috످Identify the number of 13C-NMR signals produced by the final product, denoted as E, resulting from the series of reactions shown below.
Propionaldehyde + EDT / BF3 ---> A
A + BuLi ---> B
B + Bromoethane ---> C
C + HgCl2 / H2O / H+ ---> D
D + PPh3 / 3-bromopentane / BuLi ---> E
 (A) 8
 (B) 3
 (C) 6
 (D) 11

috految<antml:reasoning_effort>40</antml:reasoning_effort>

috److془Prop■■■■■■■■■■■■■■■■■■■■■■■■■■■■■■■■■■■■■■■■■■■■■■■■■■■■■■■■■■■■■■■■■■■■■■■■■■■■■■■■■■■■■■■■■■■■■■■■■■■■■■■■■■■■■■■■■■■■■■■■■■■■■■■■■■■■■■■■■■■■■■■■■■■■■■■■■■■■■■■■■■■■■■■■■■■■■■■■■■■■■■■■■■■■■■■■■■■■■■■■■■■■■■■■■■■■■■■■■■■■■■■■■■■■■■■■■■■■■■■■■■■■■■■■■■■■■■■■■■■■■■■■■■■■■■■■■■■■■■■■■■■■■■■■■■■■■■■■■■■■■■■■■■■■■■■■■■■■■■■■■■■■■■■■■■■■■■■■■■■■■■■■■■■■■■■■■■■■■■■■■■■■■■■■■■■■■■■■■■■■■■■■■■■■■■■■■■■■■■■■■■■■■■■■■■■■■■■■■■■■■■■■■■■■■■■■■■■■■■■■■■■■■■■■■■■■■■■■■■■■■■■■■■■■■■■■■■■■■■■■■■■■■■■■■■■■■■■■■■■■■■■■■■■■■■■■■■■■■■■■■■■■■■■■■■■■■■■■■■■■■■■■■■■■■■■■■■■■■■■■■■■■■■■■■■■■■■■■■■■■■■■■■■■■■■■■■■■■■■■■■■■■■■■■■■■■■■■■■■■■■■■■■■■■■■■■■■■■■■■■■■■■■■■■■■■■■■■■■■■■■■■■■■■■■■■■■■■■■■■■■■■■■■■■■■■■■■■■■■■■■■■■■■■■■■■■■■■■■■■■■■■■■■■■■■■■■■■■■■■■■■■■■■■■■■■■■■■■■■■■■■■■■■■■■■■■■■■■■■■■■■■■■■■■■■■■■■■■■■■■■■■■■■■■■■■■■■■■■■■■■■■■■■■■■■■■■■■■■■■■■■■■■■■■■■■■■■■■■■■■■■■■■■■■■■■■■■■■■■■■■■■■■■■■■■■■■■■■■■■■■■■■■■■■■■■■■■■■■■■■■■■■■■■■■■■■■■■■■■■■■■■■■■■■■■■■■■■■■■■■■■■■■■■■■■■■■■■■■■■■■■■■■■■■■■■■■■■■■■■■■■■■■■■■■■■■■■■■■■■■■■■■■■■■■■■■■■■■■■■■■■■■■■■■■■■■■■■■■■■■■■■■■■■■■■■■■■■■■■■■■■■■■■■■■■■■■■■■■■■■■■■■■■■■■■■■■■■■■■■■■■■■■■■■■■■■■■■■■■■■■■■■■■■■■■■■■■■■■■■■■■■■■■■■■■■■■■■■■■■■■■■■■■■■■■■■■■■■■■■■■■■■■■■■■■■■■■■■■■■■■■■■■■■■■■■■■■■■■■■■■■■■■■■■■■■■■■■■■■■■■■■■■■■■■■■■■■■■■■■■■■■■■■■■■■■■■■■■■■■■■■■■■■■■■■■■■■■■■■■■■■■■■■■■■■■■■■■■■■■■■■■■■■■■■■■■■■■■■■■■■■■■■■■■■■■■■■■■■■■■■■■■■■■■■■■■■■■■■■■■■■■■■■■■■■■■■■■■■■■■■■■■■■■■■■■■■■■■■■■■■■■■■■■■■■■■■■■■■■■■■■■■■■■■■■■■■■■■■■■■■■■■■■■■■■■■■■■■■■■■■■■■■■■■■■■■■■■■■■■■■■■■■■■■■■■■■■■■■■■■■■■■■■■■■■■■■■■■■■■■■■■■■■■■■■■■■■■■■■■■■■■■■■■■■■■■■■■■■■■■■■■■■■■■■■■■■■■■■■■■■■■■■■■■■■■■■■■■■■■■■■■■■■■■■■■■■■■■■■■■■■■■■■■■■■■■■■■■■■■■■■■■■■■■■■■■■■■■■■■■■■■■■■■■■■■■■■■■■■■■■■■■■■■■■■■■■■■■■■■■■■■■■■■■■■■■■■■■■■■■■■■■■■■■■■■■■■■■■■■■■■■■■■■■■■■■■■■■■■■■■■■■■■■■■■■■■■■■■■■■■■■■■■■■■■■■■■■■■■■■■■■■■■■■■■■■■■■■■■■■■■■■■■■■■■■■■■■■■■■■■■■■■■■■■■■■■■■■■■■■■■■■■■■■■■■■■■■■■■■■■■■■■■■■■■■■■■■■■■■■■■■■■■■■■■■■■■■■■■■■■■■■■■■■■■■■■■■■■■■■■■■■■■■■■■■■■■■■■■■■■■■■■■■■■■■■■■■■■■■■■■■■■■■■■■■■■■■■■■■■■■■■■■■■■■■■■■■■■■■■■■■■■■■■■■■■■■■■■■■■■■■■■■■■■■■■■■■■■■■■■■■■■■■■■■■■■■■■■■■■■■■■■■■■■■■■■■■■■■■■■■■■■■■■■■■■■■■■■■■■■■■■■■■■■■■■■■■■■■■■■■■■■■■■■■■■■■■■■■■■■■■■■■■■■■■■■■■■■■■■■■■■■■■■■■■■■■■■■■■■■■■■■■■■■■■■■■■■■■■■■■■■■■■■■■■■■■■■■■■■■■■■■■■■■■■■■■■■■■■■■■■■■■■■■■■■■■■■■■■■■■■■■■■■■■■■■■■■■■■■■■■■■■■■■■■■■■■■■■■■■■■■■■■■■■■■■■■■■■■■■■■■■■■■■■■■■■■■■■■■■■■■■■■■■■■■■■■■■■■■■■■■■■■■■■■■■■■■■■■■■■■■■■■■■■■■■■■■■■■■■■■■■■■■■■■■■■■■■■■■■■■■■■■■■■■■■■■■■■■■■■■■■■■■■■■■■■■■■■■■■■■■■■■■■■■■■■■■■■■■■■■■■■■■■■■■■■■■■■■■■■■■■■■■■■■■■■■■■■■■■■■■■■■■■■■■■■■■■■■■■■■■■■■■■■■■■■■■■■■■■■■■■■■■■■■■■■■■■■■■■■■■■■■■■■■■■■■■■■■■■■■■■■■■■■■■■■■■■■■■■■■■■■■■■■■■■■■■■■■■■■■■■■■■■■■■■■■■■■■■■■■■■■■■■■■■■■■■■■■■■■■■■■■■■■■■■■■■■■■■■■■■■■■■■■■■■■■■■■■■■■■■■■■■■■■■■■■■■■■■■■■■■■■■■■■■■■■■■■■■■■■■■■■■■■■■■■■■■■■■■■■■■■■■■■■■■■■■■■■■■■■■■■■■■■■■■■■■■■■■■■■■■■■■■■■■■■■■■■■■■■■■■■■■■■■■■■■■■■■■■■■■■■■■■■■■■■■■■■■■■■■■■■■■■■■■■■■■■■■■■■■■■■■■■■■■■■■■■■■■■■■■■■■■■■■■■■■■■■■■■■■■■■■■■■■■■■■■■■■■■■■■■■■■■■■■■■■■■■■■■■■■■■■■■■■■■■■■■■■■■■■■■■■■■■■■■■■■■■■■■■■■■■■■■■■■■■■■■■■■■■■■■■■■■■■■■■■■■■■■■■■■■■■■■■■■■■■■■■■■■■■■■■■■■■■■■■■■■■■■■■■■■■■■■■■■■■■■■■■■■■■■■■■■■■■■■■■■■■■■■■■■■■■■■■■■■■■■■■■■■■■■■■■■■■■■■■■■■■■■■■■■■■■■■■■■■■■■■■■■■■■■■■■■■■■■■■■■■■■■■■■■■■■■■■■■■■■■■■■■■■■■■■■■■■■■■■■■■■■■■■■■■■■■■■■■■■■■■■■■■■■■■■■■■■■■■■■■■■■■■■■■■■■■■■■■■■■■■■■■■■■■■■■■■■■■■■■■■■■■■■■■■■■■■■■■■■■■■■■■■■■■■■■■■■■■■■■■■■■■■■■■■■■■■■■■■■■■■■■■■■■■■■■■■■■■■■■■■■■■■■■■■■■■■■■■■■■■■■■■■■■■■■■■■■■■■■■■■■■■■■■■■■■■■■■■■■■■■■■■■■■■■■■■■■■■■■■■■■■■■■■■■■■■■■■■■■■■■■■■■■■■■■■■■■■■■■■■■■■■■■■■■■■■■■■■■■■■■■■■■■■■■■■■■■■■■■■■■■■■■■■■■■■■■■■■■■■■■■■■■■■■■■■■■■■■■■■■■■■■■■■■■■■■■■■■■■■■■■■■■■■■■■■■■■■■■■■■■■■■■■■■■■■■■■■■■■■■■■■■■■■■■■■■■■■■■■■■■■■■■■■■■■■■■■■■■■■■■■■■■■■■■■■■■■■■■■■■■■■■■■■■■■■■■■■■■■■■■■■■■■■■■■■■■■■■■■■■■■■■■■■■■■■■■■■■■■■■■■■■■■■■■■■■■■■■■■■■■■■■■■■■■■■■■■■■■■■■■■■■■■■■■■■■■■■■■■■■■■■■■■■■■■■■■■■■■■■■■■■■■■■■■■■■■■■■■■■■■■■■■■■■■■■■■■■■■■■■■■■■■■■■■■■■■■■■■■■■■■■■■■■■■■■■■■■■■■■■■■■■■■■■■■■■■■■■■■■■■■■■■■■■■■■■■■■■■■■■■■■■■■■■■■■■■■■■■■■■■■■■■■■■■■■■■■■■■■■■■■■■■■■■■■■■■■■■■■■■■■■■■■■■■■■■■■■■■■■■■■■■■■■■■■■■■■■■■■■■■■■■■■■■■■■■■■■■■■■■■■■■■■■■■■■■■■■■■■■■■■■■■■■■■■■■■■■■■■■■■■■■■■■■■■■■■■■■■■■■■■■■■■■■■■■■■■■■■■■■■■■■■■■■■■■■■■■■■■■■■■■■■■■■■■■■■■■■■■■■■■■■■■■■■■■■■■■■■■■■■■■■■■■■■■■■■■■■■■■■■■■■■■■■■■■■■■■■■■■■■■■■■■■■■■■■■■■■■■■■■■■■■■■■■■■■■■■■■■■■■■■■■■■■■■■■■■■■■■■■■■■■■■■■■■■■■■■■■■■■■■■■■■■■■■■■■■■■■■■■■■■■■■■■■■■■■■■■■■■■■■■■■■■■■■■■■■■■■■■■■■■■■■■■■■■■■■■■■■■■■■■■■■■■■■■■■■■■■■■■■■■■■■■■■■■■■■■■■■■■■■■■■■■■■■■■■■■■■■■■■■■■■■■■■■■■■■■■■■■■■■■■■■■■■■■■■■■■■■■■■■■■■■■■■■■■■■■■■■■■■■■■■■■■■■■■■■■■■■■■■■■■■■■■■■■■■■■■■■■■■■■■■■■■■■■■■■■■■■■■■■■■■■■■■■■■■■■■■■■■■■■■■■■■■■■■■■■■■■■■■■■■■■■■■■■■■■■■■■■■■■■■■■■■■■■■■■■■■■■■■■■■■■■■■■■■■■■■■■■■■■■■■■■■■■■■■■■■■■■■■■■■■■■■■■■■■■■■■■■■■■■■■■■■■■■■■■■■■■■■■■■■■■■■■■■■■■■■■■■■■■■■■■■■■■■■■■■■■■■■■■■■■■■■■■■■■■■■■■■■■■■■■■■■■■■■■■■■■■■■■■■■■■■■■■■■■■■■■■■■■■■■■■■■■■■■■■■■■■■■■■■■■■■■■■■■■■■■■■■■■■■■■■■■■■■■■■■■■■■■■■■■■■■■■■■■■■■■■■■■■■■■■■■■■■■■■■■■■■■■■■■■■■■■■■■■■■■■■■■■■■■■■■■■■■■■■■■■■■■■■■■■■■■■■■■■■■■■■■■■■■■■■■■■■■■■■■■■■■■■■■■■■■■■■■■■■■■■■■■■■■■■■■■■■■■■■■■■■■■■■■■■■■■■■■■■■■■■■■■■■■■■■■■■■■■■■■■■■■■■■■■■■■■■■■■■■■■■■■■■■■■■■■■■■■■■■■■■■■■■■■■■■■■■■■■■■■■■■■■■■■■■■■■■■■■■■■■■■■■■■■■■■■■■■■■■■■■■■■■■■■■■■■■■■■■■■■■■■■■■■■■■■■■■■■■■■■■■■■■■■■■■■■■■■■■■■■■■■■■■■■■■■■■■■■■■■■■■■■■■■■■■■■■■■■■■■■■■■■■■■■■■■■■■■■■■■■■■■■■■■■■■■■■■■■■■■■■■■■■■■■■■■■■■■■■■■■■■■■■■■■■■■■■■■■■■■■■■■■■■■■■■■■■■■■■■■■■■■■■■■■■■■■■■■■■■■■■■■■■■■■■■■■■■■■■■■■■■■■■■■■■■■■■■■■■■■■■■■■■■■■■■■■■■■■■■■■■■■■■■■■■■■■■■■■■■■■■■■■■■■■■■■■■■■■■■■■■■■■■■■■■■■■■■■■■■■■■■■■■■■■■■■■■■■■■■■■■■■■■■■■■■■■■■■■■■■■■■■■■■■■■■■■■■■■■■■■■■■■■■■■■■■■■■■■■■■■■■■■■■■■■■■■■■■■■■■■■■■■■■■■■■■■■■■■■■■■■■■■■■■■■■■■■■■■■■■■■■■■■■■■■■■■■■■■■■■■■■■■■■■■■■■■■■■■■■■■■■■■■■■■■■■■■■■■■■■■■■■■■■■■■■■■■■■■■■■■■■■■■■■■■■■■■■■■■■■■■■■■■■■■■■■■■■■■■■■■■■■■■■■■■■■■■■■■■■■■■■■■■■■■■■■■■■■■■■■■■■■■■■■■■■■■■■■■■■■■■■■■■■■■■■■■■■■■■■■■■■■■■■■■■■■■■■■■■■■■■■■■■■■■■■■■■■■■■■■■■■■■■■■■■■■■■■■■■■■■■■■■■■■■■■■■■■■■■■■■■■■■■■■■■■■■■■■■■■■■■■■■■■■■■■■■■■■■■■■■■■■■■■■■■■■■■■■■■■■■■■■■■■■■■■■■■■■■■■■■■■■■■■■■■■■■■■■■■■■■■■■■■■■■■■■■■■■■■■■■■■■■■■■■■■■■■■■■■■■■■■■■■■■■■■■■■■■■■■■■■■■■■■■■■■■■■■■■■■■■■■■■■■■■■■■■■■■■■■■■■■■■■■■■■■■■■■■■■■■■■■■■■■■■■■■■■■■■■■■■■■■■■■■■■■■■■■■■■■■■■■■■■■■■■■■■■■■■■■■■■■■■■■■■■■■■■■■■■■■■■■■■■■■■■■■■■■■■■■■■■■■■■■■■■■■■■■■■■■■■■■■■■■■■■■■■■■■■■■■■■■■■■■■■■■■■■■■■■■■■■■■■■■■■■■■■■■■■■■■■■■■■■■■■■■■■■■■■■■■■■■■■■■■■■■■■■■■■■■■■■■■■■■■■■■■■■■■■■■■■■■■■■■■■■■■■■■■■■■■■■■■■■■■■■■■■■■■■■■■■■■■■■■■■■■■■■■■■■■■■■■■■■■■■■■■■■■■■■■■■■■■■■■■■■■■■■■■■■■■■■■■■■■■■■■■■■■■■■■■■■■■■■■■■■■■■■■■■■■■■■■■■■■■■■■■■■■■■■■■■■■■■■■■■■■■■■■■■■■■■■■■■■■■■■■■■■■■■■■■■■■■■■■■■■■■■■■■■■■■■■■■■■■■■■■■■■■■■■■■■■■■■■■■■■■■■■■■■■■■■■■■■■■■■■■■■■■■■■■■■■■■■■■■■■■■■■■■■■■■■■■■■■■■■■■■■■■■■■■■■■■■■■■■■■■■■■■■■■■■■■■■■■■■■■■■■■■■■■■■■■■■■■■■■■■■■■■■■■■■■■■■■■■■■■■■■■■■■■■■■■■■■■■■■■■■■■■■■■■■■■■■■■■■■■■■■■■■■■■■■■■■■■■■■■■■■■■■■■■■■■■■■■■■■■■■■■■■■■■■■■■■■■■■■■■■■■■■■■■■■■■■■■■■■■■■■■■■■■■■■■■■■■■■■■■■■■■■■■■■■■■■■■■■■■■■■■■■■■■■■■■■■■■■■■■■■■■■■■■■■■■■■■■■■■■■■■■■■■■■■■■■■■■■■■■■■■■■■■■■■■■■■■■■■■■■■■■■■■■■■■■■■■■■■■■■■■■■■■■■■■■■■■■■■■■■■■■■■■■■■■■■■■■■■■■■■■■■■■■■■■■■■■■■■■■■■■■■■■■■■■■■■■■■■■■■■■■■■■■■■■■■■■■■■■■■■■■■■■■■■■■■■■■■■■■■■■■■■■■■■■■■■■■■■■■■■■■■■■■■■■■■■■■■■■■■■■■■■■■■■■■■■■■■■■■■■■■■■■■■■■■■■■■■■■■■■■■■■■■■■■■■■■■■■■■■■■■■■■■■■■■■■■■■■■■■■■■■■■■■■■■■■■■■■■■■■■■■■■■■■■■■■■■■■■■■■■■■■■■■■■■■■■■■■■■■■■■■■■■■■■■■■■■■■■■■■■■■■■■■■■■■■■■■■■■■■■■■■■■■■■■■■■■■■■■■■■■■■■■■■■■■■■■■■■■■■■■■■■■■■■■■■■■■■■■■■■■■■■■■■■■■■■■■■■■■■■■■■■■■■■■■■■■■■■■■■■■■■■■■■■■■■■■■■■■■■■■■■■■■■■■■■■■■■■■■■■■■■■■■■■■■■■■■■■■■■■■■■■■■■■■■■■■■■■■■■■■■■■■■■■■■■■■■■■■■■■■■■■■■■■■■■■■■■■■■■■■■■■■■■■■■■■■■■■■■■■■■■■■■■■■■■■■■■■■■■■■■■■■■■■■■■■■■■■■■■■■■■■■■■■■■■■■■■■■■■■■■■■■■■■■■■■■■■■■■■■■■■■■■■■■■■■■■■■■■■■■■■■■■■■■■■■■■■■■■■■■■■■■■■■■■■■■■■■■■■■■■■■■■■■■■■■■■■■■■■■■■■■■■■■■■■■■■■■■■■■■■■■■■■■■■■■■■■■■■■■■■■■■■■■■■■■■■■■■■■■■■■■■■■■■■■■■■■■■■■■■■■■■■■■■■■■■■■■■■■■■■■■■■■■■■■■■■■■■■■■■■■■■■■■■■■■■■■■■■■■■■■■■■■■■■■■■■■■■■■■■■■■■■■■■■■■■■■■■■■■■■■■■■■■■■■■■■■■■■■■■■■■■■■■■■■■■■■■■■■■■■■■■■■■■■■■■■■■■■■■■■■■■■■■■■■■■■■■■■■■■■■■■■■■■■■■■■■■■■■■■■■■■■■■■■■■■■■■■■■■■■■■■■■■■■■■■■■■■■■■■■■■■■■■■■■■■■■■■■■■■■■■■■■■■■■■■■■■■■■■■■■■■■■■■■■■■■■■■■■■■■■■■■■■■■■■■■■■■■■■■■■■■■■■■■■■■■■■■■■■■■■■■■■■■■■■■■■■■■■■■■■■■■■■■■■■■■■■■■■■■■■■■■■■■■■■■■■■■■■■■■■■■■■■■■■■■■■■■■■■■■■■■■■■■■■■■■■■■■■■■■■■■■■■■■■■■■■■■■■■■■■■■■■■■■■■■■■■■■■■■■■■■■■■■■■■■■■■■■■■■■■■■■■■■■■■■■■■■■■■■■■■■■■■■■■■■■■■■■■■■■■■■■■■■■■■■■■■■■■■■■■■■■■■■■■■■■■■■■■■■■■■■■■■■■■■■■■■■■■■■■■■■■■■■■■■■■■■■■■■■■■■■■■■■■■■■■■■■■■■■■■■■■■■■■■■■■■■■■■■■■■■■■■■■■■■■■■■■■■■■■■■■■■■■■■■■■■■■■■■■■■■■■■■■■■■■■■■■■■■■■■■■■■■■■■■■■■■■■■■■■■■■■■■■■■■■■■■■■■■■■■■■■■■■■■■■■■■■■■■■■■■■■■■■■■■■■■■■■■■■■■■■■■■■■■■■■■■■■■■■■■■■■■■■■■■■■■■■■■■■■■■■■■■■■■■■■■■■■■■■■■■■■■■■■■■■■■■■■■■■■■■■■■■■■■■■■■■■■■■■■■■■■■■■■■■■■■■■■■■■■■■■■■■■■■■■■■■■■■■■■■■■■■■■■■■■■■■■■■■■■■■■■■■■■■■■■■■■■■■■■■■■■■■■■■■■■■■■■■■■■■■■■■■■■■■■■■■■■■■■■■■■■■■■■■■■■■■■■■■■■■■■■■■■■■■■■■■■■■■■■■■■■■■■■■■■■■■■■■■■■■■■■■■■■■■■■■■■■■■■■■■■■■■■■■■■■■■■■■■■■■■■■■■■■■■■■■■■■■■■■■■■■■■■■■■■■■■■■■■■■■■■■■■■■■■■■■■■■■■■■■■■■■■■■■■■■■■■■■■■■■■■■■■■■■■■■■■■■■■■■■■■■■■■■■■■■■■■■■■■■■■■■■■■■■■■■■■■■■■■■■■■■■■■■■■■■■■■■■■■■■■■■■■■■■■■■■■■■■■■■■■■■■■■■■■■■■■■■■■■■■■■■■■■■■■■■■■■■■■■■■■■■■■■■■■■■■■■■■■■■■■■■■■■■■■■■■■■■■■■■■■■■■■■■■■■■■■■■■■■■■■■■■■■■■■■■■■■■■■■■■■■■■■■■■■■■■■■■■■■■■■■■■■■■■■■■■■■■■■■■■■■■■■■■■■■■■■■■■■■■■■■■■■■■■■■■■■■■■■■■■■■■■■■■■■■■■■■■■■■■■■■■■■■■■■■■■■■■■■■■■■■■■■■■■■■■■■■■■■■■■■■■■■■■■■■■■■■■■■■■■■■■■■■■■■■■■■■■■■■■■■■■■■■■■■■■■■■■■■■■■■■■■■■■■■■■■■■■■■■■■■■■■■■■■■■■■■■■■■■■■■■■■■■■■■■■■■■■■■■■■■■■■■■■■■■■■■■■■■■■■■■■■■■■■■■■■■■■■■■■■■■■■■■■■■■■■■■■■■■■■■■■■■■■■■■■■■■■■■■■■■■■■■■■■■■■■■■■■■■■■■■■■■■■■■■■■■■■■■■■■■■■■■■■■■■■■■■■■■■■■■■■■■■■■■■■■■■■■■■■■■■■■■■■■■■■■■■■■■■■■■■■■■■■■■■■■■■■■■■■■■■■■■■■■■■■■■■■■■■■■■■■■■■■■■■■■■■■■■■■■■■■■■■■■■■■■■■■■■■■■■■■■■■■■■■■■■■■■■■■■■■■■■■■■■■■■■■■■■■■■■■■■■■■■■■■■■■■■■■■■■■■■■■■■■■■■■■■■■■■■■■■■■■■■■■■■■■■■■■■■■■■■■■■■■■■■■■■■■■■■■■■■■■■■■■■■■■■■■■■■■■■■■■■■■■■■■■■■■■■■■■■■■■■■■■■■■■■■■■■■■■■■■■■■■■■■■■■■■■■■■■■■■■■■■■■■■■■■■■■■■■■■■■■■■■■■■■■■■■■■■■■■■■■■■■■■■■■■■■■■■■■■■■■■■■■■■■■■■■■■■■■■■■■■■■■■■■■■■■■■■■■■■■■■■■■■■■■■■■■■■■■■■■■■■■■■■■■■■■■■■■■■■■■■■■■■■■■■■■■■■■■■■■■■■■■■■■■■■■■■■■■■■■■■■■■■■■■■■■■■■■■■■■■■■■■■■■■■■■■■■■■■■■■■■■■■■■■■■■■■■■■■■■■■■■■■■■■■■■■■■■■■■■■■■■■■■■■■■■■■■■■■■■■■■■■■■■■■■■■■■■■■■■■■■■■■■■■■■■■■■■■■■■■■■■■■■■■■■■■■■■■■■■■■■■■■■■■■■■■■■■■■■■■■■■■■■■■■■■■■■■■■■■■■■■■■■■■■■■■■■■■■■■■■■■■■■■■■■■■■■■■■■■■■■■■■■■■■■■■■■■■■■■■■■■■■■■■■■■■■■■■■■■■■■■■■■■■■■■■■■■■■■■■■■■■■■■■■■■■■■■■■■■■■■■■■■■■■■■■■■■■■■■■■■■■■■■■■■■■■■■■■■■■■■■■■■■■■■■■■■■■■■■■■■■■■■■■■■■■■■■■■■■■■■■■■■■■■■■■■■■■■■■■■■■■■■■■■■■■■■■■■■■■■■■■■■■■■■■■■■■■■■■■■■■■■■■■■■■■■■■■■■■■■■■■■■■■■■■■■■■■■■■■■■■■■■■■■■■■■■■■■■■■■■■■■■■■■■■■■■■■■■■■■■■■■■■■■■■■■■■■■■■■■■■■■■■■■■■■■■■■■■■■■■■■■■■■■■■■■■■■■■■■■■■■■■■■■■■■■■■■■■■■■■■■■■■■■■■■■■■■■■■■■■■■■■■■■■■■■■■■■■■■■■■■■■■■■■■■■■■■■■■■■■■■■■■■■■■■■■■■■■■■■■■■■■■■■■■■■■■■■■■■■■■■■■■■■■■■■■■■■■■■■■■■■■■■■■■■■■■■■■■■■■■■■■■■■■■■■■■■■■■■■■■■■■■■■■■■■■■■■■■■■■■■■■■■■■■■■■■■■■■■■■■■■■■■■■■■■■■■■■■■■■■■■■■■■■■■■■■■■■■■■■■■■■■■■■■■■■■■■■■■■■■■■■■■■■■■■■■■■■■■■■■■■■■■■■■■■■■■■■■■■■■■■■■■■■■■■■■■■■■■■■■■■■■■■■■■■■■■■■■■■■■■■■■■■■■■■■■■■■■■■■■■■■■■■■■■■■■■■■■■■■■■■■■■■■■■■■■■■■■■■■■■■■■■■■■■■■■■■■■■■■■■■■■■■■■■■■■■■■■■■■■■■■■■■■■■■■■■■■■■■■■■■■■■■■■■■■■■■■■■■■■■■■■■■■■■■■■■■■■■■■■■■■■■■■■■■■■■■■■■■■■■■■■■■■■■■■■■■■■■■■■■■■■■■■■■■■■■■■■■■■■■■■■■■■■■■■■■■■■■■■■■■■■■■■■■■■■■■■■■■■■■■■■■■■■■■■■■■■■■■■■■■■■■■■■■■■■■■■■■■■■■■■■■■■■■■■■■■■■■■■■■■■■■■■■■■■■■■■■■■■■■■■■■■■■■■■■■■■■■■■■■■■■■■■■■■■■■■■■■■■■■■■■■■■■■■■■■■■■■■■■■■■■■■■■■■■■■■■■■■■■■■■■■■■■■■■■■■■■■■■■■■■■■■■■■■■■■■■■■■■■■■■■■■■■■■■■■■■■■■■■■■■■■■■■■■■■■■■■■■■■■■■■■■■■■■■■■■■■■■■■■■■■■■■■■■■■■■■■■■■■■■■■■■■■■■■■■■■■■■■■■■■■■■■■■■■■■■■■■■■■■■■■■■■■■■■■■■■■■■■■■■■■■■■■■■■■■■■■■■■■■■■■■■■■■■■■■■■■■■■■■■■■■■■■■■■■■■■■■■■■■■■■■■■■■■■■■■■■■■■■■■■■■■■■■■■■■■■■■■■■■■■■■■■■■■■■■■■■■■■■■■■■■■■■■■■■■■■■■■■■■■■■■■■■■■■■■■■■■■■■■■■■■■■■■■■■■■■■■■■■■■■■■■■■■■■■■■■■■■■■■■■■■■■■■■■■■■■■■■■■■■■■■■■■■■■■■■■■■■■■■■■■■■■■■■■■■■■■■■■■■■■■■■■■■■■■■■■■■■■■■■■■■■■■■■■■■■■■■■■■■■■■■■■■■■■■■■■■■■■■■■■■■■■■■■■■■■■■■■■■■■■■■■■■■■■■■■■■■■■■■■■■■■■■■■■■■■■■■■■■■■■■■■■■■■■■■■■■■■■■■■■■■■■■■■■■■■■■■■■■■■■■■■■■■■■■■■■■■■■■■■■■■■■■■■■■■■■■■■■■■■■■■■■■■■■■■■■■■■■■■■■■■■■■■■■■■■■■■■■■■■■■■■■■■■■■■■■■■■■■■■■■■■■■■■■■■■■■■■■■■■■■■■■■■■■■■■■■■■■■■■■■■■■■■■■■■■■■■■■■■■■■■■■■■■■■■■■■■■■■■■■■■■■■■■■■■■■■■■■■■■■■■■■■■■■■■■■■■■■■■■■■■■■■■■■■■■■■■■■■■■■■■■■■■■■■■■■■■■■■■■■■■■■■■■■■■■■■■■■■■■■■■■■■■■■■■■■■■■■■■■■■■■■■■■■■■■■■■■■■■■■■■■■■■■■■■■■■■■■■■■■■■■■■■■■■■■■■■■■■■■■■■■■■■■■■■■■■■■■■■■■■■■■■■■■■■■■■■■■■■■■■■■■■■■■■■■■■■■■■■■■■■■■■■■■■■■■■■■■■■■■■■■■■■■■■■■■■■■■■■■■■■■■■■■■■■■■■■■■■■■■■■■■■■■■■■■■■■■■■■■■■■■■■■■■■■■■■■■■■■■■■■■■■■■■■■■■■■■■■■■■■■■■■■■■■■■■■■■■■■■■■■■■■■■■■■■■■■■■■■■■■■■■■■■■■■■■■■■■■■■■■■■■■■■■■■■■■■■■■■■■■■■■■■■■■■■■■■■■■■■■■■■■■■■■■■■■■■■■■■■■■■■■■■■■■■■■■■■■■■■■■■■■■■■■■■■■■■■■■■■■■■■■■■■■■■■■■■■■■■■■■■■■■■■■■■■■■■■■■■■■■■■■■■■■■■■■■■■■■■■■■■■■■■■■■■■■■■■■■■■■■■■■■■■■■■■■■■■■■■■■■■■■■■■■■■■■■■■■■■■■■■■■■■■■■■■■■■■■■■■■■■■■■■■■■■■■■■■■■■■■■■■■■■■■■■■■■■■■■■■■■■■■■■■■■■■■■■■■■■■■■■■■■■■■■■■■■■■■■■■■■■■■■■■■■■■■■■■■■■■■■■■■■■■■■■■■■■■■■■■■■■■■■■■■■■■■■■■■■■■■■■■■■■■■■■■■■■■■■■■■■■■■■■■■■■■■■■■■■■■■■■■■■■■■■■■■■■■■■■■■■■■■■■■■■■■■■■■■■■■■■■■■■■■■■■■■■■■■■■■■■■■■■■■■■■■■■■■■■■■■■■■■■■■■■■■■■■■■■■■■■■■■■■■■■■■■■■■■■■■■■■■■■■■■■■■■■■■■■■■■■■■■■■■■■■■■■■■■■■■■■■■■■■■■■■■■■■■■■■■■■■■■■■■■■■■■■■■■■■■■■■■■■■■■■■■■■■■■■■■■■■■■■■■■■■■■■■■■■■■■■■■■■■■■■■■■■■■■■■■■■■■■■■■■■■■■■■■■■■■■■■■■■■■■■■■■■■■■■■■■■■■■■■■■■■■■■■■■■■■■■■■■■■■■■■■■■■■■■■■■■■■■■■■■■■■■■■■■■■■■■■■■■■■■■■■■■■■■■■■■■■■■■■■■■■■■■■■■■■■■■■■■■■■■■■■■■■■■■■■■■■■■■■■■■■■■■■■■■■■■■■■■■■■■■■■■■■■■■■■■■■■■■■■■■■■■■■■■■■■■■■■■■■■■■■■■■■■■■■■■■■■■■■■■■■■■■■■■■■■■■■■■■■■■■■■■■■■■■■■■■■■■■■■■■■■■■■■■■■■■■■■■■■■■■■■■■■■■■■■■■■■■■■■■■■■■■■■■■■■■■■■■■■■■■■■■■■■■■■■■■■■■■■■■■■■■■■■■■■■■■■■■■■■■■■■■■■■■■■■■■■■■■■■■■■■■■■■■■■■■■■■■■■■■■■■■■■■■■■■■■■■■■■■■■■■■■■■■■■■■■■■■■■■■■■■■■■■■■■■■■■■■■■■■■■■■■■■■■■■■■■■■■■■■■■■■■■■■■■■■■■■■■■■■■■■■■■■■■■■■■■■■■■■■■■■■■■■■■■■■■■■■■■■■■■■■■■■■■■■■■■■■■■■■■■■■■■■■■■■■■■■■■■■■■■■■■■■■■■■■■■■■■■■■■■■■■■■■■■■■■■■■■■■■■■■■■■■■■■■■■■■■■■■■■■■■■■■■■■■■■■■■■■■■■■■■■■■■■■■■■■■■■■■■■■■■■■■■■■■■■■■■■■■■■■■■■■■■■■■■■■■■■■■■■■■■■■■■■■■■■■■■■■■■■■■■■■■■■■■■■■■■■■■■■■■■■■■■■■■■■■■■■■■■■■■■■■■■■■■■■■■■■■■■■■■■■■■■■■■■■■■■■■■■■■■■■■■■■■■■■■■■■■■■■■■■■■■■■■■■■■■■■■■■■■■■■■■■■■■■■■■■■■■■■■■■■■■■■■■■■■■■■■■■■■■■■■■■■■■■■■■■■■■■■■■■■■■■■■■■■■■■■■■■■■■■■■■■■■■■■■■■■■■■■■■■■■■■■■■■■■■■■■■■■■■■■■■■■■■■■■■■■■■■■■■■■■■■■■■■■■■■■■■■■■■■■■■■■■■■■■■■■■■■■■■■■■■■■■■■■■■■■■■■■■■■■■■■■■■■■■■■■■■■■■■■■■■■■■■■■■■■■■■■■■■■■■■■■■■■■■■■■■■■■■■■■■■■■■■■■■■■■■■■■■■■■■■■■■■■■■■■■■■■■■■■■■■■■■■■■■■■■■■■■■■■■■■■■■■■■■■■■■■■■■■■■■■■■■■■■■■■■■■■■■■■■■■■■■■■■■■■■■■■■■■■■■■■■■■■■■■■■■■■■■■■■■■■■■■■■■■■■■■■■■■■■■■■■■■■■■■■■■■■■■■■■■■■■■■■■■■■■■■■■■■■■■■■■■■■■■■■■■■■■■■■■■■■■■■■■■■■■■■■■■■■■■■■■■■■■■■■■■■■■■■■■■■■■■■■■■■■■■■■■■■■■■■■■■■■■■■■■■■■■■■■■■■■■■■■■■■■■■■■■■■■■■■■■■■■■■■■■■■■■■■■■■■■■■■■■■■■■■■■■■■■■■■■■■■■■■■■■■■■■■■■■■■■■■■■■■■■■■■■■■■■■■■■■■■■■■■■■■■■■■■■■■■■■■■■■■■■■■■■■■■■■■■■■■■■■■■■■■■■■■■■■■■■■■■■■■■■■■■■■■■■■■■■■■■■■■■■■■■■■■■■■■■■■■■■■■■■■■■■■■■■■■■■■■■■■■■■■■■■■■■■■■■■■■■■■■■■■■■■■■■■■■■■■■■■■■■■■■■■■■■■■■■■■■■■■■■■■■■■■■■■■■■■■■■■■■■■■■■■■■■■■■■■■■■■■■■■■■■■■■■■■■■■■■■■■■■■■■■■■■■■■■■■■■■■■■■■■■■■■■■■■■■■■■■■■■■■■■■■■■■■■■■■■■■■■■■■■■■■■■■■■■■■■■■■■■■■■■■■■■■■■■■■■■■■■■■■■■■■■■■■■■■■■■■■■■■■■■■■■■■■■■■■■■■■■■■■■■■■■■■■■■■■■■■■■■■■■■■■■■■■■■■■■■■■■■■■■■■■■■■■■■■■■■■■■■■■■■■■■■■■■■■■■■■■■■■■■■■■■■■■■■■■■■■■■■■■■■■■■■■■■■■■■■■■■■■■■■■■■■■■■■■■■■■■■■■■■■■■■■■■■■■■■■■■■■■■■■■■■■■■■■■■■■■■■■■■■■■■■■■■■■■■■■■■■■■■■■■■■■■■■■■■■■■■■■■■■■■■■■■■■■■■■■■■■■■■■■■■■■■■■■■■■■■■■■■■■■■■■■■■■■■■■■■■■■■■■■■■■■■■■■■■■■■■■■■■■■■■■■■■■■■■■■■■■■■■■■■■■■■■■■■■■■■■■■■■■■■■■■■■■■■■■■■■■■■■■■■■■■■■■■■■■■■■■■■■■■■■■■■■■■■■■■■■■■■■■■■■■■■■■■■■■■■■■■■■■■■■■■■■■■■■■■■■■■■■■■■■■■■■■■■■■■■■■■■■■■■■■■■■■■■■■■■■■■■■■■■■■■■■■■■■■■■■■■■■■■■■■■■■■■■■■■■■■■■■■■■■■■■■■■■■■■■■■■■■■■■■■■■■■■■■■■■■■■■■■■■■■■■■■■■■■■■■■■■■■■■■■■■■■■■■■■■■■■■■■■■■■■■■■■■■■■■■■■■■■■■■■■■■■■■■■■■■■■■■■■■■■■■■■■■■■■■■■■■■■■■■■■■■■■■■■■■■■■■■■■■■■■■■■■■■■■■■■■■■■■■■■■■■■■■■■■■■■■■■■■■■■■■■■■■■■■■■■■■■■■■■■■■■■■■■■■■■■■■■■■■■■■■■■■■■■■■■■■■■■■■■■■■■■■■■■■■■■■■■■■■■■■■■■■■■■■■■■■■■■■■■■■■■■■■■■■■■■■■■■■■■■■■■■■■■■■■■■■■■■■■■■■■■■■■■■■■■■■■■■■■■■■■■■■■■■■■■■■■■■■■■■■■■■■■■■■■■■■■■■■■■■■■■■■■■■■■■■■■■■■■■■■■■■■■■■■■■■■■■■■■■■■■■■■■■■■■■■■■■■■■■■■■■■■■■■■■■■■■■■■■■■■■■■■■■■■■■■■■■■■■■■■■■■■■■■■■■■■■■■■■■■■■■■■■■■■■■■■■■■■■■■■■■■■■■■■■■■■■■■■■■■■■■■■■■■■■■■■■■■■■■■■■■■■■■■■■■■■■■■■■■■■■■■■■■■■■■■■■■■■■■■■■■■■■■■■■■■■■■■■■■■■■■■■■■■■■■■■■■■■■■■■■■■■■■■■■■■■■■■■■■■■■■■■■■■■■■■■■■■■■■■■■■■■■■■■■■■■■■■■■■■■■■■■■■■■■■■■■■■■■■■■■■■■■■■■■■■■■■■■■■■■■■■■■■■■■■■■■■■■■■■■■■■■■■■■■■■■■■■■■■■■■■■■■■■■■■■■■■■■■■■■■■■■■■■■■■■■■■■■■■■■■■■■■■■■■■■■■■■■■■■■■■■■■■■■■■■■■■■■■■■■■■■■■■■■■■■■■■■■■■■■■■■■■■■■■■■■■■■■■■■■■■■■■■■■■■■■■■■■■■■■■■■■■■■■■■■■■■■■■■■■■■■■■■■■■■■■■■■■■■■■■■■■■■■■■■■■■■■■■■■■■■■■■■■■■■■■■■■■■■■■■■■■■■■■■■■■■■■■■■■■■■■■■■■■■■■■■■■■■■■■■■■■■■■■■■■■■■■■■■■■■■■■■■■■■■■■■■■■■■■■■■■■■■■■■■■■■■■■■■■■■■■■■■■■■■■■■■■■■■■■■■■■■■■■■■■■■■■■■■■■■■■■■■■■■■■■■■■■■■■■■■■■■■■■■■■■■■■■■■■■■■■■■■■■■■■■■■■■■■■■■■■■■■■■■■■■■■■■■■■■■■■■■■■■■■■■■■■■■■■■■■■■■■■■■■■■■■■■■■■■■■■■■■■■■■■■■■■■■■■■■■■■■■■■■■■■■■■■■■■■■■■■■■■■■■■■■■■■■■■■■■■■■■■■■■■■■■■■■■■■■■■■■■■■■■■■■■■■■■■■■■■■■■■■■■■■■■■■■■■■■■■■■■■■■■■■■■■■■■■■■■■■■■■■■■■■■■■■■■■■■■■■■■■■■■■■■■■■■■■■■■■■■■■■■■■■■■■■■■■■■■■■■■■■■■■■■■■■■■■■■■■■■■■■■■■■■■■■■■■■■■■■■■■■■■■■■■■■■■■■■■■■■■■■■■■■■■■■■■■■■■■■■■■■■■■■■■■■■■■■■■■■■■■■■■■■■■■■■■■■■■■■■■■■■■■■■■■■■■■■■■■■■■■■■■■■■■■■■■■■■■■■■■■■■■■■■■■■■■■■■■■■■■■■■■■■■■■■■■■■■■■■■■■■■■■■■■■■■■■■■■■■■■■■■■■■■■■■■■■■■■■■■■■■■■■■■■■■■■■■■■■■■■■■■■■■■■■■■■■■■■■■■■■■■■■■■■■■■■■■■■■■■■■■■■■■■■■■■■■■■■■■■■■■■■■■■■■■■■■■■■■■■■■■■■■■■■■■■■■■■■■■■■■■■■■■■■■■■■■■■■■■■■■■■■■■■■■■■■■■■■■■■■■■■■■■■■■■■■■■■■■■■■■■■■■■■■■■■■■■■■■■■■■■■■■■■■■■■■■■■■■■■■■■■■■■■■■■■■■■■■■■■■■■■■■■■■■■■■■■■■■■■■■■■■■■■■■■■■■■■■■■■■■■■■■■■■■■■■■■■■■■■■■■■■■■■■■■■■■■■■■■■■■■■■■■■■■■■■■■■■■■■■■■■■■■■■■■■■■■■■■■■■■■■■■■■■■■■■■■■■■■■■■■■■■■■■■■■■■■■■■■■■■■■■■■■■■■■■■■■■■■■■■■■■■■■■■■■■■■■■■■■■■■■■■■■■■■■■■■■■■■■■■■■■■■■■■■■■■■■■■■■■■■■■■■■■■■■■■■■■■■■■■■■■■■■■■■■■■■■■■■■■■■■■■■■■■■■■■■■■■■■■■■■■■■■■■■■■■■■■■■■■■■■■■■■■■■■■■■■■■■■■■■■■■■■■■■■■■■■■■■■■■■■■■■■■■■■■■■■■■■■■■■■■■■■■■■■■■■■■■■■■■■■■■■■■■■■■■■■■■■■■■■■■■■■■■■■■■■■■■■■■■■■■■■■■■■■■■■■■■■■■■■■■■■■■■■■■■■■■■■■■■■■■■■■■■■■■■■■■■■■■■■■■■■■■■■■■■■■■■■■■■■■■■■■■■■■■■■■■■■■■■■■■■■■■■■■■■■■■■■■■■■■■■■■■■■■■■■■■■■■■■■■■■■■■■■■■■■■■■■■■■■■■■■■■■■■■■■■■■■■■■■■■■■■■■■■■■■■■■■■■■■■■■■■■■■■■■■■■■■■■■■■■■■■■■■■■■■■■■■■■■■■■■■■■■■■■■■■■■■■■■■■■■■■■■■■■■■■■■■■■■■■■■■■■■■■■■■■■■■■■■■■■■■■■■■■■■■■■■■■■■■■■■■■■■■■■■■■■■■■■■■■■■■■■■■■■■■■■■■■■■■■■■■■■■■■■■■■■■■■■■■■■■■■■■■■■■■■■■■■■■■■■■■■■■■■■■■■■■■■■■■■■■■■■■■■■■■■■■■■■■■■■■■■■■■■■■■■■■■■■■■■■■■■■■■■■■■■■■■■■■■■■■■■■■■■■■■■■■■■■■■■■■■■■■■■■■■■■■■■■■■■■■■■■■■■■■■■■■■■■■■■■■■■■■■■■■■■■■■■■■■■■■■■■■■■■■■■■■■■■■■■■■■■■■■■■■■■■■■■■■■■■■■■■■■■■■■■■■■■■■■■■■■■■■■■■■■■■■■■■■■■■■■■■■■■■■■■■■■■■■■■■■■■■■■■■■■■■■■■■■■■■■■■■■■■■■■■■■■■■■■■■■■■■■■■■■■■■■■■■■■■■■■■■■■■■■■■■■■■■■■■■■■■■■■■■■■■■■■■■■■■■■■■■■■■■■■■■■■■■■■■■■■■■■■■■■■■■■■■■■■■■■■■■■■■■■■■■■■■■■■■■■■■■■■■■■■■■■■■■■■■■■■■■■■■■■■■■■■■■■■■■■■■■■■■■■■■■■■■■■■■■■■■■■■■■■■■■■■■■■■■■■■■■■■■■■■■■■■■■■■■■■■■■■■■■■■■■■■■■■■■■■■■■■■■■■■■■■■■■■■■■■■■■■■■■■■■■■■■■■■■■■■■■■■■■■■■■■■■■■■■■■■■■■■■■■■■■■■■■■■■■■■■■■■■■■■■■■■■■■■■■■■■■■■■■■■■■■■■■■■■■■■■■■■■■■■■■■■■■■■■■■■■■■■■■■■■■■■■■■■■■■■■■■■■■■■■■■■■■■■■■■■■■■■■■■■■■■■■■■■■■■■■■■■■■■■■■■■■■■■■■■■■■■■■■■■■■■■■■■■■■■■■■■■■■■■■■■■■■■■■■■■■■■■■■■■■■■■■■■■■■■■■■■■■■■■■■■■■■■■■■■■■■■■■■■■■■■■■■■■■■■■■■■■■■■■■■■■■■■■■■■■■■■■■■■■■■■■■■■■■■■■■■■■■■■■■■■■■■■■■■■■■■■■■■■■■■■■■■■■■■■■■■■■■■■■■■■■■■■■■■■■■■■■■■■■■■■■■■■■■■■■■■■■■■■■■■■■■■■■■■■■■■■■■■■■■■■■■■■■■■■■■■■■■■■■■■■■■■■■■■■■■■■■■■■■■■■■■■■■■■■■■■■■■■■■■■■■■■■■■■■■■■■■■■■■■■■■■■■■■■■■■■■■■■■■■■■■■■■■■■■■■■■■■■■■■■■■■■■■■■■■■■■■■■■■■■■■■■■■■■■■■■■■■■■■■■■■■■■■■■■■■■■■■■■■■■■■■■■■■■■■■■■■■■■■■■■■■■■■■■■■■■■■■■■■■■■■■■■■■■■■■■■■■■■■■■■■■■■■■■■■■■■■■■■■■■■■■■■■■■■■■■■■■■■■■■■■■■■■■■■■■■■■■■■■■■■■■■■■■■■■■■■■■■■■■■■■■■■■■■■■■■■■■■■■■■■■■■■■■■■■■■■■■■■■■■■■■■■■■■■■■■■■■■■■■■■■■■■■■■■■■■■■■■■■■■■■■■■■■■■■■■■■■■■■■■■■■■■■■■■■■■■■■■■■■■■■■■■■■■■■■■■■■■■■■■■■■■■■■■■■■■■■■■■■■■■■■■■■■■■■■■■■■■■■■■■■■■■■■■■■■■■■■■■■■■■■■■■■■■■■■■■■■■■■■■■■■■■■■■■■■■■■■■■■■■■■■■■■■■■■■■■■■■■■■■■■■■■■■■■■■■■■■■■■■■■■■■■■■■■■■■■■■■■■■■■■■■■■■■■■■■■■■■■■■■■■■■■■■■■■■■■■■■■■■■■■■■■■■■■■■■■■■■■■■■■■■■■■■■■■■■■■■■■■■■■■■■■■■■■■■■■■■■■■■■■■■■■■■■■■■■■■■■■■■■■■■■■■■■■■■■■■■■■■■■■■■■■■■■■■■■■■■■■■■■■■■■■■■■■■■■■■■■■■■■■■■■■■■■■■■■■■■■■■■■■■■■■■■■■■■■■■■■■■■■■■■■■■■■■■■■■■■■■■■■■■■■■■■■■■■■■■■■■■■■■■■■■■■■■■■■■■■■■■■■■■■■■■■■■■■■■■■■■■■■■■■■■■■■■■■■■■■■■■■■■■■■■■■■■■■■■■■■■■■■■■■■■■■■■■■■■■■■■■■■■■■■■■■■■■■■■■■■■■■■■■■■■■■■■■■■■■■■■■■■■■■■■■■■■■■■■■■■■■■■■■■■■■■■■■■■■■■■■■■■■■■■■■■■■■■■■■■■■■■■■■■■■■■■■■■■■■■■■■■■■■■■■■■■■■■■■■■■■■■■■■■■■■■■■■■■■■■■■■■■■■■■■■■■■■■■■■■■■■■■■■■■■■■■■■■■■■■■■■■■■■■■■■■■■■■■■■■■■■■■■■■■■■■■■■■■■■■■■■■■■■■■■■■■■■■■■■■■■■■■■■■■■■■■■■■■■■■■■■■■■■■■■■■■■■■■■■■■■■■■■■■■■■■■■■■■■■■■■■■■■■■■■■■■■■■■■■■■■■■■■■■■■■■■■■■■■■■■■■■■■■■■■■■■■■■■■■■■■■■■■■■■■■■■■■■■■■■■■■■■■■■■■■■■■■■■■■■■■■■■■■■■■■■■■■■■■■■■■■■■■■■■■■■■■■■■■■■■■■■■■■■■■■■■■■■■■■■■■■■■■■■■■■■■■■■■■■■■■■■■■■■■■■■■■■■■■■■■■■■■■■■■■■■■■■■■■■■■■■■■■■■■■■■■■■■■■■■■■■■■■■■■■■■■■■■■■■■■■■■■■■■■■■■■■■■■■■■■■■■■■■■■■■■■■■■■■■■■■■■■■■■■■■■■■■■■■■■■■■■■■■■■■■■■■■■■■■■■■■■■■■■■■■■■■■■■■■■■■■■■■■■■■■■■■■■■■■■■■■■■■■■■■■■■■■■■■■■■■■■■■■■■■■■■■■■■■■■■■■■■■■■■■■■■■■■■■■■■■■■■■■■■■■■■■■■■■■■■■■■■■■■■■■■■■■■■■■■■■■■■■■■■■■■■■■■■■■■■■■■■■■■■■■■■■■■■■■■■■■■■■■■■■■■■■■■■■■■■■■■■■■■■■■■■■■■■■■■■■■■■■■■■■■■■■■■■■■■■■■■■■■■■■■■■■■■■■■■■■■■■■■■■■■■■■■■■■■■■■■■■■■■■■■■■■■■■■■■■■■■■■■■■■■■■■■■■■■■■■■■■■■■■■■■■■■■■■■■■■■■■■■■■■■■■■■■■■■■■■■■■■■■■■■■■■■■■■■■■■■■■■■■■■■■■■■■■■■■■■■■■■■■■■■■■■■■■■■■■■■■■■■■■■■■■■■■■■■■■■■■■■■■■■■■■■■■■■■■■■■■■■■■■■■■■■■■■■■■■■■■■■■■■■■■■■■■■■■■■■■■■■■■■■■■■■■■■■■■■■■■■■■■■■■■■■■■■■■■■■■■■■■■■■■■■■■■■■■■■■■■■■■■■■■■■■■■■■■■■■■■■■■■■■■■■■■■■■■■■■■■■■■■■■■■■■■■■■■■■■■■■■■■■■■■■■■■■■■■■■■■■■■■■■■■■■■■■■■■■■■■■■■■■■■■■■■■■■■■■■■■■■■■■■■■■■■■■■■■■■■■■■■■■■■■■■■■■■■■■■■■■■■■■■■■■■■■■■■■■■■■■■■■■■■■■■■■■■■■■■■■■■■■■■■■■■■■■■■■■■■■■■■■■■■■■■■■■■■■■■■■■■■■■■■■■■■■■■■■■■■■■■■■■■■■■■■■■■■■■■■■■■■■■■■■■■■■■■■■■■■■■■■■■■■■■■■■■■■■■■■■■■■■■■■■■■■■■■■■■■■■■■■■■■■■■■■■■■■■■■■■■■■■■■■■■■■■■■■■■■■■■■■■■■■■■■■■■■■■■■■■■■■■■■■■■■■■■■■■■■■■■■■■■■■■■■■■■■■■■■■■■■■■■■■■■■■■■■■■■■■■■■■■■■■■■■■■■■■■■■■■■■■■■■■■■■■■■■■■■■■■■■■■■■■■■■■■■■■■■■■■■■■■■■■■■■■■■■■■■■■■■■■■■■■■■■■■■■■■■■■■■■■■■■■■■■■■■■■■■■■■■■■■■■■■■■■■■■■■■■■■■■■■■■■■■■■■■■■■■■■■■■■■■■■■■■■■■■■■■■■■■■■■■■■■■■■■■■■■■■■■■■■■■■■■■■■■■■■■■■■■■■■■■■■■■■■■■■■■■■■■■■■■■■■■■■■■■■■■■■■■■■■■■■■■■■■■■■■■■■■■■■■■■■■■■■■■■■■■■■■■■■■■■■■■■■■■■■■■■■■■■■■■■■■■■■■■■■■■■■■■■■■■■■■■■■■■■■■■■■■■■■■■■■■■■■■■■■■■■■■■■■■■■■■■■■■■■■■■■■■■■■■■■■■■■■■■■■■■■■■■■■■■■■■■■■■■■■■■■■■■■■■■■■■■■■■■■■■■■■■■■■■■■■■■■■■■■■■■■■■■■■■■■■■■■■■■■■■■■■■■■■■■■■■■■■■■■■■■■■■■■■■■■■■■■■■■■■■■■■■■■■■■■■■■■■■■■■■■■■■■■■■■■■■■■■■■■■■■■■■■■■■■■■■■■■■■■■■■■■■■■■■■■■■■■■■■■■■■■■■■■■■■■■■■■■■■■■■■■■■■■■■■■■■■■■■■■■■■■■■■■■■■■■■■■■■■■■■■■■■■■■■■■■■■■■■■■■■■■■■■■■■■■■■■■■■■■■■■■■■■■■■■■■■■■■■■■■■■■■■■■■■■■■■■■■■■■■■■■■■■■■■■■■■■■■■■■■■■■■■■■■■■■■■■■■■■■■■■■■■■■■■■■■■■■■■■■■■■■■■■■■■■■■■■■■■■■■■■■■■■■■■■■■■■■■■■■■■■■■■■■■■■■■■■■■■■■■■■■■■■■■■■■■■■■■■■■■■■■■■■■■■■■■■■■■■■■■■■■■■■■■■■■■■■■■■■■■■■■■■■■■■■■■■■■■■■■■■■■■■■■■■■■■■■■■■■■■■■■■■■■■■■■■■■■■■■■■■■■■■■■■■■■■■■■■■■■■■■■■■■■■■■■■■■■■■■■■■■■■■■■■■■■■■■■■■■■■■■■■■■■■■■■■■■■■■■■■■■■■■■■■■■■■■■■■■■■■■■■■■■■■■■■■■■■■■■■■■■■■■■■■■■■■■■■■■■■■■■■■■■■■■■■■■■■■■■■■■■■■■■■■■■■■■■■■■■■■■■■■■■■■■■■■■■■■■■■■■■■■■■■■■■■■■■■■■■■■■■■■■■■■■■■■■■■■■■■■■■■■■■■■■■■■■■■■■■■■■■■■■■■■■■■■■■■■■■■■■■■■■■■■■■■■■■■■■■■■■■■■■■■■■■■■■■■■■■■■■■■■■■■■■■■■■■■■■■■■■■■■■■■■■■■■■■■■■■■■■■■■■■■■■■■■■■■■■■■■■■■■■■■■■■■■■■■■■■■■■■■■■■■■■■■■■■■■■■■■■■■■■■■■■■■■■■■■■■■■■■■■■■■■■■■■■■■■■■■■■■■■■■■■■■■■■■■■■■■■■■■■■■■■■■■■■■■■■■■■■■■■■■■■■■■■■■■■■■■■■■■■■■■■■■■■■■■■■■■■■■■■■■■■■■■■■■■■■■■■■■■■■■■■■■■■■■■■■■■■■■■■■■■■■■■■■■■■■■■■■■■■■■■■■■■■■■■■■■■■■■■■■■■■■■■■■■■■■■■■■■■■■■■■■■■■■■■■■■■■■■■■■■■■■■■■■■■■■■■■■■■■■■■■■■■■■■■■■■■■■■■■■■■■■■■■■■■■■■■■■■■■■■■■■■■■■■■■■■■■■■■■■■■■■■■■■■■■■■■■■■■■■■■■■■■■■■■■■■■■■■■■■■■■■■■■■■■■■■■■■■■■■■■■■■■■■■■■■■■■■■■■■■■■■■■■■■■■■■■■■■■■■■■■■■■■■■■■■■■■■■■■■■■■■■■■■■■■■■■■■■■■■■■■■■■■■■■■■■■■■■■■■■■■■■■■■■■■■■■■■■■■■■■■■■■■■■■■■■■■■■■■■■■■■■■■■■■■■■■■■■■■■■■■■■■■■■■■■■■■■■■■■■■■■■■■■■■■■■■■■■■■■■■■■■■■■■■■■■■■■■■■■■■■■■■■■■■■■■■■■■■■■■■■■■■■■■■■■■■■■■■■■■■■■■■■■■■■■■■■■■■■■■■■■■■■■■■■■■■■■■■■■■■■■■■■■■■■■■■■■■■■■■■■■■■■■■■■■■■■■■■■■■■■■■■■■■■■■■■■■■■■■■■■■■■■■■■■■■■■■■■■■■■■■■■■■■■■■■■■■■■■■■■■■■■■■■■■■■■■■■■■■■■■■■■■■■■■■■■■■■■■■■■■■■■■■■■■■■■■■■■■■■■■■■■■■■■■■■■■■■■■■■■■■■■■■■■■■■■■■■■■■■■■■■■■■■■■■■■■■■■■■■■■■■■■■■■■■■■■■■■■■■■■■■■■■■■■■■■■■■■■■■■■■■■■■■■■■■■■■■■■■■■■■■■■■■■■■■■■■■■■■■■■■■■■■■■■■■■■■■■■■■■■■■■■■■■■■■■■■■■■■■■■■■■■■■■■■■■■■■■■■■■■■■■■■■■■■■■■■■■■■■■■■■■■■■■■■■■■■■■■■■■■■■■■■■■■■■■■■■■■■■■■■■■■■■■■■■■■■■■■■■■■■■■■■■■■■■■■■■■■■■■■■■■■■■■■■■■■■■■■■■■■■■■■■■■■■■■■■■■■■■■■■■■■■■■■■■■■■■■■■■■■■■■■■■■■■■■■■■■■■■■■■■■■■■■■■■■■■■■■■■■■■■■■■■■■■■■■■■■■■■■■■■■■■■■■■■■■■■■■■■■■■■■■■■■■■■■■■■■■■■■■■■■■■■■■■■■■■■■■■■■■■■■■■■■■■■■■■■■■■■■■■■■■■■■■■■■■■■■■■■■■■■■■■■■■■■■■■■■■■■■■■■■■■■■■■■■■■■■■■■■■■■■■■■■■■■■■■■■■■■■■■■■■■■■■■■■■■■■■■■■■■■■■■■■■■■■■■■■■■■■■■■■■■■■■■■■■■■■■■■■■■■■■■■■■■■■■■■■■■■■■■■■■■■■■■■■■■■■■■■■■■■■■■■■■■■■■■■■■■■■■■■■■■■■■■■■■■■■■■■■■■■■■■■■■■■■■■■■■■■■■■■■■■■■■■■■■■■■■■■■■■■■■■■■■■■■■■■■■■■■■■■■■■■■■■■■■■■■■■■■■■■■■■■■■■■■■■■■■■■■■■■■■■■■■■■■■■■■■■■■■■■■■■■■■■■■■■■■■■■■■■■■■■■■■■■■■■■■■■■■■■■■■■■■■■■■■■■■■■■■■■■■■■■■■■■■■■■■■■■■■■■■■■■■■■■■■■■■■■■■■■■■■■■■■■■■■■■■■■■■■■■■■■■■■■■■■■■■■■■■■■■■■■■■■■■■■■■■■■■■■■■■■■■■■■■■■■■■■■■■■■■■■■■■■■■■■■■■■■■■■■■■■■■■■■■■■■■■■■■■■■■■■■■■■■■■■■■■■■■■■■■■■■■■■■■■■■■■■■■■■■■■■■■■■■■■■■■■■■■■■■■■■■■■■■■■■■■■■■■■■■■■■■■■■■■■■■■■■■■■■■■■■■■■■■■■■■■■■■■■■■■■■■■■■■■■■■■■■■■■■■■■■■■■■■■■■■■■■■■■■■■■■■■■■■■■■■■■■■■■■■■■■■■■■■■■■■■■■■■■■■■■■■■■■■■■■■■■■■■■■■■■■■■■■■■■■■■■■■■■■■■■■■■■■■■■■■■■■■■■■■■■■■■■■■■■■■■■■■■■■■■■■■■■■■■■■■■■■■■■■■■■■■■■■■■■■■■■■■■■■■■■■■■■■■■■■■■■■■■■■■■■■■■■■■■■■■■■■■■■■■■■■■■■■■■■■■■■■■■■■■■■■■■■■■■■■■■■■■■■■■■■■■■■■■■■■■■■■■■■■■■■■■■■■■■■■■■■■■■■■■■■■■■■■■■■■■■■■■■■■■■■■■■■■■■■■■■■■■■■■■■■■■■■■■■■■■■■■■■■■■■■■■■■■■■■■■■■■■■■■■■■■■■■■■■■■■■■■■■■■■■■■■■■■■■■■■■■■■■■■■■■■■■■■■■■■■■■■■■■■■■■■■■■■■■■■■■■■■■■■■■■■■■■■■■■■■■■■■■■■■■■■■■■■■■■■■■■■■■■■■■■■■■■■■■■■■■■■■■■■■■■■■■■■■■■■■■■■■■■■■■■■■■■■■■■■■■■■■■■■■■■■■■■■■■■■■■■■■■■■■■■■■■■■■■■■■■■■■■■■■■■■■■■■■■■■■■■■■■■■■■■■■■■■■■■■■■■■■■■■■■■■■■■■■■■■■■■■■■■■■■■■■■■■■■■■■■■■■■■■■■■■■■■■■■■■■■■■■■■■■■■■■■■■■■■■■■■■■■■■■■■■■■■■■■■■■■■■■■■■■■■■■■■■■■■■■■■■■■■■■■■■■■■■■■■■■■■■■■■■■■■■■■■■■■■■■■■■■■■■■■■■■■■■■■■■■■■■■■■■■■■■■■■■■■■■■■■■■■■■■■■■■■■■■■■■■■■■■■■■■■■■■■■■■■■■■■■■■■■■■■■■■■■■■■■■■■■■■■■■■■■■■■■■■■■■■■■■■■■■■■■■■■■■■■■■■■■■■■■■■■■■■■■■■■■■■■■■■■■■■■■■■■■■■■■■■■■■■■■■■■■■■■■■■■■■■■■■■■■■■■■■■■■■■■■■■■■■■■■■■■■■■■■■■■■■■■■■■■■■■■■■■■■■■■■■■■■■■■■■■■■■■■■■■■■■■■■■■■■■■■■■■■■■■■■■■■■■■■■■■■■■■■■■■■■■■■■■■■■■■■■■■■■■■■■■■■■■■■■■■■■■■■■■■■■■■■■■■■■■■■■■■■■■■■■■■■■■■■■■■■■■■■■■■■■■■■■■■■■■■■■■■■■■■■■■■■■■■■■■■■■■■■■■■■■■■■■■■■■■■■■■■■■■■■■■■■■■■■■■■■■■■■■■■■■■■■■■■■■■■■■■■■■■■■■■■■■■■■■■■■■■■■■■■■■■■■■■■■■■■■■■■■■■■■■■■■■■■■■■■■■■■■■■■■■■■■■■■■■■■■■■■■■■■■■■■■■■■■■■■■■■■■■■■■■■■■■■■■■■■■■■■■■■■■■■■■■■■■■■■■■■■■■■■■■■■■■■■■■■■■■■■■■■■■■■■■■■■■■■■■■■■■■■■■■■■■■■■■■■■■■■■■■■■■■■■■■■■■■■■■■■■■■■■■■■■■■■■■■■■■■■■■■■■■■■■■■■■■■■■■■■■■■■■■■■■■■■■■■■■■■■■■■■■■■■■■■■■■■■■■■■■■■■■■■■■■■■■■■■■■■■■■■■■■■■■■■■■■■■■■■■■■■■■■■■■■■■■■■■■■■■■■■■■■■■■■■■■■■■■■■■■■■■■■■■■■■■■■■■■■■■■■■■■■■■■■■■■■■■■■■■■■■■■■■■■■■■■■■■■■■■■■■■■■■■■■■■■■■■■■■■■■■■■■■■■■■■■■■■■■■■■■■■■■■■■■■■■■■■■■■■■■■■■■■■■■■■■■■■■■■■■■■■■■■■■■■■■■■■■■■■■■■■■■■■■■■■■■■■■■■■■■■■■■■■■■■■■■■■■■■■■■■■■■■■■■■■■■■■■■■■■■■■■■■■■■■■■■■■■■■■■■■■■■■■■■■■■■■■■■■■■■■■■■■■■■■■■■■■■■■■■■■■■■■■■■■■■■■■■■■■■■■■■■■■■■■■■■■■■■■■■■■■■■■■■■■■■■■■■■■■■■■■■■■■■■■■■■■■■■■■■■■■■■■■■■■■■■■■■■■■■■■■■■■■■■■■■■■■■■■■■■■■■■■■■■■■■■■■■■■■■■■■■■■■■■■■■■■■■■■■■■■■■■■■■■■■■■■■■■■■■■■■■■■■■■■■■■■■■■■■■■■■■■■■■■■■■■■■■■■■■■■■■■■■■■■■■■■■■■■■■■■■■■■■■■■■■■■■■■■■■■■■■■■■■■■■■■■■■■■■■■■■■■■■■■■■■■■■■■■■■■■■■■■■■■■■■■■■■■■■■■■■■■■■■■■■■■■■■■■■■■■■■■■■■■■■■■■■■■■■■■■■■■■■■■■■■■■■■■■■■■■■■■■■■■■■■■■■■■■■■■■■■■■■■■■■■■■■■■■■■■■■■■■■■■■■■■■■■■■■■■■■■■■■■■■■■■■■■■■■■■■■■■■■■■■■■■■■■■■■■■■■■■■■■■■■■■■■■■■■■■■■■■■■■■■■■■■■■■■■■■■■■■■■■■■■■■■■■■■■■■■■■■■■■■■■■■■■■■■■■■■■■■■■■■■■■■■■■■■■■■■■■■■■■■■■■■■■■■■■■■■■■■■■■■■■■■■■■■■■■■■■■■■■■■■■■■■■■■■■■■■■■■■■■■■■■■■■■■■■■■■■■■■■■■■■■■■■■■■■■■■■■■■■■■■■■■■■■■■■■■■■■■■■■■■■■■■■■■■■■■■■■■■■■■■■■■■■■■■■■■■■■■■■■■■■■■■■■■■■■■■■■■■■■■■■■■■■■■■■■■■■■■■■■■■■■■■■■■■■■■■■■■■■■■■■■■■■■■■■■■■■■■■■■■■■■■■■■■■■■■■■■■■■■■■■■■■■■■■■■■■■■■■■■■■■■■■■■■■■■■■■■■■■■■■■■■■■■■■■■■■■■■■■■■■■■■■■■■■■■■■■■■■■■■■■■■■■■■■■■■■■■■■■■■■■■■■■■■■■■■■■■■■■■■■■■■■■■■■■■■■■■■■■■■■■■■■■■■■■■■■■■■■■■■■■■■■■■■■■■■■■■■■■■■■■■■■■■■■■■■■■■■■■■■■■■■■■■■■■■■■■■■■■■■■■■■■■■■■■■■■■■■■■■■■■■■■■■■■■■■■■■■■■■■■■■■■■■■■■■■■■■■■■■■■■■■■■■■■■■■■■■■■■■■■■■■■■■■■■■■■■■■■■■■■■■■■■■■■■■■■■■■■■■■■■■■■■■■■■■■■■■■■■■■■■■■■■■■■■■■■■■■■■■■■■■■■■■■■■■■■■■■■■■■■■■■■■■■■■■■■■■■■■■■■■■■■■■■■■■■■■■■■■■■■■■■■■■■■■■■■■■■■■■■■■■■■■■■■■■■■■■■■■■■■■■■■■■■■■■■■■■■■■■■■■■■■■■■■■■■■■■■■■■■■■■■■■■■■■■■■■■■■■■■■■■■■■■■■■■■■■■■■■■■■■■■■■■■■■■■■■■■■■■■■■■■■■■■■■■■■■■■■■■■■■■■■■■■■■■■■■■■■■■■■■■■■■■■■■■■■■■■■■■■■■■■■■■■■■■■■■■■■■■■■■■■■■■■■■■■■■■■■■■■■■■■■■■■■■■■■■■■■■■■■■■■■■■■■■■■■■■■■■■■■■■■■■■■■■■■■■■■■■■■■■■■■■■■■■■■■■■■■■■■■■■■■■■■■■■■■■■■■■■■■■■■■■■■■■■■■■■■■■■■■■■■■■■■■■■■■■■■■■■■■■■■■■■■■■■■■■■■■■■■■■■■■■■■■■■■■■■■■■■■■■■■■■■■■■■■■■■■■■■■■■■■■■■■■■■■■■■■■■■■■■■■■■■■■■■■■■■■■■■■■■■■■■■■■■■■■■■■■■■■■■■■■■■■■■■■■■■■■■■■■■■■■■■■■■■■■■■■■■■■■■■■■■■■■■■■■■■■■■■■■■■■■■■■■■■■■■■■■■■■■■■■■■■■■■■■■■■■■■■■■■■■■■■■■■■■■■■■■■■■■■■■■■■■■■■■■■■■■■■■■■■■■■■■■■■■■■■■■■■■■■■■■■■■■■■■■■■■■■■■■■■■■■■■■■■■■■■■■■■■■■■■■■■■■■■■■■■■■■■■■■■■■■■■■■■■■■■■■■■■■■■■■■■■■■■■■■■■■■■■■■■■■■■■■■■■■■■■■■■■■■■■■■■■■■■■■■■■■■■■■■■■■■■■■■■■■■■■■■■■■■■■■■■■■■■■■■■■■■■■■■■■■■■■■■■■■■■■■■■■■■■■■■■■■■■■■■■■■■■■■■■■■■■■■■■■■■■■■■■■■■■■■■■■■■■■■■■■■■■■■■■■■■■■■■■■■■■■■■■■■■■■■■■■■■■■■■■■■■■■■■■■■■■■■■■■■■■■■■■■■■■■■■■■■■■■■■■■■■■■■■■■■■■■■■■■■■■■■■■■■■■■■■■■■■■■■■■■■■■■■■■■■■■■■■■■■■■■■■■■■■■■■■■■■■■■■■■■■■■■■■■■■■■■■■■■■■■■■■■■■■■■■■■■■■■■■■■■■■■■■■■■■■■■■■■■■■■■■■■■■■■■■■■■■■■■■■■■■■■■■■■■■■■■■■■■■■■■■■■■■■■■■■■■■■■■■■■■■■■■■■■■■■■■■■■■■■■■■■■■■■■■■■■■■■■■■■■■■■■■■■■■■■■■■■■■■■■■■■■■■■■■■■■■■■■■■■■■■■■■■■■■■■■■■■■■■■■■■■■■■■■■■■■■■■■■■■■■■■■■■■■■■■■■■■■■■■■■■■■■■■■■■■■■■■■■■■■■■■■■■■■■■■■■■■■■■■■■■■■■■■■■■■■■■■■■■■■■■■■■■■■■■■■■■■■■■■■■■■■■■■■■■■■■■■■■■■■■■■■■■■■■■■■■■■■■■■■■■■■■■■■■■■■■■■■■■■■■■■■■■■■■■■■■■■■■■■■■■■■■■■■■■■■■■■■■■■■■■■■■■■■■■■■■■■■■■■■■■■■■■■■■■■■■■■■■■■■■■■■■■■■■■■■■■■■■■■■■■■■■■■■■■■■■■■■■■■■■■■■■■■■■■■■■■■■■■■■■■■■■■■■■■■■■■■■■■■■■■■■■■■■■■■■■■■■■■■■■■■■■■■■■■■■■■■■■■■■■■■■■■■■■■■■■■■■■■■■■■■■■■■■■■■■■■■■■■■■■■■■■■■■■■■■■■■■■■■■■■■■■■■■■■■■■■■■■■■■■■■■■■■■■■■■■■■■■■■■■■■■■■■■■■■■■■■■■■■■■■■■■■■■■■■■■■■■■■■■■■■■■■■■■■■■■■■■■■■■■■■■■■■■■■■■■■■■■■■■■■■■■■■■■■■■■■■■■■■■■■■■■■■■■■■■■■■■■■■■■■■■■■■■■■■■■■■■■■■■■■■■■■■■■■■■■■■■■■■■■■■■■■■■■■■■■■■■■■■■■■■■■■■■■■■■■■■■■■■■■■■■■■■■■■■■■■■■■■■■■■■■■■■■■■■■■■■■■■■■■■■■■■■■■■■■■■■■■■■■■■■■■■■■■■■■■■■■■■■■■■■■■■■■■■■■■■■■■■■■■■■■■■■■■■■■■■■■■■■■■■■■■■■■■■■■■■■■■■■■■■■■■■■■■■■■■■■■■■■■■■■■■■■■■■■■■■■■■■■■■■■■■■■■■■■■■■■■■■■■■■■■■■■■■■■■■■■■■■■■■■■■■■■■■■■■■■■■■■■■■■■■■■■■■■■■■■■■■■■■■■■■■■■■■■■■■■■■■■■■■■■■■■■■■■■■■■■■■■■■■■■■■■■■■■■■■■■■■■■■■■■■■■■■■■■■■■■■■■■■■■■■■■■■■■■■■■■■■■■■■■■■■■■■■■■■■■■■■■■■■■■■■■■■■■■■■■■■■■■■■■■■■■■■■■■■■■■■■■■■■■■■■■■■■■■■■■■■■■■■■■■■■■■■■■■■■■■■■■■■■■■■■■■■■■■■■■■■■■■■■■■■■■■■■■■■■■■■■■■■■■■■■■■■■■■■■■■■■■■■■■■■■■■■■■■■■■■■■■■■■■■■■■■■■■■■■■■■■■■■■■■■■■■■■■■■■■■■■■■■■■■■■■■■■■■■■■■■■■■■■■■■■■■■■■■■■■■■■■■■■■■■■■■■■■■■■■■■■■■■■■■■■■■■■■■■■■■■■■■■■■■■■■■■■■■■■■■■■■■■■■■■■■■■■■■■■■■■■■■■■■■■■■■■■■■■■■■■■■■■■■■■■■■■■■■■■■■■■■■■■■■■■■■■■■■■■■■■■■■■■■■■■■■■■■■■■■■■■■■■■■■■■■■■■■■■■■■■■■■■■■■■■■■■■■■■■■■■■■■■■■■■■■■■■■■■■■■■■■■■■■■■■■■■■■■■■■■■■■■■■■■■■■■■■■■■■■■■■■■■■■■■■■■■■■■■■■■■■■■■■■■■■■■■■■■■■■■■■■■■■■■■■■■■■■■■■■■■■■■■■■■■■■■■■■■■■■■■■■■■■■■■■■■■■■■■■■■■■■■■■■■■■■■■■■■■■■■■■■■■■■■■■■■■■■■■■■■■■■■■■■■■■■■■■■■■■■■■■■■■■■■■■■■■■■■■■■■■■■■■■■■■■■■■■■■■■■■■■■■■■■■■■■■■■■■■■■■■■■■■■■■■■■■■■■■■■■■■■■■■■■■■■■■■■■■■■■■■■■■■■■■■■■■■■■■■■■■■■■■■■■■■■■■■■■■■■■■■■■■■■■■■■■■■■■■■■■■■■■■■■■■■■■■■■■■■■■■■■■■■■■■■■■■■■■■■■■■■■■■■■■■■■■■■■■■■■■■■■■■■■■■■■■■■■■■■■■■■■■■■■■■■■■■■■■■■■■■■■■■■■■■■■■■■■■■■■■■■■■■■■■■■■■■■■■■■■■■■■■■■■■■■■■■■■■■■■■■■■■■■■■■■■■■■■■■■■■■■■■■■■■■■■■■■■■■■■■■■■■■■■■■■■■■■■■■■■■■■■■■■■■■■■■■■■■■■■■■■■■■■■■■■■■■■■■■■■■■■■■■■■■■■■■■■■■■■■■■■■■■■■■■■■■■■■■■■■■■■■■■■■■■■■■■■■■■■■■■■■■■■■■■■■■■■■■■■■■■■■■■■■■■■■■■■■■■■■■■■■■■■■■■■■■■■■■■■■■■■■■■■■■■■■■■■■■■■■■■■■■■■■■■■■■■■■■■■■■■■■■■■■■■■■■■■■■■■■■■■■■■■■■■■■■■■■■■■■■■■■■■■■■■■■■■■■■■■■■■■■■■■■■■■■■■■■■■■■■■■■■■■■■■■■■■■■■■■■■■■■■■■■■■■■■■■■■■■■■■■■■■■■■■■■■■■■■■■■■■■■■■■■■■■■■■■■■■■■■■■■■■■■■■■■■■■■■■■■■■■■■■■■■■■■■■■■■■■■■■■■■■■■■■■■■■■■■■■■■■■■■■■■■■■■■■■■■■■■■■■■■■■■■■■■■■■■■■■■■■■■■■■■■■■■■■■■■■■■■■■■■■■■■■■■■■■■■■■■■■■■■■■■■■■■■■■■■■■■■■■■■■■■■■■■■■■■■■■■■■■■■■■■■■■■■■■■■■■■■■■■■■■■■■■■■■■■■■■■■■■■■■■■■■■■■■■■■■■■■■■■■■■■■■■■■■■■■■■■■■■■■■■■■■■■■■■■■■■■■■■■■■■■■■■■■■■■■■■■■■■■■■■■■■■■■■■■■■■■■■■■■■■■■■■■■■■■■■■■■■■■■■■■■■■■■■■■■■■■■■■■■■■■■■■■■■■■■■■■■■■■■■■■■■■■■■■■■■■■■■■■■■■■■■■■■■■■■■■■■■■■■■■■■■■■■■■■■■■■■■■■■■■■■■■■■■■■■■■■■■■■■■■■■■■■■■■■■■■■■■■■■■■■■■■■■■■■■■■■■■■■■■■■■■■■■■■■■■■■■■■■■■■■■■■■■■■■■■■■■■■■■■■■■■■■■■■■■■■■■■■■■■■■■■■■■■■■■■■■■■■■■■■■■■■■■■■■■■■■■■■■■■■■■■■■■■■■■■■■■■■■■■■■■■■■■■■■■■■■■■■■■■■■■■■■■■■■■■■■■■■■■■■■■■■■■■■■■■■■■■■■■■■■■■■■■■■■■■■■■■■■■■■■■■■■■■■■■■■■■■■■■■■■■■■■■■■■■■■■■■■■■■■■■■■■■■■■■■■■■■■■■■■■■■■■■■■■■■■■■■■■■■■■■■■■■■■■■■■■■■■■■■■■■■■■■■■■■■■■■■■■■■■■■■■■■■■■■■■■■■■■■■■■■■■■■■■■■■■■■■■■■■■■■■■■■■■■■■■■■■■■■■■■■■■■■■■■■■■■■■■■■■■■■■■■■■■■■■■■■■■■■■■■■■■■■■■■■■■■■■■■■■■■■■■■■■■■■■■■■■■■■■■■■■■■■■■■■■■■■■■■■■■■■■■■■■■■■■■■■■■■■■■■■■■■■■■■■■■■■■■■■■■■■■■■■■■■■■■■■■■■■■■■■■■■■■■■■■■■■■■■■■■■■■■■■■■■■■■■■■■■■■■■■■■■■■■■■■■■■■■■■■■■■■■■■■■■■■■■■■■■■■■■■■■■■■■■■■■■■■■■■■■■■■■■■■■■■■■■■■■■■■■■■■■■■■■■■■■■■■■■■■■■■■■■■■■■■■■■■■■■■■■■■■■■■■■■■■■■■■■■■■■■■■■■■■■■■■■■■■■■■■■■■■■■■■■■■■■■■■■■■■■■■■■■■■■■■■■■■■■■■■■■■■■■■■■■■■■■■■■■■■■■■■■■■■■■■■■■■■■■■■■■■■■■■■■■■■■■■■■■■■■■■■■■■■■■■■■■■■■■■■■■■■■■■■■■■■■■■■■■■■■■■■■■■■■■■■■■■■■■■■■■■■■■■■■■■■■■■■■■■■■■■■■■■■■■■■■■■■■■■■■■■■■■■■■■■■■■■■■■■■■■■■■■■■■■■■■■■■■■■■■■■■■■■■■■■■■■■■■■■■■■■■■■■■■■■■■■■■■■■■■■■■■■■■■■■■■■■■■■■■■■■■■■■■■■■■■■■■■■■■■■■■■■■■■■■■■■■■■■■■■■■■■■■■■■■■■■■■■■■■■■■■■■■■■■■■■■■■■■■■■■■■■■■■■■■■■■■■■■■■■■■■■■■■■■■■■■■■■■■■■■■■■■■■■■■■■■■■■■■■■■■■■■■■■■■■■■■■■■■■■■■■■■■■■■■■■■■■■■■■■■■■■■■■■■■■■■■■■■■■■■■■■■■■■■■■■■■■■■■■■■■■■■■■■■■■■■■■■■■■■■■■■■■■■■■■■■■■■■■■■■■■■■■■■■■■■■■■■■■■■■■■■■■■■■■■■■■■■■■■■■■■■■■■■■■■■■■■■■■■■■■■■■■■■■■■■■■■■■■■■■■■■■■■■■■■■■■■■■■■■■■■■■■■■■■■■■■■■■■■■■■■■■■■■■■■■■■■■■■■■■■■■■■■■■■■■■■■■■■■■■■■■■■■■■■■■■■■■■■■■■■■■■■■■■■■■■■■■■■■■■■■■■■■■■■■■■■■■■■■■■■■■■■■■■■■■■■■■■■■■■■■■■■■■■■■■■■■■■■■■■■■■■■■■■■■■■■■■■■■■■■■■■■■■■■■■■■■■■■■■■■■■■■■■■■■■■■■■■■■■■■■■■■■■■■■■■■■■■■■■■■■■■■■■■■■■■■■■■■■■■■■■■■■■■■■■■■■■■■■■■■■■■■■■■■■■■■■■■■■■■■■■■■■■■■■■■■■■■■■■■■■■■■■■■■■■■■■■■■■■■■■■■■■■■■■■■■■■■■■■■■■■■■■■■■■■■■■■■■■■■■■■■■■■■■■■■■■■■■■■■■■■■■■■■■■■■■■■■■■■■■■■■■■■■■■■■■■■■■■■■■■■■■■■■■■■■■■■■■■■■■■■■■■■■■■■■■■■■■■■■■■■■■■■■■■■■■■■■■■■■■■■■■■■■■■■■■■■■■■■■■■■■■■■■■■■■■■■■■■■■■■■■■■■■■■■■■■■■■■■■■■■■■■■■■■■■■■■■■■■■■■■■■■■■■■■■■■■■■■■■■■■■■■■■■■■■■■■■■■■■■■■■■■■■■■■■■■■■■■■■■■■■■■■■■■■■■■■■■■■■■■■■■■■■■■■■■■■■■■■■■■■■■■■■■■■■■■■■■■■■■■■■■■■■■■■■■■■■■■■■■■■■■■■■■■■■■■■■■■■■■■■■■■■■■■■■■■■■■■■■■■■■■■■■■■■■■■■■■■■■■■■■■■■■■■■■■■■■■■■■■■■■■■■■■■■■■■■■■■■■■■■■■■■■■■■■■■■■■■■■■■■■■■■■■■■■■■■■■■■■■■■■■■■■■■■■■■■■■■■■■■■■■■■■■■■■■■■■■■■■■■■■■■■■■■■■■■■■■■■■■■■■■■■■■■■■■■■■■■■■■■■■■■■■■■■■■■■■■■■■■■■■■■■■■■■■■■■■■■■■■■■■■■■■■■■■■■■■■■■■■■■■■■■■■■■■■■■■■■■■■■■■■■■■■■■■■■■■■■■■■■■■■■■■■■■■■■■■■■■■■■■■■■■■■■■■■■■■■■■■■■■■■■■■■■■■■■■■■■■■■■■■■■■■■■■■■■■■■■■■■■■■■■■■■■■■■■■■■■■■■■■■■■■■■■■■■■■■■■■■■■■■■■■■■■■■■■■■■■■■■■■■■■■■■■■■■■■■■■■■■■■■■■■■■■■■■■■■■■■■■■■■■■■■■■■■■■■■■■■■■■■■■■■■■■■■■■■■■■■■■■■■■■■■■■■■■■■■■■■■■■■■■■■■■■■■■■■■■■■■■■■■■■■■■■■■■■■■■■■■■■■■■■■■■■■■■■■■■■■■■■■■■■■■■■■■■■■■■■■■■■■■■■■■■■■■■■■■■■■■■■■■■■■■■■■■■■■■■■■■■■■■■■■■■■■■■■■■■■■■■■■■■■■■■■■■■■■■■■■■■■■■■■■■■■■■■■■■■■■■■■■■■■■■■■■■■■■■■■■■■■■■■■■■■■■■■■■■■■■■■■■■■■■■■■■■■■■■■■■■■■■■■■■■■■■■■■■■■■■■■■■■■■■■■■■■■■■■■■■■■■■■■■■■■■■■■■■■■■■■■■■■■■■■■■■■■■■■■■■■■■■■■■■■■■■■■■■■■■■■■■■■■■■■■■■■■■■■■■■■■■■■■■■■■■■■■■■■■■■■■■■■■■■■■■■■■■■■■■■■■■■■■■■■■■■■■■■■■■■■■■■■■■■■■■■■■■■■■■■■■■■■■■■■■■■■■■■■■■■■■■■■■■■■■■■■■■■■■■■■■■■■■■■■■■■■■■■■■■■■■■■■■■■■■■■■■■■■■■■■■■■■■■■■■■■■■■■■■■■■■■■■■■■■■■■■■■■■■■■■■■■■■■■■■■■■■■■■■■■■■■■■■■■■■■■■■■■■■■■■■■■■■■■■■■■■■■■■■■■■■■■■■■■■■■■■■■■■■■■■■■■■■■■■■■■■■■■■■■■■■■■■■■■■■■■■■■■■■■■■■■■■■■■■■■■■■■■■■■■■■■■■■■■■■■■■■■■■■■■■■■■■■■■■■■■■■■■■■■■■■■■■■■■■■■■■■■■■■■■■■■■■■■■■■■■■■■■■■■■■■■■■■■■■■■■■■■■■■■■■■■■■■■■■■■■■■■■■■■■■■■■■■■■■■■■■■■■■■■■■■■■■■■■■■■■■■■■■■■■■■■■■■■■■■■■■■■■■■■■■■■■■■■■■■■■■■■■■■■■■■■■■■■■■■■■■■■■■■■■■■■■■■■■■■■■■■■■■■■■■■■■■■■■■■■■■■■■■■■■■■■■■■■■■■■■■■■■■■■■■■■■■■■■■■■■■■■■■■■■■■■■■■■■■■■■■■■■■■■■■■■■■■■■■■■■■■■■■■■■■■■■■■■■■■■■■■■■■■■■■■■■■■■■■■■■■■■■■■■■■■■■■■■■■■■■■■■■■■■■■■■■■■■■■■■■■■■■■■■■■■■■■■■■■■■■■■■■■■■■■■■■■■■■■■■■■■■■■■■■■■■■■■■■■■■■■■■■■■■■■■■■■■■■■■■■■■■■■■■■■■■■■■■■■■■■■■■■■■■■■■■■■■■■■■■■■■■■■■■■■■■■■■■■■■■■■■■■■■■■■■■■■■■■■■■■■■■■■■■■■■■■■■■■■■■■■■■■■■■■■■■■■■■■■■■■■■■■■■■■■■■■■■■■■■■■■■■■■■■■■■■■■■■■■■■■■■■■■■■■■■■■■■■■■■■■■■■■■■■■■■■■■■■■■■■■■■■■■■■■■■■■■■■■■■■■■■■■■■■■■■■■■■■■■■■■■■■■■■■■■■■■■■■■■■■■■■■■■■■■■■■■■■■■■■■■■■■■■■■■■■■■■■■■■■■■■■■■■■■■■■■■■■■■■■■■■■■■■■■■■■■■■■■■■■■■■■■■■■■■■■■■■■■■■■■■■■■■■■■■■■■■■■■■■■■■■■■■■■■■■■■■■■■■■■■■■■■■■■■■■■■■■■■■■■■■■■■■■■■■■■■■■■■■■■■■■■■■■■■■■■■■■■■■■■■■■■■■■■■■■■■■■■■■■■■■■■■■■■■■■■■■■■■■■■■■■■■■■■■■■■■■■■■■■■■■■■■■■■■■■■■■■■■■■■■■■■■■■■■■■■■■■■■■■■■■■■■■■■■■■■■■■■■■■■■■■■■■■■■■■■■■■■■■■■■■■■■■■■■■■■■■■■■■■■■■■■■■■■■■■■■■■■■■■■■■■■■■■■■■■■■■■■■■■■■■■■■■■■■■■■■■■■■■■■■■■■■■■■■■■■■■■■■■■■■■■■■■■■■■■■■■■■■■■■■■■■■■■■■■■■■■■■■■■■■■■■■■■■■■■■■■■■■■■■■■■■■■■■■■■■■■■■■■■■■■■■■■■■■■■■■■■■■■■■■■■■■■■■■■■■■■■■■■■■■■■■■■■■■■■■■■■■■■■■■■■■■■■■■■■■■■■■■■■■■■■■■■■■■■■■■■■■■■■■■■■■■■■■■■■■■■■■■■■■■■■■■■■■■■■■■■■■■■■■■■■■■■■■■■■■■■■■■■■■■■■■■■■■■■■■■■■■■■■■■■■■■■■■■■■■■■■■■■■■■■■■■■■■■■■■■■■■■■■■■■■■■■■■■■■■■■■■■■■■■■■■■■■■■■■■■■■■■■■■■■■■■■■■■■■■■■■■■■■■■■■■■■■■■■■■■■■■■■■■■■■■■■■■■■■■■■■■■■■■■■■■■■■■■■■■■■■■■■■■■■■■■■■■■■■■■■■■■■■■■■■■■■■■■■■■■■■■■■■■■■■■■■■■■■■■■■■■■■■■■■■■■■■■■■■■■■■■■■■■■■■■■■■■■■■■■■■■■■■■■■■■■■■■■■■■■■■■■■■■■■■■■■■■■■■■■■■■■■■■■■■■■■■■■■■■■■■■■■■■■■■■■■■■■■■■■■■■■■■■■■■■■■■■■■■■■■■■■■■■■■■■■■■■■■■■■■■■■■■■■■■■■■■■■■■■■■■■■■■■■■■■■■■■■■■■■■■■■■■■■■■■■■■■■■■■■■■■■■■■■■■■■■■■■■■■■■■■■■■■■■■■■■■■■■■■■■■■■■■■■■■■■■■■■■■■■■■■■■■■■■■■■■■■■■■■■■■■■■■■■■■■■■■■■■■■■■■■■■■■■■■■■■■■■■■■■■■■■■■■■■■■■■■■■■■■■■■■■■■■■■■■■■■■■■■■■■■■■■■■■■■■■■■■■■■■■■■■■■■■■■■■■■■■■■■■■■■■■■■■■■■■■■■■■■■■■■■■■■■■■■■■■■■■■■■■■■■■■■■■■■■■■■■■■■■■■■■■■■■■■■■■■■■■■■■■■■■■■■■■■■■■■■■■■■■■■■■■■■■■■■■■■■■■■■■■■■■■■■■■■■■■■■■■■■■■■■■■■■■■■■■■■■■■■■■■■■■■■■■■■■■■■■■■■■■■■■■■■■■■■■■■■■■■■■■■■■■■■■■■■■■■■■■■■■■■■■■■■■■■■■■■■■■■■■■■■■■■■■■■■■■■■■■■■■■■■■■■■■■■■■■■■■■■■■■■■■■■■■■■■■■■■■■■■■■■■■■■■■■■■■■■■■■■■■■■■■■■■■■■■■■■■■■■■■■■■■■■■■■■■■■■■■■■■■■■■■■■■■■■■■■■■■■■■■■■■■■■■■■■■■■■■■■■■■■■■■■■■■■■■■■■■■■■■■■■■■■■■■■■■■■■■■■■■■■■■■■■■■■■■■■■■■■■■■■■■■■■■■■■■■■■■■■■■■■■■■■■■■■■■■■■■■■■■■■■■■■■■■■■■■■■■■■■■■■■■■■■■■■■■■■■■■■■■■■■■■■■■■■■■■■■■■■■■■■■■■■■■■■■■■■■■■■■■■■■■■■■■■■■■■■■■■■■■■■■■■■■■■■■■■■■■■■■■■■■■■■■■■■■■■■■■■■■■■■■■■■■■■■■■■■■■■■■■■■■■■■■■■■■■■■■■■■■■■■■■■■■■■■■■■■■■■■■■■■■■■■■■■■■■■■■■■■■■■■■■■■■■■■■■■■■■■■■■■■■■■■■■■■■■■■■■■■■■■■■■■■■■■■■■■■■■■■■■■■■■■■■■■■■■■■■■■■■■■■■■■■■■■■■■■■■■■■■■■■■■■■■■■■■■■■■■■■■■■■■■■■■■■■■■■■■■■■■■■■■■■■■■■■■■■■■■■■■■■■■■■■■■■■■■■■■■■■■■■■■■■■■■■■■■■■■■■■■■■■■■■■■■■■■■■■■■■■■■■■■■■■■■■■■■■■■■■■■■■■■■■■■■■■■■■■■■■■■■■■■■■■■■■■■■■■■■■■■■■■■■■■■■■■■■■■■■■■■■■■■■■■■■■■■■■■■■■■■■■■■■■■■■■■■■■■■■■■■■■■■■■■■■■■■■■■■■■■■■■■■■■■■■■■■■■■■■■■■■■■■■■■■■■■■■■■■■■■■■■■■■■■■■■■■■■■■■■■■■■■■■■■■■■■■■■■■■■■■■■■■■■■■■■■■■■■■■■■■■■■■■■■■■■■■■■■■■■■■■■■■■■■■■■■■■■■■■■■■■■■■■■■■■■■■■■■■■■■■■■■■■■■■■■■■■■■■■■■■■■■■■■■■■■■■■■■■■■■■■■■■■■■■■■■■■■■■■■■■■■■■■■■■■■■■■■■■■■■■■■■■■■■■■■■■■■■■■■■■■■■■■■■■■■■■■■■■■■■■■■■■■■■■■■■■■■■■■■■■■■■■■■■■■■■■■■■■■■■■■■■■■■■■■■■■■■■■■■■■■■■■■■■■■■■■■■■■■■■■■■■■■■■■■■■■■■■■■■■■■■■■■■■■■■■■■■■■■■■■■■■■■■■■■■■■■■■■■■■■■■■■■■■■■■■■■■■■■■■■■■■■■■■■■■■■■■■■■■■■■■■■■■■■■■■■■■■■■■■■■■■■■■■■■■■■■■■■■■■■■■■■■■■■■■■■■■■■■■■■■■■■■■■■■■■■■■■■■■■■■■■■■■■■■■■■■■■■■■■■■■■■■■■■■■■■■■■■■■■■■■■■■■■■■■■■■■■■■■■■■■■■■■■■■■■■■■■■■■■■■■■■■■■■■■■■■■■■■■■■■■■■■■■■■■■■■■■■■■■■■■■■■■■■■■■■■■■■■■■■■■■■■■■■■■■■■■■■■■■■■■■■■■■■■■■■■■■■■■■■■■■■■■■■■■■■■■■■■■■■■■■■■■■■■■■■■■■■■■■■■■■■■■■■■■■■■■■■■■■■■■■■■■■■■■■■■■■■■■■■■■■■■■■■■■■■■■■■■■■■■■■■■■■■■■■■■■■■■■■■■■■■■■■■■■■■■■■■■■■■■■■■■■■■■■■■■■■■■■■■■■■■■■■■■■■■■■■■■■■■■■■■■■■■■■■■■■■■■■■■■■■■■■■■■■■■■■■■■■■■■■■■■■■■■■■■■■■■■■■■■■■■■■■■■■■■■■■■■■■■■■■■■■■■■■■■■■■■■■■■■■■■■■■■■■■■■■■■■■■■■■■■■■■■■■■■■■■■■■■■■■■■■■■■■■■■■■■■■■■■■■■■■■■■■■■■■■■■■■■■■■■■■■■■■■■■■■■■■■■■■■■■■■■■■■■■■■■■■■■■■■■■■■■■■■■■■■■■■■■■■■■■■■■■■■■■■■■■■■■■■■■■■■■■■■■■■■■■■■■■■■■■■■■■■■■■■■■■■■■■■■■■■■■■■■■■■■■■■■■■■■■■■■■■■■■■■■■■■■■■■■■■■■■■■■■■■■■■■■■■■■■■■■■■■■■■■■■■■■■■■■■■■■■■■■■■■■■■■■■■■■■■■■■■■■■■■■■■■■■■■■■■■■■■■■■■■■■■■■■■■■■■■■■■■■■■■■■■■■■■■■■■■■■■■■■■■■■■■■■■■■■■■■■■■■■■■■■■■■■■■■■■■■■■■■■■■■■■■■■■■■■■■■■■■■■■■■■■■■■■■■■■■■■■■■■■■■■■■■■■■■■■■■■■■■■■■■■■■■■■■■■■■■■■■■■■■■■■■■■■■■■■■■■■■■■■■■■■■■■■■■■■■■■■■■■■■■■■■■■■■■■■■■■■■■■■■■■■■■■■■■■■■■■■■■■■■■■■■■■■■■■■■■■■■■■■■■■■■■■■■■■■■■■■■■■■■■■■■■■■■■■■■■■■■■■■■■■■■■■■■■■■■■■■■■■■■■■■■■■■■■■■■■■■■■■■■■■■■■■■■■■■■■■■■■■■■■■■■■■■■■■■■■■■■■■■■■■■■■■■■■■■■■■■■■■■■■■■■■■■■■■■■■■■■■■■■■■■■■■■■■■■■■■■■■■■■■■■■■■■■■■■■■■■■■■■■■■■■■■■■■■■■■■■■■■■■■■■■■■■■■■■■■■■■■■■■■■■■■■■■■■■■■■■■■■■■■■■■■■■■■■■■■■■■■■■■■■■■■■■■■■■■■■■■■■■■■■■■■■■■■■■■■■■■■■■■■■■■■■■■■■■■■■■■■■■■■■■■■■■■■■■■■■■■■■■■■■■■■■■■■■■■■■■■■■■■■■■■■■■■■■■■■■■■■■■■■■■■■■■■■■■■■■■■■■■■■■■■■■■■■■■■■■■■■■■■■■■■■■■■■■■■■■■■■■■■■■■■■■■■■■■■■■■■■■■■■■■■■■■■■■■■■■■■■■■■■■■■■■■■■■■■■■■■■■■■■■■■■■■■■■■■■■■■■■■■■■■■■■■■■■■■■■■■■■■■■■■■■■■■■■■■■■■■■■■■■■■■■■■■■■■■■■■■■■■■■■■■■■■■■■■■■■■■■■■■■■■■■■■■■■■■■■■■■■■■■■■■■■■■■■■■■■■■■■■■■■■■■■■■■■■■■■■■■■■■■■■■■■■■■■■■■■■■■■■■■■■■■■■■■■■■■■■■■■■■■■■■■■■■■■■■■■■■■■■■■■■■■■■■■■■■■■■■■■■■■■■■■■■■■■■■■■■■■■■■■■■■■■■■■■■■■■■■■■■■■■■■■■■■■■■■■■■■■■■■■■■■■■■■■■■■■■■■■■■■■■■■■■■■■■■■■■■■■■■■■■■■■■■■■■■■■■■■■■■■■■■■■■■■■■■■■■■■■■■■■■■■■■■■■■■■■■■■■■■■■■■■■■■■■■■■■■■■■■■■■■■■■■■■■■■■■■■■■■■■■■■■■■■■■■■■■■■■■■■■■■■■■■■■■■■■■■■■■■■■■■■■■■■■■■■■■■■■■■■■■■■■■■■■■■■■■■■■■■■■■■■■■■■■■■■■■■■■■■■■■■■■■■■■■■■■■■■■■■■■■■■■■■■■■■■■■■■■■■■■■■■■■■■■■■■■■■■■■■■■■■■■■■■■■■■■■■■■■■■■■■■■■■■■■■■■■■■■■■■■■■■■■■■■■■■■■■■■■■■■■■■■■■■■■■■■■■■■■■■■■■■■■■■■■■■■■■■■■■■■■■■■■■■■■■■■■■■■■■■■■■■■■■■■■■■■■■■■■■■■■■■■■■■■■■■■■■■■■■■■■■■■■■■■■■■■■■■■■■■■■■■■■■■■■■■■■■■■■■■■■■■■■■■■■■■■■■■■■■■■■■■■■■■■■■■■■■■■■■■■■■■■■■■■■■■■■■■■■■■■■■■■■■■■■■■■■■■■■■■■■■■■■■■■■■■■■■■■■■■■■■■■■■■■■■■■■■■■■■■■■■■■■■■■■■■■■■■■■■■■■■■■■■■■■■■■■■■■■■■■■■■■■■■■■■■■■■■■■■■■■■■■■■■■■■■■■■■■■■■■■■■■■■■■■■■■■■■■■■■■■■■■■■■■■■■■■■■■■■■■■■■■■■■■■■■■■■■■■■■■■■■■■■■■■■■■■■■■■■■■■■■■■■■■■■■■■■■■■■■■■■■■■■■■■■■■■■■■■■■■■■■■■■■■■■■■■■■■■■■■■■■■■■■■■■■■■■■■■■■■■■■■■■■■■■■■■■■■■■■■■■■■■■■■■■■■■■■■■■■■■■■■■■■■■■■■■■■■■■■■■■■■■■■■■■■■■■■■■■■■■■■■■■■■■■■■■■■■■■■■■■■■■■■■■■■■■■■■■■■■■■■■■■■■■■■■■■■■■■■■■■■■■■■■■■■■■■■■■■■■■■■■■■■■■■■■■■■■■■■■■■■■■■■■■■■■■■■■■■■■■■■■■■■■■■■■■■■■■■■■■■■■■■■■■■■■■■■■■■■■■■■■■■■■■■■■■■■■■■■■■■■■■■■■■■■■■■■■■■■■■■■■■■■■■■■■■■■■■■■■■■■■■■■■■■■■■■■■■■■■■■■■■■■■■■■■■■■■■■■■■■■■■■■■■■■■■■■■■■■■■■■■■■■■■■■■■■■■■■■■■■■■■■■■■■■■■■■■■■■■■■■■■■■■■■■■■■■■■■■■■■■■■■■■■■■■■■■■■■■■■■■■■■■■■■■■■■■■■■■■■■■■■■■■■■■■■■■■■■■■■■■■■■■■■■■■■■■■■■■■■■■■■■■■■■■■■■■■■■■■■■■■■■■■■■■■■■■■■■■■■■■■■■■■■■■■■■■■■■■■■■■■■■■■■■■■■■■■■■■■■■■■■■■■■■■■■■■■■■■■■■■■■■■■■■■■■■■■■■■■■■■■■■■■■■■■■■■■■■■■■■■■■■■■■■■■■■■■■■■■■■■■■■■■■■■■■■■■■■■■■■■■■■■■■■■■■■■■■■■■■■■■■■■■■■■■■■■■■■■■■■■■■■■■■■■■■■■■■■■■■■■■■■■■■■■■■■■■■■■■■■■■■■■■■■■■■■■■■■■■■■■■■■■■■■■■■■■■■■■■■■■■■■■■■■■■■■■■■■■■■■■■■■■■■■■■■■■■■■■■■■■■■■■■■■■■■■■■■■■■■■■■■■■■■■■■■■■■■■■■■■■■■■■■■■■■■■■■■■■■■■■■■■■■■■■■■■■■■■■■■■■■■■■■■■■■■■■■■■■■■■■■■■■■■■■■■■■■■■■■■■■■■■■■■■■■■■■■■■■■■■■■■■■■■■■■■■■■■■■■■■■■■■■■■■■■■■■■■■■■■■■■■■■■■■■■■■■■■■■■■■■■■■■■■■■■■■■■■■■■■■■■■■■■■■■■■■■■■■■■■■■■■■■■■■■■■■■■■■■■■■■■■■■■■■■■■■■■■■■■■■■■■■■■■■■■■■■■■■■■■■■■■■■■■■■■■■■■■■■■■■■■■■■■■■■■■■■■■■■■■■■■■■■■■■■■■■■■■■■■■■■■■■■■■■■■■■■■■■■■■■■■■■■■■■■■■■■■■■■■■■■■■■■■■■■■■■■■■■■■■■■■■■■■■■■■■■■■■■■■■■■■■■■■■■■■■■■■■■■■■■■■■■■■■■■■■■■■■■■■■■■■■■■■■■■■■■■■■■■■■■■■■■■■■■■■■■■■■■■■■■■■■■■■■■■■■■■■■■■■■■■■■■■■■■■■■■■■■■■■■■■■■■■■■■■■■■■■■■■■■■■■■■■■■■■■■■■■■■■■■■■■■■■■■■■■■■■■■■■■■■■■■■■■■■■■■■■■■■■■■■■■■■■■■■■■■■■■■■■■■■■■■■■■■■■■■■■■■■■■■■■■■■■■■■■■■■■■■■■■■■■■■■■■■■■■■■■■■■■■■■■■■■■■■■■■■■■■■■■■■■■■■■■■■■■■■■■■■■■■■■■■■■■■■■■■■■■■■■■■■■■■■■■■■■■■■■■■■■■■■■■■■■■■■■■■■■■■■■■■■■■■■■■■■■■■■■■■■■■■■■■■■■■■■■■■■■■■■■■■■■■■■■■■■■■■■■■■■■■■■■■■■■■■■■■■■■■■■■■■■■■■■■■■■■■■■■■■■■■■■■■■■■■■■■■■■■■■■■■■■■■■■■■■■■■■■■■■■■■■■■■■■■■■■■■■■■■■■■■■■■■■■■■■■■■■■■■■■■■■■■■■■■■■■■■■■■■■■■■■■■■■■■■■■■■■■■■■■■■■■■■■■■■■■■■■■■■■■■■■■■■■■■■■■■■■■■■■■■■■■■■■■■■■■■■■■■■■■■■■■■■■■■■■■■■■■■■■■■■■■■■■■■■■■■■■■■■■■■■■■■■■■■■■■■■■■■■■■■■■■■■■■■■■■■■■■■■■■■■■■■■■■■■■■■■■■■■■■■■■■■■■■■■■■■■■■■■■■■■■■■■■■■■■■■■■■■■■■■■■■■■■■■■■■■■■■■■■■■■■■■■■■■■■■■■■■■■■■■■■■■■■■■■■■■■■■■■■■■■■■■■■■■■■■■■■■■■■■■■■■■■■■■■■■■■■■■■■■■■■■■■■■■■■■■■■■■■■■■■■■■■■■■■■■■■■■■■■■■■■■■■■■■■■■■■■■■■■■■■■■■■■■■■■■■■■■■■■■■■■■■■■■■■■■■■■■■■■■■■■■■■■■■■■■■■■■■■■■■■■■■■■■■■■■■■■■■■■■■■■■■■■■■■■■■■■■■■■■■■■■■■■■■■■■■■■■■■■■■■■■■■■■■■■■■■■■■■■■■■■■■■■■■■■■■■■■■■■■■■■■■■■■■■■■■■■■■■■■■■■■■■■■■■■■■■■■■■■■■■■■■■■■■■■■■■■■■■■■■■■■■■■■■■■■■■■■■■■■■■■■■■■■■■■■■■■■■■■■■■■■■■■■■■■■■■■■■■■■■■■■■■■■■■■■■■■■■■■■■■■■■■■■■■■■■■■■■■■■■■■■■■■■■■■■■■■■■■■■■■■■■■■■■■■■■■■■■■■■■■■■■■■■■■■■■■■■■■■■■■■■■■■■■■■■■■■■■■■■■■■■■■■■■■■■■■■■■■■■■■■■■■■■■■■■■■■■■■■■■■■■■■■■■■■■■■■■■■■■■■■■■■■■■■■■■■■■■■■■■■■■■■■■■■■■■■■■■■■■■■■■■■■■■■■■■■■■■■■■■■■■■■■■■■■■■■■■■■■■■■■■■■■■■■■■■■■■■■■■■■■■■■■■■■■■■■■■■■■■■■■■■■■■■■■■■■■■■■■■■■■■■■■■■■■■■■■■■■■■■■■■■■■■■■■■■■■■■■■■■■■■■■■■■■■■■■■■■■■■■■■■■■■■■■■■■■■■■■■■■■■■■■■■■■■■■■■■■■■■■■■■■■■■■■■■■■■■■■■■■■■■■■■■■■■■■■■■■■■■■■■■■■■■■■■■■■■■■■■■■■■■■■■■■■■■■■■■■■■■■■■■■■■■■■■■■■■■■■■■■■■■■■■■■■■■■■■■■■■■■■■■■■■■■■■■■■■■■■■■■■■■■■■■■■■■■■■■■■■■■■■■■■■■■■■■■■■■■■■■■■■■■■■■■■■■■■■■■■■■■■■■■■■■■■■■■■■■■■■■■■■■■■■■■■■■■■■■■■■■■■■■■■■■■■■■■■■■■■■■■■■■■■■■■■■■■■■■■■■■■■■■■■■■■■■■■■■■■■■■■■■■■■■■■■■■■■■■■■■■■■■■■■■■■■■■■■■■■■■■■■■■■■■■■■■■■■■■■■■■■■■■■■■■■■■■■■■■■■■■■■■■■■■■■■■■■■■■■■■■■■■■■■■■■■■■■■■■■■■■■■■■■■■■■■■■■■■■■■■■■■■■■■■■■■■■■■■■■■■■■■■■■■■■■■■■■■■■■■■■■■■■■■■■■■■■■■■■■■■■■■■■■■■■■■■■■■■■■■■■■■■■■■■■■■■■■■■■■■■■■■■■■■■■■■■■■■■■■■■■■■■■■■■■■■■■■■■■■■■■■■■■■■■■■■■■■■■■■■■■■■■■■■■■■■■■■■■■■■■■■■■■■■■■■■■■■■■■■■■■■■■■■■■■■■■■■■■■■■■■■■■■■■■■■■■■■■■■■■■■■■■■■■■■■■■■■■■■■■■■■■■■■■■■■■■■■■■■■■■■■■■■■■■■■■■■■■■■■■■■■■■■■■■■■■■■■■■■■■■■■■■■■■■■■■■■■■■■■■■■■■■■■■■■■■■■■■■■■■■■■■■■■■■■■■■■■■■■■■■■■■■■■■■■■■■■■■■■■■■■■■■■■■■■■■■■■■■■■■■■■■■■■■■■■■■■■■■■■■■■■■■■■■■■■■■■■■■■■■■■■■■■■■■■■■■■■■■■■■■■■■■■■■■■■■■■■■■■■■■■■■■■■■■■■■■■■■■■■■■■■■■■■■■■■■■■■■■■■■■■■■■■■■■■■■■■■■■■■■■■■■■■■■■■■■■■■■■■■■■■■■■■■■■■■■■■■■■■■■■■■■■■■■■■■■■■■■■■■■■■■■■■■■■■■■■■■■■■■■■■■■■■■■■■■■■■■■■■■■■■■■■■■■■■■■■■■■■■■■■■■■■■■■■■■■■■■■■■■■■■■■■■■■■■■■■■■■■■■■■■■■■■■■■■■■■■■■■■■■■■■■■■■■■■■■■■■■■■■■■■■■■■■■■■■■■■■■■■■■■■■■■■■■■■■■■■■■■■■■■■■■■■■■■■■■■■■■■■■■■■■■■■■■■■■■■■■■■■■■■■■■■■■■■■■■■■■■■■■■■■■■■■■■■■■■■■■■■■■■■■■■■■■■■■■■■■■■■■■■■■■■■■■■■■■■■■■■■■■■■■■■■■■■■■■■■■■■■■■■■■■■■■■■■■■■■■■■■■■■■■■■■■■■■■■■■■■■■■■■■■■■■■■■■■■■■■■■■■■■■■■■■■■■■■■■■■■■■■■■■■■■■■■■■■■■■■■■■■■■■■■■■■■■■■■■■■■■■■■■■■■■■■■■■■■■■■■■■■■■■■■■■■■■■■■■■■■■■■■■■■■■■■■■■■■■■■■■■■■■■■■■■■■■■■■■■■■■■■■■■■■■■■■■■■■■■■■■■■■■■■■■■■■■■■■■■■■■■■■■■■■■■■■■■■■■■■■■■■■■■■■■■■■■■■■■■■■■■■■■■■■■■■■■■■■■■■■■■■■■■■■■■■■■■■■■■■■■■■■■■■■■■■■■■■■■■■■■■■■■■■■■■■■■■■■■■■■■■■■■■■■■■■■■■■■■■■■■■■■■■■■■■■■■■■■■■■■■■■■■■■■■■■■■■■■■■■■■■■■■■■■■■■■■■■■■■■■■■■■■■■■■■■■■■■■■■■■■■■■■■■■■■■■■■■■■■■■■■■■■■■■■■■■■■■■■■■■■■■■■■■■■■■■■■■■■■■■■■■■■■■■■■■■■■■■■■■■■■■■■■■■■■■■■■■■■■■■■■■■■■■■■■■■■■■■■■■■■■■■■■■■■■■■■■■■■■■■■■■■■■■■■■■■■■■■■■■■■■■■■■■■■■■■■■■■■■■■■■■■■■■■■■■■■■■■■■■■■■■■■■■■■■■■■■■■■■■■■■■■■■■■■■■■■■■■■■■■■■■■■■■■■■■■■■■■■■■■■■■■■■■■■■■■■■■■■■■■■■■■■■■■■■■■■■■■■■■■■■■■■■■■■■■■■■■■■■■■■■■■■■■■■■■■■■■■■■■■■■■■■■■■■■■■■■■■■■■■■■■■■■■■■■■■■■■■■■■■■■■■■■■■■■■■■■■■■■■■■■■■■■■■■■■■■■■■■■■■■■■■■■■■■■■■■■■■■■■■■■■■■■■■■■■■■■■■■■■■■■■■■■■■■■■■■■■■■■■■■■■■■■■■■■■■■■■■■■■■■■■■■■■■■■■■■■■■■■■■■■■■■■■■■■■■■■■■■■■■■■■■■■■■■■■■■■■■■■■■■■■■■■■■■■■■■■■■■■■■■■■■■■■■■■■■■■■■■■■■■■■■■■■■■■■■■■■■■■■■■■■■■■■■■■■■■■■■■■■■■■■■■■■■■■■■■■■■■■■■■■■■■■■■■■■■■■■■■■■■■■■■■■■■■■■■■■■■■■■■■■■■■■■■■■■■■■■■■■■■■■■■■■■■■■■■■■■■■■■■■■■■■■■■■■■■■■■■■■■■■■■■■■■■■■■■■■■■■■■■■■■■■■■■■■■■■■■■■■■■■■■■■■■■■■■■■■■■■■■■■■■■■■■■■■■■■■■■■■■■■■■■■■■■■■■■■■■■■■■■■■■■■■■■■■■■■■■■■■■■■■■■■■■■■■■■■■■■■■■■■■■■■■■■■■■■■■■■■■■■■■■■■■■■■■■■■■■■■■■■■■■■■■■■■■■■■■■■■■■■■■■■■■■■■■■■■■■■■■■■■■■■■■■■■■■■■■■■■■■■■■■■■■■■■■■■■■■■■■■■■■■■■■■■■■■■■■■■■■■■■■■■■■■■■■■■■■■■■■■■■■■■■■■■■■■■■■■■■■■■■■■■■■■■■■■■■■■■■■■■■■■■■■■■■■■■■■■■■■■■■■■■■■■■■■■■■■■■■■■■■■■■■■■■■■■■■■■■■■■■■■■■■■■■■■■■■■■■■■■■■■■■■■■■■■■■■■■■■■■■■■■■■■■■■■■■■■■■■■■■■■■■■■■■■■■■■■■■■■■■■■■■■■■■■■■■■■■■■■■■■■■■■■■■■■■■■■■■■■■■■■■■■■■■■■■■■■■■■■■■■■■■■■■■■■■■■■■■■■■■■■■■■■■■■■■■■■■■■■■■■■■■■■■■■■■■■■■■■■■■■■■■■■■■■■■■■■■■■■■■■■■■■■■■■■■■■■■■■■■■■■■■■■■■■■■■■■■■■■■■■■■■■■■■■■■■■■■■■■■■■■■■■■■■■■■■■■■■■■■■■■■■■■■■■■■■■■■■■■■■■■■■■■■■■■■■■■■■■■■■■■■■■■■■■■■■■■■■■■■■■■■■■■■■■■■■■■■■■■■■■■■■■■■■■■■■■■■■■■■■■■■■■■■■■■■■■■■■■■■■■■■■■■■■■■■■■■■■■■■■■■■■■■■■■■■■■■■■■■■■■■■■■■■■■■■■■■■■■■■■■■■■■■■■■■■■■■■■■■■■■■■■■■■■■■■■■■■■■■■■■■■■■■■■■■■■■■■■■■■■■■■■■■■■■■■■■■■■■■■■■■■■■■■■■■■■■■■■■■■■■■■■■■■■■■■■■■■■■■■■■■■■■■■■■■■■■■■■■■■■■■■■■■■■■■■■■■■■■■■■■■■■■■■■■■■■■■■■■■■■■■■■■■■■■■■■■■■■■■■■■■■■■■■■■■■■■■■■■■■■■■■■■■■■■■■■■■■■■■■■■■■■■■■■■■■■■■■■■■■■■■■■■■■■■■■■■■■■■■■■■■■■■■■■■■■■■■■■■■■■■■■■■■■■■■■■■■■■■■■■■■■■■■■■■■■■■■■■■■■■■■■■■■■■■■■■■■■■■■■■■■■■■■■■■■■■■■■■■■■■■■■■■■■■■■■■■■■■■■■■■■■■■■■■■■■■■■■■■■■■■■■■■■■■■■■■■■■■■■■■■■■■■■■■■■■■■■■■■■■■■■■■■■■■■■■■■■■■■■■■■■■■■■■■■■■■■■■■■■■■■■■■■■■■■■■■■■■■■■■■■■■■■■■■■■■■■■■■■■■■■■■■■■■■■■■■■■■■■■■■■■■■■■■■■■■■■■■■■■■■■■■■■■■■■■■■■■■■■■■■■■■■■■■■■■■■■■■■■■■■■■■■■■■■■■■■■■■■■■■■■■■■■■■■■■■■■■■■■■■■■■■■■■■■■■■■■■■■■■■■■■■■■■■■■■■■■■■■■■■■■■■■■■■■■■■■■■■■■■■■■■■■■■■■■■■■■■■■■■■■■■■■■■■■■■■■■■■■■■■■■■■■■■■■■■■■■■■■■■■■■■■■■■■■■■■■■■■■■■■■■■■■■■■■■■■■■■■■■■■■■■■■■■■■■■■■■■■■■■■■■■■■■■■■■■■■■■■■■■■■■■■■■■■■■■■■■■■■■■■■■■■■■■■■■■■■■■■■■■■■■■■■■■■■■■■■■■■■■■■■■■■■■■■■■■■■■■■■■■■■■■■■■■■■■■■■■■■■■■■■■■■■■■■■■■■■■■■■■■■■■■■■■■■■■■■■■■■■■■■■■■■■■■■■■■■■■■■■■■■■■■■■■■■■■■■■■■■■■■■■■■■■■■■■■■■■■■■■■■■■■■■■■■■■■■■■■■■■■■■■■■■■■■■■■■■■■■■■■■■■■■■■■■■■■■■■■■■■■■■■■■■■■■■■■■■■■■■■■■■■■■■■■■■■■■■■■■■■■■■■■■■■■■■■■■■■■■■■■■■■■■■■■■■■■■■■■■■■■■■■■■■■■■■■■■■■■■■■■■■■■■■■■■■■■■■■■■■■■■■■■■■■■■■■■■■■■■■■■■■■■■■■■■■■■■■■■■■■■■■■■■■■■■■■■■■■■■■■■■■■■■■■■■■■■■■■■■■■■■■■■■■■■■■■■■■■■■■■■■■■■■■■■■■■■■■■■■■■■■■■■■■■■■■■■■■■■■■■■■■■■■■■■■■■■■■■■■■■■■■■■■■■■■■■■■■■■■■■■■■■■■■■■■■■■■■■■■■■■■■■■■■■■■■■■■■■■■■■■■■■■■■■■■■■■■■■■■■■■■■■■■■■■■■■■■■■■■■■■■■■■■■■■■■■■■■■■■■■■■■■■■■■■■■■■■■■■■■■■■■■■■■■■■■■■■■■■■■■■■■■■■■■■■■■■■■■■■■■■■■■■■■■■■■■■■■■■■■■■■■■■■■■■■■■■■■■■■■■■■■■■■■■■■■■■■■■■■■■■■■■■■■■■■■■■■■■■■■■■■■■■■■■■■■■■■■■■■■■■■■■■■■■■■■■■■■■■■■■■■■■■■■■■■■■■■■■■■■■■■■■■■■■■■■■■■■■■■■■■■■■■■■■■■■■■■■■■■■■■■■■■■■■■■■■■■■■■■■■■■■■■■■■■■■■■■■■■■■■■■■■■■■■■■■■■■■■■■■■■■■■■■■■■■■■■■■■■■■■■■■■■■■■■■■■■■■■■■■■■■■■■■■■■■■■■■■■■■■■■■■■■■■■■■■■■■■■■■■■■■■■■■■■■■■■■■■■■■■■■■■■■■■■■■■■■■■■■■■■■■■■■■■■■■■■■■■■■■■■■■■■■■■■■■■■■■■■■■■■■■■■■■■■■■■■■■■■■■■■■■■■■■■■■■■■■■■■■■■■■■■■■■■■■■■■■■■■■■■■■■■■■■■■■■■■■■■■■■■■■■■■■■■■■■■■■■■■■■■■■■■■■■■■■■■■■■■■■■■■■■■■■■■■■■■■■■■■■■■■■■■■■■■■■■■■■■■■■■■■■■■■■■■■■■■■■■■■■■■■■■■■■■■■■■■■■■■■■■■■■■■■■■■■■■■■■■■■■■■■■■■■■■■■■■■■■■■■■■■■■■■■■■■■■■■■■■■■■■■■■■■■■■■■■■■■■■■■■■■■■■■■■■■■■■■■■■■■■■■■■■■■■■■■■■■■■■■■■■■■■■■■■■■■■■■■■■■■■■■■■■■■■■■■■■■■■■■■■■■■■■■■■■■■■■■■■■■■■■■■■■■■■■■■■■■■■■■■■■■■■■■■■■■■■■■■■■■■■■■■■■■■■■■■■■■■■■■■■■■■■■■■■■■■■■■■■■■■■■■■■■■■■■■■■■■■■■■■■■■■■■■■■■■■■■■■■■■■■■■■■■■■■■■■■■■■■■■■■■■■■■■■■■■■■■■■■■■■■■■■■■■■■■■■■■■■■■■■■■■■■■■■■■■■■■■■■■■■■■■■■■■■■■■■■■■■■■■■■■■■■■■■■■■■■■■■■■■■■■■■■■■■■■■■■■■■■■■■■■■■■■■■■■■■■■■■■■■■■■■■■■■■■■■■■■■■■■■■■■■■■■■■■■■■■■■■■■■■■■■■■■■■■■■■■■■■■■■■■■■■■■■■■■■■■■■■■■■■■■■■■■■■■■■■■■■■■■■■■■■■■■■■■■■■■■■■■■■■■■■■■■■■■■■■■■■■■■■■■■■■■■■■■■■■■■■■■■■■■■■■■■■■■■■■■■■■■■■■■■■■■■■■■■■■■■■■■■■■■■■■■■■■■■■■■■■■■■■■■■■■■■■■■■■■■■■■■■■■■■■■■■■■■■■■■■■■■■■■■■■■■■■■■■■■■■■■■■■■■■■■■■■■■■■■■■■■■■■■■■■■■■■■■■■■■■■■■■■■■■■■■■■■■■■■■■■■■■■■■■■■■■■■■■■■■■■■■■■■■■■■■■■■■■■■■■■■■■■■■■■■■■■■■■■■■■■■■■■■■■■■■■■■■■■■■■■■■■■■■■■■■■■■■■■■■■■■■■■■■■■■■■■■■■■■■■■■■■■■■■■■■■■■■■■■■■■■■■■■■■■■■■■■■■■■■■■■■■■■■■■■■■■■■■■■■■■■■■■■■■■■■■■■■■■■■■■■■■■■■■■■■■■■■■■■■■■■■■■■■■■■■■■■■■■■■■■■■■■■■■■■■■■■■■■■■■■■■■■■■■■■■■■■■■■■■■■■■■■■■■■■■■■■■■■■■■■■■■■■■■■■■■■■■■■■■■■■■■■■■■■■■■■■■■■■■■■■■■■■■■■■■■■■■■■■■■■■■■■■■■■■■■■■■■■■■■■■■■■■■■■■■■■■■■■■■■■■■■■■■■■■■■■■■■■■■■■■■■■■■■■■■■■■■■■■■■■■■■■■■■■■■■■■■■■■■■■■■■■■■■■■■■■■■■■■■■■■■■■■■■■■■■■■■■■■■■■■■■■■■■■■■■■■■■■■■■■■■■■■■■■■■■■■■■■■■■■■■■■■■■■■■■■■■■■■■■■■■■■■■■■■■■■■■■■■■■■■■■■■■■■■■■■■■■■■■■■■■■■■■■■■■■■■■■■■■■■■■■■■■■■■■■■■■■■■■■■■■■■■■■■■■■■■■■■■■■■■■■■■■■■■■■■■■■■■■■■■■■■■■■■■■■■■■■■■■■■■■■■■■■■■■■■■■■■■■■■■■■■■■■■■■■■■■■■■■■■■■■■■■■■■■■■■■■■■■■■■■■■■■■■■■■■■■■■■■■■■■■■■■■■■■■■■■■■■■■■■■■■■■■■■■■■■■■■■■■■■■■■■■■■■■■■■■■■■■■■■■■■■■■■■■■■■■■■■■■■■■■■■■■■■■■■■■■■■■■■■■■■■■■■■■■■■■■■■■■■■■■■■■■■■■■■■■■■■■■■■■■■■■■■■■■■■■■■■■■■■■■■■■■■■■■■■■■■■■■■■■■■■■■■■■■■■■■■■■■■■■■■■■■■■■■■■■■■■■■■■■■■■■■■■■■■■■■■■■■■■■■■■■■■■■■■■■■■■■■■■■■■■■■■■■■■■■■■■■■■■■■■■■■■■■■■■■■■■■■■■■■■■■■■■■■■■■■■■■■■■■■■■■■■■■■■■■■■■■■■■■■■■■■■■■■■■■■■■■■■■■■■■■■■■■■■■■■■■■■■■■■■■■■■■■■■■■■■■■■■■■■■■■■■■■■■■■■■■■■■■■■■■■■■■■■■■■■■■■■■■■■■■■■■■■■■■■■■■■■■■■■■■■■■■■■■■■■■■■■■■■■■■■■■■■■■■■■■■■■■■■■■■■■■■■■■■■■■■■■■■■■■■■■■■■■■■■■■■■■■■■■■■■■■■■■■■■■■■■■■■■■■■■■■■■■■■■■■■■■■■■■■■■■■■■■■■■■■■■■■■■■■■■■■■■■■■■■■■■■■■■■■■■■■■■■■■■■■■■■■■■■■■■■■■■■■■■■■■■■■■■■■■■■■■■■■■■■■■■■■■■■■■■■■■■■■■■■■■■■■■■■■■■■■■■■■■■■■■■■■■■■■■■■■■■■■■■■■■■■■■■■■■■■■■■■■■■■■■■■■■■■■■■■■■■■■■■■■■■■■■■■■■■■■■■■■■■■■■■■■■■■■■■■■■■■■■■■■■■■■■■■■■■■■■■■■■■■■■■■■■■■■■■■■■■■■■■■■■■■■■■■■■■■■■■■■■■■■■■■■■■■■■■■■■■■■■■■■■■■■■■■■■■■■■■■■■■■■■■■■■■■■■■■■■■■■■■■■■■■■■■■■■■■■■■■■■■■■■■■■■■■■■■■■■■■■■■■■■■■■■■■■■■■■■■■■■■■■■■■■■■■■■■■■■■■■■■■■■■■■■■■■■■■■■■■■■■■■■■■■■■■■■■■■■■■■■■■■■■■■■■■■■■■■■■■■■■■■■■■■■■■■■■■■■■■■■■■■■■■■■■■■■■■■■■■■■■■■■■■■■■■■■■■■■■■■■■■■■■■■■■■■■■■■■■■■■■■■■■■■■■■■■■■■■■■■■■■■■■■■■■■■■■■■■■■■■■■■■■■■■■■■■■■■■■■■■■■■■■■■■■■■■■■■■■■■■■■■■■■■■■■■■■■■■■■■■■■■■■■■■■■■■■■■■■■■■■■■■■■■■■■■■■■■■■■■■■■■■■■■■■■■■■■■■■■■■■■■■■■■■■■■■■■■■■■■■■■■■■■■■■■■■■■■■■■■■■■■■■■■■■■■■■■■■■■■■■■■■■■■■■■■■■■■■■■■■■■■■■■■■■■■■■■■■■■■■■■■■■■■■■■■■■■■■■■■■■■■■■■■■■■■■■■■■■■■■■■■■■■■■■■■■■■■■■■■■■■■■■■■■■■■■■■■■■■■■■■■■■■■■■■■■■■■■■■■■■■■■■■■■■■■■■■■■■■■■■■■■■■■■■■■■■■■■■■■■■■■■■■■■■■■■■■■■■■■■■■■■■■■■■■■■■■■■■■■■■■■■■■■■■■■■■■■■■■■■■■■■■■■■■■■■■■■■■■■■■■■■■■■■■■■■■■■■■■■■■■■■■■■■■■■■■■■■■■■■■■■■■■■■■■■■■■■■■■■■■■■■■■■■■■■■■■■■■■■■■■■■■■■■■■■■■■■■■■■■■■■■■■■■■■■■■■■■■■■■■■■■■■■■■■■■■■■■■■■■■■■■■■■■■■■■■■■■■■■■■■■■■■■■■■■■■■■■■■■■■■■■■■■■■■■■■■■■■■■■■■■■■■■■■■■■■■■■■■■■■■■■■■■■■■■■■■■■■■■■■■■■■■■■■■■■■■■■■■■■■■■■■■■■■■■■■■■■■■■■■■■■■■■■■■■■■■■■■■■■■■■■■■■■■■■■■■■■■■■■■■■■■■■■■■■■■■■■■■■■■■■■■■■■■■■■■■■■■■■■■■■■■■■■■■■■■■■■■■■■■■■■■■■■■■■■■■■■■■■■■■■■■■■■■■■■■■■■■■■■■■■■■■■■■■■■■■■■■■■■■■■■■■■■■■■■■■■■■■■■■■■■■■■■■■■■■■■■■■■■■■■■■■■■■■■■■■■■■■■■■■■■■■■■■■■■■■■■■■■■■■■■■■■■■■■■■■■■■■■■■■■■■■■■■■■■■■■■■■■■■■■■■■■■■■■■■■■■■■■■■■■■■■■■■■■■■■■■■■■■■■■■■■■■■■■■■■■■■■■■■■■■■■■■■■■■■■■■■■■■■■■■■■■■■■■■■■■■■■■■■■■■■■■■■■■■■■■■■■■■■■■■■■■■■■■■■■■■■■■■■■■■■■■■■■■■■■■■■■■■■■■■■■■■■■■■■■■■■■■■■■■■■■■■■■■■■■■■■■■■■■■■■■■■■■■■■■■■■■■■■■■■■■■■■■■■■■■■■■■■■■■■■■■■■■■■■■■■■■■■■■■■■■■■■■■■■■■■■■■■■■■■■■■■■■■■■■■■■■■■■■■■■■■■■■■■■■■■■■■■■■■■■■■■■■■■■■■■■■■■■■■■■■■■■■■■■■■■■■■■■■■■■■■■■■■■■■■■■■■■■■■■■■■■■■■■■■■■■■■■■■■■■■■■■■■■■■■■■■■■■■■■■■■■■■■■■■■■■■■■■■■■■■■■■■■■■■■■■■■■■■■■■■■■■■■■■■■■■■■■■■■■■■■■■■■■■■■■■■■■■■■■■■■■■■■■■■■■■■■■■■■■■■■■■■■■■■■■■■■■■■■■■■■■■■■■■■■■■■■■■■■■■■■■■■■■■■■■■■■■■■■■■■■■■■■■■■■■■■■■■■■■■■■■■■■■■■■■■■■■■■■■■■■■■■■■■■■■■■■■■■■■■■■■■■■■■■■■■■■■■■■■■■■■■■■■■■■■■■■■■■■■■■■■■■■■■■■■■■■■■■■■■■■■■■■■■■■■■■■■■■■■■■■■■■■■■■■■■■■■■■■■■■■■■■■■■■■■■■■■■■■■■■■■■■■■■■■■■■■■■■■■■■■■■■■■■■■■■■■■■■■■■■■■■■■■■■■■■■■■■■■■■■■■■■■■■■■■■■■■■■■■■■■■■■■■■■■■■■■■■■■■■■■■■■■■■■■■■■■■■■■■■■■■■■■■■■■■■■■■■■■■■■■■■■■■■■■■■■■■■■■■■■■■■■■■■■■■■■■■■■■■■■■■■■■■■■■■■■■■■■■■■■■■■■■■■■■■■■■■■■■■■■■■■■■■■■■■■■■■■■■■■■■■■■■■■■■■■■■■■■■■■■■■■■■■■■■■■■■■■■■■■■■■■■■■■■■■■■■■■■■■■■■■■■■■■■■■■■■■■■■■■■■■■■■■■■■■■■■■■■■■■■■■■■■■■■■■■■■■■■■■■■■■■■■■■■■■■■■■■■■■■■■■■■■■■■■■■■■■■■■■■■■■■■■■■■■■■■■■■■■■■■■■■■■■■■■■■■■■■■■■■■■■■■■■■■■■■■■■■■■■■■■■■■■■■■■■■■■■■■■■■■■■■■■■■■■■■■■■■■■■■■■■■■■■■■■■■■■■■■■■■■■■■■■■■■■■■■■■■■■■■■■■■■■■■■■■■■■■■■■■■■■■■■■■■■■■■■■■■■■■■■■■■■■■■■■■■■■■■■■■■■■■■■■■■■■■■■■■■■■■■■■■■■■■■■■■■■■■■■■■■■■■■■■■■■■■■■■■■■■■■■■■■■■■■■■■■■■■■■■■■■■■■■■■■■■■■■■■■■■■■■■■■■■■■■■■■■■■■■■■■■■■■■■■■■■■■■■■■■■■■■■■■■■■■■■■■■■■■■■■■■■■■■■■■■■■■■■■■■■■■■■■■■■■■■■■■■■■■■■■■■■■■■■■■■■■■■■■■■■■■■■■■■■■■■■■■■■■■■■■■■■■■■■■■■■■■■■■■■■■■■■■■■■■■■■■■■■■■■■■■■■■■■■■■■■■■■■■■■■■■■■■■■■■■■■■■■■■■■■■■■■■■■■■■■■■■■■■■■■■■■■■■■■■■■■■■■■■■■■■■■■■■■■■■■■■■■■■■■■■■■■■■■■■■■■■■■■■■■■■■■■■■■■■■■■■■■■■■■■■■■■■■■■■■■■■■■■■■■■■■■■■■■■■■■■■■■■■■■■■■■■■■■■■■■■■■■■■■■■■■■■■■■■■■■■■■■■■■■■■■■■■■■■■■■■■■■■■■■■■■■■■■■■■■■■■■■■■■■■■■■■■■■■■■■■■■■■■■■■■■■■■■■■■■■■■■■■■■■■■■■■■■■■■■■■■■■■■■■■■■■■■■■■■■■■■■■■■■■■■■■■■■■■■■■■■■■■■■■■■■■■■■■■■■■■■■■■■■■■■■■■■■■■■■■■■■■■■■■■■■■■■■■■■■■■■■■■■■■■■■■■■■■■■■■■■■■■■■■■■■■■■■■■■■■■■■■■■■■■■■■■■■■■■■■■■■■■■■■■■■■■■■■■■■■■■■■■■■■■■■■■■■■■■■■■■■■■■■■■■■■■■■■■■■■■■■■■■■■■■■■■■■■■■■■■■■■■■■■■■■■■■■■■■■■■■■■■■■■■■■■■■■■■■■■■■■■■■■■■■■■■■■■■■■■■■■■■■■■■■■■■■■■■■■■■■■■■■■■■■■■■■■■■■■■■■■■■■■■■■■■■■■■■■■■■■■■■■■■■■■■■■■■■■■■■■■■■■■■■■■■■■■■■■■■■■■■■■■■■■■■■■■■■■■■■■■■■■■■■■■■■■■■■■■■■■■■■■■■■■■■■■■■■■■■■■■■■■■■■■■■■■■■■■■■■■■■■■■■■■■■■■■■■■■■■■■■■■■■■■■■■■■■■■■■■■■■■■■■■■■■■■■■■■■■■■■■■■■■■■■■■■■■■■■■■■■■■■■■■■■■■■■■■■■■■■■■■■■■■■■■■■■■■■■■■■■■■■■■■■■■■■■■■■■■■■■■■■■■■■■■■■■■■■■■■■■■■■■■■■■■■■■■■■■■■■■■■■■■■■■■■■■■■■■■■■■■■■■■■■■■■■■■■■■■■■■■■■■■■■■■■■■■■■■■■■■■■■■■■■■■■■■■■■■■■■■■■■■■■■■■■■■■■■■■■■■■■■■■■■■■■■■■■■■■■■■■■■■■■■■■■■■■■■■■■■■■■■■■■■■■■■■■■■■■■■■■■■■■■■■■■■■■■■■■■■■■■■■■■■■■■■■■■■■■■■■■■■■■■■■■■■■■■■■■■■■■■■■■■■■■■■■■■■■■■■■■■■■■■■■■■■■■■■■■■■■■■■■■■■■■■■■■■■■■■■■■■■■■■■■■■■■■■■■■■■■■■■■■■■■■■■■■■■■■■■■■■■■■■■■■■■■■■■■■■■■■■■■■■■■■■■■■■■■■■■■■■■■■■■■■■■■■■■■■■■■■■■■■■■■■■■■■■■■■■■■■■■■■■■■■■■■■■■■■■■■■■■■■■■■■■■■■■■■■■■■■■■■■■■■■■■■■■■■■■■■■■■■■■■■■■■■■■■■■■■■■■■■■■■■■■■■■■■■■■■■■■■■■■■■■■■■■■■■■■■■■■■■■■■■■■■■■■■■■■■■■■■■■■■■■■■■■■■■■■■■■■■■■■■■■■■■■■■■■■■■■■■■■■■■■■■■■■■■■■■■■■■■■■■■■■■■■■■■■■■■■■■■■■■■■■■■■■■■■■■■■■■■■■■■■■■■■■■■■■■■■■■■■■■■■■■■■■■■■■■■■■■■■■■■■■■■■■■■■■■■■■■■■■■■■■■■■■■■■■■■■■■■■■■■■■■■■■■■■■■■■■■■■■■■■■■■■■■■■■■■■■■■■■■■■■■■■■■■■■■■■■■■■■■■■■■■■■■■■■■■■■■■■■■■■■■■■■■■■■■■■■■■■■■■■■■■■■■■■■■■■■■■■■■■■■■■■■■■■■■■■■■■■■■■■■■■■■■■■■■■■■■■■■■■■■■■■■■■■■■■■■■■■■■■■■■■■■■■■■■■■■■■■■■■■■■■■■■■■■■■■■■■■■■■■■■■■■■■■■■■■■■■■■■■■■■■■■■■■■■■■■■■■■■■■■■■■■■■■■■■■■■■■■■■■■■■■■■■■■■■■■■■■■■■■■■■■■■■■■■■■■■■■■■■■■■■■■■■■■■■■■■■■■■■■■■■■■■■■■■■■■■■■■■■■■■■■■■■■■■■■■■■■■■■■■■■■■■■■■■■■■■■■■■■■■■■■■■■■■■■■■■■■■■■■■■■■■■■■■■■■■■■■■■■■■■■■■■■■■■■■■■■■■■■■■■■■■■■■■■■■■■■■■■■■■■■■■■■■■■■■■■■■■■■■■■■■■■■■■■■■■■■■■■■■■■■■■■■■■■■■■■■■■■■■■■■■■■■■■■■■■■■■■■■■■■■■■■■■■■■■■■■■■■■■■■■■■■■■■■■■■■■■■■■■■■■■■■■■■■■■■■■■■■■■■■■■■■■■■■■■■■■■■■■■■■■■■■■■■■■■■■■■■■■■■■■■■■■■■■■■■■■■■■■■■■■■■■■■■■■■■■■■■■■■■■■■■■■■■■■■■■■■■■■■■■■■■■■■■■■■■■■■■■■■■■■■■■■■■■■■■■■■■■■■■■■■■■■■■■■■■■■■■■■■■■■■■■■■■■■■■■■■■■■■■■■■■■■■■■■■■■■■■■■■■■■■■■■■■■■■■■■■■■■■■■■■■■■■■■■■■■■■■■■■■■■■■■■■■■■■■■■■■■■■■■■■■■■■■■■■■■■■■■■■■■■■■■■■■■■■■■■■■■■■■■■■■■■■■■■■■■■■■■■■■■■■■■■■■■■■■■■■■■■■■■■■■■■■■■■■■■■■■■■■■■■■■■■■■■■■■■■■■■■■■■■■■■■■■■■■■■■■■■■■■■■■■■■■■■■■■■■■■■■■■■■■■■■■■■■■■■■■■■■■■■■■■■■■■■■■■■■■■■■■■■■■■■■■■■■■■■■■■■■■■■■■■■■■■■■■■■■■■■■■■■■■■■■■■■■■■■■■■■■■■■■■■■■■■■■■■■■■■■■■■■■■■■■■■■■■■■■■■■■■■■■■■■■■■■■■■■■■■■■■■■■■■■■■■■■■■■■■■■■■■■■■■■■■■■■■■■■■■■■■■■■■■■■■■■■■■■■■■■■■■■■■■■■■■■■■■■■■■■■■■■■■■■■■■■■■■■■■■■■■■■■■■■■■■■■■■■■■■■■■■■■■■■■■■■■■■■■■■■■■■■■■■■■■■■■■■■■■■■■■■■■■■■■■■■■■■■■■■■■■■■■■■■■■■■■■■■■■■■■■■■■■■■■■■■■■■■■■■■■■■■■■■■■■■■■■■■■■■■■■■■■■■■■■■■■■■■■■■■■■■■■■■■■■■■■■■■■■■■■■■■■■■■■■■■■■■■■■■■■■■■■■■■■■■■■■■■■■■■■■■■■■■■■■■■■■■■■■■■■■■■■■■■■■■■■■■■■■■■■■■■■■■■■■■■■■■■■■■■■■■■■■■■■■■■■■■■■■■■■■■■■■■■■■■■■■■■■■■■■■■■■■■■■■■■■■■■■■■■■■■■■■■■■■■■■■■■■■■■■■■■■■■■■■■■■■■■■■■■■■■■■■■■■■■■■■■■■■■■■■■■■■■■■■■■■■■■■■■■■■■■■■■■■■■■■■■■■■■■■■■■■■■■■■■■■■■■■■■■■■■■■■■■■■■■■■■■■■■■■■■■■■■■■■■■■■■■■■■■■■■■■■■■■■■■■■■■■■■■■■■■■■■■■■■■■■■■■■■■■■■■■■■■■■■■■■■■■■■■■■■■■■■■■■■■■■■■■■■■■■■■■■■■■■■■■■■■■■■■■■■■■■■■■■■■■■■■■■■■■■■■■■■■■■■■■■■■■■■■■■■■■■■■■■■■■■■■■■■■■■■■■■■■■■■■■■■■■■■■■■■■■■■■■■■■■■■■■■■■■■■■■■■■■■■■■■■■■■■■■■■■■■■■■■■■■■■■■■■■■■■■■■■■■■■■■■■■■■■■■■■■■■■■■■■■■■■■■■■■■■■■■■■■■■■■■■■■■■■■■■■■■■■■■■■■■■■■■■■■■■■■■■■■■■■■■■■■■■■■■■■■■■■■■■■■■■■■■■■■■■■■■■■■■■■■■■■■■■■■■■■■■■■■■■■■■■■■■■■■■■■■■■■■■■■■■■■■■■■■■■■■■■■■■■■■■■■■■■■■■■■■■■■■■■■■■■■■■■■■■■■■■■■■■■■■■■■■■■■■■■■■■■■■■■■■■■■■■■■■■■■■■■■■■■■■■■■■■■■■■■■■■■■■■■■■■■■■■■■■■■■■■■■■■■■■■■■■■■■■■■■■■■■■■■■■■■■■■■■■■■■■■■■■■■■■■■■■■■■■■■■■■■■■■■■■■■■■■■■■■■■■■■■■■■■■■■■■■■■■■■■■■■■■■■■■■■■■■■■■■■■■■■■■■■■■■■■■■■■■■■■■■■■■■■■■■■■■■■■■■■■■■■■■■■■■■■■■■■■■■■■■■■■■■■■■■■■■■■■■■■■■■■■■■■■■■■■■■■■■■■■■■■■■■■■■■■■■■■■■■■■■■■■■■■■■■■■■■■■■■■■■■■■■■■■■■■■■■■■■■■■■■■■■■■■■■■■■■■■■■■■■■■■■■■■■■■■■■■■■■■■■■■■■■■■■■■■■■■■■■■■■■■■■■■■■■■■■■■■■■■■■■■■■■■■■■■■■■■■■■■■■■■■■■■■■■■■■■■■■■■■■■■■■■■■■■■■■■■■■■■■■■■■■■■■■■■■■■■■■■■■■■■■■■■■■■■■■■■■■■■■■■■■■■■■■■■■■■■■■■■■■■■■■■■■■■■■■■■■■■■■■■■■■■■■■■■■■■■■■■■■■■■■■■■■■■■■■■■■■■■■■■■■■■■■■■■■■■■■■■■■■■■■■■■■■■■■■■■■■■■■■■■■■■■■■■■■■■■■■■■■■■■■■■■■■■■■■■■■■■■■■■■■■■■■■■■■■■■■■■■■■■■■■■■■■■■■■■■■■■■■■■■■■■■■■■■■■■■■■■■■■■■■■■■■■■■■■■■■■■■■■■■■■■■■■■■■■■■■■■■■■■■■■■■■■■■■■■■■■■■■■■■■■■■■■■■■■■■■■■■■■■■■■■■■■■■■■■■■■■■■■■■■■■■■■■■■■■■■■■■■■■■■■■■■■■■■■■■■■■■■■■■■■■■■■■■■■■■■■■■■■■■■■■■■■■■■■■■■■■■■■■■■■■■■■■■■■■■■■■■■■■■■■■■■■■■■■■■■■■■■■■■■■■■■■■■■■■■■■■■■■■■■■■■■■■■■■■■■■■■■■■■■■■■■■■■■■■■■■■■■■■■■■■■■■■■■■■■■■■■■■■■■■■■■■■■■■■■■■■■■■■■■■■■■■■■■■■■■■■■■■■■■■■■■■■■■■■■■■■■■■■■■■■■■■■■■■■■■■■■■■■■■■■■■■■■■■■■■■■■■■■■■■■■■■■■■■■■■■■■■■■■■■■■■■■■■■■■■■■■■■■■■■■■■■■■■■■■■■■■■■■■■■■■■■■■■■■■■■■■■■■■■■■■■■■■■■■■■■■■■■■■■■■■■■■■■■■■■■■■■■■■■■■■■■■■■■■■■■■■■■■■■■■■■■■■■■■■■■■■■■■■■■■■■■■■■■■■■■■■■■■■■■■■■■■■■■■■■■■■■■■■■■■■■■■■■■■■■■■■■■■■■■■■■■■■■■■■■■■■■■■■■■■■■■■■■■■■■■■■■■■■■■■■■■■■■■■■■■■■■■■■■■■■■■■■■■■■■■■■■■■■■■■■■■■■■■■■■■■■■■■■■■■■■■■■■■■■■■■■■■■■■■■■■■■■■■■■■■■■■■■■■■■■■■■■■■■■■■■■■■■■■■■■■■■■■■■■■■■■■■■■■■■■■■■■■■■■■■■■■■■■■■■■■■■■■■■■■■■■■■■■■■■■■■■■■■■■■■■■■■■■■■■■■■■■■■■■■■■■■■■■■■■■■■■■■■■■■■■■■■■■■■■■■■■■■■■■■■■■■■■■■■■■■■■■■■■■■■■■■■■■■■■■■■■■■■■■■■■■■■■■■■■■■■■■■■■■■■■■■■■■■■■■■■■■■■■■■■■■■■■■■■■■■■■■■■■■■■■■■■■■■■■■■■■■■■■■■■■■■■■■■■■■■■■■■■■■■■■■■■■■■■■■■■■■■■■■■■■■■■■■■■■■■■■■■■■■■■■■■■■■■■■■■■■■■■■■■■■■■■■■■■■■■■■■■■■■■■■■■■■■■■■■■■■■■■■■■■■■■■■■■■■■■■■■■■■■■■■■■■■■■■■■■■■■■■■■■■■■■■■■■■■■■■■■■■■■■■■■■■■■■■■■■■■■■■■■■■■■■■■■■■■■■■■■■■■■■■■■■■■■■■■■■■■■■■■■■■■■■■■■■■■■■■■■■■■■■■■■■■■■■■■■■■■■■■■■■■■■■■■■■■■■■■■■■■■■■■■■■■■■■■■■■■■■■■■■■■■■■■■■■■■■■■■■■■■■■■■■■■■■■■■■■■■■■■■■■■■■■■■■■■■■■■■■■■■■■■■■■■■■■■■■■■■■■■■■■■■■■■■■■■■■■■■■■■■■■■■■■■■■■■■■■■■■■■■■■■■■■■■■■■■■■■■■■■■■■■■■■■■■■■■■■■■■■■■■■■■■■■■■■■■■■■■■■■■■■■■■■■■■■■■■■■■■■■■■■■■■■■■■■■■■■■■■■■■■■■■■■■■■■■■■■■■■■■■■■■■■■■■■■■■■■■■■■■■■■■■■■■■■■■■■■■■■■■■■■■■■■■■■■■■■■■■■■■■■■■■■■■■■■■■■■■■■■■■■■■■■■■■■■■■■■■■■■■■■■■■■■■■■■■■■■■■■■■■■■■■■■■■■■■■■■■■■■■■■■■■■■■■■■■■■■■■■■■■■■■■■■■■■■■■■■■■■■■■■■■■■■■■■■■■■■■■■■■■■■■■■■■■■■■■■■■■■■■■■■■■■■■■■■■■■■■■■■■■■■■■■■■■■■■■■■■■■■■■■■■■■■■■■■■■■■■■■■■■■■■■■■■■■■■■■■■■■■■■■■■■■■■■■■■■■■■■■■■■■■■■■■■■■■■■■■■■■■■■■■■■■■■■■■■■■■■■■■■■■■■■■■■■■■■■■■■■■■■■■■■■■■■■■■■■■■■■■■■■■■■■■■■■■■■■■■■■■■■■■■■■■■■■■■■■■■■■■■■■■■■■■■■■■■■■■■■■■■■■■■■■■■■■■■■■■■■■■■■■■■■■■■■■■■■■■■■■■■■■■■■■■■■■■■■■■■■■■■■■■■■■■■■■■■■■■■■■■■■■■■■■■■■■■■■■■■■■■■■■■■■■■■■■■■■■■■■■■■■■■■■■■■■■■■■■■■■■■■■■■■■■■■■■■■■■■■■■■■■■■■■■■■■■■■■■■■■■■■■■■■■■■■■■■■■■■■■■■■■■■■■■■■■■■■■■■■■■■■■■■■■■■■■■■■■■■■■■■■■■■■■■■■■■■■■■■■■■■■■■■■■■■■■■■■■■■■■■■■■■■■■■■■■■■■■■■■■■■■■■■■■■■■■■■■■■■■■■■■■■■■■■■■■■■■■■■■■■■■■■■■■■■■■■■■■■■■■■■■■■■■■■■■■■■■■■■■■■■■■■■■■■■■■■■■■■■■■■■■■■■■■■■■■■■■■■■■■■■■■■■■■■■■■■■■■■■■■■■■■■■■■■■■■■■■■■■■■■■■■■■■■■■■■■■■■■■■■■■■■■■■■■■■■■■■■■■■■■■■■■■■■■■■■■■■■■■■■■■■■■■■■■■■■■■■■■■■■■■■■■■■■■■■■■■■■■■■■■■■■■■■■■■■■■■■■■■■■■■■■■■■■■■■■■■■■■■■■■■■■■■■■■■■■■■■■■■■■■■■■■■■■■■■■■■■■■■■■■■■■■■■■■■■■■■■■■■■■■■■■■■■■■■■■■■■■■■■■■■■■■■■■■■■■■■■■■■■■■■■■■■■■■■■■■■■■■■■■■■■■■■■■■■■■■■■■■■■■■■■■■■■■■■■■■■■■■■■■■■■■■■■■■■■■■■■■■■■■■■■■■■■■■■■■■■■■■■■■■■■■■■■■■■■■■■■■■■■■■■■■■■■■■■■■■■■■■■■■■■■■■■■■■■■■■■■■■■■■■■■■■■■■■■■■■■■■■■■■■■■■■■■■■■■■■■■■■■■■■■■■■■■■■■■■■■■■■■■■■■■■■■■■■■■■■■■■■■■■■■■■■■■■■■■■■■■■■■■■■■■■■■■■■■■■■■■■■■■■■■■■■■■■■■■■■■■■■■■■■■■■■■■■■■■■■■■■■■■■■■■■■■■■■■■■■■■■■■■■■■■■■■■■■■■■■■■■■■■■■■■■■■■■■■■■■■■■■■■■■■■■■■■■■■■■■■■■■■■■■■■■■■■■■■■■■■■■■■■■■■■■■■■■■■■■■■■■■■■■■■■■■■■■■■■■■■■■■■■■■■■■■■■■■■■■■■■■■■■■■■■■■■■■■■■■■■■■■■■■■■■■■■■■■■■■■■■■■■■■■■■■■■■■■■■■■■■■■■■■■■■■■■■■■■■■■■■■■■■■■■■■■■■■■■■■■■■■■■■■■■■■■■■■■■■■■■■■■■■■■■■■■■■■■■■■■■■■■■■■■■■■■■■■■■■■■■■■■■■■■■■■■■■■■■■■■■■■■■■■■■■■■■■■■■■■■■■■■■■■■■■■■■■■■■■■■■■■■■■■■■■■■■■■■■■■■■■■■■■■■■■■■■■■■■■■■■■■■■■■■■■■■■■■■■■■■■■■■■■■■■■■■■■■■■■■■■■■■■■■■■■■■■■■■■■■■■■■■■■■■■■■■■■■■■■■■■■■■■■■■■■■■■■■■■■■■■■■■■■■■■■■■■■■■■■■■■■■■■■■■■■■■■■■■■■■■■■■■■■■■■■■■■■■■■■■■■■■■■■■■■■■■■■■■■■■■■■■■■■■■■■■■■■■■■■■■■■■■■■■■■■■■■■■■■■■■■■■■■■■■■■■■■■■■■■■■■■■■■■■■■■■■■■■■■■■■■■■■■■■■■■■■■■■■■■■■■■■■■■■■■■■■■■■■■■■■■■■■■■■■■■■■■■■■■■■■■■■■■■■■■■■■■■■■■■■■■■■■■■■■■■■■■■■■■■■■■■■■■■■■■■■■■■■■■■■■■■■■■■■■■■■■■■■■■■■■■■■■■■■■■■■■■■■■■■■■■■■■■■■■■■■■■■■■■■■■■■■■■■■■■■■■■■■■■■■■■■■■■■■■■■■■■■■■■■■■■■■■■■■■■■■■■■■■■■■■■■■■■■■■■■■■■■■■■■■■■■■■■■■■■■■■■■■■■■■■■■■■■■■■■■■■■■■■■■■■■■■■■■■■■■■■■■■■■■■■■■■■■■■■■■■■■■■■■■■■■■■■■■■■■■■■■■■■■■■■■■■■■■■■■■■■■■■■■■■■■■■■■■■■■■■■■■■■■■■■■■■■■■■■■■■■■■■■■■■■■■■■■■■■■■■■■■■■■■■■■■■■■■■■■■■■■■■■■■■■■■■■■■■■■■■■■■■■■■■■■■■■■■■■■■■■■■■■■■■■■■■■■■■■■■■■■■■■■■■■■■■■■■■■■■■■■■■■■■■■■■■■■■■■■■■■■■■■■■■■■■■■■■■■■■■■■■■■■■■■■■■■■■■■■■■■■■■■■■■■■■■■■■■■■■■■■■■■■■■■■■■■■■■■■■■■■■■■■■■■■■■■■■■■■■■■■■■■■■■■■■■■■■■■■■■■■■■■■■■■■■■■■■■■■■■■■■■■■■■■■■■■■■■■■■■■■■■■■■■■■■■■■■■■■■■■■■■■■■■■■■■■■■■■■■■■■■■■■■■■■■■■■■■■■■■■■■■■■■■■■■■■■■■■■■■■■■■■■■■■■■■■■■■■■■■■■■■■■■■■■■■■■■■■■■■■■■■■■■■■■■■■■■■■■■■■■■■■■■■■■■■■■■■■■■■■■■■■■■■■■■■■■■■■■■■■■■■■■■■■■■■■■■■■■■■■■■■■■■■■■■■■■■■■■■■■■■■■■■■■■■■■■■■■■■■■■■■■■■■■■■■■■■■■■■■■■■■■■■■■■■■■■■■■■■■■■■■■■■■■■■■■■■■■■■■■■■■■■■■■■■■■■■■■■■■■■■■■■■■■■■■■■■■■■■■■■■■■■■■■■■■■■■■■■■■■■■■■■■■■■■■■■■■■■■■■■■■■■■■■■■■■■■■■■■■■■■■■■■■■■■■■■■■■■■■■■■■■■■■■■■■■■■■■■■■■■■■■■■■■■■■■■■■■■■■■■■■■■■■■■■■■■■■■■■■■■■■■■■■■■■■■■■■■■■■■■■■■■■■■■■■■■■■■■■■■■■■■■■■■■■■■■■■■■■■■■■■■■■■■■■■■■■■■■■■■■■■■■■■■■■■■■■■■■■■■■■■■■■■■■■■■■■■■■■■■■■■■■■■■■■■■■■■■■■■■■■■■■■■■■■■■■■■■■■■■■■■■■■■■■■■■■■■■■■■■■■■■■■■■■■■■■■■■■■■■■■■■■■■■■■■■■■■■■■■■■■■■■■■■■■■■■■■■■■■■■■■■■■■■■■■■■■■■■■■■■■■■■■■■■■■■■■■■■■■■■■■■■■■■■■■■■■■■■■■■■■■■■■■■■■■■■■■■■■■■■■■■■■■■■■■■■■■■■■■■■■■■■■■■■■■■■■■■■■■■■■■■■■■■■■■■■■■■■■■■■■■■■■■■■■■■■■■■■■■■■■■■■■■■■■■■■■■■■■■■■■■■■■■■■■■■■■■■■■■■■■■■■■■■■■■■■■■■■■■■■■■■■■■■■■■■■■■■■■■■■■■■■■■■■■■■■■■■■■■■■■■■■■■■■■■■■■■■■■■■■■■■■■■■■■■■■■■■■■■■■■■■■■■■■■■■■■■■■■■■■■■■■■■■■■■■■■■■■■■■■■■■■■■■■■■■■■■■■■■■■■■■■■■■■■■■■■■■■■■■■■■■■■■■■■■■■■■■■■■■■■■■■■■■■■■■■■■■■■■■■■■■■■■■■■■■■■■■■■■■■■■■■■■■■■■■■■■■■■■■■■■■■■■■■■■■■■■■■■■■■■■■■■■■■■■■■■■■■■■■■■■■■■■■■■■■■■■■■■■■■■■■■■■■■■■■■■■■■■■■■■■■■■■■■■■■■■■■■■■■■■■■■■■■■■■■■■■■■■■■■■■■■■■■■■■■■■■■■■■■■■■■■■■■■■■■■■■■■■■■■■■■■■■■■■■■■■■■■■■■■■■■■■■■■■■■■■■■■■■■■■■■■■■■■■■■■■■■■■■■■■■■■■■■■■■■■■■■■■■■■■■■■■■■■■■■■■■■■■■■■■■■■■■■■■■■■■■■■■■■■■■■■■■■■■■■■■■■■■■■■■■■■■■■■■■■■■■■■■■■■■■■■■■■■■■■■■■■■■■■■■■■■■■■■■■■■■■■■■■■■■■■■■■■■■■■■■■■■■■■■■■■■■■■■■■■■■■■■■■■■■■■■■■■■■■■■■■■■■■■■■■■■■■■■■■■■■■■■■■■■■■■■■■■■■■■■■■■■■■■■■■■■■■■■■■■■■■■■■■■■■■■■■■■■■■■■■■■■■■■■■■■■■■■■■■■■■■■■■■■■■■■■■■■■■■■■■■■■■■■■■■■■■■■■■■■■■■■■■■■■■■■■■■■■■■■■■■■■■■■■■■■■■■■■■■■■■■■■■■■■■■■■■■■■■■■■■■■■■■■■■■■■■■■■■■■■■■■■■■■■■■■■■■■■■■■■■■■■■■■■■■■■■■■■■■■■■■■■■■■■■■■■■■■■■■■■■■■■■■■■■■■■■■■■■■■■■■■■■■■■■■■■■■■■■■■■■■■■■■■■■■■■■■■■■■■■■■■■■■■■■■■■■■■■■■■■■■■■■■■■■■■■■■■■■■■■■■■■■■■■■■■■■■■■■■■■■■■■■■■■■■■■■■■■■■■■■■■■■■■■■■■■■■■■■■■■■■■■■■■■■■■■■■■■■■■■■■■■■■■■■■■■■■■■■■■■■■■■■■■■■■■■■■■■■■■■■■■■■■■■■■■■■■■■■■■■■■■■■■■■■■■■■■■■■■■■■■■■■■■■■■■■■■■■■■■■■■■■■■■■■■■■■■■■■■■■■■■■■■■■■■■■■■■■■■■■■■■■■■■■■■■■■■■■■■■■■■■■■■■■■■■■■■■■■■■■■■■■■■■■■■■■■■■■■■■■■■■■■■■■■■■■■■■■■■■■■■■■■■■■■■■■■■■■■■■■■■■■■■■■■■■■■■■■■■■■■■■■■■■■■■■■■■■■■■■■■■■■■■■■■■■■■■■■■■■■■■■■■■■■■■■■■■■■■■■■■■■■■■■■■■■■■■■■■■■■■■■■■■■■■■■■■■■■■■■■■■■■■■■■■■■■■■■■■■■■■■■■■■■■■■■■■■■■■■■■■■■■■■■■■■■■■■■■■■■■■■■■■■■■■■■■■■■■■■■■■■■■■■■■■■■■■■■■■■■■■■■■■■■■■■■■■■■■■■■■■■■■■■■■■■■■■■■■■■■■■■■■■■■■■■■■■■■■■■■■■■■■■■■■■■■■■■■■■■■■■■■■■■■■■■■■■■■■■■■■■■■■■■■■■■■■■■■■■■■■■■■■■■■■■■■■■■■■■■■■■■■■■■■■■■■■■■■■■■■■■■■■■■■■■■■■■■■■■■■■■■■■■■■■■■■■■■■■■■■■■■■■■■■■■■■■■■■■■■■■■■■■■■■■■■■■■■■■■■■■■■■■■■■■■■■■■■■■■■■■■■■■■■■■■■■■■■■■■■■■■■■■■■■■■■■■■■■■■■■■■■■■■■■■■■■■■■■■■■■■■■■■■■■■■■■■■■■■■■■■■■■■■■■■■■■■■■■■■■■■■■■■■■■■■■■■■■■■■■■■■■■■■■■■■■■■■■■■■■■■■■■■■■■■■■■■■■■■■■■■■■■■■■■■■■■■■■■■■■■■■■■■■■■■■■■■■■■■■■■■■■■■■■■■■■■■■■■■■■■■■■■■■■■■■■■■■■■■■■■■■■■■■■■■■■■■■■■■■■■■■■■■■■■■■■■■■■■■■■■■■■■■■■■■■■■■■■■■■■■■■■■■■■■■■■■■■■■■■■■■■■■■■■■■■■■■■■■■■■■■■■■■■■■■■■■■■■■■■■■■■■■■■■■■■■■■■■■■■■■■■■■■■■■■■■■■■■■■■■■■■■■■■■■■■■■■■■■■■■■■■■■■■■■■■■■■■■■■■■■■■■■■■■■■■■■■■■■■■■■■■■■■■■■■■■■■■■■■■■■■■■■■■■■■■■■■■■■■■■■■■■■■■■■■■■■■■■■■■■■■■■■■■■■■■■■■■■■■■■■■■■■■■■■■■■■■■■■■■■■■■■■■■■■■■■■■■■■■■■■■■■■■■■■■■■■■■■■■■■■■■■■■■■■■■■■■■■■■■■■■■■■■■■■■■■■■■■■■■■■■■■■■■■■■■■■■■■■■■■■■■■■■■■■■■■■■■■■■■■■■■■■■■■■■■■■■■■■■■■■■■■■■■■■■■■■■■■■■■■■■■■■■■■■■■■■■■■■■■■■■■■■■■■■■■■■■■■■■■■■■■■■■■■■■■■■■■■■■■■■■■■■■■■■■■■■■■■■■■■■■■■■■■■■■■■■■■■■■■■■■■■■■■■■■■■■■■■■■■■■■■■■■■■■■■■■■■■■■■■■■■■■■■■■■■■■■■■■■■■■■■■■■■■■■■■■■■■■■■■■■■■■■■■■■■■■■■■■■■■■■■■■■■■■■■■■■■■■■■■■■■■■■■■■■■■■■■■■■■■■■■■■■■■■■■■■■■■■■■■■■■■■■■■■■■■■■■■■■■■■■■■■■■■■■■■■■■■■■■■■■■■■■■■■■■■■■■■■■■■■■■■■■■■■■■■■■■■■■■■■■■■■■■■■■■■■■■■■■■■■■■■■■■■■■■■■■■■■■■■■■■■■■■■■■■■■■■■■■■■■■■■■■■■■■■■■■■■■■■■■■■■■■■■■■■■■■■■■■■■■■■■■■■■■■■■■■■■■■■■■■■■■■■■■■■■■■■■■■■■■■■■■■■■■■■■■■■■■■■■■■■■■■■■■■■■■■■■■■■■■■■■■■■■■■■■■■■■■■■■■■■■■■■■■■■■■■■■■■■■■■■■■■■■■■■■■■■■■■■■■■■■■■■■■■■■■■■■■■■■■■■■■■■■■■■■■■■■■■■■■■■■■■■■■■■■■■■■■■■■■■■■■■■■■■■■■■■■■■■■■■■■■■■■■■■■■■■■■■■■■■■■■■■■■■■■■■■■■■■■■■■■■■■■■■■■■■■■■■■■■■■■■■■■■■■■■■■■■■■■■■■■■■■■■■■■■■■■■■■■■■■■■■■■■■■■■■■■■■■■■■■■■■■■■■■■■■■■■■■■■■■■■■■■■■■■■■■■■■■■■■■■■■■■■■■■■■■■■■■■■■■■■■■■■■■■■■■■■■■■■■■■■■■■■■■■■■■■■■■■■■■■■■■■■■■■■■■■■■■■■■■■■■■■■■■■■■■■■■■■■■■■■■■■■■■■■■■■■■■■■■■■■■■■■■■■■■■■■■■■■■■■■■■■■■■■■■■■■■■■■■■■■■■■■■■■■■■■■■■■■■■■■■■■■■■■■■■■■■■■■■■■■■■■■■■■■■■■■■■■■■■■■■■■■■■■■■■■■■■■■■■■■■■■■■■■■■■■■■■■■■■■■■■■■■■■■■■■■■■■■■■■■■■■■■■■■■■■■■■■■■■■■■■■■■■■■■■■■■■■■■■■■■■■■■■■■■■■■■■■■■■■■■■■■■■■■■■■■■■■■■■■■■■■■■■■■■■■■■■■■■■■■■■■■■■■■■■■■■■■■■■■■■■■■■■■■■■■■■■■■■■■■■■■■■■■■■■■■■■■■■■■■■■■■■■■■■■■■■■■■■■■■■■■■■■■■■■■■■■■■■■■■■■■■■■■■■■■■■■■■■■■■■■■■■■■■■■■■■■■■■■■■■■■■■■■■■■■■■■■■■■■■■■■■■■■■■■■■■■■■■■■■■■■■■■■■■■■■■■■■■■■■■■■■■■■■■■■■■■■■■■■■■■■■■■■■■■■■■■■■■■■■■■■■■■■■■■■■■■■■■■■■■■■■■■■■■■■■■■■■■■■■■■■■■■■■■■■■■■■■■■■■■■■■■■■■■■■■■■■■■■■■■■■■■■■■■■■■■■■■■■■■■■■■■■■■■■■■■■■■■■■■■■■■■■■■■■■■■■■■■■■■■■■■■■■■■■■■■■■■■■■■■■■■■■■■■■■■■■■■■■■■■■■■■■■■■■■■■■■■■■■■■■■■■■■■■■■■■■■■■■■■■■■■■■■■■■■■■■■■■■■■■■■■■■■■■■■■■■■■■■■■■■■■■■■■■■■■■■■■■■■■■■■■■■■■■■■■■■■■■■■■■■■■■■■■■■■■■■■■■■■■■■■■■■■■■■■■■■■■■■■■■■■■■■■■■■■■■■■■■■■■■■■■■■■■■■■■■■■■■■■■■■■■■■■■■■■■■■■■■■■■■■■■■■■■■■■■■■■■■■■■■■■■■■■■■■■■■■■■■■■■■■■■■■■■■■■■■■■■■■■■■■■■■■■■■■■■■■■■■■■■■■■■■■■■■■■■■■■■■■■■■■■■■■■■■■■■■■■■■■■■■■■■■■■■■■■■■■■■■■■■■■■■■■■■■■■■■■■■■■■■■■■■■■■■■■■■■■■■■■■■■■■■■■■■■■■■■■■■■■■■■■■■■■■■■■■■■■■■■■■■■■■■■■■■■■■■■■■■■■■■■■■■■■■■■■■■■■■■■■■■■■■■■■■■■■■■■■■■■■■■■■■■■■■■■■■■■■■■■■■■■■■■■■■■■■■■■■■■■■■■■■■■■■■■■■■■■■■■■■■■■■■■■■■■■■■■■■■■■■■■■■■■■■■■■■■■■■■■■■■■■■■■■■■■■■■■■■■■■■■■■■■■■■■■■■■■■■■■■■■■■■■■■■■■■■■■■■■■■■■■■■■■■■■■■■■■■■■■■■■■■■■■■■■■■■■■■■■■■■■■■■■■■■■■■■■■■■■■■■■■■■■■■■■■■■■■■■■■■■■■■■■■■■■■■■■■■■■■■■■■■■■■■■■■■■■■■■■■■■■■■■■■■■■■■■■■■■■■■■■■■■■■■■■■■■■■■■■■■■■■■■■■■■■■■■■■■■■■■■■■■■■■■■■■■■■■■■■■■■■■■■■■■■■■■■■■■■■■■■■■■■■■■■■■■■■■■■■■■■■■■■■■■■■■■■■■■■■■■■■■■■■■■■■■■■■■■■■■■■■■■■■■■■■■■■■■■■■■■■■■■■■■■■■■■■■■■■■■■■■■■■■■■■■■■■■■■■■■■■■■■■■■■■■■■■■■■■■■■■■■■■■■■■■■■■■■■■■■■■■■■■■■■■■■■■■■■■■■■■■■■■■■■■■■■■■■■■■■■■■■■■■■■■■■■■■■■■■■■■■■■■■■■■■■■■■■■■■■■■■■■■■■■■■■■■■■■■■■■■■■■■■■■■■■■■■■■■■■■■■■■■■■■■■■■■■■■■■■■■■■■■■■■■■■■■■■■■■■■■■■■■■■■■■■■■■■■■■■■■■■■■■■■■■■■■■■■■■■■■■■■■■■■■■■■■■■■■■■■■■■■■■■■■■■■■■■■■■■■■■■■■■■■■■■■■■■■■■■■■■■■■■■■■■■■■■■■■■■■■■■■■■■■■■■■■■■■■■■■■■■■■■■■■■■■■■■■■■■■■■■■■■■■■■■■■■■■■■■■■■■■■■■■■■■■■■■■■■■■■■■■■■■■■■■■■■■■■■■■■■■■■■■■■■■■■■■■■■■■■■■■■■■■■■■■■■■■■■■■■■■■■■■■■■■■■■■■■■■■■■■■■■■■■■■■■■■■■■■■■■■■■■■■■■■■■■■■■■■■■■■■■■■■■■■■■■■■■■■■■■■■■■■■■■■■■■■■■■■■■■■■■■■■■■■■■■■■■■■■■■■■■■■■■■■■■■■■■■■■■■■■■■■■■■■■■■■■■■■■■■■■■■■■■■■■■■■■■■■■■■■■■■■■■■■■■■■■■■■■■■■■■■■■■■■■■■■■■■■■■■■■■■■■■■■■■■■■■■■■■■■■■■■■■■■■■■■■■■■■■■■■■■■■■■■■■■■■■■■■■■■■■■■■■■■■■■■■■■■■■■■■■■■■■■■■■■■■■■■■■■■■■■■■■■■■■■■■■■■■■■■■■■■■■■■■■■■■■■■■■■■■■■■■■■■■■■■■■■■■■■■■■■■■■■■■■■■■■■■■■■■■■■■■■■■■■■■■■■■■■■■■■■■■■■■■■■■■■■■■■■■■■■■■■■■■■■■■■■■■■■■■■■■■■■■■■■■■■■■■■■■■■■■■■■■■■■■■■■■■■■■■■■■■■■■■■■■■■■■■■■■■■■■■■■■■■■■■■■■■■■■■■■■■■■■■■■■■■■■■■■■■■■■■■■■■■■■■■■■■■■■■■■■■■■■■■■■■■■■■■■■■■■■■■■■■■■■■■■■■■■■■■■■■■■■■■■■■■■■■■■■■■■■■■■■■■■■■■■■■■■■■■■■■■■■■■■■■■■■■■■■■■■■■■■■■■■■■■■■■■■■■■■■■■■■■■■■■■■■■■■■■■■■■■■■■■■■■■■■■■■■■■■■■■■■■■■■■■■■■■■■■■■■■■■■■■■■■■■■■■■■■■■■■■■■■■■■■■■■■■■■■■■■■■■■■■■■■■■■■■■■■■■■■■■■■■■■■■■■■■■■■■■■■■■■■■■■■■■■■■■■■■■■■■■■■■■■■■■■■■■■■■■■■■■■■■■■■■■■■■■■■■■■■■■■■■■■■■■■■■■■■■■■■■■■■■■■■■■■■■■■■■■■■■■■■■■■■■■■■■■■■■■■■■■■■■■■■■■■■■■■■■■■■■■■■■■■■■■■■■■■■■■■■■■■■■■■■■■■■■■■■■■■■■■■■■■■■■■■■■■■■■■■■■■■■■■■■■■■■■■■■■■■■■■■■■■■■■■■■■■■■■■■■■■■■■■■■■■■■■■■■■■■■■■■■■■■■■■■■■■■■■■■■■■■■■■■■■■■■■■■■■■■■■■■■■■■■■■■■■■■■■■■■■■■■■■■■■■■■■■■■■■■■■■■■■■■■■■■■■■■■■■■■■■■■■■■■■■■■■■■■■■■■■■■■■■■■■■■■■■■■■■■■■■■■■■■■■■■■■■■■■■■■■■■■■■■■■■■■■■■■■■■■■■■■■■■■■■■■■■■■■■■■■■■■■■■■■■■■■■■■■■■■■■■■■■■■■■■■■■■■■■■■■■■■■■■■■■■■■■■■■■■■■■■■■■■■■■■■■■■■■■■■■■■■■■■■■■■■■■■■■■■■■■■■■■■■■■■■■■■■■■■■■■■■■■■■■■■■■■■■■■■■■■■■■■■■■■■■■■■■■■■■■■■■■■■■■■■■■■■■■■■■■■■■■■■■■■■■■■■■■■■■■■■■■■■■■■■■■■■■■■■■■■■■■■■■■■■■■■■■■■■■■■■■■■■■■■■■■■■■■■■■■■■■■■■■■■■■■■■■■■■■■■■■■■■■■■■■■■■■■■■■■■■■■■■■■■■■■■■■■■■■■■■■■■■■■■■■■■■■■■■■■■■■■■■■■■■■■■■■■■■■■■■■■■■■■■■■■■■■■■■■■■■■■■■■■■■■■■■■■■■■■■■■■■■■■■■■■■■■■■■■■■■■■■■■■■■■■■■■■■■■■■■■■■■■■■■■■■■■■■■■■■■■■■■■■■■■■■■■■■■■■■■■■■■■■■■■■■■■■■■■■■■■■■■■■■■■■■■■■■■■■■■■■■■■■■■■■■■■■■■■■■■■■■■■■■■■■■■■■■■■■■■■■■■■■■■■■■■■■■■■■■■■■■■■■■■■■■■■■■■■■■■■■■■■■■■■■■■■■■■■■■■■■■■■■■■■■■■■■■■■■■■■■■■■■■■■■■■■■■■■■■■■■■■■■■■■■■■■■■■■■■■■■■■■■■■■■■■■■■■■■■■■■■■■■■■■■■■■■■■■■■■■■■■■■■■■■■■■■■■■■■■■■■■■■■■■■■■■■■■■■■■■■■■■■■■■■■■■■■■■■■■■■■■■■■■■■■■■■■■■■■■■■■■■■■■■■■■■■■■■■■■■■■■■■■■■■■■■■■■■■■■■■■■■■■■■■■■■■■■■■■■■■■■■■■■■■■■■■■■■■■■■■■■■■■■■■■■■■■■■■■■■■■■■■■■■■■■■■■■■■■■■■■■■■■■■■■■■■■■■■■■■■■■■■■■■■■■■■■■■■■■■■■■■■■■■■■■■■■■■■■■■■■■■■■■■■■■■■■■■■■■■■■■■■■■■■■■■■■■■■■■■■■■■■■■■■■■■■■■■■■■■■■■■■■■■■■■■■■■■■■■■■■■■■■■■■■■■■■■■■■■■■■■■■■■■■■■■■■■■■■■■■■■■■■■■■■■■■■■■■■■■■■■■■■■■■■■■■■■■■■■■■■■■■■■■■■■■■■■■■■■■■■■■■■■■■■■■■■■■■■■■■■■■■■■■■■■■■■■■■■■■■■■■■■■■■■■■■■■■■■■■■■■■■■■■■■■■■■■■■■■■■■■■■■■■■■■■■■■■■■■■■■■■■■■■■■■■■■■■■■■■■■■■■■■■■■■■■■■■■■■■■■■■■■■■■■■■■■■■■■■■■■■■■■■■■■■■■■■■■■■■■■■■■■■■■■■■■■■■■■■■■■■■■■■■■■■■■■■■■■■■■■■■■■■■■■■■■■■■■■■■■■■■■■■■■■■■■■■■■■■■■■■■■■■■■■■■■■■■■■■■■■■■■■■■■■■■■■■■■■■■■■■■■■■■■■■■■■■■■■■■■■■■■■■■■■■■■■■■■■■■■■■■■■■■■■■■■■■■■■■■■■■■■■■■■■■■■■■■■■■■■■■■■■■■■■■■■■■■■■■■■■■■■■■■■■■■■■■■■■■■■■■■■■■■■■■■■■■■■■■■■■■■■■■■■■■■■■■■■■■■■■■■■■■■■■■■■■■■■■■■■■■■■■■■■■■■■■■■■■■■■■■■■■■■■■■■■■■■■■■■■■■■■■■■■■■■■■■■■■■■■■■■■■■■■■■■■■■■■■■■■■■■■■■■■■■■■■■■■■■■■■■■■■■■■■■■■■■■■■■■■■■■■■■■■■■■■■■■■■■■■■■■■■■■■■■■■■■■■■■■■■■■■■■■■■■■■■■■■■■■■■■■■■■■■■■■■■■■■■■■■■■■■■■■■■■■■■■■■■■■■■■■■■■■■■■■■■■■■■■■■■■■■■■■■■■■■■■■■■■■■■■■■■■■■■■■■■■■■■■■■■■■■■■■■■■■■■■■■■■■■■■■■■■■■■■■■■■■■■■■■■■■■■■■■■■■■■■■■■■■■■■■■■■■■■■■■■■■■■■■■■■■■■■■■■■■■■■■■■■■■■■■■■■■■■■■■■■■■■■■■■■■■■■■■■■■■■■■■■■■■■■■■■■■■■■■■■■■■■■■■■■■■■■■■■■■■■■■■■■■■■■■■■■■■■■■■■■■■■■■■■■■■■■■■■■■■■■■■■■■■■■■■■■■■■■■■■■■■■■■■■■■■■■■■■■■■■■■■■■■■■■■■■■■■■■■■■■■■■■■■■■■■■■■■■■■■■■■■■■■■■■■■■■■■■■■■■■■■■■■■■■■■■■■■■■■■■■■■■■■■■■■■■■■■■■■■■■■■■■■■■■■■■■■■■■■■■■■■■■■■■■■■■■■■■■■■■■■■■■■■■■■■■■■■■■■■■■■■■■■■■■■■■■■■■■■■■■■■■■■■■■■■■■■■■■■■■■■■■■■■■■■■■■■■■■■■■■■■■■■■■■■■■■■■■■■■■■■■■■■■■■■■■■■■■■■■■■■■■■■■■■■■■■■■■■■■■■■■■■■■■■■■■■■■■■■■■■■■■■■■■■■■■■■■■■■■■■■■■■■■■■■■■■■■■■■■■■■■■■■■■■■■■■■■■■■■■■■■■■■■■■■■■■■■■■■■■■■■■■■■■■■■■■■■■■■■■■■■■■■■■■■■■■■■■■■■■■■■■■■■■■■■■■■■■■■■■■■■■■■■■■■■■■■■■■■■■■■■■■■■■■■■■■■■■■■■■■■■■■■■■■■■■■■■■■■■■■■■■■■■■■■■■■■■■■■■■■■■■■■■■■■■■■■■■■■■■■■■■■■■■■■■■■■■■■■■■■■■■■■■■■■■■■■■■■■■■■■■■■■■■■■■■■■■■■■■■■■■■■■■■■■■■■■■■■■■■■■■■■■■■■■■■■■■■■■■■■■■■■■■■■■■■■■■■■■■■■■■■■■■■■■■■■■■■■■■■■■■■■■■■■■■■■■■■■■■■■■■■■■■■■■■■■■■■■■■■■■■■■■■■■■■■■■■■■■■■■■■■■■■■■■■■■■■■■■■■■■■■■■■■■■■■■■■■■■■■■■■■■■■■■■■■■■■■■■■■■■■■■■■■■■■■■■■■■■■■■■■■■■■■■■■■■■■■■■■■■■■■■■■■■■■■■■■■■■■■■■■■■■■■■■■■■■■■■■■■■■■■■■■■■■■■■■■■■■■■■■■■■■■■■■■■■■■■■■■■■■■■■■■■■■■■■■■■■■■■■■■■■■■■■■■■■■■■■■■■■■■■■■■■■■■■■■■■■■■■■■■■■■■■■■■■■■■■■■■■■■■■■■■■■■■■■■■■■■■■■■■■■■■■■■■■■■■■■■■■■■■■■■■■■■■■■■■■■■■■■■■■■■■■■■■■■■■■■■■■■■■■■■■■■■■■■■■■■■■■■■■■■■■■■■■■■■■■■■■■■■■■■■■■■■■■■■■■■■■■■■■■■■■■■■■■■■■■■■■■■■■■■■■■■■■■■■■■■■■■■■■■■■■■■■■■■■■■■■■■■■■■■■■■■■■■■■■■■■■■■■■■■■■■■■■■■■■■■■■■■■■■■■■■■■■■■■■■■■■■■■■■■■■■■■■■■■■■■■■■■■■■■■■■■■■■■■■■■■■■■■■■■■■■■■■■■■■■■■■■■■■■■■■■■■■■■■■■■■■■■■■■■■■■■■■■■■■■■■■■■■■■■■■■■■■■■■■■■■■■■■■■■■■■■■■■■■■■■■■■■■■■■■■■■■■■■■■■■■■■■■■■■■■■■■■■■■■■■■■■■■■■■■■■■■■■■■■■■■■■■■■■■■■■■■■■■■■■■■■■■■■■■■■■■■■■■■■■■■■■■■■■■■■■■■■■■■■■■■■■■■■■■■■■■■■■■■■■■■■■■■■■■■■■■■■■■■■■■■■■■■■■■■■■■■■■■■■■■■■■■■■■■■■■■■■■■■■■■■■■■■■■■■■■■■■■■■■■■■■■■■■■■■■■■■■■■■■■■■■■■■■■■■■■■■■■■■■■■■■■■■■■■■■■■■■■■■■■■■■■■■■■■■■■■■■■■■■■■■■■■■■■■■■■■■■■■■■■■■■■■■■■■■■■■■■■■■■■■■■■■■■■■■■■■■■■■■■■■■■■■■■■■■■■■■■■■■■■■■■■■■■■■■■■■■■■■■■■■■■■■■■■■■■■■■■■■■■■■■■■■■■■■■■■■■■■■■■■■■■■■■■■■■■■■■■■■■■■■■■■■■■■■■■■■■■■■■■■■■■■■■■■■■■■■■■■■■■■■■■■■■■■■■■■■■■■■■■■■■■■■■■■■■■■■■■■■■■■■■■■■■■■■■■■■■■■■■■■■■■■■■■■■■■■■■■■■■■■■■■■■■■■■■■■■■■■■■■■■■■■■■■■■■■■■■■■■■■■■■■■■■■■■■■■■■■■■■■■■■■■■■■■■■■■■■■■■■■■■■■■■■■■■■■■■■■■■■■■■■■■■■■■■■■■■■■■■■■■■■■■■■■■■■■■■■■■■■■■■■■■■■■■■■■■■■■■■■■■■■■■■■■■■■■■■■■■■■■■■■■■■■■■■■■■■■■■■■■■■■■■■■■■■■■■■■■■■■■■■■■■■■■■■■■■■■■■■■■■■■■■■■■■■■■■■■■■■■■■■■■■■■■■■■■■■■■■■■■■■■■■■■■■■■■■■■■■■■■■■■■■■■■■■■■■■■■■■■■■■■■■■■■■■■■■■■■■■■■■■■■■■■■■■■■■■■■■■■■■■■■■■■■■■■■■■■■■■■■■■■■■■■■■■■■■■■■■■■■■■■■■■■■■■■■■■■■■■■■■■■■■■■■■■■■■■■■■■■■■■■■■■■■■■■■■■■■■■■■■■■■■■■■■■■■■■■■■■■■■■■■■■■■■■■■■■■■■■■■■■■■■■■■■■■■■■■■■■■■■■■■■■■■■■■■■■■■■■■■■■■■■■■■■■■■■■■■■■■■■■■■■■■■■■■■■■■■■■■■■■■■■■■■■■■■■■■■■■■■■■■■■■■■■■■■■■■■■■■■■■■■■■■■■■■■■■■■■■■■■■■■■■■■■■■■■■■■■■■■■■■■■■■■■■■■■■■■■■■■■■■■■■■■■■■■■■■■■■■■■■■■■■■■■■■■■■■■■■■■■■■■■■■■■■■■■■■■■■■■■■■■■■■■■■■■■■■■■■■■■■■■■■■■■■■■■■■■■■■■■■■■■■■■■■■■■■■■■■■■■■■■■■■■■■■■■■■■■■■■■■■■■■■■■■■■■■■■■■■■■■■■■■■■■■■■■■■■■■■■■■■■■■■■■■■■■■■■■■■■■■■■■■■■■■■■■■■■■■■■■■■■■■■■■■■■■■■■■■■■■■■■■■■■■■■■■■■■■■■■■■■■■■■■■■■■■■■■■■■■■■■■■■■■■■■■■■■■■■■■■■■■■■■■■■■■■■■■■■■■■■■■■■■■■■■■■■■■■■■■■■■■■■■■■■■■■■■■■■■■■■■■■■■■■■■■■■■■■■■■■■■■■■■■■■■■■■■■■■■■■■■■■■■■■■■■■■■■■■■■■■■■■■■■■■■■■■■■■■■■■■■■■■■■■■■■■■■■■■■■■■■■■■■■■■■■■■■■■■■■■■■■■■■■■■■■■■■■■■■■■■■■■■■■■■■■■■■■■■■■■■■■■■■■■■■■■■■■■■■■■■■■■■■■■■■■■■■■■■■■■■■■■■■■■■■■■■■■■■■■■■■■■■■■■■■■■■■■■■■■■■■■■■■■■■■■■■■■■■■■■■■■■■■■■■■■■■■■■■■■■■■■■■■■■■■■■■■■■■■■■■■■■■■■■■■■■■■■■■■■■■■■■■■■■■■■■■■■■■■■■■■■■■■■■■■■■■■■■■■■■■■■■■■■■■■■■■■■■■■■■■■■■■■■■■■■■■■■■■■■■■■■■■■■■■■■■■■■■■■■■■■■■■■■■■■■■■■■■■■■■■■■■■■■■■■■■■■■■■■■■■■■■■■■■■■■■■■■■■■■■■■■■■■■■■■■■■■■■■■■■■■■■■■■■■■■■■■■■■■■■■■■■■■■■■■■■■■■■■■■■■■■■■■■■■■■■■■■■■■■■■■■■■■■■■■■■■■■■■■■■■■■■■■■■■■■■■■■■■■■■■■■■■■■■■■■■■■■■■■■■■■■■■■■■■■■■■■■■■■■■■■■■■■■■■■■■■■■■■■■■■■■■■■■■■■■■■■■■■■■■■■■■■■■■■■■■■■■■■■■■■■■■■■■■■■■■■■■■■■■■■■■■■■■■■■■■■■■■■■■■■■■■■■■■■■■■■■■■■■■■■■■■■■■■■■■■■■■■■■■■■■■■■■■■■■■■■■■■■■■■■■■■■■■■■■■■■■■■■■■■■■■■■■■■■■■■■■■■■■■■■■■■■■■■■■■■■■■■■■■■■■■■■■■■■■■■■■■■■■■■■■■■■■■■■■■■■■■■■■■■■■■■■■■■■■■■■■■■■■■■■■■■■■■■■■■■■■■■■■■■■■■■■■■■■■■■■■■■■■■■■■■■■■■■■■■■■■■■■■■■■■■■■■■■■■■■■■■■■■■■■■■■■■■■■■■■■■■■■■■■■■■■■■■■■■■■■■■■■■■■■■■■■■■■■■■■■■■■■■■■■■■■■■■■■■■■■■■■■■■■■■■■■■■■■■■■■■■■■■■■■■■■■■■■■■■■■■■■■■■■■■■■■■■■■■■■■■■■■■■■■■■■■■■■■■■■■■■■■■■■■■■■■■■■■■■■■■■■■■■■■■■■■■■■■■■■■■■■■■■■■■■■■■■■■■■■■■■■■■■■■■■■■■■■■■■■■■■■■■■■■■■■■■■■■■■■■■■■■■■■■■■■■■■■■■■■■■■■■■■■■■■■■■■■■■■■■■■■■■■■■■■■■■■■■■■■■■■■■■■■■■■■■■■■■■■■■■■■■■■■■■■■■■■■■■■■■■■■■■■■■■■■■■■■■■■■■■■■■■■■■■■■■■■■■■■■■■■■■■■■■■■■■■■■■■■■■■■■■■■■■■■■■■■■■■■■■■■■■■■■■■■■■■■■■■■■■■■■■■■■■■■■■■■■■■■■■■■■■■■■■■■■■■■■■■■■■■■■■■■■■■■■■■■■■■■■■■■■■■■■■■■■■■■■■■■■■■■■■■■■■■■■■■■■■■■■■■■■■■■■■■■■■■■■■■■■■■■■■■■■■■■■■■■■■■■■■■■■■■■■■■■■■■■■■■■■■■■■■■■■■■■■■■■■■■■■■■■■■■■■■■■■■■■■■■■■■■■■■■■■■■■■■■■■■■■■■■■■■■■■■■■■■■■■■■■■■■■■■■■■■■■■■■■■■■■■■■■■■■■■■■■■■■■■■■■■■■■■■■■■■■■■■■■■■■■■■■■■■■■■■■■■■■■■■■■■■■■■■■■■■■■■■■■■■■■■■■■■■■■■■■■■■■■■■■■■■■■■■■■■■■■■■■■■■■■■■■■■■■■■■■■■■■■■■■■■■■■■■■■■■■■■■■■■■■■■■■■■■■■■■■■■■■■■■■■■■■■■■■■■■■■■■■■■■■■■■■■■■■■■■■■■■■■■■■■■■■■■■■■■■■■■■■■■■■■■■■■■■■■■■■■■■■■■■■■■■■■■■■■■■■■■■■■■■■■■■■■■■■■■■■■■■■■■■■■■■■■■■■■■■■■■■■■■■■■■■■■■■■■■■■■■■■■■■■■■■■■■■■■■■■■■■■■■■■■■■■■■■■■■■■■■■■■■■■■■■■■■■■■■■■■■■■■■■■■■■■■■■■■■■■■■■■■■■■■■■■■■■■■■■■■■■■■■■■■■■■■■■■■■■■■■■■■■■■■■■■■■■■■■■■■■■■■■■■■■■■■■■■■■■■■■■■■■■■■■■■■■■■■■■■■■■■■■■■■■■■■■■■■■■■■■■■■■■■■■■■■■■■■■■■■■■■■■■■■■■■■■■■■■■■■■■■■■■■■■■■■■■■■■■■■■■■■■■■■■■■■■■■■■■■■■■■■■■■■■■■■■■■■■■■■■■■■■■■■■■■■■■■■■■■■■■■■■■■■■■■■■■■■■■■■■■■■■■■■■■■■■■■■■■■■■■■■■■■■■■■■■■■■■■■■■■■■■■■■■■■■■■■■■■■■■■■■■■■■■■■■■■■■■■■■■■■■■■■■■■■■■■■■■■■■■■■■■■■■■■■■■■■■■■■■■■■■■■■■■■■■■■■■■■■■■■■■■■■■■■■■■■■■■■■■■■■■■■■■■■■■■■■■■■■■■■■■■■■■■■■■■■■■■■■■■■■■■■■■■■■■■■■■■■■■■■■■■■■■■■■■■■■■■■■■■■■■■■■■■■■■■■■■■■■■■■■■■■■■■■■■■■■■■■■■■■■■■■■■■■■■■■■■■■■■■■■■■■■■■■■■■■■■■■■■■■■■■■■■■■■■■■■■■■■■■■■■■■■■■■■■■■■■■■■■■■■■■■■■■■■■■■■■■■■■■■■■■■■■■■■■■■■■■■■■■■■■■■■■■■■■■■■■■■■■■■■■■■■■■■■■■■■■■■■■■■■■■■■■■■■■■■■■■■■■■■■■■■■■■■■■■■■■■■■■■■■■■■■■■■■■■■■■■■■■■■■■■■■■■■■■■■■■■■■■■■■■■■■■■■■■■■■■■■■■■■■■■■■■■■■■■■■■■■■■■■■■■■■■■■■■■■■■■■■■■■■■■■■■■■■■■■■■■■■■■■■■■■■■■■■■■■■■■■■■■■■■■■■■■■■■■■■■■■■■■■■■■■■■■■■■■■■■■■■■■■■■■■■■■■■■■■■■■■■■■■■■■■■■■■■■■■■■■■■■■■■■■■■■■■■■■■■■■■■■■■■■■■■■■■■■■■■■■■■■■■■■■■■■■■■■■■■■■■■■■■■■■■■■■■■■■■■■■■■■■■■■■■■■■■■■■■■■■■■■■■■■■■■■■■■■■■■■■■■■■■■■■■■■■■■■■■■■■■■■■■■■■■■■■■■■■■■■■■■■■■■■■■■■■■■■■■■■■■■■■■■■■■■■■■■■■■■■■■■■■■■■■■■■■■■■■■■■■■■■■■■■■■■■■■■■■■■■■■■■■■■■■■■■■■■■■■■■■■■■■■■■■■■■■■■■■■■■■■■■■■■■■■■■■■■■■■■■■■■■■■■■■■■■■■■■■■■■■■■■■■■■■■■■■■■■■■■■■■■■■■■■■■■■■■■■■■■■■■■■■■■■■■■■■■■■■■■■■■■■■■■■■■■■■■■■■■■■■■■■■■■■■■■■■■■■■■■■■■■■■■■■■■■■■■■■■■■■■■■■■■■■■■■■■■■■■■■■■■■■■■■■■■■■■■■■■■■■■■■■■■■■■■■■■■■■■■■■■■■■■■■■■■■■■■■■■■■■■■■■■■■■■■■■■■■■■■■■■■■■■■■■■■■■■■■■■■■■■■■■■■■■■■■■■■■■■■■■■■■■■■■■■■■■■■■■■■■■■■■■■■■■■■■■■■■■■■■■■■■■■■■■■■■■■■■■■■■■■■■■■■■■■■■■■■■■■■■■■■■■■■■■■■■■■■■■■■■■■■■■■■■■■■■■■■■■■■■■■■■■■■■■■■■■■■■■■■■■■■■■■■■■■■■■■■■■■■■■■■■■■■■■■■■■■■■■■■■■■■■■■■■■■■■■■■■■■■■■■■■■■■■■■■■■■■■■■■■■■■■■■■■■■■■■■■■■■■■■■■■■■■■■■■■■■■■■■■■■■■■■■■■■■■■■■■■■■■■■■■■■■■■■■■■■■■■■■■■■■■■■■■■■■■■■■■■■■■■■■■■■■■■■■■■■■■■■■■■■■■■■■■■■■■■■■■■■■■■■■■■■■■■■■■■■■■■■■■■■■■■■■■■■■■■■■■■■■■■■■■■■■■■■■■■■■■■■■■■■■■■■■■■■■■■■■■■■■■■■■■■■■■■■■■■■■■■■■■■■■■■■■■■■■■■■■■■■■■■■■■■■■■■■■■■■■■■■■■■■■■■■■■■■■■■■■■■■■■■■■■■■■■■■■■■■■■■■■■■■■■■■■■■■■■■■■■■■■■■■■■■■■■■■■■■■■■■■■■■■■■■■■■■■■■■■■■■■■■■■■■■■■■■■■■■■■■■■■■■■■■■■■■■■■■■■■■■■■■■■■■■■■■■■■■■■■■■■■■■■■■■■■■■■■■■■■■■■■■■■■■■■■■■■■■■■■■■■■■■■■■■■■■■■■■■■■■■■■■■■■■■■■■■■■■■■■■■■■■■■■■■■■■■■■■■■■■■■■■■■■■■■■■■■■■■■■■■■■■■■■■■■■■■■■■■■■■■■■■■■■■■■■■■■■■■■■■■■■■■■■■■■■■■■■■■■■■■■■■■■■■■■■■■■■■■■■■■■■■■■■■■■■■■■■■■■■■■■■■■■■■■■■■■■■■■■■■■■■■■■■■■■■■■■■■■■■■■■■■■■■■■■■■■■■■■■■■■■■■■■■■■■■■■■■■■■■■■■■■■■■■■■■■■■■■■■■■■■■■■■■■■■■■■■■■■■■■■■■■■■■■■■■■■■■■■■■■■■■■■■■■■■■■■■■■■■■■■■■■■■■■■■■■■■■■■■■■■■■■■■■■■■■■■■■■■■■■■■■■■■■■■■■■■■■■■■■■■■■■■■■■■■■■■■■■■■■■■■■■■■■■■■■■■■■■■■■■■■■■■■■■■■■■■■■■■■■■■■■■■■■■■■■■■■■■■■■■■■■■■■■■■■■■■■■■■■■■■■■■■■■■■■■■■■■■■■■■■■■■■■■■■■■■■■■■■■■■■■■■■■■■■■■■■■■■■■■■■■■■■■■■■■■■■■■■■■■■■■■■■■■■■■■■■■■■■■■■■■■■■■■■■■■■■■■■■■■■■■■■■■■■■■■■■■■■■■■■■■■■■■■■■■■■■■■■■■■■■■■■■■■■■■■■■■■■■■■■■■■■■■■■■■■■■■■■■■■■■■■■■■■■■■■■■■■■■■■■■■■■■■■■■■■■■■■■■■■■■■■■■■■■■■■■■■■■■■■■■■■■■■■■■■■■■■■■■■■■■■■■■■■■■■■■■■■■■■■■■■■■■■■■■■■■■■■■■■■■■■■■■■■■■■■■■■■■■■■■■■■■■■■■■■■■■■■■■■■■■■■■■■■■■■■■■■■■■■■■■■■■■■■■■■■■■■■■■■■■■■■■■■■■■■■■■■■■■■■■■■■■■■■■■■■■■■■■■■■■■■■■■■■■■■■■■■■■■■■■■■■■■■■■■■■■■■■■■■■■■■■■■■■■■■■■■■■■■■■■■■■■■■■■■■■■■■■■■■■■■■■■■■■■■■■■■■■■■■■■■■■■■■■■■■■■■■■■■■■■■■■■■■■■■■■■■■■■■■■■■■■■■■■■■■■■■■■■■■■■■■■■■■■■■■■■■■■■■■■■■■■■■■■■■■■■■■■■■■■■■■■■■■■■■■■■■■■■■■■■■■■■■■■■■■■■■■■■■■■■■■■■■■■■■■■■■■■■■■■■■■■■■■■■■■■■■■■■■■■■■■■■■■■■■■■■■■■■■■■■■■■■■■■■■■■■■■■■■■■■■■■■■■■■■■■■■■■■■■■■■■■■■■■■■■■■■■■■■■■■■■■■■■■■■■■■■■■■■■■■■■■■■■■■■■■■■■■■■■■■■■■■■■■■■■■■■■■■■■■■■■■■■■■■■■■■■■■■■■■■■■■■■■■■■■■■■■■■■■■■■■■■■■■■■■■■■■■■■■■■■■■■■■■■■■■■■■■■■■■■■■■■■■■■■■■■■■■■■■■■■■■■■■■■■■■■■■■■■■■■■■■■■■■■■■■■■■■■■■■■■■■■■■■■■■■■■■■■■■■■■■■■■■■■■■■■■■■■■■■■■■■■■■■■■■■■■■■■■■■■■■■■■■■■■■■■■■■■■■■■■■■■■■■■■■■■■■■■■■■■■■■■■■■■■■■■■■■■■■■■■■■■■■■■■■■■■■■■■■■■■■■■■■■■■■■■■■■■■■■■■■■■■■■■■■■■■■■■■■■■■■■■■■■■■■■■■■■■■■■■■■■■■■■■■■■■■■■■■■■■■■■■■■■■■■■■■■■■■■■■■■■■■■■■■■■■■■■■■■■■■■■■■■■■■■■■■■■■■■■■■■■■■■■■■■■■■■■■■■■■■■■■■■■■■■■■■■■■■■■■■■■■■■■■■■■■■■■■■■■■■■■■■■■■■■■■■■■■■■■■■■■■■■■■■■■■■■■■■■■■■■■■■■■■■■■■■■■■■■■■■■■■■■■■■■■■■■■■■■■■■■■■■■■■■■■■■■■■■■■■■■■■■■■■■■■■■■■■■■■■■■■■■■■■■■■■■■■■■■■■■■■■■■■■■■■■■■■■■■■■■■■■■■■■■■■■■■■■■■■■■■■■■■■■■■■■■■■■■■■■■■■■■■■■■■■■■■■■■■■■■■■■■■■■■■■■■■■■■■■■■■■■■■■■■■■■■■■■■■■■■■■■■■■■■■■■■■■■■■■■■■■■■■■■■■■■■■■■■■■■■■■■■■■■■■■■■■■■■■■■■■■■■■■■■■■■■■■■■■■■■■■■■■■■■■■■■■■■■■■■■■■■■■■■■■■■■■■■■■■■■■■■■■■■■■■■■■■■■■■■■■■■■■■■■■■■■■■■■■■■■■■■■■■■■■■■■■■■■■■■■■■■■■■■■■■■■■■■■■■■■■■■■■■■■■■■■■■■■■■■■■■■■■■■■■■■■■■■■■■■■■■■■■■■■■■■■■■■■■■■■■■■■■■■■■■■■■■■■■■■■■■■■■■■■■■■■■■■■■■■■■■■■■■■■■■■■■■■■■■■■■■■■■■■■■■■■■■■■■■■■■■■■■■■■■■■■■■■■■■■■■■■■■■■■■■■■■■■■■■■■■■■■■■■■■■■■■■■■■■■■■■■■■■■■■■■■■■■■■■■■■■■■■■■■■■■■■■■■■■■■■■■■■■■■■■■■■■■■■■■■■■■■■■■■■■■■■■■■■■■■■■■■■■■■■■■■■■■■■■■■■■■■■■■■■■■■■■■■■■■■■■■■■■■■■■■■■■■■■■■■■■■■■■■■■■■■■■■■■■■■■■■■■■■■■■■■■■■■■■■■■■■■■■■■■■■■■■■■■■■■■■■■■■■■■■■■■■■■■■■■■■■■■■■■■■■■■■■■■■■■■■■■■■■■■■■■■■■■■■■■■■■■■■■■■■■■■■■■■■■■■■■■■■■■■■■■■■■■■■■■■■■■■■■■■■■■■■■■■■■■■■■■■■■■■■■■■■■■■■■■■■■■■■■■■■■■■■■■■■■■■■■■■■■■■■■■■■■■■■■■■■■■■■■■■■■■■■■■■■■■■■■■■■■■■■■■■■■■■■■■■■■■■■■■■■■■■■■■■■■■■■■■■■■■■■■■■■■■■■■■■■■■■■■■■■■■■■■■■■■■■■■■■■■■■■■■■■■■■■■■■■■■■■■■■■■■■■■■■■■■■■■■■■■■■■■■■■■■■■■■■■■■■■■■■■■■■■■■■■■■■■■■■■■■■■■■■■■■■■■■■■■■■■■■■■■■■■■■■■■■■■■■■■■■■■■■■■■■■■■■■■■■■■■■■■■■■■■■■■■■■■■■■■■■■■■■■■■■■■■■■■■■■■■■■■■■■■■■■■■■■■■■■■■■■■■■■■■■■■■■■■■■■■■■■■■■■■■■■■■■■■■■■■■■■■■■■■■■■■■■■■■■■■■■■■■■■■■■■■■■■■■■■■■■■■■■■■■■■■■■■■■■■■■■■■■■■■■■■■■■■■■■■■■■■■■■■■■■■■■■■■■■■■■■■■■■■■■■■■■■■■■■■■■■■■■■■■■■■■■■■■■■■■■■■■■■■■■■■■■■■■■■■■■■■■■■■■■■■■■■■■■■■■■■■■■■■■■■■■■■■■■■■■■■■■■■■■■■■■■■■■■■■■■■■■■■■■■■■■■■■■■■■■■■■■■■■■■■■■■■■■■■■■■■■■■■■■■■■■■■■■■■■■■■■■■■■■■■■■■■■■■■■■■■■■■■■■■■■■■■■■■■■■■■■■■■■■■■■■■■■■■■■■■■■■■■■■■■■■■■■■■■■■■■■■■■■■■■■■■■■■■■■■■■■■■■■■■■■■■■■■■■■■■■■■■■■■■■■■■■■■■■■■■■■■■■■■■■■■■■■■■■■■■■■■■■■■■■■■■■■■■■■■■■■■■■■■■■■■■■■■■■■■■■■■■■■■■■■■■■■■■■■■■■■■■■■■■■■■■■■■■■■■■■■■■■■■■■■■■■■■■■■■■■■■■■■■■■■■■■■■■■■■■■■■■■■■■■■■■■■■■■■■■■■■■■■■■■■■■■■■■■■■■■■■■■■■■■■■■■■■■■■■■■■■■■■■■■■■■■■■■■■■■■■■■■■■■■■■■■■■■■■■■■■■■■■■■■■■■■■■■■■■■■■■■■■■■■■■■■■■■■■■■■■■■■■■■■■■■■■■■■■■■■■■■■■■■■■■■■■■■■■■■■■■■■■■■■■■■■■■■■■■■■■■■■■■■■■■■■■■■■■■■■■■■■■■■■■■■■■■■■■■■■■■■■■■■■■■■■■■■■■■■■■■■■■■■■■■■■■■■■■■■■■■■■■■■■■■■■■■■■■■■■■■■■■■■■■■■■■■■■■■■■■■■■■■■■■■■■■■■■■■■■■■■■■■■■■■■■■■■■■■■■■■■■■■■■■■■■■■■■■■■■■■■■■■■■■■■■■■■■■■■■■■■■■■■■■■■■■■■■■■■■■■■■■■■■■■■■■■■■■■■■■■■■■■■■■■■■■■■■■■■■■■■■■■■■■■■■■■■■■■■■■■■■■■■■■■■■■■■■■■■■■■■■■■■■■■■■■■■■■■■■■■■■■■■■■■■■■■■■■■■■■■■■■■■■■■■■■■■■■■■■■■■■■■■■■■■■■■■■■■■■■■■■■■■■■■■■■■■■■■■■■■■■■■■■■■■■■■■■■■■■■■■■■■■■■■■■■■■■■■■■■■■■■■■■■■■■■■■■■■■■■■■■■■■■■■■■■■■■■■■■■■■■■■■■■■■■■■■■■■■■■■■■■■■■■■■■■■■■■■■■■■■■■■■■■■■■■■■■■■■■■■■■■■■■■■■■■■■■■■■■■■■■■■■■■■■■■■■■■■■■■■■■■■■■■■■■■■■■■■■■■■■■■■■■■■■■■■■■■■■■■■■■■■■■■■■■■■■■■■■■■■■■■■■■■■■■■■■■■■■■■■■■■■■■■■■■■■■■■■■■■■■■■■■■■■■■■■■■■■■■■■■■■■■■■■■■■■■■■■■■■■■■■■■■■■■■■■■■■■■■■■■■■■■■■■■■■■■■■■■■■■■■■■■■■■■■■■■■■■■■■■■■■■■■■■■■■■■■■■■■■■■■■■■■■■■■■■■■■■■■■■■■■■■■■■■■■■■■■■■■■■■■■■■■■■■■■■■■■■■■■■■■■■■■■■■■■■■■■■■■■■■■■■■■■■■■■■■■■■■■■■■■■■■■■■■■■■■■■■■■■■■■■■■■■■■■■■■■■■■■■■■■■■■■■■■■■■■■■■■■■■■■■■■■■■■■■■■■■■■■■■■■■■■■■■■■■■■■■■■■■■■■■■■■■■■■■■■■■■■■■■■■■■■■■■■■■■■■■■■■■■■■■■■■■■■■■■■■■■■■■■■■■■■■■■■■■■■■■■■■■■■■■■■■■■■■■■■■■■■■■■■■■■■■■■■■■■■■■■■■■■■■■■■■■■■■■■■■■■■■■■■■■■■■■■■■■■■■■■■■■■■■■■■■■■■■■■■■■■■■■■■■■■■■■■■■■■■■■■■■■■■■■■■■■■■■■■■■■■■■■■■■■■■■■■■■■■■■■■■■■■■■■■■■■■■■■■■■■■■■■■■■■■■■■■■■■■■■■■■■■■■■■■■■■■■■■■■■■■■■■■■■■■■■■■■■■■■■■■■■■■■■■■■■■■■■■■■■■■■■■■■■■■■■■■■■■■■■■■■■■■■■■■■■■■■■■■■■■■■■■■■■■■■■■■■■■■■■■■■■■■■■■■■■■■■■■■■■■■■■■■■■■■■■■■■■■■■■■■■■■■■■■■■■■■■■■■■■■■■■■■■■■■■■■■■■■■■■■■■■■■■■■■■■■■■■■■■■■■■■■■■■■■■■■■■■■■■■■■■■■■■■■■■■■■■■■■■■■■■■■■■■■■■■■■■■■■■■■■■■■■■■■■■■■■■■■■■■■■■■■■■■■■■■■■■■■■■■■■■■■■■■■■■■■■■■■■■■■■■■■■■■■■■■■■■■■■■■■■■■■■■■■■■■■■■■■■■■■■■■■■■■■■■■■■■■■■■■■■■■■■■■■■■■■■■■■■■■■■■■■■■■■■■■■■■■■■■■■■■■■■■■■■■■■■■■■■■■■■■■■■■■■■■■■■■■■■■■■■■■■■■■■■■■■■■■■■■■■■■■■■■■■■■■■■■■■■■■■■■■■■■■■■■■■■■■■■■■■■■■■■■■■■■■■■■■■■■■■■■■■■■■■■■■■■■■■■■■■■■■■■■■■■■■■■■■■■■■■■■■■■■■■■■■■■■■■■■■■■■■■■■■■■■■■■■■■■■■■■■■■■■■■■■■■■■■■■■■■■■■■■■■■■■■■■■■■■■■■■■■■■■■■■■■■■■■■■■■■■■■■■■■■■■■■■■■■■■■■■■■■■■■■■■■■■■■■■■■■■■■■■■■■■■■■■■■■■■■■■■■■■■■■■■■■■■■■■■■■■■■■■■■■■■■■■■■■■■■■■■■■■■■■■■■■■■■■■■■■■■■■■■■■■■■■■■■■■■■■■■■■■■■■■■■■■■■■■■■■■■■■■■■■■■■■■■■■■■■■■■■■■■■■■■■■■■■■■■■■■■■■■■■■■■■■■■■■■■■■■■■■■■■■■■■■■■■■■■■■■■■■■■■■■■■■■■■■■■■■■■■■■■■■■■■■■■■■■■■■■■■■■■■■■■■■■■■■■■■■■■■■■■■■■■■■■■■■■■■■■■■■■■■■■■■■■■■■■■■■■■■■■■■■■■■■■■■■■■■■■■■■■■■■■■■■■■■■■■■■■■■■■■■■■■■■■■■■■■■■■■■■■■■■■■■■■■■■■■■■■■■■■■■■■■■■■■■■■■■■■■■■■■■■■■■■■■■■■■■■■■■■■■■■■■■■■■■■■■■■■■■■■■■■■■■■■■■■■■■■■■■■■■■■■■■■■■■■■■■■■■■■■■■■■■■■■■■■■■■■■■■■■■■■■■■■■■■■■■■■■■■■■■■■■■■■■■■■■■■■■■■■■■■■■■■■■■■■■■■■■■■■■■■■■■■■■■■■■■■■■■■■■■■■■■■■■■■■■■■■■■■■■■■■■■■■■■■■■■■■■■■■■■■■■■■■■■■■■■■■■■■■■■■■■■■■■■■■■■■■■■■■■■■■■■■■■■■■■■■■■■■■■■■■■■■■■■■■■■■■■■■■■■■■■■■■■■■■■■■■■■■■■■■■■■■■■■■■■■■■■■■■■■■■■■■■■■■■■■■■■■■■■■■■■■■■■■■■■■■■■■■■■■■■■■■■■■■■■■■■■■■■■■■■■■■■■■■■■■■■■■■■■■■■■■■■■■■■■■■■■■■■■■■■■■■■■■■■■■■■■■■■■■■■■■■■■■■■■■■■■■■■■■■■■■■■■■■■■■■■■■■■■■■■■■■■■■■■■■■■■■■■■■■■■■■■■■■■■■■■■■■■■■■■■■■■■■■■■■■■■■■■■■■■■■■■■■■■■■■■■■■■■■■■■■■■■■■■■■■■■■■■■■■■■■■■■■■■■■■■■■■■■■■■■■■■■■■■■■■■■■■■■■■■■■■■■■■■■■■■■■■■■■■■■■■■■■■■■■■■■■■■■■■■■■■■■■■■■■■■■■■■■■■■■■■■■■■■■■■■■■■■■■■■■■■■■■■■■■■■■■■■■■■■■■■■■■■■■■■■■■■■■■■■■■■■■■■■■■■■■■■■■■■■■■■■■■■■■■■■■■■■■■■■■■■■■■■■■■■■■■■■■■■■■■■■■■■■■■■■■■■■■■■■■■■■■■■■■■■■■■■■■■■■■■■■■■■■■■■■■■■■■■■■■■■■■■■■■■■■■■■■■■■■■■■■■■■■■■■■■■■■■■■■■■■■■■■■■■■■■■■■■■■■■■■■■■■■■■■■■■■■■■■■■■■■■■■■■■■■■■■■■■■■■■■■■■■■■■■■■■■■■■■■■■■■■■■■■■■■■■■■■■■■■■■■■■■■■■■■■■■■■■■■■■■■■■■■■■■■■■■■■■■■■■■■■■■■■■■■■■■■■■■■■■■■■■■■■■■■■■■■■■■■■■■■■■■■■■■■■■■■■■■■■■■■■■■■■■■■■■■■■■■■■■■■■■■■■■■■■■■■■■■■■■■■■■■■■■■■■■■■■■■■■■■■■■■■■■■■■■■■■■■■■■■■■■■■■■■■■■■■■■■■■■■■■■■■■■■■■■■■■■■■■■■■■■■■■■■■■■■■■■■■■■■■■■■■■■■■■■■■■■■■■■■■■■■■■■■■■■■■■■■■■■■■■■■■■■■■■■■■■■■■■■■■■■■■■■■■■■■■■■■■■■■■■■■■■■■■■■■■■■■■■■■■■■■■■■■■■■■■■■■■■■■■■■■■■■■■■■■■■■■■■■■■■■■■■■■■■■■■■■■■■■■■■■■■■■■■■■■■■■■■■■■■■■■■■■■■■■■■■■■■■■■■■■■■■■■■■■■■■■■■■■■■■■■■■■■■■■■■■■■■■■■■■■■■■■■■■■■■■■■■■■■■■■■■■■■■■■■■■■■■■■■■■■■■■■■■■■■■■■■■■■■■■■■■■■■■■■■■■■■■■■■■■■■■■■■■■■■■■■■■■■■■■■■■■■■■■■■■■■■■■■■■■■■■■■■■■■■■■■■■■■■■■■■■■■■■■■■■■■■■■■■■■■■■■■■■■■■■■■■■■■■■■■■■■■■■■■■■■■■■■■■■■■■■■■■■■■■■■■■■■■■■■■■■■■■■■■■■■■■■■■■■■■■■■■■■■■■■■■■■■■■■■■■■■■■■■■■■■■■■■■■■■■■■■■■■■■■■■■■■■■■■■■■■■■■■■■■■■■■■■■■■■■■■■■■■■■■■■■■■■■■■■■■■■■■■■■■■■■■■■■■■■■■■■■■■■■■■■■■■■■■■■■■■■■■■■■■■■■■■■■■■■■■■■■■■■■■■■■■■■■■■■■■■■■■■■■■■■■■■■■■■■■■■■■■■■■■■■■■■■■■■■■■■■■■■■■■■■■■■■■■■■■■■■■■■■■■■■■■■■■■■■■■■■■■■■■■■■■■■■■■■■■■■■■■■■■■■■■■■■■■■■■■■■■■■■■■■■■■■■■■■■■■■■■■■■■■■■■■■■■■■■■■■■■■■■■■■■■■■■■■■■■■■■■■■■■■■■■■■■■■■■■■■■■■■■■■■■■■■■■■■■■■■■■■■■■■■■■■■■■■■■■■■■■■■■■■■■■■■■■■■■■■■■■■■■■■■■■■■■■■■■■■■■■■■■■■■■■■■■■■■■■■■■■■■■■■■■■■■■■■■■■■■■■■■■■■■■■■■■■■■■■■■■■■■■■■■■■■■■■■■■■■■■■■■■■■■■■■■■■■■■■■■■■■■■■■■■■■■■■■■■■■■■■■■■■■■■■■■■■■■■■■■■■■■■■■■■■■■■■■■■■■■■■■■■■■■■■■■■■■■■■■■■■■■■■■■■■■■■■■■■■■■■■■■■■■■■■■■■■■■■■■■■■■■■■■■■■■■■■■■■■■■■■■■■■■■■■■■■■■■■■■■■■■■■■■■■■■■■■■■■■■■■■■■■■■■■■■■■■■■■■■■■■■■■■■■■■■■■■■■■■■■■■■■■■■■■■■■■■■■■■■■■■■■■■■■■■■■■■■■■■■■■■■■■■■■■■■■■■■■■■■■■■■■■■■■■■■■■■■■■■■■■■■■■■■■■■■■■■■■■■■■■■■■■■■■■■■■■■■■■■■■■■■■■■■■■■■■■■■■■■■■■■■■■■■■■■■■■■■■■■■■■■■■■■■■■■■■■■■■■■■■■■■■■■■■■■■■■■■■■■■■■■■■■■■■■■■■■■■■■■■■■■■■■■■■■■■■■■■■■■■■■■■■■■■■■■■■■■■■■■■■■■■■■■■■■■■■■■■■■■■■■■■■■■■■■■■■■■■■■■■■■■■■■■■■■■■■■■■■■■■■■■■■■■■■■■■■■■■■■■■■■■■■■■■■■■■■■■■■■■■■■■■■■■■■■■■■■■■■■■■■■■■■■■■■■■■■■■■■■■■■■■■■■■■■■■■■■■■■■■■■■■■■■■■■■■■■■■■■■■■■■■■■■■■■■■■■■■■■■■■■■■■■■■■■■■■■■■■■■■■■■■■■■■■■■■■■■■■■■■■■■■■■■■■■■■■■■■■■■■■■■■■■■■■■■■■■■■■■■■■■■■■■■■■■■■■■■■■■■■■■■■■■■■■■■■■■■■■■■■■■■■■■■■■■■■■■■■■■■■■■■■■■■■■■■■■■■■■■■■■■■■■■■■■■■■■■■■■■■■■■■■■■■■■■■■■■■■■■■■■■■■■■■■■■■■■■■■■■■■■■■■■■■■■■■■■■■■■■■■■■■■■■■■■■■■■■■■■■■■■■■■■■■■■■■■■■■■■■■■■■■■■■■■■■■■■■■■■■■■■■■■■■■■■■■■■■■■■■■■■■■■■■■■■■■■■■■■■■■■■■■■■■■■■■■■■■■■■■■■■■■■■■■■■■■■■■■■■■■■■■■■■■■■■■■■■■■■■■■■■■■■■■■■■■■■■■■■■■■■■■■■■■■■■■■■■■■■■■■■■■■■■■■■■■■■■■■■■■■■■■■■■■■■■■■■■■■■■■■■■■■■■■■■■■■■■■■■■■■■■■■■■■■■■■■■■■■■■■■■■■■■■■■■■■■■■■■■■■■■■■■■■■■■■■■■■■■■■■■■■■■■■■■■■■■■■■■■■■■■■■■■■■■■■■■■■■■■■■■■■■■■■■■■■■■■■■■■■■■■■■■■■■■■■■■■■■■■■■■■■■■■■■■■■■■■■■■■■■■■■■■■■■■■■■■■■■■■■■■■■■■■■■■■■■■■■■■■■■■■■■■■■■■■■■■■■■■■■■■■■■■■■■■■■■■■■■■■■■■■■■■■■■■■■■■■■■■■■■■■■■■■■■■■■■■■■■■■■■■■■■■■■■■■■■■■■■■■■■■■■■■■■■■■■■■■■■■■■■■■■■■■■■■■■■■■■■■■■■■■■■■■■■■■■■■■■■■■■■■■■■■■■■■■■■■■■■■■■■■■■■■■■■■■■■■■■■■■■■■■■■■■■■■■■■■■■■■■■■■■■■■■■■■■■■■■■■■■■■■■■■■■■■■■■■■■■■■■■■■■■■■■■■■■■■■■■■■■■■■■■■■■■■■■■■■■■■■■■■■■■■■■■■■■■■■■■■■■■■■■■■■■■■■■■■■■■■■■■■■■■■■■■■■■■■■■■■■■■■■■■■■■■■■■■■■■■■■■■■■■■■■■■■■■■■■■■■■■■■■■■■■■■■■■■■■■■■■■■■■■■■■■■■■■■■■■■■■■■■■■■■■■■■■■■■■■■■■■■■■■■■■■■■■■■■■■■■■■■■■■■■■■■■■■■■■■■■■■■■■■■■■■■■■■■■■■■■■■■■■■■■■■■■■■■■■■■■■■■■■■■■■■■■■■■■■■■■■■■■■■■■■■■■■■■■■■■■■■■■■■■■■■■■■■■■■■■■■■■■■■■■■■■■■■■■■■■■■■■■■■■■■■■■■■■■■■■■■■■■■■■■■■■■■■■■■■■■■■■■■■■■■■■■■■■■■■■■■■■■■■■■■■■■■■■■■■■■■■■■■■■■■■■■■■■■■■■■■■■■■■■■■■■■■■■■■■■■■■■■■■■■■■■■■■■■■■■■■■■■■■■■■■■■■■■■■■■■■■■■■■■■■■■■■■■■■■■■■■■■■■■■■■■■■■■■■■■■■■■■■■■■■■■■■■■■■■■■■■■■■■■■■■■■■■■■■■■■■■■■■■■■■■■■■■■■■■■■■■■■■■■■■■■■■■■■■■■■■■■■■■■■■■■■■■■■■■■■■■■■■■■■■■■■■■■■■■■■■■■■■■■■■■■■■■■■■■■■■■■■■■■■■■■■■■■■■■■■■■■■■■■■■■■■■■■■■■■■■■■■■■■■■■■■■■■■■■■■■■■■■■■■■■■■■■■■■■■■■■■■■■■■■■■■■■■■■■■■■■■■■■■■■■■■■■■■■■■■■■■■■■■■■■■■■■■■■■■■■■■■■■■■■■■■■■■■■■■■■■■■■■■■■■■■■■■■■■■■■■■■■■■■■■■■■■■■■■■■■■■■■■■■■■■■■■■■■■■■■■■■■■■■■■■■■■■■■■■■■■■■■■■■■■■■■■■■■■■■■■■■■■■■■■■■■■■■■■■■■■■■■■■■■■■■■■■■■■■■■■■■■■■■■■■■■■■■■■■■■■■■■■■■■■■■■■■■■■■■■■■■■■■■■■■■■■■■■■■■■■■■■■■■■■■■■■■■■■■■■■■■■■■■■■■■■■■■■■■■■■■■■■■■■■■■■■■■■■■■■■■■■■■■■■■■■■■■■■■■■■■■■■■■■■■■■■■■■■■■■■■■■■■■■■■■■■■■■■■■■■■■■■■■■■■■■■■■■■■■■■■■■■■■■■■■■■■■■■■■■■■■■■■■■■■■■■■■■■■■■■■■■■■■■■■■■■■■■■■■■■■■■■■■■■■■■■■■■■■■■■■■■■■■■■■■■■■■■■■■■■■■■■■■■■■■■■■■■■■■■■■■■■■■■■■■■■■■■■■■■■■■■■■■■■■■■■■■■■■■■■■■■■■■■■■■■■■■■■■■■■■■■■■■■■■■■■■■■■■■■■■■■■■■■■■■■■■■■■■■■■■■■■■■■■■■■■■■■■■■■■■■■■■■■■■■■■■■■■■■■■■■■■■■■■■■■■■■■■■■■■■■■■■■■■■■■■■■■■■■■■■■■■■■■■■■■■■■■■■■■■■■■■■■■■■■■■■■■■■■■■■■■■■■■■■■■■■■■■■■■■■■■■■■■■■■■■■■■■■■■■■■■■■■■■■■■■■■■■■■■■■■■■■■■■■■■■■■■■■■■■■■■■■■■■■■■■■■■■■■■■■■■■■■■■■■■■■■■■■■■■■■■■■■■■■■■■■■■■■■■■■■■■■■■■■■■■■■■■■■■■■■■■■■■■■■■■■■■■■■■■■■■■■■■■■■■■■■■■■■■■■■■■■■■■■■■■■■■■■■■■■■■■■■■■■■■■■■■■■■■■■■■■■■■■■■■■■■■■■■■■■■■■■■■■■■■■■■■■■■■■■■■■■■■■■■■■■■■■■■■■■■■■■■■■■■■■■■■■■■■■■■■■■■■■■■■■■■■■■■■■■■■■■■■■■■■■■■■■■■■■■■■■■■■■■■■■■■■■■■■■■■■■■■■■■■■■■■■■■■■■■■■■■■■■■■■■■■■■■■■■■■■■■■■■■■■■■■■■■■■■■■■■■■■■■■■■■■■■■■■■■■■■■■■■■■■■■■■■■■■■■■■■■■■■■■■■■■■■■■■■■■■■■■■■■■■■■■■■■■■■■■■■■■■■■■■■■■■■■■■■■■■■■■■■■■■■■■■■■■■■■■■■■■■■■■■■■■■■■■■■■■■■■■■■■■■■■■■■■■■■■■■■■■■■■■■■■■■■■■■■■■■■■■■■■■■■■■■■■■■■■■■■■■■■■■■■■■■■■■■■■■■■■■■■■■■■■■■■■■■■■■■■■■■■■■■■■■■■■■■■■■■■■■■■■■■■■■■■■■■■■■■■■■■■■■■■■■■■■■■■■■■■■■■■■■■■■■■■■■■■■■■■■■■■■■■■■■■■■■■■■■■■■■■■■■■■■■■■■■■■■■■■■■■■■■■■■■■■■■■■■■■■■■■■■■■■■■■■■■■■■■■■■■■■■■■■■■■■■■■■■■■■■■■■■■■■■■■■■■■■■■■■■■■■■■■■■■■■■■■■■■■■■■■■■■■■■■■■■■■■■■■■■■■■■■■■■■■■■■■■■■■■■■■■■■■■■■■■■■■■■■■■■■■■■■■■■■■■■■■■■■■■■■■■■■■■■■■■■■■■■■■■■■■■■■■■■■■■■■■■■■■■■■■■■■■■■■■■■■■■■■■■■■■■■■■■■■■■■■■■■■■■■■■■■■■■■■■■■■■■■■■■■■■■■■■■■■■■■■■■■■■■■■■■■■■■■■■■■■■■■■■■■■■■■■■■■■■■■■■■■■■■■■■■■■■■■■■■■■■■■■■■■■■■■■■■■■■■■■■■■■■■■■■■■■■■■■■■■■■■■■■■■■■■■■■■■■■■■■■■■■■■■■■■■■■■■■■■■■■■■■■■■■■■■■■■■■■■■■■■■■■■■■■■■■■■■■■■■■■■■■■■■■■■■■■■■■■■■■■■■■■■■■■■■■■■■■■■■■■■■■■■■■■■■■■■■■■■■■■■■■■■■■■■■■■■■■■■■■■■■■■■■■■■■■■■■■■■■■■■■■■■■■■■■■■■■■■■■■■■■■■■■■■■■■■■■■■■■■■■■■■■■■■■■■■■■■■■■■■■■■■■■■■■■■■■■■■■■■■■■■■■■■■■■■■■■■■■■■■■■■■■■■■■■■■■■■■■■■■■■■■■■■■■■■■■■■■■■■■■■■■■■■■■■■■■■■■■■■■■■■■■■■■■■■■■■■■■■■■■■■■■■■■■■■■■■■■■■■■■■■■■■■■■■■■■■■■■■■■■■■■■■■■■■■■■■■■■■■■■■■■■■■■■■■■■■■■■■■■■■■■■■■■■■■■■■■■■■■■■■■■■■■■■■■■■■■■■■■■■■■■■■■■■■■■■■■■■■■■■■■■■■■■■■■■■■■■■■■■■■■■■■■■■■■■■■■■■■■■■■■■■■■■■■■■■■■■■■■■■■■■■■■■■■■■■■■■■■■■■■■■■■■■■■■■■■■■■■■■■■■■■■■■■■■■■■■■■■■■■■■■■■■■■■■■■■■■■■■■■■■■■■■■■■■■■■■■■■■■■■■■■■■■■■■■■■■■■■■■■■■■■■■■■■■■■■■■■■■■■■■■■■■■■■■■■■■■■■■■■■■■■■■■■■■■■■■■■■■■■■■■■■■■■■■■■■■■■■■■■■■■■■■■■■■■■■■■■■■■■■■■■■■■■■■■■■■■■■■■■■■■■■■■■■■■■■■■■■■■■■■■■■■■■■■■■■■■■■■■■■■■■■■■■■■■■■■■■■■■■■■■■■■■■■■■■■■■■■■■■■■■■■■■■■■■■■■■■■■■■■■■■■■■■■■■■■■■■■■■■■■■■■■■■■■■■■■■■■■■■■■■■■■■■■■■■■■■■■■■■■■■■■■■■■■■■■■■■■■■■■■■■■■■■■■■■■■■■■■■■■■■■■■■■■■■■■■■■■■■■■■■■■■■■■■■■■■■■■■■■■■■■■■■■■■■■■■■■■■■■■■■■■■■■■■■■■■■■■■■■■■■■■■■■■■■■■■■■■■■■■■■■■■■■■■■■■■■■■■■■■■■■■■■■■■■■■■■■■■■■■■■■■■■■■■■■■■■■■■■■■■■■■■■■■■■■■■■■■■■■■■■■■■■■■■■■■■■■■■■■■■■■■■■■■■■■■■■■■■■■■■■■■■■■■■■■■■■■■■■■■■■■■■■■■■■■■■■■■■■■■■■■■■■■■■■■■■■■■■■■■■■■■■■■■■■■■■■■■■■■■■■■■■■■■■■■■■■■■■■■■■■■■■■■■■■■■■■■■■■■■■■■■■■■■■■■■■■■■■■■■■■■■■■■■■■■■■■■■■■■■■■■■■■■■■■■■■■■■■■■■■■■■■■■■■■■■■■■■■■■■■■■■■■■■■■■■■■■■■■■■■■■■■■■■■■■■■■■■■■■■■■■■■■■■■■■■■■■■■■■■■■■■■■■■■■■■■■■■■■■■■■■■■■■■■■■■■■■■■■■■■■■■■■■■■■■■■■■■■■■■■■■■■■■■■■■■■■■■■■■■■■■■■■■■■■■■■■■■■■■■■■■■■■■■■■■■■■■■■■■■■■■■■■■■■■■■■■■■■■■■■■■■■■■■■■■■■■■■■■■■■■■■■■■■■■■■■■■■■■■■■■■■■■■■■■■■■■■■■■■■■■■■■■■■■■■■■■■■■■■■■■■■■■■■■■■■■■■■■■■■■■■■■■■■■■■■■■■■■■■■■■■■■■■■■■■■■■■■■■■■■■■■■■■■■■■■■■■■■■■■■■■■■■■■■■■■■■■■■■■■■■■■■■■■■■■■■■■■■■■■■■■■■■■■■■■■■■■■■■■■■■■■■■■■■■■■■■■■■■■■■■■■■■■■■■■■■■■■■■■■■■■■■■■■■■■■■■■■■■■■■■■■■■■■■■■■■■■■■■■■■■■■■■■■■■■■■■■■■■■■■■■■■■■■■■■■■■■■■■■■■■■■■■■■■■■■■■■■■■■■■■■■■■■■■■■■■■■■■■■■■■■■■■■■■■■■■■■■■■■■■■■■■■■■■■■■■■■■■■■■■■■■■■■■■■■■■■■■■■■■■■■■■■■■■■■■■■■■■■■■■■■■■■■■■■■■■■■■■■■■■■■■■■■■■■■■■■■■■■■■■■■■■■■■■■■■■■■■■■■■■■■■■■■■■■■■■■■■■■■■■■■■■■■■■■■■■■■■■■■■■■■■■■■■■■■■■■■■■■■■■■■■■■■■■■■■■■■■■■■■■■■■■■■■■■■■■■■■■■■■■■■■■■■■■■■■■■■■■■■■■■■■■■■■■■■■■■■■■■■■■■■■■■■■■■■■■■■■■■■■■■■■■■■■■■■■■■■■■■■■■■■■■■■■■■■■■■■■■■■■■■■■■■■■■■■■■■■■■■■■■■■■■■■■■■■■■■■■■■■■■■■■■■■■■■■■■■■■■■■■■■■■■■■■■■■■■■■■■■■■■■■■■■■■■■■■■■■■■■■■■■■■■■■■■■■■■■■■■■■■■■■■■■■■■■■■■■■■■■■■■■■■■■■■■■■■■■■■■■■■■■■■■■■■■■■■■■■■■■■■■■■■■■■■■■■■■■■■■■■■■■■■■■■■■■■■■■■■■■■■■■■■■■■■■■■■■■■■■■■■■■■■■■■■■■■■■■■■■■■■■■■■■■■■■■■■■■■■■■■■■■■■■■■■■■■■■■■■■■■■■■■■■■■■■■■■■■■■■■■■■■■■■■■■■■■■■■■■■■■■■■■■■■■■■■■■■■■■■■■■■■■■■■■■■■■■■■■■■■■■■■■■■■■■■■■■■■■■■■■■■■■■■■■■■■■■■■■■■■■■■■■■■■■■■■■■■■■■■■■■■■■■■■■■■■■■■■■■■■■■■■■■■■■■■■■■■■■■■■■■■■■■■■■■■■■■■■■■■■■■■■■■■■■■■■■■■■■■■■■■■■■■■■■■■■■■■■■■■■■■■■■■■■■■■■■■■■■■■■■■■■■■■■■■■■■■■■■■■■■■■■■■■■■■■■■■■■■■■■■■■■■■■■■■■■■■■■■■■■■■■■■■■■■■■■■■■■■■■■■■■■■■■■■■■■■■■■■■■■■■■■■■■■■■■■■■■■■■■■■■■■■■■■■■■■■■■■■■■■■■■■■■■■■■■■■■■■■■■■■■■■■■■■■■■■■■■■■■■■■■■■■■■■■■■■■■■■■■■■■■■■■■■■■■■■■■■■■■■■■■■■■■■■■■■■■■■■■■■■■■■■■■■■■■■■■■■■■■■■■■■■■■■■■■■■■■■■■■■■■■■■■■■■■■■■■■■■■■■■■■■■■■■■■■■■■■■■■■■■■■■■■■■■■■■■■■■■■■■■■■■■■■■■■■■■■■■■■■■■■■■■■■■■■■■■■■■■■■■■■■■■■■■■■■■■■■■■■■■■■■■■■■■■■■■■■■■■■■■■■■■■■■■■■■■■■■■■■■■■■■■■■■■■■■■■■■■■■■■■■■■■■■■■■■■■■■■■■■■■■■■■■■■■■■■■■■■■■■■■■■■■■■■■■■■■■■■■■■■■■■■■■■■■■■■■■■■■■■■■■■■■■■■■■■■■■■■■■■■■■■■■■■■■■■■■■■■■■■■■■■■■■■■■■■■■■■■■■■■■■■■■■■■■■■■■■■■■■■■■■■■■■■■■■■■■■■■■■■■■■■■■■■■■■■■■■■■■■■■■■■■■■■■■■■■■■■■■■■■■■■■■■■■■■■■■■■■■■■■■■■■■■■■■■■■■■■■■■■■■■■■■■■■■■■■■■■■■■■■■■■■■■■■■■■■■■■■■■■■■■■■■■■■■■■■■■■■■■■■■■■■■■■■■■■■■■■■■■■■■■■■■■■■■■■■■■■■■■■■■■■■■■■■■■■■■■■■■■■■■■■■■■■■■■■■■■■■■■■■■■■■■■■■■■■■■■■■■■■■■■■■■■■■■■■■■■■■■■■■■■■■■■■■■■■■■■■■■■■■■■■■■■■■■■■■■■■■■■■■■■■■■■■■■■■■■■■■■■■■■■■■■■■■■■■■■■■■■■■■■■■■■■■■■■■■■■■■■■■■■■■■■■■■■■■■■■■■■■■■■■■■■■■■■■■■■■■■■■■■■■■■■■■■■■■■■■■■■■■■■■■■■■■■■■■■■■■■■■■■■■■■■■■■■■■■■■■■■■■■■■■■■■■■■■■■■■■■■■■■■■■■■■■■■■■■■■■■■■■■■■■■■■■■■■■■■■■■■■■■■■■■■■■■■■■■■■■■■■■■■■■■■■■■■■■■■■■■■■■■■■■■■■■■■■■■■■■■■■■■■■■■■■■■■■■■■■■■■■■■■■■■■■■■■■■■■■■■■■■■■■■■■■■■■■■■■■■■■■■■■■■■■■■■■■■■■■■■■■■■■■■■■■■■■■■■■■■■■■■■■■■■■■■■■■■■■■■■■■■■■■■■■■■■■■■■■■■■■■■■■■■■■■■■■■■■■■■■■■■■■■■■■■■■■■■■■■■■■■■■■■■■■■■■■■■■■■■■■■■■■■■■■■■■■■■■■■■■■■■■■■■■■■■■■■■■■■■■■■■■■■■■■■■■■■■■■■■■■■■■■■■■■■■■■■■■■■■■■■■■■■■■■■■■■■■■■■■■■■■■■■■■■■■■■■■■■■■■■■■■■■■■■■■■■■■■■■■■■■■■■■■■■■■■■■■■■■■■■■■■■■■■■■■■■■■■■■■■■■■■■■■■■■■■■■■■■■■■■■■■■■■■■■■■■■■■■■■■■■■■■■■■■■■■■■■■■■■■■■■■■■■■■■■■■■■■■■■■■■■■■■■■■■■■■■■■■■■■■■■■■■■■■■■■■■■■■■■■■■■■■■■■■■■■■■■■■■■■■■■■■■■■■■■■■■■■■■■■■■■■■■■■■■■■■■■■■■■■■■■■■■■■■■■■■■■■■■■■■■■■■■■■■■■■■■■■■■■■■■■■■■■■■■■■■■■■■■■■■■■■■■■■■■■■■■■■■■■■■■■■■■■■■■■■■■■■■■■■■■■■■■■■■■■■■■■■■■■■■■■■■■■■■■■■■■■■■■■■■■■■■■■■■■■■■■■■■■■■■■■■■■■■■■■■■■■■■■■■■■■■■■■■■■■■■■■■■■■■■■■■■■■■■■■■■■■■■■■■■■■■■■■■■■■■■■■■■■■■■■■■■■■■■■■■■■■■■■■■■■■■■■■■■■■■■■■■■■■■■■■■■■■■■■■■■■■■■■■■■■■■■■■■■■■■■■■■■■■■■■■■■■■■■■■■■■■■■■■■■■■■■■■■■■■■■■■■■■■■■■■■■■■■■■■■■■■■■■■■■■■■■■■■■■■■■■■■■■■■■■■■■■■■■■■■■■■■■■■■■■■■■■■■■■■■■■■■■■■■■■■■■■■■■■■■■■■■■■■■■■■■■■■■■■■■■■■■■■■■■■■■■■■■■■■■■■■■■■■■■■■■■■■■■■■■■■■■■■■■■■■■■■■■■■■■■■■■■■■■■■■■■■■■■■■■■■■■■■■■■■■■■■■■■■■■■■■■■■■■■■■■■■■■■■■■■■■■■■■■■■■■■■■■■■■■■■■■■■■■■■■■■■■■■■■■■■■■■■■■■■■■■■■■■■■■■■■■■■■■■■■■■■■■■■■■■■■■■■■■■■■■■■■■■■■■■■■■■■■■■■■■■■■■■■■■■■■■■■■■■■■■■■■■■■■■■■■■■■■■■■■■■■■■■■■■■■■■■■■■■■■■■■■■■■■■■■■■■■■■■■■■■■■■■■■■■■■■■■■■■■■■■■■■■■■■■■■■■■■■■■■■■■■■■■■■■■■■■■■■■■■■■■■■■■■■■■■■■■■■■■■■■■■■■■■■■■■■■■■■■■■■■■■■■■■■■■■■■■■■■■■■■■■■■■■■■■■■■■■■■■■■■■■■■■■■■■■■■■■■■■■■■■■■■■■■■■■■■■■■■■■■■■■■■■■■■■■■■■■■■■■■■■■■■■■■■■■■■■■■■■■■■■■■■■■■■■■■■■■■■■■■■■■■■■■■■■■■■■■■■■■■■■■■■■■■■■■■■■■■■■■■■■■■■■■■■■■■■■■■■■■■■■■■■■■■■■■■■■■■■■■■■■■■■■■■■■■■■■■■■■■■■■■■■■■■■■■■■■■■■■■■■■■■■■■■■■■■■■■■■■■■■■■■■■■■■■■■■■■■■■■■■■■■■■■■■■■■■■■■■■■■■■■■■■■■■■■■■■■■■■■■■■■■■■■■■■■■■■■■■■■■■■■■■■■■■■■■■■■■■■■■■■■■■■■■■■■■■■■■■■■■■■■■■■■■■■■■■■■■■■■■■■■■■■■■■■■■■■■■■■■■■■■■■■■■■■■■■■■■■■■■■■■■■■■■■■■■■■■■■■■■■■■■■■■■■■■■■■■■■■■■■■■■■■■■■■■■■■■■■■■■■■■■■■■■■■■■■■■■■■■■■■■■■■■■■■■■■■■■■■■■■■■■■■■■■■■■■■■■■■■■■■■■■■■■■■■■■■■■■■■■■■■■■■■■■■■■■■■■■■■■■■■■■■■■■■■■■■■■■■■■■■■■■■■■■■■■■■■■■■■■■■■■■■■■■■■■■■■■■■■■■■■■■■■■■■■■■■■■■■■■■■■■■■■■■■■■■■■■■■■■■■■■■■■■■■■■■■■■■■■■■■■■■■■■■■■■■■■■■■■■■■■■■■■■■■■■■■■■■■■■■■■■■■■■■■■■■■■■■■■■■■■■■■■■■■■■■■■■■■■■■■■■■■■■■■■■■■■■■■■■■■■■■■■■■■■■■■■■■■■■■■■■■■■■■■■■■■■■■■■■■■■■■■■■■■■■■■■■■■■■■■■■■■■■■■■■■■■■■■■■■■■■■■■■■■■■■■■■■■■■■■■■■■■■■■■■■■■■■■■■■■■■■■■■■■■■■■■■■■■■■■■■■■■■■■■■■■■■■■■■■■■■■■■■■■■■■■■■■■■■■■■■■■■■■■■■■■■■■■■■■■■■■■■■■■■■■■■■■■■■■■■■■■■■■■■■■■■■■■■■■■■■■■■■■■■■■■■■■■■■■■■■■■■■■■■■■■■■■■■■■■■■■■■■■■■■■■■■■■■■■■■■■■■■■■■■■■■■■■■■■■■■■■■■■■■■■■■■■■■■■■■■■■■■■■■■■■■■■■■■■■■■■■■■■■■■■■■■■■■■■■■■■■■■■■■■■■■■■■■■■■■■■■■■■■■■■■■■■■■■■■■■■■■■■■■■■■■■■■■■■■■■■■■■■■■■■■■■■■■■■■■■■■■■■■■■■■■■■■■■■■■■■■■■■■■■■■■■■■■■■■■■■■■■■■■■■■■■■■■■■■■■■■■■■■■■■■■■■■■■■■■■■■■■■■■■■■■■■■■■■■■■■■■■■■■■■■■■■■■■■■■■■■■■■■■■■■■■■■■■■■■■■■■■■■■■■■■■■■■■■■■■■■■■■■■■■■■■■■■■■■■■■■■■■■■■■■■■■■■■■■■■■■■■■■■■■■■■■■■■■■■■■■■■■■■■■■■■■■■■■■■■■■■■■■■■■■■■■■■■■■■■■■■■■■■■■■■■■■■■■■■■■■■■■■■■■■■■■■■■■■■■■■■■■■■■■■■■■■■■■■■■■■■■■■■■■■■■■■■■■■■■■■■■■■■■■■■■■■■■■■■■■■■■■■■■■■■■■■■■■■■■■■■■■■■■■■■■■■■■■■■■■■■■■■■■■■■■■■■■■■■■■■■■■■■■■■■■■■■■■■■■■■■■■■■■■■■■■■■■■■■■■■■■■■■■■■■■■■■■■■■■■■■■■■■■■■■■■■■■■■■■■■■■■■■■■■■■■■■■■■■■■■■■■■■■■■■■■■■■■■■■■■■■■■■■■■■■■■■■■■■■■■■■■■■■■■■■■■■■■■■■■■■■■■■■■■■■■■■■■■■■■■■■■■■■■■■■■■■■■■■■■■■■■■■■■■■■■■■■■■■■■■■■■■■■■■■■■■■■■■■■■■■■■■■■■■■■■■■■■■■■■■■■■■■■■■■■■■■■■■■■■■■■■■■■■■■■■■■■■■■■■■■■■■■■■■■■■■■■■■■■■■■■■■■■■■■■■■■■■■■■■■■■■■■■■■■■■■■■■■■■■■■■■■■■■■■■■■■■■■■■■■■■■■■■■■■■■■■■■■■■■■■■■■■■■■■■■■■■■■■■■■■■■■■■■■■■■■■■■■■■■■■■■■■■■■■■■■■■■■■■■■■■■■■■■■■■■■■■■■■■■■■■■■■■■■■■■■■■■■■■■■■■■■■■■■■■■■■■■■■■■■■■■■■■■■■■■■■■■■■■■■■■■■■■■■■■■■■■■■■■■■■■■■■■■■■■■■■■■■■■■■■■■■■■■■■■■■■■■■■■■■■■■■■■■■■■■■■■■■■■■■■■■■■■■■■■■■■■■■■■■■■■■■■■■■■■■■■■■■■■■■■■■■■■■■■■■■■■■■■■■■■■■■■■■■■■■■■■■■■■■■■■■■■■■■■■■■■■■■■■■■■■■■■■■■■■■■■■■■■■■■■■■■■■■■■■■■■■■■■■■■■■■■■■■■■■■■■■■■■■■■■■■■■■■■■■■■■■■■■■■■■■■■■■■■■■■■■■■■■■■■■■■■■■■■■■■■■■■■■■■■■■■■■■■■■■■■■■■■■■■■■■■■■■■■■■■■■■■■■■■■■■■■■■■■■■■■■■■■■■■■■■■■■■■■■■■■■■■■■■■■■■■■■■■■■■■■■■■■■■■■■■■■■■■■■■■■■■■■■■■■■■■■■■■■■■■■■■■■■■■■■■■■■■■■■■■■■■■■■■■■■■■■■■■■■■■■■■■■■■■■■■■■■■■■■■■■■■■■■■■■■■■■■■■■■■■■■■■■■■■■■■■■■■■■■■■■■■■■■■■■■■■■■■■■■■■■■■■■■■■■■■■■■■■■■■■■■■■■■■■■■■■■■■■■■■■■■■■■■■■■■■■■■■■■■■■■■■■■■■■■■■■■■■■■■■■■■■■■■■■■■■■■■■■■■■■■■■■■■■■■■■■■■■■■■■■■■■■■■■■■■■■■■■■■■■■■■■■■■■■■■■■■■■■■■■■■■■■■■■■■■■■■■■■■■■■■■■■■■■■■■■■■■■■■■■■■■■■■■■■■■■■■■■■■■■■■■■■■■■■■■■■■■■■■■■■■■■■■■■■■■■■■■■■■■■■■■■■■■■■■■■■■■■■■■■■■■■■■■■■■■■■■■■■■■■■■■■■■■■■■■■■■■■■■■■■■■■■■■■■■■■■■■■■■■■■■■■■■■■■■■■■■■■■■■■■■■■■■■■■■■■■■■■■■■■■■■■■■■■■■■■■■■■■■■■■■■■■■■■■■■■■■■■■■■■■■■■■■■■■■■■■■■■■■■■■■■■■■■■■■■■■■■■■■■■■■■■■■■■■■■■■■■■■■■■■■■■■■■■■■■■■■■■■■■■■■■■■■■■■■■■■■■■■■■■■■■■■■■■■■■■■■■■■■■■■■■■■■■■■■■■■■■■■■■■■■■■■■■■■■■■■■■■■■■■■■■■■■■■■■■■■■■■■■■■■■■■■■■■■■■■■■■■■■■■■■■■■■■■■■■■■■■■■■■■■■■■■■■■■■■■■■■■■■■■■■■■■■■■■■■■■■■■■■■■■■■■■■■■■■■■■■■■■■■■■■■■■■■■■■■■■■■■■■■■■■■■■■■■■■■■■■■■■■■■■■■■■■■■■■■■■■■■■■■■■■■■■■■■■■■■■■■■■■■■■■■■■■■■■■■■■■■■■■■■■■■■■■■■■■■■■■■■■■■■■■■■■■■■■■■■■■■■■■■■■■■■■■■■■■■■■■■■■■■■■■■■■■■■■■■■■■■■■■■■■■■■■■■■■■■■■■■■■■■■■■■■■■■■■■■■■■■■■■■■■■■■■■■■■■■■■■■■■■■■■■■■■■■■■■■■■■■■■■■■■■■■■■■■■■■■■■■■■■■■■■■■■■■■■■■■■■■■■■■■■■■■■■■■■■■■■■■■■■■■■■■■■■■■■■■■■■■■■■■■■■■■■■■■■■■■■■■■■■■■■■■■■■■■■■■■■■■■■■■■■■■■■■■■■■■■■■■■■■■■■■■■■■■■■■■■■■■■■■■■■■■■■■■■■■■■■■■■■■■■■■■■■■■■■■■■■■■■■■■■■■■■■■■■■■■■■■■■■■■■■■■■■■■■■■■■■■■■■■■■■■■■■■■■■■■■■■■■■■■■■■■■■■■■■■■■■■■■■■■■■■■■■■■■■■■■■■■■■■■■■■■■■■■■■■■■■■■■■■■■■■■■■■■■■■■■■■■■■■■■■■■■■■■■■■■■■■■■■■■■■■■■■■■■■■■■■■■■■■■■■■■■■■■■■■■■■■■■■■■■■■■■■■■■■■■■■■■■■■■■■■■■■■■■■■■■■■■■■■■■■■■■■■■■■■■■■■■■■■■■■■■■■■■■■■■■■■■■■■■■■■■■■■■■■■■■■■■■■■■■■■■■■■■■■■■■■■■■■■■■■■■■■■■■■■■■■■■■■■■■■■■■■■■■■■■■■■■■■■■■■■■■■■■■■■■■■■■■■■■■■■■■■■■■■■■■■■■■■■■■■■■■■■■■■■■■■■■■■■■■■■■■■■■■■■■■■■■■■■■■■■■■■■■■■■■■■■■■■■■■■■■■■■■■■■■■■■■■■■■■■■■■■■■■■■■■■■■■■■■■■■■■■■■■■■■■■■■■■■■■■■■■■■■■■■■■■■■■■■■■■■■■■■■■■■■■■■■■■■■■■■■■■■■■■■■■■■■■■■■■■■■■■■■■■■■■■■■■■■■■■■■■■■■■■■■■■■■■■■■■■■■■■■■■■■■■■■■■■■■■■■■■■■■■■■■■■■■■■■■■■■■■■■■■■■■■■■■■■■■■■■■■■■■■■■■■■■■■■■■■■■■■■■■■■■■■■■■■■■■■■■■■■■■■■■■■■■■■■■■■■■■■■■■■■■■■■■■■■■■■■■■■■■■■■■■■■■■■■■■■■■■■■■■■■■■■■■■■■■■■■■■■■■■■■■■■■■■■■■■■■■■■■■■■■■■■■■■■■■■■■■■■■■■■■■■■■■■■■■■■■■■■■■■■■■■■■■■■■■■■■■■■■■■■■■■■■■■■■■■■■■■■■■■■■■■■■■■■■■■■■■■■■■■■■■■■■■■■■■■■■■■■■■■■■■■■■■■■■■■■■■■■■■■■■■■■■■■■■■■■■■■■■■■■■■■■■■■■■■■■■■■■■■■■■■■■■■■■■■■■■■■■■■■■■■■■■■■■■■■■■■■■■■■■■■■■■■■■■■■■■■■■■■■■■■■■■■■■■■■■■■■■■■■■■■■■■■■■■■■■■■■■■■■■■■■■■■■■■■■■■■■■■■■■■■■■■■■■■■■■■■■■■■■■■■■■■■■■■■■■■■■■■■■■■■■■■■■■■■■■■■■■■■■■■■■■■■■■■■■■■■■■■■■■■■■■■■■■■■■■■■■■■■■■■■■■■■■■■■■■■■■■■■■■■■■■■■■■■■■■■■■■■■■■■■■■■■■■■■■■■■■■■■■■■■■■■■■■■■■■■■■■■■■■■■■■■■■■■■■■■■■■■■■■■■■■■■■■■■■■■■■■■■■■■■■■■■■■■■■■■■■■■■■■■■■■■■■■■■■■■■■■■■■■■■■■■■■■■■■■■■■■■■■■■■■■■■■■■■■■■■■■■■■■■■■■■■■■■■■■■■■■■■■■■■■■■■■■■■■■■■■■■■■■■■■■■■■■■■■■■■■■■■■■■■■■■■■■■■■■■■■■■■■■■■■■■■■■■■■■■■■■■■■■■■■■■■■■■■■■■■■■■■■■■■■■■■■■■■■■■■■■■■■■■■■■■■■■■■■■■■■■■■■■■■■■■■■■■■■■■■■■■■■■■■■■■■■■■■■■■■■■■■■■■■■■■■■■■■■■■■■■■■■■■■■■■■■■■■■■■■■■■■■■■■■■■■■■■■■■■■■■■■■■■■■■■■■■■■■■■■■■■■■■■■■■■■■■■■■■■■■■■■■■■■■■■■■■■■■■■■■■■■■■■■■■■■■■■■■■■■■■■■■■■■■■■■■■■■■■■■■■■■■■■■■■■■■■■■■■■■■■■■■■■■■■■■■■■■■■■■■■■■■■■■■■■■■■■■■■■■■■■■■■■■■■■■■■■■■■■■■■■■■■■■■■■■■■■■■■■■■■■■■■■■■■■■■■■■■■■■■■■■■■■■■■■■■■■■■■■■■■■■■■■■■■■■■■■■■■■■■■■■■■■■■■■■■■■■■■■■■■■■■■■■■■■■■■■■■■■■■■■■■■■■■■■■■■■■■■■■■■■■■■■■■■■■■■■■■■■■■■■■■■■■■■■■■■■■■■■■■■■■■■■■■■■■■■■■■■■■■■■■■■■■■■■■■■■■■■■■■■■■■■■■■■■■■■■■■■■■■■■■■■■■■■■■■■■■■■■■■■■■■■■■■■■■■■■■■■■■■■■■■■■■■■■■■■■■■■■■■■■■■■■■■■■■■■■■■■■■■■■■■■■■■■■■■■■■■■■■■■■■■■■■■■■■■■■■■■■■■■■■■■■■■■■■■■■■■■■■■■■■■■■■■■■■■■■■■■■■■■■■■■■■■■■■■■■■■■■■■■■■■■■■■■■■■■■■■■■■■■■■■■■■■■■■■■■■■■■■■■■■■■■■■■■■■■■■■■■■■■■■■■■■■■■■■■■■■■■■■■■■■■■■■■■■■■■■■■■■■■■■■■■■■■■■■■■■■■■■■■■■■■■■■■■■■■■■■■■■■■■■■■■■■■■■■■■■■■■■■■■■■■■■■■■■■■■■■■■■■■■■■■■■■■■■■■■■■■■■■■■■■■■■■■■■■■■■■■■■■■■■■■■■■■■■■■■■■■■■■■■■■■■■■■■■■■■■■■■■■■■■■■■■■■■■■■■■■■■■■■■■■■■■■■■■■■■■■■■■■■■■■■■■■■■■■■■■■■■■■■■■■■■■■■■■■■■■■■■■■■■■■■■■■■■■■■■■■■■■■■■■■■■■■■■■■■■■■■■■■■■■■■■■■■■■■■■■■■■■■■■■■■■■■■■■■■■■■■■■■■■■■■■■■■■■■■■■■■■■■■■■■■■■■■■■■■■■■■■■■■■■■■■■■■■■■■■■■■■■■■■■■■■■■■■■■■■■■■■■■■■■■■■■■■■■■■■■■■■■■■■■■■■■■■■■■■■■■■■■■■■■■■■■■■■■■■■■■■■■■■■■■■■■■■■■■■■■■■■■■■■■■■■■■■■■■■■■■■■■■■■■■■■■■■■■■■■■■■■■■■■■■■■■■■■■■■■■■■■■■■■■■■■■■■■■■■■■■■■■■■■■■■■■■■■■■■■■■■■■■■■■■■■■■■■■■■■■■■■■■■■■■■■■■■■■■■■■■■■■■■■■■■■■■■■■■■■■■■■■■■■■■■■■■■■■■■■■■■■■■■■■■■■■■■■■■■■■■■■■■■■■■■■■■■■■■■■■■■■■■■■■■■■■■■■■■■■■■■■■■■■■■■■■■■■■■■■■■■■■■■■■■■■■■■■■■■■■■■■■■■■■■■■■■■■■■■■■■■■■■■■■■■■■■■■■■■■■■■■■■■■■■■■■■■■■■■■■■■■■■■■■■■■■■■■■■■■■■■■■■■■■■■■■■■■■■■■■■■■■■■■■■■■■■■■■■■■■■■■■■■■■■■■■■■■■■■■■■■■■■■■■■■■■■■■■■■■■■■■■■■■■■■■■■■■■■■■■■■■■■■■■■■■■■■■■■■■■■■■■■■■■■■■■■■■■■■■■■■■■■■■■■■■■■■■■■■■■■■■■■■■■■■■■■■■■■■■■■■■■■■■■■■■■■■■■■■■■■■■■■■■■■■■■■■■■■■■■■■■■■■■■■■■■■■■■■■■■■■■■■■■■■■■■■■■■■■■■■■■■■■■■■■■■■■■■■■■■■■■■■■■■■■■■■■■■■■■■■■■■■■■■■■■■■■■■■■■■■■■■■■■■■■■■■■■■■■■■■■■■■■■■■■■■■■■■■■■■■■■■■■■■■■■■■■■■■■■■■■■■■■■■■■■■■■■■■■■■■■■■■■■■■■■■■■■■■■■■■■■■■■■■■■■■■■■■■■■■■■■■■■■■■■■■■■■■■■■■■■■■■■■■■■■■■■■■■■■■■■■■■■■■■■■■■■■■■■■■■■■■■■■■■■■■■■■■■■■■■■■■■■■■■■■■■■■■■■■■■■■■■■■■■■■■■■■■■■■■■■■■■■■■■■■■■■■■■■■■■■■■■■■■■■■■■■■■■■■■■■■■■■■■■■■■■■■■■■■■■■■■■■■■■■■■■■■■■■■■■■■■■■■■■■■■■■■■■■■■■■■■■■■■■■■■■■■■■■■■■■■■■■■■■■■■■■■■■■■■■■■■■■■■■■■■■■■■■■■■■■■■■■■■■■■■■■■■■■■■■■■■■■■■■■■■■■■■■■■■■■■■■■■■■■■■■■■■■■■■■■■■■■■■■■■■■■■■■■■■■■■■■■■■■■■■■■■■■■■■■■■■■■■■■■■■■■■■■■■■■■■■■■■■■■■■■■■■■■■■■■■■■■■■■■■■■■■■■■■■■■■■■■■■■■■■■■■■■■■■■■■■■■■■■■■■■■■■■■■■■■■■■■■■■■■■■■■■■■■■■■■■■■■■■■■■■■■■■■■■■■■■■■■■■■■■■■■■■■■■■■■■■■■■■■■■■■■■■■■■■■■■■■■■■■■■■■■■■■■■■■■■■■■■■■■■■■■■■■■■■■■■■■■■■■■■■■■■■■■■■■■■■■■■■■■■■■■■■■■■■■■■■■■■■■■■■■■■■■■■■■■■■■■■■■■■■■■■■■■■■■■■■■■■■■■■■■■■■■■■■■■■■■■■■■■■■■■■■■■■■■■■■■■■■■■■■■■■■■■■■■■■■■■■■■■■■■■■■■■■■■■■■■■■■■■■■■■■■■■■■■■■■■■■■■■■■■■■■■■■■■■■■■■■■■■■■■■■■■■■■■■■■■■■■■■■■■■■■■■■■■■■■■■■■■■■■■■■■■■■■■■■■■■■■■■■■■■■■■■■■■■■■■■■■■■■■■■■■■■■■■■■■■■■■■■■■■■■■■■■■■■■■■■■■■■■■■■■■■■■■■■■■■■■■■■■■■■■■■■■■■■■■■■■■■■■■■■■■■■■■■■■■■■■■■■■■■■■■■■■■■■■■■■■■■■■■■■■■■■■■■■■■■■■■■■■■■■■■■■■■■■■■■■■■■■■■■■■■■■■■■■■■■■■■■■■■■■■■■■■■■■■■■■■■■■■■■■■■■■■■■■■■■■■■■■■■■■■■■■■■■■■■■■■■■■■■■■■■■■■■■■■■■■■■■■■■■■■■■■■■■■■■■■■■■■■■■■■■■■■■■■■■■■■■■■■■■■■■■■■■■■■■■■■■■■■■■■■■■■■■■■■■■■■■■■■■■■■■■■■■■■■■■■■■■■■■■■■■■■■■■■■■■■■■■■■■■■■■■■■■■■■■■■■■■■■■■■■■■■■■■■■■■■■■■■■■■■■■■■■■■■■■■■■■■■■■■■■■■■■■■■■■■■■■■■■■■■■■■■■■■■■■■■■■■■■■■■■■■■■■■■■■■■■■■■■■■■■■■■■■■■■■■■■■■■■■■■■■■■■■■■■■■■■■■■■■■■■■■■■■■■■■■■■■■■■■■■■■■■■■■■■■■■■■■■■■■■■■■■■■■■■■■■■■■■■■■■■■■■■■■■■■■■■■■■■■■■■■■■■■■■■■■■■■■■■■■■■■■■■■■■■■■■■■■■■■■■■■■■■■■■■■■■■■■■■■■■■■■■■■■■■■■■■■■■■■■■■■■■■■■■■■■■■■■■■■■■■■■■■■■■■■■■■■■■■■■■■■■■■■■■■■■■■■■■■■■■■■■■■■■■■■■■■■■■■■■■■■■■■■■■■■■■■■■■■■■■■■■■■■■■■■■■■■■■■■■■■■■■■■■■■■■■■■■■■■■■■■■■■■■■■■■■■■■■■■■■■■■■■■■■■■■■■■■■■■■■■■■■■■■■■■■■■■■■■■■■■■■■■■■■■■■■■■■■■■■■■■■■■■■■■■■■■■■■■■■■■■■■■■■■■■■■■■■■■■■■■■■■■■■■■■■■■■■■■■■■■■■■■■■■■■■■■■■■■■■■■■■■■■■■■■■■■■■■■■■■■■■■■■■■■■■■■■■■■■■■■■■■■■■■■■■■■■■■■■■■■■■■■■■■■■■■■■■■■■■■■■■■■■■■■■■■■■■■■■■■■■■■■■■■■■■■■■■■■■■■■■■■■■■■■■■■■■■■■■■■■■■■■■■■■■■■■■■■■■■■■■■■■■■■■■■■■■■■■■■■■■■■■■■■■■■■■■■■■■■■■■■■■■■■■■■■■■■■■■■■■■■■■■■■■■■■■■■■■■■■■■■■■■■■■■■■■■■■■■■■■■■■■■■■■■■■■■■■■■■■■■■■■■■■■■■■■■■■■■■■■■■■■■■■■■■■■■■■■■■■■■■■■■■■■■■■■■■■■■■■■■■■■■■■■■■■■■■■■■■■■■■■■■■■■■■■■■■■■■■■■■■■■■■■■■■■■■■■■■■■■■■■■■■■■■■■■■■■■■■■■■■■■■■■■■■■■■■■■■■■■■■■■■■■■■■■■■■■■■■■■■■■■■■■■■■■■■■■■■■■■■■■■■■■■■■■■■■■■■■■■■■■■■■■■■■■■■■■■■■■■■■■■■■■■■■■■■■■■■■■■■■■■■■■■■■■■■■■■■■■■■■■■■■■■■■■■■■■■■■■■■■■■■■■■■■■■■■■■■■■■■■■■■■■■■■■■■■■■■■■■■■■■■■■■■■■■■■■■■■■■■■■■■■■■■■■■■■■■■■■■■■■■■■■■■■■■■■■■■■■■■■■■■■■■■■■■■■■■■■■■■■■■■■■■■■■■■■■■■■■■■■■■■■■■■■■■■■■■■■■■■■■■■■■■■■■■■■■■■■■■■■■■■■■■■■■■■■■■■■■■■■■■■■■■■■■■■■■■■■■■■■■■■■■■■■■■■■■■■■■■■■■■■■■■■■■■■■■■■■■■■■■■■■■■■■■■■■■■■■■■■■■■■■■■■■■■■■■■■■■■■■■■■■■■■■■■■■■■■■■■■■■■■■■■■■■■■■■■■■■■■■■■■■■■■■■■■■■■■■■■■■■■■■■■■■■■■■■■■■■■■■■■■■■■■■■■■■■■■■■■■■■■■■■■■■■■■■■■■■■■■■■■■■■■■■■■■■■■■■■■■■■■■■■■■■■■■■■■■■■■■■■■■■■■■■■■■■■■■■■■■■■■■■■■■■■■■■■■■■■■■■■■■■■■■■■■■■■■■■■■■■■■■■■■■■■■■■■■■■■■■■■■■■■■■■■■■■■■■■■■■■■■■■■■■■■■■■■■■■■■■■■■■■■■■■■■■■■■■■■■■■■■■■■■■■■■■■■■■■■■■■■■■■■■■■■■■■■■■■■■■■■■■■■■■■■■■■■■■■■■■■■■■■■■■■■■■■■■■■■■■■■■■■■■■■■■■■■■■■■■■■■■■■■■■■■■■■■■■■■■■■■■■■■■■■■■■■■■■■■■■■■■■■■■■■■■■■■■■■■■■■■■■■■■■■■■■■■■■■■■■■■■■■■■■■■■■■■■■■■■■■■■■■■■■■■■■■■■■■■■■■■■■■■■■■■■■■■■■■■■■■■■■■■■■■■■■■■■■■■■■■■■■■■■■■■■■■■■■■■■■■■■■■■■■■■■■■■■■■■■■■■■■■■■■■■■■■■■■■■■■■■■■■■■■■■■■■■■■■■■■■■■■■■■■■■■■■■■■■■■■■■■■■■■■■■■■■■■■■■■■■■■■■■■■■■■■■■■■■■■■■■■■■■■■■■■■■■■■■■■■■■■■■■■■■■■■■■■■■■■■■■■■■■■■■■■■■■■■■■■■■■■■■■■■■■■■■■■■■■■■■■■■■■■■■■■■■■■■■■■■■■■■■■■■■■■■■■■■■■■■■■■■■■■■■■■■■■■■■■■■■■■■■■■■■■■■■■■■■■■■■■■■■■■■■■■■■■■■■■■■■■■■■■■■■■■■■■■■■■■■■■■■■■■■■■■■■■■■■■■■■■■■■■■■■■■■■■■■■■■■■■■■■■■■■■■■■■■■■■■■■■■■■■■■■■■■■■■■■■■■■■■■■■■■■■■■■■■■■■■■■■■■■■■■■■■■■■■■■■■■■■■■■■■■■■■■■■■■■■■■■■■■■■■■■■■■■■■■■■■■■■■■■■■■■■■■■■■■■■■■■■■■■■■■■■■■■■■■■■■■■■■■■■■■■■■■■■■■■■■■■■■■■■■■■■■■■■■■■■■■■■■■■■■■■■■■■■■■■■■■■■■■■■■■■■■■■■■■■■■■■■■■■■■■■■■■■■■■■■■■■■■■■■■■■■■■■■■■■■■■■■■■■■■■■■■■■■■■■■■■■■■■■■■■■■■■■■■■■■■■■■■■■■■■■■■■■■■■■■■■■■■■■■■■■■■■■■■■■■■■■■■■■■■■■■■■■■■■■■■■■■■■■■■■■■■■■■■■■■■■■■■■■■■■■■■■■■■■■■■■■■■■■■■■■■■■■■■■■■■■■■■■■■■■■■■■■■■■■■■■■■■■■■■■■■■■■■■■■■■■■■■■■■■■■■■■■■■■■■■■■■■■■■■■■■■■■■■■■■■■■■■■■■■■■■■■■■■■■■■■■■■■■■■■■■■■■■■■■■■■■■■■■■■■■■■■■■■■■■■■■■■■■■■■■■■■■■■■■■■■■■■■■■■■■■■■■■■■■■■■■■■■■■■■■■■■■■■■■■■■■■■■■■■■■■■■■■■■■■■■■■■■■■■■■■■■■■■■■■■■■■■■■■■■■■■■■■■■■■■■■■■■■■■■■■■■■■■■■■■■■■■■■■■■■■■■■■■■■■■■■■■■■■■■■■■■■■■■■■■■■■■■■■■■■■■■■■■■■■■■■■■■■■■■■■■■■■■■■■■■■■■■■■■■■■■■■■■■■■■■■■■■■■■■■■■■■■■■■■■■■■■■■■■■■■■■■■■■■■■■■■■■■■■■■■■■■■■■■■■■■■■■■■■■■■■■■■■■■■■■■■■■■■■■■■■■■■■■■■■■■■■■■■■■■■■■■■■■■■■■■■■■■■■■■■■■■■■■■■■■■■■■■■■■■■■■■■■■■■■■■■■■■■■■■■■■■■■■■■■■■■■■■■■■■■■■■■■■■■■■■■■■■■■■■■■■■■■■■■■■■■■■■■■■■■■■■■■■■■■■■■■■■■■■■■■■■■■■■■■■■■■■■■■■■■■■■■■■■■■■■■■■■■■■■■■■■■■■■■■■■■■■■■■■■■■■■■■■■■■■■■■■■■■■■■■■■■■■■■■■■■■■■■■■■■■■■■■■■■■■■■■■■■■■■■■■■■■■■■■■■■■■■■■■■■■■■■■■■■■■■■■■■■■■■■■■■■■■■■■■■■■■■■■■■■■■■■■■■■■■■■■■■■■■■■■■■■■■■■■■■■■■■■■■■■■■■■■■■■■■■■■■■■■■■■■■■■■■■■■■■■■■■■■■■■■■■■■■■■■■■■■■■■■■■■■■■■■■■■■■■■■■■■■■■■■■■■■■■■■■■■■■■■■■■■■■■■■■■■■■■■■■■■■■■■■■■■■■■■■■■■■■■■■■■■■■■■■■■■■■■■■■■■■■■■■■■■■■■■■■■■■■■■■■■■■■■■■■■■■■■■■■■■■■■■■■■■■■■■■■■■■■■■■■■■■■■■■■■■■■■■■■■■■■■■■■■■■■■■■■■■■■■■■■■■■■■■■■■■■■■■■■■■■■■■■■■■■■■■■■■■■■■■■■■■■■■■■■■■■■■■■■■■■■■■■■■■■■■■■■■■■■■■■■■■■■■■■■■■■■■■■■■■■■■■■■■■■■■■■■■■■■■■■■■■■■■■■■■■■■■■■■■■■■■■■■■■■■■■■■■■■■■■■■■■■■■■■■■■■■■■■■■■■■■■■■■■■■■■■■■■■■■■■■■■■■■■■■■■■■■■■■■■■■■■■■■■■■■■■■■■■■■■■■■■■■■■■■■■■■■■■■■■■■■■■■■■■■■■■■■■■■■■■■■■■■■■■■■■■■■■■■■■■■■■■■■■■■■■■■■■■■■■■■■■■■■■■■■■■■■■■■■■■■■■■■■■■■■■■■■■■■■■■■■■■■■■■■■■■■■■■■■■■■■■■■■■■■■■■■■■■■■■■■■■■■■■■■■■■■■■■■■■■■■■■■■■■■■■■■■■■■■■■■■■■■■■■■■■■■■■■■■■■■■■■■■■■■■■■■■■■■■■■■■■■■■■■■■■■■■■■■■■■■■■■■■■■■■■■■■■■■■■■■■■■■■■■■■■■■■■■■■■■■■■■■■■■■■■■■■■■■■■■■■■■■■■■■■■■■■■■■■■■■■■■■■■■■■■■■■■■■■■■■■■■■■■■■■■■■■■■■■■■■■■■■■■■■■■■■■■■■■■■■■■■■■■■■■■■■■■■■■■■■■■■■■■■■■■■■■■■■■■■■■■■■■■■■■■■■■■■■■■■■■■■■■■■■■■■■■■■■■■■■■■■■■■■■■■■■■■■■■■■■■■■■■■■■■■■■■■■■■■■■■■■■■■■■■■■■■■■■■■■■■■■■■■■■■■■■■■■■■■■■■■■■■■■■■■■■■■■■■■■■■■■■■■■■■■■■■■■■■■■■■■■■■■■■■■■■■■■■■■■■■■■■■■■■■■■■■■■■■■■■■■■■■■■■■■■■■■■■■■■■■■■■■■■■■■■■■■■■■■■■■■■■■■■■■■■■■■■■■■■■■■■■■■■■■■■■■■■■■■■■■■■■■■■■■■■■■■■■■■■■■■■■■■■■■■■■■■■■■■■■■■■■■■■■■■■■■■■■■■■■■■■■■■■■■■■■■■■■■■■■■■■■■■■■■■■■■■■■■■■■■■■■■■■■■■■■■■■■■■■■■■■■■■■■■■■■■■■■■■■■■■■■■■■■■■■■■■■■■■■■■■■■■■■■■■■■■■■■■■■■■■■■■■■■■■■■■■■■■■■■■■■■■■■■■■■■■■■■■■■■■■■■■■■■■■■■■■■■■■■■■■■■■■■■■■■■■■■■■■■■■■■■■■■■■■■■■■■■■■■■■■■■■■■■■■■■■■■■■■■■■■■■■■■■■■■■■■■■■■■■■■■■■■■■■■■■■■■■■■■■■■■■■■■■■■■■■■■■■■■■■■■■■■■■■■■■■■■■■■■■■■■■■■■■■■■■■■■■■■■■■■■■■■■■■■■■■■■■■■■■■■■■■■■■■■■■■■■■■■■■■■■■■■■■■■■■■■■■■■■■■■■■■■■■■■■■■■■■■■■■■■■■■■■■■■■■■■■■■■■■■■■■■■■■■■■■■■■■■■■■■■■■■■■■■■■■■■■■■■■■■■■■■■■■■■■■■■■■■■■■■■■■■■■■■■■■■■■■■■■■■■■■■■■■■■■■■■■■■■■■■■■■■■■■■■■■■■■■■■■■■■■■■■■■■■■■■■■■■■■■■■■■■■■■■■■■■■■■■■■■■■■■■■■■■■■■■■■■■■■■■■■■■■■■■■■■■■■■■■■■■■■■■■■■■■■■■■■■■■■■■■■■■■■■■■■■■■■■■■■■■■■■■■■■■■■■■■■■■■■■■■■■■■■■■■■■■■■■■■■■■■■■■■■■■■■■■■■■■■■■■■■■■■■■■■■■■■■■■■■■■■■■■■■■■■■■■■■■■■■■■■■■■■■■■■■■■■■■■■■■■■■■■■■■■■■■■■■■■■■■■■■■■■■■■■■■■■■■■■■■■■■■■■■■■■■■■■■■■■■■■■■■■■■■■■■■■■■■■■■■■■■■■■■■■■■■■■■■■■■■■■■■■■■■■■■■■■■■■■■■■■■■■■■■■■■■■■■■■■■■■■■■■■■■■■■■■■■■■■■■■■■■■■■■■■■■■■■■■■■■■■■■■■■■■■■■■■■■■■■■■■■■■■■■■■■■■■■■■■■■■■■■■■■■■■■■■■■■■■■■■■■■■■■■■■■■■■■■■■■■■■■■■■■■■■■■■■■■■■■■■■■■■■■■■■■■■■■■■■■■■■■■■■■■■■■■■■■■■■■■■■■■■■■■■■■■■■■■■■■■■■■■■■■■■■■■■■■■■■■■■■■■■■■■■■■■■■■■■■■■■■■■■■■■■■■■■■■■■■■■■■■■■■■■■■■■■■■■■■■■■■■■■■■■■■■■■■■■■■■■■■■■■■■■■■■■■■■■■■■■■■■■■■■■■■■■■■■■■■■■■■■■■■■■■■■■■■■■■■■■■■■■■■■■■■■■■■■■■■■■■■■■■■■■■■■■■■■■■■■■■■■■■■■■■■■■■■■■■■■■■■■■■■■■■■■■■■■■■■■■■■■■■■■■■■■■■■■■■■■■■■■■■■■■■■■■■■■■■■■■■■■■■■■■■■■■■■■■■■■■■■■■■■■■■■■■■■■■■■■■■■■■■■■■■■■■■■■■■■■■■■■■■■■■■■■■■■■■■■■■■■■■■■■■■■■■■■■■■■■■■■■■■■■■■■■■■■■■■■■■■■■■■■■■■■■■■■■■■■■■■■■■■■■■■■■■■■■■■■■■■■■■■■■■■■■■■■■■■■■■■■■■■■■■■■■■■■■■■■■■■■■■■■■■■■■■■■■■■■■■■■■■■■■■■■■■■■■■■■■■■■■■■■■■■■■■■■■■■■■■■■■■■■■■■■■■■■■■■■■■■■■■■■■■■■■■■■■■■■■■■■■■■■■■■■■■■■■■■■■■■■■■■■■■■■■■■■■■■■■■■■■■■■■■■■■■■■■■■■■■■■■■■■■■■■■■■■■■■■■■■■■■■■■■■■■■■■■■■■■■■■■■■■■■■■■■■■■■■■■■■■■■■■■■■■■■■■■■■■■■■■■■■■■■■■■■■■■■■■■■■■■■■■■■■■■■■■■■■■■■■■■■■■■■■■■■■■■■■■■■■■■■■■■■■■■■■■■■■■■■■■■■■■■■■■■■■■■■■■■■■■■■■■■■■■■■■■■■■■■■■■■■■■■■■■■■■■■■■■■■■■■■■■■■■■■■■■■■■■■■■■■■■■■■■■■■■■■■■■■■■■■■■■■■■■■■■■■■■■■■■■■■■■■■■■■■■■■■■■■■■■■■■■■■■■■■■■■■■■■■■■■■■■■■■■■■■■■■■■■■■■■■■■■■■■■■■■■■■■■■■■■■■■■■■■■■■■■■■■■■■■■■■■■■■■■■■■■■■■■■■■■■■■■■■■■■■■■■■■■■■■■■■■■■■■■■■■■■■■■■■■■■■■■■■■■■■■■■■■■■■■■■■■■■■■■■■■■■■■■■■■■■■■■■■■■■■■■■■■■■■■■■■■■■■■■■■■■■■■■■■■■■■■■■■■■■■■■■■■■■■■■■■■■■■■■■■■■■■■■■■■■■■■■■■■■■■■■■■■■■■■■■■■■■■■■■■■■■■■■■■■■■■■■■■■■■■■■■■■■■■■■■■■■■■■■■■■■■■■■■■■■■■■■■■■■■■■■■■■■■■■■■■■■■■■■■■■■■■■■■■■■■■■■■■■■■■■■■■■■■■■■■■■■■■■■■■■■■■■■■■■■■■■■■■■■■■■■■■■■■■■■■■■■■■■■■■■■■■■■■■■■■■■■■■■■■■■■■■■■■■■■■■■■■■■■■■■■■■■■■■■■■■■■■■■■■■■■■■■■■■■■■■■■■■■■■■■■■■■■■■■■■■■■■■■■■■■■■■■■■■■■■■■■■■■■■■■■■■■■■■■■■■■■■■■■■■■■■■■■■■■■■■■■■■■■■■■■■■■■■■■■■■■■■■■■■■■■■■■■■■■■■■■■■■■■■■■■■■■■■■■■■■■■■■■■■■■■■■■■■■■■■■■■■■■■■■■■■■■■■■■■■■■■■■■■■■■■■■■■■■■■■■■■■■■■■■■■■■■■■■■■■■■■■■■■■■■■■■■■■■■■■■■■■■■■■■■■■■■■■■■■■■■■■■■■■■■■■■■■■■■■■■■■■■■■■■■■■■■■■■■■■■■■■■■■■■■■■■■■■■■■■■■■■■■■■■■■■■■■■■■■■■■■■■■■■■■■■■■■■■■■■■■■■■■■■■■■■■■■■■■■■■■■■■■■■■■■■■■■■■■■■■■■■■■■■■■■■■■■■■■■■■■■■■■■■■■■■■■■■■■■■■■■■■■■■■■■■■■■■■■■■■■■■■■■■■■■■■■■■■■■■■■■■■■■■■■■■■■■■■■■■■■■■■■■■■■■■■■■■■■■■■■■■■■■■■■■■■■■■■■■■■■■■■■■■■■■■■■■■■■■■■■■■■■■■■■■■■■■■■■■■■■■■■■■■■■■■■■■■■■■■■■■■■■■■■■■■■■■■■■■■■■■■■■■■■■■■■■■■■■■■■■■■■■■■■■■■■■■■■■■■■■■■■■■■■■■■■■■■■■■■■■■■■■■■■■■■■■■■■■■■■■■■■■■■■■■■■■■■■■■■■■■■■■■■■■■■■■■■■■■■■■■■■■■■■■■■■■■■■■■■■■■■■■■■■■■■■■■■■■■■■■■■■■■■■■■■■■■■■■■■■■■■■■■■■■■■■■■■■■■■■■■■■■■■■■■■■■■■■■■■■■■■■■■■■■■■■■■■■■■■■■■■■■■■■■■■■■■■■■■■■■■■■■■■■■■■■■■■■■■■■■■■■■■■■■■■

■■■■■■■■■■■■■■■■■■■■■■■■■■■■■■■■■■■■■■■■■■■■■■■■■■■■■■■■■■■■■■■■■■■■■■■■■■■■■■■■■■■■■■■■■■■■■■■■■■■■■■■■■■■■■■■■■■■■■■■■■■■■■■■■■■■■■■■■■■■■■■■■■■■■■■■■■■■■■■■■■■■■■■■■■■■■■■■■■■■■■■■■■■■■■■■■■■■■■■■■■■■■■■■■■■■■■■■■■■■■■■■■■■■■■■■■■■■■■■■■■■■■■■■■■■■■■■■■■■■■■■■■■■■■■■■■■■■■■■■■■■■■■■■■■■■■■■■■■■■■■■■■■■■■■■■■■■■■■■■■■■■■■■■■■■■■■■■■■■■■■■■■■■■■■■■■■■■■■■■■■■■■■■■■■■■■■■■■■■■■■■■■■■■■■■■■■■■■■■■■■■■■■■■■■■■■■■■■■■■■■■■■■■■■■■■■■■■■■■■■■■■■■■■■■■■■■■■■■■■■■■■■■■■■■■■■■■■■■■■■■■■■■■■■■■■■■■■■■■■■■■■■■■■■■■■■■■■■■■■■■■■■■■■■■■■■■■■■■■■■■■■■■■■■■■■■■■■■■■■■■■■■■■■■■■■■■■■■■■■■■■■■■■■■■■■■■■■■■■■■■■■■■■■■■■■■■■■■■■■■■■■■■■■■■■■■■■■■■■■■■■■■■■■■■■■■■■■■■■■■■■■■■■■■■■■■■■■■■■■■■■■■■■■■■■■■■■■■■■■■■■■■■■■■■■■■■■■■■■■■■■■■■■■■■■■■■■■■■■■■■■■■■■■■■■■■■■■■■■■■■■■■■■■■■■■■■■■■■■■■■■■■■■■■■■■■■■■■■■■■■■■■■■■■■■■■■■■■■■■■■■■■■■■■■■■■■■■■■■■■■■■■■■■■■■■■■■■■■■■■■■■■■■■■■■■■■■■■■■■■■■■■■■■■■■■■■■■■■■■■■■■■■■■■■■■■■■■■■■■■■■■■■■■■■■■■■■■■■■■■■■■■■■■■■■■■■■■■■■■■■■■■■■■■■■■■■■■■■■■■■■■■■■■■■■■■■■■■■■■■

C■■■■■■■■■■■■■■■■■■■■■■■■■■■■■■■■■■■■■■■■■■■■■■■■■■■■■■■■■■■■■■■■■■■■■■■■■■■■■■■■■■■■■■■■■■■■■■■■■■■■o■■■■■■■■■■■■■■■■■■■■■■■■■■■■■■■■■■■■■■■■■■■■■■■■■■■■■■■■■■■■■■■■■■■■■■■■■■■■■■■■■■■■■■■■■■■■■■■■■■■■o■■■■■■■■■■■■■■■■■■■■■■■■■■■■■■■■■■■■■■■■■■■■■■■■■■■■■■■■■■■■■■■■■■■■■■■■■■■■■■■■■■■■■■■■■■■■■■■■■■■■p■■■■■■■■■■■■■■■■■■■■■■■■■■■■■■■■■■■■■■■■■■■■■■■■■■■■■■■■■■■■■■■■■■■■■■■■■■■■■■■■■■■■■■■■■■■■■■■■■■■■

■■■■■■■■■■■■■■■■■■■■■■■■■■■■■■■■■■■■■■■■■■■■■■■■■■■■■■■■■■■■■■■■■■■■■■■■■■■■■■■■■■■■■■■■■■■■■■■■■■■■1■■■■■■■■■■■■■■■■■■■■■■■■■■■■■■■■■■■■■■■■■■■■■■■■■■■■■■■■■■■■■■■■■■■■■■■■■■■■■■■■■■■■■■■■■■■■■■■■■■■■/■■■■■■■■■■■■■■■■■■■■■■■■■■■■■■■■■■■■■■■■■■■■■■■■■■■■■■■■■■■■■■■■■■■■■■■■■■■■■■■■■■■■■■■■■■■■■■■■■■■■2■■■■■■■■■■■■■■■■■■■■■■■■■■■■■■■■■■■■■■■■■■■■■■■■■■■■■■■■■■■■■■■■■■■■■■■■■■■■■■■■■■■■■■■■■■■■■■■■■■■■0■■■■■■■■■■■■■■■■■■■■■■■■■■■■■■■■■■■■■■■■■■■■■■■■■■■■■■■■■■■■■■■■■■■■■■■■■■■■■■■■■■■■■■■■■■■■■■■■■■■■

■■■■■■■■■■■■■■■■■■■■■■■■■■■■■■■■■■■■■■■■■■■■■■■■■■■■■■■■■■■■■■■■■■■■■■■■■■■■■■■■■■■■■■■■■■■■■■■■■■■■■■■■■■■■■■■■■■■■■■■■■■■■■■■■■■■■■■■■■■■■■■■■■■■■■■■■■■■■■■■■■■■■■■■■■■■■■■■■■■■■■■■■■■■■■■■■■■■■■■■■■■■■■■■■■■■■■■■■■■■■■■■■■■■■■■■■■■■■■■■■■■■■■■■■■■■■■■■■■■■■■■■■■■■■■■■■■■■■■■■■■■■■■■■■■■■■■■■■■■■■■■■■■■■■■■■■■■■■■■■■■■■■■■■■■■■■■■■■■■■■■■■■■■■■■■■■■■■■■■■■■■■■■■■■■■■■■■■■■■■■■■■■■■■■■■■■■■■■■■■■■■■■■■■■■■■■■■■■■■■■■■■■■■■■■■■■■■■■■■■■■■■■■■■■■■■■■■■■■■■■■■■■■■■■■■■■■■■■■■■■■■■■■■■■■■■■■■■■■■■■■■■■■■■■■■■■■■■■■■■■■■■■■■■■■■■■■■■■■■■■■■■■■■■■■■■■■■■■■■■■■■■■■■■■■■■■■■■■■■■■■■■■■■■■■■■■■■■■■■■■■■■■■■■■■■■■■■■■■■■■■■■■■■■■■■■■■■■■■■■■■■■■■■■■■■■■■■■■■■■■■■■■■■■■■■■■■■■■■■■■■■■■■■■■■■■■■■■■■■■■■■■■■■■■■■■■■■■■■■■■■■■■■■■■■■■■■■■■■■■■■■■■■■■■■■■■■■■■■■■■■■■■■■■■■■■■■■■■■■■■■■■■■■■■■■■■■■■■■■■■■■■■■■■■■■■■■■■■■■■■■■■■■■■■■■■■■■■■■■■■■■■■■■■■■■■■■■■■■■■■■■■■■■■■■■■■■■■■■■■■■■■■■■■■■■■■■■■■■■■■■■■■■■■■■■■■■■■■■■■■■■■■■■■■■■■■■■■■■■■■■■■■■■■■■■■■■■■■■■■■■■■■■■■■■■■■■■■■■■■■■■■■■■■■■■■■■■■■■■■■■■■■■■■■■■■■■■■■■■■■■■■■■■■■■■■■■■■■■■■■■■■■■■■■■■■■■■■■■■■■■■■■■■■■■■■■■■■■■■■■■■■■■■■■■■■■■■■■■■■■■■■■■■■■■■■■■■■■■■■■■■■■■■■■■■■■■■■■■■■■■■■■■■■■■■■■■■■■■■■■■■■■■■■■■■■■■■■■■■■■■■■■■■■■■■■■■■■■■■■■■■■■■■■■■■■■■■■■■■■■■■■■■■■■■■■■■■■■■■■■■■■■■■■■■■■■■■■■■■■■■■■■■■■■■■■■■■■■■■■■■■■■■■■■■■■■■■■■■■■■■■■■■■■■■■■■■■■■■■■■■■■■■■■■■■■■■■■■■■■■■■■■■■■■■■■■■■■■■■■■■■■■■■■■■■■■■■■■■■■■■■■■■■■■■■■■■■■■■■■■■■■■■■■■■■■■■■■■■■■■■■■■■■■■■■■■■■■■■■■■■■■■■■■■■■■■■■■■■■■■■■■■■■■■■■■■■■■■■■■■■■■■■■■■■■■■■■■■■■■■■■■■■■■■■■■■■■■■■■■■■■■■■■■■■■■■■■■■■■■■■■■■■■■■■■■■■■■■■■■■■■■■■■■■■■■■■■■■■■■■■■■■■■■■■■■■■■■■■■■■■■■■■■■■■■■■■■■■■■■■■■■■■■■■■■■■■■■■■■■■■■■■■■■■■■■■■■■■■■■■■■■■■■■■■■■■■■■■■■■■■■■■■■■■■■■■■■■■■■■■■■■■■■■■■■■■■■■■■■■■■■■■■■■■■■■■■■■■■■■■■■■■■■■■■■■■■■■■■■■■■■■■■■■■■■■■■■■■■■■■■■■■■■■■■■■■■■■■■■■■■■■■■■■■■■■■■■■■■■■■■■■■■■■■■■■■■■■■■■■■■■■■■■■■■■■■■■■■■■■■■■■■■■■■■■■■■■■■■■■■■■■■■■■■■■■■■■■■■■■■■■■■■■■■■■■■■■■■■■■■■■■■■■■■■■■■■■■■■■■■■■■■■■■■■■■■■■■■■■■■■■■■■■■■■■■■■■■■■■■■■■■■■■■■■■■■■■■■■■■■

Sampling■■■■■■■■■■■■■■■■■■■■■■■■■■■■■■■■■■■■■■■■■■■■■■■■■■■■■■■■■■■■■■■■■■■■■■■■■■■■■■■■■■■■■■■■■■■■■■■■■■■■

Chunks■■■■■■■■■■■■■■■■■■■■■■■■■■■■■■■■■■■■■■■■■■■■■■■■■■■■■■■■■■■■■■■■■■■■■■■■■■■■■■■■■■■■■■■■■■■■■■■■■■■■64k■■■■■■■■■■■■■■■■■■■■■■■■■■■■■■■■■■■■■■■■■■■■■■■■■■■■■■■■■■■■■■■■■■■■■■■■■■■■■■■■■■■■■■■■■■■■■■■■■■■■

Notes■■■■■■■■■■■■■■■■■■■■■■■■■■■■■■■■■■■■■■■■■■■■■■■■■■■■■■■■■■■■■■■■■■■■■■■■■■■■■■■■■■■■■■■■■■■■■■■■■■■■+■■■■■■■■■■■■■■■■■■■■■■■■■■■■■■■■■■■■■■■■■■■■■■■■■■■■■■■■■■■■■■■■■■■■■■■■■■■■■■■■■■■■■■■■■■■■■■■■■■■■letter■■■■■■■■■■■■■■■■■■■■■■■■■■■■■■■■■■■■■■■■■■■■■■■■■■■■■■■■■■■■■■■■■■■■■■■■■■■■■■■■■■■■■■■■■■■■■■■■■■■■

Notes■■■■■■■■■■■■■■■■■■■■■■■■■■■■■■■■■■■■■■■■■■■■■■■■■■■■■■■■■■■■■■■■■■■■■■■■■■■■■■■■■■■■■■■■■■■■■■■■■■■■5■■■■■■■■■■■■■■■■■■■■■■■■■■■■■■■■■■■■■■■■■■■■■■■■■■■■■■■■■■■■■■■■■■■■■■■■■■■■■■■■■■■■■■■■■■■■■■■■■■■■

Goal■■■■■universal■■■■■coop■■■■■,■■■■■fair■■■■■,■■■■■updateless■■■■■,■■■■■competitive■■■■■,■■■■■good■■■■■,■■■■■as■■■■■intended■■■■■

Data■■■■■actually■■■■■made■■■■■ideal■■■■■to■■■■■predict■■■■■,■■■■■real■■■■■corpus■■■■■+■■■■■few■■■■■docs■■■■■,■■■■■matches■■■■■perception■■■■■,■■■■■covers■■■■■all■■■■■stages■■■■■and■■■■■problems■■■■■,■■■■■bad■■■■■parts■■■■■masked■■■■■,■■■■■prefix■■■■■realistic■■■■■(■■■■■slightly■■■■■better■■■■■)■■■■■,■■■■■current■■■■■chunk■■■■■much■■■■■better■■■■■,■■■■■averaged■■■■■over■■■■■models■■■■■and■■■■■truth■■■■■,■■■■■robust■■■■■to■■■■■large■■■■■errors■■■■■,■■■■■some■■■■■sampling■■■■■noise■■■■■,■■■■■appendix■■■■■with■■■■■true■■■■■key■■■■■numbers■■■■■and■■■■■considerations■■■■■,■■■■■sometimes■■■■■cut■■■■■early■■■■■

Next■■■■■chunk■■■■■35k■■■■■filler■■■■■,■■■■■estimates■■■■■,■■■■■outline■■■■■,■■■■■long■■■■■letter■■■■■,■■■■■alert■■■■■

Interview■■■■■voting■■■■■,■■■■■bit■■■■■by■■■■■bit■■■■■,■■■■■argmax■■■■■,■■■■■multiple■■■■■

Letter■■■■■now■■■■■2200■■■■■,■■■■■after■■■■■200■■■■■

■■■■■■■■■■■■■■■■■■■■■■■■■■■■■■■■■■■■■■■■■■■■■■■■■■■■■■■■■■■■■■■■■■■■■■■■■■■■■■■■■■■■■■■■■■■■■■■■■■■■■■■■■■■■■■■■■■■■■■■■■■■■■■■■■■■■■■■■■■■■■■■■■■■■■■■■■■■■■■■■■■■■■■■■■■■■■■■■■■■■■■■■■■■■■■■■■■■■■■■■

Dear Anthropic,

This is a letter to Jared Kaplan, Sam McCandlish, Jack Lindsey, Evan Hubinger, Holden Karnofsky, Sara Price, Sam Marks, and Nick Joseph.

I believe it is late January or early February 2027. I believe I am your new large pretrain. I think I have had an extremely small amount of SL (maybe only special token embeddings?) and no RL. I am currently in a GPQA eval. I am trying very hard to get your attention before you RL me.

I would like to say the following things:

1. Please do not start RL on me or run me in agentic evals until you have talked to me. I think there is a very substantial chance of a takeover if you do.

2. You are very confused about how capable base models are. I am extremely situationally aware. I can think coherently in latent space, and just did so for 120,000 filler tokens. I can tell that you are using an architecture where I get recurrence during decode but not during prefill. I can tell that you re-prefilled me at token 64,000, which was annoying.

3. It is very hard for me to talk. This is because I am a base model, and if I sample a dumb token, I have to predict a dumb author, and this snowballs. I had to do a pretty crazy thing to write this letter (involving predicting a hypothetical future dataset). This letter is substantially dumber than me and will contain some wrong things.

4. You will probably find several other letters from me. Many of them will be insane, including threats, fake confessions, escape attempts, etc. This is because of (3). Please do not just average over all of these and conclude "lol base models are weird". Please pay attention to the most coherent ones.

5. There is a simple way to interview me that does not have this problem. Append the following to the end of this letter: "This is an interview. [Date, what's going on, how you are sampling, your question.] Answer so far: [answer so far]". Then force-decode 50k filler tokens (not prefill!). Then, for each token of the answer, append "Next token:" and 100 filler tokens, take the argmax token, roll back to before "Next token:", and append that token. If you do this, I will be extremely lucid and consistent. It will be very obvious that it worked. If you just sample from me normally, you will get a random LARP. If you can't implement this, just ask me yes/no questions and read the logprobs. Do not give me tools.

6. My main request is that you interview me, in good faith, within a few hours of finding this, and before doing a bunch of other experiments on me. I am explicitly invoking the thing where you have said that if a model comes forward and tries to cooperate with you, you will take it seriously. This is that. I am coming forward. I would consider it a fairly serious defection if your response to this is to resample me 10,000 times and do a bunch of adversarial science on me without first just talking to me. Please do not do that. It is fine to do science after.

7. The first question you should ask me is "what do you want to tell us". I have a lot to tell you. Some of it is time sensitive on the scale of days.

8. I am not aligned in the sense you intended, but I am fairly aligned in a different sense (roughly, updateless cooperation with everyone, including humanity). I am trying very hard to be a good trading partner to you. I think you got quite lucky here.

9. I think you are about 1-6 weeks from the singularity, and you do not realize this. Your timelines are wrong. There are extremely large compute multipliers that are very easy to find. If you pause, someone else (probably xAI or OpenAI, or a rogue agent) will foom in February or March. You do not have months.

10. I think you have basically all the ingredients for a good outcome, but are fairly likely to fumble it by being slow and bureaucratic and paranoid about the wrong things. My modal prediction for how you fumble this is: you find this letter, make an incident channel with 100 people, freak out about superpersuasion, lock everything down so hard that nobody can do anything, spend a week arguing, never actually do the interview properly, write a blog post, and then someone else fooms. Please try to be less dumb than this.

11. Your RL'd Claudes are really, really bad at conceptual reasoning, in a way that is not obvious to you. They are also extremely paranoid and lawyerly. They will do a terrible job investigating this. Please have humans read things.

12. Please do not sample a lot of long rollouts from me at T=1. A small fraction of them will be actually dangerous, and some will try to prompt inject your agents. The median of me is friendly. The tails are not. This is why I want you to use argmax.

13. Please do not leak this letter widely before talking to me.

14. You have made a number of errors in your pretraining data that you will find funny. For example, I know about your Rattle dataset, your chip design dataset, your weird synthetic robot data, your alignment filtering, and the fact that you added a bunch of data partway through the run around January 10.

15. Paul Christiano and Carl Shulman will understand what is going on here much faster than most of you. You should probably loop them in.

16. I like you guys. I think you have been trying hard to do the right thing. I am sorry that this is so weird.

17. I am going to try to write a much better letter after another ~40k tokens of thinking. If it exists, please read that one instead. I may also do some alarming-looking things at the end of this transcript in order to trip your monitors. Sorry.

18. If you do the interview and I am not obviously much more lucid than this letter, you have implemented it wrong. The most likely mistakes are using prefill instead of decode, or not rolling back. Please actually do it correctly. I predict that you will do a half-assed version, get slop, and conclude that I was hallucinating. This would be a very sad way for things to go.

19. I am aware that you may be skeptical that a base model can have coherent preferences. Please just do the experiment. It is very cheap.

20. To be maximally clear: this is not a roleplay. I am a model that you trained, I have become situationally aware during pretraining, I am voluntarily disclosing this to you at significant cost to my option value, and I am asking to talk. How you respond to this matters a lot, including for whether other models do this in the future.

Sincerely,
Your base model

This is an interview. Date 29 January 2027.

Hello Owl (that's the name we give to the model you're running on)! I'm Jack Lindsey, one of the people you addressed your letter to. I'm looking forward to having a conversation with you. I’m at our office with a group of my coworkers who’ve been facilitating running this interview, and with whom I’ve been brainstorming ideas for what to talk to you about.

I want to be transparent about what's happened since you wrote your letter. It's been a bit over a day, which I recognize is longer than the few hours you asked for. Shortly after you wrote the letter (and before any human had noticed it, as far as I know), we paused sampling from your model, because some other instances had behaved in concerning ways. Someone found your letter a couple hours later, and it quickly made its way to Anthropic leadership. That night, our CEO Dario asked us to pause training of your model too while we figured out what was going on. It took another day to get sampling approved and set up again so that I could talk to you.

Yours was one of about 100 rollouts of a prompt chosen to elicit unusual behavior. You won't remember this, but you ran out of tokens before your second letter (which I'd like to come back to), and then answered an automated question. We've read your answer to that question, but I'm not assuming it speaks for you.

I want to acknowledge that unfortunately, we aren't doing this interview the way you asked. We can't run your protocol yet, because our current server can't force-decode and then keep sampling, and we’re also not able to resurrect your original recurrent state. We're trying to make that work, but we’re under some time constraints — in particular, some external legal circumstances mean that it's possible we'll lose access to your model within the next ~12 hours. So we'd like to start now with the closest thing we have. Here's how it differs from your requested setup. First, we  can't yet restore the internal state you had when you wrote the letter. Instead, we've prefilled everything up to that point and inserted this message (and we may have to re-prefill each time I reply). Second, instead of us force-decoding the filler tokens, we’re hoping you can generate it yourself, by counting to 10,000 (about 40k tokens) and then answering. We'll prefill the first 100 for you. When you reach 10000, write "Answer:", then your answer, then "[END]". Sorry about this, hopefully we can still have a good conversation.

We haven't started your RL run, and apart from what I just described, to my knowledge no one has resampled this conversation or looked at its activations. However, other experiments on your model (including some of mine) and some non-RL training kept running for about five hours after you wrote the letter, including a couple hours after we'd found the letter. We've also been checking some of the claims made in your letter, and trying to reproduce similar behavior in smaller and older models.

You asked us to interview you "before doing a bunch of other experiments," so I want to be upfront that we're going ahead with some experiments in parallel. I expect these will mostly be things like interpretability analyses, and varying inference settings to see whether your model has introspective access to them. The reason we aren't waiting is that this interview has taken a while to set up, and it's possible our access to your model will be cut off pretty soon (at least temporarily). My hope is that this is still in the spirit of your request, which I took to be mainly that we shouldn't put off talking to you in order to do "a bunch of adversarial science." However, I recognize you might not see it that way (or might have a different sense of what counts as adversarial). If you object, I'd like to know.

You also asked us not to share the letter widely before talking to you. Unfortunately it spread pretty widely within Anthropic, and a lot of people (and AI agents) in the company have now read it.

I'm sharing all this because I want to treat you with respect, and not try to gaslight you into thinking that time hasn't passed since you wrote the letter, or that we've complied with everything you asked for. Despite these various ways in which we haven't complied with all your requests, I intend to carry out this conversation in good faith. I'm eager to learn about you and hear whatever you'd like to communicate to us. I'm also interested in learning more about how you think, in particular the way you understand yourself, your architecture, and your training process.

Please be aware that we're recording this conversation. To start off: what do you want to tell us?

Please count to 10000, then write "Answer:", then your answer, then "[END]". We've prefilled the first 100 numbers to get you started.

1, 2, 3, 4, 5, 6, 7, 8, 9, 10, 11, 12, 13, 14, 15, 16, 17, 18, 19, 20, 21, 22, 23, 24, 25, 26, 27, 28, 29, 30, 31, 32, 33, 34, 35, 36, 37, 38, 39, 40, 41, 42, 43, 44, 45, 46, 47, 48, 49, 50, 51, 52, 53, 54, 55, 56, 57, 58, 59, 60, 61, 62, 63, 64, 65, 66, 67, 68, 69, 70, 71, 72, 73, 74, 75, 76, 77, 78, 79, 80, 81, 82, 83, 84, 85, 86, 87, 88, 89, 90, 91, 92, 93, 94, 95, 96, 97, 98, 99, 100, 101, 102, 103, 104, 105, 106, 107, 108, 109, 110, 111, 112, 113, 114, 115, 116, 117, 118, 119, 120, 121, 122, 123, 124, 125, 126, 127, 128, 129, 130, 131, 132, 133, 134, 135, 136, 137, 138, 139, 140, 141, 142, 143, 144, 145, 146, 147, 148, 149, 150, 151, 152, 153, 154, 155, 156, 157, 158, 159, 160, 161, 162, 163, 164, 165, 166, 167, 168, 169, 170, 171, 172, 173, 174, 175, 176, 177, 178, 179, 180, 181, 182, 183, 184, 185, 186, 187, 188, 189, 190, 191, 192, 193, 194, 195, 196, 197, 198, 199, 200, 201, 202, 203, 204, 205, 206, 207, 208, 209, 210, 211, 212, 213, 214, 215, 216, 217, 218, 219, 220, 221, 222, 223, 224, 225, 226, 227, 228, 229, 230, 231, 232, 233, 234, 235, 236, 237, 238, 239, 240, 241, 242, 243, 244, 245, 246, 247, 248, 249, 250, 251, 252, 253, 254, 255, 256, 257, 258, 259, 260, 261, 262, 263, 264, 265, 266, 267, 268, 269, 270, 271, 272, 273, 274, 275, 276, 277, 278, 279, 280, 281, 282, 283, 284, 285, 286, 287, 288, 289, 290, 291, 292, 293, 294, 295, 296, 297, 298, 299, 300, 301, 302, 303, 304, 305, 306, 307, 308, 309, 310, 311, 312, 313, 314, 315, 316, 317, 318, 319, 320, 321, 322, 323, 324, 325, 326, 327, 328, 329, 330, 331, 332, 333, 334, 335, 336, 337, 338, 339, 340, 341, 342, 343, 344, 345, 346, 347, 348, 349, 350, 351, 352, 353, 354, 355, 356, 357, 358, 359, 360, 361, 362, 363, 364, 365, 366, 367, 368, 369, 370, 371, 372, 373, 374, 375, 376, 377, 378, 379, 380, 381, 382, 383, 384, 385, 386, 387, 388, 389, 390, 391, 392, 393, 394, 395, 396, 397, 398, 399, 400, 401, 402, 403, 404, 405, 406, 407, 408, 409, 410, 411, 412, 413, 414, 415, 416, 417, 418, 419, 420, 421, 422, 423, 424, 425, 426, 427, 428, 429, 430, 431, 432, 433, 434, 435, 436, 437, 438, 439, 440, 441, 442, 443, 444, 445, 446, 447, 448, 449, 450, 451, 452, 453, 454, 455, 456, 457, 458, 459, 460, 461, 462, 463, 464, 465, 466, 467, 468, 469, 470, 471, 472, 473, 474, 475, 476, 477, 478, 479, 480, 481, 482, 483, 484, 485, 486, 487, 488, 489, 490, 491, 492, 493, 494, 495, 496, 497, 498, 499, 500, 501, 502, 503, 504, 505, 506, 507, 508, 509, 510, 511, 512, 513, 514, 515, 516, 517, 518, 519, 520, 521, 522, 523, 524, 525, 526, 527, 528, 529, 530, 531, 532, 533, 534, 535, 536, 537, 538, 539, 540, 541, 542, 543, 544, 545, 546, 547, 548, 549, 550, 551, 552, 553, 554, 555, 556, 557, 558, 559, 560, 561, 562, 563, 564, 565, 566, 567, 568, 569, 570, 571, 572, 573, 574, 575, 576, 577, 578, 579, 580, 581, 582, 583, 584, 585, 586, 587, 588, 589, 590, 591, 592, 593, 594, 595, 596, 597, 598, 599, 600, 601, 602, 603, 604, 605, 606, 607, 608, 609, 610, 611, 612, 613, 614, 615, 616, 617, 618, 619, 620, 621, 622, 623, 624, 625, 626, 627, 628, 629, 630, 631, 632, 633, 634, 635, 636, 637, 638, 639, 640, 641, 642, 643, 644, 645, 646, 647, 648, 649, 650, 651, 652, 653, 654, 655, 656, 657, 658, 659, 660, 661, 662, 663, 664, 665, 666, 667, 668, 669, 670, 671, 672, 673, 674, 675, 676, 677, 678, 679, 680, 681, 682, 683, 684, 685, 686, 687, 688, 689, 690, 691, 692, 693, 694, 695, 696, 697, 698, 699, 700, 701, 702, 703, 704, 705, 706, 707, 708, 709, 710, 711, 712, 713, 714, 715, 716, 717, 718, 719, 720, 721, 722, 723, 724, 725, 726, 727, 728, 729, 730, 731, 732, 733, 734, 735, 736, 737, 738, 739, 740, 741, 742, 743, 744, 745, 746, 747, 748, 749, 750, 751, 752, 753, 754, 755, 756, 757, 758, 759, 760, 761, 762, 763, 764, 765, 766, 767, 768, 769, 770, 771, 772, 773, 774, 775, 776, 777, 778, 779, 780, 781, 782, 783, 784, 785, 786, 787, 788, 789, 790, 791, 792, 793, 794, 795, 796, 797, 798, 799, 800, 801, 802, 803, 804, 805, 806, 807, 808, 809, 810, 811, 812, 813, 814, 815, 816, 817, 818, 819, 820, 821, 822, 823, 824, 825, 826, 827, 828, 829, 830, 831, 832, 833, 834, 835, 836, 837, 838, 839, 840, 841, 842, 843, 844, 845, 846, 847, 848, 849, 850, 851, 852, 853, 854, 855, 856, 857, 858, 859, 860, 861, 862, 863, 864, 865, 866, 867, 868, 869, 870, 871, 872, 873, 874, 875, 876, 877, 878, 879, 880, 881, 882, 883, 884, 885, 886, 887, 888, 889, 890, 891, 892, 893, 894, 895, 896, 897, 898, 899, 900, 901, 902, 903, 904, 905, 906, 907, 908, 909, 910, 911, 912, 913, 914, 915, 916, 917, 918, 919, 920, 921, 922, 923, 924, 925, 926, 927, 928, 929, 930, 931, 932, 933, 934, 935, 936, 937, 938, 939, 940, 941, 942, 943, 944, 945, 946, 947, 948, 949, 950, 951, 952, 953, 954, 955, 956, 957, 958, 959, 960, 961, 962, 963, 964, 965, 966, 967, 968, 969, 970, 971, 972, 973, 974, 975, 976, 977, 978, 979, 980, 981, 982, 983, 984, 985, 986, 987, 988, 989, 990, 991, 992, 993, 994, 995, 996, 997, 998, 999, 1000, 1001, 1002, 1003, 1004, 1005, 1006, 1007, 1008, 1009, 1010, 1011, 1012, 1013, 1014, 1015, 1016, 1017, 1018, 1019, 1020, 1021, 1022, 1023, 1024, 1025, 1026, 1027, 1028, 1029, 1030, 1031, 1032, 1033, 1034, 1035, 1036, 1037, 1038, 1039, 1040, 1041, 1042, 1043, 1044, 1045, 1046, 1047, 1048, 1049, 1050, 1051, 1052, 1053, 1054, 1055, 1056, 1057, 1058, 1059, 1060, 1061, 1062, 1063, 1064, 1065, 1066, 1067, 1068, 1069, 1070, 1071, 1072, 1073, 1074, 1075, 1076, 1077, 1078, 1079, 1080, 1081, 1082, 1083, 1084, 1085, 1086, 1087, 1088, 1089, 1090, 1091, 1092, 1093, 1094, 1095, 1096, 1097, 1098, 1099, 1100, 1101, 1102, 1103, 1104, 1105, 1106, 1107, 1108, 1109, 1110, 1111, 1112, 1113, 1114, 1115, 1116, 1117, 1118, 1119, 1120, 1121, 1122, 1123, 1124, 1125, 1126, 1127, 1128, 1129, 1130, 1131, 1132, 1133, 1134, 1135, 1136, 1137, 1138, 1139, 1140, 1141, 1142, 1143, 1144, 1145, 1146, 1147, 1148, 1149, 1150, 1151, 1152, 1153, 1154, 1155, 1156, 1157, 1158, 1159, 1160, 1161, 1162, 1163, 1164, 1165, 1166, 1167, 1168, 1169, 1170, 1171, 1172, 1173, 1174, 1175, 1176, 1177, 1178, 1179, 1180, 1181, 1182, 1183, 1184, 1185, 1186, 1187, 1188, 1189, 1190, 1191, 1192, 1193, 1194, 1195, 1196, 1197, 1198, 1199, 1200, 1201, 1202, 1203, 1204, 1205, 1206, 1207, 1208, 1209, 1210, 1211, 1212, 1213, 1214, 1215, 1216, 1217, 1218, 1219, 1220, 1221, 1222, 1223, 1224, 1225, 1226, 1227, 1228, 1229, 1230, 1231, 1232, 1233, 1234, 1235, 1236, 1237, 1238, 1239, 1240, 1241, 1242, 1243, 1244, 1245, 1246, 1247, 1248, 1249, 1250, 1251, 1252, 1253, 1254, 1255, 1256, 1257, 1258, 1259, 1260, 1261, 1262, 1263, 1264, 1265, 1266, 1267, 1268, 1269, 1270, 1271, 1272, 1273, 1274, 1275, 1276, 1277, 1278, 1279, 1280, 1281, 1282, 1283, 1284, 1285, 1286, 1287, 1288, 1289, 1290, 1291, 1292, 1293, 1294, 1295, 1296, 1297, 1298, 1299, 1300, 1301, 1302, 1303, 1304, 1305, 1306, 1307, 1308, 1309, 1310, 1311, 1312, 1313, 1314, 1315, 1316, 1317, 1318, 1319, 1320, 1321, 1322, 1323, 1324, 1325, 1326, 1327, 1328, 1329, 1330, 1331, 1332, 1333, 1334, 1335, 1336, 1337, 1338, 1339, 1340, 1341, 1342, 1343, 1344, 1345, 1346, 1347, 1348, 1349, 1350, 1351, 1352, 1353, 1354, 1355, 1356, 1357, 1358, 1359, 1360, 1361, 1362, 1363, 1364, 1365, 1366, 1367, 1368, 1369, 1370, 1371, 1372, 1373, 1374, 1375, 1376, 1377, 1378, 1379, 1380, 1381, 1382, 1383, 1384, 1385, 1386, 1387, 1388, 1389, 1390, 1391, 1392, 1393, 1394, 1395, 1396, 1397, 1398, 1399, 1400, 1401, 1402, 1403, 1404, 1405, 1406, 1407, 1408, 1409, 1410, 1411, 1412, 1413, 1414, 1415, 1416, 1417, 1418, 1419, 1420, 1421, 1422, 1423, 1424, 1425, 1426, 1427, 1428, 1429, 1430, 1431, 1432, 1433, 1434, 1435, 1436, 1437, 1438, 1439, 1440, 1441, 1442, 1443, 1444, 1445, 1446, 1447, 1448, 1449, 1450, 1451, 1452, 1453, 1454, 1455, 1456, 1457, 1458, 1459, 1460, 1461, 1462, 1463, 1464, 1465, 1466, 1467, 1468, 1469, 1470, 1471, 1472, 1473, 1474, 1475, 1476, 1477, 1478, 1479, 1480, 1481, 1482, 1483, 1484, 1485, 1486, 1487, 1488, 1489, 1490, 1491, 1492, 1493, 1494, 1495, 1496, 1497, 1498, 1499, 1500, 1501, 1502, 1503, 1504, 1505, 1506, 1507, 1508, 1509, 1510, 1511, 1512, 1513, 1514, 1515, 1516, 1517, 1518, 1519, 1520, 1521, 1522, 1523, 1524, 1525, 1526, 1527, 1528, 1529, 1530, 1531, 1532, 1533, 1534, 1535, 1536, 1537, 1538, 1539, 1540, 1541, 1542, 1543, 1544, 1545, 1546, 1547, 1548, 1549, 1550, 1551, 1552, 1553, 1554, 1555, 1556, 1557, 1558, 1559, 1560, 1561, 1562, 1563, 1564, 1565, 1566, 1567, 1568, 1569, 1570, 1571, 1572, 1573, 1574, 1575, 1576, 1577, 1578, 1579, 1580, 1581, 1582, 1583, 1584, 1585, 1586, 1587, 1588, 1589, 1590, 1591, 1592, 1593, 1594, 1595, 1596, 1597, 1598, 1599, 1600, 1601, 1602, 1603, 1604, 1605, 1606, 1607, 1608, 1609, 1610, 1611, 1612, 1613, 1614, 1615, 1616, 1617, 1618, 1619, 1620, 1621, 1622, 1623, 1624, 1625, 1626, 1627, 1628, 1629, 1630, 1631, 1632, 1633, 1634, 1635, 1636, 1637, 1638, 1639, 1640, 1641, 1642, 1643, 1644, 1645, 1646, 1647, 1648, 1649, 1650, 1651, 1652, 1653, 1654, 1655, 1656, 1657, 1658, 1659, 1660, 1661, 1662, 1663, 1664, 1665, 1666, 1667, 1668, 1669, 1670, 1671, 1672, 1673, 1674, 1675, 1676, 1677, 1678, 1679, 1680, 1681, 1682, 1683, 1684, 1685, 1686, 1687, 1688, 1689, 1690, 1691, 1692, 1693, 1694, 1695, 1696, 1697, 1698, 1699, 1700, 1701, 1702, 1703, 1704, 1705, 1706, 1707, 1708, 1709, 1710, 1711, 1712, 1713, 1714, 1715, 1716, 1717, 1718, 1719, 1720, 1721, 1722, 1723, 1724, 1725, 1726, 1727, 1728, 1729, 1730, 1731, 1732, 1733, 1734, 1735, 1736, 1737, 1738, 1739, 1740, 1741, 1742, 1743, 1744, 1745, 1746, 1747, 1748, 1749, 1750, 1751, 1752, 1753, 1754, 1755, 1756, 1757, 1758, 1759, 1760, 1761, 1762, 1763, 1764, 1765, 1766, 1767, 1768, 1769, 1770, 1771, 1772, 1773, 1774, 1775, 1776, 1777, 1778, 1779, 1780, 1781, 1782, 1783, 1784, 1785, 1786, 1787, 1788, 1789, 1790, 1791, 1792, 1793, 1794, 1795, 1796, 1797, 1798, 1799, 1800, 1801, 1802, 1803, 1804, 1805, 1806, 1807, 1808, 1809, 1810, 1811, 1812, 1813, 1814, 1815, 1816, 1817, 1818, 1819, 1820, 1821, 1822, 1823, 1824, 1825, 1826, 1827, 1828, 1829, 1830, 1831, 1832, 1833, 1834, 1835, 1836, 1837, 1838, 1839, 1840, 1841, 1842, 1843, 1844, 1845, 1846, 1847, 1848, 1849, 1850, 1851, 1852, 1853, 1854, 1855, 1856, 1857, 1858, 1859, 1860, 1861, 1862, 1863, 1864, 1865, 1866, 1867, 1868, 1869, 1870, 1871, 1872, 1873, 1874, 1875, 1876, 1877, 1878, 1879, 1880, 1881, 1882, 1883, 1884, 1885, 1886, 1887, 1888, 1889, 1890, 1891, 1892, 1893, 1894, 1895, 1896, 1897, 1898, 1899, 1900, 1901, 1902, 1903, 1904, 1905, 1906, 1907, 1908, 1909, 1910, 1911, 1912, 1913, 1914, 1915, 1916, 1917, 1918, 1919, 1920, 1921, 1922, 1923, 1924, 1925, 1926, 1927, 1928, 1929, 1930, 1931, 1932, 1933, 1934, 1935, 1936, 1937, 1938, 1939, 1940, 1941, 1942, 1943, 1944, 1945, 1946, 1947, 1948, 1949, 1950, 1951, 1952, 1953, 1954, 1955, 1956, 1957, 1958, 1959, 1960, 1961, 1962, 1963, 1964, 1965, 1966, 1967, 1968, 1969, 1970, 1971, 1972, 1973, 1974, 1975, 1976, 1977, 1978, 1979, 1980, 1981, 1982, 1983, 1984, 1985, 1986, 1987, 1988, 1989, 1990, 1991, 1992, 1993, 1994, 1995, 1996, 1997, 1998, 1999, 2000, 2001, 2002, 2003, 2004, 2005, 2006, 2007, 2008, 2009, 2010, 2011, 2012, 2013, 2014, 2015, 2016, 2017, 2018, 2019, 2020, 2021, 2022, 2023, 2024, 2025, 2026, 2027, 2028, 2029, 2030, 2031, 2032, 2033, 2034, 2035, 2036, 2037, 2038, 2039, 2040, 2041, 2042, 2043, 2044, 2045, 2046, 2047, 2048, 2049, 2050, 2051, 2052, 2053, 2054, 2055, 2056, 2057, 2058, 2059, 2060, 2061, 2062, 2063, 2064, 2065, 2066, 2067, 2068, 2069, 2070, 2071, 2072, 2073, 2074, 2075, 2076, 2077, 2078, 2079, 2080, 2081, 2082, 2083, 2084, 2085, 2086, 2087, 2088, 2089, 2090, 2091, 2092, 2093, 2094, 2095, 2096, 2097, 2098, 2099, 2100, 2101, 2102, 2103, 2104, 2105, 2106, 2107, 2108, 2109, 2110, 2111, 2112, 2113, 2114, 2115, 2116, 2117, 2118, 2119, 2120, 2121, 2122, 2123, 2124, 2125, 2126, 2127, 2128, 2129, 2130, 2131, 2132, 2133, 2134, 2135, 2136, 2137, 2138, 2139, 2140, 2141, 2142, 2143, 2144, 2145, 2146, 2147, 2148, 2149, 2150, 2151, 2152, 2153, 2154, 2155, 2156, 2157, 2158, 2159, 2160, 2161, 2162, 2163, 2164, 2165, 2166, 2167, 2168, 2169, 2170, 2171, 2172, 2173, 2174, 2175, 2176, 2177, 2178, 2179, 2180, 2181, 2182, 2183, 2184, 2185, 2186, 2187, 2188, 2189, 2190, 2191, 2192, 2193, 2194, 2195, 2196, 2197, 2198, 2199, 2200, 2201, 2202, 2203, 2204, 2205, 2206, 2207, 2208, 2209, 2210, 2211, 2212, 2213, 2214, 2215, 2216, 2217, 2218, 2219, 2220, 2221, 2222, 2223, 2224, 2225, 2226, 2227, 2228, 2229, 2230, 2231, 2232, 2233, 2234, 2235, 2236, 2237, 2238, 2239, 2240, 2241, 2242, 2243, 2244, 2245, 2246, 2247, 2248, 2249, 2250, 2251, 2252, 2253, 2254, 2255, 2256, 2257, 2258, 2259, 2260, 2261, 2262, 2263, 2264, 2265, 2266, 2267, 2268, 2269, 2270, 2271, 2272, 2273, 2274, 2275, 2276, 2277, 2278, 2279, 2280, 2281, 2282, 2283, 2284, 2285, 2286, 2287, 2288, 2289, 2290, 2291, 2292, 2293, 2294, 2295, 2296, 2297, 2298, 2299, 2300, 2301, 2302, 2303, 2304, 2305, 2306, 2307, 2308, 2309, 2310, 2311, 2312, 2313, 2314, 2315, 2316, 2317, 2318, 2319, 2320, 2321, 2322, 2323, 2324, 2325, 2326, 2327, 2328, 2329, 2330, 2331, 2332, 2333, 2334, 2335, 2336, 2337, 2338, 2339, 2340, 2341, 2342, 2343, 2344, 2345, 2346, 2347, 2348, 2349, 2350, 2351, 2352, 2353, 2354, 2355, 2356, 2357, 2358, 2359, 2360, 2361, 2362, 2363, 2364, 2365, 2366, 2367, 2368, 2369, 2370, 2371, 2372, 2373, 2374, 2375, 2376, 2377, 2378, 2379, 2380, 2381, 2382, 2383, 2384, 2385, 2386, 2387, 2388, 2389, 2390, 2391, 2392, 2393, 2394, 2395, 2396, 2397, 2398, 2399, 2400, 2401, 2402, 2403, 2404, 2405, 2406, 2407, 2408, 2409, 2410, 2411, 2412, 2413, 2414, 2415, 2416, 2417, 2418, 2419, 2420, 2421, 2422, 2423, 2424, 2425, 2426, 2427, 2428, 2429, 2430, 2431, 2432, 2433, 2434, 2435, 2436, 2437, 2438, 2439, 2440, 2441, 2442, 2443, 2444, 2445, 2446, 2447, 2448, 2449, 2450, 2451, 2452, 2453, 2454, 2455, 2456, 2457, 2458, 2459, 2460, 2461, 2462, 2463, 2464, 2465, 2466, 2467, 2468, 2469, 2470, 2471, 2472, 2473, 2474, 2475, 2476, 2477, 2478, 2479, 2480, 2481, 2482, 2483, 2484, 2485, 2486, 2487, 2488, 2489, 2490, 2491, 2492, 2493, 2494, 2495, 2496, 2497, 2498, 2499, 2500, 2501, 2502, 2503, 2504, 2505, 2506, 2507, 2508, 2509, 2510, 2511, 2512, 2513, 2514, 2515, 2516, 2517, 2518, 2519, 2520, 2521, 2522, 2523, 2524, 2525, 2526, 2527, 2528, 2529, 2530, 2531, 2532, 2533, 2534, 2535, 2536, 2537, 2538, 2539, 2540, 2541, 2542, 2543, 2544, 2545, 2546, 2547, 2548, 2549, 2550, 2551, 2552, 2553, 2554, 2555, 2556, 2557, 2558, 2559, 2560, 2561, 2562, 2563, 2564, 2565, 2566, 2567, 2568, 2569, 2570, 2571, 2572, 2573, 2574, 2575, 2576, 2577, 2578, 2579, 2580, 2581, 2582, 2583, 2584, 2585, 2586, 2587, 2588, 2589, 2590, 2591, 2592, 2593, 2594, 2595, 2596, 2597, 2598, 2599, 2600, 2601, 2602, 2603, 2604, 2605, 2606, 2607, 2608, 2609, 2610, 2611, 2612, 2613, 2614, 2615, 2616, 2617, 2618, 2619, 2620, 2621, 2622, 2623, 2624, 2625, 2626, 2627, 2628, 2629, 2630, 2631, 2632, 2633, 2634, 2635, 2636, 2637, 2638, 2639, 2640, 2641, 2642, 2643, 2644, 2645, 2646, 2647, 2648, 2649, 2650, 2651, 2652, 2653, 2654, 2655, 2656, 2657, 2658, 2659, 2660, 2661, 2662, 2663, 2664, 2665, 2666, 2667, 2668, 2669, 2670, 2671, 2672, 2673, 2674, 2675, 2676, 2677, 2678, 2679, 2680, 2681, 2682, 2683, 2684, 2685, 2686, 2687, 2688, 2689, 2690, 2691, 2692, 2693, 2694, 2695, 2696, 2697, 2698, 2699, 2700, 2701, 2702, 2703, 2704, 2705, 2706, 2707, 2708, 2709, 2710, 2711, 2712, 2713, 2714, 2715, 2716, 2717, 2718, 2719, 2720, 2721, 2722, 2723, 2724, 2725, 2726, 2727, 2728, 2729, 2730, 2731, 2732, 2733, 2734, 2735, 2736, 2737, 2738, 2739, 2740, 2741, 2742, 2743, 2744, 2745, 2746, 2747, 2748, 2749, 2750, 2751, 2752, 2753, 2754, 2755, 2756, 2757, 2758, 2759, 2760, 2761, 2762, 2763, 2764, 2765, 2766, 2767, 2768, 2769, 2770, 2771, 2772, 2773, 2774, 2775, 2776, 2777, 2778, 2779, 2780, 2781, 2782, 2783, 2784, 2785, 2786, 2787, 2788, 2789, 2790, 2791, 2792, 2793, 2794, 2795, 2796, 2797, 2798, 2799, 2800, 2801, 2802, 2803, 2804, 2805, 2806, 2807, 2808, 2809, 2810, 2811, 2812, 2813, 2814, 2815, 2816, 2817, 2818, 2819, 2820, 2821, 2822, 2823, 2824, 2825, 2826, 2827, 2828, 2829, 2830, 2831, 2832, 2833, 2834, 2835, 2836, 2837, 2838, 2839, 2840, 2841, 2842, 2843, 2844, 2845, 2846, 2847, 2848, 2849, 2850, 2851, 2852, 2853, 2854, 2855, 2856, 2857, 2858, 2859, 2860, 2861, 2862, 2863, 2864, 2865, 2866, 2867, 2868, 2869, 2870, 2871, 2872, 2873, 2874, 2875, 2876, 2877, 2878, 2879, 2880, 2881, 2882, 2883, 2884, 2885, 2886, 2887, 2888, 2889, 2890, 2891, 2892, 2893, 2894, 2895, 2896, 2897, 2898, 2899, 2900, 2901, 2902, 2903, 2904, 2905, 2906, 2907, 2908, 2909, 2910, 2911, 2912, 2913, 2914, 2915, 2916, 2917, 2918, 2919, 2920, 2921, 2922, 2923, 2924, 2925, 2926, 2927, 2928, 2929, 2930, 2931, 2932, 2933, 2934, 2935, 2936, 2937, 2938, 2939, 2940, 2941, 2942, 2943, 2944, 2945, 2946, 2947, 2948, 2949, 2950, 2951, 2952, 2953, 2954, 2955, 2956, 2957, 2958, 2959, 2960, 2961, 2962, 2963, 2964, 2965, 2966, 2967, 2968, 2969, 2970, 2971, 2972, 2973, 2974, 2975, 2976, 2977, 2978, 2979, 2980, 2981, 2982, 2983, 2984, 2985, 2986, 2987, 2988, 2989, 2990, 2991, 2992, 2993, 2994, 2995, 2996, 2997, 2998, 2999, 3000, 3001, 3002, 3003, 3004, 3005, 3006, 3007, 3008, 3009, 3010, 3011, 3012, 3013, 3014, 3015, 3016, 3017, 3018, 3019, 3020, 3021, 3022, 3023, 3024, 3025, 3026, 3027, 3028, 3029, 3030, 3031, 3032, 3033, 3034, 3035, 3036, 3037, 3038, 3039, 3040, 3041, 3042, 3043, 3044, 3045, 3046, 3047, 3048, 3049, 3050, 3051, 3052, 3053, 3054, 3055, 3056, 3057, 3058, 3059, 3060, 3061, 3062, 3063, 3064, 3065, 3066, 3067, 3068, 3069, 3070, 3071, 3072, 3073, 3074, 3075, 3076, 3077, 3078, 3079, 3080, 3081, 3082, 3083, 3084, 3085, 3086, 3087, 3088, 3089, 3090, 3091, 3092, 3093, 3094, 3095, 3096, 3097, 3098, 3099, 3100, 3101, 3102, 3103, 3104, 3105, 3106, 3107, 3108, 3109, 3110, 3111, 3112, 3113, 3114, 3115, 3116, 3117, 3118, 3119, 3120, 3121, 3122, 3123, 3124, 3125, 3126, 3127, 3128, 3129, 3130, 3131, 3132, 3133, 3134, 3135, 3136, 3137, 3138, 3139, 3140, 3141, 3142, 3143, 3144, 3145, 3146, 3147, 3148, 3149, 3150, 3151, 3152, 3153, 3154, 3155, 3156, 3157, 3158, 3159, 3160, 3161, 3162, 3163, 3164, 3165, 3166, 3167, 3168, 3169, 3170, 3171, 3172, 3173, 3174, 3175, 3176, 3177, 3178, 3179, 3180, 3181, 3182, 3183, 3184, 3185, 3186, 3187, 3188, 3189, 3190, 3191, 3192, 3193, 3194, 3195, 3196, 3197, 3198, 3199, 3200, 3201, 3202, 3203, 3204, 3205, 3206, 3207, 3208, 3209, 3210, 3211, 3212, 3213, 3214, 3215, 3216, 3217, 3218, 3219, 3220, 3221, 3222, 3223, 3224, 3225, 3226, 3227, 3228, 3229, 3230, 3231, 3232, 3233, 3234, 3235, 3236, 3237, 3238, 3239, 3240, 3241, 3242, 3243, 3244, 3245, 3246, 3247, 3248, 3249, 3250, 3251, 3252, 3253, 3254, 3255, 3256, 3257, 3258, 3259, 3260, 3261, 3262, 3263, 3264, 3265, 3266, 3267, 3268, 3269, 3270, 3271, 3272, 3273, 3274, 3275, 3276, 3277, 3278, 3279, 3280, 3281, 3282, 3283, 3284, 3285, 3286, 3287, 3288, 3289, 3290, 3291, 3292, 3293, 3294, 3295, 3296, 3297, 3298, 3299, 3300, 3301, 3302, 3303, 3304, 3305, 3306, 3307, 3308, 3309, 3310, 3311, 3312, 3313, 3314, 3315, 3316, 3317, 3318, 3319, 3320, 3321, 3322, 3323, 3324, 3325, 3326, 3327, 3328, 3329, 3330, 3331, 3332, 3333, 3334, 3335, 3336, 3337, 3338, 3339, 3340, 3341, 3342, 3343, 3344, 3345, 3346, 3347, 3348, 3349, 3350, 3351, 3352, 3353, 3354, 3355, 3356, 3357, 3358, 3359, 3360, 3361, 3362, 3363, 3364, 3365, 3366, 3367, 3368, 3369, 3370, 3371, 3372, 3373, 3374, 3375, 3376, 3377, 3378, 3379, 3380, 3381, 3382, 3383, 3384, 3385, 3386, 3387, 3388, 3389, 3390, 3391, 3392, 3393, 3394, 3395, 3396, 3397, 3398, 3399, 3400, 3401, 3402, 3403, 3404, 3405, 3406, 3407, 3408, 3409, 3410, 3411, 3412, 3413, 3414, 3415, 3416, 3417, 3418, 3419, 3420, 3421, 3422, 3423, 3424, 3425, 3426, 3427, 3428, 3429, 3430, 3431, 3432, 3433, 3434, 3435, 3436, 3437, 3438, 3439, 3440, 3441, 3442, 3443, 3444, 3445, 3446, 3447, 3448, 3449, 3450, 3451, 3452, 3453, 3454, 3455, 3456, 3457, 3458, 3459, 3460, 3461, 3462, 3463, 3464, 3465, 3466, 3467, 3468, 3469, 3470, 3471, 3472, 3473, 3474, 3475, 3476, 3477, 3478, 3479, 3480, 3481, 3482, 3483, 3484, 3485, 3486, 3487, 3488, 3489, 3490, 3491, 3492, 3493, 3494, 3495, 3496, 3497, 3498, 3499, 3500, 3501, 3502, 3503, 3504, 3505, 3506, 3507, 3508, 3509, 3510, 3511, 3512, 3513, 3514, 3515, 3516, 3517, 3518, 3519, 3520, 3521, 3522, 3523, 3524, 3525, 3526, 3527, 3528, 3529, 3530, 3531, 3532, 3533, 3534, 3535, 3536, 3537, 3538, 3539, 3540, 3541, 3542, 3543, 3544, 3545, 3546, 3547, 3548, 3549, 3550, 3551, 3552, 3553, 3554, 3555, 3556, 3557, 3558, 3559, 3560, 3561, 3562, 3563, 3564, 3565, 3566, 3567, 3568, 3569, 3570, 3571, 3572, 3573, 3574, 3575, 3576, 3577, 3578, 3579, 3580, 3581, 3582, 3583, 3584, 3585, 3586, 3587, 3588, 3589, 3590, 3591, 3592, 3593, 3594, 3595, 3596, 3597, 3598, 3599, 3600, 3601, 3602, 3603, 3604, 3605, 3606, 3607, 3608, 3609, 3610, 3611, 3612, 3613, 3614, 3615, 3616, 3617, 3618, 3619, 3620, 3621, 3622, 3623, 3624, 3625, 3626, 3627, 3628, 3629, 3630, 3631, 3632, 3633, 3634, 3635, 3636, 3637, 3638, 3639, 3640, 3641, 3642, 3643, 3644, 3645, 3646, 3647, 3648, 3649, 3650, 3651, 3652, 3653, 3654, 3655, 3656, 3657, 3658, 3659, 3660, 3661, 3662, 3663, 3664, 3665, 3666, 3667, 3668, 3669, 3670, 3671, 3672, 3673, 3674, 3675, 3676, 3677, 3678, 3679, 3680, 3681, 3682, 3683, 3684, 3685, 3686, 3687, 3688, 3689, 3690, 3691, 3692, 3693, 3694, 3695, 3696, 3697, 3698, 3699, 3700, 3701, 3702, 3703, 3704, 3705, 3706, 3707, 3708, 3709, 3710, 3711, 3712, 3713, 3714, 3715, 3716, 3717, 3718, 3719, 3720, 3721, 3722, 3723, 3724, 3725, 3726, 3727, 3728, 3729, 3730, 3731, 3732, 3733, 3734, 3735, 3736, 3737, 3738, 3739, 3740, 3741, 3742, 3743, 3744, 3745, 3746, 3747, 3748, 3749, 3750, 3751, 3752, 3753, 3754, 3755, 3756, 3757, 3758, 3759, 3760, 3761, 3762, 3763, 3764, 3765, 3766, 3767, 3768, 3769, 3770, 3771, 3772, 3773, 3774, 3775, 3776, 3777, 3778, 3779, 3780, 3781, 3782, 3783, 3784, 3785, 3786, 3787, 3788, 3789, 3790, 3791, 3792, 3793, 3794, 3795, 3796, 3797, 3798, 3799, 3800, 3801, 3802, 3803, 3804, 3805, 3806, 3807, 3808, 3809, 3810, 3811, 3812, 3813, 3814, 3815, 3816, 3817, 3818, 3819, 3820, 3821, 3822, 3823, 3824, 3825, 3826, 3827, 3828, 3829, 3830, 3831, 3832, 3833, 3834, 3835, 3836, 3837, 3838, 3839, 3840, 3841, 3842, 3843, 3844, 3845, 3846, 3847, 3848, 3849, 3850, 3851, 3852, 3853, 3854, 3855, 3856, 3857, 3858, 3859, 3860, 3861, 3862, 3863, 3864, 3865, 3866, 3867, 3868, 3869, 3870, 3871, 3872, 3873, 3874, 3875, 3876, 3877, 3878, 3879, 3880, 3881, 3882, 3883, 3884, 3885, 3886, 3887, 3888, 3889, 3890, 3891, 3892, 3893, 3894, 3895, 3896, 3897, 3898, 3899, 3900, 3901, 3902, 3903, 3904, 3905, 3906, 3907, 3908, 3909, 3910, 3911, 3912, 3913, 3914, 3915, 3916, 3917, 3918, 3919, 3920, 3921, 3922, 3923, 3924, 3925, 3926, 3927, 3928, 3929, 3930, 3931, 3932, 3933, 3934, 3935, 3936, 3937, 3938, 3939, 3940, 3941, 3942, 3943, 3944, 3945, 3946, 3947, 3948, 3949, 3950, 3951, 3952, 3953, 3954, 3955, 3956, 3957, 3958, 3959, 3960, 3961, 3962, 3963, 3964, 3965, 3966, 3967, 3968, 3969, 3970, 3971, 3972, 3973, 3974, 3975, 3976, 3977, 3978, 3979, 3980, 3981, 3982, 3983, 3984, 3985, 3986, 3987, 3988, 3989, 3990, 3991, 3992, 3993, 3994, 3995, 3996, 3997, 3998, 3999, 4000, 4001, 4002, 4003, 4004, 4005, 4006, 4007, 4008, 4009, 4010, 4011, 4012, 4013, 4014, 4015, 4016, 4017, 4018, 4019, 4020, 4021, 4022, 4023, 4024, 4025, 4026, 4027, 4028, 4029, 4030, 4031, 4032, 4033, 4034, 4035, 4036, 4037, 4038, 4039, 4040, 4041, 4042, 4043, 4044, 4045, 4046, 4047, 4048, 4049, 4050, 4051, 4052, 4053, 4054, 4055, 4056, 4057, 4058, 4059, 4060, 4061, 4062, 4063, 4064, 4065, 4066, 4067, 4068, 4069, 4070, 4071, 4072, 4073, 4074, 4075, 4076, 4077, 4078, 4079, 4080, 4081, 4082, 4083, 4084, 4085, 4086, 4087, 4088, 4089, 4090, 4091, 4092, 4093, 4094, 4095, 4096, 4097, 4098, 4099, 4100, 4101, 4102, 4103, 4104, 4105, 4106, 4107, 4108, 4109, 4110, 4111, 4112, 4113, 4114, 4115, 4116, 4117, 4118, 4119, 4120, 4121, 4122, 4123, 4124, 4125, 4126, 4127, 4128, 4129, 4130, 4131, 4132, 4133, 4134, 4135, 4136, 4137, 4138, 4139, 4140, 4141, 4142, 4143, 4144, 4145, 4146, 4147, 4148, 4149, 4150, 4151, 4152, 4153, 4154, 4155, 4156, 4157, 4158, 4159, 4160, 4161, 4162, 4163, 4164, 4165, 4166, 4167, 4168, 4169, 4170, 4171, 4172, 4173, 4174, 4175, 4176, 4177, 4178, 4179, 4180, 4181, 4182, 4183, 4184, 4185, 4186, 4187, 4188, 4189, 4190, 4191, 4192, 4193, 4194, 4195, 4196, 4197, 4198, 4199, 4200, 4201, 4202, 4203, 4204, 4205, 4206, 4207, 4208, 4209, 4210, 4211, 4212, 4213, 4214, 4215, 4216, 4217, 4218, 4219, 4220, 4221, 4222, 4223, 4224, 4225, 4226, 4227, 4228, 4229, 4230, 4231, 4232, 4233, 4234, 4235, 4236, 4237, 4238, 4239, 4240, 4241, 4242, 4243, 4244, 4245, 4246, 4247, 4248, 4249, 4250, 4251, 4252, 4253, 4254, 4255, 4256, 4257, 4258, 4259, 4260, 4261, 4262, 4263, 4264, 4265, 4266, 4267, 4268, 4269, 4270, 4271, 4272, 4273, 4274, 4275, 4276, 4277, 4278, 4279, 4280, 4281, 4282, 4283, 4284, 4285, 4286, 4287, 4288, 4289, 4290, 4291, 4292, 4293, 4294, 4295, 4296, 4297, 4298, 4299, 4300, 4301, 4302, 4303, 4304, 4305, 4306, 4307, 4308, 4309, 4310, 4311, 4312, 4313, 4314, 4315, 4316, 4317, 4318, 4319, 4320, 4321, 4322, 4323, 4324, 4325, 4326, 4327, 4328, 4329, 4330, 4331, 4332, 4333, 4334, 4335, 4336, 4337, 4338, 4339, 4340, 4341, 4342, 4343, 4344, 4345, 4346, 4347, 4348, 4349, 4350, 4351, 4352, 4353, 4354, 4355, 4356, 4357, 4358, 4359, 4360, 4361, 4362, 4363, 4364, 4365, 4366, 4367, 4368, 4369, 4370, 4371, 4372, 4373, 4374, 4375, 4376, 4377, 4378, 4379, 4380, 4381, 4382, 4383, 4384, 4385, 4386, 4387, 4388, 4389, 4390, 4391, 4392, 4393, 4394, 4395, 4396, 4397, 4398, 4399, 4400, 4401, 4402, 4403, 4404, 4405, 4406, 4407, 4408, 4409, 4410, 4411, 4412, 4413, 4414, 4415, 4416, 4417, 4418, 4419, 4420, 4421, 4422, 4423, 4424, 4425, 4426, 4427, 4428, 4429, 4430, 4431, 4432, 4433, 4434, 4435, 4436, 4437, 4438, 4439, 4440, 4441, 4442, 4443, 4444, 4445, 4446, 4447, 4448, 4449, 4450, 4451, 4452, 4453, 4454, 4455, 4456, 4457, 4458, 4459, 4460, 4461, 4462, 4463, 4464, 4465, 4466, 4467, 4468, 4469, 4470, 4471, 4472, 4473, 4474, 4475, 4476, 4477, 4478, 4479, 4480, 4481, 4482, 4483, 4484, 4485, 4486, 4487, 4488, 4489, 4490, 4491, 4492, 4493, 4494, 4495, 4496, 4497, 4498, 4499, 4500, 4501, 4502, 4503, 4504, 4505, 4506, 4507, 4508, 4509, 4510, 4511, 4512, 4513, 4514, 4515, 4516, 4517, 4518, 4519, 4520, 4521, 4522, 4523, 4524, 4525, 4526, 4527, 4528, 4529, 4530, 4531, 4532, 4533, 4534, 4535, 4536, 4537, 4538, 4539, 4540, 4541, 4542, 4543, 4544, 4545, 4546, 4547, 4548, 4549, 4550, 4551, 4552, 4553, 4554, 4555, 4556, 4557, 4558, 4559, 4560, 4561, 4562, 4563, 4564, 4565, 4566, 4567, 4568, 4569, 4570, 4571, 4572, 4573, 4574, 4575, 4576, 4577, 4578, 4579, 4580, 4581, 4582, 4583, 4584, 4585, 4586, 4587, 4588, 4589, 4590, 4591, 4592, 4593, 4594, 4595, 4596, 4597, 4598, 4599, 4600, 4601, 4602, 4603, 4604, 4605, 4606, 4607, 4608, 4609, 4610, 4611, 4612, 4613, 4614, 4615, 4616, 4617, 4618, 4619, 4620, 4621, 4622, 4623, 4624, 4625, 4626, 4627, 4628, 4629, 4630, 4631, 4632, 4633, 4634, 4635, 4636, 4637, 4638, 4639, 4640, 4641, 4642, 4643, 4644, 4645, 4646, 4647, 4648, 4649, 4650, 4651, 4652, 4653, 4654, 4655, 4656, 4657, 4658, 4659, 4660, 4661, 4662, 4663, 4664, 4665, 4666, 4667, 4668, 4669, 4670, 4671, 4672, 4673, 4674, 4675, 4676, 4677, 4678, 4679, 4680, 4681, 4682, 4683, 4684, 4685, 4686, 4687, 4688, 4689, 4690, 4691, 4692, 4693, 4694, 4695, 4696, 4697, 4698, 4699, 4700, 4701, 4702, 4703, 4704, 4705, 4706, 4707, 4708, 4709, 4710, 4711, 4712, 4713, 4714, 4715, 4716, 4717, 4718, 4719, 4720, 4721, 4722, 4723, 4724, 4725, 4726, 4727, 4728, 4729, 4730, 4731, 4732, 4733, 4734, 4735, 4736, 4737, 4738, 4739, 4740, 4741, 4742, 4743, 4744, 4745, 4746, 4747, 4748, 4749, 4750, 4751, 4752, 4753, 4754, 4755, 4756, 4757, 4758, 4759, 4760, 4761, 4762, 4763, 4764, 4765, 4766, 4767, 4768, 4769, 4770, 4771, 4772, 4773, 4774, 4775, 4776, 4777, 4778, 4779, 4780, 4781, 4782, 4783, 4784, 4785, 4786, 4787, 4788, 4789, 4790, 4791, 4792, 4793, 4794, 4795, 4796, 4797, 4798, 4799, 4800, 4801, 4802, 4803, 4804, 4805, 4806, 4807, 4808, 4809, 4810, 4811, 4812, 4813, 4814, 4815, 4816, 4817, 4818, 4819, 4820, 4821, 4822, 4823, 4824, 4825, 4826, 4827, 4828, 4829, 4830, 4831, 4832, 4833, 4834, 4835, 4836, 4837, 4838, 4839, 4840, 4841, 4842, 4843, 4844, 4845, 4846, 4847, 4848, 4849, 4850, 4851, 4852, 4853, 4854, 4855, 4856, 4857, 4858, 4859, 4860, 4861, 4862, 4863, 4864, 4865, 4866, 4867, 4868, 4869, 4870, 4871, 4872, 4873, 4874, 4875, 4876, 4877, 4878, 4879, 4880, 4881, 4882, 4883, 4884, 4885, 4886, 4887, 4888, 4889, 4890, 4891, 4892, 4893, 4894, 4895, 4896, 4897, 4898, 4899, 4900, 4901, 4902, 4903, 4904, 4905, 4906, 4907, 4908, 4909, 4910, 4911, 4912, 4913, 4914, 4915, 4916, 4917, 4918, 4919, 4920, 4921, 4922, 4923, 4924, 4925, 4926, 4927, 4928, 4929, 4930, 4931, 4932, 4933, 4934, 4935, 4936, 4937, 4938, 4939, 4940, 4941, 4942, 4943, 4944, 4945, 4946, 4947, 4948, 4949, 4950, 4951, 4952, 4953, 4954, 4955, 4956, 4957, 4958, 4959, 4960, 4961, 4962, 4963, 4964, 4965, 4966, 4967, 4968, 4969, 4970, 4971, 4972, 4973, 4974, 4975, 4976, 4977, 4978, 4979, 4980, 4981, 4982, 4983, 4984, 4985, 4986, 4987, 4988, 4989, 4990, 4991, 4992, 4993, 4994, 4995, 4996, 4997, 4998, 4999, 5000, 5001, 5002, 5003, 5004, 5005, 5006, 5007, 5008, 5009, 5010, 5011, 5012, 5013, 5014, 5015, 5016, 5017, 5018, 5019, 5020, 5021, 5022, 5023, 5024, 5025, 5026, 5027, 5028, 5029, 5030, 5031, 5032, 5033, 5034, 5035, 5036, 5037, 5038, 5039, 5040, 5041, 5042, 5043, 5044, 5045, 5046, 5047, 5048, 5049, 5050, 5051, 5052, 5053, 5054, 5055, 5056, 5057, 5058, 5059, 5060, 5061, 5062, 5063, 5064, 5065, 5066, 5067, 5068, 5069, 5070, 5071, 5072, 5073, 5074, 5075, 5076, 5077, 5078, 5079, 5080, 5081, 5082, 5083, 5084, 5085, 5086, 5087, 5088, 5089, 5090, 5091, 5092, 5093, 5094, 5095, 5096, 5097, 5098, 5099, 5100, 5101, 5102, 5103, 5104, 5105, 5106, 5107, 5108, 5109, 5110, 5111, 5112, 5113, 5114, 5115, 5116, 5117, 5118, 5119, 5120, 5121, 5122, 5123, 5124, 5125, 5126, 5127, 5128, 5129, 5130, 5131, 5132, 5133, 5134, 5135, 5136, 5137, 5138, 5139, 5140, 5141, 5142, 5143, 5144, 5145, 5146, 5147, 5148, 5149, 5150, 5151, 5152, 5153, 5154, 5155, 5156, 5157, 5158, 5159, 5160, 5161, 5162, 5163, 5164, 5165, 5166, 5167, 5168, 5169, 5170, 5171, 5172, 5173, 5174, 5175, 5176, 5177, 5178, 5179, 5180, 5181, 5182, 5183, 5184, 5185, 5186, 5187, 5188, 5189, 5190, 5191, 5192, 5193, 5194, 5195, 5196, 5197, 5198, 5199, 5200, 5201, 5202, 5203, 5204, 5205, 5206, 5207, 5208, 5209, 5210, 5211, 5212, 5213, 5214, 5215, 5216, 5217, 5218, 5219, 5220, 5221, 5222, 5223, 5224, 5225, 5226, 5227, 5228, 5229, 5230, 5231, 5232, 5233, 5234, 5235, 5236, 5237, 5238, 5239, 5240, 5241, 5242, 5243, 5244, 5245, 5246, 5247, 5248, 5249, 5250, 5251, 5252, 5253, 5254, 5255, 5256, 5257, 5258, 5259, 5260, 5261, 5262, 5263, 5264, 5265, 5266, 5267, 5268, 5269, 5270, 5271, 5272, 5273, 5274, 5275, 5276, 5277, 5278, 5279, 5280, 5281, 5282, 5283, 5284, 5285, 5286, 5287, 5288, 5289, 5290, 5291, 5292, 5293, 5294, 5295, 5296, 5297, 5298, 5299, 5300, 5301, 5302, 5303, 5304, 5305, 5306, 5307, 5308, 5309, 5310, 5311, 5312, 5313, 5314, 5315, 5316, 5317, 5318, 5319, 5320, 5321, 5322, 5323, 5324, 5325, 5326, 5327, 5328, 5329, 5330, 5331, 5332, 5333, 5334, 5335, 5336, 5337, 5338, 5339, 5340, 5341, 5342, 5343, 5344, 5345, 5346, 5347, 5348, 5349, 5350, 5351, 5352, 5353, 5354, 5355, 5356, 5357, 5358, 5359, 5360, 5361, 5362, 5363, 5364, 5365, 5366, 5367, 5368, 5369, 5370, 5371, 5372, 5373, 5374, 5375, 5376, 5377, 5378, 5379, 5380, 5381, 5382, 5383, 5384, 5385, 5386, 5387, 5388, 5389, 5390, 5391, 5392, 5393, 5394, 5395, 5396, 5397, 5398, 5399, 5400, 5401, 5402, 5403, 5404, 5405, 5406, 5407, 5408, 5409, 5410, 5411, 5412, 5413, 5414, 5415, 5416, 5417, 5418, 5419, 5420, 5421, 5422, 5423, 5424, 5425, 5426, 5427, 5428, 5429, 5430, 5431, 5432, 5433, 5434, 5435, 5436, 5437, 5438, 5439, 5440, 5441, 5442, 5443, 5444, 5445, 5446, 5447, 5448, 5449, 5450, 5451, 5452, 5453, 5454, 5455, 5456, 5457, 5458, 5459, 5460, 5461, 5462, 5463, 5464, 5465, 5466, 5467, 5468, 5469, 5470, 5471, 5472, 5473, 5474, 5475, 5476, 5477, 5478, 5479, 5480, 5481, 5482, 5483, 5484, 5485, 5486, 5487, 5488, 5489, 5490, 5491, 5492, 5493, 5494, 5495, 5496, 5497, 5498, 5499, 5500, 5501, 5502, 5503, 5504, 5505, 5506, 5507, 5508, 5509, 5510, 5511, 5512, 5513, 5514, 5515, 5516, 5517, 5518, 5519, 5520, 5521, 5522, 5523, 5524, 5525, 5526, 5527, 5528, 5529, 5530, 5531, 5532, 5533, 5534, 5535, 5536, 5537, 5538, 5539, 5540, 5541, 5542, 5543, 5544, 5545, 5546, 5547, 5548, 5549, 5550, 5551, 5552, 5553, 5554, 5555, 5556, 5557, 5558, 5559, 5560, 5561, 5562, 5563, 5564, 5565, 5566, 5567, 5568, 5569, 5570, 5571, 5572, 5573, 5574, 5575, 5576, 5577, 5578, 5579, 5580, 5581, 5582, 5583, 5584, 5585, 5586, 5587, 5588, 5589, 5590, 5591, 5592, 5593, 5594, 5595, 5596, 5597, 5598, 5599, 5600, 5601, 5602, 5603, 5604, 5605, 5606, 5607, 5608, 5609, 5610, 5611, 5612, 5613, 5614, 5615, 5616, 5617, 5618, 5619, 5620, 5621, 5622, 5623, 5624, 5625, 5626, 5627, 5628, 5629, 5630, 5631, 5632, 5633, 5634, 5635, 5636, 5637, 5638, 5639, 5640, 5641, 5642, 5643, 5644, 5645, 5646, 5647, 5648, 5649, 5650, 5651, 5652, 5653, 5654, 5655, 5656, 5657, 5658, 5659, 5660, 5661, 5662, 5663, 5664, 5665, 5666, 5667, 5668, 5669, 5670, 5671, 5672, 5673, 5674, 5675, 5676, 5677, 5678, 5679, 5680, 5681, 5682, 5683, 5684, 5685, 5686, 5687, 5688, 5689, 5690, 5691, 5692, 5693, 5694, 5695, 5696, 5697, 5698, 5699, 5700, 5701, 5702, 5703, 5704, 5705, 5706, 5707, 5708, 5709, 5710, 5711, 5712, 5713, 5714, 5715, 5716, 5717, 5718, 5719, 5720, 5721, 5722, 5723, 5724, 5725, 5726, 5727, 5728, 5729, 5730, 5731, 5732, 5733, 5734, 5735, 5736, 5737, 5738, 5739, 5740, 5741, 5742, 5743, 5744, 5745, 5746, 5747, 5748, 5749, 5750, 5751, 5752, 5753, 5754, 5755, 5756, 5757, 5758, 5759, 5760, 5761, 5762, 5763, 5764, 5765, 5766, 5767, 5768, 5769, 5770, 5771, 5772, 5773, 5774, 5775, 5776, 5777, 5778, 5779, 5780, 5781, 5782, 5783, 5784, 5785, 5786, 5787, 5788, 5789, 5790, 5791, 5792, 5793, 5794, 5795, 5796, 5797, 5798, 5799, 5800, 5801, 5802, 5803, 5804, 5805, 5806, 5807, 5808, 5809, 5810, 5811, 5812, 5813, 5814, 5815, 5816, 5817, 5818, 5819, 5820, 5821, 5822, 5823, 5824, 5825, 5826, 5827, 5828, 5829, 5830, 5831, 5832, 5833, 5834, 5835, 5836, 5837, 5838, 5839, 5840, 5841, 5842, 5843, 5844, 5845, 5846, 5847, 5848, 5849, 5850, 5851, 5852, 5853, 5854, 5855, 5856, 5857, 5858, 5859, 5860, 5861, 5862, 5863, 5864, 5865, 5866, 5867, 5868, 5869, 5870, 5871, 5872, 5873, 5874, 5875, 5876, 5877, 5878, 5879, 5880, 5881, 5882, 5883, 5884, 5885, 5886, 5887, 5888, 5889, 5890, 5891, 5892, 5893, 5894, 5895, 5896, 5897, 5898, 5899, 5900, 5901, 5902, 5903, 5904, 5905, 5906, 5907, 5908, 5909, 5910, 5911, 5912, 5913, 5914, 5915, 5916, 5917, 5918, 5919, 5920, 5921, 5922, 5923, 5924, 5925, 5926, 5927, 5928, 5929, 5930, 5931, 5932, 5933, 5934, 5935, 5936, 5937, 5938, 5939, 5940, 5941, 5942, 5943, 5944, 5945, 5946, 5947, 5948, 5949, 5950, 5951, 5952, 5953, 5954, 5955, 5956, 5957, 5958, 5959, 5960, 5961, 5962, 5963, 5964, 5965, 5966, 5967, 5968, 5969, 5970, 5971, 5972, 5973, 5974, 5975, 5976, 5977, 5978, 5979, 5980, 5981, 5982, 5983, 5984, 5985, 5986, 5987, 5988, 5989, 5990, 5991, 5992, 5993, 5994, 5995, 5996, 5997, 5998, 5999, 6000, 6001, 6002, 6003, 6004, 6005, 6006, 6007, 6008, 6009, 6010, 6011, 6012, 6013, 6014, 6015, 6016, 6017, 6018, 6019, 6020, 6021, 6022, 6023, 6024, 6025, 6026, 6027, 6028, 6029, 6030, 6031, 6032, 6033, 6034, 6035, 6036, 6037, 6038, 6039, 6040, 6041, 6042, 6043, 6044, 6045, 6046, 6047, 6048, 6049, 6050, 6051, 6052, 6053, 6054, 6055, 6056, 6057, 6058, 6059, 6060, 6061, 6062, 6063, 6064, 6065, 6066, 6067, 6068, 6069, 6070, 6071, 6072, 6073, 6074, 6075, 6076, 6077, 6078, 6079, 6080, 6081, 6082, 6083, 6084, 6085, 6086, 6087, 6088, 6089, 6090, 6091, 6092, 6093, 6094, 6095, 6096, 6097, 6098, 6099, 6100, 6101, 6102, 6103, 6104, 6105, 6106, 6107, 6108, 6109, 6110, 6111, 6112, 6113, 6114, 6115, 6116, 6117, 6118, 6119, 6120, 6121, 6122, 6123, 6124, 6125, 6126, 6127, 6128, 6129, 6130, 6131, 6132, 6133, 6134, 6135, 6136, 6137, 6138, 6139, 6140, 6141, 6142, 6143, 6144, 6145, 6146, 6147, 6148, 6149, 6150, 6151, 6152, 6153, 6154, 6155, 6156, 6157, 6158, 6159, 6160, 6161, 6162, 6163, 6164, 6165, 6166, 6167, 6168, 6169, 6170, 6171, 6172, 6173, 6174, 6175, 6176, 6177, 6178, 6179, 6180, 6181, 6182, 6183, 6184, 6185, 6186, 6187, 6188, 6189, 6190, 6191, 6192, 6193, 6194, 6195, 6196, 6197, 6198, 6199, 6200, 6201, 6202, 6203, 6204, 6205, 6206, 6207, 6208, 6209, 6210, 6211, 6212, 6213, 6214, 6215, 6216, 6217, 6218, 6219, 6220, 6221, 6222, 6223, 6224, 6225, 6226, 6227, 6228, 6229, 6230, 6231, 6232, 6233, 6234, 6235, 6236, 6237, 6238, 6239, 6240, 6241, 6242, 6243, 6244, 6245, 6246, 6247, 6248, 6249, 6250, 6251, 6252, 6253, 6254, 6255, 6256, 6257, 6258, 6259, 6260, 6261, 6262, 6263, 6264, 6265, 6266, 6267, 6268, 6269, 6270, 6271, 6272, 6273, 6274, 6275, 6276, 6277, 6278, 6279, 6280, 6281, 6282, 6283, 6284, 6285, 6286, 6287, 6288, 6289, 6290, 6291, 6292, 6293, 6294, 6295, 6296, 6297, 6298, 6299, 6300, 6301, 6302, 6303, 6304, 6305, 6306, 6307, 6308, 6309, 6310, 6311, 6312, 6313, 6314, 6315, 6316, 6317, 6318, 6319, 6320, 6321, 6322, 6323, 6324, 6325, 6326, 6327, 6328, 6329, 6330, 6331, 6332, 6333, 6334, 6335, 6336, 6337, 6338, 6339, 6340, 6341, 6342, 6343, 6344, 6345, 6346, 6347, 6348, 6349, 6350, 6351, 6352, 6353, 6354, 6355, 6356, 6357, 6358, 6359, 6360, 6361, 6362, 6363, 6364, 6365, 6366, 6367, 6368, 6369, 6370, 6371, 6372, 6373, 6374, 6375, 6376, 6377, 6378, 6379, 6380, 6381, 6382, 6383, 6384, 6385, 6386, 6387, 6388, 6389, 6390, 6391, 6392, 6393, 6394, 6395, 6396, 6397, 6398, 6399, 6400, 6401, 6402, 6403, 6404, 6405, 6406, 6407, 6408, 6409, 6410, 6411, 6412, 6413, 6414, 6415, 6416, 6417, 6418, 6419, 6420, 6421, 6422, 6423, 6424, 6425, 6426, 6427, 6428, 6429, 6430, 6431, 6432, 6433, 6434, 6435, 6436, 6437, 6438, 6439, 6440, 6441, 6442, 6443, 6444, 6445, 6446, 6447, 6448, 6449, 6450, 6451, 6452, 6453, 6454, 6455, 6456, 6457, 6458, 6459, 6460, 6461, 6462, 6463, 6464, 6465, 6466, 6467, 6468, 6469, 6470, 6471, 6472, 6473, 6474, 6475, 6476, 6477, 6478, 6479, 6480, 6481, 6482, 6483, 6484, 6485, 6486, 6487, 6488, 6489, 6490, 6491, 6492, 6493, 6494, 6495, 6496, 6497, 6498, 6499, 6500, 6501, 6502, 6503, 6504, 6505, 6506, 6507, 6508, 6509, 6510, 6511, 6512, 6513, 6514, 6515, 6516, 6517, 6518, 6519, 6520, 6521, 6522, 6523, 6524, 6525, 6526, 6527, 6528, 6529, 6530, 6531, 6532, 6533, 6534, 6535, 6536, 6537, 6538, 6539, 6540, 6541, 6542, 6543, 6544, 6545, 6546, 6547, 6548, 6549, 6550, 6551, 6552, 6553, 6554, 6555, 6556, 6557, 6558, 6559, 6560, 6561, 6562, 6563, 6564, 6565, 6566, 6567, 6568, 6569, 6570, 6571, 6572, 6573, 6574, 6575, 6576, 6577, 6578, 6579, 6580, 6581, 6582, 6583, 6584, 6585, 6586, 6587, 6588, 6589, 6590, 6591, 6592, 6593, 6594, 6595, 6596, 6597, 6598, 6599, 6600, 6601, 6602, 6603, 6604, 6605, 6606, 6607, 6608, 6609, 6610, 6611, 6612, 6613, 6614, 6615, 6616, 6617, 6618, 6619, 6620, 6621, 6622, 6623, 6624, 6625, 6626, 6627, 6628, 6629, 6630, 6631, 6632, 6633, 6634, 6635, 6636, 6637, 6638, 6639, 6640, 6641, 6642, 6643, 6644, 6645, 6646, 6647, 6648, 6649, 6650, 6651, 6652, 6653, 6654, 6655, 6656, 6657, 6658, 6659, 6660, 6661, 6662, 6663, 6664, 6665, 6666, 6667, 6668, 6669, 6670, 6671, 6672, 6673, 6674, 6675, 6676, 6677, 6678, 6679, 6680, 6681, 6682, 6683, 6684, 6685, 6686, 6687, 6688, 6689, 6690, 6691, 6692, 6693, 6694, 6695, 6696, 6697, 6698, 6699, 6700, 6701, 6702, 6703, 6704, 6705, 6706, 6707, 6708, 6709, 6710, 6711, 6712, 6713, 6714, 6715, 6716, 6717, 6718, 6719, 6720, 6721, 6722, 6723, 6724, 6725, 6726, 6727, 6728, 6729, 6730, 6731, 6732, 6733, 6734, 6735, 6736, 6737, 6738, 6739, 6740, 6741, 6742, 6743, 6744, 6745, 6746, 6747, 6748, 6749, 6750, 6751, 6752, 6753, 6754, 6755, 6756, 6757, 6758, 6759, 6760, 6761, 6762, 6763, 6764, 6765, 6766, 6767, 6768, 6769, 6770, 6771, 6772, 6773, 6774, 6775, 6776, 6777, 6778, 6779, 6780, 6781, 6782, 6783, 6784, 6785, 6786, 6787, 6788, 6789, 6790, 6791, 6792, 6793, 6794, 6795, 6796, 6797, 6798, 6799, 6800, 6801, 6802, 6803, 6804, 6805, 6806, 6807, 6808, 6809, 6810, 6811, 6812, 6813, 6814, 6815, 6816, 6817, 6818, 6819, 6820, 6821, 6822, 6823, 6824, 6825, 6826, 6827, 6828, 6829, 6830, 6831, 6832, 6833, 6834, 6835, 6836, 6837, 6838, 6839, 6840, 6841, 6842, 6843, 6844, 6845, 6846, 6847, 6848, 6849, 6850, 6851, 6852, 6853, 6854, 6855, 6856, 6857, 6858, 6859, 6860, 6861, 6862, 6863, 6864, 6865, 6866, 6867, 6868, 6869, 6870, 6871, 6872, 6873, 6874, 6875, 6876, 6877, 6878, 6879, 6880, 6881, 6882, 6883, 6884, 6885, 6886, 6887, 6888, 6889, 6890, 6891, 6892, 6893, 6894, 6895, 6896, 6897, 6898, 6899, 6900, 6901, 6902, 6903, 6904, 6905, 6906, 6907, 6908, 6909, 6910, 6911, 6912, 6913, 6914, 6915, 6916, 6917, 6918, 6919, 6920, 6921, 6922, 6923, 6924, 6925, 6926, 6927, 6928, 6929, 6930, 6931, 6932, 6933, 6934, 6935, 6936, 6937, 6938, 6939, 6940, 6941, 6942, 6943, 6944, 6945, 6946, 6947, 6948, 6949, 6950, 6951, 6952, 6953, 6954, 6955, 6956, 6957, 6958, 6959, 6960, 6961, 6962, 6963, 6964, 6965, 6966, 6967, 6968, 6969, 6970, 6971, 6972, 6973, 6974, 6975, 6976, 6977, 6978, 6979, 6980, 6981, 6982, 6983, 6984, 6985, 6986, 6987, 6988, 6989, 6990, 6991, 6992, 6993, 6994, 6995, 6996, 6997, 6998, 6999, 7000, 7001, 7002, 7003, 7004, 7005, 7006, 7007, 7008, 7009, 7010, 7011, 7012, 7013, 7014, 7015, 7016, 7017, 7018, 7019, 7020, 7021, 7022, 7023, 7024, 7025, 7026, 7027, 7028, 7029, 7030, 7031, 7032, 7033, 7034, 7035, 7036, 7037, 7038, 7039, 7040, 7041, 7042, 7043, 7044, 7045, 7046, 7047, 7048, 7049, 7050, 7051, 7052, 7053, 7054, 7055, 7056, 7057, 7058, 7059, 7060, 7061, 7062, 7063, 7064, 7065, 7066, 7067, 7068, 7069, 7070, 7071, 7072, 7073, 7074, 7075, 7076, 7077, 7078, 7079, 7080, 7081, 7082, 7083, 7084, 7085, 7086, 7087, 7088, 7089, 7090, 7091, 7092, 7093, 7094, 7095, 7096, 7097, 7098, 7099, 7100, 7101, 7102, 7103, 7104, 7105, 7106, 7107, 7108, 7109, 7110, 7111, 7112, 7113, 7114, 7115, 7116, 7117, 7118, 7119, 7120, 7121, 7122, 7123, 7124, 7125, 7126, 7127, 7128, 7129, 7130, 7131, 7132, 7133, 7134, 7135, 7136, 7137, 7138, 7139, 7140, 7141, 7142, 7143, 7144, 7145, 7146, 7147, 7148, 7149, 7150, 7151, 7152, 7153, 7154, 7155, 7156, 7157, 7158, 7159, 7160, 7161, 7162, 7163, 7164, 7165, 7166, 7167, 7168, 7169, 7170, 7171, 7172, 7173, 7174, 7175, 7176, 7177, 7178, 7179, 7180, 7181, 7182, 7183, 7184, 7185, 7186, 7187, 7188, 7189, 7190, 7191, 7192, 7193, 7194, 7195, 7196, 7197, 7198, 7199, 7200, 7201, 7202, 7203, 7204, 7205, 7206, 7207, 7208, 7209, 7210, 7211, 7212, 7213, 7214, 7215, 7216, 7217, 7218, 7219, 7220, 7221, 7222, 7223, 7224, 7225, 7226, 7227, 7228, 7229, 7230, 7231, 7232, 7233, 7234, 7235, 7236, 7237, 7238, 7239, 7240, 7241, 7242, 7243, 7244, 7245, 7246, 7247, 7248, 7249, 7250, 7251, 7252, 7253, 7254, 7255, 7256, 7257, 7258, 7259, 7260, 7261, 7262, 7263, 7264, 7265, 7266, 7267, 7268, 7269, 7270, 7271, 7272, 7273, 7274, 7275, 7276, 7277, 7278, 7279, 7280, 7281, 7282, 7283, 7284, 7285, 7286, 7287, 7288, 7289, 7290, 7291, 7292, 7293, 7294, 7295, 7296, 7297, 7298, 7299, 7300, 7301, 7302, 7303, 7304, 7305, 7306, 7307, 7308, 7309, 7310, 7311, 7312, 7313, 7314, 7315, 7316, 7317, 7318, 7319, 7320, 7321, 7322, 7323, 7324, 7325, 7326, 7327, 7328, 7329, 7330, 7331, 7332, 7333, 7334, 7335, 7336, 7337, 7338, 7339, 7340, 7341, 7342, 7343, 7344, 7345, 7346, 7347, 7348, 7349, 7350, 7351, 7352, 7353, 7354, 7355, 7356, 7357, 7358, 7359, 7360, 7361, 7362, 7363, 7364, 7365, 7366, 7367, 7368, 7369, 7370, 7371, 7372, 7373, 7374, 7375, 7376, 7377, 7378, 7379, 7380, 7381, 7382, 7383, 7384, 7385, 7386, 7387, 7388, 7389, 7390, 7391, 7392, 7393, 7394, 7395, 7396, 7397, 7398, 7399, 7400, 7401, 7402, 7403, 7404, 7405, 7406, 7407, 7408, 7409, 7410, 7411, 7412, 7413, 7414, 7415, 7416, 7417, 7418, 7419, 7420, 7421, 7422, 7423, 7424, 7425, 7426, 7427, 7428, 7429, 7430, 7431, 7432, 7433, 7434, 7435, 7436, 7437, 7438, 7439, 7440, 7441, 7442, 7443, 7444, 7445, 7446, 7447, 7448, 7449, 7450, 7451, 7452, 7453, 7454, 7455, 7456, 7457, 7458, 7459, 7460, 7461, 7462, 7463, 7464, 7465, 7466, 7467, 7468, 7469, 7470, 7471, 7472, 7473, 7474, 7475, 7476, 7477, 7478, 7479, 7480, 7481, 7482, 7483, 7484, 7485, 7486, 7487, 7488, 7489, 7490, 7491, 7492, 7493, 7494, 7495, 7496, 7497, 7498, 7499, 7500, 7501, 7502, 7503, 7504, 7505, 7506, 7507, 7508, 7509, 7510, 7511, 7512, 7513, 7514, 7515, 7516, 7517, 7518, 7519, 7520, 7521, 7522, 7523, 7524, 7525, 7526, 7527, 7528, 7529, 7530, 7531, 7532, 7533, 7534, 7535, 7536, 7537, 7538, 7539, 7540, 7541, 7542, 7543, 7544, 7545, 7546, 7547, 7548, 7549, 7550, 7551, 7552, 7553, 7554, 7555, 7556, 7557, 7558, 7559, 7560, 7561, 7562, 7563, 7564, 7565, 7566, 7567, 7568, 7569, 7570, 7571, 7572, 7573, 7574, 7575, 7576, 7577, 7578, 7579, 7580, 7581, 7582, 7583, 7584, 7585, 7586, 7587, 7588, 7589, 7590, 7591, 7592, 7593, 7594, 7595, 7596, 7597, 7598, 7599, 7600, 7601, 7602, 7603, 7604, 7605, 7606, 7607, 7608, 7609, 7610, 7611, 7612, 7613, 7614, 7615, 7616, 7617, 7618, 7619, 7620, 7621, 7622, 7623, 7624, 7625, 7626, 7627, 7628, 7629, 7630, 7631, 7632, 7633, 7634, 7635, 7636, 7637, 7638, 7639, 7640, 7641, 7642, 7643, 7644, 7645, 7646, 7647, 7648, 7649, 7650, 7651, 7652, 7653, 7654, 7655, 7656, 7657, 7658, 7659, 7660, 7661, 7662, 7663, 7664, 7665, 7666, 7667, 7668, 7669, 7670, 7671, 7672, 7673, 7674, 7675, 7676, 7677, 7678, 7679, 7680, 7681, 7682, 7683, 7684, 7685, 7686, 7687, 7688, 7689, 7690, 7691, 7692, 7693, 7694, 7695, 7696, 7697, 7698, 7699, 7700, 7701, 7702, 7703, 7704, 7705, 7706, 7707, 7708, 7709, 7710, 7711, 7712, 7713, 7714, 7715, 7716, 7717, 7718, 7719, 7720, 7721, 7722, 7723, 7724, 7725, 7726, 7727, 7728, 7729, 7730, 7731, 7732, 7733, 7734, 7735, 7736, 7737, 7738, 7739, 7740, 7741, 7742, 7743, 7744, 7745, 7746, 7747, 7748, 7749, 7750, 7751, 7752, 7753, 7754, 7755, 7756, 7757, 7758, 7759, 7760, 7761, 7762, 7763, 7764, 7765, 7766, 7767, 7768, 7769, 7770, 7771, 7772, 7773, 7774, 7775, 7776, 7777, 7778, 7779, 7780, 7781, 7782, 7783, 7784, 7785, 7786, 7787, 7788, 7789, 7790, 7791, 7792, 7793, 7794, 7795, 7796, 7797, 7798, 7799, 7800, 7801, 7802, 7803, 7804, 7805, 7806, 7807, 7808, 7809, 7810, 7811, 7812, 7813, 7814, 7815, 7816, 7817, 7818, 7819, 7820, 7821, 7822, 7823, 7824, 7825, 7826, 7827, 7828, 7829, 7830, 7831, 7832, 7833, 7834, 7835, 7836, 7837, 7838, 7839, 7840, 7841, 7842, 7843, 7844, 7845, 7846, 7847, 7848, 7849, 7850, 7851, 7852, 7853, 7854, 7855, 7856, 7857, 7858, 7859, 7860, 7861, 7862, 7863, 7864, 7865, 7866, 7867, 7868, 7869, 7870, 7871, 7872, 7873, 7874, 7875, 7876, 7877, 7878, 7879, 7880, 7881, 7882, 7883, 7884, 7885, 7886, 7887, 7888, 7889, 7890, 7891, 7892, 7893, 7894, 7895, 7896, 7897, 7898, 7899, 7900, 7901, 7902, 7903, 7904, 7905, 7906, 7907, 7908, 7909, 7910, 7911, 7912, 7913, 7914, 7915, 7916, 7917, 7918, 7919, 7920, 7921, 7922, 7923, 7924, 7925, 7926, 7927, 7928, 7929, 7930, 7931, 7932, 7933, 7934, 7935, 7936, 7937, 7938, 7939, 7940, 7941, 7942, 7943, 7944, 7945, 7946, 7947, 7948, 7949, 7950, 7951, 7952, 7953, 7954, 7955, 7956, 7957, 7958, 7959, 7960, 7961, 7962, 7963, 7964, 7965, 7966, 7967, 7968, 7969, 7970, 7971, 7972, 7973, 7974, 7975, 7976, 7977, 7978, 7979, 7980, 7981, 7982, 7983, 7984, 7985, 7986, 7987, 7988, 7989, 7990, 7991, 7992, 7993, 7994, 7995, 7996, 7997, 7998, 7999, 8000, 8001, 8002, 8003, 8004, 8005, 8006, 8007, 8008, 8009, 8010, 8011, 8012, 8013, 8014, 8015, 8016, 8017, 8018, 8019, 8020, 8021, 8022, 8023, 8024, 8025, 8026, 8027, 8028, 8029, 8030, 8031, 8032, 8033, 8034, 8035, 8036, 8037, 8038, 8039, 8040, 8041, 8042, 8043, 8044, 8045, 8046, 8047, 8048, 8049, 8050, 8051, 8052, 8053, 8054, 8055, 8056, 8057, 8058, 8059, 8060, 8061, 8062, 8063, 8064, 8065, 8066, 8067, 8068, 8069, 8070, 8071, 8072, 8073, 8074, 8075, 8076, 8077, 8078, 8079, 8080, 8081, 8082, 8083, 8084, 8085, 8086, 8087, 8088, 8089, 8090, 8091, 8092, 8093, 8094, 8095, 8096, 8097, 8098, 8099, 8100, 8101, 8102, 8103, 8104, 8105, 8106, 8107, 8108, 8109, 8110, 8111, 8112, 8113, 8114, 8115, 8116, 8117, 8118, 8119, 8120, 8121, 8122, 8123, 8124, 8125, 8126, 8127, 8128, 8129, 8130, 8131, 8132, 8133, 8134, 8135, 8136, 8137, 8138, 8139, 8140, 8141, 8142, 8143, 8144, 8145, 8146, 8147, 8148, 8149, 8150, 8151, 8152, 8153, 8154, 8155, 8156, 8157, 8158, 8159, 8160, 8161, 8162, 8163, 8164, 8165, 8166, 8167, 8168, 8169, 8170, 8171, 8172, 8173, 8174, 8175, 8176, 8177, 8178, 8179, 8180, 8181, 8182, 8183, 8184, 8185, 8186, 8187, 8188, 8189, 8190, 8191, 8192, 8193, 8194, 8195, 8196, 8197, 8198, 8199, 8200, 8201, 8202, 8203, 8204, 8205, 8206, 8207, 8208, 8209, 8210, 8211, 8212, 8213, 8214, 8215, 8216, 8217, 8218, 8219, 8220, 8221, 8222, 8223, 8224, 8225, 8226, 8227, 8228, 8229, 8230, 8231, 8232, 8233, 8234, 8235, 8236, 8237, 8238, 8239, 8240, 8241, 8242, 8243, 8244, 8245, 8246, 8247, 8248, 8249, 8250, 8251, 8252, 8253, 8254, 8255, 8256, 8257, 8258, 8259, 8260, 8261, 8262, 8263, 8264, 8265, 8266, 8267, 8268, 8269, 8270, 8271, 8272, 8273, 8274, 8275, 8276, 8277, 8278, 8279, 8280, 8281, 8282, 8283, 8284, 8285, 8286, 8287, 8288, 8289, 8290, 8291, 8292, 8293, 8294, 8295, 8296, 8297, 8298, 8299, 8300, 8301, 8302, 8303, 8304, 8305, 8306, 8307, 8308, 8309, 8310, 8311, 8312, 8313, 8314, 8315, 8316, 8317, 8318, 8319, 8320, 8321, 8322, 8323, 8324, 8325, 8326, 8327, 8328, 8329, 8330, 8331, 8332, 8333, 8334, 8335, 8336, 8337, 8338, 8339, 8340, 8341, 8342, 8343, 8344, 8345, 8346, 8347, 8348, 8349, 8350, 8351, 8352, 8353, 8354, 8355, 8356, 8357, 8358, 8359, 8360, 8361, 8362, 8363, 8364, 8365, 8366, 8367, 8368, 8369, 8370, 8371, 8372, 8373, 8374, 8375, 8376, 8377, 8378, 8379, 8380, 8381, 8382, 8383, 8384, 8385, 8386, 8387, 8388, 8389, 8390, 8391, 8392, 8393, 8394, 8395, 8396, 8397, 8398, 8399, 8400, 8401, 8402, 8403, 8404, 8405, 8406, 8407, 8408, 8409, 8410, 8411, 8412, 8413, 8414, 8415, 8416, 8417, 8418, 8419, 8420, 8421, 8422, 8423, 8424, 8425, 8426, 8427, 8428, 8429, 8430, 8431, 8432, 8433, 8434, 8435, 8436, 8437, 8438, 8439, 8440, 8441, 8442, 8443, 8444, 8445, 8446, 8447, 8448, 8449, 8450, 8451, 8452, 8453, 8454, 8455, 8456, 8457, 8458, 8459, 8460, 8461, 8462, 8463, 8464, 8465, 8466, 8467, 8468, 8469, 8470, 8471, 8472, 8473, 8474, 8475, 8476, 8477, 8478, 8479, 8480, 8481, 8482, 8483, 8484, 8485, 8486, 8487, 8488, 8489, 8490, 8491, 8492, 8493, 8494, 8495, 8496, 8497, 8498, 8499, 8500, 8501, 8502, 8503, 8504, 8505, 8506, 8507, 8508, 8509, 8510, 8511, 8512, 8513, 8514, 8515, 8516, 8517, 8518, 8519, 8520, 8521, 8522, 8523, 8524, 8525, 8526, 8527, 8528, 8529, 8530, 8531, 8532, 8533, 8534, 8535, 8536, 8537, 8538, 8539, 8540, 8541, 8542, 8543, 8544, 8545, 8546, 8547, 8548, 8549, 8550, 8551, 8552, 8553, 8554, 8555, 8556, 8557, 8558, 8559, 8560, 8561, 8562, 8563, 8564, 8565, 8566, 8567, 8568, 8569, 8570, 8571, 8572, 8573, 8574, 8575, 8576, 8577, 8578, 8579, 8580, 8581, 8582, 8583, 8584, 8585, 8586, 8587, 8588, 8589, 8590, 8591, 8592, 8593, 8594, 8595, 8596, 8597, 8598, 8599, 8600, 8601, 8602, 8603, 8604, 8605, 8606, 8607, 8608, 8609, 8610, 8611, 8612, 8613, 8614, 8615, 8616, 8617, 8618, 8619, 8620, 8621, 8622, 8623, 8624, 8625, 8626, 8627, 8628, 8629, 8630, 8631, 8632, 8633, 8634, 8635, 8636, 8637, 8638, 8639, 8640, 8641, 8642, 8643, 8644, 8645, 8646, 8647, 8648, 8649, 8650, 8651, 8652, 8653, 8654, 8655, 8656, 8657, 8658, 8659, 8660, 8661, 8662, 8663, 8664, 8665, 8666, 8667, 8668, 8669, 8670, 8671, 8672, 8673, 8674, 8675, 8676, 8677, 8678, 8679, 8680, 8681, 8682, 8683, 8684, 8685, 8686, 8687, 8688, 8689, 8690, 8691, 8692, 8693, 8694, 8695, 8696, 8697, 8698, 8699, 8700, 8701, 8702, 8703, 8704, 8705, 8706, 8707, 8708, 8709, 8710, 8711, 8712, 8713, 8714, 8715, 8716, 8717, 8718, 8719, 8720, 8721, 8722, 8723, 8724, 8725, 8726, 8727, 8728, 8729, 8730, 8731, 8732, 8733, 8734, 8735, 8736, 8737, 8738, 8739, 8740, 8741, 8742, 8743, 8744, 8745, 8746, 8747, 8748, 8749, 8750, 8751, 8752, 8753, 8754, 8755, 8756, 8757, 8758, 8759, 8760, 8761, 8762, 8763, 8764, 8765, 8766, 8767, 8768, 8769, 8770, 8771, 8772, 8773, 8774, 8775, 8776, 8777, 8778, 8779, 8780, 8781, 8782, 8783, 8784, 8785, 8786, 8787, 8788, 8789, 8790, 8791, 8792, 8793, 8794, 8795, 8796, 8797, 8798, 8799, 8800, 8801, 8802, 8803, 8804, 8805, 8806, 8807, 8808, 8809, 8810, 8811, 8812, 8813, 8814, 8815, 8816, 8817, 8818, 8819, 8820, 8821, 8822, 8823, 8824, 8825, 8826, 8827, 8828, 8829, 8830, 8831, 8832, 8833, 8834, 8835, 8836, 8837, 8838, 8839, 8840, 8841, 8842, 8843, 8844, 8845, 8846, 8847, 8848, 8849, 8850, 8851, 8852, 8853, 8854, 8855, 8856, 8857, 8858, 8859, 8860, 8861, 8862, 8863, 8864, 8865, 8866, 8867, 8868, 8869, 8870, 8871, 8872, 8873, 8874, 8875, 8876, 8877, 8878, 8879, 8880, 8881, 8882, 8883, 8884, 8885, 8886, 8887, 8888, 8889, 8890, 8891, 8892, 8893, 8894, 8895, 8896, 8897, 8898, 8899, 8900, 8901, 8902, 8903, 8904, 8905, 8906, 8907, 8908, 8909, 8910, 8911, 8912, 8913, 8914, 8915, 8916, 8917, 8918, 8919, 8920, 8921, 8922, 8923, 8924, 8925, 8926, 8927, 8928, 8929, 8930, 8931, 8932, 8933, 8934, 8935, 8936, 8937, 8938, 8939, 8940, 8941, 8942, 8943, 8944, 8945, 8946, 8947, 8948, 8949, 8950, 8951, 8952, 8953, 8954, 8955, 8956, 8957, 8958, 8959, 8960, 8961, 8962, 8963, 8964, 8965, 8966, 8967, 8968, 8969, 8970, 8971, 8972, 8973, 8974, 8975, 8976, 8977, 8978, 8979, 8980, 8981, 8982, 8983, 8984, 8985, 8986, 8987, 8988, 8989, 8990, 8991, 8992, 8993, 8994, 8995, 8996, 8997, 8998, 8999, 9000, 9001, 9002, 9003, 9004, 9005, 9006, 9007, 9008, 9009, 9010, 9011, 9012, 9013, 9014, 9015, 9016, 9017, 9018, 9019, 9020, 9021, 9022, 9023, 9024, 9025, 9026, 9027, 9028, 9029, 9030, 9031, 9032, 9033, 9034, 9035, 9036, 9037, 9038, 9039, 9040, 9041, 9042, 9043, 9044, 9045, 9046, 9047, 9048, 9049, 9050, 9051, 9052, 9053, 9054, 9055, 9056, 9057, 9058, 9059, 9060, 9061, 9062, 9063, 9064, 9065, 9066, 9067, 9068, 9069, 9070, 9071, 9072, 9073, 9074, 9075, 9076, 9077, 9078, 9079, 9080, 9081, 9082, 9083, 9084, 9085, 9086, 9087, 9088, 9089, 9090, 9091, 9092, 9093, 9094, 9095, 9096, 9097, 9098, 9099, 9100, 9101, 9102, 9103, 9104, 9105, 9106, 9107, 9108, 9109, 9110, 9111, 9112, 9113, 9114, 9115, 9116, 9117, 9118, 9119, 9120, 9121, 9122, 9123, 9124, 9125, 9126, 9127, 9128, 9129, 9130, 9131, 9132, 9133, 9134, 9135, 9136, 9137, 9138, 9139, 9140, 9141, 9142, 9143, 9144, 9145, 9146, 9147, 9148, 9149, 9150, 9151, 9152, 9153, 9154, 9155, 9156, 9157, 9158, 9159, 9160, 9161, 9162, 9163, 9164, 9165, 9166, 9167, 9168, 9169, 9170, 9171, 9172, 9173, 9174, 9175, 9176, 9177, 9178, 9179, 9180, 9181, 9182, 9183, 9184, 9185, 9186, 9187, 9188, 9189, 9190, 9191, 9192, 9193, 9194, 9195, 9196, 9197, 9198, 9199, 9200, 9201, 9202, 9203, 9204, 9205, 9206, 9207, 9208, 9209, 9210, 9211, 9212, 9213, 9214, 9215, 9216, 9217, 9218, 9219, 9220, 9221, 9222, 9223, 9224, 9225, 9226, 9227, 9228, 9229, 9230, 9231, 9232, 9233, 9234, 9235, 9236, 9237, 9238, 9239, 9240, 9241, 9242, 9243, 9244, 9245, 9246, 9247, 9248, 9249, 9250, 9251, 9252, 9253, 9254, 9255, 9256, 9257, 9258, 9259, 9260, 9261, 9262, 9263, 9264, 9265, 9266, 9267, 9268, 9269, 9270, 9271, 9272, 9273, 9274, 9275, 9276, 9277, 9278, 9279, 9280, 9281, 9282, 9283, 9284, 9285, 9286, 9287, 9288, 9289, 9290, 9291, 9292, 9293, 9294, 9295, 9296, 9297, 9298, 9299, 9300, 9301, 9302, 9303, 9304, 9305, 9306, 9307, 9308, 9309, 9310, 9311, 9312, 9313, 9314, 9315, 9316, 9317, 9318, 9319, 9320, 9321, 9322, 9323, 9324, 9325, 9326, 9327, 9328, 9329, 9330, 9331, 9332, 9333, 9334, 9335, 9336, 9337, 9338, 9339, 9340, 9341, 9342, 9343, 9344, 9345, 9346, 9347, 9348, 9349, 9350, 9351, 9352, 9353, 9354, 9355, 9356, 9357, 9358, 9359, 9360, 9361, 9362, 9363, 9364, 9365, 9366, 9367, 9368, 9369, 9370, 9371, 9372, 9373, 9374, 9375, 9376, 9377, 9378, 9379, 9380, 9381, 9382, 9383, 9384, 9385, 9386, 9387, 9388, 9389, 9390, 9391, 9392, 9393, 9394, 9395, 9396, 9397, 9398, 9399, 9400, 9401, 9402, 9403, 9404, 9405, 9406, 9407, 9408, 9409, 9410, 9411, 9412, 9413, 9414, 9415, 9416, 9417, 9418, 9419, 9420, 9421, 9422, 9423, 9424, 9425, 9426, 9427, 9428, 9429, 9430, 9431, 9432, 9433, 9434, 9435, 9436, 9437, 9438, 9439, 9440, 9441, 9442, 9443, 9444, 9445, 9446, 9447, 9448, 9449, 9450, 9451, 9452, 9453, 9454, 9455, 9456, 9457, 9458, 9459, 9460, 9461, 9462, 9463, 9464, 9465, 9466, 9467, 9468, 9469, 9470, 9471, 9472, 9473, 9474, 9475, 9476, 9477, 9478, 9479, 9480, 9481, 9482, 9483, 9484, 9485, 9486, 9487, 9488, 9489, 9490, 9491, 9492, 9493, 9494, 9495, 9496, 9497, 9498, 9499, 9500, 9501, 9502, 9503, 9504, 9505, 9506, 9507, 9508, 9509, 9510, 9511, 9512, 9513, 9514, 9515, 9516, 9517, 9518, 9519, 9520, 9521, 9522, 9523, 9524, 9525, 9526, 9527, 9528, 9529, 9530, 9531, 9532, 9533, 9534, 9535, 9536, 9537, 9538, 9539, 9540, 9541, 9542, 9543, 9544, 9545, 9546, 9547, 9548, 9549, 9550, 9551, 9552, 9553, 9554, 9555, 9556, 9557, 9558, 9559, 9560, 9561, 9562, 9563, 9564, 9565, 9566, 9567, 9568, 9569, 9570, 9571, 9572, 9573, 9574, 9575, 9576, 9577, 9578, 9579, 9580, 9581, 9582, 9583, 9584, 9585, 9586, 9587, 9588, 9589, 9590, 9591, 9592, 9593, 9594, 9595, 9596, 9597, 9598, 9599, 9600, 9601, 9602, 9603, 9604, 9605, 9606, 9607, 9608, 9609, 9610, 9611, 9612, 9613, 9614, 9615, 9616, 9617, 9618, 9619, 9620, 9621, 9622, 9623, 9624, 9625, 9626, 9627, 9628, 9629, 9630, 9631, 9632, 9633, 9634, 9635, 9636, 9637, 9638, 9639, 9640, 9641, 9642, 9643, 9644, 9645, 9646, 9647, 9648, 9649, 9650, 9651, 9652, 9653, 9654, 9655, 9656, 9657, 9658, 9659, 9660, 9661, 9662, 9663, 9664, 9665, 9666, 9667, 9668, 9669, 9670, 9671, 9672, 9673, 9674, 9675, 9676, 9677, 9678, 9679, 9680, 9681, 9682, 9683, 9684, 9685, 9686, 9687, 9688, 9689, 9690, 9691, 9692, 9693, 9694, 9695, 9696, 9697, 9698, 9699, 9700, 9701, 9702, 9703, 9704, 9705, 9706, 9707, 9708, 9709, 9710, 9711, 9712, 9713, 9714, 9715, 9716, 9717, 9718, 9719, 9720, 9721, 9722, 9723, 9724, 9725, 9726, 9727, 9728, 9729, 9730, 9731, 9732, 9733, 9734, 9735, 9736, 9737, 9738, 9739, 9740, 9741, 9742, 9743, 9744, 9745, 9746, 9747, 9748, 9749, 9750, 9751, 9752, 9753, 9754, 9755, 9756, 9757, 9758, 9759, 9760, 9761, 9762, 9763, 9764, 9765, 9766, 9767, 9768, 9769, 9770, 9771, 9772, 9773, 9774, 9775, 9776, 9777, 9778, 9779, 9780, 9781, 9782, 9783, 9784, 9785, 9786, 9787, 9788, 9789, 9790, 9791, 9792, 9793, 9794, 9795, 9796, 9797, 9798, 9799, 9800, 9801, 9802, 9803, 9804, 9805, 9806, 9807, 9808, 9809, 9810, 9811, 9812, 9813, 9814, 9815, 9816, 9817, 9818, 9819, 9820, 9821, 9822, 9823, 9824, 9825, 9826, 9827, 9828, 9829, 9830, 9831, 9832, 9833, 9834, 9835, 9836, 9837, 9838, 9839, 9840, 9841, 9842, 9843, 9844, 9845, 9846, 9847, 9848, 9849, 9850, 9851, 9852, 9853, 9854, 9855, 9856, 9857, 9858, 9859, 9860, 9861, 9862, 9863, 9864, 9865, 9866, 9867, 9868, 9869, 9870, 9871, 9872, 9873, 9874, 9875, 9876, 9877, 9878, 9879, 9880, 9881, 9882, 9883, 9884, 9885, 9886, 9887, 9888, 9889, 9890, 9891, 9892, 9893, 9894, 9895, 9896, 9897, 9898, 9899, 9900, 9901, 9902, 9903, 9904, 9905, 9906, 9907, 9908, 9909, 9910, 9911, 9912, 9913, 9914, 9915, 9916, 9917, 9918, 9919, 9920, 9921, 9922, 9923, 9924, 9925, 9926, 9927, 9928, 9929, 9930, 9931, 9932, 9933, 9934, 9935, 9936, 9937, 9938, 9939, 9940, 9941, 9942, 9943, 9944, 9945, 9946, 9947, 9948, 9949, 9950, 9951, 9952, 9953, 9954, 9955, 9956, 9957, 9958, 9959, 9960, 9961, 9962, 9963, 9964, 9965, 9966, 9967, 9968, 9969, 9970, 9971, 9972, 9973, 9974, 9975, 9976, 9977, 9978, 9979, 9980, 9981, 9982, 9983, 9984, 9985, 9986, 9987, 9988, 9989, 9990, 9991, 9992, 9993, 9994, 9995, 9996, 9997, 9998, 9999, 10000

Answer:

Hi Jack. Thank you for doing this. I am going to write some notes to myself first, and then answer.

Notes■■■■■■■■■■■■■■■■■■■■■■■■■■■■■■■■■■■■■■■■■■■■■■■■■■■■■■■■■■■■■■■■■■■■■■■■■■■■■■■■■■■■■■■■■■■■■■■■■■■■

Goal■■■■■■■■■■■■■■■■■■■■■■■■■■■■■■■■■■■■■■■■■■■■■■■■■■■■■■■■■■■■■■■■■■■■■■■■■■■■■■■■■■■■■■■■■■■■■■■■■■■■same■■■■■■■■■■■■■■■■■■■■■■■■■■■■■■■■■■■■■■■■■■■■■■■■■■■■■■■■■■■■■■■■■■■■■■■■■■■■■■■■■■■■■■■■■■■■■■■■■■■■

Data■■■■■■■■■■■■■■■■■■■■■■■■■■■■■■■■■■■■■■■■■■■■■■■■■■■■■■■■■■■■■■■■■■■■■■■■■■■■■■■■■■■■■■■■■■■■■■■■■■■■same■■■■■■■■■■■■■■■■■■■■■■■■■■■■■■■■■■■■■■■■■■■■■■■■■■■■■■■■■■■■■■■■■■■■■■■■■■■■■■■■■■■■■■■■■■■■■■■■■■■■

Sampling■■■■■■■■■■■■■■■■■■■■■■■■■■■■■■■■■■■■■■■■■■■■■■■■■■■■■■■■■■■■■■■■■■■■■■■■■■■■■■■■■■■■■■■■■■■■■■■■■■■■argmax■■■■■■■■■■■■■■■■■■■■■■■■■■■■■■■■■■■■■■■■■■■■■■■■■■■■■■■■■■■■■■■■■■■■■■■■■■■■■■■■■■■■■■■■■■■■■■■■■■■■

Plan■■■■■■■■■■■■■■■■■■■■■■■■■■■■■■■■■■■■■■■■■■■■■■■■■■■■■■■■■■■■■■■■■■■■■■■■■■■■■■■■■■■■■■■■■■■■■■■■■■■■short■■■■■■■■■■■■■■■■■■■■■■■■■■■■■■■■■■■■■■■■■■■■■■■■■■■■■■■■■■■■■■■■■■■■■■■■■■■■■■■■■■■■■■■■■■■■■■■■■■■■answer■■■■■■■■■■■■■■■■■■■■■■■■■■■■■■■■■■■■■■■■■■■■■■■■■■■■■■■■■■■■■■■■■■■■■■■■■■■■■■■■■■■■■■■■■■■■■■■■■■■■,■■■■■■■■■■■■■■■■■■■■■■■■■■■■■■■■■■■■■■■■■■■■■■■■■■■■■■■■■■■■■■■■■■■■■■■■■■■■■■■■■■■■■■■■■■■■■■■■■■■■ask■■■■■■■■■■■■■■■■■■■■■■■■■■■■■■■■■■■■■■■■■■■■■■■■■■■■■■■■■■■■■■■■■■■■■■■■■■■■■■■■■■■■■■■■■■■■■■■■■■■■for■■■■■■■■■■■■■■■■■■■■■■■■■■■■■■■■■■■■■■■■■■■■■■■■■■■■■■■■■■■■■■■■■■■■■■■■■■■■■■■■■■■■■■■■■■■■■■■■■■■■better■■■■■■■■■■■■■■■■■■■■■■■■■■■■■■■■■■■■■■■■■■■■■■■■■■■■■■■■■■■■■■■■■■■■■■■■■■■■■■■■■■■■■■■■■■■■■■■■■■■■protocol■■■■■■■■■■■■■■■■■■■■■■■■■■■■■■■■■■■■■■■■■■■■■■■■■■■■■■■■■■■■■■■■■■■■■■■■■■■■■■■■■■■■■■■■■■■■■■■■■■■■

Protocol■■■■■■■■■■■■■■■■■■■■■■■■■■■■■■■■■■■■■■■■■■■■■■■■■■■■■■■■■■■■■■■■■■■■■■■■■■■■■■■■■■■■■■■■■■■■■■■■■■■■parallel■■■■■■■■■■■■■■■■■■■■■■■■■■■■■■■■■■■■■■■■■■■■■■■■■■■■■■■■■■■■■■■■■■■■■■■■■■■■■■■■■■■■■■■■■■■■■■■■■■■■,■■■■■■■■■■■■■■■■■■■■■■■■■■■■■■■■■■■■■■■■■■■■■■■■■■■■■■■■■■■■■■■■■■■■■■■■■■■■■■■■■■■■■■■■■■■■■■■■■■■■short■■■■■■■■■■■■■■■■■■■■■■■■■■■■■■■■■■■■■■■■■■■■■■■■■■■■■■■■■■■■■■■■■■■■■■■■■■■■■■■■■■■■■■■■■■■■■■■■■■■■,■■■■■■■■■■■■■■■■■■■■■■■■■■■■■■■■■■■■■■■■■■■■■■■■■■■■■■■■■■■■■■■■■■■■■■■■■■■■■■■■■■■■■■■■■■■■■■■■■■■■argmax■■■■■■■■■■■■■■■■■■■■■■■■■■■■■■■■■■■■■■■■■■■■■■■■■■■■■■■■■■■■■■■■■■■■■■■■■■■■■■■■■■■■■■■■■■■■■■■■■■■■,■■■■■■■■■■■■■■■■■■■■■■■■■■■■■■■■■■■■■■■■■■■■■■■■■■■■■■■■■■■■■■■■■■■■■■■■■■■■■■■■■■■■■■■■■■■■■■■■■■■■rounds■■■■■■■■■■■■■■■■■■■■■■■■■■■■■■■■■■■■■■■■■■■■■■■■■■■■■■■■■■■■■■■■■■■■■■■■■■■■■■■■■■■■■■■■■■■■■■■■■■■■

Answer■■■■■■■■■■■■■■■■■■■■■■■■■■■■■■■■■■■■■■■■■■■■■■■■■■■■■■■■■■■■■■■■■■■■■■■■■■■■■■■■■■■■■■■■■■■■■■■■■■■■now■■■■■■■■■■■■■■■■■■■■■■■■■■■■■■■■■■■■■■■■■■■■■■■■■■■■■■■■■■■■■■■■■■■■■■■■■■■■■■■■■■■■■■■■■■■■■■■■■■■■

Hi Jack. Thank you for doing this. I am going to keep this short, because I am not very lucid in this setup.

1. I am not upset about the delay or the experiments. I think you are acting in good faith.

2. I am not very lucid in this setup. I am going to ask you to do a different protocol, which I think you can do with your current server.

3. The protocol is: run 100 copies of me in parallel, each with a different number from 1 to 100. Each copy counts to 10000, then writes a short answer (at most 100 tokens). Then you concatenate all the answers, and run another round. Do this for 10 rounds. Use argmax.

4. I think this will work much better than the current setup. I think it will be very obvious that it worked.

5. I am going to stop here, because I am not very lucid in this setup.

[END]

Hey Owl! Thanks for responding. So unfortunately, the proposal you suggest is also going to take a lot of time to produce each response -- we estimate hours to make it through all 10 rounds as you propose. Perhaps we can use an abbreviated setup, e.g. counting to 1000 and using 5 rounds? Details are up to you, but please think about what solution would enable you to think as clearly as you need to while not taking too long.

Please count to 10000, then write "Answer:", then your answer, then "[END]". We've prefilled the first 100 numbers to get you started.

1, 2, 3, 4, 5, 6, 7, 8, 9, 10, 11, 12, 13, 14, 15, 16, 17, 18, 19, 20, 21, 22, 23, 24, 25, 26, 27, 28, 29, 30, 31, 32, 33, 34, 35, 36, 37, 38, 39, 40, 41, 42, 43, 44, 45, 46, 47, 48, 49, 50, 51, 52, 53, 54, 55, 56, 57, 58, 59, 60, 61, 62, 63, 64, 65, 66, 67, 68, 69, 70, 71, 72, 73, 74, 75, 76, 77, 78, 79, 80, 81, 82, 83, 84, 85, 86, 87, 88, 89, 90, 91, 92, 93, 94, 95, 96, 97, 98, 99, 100, 101, 102, 103, 104, 105, 106, 107, 108, 109, 110, 111, 112, 113, 114, 115, 116, 117, 118, 119, 120, 121, 122, 123, 124, 125, 126, 127, 128, 129, 130, 131, 132, 133, 134, 135, 136, 137, 138, 139, 140, 141, 142, 143, 144, 145, 146, 147, 148, 149, 150, 151, 152, 153, 154, 155, 156, 157, 158, 159, 160, 161, 162, 163, 164, 165, 166, 167, 168, 169, 170, 171, 172, 173, 174, 175, 176, 177, 178, 179, 180, 181, 182, 183, 184, 185, 186, 187, 188, 189, 190, 191, 192, 193, 194, 195, 196, 197, 198, 199, 200, 201, 202, 203, 204, 205, 206, 207, 208, 209, 210, 211, 212, 213, 214, 215, 216, 217, 218, 219, 220, 221, 222, 223, 224, 225, 226, 227, 228, 229, 230, 231, 232, 233, 234, 235, 236, 237, 238, 239, 240, 241, 242, 243, 244, 245, 246, 247, 248, 249, 250, 251, 252, 253, 254, 255, 256, 257, 258, 259, 260, 261, 262, 263, 264, 265, 266, 267, 268, 269, 270, 271, 272, 273, 274, 275, 276, 277, 278, 279, 280, 281, 282, 283, 284, 285, 286, 287, 288, 289, 290, 291, 292, 293, 294, 295, 296, 297, 298, 299, 300, 301, 302, 303, 304, 305, 306, 307, 308, 309, 310, 311, 312, 313, 314, 315, 316, 317, 318, 319, 320, 321, 322, 323, 324, 325, 326, 327, 328, 329, 330, 331, 332, 333, 334, 335, 336, 337, 338, 339, 340, 341, 342, 343, 344, 345, 346, 347, 348, 349, 350, 351, 352, 353, 354, 355, 356, 357, 358, 359, 360, 361, 362, 363, 364, 365, 366, 367, 368, 369, 370, 371, 372, 373, 374, 375, 376, 377, 378, 379, 380, 381, 382, 383, 384, 385, 386, 387, 388, 389, 390, 391, 392, 393, 394, 395, 396, 397, 398, 399, 400, 401, 402, 403, 404, 405, 406, 407, 408, 409, 410, 411, 412, 413, 414, 415, 416, 417, 418, 419, 420, 421, 422, 423, 424, 425, 426, 427, 428, 429, 430, 431, 432, 433, 434, 435, 436, 437, 438, 439, 440, 441, 442, 443, 444, 445, 446, 447, 448, 449, 450, 451, 452, 453, 454, 455, 456, 457, 458, 459, 460, 461, 462, 463, 464, 465, 466, 467, 468, 469, 470, 471, 472, 473, 474, 475, 476, 477, 478, 479, 480, 481, 482, 483, 484, 485, 486, 487, 488, 489, 490, 491, 492, 493, 494, 495, 496, 497, 498, 499, 500, 501, 502, 503, 504, 505, 506, 507, 508, 509, 510, 511, 512, 513, 514, 515, 516, 517, 518, 519, 520, 521, 522, 523, 524, 525, 526, 527, 528, 529, 530, 531, 532, 533, 534, 535, 536, 537, 538, 539, 540, 541, 542, 543, 544, 545, 546, 547, 548, 549, 550, 551, 552, 553, 554, 555, 556, 557, 558, 559, 560, 561, 562, 563, 564, 565, 566, 567, 568, 569, 570, 571, 572, 573, 574, 575, 576, 577, 578, 579, 580, 581, 582, 583, 584, 585, 586, 587, 588, 589, 590, 591, 592, 593, 594, 595, 596, 597, 598, 599, 600, 601, 602, 603, 604, 605, 606, 607, 608, 609, 610, 611, 612, 613, 614, 615, 616, 617, 618, 619, 620, 621, 622, 623, 624, 625, 626, 627, 628, 629, 630, 631, 632, 633, 634, 635, 636, 637, 638, 639, 640, 641, 642, 643, 644, 645, 646, 647, 648, 649, 650, 651, 652, 653, 654, 655, 656, 657, 658, 659, 660, 661, 662, 663, 664, 665, 666, 667, 668, 669, 670, 671, 672, 673, 674, 675, 676, 677, 678, 679, 680, 681, 682, 683, 684, 685, 686, 687, 688, 689, 690, 691, 692, 693, 694, 695, 696, 697, 698, 699, 700, 701, 702, 703, 704, 705, 706, 707, 708, 709, 710, 711, 712, 713, 714, 715, 716, 717, 718, 719, 720, 721, 722, 723, 724, 725, 726, 727, 728, 729, 730, 731, 732, 733, 734, 735, 736, 737, 738, 739, 740, 741, 742, 743, 744, 745, 746, 747, 748, 749, 750, 751, 752, 753, 754, 755, 756, 757, 758, 759, 760, 761, 762, 763, 764, 765, 766, 767, 768, 769, 770, 771, 772, 773, 774, 775, 776, 777, 778, 779, 780, 781, 782, 783, 784, 785, 786, 787, 788, 789, 790, 791, 792, 793, 794, 795, 796, 797, 798, 799, 800, 801, 802, 803, 804, 805, 806, 807, 808, 809, 810, 811, 812, 813, 814, 815, 816, 817, 818, 819, 820, 821, 822, 823, 824, 825, 826, 827, 828, 829, 830, 831, 832, 833, 834, 835, 836, 837, 838, 839, 840, 841, 842, 843, 844, 845, 846, 847, 848, 849, 850, 851, 852, 853, 854, 855, 856, 857, 858, 859, 860, 861, 862, 863, 864, 865, 866, 867, 868, 869, 870, 871, 872, 873, 874, 875, 876, 877, 878, 879, 880, 881, 882, 883, 884, 885, 886, 887, 888, 889, 890, 891, 892, 893, 894, 895, 896, 897, 898, 899, 900, 901, 902, 903, 904, 905, 906, 907, 908, 909, 910, 911, 912, 913, 914, 915, 916, 917, 918, 919, 920, 921, 922, 923, 924, 925, 926, 927, 928, 929, 930, 931, 932, 933, 934, 935, 936, 937, 938, 939, 940, 941, 942, 943, 944, 945, 946, 947, 948, 949, 950, 951, 952, 953, 954, 955, 956, 957, 958, 959, 960, 961, 962, 963, 964, 965, 966, 967, 968, 969, 970, 971, 972, 973, 974, 975, 976, 977, 978, 979, 980, 981, 982, 983, 984, 985, 986, 987, 988, 989, 990, 991, 992, 993, 994, 995, 996, 997, 998, 999, 1000, 1001, 1002, 1003, 1004, 1005, 1006, 1007, 1008, 1009, 1010, 1011, 1012, 1013, 1014, 1015, 1016, 1017, 1018, 1019, 1020, 1021, 1022, 1023, 1024, 1025, 1026, 1027, 1028, 1029, 1030, 1031, 1032, 1033, 1034, 1035, 1036, 1037, 1038, 1039, 1040, 1041, 1042, 1043, 1044, 1045, 1046, 1047, 1048, 1049, 1050, 1051, 1052, 1053, 1054, 1055, 1056, 1057, 1058, 1059, 1060, 1061, 1062, 1063, 1064, 1065, 1066, 1067, 1068, 1069, 1070, 1071, 1072, 1073, 1074, 1075, 1076, 1077, 1078, 1079, 1080, 1081, 1082, 1083, 1084, 1085, 1086, 1087, 1088, 1089, 1090, 1091, 1092, 1093, 1094, 1095, 1096, 1097, 1098, 1099, 1100, 1101, 1102, 1103, 1104, 1105, 1106, 1107, 1108, 1109, 1110, 1111, 1112, 1113, 1114, 1115, 1116, 1117, 1118, 1119, 1120, 1121, 1122, 1123, 1124, 1125, 1126, 1127, 1128, 1129, 1130, 1131, 1132, 1133, 1134, 1135, 1136, 1137, 1138, 1139, 1140, 1141, 1142, 1143, 1144, 1145, 1146, 1147, 1148, 1149, 1150, 1151, 1152, 1153, 1154, 1155, 1156, 1157, 1158, 1159, 1160, 1161, 1162, 1163, 1164, 1165, 1166, 1167, 1168, 1169, 1170, 1171, 1172, 1173, 1174, 1175, 1176, 1177, 1178, 1179, 1180, 1181, 1182, 1183, 1184, 1185, 1186, 1187, 1188, 1189, 1190, 1191, 1192, 1193, 1194, 1195, 1196, 1197, 1198, 1199, 1200, 1201, 1202, 1203, 1204, 1205, 1206, 1207, 1208, 1209, 1210, 1211, 1212, 1213, 1214, 1215, 1216, 1217, 1218, 1219, 1220, 1221, 1222, 1223, 1224, 1225, 1226, 1227, 1228, 1229, 1230, 1231, 1232, 1233, 1234, 1235, 1236, 1237, 1238, 1239, 1240, 1241, 1242, 1243, 1244, 1245, 1246, 1247, 1248, 1249, 1250, 1251, 1252, 1253, 1254, 1255, 1256, 1257, 1258, 1259, 1260, 1261, 1262, 1263, 1264, 1265, 1266, 1267, 1268, 1269, 1270, 1271, 1272, 1273, 1274, 1275, 1276, 1277, 1278, 1279, 1280, 1281, 1282, 1283, 1284, 1285, 1286, 1287, 1288, 1289, 1290, 1291, 1292, 1293, 1294, 1295, 1296, 1297, 1298, 1299, 1300, 1301, 1302, 1303, 1304, 1305, 1306, 1307, 1308, 1309, 1310, 1311, 1312, 1313, 1314, 1315, 1316, 1317, 1318, 1319, 1320, 1321, 1322, 1323, 1324, 1325, 1326, 1327, 1328, 1329, 1330, 1331, 1332, 1333, 1334, 1335, 1336, 1337, 1338, 1339, 1340, 1341, 1342, 1343, 1344, 1345, 1346, 1347, 1348, 1349, 1350, 1351, 1352, 1353, 1354, 1355, 1356, 1357, 1358, 1359, 1360, 1361, 1362, 1363, 1364, 1365, 1366, 1367, 1368, 1369, 1370, 1371, 1372, 1373, 1374, 1375, 1376, 1377, 1378, 1379, 1380, 1381, 1382, 1383, 1384, 1385, 1386, 1387, 1388, 1389, 1390, 1391, 1392, 1393, 1394, 1395, 1396, 1397, 1398, 1399, 1400, 1401, 1402, 1403, 1404, 1405, 1406, 1407, 1408, 1409, 1410, 1411, 1412, 1413, 1414, 1415, 1416, 1417, 1418, 1419, 1420, 1421, 1422, 1423, 1424, 1425, 1426, 1427, 1428, 1429, 1430, 1431, 1432, 1433, 1434, 1435, 1436, 1437, 1438, 1439, 1440, 1441, 1442, 1443, 1444, 1445, 1446, 1447, 1448, 1449, 1450, 1451, 1452, 1453, 1454, 1455, 1456, 1457, 1458, 1459, 1460, 1461, 1462, 1463, 1464, 1465, 1466, 1467, 1468, 1469, 1470, 1471, 1472, 1473, 1474, 1475, 1476, 1477, 1478, 1479, 1480, 1481, 1482, 1483, 1484, 1485, 1486, 1487, 1488, 1489, 1490, 1491, 1492, 1493, 1494, 1495, 1496, 1497, 1498, 1499, 1500, 1501, 1502, 1503, 1504, 1505, 1506, 1507, 1508, 1509, 1510, 1511, 1512, 1513, 1514, 1515, 1516, 1517, 1518, 1519, 1520, 1521, 1522, 1523, 1524, 1525, 1526, 1527, 1528, 1529, 1530, 1531, 1532, 1533, 1534, 1535, 1536, 1537, 1538, 1539, 1540, 1541, 1542, 1543, 1544, 1545, 1546, 1547, 1548, 1549, 1550, 1551, 1552, 1553, 1554, 1555, 1556, 1557, 1558, 1559, 1560, 1561, 1562, 1563, 1564, 1565, 1566, 1567, 1568, 1569, 1570, 1571, 1572, 1573, 1574, 1575, 1576, 1577, 1578, 1579, 1580, 1581, 1582, 1583, 1584, 1585, 1586, 1587, 1588, 1589, 1590, 1591, 1592, 1593, 1594, 1595, 1596, 1597, 1598, 1599, 1600, 1601, 1602, 1603, 1604, 1605, 1606, 1607, 1608, 1609, 1610, 1611, 1612, 1613, 1614, 1615, 1616, 1617, 1618, 1619, 1620, 1621, 1622, 1623, 1624, 1625, 1626, 1627, 1628, 1629, 1630, 1631, 1632, 1633, 1634, 1635, 1636, 1637, 1638, 1639, 1640, 1641, 1642, 1643, 1644, 1645, 1646, 1647, 1648, 1649, 1650, 1651, 1652, 1653, 1654, 1655, 1656, 1657, 1658, 1659, 1660, 1661, 1662, 1663, 1664, 1665, 1666, 1667, 1668, 1669, 1670, 1671, 1672, 1673, 1674, 1675, 1676, 1677, 1678, 1679, 1680, 1681, 1682, 1683, 1684, 1685, 1686, 1687, 1688, 1689, 1690, 1691, 1692, 1693, 1694, 1695, 1696, 1697, 1698, 1699, 1700, 1701, 1702, 1703, 1704, 1705, 1706, 1707, 1708, 1709, 1710, 1711, 1712, 1713, 1714, 1715, 1716, 1717, 1718, 1719, 1720, 1721, 1722, 1723, 1724, 1725, 1726, 1727, 1728, 1729, 1730, 1731, 1732, 1733, 1734, 1735, 1736, 1737, 1738, 1739, 1740, 1741, 1742, 1743, 1744, 1745, 1746, 1747, 1748, 1749, 1750, 1751, 1752, 1753, 1754, 1755, 1756, 1757, 1758, 1759, 1760, 1761, 1762, 1763, 1764, 1765, 1766, 1767, 1768, 1769, 1770, 1771, 1772, 1773, 1774, 1775, 1776, 1777, 1778, 1779, 1780, 1781, 1782, 1783, 1784, 1785, 1786, 1787, 1788, 1789, 1790, 1791, 1792, 1793, 1794, 1795, 1796, 1797, 1798, 1799, 1800, 1801, 1802, 1803, 1804, 1805, 1806, 1807, 1808, 1809, 1810, 1811, 1812, 1813, 1814, 1815, 1816, 1817, 1818, 1819, 1820, 1821, 1822, 1823, 1824, 1825, 1826, 1827, 1828, 1829, 1830, 1831, 1832, 1833, 1834, 1835, 1836, 1837, 1838, 1839, 1840, 1841, 1842, 1843, 1844, 1845, 1846, 1847, 1848, 1849, 1850, 1851, 1852, 1853, 1854, 1855, 1856, 1857, 1858, 1859, 1860, 1861, 1862, 1863, 1864, 1865, 1866, 1867, 1868, 1869, 1870, 1871, 1872, 1873, 1874, 1875, 1876, 1877, 1878, 1879, 1880, 1881, 1882, 1883, 1884, 1885, 1886, 1887, 1888, 1889, 1890, 1891, 1892, 1893, 1894, 1895, 1896, 1897, 1898, 1899, 1900, 1901, 1902, 1903, 1904, 1905, 1906, 1907, 1908, 1909, 1910, 1911, 1912, 1913, 1914, 1915, 1916, 1917, 1918, 1919, 1920, 1921, 1922, 1923, 1924, 1925, 1926, 1927, 1928, 1929, 1930, 1931, 1932, 1933, 1934, 1935, 1936, 1937, 1938, 1939, 1940, 1941, 1942, 1943, 1944, 1945, 1946, 1947, 1948, 1949, 1950, 1951, 1952, 1953, 1954, 1955, 1956, 1957, 1958, 1959, 1960, 1961, 1962, 1963, 1964, 1965, 1966, 1967, 1968, 1969, 1970, 1971, 1972, 1973, 1974, 1975, 1976, 1977, 1978, 1979, 1980, 1981, 1982, 1983, 1984, 1985, 1986, 1987, 1988, 1989, 1990, 1991, 1992, 1993, 1994, 1995, 1996, 1997, 1998, 1999, 2000, 2001, 2002, 2003, 2004, 2005, 2006, 2007, 2008, 2009, 2010, 2011, 2012, 2013, 2014, 2015, 2016, 2017, 2018, 2019, 2020, 2021, 2022, 2023, 2024, 2025, 2026, 2027, 2028, 2029, 2030, 2031, 2032, 2033, 2034, 2035, 2036, 2037, 2038, 2039, 2040, 2041, 2042, 2043, 2044, 2045, 2046, 2047, 2048, 2049, 2050, 2051, 2052, 2053, 2054, 2055, 2056, 2057, 2058, 2059, 2060, 2061, 2062, 2063, 2064, 2065, 2066, 2067, 2068, 2069, 2070, 2071, 2072, 2073, 2074, 2075, 2076, 2077, 2078, 2079, 2080, 2081, 2082, 2083, 2084, 2085, 2086, 2087, 2088, 2089, 2090, 2091, 2092, 2093, 2094, 2095, 2096, 2097, 2098, 2099, 2100, 2101, 2102, 2103, 2104, 2105, 2106, 2107, 2108, 2109, 2110, 2111, 2112, 2113, 2114, 2115, 2116, 2117, 2118, 2119, 2120, 2121, 2122, 2123, 2124, 2125, 2126, 2127, 2128, 2129, 2130, 2131, 2132, 2133, 2134, 2135, 2136, 2137, 2138, 2139, 2140, 2141, 2142, 2143, 2144, 2145, 2146, 2147, 2148, 2149, 2150, 2151, 2152, 2153, 2154, 2155, 2156, 2157, 2158, 2159, 2160, 2161, 2162, 2163, 2164, 2165, 2166, 2167, 2168, 2169, 2170, 2171, 2172, 2173, 2174, 2175, 2176, 2177, 2178, 2179, 2180, 2181, 2182, 2183, 2184, 2185, 2186, 2187, 2188, 2189, 2190, 2191, 2192, 2193, 2194, 2195, 2196, 2197, 2198, 2199, 2200, 2201, 2202, 2203, 2204, 2205, 2206, 2207, 2208, 2209, 2210, 2211, 2212, 2213, 2214, 2215, 2216, 2217, 2218, 2219, 2220, 2221, 2222, 2223, 2224, 2225, 2226, 2227, 2228, 2229, 2230, 2231, 2232, 2233, 2234, 2235, 2236, 2237, 2238, 2239, 2240, 2241, 2242, 2243, 2244, 2245, 2246, 2247, 2248, 2249, 2250, 2251, 2252, 2253, 2254, 2255, 2256, 2257, 2258, 2259, 2260, 2261, 2262, 2263, 2264, 2265, 2266, 2267, 2268, 2269, 2270, 2271, 2272, 2273, 2274, 2275, 2276, 2277, 2278, 2279, 2280, 2281, 2282, 2283, 2284, 2285, 2286, 2287, 2288, 2289, 2290, 2291, 2292, 2293, 2294, 2295, 2296, 2297, 2298, 2299, 2300, 2301, 2302, 2303, 2304, 2305, 2306, 2307, 2308, 2309, 2310, 2311, 2312, 2313, 2314, 2315, 2316, 2317, 2318, 2319, 2320, 2321, 2322, 2323, 2324, 2325, 2326, 2327, 2328, 2329, 2330, 2331, 2332, 2333, 2334, 2335, 2336, 2337, 2338, 2339, 2340, 2341, 2342, 2343, 2344, 2345, 2346, 2347, 2348, 2349, 2350, 2351, 2352, 2353, 2354, 2355, 2356, 2357, 2358, 2359, 2360, 2361, 2362, 2363, 2364, 2365, 2366, 2367, 2368, 2369, 2370, 2371, 2372, 2373, 2374, 2375, 2376, 2377, 2378, 2379, 2380, 2381, 2382, 2383, 2384, 2385, 2386, 2387, 2388, 2389, 2390, 2391, 2392, 2393, 2394, 2395, 2396, 2397, 2398, 2399, 2400, 2401, 2402, 2403, 2404, 2405, 2406, 2407, 2408, 2409, 2410, 2411, 2412, 2413, 2414, 2415, 2416, 2417, 2418, 2419, 2420, 2421, 2422, 2423, 2424, 2425, 2426, 2427, 2428, 2429, 2430, 2431, 2432, 2433, 2434, 2435, 2436, 2437, 2438, 2439, 2440, 2441, 2442, 2443, 2444, 2445, 2446, 2447, 2448, 2449, 2450, 2451, 2452, 2453, 2454, 2455, 2456, 2457, 2458, 2459, 2460, 2461, 2462, 2463, 2464, 2465, 2466, 2467, 2468, 2469, 2470, 2471, 2472, 2473, 2474, 2475, 2476, 2477, 2478, 2479, 2480, 2481, 2482, 2483, 2484, 2485, 2486, 2487, 2488, 2489, 2490, 2491, 2492, 2493, 2494, 2495, 2496, 2497, 2498, 2499, 2500, 2501, 2502, 2503, 2504, 2505, 2506, 2507, 2508, 2509, 2510, 2511, 2512, 2513, 2514, 2515, 2516, 2517, 2518, 2519, 2520, 2521, 2522, 2523, 2524, 2525, 2526, 2527, 2528, 2529, 2530, 2531, 2532, 2533, 2534, 2535, 2536, 2537, 2538, 2539, 2540, 2541, 2542, 2543, 2544, 2545, 2546, 2547, 2548, 2549, 2550, 2551, 2552, 2553, 2554, 2555, 2556, 2557, 2558, 2559, 2560, 2561, 2562, 2563, 2564, 2565, 2566, 2567, 2568, 2569, 2570, 2571, 2572, 2573, 2574, 2575, 2576, 2577, 2578, 2579, 2580, 2581, 2582, 2583, 2584, 2585, 2586, 2587, 2588, 2589, 2590, 2591, 2592, 2593, 2594, 2595, 2596, 2597, 2598, 2599, 2600, 2601, 2602, 2603, 2604, 2605, 2606, 2607, 2608, 2609, 2610, 2611, 2612, 2613, 2614, 2615, 2616, 2617, 2618, 2619, 2620, 2621, 2622, 2623, 2624, 2625, 2626, 2627, 2628, 2629, 2630, 2631, 2632, 2633, 2634, 2635, 2636, 2637, 2638, 2639, 2640, 2641, 2642, 2643, 2644, 2645, 2646, 2647, 2648, 2649, 2650, 2651, 2652, 2653, 2654, 2655, 2656, 2657, 2658, 2659, 2660, 2661, 2662, 2663, 2664, 2665, 2666, 2667, 2668, 2669, 2670, 2671, 2672, 2673, 2674, 2675, 2676, 2677, 2678, 2679, 2680, 2681, 2682, 2683, 2684, 2685, 2686, 2687, 2688, 2689, 2690, 2691, 2692, 2693, 2694, 2695, 2696, 2697, 2698, 2699, 2700, 2701, 2702, 2703, 2704, 2705, 2706, 2707, 2708, 2709, 2710, 2711, 2712, 2713, 2714, 2715, 2716, 2717, 2718, 2719, 2720, 2721, 2722, 2723, 2724, 2725, 2726, 2727, 2728, 2729, 2730, 2731, 2732, 2733, 2734, 2735, 2736, 2737, 2738, 2739, 2740, 2741, 2742, 2743, 2744, 2745, 2746, 2747, 2748, 2749, 2750, 2751, 2752, 2753, 2754, 2755, 2756, 2757, 2758, 2759, 2760, 2761, 2762, 2763, 2764, 2765, 2766, 2767, 2768, 2769, 2770, 2771, 2772, 2773, 2774, 2775, 2776, 2777, 2778, 2779, 2780, 2781, 2782, 2783, 2784, 2785, 2786, 2787, 2788, 2789, 2790, 2791, 2792, 2793, 2794, 2795, 2796, 2797, 2798, 2799, 2800, 2801, 2802, 2803, 2804, 2805, 2806, 2807, 2808, 2809, 2810, 2811, 2812, 2813, 2814, 2815, 2816, 2817, 2818, 2819, 2820, 2821, 2822, 2823, 2824, 2825, 2826, 2827, 2828, 2829, 2830, 2831, 2832, 2833, 2834, 2835, 2836, 2837, 2838, 2839, 2840, 2841, 2842, 2843, 2844, 2845, 2846, 2847, 2848, 2849, 2850, 2851, 2852, 2853, 2854, 2855, 2856, 2857, 2858, 2859, 2860, 2861, 2862, 2863, 2864, 2865, 2866, 2867, 2868, 2869, 2870, 2871, 2872, 2873, 2874, 2875, 2876, 2877, 2878, 2879, 2880, 2881, 2882, 2883, 2884, 2885, 2886, 2887, 2888, 2889, 2890, 2891, 2892, 2893, 2894, 2895, 2896, 2897, 2898, 2899, 2900, 2901, 2902, 2903, 2904, 2905, 2906, 2907, 2908, 2909, 2910, 2911, 2912, 2913, 2914, 2915, 2916, 2917, 2918, 2919, 2920, 2921, 2922, 2923, 2924, 2925, 2926, 2927, 2928, 2929, 2930, 2931, 2932, 2933, 2934, 2935, 2936, 2937, 2938, 2939, 2940, 2941, 2942, 2943, 2944, 2945, 2946, 2947, 2948, 2949, 2950, 2951, 2952, 2953, 2954, 2955, 2956, 2957, 2958, 2959, 2960, 2961, 2962, 2963, 2964, 2965, 2966, 2967, 2968, 2969, 2970, 2971, 2972, 2973, 2974, 2975, 2976, 2977, 2978, 2979, 2980, 2981, 2982, 2983, 2984, 2985, 2986, 2987, 2988, 2989, 2990, 2991, 2992, 2993, 2994, 2995, 2996, 2997, 2998, 2999, 3000, 3001, 3002, 3003, 3004, 3005, 3006, 3007, 3008, 3009, 3010, 3011, 3012, 3013, 3014, 3015, 3016, 3017, 3018, 3019, 3020, 3021, 3022, 3023, 3024, 3025, 3026, 3027, 3028, 3029, 3030, 3031, 3032, 3033, 3034, 3035, 3036, 3037, 3038, 3039, 3040, 3041, 3042, 3043, 3044, 3045, 3046, 3047, 3048, 3049, 3050, 3051, 3052, 3053, 3054, 3055, 3056, 3057, 3058, 3059, 3060, 3061, 3062, 3063, 3064, 3065, 3066, 3067, 3068, 3069, 3070, 3071, 3072, 3073, 3074, 3075, 3076, 3077, 3078, 3079, 3080, 3081, 3082, 3083, 3084, 3085, 3086, 3087, 3088, 3089, 3090, 3091, 3092, 3093, 3094, 3095, 3096, 3097, 3098, 3099, 3100, 3101, 3102, 3103, 3104, 3105, 3106, 3107, 3108, 3109, 3110, 3111, 3112, 3113, 3114, 3115, 3116, 3117, 3118, 3119, 3120, 3121, 3122, 3123, 3124, 3125, 3126, 3127, 3128, 3129, 3130, 3131, 3132, 3133, 3134, 3135, 3136, 3137, 3138, 3139, 3140, 3141, 3142, 3143, 3144, 3145, 3146, 3147, 3148, 3149, 3150, 3151, 3152, 3153, 3154, 3155, 3156, 3157, 3158, 3159, 3160, 3161, 3162, 3163, 3164, 3165, 3166, 3167, 3168, 3169, 3170, 3171, 3172, 3173, 3174, 3175, 3176, 3177, 3178, 3179, 3180, 3181, 3182, 3183, 3184, 3185, 3186, 3187, 3188, 3189, 3190, 3191, 3192, 3193, 3194, 3195, 3196, 3197, 3198, 3199, 3200, 3201, 3202, 3203, 3204, 3205, 3206, 3207, 3208, 3209, 3210, 3211, 3212, 3213, 3214, 3215, 3216, 3217, 3218, 3219, 3220, 3221, 3222, 3223, 3224, 3225, 3226, 3227, 3228, 3229, 3230, 3231, 3232, 3233, 3234, 3235, 3236, 3237, 3238, 3239, 3240, 3241, 3242, 3243, 3244, 3245, 3246, 3247, 3248, 3249, 3250, 3251, 3252, 3253, 3254, 3255, 3256, 3257, 3258, 3259, 3260, 3261, 3262, 3263, 3264, 3265, 3266, 3267, 3268, 3269, 3270, 3271, 3272, 3273, 3274, 3275, 3276, 3277, 3278, 3279, 3280, 3281, 3282, 3283, 3284, 3285, 3286, 3287, 3288, 3289, 3290, 3291, 3292, 3293, 3294, 3295, 3296, 3297, 3298, 3299, 3300, 3301, 3302, 3303, 3304, 3305, 3306, 3307, 3308, 3309, 3310, 3311, 3312, 3313, 3314, 3315, 3316, 3317, 3318, 3319, 3320, 3321, 3322, 3323, 3324, 3325, 3326, 3327, 3328, 3329, 3330, 3331, 3332, 3333, 3334, 3335, 3336, 3337, 3338, 3339, 3340, 3341, 3342, 3343, 3344, 3345, 3346, 3347, 3348, 3349, 3350, 3351, 3352, 3353, 3354, 3355, 3356, 3357, 3358, 3359, 3360, 3361, 3362, 3363, 3364, 3365, 3366, 3367, 3368, 3369, 3370, 3371, 3372, 3373, 3374, 3375, 3376, 3377, 3378, 3379, 3380, 3381, 3382, 3383, 3384, 3385, 3386, 3387, 3388, 3389, 3390, 3391, 3392, 3393, 3394, 3395, 3396, 3397, 3398, 3399, 3400, 3401, 3402, 3403, 3404, 3405, 3406, 3407, 3408, 3409, 3410, 3411, 3412, 3413, 3414, 3415, 3416, 3417, 3418, 3419, 3420, 3421, 3422, 3423, 3424, 3425, 3426, 3427, 3428, 3429, 3430, 3431, 3432, 3433, 3434, 3435, 3436, 3437, 3438, 3439, 3440, 3441, 3442, 3443, 3444, 3445, 3446, 3447, 3448, 3449, 3450, 3451, 3452, 3453, 3454, 3455, 3456, 3457, 3458, 3459, 3460, 3461, 3462, 3463, 3464, 3465, 3466, 3467, 3468, 3469, 3470, 3471, 3472, 3473, 3474, 3475, 3476, 3477, 3478, 3479, 3480, 3481, 3482, 3483, 3484, 3485, 3486, 3487, 3488, 3489, 3490, 3491, 3492, 3493, 3494, 3495, 3496, 3497, 3498, 3499, 3500, 3501, 3502, 3503, 3504, 3505, 3506, 3507, 3508, 3509, 3510, 3511, 3512, 3513, 3514, 3515, 3516, 3517, 3518, 3519, 3520, 3521, 3522, 3523, 3524, 3525, 3526, 3527, 3528, 3529, 3530, 3531, 3532, 3533, 3534, 3535, 3536, 3537, 3538, 3539, 3540, 3541, 3542, 3543, 3544, 3545, 3546, 3547, 3548, 3549, 3550, 3551, 3552, 3553, 3554, 3555, 3556, 3557, 3558, 3559, 3560, 3561, 3562, 3563, 3564, 3565, 3566, 3567, 3568, 3569, 3570, 3571, 3572, 3573, 3574, 3575, 3576, 3577, 3578, 3579, 3580, 3581, 3582, 3583, 3584, 3585, 3586, 3587, 3588, 3589, 3590, 3591, 3592, 3593, 3594, 3595, 3596, 3597, 3598, 3599, 3600, 3601, 3602, 3603, 3604, 3605, 3606, 3607, 3608, 3609, 3610, 3611, 3612, 3613, 3614, 3615, 3616, 3617, 3618, 3619, 3620, 3621, 3622, 3623, 3624, 3625, 3626, 3627, 3628, 3629, 3630, 3631, 3632, 3633, 3634, 3635, 3636, 3637, 3638, 3639, 3640, 3641, 3642, 3643, 3644, 3645, 3646, 3647, 3648, 3649, 3650, 3651, 3652, 3653, 3654, 3655, 3656, 3657, 3658, 3659, 3660, 3661, 3662, 3663, 3664, 3665, 3666, 3667, 3668, 3669, 3670, 3671, 3672, 3673, 3674, 3675, 3676, 3677, 3678, 3679, 3680, 3681, 3682, 3683, 3684, 3685, 3686, 3687, 3688, 3689, 3690, 3691, 3692, 3693, 3694, 3695, 3696, 3697, 3698, 3699, 3700, 3701, 3702, 3703, 3704, 3705, 3706, 3707, 3708, 3709, 3710, 3711, 3712, 3713, 3714, 3715, 3716, 3717, 3718, 3719, 3720, 3721, 3722, 3723, 3724, 3725, 3726, 3727, 3728, 3729, 3730, 3731, 3732, 3733, 3734, 3735, 3736, 3737, 3738, 3739, 3740, 3741, 3742, 3743, 3744, 3745, 3746, 3747, 3748, 3749, 3750, 3751, 3752, 3753, 3754, 3755, 3756, 3757, 3758, 3759, 3760, 3761, 3762, 3763, 3764, 3765, 3766, 3767, 3768, 3769, 3770, 3771, 3772, 3773, 3774, 3775, 3776, 3777, 3778, 3779, 3780, 3781, 3782, 3783, 3784, 3785, 3786, 3787, 3788, 3789, 3790, 3791, 3792, 3793, 3794, 3795, 3796, 3797, 3798, 3799, 3800, 3801, 3802, 3803, 3804, 3805, 3806, 3807, 3808, 3809, 3810, 3811, 3812, 3813, 3814, 3815, 3816, 3817, 3818, 3819, 3820, 3821, 3822, 3823, 3824, 3825, 3826, 3827, 3828, 3829, 3830, 3831, 3832, 3833, 3834, 3835, 3836, 3837, 3838, 3839, 3840, 3841, 3842, 3843, 3844, 3845, 3846, 3847, 3848, 3849, 3850, 3851, 3852, 3853, 3854, 3855, 3856, 3857, 3858, 3859, 3860, 3861, 3862, 3863, 3864, 3865, 3866, 3867, 3868, 3869, 3870, 3871, 3872, 3873, 3874, 3875, 3876, 3877, 3878, 3879, 3880, 3881, 3882, 3883, 3884, 3885, 3886, 3887, 3888, 3889, 3890, 3891, 3892, 3893, 3894, 3895, 3896, 3897, 3898, 3899, 3900, 3901, 3902, 3903, 3904, 3905, 3906, 3907, 3908, 3909, 3910, 3911, 3912, 3913, 3914, 3915, 3916, 3917, 3918, 3919, 3920, 3921, 3922, 3923, 3924, 3925, 3926, 3927, 3928, 3929, 3930, 3931, 3932, 3933, 3934, 3935, 3936, 3937, 3938, 3939, 3940, 3941, 3942, 3943, 3944, 3945, 3946, 3947, 3948, 3949, 3950, 3951, 3952, 3953, 3954, 3955, 3956, 3957, 3958, 3959, 3960, 3961, 3962, 3963, 3964, 3965, 3966, 3967, 3968, 3969, 3970, 3971, 3972, 3973, 3974, 3975, 3976, 3977, 3978, 3979, 3980, 3981, 3982, 3983, 3984, 3985, 3986, 3987, 3988, 3989, 3990, 3991, 3992, 3993, 3994, 3995, 3996, 3997, 3998, 3999, 4000, 4001, 4002, 4003, 4004, 4005, 4006, 4007, 4008, 4009, 4010, 4011, 4012, 4013, 4014, 4015, 4016, 4017, 4018, 4019, 4020, 4021, 4022, 4023, 4024, 4025, 4026, 4027, 4028, 4029, 4030, 4031, 4032, 4033, 4034, 4035, 4036, 4037, 4038, 4039, 4040, 4041, 4042, 4043, 4044, 4045, 4046, 4047, 4048, 4049, 4050, 4051, 4052, 4053, 4054, 4055, 4056, 4057, 4058, 4059, 4060, 4061, 4062, 4063, 4064, 4065, 4066, 4067, 4068, 4069, 4070, 4071, 4072, 4073, 4074, 4075, 4076, 4077, 4078, 4079, 4080, 4081, 4082, 4083, 4084, 4085, 4086, 4087, 4088, 4089, 4090, 4091, 4092, 4093, 4094, 4095, 4096, 4097, 4098, 4099, 4100, 4101, 4102, 4103, 4104, 4105, 4106, 4107, 4108, 4109, 4110, 4111, 4112, 4113, 4114, 4115, 4116, 4117, 4118, 4119, 4120, 4121, 4122, 4123, 4124, 4125, 4126, 4127, 4128, 4129, 4130, 4131, 4132, 4133, 4134, 4135, 4136, 4137, 4138, 4139, 4140, 4141, 4142, 4143, 4144, 4145, 4146, 4147, 4148, 4149, 4150, 4151, 4152, 4153, 4154, 4155, 4156, 4157, 4158, 4159, 4160, 4161, 4162, 4163, 4164, 4165, 4166, 4167, 4168, 4169, 4170, 4171, 4172, 4173, 4174, 4175, 4176, 4177, 4178, 4179, 4180, 4181, 4182, 4183, 4184, 4185, 4186, 4187, 4188, 4189, 4190, 4191, 4192, 4193, 4194, 4195, 4196, 4197, 4198, 4199, 4200, 4201, 4202, 4203, 4204, 4205, 4206, 4207, 4208, 4209, 4210, 4211, 4212, 4213, 4214, 4215, 4216, 4217, 4218, 4219, 4220, 4221, 4222, 4223, 4224, 4225, 4226, 4227, 4228, 4229, 4230, 4231, 4232, 4233, 4234, 4235, 4236, 4237, 4238, 4239, 4240, 4241, 4242, 4243, 4244, 4245, 4246, 4247, 4248, 4249, 4250, 4251, 4252, 4253, 4254, 4255, 4256, 4257, 4258, 4259, 4260, 4261, 4262, 4263, 4264, 4265, 4266, 4267, 4268, 4269, 4270, 4271, 4272, 4273, 4274, 4275, 4276, 4277, 4278, 4279, 4280, 4281, 4282, 4283, 4284, 4285, 4286, 4287, 4288, 4289, 4290, 4291, 4292, 4293, 4294, 4295, 4296, 4297, 4298, 4299, 4300, 4301, 4302, 4303, 4304, 4305, 4306, 4307, 4308, 4309, 4310, 4311, 4312, 4313, 4314, 4315, 4316, 4317, 4318, 4319, 4320, 4321, 4322, 4323, 4324, 4325, 4326, 4327, 4328, 4329, 4330, 4331, 4332, 4333, 4334, 4335, 4336, 4337, 4338, 4339, 4340, 4341, 4342, 4343, 4344, 4345, 4346, 4347, 4348, 4349, 4350, 4351, 4352, 4353, 4354, 4355, 4356, 4357, 4358, 4359, 4360, 4361, 4362, 4363, 4364, 4365, 4366, 4367, 4368, 4369, 4370, 4371, 4372, 4373, 4374, 4375, 4376, 4377, 4378, 4379, 4380, 4381, 4382, 4383, 4384, 4385, 4386, 4387, 4388, 4389, 4390, 4391, 4392, 4393, 4394, 4395, 4396, 4397, 4398, 4399, 4400, 4401, 4402, 4403, 4404, 4405, 4406, 4407, 4408, 4409, 4410, 4411, 4412, 4413, 4414, 4415, 4416, 4417, 4418, 4419, 4420, 4421, 4422, 4423, 4424, 4425, 4426, 4427, 4428, 4429, 4430, 4431, 4432, 4433, 4434, 4435, 4436, 4437, 4438, 4439, 4440, 4441, 4442, 4443, 4444, 4445, 4446, 4447, 4448, 4449, 4450, 4451, 4452, 4453, 4454, 4455, 4456, 4457, 4458, 4459, 4460, 4461, 4462, 4463, 4464, 4465, 4466, 4467, 4468, 4469, 4470, 4471, 4472, 4473, 4474, 4475, 4476, 4477, 4478, 4479, 4480, 4481, 4482, 4483, 4484, 4485, 4486, 4487, 4488, 4489, 4490, 4491, 4492, 4493, 4494, 4495, 4496, 4497, 4498, 4499, 4500, 4501, 4502, 4503, 4504, 4505, 4506, 4507, 4508, 4509, 4510, 4511, 4512, 4513, 4514, 4515, 4516, 4517, 4518, 4519, 4520, 4521, 4522, 4523, 4524, 4525, 4526, 4527, 4528, 4529, 4530, 4531, 4532, 4533, 4534, 4535, 4536, 4537, 4538, 4539, 4540, 4541, 4542, 4543, 4544, 4545, 4546, 4547, 4548, 4549, 4550, 4551, 4552, 4553, 4554, 4555, 4556, 4557, 4558, 4559, 4560, 4561, 4562, 4563, 4564, 4565, 4566, 4567, 4568, 4569, 4570, 4571, 4572, 4573, 4574, 4575, 4576, 4577, 4578, 4579, 4580, 4581, 4582, 4583, 4584, 4585, 4586, 4587, 4588, 4589, 4590, 4591, 4592, 4593, 4594, 4595, 4596, 4597, 4598, 4599, 4600, 4601, 4602, 4603, 4604, 4605, 4606, 4607, 4608, 4609, 4610, 4611, 4612, 4613, 4614, 4615, 4616, 4617, 4618, 4619, 4620, 4621, 4622, 4623, 4624, 4625, 4626, 4627, 4628, 4629, 4630, 4631, 4632, 4633, 4634, 4635, 4636, 4637, 4638, 4639, 4640, 4641, 4642, 4643, 4644, 4645, 4646, 4647, 4648, 4649, 4650, 4651, 4652, 4653, 4654, 4655, 4656, 4657, 4658, 4659, 4660, 4661, 4662, 4663, 4664, 4665, 4666, 4667, 4668, 4669, 4670, 4671, 4672, 4673, 4674, 4675, 4676, 4677, 4678, 4679, 4680, 4681, 4682, 4683, 4684, 4685, 4686, 4687, 4688, 4689, 4690, 4691, 4692, 4693, 4694, 4695, 4696, 4697, 4698, 4699, 4700, 4701, 4702, 4703, 4704, 4705, 4706, 4707, 4708, 4709, 4710, 4711, 4712, 4713, 4714, 4715, 4716, 4717, 4718, 4719, 4720, 4721, 4722, 4723, 4724, 4725, 4726, 4727, 4728, 4729, 4730, 4731, 4732, 4733, 4734, 4735, 4736, 4737, 4738, 4739, 4740, 4741, 4742, 4743, 4744, 4745, 4746, 4747, 4748, 4749, 4750, 4751, 4752, 4753, 4754, 4755, 4756, 4757, 4758, 4759, 4760, 4761, 4762, 4763, 4764, 4765, 4766, 4767, 4768, 4769, 4770, 4771, 4772, 4773, 4774, 4775, 4776, 4777, 4778, 4779, 4780, 4781, 4782, 4783, 4784, 4785, 4786, 4787, 4788, 4789, 4790, 4791, 4792, 4793, 4794, 4795, 4796, 4797, 4798, 4799, 4800, 4801, 4802, 4803, 4804, 4805, 4806, 4807, 4808, 4809, 4810, 4811, 4812, 4813, 4814, 4815, 4816, 4817, 4818, 4819, 4820, 4821, 4822, 4823, 4824, 4825, 4826, 4827, 4828, 4829, 4830, 4831, 4832, 4833, 4834, 4835, 4836, 4837, 4838, 4839, 4840, 4841, 4842, 4843, 4844, 4845, 4846, 4847, 4848, 4849, 4850, 4851, 4852, 4853, 4854, 4855, 4856, 4857, 4858, 4859, 4860, 4861, 4862, 4863, 4864, 4865, 4866, 4867, 4868, 4869, 4870, 4871, 4872, 4873, 4874, 4875, 4876, 4877, 4878, 4879, 4880, 4881, 4882, 4883, 4884, 4885, 4886, 4887, 4888, 4889, 4890, 4891, 4892, 4893, 4894, 4895, 4896, 4897, 4898, 4899, 4900, 4901, 4902, 4903, 4904, 4905, 4906, 4907, 4908, 4909, 4910, 4911, 4912, 4913, 4914, 4915, 4916, 4917, 4918, 4919, 4920, 4921, 4922, 4923, 4924, 4925, 4926, 4927, 4928, 4929, 4930, 4931, 4932, 4933, 4934, 4935, 4936, 4937, 4938, 4939, 4940, 4941, 4942, 4943, 4944, 4945, 4946, 4947, 4948, 4949, 4950, 4951, 4952, 4953, 4954, 4955, 4956, 4957, 4958, 4959, 4960, 4961, 4962, 4963, 4964, 4965, 4966, 4967, 4968, 4969, 4970, 4971, 4972, 4973, 4974, 4975, 4976, 4977, 4978, 4979, 4980, 4981, 4982, 4983, 4984, 4985, 4986, 4987, 4988, 4989, 4990, 4991, 4992, 4993, 4994, 4995, 4996, 4997, 4998, 4999, 5000, 5001, 5002, 5003, 5004, 5005, 5006, 5007, 5008, 5009, 5010, 5011, 5012, 5013, 5014, 5015, 5016, 5017, 5018, 5019, 5020, 5021, 5022, 5023, 5024, 5025, 5026, 5027, 5028, 5029, 5030, 5031, 5032, 5033, 5034, 5035, 5036, 5037, 5038, 5039, 5040, 5041, 5042, 5043, 5044, 5045, 5046, 5047, 5048, 5049, 5050, 5051, 5052, 5053, 5054, 5055, 5056, 5057, 5058, 5059, 5060, 5061, 5062, 5063, 5064, 5065, 5066, 5067, 5068, 5069, 5070, 5071, 5072, 5073, 5074, 5075, 5076, 5077, 5078, 5079, 5080, 5081, 5082, 5083, 5084, 5085, 5086, 5087, 5088, 5089, 5090, 5091, 5092, 5093, 5094, 5095, 5096, 5097, 5098, 5099, 5100, 5101, 5102, 5103, 5104, 5105, 5106, 5107, 5108, 5109, 5110, 5111, 5112, 5113, 5114, 5115, 5116, 5117, 5118, 5119, 5120, 5121, 5122, 5123, 5124, 5125, 5126, 5127, 5128, 5129, 5130, 5131, 5132, 5133, 5134, 5135, 5136, 5137, 5138, 5139, 5140, 5141, 5142, 5143, 5144, 5145, 5146, 5147, 5148, 5149, 5150, 5151, 5152, 5153, 5154, 5155, 5156, 5157, 5158, 5159, 5160, 5161, 5162, 5163, 5164, 5165, 5166, 5167, 5168, 5169, 5170, 5171, 5172, 5173, 5174, 5175, 5176, 5177, 5178, 5179, 5180, 5181, 5182, 5183, 5184, 5185, 5186, 5187, 5188, 5189, 5190, 5191, 5192, 5193, 5194, 5195, 5196, 5197, 5198, 5199, 5200, 5201, 5202, 5203, 5204, 5205, 5206, 5207, 5208, 5209, 5210, 5211, 5212, 5213, 5214, 5215, 5216, 5217, 5218, 5219, 5220, 5221, 5222, 5223, 5224, 5225, 5226, 5227, 5228, 5229, 5230, 5231, 5232, 5233, 5234, 5235, 5236, 5237, 5238, 5239, 5240, 5241, 5242, 5243, 5244, 5245, 5246, 5247, 5248, 5249, 5250, 5251, 5252, 5253, 5254, 5255, 5256, 5257, 5258, 5259, 5260, 5261, 5262, 5263, 5264, 5265, 5266, 5267, 5268, 5269, 5270, 5271, 5272, 5273, 5274, 5275, 5276, 5277, 5278, 5279, 5280, 5281, 5282, 5283, 5284, 5285, 5286, 5287, 5288, 5289, 5290, 5291, 5292, 5293, 5294, 5295, 5296, 5297, 5298, 5299, 5300, 5301, 5302, 5303, 5304, 5305, 5306, 5307, 5308, 5309, 5310, 5311, 5312, 5313, 5314, 5315, 5316, 5317, 5318, 5319, 5320, 5321, 5322, 5323, 5324, 5325, 5326, 5327, 5328, 5329, 5330, 5331, 5332, 5333, 5334, 5335, 5336, 5337, 5338, 5339, 5340, 5341, 5342, 5343, 5344, 5345, 5346, 5347, 5348, 5349, 5350, 5351, 5352, 5353, 5354, 5355, 5356, 5357, 5358, 5359, 5360, 5361, 5362, 5363, 5364, 5365, 5366, 5367, 5368, 5369, 5370, 5371, 5372, 5373, 5374, 5375, 5376, 5377, 5378, 5379, 5380, 5381, 5382, 5383, 5384, 5385, 5386, 5387, 5388, 5389, 5390, 5391, 5392, 5393, 5394, 5395, 5396, 5397, 5398, 5399, 5400, 5401, 5402, 5403, 5404, 5405, 5406, 5407, 5408, 5409, 5410, 5411, 5412, 5413, 5414, 5415, 5416, 5417, 5418, 5419, 5420, 5421, 5422, 5423, 5424, 5425, 5426, 5427, 5428, 5429, 5430, 5431, 5432, 5433, 5434, 5435, 5436, 5437, 5438, 5439, 5440, 5441, 5442, 5443, 5444, 5445, 5446, 5447, 5448, 5449, 5450, 5451, 5452, 5453, 5454, 5455, 5456, 5457, 5458, 5459, 5460, 5461, 5462, 5463, 5464, 5465, 5466, 5467, 5468, 5469, 5470, 5471, 5472, 5473, 5474, 5475, 5476, 5477, 5478, 5479, 5480, 5481, 5482, 5483, 5484, 5485, 5486, 5487, 5488, 5489, 5490, 5491, 5492, 5493, 5494, 5495, 5496, 5497, 5498, 5499, 5500, 5501, 5502, 5503, 5504, 5505, 5506, 5507, 5508, 5509, 5510, 5511, 5512, 5513, 5514, 5515, 5516, 5517, 5518, 5519, 5520, 5521, 5522, 5523, 5524, 5525, 5526, 5527, 5528, 5529, 5530, 5531, 5532, 5533, 5534, 5535, 5536, 5537, 5538, 5539, 5540, 5541, 5542, 5543, 5544, 5545, 5546, 5547, 5548, 5549, 5550, 5551, 5552, 5553, 5554, 5555, 5556, 5557, 5558, 5559, 5560, 5561, 5562, 5563, 5564, 5565, 5566, 5567, 5568, 5569, 5570, 5571, 5572, 5573, 5574, 5575, 5576, 5577, 5578, 5579, 5580, 5581, 5582, 5583, 5584, 5585, 5586, 5587, 5588, 5589, 5590, 5591, 5592, 5593, 5594, 5595, 5596, 5597, 5598, 5599, 5600, 5601, 5602, 5603, 5604, 5605, 5606, 5607, 5608, 5609, 5610, 5611, 5612, 5613, 5614, 5615, 5616, 5617, 5618, 5619, 5620, 5621, 5622, 5623, 5624, 5625, 5626, 5627, 5628, 5629, 5630, 5631, 5632, 5633, 5634, 5635, 5636, 5637, 5638, 5639, 5640, 5641, 5642, 5643, 5644, 5645, 5646, 5647, 5648, 5649, 5650, 5651, 5652, 5653, 5654, 5655, 5656, 5657, 5658, 5659, 5660, 5661, 5662, 5663, 5664, 5665, 5666, 5667, 5668, 5669, 5670, 5671, 5672, 5673, 5674, 5675, 5676, 5677, 5678, 5679, 5680, 5681, 5682, 5683, 5684, 5685, 5686, 5687, 5688, 5689, 5690, 5691, 5692, 5693, 5694, 5695, 5696, 5697, 5698, 5699, 5700, 5701, 5702, 5703, 5704, 5705, 5706, 5707, 5708, 5709, 5710, 5711, 5712, 5713, 5714, 5715, 5716, 5717, 5718, 5719, 5720, 5721, 5722, 5723, 5724, 5725, 5726, 5727, 5728, 5729, 5730, 5731, 5732, 5733, 5734, 5735, 5736, 5737, 5738, 5739, 5740, 5741, 5742, 5743, 5744, 5745, 5746, 5747, 5748, 5749, 5750, 5751, 5752, 5753, 5754, 5755, 5756, 5757, 5758, 5759, 5760, 5761, 5762, 5763, 5764, 5765, 5766, 5767, 5768, 5769, 5770, 5771, 5772, 5773, 5774, 5775, 5776, 5777, 5778, 5779, 5780, 5781, 5782, 5783, 5784, 5785, 5786, 5787, 5788, 5789, 5790, 5791, 5792, 5793, 5794, 5795, 5796, 5797, 5798, 5799, 5800, 5801, 5802, 5803, 5804, 5805, 5806, 5807, 5808, 5809, 5810, 5811, 5812, 5813, 5814, 5815, 5816, 5817, 5818, 5819, 5820, 5821, 5822, 5823, 5824, 5825, 5826, 5827, 5828, 5829, 5830, 5831, 5832, 5833, 5834, 5835, 5836, 5837, 5838, 5839, 5840, 5841, 5842, 5843, 5844, 5845, 5846, 5847, 5848, 5849, 5850, 5851, 5852, 5853, 5854, 5855, 5856, 5857, 5858, 5859, 5860, 5861, 5862, 5863, 5864, 5865, 5866, 5867, 5868, 5869, 5870, 5871, 5872, 5873, 5874, 5875, 5876, 5877, 5878, 5879, 5880, 5881, 5882, 5883, 5884, 5885, 5886, 5887, 5888, 5889, 5890, 5891, 5892, 5893, 5894, 5895, 5896, 5897, 5898, 5899, 5900, 5901, 5902, 5903, 5904, 5905, 5906, 5907, 5908, 5909, 5910, 5911, 5912, 5913, 5914, 5915, 5916, 5917, 5918, 5919, 5920, 5921, 5922, 5923, 5924, 5925, 5926, 5927, 5928, 5929, 5930, 5931, 5932, 5933, 5934, 5935, 5936, 5937, 5938, 5939, 5940, 5941, 5942, 5943, 5944, 5945, 5946, 5947, 5948, 5949, 5950, 5951, 5952, 5953, 5954, 5955, 5956, 5957, 5958, 5959, 5960, 5961, 5962, 5963, 5964, 5965, 5966, 5967, 5968, 5969, 5970, 5971, 5972, 5973, 5974, 5975, 5976, 5977, 5978, 5979, 5980, 5981, 5982, 5983, 5984, 5985, 5986, 5987, 5988, 5989, 5990, 5991, 5992, 5993, 5994, 5995, 5996, 5997, 5998, 5999, 6000, 6001, 6002, 6003, 6004, 6005, 6006, 6007, 6008, 6009, 6010, 6011, 6012, 6013, 6014, 6015, 6016, 6017, 6018, 6019, 6020, 6021, 6022, 6023, 6024, 6025, 6026, 6027, 6028, 6029, 6030, 6031, 6032, 6033, 6034, 6035, 6036, 6037, 6038, 6039, 6040, 6041, 6042, 6043, 6044, 6045, 6046, 6047, 6048, 6049, 6050, 6051, 6052, 6053, 6054, 6055, 6056, 6057, 6058, 6059, 6060, 6061, 6062, 6063, 6064, 6065, 6066, 6067, 6068, 6069, 6070, 6071, 6072, 6073, 6074, 6075, 6076, 6077, 6078, 6079, 6080, 6081, 6082, 6083, 6084, 6085, 6086, 6087, 6088, 6089, 6090, 6091, 6092, 6093, 6094, 6095, 6096, 6097, 6098, 6099, 6100, 6101, 6102, 6103, 6104, 6105, 6106, 6107, 6108, 6109, 6110, 6111, 6112, 6113, 6114, 6115, 6116, 6117, 6118, 6119, 6120, 6121, 6122, 6123, 6124, 6125, 6126, 6127, 6128, 6129, 6130, 6131, 6132, 6133, 6134, 6135, 6136, 6137, 6138, 6139, 6140, 6141, 6142, 6143, 6144, 6145, 6146, 6147, 6148, 6149, 6150, 6151, 6152, 6153, 6154, 6155, 6156, 6157, 6158, 6159, 6160, 6161, 6162, 6163, 6164, 6165, 6166, 6167, 6168, 6169, 6170, 6171, 6172, 6173, 6174, 6175, 6176, 6177, 6178, 6179, 6180, 6181, 6182, 6183, 6184, 6185, 6186, 6187, 6188, 6189, 6190, 6191, 6192, 6193, 6194, 6195, 6196, 6197, 6198, 6199, 6200, 6201, 6202, 6203, 6204, 6205, 6206, 6207, 6208, 6209, 6210, 6211, 6212, 6213, 6214, 6215, 6216, 6217, 6218, 6219, 6220, 6221, 6222, 6223, 6224, 6225, 6226, 6227, 6228, 6229, 6230, 6231, 6232, 6233, 6234, 6235, 6236, 6237, 6238, 6239, 6240, 6241, 6242, 6243, 6244, 6245, 6246, 6247, 6248, 6249, 6250, 6251, 6252, 6253, 6254, 6255, 6256, 6257, 6258, 6259, 6260, 6261, 6262, 6263, 6264, 6265, 6266, 6267, 6268, 6269, 6270, 6271, 6272, 6273, 6274, 6275, 6276, 6277, 6278, 6279, 6280, 6281, 6282, 6283, 6284, 6285, 6286, 6287, 6288, 6289, 6290, 6291, 6292, 6293, 6294, 6295, 6296, 6297, 6298, 6299, 6300, 6301, 6302, 6303, 6304, 6305, 6306, 6307, 6308, 6309, 6310, 6311, 6312, 6313, 6314, 6315, 6316, 6317, 6318, 6319, 6320, 6321, 6322, 6323, 6324, 6325, 6326, 6327, 6328, 6329, 6330, 6331, 6332, 6333, 6334, 6335, 6336, 6337, 6338, 6339, 6340, 6341, 6342, 6343, 6344, 6345, 6346, 6347, 6348, 6349, 6350, 6351, 6352, 6353, 6354, 6355, 6356, 6357, 6358, 6359, 6360, 6361, 6362, 6363, 6364, 6365, 6366, 6367, 6368, 6369, 6370, 6371, 6372, 6373, 6374, 6375, 6376, 6377, 6378, 6379, 6380, 6381, 6382, 6383, 6384, 6385, 6386, 6387, 6388, 6389, 6390, 6391, 6392, 6393, 6394, 6395, 6396, 6397, 6398, 6399, 6400, 6401, 6402, 6403, 6404, 6405, 6406, 6407, 6408, 6409, 6410, 6411, 6412, 6413, 6414, 6415, 6416, 6417, 6418, 6419, 6420, 6421, 6422, 6423, 6424, 6425, 6426, 6427, 6428, 6429, 6430, 6431, 6432, 6433, 6434, 6435, 6436, 6437, 6438, 6439, 6440, 6441, 6442, 6443, 6444, 6445, 6446, 6447, 6448, 6449, 6450, 6451, 6452, 6453, 6454, 6455, 6456, 6457, 6458, 6459, 6460, 6461, 6462, 6463, 6464, 6465, 6466, 6467, 6468, 6469, 6470, 6471, 6472, 6473, 6474, 6475, 6476, 6477, 6478, 6479, 6480, 6481, 6482, 6483, 6484, 6485, 6486, 6487, 6488, 6489, 6490, 6491, 6492, 6493, 6494, 6495, 6496, 6497, 6498, 6499, 6500, 6501, 6502, 6503, 6504, 6505, 6506, 6507, 6508, 6509, 6510, 6511, 6512, 6513, 6514, 6515, 6516, 6517, 6518, 6519, 6520, 6521, 6522, 6523, 6524, 6525, 6526, 6527, 6528, 6529, 6530, 6531, 6532, 6533, 6534, 6535, 6536, 6537, 6538, 6539, 6540, 6541, 6542, 6543, 6544, 6545, 6546, 6547, 6548, 6549, 6550, 6551, 6552, 6553, 6554, 6555, 6556, 6557, 6558, 6559, 6560, 6561, 6562, 6563, 6564, 6565, 6566, 6567, 6568, 6569, 6570, 6571, 6572, 6573, 6574, 6575, 6576, 6577, 6578, 6579, 6580, 6581, 6582, 6583, 6584, 6585, 6586, 6587, 6588, 6589, 6590, 6591, 6592, 6593, 6594, 6595, 6596, 6597, 6598, 6599, 6600, 6601, 6602, 6603, 6604, 6605, 6606, 6607, 6608, 6609, 6610, 6611, 6612, 6613, 6614, 6615, 6616, 6617, 6618, 6619, 6620, 6621, 6622, 6623, 6624, 6625, 6626, 6627, 6628, 6629, 6630, 6631, 6632, 6633, 6634, 6635, 6636, 6637, 6638, 6639, 6640, 6641, 6642, 6643, 6644, 6645, 6646, 6647, 6648, 6649, 6650, 6651, 6652, 6653, 6654, 6655, 6656, 6657, 6658, 6659, 6660, 6661, 6662, 6663, 6664, 6665, 6666, 6667, 6668, 6669, 6670, 6671, 6672, 6673, 6674, 6675, 6676, 6677, 6678, 6679, 6680, 6681, 6682, 6683, 6684, 6685, 6686, 6687, 6688, 6689, 6690, 6691, 6692, 6693, 6694, 6695, 6696, 6697, 6698, 6699, 6700, 6701, 6702, 6703, 6704, 6705, 6706, 6707, 6708, 6709, 6710, 6711, 6712, 6713, 6714, 6715, 6716, 6717, 6718, 6719, 6720, 6721, 6722, 6723, 6724, 6725, 6726, 6727, 6728, 6729, 6730, 6731, 6732, 6733, 6734, 6735, 6736, 6737, 6738, 6739, 6740, 6741, 6742, 6743, 6744, 6745, 6746, 6747, 6748, 6749, 6750, 6751, 6752, 6753, 6754, 6755, 6756, 6757, 6758, 6759, 6760, 6761, 6762, 6763, 6764, 6765, 6766, 6767, 6768, 6769, 6770, 6771, 6772, 6773, 6774, 6775, 6776, 6777, 6778, 6779, 6780, 6781, 6782, 6783, 6784, 6785, 6786, 6787, 6788, 6789, 6790, 6791, 6792, 6793, 6794, 6795, 6796, 6797, 6798, 6799, 6800, 6801, 6802, 6803, 6804, 6805, 6806, 6807, 6808, 6809, 6810, 6811, 6812, 6813, 6814, 6815, 6816, 6817, 6818, 6819, 6820, 6821, 6822, 6823, 6824, 6825, 6826, 6827, 6828, 6829, 6830, 6831, 6832, 6833, 6834, 6835, 6836, 6837, 6838, 6839, 6840, 6841, 6842, 6843, 6844, 6845, 6846, 6847, 6848, 6849, 6850, 6851, 6852, 6853, 6854, 6855, 6856, 6857, 6858, 6859, 6860, 6861, 6862, 6863, 6864, 6865, 6866, 6867, 6868, 6869, 6870, 6871, 6872, 6873, 6874, 6875, 6876, 6877, 6878, 6879, 6880, 6881, 6882, 6883, 6884, 6885, 6886, 6887, 6888, 6889, 6890, 6891, 6892, 6893, 6894, 6895, 6896, 6897, 6898, 6899, 6900, 6901, 6902, 6903, 6904, 6905, 6906, 6907, 6908, 6909, 6910, 6911, 6912, 6913, 6914, 6915, 6916, 6917, 6918, 6919, 6920, 6921, 6922, 6923, 6924, 6925, 6926, 6927, 6928, 6929, 6930, 6931, 6932, 6933, 6934, 6935, 6936, 6937, 6938, 6939, 6940, 6941, 6942, 6943, 6944, 6945, 6946, 6947, 6948, 6949, 6950, 6951, 6952, 6953, 6954, 6955, 6956, 6957, 6958, 6959, 6960, 6961, 6962, 6963, 6964, 6965, 6966, 6967, 6968, 6969, 6970, 6971, 6972, 6973, 6974, 6975, 6976, 6977, 6978, 6979, 6980, 6981, 6982, 6983, 6984, 6985, 6986, 6987, 6988, 6989, 6990, 6991, 6992, 6993, 6994, 6995, 6996, 6997, 6998, 6999, 7000, 7001, 7002, 7003, 7004, 7005, 7006, 7007, 7008, 7009, 7010, 7011, 7012, 7013, 7014, 7015, 7016, 7017, 7018, 7019, 7020, 7021, 7022, 7023, 7024, 7025, 7026, 7027, 7028, 7029, 7030, 7031, 7032, 7033, 7034, 7035, 7036, 7037, 7038, 7039, 7040, 7041, 7042, 7043, 7044, 7045, 7046, 7047, 7048, 7049, 7050, 7051, 7052, 7053, 7054, 7055, 7056, 7057, 7058, 7059, 7060, 7061, 7062, 7063, 7064, 7065, 7066, 7067, 7068, 7069, 7070, 7071, 7072, 7073, 7074, 7075, 7076, 7077, 7078, 7079, 7080, 7081, 7082, 7083, 7084, 7085, 7086, 7087, 7088, 7089, 7090, 7091, 7092, 7093, 7094, 7095, 7096, 7097, 7098, 7099, 7100, 7101, 7102, 7103, 7104, 7105, 7106, 7107, 7108, 7109, 7110, 7111, 7112, 7113, 7114, 7115, 7116, 7117, 7118, 7119, 7120, 7121, 7122, 7123, 7124, 7125, 7126, 7127, 7128, 7129, 7130, 7131, 7132, 7133, 7134, 7135, 7136, 7137, 7138, 7139, 7140, 7141, 7142, 7143, 7144, 7145, 7146, 7147, 7148, 7149, 7150, 7151, 7152, 7153, 7154, 7155, 7156, 7157, 7158, 7159, 7160, 7161, 7162, 7163, 7164, 7165, 7166, 7167, 7168, 7169, 7170, 7171, 7172, 7173, 7174, 7175, 7176, 7177, 7178, 7179, 7180, 7181, 7182, 7183, 7184, 7185, 7186, 7187, 7188, 7189, 7190, 7191, 7192, 7193, 7194, 7195, 7196, 7197, 7198, 7199, 7200, 7201, 7202, 7203, 7204, 7205, 7206, 7207, 7208, 7209, 7210, 7211, 7212, 7213, 7214, 7215, 7216, 7217, 7218, 7219, 7220, 7221, 7222, 7223, 7224, 7225, 7226, 7227, 7228, 7229, 7230, 7231, 7232, 7233, 7234, 7235, 7236, 7237, 7238, 7239, 7240, 7241, 7242, 7243, 7244, 7245, 7246, 7247, 7248, 7249, 7250, 7251, 7252, 7253, 7254, 7255, 7256, 7257, 7258, 7259, 7260, 7261, 7262, 7263, 7264, 7265, 7266, 7267, 7268, 7269, 7270, 7271, 7272, 7273, 7274, 7275, 7276, 7277, 7278, 7279, 7280, 7281, 7282, 7283, 7284, 7285, 7286, 7287, 7288, 7289, 7290, 7291, 7292, 7293, 7294, 7295, 7296, 7297, 7298, 7299, 7300, 7301, 7302, 7303, 7304, 7305, 7306, 7307, 7308, 7309, 7310, 7311, 7312, 7313, 7314, 7315, 7316, 7317, 7318, 7319, 7320, 7321, 7322, 7323, 7324, 7325, 7326, 7327, 7328, 7329, 7330, 7331, 7332, 7333, 7334, 7335, 7336, 7337, 7338, 7339, 7340, 7341, 7342, 7343, 7344, 7345, 7346, 7347, 7348, 7349, 7350, 7351, 7352, 7353, 7354, 7355, 7356, 7357, 7358, 7359, 7360, 7361, 7362, 7363, 7364, 7365, 7366, 7367, 7368, 7369, 7370, 7371, 7372, 7373, 7374, 7375, 7376, 7377, 7378, 7379, 7380, 7381, 7382, 7383, 7384, 7385, 7386, 7387, 7388, 7389, 7390, 7391, 7392, 7393, 7394, 7395, 7396, 7397, 7398, 7399, 7400, 7401, 7402, 7403, 7404, 7405, 7406, 7407, 7408, 7409, 7410, 7411, 7412, 7413, 7414, 7415, 7416, 7417, 7418, 7419, 7420, 7421, 7422, 7423, 7424, 7425, 7426, 7427, 7428, 7429, 7430, 7431, 7432, 7433, 7434, 7435, 7436, 7437, 7438, 7439, 7440, 7441, 7442, 7443, 7444, 7445, 7446, 7447, 7448, 7449, 7450, 7451, 7452, 7453, 7454, 7455, 7456, 7457, 7458, 7459, 7460, 7461, 7462, 7463, 7464, 7465, 7466, 7467, 7468, 7469, 7470, 7471, 7472, 7473, 7474, 7475, 7476, 7477, 7478, 7479, 7480, 7481, 7482, 7483, 7484, 7485, 7486, 7487, 7488, 7489, 7490, 7491, 7492, 7493, 7494, 7495, 7496, 7497, 7498, 7499, 7500, 7501, 7502, 7503, 7504, 7505, 7506, 7507, 7508, 7509, 7510, 7511, 7512, 7513, 7514, 7515, 7516, 7517, 7518, 7519, 7520, 7521, 7522, 7523, 7524, 7525, 7526, 7527, 7528, 7529, 7530, 7531, 7532, 7533, 7534, 7535, 7536, 7537, 7538, 7539, 7540, 7541, 7542, 7543, 7544, 7545, 7546, 7547, 7548, 7549, 7550, 7551, 7552, 7553, 7554, 7555, 7556, 7557, 7558, 7559, 7560, 7561, 7562, 7563, 7564, 7565, 7566, 7567, 7568, 7569, 7570, 7571, 7572, 7573, 7574, 7575, 7576, 7577, 7578, 7579, 7580, 7581, 7582, 7583, 7584, 7585, 7586, 7587, 7588, 7589, 7590, 7591, 7592, 7593, 7594, 7595, 7596, 7597, 7598, 7599, 7600, 7601, 7602, 7603, 7604, 7605, 7606, 7607, 7608, 7609, 7610, 7611, 7612, 7613, 7614, 7615, 7616, 7617, 7618, 7619, 7620, 7621, 7622, 7623, 7624, 7625, 7626, 7627, 7628, 7629, 7630, 7631, 7632, 7633, 7634, 7635, 7636, 7637, 7638, 7639, 7640, 7641, 7642, 7643, 7644, 7645, 7646, 7647, 7648, 7649, 7650, 7651, 7652, 7653, 7654, 7655, 7656, 7657, 7658, 7659, 7660, 7661, 7662, 7663, 7664, 7665, 7666, 7667, 7668, 7669, 7670, 7671, 7672, 7673, 7674, 7675, 7676, 7677, 7678, 7679, 7680, 7681, 7682, 7683, 7684, 7685, 7686, 7687, 7688, 7689, 7690, 7691, 7692, 7693, 7694, 7695, 7696, 7697, 7698, 7699, 7700, 7701, 7702, 7703, 7704, 7705, 7706, 7707, 7708, 7709, 7710, 7711, 7712, 7713, 7714, 7715, 7716, 7717, 7718, 7719, 7720, 7721, 7722, 7723, 7724, 7725, 7726, 7727, 7728, 7729, 7730, 7731, 7732, 7733, 7734, 7735, 7736, 7737, 7738, 7739, 7740, 7741, 7742, 7743, 7744, 7745, 7746, 7747, 7748, 7749, 7750, 7751, 7752, 7753, 7754, 7755, 7756, 7757, 7758, 7759, 7760, 7761, 7762, 7763, 7764, 7765, 7766, 7767, 7768, 7769, 7770, 7771, 7772, 7773, 7774, 7775, 7776, 7777, 7778, 7779, 7780, 7781, 7782, 7783, 7784, 7785, 7786, 7787, 7788, 7789, 7790, 7791, 7792, 7793, 7794, 7795, 7796, 7797, 7798, 7799, 7800, 7801, 7802, 7803, 7804, 7805, 7806, 7807, 7808, 7809, 7810, 7811, 7812, 7813, 7814, 7815, 7816, 7817, 7818, 7819, 7820, 7821, 7822, 7823, 7824, 7825, 7826, 7827, 7828, 7829, 7830, 7831, 7832, 7833, 7834, 7835, 7836, 7837, 7838, 7839, 7840, 7841, 7842, 7843, 7844, 7845, 7846, 7847, 7848, 7849, 7850, 7851, 7852, 7853, 7854, 7855, 7856, 7857, 7858, 7859, 7860, 7861, 7862, 7863, 7864, 7865, 7866, 7867, 7868, 7869, 7870, 7871, 7872, 7873, 7874, 7875, 7876, 7877, 7878, 7879, 7880, 7881, 7882, 7883, 7884, 7885, 7886, 7887, 7888, 7889, 7890, 7891, 7892, 7893, 7894, 7895, 7896, 7897, 7898, 7899, 7900, 7901, 7902, 7903, 7904, 7905, 7906, 7907, 7908, 7909, 7910, 7911, 7912, 7913, 7914, 7915, 7916, 7917, 7918, 7919, 7920, 7921, 7922, 7923, 7924, 7925, 7926, 7927, 7928, 7929, 7930, 7931, 7932, 7933, 7934, 7935, 7936, 7937, 7938, 7939, 7940, 7941, 7942, 7943, 7944, 7945, 7946, 7947, 7948, 7949, 7950, 7951, 7952, 7953, 7954, 7955, 7956, 7957, 7958, 7959, 7960, 7961, 7962, 7963, 7964, 7965, 7966, 7967, 7968, 7969, 7970, 7971, 7972, 7973, 7974, 7975, 7976, 7977, 7978, 7979, 7980, 7981, 7982, 7983, 7984, 7985, 7986, 7987, 7988, 7989, 7990, 7991, 7992, 7993, 7994, 7995, 7996, 7997, 7998, 7999, 8000, 8001, 8002, 8003, 8004, 8005, 8006, 8007, 8008, 8009, 8010, 8011, 8012, 8013, 8014, 8015, 8016, 8017, 8018, 8019, 8020, 8021, 8022, 8023, 8024, 8025, 8026, 8027, 8028, 8029, 8030, 8031, 8032, 8033, 8034, 8035, 8036, 8037, 8038, 8039, 8040, 8041, 8042, 8043, 8044, 8045, 8046, 8047, 8048, 8049, 8050, 8051, 8052, 8053, 8054, 8055, 8056, 8057, 8058, 8059, 8060, 8061, 8062, 8063, 8064, 8065, 8066, 8067, 8068, 8069, 8070, 8071, 8072, 8073, 8074, 8075, 8076, 8077, 8078, 8079, 8080, 8081, 8082, 8083, 8084, 8085, 8086, 8087, 8088, 8089, 8090, 8091, 8092, 8093, 8094, 8095, 8096, 8097, 8098, 8099, 8100, 8101, 8102, 8103, 8104, 8105, 8106, 8107, 8108, 8109, 8110, 8111, 8112, 8113, 8114, 8115, 8116, 8117, 8118, 8119, 8120, 8121, 8122, 8123, 8124, 8125, 8126, 8127, 8128, 8129, 8130, 8131, 8132, 8133, 8134, 8135, 8136, 8137, 8138, 8139, 8140, 8141, 8142, 8143, 8144, 8145, 8146, 8147, 8148, 8149, 8150, 8151, 8152, 8153, 8154, 8155, 8156, 8157, 8158, 8159, 8160, 8161, 8162, 8163, 8164, 8165, 8166, 8167, 8168, 8169, 8170, 8171, 8172, 8173, 8174, 8175, 8176, 8177, 8178, 8179, 8180, 8181, 8182, 8183, 8184, 8185, 8186, 8187, 8188, 8189, 8190, 8191, 8192, 8193, 8194, 8195, 8196, 8197, 8198, 8199, 8200, 8201, 8202, 8203, 8204, 8205, 8206, 8207, 8208, 8209, 8210, 8211, 8212, 8213, 8214, 8215, 8216, 8217, 8218, 8219, 8220, 8221, 8222, 8223, 8224, 8225, 8226, 8227, 8228, 8229, 8230, 8231, 8232, 8233, 8234, 8235, 8236, 8237, 8238, 8239, 8240, 8241, 8242, 8243, 8244, 8245, 8246, 8247, 8248, 8249, 8250, 8251, 8252, 8253, 8254, 8255, 8256, 8257, 8258, 8259, 8260, 8261, 8262, 8263, 8264, 8265, 8266, 8267, 8268, 8269, 8270, 8271, 8272, 8273, 8274, 8275, 8276, 8277, 8278, 8279, 8280, 8281, 8282, 8283, 8284, 8285, 8286, 8287, 8288, 8289, 8290, 8291, 8292, 8293, 8294, 8295, 8296, 8297, 8298, 8299, 8300, 8301, 8302, 8303, 8304, 8305, 8306, 8307, 8308, 8309, 8310, 8311, 8312, 8313, 8314, 8315, 8316, 8317, 8318, 8319, 8320, 8321, 8322, 8323, 8324, 8325, 8326, 8327, 8328, 8329, 8330, 8331, 8332, 8333, 8334, 8335, 8336, 8337, 8338, 8339, 8340, 8341, 8342, 8343, 8344, 8345, 8346, 8347, 8348, 8349, 8350, 8351, 8352, 8353, 8354, 8355, 8356, 8357, 8358, 8359, 8360, 8361, 8362, 8363, 8364, 8365, 8366, 8367, 8368, 8369, 8370, 8371, 8372, 8373, 8374, 8375, 8376, 8377, 8378, 8379, 8380, 8381, 8382, 8383, 8384, 8385, 8386, 8387, 8388, 8389, 8390, 8391, 8392, 8393, 8394, 8395, 8396, 8397, 8398, 8399, 8400, 8401, 8402, 8403, 8404, 8405, 8406, 8407, 8408, 8409, 8410, 8411, 8412, 8413, 8414, 8415, 8416, 8417, 8418, 8419, 8420, 8421, 8422, 8423, 8424, 8425, 8426, 8427, 8428, 8429, 8430, 8431, 8432, 8433, 8434, 8435, 8436, 8437, 8438, 8439, 8440, 8441, 8442, 8443, 8444, 8445, 8446, 8447, 8448, 8449, 8450, 8451, 8452, 8453, 8454, 8455, 8456, 8457, 8458, 8459, 8460, 8461, 8462, 8463, 8464, 8465, 8466, 8467, 8468, 8469, 8470, 8471, 8472, 8473, 8474, 8475, 8476, 8477, 8478, 8479, 8480, 8481, 8482, 8483, 8484, 8485, 8486, 8487, 8488, 8489, 8490, 8491, 8492, 8493, 8494, 8495, 8496, 8497, 8498, 8499, 8500, 8501, 8502, 8503, 8504, 8505, 8506, 8507, 8508, 8509, 8510, 8511, 8512, 8513, 8514, 8515, 8516, 8517, 8518, 8519, 8520, 8521, 8522, 8523, 8524, 8525, 8526, 8527, 8528, 8529, 8530, 8531, 8532, 8533, 8534, 8535, 8536, 8537, 8538, 8539, 8540, 8541, 8542, 8543, 8544, 8545, 8546, 8547, 8548, 8549, 8550, 8551, 8552, 8553, 8554, 8555, 8556, 8557, 8558, 8559, 8560, 8561, 8562, 8563, 8564, 8565, 8566, 8567, 8568, 8569, 8570, 8571, 8572, 8573, 8574, 8575, 8576, 8577, 8578, 8579, 8580, 8581, 8582, 8583, 8584, 8585, 8586, 8587, 8588, 8589, 8590, 8591, 8592, 8593, 8594, 8595, 8596, 8597, 8598, 8599, 8600, 8601, 8602, 8603, 8604, 8605, 8606, 8607, 8608, 8609, 8610, 8611, 8612, 8613, 8614, 8615, 8616, 8617, 8618, 8619, 8620, 8621, 8622, 8623, 8624, 8625, 8626, 8627, 8628, 8629, 8630, 8631, 8632, 8633, 8634, 8635, 8636, 8637, 8638, 8639, 8640, 8641, 8642, 8643, 8644, 8645, 8646, 8647, 8648, 8649, 8650, 8651, 8652, 8653, 8654, 8655, 8656, 8657, 8658, 8659, 8660, 8661, 8662, 8663, 8664, 8665, 8666, 8667, 8668, 8669, 8670, 8671, 8672, 8673, 8674, 8675, 8676, 8677, 8678, 8679, 8680, 8681, 8682, 8683, 8684, 8685, 8686, 8687, 8688, 8689, 8690, 8691, 8692, 8693, 8694, 8695, 8696, 8697, 8698, 8699, 8700, 8701, 8702, 8703, 8704, 8705, 8706, 8707, 8708, 8709, 8710, 8711, 8712, 8713, 8714, 8715, 8716, 8717, 8718, 8719, 8720, 8721, 8722, 8723, 8724, 8725, 8726, 8727, 8728, 8729, 8730, 8731, 8732, 8733, 8734, 8735, 8736, 8737, 8738, 8739, 8740, 8741, 8742, 8743, 8744, 8745, 8746, 8747, 8748, 8749, 8750, 8751, 8752, 8753, 8754, 8755, 8756, 8757, 8758, 8759, 8760, 8761, 8762, 8763, 8764, 8765, 8766, 8767, 8768, 8769, 8770, 8771, 8772, 8773, 8774, 8775, 8776, 8777, 8778, 8779, 8780, 8781, 8782, 8783, 8784, 8785, 8786, 8787, 8788, 8789, 8790, 8791, 8792, 8793, 8794, 8795, 8796, 8797, 8798, 8799, 8800, 8801, 8802, 8803, 8804, 8805, 8806, 8807, 8808, 8809, 8810, 8811, 8812, 8813, 8814, 8815, 8816, 8817, 8818, 8819, 8820, 8821, 8822, 8823, 8824, 8825, 8826, 8827, 8828, 8829, 8830, 8831, 8832, 8833, 8834, 8835, 8836, 8837, 8838, 8839, 8840, 8841, 8842, 8843, 8844, 8845, 8846, 8847, 8848, 8849, 8850, 8851, 8852, 8853, 8854, 8855, 8856, 8857, 8858, 8859, 8860, 8861, 8862, 8863, 8864, 8865, 8866, 8867, 8868, 8869, 8870, 8871, 8872, 8873, 8874, 8875, 8876, 8877, 8878, 8879, 8880, 8881, 8882, 8883, 8884, 8885, 8886, 8887, 8888, 8889, 8890, 8891, 8892, 8893, 8894, 8895, 8896, 8897, 8898, 8899, 8900, 8901, 8902, 8903, 8904, 8905, 8906, 8907, 8908, 8909, 8910, 8911, 8912, 8913, 8914, 8915, 8916, 8917, 8918, 8919, 8920, 8921, 8922, 8923, 8924, 8925, 8926, 8927, 8928, 8929, 8930, 8931, 8932, 8933, 8934, 8935, 8936, 8937, 8938, 8939, 8940, 8941, 8942, 8943, 8944, 8945, 8946, 8947, 8948, 8949, 8950, 8951, 8952, 8953, 8954, 8955, 8956, 8957, 8958, 8959, 8960, 8961, 8962, 8963, 8964, 8965, 8966, 8967, 8968, 8969, 8970, 8971, 8972, 8973, 8974, 8975, 8976, 8977, 8978, 8979, 8980, 8981, 8982, 8983, 8984, 8985, 8986, 8987, 8988, 8989, 8990, 8991, 8992, 8993, 8994, 8995, 8996, 8997, 8998, 8999, 9000, 9001, 9002, 9003, 9004, 9005, 9006, 9007, 9008, 9009, 9010, 9011, 9012, 9013, 9014, 9015, 9016, 9017, 9018, 9019, 9020, 9021, 9022, 9023, 9024, 9025, 9026, 9027, 9028, 9029, 9030, 9031, 9032, 9033, 9034, 9035, 9036, 9037, 9038, 9039, 9040, 9041, 9042, 9043, 9044, 9045, 9046, 9047, 9048, 9049, 9050, 9051, 9052, 9053, 9054, 9055, 9056, 9057, 9058, 9059, 9060, 9061, 9062, 9063, 9064, 9065, 9066, 9067, 9068, 9069, 9070, 9071, 9072, 9073, 9074, 9075, 9076, 9077, 9078, 9079, 9080, 9081, 9082, 9083, 9084, 9085, 9086, 9087, 9088, 9089, 9090, 9091, 9092, 9093, 9094, 9095, 9096, 9097, 9098, 9099, 9100, 9101, 9102, 9103, 9104, 9105, 9106, 9107, 9108, 9109, 9110, 9111, 9112, 9113, 9114, 9115, 9116, 9117, 9118, 9119, 9120, 9121, 9122, 9123, 9124, 9125, 9126, 9127, 9128, 9129, 9130, 9131, 9132, 9133, 9134, 9135, 9136, 9137, 9138, 9139, 9140, 9141, 9142, 9143, 9144, 9145, 9146, 9147, 9148, 9149, 9150, 9151, 9152, 9153, 9154, 9155, 9156, 9157, 9158, 9159, 9160, 9161, 9162, 9163, 9164, 9165, 9166, 9167, 9168, 9169, 9170, 9171, 9172, 9173, 9174, 9175, 9176, 9177, 9178, 9179, 9180, 9181, 9182, 9183, 9184, 9185, 9186, 9187, 9188, 9189, 9190, 9191, 9192, 9193, 9194, 9195, 9196, 9197, 9198, 9199, 9200, 9201, 9202, 9203, 9204, 9205, 9206, 9207, 9208, 9209, 9210, 9211, 9212, 9213, 9214, 9215, 9216, 9217, 9218, 9219, 9220, 9221, 9222, 9223, 9224, 9225, 9226, 9227, 9228, 9229, 9230, 9231, 9232, 9233, 9234, 9235, 9236, 9237, 9238, 9239, 9240, 9241, 9242, 9243, 9244, 9245, 9246, 9247, 9248, 9249, 9250, 9251, 9252, 9253, 9254, 9255, 9256, 9257, 9258, 9259, 9260, 9261, 9262, 9263, 9264, 9265, 9266, 9267, 9268, 9269, 9270, 9271, 9272, 9273, 9274, 9275, 9276, 9277, 9278, 9279, 9280, 9281, 9282, 9283, 9284, 9285, 9286, 9287, 9288, 9289, 9290, 9291, 9292, 9293, 9294, 9295, 9296, 9297, 9298, 9299, 9300, 9301, 9302, 9303, 9304, 9305, 9306, 9307, 9308, 9309, 9310, 9311, 9312, 9313, 9314, 9315, 9316, 9317, 9318, 9319, 9320, 9321, 9322, 9323, 9324, 9325, 9326, 9327, 9328, 9329, 9330, 9331, 9332, 9333, 9334, 9335, 9336, 9337, 9338, 9339, 9340, 9341, 9342, 9343, 9344, 9345, 9346, 9347, 9348, 9349, 9350, 9351, 9352, 9353, 9354, 9355, 9356, 9357, 9358, 9359, 9360, 9361, 9362, 9363, 9364, 9365, 9366, 9367, 9368, 9369, 9370, 9371, 9372, 9373, 9374, 9375, 9376, 9377, 9378, 9379, 9380, 9381, 9382, 9383, 9384, 9385, 9386, 9387, 9388, 9389, 9390, 9391, 9392, 9393, 9394, 9395, 9396, 9397, 9398, 9399, 9400, 9401, 9402, 9403, 9404, 9405, 9406, 9407, 9408, 9409, 9410, 9411, 9412, 9413, 9414, 9415, 9416, 9417, 9418, 9419, 9420, 9421, 9422, 9423, 9424, 9425, 9426, 9427, 9428, 9429, 9430, 9431, 9432, 9433, 9434, 9435, 9436, 9437, 9438, 9439, 9440, 9441, 9442, 9443, 9444, 9445, 9446, 9447, 9448, 9449, 9450, 9451, 9452, 9453, 9454, 9455, 9456, 9457, 9458, 9459, 9460, 9461, 9462, 9463, 9464, 9465, 9466, 9467, 9468, 9469, 9470, 9471, 9472, 9473, 9474, 9475, 9476, 9477, 9478, 9479, 9480, 9481, 9482, 9483, 9484, 9485, 9486, 9487, 9488, 9489, 9490, 9491, 9492, 9493, 9494, 9495, 9496, 9497, 9498, 9499, 9500, 9501, 9502, 9503, 9504, 9505, 9506, 9507, 9508, 9509, 9510, 9511, 9512, 9513, 9514, 9515, 9516, 9517, 9518, 9519, 9520, 9521, 9522, 9523, 9524, 9525, 9526, 9527, 9528, 9529, 9530, 9531, 9532, 9533, 9534, 9535, 9536, 9537, 9538, 9539, 9540, 9541, 9542, 9543, 9544, 9545, 9546, 9547, 9548, 9549, 9550, 9551, 9552, 9553, 9554, 9555, 9556, 9557, 9558, 9559, 9560, 9561, 9562, 9563, 9564, 9565, 9566, 9567, 9568, 9569, 9570, 9571, 9572, 9573, 9574, 9575, 9576, 9577, 9578, 9579, 9580, 9581, 9582, 9583, 9584, 9585, 9586, 9587, 9588, 9589, 9590, 9591, 9592, 9593, 9594, 9595, 9596, 9597, 9598, 9599, 9600, 9601, 9602, 9603, 9604, 9605, 9606, 9607, 9608, 9609, 9610, 9611, 9612, 9613, 9614, 9615, 9616, 9617, 9618, 9619, 9620, 9621, 9622, 9623, 9624, 9625, 9626, 9627, 9628, 9629, 9630, 9631, 9632, 9633, 9634, 9635, 9636, 9637, 9638, 9639, 9640, 9641, 9642, 9643, 9644, 9645, 9646, 9647, 9648, 9649, 9650, 9651, 9652, 9653, 9654, 9655, 9656, 9657, 9658, 9659, 9660, 9661, 9662, 9663, 9664, 9665, 9666, 9667, 9668, 9669, 9670, 9671, 9672, 9673, 9674, 9675, 9676, 9677, 9678, 9679, 9680, 9681, 9682, 9683, 9684, 9685, 9686, 9687, 9688, 9689, 9690, 9691, 9692, 9693, 9694, 9695, 9696, 9697, 9698, 9699, 9700, 9701, 9702, 9703, 9704, 9705, 9706, 9707, 9708, 9709, 9710, 9711, 9712, 9713, 9714, 9715, 9716, 9717, 9718, 9719, 9720, 9721, 9722, 9723, 9724, 9725, 9726, 9727, 9728, 9729, 9730, 9731, 9732, 9733, 9734, 9735, 9736, 9737, 9738, 9739, 9740, 9741, 9742, 9743, 9744, 9745, 9746, 9747, 9748, 9749, 9750, 9751, 9752, 9753, 9754, 9755, 9756, 9757, 9758, 9759, 9760, 9761, 9762, 9763, 9764, 9765, 9766, 9767, 9768, 9769, 9770, 9771, 9772, 9773, 9774, 9775, 9776, 9777, 9778, 9779, 9780, 9781, 9782, 9783, 9784, 9785, 9786, 9787, 9788, 9789, 9790, 9791, 9792, 9793, 9794, 9795, 9796, 9797, 9798, 9799, 9800, 9801, 9802, 9803, 9804, 9805, 9806, 9807, 9808, 9809, 9810, 9811, 9812, 9813, 9814, 9815, 9816, 9817, 9818, 9819, 9820, 9821, 9822, 9823, 9824, 9825, 9826, 9827, 9828, 9829, 9830, 9831, 9832, 9833, 9834, 9835, 9836, 9837, 9838, 9839, 9840, 9841, 9842, 9843, 9844, 9845, 9846, 9847, 9848, 9849, 9850, 9851, 9852, 9853, 9854, 9855, 9856, 9857, 9858, 9859, 9860, 9861, 9862, 9863, 9864, 9865, 9866, 9867, 9868, 9869, 9870, 9871, 9872, 9873, 9874, 9875, 9876, 9877, 9878, 9879, 9880, 9881, 9882, 9883, 9884, 9885, 9886, 9887, 9888, 9889, 9890, 9891, 9892, 9893, 9894, 9895, 9896, 9897, 9898, 9899, 9900, 9901, 9902, 9903, 9904, 9905, 9906, 9907, 9908, 9909, 9910, 9911, 9912, 9913, 9914, 9915, 9916, 9917, 9918, 9919, 9920, 9921, 9922, 9923, 9924, 9925, 9926, 9927, 9928, 9929, 9930, 9931, 9932, 9933, 9934, 9935, 9936, 9937, 9938, 9939, 9940, 9941, 9942, 9943, 9944, 9945, 9946, 9947, 9948, 9949, 9950, 9951, 9952, 9953, 9954, 9955, 9956, 9957, 9958, 9959, 9960, 9961, 9962, 9963, 9964, 9965, 9966, 9967, 9968, 9969, 9970, 9971, 9972, 9973, 9974, 9975, 9976, 9977, 9978, 9979, 9980, 9981, 9982, 9983, 9984, 9985, 9986, 9987, 9988, 9989, 9990, 9991, 9992, 9993, 9994, 9995, 9996, 9997, 9998, 9999, 10000

Answer:

Notes■■■■■■■■■■■■■■■■■■■■■■■■■■■■■■■■■■■■■■■■■■■■■■■■■■■■■■■■■■■■■■■■■■■■■■■■■■■■■■■■■■■■■■■■■■■■■■■■■■■■

Protocol■■■■■■■■■■■■■■■■■■■■■■■■■■■■■■■■■■■■■■■■■■■■■■■■■■■■■■■■■■■■■■■■■■■■■■■■■■■■■■■■■■■■■■■■■■■■■■■■■■■■count■■■■■■■■■■■■■■■■■■■■■■■■■■■■■■■■■■■■■■■■■■■■■■■■■■■■■■■■■■■■■■■■■■■■■■■■■■■■■■■■■■■■■■■■■■■■■■■■■■■■5000■■■■■■■■■■■■■■■■■■■■■■■■■■■■■■■■■■■■■■■■■■■■■■■■■■■■■■■■■■■■■■■■■■■■■■■■■■■■■■■■■■■■■■■■■■■■■■■■■■■■,■■■■■■■■■■■■■■■■■■■■■■■■■■■■■■■■■■■■■■■■■■■■■■■■■■■■■■■■■■■■■■■■■■■■■■■■■■■■■■■■■■■■■■■■■■■■■■■■■■■■rounds■■■■■■■■■■■■■■■■■■■■■■■■■■■■■■■■■■■■■■■■■■■■■■■■■■■■■■■■■■■■■■■■■■■■■■■■■■■■■■■■■■■■■■■■■■■■■■■■■■■■3■■■■■■■■■■■■■■■■■■■■■■■■■■■■■■■■■■■■■■■■■■■■■■■■■■■■■■■■■■■■■■■■■■■■■■■■■■■■■■■■■■■■■■■■■■■■■■■■■■■■,■■■■■■■■■■■■■■■■■■■■■■■■■■■■■■■■■■■■■■■■■■■■■■■■■■■■■■■■■■■■■■■■■■■■■■■■■■■■■■■■■■■■■■■■■■■■■■■■■■■■copies■■■■■■■■■■■■■■■■■■■■■■■■■■■■■■■■■■■■■■■■■■■■■■■■■■■■■■■■■■■■■■■■■■■■■■■■■■■■■■■■■■■■■■■■■■■■■■■■■■■■50■■■■■■■■■■■■■■■■■■■■■■■■■■■■■■■■■■■■■■■■■■■■■■■■■■■■■■■■■■■■■■■■■■■■■■■■■■■■■■■■■■■■■■■■■■■■■■■■■■■■,■■■■■■■■■■■■■■■■■■■■■■■■■■■■■■■■■■■■■■■■■■■■■■■■■■■■■■■■■■■■■■■■■■■■■■■■■■■■■■■■■■■■■■■■■■■■■■■■■■■■tokens■■■■■■■■■■■■■■■■■■■■■■■■■■■■■■■■■■■■■■■■■■■■■■■■■■■■■■■■■■■■■■■■■■■■■■■■■■■■■■■■■■■■■■■■■■■■■■■■■■■■50■■■■■■■■■■■■■■■■■■■■■■■■■■■■■■■■■■■■■■■■■■■■■■■■■■■■■■■■■■■■■■■■■■■■■■■■■■■■■■■■■■■■■■■■■■■■■■■■■■■■,■■■■■■■■■■■■■■■■■■■■■■■■■■■■■■■■■■■■■■■■■■■■■■■■■■■■■■■■■■■■■■■■■■■■■■■■■■■■■■■■■■■■■■■■■■■■■■■■■■■■hard■■■■■■■■■■■■■■■■■■■■■■■■■■■■■■■■■■■■■■■■■■■■■■■■■■■■■■■■■■■■■■■■■■■■■■■■■■■■■■■■■■■■■■■■■■■■■■■■■■■■cap■■■■■■■■■■■■■■■■■■■■■■■■■■■■■■■■■■■■■■■■■■■■■■■■■■■■■■■■■■■■■■■■■■■■■■■■■■■■■■■■■■■■■■■■■■■■■■■■■■■■,■■■■■■■■■■■■■■■■■■■■■■■■■■■■■■■■■■■■■■■■■■■■■■■■■■■■■■■■■■■■■■■■■■■■■■■■■■■■■■■■■■■■■■■■■■■■■■■■■■■■filter■■■■■■■■■■■■■■■■■■■■■■■■■■■■■■■■■■■■■■■■■■■■■■■■■■■■■■■■■■■■■■■■■■■■■■■■■■■■■■■■■■■■■■■■■■■■■■■■■■■■

Filter■■■■■■■■■■■■■■■■■■■■■■■■■■■■■■■■■■■■■■■■■■■■■■■■■■■■■■■■■■■■■■■■■■■■■■■■■■■■■■■■■■■■■■■■■■■■■■■■■■■■count■■■■■■■■■■■■■■■■■■■■■■■■■■■■■■■■■■■■■■■■■■■■■■■■■■■■■■■■■■■■■■■■■■■■■■■■■■■■■■■■■■■■■■■■■■■■■■■■■■■■500■■■■■■■■■■■■■■■■■■■■■■■■■■■■■■■■■■■■■■■■■■■■■■■■■■■■■■■■■■■■■■■■■■■■■■■■■■■■■■■■■■■■■■■■■■■■■■■■■■■■,■■■■■■■■■■■■■■■■■■■■■■■■■■■■■■■■■■■■■■■■■■■■■■■■■■■■■■■■■■■■■■■■■■■■■■■■■■■■■■■■■■■■■■■■■■■■■■■■■■■■copies■■■■■■■■■■■■■■■■■■■■■■■■■■■■■■■■■■■■■■■■■■■■■■■■■■■■■■■■■■■■■■■■■■■■■■■■■■■■■■■■■■■■■■■■■■■■■■■■■■■■10■■■■■■■■■■■■■■■■■■■■■■■■■■■■■■■■■■■■■■■■■■■■■■■■■■■■■■■■■■■■■■■■■■■■■■■■■■■■■■■■■■■■■■■■■■■■■■■■■■■■,■■■■■■■■■■■■■■■■■■■■■■■■■■■■■■■■■■■■■■■■■■■■■■■■■■■■■■■■■■■■■■■■■■■■■■■■■■■■■■■■■■■■■■■■■■■■■■■■■■■■veto■■■■■■■■■■■■■■■■■■■■■■■■■■■■■■■■■■■■■■■■■■■■■■■■■■■■■■■■■■■■■■■■■■■■■■■■■■■■■■■■■■■■■■■■■■■■■■■■■■■■5■■■■■■■■■■■■■■■■■■■■■■■■■■■■■■■■■■■■■■■■■■■■■■■■■■■■■■■■■■■■■■■■■■■■■■■■■■■■■■■■■■■■■■■■■■■■■■■■■■■■

Topics■■■■■■■■■■■■■■■■■■■■■■■■■■■■■■■■■■■■■■■■■■■■■■■■■■■■■■■■■■■■■■■■■■■■■■■■■■■■■■■■■■■■■■■■■■■■■■■■■■■■letter■■■■■■■■■■■■■■■■■■■■■■■■■■■■■■■■■■■■■■■■■■■■■■■■■■■■■■■■■■■■■■■■■■■■■■■■■■■■■■■■■■■■■■■■■■■■■■■■■■■■20■■■■■■■■■■■■■■■■■■■■■■■■■■■■■■■■■■■■■■■■■■■■■■■■■■■■■■■■■■■■■■■■■■■■■■■■■■■■■■■■■■■■■■■■■■■■■■■■■■■■,■■■■■■■■■■■■■■■■■■■■■■■■■■■■■■■■■■■■■■■■■■■■■■■■■■■■■■■■■■■■■■■■■■■■■■■■■■■■■■■■■■■■■■■■■■■■■■■■■■■■notes■■■■■■■■■■■■■■■■■■■■■■■■■■■■■■■■■■■■■■■■■■■■■■■■■■■■■■■■■■■■■■■■■■■■■■■■■■■■■■■■■■■■■■■■■■■■■■■■■■■■29■■■■■■■■■■■■■■■■■■■■■■■■■■■■■■■■■■■■■■■■■■■■■■■■■■■■■■■■■■■■■■■■■■■■■■■■■■■■■■■■■■■■■■■■■■■■■■■■■■■■

Outline■■■■■■■■■■■■■■■■■■■■■■■■■■■■■■■■■■■■■■■■■■■■■■■■■■■■■■■■■■■■■■■■■■■■■■■■■■■■■■■■■■■■■■■■■■■■■■■■■■■■yes■■■■■■■■■■■■■■■■■■■■■■■■■■■■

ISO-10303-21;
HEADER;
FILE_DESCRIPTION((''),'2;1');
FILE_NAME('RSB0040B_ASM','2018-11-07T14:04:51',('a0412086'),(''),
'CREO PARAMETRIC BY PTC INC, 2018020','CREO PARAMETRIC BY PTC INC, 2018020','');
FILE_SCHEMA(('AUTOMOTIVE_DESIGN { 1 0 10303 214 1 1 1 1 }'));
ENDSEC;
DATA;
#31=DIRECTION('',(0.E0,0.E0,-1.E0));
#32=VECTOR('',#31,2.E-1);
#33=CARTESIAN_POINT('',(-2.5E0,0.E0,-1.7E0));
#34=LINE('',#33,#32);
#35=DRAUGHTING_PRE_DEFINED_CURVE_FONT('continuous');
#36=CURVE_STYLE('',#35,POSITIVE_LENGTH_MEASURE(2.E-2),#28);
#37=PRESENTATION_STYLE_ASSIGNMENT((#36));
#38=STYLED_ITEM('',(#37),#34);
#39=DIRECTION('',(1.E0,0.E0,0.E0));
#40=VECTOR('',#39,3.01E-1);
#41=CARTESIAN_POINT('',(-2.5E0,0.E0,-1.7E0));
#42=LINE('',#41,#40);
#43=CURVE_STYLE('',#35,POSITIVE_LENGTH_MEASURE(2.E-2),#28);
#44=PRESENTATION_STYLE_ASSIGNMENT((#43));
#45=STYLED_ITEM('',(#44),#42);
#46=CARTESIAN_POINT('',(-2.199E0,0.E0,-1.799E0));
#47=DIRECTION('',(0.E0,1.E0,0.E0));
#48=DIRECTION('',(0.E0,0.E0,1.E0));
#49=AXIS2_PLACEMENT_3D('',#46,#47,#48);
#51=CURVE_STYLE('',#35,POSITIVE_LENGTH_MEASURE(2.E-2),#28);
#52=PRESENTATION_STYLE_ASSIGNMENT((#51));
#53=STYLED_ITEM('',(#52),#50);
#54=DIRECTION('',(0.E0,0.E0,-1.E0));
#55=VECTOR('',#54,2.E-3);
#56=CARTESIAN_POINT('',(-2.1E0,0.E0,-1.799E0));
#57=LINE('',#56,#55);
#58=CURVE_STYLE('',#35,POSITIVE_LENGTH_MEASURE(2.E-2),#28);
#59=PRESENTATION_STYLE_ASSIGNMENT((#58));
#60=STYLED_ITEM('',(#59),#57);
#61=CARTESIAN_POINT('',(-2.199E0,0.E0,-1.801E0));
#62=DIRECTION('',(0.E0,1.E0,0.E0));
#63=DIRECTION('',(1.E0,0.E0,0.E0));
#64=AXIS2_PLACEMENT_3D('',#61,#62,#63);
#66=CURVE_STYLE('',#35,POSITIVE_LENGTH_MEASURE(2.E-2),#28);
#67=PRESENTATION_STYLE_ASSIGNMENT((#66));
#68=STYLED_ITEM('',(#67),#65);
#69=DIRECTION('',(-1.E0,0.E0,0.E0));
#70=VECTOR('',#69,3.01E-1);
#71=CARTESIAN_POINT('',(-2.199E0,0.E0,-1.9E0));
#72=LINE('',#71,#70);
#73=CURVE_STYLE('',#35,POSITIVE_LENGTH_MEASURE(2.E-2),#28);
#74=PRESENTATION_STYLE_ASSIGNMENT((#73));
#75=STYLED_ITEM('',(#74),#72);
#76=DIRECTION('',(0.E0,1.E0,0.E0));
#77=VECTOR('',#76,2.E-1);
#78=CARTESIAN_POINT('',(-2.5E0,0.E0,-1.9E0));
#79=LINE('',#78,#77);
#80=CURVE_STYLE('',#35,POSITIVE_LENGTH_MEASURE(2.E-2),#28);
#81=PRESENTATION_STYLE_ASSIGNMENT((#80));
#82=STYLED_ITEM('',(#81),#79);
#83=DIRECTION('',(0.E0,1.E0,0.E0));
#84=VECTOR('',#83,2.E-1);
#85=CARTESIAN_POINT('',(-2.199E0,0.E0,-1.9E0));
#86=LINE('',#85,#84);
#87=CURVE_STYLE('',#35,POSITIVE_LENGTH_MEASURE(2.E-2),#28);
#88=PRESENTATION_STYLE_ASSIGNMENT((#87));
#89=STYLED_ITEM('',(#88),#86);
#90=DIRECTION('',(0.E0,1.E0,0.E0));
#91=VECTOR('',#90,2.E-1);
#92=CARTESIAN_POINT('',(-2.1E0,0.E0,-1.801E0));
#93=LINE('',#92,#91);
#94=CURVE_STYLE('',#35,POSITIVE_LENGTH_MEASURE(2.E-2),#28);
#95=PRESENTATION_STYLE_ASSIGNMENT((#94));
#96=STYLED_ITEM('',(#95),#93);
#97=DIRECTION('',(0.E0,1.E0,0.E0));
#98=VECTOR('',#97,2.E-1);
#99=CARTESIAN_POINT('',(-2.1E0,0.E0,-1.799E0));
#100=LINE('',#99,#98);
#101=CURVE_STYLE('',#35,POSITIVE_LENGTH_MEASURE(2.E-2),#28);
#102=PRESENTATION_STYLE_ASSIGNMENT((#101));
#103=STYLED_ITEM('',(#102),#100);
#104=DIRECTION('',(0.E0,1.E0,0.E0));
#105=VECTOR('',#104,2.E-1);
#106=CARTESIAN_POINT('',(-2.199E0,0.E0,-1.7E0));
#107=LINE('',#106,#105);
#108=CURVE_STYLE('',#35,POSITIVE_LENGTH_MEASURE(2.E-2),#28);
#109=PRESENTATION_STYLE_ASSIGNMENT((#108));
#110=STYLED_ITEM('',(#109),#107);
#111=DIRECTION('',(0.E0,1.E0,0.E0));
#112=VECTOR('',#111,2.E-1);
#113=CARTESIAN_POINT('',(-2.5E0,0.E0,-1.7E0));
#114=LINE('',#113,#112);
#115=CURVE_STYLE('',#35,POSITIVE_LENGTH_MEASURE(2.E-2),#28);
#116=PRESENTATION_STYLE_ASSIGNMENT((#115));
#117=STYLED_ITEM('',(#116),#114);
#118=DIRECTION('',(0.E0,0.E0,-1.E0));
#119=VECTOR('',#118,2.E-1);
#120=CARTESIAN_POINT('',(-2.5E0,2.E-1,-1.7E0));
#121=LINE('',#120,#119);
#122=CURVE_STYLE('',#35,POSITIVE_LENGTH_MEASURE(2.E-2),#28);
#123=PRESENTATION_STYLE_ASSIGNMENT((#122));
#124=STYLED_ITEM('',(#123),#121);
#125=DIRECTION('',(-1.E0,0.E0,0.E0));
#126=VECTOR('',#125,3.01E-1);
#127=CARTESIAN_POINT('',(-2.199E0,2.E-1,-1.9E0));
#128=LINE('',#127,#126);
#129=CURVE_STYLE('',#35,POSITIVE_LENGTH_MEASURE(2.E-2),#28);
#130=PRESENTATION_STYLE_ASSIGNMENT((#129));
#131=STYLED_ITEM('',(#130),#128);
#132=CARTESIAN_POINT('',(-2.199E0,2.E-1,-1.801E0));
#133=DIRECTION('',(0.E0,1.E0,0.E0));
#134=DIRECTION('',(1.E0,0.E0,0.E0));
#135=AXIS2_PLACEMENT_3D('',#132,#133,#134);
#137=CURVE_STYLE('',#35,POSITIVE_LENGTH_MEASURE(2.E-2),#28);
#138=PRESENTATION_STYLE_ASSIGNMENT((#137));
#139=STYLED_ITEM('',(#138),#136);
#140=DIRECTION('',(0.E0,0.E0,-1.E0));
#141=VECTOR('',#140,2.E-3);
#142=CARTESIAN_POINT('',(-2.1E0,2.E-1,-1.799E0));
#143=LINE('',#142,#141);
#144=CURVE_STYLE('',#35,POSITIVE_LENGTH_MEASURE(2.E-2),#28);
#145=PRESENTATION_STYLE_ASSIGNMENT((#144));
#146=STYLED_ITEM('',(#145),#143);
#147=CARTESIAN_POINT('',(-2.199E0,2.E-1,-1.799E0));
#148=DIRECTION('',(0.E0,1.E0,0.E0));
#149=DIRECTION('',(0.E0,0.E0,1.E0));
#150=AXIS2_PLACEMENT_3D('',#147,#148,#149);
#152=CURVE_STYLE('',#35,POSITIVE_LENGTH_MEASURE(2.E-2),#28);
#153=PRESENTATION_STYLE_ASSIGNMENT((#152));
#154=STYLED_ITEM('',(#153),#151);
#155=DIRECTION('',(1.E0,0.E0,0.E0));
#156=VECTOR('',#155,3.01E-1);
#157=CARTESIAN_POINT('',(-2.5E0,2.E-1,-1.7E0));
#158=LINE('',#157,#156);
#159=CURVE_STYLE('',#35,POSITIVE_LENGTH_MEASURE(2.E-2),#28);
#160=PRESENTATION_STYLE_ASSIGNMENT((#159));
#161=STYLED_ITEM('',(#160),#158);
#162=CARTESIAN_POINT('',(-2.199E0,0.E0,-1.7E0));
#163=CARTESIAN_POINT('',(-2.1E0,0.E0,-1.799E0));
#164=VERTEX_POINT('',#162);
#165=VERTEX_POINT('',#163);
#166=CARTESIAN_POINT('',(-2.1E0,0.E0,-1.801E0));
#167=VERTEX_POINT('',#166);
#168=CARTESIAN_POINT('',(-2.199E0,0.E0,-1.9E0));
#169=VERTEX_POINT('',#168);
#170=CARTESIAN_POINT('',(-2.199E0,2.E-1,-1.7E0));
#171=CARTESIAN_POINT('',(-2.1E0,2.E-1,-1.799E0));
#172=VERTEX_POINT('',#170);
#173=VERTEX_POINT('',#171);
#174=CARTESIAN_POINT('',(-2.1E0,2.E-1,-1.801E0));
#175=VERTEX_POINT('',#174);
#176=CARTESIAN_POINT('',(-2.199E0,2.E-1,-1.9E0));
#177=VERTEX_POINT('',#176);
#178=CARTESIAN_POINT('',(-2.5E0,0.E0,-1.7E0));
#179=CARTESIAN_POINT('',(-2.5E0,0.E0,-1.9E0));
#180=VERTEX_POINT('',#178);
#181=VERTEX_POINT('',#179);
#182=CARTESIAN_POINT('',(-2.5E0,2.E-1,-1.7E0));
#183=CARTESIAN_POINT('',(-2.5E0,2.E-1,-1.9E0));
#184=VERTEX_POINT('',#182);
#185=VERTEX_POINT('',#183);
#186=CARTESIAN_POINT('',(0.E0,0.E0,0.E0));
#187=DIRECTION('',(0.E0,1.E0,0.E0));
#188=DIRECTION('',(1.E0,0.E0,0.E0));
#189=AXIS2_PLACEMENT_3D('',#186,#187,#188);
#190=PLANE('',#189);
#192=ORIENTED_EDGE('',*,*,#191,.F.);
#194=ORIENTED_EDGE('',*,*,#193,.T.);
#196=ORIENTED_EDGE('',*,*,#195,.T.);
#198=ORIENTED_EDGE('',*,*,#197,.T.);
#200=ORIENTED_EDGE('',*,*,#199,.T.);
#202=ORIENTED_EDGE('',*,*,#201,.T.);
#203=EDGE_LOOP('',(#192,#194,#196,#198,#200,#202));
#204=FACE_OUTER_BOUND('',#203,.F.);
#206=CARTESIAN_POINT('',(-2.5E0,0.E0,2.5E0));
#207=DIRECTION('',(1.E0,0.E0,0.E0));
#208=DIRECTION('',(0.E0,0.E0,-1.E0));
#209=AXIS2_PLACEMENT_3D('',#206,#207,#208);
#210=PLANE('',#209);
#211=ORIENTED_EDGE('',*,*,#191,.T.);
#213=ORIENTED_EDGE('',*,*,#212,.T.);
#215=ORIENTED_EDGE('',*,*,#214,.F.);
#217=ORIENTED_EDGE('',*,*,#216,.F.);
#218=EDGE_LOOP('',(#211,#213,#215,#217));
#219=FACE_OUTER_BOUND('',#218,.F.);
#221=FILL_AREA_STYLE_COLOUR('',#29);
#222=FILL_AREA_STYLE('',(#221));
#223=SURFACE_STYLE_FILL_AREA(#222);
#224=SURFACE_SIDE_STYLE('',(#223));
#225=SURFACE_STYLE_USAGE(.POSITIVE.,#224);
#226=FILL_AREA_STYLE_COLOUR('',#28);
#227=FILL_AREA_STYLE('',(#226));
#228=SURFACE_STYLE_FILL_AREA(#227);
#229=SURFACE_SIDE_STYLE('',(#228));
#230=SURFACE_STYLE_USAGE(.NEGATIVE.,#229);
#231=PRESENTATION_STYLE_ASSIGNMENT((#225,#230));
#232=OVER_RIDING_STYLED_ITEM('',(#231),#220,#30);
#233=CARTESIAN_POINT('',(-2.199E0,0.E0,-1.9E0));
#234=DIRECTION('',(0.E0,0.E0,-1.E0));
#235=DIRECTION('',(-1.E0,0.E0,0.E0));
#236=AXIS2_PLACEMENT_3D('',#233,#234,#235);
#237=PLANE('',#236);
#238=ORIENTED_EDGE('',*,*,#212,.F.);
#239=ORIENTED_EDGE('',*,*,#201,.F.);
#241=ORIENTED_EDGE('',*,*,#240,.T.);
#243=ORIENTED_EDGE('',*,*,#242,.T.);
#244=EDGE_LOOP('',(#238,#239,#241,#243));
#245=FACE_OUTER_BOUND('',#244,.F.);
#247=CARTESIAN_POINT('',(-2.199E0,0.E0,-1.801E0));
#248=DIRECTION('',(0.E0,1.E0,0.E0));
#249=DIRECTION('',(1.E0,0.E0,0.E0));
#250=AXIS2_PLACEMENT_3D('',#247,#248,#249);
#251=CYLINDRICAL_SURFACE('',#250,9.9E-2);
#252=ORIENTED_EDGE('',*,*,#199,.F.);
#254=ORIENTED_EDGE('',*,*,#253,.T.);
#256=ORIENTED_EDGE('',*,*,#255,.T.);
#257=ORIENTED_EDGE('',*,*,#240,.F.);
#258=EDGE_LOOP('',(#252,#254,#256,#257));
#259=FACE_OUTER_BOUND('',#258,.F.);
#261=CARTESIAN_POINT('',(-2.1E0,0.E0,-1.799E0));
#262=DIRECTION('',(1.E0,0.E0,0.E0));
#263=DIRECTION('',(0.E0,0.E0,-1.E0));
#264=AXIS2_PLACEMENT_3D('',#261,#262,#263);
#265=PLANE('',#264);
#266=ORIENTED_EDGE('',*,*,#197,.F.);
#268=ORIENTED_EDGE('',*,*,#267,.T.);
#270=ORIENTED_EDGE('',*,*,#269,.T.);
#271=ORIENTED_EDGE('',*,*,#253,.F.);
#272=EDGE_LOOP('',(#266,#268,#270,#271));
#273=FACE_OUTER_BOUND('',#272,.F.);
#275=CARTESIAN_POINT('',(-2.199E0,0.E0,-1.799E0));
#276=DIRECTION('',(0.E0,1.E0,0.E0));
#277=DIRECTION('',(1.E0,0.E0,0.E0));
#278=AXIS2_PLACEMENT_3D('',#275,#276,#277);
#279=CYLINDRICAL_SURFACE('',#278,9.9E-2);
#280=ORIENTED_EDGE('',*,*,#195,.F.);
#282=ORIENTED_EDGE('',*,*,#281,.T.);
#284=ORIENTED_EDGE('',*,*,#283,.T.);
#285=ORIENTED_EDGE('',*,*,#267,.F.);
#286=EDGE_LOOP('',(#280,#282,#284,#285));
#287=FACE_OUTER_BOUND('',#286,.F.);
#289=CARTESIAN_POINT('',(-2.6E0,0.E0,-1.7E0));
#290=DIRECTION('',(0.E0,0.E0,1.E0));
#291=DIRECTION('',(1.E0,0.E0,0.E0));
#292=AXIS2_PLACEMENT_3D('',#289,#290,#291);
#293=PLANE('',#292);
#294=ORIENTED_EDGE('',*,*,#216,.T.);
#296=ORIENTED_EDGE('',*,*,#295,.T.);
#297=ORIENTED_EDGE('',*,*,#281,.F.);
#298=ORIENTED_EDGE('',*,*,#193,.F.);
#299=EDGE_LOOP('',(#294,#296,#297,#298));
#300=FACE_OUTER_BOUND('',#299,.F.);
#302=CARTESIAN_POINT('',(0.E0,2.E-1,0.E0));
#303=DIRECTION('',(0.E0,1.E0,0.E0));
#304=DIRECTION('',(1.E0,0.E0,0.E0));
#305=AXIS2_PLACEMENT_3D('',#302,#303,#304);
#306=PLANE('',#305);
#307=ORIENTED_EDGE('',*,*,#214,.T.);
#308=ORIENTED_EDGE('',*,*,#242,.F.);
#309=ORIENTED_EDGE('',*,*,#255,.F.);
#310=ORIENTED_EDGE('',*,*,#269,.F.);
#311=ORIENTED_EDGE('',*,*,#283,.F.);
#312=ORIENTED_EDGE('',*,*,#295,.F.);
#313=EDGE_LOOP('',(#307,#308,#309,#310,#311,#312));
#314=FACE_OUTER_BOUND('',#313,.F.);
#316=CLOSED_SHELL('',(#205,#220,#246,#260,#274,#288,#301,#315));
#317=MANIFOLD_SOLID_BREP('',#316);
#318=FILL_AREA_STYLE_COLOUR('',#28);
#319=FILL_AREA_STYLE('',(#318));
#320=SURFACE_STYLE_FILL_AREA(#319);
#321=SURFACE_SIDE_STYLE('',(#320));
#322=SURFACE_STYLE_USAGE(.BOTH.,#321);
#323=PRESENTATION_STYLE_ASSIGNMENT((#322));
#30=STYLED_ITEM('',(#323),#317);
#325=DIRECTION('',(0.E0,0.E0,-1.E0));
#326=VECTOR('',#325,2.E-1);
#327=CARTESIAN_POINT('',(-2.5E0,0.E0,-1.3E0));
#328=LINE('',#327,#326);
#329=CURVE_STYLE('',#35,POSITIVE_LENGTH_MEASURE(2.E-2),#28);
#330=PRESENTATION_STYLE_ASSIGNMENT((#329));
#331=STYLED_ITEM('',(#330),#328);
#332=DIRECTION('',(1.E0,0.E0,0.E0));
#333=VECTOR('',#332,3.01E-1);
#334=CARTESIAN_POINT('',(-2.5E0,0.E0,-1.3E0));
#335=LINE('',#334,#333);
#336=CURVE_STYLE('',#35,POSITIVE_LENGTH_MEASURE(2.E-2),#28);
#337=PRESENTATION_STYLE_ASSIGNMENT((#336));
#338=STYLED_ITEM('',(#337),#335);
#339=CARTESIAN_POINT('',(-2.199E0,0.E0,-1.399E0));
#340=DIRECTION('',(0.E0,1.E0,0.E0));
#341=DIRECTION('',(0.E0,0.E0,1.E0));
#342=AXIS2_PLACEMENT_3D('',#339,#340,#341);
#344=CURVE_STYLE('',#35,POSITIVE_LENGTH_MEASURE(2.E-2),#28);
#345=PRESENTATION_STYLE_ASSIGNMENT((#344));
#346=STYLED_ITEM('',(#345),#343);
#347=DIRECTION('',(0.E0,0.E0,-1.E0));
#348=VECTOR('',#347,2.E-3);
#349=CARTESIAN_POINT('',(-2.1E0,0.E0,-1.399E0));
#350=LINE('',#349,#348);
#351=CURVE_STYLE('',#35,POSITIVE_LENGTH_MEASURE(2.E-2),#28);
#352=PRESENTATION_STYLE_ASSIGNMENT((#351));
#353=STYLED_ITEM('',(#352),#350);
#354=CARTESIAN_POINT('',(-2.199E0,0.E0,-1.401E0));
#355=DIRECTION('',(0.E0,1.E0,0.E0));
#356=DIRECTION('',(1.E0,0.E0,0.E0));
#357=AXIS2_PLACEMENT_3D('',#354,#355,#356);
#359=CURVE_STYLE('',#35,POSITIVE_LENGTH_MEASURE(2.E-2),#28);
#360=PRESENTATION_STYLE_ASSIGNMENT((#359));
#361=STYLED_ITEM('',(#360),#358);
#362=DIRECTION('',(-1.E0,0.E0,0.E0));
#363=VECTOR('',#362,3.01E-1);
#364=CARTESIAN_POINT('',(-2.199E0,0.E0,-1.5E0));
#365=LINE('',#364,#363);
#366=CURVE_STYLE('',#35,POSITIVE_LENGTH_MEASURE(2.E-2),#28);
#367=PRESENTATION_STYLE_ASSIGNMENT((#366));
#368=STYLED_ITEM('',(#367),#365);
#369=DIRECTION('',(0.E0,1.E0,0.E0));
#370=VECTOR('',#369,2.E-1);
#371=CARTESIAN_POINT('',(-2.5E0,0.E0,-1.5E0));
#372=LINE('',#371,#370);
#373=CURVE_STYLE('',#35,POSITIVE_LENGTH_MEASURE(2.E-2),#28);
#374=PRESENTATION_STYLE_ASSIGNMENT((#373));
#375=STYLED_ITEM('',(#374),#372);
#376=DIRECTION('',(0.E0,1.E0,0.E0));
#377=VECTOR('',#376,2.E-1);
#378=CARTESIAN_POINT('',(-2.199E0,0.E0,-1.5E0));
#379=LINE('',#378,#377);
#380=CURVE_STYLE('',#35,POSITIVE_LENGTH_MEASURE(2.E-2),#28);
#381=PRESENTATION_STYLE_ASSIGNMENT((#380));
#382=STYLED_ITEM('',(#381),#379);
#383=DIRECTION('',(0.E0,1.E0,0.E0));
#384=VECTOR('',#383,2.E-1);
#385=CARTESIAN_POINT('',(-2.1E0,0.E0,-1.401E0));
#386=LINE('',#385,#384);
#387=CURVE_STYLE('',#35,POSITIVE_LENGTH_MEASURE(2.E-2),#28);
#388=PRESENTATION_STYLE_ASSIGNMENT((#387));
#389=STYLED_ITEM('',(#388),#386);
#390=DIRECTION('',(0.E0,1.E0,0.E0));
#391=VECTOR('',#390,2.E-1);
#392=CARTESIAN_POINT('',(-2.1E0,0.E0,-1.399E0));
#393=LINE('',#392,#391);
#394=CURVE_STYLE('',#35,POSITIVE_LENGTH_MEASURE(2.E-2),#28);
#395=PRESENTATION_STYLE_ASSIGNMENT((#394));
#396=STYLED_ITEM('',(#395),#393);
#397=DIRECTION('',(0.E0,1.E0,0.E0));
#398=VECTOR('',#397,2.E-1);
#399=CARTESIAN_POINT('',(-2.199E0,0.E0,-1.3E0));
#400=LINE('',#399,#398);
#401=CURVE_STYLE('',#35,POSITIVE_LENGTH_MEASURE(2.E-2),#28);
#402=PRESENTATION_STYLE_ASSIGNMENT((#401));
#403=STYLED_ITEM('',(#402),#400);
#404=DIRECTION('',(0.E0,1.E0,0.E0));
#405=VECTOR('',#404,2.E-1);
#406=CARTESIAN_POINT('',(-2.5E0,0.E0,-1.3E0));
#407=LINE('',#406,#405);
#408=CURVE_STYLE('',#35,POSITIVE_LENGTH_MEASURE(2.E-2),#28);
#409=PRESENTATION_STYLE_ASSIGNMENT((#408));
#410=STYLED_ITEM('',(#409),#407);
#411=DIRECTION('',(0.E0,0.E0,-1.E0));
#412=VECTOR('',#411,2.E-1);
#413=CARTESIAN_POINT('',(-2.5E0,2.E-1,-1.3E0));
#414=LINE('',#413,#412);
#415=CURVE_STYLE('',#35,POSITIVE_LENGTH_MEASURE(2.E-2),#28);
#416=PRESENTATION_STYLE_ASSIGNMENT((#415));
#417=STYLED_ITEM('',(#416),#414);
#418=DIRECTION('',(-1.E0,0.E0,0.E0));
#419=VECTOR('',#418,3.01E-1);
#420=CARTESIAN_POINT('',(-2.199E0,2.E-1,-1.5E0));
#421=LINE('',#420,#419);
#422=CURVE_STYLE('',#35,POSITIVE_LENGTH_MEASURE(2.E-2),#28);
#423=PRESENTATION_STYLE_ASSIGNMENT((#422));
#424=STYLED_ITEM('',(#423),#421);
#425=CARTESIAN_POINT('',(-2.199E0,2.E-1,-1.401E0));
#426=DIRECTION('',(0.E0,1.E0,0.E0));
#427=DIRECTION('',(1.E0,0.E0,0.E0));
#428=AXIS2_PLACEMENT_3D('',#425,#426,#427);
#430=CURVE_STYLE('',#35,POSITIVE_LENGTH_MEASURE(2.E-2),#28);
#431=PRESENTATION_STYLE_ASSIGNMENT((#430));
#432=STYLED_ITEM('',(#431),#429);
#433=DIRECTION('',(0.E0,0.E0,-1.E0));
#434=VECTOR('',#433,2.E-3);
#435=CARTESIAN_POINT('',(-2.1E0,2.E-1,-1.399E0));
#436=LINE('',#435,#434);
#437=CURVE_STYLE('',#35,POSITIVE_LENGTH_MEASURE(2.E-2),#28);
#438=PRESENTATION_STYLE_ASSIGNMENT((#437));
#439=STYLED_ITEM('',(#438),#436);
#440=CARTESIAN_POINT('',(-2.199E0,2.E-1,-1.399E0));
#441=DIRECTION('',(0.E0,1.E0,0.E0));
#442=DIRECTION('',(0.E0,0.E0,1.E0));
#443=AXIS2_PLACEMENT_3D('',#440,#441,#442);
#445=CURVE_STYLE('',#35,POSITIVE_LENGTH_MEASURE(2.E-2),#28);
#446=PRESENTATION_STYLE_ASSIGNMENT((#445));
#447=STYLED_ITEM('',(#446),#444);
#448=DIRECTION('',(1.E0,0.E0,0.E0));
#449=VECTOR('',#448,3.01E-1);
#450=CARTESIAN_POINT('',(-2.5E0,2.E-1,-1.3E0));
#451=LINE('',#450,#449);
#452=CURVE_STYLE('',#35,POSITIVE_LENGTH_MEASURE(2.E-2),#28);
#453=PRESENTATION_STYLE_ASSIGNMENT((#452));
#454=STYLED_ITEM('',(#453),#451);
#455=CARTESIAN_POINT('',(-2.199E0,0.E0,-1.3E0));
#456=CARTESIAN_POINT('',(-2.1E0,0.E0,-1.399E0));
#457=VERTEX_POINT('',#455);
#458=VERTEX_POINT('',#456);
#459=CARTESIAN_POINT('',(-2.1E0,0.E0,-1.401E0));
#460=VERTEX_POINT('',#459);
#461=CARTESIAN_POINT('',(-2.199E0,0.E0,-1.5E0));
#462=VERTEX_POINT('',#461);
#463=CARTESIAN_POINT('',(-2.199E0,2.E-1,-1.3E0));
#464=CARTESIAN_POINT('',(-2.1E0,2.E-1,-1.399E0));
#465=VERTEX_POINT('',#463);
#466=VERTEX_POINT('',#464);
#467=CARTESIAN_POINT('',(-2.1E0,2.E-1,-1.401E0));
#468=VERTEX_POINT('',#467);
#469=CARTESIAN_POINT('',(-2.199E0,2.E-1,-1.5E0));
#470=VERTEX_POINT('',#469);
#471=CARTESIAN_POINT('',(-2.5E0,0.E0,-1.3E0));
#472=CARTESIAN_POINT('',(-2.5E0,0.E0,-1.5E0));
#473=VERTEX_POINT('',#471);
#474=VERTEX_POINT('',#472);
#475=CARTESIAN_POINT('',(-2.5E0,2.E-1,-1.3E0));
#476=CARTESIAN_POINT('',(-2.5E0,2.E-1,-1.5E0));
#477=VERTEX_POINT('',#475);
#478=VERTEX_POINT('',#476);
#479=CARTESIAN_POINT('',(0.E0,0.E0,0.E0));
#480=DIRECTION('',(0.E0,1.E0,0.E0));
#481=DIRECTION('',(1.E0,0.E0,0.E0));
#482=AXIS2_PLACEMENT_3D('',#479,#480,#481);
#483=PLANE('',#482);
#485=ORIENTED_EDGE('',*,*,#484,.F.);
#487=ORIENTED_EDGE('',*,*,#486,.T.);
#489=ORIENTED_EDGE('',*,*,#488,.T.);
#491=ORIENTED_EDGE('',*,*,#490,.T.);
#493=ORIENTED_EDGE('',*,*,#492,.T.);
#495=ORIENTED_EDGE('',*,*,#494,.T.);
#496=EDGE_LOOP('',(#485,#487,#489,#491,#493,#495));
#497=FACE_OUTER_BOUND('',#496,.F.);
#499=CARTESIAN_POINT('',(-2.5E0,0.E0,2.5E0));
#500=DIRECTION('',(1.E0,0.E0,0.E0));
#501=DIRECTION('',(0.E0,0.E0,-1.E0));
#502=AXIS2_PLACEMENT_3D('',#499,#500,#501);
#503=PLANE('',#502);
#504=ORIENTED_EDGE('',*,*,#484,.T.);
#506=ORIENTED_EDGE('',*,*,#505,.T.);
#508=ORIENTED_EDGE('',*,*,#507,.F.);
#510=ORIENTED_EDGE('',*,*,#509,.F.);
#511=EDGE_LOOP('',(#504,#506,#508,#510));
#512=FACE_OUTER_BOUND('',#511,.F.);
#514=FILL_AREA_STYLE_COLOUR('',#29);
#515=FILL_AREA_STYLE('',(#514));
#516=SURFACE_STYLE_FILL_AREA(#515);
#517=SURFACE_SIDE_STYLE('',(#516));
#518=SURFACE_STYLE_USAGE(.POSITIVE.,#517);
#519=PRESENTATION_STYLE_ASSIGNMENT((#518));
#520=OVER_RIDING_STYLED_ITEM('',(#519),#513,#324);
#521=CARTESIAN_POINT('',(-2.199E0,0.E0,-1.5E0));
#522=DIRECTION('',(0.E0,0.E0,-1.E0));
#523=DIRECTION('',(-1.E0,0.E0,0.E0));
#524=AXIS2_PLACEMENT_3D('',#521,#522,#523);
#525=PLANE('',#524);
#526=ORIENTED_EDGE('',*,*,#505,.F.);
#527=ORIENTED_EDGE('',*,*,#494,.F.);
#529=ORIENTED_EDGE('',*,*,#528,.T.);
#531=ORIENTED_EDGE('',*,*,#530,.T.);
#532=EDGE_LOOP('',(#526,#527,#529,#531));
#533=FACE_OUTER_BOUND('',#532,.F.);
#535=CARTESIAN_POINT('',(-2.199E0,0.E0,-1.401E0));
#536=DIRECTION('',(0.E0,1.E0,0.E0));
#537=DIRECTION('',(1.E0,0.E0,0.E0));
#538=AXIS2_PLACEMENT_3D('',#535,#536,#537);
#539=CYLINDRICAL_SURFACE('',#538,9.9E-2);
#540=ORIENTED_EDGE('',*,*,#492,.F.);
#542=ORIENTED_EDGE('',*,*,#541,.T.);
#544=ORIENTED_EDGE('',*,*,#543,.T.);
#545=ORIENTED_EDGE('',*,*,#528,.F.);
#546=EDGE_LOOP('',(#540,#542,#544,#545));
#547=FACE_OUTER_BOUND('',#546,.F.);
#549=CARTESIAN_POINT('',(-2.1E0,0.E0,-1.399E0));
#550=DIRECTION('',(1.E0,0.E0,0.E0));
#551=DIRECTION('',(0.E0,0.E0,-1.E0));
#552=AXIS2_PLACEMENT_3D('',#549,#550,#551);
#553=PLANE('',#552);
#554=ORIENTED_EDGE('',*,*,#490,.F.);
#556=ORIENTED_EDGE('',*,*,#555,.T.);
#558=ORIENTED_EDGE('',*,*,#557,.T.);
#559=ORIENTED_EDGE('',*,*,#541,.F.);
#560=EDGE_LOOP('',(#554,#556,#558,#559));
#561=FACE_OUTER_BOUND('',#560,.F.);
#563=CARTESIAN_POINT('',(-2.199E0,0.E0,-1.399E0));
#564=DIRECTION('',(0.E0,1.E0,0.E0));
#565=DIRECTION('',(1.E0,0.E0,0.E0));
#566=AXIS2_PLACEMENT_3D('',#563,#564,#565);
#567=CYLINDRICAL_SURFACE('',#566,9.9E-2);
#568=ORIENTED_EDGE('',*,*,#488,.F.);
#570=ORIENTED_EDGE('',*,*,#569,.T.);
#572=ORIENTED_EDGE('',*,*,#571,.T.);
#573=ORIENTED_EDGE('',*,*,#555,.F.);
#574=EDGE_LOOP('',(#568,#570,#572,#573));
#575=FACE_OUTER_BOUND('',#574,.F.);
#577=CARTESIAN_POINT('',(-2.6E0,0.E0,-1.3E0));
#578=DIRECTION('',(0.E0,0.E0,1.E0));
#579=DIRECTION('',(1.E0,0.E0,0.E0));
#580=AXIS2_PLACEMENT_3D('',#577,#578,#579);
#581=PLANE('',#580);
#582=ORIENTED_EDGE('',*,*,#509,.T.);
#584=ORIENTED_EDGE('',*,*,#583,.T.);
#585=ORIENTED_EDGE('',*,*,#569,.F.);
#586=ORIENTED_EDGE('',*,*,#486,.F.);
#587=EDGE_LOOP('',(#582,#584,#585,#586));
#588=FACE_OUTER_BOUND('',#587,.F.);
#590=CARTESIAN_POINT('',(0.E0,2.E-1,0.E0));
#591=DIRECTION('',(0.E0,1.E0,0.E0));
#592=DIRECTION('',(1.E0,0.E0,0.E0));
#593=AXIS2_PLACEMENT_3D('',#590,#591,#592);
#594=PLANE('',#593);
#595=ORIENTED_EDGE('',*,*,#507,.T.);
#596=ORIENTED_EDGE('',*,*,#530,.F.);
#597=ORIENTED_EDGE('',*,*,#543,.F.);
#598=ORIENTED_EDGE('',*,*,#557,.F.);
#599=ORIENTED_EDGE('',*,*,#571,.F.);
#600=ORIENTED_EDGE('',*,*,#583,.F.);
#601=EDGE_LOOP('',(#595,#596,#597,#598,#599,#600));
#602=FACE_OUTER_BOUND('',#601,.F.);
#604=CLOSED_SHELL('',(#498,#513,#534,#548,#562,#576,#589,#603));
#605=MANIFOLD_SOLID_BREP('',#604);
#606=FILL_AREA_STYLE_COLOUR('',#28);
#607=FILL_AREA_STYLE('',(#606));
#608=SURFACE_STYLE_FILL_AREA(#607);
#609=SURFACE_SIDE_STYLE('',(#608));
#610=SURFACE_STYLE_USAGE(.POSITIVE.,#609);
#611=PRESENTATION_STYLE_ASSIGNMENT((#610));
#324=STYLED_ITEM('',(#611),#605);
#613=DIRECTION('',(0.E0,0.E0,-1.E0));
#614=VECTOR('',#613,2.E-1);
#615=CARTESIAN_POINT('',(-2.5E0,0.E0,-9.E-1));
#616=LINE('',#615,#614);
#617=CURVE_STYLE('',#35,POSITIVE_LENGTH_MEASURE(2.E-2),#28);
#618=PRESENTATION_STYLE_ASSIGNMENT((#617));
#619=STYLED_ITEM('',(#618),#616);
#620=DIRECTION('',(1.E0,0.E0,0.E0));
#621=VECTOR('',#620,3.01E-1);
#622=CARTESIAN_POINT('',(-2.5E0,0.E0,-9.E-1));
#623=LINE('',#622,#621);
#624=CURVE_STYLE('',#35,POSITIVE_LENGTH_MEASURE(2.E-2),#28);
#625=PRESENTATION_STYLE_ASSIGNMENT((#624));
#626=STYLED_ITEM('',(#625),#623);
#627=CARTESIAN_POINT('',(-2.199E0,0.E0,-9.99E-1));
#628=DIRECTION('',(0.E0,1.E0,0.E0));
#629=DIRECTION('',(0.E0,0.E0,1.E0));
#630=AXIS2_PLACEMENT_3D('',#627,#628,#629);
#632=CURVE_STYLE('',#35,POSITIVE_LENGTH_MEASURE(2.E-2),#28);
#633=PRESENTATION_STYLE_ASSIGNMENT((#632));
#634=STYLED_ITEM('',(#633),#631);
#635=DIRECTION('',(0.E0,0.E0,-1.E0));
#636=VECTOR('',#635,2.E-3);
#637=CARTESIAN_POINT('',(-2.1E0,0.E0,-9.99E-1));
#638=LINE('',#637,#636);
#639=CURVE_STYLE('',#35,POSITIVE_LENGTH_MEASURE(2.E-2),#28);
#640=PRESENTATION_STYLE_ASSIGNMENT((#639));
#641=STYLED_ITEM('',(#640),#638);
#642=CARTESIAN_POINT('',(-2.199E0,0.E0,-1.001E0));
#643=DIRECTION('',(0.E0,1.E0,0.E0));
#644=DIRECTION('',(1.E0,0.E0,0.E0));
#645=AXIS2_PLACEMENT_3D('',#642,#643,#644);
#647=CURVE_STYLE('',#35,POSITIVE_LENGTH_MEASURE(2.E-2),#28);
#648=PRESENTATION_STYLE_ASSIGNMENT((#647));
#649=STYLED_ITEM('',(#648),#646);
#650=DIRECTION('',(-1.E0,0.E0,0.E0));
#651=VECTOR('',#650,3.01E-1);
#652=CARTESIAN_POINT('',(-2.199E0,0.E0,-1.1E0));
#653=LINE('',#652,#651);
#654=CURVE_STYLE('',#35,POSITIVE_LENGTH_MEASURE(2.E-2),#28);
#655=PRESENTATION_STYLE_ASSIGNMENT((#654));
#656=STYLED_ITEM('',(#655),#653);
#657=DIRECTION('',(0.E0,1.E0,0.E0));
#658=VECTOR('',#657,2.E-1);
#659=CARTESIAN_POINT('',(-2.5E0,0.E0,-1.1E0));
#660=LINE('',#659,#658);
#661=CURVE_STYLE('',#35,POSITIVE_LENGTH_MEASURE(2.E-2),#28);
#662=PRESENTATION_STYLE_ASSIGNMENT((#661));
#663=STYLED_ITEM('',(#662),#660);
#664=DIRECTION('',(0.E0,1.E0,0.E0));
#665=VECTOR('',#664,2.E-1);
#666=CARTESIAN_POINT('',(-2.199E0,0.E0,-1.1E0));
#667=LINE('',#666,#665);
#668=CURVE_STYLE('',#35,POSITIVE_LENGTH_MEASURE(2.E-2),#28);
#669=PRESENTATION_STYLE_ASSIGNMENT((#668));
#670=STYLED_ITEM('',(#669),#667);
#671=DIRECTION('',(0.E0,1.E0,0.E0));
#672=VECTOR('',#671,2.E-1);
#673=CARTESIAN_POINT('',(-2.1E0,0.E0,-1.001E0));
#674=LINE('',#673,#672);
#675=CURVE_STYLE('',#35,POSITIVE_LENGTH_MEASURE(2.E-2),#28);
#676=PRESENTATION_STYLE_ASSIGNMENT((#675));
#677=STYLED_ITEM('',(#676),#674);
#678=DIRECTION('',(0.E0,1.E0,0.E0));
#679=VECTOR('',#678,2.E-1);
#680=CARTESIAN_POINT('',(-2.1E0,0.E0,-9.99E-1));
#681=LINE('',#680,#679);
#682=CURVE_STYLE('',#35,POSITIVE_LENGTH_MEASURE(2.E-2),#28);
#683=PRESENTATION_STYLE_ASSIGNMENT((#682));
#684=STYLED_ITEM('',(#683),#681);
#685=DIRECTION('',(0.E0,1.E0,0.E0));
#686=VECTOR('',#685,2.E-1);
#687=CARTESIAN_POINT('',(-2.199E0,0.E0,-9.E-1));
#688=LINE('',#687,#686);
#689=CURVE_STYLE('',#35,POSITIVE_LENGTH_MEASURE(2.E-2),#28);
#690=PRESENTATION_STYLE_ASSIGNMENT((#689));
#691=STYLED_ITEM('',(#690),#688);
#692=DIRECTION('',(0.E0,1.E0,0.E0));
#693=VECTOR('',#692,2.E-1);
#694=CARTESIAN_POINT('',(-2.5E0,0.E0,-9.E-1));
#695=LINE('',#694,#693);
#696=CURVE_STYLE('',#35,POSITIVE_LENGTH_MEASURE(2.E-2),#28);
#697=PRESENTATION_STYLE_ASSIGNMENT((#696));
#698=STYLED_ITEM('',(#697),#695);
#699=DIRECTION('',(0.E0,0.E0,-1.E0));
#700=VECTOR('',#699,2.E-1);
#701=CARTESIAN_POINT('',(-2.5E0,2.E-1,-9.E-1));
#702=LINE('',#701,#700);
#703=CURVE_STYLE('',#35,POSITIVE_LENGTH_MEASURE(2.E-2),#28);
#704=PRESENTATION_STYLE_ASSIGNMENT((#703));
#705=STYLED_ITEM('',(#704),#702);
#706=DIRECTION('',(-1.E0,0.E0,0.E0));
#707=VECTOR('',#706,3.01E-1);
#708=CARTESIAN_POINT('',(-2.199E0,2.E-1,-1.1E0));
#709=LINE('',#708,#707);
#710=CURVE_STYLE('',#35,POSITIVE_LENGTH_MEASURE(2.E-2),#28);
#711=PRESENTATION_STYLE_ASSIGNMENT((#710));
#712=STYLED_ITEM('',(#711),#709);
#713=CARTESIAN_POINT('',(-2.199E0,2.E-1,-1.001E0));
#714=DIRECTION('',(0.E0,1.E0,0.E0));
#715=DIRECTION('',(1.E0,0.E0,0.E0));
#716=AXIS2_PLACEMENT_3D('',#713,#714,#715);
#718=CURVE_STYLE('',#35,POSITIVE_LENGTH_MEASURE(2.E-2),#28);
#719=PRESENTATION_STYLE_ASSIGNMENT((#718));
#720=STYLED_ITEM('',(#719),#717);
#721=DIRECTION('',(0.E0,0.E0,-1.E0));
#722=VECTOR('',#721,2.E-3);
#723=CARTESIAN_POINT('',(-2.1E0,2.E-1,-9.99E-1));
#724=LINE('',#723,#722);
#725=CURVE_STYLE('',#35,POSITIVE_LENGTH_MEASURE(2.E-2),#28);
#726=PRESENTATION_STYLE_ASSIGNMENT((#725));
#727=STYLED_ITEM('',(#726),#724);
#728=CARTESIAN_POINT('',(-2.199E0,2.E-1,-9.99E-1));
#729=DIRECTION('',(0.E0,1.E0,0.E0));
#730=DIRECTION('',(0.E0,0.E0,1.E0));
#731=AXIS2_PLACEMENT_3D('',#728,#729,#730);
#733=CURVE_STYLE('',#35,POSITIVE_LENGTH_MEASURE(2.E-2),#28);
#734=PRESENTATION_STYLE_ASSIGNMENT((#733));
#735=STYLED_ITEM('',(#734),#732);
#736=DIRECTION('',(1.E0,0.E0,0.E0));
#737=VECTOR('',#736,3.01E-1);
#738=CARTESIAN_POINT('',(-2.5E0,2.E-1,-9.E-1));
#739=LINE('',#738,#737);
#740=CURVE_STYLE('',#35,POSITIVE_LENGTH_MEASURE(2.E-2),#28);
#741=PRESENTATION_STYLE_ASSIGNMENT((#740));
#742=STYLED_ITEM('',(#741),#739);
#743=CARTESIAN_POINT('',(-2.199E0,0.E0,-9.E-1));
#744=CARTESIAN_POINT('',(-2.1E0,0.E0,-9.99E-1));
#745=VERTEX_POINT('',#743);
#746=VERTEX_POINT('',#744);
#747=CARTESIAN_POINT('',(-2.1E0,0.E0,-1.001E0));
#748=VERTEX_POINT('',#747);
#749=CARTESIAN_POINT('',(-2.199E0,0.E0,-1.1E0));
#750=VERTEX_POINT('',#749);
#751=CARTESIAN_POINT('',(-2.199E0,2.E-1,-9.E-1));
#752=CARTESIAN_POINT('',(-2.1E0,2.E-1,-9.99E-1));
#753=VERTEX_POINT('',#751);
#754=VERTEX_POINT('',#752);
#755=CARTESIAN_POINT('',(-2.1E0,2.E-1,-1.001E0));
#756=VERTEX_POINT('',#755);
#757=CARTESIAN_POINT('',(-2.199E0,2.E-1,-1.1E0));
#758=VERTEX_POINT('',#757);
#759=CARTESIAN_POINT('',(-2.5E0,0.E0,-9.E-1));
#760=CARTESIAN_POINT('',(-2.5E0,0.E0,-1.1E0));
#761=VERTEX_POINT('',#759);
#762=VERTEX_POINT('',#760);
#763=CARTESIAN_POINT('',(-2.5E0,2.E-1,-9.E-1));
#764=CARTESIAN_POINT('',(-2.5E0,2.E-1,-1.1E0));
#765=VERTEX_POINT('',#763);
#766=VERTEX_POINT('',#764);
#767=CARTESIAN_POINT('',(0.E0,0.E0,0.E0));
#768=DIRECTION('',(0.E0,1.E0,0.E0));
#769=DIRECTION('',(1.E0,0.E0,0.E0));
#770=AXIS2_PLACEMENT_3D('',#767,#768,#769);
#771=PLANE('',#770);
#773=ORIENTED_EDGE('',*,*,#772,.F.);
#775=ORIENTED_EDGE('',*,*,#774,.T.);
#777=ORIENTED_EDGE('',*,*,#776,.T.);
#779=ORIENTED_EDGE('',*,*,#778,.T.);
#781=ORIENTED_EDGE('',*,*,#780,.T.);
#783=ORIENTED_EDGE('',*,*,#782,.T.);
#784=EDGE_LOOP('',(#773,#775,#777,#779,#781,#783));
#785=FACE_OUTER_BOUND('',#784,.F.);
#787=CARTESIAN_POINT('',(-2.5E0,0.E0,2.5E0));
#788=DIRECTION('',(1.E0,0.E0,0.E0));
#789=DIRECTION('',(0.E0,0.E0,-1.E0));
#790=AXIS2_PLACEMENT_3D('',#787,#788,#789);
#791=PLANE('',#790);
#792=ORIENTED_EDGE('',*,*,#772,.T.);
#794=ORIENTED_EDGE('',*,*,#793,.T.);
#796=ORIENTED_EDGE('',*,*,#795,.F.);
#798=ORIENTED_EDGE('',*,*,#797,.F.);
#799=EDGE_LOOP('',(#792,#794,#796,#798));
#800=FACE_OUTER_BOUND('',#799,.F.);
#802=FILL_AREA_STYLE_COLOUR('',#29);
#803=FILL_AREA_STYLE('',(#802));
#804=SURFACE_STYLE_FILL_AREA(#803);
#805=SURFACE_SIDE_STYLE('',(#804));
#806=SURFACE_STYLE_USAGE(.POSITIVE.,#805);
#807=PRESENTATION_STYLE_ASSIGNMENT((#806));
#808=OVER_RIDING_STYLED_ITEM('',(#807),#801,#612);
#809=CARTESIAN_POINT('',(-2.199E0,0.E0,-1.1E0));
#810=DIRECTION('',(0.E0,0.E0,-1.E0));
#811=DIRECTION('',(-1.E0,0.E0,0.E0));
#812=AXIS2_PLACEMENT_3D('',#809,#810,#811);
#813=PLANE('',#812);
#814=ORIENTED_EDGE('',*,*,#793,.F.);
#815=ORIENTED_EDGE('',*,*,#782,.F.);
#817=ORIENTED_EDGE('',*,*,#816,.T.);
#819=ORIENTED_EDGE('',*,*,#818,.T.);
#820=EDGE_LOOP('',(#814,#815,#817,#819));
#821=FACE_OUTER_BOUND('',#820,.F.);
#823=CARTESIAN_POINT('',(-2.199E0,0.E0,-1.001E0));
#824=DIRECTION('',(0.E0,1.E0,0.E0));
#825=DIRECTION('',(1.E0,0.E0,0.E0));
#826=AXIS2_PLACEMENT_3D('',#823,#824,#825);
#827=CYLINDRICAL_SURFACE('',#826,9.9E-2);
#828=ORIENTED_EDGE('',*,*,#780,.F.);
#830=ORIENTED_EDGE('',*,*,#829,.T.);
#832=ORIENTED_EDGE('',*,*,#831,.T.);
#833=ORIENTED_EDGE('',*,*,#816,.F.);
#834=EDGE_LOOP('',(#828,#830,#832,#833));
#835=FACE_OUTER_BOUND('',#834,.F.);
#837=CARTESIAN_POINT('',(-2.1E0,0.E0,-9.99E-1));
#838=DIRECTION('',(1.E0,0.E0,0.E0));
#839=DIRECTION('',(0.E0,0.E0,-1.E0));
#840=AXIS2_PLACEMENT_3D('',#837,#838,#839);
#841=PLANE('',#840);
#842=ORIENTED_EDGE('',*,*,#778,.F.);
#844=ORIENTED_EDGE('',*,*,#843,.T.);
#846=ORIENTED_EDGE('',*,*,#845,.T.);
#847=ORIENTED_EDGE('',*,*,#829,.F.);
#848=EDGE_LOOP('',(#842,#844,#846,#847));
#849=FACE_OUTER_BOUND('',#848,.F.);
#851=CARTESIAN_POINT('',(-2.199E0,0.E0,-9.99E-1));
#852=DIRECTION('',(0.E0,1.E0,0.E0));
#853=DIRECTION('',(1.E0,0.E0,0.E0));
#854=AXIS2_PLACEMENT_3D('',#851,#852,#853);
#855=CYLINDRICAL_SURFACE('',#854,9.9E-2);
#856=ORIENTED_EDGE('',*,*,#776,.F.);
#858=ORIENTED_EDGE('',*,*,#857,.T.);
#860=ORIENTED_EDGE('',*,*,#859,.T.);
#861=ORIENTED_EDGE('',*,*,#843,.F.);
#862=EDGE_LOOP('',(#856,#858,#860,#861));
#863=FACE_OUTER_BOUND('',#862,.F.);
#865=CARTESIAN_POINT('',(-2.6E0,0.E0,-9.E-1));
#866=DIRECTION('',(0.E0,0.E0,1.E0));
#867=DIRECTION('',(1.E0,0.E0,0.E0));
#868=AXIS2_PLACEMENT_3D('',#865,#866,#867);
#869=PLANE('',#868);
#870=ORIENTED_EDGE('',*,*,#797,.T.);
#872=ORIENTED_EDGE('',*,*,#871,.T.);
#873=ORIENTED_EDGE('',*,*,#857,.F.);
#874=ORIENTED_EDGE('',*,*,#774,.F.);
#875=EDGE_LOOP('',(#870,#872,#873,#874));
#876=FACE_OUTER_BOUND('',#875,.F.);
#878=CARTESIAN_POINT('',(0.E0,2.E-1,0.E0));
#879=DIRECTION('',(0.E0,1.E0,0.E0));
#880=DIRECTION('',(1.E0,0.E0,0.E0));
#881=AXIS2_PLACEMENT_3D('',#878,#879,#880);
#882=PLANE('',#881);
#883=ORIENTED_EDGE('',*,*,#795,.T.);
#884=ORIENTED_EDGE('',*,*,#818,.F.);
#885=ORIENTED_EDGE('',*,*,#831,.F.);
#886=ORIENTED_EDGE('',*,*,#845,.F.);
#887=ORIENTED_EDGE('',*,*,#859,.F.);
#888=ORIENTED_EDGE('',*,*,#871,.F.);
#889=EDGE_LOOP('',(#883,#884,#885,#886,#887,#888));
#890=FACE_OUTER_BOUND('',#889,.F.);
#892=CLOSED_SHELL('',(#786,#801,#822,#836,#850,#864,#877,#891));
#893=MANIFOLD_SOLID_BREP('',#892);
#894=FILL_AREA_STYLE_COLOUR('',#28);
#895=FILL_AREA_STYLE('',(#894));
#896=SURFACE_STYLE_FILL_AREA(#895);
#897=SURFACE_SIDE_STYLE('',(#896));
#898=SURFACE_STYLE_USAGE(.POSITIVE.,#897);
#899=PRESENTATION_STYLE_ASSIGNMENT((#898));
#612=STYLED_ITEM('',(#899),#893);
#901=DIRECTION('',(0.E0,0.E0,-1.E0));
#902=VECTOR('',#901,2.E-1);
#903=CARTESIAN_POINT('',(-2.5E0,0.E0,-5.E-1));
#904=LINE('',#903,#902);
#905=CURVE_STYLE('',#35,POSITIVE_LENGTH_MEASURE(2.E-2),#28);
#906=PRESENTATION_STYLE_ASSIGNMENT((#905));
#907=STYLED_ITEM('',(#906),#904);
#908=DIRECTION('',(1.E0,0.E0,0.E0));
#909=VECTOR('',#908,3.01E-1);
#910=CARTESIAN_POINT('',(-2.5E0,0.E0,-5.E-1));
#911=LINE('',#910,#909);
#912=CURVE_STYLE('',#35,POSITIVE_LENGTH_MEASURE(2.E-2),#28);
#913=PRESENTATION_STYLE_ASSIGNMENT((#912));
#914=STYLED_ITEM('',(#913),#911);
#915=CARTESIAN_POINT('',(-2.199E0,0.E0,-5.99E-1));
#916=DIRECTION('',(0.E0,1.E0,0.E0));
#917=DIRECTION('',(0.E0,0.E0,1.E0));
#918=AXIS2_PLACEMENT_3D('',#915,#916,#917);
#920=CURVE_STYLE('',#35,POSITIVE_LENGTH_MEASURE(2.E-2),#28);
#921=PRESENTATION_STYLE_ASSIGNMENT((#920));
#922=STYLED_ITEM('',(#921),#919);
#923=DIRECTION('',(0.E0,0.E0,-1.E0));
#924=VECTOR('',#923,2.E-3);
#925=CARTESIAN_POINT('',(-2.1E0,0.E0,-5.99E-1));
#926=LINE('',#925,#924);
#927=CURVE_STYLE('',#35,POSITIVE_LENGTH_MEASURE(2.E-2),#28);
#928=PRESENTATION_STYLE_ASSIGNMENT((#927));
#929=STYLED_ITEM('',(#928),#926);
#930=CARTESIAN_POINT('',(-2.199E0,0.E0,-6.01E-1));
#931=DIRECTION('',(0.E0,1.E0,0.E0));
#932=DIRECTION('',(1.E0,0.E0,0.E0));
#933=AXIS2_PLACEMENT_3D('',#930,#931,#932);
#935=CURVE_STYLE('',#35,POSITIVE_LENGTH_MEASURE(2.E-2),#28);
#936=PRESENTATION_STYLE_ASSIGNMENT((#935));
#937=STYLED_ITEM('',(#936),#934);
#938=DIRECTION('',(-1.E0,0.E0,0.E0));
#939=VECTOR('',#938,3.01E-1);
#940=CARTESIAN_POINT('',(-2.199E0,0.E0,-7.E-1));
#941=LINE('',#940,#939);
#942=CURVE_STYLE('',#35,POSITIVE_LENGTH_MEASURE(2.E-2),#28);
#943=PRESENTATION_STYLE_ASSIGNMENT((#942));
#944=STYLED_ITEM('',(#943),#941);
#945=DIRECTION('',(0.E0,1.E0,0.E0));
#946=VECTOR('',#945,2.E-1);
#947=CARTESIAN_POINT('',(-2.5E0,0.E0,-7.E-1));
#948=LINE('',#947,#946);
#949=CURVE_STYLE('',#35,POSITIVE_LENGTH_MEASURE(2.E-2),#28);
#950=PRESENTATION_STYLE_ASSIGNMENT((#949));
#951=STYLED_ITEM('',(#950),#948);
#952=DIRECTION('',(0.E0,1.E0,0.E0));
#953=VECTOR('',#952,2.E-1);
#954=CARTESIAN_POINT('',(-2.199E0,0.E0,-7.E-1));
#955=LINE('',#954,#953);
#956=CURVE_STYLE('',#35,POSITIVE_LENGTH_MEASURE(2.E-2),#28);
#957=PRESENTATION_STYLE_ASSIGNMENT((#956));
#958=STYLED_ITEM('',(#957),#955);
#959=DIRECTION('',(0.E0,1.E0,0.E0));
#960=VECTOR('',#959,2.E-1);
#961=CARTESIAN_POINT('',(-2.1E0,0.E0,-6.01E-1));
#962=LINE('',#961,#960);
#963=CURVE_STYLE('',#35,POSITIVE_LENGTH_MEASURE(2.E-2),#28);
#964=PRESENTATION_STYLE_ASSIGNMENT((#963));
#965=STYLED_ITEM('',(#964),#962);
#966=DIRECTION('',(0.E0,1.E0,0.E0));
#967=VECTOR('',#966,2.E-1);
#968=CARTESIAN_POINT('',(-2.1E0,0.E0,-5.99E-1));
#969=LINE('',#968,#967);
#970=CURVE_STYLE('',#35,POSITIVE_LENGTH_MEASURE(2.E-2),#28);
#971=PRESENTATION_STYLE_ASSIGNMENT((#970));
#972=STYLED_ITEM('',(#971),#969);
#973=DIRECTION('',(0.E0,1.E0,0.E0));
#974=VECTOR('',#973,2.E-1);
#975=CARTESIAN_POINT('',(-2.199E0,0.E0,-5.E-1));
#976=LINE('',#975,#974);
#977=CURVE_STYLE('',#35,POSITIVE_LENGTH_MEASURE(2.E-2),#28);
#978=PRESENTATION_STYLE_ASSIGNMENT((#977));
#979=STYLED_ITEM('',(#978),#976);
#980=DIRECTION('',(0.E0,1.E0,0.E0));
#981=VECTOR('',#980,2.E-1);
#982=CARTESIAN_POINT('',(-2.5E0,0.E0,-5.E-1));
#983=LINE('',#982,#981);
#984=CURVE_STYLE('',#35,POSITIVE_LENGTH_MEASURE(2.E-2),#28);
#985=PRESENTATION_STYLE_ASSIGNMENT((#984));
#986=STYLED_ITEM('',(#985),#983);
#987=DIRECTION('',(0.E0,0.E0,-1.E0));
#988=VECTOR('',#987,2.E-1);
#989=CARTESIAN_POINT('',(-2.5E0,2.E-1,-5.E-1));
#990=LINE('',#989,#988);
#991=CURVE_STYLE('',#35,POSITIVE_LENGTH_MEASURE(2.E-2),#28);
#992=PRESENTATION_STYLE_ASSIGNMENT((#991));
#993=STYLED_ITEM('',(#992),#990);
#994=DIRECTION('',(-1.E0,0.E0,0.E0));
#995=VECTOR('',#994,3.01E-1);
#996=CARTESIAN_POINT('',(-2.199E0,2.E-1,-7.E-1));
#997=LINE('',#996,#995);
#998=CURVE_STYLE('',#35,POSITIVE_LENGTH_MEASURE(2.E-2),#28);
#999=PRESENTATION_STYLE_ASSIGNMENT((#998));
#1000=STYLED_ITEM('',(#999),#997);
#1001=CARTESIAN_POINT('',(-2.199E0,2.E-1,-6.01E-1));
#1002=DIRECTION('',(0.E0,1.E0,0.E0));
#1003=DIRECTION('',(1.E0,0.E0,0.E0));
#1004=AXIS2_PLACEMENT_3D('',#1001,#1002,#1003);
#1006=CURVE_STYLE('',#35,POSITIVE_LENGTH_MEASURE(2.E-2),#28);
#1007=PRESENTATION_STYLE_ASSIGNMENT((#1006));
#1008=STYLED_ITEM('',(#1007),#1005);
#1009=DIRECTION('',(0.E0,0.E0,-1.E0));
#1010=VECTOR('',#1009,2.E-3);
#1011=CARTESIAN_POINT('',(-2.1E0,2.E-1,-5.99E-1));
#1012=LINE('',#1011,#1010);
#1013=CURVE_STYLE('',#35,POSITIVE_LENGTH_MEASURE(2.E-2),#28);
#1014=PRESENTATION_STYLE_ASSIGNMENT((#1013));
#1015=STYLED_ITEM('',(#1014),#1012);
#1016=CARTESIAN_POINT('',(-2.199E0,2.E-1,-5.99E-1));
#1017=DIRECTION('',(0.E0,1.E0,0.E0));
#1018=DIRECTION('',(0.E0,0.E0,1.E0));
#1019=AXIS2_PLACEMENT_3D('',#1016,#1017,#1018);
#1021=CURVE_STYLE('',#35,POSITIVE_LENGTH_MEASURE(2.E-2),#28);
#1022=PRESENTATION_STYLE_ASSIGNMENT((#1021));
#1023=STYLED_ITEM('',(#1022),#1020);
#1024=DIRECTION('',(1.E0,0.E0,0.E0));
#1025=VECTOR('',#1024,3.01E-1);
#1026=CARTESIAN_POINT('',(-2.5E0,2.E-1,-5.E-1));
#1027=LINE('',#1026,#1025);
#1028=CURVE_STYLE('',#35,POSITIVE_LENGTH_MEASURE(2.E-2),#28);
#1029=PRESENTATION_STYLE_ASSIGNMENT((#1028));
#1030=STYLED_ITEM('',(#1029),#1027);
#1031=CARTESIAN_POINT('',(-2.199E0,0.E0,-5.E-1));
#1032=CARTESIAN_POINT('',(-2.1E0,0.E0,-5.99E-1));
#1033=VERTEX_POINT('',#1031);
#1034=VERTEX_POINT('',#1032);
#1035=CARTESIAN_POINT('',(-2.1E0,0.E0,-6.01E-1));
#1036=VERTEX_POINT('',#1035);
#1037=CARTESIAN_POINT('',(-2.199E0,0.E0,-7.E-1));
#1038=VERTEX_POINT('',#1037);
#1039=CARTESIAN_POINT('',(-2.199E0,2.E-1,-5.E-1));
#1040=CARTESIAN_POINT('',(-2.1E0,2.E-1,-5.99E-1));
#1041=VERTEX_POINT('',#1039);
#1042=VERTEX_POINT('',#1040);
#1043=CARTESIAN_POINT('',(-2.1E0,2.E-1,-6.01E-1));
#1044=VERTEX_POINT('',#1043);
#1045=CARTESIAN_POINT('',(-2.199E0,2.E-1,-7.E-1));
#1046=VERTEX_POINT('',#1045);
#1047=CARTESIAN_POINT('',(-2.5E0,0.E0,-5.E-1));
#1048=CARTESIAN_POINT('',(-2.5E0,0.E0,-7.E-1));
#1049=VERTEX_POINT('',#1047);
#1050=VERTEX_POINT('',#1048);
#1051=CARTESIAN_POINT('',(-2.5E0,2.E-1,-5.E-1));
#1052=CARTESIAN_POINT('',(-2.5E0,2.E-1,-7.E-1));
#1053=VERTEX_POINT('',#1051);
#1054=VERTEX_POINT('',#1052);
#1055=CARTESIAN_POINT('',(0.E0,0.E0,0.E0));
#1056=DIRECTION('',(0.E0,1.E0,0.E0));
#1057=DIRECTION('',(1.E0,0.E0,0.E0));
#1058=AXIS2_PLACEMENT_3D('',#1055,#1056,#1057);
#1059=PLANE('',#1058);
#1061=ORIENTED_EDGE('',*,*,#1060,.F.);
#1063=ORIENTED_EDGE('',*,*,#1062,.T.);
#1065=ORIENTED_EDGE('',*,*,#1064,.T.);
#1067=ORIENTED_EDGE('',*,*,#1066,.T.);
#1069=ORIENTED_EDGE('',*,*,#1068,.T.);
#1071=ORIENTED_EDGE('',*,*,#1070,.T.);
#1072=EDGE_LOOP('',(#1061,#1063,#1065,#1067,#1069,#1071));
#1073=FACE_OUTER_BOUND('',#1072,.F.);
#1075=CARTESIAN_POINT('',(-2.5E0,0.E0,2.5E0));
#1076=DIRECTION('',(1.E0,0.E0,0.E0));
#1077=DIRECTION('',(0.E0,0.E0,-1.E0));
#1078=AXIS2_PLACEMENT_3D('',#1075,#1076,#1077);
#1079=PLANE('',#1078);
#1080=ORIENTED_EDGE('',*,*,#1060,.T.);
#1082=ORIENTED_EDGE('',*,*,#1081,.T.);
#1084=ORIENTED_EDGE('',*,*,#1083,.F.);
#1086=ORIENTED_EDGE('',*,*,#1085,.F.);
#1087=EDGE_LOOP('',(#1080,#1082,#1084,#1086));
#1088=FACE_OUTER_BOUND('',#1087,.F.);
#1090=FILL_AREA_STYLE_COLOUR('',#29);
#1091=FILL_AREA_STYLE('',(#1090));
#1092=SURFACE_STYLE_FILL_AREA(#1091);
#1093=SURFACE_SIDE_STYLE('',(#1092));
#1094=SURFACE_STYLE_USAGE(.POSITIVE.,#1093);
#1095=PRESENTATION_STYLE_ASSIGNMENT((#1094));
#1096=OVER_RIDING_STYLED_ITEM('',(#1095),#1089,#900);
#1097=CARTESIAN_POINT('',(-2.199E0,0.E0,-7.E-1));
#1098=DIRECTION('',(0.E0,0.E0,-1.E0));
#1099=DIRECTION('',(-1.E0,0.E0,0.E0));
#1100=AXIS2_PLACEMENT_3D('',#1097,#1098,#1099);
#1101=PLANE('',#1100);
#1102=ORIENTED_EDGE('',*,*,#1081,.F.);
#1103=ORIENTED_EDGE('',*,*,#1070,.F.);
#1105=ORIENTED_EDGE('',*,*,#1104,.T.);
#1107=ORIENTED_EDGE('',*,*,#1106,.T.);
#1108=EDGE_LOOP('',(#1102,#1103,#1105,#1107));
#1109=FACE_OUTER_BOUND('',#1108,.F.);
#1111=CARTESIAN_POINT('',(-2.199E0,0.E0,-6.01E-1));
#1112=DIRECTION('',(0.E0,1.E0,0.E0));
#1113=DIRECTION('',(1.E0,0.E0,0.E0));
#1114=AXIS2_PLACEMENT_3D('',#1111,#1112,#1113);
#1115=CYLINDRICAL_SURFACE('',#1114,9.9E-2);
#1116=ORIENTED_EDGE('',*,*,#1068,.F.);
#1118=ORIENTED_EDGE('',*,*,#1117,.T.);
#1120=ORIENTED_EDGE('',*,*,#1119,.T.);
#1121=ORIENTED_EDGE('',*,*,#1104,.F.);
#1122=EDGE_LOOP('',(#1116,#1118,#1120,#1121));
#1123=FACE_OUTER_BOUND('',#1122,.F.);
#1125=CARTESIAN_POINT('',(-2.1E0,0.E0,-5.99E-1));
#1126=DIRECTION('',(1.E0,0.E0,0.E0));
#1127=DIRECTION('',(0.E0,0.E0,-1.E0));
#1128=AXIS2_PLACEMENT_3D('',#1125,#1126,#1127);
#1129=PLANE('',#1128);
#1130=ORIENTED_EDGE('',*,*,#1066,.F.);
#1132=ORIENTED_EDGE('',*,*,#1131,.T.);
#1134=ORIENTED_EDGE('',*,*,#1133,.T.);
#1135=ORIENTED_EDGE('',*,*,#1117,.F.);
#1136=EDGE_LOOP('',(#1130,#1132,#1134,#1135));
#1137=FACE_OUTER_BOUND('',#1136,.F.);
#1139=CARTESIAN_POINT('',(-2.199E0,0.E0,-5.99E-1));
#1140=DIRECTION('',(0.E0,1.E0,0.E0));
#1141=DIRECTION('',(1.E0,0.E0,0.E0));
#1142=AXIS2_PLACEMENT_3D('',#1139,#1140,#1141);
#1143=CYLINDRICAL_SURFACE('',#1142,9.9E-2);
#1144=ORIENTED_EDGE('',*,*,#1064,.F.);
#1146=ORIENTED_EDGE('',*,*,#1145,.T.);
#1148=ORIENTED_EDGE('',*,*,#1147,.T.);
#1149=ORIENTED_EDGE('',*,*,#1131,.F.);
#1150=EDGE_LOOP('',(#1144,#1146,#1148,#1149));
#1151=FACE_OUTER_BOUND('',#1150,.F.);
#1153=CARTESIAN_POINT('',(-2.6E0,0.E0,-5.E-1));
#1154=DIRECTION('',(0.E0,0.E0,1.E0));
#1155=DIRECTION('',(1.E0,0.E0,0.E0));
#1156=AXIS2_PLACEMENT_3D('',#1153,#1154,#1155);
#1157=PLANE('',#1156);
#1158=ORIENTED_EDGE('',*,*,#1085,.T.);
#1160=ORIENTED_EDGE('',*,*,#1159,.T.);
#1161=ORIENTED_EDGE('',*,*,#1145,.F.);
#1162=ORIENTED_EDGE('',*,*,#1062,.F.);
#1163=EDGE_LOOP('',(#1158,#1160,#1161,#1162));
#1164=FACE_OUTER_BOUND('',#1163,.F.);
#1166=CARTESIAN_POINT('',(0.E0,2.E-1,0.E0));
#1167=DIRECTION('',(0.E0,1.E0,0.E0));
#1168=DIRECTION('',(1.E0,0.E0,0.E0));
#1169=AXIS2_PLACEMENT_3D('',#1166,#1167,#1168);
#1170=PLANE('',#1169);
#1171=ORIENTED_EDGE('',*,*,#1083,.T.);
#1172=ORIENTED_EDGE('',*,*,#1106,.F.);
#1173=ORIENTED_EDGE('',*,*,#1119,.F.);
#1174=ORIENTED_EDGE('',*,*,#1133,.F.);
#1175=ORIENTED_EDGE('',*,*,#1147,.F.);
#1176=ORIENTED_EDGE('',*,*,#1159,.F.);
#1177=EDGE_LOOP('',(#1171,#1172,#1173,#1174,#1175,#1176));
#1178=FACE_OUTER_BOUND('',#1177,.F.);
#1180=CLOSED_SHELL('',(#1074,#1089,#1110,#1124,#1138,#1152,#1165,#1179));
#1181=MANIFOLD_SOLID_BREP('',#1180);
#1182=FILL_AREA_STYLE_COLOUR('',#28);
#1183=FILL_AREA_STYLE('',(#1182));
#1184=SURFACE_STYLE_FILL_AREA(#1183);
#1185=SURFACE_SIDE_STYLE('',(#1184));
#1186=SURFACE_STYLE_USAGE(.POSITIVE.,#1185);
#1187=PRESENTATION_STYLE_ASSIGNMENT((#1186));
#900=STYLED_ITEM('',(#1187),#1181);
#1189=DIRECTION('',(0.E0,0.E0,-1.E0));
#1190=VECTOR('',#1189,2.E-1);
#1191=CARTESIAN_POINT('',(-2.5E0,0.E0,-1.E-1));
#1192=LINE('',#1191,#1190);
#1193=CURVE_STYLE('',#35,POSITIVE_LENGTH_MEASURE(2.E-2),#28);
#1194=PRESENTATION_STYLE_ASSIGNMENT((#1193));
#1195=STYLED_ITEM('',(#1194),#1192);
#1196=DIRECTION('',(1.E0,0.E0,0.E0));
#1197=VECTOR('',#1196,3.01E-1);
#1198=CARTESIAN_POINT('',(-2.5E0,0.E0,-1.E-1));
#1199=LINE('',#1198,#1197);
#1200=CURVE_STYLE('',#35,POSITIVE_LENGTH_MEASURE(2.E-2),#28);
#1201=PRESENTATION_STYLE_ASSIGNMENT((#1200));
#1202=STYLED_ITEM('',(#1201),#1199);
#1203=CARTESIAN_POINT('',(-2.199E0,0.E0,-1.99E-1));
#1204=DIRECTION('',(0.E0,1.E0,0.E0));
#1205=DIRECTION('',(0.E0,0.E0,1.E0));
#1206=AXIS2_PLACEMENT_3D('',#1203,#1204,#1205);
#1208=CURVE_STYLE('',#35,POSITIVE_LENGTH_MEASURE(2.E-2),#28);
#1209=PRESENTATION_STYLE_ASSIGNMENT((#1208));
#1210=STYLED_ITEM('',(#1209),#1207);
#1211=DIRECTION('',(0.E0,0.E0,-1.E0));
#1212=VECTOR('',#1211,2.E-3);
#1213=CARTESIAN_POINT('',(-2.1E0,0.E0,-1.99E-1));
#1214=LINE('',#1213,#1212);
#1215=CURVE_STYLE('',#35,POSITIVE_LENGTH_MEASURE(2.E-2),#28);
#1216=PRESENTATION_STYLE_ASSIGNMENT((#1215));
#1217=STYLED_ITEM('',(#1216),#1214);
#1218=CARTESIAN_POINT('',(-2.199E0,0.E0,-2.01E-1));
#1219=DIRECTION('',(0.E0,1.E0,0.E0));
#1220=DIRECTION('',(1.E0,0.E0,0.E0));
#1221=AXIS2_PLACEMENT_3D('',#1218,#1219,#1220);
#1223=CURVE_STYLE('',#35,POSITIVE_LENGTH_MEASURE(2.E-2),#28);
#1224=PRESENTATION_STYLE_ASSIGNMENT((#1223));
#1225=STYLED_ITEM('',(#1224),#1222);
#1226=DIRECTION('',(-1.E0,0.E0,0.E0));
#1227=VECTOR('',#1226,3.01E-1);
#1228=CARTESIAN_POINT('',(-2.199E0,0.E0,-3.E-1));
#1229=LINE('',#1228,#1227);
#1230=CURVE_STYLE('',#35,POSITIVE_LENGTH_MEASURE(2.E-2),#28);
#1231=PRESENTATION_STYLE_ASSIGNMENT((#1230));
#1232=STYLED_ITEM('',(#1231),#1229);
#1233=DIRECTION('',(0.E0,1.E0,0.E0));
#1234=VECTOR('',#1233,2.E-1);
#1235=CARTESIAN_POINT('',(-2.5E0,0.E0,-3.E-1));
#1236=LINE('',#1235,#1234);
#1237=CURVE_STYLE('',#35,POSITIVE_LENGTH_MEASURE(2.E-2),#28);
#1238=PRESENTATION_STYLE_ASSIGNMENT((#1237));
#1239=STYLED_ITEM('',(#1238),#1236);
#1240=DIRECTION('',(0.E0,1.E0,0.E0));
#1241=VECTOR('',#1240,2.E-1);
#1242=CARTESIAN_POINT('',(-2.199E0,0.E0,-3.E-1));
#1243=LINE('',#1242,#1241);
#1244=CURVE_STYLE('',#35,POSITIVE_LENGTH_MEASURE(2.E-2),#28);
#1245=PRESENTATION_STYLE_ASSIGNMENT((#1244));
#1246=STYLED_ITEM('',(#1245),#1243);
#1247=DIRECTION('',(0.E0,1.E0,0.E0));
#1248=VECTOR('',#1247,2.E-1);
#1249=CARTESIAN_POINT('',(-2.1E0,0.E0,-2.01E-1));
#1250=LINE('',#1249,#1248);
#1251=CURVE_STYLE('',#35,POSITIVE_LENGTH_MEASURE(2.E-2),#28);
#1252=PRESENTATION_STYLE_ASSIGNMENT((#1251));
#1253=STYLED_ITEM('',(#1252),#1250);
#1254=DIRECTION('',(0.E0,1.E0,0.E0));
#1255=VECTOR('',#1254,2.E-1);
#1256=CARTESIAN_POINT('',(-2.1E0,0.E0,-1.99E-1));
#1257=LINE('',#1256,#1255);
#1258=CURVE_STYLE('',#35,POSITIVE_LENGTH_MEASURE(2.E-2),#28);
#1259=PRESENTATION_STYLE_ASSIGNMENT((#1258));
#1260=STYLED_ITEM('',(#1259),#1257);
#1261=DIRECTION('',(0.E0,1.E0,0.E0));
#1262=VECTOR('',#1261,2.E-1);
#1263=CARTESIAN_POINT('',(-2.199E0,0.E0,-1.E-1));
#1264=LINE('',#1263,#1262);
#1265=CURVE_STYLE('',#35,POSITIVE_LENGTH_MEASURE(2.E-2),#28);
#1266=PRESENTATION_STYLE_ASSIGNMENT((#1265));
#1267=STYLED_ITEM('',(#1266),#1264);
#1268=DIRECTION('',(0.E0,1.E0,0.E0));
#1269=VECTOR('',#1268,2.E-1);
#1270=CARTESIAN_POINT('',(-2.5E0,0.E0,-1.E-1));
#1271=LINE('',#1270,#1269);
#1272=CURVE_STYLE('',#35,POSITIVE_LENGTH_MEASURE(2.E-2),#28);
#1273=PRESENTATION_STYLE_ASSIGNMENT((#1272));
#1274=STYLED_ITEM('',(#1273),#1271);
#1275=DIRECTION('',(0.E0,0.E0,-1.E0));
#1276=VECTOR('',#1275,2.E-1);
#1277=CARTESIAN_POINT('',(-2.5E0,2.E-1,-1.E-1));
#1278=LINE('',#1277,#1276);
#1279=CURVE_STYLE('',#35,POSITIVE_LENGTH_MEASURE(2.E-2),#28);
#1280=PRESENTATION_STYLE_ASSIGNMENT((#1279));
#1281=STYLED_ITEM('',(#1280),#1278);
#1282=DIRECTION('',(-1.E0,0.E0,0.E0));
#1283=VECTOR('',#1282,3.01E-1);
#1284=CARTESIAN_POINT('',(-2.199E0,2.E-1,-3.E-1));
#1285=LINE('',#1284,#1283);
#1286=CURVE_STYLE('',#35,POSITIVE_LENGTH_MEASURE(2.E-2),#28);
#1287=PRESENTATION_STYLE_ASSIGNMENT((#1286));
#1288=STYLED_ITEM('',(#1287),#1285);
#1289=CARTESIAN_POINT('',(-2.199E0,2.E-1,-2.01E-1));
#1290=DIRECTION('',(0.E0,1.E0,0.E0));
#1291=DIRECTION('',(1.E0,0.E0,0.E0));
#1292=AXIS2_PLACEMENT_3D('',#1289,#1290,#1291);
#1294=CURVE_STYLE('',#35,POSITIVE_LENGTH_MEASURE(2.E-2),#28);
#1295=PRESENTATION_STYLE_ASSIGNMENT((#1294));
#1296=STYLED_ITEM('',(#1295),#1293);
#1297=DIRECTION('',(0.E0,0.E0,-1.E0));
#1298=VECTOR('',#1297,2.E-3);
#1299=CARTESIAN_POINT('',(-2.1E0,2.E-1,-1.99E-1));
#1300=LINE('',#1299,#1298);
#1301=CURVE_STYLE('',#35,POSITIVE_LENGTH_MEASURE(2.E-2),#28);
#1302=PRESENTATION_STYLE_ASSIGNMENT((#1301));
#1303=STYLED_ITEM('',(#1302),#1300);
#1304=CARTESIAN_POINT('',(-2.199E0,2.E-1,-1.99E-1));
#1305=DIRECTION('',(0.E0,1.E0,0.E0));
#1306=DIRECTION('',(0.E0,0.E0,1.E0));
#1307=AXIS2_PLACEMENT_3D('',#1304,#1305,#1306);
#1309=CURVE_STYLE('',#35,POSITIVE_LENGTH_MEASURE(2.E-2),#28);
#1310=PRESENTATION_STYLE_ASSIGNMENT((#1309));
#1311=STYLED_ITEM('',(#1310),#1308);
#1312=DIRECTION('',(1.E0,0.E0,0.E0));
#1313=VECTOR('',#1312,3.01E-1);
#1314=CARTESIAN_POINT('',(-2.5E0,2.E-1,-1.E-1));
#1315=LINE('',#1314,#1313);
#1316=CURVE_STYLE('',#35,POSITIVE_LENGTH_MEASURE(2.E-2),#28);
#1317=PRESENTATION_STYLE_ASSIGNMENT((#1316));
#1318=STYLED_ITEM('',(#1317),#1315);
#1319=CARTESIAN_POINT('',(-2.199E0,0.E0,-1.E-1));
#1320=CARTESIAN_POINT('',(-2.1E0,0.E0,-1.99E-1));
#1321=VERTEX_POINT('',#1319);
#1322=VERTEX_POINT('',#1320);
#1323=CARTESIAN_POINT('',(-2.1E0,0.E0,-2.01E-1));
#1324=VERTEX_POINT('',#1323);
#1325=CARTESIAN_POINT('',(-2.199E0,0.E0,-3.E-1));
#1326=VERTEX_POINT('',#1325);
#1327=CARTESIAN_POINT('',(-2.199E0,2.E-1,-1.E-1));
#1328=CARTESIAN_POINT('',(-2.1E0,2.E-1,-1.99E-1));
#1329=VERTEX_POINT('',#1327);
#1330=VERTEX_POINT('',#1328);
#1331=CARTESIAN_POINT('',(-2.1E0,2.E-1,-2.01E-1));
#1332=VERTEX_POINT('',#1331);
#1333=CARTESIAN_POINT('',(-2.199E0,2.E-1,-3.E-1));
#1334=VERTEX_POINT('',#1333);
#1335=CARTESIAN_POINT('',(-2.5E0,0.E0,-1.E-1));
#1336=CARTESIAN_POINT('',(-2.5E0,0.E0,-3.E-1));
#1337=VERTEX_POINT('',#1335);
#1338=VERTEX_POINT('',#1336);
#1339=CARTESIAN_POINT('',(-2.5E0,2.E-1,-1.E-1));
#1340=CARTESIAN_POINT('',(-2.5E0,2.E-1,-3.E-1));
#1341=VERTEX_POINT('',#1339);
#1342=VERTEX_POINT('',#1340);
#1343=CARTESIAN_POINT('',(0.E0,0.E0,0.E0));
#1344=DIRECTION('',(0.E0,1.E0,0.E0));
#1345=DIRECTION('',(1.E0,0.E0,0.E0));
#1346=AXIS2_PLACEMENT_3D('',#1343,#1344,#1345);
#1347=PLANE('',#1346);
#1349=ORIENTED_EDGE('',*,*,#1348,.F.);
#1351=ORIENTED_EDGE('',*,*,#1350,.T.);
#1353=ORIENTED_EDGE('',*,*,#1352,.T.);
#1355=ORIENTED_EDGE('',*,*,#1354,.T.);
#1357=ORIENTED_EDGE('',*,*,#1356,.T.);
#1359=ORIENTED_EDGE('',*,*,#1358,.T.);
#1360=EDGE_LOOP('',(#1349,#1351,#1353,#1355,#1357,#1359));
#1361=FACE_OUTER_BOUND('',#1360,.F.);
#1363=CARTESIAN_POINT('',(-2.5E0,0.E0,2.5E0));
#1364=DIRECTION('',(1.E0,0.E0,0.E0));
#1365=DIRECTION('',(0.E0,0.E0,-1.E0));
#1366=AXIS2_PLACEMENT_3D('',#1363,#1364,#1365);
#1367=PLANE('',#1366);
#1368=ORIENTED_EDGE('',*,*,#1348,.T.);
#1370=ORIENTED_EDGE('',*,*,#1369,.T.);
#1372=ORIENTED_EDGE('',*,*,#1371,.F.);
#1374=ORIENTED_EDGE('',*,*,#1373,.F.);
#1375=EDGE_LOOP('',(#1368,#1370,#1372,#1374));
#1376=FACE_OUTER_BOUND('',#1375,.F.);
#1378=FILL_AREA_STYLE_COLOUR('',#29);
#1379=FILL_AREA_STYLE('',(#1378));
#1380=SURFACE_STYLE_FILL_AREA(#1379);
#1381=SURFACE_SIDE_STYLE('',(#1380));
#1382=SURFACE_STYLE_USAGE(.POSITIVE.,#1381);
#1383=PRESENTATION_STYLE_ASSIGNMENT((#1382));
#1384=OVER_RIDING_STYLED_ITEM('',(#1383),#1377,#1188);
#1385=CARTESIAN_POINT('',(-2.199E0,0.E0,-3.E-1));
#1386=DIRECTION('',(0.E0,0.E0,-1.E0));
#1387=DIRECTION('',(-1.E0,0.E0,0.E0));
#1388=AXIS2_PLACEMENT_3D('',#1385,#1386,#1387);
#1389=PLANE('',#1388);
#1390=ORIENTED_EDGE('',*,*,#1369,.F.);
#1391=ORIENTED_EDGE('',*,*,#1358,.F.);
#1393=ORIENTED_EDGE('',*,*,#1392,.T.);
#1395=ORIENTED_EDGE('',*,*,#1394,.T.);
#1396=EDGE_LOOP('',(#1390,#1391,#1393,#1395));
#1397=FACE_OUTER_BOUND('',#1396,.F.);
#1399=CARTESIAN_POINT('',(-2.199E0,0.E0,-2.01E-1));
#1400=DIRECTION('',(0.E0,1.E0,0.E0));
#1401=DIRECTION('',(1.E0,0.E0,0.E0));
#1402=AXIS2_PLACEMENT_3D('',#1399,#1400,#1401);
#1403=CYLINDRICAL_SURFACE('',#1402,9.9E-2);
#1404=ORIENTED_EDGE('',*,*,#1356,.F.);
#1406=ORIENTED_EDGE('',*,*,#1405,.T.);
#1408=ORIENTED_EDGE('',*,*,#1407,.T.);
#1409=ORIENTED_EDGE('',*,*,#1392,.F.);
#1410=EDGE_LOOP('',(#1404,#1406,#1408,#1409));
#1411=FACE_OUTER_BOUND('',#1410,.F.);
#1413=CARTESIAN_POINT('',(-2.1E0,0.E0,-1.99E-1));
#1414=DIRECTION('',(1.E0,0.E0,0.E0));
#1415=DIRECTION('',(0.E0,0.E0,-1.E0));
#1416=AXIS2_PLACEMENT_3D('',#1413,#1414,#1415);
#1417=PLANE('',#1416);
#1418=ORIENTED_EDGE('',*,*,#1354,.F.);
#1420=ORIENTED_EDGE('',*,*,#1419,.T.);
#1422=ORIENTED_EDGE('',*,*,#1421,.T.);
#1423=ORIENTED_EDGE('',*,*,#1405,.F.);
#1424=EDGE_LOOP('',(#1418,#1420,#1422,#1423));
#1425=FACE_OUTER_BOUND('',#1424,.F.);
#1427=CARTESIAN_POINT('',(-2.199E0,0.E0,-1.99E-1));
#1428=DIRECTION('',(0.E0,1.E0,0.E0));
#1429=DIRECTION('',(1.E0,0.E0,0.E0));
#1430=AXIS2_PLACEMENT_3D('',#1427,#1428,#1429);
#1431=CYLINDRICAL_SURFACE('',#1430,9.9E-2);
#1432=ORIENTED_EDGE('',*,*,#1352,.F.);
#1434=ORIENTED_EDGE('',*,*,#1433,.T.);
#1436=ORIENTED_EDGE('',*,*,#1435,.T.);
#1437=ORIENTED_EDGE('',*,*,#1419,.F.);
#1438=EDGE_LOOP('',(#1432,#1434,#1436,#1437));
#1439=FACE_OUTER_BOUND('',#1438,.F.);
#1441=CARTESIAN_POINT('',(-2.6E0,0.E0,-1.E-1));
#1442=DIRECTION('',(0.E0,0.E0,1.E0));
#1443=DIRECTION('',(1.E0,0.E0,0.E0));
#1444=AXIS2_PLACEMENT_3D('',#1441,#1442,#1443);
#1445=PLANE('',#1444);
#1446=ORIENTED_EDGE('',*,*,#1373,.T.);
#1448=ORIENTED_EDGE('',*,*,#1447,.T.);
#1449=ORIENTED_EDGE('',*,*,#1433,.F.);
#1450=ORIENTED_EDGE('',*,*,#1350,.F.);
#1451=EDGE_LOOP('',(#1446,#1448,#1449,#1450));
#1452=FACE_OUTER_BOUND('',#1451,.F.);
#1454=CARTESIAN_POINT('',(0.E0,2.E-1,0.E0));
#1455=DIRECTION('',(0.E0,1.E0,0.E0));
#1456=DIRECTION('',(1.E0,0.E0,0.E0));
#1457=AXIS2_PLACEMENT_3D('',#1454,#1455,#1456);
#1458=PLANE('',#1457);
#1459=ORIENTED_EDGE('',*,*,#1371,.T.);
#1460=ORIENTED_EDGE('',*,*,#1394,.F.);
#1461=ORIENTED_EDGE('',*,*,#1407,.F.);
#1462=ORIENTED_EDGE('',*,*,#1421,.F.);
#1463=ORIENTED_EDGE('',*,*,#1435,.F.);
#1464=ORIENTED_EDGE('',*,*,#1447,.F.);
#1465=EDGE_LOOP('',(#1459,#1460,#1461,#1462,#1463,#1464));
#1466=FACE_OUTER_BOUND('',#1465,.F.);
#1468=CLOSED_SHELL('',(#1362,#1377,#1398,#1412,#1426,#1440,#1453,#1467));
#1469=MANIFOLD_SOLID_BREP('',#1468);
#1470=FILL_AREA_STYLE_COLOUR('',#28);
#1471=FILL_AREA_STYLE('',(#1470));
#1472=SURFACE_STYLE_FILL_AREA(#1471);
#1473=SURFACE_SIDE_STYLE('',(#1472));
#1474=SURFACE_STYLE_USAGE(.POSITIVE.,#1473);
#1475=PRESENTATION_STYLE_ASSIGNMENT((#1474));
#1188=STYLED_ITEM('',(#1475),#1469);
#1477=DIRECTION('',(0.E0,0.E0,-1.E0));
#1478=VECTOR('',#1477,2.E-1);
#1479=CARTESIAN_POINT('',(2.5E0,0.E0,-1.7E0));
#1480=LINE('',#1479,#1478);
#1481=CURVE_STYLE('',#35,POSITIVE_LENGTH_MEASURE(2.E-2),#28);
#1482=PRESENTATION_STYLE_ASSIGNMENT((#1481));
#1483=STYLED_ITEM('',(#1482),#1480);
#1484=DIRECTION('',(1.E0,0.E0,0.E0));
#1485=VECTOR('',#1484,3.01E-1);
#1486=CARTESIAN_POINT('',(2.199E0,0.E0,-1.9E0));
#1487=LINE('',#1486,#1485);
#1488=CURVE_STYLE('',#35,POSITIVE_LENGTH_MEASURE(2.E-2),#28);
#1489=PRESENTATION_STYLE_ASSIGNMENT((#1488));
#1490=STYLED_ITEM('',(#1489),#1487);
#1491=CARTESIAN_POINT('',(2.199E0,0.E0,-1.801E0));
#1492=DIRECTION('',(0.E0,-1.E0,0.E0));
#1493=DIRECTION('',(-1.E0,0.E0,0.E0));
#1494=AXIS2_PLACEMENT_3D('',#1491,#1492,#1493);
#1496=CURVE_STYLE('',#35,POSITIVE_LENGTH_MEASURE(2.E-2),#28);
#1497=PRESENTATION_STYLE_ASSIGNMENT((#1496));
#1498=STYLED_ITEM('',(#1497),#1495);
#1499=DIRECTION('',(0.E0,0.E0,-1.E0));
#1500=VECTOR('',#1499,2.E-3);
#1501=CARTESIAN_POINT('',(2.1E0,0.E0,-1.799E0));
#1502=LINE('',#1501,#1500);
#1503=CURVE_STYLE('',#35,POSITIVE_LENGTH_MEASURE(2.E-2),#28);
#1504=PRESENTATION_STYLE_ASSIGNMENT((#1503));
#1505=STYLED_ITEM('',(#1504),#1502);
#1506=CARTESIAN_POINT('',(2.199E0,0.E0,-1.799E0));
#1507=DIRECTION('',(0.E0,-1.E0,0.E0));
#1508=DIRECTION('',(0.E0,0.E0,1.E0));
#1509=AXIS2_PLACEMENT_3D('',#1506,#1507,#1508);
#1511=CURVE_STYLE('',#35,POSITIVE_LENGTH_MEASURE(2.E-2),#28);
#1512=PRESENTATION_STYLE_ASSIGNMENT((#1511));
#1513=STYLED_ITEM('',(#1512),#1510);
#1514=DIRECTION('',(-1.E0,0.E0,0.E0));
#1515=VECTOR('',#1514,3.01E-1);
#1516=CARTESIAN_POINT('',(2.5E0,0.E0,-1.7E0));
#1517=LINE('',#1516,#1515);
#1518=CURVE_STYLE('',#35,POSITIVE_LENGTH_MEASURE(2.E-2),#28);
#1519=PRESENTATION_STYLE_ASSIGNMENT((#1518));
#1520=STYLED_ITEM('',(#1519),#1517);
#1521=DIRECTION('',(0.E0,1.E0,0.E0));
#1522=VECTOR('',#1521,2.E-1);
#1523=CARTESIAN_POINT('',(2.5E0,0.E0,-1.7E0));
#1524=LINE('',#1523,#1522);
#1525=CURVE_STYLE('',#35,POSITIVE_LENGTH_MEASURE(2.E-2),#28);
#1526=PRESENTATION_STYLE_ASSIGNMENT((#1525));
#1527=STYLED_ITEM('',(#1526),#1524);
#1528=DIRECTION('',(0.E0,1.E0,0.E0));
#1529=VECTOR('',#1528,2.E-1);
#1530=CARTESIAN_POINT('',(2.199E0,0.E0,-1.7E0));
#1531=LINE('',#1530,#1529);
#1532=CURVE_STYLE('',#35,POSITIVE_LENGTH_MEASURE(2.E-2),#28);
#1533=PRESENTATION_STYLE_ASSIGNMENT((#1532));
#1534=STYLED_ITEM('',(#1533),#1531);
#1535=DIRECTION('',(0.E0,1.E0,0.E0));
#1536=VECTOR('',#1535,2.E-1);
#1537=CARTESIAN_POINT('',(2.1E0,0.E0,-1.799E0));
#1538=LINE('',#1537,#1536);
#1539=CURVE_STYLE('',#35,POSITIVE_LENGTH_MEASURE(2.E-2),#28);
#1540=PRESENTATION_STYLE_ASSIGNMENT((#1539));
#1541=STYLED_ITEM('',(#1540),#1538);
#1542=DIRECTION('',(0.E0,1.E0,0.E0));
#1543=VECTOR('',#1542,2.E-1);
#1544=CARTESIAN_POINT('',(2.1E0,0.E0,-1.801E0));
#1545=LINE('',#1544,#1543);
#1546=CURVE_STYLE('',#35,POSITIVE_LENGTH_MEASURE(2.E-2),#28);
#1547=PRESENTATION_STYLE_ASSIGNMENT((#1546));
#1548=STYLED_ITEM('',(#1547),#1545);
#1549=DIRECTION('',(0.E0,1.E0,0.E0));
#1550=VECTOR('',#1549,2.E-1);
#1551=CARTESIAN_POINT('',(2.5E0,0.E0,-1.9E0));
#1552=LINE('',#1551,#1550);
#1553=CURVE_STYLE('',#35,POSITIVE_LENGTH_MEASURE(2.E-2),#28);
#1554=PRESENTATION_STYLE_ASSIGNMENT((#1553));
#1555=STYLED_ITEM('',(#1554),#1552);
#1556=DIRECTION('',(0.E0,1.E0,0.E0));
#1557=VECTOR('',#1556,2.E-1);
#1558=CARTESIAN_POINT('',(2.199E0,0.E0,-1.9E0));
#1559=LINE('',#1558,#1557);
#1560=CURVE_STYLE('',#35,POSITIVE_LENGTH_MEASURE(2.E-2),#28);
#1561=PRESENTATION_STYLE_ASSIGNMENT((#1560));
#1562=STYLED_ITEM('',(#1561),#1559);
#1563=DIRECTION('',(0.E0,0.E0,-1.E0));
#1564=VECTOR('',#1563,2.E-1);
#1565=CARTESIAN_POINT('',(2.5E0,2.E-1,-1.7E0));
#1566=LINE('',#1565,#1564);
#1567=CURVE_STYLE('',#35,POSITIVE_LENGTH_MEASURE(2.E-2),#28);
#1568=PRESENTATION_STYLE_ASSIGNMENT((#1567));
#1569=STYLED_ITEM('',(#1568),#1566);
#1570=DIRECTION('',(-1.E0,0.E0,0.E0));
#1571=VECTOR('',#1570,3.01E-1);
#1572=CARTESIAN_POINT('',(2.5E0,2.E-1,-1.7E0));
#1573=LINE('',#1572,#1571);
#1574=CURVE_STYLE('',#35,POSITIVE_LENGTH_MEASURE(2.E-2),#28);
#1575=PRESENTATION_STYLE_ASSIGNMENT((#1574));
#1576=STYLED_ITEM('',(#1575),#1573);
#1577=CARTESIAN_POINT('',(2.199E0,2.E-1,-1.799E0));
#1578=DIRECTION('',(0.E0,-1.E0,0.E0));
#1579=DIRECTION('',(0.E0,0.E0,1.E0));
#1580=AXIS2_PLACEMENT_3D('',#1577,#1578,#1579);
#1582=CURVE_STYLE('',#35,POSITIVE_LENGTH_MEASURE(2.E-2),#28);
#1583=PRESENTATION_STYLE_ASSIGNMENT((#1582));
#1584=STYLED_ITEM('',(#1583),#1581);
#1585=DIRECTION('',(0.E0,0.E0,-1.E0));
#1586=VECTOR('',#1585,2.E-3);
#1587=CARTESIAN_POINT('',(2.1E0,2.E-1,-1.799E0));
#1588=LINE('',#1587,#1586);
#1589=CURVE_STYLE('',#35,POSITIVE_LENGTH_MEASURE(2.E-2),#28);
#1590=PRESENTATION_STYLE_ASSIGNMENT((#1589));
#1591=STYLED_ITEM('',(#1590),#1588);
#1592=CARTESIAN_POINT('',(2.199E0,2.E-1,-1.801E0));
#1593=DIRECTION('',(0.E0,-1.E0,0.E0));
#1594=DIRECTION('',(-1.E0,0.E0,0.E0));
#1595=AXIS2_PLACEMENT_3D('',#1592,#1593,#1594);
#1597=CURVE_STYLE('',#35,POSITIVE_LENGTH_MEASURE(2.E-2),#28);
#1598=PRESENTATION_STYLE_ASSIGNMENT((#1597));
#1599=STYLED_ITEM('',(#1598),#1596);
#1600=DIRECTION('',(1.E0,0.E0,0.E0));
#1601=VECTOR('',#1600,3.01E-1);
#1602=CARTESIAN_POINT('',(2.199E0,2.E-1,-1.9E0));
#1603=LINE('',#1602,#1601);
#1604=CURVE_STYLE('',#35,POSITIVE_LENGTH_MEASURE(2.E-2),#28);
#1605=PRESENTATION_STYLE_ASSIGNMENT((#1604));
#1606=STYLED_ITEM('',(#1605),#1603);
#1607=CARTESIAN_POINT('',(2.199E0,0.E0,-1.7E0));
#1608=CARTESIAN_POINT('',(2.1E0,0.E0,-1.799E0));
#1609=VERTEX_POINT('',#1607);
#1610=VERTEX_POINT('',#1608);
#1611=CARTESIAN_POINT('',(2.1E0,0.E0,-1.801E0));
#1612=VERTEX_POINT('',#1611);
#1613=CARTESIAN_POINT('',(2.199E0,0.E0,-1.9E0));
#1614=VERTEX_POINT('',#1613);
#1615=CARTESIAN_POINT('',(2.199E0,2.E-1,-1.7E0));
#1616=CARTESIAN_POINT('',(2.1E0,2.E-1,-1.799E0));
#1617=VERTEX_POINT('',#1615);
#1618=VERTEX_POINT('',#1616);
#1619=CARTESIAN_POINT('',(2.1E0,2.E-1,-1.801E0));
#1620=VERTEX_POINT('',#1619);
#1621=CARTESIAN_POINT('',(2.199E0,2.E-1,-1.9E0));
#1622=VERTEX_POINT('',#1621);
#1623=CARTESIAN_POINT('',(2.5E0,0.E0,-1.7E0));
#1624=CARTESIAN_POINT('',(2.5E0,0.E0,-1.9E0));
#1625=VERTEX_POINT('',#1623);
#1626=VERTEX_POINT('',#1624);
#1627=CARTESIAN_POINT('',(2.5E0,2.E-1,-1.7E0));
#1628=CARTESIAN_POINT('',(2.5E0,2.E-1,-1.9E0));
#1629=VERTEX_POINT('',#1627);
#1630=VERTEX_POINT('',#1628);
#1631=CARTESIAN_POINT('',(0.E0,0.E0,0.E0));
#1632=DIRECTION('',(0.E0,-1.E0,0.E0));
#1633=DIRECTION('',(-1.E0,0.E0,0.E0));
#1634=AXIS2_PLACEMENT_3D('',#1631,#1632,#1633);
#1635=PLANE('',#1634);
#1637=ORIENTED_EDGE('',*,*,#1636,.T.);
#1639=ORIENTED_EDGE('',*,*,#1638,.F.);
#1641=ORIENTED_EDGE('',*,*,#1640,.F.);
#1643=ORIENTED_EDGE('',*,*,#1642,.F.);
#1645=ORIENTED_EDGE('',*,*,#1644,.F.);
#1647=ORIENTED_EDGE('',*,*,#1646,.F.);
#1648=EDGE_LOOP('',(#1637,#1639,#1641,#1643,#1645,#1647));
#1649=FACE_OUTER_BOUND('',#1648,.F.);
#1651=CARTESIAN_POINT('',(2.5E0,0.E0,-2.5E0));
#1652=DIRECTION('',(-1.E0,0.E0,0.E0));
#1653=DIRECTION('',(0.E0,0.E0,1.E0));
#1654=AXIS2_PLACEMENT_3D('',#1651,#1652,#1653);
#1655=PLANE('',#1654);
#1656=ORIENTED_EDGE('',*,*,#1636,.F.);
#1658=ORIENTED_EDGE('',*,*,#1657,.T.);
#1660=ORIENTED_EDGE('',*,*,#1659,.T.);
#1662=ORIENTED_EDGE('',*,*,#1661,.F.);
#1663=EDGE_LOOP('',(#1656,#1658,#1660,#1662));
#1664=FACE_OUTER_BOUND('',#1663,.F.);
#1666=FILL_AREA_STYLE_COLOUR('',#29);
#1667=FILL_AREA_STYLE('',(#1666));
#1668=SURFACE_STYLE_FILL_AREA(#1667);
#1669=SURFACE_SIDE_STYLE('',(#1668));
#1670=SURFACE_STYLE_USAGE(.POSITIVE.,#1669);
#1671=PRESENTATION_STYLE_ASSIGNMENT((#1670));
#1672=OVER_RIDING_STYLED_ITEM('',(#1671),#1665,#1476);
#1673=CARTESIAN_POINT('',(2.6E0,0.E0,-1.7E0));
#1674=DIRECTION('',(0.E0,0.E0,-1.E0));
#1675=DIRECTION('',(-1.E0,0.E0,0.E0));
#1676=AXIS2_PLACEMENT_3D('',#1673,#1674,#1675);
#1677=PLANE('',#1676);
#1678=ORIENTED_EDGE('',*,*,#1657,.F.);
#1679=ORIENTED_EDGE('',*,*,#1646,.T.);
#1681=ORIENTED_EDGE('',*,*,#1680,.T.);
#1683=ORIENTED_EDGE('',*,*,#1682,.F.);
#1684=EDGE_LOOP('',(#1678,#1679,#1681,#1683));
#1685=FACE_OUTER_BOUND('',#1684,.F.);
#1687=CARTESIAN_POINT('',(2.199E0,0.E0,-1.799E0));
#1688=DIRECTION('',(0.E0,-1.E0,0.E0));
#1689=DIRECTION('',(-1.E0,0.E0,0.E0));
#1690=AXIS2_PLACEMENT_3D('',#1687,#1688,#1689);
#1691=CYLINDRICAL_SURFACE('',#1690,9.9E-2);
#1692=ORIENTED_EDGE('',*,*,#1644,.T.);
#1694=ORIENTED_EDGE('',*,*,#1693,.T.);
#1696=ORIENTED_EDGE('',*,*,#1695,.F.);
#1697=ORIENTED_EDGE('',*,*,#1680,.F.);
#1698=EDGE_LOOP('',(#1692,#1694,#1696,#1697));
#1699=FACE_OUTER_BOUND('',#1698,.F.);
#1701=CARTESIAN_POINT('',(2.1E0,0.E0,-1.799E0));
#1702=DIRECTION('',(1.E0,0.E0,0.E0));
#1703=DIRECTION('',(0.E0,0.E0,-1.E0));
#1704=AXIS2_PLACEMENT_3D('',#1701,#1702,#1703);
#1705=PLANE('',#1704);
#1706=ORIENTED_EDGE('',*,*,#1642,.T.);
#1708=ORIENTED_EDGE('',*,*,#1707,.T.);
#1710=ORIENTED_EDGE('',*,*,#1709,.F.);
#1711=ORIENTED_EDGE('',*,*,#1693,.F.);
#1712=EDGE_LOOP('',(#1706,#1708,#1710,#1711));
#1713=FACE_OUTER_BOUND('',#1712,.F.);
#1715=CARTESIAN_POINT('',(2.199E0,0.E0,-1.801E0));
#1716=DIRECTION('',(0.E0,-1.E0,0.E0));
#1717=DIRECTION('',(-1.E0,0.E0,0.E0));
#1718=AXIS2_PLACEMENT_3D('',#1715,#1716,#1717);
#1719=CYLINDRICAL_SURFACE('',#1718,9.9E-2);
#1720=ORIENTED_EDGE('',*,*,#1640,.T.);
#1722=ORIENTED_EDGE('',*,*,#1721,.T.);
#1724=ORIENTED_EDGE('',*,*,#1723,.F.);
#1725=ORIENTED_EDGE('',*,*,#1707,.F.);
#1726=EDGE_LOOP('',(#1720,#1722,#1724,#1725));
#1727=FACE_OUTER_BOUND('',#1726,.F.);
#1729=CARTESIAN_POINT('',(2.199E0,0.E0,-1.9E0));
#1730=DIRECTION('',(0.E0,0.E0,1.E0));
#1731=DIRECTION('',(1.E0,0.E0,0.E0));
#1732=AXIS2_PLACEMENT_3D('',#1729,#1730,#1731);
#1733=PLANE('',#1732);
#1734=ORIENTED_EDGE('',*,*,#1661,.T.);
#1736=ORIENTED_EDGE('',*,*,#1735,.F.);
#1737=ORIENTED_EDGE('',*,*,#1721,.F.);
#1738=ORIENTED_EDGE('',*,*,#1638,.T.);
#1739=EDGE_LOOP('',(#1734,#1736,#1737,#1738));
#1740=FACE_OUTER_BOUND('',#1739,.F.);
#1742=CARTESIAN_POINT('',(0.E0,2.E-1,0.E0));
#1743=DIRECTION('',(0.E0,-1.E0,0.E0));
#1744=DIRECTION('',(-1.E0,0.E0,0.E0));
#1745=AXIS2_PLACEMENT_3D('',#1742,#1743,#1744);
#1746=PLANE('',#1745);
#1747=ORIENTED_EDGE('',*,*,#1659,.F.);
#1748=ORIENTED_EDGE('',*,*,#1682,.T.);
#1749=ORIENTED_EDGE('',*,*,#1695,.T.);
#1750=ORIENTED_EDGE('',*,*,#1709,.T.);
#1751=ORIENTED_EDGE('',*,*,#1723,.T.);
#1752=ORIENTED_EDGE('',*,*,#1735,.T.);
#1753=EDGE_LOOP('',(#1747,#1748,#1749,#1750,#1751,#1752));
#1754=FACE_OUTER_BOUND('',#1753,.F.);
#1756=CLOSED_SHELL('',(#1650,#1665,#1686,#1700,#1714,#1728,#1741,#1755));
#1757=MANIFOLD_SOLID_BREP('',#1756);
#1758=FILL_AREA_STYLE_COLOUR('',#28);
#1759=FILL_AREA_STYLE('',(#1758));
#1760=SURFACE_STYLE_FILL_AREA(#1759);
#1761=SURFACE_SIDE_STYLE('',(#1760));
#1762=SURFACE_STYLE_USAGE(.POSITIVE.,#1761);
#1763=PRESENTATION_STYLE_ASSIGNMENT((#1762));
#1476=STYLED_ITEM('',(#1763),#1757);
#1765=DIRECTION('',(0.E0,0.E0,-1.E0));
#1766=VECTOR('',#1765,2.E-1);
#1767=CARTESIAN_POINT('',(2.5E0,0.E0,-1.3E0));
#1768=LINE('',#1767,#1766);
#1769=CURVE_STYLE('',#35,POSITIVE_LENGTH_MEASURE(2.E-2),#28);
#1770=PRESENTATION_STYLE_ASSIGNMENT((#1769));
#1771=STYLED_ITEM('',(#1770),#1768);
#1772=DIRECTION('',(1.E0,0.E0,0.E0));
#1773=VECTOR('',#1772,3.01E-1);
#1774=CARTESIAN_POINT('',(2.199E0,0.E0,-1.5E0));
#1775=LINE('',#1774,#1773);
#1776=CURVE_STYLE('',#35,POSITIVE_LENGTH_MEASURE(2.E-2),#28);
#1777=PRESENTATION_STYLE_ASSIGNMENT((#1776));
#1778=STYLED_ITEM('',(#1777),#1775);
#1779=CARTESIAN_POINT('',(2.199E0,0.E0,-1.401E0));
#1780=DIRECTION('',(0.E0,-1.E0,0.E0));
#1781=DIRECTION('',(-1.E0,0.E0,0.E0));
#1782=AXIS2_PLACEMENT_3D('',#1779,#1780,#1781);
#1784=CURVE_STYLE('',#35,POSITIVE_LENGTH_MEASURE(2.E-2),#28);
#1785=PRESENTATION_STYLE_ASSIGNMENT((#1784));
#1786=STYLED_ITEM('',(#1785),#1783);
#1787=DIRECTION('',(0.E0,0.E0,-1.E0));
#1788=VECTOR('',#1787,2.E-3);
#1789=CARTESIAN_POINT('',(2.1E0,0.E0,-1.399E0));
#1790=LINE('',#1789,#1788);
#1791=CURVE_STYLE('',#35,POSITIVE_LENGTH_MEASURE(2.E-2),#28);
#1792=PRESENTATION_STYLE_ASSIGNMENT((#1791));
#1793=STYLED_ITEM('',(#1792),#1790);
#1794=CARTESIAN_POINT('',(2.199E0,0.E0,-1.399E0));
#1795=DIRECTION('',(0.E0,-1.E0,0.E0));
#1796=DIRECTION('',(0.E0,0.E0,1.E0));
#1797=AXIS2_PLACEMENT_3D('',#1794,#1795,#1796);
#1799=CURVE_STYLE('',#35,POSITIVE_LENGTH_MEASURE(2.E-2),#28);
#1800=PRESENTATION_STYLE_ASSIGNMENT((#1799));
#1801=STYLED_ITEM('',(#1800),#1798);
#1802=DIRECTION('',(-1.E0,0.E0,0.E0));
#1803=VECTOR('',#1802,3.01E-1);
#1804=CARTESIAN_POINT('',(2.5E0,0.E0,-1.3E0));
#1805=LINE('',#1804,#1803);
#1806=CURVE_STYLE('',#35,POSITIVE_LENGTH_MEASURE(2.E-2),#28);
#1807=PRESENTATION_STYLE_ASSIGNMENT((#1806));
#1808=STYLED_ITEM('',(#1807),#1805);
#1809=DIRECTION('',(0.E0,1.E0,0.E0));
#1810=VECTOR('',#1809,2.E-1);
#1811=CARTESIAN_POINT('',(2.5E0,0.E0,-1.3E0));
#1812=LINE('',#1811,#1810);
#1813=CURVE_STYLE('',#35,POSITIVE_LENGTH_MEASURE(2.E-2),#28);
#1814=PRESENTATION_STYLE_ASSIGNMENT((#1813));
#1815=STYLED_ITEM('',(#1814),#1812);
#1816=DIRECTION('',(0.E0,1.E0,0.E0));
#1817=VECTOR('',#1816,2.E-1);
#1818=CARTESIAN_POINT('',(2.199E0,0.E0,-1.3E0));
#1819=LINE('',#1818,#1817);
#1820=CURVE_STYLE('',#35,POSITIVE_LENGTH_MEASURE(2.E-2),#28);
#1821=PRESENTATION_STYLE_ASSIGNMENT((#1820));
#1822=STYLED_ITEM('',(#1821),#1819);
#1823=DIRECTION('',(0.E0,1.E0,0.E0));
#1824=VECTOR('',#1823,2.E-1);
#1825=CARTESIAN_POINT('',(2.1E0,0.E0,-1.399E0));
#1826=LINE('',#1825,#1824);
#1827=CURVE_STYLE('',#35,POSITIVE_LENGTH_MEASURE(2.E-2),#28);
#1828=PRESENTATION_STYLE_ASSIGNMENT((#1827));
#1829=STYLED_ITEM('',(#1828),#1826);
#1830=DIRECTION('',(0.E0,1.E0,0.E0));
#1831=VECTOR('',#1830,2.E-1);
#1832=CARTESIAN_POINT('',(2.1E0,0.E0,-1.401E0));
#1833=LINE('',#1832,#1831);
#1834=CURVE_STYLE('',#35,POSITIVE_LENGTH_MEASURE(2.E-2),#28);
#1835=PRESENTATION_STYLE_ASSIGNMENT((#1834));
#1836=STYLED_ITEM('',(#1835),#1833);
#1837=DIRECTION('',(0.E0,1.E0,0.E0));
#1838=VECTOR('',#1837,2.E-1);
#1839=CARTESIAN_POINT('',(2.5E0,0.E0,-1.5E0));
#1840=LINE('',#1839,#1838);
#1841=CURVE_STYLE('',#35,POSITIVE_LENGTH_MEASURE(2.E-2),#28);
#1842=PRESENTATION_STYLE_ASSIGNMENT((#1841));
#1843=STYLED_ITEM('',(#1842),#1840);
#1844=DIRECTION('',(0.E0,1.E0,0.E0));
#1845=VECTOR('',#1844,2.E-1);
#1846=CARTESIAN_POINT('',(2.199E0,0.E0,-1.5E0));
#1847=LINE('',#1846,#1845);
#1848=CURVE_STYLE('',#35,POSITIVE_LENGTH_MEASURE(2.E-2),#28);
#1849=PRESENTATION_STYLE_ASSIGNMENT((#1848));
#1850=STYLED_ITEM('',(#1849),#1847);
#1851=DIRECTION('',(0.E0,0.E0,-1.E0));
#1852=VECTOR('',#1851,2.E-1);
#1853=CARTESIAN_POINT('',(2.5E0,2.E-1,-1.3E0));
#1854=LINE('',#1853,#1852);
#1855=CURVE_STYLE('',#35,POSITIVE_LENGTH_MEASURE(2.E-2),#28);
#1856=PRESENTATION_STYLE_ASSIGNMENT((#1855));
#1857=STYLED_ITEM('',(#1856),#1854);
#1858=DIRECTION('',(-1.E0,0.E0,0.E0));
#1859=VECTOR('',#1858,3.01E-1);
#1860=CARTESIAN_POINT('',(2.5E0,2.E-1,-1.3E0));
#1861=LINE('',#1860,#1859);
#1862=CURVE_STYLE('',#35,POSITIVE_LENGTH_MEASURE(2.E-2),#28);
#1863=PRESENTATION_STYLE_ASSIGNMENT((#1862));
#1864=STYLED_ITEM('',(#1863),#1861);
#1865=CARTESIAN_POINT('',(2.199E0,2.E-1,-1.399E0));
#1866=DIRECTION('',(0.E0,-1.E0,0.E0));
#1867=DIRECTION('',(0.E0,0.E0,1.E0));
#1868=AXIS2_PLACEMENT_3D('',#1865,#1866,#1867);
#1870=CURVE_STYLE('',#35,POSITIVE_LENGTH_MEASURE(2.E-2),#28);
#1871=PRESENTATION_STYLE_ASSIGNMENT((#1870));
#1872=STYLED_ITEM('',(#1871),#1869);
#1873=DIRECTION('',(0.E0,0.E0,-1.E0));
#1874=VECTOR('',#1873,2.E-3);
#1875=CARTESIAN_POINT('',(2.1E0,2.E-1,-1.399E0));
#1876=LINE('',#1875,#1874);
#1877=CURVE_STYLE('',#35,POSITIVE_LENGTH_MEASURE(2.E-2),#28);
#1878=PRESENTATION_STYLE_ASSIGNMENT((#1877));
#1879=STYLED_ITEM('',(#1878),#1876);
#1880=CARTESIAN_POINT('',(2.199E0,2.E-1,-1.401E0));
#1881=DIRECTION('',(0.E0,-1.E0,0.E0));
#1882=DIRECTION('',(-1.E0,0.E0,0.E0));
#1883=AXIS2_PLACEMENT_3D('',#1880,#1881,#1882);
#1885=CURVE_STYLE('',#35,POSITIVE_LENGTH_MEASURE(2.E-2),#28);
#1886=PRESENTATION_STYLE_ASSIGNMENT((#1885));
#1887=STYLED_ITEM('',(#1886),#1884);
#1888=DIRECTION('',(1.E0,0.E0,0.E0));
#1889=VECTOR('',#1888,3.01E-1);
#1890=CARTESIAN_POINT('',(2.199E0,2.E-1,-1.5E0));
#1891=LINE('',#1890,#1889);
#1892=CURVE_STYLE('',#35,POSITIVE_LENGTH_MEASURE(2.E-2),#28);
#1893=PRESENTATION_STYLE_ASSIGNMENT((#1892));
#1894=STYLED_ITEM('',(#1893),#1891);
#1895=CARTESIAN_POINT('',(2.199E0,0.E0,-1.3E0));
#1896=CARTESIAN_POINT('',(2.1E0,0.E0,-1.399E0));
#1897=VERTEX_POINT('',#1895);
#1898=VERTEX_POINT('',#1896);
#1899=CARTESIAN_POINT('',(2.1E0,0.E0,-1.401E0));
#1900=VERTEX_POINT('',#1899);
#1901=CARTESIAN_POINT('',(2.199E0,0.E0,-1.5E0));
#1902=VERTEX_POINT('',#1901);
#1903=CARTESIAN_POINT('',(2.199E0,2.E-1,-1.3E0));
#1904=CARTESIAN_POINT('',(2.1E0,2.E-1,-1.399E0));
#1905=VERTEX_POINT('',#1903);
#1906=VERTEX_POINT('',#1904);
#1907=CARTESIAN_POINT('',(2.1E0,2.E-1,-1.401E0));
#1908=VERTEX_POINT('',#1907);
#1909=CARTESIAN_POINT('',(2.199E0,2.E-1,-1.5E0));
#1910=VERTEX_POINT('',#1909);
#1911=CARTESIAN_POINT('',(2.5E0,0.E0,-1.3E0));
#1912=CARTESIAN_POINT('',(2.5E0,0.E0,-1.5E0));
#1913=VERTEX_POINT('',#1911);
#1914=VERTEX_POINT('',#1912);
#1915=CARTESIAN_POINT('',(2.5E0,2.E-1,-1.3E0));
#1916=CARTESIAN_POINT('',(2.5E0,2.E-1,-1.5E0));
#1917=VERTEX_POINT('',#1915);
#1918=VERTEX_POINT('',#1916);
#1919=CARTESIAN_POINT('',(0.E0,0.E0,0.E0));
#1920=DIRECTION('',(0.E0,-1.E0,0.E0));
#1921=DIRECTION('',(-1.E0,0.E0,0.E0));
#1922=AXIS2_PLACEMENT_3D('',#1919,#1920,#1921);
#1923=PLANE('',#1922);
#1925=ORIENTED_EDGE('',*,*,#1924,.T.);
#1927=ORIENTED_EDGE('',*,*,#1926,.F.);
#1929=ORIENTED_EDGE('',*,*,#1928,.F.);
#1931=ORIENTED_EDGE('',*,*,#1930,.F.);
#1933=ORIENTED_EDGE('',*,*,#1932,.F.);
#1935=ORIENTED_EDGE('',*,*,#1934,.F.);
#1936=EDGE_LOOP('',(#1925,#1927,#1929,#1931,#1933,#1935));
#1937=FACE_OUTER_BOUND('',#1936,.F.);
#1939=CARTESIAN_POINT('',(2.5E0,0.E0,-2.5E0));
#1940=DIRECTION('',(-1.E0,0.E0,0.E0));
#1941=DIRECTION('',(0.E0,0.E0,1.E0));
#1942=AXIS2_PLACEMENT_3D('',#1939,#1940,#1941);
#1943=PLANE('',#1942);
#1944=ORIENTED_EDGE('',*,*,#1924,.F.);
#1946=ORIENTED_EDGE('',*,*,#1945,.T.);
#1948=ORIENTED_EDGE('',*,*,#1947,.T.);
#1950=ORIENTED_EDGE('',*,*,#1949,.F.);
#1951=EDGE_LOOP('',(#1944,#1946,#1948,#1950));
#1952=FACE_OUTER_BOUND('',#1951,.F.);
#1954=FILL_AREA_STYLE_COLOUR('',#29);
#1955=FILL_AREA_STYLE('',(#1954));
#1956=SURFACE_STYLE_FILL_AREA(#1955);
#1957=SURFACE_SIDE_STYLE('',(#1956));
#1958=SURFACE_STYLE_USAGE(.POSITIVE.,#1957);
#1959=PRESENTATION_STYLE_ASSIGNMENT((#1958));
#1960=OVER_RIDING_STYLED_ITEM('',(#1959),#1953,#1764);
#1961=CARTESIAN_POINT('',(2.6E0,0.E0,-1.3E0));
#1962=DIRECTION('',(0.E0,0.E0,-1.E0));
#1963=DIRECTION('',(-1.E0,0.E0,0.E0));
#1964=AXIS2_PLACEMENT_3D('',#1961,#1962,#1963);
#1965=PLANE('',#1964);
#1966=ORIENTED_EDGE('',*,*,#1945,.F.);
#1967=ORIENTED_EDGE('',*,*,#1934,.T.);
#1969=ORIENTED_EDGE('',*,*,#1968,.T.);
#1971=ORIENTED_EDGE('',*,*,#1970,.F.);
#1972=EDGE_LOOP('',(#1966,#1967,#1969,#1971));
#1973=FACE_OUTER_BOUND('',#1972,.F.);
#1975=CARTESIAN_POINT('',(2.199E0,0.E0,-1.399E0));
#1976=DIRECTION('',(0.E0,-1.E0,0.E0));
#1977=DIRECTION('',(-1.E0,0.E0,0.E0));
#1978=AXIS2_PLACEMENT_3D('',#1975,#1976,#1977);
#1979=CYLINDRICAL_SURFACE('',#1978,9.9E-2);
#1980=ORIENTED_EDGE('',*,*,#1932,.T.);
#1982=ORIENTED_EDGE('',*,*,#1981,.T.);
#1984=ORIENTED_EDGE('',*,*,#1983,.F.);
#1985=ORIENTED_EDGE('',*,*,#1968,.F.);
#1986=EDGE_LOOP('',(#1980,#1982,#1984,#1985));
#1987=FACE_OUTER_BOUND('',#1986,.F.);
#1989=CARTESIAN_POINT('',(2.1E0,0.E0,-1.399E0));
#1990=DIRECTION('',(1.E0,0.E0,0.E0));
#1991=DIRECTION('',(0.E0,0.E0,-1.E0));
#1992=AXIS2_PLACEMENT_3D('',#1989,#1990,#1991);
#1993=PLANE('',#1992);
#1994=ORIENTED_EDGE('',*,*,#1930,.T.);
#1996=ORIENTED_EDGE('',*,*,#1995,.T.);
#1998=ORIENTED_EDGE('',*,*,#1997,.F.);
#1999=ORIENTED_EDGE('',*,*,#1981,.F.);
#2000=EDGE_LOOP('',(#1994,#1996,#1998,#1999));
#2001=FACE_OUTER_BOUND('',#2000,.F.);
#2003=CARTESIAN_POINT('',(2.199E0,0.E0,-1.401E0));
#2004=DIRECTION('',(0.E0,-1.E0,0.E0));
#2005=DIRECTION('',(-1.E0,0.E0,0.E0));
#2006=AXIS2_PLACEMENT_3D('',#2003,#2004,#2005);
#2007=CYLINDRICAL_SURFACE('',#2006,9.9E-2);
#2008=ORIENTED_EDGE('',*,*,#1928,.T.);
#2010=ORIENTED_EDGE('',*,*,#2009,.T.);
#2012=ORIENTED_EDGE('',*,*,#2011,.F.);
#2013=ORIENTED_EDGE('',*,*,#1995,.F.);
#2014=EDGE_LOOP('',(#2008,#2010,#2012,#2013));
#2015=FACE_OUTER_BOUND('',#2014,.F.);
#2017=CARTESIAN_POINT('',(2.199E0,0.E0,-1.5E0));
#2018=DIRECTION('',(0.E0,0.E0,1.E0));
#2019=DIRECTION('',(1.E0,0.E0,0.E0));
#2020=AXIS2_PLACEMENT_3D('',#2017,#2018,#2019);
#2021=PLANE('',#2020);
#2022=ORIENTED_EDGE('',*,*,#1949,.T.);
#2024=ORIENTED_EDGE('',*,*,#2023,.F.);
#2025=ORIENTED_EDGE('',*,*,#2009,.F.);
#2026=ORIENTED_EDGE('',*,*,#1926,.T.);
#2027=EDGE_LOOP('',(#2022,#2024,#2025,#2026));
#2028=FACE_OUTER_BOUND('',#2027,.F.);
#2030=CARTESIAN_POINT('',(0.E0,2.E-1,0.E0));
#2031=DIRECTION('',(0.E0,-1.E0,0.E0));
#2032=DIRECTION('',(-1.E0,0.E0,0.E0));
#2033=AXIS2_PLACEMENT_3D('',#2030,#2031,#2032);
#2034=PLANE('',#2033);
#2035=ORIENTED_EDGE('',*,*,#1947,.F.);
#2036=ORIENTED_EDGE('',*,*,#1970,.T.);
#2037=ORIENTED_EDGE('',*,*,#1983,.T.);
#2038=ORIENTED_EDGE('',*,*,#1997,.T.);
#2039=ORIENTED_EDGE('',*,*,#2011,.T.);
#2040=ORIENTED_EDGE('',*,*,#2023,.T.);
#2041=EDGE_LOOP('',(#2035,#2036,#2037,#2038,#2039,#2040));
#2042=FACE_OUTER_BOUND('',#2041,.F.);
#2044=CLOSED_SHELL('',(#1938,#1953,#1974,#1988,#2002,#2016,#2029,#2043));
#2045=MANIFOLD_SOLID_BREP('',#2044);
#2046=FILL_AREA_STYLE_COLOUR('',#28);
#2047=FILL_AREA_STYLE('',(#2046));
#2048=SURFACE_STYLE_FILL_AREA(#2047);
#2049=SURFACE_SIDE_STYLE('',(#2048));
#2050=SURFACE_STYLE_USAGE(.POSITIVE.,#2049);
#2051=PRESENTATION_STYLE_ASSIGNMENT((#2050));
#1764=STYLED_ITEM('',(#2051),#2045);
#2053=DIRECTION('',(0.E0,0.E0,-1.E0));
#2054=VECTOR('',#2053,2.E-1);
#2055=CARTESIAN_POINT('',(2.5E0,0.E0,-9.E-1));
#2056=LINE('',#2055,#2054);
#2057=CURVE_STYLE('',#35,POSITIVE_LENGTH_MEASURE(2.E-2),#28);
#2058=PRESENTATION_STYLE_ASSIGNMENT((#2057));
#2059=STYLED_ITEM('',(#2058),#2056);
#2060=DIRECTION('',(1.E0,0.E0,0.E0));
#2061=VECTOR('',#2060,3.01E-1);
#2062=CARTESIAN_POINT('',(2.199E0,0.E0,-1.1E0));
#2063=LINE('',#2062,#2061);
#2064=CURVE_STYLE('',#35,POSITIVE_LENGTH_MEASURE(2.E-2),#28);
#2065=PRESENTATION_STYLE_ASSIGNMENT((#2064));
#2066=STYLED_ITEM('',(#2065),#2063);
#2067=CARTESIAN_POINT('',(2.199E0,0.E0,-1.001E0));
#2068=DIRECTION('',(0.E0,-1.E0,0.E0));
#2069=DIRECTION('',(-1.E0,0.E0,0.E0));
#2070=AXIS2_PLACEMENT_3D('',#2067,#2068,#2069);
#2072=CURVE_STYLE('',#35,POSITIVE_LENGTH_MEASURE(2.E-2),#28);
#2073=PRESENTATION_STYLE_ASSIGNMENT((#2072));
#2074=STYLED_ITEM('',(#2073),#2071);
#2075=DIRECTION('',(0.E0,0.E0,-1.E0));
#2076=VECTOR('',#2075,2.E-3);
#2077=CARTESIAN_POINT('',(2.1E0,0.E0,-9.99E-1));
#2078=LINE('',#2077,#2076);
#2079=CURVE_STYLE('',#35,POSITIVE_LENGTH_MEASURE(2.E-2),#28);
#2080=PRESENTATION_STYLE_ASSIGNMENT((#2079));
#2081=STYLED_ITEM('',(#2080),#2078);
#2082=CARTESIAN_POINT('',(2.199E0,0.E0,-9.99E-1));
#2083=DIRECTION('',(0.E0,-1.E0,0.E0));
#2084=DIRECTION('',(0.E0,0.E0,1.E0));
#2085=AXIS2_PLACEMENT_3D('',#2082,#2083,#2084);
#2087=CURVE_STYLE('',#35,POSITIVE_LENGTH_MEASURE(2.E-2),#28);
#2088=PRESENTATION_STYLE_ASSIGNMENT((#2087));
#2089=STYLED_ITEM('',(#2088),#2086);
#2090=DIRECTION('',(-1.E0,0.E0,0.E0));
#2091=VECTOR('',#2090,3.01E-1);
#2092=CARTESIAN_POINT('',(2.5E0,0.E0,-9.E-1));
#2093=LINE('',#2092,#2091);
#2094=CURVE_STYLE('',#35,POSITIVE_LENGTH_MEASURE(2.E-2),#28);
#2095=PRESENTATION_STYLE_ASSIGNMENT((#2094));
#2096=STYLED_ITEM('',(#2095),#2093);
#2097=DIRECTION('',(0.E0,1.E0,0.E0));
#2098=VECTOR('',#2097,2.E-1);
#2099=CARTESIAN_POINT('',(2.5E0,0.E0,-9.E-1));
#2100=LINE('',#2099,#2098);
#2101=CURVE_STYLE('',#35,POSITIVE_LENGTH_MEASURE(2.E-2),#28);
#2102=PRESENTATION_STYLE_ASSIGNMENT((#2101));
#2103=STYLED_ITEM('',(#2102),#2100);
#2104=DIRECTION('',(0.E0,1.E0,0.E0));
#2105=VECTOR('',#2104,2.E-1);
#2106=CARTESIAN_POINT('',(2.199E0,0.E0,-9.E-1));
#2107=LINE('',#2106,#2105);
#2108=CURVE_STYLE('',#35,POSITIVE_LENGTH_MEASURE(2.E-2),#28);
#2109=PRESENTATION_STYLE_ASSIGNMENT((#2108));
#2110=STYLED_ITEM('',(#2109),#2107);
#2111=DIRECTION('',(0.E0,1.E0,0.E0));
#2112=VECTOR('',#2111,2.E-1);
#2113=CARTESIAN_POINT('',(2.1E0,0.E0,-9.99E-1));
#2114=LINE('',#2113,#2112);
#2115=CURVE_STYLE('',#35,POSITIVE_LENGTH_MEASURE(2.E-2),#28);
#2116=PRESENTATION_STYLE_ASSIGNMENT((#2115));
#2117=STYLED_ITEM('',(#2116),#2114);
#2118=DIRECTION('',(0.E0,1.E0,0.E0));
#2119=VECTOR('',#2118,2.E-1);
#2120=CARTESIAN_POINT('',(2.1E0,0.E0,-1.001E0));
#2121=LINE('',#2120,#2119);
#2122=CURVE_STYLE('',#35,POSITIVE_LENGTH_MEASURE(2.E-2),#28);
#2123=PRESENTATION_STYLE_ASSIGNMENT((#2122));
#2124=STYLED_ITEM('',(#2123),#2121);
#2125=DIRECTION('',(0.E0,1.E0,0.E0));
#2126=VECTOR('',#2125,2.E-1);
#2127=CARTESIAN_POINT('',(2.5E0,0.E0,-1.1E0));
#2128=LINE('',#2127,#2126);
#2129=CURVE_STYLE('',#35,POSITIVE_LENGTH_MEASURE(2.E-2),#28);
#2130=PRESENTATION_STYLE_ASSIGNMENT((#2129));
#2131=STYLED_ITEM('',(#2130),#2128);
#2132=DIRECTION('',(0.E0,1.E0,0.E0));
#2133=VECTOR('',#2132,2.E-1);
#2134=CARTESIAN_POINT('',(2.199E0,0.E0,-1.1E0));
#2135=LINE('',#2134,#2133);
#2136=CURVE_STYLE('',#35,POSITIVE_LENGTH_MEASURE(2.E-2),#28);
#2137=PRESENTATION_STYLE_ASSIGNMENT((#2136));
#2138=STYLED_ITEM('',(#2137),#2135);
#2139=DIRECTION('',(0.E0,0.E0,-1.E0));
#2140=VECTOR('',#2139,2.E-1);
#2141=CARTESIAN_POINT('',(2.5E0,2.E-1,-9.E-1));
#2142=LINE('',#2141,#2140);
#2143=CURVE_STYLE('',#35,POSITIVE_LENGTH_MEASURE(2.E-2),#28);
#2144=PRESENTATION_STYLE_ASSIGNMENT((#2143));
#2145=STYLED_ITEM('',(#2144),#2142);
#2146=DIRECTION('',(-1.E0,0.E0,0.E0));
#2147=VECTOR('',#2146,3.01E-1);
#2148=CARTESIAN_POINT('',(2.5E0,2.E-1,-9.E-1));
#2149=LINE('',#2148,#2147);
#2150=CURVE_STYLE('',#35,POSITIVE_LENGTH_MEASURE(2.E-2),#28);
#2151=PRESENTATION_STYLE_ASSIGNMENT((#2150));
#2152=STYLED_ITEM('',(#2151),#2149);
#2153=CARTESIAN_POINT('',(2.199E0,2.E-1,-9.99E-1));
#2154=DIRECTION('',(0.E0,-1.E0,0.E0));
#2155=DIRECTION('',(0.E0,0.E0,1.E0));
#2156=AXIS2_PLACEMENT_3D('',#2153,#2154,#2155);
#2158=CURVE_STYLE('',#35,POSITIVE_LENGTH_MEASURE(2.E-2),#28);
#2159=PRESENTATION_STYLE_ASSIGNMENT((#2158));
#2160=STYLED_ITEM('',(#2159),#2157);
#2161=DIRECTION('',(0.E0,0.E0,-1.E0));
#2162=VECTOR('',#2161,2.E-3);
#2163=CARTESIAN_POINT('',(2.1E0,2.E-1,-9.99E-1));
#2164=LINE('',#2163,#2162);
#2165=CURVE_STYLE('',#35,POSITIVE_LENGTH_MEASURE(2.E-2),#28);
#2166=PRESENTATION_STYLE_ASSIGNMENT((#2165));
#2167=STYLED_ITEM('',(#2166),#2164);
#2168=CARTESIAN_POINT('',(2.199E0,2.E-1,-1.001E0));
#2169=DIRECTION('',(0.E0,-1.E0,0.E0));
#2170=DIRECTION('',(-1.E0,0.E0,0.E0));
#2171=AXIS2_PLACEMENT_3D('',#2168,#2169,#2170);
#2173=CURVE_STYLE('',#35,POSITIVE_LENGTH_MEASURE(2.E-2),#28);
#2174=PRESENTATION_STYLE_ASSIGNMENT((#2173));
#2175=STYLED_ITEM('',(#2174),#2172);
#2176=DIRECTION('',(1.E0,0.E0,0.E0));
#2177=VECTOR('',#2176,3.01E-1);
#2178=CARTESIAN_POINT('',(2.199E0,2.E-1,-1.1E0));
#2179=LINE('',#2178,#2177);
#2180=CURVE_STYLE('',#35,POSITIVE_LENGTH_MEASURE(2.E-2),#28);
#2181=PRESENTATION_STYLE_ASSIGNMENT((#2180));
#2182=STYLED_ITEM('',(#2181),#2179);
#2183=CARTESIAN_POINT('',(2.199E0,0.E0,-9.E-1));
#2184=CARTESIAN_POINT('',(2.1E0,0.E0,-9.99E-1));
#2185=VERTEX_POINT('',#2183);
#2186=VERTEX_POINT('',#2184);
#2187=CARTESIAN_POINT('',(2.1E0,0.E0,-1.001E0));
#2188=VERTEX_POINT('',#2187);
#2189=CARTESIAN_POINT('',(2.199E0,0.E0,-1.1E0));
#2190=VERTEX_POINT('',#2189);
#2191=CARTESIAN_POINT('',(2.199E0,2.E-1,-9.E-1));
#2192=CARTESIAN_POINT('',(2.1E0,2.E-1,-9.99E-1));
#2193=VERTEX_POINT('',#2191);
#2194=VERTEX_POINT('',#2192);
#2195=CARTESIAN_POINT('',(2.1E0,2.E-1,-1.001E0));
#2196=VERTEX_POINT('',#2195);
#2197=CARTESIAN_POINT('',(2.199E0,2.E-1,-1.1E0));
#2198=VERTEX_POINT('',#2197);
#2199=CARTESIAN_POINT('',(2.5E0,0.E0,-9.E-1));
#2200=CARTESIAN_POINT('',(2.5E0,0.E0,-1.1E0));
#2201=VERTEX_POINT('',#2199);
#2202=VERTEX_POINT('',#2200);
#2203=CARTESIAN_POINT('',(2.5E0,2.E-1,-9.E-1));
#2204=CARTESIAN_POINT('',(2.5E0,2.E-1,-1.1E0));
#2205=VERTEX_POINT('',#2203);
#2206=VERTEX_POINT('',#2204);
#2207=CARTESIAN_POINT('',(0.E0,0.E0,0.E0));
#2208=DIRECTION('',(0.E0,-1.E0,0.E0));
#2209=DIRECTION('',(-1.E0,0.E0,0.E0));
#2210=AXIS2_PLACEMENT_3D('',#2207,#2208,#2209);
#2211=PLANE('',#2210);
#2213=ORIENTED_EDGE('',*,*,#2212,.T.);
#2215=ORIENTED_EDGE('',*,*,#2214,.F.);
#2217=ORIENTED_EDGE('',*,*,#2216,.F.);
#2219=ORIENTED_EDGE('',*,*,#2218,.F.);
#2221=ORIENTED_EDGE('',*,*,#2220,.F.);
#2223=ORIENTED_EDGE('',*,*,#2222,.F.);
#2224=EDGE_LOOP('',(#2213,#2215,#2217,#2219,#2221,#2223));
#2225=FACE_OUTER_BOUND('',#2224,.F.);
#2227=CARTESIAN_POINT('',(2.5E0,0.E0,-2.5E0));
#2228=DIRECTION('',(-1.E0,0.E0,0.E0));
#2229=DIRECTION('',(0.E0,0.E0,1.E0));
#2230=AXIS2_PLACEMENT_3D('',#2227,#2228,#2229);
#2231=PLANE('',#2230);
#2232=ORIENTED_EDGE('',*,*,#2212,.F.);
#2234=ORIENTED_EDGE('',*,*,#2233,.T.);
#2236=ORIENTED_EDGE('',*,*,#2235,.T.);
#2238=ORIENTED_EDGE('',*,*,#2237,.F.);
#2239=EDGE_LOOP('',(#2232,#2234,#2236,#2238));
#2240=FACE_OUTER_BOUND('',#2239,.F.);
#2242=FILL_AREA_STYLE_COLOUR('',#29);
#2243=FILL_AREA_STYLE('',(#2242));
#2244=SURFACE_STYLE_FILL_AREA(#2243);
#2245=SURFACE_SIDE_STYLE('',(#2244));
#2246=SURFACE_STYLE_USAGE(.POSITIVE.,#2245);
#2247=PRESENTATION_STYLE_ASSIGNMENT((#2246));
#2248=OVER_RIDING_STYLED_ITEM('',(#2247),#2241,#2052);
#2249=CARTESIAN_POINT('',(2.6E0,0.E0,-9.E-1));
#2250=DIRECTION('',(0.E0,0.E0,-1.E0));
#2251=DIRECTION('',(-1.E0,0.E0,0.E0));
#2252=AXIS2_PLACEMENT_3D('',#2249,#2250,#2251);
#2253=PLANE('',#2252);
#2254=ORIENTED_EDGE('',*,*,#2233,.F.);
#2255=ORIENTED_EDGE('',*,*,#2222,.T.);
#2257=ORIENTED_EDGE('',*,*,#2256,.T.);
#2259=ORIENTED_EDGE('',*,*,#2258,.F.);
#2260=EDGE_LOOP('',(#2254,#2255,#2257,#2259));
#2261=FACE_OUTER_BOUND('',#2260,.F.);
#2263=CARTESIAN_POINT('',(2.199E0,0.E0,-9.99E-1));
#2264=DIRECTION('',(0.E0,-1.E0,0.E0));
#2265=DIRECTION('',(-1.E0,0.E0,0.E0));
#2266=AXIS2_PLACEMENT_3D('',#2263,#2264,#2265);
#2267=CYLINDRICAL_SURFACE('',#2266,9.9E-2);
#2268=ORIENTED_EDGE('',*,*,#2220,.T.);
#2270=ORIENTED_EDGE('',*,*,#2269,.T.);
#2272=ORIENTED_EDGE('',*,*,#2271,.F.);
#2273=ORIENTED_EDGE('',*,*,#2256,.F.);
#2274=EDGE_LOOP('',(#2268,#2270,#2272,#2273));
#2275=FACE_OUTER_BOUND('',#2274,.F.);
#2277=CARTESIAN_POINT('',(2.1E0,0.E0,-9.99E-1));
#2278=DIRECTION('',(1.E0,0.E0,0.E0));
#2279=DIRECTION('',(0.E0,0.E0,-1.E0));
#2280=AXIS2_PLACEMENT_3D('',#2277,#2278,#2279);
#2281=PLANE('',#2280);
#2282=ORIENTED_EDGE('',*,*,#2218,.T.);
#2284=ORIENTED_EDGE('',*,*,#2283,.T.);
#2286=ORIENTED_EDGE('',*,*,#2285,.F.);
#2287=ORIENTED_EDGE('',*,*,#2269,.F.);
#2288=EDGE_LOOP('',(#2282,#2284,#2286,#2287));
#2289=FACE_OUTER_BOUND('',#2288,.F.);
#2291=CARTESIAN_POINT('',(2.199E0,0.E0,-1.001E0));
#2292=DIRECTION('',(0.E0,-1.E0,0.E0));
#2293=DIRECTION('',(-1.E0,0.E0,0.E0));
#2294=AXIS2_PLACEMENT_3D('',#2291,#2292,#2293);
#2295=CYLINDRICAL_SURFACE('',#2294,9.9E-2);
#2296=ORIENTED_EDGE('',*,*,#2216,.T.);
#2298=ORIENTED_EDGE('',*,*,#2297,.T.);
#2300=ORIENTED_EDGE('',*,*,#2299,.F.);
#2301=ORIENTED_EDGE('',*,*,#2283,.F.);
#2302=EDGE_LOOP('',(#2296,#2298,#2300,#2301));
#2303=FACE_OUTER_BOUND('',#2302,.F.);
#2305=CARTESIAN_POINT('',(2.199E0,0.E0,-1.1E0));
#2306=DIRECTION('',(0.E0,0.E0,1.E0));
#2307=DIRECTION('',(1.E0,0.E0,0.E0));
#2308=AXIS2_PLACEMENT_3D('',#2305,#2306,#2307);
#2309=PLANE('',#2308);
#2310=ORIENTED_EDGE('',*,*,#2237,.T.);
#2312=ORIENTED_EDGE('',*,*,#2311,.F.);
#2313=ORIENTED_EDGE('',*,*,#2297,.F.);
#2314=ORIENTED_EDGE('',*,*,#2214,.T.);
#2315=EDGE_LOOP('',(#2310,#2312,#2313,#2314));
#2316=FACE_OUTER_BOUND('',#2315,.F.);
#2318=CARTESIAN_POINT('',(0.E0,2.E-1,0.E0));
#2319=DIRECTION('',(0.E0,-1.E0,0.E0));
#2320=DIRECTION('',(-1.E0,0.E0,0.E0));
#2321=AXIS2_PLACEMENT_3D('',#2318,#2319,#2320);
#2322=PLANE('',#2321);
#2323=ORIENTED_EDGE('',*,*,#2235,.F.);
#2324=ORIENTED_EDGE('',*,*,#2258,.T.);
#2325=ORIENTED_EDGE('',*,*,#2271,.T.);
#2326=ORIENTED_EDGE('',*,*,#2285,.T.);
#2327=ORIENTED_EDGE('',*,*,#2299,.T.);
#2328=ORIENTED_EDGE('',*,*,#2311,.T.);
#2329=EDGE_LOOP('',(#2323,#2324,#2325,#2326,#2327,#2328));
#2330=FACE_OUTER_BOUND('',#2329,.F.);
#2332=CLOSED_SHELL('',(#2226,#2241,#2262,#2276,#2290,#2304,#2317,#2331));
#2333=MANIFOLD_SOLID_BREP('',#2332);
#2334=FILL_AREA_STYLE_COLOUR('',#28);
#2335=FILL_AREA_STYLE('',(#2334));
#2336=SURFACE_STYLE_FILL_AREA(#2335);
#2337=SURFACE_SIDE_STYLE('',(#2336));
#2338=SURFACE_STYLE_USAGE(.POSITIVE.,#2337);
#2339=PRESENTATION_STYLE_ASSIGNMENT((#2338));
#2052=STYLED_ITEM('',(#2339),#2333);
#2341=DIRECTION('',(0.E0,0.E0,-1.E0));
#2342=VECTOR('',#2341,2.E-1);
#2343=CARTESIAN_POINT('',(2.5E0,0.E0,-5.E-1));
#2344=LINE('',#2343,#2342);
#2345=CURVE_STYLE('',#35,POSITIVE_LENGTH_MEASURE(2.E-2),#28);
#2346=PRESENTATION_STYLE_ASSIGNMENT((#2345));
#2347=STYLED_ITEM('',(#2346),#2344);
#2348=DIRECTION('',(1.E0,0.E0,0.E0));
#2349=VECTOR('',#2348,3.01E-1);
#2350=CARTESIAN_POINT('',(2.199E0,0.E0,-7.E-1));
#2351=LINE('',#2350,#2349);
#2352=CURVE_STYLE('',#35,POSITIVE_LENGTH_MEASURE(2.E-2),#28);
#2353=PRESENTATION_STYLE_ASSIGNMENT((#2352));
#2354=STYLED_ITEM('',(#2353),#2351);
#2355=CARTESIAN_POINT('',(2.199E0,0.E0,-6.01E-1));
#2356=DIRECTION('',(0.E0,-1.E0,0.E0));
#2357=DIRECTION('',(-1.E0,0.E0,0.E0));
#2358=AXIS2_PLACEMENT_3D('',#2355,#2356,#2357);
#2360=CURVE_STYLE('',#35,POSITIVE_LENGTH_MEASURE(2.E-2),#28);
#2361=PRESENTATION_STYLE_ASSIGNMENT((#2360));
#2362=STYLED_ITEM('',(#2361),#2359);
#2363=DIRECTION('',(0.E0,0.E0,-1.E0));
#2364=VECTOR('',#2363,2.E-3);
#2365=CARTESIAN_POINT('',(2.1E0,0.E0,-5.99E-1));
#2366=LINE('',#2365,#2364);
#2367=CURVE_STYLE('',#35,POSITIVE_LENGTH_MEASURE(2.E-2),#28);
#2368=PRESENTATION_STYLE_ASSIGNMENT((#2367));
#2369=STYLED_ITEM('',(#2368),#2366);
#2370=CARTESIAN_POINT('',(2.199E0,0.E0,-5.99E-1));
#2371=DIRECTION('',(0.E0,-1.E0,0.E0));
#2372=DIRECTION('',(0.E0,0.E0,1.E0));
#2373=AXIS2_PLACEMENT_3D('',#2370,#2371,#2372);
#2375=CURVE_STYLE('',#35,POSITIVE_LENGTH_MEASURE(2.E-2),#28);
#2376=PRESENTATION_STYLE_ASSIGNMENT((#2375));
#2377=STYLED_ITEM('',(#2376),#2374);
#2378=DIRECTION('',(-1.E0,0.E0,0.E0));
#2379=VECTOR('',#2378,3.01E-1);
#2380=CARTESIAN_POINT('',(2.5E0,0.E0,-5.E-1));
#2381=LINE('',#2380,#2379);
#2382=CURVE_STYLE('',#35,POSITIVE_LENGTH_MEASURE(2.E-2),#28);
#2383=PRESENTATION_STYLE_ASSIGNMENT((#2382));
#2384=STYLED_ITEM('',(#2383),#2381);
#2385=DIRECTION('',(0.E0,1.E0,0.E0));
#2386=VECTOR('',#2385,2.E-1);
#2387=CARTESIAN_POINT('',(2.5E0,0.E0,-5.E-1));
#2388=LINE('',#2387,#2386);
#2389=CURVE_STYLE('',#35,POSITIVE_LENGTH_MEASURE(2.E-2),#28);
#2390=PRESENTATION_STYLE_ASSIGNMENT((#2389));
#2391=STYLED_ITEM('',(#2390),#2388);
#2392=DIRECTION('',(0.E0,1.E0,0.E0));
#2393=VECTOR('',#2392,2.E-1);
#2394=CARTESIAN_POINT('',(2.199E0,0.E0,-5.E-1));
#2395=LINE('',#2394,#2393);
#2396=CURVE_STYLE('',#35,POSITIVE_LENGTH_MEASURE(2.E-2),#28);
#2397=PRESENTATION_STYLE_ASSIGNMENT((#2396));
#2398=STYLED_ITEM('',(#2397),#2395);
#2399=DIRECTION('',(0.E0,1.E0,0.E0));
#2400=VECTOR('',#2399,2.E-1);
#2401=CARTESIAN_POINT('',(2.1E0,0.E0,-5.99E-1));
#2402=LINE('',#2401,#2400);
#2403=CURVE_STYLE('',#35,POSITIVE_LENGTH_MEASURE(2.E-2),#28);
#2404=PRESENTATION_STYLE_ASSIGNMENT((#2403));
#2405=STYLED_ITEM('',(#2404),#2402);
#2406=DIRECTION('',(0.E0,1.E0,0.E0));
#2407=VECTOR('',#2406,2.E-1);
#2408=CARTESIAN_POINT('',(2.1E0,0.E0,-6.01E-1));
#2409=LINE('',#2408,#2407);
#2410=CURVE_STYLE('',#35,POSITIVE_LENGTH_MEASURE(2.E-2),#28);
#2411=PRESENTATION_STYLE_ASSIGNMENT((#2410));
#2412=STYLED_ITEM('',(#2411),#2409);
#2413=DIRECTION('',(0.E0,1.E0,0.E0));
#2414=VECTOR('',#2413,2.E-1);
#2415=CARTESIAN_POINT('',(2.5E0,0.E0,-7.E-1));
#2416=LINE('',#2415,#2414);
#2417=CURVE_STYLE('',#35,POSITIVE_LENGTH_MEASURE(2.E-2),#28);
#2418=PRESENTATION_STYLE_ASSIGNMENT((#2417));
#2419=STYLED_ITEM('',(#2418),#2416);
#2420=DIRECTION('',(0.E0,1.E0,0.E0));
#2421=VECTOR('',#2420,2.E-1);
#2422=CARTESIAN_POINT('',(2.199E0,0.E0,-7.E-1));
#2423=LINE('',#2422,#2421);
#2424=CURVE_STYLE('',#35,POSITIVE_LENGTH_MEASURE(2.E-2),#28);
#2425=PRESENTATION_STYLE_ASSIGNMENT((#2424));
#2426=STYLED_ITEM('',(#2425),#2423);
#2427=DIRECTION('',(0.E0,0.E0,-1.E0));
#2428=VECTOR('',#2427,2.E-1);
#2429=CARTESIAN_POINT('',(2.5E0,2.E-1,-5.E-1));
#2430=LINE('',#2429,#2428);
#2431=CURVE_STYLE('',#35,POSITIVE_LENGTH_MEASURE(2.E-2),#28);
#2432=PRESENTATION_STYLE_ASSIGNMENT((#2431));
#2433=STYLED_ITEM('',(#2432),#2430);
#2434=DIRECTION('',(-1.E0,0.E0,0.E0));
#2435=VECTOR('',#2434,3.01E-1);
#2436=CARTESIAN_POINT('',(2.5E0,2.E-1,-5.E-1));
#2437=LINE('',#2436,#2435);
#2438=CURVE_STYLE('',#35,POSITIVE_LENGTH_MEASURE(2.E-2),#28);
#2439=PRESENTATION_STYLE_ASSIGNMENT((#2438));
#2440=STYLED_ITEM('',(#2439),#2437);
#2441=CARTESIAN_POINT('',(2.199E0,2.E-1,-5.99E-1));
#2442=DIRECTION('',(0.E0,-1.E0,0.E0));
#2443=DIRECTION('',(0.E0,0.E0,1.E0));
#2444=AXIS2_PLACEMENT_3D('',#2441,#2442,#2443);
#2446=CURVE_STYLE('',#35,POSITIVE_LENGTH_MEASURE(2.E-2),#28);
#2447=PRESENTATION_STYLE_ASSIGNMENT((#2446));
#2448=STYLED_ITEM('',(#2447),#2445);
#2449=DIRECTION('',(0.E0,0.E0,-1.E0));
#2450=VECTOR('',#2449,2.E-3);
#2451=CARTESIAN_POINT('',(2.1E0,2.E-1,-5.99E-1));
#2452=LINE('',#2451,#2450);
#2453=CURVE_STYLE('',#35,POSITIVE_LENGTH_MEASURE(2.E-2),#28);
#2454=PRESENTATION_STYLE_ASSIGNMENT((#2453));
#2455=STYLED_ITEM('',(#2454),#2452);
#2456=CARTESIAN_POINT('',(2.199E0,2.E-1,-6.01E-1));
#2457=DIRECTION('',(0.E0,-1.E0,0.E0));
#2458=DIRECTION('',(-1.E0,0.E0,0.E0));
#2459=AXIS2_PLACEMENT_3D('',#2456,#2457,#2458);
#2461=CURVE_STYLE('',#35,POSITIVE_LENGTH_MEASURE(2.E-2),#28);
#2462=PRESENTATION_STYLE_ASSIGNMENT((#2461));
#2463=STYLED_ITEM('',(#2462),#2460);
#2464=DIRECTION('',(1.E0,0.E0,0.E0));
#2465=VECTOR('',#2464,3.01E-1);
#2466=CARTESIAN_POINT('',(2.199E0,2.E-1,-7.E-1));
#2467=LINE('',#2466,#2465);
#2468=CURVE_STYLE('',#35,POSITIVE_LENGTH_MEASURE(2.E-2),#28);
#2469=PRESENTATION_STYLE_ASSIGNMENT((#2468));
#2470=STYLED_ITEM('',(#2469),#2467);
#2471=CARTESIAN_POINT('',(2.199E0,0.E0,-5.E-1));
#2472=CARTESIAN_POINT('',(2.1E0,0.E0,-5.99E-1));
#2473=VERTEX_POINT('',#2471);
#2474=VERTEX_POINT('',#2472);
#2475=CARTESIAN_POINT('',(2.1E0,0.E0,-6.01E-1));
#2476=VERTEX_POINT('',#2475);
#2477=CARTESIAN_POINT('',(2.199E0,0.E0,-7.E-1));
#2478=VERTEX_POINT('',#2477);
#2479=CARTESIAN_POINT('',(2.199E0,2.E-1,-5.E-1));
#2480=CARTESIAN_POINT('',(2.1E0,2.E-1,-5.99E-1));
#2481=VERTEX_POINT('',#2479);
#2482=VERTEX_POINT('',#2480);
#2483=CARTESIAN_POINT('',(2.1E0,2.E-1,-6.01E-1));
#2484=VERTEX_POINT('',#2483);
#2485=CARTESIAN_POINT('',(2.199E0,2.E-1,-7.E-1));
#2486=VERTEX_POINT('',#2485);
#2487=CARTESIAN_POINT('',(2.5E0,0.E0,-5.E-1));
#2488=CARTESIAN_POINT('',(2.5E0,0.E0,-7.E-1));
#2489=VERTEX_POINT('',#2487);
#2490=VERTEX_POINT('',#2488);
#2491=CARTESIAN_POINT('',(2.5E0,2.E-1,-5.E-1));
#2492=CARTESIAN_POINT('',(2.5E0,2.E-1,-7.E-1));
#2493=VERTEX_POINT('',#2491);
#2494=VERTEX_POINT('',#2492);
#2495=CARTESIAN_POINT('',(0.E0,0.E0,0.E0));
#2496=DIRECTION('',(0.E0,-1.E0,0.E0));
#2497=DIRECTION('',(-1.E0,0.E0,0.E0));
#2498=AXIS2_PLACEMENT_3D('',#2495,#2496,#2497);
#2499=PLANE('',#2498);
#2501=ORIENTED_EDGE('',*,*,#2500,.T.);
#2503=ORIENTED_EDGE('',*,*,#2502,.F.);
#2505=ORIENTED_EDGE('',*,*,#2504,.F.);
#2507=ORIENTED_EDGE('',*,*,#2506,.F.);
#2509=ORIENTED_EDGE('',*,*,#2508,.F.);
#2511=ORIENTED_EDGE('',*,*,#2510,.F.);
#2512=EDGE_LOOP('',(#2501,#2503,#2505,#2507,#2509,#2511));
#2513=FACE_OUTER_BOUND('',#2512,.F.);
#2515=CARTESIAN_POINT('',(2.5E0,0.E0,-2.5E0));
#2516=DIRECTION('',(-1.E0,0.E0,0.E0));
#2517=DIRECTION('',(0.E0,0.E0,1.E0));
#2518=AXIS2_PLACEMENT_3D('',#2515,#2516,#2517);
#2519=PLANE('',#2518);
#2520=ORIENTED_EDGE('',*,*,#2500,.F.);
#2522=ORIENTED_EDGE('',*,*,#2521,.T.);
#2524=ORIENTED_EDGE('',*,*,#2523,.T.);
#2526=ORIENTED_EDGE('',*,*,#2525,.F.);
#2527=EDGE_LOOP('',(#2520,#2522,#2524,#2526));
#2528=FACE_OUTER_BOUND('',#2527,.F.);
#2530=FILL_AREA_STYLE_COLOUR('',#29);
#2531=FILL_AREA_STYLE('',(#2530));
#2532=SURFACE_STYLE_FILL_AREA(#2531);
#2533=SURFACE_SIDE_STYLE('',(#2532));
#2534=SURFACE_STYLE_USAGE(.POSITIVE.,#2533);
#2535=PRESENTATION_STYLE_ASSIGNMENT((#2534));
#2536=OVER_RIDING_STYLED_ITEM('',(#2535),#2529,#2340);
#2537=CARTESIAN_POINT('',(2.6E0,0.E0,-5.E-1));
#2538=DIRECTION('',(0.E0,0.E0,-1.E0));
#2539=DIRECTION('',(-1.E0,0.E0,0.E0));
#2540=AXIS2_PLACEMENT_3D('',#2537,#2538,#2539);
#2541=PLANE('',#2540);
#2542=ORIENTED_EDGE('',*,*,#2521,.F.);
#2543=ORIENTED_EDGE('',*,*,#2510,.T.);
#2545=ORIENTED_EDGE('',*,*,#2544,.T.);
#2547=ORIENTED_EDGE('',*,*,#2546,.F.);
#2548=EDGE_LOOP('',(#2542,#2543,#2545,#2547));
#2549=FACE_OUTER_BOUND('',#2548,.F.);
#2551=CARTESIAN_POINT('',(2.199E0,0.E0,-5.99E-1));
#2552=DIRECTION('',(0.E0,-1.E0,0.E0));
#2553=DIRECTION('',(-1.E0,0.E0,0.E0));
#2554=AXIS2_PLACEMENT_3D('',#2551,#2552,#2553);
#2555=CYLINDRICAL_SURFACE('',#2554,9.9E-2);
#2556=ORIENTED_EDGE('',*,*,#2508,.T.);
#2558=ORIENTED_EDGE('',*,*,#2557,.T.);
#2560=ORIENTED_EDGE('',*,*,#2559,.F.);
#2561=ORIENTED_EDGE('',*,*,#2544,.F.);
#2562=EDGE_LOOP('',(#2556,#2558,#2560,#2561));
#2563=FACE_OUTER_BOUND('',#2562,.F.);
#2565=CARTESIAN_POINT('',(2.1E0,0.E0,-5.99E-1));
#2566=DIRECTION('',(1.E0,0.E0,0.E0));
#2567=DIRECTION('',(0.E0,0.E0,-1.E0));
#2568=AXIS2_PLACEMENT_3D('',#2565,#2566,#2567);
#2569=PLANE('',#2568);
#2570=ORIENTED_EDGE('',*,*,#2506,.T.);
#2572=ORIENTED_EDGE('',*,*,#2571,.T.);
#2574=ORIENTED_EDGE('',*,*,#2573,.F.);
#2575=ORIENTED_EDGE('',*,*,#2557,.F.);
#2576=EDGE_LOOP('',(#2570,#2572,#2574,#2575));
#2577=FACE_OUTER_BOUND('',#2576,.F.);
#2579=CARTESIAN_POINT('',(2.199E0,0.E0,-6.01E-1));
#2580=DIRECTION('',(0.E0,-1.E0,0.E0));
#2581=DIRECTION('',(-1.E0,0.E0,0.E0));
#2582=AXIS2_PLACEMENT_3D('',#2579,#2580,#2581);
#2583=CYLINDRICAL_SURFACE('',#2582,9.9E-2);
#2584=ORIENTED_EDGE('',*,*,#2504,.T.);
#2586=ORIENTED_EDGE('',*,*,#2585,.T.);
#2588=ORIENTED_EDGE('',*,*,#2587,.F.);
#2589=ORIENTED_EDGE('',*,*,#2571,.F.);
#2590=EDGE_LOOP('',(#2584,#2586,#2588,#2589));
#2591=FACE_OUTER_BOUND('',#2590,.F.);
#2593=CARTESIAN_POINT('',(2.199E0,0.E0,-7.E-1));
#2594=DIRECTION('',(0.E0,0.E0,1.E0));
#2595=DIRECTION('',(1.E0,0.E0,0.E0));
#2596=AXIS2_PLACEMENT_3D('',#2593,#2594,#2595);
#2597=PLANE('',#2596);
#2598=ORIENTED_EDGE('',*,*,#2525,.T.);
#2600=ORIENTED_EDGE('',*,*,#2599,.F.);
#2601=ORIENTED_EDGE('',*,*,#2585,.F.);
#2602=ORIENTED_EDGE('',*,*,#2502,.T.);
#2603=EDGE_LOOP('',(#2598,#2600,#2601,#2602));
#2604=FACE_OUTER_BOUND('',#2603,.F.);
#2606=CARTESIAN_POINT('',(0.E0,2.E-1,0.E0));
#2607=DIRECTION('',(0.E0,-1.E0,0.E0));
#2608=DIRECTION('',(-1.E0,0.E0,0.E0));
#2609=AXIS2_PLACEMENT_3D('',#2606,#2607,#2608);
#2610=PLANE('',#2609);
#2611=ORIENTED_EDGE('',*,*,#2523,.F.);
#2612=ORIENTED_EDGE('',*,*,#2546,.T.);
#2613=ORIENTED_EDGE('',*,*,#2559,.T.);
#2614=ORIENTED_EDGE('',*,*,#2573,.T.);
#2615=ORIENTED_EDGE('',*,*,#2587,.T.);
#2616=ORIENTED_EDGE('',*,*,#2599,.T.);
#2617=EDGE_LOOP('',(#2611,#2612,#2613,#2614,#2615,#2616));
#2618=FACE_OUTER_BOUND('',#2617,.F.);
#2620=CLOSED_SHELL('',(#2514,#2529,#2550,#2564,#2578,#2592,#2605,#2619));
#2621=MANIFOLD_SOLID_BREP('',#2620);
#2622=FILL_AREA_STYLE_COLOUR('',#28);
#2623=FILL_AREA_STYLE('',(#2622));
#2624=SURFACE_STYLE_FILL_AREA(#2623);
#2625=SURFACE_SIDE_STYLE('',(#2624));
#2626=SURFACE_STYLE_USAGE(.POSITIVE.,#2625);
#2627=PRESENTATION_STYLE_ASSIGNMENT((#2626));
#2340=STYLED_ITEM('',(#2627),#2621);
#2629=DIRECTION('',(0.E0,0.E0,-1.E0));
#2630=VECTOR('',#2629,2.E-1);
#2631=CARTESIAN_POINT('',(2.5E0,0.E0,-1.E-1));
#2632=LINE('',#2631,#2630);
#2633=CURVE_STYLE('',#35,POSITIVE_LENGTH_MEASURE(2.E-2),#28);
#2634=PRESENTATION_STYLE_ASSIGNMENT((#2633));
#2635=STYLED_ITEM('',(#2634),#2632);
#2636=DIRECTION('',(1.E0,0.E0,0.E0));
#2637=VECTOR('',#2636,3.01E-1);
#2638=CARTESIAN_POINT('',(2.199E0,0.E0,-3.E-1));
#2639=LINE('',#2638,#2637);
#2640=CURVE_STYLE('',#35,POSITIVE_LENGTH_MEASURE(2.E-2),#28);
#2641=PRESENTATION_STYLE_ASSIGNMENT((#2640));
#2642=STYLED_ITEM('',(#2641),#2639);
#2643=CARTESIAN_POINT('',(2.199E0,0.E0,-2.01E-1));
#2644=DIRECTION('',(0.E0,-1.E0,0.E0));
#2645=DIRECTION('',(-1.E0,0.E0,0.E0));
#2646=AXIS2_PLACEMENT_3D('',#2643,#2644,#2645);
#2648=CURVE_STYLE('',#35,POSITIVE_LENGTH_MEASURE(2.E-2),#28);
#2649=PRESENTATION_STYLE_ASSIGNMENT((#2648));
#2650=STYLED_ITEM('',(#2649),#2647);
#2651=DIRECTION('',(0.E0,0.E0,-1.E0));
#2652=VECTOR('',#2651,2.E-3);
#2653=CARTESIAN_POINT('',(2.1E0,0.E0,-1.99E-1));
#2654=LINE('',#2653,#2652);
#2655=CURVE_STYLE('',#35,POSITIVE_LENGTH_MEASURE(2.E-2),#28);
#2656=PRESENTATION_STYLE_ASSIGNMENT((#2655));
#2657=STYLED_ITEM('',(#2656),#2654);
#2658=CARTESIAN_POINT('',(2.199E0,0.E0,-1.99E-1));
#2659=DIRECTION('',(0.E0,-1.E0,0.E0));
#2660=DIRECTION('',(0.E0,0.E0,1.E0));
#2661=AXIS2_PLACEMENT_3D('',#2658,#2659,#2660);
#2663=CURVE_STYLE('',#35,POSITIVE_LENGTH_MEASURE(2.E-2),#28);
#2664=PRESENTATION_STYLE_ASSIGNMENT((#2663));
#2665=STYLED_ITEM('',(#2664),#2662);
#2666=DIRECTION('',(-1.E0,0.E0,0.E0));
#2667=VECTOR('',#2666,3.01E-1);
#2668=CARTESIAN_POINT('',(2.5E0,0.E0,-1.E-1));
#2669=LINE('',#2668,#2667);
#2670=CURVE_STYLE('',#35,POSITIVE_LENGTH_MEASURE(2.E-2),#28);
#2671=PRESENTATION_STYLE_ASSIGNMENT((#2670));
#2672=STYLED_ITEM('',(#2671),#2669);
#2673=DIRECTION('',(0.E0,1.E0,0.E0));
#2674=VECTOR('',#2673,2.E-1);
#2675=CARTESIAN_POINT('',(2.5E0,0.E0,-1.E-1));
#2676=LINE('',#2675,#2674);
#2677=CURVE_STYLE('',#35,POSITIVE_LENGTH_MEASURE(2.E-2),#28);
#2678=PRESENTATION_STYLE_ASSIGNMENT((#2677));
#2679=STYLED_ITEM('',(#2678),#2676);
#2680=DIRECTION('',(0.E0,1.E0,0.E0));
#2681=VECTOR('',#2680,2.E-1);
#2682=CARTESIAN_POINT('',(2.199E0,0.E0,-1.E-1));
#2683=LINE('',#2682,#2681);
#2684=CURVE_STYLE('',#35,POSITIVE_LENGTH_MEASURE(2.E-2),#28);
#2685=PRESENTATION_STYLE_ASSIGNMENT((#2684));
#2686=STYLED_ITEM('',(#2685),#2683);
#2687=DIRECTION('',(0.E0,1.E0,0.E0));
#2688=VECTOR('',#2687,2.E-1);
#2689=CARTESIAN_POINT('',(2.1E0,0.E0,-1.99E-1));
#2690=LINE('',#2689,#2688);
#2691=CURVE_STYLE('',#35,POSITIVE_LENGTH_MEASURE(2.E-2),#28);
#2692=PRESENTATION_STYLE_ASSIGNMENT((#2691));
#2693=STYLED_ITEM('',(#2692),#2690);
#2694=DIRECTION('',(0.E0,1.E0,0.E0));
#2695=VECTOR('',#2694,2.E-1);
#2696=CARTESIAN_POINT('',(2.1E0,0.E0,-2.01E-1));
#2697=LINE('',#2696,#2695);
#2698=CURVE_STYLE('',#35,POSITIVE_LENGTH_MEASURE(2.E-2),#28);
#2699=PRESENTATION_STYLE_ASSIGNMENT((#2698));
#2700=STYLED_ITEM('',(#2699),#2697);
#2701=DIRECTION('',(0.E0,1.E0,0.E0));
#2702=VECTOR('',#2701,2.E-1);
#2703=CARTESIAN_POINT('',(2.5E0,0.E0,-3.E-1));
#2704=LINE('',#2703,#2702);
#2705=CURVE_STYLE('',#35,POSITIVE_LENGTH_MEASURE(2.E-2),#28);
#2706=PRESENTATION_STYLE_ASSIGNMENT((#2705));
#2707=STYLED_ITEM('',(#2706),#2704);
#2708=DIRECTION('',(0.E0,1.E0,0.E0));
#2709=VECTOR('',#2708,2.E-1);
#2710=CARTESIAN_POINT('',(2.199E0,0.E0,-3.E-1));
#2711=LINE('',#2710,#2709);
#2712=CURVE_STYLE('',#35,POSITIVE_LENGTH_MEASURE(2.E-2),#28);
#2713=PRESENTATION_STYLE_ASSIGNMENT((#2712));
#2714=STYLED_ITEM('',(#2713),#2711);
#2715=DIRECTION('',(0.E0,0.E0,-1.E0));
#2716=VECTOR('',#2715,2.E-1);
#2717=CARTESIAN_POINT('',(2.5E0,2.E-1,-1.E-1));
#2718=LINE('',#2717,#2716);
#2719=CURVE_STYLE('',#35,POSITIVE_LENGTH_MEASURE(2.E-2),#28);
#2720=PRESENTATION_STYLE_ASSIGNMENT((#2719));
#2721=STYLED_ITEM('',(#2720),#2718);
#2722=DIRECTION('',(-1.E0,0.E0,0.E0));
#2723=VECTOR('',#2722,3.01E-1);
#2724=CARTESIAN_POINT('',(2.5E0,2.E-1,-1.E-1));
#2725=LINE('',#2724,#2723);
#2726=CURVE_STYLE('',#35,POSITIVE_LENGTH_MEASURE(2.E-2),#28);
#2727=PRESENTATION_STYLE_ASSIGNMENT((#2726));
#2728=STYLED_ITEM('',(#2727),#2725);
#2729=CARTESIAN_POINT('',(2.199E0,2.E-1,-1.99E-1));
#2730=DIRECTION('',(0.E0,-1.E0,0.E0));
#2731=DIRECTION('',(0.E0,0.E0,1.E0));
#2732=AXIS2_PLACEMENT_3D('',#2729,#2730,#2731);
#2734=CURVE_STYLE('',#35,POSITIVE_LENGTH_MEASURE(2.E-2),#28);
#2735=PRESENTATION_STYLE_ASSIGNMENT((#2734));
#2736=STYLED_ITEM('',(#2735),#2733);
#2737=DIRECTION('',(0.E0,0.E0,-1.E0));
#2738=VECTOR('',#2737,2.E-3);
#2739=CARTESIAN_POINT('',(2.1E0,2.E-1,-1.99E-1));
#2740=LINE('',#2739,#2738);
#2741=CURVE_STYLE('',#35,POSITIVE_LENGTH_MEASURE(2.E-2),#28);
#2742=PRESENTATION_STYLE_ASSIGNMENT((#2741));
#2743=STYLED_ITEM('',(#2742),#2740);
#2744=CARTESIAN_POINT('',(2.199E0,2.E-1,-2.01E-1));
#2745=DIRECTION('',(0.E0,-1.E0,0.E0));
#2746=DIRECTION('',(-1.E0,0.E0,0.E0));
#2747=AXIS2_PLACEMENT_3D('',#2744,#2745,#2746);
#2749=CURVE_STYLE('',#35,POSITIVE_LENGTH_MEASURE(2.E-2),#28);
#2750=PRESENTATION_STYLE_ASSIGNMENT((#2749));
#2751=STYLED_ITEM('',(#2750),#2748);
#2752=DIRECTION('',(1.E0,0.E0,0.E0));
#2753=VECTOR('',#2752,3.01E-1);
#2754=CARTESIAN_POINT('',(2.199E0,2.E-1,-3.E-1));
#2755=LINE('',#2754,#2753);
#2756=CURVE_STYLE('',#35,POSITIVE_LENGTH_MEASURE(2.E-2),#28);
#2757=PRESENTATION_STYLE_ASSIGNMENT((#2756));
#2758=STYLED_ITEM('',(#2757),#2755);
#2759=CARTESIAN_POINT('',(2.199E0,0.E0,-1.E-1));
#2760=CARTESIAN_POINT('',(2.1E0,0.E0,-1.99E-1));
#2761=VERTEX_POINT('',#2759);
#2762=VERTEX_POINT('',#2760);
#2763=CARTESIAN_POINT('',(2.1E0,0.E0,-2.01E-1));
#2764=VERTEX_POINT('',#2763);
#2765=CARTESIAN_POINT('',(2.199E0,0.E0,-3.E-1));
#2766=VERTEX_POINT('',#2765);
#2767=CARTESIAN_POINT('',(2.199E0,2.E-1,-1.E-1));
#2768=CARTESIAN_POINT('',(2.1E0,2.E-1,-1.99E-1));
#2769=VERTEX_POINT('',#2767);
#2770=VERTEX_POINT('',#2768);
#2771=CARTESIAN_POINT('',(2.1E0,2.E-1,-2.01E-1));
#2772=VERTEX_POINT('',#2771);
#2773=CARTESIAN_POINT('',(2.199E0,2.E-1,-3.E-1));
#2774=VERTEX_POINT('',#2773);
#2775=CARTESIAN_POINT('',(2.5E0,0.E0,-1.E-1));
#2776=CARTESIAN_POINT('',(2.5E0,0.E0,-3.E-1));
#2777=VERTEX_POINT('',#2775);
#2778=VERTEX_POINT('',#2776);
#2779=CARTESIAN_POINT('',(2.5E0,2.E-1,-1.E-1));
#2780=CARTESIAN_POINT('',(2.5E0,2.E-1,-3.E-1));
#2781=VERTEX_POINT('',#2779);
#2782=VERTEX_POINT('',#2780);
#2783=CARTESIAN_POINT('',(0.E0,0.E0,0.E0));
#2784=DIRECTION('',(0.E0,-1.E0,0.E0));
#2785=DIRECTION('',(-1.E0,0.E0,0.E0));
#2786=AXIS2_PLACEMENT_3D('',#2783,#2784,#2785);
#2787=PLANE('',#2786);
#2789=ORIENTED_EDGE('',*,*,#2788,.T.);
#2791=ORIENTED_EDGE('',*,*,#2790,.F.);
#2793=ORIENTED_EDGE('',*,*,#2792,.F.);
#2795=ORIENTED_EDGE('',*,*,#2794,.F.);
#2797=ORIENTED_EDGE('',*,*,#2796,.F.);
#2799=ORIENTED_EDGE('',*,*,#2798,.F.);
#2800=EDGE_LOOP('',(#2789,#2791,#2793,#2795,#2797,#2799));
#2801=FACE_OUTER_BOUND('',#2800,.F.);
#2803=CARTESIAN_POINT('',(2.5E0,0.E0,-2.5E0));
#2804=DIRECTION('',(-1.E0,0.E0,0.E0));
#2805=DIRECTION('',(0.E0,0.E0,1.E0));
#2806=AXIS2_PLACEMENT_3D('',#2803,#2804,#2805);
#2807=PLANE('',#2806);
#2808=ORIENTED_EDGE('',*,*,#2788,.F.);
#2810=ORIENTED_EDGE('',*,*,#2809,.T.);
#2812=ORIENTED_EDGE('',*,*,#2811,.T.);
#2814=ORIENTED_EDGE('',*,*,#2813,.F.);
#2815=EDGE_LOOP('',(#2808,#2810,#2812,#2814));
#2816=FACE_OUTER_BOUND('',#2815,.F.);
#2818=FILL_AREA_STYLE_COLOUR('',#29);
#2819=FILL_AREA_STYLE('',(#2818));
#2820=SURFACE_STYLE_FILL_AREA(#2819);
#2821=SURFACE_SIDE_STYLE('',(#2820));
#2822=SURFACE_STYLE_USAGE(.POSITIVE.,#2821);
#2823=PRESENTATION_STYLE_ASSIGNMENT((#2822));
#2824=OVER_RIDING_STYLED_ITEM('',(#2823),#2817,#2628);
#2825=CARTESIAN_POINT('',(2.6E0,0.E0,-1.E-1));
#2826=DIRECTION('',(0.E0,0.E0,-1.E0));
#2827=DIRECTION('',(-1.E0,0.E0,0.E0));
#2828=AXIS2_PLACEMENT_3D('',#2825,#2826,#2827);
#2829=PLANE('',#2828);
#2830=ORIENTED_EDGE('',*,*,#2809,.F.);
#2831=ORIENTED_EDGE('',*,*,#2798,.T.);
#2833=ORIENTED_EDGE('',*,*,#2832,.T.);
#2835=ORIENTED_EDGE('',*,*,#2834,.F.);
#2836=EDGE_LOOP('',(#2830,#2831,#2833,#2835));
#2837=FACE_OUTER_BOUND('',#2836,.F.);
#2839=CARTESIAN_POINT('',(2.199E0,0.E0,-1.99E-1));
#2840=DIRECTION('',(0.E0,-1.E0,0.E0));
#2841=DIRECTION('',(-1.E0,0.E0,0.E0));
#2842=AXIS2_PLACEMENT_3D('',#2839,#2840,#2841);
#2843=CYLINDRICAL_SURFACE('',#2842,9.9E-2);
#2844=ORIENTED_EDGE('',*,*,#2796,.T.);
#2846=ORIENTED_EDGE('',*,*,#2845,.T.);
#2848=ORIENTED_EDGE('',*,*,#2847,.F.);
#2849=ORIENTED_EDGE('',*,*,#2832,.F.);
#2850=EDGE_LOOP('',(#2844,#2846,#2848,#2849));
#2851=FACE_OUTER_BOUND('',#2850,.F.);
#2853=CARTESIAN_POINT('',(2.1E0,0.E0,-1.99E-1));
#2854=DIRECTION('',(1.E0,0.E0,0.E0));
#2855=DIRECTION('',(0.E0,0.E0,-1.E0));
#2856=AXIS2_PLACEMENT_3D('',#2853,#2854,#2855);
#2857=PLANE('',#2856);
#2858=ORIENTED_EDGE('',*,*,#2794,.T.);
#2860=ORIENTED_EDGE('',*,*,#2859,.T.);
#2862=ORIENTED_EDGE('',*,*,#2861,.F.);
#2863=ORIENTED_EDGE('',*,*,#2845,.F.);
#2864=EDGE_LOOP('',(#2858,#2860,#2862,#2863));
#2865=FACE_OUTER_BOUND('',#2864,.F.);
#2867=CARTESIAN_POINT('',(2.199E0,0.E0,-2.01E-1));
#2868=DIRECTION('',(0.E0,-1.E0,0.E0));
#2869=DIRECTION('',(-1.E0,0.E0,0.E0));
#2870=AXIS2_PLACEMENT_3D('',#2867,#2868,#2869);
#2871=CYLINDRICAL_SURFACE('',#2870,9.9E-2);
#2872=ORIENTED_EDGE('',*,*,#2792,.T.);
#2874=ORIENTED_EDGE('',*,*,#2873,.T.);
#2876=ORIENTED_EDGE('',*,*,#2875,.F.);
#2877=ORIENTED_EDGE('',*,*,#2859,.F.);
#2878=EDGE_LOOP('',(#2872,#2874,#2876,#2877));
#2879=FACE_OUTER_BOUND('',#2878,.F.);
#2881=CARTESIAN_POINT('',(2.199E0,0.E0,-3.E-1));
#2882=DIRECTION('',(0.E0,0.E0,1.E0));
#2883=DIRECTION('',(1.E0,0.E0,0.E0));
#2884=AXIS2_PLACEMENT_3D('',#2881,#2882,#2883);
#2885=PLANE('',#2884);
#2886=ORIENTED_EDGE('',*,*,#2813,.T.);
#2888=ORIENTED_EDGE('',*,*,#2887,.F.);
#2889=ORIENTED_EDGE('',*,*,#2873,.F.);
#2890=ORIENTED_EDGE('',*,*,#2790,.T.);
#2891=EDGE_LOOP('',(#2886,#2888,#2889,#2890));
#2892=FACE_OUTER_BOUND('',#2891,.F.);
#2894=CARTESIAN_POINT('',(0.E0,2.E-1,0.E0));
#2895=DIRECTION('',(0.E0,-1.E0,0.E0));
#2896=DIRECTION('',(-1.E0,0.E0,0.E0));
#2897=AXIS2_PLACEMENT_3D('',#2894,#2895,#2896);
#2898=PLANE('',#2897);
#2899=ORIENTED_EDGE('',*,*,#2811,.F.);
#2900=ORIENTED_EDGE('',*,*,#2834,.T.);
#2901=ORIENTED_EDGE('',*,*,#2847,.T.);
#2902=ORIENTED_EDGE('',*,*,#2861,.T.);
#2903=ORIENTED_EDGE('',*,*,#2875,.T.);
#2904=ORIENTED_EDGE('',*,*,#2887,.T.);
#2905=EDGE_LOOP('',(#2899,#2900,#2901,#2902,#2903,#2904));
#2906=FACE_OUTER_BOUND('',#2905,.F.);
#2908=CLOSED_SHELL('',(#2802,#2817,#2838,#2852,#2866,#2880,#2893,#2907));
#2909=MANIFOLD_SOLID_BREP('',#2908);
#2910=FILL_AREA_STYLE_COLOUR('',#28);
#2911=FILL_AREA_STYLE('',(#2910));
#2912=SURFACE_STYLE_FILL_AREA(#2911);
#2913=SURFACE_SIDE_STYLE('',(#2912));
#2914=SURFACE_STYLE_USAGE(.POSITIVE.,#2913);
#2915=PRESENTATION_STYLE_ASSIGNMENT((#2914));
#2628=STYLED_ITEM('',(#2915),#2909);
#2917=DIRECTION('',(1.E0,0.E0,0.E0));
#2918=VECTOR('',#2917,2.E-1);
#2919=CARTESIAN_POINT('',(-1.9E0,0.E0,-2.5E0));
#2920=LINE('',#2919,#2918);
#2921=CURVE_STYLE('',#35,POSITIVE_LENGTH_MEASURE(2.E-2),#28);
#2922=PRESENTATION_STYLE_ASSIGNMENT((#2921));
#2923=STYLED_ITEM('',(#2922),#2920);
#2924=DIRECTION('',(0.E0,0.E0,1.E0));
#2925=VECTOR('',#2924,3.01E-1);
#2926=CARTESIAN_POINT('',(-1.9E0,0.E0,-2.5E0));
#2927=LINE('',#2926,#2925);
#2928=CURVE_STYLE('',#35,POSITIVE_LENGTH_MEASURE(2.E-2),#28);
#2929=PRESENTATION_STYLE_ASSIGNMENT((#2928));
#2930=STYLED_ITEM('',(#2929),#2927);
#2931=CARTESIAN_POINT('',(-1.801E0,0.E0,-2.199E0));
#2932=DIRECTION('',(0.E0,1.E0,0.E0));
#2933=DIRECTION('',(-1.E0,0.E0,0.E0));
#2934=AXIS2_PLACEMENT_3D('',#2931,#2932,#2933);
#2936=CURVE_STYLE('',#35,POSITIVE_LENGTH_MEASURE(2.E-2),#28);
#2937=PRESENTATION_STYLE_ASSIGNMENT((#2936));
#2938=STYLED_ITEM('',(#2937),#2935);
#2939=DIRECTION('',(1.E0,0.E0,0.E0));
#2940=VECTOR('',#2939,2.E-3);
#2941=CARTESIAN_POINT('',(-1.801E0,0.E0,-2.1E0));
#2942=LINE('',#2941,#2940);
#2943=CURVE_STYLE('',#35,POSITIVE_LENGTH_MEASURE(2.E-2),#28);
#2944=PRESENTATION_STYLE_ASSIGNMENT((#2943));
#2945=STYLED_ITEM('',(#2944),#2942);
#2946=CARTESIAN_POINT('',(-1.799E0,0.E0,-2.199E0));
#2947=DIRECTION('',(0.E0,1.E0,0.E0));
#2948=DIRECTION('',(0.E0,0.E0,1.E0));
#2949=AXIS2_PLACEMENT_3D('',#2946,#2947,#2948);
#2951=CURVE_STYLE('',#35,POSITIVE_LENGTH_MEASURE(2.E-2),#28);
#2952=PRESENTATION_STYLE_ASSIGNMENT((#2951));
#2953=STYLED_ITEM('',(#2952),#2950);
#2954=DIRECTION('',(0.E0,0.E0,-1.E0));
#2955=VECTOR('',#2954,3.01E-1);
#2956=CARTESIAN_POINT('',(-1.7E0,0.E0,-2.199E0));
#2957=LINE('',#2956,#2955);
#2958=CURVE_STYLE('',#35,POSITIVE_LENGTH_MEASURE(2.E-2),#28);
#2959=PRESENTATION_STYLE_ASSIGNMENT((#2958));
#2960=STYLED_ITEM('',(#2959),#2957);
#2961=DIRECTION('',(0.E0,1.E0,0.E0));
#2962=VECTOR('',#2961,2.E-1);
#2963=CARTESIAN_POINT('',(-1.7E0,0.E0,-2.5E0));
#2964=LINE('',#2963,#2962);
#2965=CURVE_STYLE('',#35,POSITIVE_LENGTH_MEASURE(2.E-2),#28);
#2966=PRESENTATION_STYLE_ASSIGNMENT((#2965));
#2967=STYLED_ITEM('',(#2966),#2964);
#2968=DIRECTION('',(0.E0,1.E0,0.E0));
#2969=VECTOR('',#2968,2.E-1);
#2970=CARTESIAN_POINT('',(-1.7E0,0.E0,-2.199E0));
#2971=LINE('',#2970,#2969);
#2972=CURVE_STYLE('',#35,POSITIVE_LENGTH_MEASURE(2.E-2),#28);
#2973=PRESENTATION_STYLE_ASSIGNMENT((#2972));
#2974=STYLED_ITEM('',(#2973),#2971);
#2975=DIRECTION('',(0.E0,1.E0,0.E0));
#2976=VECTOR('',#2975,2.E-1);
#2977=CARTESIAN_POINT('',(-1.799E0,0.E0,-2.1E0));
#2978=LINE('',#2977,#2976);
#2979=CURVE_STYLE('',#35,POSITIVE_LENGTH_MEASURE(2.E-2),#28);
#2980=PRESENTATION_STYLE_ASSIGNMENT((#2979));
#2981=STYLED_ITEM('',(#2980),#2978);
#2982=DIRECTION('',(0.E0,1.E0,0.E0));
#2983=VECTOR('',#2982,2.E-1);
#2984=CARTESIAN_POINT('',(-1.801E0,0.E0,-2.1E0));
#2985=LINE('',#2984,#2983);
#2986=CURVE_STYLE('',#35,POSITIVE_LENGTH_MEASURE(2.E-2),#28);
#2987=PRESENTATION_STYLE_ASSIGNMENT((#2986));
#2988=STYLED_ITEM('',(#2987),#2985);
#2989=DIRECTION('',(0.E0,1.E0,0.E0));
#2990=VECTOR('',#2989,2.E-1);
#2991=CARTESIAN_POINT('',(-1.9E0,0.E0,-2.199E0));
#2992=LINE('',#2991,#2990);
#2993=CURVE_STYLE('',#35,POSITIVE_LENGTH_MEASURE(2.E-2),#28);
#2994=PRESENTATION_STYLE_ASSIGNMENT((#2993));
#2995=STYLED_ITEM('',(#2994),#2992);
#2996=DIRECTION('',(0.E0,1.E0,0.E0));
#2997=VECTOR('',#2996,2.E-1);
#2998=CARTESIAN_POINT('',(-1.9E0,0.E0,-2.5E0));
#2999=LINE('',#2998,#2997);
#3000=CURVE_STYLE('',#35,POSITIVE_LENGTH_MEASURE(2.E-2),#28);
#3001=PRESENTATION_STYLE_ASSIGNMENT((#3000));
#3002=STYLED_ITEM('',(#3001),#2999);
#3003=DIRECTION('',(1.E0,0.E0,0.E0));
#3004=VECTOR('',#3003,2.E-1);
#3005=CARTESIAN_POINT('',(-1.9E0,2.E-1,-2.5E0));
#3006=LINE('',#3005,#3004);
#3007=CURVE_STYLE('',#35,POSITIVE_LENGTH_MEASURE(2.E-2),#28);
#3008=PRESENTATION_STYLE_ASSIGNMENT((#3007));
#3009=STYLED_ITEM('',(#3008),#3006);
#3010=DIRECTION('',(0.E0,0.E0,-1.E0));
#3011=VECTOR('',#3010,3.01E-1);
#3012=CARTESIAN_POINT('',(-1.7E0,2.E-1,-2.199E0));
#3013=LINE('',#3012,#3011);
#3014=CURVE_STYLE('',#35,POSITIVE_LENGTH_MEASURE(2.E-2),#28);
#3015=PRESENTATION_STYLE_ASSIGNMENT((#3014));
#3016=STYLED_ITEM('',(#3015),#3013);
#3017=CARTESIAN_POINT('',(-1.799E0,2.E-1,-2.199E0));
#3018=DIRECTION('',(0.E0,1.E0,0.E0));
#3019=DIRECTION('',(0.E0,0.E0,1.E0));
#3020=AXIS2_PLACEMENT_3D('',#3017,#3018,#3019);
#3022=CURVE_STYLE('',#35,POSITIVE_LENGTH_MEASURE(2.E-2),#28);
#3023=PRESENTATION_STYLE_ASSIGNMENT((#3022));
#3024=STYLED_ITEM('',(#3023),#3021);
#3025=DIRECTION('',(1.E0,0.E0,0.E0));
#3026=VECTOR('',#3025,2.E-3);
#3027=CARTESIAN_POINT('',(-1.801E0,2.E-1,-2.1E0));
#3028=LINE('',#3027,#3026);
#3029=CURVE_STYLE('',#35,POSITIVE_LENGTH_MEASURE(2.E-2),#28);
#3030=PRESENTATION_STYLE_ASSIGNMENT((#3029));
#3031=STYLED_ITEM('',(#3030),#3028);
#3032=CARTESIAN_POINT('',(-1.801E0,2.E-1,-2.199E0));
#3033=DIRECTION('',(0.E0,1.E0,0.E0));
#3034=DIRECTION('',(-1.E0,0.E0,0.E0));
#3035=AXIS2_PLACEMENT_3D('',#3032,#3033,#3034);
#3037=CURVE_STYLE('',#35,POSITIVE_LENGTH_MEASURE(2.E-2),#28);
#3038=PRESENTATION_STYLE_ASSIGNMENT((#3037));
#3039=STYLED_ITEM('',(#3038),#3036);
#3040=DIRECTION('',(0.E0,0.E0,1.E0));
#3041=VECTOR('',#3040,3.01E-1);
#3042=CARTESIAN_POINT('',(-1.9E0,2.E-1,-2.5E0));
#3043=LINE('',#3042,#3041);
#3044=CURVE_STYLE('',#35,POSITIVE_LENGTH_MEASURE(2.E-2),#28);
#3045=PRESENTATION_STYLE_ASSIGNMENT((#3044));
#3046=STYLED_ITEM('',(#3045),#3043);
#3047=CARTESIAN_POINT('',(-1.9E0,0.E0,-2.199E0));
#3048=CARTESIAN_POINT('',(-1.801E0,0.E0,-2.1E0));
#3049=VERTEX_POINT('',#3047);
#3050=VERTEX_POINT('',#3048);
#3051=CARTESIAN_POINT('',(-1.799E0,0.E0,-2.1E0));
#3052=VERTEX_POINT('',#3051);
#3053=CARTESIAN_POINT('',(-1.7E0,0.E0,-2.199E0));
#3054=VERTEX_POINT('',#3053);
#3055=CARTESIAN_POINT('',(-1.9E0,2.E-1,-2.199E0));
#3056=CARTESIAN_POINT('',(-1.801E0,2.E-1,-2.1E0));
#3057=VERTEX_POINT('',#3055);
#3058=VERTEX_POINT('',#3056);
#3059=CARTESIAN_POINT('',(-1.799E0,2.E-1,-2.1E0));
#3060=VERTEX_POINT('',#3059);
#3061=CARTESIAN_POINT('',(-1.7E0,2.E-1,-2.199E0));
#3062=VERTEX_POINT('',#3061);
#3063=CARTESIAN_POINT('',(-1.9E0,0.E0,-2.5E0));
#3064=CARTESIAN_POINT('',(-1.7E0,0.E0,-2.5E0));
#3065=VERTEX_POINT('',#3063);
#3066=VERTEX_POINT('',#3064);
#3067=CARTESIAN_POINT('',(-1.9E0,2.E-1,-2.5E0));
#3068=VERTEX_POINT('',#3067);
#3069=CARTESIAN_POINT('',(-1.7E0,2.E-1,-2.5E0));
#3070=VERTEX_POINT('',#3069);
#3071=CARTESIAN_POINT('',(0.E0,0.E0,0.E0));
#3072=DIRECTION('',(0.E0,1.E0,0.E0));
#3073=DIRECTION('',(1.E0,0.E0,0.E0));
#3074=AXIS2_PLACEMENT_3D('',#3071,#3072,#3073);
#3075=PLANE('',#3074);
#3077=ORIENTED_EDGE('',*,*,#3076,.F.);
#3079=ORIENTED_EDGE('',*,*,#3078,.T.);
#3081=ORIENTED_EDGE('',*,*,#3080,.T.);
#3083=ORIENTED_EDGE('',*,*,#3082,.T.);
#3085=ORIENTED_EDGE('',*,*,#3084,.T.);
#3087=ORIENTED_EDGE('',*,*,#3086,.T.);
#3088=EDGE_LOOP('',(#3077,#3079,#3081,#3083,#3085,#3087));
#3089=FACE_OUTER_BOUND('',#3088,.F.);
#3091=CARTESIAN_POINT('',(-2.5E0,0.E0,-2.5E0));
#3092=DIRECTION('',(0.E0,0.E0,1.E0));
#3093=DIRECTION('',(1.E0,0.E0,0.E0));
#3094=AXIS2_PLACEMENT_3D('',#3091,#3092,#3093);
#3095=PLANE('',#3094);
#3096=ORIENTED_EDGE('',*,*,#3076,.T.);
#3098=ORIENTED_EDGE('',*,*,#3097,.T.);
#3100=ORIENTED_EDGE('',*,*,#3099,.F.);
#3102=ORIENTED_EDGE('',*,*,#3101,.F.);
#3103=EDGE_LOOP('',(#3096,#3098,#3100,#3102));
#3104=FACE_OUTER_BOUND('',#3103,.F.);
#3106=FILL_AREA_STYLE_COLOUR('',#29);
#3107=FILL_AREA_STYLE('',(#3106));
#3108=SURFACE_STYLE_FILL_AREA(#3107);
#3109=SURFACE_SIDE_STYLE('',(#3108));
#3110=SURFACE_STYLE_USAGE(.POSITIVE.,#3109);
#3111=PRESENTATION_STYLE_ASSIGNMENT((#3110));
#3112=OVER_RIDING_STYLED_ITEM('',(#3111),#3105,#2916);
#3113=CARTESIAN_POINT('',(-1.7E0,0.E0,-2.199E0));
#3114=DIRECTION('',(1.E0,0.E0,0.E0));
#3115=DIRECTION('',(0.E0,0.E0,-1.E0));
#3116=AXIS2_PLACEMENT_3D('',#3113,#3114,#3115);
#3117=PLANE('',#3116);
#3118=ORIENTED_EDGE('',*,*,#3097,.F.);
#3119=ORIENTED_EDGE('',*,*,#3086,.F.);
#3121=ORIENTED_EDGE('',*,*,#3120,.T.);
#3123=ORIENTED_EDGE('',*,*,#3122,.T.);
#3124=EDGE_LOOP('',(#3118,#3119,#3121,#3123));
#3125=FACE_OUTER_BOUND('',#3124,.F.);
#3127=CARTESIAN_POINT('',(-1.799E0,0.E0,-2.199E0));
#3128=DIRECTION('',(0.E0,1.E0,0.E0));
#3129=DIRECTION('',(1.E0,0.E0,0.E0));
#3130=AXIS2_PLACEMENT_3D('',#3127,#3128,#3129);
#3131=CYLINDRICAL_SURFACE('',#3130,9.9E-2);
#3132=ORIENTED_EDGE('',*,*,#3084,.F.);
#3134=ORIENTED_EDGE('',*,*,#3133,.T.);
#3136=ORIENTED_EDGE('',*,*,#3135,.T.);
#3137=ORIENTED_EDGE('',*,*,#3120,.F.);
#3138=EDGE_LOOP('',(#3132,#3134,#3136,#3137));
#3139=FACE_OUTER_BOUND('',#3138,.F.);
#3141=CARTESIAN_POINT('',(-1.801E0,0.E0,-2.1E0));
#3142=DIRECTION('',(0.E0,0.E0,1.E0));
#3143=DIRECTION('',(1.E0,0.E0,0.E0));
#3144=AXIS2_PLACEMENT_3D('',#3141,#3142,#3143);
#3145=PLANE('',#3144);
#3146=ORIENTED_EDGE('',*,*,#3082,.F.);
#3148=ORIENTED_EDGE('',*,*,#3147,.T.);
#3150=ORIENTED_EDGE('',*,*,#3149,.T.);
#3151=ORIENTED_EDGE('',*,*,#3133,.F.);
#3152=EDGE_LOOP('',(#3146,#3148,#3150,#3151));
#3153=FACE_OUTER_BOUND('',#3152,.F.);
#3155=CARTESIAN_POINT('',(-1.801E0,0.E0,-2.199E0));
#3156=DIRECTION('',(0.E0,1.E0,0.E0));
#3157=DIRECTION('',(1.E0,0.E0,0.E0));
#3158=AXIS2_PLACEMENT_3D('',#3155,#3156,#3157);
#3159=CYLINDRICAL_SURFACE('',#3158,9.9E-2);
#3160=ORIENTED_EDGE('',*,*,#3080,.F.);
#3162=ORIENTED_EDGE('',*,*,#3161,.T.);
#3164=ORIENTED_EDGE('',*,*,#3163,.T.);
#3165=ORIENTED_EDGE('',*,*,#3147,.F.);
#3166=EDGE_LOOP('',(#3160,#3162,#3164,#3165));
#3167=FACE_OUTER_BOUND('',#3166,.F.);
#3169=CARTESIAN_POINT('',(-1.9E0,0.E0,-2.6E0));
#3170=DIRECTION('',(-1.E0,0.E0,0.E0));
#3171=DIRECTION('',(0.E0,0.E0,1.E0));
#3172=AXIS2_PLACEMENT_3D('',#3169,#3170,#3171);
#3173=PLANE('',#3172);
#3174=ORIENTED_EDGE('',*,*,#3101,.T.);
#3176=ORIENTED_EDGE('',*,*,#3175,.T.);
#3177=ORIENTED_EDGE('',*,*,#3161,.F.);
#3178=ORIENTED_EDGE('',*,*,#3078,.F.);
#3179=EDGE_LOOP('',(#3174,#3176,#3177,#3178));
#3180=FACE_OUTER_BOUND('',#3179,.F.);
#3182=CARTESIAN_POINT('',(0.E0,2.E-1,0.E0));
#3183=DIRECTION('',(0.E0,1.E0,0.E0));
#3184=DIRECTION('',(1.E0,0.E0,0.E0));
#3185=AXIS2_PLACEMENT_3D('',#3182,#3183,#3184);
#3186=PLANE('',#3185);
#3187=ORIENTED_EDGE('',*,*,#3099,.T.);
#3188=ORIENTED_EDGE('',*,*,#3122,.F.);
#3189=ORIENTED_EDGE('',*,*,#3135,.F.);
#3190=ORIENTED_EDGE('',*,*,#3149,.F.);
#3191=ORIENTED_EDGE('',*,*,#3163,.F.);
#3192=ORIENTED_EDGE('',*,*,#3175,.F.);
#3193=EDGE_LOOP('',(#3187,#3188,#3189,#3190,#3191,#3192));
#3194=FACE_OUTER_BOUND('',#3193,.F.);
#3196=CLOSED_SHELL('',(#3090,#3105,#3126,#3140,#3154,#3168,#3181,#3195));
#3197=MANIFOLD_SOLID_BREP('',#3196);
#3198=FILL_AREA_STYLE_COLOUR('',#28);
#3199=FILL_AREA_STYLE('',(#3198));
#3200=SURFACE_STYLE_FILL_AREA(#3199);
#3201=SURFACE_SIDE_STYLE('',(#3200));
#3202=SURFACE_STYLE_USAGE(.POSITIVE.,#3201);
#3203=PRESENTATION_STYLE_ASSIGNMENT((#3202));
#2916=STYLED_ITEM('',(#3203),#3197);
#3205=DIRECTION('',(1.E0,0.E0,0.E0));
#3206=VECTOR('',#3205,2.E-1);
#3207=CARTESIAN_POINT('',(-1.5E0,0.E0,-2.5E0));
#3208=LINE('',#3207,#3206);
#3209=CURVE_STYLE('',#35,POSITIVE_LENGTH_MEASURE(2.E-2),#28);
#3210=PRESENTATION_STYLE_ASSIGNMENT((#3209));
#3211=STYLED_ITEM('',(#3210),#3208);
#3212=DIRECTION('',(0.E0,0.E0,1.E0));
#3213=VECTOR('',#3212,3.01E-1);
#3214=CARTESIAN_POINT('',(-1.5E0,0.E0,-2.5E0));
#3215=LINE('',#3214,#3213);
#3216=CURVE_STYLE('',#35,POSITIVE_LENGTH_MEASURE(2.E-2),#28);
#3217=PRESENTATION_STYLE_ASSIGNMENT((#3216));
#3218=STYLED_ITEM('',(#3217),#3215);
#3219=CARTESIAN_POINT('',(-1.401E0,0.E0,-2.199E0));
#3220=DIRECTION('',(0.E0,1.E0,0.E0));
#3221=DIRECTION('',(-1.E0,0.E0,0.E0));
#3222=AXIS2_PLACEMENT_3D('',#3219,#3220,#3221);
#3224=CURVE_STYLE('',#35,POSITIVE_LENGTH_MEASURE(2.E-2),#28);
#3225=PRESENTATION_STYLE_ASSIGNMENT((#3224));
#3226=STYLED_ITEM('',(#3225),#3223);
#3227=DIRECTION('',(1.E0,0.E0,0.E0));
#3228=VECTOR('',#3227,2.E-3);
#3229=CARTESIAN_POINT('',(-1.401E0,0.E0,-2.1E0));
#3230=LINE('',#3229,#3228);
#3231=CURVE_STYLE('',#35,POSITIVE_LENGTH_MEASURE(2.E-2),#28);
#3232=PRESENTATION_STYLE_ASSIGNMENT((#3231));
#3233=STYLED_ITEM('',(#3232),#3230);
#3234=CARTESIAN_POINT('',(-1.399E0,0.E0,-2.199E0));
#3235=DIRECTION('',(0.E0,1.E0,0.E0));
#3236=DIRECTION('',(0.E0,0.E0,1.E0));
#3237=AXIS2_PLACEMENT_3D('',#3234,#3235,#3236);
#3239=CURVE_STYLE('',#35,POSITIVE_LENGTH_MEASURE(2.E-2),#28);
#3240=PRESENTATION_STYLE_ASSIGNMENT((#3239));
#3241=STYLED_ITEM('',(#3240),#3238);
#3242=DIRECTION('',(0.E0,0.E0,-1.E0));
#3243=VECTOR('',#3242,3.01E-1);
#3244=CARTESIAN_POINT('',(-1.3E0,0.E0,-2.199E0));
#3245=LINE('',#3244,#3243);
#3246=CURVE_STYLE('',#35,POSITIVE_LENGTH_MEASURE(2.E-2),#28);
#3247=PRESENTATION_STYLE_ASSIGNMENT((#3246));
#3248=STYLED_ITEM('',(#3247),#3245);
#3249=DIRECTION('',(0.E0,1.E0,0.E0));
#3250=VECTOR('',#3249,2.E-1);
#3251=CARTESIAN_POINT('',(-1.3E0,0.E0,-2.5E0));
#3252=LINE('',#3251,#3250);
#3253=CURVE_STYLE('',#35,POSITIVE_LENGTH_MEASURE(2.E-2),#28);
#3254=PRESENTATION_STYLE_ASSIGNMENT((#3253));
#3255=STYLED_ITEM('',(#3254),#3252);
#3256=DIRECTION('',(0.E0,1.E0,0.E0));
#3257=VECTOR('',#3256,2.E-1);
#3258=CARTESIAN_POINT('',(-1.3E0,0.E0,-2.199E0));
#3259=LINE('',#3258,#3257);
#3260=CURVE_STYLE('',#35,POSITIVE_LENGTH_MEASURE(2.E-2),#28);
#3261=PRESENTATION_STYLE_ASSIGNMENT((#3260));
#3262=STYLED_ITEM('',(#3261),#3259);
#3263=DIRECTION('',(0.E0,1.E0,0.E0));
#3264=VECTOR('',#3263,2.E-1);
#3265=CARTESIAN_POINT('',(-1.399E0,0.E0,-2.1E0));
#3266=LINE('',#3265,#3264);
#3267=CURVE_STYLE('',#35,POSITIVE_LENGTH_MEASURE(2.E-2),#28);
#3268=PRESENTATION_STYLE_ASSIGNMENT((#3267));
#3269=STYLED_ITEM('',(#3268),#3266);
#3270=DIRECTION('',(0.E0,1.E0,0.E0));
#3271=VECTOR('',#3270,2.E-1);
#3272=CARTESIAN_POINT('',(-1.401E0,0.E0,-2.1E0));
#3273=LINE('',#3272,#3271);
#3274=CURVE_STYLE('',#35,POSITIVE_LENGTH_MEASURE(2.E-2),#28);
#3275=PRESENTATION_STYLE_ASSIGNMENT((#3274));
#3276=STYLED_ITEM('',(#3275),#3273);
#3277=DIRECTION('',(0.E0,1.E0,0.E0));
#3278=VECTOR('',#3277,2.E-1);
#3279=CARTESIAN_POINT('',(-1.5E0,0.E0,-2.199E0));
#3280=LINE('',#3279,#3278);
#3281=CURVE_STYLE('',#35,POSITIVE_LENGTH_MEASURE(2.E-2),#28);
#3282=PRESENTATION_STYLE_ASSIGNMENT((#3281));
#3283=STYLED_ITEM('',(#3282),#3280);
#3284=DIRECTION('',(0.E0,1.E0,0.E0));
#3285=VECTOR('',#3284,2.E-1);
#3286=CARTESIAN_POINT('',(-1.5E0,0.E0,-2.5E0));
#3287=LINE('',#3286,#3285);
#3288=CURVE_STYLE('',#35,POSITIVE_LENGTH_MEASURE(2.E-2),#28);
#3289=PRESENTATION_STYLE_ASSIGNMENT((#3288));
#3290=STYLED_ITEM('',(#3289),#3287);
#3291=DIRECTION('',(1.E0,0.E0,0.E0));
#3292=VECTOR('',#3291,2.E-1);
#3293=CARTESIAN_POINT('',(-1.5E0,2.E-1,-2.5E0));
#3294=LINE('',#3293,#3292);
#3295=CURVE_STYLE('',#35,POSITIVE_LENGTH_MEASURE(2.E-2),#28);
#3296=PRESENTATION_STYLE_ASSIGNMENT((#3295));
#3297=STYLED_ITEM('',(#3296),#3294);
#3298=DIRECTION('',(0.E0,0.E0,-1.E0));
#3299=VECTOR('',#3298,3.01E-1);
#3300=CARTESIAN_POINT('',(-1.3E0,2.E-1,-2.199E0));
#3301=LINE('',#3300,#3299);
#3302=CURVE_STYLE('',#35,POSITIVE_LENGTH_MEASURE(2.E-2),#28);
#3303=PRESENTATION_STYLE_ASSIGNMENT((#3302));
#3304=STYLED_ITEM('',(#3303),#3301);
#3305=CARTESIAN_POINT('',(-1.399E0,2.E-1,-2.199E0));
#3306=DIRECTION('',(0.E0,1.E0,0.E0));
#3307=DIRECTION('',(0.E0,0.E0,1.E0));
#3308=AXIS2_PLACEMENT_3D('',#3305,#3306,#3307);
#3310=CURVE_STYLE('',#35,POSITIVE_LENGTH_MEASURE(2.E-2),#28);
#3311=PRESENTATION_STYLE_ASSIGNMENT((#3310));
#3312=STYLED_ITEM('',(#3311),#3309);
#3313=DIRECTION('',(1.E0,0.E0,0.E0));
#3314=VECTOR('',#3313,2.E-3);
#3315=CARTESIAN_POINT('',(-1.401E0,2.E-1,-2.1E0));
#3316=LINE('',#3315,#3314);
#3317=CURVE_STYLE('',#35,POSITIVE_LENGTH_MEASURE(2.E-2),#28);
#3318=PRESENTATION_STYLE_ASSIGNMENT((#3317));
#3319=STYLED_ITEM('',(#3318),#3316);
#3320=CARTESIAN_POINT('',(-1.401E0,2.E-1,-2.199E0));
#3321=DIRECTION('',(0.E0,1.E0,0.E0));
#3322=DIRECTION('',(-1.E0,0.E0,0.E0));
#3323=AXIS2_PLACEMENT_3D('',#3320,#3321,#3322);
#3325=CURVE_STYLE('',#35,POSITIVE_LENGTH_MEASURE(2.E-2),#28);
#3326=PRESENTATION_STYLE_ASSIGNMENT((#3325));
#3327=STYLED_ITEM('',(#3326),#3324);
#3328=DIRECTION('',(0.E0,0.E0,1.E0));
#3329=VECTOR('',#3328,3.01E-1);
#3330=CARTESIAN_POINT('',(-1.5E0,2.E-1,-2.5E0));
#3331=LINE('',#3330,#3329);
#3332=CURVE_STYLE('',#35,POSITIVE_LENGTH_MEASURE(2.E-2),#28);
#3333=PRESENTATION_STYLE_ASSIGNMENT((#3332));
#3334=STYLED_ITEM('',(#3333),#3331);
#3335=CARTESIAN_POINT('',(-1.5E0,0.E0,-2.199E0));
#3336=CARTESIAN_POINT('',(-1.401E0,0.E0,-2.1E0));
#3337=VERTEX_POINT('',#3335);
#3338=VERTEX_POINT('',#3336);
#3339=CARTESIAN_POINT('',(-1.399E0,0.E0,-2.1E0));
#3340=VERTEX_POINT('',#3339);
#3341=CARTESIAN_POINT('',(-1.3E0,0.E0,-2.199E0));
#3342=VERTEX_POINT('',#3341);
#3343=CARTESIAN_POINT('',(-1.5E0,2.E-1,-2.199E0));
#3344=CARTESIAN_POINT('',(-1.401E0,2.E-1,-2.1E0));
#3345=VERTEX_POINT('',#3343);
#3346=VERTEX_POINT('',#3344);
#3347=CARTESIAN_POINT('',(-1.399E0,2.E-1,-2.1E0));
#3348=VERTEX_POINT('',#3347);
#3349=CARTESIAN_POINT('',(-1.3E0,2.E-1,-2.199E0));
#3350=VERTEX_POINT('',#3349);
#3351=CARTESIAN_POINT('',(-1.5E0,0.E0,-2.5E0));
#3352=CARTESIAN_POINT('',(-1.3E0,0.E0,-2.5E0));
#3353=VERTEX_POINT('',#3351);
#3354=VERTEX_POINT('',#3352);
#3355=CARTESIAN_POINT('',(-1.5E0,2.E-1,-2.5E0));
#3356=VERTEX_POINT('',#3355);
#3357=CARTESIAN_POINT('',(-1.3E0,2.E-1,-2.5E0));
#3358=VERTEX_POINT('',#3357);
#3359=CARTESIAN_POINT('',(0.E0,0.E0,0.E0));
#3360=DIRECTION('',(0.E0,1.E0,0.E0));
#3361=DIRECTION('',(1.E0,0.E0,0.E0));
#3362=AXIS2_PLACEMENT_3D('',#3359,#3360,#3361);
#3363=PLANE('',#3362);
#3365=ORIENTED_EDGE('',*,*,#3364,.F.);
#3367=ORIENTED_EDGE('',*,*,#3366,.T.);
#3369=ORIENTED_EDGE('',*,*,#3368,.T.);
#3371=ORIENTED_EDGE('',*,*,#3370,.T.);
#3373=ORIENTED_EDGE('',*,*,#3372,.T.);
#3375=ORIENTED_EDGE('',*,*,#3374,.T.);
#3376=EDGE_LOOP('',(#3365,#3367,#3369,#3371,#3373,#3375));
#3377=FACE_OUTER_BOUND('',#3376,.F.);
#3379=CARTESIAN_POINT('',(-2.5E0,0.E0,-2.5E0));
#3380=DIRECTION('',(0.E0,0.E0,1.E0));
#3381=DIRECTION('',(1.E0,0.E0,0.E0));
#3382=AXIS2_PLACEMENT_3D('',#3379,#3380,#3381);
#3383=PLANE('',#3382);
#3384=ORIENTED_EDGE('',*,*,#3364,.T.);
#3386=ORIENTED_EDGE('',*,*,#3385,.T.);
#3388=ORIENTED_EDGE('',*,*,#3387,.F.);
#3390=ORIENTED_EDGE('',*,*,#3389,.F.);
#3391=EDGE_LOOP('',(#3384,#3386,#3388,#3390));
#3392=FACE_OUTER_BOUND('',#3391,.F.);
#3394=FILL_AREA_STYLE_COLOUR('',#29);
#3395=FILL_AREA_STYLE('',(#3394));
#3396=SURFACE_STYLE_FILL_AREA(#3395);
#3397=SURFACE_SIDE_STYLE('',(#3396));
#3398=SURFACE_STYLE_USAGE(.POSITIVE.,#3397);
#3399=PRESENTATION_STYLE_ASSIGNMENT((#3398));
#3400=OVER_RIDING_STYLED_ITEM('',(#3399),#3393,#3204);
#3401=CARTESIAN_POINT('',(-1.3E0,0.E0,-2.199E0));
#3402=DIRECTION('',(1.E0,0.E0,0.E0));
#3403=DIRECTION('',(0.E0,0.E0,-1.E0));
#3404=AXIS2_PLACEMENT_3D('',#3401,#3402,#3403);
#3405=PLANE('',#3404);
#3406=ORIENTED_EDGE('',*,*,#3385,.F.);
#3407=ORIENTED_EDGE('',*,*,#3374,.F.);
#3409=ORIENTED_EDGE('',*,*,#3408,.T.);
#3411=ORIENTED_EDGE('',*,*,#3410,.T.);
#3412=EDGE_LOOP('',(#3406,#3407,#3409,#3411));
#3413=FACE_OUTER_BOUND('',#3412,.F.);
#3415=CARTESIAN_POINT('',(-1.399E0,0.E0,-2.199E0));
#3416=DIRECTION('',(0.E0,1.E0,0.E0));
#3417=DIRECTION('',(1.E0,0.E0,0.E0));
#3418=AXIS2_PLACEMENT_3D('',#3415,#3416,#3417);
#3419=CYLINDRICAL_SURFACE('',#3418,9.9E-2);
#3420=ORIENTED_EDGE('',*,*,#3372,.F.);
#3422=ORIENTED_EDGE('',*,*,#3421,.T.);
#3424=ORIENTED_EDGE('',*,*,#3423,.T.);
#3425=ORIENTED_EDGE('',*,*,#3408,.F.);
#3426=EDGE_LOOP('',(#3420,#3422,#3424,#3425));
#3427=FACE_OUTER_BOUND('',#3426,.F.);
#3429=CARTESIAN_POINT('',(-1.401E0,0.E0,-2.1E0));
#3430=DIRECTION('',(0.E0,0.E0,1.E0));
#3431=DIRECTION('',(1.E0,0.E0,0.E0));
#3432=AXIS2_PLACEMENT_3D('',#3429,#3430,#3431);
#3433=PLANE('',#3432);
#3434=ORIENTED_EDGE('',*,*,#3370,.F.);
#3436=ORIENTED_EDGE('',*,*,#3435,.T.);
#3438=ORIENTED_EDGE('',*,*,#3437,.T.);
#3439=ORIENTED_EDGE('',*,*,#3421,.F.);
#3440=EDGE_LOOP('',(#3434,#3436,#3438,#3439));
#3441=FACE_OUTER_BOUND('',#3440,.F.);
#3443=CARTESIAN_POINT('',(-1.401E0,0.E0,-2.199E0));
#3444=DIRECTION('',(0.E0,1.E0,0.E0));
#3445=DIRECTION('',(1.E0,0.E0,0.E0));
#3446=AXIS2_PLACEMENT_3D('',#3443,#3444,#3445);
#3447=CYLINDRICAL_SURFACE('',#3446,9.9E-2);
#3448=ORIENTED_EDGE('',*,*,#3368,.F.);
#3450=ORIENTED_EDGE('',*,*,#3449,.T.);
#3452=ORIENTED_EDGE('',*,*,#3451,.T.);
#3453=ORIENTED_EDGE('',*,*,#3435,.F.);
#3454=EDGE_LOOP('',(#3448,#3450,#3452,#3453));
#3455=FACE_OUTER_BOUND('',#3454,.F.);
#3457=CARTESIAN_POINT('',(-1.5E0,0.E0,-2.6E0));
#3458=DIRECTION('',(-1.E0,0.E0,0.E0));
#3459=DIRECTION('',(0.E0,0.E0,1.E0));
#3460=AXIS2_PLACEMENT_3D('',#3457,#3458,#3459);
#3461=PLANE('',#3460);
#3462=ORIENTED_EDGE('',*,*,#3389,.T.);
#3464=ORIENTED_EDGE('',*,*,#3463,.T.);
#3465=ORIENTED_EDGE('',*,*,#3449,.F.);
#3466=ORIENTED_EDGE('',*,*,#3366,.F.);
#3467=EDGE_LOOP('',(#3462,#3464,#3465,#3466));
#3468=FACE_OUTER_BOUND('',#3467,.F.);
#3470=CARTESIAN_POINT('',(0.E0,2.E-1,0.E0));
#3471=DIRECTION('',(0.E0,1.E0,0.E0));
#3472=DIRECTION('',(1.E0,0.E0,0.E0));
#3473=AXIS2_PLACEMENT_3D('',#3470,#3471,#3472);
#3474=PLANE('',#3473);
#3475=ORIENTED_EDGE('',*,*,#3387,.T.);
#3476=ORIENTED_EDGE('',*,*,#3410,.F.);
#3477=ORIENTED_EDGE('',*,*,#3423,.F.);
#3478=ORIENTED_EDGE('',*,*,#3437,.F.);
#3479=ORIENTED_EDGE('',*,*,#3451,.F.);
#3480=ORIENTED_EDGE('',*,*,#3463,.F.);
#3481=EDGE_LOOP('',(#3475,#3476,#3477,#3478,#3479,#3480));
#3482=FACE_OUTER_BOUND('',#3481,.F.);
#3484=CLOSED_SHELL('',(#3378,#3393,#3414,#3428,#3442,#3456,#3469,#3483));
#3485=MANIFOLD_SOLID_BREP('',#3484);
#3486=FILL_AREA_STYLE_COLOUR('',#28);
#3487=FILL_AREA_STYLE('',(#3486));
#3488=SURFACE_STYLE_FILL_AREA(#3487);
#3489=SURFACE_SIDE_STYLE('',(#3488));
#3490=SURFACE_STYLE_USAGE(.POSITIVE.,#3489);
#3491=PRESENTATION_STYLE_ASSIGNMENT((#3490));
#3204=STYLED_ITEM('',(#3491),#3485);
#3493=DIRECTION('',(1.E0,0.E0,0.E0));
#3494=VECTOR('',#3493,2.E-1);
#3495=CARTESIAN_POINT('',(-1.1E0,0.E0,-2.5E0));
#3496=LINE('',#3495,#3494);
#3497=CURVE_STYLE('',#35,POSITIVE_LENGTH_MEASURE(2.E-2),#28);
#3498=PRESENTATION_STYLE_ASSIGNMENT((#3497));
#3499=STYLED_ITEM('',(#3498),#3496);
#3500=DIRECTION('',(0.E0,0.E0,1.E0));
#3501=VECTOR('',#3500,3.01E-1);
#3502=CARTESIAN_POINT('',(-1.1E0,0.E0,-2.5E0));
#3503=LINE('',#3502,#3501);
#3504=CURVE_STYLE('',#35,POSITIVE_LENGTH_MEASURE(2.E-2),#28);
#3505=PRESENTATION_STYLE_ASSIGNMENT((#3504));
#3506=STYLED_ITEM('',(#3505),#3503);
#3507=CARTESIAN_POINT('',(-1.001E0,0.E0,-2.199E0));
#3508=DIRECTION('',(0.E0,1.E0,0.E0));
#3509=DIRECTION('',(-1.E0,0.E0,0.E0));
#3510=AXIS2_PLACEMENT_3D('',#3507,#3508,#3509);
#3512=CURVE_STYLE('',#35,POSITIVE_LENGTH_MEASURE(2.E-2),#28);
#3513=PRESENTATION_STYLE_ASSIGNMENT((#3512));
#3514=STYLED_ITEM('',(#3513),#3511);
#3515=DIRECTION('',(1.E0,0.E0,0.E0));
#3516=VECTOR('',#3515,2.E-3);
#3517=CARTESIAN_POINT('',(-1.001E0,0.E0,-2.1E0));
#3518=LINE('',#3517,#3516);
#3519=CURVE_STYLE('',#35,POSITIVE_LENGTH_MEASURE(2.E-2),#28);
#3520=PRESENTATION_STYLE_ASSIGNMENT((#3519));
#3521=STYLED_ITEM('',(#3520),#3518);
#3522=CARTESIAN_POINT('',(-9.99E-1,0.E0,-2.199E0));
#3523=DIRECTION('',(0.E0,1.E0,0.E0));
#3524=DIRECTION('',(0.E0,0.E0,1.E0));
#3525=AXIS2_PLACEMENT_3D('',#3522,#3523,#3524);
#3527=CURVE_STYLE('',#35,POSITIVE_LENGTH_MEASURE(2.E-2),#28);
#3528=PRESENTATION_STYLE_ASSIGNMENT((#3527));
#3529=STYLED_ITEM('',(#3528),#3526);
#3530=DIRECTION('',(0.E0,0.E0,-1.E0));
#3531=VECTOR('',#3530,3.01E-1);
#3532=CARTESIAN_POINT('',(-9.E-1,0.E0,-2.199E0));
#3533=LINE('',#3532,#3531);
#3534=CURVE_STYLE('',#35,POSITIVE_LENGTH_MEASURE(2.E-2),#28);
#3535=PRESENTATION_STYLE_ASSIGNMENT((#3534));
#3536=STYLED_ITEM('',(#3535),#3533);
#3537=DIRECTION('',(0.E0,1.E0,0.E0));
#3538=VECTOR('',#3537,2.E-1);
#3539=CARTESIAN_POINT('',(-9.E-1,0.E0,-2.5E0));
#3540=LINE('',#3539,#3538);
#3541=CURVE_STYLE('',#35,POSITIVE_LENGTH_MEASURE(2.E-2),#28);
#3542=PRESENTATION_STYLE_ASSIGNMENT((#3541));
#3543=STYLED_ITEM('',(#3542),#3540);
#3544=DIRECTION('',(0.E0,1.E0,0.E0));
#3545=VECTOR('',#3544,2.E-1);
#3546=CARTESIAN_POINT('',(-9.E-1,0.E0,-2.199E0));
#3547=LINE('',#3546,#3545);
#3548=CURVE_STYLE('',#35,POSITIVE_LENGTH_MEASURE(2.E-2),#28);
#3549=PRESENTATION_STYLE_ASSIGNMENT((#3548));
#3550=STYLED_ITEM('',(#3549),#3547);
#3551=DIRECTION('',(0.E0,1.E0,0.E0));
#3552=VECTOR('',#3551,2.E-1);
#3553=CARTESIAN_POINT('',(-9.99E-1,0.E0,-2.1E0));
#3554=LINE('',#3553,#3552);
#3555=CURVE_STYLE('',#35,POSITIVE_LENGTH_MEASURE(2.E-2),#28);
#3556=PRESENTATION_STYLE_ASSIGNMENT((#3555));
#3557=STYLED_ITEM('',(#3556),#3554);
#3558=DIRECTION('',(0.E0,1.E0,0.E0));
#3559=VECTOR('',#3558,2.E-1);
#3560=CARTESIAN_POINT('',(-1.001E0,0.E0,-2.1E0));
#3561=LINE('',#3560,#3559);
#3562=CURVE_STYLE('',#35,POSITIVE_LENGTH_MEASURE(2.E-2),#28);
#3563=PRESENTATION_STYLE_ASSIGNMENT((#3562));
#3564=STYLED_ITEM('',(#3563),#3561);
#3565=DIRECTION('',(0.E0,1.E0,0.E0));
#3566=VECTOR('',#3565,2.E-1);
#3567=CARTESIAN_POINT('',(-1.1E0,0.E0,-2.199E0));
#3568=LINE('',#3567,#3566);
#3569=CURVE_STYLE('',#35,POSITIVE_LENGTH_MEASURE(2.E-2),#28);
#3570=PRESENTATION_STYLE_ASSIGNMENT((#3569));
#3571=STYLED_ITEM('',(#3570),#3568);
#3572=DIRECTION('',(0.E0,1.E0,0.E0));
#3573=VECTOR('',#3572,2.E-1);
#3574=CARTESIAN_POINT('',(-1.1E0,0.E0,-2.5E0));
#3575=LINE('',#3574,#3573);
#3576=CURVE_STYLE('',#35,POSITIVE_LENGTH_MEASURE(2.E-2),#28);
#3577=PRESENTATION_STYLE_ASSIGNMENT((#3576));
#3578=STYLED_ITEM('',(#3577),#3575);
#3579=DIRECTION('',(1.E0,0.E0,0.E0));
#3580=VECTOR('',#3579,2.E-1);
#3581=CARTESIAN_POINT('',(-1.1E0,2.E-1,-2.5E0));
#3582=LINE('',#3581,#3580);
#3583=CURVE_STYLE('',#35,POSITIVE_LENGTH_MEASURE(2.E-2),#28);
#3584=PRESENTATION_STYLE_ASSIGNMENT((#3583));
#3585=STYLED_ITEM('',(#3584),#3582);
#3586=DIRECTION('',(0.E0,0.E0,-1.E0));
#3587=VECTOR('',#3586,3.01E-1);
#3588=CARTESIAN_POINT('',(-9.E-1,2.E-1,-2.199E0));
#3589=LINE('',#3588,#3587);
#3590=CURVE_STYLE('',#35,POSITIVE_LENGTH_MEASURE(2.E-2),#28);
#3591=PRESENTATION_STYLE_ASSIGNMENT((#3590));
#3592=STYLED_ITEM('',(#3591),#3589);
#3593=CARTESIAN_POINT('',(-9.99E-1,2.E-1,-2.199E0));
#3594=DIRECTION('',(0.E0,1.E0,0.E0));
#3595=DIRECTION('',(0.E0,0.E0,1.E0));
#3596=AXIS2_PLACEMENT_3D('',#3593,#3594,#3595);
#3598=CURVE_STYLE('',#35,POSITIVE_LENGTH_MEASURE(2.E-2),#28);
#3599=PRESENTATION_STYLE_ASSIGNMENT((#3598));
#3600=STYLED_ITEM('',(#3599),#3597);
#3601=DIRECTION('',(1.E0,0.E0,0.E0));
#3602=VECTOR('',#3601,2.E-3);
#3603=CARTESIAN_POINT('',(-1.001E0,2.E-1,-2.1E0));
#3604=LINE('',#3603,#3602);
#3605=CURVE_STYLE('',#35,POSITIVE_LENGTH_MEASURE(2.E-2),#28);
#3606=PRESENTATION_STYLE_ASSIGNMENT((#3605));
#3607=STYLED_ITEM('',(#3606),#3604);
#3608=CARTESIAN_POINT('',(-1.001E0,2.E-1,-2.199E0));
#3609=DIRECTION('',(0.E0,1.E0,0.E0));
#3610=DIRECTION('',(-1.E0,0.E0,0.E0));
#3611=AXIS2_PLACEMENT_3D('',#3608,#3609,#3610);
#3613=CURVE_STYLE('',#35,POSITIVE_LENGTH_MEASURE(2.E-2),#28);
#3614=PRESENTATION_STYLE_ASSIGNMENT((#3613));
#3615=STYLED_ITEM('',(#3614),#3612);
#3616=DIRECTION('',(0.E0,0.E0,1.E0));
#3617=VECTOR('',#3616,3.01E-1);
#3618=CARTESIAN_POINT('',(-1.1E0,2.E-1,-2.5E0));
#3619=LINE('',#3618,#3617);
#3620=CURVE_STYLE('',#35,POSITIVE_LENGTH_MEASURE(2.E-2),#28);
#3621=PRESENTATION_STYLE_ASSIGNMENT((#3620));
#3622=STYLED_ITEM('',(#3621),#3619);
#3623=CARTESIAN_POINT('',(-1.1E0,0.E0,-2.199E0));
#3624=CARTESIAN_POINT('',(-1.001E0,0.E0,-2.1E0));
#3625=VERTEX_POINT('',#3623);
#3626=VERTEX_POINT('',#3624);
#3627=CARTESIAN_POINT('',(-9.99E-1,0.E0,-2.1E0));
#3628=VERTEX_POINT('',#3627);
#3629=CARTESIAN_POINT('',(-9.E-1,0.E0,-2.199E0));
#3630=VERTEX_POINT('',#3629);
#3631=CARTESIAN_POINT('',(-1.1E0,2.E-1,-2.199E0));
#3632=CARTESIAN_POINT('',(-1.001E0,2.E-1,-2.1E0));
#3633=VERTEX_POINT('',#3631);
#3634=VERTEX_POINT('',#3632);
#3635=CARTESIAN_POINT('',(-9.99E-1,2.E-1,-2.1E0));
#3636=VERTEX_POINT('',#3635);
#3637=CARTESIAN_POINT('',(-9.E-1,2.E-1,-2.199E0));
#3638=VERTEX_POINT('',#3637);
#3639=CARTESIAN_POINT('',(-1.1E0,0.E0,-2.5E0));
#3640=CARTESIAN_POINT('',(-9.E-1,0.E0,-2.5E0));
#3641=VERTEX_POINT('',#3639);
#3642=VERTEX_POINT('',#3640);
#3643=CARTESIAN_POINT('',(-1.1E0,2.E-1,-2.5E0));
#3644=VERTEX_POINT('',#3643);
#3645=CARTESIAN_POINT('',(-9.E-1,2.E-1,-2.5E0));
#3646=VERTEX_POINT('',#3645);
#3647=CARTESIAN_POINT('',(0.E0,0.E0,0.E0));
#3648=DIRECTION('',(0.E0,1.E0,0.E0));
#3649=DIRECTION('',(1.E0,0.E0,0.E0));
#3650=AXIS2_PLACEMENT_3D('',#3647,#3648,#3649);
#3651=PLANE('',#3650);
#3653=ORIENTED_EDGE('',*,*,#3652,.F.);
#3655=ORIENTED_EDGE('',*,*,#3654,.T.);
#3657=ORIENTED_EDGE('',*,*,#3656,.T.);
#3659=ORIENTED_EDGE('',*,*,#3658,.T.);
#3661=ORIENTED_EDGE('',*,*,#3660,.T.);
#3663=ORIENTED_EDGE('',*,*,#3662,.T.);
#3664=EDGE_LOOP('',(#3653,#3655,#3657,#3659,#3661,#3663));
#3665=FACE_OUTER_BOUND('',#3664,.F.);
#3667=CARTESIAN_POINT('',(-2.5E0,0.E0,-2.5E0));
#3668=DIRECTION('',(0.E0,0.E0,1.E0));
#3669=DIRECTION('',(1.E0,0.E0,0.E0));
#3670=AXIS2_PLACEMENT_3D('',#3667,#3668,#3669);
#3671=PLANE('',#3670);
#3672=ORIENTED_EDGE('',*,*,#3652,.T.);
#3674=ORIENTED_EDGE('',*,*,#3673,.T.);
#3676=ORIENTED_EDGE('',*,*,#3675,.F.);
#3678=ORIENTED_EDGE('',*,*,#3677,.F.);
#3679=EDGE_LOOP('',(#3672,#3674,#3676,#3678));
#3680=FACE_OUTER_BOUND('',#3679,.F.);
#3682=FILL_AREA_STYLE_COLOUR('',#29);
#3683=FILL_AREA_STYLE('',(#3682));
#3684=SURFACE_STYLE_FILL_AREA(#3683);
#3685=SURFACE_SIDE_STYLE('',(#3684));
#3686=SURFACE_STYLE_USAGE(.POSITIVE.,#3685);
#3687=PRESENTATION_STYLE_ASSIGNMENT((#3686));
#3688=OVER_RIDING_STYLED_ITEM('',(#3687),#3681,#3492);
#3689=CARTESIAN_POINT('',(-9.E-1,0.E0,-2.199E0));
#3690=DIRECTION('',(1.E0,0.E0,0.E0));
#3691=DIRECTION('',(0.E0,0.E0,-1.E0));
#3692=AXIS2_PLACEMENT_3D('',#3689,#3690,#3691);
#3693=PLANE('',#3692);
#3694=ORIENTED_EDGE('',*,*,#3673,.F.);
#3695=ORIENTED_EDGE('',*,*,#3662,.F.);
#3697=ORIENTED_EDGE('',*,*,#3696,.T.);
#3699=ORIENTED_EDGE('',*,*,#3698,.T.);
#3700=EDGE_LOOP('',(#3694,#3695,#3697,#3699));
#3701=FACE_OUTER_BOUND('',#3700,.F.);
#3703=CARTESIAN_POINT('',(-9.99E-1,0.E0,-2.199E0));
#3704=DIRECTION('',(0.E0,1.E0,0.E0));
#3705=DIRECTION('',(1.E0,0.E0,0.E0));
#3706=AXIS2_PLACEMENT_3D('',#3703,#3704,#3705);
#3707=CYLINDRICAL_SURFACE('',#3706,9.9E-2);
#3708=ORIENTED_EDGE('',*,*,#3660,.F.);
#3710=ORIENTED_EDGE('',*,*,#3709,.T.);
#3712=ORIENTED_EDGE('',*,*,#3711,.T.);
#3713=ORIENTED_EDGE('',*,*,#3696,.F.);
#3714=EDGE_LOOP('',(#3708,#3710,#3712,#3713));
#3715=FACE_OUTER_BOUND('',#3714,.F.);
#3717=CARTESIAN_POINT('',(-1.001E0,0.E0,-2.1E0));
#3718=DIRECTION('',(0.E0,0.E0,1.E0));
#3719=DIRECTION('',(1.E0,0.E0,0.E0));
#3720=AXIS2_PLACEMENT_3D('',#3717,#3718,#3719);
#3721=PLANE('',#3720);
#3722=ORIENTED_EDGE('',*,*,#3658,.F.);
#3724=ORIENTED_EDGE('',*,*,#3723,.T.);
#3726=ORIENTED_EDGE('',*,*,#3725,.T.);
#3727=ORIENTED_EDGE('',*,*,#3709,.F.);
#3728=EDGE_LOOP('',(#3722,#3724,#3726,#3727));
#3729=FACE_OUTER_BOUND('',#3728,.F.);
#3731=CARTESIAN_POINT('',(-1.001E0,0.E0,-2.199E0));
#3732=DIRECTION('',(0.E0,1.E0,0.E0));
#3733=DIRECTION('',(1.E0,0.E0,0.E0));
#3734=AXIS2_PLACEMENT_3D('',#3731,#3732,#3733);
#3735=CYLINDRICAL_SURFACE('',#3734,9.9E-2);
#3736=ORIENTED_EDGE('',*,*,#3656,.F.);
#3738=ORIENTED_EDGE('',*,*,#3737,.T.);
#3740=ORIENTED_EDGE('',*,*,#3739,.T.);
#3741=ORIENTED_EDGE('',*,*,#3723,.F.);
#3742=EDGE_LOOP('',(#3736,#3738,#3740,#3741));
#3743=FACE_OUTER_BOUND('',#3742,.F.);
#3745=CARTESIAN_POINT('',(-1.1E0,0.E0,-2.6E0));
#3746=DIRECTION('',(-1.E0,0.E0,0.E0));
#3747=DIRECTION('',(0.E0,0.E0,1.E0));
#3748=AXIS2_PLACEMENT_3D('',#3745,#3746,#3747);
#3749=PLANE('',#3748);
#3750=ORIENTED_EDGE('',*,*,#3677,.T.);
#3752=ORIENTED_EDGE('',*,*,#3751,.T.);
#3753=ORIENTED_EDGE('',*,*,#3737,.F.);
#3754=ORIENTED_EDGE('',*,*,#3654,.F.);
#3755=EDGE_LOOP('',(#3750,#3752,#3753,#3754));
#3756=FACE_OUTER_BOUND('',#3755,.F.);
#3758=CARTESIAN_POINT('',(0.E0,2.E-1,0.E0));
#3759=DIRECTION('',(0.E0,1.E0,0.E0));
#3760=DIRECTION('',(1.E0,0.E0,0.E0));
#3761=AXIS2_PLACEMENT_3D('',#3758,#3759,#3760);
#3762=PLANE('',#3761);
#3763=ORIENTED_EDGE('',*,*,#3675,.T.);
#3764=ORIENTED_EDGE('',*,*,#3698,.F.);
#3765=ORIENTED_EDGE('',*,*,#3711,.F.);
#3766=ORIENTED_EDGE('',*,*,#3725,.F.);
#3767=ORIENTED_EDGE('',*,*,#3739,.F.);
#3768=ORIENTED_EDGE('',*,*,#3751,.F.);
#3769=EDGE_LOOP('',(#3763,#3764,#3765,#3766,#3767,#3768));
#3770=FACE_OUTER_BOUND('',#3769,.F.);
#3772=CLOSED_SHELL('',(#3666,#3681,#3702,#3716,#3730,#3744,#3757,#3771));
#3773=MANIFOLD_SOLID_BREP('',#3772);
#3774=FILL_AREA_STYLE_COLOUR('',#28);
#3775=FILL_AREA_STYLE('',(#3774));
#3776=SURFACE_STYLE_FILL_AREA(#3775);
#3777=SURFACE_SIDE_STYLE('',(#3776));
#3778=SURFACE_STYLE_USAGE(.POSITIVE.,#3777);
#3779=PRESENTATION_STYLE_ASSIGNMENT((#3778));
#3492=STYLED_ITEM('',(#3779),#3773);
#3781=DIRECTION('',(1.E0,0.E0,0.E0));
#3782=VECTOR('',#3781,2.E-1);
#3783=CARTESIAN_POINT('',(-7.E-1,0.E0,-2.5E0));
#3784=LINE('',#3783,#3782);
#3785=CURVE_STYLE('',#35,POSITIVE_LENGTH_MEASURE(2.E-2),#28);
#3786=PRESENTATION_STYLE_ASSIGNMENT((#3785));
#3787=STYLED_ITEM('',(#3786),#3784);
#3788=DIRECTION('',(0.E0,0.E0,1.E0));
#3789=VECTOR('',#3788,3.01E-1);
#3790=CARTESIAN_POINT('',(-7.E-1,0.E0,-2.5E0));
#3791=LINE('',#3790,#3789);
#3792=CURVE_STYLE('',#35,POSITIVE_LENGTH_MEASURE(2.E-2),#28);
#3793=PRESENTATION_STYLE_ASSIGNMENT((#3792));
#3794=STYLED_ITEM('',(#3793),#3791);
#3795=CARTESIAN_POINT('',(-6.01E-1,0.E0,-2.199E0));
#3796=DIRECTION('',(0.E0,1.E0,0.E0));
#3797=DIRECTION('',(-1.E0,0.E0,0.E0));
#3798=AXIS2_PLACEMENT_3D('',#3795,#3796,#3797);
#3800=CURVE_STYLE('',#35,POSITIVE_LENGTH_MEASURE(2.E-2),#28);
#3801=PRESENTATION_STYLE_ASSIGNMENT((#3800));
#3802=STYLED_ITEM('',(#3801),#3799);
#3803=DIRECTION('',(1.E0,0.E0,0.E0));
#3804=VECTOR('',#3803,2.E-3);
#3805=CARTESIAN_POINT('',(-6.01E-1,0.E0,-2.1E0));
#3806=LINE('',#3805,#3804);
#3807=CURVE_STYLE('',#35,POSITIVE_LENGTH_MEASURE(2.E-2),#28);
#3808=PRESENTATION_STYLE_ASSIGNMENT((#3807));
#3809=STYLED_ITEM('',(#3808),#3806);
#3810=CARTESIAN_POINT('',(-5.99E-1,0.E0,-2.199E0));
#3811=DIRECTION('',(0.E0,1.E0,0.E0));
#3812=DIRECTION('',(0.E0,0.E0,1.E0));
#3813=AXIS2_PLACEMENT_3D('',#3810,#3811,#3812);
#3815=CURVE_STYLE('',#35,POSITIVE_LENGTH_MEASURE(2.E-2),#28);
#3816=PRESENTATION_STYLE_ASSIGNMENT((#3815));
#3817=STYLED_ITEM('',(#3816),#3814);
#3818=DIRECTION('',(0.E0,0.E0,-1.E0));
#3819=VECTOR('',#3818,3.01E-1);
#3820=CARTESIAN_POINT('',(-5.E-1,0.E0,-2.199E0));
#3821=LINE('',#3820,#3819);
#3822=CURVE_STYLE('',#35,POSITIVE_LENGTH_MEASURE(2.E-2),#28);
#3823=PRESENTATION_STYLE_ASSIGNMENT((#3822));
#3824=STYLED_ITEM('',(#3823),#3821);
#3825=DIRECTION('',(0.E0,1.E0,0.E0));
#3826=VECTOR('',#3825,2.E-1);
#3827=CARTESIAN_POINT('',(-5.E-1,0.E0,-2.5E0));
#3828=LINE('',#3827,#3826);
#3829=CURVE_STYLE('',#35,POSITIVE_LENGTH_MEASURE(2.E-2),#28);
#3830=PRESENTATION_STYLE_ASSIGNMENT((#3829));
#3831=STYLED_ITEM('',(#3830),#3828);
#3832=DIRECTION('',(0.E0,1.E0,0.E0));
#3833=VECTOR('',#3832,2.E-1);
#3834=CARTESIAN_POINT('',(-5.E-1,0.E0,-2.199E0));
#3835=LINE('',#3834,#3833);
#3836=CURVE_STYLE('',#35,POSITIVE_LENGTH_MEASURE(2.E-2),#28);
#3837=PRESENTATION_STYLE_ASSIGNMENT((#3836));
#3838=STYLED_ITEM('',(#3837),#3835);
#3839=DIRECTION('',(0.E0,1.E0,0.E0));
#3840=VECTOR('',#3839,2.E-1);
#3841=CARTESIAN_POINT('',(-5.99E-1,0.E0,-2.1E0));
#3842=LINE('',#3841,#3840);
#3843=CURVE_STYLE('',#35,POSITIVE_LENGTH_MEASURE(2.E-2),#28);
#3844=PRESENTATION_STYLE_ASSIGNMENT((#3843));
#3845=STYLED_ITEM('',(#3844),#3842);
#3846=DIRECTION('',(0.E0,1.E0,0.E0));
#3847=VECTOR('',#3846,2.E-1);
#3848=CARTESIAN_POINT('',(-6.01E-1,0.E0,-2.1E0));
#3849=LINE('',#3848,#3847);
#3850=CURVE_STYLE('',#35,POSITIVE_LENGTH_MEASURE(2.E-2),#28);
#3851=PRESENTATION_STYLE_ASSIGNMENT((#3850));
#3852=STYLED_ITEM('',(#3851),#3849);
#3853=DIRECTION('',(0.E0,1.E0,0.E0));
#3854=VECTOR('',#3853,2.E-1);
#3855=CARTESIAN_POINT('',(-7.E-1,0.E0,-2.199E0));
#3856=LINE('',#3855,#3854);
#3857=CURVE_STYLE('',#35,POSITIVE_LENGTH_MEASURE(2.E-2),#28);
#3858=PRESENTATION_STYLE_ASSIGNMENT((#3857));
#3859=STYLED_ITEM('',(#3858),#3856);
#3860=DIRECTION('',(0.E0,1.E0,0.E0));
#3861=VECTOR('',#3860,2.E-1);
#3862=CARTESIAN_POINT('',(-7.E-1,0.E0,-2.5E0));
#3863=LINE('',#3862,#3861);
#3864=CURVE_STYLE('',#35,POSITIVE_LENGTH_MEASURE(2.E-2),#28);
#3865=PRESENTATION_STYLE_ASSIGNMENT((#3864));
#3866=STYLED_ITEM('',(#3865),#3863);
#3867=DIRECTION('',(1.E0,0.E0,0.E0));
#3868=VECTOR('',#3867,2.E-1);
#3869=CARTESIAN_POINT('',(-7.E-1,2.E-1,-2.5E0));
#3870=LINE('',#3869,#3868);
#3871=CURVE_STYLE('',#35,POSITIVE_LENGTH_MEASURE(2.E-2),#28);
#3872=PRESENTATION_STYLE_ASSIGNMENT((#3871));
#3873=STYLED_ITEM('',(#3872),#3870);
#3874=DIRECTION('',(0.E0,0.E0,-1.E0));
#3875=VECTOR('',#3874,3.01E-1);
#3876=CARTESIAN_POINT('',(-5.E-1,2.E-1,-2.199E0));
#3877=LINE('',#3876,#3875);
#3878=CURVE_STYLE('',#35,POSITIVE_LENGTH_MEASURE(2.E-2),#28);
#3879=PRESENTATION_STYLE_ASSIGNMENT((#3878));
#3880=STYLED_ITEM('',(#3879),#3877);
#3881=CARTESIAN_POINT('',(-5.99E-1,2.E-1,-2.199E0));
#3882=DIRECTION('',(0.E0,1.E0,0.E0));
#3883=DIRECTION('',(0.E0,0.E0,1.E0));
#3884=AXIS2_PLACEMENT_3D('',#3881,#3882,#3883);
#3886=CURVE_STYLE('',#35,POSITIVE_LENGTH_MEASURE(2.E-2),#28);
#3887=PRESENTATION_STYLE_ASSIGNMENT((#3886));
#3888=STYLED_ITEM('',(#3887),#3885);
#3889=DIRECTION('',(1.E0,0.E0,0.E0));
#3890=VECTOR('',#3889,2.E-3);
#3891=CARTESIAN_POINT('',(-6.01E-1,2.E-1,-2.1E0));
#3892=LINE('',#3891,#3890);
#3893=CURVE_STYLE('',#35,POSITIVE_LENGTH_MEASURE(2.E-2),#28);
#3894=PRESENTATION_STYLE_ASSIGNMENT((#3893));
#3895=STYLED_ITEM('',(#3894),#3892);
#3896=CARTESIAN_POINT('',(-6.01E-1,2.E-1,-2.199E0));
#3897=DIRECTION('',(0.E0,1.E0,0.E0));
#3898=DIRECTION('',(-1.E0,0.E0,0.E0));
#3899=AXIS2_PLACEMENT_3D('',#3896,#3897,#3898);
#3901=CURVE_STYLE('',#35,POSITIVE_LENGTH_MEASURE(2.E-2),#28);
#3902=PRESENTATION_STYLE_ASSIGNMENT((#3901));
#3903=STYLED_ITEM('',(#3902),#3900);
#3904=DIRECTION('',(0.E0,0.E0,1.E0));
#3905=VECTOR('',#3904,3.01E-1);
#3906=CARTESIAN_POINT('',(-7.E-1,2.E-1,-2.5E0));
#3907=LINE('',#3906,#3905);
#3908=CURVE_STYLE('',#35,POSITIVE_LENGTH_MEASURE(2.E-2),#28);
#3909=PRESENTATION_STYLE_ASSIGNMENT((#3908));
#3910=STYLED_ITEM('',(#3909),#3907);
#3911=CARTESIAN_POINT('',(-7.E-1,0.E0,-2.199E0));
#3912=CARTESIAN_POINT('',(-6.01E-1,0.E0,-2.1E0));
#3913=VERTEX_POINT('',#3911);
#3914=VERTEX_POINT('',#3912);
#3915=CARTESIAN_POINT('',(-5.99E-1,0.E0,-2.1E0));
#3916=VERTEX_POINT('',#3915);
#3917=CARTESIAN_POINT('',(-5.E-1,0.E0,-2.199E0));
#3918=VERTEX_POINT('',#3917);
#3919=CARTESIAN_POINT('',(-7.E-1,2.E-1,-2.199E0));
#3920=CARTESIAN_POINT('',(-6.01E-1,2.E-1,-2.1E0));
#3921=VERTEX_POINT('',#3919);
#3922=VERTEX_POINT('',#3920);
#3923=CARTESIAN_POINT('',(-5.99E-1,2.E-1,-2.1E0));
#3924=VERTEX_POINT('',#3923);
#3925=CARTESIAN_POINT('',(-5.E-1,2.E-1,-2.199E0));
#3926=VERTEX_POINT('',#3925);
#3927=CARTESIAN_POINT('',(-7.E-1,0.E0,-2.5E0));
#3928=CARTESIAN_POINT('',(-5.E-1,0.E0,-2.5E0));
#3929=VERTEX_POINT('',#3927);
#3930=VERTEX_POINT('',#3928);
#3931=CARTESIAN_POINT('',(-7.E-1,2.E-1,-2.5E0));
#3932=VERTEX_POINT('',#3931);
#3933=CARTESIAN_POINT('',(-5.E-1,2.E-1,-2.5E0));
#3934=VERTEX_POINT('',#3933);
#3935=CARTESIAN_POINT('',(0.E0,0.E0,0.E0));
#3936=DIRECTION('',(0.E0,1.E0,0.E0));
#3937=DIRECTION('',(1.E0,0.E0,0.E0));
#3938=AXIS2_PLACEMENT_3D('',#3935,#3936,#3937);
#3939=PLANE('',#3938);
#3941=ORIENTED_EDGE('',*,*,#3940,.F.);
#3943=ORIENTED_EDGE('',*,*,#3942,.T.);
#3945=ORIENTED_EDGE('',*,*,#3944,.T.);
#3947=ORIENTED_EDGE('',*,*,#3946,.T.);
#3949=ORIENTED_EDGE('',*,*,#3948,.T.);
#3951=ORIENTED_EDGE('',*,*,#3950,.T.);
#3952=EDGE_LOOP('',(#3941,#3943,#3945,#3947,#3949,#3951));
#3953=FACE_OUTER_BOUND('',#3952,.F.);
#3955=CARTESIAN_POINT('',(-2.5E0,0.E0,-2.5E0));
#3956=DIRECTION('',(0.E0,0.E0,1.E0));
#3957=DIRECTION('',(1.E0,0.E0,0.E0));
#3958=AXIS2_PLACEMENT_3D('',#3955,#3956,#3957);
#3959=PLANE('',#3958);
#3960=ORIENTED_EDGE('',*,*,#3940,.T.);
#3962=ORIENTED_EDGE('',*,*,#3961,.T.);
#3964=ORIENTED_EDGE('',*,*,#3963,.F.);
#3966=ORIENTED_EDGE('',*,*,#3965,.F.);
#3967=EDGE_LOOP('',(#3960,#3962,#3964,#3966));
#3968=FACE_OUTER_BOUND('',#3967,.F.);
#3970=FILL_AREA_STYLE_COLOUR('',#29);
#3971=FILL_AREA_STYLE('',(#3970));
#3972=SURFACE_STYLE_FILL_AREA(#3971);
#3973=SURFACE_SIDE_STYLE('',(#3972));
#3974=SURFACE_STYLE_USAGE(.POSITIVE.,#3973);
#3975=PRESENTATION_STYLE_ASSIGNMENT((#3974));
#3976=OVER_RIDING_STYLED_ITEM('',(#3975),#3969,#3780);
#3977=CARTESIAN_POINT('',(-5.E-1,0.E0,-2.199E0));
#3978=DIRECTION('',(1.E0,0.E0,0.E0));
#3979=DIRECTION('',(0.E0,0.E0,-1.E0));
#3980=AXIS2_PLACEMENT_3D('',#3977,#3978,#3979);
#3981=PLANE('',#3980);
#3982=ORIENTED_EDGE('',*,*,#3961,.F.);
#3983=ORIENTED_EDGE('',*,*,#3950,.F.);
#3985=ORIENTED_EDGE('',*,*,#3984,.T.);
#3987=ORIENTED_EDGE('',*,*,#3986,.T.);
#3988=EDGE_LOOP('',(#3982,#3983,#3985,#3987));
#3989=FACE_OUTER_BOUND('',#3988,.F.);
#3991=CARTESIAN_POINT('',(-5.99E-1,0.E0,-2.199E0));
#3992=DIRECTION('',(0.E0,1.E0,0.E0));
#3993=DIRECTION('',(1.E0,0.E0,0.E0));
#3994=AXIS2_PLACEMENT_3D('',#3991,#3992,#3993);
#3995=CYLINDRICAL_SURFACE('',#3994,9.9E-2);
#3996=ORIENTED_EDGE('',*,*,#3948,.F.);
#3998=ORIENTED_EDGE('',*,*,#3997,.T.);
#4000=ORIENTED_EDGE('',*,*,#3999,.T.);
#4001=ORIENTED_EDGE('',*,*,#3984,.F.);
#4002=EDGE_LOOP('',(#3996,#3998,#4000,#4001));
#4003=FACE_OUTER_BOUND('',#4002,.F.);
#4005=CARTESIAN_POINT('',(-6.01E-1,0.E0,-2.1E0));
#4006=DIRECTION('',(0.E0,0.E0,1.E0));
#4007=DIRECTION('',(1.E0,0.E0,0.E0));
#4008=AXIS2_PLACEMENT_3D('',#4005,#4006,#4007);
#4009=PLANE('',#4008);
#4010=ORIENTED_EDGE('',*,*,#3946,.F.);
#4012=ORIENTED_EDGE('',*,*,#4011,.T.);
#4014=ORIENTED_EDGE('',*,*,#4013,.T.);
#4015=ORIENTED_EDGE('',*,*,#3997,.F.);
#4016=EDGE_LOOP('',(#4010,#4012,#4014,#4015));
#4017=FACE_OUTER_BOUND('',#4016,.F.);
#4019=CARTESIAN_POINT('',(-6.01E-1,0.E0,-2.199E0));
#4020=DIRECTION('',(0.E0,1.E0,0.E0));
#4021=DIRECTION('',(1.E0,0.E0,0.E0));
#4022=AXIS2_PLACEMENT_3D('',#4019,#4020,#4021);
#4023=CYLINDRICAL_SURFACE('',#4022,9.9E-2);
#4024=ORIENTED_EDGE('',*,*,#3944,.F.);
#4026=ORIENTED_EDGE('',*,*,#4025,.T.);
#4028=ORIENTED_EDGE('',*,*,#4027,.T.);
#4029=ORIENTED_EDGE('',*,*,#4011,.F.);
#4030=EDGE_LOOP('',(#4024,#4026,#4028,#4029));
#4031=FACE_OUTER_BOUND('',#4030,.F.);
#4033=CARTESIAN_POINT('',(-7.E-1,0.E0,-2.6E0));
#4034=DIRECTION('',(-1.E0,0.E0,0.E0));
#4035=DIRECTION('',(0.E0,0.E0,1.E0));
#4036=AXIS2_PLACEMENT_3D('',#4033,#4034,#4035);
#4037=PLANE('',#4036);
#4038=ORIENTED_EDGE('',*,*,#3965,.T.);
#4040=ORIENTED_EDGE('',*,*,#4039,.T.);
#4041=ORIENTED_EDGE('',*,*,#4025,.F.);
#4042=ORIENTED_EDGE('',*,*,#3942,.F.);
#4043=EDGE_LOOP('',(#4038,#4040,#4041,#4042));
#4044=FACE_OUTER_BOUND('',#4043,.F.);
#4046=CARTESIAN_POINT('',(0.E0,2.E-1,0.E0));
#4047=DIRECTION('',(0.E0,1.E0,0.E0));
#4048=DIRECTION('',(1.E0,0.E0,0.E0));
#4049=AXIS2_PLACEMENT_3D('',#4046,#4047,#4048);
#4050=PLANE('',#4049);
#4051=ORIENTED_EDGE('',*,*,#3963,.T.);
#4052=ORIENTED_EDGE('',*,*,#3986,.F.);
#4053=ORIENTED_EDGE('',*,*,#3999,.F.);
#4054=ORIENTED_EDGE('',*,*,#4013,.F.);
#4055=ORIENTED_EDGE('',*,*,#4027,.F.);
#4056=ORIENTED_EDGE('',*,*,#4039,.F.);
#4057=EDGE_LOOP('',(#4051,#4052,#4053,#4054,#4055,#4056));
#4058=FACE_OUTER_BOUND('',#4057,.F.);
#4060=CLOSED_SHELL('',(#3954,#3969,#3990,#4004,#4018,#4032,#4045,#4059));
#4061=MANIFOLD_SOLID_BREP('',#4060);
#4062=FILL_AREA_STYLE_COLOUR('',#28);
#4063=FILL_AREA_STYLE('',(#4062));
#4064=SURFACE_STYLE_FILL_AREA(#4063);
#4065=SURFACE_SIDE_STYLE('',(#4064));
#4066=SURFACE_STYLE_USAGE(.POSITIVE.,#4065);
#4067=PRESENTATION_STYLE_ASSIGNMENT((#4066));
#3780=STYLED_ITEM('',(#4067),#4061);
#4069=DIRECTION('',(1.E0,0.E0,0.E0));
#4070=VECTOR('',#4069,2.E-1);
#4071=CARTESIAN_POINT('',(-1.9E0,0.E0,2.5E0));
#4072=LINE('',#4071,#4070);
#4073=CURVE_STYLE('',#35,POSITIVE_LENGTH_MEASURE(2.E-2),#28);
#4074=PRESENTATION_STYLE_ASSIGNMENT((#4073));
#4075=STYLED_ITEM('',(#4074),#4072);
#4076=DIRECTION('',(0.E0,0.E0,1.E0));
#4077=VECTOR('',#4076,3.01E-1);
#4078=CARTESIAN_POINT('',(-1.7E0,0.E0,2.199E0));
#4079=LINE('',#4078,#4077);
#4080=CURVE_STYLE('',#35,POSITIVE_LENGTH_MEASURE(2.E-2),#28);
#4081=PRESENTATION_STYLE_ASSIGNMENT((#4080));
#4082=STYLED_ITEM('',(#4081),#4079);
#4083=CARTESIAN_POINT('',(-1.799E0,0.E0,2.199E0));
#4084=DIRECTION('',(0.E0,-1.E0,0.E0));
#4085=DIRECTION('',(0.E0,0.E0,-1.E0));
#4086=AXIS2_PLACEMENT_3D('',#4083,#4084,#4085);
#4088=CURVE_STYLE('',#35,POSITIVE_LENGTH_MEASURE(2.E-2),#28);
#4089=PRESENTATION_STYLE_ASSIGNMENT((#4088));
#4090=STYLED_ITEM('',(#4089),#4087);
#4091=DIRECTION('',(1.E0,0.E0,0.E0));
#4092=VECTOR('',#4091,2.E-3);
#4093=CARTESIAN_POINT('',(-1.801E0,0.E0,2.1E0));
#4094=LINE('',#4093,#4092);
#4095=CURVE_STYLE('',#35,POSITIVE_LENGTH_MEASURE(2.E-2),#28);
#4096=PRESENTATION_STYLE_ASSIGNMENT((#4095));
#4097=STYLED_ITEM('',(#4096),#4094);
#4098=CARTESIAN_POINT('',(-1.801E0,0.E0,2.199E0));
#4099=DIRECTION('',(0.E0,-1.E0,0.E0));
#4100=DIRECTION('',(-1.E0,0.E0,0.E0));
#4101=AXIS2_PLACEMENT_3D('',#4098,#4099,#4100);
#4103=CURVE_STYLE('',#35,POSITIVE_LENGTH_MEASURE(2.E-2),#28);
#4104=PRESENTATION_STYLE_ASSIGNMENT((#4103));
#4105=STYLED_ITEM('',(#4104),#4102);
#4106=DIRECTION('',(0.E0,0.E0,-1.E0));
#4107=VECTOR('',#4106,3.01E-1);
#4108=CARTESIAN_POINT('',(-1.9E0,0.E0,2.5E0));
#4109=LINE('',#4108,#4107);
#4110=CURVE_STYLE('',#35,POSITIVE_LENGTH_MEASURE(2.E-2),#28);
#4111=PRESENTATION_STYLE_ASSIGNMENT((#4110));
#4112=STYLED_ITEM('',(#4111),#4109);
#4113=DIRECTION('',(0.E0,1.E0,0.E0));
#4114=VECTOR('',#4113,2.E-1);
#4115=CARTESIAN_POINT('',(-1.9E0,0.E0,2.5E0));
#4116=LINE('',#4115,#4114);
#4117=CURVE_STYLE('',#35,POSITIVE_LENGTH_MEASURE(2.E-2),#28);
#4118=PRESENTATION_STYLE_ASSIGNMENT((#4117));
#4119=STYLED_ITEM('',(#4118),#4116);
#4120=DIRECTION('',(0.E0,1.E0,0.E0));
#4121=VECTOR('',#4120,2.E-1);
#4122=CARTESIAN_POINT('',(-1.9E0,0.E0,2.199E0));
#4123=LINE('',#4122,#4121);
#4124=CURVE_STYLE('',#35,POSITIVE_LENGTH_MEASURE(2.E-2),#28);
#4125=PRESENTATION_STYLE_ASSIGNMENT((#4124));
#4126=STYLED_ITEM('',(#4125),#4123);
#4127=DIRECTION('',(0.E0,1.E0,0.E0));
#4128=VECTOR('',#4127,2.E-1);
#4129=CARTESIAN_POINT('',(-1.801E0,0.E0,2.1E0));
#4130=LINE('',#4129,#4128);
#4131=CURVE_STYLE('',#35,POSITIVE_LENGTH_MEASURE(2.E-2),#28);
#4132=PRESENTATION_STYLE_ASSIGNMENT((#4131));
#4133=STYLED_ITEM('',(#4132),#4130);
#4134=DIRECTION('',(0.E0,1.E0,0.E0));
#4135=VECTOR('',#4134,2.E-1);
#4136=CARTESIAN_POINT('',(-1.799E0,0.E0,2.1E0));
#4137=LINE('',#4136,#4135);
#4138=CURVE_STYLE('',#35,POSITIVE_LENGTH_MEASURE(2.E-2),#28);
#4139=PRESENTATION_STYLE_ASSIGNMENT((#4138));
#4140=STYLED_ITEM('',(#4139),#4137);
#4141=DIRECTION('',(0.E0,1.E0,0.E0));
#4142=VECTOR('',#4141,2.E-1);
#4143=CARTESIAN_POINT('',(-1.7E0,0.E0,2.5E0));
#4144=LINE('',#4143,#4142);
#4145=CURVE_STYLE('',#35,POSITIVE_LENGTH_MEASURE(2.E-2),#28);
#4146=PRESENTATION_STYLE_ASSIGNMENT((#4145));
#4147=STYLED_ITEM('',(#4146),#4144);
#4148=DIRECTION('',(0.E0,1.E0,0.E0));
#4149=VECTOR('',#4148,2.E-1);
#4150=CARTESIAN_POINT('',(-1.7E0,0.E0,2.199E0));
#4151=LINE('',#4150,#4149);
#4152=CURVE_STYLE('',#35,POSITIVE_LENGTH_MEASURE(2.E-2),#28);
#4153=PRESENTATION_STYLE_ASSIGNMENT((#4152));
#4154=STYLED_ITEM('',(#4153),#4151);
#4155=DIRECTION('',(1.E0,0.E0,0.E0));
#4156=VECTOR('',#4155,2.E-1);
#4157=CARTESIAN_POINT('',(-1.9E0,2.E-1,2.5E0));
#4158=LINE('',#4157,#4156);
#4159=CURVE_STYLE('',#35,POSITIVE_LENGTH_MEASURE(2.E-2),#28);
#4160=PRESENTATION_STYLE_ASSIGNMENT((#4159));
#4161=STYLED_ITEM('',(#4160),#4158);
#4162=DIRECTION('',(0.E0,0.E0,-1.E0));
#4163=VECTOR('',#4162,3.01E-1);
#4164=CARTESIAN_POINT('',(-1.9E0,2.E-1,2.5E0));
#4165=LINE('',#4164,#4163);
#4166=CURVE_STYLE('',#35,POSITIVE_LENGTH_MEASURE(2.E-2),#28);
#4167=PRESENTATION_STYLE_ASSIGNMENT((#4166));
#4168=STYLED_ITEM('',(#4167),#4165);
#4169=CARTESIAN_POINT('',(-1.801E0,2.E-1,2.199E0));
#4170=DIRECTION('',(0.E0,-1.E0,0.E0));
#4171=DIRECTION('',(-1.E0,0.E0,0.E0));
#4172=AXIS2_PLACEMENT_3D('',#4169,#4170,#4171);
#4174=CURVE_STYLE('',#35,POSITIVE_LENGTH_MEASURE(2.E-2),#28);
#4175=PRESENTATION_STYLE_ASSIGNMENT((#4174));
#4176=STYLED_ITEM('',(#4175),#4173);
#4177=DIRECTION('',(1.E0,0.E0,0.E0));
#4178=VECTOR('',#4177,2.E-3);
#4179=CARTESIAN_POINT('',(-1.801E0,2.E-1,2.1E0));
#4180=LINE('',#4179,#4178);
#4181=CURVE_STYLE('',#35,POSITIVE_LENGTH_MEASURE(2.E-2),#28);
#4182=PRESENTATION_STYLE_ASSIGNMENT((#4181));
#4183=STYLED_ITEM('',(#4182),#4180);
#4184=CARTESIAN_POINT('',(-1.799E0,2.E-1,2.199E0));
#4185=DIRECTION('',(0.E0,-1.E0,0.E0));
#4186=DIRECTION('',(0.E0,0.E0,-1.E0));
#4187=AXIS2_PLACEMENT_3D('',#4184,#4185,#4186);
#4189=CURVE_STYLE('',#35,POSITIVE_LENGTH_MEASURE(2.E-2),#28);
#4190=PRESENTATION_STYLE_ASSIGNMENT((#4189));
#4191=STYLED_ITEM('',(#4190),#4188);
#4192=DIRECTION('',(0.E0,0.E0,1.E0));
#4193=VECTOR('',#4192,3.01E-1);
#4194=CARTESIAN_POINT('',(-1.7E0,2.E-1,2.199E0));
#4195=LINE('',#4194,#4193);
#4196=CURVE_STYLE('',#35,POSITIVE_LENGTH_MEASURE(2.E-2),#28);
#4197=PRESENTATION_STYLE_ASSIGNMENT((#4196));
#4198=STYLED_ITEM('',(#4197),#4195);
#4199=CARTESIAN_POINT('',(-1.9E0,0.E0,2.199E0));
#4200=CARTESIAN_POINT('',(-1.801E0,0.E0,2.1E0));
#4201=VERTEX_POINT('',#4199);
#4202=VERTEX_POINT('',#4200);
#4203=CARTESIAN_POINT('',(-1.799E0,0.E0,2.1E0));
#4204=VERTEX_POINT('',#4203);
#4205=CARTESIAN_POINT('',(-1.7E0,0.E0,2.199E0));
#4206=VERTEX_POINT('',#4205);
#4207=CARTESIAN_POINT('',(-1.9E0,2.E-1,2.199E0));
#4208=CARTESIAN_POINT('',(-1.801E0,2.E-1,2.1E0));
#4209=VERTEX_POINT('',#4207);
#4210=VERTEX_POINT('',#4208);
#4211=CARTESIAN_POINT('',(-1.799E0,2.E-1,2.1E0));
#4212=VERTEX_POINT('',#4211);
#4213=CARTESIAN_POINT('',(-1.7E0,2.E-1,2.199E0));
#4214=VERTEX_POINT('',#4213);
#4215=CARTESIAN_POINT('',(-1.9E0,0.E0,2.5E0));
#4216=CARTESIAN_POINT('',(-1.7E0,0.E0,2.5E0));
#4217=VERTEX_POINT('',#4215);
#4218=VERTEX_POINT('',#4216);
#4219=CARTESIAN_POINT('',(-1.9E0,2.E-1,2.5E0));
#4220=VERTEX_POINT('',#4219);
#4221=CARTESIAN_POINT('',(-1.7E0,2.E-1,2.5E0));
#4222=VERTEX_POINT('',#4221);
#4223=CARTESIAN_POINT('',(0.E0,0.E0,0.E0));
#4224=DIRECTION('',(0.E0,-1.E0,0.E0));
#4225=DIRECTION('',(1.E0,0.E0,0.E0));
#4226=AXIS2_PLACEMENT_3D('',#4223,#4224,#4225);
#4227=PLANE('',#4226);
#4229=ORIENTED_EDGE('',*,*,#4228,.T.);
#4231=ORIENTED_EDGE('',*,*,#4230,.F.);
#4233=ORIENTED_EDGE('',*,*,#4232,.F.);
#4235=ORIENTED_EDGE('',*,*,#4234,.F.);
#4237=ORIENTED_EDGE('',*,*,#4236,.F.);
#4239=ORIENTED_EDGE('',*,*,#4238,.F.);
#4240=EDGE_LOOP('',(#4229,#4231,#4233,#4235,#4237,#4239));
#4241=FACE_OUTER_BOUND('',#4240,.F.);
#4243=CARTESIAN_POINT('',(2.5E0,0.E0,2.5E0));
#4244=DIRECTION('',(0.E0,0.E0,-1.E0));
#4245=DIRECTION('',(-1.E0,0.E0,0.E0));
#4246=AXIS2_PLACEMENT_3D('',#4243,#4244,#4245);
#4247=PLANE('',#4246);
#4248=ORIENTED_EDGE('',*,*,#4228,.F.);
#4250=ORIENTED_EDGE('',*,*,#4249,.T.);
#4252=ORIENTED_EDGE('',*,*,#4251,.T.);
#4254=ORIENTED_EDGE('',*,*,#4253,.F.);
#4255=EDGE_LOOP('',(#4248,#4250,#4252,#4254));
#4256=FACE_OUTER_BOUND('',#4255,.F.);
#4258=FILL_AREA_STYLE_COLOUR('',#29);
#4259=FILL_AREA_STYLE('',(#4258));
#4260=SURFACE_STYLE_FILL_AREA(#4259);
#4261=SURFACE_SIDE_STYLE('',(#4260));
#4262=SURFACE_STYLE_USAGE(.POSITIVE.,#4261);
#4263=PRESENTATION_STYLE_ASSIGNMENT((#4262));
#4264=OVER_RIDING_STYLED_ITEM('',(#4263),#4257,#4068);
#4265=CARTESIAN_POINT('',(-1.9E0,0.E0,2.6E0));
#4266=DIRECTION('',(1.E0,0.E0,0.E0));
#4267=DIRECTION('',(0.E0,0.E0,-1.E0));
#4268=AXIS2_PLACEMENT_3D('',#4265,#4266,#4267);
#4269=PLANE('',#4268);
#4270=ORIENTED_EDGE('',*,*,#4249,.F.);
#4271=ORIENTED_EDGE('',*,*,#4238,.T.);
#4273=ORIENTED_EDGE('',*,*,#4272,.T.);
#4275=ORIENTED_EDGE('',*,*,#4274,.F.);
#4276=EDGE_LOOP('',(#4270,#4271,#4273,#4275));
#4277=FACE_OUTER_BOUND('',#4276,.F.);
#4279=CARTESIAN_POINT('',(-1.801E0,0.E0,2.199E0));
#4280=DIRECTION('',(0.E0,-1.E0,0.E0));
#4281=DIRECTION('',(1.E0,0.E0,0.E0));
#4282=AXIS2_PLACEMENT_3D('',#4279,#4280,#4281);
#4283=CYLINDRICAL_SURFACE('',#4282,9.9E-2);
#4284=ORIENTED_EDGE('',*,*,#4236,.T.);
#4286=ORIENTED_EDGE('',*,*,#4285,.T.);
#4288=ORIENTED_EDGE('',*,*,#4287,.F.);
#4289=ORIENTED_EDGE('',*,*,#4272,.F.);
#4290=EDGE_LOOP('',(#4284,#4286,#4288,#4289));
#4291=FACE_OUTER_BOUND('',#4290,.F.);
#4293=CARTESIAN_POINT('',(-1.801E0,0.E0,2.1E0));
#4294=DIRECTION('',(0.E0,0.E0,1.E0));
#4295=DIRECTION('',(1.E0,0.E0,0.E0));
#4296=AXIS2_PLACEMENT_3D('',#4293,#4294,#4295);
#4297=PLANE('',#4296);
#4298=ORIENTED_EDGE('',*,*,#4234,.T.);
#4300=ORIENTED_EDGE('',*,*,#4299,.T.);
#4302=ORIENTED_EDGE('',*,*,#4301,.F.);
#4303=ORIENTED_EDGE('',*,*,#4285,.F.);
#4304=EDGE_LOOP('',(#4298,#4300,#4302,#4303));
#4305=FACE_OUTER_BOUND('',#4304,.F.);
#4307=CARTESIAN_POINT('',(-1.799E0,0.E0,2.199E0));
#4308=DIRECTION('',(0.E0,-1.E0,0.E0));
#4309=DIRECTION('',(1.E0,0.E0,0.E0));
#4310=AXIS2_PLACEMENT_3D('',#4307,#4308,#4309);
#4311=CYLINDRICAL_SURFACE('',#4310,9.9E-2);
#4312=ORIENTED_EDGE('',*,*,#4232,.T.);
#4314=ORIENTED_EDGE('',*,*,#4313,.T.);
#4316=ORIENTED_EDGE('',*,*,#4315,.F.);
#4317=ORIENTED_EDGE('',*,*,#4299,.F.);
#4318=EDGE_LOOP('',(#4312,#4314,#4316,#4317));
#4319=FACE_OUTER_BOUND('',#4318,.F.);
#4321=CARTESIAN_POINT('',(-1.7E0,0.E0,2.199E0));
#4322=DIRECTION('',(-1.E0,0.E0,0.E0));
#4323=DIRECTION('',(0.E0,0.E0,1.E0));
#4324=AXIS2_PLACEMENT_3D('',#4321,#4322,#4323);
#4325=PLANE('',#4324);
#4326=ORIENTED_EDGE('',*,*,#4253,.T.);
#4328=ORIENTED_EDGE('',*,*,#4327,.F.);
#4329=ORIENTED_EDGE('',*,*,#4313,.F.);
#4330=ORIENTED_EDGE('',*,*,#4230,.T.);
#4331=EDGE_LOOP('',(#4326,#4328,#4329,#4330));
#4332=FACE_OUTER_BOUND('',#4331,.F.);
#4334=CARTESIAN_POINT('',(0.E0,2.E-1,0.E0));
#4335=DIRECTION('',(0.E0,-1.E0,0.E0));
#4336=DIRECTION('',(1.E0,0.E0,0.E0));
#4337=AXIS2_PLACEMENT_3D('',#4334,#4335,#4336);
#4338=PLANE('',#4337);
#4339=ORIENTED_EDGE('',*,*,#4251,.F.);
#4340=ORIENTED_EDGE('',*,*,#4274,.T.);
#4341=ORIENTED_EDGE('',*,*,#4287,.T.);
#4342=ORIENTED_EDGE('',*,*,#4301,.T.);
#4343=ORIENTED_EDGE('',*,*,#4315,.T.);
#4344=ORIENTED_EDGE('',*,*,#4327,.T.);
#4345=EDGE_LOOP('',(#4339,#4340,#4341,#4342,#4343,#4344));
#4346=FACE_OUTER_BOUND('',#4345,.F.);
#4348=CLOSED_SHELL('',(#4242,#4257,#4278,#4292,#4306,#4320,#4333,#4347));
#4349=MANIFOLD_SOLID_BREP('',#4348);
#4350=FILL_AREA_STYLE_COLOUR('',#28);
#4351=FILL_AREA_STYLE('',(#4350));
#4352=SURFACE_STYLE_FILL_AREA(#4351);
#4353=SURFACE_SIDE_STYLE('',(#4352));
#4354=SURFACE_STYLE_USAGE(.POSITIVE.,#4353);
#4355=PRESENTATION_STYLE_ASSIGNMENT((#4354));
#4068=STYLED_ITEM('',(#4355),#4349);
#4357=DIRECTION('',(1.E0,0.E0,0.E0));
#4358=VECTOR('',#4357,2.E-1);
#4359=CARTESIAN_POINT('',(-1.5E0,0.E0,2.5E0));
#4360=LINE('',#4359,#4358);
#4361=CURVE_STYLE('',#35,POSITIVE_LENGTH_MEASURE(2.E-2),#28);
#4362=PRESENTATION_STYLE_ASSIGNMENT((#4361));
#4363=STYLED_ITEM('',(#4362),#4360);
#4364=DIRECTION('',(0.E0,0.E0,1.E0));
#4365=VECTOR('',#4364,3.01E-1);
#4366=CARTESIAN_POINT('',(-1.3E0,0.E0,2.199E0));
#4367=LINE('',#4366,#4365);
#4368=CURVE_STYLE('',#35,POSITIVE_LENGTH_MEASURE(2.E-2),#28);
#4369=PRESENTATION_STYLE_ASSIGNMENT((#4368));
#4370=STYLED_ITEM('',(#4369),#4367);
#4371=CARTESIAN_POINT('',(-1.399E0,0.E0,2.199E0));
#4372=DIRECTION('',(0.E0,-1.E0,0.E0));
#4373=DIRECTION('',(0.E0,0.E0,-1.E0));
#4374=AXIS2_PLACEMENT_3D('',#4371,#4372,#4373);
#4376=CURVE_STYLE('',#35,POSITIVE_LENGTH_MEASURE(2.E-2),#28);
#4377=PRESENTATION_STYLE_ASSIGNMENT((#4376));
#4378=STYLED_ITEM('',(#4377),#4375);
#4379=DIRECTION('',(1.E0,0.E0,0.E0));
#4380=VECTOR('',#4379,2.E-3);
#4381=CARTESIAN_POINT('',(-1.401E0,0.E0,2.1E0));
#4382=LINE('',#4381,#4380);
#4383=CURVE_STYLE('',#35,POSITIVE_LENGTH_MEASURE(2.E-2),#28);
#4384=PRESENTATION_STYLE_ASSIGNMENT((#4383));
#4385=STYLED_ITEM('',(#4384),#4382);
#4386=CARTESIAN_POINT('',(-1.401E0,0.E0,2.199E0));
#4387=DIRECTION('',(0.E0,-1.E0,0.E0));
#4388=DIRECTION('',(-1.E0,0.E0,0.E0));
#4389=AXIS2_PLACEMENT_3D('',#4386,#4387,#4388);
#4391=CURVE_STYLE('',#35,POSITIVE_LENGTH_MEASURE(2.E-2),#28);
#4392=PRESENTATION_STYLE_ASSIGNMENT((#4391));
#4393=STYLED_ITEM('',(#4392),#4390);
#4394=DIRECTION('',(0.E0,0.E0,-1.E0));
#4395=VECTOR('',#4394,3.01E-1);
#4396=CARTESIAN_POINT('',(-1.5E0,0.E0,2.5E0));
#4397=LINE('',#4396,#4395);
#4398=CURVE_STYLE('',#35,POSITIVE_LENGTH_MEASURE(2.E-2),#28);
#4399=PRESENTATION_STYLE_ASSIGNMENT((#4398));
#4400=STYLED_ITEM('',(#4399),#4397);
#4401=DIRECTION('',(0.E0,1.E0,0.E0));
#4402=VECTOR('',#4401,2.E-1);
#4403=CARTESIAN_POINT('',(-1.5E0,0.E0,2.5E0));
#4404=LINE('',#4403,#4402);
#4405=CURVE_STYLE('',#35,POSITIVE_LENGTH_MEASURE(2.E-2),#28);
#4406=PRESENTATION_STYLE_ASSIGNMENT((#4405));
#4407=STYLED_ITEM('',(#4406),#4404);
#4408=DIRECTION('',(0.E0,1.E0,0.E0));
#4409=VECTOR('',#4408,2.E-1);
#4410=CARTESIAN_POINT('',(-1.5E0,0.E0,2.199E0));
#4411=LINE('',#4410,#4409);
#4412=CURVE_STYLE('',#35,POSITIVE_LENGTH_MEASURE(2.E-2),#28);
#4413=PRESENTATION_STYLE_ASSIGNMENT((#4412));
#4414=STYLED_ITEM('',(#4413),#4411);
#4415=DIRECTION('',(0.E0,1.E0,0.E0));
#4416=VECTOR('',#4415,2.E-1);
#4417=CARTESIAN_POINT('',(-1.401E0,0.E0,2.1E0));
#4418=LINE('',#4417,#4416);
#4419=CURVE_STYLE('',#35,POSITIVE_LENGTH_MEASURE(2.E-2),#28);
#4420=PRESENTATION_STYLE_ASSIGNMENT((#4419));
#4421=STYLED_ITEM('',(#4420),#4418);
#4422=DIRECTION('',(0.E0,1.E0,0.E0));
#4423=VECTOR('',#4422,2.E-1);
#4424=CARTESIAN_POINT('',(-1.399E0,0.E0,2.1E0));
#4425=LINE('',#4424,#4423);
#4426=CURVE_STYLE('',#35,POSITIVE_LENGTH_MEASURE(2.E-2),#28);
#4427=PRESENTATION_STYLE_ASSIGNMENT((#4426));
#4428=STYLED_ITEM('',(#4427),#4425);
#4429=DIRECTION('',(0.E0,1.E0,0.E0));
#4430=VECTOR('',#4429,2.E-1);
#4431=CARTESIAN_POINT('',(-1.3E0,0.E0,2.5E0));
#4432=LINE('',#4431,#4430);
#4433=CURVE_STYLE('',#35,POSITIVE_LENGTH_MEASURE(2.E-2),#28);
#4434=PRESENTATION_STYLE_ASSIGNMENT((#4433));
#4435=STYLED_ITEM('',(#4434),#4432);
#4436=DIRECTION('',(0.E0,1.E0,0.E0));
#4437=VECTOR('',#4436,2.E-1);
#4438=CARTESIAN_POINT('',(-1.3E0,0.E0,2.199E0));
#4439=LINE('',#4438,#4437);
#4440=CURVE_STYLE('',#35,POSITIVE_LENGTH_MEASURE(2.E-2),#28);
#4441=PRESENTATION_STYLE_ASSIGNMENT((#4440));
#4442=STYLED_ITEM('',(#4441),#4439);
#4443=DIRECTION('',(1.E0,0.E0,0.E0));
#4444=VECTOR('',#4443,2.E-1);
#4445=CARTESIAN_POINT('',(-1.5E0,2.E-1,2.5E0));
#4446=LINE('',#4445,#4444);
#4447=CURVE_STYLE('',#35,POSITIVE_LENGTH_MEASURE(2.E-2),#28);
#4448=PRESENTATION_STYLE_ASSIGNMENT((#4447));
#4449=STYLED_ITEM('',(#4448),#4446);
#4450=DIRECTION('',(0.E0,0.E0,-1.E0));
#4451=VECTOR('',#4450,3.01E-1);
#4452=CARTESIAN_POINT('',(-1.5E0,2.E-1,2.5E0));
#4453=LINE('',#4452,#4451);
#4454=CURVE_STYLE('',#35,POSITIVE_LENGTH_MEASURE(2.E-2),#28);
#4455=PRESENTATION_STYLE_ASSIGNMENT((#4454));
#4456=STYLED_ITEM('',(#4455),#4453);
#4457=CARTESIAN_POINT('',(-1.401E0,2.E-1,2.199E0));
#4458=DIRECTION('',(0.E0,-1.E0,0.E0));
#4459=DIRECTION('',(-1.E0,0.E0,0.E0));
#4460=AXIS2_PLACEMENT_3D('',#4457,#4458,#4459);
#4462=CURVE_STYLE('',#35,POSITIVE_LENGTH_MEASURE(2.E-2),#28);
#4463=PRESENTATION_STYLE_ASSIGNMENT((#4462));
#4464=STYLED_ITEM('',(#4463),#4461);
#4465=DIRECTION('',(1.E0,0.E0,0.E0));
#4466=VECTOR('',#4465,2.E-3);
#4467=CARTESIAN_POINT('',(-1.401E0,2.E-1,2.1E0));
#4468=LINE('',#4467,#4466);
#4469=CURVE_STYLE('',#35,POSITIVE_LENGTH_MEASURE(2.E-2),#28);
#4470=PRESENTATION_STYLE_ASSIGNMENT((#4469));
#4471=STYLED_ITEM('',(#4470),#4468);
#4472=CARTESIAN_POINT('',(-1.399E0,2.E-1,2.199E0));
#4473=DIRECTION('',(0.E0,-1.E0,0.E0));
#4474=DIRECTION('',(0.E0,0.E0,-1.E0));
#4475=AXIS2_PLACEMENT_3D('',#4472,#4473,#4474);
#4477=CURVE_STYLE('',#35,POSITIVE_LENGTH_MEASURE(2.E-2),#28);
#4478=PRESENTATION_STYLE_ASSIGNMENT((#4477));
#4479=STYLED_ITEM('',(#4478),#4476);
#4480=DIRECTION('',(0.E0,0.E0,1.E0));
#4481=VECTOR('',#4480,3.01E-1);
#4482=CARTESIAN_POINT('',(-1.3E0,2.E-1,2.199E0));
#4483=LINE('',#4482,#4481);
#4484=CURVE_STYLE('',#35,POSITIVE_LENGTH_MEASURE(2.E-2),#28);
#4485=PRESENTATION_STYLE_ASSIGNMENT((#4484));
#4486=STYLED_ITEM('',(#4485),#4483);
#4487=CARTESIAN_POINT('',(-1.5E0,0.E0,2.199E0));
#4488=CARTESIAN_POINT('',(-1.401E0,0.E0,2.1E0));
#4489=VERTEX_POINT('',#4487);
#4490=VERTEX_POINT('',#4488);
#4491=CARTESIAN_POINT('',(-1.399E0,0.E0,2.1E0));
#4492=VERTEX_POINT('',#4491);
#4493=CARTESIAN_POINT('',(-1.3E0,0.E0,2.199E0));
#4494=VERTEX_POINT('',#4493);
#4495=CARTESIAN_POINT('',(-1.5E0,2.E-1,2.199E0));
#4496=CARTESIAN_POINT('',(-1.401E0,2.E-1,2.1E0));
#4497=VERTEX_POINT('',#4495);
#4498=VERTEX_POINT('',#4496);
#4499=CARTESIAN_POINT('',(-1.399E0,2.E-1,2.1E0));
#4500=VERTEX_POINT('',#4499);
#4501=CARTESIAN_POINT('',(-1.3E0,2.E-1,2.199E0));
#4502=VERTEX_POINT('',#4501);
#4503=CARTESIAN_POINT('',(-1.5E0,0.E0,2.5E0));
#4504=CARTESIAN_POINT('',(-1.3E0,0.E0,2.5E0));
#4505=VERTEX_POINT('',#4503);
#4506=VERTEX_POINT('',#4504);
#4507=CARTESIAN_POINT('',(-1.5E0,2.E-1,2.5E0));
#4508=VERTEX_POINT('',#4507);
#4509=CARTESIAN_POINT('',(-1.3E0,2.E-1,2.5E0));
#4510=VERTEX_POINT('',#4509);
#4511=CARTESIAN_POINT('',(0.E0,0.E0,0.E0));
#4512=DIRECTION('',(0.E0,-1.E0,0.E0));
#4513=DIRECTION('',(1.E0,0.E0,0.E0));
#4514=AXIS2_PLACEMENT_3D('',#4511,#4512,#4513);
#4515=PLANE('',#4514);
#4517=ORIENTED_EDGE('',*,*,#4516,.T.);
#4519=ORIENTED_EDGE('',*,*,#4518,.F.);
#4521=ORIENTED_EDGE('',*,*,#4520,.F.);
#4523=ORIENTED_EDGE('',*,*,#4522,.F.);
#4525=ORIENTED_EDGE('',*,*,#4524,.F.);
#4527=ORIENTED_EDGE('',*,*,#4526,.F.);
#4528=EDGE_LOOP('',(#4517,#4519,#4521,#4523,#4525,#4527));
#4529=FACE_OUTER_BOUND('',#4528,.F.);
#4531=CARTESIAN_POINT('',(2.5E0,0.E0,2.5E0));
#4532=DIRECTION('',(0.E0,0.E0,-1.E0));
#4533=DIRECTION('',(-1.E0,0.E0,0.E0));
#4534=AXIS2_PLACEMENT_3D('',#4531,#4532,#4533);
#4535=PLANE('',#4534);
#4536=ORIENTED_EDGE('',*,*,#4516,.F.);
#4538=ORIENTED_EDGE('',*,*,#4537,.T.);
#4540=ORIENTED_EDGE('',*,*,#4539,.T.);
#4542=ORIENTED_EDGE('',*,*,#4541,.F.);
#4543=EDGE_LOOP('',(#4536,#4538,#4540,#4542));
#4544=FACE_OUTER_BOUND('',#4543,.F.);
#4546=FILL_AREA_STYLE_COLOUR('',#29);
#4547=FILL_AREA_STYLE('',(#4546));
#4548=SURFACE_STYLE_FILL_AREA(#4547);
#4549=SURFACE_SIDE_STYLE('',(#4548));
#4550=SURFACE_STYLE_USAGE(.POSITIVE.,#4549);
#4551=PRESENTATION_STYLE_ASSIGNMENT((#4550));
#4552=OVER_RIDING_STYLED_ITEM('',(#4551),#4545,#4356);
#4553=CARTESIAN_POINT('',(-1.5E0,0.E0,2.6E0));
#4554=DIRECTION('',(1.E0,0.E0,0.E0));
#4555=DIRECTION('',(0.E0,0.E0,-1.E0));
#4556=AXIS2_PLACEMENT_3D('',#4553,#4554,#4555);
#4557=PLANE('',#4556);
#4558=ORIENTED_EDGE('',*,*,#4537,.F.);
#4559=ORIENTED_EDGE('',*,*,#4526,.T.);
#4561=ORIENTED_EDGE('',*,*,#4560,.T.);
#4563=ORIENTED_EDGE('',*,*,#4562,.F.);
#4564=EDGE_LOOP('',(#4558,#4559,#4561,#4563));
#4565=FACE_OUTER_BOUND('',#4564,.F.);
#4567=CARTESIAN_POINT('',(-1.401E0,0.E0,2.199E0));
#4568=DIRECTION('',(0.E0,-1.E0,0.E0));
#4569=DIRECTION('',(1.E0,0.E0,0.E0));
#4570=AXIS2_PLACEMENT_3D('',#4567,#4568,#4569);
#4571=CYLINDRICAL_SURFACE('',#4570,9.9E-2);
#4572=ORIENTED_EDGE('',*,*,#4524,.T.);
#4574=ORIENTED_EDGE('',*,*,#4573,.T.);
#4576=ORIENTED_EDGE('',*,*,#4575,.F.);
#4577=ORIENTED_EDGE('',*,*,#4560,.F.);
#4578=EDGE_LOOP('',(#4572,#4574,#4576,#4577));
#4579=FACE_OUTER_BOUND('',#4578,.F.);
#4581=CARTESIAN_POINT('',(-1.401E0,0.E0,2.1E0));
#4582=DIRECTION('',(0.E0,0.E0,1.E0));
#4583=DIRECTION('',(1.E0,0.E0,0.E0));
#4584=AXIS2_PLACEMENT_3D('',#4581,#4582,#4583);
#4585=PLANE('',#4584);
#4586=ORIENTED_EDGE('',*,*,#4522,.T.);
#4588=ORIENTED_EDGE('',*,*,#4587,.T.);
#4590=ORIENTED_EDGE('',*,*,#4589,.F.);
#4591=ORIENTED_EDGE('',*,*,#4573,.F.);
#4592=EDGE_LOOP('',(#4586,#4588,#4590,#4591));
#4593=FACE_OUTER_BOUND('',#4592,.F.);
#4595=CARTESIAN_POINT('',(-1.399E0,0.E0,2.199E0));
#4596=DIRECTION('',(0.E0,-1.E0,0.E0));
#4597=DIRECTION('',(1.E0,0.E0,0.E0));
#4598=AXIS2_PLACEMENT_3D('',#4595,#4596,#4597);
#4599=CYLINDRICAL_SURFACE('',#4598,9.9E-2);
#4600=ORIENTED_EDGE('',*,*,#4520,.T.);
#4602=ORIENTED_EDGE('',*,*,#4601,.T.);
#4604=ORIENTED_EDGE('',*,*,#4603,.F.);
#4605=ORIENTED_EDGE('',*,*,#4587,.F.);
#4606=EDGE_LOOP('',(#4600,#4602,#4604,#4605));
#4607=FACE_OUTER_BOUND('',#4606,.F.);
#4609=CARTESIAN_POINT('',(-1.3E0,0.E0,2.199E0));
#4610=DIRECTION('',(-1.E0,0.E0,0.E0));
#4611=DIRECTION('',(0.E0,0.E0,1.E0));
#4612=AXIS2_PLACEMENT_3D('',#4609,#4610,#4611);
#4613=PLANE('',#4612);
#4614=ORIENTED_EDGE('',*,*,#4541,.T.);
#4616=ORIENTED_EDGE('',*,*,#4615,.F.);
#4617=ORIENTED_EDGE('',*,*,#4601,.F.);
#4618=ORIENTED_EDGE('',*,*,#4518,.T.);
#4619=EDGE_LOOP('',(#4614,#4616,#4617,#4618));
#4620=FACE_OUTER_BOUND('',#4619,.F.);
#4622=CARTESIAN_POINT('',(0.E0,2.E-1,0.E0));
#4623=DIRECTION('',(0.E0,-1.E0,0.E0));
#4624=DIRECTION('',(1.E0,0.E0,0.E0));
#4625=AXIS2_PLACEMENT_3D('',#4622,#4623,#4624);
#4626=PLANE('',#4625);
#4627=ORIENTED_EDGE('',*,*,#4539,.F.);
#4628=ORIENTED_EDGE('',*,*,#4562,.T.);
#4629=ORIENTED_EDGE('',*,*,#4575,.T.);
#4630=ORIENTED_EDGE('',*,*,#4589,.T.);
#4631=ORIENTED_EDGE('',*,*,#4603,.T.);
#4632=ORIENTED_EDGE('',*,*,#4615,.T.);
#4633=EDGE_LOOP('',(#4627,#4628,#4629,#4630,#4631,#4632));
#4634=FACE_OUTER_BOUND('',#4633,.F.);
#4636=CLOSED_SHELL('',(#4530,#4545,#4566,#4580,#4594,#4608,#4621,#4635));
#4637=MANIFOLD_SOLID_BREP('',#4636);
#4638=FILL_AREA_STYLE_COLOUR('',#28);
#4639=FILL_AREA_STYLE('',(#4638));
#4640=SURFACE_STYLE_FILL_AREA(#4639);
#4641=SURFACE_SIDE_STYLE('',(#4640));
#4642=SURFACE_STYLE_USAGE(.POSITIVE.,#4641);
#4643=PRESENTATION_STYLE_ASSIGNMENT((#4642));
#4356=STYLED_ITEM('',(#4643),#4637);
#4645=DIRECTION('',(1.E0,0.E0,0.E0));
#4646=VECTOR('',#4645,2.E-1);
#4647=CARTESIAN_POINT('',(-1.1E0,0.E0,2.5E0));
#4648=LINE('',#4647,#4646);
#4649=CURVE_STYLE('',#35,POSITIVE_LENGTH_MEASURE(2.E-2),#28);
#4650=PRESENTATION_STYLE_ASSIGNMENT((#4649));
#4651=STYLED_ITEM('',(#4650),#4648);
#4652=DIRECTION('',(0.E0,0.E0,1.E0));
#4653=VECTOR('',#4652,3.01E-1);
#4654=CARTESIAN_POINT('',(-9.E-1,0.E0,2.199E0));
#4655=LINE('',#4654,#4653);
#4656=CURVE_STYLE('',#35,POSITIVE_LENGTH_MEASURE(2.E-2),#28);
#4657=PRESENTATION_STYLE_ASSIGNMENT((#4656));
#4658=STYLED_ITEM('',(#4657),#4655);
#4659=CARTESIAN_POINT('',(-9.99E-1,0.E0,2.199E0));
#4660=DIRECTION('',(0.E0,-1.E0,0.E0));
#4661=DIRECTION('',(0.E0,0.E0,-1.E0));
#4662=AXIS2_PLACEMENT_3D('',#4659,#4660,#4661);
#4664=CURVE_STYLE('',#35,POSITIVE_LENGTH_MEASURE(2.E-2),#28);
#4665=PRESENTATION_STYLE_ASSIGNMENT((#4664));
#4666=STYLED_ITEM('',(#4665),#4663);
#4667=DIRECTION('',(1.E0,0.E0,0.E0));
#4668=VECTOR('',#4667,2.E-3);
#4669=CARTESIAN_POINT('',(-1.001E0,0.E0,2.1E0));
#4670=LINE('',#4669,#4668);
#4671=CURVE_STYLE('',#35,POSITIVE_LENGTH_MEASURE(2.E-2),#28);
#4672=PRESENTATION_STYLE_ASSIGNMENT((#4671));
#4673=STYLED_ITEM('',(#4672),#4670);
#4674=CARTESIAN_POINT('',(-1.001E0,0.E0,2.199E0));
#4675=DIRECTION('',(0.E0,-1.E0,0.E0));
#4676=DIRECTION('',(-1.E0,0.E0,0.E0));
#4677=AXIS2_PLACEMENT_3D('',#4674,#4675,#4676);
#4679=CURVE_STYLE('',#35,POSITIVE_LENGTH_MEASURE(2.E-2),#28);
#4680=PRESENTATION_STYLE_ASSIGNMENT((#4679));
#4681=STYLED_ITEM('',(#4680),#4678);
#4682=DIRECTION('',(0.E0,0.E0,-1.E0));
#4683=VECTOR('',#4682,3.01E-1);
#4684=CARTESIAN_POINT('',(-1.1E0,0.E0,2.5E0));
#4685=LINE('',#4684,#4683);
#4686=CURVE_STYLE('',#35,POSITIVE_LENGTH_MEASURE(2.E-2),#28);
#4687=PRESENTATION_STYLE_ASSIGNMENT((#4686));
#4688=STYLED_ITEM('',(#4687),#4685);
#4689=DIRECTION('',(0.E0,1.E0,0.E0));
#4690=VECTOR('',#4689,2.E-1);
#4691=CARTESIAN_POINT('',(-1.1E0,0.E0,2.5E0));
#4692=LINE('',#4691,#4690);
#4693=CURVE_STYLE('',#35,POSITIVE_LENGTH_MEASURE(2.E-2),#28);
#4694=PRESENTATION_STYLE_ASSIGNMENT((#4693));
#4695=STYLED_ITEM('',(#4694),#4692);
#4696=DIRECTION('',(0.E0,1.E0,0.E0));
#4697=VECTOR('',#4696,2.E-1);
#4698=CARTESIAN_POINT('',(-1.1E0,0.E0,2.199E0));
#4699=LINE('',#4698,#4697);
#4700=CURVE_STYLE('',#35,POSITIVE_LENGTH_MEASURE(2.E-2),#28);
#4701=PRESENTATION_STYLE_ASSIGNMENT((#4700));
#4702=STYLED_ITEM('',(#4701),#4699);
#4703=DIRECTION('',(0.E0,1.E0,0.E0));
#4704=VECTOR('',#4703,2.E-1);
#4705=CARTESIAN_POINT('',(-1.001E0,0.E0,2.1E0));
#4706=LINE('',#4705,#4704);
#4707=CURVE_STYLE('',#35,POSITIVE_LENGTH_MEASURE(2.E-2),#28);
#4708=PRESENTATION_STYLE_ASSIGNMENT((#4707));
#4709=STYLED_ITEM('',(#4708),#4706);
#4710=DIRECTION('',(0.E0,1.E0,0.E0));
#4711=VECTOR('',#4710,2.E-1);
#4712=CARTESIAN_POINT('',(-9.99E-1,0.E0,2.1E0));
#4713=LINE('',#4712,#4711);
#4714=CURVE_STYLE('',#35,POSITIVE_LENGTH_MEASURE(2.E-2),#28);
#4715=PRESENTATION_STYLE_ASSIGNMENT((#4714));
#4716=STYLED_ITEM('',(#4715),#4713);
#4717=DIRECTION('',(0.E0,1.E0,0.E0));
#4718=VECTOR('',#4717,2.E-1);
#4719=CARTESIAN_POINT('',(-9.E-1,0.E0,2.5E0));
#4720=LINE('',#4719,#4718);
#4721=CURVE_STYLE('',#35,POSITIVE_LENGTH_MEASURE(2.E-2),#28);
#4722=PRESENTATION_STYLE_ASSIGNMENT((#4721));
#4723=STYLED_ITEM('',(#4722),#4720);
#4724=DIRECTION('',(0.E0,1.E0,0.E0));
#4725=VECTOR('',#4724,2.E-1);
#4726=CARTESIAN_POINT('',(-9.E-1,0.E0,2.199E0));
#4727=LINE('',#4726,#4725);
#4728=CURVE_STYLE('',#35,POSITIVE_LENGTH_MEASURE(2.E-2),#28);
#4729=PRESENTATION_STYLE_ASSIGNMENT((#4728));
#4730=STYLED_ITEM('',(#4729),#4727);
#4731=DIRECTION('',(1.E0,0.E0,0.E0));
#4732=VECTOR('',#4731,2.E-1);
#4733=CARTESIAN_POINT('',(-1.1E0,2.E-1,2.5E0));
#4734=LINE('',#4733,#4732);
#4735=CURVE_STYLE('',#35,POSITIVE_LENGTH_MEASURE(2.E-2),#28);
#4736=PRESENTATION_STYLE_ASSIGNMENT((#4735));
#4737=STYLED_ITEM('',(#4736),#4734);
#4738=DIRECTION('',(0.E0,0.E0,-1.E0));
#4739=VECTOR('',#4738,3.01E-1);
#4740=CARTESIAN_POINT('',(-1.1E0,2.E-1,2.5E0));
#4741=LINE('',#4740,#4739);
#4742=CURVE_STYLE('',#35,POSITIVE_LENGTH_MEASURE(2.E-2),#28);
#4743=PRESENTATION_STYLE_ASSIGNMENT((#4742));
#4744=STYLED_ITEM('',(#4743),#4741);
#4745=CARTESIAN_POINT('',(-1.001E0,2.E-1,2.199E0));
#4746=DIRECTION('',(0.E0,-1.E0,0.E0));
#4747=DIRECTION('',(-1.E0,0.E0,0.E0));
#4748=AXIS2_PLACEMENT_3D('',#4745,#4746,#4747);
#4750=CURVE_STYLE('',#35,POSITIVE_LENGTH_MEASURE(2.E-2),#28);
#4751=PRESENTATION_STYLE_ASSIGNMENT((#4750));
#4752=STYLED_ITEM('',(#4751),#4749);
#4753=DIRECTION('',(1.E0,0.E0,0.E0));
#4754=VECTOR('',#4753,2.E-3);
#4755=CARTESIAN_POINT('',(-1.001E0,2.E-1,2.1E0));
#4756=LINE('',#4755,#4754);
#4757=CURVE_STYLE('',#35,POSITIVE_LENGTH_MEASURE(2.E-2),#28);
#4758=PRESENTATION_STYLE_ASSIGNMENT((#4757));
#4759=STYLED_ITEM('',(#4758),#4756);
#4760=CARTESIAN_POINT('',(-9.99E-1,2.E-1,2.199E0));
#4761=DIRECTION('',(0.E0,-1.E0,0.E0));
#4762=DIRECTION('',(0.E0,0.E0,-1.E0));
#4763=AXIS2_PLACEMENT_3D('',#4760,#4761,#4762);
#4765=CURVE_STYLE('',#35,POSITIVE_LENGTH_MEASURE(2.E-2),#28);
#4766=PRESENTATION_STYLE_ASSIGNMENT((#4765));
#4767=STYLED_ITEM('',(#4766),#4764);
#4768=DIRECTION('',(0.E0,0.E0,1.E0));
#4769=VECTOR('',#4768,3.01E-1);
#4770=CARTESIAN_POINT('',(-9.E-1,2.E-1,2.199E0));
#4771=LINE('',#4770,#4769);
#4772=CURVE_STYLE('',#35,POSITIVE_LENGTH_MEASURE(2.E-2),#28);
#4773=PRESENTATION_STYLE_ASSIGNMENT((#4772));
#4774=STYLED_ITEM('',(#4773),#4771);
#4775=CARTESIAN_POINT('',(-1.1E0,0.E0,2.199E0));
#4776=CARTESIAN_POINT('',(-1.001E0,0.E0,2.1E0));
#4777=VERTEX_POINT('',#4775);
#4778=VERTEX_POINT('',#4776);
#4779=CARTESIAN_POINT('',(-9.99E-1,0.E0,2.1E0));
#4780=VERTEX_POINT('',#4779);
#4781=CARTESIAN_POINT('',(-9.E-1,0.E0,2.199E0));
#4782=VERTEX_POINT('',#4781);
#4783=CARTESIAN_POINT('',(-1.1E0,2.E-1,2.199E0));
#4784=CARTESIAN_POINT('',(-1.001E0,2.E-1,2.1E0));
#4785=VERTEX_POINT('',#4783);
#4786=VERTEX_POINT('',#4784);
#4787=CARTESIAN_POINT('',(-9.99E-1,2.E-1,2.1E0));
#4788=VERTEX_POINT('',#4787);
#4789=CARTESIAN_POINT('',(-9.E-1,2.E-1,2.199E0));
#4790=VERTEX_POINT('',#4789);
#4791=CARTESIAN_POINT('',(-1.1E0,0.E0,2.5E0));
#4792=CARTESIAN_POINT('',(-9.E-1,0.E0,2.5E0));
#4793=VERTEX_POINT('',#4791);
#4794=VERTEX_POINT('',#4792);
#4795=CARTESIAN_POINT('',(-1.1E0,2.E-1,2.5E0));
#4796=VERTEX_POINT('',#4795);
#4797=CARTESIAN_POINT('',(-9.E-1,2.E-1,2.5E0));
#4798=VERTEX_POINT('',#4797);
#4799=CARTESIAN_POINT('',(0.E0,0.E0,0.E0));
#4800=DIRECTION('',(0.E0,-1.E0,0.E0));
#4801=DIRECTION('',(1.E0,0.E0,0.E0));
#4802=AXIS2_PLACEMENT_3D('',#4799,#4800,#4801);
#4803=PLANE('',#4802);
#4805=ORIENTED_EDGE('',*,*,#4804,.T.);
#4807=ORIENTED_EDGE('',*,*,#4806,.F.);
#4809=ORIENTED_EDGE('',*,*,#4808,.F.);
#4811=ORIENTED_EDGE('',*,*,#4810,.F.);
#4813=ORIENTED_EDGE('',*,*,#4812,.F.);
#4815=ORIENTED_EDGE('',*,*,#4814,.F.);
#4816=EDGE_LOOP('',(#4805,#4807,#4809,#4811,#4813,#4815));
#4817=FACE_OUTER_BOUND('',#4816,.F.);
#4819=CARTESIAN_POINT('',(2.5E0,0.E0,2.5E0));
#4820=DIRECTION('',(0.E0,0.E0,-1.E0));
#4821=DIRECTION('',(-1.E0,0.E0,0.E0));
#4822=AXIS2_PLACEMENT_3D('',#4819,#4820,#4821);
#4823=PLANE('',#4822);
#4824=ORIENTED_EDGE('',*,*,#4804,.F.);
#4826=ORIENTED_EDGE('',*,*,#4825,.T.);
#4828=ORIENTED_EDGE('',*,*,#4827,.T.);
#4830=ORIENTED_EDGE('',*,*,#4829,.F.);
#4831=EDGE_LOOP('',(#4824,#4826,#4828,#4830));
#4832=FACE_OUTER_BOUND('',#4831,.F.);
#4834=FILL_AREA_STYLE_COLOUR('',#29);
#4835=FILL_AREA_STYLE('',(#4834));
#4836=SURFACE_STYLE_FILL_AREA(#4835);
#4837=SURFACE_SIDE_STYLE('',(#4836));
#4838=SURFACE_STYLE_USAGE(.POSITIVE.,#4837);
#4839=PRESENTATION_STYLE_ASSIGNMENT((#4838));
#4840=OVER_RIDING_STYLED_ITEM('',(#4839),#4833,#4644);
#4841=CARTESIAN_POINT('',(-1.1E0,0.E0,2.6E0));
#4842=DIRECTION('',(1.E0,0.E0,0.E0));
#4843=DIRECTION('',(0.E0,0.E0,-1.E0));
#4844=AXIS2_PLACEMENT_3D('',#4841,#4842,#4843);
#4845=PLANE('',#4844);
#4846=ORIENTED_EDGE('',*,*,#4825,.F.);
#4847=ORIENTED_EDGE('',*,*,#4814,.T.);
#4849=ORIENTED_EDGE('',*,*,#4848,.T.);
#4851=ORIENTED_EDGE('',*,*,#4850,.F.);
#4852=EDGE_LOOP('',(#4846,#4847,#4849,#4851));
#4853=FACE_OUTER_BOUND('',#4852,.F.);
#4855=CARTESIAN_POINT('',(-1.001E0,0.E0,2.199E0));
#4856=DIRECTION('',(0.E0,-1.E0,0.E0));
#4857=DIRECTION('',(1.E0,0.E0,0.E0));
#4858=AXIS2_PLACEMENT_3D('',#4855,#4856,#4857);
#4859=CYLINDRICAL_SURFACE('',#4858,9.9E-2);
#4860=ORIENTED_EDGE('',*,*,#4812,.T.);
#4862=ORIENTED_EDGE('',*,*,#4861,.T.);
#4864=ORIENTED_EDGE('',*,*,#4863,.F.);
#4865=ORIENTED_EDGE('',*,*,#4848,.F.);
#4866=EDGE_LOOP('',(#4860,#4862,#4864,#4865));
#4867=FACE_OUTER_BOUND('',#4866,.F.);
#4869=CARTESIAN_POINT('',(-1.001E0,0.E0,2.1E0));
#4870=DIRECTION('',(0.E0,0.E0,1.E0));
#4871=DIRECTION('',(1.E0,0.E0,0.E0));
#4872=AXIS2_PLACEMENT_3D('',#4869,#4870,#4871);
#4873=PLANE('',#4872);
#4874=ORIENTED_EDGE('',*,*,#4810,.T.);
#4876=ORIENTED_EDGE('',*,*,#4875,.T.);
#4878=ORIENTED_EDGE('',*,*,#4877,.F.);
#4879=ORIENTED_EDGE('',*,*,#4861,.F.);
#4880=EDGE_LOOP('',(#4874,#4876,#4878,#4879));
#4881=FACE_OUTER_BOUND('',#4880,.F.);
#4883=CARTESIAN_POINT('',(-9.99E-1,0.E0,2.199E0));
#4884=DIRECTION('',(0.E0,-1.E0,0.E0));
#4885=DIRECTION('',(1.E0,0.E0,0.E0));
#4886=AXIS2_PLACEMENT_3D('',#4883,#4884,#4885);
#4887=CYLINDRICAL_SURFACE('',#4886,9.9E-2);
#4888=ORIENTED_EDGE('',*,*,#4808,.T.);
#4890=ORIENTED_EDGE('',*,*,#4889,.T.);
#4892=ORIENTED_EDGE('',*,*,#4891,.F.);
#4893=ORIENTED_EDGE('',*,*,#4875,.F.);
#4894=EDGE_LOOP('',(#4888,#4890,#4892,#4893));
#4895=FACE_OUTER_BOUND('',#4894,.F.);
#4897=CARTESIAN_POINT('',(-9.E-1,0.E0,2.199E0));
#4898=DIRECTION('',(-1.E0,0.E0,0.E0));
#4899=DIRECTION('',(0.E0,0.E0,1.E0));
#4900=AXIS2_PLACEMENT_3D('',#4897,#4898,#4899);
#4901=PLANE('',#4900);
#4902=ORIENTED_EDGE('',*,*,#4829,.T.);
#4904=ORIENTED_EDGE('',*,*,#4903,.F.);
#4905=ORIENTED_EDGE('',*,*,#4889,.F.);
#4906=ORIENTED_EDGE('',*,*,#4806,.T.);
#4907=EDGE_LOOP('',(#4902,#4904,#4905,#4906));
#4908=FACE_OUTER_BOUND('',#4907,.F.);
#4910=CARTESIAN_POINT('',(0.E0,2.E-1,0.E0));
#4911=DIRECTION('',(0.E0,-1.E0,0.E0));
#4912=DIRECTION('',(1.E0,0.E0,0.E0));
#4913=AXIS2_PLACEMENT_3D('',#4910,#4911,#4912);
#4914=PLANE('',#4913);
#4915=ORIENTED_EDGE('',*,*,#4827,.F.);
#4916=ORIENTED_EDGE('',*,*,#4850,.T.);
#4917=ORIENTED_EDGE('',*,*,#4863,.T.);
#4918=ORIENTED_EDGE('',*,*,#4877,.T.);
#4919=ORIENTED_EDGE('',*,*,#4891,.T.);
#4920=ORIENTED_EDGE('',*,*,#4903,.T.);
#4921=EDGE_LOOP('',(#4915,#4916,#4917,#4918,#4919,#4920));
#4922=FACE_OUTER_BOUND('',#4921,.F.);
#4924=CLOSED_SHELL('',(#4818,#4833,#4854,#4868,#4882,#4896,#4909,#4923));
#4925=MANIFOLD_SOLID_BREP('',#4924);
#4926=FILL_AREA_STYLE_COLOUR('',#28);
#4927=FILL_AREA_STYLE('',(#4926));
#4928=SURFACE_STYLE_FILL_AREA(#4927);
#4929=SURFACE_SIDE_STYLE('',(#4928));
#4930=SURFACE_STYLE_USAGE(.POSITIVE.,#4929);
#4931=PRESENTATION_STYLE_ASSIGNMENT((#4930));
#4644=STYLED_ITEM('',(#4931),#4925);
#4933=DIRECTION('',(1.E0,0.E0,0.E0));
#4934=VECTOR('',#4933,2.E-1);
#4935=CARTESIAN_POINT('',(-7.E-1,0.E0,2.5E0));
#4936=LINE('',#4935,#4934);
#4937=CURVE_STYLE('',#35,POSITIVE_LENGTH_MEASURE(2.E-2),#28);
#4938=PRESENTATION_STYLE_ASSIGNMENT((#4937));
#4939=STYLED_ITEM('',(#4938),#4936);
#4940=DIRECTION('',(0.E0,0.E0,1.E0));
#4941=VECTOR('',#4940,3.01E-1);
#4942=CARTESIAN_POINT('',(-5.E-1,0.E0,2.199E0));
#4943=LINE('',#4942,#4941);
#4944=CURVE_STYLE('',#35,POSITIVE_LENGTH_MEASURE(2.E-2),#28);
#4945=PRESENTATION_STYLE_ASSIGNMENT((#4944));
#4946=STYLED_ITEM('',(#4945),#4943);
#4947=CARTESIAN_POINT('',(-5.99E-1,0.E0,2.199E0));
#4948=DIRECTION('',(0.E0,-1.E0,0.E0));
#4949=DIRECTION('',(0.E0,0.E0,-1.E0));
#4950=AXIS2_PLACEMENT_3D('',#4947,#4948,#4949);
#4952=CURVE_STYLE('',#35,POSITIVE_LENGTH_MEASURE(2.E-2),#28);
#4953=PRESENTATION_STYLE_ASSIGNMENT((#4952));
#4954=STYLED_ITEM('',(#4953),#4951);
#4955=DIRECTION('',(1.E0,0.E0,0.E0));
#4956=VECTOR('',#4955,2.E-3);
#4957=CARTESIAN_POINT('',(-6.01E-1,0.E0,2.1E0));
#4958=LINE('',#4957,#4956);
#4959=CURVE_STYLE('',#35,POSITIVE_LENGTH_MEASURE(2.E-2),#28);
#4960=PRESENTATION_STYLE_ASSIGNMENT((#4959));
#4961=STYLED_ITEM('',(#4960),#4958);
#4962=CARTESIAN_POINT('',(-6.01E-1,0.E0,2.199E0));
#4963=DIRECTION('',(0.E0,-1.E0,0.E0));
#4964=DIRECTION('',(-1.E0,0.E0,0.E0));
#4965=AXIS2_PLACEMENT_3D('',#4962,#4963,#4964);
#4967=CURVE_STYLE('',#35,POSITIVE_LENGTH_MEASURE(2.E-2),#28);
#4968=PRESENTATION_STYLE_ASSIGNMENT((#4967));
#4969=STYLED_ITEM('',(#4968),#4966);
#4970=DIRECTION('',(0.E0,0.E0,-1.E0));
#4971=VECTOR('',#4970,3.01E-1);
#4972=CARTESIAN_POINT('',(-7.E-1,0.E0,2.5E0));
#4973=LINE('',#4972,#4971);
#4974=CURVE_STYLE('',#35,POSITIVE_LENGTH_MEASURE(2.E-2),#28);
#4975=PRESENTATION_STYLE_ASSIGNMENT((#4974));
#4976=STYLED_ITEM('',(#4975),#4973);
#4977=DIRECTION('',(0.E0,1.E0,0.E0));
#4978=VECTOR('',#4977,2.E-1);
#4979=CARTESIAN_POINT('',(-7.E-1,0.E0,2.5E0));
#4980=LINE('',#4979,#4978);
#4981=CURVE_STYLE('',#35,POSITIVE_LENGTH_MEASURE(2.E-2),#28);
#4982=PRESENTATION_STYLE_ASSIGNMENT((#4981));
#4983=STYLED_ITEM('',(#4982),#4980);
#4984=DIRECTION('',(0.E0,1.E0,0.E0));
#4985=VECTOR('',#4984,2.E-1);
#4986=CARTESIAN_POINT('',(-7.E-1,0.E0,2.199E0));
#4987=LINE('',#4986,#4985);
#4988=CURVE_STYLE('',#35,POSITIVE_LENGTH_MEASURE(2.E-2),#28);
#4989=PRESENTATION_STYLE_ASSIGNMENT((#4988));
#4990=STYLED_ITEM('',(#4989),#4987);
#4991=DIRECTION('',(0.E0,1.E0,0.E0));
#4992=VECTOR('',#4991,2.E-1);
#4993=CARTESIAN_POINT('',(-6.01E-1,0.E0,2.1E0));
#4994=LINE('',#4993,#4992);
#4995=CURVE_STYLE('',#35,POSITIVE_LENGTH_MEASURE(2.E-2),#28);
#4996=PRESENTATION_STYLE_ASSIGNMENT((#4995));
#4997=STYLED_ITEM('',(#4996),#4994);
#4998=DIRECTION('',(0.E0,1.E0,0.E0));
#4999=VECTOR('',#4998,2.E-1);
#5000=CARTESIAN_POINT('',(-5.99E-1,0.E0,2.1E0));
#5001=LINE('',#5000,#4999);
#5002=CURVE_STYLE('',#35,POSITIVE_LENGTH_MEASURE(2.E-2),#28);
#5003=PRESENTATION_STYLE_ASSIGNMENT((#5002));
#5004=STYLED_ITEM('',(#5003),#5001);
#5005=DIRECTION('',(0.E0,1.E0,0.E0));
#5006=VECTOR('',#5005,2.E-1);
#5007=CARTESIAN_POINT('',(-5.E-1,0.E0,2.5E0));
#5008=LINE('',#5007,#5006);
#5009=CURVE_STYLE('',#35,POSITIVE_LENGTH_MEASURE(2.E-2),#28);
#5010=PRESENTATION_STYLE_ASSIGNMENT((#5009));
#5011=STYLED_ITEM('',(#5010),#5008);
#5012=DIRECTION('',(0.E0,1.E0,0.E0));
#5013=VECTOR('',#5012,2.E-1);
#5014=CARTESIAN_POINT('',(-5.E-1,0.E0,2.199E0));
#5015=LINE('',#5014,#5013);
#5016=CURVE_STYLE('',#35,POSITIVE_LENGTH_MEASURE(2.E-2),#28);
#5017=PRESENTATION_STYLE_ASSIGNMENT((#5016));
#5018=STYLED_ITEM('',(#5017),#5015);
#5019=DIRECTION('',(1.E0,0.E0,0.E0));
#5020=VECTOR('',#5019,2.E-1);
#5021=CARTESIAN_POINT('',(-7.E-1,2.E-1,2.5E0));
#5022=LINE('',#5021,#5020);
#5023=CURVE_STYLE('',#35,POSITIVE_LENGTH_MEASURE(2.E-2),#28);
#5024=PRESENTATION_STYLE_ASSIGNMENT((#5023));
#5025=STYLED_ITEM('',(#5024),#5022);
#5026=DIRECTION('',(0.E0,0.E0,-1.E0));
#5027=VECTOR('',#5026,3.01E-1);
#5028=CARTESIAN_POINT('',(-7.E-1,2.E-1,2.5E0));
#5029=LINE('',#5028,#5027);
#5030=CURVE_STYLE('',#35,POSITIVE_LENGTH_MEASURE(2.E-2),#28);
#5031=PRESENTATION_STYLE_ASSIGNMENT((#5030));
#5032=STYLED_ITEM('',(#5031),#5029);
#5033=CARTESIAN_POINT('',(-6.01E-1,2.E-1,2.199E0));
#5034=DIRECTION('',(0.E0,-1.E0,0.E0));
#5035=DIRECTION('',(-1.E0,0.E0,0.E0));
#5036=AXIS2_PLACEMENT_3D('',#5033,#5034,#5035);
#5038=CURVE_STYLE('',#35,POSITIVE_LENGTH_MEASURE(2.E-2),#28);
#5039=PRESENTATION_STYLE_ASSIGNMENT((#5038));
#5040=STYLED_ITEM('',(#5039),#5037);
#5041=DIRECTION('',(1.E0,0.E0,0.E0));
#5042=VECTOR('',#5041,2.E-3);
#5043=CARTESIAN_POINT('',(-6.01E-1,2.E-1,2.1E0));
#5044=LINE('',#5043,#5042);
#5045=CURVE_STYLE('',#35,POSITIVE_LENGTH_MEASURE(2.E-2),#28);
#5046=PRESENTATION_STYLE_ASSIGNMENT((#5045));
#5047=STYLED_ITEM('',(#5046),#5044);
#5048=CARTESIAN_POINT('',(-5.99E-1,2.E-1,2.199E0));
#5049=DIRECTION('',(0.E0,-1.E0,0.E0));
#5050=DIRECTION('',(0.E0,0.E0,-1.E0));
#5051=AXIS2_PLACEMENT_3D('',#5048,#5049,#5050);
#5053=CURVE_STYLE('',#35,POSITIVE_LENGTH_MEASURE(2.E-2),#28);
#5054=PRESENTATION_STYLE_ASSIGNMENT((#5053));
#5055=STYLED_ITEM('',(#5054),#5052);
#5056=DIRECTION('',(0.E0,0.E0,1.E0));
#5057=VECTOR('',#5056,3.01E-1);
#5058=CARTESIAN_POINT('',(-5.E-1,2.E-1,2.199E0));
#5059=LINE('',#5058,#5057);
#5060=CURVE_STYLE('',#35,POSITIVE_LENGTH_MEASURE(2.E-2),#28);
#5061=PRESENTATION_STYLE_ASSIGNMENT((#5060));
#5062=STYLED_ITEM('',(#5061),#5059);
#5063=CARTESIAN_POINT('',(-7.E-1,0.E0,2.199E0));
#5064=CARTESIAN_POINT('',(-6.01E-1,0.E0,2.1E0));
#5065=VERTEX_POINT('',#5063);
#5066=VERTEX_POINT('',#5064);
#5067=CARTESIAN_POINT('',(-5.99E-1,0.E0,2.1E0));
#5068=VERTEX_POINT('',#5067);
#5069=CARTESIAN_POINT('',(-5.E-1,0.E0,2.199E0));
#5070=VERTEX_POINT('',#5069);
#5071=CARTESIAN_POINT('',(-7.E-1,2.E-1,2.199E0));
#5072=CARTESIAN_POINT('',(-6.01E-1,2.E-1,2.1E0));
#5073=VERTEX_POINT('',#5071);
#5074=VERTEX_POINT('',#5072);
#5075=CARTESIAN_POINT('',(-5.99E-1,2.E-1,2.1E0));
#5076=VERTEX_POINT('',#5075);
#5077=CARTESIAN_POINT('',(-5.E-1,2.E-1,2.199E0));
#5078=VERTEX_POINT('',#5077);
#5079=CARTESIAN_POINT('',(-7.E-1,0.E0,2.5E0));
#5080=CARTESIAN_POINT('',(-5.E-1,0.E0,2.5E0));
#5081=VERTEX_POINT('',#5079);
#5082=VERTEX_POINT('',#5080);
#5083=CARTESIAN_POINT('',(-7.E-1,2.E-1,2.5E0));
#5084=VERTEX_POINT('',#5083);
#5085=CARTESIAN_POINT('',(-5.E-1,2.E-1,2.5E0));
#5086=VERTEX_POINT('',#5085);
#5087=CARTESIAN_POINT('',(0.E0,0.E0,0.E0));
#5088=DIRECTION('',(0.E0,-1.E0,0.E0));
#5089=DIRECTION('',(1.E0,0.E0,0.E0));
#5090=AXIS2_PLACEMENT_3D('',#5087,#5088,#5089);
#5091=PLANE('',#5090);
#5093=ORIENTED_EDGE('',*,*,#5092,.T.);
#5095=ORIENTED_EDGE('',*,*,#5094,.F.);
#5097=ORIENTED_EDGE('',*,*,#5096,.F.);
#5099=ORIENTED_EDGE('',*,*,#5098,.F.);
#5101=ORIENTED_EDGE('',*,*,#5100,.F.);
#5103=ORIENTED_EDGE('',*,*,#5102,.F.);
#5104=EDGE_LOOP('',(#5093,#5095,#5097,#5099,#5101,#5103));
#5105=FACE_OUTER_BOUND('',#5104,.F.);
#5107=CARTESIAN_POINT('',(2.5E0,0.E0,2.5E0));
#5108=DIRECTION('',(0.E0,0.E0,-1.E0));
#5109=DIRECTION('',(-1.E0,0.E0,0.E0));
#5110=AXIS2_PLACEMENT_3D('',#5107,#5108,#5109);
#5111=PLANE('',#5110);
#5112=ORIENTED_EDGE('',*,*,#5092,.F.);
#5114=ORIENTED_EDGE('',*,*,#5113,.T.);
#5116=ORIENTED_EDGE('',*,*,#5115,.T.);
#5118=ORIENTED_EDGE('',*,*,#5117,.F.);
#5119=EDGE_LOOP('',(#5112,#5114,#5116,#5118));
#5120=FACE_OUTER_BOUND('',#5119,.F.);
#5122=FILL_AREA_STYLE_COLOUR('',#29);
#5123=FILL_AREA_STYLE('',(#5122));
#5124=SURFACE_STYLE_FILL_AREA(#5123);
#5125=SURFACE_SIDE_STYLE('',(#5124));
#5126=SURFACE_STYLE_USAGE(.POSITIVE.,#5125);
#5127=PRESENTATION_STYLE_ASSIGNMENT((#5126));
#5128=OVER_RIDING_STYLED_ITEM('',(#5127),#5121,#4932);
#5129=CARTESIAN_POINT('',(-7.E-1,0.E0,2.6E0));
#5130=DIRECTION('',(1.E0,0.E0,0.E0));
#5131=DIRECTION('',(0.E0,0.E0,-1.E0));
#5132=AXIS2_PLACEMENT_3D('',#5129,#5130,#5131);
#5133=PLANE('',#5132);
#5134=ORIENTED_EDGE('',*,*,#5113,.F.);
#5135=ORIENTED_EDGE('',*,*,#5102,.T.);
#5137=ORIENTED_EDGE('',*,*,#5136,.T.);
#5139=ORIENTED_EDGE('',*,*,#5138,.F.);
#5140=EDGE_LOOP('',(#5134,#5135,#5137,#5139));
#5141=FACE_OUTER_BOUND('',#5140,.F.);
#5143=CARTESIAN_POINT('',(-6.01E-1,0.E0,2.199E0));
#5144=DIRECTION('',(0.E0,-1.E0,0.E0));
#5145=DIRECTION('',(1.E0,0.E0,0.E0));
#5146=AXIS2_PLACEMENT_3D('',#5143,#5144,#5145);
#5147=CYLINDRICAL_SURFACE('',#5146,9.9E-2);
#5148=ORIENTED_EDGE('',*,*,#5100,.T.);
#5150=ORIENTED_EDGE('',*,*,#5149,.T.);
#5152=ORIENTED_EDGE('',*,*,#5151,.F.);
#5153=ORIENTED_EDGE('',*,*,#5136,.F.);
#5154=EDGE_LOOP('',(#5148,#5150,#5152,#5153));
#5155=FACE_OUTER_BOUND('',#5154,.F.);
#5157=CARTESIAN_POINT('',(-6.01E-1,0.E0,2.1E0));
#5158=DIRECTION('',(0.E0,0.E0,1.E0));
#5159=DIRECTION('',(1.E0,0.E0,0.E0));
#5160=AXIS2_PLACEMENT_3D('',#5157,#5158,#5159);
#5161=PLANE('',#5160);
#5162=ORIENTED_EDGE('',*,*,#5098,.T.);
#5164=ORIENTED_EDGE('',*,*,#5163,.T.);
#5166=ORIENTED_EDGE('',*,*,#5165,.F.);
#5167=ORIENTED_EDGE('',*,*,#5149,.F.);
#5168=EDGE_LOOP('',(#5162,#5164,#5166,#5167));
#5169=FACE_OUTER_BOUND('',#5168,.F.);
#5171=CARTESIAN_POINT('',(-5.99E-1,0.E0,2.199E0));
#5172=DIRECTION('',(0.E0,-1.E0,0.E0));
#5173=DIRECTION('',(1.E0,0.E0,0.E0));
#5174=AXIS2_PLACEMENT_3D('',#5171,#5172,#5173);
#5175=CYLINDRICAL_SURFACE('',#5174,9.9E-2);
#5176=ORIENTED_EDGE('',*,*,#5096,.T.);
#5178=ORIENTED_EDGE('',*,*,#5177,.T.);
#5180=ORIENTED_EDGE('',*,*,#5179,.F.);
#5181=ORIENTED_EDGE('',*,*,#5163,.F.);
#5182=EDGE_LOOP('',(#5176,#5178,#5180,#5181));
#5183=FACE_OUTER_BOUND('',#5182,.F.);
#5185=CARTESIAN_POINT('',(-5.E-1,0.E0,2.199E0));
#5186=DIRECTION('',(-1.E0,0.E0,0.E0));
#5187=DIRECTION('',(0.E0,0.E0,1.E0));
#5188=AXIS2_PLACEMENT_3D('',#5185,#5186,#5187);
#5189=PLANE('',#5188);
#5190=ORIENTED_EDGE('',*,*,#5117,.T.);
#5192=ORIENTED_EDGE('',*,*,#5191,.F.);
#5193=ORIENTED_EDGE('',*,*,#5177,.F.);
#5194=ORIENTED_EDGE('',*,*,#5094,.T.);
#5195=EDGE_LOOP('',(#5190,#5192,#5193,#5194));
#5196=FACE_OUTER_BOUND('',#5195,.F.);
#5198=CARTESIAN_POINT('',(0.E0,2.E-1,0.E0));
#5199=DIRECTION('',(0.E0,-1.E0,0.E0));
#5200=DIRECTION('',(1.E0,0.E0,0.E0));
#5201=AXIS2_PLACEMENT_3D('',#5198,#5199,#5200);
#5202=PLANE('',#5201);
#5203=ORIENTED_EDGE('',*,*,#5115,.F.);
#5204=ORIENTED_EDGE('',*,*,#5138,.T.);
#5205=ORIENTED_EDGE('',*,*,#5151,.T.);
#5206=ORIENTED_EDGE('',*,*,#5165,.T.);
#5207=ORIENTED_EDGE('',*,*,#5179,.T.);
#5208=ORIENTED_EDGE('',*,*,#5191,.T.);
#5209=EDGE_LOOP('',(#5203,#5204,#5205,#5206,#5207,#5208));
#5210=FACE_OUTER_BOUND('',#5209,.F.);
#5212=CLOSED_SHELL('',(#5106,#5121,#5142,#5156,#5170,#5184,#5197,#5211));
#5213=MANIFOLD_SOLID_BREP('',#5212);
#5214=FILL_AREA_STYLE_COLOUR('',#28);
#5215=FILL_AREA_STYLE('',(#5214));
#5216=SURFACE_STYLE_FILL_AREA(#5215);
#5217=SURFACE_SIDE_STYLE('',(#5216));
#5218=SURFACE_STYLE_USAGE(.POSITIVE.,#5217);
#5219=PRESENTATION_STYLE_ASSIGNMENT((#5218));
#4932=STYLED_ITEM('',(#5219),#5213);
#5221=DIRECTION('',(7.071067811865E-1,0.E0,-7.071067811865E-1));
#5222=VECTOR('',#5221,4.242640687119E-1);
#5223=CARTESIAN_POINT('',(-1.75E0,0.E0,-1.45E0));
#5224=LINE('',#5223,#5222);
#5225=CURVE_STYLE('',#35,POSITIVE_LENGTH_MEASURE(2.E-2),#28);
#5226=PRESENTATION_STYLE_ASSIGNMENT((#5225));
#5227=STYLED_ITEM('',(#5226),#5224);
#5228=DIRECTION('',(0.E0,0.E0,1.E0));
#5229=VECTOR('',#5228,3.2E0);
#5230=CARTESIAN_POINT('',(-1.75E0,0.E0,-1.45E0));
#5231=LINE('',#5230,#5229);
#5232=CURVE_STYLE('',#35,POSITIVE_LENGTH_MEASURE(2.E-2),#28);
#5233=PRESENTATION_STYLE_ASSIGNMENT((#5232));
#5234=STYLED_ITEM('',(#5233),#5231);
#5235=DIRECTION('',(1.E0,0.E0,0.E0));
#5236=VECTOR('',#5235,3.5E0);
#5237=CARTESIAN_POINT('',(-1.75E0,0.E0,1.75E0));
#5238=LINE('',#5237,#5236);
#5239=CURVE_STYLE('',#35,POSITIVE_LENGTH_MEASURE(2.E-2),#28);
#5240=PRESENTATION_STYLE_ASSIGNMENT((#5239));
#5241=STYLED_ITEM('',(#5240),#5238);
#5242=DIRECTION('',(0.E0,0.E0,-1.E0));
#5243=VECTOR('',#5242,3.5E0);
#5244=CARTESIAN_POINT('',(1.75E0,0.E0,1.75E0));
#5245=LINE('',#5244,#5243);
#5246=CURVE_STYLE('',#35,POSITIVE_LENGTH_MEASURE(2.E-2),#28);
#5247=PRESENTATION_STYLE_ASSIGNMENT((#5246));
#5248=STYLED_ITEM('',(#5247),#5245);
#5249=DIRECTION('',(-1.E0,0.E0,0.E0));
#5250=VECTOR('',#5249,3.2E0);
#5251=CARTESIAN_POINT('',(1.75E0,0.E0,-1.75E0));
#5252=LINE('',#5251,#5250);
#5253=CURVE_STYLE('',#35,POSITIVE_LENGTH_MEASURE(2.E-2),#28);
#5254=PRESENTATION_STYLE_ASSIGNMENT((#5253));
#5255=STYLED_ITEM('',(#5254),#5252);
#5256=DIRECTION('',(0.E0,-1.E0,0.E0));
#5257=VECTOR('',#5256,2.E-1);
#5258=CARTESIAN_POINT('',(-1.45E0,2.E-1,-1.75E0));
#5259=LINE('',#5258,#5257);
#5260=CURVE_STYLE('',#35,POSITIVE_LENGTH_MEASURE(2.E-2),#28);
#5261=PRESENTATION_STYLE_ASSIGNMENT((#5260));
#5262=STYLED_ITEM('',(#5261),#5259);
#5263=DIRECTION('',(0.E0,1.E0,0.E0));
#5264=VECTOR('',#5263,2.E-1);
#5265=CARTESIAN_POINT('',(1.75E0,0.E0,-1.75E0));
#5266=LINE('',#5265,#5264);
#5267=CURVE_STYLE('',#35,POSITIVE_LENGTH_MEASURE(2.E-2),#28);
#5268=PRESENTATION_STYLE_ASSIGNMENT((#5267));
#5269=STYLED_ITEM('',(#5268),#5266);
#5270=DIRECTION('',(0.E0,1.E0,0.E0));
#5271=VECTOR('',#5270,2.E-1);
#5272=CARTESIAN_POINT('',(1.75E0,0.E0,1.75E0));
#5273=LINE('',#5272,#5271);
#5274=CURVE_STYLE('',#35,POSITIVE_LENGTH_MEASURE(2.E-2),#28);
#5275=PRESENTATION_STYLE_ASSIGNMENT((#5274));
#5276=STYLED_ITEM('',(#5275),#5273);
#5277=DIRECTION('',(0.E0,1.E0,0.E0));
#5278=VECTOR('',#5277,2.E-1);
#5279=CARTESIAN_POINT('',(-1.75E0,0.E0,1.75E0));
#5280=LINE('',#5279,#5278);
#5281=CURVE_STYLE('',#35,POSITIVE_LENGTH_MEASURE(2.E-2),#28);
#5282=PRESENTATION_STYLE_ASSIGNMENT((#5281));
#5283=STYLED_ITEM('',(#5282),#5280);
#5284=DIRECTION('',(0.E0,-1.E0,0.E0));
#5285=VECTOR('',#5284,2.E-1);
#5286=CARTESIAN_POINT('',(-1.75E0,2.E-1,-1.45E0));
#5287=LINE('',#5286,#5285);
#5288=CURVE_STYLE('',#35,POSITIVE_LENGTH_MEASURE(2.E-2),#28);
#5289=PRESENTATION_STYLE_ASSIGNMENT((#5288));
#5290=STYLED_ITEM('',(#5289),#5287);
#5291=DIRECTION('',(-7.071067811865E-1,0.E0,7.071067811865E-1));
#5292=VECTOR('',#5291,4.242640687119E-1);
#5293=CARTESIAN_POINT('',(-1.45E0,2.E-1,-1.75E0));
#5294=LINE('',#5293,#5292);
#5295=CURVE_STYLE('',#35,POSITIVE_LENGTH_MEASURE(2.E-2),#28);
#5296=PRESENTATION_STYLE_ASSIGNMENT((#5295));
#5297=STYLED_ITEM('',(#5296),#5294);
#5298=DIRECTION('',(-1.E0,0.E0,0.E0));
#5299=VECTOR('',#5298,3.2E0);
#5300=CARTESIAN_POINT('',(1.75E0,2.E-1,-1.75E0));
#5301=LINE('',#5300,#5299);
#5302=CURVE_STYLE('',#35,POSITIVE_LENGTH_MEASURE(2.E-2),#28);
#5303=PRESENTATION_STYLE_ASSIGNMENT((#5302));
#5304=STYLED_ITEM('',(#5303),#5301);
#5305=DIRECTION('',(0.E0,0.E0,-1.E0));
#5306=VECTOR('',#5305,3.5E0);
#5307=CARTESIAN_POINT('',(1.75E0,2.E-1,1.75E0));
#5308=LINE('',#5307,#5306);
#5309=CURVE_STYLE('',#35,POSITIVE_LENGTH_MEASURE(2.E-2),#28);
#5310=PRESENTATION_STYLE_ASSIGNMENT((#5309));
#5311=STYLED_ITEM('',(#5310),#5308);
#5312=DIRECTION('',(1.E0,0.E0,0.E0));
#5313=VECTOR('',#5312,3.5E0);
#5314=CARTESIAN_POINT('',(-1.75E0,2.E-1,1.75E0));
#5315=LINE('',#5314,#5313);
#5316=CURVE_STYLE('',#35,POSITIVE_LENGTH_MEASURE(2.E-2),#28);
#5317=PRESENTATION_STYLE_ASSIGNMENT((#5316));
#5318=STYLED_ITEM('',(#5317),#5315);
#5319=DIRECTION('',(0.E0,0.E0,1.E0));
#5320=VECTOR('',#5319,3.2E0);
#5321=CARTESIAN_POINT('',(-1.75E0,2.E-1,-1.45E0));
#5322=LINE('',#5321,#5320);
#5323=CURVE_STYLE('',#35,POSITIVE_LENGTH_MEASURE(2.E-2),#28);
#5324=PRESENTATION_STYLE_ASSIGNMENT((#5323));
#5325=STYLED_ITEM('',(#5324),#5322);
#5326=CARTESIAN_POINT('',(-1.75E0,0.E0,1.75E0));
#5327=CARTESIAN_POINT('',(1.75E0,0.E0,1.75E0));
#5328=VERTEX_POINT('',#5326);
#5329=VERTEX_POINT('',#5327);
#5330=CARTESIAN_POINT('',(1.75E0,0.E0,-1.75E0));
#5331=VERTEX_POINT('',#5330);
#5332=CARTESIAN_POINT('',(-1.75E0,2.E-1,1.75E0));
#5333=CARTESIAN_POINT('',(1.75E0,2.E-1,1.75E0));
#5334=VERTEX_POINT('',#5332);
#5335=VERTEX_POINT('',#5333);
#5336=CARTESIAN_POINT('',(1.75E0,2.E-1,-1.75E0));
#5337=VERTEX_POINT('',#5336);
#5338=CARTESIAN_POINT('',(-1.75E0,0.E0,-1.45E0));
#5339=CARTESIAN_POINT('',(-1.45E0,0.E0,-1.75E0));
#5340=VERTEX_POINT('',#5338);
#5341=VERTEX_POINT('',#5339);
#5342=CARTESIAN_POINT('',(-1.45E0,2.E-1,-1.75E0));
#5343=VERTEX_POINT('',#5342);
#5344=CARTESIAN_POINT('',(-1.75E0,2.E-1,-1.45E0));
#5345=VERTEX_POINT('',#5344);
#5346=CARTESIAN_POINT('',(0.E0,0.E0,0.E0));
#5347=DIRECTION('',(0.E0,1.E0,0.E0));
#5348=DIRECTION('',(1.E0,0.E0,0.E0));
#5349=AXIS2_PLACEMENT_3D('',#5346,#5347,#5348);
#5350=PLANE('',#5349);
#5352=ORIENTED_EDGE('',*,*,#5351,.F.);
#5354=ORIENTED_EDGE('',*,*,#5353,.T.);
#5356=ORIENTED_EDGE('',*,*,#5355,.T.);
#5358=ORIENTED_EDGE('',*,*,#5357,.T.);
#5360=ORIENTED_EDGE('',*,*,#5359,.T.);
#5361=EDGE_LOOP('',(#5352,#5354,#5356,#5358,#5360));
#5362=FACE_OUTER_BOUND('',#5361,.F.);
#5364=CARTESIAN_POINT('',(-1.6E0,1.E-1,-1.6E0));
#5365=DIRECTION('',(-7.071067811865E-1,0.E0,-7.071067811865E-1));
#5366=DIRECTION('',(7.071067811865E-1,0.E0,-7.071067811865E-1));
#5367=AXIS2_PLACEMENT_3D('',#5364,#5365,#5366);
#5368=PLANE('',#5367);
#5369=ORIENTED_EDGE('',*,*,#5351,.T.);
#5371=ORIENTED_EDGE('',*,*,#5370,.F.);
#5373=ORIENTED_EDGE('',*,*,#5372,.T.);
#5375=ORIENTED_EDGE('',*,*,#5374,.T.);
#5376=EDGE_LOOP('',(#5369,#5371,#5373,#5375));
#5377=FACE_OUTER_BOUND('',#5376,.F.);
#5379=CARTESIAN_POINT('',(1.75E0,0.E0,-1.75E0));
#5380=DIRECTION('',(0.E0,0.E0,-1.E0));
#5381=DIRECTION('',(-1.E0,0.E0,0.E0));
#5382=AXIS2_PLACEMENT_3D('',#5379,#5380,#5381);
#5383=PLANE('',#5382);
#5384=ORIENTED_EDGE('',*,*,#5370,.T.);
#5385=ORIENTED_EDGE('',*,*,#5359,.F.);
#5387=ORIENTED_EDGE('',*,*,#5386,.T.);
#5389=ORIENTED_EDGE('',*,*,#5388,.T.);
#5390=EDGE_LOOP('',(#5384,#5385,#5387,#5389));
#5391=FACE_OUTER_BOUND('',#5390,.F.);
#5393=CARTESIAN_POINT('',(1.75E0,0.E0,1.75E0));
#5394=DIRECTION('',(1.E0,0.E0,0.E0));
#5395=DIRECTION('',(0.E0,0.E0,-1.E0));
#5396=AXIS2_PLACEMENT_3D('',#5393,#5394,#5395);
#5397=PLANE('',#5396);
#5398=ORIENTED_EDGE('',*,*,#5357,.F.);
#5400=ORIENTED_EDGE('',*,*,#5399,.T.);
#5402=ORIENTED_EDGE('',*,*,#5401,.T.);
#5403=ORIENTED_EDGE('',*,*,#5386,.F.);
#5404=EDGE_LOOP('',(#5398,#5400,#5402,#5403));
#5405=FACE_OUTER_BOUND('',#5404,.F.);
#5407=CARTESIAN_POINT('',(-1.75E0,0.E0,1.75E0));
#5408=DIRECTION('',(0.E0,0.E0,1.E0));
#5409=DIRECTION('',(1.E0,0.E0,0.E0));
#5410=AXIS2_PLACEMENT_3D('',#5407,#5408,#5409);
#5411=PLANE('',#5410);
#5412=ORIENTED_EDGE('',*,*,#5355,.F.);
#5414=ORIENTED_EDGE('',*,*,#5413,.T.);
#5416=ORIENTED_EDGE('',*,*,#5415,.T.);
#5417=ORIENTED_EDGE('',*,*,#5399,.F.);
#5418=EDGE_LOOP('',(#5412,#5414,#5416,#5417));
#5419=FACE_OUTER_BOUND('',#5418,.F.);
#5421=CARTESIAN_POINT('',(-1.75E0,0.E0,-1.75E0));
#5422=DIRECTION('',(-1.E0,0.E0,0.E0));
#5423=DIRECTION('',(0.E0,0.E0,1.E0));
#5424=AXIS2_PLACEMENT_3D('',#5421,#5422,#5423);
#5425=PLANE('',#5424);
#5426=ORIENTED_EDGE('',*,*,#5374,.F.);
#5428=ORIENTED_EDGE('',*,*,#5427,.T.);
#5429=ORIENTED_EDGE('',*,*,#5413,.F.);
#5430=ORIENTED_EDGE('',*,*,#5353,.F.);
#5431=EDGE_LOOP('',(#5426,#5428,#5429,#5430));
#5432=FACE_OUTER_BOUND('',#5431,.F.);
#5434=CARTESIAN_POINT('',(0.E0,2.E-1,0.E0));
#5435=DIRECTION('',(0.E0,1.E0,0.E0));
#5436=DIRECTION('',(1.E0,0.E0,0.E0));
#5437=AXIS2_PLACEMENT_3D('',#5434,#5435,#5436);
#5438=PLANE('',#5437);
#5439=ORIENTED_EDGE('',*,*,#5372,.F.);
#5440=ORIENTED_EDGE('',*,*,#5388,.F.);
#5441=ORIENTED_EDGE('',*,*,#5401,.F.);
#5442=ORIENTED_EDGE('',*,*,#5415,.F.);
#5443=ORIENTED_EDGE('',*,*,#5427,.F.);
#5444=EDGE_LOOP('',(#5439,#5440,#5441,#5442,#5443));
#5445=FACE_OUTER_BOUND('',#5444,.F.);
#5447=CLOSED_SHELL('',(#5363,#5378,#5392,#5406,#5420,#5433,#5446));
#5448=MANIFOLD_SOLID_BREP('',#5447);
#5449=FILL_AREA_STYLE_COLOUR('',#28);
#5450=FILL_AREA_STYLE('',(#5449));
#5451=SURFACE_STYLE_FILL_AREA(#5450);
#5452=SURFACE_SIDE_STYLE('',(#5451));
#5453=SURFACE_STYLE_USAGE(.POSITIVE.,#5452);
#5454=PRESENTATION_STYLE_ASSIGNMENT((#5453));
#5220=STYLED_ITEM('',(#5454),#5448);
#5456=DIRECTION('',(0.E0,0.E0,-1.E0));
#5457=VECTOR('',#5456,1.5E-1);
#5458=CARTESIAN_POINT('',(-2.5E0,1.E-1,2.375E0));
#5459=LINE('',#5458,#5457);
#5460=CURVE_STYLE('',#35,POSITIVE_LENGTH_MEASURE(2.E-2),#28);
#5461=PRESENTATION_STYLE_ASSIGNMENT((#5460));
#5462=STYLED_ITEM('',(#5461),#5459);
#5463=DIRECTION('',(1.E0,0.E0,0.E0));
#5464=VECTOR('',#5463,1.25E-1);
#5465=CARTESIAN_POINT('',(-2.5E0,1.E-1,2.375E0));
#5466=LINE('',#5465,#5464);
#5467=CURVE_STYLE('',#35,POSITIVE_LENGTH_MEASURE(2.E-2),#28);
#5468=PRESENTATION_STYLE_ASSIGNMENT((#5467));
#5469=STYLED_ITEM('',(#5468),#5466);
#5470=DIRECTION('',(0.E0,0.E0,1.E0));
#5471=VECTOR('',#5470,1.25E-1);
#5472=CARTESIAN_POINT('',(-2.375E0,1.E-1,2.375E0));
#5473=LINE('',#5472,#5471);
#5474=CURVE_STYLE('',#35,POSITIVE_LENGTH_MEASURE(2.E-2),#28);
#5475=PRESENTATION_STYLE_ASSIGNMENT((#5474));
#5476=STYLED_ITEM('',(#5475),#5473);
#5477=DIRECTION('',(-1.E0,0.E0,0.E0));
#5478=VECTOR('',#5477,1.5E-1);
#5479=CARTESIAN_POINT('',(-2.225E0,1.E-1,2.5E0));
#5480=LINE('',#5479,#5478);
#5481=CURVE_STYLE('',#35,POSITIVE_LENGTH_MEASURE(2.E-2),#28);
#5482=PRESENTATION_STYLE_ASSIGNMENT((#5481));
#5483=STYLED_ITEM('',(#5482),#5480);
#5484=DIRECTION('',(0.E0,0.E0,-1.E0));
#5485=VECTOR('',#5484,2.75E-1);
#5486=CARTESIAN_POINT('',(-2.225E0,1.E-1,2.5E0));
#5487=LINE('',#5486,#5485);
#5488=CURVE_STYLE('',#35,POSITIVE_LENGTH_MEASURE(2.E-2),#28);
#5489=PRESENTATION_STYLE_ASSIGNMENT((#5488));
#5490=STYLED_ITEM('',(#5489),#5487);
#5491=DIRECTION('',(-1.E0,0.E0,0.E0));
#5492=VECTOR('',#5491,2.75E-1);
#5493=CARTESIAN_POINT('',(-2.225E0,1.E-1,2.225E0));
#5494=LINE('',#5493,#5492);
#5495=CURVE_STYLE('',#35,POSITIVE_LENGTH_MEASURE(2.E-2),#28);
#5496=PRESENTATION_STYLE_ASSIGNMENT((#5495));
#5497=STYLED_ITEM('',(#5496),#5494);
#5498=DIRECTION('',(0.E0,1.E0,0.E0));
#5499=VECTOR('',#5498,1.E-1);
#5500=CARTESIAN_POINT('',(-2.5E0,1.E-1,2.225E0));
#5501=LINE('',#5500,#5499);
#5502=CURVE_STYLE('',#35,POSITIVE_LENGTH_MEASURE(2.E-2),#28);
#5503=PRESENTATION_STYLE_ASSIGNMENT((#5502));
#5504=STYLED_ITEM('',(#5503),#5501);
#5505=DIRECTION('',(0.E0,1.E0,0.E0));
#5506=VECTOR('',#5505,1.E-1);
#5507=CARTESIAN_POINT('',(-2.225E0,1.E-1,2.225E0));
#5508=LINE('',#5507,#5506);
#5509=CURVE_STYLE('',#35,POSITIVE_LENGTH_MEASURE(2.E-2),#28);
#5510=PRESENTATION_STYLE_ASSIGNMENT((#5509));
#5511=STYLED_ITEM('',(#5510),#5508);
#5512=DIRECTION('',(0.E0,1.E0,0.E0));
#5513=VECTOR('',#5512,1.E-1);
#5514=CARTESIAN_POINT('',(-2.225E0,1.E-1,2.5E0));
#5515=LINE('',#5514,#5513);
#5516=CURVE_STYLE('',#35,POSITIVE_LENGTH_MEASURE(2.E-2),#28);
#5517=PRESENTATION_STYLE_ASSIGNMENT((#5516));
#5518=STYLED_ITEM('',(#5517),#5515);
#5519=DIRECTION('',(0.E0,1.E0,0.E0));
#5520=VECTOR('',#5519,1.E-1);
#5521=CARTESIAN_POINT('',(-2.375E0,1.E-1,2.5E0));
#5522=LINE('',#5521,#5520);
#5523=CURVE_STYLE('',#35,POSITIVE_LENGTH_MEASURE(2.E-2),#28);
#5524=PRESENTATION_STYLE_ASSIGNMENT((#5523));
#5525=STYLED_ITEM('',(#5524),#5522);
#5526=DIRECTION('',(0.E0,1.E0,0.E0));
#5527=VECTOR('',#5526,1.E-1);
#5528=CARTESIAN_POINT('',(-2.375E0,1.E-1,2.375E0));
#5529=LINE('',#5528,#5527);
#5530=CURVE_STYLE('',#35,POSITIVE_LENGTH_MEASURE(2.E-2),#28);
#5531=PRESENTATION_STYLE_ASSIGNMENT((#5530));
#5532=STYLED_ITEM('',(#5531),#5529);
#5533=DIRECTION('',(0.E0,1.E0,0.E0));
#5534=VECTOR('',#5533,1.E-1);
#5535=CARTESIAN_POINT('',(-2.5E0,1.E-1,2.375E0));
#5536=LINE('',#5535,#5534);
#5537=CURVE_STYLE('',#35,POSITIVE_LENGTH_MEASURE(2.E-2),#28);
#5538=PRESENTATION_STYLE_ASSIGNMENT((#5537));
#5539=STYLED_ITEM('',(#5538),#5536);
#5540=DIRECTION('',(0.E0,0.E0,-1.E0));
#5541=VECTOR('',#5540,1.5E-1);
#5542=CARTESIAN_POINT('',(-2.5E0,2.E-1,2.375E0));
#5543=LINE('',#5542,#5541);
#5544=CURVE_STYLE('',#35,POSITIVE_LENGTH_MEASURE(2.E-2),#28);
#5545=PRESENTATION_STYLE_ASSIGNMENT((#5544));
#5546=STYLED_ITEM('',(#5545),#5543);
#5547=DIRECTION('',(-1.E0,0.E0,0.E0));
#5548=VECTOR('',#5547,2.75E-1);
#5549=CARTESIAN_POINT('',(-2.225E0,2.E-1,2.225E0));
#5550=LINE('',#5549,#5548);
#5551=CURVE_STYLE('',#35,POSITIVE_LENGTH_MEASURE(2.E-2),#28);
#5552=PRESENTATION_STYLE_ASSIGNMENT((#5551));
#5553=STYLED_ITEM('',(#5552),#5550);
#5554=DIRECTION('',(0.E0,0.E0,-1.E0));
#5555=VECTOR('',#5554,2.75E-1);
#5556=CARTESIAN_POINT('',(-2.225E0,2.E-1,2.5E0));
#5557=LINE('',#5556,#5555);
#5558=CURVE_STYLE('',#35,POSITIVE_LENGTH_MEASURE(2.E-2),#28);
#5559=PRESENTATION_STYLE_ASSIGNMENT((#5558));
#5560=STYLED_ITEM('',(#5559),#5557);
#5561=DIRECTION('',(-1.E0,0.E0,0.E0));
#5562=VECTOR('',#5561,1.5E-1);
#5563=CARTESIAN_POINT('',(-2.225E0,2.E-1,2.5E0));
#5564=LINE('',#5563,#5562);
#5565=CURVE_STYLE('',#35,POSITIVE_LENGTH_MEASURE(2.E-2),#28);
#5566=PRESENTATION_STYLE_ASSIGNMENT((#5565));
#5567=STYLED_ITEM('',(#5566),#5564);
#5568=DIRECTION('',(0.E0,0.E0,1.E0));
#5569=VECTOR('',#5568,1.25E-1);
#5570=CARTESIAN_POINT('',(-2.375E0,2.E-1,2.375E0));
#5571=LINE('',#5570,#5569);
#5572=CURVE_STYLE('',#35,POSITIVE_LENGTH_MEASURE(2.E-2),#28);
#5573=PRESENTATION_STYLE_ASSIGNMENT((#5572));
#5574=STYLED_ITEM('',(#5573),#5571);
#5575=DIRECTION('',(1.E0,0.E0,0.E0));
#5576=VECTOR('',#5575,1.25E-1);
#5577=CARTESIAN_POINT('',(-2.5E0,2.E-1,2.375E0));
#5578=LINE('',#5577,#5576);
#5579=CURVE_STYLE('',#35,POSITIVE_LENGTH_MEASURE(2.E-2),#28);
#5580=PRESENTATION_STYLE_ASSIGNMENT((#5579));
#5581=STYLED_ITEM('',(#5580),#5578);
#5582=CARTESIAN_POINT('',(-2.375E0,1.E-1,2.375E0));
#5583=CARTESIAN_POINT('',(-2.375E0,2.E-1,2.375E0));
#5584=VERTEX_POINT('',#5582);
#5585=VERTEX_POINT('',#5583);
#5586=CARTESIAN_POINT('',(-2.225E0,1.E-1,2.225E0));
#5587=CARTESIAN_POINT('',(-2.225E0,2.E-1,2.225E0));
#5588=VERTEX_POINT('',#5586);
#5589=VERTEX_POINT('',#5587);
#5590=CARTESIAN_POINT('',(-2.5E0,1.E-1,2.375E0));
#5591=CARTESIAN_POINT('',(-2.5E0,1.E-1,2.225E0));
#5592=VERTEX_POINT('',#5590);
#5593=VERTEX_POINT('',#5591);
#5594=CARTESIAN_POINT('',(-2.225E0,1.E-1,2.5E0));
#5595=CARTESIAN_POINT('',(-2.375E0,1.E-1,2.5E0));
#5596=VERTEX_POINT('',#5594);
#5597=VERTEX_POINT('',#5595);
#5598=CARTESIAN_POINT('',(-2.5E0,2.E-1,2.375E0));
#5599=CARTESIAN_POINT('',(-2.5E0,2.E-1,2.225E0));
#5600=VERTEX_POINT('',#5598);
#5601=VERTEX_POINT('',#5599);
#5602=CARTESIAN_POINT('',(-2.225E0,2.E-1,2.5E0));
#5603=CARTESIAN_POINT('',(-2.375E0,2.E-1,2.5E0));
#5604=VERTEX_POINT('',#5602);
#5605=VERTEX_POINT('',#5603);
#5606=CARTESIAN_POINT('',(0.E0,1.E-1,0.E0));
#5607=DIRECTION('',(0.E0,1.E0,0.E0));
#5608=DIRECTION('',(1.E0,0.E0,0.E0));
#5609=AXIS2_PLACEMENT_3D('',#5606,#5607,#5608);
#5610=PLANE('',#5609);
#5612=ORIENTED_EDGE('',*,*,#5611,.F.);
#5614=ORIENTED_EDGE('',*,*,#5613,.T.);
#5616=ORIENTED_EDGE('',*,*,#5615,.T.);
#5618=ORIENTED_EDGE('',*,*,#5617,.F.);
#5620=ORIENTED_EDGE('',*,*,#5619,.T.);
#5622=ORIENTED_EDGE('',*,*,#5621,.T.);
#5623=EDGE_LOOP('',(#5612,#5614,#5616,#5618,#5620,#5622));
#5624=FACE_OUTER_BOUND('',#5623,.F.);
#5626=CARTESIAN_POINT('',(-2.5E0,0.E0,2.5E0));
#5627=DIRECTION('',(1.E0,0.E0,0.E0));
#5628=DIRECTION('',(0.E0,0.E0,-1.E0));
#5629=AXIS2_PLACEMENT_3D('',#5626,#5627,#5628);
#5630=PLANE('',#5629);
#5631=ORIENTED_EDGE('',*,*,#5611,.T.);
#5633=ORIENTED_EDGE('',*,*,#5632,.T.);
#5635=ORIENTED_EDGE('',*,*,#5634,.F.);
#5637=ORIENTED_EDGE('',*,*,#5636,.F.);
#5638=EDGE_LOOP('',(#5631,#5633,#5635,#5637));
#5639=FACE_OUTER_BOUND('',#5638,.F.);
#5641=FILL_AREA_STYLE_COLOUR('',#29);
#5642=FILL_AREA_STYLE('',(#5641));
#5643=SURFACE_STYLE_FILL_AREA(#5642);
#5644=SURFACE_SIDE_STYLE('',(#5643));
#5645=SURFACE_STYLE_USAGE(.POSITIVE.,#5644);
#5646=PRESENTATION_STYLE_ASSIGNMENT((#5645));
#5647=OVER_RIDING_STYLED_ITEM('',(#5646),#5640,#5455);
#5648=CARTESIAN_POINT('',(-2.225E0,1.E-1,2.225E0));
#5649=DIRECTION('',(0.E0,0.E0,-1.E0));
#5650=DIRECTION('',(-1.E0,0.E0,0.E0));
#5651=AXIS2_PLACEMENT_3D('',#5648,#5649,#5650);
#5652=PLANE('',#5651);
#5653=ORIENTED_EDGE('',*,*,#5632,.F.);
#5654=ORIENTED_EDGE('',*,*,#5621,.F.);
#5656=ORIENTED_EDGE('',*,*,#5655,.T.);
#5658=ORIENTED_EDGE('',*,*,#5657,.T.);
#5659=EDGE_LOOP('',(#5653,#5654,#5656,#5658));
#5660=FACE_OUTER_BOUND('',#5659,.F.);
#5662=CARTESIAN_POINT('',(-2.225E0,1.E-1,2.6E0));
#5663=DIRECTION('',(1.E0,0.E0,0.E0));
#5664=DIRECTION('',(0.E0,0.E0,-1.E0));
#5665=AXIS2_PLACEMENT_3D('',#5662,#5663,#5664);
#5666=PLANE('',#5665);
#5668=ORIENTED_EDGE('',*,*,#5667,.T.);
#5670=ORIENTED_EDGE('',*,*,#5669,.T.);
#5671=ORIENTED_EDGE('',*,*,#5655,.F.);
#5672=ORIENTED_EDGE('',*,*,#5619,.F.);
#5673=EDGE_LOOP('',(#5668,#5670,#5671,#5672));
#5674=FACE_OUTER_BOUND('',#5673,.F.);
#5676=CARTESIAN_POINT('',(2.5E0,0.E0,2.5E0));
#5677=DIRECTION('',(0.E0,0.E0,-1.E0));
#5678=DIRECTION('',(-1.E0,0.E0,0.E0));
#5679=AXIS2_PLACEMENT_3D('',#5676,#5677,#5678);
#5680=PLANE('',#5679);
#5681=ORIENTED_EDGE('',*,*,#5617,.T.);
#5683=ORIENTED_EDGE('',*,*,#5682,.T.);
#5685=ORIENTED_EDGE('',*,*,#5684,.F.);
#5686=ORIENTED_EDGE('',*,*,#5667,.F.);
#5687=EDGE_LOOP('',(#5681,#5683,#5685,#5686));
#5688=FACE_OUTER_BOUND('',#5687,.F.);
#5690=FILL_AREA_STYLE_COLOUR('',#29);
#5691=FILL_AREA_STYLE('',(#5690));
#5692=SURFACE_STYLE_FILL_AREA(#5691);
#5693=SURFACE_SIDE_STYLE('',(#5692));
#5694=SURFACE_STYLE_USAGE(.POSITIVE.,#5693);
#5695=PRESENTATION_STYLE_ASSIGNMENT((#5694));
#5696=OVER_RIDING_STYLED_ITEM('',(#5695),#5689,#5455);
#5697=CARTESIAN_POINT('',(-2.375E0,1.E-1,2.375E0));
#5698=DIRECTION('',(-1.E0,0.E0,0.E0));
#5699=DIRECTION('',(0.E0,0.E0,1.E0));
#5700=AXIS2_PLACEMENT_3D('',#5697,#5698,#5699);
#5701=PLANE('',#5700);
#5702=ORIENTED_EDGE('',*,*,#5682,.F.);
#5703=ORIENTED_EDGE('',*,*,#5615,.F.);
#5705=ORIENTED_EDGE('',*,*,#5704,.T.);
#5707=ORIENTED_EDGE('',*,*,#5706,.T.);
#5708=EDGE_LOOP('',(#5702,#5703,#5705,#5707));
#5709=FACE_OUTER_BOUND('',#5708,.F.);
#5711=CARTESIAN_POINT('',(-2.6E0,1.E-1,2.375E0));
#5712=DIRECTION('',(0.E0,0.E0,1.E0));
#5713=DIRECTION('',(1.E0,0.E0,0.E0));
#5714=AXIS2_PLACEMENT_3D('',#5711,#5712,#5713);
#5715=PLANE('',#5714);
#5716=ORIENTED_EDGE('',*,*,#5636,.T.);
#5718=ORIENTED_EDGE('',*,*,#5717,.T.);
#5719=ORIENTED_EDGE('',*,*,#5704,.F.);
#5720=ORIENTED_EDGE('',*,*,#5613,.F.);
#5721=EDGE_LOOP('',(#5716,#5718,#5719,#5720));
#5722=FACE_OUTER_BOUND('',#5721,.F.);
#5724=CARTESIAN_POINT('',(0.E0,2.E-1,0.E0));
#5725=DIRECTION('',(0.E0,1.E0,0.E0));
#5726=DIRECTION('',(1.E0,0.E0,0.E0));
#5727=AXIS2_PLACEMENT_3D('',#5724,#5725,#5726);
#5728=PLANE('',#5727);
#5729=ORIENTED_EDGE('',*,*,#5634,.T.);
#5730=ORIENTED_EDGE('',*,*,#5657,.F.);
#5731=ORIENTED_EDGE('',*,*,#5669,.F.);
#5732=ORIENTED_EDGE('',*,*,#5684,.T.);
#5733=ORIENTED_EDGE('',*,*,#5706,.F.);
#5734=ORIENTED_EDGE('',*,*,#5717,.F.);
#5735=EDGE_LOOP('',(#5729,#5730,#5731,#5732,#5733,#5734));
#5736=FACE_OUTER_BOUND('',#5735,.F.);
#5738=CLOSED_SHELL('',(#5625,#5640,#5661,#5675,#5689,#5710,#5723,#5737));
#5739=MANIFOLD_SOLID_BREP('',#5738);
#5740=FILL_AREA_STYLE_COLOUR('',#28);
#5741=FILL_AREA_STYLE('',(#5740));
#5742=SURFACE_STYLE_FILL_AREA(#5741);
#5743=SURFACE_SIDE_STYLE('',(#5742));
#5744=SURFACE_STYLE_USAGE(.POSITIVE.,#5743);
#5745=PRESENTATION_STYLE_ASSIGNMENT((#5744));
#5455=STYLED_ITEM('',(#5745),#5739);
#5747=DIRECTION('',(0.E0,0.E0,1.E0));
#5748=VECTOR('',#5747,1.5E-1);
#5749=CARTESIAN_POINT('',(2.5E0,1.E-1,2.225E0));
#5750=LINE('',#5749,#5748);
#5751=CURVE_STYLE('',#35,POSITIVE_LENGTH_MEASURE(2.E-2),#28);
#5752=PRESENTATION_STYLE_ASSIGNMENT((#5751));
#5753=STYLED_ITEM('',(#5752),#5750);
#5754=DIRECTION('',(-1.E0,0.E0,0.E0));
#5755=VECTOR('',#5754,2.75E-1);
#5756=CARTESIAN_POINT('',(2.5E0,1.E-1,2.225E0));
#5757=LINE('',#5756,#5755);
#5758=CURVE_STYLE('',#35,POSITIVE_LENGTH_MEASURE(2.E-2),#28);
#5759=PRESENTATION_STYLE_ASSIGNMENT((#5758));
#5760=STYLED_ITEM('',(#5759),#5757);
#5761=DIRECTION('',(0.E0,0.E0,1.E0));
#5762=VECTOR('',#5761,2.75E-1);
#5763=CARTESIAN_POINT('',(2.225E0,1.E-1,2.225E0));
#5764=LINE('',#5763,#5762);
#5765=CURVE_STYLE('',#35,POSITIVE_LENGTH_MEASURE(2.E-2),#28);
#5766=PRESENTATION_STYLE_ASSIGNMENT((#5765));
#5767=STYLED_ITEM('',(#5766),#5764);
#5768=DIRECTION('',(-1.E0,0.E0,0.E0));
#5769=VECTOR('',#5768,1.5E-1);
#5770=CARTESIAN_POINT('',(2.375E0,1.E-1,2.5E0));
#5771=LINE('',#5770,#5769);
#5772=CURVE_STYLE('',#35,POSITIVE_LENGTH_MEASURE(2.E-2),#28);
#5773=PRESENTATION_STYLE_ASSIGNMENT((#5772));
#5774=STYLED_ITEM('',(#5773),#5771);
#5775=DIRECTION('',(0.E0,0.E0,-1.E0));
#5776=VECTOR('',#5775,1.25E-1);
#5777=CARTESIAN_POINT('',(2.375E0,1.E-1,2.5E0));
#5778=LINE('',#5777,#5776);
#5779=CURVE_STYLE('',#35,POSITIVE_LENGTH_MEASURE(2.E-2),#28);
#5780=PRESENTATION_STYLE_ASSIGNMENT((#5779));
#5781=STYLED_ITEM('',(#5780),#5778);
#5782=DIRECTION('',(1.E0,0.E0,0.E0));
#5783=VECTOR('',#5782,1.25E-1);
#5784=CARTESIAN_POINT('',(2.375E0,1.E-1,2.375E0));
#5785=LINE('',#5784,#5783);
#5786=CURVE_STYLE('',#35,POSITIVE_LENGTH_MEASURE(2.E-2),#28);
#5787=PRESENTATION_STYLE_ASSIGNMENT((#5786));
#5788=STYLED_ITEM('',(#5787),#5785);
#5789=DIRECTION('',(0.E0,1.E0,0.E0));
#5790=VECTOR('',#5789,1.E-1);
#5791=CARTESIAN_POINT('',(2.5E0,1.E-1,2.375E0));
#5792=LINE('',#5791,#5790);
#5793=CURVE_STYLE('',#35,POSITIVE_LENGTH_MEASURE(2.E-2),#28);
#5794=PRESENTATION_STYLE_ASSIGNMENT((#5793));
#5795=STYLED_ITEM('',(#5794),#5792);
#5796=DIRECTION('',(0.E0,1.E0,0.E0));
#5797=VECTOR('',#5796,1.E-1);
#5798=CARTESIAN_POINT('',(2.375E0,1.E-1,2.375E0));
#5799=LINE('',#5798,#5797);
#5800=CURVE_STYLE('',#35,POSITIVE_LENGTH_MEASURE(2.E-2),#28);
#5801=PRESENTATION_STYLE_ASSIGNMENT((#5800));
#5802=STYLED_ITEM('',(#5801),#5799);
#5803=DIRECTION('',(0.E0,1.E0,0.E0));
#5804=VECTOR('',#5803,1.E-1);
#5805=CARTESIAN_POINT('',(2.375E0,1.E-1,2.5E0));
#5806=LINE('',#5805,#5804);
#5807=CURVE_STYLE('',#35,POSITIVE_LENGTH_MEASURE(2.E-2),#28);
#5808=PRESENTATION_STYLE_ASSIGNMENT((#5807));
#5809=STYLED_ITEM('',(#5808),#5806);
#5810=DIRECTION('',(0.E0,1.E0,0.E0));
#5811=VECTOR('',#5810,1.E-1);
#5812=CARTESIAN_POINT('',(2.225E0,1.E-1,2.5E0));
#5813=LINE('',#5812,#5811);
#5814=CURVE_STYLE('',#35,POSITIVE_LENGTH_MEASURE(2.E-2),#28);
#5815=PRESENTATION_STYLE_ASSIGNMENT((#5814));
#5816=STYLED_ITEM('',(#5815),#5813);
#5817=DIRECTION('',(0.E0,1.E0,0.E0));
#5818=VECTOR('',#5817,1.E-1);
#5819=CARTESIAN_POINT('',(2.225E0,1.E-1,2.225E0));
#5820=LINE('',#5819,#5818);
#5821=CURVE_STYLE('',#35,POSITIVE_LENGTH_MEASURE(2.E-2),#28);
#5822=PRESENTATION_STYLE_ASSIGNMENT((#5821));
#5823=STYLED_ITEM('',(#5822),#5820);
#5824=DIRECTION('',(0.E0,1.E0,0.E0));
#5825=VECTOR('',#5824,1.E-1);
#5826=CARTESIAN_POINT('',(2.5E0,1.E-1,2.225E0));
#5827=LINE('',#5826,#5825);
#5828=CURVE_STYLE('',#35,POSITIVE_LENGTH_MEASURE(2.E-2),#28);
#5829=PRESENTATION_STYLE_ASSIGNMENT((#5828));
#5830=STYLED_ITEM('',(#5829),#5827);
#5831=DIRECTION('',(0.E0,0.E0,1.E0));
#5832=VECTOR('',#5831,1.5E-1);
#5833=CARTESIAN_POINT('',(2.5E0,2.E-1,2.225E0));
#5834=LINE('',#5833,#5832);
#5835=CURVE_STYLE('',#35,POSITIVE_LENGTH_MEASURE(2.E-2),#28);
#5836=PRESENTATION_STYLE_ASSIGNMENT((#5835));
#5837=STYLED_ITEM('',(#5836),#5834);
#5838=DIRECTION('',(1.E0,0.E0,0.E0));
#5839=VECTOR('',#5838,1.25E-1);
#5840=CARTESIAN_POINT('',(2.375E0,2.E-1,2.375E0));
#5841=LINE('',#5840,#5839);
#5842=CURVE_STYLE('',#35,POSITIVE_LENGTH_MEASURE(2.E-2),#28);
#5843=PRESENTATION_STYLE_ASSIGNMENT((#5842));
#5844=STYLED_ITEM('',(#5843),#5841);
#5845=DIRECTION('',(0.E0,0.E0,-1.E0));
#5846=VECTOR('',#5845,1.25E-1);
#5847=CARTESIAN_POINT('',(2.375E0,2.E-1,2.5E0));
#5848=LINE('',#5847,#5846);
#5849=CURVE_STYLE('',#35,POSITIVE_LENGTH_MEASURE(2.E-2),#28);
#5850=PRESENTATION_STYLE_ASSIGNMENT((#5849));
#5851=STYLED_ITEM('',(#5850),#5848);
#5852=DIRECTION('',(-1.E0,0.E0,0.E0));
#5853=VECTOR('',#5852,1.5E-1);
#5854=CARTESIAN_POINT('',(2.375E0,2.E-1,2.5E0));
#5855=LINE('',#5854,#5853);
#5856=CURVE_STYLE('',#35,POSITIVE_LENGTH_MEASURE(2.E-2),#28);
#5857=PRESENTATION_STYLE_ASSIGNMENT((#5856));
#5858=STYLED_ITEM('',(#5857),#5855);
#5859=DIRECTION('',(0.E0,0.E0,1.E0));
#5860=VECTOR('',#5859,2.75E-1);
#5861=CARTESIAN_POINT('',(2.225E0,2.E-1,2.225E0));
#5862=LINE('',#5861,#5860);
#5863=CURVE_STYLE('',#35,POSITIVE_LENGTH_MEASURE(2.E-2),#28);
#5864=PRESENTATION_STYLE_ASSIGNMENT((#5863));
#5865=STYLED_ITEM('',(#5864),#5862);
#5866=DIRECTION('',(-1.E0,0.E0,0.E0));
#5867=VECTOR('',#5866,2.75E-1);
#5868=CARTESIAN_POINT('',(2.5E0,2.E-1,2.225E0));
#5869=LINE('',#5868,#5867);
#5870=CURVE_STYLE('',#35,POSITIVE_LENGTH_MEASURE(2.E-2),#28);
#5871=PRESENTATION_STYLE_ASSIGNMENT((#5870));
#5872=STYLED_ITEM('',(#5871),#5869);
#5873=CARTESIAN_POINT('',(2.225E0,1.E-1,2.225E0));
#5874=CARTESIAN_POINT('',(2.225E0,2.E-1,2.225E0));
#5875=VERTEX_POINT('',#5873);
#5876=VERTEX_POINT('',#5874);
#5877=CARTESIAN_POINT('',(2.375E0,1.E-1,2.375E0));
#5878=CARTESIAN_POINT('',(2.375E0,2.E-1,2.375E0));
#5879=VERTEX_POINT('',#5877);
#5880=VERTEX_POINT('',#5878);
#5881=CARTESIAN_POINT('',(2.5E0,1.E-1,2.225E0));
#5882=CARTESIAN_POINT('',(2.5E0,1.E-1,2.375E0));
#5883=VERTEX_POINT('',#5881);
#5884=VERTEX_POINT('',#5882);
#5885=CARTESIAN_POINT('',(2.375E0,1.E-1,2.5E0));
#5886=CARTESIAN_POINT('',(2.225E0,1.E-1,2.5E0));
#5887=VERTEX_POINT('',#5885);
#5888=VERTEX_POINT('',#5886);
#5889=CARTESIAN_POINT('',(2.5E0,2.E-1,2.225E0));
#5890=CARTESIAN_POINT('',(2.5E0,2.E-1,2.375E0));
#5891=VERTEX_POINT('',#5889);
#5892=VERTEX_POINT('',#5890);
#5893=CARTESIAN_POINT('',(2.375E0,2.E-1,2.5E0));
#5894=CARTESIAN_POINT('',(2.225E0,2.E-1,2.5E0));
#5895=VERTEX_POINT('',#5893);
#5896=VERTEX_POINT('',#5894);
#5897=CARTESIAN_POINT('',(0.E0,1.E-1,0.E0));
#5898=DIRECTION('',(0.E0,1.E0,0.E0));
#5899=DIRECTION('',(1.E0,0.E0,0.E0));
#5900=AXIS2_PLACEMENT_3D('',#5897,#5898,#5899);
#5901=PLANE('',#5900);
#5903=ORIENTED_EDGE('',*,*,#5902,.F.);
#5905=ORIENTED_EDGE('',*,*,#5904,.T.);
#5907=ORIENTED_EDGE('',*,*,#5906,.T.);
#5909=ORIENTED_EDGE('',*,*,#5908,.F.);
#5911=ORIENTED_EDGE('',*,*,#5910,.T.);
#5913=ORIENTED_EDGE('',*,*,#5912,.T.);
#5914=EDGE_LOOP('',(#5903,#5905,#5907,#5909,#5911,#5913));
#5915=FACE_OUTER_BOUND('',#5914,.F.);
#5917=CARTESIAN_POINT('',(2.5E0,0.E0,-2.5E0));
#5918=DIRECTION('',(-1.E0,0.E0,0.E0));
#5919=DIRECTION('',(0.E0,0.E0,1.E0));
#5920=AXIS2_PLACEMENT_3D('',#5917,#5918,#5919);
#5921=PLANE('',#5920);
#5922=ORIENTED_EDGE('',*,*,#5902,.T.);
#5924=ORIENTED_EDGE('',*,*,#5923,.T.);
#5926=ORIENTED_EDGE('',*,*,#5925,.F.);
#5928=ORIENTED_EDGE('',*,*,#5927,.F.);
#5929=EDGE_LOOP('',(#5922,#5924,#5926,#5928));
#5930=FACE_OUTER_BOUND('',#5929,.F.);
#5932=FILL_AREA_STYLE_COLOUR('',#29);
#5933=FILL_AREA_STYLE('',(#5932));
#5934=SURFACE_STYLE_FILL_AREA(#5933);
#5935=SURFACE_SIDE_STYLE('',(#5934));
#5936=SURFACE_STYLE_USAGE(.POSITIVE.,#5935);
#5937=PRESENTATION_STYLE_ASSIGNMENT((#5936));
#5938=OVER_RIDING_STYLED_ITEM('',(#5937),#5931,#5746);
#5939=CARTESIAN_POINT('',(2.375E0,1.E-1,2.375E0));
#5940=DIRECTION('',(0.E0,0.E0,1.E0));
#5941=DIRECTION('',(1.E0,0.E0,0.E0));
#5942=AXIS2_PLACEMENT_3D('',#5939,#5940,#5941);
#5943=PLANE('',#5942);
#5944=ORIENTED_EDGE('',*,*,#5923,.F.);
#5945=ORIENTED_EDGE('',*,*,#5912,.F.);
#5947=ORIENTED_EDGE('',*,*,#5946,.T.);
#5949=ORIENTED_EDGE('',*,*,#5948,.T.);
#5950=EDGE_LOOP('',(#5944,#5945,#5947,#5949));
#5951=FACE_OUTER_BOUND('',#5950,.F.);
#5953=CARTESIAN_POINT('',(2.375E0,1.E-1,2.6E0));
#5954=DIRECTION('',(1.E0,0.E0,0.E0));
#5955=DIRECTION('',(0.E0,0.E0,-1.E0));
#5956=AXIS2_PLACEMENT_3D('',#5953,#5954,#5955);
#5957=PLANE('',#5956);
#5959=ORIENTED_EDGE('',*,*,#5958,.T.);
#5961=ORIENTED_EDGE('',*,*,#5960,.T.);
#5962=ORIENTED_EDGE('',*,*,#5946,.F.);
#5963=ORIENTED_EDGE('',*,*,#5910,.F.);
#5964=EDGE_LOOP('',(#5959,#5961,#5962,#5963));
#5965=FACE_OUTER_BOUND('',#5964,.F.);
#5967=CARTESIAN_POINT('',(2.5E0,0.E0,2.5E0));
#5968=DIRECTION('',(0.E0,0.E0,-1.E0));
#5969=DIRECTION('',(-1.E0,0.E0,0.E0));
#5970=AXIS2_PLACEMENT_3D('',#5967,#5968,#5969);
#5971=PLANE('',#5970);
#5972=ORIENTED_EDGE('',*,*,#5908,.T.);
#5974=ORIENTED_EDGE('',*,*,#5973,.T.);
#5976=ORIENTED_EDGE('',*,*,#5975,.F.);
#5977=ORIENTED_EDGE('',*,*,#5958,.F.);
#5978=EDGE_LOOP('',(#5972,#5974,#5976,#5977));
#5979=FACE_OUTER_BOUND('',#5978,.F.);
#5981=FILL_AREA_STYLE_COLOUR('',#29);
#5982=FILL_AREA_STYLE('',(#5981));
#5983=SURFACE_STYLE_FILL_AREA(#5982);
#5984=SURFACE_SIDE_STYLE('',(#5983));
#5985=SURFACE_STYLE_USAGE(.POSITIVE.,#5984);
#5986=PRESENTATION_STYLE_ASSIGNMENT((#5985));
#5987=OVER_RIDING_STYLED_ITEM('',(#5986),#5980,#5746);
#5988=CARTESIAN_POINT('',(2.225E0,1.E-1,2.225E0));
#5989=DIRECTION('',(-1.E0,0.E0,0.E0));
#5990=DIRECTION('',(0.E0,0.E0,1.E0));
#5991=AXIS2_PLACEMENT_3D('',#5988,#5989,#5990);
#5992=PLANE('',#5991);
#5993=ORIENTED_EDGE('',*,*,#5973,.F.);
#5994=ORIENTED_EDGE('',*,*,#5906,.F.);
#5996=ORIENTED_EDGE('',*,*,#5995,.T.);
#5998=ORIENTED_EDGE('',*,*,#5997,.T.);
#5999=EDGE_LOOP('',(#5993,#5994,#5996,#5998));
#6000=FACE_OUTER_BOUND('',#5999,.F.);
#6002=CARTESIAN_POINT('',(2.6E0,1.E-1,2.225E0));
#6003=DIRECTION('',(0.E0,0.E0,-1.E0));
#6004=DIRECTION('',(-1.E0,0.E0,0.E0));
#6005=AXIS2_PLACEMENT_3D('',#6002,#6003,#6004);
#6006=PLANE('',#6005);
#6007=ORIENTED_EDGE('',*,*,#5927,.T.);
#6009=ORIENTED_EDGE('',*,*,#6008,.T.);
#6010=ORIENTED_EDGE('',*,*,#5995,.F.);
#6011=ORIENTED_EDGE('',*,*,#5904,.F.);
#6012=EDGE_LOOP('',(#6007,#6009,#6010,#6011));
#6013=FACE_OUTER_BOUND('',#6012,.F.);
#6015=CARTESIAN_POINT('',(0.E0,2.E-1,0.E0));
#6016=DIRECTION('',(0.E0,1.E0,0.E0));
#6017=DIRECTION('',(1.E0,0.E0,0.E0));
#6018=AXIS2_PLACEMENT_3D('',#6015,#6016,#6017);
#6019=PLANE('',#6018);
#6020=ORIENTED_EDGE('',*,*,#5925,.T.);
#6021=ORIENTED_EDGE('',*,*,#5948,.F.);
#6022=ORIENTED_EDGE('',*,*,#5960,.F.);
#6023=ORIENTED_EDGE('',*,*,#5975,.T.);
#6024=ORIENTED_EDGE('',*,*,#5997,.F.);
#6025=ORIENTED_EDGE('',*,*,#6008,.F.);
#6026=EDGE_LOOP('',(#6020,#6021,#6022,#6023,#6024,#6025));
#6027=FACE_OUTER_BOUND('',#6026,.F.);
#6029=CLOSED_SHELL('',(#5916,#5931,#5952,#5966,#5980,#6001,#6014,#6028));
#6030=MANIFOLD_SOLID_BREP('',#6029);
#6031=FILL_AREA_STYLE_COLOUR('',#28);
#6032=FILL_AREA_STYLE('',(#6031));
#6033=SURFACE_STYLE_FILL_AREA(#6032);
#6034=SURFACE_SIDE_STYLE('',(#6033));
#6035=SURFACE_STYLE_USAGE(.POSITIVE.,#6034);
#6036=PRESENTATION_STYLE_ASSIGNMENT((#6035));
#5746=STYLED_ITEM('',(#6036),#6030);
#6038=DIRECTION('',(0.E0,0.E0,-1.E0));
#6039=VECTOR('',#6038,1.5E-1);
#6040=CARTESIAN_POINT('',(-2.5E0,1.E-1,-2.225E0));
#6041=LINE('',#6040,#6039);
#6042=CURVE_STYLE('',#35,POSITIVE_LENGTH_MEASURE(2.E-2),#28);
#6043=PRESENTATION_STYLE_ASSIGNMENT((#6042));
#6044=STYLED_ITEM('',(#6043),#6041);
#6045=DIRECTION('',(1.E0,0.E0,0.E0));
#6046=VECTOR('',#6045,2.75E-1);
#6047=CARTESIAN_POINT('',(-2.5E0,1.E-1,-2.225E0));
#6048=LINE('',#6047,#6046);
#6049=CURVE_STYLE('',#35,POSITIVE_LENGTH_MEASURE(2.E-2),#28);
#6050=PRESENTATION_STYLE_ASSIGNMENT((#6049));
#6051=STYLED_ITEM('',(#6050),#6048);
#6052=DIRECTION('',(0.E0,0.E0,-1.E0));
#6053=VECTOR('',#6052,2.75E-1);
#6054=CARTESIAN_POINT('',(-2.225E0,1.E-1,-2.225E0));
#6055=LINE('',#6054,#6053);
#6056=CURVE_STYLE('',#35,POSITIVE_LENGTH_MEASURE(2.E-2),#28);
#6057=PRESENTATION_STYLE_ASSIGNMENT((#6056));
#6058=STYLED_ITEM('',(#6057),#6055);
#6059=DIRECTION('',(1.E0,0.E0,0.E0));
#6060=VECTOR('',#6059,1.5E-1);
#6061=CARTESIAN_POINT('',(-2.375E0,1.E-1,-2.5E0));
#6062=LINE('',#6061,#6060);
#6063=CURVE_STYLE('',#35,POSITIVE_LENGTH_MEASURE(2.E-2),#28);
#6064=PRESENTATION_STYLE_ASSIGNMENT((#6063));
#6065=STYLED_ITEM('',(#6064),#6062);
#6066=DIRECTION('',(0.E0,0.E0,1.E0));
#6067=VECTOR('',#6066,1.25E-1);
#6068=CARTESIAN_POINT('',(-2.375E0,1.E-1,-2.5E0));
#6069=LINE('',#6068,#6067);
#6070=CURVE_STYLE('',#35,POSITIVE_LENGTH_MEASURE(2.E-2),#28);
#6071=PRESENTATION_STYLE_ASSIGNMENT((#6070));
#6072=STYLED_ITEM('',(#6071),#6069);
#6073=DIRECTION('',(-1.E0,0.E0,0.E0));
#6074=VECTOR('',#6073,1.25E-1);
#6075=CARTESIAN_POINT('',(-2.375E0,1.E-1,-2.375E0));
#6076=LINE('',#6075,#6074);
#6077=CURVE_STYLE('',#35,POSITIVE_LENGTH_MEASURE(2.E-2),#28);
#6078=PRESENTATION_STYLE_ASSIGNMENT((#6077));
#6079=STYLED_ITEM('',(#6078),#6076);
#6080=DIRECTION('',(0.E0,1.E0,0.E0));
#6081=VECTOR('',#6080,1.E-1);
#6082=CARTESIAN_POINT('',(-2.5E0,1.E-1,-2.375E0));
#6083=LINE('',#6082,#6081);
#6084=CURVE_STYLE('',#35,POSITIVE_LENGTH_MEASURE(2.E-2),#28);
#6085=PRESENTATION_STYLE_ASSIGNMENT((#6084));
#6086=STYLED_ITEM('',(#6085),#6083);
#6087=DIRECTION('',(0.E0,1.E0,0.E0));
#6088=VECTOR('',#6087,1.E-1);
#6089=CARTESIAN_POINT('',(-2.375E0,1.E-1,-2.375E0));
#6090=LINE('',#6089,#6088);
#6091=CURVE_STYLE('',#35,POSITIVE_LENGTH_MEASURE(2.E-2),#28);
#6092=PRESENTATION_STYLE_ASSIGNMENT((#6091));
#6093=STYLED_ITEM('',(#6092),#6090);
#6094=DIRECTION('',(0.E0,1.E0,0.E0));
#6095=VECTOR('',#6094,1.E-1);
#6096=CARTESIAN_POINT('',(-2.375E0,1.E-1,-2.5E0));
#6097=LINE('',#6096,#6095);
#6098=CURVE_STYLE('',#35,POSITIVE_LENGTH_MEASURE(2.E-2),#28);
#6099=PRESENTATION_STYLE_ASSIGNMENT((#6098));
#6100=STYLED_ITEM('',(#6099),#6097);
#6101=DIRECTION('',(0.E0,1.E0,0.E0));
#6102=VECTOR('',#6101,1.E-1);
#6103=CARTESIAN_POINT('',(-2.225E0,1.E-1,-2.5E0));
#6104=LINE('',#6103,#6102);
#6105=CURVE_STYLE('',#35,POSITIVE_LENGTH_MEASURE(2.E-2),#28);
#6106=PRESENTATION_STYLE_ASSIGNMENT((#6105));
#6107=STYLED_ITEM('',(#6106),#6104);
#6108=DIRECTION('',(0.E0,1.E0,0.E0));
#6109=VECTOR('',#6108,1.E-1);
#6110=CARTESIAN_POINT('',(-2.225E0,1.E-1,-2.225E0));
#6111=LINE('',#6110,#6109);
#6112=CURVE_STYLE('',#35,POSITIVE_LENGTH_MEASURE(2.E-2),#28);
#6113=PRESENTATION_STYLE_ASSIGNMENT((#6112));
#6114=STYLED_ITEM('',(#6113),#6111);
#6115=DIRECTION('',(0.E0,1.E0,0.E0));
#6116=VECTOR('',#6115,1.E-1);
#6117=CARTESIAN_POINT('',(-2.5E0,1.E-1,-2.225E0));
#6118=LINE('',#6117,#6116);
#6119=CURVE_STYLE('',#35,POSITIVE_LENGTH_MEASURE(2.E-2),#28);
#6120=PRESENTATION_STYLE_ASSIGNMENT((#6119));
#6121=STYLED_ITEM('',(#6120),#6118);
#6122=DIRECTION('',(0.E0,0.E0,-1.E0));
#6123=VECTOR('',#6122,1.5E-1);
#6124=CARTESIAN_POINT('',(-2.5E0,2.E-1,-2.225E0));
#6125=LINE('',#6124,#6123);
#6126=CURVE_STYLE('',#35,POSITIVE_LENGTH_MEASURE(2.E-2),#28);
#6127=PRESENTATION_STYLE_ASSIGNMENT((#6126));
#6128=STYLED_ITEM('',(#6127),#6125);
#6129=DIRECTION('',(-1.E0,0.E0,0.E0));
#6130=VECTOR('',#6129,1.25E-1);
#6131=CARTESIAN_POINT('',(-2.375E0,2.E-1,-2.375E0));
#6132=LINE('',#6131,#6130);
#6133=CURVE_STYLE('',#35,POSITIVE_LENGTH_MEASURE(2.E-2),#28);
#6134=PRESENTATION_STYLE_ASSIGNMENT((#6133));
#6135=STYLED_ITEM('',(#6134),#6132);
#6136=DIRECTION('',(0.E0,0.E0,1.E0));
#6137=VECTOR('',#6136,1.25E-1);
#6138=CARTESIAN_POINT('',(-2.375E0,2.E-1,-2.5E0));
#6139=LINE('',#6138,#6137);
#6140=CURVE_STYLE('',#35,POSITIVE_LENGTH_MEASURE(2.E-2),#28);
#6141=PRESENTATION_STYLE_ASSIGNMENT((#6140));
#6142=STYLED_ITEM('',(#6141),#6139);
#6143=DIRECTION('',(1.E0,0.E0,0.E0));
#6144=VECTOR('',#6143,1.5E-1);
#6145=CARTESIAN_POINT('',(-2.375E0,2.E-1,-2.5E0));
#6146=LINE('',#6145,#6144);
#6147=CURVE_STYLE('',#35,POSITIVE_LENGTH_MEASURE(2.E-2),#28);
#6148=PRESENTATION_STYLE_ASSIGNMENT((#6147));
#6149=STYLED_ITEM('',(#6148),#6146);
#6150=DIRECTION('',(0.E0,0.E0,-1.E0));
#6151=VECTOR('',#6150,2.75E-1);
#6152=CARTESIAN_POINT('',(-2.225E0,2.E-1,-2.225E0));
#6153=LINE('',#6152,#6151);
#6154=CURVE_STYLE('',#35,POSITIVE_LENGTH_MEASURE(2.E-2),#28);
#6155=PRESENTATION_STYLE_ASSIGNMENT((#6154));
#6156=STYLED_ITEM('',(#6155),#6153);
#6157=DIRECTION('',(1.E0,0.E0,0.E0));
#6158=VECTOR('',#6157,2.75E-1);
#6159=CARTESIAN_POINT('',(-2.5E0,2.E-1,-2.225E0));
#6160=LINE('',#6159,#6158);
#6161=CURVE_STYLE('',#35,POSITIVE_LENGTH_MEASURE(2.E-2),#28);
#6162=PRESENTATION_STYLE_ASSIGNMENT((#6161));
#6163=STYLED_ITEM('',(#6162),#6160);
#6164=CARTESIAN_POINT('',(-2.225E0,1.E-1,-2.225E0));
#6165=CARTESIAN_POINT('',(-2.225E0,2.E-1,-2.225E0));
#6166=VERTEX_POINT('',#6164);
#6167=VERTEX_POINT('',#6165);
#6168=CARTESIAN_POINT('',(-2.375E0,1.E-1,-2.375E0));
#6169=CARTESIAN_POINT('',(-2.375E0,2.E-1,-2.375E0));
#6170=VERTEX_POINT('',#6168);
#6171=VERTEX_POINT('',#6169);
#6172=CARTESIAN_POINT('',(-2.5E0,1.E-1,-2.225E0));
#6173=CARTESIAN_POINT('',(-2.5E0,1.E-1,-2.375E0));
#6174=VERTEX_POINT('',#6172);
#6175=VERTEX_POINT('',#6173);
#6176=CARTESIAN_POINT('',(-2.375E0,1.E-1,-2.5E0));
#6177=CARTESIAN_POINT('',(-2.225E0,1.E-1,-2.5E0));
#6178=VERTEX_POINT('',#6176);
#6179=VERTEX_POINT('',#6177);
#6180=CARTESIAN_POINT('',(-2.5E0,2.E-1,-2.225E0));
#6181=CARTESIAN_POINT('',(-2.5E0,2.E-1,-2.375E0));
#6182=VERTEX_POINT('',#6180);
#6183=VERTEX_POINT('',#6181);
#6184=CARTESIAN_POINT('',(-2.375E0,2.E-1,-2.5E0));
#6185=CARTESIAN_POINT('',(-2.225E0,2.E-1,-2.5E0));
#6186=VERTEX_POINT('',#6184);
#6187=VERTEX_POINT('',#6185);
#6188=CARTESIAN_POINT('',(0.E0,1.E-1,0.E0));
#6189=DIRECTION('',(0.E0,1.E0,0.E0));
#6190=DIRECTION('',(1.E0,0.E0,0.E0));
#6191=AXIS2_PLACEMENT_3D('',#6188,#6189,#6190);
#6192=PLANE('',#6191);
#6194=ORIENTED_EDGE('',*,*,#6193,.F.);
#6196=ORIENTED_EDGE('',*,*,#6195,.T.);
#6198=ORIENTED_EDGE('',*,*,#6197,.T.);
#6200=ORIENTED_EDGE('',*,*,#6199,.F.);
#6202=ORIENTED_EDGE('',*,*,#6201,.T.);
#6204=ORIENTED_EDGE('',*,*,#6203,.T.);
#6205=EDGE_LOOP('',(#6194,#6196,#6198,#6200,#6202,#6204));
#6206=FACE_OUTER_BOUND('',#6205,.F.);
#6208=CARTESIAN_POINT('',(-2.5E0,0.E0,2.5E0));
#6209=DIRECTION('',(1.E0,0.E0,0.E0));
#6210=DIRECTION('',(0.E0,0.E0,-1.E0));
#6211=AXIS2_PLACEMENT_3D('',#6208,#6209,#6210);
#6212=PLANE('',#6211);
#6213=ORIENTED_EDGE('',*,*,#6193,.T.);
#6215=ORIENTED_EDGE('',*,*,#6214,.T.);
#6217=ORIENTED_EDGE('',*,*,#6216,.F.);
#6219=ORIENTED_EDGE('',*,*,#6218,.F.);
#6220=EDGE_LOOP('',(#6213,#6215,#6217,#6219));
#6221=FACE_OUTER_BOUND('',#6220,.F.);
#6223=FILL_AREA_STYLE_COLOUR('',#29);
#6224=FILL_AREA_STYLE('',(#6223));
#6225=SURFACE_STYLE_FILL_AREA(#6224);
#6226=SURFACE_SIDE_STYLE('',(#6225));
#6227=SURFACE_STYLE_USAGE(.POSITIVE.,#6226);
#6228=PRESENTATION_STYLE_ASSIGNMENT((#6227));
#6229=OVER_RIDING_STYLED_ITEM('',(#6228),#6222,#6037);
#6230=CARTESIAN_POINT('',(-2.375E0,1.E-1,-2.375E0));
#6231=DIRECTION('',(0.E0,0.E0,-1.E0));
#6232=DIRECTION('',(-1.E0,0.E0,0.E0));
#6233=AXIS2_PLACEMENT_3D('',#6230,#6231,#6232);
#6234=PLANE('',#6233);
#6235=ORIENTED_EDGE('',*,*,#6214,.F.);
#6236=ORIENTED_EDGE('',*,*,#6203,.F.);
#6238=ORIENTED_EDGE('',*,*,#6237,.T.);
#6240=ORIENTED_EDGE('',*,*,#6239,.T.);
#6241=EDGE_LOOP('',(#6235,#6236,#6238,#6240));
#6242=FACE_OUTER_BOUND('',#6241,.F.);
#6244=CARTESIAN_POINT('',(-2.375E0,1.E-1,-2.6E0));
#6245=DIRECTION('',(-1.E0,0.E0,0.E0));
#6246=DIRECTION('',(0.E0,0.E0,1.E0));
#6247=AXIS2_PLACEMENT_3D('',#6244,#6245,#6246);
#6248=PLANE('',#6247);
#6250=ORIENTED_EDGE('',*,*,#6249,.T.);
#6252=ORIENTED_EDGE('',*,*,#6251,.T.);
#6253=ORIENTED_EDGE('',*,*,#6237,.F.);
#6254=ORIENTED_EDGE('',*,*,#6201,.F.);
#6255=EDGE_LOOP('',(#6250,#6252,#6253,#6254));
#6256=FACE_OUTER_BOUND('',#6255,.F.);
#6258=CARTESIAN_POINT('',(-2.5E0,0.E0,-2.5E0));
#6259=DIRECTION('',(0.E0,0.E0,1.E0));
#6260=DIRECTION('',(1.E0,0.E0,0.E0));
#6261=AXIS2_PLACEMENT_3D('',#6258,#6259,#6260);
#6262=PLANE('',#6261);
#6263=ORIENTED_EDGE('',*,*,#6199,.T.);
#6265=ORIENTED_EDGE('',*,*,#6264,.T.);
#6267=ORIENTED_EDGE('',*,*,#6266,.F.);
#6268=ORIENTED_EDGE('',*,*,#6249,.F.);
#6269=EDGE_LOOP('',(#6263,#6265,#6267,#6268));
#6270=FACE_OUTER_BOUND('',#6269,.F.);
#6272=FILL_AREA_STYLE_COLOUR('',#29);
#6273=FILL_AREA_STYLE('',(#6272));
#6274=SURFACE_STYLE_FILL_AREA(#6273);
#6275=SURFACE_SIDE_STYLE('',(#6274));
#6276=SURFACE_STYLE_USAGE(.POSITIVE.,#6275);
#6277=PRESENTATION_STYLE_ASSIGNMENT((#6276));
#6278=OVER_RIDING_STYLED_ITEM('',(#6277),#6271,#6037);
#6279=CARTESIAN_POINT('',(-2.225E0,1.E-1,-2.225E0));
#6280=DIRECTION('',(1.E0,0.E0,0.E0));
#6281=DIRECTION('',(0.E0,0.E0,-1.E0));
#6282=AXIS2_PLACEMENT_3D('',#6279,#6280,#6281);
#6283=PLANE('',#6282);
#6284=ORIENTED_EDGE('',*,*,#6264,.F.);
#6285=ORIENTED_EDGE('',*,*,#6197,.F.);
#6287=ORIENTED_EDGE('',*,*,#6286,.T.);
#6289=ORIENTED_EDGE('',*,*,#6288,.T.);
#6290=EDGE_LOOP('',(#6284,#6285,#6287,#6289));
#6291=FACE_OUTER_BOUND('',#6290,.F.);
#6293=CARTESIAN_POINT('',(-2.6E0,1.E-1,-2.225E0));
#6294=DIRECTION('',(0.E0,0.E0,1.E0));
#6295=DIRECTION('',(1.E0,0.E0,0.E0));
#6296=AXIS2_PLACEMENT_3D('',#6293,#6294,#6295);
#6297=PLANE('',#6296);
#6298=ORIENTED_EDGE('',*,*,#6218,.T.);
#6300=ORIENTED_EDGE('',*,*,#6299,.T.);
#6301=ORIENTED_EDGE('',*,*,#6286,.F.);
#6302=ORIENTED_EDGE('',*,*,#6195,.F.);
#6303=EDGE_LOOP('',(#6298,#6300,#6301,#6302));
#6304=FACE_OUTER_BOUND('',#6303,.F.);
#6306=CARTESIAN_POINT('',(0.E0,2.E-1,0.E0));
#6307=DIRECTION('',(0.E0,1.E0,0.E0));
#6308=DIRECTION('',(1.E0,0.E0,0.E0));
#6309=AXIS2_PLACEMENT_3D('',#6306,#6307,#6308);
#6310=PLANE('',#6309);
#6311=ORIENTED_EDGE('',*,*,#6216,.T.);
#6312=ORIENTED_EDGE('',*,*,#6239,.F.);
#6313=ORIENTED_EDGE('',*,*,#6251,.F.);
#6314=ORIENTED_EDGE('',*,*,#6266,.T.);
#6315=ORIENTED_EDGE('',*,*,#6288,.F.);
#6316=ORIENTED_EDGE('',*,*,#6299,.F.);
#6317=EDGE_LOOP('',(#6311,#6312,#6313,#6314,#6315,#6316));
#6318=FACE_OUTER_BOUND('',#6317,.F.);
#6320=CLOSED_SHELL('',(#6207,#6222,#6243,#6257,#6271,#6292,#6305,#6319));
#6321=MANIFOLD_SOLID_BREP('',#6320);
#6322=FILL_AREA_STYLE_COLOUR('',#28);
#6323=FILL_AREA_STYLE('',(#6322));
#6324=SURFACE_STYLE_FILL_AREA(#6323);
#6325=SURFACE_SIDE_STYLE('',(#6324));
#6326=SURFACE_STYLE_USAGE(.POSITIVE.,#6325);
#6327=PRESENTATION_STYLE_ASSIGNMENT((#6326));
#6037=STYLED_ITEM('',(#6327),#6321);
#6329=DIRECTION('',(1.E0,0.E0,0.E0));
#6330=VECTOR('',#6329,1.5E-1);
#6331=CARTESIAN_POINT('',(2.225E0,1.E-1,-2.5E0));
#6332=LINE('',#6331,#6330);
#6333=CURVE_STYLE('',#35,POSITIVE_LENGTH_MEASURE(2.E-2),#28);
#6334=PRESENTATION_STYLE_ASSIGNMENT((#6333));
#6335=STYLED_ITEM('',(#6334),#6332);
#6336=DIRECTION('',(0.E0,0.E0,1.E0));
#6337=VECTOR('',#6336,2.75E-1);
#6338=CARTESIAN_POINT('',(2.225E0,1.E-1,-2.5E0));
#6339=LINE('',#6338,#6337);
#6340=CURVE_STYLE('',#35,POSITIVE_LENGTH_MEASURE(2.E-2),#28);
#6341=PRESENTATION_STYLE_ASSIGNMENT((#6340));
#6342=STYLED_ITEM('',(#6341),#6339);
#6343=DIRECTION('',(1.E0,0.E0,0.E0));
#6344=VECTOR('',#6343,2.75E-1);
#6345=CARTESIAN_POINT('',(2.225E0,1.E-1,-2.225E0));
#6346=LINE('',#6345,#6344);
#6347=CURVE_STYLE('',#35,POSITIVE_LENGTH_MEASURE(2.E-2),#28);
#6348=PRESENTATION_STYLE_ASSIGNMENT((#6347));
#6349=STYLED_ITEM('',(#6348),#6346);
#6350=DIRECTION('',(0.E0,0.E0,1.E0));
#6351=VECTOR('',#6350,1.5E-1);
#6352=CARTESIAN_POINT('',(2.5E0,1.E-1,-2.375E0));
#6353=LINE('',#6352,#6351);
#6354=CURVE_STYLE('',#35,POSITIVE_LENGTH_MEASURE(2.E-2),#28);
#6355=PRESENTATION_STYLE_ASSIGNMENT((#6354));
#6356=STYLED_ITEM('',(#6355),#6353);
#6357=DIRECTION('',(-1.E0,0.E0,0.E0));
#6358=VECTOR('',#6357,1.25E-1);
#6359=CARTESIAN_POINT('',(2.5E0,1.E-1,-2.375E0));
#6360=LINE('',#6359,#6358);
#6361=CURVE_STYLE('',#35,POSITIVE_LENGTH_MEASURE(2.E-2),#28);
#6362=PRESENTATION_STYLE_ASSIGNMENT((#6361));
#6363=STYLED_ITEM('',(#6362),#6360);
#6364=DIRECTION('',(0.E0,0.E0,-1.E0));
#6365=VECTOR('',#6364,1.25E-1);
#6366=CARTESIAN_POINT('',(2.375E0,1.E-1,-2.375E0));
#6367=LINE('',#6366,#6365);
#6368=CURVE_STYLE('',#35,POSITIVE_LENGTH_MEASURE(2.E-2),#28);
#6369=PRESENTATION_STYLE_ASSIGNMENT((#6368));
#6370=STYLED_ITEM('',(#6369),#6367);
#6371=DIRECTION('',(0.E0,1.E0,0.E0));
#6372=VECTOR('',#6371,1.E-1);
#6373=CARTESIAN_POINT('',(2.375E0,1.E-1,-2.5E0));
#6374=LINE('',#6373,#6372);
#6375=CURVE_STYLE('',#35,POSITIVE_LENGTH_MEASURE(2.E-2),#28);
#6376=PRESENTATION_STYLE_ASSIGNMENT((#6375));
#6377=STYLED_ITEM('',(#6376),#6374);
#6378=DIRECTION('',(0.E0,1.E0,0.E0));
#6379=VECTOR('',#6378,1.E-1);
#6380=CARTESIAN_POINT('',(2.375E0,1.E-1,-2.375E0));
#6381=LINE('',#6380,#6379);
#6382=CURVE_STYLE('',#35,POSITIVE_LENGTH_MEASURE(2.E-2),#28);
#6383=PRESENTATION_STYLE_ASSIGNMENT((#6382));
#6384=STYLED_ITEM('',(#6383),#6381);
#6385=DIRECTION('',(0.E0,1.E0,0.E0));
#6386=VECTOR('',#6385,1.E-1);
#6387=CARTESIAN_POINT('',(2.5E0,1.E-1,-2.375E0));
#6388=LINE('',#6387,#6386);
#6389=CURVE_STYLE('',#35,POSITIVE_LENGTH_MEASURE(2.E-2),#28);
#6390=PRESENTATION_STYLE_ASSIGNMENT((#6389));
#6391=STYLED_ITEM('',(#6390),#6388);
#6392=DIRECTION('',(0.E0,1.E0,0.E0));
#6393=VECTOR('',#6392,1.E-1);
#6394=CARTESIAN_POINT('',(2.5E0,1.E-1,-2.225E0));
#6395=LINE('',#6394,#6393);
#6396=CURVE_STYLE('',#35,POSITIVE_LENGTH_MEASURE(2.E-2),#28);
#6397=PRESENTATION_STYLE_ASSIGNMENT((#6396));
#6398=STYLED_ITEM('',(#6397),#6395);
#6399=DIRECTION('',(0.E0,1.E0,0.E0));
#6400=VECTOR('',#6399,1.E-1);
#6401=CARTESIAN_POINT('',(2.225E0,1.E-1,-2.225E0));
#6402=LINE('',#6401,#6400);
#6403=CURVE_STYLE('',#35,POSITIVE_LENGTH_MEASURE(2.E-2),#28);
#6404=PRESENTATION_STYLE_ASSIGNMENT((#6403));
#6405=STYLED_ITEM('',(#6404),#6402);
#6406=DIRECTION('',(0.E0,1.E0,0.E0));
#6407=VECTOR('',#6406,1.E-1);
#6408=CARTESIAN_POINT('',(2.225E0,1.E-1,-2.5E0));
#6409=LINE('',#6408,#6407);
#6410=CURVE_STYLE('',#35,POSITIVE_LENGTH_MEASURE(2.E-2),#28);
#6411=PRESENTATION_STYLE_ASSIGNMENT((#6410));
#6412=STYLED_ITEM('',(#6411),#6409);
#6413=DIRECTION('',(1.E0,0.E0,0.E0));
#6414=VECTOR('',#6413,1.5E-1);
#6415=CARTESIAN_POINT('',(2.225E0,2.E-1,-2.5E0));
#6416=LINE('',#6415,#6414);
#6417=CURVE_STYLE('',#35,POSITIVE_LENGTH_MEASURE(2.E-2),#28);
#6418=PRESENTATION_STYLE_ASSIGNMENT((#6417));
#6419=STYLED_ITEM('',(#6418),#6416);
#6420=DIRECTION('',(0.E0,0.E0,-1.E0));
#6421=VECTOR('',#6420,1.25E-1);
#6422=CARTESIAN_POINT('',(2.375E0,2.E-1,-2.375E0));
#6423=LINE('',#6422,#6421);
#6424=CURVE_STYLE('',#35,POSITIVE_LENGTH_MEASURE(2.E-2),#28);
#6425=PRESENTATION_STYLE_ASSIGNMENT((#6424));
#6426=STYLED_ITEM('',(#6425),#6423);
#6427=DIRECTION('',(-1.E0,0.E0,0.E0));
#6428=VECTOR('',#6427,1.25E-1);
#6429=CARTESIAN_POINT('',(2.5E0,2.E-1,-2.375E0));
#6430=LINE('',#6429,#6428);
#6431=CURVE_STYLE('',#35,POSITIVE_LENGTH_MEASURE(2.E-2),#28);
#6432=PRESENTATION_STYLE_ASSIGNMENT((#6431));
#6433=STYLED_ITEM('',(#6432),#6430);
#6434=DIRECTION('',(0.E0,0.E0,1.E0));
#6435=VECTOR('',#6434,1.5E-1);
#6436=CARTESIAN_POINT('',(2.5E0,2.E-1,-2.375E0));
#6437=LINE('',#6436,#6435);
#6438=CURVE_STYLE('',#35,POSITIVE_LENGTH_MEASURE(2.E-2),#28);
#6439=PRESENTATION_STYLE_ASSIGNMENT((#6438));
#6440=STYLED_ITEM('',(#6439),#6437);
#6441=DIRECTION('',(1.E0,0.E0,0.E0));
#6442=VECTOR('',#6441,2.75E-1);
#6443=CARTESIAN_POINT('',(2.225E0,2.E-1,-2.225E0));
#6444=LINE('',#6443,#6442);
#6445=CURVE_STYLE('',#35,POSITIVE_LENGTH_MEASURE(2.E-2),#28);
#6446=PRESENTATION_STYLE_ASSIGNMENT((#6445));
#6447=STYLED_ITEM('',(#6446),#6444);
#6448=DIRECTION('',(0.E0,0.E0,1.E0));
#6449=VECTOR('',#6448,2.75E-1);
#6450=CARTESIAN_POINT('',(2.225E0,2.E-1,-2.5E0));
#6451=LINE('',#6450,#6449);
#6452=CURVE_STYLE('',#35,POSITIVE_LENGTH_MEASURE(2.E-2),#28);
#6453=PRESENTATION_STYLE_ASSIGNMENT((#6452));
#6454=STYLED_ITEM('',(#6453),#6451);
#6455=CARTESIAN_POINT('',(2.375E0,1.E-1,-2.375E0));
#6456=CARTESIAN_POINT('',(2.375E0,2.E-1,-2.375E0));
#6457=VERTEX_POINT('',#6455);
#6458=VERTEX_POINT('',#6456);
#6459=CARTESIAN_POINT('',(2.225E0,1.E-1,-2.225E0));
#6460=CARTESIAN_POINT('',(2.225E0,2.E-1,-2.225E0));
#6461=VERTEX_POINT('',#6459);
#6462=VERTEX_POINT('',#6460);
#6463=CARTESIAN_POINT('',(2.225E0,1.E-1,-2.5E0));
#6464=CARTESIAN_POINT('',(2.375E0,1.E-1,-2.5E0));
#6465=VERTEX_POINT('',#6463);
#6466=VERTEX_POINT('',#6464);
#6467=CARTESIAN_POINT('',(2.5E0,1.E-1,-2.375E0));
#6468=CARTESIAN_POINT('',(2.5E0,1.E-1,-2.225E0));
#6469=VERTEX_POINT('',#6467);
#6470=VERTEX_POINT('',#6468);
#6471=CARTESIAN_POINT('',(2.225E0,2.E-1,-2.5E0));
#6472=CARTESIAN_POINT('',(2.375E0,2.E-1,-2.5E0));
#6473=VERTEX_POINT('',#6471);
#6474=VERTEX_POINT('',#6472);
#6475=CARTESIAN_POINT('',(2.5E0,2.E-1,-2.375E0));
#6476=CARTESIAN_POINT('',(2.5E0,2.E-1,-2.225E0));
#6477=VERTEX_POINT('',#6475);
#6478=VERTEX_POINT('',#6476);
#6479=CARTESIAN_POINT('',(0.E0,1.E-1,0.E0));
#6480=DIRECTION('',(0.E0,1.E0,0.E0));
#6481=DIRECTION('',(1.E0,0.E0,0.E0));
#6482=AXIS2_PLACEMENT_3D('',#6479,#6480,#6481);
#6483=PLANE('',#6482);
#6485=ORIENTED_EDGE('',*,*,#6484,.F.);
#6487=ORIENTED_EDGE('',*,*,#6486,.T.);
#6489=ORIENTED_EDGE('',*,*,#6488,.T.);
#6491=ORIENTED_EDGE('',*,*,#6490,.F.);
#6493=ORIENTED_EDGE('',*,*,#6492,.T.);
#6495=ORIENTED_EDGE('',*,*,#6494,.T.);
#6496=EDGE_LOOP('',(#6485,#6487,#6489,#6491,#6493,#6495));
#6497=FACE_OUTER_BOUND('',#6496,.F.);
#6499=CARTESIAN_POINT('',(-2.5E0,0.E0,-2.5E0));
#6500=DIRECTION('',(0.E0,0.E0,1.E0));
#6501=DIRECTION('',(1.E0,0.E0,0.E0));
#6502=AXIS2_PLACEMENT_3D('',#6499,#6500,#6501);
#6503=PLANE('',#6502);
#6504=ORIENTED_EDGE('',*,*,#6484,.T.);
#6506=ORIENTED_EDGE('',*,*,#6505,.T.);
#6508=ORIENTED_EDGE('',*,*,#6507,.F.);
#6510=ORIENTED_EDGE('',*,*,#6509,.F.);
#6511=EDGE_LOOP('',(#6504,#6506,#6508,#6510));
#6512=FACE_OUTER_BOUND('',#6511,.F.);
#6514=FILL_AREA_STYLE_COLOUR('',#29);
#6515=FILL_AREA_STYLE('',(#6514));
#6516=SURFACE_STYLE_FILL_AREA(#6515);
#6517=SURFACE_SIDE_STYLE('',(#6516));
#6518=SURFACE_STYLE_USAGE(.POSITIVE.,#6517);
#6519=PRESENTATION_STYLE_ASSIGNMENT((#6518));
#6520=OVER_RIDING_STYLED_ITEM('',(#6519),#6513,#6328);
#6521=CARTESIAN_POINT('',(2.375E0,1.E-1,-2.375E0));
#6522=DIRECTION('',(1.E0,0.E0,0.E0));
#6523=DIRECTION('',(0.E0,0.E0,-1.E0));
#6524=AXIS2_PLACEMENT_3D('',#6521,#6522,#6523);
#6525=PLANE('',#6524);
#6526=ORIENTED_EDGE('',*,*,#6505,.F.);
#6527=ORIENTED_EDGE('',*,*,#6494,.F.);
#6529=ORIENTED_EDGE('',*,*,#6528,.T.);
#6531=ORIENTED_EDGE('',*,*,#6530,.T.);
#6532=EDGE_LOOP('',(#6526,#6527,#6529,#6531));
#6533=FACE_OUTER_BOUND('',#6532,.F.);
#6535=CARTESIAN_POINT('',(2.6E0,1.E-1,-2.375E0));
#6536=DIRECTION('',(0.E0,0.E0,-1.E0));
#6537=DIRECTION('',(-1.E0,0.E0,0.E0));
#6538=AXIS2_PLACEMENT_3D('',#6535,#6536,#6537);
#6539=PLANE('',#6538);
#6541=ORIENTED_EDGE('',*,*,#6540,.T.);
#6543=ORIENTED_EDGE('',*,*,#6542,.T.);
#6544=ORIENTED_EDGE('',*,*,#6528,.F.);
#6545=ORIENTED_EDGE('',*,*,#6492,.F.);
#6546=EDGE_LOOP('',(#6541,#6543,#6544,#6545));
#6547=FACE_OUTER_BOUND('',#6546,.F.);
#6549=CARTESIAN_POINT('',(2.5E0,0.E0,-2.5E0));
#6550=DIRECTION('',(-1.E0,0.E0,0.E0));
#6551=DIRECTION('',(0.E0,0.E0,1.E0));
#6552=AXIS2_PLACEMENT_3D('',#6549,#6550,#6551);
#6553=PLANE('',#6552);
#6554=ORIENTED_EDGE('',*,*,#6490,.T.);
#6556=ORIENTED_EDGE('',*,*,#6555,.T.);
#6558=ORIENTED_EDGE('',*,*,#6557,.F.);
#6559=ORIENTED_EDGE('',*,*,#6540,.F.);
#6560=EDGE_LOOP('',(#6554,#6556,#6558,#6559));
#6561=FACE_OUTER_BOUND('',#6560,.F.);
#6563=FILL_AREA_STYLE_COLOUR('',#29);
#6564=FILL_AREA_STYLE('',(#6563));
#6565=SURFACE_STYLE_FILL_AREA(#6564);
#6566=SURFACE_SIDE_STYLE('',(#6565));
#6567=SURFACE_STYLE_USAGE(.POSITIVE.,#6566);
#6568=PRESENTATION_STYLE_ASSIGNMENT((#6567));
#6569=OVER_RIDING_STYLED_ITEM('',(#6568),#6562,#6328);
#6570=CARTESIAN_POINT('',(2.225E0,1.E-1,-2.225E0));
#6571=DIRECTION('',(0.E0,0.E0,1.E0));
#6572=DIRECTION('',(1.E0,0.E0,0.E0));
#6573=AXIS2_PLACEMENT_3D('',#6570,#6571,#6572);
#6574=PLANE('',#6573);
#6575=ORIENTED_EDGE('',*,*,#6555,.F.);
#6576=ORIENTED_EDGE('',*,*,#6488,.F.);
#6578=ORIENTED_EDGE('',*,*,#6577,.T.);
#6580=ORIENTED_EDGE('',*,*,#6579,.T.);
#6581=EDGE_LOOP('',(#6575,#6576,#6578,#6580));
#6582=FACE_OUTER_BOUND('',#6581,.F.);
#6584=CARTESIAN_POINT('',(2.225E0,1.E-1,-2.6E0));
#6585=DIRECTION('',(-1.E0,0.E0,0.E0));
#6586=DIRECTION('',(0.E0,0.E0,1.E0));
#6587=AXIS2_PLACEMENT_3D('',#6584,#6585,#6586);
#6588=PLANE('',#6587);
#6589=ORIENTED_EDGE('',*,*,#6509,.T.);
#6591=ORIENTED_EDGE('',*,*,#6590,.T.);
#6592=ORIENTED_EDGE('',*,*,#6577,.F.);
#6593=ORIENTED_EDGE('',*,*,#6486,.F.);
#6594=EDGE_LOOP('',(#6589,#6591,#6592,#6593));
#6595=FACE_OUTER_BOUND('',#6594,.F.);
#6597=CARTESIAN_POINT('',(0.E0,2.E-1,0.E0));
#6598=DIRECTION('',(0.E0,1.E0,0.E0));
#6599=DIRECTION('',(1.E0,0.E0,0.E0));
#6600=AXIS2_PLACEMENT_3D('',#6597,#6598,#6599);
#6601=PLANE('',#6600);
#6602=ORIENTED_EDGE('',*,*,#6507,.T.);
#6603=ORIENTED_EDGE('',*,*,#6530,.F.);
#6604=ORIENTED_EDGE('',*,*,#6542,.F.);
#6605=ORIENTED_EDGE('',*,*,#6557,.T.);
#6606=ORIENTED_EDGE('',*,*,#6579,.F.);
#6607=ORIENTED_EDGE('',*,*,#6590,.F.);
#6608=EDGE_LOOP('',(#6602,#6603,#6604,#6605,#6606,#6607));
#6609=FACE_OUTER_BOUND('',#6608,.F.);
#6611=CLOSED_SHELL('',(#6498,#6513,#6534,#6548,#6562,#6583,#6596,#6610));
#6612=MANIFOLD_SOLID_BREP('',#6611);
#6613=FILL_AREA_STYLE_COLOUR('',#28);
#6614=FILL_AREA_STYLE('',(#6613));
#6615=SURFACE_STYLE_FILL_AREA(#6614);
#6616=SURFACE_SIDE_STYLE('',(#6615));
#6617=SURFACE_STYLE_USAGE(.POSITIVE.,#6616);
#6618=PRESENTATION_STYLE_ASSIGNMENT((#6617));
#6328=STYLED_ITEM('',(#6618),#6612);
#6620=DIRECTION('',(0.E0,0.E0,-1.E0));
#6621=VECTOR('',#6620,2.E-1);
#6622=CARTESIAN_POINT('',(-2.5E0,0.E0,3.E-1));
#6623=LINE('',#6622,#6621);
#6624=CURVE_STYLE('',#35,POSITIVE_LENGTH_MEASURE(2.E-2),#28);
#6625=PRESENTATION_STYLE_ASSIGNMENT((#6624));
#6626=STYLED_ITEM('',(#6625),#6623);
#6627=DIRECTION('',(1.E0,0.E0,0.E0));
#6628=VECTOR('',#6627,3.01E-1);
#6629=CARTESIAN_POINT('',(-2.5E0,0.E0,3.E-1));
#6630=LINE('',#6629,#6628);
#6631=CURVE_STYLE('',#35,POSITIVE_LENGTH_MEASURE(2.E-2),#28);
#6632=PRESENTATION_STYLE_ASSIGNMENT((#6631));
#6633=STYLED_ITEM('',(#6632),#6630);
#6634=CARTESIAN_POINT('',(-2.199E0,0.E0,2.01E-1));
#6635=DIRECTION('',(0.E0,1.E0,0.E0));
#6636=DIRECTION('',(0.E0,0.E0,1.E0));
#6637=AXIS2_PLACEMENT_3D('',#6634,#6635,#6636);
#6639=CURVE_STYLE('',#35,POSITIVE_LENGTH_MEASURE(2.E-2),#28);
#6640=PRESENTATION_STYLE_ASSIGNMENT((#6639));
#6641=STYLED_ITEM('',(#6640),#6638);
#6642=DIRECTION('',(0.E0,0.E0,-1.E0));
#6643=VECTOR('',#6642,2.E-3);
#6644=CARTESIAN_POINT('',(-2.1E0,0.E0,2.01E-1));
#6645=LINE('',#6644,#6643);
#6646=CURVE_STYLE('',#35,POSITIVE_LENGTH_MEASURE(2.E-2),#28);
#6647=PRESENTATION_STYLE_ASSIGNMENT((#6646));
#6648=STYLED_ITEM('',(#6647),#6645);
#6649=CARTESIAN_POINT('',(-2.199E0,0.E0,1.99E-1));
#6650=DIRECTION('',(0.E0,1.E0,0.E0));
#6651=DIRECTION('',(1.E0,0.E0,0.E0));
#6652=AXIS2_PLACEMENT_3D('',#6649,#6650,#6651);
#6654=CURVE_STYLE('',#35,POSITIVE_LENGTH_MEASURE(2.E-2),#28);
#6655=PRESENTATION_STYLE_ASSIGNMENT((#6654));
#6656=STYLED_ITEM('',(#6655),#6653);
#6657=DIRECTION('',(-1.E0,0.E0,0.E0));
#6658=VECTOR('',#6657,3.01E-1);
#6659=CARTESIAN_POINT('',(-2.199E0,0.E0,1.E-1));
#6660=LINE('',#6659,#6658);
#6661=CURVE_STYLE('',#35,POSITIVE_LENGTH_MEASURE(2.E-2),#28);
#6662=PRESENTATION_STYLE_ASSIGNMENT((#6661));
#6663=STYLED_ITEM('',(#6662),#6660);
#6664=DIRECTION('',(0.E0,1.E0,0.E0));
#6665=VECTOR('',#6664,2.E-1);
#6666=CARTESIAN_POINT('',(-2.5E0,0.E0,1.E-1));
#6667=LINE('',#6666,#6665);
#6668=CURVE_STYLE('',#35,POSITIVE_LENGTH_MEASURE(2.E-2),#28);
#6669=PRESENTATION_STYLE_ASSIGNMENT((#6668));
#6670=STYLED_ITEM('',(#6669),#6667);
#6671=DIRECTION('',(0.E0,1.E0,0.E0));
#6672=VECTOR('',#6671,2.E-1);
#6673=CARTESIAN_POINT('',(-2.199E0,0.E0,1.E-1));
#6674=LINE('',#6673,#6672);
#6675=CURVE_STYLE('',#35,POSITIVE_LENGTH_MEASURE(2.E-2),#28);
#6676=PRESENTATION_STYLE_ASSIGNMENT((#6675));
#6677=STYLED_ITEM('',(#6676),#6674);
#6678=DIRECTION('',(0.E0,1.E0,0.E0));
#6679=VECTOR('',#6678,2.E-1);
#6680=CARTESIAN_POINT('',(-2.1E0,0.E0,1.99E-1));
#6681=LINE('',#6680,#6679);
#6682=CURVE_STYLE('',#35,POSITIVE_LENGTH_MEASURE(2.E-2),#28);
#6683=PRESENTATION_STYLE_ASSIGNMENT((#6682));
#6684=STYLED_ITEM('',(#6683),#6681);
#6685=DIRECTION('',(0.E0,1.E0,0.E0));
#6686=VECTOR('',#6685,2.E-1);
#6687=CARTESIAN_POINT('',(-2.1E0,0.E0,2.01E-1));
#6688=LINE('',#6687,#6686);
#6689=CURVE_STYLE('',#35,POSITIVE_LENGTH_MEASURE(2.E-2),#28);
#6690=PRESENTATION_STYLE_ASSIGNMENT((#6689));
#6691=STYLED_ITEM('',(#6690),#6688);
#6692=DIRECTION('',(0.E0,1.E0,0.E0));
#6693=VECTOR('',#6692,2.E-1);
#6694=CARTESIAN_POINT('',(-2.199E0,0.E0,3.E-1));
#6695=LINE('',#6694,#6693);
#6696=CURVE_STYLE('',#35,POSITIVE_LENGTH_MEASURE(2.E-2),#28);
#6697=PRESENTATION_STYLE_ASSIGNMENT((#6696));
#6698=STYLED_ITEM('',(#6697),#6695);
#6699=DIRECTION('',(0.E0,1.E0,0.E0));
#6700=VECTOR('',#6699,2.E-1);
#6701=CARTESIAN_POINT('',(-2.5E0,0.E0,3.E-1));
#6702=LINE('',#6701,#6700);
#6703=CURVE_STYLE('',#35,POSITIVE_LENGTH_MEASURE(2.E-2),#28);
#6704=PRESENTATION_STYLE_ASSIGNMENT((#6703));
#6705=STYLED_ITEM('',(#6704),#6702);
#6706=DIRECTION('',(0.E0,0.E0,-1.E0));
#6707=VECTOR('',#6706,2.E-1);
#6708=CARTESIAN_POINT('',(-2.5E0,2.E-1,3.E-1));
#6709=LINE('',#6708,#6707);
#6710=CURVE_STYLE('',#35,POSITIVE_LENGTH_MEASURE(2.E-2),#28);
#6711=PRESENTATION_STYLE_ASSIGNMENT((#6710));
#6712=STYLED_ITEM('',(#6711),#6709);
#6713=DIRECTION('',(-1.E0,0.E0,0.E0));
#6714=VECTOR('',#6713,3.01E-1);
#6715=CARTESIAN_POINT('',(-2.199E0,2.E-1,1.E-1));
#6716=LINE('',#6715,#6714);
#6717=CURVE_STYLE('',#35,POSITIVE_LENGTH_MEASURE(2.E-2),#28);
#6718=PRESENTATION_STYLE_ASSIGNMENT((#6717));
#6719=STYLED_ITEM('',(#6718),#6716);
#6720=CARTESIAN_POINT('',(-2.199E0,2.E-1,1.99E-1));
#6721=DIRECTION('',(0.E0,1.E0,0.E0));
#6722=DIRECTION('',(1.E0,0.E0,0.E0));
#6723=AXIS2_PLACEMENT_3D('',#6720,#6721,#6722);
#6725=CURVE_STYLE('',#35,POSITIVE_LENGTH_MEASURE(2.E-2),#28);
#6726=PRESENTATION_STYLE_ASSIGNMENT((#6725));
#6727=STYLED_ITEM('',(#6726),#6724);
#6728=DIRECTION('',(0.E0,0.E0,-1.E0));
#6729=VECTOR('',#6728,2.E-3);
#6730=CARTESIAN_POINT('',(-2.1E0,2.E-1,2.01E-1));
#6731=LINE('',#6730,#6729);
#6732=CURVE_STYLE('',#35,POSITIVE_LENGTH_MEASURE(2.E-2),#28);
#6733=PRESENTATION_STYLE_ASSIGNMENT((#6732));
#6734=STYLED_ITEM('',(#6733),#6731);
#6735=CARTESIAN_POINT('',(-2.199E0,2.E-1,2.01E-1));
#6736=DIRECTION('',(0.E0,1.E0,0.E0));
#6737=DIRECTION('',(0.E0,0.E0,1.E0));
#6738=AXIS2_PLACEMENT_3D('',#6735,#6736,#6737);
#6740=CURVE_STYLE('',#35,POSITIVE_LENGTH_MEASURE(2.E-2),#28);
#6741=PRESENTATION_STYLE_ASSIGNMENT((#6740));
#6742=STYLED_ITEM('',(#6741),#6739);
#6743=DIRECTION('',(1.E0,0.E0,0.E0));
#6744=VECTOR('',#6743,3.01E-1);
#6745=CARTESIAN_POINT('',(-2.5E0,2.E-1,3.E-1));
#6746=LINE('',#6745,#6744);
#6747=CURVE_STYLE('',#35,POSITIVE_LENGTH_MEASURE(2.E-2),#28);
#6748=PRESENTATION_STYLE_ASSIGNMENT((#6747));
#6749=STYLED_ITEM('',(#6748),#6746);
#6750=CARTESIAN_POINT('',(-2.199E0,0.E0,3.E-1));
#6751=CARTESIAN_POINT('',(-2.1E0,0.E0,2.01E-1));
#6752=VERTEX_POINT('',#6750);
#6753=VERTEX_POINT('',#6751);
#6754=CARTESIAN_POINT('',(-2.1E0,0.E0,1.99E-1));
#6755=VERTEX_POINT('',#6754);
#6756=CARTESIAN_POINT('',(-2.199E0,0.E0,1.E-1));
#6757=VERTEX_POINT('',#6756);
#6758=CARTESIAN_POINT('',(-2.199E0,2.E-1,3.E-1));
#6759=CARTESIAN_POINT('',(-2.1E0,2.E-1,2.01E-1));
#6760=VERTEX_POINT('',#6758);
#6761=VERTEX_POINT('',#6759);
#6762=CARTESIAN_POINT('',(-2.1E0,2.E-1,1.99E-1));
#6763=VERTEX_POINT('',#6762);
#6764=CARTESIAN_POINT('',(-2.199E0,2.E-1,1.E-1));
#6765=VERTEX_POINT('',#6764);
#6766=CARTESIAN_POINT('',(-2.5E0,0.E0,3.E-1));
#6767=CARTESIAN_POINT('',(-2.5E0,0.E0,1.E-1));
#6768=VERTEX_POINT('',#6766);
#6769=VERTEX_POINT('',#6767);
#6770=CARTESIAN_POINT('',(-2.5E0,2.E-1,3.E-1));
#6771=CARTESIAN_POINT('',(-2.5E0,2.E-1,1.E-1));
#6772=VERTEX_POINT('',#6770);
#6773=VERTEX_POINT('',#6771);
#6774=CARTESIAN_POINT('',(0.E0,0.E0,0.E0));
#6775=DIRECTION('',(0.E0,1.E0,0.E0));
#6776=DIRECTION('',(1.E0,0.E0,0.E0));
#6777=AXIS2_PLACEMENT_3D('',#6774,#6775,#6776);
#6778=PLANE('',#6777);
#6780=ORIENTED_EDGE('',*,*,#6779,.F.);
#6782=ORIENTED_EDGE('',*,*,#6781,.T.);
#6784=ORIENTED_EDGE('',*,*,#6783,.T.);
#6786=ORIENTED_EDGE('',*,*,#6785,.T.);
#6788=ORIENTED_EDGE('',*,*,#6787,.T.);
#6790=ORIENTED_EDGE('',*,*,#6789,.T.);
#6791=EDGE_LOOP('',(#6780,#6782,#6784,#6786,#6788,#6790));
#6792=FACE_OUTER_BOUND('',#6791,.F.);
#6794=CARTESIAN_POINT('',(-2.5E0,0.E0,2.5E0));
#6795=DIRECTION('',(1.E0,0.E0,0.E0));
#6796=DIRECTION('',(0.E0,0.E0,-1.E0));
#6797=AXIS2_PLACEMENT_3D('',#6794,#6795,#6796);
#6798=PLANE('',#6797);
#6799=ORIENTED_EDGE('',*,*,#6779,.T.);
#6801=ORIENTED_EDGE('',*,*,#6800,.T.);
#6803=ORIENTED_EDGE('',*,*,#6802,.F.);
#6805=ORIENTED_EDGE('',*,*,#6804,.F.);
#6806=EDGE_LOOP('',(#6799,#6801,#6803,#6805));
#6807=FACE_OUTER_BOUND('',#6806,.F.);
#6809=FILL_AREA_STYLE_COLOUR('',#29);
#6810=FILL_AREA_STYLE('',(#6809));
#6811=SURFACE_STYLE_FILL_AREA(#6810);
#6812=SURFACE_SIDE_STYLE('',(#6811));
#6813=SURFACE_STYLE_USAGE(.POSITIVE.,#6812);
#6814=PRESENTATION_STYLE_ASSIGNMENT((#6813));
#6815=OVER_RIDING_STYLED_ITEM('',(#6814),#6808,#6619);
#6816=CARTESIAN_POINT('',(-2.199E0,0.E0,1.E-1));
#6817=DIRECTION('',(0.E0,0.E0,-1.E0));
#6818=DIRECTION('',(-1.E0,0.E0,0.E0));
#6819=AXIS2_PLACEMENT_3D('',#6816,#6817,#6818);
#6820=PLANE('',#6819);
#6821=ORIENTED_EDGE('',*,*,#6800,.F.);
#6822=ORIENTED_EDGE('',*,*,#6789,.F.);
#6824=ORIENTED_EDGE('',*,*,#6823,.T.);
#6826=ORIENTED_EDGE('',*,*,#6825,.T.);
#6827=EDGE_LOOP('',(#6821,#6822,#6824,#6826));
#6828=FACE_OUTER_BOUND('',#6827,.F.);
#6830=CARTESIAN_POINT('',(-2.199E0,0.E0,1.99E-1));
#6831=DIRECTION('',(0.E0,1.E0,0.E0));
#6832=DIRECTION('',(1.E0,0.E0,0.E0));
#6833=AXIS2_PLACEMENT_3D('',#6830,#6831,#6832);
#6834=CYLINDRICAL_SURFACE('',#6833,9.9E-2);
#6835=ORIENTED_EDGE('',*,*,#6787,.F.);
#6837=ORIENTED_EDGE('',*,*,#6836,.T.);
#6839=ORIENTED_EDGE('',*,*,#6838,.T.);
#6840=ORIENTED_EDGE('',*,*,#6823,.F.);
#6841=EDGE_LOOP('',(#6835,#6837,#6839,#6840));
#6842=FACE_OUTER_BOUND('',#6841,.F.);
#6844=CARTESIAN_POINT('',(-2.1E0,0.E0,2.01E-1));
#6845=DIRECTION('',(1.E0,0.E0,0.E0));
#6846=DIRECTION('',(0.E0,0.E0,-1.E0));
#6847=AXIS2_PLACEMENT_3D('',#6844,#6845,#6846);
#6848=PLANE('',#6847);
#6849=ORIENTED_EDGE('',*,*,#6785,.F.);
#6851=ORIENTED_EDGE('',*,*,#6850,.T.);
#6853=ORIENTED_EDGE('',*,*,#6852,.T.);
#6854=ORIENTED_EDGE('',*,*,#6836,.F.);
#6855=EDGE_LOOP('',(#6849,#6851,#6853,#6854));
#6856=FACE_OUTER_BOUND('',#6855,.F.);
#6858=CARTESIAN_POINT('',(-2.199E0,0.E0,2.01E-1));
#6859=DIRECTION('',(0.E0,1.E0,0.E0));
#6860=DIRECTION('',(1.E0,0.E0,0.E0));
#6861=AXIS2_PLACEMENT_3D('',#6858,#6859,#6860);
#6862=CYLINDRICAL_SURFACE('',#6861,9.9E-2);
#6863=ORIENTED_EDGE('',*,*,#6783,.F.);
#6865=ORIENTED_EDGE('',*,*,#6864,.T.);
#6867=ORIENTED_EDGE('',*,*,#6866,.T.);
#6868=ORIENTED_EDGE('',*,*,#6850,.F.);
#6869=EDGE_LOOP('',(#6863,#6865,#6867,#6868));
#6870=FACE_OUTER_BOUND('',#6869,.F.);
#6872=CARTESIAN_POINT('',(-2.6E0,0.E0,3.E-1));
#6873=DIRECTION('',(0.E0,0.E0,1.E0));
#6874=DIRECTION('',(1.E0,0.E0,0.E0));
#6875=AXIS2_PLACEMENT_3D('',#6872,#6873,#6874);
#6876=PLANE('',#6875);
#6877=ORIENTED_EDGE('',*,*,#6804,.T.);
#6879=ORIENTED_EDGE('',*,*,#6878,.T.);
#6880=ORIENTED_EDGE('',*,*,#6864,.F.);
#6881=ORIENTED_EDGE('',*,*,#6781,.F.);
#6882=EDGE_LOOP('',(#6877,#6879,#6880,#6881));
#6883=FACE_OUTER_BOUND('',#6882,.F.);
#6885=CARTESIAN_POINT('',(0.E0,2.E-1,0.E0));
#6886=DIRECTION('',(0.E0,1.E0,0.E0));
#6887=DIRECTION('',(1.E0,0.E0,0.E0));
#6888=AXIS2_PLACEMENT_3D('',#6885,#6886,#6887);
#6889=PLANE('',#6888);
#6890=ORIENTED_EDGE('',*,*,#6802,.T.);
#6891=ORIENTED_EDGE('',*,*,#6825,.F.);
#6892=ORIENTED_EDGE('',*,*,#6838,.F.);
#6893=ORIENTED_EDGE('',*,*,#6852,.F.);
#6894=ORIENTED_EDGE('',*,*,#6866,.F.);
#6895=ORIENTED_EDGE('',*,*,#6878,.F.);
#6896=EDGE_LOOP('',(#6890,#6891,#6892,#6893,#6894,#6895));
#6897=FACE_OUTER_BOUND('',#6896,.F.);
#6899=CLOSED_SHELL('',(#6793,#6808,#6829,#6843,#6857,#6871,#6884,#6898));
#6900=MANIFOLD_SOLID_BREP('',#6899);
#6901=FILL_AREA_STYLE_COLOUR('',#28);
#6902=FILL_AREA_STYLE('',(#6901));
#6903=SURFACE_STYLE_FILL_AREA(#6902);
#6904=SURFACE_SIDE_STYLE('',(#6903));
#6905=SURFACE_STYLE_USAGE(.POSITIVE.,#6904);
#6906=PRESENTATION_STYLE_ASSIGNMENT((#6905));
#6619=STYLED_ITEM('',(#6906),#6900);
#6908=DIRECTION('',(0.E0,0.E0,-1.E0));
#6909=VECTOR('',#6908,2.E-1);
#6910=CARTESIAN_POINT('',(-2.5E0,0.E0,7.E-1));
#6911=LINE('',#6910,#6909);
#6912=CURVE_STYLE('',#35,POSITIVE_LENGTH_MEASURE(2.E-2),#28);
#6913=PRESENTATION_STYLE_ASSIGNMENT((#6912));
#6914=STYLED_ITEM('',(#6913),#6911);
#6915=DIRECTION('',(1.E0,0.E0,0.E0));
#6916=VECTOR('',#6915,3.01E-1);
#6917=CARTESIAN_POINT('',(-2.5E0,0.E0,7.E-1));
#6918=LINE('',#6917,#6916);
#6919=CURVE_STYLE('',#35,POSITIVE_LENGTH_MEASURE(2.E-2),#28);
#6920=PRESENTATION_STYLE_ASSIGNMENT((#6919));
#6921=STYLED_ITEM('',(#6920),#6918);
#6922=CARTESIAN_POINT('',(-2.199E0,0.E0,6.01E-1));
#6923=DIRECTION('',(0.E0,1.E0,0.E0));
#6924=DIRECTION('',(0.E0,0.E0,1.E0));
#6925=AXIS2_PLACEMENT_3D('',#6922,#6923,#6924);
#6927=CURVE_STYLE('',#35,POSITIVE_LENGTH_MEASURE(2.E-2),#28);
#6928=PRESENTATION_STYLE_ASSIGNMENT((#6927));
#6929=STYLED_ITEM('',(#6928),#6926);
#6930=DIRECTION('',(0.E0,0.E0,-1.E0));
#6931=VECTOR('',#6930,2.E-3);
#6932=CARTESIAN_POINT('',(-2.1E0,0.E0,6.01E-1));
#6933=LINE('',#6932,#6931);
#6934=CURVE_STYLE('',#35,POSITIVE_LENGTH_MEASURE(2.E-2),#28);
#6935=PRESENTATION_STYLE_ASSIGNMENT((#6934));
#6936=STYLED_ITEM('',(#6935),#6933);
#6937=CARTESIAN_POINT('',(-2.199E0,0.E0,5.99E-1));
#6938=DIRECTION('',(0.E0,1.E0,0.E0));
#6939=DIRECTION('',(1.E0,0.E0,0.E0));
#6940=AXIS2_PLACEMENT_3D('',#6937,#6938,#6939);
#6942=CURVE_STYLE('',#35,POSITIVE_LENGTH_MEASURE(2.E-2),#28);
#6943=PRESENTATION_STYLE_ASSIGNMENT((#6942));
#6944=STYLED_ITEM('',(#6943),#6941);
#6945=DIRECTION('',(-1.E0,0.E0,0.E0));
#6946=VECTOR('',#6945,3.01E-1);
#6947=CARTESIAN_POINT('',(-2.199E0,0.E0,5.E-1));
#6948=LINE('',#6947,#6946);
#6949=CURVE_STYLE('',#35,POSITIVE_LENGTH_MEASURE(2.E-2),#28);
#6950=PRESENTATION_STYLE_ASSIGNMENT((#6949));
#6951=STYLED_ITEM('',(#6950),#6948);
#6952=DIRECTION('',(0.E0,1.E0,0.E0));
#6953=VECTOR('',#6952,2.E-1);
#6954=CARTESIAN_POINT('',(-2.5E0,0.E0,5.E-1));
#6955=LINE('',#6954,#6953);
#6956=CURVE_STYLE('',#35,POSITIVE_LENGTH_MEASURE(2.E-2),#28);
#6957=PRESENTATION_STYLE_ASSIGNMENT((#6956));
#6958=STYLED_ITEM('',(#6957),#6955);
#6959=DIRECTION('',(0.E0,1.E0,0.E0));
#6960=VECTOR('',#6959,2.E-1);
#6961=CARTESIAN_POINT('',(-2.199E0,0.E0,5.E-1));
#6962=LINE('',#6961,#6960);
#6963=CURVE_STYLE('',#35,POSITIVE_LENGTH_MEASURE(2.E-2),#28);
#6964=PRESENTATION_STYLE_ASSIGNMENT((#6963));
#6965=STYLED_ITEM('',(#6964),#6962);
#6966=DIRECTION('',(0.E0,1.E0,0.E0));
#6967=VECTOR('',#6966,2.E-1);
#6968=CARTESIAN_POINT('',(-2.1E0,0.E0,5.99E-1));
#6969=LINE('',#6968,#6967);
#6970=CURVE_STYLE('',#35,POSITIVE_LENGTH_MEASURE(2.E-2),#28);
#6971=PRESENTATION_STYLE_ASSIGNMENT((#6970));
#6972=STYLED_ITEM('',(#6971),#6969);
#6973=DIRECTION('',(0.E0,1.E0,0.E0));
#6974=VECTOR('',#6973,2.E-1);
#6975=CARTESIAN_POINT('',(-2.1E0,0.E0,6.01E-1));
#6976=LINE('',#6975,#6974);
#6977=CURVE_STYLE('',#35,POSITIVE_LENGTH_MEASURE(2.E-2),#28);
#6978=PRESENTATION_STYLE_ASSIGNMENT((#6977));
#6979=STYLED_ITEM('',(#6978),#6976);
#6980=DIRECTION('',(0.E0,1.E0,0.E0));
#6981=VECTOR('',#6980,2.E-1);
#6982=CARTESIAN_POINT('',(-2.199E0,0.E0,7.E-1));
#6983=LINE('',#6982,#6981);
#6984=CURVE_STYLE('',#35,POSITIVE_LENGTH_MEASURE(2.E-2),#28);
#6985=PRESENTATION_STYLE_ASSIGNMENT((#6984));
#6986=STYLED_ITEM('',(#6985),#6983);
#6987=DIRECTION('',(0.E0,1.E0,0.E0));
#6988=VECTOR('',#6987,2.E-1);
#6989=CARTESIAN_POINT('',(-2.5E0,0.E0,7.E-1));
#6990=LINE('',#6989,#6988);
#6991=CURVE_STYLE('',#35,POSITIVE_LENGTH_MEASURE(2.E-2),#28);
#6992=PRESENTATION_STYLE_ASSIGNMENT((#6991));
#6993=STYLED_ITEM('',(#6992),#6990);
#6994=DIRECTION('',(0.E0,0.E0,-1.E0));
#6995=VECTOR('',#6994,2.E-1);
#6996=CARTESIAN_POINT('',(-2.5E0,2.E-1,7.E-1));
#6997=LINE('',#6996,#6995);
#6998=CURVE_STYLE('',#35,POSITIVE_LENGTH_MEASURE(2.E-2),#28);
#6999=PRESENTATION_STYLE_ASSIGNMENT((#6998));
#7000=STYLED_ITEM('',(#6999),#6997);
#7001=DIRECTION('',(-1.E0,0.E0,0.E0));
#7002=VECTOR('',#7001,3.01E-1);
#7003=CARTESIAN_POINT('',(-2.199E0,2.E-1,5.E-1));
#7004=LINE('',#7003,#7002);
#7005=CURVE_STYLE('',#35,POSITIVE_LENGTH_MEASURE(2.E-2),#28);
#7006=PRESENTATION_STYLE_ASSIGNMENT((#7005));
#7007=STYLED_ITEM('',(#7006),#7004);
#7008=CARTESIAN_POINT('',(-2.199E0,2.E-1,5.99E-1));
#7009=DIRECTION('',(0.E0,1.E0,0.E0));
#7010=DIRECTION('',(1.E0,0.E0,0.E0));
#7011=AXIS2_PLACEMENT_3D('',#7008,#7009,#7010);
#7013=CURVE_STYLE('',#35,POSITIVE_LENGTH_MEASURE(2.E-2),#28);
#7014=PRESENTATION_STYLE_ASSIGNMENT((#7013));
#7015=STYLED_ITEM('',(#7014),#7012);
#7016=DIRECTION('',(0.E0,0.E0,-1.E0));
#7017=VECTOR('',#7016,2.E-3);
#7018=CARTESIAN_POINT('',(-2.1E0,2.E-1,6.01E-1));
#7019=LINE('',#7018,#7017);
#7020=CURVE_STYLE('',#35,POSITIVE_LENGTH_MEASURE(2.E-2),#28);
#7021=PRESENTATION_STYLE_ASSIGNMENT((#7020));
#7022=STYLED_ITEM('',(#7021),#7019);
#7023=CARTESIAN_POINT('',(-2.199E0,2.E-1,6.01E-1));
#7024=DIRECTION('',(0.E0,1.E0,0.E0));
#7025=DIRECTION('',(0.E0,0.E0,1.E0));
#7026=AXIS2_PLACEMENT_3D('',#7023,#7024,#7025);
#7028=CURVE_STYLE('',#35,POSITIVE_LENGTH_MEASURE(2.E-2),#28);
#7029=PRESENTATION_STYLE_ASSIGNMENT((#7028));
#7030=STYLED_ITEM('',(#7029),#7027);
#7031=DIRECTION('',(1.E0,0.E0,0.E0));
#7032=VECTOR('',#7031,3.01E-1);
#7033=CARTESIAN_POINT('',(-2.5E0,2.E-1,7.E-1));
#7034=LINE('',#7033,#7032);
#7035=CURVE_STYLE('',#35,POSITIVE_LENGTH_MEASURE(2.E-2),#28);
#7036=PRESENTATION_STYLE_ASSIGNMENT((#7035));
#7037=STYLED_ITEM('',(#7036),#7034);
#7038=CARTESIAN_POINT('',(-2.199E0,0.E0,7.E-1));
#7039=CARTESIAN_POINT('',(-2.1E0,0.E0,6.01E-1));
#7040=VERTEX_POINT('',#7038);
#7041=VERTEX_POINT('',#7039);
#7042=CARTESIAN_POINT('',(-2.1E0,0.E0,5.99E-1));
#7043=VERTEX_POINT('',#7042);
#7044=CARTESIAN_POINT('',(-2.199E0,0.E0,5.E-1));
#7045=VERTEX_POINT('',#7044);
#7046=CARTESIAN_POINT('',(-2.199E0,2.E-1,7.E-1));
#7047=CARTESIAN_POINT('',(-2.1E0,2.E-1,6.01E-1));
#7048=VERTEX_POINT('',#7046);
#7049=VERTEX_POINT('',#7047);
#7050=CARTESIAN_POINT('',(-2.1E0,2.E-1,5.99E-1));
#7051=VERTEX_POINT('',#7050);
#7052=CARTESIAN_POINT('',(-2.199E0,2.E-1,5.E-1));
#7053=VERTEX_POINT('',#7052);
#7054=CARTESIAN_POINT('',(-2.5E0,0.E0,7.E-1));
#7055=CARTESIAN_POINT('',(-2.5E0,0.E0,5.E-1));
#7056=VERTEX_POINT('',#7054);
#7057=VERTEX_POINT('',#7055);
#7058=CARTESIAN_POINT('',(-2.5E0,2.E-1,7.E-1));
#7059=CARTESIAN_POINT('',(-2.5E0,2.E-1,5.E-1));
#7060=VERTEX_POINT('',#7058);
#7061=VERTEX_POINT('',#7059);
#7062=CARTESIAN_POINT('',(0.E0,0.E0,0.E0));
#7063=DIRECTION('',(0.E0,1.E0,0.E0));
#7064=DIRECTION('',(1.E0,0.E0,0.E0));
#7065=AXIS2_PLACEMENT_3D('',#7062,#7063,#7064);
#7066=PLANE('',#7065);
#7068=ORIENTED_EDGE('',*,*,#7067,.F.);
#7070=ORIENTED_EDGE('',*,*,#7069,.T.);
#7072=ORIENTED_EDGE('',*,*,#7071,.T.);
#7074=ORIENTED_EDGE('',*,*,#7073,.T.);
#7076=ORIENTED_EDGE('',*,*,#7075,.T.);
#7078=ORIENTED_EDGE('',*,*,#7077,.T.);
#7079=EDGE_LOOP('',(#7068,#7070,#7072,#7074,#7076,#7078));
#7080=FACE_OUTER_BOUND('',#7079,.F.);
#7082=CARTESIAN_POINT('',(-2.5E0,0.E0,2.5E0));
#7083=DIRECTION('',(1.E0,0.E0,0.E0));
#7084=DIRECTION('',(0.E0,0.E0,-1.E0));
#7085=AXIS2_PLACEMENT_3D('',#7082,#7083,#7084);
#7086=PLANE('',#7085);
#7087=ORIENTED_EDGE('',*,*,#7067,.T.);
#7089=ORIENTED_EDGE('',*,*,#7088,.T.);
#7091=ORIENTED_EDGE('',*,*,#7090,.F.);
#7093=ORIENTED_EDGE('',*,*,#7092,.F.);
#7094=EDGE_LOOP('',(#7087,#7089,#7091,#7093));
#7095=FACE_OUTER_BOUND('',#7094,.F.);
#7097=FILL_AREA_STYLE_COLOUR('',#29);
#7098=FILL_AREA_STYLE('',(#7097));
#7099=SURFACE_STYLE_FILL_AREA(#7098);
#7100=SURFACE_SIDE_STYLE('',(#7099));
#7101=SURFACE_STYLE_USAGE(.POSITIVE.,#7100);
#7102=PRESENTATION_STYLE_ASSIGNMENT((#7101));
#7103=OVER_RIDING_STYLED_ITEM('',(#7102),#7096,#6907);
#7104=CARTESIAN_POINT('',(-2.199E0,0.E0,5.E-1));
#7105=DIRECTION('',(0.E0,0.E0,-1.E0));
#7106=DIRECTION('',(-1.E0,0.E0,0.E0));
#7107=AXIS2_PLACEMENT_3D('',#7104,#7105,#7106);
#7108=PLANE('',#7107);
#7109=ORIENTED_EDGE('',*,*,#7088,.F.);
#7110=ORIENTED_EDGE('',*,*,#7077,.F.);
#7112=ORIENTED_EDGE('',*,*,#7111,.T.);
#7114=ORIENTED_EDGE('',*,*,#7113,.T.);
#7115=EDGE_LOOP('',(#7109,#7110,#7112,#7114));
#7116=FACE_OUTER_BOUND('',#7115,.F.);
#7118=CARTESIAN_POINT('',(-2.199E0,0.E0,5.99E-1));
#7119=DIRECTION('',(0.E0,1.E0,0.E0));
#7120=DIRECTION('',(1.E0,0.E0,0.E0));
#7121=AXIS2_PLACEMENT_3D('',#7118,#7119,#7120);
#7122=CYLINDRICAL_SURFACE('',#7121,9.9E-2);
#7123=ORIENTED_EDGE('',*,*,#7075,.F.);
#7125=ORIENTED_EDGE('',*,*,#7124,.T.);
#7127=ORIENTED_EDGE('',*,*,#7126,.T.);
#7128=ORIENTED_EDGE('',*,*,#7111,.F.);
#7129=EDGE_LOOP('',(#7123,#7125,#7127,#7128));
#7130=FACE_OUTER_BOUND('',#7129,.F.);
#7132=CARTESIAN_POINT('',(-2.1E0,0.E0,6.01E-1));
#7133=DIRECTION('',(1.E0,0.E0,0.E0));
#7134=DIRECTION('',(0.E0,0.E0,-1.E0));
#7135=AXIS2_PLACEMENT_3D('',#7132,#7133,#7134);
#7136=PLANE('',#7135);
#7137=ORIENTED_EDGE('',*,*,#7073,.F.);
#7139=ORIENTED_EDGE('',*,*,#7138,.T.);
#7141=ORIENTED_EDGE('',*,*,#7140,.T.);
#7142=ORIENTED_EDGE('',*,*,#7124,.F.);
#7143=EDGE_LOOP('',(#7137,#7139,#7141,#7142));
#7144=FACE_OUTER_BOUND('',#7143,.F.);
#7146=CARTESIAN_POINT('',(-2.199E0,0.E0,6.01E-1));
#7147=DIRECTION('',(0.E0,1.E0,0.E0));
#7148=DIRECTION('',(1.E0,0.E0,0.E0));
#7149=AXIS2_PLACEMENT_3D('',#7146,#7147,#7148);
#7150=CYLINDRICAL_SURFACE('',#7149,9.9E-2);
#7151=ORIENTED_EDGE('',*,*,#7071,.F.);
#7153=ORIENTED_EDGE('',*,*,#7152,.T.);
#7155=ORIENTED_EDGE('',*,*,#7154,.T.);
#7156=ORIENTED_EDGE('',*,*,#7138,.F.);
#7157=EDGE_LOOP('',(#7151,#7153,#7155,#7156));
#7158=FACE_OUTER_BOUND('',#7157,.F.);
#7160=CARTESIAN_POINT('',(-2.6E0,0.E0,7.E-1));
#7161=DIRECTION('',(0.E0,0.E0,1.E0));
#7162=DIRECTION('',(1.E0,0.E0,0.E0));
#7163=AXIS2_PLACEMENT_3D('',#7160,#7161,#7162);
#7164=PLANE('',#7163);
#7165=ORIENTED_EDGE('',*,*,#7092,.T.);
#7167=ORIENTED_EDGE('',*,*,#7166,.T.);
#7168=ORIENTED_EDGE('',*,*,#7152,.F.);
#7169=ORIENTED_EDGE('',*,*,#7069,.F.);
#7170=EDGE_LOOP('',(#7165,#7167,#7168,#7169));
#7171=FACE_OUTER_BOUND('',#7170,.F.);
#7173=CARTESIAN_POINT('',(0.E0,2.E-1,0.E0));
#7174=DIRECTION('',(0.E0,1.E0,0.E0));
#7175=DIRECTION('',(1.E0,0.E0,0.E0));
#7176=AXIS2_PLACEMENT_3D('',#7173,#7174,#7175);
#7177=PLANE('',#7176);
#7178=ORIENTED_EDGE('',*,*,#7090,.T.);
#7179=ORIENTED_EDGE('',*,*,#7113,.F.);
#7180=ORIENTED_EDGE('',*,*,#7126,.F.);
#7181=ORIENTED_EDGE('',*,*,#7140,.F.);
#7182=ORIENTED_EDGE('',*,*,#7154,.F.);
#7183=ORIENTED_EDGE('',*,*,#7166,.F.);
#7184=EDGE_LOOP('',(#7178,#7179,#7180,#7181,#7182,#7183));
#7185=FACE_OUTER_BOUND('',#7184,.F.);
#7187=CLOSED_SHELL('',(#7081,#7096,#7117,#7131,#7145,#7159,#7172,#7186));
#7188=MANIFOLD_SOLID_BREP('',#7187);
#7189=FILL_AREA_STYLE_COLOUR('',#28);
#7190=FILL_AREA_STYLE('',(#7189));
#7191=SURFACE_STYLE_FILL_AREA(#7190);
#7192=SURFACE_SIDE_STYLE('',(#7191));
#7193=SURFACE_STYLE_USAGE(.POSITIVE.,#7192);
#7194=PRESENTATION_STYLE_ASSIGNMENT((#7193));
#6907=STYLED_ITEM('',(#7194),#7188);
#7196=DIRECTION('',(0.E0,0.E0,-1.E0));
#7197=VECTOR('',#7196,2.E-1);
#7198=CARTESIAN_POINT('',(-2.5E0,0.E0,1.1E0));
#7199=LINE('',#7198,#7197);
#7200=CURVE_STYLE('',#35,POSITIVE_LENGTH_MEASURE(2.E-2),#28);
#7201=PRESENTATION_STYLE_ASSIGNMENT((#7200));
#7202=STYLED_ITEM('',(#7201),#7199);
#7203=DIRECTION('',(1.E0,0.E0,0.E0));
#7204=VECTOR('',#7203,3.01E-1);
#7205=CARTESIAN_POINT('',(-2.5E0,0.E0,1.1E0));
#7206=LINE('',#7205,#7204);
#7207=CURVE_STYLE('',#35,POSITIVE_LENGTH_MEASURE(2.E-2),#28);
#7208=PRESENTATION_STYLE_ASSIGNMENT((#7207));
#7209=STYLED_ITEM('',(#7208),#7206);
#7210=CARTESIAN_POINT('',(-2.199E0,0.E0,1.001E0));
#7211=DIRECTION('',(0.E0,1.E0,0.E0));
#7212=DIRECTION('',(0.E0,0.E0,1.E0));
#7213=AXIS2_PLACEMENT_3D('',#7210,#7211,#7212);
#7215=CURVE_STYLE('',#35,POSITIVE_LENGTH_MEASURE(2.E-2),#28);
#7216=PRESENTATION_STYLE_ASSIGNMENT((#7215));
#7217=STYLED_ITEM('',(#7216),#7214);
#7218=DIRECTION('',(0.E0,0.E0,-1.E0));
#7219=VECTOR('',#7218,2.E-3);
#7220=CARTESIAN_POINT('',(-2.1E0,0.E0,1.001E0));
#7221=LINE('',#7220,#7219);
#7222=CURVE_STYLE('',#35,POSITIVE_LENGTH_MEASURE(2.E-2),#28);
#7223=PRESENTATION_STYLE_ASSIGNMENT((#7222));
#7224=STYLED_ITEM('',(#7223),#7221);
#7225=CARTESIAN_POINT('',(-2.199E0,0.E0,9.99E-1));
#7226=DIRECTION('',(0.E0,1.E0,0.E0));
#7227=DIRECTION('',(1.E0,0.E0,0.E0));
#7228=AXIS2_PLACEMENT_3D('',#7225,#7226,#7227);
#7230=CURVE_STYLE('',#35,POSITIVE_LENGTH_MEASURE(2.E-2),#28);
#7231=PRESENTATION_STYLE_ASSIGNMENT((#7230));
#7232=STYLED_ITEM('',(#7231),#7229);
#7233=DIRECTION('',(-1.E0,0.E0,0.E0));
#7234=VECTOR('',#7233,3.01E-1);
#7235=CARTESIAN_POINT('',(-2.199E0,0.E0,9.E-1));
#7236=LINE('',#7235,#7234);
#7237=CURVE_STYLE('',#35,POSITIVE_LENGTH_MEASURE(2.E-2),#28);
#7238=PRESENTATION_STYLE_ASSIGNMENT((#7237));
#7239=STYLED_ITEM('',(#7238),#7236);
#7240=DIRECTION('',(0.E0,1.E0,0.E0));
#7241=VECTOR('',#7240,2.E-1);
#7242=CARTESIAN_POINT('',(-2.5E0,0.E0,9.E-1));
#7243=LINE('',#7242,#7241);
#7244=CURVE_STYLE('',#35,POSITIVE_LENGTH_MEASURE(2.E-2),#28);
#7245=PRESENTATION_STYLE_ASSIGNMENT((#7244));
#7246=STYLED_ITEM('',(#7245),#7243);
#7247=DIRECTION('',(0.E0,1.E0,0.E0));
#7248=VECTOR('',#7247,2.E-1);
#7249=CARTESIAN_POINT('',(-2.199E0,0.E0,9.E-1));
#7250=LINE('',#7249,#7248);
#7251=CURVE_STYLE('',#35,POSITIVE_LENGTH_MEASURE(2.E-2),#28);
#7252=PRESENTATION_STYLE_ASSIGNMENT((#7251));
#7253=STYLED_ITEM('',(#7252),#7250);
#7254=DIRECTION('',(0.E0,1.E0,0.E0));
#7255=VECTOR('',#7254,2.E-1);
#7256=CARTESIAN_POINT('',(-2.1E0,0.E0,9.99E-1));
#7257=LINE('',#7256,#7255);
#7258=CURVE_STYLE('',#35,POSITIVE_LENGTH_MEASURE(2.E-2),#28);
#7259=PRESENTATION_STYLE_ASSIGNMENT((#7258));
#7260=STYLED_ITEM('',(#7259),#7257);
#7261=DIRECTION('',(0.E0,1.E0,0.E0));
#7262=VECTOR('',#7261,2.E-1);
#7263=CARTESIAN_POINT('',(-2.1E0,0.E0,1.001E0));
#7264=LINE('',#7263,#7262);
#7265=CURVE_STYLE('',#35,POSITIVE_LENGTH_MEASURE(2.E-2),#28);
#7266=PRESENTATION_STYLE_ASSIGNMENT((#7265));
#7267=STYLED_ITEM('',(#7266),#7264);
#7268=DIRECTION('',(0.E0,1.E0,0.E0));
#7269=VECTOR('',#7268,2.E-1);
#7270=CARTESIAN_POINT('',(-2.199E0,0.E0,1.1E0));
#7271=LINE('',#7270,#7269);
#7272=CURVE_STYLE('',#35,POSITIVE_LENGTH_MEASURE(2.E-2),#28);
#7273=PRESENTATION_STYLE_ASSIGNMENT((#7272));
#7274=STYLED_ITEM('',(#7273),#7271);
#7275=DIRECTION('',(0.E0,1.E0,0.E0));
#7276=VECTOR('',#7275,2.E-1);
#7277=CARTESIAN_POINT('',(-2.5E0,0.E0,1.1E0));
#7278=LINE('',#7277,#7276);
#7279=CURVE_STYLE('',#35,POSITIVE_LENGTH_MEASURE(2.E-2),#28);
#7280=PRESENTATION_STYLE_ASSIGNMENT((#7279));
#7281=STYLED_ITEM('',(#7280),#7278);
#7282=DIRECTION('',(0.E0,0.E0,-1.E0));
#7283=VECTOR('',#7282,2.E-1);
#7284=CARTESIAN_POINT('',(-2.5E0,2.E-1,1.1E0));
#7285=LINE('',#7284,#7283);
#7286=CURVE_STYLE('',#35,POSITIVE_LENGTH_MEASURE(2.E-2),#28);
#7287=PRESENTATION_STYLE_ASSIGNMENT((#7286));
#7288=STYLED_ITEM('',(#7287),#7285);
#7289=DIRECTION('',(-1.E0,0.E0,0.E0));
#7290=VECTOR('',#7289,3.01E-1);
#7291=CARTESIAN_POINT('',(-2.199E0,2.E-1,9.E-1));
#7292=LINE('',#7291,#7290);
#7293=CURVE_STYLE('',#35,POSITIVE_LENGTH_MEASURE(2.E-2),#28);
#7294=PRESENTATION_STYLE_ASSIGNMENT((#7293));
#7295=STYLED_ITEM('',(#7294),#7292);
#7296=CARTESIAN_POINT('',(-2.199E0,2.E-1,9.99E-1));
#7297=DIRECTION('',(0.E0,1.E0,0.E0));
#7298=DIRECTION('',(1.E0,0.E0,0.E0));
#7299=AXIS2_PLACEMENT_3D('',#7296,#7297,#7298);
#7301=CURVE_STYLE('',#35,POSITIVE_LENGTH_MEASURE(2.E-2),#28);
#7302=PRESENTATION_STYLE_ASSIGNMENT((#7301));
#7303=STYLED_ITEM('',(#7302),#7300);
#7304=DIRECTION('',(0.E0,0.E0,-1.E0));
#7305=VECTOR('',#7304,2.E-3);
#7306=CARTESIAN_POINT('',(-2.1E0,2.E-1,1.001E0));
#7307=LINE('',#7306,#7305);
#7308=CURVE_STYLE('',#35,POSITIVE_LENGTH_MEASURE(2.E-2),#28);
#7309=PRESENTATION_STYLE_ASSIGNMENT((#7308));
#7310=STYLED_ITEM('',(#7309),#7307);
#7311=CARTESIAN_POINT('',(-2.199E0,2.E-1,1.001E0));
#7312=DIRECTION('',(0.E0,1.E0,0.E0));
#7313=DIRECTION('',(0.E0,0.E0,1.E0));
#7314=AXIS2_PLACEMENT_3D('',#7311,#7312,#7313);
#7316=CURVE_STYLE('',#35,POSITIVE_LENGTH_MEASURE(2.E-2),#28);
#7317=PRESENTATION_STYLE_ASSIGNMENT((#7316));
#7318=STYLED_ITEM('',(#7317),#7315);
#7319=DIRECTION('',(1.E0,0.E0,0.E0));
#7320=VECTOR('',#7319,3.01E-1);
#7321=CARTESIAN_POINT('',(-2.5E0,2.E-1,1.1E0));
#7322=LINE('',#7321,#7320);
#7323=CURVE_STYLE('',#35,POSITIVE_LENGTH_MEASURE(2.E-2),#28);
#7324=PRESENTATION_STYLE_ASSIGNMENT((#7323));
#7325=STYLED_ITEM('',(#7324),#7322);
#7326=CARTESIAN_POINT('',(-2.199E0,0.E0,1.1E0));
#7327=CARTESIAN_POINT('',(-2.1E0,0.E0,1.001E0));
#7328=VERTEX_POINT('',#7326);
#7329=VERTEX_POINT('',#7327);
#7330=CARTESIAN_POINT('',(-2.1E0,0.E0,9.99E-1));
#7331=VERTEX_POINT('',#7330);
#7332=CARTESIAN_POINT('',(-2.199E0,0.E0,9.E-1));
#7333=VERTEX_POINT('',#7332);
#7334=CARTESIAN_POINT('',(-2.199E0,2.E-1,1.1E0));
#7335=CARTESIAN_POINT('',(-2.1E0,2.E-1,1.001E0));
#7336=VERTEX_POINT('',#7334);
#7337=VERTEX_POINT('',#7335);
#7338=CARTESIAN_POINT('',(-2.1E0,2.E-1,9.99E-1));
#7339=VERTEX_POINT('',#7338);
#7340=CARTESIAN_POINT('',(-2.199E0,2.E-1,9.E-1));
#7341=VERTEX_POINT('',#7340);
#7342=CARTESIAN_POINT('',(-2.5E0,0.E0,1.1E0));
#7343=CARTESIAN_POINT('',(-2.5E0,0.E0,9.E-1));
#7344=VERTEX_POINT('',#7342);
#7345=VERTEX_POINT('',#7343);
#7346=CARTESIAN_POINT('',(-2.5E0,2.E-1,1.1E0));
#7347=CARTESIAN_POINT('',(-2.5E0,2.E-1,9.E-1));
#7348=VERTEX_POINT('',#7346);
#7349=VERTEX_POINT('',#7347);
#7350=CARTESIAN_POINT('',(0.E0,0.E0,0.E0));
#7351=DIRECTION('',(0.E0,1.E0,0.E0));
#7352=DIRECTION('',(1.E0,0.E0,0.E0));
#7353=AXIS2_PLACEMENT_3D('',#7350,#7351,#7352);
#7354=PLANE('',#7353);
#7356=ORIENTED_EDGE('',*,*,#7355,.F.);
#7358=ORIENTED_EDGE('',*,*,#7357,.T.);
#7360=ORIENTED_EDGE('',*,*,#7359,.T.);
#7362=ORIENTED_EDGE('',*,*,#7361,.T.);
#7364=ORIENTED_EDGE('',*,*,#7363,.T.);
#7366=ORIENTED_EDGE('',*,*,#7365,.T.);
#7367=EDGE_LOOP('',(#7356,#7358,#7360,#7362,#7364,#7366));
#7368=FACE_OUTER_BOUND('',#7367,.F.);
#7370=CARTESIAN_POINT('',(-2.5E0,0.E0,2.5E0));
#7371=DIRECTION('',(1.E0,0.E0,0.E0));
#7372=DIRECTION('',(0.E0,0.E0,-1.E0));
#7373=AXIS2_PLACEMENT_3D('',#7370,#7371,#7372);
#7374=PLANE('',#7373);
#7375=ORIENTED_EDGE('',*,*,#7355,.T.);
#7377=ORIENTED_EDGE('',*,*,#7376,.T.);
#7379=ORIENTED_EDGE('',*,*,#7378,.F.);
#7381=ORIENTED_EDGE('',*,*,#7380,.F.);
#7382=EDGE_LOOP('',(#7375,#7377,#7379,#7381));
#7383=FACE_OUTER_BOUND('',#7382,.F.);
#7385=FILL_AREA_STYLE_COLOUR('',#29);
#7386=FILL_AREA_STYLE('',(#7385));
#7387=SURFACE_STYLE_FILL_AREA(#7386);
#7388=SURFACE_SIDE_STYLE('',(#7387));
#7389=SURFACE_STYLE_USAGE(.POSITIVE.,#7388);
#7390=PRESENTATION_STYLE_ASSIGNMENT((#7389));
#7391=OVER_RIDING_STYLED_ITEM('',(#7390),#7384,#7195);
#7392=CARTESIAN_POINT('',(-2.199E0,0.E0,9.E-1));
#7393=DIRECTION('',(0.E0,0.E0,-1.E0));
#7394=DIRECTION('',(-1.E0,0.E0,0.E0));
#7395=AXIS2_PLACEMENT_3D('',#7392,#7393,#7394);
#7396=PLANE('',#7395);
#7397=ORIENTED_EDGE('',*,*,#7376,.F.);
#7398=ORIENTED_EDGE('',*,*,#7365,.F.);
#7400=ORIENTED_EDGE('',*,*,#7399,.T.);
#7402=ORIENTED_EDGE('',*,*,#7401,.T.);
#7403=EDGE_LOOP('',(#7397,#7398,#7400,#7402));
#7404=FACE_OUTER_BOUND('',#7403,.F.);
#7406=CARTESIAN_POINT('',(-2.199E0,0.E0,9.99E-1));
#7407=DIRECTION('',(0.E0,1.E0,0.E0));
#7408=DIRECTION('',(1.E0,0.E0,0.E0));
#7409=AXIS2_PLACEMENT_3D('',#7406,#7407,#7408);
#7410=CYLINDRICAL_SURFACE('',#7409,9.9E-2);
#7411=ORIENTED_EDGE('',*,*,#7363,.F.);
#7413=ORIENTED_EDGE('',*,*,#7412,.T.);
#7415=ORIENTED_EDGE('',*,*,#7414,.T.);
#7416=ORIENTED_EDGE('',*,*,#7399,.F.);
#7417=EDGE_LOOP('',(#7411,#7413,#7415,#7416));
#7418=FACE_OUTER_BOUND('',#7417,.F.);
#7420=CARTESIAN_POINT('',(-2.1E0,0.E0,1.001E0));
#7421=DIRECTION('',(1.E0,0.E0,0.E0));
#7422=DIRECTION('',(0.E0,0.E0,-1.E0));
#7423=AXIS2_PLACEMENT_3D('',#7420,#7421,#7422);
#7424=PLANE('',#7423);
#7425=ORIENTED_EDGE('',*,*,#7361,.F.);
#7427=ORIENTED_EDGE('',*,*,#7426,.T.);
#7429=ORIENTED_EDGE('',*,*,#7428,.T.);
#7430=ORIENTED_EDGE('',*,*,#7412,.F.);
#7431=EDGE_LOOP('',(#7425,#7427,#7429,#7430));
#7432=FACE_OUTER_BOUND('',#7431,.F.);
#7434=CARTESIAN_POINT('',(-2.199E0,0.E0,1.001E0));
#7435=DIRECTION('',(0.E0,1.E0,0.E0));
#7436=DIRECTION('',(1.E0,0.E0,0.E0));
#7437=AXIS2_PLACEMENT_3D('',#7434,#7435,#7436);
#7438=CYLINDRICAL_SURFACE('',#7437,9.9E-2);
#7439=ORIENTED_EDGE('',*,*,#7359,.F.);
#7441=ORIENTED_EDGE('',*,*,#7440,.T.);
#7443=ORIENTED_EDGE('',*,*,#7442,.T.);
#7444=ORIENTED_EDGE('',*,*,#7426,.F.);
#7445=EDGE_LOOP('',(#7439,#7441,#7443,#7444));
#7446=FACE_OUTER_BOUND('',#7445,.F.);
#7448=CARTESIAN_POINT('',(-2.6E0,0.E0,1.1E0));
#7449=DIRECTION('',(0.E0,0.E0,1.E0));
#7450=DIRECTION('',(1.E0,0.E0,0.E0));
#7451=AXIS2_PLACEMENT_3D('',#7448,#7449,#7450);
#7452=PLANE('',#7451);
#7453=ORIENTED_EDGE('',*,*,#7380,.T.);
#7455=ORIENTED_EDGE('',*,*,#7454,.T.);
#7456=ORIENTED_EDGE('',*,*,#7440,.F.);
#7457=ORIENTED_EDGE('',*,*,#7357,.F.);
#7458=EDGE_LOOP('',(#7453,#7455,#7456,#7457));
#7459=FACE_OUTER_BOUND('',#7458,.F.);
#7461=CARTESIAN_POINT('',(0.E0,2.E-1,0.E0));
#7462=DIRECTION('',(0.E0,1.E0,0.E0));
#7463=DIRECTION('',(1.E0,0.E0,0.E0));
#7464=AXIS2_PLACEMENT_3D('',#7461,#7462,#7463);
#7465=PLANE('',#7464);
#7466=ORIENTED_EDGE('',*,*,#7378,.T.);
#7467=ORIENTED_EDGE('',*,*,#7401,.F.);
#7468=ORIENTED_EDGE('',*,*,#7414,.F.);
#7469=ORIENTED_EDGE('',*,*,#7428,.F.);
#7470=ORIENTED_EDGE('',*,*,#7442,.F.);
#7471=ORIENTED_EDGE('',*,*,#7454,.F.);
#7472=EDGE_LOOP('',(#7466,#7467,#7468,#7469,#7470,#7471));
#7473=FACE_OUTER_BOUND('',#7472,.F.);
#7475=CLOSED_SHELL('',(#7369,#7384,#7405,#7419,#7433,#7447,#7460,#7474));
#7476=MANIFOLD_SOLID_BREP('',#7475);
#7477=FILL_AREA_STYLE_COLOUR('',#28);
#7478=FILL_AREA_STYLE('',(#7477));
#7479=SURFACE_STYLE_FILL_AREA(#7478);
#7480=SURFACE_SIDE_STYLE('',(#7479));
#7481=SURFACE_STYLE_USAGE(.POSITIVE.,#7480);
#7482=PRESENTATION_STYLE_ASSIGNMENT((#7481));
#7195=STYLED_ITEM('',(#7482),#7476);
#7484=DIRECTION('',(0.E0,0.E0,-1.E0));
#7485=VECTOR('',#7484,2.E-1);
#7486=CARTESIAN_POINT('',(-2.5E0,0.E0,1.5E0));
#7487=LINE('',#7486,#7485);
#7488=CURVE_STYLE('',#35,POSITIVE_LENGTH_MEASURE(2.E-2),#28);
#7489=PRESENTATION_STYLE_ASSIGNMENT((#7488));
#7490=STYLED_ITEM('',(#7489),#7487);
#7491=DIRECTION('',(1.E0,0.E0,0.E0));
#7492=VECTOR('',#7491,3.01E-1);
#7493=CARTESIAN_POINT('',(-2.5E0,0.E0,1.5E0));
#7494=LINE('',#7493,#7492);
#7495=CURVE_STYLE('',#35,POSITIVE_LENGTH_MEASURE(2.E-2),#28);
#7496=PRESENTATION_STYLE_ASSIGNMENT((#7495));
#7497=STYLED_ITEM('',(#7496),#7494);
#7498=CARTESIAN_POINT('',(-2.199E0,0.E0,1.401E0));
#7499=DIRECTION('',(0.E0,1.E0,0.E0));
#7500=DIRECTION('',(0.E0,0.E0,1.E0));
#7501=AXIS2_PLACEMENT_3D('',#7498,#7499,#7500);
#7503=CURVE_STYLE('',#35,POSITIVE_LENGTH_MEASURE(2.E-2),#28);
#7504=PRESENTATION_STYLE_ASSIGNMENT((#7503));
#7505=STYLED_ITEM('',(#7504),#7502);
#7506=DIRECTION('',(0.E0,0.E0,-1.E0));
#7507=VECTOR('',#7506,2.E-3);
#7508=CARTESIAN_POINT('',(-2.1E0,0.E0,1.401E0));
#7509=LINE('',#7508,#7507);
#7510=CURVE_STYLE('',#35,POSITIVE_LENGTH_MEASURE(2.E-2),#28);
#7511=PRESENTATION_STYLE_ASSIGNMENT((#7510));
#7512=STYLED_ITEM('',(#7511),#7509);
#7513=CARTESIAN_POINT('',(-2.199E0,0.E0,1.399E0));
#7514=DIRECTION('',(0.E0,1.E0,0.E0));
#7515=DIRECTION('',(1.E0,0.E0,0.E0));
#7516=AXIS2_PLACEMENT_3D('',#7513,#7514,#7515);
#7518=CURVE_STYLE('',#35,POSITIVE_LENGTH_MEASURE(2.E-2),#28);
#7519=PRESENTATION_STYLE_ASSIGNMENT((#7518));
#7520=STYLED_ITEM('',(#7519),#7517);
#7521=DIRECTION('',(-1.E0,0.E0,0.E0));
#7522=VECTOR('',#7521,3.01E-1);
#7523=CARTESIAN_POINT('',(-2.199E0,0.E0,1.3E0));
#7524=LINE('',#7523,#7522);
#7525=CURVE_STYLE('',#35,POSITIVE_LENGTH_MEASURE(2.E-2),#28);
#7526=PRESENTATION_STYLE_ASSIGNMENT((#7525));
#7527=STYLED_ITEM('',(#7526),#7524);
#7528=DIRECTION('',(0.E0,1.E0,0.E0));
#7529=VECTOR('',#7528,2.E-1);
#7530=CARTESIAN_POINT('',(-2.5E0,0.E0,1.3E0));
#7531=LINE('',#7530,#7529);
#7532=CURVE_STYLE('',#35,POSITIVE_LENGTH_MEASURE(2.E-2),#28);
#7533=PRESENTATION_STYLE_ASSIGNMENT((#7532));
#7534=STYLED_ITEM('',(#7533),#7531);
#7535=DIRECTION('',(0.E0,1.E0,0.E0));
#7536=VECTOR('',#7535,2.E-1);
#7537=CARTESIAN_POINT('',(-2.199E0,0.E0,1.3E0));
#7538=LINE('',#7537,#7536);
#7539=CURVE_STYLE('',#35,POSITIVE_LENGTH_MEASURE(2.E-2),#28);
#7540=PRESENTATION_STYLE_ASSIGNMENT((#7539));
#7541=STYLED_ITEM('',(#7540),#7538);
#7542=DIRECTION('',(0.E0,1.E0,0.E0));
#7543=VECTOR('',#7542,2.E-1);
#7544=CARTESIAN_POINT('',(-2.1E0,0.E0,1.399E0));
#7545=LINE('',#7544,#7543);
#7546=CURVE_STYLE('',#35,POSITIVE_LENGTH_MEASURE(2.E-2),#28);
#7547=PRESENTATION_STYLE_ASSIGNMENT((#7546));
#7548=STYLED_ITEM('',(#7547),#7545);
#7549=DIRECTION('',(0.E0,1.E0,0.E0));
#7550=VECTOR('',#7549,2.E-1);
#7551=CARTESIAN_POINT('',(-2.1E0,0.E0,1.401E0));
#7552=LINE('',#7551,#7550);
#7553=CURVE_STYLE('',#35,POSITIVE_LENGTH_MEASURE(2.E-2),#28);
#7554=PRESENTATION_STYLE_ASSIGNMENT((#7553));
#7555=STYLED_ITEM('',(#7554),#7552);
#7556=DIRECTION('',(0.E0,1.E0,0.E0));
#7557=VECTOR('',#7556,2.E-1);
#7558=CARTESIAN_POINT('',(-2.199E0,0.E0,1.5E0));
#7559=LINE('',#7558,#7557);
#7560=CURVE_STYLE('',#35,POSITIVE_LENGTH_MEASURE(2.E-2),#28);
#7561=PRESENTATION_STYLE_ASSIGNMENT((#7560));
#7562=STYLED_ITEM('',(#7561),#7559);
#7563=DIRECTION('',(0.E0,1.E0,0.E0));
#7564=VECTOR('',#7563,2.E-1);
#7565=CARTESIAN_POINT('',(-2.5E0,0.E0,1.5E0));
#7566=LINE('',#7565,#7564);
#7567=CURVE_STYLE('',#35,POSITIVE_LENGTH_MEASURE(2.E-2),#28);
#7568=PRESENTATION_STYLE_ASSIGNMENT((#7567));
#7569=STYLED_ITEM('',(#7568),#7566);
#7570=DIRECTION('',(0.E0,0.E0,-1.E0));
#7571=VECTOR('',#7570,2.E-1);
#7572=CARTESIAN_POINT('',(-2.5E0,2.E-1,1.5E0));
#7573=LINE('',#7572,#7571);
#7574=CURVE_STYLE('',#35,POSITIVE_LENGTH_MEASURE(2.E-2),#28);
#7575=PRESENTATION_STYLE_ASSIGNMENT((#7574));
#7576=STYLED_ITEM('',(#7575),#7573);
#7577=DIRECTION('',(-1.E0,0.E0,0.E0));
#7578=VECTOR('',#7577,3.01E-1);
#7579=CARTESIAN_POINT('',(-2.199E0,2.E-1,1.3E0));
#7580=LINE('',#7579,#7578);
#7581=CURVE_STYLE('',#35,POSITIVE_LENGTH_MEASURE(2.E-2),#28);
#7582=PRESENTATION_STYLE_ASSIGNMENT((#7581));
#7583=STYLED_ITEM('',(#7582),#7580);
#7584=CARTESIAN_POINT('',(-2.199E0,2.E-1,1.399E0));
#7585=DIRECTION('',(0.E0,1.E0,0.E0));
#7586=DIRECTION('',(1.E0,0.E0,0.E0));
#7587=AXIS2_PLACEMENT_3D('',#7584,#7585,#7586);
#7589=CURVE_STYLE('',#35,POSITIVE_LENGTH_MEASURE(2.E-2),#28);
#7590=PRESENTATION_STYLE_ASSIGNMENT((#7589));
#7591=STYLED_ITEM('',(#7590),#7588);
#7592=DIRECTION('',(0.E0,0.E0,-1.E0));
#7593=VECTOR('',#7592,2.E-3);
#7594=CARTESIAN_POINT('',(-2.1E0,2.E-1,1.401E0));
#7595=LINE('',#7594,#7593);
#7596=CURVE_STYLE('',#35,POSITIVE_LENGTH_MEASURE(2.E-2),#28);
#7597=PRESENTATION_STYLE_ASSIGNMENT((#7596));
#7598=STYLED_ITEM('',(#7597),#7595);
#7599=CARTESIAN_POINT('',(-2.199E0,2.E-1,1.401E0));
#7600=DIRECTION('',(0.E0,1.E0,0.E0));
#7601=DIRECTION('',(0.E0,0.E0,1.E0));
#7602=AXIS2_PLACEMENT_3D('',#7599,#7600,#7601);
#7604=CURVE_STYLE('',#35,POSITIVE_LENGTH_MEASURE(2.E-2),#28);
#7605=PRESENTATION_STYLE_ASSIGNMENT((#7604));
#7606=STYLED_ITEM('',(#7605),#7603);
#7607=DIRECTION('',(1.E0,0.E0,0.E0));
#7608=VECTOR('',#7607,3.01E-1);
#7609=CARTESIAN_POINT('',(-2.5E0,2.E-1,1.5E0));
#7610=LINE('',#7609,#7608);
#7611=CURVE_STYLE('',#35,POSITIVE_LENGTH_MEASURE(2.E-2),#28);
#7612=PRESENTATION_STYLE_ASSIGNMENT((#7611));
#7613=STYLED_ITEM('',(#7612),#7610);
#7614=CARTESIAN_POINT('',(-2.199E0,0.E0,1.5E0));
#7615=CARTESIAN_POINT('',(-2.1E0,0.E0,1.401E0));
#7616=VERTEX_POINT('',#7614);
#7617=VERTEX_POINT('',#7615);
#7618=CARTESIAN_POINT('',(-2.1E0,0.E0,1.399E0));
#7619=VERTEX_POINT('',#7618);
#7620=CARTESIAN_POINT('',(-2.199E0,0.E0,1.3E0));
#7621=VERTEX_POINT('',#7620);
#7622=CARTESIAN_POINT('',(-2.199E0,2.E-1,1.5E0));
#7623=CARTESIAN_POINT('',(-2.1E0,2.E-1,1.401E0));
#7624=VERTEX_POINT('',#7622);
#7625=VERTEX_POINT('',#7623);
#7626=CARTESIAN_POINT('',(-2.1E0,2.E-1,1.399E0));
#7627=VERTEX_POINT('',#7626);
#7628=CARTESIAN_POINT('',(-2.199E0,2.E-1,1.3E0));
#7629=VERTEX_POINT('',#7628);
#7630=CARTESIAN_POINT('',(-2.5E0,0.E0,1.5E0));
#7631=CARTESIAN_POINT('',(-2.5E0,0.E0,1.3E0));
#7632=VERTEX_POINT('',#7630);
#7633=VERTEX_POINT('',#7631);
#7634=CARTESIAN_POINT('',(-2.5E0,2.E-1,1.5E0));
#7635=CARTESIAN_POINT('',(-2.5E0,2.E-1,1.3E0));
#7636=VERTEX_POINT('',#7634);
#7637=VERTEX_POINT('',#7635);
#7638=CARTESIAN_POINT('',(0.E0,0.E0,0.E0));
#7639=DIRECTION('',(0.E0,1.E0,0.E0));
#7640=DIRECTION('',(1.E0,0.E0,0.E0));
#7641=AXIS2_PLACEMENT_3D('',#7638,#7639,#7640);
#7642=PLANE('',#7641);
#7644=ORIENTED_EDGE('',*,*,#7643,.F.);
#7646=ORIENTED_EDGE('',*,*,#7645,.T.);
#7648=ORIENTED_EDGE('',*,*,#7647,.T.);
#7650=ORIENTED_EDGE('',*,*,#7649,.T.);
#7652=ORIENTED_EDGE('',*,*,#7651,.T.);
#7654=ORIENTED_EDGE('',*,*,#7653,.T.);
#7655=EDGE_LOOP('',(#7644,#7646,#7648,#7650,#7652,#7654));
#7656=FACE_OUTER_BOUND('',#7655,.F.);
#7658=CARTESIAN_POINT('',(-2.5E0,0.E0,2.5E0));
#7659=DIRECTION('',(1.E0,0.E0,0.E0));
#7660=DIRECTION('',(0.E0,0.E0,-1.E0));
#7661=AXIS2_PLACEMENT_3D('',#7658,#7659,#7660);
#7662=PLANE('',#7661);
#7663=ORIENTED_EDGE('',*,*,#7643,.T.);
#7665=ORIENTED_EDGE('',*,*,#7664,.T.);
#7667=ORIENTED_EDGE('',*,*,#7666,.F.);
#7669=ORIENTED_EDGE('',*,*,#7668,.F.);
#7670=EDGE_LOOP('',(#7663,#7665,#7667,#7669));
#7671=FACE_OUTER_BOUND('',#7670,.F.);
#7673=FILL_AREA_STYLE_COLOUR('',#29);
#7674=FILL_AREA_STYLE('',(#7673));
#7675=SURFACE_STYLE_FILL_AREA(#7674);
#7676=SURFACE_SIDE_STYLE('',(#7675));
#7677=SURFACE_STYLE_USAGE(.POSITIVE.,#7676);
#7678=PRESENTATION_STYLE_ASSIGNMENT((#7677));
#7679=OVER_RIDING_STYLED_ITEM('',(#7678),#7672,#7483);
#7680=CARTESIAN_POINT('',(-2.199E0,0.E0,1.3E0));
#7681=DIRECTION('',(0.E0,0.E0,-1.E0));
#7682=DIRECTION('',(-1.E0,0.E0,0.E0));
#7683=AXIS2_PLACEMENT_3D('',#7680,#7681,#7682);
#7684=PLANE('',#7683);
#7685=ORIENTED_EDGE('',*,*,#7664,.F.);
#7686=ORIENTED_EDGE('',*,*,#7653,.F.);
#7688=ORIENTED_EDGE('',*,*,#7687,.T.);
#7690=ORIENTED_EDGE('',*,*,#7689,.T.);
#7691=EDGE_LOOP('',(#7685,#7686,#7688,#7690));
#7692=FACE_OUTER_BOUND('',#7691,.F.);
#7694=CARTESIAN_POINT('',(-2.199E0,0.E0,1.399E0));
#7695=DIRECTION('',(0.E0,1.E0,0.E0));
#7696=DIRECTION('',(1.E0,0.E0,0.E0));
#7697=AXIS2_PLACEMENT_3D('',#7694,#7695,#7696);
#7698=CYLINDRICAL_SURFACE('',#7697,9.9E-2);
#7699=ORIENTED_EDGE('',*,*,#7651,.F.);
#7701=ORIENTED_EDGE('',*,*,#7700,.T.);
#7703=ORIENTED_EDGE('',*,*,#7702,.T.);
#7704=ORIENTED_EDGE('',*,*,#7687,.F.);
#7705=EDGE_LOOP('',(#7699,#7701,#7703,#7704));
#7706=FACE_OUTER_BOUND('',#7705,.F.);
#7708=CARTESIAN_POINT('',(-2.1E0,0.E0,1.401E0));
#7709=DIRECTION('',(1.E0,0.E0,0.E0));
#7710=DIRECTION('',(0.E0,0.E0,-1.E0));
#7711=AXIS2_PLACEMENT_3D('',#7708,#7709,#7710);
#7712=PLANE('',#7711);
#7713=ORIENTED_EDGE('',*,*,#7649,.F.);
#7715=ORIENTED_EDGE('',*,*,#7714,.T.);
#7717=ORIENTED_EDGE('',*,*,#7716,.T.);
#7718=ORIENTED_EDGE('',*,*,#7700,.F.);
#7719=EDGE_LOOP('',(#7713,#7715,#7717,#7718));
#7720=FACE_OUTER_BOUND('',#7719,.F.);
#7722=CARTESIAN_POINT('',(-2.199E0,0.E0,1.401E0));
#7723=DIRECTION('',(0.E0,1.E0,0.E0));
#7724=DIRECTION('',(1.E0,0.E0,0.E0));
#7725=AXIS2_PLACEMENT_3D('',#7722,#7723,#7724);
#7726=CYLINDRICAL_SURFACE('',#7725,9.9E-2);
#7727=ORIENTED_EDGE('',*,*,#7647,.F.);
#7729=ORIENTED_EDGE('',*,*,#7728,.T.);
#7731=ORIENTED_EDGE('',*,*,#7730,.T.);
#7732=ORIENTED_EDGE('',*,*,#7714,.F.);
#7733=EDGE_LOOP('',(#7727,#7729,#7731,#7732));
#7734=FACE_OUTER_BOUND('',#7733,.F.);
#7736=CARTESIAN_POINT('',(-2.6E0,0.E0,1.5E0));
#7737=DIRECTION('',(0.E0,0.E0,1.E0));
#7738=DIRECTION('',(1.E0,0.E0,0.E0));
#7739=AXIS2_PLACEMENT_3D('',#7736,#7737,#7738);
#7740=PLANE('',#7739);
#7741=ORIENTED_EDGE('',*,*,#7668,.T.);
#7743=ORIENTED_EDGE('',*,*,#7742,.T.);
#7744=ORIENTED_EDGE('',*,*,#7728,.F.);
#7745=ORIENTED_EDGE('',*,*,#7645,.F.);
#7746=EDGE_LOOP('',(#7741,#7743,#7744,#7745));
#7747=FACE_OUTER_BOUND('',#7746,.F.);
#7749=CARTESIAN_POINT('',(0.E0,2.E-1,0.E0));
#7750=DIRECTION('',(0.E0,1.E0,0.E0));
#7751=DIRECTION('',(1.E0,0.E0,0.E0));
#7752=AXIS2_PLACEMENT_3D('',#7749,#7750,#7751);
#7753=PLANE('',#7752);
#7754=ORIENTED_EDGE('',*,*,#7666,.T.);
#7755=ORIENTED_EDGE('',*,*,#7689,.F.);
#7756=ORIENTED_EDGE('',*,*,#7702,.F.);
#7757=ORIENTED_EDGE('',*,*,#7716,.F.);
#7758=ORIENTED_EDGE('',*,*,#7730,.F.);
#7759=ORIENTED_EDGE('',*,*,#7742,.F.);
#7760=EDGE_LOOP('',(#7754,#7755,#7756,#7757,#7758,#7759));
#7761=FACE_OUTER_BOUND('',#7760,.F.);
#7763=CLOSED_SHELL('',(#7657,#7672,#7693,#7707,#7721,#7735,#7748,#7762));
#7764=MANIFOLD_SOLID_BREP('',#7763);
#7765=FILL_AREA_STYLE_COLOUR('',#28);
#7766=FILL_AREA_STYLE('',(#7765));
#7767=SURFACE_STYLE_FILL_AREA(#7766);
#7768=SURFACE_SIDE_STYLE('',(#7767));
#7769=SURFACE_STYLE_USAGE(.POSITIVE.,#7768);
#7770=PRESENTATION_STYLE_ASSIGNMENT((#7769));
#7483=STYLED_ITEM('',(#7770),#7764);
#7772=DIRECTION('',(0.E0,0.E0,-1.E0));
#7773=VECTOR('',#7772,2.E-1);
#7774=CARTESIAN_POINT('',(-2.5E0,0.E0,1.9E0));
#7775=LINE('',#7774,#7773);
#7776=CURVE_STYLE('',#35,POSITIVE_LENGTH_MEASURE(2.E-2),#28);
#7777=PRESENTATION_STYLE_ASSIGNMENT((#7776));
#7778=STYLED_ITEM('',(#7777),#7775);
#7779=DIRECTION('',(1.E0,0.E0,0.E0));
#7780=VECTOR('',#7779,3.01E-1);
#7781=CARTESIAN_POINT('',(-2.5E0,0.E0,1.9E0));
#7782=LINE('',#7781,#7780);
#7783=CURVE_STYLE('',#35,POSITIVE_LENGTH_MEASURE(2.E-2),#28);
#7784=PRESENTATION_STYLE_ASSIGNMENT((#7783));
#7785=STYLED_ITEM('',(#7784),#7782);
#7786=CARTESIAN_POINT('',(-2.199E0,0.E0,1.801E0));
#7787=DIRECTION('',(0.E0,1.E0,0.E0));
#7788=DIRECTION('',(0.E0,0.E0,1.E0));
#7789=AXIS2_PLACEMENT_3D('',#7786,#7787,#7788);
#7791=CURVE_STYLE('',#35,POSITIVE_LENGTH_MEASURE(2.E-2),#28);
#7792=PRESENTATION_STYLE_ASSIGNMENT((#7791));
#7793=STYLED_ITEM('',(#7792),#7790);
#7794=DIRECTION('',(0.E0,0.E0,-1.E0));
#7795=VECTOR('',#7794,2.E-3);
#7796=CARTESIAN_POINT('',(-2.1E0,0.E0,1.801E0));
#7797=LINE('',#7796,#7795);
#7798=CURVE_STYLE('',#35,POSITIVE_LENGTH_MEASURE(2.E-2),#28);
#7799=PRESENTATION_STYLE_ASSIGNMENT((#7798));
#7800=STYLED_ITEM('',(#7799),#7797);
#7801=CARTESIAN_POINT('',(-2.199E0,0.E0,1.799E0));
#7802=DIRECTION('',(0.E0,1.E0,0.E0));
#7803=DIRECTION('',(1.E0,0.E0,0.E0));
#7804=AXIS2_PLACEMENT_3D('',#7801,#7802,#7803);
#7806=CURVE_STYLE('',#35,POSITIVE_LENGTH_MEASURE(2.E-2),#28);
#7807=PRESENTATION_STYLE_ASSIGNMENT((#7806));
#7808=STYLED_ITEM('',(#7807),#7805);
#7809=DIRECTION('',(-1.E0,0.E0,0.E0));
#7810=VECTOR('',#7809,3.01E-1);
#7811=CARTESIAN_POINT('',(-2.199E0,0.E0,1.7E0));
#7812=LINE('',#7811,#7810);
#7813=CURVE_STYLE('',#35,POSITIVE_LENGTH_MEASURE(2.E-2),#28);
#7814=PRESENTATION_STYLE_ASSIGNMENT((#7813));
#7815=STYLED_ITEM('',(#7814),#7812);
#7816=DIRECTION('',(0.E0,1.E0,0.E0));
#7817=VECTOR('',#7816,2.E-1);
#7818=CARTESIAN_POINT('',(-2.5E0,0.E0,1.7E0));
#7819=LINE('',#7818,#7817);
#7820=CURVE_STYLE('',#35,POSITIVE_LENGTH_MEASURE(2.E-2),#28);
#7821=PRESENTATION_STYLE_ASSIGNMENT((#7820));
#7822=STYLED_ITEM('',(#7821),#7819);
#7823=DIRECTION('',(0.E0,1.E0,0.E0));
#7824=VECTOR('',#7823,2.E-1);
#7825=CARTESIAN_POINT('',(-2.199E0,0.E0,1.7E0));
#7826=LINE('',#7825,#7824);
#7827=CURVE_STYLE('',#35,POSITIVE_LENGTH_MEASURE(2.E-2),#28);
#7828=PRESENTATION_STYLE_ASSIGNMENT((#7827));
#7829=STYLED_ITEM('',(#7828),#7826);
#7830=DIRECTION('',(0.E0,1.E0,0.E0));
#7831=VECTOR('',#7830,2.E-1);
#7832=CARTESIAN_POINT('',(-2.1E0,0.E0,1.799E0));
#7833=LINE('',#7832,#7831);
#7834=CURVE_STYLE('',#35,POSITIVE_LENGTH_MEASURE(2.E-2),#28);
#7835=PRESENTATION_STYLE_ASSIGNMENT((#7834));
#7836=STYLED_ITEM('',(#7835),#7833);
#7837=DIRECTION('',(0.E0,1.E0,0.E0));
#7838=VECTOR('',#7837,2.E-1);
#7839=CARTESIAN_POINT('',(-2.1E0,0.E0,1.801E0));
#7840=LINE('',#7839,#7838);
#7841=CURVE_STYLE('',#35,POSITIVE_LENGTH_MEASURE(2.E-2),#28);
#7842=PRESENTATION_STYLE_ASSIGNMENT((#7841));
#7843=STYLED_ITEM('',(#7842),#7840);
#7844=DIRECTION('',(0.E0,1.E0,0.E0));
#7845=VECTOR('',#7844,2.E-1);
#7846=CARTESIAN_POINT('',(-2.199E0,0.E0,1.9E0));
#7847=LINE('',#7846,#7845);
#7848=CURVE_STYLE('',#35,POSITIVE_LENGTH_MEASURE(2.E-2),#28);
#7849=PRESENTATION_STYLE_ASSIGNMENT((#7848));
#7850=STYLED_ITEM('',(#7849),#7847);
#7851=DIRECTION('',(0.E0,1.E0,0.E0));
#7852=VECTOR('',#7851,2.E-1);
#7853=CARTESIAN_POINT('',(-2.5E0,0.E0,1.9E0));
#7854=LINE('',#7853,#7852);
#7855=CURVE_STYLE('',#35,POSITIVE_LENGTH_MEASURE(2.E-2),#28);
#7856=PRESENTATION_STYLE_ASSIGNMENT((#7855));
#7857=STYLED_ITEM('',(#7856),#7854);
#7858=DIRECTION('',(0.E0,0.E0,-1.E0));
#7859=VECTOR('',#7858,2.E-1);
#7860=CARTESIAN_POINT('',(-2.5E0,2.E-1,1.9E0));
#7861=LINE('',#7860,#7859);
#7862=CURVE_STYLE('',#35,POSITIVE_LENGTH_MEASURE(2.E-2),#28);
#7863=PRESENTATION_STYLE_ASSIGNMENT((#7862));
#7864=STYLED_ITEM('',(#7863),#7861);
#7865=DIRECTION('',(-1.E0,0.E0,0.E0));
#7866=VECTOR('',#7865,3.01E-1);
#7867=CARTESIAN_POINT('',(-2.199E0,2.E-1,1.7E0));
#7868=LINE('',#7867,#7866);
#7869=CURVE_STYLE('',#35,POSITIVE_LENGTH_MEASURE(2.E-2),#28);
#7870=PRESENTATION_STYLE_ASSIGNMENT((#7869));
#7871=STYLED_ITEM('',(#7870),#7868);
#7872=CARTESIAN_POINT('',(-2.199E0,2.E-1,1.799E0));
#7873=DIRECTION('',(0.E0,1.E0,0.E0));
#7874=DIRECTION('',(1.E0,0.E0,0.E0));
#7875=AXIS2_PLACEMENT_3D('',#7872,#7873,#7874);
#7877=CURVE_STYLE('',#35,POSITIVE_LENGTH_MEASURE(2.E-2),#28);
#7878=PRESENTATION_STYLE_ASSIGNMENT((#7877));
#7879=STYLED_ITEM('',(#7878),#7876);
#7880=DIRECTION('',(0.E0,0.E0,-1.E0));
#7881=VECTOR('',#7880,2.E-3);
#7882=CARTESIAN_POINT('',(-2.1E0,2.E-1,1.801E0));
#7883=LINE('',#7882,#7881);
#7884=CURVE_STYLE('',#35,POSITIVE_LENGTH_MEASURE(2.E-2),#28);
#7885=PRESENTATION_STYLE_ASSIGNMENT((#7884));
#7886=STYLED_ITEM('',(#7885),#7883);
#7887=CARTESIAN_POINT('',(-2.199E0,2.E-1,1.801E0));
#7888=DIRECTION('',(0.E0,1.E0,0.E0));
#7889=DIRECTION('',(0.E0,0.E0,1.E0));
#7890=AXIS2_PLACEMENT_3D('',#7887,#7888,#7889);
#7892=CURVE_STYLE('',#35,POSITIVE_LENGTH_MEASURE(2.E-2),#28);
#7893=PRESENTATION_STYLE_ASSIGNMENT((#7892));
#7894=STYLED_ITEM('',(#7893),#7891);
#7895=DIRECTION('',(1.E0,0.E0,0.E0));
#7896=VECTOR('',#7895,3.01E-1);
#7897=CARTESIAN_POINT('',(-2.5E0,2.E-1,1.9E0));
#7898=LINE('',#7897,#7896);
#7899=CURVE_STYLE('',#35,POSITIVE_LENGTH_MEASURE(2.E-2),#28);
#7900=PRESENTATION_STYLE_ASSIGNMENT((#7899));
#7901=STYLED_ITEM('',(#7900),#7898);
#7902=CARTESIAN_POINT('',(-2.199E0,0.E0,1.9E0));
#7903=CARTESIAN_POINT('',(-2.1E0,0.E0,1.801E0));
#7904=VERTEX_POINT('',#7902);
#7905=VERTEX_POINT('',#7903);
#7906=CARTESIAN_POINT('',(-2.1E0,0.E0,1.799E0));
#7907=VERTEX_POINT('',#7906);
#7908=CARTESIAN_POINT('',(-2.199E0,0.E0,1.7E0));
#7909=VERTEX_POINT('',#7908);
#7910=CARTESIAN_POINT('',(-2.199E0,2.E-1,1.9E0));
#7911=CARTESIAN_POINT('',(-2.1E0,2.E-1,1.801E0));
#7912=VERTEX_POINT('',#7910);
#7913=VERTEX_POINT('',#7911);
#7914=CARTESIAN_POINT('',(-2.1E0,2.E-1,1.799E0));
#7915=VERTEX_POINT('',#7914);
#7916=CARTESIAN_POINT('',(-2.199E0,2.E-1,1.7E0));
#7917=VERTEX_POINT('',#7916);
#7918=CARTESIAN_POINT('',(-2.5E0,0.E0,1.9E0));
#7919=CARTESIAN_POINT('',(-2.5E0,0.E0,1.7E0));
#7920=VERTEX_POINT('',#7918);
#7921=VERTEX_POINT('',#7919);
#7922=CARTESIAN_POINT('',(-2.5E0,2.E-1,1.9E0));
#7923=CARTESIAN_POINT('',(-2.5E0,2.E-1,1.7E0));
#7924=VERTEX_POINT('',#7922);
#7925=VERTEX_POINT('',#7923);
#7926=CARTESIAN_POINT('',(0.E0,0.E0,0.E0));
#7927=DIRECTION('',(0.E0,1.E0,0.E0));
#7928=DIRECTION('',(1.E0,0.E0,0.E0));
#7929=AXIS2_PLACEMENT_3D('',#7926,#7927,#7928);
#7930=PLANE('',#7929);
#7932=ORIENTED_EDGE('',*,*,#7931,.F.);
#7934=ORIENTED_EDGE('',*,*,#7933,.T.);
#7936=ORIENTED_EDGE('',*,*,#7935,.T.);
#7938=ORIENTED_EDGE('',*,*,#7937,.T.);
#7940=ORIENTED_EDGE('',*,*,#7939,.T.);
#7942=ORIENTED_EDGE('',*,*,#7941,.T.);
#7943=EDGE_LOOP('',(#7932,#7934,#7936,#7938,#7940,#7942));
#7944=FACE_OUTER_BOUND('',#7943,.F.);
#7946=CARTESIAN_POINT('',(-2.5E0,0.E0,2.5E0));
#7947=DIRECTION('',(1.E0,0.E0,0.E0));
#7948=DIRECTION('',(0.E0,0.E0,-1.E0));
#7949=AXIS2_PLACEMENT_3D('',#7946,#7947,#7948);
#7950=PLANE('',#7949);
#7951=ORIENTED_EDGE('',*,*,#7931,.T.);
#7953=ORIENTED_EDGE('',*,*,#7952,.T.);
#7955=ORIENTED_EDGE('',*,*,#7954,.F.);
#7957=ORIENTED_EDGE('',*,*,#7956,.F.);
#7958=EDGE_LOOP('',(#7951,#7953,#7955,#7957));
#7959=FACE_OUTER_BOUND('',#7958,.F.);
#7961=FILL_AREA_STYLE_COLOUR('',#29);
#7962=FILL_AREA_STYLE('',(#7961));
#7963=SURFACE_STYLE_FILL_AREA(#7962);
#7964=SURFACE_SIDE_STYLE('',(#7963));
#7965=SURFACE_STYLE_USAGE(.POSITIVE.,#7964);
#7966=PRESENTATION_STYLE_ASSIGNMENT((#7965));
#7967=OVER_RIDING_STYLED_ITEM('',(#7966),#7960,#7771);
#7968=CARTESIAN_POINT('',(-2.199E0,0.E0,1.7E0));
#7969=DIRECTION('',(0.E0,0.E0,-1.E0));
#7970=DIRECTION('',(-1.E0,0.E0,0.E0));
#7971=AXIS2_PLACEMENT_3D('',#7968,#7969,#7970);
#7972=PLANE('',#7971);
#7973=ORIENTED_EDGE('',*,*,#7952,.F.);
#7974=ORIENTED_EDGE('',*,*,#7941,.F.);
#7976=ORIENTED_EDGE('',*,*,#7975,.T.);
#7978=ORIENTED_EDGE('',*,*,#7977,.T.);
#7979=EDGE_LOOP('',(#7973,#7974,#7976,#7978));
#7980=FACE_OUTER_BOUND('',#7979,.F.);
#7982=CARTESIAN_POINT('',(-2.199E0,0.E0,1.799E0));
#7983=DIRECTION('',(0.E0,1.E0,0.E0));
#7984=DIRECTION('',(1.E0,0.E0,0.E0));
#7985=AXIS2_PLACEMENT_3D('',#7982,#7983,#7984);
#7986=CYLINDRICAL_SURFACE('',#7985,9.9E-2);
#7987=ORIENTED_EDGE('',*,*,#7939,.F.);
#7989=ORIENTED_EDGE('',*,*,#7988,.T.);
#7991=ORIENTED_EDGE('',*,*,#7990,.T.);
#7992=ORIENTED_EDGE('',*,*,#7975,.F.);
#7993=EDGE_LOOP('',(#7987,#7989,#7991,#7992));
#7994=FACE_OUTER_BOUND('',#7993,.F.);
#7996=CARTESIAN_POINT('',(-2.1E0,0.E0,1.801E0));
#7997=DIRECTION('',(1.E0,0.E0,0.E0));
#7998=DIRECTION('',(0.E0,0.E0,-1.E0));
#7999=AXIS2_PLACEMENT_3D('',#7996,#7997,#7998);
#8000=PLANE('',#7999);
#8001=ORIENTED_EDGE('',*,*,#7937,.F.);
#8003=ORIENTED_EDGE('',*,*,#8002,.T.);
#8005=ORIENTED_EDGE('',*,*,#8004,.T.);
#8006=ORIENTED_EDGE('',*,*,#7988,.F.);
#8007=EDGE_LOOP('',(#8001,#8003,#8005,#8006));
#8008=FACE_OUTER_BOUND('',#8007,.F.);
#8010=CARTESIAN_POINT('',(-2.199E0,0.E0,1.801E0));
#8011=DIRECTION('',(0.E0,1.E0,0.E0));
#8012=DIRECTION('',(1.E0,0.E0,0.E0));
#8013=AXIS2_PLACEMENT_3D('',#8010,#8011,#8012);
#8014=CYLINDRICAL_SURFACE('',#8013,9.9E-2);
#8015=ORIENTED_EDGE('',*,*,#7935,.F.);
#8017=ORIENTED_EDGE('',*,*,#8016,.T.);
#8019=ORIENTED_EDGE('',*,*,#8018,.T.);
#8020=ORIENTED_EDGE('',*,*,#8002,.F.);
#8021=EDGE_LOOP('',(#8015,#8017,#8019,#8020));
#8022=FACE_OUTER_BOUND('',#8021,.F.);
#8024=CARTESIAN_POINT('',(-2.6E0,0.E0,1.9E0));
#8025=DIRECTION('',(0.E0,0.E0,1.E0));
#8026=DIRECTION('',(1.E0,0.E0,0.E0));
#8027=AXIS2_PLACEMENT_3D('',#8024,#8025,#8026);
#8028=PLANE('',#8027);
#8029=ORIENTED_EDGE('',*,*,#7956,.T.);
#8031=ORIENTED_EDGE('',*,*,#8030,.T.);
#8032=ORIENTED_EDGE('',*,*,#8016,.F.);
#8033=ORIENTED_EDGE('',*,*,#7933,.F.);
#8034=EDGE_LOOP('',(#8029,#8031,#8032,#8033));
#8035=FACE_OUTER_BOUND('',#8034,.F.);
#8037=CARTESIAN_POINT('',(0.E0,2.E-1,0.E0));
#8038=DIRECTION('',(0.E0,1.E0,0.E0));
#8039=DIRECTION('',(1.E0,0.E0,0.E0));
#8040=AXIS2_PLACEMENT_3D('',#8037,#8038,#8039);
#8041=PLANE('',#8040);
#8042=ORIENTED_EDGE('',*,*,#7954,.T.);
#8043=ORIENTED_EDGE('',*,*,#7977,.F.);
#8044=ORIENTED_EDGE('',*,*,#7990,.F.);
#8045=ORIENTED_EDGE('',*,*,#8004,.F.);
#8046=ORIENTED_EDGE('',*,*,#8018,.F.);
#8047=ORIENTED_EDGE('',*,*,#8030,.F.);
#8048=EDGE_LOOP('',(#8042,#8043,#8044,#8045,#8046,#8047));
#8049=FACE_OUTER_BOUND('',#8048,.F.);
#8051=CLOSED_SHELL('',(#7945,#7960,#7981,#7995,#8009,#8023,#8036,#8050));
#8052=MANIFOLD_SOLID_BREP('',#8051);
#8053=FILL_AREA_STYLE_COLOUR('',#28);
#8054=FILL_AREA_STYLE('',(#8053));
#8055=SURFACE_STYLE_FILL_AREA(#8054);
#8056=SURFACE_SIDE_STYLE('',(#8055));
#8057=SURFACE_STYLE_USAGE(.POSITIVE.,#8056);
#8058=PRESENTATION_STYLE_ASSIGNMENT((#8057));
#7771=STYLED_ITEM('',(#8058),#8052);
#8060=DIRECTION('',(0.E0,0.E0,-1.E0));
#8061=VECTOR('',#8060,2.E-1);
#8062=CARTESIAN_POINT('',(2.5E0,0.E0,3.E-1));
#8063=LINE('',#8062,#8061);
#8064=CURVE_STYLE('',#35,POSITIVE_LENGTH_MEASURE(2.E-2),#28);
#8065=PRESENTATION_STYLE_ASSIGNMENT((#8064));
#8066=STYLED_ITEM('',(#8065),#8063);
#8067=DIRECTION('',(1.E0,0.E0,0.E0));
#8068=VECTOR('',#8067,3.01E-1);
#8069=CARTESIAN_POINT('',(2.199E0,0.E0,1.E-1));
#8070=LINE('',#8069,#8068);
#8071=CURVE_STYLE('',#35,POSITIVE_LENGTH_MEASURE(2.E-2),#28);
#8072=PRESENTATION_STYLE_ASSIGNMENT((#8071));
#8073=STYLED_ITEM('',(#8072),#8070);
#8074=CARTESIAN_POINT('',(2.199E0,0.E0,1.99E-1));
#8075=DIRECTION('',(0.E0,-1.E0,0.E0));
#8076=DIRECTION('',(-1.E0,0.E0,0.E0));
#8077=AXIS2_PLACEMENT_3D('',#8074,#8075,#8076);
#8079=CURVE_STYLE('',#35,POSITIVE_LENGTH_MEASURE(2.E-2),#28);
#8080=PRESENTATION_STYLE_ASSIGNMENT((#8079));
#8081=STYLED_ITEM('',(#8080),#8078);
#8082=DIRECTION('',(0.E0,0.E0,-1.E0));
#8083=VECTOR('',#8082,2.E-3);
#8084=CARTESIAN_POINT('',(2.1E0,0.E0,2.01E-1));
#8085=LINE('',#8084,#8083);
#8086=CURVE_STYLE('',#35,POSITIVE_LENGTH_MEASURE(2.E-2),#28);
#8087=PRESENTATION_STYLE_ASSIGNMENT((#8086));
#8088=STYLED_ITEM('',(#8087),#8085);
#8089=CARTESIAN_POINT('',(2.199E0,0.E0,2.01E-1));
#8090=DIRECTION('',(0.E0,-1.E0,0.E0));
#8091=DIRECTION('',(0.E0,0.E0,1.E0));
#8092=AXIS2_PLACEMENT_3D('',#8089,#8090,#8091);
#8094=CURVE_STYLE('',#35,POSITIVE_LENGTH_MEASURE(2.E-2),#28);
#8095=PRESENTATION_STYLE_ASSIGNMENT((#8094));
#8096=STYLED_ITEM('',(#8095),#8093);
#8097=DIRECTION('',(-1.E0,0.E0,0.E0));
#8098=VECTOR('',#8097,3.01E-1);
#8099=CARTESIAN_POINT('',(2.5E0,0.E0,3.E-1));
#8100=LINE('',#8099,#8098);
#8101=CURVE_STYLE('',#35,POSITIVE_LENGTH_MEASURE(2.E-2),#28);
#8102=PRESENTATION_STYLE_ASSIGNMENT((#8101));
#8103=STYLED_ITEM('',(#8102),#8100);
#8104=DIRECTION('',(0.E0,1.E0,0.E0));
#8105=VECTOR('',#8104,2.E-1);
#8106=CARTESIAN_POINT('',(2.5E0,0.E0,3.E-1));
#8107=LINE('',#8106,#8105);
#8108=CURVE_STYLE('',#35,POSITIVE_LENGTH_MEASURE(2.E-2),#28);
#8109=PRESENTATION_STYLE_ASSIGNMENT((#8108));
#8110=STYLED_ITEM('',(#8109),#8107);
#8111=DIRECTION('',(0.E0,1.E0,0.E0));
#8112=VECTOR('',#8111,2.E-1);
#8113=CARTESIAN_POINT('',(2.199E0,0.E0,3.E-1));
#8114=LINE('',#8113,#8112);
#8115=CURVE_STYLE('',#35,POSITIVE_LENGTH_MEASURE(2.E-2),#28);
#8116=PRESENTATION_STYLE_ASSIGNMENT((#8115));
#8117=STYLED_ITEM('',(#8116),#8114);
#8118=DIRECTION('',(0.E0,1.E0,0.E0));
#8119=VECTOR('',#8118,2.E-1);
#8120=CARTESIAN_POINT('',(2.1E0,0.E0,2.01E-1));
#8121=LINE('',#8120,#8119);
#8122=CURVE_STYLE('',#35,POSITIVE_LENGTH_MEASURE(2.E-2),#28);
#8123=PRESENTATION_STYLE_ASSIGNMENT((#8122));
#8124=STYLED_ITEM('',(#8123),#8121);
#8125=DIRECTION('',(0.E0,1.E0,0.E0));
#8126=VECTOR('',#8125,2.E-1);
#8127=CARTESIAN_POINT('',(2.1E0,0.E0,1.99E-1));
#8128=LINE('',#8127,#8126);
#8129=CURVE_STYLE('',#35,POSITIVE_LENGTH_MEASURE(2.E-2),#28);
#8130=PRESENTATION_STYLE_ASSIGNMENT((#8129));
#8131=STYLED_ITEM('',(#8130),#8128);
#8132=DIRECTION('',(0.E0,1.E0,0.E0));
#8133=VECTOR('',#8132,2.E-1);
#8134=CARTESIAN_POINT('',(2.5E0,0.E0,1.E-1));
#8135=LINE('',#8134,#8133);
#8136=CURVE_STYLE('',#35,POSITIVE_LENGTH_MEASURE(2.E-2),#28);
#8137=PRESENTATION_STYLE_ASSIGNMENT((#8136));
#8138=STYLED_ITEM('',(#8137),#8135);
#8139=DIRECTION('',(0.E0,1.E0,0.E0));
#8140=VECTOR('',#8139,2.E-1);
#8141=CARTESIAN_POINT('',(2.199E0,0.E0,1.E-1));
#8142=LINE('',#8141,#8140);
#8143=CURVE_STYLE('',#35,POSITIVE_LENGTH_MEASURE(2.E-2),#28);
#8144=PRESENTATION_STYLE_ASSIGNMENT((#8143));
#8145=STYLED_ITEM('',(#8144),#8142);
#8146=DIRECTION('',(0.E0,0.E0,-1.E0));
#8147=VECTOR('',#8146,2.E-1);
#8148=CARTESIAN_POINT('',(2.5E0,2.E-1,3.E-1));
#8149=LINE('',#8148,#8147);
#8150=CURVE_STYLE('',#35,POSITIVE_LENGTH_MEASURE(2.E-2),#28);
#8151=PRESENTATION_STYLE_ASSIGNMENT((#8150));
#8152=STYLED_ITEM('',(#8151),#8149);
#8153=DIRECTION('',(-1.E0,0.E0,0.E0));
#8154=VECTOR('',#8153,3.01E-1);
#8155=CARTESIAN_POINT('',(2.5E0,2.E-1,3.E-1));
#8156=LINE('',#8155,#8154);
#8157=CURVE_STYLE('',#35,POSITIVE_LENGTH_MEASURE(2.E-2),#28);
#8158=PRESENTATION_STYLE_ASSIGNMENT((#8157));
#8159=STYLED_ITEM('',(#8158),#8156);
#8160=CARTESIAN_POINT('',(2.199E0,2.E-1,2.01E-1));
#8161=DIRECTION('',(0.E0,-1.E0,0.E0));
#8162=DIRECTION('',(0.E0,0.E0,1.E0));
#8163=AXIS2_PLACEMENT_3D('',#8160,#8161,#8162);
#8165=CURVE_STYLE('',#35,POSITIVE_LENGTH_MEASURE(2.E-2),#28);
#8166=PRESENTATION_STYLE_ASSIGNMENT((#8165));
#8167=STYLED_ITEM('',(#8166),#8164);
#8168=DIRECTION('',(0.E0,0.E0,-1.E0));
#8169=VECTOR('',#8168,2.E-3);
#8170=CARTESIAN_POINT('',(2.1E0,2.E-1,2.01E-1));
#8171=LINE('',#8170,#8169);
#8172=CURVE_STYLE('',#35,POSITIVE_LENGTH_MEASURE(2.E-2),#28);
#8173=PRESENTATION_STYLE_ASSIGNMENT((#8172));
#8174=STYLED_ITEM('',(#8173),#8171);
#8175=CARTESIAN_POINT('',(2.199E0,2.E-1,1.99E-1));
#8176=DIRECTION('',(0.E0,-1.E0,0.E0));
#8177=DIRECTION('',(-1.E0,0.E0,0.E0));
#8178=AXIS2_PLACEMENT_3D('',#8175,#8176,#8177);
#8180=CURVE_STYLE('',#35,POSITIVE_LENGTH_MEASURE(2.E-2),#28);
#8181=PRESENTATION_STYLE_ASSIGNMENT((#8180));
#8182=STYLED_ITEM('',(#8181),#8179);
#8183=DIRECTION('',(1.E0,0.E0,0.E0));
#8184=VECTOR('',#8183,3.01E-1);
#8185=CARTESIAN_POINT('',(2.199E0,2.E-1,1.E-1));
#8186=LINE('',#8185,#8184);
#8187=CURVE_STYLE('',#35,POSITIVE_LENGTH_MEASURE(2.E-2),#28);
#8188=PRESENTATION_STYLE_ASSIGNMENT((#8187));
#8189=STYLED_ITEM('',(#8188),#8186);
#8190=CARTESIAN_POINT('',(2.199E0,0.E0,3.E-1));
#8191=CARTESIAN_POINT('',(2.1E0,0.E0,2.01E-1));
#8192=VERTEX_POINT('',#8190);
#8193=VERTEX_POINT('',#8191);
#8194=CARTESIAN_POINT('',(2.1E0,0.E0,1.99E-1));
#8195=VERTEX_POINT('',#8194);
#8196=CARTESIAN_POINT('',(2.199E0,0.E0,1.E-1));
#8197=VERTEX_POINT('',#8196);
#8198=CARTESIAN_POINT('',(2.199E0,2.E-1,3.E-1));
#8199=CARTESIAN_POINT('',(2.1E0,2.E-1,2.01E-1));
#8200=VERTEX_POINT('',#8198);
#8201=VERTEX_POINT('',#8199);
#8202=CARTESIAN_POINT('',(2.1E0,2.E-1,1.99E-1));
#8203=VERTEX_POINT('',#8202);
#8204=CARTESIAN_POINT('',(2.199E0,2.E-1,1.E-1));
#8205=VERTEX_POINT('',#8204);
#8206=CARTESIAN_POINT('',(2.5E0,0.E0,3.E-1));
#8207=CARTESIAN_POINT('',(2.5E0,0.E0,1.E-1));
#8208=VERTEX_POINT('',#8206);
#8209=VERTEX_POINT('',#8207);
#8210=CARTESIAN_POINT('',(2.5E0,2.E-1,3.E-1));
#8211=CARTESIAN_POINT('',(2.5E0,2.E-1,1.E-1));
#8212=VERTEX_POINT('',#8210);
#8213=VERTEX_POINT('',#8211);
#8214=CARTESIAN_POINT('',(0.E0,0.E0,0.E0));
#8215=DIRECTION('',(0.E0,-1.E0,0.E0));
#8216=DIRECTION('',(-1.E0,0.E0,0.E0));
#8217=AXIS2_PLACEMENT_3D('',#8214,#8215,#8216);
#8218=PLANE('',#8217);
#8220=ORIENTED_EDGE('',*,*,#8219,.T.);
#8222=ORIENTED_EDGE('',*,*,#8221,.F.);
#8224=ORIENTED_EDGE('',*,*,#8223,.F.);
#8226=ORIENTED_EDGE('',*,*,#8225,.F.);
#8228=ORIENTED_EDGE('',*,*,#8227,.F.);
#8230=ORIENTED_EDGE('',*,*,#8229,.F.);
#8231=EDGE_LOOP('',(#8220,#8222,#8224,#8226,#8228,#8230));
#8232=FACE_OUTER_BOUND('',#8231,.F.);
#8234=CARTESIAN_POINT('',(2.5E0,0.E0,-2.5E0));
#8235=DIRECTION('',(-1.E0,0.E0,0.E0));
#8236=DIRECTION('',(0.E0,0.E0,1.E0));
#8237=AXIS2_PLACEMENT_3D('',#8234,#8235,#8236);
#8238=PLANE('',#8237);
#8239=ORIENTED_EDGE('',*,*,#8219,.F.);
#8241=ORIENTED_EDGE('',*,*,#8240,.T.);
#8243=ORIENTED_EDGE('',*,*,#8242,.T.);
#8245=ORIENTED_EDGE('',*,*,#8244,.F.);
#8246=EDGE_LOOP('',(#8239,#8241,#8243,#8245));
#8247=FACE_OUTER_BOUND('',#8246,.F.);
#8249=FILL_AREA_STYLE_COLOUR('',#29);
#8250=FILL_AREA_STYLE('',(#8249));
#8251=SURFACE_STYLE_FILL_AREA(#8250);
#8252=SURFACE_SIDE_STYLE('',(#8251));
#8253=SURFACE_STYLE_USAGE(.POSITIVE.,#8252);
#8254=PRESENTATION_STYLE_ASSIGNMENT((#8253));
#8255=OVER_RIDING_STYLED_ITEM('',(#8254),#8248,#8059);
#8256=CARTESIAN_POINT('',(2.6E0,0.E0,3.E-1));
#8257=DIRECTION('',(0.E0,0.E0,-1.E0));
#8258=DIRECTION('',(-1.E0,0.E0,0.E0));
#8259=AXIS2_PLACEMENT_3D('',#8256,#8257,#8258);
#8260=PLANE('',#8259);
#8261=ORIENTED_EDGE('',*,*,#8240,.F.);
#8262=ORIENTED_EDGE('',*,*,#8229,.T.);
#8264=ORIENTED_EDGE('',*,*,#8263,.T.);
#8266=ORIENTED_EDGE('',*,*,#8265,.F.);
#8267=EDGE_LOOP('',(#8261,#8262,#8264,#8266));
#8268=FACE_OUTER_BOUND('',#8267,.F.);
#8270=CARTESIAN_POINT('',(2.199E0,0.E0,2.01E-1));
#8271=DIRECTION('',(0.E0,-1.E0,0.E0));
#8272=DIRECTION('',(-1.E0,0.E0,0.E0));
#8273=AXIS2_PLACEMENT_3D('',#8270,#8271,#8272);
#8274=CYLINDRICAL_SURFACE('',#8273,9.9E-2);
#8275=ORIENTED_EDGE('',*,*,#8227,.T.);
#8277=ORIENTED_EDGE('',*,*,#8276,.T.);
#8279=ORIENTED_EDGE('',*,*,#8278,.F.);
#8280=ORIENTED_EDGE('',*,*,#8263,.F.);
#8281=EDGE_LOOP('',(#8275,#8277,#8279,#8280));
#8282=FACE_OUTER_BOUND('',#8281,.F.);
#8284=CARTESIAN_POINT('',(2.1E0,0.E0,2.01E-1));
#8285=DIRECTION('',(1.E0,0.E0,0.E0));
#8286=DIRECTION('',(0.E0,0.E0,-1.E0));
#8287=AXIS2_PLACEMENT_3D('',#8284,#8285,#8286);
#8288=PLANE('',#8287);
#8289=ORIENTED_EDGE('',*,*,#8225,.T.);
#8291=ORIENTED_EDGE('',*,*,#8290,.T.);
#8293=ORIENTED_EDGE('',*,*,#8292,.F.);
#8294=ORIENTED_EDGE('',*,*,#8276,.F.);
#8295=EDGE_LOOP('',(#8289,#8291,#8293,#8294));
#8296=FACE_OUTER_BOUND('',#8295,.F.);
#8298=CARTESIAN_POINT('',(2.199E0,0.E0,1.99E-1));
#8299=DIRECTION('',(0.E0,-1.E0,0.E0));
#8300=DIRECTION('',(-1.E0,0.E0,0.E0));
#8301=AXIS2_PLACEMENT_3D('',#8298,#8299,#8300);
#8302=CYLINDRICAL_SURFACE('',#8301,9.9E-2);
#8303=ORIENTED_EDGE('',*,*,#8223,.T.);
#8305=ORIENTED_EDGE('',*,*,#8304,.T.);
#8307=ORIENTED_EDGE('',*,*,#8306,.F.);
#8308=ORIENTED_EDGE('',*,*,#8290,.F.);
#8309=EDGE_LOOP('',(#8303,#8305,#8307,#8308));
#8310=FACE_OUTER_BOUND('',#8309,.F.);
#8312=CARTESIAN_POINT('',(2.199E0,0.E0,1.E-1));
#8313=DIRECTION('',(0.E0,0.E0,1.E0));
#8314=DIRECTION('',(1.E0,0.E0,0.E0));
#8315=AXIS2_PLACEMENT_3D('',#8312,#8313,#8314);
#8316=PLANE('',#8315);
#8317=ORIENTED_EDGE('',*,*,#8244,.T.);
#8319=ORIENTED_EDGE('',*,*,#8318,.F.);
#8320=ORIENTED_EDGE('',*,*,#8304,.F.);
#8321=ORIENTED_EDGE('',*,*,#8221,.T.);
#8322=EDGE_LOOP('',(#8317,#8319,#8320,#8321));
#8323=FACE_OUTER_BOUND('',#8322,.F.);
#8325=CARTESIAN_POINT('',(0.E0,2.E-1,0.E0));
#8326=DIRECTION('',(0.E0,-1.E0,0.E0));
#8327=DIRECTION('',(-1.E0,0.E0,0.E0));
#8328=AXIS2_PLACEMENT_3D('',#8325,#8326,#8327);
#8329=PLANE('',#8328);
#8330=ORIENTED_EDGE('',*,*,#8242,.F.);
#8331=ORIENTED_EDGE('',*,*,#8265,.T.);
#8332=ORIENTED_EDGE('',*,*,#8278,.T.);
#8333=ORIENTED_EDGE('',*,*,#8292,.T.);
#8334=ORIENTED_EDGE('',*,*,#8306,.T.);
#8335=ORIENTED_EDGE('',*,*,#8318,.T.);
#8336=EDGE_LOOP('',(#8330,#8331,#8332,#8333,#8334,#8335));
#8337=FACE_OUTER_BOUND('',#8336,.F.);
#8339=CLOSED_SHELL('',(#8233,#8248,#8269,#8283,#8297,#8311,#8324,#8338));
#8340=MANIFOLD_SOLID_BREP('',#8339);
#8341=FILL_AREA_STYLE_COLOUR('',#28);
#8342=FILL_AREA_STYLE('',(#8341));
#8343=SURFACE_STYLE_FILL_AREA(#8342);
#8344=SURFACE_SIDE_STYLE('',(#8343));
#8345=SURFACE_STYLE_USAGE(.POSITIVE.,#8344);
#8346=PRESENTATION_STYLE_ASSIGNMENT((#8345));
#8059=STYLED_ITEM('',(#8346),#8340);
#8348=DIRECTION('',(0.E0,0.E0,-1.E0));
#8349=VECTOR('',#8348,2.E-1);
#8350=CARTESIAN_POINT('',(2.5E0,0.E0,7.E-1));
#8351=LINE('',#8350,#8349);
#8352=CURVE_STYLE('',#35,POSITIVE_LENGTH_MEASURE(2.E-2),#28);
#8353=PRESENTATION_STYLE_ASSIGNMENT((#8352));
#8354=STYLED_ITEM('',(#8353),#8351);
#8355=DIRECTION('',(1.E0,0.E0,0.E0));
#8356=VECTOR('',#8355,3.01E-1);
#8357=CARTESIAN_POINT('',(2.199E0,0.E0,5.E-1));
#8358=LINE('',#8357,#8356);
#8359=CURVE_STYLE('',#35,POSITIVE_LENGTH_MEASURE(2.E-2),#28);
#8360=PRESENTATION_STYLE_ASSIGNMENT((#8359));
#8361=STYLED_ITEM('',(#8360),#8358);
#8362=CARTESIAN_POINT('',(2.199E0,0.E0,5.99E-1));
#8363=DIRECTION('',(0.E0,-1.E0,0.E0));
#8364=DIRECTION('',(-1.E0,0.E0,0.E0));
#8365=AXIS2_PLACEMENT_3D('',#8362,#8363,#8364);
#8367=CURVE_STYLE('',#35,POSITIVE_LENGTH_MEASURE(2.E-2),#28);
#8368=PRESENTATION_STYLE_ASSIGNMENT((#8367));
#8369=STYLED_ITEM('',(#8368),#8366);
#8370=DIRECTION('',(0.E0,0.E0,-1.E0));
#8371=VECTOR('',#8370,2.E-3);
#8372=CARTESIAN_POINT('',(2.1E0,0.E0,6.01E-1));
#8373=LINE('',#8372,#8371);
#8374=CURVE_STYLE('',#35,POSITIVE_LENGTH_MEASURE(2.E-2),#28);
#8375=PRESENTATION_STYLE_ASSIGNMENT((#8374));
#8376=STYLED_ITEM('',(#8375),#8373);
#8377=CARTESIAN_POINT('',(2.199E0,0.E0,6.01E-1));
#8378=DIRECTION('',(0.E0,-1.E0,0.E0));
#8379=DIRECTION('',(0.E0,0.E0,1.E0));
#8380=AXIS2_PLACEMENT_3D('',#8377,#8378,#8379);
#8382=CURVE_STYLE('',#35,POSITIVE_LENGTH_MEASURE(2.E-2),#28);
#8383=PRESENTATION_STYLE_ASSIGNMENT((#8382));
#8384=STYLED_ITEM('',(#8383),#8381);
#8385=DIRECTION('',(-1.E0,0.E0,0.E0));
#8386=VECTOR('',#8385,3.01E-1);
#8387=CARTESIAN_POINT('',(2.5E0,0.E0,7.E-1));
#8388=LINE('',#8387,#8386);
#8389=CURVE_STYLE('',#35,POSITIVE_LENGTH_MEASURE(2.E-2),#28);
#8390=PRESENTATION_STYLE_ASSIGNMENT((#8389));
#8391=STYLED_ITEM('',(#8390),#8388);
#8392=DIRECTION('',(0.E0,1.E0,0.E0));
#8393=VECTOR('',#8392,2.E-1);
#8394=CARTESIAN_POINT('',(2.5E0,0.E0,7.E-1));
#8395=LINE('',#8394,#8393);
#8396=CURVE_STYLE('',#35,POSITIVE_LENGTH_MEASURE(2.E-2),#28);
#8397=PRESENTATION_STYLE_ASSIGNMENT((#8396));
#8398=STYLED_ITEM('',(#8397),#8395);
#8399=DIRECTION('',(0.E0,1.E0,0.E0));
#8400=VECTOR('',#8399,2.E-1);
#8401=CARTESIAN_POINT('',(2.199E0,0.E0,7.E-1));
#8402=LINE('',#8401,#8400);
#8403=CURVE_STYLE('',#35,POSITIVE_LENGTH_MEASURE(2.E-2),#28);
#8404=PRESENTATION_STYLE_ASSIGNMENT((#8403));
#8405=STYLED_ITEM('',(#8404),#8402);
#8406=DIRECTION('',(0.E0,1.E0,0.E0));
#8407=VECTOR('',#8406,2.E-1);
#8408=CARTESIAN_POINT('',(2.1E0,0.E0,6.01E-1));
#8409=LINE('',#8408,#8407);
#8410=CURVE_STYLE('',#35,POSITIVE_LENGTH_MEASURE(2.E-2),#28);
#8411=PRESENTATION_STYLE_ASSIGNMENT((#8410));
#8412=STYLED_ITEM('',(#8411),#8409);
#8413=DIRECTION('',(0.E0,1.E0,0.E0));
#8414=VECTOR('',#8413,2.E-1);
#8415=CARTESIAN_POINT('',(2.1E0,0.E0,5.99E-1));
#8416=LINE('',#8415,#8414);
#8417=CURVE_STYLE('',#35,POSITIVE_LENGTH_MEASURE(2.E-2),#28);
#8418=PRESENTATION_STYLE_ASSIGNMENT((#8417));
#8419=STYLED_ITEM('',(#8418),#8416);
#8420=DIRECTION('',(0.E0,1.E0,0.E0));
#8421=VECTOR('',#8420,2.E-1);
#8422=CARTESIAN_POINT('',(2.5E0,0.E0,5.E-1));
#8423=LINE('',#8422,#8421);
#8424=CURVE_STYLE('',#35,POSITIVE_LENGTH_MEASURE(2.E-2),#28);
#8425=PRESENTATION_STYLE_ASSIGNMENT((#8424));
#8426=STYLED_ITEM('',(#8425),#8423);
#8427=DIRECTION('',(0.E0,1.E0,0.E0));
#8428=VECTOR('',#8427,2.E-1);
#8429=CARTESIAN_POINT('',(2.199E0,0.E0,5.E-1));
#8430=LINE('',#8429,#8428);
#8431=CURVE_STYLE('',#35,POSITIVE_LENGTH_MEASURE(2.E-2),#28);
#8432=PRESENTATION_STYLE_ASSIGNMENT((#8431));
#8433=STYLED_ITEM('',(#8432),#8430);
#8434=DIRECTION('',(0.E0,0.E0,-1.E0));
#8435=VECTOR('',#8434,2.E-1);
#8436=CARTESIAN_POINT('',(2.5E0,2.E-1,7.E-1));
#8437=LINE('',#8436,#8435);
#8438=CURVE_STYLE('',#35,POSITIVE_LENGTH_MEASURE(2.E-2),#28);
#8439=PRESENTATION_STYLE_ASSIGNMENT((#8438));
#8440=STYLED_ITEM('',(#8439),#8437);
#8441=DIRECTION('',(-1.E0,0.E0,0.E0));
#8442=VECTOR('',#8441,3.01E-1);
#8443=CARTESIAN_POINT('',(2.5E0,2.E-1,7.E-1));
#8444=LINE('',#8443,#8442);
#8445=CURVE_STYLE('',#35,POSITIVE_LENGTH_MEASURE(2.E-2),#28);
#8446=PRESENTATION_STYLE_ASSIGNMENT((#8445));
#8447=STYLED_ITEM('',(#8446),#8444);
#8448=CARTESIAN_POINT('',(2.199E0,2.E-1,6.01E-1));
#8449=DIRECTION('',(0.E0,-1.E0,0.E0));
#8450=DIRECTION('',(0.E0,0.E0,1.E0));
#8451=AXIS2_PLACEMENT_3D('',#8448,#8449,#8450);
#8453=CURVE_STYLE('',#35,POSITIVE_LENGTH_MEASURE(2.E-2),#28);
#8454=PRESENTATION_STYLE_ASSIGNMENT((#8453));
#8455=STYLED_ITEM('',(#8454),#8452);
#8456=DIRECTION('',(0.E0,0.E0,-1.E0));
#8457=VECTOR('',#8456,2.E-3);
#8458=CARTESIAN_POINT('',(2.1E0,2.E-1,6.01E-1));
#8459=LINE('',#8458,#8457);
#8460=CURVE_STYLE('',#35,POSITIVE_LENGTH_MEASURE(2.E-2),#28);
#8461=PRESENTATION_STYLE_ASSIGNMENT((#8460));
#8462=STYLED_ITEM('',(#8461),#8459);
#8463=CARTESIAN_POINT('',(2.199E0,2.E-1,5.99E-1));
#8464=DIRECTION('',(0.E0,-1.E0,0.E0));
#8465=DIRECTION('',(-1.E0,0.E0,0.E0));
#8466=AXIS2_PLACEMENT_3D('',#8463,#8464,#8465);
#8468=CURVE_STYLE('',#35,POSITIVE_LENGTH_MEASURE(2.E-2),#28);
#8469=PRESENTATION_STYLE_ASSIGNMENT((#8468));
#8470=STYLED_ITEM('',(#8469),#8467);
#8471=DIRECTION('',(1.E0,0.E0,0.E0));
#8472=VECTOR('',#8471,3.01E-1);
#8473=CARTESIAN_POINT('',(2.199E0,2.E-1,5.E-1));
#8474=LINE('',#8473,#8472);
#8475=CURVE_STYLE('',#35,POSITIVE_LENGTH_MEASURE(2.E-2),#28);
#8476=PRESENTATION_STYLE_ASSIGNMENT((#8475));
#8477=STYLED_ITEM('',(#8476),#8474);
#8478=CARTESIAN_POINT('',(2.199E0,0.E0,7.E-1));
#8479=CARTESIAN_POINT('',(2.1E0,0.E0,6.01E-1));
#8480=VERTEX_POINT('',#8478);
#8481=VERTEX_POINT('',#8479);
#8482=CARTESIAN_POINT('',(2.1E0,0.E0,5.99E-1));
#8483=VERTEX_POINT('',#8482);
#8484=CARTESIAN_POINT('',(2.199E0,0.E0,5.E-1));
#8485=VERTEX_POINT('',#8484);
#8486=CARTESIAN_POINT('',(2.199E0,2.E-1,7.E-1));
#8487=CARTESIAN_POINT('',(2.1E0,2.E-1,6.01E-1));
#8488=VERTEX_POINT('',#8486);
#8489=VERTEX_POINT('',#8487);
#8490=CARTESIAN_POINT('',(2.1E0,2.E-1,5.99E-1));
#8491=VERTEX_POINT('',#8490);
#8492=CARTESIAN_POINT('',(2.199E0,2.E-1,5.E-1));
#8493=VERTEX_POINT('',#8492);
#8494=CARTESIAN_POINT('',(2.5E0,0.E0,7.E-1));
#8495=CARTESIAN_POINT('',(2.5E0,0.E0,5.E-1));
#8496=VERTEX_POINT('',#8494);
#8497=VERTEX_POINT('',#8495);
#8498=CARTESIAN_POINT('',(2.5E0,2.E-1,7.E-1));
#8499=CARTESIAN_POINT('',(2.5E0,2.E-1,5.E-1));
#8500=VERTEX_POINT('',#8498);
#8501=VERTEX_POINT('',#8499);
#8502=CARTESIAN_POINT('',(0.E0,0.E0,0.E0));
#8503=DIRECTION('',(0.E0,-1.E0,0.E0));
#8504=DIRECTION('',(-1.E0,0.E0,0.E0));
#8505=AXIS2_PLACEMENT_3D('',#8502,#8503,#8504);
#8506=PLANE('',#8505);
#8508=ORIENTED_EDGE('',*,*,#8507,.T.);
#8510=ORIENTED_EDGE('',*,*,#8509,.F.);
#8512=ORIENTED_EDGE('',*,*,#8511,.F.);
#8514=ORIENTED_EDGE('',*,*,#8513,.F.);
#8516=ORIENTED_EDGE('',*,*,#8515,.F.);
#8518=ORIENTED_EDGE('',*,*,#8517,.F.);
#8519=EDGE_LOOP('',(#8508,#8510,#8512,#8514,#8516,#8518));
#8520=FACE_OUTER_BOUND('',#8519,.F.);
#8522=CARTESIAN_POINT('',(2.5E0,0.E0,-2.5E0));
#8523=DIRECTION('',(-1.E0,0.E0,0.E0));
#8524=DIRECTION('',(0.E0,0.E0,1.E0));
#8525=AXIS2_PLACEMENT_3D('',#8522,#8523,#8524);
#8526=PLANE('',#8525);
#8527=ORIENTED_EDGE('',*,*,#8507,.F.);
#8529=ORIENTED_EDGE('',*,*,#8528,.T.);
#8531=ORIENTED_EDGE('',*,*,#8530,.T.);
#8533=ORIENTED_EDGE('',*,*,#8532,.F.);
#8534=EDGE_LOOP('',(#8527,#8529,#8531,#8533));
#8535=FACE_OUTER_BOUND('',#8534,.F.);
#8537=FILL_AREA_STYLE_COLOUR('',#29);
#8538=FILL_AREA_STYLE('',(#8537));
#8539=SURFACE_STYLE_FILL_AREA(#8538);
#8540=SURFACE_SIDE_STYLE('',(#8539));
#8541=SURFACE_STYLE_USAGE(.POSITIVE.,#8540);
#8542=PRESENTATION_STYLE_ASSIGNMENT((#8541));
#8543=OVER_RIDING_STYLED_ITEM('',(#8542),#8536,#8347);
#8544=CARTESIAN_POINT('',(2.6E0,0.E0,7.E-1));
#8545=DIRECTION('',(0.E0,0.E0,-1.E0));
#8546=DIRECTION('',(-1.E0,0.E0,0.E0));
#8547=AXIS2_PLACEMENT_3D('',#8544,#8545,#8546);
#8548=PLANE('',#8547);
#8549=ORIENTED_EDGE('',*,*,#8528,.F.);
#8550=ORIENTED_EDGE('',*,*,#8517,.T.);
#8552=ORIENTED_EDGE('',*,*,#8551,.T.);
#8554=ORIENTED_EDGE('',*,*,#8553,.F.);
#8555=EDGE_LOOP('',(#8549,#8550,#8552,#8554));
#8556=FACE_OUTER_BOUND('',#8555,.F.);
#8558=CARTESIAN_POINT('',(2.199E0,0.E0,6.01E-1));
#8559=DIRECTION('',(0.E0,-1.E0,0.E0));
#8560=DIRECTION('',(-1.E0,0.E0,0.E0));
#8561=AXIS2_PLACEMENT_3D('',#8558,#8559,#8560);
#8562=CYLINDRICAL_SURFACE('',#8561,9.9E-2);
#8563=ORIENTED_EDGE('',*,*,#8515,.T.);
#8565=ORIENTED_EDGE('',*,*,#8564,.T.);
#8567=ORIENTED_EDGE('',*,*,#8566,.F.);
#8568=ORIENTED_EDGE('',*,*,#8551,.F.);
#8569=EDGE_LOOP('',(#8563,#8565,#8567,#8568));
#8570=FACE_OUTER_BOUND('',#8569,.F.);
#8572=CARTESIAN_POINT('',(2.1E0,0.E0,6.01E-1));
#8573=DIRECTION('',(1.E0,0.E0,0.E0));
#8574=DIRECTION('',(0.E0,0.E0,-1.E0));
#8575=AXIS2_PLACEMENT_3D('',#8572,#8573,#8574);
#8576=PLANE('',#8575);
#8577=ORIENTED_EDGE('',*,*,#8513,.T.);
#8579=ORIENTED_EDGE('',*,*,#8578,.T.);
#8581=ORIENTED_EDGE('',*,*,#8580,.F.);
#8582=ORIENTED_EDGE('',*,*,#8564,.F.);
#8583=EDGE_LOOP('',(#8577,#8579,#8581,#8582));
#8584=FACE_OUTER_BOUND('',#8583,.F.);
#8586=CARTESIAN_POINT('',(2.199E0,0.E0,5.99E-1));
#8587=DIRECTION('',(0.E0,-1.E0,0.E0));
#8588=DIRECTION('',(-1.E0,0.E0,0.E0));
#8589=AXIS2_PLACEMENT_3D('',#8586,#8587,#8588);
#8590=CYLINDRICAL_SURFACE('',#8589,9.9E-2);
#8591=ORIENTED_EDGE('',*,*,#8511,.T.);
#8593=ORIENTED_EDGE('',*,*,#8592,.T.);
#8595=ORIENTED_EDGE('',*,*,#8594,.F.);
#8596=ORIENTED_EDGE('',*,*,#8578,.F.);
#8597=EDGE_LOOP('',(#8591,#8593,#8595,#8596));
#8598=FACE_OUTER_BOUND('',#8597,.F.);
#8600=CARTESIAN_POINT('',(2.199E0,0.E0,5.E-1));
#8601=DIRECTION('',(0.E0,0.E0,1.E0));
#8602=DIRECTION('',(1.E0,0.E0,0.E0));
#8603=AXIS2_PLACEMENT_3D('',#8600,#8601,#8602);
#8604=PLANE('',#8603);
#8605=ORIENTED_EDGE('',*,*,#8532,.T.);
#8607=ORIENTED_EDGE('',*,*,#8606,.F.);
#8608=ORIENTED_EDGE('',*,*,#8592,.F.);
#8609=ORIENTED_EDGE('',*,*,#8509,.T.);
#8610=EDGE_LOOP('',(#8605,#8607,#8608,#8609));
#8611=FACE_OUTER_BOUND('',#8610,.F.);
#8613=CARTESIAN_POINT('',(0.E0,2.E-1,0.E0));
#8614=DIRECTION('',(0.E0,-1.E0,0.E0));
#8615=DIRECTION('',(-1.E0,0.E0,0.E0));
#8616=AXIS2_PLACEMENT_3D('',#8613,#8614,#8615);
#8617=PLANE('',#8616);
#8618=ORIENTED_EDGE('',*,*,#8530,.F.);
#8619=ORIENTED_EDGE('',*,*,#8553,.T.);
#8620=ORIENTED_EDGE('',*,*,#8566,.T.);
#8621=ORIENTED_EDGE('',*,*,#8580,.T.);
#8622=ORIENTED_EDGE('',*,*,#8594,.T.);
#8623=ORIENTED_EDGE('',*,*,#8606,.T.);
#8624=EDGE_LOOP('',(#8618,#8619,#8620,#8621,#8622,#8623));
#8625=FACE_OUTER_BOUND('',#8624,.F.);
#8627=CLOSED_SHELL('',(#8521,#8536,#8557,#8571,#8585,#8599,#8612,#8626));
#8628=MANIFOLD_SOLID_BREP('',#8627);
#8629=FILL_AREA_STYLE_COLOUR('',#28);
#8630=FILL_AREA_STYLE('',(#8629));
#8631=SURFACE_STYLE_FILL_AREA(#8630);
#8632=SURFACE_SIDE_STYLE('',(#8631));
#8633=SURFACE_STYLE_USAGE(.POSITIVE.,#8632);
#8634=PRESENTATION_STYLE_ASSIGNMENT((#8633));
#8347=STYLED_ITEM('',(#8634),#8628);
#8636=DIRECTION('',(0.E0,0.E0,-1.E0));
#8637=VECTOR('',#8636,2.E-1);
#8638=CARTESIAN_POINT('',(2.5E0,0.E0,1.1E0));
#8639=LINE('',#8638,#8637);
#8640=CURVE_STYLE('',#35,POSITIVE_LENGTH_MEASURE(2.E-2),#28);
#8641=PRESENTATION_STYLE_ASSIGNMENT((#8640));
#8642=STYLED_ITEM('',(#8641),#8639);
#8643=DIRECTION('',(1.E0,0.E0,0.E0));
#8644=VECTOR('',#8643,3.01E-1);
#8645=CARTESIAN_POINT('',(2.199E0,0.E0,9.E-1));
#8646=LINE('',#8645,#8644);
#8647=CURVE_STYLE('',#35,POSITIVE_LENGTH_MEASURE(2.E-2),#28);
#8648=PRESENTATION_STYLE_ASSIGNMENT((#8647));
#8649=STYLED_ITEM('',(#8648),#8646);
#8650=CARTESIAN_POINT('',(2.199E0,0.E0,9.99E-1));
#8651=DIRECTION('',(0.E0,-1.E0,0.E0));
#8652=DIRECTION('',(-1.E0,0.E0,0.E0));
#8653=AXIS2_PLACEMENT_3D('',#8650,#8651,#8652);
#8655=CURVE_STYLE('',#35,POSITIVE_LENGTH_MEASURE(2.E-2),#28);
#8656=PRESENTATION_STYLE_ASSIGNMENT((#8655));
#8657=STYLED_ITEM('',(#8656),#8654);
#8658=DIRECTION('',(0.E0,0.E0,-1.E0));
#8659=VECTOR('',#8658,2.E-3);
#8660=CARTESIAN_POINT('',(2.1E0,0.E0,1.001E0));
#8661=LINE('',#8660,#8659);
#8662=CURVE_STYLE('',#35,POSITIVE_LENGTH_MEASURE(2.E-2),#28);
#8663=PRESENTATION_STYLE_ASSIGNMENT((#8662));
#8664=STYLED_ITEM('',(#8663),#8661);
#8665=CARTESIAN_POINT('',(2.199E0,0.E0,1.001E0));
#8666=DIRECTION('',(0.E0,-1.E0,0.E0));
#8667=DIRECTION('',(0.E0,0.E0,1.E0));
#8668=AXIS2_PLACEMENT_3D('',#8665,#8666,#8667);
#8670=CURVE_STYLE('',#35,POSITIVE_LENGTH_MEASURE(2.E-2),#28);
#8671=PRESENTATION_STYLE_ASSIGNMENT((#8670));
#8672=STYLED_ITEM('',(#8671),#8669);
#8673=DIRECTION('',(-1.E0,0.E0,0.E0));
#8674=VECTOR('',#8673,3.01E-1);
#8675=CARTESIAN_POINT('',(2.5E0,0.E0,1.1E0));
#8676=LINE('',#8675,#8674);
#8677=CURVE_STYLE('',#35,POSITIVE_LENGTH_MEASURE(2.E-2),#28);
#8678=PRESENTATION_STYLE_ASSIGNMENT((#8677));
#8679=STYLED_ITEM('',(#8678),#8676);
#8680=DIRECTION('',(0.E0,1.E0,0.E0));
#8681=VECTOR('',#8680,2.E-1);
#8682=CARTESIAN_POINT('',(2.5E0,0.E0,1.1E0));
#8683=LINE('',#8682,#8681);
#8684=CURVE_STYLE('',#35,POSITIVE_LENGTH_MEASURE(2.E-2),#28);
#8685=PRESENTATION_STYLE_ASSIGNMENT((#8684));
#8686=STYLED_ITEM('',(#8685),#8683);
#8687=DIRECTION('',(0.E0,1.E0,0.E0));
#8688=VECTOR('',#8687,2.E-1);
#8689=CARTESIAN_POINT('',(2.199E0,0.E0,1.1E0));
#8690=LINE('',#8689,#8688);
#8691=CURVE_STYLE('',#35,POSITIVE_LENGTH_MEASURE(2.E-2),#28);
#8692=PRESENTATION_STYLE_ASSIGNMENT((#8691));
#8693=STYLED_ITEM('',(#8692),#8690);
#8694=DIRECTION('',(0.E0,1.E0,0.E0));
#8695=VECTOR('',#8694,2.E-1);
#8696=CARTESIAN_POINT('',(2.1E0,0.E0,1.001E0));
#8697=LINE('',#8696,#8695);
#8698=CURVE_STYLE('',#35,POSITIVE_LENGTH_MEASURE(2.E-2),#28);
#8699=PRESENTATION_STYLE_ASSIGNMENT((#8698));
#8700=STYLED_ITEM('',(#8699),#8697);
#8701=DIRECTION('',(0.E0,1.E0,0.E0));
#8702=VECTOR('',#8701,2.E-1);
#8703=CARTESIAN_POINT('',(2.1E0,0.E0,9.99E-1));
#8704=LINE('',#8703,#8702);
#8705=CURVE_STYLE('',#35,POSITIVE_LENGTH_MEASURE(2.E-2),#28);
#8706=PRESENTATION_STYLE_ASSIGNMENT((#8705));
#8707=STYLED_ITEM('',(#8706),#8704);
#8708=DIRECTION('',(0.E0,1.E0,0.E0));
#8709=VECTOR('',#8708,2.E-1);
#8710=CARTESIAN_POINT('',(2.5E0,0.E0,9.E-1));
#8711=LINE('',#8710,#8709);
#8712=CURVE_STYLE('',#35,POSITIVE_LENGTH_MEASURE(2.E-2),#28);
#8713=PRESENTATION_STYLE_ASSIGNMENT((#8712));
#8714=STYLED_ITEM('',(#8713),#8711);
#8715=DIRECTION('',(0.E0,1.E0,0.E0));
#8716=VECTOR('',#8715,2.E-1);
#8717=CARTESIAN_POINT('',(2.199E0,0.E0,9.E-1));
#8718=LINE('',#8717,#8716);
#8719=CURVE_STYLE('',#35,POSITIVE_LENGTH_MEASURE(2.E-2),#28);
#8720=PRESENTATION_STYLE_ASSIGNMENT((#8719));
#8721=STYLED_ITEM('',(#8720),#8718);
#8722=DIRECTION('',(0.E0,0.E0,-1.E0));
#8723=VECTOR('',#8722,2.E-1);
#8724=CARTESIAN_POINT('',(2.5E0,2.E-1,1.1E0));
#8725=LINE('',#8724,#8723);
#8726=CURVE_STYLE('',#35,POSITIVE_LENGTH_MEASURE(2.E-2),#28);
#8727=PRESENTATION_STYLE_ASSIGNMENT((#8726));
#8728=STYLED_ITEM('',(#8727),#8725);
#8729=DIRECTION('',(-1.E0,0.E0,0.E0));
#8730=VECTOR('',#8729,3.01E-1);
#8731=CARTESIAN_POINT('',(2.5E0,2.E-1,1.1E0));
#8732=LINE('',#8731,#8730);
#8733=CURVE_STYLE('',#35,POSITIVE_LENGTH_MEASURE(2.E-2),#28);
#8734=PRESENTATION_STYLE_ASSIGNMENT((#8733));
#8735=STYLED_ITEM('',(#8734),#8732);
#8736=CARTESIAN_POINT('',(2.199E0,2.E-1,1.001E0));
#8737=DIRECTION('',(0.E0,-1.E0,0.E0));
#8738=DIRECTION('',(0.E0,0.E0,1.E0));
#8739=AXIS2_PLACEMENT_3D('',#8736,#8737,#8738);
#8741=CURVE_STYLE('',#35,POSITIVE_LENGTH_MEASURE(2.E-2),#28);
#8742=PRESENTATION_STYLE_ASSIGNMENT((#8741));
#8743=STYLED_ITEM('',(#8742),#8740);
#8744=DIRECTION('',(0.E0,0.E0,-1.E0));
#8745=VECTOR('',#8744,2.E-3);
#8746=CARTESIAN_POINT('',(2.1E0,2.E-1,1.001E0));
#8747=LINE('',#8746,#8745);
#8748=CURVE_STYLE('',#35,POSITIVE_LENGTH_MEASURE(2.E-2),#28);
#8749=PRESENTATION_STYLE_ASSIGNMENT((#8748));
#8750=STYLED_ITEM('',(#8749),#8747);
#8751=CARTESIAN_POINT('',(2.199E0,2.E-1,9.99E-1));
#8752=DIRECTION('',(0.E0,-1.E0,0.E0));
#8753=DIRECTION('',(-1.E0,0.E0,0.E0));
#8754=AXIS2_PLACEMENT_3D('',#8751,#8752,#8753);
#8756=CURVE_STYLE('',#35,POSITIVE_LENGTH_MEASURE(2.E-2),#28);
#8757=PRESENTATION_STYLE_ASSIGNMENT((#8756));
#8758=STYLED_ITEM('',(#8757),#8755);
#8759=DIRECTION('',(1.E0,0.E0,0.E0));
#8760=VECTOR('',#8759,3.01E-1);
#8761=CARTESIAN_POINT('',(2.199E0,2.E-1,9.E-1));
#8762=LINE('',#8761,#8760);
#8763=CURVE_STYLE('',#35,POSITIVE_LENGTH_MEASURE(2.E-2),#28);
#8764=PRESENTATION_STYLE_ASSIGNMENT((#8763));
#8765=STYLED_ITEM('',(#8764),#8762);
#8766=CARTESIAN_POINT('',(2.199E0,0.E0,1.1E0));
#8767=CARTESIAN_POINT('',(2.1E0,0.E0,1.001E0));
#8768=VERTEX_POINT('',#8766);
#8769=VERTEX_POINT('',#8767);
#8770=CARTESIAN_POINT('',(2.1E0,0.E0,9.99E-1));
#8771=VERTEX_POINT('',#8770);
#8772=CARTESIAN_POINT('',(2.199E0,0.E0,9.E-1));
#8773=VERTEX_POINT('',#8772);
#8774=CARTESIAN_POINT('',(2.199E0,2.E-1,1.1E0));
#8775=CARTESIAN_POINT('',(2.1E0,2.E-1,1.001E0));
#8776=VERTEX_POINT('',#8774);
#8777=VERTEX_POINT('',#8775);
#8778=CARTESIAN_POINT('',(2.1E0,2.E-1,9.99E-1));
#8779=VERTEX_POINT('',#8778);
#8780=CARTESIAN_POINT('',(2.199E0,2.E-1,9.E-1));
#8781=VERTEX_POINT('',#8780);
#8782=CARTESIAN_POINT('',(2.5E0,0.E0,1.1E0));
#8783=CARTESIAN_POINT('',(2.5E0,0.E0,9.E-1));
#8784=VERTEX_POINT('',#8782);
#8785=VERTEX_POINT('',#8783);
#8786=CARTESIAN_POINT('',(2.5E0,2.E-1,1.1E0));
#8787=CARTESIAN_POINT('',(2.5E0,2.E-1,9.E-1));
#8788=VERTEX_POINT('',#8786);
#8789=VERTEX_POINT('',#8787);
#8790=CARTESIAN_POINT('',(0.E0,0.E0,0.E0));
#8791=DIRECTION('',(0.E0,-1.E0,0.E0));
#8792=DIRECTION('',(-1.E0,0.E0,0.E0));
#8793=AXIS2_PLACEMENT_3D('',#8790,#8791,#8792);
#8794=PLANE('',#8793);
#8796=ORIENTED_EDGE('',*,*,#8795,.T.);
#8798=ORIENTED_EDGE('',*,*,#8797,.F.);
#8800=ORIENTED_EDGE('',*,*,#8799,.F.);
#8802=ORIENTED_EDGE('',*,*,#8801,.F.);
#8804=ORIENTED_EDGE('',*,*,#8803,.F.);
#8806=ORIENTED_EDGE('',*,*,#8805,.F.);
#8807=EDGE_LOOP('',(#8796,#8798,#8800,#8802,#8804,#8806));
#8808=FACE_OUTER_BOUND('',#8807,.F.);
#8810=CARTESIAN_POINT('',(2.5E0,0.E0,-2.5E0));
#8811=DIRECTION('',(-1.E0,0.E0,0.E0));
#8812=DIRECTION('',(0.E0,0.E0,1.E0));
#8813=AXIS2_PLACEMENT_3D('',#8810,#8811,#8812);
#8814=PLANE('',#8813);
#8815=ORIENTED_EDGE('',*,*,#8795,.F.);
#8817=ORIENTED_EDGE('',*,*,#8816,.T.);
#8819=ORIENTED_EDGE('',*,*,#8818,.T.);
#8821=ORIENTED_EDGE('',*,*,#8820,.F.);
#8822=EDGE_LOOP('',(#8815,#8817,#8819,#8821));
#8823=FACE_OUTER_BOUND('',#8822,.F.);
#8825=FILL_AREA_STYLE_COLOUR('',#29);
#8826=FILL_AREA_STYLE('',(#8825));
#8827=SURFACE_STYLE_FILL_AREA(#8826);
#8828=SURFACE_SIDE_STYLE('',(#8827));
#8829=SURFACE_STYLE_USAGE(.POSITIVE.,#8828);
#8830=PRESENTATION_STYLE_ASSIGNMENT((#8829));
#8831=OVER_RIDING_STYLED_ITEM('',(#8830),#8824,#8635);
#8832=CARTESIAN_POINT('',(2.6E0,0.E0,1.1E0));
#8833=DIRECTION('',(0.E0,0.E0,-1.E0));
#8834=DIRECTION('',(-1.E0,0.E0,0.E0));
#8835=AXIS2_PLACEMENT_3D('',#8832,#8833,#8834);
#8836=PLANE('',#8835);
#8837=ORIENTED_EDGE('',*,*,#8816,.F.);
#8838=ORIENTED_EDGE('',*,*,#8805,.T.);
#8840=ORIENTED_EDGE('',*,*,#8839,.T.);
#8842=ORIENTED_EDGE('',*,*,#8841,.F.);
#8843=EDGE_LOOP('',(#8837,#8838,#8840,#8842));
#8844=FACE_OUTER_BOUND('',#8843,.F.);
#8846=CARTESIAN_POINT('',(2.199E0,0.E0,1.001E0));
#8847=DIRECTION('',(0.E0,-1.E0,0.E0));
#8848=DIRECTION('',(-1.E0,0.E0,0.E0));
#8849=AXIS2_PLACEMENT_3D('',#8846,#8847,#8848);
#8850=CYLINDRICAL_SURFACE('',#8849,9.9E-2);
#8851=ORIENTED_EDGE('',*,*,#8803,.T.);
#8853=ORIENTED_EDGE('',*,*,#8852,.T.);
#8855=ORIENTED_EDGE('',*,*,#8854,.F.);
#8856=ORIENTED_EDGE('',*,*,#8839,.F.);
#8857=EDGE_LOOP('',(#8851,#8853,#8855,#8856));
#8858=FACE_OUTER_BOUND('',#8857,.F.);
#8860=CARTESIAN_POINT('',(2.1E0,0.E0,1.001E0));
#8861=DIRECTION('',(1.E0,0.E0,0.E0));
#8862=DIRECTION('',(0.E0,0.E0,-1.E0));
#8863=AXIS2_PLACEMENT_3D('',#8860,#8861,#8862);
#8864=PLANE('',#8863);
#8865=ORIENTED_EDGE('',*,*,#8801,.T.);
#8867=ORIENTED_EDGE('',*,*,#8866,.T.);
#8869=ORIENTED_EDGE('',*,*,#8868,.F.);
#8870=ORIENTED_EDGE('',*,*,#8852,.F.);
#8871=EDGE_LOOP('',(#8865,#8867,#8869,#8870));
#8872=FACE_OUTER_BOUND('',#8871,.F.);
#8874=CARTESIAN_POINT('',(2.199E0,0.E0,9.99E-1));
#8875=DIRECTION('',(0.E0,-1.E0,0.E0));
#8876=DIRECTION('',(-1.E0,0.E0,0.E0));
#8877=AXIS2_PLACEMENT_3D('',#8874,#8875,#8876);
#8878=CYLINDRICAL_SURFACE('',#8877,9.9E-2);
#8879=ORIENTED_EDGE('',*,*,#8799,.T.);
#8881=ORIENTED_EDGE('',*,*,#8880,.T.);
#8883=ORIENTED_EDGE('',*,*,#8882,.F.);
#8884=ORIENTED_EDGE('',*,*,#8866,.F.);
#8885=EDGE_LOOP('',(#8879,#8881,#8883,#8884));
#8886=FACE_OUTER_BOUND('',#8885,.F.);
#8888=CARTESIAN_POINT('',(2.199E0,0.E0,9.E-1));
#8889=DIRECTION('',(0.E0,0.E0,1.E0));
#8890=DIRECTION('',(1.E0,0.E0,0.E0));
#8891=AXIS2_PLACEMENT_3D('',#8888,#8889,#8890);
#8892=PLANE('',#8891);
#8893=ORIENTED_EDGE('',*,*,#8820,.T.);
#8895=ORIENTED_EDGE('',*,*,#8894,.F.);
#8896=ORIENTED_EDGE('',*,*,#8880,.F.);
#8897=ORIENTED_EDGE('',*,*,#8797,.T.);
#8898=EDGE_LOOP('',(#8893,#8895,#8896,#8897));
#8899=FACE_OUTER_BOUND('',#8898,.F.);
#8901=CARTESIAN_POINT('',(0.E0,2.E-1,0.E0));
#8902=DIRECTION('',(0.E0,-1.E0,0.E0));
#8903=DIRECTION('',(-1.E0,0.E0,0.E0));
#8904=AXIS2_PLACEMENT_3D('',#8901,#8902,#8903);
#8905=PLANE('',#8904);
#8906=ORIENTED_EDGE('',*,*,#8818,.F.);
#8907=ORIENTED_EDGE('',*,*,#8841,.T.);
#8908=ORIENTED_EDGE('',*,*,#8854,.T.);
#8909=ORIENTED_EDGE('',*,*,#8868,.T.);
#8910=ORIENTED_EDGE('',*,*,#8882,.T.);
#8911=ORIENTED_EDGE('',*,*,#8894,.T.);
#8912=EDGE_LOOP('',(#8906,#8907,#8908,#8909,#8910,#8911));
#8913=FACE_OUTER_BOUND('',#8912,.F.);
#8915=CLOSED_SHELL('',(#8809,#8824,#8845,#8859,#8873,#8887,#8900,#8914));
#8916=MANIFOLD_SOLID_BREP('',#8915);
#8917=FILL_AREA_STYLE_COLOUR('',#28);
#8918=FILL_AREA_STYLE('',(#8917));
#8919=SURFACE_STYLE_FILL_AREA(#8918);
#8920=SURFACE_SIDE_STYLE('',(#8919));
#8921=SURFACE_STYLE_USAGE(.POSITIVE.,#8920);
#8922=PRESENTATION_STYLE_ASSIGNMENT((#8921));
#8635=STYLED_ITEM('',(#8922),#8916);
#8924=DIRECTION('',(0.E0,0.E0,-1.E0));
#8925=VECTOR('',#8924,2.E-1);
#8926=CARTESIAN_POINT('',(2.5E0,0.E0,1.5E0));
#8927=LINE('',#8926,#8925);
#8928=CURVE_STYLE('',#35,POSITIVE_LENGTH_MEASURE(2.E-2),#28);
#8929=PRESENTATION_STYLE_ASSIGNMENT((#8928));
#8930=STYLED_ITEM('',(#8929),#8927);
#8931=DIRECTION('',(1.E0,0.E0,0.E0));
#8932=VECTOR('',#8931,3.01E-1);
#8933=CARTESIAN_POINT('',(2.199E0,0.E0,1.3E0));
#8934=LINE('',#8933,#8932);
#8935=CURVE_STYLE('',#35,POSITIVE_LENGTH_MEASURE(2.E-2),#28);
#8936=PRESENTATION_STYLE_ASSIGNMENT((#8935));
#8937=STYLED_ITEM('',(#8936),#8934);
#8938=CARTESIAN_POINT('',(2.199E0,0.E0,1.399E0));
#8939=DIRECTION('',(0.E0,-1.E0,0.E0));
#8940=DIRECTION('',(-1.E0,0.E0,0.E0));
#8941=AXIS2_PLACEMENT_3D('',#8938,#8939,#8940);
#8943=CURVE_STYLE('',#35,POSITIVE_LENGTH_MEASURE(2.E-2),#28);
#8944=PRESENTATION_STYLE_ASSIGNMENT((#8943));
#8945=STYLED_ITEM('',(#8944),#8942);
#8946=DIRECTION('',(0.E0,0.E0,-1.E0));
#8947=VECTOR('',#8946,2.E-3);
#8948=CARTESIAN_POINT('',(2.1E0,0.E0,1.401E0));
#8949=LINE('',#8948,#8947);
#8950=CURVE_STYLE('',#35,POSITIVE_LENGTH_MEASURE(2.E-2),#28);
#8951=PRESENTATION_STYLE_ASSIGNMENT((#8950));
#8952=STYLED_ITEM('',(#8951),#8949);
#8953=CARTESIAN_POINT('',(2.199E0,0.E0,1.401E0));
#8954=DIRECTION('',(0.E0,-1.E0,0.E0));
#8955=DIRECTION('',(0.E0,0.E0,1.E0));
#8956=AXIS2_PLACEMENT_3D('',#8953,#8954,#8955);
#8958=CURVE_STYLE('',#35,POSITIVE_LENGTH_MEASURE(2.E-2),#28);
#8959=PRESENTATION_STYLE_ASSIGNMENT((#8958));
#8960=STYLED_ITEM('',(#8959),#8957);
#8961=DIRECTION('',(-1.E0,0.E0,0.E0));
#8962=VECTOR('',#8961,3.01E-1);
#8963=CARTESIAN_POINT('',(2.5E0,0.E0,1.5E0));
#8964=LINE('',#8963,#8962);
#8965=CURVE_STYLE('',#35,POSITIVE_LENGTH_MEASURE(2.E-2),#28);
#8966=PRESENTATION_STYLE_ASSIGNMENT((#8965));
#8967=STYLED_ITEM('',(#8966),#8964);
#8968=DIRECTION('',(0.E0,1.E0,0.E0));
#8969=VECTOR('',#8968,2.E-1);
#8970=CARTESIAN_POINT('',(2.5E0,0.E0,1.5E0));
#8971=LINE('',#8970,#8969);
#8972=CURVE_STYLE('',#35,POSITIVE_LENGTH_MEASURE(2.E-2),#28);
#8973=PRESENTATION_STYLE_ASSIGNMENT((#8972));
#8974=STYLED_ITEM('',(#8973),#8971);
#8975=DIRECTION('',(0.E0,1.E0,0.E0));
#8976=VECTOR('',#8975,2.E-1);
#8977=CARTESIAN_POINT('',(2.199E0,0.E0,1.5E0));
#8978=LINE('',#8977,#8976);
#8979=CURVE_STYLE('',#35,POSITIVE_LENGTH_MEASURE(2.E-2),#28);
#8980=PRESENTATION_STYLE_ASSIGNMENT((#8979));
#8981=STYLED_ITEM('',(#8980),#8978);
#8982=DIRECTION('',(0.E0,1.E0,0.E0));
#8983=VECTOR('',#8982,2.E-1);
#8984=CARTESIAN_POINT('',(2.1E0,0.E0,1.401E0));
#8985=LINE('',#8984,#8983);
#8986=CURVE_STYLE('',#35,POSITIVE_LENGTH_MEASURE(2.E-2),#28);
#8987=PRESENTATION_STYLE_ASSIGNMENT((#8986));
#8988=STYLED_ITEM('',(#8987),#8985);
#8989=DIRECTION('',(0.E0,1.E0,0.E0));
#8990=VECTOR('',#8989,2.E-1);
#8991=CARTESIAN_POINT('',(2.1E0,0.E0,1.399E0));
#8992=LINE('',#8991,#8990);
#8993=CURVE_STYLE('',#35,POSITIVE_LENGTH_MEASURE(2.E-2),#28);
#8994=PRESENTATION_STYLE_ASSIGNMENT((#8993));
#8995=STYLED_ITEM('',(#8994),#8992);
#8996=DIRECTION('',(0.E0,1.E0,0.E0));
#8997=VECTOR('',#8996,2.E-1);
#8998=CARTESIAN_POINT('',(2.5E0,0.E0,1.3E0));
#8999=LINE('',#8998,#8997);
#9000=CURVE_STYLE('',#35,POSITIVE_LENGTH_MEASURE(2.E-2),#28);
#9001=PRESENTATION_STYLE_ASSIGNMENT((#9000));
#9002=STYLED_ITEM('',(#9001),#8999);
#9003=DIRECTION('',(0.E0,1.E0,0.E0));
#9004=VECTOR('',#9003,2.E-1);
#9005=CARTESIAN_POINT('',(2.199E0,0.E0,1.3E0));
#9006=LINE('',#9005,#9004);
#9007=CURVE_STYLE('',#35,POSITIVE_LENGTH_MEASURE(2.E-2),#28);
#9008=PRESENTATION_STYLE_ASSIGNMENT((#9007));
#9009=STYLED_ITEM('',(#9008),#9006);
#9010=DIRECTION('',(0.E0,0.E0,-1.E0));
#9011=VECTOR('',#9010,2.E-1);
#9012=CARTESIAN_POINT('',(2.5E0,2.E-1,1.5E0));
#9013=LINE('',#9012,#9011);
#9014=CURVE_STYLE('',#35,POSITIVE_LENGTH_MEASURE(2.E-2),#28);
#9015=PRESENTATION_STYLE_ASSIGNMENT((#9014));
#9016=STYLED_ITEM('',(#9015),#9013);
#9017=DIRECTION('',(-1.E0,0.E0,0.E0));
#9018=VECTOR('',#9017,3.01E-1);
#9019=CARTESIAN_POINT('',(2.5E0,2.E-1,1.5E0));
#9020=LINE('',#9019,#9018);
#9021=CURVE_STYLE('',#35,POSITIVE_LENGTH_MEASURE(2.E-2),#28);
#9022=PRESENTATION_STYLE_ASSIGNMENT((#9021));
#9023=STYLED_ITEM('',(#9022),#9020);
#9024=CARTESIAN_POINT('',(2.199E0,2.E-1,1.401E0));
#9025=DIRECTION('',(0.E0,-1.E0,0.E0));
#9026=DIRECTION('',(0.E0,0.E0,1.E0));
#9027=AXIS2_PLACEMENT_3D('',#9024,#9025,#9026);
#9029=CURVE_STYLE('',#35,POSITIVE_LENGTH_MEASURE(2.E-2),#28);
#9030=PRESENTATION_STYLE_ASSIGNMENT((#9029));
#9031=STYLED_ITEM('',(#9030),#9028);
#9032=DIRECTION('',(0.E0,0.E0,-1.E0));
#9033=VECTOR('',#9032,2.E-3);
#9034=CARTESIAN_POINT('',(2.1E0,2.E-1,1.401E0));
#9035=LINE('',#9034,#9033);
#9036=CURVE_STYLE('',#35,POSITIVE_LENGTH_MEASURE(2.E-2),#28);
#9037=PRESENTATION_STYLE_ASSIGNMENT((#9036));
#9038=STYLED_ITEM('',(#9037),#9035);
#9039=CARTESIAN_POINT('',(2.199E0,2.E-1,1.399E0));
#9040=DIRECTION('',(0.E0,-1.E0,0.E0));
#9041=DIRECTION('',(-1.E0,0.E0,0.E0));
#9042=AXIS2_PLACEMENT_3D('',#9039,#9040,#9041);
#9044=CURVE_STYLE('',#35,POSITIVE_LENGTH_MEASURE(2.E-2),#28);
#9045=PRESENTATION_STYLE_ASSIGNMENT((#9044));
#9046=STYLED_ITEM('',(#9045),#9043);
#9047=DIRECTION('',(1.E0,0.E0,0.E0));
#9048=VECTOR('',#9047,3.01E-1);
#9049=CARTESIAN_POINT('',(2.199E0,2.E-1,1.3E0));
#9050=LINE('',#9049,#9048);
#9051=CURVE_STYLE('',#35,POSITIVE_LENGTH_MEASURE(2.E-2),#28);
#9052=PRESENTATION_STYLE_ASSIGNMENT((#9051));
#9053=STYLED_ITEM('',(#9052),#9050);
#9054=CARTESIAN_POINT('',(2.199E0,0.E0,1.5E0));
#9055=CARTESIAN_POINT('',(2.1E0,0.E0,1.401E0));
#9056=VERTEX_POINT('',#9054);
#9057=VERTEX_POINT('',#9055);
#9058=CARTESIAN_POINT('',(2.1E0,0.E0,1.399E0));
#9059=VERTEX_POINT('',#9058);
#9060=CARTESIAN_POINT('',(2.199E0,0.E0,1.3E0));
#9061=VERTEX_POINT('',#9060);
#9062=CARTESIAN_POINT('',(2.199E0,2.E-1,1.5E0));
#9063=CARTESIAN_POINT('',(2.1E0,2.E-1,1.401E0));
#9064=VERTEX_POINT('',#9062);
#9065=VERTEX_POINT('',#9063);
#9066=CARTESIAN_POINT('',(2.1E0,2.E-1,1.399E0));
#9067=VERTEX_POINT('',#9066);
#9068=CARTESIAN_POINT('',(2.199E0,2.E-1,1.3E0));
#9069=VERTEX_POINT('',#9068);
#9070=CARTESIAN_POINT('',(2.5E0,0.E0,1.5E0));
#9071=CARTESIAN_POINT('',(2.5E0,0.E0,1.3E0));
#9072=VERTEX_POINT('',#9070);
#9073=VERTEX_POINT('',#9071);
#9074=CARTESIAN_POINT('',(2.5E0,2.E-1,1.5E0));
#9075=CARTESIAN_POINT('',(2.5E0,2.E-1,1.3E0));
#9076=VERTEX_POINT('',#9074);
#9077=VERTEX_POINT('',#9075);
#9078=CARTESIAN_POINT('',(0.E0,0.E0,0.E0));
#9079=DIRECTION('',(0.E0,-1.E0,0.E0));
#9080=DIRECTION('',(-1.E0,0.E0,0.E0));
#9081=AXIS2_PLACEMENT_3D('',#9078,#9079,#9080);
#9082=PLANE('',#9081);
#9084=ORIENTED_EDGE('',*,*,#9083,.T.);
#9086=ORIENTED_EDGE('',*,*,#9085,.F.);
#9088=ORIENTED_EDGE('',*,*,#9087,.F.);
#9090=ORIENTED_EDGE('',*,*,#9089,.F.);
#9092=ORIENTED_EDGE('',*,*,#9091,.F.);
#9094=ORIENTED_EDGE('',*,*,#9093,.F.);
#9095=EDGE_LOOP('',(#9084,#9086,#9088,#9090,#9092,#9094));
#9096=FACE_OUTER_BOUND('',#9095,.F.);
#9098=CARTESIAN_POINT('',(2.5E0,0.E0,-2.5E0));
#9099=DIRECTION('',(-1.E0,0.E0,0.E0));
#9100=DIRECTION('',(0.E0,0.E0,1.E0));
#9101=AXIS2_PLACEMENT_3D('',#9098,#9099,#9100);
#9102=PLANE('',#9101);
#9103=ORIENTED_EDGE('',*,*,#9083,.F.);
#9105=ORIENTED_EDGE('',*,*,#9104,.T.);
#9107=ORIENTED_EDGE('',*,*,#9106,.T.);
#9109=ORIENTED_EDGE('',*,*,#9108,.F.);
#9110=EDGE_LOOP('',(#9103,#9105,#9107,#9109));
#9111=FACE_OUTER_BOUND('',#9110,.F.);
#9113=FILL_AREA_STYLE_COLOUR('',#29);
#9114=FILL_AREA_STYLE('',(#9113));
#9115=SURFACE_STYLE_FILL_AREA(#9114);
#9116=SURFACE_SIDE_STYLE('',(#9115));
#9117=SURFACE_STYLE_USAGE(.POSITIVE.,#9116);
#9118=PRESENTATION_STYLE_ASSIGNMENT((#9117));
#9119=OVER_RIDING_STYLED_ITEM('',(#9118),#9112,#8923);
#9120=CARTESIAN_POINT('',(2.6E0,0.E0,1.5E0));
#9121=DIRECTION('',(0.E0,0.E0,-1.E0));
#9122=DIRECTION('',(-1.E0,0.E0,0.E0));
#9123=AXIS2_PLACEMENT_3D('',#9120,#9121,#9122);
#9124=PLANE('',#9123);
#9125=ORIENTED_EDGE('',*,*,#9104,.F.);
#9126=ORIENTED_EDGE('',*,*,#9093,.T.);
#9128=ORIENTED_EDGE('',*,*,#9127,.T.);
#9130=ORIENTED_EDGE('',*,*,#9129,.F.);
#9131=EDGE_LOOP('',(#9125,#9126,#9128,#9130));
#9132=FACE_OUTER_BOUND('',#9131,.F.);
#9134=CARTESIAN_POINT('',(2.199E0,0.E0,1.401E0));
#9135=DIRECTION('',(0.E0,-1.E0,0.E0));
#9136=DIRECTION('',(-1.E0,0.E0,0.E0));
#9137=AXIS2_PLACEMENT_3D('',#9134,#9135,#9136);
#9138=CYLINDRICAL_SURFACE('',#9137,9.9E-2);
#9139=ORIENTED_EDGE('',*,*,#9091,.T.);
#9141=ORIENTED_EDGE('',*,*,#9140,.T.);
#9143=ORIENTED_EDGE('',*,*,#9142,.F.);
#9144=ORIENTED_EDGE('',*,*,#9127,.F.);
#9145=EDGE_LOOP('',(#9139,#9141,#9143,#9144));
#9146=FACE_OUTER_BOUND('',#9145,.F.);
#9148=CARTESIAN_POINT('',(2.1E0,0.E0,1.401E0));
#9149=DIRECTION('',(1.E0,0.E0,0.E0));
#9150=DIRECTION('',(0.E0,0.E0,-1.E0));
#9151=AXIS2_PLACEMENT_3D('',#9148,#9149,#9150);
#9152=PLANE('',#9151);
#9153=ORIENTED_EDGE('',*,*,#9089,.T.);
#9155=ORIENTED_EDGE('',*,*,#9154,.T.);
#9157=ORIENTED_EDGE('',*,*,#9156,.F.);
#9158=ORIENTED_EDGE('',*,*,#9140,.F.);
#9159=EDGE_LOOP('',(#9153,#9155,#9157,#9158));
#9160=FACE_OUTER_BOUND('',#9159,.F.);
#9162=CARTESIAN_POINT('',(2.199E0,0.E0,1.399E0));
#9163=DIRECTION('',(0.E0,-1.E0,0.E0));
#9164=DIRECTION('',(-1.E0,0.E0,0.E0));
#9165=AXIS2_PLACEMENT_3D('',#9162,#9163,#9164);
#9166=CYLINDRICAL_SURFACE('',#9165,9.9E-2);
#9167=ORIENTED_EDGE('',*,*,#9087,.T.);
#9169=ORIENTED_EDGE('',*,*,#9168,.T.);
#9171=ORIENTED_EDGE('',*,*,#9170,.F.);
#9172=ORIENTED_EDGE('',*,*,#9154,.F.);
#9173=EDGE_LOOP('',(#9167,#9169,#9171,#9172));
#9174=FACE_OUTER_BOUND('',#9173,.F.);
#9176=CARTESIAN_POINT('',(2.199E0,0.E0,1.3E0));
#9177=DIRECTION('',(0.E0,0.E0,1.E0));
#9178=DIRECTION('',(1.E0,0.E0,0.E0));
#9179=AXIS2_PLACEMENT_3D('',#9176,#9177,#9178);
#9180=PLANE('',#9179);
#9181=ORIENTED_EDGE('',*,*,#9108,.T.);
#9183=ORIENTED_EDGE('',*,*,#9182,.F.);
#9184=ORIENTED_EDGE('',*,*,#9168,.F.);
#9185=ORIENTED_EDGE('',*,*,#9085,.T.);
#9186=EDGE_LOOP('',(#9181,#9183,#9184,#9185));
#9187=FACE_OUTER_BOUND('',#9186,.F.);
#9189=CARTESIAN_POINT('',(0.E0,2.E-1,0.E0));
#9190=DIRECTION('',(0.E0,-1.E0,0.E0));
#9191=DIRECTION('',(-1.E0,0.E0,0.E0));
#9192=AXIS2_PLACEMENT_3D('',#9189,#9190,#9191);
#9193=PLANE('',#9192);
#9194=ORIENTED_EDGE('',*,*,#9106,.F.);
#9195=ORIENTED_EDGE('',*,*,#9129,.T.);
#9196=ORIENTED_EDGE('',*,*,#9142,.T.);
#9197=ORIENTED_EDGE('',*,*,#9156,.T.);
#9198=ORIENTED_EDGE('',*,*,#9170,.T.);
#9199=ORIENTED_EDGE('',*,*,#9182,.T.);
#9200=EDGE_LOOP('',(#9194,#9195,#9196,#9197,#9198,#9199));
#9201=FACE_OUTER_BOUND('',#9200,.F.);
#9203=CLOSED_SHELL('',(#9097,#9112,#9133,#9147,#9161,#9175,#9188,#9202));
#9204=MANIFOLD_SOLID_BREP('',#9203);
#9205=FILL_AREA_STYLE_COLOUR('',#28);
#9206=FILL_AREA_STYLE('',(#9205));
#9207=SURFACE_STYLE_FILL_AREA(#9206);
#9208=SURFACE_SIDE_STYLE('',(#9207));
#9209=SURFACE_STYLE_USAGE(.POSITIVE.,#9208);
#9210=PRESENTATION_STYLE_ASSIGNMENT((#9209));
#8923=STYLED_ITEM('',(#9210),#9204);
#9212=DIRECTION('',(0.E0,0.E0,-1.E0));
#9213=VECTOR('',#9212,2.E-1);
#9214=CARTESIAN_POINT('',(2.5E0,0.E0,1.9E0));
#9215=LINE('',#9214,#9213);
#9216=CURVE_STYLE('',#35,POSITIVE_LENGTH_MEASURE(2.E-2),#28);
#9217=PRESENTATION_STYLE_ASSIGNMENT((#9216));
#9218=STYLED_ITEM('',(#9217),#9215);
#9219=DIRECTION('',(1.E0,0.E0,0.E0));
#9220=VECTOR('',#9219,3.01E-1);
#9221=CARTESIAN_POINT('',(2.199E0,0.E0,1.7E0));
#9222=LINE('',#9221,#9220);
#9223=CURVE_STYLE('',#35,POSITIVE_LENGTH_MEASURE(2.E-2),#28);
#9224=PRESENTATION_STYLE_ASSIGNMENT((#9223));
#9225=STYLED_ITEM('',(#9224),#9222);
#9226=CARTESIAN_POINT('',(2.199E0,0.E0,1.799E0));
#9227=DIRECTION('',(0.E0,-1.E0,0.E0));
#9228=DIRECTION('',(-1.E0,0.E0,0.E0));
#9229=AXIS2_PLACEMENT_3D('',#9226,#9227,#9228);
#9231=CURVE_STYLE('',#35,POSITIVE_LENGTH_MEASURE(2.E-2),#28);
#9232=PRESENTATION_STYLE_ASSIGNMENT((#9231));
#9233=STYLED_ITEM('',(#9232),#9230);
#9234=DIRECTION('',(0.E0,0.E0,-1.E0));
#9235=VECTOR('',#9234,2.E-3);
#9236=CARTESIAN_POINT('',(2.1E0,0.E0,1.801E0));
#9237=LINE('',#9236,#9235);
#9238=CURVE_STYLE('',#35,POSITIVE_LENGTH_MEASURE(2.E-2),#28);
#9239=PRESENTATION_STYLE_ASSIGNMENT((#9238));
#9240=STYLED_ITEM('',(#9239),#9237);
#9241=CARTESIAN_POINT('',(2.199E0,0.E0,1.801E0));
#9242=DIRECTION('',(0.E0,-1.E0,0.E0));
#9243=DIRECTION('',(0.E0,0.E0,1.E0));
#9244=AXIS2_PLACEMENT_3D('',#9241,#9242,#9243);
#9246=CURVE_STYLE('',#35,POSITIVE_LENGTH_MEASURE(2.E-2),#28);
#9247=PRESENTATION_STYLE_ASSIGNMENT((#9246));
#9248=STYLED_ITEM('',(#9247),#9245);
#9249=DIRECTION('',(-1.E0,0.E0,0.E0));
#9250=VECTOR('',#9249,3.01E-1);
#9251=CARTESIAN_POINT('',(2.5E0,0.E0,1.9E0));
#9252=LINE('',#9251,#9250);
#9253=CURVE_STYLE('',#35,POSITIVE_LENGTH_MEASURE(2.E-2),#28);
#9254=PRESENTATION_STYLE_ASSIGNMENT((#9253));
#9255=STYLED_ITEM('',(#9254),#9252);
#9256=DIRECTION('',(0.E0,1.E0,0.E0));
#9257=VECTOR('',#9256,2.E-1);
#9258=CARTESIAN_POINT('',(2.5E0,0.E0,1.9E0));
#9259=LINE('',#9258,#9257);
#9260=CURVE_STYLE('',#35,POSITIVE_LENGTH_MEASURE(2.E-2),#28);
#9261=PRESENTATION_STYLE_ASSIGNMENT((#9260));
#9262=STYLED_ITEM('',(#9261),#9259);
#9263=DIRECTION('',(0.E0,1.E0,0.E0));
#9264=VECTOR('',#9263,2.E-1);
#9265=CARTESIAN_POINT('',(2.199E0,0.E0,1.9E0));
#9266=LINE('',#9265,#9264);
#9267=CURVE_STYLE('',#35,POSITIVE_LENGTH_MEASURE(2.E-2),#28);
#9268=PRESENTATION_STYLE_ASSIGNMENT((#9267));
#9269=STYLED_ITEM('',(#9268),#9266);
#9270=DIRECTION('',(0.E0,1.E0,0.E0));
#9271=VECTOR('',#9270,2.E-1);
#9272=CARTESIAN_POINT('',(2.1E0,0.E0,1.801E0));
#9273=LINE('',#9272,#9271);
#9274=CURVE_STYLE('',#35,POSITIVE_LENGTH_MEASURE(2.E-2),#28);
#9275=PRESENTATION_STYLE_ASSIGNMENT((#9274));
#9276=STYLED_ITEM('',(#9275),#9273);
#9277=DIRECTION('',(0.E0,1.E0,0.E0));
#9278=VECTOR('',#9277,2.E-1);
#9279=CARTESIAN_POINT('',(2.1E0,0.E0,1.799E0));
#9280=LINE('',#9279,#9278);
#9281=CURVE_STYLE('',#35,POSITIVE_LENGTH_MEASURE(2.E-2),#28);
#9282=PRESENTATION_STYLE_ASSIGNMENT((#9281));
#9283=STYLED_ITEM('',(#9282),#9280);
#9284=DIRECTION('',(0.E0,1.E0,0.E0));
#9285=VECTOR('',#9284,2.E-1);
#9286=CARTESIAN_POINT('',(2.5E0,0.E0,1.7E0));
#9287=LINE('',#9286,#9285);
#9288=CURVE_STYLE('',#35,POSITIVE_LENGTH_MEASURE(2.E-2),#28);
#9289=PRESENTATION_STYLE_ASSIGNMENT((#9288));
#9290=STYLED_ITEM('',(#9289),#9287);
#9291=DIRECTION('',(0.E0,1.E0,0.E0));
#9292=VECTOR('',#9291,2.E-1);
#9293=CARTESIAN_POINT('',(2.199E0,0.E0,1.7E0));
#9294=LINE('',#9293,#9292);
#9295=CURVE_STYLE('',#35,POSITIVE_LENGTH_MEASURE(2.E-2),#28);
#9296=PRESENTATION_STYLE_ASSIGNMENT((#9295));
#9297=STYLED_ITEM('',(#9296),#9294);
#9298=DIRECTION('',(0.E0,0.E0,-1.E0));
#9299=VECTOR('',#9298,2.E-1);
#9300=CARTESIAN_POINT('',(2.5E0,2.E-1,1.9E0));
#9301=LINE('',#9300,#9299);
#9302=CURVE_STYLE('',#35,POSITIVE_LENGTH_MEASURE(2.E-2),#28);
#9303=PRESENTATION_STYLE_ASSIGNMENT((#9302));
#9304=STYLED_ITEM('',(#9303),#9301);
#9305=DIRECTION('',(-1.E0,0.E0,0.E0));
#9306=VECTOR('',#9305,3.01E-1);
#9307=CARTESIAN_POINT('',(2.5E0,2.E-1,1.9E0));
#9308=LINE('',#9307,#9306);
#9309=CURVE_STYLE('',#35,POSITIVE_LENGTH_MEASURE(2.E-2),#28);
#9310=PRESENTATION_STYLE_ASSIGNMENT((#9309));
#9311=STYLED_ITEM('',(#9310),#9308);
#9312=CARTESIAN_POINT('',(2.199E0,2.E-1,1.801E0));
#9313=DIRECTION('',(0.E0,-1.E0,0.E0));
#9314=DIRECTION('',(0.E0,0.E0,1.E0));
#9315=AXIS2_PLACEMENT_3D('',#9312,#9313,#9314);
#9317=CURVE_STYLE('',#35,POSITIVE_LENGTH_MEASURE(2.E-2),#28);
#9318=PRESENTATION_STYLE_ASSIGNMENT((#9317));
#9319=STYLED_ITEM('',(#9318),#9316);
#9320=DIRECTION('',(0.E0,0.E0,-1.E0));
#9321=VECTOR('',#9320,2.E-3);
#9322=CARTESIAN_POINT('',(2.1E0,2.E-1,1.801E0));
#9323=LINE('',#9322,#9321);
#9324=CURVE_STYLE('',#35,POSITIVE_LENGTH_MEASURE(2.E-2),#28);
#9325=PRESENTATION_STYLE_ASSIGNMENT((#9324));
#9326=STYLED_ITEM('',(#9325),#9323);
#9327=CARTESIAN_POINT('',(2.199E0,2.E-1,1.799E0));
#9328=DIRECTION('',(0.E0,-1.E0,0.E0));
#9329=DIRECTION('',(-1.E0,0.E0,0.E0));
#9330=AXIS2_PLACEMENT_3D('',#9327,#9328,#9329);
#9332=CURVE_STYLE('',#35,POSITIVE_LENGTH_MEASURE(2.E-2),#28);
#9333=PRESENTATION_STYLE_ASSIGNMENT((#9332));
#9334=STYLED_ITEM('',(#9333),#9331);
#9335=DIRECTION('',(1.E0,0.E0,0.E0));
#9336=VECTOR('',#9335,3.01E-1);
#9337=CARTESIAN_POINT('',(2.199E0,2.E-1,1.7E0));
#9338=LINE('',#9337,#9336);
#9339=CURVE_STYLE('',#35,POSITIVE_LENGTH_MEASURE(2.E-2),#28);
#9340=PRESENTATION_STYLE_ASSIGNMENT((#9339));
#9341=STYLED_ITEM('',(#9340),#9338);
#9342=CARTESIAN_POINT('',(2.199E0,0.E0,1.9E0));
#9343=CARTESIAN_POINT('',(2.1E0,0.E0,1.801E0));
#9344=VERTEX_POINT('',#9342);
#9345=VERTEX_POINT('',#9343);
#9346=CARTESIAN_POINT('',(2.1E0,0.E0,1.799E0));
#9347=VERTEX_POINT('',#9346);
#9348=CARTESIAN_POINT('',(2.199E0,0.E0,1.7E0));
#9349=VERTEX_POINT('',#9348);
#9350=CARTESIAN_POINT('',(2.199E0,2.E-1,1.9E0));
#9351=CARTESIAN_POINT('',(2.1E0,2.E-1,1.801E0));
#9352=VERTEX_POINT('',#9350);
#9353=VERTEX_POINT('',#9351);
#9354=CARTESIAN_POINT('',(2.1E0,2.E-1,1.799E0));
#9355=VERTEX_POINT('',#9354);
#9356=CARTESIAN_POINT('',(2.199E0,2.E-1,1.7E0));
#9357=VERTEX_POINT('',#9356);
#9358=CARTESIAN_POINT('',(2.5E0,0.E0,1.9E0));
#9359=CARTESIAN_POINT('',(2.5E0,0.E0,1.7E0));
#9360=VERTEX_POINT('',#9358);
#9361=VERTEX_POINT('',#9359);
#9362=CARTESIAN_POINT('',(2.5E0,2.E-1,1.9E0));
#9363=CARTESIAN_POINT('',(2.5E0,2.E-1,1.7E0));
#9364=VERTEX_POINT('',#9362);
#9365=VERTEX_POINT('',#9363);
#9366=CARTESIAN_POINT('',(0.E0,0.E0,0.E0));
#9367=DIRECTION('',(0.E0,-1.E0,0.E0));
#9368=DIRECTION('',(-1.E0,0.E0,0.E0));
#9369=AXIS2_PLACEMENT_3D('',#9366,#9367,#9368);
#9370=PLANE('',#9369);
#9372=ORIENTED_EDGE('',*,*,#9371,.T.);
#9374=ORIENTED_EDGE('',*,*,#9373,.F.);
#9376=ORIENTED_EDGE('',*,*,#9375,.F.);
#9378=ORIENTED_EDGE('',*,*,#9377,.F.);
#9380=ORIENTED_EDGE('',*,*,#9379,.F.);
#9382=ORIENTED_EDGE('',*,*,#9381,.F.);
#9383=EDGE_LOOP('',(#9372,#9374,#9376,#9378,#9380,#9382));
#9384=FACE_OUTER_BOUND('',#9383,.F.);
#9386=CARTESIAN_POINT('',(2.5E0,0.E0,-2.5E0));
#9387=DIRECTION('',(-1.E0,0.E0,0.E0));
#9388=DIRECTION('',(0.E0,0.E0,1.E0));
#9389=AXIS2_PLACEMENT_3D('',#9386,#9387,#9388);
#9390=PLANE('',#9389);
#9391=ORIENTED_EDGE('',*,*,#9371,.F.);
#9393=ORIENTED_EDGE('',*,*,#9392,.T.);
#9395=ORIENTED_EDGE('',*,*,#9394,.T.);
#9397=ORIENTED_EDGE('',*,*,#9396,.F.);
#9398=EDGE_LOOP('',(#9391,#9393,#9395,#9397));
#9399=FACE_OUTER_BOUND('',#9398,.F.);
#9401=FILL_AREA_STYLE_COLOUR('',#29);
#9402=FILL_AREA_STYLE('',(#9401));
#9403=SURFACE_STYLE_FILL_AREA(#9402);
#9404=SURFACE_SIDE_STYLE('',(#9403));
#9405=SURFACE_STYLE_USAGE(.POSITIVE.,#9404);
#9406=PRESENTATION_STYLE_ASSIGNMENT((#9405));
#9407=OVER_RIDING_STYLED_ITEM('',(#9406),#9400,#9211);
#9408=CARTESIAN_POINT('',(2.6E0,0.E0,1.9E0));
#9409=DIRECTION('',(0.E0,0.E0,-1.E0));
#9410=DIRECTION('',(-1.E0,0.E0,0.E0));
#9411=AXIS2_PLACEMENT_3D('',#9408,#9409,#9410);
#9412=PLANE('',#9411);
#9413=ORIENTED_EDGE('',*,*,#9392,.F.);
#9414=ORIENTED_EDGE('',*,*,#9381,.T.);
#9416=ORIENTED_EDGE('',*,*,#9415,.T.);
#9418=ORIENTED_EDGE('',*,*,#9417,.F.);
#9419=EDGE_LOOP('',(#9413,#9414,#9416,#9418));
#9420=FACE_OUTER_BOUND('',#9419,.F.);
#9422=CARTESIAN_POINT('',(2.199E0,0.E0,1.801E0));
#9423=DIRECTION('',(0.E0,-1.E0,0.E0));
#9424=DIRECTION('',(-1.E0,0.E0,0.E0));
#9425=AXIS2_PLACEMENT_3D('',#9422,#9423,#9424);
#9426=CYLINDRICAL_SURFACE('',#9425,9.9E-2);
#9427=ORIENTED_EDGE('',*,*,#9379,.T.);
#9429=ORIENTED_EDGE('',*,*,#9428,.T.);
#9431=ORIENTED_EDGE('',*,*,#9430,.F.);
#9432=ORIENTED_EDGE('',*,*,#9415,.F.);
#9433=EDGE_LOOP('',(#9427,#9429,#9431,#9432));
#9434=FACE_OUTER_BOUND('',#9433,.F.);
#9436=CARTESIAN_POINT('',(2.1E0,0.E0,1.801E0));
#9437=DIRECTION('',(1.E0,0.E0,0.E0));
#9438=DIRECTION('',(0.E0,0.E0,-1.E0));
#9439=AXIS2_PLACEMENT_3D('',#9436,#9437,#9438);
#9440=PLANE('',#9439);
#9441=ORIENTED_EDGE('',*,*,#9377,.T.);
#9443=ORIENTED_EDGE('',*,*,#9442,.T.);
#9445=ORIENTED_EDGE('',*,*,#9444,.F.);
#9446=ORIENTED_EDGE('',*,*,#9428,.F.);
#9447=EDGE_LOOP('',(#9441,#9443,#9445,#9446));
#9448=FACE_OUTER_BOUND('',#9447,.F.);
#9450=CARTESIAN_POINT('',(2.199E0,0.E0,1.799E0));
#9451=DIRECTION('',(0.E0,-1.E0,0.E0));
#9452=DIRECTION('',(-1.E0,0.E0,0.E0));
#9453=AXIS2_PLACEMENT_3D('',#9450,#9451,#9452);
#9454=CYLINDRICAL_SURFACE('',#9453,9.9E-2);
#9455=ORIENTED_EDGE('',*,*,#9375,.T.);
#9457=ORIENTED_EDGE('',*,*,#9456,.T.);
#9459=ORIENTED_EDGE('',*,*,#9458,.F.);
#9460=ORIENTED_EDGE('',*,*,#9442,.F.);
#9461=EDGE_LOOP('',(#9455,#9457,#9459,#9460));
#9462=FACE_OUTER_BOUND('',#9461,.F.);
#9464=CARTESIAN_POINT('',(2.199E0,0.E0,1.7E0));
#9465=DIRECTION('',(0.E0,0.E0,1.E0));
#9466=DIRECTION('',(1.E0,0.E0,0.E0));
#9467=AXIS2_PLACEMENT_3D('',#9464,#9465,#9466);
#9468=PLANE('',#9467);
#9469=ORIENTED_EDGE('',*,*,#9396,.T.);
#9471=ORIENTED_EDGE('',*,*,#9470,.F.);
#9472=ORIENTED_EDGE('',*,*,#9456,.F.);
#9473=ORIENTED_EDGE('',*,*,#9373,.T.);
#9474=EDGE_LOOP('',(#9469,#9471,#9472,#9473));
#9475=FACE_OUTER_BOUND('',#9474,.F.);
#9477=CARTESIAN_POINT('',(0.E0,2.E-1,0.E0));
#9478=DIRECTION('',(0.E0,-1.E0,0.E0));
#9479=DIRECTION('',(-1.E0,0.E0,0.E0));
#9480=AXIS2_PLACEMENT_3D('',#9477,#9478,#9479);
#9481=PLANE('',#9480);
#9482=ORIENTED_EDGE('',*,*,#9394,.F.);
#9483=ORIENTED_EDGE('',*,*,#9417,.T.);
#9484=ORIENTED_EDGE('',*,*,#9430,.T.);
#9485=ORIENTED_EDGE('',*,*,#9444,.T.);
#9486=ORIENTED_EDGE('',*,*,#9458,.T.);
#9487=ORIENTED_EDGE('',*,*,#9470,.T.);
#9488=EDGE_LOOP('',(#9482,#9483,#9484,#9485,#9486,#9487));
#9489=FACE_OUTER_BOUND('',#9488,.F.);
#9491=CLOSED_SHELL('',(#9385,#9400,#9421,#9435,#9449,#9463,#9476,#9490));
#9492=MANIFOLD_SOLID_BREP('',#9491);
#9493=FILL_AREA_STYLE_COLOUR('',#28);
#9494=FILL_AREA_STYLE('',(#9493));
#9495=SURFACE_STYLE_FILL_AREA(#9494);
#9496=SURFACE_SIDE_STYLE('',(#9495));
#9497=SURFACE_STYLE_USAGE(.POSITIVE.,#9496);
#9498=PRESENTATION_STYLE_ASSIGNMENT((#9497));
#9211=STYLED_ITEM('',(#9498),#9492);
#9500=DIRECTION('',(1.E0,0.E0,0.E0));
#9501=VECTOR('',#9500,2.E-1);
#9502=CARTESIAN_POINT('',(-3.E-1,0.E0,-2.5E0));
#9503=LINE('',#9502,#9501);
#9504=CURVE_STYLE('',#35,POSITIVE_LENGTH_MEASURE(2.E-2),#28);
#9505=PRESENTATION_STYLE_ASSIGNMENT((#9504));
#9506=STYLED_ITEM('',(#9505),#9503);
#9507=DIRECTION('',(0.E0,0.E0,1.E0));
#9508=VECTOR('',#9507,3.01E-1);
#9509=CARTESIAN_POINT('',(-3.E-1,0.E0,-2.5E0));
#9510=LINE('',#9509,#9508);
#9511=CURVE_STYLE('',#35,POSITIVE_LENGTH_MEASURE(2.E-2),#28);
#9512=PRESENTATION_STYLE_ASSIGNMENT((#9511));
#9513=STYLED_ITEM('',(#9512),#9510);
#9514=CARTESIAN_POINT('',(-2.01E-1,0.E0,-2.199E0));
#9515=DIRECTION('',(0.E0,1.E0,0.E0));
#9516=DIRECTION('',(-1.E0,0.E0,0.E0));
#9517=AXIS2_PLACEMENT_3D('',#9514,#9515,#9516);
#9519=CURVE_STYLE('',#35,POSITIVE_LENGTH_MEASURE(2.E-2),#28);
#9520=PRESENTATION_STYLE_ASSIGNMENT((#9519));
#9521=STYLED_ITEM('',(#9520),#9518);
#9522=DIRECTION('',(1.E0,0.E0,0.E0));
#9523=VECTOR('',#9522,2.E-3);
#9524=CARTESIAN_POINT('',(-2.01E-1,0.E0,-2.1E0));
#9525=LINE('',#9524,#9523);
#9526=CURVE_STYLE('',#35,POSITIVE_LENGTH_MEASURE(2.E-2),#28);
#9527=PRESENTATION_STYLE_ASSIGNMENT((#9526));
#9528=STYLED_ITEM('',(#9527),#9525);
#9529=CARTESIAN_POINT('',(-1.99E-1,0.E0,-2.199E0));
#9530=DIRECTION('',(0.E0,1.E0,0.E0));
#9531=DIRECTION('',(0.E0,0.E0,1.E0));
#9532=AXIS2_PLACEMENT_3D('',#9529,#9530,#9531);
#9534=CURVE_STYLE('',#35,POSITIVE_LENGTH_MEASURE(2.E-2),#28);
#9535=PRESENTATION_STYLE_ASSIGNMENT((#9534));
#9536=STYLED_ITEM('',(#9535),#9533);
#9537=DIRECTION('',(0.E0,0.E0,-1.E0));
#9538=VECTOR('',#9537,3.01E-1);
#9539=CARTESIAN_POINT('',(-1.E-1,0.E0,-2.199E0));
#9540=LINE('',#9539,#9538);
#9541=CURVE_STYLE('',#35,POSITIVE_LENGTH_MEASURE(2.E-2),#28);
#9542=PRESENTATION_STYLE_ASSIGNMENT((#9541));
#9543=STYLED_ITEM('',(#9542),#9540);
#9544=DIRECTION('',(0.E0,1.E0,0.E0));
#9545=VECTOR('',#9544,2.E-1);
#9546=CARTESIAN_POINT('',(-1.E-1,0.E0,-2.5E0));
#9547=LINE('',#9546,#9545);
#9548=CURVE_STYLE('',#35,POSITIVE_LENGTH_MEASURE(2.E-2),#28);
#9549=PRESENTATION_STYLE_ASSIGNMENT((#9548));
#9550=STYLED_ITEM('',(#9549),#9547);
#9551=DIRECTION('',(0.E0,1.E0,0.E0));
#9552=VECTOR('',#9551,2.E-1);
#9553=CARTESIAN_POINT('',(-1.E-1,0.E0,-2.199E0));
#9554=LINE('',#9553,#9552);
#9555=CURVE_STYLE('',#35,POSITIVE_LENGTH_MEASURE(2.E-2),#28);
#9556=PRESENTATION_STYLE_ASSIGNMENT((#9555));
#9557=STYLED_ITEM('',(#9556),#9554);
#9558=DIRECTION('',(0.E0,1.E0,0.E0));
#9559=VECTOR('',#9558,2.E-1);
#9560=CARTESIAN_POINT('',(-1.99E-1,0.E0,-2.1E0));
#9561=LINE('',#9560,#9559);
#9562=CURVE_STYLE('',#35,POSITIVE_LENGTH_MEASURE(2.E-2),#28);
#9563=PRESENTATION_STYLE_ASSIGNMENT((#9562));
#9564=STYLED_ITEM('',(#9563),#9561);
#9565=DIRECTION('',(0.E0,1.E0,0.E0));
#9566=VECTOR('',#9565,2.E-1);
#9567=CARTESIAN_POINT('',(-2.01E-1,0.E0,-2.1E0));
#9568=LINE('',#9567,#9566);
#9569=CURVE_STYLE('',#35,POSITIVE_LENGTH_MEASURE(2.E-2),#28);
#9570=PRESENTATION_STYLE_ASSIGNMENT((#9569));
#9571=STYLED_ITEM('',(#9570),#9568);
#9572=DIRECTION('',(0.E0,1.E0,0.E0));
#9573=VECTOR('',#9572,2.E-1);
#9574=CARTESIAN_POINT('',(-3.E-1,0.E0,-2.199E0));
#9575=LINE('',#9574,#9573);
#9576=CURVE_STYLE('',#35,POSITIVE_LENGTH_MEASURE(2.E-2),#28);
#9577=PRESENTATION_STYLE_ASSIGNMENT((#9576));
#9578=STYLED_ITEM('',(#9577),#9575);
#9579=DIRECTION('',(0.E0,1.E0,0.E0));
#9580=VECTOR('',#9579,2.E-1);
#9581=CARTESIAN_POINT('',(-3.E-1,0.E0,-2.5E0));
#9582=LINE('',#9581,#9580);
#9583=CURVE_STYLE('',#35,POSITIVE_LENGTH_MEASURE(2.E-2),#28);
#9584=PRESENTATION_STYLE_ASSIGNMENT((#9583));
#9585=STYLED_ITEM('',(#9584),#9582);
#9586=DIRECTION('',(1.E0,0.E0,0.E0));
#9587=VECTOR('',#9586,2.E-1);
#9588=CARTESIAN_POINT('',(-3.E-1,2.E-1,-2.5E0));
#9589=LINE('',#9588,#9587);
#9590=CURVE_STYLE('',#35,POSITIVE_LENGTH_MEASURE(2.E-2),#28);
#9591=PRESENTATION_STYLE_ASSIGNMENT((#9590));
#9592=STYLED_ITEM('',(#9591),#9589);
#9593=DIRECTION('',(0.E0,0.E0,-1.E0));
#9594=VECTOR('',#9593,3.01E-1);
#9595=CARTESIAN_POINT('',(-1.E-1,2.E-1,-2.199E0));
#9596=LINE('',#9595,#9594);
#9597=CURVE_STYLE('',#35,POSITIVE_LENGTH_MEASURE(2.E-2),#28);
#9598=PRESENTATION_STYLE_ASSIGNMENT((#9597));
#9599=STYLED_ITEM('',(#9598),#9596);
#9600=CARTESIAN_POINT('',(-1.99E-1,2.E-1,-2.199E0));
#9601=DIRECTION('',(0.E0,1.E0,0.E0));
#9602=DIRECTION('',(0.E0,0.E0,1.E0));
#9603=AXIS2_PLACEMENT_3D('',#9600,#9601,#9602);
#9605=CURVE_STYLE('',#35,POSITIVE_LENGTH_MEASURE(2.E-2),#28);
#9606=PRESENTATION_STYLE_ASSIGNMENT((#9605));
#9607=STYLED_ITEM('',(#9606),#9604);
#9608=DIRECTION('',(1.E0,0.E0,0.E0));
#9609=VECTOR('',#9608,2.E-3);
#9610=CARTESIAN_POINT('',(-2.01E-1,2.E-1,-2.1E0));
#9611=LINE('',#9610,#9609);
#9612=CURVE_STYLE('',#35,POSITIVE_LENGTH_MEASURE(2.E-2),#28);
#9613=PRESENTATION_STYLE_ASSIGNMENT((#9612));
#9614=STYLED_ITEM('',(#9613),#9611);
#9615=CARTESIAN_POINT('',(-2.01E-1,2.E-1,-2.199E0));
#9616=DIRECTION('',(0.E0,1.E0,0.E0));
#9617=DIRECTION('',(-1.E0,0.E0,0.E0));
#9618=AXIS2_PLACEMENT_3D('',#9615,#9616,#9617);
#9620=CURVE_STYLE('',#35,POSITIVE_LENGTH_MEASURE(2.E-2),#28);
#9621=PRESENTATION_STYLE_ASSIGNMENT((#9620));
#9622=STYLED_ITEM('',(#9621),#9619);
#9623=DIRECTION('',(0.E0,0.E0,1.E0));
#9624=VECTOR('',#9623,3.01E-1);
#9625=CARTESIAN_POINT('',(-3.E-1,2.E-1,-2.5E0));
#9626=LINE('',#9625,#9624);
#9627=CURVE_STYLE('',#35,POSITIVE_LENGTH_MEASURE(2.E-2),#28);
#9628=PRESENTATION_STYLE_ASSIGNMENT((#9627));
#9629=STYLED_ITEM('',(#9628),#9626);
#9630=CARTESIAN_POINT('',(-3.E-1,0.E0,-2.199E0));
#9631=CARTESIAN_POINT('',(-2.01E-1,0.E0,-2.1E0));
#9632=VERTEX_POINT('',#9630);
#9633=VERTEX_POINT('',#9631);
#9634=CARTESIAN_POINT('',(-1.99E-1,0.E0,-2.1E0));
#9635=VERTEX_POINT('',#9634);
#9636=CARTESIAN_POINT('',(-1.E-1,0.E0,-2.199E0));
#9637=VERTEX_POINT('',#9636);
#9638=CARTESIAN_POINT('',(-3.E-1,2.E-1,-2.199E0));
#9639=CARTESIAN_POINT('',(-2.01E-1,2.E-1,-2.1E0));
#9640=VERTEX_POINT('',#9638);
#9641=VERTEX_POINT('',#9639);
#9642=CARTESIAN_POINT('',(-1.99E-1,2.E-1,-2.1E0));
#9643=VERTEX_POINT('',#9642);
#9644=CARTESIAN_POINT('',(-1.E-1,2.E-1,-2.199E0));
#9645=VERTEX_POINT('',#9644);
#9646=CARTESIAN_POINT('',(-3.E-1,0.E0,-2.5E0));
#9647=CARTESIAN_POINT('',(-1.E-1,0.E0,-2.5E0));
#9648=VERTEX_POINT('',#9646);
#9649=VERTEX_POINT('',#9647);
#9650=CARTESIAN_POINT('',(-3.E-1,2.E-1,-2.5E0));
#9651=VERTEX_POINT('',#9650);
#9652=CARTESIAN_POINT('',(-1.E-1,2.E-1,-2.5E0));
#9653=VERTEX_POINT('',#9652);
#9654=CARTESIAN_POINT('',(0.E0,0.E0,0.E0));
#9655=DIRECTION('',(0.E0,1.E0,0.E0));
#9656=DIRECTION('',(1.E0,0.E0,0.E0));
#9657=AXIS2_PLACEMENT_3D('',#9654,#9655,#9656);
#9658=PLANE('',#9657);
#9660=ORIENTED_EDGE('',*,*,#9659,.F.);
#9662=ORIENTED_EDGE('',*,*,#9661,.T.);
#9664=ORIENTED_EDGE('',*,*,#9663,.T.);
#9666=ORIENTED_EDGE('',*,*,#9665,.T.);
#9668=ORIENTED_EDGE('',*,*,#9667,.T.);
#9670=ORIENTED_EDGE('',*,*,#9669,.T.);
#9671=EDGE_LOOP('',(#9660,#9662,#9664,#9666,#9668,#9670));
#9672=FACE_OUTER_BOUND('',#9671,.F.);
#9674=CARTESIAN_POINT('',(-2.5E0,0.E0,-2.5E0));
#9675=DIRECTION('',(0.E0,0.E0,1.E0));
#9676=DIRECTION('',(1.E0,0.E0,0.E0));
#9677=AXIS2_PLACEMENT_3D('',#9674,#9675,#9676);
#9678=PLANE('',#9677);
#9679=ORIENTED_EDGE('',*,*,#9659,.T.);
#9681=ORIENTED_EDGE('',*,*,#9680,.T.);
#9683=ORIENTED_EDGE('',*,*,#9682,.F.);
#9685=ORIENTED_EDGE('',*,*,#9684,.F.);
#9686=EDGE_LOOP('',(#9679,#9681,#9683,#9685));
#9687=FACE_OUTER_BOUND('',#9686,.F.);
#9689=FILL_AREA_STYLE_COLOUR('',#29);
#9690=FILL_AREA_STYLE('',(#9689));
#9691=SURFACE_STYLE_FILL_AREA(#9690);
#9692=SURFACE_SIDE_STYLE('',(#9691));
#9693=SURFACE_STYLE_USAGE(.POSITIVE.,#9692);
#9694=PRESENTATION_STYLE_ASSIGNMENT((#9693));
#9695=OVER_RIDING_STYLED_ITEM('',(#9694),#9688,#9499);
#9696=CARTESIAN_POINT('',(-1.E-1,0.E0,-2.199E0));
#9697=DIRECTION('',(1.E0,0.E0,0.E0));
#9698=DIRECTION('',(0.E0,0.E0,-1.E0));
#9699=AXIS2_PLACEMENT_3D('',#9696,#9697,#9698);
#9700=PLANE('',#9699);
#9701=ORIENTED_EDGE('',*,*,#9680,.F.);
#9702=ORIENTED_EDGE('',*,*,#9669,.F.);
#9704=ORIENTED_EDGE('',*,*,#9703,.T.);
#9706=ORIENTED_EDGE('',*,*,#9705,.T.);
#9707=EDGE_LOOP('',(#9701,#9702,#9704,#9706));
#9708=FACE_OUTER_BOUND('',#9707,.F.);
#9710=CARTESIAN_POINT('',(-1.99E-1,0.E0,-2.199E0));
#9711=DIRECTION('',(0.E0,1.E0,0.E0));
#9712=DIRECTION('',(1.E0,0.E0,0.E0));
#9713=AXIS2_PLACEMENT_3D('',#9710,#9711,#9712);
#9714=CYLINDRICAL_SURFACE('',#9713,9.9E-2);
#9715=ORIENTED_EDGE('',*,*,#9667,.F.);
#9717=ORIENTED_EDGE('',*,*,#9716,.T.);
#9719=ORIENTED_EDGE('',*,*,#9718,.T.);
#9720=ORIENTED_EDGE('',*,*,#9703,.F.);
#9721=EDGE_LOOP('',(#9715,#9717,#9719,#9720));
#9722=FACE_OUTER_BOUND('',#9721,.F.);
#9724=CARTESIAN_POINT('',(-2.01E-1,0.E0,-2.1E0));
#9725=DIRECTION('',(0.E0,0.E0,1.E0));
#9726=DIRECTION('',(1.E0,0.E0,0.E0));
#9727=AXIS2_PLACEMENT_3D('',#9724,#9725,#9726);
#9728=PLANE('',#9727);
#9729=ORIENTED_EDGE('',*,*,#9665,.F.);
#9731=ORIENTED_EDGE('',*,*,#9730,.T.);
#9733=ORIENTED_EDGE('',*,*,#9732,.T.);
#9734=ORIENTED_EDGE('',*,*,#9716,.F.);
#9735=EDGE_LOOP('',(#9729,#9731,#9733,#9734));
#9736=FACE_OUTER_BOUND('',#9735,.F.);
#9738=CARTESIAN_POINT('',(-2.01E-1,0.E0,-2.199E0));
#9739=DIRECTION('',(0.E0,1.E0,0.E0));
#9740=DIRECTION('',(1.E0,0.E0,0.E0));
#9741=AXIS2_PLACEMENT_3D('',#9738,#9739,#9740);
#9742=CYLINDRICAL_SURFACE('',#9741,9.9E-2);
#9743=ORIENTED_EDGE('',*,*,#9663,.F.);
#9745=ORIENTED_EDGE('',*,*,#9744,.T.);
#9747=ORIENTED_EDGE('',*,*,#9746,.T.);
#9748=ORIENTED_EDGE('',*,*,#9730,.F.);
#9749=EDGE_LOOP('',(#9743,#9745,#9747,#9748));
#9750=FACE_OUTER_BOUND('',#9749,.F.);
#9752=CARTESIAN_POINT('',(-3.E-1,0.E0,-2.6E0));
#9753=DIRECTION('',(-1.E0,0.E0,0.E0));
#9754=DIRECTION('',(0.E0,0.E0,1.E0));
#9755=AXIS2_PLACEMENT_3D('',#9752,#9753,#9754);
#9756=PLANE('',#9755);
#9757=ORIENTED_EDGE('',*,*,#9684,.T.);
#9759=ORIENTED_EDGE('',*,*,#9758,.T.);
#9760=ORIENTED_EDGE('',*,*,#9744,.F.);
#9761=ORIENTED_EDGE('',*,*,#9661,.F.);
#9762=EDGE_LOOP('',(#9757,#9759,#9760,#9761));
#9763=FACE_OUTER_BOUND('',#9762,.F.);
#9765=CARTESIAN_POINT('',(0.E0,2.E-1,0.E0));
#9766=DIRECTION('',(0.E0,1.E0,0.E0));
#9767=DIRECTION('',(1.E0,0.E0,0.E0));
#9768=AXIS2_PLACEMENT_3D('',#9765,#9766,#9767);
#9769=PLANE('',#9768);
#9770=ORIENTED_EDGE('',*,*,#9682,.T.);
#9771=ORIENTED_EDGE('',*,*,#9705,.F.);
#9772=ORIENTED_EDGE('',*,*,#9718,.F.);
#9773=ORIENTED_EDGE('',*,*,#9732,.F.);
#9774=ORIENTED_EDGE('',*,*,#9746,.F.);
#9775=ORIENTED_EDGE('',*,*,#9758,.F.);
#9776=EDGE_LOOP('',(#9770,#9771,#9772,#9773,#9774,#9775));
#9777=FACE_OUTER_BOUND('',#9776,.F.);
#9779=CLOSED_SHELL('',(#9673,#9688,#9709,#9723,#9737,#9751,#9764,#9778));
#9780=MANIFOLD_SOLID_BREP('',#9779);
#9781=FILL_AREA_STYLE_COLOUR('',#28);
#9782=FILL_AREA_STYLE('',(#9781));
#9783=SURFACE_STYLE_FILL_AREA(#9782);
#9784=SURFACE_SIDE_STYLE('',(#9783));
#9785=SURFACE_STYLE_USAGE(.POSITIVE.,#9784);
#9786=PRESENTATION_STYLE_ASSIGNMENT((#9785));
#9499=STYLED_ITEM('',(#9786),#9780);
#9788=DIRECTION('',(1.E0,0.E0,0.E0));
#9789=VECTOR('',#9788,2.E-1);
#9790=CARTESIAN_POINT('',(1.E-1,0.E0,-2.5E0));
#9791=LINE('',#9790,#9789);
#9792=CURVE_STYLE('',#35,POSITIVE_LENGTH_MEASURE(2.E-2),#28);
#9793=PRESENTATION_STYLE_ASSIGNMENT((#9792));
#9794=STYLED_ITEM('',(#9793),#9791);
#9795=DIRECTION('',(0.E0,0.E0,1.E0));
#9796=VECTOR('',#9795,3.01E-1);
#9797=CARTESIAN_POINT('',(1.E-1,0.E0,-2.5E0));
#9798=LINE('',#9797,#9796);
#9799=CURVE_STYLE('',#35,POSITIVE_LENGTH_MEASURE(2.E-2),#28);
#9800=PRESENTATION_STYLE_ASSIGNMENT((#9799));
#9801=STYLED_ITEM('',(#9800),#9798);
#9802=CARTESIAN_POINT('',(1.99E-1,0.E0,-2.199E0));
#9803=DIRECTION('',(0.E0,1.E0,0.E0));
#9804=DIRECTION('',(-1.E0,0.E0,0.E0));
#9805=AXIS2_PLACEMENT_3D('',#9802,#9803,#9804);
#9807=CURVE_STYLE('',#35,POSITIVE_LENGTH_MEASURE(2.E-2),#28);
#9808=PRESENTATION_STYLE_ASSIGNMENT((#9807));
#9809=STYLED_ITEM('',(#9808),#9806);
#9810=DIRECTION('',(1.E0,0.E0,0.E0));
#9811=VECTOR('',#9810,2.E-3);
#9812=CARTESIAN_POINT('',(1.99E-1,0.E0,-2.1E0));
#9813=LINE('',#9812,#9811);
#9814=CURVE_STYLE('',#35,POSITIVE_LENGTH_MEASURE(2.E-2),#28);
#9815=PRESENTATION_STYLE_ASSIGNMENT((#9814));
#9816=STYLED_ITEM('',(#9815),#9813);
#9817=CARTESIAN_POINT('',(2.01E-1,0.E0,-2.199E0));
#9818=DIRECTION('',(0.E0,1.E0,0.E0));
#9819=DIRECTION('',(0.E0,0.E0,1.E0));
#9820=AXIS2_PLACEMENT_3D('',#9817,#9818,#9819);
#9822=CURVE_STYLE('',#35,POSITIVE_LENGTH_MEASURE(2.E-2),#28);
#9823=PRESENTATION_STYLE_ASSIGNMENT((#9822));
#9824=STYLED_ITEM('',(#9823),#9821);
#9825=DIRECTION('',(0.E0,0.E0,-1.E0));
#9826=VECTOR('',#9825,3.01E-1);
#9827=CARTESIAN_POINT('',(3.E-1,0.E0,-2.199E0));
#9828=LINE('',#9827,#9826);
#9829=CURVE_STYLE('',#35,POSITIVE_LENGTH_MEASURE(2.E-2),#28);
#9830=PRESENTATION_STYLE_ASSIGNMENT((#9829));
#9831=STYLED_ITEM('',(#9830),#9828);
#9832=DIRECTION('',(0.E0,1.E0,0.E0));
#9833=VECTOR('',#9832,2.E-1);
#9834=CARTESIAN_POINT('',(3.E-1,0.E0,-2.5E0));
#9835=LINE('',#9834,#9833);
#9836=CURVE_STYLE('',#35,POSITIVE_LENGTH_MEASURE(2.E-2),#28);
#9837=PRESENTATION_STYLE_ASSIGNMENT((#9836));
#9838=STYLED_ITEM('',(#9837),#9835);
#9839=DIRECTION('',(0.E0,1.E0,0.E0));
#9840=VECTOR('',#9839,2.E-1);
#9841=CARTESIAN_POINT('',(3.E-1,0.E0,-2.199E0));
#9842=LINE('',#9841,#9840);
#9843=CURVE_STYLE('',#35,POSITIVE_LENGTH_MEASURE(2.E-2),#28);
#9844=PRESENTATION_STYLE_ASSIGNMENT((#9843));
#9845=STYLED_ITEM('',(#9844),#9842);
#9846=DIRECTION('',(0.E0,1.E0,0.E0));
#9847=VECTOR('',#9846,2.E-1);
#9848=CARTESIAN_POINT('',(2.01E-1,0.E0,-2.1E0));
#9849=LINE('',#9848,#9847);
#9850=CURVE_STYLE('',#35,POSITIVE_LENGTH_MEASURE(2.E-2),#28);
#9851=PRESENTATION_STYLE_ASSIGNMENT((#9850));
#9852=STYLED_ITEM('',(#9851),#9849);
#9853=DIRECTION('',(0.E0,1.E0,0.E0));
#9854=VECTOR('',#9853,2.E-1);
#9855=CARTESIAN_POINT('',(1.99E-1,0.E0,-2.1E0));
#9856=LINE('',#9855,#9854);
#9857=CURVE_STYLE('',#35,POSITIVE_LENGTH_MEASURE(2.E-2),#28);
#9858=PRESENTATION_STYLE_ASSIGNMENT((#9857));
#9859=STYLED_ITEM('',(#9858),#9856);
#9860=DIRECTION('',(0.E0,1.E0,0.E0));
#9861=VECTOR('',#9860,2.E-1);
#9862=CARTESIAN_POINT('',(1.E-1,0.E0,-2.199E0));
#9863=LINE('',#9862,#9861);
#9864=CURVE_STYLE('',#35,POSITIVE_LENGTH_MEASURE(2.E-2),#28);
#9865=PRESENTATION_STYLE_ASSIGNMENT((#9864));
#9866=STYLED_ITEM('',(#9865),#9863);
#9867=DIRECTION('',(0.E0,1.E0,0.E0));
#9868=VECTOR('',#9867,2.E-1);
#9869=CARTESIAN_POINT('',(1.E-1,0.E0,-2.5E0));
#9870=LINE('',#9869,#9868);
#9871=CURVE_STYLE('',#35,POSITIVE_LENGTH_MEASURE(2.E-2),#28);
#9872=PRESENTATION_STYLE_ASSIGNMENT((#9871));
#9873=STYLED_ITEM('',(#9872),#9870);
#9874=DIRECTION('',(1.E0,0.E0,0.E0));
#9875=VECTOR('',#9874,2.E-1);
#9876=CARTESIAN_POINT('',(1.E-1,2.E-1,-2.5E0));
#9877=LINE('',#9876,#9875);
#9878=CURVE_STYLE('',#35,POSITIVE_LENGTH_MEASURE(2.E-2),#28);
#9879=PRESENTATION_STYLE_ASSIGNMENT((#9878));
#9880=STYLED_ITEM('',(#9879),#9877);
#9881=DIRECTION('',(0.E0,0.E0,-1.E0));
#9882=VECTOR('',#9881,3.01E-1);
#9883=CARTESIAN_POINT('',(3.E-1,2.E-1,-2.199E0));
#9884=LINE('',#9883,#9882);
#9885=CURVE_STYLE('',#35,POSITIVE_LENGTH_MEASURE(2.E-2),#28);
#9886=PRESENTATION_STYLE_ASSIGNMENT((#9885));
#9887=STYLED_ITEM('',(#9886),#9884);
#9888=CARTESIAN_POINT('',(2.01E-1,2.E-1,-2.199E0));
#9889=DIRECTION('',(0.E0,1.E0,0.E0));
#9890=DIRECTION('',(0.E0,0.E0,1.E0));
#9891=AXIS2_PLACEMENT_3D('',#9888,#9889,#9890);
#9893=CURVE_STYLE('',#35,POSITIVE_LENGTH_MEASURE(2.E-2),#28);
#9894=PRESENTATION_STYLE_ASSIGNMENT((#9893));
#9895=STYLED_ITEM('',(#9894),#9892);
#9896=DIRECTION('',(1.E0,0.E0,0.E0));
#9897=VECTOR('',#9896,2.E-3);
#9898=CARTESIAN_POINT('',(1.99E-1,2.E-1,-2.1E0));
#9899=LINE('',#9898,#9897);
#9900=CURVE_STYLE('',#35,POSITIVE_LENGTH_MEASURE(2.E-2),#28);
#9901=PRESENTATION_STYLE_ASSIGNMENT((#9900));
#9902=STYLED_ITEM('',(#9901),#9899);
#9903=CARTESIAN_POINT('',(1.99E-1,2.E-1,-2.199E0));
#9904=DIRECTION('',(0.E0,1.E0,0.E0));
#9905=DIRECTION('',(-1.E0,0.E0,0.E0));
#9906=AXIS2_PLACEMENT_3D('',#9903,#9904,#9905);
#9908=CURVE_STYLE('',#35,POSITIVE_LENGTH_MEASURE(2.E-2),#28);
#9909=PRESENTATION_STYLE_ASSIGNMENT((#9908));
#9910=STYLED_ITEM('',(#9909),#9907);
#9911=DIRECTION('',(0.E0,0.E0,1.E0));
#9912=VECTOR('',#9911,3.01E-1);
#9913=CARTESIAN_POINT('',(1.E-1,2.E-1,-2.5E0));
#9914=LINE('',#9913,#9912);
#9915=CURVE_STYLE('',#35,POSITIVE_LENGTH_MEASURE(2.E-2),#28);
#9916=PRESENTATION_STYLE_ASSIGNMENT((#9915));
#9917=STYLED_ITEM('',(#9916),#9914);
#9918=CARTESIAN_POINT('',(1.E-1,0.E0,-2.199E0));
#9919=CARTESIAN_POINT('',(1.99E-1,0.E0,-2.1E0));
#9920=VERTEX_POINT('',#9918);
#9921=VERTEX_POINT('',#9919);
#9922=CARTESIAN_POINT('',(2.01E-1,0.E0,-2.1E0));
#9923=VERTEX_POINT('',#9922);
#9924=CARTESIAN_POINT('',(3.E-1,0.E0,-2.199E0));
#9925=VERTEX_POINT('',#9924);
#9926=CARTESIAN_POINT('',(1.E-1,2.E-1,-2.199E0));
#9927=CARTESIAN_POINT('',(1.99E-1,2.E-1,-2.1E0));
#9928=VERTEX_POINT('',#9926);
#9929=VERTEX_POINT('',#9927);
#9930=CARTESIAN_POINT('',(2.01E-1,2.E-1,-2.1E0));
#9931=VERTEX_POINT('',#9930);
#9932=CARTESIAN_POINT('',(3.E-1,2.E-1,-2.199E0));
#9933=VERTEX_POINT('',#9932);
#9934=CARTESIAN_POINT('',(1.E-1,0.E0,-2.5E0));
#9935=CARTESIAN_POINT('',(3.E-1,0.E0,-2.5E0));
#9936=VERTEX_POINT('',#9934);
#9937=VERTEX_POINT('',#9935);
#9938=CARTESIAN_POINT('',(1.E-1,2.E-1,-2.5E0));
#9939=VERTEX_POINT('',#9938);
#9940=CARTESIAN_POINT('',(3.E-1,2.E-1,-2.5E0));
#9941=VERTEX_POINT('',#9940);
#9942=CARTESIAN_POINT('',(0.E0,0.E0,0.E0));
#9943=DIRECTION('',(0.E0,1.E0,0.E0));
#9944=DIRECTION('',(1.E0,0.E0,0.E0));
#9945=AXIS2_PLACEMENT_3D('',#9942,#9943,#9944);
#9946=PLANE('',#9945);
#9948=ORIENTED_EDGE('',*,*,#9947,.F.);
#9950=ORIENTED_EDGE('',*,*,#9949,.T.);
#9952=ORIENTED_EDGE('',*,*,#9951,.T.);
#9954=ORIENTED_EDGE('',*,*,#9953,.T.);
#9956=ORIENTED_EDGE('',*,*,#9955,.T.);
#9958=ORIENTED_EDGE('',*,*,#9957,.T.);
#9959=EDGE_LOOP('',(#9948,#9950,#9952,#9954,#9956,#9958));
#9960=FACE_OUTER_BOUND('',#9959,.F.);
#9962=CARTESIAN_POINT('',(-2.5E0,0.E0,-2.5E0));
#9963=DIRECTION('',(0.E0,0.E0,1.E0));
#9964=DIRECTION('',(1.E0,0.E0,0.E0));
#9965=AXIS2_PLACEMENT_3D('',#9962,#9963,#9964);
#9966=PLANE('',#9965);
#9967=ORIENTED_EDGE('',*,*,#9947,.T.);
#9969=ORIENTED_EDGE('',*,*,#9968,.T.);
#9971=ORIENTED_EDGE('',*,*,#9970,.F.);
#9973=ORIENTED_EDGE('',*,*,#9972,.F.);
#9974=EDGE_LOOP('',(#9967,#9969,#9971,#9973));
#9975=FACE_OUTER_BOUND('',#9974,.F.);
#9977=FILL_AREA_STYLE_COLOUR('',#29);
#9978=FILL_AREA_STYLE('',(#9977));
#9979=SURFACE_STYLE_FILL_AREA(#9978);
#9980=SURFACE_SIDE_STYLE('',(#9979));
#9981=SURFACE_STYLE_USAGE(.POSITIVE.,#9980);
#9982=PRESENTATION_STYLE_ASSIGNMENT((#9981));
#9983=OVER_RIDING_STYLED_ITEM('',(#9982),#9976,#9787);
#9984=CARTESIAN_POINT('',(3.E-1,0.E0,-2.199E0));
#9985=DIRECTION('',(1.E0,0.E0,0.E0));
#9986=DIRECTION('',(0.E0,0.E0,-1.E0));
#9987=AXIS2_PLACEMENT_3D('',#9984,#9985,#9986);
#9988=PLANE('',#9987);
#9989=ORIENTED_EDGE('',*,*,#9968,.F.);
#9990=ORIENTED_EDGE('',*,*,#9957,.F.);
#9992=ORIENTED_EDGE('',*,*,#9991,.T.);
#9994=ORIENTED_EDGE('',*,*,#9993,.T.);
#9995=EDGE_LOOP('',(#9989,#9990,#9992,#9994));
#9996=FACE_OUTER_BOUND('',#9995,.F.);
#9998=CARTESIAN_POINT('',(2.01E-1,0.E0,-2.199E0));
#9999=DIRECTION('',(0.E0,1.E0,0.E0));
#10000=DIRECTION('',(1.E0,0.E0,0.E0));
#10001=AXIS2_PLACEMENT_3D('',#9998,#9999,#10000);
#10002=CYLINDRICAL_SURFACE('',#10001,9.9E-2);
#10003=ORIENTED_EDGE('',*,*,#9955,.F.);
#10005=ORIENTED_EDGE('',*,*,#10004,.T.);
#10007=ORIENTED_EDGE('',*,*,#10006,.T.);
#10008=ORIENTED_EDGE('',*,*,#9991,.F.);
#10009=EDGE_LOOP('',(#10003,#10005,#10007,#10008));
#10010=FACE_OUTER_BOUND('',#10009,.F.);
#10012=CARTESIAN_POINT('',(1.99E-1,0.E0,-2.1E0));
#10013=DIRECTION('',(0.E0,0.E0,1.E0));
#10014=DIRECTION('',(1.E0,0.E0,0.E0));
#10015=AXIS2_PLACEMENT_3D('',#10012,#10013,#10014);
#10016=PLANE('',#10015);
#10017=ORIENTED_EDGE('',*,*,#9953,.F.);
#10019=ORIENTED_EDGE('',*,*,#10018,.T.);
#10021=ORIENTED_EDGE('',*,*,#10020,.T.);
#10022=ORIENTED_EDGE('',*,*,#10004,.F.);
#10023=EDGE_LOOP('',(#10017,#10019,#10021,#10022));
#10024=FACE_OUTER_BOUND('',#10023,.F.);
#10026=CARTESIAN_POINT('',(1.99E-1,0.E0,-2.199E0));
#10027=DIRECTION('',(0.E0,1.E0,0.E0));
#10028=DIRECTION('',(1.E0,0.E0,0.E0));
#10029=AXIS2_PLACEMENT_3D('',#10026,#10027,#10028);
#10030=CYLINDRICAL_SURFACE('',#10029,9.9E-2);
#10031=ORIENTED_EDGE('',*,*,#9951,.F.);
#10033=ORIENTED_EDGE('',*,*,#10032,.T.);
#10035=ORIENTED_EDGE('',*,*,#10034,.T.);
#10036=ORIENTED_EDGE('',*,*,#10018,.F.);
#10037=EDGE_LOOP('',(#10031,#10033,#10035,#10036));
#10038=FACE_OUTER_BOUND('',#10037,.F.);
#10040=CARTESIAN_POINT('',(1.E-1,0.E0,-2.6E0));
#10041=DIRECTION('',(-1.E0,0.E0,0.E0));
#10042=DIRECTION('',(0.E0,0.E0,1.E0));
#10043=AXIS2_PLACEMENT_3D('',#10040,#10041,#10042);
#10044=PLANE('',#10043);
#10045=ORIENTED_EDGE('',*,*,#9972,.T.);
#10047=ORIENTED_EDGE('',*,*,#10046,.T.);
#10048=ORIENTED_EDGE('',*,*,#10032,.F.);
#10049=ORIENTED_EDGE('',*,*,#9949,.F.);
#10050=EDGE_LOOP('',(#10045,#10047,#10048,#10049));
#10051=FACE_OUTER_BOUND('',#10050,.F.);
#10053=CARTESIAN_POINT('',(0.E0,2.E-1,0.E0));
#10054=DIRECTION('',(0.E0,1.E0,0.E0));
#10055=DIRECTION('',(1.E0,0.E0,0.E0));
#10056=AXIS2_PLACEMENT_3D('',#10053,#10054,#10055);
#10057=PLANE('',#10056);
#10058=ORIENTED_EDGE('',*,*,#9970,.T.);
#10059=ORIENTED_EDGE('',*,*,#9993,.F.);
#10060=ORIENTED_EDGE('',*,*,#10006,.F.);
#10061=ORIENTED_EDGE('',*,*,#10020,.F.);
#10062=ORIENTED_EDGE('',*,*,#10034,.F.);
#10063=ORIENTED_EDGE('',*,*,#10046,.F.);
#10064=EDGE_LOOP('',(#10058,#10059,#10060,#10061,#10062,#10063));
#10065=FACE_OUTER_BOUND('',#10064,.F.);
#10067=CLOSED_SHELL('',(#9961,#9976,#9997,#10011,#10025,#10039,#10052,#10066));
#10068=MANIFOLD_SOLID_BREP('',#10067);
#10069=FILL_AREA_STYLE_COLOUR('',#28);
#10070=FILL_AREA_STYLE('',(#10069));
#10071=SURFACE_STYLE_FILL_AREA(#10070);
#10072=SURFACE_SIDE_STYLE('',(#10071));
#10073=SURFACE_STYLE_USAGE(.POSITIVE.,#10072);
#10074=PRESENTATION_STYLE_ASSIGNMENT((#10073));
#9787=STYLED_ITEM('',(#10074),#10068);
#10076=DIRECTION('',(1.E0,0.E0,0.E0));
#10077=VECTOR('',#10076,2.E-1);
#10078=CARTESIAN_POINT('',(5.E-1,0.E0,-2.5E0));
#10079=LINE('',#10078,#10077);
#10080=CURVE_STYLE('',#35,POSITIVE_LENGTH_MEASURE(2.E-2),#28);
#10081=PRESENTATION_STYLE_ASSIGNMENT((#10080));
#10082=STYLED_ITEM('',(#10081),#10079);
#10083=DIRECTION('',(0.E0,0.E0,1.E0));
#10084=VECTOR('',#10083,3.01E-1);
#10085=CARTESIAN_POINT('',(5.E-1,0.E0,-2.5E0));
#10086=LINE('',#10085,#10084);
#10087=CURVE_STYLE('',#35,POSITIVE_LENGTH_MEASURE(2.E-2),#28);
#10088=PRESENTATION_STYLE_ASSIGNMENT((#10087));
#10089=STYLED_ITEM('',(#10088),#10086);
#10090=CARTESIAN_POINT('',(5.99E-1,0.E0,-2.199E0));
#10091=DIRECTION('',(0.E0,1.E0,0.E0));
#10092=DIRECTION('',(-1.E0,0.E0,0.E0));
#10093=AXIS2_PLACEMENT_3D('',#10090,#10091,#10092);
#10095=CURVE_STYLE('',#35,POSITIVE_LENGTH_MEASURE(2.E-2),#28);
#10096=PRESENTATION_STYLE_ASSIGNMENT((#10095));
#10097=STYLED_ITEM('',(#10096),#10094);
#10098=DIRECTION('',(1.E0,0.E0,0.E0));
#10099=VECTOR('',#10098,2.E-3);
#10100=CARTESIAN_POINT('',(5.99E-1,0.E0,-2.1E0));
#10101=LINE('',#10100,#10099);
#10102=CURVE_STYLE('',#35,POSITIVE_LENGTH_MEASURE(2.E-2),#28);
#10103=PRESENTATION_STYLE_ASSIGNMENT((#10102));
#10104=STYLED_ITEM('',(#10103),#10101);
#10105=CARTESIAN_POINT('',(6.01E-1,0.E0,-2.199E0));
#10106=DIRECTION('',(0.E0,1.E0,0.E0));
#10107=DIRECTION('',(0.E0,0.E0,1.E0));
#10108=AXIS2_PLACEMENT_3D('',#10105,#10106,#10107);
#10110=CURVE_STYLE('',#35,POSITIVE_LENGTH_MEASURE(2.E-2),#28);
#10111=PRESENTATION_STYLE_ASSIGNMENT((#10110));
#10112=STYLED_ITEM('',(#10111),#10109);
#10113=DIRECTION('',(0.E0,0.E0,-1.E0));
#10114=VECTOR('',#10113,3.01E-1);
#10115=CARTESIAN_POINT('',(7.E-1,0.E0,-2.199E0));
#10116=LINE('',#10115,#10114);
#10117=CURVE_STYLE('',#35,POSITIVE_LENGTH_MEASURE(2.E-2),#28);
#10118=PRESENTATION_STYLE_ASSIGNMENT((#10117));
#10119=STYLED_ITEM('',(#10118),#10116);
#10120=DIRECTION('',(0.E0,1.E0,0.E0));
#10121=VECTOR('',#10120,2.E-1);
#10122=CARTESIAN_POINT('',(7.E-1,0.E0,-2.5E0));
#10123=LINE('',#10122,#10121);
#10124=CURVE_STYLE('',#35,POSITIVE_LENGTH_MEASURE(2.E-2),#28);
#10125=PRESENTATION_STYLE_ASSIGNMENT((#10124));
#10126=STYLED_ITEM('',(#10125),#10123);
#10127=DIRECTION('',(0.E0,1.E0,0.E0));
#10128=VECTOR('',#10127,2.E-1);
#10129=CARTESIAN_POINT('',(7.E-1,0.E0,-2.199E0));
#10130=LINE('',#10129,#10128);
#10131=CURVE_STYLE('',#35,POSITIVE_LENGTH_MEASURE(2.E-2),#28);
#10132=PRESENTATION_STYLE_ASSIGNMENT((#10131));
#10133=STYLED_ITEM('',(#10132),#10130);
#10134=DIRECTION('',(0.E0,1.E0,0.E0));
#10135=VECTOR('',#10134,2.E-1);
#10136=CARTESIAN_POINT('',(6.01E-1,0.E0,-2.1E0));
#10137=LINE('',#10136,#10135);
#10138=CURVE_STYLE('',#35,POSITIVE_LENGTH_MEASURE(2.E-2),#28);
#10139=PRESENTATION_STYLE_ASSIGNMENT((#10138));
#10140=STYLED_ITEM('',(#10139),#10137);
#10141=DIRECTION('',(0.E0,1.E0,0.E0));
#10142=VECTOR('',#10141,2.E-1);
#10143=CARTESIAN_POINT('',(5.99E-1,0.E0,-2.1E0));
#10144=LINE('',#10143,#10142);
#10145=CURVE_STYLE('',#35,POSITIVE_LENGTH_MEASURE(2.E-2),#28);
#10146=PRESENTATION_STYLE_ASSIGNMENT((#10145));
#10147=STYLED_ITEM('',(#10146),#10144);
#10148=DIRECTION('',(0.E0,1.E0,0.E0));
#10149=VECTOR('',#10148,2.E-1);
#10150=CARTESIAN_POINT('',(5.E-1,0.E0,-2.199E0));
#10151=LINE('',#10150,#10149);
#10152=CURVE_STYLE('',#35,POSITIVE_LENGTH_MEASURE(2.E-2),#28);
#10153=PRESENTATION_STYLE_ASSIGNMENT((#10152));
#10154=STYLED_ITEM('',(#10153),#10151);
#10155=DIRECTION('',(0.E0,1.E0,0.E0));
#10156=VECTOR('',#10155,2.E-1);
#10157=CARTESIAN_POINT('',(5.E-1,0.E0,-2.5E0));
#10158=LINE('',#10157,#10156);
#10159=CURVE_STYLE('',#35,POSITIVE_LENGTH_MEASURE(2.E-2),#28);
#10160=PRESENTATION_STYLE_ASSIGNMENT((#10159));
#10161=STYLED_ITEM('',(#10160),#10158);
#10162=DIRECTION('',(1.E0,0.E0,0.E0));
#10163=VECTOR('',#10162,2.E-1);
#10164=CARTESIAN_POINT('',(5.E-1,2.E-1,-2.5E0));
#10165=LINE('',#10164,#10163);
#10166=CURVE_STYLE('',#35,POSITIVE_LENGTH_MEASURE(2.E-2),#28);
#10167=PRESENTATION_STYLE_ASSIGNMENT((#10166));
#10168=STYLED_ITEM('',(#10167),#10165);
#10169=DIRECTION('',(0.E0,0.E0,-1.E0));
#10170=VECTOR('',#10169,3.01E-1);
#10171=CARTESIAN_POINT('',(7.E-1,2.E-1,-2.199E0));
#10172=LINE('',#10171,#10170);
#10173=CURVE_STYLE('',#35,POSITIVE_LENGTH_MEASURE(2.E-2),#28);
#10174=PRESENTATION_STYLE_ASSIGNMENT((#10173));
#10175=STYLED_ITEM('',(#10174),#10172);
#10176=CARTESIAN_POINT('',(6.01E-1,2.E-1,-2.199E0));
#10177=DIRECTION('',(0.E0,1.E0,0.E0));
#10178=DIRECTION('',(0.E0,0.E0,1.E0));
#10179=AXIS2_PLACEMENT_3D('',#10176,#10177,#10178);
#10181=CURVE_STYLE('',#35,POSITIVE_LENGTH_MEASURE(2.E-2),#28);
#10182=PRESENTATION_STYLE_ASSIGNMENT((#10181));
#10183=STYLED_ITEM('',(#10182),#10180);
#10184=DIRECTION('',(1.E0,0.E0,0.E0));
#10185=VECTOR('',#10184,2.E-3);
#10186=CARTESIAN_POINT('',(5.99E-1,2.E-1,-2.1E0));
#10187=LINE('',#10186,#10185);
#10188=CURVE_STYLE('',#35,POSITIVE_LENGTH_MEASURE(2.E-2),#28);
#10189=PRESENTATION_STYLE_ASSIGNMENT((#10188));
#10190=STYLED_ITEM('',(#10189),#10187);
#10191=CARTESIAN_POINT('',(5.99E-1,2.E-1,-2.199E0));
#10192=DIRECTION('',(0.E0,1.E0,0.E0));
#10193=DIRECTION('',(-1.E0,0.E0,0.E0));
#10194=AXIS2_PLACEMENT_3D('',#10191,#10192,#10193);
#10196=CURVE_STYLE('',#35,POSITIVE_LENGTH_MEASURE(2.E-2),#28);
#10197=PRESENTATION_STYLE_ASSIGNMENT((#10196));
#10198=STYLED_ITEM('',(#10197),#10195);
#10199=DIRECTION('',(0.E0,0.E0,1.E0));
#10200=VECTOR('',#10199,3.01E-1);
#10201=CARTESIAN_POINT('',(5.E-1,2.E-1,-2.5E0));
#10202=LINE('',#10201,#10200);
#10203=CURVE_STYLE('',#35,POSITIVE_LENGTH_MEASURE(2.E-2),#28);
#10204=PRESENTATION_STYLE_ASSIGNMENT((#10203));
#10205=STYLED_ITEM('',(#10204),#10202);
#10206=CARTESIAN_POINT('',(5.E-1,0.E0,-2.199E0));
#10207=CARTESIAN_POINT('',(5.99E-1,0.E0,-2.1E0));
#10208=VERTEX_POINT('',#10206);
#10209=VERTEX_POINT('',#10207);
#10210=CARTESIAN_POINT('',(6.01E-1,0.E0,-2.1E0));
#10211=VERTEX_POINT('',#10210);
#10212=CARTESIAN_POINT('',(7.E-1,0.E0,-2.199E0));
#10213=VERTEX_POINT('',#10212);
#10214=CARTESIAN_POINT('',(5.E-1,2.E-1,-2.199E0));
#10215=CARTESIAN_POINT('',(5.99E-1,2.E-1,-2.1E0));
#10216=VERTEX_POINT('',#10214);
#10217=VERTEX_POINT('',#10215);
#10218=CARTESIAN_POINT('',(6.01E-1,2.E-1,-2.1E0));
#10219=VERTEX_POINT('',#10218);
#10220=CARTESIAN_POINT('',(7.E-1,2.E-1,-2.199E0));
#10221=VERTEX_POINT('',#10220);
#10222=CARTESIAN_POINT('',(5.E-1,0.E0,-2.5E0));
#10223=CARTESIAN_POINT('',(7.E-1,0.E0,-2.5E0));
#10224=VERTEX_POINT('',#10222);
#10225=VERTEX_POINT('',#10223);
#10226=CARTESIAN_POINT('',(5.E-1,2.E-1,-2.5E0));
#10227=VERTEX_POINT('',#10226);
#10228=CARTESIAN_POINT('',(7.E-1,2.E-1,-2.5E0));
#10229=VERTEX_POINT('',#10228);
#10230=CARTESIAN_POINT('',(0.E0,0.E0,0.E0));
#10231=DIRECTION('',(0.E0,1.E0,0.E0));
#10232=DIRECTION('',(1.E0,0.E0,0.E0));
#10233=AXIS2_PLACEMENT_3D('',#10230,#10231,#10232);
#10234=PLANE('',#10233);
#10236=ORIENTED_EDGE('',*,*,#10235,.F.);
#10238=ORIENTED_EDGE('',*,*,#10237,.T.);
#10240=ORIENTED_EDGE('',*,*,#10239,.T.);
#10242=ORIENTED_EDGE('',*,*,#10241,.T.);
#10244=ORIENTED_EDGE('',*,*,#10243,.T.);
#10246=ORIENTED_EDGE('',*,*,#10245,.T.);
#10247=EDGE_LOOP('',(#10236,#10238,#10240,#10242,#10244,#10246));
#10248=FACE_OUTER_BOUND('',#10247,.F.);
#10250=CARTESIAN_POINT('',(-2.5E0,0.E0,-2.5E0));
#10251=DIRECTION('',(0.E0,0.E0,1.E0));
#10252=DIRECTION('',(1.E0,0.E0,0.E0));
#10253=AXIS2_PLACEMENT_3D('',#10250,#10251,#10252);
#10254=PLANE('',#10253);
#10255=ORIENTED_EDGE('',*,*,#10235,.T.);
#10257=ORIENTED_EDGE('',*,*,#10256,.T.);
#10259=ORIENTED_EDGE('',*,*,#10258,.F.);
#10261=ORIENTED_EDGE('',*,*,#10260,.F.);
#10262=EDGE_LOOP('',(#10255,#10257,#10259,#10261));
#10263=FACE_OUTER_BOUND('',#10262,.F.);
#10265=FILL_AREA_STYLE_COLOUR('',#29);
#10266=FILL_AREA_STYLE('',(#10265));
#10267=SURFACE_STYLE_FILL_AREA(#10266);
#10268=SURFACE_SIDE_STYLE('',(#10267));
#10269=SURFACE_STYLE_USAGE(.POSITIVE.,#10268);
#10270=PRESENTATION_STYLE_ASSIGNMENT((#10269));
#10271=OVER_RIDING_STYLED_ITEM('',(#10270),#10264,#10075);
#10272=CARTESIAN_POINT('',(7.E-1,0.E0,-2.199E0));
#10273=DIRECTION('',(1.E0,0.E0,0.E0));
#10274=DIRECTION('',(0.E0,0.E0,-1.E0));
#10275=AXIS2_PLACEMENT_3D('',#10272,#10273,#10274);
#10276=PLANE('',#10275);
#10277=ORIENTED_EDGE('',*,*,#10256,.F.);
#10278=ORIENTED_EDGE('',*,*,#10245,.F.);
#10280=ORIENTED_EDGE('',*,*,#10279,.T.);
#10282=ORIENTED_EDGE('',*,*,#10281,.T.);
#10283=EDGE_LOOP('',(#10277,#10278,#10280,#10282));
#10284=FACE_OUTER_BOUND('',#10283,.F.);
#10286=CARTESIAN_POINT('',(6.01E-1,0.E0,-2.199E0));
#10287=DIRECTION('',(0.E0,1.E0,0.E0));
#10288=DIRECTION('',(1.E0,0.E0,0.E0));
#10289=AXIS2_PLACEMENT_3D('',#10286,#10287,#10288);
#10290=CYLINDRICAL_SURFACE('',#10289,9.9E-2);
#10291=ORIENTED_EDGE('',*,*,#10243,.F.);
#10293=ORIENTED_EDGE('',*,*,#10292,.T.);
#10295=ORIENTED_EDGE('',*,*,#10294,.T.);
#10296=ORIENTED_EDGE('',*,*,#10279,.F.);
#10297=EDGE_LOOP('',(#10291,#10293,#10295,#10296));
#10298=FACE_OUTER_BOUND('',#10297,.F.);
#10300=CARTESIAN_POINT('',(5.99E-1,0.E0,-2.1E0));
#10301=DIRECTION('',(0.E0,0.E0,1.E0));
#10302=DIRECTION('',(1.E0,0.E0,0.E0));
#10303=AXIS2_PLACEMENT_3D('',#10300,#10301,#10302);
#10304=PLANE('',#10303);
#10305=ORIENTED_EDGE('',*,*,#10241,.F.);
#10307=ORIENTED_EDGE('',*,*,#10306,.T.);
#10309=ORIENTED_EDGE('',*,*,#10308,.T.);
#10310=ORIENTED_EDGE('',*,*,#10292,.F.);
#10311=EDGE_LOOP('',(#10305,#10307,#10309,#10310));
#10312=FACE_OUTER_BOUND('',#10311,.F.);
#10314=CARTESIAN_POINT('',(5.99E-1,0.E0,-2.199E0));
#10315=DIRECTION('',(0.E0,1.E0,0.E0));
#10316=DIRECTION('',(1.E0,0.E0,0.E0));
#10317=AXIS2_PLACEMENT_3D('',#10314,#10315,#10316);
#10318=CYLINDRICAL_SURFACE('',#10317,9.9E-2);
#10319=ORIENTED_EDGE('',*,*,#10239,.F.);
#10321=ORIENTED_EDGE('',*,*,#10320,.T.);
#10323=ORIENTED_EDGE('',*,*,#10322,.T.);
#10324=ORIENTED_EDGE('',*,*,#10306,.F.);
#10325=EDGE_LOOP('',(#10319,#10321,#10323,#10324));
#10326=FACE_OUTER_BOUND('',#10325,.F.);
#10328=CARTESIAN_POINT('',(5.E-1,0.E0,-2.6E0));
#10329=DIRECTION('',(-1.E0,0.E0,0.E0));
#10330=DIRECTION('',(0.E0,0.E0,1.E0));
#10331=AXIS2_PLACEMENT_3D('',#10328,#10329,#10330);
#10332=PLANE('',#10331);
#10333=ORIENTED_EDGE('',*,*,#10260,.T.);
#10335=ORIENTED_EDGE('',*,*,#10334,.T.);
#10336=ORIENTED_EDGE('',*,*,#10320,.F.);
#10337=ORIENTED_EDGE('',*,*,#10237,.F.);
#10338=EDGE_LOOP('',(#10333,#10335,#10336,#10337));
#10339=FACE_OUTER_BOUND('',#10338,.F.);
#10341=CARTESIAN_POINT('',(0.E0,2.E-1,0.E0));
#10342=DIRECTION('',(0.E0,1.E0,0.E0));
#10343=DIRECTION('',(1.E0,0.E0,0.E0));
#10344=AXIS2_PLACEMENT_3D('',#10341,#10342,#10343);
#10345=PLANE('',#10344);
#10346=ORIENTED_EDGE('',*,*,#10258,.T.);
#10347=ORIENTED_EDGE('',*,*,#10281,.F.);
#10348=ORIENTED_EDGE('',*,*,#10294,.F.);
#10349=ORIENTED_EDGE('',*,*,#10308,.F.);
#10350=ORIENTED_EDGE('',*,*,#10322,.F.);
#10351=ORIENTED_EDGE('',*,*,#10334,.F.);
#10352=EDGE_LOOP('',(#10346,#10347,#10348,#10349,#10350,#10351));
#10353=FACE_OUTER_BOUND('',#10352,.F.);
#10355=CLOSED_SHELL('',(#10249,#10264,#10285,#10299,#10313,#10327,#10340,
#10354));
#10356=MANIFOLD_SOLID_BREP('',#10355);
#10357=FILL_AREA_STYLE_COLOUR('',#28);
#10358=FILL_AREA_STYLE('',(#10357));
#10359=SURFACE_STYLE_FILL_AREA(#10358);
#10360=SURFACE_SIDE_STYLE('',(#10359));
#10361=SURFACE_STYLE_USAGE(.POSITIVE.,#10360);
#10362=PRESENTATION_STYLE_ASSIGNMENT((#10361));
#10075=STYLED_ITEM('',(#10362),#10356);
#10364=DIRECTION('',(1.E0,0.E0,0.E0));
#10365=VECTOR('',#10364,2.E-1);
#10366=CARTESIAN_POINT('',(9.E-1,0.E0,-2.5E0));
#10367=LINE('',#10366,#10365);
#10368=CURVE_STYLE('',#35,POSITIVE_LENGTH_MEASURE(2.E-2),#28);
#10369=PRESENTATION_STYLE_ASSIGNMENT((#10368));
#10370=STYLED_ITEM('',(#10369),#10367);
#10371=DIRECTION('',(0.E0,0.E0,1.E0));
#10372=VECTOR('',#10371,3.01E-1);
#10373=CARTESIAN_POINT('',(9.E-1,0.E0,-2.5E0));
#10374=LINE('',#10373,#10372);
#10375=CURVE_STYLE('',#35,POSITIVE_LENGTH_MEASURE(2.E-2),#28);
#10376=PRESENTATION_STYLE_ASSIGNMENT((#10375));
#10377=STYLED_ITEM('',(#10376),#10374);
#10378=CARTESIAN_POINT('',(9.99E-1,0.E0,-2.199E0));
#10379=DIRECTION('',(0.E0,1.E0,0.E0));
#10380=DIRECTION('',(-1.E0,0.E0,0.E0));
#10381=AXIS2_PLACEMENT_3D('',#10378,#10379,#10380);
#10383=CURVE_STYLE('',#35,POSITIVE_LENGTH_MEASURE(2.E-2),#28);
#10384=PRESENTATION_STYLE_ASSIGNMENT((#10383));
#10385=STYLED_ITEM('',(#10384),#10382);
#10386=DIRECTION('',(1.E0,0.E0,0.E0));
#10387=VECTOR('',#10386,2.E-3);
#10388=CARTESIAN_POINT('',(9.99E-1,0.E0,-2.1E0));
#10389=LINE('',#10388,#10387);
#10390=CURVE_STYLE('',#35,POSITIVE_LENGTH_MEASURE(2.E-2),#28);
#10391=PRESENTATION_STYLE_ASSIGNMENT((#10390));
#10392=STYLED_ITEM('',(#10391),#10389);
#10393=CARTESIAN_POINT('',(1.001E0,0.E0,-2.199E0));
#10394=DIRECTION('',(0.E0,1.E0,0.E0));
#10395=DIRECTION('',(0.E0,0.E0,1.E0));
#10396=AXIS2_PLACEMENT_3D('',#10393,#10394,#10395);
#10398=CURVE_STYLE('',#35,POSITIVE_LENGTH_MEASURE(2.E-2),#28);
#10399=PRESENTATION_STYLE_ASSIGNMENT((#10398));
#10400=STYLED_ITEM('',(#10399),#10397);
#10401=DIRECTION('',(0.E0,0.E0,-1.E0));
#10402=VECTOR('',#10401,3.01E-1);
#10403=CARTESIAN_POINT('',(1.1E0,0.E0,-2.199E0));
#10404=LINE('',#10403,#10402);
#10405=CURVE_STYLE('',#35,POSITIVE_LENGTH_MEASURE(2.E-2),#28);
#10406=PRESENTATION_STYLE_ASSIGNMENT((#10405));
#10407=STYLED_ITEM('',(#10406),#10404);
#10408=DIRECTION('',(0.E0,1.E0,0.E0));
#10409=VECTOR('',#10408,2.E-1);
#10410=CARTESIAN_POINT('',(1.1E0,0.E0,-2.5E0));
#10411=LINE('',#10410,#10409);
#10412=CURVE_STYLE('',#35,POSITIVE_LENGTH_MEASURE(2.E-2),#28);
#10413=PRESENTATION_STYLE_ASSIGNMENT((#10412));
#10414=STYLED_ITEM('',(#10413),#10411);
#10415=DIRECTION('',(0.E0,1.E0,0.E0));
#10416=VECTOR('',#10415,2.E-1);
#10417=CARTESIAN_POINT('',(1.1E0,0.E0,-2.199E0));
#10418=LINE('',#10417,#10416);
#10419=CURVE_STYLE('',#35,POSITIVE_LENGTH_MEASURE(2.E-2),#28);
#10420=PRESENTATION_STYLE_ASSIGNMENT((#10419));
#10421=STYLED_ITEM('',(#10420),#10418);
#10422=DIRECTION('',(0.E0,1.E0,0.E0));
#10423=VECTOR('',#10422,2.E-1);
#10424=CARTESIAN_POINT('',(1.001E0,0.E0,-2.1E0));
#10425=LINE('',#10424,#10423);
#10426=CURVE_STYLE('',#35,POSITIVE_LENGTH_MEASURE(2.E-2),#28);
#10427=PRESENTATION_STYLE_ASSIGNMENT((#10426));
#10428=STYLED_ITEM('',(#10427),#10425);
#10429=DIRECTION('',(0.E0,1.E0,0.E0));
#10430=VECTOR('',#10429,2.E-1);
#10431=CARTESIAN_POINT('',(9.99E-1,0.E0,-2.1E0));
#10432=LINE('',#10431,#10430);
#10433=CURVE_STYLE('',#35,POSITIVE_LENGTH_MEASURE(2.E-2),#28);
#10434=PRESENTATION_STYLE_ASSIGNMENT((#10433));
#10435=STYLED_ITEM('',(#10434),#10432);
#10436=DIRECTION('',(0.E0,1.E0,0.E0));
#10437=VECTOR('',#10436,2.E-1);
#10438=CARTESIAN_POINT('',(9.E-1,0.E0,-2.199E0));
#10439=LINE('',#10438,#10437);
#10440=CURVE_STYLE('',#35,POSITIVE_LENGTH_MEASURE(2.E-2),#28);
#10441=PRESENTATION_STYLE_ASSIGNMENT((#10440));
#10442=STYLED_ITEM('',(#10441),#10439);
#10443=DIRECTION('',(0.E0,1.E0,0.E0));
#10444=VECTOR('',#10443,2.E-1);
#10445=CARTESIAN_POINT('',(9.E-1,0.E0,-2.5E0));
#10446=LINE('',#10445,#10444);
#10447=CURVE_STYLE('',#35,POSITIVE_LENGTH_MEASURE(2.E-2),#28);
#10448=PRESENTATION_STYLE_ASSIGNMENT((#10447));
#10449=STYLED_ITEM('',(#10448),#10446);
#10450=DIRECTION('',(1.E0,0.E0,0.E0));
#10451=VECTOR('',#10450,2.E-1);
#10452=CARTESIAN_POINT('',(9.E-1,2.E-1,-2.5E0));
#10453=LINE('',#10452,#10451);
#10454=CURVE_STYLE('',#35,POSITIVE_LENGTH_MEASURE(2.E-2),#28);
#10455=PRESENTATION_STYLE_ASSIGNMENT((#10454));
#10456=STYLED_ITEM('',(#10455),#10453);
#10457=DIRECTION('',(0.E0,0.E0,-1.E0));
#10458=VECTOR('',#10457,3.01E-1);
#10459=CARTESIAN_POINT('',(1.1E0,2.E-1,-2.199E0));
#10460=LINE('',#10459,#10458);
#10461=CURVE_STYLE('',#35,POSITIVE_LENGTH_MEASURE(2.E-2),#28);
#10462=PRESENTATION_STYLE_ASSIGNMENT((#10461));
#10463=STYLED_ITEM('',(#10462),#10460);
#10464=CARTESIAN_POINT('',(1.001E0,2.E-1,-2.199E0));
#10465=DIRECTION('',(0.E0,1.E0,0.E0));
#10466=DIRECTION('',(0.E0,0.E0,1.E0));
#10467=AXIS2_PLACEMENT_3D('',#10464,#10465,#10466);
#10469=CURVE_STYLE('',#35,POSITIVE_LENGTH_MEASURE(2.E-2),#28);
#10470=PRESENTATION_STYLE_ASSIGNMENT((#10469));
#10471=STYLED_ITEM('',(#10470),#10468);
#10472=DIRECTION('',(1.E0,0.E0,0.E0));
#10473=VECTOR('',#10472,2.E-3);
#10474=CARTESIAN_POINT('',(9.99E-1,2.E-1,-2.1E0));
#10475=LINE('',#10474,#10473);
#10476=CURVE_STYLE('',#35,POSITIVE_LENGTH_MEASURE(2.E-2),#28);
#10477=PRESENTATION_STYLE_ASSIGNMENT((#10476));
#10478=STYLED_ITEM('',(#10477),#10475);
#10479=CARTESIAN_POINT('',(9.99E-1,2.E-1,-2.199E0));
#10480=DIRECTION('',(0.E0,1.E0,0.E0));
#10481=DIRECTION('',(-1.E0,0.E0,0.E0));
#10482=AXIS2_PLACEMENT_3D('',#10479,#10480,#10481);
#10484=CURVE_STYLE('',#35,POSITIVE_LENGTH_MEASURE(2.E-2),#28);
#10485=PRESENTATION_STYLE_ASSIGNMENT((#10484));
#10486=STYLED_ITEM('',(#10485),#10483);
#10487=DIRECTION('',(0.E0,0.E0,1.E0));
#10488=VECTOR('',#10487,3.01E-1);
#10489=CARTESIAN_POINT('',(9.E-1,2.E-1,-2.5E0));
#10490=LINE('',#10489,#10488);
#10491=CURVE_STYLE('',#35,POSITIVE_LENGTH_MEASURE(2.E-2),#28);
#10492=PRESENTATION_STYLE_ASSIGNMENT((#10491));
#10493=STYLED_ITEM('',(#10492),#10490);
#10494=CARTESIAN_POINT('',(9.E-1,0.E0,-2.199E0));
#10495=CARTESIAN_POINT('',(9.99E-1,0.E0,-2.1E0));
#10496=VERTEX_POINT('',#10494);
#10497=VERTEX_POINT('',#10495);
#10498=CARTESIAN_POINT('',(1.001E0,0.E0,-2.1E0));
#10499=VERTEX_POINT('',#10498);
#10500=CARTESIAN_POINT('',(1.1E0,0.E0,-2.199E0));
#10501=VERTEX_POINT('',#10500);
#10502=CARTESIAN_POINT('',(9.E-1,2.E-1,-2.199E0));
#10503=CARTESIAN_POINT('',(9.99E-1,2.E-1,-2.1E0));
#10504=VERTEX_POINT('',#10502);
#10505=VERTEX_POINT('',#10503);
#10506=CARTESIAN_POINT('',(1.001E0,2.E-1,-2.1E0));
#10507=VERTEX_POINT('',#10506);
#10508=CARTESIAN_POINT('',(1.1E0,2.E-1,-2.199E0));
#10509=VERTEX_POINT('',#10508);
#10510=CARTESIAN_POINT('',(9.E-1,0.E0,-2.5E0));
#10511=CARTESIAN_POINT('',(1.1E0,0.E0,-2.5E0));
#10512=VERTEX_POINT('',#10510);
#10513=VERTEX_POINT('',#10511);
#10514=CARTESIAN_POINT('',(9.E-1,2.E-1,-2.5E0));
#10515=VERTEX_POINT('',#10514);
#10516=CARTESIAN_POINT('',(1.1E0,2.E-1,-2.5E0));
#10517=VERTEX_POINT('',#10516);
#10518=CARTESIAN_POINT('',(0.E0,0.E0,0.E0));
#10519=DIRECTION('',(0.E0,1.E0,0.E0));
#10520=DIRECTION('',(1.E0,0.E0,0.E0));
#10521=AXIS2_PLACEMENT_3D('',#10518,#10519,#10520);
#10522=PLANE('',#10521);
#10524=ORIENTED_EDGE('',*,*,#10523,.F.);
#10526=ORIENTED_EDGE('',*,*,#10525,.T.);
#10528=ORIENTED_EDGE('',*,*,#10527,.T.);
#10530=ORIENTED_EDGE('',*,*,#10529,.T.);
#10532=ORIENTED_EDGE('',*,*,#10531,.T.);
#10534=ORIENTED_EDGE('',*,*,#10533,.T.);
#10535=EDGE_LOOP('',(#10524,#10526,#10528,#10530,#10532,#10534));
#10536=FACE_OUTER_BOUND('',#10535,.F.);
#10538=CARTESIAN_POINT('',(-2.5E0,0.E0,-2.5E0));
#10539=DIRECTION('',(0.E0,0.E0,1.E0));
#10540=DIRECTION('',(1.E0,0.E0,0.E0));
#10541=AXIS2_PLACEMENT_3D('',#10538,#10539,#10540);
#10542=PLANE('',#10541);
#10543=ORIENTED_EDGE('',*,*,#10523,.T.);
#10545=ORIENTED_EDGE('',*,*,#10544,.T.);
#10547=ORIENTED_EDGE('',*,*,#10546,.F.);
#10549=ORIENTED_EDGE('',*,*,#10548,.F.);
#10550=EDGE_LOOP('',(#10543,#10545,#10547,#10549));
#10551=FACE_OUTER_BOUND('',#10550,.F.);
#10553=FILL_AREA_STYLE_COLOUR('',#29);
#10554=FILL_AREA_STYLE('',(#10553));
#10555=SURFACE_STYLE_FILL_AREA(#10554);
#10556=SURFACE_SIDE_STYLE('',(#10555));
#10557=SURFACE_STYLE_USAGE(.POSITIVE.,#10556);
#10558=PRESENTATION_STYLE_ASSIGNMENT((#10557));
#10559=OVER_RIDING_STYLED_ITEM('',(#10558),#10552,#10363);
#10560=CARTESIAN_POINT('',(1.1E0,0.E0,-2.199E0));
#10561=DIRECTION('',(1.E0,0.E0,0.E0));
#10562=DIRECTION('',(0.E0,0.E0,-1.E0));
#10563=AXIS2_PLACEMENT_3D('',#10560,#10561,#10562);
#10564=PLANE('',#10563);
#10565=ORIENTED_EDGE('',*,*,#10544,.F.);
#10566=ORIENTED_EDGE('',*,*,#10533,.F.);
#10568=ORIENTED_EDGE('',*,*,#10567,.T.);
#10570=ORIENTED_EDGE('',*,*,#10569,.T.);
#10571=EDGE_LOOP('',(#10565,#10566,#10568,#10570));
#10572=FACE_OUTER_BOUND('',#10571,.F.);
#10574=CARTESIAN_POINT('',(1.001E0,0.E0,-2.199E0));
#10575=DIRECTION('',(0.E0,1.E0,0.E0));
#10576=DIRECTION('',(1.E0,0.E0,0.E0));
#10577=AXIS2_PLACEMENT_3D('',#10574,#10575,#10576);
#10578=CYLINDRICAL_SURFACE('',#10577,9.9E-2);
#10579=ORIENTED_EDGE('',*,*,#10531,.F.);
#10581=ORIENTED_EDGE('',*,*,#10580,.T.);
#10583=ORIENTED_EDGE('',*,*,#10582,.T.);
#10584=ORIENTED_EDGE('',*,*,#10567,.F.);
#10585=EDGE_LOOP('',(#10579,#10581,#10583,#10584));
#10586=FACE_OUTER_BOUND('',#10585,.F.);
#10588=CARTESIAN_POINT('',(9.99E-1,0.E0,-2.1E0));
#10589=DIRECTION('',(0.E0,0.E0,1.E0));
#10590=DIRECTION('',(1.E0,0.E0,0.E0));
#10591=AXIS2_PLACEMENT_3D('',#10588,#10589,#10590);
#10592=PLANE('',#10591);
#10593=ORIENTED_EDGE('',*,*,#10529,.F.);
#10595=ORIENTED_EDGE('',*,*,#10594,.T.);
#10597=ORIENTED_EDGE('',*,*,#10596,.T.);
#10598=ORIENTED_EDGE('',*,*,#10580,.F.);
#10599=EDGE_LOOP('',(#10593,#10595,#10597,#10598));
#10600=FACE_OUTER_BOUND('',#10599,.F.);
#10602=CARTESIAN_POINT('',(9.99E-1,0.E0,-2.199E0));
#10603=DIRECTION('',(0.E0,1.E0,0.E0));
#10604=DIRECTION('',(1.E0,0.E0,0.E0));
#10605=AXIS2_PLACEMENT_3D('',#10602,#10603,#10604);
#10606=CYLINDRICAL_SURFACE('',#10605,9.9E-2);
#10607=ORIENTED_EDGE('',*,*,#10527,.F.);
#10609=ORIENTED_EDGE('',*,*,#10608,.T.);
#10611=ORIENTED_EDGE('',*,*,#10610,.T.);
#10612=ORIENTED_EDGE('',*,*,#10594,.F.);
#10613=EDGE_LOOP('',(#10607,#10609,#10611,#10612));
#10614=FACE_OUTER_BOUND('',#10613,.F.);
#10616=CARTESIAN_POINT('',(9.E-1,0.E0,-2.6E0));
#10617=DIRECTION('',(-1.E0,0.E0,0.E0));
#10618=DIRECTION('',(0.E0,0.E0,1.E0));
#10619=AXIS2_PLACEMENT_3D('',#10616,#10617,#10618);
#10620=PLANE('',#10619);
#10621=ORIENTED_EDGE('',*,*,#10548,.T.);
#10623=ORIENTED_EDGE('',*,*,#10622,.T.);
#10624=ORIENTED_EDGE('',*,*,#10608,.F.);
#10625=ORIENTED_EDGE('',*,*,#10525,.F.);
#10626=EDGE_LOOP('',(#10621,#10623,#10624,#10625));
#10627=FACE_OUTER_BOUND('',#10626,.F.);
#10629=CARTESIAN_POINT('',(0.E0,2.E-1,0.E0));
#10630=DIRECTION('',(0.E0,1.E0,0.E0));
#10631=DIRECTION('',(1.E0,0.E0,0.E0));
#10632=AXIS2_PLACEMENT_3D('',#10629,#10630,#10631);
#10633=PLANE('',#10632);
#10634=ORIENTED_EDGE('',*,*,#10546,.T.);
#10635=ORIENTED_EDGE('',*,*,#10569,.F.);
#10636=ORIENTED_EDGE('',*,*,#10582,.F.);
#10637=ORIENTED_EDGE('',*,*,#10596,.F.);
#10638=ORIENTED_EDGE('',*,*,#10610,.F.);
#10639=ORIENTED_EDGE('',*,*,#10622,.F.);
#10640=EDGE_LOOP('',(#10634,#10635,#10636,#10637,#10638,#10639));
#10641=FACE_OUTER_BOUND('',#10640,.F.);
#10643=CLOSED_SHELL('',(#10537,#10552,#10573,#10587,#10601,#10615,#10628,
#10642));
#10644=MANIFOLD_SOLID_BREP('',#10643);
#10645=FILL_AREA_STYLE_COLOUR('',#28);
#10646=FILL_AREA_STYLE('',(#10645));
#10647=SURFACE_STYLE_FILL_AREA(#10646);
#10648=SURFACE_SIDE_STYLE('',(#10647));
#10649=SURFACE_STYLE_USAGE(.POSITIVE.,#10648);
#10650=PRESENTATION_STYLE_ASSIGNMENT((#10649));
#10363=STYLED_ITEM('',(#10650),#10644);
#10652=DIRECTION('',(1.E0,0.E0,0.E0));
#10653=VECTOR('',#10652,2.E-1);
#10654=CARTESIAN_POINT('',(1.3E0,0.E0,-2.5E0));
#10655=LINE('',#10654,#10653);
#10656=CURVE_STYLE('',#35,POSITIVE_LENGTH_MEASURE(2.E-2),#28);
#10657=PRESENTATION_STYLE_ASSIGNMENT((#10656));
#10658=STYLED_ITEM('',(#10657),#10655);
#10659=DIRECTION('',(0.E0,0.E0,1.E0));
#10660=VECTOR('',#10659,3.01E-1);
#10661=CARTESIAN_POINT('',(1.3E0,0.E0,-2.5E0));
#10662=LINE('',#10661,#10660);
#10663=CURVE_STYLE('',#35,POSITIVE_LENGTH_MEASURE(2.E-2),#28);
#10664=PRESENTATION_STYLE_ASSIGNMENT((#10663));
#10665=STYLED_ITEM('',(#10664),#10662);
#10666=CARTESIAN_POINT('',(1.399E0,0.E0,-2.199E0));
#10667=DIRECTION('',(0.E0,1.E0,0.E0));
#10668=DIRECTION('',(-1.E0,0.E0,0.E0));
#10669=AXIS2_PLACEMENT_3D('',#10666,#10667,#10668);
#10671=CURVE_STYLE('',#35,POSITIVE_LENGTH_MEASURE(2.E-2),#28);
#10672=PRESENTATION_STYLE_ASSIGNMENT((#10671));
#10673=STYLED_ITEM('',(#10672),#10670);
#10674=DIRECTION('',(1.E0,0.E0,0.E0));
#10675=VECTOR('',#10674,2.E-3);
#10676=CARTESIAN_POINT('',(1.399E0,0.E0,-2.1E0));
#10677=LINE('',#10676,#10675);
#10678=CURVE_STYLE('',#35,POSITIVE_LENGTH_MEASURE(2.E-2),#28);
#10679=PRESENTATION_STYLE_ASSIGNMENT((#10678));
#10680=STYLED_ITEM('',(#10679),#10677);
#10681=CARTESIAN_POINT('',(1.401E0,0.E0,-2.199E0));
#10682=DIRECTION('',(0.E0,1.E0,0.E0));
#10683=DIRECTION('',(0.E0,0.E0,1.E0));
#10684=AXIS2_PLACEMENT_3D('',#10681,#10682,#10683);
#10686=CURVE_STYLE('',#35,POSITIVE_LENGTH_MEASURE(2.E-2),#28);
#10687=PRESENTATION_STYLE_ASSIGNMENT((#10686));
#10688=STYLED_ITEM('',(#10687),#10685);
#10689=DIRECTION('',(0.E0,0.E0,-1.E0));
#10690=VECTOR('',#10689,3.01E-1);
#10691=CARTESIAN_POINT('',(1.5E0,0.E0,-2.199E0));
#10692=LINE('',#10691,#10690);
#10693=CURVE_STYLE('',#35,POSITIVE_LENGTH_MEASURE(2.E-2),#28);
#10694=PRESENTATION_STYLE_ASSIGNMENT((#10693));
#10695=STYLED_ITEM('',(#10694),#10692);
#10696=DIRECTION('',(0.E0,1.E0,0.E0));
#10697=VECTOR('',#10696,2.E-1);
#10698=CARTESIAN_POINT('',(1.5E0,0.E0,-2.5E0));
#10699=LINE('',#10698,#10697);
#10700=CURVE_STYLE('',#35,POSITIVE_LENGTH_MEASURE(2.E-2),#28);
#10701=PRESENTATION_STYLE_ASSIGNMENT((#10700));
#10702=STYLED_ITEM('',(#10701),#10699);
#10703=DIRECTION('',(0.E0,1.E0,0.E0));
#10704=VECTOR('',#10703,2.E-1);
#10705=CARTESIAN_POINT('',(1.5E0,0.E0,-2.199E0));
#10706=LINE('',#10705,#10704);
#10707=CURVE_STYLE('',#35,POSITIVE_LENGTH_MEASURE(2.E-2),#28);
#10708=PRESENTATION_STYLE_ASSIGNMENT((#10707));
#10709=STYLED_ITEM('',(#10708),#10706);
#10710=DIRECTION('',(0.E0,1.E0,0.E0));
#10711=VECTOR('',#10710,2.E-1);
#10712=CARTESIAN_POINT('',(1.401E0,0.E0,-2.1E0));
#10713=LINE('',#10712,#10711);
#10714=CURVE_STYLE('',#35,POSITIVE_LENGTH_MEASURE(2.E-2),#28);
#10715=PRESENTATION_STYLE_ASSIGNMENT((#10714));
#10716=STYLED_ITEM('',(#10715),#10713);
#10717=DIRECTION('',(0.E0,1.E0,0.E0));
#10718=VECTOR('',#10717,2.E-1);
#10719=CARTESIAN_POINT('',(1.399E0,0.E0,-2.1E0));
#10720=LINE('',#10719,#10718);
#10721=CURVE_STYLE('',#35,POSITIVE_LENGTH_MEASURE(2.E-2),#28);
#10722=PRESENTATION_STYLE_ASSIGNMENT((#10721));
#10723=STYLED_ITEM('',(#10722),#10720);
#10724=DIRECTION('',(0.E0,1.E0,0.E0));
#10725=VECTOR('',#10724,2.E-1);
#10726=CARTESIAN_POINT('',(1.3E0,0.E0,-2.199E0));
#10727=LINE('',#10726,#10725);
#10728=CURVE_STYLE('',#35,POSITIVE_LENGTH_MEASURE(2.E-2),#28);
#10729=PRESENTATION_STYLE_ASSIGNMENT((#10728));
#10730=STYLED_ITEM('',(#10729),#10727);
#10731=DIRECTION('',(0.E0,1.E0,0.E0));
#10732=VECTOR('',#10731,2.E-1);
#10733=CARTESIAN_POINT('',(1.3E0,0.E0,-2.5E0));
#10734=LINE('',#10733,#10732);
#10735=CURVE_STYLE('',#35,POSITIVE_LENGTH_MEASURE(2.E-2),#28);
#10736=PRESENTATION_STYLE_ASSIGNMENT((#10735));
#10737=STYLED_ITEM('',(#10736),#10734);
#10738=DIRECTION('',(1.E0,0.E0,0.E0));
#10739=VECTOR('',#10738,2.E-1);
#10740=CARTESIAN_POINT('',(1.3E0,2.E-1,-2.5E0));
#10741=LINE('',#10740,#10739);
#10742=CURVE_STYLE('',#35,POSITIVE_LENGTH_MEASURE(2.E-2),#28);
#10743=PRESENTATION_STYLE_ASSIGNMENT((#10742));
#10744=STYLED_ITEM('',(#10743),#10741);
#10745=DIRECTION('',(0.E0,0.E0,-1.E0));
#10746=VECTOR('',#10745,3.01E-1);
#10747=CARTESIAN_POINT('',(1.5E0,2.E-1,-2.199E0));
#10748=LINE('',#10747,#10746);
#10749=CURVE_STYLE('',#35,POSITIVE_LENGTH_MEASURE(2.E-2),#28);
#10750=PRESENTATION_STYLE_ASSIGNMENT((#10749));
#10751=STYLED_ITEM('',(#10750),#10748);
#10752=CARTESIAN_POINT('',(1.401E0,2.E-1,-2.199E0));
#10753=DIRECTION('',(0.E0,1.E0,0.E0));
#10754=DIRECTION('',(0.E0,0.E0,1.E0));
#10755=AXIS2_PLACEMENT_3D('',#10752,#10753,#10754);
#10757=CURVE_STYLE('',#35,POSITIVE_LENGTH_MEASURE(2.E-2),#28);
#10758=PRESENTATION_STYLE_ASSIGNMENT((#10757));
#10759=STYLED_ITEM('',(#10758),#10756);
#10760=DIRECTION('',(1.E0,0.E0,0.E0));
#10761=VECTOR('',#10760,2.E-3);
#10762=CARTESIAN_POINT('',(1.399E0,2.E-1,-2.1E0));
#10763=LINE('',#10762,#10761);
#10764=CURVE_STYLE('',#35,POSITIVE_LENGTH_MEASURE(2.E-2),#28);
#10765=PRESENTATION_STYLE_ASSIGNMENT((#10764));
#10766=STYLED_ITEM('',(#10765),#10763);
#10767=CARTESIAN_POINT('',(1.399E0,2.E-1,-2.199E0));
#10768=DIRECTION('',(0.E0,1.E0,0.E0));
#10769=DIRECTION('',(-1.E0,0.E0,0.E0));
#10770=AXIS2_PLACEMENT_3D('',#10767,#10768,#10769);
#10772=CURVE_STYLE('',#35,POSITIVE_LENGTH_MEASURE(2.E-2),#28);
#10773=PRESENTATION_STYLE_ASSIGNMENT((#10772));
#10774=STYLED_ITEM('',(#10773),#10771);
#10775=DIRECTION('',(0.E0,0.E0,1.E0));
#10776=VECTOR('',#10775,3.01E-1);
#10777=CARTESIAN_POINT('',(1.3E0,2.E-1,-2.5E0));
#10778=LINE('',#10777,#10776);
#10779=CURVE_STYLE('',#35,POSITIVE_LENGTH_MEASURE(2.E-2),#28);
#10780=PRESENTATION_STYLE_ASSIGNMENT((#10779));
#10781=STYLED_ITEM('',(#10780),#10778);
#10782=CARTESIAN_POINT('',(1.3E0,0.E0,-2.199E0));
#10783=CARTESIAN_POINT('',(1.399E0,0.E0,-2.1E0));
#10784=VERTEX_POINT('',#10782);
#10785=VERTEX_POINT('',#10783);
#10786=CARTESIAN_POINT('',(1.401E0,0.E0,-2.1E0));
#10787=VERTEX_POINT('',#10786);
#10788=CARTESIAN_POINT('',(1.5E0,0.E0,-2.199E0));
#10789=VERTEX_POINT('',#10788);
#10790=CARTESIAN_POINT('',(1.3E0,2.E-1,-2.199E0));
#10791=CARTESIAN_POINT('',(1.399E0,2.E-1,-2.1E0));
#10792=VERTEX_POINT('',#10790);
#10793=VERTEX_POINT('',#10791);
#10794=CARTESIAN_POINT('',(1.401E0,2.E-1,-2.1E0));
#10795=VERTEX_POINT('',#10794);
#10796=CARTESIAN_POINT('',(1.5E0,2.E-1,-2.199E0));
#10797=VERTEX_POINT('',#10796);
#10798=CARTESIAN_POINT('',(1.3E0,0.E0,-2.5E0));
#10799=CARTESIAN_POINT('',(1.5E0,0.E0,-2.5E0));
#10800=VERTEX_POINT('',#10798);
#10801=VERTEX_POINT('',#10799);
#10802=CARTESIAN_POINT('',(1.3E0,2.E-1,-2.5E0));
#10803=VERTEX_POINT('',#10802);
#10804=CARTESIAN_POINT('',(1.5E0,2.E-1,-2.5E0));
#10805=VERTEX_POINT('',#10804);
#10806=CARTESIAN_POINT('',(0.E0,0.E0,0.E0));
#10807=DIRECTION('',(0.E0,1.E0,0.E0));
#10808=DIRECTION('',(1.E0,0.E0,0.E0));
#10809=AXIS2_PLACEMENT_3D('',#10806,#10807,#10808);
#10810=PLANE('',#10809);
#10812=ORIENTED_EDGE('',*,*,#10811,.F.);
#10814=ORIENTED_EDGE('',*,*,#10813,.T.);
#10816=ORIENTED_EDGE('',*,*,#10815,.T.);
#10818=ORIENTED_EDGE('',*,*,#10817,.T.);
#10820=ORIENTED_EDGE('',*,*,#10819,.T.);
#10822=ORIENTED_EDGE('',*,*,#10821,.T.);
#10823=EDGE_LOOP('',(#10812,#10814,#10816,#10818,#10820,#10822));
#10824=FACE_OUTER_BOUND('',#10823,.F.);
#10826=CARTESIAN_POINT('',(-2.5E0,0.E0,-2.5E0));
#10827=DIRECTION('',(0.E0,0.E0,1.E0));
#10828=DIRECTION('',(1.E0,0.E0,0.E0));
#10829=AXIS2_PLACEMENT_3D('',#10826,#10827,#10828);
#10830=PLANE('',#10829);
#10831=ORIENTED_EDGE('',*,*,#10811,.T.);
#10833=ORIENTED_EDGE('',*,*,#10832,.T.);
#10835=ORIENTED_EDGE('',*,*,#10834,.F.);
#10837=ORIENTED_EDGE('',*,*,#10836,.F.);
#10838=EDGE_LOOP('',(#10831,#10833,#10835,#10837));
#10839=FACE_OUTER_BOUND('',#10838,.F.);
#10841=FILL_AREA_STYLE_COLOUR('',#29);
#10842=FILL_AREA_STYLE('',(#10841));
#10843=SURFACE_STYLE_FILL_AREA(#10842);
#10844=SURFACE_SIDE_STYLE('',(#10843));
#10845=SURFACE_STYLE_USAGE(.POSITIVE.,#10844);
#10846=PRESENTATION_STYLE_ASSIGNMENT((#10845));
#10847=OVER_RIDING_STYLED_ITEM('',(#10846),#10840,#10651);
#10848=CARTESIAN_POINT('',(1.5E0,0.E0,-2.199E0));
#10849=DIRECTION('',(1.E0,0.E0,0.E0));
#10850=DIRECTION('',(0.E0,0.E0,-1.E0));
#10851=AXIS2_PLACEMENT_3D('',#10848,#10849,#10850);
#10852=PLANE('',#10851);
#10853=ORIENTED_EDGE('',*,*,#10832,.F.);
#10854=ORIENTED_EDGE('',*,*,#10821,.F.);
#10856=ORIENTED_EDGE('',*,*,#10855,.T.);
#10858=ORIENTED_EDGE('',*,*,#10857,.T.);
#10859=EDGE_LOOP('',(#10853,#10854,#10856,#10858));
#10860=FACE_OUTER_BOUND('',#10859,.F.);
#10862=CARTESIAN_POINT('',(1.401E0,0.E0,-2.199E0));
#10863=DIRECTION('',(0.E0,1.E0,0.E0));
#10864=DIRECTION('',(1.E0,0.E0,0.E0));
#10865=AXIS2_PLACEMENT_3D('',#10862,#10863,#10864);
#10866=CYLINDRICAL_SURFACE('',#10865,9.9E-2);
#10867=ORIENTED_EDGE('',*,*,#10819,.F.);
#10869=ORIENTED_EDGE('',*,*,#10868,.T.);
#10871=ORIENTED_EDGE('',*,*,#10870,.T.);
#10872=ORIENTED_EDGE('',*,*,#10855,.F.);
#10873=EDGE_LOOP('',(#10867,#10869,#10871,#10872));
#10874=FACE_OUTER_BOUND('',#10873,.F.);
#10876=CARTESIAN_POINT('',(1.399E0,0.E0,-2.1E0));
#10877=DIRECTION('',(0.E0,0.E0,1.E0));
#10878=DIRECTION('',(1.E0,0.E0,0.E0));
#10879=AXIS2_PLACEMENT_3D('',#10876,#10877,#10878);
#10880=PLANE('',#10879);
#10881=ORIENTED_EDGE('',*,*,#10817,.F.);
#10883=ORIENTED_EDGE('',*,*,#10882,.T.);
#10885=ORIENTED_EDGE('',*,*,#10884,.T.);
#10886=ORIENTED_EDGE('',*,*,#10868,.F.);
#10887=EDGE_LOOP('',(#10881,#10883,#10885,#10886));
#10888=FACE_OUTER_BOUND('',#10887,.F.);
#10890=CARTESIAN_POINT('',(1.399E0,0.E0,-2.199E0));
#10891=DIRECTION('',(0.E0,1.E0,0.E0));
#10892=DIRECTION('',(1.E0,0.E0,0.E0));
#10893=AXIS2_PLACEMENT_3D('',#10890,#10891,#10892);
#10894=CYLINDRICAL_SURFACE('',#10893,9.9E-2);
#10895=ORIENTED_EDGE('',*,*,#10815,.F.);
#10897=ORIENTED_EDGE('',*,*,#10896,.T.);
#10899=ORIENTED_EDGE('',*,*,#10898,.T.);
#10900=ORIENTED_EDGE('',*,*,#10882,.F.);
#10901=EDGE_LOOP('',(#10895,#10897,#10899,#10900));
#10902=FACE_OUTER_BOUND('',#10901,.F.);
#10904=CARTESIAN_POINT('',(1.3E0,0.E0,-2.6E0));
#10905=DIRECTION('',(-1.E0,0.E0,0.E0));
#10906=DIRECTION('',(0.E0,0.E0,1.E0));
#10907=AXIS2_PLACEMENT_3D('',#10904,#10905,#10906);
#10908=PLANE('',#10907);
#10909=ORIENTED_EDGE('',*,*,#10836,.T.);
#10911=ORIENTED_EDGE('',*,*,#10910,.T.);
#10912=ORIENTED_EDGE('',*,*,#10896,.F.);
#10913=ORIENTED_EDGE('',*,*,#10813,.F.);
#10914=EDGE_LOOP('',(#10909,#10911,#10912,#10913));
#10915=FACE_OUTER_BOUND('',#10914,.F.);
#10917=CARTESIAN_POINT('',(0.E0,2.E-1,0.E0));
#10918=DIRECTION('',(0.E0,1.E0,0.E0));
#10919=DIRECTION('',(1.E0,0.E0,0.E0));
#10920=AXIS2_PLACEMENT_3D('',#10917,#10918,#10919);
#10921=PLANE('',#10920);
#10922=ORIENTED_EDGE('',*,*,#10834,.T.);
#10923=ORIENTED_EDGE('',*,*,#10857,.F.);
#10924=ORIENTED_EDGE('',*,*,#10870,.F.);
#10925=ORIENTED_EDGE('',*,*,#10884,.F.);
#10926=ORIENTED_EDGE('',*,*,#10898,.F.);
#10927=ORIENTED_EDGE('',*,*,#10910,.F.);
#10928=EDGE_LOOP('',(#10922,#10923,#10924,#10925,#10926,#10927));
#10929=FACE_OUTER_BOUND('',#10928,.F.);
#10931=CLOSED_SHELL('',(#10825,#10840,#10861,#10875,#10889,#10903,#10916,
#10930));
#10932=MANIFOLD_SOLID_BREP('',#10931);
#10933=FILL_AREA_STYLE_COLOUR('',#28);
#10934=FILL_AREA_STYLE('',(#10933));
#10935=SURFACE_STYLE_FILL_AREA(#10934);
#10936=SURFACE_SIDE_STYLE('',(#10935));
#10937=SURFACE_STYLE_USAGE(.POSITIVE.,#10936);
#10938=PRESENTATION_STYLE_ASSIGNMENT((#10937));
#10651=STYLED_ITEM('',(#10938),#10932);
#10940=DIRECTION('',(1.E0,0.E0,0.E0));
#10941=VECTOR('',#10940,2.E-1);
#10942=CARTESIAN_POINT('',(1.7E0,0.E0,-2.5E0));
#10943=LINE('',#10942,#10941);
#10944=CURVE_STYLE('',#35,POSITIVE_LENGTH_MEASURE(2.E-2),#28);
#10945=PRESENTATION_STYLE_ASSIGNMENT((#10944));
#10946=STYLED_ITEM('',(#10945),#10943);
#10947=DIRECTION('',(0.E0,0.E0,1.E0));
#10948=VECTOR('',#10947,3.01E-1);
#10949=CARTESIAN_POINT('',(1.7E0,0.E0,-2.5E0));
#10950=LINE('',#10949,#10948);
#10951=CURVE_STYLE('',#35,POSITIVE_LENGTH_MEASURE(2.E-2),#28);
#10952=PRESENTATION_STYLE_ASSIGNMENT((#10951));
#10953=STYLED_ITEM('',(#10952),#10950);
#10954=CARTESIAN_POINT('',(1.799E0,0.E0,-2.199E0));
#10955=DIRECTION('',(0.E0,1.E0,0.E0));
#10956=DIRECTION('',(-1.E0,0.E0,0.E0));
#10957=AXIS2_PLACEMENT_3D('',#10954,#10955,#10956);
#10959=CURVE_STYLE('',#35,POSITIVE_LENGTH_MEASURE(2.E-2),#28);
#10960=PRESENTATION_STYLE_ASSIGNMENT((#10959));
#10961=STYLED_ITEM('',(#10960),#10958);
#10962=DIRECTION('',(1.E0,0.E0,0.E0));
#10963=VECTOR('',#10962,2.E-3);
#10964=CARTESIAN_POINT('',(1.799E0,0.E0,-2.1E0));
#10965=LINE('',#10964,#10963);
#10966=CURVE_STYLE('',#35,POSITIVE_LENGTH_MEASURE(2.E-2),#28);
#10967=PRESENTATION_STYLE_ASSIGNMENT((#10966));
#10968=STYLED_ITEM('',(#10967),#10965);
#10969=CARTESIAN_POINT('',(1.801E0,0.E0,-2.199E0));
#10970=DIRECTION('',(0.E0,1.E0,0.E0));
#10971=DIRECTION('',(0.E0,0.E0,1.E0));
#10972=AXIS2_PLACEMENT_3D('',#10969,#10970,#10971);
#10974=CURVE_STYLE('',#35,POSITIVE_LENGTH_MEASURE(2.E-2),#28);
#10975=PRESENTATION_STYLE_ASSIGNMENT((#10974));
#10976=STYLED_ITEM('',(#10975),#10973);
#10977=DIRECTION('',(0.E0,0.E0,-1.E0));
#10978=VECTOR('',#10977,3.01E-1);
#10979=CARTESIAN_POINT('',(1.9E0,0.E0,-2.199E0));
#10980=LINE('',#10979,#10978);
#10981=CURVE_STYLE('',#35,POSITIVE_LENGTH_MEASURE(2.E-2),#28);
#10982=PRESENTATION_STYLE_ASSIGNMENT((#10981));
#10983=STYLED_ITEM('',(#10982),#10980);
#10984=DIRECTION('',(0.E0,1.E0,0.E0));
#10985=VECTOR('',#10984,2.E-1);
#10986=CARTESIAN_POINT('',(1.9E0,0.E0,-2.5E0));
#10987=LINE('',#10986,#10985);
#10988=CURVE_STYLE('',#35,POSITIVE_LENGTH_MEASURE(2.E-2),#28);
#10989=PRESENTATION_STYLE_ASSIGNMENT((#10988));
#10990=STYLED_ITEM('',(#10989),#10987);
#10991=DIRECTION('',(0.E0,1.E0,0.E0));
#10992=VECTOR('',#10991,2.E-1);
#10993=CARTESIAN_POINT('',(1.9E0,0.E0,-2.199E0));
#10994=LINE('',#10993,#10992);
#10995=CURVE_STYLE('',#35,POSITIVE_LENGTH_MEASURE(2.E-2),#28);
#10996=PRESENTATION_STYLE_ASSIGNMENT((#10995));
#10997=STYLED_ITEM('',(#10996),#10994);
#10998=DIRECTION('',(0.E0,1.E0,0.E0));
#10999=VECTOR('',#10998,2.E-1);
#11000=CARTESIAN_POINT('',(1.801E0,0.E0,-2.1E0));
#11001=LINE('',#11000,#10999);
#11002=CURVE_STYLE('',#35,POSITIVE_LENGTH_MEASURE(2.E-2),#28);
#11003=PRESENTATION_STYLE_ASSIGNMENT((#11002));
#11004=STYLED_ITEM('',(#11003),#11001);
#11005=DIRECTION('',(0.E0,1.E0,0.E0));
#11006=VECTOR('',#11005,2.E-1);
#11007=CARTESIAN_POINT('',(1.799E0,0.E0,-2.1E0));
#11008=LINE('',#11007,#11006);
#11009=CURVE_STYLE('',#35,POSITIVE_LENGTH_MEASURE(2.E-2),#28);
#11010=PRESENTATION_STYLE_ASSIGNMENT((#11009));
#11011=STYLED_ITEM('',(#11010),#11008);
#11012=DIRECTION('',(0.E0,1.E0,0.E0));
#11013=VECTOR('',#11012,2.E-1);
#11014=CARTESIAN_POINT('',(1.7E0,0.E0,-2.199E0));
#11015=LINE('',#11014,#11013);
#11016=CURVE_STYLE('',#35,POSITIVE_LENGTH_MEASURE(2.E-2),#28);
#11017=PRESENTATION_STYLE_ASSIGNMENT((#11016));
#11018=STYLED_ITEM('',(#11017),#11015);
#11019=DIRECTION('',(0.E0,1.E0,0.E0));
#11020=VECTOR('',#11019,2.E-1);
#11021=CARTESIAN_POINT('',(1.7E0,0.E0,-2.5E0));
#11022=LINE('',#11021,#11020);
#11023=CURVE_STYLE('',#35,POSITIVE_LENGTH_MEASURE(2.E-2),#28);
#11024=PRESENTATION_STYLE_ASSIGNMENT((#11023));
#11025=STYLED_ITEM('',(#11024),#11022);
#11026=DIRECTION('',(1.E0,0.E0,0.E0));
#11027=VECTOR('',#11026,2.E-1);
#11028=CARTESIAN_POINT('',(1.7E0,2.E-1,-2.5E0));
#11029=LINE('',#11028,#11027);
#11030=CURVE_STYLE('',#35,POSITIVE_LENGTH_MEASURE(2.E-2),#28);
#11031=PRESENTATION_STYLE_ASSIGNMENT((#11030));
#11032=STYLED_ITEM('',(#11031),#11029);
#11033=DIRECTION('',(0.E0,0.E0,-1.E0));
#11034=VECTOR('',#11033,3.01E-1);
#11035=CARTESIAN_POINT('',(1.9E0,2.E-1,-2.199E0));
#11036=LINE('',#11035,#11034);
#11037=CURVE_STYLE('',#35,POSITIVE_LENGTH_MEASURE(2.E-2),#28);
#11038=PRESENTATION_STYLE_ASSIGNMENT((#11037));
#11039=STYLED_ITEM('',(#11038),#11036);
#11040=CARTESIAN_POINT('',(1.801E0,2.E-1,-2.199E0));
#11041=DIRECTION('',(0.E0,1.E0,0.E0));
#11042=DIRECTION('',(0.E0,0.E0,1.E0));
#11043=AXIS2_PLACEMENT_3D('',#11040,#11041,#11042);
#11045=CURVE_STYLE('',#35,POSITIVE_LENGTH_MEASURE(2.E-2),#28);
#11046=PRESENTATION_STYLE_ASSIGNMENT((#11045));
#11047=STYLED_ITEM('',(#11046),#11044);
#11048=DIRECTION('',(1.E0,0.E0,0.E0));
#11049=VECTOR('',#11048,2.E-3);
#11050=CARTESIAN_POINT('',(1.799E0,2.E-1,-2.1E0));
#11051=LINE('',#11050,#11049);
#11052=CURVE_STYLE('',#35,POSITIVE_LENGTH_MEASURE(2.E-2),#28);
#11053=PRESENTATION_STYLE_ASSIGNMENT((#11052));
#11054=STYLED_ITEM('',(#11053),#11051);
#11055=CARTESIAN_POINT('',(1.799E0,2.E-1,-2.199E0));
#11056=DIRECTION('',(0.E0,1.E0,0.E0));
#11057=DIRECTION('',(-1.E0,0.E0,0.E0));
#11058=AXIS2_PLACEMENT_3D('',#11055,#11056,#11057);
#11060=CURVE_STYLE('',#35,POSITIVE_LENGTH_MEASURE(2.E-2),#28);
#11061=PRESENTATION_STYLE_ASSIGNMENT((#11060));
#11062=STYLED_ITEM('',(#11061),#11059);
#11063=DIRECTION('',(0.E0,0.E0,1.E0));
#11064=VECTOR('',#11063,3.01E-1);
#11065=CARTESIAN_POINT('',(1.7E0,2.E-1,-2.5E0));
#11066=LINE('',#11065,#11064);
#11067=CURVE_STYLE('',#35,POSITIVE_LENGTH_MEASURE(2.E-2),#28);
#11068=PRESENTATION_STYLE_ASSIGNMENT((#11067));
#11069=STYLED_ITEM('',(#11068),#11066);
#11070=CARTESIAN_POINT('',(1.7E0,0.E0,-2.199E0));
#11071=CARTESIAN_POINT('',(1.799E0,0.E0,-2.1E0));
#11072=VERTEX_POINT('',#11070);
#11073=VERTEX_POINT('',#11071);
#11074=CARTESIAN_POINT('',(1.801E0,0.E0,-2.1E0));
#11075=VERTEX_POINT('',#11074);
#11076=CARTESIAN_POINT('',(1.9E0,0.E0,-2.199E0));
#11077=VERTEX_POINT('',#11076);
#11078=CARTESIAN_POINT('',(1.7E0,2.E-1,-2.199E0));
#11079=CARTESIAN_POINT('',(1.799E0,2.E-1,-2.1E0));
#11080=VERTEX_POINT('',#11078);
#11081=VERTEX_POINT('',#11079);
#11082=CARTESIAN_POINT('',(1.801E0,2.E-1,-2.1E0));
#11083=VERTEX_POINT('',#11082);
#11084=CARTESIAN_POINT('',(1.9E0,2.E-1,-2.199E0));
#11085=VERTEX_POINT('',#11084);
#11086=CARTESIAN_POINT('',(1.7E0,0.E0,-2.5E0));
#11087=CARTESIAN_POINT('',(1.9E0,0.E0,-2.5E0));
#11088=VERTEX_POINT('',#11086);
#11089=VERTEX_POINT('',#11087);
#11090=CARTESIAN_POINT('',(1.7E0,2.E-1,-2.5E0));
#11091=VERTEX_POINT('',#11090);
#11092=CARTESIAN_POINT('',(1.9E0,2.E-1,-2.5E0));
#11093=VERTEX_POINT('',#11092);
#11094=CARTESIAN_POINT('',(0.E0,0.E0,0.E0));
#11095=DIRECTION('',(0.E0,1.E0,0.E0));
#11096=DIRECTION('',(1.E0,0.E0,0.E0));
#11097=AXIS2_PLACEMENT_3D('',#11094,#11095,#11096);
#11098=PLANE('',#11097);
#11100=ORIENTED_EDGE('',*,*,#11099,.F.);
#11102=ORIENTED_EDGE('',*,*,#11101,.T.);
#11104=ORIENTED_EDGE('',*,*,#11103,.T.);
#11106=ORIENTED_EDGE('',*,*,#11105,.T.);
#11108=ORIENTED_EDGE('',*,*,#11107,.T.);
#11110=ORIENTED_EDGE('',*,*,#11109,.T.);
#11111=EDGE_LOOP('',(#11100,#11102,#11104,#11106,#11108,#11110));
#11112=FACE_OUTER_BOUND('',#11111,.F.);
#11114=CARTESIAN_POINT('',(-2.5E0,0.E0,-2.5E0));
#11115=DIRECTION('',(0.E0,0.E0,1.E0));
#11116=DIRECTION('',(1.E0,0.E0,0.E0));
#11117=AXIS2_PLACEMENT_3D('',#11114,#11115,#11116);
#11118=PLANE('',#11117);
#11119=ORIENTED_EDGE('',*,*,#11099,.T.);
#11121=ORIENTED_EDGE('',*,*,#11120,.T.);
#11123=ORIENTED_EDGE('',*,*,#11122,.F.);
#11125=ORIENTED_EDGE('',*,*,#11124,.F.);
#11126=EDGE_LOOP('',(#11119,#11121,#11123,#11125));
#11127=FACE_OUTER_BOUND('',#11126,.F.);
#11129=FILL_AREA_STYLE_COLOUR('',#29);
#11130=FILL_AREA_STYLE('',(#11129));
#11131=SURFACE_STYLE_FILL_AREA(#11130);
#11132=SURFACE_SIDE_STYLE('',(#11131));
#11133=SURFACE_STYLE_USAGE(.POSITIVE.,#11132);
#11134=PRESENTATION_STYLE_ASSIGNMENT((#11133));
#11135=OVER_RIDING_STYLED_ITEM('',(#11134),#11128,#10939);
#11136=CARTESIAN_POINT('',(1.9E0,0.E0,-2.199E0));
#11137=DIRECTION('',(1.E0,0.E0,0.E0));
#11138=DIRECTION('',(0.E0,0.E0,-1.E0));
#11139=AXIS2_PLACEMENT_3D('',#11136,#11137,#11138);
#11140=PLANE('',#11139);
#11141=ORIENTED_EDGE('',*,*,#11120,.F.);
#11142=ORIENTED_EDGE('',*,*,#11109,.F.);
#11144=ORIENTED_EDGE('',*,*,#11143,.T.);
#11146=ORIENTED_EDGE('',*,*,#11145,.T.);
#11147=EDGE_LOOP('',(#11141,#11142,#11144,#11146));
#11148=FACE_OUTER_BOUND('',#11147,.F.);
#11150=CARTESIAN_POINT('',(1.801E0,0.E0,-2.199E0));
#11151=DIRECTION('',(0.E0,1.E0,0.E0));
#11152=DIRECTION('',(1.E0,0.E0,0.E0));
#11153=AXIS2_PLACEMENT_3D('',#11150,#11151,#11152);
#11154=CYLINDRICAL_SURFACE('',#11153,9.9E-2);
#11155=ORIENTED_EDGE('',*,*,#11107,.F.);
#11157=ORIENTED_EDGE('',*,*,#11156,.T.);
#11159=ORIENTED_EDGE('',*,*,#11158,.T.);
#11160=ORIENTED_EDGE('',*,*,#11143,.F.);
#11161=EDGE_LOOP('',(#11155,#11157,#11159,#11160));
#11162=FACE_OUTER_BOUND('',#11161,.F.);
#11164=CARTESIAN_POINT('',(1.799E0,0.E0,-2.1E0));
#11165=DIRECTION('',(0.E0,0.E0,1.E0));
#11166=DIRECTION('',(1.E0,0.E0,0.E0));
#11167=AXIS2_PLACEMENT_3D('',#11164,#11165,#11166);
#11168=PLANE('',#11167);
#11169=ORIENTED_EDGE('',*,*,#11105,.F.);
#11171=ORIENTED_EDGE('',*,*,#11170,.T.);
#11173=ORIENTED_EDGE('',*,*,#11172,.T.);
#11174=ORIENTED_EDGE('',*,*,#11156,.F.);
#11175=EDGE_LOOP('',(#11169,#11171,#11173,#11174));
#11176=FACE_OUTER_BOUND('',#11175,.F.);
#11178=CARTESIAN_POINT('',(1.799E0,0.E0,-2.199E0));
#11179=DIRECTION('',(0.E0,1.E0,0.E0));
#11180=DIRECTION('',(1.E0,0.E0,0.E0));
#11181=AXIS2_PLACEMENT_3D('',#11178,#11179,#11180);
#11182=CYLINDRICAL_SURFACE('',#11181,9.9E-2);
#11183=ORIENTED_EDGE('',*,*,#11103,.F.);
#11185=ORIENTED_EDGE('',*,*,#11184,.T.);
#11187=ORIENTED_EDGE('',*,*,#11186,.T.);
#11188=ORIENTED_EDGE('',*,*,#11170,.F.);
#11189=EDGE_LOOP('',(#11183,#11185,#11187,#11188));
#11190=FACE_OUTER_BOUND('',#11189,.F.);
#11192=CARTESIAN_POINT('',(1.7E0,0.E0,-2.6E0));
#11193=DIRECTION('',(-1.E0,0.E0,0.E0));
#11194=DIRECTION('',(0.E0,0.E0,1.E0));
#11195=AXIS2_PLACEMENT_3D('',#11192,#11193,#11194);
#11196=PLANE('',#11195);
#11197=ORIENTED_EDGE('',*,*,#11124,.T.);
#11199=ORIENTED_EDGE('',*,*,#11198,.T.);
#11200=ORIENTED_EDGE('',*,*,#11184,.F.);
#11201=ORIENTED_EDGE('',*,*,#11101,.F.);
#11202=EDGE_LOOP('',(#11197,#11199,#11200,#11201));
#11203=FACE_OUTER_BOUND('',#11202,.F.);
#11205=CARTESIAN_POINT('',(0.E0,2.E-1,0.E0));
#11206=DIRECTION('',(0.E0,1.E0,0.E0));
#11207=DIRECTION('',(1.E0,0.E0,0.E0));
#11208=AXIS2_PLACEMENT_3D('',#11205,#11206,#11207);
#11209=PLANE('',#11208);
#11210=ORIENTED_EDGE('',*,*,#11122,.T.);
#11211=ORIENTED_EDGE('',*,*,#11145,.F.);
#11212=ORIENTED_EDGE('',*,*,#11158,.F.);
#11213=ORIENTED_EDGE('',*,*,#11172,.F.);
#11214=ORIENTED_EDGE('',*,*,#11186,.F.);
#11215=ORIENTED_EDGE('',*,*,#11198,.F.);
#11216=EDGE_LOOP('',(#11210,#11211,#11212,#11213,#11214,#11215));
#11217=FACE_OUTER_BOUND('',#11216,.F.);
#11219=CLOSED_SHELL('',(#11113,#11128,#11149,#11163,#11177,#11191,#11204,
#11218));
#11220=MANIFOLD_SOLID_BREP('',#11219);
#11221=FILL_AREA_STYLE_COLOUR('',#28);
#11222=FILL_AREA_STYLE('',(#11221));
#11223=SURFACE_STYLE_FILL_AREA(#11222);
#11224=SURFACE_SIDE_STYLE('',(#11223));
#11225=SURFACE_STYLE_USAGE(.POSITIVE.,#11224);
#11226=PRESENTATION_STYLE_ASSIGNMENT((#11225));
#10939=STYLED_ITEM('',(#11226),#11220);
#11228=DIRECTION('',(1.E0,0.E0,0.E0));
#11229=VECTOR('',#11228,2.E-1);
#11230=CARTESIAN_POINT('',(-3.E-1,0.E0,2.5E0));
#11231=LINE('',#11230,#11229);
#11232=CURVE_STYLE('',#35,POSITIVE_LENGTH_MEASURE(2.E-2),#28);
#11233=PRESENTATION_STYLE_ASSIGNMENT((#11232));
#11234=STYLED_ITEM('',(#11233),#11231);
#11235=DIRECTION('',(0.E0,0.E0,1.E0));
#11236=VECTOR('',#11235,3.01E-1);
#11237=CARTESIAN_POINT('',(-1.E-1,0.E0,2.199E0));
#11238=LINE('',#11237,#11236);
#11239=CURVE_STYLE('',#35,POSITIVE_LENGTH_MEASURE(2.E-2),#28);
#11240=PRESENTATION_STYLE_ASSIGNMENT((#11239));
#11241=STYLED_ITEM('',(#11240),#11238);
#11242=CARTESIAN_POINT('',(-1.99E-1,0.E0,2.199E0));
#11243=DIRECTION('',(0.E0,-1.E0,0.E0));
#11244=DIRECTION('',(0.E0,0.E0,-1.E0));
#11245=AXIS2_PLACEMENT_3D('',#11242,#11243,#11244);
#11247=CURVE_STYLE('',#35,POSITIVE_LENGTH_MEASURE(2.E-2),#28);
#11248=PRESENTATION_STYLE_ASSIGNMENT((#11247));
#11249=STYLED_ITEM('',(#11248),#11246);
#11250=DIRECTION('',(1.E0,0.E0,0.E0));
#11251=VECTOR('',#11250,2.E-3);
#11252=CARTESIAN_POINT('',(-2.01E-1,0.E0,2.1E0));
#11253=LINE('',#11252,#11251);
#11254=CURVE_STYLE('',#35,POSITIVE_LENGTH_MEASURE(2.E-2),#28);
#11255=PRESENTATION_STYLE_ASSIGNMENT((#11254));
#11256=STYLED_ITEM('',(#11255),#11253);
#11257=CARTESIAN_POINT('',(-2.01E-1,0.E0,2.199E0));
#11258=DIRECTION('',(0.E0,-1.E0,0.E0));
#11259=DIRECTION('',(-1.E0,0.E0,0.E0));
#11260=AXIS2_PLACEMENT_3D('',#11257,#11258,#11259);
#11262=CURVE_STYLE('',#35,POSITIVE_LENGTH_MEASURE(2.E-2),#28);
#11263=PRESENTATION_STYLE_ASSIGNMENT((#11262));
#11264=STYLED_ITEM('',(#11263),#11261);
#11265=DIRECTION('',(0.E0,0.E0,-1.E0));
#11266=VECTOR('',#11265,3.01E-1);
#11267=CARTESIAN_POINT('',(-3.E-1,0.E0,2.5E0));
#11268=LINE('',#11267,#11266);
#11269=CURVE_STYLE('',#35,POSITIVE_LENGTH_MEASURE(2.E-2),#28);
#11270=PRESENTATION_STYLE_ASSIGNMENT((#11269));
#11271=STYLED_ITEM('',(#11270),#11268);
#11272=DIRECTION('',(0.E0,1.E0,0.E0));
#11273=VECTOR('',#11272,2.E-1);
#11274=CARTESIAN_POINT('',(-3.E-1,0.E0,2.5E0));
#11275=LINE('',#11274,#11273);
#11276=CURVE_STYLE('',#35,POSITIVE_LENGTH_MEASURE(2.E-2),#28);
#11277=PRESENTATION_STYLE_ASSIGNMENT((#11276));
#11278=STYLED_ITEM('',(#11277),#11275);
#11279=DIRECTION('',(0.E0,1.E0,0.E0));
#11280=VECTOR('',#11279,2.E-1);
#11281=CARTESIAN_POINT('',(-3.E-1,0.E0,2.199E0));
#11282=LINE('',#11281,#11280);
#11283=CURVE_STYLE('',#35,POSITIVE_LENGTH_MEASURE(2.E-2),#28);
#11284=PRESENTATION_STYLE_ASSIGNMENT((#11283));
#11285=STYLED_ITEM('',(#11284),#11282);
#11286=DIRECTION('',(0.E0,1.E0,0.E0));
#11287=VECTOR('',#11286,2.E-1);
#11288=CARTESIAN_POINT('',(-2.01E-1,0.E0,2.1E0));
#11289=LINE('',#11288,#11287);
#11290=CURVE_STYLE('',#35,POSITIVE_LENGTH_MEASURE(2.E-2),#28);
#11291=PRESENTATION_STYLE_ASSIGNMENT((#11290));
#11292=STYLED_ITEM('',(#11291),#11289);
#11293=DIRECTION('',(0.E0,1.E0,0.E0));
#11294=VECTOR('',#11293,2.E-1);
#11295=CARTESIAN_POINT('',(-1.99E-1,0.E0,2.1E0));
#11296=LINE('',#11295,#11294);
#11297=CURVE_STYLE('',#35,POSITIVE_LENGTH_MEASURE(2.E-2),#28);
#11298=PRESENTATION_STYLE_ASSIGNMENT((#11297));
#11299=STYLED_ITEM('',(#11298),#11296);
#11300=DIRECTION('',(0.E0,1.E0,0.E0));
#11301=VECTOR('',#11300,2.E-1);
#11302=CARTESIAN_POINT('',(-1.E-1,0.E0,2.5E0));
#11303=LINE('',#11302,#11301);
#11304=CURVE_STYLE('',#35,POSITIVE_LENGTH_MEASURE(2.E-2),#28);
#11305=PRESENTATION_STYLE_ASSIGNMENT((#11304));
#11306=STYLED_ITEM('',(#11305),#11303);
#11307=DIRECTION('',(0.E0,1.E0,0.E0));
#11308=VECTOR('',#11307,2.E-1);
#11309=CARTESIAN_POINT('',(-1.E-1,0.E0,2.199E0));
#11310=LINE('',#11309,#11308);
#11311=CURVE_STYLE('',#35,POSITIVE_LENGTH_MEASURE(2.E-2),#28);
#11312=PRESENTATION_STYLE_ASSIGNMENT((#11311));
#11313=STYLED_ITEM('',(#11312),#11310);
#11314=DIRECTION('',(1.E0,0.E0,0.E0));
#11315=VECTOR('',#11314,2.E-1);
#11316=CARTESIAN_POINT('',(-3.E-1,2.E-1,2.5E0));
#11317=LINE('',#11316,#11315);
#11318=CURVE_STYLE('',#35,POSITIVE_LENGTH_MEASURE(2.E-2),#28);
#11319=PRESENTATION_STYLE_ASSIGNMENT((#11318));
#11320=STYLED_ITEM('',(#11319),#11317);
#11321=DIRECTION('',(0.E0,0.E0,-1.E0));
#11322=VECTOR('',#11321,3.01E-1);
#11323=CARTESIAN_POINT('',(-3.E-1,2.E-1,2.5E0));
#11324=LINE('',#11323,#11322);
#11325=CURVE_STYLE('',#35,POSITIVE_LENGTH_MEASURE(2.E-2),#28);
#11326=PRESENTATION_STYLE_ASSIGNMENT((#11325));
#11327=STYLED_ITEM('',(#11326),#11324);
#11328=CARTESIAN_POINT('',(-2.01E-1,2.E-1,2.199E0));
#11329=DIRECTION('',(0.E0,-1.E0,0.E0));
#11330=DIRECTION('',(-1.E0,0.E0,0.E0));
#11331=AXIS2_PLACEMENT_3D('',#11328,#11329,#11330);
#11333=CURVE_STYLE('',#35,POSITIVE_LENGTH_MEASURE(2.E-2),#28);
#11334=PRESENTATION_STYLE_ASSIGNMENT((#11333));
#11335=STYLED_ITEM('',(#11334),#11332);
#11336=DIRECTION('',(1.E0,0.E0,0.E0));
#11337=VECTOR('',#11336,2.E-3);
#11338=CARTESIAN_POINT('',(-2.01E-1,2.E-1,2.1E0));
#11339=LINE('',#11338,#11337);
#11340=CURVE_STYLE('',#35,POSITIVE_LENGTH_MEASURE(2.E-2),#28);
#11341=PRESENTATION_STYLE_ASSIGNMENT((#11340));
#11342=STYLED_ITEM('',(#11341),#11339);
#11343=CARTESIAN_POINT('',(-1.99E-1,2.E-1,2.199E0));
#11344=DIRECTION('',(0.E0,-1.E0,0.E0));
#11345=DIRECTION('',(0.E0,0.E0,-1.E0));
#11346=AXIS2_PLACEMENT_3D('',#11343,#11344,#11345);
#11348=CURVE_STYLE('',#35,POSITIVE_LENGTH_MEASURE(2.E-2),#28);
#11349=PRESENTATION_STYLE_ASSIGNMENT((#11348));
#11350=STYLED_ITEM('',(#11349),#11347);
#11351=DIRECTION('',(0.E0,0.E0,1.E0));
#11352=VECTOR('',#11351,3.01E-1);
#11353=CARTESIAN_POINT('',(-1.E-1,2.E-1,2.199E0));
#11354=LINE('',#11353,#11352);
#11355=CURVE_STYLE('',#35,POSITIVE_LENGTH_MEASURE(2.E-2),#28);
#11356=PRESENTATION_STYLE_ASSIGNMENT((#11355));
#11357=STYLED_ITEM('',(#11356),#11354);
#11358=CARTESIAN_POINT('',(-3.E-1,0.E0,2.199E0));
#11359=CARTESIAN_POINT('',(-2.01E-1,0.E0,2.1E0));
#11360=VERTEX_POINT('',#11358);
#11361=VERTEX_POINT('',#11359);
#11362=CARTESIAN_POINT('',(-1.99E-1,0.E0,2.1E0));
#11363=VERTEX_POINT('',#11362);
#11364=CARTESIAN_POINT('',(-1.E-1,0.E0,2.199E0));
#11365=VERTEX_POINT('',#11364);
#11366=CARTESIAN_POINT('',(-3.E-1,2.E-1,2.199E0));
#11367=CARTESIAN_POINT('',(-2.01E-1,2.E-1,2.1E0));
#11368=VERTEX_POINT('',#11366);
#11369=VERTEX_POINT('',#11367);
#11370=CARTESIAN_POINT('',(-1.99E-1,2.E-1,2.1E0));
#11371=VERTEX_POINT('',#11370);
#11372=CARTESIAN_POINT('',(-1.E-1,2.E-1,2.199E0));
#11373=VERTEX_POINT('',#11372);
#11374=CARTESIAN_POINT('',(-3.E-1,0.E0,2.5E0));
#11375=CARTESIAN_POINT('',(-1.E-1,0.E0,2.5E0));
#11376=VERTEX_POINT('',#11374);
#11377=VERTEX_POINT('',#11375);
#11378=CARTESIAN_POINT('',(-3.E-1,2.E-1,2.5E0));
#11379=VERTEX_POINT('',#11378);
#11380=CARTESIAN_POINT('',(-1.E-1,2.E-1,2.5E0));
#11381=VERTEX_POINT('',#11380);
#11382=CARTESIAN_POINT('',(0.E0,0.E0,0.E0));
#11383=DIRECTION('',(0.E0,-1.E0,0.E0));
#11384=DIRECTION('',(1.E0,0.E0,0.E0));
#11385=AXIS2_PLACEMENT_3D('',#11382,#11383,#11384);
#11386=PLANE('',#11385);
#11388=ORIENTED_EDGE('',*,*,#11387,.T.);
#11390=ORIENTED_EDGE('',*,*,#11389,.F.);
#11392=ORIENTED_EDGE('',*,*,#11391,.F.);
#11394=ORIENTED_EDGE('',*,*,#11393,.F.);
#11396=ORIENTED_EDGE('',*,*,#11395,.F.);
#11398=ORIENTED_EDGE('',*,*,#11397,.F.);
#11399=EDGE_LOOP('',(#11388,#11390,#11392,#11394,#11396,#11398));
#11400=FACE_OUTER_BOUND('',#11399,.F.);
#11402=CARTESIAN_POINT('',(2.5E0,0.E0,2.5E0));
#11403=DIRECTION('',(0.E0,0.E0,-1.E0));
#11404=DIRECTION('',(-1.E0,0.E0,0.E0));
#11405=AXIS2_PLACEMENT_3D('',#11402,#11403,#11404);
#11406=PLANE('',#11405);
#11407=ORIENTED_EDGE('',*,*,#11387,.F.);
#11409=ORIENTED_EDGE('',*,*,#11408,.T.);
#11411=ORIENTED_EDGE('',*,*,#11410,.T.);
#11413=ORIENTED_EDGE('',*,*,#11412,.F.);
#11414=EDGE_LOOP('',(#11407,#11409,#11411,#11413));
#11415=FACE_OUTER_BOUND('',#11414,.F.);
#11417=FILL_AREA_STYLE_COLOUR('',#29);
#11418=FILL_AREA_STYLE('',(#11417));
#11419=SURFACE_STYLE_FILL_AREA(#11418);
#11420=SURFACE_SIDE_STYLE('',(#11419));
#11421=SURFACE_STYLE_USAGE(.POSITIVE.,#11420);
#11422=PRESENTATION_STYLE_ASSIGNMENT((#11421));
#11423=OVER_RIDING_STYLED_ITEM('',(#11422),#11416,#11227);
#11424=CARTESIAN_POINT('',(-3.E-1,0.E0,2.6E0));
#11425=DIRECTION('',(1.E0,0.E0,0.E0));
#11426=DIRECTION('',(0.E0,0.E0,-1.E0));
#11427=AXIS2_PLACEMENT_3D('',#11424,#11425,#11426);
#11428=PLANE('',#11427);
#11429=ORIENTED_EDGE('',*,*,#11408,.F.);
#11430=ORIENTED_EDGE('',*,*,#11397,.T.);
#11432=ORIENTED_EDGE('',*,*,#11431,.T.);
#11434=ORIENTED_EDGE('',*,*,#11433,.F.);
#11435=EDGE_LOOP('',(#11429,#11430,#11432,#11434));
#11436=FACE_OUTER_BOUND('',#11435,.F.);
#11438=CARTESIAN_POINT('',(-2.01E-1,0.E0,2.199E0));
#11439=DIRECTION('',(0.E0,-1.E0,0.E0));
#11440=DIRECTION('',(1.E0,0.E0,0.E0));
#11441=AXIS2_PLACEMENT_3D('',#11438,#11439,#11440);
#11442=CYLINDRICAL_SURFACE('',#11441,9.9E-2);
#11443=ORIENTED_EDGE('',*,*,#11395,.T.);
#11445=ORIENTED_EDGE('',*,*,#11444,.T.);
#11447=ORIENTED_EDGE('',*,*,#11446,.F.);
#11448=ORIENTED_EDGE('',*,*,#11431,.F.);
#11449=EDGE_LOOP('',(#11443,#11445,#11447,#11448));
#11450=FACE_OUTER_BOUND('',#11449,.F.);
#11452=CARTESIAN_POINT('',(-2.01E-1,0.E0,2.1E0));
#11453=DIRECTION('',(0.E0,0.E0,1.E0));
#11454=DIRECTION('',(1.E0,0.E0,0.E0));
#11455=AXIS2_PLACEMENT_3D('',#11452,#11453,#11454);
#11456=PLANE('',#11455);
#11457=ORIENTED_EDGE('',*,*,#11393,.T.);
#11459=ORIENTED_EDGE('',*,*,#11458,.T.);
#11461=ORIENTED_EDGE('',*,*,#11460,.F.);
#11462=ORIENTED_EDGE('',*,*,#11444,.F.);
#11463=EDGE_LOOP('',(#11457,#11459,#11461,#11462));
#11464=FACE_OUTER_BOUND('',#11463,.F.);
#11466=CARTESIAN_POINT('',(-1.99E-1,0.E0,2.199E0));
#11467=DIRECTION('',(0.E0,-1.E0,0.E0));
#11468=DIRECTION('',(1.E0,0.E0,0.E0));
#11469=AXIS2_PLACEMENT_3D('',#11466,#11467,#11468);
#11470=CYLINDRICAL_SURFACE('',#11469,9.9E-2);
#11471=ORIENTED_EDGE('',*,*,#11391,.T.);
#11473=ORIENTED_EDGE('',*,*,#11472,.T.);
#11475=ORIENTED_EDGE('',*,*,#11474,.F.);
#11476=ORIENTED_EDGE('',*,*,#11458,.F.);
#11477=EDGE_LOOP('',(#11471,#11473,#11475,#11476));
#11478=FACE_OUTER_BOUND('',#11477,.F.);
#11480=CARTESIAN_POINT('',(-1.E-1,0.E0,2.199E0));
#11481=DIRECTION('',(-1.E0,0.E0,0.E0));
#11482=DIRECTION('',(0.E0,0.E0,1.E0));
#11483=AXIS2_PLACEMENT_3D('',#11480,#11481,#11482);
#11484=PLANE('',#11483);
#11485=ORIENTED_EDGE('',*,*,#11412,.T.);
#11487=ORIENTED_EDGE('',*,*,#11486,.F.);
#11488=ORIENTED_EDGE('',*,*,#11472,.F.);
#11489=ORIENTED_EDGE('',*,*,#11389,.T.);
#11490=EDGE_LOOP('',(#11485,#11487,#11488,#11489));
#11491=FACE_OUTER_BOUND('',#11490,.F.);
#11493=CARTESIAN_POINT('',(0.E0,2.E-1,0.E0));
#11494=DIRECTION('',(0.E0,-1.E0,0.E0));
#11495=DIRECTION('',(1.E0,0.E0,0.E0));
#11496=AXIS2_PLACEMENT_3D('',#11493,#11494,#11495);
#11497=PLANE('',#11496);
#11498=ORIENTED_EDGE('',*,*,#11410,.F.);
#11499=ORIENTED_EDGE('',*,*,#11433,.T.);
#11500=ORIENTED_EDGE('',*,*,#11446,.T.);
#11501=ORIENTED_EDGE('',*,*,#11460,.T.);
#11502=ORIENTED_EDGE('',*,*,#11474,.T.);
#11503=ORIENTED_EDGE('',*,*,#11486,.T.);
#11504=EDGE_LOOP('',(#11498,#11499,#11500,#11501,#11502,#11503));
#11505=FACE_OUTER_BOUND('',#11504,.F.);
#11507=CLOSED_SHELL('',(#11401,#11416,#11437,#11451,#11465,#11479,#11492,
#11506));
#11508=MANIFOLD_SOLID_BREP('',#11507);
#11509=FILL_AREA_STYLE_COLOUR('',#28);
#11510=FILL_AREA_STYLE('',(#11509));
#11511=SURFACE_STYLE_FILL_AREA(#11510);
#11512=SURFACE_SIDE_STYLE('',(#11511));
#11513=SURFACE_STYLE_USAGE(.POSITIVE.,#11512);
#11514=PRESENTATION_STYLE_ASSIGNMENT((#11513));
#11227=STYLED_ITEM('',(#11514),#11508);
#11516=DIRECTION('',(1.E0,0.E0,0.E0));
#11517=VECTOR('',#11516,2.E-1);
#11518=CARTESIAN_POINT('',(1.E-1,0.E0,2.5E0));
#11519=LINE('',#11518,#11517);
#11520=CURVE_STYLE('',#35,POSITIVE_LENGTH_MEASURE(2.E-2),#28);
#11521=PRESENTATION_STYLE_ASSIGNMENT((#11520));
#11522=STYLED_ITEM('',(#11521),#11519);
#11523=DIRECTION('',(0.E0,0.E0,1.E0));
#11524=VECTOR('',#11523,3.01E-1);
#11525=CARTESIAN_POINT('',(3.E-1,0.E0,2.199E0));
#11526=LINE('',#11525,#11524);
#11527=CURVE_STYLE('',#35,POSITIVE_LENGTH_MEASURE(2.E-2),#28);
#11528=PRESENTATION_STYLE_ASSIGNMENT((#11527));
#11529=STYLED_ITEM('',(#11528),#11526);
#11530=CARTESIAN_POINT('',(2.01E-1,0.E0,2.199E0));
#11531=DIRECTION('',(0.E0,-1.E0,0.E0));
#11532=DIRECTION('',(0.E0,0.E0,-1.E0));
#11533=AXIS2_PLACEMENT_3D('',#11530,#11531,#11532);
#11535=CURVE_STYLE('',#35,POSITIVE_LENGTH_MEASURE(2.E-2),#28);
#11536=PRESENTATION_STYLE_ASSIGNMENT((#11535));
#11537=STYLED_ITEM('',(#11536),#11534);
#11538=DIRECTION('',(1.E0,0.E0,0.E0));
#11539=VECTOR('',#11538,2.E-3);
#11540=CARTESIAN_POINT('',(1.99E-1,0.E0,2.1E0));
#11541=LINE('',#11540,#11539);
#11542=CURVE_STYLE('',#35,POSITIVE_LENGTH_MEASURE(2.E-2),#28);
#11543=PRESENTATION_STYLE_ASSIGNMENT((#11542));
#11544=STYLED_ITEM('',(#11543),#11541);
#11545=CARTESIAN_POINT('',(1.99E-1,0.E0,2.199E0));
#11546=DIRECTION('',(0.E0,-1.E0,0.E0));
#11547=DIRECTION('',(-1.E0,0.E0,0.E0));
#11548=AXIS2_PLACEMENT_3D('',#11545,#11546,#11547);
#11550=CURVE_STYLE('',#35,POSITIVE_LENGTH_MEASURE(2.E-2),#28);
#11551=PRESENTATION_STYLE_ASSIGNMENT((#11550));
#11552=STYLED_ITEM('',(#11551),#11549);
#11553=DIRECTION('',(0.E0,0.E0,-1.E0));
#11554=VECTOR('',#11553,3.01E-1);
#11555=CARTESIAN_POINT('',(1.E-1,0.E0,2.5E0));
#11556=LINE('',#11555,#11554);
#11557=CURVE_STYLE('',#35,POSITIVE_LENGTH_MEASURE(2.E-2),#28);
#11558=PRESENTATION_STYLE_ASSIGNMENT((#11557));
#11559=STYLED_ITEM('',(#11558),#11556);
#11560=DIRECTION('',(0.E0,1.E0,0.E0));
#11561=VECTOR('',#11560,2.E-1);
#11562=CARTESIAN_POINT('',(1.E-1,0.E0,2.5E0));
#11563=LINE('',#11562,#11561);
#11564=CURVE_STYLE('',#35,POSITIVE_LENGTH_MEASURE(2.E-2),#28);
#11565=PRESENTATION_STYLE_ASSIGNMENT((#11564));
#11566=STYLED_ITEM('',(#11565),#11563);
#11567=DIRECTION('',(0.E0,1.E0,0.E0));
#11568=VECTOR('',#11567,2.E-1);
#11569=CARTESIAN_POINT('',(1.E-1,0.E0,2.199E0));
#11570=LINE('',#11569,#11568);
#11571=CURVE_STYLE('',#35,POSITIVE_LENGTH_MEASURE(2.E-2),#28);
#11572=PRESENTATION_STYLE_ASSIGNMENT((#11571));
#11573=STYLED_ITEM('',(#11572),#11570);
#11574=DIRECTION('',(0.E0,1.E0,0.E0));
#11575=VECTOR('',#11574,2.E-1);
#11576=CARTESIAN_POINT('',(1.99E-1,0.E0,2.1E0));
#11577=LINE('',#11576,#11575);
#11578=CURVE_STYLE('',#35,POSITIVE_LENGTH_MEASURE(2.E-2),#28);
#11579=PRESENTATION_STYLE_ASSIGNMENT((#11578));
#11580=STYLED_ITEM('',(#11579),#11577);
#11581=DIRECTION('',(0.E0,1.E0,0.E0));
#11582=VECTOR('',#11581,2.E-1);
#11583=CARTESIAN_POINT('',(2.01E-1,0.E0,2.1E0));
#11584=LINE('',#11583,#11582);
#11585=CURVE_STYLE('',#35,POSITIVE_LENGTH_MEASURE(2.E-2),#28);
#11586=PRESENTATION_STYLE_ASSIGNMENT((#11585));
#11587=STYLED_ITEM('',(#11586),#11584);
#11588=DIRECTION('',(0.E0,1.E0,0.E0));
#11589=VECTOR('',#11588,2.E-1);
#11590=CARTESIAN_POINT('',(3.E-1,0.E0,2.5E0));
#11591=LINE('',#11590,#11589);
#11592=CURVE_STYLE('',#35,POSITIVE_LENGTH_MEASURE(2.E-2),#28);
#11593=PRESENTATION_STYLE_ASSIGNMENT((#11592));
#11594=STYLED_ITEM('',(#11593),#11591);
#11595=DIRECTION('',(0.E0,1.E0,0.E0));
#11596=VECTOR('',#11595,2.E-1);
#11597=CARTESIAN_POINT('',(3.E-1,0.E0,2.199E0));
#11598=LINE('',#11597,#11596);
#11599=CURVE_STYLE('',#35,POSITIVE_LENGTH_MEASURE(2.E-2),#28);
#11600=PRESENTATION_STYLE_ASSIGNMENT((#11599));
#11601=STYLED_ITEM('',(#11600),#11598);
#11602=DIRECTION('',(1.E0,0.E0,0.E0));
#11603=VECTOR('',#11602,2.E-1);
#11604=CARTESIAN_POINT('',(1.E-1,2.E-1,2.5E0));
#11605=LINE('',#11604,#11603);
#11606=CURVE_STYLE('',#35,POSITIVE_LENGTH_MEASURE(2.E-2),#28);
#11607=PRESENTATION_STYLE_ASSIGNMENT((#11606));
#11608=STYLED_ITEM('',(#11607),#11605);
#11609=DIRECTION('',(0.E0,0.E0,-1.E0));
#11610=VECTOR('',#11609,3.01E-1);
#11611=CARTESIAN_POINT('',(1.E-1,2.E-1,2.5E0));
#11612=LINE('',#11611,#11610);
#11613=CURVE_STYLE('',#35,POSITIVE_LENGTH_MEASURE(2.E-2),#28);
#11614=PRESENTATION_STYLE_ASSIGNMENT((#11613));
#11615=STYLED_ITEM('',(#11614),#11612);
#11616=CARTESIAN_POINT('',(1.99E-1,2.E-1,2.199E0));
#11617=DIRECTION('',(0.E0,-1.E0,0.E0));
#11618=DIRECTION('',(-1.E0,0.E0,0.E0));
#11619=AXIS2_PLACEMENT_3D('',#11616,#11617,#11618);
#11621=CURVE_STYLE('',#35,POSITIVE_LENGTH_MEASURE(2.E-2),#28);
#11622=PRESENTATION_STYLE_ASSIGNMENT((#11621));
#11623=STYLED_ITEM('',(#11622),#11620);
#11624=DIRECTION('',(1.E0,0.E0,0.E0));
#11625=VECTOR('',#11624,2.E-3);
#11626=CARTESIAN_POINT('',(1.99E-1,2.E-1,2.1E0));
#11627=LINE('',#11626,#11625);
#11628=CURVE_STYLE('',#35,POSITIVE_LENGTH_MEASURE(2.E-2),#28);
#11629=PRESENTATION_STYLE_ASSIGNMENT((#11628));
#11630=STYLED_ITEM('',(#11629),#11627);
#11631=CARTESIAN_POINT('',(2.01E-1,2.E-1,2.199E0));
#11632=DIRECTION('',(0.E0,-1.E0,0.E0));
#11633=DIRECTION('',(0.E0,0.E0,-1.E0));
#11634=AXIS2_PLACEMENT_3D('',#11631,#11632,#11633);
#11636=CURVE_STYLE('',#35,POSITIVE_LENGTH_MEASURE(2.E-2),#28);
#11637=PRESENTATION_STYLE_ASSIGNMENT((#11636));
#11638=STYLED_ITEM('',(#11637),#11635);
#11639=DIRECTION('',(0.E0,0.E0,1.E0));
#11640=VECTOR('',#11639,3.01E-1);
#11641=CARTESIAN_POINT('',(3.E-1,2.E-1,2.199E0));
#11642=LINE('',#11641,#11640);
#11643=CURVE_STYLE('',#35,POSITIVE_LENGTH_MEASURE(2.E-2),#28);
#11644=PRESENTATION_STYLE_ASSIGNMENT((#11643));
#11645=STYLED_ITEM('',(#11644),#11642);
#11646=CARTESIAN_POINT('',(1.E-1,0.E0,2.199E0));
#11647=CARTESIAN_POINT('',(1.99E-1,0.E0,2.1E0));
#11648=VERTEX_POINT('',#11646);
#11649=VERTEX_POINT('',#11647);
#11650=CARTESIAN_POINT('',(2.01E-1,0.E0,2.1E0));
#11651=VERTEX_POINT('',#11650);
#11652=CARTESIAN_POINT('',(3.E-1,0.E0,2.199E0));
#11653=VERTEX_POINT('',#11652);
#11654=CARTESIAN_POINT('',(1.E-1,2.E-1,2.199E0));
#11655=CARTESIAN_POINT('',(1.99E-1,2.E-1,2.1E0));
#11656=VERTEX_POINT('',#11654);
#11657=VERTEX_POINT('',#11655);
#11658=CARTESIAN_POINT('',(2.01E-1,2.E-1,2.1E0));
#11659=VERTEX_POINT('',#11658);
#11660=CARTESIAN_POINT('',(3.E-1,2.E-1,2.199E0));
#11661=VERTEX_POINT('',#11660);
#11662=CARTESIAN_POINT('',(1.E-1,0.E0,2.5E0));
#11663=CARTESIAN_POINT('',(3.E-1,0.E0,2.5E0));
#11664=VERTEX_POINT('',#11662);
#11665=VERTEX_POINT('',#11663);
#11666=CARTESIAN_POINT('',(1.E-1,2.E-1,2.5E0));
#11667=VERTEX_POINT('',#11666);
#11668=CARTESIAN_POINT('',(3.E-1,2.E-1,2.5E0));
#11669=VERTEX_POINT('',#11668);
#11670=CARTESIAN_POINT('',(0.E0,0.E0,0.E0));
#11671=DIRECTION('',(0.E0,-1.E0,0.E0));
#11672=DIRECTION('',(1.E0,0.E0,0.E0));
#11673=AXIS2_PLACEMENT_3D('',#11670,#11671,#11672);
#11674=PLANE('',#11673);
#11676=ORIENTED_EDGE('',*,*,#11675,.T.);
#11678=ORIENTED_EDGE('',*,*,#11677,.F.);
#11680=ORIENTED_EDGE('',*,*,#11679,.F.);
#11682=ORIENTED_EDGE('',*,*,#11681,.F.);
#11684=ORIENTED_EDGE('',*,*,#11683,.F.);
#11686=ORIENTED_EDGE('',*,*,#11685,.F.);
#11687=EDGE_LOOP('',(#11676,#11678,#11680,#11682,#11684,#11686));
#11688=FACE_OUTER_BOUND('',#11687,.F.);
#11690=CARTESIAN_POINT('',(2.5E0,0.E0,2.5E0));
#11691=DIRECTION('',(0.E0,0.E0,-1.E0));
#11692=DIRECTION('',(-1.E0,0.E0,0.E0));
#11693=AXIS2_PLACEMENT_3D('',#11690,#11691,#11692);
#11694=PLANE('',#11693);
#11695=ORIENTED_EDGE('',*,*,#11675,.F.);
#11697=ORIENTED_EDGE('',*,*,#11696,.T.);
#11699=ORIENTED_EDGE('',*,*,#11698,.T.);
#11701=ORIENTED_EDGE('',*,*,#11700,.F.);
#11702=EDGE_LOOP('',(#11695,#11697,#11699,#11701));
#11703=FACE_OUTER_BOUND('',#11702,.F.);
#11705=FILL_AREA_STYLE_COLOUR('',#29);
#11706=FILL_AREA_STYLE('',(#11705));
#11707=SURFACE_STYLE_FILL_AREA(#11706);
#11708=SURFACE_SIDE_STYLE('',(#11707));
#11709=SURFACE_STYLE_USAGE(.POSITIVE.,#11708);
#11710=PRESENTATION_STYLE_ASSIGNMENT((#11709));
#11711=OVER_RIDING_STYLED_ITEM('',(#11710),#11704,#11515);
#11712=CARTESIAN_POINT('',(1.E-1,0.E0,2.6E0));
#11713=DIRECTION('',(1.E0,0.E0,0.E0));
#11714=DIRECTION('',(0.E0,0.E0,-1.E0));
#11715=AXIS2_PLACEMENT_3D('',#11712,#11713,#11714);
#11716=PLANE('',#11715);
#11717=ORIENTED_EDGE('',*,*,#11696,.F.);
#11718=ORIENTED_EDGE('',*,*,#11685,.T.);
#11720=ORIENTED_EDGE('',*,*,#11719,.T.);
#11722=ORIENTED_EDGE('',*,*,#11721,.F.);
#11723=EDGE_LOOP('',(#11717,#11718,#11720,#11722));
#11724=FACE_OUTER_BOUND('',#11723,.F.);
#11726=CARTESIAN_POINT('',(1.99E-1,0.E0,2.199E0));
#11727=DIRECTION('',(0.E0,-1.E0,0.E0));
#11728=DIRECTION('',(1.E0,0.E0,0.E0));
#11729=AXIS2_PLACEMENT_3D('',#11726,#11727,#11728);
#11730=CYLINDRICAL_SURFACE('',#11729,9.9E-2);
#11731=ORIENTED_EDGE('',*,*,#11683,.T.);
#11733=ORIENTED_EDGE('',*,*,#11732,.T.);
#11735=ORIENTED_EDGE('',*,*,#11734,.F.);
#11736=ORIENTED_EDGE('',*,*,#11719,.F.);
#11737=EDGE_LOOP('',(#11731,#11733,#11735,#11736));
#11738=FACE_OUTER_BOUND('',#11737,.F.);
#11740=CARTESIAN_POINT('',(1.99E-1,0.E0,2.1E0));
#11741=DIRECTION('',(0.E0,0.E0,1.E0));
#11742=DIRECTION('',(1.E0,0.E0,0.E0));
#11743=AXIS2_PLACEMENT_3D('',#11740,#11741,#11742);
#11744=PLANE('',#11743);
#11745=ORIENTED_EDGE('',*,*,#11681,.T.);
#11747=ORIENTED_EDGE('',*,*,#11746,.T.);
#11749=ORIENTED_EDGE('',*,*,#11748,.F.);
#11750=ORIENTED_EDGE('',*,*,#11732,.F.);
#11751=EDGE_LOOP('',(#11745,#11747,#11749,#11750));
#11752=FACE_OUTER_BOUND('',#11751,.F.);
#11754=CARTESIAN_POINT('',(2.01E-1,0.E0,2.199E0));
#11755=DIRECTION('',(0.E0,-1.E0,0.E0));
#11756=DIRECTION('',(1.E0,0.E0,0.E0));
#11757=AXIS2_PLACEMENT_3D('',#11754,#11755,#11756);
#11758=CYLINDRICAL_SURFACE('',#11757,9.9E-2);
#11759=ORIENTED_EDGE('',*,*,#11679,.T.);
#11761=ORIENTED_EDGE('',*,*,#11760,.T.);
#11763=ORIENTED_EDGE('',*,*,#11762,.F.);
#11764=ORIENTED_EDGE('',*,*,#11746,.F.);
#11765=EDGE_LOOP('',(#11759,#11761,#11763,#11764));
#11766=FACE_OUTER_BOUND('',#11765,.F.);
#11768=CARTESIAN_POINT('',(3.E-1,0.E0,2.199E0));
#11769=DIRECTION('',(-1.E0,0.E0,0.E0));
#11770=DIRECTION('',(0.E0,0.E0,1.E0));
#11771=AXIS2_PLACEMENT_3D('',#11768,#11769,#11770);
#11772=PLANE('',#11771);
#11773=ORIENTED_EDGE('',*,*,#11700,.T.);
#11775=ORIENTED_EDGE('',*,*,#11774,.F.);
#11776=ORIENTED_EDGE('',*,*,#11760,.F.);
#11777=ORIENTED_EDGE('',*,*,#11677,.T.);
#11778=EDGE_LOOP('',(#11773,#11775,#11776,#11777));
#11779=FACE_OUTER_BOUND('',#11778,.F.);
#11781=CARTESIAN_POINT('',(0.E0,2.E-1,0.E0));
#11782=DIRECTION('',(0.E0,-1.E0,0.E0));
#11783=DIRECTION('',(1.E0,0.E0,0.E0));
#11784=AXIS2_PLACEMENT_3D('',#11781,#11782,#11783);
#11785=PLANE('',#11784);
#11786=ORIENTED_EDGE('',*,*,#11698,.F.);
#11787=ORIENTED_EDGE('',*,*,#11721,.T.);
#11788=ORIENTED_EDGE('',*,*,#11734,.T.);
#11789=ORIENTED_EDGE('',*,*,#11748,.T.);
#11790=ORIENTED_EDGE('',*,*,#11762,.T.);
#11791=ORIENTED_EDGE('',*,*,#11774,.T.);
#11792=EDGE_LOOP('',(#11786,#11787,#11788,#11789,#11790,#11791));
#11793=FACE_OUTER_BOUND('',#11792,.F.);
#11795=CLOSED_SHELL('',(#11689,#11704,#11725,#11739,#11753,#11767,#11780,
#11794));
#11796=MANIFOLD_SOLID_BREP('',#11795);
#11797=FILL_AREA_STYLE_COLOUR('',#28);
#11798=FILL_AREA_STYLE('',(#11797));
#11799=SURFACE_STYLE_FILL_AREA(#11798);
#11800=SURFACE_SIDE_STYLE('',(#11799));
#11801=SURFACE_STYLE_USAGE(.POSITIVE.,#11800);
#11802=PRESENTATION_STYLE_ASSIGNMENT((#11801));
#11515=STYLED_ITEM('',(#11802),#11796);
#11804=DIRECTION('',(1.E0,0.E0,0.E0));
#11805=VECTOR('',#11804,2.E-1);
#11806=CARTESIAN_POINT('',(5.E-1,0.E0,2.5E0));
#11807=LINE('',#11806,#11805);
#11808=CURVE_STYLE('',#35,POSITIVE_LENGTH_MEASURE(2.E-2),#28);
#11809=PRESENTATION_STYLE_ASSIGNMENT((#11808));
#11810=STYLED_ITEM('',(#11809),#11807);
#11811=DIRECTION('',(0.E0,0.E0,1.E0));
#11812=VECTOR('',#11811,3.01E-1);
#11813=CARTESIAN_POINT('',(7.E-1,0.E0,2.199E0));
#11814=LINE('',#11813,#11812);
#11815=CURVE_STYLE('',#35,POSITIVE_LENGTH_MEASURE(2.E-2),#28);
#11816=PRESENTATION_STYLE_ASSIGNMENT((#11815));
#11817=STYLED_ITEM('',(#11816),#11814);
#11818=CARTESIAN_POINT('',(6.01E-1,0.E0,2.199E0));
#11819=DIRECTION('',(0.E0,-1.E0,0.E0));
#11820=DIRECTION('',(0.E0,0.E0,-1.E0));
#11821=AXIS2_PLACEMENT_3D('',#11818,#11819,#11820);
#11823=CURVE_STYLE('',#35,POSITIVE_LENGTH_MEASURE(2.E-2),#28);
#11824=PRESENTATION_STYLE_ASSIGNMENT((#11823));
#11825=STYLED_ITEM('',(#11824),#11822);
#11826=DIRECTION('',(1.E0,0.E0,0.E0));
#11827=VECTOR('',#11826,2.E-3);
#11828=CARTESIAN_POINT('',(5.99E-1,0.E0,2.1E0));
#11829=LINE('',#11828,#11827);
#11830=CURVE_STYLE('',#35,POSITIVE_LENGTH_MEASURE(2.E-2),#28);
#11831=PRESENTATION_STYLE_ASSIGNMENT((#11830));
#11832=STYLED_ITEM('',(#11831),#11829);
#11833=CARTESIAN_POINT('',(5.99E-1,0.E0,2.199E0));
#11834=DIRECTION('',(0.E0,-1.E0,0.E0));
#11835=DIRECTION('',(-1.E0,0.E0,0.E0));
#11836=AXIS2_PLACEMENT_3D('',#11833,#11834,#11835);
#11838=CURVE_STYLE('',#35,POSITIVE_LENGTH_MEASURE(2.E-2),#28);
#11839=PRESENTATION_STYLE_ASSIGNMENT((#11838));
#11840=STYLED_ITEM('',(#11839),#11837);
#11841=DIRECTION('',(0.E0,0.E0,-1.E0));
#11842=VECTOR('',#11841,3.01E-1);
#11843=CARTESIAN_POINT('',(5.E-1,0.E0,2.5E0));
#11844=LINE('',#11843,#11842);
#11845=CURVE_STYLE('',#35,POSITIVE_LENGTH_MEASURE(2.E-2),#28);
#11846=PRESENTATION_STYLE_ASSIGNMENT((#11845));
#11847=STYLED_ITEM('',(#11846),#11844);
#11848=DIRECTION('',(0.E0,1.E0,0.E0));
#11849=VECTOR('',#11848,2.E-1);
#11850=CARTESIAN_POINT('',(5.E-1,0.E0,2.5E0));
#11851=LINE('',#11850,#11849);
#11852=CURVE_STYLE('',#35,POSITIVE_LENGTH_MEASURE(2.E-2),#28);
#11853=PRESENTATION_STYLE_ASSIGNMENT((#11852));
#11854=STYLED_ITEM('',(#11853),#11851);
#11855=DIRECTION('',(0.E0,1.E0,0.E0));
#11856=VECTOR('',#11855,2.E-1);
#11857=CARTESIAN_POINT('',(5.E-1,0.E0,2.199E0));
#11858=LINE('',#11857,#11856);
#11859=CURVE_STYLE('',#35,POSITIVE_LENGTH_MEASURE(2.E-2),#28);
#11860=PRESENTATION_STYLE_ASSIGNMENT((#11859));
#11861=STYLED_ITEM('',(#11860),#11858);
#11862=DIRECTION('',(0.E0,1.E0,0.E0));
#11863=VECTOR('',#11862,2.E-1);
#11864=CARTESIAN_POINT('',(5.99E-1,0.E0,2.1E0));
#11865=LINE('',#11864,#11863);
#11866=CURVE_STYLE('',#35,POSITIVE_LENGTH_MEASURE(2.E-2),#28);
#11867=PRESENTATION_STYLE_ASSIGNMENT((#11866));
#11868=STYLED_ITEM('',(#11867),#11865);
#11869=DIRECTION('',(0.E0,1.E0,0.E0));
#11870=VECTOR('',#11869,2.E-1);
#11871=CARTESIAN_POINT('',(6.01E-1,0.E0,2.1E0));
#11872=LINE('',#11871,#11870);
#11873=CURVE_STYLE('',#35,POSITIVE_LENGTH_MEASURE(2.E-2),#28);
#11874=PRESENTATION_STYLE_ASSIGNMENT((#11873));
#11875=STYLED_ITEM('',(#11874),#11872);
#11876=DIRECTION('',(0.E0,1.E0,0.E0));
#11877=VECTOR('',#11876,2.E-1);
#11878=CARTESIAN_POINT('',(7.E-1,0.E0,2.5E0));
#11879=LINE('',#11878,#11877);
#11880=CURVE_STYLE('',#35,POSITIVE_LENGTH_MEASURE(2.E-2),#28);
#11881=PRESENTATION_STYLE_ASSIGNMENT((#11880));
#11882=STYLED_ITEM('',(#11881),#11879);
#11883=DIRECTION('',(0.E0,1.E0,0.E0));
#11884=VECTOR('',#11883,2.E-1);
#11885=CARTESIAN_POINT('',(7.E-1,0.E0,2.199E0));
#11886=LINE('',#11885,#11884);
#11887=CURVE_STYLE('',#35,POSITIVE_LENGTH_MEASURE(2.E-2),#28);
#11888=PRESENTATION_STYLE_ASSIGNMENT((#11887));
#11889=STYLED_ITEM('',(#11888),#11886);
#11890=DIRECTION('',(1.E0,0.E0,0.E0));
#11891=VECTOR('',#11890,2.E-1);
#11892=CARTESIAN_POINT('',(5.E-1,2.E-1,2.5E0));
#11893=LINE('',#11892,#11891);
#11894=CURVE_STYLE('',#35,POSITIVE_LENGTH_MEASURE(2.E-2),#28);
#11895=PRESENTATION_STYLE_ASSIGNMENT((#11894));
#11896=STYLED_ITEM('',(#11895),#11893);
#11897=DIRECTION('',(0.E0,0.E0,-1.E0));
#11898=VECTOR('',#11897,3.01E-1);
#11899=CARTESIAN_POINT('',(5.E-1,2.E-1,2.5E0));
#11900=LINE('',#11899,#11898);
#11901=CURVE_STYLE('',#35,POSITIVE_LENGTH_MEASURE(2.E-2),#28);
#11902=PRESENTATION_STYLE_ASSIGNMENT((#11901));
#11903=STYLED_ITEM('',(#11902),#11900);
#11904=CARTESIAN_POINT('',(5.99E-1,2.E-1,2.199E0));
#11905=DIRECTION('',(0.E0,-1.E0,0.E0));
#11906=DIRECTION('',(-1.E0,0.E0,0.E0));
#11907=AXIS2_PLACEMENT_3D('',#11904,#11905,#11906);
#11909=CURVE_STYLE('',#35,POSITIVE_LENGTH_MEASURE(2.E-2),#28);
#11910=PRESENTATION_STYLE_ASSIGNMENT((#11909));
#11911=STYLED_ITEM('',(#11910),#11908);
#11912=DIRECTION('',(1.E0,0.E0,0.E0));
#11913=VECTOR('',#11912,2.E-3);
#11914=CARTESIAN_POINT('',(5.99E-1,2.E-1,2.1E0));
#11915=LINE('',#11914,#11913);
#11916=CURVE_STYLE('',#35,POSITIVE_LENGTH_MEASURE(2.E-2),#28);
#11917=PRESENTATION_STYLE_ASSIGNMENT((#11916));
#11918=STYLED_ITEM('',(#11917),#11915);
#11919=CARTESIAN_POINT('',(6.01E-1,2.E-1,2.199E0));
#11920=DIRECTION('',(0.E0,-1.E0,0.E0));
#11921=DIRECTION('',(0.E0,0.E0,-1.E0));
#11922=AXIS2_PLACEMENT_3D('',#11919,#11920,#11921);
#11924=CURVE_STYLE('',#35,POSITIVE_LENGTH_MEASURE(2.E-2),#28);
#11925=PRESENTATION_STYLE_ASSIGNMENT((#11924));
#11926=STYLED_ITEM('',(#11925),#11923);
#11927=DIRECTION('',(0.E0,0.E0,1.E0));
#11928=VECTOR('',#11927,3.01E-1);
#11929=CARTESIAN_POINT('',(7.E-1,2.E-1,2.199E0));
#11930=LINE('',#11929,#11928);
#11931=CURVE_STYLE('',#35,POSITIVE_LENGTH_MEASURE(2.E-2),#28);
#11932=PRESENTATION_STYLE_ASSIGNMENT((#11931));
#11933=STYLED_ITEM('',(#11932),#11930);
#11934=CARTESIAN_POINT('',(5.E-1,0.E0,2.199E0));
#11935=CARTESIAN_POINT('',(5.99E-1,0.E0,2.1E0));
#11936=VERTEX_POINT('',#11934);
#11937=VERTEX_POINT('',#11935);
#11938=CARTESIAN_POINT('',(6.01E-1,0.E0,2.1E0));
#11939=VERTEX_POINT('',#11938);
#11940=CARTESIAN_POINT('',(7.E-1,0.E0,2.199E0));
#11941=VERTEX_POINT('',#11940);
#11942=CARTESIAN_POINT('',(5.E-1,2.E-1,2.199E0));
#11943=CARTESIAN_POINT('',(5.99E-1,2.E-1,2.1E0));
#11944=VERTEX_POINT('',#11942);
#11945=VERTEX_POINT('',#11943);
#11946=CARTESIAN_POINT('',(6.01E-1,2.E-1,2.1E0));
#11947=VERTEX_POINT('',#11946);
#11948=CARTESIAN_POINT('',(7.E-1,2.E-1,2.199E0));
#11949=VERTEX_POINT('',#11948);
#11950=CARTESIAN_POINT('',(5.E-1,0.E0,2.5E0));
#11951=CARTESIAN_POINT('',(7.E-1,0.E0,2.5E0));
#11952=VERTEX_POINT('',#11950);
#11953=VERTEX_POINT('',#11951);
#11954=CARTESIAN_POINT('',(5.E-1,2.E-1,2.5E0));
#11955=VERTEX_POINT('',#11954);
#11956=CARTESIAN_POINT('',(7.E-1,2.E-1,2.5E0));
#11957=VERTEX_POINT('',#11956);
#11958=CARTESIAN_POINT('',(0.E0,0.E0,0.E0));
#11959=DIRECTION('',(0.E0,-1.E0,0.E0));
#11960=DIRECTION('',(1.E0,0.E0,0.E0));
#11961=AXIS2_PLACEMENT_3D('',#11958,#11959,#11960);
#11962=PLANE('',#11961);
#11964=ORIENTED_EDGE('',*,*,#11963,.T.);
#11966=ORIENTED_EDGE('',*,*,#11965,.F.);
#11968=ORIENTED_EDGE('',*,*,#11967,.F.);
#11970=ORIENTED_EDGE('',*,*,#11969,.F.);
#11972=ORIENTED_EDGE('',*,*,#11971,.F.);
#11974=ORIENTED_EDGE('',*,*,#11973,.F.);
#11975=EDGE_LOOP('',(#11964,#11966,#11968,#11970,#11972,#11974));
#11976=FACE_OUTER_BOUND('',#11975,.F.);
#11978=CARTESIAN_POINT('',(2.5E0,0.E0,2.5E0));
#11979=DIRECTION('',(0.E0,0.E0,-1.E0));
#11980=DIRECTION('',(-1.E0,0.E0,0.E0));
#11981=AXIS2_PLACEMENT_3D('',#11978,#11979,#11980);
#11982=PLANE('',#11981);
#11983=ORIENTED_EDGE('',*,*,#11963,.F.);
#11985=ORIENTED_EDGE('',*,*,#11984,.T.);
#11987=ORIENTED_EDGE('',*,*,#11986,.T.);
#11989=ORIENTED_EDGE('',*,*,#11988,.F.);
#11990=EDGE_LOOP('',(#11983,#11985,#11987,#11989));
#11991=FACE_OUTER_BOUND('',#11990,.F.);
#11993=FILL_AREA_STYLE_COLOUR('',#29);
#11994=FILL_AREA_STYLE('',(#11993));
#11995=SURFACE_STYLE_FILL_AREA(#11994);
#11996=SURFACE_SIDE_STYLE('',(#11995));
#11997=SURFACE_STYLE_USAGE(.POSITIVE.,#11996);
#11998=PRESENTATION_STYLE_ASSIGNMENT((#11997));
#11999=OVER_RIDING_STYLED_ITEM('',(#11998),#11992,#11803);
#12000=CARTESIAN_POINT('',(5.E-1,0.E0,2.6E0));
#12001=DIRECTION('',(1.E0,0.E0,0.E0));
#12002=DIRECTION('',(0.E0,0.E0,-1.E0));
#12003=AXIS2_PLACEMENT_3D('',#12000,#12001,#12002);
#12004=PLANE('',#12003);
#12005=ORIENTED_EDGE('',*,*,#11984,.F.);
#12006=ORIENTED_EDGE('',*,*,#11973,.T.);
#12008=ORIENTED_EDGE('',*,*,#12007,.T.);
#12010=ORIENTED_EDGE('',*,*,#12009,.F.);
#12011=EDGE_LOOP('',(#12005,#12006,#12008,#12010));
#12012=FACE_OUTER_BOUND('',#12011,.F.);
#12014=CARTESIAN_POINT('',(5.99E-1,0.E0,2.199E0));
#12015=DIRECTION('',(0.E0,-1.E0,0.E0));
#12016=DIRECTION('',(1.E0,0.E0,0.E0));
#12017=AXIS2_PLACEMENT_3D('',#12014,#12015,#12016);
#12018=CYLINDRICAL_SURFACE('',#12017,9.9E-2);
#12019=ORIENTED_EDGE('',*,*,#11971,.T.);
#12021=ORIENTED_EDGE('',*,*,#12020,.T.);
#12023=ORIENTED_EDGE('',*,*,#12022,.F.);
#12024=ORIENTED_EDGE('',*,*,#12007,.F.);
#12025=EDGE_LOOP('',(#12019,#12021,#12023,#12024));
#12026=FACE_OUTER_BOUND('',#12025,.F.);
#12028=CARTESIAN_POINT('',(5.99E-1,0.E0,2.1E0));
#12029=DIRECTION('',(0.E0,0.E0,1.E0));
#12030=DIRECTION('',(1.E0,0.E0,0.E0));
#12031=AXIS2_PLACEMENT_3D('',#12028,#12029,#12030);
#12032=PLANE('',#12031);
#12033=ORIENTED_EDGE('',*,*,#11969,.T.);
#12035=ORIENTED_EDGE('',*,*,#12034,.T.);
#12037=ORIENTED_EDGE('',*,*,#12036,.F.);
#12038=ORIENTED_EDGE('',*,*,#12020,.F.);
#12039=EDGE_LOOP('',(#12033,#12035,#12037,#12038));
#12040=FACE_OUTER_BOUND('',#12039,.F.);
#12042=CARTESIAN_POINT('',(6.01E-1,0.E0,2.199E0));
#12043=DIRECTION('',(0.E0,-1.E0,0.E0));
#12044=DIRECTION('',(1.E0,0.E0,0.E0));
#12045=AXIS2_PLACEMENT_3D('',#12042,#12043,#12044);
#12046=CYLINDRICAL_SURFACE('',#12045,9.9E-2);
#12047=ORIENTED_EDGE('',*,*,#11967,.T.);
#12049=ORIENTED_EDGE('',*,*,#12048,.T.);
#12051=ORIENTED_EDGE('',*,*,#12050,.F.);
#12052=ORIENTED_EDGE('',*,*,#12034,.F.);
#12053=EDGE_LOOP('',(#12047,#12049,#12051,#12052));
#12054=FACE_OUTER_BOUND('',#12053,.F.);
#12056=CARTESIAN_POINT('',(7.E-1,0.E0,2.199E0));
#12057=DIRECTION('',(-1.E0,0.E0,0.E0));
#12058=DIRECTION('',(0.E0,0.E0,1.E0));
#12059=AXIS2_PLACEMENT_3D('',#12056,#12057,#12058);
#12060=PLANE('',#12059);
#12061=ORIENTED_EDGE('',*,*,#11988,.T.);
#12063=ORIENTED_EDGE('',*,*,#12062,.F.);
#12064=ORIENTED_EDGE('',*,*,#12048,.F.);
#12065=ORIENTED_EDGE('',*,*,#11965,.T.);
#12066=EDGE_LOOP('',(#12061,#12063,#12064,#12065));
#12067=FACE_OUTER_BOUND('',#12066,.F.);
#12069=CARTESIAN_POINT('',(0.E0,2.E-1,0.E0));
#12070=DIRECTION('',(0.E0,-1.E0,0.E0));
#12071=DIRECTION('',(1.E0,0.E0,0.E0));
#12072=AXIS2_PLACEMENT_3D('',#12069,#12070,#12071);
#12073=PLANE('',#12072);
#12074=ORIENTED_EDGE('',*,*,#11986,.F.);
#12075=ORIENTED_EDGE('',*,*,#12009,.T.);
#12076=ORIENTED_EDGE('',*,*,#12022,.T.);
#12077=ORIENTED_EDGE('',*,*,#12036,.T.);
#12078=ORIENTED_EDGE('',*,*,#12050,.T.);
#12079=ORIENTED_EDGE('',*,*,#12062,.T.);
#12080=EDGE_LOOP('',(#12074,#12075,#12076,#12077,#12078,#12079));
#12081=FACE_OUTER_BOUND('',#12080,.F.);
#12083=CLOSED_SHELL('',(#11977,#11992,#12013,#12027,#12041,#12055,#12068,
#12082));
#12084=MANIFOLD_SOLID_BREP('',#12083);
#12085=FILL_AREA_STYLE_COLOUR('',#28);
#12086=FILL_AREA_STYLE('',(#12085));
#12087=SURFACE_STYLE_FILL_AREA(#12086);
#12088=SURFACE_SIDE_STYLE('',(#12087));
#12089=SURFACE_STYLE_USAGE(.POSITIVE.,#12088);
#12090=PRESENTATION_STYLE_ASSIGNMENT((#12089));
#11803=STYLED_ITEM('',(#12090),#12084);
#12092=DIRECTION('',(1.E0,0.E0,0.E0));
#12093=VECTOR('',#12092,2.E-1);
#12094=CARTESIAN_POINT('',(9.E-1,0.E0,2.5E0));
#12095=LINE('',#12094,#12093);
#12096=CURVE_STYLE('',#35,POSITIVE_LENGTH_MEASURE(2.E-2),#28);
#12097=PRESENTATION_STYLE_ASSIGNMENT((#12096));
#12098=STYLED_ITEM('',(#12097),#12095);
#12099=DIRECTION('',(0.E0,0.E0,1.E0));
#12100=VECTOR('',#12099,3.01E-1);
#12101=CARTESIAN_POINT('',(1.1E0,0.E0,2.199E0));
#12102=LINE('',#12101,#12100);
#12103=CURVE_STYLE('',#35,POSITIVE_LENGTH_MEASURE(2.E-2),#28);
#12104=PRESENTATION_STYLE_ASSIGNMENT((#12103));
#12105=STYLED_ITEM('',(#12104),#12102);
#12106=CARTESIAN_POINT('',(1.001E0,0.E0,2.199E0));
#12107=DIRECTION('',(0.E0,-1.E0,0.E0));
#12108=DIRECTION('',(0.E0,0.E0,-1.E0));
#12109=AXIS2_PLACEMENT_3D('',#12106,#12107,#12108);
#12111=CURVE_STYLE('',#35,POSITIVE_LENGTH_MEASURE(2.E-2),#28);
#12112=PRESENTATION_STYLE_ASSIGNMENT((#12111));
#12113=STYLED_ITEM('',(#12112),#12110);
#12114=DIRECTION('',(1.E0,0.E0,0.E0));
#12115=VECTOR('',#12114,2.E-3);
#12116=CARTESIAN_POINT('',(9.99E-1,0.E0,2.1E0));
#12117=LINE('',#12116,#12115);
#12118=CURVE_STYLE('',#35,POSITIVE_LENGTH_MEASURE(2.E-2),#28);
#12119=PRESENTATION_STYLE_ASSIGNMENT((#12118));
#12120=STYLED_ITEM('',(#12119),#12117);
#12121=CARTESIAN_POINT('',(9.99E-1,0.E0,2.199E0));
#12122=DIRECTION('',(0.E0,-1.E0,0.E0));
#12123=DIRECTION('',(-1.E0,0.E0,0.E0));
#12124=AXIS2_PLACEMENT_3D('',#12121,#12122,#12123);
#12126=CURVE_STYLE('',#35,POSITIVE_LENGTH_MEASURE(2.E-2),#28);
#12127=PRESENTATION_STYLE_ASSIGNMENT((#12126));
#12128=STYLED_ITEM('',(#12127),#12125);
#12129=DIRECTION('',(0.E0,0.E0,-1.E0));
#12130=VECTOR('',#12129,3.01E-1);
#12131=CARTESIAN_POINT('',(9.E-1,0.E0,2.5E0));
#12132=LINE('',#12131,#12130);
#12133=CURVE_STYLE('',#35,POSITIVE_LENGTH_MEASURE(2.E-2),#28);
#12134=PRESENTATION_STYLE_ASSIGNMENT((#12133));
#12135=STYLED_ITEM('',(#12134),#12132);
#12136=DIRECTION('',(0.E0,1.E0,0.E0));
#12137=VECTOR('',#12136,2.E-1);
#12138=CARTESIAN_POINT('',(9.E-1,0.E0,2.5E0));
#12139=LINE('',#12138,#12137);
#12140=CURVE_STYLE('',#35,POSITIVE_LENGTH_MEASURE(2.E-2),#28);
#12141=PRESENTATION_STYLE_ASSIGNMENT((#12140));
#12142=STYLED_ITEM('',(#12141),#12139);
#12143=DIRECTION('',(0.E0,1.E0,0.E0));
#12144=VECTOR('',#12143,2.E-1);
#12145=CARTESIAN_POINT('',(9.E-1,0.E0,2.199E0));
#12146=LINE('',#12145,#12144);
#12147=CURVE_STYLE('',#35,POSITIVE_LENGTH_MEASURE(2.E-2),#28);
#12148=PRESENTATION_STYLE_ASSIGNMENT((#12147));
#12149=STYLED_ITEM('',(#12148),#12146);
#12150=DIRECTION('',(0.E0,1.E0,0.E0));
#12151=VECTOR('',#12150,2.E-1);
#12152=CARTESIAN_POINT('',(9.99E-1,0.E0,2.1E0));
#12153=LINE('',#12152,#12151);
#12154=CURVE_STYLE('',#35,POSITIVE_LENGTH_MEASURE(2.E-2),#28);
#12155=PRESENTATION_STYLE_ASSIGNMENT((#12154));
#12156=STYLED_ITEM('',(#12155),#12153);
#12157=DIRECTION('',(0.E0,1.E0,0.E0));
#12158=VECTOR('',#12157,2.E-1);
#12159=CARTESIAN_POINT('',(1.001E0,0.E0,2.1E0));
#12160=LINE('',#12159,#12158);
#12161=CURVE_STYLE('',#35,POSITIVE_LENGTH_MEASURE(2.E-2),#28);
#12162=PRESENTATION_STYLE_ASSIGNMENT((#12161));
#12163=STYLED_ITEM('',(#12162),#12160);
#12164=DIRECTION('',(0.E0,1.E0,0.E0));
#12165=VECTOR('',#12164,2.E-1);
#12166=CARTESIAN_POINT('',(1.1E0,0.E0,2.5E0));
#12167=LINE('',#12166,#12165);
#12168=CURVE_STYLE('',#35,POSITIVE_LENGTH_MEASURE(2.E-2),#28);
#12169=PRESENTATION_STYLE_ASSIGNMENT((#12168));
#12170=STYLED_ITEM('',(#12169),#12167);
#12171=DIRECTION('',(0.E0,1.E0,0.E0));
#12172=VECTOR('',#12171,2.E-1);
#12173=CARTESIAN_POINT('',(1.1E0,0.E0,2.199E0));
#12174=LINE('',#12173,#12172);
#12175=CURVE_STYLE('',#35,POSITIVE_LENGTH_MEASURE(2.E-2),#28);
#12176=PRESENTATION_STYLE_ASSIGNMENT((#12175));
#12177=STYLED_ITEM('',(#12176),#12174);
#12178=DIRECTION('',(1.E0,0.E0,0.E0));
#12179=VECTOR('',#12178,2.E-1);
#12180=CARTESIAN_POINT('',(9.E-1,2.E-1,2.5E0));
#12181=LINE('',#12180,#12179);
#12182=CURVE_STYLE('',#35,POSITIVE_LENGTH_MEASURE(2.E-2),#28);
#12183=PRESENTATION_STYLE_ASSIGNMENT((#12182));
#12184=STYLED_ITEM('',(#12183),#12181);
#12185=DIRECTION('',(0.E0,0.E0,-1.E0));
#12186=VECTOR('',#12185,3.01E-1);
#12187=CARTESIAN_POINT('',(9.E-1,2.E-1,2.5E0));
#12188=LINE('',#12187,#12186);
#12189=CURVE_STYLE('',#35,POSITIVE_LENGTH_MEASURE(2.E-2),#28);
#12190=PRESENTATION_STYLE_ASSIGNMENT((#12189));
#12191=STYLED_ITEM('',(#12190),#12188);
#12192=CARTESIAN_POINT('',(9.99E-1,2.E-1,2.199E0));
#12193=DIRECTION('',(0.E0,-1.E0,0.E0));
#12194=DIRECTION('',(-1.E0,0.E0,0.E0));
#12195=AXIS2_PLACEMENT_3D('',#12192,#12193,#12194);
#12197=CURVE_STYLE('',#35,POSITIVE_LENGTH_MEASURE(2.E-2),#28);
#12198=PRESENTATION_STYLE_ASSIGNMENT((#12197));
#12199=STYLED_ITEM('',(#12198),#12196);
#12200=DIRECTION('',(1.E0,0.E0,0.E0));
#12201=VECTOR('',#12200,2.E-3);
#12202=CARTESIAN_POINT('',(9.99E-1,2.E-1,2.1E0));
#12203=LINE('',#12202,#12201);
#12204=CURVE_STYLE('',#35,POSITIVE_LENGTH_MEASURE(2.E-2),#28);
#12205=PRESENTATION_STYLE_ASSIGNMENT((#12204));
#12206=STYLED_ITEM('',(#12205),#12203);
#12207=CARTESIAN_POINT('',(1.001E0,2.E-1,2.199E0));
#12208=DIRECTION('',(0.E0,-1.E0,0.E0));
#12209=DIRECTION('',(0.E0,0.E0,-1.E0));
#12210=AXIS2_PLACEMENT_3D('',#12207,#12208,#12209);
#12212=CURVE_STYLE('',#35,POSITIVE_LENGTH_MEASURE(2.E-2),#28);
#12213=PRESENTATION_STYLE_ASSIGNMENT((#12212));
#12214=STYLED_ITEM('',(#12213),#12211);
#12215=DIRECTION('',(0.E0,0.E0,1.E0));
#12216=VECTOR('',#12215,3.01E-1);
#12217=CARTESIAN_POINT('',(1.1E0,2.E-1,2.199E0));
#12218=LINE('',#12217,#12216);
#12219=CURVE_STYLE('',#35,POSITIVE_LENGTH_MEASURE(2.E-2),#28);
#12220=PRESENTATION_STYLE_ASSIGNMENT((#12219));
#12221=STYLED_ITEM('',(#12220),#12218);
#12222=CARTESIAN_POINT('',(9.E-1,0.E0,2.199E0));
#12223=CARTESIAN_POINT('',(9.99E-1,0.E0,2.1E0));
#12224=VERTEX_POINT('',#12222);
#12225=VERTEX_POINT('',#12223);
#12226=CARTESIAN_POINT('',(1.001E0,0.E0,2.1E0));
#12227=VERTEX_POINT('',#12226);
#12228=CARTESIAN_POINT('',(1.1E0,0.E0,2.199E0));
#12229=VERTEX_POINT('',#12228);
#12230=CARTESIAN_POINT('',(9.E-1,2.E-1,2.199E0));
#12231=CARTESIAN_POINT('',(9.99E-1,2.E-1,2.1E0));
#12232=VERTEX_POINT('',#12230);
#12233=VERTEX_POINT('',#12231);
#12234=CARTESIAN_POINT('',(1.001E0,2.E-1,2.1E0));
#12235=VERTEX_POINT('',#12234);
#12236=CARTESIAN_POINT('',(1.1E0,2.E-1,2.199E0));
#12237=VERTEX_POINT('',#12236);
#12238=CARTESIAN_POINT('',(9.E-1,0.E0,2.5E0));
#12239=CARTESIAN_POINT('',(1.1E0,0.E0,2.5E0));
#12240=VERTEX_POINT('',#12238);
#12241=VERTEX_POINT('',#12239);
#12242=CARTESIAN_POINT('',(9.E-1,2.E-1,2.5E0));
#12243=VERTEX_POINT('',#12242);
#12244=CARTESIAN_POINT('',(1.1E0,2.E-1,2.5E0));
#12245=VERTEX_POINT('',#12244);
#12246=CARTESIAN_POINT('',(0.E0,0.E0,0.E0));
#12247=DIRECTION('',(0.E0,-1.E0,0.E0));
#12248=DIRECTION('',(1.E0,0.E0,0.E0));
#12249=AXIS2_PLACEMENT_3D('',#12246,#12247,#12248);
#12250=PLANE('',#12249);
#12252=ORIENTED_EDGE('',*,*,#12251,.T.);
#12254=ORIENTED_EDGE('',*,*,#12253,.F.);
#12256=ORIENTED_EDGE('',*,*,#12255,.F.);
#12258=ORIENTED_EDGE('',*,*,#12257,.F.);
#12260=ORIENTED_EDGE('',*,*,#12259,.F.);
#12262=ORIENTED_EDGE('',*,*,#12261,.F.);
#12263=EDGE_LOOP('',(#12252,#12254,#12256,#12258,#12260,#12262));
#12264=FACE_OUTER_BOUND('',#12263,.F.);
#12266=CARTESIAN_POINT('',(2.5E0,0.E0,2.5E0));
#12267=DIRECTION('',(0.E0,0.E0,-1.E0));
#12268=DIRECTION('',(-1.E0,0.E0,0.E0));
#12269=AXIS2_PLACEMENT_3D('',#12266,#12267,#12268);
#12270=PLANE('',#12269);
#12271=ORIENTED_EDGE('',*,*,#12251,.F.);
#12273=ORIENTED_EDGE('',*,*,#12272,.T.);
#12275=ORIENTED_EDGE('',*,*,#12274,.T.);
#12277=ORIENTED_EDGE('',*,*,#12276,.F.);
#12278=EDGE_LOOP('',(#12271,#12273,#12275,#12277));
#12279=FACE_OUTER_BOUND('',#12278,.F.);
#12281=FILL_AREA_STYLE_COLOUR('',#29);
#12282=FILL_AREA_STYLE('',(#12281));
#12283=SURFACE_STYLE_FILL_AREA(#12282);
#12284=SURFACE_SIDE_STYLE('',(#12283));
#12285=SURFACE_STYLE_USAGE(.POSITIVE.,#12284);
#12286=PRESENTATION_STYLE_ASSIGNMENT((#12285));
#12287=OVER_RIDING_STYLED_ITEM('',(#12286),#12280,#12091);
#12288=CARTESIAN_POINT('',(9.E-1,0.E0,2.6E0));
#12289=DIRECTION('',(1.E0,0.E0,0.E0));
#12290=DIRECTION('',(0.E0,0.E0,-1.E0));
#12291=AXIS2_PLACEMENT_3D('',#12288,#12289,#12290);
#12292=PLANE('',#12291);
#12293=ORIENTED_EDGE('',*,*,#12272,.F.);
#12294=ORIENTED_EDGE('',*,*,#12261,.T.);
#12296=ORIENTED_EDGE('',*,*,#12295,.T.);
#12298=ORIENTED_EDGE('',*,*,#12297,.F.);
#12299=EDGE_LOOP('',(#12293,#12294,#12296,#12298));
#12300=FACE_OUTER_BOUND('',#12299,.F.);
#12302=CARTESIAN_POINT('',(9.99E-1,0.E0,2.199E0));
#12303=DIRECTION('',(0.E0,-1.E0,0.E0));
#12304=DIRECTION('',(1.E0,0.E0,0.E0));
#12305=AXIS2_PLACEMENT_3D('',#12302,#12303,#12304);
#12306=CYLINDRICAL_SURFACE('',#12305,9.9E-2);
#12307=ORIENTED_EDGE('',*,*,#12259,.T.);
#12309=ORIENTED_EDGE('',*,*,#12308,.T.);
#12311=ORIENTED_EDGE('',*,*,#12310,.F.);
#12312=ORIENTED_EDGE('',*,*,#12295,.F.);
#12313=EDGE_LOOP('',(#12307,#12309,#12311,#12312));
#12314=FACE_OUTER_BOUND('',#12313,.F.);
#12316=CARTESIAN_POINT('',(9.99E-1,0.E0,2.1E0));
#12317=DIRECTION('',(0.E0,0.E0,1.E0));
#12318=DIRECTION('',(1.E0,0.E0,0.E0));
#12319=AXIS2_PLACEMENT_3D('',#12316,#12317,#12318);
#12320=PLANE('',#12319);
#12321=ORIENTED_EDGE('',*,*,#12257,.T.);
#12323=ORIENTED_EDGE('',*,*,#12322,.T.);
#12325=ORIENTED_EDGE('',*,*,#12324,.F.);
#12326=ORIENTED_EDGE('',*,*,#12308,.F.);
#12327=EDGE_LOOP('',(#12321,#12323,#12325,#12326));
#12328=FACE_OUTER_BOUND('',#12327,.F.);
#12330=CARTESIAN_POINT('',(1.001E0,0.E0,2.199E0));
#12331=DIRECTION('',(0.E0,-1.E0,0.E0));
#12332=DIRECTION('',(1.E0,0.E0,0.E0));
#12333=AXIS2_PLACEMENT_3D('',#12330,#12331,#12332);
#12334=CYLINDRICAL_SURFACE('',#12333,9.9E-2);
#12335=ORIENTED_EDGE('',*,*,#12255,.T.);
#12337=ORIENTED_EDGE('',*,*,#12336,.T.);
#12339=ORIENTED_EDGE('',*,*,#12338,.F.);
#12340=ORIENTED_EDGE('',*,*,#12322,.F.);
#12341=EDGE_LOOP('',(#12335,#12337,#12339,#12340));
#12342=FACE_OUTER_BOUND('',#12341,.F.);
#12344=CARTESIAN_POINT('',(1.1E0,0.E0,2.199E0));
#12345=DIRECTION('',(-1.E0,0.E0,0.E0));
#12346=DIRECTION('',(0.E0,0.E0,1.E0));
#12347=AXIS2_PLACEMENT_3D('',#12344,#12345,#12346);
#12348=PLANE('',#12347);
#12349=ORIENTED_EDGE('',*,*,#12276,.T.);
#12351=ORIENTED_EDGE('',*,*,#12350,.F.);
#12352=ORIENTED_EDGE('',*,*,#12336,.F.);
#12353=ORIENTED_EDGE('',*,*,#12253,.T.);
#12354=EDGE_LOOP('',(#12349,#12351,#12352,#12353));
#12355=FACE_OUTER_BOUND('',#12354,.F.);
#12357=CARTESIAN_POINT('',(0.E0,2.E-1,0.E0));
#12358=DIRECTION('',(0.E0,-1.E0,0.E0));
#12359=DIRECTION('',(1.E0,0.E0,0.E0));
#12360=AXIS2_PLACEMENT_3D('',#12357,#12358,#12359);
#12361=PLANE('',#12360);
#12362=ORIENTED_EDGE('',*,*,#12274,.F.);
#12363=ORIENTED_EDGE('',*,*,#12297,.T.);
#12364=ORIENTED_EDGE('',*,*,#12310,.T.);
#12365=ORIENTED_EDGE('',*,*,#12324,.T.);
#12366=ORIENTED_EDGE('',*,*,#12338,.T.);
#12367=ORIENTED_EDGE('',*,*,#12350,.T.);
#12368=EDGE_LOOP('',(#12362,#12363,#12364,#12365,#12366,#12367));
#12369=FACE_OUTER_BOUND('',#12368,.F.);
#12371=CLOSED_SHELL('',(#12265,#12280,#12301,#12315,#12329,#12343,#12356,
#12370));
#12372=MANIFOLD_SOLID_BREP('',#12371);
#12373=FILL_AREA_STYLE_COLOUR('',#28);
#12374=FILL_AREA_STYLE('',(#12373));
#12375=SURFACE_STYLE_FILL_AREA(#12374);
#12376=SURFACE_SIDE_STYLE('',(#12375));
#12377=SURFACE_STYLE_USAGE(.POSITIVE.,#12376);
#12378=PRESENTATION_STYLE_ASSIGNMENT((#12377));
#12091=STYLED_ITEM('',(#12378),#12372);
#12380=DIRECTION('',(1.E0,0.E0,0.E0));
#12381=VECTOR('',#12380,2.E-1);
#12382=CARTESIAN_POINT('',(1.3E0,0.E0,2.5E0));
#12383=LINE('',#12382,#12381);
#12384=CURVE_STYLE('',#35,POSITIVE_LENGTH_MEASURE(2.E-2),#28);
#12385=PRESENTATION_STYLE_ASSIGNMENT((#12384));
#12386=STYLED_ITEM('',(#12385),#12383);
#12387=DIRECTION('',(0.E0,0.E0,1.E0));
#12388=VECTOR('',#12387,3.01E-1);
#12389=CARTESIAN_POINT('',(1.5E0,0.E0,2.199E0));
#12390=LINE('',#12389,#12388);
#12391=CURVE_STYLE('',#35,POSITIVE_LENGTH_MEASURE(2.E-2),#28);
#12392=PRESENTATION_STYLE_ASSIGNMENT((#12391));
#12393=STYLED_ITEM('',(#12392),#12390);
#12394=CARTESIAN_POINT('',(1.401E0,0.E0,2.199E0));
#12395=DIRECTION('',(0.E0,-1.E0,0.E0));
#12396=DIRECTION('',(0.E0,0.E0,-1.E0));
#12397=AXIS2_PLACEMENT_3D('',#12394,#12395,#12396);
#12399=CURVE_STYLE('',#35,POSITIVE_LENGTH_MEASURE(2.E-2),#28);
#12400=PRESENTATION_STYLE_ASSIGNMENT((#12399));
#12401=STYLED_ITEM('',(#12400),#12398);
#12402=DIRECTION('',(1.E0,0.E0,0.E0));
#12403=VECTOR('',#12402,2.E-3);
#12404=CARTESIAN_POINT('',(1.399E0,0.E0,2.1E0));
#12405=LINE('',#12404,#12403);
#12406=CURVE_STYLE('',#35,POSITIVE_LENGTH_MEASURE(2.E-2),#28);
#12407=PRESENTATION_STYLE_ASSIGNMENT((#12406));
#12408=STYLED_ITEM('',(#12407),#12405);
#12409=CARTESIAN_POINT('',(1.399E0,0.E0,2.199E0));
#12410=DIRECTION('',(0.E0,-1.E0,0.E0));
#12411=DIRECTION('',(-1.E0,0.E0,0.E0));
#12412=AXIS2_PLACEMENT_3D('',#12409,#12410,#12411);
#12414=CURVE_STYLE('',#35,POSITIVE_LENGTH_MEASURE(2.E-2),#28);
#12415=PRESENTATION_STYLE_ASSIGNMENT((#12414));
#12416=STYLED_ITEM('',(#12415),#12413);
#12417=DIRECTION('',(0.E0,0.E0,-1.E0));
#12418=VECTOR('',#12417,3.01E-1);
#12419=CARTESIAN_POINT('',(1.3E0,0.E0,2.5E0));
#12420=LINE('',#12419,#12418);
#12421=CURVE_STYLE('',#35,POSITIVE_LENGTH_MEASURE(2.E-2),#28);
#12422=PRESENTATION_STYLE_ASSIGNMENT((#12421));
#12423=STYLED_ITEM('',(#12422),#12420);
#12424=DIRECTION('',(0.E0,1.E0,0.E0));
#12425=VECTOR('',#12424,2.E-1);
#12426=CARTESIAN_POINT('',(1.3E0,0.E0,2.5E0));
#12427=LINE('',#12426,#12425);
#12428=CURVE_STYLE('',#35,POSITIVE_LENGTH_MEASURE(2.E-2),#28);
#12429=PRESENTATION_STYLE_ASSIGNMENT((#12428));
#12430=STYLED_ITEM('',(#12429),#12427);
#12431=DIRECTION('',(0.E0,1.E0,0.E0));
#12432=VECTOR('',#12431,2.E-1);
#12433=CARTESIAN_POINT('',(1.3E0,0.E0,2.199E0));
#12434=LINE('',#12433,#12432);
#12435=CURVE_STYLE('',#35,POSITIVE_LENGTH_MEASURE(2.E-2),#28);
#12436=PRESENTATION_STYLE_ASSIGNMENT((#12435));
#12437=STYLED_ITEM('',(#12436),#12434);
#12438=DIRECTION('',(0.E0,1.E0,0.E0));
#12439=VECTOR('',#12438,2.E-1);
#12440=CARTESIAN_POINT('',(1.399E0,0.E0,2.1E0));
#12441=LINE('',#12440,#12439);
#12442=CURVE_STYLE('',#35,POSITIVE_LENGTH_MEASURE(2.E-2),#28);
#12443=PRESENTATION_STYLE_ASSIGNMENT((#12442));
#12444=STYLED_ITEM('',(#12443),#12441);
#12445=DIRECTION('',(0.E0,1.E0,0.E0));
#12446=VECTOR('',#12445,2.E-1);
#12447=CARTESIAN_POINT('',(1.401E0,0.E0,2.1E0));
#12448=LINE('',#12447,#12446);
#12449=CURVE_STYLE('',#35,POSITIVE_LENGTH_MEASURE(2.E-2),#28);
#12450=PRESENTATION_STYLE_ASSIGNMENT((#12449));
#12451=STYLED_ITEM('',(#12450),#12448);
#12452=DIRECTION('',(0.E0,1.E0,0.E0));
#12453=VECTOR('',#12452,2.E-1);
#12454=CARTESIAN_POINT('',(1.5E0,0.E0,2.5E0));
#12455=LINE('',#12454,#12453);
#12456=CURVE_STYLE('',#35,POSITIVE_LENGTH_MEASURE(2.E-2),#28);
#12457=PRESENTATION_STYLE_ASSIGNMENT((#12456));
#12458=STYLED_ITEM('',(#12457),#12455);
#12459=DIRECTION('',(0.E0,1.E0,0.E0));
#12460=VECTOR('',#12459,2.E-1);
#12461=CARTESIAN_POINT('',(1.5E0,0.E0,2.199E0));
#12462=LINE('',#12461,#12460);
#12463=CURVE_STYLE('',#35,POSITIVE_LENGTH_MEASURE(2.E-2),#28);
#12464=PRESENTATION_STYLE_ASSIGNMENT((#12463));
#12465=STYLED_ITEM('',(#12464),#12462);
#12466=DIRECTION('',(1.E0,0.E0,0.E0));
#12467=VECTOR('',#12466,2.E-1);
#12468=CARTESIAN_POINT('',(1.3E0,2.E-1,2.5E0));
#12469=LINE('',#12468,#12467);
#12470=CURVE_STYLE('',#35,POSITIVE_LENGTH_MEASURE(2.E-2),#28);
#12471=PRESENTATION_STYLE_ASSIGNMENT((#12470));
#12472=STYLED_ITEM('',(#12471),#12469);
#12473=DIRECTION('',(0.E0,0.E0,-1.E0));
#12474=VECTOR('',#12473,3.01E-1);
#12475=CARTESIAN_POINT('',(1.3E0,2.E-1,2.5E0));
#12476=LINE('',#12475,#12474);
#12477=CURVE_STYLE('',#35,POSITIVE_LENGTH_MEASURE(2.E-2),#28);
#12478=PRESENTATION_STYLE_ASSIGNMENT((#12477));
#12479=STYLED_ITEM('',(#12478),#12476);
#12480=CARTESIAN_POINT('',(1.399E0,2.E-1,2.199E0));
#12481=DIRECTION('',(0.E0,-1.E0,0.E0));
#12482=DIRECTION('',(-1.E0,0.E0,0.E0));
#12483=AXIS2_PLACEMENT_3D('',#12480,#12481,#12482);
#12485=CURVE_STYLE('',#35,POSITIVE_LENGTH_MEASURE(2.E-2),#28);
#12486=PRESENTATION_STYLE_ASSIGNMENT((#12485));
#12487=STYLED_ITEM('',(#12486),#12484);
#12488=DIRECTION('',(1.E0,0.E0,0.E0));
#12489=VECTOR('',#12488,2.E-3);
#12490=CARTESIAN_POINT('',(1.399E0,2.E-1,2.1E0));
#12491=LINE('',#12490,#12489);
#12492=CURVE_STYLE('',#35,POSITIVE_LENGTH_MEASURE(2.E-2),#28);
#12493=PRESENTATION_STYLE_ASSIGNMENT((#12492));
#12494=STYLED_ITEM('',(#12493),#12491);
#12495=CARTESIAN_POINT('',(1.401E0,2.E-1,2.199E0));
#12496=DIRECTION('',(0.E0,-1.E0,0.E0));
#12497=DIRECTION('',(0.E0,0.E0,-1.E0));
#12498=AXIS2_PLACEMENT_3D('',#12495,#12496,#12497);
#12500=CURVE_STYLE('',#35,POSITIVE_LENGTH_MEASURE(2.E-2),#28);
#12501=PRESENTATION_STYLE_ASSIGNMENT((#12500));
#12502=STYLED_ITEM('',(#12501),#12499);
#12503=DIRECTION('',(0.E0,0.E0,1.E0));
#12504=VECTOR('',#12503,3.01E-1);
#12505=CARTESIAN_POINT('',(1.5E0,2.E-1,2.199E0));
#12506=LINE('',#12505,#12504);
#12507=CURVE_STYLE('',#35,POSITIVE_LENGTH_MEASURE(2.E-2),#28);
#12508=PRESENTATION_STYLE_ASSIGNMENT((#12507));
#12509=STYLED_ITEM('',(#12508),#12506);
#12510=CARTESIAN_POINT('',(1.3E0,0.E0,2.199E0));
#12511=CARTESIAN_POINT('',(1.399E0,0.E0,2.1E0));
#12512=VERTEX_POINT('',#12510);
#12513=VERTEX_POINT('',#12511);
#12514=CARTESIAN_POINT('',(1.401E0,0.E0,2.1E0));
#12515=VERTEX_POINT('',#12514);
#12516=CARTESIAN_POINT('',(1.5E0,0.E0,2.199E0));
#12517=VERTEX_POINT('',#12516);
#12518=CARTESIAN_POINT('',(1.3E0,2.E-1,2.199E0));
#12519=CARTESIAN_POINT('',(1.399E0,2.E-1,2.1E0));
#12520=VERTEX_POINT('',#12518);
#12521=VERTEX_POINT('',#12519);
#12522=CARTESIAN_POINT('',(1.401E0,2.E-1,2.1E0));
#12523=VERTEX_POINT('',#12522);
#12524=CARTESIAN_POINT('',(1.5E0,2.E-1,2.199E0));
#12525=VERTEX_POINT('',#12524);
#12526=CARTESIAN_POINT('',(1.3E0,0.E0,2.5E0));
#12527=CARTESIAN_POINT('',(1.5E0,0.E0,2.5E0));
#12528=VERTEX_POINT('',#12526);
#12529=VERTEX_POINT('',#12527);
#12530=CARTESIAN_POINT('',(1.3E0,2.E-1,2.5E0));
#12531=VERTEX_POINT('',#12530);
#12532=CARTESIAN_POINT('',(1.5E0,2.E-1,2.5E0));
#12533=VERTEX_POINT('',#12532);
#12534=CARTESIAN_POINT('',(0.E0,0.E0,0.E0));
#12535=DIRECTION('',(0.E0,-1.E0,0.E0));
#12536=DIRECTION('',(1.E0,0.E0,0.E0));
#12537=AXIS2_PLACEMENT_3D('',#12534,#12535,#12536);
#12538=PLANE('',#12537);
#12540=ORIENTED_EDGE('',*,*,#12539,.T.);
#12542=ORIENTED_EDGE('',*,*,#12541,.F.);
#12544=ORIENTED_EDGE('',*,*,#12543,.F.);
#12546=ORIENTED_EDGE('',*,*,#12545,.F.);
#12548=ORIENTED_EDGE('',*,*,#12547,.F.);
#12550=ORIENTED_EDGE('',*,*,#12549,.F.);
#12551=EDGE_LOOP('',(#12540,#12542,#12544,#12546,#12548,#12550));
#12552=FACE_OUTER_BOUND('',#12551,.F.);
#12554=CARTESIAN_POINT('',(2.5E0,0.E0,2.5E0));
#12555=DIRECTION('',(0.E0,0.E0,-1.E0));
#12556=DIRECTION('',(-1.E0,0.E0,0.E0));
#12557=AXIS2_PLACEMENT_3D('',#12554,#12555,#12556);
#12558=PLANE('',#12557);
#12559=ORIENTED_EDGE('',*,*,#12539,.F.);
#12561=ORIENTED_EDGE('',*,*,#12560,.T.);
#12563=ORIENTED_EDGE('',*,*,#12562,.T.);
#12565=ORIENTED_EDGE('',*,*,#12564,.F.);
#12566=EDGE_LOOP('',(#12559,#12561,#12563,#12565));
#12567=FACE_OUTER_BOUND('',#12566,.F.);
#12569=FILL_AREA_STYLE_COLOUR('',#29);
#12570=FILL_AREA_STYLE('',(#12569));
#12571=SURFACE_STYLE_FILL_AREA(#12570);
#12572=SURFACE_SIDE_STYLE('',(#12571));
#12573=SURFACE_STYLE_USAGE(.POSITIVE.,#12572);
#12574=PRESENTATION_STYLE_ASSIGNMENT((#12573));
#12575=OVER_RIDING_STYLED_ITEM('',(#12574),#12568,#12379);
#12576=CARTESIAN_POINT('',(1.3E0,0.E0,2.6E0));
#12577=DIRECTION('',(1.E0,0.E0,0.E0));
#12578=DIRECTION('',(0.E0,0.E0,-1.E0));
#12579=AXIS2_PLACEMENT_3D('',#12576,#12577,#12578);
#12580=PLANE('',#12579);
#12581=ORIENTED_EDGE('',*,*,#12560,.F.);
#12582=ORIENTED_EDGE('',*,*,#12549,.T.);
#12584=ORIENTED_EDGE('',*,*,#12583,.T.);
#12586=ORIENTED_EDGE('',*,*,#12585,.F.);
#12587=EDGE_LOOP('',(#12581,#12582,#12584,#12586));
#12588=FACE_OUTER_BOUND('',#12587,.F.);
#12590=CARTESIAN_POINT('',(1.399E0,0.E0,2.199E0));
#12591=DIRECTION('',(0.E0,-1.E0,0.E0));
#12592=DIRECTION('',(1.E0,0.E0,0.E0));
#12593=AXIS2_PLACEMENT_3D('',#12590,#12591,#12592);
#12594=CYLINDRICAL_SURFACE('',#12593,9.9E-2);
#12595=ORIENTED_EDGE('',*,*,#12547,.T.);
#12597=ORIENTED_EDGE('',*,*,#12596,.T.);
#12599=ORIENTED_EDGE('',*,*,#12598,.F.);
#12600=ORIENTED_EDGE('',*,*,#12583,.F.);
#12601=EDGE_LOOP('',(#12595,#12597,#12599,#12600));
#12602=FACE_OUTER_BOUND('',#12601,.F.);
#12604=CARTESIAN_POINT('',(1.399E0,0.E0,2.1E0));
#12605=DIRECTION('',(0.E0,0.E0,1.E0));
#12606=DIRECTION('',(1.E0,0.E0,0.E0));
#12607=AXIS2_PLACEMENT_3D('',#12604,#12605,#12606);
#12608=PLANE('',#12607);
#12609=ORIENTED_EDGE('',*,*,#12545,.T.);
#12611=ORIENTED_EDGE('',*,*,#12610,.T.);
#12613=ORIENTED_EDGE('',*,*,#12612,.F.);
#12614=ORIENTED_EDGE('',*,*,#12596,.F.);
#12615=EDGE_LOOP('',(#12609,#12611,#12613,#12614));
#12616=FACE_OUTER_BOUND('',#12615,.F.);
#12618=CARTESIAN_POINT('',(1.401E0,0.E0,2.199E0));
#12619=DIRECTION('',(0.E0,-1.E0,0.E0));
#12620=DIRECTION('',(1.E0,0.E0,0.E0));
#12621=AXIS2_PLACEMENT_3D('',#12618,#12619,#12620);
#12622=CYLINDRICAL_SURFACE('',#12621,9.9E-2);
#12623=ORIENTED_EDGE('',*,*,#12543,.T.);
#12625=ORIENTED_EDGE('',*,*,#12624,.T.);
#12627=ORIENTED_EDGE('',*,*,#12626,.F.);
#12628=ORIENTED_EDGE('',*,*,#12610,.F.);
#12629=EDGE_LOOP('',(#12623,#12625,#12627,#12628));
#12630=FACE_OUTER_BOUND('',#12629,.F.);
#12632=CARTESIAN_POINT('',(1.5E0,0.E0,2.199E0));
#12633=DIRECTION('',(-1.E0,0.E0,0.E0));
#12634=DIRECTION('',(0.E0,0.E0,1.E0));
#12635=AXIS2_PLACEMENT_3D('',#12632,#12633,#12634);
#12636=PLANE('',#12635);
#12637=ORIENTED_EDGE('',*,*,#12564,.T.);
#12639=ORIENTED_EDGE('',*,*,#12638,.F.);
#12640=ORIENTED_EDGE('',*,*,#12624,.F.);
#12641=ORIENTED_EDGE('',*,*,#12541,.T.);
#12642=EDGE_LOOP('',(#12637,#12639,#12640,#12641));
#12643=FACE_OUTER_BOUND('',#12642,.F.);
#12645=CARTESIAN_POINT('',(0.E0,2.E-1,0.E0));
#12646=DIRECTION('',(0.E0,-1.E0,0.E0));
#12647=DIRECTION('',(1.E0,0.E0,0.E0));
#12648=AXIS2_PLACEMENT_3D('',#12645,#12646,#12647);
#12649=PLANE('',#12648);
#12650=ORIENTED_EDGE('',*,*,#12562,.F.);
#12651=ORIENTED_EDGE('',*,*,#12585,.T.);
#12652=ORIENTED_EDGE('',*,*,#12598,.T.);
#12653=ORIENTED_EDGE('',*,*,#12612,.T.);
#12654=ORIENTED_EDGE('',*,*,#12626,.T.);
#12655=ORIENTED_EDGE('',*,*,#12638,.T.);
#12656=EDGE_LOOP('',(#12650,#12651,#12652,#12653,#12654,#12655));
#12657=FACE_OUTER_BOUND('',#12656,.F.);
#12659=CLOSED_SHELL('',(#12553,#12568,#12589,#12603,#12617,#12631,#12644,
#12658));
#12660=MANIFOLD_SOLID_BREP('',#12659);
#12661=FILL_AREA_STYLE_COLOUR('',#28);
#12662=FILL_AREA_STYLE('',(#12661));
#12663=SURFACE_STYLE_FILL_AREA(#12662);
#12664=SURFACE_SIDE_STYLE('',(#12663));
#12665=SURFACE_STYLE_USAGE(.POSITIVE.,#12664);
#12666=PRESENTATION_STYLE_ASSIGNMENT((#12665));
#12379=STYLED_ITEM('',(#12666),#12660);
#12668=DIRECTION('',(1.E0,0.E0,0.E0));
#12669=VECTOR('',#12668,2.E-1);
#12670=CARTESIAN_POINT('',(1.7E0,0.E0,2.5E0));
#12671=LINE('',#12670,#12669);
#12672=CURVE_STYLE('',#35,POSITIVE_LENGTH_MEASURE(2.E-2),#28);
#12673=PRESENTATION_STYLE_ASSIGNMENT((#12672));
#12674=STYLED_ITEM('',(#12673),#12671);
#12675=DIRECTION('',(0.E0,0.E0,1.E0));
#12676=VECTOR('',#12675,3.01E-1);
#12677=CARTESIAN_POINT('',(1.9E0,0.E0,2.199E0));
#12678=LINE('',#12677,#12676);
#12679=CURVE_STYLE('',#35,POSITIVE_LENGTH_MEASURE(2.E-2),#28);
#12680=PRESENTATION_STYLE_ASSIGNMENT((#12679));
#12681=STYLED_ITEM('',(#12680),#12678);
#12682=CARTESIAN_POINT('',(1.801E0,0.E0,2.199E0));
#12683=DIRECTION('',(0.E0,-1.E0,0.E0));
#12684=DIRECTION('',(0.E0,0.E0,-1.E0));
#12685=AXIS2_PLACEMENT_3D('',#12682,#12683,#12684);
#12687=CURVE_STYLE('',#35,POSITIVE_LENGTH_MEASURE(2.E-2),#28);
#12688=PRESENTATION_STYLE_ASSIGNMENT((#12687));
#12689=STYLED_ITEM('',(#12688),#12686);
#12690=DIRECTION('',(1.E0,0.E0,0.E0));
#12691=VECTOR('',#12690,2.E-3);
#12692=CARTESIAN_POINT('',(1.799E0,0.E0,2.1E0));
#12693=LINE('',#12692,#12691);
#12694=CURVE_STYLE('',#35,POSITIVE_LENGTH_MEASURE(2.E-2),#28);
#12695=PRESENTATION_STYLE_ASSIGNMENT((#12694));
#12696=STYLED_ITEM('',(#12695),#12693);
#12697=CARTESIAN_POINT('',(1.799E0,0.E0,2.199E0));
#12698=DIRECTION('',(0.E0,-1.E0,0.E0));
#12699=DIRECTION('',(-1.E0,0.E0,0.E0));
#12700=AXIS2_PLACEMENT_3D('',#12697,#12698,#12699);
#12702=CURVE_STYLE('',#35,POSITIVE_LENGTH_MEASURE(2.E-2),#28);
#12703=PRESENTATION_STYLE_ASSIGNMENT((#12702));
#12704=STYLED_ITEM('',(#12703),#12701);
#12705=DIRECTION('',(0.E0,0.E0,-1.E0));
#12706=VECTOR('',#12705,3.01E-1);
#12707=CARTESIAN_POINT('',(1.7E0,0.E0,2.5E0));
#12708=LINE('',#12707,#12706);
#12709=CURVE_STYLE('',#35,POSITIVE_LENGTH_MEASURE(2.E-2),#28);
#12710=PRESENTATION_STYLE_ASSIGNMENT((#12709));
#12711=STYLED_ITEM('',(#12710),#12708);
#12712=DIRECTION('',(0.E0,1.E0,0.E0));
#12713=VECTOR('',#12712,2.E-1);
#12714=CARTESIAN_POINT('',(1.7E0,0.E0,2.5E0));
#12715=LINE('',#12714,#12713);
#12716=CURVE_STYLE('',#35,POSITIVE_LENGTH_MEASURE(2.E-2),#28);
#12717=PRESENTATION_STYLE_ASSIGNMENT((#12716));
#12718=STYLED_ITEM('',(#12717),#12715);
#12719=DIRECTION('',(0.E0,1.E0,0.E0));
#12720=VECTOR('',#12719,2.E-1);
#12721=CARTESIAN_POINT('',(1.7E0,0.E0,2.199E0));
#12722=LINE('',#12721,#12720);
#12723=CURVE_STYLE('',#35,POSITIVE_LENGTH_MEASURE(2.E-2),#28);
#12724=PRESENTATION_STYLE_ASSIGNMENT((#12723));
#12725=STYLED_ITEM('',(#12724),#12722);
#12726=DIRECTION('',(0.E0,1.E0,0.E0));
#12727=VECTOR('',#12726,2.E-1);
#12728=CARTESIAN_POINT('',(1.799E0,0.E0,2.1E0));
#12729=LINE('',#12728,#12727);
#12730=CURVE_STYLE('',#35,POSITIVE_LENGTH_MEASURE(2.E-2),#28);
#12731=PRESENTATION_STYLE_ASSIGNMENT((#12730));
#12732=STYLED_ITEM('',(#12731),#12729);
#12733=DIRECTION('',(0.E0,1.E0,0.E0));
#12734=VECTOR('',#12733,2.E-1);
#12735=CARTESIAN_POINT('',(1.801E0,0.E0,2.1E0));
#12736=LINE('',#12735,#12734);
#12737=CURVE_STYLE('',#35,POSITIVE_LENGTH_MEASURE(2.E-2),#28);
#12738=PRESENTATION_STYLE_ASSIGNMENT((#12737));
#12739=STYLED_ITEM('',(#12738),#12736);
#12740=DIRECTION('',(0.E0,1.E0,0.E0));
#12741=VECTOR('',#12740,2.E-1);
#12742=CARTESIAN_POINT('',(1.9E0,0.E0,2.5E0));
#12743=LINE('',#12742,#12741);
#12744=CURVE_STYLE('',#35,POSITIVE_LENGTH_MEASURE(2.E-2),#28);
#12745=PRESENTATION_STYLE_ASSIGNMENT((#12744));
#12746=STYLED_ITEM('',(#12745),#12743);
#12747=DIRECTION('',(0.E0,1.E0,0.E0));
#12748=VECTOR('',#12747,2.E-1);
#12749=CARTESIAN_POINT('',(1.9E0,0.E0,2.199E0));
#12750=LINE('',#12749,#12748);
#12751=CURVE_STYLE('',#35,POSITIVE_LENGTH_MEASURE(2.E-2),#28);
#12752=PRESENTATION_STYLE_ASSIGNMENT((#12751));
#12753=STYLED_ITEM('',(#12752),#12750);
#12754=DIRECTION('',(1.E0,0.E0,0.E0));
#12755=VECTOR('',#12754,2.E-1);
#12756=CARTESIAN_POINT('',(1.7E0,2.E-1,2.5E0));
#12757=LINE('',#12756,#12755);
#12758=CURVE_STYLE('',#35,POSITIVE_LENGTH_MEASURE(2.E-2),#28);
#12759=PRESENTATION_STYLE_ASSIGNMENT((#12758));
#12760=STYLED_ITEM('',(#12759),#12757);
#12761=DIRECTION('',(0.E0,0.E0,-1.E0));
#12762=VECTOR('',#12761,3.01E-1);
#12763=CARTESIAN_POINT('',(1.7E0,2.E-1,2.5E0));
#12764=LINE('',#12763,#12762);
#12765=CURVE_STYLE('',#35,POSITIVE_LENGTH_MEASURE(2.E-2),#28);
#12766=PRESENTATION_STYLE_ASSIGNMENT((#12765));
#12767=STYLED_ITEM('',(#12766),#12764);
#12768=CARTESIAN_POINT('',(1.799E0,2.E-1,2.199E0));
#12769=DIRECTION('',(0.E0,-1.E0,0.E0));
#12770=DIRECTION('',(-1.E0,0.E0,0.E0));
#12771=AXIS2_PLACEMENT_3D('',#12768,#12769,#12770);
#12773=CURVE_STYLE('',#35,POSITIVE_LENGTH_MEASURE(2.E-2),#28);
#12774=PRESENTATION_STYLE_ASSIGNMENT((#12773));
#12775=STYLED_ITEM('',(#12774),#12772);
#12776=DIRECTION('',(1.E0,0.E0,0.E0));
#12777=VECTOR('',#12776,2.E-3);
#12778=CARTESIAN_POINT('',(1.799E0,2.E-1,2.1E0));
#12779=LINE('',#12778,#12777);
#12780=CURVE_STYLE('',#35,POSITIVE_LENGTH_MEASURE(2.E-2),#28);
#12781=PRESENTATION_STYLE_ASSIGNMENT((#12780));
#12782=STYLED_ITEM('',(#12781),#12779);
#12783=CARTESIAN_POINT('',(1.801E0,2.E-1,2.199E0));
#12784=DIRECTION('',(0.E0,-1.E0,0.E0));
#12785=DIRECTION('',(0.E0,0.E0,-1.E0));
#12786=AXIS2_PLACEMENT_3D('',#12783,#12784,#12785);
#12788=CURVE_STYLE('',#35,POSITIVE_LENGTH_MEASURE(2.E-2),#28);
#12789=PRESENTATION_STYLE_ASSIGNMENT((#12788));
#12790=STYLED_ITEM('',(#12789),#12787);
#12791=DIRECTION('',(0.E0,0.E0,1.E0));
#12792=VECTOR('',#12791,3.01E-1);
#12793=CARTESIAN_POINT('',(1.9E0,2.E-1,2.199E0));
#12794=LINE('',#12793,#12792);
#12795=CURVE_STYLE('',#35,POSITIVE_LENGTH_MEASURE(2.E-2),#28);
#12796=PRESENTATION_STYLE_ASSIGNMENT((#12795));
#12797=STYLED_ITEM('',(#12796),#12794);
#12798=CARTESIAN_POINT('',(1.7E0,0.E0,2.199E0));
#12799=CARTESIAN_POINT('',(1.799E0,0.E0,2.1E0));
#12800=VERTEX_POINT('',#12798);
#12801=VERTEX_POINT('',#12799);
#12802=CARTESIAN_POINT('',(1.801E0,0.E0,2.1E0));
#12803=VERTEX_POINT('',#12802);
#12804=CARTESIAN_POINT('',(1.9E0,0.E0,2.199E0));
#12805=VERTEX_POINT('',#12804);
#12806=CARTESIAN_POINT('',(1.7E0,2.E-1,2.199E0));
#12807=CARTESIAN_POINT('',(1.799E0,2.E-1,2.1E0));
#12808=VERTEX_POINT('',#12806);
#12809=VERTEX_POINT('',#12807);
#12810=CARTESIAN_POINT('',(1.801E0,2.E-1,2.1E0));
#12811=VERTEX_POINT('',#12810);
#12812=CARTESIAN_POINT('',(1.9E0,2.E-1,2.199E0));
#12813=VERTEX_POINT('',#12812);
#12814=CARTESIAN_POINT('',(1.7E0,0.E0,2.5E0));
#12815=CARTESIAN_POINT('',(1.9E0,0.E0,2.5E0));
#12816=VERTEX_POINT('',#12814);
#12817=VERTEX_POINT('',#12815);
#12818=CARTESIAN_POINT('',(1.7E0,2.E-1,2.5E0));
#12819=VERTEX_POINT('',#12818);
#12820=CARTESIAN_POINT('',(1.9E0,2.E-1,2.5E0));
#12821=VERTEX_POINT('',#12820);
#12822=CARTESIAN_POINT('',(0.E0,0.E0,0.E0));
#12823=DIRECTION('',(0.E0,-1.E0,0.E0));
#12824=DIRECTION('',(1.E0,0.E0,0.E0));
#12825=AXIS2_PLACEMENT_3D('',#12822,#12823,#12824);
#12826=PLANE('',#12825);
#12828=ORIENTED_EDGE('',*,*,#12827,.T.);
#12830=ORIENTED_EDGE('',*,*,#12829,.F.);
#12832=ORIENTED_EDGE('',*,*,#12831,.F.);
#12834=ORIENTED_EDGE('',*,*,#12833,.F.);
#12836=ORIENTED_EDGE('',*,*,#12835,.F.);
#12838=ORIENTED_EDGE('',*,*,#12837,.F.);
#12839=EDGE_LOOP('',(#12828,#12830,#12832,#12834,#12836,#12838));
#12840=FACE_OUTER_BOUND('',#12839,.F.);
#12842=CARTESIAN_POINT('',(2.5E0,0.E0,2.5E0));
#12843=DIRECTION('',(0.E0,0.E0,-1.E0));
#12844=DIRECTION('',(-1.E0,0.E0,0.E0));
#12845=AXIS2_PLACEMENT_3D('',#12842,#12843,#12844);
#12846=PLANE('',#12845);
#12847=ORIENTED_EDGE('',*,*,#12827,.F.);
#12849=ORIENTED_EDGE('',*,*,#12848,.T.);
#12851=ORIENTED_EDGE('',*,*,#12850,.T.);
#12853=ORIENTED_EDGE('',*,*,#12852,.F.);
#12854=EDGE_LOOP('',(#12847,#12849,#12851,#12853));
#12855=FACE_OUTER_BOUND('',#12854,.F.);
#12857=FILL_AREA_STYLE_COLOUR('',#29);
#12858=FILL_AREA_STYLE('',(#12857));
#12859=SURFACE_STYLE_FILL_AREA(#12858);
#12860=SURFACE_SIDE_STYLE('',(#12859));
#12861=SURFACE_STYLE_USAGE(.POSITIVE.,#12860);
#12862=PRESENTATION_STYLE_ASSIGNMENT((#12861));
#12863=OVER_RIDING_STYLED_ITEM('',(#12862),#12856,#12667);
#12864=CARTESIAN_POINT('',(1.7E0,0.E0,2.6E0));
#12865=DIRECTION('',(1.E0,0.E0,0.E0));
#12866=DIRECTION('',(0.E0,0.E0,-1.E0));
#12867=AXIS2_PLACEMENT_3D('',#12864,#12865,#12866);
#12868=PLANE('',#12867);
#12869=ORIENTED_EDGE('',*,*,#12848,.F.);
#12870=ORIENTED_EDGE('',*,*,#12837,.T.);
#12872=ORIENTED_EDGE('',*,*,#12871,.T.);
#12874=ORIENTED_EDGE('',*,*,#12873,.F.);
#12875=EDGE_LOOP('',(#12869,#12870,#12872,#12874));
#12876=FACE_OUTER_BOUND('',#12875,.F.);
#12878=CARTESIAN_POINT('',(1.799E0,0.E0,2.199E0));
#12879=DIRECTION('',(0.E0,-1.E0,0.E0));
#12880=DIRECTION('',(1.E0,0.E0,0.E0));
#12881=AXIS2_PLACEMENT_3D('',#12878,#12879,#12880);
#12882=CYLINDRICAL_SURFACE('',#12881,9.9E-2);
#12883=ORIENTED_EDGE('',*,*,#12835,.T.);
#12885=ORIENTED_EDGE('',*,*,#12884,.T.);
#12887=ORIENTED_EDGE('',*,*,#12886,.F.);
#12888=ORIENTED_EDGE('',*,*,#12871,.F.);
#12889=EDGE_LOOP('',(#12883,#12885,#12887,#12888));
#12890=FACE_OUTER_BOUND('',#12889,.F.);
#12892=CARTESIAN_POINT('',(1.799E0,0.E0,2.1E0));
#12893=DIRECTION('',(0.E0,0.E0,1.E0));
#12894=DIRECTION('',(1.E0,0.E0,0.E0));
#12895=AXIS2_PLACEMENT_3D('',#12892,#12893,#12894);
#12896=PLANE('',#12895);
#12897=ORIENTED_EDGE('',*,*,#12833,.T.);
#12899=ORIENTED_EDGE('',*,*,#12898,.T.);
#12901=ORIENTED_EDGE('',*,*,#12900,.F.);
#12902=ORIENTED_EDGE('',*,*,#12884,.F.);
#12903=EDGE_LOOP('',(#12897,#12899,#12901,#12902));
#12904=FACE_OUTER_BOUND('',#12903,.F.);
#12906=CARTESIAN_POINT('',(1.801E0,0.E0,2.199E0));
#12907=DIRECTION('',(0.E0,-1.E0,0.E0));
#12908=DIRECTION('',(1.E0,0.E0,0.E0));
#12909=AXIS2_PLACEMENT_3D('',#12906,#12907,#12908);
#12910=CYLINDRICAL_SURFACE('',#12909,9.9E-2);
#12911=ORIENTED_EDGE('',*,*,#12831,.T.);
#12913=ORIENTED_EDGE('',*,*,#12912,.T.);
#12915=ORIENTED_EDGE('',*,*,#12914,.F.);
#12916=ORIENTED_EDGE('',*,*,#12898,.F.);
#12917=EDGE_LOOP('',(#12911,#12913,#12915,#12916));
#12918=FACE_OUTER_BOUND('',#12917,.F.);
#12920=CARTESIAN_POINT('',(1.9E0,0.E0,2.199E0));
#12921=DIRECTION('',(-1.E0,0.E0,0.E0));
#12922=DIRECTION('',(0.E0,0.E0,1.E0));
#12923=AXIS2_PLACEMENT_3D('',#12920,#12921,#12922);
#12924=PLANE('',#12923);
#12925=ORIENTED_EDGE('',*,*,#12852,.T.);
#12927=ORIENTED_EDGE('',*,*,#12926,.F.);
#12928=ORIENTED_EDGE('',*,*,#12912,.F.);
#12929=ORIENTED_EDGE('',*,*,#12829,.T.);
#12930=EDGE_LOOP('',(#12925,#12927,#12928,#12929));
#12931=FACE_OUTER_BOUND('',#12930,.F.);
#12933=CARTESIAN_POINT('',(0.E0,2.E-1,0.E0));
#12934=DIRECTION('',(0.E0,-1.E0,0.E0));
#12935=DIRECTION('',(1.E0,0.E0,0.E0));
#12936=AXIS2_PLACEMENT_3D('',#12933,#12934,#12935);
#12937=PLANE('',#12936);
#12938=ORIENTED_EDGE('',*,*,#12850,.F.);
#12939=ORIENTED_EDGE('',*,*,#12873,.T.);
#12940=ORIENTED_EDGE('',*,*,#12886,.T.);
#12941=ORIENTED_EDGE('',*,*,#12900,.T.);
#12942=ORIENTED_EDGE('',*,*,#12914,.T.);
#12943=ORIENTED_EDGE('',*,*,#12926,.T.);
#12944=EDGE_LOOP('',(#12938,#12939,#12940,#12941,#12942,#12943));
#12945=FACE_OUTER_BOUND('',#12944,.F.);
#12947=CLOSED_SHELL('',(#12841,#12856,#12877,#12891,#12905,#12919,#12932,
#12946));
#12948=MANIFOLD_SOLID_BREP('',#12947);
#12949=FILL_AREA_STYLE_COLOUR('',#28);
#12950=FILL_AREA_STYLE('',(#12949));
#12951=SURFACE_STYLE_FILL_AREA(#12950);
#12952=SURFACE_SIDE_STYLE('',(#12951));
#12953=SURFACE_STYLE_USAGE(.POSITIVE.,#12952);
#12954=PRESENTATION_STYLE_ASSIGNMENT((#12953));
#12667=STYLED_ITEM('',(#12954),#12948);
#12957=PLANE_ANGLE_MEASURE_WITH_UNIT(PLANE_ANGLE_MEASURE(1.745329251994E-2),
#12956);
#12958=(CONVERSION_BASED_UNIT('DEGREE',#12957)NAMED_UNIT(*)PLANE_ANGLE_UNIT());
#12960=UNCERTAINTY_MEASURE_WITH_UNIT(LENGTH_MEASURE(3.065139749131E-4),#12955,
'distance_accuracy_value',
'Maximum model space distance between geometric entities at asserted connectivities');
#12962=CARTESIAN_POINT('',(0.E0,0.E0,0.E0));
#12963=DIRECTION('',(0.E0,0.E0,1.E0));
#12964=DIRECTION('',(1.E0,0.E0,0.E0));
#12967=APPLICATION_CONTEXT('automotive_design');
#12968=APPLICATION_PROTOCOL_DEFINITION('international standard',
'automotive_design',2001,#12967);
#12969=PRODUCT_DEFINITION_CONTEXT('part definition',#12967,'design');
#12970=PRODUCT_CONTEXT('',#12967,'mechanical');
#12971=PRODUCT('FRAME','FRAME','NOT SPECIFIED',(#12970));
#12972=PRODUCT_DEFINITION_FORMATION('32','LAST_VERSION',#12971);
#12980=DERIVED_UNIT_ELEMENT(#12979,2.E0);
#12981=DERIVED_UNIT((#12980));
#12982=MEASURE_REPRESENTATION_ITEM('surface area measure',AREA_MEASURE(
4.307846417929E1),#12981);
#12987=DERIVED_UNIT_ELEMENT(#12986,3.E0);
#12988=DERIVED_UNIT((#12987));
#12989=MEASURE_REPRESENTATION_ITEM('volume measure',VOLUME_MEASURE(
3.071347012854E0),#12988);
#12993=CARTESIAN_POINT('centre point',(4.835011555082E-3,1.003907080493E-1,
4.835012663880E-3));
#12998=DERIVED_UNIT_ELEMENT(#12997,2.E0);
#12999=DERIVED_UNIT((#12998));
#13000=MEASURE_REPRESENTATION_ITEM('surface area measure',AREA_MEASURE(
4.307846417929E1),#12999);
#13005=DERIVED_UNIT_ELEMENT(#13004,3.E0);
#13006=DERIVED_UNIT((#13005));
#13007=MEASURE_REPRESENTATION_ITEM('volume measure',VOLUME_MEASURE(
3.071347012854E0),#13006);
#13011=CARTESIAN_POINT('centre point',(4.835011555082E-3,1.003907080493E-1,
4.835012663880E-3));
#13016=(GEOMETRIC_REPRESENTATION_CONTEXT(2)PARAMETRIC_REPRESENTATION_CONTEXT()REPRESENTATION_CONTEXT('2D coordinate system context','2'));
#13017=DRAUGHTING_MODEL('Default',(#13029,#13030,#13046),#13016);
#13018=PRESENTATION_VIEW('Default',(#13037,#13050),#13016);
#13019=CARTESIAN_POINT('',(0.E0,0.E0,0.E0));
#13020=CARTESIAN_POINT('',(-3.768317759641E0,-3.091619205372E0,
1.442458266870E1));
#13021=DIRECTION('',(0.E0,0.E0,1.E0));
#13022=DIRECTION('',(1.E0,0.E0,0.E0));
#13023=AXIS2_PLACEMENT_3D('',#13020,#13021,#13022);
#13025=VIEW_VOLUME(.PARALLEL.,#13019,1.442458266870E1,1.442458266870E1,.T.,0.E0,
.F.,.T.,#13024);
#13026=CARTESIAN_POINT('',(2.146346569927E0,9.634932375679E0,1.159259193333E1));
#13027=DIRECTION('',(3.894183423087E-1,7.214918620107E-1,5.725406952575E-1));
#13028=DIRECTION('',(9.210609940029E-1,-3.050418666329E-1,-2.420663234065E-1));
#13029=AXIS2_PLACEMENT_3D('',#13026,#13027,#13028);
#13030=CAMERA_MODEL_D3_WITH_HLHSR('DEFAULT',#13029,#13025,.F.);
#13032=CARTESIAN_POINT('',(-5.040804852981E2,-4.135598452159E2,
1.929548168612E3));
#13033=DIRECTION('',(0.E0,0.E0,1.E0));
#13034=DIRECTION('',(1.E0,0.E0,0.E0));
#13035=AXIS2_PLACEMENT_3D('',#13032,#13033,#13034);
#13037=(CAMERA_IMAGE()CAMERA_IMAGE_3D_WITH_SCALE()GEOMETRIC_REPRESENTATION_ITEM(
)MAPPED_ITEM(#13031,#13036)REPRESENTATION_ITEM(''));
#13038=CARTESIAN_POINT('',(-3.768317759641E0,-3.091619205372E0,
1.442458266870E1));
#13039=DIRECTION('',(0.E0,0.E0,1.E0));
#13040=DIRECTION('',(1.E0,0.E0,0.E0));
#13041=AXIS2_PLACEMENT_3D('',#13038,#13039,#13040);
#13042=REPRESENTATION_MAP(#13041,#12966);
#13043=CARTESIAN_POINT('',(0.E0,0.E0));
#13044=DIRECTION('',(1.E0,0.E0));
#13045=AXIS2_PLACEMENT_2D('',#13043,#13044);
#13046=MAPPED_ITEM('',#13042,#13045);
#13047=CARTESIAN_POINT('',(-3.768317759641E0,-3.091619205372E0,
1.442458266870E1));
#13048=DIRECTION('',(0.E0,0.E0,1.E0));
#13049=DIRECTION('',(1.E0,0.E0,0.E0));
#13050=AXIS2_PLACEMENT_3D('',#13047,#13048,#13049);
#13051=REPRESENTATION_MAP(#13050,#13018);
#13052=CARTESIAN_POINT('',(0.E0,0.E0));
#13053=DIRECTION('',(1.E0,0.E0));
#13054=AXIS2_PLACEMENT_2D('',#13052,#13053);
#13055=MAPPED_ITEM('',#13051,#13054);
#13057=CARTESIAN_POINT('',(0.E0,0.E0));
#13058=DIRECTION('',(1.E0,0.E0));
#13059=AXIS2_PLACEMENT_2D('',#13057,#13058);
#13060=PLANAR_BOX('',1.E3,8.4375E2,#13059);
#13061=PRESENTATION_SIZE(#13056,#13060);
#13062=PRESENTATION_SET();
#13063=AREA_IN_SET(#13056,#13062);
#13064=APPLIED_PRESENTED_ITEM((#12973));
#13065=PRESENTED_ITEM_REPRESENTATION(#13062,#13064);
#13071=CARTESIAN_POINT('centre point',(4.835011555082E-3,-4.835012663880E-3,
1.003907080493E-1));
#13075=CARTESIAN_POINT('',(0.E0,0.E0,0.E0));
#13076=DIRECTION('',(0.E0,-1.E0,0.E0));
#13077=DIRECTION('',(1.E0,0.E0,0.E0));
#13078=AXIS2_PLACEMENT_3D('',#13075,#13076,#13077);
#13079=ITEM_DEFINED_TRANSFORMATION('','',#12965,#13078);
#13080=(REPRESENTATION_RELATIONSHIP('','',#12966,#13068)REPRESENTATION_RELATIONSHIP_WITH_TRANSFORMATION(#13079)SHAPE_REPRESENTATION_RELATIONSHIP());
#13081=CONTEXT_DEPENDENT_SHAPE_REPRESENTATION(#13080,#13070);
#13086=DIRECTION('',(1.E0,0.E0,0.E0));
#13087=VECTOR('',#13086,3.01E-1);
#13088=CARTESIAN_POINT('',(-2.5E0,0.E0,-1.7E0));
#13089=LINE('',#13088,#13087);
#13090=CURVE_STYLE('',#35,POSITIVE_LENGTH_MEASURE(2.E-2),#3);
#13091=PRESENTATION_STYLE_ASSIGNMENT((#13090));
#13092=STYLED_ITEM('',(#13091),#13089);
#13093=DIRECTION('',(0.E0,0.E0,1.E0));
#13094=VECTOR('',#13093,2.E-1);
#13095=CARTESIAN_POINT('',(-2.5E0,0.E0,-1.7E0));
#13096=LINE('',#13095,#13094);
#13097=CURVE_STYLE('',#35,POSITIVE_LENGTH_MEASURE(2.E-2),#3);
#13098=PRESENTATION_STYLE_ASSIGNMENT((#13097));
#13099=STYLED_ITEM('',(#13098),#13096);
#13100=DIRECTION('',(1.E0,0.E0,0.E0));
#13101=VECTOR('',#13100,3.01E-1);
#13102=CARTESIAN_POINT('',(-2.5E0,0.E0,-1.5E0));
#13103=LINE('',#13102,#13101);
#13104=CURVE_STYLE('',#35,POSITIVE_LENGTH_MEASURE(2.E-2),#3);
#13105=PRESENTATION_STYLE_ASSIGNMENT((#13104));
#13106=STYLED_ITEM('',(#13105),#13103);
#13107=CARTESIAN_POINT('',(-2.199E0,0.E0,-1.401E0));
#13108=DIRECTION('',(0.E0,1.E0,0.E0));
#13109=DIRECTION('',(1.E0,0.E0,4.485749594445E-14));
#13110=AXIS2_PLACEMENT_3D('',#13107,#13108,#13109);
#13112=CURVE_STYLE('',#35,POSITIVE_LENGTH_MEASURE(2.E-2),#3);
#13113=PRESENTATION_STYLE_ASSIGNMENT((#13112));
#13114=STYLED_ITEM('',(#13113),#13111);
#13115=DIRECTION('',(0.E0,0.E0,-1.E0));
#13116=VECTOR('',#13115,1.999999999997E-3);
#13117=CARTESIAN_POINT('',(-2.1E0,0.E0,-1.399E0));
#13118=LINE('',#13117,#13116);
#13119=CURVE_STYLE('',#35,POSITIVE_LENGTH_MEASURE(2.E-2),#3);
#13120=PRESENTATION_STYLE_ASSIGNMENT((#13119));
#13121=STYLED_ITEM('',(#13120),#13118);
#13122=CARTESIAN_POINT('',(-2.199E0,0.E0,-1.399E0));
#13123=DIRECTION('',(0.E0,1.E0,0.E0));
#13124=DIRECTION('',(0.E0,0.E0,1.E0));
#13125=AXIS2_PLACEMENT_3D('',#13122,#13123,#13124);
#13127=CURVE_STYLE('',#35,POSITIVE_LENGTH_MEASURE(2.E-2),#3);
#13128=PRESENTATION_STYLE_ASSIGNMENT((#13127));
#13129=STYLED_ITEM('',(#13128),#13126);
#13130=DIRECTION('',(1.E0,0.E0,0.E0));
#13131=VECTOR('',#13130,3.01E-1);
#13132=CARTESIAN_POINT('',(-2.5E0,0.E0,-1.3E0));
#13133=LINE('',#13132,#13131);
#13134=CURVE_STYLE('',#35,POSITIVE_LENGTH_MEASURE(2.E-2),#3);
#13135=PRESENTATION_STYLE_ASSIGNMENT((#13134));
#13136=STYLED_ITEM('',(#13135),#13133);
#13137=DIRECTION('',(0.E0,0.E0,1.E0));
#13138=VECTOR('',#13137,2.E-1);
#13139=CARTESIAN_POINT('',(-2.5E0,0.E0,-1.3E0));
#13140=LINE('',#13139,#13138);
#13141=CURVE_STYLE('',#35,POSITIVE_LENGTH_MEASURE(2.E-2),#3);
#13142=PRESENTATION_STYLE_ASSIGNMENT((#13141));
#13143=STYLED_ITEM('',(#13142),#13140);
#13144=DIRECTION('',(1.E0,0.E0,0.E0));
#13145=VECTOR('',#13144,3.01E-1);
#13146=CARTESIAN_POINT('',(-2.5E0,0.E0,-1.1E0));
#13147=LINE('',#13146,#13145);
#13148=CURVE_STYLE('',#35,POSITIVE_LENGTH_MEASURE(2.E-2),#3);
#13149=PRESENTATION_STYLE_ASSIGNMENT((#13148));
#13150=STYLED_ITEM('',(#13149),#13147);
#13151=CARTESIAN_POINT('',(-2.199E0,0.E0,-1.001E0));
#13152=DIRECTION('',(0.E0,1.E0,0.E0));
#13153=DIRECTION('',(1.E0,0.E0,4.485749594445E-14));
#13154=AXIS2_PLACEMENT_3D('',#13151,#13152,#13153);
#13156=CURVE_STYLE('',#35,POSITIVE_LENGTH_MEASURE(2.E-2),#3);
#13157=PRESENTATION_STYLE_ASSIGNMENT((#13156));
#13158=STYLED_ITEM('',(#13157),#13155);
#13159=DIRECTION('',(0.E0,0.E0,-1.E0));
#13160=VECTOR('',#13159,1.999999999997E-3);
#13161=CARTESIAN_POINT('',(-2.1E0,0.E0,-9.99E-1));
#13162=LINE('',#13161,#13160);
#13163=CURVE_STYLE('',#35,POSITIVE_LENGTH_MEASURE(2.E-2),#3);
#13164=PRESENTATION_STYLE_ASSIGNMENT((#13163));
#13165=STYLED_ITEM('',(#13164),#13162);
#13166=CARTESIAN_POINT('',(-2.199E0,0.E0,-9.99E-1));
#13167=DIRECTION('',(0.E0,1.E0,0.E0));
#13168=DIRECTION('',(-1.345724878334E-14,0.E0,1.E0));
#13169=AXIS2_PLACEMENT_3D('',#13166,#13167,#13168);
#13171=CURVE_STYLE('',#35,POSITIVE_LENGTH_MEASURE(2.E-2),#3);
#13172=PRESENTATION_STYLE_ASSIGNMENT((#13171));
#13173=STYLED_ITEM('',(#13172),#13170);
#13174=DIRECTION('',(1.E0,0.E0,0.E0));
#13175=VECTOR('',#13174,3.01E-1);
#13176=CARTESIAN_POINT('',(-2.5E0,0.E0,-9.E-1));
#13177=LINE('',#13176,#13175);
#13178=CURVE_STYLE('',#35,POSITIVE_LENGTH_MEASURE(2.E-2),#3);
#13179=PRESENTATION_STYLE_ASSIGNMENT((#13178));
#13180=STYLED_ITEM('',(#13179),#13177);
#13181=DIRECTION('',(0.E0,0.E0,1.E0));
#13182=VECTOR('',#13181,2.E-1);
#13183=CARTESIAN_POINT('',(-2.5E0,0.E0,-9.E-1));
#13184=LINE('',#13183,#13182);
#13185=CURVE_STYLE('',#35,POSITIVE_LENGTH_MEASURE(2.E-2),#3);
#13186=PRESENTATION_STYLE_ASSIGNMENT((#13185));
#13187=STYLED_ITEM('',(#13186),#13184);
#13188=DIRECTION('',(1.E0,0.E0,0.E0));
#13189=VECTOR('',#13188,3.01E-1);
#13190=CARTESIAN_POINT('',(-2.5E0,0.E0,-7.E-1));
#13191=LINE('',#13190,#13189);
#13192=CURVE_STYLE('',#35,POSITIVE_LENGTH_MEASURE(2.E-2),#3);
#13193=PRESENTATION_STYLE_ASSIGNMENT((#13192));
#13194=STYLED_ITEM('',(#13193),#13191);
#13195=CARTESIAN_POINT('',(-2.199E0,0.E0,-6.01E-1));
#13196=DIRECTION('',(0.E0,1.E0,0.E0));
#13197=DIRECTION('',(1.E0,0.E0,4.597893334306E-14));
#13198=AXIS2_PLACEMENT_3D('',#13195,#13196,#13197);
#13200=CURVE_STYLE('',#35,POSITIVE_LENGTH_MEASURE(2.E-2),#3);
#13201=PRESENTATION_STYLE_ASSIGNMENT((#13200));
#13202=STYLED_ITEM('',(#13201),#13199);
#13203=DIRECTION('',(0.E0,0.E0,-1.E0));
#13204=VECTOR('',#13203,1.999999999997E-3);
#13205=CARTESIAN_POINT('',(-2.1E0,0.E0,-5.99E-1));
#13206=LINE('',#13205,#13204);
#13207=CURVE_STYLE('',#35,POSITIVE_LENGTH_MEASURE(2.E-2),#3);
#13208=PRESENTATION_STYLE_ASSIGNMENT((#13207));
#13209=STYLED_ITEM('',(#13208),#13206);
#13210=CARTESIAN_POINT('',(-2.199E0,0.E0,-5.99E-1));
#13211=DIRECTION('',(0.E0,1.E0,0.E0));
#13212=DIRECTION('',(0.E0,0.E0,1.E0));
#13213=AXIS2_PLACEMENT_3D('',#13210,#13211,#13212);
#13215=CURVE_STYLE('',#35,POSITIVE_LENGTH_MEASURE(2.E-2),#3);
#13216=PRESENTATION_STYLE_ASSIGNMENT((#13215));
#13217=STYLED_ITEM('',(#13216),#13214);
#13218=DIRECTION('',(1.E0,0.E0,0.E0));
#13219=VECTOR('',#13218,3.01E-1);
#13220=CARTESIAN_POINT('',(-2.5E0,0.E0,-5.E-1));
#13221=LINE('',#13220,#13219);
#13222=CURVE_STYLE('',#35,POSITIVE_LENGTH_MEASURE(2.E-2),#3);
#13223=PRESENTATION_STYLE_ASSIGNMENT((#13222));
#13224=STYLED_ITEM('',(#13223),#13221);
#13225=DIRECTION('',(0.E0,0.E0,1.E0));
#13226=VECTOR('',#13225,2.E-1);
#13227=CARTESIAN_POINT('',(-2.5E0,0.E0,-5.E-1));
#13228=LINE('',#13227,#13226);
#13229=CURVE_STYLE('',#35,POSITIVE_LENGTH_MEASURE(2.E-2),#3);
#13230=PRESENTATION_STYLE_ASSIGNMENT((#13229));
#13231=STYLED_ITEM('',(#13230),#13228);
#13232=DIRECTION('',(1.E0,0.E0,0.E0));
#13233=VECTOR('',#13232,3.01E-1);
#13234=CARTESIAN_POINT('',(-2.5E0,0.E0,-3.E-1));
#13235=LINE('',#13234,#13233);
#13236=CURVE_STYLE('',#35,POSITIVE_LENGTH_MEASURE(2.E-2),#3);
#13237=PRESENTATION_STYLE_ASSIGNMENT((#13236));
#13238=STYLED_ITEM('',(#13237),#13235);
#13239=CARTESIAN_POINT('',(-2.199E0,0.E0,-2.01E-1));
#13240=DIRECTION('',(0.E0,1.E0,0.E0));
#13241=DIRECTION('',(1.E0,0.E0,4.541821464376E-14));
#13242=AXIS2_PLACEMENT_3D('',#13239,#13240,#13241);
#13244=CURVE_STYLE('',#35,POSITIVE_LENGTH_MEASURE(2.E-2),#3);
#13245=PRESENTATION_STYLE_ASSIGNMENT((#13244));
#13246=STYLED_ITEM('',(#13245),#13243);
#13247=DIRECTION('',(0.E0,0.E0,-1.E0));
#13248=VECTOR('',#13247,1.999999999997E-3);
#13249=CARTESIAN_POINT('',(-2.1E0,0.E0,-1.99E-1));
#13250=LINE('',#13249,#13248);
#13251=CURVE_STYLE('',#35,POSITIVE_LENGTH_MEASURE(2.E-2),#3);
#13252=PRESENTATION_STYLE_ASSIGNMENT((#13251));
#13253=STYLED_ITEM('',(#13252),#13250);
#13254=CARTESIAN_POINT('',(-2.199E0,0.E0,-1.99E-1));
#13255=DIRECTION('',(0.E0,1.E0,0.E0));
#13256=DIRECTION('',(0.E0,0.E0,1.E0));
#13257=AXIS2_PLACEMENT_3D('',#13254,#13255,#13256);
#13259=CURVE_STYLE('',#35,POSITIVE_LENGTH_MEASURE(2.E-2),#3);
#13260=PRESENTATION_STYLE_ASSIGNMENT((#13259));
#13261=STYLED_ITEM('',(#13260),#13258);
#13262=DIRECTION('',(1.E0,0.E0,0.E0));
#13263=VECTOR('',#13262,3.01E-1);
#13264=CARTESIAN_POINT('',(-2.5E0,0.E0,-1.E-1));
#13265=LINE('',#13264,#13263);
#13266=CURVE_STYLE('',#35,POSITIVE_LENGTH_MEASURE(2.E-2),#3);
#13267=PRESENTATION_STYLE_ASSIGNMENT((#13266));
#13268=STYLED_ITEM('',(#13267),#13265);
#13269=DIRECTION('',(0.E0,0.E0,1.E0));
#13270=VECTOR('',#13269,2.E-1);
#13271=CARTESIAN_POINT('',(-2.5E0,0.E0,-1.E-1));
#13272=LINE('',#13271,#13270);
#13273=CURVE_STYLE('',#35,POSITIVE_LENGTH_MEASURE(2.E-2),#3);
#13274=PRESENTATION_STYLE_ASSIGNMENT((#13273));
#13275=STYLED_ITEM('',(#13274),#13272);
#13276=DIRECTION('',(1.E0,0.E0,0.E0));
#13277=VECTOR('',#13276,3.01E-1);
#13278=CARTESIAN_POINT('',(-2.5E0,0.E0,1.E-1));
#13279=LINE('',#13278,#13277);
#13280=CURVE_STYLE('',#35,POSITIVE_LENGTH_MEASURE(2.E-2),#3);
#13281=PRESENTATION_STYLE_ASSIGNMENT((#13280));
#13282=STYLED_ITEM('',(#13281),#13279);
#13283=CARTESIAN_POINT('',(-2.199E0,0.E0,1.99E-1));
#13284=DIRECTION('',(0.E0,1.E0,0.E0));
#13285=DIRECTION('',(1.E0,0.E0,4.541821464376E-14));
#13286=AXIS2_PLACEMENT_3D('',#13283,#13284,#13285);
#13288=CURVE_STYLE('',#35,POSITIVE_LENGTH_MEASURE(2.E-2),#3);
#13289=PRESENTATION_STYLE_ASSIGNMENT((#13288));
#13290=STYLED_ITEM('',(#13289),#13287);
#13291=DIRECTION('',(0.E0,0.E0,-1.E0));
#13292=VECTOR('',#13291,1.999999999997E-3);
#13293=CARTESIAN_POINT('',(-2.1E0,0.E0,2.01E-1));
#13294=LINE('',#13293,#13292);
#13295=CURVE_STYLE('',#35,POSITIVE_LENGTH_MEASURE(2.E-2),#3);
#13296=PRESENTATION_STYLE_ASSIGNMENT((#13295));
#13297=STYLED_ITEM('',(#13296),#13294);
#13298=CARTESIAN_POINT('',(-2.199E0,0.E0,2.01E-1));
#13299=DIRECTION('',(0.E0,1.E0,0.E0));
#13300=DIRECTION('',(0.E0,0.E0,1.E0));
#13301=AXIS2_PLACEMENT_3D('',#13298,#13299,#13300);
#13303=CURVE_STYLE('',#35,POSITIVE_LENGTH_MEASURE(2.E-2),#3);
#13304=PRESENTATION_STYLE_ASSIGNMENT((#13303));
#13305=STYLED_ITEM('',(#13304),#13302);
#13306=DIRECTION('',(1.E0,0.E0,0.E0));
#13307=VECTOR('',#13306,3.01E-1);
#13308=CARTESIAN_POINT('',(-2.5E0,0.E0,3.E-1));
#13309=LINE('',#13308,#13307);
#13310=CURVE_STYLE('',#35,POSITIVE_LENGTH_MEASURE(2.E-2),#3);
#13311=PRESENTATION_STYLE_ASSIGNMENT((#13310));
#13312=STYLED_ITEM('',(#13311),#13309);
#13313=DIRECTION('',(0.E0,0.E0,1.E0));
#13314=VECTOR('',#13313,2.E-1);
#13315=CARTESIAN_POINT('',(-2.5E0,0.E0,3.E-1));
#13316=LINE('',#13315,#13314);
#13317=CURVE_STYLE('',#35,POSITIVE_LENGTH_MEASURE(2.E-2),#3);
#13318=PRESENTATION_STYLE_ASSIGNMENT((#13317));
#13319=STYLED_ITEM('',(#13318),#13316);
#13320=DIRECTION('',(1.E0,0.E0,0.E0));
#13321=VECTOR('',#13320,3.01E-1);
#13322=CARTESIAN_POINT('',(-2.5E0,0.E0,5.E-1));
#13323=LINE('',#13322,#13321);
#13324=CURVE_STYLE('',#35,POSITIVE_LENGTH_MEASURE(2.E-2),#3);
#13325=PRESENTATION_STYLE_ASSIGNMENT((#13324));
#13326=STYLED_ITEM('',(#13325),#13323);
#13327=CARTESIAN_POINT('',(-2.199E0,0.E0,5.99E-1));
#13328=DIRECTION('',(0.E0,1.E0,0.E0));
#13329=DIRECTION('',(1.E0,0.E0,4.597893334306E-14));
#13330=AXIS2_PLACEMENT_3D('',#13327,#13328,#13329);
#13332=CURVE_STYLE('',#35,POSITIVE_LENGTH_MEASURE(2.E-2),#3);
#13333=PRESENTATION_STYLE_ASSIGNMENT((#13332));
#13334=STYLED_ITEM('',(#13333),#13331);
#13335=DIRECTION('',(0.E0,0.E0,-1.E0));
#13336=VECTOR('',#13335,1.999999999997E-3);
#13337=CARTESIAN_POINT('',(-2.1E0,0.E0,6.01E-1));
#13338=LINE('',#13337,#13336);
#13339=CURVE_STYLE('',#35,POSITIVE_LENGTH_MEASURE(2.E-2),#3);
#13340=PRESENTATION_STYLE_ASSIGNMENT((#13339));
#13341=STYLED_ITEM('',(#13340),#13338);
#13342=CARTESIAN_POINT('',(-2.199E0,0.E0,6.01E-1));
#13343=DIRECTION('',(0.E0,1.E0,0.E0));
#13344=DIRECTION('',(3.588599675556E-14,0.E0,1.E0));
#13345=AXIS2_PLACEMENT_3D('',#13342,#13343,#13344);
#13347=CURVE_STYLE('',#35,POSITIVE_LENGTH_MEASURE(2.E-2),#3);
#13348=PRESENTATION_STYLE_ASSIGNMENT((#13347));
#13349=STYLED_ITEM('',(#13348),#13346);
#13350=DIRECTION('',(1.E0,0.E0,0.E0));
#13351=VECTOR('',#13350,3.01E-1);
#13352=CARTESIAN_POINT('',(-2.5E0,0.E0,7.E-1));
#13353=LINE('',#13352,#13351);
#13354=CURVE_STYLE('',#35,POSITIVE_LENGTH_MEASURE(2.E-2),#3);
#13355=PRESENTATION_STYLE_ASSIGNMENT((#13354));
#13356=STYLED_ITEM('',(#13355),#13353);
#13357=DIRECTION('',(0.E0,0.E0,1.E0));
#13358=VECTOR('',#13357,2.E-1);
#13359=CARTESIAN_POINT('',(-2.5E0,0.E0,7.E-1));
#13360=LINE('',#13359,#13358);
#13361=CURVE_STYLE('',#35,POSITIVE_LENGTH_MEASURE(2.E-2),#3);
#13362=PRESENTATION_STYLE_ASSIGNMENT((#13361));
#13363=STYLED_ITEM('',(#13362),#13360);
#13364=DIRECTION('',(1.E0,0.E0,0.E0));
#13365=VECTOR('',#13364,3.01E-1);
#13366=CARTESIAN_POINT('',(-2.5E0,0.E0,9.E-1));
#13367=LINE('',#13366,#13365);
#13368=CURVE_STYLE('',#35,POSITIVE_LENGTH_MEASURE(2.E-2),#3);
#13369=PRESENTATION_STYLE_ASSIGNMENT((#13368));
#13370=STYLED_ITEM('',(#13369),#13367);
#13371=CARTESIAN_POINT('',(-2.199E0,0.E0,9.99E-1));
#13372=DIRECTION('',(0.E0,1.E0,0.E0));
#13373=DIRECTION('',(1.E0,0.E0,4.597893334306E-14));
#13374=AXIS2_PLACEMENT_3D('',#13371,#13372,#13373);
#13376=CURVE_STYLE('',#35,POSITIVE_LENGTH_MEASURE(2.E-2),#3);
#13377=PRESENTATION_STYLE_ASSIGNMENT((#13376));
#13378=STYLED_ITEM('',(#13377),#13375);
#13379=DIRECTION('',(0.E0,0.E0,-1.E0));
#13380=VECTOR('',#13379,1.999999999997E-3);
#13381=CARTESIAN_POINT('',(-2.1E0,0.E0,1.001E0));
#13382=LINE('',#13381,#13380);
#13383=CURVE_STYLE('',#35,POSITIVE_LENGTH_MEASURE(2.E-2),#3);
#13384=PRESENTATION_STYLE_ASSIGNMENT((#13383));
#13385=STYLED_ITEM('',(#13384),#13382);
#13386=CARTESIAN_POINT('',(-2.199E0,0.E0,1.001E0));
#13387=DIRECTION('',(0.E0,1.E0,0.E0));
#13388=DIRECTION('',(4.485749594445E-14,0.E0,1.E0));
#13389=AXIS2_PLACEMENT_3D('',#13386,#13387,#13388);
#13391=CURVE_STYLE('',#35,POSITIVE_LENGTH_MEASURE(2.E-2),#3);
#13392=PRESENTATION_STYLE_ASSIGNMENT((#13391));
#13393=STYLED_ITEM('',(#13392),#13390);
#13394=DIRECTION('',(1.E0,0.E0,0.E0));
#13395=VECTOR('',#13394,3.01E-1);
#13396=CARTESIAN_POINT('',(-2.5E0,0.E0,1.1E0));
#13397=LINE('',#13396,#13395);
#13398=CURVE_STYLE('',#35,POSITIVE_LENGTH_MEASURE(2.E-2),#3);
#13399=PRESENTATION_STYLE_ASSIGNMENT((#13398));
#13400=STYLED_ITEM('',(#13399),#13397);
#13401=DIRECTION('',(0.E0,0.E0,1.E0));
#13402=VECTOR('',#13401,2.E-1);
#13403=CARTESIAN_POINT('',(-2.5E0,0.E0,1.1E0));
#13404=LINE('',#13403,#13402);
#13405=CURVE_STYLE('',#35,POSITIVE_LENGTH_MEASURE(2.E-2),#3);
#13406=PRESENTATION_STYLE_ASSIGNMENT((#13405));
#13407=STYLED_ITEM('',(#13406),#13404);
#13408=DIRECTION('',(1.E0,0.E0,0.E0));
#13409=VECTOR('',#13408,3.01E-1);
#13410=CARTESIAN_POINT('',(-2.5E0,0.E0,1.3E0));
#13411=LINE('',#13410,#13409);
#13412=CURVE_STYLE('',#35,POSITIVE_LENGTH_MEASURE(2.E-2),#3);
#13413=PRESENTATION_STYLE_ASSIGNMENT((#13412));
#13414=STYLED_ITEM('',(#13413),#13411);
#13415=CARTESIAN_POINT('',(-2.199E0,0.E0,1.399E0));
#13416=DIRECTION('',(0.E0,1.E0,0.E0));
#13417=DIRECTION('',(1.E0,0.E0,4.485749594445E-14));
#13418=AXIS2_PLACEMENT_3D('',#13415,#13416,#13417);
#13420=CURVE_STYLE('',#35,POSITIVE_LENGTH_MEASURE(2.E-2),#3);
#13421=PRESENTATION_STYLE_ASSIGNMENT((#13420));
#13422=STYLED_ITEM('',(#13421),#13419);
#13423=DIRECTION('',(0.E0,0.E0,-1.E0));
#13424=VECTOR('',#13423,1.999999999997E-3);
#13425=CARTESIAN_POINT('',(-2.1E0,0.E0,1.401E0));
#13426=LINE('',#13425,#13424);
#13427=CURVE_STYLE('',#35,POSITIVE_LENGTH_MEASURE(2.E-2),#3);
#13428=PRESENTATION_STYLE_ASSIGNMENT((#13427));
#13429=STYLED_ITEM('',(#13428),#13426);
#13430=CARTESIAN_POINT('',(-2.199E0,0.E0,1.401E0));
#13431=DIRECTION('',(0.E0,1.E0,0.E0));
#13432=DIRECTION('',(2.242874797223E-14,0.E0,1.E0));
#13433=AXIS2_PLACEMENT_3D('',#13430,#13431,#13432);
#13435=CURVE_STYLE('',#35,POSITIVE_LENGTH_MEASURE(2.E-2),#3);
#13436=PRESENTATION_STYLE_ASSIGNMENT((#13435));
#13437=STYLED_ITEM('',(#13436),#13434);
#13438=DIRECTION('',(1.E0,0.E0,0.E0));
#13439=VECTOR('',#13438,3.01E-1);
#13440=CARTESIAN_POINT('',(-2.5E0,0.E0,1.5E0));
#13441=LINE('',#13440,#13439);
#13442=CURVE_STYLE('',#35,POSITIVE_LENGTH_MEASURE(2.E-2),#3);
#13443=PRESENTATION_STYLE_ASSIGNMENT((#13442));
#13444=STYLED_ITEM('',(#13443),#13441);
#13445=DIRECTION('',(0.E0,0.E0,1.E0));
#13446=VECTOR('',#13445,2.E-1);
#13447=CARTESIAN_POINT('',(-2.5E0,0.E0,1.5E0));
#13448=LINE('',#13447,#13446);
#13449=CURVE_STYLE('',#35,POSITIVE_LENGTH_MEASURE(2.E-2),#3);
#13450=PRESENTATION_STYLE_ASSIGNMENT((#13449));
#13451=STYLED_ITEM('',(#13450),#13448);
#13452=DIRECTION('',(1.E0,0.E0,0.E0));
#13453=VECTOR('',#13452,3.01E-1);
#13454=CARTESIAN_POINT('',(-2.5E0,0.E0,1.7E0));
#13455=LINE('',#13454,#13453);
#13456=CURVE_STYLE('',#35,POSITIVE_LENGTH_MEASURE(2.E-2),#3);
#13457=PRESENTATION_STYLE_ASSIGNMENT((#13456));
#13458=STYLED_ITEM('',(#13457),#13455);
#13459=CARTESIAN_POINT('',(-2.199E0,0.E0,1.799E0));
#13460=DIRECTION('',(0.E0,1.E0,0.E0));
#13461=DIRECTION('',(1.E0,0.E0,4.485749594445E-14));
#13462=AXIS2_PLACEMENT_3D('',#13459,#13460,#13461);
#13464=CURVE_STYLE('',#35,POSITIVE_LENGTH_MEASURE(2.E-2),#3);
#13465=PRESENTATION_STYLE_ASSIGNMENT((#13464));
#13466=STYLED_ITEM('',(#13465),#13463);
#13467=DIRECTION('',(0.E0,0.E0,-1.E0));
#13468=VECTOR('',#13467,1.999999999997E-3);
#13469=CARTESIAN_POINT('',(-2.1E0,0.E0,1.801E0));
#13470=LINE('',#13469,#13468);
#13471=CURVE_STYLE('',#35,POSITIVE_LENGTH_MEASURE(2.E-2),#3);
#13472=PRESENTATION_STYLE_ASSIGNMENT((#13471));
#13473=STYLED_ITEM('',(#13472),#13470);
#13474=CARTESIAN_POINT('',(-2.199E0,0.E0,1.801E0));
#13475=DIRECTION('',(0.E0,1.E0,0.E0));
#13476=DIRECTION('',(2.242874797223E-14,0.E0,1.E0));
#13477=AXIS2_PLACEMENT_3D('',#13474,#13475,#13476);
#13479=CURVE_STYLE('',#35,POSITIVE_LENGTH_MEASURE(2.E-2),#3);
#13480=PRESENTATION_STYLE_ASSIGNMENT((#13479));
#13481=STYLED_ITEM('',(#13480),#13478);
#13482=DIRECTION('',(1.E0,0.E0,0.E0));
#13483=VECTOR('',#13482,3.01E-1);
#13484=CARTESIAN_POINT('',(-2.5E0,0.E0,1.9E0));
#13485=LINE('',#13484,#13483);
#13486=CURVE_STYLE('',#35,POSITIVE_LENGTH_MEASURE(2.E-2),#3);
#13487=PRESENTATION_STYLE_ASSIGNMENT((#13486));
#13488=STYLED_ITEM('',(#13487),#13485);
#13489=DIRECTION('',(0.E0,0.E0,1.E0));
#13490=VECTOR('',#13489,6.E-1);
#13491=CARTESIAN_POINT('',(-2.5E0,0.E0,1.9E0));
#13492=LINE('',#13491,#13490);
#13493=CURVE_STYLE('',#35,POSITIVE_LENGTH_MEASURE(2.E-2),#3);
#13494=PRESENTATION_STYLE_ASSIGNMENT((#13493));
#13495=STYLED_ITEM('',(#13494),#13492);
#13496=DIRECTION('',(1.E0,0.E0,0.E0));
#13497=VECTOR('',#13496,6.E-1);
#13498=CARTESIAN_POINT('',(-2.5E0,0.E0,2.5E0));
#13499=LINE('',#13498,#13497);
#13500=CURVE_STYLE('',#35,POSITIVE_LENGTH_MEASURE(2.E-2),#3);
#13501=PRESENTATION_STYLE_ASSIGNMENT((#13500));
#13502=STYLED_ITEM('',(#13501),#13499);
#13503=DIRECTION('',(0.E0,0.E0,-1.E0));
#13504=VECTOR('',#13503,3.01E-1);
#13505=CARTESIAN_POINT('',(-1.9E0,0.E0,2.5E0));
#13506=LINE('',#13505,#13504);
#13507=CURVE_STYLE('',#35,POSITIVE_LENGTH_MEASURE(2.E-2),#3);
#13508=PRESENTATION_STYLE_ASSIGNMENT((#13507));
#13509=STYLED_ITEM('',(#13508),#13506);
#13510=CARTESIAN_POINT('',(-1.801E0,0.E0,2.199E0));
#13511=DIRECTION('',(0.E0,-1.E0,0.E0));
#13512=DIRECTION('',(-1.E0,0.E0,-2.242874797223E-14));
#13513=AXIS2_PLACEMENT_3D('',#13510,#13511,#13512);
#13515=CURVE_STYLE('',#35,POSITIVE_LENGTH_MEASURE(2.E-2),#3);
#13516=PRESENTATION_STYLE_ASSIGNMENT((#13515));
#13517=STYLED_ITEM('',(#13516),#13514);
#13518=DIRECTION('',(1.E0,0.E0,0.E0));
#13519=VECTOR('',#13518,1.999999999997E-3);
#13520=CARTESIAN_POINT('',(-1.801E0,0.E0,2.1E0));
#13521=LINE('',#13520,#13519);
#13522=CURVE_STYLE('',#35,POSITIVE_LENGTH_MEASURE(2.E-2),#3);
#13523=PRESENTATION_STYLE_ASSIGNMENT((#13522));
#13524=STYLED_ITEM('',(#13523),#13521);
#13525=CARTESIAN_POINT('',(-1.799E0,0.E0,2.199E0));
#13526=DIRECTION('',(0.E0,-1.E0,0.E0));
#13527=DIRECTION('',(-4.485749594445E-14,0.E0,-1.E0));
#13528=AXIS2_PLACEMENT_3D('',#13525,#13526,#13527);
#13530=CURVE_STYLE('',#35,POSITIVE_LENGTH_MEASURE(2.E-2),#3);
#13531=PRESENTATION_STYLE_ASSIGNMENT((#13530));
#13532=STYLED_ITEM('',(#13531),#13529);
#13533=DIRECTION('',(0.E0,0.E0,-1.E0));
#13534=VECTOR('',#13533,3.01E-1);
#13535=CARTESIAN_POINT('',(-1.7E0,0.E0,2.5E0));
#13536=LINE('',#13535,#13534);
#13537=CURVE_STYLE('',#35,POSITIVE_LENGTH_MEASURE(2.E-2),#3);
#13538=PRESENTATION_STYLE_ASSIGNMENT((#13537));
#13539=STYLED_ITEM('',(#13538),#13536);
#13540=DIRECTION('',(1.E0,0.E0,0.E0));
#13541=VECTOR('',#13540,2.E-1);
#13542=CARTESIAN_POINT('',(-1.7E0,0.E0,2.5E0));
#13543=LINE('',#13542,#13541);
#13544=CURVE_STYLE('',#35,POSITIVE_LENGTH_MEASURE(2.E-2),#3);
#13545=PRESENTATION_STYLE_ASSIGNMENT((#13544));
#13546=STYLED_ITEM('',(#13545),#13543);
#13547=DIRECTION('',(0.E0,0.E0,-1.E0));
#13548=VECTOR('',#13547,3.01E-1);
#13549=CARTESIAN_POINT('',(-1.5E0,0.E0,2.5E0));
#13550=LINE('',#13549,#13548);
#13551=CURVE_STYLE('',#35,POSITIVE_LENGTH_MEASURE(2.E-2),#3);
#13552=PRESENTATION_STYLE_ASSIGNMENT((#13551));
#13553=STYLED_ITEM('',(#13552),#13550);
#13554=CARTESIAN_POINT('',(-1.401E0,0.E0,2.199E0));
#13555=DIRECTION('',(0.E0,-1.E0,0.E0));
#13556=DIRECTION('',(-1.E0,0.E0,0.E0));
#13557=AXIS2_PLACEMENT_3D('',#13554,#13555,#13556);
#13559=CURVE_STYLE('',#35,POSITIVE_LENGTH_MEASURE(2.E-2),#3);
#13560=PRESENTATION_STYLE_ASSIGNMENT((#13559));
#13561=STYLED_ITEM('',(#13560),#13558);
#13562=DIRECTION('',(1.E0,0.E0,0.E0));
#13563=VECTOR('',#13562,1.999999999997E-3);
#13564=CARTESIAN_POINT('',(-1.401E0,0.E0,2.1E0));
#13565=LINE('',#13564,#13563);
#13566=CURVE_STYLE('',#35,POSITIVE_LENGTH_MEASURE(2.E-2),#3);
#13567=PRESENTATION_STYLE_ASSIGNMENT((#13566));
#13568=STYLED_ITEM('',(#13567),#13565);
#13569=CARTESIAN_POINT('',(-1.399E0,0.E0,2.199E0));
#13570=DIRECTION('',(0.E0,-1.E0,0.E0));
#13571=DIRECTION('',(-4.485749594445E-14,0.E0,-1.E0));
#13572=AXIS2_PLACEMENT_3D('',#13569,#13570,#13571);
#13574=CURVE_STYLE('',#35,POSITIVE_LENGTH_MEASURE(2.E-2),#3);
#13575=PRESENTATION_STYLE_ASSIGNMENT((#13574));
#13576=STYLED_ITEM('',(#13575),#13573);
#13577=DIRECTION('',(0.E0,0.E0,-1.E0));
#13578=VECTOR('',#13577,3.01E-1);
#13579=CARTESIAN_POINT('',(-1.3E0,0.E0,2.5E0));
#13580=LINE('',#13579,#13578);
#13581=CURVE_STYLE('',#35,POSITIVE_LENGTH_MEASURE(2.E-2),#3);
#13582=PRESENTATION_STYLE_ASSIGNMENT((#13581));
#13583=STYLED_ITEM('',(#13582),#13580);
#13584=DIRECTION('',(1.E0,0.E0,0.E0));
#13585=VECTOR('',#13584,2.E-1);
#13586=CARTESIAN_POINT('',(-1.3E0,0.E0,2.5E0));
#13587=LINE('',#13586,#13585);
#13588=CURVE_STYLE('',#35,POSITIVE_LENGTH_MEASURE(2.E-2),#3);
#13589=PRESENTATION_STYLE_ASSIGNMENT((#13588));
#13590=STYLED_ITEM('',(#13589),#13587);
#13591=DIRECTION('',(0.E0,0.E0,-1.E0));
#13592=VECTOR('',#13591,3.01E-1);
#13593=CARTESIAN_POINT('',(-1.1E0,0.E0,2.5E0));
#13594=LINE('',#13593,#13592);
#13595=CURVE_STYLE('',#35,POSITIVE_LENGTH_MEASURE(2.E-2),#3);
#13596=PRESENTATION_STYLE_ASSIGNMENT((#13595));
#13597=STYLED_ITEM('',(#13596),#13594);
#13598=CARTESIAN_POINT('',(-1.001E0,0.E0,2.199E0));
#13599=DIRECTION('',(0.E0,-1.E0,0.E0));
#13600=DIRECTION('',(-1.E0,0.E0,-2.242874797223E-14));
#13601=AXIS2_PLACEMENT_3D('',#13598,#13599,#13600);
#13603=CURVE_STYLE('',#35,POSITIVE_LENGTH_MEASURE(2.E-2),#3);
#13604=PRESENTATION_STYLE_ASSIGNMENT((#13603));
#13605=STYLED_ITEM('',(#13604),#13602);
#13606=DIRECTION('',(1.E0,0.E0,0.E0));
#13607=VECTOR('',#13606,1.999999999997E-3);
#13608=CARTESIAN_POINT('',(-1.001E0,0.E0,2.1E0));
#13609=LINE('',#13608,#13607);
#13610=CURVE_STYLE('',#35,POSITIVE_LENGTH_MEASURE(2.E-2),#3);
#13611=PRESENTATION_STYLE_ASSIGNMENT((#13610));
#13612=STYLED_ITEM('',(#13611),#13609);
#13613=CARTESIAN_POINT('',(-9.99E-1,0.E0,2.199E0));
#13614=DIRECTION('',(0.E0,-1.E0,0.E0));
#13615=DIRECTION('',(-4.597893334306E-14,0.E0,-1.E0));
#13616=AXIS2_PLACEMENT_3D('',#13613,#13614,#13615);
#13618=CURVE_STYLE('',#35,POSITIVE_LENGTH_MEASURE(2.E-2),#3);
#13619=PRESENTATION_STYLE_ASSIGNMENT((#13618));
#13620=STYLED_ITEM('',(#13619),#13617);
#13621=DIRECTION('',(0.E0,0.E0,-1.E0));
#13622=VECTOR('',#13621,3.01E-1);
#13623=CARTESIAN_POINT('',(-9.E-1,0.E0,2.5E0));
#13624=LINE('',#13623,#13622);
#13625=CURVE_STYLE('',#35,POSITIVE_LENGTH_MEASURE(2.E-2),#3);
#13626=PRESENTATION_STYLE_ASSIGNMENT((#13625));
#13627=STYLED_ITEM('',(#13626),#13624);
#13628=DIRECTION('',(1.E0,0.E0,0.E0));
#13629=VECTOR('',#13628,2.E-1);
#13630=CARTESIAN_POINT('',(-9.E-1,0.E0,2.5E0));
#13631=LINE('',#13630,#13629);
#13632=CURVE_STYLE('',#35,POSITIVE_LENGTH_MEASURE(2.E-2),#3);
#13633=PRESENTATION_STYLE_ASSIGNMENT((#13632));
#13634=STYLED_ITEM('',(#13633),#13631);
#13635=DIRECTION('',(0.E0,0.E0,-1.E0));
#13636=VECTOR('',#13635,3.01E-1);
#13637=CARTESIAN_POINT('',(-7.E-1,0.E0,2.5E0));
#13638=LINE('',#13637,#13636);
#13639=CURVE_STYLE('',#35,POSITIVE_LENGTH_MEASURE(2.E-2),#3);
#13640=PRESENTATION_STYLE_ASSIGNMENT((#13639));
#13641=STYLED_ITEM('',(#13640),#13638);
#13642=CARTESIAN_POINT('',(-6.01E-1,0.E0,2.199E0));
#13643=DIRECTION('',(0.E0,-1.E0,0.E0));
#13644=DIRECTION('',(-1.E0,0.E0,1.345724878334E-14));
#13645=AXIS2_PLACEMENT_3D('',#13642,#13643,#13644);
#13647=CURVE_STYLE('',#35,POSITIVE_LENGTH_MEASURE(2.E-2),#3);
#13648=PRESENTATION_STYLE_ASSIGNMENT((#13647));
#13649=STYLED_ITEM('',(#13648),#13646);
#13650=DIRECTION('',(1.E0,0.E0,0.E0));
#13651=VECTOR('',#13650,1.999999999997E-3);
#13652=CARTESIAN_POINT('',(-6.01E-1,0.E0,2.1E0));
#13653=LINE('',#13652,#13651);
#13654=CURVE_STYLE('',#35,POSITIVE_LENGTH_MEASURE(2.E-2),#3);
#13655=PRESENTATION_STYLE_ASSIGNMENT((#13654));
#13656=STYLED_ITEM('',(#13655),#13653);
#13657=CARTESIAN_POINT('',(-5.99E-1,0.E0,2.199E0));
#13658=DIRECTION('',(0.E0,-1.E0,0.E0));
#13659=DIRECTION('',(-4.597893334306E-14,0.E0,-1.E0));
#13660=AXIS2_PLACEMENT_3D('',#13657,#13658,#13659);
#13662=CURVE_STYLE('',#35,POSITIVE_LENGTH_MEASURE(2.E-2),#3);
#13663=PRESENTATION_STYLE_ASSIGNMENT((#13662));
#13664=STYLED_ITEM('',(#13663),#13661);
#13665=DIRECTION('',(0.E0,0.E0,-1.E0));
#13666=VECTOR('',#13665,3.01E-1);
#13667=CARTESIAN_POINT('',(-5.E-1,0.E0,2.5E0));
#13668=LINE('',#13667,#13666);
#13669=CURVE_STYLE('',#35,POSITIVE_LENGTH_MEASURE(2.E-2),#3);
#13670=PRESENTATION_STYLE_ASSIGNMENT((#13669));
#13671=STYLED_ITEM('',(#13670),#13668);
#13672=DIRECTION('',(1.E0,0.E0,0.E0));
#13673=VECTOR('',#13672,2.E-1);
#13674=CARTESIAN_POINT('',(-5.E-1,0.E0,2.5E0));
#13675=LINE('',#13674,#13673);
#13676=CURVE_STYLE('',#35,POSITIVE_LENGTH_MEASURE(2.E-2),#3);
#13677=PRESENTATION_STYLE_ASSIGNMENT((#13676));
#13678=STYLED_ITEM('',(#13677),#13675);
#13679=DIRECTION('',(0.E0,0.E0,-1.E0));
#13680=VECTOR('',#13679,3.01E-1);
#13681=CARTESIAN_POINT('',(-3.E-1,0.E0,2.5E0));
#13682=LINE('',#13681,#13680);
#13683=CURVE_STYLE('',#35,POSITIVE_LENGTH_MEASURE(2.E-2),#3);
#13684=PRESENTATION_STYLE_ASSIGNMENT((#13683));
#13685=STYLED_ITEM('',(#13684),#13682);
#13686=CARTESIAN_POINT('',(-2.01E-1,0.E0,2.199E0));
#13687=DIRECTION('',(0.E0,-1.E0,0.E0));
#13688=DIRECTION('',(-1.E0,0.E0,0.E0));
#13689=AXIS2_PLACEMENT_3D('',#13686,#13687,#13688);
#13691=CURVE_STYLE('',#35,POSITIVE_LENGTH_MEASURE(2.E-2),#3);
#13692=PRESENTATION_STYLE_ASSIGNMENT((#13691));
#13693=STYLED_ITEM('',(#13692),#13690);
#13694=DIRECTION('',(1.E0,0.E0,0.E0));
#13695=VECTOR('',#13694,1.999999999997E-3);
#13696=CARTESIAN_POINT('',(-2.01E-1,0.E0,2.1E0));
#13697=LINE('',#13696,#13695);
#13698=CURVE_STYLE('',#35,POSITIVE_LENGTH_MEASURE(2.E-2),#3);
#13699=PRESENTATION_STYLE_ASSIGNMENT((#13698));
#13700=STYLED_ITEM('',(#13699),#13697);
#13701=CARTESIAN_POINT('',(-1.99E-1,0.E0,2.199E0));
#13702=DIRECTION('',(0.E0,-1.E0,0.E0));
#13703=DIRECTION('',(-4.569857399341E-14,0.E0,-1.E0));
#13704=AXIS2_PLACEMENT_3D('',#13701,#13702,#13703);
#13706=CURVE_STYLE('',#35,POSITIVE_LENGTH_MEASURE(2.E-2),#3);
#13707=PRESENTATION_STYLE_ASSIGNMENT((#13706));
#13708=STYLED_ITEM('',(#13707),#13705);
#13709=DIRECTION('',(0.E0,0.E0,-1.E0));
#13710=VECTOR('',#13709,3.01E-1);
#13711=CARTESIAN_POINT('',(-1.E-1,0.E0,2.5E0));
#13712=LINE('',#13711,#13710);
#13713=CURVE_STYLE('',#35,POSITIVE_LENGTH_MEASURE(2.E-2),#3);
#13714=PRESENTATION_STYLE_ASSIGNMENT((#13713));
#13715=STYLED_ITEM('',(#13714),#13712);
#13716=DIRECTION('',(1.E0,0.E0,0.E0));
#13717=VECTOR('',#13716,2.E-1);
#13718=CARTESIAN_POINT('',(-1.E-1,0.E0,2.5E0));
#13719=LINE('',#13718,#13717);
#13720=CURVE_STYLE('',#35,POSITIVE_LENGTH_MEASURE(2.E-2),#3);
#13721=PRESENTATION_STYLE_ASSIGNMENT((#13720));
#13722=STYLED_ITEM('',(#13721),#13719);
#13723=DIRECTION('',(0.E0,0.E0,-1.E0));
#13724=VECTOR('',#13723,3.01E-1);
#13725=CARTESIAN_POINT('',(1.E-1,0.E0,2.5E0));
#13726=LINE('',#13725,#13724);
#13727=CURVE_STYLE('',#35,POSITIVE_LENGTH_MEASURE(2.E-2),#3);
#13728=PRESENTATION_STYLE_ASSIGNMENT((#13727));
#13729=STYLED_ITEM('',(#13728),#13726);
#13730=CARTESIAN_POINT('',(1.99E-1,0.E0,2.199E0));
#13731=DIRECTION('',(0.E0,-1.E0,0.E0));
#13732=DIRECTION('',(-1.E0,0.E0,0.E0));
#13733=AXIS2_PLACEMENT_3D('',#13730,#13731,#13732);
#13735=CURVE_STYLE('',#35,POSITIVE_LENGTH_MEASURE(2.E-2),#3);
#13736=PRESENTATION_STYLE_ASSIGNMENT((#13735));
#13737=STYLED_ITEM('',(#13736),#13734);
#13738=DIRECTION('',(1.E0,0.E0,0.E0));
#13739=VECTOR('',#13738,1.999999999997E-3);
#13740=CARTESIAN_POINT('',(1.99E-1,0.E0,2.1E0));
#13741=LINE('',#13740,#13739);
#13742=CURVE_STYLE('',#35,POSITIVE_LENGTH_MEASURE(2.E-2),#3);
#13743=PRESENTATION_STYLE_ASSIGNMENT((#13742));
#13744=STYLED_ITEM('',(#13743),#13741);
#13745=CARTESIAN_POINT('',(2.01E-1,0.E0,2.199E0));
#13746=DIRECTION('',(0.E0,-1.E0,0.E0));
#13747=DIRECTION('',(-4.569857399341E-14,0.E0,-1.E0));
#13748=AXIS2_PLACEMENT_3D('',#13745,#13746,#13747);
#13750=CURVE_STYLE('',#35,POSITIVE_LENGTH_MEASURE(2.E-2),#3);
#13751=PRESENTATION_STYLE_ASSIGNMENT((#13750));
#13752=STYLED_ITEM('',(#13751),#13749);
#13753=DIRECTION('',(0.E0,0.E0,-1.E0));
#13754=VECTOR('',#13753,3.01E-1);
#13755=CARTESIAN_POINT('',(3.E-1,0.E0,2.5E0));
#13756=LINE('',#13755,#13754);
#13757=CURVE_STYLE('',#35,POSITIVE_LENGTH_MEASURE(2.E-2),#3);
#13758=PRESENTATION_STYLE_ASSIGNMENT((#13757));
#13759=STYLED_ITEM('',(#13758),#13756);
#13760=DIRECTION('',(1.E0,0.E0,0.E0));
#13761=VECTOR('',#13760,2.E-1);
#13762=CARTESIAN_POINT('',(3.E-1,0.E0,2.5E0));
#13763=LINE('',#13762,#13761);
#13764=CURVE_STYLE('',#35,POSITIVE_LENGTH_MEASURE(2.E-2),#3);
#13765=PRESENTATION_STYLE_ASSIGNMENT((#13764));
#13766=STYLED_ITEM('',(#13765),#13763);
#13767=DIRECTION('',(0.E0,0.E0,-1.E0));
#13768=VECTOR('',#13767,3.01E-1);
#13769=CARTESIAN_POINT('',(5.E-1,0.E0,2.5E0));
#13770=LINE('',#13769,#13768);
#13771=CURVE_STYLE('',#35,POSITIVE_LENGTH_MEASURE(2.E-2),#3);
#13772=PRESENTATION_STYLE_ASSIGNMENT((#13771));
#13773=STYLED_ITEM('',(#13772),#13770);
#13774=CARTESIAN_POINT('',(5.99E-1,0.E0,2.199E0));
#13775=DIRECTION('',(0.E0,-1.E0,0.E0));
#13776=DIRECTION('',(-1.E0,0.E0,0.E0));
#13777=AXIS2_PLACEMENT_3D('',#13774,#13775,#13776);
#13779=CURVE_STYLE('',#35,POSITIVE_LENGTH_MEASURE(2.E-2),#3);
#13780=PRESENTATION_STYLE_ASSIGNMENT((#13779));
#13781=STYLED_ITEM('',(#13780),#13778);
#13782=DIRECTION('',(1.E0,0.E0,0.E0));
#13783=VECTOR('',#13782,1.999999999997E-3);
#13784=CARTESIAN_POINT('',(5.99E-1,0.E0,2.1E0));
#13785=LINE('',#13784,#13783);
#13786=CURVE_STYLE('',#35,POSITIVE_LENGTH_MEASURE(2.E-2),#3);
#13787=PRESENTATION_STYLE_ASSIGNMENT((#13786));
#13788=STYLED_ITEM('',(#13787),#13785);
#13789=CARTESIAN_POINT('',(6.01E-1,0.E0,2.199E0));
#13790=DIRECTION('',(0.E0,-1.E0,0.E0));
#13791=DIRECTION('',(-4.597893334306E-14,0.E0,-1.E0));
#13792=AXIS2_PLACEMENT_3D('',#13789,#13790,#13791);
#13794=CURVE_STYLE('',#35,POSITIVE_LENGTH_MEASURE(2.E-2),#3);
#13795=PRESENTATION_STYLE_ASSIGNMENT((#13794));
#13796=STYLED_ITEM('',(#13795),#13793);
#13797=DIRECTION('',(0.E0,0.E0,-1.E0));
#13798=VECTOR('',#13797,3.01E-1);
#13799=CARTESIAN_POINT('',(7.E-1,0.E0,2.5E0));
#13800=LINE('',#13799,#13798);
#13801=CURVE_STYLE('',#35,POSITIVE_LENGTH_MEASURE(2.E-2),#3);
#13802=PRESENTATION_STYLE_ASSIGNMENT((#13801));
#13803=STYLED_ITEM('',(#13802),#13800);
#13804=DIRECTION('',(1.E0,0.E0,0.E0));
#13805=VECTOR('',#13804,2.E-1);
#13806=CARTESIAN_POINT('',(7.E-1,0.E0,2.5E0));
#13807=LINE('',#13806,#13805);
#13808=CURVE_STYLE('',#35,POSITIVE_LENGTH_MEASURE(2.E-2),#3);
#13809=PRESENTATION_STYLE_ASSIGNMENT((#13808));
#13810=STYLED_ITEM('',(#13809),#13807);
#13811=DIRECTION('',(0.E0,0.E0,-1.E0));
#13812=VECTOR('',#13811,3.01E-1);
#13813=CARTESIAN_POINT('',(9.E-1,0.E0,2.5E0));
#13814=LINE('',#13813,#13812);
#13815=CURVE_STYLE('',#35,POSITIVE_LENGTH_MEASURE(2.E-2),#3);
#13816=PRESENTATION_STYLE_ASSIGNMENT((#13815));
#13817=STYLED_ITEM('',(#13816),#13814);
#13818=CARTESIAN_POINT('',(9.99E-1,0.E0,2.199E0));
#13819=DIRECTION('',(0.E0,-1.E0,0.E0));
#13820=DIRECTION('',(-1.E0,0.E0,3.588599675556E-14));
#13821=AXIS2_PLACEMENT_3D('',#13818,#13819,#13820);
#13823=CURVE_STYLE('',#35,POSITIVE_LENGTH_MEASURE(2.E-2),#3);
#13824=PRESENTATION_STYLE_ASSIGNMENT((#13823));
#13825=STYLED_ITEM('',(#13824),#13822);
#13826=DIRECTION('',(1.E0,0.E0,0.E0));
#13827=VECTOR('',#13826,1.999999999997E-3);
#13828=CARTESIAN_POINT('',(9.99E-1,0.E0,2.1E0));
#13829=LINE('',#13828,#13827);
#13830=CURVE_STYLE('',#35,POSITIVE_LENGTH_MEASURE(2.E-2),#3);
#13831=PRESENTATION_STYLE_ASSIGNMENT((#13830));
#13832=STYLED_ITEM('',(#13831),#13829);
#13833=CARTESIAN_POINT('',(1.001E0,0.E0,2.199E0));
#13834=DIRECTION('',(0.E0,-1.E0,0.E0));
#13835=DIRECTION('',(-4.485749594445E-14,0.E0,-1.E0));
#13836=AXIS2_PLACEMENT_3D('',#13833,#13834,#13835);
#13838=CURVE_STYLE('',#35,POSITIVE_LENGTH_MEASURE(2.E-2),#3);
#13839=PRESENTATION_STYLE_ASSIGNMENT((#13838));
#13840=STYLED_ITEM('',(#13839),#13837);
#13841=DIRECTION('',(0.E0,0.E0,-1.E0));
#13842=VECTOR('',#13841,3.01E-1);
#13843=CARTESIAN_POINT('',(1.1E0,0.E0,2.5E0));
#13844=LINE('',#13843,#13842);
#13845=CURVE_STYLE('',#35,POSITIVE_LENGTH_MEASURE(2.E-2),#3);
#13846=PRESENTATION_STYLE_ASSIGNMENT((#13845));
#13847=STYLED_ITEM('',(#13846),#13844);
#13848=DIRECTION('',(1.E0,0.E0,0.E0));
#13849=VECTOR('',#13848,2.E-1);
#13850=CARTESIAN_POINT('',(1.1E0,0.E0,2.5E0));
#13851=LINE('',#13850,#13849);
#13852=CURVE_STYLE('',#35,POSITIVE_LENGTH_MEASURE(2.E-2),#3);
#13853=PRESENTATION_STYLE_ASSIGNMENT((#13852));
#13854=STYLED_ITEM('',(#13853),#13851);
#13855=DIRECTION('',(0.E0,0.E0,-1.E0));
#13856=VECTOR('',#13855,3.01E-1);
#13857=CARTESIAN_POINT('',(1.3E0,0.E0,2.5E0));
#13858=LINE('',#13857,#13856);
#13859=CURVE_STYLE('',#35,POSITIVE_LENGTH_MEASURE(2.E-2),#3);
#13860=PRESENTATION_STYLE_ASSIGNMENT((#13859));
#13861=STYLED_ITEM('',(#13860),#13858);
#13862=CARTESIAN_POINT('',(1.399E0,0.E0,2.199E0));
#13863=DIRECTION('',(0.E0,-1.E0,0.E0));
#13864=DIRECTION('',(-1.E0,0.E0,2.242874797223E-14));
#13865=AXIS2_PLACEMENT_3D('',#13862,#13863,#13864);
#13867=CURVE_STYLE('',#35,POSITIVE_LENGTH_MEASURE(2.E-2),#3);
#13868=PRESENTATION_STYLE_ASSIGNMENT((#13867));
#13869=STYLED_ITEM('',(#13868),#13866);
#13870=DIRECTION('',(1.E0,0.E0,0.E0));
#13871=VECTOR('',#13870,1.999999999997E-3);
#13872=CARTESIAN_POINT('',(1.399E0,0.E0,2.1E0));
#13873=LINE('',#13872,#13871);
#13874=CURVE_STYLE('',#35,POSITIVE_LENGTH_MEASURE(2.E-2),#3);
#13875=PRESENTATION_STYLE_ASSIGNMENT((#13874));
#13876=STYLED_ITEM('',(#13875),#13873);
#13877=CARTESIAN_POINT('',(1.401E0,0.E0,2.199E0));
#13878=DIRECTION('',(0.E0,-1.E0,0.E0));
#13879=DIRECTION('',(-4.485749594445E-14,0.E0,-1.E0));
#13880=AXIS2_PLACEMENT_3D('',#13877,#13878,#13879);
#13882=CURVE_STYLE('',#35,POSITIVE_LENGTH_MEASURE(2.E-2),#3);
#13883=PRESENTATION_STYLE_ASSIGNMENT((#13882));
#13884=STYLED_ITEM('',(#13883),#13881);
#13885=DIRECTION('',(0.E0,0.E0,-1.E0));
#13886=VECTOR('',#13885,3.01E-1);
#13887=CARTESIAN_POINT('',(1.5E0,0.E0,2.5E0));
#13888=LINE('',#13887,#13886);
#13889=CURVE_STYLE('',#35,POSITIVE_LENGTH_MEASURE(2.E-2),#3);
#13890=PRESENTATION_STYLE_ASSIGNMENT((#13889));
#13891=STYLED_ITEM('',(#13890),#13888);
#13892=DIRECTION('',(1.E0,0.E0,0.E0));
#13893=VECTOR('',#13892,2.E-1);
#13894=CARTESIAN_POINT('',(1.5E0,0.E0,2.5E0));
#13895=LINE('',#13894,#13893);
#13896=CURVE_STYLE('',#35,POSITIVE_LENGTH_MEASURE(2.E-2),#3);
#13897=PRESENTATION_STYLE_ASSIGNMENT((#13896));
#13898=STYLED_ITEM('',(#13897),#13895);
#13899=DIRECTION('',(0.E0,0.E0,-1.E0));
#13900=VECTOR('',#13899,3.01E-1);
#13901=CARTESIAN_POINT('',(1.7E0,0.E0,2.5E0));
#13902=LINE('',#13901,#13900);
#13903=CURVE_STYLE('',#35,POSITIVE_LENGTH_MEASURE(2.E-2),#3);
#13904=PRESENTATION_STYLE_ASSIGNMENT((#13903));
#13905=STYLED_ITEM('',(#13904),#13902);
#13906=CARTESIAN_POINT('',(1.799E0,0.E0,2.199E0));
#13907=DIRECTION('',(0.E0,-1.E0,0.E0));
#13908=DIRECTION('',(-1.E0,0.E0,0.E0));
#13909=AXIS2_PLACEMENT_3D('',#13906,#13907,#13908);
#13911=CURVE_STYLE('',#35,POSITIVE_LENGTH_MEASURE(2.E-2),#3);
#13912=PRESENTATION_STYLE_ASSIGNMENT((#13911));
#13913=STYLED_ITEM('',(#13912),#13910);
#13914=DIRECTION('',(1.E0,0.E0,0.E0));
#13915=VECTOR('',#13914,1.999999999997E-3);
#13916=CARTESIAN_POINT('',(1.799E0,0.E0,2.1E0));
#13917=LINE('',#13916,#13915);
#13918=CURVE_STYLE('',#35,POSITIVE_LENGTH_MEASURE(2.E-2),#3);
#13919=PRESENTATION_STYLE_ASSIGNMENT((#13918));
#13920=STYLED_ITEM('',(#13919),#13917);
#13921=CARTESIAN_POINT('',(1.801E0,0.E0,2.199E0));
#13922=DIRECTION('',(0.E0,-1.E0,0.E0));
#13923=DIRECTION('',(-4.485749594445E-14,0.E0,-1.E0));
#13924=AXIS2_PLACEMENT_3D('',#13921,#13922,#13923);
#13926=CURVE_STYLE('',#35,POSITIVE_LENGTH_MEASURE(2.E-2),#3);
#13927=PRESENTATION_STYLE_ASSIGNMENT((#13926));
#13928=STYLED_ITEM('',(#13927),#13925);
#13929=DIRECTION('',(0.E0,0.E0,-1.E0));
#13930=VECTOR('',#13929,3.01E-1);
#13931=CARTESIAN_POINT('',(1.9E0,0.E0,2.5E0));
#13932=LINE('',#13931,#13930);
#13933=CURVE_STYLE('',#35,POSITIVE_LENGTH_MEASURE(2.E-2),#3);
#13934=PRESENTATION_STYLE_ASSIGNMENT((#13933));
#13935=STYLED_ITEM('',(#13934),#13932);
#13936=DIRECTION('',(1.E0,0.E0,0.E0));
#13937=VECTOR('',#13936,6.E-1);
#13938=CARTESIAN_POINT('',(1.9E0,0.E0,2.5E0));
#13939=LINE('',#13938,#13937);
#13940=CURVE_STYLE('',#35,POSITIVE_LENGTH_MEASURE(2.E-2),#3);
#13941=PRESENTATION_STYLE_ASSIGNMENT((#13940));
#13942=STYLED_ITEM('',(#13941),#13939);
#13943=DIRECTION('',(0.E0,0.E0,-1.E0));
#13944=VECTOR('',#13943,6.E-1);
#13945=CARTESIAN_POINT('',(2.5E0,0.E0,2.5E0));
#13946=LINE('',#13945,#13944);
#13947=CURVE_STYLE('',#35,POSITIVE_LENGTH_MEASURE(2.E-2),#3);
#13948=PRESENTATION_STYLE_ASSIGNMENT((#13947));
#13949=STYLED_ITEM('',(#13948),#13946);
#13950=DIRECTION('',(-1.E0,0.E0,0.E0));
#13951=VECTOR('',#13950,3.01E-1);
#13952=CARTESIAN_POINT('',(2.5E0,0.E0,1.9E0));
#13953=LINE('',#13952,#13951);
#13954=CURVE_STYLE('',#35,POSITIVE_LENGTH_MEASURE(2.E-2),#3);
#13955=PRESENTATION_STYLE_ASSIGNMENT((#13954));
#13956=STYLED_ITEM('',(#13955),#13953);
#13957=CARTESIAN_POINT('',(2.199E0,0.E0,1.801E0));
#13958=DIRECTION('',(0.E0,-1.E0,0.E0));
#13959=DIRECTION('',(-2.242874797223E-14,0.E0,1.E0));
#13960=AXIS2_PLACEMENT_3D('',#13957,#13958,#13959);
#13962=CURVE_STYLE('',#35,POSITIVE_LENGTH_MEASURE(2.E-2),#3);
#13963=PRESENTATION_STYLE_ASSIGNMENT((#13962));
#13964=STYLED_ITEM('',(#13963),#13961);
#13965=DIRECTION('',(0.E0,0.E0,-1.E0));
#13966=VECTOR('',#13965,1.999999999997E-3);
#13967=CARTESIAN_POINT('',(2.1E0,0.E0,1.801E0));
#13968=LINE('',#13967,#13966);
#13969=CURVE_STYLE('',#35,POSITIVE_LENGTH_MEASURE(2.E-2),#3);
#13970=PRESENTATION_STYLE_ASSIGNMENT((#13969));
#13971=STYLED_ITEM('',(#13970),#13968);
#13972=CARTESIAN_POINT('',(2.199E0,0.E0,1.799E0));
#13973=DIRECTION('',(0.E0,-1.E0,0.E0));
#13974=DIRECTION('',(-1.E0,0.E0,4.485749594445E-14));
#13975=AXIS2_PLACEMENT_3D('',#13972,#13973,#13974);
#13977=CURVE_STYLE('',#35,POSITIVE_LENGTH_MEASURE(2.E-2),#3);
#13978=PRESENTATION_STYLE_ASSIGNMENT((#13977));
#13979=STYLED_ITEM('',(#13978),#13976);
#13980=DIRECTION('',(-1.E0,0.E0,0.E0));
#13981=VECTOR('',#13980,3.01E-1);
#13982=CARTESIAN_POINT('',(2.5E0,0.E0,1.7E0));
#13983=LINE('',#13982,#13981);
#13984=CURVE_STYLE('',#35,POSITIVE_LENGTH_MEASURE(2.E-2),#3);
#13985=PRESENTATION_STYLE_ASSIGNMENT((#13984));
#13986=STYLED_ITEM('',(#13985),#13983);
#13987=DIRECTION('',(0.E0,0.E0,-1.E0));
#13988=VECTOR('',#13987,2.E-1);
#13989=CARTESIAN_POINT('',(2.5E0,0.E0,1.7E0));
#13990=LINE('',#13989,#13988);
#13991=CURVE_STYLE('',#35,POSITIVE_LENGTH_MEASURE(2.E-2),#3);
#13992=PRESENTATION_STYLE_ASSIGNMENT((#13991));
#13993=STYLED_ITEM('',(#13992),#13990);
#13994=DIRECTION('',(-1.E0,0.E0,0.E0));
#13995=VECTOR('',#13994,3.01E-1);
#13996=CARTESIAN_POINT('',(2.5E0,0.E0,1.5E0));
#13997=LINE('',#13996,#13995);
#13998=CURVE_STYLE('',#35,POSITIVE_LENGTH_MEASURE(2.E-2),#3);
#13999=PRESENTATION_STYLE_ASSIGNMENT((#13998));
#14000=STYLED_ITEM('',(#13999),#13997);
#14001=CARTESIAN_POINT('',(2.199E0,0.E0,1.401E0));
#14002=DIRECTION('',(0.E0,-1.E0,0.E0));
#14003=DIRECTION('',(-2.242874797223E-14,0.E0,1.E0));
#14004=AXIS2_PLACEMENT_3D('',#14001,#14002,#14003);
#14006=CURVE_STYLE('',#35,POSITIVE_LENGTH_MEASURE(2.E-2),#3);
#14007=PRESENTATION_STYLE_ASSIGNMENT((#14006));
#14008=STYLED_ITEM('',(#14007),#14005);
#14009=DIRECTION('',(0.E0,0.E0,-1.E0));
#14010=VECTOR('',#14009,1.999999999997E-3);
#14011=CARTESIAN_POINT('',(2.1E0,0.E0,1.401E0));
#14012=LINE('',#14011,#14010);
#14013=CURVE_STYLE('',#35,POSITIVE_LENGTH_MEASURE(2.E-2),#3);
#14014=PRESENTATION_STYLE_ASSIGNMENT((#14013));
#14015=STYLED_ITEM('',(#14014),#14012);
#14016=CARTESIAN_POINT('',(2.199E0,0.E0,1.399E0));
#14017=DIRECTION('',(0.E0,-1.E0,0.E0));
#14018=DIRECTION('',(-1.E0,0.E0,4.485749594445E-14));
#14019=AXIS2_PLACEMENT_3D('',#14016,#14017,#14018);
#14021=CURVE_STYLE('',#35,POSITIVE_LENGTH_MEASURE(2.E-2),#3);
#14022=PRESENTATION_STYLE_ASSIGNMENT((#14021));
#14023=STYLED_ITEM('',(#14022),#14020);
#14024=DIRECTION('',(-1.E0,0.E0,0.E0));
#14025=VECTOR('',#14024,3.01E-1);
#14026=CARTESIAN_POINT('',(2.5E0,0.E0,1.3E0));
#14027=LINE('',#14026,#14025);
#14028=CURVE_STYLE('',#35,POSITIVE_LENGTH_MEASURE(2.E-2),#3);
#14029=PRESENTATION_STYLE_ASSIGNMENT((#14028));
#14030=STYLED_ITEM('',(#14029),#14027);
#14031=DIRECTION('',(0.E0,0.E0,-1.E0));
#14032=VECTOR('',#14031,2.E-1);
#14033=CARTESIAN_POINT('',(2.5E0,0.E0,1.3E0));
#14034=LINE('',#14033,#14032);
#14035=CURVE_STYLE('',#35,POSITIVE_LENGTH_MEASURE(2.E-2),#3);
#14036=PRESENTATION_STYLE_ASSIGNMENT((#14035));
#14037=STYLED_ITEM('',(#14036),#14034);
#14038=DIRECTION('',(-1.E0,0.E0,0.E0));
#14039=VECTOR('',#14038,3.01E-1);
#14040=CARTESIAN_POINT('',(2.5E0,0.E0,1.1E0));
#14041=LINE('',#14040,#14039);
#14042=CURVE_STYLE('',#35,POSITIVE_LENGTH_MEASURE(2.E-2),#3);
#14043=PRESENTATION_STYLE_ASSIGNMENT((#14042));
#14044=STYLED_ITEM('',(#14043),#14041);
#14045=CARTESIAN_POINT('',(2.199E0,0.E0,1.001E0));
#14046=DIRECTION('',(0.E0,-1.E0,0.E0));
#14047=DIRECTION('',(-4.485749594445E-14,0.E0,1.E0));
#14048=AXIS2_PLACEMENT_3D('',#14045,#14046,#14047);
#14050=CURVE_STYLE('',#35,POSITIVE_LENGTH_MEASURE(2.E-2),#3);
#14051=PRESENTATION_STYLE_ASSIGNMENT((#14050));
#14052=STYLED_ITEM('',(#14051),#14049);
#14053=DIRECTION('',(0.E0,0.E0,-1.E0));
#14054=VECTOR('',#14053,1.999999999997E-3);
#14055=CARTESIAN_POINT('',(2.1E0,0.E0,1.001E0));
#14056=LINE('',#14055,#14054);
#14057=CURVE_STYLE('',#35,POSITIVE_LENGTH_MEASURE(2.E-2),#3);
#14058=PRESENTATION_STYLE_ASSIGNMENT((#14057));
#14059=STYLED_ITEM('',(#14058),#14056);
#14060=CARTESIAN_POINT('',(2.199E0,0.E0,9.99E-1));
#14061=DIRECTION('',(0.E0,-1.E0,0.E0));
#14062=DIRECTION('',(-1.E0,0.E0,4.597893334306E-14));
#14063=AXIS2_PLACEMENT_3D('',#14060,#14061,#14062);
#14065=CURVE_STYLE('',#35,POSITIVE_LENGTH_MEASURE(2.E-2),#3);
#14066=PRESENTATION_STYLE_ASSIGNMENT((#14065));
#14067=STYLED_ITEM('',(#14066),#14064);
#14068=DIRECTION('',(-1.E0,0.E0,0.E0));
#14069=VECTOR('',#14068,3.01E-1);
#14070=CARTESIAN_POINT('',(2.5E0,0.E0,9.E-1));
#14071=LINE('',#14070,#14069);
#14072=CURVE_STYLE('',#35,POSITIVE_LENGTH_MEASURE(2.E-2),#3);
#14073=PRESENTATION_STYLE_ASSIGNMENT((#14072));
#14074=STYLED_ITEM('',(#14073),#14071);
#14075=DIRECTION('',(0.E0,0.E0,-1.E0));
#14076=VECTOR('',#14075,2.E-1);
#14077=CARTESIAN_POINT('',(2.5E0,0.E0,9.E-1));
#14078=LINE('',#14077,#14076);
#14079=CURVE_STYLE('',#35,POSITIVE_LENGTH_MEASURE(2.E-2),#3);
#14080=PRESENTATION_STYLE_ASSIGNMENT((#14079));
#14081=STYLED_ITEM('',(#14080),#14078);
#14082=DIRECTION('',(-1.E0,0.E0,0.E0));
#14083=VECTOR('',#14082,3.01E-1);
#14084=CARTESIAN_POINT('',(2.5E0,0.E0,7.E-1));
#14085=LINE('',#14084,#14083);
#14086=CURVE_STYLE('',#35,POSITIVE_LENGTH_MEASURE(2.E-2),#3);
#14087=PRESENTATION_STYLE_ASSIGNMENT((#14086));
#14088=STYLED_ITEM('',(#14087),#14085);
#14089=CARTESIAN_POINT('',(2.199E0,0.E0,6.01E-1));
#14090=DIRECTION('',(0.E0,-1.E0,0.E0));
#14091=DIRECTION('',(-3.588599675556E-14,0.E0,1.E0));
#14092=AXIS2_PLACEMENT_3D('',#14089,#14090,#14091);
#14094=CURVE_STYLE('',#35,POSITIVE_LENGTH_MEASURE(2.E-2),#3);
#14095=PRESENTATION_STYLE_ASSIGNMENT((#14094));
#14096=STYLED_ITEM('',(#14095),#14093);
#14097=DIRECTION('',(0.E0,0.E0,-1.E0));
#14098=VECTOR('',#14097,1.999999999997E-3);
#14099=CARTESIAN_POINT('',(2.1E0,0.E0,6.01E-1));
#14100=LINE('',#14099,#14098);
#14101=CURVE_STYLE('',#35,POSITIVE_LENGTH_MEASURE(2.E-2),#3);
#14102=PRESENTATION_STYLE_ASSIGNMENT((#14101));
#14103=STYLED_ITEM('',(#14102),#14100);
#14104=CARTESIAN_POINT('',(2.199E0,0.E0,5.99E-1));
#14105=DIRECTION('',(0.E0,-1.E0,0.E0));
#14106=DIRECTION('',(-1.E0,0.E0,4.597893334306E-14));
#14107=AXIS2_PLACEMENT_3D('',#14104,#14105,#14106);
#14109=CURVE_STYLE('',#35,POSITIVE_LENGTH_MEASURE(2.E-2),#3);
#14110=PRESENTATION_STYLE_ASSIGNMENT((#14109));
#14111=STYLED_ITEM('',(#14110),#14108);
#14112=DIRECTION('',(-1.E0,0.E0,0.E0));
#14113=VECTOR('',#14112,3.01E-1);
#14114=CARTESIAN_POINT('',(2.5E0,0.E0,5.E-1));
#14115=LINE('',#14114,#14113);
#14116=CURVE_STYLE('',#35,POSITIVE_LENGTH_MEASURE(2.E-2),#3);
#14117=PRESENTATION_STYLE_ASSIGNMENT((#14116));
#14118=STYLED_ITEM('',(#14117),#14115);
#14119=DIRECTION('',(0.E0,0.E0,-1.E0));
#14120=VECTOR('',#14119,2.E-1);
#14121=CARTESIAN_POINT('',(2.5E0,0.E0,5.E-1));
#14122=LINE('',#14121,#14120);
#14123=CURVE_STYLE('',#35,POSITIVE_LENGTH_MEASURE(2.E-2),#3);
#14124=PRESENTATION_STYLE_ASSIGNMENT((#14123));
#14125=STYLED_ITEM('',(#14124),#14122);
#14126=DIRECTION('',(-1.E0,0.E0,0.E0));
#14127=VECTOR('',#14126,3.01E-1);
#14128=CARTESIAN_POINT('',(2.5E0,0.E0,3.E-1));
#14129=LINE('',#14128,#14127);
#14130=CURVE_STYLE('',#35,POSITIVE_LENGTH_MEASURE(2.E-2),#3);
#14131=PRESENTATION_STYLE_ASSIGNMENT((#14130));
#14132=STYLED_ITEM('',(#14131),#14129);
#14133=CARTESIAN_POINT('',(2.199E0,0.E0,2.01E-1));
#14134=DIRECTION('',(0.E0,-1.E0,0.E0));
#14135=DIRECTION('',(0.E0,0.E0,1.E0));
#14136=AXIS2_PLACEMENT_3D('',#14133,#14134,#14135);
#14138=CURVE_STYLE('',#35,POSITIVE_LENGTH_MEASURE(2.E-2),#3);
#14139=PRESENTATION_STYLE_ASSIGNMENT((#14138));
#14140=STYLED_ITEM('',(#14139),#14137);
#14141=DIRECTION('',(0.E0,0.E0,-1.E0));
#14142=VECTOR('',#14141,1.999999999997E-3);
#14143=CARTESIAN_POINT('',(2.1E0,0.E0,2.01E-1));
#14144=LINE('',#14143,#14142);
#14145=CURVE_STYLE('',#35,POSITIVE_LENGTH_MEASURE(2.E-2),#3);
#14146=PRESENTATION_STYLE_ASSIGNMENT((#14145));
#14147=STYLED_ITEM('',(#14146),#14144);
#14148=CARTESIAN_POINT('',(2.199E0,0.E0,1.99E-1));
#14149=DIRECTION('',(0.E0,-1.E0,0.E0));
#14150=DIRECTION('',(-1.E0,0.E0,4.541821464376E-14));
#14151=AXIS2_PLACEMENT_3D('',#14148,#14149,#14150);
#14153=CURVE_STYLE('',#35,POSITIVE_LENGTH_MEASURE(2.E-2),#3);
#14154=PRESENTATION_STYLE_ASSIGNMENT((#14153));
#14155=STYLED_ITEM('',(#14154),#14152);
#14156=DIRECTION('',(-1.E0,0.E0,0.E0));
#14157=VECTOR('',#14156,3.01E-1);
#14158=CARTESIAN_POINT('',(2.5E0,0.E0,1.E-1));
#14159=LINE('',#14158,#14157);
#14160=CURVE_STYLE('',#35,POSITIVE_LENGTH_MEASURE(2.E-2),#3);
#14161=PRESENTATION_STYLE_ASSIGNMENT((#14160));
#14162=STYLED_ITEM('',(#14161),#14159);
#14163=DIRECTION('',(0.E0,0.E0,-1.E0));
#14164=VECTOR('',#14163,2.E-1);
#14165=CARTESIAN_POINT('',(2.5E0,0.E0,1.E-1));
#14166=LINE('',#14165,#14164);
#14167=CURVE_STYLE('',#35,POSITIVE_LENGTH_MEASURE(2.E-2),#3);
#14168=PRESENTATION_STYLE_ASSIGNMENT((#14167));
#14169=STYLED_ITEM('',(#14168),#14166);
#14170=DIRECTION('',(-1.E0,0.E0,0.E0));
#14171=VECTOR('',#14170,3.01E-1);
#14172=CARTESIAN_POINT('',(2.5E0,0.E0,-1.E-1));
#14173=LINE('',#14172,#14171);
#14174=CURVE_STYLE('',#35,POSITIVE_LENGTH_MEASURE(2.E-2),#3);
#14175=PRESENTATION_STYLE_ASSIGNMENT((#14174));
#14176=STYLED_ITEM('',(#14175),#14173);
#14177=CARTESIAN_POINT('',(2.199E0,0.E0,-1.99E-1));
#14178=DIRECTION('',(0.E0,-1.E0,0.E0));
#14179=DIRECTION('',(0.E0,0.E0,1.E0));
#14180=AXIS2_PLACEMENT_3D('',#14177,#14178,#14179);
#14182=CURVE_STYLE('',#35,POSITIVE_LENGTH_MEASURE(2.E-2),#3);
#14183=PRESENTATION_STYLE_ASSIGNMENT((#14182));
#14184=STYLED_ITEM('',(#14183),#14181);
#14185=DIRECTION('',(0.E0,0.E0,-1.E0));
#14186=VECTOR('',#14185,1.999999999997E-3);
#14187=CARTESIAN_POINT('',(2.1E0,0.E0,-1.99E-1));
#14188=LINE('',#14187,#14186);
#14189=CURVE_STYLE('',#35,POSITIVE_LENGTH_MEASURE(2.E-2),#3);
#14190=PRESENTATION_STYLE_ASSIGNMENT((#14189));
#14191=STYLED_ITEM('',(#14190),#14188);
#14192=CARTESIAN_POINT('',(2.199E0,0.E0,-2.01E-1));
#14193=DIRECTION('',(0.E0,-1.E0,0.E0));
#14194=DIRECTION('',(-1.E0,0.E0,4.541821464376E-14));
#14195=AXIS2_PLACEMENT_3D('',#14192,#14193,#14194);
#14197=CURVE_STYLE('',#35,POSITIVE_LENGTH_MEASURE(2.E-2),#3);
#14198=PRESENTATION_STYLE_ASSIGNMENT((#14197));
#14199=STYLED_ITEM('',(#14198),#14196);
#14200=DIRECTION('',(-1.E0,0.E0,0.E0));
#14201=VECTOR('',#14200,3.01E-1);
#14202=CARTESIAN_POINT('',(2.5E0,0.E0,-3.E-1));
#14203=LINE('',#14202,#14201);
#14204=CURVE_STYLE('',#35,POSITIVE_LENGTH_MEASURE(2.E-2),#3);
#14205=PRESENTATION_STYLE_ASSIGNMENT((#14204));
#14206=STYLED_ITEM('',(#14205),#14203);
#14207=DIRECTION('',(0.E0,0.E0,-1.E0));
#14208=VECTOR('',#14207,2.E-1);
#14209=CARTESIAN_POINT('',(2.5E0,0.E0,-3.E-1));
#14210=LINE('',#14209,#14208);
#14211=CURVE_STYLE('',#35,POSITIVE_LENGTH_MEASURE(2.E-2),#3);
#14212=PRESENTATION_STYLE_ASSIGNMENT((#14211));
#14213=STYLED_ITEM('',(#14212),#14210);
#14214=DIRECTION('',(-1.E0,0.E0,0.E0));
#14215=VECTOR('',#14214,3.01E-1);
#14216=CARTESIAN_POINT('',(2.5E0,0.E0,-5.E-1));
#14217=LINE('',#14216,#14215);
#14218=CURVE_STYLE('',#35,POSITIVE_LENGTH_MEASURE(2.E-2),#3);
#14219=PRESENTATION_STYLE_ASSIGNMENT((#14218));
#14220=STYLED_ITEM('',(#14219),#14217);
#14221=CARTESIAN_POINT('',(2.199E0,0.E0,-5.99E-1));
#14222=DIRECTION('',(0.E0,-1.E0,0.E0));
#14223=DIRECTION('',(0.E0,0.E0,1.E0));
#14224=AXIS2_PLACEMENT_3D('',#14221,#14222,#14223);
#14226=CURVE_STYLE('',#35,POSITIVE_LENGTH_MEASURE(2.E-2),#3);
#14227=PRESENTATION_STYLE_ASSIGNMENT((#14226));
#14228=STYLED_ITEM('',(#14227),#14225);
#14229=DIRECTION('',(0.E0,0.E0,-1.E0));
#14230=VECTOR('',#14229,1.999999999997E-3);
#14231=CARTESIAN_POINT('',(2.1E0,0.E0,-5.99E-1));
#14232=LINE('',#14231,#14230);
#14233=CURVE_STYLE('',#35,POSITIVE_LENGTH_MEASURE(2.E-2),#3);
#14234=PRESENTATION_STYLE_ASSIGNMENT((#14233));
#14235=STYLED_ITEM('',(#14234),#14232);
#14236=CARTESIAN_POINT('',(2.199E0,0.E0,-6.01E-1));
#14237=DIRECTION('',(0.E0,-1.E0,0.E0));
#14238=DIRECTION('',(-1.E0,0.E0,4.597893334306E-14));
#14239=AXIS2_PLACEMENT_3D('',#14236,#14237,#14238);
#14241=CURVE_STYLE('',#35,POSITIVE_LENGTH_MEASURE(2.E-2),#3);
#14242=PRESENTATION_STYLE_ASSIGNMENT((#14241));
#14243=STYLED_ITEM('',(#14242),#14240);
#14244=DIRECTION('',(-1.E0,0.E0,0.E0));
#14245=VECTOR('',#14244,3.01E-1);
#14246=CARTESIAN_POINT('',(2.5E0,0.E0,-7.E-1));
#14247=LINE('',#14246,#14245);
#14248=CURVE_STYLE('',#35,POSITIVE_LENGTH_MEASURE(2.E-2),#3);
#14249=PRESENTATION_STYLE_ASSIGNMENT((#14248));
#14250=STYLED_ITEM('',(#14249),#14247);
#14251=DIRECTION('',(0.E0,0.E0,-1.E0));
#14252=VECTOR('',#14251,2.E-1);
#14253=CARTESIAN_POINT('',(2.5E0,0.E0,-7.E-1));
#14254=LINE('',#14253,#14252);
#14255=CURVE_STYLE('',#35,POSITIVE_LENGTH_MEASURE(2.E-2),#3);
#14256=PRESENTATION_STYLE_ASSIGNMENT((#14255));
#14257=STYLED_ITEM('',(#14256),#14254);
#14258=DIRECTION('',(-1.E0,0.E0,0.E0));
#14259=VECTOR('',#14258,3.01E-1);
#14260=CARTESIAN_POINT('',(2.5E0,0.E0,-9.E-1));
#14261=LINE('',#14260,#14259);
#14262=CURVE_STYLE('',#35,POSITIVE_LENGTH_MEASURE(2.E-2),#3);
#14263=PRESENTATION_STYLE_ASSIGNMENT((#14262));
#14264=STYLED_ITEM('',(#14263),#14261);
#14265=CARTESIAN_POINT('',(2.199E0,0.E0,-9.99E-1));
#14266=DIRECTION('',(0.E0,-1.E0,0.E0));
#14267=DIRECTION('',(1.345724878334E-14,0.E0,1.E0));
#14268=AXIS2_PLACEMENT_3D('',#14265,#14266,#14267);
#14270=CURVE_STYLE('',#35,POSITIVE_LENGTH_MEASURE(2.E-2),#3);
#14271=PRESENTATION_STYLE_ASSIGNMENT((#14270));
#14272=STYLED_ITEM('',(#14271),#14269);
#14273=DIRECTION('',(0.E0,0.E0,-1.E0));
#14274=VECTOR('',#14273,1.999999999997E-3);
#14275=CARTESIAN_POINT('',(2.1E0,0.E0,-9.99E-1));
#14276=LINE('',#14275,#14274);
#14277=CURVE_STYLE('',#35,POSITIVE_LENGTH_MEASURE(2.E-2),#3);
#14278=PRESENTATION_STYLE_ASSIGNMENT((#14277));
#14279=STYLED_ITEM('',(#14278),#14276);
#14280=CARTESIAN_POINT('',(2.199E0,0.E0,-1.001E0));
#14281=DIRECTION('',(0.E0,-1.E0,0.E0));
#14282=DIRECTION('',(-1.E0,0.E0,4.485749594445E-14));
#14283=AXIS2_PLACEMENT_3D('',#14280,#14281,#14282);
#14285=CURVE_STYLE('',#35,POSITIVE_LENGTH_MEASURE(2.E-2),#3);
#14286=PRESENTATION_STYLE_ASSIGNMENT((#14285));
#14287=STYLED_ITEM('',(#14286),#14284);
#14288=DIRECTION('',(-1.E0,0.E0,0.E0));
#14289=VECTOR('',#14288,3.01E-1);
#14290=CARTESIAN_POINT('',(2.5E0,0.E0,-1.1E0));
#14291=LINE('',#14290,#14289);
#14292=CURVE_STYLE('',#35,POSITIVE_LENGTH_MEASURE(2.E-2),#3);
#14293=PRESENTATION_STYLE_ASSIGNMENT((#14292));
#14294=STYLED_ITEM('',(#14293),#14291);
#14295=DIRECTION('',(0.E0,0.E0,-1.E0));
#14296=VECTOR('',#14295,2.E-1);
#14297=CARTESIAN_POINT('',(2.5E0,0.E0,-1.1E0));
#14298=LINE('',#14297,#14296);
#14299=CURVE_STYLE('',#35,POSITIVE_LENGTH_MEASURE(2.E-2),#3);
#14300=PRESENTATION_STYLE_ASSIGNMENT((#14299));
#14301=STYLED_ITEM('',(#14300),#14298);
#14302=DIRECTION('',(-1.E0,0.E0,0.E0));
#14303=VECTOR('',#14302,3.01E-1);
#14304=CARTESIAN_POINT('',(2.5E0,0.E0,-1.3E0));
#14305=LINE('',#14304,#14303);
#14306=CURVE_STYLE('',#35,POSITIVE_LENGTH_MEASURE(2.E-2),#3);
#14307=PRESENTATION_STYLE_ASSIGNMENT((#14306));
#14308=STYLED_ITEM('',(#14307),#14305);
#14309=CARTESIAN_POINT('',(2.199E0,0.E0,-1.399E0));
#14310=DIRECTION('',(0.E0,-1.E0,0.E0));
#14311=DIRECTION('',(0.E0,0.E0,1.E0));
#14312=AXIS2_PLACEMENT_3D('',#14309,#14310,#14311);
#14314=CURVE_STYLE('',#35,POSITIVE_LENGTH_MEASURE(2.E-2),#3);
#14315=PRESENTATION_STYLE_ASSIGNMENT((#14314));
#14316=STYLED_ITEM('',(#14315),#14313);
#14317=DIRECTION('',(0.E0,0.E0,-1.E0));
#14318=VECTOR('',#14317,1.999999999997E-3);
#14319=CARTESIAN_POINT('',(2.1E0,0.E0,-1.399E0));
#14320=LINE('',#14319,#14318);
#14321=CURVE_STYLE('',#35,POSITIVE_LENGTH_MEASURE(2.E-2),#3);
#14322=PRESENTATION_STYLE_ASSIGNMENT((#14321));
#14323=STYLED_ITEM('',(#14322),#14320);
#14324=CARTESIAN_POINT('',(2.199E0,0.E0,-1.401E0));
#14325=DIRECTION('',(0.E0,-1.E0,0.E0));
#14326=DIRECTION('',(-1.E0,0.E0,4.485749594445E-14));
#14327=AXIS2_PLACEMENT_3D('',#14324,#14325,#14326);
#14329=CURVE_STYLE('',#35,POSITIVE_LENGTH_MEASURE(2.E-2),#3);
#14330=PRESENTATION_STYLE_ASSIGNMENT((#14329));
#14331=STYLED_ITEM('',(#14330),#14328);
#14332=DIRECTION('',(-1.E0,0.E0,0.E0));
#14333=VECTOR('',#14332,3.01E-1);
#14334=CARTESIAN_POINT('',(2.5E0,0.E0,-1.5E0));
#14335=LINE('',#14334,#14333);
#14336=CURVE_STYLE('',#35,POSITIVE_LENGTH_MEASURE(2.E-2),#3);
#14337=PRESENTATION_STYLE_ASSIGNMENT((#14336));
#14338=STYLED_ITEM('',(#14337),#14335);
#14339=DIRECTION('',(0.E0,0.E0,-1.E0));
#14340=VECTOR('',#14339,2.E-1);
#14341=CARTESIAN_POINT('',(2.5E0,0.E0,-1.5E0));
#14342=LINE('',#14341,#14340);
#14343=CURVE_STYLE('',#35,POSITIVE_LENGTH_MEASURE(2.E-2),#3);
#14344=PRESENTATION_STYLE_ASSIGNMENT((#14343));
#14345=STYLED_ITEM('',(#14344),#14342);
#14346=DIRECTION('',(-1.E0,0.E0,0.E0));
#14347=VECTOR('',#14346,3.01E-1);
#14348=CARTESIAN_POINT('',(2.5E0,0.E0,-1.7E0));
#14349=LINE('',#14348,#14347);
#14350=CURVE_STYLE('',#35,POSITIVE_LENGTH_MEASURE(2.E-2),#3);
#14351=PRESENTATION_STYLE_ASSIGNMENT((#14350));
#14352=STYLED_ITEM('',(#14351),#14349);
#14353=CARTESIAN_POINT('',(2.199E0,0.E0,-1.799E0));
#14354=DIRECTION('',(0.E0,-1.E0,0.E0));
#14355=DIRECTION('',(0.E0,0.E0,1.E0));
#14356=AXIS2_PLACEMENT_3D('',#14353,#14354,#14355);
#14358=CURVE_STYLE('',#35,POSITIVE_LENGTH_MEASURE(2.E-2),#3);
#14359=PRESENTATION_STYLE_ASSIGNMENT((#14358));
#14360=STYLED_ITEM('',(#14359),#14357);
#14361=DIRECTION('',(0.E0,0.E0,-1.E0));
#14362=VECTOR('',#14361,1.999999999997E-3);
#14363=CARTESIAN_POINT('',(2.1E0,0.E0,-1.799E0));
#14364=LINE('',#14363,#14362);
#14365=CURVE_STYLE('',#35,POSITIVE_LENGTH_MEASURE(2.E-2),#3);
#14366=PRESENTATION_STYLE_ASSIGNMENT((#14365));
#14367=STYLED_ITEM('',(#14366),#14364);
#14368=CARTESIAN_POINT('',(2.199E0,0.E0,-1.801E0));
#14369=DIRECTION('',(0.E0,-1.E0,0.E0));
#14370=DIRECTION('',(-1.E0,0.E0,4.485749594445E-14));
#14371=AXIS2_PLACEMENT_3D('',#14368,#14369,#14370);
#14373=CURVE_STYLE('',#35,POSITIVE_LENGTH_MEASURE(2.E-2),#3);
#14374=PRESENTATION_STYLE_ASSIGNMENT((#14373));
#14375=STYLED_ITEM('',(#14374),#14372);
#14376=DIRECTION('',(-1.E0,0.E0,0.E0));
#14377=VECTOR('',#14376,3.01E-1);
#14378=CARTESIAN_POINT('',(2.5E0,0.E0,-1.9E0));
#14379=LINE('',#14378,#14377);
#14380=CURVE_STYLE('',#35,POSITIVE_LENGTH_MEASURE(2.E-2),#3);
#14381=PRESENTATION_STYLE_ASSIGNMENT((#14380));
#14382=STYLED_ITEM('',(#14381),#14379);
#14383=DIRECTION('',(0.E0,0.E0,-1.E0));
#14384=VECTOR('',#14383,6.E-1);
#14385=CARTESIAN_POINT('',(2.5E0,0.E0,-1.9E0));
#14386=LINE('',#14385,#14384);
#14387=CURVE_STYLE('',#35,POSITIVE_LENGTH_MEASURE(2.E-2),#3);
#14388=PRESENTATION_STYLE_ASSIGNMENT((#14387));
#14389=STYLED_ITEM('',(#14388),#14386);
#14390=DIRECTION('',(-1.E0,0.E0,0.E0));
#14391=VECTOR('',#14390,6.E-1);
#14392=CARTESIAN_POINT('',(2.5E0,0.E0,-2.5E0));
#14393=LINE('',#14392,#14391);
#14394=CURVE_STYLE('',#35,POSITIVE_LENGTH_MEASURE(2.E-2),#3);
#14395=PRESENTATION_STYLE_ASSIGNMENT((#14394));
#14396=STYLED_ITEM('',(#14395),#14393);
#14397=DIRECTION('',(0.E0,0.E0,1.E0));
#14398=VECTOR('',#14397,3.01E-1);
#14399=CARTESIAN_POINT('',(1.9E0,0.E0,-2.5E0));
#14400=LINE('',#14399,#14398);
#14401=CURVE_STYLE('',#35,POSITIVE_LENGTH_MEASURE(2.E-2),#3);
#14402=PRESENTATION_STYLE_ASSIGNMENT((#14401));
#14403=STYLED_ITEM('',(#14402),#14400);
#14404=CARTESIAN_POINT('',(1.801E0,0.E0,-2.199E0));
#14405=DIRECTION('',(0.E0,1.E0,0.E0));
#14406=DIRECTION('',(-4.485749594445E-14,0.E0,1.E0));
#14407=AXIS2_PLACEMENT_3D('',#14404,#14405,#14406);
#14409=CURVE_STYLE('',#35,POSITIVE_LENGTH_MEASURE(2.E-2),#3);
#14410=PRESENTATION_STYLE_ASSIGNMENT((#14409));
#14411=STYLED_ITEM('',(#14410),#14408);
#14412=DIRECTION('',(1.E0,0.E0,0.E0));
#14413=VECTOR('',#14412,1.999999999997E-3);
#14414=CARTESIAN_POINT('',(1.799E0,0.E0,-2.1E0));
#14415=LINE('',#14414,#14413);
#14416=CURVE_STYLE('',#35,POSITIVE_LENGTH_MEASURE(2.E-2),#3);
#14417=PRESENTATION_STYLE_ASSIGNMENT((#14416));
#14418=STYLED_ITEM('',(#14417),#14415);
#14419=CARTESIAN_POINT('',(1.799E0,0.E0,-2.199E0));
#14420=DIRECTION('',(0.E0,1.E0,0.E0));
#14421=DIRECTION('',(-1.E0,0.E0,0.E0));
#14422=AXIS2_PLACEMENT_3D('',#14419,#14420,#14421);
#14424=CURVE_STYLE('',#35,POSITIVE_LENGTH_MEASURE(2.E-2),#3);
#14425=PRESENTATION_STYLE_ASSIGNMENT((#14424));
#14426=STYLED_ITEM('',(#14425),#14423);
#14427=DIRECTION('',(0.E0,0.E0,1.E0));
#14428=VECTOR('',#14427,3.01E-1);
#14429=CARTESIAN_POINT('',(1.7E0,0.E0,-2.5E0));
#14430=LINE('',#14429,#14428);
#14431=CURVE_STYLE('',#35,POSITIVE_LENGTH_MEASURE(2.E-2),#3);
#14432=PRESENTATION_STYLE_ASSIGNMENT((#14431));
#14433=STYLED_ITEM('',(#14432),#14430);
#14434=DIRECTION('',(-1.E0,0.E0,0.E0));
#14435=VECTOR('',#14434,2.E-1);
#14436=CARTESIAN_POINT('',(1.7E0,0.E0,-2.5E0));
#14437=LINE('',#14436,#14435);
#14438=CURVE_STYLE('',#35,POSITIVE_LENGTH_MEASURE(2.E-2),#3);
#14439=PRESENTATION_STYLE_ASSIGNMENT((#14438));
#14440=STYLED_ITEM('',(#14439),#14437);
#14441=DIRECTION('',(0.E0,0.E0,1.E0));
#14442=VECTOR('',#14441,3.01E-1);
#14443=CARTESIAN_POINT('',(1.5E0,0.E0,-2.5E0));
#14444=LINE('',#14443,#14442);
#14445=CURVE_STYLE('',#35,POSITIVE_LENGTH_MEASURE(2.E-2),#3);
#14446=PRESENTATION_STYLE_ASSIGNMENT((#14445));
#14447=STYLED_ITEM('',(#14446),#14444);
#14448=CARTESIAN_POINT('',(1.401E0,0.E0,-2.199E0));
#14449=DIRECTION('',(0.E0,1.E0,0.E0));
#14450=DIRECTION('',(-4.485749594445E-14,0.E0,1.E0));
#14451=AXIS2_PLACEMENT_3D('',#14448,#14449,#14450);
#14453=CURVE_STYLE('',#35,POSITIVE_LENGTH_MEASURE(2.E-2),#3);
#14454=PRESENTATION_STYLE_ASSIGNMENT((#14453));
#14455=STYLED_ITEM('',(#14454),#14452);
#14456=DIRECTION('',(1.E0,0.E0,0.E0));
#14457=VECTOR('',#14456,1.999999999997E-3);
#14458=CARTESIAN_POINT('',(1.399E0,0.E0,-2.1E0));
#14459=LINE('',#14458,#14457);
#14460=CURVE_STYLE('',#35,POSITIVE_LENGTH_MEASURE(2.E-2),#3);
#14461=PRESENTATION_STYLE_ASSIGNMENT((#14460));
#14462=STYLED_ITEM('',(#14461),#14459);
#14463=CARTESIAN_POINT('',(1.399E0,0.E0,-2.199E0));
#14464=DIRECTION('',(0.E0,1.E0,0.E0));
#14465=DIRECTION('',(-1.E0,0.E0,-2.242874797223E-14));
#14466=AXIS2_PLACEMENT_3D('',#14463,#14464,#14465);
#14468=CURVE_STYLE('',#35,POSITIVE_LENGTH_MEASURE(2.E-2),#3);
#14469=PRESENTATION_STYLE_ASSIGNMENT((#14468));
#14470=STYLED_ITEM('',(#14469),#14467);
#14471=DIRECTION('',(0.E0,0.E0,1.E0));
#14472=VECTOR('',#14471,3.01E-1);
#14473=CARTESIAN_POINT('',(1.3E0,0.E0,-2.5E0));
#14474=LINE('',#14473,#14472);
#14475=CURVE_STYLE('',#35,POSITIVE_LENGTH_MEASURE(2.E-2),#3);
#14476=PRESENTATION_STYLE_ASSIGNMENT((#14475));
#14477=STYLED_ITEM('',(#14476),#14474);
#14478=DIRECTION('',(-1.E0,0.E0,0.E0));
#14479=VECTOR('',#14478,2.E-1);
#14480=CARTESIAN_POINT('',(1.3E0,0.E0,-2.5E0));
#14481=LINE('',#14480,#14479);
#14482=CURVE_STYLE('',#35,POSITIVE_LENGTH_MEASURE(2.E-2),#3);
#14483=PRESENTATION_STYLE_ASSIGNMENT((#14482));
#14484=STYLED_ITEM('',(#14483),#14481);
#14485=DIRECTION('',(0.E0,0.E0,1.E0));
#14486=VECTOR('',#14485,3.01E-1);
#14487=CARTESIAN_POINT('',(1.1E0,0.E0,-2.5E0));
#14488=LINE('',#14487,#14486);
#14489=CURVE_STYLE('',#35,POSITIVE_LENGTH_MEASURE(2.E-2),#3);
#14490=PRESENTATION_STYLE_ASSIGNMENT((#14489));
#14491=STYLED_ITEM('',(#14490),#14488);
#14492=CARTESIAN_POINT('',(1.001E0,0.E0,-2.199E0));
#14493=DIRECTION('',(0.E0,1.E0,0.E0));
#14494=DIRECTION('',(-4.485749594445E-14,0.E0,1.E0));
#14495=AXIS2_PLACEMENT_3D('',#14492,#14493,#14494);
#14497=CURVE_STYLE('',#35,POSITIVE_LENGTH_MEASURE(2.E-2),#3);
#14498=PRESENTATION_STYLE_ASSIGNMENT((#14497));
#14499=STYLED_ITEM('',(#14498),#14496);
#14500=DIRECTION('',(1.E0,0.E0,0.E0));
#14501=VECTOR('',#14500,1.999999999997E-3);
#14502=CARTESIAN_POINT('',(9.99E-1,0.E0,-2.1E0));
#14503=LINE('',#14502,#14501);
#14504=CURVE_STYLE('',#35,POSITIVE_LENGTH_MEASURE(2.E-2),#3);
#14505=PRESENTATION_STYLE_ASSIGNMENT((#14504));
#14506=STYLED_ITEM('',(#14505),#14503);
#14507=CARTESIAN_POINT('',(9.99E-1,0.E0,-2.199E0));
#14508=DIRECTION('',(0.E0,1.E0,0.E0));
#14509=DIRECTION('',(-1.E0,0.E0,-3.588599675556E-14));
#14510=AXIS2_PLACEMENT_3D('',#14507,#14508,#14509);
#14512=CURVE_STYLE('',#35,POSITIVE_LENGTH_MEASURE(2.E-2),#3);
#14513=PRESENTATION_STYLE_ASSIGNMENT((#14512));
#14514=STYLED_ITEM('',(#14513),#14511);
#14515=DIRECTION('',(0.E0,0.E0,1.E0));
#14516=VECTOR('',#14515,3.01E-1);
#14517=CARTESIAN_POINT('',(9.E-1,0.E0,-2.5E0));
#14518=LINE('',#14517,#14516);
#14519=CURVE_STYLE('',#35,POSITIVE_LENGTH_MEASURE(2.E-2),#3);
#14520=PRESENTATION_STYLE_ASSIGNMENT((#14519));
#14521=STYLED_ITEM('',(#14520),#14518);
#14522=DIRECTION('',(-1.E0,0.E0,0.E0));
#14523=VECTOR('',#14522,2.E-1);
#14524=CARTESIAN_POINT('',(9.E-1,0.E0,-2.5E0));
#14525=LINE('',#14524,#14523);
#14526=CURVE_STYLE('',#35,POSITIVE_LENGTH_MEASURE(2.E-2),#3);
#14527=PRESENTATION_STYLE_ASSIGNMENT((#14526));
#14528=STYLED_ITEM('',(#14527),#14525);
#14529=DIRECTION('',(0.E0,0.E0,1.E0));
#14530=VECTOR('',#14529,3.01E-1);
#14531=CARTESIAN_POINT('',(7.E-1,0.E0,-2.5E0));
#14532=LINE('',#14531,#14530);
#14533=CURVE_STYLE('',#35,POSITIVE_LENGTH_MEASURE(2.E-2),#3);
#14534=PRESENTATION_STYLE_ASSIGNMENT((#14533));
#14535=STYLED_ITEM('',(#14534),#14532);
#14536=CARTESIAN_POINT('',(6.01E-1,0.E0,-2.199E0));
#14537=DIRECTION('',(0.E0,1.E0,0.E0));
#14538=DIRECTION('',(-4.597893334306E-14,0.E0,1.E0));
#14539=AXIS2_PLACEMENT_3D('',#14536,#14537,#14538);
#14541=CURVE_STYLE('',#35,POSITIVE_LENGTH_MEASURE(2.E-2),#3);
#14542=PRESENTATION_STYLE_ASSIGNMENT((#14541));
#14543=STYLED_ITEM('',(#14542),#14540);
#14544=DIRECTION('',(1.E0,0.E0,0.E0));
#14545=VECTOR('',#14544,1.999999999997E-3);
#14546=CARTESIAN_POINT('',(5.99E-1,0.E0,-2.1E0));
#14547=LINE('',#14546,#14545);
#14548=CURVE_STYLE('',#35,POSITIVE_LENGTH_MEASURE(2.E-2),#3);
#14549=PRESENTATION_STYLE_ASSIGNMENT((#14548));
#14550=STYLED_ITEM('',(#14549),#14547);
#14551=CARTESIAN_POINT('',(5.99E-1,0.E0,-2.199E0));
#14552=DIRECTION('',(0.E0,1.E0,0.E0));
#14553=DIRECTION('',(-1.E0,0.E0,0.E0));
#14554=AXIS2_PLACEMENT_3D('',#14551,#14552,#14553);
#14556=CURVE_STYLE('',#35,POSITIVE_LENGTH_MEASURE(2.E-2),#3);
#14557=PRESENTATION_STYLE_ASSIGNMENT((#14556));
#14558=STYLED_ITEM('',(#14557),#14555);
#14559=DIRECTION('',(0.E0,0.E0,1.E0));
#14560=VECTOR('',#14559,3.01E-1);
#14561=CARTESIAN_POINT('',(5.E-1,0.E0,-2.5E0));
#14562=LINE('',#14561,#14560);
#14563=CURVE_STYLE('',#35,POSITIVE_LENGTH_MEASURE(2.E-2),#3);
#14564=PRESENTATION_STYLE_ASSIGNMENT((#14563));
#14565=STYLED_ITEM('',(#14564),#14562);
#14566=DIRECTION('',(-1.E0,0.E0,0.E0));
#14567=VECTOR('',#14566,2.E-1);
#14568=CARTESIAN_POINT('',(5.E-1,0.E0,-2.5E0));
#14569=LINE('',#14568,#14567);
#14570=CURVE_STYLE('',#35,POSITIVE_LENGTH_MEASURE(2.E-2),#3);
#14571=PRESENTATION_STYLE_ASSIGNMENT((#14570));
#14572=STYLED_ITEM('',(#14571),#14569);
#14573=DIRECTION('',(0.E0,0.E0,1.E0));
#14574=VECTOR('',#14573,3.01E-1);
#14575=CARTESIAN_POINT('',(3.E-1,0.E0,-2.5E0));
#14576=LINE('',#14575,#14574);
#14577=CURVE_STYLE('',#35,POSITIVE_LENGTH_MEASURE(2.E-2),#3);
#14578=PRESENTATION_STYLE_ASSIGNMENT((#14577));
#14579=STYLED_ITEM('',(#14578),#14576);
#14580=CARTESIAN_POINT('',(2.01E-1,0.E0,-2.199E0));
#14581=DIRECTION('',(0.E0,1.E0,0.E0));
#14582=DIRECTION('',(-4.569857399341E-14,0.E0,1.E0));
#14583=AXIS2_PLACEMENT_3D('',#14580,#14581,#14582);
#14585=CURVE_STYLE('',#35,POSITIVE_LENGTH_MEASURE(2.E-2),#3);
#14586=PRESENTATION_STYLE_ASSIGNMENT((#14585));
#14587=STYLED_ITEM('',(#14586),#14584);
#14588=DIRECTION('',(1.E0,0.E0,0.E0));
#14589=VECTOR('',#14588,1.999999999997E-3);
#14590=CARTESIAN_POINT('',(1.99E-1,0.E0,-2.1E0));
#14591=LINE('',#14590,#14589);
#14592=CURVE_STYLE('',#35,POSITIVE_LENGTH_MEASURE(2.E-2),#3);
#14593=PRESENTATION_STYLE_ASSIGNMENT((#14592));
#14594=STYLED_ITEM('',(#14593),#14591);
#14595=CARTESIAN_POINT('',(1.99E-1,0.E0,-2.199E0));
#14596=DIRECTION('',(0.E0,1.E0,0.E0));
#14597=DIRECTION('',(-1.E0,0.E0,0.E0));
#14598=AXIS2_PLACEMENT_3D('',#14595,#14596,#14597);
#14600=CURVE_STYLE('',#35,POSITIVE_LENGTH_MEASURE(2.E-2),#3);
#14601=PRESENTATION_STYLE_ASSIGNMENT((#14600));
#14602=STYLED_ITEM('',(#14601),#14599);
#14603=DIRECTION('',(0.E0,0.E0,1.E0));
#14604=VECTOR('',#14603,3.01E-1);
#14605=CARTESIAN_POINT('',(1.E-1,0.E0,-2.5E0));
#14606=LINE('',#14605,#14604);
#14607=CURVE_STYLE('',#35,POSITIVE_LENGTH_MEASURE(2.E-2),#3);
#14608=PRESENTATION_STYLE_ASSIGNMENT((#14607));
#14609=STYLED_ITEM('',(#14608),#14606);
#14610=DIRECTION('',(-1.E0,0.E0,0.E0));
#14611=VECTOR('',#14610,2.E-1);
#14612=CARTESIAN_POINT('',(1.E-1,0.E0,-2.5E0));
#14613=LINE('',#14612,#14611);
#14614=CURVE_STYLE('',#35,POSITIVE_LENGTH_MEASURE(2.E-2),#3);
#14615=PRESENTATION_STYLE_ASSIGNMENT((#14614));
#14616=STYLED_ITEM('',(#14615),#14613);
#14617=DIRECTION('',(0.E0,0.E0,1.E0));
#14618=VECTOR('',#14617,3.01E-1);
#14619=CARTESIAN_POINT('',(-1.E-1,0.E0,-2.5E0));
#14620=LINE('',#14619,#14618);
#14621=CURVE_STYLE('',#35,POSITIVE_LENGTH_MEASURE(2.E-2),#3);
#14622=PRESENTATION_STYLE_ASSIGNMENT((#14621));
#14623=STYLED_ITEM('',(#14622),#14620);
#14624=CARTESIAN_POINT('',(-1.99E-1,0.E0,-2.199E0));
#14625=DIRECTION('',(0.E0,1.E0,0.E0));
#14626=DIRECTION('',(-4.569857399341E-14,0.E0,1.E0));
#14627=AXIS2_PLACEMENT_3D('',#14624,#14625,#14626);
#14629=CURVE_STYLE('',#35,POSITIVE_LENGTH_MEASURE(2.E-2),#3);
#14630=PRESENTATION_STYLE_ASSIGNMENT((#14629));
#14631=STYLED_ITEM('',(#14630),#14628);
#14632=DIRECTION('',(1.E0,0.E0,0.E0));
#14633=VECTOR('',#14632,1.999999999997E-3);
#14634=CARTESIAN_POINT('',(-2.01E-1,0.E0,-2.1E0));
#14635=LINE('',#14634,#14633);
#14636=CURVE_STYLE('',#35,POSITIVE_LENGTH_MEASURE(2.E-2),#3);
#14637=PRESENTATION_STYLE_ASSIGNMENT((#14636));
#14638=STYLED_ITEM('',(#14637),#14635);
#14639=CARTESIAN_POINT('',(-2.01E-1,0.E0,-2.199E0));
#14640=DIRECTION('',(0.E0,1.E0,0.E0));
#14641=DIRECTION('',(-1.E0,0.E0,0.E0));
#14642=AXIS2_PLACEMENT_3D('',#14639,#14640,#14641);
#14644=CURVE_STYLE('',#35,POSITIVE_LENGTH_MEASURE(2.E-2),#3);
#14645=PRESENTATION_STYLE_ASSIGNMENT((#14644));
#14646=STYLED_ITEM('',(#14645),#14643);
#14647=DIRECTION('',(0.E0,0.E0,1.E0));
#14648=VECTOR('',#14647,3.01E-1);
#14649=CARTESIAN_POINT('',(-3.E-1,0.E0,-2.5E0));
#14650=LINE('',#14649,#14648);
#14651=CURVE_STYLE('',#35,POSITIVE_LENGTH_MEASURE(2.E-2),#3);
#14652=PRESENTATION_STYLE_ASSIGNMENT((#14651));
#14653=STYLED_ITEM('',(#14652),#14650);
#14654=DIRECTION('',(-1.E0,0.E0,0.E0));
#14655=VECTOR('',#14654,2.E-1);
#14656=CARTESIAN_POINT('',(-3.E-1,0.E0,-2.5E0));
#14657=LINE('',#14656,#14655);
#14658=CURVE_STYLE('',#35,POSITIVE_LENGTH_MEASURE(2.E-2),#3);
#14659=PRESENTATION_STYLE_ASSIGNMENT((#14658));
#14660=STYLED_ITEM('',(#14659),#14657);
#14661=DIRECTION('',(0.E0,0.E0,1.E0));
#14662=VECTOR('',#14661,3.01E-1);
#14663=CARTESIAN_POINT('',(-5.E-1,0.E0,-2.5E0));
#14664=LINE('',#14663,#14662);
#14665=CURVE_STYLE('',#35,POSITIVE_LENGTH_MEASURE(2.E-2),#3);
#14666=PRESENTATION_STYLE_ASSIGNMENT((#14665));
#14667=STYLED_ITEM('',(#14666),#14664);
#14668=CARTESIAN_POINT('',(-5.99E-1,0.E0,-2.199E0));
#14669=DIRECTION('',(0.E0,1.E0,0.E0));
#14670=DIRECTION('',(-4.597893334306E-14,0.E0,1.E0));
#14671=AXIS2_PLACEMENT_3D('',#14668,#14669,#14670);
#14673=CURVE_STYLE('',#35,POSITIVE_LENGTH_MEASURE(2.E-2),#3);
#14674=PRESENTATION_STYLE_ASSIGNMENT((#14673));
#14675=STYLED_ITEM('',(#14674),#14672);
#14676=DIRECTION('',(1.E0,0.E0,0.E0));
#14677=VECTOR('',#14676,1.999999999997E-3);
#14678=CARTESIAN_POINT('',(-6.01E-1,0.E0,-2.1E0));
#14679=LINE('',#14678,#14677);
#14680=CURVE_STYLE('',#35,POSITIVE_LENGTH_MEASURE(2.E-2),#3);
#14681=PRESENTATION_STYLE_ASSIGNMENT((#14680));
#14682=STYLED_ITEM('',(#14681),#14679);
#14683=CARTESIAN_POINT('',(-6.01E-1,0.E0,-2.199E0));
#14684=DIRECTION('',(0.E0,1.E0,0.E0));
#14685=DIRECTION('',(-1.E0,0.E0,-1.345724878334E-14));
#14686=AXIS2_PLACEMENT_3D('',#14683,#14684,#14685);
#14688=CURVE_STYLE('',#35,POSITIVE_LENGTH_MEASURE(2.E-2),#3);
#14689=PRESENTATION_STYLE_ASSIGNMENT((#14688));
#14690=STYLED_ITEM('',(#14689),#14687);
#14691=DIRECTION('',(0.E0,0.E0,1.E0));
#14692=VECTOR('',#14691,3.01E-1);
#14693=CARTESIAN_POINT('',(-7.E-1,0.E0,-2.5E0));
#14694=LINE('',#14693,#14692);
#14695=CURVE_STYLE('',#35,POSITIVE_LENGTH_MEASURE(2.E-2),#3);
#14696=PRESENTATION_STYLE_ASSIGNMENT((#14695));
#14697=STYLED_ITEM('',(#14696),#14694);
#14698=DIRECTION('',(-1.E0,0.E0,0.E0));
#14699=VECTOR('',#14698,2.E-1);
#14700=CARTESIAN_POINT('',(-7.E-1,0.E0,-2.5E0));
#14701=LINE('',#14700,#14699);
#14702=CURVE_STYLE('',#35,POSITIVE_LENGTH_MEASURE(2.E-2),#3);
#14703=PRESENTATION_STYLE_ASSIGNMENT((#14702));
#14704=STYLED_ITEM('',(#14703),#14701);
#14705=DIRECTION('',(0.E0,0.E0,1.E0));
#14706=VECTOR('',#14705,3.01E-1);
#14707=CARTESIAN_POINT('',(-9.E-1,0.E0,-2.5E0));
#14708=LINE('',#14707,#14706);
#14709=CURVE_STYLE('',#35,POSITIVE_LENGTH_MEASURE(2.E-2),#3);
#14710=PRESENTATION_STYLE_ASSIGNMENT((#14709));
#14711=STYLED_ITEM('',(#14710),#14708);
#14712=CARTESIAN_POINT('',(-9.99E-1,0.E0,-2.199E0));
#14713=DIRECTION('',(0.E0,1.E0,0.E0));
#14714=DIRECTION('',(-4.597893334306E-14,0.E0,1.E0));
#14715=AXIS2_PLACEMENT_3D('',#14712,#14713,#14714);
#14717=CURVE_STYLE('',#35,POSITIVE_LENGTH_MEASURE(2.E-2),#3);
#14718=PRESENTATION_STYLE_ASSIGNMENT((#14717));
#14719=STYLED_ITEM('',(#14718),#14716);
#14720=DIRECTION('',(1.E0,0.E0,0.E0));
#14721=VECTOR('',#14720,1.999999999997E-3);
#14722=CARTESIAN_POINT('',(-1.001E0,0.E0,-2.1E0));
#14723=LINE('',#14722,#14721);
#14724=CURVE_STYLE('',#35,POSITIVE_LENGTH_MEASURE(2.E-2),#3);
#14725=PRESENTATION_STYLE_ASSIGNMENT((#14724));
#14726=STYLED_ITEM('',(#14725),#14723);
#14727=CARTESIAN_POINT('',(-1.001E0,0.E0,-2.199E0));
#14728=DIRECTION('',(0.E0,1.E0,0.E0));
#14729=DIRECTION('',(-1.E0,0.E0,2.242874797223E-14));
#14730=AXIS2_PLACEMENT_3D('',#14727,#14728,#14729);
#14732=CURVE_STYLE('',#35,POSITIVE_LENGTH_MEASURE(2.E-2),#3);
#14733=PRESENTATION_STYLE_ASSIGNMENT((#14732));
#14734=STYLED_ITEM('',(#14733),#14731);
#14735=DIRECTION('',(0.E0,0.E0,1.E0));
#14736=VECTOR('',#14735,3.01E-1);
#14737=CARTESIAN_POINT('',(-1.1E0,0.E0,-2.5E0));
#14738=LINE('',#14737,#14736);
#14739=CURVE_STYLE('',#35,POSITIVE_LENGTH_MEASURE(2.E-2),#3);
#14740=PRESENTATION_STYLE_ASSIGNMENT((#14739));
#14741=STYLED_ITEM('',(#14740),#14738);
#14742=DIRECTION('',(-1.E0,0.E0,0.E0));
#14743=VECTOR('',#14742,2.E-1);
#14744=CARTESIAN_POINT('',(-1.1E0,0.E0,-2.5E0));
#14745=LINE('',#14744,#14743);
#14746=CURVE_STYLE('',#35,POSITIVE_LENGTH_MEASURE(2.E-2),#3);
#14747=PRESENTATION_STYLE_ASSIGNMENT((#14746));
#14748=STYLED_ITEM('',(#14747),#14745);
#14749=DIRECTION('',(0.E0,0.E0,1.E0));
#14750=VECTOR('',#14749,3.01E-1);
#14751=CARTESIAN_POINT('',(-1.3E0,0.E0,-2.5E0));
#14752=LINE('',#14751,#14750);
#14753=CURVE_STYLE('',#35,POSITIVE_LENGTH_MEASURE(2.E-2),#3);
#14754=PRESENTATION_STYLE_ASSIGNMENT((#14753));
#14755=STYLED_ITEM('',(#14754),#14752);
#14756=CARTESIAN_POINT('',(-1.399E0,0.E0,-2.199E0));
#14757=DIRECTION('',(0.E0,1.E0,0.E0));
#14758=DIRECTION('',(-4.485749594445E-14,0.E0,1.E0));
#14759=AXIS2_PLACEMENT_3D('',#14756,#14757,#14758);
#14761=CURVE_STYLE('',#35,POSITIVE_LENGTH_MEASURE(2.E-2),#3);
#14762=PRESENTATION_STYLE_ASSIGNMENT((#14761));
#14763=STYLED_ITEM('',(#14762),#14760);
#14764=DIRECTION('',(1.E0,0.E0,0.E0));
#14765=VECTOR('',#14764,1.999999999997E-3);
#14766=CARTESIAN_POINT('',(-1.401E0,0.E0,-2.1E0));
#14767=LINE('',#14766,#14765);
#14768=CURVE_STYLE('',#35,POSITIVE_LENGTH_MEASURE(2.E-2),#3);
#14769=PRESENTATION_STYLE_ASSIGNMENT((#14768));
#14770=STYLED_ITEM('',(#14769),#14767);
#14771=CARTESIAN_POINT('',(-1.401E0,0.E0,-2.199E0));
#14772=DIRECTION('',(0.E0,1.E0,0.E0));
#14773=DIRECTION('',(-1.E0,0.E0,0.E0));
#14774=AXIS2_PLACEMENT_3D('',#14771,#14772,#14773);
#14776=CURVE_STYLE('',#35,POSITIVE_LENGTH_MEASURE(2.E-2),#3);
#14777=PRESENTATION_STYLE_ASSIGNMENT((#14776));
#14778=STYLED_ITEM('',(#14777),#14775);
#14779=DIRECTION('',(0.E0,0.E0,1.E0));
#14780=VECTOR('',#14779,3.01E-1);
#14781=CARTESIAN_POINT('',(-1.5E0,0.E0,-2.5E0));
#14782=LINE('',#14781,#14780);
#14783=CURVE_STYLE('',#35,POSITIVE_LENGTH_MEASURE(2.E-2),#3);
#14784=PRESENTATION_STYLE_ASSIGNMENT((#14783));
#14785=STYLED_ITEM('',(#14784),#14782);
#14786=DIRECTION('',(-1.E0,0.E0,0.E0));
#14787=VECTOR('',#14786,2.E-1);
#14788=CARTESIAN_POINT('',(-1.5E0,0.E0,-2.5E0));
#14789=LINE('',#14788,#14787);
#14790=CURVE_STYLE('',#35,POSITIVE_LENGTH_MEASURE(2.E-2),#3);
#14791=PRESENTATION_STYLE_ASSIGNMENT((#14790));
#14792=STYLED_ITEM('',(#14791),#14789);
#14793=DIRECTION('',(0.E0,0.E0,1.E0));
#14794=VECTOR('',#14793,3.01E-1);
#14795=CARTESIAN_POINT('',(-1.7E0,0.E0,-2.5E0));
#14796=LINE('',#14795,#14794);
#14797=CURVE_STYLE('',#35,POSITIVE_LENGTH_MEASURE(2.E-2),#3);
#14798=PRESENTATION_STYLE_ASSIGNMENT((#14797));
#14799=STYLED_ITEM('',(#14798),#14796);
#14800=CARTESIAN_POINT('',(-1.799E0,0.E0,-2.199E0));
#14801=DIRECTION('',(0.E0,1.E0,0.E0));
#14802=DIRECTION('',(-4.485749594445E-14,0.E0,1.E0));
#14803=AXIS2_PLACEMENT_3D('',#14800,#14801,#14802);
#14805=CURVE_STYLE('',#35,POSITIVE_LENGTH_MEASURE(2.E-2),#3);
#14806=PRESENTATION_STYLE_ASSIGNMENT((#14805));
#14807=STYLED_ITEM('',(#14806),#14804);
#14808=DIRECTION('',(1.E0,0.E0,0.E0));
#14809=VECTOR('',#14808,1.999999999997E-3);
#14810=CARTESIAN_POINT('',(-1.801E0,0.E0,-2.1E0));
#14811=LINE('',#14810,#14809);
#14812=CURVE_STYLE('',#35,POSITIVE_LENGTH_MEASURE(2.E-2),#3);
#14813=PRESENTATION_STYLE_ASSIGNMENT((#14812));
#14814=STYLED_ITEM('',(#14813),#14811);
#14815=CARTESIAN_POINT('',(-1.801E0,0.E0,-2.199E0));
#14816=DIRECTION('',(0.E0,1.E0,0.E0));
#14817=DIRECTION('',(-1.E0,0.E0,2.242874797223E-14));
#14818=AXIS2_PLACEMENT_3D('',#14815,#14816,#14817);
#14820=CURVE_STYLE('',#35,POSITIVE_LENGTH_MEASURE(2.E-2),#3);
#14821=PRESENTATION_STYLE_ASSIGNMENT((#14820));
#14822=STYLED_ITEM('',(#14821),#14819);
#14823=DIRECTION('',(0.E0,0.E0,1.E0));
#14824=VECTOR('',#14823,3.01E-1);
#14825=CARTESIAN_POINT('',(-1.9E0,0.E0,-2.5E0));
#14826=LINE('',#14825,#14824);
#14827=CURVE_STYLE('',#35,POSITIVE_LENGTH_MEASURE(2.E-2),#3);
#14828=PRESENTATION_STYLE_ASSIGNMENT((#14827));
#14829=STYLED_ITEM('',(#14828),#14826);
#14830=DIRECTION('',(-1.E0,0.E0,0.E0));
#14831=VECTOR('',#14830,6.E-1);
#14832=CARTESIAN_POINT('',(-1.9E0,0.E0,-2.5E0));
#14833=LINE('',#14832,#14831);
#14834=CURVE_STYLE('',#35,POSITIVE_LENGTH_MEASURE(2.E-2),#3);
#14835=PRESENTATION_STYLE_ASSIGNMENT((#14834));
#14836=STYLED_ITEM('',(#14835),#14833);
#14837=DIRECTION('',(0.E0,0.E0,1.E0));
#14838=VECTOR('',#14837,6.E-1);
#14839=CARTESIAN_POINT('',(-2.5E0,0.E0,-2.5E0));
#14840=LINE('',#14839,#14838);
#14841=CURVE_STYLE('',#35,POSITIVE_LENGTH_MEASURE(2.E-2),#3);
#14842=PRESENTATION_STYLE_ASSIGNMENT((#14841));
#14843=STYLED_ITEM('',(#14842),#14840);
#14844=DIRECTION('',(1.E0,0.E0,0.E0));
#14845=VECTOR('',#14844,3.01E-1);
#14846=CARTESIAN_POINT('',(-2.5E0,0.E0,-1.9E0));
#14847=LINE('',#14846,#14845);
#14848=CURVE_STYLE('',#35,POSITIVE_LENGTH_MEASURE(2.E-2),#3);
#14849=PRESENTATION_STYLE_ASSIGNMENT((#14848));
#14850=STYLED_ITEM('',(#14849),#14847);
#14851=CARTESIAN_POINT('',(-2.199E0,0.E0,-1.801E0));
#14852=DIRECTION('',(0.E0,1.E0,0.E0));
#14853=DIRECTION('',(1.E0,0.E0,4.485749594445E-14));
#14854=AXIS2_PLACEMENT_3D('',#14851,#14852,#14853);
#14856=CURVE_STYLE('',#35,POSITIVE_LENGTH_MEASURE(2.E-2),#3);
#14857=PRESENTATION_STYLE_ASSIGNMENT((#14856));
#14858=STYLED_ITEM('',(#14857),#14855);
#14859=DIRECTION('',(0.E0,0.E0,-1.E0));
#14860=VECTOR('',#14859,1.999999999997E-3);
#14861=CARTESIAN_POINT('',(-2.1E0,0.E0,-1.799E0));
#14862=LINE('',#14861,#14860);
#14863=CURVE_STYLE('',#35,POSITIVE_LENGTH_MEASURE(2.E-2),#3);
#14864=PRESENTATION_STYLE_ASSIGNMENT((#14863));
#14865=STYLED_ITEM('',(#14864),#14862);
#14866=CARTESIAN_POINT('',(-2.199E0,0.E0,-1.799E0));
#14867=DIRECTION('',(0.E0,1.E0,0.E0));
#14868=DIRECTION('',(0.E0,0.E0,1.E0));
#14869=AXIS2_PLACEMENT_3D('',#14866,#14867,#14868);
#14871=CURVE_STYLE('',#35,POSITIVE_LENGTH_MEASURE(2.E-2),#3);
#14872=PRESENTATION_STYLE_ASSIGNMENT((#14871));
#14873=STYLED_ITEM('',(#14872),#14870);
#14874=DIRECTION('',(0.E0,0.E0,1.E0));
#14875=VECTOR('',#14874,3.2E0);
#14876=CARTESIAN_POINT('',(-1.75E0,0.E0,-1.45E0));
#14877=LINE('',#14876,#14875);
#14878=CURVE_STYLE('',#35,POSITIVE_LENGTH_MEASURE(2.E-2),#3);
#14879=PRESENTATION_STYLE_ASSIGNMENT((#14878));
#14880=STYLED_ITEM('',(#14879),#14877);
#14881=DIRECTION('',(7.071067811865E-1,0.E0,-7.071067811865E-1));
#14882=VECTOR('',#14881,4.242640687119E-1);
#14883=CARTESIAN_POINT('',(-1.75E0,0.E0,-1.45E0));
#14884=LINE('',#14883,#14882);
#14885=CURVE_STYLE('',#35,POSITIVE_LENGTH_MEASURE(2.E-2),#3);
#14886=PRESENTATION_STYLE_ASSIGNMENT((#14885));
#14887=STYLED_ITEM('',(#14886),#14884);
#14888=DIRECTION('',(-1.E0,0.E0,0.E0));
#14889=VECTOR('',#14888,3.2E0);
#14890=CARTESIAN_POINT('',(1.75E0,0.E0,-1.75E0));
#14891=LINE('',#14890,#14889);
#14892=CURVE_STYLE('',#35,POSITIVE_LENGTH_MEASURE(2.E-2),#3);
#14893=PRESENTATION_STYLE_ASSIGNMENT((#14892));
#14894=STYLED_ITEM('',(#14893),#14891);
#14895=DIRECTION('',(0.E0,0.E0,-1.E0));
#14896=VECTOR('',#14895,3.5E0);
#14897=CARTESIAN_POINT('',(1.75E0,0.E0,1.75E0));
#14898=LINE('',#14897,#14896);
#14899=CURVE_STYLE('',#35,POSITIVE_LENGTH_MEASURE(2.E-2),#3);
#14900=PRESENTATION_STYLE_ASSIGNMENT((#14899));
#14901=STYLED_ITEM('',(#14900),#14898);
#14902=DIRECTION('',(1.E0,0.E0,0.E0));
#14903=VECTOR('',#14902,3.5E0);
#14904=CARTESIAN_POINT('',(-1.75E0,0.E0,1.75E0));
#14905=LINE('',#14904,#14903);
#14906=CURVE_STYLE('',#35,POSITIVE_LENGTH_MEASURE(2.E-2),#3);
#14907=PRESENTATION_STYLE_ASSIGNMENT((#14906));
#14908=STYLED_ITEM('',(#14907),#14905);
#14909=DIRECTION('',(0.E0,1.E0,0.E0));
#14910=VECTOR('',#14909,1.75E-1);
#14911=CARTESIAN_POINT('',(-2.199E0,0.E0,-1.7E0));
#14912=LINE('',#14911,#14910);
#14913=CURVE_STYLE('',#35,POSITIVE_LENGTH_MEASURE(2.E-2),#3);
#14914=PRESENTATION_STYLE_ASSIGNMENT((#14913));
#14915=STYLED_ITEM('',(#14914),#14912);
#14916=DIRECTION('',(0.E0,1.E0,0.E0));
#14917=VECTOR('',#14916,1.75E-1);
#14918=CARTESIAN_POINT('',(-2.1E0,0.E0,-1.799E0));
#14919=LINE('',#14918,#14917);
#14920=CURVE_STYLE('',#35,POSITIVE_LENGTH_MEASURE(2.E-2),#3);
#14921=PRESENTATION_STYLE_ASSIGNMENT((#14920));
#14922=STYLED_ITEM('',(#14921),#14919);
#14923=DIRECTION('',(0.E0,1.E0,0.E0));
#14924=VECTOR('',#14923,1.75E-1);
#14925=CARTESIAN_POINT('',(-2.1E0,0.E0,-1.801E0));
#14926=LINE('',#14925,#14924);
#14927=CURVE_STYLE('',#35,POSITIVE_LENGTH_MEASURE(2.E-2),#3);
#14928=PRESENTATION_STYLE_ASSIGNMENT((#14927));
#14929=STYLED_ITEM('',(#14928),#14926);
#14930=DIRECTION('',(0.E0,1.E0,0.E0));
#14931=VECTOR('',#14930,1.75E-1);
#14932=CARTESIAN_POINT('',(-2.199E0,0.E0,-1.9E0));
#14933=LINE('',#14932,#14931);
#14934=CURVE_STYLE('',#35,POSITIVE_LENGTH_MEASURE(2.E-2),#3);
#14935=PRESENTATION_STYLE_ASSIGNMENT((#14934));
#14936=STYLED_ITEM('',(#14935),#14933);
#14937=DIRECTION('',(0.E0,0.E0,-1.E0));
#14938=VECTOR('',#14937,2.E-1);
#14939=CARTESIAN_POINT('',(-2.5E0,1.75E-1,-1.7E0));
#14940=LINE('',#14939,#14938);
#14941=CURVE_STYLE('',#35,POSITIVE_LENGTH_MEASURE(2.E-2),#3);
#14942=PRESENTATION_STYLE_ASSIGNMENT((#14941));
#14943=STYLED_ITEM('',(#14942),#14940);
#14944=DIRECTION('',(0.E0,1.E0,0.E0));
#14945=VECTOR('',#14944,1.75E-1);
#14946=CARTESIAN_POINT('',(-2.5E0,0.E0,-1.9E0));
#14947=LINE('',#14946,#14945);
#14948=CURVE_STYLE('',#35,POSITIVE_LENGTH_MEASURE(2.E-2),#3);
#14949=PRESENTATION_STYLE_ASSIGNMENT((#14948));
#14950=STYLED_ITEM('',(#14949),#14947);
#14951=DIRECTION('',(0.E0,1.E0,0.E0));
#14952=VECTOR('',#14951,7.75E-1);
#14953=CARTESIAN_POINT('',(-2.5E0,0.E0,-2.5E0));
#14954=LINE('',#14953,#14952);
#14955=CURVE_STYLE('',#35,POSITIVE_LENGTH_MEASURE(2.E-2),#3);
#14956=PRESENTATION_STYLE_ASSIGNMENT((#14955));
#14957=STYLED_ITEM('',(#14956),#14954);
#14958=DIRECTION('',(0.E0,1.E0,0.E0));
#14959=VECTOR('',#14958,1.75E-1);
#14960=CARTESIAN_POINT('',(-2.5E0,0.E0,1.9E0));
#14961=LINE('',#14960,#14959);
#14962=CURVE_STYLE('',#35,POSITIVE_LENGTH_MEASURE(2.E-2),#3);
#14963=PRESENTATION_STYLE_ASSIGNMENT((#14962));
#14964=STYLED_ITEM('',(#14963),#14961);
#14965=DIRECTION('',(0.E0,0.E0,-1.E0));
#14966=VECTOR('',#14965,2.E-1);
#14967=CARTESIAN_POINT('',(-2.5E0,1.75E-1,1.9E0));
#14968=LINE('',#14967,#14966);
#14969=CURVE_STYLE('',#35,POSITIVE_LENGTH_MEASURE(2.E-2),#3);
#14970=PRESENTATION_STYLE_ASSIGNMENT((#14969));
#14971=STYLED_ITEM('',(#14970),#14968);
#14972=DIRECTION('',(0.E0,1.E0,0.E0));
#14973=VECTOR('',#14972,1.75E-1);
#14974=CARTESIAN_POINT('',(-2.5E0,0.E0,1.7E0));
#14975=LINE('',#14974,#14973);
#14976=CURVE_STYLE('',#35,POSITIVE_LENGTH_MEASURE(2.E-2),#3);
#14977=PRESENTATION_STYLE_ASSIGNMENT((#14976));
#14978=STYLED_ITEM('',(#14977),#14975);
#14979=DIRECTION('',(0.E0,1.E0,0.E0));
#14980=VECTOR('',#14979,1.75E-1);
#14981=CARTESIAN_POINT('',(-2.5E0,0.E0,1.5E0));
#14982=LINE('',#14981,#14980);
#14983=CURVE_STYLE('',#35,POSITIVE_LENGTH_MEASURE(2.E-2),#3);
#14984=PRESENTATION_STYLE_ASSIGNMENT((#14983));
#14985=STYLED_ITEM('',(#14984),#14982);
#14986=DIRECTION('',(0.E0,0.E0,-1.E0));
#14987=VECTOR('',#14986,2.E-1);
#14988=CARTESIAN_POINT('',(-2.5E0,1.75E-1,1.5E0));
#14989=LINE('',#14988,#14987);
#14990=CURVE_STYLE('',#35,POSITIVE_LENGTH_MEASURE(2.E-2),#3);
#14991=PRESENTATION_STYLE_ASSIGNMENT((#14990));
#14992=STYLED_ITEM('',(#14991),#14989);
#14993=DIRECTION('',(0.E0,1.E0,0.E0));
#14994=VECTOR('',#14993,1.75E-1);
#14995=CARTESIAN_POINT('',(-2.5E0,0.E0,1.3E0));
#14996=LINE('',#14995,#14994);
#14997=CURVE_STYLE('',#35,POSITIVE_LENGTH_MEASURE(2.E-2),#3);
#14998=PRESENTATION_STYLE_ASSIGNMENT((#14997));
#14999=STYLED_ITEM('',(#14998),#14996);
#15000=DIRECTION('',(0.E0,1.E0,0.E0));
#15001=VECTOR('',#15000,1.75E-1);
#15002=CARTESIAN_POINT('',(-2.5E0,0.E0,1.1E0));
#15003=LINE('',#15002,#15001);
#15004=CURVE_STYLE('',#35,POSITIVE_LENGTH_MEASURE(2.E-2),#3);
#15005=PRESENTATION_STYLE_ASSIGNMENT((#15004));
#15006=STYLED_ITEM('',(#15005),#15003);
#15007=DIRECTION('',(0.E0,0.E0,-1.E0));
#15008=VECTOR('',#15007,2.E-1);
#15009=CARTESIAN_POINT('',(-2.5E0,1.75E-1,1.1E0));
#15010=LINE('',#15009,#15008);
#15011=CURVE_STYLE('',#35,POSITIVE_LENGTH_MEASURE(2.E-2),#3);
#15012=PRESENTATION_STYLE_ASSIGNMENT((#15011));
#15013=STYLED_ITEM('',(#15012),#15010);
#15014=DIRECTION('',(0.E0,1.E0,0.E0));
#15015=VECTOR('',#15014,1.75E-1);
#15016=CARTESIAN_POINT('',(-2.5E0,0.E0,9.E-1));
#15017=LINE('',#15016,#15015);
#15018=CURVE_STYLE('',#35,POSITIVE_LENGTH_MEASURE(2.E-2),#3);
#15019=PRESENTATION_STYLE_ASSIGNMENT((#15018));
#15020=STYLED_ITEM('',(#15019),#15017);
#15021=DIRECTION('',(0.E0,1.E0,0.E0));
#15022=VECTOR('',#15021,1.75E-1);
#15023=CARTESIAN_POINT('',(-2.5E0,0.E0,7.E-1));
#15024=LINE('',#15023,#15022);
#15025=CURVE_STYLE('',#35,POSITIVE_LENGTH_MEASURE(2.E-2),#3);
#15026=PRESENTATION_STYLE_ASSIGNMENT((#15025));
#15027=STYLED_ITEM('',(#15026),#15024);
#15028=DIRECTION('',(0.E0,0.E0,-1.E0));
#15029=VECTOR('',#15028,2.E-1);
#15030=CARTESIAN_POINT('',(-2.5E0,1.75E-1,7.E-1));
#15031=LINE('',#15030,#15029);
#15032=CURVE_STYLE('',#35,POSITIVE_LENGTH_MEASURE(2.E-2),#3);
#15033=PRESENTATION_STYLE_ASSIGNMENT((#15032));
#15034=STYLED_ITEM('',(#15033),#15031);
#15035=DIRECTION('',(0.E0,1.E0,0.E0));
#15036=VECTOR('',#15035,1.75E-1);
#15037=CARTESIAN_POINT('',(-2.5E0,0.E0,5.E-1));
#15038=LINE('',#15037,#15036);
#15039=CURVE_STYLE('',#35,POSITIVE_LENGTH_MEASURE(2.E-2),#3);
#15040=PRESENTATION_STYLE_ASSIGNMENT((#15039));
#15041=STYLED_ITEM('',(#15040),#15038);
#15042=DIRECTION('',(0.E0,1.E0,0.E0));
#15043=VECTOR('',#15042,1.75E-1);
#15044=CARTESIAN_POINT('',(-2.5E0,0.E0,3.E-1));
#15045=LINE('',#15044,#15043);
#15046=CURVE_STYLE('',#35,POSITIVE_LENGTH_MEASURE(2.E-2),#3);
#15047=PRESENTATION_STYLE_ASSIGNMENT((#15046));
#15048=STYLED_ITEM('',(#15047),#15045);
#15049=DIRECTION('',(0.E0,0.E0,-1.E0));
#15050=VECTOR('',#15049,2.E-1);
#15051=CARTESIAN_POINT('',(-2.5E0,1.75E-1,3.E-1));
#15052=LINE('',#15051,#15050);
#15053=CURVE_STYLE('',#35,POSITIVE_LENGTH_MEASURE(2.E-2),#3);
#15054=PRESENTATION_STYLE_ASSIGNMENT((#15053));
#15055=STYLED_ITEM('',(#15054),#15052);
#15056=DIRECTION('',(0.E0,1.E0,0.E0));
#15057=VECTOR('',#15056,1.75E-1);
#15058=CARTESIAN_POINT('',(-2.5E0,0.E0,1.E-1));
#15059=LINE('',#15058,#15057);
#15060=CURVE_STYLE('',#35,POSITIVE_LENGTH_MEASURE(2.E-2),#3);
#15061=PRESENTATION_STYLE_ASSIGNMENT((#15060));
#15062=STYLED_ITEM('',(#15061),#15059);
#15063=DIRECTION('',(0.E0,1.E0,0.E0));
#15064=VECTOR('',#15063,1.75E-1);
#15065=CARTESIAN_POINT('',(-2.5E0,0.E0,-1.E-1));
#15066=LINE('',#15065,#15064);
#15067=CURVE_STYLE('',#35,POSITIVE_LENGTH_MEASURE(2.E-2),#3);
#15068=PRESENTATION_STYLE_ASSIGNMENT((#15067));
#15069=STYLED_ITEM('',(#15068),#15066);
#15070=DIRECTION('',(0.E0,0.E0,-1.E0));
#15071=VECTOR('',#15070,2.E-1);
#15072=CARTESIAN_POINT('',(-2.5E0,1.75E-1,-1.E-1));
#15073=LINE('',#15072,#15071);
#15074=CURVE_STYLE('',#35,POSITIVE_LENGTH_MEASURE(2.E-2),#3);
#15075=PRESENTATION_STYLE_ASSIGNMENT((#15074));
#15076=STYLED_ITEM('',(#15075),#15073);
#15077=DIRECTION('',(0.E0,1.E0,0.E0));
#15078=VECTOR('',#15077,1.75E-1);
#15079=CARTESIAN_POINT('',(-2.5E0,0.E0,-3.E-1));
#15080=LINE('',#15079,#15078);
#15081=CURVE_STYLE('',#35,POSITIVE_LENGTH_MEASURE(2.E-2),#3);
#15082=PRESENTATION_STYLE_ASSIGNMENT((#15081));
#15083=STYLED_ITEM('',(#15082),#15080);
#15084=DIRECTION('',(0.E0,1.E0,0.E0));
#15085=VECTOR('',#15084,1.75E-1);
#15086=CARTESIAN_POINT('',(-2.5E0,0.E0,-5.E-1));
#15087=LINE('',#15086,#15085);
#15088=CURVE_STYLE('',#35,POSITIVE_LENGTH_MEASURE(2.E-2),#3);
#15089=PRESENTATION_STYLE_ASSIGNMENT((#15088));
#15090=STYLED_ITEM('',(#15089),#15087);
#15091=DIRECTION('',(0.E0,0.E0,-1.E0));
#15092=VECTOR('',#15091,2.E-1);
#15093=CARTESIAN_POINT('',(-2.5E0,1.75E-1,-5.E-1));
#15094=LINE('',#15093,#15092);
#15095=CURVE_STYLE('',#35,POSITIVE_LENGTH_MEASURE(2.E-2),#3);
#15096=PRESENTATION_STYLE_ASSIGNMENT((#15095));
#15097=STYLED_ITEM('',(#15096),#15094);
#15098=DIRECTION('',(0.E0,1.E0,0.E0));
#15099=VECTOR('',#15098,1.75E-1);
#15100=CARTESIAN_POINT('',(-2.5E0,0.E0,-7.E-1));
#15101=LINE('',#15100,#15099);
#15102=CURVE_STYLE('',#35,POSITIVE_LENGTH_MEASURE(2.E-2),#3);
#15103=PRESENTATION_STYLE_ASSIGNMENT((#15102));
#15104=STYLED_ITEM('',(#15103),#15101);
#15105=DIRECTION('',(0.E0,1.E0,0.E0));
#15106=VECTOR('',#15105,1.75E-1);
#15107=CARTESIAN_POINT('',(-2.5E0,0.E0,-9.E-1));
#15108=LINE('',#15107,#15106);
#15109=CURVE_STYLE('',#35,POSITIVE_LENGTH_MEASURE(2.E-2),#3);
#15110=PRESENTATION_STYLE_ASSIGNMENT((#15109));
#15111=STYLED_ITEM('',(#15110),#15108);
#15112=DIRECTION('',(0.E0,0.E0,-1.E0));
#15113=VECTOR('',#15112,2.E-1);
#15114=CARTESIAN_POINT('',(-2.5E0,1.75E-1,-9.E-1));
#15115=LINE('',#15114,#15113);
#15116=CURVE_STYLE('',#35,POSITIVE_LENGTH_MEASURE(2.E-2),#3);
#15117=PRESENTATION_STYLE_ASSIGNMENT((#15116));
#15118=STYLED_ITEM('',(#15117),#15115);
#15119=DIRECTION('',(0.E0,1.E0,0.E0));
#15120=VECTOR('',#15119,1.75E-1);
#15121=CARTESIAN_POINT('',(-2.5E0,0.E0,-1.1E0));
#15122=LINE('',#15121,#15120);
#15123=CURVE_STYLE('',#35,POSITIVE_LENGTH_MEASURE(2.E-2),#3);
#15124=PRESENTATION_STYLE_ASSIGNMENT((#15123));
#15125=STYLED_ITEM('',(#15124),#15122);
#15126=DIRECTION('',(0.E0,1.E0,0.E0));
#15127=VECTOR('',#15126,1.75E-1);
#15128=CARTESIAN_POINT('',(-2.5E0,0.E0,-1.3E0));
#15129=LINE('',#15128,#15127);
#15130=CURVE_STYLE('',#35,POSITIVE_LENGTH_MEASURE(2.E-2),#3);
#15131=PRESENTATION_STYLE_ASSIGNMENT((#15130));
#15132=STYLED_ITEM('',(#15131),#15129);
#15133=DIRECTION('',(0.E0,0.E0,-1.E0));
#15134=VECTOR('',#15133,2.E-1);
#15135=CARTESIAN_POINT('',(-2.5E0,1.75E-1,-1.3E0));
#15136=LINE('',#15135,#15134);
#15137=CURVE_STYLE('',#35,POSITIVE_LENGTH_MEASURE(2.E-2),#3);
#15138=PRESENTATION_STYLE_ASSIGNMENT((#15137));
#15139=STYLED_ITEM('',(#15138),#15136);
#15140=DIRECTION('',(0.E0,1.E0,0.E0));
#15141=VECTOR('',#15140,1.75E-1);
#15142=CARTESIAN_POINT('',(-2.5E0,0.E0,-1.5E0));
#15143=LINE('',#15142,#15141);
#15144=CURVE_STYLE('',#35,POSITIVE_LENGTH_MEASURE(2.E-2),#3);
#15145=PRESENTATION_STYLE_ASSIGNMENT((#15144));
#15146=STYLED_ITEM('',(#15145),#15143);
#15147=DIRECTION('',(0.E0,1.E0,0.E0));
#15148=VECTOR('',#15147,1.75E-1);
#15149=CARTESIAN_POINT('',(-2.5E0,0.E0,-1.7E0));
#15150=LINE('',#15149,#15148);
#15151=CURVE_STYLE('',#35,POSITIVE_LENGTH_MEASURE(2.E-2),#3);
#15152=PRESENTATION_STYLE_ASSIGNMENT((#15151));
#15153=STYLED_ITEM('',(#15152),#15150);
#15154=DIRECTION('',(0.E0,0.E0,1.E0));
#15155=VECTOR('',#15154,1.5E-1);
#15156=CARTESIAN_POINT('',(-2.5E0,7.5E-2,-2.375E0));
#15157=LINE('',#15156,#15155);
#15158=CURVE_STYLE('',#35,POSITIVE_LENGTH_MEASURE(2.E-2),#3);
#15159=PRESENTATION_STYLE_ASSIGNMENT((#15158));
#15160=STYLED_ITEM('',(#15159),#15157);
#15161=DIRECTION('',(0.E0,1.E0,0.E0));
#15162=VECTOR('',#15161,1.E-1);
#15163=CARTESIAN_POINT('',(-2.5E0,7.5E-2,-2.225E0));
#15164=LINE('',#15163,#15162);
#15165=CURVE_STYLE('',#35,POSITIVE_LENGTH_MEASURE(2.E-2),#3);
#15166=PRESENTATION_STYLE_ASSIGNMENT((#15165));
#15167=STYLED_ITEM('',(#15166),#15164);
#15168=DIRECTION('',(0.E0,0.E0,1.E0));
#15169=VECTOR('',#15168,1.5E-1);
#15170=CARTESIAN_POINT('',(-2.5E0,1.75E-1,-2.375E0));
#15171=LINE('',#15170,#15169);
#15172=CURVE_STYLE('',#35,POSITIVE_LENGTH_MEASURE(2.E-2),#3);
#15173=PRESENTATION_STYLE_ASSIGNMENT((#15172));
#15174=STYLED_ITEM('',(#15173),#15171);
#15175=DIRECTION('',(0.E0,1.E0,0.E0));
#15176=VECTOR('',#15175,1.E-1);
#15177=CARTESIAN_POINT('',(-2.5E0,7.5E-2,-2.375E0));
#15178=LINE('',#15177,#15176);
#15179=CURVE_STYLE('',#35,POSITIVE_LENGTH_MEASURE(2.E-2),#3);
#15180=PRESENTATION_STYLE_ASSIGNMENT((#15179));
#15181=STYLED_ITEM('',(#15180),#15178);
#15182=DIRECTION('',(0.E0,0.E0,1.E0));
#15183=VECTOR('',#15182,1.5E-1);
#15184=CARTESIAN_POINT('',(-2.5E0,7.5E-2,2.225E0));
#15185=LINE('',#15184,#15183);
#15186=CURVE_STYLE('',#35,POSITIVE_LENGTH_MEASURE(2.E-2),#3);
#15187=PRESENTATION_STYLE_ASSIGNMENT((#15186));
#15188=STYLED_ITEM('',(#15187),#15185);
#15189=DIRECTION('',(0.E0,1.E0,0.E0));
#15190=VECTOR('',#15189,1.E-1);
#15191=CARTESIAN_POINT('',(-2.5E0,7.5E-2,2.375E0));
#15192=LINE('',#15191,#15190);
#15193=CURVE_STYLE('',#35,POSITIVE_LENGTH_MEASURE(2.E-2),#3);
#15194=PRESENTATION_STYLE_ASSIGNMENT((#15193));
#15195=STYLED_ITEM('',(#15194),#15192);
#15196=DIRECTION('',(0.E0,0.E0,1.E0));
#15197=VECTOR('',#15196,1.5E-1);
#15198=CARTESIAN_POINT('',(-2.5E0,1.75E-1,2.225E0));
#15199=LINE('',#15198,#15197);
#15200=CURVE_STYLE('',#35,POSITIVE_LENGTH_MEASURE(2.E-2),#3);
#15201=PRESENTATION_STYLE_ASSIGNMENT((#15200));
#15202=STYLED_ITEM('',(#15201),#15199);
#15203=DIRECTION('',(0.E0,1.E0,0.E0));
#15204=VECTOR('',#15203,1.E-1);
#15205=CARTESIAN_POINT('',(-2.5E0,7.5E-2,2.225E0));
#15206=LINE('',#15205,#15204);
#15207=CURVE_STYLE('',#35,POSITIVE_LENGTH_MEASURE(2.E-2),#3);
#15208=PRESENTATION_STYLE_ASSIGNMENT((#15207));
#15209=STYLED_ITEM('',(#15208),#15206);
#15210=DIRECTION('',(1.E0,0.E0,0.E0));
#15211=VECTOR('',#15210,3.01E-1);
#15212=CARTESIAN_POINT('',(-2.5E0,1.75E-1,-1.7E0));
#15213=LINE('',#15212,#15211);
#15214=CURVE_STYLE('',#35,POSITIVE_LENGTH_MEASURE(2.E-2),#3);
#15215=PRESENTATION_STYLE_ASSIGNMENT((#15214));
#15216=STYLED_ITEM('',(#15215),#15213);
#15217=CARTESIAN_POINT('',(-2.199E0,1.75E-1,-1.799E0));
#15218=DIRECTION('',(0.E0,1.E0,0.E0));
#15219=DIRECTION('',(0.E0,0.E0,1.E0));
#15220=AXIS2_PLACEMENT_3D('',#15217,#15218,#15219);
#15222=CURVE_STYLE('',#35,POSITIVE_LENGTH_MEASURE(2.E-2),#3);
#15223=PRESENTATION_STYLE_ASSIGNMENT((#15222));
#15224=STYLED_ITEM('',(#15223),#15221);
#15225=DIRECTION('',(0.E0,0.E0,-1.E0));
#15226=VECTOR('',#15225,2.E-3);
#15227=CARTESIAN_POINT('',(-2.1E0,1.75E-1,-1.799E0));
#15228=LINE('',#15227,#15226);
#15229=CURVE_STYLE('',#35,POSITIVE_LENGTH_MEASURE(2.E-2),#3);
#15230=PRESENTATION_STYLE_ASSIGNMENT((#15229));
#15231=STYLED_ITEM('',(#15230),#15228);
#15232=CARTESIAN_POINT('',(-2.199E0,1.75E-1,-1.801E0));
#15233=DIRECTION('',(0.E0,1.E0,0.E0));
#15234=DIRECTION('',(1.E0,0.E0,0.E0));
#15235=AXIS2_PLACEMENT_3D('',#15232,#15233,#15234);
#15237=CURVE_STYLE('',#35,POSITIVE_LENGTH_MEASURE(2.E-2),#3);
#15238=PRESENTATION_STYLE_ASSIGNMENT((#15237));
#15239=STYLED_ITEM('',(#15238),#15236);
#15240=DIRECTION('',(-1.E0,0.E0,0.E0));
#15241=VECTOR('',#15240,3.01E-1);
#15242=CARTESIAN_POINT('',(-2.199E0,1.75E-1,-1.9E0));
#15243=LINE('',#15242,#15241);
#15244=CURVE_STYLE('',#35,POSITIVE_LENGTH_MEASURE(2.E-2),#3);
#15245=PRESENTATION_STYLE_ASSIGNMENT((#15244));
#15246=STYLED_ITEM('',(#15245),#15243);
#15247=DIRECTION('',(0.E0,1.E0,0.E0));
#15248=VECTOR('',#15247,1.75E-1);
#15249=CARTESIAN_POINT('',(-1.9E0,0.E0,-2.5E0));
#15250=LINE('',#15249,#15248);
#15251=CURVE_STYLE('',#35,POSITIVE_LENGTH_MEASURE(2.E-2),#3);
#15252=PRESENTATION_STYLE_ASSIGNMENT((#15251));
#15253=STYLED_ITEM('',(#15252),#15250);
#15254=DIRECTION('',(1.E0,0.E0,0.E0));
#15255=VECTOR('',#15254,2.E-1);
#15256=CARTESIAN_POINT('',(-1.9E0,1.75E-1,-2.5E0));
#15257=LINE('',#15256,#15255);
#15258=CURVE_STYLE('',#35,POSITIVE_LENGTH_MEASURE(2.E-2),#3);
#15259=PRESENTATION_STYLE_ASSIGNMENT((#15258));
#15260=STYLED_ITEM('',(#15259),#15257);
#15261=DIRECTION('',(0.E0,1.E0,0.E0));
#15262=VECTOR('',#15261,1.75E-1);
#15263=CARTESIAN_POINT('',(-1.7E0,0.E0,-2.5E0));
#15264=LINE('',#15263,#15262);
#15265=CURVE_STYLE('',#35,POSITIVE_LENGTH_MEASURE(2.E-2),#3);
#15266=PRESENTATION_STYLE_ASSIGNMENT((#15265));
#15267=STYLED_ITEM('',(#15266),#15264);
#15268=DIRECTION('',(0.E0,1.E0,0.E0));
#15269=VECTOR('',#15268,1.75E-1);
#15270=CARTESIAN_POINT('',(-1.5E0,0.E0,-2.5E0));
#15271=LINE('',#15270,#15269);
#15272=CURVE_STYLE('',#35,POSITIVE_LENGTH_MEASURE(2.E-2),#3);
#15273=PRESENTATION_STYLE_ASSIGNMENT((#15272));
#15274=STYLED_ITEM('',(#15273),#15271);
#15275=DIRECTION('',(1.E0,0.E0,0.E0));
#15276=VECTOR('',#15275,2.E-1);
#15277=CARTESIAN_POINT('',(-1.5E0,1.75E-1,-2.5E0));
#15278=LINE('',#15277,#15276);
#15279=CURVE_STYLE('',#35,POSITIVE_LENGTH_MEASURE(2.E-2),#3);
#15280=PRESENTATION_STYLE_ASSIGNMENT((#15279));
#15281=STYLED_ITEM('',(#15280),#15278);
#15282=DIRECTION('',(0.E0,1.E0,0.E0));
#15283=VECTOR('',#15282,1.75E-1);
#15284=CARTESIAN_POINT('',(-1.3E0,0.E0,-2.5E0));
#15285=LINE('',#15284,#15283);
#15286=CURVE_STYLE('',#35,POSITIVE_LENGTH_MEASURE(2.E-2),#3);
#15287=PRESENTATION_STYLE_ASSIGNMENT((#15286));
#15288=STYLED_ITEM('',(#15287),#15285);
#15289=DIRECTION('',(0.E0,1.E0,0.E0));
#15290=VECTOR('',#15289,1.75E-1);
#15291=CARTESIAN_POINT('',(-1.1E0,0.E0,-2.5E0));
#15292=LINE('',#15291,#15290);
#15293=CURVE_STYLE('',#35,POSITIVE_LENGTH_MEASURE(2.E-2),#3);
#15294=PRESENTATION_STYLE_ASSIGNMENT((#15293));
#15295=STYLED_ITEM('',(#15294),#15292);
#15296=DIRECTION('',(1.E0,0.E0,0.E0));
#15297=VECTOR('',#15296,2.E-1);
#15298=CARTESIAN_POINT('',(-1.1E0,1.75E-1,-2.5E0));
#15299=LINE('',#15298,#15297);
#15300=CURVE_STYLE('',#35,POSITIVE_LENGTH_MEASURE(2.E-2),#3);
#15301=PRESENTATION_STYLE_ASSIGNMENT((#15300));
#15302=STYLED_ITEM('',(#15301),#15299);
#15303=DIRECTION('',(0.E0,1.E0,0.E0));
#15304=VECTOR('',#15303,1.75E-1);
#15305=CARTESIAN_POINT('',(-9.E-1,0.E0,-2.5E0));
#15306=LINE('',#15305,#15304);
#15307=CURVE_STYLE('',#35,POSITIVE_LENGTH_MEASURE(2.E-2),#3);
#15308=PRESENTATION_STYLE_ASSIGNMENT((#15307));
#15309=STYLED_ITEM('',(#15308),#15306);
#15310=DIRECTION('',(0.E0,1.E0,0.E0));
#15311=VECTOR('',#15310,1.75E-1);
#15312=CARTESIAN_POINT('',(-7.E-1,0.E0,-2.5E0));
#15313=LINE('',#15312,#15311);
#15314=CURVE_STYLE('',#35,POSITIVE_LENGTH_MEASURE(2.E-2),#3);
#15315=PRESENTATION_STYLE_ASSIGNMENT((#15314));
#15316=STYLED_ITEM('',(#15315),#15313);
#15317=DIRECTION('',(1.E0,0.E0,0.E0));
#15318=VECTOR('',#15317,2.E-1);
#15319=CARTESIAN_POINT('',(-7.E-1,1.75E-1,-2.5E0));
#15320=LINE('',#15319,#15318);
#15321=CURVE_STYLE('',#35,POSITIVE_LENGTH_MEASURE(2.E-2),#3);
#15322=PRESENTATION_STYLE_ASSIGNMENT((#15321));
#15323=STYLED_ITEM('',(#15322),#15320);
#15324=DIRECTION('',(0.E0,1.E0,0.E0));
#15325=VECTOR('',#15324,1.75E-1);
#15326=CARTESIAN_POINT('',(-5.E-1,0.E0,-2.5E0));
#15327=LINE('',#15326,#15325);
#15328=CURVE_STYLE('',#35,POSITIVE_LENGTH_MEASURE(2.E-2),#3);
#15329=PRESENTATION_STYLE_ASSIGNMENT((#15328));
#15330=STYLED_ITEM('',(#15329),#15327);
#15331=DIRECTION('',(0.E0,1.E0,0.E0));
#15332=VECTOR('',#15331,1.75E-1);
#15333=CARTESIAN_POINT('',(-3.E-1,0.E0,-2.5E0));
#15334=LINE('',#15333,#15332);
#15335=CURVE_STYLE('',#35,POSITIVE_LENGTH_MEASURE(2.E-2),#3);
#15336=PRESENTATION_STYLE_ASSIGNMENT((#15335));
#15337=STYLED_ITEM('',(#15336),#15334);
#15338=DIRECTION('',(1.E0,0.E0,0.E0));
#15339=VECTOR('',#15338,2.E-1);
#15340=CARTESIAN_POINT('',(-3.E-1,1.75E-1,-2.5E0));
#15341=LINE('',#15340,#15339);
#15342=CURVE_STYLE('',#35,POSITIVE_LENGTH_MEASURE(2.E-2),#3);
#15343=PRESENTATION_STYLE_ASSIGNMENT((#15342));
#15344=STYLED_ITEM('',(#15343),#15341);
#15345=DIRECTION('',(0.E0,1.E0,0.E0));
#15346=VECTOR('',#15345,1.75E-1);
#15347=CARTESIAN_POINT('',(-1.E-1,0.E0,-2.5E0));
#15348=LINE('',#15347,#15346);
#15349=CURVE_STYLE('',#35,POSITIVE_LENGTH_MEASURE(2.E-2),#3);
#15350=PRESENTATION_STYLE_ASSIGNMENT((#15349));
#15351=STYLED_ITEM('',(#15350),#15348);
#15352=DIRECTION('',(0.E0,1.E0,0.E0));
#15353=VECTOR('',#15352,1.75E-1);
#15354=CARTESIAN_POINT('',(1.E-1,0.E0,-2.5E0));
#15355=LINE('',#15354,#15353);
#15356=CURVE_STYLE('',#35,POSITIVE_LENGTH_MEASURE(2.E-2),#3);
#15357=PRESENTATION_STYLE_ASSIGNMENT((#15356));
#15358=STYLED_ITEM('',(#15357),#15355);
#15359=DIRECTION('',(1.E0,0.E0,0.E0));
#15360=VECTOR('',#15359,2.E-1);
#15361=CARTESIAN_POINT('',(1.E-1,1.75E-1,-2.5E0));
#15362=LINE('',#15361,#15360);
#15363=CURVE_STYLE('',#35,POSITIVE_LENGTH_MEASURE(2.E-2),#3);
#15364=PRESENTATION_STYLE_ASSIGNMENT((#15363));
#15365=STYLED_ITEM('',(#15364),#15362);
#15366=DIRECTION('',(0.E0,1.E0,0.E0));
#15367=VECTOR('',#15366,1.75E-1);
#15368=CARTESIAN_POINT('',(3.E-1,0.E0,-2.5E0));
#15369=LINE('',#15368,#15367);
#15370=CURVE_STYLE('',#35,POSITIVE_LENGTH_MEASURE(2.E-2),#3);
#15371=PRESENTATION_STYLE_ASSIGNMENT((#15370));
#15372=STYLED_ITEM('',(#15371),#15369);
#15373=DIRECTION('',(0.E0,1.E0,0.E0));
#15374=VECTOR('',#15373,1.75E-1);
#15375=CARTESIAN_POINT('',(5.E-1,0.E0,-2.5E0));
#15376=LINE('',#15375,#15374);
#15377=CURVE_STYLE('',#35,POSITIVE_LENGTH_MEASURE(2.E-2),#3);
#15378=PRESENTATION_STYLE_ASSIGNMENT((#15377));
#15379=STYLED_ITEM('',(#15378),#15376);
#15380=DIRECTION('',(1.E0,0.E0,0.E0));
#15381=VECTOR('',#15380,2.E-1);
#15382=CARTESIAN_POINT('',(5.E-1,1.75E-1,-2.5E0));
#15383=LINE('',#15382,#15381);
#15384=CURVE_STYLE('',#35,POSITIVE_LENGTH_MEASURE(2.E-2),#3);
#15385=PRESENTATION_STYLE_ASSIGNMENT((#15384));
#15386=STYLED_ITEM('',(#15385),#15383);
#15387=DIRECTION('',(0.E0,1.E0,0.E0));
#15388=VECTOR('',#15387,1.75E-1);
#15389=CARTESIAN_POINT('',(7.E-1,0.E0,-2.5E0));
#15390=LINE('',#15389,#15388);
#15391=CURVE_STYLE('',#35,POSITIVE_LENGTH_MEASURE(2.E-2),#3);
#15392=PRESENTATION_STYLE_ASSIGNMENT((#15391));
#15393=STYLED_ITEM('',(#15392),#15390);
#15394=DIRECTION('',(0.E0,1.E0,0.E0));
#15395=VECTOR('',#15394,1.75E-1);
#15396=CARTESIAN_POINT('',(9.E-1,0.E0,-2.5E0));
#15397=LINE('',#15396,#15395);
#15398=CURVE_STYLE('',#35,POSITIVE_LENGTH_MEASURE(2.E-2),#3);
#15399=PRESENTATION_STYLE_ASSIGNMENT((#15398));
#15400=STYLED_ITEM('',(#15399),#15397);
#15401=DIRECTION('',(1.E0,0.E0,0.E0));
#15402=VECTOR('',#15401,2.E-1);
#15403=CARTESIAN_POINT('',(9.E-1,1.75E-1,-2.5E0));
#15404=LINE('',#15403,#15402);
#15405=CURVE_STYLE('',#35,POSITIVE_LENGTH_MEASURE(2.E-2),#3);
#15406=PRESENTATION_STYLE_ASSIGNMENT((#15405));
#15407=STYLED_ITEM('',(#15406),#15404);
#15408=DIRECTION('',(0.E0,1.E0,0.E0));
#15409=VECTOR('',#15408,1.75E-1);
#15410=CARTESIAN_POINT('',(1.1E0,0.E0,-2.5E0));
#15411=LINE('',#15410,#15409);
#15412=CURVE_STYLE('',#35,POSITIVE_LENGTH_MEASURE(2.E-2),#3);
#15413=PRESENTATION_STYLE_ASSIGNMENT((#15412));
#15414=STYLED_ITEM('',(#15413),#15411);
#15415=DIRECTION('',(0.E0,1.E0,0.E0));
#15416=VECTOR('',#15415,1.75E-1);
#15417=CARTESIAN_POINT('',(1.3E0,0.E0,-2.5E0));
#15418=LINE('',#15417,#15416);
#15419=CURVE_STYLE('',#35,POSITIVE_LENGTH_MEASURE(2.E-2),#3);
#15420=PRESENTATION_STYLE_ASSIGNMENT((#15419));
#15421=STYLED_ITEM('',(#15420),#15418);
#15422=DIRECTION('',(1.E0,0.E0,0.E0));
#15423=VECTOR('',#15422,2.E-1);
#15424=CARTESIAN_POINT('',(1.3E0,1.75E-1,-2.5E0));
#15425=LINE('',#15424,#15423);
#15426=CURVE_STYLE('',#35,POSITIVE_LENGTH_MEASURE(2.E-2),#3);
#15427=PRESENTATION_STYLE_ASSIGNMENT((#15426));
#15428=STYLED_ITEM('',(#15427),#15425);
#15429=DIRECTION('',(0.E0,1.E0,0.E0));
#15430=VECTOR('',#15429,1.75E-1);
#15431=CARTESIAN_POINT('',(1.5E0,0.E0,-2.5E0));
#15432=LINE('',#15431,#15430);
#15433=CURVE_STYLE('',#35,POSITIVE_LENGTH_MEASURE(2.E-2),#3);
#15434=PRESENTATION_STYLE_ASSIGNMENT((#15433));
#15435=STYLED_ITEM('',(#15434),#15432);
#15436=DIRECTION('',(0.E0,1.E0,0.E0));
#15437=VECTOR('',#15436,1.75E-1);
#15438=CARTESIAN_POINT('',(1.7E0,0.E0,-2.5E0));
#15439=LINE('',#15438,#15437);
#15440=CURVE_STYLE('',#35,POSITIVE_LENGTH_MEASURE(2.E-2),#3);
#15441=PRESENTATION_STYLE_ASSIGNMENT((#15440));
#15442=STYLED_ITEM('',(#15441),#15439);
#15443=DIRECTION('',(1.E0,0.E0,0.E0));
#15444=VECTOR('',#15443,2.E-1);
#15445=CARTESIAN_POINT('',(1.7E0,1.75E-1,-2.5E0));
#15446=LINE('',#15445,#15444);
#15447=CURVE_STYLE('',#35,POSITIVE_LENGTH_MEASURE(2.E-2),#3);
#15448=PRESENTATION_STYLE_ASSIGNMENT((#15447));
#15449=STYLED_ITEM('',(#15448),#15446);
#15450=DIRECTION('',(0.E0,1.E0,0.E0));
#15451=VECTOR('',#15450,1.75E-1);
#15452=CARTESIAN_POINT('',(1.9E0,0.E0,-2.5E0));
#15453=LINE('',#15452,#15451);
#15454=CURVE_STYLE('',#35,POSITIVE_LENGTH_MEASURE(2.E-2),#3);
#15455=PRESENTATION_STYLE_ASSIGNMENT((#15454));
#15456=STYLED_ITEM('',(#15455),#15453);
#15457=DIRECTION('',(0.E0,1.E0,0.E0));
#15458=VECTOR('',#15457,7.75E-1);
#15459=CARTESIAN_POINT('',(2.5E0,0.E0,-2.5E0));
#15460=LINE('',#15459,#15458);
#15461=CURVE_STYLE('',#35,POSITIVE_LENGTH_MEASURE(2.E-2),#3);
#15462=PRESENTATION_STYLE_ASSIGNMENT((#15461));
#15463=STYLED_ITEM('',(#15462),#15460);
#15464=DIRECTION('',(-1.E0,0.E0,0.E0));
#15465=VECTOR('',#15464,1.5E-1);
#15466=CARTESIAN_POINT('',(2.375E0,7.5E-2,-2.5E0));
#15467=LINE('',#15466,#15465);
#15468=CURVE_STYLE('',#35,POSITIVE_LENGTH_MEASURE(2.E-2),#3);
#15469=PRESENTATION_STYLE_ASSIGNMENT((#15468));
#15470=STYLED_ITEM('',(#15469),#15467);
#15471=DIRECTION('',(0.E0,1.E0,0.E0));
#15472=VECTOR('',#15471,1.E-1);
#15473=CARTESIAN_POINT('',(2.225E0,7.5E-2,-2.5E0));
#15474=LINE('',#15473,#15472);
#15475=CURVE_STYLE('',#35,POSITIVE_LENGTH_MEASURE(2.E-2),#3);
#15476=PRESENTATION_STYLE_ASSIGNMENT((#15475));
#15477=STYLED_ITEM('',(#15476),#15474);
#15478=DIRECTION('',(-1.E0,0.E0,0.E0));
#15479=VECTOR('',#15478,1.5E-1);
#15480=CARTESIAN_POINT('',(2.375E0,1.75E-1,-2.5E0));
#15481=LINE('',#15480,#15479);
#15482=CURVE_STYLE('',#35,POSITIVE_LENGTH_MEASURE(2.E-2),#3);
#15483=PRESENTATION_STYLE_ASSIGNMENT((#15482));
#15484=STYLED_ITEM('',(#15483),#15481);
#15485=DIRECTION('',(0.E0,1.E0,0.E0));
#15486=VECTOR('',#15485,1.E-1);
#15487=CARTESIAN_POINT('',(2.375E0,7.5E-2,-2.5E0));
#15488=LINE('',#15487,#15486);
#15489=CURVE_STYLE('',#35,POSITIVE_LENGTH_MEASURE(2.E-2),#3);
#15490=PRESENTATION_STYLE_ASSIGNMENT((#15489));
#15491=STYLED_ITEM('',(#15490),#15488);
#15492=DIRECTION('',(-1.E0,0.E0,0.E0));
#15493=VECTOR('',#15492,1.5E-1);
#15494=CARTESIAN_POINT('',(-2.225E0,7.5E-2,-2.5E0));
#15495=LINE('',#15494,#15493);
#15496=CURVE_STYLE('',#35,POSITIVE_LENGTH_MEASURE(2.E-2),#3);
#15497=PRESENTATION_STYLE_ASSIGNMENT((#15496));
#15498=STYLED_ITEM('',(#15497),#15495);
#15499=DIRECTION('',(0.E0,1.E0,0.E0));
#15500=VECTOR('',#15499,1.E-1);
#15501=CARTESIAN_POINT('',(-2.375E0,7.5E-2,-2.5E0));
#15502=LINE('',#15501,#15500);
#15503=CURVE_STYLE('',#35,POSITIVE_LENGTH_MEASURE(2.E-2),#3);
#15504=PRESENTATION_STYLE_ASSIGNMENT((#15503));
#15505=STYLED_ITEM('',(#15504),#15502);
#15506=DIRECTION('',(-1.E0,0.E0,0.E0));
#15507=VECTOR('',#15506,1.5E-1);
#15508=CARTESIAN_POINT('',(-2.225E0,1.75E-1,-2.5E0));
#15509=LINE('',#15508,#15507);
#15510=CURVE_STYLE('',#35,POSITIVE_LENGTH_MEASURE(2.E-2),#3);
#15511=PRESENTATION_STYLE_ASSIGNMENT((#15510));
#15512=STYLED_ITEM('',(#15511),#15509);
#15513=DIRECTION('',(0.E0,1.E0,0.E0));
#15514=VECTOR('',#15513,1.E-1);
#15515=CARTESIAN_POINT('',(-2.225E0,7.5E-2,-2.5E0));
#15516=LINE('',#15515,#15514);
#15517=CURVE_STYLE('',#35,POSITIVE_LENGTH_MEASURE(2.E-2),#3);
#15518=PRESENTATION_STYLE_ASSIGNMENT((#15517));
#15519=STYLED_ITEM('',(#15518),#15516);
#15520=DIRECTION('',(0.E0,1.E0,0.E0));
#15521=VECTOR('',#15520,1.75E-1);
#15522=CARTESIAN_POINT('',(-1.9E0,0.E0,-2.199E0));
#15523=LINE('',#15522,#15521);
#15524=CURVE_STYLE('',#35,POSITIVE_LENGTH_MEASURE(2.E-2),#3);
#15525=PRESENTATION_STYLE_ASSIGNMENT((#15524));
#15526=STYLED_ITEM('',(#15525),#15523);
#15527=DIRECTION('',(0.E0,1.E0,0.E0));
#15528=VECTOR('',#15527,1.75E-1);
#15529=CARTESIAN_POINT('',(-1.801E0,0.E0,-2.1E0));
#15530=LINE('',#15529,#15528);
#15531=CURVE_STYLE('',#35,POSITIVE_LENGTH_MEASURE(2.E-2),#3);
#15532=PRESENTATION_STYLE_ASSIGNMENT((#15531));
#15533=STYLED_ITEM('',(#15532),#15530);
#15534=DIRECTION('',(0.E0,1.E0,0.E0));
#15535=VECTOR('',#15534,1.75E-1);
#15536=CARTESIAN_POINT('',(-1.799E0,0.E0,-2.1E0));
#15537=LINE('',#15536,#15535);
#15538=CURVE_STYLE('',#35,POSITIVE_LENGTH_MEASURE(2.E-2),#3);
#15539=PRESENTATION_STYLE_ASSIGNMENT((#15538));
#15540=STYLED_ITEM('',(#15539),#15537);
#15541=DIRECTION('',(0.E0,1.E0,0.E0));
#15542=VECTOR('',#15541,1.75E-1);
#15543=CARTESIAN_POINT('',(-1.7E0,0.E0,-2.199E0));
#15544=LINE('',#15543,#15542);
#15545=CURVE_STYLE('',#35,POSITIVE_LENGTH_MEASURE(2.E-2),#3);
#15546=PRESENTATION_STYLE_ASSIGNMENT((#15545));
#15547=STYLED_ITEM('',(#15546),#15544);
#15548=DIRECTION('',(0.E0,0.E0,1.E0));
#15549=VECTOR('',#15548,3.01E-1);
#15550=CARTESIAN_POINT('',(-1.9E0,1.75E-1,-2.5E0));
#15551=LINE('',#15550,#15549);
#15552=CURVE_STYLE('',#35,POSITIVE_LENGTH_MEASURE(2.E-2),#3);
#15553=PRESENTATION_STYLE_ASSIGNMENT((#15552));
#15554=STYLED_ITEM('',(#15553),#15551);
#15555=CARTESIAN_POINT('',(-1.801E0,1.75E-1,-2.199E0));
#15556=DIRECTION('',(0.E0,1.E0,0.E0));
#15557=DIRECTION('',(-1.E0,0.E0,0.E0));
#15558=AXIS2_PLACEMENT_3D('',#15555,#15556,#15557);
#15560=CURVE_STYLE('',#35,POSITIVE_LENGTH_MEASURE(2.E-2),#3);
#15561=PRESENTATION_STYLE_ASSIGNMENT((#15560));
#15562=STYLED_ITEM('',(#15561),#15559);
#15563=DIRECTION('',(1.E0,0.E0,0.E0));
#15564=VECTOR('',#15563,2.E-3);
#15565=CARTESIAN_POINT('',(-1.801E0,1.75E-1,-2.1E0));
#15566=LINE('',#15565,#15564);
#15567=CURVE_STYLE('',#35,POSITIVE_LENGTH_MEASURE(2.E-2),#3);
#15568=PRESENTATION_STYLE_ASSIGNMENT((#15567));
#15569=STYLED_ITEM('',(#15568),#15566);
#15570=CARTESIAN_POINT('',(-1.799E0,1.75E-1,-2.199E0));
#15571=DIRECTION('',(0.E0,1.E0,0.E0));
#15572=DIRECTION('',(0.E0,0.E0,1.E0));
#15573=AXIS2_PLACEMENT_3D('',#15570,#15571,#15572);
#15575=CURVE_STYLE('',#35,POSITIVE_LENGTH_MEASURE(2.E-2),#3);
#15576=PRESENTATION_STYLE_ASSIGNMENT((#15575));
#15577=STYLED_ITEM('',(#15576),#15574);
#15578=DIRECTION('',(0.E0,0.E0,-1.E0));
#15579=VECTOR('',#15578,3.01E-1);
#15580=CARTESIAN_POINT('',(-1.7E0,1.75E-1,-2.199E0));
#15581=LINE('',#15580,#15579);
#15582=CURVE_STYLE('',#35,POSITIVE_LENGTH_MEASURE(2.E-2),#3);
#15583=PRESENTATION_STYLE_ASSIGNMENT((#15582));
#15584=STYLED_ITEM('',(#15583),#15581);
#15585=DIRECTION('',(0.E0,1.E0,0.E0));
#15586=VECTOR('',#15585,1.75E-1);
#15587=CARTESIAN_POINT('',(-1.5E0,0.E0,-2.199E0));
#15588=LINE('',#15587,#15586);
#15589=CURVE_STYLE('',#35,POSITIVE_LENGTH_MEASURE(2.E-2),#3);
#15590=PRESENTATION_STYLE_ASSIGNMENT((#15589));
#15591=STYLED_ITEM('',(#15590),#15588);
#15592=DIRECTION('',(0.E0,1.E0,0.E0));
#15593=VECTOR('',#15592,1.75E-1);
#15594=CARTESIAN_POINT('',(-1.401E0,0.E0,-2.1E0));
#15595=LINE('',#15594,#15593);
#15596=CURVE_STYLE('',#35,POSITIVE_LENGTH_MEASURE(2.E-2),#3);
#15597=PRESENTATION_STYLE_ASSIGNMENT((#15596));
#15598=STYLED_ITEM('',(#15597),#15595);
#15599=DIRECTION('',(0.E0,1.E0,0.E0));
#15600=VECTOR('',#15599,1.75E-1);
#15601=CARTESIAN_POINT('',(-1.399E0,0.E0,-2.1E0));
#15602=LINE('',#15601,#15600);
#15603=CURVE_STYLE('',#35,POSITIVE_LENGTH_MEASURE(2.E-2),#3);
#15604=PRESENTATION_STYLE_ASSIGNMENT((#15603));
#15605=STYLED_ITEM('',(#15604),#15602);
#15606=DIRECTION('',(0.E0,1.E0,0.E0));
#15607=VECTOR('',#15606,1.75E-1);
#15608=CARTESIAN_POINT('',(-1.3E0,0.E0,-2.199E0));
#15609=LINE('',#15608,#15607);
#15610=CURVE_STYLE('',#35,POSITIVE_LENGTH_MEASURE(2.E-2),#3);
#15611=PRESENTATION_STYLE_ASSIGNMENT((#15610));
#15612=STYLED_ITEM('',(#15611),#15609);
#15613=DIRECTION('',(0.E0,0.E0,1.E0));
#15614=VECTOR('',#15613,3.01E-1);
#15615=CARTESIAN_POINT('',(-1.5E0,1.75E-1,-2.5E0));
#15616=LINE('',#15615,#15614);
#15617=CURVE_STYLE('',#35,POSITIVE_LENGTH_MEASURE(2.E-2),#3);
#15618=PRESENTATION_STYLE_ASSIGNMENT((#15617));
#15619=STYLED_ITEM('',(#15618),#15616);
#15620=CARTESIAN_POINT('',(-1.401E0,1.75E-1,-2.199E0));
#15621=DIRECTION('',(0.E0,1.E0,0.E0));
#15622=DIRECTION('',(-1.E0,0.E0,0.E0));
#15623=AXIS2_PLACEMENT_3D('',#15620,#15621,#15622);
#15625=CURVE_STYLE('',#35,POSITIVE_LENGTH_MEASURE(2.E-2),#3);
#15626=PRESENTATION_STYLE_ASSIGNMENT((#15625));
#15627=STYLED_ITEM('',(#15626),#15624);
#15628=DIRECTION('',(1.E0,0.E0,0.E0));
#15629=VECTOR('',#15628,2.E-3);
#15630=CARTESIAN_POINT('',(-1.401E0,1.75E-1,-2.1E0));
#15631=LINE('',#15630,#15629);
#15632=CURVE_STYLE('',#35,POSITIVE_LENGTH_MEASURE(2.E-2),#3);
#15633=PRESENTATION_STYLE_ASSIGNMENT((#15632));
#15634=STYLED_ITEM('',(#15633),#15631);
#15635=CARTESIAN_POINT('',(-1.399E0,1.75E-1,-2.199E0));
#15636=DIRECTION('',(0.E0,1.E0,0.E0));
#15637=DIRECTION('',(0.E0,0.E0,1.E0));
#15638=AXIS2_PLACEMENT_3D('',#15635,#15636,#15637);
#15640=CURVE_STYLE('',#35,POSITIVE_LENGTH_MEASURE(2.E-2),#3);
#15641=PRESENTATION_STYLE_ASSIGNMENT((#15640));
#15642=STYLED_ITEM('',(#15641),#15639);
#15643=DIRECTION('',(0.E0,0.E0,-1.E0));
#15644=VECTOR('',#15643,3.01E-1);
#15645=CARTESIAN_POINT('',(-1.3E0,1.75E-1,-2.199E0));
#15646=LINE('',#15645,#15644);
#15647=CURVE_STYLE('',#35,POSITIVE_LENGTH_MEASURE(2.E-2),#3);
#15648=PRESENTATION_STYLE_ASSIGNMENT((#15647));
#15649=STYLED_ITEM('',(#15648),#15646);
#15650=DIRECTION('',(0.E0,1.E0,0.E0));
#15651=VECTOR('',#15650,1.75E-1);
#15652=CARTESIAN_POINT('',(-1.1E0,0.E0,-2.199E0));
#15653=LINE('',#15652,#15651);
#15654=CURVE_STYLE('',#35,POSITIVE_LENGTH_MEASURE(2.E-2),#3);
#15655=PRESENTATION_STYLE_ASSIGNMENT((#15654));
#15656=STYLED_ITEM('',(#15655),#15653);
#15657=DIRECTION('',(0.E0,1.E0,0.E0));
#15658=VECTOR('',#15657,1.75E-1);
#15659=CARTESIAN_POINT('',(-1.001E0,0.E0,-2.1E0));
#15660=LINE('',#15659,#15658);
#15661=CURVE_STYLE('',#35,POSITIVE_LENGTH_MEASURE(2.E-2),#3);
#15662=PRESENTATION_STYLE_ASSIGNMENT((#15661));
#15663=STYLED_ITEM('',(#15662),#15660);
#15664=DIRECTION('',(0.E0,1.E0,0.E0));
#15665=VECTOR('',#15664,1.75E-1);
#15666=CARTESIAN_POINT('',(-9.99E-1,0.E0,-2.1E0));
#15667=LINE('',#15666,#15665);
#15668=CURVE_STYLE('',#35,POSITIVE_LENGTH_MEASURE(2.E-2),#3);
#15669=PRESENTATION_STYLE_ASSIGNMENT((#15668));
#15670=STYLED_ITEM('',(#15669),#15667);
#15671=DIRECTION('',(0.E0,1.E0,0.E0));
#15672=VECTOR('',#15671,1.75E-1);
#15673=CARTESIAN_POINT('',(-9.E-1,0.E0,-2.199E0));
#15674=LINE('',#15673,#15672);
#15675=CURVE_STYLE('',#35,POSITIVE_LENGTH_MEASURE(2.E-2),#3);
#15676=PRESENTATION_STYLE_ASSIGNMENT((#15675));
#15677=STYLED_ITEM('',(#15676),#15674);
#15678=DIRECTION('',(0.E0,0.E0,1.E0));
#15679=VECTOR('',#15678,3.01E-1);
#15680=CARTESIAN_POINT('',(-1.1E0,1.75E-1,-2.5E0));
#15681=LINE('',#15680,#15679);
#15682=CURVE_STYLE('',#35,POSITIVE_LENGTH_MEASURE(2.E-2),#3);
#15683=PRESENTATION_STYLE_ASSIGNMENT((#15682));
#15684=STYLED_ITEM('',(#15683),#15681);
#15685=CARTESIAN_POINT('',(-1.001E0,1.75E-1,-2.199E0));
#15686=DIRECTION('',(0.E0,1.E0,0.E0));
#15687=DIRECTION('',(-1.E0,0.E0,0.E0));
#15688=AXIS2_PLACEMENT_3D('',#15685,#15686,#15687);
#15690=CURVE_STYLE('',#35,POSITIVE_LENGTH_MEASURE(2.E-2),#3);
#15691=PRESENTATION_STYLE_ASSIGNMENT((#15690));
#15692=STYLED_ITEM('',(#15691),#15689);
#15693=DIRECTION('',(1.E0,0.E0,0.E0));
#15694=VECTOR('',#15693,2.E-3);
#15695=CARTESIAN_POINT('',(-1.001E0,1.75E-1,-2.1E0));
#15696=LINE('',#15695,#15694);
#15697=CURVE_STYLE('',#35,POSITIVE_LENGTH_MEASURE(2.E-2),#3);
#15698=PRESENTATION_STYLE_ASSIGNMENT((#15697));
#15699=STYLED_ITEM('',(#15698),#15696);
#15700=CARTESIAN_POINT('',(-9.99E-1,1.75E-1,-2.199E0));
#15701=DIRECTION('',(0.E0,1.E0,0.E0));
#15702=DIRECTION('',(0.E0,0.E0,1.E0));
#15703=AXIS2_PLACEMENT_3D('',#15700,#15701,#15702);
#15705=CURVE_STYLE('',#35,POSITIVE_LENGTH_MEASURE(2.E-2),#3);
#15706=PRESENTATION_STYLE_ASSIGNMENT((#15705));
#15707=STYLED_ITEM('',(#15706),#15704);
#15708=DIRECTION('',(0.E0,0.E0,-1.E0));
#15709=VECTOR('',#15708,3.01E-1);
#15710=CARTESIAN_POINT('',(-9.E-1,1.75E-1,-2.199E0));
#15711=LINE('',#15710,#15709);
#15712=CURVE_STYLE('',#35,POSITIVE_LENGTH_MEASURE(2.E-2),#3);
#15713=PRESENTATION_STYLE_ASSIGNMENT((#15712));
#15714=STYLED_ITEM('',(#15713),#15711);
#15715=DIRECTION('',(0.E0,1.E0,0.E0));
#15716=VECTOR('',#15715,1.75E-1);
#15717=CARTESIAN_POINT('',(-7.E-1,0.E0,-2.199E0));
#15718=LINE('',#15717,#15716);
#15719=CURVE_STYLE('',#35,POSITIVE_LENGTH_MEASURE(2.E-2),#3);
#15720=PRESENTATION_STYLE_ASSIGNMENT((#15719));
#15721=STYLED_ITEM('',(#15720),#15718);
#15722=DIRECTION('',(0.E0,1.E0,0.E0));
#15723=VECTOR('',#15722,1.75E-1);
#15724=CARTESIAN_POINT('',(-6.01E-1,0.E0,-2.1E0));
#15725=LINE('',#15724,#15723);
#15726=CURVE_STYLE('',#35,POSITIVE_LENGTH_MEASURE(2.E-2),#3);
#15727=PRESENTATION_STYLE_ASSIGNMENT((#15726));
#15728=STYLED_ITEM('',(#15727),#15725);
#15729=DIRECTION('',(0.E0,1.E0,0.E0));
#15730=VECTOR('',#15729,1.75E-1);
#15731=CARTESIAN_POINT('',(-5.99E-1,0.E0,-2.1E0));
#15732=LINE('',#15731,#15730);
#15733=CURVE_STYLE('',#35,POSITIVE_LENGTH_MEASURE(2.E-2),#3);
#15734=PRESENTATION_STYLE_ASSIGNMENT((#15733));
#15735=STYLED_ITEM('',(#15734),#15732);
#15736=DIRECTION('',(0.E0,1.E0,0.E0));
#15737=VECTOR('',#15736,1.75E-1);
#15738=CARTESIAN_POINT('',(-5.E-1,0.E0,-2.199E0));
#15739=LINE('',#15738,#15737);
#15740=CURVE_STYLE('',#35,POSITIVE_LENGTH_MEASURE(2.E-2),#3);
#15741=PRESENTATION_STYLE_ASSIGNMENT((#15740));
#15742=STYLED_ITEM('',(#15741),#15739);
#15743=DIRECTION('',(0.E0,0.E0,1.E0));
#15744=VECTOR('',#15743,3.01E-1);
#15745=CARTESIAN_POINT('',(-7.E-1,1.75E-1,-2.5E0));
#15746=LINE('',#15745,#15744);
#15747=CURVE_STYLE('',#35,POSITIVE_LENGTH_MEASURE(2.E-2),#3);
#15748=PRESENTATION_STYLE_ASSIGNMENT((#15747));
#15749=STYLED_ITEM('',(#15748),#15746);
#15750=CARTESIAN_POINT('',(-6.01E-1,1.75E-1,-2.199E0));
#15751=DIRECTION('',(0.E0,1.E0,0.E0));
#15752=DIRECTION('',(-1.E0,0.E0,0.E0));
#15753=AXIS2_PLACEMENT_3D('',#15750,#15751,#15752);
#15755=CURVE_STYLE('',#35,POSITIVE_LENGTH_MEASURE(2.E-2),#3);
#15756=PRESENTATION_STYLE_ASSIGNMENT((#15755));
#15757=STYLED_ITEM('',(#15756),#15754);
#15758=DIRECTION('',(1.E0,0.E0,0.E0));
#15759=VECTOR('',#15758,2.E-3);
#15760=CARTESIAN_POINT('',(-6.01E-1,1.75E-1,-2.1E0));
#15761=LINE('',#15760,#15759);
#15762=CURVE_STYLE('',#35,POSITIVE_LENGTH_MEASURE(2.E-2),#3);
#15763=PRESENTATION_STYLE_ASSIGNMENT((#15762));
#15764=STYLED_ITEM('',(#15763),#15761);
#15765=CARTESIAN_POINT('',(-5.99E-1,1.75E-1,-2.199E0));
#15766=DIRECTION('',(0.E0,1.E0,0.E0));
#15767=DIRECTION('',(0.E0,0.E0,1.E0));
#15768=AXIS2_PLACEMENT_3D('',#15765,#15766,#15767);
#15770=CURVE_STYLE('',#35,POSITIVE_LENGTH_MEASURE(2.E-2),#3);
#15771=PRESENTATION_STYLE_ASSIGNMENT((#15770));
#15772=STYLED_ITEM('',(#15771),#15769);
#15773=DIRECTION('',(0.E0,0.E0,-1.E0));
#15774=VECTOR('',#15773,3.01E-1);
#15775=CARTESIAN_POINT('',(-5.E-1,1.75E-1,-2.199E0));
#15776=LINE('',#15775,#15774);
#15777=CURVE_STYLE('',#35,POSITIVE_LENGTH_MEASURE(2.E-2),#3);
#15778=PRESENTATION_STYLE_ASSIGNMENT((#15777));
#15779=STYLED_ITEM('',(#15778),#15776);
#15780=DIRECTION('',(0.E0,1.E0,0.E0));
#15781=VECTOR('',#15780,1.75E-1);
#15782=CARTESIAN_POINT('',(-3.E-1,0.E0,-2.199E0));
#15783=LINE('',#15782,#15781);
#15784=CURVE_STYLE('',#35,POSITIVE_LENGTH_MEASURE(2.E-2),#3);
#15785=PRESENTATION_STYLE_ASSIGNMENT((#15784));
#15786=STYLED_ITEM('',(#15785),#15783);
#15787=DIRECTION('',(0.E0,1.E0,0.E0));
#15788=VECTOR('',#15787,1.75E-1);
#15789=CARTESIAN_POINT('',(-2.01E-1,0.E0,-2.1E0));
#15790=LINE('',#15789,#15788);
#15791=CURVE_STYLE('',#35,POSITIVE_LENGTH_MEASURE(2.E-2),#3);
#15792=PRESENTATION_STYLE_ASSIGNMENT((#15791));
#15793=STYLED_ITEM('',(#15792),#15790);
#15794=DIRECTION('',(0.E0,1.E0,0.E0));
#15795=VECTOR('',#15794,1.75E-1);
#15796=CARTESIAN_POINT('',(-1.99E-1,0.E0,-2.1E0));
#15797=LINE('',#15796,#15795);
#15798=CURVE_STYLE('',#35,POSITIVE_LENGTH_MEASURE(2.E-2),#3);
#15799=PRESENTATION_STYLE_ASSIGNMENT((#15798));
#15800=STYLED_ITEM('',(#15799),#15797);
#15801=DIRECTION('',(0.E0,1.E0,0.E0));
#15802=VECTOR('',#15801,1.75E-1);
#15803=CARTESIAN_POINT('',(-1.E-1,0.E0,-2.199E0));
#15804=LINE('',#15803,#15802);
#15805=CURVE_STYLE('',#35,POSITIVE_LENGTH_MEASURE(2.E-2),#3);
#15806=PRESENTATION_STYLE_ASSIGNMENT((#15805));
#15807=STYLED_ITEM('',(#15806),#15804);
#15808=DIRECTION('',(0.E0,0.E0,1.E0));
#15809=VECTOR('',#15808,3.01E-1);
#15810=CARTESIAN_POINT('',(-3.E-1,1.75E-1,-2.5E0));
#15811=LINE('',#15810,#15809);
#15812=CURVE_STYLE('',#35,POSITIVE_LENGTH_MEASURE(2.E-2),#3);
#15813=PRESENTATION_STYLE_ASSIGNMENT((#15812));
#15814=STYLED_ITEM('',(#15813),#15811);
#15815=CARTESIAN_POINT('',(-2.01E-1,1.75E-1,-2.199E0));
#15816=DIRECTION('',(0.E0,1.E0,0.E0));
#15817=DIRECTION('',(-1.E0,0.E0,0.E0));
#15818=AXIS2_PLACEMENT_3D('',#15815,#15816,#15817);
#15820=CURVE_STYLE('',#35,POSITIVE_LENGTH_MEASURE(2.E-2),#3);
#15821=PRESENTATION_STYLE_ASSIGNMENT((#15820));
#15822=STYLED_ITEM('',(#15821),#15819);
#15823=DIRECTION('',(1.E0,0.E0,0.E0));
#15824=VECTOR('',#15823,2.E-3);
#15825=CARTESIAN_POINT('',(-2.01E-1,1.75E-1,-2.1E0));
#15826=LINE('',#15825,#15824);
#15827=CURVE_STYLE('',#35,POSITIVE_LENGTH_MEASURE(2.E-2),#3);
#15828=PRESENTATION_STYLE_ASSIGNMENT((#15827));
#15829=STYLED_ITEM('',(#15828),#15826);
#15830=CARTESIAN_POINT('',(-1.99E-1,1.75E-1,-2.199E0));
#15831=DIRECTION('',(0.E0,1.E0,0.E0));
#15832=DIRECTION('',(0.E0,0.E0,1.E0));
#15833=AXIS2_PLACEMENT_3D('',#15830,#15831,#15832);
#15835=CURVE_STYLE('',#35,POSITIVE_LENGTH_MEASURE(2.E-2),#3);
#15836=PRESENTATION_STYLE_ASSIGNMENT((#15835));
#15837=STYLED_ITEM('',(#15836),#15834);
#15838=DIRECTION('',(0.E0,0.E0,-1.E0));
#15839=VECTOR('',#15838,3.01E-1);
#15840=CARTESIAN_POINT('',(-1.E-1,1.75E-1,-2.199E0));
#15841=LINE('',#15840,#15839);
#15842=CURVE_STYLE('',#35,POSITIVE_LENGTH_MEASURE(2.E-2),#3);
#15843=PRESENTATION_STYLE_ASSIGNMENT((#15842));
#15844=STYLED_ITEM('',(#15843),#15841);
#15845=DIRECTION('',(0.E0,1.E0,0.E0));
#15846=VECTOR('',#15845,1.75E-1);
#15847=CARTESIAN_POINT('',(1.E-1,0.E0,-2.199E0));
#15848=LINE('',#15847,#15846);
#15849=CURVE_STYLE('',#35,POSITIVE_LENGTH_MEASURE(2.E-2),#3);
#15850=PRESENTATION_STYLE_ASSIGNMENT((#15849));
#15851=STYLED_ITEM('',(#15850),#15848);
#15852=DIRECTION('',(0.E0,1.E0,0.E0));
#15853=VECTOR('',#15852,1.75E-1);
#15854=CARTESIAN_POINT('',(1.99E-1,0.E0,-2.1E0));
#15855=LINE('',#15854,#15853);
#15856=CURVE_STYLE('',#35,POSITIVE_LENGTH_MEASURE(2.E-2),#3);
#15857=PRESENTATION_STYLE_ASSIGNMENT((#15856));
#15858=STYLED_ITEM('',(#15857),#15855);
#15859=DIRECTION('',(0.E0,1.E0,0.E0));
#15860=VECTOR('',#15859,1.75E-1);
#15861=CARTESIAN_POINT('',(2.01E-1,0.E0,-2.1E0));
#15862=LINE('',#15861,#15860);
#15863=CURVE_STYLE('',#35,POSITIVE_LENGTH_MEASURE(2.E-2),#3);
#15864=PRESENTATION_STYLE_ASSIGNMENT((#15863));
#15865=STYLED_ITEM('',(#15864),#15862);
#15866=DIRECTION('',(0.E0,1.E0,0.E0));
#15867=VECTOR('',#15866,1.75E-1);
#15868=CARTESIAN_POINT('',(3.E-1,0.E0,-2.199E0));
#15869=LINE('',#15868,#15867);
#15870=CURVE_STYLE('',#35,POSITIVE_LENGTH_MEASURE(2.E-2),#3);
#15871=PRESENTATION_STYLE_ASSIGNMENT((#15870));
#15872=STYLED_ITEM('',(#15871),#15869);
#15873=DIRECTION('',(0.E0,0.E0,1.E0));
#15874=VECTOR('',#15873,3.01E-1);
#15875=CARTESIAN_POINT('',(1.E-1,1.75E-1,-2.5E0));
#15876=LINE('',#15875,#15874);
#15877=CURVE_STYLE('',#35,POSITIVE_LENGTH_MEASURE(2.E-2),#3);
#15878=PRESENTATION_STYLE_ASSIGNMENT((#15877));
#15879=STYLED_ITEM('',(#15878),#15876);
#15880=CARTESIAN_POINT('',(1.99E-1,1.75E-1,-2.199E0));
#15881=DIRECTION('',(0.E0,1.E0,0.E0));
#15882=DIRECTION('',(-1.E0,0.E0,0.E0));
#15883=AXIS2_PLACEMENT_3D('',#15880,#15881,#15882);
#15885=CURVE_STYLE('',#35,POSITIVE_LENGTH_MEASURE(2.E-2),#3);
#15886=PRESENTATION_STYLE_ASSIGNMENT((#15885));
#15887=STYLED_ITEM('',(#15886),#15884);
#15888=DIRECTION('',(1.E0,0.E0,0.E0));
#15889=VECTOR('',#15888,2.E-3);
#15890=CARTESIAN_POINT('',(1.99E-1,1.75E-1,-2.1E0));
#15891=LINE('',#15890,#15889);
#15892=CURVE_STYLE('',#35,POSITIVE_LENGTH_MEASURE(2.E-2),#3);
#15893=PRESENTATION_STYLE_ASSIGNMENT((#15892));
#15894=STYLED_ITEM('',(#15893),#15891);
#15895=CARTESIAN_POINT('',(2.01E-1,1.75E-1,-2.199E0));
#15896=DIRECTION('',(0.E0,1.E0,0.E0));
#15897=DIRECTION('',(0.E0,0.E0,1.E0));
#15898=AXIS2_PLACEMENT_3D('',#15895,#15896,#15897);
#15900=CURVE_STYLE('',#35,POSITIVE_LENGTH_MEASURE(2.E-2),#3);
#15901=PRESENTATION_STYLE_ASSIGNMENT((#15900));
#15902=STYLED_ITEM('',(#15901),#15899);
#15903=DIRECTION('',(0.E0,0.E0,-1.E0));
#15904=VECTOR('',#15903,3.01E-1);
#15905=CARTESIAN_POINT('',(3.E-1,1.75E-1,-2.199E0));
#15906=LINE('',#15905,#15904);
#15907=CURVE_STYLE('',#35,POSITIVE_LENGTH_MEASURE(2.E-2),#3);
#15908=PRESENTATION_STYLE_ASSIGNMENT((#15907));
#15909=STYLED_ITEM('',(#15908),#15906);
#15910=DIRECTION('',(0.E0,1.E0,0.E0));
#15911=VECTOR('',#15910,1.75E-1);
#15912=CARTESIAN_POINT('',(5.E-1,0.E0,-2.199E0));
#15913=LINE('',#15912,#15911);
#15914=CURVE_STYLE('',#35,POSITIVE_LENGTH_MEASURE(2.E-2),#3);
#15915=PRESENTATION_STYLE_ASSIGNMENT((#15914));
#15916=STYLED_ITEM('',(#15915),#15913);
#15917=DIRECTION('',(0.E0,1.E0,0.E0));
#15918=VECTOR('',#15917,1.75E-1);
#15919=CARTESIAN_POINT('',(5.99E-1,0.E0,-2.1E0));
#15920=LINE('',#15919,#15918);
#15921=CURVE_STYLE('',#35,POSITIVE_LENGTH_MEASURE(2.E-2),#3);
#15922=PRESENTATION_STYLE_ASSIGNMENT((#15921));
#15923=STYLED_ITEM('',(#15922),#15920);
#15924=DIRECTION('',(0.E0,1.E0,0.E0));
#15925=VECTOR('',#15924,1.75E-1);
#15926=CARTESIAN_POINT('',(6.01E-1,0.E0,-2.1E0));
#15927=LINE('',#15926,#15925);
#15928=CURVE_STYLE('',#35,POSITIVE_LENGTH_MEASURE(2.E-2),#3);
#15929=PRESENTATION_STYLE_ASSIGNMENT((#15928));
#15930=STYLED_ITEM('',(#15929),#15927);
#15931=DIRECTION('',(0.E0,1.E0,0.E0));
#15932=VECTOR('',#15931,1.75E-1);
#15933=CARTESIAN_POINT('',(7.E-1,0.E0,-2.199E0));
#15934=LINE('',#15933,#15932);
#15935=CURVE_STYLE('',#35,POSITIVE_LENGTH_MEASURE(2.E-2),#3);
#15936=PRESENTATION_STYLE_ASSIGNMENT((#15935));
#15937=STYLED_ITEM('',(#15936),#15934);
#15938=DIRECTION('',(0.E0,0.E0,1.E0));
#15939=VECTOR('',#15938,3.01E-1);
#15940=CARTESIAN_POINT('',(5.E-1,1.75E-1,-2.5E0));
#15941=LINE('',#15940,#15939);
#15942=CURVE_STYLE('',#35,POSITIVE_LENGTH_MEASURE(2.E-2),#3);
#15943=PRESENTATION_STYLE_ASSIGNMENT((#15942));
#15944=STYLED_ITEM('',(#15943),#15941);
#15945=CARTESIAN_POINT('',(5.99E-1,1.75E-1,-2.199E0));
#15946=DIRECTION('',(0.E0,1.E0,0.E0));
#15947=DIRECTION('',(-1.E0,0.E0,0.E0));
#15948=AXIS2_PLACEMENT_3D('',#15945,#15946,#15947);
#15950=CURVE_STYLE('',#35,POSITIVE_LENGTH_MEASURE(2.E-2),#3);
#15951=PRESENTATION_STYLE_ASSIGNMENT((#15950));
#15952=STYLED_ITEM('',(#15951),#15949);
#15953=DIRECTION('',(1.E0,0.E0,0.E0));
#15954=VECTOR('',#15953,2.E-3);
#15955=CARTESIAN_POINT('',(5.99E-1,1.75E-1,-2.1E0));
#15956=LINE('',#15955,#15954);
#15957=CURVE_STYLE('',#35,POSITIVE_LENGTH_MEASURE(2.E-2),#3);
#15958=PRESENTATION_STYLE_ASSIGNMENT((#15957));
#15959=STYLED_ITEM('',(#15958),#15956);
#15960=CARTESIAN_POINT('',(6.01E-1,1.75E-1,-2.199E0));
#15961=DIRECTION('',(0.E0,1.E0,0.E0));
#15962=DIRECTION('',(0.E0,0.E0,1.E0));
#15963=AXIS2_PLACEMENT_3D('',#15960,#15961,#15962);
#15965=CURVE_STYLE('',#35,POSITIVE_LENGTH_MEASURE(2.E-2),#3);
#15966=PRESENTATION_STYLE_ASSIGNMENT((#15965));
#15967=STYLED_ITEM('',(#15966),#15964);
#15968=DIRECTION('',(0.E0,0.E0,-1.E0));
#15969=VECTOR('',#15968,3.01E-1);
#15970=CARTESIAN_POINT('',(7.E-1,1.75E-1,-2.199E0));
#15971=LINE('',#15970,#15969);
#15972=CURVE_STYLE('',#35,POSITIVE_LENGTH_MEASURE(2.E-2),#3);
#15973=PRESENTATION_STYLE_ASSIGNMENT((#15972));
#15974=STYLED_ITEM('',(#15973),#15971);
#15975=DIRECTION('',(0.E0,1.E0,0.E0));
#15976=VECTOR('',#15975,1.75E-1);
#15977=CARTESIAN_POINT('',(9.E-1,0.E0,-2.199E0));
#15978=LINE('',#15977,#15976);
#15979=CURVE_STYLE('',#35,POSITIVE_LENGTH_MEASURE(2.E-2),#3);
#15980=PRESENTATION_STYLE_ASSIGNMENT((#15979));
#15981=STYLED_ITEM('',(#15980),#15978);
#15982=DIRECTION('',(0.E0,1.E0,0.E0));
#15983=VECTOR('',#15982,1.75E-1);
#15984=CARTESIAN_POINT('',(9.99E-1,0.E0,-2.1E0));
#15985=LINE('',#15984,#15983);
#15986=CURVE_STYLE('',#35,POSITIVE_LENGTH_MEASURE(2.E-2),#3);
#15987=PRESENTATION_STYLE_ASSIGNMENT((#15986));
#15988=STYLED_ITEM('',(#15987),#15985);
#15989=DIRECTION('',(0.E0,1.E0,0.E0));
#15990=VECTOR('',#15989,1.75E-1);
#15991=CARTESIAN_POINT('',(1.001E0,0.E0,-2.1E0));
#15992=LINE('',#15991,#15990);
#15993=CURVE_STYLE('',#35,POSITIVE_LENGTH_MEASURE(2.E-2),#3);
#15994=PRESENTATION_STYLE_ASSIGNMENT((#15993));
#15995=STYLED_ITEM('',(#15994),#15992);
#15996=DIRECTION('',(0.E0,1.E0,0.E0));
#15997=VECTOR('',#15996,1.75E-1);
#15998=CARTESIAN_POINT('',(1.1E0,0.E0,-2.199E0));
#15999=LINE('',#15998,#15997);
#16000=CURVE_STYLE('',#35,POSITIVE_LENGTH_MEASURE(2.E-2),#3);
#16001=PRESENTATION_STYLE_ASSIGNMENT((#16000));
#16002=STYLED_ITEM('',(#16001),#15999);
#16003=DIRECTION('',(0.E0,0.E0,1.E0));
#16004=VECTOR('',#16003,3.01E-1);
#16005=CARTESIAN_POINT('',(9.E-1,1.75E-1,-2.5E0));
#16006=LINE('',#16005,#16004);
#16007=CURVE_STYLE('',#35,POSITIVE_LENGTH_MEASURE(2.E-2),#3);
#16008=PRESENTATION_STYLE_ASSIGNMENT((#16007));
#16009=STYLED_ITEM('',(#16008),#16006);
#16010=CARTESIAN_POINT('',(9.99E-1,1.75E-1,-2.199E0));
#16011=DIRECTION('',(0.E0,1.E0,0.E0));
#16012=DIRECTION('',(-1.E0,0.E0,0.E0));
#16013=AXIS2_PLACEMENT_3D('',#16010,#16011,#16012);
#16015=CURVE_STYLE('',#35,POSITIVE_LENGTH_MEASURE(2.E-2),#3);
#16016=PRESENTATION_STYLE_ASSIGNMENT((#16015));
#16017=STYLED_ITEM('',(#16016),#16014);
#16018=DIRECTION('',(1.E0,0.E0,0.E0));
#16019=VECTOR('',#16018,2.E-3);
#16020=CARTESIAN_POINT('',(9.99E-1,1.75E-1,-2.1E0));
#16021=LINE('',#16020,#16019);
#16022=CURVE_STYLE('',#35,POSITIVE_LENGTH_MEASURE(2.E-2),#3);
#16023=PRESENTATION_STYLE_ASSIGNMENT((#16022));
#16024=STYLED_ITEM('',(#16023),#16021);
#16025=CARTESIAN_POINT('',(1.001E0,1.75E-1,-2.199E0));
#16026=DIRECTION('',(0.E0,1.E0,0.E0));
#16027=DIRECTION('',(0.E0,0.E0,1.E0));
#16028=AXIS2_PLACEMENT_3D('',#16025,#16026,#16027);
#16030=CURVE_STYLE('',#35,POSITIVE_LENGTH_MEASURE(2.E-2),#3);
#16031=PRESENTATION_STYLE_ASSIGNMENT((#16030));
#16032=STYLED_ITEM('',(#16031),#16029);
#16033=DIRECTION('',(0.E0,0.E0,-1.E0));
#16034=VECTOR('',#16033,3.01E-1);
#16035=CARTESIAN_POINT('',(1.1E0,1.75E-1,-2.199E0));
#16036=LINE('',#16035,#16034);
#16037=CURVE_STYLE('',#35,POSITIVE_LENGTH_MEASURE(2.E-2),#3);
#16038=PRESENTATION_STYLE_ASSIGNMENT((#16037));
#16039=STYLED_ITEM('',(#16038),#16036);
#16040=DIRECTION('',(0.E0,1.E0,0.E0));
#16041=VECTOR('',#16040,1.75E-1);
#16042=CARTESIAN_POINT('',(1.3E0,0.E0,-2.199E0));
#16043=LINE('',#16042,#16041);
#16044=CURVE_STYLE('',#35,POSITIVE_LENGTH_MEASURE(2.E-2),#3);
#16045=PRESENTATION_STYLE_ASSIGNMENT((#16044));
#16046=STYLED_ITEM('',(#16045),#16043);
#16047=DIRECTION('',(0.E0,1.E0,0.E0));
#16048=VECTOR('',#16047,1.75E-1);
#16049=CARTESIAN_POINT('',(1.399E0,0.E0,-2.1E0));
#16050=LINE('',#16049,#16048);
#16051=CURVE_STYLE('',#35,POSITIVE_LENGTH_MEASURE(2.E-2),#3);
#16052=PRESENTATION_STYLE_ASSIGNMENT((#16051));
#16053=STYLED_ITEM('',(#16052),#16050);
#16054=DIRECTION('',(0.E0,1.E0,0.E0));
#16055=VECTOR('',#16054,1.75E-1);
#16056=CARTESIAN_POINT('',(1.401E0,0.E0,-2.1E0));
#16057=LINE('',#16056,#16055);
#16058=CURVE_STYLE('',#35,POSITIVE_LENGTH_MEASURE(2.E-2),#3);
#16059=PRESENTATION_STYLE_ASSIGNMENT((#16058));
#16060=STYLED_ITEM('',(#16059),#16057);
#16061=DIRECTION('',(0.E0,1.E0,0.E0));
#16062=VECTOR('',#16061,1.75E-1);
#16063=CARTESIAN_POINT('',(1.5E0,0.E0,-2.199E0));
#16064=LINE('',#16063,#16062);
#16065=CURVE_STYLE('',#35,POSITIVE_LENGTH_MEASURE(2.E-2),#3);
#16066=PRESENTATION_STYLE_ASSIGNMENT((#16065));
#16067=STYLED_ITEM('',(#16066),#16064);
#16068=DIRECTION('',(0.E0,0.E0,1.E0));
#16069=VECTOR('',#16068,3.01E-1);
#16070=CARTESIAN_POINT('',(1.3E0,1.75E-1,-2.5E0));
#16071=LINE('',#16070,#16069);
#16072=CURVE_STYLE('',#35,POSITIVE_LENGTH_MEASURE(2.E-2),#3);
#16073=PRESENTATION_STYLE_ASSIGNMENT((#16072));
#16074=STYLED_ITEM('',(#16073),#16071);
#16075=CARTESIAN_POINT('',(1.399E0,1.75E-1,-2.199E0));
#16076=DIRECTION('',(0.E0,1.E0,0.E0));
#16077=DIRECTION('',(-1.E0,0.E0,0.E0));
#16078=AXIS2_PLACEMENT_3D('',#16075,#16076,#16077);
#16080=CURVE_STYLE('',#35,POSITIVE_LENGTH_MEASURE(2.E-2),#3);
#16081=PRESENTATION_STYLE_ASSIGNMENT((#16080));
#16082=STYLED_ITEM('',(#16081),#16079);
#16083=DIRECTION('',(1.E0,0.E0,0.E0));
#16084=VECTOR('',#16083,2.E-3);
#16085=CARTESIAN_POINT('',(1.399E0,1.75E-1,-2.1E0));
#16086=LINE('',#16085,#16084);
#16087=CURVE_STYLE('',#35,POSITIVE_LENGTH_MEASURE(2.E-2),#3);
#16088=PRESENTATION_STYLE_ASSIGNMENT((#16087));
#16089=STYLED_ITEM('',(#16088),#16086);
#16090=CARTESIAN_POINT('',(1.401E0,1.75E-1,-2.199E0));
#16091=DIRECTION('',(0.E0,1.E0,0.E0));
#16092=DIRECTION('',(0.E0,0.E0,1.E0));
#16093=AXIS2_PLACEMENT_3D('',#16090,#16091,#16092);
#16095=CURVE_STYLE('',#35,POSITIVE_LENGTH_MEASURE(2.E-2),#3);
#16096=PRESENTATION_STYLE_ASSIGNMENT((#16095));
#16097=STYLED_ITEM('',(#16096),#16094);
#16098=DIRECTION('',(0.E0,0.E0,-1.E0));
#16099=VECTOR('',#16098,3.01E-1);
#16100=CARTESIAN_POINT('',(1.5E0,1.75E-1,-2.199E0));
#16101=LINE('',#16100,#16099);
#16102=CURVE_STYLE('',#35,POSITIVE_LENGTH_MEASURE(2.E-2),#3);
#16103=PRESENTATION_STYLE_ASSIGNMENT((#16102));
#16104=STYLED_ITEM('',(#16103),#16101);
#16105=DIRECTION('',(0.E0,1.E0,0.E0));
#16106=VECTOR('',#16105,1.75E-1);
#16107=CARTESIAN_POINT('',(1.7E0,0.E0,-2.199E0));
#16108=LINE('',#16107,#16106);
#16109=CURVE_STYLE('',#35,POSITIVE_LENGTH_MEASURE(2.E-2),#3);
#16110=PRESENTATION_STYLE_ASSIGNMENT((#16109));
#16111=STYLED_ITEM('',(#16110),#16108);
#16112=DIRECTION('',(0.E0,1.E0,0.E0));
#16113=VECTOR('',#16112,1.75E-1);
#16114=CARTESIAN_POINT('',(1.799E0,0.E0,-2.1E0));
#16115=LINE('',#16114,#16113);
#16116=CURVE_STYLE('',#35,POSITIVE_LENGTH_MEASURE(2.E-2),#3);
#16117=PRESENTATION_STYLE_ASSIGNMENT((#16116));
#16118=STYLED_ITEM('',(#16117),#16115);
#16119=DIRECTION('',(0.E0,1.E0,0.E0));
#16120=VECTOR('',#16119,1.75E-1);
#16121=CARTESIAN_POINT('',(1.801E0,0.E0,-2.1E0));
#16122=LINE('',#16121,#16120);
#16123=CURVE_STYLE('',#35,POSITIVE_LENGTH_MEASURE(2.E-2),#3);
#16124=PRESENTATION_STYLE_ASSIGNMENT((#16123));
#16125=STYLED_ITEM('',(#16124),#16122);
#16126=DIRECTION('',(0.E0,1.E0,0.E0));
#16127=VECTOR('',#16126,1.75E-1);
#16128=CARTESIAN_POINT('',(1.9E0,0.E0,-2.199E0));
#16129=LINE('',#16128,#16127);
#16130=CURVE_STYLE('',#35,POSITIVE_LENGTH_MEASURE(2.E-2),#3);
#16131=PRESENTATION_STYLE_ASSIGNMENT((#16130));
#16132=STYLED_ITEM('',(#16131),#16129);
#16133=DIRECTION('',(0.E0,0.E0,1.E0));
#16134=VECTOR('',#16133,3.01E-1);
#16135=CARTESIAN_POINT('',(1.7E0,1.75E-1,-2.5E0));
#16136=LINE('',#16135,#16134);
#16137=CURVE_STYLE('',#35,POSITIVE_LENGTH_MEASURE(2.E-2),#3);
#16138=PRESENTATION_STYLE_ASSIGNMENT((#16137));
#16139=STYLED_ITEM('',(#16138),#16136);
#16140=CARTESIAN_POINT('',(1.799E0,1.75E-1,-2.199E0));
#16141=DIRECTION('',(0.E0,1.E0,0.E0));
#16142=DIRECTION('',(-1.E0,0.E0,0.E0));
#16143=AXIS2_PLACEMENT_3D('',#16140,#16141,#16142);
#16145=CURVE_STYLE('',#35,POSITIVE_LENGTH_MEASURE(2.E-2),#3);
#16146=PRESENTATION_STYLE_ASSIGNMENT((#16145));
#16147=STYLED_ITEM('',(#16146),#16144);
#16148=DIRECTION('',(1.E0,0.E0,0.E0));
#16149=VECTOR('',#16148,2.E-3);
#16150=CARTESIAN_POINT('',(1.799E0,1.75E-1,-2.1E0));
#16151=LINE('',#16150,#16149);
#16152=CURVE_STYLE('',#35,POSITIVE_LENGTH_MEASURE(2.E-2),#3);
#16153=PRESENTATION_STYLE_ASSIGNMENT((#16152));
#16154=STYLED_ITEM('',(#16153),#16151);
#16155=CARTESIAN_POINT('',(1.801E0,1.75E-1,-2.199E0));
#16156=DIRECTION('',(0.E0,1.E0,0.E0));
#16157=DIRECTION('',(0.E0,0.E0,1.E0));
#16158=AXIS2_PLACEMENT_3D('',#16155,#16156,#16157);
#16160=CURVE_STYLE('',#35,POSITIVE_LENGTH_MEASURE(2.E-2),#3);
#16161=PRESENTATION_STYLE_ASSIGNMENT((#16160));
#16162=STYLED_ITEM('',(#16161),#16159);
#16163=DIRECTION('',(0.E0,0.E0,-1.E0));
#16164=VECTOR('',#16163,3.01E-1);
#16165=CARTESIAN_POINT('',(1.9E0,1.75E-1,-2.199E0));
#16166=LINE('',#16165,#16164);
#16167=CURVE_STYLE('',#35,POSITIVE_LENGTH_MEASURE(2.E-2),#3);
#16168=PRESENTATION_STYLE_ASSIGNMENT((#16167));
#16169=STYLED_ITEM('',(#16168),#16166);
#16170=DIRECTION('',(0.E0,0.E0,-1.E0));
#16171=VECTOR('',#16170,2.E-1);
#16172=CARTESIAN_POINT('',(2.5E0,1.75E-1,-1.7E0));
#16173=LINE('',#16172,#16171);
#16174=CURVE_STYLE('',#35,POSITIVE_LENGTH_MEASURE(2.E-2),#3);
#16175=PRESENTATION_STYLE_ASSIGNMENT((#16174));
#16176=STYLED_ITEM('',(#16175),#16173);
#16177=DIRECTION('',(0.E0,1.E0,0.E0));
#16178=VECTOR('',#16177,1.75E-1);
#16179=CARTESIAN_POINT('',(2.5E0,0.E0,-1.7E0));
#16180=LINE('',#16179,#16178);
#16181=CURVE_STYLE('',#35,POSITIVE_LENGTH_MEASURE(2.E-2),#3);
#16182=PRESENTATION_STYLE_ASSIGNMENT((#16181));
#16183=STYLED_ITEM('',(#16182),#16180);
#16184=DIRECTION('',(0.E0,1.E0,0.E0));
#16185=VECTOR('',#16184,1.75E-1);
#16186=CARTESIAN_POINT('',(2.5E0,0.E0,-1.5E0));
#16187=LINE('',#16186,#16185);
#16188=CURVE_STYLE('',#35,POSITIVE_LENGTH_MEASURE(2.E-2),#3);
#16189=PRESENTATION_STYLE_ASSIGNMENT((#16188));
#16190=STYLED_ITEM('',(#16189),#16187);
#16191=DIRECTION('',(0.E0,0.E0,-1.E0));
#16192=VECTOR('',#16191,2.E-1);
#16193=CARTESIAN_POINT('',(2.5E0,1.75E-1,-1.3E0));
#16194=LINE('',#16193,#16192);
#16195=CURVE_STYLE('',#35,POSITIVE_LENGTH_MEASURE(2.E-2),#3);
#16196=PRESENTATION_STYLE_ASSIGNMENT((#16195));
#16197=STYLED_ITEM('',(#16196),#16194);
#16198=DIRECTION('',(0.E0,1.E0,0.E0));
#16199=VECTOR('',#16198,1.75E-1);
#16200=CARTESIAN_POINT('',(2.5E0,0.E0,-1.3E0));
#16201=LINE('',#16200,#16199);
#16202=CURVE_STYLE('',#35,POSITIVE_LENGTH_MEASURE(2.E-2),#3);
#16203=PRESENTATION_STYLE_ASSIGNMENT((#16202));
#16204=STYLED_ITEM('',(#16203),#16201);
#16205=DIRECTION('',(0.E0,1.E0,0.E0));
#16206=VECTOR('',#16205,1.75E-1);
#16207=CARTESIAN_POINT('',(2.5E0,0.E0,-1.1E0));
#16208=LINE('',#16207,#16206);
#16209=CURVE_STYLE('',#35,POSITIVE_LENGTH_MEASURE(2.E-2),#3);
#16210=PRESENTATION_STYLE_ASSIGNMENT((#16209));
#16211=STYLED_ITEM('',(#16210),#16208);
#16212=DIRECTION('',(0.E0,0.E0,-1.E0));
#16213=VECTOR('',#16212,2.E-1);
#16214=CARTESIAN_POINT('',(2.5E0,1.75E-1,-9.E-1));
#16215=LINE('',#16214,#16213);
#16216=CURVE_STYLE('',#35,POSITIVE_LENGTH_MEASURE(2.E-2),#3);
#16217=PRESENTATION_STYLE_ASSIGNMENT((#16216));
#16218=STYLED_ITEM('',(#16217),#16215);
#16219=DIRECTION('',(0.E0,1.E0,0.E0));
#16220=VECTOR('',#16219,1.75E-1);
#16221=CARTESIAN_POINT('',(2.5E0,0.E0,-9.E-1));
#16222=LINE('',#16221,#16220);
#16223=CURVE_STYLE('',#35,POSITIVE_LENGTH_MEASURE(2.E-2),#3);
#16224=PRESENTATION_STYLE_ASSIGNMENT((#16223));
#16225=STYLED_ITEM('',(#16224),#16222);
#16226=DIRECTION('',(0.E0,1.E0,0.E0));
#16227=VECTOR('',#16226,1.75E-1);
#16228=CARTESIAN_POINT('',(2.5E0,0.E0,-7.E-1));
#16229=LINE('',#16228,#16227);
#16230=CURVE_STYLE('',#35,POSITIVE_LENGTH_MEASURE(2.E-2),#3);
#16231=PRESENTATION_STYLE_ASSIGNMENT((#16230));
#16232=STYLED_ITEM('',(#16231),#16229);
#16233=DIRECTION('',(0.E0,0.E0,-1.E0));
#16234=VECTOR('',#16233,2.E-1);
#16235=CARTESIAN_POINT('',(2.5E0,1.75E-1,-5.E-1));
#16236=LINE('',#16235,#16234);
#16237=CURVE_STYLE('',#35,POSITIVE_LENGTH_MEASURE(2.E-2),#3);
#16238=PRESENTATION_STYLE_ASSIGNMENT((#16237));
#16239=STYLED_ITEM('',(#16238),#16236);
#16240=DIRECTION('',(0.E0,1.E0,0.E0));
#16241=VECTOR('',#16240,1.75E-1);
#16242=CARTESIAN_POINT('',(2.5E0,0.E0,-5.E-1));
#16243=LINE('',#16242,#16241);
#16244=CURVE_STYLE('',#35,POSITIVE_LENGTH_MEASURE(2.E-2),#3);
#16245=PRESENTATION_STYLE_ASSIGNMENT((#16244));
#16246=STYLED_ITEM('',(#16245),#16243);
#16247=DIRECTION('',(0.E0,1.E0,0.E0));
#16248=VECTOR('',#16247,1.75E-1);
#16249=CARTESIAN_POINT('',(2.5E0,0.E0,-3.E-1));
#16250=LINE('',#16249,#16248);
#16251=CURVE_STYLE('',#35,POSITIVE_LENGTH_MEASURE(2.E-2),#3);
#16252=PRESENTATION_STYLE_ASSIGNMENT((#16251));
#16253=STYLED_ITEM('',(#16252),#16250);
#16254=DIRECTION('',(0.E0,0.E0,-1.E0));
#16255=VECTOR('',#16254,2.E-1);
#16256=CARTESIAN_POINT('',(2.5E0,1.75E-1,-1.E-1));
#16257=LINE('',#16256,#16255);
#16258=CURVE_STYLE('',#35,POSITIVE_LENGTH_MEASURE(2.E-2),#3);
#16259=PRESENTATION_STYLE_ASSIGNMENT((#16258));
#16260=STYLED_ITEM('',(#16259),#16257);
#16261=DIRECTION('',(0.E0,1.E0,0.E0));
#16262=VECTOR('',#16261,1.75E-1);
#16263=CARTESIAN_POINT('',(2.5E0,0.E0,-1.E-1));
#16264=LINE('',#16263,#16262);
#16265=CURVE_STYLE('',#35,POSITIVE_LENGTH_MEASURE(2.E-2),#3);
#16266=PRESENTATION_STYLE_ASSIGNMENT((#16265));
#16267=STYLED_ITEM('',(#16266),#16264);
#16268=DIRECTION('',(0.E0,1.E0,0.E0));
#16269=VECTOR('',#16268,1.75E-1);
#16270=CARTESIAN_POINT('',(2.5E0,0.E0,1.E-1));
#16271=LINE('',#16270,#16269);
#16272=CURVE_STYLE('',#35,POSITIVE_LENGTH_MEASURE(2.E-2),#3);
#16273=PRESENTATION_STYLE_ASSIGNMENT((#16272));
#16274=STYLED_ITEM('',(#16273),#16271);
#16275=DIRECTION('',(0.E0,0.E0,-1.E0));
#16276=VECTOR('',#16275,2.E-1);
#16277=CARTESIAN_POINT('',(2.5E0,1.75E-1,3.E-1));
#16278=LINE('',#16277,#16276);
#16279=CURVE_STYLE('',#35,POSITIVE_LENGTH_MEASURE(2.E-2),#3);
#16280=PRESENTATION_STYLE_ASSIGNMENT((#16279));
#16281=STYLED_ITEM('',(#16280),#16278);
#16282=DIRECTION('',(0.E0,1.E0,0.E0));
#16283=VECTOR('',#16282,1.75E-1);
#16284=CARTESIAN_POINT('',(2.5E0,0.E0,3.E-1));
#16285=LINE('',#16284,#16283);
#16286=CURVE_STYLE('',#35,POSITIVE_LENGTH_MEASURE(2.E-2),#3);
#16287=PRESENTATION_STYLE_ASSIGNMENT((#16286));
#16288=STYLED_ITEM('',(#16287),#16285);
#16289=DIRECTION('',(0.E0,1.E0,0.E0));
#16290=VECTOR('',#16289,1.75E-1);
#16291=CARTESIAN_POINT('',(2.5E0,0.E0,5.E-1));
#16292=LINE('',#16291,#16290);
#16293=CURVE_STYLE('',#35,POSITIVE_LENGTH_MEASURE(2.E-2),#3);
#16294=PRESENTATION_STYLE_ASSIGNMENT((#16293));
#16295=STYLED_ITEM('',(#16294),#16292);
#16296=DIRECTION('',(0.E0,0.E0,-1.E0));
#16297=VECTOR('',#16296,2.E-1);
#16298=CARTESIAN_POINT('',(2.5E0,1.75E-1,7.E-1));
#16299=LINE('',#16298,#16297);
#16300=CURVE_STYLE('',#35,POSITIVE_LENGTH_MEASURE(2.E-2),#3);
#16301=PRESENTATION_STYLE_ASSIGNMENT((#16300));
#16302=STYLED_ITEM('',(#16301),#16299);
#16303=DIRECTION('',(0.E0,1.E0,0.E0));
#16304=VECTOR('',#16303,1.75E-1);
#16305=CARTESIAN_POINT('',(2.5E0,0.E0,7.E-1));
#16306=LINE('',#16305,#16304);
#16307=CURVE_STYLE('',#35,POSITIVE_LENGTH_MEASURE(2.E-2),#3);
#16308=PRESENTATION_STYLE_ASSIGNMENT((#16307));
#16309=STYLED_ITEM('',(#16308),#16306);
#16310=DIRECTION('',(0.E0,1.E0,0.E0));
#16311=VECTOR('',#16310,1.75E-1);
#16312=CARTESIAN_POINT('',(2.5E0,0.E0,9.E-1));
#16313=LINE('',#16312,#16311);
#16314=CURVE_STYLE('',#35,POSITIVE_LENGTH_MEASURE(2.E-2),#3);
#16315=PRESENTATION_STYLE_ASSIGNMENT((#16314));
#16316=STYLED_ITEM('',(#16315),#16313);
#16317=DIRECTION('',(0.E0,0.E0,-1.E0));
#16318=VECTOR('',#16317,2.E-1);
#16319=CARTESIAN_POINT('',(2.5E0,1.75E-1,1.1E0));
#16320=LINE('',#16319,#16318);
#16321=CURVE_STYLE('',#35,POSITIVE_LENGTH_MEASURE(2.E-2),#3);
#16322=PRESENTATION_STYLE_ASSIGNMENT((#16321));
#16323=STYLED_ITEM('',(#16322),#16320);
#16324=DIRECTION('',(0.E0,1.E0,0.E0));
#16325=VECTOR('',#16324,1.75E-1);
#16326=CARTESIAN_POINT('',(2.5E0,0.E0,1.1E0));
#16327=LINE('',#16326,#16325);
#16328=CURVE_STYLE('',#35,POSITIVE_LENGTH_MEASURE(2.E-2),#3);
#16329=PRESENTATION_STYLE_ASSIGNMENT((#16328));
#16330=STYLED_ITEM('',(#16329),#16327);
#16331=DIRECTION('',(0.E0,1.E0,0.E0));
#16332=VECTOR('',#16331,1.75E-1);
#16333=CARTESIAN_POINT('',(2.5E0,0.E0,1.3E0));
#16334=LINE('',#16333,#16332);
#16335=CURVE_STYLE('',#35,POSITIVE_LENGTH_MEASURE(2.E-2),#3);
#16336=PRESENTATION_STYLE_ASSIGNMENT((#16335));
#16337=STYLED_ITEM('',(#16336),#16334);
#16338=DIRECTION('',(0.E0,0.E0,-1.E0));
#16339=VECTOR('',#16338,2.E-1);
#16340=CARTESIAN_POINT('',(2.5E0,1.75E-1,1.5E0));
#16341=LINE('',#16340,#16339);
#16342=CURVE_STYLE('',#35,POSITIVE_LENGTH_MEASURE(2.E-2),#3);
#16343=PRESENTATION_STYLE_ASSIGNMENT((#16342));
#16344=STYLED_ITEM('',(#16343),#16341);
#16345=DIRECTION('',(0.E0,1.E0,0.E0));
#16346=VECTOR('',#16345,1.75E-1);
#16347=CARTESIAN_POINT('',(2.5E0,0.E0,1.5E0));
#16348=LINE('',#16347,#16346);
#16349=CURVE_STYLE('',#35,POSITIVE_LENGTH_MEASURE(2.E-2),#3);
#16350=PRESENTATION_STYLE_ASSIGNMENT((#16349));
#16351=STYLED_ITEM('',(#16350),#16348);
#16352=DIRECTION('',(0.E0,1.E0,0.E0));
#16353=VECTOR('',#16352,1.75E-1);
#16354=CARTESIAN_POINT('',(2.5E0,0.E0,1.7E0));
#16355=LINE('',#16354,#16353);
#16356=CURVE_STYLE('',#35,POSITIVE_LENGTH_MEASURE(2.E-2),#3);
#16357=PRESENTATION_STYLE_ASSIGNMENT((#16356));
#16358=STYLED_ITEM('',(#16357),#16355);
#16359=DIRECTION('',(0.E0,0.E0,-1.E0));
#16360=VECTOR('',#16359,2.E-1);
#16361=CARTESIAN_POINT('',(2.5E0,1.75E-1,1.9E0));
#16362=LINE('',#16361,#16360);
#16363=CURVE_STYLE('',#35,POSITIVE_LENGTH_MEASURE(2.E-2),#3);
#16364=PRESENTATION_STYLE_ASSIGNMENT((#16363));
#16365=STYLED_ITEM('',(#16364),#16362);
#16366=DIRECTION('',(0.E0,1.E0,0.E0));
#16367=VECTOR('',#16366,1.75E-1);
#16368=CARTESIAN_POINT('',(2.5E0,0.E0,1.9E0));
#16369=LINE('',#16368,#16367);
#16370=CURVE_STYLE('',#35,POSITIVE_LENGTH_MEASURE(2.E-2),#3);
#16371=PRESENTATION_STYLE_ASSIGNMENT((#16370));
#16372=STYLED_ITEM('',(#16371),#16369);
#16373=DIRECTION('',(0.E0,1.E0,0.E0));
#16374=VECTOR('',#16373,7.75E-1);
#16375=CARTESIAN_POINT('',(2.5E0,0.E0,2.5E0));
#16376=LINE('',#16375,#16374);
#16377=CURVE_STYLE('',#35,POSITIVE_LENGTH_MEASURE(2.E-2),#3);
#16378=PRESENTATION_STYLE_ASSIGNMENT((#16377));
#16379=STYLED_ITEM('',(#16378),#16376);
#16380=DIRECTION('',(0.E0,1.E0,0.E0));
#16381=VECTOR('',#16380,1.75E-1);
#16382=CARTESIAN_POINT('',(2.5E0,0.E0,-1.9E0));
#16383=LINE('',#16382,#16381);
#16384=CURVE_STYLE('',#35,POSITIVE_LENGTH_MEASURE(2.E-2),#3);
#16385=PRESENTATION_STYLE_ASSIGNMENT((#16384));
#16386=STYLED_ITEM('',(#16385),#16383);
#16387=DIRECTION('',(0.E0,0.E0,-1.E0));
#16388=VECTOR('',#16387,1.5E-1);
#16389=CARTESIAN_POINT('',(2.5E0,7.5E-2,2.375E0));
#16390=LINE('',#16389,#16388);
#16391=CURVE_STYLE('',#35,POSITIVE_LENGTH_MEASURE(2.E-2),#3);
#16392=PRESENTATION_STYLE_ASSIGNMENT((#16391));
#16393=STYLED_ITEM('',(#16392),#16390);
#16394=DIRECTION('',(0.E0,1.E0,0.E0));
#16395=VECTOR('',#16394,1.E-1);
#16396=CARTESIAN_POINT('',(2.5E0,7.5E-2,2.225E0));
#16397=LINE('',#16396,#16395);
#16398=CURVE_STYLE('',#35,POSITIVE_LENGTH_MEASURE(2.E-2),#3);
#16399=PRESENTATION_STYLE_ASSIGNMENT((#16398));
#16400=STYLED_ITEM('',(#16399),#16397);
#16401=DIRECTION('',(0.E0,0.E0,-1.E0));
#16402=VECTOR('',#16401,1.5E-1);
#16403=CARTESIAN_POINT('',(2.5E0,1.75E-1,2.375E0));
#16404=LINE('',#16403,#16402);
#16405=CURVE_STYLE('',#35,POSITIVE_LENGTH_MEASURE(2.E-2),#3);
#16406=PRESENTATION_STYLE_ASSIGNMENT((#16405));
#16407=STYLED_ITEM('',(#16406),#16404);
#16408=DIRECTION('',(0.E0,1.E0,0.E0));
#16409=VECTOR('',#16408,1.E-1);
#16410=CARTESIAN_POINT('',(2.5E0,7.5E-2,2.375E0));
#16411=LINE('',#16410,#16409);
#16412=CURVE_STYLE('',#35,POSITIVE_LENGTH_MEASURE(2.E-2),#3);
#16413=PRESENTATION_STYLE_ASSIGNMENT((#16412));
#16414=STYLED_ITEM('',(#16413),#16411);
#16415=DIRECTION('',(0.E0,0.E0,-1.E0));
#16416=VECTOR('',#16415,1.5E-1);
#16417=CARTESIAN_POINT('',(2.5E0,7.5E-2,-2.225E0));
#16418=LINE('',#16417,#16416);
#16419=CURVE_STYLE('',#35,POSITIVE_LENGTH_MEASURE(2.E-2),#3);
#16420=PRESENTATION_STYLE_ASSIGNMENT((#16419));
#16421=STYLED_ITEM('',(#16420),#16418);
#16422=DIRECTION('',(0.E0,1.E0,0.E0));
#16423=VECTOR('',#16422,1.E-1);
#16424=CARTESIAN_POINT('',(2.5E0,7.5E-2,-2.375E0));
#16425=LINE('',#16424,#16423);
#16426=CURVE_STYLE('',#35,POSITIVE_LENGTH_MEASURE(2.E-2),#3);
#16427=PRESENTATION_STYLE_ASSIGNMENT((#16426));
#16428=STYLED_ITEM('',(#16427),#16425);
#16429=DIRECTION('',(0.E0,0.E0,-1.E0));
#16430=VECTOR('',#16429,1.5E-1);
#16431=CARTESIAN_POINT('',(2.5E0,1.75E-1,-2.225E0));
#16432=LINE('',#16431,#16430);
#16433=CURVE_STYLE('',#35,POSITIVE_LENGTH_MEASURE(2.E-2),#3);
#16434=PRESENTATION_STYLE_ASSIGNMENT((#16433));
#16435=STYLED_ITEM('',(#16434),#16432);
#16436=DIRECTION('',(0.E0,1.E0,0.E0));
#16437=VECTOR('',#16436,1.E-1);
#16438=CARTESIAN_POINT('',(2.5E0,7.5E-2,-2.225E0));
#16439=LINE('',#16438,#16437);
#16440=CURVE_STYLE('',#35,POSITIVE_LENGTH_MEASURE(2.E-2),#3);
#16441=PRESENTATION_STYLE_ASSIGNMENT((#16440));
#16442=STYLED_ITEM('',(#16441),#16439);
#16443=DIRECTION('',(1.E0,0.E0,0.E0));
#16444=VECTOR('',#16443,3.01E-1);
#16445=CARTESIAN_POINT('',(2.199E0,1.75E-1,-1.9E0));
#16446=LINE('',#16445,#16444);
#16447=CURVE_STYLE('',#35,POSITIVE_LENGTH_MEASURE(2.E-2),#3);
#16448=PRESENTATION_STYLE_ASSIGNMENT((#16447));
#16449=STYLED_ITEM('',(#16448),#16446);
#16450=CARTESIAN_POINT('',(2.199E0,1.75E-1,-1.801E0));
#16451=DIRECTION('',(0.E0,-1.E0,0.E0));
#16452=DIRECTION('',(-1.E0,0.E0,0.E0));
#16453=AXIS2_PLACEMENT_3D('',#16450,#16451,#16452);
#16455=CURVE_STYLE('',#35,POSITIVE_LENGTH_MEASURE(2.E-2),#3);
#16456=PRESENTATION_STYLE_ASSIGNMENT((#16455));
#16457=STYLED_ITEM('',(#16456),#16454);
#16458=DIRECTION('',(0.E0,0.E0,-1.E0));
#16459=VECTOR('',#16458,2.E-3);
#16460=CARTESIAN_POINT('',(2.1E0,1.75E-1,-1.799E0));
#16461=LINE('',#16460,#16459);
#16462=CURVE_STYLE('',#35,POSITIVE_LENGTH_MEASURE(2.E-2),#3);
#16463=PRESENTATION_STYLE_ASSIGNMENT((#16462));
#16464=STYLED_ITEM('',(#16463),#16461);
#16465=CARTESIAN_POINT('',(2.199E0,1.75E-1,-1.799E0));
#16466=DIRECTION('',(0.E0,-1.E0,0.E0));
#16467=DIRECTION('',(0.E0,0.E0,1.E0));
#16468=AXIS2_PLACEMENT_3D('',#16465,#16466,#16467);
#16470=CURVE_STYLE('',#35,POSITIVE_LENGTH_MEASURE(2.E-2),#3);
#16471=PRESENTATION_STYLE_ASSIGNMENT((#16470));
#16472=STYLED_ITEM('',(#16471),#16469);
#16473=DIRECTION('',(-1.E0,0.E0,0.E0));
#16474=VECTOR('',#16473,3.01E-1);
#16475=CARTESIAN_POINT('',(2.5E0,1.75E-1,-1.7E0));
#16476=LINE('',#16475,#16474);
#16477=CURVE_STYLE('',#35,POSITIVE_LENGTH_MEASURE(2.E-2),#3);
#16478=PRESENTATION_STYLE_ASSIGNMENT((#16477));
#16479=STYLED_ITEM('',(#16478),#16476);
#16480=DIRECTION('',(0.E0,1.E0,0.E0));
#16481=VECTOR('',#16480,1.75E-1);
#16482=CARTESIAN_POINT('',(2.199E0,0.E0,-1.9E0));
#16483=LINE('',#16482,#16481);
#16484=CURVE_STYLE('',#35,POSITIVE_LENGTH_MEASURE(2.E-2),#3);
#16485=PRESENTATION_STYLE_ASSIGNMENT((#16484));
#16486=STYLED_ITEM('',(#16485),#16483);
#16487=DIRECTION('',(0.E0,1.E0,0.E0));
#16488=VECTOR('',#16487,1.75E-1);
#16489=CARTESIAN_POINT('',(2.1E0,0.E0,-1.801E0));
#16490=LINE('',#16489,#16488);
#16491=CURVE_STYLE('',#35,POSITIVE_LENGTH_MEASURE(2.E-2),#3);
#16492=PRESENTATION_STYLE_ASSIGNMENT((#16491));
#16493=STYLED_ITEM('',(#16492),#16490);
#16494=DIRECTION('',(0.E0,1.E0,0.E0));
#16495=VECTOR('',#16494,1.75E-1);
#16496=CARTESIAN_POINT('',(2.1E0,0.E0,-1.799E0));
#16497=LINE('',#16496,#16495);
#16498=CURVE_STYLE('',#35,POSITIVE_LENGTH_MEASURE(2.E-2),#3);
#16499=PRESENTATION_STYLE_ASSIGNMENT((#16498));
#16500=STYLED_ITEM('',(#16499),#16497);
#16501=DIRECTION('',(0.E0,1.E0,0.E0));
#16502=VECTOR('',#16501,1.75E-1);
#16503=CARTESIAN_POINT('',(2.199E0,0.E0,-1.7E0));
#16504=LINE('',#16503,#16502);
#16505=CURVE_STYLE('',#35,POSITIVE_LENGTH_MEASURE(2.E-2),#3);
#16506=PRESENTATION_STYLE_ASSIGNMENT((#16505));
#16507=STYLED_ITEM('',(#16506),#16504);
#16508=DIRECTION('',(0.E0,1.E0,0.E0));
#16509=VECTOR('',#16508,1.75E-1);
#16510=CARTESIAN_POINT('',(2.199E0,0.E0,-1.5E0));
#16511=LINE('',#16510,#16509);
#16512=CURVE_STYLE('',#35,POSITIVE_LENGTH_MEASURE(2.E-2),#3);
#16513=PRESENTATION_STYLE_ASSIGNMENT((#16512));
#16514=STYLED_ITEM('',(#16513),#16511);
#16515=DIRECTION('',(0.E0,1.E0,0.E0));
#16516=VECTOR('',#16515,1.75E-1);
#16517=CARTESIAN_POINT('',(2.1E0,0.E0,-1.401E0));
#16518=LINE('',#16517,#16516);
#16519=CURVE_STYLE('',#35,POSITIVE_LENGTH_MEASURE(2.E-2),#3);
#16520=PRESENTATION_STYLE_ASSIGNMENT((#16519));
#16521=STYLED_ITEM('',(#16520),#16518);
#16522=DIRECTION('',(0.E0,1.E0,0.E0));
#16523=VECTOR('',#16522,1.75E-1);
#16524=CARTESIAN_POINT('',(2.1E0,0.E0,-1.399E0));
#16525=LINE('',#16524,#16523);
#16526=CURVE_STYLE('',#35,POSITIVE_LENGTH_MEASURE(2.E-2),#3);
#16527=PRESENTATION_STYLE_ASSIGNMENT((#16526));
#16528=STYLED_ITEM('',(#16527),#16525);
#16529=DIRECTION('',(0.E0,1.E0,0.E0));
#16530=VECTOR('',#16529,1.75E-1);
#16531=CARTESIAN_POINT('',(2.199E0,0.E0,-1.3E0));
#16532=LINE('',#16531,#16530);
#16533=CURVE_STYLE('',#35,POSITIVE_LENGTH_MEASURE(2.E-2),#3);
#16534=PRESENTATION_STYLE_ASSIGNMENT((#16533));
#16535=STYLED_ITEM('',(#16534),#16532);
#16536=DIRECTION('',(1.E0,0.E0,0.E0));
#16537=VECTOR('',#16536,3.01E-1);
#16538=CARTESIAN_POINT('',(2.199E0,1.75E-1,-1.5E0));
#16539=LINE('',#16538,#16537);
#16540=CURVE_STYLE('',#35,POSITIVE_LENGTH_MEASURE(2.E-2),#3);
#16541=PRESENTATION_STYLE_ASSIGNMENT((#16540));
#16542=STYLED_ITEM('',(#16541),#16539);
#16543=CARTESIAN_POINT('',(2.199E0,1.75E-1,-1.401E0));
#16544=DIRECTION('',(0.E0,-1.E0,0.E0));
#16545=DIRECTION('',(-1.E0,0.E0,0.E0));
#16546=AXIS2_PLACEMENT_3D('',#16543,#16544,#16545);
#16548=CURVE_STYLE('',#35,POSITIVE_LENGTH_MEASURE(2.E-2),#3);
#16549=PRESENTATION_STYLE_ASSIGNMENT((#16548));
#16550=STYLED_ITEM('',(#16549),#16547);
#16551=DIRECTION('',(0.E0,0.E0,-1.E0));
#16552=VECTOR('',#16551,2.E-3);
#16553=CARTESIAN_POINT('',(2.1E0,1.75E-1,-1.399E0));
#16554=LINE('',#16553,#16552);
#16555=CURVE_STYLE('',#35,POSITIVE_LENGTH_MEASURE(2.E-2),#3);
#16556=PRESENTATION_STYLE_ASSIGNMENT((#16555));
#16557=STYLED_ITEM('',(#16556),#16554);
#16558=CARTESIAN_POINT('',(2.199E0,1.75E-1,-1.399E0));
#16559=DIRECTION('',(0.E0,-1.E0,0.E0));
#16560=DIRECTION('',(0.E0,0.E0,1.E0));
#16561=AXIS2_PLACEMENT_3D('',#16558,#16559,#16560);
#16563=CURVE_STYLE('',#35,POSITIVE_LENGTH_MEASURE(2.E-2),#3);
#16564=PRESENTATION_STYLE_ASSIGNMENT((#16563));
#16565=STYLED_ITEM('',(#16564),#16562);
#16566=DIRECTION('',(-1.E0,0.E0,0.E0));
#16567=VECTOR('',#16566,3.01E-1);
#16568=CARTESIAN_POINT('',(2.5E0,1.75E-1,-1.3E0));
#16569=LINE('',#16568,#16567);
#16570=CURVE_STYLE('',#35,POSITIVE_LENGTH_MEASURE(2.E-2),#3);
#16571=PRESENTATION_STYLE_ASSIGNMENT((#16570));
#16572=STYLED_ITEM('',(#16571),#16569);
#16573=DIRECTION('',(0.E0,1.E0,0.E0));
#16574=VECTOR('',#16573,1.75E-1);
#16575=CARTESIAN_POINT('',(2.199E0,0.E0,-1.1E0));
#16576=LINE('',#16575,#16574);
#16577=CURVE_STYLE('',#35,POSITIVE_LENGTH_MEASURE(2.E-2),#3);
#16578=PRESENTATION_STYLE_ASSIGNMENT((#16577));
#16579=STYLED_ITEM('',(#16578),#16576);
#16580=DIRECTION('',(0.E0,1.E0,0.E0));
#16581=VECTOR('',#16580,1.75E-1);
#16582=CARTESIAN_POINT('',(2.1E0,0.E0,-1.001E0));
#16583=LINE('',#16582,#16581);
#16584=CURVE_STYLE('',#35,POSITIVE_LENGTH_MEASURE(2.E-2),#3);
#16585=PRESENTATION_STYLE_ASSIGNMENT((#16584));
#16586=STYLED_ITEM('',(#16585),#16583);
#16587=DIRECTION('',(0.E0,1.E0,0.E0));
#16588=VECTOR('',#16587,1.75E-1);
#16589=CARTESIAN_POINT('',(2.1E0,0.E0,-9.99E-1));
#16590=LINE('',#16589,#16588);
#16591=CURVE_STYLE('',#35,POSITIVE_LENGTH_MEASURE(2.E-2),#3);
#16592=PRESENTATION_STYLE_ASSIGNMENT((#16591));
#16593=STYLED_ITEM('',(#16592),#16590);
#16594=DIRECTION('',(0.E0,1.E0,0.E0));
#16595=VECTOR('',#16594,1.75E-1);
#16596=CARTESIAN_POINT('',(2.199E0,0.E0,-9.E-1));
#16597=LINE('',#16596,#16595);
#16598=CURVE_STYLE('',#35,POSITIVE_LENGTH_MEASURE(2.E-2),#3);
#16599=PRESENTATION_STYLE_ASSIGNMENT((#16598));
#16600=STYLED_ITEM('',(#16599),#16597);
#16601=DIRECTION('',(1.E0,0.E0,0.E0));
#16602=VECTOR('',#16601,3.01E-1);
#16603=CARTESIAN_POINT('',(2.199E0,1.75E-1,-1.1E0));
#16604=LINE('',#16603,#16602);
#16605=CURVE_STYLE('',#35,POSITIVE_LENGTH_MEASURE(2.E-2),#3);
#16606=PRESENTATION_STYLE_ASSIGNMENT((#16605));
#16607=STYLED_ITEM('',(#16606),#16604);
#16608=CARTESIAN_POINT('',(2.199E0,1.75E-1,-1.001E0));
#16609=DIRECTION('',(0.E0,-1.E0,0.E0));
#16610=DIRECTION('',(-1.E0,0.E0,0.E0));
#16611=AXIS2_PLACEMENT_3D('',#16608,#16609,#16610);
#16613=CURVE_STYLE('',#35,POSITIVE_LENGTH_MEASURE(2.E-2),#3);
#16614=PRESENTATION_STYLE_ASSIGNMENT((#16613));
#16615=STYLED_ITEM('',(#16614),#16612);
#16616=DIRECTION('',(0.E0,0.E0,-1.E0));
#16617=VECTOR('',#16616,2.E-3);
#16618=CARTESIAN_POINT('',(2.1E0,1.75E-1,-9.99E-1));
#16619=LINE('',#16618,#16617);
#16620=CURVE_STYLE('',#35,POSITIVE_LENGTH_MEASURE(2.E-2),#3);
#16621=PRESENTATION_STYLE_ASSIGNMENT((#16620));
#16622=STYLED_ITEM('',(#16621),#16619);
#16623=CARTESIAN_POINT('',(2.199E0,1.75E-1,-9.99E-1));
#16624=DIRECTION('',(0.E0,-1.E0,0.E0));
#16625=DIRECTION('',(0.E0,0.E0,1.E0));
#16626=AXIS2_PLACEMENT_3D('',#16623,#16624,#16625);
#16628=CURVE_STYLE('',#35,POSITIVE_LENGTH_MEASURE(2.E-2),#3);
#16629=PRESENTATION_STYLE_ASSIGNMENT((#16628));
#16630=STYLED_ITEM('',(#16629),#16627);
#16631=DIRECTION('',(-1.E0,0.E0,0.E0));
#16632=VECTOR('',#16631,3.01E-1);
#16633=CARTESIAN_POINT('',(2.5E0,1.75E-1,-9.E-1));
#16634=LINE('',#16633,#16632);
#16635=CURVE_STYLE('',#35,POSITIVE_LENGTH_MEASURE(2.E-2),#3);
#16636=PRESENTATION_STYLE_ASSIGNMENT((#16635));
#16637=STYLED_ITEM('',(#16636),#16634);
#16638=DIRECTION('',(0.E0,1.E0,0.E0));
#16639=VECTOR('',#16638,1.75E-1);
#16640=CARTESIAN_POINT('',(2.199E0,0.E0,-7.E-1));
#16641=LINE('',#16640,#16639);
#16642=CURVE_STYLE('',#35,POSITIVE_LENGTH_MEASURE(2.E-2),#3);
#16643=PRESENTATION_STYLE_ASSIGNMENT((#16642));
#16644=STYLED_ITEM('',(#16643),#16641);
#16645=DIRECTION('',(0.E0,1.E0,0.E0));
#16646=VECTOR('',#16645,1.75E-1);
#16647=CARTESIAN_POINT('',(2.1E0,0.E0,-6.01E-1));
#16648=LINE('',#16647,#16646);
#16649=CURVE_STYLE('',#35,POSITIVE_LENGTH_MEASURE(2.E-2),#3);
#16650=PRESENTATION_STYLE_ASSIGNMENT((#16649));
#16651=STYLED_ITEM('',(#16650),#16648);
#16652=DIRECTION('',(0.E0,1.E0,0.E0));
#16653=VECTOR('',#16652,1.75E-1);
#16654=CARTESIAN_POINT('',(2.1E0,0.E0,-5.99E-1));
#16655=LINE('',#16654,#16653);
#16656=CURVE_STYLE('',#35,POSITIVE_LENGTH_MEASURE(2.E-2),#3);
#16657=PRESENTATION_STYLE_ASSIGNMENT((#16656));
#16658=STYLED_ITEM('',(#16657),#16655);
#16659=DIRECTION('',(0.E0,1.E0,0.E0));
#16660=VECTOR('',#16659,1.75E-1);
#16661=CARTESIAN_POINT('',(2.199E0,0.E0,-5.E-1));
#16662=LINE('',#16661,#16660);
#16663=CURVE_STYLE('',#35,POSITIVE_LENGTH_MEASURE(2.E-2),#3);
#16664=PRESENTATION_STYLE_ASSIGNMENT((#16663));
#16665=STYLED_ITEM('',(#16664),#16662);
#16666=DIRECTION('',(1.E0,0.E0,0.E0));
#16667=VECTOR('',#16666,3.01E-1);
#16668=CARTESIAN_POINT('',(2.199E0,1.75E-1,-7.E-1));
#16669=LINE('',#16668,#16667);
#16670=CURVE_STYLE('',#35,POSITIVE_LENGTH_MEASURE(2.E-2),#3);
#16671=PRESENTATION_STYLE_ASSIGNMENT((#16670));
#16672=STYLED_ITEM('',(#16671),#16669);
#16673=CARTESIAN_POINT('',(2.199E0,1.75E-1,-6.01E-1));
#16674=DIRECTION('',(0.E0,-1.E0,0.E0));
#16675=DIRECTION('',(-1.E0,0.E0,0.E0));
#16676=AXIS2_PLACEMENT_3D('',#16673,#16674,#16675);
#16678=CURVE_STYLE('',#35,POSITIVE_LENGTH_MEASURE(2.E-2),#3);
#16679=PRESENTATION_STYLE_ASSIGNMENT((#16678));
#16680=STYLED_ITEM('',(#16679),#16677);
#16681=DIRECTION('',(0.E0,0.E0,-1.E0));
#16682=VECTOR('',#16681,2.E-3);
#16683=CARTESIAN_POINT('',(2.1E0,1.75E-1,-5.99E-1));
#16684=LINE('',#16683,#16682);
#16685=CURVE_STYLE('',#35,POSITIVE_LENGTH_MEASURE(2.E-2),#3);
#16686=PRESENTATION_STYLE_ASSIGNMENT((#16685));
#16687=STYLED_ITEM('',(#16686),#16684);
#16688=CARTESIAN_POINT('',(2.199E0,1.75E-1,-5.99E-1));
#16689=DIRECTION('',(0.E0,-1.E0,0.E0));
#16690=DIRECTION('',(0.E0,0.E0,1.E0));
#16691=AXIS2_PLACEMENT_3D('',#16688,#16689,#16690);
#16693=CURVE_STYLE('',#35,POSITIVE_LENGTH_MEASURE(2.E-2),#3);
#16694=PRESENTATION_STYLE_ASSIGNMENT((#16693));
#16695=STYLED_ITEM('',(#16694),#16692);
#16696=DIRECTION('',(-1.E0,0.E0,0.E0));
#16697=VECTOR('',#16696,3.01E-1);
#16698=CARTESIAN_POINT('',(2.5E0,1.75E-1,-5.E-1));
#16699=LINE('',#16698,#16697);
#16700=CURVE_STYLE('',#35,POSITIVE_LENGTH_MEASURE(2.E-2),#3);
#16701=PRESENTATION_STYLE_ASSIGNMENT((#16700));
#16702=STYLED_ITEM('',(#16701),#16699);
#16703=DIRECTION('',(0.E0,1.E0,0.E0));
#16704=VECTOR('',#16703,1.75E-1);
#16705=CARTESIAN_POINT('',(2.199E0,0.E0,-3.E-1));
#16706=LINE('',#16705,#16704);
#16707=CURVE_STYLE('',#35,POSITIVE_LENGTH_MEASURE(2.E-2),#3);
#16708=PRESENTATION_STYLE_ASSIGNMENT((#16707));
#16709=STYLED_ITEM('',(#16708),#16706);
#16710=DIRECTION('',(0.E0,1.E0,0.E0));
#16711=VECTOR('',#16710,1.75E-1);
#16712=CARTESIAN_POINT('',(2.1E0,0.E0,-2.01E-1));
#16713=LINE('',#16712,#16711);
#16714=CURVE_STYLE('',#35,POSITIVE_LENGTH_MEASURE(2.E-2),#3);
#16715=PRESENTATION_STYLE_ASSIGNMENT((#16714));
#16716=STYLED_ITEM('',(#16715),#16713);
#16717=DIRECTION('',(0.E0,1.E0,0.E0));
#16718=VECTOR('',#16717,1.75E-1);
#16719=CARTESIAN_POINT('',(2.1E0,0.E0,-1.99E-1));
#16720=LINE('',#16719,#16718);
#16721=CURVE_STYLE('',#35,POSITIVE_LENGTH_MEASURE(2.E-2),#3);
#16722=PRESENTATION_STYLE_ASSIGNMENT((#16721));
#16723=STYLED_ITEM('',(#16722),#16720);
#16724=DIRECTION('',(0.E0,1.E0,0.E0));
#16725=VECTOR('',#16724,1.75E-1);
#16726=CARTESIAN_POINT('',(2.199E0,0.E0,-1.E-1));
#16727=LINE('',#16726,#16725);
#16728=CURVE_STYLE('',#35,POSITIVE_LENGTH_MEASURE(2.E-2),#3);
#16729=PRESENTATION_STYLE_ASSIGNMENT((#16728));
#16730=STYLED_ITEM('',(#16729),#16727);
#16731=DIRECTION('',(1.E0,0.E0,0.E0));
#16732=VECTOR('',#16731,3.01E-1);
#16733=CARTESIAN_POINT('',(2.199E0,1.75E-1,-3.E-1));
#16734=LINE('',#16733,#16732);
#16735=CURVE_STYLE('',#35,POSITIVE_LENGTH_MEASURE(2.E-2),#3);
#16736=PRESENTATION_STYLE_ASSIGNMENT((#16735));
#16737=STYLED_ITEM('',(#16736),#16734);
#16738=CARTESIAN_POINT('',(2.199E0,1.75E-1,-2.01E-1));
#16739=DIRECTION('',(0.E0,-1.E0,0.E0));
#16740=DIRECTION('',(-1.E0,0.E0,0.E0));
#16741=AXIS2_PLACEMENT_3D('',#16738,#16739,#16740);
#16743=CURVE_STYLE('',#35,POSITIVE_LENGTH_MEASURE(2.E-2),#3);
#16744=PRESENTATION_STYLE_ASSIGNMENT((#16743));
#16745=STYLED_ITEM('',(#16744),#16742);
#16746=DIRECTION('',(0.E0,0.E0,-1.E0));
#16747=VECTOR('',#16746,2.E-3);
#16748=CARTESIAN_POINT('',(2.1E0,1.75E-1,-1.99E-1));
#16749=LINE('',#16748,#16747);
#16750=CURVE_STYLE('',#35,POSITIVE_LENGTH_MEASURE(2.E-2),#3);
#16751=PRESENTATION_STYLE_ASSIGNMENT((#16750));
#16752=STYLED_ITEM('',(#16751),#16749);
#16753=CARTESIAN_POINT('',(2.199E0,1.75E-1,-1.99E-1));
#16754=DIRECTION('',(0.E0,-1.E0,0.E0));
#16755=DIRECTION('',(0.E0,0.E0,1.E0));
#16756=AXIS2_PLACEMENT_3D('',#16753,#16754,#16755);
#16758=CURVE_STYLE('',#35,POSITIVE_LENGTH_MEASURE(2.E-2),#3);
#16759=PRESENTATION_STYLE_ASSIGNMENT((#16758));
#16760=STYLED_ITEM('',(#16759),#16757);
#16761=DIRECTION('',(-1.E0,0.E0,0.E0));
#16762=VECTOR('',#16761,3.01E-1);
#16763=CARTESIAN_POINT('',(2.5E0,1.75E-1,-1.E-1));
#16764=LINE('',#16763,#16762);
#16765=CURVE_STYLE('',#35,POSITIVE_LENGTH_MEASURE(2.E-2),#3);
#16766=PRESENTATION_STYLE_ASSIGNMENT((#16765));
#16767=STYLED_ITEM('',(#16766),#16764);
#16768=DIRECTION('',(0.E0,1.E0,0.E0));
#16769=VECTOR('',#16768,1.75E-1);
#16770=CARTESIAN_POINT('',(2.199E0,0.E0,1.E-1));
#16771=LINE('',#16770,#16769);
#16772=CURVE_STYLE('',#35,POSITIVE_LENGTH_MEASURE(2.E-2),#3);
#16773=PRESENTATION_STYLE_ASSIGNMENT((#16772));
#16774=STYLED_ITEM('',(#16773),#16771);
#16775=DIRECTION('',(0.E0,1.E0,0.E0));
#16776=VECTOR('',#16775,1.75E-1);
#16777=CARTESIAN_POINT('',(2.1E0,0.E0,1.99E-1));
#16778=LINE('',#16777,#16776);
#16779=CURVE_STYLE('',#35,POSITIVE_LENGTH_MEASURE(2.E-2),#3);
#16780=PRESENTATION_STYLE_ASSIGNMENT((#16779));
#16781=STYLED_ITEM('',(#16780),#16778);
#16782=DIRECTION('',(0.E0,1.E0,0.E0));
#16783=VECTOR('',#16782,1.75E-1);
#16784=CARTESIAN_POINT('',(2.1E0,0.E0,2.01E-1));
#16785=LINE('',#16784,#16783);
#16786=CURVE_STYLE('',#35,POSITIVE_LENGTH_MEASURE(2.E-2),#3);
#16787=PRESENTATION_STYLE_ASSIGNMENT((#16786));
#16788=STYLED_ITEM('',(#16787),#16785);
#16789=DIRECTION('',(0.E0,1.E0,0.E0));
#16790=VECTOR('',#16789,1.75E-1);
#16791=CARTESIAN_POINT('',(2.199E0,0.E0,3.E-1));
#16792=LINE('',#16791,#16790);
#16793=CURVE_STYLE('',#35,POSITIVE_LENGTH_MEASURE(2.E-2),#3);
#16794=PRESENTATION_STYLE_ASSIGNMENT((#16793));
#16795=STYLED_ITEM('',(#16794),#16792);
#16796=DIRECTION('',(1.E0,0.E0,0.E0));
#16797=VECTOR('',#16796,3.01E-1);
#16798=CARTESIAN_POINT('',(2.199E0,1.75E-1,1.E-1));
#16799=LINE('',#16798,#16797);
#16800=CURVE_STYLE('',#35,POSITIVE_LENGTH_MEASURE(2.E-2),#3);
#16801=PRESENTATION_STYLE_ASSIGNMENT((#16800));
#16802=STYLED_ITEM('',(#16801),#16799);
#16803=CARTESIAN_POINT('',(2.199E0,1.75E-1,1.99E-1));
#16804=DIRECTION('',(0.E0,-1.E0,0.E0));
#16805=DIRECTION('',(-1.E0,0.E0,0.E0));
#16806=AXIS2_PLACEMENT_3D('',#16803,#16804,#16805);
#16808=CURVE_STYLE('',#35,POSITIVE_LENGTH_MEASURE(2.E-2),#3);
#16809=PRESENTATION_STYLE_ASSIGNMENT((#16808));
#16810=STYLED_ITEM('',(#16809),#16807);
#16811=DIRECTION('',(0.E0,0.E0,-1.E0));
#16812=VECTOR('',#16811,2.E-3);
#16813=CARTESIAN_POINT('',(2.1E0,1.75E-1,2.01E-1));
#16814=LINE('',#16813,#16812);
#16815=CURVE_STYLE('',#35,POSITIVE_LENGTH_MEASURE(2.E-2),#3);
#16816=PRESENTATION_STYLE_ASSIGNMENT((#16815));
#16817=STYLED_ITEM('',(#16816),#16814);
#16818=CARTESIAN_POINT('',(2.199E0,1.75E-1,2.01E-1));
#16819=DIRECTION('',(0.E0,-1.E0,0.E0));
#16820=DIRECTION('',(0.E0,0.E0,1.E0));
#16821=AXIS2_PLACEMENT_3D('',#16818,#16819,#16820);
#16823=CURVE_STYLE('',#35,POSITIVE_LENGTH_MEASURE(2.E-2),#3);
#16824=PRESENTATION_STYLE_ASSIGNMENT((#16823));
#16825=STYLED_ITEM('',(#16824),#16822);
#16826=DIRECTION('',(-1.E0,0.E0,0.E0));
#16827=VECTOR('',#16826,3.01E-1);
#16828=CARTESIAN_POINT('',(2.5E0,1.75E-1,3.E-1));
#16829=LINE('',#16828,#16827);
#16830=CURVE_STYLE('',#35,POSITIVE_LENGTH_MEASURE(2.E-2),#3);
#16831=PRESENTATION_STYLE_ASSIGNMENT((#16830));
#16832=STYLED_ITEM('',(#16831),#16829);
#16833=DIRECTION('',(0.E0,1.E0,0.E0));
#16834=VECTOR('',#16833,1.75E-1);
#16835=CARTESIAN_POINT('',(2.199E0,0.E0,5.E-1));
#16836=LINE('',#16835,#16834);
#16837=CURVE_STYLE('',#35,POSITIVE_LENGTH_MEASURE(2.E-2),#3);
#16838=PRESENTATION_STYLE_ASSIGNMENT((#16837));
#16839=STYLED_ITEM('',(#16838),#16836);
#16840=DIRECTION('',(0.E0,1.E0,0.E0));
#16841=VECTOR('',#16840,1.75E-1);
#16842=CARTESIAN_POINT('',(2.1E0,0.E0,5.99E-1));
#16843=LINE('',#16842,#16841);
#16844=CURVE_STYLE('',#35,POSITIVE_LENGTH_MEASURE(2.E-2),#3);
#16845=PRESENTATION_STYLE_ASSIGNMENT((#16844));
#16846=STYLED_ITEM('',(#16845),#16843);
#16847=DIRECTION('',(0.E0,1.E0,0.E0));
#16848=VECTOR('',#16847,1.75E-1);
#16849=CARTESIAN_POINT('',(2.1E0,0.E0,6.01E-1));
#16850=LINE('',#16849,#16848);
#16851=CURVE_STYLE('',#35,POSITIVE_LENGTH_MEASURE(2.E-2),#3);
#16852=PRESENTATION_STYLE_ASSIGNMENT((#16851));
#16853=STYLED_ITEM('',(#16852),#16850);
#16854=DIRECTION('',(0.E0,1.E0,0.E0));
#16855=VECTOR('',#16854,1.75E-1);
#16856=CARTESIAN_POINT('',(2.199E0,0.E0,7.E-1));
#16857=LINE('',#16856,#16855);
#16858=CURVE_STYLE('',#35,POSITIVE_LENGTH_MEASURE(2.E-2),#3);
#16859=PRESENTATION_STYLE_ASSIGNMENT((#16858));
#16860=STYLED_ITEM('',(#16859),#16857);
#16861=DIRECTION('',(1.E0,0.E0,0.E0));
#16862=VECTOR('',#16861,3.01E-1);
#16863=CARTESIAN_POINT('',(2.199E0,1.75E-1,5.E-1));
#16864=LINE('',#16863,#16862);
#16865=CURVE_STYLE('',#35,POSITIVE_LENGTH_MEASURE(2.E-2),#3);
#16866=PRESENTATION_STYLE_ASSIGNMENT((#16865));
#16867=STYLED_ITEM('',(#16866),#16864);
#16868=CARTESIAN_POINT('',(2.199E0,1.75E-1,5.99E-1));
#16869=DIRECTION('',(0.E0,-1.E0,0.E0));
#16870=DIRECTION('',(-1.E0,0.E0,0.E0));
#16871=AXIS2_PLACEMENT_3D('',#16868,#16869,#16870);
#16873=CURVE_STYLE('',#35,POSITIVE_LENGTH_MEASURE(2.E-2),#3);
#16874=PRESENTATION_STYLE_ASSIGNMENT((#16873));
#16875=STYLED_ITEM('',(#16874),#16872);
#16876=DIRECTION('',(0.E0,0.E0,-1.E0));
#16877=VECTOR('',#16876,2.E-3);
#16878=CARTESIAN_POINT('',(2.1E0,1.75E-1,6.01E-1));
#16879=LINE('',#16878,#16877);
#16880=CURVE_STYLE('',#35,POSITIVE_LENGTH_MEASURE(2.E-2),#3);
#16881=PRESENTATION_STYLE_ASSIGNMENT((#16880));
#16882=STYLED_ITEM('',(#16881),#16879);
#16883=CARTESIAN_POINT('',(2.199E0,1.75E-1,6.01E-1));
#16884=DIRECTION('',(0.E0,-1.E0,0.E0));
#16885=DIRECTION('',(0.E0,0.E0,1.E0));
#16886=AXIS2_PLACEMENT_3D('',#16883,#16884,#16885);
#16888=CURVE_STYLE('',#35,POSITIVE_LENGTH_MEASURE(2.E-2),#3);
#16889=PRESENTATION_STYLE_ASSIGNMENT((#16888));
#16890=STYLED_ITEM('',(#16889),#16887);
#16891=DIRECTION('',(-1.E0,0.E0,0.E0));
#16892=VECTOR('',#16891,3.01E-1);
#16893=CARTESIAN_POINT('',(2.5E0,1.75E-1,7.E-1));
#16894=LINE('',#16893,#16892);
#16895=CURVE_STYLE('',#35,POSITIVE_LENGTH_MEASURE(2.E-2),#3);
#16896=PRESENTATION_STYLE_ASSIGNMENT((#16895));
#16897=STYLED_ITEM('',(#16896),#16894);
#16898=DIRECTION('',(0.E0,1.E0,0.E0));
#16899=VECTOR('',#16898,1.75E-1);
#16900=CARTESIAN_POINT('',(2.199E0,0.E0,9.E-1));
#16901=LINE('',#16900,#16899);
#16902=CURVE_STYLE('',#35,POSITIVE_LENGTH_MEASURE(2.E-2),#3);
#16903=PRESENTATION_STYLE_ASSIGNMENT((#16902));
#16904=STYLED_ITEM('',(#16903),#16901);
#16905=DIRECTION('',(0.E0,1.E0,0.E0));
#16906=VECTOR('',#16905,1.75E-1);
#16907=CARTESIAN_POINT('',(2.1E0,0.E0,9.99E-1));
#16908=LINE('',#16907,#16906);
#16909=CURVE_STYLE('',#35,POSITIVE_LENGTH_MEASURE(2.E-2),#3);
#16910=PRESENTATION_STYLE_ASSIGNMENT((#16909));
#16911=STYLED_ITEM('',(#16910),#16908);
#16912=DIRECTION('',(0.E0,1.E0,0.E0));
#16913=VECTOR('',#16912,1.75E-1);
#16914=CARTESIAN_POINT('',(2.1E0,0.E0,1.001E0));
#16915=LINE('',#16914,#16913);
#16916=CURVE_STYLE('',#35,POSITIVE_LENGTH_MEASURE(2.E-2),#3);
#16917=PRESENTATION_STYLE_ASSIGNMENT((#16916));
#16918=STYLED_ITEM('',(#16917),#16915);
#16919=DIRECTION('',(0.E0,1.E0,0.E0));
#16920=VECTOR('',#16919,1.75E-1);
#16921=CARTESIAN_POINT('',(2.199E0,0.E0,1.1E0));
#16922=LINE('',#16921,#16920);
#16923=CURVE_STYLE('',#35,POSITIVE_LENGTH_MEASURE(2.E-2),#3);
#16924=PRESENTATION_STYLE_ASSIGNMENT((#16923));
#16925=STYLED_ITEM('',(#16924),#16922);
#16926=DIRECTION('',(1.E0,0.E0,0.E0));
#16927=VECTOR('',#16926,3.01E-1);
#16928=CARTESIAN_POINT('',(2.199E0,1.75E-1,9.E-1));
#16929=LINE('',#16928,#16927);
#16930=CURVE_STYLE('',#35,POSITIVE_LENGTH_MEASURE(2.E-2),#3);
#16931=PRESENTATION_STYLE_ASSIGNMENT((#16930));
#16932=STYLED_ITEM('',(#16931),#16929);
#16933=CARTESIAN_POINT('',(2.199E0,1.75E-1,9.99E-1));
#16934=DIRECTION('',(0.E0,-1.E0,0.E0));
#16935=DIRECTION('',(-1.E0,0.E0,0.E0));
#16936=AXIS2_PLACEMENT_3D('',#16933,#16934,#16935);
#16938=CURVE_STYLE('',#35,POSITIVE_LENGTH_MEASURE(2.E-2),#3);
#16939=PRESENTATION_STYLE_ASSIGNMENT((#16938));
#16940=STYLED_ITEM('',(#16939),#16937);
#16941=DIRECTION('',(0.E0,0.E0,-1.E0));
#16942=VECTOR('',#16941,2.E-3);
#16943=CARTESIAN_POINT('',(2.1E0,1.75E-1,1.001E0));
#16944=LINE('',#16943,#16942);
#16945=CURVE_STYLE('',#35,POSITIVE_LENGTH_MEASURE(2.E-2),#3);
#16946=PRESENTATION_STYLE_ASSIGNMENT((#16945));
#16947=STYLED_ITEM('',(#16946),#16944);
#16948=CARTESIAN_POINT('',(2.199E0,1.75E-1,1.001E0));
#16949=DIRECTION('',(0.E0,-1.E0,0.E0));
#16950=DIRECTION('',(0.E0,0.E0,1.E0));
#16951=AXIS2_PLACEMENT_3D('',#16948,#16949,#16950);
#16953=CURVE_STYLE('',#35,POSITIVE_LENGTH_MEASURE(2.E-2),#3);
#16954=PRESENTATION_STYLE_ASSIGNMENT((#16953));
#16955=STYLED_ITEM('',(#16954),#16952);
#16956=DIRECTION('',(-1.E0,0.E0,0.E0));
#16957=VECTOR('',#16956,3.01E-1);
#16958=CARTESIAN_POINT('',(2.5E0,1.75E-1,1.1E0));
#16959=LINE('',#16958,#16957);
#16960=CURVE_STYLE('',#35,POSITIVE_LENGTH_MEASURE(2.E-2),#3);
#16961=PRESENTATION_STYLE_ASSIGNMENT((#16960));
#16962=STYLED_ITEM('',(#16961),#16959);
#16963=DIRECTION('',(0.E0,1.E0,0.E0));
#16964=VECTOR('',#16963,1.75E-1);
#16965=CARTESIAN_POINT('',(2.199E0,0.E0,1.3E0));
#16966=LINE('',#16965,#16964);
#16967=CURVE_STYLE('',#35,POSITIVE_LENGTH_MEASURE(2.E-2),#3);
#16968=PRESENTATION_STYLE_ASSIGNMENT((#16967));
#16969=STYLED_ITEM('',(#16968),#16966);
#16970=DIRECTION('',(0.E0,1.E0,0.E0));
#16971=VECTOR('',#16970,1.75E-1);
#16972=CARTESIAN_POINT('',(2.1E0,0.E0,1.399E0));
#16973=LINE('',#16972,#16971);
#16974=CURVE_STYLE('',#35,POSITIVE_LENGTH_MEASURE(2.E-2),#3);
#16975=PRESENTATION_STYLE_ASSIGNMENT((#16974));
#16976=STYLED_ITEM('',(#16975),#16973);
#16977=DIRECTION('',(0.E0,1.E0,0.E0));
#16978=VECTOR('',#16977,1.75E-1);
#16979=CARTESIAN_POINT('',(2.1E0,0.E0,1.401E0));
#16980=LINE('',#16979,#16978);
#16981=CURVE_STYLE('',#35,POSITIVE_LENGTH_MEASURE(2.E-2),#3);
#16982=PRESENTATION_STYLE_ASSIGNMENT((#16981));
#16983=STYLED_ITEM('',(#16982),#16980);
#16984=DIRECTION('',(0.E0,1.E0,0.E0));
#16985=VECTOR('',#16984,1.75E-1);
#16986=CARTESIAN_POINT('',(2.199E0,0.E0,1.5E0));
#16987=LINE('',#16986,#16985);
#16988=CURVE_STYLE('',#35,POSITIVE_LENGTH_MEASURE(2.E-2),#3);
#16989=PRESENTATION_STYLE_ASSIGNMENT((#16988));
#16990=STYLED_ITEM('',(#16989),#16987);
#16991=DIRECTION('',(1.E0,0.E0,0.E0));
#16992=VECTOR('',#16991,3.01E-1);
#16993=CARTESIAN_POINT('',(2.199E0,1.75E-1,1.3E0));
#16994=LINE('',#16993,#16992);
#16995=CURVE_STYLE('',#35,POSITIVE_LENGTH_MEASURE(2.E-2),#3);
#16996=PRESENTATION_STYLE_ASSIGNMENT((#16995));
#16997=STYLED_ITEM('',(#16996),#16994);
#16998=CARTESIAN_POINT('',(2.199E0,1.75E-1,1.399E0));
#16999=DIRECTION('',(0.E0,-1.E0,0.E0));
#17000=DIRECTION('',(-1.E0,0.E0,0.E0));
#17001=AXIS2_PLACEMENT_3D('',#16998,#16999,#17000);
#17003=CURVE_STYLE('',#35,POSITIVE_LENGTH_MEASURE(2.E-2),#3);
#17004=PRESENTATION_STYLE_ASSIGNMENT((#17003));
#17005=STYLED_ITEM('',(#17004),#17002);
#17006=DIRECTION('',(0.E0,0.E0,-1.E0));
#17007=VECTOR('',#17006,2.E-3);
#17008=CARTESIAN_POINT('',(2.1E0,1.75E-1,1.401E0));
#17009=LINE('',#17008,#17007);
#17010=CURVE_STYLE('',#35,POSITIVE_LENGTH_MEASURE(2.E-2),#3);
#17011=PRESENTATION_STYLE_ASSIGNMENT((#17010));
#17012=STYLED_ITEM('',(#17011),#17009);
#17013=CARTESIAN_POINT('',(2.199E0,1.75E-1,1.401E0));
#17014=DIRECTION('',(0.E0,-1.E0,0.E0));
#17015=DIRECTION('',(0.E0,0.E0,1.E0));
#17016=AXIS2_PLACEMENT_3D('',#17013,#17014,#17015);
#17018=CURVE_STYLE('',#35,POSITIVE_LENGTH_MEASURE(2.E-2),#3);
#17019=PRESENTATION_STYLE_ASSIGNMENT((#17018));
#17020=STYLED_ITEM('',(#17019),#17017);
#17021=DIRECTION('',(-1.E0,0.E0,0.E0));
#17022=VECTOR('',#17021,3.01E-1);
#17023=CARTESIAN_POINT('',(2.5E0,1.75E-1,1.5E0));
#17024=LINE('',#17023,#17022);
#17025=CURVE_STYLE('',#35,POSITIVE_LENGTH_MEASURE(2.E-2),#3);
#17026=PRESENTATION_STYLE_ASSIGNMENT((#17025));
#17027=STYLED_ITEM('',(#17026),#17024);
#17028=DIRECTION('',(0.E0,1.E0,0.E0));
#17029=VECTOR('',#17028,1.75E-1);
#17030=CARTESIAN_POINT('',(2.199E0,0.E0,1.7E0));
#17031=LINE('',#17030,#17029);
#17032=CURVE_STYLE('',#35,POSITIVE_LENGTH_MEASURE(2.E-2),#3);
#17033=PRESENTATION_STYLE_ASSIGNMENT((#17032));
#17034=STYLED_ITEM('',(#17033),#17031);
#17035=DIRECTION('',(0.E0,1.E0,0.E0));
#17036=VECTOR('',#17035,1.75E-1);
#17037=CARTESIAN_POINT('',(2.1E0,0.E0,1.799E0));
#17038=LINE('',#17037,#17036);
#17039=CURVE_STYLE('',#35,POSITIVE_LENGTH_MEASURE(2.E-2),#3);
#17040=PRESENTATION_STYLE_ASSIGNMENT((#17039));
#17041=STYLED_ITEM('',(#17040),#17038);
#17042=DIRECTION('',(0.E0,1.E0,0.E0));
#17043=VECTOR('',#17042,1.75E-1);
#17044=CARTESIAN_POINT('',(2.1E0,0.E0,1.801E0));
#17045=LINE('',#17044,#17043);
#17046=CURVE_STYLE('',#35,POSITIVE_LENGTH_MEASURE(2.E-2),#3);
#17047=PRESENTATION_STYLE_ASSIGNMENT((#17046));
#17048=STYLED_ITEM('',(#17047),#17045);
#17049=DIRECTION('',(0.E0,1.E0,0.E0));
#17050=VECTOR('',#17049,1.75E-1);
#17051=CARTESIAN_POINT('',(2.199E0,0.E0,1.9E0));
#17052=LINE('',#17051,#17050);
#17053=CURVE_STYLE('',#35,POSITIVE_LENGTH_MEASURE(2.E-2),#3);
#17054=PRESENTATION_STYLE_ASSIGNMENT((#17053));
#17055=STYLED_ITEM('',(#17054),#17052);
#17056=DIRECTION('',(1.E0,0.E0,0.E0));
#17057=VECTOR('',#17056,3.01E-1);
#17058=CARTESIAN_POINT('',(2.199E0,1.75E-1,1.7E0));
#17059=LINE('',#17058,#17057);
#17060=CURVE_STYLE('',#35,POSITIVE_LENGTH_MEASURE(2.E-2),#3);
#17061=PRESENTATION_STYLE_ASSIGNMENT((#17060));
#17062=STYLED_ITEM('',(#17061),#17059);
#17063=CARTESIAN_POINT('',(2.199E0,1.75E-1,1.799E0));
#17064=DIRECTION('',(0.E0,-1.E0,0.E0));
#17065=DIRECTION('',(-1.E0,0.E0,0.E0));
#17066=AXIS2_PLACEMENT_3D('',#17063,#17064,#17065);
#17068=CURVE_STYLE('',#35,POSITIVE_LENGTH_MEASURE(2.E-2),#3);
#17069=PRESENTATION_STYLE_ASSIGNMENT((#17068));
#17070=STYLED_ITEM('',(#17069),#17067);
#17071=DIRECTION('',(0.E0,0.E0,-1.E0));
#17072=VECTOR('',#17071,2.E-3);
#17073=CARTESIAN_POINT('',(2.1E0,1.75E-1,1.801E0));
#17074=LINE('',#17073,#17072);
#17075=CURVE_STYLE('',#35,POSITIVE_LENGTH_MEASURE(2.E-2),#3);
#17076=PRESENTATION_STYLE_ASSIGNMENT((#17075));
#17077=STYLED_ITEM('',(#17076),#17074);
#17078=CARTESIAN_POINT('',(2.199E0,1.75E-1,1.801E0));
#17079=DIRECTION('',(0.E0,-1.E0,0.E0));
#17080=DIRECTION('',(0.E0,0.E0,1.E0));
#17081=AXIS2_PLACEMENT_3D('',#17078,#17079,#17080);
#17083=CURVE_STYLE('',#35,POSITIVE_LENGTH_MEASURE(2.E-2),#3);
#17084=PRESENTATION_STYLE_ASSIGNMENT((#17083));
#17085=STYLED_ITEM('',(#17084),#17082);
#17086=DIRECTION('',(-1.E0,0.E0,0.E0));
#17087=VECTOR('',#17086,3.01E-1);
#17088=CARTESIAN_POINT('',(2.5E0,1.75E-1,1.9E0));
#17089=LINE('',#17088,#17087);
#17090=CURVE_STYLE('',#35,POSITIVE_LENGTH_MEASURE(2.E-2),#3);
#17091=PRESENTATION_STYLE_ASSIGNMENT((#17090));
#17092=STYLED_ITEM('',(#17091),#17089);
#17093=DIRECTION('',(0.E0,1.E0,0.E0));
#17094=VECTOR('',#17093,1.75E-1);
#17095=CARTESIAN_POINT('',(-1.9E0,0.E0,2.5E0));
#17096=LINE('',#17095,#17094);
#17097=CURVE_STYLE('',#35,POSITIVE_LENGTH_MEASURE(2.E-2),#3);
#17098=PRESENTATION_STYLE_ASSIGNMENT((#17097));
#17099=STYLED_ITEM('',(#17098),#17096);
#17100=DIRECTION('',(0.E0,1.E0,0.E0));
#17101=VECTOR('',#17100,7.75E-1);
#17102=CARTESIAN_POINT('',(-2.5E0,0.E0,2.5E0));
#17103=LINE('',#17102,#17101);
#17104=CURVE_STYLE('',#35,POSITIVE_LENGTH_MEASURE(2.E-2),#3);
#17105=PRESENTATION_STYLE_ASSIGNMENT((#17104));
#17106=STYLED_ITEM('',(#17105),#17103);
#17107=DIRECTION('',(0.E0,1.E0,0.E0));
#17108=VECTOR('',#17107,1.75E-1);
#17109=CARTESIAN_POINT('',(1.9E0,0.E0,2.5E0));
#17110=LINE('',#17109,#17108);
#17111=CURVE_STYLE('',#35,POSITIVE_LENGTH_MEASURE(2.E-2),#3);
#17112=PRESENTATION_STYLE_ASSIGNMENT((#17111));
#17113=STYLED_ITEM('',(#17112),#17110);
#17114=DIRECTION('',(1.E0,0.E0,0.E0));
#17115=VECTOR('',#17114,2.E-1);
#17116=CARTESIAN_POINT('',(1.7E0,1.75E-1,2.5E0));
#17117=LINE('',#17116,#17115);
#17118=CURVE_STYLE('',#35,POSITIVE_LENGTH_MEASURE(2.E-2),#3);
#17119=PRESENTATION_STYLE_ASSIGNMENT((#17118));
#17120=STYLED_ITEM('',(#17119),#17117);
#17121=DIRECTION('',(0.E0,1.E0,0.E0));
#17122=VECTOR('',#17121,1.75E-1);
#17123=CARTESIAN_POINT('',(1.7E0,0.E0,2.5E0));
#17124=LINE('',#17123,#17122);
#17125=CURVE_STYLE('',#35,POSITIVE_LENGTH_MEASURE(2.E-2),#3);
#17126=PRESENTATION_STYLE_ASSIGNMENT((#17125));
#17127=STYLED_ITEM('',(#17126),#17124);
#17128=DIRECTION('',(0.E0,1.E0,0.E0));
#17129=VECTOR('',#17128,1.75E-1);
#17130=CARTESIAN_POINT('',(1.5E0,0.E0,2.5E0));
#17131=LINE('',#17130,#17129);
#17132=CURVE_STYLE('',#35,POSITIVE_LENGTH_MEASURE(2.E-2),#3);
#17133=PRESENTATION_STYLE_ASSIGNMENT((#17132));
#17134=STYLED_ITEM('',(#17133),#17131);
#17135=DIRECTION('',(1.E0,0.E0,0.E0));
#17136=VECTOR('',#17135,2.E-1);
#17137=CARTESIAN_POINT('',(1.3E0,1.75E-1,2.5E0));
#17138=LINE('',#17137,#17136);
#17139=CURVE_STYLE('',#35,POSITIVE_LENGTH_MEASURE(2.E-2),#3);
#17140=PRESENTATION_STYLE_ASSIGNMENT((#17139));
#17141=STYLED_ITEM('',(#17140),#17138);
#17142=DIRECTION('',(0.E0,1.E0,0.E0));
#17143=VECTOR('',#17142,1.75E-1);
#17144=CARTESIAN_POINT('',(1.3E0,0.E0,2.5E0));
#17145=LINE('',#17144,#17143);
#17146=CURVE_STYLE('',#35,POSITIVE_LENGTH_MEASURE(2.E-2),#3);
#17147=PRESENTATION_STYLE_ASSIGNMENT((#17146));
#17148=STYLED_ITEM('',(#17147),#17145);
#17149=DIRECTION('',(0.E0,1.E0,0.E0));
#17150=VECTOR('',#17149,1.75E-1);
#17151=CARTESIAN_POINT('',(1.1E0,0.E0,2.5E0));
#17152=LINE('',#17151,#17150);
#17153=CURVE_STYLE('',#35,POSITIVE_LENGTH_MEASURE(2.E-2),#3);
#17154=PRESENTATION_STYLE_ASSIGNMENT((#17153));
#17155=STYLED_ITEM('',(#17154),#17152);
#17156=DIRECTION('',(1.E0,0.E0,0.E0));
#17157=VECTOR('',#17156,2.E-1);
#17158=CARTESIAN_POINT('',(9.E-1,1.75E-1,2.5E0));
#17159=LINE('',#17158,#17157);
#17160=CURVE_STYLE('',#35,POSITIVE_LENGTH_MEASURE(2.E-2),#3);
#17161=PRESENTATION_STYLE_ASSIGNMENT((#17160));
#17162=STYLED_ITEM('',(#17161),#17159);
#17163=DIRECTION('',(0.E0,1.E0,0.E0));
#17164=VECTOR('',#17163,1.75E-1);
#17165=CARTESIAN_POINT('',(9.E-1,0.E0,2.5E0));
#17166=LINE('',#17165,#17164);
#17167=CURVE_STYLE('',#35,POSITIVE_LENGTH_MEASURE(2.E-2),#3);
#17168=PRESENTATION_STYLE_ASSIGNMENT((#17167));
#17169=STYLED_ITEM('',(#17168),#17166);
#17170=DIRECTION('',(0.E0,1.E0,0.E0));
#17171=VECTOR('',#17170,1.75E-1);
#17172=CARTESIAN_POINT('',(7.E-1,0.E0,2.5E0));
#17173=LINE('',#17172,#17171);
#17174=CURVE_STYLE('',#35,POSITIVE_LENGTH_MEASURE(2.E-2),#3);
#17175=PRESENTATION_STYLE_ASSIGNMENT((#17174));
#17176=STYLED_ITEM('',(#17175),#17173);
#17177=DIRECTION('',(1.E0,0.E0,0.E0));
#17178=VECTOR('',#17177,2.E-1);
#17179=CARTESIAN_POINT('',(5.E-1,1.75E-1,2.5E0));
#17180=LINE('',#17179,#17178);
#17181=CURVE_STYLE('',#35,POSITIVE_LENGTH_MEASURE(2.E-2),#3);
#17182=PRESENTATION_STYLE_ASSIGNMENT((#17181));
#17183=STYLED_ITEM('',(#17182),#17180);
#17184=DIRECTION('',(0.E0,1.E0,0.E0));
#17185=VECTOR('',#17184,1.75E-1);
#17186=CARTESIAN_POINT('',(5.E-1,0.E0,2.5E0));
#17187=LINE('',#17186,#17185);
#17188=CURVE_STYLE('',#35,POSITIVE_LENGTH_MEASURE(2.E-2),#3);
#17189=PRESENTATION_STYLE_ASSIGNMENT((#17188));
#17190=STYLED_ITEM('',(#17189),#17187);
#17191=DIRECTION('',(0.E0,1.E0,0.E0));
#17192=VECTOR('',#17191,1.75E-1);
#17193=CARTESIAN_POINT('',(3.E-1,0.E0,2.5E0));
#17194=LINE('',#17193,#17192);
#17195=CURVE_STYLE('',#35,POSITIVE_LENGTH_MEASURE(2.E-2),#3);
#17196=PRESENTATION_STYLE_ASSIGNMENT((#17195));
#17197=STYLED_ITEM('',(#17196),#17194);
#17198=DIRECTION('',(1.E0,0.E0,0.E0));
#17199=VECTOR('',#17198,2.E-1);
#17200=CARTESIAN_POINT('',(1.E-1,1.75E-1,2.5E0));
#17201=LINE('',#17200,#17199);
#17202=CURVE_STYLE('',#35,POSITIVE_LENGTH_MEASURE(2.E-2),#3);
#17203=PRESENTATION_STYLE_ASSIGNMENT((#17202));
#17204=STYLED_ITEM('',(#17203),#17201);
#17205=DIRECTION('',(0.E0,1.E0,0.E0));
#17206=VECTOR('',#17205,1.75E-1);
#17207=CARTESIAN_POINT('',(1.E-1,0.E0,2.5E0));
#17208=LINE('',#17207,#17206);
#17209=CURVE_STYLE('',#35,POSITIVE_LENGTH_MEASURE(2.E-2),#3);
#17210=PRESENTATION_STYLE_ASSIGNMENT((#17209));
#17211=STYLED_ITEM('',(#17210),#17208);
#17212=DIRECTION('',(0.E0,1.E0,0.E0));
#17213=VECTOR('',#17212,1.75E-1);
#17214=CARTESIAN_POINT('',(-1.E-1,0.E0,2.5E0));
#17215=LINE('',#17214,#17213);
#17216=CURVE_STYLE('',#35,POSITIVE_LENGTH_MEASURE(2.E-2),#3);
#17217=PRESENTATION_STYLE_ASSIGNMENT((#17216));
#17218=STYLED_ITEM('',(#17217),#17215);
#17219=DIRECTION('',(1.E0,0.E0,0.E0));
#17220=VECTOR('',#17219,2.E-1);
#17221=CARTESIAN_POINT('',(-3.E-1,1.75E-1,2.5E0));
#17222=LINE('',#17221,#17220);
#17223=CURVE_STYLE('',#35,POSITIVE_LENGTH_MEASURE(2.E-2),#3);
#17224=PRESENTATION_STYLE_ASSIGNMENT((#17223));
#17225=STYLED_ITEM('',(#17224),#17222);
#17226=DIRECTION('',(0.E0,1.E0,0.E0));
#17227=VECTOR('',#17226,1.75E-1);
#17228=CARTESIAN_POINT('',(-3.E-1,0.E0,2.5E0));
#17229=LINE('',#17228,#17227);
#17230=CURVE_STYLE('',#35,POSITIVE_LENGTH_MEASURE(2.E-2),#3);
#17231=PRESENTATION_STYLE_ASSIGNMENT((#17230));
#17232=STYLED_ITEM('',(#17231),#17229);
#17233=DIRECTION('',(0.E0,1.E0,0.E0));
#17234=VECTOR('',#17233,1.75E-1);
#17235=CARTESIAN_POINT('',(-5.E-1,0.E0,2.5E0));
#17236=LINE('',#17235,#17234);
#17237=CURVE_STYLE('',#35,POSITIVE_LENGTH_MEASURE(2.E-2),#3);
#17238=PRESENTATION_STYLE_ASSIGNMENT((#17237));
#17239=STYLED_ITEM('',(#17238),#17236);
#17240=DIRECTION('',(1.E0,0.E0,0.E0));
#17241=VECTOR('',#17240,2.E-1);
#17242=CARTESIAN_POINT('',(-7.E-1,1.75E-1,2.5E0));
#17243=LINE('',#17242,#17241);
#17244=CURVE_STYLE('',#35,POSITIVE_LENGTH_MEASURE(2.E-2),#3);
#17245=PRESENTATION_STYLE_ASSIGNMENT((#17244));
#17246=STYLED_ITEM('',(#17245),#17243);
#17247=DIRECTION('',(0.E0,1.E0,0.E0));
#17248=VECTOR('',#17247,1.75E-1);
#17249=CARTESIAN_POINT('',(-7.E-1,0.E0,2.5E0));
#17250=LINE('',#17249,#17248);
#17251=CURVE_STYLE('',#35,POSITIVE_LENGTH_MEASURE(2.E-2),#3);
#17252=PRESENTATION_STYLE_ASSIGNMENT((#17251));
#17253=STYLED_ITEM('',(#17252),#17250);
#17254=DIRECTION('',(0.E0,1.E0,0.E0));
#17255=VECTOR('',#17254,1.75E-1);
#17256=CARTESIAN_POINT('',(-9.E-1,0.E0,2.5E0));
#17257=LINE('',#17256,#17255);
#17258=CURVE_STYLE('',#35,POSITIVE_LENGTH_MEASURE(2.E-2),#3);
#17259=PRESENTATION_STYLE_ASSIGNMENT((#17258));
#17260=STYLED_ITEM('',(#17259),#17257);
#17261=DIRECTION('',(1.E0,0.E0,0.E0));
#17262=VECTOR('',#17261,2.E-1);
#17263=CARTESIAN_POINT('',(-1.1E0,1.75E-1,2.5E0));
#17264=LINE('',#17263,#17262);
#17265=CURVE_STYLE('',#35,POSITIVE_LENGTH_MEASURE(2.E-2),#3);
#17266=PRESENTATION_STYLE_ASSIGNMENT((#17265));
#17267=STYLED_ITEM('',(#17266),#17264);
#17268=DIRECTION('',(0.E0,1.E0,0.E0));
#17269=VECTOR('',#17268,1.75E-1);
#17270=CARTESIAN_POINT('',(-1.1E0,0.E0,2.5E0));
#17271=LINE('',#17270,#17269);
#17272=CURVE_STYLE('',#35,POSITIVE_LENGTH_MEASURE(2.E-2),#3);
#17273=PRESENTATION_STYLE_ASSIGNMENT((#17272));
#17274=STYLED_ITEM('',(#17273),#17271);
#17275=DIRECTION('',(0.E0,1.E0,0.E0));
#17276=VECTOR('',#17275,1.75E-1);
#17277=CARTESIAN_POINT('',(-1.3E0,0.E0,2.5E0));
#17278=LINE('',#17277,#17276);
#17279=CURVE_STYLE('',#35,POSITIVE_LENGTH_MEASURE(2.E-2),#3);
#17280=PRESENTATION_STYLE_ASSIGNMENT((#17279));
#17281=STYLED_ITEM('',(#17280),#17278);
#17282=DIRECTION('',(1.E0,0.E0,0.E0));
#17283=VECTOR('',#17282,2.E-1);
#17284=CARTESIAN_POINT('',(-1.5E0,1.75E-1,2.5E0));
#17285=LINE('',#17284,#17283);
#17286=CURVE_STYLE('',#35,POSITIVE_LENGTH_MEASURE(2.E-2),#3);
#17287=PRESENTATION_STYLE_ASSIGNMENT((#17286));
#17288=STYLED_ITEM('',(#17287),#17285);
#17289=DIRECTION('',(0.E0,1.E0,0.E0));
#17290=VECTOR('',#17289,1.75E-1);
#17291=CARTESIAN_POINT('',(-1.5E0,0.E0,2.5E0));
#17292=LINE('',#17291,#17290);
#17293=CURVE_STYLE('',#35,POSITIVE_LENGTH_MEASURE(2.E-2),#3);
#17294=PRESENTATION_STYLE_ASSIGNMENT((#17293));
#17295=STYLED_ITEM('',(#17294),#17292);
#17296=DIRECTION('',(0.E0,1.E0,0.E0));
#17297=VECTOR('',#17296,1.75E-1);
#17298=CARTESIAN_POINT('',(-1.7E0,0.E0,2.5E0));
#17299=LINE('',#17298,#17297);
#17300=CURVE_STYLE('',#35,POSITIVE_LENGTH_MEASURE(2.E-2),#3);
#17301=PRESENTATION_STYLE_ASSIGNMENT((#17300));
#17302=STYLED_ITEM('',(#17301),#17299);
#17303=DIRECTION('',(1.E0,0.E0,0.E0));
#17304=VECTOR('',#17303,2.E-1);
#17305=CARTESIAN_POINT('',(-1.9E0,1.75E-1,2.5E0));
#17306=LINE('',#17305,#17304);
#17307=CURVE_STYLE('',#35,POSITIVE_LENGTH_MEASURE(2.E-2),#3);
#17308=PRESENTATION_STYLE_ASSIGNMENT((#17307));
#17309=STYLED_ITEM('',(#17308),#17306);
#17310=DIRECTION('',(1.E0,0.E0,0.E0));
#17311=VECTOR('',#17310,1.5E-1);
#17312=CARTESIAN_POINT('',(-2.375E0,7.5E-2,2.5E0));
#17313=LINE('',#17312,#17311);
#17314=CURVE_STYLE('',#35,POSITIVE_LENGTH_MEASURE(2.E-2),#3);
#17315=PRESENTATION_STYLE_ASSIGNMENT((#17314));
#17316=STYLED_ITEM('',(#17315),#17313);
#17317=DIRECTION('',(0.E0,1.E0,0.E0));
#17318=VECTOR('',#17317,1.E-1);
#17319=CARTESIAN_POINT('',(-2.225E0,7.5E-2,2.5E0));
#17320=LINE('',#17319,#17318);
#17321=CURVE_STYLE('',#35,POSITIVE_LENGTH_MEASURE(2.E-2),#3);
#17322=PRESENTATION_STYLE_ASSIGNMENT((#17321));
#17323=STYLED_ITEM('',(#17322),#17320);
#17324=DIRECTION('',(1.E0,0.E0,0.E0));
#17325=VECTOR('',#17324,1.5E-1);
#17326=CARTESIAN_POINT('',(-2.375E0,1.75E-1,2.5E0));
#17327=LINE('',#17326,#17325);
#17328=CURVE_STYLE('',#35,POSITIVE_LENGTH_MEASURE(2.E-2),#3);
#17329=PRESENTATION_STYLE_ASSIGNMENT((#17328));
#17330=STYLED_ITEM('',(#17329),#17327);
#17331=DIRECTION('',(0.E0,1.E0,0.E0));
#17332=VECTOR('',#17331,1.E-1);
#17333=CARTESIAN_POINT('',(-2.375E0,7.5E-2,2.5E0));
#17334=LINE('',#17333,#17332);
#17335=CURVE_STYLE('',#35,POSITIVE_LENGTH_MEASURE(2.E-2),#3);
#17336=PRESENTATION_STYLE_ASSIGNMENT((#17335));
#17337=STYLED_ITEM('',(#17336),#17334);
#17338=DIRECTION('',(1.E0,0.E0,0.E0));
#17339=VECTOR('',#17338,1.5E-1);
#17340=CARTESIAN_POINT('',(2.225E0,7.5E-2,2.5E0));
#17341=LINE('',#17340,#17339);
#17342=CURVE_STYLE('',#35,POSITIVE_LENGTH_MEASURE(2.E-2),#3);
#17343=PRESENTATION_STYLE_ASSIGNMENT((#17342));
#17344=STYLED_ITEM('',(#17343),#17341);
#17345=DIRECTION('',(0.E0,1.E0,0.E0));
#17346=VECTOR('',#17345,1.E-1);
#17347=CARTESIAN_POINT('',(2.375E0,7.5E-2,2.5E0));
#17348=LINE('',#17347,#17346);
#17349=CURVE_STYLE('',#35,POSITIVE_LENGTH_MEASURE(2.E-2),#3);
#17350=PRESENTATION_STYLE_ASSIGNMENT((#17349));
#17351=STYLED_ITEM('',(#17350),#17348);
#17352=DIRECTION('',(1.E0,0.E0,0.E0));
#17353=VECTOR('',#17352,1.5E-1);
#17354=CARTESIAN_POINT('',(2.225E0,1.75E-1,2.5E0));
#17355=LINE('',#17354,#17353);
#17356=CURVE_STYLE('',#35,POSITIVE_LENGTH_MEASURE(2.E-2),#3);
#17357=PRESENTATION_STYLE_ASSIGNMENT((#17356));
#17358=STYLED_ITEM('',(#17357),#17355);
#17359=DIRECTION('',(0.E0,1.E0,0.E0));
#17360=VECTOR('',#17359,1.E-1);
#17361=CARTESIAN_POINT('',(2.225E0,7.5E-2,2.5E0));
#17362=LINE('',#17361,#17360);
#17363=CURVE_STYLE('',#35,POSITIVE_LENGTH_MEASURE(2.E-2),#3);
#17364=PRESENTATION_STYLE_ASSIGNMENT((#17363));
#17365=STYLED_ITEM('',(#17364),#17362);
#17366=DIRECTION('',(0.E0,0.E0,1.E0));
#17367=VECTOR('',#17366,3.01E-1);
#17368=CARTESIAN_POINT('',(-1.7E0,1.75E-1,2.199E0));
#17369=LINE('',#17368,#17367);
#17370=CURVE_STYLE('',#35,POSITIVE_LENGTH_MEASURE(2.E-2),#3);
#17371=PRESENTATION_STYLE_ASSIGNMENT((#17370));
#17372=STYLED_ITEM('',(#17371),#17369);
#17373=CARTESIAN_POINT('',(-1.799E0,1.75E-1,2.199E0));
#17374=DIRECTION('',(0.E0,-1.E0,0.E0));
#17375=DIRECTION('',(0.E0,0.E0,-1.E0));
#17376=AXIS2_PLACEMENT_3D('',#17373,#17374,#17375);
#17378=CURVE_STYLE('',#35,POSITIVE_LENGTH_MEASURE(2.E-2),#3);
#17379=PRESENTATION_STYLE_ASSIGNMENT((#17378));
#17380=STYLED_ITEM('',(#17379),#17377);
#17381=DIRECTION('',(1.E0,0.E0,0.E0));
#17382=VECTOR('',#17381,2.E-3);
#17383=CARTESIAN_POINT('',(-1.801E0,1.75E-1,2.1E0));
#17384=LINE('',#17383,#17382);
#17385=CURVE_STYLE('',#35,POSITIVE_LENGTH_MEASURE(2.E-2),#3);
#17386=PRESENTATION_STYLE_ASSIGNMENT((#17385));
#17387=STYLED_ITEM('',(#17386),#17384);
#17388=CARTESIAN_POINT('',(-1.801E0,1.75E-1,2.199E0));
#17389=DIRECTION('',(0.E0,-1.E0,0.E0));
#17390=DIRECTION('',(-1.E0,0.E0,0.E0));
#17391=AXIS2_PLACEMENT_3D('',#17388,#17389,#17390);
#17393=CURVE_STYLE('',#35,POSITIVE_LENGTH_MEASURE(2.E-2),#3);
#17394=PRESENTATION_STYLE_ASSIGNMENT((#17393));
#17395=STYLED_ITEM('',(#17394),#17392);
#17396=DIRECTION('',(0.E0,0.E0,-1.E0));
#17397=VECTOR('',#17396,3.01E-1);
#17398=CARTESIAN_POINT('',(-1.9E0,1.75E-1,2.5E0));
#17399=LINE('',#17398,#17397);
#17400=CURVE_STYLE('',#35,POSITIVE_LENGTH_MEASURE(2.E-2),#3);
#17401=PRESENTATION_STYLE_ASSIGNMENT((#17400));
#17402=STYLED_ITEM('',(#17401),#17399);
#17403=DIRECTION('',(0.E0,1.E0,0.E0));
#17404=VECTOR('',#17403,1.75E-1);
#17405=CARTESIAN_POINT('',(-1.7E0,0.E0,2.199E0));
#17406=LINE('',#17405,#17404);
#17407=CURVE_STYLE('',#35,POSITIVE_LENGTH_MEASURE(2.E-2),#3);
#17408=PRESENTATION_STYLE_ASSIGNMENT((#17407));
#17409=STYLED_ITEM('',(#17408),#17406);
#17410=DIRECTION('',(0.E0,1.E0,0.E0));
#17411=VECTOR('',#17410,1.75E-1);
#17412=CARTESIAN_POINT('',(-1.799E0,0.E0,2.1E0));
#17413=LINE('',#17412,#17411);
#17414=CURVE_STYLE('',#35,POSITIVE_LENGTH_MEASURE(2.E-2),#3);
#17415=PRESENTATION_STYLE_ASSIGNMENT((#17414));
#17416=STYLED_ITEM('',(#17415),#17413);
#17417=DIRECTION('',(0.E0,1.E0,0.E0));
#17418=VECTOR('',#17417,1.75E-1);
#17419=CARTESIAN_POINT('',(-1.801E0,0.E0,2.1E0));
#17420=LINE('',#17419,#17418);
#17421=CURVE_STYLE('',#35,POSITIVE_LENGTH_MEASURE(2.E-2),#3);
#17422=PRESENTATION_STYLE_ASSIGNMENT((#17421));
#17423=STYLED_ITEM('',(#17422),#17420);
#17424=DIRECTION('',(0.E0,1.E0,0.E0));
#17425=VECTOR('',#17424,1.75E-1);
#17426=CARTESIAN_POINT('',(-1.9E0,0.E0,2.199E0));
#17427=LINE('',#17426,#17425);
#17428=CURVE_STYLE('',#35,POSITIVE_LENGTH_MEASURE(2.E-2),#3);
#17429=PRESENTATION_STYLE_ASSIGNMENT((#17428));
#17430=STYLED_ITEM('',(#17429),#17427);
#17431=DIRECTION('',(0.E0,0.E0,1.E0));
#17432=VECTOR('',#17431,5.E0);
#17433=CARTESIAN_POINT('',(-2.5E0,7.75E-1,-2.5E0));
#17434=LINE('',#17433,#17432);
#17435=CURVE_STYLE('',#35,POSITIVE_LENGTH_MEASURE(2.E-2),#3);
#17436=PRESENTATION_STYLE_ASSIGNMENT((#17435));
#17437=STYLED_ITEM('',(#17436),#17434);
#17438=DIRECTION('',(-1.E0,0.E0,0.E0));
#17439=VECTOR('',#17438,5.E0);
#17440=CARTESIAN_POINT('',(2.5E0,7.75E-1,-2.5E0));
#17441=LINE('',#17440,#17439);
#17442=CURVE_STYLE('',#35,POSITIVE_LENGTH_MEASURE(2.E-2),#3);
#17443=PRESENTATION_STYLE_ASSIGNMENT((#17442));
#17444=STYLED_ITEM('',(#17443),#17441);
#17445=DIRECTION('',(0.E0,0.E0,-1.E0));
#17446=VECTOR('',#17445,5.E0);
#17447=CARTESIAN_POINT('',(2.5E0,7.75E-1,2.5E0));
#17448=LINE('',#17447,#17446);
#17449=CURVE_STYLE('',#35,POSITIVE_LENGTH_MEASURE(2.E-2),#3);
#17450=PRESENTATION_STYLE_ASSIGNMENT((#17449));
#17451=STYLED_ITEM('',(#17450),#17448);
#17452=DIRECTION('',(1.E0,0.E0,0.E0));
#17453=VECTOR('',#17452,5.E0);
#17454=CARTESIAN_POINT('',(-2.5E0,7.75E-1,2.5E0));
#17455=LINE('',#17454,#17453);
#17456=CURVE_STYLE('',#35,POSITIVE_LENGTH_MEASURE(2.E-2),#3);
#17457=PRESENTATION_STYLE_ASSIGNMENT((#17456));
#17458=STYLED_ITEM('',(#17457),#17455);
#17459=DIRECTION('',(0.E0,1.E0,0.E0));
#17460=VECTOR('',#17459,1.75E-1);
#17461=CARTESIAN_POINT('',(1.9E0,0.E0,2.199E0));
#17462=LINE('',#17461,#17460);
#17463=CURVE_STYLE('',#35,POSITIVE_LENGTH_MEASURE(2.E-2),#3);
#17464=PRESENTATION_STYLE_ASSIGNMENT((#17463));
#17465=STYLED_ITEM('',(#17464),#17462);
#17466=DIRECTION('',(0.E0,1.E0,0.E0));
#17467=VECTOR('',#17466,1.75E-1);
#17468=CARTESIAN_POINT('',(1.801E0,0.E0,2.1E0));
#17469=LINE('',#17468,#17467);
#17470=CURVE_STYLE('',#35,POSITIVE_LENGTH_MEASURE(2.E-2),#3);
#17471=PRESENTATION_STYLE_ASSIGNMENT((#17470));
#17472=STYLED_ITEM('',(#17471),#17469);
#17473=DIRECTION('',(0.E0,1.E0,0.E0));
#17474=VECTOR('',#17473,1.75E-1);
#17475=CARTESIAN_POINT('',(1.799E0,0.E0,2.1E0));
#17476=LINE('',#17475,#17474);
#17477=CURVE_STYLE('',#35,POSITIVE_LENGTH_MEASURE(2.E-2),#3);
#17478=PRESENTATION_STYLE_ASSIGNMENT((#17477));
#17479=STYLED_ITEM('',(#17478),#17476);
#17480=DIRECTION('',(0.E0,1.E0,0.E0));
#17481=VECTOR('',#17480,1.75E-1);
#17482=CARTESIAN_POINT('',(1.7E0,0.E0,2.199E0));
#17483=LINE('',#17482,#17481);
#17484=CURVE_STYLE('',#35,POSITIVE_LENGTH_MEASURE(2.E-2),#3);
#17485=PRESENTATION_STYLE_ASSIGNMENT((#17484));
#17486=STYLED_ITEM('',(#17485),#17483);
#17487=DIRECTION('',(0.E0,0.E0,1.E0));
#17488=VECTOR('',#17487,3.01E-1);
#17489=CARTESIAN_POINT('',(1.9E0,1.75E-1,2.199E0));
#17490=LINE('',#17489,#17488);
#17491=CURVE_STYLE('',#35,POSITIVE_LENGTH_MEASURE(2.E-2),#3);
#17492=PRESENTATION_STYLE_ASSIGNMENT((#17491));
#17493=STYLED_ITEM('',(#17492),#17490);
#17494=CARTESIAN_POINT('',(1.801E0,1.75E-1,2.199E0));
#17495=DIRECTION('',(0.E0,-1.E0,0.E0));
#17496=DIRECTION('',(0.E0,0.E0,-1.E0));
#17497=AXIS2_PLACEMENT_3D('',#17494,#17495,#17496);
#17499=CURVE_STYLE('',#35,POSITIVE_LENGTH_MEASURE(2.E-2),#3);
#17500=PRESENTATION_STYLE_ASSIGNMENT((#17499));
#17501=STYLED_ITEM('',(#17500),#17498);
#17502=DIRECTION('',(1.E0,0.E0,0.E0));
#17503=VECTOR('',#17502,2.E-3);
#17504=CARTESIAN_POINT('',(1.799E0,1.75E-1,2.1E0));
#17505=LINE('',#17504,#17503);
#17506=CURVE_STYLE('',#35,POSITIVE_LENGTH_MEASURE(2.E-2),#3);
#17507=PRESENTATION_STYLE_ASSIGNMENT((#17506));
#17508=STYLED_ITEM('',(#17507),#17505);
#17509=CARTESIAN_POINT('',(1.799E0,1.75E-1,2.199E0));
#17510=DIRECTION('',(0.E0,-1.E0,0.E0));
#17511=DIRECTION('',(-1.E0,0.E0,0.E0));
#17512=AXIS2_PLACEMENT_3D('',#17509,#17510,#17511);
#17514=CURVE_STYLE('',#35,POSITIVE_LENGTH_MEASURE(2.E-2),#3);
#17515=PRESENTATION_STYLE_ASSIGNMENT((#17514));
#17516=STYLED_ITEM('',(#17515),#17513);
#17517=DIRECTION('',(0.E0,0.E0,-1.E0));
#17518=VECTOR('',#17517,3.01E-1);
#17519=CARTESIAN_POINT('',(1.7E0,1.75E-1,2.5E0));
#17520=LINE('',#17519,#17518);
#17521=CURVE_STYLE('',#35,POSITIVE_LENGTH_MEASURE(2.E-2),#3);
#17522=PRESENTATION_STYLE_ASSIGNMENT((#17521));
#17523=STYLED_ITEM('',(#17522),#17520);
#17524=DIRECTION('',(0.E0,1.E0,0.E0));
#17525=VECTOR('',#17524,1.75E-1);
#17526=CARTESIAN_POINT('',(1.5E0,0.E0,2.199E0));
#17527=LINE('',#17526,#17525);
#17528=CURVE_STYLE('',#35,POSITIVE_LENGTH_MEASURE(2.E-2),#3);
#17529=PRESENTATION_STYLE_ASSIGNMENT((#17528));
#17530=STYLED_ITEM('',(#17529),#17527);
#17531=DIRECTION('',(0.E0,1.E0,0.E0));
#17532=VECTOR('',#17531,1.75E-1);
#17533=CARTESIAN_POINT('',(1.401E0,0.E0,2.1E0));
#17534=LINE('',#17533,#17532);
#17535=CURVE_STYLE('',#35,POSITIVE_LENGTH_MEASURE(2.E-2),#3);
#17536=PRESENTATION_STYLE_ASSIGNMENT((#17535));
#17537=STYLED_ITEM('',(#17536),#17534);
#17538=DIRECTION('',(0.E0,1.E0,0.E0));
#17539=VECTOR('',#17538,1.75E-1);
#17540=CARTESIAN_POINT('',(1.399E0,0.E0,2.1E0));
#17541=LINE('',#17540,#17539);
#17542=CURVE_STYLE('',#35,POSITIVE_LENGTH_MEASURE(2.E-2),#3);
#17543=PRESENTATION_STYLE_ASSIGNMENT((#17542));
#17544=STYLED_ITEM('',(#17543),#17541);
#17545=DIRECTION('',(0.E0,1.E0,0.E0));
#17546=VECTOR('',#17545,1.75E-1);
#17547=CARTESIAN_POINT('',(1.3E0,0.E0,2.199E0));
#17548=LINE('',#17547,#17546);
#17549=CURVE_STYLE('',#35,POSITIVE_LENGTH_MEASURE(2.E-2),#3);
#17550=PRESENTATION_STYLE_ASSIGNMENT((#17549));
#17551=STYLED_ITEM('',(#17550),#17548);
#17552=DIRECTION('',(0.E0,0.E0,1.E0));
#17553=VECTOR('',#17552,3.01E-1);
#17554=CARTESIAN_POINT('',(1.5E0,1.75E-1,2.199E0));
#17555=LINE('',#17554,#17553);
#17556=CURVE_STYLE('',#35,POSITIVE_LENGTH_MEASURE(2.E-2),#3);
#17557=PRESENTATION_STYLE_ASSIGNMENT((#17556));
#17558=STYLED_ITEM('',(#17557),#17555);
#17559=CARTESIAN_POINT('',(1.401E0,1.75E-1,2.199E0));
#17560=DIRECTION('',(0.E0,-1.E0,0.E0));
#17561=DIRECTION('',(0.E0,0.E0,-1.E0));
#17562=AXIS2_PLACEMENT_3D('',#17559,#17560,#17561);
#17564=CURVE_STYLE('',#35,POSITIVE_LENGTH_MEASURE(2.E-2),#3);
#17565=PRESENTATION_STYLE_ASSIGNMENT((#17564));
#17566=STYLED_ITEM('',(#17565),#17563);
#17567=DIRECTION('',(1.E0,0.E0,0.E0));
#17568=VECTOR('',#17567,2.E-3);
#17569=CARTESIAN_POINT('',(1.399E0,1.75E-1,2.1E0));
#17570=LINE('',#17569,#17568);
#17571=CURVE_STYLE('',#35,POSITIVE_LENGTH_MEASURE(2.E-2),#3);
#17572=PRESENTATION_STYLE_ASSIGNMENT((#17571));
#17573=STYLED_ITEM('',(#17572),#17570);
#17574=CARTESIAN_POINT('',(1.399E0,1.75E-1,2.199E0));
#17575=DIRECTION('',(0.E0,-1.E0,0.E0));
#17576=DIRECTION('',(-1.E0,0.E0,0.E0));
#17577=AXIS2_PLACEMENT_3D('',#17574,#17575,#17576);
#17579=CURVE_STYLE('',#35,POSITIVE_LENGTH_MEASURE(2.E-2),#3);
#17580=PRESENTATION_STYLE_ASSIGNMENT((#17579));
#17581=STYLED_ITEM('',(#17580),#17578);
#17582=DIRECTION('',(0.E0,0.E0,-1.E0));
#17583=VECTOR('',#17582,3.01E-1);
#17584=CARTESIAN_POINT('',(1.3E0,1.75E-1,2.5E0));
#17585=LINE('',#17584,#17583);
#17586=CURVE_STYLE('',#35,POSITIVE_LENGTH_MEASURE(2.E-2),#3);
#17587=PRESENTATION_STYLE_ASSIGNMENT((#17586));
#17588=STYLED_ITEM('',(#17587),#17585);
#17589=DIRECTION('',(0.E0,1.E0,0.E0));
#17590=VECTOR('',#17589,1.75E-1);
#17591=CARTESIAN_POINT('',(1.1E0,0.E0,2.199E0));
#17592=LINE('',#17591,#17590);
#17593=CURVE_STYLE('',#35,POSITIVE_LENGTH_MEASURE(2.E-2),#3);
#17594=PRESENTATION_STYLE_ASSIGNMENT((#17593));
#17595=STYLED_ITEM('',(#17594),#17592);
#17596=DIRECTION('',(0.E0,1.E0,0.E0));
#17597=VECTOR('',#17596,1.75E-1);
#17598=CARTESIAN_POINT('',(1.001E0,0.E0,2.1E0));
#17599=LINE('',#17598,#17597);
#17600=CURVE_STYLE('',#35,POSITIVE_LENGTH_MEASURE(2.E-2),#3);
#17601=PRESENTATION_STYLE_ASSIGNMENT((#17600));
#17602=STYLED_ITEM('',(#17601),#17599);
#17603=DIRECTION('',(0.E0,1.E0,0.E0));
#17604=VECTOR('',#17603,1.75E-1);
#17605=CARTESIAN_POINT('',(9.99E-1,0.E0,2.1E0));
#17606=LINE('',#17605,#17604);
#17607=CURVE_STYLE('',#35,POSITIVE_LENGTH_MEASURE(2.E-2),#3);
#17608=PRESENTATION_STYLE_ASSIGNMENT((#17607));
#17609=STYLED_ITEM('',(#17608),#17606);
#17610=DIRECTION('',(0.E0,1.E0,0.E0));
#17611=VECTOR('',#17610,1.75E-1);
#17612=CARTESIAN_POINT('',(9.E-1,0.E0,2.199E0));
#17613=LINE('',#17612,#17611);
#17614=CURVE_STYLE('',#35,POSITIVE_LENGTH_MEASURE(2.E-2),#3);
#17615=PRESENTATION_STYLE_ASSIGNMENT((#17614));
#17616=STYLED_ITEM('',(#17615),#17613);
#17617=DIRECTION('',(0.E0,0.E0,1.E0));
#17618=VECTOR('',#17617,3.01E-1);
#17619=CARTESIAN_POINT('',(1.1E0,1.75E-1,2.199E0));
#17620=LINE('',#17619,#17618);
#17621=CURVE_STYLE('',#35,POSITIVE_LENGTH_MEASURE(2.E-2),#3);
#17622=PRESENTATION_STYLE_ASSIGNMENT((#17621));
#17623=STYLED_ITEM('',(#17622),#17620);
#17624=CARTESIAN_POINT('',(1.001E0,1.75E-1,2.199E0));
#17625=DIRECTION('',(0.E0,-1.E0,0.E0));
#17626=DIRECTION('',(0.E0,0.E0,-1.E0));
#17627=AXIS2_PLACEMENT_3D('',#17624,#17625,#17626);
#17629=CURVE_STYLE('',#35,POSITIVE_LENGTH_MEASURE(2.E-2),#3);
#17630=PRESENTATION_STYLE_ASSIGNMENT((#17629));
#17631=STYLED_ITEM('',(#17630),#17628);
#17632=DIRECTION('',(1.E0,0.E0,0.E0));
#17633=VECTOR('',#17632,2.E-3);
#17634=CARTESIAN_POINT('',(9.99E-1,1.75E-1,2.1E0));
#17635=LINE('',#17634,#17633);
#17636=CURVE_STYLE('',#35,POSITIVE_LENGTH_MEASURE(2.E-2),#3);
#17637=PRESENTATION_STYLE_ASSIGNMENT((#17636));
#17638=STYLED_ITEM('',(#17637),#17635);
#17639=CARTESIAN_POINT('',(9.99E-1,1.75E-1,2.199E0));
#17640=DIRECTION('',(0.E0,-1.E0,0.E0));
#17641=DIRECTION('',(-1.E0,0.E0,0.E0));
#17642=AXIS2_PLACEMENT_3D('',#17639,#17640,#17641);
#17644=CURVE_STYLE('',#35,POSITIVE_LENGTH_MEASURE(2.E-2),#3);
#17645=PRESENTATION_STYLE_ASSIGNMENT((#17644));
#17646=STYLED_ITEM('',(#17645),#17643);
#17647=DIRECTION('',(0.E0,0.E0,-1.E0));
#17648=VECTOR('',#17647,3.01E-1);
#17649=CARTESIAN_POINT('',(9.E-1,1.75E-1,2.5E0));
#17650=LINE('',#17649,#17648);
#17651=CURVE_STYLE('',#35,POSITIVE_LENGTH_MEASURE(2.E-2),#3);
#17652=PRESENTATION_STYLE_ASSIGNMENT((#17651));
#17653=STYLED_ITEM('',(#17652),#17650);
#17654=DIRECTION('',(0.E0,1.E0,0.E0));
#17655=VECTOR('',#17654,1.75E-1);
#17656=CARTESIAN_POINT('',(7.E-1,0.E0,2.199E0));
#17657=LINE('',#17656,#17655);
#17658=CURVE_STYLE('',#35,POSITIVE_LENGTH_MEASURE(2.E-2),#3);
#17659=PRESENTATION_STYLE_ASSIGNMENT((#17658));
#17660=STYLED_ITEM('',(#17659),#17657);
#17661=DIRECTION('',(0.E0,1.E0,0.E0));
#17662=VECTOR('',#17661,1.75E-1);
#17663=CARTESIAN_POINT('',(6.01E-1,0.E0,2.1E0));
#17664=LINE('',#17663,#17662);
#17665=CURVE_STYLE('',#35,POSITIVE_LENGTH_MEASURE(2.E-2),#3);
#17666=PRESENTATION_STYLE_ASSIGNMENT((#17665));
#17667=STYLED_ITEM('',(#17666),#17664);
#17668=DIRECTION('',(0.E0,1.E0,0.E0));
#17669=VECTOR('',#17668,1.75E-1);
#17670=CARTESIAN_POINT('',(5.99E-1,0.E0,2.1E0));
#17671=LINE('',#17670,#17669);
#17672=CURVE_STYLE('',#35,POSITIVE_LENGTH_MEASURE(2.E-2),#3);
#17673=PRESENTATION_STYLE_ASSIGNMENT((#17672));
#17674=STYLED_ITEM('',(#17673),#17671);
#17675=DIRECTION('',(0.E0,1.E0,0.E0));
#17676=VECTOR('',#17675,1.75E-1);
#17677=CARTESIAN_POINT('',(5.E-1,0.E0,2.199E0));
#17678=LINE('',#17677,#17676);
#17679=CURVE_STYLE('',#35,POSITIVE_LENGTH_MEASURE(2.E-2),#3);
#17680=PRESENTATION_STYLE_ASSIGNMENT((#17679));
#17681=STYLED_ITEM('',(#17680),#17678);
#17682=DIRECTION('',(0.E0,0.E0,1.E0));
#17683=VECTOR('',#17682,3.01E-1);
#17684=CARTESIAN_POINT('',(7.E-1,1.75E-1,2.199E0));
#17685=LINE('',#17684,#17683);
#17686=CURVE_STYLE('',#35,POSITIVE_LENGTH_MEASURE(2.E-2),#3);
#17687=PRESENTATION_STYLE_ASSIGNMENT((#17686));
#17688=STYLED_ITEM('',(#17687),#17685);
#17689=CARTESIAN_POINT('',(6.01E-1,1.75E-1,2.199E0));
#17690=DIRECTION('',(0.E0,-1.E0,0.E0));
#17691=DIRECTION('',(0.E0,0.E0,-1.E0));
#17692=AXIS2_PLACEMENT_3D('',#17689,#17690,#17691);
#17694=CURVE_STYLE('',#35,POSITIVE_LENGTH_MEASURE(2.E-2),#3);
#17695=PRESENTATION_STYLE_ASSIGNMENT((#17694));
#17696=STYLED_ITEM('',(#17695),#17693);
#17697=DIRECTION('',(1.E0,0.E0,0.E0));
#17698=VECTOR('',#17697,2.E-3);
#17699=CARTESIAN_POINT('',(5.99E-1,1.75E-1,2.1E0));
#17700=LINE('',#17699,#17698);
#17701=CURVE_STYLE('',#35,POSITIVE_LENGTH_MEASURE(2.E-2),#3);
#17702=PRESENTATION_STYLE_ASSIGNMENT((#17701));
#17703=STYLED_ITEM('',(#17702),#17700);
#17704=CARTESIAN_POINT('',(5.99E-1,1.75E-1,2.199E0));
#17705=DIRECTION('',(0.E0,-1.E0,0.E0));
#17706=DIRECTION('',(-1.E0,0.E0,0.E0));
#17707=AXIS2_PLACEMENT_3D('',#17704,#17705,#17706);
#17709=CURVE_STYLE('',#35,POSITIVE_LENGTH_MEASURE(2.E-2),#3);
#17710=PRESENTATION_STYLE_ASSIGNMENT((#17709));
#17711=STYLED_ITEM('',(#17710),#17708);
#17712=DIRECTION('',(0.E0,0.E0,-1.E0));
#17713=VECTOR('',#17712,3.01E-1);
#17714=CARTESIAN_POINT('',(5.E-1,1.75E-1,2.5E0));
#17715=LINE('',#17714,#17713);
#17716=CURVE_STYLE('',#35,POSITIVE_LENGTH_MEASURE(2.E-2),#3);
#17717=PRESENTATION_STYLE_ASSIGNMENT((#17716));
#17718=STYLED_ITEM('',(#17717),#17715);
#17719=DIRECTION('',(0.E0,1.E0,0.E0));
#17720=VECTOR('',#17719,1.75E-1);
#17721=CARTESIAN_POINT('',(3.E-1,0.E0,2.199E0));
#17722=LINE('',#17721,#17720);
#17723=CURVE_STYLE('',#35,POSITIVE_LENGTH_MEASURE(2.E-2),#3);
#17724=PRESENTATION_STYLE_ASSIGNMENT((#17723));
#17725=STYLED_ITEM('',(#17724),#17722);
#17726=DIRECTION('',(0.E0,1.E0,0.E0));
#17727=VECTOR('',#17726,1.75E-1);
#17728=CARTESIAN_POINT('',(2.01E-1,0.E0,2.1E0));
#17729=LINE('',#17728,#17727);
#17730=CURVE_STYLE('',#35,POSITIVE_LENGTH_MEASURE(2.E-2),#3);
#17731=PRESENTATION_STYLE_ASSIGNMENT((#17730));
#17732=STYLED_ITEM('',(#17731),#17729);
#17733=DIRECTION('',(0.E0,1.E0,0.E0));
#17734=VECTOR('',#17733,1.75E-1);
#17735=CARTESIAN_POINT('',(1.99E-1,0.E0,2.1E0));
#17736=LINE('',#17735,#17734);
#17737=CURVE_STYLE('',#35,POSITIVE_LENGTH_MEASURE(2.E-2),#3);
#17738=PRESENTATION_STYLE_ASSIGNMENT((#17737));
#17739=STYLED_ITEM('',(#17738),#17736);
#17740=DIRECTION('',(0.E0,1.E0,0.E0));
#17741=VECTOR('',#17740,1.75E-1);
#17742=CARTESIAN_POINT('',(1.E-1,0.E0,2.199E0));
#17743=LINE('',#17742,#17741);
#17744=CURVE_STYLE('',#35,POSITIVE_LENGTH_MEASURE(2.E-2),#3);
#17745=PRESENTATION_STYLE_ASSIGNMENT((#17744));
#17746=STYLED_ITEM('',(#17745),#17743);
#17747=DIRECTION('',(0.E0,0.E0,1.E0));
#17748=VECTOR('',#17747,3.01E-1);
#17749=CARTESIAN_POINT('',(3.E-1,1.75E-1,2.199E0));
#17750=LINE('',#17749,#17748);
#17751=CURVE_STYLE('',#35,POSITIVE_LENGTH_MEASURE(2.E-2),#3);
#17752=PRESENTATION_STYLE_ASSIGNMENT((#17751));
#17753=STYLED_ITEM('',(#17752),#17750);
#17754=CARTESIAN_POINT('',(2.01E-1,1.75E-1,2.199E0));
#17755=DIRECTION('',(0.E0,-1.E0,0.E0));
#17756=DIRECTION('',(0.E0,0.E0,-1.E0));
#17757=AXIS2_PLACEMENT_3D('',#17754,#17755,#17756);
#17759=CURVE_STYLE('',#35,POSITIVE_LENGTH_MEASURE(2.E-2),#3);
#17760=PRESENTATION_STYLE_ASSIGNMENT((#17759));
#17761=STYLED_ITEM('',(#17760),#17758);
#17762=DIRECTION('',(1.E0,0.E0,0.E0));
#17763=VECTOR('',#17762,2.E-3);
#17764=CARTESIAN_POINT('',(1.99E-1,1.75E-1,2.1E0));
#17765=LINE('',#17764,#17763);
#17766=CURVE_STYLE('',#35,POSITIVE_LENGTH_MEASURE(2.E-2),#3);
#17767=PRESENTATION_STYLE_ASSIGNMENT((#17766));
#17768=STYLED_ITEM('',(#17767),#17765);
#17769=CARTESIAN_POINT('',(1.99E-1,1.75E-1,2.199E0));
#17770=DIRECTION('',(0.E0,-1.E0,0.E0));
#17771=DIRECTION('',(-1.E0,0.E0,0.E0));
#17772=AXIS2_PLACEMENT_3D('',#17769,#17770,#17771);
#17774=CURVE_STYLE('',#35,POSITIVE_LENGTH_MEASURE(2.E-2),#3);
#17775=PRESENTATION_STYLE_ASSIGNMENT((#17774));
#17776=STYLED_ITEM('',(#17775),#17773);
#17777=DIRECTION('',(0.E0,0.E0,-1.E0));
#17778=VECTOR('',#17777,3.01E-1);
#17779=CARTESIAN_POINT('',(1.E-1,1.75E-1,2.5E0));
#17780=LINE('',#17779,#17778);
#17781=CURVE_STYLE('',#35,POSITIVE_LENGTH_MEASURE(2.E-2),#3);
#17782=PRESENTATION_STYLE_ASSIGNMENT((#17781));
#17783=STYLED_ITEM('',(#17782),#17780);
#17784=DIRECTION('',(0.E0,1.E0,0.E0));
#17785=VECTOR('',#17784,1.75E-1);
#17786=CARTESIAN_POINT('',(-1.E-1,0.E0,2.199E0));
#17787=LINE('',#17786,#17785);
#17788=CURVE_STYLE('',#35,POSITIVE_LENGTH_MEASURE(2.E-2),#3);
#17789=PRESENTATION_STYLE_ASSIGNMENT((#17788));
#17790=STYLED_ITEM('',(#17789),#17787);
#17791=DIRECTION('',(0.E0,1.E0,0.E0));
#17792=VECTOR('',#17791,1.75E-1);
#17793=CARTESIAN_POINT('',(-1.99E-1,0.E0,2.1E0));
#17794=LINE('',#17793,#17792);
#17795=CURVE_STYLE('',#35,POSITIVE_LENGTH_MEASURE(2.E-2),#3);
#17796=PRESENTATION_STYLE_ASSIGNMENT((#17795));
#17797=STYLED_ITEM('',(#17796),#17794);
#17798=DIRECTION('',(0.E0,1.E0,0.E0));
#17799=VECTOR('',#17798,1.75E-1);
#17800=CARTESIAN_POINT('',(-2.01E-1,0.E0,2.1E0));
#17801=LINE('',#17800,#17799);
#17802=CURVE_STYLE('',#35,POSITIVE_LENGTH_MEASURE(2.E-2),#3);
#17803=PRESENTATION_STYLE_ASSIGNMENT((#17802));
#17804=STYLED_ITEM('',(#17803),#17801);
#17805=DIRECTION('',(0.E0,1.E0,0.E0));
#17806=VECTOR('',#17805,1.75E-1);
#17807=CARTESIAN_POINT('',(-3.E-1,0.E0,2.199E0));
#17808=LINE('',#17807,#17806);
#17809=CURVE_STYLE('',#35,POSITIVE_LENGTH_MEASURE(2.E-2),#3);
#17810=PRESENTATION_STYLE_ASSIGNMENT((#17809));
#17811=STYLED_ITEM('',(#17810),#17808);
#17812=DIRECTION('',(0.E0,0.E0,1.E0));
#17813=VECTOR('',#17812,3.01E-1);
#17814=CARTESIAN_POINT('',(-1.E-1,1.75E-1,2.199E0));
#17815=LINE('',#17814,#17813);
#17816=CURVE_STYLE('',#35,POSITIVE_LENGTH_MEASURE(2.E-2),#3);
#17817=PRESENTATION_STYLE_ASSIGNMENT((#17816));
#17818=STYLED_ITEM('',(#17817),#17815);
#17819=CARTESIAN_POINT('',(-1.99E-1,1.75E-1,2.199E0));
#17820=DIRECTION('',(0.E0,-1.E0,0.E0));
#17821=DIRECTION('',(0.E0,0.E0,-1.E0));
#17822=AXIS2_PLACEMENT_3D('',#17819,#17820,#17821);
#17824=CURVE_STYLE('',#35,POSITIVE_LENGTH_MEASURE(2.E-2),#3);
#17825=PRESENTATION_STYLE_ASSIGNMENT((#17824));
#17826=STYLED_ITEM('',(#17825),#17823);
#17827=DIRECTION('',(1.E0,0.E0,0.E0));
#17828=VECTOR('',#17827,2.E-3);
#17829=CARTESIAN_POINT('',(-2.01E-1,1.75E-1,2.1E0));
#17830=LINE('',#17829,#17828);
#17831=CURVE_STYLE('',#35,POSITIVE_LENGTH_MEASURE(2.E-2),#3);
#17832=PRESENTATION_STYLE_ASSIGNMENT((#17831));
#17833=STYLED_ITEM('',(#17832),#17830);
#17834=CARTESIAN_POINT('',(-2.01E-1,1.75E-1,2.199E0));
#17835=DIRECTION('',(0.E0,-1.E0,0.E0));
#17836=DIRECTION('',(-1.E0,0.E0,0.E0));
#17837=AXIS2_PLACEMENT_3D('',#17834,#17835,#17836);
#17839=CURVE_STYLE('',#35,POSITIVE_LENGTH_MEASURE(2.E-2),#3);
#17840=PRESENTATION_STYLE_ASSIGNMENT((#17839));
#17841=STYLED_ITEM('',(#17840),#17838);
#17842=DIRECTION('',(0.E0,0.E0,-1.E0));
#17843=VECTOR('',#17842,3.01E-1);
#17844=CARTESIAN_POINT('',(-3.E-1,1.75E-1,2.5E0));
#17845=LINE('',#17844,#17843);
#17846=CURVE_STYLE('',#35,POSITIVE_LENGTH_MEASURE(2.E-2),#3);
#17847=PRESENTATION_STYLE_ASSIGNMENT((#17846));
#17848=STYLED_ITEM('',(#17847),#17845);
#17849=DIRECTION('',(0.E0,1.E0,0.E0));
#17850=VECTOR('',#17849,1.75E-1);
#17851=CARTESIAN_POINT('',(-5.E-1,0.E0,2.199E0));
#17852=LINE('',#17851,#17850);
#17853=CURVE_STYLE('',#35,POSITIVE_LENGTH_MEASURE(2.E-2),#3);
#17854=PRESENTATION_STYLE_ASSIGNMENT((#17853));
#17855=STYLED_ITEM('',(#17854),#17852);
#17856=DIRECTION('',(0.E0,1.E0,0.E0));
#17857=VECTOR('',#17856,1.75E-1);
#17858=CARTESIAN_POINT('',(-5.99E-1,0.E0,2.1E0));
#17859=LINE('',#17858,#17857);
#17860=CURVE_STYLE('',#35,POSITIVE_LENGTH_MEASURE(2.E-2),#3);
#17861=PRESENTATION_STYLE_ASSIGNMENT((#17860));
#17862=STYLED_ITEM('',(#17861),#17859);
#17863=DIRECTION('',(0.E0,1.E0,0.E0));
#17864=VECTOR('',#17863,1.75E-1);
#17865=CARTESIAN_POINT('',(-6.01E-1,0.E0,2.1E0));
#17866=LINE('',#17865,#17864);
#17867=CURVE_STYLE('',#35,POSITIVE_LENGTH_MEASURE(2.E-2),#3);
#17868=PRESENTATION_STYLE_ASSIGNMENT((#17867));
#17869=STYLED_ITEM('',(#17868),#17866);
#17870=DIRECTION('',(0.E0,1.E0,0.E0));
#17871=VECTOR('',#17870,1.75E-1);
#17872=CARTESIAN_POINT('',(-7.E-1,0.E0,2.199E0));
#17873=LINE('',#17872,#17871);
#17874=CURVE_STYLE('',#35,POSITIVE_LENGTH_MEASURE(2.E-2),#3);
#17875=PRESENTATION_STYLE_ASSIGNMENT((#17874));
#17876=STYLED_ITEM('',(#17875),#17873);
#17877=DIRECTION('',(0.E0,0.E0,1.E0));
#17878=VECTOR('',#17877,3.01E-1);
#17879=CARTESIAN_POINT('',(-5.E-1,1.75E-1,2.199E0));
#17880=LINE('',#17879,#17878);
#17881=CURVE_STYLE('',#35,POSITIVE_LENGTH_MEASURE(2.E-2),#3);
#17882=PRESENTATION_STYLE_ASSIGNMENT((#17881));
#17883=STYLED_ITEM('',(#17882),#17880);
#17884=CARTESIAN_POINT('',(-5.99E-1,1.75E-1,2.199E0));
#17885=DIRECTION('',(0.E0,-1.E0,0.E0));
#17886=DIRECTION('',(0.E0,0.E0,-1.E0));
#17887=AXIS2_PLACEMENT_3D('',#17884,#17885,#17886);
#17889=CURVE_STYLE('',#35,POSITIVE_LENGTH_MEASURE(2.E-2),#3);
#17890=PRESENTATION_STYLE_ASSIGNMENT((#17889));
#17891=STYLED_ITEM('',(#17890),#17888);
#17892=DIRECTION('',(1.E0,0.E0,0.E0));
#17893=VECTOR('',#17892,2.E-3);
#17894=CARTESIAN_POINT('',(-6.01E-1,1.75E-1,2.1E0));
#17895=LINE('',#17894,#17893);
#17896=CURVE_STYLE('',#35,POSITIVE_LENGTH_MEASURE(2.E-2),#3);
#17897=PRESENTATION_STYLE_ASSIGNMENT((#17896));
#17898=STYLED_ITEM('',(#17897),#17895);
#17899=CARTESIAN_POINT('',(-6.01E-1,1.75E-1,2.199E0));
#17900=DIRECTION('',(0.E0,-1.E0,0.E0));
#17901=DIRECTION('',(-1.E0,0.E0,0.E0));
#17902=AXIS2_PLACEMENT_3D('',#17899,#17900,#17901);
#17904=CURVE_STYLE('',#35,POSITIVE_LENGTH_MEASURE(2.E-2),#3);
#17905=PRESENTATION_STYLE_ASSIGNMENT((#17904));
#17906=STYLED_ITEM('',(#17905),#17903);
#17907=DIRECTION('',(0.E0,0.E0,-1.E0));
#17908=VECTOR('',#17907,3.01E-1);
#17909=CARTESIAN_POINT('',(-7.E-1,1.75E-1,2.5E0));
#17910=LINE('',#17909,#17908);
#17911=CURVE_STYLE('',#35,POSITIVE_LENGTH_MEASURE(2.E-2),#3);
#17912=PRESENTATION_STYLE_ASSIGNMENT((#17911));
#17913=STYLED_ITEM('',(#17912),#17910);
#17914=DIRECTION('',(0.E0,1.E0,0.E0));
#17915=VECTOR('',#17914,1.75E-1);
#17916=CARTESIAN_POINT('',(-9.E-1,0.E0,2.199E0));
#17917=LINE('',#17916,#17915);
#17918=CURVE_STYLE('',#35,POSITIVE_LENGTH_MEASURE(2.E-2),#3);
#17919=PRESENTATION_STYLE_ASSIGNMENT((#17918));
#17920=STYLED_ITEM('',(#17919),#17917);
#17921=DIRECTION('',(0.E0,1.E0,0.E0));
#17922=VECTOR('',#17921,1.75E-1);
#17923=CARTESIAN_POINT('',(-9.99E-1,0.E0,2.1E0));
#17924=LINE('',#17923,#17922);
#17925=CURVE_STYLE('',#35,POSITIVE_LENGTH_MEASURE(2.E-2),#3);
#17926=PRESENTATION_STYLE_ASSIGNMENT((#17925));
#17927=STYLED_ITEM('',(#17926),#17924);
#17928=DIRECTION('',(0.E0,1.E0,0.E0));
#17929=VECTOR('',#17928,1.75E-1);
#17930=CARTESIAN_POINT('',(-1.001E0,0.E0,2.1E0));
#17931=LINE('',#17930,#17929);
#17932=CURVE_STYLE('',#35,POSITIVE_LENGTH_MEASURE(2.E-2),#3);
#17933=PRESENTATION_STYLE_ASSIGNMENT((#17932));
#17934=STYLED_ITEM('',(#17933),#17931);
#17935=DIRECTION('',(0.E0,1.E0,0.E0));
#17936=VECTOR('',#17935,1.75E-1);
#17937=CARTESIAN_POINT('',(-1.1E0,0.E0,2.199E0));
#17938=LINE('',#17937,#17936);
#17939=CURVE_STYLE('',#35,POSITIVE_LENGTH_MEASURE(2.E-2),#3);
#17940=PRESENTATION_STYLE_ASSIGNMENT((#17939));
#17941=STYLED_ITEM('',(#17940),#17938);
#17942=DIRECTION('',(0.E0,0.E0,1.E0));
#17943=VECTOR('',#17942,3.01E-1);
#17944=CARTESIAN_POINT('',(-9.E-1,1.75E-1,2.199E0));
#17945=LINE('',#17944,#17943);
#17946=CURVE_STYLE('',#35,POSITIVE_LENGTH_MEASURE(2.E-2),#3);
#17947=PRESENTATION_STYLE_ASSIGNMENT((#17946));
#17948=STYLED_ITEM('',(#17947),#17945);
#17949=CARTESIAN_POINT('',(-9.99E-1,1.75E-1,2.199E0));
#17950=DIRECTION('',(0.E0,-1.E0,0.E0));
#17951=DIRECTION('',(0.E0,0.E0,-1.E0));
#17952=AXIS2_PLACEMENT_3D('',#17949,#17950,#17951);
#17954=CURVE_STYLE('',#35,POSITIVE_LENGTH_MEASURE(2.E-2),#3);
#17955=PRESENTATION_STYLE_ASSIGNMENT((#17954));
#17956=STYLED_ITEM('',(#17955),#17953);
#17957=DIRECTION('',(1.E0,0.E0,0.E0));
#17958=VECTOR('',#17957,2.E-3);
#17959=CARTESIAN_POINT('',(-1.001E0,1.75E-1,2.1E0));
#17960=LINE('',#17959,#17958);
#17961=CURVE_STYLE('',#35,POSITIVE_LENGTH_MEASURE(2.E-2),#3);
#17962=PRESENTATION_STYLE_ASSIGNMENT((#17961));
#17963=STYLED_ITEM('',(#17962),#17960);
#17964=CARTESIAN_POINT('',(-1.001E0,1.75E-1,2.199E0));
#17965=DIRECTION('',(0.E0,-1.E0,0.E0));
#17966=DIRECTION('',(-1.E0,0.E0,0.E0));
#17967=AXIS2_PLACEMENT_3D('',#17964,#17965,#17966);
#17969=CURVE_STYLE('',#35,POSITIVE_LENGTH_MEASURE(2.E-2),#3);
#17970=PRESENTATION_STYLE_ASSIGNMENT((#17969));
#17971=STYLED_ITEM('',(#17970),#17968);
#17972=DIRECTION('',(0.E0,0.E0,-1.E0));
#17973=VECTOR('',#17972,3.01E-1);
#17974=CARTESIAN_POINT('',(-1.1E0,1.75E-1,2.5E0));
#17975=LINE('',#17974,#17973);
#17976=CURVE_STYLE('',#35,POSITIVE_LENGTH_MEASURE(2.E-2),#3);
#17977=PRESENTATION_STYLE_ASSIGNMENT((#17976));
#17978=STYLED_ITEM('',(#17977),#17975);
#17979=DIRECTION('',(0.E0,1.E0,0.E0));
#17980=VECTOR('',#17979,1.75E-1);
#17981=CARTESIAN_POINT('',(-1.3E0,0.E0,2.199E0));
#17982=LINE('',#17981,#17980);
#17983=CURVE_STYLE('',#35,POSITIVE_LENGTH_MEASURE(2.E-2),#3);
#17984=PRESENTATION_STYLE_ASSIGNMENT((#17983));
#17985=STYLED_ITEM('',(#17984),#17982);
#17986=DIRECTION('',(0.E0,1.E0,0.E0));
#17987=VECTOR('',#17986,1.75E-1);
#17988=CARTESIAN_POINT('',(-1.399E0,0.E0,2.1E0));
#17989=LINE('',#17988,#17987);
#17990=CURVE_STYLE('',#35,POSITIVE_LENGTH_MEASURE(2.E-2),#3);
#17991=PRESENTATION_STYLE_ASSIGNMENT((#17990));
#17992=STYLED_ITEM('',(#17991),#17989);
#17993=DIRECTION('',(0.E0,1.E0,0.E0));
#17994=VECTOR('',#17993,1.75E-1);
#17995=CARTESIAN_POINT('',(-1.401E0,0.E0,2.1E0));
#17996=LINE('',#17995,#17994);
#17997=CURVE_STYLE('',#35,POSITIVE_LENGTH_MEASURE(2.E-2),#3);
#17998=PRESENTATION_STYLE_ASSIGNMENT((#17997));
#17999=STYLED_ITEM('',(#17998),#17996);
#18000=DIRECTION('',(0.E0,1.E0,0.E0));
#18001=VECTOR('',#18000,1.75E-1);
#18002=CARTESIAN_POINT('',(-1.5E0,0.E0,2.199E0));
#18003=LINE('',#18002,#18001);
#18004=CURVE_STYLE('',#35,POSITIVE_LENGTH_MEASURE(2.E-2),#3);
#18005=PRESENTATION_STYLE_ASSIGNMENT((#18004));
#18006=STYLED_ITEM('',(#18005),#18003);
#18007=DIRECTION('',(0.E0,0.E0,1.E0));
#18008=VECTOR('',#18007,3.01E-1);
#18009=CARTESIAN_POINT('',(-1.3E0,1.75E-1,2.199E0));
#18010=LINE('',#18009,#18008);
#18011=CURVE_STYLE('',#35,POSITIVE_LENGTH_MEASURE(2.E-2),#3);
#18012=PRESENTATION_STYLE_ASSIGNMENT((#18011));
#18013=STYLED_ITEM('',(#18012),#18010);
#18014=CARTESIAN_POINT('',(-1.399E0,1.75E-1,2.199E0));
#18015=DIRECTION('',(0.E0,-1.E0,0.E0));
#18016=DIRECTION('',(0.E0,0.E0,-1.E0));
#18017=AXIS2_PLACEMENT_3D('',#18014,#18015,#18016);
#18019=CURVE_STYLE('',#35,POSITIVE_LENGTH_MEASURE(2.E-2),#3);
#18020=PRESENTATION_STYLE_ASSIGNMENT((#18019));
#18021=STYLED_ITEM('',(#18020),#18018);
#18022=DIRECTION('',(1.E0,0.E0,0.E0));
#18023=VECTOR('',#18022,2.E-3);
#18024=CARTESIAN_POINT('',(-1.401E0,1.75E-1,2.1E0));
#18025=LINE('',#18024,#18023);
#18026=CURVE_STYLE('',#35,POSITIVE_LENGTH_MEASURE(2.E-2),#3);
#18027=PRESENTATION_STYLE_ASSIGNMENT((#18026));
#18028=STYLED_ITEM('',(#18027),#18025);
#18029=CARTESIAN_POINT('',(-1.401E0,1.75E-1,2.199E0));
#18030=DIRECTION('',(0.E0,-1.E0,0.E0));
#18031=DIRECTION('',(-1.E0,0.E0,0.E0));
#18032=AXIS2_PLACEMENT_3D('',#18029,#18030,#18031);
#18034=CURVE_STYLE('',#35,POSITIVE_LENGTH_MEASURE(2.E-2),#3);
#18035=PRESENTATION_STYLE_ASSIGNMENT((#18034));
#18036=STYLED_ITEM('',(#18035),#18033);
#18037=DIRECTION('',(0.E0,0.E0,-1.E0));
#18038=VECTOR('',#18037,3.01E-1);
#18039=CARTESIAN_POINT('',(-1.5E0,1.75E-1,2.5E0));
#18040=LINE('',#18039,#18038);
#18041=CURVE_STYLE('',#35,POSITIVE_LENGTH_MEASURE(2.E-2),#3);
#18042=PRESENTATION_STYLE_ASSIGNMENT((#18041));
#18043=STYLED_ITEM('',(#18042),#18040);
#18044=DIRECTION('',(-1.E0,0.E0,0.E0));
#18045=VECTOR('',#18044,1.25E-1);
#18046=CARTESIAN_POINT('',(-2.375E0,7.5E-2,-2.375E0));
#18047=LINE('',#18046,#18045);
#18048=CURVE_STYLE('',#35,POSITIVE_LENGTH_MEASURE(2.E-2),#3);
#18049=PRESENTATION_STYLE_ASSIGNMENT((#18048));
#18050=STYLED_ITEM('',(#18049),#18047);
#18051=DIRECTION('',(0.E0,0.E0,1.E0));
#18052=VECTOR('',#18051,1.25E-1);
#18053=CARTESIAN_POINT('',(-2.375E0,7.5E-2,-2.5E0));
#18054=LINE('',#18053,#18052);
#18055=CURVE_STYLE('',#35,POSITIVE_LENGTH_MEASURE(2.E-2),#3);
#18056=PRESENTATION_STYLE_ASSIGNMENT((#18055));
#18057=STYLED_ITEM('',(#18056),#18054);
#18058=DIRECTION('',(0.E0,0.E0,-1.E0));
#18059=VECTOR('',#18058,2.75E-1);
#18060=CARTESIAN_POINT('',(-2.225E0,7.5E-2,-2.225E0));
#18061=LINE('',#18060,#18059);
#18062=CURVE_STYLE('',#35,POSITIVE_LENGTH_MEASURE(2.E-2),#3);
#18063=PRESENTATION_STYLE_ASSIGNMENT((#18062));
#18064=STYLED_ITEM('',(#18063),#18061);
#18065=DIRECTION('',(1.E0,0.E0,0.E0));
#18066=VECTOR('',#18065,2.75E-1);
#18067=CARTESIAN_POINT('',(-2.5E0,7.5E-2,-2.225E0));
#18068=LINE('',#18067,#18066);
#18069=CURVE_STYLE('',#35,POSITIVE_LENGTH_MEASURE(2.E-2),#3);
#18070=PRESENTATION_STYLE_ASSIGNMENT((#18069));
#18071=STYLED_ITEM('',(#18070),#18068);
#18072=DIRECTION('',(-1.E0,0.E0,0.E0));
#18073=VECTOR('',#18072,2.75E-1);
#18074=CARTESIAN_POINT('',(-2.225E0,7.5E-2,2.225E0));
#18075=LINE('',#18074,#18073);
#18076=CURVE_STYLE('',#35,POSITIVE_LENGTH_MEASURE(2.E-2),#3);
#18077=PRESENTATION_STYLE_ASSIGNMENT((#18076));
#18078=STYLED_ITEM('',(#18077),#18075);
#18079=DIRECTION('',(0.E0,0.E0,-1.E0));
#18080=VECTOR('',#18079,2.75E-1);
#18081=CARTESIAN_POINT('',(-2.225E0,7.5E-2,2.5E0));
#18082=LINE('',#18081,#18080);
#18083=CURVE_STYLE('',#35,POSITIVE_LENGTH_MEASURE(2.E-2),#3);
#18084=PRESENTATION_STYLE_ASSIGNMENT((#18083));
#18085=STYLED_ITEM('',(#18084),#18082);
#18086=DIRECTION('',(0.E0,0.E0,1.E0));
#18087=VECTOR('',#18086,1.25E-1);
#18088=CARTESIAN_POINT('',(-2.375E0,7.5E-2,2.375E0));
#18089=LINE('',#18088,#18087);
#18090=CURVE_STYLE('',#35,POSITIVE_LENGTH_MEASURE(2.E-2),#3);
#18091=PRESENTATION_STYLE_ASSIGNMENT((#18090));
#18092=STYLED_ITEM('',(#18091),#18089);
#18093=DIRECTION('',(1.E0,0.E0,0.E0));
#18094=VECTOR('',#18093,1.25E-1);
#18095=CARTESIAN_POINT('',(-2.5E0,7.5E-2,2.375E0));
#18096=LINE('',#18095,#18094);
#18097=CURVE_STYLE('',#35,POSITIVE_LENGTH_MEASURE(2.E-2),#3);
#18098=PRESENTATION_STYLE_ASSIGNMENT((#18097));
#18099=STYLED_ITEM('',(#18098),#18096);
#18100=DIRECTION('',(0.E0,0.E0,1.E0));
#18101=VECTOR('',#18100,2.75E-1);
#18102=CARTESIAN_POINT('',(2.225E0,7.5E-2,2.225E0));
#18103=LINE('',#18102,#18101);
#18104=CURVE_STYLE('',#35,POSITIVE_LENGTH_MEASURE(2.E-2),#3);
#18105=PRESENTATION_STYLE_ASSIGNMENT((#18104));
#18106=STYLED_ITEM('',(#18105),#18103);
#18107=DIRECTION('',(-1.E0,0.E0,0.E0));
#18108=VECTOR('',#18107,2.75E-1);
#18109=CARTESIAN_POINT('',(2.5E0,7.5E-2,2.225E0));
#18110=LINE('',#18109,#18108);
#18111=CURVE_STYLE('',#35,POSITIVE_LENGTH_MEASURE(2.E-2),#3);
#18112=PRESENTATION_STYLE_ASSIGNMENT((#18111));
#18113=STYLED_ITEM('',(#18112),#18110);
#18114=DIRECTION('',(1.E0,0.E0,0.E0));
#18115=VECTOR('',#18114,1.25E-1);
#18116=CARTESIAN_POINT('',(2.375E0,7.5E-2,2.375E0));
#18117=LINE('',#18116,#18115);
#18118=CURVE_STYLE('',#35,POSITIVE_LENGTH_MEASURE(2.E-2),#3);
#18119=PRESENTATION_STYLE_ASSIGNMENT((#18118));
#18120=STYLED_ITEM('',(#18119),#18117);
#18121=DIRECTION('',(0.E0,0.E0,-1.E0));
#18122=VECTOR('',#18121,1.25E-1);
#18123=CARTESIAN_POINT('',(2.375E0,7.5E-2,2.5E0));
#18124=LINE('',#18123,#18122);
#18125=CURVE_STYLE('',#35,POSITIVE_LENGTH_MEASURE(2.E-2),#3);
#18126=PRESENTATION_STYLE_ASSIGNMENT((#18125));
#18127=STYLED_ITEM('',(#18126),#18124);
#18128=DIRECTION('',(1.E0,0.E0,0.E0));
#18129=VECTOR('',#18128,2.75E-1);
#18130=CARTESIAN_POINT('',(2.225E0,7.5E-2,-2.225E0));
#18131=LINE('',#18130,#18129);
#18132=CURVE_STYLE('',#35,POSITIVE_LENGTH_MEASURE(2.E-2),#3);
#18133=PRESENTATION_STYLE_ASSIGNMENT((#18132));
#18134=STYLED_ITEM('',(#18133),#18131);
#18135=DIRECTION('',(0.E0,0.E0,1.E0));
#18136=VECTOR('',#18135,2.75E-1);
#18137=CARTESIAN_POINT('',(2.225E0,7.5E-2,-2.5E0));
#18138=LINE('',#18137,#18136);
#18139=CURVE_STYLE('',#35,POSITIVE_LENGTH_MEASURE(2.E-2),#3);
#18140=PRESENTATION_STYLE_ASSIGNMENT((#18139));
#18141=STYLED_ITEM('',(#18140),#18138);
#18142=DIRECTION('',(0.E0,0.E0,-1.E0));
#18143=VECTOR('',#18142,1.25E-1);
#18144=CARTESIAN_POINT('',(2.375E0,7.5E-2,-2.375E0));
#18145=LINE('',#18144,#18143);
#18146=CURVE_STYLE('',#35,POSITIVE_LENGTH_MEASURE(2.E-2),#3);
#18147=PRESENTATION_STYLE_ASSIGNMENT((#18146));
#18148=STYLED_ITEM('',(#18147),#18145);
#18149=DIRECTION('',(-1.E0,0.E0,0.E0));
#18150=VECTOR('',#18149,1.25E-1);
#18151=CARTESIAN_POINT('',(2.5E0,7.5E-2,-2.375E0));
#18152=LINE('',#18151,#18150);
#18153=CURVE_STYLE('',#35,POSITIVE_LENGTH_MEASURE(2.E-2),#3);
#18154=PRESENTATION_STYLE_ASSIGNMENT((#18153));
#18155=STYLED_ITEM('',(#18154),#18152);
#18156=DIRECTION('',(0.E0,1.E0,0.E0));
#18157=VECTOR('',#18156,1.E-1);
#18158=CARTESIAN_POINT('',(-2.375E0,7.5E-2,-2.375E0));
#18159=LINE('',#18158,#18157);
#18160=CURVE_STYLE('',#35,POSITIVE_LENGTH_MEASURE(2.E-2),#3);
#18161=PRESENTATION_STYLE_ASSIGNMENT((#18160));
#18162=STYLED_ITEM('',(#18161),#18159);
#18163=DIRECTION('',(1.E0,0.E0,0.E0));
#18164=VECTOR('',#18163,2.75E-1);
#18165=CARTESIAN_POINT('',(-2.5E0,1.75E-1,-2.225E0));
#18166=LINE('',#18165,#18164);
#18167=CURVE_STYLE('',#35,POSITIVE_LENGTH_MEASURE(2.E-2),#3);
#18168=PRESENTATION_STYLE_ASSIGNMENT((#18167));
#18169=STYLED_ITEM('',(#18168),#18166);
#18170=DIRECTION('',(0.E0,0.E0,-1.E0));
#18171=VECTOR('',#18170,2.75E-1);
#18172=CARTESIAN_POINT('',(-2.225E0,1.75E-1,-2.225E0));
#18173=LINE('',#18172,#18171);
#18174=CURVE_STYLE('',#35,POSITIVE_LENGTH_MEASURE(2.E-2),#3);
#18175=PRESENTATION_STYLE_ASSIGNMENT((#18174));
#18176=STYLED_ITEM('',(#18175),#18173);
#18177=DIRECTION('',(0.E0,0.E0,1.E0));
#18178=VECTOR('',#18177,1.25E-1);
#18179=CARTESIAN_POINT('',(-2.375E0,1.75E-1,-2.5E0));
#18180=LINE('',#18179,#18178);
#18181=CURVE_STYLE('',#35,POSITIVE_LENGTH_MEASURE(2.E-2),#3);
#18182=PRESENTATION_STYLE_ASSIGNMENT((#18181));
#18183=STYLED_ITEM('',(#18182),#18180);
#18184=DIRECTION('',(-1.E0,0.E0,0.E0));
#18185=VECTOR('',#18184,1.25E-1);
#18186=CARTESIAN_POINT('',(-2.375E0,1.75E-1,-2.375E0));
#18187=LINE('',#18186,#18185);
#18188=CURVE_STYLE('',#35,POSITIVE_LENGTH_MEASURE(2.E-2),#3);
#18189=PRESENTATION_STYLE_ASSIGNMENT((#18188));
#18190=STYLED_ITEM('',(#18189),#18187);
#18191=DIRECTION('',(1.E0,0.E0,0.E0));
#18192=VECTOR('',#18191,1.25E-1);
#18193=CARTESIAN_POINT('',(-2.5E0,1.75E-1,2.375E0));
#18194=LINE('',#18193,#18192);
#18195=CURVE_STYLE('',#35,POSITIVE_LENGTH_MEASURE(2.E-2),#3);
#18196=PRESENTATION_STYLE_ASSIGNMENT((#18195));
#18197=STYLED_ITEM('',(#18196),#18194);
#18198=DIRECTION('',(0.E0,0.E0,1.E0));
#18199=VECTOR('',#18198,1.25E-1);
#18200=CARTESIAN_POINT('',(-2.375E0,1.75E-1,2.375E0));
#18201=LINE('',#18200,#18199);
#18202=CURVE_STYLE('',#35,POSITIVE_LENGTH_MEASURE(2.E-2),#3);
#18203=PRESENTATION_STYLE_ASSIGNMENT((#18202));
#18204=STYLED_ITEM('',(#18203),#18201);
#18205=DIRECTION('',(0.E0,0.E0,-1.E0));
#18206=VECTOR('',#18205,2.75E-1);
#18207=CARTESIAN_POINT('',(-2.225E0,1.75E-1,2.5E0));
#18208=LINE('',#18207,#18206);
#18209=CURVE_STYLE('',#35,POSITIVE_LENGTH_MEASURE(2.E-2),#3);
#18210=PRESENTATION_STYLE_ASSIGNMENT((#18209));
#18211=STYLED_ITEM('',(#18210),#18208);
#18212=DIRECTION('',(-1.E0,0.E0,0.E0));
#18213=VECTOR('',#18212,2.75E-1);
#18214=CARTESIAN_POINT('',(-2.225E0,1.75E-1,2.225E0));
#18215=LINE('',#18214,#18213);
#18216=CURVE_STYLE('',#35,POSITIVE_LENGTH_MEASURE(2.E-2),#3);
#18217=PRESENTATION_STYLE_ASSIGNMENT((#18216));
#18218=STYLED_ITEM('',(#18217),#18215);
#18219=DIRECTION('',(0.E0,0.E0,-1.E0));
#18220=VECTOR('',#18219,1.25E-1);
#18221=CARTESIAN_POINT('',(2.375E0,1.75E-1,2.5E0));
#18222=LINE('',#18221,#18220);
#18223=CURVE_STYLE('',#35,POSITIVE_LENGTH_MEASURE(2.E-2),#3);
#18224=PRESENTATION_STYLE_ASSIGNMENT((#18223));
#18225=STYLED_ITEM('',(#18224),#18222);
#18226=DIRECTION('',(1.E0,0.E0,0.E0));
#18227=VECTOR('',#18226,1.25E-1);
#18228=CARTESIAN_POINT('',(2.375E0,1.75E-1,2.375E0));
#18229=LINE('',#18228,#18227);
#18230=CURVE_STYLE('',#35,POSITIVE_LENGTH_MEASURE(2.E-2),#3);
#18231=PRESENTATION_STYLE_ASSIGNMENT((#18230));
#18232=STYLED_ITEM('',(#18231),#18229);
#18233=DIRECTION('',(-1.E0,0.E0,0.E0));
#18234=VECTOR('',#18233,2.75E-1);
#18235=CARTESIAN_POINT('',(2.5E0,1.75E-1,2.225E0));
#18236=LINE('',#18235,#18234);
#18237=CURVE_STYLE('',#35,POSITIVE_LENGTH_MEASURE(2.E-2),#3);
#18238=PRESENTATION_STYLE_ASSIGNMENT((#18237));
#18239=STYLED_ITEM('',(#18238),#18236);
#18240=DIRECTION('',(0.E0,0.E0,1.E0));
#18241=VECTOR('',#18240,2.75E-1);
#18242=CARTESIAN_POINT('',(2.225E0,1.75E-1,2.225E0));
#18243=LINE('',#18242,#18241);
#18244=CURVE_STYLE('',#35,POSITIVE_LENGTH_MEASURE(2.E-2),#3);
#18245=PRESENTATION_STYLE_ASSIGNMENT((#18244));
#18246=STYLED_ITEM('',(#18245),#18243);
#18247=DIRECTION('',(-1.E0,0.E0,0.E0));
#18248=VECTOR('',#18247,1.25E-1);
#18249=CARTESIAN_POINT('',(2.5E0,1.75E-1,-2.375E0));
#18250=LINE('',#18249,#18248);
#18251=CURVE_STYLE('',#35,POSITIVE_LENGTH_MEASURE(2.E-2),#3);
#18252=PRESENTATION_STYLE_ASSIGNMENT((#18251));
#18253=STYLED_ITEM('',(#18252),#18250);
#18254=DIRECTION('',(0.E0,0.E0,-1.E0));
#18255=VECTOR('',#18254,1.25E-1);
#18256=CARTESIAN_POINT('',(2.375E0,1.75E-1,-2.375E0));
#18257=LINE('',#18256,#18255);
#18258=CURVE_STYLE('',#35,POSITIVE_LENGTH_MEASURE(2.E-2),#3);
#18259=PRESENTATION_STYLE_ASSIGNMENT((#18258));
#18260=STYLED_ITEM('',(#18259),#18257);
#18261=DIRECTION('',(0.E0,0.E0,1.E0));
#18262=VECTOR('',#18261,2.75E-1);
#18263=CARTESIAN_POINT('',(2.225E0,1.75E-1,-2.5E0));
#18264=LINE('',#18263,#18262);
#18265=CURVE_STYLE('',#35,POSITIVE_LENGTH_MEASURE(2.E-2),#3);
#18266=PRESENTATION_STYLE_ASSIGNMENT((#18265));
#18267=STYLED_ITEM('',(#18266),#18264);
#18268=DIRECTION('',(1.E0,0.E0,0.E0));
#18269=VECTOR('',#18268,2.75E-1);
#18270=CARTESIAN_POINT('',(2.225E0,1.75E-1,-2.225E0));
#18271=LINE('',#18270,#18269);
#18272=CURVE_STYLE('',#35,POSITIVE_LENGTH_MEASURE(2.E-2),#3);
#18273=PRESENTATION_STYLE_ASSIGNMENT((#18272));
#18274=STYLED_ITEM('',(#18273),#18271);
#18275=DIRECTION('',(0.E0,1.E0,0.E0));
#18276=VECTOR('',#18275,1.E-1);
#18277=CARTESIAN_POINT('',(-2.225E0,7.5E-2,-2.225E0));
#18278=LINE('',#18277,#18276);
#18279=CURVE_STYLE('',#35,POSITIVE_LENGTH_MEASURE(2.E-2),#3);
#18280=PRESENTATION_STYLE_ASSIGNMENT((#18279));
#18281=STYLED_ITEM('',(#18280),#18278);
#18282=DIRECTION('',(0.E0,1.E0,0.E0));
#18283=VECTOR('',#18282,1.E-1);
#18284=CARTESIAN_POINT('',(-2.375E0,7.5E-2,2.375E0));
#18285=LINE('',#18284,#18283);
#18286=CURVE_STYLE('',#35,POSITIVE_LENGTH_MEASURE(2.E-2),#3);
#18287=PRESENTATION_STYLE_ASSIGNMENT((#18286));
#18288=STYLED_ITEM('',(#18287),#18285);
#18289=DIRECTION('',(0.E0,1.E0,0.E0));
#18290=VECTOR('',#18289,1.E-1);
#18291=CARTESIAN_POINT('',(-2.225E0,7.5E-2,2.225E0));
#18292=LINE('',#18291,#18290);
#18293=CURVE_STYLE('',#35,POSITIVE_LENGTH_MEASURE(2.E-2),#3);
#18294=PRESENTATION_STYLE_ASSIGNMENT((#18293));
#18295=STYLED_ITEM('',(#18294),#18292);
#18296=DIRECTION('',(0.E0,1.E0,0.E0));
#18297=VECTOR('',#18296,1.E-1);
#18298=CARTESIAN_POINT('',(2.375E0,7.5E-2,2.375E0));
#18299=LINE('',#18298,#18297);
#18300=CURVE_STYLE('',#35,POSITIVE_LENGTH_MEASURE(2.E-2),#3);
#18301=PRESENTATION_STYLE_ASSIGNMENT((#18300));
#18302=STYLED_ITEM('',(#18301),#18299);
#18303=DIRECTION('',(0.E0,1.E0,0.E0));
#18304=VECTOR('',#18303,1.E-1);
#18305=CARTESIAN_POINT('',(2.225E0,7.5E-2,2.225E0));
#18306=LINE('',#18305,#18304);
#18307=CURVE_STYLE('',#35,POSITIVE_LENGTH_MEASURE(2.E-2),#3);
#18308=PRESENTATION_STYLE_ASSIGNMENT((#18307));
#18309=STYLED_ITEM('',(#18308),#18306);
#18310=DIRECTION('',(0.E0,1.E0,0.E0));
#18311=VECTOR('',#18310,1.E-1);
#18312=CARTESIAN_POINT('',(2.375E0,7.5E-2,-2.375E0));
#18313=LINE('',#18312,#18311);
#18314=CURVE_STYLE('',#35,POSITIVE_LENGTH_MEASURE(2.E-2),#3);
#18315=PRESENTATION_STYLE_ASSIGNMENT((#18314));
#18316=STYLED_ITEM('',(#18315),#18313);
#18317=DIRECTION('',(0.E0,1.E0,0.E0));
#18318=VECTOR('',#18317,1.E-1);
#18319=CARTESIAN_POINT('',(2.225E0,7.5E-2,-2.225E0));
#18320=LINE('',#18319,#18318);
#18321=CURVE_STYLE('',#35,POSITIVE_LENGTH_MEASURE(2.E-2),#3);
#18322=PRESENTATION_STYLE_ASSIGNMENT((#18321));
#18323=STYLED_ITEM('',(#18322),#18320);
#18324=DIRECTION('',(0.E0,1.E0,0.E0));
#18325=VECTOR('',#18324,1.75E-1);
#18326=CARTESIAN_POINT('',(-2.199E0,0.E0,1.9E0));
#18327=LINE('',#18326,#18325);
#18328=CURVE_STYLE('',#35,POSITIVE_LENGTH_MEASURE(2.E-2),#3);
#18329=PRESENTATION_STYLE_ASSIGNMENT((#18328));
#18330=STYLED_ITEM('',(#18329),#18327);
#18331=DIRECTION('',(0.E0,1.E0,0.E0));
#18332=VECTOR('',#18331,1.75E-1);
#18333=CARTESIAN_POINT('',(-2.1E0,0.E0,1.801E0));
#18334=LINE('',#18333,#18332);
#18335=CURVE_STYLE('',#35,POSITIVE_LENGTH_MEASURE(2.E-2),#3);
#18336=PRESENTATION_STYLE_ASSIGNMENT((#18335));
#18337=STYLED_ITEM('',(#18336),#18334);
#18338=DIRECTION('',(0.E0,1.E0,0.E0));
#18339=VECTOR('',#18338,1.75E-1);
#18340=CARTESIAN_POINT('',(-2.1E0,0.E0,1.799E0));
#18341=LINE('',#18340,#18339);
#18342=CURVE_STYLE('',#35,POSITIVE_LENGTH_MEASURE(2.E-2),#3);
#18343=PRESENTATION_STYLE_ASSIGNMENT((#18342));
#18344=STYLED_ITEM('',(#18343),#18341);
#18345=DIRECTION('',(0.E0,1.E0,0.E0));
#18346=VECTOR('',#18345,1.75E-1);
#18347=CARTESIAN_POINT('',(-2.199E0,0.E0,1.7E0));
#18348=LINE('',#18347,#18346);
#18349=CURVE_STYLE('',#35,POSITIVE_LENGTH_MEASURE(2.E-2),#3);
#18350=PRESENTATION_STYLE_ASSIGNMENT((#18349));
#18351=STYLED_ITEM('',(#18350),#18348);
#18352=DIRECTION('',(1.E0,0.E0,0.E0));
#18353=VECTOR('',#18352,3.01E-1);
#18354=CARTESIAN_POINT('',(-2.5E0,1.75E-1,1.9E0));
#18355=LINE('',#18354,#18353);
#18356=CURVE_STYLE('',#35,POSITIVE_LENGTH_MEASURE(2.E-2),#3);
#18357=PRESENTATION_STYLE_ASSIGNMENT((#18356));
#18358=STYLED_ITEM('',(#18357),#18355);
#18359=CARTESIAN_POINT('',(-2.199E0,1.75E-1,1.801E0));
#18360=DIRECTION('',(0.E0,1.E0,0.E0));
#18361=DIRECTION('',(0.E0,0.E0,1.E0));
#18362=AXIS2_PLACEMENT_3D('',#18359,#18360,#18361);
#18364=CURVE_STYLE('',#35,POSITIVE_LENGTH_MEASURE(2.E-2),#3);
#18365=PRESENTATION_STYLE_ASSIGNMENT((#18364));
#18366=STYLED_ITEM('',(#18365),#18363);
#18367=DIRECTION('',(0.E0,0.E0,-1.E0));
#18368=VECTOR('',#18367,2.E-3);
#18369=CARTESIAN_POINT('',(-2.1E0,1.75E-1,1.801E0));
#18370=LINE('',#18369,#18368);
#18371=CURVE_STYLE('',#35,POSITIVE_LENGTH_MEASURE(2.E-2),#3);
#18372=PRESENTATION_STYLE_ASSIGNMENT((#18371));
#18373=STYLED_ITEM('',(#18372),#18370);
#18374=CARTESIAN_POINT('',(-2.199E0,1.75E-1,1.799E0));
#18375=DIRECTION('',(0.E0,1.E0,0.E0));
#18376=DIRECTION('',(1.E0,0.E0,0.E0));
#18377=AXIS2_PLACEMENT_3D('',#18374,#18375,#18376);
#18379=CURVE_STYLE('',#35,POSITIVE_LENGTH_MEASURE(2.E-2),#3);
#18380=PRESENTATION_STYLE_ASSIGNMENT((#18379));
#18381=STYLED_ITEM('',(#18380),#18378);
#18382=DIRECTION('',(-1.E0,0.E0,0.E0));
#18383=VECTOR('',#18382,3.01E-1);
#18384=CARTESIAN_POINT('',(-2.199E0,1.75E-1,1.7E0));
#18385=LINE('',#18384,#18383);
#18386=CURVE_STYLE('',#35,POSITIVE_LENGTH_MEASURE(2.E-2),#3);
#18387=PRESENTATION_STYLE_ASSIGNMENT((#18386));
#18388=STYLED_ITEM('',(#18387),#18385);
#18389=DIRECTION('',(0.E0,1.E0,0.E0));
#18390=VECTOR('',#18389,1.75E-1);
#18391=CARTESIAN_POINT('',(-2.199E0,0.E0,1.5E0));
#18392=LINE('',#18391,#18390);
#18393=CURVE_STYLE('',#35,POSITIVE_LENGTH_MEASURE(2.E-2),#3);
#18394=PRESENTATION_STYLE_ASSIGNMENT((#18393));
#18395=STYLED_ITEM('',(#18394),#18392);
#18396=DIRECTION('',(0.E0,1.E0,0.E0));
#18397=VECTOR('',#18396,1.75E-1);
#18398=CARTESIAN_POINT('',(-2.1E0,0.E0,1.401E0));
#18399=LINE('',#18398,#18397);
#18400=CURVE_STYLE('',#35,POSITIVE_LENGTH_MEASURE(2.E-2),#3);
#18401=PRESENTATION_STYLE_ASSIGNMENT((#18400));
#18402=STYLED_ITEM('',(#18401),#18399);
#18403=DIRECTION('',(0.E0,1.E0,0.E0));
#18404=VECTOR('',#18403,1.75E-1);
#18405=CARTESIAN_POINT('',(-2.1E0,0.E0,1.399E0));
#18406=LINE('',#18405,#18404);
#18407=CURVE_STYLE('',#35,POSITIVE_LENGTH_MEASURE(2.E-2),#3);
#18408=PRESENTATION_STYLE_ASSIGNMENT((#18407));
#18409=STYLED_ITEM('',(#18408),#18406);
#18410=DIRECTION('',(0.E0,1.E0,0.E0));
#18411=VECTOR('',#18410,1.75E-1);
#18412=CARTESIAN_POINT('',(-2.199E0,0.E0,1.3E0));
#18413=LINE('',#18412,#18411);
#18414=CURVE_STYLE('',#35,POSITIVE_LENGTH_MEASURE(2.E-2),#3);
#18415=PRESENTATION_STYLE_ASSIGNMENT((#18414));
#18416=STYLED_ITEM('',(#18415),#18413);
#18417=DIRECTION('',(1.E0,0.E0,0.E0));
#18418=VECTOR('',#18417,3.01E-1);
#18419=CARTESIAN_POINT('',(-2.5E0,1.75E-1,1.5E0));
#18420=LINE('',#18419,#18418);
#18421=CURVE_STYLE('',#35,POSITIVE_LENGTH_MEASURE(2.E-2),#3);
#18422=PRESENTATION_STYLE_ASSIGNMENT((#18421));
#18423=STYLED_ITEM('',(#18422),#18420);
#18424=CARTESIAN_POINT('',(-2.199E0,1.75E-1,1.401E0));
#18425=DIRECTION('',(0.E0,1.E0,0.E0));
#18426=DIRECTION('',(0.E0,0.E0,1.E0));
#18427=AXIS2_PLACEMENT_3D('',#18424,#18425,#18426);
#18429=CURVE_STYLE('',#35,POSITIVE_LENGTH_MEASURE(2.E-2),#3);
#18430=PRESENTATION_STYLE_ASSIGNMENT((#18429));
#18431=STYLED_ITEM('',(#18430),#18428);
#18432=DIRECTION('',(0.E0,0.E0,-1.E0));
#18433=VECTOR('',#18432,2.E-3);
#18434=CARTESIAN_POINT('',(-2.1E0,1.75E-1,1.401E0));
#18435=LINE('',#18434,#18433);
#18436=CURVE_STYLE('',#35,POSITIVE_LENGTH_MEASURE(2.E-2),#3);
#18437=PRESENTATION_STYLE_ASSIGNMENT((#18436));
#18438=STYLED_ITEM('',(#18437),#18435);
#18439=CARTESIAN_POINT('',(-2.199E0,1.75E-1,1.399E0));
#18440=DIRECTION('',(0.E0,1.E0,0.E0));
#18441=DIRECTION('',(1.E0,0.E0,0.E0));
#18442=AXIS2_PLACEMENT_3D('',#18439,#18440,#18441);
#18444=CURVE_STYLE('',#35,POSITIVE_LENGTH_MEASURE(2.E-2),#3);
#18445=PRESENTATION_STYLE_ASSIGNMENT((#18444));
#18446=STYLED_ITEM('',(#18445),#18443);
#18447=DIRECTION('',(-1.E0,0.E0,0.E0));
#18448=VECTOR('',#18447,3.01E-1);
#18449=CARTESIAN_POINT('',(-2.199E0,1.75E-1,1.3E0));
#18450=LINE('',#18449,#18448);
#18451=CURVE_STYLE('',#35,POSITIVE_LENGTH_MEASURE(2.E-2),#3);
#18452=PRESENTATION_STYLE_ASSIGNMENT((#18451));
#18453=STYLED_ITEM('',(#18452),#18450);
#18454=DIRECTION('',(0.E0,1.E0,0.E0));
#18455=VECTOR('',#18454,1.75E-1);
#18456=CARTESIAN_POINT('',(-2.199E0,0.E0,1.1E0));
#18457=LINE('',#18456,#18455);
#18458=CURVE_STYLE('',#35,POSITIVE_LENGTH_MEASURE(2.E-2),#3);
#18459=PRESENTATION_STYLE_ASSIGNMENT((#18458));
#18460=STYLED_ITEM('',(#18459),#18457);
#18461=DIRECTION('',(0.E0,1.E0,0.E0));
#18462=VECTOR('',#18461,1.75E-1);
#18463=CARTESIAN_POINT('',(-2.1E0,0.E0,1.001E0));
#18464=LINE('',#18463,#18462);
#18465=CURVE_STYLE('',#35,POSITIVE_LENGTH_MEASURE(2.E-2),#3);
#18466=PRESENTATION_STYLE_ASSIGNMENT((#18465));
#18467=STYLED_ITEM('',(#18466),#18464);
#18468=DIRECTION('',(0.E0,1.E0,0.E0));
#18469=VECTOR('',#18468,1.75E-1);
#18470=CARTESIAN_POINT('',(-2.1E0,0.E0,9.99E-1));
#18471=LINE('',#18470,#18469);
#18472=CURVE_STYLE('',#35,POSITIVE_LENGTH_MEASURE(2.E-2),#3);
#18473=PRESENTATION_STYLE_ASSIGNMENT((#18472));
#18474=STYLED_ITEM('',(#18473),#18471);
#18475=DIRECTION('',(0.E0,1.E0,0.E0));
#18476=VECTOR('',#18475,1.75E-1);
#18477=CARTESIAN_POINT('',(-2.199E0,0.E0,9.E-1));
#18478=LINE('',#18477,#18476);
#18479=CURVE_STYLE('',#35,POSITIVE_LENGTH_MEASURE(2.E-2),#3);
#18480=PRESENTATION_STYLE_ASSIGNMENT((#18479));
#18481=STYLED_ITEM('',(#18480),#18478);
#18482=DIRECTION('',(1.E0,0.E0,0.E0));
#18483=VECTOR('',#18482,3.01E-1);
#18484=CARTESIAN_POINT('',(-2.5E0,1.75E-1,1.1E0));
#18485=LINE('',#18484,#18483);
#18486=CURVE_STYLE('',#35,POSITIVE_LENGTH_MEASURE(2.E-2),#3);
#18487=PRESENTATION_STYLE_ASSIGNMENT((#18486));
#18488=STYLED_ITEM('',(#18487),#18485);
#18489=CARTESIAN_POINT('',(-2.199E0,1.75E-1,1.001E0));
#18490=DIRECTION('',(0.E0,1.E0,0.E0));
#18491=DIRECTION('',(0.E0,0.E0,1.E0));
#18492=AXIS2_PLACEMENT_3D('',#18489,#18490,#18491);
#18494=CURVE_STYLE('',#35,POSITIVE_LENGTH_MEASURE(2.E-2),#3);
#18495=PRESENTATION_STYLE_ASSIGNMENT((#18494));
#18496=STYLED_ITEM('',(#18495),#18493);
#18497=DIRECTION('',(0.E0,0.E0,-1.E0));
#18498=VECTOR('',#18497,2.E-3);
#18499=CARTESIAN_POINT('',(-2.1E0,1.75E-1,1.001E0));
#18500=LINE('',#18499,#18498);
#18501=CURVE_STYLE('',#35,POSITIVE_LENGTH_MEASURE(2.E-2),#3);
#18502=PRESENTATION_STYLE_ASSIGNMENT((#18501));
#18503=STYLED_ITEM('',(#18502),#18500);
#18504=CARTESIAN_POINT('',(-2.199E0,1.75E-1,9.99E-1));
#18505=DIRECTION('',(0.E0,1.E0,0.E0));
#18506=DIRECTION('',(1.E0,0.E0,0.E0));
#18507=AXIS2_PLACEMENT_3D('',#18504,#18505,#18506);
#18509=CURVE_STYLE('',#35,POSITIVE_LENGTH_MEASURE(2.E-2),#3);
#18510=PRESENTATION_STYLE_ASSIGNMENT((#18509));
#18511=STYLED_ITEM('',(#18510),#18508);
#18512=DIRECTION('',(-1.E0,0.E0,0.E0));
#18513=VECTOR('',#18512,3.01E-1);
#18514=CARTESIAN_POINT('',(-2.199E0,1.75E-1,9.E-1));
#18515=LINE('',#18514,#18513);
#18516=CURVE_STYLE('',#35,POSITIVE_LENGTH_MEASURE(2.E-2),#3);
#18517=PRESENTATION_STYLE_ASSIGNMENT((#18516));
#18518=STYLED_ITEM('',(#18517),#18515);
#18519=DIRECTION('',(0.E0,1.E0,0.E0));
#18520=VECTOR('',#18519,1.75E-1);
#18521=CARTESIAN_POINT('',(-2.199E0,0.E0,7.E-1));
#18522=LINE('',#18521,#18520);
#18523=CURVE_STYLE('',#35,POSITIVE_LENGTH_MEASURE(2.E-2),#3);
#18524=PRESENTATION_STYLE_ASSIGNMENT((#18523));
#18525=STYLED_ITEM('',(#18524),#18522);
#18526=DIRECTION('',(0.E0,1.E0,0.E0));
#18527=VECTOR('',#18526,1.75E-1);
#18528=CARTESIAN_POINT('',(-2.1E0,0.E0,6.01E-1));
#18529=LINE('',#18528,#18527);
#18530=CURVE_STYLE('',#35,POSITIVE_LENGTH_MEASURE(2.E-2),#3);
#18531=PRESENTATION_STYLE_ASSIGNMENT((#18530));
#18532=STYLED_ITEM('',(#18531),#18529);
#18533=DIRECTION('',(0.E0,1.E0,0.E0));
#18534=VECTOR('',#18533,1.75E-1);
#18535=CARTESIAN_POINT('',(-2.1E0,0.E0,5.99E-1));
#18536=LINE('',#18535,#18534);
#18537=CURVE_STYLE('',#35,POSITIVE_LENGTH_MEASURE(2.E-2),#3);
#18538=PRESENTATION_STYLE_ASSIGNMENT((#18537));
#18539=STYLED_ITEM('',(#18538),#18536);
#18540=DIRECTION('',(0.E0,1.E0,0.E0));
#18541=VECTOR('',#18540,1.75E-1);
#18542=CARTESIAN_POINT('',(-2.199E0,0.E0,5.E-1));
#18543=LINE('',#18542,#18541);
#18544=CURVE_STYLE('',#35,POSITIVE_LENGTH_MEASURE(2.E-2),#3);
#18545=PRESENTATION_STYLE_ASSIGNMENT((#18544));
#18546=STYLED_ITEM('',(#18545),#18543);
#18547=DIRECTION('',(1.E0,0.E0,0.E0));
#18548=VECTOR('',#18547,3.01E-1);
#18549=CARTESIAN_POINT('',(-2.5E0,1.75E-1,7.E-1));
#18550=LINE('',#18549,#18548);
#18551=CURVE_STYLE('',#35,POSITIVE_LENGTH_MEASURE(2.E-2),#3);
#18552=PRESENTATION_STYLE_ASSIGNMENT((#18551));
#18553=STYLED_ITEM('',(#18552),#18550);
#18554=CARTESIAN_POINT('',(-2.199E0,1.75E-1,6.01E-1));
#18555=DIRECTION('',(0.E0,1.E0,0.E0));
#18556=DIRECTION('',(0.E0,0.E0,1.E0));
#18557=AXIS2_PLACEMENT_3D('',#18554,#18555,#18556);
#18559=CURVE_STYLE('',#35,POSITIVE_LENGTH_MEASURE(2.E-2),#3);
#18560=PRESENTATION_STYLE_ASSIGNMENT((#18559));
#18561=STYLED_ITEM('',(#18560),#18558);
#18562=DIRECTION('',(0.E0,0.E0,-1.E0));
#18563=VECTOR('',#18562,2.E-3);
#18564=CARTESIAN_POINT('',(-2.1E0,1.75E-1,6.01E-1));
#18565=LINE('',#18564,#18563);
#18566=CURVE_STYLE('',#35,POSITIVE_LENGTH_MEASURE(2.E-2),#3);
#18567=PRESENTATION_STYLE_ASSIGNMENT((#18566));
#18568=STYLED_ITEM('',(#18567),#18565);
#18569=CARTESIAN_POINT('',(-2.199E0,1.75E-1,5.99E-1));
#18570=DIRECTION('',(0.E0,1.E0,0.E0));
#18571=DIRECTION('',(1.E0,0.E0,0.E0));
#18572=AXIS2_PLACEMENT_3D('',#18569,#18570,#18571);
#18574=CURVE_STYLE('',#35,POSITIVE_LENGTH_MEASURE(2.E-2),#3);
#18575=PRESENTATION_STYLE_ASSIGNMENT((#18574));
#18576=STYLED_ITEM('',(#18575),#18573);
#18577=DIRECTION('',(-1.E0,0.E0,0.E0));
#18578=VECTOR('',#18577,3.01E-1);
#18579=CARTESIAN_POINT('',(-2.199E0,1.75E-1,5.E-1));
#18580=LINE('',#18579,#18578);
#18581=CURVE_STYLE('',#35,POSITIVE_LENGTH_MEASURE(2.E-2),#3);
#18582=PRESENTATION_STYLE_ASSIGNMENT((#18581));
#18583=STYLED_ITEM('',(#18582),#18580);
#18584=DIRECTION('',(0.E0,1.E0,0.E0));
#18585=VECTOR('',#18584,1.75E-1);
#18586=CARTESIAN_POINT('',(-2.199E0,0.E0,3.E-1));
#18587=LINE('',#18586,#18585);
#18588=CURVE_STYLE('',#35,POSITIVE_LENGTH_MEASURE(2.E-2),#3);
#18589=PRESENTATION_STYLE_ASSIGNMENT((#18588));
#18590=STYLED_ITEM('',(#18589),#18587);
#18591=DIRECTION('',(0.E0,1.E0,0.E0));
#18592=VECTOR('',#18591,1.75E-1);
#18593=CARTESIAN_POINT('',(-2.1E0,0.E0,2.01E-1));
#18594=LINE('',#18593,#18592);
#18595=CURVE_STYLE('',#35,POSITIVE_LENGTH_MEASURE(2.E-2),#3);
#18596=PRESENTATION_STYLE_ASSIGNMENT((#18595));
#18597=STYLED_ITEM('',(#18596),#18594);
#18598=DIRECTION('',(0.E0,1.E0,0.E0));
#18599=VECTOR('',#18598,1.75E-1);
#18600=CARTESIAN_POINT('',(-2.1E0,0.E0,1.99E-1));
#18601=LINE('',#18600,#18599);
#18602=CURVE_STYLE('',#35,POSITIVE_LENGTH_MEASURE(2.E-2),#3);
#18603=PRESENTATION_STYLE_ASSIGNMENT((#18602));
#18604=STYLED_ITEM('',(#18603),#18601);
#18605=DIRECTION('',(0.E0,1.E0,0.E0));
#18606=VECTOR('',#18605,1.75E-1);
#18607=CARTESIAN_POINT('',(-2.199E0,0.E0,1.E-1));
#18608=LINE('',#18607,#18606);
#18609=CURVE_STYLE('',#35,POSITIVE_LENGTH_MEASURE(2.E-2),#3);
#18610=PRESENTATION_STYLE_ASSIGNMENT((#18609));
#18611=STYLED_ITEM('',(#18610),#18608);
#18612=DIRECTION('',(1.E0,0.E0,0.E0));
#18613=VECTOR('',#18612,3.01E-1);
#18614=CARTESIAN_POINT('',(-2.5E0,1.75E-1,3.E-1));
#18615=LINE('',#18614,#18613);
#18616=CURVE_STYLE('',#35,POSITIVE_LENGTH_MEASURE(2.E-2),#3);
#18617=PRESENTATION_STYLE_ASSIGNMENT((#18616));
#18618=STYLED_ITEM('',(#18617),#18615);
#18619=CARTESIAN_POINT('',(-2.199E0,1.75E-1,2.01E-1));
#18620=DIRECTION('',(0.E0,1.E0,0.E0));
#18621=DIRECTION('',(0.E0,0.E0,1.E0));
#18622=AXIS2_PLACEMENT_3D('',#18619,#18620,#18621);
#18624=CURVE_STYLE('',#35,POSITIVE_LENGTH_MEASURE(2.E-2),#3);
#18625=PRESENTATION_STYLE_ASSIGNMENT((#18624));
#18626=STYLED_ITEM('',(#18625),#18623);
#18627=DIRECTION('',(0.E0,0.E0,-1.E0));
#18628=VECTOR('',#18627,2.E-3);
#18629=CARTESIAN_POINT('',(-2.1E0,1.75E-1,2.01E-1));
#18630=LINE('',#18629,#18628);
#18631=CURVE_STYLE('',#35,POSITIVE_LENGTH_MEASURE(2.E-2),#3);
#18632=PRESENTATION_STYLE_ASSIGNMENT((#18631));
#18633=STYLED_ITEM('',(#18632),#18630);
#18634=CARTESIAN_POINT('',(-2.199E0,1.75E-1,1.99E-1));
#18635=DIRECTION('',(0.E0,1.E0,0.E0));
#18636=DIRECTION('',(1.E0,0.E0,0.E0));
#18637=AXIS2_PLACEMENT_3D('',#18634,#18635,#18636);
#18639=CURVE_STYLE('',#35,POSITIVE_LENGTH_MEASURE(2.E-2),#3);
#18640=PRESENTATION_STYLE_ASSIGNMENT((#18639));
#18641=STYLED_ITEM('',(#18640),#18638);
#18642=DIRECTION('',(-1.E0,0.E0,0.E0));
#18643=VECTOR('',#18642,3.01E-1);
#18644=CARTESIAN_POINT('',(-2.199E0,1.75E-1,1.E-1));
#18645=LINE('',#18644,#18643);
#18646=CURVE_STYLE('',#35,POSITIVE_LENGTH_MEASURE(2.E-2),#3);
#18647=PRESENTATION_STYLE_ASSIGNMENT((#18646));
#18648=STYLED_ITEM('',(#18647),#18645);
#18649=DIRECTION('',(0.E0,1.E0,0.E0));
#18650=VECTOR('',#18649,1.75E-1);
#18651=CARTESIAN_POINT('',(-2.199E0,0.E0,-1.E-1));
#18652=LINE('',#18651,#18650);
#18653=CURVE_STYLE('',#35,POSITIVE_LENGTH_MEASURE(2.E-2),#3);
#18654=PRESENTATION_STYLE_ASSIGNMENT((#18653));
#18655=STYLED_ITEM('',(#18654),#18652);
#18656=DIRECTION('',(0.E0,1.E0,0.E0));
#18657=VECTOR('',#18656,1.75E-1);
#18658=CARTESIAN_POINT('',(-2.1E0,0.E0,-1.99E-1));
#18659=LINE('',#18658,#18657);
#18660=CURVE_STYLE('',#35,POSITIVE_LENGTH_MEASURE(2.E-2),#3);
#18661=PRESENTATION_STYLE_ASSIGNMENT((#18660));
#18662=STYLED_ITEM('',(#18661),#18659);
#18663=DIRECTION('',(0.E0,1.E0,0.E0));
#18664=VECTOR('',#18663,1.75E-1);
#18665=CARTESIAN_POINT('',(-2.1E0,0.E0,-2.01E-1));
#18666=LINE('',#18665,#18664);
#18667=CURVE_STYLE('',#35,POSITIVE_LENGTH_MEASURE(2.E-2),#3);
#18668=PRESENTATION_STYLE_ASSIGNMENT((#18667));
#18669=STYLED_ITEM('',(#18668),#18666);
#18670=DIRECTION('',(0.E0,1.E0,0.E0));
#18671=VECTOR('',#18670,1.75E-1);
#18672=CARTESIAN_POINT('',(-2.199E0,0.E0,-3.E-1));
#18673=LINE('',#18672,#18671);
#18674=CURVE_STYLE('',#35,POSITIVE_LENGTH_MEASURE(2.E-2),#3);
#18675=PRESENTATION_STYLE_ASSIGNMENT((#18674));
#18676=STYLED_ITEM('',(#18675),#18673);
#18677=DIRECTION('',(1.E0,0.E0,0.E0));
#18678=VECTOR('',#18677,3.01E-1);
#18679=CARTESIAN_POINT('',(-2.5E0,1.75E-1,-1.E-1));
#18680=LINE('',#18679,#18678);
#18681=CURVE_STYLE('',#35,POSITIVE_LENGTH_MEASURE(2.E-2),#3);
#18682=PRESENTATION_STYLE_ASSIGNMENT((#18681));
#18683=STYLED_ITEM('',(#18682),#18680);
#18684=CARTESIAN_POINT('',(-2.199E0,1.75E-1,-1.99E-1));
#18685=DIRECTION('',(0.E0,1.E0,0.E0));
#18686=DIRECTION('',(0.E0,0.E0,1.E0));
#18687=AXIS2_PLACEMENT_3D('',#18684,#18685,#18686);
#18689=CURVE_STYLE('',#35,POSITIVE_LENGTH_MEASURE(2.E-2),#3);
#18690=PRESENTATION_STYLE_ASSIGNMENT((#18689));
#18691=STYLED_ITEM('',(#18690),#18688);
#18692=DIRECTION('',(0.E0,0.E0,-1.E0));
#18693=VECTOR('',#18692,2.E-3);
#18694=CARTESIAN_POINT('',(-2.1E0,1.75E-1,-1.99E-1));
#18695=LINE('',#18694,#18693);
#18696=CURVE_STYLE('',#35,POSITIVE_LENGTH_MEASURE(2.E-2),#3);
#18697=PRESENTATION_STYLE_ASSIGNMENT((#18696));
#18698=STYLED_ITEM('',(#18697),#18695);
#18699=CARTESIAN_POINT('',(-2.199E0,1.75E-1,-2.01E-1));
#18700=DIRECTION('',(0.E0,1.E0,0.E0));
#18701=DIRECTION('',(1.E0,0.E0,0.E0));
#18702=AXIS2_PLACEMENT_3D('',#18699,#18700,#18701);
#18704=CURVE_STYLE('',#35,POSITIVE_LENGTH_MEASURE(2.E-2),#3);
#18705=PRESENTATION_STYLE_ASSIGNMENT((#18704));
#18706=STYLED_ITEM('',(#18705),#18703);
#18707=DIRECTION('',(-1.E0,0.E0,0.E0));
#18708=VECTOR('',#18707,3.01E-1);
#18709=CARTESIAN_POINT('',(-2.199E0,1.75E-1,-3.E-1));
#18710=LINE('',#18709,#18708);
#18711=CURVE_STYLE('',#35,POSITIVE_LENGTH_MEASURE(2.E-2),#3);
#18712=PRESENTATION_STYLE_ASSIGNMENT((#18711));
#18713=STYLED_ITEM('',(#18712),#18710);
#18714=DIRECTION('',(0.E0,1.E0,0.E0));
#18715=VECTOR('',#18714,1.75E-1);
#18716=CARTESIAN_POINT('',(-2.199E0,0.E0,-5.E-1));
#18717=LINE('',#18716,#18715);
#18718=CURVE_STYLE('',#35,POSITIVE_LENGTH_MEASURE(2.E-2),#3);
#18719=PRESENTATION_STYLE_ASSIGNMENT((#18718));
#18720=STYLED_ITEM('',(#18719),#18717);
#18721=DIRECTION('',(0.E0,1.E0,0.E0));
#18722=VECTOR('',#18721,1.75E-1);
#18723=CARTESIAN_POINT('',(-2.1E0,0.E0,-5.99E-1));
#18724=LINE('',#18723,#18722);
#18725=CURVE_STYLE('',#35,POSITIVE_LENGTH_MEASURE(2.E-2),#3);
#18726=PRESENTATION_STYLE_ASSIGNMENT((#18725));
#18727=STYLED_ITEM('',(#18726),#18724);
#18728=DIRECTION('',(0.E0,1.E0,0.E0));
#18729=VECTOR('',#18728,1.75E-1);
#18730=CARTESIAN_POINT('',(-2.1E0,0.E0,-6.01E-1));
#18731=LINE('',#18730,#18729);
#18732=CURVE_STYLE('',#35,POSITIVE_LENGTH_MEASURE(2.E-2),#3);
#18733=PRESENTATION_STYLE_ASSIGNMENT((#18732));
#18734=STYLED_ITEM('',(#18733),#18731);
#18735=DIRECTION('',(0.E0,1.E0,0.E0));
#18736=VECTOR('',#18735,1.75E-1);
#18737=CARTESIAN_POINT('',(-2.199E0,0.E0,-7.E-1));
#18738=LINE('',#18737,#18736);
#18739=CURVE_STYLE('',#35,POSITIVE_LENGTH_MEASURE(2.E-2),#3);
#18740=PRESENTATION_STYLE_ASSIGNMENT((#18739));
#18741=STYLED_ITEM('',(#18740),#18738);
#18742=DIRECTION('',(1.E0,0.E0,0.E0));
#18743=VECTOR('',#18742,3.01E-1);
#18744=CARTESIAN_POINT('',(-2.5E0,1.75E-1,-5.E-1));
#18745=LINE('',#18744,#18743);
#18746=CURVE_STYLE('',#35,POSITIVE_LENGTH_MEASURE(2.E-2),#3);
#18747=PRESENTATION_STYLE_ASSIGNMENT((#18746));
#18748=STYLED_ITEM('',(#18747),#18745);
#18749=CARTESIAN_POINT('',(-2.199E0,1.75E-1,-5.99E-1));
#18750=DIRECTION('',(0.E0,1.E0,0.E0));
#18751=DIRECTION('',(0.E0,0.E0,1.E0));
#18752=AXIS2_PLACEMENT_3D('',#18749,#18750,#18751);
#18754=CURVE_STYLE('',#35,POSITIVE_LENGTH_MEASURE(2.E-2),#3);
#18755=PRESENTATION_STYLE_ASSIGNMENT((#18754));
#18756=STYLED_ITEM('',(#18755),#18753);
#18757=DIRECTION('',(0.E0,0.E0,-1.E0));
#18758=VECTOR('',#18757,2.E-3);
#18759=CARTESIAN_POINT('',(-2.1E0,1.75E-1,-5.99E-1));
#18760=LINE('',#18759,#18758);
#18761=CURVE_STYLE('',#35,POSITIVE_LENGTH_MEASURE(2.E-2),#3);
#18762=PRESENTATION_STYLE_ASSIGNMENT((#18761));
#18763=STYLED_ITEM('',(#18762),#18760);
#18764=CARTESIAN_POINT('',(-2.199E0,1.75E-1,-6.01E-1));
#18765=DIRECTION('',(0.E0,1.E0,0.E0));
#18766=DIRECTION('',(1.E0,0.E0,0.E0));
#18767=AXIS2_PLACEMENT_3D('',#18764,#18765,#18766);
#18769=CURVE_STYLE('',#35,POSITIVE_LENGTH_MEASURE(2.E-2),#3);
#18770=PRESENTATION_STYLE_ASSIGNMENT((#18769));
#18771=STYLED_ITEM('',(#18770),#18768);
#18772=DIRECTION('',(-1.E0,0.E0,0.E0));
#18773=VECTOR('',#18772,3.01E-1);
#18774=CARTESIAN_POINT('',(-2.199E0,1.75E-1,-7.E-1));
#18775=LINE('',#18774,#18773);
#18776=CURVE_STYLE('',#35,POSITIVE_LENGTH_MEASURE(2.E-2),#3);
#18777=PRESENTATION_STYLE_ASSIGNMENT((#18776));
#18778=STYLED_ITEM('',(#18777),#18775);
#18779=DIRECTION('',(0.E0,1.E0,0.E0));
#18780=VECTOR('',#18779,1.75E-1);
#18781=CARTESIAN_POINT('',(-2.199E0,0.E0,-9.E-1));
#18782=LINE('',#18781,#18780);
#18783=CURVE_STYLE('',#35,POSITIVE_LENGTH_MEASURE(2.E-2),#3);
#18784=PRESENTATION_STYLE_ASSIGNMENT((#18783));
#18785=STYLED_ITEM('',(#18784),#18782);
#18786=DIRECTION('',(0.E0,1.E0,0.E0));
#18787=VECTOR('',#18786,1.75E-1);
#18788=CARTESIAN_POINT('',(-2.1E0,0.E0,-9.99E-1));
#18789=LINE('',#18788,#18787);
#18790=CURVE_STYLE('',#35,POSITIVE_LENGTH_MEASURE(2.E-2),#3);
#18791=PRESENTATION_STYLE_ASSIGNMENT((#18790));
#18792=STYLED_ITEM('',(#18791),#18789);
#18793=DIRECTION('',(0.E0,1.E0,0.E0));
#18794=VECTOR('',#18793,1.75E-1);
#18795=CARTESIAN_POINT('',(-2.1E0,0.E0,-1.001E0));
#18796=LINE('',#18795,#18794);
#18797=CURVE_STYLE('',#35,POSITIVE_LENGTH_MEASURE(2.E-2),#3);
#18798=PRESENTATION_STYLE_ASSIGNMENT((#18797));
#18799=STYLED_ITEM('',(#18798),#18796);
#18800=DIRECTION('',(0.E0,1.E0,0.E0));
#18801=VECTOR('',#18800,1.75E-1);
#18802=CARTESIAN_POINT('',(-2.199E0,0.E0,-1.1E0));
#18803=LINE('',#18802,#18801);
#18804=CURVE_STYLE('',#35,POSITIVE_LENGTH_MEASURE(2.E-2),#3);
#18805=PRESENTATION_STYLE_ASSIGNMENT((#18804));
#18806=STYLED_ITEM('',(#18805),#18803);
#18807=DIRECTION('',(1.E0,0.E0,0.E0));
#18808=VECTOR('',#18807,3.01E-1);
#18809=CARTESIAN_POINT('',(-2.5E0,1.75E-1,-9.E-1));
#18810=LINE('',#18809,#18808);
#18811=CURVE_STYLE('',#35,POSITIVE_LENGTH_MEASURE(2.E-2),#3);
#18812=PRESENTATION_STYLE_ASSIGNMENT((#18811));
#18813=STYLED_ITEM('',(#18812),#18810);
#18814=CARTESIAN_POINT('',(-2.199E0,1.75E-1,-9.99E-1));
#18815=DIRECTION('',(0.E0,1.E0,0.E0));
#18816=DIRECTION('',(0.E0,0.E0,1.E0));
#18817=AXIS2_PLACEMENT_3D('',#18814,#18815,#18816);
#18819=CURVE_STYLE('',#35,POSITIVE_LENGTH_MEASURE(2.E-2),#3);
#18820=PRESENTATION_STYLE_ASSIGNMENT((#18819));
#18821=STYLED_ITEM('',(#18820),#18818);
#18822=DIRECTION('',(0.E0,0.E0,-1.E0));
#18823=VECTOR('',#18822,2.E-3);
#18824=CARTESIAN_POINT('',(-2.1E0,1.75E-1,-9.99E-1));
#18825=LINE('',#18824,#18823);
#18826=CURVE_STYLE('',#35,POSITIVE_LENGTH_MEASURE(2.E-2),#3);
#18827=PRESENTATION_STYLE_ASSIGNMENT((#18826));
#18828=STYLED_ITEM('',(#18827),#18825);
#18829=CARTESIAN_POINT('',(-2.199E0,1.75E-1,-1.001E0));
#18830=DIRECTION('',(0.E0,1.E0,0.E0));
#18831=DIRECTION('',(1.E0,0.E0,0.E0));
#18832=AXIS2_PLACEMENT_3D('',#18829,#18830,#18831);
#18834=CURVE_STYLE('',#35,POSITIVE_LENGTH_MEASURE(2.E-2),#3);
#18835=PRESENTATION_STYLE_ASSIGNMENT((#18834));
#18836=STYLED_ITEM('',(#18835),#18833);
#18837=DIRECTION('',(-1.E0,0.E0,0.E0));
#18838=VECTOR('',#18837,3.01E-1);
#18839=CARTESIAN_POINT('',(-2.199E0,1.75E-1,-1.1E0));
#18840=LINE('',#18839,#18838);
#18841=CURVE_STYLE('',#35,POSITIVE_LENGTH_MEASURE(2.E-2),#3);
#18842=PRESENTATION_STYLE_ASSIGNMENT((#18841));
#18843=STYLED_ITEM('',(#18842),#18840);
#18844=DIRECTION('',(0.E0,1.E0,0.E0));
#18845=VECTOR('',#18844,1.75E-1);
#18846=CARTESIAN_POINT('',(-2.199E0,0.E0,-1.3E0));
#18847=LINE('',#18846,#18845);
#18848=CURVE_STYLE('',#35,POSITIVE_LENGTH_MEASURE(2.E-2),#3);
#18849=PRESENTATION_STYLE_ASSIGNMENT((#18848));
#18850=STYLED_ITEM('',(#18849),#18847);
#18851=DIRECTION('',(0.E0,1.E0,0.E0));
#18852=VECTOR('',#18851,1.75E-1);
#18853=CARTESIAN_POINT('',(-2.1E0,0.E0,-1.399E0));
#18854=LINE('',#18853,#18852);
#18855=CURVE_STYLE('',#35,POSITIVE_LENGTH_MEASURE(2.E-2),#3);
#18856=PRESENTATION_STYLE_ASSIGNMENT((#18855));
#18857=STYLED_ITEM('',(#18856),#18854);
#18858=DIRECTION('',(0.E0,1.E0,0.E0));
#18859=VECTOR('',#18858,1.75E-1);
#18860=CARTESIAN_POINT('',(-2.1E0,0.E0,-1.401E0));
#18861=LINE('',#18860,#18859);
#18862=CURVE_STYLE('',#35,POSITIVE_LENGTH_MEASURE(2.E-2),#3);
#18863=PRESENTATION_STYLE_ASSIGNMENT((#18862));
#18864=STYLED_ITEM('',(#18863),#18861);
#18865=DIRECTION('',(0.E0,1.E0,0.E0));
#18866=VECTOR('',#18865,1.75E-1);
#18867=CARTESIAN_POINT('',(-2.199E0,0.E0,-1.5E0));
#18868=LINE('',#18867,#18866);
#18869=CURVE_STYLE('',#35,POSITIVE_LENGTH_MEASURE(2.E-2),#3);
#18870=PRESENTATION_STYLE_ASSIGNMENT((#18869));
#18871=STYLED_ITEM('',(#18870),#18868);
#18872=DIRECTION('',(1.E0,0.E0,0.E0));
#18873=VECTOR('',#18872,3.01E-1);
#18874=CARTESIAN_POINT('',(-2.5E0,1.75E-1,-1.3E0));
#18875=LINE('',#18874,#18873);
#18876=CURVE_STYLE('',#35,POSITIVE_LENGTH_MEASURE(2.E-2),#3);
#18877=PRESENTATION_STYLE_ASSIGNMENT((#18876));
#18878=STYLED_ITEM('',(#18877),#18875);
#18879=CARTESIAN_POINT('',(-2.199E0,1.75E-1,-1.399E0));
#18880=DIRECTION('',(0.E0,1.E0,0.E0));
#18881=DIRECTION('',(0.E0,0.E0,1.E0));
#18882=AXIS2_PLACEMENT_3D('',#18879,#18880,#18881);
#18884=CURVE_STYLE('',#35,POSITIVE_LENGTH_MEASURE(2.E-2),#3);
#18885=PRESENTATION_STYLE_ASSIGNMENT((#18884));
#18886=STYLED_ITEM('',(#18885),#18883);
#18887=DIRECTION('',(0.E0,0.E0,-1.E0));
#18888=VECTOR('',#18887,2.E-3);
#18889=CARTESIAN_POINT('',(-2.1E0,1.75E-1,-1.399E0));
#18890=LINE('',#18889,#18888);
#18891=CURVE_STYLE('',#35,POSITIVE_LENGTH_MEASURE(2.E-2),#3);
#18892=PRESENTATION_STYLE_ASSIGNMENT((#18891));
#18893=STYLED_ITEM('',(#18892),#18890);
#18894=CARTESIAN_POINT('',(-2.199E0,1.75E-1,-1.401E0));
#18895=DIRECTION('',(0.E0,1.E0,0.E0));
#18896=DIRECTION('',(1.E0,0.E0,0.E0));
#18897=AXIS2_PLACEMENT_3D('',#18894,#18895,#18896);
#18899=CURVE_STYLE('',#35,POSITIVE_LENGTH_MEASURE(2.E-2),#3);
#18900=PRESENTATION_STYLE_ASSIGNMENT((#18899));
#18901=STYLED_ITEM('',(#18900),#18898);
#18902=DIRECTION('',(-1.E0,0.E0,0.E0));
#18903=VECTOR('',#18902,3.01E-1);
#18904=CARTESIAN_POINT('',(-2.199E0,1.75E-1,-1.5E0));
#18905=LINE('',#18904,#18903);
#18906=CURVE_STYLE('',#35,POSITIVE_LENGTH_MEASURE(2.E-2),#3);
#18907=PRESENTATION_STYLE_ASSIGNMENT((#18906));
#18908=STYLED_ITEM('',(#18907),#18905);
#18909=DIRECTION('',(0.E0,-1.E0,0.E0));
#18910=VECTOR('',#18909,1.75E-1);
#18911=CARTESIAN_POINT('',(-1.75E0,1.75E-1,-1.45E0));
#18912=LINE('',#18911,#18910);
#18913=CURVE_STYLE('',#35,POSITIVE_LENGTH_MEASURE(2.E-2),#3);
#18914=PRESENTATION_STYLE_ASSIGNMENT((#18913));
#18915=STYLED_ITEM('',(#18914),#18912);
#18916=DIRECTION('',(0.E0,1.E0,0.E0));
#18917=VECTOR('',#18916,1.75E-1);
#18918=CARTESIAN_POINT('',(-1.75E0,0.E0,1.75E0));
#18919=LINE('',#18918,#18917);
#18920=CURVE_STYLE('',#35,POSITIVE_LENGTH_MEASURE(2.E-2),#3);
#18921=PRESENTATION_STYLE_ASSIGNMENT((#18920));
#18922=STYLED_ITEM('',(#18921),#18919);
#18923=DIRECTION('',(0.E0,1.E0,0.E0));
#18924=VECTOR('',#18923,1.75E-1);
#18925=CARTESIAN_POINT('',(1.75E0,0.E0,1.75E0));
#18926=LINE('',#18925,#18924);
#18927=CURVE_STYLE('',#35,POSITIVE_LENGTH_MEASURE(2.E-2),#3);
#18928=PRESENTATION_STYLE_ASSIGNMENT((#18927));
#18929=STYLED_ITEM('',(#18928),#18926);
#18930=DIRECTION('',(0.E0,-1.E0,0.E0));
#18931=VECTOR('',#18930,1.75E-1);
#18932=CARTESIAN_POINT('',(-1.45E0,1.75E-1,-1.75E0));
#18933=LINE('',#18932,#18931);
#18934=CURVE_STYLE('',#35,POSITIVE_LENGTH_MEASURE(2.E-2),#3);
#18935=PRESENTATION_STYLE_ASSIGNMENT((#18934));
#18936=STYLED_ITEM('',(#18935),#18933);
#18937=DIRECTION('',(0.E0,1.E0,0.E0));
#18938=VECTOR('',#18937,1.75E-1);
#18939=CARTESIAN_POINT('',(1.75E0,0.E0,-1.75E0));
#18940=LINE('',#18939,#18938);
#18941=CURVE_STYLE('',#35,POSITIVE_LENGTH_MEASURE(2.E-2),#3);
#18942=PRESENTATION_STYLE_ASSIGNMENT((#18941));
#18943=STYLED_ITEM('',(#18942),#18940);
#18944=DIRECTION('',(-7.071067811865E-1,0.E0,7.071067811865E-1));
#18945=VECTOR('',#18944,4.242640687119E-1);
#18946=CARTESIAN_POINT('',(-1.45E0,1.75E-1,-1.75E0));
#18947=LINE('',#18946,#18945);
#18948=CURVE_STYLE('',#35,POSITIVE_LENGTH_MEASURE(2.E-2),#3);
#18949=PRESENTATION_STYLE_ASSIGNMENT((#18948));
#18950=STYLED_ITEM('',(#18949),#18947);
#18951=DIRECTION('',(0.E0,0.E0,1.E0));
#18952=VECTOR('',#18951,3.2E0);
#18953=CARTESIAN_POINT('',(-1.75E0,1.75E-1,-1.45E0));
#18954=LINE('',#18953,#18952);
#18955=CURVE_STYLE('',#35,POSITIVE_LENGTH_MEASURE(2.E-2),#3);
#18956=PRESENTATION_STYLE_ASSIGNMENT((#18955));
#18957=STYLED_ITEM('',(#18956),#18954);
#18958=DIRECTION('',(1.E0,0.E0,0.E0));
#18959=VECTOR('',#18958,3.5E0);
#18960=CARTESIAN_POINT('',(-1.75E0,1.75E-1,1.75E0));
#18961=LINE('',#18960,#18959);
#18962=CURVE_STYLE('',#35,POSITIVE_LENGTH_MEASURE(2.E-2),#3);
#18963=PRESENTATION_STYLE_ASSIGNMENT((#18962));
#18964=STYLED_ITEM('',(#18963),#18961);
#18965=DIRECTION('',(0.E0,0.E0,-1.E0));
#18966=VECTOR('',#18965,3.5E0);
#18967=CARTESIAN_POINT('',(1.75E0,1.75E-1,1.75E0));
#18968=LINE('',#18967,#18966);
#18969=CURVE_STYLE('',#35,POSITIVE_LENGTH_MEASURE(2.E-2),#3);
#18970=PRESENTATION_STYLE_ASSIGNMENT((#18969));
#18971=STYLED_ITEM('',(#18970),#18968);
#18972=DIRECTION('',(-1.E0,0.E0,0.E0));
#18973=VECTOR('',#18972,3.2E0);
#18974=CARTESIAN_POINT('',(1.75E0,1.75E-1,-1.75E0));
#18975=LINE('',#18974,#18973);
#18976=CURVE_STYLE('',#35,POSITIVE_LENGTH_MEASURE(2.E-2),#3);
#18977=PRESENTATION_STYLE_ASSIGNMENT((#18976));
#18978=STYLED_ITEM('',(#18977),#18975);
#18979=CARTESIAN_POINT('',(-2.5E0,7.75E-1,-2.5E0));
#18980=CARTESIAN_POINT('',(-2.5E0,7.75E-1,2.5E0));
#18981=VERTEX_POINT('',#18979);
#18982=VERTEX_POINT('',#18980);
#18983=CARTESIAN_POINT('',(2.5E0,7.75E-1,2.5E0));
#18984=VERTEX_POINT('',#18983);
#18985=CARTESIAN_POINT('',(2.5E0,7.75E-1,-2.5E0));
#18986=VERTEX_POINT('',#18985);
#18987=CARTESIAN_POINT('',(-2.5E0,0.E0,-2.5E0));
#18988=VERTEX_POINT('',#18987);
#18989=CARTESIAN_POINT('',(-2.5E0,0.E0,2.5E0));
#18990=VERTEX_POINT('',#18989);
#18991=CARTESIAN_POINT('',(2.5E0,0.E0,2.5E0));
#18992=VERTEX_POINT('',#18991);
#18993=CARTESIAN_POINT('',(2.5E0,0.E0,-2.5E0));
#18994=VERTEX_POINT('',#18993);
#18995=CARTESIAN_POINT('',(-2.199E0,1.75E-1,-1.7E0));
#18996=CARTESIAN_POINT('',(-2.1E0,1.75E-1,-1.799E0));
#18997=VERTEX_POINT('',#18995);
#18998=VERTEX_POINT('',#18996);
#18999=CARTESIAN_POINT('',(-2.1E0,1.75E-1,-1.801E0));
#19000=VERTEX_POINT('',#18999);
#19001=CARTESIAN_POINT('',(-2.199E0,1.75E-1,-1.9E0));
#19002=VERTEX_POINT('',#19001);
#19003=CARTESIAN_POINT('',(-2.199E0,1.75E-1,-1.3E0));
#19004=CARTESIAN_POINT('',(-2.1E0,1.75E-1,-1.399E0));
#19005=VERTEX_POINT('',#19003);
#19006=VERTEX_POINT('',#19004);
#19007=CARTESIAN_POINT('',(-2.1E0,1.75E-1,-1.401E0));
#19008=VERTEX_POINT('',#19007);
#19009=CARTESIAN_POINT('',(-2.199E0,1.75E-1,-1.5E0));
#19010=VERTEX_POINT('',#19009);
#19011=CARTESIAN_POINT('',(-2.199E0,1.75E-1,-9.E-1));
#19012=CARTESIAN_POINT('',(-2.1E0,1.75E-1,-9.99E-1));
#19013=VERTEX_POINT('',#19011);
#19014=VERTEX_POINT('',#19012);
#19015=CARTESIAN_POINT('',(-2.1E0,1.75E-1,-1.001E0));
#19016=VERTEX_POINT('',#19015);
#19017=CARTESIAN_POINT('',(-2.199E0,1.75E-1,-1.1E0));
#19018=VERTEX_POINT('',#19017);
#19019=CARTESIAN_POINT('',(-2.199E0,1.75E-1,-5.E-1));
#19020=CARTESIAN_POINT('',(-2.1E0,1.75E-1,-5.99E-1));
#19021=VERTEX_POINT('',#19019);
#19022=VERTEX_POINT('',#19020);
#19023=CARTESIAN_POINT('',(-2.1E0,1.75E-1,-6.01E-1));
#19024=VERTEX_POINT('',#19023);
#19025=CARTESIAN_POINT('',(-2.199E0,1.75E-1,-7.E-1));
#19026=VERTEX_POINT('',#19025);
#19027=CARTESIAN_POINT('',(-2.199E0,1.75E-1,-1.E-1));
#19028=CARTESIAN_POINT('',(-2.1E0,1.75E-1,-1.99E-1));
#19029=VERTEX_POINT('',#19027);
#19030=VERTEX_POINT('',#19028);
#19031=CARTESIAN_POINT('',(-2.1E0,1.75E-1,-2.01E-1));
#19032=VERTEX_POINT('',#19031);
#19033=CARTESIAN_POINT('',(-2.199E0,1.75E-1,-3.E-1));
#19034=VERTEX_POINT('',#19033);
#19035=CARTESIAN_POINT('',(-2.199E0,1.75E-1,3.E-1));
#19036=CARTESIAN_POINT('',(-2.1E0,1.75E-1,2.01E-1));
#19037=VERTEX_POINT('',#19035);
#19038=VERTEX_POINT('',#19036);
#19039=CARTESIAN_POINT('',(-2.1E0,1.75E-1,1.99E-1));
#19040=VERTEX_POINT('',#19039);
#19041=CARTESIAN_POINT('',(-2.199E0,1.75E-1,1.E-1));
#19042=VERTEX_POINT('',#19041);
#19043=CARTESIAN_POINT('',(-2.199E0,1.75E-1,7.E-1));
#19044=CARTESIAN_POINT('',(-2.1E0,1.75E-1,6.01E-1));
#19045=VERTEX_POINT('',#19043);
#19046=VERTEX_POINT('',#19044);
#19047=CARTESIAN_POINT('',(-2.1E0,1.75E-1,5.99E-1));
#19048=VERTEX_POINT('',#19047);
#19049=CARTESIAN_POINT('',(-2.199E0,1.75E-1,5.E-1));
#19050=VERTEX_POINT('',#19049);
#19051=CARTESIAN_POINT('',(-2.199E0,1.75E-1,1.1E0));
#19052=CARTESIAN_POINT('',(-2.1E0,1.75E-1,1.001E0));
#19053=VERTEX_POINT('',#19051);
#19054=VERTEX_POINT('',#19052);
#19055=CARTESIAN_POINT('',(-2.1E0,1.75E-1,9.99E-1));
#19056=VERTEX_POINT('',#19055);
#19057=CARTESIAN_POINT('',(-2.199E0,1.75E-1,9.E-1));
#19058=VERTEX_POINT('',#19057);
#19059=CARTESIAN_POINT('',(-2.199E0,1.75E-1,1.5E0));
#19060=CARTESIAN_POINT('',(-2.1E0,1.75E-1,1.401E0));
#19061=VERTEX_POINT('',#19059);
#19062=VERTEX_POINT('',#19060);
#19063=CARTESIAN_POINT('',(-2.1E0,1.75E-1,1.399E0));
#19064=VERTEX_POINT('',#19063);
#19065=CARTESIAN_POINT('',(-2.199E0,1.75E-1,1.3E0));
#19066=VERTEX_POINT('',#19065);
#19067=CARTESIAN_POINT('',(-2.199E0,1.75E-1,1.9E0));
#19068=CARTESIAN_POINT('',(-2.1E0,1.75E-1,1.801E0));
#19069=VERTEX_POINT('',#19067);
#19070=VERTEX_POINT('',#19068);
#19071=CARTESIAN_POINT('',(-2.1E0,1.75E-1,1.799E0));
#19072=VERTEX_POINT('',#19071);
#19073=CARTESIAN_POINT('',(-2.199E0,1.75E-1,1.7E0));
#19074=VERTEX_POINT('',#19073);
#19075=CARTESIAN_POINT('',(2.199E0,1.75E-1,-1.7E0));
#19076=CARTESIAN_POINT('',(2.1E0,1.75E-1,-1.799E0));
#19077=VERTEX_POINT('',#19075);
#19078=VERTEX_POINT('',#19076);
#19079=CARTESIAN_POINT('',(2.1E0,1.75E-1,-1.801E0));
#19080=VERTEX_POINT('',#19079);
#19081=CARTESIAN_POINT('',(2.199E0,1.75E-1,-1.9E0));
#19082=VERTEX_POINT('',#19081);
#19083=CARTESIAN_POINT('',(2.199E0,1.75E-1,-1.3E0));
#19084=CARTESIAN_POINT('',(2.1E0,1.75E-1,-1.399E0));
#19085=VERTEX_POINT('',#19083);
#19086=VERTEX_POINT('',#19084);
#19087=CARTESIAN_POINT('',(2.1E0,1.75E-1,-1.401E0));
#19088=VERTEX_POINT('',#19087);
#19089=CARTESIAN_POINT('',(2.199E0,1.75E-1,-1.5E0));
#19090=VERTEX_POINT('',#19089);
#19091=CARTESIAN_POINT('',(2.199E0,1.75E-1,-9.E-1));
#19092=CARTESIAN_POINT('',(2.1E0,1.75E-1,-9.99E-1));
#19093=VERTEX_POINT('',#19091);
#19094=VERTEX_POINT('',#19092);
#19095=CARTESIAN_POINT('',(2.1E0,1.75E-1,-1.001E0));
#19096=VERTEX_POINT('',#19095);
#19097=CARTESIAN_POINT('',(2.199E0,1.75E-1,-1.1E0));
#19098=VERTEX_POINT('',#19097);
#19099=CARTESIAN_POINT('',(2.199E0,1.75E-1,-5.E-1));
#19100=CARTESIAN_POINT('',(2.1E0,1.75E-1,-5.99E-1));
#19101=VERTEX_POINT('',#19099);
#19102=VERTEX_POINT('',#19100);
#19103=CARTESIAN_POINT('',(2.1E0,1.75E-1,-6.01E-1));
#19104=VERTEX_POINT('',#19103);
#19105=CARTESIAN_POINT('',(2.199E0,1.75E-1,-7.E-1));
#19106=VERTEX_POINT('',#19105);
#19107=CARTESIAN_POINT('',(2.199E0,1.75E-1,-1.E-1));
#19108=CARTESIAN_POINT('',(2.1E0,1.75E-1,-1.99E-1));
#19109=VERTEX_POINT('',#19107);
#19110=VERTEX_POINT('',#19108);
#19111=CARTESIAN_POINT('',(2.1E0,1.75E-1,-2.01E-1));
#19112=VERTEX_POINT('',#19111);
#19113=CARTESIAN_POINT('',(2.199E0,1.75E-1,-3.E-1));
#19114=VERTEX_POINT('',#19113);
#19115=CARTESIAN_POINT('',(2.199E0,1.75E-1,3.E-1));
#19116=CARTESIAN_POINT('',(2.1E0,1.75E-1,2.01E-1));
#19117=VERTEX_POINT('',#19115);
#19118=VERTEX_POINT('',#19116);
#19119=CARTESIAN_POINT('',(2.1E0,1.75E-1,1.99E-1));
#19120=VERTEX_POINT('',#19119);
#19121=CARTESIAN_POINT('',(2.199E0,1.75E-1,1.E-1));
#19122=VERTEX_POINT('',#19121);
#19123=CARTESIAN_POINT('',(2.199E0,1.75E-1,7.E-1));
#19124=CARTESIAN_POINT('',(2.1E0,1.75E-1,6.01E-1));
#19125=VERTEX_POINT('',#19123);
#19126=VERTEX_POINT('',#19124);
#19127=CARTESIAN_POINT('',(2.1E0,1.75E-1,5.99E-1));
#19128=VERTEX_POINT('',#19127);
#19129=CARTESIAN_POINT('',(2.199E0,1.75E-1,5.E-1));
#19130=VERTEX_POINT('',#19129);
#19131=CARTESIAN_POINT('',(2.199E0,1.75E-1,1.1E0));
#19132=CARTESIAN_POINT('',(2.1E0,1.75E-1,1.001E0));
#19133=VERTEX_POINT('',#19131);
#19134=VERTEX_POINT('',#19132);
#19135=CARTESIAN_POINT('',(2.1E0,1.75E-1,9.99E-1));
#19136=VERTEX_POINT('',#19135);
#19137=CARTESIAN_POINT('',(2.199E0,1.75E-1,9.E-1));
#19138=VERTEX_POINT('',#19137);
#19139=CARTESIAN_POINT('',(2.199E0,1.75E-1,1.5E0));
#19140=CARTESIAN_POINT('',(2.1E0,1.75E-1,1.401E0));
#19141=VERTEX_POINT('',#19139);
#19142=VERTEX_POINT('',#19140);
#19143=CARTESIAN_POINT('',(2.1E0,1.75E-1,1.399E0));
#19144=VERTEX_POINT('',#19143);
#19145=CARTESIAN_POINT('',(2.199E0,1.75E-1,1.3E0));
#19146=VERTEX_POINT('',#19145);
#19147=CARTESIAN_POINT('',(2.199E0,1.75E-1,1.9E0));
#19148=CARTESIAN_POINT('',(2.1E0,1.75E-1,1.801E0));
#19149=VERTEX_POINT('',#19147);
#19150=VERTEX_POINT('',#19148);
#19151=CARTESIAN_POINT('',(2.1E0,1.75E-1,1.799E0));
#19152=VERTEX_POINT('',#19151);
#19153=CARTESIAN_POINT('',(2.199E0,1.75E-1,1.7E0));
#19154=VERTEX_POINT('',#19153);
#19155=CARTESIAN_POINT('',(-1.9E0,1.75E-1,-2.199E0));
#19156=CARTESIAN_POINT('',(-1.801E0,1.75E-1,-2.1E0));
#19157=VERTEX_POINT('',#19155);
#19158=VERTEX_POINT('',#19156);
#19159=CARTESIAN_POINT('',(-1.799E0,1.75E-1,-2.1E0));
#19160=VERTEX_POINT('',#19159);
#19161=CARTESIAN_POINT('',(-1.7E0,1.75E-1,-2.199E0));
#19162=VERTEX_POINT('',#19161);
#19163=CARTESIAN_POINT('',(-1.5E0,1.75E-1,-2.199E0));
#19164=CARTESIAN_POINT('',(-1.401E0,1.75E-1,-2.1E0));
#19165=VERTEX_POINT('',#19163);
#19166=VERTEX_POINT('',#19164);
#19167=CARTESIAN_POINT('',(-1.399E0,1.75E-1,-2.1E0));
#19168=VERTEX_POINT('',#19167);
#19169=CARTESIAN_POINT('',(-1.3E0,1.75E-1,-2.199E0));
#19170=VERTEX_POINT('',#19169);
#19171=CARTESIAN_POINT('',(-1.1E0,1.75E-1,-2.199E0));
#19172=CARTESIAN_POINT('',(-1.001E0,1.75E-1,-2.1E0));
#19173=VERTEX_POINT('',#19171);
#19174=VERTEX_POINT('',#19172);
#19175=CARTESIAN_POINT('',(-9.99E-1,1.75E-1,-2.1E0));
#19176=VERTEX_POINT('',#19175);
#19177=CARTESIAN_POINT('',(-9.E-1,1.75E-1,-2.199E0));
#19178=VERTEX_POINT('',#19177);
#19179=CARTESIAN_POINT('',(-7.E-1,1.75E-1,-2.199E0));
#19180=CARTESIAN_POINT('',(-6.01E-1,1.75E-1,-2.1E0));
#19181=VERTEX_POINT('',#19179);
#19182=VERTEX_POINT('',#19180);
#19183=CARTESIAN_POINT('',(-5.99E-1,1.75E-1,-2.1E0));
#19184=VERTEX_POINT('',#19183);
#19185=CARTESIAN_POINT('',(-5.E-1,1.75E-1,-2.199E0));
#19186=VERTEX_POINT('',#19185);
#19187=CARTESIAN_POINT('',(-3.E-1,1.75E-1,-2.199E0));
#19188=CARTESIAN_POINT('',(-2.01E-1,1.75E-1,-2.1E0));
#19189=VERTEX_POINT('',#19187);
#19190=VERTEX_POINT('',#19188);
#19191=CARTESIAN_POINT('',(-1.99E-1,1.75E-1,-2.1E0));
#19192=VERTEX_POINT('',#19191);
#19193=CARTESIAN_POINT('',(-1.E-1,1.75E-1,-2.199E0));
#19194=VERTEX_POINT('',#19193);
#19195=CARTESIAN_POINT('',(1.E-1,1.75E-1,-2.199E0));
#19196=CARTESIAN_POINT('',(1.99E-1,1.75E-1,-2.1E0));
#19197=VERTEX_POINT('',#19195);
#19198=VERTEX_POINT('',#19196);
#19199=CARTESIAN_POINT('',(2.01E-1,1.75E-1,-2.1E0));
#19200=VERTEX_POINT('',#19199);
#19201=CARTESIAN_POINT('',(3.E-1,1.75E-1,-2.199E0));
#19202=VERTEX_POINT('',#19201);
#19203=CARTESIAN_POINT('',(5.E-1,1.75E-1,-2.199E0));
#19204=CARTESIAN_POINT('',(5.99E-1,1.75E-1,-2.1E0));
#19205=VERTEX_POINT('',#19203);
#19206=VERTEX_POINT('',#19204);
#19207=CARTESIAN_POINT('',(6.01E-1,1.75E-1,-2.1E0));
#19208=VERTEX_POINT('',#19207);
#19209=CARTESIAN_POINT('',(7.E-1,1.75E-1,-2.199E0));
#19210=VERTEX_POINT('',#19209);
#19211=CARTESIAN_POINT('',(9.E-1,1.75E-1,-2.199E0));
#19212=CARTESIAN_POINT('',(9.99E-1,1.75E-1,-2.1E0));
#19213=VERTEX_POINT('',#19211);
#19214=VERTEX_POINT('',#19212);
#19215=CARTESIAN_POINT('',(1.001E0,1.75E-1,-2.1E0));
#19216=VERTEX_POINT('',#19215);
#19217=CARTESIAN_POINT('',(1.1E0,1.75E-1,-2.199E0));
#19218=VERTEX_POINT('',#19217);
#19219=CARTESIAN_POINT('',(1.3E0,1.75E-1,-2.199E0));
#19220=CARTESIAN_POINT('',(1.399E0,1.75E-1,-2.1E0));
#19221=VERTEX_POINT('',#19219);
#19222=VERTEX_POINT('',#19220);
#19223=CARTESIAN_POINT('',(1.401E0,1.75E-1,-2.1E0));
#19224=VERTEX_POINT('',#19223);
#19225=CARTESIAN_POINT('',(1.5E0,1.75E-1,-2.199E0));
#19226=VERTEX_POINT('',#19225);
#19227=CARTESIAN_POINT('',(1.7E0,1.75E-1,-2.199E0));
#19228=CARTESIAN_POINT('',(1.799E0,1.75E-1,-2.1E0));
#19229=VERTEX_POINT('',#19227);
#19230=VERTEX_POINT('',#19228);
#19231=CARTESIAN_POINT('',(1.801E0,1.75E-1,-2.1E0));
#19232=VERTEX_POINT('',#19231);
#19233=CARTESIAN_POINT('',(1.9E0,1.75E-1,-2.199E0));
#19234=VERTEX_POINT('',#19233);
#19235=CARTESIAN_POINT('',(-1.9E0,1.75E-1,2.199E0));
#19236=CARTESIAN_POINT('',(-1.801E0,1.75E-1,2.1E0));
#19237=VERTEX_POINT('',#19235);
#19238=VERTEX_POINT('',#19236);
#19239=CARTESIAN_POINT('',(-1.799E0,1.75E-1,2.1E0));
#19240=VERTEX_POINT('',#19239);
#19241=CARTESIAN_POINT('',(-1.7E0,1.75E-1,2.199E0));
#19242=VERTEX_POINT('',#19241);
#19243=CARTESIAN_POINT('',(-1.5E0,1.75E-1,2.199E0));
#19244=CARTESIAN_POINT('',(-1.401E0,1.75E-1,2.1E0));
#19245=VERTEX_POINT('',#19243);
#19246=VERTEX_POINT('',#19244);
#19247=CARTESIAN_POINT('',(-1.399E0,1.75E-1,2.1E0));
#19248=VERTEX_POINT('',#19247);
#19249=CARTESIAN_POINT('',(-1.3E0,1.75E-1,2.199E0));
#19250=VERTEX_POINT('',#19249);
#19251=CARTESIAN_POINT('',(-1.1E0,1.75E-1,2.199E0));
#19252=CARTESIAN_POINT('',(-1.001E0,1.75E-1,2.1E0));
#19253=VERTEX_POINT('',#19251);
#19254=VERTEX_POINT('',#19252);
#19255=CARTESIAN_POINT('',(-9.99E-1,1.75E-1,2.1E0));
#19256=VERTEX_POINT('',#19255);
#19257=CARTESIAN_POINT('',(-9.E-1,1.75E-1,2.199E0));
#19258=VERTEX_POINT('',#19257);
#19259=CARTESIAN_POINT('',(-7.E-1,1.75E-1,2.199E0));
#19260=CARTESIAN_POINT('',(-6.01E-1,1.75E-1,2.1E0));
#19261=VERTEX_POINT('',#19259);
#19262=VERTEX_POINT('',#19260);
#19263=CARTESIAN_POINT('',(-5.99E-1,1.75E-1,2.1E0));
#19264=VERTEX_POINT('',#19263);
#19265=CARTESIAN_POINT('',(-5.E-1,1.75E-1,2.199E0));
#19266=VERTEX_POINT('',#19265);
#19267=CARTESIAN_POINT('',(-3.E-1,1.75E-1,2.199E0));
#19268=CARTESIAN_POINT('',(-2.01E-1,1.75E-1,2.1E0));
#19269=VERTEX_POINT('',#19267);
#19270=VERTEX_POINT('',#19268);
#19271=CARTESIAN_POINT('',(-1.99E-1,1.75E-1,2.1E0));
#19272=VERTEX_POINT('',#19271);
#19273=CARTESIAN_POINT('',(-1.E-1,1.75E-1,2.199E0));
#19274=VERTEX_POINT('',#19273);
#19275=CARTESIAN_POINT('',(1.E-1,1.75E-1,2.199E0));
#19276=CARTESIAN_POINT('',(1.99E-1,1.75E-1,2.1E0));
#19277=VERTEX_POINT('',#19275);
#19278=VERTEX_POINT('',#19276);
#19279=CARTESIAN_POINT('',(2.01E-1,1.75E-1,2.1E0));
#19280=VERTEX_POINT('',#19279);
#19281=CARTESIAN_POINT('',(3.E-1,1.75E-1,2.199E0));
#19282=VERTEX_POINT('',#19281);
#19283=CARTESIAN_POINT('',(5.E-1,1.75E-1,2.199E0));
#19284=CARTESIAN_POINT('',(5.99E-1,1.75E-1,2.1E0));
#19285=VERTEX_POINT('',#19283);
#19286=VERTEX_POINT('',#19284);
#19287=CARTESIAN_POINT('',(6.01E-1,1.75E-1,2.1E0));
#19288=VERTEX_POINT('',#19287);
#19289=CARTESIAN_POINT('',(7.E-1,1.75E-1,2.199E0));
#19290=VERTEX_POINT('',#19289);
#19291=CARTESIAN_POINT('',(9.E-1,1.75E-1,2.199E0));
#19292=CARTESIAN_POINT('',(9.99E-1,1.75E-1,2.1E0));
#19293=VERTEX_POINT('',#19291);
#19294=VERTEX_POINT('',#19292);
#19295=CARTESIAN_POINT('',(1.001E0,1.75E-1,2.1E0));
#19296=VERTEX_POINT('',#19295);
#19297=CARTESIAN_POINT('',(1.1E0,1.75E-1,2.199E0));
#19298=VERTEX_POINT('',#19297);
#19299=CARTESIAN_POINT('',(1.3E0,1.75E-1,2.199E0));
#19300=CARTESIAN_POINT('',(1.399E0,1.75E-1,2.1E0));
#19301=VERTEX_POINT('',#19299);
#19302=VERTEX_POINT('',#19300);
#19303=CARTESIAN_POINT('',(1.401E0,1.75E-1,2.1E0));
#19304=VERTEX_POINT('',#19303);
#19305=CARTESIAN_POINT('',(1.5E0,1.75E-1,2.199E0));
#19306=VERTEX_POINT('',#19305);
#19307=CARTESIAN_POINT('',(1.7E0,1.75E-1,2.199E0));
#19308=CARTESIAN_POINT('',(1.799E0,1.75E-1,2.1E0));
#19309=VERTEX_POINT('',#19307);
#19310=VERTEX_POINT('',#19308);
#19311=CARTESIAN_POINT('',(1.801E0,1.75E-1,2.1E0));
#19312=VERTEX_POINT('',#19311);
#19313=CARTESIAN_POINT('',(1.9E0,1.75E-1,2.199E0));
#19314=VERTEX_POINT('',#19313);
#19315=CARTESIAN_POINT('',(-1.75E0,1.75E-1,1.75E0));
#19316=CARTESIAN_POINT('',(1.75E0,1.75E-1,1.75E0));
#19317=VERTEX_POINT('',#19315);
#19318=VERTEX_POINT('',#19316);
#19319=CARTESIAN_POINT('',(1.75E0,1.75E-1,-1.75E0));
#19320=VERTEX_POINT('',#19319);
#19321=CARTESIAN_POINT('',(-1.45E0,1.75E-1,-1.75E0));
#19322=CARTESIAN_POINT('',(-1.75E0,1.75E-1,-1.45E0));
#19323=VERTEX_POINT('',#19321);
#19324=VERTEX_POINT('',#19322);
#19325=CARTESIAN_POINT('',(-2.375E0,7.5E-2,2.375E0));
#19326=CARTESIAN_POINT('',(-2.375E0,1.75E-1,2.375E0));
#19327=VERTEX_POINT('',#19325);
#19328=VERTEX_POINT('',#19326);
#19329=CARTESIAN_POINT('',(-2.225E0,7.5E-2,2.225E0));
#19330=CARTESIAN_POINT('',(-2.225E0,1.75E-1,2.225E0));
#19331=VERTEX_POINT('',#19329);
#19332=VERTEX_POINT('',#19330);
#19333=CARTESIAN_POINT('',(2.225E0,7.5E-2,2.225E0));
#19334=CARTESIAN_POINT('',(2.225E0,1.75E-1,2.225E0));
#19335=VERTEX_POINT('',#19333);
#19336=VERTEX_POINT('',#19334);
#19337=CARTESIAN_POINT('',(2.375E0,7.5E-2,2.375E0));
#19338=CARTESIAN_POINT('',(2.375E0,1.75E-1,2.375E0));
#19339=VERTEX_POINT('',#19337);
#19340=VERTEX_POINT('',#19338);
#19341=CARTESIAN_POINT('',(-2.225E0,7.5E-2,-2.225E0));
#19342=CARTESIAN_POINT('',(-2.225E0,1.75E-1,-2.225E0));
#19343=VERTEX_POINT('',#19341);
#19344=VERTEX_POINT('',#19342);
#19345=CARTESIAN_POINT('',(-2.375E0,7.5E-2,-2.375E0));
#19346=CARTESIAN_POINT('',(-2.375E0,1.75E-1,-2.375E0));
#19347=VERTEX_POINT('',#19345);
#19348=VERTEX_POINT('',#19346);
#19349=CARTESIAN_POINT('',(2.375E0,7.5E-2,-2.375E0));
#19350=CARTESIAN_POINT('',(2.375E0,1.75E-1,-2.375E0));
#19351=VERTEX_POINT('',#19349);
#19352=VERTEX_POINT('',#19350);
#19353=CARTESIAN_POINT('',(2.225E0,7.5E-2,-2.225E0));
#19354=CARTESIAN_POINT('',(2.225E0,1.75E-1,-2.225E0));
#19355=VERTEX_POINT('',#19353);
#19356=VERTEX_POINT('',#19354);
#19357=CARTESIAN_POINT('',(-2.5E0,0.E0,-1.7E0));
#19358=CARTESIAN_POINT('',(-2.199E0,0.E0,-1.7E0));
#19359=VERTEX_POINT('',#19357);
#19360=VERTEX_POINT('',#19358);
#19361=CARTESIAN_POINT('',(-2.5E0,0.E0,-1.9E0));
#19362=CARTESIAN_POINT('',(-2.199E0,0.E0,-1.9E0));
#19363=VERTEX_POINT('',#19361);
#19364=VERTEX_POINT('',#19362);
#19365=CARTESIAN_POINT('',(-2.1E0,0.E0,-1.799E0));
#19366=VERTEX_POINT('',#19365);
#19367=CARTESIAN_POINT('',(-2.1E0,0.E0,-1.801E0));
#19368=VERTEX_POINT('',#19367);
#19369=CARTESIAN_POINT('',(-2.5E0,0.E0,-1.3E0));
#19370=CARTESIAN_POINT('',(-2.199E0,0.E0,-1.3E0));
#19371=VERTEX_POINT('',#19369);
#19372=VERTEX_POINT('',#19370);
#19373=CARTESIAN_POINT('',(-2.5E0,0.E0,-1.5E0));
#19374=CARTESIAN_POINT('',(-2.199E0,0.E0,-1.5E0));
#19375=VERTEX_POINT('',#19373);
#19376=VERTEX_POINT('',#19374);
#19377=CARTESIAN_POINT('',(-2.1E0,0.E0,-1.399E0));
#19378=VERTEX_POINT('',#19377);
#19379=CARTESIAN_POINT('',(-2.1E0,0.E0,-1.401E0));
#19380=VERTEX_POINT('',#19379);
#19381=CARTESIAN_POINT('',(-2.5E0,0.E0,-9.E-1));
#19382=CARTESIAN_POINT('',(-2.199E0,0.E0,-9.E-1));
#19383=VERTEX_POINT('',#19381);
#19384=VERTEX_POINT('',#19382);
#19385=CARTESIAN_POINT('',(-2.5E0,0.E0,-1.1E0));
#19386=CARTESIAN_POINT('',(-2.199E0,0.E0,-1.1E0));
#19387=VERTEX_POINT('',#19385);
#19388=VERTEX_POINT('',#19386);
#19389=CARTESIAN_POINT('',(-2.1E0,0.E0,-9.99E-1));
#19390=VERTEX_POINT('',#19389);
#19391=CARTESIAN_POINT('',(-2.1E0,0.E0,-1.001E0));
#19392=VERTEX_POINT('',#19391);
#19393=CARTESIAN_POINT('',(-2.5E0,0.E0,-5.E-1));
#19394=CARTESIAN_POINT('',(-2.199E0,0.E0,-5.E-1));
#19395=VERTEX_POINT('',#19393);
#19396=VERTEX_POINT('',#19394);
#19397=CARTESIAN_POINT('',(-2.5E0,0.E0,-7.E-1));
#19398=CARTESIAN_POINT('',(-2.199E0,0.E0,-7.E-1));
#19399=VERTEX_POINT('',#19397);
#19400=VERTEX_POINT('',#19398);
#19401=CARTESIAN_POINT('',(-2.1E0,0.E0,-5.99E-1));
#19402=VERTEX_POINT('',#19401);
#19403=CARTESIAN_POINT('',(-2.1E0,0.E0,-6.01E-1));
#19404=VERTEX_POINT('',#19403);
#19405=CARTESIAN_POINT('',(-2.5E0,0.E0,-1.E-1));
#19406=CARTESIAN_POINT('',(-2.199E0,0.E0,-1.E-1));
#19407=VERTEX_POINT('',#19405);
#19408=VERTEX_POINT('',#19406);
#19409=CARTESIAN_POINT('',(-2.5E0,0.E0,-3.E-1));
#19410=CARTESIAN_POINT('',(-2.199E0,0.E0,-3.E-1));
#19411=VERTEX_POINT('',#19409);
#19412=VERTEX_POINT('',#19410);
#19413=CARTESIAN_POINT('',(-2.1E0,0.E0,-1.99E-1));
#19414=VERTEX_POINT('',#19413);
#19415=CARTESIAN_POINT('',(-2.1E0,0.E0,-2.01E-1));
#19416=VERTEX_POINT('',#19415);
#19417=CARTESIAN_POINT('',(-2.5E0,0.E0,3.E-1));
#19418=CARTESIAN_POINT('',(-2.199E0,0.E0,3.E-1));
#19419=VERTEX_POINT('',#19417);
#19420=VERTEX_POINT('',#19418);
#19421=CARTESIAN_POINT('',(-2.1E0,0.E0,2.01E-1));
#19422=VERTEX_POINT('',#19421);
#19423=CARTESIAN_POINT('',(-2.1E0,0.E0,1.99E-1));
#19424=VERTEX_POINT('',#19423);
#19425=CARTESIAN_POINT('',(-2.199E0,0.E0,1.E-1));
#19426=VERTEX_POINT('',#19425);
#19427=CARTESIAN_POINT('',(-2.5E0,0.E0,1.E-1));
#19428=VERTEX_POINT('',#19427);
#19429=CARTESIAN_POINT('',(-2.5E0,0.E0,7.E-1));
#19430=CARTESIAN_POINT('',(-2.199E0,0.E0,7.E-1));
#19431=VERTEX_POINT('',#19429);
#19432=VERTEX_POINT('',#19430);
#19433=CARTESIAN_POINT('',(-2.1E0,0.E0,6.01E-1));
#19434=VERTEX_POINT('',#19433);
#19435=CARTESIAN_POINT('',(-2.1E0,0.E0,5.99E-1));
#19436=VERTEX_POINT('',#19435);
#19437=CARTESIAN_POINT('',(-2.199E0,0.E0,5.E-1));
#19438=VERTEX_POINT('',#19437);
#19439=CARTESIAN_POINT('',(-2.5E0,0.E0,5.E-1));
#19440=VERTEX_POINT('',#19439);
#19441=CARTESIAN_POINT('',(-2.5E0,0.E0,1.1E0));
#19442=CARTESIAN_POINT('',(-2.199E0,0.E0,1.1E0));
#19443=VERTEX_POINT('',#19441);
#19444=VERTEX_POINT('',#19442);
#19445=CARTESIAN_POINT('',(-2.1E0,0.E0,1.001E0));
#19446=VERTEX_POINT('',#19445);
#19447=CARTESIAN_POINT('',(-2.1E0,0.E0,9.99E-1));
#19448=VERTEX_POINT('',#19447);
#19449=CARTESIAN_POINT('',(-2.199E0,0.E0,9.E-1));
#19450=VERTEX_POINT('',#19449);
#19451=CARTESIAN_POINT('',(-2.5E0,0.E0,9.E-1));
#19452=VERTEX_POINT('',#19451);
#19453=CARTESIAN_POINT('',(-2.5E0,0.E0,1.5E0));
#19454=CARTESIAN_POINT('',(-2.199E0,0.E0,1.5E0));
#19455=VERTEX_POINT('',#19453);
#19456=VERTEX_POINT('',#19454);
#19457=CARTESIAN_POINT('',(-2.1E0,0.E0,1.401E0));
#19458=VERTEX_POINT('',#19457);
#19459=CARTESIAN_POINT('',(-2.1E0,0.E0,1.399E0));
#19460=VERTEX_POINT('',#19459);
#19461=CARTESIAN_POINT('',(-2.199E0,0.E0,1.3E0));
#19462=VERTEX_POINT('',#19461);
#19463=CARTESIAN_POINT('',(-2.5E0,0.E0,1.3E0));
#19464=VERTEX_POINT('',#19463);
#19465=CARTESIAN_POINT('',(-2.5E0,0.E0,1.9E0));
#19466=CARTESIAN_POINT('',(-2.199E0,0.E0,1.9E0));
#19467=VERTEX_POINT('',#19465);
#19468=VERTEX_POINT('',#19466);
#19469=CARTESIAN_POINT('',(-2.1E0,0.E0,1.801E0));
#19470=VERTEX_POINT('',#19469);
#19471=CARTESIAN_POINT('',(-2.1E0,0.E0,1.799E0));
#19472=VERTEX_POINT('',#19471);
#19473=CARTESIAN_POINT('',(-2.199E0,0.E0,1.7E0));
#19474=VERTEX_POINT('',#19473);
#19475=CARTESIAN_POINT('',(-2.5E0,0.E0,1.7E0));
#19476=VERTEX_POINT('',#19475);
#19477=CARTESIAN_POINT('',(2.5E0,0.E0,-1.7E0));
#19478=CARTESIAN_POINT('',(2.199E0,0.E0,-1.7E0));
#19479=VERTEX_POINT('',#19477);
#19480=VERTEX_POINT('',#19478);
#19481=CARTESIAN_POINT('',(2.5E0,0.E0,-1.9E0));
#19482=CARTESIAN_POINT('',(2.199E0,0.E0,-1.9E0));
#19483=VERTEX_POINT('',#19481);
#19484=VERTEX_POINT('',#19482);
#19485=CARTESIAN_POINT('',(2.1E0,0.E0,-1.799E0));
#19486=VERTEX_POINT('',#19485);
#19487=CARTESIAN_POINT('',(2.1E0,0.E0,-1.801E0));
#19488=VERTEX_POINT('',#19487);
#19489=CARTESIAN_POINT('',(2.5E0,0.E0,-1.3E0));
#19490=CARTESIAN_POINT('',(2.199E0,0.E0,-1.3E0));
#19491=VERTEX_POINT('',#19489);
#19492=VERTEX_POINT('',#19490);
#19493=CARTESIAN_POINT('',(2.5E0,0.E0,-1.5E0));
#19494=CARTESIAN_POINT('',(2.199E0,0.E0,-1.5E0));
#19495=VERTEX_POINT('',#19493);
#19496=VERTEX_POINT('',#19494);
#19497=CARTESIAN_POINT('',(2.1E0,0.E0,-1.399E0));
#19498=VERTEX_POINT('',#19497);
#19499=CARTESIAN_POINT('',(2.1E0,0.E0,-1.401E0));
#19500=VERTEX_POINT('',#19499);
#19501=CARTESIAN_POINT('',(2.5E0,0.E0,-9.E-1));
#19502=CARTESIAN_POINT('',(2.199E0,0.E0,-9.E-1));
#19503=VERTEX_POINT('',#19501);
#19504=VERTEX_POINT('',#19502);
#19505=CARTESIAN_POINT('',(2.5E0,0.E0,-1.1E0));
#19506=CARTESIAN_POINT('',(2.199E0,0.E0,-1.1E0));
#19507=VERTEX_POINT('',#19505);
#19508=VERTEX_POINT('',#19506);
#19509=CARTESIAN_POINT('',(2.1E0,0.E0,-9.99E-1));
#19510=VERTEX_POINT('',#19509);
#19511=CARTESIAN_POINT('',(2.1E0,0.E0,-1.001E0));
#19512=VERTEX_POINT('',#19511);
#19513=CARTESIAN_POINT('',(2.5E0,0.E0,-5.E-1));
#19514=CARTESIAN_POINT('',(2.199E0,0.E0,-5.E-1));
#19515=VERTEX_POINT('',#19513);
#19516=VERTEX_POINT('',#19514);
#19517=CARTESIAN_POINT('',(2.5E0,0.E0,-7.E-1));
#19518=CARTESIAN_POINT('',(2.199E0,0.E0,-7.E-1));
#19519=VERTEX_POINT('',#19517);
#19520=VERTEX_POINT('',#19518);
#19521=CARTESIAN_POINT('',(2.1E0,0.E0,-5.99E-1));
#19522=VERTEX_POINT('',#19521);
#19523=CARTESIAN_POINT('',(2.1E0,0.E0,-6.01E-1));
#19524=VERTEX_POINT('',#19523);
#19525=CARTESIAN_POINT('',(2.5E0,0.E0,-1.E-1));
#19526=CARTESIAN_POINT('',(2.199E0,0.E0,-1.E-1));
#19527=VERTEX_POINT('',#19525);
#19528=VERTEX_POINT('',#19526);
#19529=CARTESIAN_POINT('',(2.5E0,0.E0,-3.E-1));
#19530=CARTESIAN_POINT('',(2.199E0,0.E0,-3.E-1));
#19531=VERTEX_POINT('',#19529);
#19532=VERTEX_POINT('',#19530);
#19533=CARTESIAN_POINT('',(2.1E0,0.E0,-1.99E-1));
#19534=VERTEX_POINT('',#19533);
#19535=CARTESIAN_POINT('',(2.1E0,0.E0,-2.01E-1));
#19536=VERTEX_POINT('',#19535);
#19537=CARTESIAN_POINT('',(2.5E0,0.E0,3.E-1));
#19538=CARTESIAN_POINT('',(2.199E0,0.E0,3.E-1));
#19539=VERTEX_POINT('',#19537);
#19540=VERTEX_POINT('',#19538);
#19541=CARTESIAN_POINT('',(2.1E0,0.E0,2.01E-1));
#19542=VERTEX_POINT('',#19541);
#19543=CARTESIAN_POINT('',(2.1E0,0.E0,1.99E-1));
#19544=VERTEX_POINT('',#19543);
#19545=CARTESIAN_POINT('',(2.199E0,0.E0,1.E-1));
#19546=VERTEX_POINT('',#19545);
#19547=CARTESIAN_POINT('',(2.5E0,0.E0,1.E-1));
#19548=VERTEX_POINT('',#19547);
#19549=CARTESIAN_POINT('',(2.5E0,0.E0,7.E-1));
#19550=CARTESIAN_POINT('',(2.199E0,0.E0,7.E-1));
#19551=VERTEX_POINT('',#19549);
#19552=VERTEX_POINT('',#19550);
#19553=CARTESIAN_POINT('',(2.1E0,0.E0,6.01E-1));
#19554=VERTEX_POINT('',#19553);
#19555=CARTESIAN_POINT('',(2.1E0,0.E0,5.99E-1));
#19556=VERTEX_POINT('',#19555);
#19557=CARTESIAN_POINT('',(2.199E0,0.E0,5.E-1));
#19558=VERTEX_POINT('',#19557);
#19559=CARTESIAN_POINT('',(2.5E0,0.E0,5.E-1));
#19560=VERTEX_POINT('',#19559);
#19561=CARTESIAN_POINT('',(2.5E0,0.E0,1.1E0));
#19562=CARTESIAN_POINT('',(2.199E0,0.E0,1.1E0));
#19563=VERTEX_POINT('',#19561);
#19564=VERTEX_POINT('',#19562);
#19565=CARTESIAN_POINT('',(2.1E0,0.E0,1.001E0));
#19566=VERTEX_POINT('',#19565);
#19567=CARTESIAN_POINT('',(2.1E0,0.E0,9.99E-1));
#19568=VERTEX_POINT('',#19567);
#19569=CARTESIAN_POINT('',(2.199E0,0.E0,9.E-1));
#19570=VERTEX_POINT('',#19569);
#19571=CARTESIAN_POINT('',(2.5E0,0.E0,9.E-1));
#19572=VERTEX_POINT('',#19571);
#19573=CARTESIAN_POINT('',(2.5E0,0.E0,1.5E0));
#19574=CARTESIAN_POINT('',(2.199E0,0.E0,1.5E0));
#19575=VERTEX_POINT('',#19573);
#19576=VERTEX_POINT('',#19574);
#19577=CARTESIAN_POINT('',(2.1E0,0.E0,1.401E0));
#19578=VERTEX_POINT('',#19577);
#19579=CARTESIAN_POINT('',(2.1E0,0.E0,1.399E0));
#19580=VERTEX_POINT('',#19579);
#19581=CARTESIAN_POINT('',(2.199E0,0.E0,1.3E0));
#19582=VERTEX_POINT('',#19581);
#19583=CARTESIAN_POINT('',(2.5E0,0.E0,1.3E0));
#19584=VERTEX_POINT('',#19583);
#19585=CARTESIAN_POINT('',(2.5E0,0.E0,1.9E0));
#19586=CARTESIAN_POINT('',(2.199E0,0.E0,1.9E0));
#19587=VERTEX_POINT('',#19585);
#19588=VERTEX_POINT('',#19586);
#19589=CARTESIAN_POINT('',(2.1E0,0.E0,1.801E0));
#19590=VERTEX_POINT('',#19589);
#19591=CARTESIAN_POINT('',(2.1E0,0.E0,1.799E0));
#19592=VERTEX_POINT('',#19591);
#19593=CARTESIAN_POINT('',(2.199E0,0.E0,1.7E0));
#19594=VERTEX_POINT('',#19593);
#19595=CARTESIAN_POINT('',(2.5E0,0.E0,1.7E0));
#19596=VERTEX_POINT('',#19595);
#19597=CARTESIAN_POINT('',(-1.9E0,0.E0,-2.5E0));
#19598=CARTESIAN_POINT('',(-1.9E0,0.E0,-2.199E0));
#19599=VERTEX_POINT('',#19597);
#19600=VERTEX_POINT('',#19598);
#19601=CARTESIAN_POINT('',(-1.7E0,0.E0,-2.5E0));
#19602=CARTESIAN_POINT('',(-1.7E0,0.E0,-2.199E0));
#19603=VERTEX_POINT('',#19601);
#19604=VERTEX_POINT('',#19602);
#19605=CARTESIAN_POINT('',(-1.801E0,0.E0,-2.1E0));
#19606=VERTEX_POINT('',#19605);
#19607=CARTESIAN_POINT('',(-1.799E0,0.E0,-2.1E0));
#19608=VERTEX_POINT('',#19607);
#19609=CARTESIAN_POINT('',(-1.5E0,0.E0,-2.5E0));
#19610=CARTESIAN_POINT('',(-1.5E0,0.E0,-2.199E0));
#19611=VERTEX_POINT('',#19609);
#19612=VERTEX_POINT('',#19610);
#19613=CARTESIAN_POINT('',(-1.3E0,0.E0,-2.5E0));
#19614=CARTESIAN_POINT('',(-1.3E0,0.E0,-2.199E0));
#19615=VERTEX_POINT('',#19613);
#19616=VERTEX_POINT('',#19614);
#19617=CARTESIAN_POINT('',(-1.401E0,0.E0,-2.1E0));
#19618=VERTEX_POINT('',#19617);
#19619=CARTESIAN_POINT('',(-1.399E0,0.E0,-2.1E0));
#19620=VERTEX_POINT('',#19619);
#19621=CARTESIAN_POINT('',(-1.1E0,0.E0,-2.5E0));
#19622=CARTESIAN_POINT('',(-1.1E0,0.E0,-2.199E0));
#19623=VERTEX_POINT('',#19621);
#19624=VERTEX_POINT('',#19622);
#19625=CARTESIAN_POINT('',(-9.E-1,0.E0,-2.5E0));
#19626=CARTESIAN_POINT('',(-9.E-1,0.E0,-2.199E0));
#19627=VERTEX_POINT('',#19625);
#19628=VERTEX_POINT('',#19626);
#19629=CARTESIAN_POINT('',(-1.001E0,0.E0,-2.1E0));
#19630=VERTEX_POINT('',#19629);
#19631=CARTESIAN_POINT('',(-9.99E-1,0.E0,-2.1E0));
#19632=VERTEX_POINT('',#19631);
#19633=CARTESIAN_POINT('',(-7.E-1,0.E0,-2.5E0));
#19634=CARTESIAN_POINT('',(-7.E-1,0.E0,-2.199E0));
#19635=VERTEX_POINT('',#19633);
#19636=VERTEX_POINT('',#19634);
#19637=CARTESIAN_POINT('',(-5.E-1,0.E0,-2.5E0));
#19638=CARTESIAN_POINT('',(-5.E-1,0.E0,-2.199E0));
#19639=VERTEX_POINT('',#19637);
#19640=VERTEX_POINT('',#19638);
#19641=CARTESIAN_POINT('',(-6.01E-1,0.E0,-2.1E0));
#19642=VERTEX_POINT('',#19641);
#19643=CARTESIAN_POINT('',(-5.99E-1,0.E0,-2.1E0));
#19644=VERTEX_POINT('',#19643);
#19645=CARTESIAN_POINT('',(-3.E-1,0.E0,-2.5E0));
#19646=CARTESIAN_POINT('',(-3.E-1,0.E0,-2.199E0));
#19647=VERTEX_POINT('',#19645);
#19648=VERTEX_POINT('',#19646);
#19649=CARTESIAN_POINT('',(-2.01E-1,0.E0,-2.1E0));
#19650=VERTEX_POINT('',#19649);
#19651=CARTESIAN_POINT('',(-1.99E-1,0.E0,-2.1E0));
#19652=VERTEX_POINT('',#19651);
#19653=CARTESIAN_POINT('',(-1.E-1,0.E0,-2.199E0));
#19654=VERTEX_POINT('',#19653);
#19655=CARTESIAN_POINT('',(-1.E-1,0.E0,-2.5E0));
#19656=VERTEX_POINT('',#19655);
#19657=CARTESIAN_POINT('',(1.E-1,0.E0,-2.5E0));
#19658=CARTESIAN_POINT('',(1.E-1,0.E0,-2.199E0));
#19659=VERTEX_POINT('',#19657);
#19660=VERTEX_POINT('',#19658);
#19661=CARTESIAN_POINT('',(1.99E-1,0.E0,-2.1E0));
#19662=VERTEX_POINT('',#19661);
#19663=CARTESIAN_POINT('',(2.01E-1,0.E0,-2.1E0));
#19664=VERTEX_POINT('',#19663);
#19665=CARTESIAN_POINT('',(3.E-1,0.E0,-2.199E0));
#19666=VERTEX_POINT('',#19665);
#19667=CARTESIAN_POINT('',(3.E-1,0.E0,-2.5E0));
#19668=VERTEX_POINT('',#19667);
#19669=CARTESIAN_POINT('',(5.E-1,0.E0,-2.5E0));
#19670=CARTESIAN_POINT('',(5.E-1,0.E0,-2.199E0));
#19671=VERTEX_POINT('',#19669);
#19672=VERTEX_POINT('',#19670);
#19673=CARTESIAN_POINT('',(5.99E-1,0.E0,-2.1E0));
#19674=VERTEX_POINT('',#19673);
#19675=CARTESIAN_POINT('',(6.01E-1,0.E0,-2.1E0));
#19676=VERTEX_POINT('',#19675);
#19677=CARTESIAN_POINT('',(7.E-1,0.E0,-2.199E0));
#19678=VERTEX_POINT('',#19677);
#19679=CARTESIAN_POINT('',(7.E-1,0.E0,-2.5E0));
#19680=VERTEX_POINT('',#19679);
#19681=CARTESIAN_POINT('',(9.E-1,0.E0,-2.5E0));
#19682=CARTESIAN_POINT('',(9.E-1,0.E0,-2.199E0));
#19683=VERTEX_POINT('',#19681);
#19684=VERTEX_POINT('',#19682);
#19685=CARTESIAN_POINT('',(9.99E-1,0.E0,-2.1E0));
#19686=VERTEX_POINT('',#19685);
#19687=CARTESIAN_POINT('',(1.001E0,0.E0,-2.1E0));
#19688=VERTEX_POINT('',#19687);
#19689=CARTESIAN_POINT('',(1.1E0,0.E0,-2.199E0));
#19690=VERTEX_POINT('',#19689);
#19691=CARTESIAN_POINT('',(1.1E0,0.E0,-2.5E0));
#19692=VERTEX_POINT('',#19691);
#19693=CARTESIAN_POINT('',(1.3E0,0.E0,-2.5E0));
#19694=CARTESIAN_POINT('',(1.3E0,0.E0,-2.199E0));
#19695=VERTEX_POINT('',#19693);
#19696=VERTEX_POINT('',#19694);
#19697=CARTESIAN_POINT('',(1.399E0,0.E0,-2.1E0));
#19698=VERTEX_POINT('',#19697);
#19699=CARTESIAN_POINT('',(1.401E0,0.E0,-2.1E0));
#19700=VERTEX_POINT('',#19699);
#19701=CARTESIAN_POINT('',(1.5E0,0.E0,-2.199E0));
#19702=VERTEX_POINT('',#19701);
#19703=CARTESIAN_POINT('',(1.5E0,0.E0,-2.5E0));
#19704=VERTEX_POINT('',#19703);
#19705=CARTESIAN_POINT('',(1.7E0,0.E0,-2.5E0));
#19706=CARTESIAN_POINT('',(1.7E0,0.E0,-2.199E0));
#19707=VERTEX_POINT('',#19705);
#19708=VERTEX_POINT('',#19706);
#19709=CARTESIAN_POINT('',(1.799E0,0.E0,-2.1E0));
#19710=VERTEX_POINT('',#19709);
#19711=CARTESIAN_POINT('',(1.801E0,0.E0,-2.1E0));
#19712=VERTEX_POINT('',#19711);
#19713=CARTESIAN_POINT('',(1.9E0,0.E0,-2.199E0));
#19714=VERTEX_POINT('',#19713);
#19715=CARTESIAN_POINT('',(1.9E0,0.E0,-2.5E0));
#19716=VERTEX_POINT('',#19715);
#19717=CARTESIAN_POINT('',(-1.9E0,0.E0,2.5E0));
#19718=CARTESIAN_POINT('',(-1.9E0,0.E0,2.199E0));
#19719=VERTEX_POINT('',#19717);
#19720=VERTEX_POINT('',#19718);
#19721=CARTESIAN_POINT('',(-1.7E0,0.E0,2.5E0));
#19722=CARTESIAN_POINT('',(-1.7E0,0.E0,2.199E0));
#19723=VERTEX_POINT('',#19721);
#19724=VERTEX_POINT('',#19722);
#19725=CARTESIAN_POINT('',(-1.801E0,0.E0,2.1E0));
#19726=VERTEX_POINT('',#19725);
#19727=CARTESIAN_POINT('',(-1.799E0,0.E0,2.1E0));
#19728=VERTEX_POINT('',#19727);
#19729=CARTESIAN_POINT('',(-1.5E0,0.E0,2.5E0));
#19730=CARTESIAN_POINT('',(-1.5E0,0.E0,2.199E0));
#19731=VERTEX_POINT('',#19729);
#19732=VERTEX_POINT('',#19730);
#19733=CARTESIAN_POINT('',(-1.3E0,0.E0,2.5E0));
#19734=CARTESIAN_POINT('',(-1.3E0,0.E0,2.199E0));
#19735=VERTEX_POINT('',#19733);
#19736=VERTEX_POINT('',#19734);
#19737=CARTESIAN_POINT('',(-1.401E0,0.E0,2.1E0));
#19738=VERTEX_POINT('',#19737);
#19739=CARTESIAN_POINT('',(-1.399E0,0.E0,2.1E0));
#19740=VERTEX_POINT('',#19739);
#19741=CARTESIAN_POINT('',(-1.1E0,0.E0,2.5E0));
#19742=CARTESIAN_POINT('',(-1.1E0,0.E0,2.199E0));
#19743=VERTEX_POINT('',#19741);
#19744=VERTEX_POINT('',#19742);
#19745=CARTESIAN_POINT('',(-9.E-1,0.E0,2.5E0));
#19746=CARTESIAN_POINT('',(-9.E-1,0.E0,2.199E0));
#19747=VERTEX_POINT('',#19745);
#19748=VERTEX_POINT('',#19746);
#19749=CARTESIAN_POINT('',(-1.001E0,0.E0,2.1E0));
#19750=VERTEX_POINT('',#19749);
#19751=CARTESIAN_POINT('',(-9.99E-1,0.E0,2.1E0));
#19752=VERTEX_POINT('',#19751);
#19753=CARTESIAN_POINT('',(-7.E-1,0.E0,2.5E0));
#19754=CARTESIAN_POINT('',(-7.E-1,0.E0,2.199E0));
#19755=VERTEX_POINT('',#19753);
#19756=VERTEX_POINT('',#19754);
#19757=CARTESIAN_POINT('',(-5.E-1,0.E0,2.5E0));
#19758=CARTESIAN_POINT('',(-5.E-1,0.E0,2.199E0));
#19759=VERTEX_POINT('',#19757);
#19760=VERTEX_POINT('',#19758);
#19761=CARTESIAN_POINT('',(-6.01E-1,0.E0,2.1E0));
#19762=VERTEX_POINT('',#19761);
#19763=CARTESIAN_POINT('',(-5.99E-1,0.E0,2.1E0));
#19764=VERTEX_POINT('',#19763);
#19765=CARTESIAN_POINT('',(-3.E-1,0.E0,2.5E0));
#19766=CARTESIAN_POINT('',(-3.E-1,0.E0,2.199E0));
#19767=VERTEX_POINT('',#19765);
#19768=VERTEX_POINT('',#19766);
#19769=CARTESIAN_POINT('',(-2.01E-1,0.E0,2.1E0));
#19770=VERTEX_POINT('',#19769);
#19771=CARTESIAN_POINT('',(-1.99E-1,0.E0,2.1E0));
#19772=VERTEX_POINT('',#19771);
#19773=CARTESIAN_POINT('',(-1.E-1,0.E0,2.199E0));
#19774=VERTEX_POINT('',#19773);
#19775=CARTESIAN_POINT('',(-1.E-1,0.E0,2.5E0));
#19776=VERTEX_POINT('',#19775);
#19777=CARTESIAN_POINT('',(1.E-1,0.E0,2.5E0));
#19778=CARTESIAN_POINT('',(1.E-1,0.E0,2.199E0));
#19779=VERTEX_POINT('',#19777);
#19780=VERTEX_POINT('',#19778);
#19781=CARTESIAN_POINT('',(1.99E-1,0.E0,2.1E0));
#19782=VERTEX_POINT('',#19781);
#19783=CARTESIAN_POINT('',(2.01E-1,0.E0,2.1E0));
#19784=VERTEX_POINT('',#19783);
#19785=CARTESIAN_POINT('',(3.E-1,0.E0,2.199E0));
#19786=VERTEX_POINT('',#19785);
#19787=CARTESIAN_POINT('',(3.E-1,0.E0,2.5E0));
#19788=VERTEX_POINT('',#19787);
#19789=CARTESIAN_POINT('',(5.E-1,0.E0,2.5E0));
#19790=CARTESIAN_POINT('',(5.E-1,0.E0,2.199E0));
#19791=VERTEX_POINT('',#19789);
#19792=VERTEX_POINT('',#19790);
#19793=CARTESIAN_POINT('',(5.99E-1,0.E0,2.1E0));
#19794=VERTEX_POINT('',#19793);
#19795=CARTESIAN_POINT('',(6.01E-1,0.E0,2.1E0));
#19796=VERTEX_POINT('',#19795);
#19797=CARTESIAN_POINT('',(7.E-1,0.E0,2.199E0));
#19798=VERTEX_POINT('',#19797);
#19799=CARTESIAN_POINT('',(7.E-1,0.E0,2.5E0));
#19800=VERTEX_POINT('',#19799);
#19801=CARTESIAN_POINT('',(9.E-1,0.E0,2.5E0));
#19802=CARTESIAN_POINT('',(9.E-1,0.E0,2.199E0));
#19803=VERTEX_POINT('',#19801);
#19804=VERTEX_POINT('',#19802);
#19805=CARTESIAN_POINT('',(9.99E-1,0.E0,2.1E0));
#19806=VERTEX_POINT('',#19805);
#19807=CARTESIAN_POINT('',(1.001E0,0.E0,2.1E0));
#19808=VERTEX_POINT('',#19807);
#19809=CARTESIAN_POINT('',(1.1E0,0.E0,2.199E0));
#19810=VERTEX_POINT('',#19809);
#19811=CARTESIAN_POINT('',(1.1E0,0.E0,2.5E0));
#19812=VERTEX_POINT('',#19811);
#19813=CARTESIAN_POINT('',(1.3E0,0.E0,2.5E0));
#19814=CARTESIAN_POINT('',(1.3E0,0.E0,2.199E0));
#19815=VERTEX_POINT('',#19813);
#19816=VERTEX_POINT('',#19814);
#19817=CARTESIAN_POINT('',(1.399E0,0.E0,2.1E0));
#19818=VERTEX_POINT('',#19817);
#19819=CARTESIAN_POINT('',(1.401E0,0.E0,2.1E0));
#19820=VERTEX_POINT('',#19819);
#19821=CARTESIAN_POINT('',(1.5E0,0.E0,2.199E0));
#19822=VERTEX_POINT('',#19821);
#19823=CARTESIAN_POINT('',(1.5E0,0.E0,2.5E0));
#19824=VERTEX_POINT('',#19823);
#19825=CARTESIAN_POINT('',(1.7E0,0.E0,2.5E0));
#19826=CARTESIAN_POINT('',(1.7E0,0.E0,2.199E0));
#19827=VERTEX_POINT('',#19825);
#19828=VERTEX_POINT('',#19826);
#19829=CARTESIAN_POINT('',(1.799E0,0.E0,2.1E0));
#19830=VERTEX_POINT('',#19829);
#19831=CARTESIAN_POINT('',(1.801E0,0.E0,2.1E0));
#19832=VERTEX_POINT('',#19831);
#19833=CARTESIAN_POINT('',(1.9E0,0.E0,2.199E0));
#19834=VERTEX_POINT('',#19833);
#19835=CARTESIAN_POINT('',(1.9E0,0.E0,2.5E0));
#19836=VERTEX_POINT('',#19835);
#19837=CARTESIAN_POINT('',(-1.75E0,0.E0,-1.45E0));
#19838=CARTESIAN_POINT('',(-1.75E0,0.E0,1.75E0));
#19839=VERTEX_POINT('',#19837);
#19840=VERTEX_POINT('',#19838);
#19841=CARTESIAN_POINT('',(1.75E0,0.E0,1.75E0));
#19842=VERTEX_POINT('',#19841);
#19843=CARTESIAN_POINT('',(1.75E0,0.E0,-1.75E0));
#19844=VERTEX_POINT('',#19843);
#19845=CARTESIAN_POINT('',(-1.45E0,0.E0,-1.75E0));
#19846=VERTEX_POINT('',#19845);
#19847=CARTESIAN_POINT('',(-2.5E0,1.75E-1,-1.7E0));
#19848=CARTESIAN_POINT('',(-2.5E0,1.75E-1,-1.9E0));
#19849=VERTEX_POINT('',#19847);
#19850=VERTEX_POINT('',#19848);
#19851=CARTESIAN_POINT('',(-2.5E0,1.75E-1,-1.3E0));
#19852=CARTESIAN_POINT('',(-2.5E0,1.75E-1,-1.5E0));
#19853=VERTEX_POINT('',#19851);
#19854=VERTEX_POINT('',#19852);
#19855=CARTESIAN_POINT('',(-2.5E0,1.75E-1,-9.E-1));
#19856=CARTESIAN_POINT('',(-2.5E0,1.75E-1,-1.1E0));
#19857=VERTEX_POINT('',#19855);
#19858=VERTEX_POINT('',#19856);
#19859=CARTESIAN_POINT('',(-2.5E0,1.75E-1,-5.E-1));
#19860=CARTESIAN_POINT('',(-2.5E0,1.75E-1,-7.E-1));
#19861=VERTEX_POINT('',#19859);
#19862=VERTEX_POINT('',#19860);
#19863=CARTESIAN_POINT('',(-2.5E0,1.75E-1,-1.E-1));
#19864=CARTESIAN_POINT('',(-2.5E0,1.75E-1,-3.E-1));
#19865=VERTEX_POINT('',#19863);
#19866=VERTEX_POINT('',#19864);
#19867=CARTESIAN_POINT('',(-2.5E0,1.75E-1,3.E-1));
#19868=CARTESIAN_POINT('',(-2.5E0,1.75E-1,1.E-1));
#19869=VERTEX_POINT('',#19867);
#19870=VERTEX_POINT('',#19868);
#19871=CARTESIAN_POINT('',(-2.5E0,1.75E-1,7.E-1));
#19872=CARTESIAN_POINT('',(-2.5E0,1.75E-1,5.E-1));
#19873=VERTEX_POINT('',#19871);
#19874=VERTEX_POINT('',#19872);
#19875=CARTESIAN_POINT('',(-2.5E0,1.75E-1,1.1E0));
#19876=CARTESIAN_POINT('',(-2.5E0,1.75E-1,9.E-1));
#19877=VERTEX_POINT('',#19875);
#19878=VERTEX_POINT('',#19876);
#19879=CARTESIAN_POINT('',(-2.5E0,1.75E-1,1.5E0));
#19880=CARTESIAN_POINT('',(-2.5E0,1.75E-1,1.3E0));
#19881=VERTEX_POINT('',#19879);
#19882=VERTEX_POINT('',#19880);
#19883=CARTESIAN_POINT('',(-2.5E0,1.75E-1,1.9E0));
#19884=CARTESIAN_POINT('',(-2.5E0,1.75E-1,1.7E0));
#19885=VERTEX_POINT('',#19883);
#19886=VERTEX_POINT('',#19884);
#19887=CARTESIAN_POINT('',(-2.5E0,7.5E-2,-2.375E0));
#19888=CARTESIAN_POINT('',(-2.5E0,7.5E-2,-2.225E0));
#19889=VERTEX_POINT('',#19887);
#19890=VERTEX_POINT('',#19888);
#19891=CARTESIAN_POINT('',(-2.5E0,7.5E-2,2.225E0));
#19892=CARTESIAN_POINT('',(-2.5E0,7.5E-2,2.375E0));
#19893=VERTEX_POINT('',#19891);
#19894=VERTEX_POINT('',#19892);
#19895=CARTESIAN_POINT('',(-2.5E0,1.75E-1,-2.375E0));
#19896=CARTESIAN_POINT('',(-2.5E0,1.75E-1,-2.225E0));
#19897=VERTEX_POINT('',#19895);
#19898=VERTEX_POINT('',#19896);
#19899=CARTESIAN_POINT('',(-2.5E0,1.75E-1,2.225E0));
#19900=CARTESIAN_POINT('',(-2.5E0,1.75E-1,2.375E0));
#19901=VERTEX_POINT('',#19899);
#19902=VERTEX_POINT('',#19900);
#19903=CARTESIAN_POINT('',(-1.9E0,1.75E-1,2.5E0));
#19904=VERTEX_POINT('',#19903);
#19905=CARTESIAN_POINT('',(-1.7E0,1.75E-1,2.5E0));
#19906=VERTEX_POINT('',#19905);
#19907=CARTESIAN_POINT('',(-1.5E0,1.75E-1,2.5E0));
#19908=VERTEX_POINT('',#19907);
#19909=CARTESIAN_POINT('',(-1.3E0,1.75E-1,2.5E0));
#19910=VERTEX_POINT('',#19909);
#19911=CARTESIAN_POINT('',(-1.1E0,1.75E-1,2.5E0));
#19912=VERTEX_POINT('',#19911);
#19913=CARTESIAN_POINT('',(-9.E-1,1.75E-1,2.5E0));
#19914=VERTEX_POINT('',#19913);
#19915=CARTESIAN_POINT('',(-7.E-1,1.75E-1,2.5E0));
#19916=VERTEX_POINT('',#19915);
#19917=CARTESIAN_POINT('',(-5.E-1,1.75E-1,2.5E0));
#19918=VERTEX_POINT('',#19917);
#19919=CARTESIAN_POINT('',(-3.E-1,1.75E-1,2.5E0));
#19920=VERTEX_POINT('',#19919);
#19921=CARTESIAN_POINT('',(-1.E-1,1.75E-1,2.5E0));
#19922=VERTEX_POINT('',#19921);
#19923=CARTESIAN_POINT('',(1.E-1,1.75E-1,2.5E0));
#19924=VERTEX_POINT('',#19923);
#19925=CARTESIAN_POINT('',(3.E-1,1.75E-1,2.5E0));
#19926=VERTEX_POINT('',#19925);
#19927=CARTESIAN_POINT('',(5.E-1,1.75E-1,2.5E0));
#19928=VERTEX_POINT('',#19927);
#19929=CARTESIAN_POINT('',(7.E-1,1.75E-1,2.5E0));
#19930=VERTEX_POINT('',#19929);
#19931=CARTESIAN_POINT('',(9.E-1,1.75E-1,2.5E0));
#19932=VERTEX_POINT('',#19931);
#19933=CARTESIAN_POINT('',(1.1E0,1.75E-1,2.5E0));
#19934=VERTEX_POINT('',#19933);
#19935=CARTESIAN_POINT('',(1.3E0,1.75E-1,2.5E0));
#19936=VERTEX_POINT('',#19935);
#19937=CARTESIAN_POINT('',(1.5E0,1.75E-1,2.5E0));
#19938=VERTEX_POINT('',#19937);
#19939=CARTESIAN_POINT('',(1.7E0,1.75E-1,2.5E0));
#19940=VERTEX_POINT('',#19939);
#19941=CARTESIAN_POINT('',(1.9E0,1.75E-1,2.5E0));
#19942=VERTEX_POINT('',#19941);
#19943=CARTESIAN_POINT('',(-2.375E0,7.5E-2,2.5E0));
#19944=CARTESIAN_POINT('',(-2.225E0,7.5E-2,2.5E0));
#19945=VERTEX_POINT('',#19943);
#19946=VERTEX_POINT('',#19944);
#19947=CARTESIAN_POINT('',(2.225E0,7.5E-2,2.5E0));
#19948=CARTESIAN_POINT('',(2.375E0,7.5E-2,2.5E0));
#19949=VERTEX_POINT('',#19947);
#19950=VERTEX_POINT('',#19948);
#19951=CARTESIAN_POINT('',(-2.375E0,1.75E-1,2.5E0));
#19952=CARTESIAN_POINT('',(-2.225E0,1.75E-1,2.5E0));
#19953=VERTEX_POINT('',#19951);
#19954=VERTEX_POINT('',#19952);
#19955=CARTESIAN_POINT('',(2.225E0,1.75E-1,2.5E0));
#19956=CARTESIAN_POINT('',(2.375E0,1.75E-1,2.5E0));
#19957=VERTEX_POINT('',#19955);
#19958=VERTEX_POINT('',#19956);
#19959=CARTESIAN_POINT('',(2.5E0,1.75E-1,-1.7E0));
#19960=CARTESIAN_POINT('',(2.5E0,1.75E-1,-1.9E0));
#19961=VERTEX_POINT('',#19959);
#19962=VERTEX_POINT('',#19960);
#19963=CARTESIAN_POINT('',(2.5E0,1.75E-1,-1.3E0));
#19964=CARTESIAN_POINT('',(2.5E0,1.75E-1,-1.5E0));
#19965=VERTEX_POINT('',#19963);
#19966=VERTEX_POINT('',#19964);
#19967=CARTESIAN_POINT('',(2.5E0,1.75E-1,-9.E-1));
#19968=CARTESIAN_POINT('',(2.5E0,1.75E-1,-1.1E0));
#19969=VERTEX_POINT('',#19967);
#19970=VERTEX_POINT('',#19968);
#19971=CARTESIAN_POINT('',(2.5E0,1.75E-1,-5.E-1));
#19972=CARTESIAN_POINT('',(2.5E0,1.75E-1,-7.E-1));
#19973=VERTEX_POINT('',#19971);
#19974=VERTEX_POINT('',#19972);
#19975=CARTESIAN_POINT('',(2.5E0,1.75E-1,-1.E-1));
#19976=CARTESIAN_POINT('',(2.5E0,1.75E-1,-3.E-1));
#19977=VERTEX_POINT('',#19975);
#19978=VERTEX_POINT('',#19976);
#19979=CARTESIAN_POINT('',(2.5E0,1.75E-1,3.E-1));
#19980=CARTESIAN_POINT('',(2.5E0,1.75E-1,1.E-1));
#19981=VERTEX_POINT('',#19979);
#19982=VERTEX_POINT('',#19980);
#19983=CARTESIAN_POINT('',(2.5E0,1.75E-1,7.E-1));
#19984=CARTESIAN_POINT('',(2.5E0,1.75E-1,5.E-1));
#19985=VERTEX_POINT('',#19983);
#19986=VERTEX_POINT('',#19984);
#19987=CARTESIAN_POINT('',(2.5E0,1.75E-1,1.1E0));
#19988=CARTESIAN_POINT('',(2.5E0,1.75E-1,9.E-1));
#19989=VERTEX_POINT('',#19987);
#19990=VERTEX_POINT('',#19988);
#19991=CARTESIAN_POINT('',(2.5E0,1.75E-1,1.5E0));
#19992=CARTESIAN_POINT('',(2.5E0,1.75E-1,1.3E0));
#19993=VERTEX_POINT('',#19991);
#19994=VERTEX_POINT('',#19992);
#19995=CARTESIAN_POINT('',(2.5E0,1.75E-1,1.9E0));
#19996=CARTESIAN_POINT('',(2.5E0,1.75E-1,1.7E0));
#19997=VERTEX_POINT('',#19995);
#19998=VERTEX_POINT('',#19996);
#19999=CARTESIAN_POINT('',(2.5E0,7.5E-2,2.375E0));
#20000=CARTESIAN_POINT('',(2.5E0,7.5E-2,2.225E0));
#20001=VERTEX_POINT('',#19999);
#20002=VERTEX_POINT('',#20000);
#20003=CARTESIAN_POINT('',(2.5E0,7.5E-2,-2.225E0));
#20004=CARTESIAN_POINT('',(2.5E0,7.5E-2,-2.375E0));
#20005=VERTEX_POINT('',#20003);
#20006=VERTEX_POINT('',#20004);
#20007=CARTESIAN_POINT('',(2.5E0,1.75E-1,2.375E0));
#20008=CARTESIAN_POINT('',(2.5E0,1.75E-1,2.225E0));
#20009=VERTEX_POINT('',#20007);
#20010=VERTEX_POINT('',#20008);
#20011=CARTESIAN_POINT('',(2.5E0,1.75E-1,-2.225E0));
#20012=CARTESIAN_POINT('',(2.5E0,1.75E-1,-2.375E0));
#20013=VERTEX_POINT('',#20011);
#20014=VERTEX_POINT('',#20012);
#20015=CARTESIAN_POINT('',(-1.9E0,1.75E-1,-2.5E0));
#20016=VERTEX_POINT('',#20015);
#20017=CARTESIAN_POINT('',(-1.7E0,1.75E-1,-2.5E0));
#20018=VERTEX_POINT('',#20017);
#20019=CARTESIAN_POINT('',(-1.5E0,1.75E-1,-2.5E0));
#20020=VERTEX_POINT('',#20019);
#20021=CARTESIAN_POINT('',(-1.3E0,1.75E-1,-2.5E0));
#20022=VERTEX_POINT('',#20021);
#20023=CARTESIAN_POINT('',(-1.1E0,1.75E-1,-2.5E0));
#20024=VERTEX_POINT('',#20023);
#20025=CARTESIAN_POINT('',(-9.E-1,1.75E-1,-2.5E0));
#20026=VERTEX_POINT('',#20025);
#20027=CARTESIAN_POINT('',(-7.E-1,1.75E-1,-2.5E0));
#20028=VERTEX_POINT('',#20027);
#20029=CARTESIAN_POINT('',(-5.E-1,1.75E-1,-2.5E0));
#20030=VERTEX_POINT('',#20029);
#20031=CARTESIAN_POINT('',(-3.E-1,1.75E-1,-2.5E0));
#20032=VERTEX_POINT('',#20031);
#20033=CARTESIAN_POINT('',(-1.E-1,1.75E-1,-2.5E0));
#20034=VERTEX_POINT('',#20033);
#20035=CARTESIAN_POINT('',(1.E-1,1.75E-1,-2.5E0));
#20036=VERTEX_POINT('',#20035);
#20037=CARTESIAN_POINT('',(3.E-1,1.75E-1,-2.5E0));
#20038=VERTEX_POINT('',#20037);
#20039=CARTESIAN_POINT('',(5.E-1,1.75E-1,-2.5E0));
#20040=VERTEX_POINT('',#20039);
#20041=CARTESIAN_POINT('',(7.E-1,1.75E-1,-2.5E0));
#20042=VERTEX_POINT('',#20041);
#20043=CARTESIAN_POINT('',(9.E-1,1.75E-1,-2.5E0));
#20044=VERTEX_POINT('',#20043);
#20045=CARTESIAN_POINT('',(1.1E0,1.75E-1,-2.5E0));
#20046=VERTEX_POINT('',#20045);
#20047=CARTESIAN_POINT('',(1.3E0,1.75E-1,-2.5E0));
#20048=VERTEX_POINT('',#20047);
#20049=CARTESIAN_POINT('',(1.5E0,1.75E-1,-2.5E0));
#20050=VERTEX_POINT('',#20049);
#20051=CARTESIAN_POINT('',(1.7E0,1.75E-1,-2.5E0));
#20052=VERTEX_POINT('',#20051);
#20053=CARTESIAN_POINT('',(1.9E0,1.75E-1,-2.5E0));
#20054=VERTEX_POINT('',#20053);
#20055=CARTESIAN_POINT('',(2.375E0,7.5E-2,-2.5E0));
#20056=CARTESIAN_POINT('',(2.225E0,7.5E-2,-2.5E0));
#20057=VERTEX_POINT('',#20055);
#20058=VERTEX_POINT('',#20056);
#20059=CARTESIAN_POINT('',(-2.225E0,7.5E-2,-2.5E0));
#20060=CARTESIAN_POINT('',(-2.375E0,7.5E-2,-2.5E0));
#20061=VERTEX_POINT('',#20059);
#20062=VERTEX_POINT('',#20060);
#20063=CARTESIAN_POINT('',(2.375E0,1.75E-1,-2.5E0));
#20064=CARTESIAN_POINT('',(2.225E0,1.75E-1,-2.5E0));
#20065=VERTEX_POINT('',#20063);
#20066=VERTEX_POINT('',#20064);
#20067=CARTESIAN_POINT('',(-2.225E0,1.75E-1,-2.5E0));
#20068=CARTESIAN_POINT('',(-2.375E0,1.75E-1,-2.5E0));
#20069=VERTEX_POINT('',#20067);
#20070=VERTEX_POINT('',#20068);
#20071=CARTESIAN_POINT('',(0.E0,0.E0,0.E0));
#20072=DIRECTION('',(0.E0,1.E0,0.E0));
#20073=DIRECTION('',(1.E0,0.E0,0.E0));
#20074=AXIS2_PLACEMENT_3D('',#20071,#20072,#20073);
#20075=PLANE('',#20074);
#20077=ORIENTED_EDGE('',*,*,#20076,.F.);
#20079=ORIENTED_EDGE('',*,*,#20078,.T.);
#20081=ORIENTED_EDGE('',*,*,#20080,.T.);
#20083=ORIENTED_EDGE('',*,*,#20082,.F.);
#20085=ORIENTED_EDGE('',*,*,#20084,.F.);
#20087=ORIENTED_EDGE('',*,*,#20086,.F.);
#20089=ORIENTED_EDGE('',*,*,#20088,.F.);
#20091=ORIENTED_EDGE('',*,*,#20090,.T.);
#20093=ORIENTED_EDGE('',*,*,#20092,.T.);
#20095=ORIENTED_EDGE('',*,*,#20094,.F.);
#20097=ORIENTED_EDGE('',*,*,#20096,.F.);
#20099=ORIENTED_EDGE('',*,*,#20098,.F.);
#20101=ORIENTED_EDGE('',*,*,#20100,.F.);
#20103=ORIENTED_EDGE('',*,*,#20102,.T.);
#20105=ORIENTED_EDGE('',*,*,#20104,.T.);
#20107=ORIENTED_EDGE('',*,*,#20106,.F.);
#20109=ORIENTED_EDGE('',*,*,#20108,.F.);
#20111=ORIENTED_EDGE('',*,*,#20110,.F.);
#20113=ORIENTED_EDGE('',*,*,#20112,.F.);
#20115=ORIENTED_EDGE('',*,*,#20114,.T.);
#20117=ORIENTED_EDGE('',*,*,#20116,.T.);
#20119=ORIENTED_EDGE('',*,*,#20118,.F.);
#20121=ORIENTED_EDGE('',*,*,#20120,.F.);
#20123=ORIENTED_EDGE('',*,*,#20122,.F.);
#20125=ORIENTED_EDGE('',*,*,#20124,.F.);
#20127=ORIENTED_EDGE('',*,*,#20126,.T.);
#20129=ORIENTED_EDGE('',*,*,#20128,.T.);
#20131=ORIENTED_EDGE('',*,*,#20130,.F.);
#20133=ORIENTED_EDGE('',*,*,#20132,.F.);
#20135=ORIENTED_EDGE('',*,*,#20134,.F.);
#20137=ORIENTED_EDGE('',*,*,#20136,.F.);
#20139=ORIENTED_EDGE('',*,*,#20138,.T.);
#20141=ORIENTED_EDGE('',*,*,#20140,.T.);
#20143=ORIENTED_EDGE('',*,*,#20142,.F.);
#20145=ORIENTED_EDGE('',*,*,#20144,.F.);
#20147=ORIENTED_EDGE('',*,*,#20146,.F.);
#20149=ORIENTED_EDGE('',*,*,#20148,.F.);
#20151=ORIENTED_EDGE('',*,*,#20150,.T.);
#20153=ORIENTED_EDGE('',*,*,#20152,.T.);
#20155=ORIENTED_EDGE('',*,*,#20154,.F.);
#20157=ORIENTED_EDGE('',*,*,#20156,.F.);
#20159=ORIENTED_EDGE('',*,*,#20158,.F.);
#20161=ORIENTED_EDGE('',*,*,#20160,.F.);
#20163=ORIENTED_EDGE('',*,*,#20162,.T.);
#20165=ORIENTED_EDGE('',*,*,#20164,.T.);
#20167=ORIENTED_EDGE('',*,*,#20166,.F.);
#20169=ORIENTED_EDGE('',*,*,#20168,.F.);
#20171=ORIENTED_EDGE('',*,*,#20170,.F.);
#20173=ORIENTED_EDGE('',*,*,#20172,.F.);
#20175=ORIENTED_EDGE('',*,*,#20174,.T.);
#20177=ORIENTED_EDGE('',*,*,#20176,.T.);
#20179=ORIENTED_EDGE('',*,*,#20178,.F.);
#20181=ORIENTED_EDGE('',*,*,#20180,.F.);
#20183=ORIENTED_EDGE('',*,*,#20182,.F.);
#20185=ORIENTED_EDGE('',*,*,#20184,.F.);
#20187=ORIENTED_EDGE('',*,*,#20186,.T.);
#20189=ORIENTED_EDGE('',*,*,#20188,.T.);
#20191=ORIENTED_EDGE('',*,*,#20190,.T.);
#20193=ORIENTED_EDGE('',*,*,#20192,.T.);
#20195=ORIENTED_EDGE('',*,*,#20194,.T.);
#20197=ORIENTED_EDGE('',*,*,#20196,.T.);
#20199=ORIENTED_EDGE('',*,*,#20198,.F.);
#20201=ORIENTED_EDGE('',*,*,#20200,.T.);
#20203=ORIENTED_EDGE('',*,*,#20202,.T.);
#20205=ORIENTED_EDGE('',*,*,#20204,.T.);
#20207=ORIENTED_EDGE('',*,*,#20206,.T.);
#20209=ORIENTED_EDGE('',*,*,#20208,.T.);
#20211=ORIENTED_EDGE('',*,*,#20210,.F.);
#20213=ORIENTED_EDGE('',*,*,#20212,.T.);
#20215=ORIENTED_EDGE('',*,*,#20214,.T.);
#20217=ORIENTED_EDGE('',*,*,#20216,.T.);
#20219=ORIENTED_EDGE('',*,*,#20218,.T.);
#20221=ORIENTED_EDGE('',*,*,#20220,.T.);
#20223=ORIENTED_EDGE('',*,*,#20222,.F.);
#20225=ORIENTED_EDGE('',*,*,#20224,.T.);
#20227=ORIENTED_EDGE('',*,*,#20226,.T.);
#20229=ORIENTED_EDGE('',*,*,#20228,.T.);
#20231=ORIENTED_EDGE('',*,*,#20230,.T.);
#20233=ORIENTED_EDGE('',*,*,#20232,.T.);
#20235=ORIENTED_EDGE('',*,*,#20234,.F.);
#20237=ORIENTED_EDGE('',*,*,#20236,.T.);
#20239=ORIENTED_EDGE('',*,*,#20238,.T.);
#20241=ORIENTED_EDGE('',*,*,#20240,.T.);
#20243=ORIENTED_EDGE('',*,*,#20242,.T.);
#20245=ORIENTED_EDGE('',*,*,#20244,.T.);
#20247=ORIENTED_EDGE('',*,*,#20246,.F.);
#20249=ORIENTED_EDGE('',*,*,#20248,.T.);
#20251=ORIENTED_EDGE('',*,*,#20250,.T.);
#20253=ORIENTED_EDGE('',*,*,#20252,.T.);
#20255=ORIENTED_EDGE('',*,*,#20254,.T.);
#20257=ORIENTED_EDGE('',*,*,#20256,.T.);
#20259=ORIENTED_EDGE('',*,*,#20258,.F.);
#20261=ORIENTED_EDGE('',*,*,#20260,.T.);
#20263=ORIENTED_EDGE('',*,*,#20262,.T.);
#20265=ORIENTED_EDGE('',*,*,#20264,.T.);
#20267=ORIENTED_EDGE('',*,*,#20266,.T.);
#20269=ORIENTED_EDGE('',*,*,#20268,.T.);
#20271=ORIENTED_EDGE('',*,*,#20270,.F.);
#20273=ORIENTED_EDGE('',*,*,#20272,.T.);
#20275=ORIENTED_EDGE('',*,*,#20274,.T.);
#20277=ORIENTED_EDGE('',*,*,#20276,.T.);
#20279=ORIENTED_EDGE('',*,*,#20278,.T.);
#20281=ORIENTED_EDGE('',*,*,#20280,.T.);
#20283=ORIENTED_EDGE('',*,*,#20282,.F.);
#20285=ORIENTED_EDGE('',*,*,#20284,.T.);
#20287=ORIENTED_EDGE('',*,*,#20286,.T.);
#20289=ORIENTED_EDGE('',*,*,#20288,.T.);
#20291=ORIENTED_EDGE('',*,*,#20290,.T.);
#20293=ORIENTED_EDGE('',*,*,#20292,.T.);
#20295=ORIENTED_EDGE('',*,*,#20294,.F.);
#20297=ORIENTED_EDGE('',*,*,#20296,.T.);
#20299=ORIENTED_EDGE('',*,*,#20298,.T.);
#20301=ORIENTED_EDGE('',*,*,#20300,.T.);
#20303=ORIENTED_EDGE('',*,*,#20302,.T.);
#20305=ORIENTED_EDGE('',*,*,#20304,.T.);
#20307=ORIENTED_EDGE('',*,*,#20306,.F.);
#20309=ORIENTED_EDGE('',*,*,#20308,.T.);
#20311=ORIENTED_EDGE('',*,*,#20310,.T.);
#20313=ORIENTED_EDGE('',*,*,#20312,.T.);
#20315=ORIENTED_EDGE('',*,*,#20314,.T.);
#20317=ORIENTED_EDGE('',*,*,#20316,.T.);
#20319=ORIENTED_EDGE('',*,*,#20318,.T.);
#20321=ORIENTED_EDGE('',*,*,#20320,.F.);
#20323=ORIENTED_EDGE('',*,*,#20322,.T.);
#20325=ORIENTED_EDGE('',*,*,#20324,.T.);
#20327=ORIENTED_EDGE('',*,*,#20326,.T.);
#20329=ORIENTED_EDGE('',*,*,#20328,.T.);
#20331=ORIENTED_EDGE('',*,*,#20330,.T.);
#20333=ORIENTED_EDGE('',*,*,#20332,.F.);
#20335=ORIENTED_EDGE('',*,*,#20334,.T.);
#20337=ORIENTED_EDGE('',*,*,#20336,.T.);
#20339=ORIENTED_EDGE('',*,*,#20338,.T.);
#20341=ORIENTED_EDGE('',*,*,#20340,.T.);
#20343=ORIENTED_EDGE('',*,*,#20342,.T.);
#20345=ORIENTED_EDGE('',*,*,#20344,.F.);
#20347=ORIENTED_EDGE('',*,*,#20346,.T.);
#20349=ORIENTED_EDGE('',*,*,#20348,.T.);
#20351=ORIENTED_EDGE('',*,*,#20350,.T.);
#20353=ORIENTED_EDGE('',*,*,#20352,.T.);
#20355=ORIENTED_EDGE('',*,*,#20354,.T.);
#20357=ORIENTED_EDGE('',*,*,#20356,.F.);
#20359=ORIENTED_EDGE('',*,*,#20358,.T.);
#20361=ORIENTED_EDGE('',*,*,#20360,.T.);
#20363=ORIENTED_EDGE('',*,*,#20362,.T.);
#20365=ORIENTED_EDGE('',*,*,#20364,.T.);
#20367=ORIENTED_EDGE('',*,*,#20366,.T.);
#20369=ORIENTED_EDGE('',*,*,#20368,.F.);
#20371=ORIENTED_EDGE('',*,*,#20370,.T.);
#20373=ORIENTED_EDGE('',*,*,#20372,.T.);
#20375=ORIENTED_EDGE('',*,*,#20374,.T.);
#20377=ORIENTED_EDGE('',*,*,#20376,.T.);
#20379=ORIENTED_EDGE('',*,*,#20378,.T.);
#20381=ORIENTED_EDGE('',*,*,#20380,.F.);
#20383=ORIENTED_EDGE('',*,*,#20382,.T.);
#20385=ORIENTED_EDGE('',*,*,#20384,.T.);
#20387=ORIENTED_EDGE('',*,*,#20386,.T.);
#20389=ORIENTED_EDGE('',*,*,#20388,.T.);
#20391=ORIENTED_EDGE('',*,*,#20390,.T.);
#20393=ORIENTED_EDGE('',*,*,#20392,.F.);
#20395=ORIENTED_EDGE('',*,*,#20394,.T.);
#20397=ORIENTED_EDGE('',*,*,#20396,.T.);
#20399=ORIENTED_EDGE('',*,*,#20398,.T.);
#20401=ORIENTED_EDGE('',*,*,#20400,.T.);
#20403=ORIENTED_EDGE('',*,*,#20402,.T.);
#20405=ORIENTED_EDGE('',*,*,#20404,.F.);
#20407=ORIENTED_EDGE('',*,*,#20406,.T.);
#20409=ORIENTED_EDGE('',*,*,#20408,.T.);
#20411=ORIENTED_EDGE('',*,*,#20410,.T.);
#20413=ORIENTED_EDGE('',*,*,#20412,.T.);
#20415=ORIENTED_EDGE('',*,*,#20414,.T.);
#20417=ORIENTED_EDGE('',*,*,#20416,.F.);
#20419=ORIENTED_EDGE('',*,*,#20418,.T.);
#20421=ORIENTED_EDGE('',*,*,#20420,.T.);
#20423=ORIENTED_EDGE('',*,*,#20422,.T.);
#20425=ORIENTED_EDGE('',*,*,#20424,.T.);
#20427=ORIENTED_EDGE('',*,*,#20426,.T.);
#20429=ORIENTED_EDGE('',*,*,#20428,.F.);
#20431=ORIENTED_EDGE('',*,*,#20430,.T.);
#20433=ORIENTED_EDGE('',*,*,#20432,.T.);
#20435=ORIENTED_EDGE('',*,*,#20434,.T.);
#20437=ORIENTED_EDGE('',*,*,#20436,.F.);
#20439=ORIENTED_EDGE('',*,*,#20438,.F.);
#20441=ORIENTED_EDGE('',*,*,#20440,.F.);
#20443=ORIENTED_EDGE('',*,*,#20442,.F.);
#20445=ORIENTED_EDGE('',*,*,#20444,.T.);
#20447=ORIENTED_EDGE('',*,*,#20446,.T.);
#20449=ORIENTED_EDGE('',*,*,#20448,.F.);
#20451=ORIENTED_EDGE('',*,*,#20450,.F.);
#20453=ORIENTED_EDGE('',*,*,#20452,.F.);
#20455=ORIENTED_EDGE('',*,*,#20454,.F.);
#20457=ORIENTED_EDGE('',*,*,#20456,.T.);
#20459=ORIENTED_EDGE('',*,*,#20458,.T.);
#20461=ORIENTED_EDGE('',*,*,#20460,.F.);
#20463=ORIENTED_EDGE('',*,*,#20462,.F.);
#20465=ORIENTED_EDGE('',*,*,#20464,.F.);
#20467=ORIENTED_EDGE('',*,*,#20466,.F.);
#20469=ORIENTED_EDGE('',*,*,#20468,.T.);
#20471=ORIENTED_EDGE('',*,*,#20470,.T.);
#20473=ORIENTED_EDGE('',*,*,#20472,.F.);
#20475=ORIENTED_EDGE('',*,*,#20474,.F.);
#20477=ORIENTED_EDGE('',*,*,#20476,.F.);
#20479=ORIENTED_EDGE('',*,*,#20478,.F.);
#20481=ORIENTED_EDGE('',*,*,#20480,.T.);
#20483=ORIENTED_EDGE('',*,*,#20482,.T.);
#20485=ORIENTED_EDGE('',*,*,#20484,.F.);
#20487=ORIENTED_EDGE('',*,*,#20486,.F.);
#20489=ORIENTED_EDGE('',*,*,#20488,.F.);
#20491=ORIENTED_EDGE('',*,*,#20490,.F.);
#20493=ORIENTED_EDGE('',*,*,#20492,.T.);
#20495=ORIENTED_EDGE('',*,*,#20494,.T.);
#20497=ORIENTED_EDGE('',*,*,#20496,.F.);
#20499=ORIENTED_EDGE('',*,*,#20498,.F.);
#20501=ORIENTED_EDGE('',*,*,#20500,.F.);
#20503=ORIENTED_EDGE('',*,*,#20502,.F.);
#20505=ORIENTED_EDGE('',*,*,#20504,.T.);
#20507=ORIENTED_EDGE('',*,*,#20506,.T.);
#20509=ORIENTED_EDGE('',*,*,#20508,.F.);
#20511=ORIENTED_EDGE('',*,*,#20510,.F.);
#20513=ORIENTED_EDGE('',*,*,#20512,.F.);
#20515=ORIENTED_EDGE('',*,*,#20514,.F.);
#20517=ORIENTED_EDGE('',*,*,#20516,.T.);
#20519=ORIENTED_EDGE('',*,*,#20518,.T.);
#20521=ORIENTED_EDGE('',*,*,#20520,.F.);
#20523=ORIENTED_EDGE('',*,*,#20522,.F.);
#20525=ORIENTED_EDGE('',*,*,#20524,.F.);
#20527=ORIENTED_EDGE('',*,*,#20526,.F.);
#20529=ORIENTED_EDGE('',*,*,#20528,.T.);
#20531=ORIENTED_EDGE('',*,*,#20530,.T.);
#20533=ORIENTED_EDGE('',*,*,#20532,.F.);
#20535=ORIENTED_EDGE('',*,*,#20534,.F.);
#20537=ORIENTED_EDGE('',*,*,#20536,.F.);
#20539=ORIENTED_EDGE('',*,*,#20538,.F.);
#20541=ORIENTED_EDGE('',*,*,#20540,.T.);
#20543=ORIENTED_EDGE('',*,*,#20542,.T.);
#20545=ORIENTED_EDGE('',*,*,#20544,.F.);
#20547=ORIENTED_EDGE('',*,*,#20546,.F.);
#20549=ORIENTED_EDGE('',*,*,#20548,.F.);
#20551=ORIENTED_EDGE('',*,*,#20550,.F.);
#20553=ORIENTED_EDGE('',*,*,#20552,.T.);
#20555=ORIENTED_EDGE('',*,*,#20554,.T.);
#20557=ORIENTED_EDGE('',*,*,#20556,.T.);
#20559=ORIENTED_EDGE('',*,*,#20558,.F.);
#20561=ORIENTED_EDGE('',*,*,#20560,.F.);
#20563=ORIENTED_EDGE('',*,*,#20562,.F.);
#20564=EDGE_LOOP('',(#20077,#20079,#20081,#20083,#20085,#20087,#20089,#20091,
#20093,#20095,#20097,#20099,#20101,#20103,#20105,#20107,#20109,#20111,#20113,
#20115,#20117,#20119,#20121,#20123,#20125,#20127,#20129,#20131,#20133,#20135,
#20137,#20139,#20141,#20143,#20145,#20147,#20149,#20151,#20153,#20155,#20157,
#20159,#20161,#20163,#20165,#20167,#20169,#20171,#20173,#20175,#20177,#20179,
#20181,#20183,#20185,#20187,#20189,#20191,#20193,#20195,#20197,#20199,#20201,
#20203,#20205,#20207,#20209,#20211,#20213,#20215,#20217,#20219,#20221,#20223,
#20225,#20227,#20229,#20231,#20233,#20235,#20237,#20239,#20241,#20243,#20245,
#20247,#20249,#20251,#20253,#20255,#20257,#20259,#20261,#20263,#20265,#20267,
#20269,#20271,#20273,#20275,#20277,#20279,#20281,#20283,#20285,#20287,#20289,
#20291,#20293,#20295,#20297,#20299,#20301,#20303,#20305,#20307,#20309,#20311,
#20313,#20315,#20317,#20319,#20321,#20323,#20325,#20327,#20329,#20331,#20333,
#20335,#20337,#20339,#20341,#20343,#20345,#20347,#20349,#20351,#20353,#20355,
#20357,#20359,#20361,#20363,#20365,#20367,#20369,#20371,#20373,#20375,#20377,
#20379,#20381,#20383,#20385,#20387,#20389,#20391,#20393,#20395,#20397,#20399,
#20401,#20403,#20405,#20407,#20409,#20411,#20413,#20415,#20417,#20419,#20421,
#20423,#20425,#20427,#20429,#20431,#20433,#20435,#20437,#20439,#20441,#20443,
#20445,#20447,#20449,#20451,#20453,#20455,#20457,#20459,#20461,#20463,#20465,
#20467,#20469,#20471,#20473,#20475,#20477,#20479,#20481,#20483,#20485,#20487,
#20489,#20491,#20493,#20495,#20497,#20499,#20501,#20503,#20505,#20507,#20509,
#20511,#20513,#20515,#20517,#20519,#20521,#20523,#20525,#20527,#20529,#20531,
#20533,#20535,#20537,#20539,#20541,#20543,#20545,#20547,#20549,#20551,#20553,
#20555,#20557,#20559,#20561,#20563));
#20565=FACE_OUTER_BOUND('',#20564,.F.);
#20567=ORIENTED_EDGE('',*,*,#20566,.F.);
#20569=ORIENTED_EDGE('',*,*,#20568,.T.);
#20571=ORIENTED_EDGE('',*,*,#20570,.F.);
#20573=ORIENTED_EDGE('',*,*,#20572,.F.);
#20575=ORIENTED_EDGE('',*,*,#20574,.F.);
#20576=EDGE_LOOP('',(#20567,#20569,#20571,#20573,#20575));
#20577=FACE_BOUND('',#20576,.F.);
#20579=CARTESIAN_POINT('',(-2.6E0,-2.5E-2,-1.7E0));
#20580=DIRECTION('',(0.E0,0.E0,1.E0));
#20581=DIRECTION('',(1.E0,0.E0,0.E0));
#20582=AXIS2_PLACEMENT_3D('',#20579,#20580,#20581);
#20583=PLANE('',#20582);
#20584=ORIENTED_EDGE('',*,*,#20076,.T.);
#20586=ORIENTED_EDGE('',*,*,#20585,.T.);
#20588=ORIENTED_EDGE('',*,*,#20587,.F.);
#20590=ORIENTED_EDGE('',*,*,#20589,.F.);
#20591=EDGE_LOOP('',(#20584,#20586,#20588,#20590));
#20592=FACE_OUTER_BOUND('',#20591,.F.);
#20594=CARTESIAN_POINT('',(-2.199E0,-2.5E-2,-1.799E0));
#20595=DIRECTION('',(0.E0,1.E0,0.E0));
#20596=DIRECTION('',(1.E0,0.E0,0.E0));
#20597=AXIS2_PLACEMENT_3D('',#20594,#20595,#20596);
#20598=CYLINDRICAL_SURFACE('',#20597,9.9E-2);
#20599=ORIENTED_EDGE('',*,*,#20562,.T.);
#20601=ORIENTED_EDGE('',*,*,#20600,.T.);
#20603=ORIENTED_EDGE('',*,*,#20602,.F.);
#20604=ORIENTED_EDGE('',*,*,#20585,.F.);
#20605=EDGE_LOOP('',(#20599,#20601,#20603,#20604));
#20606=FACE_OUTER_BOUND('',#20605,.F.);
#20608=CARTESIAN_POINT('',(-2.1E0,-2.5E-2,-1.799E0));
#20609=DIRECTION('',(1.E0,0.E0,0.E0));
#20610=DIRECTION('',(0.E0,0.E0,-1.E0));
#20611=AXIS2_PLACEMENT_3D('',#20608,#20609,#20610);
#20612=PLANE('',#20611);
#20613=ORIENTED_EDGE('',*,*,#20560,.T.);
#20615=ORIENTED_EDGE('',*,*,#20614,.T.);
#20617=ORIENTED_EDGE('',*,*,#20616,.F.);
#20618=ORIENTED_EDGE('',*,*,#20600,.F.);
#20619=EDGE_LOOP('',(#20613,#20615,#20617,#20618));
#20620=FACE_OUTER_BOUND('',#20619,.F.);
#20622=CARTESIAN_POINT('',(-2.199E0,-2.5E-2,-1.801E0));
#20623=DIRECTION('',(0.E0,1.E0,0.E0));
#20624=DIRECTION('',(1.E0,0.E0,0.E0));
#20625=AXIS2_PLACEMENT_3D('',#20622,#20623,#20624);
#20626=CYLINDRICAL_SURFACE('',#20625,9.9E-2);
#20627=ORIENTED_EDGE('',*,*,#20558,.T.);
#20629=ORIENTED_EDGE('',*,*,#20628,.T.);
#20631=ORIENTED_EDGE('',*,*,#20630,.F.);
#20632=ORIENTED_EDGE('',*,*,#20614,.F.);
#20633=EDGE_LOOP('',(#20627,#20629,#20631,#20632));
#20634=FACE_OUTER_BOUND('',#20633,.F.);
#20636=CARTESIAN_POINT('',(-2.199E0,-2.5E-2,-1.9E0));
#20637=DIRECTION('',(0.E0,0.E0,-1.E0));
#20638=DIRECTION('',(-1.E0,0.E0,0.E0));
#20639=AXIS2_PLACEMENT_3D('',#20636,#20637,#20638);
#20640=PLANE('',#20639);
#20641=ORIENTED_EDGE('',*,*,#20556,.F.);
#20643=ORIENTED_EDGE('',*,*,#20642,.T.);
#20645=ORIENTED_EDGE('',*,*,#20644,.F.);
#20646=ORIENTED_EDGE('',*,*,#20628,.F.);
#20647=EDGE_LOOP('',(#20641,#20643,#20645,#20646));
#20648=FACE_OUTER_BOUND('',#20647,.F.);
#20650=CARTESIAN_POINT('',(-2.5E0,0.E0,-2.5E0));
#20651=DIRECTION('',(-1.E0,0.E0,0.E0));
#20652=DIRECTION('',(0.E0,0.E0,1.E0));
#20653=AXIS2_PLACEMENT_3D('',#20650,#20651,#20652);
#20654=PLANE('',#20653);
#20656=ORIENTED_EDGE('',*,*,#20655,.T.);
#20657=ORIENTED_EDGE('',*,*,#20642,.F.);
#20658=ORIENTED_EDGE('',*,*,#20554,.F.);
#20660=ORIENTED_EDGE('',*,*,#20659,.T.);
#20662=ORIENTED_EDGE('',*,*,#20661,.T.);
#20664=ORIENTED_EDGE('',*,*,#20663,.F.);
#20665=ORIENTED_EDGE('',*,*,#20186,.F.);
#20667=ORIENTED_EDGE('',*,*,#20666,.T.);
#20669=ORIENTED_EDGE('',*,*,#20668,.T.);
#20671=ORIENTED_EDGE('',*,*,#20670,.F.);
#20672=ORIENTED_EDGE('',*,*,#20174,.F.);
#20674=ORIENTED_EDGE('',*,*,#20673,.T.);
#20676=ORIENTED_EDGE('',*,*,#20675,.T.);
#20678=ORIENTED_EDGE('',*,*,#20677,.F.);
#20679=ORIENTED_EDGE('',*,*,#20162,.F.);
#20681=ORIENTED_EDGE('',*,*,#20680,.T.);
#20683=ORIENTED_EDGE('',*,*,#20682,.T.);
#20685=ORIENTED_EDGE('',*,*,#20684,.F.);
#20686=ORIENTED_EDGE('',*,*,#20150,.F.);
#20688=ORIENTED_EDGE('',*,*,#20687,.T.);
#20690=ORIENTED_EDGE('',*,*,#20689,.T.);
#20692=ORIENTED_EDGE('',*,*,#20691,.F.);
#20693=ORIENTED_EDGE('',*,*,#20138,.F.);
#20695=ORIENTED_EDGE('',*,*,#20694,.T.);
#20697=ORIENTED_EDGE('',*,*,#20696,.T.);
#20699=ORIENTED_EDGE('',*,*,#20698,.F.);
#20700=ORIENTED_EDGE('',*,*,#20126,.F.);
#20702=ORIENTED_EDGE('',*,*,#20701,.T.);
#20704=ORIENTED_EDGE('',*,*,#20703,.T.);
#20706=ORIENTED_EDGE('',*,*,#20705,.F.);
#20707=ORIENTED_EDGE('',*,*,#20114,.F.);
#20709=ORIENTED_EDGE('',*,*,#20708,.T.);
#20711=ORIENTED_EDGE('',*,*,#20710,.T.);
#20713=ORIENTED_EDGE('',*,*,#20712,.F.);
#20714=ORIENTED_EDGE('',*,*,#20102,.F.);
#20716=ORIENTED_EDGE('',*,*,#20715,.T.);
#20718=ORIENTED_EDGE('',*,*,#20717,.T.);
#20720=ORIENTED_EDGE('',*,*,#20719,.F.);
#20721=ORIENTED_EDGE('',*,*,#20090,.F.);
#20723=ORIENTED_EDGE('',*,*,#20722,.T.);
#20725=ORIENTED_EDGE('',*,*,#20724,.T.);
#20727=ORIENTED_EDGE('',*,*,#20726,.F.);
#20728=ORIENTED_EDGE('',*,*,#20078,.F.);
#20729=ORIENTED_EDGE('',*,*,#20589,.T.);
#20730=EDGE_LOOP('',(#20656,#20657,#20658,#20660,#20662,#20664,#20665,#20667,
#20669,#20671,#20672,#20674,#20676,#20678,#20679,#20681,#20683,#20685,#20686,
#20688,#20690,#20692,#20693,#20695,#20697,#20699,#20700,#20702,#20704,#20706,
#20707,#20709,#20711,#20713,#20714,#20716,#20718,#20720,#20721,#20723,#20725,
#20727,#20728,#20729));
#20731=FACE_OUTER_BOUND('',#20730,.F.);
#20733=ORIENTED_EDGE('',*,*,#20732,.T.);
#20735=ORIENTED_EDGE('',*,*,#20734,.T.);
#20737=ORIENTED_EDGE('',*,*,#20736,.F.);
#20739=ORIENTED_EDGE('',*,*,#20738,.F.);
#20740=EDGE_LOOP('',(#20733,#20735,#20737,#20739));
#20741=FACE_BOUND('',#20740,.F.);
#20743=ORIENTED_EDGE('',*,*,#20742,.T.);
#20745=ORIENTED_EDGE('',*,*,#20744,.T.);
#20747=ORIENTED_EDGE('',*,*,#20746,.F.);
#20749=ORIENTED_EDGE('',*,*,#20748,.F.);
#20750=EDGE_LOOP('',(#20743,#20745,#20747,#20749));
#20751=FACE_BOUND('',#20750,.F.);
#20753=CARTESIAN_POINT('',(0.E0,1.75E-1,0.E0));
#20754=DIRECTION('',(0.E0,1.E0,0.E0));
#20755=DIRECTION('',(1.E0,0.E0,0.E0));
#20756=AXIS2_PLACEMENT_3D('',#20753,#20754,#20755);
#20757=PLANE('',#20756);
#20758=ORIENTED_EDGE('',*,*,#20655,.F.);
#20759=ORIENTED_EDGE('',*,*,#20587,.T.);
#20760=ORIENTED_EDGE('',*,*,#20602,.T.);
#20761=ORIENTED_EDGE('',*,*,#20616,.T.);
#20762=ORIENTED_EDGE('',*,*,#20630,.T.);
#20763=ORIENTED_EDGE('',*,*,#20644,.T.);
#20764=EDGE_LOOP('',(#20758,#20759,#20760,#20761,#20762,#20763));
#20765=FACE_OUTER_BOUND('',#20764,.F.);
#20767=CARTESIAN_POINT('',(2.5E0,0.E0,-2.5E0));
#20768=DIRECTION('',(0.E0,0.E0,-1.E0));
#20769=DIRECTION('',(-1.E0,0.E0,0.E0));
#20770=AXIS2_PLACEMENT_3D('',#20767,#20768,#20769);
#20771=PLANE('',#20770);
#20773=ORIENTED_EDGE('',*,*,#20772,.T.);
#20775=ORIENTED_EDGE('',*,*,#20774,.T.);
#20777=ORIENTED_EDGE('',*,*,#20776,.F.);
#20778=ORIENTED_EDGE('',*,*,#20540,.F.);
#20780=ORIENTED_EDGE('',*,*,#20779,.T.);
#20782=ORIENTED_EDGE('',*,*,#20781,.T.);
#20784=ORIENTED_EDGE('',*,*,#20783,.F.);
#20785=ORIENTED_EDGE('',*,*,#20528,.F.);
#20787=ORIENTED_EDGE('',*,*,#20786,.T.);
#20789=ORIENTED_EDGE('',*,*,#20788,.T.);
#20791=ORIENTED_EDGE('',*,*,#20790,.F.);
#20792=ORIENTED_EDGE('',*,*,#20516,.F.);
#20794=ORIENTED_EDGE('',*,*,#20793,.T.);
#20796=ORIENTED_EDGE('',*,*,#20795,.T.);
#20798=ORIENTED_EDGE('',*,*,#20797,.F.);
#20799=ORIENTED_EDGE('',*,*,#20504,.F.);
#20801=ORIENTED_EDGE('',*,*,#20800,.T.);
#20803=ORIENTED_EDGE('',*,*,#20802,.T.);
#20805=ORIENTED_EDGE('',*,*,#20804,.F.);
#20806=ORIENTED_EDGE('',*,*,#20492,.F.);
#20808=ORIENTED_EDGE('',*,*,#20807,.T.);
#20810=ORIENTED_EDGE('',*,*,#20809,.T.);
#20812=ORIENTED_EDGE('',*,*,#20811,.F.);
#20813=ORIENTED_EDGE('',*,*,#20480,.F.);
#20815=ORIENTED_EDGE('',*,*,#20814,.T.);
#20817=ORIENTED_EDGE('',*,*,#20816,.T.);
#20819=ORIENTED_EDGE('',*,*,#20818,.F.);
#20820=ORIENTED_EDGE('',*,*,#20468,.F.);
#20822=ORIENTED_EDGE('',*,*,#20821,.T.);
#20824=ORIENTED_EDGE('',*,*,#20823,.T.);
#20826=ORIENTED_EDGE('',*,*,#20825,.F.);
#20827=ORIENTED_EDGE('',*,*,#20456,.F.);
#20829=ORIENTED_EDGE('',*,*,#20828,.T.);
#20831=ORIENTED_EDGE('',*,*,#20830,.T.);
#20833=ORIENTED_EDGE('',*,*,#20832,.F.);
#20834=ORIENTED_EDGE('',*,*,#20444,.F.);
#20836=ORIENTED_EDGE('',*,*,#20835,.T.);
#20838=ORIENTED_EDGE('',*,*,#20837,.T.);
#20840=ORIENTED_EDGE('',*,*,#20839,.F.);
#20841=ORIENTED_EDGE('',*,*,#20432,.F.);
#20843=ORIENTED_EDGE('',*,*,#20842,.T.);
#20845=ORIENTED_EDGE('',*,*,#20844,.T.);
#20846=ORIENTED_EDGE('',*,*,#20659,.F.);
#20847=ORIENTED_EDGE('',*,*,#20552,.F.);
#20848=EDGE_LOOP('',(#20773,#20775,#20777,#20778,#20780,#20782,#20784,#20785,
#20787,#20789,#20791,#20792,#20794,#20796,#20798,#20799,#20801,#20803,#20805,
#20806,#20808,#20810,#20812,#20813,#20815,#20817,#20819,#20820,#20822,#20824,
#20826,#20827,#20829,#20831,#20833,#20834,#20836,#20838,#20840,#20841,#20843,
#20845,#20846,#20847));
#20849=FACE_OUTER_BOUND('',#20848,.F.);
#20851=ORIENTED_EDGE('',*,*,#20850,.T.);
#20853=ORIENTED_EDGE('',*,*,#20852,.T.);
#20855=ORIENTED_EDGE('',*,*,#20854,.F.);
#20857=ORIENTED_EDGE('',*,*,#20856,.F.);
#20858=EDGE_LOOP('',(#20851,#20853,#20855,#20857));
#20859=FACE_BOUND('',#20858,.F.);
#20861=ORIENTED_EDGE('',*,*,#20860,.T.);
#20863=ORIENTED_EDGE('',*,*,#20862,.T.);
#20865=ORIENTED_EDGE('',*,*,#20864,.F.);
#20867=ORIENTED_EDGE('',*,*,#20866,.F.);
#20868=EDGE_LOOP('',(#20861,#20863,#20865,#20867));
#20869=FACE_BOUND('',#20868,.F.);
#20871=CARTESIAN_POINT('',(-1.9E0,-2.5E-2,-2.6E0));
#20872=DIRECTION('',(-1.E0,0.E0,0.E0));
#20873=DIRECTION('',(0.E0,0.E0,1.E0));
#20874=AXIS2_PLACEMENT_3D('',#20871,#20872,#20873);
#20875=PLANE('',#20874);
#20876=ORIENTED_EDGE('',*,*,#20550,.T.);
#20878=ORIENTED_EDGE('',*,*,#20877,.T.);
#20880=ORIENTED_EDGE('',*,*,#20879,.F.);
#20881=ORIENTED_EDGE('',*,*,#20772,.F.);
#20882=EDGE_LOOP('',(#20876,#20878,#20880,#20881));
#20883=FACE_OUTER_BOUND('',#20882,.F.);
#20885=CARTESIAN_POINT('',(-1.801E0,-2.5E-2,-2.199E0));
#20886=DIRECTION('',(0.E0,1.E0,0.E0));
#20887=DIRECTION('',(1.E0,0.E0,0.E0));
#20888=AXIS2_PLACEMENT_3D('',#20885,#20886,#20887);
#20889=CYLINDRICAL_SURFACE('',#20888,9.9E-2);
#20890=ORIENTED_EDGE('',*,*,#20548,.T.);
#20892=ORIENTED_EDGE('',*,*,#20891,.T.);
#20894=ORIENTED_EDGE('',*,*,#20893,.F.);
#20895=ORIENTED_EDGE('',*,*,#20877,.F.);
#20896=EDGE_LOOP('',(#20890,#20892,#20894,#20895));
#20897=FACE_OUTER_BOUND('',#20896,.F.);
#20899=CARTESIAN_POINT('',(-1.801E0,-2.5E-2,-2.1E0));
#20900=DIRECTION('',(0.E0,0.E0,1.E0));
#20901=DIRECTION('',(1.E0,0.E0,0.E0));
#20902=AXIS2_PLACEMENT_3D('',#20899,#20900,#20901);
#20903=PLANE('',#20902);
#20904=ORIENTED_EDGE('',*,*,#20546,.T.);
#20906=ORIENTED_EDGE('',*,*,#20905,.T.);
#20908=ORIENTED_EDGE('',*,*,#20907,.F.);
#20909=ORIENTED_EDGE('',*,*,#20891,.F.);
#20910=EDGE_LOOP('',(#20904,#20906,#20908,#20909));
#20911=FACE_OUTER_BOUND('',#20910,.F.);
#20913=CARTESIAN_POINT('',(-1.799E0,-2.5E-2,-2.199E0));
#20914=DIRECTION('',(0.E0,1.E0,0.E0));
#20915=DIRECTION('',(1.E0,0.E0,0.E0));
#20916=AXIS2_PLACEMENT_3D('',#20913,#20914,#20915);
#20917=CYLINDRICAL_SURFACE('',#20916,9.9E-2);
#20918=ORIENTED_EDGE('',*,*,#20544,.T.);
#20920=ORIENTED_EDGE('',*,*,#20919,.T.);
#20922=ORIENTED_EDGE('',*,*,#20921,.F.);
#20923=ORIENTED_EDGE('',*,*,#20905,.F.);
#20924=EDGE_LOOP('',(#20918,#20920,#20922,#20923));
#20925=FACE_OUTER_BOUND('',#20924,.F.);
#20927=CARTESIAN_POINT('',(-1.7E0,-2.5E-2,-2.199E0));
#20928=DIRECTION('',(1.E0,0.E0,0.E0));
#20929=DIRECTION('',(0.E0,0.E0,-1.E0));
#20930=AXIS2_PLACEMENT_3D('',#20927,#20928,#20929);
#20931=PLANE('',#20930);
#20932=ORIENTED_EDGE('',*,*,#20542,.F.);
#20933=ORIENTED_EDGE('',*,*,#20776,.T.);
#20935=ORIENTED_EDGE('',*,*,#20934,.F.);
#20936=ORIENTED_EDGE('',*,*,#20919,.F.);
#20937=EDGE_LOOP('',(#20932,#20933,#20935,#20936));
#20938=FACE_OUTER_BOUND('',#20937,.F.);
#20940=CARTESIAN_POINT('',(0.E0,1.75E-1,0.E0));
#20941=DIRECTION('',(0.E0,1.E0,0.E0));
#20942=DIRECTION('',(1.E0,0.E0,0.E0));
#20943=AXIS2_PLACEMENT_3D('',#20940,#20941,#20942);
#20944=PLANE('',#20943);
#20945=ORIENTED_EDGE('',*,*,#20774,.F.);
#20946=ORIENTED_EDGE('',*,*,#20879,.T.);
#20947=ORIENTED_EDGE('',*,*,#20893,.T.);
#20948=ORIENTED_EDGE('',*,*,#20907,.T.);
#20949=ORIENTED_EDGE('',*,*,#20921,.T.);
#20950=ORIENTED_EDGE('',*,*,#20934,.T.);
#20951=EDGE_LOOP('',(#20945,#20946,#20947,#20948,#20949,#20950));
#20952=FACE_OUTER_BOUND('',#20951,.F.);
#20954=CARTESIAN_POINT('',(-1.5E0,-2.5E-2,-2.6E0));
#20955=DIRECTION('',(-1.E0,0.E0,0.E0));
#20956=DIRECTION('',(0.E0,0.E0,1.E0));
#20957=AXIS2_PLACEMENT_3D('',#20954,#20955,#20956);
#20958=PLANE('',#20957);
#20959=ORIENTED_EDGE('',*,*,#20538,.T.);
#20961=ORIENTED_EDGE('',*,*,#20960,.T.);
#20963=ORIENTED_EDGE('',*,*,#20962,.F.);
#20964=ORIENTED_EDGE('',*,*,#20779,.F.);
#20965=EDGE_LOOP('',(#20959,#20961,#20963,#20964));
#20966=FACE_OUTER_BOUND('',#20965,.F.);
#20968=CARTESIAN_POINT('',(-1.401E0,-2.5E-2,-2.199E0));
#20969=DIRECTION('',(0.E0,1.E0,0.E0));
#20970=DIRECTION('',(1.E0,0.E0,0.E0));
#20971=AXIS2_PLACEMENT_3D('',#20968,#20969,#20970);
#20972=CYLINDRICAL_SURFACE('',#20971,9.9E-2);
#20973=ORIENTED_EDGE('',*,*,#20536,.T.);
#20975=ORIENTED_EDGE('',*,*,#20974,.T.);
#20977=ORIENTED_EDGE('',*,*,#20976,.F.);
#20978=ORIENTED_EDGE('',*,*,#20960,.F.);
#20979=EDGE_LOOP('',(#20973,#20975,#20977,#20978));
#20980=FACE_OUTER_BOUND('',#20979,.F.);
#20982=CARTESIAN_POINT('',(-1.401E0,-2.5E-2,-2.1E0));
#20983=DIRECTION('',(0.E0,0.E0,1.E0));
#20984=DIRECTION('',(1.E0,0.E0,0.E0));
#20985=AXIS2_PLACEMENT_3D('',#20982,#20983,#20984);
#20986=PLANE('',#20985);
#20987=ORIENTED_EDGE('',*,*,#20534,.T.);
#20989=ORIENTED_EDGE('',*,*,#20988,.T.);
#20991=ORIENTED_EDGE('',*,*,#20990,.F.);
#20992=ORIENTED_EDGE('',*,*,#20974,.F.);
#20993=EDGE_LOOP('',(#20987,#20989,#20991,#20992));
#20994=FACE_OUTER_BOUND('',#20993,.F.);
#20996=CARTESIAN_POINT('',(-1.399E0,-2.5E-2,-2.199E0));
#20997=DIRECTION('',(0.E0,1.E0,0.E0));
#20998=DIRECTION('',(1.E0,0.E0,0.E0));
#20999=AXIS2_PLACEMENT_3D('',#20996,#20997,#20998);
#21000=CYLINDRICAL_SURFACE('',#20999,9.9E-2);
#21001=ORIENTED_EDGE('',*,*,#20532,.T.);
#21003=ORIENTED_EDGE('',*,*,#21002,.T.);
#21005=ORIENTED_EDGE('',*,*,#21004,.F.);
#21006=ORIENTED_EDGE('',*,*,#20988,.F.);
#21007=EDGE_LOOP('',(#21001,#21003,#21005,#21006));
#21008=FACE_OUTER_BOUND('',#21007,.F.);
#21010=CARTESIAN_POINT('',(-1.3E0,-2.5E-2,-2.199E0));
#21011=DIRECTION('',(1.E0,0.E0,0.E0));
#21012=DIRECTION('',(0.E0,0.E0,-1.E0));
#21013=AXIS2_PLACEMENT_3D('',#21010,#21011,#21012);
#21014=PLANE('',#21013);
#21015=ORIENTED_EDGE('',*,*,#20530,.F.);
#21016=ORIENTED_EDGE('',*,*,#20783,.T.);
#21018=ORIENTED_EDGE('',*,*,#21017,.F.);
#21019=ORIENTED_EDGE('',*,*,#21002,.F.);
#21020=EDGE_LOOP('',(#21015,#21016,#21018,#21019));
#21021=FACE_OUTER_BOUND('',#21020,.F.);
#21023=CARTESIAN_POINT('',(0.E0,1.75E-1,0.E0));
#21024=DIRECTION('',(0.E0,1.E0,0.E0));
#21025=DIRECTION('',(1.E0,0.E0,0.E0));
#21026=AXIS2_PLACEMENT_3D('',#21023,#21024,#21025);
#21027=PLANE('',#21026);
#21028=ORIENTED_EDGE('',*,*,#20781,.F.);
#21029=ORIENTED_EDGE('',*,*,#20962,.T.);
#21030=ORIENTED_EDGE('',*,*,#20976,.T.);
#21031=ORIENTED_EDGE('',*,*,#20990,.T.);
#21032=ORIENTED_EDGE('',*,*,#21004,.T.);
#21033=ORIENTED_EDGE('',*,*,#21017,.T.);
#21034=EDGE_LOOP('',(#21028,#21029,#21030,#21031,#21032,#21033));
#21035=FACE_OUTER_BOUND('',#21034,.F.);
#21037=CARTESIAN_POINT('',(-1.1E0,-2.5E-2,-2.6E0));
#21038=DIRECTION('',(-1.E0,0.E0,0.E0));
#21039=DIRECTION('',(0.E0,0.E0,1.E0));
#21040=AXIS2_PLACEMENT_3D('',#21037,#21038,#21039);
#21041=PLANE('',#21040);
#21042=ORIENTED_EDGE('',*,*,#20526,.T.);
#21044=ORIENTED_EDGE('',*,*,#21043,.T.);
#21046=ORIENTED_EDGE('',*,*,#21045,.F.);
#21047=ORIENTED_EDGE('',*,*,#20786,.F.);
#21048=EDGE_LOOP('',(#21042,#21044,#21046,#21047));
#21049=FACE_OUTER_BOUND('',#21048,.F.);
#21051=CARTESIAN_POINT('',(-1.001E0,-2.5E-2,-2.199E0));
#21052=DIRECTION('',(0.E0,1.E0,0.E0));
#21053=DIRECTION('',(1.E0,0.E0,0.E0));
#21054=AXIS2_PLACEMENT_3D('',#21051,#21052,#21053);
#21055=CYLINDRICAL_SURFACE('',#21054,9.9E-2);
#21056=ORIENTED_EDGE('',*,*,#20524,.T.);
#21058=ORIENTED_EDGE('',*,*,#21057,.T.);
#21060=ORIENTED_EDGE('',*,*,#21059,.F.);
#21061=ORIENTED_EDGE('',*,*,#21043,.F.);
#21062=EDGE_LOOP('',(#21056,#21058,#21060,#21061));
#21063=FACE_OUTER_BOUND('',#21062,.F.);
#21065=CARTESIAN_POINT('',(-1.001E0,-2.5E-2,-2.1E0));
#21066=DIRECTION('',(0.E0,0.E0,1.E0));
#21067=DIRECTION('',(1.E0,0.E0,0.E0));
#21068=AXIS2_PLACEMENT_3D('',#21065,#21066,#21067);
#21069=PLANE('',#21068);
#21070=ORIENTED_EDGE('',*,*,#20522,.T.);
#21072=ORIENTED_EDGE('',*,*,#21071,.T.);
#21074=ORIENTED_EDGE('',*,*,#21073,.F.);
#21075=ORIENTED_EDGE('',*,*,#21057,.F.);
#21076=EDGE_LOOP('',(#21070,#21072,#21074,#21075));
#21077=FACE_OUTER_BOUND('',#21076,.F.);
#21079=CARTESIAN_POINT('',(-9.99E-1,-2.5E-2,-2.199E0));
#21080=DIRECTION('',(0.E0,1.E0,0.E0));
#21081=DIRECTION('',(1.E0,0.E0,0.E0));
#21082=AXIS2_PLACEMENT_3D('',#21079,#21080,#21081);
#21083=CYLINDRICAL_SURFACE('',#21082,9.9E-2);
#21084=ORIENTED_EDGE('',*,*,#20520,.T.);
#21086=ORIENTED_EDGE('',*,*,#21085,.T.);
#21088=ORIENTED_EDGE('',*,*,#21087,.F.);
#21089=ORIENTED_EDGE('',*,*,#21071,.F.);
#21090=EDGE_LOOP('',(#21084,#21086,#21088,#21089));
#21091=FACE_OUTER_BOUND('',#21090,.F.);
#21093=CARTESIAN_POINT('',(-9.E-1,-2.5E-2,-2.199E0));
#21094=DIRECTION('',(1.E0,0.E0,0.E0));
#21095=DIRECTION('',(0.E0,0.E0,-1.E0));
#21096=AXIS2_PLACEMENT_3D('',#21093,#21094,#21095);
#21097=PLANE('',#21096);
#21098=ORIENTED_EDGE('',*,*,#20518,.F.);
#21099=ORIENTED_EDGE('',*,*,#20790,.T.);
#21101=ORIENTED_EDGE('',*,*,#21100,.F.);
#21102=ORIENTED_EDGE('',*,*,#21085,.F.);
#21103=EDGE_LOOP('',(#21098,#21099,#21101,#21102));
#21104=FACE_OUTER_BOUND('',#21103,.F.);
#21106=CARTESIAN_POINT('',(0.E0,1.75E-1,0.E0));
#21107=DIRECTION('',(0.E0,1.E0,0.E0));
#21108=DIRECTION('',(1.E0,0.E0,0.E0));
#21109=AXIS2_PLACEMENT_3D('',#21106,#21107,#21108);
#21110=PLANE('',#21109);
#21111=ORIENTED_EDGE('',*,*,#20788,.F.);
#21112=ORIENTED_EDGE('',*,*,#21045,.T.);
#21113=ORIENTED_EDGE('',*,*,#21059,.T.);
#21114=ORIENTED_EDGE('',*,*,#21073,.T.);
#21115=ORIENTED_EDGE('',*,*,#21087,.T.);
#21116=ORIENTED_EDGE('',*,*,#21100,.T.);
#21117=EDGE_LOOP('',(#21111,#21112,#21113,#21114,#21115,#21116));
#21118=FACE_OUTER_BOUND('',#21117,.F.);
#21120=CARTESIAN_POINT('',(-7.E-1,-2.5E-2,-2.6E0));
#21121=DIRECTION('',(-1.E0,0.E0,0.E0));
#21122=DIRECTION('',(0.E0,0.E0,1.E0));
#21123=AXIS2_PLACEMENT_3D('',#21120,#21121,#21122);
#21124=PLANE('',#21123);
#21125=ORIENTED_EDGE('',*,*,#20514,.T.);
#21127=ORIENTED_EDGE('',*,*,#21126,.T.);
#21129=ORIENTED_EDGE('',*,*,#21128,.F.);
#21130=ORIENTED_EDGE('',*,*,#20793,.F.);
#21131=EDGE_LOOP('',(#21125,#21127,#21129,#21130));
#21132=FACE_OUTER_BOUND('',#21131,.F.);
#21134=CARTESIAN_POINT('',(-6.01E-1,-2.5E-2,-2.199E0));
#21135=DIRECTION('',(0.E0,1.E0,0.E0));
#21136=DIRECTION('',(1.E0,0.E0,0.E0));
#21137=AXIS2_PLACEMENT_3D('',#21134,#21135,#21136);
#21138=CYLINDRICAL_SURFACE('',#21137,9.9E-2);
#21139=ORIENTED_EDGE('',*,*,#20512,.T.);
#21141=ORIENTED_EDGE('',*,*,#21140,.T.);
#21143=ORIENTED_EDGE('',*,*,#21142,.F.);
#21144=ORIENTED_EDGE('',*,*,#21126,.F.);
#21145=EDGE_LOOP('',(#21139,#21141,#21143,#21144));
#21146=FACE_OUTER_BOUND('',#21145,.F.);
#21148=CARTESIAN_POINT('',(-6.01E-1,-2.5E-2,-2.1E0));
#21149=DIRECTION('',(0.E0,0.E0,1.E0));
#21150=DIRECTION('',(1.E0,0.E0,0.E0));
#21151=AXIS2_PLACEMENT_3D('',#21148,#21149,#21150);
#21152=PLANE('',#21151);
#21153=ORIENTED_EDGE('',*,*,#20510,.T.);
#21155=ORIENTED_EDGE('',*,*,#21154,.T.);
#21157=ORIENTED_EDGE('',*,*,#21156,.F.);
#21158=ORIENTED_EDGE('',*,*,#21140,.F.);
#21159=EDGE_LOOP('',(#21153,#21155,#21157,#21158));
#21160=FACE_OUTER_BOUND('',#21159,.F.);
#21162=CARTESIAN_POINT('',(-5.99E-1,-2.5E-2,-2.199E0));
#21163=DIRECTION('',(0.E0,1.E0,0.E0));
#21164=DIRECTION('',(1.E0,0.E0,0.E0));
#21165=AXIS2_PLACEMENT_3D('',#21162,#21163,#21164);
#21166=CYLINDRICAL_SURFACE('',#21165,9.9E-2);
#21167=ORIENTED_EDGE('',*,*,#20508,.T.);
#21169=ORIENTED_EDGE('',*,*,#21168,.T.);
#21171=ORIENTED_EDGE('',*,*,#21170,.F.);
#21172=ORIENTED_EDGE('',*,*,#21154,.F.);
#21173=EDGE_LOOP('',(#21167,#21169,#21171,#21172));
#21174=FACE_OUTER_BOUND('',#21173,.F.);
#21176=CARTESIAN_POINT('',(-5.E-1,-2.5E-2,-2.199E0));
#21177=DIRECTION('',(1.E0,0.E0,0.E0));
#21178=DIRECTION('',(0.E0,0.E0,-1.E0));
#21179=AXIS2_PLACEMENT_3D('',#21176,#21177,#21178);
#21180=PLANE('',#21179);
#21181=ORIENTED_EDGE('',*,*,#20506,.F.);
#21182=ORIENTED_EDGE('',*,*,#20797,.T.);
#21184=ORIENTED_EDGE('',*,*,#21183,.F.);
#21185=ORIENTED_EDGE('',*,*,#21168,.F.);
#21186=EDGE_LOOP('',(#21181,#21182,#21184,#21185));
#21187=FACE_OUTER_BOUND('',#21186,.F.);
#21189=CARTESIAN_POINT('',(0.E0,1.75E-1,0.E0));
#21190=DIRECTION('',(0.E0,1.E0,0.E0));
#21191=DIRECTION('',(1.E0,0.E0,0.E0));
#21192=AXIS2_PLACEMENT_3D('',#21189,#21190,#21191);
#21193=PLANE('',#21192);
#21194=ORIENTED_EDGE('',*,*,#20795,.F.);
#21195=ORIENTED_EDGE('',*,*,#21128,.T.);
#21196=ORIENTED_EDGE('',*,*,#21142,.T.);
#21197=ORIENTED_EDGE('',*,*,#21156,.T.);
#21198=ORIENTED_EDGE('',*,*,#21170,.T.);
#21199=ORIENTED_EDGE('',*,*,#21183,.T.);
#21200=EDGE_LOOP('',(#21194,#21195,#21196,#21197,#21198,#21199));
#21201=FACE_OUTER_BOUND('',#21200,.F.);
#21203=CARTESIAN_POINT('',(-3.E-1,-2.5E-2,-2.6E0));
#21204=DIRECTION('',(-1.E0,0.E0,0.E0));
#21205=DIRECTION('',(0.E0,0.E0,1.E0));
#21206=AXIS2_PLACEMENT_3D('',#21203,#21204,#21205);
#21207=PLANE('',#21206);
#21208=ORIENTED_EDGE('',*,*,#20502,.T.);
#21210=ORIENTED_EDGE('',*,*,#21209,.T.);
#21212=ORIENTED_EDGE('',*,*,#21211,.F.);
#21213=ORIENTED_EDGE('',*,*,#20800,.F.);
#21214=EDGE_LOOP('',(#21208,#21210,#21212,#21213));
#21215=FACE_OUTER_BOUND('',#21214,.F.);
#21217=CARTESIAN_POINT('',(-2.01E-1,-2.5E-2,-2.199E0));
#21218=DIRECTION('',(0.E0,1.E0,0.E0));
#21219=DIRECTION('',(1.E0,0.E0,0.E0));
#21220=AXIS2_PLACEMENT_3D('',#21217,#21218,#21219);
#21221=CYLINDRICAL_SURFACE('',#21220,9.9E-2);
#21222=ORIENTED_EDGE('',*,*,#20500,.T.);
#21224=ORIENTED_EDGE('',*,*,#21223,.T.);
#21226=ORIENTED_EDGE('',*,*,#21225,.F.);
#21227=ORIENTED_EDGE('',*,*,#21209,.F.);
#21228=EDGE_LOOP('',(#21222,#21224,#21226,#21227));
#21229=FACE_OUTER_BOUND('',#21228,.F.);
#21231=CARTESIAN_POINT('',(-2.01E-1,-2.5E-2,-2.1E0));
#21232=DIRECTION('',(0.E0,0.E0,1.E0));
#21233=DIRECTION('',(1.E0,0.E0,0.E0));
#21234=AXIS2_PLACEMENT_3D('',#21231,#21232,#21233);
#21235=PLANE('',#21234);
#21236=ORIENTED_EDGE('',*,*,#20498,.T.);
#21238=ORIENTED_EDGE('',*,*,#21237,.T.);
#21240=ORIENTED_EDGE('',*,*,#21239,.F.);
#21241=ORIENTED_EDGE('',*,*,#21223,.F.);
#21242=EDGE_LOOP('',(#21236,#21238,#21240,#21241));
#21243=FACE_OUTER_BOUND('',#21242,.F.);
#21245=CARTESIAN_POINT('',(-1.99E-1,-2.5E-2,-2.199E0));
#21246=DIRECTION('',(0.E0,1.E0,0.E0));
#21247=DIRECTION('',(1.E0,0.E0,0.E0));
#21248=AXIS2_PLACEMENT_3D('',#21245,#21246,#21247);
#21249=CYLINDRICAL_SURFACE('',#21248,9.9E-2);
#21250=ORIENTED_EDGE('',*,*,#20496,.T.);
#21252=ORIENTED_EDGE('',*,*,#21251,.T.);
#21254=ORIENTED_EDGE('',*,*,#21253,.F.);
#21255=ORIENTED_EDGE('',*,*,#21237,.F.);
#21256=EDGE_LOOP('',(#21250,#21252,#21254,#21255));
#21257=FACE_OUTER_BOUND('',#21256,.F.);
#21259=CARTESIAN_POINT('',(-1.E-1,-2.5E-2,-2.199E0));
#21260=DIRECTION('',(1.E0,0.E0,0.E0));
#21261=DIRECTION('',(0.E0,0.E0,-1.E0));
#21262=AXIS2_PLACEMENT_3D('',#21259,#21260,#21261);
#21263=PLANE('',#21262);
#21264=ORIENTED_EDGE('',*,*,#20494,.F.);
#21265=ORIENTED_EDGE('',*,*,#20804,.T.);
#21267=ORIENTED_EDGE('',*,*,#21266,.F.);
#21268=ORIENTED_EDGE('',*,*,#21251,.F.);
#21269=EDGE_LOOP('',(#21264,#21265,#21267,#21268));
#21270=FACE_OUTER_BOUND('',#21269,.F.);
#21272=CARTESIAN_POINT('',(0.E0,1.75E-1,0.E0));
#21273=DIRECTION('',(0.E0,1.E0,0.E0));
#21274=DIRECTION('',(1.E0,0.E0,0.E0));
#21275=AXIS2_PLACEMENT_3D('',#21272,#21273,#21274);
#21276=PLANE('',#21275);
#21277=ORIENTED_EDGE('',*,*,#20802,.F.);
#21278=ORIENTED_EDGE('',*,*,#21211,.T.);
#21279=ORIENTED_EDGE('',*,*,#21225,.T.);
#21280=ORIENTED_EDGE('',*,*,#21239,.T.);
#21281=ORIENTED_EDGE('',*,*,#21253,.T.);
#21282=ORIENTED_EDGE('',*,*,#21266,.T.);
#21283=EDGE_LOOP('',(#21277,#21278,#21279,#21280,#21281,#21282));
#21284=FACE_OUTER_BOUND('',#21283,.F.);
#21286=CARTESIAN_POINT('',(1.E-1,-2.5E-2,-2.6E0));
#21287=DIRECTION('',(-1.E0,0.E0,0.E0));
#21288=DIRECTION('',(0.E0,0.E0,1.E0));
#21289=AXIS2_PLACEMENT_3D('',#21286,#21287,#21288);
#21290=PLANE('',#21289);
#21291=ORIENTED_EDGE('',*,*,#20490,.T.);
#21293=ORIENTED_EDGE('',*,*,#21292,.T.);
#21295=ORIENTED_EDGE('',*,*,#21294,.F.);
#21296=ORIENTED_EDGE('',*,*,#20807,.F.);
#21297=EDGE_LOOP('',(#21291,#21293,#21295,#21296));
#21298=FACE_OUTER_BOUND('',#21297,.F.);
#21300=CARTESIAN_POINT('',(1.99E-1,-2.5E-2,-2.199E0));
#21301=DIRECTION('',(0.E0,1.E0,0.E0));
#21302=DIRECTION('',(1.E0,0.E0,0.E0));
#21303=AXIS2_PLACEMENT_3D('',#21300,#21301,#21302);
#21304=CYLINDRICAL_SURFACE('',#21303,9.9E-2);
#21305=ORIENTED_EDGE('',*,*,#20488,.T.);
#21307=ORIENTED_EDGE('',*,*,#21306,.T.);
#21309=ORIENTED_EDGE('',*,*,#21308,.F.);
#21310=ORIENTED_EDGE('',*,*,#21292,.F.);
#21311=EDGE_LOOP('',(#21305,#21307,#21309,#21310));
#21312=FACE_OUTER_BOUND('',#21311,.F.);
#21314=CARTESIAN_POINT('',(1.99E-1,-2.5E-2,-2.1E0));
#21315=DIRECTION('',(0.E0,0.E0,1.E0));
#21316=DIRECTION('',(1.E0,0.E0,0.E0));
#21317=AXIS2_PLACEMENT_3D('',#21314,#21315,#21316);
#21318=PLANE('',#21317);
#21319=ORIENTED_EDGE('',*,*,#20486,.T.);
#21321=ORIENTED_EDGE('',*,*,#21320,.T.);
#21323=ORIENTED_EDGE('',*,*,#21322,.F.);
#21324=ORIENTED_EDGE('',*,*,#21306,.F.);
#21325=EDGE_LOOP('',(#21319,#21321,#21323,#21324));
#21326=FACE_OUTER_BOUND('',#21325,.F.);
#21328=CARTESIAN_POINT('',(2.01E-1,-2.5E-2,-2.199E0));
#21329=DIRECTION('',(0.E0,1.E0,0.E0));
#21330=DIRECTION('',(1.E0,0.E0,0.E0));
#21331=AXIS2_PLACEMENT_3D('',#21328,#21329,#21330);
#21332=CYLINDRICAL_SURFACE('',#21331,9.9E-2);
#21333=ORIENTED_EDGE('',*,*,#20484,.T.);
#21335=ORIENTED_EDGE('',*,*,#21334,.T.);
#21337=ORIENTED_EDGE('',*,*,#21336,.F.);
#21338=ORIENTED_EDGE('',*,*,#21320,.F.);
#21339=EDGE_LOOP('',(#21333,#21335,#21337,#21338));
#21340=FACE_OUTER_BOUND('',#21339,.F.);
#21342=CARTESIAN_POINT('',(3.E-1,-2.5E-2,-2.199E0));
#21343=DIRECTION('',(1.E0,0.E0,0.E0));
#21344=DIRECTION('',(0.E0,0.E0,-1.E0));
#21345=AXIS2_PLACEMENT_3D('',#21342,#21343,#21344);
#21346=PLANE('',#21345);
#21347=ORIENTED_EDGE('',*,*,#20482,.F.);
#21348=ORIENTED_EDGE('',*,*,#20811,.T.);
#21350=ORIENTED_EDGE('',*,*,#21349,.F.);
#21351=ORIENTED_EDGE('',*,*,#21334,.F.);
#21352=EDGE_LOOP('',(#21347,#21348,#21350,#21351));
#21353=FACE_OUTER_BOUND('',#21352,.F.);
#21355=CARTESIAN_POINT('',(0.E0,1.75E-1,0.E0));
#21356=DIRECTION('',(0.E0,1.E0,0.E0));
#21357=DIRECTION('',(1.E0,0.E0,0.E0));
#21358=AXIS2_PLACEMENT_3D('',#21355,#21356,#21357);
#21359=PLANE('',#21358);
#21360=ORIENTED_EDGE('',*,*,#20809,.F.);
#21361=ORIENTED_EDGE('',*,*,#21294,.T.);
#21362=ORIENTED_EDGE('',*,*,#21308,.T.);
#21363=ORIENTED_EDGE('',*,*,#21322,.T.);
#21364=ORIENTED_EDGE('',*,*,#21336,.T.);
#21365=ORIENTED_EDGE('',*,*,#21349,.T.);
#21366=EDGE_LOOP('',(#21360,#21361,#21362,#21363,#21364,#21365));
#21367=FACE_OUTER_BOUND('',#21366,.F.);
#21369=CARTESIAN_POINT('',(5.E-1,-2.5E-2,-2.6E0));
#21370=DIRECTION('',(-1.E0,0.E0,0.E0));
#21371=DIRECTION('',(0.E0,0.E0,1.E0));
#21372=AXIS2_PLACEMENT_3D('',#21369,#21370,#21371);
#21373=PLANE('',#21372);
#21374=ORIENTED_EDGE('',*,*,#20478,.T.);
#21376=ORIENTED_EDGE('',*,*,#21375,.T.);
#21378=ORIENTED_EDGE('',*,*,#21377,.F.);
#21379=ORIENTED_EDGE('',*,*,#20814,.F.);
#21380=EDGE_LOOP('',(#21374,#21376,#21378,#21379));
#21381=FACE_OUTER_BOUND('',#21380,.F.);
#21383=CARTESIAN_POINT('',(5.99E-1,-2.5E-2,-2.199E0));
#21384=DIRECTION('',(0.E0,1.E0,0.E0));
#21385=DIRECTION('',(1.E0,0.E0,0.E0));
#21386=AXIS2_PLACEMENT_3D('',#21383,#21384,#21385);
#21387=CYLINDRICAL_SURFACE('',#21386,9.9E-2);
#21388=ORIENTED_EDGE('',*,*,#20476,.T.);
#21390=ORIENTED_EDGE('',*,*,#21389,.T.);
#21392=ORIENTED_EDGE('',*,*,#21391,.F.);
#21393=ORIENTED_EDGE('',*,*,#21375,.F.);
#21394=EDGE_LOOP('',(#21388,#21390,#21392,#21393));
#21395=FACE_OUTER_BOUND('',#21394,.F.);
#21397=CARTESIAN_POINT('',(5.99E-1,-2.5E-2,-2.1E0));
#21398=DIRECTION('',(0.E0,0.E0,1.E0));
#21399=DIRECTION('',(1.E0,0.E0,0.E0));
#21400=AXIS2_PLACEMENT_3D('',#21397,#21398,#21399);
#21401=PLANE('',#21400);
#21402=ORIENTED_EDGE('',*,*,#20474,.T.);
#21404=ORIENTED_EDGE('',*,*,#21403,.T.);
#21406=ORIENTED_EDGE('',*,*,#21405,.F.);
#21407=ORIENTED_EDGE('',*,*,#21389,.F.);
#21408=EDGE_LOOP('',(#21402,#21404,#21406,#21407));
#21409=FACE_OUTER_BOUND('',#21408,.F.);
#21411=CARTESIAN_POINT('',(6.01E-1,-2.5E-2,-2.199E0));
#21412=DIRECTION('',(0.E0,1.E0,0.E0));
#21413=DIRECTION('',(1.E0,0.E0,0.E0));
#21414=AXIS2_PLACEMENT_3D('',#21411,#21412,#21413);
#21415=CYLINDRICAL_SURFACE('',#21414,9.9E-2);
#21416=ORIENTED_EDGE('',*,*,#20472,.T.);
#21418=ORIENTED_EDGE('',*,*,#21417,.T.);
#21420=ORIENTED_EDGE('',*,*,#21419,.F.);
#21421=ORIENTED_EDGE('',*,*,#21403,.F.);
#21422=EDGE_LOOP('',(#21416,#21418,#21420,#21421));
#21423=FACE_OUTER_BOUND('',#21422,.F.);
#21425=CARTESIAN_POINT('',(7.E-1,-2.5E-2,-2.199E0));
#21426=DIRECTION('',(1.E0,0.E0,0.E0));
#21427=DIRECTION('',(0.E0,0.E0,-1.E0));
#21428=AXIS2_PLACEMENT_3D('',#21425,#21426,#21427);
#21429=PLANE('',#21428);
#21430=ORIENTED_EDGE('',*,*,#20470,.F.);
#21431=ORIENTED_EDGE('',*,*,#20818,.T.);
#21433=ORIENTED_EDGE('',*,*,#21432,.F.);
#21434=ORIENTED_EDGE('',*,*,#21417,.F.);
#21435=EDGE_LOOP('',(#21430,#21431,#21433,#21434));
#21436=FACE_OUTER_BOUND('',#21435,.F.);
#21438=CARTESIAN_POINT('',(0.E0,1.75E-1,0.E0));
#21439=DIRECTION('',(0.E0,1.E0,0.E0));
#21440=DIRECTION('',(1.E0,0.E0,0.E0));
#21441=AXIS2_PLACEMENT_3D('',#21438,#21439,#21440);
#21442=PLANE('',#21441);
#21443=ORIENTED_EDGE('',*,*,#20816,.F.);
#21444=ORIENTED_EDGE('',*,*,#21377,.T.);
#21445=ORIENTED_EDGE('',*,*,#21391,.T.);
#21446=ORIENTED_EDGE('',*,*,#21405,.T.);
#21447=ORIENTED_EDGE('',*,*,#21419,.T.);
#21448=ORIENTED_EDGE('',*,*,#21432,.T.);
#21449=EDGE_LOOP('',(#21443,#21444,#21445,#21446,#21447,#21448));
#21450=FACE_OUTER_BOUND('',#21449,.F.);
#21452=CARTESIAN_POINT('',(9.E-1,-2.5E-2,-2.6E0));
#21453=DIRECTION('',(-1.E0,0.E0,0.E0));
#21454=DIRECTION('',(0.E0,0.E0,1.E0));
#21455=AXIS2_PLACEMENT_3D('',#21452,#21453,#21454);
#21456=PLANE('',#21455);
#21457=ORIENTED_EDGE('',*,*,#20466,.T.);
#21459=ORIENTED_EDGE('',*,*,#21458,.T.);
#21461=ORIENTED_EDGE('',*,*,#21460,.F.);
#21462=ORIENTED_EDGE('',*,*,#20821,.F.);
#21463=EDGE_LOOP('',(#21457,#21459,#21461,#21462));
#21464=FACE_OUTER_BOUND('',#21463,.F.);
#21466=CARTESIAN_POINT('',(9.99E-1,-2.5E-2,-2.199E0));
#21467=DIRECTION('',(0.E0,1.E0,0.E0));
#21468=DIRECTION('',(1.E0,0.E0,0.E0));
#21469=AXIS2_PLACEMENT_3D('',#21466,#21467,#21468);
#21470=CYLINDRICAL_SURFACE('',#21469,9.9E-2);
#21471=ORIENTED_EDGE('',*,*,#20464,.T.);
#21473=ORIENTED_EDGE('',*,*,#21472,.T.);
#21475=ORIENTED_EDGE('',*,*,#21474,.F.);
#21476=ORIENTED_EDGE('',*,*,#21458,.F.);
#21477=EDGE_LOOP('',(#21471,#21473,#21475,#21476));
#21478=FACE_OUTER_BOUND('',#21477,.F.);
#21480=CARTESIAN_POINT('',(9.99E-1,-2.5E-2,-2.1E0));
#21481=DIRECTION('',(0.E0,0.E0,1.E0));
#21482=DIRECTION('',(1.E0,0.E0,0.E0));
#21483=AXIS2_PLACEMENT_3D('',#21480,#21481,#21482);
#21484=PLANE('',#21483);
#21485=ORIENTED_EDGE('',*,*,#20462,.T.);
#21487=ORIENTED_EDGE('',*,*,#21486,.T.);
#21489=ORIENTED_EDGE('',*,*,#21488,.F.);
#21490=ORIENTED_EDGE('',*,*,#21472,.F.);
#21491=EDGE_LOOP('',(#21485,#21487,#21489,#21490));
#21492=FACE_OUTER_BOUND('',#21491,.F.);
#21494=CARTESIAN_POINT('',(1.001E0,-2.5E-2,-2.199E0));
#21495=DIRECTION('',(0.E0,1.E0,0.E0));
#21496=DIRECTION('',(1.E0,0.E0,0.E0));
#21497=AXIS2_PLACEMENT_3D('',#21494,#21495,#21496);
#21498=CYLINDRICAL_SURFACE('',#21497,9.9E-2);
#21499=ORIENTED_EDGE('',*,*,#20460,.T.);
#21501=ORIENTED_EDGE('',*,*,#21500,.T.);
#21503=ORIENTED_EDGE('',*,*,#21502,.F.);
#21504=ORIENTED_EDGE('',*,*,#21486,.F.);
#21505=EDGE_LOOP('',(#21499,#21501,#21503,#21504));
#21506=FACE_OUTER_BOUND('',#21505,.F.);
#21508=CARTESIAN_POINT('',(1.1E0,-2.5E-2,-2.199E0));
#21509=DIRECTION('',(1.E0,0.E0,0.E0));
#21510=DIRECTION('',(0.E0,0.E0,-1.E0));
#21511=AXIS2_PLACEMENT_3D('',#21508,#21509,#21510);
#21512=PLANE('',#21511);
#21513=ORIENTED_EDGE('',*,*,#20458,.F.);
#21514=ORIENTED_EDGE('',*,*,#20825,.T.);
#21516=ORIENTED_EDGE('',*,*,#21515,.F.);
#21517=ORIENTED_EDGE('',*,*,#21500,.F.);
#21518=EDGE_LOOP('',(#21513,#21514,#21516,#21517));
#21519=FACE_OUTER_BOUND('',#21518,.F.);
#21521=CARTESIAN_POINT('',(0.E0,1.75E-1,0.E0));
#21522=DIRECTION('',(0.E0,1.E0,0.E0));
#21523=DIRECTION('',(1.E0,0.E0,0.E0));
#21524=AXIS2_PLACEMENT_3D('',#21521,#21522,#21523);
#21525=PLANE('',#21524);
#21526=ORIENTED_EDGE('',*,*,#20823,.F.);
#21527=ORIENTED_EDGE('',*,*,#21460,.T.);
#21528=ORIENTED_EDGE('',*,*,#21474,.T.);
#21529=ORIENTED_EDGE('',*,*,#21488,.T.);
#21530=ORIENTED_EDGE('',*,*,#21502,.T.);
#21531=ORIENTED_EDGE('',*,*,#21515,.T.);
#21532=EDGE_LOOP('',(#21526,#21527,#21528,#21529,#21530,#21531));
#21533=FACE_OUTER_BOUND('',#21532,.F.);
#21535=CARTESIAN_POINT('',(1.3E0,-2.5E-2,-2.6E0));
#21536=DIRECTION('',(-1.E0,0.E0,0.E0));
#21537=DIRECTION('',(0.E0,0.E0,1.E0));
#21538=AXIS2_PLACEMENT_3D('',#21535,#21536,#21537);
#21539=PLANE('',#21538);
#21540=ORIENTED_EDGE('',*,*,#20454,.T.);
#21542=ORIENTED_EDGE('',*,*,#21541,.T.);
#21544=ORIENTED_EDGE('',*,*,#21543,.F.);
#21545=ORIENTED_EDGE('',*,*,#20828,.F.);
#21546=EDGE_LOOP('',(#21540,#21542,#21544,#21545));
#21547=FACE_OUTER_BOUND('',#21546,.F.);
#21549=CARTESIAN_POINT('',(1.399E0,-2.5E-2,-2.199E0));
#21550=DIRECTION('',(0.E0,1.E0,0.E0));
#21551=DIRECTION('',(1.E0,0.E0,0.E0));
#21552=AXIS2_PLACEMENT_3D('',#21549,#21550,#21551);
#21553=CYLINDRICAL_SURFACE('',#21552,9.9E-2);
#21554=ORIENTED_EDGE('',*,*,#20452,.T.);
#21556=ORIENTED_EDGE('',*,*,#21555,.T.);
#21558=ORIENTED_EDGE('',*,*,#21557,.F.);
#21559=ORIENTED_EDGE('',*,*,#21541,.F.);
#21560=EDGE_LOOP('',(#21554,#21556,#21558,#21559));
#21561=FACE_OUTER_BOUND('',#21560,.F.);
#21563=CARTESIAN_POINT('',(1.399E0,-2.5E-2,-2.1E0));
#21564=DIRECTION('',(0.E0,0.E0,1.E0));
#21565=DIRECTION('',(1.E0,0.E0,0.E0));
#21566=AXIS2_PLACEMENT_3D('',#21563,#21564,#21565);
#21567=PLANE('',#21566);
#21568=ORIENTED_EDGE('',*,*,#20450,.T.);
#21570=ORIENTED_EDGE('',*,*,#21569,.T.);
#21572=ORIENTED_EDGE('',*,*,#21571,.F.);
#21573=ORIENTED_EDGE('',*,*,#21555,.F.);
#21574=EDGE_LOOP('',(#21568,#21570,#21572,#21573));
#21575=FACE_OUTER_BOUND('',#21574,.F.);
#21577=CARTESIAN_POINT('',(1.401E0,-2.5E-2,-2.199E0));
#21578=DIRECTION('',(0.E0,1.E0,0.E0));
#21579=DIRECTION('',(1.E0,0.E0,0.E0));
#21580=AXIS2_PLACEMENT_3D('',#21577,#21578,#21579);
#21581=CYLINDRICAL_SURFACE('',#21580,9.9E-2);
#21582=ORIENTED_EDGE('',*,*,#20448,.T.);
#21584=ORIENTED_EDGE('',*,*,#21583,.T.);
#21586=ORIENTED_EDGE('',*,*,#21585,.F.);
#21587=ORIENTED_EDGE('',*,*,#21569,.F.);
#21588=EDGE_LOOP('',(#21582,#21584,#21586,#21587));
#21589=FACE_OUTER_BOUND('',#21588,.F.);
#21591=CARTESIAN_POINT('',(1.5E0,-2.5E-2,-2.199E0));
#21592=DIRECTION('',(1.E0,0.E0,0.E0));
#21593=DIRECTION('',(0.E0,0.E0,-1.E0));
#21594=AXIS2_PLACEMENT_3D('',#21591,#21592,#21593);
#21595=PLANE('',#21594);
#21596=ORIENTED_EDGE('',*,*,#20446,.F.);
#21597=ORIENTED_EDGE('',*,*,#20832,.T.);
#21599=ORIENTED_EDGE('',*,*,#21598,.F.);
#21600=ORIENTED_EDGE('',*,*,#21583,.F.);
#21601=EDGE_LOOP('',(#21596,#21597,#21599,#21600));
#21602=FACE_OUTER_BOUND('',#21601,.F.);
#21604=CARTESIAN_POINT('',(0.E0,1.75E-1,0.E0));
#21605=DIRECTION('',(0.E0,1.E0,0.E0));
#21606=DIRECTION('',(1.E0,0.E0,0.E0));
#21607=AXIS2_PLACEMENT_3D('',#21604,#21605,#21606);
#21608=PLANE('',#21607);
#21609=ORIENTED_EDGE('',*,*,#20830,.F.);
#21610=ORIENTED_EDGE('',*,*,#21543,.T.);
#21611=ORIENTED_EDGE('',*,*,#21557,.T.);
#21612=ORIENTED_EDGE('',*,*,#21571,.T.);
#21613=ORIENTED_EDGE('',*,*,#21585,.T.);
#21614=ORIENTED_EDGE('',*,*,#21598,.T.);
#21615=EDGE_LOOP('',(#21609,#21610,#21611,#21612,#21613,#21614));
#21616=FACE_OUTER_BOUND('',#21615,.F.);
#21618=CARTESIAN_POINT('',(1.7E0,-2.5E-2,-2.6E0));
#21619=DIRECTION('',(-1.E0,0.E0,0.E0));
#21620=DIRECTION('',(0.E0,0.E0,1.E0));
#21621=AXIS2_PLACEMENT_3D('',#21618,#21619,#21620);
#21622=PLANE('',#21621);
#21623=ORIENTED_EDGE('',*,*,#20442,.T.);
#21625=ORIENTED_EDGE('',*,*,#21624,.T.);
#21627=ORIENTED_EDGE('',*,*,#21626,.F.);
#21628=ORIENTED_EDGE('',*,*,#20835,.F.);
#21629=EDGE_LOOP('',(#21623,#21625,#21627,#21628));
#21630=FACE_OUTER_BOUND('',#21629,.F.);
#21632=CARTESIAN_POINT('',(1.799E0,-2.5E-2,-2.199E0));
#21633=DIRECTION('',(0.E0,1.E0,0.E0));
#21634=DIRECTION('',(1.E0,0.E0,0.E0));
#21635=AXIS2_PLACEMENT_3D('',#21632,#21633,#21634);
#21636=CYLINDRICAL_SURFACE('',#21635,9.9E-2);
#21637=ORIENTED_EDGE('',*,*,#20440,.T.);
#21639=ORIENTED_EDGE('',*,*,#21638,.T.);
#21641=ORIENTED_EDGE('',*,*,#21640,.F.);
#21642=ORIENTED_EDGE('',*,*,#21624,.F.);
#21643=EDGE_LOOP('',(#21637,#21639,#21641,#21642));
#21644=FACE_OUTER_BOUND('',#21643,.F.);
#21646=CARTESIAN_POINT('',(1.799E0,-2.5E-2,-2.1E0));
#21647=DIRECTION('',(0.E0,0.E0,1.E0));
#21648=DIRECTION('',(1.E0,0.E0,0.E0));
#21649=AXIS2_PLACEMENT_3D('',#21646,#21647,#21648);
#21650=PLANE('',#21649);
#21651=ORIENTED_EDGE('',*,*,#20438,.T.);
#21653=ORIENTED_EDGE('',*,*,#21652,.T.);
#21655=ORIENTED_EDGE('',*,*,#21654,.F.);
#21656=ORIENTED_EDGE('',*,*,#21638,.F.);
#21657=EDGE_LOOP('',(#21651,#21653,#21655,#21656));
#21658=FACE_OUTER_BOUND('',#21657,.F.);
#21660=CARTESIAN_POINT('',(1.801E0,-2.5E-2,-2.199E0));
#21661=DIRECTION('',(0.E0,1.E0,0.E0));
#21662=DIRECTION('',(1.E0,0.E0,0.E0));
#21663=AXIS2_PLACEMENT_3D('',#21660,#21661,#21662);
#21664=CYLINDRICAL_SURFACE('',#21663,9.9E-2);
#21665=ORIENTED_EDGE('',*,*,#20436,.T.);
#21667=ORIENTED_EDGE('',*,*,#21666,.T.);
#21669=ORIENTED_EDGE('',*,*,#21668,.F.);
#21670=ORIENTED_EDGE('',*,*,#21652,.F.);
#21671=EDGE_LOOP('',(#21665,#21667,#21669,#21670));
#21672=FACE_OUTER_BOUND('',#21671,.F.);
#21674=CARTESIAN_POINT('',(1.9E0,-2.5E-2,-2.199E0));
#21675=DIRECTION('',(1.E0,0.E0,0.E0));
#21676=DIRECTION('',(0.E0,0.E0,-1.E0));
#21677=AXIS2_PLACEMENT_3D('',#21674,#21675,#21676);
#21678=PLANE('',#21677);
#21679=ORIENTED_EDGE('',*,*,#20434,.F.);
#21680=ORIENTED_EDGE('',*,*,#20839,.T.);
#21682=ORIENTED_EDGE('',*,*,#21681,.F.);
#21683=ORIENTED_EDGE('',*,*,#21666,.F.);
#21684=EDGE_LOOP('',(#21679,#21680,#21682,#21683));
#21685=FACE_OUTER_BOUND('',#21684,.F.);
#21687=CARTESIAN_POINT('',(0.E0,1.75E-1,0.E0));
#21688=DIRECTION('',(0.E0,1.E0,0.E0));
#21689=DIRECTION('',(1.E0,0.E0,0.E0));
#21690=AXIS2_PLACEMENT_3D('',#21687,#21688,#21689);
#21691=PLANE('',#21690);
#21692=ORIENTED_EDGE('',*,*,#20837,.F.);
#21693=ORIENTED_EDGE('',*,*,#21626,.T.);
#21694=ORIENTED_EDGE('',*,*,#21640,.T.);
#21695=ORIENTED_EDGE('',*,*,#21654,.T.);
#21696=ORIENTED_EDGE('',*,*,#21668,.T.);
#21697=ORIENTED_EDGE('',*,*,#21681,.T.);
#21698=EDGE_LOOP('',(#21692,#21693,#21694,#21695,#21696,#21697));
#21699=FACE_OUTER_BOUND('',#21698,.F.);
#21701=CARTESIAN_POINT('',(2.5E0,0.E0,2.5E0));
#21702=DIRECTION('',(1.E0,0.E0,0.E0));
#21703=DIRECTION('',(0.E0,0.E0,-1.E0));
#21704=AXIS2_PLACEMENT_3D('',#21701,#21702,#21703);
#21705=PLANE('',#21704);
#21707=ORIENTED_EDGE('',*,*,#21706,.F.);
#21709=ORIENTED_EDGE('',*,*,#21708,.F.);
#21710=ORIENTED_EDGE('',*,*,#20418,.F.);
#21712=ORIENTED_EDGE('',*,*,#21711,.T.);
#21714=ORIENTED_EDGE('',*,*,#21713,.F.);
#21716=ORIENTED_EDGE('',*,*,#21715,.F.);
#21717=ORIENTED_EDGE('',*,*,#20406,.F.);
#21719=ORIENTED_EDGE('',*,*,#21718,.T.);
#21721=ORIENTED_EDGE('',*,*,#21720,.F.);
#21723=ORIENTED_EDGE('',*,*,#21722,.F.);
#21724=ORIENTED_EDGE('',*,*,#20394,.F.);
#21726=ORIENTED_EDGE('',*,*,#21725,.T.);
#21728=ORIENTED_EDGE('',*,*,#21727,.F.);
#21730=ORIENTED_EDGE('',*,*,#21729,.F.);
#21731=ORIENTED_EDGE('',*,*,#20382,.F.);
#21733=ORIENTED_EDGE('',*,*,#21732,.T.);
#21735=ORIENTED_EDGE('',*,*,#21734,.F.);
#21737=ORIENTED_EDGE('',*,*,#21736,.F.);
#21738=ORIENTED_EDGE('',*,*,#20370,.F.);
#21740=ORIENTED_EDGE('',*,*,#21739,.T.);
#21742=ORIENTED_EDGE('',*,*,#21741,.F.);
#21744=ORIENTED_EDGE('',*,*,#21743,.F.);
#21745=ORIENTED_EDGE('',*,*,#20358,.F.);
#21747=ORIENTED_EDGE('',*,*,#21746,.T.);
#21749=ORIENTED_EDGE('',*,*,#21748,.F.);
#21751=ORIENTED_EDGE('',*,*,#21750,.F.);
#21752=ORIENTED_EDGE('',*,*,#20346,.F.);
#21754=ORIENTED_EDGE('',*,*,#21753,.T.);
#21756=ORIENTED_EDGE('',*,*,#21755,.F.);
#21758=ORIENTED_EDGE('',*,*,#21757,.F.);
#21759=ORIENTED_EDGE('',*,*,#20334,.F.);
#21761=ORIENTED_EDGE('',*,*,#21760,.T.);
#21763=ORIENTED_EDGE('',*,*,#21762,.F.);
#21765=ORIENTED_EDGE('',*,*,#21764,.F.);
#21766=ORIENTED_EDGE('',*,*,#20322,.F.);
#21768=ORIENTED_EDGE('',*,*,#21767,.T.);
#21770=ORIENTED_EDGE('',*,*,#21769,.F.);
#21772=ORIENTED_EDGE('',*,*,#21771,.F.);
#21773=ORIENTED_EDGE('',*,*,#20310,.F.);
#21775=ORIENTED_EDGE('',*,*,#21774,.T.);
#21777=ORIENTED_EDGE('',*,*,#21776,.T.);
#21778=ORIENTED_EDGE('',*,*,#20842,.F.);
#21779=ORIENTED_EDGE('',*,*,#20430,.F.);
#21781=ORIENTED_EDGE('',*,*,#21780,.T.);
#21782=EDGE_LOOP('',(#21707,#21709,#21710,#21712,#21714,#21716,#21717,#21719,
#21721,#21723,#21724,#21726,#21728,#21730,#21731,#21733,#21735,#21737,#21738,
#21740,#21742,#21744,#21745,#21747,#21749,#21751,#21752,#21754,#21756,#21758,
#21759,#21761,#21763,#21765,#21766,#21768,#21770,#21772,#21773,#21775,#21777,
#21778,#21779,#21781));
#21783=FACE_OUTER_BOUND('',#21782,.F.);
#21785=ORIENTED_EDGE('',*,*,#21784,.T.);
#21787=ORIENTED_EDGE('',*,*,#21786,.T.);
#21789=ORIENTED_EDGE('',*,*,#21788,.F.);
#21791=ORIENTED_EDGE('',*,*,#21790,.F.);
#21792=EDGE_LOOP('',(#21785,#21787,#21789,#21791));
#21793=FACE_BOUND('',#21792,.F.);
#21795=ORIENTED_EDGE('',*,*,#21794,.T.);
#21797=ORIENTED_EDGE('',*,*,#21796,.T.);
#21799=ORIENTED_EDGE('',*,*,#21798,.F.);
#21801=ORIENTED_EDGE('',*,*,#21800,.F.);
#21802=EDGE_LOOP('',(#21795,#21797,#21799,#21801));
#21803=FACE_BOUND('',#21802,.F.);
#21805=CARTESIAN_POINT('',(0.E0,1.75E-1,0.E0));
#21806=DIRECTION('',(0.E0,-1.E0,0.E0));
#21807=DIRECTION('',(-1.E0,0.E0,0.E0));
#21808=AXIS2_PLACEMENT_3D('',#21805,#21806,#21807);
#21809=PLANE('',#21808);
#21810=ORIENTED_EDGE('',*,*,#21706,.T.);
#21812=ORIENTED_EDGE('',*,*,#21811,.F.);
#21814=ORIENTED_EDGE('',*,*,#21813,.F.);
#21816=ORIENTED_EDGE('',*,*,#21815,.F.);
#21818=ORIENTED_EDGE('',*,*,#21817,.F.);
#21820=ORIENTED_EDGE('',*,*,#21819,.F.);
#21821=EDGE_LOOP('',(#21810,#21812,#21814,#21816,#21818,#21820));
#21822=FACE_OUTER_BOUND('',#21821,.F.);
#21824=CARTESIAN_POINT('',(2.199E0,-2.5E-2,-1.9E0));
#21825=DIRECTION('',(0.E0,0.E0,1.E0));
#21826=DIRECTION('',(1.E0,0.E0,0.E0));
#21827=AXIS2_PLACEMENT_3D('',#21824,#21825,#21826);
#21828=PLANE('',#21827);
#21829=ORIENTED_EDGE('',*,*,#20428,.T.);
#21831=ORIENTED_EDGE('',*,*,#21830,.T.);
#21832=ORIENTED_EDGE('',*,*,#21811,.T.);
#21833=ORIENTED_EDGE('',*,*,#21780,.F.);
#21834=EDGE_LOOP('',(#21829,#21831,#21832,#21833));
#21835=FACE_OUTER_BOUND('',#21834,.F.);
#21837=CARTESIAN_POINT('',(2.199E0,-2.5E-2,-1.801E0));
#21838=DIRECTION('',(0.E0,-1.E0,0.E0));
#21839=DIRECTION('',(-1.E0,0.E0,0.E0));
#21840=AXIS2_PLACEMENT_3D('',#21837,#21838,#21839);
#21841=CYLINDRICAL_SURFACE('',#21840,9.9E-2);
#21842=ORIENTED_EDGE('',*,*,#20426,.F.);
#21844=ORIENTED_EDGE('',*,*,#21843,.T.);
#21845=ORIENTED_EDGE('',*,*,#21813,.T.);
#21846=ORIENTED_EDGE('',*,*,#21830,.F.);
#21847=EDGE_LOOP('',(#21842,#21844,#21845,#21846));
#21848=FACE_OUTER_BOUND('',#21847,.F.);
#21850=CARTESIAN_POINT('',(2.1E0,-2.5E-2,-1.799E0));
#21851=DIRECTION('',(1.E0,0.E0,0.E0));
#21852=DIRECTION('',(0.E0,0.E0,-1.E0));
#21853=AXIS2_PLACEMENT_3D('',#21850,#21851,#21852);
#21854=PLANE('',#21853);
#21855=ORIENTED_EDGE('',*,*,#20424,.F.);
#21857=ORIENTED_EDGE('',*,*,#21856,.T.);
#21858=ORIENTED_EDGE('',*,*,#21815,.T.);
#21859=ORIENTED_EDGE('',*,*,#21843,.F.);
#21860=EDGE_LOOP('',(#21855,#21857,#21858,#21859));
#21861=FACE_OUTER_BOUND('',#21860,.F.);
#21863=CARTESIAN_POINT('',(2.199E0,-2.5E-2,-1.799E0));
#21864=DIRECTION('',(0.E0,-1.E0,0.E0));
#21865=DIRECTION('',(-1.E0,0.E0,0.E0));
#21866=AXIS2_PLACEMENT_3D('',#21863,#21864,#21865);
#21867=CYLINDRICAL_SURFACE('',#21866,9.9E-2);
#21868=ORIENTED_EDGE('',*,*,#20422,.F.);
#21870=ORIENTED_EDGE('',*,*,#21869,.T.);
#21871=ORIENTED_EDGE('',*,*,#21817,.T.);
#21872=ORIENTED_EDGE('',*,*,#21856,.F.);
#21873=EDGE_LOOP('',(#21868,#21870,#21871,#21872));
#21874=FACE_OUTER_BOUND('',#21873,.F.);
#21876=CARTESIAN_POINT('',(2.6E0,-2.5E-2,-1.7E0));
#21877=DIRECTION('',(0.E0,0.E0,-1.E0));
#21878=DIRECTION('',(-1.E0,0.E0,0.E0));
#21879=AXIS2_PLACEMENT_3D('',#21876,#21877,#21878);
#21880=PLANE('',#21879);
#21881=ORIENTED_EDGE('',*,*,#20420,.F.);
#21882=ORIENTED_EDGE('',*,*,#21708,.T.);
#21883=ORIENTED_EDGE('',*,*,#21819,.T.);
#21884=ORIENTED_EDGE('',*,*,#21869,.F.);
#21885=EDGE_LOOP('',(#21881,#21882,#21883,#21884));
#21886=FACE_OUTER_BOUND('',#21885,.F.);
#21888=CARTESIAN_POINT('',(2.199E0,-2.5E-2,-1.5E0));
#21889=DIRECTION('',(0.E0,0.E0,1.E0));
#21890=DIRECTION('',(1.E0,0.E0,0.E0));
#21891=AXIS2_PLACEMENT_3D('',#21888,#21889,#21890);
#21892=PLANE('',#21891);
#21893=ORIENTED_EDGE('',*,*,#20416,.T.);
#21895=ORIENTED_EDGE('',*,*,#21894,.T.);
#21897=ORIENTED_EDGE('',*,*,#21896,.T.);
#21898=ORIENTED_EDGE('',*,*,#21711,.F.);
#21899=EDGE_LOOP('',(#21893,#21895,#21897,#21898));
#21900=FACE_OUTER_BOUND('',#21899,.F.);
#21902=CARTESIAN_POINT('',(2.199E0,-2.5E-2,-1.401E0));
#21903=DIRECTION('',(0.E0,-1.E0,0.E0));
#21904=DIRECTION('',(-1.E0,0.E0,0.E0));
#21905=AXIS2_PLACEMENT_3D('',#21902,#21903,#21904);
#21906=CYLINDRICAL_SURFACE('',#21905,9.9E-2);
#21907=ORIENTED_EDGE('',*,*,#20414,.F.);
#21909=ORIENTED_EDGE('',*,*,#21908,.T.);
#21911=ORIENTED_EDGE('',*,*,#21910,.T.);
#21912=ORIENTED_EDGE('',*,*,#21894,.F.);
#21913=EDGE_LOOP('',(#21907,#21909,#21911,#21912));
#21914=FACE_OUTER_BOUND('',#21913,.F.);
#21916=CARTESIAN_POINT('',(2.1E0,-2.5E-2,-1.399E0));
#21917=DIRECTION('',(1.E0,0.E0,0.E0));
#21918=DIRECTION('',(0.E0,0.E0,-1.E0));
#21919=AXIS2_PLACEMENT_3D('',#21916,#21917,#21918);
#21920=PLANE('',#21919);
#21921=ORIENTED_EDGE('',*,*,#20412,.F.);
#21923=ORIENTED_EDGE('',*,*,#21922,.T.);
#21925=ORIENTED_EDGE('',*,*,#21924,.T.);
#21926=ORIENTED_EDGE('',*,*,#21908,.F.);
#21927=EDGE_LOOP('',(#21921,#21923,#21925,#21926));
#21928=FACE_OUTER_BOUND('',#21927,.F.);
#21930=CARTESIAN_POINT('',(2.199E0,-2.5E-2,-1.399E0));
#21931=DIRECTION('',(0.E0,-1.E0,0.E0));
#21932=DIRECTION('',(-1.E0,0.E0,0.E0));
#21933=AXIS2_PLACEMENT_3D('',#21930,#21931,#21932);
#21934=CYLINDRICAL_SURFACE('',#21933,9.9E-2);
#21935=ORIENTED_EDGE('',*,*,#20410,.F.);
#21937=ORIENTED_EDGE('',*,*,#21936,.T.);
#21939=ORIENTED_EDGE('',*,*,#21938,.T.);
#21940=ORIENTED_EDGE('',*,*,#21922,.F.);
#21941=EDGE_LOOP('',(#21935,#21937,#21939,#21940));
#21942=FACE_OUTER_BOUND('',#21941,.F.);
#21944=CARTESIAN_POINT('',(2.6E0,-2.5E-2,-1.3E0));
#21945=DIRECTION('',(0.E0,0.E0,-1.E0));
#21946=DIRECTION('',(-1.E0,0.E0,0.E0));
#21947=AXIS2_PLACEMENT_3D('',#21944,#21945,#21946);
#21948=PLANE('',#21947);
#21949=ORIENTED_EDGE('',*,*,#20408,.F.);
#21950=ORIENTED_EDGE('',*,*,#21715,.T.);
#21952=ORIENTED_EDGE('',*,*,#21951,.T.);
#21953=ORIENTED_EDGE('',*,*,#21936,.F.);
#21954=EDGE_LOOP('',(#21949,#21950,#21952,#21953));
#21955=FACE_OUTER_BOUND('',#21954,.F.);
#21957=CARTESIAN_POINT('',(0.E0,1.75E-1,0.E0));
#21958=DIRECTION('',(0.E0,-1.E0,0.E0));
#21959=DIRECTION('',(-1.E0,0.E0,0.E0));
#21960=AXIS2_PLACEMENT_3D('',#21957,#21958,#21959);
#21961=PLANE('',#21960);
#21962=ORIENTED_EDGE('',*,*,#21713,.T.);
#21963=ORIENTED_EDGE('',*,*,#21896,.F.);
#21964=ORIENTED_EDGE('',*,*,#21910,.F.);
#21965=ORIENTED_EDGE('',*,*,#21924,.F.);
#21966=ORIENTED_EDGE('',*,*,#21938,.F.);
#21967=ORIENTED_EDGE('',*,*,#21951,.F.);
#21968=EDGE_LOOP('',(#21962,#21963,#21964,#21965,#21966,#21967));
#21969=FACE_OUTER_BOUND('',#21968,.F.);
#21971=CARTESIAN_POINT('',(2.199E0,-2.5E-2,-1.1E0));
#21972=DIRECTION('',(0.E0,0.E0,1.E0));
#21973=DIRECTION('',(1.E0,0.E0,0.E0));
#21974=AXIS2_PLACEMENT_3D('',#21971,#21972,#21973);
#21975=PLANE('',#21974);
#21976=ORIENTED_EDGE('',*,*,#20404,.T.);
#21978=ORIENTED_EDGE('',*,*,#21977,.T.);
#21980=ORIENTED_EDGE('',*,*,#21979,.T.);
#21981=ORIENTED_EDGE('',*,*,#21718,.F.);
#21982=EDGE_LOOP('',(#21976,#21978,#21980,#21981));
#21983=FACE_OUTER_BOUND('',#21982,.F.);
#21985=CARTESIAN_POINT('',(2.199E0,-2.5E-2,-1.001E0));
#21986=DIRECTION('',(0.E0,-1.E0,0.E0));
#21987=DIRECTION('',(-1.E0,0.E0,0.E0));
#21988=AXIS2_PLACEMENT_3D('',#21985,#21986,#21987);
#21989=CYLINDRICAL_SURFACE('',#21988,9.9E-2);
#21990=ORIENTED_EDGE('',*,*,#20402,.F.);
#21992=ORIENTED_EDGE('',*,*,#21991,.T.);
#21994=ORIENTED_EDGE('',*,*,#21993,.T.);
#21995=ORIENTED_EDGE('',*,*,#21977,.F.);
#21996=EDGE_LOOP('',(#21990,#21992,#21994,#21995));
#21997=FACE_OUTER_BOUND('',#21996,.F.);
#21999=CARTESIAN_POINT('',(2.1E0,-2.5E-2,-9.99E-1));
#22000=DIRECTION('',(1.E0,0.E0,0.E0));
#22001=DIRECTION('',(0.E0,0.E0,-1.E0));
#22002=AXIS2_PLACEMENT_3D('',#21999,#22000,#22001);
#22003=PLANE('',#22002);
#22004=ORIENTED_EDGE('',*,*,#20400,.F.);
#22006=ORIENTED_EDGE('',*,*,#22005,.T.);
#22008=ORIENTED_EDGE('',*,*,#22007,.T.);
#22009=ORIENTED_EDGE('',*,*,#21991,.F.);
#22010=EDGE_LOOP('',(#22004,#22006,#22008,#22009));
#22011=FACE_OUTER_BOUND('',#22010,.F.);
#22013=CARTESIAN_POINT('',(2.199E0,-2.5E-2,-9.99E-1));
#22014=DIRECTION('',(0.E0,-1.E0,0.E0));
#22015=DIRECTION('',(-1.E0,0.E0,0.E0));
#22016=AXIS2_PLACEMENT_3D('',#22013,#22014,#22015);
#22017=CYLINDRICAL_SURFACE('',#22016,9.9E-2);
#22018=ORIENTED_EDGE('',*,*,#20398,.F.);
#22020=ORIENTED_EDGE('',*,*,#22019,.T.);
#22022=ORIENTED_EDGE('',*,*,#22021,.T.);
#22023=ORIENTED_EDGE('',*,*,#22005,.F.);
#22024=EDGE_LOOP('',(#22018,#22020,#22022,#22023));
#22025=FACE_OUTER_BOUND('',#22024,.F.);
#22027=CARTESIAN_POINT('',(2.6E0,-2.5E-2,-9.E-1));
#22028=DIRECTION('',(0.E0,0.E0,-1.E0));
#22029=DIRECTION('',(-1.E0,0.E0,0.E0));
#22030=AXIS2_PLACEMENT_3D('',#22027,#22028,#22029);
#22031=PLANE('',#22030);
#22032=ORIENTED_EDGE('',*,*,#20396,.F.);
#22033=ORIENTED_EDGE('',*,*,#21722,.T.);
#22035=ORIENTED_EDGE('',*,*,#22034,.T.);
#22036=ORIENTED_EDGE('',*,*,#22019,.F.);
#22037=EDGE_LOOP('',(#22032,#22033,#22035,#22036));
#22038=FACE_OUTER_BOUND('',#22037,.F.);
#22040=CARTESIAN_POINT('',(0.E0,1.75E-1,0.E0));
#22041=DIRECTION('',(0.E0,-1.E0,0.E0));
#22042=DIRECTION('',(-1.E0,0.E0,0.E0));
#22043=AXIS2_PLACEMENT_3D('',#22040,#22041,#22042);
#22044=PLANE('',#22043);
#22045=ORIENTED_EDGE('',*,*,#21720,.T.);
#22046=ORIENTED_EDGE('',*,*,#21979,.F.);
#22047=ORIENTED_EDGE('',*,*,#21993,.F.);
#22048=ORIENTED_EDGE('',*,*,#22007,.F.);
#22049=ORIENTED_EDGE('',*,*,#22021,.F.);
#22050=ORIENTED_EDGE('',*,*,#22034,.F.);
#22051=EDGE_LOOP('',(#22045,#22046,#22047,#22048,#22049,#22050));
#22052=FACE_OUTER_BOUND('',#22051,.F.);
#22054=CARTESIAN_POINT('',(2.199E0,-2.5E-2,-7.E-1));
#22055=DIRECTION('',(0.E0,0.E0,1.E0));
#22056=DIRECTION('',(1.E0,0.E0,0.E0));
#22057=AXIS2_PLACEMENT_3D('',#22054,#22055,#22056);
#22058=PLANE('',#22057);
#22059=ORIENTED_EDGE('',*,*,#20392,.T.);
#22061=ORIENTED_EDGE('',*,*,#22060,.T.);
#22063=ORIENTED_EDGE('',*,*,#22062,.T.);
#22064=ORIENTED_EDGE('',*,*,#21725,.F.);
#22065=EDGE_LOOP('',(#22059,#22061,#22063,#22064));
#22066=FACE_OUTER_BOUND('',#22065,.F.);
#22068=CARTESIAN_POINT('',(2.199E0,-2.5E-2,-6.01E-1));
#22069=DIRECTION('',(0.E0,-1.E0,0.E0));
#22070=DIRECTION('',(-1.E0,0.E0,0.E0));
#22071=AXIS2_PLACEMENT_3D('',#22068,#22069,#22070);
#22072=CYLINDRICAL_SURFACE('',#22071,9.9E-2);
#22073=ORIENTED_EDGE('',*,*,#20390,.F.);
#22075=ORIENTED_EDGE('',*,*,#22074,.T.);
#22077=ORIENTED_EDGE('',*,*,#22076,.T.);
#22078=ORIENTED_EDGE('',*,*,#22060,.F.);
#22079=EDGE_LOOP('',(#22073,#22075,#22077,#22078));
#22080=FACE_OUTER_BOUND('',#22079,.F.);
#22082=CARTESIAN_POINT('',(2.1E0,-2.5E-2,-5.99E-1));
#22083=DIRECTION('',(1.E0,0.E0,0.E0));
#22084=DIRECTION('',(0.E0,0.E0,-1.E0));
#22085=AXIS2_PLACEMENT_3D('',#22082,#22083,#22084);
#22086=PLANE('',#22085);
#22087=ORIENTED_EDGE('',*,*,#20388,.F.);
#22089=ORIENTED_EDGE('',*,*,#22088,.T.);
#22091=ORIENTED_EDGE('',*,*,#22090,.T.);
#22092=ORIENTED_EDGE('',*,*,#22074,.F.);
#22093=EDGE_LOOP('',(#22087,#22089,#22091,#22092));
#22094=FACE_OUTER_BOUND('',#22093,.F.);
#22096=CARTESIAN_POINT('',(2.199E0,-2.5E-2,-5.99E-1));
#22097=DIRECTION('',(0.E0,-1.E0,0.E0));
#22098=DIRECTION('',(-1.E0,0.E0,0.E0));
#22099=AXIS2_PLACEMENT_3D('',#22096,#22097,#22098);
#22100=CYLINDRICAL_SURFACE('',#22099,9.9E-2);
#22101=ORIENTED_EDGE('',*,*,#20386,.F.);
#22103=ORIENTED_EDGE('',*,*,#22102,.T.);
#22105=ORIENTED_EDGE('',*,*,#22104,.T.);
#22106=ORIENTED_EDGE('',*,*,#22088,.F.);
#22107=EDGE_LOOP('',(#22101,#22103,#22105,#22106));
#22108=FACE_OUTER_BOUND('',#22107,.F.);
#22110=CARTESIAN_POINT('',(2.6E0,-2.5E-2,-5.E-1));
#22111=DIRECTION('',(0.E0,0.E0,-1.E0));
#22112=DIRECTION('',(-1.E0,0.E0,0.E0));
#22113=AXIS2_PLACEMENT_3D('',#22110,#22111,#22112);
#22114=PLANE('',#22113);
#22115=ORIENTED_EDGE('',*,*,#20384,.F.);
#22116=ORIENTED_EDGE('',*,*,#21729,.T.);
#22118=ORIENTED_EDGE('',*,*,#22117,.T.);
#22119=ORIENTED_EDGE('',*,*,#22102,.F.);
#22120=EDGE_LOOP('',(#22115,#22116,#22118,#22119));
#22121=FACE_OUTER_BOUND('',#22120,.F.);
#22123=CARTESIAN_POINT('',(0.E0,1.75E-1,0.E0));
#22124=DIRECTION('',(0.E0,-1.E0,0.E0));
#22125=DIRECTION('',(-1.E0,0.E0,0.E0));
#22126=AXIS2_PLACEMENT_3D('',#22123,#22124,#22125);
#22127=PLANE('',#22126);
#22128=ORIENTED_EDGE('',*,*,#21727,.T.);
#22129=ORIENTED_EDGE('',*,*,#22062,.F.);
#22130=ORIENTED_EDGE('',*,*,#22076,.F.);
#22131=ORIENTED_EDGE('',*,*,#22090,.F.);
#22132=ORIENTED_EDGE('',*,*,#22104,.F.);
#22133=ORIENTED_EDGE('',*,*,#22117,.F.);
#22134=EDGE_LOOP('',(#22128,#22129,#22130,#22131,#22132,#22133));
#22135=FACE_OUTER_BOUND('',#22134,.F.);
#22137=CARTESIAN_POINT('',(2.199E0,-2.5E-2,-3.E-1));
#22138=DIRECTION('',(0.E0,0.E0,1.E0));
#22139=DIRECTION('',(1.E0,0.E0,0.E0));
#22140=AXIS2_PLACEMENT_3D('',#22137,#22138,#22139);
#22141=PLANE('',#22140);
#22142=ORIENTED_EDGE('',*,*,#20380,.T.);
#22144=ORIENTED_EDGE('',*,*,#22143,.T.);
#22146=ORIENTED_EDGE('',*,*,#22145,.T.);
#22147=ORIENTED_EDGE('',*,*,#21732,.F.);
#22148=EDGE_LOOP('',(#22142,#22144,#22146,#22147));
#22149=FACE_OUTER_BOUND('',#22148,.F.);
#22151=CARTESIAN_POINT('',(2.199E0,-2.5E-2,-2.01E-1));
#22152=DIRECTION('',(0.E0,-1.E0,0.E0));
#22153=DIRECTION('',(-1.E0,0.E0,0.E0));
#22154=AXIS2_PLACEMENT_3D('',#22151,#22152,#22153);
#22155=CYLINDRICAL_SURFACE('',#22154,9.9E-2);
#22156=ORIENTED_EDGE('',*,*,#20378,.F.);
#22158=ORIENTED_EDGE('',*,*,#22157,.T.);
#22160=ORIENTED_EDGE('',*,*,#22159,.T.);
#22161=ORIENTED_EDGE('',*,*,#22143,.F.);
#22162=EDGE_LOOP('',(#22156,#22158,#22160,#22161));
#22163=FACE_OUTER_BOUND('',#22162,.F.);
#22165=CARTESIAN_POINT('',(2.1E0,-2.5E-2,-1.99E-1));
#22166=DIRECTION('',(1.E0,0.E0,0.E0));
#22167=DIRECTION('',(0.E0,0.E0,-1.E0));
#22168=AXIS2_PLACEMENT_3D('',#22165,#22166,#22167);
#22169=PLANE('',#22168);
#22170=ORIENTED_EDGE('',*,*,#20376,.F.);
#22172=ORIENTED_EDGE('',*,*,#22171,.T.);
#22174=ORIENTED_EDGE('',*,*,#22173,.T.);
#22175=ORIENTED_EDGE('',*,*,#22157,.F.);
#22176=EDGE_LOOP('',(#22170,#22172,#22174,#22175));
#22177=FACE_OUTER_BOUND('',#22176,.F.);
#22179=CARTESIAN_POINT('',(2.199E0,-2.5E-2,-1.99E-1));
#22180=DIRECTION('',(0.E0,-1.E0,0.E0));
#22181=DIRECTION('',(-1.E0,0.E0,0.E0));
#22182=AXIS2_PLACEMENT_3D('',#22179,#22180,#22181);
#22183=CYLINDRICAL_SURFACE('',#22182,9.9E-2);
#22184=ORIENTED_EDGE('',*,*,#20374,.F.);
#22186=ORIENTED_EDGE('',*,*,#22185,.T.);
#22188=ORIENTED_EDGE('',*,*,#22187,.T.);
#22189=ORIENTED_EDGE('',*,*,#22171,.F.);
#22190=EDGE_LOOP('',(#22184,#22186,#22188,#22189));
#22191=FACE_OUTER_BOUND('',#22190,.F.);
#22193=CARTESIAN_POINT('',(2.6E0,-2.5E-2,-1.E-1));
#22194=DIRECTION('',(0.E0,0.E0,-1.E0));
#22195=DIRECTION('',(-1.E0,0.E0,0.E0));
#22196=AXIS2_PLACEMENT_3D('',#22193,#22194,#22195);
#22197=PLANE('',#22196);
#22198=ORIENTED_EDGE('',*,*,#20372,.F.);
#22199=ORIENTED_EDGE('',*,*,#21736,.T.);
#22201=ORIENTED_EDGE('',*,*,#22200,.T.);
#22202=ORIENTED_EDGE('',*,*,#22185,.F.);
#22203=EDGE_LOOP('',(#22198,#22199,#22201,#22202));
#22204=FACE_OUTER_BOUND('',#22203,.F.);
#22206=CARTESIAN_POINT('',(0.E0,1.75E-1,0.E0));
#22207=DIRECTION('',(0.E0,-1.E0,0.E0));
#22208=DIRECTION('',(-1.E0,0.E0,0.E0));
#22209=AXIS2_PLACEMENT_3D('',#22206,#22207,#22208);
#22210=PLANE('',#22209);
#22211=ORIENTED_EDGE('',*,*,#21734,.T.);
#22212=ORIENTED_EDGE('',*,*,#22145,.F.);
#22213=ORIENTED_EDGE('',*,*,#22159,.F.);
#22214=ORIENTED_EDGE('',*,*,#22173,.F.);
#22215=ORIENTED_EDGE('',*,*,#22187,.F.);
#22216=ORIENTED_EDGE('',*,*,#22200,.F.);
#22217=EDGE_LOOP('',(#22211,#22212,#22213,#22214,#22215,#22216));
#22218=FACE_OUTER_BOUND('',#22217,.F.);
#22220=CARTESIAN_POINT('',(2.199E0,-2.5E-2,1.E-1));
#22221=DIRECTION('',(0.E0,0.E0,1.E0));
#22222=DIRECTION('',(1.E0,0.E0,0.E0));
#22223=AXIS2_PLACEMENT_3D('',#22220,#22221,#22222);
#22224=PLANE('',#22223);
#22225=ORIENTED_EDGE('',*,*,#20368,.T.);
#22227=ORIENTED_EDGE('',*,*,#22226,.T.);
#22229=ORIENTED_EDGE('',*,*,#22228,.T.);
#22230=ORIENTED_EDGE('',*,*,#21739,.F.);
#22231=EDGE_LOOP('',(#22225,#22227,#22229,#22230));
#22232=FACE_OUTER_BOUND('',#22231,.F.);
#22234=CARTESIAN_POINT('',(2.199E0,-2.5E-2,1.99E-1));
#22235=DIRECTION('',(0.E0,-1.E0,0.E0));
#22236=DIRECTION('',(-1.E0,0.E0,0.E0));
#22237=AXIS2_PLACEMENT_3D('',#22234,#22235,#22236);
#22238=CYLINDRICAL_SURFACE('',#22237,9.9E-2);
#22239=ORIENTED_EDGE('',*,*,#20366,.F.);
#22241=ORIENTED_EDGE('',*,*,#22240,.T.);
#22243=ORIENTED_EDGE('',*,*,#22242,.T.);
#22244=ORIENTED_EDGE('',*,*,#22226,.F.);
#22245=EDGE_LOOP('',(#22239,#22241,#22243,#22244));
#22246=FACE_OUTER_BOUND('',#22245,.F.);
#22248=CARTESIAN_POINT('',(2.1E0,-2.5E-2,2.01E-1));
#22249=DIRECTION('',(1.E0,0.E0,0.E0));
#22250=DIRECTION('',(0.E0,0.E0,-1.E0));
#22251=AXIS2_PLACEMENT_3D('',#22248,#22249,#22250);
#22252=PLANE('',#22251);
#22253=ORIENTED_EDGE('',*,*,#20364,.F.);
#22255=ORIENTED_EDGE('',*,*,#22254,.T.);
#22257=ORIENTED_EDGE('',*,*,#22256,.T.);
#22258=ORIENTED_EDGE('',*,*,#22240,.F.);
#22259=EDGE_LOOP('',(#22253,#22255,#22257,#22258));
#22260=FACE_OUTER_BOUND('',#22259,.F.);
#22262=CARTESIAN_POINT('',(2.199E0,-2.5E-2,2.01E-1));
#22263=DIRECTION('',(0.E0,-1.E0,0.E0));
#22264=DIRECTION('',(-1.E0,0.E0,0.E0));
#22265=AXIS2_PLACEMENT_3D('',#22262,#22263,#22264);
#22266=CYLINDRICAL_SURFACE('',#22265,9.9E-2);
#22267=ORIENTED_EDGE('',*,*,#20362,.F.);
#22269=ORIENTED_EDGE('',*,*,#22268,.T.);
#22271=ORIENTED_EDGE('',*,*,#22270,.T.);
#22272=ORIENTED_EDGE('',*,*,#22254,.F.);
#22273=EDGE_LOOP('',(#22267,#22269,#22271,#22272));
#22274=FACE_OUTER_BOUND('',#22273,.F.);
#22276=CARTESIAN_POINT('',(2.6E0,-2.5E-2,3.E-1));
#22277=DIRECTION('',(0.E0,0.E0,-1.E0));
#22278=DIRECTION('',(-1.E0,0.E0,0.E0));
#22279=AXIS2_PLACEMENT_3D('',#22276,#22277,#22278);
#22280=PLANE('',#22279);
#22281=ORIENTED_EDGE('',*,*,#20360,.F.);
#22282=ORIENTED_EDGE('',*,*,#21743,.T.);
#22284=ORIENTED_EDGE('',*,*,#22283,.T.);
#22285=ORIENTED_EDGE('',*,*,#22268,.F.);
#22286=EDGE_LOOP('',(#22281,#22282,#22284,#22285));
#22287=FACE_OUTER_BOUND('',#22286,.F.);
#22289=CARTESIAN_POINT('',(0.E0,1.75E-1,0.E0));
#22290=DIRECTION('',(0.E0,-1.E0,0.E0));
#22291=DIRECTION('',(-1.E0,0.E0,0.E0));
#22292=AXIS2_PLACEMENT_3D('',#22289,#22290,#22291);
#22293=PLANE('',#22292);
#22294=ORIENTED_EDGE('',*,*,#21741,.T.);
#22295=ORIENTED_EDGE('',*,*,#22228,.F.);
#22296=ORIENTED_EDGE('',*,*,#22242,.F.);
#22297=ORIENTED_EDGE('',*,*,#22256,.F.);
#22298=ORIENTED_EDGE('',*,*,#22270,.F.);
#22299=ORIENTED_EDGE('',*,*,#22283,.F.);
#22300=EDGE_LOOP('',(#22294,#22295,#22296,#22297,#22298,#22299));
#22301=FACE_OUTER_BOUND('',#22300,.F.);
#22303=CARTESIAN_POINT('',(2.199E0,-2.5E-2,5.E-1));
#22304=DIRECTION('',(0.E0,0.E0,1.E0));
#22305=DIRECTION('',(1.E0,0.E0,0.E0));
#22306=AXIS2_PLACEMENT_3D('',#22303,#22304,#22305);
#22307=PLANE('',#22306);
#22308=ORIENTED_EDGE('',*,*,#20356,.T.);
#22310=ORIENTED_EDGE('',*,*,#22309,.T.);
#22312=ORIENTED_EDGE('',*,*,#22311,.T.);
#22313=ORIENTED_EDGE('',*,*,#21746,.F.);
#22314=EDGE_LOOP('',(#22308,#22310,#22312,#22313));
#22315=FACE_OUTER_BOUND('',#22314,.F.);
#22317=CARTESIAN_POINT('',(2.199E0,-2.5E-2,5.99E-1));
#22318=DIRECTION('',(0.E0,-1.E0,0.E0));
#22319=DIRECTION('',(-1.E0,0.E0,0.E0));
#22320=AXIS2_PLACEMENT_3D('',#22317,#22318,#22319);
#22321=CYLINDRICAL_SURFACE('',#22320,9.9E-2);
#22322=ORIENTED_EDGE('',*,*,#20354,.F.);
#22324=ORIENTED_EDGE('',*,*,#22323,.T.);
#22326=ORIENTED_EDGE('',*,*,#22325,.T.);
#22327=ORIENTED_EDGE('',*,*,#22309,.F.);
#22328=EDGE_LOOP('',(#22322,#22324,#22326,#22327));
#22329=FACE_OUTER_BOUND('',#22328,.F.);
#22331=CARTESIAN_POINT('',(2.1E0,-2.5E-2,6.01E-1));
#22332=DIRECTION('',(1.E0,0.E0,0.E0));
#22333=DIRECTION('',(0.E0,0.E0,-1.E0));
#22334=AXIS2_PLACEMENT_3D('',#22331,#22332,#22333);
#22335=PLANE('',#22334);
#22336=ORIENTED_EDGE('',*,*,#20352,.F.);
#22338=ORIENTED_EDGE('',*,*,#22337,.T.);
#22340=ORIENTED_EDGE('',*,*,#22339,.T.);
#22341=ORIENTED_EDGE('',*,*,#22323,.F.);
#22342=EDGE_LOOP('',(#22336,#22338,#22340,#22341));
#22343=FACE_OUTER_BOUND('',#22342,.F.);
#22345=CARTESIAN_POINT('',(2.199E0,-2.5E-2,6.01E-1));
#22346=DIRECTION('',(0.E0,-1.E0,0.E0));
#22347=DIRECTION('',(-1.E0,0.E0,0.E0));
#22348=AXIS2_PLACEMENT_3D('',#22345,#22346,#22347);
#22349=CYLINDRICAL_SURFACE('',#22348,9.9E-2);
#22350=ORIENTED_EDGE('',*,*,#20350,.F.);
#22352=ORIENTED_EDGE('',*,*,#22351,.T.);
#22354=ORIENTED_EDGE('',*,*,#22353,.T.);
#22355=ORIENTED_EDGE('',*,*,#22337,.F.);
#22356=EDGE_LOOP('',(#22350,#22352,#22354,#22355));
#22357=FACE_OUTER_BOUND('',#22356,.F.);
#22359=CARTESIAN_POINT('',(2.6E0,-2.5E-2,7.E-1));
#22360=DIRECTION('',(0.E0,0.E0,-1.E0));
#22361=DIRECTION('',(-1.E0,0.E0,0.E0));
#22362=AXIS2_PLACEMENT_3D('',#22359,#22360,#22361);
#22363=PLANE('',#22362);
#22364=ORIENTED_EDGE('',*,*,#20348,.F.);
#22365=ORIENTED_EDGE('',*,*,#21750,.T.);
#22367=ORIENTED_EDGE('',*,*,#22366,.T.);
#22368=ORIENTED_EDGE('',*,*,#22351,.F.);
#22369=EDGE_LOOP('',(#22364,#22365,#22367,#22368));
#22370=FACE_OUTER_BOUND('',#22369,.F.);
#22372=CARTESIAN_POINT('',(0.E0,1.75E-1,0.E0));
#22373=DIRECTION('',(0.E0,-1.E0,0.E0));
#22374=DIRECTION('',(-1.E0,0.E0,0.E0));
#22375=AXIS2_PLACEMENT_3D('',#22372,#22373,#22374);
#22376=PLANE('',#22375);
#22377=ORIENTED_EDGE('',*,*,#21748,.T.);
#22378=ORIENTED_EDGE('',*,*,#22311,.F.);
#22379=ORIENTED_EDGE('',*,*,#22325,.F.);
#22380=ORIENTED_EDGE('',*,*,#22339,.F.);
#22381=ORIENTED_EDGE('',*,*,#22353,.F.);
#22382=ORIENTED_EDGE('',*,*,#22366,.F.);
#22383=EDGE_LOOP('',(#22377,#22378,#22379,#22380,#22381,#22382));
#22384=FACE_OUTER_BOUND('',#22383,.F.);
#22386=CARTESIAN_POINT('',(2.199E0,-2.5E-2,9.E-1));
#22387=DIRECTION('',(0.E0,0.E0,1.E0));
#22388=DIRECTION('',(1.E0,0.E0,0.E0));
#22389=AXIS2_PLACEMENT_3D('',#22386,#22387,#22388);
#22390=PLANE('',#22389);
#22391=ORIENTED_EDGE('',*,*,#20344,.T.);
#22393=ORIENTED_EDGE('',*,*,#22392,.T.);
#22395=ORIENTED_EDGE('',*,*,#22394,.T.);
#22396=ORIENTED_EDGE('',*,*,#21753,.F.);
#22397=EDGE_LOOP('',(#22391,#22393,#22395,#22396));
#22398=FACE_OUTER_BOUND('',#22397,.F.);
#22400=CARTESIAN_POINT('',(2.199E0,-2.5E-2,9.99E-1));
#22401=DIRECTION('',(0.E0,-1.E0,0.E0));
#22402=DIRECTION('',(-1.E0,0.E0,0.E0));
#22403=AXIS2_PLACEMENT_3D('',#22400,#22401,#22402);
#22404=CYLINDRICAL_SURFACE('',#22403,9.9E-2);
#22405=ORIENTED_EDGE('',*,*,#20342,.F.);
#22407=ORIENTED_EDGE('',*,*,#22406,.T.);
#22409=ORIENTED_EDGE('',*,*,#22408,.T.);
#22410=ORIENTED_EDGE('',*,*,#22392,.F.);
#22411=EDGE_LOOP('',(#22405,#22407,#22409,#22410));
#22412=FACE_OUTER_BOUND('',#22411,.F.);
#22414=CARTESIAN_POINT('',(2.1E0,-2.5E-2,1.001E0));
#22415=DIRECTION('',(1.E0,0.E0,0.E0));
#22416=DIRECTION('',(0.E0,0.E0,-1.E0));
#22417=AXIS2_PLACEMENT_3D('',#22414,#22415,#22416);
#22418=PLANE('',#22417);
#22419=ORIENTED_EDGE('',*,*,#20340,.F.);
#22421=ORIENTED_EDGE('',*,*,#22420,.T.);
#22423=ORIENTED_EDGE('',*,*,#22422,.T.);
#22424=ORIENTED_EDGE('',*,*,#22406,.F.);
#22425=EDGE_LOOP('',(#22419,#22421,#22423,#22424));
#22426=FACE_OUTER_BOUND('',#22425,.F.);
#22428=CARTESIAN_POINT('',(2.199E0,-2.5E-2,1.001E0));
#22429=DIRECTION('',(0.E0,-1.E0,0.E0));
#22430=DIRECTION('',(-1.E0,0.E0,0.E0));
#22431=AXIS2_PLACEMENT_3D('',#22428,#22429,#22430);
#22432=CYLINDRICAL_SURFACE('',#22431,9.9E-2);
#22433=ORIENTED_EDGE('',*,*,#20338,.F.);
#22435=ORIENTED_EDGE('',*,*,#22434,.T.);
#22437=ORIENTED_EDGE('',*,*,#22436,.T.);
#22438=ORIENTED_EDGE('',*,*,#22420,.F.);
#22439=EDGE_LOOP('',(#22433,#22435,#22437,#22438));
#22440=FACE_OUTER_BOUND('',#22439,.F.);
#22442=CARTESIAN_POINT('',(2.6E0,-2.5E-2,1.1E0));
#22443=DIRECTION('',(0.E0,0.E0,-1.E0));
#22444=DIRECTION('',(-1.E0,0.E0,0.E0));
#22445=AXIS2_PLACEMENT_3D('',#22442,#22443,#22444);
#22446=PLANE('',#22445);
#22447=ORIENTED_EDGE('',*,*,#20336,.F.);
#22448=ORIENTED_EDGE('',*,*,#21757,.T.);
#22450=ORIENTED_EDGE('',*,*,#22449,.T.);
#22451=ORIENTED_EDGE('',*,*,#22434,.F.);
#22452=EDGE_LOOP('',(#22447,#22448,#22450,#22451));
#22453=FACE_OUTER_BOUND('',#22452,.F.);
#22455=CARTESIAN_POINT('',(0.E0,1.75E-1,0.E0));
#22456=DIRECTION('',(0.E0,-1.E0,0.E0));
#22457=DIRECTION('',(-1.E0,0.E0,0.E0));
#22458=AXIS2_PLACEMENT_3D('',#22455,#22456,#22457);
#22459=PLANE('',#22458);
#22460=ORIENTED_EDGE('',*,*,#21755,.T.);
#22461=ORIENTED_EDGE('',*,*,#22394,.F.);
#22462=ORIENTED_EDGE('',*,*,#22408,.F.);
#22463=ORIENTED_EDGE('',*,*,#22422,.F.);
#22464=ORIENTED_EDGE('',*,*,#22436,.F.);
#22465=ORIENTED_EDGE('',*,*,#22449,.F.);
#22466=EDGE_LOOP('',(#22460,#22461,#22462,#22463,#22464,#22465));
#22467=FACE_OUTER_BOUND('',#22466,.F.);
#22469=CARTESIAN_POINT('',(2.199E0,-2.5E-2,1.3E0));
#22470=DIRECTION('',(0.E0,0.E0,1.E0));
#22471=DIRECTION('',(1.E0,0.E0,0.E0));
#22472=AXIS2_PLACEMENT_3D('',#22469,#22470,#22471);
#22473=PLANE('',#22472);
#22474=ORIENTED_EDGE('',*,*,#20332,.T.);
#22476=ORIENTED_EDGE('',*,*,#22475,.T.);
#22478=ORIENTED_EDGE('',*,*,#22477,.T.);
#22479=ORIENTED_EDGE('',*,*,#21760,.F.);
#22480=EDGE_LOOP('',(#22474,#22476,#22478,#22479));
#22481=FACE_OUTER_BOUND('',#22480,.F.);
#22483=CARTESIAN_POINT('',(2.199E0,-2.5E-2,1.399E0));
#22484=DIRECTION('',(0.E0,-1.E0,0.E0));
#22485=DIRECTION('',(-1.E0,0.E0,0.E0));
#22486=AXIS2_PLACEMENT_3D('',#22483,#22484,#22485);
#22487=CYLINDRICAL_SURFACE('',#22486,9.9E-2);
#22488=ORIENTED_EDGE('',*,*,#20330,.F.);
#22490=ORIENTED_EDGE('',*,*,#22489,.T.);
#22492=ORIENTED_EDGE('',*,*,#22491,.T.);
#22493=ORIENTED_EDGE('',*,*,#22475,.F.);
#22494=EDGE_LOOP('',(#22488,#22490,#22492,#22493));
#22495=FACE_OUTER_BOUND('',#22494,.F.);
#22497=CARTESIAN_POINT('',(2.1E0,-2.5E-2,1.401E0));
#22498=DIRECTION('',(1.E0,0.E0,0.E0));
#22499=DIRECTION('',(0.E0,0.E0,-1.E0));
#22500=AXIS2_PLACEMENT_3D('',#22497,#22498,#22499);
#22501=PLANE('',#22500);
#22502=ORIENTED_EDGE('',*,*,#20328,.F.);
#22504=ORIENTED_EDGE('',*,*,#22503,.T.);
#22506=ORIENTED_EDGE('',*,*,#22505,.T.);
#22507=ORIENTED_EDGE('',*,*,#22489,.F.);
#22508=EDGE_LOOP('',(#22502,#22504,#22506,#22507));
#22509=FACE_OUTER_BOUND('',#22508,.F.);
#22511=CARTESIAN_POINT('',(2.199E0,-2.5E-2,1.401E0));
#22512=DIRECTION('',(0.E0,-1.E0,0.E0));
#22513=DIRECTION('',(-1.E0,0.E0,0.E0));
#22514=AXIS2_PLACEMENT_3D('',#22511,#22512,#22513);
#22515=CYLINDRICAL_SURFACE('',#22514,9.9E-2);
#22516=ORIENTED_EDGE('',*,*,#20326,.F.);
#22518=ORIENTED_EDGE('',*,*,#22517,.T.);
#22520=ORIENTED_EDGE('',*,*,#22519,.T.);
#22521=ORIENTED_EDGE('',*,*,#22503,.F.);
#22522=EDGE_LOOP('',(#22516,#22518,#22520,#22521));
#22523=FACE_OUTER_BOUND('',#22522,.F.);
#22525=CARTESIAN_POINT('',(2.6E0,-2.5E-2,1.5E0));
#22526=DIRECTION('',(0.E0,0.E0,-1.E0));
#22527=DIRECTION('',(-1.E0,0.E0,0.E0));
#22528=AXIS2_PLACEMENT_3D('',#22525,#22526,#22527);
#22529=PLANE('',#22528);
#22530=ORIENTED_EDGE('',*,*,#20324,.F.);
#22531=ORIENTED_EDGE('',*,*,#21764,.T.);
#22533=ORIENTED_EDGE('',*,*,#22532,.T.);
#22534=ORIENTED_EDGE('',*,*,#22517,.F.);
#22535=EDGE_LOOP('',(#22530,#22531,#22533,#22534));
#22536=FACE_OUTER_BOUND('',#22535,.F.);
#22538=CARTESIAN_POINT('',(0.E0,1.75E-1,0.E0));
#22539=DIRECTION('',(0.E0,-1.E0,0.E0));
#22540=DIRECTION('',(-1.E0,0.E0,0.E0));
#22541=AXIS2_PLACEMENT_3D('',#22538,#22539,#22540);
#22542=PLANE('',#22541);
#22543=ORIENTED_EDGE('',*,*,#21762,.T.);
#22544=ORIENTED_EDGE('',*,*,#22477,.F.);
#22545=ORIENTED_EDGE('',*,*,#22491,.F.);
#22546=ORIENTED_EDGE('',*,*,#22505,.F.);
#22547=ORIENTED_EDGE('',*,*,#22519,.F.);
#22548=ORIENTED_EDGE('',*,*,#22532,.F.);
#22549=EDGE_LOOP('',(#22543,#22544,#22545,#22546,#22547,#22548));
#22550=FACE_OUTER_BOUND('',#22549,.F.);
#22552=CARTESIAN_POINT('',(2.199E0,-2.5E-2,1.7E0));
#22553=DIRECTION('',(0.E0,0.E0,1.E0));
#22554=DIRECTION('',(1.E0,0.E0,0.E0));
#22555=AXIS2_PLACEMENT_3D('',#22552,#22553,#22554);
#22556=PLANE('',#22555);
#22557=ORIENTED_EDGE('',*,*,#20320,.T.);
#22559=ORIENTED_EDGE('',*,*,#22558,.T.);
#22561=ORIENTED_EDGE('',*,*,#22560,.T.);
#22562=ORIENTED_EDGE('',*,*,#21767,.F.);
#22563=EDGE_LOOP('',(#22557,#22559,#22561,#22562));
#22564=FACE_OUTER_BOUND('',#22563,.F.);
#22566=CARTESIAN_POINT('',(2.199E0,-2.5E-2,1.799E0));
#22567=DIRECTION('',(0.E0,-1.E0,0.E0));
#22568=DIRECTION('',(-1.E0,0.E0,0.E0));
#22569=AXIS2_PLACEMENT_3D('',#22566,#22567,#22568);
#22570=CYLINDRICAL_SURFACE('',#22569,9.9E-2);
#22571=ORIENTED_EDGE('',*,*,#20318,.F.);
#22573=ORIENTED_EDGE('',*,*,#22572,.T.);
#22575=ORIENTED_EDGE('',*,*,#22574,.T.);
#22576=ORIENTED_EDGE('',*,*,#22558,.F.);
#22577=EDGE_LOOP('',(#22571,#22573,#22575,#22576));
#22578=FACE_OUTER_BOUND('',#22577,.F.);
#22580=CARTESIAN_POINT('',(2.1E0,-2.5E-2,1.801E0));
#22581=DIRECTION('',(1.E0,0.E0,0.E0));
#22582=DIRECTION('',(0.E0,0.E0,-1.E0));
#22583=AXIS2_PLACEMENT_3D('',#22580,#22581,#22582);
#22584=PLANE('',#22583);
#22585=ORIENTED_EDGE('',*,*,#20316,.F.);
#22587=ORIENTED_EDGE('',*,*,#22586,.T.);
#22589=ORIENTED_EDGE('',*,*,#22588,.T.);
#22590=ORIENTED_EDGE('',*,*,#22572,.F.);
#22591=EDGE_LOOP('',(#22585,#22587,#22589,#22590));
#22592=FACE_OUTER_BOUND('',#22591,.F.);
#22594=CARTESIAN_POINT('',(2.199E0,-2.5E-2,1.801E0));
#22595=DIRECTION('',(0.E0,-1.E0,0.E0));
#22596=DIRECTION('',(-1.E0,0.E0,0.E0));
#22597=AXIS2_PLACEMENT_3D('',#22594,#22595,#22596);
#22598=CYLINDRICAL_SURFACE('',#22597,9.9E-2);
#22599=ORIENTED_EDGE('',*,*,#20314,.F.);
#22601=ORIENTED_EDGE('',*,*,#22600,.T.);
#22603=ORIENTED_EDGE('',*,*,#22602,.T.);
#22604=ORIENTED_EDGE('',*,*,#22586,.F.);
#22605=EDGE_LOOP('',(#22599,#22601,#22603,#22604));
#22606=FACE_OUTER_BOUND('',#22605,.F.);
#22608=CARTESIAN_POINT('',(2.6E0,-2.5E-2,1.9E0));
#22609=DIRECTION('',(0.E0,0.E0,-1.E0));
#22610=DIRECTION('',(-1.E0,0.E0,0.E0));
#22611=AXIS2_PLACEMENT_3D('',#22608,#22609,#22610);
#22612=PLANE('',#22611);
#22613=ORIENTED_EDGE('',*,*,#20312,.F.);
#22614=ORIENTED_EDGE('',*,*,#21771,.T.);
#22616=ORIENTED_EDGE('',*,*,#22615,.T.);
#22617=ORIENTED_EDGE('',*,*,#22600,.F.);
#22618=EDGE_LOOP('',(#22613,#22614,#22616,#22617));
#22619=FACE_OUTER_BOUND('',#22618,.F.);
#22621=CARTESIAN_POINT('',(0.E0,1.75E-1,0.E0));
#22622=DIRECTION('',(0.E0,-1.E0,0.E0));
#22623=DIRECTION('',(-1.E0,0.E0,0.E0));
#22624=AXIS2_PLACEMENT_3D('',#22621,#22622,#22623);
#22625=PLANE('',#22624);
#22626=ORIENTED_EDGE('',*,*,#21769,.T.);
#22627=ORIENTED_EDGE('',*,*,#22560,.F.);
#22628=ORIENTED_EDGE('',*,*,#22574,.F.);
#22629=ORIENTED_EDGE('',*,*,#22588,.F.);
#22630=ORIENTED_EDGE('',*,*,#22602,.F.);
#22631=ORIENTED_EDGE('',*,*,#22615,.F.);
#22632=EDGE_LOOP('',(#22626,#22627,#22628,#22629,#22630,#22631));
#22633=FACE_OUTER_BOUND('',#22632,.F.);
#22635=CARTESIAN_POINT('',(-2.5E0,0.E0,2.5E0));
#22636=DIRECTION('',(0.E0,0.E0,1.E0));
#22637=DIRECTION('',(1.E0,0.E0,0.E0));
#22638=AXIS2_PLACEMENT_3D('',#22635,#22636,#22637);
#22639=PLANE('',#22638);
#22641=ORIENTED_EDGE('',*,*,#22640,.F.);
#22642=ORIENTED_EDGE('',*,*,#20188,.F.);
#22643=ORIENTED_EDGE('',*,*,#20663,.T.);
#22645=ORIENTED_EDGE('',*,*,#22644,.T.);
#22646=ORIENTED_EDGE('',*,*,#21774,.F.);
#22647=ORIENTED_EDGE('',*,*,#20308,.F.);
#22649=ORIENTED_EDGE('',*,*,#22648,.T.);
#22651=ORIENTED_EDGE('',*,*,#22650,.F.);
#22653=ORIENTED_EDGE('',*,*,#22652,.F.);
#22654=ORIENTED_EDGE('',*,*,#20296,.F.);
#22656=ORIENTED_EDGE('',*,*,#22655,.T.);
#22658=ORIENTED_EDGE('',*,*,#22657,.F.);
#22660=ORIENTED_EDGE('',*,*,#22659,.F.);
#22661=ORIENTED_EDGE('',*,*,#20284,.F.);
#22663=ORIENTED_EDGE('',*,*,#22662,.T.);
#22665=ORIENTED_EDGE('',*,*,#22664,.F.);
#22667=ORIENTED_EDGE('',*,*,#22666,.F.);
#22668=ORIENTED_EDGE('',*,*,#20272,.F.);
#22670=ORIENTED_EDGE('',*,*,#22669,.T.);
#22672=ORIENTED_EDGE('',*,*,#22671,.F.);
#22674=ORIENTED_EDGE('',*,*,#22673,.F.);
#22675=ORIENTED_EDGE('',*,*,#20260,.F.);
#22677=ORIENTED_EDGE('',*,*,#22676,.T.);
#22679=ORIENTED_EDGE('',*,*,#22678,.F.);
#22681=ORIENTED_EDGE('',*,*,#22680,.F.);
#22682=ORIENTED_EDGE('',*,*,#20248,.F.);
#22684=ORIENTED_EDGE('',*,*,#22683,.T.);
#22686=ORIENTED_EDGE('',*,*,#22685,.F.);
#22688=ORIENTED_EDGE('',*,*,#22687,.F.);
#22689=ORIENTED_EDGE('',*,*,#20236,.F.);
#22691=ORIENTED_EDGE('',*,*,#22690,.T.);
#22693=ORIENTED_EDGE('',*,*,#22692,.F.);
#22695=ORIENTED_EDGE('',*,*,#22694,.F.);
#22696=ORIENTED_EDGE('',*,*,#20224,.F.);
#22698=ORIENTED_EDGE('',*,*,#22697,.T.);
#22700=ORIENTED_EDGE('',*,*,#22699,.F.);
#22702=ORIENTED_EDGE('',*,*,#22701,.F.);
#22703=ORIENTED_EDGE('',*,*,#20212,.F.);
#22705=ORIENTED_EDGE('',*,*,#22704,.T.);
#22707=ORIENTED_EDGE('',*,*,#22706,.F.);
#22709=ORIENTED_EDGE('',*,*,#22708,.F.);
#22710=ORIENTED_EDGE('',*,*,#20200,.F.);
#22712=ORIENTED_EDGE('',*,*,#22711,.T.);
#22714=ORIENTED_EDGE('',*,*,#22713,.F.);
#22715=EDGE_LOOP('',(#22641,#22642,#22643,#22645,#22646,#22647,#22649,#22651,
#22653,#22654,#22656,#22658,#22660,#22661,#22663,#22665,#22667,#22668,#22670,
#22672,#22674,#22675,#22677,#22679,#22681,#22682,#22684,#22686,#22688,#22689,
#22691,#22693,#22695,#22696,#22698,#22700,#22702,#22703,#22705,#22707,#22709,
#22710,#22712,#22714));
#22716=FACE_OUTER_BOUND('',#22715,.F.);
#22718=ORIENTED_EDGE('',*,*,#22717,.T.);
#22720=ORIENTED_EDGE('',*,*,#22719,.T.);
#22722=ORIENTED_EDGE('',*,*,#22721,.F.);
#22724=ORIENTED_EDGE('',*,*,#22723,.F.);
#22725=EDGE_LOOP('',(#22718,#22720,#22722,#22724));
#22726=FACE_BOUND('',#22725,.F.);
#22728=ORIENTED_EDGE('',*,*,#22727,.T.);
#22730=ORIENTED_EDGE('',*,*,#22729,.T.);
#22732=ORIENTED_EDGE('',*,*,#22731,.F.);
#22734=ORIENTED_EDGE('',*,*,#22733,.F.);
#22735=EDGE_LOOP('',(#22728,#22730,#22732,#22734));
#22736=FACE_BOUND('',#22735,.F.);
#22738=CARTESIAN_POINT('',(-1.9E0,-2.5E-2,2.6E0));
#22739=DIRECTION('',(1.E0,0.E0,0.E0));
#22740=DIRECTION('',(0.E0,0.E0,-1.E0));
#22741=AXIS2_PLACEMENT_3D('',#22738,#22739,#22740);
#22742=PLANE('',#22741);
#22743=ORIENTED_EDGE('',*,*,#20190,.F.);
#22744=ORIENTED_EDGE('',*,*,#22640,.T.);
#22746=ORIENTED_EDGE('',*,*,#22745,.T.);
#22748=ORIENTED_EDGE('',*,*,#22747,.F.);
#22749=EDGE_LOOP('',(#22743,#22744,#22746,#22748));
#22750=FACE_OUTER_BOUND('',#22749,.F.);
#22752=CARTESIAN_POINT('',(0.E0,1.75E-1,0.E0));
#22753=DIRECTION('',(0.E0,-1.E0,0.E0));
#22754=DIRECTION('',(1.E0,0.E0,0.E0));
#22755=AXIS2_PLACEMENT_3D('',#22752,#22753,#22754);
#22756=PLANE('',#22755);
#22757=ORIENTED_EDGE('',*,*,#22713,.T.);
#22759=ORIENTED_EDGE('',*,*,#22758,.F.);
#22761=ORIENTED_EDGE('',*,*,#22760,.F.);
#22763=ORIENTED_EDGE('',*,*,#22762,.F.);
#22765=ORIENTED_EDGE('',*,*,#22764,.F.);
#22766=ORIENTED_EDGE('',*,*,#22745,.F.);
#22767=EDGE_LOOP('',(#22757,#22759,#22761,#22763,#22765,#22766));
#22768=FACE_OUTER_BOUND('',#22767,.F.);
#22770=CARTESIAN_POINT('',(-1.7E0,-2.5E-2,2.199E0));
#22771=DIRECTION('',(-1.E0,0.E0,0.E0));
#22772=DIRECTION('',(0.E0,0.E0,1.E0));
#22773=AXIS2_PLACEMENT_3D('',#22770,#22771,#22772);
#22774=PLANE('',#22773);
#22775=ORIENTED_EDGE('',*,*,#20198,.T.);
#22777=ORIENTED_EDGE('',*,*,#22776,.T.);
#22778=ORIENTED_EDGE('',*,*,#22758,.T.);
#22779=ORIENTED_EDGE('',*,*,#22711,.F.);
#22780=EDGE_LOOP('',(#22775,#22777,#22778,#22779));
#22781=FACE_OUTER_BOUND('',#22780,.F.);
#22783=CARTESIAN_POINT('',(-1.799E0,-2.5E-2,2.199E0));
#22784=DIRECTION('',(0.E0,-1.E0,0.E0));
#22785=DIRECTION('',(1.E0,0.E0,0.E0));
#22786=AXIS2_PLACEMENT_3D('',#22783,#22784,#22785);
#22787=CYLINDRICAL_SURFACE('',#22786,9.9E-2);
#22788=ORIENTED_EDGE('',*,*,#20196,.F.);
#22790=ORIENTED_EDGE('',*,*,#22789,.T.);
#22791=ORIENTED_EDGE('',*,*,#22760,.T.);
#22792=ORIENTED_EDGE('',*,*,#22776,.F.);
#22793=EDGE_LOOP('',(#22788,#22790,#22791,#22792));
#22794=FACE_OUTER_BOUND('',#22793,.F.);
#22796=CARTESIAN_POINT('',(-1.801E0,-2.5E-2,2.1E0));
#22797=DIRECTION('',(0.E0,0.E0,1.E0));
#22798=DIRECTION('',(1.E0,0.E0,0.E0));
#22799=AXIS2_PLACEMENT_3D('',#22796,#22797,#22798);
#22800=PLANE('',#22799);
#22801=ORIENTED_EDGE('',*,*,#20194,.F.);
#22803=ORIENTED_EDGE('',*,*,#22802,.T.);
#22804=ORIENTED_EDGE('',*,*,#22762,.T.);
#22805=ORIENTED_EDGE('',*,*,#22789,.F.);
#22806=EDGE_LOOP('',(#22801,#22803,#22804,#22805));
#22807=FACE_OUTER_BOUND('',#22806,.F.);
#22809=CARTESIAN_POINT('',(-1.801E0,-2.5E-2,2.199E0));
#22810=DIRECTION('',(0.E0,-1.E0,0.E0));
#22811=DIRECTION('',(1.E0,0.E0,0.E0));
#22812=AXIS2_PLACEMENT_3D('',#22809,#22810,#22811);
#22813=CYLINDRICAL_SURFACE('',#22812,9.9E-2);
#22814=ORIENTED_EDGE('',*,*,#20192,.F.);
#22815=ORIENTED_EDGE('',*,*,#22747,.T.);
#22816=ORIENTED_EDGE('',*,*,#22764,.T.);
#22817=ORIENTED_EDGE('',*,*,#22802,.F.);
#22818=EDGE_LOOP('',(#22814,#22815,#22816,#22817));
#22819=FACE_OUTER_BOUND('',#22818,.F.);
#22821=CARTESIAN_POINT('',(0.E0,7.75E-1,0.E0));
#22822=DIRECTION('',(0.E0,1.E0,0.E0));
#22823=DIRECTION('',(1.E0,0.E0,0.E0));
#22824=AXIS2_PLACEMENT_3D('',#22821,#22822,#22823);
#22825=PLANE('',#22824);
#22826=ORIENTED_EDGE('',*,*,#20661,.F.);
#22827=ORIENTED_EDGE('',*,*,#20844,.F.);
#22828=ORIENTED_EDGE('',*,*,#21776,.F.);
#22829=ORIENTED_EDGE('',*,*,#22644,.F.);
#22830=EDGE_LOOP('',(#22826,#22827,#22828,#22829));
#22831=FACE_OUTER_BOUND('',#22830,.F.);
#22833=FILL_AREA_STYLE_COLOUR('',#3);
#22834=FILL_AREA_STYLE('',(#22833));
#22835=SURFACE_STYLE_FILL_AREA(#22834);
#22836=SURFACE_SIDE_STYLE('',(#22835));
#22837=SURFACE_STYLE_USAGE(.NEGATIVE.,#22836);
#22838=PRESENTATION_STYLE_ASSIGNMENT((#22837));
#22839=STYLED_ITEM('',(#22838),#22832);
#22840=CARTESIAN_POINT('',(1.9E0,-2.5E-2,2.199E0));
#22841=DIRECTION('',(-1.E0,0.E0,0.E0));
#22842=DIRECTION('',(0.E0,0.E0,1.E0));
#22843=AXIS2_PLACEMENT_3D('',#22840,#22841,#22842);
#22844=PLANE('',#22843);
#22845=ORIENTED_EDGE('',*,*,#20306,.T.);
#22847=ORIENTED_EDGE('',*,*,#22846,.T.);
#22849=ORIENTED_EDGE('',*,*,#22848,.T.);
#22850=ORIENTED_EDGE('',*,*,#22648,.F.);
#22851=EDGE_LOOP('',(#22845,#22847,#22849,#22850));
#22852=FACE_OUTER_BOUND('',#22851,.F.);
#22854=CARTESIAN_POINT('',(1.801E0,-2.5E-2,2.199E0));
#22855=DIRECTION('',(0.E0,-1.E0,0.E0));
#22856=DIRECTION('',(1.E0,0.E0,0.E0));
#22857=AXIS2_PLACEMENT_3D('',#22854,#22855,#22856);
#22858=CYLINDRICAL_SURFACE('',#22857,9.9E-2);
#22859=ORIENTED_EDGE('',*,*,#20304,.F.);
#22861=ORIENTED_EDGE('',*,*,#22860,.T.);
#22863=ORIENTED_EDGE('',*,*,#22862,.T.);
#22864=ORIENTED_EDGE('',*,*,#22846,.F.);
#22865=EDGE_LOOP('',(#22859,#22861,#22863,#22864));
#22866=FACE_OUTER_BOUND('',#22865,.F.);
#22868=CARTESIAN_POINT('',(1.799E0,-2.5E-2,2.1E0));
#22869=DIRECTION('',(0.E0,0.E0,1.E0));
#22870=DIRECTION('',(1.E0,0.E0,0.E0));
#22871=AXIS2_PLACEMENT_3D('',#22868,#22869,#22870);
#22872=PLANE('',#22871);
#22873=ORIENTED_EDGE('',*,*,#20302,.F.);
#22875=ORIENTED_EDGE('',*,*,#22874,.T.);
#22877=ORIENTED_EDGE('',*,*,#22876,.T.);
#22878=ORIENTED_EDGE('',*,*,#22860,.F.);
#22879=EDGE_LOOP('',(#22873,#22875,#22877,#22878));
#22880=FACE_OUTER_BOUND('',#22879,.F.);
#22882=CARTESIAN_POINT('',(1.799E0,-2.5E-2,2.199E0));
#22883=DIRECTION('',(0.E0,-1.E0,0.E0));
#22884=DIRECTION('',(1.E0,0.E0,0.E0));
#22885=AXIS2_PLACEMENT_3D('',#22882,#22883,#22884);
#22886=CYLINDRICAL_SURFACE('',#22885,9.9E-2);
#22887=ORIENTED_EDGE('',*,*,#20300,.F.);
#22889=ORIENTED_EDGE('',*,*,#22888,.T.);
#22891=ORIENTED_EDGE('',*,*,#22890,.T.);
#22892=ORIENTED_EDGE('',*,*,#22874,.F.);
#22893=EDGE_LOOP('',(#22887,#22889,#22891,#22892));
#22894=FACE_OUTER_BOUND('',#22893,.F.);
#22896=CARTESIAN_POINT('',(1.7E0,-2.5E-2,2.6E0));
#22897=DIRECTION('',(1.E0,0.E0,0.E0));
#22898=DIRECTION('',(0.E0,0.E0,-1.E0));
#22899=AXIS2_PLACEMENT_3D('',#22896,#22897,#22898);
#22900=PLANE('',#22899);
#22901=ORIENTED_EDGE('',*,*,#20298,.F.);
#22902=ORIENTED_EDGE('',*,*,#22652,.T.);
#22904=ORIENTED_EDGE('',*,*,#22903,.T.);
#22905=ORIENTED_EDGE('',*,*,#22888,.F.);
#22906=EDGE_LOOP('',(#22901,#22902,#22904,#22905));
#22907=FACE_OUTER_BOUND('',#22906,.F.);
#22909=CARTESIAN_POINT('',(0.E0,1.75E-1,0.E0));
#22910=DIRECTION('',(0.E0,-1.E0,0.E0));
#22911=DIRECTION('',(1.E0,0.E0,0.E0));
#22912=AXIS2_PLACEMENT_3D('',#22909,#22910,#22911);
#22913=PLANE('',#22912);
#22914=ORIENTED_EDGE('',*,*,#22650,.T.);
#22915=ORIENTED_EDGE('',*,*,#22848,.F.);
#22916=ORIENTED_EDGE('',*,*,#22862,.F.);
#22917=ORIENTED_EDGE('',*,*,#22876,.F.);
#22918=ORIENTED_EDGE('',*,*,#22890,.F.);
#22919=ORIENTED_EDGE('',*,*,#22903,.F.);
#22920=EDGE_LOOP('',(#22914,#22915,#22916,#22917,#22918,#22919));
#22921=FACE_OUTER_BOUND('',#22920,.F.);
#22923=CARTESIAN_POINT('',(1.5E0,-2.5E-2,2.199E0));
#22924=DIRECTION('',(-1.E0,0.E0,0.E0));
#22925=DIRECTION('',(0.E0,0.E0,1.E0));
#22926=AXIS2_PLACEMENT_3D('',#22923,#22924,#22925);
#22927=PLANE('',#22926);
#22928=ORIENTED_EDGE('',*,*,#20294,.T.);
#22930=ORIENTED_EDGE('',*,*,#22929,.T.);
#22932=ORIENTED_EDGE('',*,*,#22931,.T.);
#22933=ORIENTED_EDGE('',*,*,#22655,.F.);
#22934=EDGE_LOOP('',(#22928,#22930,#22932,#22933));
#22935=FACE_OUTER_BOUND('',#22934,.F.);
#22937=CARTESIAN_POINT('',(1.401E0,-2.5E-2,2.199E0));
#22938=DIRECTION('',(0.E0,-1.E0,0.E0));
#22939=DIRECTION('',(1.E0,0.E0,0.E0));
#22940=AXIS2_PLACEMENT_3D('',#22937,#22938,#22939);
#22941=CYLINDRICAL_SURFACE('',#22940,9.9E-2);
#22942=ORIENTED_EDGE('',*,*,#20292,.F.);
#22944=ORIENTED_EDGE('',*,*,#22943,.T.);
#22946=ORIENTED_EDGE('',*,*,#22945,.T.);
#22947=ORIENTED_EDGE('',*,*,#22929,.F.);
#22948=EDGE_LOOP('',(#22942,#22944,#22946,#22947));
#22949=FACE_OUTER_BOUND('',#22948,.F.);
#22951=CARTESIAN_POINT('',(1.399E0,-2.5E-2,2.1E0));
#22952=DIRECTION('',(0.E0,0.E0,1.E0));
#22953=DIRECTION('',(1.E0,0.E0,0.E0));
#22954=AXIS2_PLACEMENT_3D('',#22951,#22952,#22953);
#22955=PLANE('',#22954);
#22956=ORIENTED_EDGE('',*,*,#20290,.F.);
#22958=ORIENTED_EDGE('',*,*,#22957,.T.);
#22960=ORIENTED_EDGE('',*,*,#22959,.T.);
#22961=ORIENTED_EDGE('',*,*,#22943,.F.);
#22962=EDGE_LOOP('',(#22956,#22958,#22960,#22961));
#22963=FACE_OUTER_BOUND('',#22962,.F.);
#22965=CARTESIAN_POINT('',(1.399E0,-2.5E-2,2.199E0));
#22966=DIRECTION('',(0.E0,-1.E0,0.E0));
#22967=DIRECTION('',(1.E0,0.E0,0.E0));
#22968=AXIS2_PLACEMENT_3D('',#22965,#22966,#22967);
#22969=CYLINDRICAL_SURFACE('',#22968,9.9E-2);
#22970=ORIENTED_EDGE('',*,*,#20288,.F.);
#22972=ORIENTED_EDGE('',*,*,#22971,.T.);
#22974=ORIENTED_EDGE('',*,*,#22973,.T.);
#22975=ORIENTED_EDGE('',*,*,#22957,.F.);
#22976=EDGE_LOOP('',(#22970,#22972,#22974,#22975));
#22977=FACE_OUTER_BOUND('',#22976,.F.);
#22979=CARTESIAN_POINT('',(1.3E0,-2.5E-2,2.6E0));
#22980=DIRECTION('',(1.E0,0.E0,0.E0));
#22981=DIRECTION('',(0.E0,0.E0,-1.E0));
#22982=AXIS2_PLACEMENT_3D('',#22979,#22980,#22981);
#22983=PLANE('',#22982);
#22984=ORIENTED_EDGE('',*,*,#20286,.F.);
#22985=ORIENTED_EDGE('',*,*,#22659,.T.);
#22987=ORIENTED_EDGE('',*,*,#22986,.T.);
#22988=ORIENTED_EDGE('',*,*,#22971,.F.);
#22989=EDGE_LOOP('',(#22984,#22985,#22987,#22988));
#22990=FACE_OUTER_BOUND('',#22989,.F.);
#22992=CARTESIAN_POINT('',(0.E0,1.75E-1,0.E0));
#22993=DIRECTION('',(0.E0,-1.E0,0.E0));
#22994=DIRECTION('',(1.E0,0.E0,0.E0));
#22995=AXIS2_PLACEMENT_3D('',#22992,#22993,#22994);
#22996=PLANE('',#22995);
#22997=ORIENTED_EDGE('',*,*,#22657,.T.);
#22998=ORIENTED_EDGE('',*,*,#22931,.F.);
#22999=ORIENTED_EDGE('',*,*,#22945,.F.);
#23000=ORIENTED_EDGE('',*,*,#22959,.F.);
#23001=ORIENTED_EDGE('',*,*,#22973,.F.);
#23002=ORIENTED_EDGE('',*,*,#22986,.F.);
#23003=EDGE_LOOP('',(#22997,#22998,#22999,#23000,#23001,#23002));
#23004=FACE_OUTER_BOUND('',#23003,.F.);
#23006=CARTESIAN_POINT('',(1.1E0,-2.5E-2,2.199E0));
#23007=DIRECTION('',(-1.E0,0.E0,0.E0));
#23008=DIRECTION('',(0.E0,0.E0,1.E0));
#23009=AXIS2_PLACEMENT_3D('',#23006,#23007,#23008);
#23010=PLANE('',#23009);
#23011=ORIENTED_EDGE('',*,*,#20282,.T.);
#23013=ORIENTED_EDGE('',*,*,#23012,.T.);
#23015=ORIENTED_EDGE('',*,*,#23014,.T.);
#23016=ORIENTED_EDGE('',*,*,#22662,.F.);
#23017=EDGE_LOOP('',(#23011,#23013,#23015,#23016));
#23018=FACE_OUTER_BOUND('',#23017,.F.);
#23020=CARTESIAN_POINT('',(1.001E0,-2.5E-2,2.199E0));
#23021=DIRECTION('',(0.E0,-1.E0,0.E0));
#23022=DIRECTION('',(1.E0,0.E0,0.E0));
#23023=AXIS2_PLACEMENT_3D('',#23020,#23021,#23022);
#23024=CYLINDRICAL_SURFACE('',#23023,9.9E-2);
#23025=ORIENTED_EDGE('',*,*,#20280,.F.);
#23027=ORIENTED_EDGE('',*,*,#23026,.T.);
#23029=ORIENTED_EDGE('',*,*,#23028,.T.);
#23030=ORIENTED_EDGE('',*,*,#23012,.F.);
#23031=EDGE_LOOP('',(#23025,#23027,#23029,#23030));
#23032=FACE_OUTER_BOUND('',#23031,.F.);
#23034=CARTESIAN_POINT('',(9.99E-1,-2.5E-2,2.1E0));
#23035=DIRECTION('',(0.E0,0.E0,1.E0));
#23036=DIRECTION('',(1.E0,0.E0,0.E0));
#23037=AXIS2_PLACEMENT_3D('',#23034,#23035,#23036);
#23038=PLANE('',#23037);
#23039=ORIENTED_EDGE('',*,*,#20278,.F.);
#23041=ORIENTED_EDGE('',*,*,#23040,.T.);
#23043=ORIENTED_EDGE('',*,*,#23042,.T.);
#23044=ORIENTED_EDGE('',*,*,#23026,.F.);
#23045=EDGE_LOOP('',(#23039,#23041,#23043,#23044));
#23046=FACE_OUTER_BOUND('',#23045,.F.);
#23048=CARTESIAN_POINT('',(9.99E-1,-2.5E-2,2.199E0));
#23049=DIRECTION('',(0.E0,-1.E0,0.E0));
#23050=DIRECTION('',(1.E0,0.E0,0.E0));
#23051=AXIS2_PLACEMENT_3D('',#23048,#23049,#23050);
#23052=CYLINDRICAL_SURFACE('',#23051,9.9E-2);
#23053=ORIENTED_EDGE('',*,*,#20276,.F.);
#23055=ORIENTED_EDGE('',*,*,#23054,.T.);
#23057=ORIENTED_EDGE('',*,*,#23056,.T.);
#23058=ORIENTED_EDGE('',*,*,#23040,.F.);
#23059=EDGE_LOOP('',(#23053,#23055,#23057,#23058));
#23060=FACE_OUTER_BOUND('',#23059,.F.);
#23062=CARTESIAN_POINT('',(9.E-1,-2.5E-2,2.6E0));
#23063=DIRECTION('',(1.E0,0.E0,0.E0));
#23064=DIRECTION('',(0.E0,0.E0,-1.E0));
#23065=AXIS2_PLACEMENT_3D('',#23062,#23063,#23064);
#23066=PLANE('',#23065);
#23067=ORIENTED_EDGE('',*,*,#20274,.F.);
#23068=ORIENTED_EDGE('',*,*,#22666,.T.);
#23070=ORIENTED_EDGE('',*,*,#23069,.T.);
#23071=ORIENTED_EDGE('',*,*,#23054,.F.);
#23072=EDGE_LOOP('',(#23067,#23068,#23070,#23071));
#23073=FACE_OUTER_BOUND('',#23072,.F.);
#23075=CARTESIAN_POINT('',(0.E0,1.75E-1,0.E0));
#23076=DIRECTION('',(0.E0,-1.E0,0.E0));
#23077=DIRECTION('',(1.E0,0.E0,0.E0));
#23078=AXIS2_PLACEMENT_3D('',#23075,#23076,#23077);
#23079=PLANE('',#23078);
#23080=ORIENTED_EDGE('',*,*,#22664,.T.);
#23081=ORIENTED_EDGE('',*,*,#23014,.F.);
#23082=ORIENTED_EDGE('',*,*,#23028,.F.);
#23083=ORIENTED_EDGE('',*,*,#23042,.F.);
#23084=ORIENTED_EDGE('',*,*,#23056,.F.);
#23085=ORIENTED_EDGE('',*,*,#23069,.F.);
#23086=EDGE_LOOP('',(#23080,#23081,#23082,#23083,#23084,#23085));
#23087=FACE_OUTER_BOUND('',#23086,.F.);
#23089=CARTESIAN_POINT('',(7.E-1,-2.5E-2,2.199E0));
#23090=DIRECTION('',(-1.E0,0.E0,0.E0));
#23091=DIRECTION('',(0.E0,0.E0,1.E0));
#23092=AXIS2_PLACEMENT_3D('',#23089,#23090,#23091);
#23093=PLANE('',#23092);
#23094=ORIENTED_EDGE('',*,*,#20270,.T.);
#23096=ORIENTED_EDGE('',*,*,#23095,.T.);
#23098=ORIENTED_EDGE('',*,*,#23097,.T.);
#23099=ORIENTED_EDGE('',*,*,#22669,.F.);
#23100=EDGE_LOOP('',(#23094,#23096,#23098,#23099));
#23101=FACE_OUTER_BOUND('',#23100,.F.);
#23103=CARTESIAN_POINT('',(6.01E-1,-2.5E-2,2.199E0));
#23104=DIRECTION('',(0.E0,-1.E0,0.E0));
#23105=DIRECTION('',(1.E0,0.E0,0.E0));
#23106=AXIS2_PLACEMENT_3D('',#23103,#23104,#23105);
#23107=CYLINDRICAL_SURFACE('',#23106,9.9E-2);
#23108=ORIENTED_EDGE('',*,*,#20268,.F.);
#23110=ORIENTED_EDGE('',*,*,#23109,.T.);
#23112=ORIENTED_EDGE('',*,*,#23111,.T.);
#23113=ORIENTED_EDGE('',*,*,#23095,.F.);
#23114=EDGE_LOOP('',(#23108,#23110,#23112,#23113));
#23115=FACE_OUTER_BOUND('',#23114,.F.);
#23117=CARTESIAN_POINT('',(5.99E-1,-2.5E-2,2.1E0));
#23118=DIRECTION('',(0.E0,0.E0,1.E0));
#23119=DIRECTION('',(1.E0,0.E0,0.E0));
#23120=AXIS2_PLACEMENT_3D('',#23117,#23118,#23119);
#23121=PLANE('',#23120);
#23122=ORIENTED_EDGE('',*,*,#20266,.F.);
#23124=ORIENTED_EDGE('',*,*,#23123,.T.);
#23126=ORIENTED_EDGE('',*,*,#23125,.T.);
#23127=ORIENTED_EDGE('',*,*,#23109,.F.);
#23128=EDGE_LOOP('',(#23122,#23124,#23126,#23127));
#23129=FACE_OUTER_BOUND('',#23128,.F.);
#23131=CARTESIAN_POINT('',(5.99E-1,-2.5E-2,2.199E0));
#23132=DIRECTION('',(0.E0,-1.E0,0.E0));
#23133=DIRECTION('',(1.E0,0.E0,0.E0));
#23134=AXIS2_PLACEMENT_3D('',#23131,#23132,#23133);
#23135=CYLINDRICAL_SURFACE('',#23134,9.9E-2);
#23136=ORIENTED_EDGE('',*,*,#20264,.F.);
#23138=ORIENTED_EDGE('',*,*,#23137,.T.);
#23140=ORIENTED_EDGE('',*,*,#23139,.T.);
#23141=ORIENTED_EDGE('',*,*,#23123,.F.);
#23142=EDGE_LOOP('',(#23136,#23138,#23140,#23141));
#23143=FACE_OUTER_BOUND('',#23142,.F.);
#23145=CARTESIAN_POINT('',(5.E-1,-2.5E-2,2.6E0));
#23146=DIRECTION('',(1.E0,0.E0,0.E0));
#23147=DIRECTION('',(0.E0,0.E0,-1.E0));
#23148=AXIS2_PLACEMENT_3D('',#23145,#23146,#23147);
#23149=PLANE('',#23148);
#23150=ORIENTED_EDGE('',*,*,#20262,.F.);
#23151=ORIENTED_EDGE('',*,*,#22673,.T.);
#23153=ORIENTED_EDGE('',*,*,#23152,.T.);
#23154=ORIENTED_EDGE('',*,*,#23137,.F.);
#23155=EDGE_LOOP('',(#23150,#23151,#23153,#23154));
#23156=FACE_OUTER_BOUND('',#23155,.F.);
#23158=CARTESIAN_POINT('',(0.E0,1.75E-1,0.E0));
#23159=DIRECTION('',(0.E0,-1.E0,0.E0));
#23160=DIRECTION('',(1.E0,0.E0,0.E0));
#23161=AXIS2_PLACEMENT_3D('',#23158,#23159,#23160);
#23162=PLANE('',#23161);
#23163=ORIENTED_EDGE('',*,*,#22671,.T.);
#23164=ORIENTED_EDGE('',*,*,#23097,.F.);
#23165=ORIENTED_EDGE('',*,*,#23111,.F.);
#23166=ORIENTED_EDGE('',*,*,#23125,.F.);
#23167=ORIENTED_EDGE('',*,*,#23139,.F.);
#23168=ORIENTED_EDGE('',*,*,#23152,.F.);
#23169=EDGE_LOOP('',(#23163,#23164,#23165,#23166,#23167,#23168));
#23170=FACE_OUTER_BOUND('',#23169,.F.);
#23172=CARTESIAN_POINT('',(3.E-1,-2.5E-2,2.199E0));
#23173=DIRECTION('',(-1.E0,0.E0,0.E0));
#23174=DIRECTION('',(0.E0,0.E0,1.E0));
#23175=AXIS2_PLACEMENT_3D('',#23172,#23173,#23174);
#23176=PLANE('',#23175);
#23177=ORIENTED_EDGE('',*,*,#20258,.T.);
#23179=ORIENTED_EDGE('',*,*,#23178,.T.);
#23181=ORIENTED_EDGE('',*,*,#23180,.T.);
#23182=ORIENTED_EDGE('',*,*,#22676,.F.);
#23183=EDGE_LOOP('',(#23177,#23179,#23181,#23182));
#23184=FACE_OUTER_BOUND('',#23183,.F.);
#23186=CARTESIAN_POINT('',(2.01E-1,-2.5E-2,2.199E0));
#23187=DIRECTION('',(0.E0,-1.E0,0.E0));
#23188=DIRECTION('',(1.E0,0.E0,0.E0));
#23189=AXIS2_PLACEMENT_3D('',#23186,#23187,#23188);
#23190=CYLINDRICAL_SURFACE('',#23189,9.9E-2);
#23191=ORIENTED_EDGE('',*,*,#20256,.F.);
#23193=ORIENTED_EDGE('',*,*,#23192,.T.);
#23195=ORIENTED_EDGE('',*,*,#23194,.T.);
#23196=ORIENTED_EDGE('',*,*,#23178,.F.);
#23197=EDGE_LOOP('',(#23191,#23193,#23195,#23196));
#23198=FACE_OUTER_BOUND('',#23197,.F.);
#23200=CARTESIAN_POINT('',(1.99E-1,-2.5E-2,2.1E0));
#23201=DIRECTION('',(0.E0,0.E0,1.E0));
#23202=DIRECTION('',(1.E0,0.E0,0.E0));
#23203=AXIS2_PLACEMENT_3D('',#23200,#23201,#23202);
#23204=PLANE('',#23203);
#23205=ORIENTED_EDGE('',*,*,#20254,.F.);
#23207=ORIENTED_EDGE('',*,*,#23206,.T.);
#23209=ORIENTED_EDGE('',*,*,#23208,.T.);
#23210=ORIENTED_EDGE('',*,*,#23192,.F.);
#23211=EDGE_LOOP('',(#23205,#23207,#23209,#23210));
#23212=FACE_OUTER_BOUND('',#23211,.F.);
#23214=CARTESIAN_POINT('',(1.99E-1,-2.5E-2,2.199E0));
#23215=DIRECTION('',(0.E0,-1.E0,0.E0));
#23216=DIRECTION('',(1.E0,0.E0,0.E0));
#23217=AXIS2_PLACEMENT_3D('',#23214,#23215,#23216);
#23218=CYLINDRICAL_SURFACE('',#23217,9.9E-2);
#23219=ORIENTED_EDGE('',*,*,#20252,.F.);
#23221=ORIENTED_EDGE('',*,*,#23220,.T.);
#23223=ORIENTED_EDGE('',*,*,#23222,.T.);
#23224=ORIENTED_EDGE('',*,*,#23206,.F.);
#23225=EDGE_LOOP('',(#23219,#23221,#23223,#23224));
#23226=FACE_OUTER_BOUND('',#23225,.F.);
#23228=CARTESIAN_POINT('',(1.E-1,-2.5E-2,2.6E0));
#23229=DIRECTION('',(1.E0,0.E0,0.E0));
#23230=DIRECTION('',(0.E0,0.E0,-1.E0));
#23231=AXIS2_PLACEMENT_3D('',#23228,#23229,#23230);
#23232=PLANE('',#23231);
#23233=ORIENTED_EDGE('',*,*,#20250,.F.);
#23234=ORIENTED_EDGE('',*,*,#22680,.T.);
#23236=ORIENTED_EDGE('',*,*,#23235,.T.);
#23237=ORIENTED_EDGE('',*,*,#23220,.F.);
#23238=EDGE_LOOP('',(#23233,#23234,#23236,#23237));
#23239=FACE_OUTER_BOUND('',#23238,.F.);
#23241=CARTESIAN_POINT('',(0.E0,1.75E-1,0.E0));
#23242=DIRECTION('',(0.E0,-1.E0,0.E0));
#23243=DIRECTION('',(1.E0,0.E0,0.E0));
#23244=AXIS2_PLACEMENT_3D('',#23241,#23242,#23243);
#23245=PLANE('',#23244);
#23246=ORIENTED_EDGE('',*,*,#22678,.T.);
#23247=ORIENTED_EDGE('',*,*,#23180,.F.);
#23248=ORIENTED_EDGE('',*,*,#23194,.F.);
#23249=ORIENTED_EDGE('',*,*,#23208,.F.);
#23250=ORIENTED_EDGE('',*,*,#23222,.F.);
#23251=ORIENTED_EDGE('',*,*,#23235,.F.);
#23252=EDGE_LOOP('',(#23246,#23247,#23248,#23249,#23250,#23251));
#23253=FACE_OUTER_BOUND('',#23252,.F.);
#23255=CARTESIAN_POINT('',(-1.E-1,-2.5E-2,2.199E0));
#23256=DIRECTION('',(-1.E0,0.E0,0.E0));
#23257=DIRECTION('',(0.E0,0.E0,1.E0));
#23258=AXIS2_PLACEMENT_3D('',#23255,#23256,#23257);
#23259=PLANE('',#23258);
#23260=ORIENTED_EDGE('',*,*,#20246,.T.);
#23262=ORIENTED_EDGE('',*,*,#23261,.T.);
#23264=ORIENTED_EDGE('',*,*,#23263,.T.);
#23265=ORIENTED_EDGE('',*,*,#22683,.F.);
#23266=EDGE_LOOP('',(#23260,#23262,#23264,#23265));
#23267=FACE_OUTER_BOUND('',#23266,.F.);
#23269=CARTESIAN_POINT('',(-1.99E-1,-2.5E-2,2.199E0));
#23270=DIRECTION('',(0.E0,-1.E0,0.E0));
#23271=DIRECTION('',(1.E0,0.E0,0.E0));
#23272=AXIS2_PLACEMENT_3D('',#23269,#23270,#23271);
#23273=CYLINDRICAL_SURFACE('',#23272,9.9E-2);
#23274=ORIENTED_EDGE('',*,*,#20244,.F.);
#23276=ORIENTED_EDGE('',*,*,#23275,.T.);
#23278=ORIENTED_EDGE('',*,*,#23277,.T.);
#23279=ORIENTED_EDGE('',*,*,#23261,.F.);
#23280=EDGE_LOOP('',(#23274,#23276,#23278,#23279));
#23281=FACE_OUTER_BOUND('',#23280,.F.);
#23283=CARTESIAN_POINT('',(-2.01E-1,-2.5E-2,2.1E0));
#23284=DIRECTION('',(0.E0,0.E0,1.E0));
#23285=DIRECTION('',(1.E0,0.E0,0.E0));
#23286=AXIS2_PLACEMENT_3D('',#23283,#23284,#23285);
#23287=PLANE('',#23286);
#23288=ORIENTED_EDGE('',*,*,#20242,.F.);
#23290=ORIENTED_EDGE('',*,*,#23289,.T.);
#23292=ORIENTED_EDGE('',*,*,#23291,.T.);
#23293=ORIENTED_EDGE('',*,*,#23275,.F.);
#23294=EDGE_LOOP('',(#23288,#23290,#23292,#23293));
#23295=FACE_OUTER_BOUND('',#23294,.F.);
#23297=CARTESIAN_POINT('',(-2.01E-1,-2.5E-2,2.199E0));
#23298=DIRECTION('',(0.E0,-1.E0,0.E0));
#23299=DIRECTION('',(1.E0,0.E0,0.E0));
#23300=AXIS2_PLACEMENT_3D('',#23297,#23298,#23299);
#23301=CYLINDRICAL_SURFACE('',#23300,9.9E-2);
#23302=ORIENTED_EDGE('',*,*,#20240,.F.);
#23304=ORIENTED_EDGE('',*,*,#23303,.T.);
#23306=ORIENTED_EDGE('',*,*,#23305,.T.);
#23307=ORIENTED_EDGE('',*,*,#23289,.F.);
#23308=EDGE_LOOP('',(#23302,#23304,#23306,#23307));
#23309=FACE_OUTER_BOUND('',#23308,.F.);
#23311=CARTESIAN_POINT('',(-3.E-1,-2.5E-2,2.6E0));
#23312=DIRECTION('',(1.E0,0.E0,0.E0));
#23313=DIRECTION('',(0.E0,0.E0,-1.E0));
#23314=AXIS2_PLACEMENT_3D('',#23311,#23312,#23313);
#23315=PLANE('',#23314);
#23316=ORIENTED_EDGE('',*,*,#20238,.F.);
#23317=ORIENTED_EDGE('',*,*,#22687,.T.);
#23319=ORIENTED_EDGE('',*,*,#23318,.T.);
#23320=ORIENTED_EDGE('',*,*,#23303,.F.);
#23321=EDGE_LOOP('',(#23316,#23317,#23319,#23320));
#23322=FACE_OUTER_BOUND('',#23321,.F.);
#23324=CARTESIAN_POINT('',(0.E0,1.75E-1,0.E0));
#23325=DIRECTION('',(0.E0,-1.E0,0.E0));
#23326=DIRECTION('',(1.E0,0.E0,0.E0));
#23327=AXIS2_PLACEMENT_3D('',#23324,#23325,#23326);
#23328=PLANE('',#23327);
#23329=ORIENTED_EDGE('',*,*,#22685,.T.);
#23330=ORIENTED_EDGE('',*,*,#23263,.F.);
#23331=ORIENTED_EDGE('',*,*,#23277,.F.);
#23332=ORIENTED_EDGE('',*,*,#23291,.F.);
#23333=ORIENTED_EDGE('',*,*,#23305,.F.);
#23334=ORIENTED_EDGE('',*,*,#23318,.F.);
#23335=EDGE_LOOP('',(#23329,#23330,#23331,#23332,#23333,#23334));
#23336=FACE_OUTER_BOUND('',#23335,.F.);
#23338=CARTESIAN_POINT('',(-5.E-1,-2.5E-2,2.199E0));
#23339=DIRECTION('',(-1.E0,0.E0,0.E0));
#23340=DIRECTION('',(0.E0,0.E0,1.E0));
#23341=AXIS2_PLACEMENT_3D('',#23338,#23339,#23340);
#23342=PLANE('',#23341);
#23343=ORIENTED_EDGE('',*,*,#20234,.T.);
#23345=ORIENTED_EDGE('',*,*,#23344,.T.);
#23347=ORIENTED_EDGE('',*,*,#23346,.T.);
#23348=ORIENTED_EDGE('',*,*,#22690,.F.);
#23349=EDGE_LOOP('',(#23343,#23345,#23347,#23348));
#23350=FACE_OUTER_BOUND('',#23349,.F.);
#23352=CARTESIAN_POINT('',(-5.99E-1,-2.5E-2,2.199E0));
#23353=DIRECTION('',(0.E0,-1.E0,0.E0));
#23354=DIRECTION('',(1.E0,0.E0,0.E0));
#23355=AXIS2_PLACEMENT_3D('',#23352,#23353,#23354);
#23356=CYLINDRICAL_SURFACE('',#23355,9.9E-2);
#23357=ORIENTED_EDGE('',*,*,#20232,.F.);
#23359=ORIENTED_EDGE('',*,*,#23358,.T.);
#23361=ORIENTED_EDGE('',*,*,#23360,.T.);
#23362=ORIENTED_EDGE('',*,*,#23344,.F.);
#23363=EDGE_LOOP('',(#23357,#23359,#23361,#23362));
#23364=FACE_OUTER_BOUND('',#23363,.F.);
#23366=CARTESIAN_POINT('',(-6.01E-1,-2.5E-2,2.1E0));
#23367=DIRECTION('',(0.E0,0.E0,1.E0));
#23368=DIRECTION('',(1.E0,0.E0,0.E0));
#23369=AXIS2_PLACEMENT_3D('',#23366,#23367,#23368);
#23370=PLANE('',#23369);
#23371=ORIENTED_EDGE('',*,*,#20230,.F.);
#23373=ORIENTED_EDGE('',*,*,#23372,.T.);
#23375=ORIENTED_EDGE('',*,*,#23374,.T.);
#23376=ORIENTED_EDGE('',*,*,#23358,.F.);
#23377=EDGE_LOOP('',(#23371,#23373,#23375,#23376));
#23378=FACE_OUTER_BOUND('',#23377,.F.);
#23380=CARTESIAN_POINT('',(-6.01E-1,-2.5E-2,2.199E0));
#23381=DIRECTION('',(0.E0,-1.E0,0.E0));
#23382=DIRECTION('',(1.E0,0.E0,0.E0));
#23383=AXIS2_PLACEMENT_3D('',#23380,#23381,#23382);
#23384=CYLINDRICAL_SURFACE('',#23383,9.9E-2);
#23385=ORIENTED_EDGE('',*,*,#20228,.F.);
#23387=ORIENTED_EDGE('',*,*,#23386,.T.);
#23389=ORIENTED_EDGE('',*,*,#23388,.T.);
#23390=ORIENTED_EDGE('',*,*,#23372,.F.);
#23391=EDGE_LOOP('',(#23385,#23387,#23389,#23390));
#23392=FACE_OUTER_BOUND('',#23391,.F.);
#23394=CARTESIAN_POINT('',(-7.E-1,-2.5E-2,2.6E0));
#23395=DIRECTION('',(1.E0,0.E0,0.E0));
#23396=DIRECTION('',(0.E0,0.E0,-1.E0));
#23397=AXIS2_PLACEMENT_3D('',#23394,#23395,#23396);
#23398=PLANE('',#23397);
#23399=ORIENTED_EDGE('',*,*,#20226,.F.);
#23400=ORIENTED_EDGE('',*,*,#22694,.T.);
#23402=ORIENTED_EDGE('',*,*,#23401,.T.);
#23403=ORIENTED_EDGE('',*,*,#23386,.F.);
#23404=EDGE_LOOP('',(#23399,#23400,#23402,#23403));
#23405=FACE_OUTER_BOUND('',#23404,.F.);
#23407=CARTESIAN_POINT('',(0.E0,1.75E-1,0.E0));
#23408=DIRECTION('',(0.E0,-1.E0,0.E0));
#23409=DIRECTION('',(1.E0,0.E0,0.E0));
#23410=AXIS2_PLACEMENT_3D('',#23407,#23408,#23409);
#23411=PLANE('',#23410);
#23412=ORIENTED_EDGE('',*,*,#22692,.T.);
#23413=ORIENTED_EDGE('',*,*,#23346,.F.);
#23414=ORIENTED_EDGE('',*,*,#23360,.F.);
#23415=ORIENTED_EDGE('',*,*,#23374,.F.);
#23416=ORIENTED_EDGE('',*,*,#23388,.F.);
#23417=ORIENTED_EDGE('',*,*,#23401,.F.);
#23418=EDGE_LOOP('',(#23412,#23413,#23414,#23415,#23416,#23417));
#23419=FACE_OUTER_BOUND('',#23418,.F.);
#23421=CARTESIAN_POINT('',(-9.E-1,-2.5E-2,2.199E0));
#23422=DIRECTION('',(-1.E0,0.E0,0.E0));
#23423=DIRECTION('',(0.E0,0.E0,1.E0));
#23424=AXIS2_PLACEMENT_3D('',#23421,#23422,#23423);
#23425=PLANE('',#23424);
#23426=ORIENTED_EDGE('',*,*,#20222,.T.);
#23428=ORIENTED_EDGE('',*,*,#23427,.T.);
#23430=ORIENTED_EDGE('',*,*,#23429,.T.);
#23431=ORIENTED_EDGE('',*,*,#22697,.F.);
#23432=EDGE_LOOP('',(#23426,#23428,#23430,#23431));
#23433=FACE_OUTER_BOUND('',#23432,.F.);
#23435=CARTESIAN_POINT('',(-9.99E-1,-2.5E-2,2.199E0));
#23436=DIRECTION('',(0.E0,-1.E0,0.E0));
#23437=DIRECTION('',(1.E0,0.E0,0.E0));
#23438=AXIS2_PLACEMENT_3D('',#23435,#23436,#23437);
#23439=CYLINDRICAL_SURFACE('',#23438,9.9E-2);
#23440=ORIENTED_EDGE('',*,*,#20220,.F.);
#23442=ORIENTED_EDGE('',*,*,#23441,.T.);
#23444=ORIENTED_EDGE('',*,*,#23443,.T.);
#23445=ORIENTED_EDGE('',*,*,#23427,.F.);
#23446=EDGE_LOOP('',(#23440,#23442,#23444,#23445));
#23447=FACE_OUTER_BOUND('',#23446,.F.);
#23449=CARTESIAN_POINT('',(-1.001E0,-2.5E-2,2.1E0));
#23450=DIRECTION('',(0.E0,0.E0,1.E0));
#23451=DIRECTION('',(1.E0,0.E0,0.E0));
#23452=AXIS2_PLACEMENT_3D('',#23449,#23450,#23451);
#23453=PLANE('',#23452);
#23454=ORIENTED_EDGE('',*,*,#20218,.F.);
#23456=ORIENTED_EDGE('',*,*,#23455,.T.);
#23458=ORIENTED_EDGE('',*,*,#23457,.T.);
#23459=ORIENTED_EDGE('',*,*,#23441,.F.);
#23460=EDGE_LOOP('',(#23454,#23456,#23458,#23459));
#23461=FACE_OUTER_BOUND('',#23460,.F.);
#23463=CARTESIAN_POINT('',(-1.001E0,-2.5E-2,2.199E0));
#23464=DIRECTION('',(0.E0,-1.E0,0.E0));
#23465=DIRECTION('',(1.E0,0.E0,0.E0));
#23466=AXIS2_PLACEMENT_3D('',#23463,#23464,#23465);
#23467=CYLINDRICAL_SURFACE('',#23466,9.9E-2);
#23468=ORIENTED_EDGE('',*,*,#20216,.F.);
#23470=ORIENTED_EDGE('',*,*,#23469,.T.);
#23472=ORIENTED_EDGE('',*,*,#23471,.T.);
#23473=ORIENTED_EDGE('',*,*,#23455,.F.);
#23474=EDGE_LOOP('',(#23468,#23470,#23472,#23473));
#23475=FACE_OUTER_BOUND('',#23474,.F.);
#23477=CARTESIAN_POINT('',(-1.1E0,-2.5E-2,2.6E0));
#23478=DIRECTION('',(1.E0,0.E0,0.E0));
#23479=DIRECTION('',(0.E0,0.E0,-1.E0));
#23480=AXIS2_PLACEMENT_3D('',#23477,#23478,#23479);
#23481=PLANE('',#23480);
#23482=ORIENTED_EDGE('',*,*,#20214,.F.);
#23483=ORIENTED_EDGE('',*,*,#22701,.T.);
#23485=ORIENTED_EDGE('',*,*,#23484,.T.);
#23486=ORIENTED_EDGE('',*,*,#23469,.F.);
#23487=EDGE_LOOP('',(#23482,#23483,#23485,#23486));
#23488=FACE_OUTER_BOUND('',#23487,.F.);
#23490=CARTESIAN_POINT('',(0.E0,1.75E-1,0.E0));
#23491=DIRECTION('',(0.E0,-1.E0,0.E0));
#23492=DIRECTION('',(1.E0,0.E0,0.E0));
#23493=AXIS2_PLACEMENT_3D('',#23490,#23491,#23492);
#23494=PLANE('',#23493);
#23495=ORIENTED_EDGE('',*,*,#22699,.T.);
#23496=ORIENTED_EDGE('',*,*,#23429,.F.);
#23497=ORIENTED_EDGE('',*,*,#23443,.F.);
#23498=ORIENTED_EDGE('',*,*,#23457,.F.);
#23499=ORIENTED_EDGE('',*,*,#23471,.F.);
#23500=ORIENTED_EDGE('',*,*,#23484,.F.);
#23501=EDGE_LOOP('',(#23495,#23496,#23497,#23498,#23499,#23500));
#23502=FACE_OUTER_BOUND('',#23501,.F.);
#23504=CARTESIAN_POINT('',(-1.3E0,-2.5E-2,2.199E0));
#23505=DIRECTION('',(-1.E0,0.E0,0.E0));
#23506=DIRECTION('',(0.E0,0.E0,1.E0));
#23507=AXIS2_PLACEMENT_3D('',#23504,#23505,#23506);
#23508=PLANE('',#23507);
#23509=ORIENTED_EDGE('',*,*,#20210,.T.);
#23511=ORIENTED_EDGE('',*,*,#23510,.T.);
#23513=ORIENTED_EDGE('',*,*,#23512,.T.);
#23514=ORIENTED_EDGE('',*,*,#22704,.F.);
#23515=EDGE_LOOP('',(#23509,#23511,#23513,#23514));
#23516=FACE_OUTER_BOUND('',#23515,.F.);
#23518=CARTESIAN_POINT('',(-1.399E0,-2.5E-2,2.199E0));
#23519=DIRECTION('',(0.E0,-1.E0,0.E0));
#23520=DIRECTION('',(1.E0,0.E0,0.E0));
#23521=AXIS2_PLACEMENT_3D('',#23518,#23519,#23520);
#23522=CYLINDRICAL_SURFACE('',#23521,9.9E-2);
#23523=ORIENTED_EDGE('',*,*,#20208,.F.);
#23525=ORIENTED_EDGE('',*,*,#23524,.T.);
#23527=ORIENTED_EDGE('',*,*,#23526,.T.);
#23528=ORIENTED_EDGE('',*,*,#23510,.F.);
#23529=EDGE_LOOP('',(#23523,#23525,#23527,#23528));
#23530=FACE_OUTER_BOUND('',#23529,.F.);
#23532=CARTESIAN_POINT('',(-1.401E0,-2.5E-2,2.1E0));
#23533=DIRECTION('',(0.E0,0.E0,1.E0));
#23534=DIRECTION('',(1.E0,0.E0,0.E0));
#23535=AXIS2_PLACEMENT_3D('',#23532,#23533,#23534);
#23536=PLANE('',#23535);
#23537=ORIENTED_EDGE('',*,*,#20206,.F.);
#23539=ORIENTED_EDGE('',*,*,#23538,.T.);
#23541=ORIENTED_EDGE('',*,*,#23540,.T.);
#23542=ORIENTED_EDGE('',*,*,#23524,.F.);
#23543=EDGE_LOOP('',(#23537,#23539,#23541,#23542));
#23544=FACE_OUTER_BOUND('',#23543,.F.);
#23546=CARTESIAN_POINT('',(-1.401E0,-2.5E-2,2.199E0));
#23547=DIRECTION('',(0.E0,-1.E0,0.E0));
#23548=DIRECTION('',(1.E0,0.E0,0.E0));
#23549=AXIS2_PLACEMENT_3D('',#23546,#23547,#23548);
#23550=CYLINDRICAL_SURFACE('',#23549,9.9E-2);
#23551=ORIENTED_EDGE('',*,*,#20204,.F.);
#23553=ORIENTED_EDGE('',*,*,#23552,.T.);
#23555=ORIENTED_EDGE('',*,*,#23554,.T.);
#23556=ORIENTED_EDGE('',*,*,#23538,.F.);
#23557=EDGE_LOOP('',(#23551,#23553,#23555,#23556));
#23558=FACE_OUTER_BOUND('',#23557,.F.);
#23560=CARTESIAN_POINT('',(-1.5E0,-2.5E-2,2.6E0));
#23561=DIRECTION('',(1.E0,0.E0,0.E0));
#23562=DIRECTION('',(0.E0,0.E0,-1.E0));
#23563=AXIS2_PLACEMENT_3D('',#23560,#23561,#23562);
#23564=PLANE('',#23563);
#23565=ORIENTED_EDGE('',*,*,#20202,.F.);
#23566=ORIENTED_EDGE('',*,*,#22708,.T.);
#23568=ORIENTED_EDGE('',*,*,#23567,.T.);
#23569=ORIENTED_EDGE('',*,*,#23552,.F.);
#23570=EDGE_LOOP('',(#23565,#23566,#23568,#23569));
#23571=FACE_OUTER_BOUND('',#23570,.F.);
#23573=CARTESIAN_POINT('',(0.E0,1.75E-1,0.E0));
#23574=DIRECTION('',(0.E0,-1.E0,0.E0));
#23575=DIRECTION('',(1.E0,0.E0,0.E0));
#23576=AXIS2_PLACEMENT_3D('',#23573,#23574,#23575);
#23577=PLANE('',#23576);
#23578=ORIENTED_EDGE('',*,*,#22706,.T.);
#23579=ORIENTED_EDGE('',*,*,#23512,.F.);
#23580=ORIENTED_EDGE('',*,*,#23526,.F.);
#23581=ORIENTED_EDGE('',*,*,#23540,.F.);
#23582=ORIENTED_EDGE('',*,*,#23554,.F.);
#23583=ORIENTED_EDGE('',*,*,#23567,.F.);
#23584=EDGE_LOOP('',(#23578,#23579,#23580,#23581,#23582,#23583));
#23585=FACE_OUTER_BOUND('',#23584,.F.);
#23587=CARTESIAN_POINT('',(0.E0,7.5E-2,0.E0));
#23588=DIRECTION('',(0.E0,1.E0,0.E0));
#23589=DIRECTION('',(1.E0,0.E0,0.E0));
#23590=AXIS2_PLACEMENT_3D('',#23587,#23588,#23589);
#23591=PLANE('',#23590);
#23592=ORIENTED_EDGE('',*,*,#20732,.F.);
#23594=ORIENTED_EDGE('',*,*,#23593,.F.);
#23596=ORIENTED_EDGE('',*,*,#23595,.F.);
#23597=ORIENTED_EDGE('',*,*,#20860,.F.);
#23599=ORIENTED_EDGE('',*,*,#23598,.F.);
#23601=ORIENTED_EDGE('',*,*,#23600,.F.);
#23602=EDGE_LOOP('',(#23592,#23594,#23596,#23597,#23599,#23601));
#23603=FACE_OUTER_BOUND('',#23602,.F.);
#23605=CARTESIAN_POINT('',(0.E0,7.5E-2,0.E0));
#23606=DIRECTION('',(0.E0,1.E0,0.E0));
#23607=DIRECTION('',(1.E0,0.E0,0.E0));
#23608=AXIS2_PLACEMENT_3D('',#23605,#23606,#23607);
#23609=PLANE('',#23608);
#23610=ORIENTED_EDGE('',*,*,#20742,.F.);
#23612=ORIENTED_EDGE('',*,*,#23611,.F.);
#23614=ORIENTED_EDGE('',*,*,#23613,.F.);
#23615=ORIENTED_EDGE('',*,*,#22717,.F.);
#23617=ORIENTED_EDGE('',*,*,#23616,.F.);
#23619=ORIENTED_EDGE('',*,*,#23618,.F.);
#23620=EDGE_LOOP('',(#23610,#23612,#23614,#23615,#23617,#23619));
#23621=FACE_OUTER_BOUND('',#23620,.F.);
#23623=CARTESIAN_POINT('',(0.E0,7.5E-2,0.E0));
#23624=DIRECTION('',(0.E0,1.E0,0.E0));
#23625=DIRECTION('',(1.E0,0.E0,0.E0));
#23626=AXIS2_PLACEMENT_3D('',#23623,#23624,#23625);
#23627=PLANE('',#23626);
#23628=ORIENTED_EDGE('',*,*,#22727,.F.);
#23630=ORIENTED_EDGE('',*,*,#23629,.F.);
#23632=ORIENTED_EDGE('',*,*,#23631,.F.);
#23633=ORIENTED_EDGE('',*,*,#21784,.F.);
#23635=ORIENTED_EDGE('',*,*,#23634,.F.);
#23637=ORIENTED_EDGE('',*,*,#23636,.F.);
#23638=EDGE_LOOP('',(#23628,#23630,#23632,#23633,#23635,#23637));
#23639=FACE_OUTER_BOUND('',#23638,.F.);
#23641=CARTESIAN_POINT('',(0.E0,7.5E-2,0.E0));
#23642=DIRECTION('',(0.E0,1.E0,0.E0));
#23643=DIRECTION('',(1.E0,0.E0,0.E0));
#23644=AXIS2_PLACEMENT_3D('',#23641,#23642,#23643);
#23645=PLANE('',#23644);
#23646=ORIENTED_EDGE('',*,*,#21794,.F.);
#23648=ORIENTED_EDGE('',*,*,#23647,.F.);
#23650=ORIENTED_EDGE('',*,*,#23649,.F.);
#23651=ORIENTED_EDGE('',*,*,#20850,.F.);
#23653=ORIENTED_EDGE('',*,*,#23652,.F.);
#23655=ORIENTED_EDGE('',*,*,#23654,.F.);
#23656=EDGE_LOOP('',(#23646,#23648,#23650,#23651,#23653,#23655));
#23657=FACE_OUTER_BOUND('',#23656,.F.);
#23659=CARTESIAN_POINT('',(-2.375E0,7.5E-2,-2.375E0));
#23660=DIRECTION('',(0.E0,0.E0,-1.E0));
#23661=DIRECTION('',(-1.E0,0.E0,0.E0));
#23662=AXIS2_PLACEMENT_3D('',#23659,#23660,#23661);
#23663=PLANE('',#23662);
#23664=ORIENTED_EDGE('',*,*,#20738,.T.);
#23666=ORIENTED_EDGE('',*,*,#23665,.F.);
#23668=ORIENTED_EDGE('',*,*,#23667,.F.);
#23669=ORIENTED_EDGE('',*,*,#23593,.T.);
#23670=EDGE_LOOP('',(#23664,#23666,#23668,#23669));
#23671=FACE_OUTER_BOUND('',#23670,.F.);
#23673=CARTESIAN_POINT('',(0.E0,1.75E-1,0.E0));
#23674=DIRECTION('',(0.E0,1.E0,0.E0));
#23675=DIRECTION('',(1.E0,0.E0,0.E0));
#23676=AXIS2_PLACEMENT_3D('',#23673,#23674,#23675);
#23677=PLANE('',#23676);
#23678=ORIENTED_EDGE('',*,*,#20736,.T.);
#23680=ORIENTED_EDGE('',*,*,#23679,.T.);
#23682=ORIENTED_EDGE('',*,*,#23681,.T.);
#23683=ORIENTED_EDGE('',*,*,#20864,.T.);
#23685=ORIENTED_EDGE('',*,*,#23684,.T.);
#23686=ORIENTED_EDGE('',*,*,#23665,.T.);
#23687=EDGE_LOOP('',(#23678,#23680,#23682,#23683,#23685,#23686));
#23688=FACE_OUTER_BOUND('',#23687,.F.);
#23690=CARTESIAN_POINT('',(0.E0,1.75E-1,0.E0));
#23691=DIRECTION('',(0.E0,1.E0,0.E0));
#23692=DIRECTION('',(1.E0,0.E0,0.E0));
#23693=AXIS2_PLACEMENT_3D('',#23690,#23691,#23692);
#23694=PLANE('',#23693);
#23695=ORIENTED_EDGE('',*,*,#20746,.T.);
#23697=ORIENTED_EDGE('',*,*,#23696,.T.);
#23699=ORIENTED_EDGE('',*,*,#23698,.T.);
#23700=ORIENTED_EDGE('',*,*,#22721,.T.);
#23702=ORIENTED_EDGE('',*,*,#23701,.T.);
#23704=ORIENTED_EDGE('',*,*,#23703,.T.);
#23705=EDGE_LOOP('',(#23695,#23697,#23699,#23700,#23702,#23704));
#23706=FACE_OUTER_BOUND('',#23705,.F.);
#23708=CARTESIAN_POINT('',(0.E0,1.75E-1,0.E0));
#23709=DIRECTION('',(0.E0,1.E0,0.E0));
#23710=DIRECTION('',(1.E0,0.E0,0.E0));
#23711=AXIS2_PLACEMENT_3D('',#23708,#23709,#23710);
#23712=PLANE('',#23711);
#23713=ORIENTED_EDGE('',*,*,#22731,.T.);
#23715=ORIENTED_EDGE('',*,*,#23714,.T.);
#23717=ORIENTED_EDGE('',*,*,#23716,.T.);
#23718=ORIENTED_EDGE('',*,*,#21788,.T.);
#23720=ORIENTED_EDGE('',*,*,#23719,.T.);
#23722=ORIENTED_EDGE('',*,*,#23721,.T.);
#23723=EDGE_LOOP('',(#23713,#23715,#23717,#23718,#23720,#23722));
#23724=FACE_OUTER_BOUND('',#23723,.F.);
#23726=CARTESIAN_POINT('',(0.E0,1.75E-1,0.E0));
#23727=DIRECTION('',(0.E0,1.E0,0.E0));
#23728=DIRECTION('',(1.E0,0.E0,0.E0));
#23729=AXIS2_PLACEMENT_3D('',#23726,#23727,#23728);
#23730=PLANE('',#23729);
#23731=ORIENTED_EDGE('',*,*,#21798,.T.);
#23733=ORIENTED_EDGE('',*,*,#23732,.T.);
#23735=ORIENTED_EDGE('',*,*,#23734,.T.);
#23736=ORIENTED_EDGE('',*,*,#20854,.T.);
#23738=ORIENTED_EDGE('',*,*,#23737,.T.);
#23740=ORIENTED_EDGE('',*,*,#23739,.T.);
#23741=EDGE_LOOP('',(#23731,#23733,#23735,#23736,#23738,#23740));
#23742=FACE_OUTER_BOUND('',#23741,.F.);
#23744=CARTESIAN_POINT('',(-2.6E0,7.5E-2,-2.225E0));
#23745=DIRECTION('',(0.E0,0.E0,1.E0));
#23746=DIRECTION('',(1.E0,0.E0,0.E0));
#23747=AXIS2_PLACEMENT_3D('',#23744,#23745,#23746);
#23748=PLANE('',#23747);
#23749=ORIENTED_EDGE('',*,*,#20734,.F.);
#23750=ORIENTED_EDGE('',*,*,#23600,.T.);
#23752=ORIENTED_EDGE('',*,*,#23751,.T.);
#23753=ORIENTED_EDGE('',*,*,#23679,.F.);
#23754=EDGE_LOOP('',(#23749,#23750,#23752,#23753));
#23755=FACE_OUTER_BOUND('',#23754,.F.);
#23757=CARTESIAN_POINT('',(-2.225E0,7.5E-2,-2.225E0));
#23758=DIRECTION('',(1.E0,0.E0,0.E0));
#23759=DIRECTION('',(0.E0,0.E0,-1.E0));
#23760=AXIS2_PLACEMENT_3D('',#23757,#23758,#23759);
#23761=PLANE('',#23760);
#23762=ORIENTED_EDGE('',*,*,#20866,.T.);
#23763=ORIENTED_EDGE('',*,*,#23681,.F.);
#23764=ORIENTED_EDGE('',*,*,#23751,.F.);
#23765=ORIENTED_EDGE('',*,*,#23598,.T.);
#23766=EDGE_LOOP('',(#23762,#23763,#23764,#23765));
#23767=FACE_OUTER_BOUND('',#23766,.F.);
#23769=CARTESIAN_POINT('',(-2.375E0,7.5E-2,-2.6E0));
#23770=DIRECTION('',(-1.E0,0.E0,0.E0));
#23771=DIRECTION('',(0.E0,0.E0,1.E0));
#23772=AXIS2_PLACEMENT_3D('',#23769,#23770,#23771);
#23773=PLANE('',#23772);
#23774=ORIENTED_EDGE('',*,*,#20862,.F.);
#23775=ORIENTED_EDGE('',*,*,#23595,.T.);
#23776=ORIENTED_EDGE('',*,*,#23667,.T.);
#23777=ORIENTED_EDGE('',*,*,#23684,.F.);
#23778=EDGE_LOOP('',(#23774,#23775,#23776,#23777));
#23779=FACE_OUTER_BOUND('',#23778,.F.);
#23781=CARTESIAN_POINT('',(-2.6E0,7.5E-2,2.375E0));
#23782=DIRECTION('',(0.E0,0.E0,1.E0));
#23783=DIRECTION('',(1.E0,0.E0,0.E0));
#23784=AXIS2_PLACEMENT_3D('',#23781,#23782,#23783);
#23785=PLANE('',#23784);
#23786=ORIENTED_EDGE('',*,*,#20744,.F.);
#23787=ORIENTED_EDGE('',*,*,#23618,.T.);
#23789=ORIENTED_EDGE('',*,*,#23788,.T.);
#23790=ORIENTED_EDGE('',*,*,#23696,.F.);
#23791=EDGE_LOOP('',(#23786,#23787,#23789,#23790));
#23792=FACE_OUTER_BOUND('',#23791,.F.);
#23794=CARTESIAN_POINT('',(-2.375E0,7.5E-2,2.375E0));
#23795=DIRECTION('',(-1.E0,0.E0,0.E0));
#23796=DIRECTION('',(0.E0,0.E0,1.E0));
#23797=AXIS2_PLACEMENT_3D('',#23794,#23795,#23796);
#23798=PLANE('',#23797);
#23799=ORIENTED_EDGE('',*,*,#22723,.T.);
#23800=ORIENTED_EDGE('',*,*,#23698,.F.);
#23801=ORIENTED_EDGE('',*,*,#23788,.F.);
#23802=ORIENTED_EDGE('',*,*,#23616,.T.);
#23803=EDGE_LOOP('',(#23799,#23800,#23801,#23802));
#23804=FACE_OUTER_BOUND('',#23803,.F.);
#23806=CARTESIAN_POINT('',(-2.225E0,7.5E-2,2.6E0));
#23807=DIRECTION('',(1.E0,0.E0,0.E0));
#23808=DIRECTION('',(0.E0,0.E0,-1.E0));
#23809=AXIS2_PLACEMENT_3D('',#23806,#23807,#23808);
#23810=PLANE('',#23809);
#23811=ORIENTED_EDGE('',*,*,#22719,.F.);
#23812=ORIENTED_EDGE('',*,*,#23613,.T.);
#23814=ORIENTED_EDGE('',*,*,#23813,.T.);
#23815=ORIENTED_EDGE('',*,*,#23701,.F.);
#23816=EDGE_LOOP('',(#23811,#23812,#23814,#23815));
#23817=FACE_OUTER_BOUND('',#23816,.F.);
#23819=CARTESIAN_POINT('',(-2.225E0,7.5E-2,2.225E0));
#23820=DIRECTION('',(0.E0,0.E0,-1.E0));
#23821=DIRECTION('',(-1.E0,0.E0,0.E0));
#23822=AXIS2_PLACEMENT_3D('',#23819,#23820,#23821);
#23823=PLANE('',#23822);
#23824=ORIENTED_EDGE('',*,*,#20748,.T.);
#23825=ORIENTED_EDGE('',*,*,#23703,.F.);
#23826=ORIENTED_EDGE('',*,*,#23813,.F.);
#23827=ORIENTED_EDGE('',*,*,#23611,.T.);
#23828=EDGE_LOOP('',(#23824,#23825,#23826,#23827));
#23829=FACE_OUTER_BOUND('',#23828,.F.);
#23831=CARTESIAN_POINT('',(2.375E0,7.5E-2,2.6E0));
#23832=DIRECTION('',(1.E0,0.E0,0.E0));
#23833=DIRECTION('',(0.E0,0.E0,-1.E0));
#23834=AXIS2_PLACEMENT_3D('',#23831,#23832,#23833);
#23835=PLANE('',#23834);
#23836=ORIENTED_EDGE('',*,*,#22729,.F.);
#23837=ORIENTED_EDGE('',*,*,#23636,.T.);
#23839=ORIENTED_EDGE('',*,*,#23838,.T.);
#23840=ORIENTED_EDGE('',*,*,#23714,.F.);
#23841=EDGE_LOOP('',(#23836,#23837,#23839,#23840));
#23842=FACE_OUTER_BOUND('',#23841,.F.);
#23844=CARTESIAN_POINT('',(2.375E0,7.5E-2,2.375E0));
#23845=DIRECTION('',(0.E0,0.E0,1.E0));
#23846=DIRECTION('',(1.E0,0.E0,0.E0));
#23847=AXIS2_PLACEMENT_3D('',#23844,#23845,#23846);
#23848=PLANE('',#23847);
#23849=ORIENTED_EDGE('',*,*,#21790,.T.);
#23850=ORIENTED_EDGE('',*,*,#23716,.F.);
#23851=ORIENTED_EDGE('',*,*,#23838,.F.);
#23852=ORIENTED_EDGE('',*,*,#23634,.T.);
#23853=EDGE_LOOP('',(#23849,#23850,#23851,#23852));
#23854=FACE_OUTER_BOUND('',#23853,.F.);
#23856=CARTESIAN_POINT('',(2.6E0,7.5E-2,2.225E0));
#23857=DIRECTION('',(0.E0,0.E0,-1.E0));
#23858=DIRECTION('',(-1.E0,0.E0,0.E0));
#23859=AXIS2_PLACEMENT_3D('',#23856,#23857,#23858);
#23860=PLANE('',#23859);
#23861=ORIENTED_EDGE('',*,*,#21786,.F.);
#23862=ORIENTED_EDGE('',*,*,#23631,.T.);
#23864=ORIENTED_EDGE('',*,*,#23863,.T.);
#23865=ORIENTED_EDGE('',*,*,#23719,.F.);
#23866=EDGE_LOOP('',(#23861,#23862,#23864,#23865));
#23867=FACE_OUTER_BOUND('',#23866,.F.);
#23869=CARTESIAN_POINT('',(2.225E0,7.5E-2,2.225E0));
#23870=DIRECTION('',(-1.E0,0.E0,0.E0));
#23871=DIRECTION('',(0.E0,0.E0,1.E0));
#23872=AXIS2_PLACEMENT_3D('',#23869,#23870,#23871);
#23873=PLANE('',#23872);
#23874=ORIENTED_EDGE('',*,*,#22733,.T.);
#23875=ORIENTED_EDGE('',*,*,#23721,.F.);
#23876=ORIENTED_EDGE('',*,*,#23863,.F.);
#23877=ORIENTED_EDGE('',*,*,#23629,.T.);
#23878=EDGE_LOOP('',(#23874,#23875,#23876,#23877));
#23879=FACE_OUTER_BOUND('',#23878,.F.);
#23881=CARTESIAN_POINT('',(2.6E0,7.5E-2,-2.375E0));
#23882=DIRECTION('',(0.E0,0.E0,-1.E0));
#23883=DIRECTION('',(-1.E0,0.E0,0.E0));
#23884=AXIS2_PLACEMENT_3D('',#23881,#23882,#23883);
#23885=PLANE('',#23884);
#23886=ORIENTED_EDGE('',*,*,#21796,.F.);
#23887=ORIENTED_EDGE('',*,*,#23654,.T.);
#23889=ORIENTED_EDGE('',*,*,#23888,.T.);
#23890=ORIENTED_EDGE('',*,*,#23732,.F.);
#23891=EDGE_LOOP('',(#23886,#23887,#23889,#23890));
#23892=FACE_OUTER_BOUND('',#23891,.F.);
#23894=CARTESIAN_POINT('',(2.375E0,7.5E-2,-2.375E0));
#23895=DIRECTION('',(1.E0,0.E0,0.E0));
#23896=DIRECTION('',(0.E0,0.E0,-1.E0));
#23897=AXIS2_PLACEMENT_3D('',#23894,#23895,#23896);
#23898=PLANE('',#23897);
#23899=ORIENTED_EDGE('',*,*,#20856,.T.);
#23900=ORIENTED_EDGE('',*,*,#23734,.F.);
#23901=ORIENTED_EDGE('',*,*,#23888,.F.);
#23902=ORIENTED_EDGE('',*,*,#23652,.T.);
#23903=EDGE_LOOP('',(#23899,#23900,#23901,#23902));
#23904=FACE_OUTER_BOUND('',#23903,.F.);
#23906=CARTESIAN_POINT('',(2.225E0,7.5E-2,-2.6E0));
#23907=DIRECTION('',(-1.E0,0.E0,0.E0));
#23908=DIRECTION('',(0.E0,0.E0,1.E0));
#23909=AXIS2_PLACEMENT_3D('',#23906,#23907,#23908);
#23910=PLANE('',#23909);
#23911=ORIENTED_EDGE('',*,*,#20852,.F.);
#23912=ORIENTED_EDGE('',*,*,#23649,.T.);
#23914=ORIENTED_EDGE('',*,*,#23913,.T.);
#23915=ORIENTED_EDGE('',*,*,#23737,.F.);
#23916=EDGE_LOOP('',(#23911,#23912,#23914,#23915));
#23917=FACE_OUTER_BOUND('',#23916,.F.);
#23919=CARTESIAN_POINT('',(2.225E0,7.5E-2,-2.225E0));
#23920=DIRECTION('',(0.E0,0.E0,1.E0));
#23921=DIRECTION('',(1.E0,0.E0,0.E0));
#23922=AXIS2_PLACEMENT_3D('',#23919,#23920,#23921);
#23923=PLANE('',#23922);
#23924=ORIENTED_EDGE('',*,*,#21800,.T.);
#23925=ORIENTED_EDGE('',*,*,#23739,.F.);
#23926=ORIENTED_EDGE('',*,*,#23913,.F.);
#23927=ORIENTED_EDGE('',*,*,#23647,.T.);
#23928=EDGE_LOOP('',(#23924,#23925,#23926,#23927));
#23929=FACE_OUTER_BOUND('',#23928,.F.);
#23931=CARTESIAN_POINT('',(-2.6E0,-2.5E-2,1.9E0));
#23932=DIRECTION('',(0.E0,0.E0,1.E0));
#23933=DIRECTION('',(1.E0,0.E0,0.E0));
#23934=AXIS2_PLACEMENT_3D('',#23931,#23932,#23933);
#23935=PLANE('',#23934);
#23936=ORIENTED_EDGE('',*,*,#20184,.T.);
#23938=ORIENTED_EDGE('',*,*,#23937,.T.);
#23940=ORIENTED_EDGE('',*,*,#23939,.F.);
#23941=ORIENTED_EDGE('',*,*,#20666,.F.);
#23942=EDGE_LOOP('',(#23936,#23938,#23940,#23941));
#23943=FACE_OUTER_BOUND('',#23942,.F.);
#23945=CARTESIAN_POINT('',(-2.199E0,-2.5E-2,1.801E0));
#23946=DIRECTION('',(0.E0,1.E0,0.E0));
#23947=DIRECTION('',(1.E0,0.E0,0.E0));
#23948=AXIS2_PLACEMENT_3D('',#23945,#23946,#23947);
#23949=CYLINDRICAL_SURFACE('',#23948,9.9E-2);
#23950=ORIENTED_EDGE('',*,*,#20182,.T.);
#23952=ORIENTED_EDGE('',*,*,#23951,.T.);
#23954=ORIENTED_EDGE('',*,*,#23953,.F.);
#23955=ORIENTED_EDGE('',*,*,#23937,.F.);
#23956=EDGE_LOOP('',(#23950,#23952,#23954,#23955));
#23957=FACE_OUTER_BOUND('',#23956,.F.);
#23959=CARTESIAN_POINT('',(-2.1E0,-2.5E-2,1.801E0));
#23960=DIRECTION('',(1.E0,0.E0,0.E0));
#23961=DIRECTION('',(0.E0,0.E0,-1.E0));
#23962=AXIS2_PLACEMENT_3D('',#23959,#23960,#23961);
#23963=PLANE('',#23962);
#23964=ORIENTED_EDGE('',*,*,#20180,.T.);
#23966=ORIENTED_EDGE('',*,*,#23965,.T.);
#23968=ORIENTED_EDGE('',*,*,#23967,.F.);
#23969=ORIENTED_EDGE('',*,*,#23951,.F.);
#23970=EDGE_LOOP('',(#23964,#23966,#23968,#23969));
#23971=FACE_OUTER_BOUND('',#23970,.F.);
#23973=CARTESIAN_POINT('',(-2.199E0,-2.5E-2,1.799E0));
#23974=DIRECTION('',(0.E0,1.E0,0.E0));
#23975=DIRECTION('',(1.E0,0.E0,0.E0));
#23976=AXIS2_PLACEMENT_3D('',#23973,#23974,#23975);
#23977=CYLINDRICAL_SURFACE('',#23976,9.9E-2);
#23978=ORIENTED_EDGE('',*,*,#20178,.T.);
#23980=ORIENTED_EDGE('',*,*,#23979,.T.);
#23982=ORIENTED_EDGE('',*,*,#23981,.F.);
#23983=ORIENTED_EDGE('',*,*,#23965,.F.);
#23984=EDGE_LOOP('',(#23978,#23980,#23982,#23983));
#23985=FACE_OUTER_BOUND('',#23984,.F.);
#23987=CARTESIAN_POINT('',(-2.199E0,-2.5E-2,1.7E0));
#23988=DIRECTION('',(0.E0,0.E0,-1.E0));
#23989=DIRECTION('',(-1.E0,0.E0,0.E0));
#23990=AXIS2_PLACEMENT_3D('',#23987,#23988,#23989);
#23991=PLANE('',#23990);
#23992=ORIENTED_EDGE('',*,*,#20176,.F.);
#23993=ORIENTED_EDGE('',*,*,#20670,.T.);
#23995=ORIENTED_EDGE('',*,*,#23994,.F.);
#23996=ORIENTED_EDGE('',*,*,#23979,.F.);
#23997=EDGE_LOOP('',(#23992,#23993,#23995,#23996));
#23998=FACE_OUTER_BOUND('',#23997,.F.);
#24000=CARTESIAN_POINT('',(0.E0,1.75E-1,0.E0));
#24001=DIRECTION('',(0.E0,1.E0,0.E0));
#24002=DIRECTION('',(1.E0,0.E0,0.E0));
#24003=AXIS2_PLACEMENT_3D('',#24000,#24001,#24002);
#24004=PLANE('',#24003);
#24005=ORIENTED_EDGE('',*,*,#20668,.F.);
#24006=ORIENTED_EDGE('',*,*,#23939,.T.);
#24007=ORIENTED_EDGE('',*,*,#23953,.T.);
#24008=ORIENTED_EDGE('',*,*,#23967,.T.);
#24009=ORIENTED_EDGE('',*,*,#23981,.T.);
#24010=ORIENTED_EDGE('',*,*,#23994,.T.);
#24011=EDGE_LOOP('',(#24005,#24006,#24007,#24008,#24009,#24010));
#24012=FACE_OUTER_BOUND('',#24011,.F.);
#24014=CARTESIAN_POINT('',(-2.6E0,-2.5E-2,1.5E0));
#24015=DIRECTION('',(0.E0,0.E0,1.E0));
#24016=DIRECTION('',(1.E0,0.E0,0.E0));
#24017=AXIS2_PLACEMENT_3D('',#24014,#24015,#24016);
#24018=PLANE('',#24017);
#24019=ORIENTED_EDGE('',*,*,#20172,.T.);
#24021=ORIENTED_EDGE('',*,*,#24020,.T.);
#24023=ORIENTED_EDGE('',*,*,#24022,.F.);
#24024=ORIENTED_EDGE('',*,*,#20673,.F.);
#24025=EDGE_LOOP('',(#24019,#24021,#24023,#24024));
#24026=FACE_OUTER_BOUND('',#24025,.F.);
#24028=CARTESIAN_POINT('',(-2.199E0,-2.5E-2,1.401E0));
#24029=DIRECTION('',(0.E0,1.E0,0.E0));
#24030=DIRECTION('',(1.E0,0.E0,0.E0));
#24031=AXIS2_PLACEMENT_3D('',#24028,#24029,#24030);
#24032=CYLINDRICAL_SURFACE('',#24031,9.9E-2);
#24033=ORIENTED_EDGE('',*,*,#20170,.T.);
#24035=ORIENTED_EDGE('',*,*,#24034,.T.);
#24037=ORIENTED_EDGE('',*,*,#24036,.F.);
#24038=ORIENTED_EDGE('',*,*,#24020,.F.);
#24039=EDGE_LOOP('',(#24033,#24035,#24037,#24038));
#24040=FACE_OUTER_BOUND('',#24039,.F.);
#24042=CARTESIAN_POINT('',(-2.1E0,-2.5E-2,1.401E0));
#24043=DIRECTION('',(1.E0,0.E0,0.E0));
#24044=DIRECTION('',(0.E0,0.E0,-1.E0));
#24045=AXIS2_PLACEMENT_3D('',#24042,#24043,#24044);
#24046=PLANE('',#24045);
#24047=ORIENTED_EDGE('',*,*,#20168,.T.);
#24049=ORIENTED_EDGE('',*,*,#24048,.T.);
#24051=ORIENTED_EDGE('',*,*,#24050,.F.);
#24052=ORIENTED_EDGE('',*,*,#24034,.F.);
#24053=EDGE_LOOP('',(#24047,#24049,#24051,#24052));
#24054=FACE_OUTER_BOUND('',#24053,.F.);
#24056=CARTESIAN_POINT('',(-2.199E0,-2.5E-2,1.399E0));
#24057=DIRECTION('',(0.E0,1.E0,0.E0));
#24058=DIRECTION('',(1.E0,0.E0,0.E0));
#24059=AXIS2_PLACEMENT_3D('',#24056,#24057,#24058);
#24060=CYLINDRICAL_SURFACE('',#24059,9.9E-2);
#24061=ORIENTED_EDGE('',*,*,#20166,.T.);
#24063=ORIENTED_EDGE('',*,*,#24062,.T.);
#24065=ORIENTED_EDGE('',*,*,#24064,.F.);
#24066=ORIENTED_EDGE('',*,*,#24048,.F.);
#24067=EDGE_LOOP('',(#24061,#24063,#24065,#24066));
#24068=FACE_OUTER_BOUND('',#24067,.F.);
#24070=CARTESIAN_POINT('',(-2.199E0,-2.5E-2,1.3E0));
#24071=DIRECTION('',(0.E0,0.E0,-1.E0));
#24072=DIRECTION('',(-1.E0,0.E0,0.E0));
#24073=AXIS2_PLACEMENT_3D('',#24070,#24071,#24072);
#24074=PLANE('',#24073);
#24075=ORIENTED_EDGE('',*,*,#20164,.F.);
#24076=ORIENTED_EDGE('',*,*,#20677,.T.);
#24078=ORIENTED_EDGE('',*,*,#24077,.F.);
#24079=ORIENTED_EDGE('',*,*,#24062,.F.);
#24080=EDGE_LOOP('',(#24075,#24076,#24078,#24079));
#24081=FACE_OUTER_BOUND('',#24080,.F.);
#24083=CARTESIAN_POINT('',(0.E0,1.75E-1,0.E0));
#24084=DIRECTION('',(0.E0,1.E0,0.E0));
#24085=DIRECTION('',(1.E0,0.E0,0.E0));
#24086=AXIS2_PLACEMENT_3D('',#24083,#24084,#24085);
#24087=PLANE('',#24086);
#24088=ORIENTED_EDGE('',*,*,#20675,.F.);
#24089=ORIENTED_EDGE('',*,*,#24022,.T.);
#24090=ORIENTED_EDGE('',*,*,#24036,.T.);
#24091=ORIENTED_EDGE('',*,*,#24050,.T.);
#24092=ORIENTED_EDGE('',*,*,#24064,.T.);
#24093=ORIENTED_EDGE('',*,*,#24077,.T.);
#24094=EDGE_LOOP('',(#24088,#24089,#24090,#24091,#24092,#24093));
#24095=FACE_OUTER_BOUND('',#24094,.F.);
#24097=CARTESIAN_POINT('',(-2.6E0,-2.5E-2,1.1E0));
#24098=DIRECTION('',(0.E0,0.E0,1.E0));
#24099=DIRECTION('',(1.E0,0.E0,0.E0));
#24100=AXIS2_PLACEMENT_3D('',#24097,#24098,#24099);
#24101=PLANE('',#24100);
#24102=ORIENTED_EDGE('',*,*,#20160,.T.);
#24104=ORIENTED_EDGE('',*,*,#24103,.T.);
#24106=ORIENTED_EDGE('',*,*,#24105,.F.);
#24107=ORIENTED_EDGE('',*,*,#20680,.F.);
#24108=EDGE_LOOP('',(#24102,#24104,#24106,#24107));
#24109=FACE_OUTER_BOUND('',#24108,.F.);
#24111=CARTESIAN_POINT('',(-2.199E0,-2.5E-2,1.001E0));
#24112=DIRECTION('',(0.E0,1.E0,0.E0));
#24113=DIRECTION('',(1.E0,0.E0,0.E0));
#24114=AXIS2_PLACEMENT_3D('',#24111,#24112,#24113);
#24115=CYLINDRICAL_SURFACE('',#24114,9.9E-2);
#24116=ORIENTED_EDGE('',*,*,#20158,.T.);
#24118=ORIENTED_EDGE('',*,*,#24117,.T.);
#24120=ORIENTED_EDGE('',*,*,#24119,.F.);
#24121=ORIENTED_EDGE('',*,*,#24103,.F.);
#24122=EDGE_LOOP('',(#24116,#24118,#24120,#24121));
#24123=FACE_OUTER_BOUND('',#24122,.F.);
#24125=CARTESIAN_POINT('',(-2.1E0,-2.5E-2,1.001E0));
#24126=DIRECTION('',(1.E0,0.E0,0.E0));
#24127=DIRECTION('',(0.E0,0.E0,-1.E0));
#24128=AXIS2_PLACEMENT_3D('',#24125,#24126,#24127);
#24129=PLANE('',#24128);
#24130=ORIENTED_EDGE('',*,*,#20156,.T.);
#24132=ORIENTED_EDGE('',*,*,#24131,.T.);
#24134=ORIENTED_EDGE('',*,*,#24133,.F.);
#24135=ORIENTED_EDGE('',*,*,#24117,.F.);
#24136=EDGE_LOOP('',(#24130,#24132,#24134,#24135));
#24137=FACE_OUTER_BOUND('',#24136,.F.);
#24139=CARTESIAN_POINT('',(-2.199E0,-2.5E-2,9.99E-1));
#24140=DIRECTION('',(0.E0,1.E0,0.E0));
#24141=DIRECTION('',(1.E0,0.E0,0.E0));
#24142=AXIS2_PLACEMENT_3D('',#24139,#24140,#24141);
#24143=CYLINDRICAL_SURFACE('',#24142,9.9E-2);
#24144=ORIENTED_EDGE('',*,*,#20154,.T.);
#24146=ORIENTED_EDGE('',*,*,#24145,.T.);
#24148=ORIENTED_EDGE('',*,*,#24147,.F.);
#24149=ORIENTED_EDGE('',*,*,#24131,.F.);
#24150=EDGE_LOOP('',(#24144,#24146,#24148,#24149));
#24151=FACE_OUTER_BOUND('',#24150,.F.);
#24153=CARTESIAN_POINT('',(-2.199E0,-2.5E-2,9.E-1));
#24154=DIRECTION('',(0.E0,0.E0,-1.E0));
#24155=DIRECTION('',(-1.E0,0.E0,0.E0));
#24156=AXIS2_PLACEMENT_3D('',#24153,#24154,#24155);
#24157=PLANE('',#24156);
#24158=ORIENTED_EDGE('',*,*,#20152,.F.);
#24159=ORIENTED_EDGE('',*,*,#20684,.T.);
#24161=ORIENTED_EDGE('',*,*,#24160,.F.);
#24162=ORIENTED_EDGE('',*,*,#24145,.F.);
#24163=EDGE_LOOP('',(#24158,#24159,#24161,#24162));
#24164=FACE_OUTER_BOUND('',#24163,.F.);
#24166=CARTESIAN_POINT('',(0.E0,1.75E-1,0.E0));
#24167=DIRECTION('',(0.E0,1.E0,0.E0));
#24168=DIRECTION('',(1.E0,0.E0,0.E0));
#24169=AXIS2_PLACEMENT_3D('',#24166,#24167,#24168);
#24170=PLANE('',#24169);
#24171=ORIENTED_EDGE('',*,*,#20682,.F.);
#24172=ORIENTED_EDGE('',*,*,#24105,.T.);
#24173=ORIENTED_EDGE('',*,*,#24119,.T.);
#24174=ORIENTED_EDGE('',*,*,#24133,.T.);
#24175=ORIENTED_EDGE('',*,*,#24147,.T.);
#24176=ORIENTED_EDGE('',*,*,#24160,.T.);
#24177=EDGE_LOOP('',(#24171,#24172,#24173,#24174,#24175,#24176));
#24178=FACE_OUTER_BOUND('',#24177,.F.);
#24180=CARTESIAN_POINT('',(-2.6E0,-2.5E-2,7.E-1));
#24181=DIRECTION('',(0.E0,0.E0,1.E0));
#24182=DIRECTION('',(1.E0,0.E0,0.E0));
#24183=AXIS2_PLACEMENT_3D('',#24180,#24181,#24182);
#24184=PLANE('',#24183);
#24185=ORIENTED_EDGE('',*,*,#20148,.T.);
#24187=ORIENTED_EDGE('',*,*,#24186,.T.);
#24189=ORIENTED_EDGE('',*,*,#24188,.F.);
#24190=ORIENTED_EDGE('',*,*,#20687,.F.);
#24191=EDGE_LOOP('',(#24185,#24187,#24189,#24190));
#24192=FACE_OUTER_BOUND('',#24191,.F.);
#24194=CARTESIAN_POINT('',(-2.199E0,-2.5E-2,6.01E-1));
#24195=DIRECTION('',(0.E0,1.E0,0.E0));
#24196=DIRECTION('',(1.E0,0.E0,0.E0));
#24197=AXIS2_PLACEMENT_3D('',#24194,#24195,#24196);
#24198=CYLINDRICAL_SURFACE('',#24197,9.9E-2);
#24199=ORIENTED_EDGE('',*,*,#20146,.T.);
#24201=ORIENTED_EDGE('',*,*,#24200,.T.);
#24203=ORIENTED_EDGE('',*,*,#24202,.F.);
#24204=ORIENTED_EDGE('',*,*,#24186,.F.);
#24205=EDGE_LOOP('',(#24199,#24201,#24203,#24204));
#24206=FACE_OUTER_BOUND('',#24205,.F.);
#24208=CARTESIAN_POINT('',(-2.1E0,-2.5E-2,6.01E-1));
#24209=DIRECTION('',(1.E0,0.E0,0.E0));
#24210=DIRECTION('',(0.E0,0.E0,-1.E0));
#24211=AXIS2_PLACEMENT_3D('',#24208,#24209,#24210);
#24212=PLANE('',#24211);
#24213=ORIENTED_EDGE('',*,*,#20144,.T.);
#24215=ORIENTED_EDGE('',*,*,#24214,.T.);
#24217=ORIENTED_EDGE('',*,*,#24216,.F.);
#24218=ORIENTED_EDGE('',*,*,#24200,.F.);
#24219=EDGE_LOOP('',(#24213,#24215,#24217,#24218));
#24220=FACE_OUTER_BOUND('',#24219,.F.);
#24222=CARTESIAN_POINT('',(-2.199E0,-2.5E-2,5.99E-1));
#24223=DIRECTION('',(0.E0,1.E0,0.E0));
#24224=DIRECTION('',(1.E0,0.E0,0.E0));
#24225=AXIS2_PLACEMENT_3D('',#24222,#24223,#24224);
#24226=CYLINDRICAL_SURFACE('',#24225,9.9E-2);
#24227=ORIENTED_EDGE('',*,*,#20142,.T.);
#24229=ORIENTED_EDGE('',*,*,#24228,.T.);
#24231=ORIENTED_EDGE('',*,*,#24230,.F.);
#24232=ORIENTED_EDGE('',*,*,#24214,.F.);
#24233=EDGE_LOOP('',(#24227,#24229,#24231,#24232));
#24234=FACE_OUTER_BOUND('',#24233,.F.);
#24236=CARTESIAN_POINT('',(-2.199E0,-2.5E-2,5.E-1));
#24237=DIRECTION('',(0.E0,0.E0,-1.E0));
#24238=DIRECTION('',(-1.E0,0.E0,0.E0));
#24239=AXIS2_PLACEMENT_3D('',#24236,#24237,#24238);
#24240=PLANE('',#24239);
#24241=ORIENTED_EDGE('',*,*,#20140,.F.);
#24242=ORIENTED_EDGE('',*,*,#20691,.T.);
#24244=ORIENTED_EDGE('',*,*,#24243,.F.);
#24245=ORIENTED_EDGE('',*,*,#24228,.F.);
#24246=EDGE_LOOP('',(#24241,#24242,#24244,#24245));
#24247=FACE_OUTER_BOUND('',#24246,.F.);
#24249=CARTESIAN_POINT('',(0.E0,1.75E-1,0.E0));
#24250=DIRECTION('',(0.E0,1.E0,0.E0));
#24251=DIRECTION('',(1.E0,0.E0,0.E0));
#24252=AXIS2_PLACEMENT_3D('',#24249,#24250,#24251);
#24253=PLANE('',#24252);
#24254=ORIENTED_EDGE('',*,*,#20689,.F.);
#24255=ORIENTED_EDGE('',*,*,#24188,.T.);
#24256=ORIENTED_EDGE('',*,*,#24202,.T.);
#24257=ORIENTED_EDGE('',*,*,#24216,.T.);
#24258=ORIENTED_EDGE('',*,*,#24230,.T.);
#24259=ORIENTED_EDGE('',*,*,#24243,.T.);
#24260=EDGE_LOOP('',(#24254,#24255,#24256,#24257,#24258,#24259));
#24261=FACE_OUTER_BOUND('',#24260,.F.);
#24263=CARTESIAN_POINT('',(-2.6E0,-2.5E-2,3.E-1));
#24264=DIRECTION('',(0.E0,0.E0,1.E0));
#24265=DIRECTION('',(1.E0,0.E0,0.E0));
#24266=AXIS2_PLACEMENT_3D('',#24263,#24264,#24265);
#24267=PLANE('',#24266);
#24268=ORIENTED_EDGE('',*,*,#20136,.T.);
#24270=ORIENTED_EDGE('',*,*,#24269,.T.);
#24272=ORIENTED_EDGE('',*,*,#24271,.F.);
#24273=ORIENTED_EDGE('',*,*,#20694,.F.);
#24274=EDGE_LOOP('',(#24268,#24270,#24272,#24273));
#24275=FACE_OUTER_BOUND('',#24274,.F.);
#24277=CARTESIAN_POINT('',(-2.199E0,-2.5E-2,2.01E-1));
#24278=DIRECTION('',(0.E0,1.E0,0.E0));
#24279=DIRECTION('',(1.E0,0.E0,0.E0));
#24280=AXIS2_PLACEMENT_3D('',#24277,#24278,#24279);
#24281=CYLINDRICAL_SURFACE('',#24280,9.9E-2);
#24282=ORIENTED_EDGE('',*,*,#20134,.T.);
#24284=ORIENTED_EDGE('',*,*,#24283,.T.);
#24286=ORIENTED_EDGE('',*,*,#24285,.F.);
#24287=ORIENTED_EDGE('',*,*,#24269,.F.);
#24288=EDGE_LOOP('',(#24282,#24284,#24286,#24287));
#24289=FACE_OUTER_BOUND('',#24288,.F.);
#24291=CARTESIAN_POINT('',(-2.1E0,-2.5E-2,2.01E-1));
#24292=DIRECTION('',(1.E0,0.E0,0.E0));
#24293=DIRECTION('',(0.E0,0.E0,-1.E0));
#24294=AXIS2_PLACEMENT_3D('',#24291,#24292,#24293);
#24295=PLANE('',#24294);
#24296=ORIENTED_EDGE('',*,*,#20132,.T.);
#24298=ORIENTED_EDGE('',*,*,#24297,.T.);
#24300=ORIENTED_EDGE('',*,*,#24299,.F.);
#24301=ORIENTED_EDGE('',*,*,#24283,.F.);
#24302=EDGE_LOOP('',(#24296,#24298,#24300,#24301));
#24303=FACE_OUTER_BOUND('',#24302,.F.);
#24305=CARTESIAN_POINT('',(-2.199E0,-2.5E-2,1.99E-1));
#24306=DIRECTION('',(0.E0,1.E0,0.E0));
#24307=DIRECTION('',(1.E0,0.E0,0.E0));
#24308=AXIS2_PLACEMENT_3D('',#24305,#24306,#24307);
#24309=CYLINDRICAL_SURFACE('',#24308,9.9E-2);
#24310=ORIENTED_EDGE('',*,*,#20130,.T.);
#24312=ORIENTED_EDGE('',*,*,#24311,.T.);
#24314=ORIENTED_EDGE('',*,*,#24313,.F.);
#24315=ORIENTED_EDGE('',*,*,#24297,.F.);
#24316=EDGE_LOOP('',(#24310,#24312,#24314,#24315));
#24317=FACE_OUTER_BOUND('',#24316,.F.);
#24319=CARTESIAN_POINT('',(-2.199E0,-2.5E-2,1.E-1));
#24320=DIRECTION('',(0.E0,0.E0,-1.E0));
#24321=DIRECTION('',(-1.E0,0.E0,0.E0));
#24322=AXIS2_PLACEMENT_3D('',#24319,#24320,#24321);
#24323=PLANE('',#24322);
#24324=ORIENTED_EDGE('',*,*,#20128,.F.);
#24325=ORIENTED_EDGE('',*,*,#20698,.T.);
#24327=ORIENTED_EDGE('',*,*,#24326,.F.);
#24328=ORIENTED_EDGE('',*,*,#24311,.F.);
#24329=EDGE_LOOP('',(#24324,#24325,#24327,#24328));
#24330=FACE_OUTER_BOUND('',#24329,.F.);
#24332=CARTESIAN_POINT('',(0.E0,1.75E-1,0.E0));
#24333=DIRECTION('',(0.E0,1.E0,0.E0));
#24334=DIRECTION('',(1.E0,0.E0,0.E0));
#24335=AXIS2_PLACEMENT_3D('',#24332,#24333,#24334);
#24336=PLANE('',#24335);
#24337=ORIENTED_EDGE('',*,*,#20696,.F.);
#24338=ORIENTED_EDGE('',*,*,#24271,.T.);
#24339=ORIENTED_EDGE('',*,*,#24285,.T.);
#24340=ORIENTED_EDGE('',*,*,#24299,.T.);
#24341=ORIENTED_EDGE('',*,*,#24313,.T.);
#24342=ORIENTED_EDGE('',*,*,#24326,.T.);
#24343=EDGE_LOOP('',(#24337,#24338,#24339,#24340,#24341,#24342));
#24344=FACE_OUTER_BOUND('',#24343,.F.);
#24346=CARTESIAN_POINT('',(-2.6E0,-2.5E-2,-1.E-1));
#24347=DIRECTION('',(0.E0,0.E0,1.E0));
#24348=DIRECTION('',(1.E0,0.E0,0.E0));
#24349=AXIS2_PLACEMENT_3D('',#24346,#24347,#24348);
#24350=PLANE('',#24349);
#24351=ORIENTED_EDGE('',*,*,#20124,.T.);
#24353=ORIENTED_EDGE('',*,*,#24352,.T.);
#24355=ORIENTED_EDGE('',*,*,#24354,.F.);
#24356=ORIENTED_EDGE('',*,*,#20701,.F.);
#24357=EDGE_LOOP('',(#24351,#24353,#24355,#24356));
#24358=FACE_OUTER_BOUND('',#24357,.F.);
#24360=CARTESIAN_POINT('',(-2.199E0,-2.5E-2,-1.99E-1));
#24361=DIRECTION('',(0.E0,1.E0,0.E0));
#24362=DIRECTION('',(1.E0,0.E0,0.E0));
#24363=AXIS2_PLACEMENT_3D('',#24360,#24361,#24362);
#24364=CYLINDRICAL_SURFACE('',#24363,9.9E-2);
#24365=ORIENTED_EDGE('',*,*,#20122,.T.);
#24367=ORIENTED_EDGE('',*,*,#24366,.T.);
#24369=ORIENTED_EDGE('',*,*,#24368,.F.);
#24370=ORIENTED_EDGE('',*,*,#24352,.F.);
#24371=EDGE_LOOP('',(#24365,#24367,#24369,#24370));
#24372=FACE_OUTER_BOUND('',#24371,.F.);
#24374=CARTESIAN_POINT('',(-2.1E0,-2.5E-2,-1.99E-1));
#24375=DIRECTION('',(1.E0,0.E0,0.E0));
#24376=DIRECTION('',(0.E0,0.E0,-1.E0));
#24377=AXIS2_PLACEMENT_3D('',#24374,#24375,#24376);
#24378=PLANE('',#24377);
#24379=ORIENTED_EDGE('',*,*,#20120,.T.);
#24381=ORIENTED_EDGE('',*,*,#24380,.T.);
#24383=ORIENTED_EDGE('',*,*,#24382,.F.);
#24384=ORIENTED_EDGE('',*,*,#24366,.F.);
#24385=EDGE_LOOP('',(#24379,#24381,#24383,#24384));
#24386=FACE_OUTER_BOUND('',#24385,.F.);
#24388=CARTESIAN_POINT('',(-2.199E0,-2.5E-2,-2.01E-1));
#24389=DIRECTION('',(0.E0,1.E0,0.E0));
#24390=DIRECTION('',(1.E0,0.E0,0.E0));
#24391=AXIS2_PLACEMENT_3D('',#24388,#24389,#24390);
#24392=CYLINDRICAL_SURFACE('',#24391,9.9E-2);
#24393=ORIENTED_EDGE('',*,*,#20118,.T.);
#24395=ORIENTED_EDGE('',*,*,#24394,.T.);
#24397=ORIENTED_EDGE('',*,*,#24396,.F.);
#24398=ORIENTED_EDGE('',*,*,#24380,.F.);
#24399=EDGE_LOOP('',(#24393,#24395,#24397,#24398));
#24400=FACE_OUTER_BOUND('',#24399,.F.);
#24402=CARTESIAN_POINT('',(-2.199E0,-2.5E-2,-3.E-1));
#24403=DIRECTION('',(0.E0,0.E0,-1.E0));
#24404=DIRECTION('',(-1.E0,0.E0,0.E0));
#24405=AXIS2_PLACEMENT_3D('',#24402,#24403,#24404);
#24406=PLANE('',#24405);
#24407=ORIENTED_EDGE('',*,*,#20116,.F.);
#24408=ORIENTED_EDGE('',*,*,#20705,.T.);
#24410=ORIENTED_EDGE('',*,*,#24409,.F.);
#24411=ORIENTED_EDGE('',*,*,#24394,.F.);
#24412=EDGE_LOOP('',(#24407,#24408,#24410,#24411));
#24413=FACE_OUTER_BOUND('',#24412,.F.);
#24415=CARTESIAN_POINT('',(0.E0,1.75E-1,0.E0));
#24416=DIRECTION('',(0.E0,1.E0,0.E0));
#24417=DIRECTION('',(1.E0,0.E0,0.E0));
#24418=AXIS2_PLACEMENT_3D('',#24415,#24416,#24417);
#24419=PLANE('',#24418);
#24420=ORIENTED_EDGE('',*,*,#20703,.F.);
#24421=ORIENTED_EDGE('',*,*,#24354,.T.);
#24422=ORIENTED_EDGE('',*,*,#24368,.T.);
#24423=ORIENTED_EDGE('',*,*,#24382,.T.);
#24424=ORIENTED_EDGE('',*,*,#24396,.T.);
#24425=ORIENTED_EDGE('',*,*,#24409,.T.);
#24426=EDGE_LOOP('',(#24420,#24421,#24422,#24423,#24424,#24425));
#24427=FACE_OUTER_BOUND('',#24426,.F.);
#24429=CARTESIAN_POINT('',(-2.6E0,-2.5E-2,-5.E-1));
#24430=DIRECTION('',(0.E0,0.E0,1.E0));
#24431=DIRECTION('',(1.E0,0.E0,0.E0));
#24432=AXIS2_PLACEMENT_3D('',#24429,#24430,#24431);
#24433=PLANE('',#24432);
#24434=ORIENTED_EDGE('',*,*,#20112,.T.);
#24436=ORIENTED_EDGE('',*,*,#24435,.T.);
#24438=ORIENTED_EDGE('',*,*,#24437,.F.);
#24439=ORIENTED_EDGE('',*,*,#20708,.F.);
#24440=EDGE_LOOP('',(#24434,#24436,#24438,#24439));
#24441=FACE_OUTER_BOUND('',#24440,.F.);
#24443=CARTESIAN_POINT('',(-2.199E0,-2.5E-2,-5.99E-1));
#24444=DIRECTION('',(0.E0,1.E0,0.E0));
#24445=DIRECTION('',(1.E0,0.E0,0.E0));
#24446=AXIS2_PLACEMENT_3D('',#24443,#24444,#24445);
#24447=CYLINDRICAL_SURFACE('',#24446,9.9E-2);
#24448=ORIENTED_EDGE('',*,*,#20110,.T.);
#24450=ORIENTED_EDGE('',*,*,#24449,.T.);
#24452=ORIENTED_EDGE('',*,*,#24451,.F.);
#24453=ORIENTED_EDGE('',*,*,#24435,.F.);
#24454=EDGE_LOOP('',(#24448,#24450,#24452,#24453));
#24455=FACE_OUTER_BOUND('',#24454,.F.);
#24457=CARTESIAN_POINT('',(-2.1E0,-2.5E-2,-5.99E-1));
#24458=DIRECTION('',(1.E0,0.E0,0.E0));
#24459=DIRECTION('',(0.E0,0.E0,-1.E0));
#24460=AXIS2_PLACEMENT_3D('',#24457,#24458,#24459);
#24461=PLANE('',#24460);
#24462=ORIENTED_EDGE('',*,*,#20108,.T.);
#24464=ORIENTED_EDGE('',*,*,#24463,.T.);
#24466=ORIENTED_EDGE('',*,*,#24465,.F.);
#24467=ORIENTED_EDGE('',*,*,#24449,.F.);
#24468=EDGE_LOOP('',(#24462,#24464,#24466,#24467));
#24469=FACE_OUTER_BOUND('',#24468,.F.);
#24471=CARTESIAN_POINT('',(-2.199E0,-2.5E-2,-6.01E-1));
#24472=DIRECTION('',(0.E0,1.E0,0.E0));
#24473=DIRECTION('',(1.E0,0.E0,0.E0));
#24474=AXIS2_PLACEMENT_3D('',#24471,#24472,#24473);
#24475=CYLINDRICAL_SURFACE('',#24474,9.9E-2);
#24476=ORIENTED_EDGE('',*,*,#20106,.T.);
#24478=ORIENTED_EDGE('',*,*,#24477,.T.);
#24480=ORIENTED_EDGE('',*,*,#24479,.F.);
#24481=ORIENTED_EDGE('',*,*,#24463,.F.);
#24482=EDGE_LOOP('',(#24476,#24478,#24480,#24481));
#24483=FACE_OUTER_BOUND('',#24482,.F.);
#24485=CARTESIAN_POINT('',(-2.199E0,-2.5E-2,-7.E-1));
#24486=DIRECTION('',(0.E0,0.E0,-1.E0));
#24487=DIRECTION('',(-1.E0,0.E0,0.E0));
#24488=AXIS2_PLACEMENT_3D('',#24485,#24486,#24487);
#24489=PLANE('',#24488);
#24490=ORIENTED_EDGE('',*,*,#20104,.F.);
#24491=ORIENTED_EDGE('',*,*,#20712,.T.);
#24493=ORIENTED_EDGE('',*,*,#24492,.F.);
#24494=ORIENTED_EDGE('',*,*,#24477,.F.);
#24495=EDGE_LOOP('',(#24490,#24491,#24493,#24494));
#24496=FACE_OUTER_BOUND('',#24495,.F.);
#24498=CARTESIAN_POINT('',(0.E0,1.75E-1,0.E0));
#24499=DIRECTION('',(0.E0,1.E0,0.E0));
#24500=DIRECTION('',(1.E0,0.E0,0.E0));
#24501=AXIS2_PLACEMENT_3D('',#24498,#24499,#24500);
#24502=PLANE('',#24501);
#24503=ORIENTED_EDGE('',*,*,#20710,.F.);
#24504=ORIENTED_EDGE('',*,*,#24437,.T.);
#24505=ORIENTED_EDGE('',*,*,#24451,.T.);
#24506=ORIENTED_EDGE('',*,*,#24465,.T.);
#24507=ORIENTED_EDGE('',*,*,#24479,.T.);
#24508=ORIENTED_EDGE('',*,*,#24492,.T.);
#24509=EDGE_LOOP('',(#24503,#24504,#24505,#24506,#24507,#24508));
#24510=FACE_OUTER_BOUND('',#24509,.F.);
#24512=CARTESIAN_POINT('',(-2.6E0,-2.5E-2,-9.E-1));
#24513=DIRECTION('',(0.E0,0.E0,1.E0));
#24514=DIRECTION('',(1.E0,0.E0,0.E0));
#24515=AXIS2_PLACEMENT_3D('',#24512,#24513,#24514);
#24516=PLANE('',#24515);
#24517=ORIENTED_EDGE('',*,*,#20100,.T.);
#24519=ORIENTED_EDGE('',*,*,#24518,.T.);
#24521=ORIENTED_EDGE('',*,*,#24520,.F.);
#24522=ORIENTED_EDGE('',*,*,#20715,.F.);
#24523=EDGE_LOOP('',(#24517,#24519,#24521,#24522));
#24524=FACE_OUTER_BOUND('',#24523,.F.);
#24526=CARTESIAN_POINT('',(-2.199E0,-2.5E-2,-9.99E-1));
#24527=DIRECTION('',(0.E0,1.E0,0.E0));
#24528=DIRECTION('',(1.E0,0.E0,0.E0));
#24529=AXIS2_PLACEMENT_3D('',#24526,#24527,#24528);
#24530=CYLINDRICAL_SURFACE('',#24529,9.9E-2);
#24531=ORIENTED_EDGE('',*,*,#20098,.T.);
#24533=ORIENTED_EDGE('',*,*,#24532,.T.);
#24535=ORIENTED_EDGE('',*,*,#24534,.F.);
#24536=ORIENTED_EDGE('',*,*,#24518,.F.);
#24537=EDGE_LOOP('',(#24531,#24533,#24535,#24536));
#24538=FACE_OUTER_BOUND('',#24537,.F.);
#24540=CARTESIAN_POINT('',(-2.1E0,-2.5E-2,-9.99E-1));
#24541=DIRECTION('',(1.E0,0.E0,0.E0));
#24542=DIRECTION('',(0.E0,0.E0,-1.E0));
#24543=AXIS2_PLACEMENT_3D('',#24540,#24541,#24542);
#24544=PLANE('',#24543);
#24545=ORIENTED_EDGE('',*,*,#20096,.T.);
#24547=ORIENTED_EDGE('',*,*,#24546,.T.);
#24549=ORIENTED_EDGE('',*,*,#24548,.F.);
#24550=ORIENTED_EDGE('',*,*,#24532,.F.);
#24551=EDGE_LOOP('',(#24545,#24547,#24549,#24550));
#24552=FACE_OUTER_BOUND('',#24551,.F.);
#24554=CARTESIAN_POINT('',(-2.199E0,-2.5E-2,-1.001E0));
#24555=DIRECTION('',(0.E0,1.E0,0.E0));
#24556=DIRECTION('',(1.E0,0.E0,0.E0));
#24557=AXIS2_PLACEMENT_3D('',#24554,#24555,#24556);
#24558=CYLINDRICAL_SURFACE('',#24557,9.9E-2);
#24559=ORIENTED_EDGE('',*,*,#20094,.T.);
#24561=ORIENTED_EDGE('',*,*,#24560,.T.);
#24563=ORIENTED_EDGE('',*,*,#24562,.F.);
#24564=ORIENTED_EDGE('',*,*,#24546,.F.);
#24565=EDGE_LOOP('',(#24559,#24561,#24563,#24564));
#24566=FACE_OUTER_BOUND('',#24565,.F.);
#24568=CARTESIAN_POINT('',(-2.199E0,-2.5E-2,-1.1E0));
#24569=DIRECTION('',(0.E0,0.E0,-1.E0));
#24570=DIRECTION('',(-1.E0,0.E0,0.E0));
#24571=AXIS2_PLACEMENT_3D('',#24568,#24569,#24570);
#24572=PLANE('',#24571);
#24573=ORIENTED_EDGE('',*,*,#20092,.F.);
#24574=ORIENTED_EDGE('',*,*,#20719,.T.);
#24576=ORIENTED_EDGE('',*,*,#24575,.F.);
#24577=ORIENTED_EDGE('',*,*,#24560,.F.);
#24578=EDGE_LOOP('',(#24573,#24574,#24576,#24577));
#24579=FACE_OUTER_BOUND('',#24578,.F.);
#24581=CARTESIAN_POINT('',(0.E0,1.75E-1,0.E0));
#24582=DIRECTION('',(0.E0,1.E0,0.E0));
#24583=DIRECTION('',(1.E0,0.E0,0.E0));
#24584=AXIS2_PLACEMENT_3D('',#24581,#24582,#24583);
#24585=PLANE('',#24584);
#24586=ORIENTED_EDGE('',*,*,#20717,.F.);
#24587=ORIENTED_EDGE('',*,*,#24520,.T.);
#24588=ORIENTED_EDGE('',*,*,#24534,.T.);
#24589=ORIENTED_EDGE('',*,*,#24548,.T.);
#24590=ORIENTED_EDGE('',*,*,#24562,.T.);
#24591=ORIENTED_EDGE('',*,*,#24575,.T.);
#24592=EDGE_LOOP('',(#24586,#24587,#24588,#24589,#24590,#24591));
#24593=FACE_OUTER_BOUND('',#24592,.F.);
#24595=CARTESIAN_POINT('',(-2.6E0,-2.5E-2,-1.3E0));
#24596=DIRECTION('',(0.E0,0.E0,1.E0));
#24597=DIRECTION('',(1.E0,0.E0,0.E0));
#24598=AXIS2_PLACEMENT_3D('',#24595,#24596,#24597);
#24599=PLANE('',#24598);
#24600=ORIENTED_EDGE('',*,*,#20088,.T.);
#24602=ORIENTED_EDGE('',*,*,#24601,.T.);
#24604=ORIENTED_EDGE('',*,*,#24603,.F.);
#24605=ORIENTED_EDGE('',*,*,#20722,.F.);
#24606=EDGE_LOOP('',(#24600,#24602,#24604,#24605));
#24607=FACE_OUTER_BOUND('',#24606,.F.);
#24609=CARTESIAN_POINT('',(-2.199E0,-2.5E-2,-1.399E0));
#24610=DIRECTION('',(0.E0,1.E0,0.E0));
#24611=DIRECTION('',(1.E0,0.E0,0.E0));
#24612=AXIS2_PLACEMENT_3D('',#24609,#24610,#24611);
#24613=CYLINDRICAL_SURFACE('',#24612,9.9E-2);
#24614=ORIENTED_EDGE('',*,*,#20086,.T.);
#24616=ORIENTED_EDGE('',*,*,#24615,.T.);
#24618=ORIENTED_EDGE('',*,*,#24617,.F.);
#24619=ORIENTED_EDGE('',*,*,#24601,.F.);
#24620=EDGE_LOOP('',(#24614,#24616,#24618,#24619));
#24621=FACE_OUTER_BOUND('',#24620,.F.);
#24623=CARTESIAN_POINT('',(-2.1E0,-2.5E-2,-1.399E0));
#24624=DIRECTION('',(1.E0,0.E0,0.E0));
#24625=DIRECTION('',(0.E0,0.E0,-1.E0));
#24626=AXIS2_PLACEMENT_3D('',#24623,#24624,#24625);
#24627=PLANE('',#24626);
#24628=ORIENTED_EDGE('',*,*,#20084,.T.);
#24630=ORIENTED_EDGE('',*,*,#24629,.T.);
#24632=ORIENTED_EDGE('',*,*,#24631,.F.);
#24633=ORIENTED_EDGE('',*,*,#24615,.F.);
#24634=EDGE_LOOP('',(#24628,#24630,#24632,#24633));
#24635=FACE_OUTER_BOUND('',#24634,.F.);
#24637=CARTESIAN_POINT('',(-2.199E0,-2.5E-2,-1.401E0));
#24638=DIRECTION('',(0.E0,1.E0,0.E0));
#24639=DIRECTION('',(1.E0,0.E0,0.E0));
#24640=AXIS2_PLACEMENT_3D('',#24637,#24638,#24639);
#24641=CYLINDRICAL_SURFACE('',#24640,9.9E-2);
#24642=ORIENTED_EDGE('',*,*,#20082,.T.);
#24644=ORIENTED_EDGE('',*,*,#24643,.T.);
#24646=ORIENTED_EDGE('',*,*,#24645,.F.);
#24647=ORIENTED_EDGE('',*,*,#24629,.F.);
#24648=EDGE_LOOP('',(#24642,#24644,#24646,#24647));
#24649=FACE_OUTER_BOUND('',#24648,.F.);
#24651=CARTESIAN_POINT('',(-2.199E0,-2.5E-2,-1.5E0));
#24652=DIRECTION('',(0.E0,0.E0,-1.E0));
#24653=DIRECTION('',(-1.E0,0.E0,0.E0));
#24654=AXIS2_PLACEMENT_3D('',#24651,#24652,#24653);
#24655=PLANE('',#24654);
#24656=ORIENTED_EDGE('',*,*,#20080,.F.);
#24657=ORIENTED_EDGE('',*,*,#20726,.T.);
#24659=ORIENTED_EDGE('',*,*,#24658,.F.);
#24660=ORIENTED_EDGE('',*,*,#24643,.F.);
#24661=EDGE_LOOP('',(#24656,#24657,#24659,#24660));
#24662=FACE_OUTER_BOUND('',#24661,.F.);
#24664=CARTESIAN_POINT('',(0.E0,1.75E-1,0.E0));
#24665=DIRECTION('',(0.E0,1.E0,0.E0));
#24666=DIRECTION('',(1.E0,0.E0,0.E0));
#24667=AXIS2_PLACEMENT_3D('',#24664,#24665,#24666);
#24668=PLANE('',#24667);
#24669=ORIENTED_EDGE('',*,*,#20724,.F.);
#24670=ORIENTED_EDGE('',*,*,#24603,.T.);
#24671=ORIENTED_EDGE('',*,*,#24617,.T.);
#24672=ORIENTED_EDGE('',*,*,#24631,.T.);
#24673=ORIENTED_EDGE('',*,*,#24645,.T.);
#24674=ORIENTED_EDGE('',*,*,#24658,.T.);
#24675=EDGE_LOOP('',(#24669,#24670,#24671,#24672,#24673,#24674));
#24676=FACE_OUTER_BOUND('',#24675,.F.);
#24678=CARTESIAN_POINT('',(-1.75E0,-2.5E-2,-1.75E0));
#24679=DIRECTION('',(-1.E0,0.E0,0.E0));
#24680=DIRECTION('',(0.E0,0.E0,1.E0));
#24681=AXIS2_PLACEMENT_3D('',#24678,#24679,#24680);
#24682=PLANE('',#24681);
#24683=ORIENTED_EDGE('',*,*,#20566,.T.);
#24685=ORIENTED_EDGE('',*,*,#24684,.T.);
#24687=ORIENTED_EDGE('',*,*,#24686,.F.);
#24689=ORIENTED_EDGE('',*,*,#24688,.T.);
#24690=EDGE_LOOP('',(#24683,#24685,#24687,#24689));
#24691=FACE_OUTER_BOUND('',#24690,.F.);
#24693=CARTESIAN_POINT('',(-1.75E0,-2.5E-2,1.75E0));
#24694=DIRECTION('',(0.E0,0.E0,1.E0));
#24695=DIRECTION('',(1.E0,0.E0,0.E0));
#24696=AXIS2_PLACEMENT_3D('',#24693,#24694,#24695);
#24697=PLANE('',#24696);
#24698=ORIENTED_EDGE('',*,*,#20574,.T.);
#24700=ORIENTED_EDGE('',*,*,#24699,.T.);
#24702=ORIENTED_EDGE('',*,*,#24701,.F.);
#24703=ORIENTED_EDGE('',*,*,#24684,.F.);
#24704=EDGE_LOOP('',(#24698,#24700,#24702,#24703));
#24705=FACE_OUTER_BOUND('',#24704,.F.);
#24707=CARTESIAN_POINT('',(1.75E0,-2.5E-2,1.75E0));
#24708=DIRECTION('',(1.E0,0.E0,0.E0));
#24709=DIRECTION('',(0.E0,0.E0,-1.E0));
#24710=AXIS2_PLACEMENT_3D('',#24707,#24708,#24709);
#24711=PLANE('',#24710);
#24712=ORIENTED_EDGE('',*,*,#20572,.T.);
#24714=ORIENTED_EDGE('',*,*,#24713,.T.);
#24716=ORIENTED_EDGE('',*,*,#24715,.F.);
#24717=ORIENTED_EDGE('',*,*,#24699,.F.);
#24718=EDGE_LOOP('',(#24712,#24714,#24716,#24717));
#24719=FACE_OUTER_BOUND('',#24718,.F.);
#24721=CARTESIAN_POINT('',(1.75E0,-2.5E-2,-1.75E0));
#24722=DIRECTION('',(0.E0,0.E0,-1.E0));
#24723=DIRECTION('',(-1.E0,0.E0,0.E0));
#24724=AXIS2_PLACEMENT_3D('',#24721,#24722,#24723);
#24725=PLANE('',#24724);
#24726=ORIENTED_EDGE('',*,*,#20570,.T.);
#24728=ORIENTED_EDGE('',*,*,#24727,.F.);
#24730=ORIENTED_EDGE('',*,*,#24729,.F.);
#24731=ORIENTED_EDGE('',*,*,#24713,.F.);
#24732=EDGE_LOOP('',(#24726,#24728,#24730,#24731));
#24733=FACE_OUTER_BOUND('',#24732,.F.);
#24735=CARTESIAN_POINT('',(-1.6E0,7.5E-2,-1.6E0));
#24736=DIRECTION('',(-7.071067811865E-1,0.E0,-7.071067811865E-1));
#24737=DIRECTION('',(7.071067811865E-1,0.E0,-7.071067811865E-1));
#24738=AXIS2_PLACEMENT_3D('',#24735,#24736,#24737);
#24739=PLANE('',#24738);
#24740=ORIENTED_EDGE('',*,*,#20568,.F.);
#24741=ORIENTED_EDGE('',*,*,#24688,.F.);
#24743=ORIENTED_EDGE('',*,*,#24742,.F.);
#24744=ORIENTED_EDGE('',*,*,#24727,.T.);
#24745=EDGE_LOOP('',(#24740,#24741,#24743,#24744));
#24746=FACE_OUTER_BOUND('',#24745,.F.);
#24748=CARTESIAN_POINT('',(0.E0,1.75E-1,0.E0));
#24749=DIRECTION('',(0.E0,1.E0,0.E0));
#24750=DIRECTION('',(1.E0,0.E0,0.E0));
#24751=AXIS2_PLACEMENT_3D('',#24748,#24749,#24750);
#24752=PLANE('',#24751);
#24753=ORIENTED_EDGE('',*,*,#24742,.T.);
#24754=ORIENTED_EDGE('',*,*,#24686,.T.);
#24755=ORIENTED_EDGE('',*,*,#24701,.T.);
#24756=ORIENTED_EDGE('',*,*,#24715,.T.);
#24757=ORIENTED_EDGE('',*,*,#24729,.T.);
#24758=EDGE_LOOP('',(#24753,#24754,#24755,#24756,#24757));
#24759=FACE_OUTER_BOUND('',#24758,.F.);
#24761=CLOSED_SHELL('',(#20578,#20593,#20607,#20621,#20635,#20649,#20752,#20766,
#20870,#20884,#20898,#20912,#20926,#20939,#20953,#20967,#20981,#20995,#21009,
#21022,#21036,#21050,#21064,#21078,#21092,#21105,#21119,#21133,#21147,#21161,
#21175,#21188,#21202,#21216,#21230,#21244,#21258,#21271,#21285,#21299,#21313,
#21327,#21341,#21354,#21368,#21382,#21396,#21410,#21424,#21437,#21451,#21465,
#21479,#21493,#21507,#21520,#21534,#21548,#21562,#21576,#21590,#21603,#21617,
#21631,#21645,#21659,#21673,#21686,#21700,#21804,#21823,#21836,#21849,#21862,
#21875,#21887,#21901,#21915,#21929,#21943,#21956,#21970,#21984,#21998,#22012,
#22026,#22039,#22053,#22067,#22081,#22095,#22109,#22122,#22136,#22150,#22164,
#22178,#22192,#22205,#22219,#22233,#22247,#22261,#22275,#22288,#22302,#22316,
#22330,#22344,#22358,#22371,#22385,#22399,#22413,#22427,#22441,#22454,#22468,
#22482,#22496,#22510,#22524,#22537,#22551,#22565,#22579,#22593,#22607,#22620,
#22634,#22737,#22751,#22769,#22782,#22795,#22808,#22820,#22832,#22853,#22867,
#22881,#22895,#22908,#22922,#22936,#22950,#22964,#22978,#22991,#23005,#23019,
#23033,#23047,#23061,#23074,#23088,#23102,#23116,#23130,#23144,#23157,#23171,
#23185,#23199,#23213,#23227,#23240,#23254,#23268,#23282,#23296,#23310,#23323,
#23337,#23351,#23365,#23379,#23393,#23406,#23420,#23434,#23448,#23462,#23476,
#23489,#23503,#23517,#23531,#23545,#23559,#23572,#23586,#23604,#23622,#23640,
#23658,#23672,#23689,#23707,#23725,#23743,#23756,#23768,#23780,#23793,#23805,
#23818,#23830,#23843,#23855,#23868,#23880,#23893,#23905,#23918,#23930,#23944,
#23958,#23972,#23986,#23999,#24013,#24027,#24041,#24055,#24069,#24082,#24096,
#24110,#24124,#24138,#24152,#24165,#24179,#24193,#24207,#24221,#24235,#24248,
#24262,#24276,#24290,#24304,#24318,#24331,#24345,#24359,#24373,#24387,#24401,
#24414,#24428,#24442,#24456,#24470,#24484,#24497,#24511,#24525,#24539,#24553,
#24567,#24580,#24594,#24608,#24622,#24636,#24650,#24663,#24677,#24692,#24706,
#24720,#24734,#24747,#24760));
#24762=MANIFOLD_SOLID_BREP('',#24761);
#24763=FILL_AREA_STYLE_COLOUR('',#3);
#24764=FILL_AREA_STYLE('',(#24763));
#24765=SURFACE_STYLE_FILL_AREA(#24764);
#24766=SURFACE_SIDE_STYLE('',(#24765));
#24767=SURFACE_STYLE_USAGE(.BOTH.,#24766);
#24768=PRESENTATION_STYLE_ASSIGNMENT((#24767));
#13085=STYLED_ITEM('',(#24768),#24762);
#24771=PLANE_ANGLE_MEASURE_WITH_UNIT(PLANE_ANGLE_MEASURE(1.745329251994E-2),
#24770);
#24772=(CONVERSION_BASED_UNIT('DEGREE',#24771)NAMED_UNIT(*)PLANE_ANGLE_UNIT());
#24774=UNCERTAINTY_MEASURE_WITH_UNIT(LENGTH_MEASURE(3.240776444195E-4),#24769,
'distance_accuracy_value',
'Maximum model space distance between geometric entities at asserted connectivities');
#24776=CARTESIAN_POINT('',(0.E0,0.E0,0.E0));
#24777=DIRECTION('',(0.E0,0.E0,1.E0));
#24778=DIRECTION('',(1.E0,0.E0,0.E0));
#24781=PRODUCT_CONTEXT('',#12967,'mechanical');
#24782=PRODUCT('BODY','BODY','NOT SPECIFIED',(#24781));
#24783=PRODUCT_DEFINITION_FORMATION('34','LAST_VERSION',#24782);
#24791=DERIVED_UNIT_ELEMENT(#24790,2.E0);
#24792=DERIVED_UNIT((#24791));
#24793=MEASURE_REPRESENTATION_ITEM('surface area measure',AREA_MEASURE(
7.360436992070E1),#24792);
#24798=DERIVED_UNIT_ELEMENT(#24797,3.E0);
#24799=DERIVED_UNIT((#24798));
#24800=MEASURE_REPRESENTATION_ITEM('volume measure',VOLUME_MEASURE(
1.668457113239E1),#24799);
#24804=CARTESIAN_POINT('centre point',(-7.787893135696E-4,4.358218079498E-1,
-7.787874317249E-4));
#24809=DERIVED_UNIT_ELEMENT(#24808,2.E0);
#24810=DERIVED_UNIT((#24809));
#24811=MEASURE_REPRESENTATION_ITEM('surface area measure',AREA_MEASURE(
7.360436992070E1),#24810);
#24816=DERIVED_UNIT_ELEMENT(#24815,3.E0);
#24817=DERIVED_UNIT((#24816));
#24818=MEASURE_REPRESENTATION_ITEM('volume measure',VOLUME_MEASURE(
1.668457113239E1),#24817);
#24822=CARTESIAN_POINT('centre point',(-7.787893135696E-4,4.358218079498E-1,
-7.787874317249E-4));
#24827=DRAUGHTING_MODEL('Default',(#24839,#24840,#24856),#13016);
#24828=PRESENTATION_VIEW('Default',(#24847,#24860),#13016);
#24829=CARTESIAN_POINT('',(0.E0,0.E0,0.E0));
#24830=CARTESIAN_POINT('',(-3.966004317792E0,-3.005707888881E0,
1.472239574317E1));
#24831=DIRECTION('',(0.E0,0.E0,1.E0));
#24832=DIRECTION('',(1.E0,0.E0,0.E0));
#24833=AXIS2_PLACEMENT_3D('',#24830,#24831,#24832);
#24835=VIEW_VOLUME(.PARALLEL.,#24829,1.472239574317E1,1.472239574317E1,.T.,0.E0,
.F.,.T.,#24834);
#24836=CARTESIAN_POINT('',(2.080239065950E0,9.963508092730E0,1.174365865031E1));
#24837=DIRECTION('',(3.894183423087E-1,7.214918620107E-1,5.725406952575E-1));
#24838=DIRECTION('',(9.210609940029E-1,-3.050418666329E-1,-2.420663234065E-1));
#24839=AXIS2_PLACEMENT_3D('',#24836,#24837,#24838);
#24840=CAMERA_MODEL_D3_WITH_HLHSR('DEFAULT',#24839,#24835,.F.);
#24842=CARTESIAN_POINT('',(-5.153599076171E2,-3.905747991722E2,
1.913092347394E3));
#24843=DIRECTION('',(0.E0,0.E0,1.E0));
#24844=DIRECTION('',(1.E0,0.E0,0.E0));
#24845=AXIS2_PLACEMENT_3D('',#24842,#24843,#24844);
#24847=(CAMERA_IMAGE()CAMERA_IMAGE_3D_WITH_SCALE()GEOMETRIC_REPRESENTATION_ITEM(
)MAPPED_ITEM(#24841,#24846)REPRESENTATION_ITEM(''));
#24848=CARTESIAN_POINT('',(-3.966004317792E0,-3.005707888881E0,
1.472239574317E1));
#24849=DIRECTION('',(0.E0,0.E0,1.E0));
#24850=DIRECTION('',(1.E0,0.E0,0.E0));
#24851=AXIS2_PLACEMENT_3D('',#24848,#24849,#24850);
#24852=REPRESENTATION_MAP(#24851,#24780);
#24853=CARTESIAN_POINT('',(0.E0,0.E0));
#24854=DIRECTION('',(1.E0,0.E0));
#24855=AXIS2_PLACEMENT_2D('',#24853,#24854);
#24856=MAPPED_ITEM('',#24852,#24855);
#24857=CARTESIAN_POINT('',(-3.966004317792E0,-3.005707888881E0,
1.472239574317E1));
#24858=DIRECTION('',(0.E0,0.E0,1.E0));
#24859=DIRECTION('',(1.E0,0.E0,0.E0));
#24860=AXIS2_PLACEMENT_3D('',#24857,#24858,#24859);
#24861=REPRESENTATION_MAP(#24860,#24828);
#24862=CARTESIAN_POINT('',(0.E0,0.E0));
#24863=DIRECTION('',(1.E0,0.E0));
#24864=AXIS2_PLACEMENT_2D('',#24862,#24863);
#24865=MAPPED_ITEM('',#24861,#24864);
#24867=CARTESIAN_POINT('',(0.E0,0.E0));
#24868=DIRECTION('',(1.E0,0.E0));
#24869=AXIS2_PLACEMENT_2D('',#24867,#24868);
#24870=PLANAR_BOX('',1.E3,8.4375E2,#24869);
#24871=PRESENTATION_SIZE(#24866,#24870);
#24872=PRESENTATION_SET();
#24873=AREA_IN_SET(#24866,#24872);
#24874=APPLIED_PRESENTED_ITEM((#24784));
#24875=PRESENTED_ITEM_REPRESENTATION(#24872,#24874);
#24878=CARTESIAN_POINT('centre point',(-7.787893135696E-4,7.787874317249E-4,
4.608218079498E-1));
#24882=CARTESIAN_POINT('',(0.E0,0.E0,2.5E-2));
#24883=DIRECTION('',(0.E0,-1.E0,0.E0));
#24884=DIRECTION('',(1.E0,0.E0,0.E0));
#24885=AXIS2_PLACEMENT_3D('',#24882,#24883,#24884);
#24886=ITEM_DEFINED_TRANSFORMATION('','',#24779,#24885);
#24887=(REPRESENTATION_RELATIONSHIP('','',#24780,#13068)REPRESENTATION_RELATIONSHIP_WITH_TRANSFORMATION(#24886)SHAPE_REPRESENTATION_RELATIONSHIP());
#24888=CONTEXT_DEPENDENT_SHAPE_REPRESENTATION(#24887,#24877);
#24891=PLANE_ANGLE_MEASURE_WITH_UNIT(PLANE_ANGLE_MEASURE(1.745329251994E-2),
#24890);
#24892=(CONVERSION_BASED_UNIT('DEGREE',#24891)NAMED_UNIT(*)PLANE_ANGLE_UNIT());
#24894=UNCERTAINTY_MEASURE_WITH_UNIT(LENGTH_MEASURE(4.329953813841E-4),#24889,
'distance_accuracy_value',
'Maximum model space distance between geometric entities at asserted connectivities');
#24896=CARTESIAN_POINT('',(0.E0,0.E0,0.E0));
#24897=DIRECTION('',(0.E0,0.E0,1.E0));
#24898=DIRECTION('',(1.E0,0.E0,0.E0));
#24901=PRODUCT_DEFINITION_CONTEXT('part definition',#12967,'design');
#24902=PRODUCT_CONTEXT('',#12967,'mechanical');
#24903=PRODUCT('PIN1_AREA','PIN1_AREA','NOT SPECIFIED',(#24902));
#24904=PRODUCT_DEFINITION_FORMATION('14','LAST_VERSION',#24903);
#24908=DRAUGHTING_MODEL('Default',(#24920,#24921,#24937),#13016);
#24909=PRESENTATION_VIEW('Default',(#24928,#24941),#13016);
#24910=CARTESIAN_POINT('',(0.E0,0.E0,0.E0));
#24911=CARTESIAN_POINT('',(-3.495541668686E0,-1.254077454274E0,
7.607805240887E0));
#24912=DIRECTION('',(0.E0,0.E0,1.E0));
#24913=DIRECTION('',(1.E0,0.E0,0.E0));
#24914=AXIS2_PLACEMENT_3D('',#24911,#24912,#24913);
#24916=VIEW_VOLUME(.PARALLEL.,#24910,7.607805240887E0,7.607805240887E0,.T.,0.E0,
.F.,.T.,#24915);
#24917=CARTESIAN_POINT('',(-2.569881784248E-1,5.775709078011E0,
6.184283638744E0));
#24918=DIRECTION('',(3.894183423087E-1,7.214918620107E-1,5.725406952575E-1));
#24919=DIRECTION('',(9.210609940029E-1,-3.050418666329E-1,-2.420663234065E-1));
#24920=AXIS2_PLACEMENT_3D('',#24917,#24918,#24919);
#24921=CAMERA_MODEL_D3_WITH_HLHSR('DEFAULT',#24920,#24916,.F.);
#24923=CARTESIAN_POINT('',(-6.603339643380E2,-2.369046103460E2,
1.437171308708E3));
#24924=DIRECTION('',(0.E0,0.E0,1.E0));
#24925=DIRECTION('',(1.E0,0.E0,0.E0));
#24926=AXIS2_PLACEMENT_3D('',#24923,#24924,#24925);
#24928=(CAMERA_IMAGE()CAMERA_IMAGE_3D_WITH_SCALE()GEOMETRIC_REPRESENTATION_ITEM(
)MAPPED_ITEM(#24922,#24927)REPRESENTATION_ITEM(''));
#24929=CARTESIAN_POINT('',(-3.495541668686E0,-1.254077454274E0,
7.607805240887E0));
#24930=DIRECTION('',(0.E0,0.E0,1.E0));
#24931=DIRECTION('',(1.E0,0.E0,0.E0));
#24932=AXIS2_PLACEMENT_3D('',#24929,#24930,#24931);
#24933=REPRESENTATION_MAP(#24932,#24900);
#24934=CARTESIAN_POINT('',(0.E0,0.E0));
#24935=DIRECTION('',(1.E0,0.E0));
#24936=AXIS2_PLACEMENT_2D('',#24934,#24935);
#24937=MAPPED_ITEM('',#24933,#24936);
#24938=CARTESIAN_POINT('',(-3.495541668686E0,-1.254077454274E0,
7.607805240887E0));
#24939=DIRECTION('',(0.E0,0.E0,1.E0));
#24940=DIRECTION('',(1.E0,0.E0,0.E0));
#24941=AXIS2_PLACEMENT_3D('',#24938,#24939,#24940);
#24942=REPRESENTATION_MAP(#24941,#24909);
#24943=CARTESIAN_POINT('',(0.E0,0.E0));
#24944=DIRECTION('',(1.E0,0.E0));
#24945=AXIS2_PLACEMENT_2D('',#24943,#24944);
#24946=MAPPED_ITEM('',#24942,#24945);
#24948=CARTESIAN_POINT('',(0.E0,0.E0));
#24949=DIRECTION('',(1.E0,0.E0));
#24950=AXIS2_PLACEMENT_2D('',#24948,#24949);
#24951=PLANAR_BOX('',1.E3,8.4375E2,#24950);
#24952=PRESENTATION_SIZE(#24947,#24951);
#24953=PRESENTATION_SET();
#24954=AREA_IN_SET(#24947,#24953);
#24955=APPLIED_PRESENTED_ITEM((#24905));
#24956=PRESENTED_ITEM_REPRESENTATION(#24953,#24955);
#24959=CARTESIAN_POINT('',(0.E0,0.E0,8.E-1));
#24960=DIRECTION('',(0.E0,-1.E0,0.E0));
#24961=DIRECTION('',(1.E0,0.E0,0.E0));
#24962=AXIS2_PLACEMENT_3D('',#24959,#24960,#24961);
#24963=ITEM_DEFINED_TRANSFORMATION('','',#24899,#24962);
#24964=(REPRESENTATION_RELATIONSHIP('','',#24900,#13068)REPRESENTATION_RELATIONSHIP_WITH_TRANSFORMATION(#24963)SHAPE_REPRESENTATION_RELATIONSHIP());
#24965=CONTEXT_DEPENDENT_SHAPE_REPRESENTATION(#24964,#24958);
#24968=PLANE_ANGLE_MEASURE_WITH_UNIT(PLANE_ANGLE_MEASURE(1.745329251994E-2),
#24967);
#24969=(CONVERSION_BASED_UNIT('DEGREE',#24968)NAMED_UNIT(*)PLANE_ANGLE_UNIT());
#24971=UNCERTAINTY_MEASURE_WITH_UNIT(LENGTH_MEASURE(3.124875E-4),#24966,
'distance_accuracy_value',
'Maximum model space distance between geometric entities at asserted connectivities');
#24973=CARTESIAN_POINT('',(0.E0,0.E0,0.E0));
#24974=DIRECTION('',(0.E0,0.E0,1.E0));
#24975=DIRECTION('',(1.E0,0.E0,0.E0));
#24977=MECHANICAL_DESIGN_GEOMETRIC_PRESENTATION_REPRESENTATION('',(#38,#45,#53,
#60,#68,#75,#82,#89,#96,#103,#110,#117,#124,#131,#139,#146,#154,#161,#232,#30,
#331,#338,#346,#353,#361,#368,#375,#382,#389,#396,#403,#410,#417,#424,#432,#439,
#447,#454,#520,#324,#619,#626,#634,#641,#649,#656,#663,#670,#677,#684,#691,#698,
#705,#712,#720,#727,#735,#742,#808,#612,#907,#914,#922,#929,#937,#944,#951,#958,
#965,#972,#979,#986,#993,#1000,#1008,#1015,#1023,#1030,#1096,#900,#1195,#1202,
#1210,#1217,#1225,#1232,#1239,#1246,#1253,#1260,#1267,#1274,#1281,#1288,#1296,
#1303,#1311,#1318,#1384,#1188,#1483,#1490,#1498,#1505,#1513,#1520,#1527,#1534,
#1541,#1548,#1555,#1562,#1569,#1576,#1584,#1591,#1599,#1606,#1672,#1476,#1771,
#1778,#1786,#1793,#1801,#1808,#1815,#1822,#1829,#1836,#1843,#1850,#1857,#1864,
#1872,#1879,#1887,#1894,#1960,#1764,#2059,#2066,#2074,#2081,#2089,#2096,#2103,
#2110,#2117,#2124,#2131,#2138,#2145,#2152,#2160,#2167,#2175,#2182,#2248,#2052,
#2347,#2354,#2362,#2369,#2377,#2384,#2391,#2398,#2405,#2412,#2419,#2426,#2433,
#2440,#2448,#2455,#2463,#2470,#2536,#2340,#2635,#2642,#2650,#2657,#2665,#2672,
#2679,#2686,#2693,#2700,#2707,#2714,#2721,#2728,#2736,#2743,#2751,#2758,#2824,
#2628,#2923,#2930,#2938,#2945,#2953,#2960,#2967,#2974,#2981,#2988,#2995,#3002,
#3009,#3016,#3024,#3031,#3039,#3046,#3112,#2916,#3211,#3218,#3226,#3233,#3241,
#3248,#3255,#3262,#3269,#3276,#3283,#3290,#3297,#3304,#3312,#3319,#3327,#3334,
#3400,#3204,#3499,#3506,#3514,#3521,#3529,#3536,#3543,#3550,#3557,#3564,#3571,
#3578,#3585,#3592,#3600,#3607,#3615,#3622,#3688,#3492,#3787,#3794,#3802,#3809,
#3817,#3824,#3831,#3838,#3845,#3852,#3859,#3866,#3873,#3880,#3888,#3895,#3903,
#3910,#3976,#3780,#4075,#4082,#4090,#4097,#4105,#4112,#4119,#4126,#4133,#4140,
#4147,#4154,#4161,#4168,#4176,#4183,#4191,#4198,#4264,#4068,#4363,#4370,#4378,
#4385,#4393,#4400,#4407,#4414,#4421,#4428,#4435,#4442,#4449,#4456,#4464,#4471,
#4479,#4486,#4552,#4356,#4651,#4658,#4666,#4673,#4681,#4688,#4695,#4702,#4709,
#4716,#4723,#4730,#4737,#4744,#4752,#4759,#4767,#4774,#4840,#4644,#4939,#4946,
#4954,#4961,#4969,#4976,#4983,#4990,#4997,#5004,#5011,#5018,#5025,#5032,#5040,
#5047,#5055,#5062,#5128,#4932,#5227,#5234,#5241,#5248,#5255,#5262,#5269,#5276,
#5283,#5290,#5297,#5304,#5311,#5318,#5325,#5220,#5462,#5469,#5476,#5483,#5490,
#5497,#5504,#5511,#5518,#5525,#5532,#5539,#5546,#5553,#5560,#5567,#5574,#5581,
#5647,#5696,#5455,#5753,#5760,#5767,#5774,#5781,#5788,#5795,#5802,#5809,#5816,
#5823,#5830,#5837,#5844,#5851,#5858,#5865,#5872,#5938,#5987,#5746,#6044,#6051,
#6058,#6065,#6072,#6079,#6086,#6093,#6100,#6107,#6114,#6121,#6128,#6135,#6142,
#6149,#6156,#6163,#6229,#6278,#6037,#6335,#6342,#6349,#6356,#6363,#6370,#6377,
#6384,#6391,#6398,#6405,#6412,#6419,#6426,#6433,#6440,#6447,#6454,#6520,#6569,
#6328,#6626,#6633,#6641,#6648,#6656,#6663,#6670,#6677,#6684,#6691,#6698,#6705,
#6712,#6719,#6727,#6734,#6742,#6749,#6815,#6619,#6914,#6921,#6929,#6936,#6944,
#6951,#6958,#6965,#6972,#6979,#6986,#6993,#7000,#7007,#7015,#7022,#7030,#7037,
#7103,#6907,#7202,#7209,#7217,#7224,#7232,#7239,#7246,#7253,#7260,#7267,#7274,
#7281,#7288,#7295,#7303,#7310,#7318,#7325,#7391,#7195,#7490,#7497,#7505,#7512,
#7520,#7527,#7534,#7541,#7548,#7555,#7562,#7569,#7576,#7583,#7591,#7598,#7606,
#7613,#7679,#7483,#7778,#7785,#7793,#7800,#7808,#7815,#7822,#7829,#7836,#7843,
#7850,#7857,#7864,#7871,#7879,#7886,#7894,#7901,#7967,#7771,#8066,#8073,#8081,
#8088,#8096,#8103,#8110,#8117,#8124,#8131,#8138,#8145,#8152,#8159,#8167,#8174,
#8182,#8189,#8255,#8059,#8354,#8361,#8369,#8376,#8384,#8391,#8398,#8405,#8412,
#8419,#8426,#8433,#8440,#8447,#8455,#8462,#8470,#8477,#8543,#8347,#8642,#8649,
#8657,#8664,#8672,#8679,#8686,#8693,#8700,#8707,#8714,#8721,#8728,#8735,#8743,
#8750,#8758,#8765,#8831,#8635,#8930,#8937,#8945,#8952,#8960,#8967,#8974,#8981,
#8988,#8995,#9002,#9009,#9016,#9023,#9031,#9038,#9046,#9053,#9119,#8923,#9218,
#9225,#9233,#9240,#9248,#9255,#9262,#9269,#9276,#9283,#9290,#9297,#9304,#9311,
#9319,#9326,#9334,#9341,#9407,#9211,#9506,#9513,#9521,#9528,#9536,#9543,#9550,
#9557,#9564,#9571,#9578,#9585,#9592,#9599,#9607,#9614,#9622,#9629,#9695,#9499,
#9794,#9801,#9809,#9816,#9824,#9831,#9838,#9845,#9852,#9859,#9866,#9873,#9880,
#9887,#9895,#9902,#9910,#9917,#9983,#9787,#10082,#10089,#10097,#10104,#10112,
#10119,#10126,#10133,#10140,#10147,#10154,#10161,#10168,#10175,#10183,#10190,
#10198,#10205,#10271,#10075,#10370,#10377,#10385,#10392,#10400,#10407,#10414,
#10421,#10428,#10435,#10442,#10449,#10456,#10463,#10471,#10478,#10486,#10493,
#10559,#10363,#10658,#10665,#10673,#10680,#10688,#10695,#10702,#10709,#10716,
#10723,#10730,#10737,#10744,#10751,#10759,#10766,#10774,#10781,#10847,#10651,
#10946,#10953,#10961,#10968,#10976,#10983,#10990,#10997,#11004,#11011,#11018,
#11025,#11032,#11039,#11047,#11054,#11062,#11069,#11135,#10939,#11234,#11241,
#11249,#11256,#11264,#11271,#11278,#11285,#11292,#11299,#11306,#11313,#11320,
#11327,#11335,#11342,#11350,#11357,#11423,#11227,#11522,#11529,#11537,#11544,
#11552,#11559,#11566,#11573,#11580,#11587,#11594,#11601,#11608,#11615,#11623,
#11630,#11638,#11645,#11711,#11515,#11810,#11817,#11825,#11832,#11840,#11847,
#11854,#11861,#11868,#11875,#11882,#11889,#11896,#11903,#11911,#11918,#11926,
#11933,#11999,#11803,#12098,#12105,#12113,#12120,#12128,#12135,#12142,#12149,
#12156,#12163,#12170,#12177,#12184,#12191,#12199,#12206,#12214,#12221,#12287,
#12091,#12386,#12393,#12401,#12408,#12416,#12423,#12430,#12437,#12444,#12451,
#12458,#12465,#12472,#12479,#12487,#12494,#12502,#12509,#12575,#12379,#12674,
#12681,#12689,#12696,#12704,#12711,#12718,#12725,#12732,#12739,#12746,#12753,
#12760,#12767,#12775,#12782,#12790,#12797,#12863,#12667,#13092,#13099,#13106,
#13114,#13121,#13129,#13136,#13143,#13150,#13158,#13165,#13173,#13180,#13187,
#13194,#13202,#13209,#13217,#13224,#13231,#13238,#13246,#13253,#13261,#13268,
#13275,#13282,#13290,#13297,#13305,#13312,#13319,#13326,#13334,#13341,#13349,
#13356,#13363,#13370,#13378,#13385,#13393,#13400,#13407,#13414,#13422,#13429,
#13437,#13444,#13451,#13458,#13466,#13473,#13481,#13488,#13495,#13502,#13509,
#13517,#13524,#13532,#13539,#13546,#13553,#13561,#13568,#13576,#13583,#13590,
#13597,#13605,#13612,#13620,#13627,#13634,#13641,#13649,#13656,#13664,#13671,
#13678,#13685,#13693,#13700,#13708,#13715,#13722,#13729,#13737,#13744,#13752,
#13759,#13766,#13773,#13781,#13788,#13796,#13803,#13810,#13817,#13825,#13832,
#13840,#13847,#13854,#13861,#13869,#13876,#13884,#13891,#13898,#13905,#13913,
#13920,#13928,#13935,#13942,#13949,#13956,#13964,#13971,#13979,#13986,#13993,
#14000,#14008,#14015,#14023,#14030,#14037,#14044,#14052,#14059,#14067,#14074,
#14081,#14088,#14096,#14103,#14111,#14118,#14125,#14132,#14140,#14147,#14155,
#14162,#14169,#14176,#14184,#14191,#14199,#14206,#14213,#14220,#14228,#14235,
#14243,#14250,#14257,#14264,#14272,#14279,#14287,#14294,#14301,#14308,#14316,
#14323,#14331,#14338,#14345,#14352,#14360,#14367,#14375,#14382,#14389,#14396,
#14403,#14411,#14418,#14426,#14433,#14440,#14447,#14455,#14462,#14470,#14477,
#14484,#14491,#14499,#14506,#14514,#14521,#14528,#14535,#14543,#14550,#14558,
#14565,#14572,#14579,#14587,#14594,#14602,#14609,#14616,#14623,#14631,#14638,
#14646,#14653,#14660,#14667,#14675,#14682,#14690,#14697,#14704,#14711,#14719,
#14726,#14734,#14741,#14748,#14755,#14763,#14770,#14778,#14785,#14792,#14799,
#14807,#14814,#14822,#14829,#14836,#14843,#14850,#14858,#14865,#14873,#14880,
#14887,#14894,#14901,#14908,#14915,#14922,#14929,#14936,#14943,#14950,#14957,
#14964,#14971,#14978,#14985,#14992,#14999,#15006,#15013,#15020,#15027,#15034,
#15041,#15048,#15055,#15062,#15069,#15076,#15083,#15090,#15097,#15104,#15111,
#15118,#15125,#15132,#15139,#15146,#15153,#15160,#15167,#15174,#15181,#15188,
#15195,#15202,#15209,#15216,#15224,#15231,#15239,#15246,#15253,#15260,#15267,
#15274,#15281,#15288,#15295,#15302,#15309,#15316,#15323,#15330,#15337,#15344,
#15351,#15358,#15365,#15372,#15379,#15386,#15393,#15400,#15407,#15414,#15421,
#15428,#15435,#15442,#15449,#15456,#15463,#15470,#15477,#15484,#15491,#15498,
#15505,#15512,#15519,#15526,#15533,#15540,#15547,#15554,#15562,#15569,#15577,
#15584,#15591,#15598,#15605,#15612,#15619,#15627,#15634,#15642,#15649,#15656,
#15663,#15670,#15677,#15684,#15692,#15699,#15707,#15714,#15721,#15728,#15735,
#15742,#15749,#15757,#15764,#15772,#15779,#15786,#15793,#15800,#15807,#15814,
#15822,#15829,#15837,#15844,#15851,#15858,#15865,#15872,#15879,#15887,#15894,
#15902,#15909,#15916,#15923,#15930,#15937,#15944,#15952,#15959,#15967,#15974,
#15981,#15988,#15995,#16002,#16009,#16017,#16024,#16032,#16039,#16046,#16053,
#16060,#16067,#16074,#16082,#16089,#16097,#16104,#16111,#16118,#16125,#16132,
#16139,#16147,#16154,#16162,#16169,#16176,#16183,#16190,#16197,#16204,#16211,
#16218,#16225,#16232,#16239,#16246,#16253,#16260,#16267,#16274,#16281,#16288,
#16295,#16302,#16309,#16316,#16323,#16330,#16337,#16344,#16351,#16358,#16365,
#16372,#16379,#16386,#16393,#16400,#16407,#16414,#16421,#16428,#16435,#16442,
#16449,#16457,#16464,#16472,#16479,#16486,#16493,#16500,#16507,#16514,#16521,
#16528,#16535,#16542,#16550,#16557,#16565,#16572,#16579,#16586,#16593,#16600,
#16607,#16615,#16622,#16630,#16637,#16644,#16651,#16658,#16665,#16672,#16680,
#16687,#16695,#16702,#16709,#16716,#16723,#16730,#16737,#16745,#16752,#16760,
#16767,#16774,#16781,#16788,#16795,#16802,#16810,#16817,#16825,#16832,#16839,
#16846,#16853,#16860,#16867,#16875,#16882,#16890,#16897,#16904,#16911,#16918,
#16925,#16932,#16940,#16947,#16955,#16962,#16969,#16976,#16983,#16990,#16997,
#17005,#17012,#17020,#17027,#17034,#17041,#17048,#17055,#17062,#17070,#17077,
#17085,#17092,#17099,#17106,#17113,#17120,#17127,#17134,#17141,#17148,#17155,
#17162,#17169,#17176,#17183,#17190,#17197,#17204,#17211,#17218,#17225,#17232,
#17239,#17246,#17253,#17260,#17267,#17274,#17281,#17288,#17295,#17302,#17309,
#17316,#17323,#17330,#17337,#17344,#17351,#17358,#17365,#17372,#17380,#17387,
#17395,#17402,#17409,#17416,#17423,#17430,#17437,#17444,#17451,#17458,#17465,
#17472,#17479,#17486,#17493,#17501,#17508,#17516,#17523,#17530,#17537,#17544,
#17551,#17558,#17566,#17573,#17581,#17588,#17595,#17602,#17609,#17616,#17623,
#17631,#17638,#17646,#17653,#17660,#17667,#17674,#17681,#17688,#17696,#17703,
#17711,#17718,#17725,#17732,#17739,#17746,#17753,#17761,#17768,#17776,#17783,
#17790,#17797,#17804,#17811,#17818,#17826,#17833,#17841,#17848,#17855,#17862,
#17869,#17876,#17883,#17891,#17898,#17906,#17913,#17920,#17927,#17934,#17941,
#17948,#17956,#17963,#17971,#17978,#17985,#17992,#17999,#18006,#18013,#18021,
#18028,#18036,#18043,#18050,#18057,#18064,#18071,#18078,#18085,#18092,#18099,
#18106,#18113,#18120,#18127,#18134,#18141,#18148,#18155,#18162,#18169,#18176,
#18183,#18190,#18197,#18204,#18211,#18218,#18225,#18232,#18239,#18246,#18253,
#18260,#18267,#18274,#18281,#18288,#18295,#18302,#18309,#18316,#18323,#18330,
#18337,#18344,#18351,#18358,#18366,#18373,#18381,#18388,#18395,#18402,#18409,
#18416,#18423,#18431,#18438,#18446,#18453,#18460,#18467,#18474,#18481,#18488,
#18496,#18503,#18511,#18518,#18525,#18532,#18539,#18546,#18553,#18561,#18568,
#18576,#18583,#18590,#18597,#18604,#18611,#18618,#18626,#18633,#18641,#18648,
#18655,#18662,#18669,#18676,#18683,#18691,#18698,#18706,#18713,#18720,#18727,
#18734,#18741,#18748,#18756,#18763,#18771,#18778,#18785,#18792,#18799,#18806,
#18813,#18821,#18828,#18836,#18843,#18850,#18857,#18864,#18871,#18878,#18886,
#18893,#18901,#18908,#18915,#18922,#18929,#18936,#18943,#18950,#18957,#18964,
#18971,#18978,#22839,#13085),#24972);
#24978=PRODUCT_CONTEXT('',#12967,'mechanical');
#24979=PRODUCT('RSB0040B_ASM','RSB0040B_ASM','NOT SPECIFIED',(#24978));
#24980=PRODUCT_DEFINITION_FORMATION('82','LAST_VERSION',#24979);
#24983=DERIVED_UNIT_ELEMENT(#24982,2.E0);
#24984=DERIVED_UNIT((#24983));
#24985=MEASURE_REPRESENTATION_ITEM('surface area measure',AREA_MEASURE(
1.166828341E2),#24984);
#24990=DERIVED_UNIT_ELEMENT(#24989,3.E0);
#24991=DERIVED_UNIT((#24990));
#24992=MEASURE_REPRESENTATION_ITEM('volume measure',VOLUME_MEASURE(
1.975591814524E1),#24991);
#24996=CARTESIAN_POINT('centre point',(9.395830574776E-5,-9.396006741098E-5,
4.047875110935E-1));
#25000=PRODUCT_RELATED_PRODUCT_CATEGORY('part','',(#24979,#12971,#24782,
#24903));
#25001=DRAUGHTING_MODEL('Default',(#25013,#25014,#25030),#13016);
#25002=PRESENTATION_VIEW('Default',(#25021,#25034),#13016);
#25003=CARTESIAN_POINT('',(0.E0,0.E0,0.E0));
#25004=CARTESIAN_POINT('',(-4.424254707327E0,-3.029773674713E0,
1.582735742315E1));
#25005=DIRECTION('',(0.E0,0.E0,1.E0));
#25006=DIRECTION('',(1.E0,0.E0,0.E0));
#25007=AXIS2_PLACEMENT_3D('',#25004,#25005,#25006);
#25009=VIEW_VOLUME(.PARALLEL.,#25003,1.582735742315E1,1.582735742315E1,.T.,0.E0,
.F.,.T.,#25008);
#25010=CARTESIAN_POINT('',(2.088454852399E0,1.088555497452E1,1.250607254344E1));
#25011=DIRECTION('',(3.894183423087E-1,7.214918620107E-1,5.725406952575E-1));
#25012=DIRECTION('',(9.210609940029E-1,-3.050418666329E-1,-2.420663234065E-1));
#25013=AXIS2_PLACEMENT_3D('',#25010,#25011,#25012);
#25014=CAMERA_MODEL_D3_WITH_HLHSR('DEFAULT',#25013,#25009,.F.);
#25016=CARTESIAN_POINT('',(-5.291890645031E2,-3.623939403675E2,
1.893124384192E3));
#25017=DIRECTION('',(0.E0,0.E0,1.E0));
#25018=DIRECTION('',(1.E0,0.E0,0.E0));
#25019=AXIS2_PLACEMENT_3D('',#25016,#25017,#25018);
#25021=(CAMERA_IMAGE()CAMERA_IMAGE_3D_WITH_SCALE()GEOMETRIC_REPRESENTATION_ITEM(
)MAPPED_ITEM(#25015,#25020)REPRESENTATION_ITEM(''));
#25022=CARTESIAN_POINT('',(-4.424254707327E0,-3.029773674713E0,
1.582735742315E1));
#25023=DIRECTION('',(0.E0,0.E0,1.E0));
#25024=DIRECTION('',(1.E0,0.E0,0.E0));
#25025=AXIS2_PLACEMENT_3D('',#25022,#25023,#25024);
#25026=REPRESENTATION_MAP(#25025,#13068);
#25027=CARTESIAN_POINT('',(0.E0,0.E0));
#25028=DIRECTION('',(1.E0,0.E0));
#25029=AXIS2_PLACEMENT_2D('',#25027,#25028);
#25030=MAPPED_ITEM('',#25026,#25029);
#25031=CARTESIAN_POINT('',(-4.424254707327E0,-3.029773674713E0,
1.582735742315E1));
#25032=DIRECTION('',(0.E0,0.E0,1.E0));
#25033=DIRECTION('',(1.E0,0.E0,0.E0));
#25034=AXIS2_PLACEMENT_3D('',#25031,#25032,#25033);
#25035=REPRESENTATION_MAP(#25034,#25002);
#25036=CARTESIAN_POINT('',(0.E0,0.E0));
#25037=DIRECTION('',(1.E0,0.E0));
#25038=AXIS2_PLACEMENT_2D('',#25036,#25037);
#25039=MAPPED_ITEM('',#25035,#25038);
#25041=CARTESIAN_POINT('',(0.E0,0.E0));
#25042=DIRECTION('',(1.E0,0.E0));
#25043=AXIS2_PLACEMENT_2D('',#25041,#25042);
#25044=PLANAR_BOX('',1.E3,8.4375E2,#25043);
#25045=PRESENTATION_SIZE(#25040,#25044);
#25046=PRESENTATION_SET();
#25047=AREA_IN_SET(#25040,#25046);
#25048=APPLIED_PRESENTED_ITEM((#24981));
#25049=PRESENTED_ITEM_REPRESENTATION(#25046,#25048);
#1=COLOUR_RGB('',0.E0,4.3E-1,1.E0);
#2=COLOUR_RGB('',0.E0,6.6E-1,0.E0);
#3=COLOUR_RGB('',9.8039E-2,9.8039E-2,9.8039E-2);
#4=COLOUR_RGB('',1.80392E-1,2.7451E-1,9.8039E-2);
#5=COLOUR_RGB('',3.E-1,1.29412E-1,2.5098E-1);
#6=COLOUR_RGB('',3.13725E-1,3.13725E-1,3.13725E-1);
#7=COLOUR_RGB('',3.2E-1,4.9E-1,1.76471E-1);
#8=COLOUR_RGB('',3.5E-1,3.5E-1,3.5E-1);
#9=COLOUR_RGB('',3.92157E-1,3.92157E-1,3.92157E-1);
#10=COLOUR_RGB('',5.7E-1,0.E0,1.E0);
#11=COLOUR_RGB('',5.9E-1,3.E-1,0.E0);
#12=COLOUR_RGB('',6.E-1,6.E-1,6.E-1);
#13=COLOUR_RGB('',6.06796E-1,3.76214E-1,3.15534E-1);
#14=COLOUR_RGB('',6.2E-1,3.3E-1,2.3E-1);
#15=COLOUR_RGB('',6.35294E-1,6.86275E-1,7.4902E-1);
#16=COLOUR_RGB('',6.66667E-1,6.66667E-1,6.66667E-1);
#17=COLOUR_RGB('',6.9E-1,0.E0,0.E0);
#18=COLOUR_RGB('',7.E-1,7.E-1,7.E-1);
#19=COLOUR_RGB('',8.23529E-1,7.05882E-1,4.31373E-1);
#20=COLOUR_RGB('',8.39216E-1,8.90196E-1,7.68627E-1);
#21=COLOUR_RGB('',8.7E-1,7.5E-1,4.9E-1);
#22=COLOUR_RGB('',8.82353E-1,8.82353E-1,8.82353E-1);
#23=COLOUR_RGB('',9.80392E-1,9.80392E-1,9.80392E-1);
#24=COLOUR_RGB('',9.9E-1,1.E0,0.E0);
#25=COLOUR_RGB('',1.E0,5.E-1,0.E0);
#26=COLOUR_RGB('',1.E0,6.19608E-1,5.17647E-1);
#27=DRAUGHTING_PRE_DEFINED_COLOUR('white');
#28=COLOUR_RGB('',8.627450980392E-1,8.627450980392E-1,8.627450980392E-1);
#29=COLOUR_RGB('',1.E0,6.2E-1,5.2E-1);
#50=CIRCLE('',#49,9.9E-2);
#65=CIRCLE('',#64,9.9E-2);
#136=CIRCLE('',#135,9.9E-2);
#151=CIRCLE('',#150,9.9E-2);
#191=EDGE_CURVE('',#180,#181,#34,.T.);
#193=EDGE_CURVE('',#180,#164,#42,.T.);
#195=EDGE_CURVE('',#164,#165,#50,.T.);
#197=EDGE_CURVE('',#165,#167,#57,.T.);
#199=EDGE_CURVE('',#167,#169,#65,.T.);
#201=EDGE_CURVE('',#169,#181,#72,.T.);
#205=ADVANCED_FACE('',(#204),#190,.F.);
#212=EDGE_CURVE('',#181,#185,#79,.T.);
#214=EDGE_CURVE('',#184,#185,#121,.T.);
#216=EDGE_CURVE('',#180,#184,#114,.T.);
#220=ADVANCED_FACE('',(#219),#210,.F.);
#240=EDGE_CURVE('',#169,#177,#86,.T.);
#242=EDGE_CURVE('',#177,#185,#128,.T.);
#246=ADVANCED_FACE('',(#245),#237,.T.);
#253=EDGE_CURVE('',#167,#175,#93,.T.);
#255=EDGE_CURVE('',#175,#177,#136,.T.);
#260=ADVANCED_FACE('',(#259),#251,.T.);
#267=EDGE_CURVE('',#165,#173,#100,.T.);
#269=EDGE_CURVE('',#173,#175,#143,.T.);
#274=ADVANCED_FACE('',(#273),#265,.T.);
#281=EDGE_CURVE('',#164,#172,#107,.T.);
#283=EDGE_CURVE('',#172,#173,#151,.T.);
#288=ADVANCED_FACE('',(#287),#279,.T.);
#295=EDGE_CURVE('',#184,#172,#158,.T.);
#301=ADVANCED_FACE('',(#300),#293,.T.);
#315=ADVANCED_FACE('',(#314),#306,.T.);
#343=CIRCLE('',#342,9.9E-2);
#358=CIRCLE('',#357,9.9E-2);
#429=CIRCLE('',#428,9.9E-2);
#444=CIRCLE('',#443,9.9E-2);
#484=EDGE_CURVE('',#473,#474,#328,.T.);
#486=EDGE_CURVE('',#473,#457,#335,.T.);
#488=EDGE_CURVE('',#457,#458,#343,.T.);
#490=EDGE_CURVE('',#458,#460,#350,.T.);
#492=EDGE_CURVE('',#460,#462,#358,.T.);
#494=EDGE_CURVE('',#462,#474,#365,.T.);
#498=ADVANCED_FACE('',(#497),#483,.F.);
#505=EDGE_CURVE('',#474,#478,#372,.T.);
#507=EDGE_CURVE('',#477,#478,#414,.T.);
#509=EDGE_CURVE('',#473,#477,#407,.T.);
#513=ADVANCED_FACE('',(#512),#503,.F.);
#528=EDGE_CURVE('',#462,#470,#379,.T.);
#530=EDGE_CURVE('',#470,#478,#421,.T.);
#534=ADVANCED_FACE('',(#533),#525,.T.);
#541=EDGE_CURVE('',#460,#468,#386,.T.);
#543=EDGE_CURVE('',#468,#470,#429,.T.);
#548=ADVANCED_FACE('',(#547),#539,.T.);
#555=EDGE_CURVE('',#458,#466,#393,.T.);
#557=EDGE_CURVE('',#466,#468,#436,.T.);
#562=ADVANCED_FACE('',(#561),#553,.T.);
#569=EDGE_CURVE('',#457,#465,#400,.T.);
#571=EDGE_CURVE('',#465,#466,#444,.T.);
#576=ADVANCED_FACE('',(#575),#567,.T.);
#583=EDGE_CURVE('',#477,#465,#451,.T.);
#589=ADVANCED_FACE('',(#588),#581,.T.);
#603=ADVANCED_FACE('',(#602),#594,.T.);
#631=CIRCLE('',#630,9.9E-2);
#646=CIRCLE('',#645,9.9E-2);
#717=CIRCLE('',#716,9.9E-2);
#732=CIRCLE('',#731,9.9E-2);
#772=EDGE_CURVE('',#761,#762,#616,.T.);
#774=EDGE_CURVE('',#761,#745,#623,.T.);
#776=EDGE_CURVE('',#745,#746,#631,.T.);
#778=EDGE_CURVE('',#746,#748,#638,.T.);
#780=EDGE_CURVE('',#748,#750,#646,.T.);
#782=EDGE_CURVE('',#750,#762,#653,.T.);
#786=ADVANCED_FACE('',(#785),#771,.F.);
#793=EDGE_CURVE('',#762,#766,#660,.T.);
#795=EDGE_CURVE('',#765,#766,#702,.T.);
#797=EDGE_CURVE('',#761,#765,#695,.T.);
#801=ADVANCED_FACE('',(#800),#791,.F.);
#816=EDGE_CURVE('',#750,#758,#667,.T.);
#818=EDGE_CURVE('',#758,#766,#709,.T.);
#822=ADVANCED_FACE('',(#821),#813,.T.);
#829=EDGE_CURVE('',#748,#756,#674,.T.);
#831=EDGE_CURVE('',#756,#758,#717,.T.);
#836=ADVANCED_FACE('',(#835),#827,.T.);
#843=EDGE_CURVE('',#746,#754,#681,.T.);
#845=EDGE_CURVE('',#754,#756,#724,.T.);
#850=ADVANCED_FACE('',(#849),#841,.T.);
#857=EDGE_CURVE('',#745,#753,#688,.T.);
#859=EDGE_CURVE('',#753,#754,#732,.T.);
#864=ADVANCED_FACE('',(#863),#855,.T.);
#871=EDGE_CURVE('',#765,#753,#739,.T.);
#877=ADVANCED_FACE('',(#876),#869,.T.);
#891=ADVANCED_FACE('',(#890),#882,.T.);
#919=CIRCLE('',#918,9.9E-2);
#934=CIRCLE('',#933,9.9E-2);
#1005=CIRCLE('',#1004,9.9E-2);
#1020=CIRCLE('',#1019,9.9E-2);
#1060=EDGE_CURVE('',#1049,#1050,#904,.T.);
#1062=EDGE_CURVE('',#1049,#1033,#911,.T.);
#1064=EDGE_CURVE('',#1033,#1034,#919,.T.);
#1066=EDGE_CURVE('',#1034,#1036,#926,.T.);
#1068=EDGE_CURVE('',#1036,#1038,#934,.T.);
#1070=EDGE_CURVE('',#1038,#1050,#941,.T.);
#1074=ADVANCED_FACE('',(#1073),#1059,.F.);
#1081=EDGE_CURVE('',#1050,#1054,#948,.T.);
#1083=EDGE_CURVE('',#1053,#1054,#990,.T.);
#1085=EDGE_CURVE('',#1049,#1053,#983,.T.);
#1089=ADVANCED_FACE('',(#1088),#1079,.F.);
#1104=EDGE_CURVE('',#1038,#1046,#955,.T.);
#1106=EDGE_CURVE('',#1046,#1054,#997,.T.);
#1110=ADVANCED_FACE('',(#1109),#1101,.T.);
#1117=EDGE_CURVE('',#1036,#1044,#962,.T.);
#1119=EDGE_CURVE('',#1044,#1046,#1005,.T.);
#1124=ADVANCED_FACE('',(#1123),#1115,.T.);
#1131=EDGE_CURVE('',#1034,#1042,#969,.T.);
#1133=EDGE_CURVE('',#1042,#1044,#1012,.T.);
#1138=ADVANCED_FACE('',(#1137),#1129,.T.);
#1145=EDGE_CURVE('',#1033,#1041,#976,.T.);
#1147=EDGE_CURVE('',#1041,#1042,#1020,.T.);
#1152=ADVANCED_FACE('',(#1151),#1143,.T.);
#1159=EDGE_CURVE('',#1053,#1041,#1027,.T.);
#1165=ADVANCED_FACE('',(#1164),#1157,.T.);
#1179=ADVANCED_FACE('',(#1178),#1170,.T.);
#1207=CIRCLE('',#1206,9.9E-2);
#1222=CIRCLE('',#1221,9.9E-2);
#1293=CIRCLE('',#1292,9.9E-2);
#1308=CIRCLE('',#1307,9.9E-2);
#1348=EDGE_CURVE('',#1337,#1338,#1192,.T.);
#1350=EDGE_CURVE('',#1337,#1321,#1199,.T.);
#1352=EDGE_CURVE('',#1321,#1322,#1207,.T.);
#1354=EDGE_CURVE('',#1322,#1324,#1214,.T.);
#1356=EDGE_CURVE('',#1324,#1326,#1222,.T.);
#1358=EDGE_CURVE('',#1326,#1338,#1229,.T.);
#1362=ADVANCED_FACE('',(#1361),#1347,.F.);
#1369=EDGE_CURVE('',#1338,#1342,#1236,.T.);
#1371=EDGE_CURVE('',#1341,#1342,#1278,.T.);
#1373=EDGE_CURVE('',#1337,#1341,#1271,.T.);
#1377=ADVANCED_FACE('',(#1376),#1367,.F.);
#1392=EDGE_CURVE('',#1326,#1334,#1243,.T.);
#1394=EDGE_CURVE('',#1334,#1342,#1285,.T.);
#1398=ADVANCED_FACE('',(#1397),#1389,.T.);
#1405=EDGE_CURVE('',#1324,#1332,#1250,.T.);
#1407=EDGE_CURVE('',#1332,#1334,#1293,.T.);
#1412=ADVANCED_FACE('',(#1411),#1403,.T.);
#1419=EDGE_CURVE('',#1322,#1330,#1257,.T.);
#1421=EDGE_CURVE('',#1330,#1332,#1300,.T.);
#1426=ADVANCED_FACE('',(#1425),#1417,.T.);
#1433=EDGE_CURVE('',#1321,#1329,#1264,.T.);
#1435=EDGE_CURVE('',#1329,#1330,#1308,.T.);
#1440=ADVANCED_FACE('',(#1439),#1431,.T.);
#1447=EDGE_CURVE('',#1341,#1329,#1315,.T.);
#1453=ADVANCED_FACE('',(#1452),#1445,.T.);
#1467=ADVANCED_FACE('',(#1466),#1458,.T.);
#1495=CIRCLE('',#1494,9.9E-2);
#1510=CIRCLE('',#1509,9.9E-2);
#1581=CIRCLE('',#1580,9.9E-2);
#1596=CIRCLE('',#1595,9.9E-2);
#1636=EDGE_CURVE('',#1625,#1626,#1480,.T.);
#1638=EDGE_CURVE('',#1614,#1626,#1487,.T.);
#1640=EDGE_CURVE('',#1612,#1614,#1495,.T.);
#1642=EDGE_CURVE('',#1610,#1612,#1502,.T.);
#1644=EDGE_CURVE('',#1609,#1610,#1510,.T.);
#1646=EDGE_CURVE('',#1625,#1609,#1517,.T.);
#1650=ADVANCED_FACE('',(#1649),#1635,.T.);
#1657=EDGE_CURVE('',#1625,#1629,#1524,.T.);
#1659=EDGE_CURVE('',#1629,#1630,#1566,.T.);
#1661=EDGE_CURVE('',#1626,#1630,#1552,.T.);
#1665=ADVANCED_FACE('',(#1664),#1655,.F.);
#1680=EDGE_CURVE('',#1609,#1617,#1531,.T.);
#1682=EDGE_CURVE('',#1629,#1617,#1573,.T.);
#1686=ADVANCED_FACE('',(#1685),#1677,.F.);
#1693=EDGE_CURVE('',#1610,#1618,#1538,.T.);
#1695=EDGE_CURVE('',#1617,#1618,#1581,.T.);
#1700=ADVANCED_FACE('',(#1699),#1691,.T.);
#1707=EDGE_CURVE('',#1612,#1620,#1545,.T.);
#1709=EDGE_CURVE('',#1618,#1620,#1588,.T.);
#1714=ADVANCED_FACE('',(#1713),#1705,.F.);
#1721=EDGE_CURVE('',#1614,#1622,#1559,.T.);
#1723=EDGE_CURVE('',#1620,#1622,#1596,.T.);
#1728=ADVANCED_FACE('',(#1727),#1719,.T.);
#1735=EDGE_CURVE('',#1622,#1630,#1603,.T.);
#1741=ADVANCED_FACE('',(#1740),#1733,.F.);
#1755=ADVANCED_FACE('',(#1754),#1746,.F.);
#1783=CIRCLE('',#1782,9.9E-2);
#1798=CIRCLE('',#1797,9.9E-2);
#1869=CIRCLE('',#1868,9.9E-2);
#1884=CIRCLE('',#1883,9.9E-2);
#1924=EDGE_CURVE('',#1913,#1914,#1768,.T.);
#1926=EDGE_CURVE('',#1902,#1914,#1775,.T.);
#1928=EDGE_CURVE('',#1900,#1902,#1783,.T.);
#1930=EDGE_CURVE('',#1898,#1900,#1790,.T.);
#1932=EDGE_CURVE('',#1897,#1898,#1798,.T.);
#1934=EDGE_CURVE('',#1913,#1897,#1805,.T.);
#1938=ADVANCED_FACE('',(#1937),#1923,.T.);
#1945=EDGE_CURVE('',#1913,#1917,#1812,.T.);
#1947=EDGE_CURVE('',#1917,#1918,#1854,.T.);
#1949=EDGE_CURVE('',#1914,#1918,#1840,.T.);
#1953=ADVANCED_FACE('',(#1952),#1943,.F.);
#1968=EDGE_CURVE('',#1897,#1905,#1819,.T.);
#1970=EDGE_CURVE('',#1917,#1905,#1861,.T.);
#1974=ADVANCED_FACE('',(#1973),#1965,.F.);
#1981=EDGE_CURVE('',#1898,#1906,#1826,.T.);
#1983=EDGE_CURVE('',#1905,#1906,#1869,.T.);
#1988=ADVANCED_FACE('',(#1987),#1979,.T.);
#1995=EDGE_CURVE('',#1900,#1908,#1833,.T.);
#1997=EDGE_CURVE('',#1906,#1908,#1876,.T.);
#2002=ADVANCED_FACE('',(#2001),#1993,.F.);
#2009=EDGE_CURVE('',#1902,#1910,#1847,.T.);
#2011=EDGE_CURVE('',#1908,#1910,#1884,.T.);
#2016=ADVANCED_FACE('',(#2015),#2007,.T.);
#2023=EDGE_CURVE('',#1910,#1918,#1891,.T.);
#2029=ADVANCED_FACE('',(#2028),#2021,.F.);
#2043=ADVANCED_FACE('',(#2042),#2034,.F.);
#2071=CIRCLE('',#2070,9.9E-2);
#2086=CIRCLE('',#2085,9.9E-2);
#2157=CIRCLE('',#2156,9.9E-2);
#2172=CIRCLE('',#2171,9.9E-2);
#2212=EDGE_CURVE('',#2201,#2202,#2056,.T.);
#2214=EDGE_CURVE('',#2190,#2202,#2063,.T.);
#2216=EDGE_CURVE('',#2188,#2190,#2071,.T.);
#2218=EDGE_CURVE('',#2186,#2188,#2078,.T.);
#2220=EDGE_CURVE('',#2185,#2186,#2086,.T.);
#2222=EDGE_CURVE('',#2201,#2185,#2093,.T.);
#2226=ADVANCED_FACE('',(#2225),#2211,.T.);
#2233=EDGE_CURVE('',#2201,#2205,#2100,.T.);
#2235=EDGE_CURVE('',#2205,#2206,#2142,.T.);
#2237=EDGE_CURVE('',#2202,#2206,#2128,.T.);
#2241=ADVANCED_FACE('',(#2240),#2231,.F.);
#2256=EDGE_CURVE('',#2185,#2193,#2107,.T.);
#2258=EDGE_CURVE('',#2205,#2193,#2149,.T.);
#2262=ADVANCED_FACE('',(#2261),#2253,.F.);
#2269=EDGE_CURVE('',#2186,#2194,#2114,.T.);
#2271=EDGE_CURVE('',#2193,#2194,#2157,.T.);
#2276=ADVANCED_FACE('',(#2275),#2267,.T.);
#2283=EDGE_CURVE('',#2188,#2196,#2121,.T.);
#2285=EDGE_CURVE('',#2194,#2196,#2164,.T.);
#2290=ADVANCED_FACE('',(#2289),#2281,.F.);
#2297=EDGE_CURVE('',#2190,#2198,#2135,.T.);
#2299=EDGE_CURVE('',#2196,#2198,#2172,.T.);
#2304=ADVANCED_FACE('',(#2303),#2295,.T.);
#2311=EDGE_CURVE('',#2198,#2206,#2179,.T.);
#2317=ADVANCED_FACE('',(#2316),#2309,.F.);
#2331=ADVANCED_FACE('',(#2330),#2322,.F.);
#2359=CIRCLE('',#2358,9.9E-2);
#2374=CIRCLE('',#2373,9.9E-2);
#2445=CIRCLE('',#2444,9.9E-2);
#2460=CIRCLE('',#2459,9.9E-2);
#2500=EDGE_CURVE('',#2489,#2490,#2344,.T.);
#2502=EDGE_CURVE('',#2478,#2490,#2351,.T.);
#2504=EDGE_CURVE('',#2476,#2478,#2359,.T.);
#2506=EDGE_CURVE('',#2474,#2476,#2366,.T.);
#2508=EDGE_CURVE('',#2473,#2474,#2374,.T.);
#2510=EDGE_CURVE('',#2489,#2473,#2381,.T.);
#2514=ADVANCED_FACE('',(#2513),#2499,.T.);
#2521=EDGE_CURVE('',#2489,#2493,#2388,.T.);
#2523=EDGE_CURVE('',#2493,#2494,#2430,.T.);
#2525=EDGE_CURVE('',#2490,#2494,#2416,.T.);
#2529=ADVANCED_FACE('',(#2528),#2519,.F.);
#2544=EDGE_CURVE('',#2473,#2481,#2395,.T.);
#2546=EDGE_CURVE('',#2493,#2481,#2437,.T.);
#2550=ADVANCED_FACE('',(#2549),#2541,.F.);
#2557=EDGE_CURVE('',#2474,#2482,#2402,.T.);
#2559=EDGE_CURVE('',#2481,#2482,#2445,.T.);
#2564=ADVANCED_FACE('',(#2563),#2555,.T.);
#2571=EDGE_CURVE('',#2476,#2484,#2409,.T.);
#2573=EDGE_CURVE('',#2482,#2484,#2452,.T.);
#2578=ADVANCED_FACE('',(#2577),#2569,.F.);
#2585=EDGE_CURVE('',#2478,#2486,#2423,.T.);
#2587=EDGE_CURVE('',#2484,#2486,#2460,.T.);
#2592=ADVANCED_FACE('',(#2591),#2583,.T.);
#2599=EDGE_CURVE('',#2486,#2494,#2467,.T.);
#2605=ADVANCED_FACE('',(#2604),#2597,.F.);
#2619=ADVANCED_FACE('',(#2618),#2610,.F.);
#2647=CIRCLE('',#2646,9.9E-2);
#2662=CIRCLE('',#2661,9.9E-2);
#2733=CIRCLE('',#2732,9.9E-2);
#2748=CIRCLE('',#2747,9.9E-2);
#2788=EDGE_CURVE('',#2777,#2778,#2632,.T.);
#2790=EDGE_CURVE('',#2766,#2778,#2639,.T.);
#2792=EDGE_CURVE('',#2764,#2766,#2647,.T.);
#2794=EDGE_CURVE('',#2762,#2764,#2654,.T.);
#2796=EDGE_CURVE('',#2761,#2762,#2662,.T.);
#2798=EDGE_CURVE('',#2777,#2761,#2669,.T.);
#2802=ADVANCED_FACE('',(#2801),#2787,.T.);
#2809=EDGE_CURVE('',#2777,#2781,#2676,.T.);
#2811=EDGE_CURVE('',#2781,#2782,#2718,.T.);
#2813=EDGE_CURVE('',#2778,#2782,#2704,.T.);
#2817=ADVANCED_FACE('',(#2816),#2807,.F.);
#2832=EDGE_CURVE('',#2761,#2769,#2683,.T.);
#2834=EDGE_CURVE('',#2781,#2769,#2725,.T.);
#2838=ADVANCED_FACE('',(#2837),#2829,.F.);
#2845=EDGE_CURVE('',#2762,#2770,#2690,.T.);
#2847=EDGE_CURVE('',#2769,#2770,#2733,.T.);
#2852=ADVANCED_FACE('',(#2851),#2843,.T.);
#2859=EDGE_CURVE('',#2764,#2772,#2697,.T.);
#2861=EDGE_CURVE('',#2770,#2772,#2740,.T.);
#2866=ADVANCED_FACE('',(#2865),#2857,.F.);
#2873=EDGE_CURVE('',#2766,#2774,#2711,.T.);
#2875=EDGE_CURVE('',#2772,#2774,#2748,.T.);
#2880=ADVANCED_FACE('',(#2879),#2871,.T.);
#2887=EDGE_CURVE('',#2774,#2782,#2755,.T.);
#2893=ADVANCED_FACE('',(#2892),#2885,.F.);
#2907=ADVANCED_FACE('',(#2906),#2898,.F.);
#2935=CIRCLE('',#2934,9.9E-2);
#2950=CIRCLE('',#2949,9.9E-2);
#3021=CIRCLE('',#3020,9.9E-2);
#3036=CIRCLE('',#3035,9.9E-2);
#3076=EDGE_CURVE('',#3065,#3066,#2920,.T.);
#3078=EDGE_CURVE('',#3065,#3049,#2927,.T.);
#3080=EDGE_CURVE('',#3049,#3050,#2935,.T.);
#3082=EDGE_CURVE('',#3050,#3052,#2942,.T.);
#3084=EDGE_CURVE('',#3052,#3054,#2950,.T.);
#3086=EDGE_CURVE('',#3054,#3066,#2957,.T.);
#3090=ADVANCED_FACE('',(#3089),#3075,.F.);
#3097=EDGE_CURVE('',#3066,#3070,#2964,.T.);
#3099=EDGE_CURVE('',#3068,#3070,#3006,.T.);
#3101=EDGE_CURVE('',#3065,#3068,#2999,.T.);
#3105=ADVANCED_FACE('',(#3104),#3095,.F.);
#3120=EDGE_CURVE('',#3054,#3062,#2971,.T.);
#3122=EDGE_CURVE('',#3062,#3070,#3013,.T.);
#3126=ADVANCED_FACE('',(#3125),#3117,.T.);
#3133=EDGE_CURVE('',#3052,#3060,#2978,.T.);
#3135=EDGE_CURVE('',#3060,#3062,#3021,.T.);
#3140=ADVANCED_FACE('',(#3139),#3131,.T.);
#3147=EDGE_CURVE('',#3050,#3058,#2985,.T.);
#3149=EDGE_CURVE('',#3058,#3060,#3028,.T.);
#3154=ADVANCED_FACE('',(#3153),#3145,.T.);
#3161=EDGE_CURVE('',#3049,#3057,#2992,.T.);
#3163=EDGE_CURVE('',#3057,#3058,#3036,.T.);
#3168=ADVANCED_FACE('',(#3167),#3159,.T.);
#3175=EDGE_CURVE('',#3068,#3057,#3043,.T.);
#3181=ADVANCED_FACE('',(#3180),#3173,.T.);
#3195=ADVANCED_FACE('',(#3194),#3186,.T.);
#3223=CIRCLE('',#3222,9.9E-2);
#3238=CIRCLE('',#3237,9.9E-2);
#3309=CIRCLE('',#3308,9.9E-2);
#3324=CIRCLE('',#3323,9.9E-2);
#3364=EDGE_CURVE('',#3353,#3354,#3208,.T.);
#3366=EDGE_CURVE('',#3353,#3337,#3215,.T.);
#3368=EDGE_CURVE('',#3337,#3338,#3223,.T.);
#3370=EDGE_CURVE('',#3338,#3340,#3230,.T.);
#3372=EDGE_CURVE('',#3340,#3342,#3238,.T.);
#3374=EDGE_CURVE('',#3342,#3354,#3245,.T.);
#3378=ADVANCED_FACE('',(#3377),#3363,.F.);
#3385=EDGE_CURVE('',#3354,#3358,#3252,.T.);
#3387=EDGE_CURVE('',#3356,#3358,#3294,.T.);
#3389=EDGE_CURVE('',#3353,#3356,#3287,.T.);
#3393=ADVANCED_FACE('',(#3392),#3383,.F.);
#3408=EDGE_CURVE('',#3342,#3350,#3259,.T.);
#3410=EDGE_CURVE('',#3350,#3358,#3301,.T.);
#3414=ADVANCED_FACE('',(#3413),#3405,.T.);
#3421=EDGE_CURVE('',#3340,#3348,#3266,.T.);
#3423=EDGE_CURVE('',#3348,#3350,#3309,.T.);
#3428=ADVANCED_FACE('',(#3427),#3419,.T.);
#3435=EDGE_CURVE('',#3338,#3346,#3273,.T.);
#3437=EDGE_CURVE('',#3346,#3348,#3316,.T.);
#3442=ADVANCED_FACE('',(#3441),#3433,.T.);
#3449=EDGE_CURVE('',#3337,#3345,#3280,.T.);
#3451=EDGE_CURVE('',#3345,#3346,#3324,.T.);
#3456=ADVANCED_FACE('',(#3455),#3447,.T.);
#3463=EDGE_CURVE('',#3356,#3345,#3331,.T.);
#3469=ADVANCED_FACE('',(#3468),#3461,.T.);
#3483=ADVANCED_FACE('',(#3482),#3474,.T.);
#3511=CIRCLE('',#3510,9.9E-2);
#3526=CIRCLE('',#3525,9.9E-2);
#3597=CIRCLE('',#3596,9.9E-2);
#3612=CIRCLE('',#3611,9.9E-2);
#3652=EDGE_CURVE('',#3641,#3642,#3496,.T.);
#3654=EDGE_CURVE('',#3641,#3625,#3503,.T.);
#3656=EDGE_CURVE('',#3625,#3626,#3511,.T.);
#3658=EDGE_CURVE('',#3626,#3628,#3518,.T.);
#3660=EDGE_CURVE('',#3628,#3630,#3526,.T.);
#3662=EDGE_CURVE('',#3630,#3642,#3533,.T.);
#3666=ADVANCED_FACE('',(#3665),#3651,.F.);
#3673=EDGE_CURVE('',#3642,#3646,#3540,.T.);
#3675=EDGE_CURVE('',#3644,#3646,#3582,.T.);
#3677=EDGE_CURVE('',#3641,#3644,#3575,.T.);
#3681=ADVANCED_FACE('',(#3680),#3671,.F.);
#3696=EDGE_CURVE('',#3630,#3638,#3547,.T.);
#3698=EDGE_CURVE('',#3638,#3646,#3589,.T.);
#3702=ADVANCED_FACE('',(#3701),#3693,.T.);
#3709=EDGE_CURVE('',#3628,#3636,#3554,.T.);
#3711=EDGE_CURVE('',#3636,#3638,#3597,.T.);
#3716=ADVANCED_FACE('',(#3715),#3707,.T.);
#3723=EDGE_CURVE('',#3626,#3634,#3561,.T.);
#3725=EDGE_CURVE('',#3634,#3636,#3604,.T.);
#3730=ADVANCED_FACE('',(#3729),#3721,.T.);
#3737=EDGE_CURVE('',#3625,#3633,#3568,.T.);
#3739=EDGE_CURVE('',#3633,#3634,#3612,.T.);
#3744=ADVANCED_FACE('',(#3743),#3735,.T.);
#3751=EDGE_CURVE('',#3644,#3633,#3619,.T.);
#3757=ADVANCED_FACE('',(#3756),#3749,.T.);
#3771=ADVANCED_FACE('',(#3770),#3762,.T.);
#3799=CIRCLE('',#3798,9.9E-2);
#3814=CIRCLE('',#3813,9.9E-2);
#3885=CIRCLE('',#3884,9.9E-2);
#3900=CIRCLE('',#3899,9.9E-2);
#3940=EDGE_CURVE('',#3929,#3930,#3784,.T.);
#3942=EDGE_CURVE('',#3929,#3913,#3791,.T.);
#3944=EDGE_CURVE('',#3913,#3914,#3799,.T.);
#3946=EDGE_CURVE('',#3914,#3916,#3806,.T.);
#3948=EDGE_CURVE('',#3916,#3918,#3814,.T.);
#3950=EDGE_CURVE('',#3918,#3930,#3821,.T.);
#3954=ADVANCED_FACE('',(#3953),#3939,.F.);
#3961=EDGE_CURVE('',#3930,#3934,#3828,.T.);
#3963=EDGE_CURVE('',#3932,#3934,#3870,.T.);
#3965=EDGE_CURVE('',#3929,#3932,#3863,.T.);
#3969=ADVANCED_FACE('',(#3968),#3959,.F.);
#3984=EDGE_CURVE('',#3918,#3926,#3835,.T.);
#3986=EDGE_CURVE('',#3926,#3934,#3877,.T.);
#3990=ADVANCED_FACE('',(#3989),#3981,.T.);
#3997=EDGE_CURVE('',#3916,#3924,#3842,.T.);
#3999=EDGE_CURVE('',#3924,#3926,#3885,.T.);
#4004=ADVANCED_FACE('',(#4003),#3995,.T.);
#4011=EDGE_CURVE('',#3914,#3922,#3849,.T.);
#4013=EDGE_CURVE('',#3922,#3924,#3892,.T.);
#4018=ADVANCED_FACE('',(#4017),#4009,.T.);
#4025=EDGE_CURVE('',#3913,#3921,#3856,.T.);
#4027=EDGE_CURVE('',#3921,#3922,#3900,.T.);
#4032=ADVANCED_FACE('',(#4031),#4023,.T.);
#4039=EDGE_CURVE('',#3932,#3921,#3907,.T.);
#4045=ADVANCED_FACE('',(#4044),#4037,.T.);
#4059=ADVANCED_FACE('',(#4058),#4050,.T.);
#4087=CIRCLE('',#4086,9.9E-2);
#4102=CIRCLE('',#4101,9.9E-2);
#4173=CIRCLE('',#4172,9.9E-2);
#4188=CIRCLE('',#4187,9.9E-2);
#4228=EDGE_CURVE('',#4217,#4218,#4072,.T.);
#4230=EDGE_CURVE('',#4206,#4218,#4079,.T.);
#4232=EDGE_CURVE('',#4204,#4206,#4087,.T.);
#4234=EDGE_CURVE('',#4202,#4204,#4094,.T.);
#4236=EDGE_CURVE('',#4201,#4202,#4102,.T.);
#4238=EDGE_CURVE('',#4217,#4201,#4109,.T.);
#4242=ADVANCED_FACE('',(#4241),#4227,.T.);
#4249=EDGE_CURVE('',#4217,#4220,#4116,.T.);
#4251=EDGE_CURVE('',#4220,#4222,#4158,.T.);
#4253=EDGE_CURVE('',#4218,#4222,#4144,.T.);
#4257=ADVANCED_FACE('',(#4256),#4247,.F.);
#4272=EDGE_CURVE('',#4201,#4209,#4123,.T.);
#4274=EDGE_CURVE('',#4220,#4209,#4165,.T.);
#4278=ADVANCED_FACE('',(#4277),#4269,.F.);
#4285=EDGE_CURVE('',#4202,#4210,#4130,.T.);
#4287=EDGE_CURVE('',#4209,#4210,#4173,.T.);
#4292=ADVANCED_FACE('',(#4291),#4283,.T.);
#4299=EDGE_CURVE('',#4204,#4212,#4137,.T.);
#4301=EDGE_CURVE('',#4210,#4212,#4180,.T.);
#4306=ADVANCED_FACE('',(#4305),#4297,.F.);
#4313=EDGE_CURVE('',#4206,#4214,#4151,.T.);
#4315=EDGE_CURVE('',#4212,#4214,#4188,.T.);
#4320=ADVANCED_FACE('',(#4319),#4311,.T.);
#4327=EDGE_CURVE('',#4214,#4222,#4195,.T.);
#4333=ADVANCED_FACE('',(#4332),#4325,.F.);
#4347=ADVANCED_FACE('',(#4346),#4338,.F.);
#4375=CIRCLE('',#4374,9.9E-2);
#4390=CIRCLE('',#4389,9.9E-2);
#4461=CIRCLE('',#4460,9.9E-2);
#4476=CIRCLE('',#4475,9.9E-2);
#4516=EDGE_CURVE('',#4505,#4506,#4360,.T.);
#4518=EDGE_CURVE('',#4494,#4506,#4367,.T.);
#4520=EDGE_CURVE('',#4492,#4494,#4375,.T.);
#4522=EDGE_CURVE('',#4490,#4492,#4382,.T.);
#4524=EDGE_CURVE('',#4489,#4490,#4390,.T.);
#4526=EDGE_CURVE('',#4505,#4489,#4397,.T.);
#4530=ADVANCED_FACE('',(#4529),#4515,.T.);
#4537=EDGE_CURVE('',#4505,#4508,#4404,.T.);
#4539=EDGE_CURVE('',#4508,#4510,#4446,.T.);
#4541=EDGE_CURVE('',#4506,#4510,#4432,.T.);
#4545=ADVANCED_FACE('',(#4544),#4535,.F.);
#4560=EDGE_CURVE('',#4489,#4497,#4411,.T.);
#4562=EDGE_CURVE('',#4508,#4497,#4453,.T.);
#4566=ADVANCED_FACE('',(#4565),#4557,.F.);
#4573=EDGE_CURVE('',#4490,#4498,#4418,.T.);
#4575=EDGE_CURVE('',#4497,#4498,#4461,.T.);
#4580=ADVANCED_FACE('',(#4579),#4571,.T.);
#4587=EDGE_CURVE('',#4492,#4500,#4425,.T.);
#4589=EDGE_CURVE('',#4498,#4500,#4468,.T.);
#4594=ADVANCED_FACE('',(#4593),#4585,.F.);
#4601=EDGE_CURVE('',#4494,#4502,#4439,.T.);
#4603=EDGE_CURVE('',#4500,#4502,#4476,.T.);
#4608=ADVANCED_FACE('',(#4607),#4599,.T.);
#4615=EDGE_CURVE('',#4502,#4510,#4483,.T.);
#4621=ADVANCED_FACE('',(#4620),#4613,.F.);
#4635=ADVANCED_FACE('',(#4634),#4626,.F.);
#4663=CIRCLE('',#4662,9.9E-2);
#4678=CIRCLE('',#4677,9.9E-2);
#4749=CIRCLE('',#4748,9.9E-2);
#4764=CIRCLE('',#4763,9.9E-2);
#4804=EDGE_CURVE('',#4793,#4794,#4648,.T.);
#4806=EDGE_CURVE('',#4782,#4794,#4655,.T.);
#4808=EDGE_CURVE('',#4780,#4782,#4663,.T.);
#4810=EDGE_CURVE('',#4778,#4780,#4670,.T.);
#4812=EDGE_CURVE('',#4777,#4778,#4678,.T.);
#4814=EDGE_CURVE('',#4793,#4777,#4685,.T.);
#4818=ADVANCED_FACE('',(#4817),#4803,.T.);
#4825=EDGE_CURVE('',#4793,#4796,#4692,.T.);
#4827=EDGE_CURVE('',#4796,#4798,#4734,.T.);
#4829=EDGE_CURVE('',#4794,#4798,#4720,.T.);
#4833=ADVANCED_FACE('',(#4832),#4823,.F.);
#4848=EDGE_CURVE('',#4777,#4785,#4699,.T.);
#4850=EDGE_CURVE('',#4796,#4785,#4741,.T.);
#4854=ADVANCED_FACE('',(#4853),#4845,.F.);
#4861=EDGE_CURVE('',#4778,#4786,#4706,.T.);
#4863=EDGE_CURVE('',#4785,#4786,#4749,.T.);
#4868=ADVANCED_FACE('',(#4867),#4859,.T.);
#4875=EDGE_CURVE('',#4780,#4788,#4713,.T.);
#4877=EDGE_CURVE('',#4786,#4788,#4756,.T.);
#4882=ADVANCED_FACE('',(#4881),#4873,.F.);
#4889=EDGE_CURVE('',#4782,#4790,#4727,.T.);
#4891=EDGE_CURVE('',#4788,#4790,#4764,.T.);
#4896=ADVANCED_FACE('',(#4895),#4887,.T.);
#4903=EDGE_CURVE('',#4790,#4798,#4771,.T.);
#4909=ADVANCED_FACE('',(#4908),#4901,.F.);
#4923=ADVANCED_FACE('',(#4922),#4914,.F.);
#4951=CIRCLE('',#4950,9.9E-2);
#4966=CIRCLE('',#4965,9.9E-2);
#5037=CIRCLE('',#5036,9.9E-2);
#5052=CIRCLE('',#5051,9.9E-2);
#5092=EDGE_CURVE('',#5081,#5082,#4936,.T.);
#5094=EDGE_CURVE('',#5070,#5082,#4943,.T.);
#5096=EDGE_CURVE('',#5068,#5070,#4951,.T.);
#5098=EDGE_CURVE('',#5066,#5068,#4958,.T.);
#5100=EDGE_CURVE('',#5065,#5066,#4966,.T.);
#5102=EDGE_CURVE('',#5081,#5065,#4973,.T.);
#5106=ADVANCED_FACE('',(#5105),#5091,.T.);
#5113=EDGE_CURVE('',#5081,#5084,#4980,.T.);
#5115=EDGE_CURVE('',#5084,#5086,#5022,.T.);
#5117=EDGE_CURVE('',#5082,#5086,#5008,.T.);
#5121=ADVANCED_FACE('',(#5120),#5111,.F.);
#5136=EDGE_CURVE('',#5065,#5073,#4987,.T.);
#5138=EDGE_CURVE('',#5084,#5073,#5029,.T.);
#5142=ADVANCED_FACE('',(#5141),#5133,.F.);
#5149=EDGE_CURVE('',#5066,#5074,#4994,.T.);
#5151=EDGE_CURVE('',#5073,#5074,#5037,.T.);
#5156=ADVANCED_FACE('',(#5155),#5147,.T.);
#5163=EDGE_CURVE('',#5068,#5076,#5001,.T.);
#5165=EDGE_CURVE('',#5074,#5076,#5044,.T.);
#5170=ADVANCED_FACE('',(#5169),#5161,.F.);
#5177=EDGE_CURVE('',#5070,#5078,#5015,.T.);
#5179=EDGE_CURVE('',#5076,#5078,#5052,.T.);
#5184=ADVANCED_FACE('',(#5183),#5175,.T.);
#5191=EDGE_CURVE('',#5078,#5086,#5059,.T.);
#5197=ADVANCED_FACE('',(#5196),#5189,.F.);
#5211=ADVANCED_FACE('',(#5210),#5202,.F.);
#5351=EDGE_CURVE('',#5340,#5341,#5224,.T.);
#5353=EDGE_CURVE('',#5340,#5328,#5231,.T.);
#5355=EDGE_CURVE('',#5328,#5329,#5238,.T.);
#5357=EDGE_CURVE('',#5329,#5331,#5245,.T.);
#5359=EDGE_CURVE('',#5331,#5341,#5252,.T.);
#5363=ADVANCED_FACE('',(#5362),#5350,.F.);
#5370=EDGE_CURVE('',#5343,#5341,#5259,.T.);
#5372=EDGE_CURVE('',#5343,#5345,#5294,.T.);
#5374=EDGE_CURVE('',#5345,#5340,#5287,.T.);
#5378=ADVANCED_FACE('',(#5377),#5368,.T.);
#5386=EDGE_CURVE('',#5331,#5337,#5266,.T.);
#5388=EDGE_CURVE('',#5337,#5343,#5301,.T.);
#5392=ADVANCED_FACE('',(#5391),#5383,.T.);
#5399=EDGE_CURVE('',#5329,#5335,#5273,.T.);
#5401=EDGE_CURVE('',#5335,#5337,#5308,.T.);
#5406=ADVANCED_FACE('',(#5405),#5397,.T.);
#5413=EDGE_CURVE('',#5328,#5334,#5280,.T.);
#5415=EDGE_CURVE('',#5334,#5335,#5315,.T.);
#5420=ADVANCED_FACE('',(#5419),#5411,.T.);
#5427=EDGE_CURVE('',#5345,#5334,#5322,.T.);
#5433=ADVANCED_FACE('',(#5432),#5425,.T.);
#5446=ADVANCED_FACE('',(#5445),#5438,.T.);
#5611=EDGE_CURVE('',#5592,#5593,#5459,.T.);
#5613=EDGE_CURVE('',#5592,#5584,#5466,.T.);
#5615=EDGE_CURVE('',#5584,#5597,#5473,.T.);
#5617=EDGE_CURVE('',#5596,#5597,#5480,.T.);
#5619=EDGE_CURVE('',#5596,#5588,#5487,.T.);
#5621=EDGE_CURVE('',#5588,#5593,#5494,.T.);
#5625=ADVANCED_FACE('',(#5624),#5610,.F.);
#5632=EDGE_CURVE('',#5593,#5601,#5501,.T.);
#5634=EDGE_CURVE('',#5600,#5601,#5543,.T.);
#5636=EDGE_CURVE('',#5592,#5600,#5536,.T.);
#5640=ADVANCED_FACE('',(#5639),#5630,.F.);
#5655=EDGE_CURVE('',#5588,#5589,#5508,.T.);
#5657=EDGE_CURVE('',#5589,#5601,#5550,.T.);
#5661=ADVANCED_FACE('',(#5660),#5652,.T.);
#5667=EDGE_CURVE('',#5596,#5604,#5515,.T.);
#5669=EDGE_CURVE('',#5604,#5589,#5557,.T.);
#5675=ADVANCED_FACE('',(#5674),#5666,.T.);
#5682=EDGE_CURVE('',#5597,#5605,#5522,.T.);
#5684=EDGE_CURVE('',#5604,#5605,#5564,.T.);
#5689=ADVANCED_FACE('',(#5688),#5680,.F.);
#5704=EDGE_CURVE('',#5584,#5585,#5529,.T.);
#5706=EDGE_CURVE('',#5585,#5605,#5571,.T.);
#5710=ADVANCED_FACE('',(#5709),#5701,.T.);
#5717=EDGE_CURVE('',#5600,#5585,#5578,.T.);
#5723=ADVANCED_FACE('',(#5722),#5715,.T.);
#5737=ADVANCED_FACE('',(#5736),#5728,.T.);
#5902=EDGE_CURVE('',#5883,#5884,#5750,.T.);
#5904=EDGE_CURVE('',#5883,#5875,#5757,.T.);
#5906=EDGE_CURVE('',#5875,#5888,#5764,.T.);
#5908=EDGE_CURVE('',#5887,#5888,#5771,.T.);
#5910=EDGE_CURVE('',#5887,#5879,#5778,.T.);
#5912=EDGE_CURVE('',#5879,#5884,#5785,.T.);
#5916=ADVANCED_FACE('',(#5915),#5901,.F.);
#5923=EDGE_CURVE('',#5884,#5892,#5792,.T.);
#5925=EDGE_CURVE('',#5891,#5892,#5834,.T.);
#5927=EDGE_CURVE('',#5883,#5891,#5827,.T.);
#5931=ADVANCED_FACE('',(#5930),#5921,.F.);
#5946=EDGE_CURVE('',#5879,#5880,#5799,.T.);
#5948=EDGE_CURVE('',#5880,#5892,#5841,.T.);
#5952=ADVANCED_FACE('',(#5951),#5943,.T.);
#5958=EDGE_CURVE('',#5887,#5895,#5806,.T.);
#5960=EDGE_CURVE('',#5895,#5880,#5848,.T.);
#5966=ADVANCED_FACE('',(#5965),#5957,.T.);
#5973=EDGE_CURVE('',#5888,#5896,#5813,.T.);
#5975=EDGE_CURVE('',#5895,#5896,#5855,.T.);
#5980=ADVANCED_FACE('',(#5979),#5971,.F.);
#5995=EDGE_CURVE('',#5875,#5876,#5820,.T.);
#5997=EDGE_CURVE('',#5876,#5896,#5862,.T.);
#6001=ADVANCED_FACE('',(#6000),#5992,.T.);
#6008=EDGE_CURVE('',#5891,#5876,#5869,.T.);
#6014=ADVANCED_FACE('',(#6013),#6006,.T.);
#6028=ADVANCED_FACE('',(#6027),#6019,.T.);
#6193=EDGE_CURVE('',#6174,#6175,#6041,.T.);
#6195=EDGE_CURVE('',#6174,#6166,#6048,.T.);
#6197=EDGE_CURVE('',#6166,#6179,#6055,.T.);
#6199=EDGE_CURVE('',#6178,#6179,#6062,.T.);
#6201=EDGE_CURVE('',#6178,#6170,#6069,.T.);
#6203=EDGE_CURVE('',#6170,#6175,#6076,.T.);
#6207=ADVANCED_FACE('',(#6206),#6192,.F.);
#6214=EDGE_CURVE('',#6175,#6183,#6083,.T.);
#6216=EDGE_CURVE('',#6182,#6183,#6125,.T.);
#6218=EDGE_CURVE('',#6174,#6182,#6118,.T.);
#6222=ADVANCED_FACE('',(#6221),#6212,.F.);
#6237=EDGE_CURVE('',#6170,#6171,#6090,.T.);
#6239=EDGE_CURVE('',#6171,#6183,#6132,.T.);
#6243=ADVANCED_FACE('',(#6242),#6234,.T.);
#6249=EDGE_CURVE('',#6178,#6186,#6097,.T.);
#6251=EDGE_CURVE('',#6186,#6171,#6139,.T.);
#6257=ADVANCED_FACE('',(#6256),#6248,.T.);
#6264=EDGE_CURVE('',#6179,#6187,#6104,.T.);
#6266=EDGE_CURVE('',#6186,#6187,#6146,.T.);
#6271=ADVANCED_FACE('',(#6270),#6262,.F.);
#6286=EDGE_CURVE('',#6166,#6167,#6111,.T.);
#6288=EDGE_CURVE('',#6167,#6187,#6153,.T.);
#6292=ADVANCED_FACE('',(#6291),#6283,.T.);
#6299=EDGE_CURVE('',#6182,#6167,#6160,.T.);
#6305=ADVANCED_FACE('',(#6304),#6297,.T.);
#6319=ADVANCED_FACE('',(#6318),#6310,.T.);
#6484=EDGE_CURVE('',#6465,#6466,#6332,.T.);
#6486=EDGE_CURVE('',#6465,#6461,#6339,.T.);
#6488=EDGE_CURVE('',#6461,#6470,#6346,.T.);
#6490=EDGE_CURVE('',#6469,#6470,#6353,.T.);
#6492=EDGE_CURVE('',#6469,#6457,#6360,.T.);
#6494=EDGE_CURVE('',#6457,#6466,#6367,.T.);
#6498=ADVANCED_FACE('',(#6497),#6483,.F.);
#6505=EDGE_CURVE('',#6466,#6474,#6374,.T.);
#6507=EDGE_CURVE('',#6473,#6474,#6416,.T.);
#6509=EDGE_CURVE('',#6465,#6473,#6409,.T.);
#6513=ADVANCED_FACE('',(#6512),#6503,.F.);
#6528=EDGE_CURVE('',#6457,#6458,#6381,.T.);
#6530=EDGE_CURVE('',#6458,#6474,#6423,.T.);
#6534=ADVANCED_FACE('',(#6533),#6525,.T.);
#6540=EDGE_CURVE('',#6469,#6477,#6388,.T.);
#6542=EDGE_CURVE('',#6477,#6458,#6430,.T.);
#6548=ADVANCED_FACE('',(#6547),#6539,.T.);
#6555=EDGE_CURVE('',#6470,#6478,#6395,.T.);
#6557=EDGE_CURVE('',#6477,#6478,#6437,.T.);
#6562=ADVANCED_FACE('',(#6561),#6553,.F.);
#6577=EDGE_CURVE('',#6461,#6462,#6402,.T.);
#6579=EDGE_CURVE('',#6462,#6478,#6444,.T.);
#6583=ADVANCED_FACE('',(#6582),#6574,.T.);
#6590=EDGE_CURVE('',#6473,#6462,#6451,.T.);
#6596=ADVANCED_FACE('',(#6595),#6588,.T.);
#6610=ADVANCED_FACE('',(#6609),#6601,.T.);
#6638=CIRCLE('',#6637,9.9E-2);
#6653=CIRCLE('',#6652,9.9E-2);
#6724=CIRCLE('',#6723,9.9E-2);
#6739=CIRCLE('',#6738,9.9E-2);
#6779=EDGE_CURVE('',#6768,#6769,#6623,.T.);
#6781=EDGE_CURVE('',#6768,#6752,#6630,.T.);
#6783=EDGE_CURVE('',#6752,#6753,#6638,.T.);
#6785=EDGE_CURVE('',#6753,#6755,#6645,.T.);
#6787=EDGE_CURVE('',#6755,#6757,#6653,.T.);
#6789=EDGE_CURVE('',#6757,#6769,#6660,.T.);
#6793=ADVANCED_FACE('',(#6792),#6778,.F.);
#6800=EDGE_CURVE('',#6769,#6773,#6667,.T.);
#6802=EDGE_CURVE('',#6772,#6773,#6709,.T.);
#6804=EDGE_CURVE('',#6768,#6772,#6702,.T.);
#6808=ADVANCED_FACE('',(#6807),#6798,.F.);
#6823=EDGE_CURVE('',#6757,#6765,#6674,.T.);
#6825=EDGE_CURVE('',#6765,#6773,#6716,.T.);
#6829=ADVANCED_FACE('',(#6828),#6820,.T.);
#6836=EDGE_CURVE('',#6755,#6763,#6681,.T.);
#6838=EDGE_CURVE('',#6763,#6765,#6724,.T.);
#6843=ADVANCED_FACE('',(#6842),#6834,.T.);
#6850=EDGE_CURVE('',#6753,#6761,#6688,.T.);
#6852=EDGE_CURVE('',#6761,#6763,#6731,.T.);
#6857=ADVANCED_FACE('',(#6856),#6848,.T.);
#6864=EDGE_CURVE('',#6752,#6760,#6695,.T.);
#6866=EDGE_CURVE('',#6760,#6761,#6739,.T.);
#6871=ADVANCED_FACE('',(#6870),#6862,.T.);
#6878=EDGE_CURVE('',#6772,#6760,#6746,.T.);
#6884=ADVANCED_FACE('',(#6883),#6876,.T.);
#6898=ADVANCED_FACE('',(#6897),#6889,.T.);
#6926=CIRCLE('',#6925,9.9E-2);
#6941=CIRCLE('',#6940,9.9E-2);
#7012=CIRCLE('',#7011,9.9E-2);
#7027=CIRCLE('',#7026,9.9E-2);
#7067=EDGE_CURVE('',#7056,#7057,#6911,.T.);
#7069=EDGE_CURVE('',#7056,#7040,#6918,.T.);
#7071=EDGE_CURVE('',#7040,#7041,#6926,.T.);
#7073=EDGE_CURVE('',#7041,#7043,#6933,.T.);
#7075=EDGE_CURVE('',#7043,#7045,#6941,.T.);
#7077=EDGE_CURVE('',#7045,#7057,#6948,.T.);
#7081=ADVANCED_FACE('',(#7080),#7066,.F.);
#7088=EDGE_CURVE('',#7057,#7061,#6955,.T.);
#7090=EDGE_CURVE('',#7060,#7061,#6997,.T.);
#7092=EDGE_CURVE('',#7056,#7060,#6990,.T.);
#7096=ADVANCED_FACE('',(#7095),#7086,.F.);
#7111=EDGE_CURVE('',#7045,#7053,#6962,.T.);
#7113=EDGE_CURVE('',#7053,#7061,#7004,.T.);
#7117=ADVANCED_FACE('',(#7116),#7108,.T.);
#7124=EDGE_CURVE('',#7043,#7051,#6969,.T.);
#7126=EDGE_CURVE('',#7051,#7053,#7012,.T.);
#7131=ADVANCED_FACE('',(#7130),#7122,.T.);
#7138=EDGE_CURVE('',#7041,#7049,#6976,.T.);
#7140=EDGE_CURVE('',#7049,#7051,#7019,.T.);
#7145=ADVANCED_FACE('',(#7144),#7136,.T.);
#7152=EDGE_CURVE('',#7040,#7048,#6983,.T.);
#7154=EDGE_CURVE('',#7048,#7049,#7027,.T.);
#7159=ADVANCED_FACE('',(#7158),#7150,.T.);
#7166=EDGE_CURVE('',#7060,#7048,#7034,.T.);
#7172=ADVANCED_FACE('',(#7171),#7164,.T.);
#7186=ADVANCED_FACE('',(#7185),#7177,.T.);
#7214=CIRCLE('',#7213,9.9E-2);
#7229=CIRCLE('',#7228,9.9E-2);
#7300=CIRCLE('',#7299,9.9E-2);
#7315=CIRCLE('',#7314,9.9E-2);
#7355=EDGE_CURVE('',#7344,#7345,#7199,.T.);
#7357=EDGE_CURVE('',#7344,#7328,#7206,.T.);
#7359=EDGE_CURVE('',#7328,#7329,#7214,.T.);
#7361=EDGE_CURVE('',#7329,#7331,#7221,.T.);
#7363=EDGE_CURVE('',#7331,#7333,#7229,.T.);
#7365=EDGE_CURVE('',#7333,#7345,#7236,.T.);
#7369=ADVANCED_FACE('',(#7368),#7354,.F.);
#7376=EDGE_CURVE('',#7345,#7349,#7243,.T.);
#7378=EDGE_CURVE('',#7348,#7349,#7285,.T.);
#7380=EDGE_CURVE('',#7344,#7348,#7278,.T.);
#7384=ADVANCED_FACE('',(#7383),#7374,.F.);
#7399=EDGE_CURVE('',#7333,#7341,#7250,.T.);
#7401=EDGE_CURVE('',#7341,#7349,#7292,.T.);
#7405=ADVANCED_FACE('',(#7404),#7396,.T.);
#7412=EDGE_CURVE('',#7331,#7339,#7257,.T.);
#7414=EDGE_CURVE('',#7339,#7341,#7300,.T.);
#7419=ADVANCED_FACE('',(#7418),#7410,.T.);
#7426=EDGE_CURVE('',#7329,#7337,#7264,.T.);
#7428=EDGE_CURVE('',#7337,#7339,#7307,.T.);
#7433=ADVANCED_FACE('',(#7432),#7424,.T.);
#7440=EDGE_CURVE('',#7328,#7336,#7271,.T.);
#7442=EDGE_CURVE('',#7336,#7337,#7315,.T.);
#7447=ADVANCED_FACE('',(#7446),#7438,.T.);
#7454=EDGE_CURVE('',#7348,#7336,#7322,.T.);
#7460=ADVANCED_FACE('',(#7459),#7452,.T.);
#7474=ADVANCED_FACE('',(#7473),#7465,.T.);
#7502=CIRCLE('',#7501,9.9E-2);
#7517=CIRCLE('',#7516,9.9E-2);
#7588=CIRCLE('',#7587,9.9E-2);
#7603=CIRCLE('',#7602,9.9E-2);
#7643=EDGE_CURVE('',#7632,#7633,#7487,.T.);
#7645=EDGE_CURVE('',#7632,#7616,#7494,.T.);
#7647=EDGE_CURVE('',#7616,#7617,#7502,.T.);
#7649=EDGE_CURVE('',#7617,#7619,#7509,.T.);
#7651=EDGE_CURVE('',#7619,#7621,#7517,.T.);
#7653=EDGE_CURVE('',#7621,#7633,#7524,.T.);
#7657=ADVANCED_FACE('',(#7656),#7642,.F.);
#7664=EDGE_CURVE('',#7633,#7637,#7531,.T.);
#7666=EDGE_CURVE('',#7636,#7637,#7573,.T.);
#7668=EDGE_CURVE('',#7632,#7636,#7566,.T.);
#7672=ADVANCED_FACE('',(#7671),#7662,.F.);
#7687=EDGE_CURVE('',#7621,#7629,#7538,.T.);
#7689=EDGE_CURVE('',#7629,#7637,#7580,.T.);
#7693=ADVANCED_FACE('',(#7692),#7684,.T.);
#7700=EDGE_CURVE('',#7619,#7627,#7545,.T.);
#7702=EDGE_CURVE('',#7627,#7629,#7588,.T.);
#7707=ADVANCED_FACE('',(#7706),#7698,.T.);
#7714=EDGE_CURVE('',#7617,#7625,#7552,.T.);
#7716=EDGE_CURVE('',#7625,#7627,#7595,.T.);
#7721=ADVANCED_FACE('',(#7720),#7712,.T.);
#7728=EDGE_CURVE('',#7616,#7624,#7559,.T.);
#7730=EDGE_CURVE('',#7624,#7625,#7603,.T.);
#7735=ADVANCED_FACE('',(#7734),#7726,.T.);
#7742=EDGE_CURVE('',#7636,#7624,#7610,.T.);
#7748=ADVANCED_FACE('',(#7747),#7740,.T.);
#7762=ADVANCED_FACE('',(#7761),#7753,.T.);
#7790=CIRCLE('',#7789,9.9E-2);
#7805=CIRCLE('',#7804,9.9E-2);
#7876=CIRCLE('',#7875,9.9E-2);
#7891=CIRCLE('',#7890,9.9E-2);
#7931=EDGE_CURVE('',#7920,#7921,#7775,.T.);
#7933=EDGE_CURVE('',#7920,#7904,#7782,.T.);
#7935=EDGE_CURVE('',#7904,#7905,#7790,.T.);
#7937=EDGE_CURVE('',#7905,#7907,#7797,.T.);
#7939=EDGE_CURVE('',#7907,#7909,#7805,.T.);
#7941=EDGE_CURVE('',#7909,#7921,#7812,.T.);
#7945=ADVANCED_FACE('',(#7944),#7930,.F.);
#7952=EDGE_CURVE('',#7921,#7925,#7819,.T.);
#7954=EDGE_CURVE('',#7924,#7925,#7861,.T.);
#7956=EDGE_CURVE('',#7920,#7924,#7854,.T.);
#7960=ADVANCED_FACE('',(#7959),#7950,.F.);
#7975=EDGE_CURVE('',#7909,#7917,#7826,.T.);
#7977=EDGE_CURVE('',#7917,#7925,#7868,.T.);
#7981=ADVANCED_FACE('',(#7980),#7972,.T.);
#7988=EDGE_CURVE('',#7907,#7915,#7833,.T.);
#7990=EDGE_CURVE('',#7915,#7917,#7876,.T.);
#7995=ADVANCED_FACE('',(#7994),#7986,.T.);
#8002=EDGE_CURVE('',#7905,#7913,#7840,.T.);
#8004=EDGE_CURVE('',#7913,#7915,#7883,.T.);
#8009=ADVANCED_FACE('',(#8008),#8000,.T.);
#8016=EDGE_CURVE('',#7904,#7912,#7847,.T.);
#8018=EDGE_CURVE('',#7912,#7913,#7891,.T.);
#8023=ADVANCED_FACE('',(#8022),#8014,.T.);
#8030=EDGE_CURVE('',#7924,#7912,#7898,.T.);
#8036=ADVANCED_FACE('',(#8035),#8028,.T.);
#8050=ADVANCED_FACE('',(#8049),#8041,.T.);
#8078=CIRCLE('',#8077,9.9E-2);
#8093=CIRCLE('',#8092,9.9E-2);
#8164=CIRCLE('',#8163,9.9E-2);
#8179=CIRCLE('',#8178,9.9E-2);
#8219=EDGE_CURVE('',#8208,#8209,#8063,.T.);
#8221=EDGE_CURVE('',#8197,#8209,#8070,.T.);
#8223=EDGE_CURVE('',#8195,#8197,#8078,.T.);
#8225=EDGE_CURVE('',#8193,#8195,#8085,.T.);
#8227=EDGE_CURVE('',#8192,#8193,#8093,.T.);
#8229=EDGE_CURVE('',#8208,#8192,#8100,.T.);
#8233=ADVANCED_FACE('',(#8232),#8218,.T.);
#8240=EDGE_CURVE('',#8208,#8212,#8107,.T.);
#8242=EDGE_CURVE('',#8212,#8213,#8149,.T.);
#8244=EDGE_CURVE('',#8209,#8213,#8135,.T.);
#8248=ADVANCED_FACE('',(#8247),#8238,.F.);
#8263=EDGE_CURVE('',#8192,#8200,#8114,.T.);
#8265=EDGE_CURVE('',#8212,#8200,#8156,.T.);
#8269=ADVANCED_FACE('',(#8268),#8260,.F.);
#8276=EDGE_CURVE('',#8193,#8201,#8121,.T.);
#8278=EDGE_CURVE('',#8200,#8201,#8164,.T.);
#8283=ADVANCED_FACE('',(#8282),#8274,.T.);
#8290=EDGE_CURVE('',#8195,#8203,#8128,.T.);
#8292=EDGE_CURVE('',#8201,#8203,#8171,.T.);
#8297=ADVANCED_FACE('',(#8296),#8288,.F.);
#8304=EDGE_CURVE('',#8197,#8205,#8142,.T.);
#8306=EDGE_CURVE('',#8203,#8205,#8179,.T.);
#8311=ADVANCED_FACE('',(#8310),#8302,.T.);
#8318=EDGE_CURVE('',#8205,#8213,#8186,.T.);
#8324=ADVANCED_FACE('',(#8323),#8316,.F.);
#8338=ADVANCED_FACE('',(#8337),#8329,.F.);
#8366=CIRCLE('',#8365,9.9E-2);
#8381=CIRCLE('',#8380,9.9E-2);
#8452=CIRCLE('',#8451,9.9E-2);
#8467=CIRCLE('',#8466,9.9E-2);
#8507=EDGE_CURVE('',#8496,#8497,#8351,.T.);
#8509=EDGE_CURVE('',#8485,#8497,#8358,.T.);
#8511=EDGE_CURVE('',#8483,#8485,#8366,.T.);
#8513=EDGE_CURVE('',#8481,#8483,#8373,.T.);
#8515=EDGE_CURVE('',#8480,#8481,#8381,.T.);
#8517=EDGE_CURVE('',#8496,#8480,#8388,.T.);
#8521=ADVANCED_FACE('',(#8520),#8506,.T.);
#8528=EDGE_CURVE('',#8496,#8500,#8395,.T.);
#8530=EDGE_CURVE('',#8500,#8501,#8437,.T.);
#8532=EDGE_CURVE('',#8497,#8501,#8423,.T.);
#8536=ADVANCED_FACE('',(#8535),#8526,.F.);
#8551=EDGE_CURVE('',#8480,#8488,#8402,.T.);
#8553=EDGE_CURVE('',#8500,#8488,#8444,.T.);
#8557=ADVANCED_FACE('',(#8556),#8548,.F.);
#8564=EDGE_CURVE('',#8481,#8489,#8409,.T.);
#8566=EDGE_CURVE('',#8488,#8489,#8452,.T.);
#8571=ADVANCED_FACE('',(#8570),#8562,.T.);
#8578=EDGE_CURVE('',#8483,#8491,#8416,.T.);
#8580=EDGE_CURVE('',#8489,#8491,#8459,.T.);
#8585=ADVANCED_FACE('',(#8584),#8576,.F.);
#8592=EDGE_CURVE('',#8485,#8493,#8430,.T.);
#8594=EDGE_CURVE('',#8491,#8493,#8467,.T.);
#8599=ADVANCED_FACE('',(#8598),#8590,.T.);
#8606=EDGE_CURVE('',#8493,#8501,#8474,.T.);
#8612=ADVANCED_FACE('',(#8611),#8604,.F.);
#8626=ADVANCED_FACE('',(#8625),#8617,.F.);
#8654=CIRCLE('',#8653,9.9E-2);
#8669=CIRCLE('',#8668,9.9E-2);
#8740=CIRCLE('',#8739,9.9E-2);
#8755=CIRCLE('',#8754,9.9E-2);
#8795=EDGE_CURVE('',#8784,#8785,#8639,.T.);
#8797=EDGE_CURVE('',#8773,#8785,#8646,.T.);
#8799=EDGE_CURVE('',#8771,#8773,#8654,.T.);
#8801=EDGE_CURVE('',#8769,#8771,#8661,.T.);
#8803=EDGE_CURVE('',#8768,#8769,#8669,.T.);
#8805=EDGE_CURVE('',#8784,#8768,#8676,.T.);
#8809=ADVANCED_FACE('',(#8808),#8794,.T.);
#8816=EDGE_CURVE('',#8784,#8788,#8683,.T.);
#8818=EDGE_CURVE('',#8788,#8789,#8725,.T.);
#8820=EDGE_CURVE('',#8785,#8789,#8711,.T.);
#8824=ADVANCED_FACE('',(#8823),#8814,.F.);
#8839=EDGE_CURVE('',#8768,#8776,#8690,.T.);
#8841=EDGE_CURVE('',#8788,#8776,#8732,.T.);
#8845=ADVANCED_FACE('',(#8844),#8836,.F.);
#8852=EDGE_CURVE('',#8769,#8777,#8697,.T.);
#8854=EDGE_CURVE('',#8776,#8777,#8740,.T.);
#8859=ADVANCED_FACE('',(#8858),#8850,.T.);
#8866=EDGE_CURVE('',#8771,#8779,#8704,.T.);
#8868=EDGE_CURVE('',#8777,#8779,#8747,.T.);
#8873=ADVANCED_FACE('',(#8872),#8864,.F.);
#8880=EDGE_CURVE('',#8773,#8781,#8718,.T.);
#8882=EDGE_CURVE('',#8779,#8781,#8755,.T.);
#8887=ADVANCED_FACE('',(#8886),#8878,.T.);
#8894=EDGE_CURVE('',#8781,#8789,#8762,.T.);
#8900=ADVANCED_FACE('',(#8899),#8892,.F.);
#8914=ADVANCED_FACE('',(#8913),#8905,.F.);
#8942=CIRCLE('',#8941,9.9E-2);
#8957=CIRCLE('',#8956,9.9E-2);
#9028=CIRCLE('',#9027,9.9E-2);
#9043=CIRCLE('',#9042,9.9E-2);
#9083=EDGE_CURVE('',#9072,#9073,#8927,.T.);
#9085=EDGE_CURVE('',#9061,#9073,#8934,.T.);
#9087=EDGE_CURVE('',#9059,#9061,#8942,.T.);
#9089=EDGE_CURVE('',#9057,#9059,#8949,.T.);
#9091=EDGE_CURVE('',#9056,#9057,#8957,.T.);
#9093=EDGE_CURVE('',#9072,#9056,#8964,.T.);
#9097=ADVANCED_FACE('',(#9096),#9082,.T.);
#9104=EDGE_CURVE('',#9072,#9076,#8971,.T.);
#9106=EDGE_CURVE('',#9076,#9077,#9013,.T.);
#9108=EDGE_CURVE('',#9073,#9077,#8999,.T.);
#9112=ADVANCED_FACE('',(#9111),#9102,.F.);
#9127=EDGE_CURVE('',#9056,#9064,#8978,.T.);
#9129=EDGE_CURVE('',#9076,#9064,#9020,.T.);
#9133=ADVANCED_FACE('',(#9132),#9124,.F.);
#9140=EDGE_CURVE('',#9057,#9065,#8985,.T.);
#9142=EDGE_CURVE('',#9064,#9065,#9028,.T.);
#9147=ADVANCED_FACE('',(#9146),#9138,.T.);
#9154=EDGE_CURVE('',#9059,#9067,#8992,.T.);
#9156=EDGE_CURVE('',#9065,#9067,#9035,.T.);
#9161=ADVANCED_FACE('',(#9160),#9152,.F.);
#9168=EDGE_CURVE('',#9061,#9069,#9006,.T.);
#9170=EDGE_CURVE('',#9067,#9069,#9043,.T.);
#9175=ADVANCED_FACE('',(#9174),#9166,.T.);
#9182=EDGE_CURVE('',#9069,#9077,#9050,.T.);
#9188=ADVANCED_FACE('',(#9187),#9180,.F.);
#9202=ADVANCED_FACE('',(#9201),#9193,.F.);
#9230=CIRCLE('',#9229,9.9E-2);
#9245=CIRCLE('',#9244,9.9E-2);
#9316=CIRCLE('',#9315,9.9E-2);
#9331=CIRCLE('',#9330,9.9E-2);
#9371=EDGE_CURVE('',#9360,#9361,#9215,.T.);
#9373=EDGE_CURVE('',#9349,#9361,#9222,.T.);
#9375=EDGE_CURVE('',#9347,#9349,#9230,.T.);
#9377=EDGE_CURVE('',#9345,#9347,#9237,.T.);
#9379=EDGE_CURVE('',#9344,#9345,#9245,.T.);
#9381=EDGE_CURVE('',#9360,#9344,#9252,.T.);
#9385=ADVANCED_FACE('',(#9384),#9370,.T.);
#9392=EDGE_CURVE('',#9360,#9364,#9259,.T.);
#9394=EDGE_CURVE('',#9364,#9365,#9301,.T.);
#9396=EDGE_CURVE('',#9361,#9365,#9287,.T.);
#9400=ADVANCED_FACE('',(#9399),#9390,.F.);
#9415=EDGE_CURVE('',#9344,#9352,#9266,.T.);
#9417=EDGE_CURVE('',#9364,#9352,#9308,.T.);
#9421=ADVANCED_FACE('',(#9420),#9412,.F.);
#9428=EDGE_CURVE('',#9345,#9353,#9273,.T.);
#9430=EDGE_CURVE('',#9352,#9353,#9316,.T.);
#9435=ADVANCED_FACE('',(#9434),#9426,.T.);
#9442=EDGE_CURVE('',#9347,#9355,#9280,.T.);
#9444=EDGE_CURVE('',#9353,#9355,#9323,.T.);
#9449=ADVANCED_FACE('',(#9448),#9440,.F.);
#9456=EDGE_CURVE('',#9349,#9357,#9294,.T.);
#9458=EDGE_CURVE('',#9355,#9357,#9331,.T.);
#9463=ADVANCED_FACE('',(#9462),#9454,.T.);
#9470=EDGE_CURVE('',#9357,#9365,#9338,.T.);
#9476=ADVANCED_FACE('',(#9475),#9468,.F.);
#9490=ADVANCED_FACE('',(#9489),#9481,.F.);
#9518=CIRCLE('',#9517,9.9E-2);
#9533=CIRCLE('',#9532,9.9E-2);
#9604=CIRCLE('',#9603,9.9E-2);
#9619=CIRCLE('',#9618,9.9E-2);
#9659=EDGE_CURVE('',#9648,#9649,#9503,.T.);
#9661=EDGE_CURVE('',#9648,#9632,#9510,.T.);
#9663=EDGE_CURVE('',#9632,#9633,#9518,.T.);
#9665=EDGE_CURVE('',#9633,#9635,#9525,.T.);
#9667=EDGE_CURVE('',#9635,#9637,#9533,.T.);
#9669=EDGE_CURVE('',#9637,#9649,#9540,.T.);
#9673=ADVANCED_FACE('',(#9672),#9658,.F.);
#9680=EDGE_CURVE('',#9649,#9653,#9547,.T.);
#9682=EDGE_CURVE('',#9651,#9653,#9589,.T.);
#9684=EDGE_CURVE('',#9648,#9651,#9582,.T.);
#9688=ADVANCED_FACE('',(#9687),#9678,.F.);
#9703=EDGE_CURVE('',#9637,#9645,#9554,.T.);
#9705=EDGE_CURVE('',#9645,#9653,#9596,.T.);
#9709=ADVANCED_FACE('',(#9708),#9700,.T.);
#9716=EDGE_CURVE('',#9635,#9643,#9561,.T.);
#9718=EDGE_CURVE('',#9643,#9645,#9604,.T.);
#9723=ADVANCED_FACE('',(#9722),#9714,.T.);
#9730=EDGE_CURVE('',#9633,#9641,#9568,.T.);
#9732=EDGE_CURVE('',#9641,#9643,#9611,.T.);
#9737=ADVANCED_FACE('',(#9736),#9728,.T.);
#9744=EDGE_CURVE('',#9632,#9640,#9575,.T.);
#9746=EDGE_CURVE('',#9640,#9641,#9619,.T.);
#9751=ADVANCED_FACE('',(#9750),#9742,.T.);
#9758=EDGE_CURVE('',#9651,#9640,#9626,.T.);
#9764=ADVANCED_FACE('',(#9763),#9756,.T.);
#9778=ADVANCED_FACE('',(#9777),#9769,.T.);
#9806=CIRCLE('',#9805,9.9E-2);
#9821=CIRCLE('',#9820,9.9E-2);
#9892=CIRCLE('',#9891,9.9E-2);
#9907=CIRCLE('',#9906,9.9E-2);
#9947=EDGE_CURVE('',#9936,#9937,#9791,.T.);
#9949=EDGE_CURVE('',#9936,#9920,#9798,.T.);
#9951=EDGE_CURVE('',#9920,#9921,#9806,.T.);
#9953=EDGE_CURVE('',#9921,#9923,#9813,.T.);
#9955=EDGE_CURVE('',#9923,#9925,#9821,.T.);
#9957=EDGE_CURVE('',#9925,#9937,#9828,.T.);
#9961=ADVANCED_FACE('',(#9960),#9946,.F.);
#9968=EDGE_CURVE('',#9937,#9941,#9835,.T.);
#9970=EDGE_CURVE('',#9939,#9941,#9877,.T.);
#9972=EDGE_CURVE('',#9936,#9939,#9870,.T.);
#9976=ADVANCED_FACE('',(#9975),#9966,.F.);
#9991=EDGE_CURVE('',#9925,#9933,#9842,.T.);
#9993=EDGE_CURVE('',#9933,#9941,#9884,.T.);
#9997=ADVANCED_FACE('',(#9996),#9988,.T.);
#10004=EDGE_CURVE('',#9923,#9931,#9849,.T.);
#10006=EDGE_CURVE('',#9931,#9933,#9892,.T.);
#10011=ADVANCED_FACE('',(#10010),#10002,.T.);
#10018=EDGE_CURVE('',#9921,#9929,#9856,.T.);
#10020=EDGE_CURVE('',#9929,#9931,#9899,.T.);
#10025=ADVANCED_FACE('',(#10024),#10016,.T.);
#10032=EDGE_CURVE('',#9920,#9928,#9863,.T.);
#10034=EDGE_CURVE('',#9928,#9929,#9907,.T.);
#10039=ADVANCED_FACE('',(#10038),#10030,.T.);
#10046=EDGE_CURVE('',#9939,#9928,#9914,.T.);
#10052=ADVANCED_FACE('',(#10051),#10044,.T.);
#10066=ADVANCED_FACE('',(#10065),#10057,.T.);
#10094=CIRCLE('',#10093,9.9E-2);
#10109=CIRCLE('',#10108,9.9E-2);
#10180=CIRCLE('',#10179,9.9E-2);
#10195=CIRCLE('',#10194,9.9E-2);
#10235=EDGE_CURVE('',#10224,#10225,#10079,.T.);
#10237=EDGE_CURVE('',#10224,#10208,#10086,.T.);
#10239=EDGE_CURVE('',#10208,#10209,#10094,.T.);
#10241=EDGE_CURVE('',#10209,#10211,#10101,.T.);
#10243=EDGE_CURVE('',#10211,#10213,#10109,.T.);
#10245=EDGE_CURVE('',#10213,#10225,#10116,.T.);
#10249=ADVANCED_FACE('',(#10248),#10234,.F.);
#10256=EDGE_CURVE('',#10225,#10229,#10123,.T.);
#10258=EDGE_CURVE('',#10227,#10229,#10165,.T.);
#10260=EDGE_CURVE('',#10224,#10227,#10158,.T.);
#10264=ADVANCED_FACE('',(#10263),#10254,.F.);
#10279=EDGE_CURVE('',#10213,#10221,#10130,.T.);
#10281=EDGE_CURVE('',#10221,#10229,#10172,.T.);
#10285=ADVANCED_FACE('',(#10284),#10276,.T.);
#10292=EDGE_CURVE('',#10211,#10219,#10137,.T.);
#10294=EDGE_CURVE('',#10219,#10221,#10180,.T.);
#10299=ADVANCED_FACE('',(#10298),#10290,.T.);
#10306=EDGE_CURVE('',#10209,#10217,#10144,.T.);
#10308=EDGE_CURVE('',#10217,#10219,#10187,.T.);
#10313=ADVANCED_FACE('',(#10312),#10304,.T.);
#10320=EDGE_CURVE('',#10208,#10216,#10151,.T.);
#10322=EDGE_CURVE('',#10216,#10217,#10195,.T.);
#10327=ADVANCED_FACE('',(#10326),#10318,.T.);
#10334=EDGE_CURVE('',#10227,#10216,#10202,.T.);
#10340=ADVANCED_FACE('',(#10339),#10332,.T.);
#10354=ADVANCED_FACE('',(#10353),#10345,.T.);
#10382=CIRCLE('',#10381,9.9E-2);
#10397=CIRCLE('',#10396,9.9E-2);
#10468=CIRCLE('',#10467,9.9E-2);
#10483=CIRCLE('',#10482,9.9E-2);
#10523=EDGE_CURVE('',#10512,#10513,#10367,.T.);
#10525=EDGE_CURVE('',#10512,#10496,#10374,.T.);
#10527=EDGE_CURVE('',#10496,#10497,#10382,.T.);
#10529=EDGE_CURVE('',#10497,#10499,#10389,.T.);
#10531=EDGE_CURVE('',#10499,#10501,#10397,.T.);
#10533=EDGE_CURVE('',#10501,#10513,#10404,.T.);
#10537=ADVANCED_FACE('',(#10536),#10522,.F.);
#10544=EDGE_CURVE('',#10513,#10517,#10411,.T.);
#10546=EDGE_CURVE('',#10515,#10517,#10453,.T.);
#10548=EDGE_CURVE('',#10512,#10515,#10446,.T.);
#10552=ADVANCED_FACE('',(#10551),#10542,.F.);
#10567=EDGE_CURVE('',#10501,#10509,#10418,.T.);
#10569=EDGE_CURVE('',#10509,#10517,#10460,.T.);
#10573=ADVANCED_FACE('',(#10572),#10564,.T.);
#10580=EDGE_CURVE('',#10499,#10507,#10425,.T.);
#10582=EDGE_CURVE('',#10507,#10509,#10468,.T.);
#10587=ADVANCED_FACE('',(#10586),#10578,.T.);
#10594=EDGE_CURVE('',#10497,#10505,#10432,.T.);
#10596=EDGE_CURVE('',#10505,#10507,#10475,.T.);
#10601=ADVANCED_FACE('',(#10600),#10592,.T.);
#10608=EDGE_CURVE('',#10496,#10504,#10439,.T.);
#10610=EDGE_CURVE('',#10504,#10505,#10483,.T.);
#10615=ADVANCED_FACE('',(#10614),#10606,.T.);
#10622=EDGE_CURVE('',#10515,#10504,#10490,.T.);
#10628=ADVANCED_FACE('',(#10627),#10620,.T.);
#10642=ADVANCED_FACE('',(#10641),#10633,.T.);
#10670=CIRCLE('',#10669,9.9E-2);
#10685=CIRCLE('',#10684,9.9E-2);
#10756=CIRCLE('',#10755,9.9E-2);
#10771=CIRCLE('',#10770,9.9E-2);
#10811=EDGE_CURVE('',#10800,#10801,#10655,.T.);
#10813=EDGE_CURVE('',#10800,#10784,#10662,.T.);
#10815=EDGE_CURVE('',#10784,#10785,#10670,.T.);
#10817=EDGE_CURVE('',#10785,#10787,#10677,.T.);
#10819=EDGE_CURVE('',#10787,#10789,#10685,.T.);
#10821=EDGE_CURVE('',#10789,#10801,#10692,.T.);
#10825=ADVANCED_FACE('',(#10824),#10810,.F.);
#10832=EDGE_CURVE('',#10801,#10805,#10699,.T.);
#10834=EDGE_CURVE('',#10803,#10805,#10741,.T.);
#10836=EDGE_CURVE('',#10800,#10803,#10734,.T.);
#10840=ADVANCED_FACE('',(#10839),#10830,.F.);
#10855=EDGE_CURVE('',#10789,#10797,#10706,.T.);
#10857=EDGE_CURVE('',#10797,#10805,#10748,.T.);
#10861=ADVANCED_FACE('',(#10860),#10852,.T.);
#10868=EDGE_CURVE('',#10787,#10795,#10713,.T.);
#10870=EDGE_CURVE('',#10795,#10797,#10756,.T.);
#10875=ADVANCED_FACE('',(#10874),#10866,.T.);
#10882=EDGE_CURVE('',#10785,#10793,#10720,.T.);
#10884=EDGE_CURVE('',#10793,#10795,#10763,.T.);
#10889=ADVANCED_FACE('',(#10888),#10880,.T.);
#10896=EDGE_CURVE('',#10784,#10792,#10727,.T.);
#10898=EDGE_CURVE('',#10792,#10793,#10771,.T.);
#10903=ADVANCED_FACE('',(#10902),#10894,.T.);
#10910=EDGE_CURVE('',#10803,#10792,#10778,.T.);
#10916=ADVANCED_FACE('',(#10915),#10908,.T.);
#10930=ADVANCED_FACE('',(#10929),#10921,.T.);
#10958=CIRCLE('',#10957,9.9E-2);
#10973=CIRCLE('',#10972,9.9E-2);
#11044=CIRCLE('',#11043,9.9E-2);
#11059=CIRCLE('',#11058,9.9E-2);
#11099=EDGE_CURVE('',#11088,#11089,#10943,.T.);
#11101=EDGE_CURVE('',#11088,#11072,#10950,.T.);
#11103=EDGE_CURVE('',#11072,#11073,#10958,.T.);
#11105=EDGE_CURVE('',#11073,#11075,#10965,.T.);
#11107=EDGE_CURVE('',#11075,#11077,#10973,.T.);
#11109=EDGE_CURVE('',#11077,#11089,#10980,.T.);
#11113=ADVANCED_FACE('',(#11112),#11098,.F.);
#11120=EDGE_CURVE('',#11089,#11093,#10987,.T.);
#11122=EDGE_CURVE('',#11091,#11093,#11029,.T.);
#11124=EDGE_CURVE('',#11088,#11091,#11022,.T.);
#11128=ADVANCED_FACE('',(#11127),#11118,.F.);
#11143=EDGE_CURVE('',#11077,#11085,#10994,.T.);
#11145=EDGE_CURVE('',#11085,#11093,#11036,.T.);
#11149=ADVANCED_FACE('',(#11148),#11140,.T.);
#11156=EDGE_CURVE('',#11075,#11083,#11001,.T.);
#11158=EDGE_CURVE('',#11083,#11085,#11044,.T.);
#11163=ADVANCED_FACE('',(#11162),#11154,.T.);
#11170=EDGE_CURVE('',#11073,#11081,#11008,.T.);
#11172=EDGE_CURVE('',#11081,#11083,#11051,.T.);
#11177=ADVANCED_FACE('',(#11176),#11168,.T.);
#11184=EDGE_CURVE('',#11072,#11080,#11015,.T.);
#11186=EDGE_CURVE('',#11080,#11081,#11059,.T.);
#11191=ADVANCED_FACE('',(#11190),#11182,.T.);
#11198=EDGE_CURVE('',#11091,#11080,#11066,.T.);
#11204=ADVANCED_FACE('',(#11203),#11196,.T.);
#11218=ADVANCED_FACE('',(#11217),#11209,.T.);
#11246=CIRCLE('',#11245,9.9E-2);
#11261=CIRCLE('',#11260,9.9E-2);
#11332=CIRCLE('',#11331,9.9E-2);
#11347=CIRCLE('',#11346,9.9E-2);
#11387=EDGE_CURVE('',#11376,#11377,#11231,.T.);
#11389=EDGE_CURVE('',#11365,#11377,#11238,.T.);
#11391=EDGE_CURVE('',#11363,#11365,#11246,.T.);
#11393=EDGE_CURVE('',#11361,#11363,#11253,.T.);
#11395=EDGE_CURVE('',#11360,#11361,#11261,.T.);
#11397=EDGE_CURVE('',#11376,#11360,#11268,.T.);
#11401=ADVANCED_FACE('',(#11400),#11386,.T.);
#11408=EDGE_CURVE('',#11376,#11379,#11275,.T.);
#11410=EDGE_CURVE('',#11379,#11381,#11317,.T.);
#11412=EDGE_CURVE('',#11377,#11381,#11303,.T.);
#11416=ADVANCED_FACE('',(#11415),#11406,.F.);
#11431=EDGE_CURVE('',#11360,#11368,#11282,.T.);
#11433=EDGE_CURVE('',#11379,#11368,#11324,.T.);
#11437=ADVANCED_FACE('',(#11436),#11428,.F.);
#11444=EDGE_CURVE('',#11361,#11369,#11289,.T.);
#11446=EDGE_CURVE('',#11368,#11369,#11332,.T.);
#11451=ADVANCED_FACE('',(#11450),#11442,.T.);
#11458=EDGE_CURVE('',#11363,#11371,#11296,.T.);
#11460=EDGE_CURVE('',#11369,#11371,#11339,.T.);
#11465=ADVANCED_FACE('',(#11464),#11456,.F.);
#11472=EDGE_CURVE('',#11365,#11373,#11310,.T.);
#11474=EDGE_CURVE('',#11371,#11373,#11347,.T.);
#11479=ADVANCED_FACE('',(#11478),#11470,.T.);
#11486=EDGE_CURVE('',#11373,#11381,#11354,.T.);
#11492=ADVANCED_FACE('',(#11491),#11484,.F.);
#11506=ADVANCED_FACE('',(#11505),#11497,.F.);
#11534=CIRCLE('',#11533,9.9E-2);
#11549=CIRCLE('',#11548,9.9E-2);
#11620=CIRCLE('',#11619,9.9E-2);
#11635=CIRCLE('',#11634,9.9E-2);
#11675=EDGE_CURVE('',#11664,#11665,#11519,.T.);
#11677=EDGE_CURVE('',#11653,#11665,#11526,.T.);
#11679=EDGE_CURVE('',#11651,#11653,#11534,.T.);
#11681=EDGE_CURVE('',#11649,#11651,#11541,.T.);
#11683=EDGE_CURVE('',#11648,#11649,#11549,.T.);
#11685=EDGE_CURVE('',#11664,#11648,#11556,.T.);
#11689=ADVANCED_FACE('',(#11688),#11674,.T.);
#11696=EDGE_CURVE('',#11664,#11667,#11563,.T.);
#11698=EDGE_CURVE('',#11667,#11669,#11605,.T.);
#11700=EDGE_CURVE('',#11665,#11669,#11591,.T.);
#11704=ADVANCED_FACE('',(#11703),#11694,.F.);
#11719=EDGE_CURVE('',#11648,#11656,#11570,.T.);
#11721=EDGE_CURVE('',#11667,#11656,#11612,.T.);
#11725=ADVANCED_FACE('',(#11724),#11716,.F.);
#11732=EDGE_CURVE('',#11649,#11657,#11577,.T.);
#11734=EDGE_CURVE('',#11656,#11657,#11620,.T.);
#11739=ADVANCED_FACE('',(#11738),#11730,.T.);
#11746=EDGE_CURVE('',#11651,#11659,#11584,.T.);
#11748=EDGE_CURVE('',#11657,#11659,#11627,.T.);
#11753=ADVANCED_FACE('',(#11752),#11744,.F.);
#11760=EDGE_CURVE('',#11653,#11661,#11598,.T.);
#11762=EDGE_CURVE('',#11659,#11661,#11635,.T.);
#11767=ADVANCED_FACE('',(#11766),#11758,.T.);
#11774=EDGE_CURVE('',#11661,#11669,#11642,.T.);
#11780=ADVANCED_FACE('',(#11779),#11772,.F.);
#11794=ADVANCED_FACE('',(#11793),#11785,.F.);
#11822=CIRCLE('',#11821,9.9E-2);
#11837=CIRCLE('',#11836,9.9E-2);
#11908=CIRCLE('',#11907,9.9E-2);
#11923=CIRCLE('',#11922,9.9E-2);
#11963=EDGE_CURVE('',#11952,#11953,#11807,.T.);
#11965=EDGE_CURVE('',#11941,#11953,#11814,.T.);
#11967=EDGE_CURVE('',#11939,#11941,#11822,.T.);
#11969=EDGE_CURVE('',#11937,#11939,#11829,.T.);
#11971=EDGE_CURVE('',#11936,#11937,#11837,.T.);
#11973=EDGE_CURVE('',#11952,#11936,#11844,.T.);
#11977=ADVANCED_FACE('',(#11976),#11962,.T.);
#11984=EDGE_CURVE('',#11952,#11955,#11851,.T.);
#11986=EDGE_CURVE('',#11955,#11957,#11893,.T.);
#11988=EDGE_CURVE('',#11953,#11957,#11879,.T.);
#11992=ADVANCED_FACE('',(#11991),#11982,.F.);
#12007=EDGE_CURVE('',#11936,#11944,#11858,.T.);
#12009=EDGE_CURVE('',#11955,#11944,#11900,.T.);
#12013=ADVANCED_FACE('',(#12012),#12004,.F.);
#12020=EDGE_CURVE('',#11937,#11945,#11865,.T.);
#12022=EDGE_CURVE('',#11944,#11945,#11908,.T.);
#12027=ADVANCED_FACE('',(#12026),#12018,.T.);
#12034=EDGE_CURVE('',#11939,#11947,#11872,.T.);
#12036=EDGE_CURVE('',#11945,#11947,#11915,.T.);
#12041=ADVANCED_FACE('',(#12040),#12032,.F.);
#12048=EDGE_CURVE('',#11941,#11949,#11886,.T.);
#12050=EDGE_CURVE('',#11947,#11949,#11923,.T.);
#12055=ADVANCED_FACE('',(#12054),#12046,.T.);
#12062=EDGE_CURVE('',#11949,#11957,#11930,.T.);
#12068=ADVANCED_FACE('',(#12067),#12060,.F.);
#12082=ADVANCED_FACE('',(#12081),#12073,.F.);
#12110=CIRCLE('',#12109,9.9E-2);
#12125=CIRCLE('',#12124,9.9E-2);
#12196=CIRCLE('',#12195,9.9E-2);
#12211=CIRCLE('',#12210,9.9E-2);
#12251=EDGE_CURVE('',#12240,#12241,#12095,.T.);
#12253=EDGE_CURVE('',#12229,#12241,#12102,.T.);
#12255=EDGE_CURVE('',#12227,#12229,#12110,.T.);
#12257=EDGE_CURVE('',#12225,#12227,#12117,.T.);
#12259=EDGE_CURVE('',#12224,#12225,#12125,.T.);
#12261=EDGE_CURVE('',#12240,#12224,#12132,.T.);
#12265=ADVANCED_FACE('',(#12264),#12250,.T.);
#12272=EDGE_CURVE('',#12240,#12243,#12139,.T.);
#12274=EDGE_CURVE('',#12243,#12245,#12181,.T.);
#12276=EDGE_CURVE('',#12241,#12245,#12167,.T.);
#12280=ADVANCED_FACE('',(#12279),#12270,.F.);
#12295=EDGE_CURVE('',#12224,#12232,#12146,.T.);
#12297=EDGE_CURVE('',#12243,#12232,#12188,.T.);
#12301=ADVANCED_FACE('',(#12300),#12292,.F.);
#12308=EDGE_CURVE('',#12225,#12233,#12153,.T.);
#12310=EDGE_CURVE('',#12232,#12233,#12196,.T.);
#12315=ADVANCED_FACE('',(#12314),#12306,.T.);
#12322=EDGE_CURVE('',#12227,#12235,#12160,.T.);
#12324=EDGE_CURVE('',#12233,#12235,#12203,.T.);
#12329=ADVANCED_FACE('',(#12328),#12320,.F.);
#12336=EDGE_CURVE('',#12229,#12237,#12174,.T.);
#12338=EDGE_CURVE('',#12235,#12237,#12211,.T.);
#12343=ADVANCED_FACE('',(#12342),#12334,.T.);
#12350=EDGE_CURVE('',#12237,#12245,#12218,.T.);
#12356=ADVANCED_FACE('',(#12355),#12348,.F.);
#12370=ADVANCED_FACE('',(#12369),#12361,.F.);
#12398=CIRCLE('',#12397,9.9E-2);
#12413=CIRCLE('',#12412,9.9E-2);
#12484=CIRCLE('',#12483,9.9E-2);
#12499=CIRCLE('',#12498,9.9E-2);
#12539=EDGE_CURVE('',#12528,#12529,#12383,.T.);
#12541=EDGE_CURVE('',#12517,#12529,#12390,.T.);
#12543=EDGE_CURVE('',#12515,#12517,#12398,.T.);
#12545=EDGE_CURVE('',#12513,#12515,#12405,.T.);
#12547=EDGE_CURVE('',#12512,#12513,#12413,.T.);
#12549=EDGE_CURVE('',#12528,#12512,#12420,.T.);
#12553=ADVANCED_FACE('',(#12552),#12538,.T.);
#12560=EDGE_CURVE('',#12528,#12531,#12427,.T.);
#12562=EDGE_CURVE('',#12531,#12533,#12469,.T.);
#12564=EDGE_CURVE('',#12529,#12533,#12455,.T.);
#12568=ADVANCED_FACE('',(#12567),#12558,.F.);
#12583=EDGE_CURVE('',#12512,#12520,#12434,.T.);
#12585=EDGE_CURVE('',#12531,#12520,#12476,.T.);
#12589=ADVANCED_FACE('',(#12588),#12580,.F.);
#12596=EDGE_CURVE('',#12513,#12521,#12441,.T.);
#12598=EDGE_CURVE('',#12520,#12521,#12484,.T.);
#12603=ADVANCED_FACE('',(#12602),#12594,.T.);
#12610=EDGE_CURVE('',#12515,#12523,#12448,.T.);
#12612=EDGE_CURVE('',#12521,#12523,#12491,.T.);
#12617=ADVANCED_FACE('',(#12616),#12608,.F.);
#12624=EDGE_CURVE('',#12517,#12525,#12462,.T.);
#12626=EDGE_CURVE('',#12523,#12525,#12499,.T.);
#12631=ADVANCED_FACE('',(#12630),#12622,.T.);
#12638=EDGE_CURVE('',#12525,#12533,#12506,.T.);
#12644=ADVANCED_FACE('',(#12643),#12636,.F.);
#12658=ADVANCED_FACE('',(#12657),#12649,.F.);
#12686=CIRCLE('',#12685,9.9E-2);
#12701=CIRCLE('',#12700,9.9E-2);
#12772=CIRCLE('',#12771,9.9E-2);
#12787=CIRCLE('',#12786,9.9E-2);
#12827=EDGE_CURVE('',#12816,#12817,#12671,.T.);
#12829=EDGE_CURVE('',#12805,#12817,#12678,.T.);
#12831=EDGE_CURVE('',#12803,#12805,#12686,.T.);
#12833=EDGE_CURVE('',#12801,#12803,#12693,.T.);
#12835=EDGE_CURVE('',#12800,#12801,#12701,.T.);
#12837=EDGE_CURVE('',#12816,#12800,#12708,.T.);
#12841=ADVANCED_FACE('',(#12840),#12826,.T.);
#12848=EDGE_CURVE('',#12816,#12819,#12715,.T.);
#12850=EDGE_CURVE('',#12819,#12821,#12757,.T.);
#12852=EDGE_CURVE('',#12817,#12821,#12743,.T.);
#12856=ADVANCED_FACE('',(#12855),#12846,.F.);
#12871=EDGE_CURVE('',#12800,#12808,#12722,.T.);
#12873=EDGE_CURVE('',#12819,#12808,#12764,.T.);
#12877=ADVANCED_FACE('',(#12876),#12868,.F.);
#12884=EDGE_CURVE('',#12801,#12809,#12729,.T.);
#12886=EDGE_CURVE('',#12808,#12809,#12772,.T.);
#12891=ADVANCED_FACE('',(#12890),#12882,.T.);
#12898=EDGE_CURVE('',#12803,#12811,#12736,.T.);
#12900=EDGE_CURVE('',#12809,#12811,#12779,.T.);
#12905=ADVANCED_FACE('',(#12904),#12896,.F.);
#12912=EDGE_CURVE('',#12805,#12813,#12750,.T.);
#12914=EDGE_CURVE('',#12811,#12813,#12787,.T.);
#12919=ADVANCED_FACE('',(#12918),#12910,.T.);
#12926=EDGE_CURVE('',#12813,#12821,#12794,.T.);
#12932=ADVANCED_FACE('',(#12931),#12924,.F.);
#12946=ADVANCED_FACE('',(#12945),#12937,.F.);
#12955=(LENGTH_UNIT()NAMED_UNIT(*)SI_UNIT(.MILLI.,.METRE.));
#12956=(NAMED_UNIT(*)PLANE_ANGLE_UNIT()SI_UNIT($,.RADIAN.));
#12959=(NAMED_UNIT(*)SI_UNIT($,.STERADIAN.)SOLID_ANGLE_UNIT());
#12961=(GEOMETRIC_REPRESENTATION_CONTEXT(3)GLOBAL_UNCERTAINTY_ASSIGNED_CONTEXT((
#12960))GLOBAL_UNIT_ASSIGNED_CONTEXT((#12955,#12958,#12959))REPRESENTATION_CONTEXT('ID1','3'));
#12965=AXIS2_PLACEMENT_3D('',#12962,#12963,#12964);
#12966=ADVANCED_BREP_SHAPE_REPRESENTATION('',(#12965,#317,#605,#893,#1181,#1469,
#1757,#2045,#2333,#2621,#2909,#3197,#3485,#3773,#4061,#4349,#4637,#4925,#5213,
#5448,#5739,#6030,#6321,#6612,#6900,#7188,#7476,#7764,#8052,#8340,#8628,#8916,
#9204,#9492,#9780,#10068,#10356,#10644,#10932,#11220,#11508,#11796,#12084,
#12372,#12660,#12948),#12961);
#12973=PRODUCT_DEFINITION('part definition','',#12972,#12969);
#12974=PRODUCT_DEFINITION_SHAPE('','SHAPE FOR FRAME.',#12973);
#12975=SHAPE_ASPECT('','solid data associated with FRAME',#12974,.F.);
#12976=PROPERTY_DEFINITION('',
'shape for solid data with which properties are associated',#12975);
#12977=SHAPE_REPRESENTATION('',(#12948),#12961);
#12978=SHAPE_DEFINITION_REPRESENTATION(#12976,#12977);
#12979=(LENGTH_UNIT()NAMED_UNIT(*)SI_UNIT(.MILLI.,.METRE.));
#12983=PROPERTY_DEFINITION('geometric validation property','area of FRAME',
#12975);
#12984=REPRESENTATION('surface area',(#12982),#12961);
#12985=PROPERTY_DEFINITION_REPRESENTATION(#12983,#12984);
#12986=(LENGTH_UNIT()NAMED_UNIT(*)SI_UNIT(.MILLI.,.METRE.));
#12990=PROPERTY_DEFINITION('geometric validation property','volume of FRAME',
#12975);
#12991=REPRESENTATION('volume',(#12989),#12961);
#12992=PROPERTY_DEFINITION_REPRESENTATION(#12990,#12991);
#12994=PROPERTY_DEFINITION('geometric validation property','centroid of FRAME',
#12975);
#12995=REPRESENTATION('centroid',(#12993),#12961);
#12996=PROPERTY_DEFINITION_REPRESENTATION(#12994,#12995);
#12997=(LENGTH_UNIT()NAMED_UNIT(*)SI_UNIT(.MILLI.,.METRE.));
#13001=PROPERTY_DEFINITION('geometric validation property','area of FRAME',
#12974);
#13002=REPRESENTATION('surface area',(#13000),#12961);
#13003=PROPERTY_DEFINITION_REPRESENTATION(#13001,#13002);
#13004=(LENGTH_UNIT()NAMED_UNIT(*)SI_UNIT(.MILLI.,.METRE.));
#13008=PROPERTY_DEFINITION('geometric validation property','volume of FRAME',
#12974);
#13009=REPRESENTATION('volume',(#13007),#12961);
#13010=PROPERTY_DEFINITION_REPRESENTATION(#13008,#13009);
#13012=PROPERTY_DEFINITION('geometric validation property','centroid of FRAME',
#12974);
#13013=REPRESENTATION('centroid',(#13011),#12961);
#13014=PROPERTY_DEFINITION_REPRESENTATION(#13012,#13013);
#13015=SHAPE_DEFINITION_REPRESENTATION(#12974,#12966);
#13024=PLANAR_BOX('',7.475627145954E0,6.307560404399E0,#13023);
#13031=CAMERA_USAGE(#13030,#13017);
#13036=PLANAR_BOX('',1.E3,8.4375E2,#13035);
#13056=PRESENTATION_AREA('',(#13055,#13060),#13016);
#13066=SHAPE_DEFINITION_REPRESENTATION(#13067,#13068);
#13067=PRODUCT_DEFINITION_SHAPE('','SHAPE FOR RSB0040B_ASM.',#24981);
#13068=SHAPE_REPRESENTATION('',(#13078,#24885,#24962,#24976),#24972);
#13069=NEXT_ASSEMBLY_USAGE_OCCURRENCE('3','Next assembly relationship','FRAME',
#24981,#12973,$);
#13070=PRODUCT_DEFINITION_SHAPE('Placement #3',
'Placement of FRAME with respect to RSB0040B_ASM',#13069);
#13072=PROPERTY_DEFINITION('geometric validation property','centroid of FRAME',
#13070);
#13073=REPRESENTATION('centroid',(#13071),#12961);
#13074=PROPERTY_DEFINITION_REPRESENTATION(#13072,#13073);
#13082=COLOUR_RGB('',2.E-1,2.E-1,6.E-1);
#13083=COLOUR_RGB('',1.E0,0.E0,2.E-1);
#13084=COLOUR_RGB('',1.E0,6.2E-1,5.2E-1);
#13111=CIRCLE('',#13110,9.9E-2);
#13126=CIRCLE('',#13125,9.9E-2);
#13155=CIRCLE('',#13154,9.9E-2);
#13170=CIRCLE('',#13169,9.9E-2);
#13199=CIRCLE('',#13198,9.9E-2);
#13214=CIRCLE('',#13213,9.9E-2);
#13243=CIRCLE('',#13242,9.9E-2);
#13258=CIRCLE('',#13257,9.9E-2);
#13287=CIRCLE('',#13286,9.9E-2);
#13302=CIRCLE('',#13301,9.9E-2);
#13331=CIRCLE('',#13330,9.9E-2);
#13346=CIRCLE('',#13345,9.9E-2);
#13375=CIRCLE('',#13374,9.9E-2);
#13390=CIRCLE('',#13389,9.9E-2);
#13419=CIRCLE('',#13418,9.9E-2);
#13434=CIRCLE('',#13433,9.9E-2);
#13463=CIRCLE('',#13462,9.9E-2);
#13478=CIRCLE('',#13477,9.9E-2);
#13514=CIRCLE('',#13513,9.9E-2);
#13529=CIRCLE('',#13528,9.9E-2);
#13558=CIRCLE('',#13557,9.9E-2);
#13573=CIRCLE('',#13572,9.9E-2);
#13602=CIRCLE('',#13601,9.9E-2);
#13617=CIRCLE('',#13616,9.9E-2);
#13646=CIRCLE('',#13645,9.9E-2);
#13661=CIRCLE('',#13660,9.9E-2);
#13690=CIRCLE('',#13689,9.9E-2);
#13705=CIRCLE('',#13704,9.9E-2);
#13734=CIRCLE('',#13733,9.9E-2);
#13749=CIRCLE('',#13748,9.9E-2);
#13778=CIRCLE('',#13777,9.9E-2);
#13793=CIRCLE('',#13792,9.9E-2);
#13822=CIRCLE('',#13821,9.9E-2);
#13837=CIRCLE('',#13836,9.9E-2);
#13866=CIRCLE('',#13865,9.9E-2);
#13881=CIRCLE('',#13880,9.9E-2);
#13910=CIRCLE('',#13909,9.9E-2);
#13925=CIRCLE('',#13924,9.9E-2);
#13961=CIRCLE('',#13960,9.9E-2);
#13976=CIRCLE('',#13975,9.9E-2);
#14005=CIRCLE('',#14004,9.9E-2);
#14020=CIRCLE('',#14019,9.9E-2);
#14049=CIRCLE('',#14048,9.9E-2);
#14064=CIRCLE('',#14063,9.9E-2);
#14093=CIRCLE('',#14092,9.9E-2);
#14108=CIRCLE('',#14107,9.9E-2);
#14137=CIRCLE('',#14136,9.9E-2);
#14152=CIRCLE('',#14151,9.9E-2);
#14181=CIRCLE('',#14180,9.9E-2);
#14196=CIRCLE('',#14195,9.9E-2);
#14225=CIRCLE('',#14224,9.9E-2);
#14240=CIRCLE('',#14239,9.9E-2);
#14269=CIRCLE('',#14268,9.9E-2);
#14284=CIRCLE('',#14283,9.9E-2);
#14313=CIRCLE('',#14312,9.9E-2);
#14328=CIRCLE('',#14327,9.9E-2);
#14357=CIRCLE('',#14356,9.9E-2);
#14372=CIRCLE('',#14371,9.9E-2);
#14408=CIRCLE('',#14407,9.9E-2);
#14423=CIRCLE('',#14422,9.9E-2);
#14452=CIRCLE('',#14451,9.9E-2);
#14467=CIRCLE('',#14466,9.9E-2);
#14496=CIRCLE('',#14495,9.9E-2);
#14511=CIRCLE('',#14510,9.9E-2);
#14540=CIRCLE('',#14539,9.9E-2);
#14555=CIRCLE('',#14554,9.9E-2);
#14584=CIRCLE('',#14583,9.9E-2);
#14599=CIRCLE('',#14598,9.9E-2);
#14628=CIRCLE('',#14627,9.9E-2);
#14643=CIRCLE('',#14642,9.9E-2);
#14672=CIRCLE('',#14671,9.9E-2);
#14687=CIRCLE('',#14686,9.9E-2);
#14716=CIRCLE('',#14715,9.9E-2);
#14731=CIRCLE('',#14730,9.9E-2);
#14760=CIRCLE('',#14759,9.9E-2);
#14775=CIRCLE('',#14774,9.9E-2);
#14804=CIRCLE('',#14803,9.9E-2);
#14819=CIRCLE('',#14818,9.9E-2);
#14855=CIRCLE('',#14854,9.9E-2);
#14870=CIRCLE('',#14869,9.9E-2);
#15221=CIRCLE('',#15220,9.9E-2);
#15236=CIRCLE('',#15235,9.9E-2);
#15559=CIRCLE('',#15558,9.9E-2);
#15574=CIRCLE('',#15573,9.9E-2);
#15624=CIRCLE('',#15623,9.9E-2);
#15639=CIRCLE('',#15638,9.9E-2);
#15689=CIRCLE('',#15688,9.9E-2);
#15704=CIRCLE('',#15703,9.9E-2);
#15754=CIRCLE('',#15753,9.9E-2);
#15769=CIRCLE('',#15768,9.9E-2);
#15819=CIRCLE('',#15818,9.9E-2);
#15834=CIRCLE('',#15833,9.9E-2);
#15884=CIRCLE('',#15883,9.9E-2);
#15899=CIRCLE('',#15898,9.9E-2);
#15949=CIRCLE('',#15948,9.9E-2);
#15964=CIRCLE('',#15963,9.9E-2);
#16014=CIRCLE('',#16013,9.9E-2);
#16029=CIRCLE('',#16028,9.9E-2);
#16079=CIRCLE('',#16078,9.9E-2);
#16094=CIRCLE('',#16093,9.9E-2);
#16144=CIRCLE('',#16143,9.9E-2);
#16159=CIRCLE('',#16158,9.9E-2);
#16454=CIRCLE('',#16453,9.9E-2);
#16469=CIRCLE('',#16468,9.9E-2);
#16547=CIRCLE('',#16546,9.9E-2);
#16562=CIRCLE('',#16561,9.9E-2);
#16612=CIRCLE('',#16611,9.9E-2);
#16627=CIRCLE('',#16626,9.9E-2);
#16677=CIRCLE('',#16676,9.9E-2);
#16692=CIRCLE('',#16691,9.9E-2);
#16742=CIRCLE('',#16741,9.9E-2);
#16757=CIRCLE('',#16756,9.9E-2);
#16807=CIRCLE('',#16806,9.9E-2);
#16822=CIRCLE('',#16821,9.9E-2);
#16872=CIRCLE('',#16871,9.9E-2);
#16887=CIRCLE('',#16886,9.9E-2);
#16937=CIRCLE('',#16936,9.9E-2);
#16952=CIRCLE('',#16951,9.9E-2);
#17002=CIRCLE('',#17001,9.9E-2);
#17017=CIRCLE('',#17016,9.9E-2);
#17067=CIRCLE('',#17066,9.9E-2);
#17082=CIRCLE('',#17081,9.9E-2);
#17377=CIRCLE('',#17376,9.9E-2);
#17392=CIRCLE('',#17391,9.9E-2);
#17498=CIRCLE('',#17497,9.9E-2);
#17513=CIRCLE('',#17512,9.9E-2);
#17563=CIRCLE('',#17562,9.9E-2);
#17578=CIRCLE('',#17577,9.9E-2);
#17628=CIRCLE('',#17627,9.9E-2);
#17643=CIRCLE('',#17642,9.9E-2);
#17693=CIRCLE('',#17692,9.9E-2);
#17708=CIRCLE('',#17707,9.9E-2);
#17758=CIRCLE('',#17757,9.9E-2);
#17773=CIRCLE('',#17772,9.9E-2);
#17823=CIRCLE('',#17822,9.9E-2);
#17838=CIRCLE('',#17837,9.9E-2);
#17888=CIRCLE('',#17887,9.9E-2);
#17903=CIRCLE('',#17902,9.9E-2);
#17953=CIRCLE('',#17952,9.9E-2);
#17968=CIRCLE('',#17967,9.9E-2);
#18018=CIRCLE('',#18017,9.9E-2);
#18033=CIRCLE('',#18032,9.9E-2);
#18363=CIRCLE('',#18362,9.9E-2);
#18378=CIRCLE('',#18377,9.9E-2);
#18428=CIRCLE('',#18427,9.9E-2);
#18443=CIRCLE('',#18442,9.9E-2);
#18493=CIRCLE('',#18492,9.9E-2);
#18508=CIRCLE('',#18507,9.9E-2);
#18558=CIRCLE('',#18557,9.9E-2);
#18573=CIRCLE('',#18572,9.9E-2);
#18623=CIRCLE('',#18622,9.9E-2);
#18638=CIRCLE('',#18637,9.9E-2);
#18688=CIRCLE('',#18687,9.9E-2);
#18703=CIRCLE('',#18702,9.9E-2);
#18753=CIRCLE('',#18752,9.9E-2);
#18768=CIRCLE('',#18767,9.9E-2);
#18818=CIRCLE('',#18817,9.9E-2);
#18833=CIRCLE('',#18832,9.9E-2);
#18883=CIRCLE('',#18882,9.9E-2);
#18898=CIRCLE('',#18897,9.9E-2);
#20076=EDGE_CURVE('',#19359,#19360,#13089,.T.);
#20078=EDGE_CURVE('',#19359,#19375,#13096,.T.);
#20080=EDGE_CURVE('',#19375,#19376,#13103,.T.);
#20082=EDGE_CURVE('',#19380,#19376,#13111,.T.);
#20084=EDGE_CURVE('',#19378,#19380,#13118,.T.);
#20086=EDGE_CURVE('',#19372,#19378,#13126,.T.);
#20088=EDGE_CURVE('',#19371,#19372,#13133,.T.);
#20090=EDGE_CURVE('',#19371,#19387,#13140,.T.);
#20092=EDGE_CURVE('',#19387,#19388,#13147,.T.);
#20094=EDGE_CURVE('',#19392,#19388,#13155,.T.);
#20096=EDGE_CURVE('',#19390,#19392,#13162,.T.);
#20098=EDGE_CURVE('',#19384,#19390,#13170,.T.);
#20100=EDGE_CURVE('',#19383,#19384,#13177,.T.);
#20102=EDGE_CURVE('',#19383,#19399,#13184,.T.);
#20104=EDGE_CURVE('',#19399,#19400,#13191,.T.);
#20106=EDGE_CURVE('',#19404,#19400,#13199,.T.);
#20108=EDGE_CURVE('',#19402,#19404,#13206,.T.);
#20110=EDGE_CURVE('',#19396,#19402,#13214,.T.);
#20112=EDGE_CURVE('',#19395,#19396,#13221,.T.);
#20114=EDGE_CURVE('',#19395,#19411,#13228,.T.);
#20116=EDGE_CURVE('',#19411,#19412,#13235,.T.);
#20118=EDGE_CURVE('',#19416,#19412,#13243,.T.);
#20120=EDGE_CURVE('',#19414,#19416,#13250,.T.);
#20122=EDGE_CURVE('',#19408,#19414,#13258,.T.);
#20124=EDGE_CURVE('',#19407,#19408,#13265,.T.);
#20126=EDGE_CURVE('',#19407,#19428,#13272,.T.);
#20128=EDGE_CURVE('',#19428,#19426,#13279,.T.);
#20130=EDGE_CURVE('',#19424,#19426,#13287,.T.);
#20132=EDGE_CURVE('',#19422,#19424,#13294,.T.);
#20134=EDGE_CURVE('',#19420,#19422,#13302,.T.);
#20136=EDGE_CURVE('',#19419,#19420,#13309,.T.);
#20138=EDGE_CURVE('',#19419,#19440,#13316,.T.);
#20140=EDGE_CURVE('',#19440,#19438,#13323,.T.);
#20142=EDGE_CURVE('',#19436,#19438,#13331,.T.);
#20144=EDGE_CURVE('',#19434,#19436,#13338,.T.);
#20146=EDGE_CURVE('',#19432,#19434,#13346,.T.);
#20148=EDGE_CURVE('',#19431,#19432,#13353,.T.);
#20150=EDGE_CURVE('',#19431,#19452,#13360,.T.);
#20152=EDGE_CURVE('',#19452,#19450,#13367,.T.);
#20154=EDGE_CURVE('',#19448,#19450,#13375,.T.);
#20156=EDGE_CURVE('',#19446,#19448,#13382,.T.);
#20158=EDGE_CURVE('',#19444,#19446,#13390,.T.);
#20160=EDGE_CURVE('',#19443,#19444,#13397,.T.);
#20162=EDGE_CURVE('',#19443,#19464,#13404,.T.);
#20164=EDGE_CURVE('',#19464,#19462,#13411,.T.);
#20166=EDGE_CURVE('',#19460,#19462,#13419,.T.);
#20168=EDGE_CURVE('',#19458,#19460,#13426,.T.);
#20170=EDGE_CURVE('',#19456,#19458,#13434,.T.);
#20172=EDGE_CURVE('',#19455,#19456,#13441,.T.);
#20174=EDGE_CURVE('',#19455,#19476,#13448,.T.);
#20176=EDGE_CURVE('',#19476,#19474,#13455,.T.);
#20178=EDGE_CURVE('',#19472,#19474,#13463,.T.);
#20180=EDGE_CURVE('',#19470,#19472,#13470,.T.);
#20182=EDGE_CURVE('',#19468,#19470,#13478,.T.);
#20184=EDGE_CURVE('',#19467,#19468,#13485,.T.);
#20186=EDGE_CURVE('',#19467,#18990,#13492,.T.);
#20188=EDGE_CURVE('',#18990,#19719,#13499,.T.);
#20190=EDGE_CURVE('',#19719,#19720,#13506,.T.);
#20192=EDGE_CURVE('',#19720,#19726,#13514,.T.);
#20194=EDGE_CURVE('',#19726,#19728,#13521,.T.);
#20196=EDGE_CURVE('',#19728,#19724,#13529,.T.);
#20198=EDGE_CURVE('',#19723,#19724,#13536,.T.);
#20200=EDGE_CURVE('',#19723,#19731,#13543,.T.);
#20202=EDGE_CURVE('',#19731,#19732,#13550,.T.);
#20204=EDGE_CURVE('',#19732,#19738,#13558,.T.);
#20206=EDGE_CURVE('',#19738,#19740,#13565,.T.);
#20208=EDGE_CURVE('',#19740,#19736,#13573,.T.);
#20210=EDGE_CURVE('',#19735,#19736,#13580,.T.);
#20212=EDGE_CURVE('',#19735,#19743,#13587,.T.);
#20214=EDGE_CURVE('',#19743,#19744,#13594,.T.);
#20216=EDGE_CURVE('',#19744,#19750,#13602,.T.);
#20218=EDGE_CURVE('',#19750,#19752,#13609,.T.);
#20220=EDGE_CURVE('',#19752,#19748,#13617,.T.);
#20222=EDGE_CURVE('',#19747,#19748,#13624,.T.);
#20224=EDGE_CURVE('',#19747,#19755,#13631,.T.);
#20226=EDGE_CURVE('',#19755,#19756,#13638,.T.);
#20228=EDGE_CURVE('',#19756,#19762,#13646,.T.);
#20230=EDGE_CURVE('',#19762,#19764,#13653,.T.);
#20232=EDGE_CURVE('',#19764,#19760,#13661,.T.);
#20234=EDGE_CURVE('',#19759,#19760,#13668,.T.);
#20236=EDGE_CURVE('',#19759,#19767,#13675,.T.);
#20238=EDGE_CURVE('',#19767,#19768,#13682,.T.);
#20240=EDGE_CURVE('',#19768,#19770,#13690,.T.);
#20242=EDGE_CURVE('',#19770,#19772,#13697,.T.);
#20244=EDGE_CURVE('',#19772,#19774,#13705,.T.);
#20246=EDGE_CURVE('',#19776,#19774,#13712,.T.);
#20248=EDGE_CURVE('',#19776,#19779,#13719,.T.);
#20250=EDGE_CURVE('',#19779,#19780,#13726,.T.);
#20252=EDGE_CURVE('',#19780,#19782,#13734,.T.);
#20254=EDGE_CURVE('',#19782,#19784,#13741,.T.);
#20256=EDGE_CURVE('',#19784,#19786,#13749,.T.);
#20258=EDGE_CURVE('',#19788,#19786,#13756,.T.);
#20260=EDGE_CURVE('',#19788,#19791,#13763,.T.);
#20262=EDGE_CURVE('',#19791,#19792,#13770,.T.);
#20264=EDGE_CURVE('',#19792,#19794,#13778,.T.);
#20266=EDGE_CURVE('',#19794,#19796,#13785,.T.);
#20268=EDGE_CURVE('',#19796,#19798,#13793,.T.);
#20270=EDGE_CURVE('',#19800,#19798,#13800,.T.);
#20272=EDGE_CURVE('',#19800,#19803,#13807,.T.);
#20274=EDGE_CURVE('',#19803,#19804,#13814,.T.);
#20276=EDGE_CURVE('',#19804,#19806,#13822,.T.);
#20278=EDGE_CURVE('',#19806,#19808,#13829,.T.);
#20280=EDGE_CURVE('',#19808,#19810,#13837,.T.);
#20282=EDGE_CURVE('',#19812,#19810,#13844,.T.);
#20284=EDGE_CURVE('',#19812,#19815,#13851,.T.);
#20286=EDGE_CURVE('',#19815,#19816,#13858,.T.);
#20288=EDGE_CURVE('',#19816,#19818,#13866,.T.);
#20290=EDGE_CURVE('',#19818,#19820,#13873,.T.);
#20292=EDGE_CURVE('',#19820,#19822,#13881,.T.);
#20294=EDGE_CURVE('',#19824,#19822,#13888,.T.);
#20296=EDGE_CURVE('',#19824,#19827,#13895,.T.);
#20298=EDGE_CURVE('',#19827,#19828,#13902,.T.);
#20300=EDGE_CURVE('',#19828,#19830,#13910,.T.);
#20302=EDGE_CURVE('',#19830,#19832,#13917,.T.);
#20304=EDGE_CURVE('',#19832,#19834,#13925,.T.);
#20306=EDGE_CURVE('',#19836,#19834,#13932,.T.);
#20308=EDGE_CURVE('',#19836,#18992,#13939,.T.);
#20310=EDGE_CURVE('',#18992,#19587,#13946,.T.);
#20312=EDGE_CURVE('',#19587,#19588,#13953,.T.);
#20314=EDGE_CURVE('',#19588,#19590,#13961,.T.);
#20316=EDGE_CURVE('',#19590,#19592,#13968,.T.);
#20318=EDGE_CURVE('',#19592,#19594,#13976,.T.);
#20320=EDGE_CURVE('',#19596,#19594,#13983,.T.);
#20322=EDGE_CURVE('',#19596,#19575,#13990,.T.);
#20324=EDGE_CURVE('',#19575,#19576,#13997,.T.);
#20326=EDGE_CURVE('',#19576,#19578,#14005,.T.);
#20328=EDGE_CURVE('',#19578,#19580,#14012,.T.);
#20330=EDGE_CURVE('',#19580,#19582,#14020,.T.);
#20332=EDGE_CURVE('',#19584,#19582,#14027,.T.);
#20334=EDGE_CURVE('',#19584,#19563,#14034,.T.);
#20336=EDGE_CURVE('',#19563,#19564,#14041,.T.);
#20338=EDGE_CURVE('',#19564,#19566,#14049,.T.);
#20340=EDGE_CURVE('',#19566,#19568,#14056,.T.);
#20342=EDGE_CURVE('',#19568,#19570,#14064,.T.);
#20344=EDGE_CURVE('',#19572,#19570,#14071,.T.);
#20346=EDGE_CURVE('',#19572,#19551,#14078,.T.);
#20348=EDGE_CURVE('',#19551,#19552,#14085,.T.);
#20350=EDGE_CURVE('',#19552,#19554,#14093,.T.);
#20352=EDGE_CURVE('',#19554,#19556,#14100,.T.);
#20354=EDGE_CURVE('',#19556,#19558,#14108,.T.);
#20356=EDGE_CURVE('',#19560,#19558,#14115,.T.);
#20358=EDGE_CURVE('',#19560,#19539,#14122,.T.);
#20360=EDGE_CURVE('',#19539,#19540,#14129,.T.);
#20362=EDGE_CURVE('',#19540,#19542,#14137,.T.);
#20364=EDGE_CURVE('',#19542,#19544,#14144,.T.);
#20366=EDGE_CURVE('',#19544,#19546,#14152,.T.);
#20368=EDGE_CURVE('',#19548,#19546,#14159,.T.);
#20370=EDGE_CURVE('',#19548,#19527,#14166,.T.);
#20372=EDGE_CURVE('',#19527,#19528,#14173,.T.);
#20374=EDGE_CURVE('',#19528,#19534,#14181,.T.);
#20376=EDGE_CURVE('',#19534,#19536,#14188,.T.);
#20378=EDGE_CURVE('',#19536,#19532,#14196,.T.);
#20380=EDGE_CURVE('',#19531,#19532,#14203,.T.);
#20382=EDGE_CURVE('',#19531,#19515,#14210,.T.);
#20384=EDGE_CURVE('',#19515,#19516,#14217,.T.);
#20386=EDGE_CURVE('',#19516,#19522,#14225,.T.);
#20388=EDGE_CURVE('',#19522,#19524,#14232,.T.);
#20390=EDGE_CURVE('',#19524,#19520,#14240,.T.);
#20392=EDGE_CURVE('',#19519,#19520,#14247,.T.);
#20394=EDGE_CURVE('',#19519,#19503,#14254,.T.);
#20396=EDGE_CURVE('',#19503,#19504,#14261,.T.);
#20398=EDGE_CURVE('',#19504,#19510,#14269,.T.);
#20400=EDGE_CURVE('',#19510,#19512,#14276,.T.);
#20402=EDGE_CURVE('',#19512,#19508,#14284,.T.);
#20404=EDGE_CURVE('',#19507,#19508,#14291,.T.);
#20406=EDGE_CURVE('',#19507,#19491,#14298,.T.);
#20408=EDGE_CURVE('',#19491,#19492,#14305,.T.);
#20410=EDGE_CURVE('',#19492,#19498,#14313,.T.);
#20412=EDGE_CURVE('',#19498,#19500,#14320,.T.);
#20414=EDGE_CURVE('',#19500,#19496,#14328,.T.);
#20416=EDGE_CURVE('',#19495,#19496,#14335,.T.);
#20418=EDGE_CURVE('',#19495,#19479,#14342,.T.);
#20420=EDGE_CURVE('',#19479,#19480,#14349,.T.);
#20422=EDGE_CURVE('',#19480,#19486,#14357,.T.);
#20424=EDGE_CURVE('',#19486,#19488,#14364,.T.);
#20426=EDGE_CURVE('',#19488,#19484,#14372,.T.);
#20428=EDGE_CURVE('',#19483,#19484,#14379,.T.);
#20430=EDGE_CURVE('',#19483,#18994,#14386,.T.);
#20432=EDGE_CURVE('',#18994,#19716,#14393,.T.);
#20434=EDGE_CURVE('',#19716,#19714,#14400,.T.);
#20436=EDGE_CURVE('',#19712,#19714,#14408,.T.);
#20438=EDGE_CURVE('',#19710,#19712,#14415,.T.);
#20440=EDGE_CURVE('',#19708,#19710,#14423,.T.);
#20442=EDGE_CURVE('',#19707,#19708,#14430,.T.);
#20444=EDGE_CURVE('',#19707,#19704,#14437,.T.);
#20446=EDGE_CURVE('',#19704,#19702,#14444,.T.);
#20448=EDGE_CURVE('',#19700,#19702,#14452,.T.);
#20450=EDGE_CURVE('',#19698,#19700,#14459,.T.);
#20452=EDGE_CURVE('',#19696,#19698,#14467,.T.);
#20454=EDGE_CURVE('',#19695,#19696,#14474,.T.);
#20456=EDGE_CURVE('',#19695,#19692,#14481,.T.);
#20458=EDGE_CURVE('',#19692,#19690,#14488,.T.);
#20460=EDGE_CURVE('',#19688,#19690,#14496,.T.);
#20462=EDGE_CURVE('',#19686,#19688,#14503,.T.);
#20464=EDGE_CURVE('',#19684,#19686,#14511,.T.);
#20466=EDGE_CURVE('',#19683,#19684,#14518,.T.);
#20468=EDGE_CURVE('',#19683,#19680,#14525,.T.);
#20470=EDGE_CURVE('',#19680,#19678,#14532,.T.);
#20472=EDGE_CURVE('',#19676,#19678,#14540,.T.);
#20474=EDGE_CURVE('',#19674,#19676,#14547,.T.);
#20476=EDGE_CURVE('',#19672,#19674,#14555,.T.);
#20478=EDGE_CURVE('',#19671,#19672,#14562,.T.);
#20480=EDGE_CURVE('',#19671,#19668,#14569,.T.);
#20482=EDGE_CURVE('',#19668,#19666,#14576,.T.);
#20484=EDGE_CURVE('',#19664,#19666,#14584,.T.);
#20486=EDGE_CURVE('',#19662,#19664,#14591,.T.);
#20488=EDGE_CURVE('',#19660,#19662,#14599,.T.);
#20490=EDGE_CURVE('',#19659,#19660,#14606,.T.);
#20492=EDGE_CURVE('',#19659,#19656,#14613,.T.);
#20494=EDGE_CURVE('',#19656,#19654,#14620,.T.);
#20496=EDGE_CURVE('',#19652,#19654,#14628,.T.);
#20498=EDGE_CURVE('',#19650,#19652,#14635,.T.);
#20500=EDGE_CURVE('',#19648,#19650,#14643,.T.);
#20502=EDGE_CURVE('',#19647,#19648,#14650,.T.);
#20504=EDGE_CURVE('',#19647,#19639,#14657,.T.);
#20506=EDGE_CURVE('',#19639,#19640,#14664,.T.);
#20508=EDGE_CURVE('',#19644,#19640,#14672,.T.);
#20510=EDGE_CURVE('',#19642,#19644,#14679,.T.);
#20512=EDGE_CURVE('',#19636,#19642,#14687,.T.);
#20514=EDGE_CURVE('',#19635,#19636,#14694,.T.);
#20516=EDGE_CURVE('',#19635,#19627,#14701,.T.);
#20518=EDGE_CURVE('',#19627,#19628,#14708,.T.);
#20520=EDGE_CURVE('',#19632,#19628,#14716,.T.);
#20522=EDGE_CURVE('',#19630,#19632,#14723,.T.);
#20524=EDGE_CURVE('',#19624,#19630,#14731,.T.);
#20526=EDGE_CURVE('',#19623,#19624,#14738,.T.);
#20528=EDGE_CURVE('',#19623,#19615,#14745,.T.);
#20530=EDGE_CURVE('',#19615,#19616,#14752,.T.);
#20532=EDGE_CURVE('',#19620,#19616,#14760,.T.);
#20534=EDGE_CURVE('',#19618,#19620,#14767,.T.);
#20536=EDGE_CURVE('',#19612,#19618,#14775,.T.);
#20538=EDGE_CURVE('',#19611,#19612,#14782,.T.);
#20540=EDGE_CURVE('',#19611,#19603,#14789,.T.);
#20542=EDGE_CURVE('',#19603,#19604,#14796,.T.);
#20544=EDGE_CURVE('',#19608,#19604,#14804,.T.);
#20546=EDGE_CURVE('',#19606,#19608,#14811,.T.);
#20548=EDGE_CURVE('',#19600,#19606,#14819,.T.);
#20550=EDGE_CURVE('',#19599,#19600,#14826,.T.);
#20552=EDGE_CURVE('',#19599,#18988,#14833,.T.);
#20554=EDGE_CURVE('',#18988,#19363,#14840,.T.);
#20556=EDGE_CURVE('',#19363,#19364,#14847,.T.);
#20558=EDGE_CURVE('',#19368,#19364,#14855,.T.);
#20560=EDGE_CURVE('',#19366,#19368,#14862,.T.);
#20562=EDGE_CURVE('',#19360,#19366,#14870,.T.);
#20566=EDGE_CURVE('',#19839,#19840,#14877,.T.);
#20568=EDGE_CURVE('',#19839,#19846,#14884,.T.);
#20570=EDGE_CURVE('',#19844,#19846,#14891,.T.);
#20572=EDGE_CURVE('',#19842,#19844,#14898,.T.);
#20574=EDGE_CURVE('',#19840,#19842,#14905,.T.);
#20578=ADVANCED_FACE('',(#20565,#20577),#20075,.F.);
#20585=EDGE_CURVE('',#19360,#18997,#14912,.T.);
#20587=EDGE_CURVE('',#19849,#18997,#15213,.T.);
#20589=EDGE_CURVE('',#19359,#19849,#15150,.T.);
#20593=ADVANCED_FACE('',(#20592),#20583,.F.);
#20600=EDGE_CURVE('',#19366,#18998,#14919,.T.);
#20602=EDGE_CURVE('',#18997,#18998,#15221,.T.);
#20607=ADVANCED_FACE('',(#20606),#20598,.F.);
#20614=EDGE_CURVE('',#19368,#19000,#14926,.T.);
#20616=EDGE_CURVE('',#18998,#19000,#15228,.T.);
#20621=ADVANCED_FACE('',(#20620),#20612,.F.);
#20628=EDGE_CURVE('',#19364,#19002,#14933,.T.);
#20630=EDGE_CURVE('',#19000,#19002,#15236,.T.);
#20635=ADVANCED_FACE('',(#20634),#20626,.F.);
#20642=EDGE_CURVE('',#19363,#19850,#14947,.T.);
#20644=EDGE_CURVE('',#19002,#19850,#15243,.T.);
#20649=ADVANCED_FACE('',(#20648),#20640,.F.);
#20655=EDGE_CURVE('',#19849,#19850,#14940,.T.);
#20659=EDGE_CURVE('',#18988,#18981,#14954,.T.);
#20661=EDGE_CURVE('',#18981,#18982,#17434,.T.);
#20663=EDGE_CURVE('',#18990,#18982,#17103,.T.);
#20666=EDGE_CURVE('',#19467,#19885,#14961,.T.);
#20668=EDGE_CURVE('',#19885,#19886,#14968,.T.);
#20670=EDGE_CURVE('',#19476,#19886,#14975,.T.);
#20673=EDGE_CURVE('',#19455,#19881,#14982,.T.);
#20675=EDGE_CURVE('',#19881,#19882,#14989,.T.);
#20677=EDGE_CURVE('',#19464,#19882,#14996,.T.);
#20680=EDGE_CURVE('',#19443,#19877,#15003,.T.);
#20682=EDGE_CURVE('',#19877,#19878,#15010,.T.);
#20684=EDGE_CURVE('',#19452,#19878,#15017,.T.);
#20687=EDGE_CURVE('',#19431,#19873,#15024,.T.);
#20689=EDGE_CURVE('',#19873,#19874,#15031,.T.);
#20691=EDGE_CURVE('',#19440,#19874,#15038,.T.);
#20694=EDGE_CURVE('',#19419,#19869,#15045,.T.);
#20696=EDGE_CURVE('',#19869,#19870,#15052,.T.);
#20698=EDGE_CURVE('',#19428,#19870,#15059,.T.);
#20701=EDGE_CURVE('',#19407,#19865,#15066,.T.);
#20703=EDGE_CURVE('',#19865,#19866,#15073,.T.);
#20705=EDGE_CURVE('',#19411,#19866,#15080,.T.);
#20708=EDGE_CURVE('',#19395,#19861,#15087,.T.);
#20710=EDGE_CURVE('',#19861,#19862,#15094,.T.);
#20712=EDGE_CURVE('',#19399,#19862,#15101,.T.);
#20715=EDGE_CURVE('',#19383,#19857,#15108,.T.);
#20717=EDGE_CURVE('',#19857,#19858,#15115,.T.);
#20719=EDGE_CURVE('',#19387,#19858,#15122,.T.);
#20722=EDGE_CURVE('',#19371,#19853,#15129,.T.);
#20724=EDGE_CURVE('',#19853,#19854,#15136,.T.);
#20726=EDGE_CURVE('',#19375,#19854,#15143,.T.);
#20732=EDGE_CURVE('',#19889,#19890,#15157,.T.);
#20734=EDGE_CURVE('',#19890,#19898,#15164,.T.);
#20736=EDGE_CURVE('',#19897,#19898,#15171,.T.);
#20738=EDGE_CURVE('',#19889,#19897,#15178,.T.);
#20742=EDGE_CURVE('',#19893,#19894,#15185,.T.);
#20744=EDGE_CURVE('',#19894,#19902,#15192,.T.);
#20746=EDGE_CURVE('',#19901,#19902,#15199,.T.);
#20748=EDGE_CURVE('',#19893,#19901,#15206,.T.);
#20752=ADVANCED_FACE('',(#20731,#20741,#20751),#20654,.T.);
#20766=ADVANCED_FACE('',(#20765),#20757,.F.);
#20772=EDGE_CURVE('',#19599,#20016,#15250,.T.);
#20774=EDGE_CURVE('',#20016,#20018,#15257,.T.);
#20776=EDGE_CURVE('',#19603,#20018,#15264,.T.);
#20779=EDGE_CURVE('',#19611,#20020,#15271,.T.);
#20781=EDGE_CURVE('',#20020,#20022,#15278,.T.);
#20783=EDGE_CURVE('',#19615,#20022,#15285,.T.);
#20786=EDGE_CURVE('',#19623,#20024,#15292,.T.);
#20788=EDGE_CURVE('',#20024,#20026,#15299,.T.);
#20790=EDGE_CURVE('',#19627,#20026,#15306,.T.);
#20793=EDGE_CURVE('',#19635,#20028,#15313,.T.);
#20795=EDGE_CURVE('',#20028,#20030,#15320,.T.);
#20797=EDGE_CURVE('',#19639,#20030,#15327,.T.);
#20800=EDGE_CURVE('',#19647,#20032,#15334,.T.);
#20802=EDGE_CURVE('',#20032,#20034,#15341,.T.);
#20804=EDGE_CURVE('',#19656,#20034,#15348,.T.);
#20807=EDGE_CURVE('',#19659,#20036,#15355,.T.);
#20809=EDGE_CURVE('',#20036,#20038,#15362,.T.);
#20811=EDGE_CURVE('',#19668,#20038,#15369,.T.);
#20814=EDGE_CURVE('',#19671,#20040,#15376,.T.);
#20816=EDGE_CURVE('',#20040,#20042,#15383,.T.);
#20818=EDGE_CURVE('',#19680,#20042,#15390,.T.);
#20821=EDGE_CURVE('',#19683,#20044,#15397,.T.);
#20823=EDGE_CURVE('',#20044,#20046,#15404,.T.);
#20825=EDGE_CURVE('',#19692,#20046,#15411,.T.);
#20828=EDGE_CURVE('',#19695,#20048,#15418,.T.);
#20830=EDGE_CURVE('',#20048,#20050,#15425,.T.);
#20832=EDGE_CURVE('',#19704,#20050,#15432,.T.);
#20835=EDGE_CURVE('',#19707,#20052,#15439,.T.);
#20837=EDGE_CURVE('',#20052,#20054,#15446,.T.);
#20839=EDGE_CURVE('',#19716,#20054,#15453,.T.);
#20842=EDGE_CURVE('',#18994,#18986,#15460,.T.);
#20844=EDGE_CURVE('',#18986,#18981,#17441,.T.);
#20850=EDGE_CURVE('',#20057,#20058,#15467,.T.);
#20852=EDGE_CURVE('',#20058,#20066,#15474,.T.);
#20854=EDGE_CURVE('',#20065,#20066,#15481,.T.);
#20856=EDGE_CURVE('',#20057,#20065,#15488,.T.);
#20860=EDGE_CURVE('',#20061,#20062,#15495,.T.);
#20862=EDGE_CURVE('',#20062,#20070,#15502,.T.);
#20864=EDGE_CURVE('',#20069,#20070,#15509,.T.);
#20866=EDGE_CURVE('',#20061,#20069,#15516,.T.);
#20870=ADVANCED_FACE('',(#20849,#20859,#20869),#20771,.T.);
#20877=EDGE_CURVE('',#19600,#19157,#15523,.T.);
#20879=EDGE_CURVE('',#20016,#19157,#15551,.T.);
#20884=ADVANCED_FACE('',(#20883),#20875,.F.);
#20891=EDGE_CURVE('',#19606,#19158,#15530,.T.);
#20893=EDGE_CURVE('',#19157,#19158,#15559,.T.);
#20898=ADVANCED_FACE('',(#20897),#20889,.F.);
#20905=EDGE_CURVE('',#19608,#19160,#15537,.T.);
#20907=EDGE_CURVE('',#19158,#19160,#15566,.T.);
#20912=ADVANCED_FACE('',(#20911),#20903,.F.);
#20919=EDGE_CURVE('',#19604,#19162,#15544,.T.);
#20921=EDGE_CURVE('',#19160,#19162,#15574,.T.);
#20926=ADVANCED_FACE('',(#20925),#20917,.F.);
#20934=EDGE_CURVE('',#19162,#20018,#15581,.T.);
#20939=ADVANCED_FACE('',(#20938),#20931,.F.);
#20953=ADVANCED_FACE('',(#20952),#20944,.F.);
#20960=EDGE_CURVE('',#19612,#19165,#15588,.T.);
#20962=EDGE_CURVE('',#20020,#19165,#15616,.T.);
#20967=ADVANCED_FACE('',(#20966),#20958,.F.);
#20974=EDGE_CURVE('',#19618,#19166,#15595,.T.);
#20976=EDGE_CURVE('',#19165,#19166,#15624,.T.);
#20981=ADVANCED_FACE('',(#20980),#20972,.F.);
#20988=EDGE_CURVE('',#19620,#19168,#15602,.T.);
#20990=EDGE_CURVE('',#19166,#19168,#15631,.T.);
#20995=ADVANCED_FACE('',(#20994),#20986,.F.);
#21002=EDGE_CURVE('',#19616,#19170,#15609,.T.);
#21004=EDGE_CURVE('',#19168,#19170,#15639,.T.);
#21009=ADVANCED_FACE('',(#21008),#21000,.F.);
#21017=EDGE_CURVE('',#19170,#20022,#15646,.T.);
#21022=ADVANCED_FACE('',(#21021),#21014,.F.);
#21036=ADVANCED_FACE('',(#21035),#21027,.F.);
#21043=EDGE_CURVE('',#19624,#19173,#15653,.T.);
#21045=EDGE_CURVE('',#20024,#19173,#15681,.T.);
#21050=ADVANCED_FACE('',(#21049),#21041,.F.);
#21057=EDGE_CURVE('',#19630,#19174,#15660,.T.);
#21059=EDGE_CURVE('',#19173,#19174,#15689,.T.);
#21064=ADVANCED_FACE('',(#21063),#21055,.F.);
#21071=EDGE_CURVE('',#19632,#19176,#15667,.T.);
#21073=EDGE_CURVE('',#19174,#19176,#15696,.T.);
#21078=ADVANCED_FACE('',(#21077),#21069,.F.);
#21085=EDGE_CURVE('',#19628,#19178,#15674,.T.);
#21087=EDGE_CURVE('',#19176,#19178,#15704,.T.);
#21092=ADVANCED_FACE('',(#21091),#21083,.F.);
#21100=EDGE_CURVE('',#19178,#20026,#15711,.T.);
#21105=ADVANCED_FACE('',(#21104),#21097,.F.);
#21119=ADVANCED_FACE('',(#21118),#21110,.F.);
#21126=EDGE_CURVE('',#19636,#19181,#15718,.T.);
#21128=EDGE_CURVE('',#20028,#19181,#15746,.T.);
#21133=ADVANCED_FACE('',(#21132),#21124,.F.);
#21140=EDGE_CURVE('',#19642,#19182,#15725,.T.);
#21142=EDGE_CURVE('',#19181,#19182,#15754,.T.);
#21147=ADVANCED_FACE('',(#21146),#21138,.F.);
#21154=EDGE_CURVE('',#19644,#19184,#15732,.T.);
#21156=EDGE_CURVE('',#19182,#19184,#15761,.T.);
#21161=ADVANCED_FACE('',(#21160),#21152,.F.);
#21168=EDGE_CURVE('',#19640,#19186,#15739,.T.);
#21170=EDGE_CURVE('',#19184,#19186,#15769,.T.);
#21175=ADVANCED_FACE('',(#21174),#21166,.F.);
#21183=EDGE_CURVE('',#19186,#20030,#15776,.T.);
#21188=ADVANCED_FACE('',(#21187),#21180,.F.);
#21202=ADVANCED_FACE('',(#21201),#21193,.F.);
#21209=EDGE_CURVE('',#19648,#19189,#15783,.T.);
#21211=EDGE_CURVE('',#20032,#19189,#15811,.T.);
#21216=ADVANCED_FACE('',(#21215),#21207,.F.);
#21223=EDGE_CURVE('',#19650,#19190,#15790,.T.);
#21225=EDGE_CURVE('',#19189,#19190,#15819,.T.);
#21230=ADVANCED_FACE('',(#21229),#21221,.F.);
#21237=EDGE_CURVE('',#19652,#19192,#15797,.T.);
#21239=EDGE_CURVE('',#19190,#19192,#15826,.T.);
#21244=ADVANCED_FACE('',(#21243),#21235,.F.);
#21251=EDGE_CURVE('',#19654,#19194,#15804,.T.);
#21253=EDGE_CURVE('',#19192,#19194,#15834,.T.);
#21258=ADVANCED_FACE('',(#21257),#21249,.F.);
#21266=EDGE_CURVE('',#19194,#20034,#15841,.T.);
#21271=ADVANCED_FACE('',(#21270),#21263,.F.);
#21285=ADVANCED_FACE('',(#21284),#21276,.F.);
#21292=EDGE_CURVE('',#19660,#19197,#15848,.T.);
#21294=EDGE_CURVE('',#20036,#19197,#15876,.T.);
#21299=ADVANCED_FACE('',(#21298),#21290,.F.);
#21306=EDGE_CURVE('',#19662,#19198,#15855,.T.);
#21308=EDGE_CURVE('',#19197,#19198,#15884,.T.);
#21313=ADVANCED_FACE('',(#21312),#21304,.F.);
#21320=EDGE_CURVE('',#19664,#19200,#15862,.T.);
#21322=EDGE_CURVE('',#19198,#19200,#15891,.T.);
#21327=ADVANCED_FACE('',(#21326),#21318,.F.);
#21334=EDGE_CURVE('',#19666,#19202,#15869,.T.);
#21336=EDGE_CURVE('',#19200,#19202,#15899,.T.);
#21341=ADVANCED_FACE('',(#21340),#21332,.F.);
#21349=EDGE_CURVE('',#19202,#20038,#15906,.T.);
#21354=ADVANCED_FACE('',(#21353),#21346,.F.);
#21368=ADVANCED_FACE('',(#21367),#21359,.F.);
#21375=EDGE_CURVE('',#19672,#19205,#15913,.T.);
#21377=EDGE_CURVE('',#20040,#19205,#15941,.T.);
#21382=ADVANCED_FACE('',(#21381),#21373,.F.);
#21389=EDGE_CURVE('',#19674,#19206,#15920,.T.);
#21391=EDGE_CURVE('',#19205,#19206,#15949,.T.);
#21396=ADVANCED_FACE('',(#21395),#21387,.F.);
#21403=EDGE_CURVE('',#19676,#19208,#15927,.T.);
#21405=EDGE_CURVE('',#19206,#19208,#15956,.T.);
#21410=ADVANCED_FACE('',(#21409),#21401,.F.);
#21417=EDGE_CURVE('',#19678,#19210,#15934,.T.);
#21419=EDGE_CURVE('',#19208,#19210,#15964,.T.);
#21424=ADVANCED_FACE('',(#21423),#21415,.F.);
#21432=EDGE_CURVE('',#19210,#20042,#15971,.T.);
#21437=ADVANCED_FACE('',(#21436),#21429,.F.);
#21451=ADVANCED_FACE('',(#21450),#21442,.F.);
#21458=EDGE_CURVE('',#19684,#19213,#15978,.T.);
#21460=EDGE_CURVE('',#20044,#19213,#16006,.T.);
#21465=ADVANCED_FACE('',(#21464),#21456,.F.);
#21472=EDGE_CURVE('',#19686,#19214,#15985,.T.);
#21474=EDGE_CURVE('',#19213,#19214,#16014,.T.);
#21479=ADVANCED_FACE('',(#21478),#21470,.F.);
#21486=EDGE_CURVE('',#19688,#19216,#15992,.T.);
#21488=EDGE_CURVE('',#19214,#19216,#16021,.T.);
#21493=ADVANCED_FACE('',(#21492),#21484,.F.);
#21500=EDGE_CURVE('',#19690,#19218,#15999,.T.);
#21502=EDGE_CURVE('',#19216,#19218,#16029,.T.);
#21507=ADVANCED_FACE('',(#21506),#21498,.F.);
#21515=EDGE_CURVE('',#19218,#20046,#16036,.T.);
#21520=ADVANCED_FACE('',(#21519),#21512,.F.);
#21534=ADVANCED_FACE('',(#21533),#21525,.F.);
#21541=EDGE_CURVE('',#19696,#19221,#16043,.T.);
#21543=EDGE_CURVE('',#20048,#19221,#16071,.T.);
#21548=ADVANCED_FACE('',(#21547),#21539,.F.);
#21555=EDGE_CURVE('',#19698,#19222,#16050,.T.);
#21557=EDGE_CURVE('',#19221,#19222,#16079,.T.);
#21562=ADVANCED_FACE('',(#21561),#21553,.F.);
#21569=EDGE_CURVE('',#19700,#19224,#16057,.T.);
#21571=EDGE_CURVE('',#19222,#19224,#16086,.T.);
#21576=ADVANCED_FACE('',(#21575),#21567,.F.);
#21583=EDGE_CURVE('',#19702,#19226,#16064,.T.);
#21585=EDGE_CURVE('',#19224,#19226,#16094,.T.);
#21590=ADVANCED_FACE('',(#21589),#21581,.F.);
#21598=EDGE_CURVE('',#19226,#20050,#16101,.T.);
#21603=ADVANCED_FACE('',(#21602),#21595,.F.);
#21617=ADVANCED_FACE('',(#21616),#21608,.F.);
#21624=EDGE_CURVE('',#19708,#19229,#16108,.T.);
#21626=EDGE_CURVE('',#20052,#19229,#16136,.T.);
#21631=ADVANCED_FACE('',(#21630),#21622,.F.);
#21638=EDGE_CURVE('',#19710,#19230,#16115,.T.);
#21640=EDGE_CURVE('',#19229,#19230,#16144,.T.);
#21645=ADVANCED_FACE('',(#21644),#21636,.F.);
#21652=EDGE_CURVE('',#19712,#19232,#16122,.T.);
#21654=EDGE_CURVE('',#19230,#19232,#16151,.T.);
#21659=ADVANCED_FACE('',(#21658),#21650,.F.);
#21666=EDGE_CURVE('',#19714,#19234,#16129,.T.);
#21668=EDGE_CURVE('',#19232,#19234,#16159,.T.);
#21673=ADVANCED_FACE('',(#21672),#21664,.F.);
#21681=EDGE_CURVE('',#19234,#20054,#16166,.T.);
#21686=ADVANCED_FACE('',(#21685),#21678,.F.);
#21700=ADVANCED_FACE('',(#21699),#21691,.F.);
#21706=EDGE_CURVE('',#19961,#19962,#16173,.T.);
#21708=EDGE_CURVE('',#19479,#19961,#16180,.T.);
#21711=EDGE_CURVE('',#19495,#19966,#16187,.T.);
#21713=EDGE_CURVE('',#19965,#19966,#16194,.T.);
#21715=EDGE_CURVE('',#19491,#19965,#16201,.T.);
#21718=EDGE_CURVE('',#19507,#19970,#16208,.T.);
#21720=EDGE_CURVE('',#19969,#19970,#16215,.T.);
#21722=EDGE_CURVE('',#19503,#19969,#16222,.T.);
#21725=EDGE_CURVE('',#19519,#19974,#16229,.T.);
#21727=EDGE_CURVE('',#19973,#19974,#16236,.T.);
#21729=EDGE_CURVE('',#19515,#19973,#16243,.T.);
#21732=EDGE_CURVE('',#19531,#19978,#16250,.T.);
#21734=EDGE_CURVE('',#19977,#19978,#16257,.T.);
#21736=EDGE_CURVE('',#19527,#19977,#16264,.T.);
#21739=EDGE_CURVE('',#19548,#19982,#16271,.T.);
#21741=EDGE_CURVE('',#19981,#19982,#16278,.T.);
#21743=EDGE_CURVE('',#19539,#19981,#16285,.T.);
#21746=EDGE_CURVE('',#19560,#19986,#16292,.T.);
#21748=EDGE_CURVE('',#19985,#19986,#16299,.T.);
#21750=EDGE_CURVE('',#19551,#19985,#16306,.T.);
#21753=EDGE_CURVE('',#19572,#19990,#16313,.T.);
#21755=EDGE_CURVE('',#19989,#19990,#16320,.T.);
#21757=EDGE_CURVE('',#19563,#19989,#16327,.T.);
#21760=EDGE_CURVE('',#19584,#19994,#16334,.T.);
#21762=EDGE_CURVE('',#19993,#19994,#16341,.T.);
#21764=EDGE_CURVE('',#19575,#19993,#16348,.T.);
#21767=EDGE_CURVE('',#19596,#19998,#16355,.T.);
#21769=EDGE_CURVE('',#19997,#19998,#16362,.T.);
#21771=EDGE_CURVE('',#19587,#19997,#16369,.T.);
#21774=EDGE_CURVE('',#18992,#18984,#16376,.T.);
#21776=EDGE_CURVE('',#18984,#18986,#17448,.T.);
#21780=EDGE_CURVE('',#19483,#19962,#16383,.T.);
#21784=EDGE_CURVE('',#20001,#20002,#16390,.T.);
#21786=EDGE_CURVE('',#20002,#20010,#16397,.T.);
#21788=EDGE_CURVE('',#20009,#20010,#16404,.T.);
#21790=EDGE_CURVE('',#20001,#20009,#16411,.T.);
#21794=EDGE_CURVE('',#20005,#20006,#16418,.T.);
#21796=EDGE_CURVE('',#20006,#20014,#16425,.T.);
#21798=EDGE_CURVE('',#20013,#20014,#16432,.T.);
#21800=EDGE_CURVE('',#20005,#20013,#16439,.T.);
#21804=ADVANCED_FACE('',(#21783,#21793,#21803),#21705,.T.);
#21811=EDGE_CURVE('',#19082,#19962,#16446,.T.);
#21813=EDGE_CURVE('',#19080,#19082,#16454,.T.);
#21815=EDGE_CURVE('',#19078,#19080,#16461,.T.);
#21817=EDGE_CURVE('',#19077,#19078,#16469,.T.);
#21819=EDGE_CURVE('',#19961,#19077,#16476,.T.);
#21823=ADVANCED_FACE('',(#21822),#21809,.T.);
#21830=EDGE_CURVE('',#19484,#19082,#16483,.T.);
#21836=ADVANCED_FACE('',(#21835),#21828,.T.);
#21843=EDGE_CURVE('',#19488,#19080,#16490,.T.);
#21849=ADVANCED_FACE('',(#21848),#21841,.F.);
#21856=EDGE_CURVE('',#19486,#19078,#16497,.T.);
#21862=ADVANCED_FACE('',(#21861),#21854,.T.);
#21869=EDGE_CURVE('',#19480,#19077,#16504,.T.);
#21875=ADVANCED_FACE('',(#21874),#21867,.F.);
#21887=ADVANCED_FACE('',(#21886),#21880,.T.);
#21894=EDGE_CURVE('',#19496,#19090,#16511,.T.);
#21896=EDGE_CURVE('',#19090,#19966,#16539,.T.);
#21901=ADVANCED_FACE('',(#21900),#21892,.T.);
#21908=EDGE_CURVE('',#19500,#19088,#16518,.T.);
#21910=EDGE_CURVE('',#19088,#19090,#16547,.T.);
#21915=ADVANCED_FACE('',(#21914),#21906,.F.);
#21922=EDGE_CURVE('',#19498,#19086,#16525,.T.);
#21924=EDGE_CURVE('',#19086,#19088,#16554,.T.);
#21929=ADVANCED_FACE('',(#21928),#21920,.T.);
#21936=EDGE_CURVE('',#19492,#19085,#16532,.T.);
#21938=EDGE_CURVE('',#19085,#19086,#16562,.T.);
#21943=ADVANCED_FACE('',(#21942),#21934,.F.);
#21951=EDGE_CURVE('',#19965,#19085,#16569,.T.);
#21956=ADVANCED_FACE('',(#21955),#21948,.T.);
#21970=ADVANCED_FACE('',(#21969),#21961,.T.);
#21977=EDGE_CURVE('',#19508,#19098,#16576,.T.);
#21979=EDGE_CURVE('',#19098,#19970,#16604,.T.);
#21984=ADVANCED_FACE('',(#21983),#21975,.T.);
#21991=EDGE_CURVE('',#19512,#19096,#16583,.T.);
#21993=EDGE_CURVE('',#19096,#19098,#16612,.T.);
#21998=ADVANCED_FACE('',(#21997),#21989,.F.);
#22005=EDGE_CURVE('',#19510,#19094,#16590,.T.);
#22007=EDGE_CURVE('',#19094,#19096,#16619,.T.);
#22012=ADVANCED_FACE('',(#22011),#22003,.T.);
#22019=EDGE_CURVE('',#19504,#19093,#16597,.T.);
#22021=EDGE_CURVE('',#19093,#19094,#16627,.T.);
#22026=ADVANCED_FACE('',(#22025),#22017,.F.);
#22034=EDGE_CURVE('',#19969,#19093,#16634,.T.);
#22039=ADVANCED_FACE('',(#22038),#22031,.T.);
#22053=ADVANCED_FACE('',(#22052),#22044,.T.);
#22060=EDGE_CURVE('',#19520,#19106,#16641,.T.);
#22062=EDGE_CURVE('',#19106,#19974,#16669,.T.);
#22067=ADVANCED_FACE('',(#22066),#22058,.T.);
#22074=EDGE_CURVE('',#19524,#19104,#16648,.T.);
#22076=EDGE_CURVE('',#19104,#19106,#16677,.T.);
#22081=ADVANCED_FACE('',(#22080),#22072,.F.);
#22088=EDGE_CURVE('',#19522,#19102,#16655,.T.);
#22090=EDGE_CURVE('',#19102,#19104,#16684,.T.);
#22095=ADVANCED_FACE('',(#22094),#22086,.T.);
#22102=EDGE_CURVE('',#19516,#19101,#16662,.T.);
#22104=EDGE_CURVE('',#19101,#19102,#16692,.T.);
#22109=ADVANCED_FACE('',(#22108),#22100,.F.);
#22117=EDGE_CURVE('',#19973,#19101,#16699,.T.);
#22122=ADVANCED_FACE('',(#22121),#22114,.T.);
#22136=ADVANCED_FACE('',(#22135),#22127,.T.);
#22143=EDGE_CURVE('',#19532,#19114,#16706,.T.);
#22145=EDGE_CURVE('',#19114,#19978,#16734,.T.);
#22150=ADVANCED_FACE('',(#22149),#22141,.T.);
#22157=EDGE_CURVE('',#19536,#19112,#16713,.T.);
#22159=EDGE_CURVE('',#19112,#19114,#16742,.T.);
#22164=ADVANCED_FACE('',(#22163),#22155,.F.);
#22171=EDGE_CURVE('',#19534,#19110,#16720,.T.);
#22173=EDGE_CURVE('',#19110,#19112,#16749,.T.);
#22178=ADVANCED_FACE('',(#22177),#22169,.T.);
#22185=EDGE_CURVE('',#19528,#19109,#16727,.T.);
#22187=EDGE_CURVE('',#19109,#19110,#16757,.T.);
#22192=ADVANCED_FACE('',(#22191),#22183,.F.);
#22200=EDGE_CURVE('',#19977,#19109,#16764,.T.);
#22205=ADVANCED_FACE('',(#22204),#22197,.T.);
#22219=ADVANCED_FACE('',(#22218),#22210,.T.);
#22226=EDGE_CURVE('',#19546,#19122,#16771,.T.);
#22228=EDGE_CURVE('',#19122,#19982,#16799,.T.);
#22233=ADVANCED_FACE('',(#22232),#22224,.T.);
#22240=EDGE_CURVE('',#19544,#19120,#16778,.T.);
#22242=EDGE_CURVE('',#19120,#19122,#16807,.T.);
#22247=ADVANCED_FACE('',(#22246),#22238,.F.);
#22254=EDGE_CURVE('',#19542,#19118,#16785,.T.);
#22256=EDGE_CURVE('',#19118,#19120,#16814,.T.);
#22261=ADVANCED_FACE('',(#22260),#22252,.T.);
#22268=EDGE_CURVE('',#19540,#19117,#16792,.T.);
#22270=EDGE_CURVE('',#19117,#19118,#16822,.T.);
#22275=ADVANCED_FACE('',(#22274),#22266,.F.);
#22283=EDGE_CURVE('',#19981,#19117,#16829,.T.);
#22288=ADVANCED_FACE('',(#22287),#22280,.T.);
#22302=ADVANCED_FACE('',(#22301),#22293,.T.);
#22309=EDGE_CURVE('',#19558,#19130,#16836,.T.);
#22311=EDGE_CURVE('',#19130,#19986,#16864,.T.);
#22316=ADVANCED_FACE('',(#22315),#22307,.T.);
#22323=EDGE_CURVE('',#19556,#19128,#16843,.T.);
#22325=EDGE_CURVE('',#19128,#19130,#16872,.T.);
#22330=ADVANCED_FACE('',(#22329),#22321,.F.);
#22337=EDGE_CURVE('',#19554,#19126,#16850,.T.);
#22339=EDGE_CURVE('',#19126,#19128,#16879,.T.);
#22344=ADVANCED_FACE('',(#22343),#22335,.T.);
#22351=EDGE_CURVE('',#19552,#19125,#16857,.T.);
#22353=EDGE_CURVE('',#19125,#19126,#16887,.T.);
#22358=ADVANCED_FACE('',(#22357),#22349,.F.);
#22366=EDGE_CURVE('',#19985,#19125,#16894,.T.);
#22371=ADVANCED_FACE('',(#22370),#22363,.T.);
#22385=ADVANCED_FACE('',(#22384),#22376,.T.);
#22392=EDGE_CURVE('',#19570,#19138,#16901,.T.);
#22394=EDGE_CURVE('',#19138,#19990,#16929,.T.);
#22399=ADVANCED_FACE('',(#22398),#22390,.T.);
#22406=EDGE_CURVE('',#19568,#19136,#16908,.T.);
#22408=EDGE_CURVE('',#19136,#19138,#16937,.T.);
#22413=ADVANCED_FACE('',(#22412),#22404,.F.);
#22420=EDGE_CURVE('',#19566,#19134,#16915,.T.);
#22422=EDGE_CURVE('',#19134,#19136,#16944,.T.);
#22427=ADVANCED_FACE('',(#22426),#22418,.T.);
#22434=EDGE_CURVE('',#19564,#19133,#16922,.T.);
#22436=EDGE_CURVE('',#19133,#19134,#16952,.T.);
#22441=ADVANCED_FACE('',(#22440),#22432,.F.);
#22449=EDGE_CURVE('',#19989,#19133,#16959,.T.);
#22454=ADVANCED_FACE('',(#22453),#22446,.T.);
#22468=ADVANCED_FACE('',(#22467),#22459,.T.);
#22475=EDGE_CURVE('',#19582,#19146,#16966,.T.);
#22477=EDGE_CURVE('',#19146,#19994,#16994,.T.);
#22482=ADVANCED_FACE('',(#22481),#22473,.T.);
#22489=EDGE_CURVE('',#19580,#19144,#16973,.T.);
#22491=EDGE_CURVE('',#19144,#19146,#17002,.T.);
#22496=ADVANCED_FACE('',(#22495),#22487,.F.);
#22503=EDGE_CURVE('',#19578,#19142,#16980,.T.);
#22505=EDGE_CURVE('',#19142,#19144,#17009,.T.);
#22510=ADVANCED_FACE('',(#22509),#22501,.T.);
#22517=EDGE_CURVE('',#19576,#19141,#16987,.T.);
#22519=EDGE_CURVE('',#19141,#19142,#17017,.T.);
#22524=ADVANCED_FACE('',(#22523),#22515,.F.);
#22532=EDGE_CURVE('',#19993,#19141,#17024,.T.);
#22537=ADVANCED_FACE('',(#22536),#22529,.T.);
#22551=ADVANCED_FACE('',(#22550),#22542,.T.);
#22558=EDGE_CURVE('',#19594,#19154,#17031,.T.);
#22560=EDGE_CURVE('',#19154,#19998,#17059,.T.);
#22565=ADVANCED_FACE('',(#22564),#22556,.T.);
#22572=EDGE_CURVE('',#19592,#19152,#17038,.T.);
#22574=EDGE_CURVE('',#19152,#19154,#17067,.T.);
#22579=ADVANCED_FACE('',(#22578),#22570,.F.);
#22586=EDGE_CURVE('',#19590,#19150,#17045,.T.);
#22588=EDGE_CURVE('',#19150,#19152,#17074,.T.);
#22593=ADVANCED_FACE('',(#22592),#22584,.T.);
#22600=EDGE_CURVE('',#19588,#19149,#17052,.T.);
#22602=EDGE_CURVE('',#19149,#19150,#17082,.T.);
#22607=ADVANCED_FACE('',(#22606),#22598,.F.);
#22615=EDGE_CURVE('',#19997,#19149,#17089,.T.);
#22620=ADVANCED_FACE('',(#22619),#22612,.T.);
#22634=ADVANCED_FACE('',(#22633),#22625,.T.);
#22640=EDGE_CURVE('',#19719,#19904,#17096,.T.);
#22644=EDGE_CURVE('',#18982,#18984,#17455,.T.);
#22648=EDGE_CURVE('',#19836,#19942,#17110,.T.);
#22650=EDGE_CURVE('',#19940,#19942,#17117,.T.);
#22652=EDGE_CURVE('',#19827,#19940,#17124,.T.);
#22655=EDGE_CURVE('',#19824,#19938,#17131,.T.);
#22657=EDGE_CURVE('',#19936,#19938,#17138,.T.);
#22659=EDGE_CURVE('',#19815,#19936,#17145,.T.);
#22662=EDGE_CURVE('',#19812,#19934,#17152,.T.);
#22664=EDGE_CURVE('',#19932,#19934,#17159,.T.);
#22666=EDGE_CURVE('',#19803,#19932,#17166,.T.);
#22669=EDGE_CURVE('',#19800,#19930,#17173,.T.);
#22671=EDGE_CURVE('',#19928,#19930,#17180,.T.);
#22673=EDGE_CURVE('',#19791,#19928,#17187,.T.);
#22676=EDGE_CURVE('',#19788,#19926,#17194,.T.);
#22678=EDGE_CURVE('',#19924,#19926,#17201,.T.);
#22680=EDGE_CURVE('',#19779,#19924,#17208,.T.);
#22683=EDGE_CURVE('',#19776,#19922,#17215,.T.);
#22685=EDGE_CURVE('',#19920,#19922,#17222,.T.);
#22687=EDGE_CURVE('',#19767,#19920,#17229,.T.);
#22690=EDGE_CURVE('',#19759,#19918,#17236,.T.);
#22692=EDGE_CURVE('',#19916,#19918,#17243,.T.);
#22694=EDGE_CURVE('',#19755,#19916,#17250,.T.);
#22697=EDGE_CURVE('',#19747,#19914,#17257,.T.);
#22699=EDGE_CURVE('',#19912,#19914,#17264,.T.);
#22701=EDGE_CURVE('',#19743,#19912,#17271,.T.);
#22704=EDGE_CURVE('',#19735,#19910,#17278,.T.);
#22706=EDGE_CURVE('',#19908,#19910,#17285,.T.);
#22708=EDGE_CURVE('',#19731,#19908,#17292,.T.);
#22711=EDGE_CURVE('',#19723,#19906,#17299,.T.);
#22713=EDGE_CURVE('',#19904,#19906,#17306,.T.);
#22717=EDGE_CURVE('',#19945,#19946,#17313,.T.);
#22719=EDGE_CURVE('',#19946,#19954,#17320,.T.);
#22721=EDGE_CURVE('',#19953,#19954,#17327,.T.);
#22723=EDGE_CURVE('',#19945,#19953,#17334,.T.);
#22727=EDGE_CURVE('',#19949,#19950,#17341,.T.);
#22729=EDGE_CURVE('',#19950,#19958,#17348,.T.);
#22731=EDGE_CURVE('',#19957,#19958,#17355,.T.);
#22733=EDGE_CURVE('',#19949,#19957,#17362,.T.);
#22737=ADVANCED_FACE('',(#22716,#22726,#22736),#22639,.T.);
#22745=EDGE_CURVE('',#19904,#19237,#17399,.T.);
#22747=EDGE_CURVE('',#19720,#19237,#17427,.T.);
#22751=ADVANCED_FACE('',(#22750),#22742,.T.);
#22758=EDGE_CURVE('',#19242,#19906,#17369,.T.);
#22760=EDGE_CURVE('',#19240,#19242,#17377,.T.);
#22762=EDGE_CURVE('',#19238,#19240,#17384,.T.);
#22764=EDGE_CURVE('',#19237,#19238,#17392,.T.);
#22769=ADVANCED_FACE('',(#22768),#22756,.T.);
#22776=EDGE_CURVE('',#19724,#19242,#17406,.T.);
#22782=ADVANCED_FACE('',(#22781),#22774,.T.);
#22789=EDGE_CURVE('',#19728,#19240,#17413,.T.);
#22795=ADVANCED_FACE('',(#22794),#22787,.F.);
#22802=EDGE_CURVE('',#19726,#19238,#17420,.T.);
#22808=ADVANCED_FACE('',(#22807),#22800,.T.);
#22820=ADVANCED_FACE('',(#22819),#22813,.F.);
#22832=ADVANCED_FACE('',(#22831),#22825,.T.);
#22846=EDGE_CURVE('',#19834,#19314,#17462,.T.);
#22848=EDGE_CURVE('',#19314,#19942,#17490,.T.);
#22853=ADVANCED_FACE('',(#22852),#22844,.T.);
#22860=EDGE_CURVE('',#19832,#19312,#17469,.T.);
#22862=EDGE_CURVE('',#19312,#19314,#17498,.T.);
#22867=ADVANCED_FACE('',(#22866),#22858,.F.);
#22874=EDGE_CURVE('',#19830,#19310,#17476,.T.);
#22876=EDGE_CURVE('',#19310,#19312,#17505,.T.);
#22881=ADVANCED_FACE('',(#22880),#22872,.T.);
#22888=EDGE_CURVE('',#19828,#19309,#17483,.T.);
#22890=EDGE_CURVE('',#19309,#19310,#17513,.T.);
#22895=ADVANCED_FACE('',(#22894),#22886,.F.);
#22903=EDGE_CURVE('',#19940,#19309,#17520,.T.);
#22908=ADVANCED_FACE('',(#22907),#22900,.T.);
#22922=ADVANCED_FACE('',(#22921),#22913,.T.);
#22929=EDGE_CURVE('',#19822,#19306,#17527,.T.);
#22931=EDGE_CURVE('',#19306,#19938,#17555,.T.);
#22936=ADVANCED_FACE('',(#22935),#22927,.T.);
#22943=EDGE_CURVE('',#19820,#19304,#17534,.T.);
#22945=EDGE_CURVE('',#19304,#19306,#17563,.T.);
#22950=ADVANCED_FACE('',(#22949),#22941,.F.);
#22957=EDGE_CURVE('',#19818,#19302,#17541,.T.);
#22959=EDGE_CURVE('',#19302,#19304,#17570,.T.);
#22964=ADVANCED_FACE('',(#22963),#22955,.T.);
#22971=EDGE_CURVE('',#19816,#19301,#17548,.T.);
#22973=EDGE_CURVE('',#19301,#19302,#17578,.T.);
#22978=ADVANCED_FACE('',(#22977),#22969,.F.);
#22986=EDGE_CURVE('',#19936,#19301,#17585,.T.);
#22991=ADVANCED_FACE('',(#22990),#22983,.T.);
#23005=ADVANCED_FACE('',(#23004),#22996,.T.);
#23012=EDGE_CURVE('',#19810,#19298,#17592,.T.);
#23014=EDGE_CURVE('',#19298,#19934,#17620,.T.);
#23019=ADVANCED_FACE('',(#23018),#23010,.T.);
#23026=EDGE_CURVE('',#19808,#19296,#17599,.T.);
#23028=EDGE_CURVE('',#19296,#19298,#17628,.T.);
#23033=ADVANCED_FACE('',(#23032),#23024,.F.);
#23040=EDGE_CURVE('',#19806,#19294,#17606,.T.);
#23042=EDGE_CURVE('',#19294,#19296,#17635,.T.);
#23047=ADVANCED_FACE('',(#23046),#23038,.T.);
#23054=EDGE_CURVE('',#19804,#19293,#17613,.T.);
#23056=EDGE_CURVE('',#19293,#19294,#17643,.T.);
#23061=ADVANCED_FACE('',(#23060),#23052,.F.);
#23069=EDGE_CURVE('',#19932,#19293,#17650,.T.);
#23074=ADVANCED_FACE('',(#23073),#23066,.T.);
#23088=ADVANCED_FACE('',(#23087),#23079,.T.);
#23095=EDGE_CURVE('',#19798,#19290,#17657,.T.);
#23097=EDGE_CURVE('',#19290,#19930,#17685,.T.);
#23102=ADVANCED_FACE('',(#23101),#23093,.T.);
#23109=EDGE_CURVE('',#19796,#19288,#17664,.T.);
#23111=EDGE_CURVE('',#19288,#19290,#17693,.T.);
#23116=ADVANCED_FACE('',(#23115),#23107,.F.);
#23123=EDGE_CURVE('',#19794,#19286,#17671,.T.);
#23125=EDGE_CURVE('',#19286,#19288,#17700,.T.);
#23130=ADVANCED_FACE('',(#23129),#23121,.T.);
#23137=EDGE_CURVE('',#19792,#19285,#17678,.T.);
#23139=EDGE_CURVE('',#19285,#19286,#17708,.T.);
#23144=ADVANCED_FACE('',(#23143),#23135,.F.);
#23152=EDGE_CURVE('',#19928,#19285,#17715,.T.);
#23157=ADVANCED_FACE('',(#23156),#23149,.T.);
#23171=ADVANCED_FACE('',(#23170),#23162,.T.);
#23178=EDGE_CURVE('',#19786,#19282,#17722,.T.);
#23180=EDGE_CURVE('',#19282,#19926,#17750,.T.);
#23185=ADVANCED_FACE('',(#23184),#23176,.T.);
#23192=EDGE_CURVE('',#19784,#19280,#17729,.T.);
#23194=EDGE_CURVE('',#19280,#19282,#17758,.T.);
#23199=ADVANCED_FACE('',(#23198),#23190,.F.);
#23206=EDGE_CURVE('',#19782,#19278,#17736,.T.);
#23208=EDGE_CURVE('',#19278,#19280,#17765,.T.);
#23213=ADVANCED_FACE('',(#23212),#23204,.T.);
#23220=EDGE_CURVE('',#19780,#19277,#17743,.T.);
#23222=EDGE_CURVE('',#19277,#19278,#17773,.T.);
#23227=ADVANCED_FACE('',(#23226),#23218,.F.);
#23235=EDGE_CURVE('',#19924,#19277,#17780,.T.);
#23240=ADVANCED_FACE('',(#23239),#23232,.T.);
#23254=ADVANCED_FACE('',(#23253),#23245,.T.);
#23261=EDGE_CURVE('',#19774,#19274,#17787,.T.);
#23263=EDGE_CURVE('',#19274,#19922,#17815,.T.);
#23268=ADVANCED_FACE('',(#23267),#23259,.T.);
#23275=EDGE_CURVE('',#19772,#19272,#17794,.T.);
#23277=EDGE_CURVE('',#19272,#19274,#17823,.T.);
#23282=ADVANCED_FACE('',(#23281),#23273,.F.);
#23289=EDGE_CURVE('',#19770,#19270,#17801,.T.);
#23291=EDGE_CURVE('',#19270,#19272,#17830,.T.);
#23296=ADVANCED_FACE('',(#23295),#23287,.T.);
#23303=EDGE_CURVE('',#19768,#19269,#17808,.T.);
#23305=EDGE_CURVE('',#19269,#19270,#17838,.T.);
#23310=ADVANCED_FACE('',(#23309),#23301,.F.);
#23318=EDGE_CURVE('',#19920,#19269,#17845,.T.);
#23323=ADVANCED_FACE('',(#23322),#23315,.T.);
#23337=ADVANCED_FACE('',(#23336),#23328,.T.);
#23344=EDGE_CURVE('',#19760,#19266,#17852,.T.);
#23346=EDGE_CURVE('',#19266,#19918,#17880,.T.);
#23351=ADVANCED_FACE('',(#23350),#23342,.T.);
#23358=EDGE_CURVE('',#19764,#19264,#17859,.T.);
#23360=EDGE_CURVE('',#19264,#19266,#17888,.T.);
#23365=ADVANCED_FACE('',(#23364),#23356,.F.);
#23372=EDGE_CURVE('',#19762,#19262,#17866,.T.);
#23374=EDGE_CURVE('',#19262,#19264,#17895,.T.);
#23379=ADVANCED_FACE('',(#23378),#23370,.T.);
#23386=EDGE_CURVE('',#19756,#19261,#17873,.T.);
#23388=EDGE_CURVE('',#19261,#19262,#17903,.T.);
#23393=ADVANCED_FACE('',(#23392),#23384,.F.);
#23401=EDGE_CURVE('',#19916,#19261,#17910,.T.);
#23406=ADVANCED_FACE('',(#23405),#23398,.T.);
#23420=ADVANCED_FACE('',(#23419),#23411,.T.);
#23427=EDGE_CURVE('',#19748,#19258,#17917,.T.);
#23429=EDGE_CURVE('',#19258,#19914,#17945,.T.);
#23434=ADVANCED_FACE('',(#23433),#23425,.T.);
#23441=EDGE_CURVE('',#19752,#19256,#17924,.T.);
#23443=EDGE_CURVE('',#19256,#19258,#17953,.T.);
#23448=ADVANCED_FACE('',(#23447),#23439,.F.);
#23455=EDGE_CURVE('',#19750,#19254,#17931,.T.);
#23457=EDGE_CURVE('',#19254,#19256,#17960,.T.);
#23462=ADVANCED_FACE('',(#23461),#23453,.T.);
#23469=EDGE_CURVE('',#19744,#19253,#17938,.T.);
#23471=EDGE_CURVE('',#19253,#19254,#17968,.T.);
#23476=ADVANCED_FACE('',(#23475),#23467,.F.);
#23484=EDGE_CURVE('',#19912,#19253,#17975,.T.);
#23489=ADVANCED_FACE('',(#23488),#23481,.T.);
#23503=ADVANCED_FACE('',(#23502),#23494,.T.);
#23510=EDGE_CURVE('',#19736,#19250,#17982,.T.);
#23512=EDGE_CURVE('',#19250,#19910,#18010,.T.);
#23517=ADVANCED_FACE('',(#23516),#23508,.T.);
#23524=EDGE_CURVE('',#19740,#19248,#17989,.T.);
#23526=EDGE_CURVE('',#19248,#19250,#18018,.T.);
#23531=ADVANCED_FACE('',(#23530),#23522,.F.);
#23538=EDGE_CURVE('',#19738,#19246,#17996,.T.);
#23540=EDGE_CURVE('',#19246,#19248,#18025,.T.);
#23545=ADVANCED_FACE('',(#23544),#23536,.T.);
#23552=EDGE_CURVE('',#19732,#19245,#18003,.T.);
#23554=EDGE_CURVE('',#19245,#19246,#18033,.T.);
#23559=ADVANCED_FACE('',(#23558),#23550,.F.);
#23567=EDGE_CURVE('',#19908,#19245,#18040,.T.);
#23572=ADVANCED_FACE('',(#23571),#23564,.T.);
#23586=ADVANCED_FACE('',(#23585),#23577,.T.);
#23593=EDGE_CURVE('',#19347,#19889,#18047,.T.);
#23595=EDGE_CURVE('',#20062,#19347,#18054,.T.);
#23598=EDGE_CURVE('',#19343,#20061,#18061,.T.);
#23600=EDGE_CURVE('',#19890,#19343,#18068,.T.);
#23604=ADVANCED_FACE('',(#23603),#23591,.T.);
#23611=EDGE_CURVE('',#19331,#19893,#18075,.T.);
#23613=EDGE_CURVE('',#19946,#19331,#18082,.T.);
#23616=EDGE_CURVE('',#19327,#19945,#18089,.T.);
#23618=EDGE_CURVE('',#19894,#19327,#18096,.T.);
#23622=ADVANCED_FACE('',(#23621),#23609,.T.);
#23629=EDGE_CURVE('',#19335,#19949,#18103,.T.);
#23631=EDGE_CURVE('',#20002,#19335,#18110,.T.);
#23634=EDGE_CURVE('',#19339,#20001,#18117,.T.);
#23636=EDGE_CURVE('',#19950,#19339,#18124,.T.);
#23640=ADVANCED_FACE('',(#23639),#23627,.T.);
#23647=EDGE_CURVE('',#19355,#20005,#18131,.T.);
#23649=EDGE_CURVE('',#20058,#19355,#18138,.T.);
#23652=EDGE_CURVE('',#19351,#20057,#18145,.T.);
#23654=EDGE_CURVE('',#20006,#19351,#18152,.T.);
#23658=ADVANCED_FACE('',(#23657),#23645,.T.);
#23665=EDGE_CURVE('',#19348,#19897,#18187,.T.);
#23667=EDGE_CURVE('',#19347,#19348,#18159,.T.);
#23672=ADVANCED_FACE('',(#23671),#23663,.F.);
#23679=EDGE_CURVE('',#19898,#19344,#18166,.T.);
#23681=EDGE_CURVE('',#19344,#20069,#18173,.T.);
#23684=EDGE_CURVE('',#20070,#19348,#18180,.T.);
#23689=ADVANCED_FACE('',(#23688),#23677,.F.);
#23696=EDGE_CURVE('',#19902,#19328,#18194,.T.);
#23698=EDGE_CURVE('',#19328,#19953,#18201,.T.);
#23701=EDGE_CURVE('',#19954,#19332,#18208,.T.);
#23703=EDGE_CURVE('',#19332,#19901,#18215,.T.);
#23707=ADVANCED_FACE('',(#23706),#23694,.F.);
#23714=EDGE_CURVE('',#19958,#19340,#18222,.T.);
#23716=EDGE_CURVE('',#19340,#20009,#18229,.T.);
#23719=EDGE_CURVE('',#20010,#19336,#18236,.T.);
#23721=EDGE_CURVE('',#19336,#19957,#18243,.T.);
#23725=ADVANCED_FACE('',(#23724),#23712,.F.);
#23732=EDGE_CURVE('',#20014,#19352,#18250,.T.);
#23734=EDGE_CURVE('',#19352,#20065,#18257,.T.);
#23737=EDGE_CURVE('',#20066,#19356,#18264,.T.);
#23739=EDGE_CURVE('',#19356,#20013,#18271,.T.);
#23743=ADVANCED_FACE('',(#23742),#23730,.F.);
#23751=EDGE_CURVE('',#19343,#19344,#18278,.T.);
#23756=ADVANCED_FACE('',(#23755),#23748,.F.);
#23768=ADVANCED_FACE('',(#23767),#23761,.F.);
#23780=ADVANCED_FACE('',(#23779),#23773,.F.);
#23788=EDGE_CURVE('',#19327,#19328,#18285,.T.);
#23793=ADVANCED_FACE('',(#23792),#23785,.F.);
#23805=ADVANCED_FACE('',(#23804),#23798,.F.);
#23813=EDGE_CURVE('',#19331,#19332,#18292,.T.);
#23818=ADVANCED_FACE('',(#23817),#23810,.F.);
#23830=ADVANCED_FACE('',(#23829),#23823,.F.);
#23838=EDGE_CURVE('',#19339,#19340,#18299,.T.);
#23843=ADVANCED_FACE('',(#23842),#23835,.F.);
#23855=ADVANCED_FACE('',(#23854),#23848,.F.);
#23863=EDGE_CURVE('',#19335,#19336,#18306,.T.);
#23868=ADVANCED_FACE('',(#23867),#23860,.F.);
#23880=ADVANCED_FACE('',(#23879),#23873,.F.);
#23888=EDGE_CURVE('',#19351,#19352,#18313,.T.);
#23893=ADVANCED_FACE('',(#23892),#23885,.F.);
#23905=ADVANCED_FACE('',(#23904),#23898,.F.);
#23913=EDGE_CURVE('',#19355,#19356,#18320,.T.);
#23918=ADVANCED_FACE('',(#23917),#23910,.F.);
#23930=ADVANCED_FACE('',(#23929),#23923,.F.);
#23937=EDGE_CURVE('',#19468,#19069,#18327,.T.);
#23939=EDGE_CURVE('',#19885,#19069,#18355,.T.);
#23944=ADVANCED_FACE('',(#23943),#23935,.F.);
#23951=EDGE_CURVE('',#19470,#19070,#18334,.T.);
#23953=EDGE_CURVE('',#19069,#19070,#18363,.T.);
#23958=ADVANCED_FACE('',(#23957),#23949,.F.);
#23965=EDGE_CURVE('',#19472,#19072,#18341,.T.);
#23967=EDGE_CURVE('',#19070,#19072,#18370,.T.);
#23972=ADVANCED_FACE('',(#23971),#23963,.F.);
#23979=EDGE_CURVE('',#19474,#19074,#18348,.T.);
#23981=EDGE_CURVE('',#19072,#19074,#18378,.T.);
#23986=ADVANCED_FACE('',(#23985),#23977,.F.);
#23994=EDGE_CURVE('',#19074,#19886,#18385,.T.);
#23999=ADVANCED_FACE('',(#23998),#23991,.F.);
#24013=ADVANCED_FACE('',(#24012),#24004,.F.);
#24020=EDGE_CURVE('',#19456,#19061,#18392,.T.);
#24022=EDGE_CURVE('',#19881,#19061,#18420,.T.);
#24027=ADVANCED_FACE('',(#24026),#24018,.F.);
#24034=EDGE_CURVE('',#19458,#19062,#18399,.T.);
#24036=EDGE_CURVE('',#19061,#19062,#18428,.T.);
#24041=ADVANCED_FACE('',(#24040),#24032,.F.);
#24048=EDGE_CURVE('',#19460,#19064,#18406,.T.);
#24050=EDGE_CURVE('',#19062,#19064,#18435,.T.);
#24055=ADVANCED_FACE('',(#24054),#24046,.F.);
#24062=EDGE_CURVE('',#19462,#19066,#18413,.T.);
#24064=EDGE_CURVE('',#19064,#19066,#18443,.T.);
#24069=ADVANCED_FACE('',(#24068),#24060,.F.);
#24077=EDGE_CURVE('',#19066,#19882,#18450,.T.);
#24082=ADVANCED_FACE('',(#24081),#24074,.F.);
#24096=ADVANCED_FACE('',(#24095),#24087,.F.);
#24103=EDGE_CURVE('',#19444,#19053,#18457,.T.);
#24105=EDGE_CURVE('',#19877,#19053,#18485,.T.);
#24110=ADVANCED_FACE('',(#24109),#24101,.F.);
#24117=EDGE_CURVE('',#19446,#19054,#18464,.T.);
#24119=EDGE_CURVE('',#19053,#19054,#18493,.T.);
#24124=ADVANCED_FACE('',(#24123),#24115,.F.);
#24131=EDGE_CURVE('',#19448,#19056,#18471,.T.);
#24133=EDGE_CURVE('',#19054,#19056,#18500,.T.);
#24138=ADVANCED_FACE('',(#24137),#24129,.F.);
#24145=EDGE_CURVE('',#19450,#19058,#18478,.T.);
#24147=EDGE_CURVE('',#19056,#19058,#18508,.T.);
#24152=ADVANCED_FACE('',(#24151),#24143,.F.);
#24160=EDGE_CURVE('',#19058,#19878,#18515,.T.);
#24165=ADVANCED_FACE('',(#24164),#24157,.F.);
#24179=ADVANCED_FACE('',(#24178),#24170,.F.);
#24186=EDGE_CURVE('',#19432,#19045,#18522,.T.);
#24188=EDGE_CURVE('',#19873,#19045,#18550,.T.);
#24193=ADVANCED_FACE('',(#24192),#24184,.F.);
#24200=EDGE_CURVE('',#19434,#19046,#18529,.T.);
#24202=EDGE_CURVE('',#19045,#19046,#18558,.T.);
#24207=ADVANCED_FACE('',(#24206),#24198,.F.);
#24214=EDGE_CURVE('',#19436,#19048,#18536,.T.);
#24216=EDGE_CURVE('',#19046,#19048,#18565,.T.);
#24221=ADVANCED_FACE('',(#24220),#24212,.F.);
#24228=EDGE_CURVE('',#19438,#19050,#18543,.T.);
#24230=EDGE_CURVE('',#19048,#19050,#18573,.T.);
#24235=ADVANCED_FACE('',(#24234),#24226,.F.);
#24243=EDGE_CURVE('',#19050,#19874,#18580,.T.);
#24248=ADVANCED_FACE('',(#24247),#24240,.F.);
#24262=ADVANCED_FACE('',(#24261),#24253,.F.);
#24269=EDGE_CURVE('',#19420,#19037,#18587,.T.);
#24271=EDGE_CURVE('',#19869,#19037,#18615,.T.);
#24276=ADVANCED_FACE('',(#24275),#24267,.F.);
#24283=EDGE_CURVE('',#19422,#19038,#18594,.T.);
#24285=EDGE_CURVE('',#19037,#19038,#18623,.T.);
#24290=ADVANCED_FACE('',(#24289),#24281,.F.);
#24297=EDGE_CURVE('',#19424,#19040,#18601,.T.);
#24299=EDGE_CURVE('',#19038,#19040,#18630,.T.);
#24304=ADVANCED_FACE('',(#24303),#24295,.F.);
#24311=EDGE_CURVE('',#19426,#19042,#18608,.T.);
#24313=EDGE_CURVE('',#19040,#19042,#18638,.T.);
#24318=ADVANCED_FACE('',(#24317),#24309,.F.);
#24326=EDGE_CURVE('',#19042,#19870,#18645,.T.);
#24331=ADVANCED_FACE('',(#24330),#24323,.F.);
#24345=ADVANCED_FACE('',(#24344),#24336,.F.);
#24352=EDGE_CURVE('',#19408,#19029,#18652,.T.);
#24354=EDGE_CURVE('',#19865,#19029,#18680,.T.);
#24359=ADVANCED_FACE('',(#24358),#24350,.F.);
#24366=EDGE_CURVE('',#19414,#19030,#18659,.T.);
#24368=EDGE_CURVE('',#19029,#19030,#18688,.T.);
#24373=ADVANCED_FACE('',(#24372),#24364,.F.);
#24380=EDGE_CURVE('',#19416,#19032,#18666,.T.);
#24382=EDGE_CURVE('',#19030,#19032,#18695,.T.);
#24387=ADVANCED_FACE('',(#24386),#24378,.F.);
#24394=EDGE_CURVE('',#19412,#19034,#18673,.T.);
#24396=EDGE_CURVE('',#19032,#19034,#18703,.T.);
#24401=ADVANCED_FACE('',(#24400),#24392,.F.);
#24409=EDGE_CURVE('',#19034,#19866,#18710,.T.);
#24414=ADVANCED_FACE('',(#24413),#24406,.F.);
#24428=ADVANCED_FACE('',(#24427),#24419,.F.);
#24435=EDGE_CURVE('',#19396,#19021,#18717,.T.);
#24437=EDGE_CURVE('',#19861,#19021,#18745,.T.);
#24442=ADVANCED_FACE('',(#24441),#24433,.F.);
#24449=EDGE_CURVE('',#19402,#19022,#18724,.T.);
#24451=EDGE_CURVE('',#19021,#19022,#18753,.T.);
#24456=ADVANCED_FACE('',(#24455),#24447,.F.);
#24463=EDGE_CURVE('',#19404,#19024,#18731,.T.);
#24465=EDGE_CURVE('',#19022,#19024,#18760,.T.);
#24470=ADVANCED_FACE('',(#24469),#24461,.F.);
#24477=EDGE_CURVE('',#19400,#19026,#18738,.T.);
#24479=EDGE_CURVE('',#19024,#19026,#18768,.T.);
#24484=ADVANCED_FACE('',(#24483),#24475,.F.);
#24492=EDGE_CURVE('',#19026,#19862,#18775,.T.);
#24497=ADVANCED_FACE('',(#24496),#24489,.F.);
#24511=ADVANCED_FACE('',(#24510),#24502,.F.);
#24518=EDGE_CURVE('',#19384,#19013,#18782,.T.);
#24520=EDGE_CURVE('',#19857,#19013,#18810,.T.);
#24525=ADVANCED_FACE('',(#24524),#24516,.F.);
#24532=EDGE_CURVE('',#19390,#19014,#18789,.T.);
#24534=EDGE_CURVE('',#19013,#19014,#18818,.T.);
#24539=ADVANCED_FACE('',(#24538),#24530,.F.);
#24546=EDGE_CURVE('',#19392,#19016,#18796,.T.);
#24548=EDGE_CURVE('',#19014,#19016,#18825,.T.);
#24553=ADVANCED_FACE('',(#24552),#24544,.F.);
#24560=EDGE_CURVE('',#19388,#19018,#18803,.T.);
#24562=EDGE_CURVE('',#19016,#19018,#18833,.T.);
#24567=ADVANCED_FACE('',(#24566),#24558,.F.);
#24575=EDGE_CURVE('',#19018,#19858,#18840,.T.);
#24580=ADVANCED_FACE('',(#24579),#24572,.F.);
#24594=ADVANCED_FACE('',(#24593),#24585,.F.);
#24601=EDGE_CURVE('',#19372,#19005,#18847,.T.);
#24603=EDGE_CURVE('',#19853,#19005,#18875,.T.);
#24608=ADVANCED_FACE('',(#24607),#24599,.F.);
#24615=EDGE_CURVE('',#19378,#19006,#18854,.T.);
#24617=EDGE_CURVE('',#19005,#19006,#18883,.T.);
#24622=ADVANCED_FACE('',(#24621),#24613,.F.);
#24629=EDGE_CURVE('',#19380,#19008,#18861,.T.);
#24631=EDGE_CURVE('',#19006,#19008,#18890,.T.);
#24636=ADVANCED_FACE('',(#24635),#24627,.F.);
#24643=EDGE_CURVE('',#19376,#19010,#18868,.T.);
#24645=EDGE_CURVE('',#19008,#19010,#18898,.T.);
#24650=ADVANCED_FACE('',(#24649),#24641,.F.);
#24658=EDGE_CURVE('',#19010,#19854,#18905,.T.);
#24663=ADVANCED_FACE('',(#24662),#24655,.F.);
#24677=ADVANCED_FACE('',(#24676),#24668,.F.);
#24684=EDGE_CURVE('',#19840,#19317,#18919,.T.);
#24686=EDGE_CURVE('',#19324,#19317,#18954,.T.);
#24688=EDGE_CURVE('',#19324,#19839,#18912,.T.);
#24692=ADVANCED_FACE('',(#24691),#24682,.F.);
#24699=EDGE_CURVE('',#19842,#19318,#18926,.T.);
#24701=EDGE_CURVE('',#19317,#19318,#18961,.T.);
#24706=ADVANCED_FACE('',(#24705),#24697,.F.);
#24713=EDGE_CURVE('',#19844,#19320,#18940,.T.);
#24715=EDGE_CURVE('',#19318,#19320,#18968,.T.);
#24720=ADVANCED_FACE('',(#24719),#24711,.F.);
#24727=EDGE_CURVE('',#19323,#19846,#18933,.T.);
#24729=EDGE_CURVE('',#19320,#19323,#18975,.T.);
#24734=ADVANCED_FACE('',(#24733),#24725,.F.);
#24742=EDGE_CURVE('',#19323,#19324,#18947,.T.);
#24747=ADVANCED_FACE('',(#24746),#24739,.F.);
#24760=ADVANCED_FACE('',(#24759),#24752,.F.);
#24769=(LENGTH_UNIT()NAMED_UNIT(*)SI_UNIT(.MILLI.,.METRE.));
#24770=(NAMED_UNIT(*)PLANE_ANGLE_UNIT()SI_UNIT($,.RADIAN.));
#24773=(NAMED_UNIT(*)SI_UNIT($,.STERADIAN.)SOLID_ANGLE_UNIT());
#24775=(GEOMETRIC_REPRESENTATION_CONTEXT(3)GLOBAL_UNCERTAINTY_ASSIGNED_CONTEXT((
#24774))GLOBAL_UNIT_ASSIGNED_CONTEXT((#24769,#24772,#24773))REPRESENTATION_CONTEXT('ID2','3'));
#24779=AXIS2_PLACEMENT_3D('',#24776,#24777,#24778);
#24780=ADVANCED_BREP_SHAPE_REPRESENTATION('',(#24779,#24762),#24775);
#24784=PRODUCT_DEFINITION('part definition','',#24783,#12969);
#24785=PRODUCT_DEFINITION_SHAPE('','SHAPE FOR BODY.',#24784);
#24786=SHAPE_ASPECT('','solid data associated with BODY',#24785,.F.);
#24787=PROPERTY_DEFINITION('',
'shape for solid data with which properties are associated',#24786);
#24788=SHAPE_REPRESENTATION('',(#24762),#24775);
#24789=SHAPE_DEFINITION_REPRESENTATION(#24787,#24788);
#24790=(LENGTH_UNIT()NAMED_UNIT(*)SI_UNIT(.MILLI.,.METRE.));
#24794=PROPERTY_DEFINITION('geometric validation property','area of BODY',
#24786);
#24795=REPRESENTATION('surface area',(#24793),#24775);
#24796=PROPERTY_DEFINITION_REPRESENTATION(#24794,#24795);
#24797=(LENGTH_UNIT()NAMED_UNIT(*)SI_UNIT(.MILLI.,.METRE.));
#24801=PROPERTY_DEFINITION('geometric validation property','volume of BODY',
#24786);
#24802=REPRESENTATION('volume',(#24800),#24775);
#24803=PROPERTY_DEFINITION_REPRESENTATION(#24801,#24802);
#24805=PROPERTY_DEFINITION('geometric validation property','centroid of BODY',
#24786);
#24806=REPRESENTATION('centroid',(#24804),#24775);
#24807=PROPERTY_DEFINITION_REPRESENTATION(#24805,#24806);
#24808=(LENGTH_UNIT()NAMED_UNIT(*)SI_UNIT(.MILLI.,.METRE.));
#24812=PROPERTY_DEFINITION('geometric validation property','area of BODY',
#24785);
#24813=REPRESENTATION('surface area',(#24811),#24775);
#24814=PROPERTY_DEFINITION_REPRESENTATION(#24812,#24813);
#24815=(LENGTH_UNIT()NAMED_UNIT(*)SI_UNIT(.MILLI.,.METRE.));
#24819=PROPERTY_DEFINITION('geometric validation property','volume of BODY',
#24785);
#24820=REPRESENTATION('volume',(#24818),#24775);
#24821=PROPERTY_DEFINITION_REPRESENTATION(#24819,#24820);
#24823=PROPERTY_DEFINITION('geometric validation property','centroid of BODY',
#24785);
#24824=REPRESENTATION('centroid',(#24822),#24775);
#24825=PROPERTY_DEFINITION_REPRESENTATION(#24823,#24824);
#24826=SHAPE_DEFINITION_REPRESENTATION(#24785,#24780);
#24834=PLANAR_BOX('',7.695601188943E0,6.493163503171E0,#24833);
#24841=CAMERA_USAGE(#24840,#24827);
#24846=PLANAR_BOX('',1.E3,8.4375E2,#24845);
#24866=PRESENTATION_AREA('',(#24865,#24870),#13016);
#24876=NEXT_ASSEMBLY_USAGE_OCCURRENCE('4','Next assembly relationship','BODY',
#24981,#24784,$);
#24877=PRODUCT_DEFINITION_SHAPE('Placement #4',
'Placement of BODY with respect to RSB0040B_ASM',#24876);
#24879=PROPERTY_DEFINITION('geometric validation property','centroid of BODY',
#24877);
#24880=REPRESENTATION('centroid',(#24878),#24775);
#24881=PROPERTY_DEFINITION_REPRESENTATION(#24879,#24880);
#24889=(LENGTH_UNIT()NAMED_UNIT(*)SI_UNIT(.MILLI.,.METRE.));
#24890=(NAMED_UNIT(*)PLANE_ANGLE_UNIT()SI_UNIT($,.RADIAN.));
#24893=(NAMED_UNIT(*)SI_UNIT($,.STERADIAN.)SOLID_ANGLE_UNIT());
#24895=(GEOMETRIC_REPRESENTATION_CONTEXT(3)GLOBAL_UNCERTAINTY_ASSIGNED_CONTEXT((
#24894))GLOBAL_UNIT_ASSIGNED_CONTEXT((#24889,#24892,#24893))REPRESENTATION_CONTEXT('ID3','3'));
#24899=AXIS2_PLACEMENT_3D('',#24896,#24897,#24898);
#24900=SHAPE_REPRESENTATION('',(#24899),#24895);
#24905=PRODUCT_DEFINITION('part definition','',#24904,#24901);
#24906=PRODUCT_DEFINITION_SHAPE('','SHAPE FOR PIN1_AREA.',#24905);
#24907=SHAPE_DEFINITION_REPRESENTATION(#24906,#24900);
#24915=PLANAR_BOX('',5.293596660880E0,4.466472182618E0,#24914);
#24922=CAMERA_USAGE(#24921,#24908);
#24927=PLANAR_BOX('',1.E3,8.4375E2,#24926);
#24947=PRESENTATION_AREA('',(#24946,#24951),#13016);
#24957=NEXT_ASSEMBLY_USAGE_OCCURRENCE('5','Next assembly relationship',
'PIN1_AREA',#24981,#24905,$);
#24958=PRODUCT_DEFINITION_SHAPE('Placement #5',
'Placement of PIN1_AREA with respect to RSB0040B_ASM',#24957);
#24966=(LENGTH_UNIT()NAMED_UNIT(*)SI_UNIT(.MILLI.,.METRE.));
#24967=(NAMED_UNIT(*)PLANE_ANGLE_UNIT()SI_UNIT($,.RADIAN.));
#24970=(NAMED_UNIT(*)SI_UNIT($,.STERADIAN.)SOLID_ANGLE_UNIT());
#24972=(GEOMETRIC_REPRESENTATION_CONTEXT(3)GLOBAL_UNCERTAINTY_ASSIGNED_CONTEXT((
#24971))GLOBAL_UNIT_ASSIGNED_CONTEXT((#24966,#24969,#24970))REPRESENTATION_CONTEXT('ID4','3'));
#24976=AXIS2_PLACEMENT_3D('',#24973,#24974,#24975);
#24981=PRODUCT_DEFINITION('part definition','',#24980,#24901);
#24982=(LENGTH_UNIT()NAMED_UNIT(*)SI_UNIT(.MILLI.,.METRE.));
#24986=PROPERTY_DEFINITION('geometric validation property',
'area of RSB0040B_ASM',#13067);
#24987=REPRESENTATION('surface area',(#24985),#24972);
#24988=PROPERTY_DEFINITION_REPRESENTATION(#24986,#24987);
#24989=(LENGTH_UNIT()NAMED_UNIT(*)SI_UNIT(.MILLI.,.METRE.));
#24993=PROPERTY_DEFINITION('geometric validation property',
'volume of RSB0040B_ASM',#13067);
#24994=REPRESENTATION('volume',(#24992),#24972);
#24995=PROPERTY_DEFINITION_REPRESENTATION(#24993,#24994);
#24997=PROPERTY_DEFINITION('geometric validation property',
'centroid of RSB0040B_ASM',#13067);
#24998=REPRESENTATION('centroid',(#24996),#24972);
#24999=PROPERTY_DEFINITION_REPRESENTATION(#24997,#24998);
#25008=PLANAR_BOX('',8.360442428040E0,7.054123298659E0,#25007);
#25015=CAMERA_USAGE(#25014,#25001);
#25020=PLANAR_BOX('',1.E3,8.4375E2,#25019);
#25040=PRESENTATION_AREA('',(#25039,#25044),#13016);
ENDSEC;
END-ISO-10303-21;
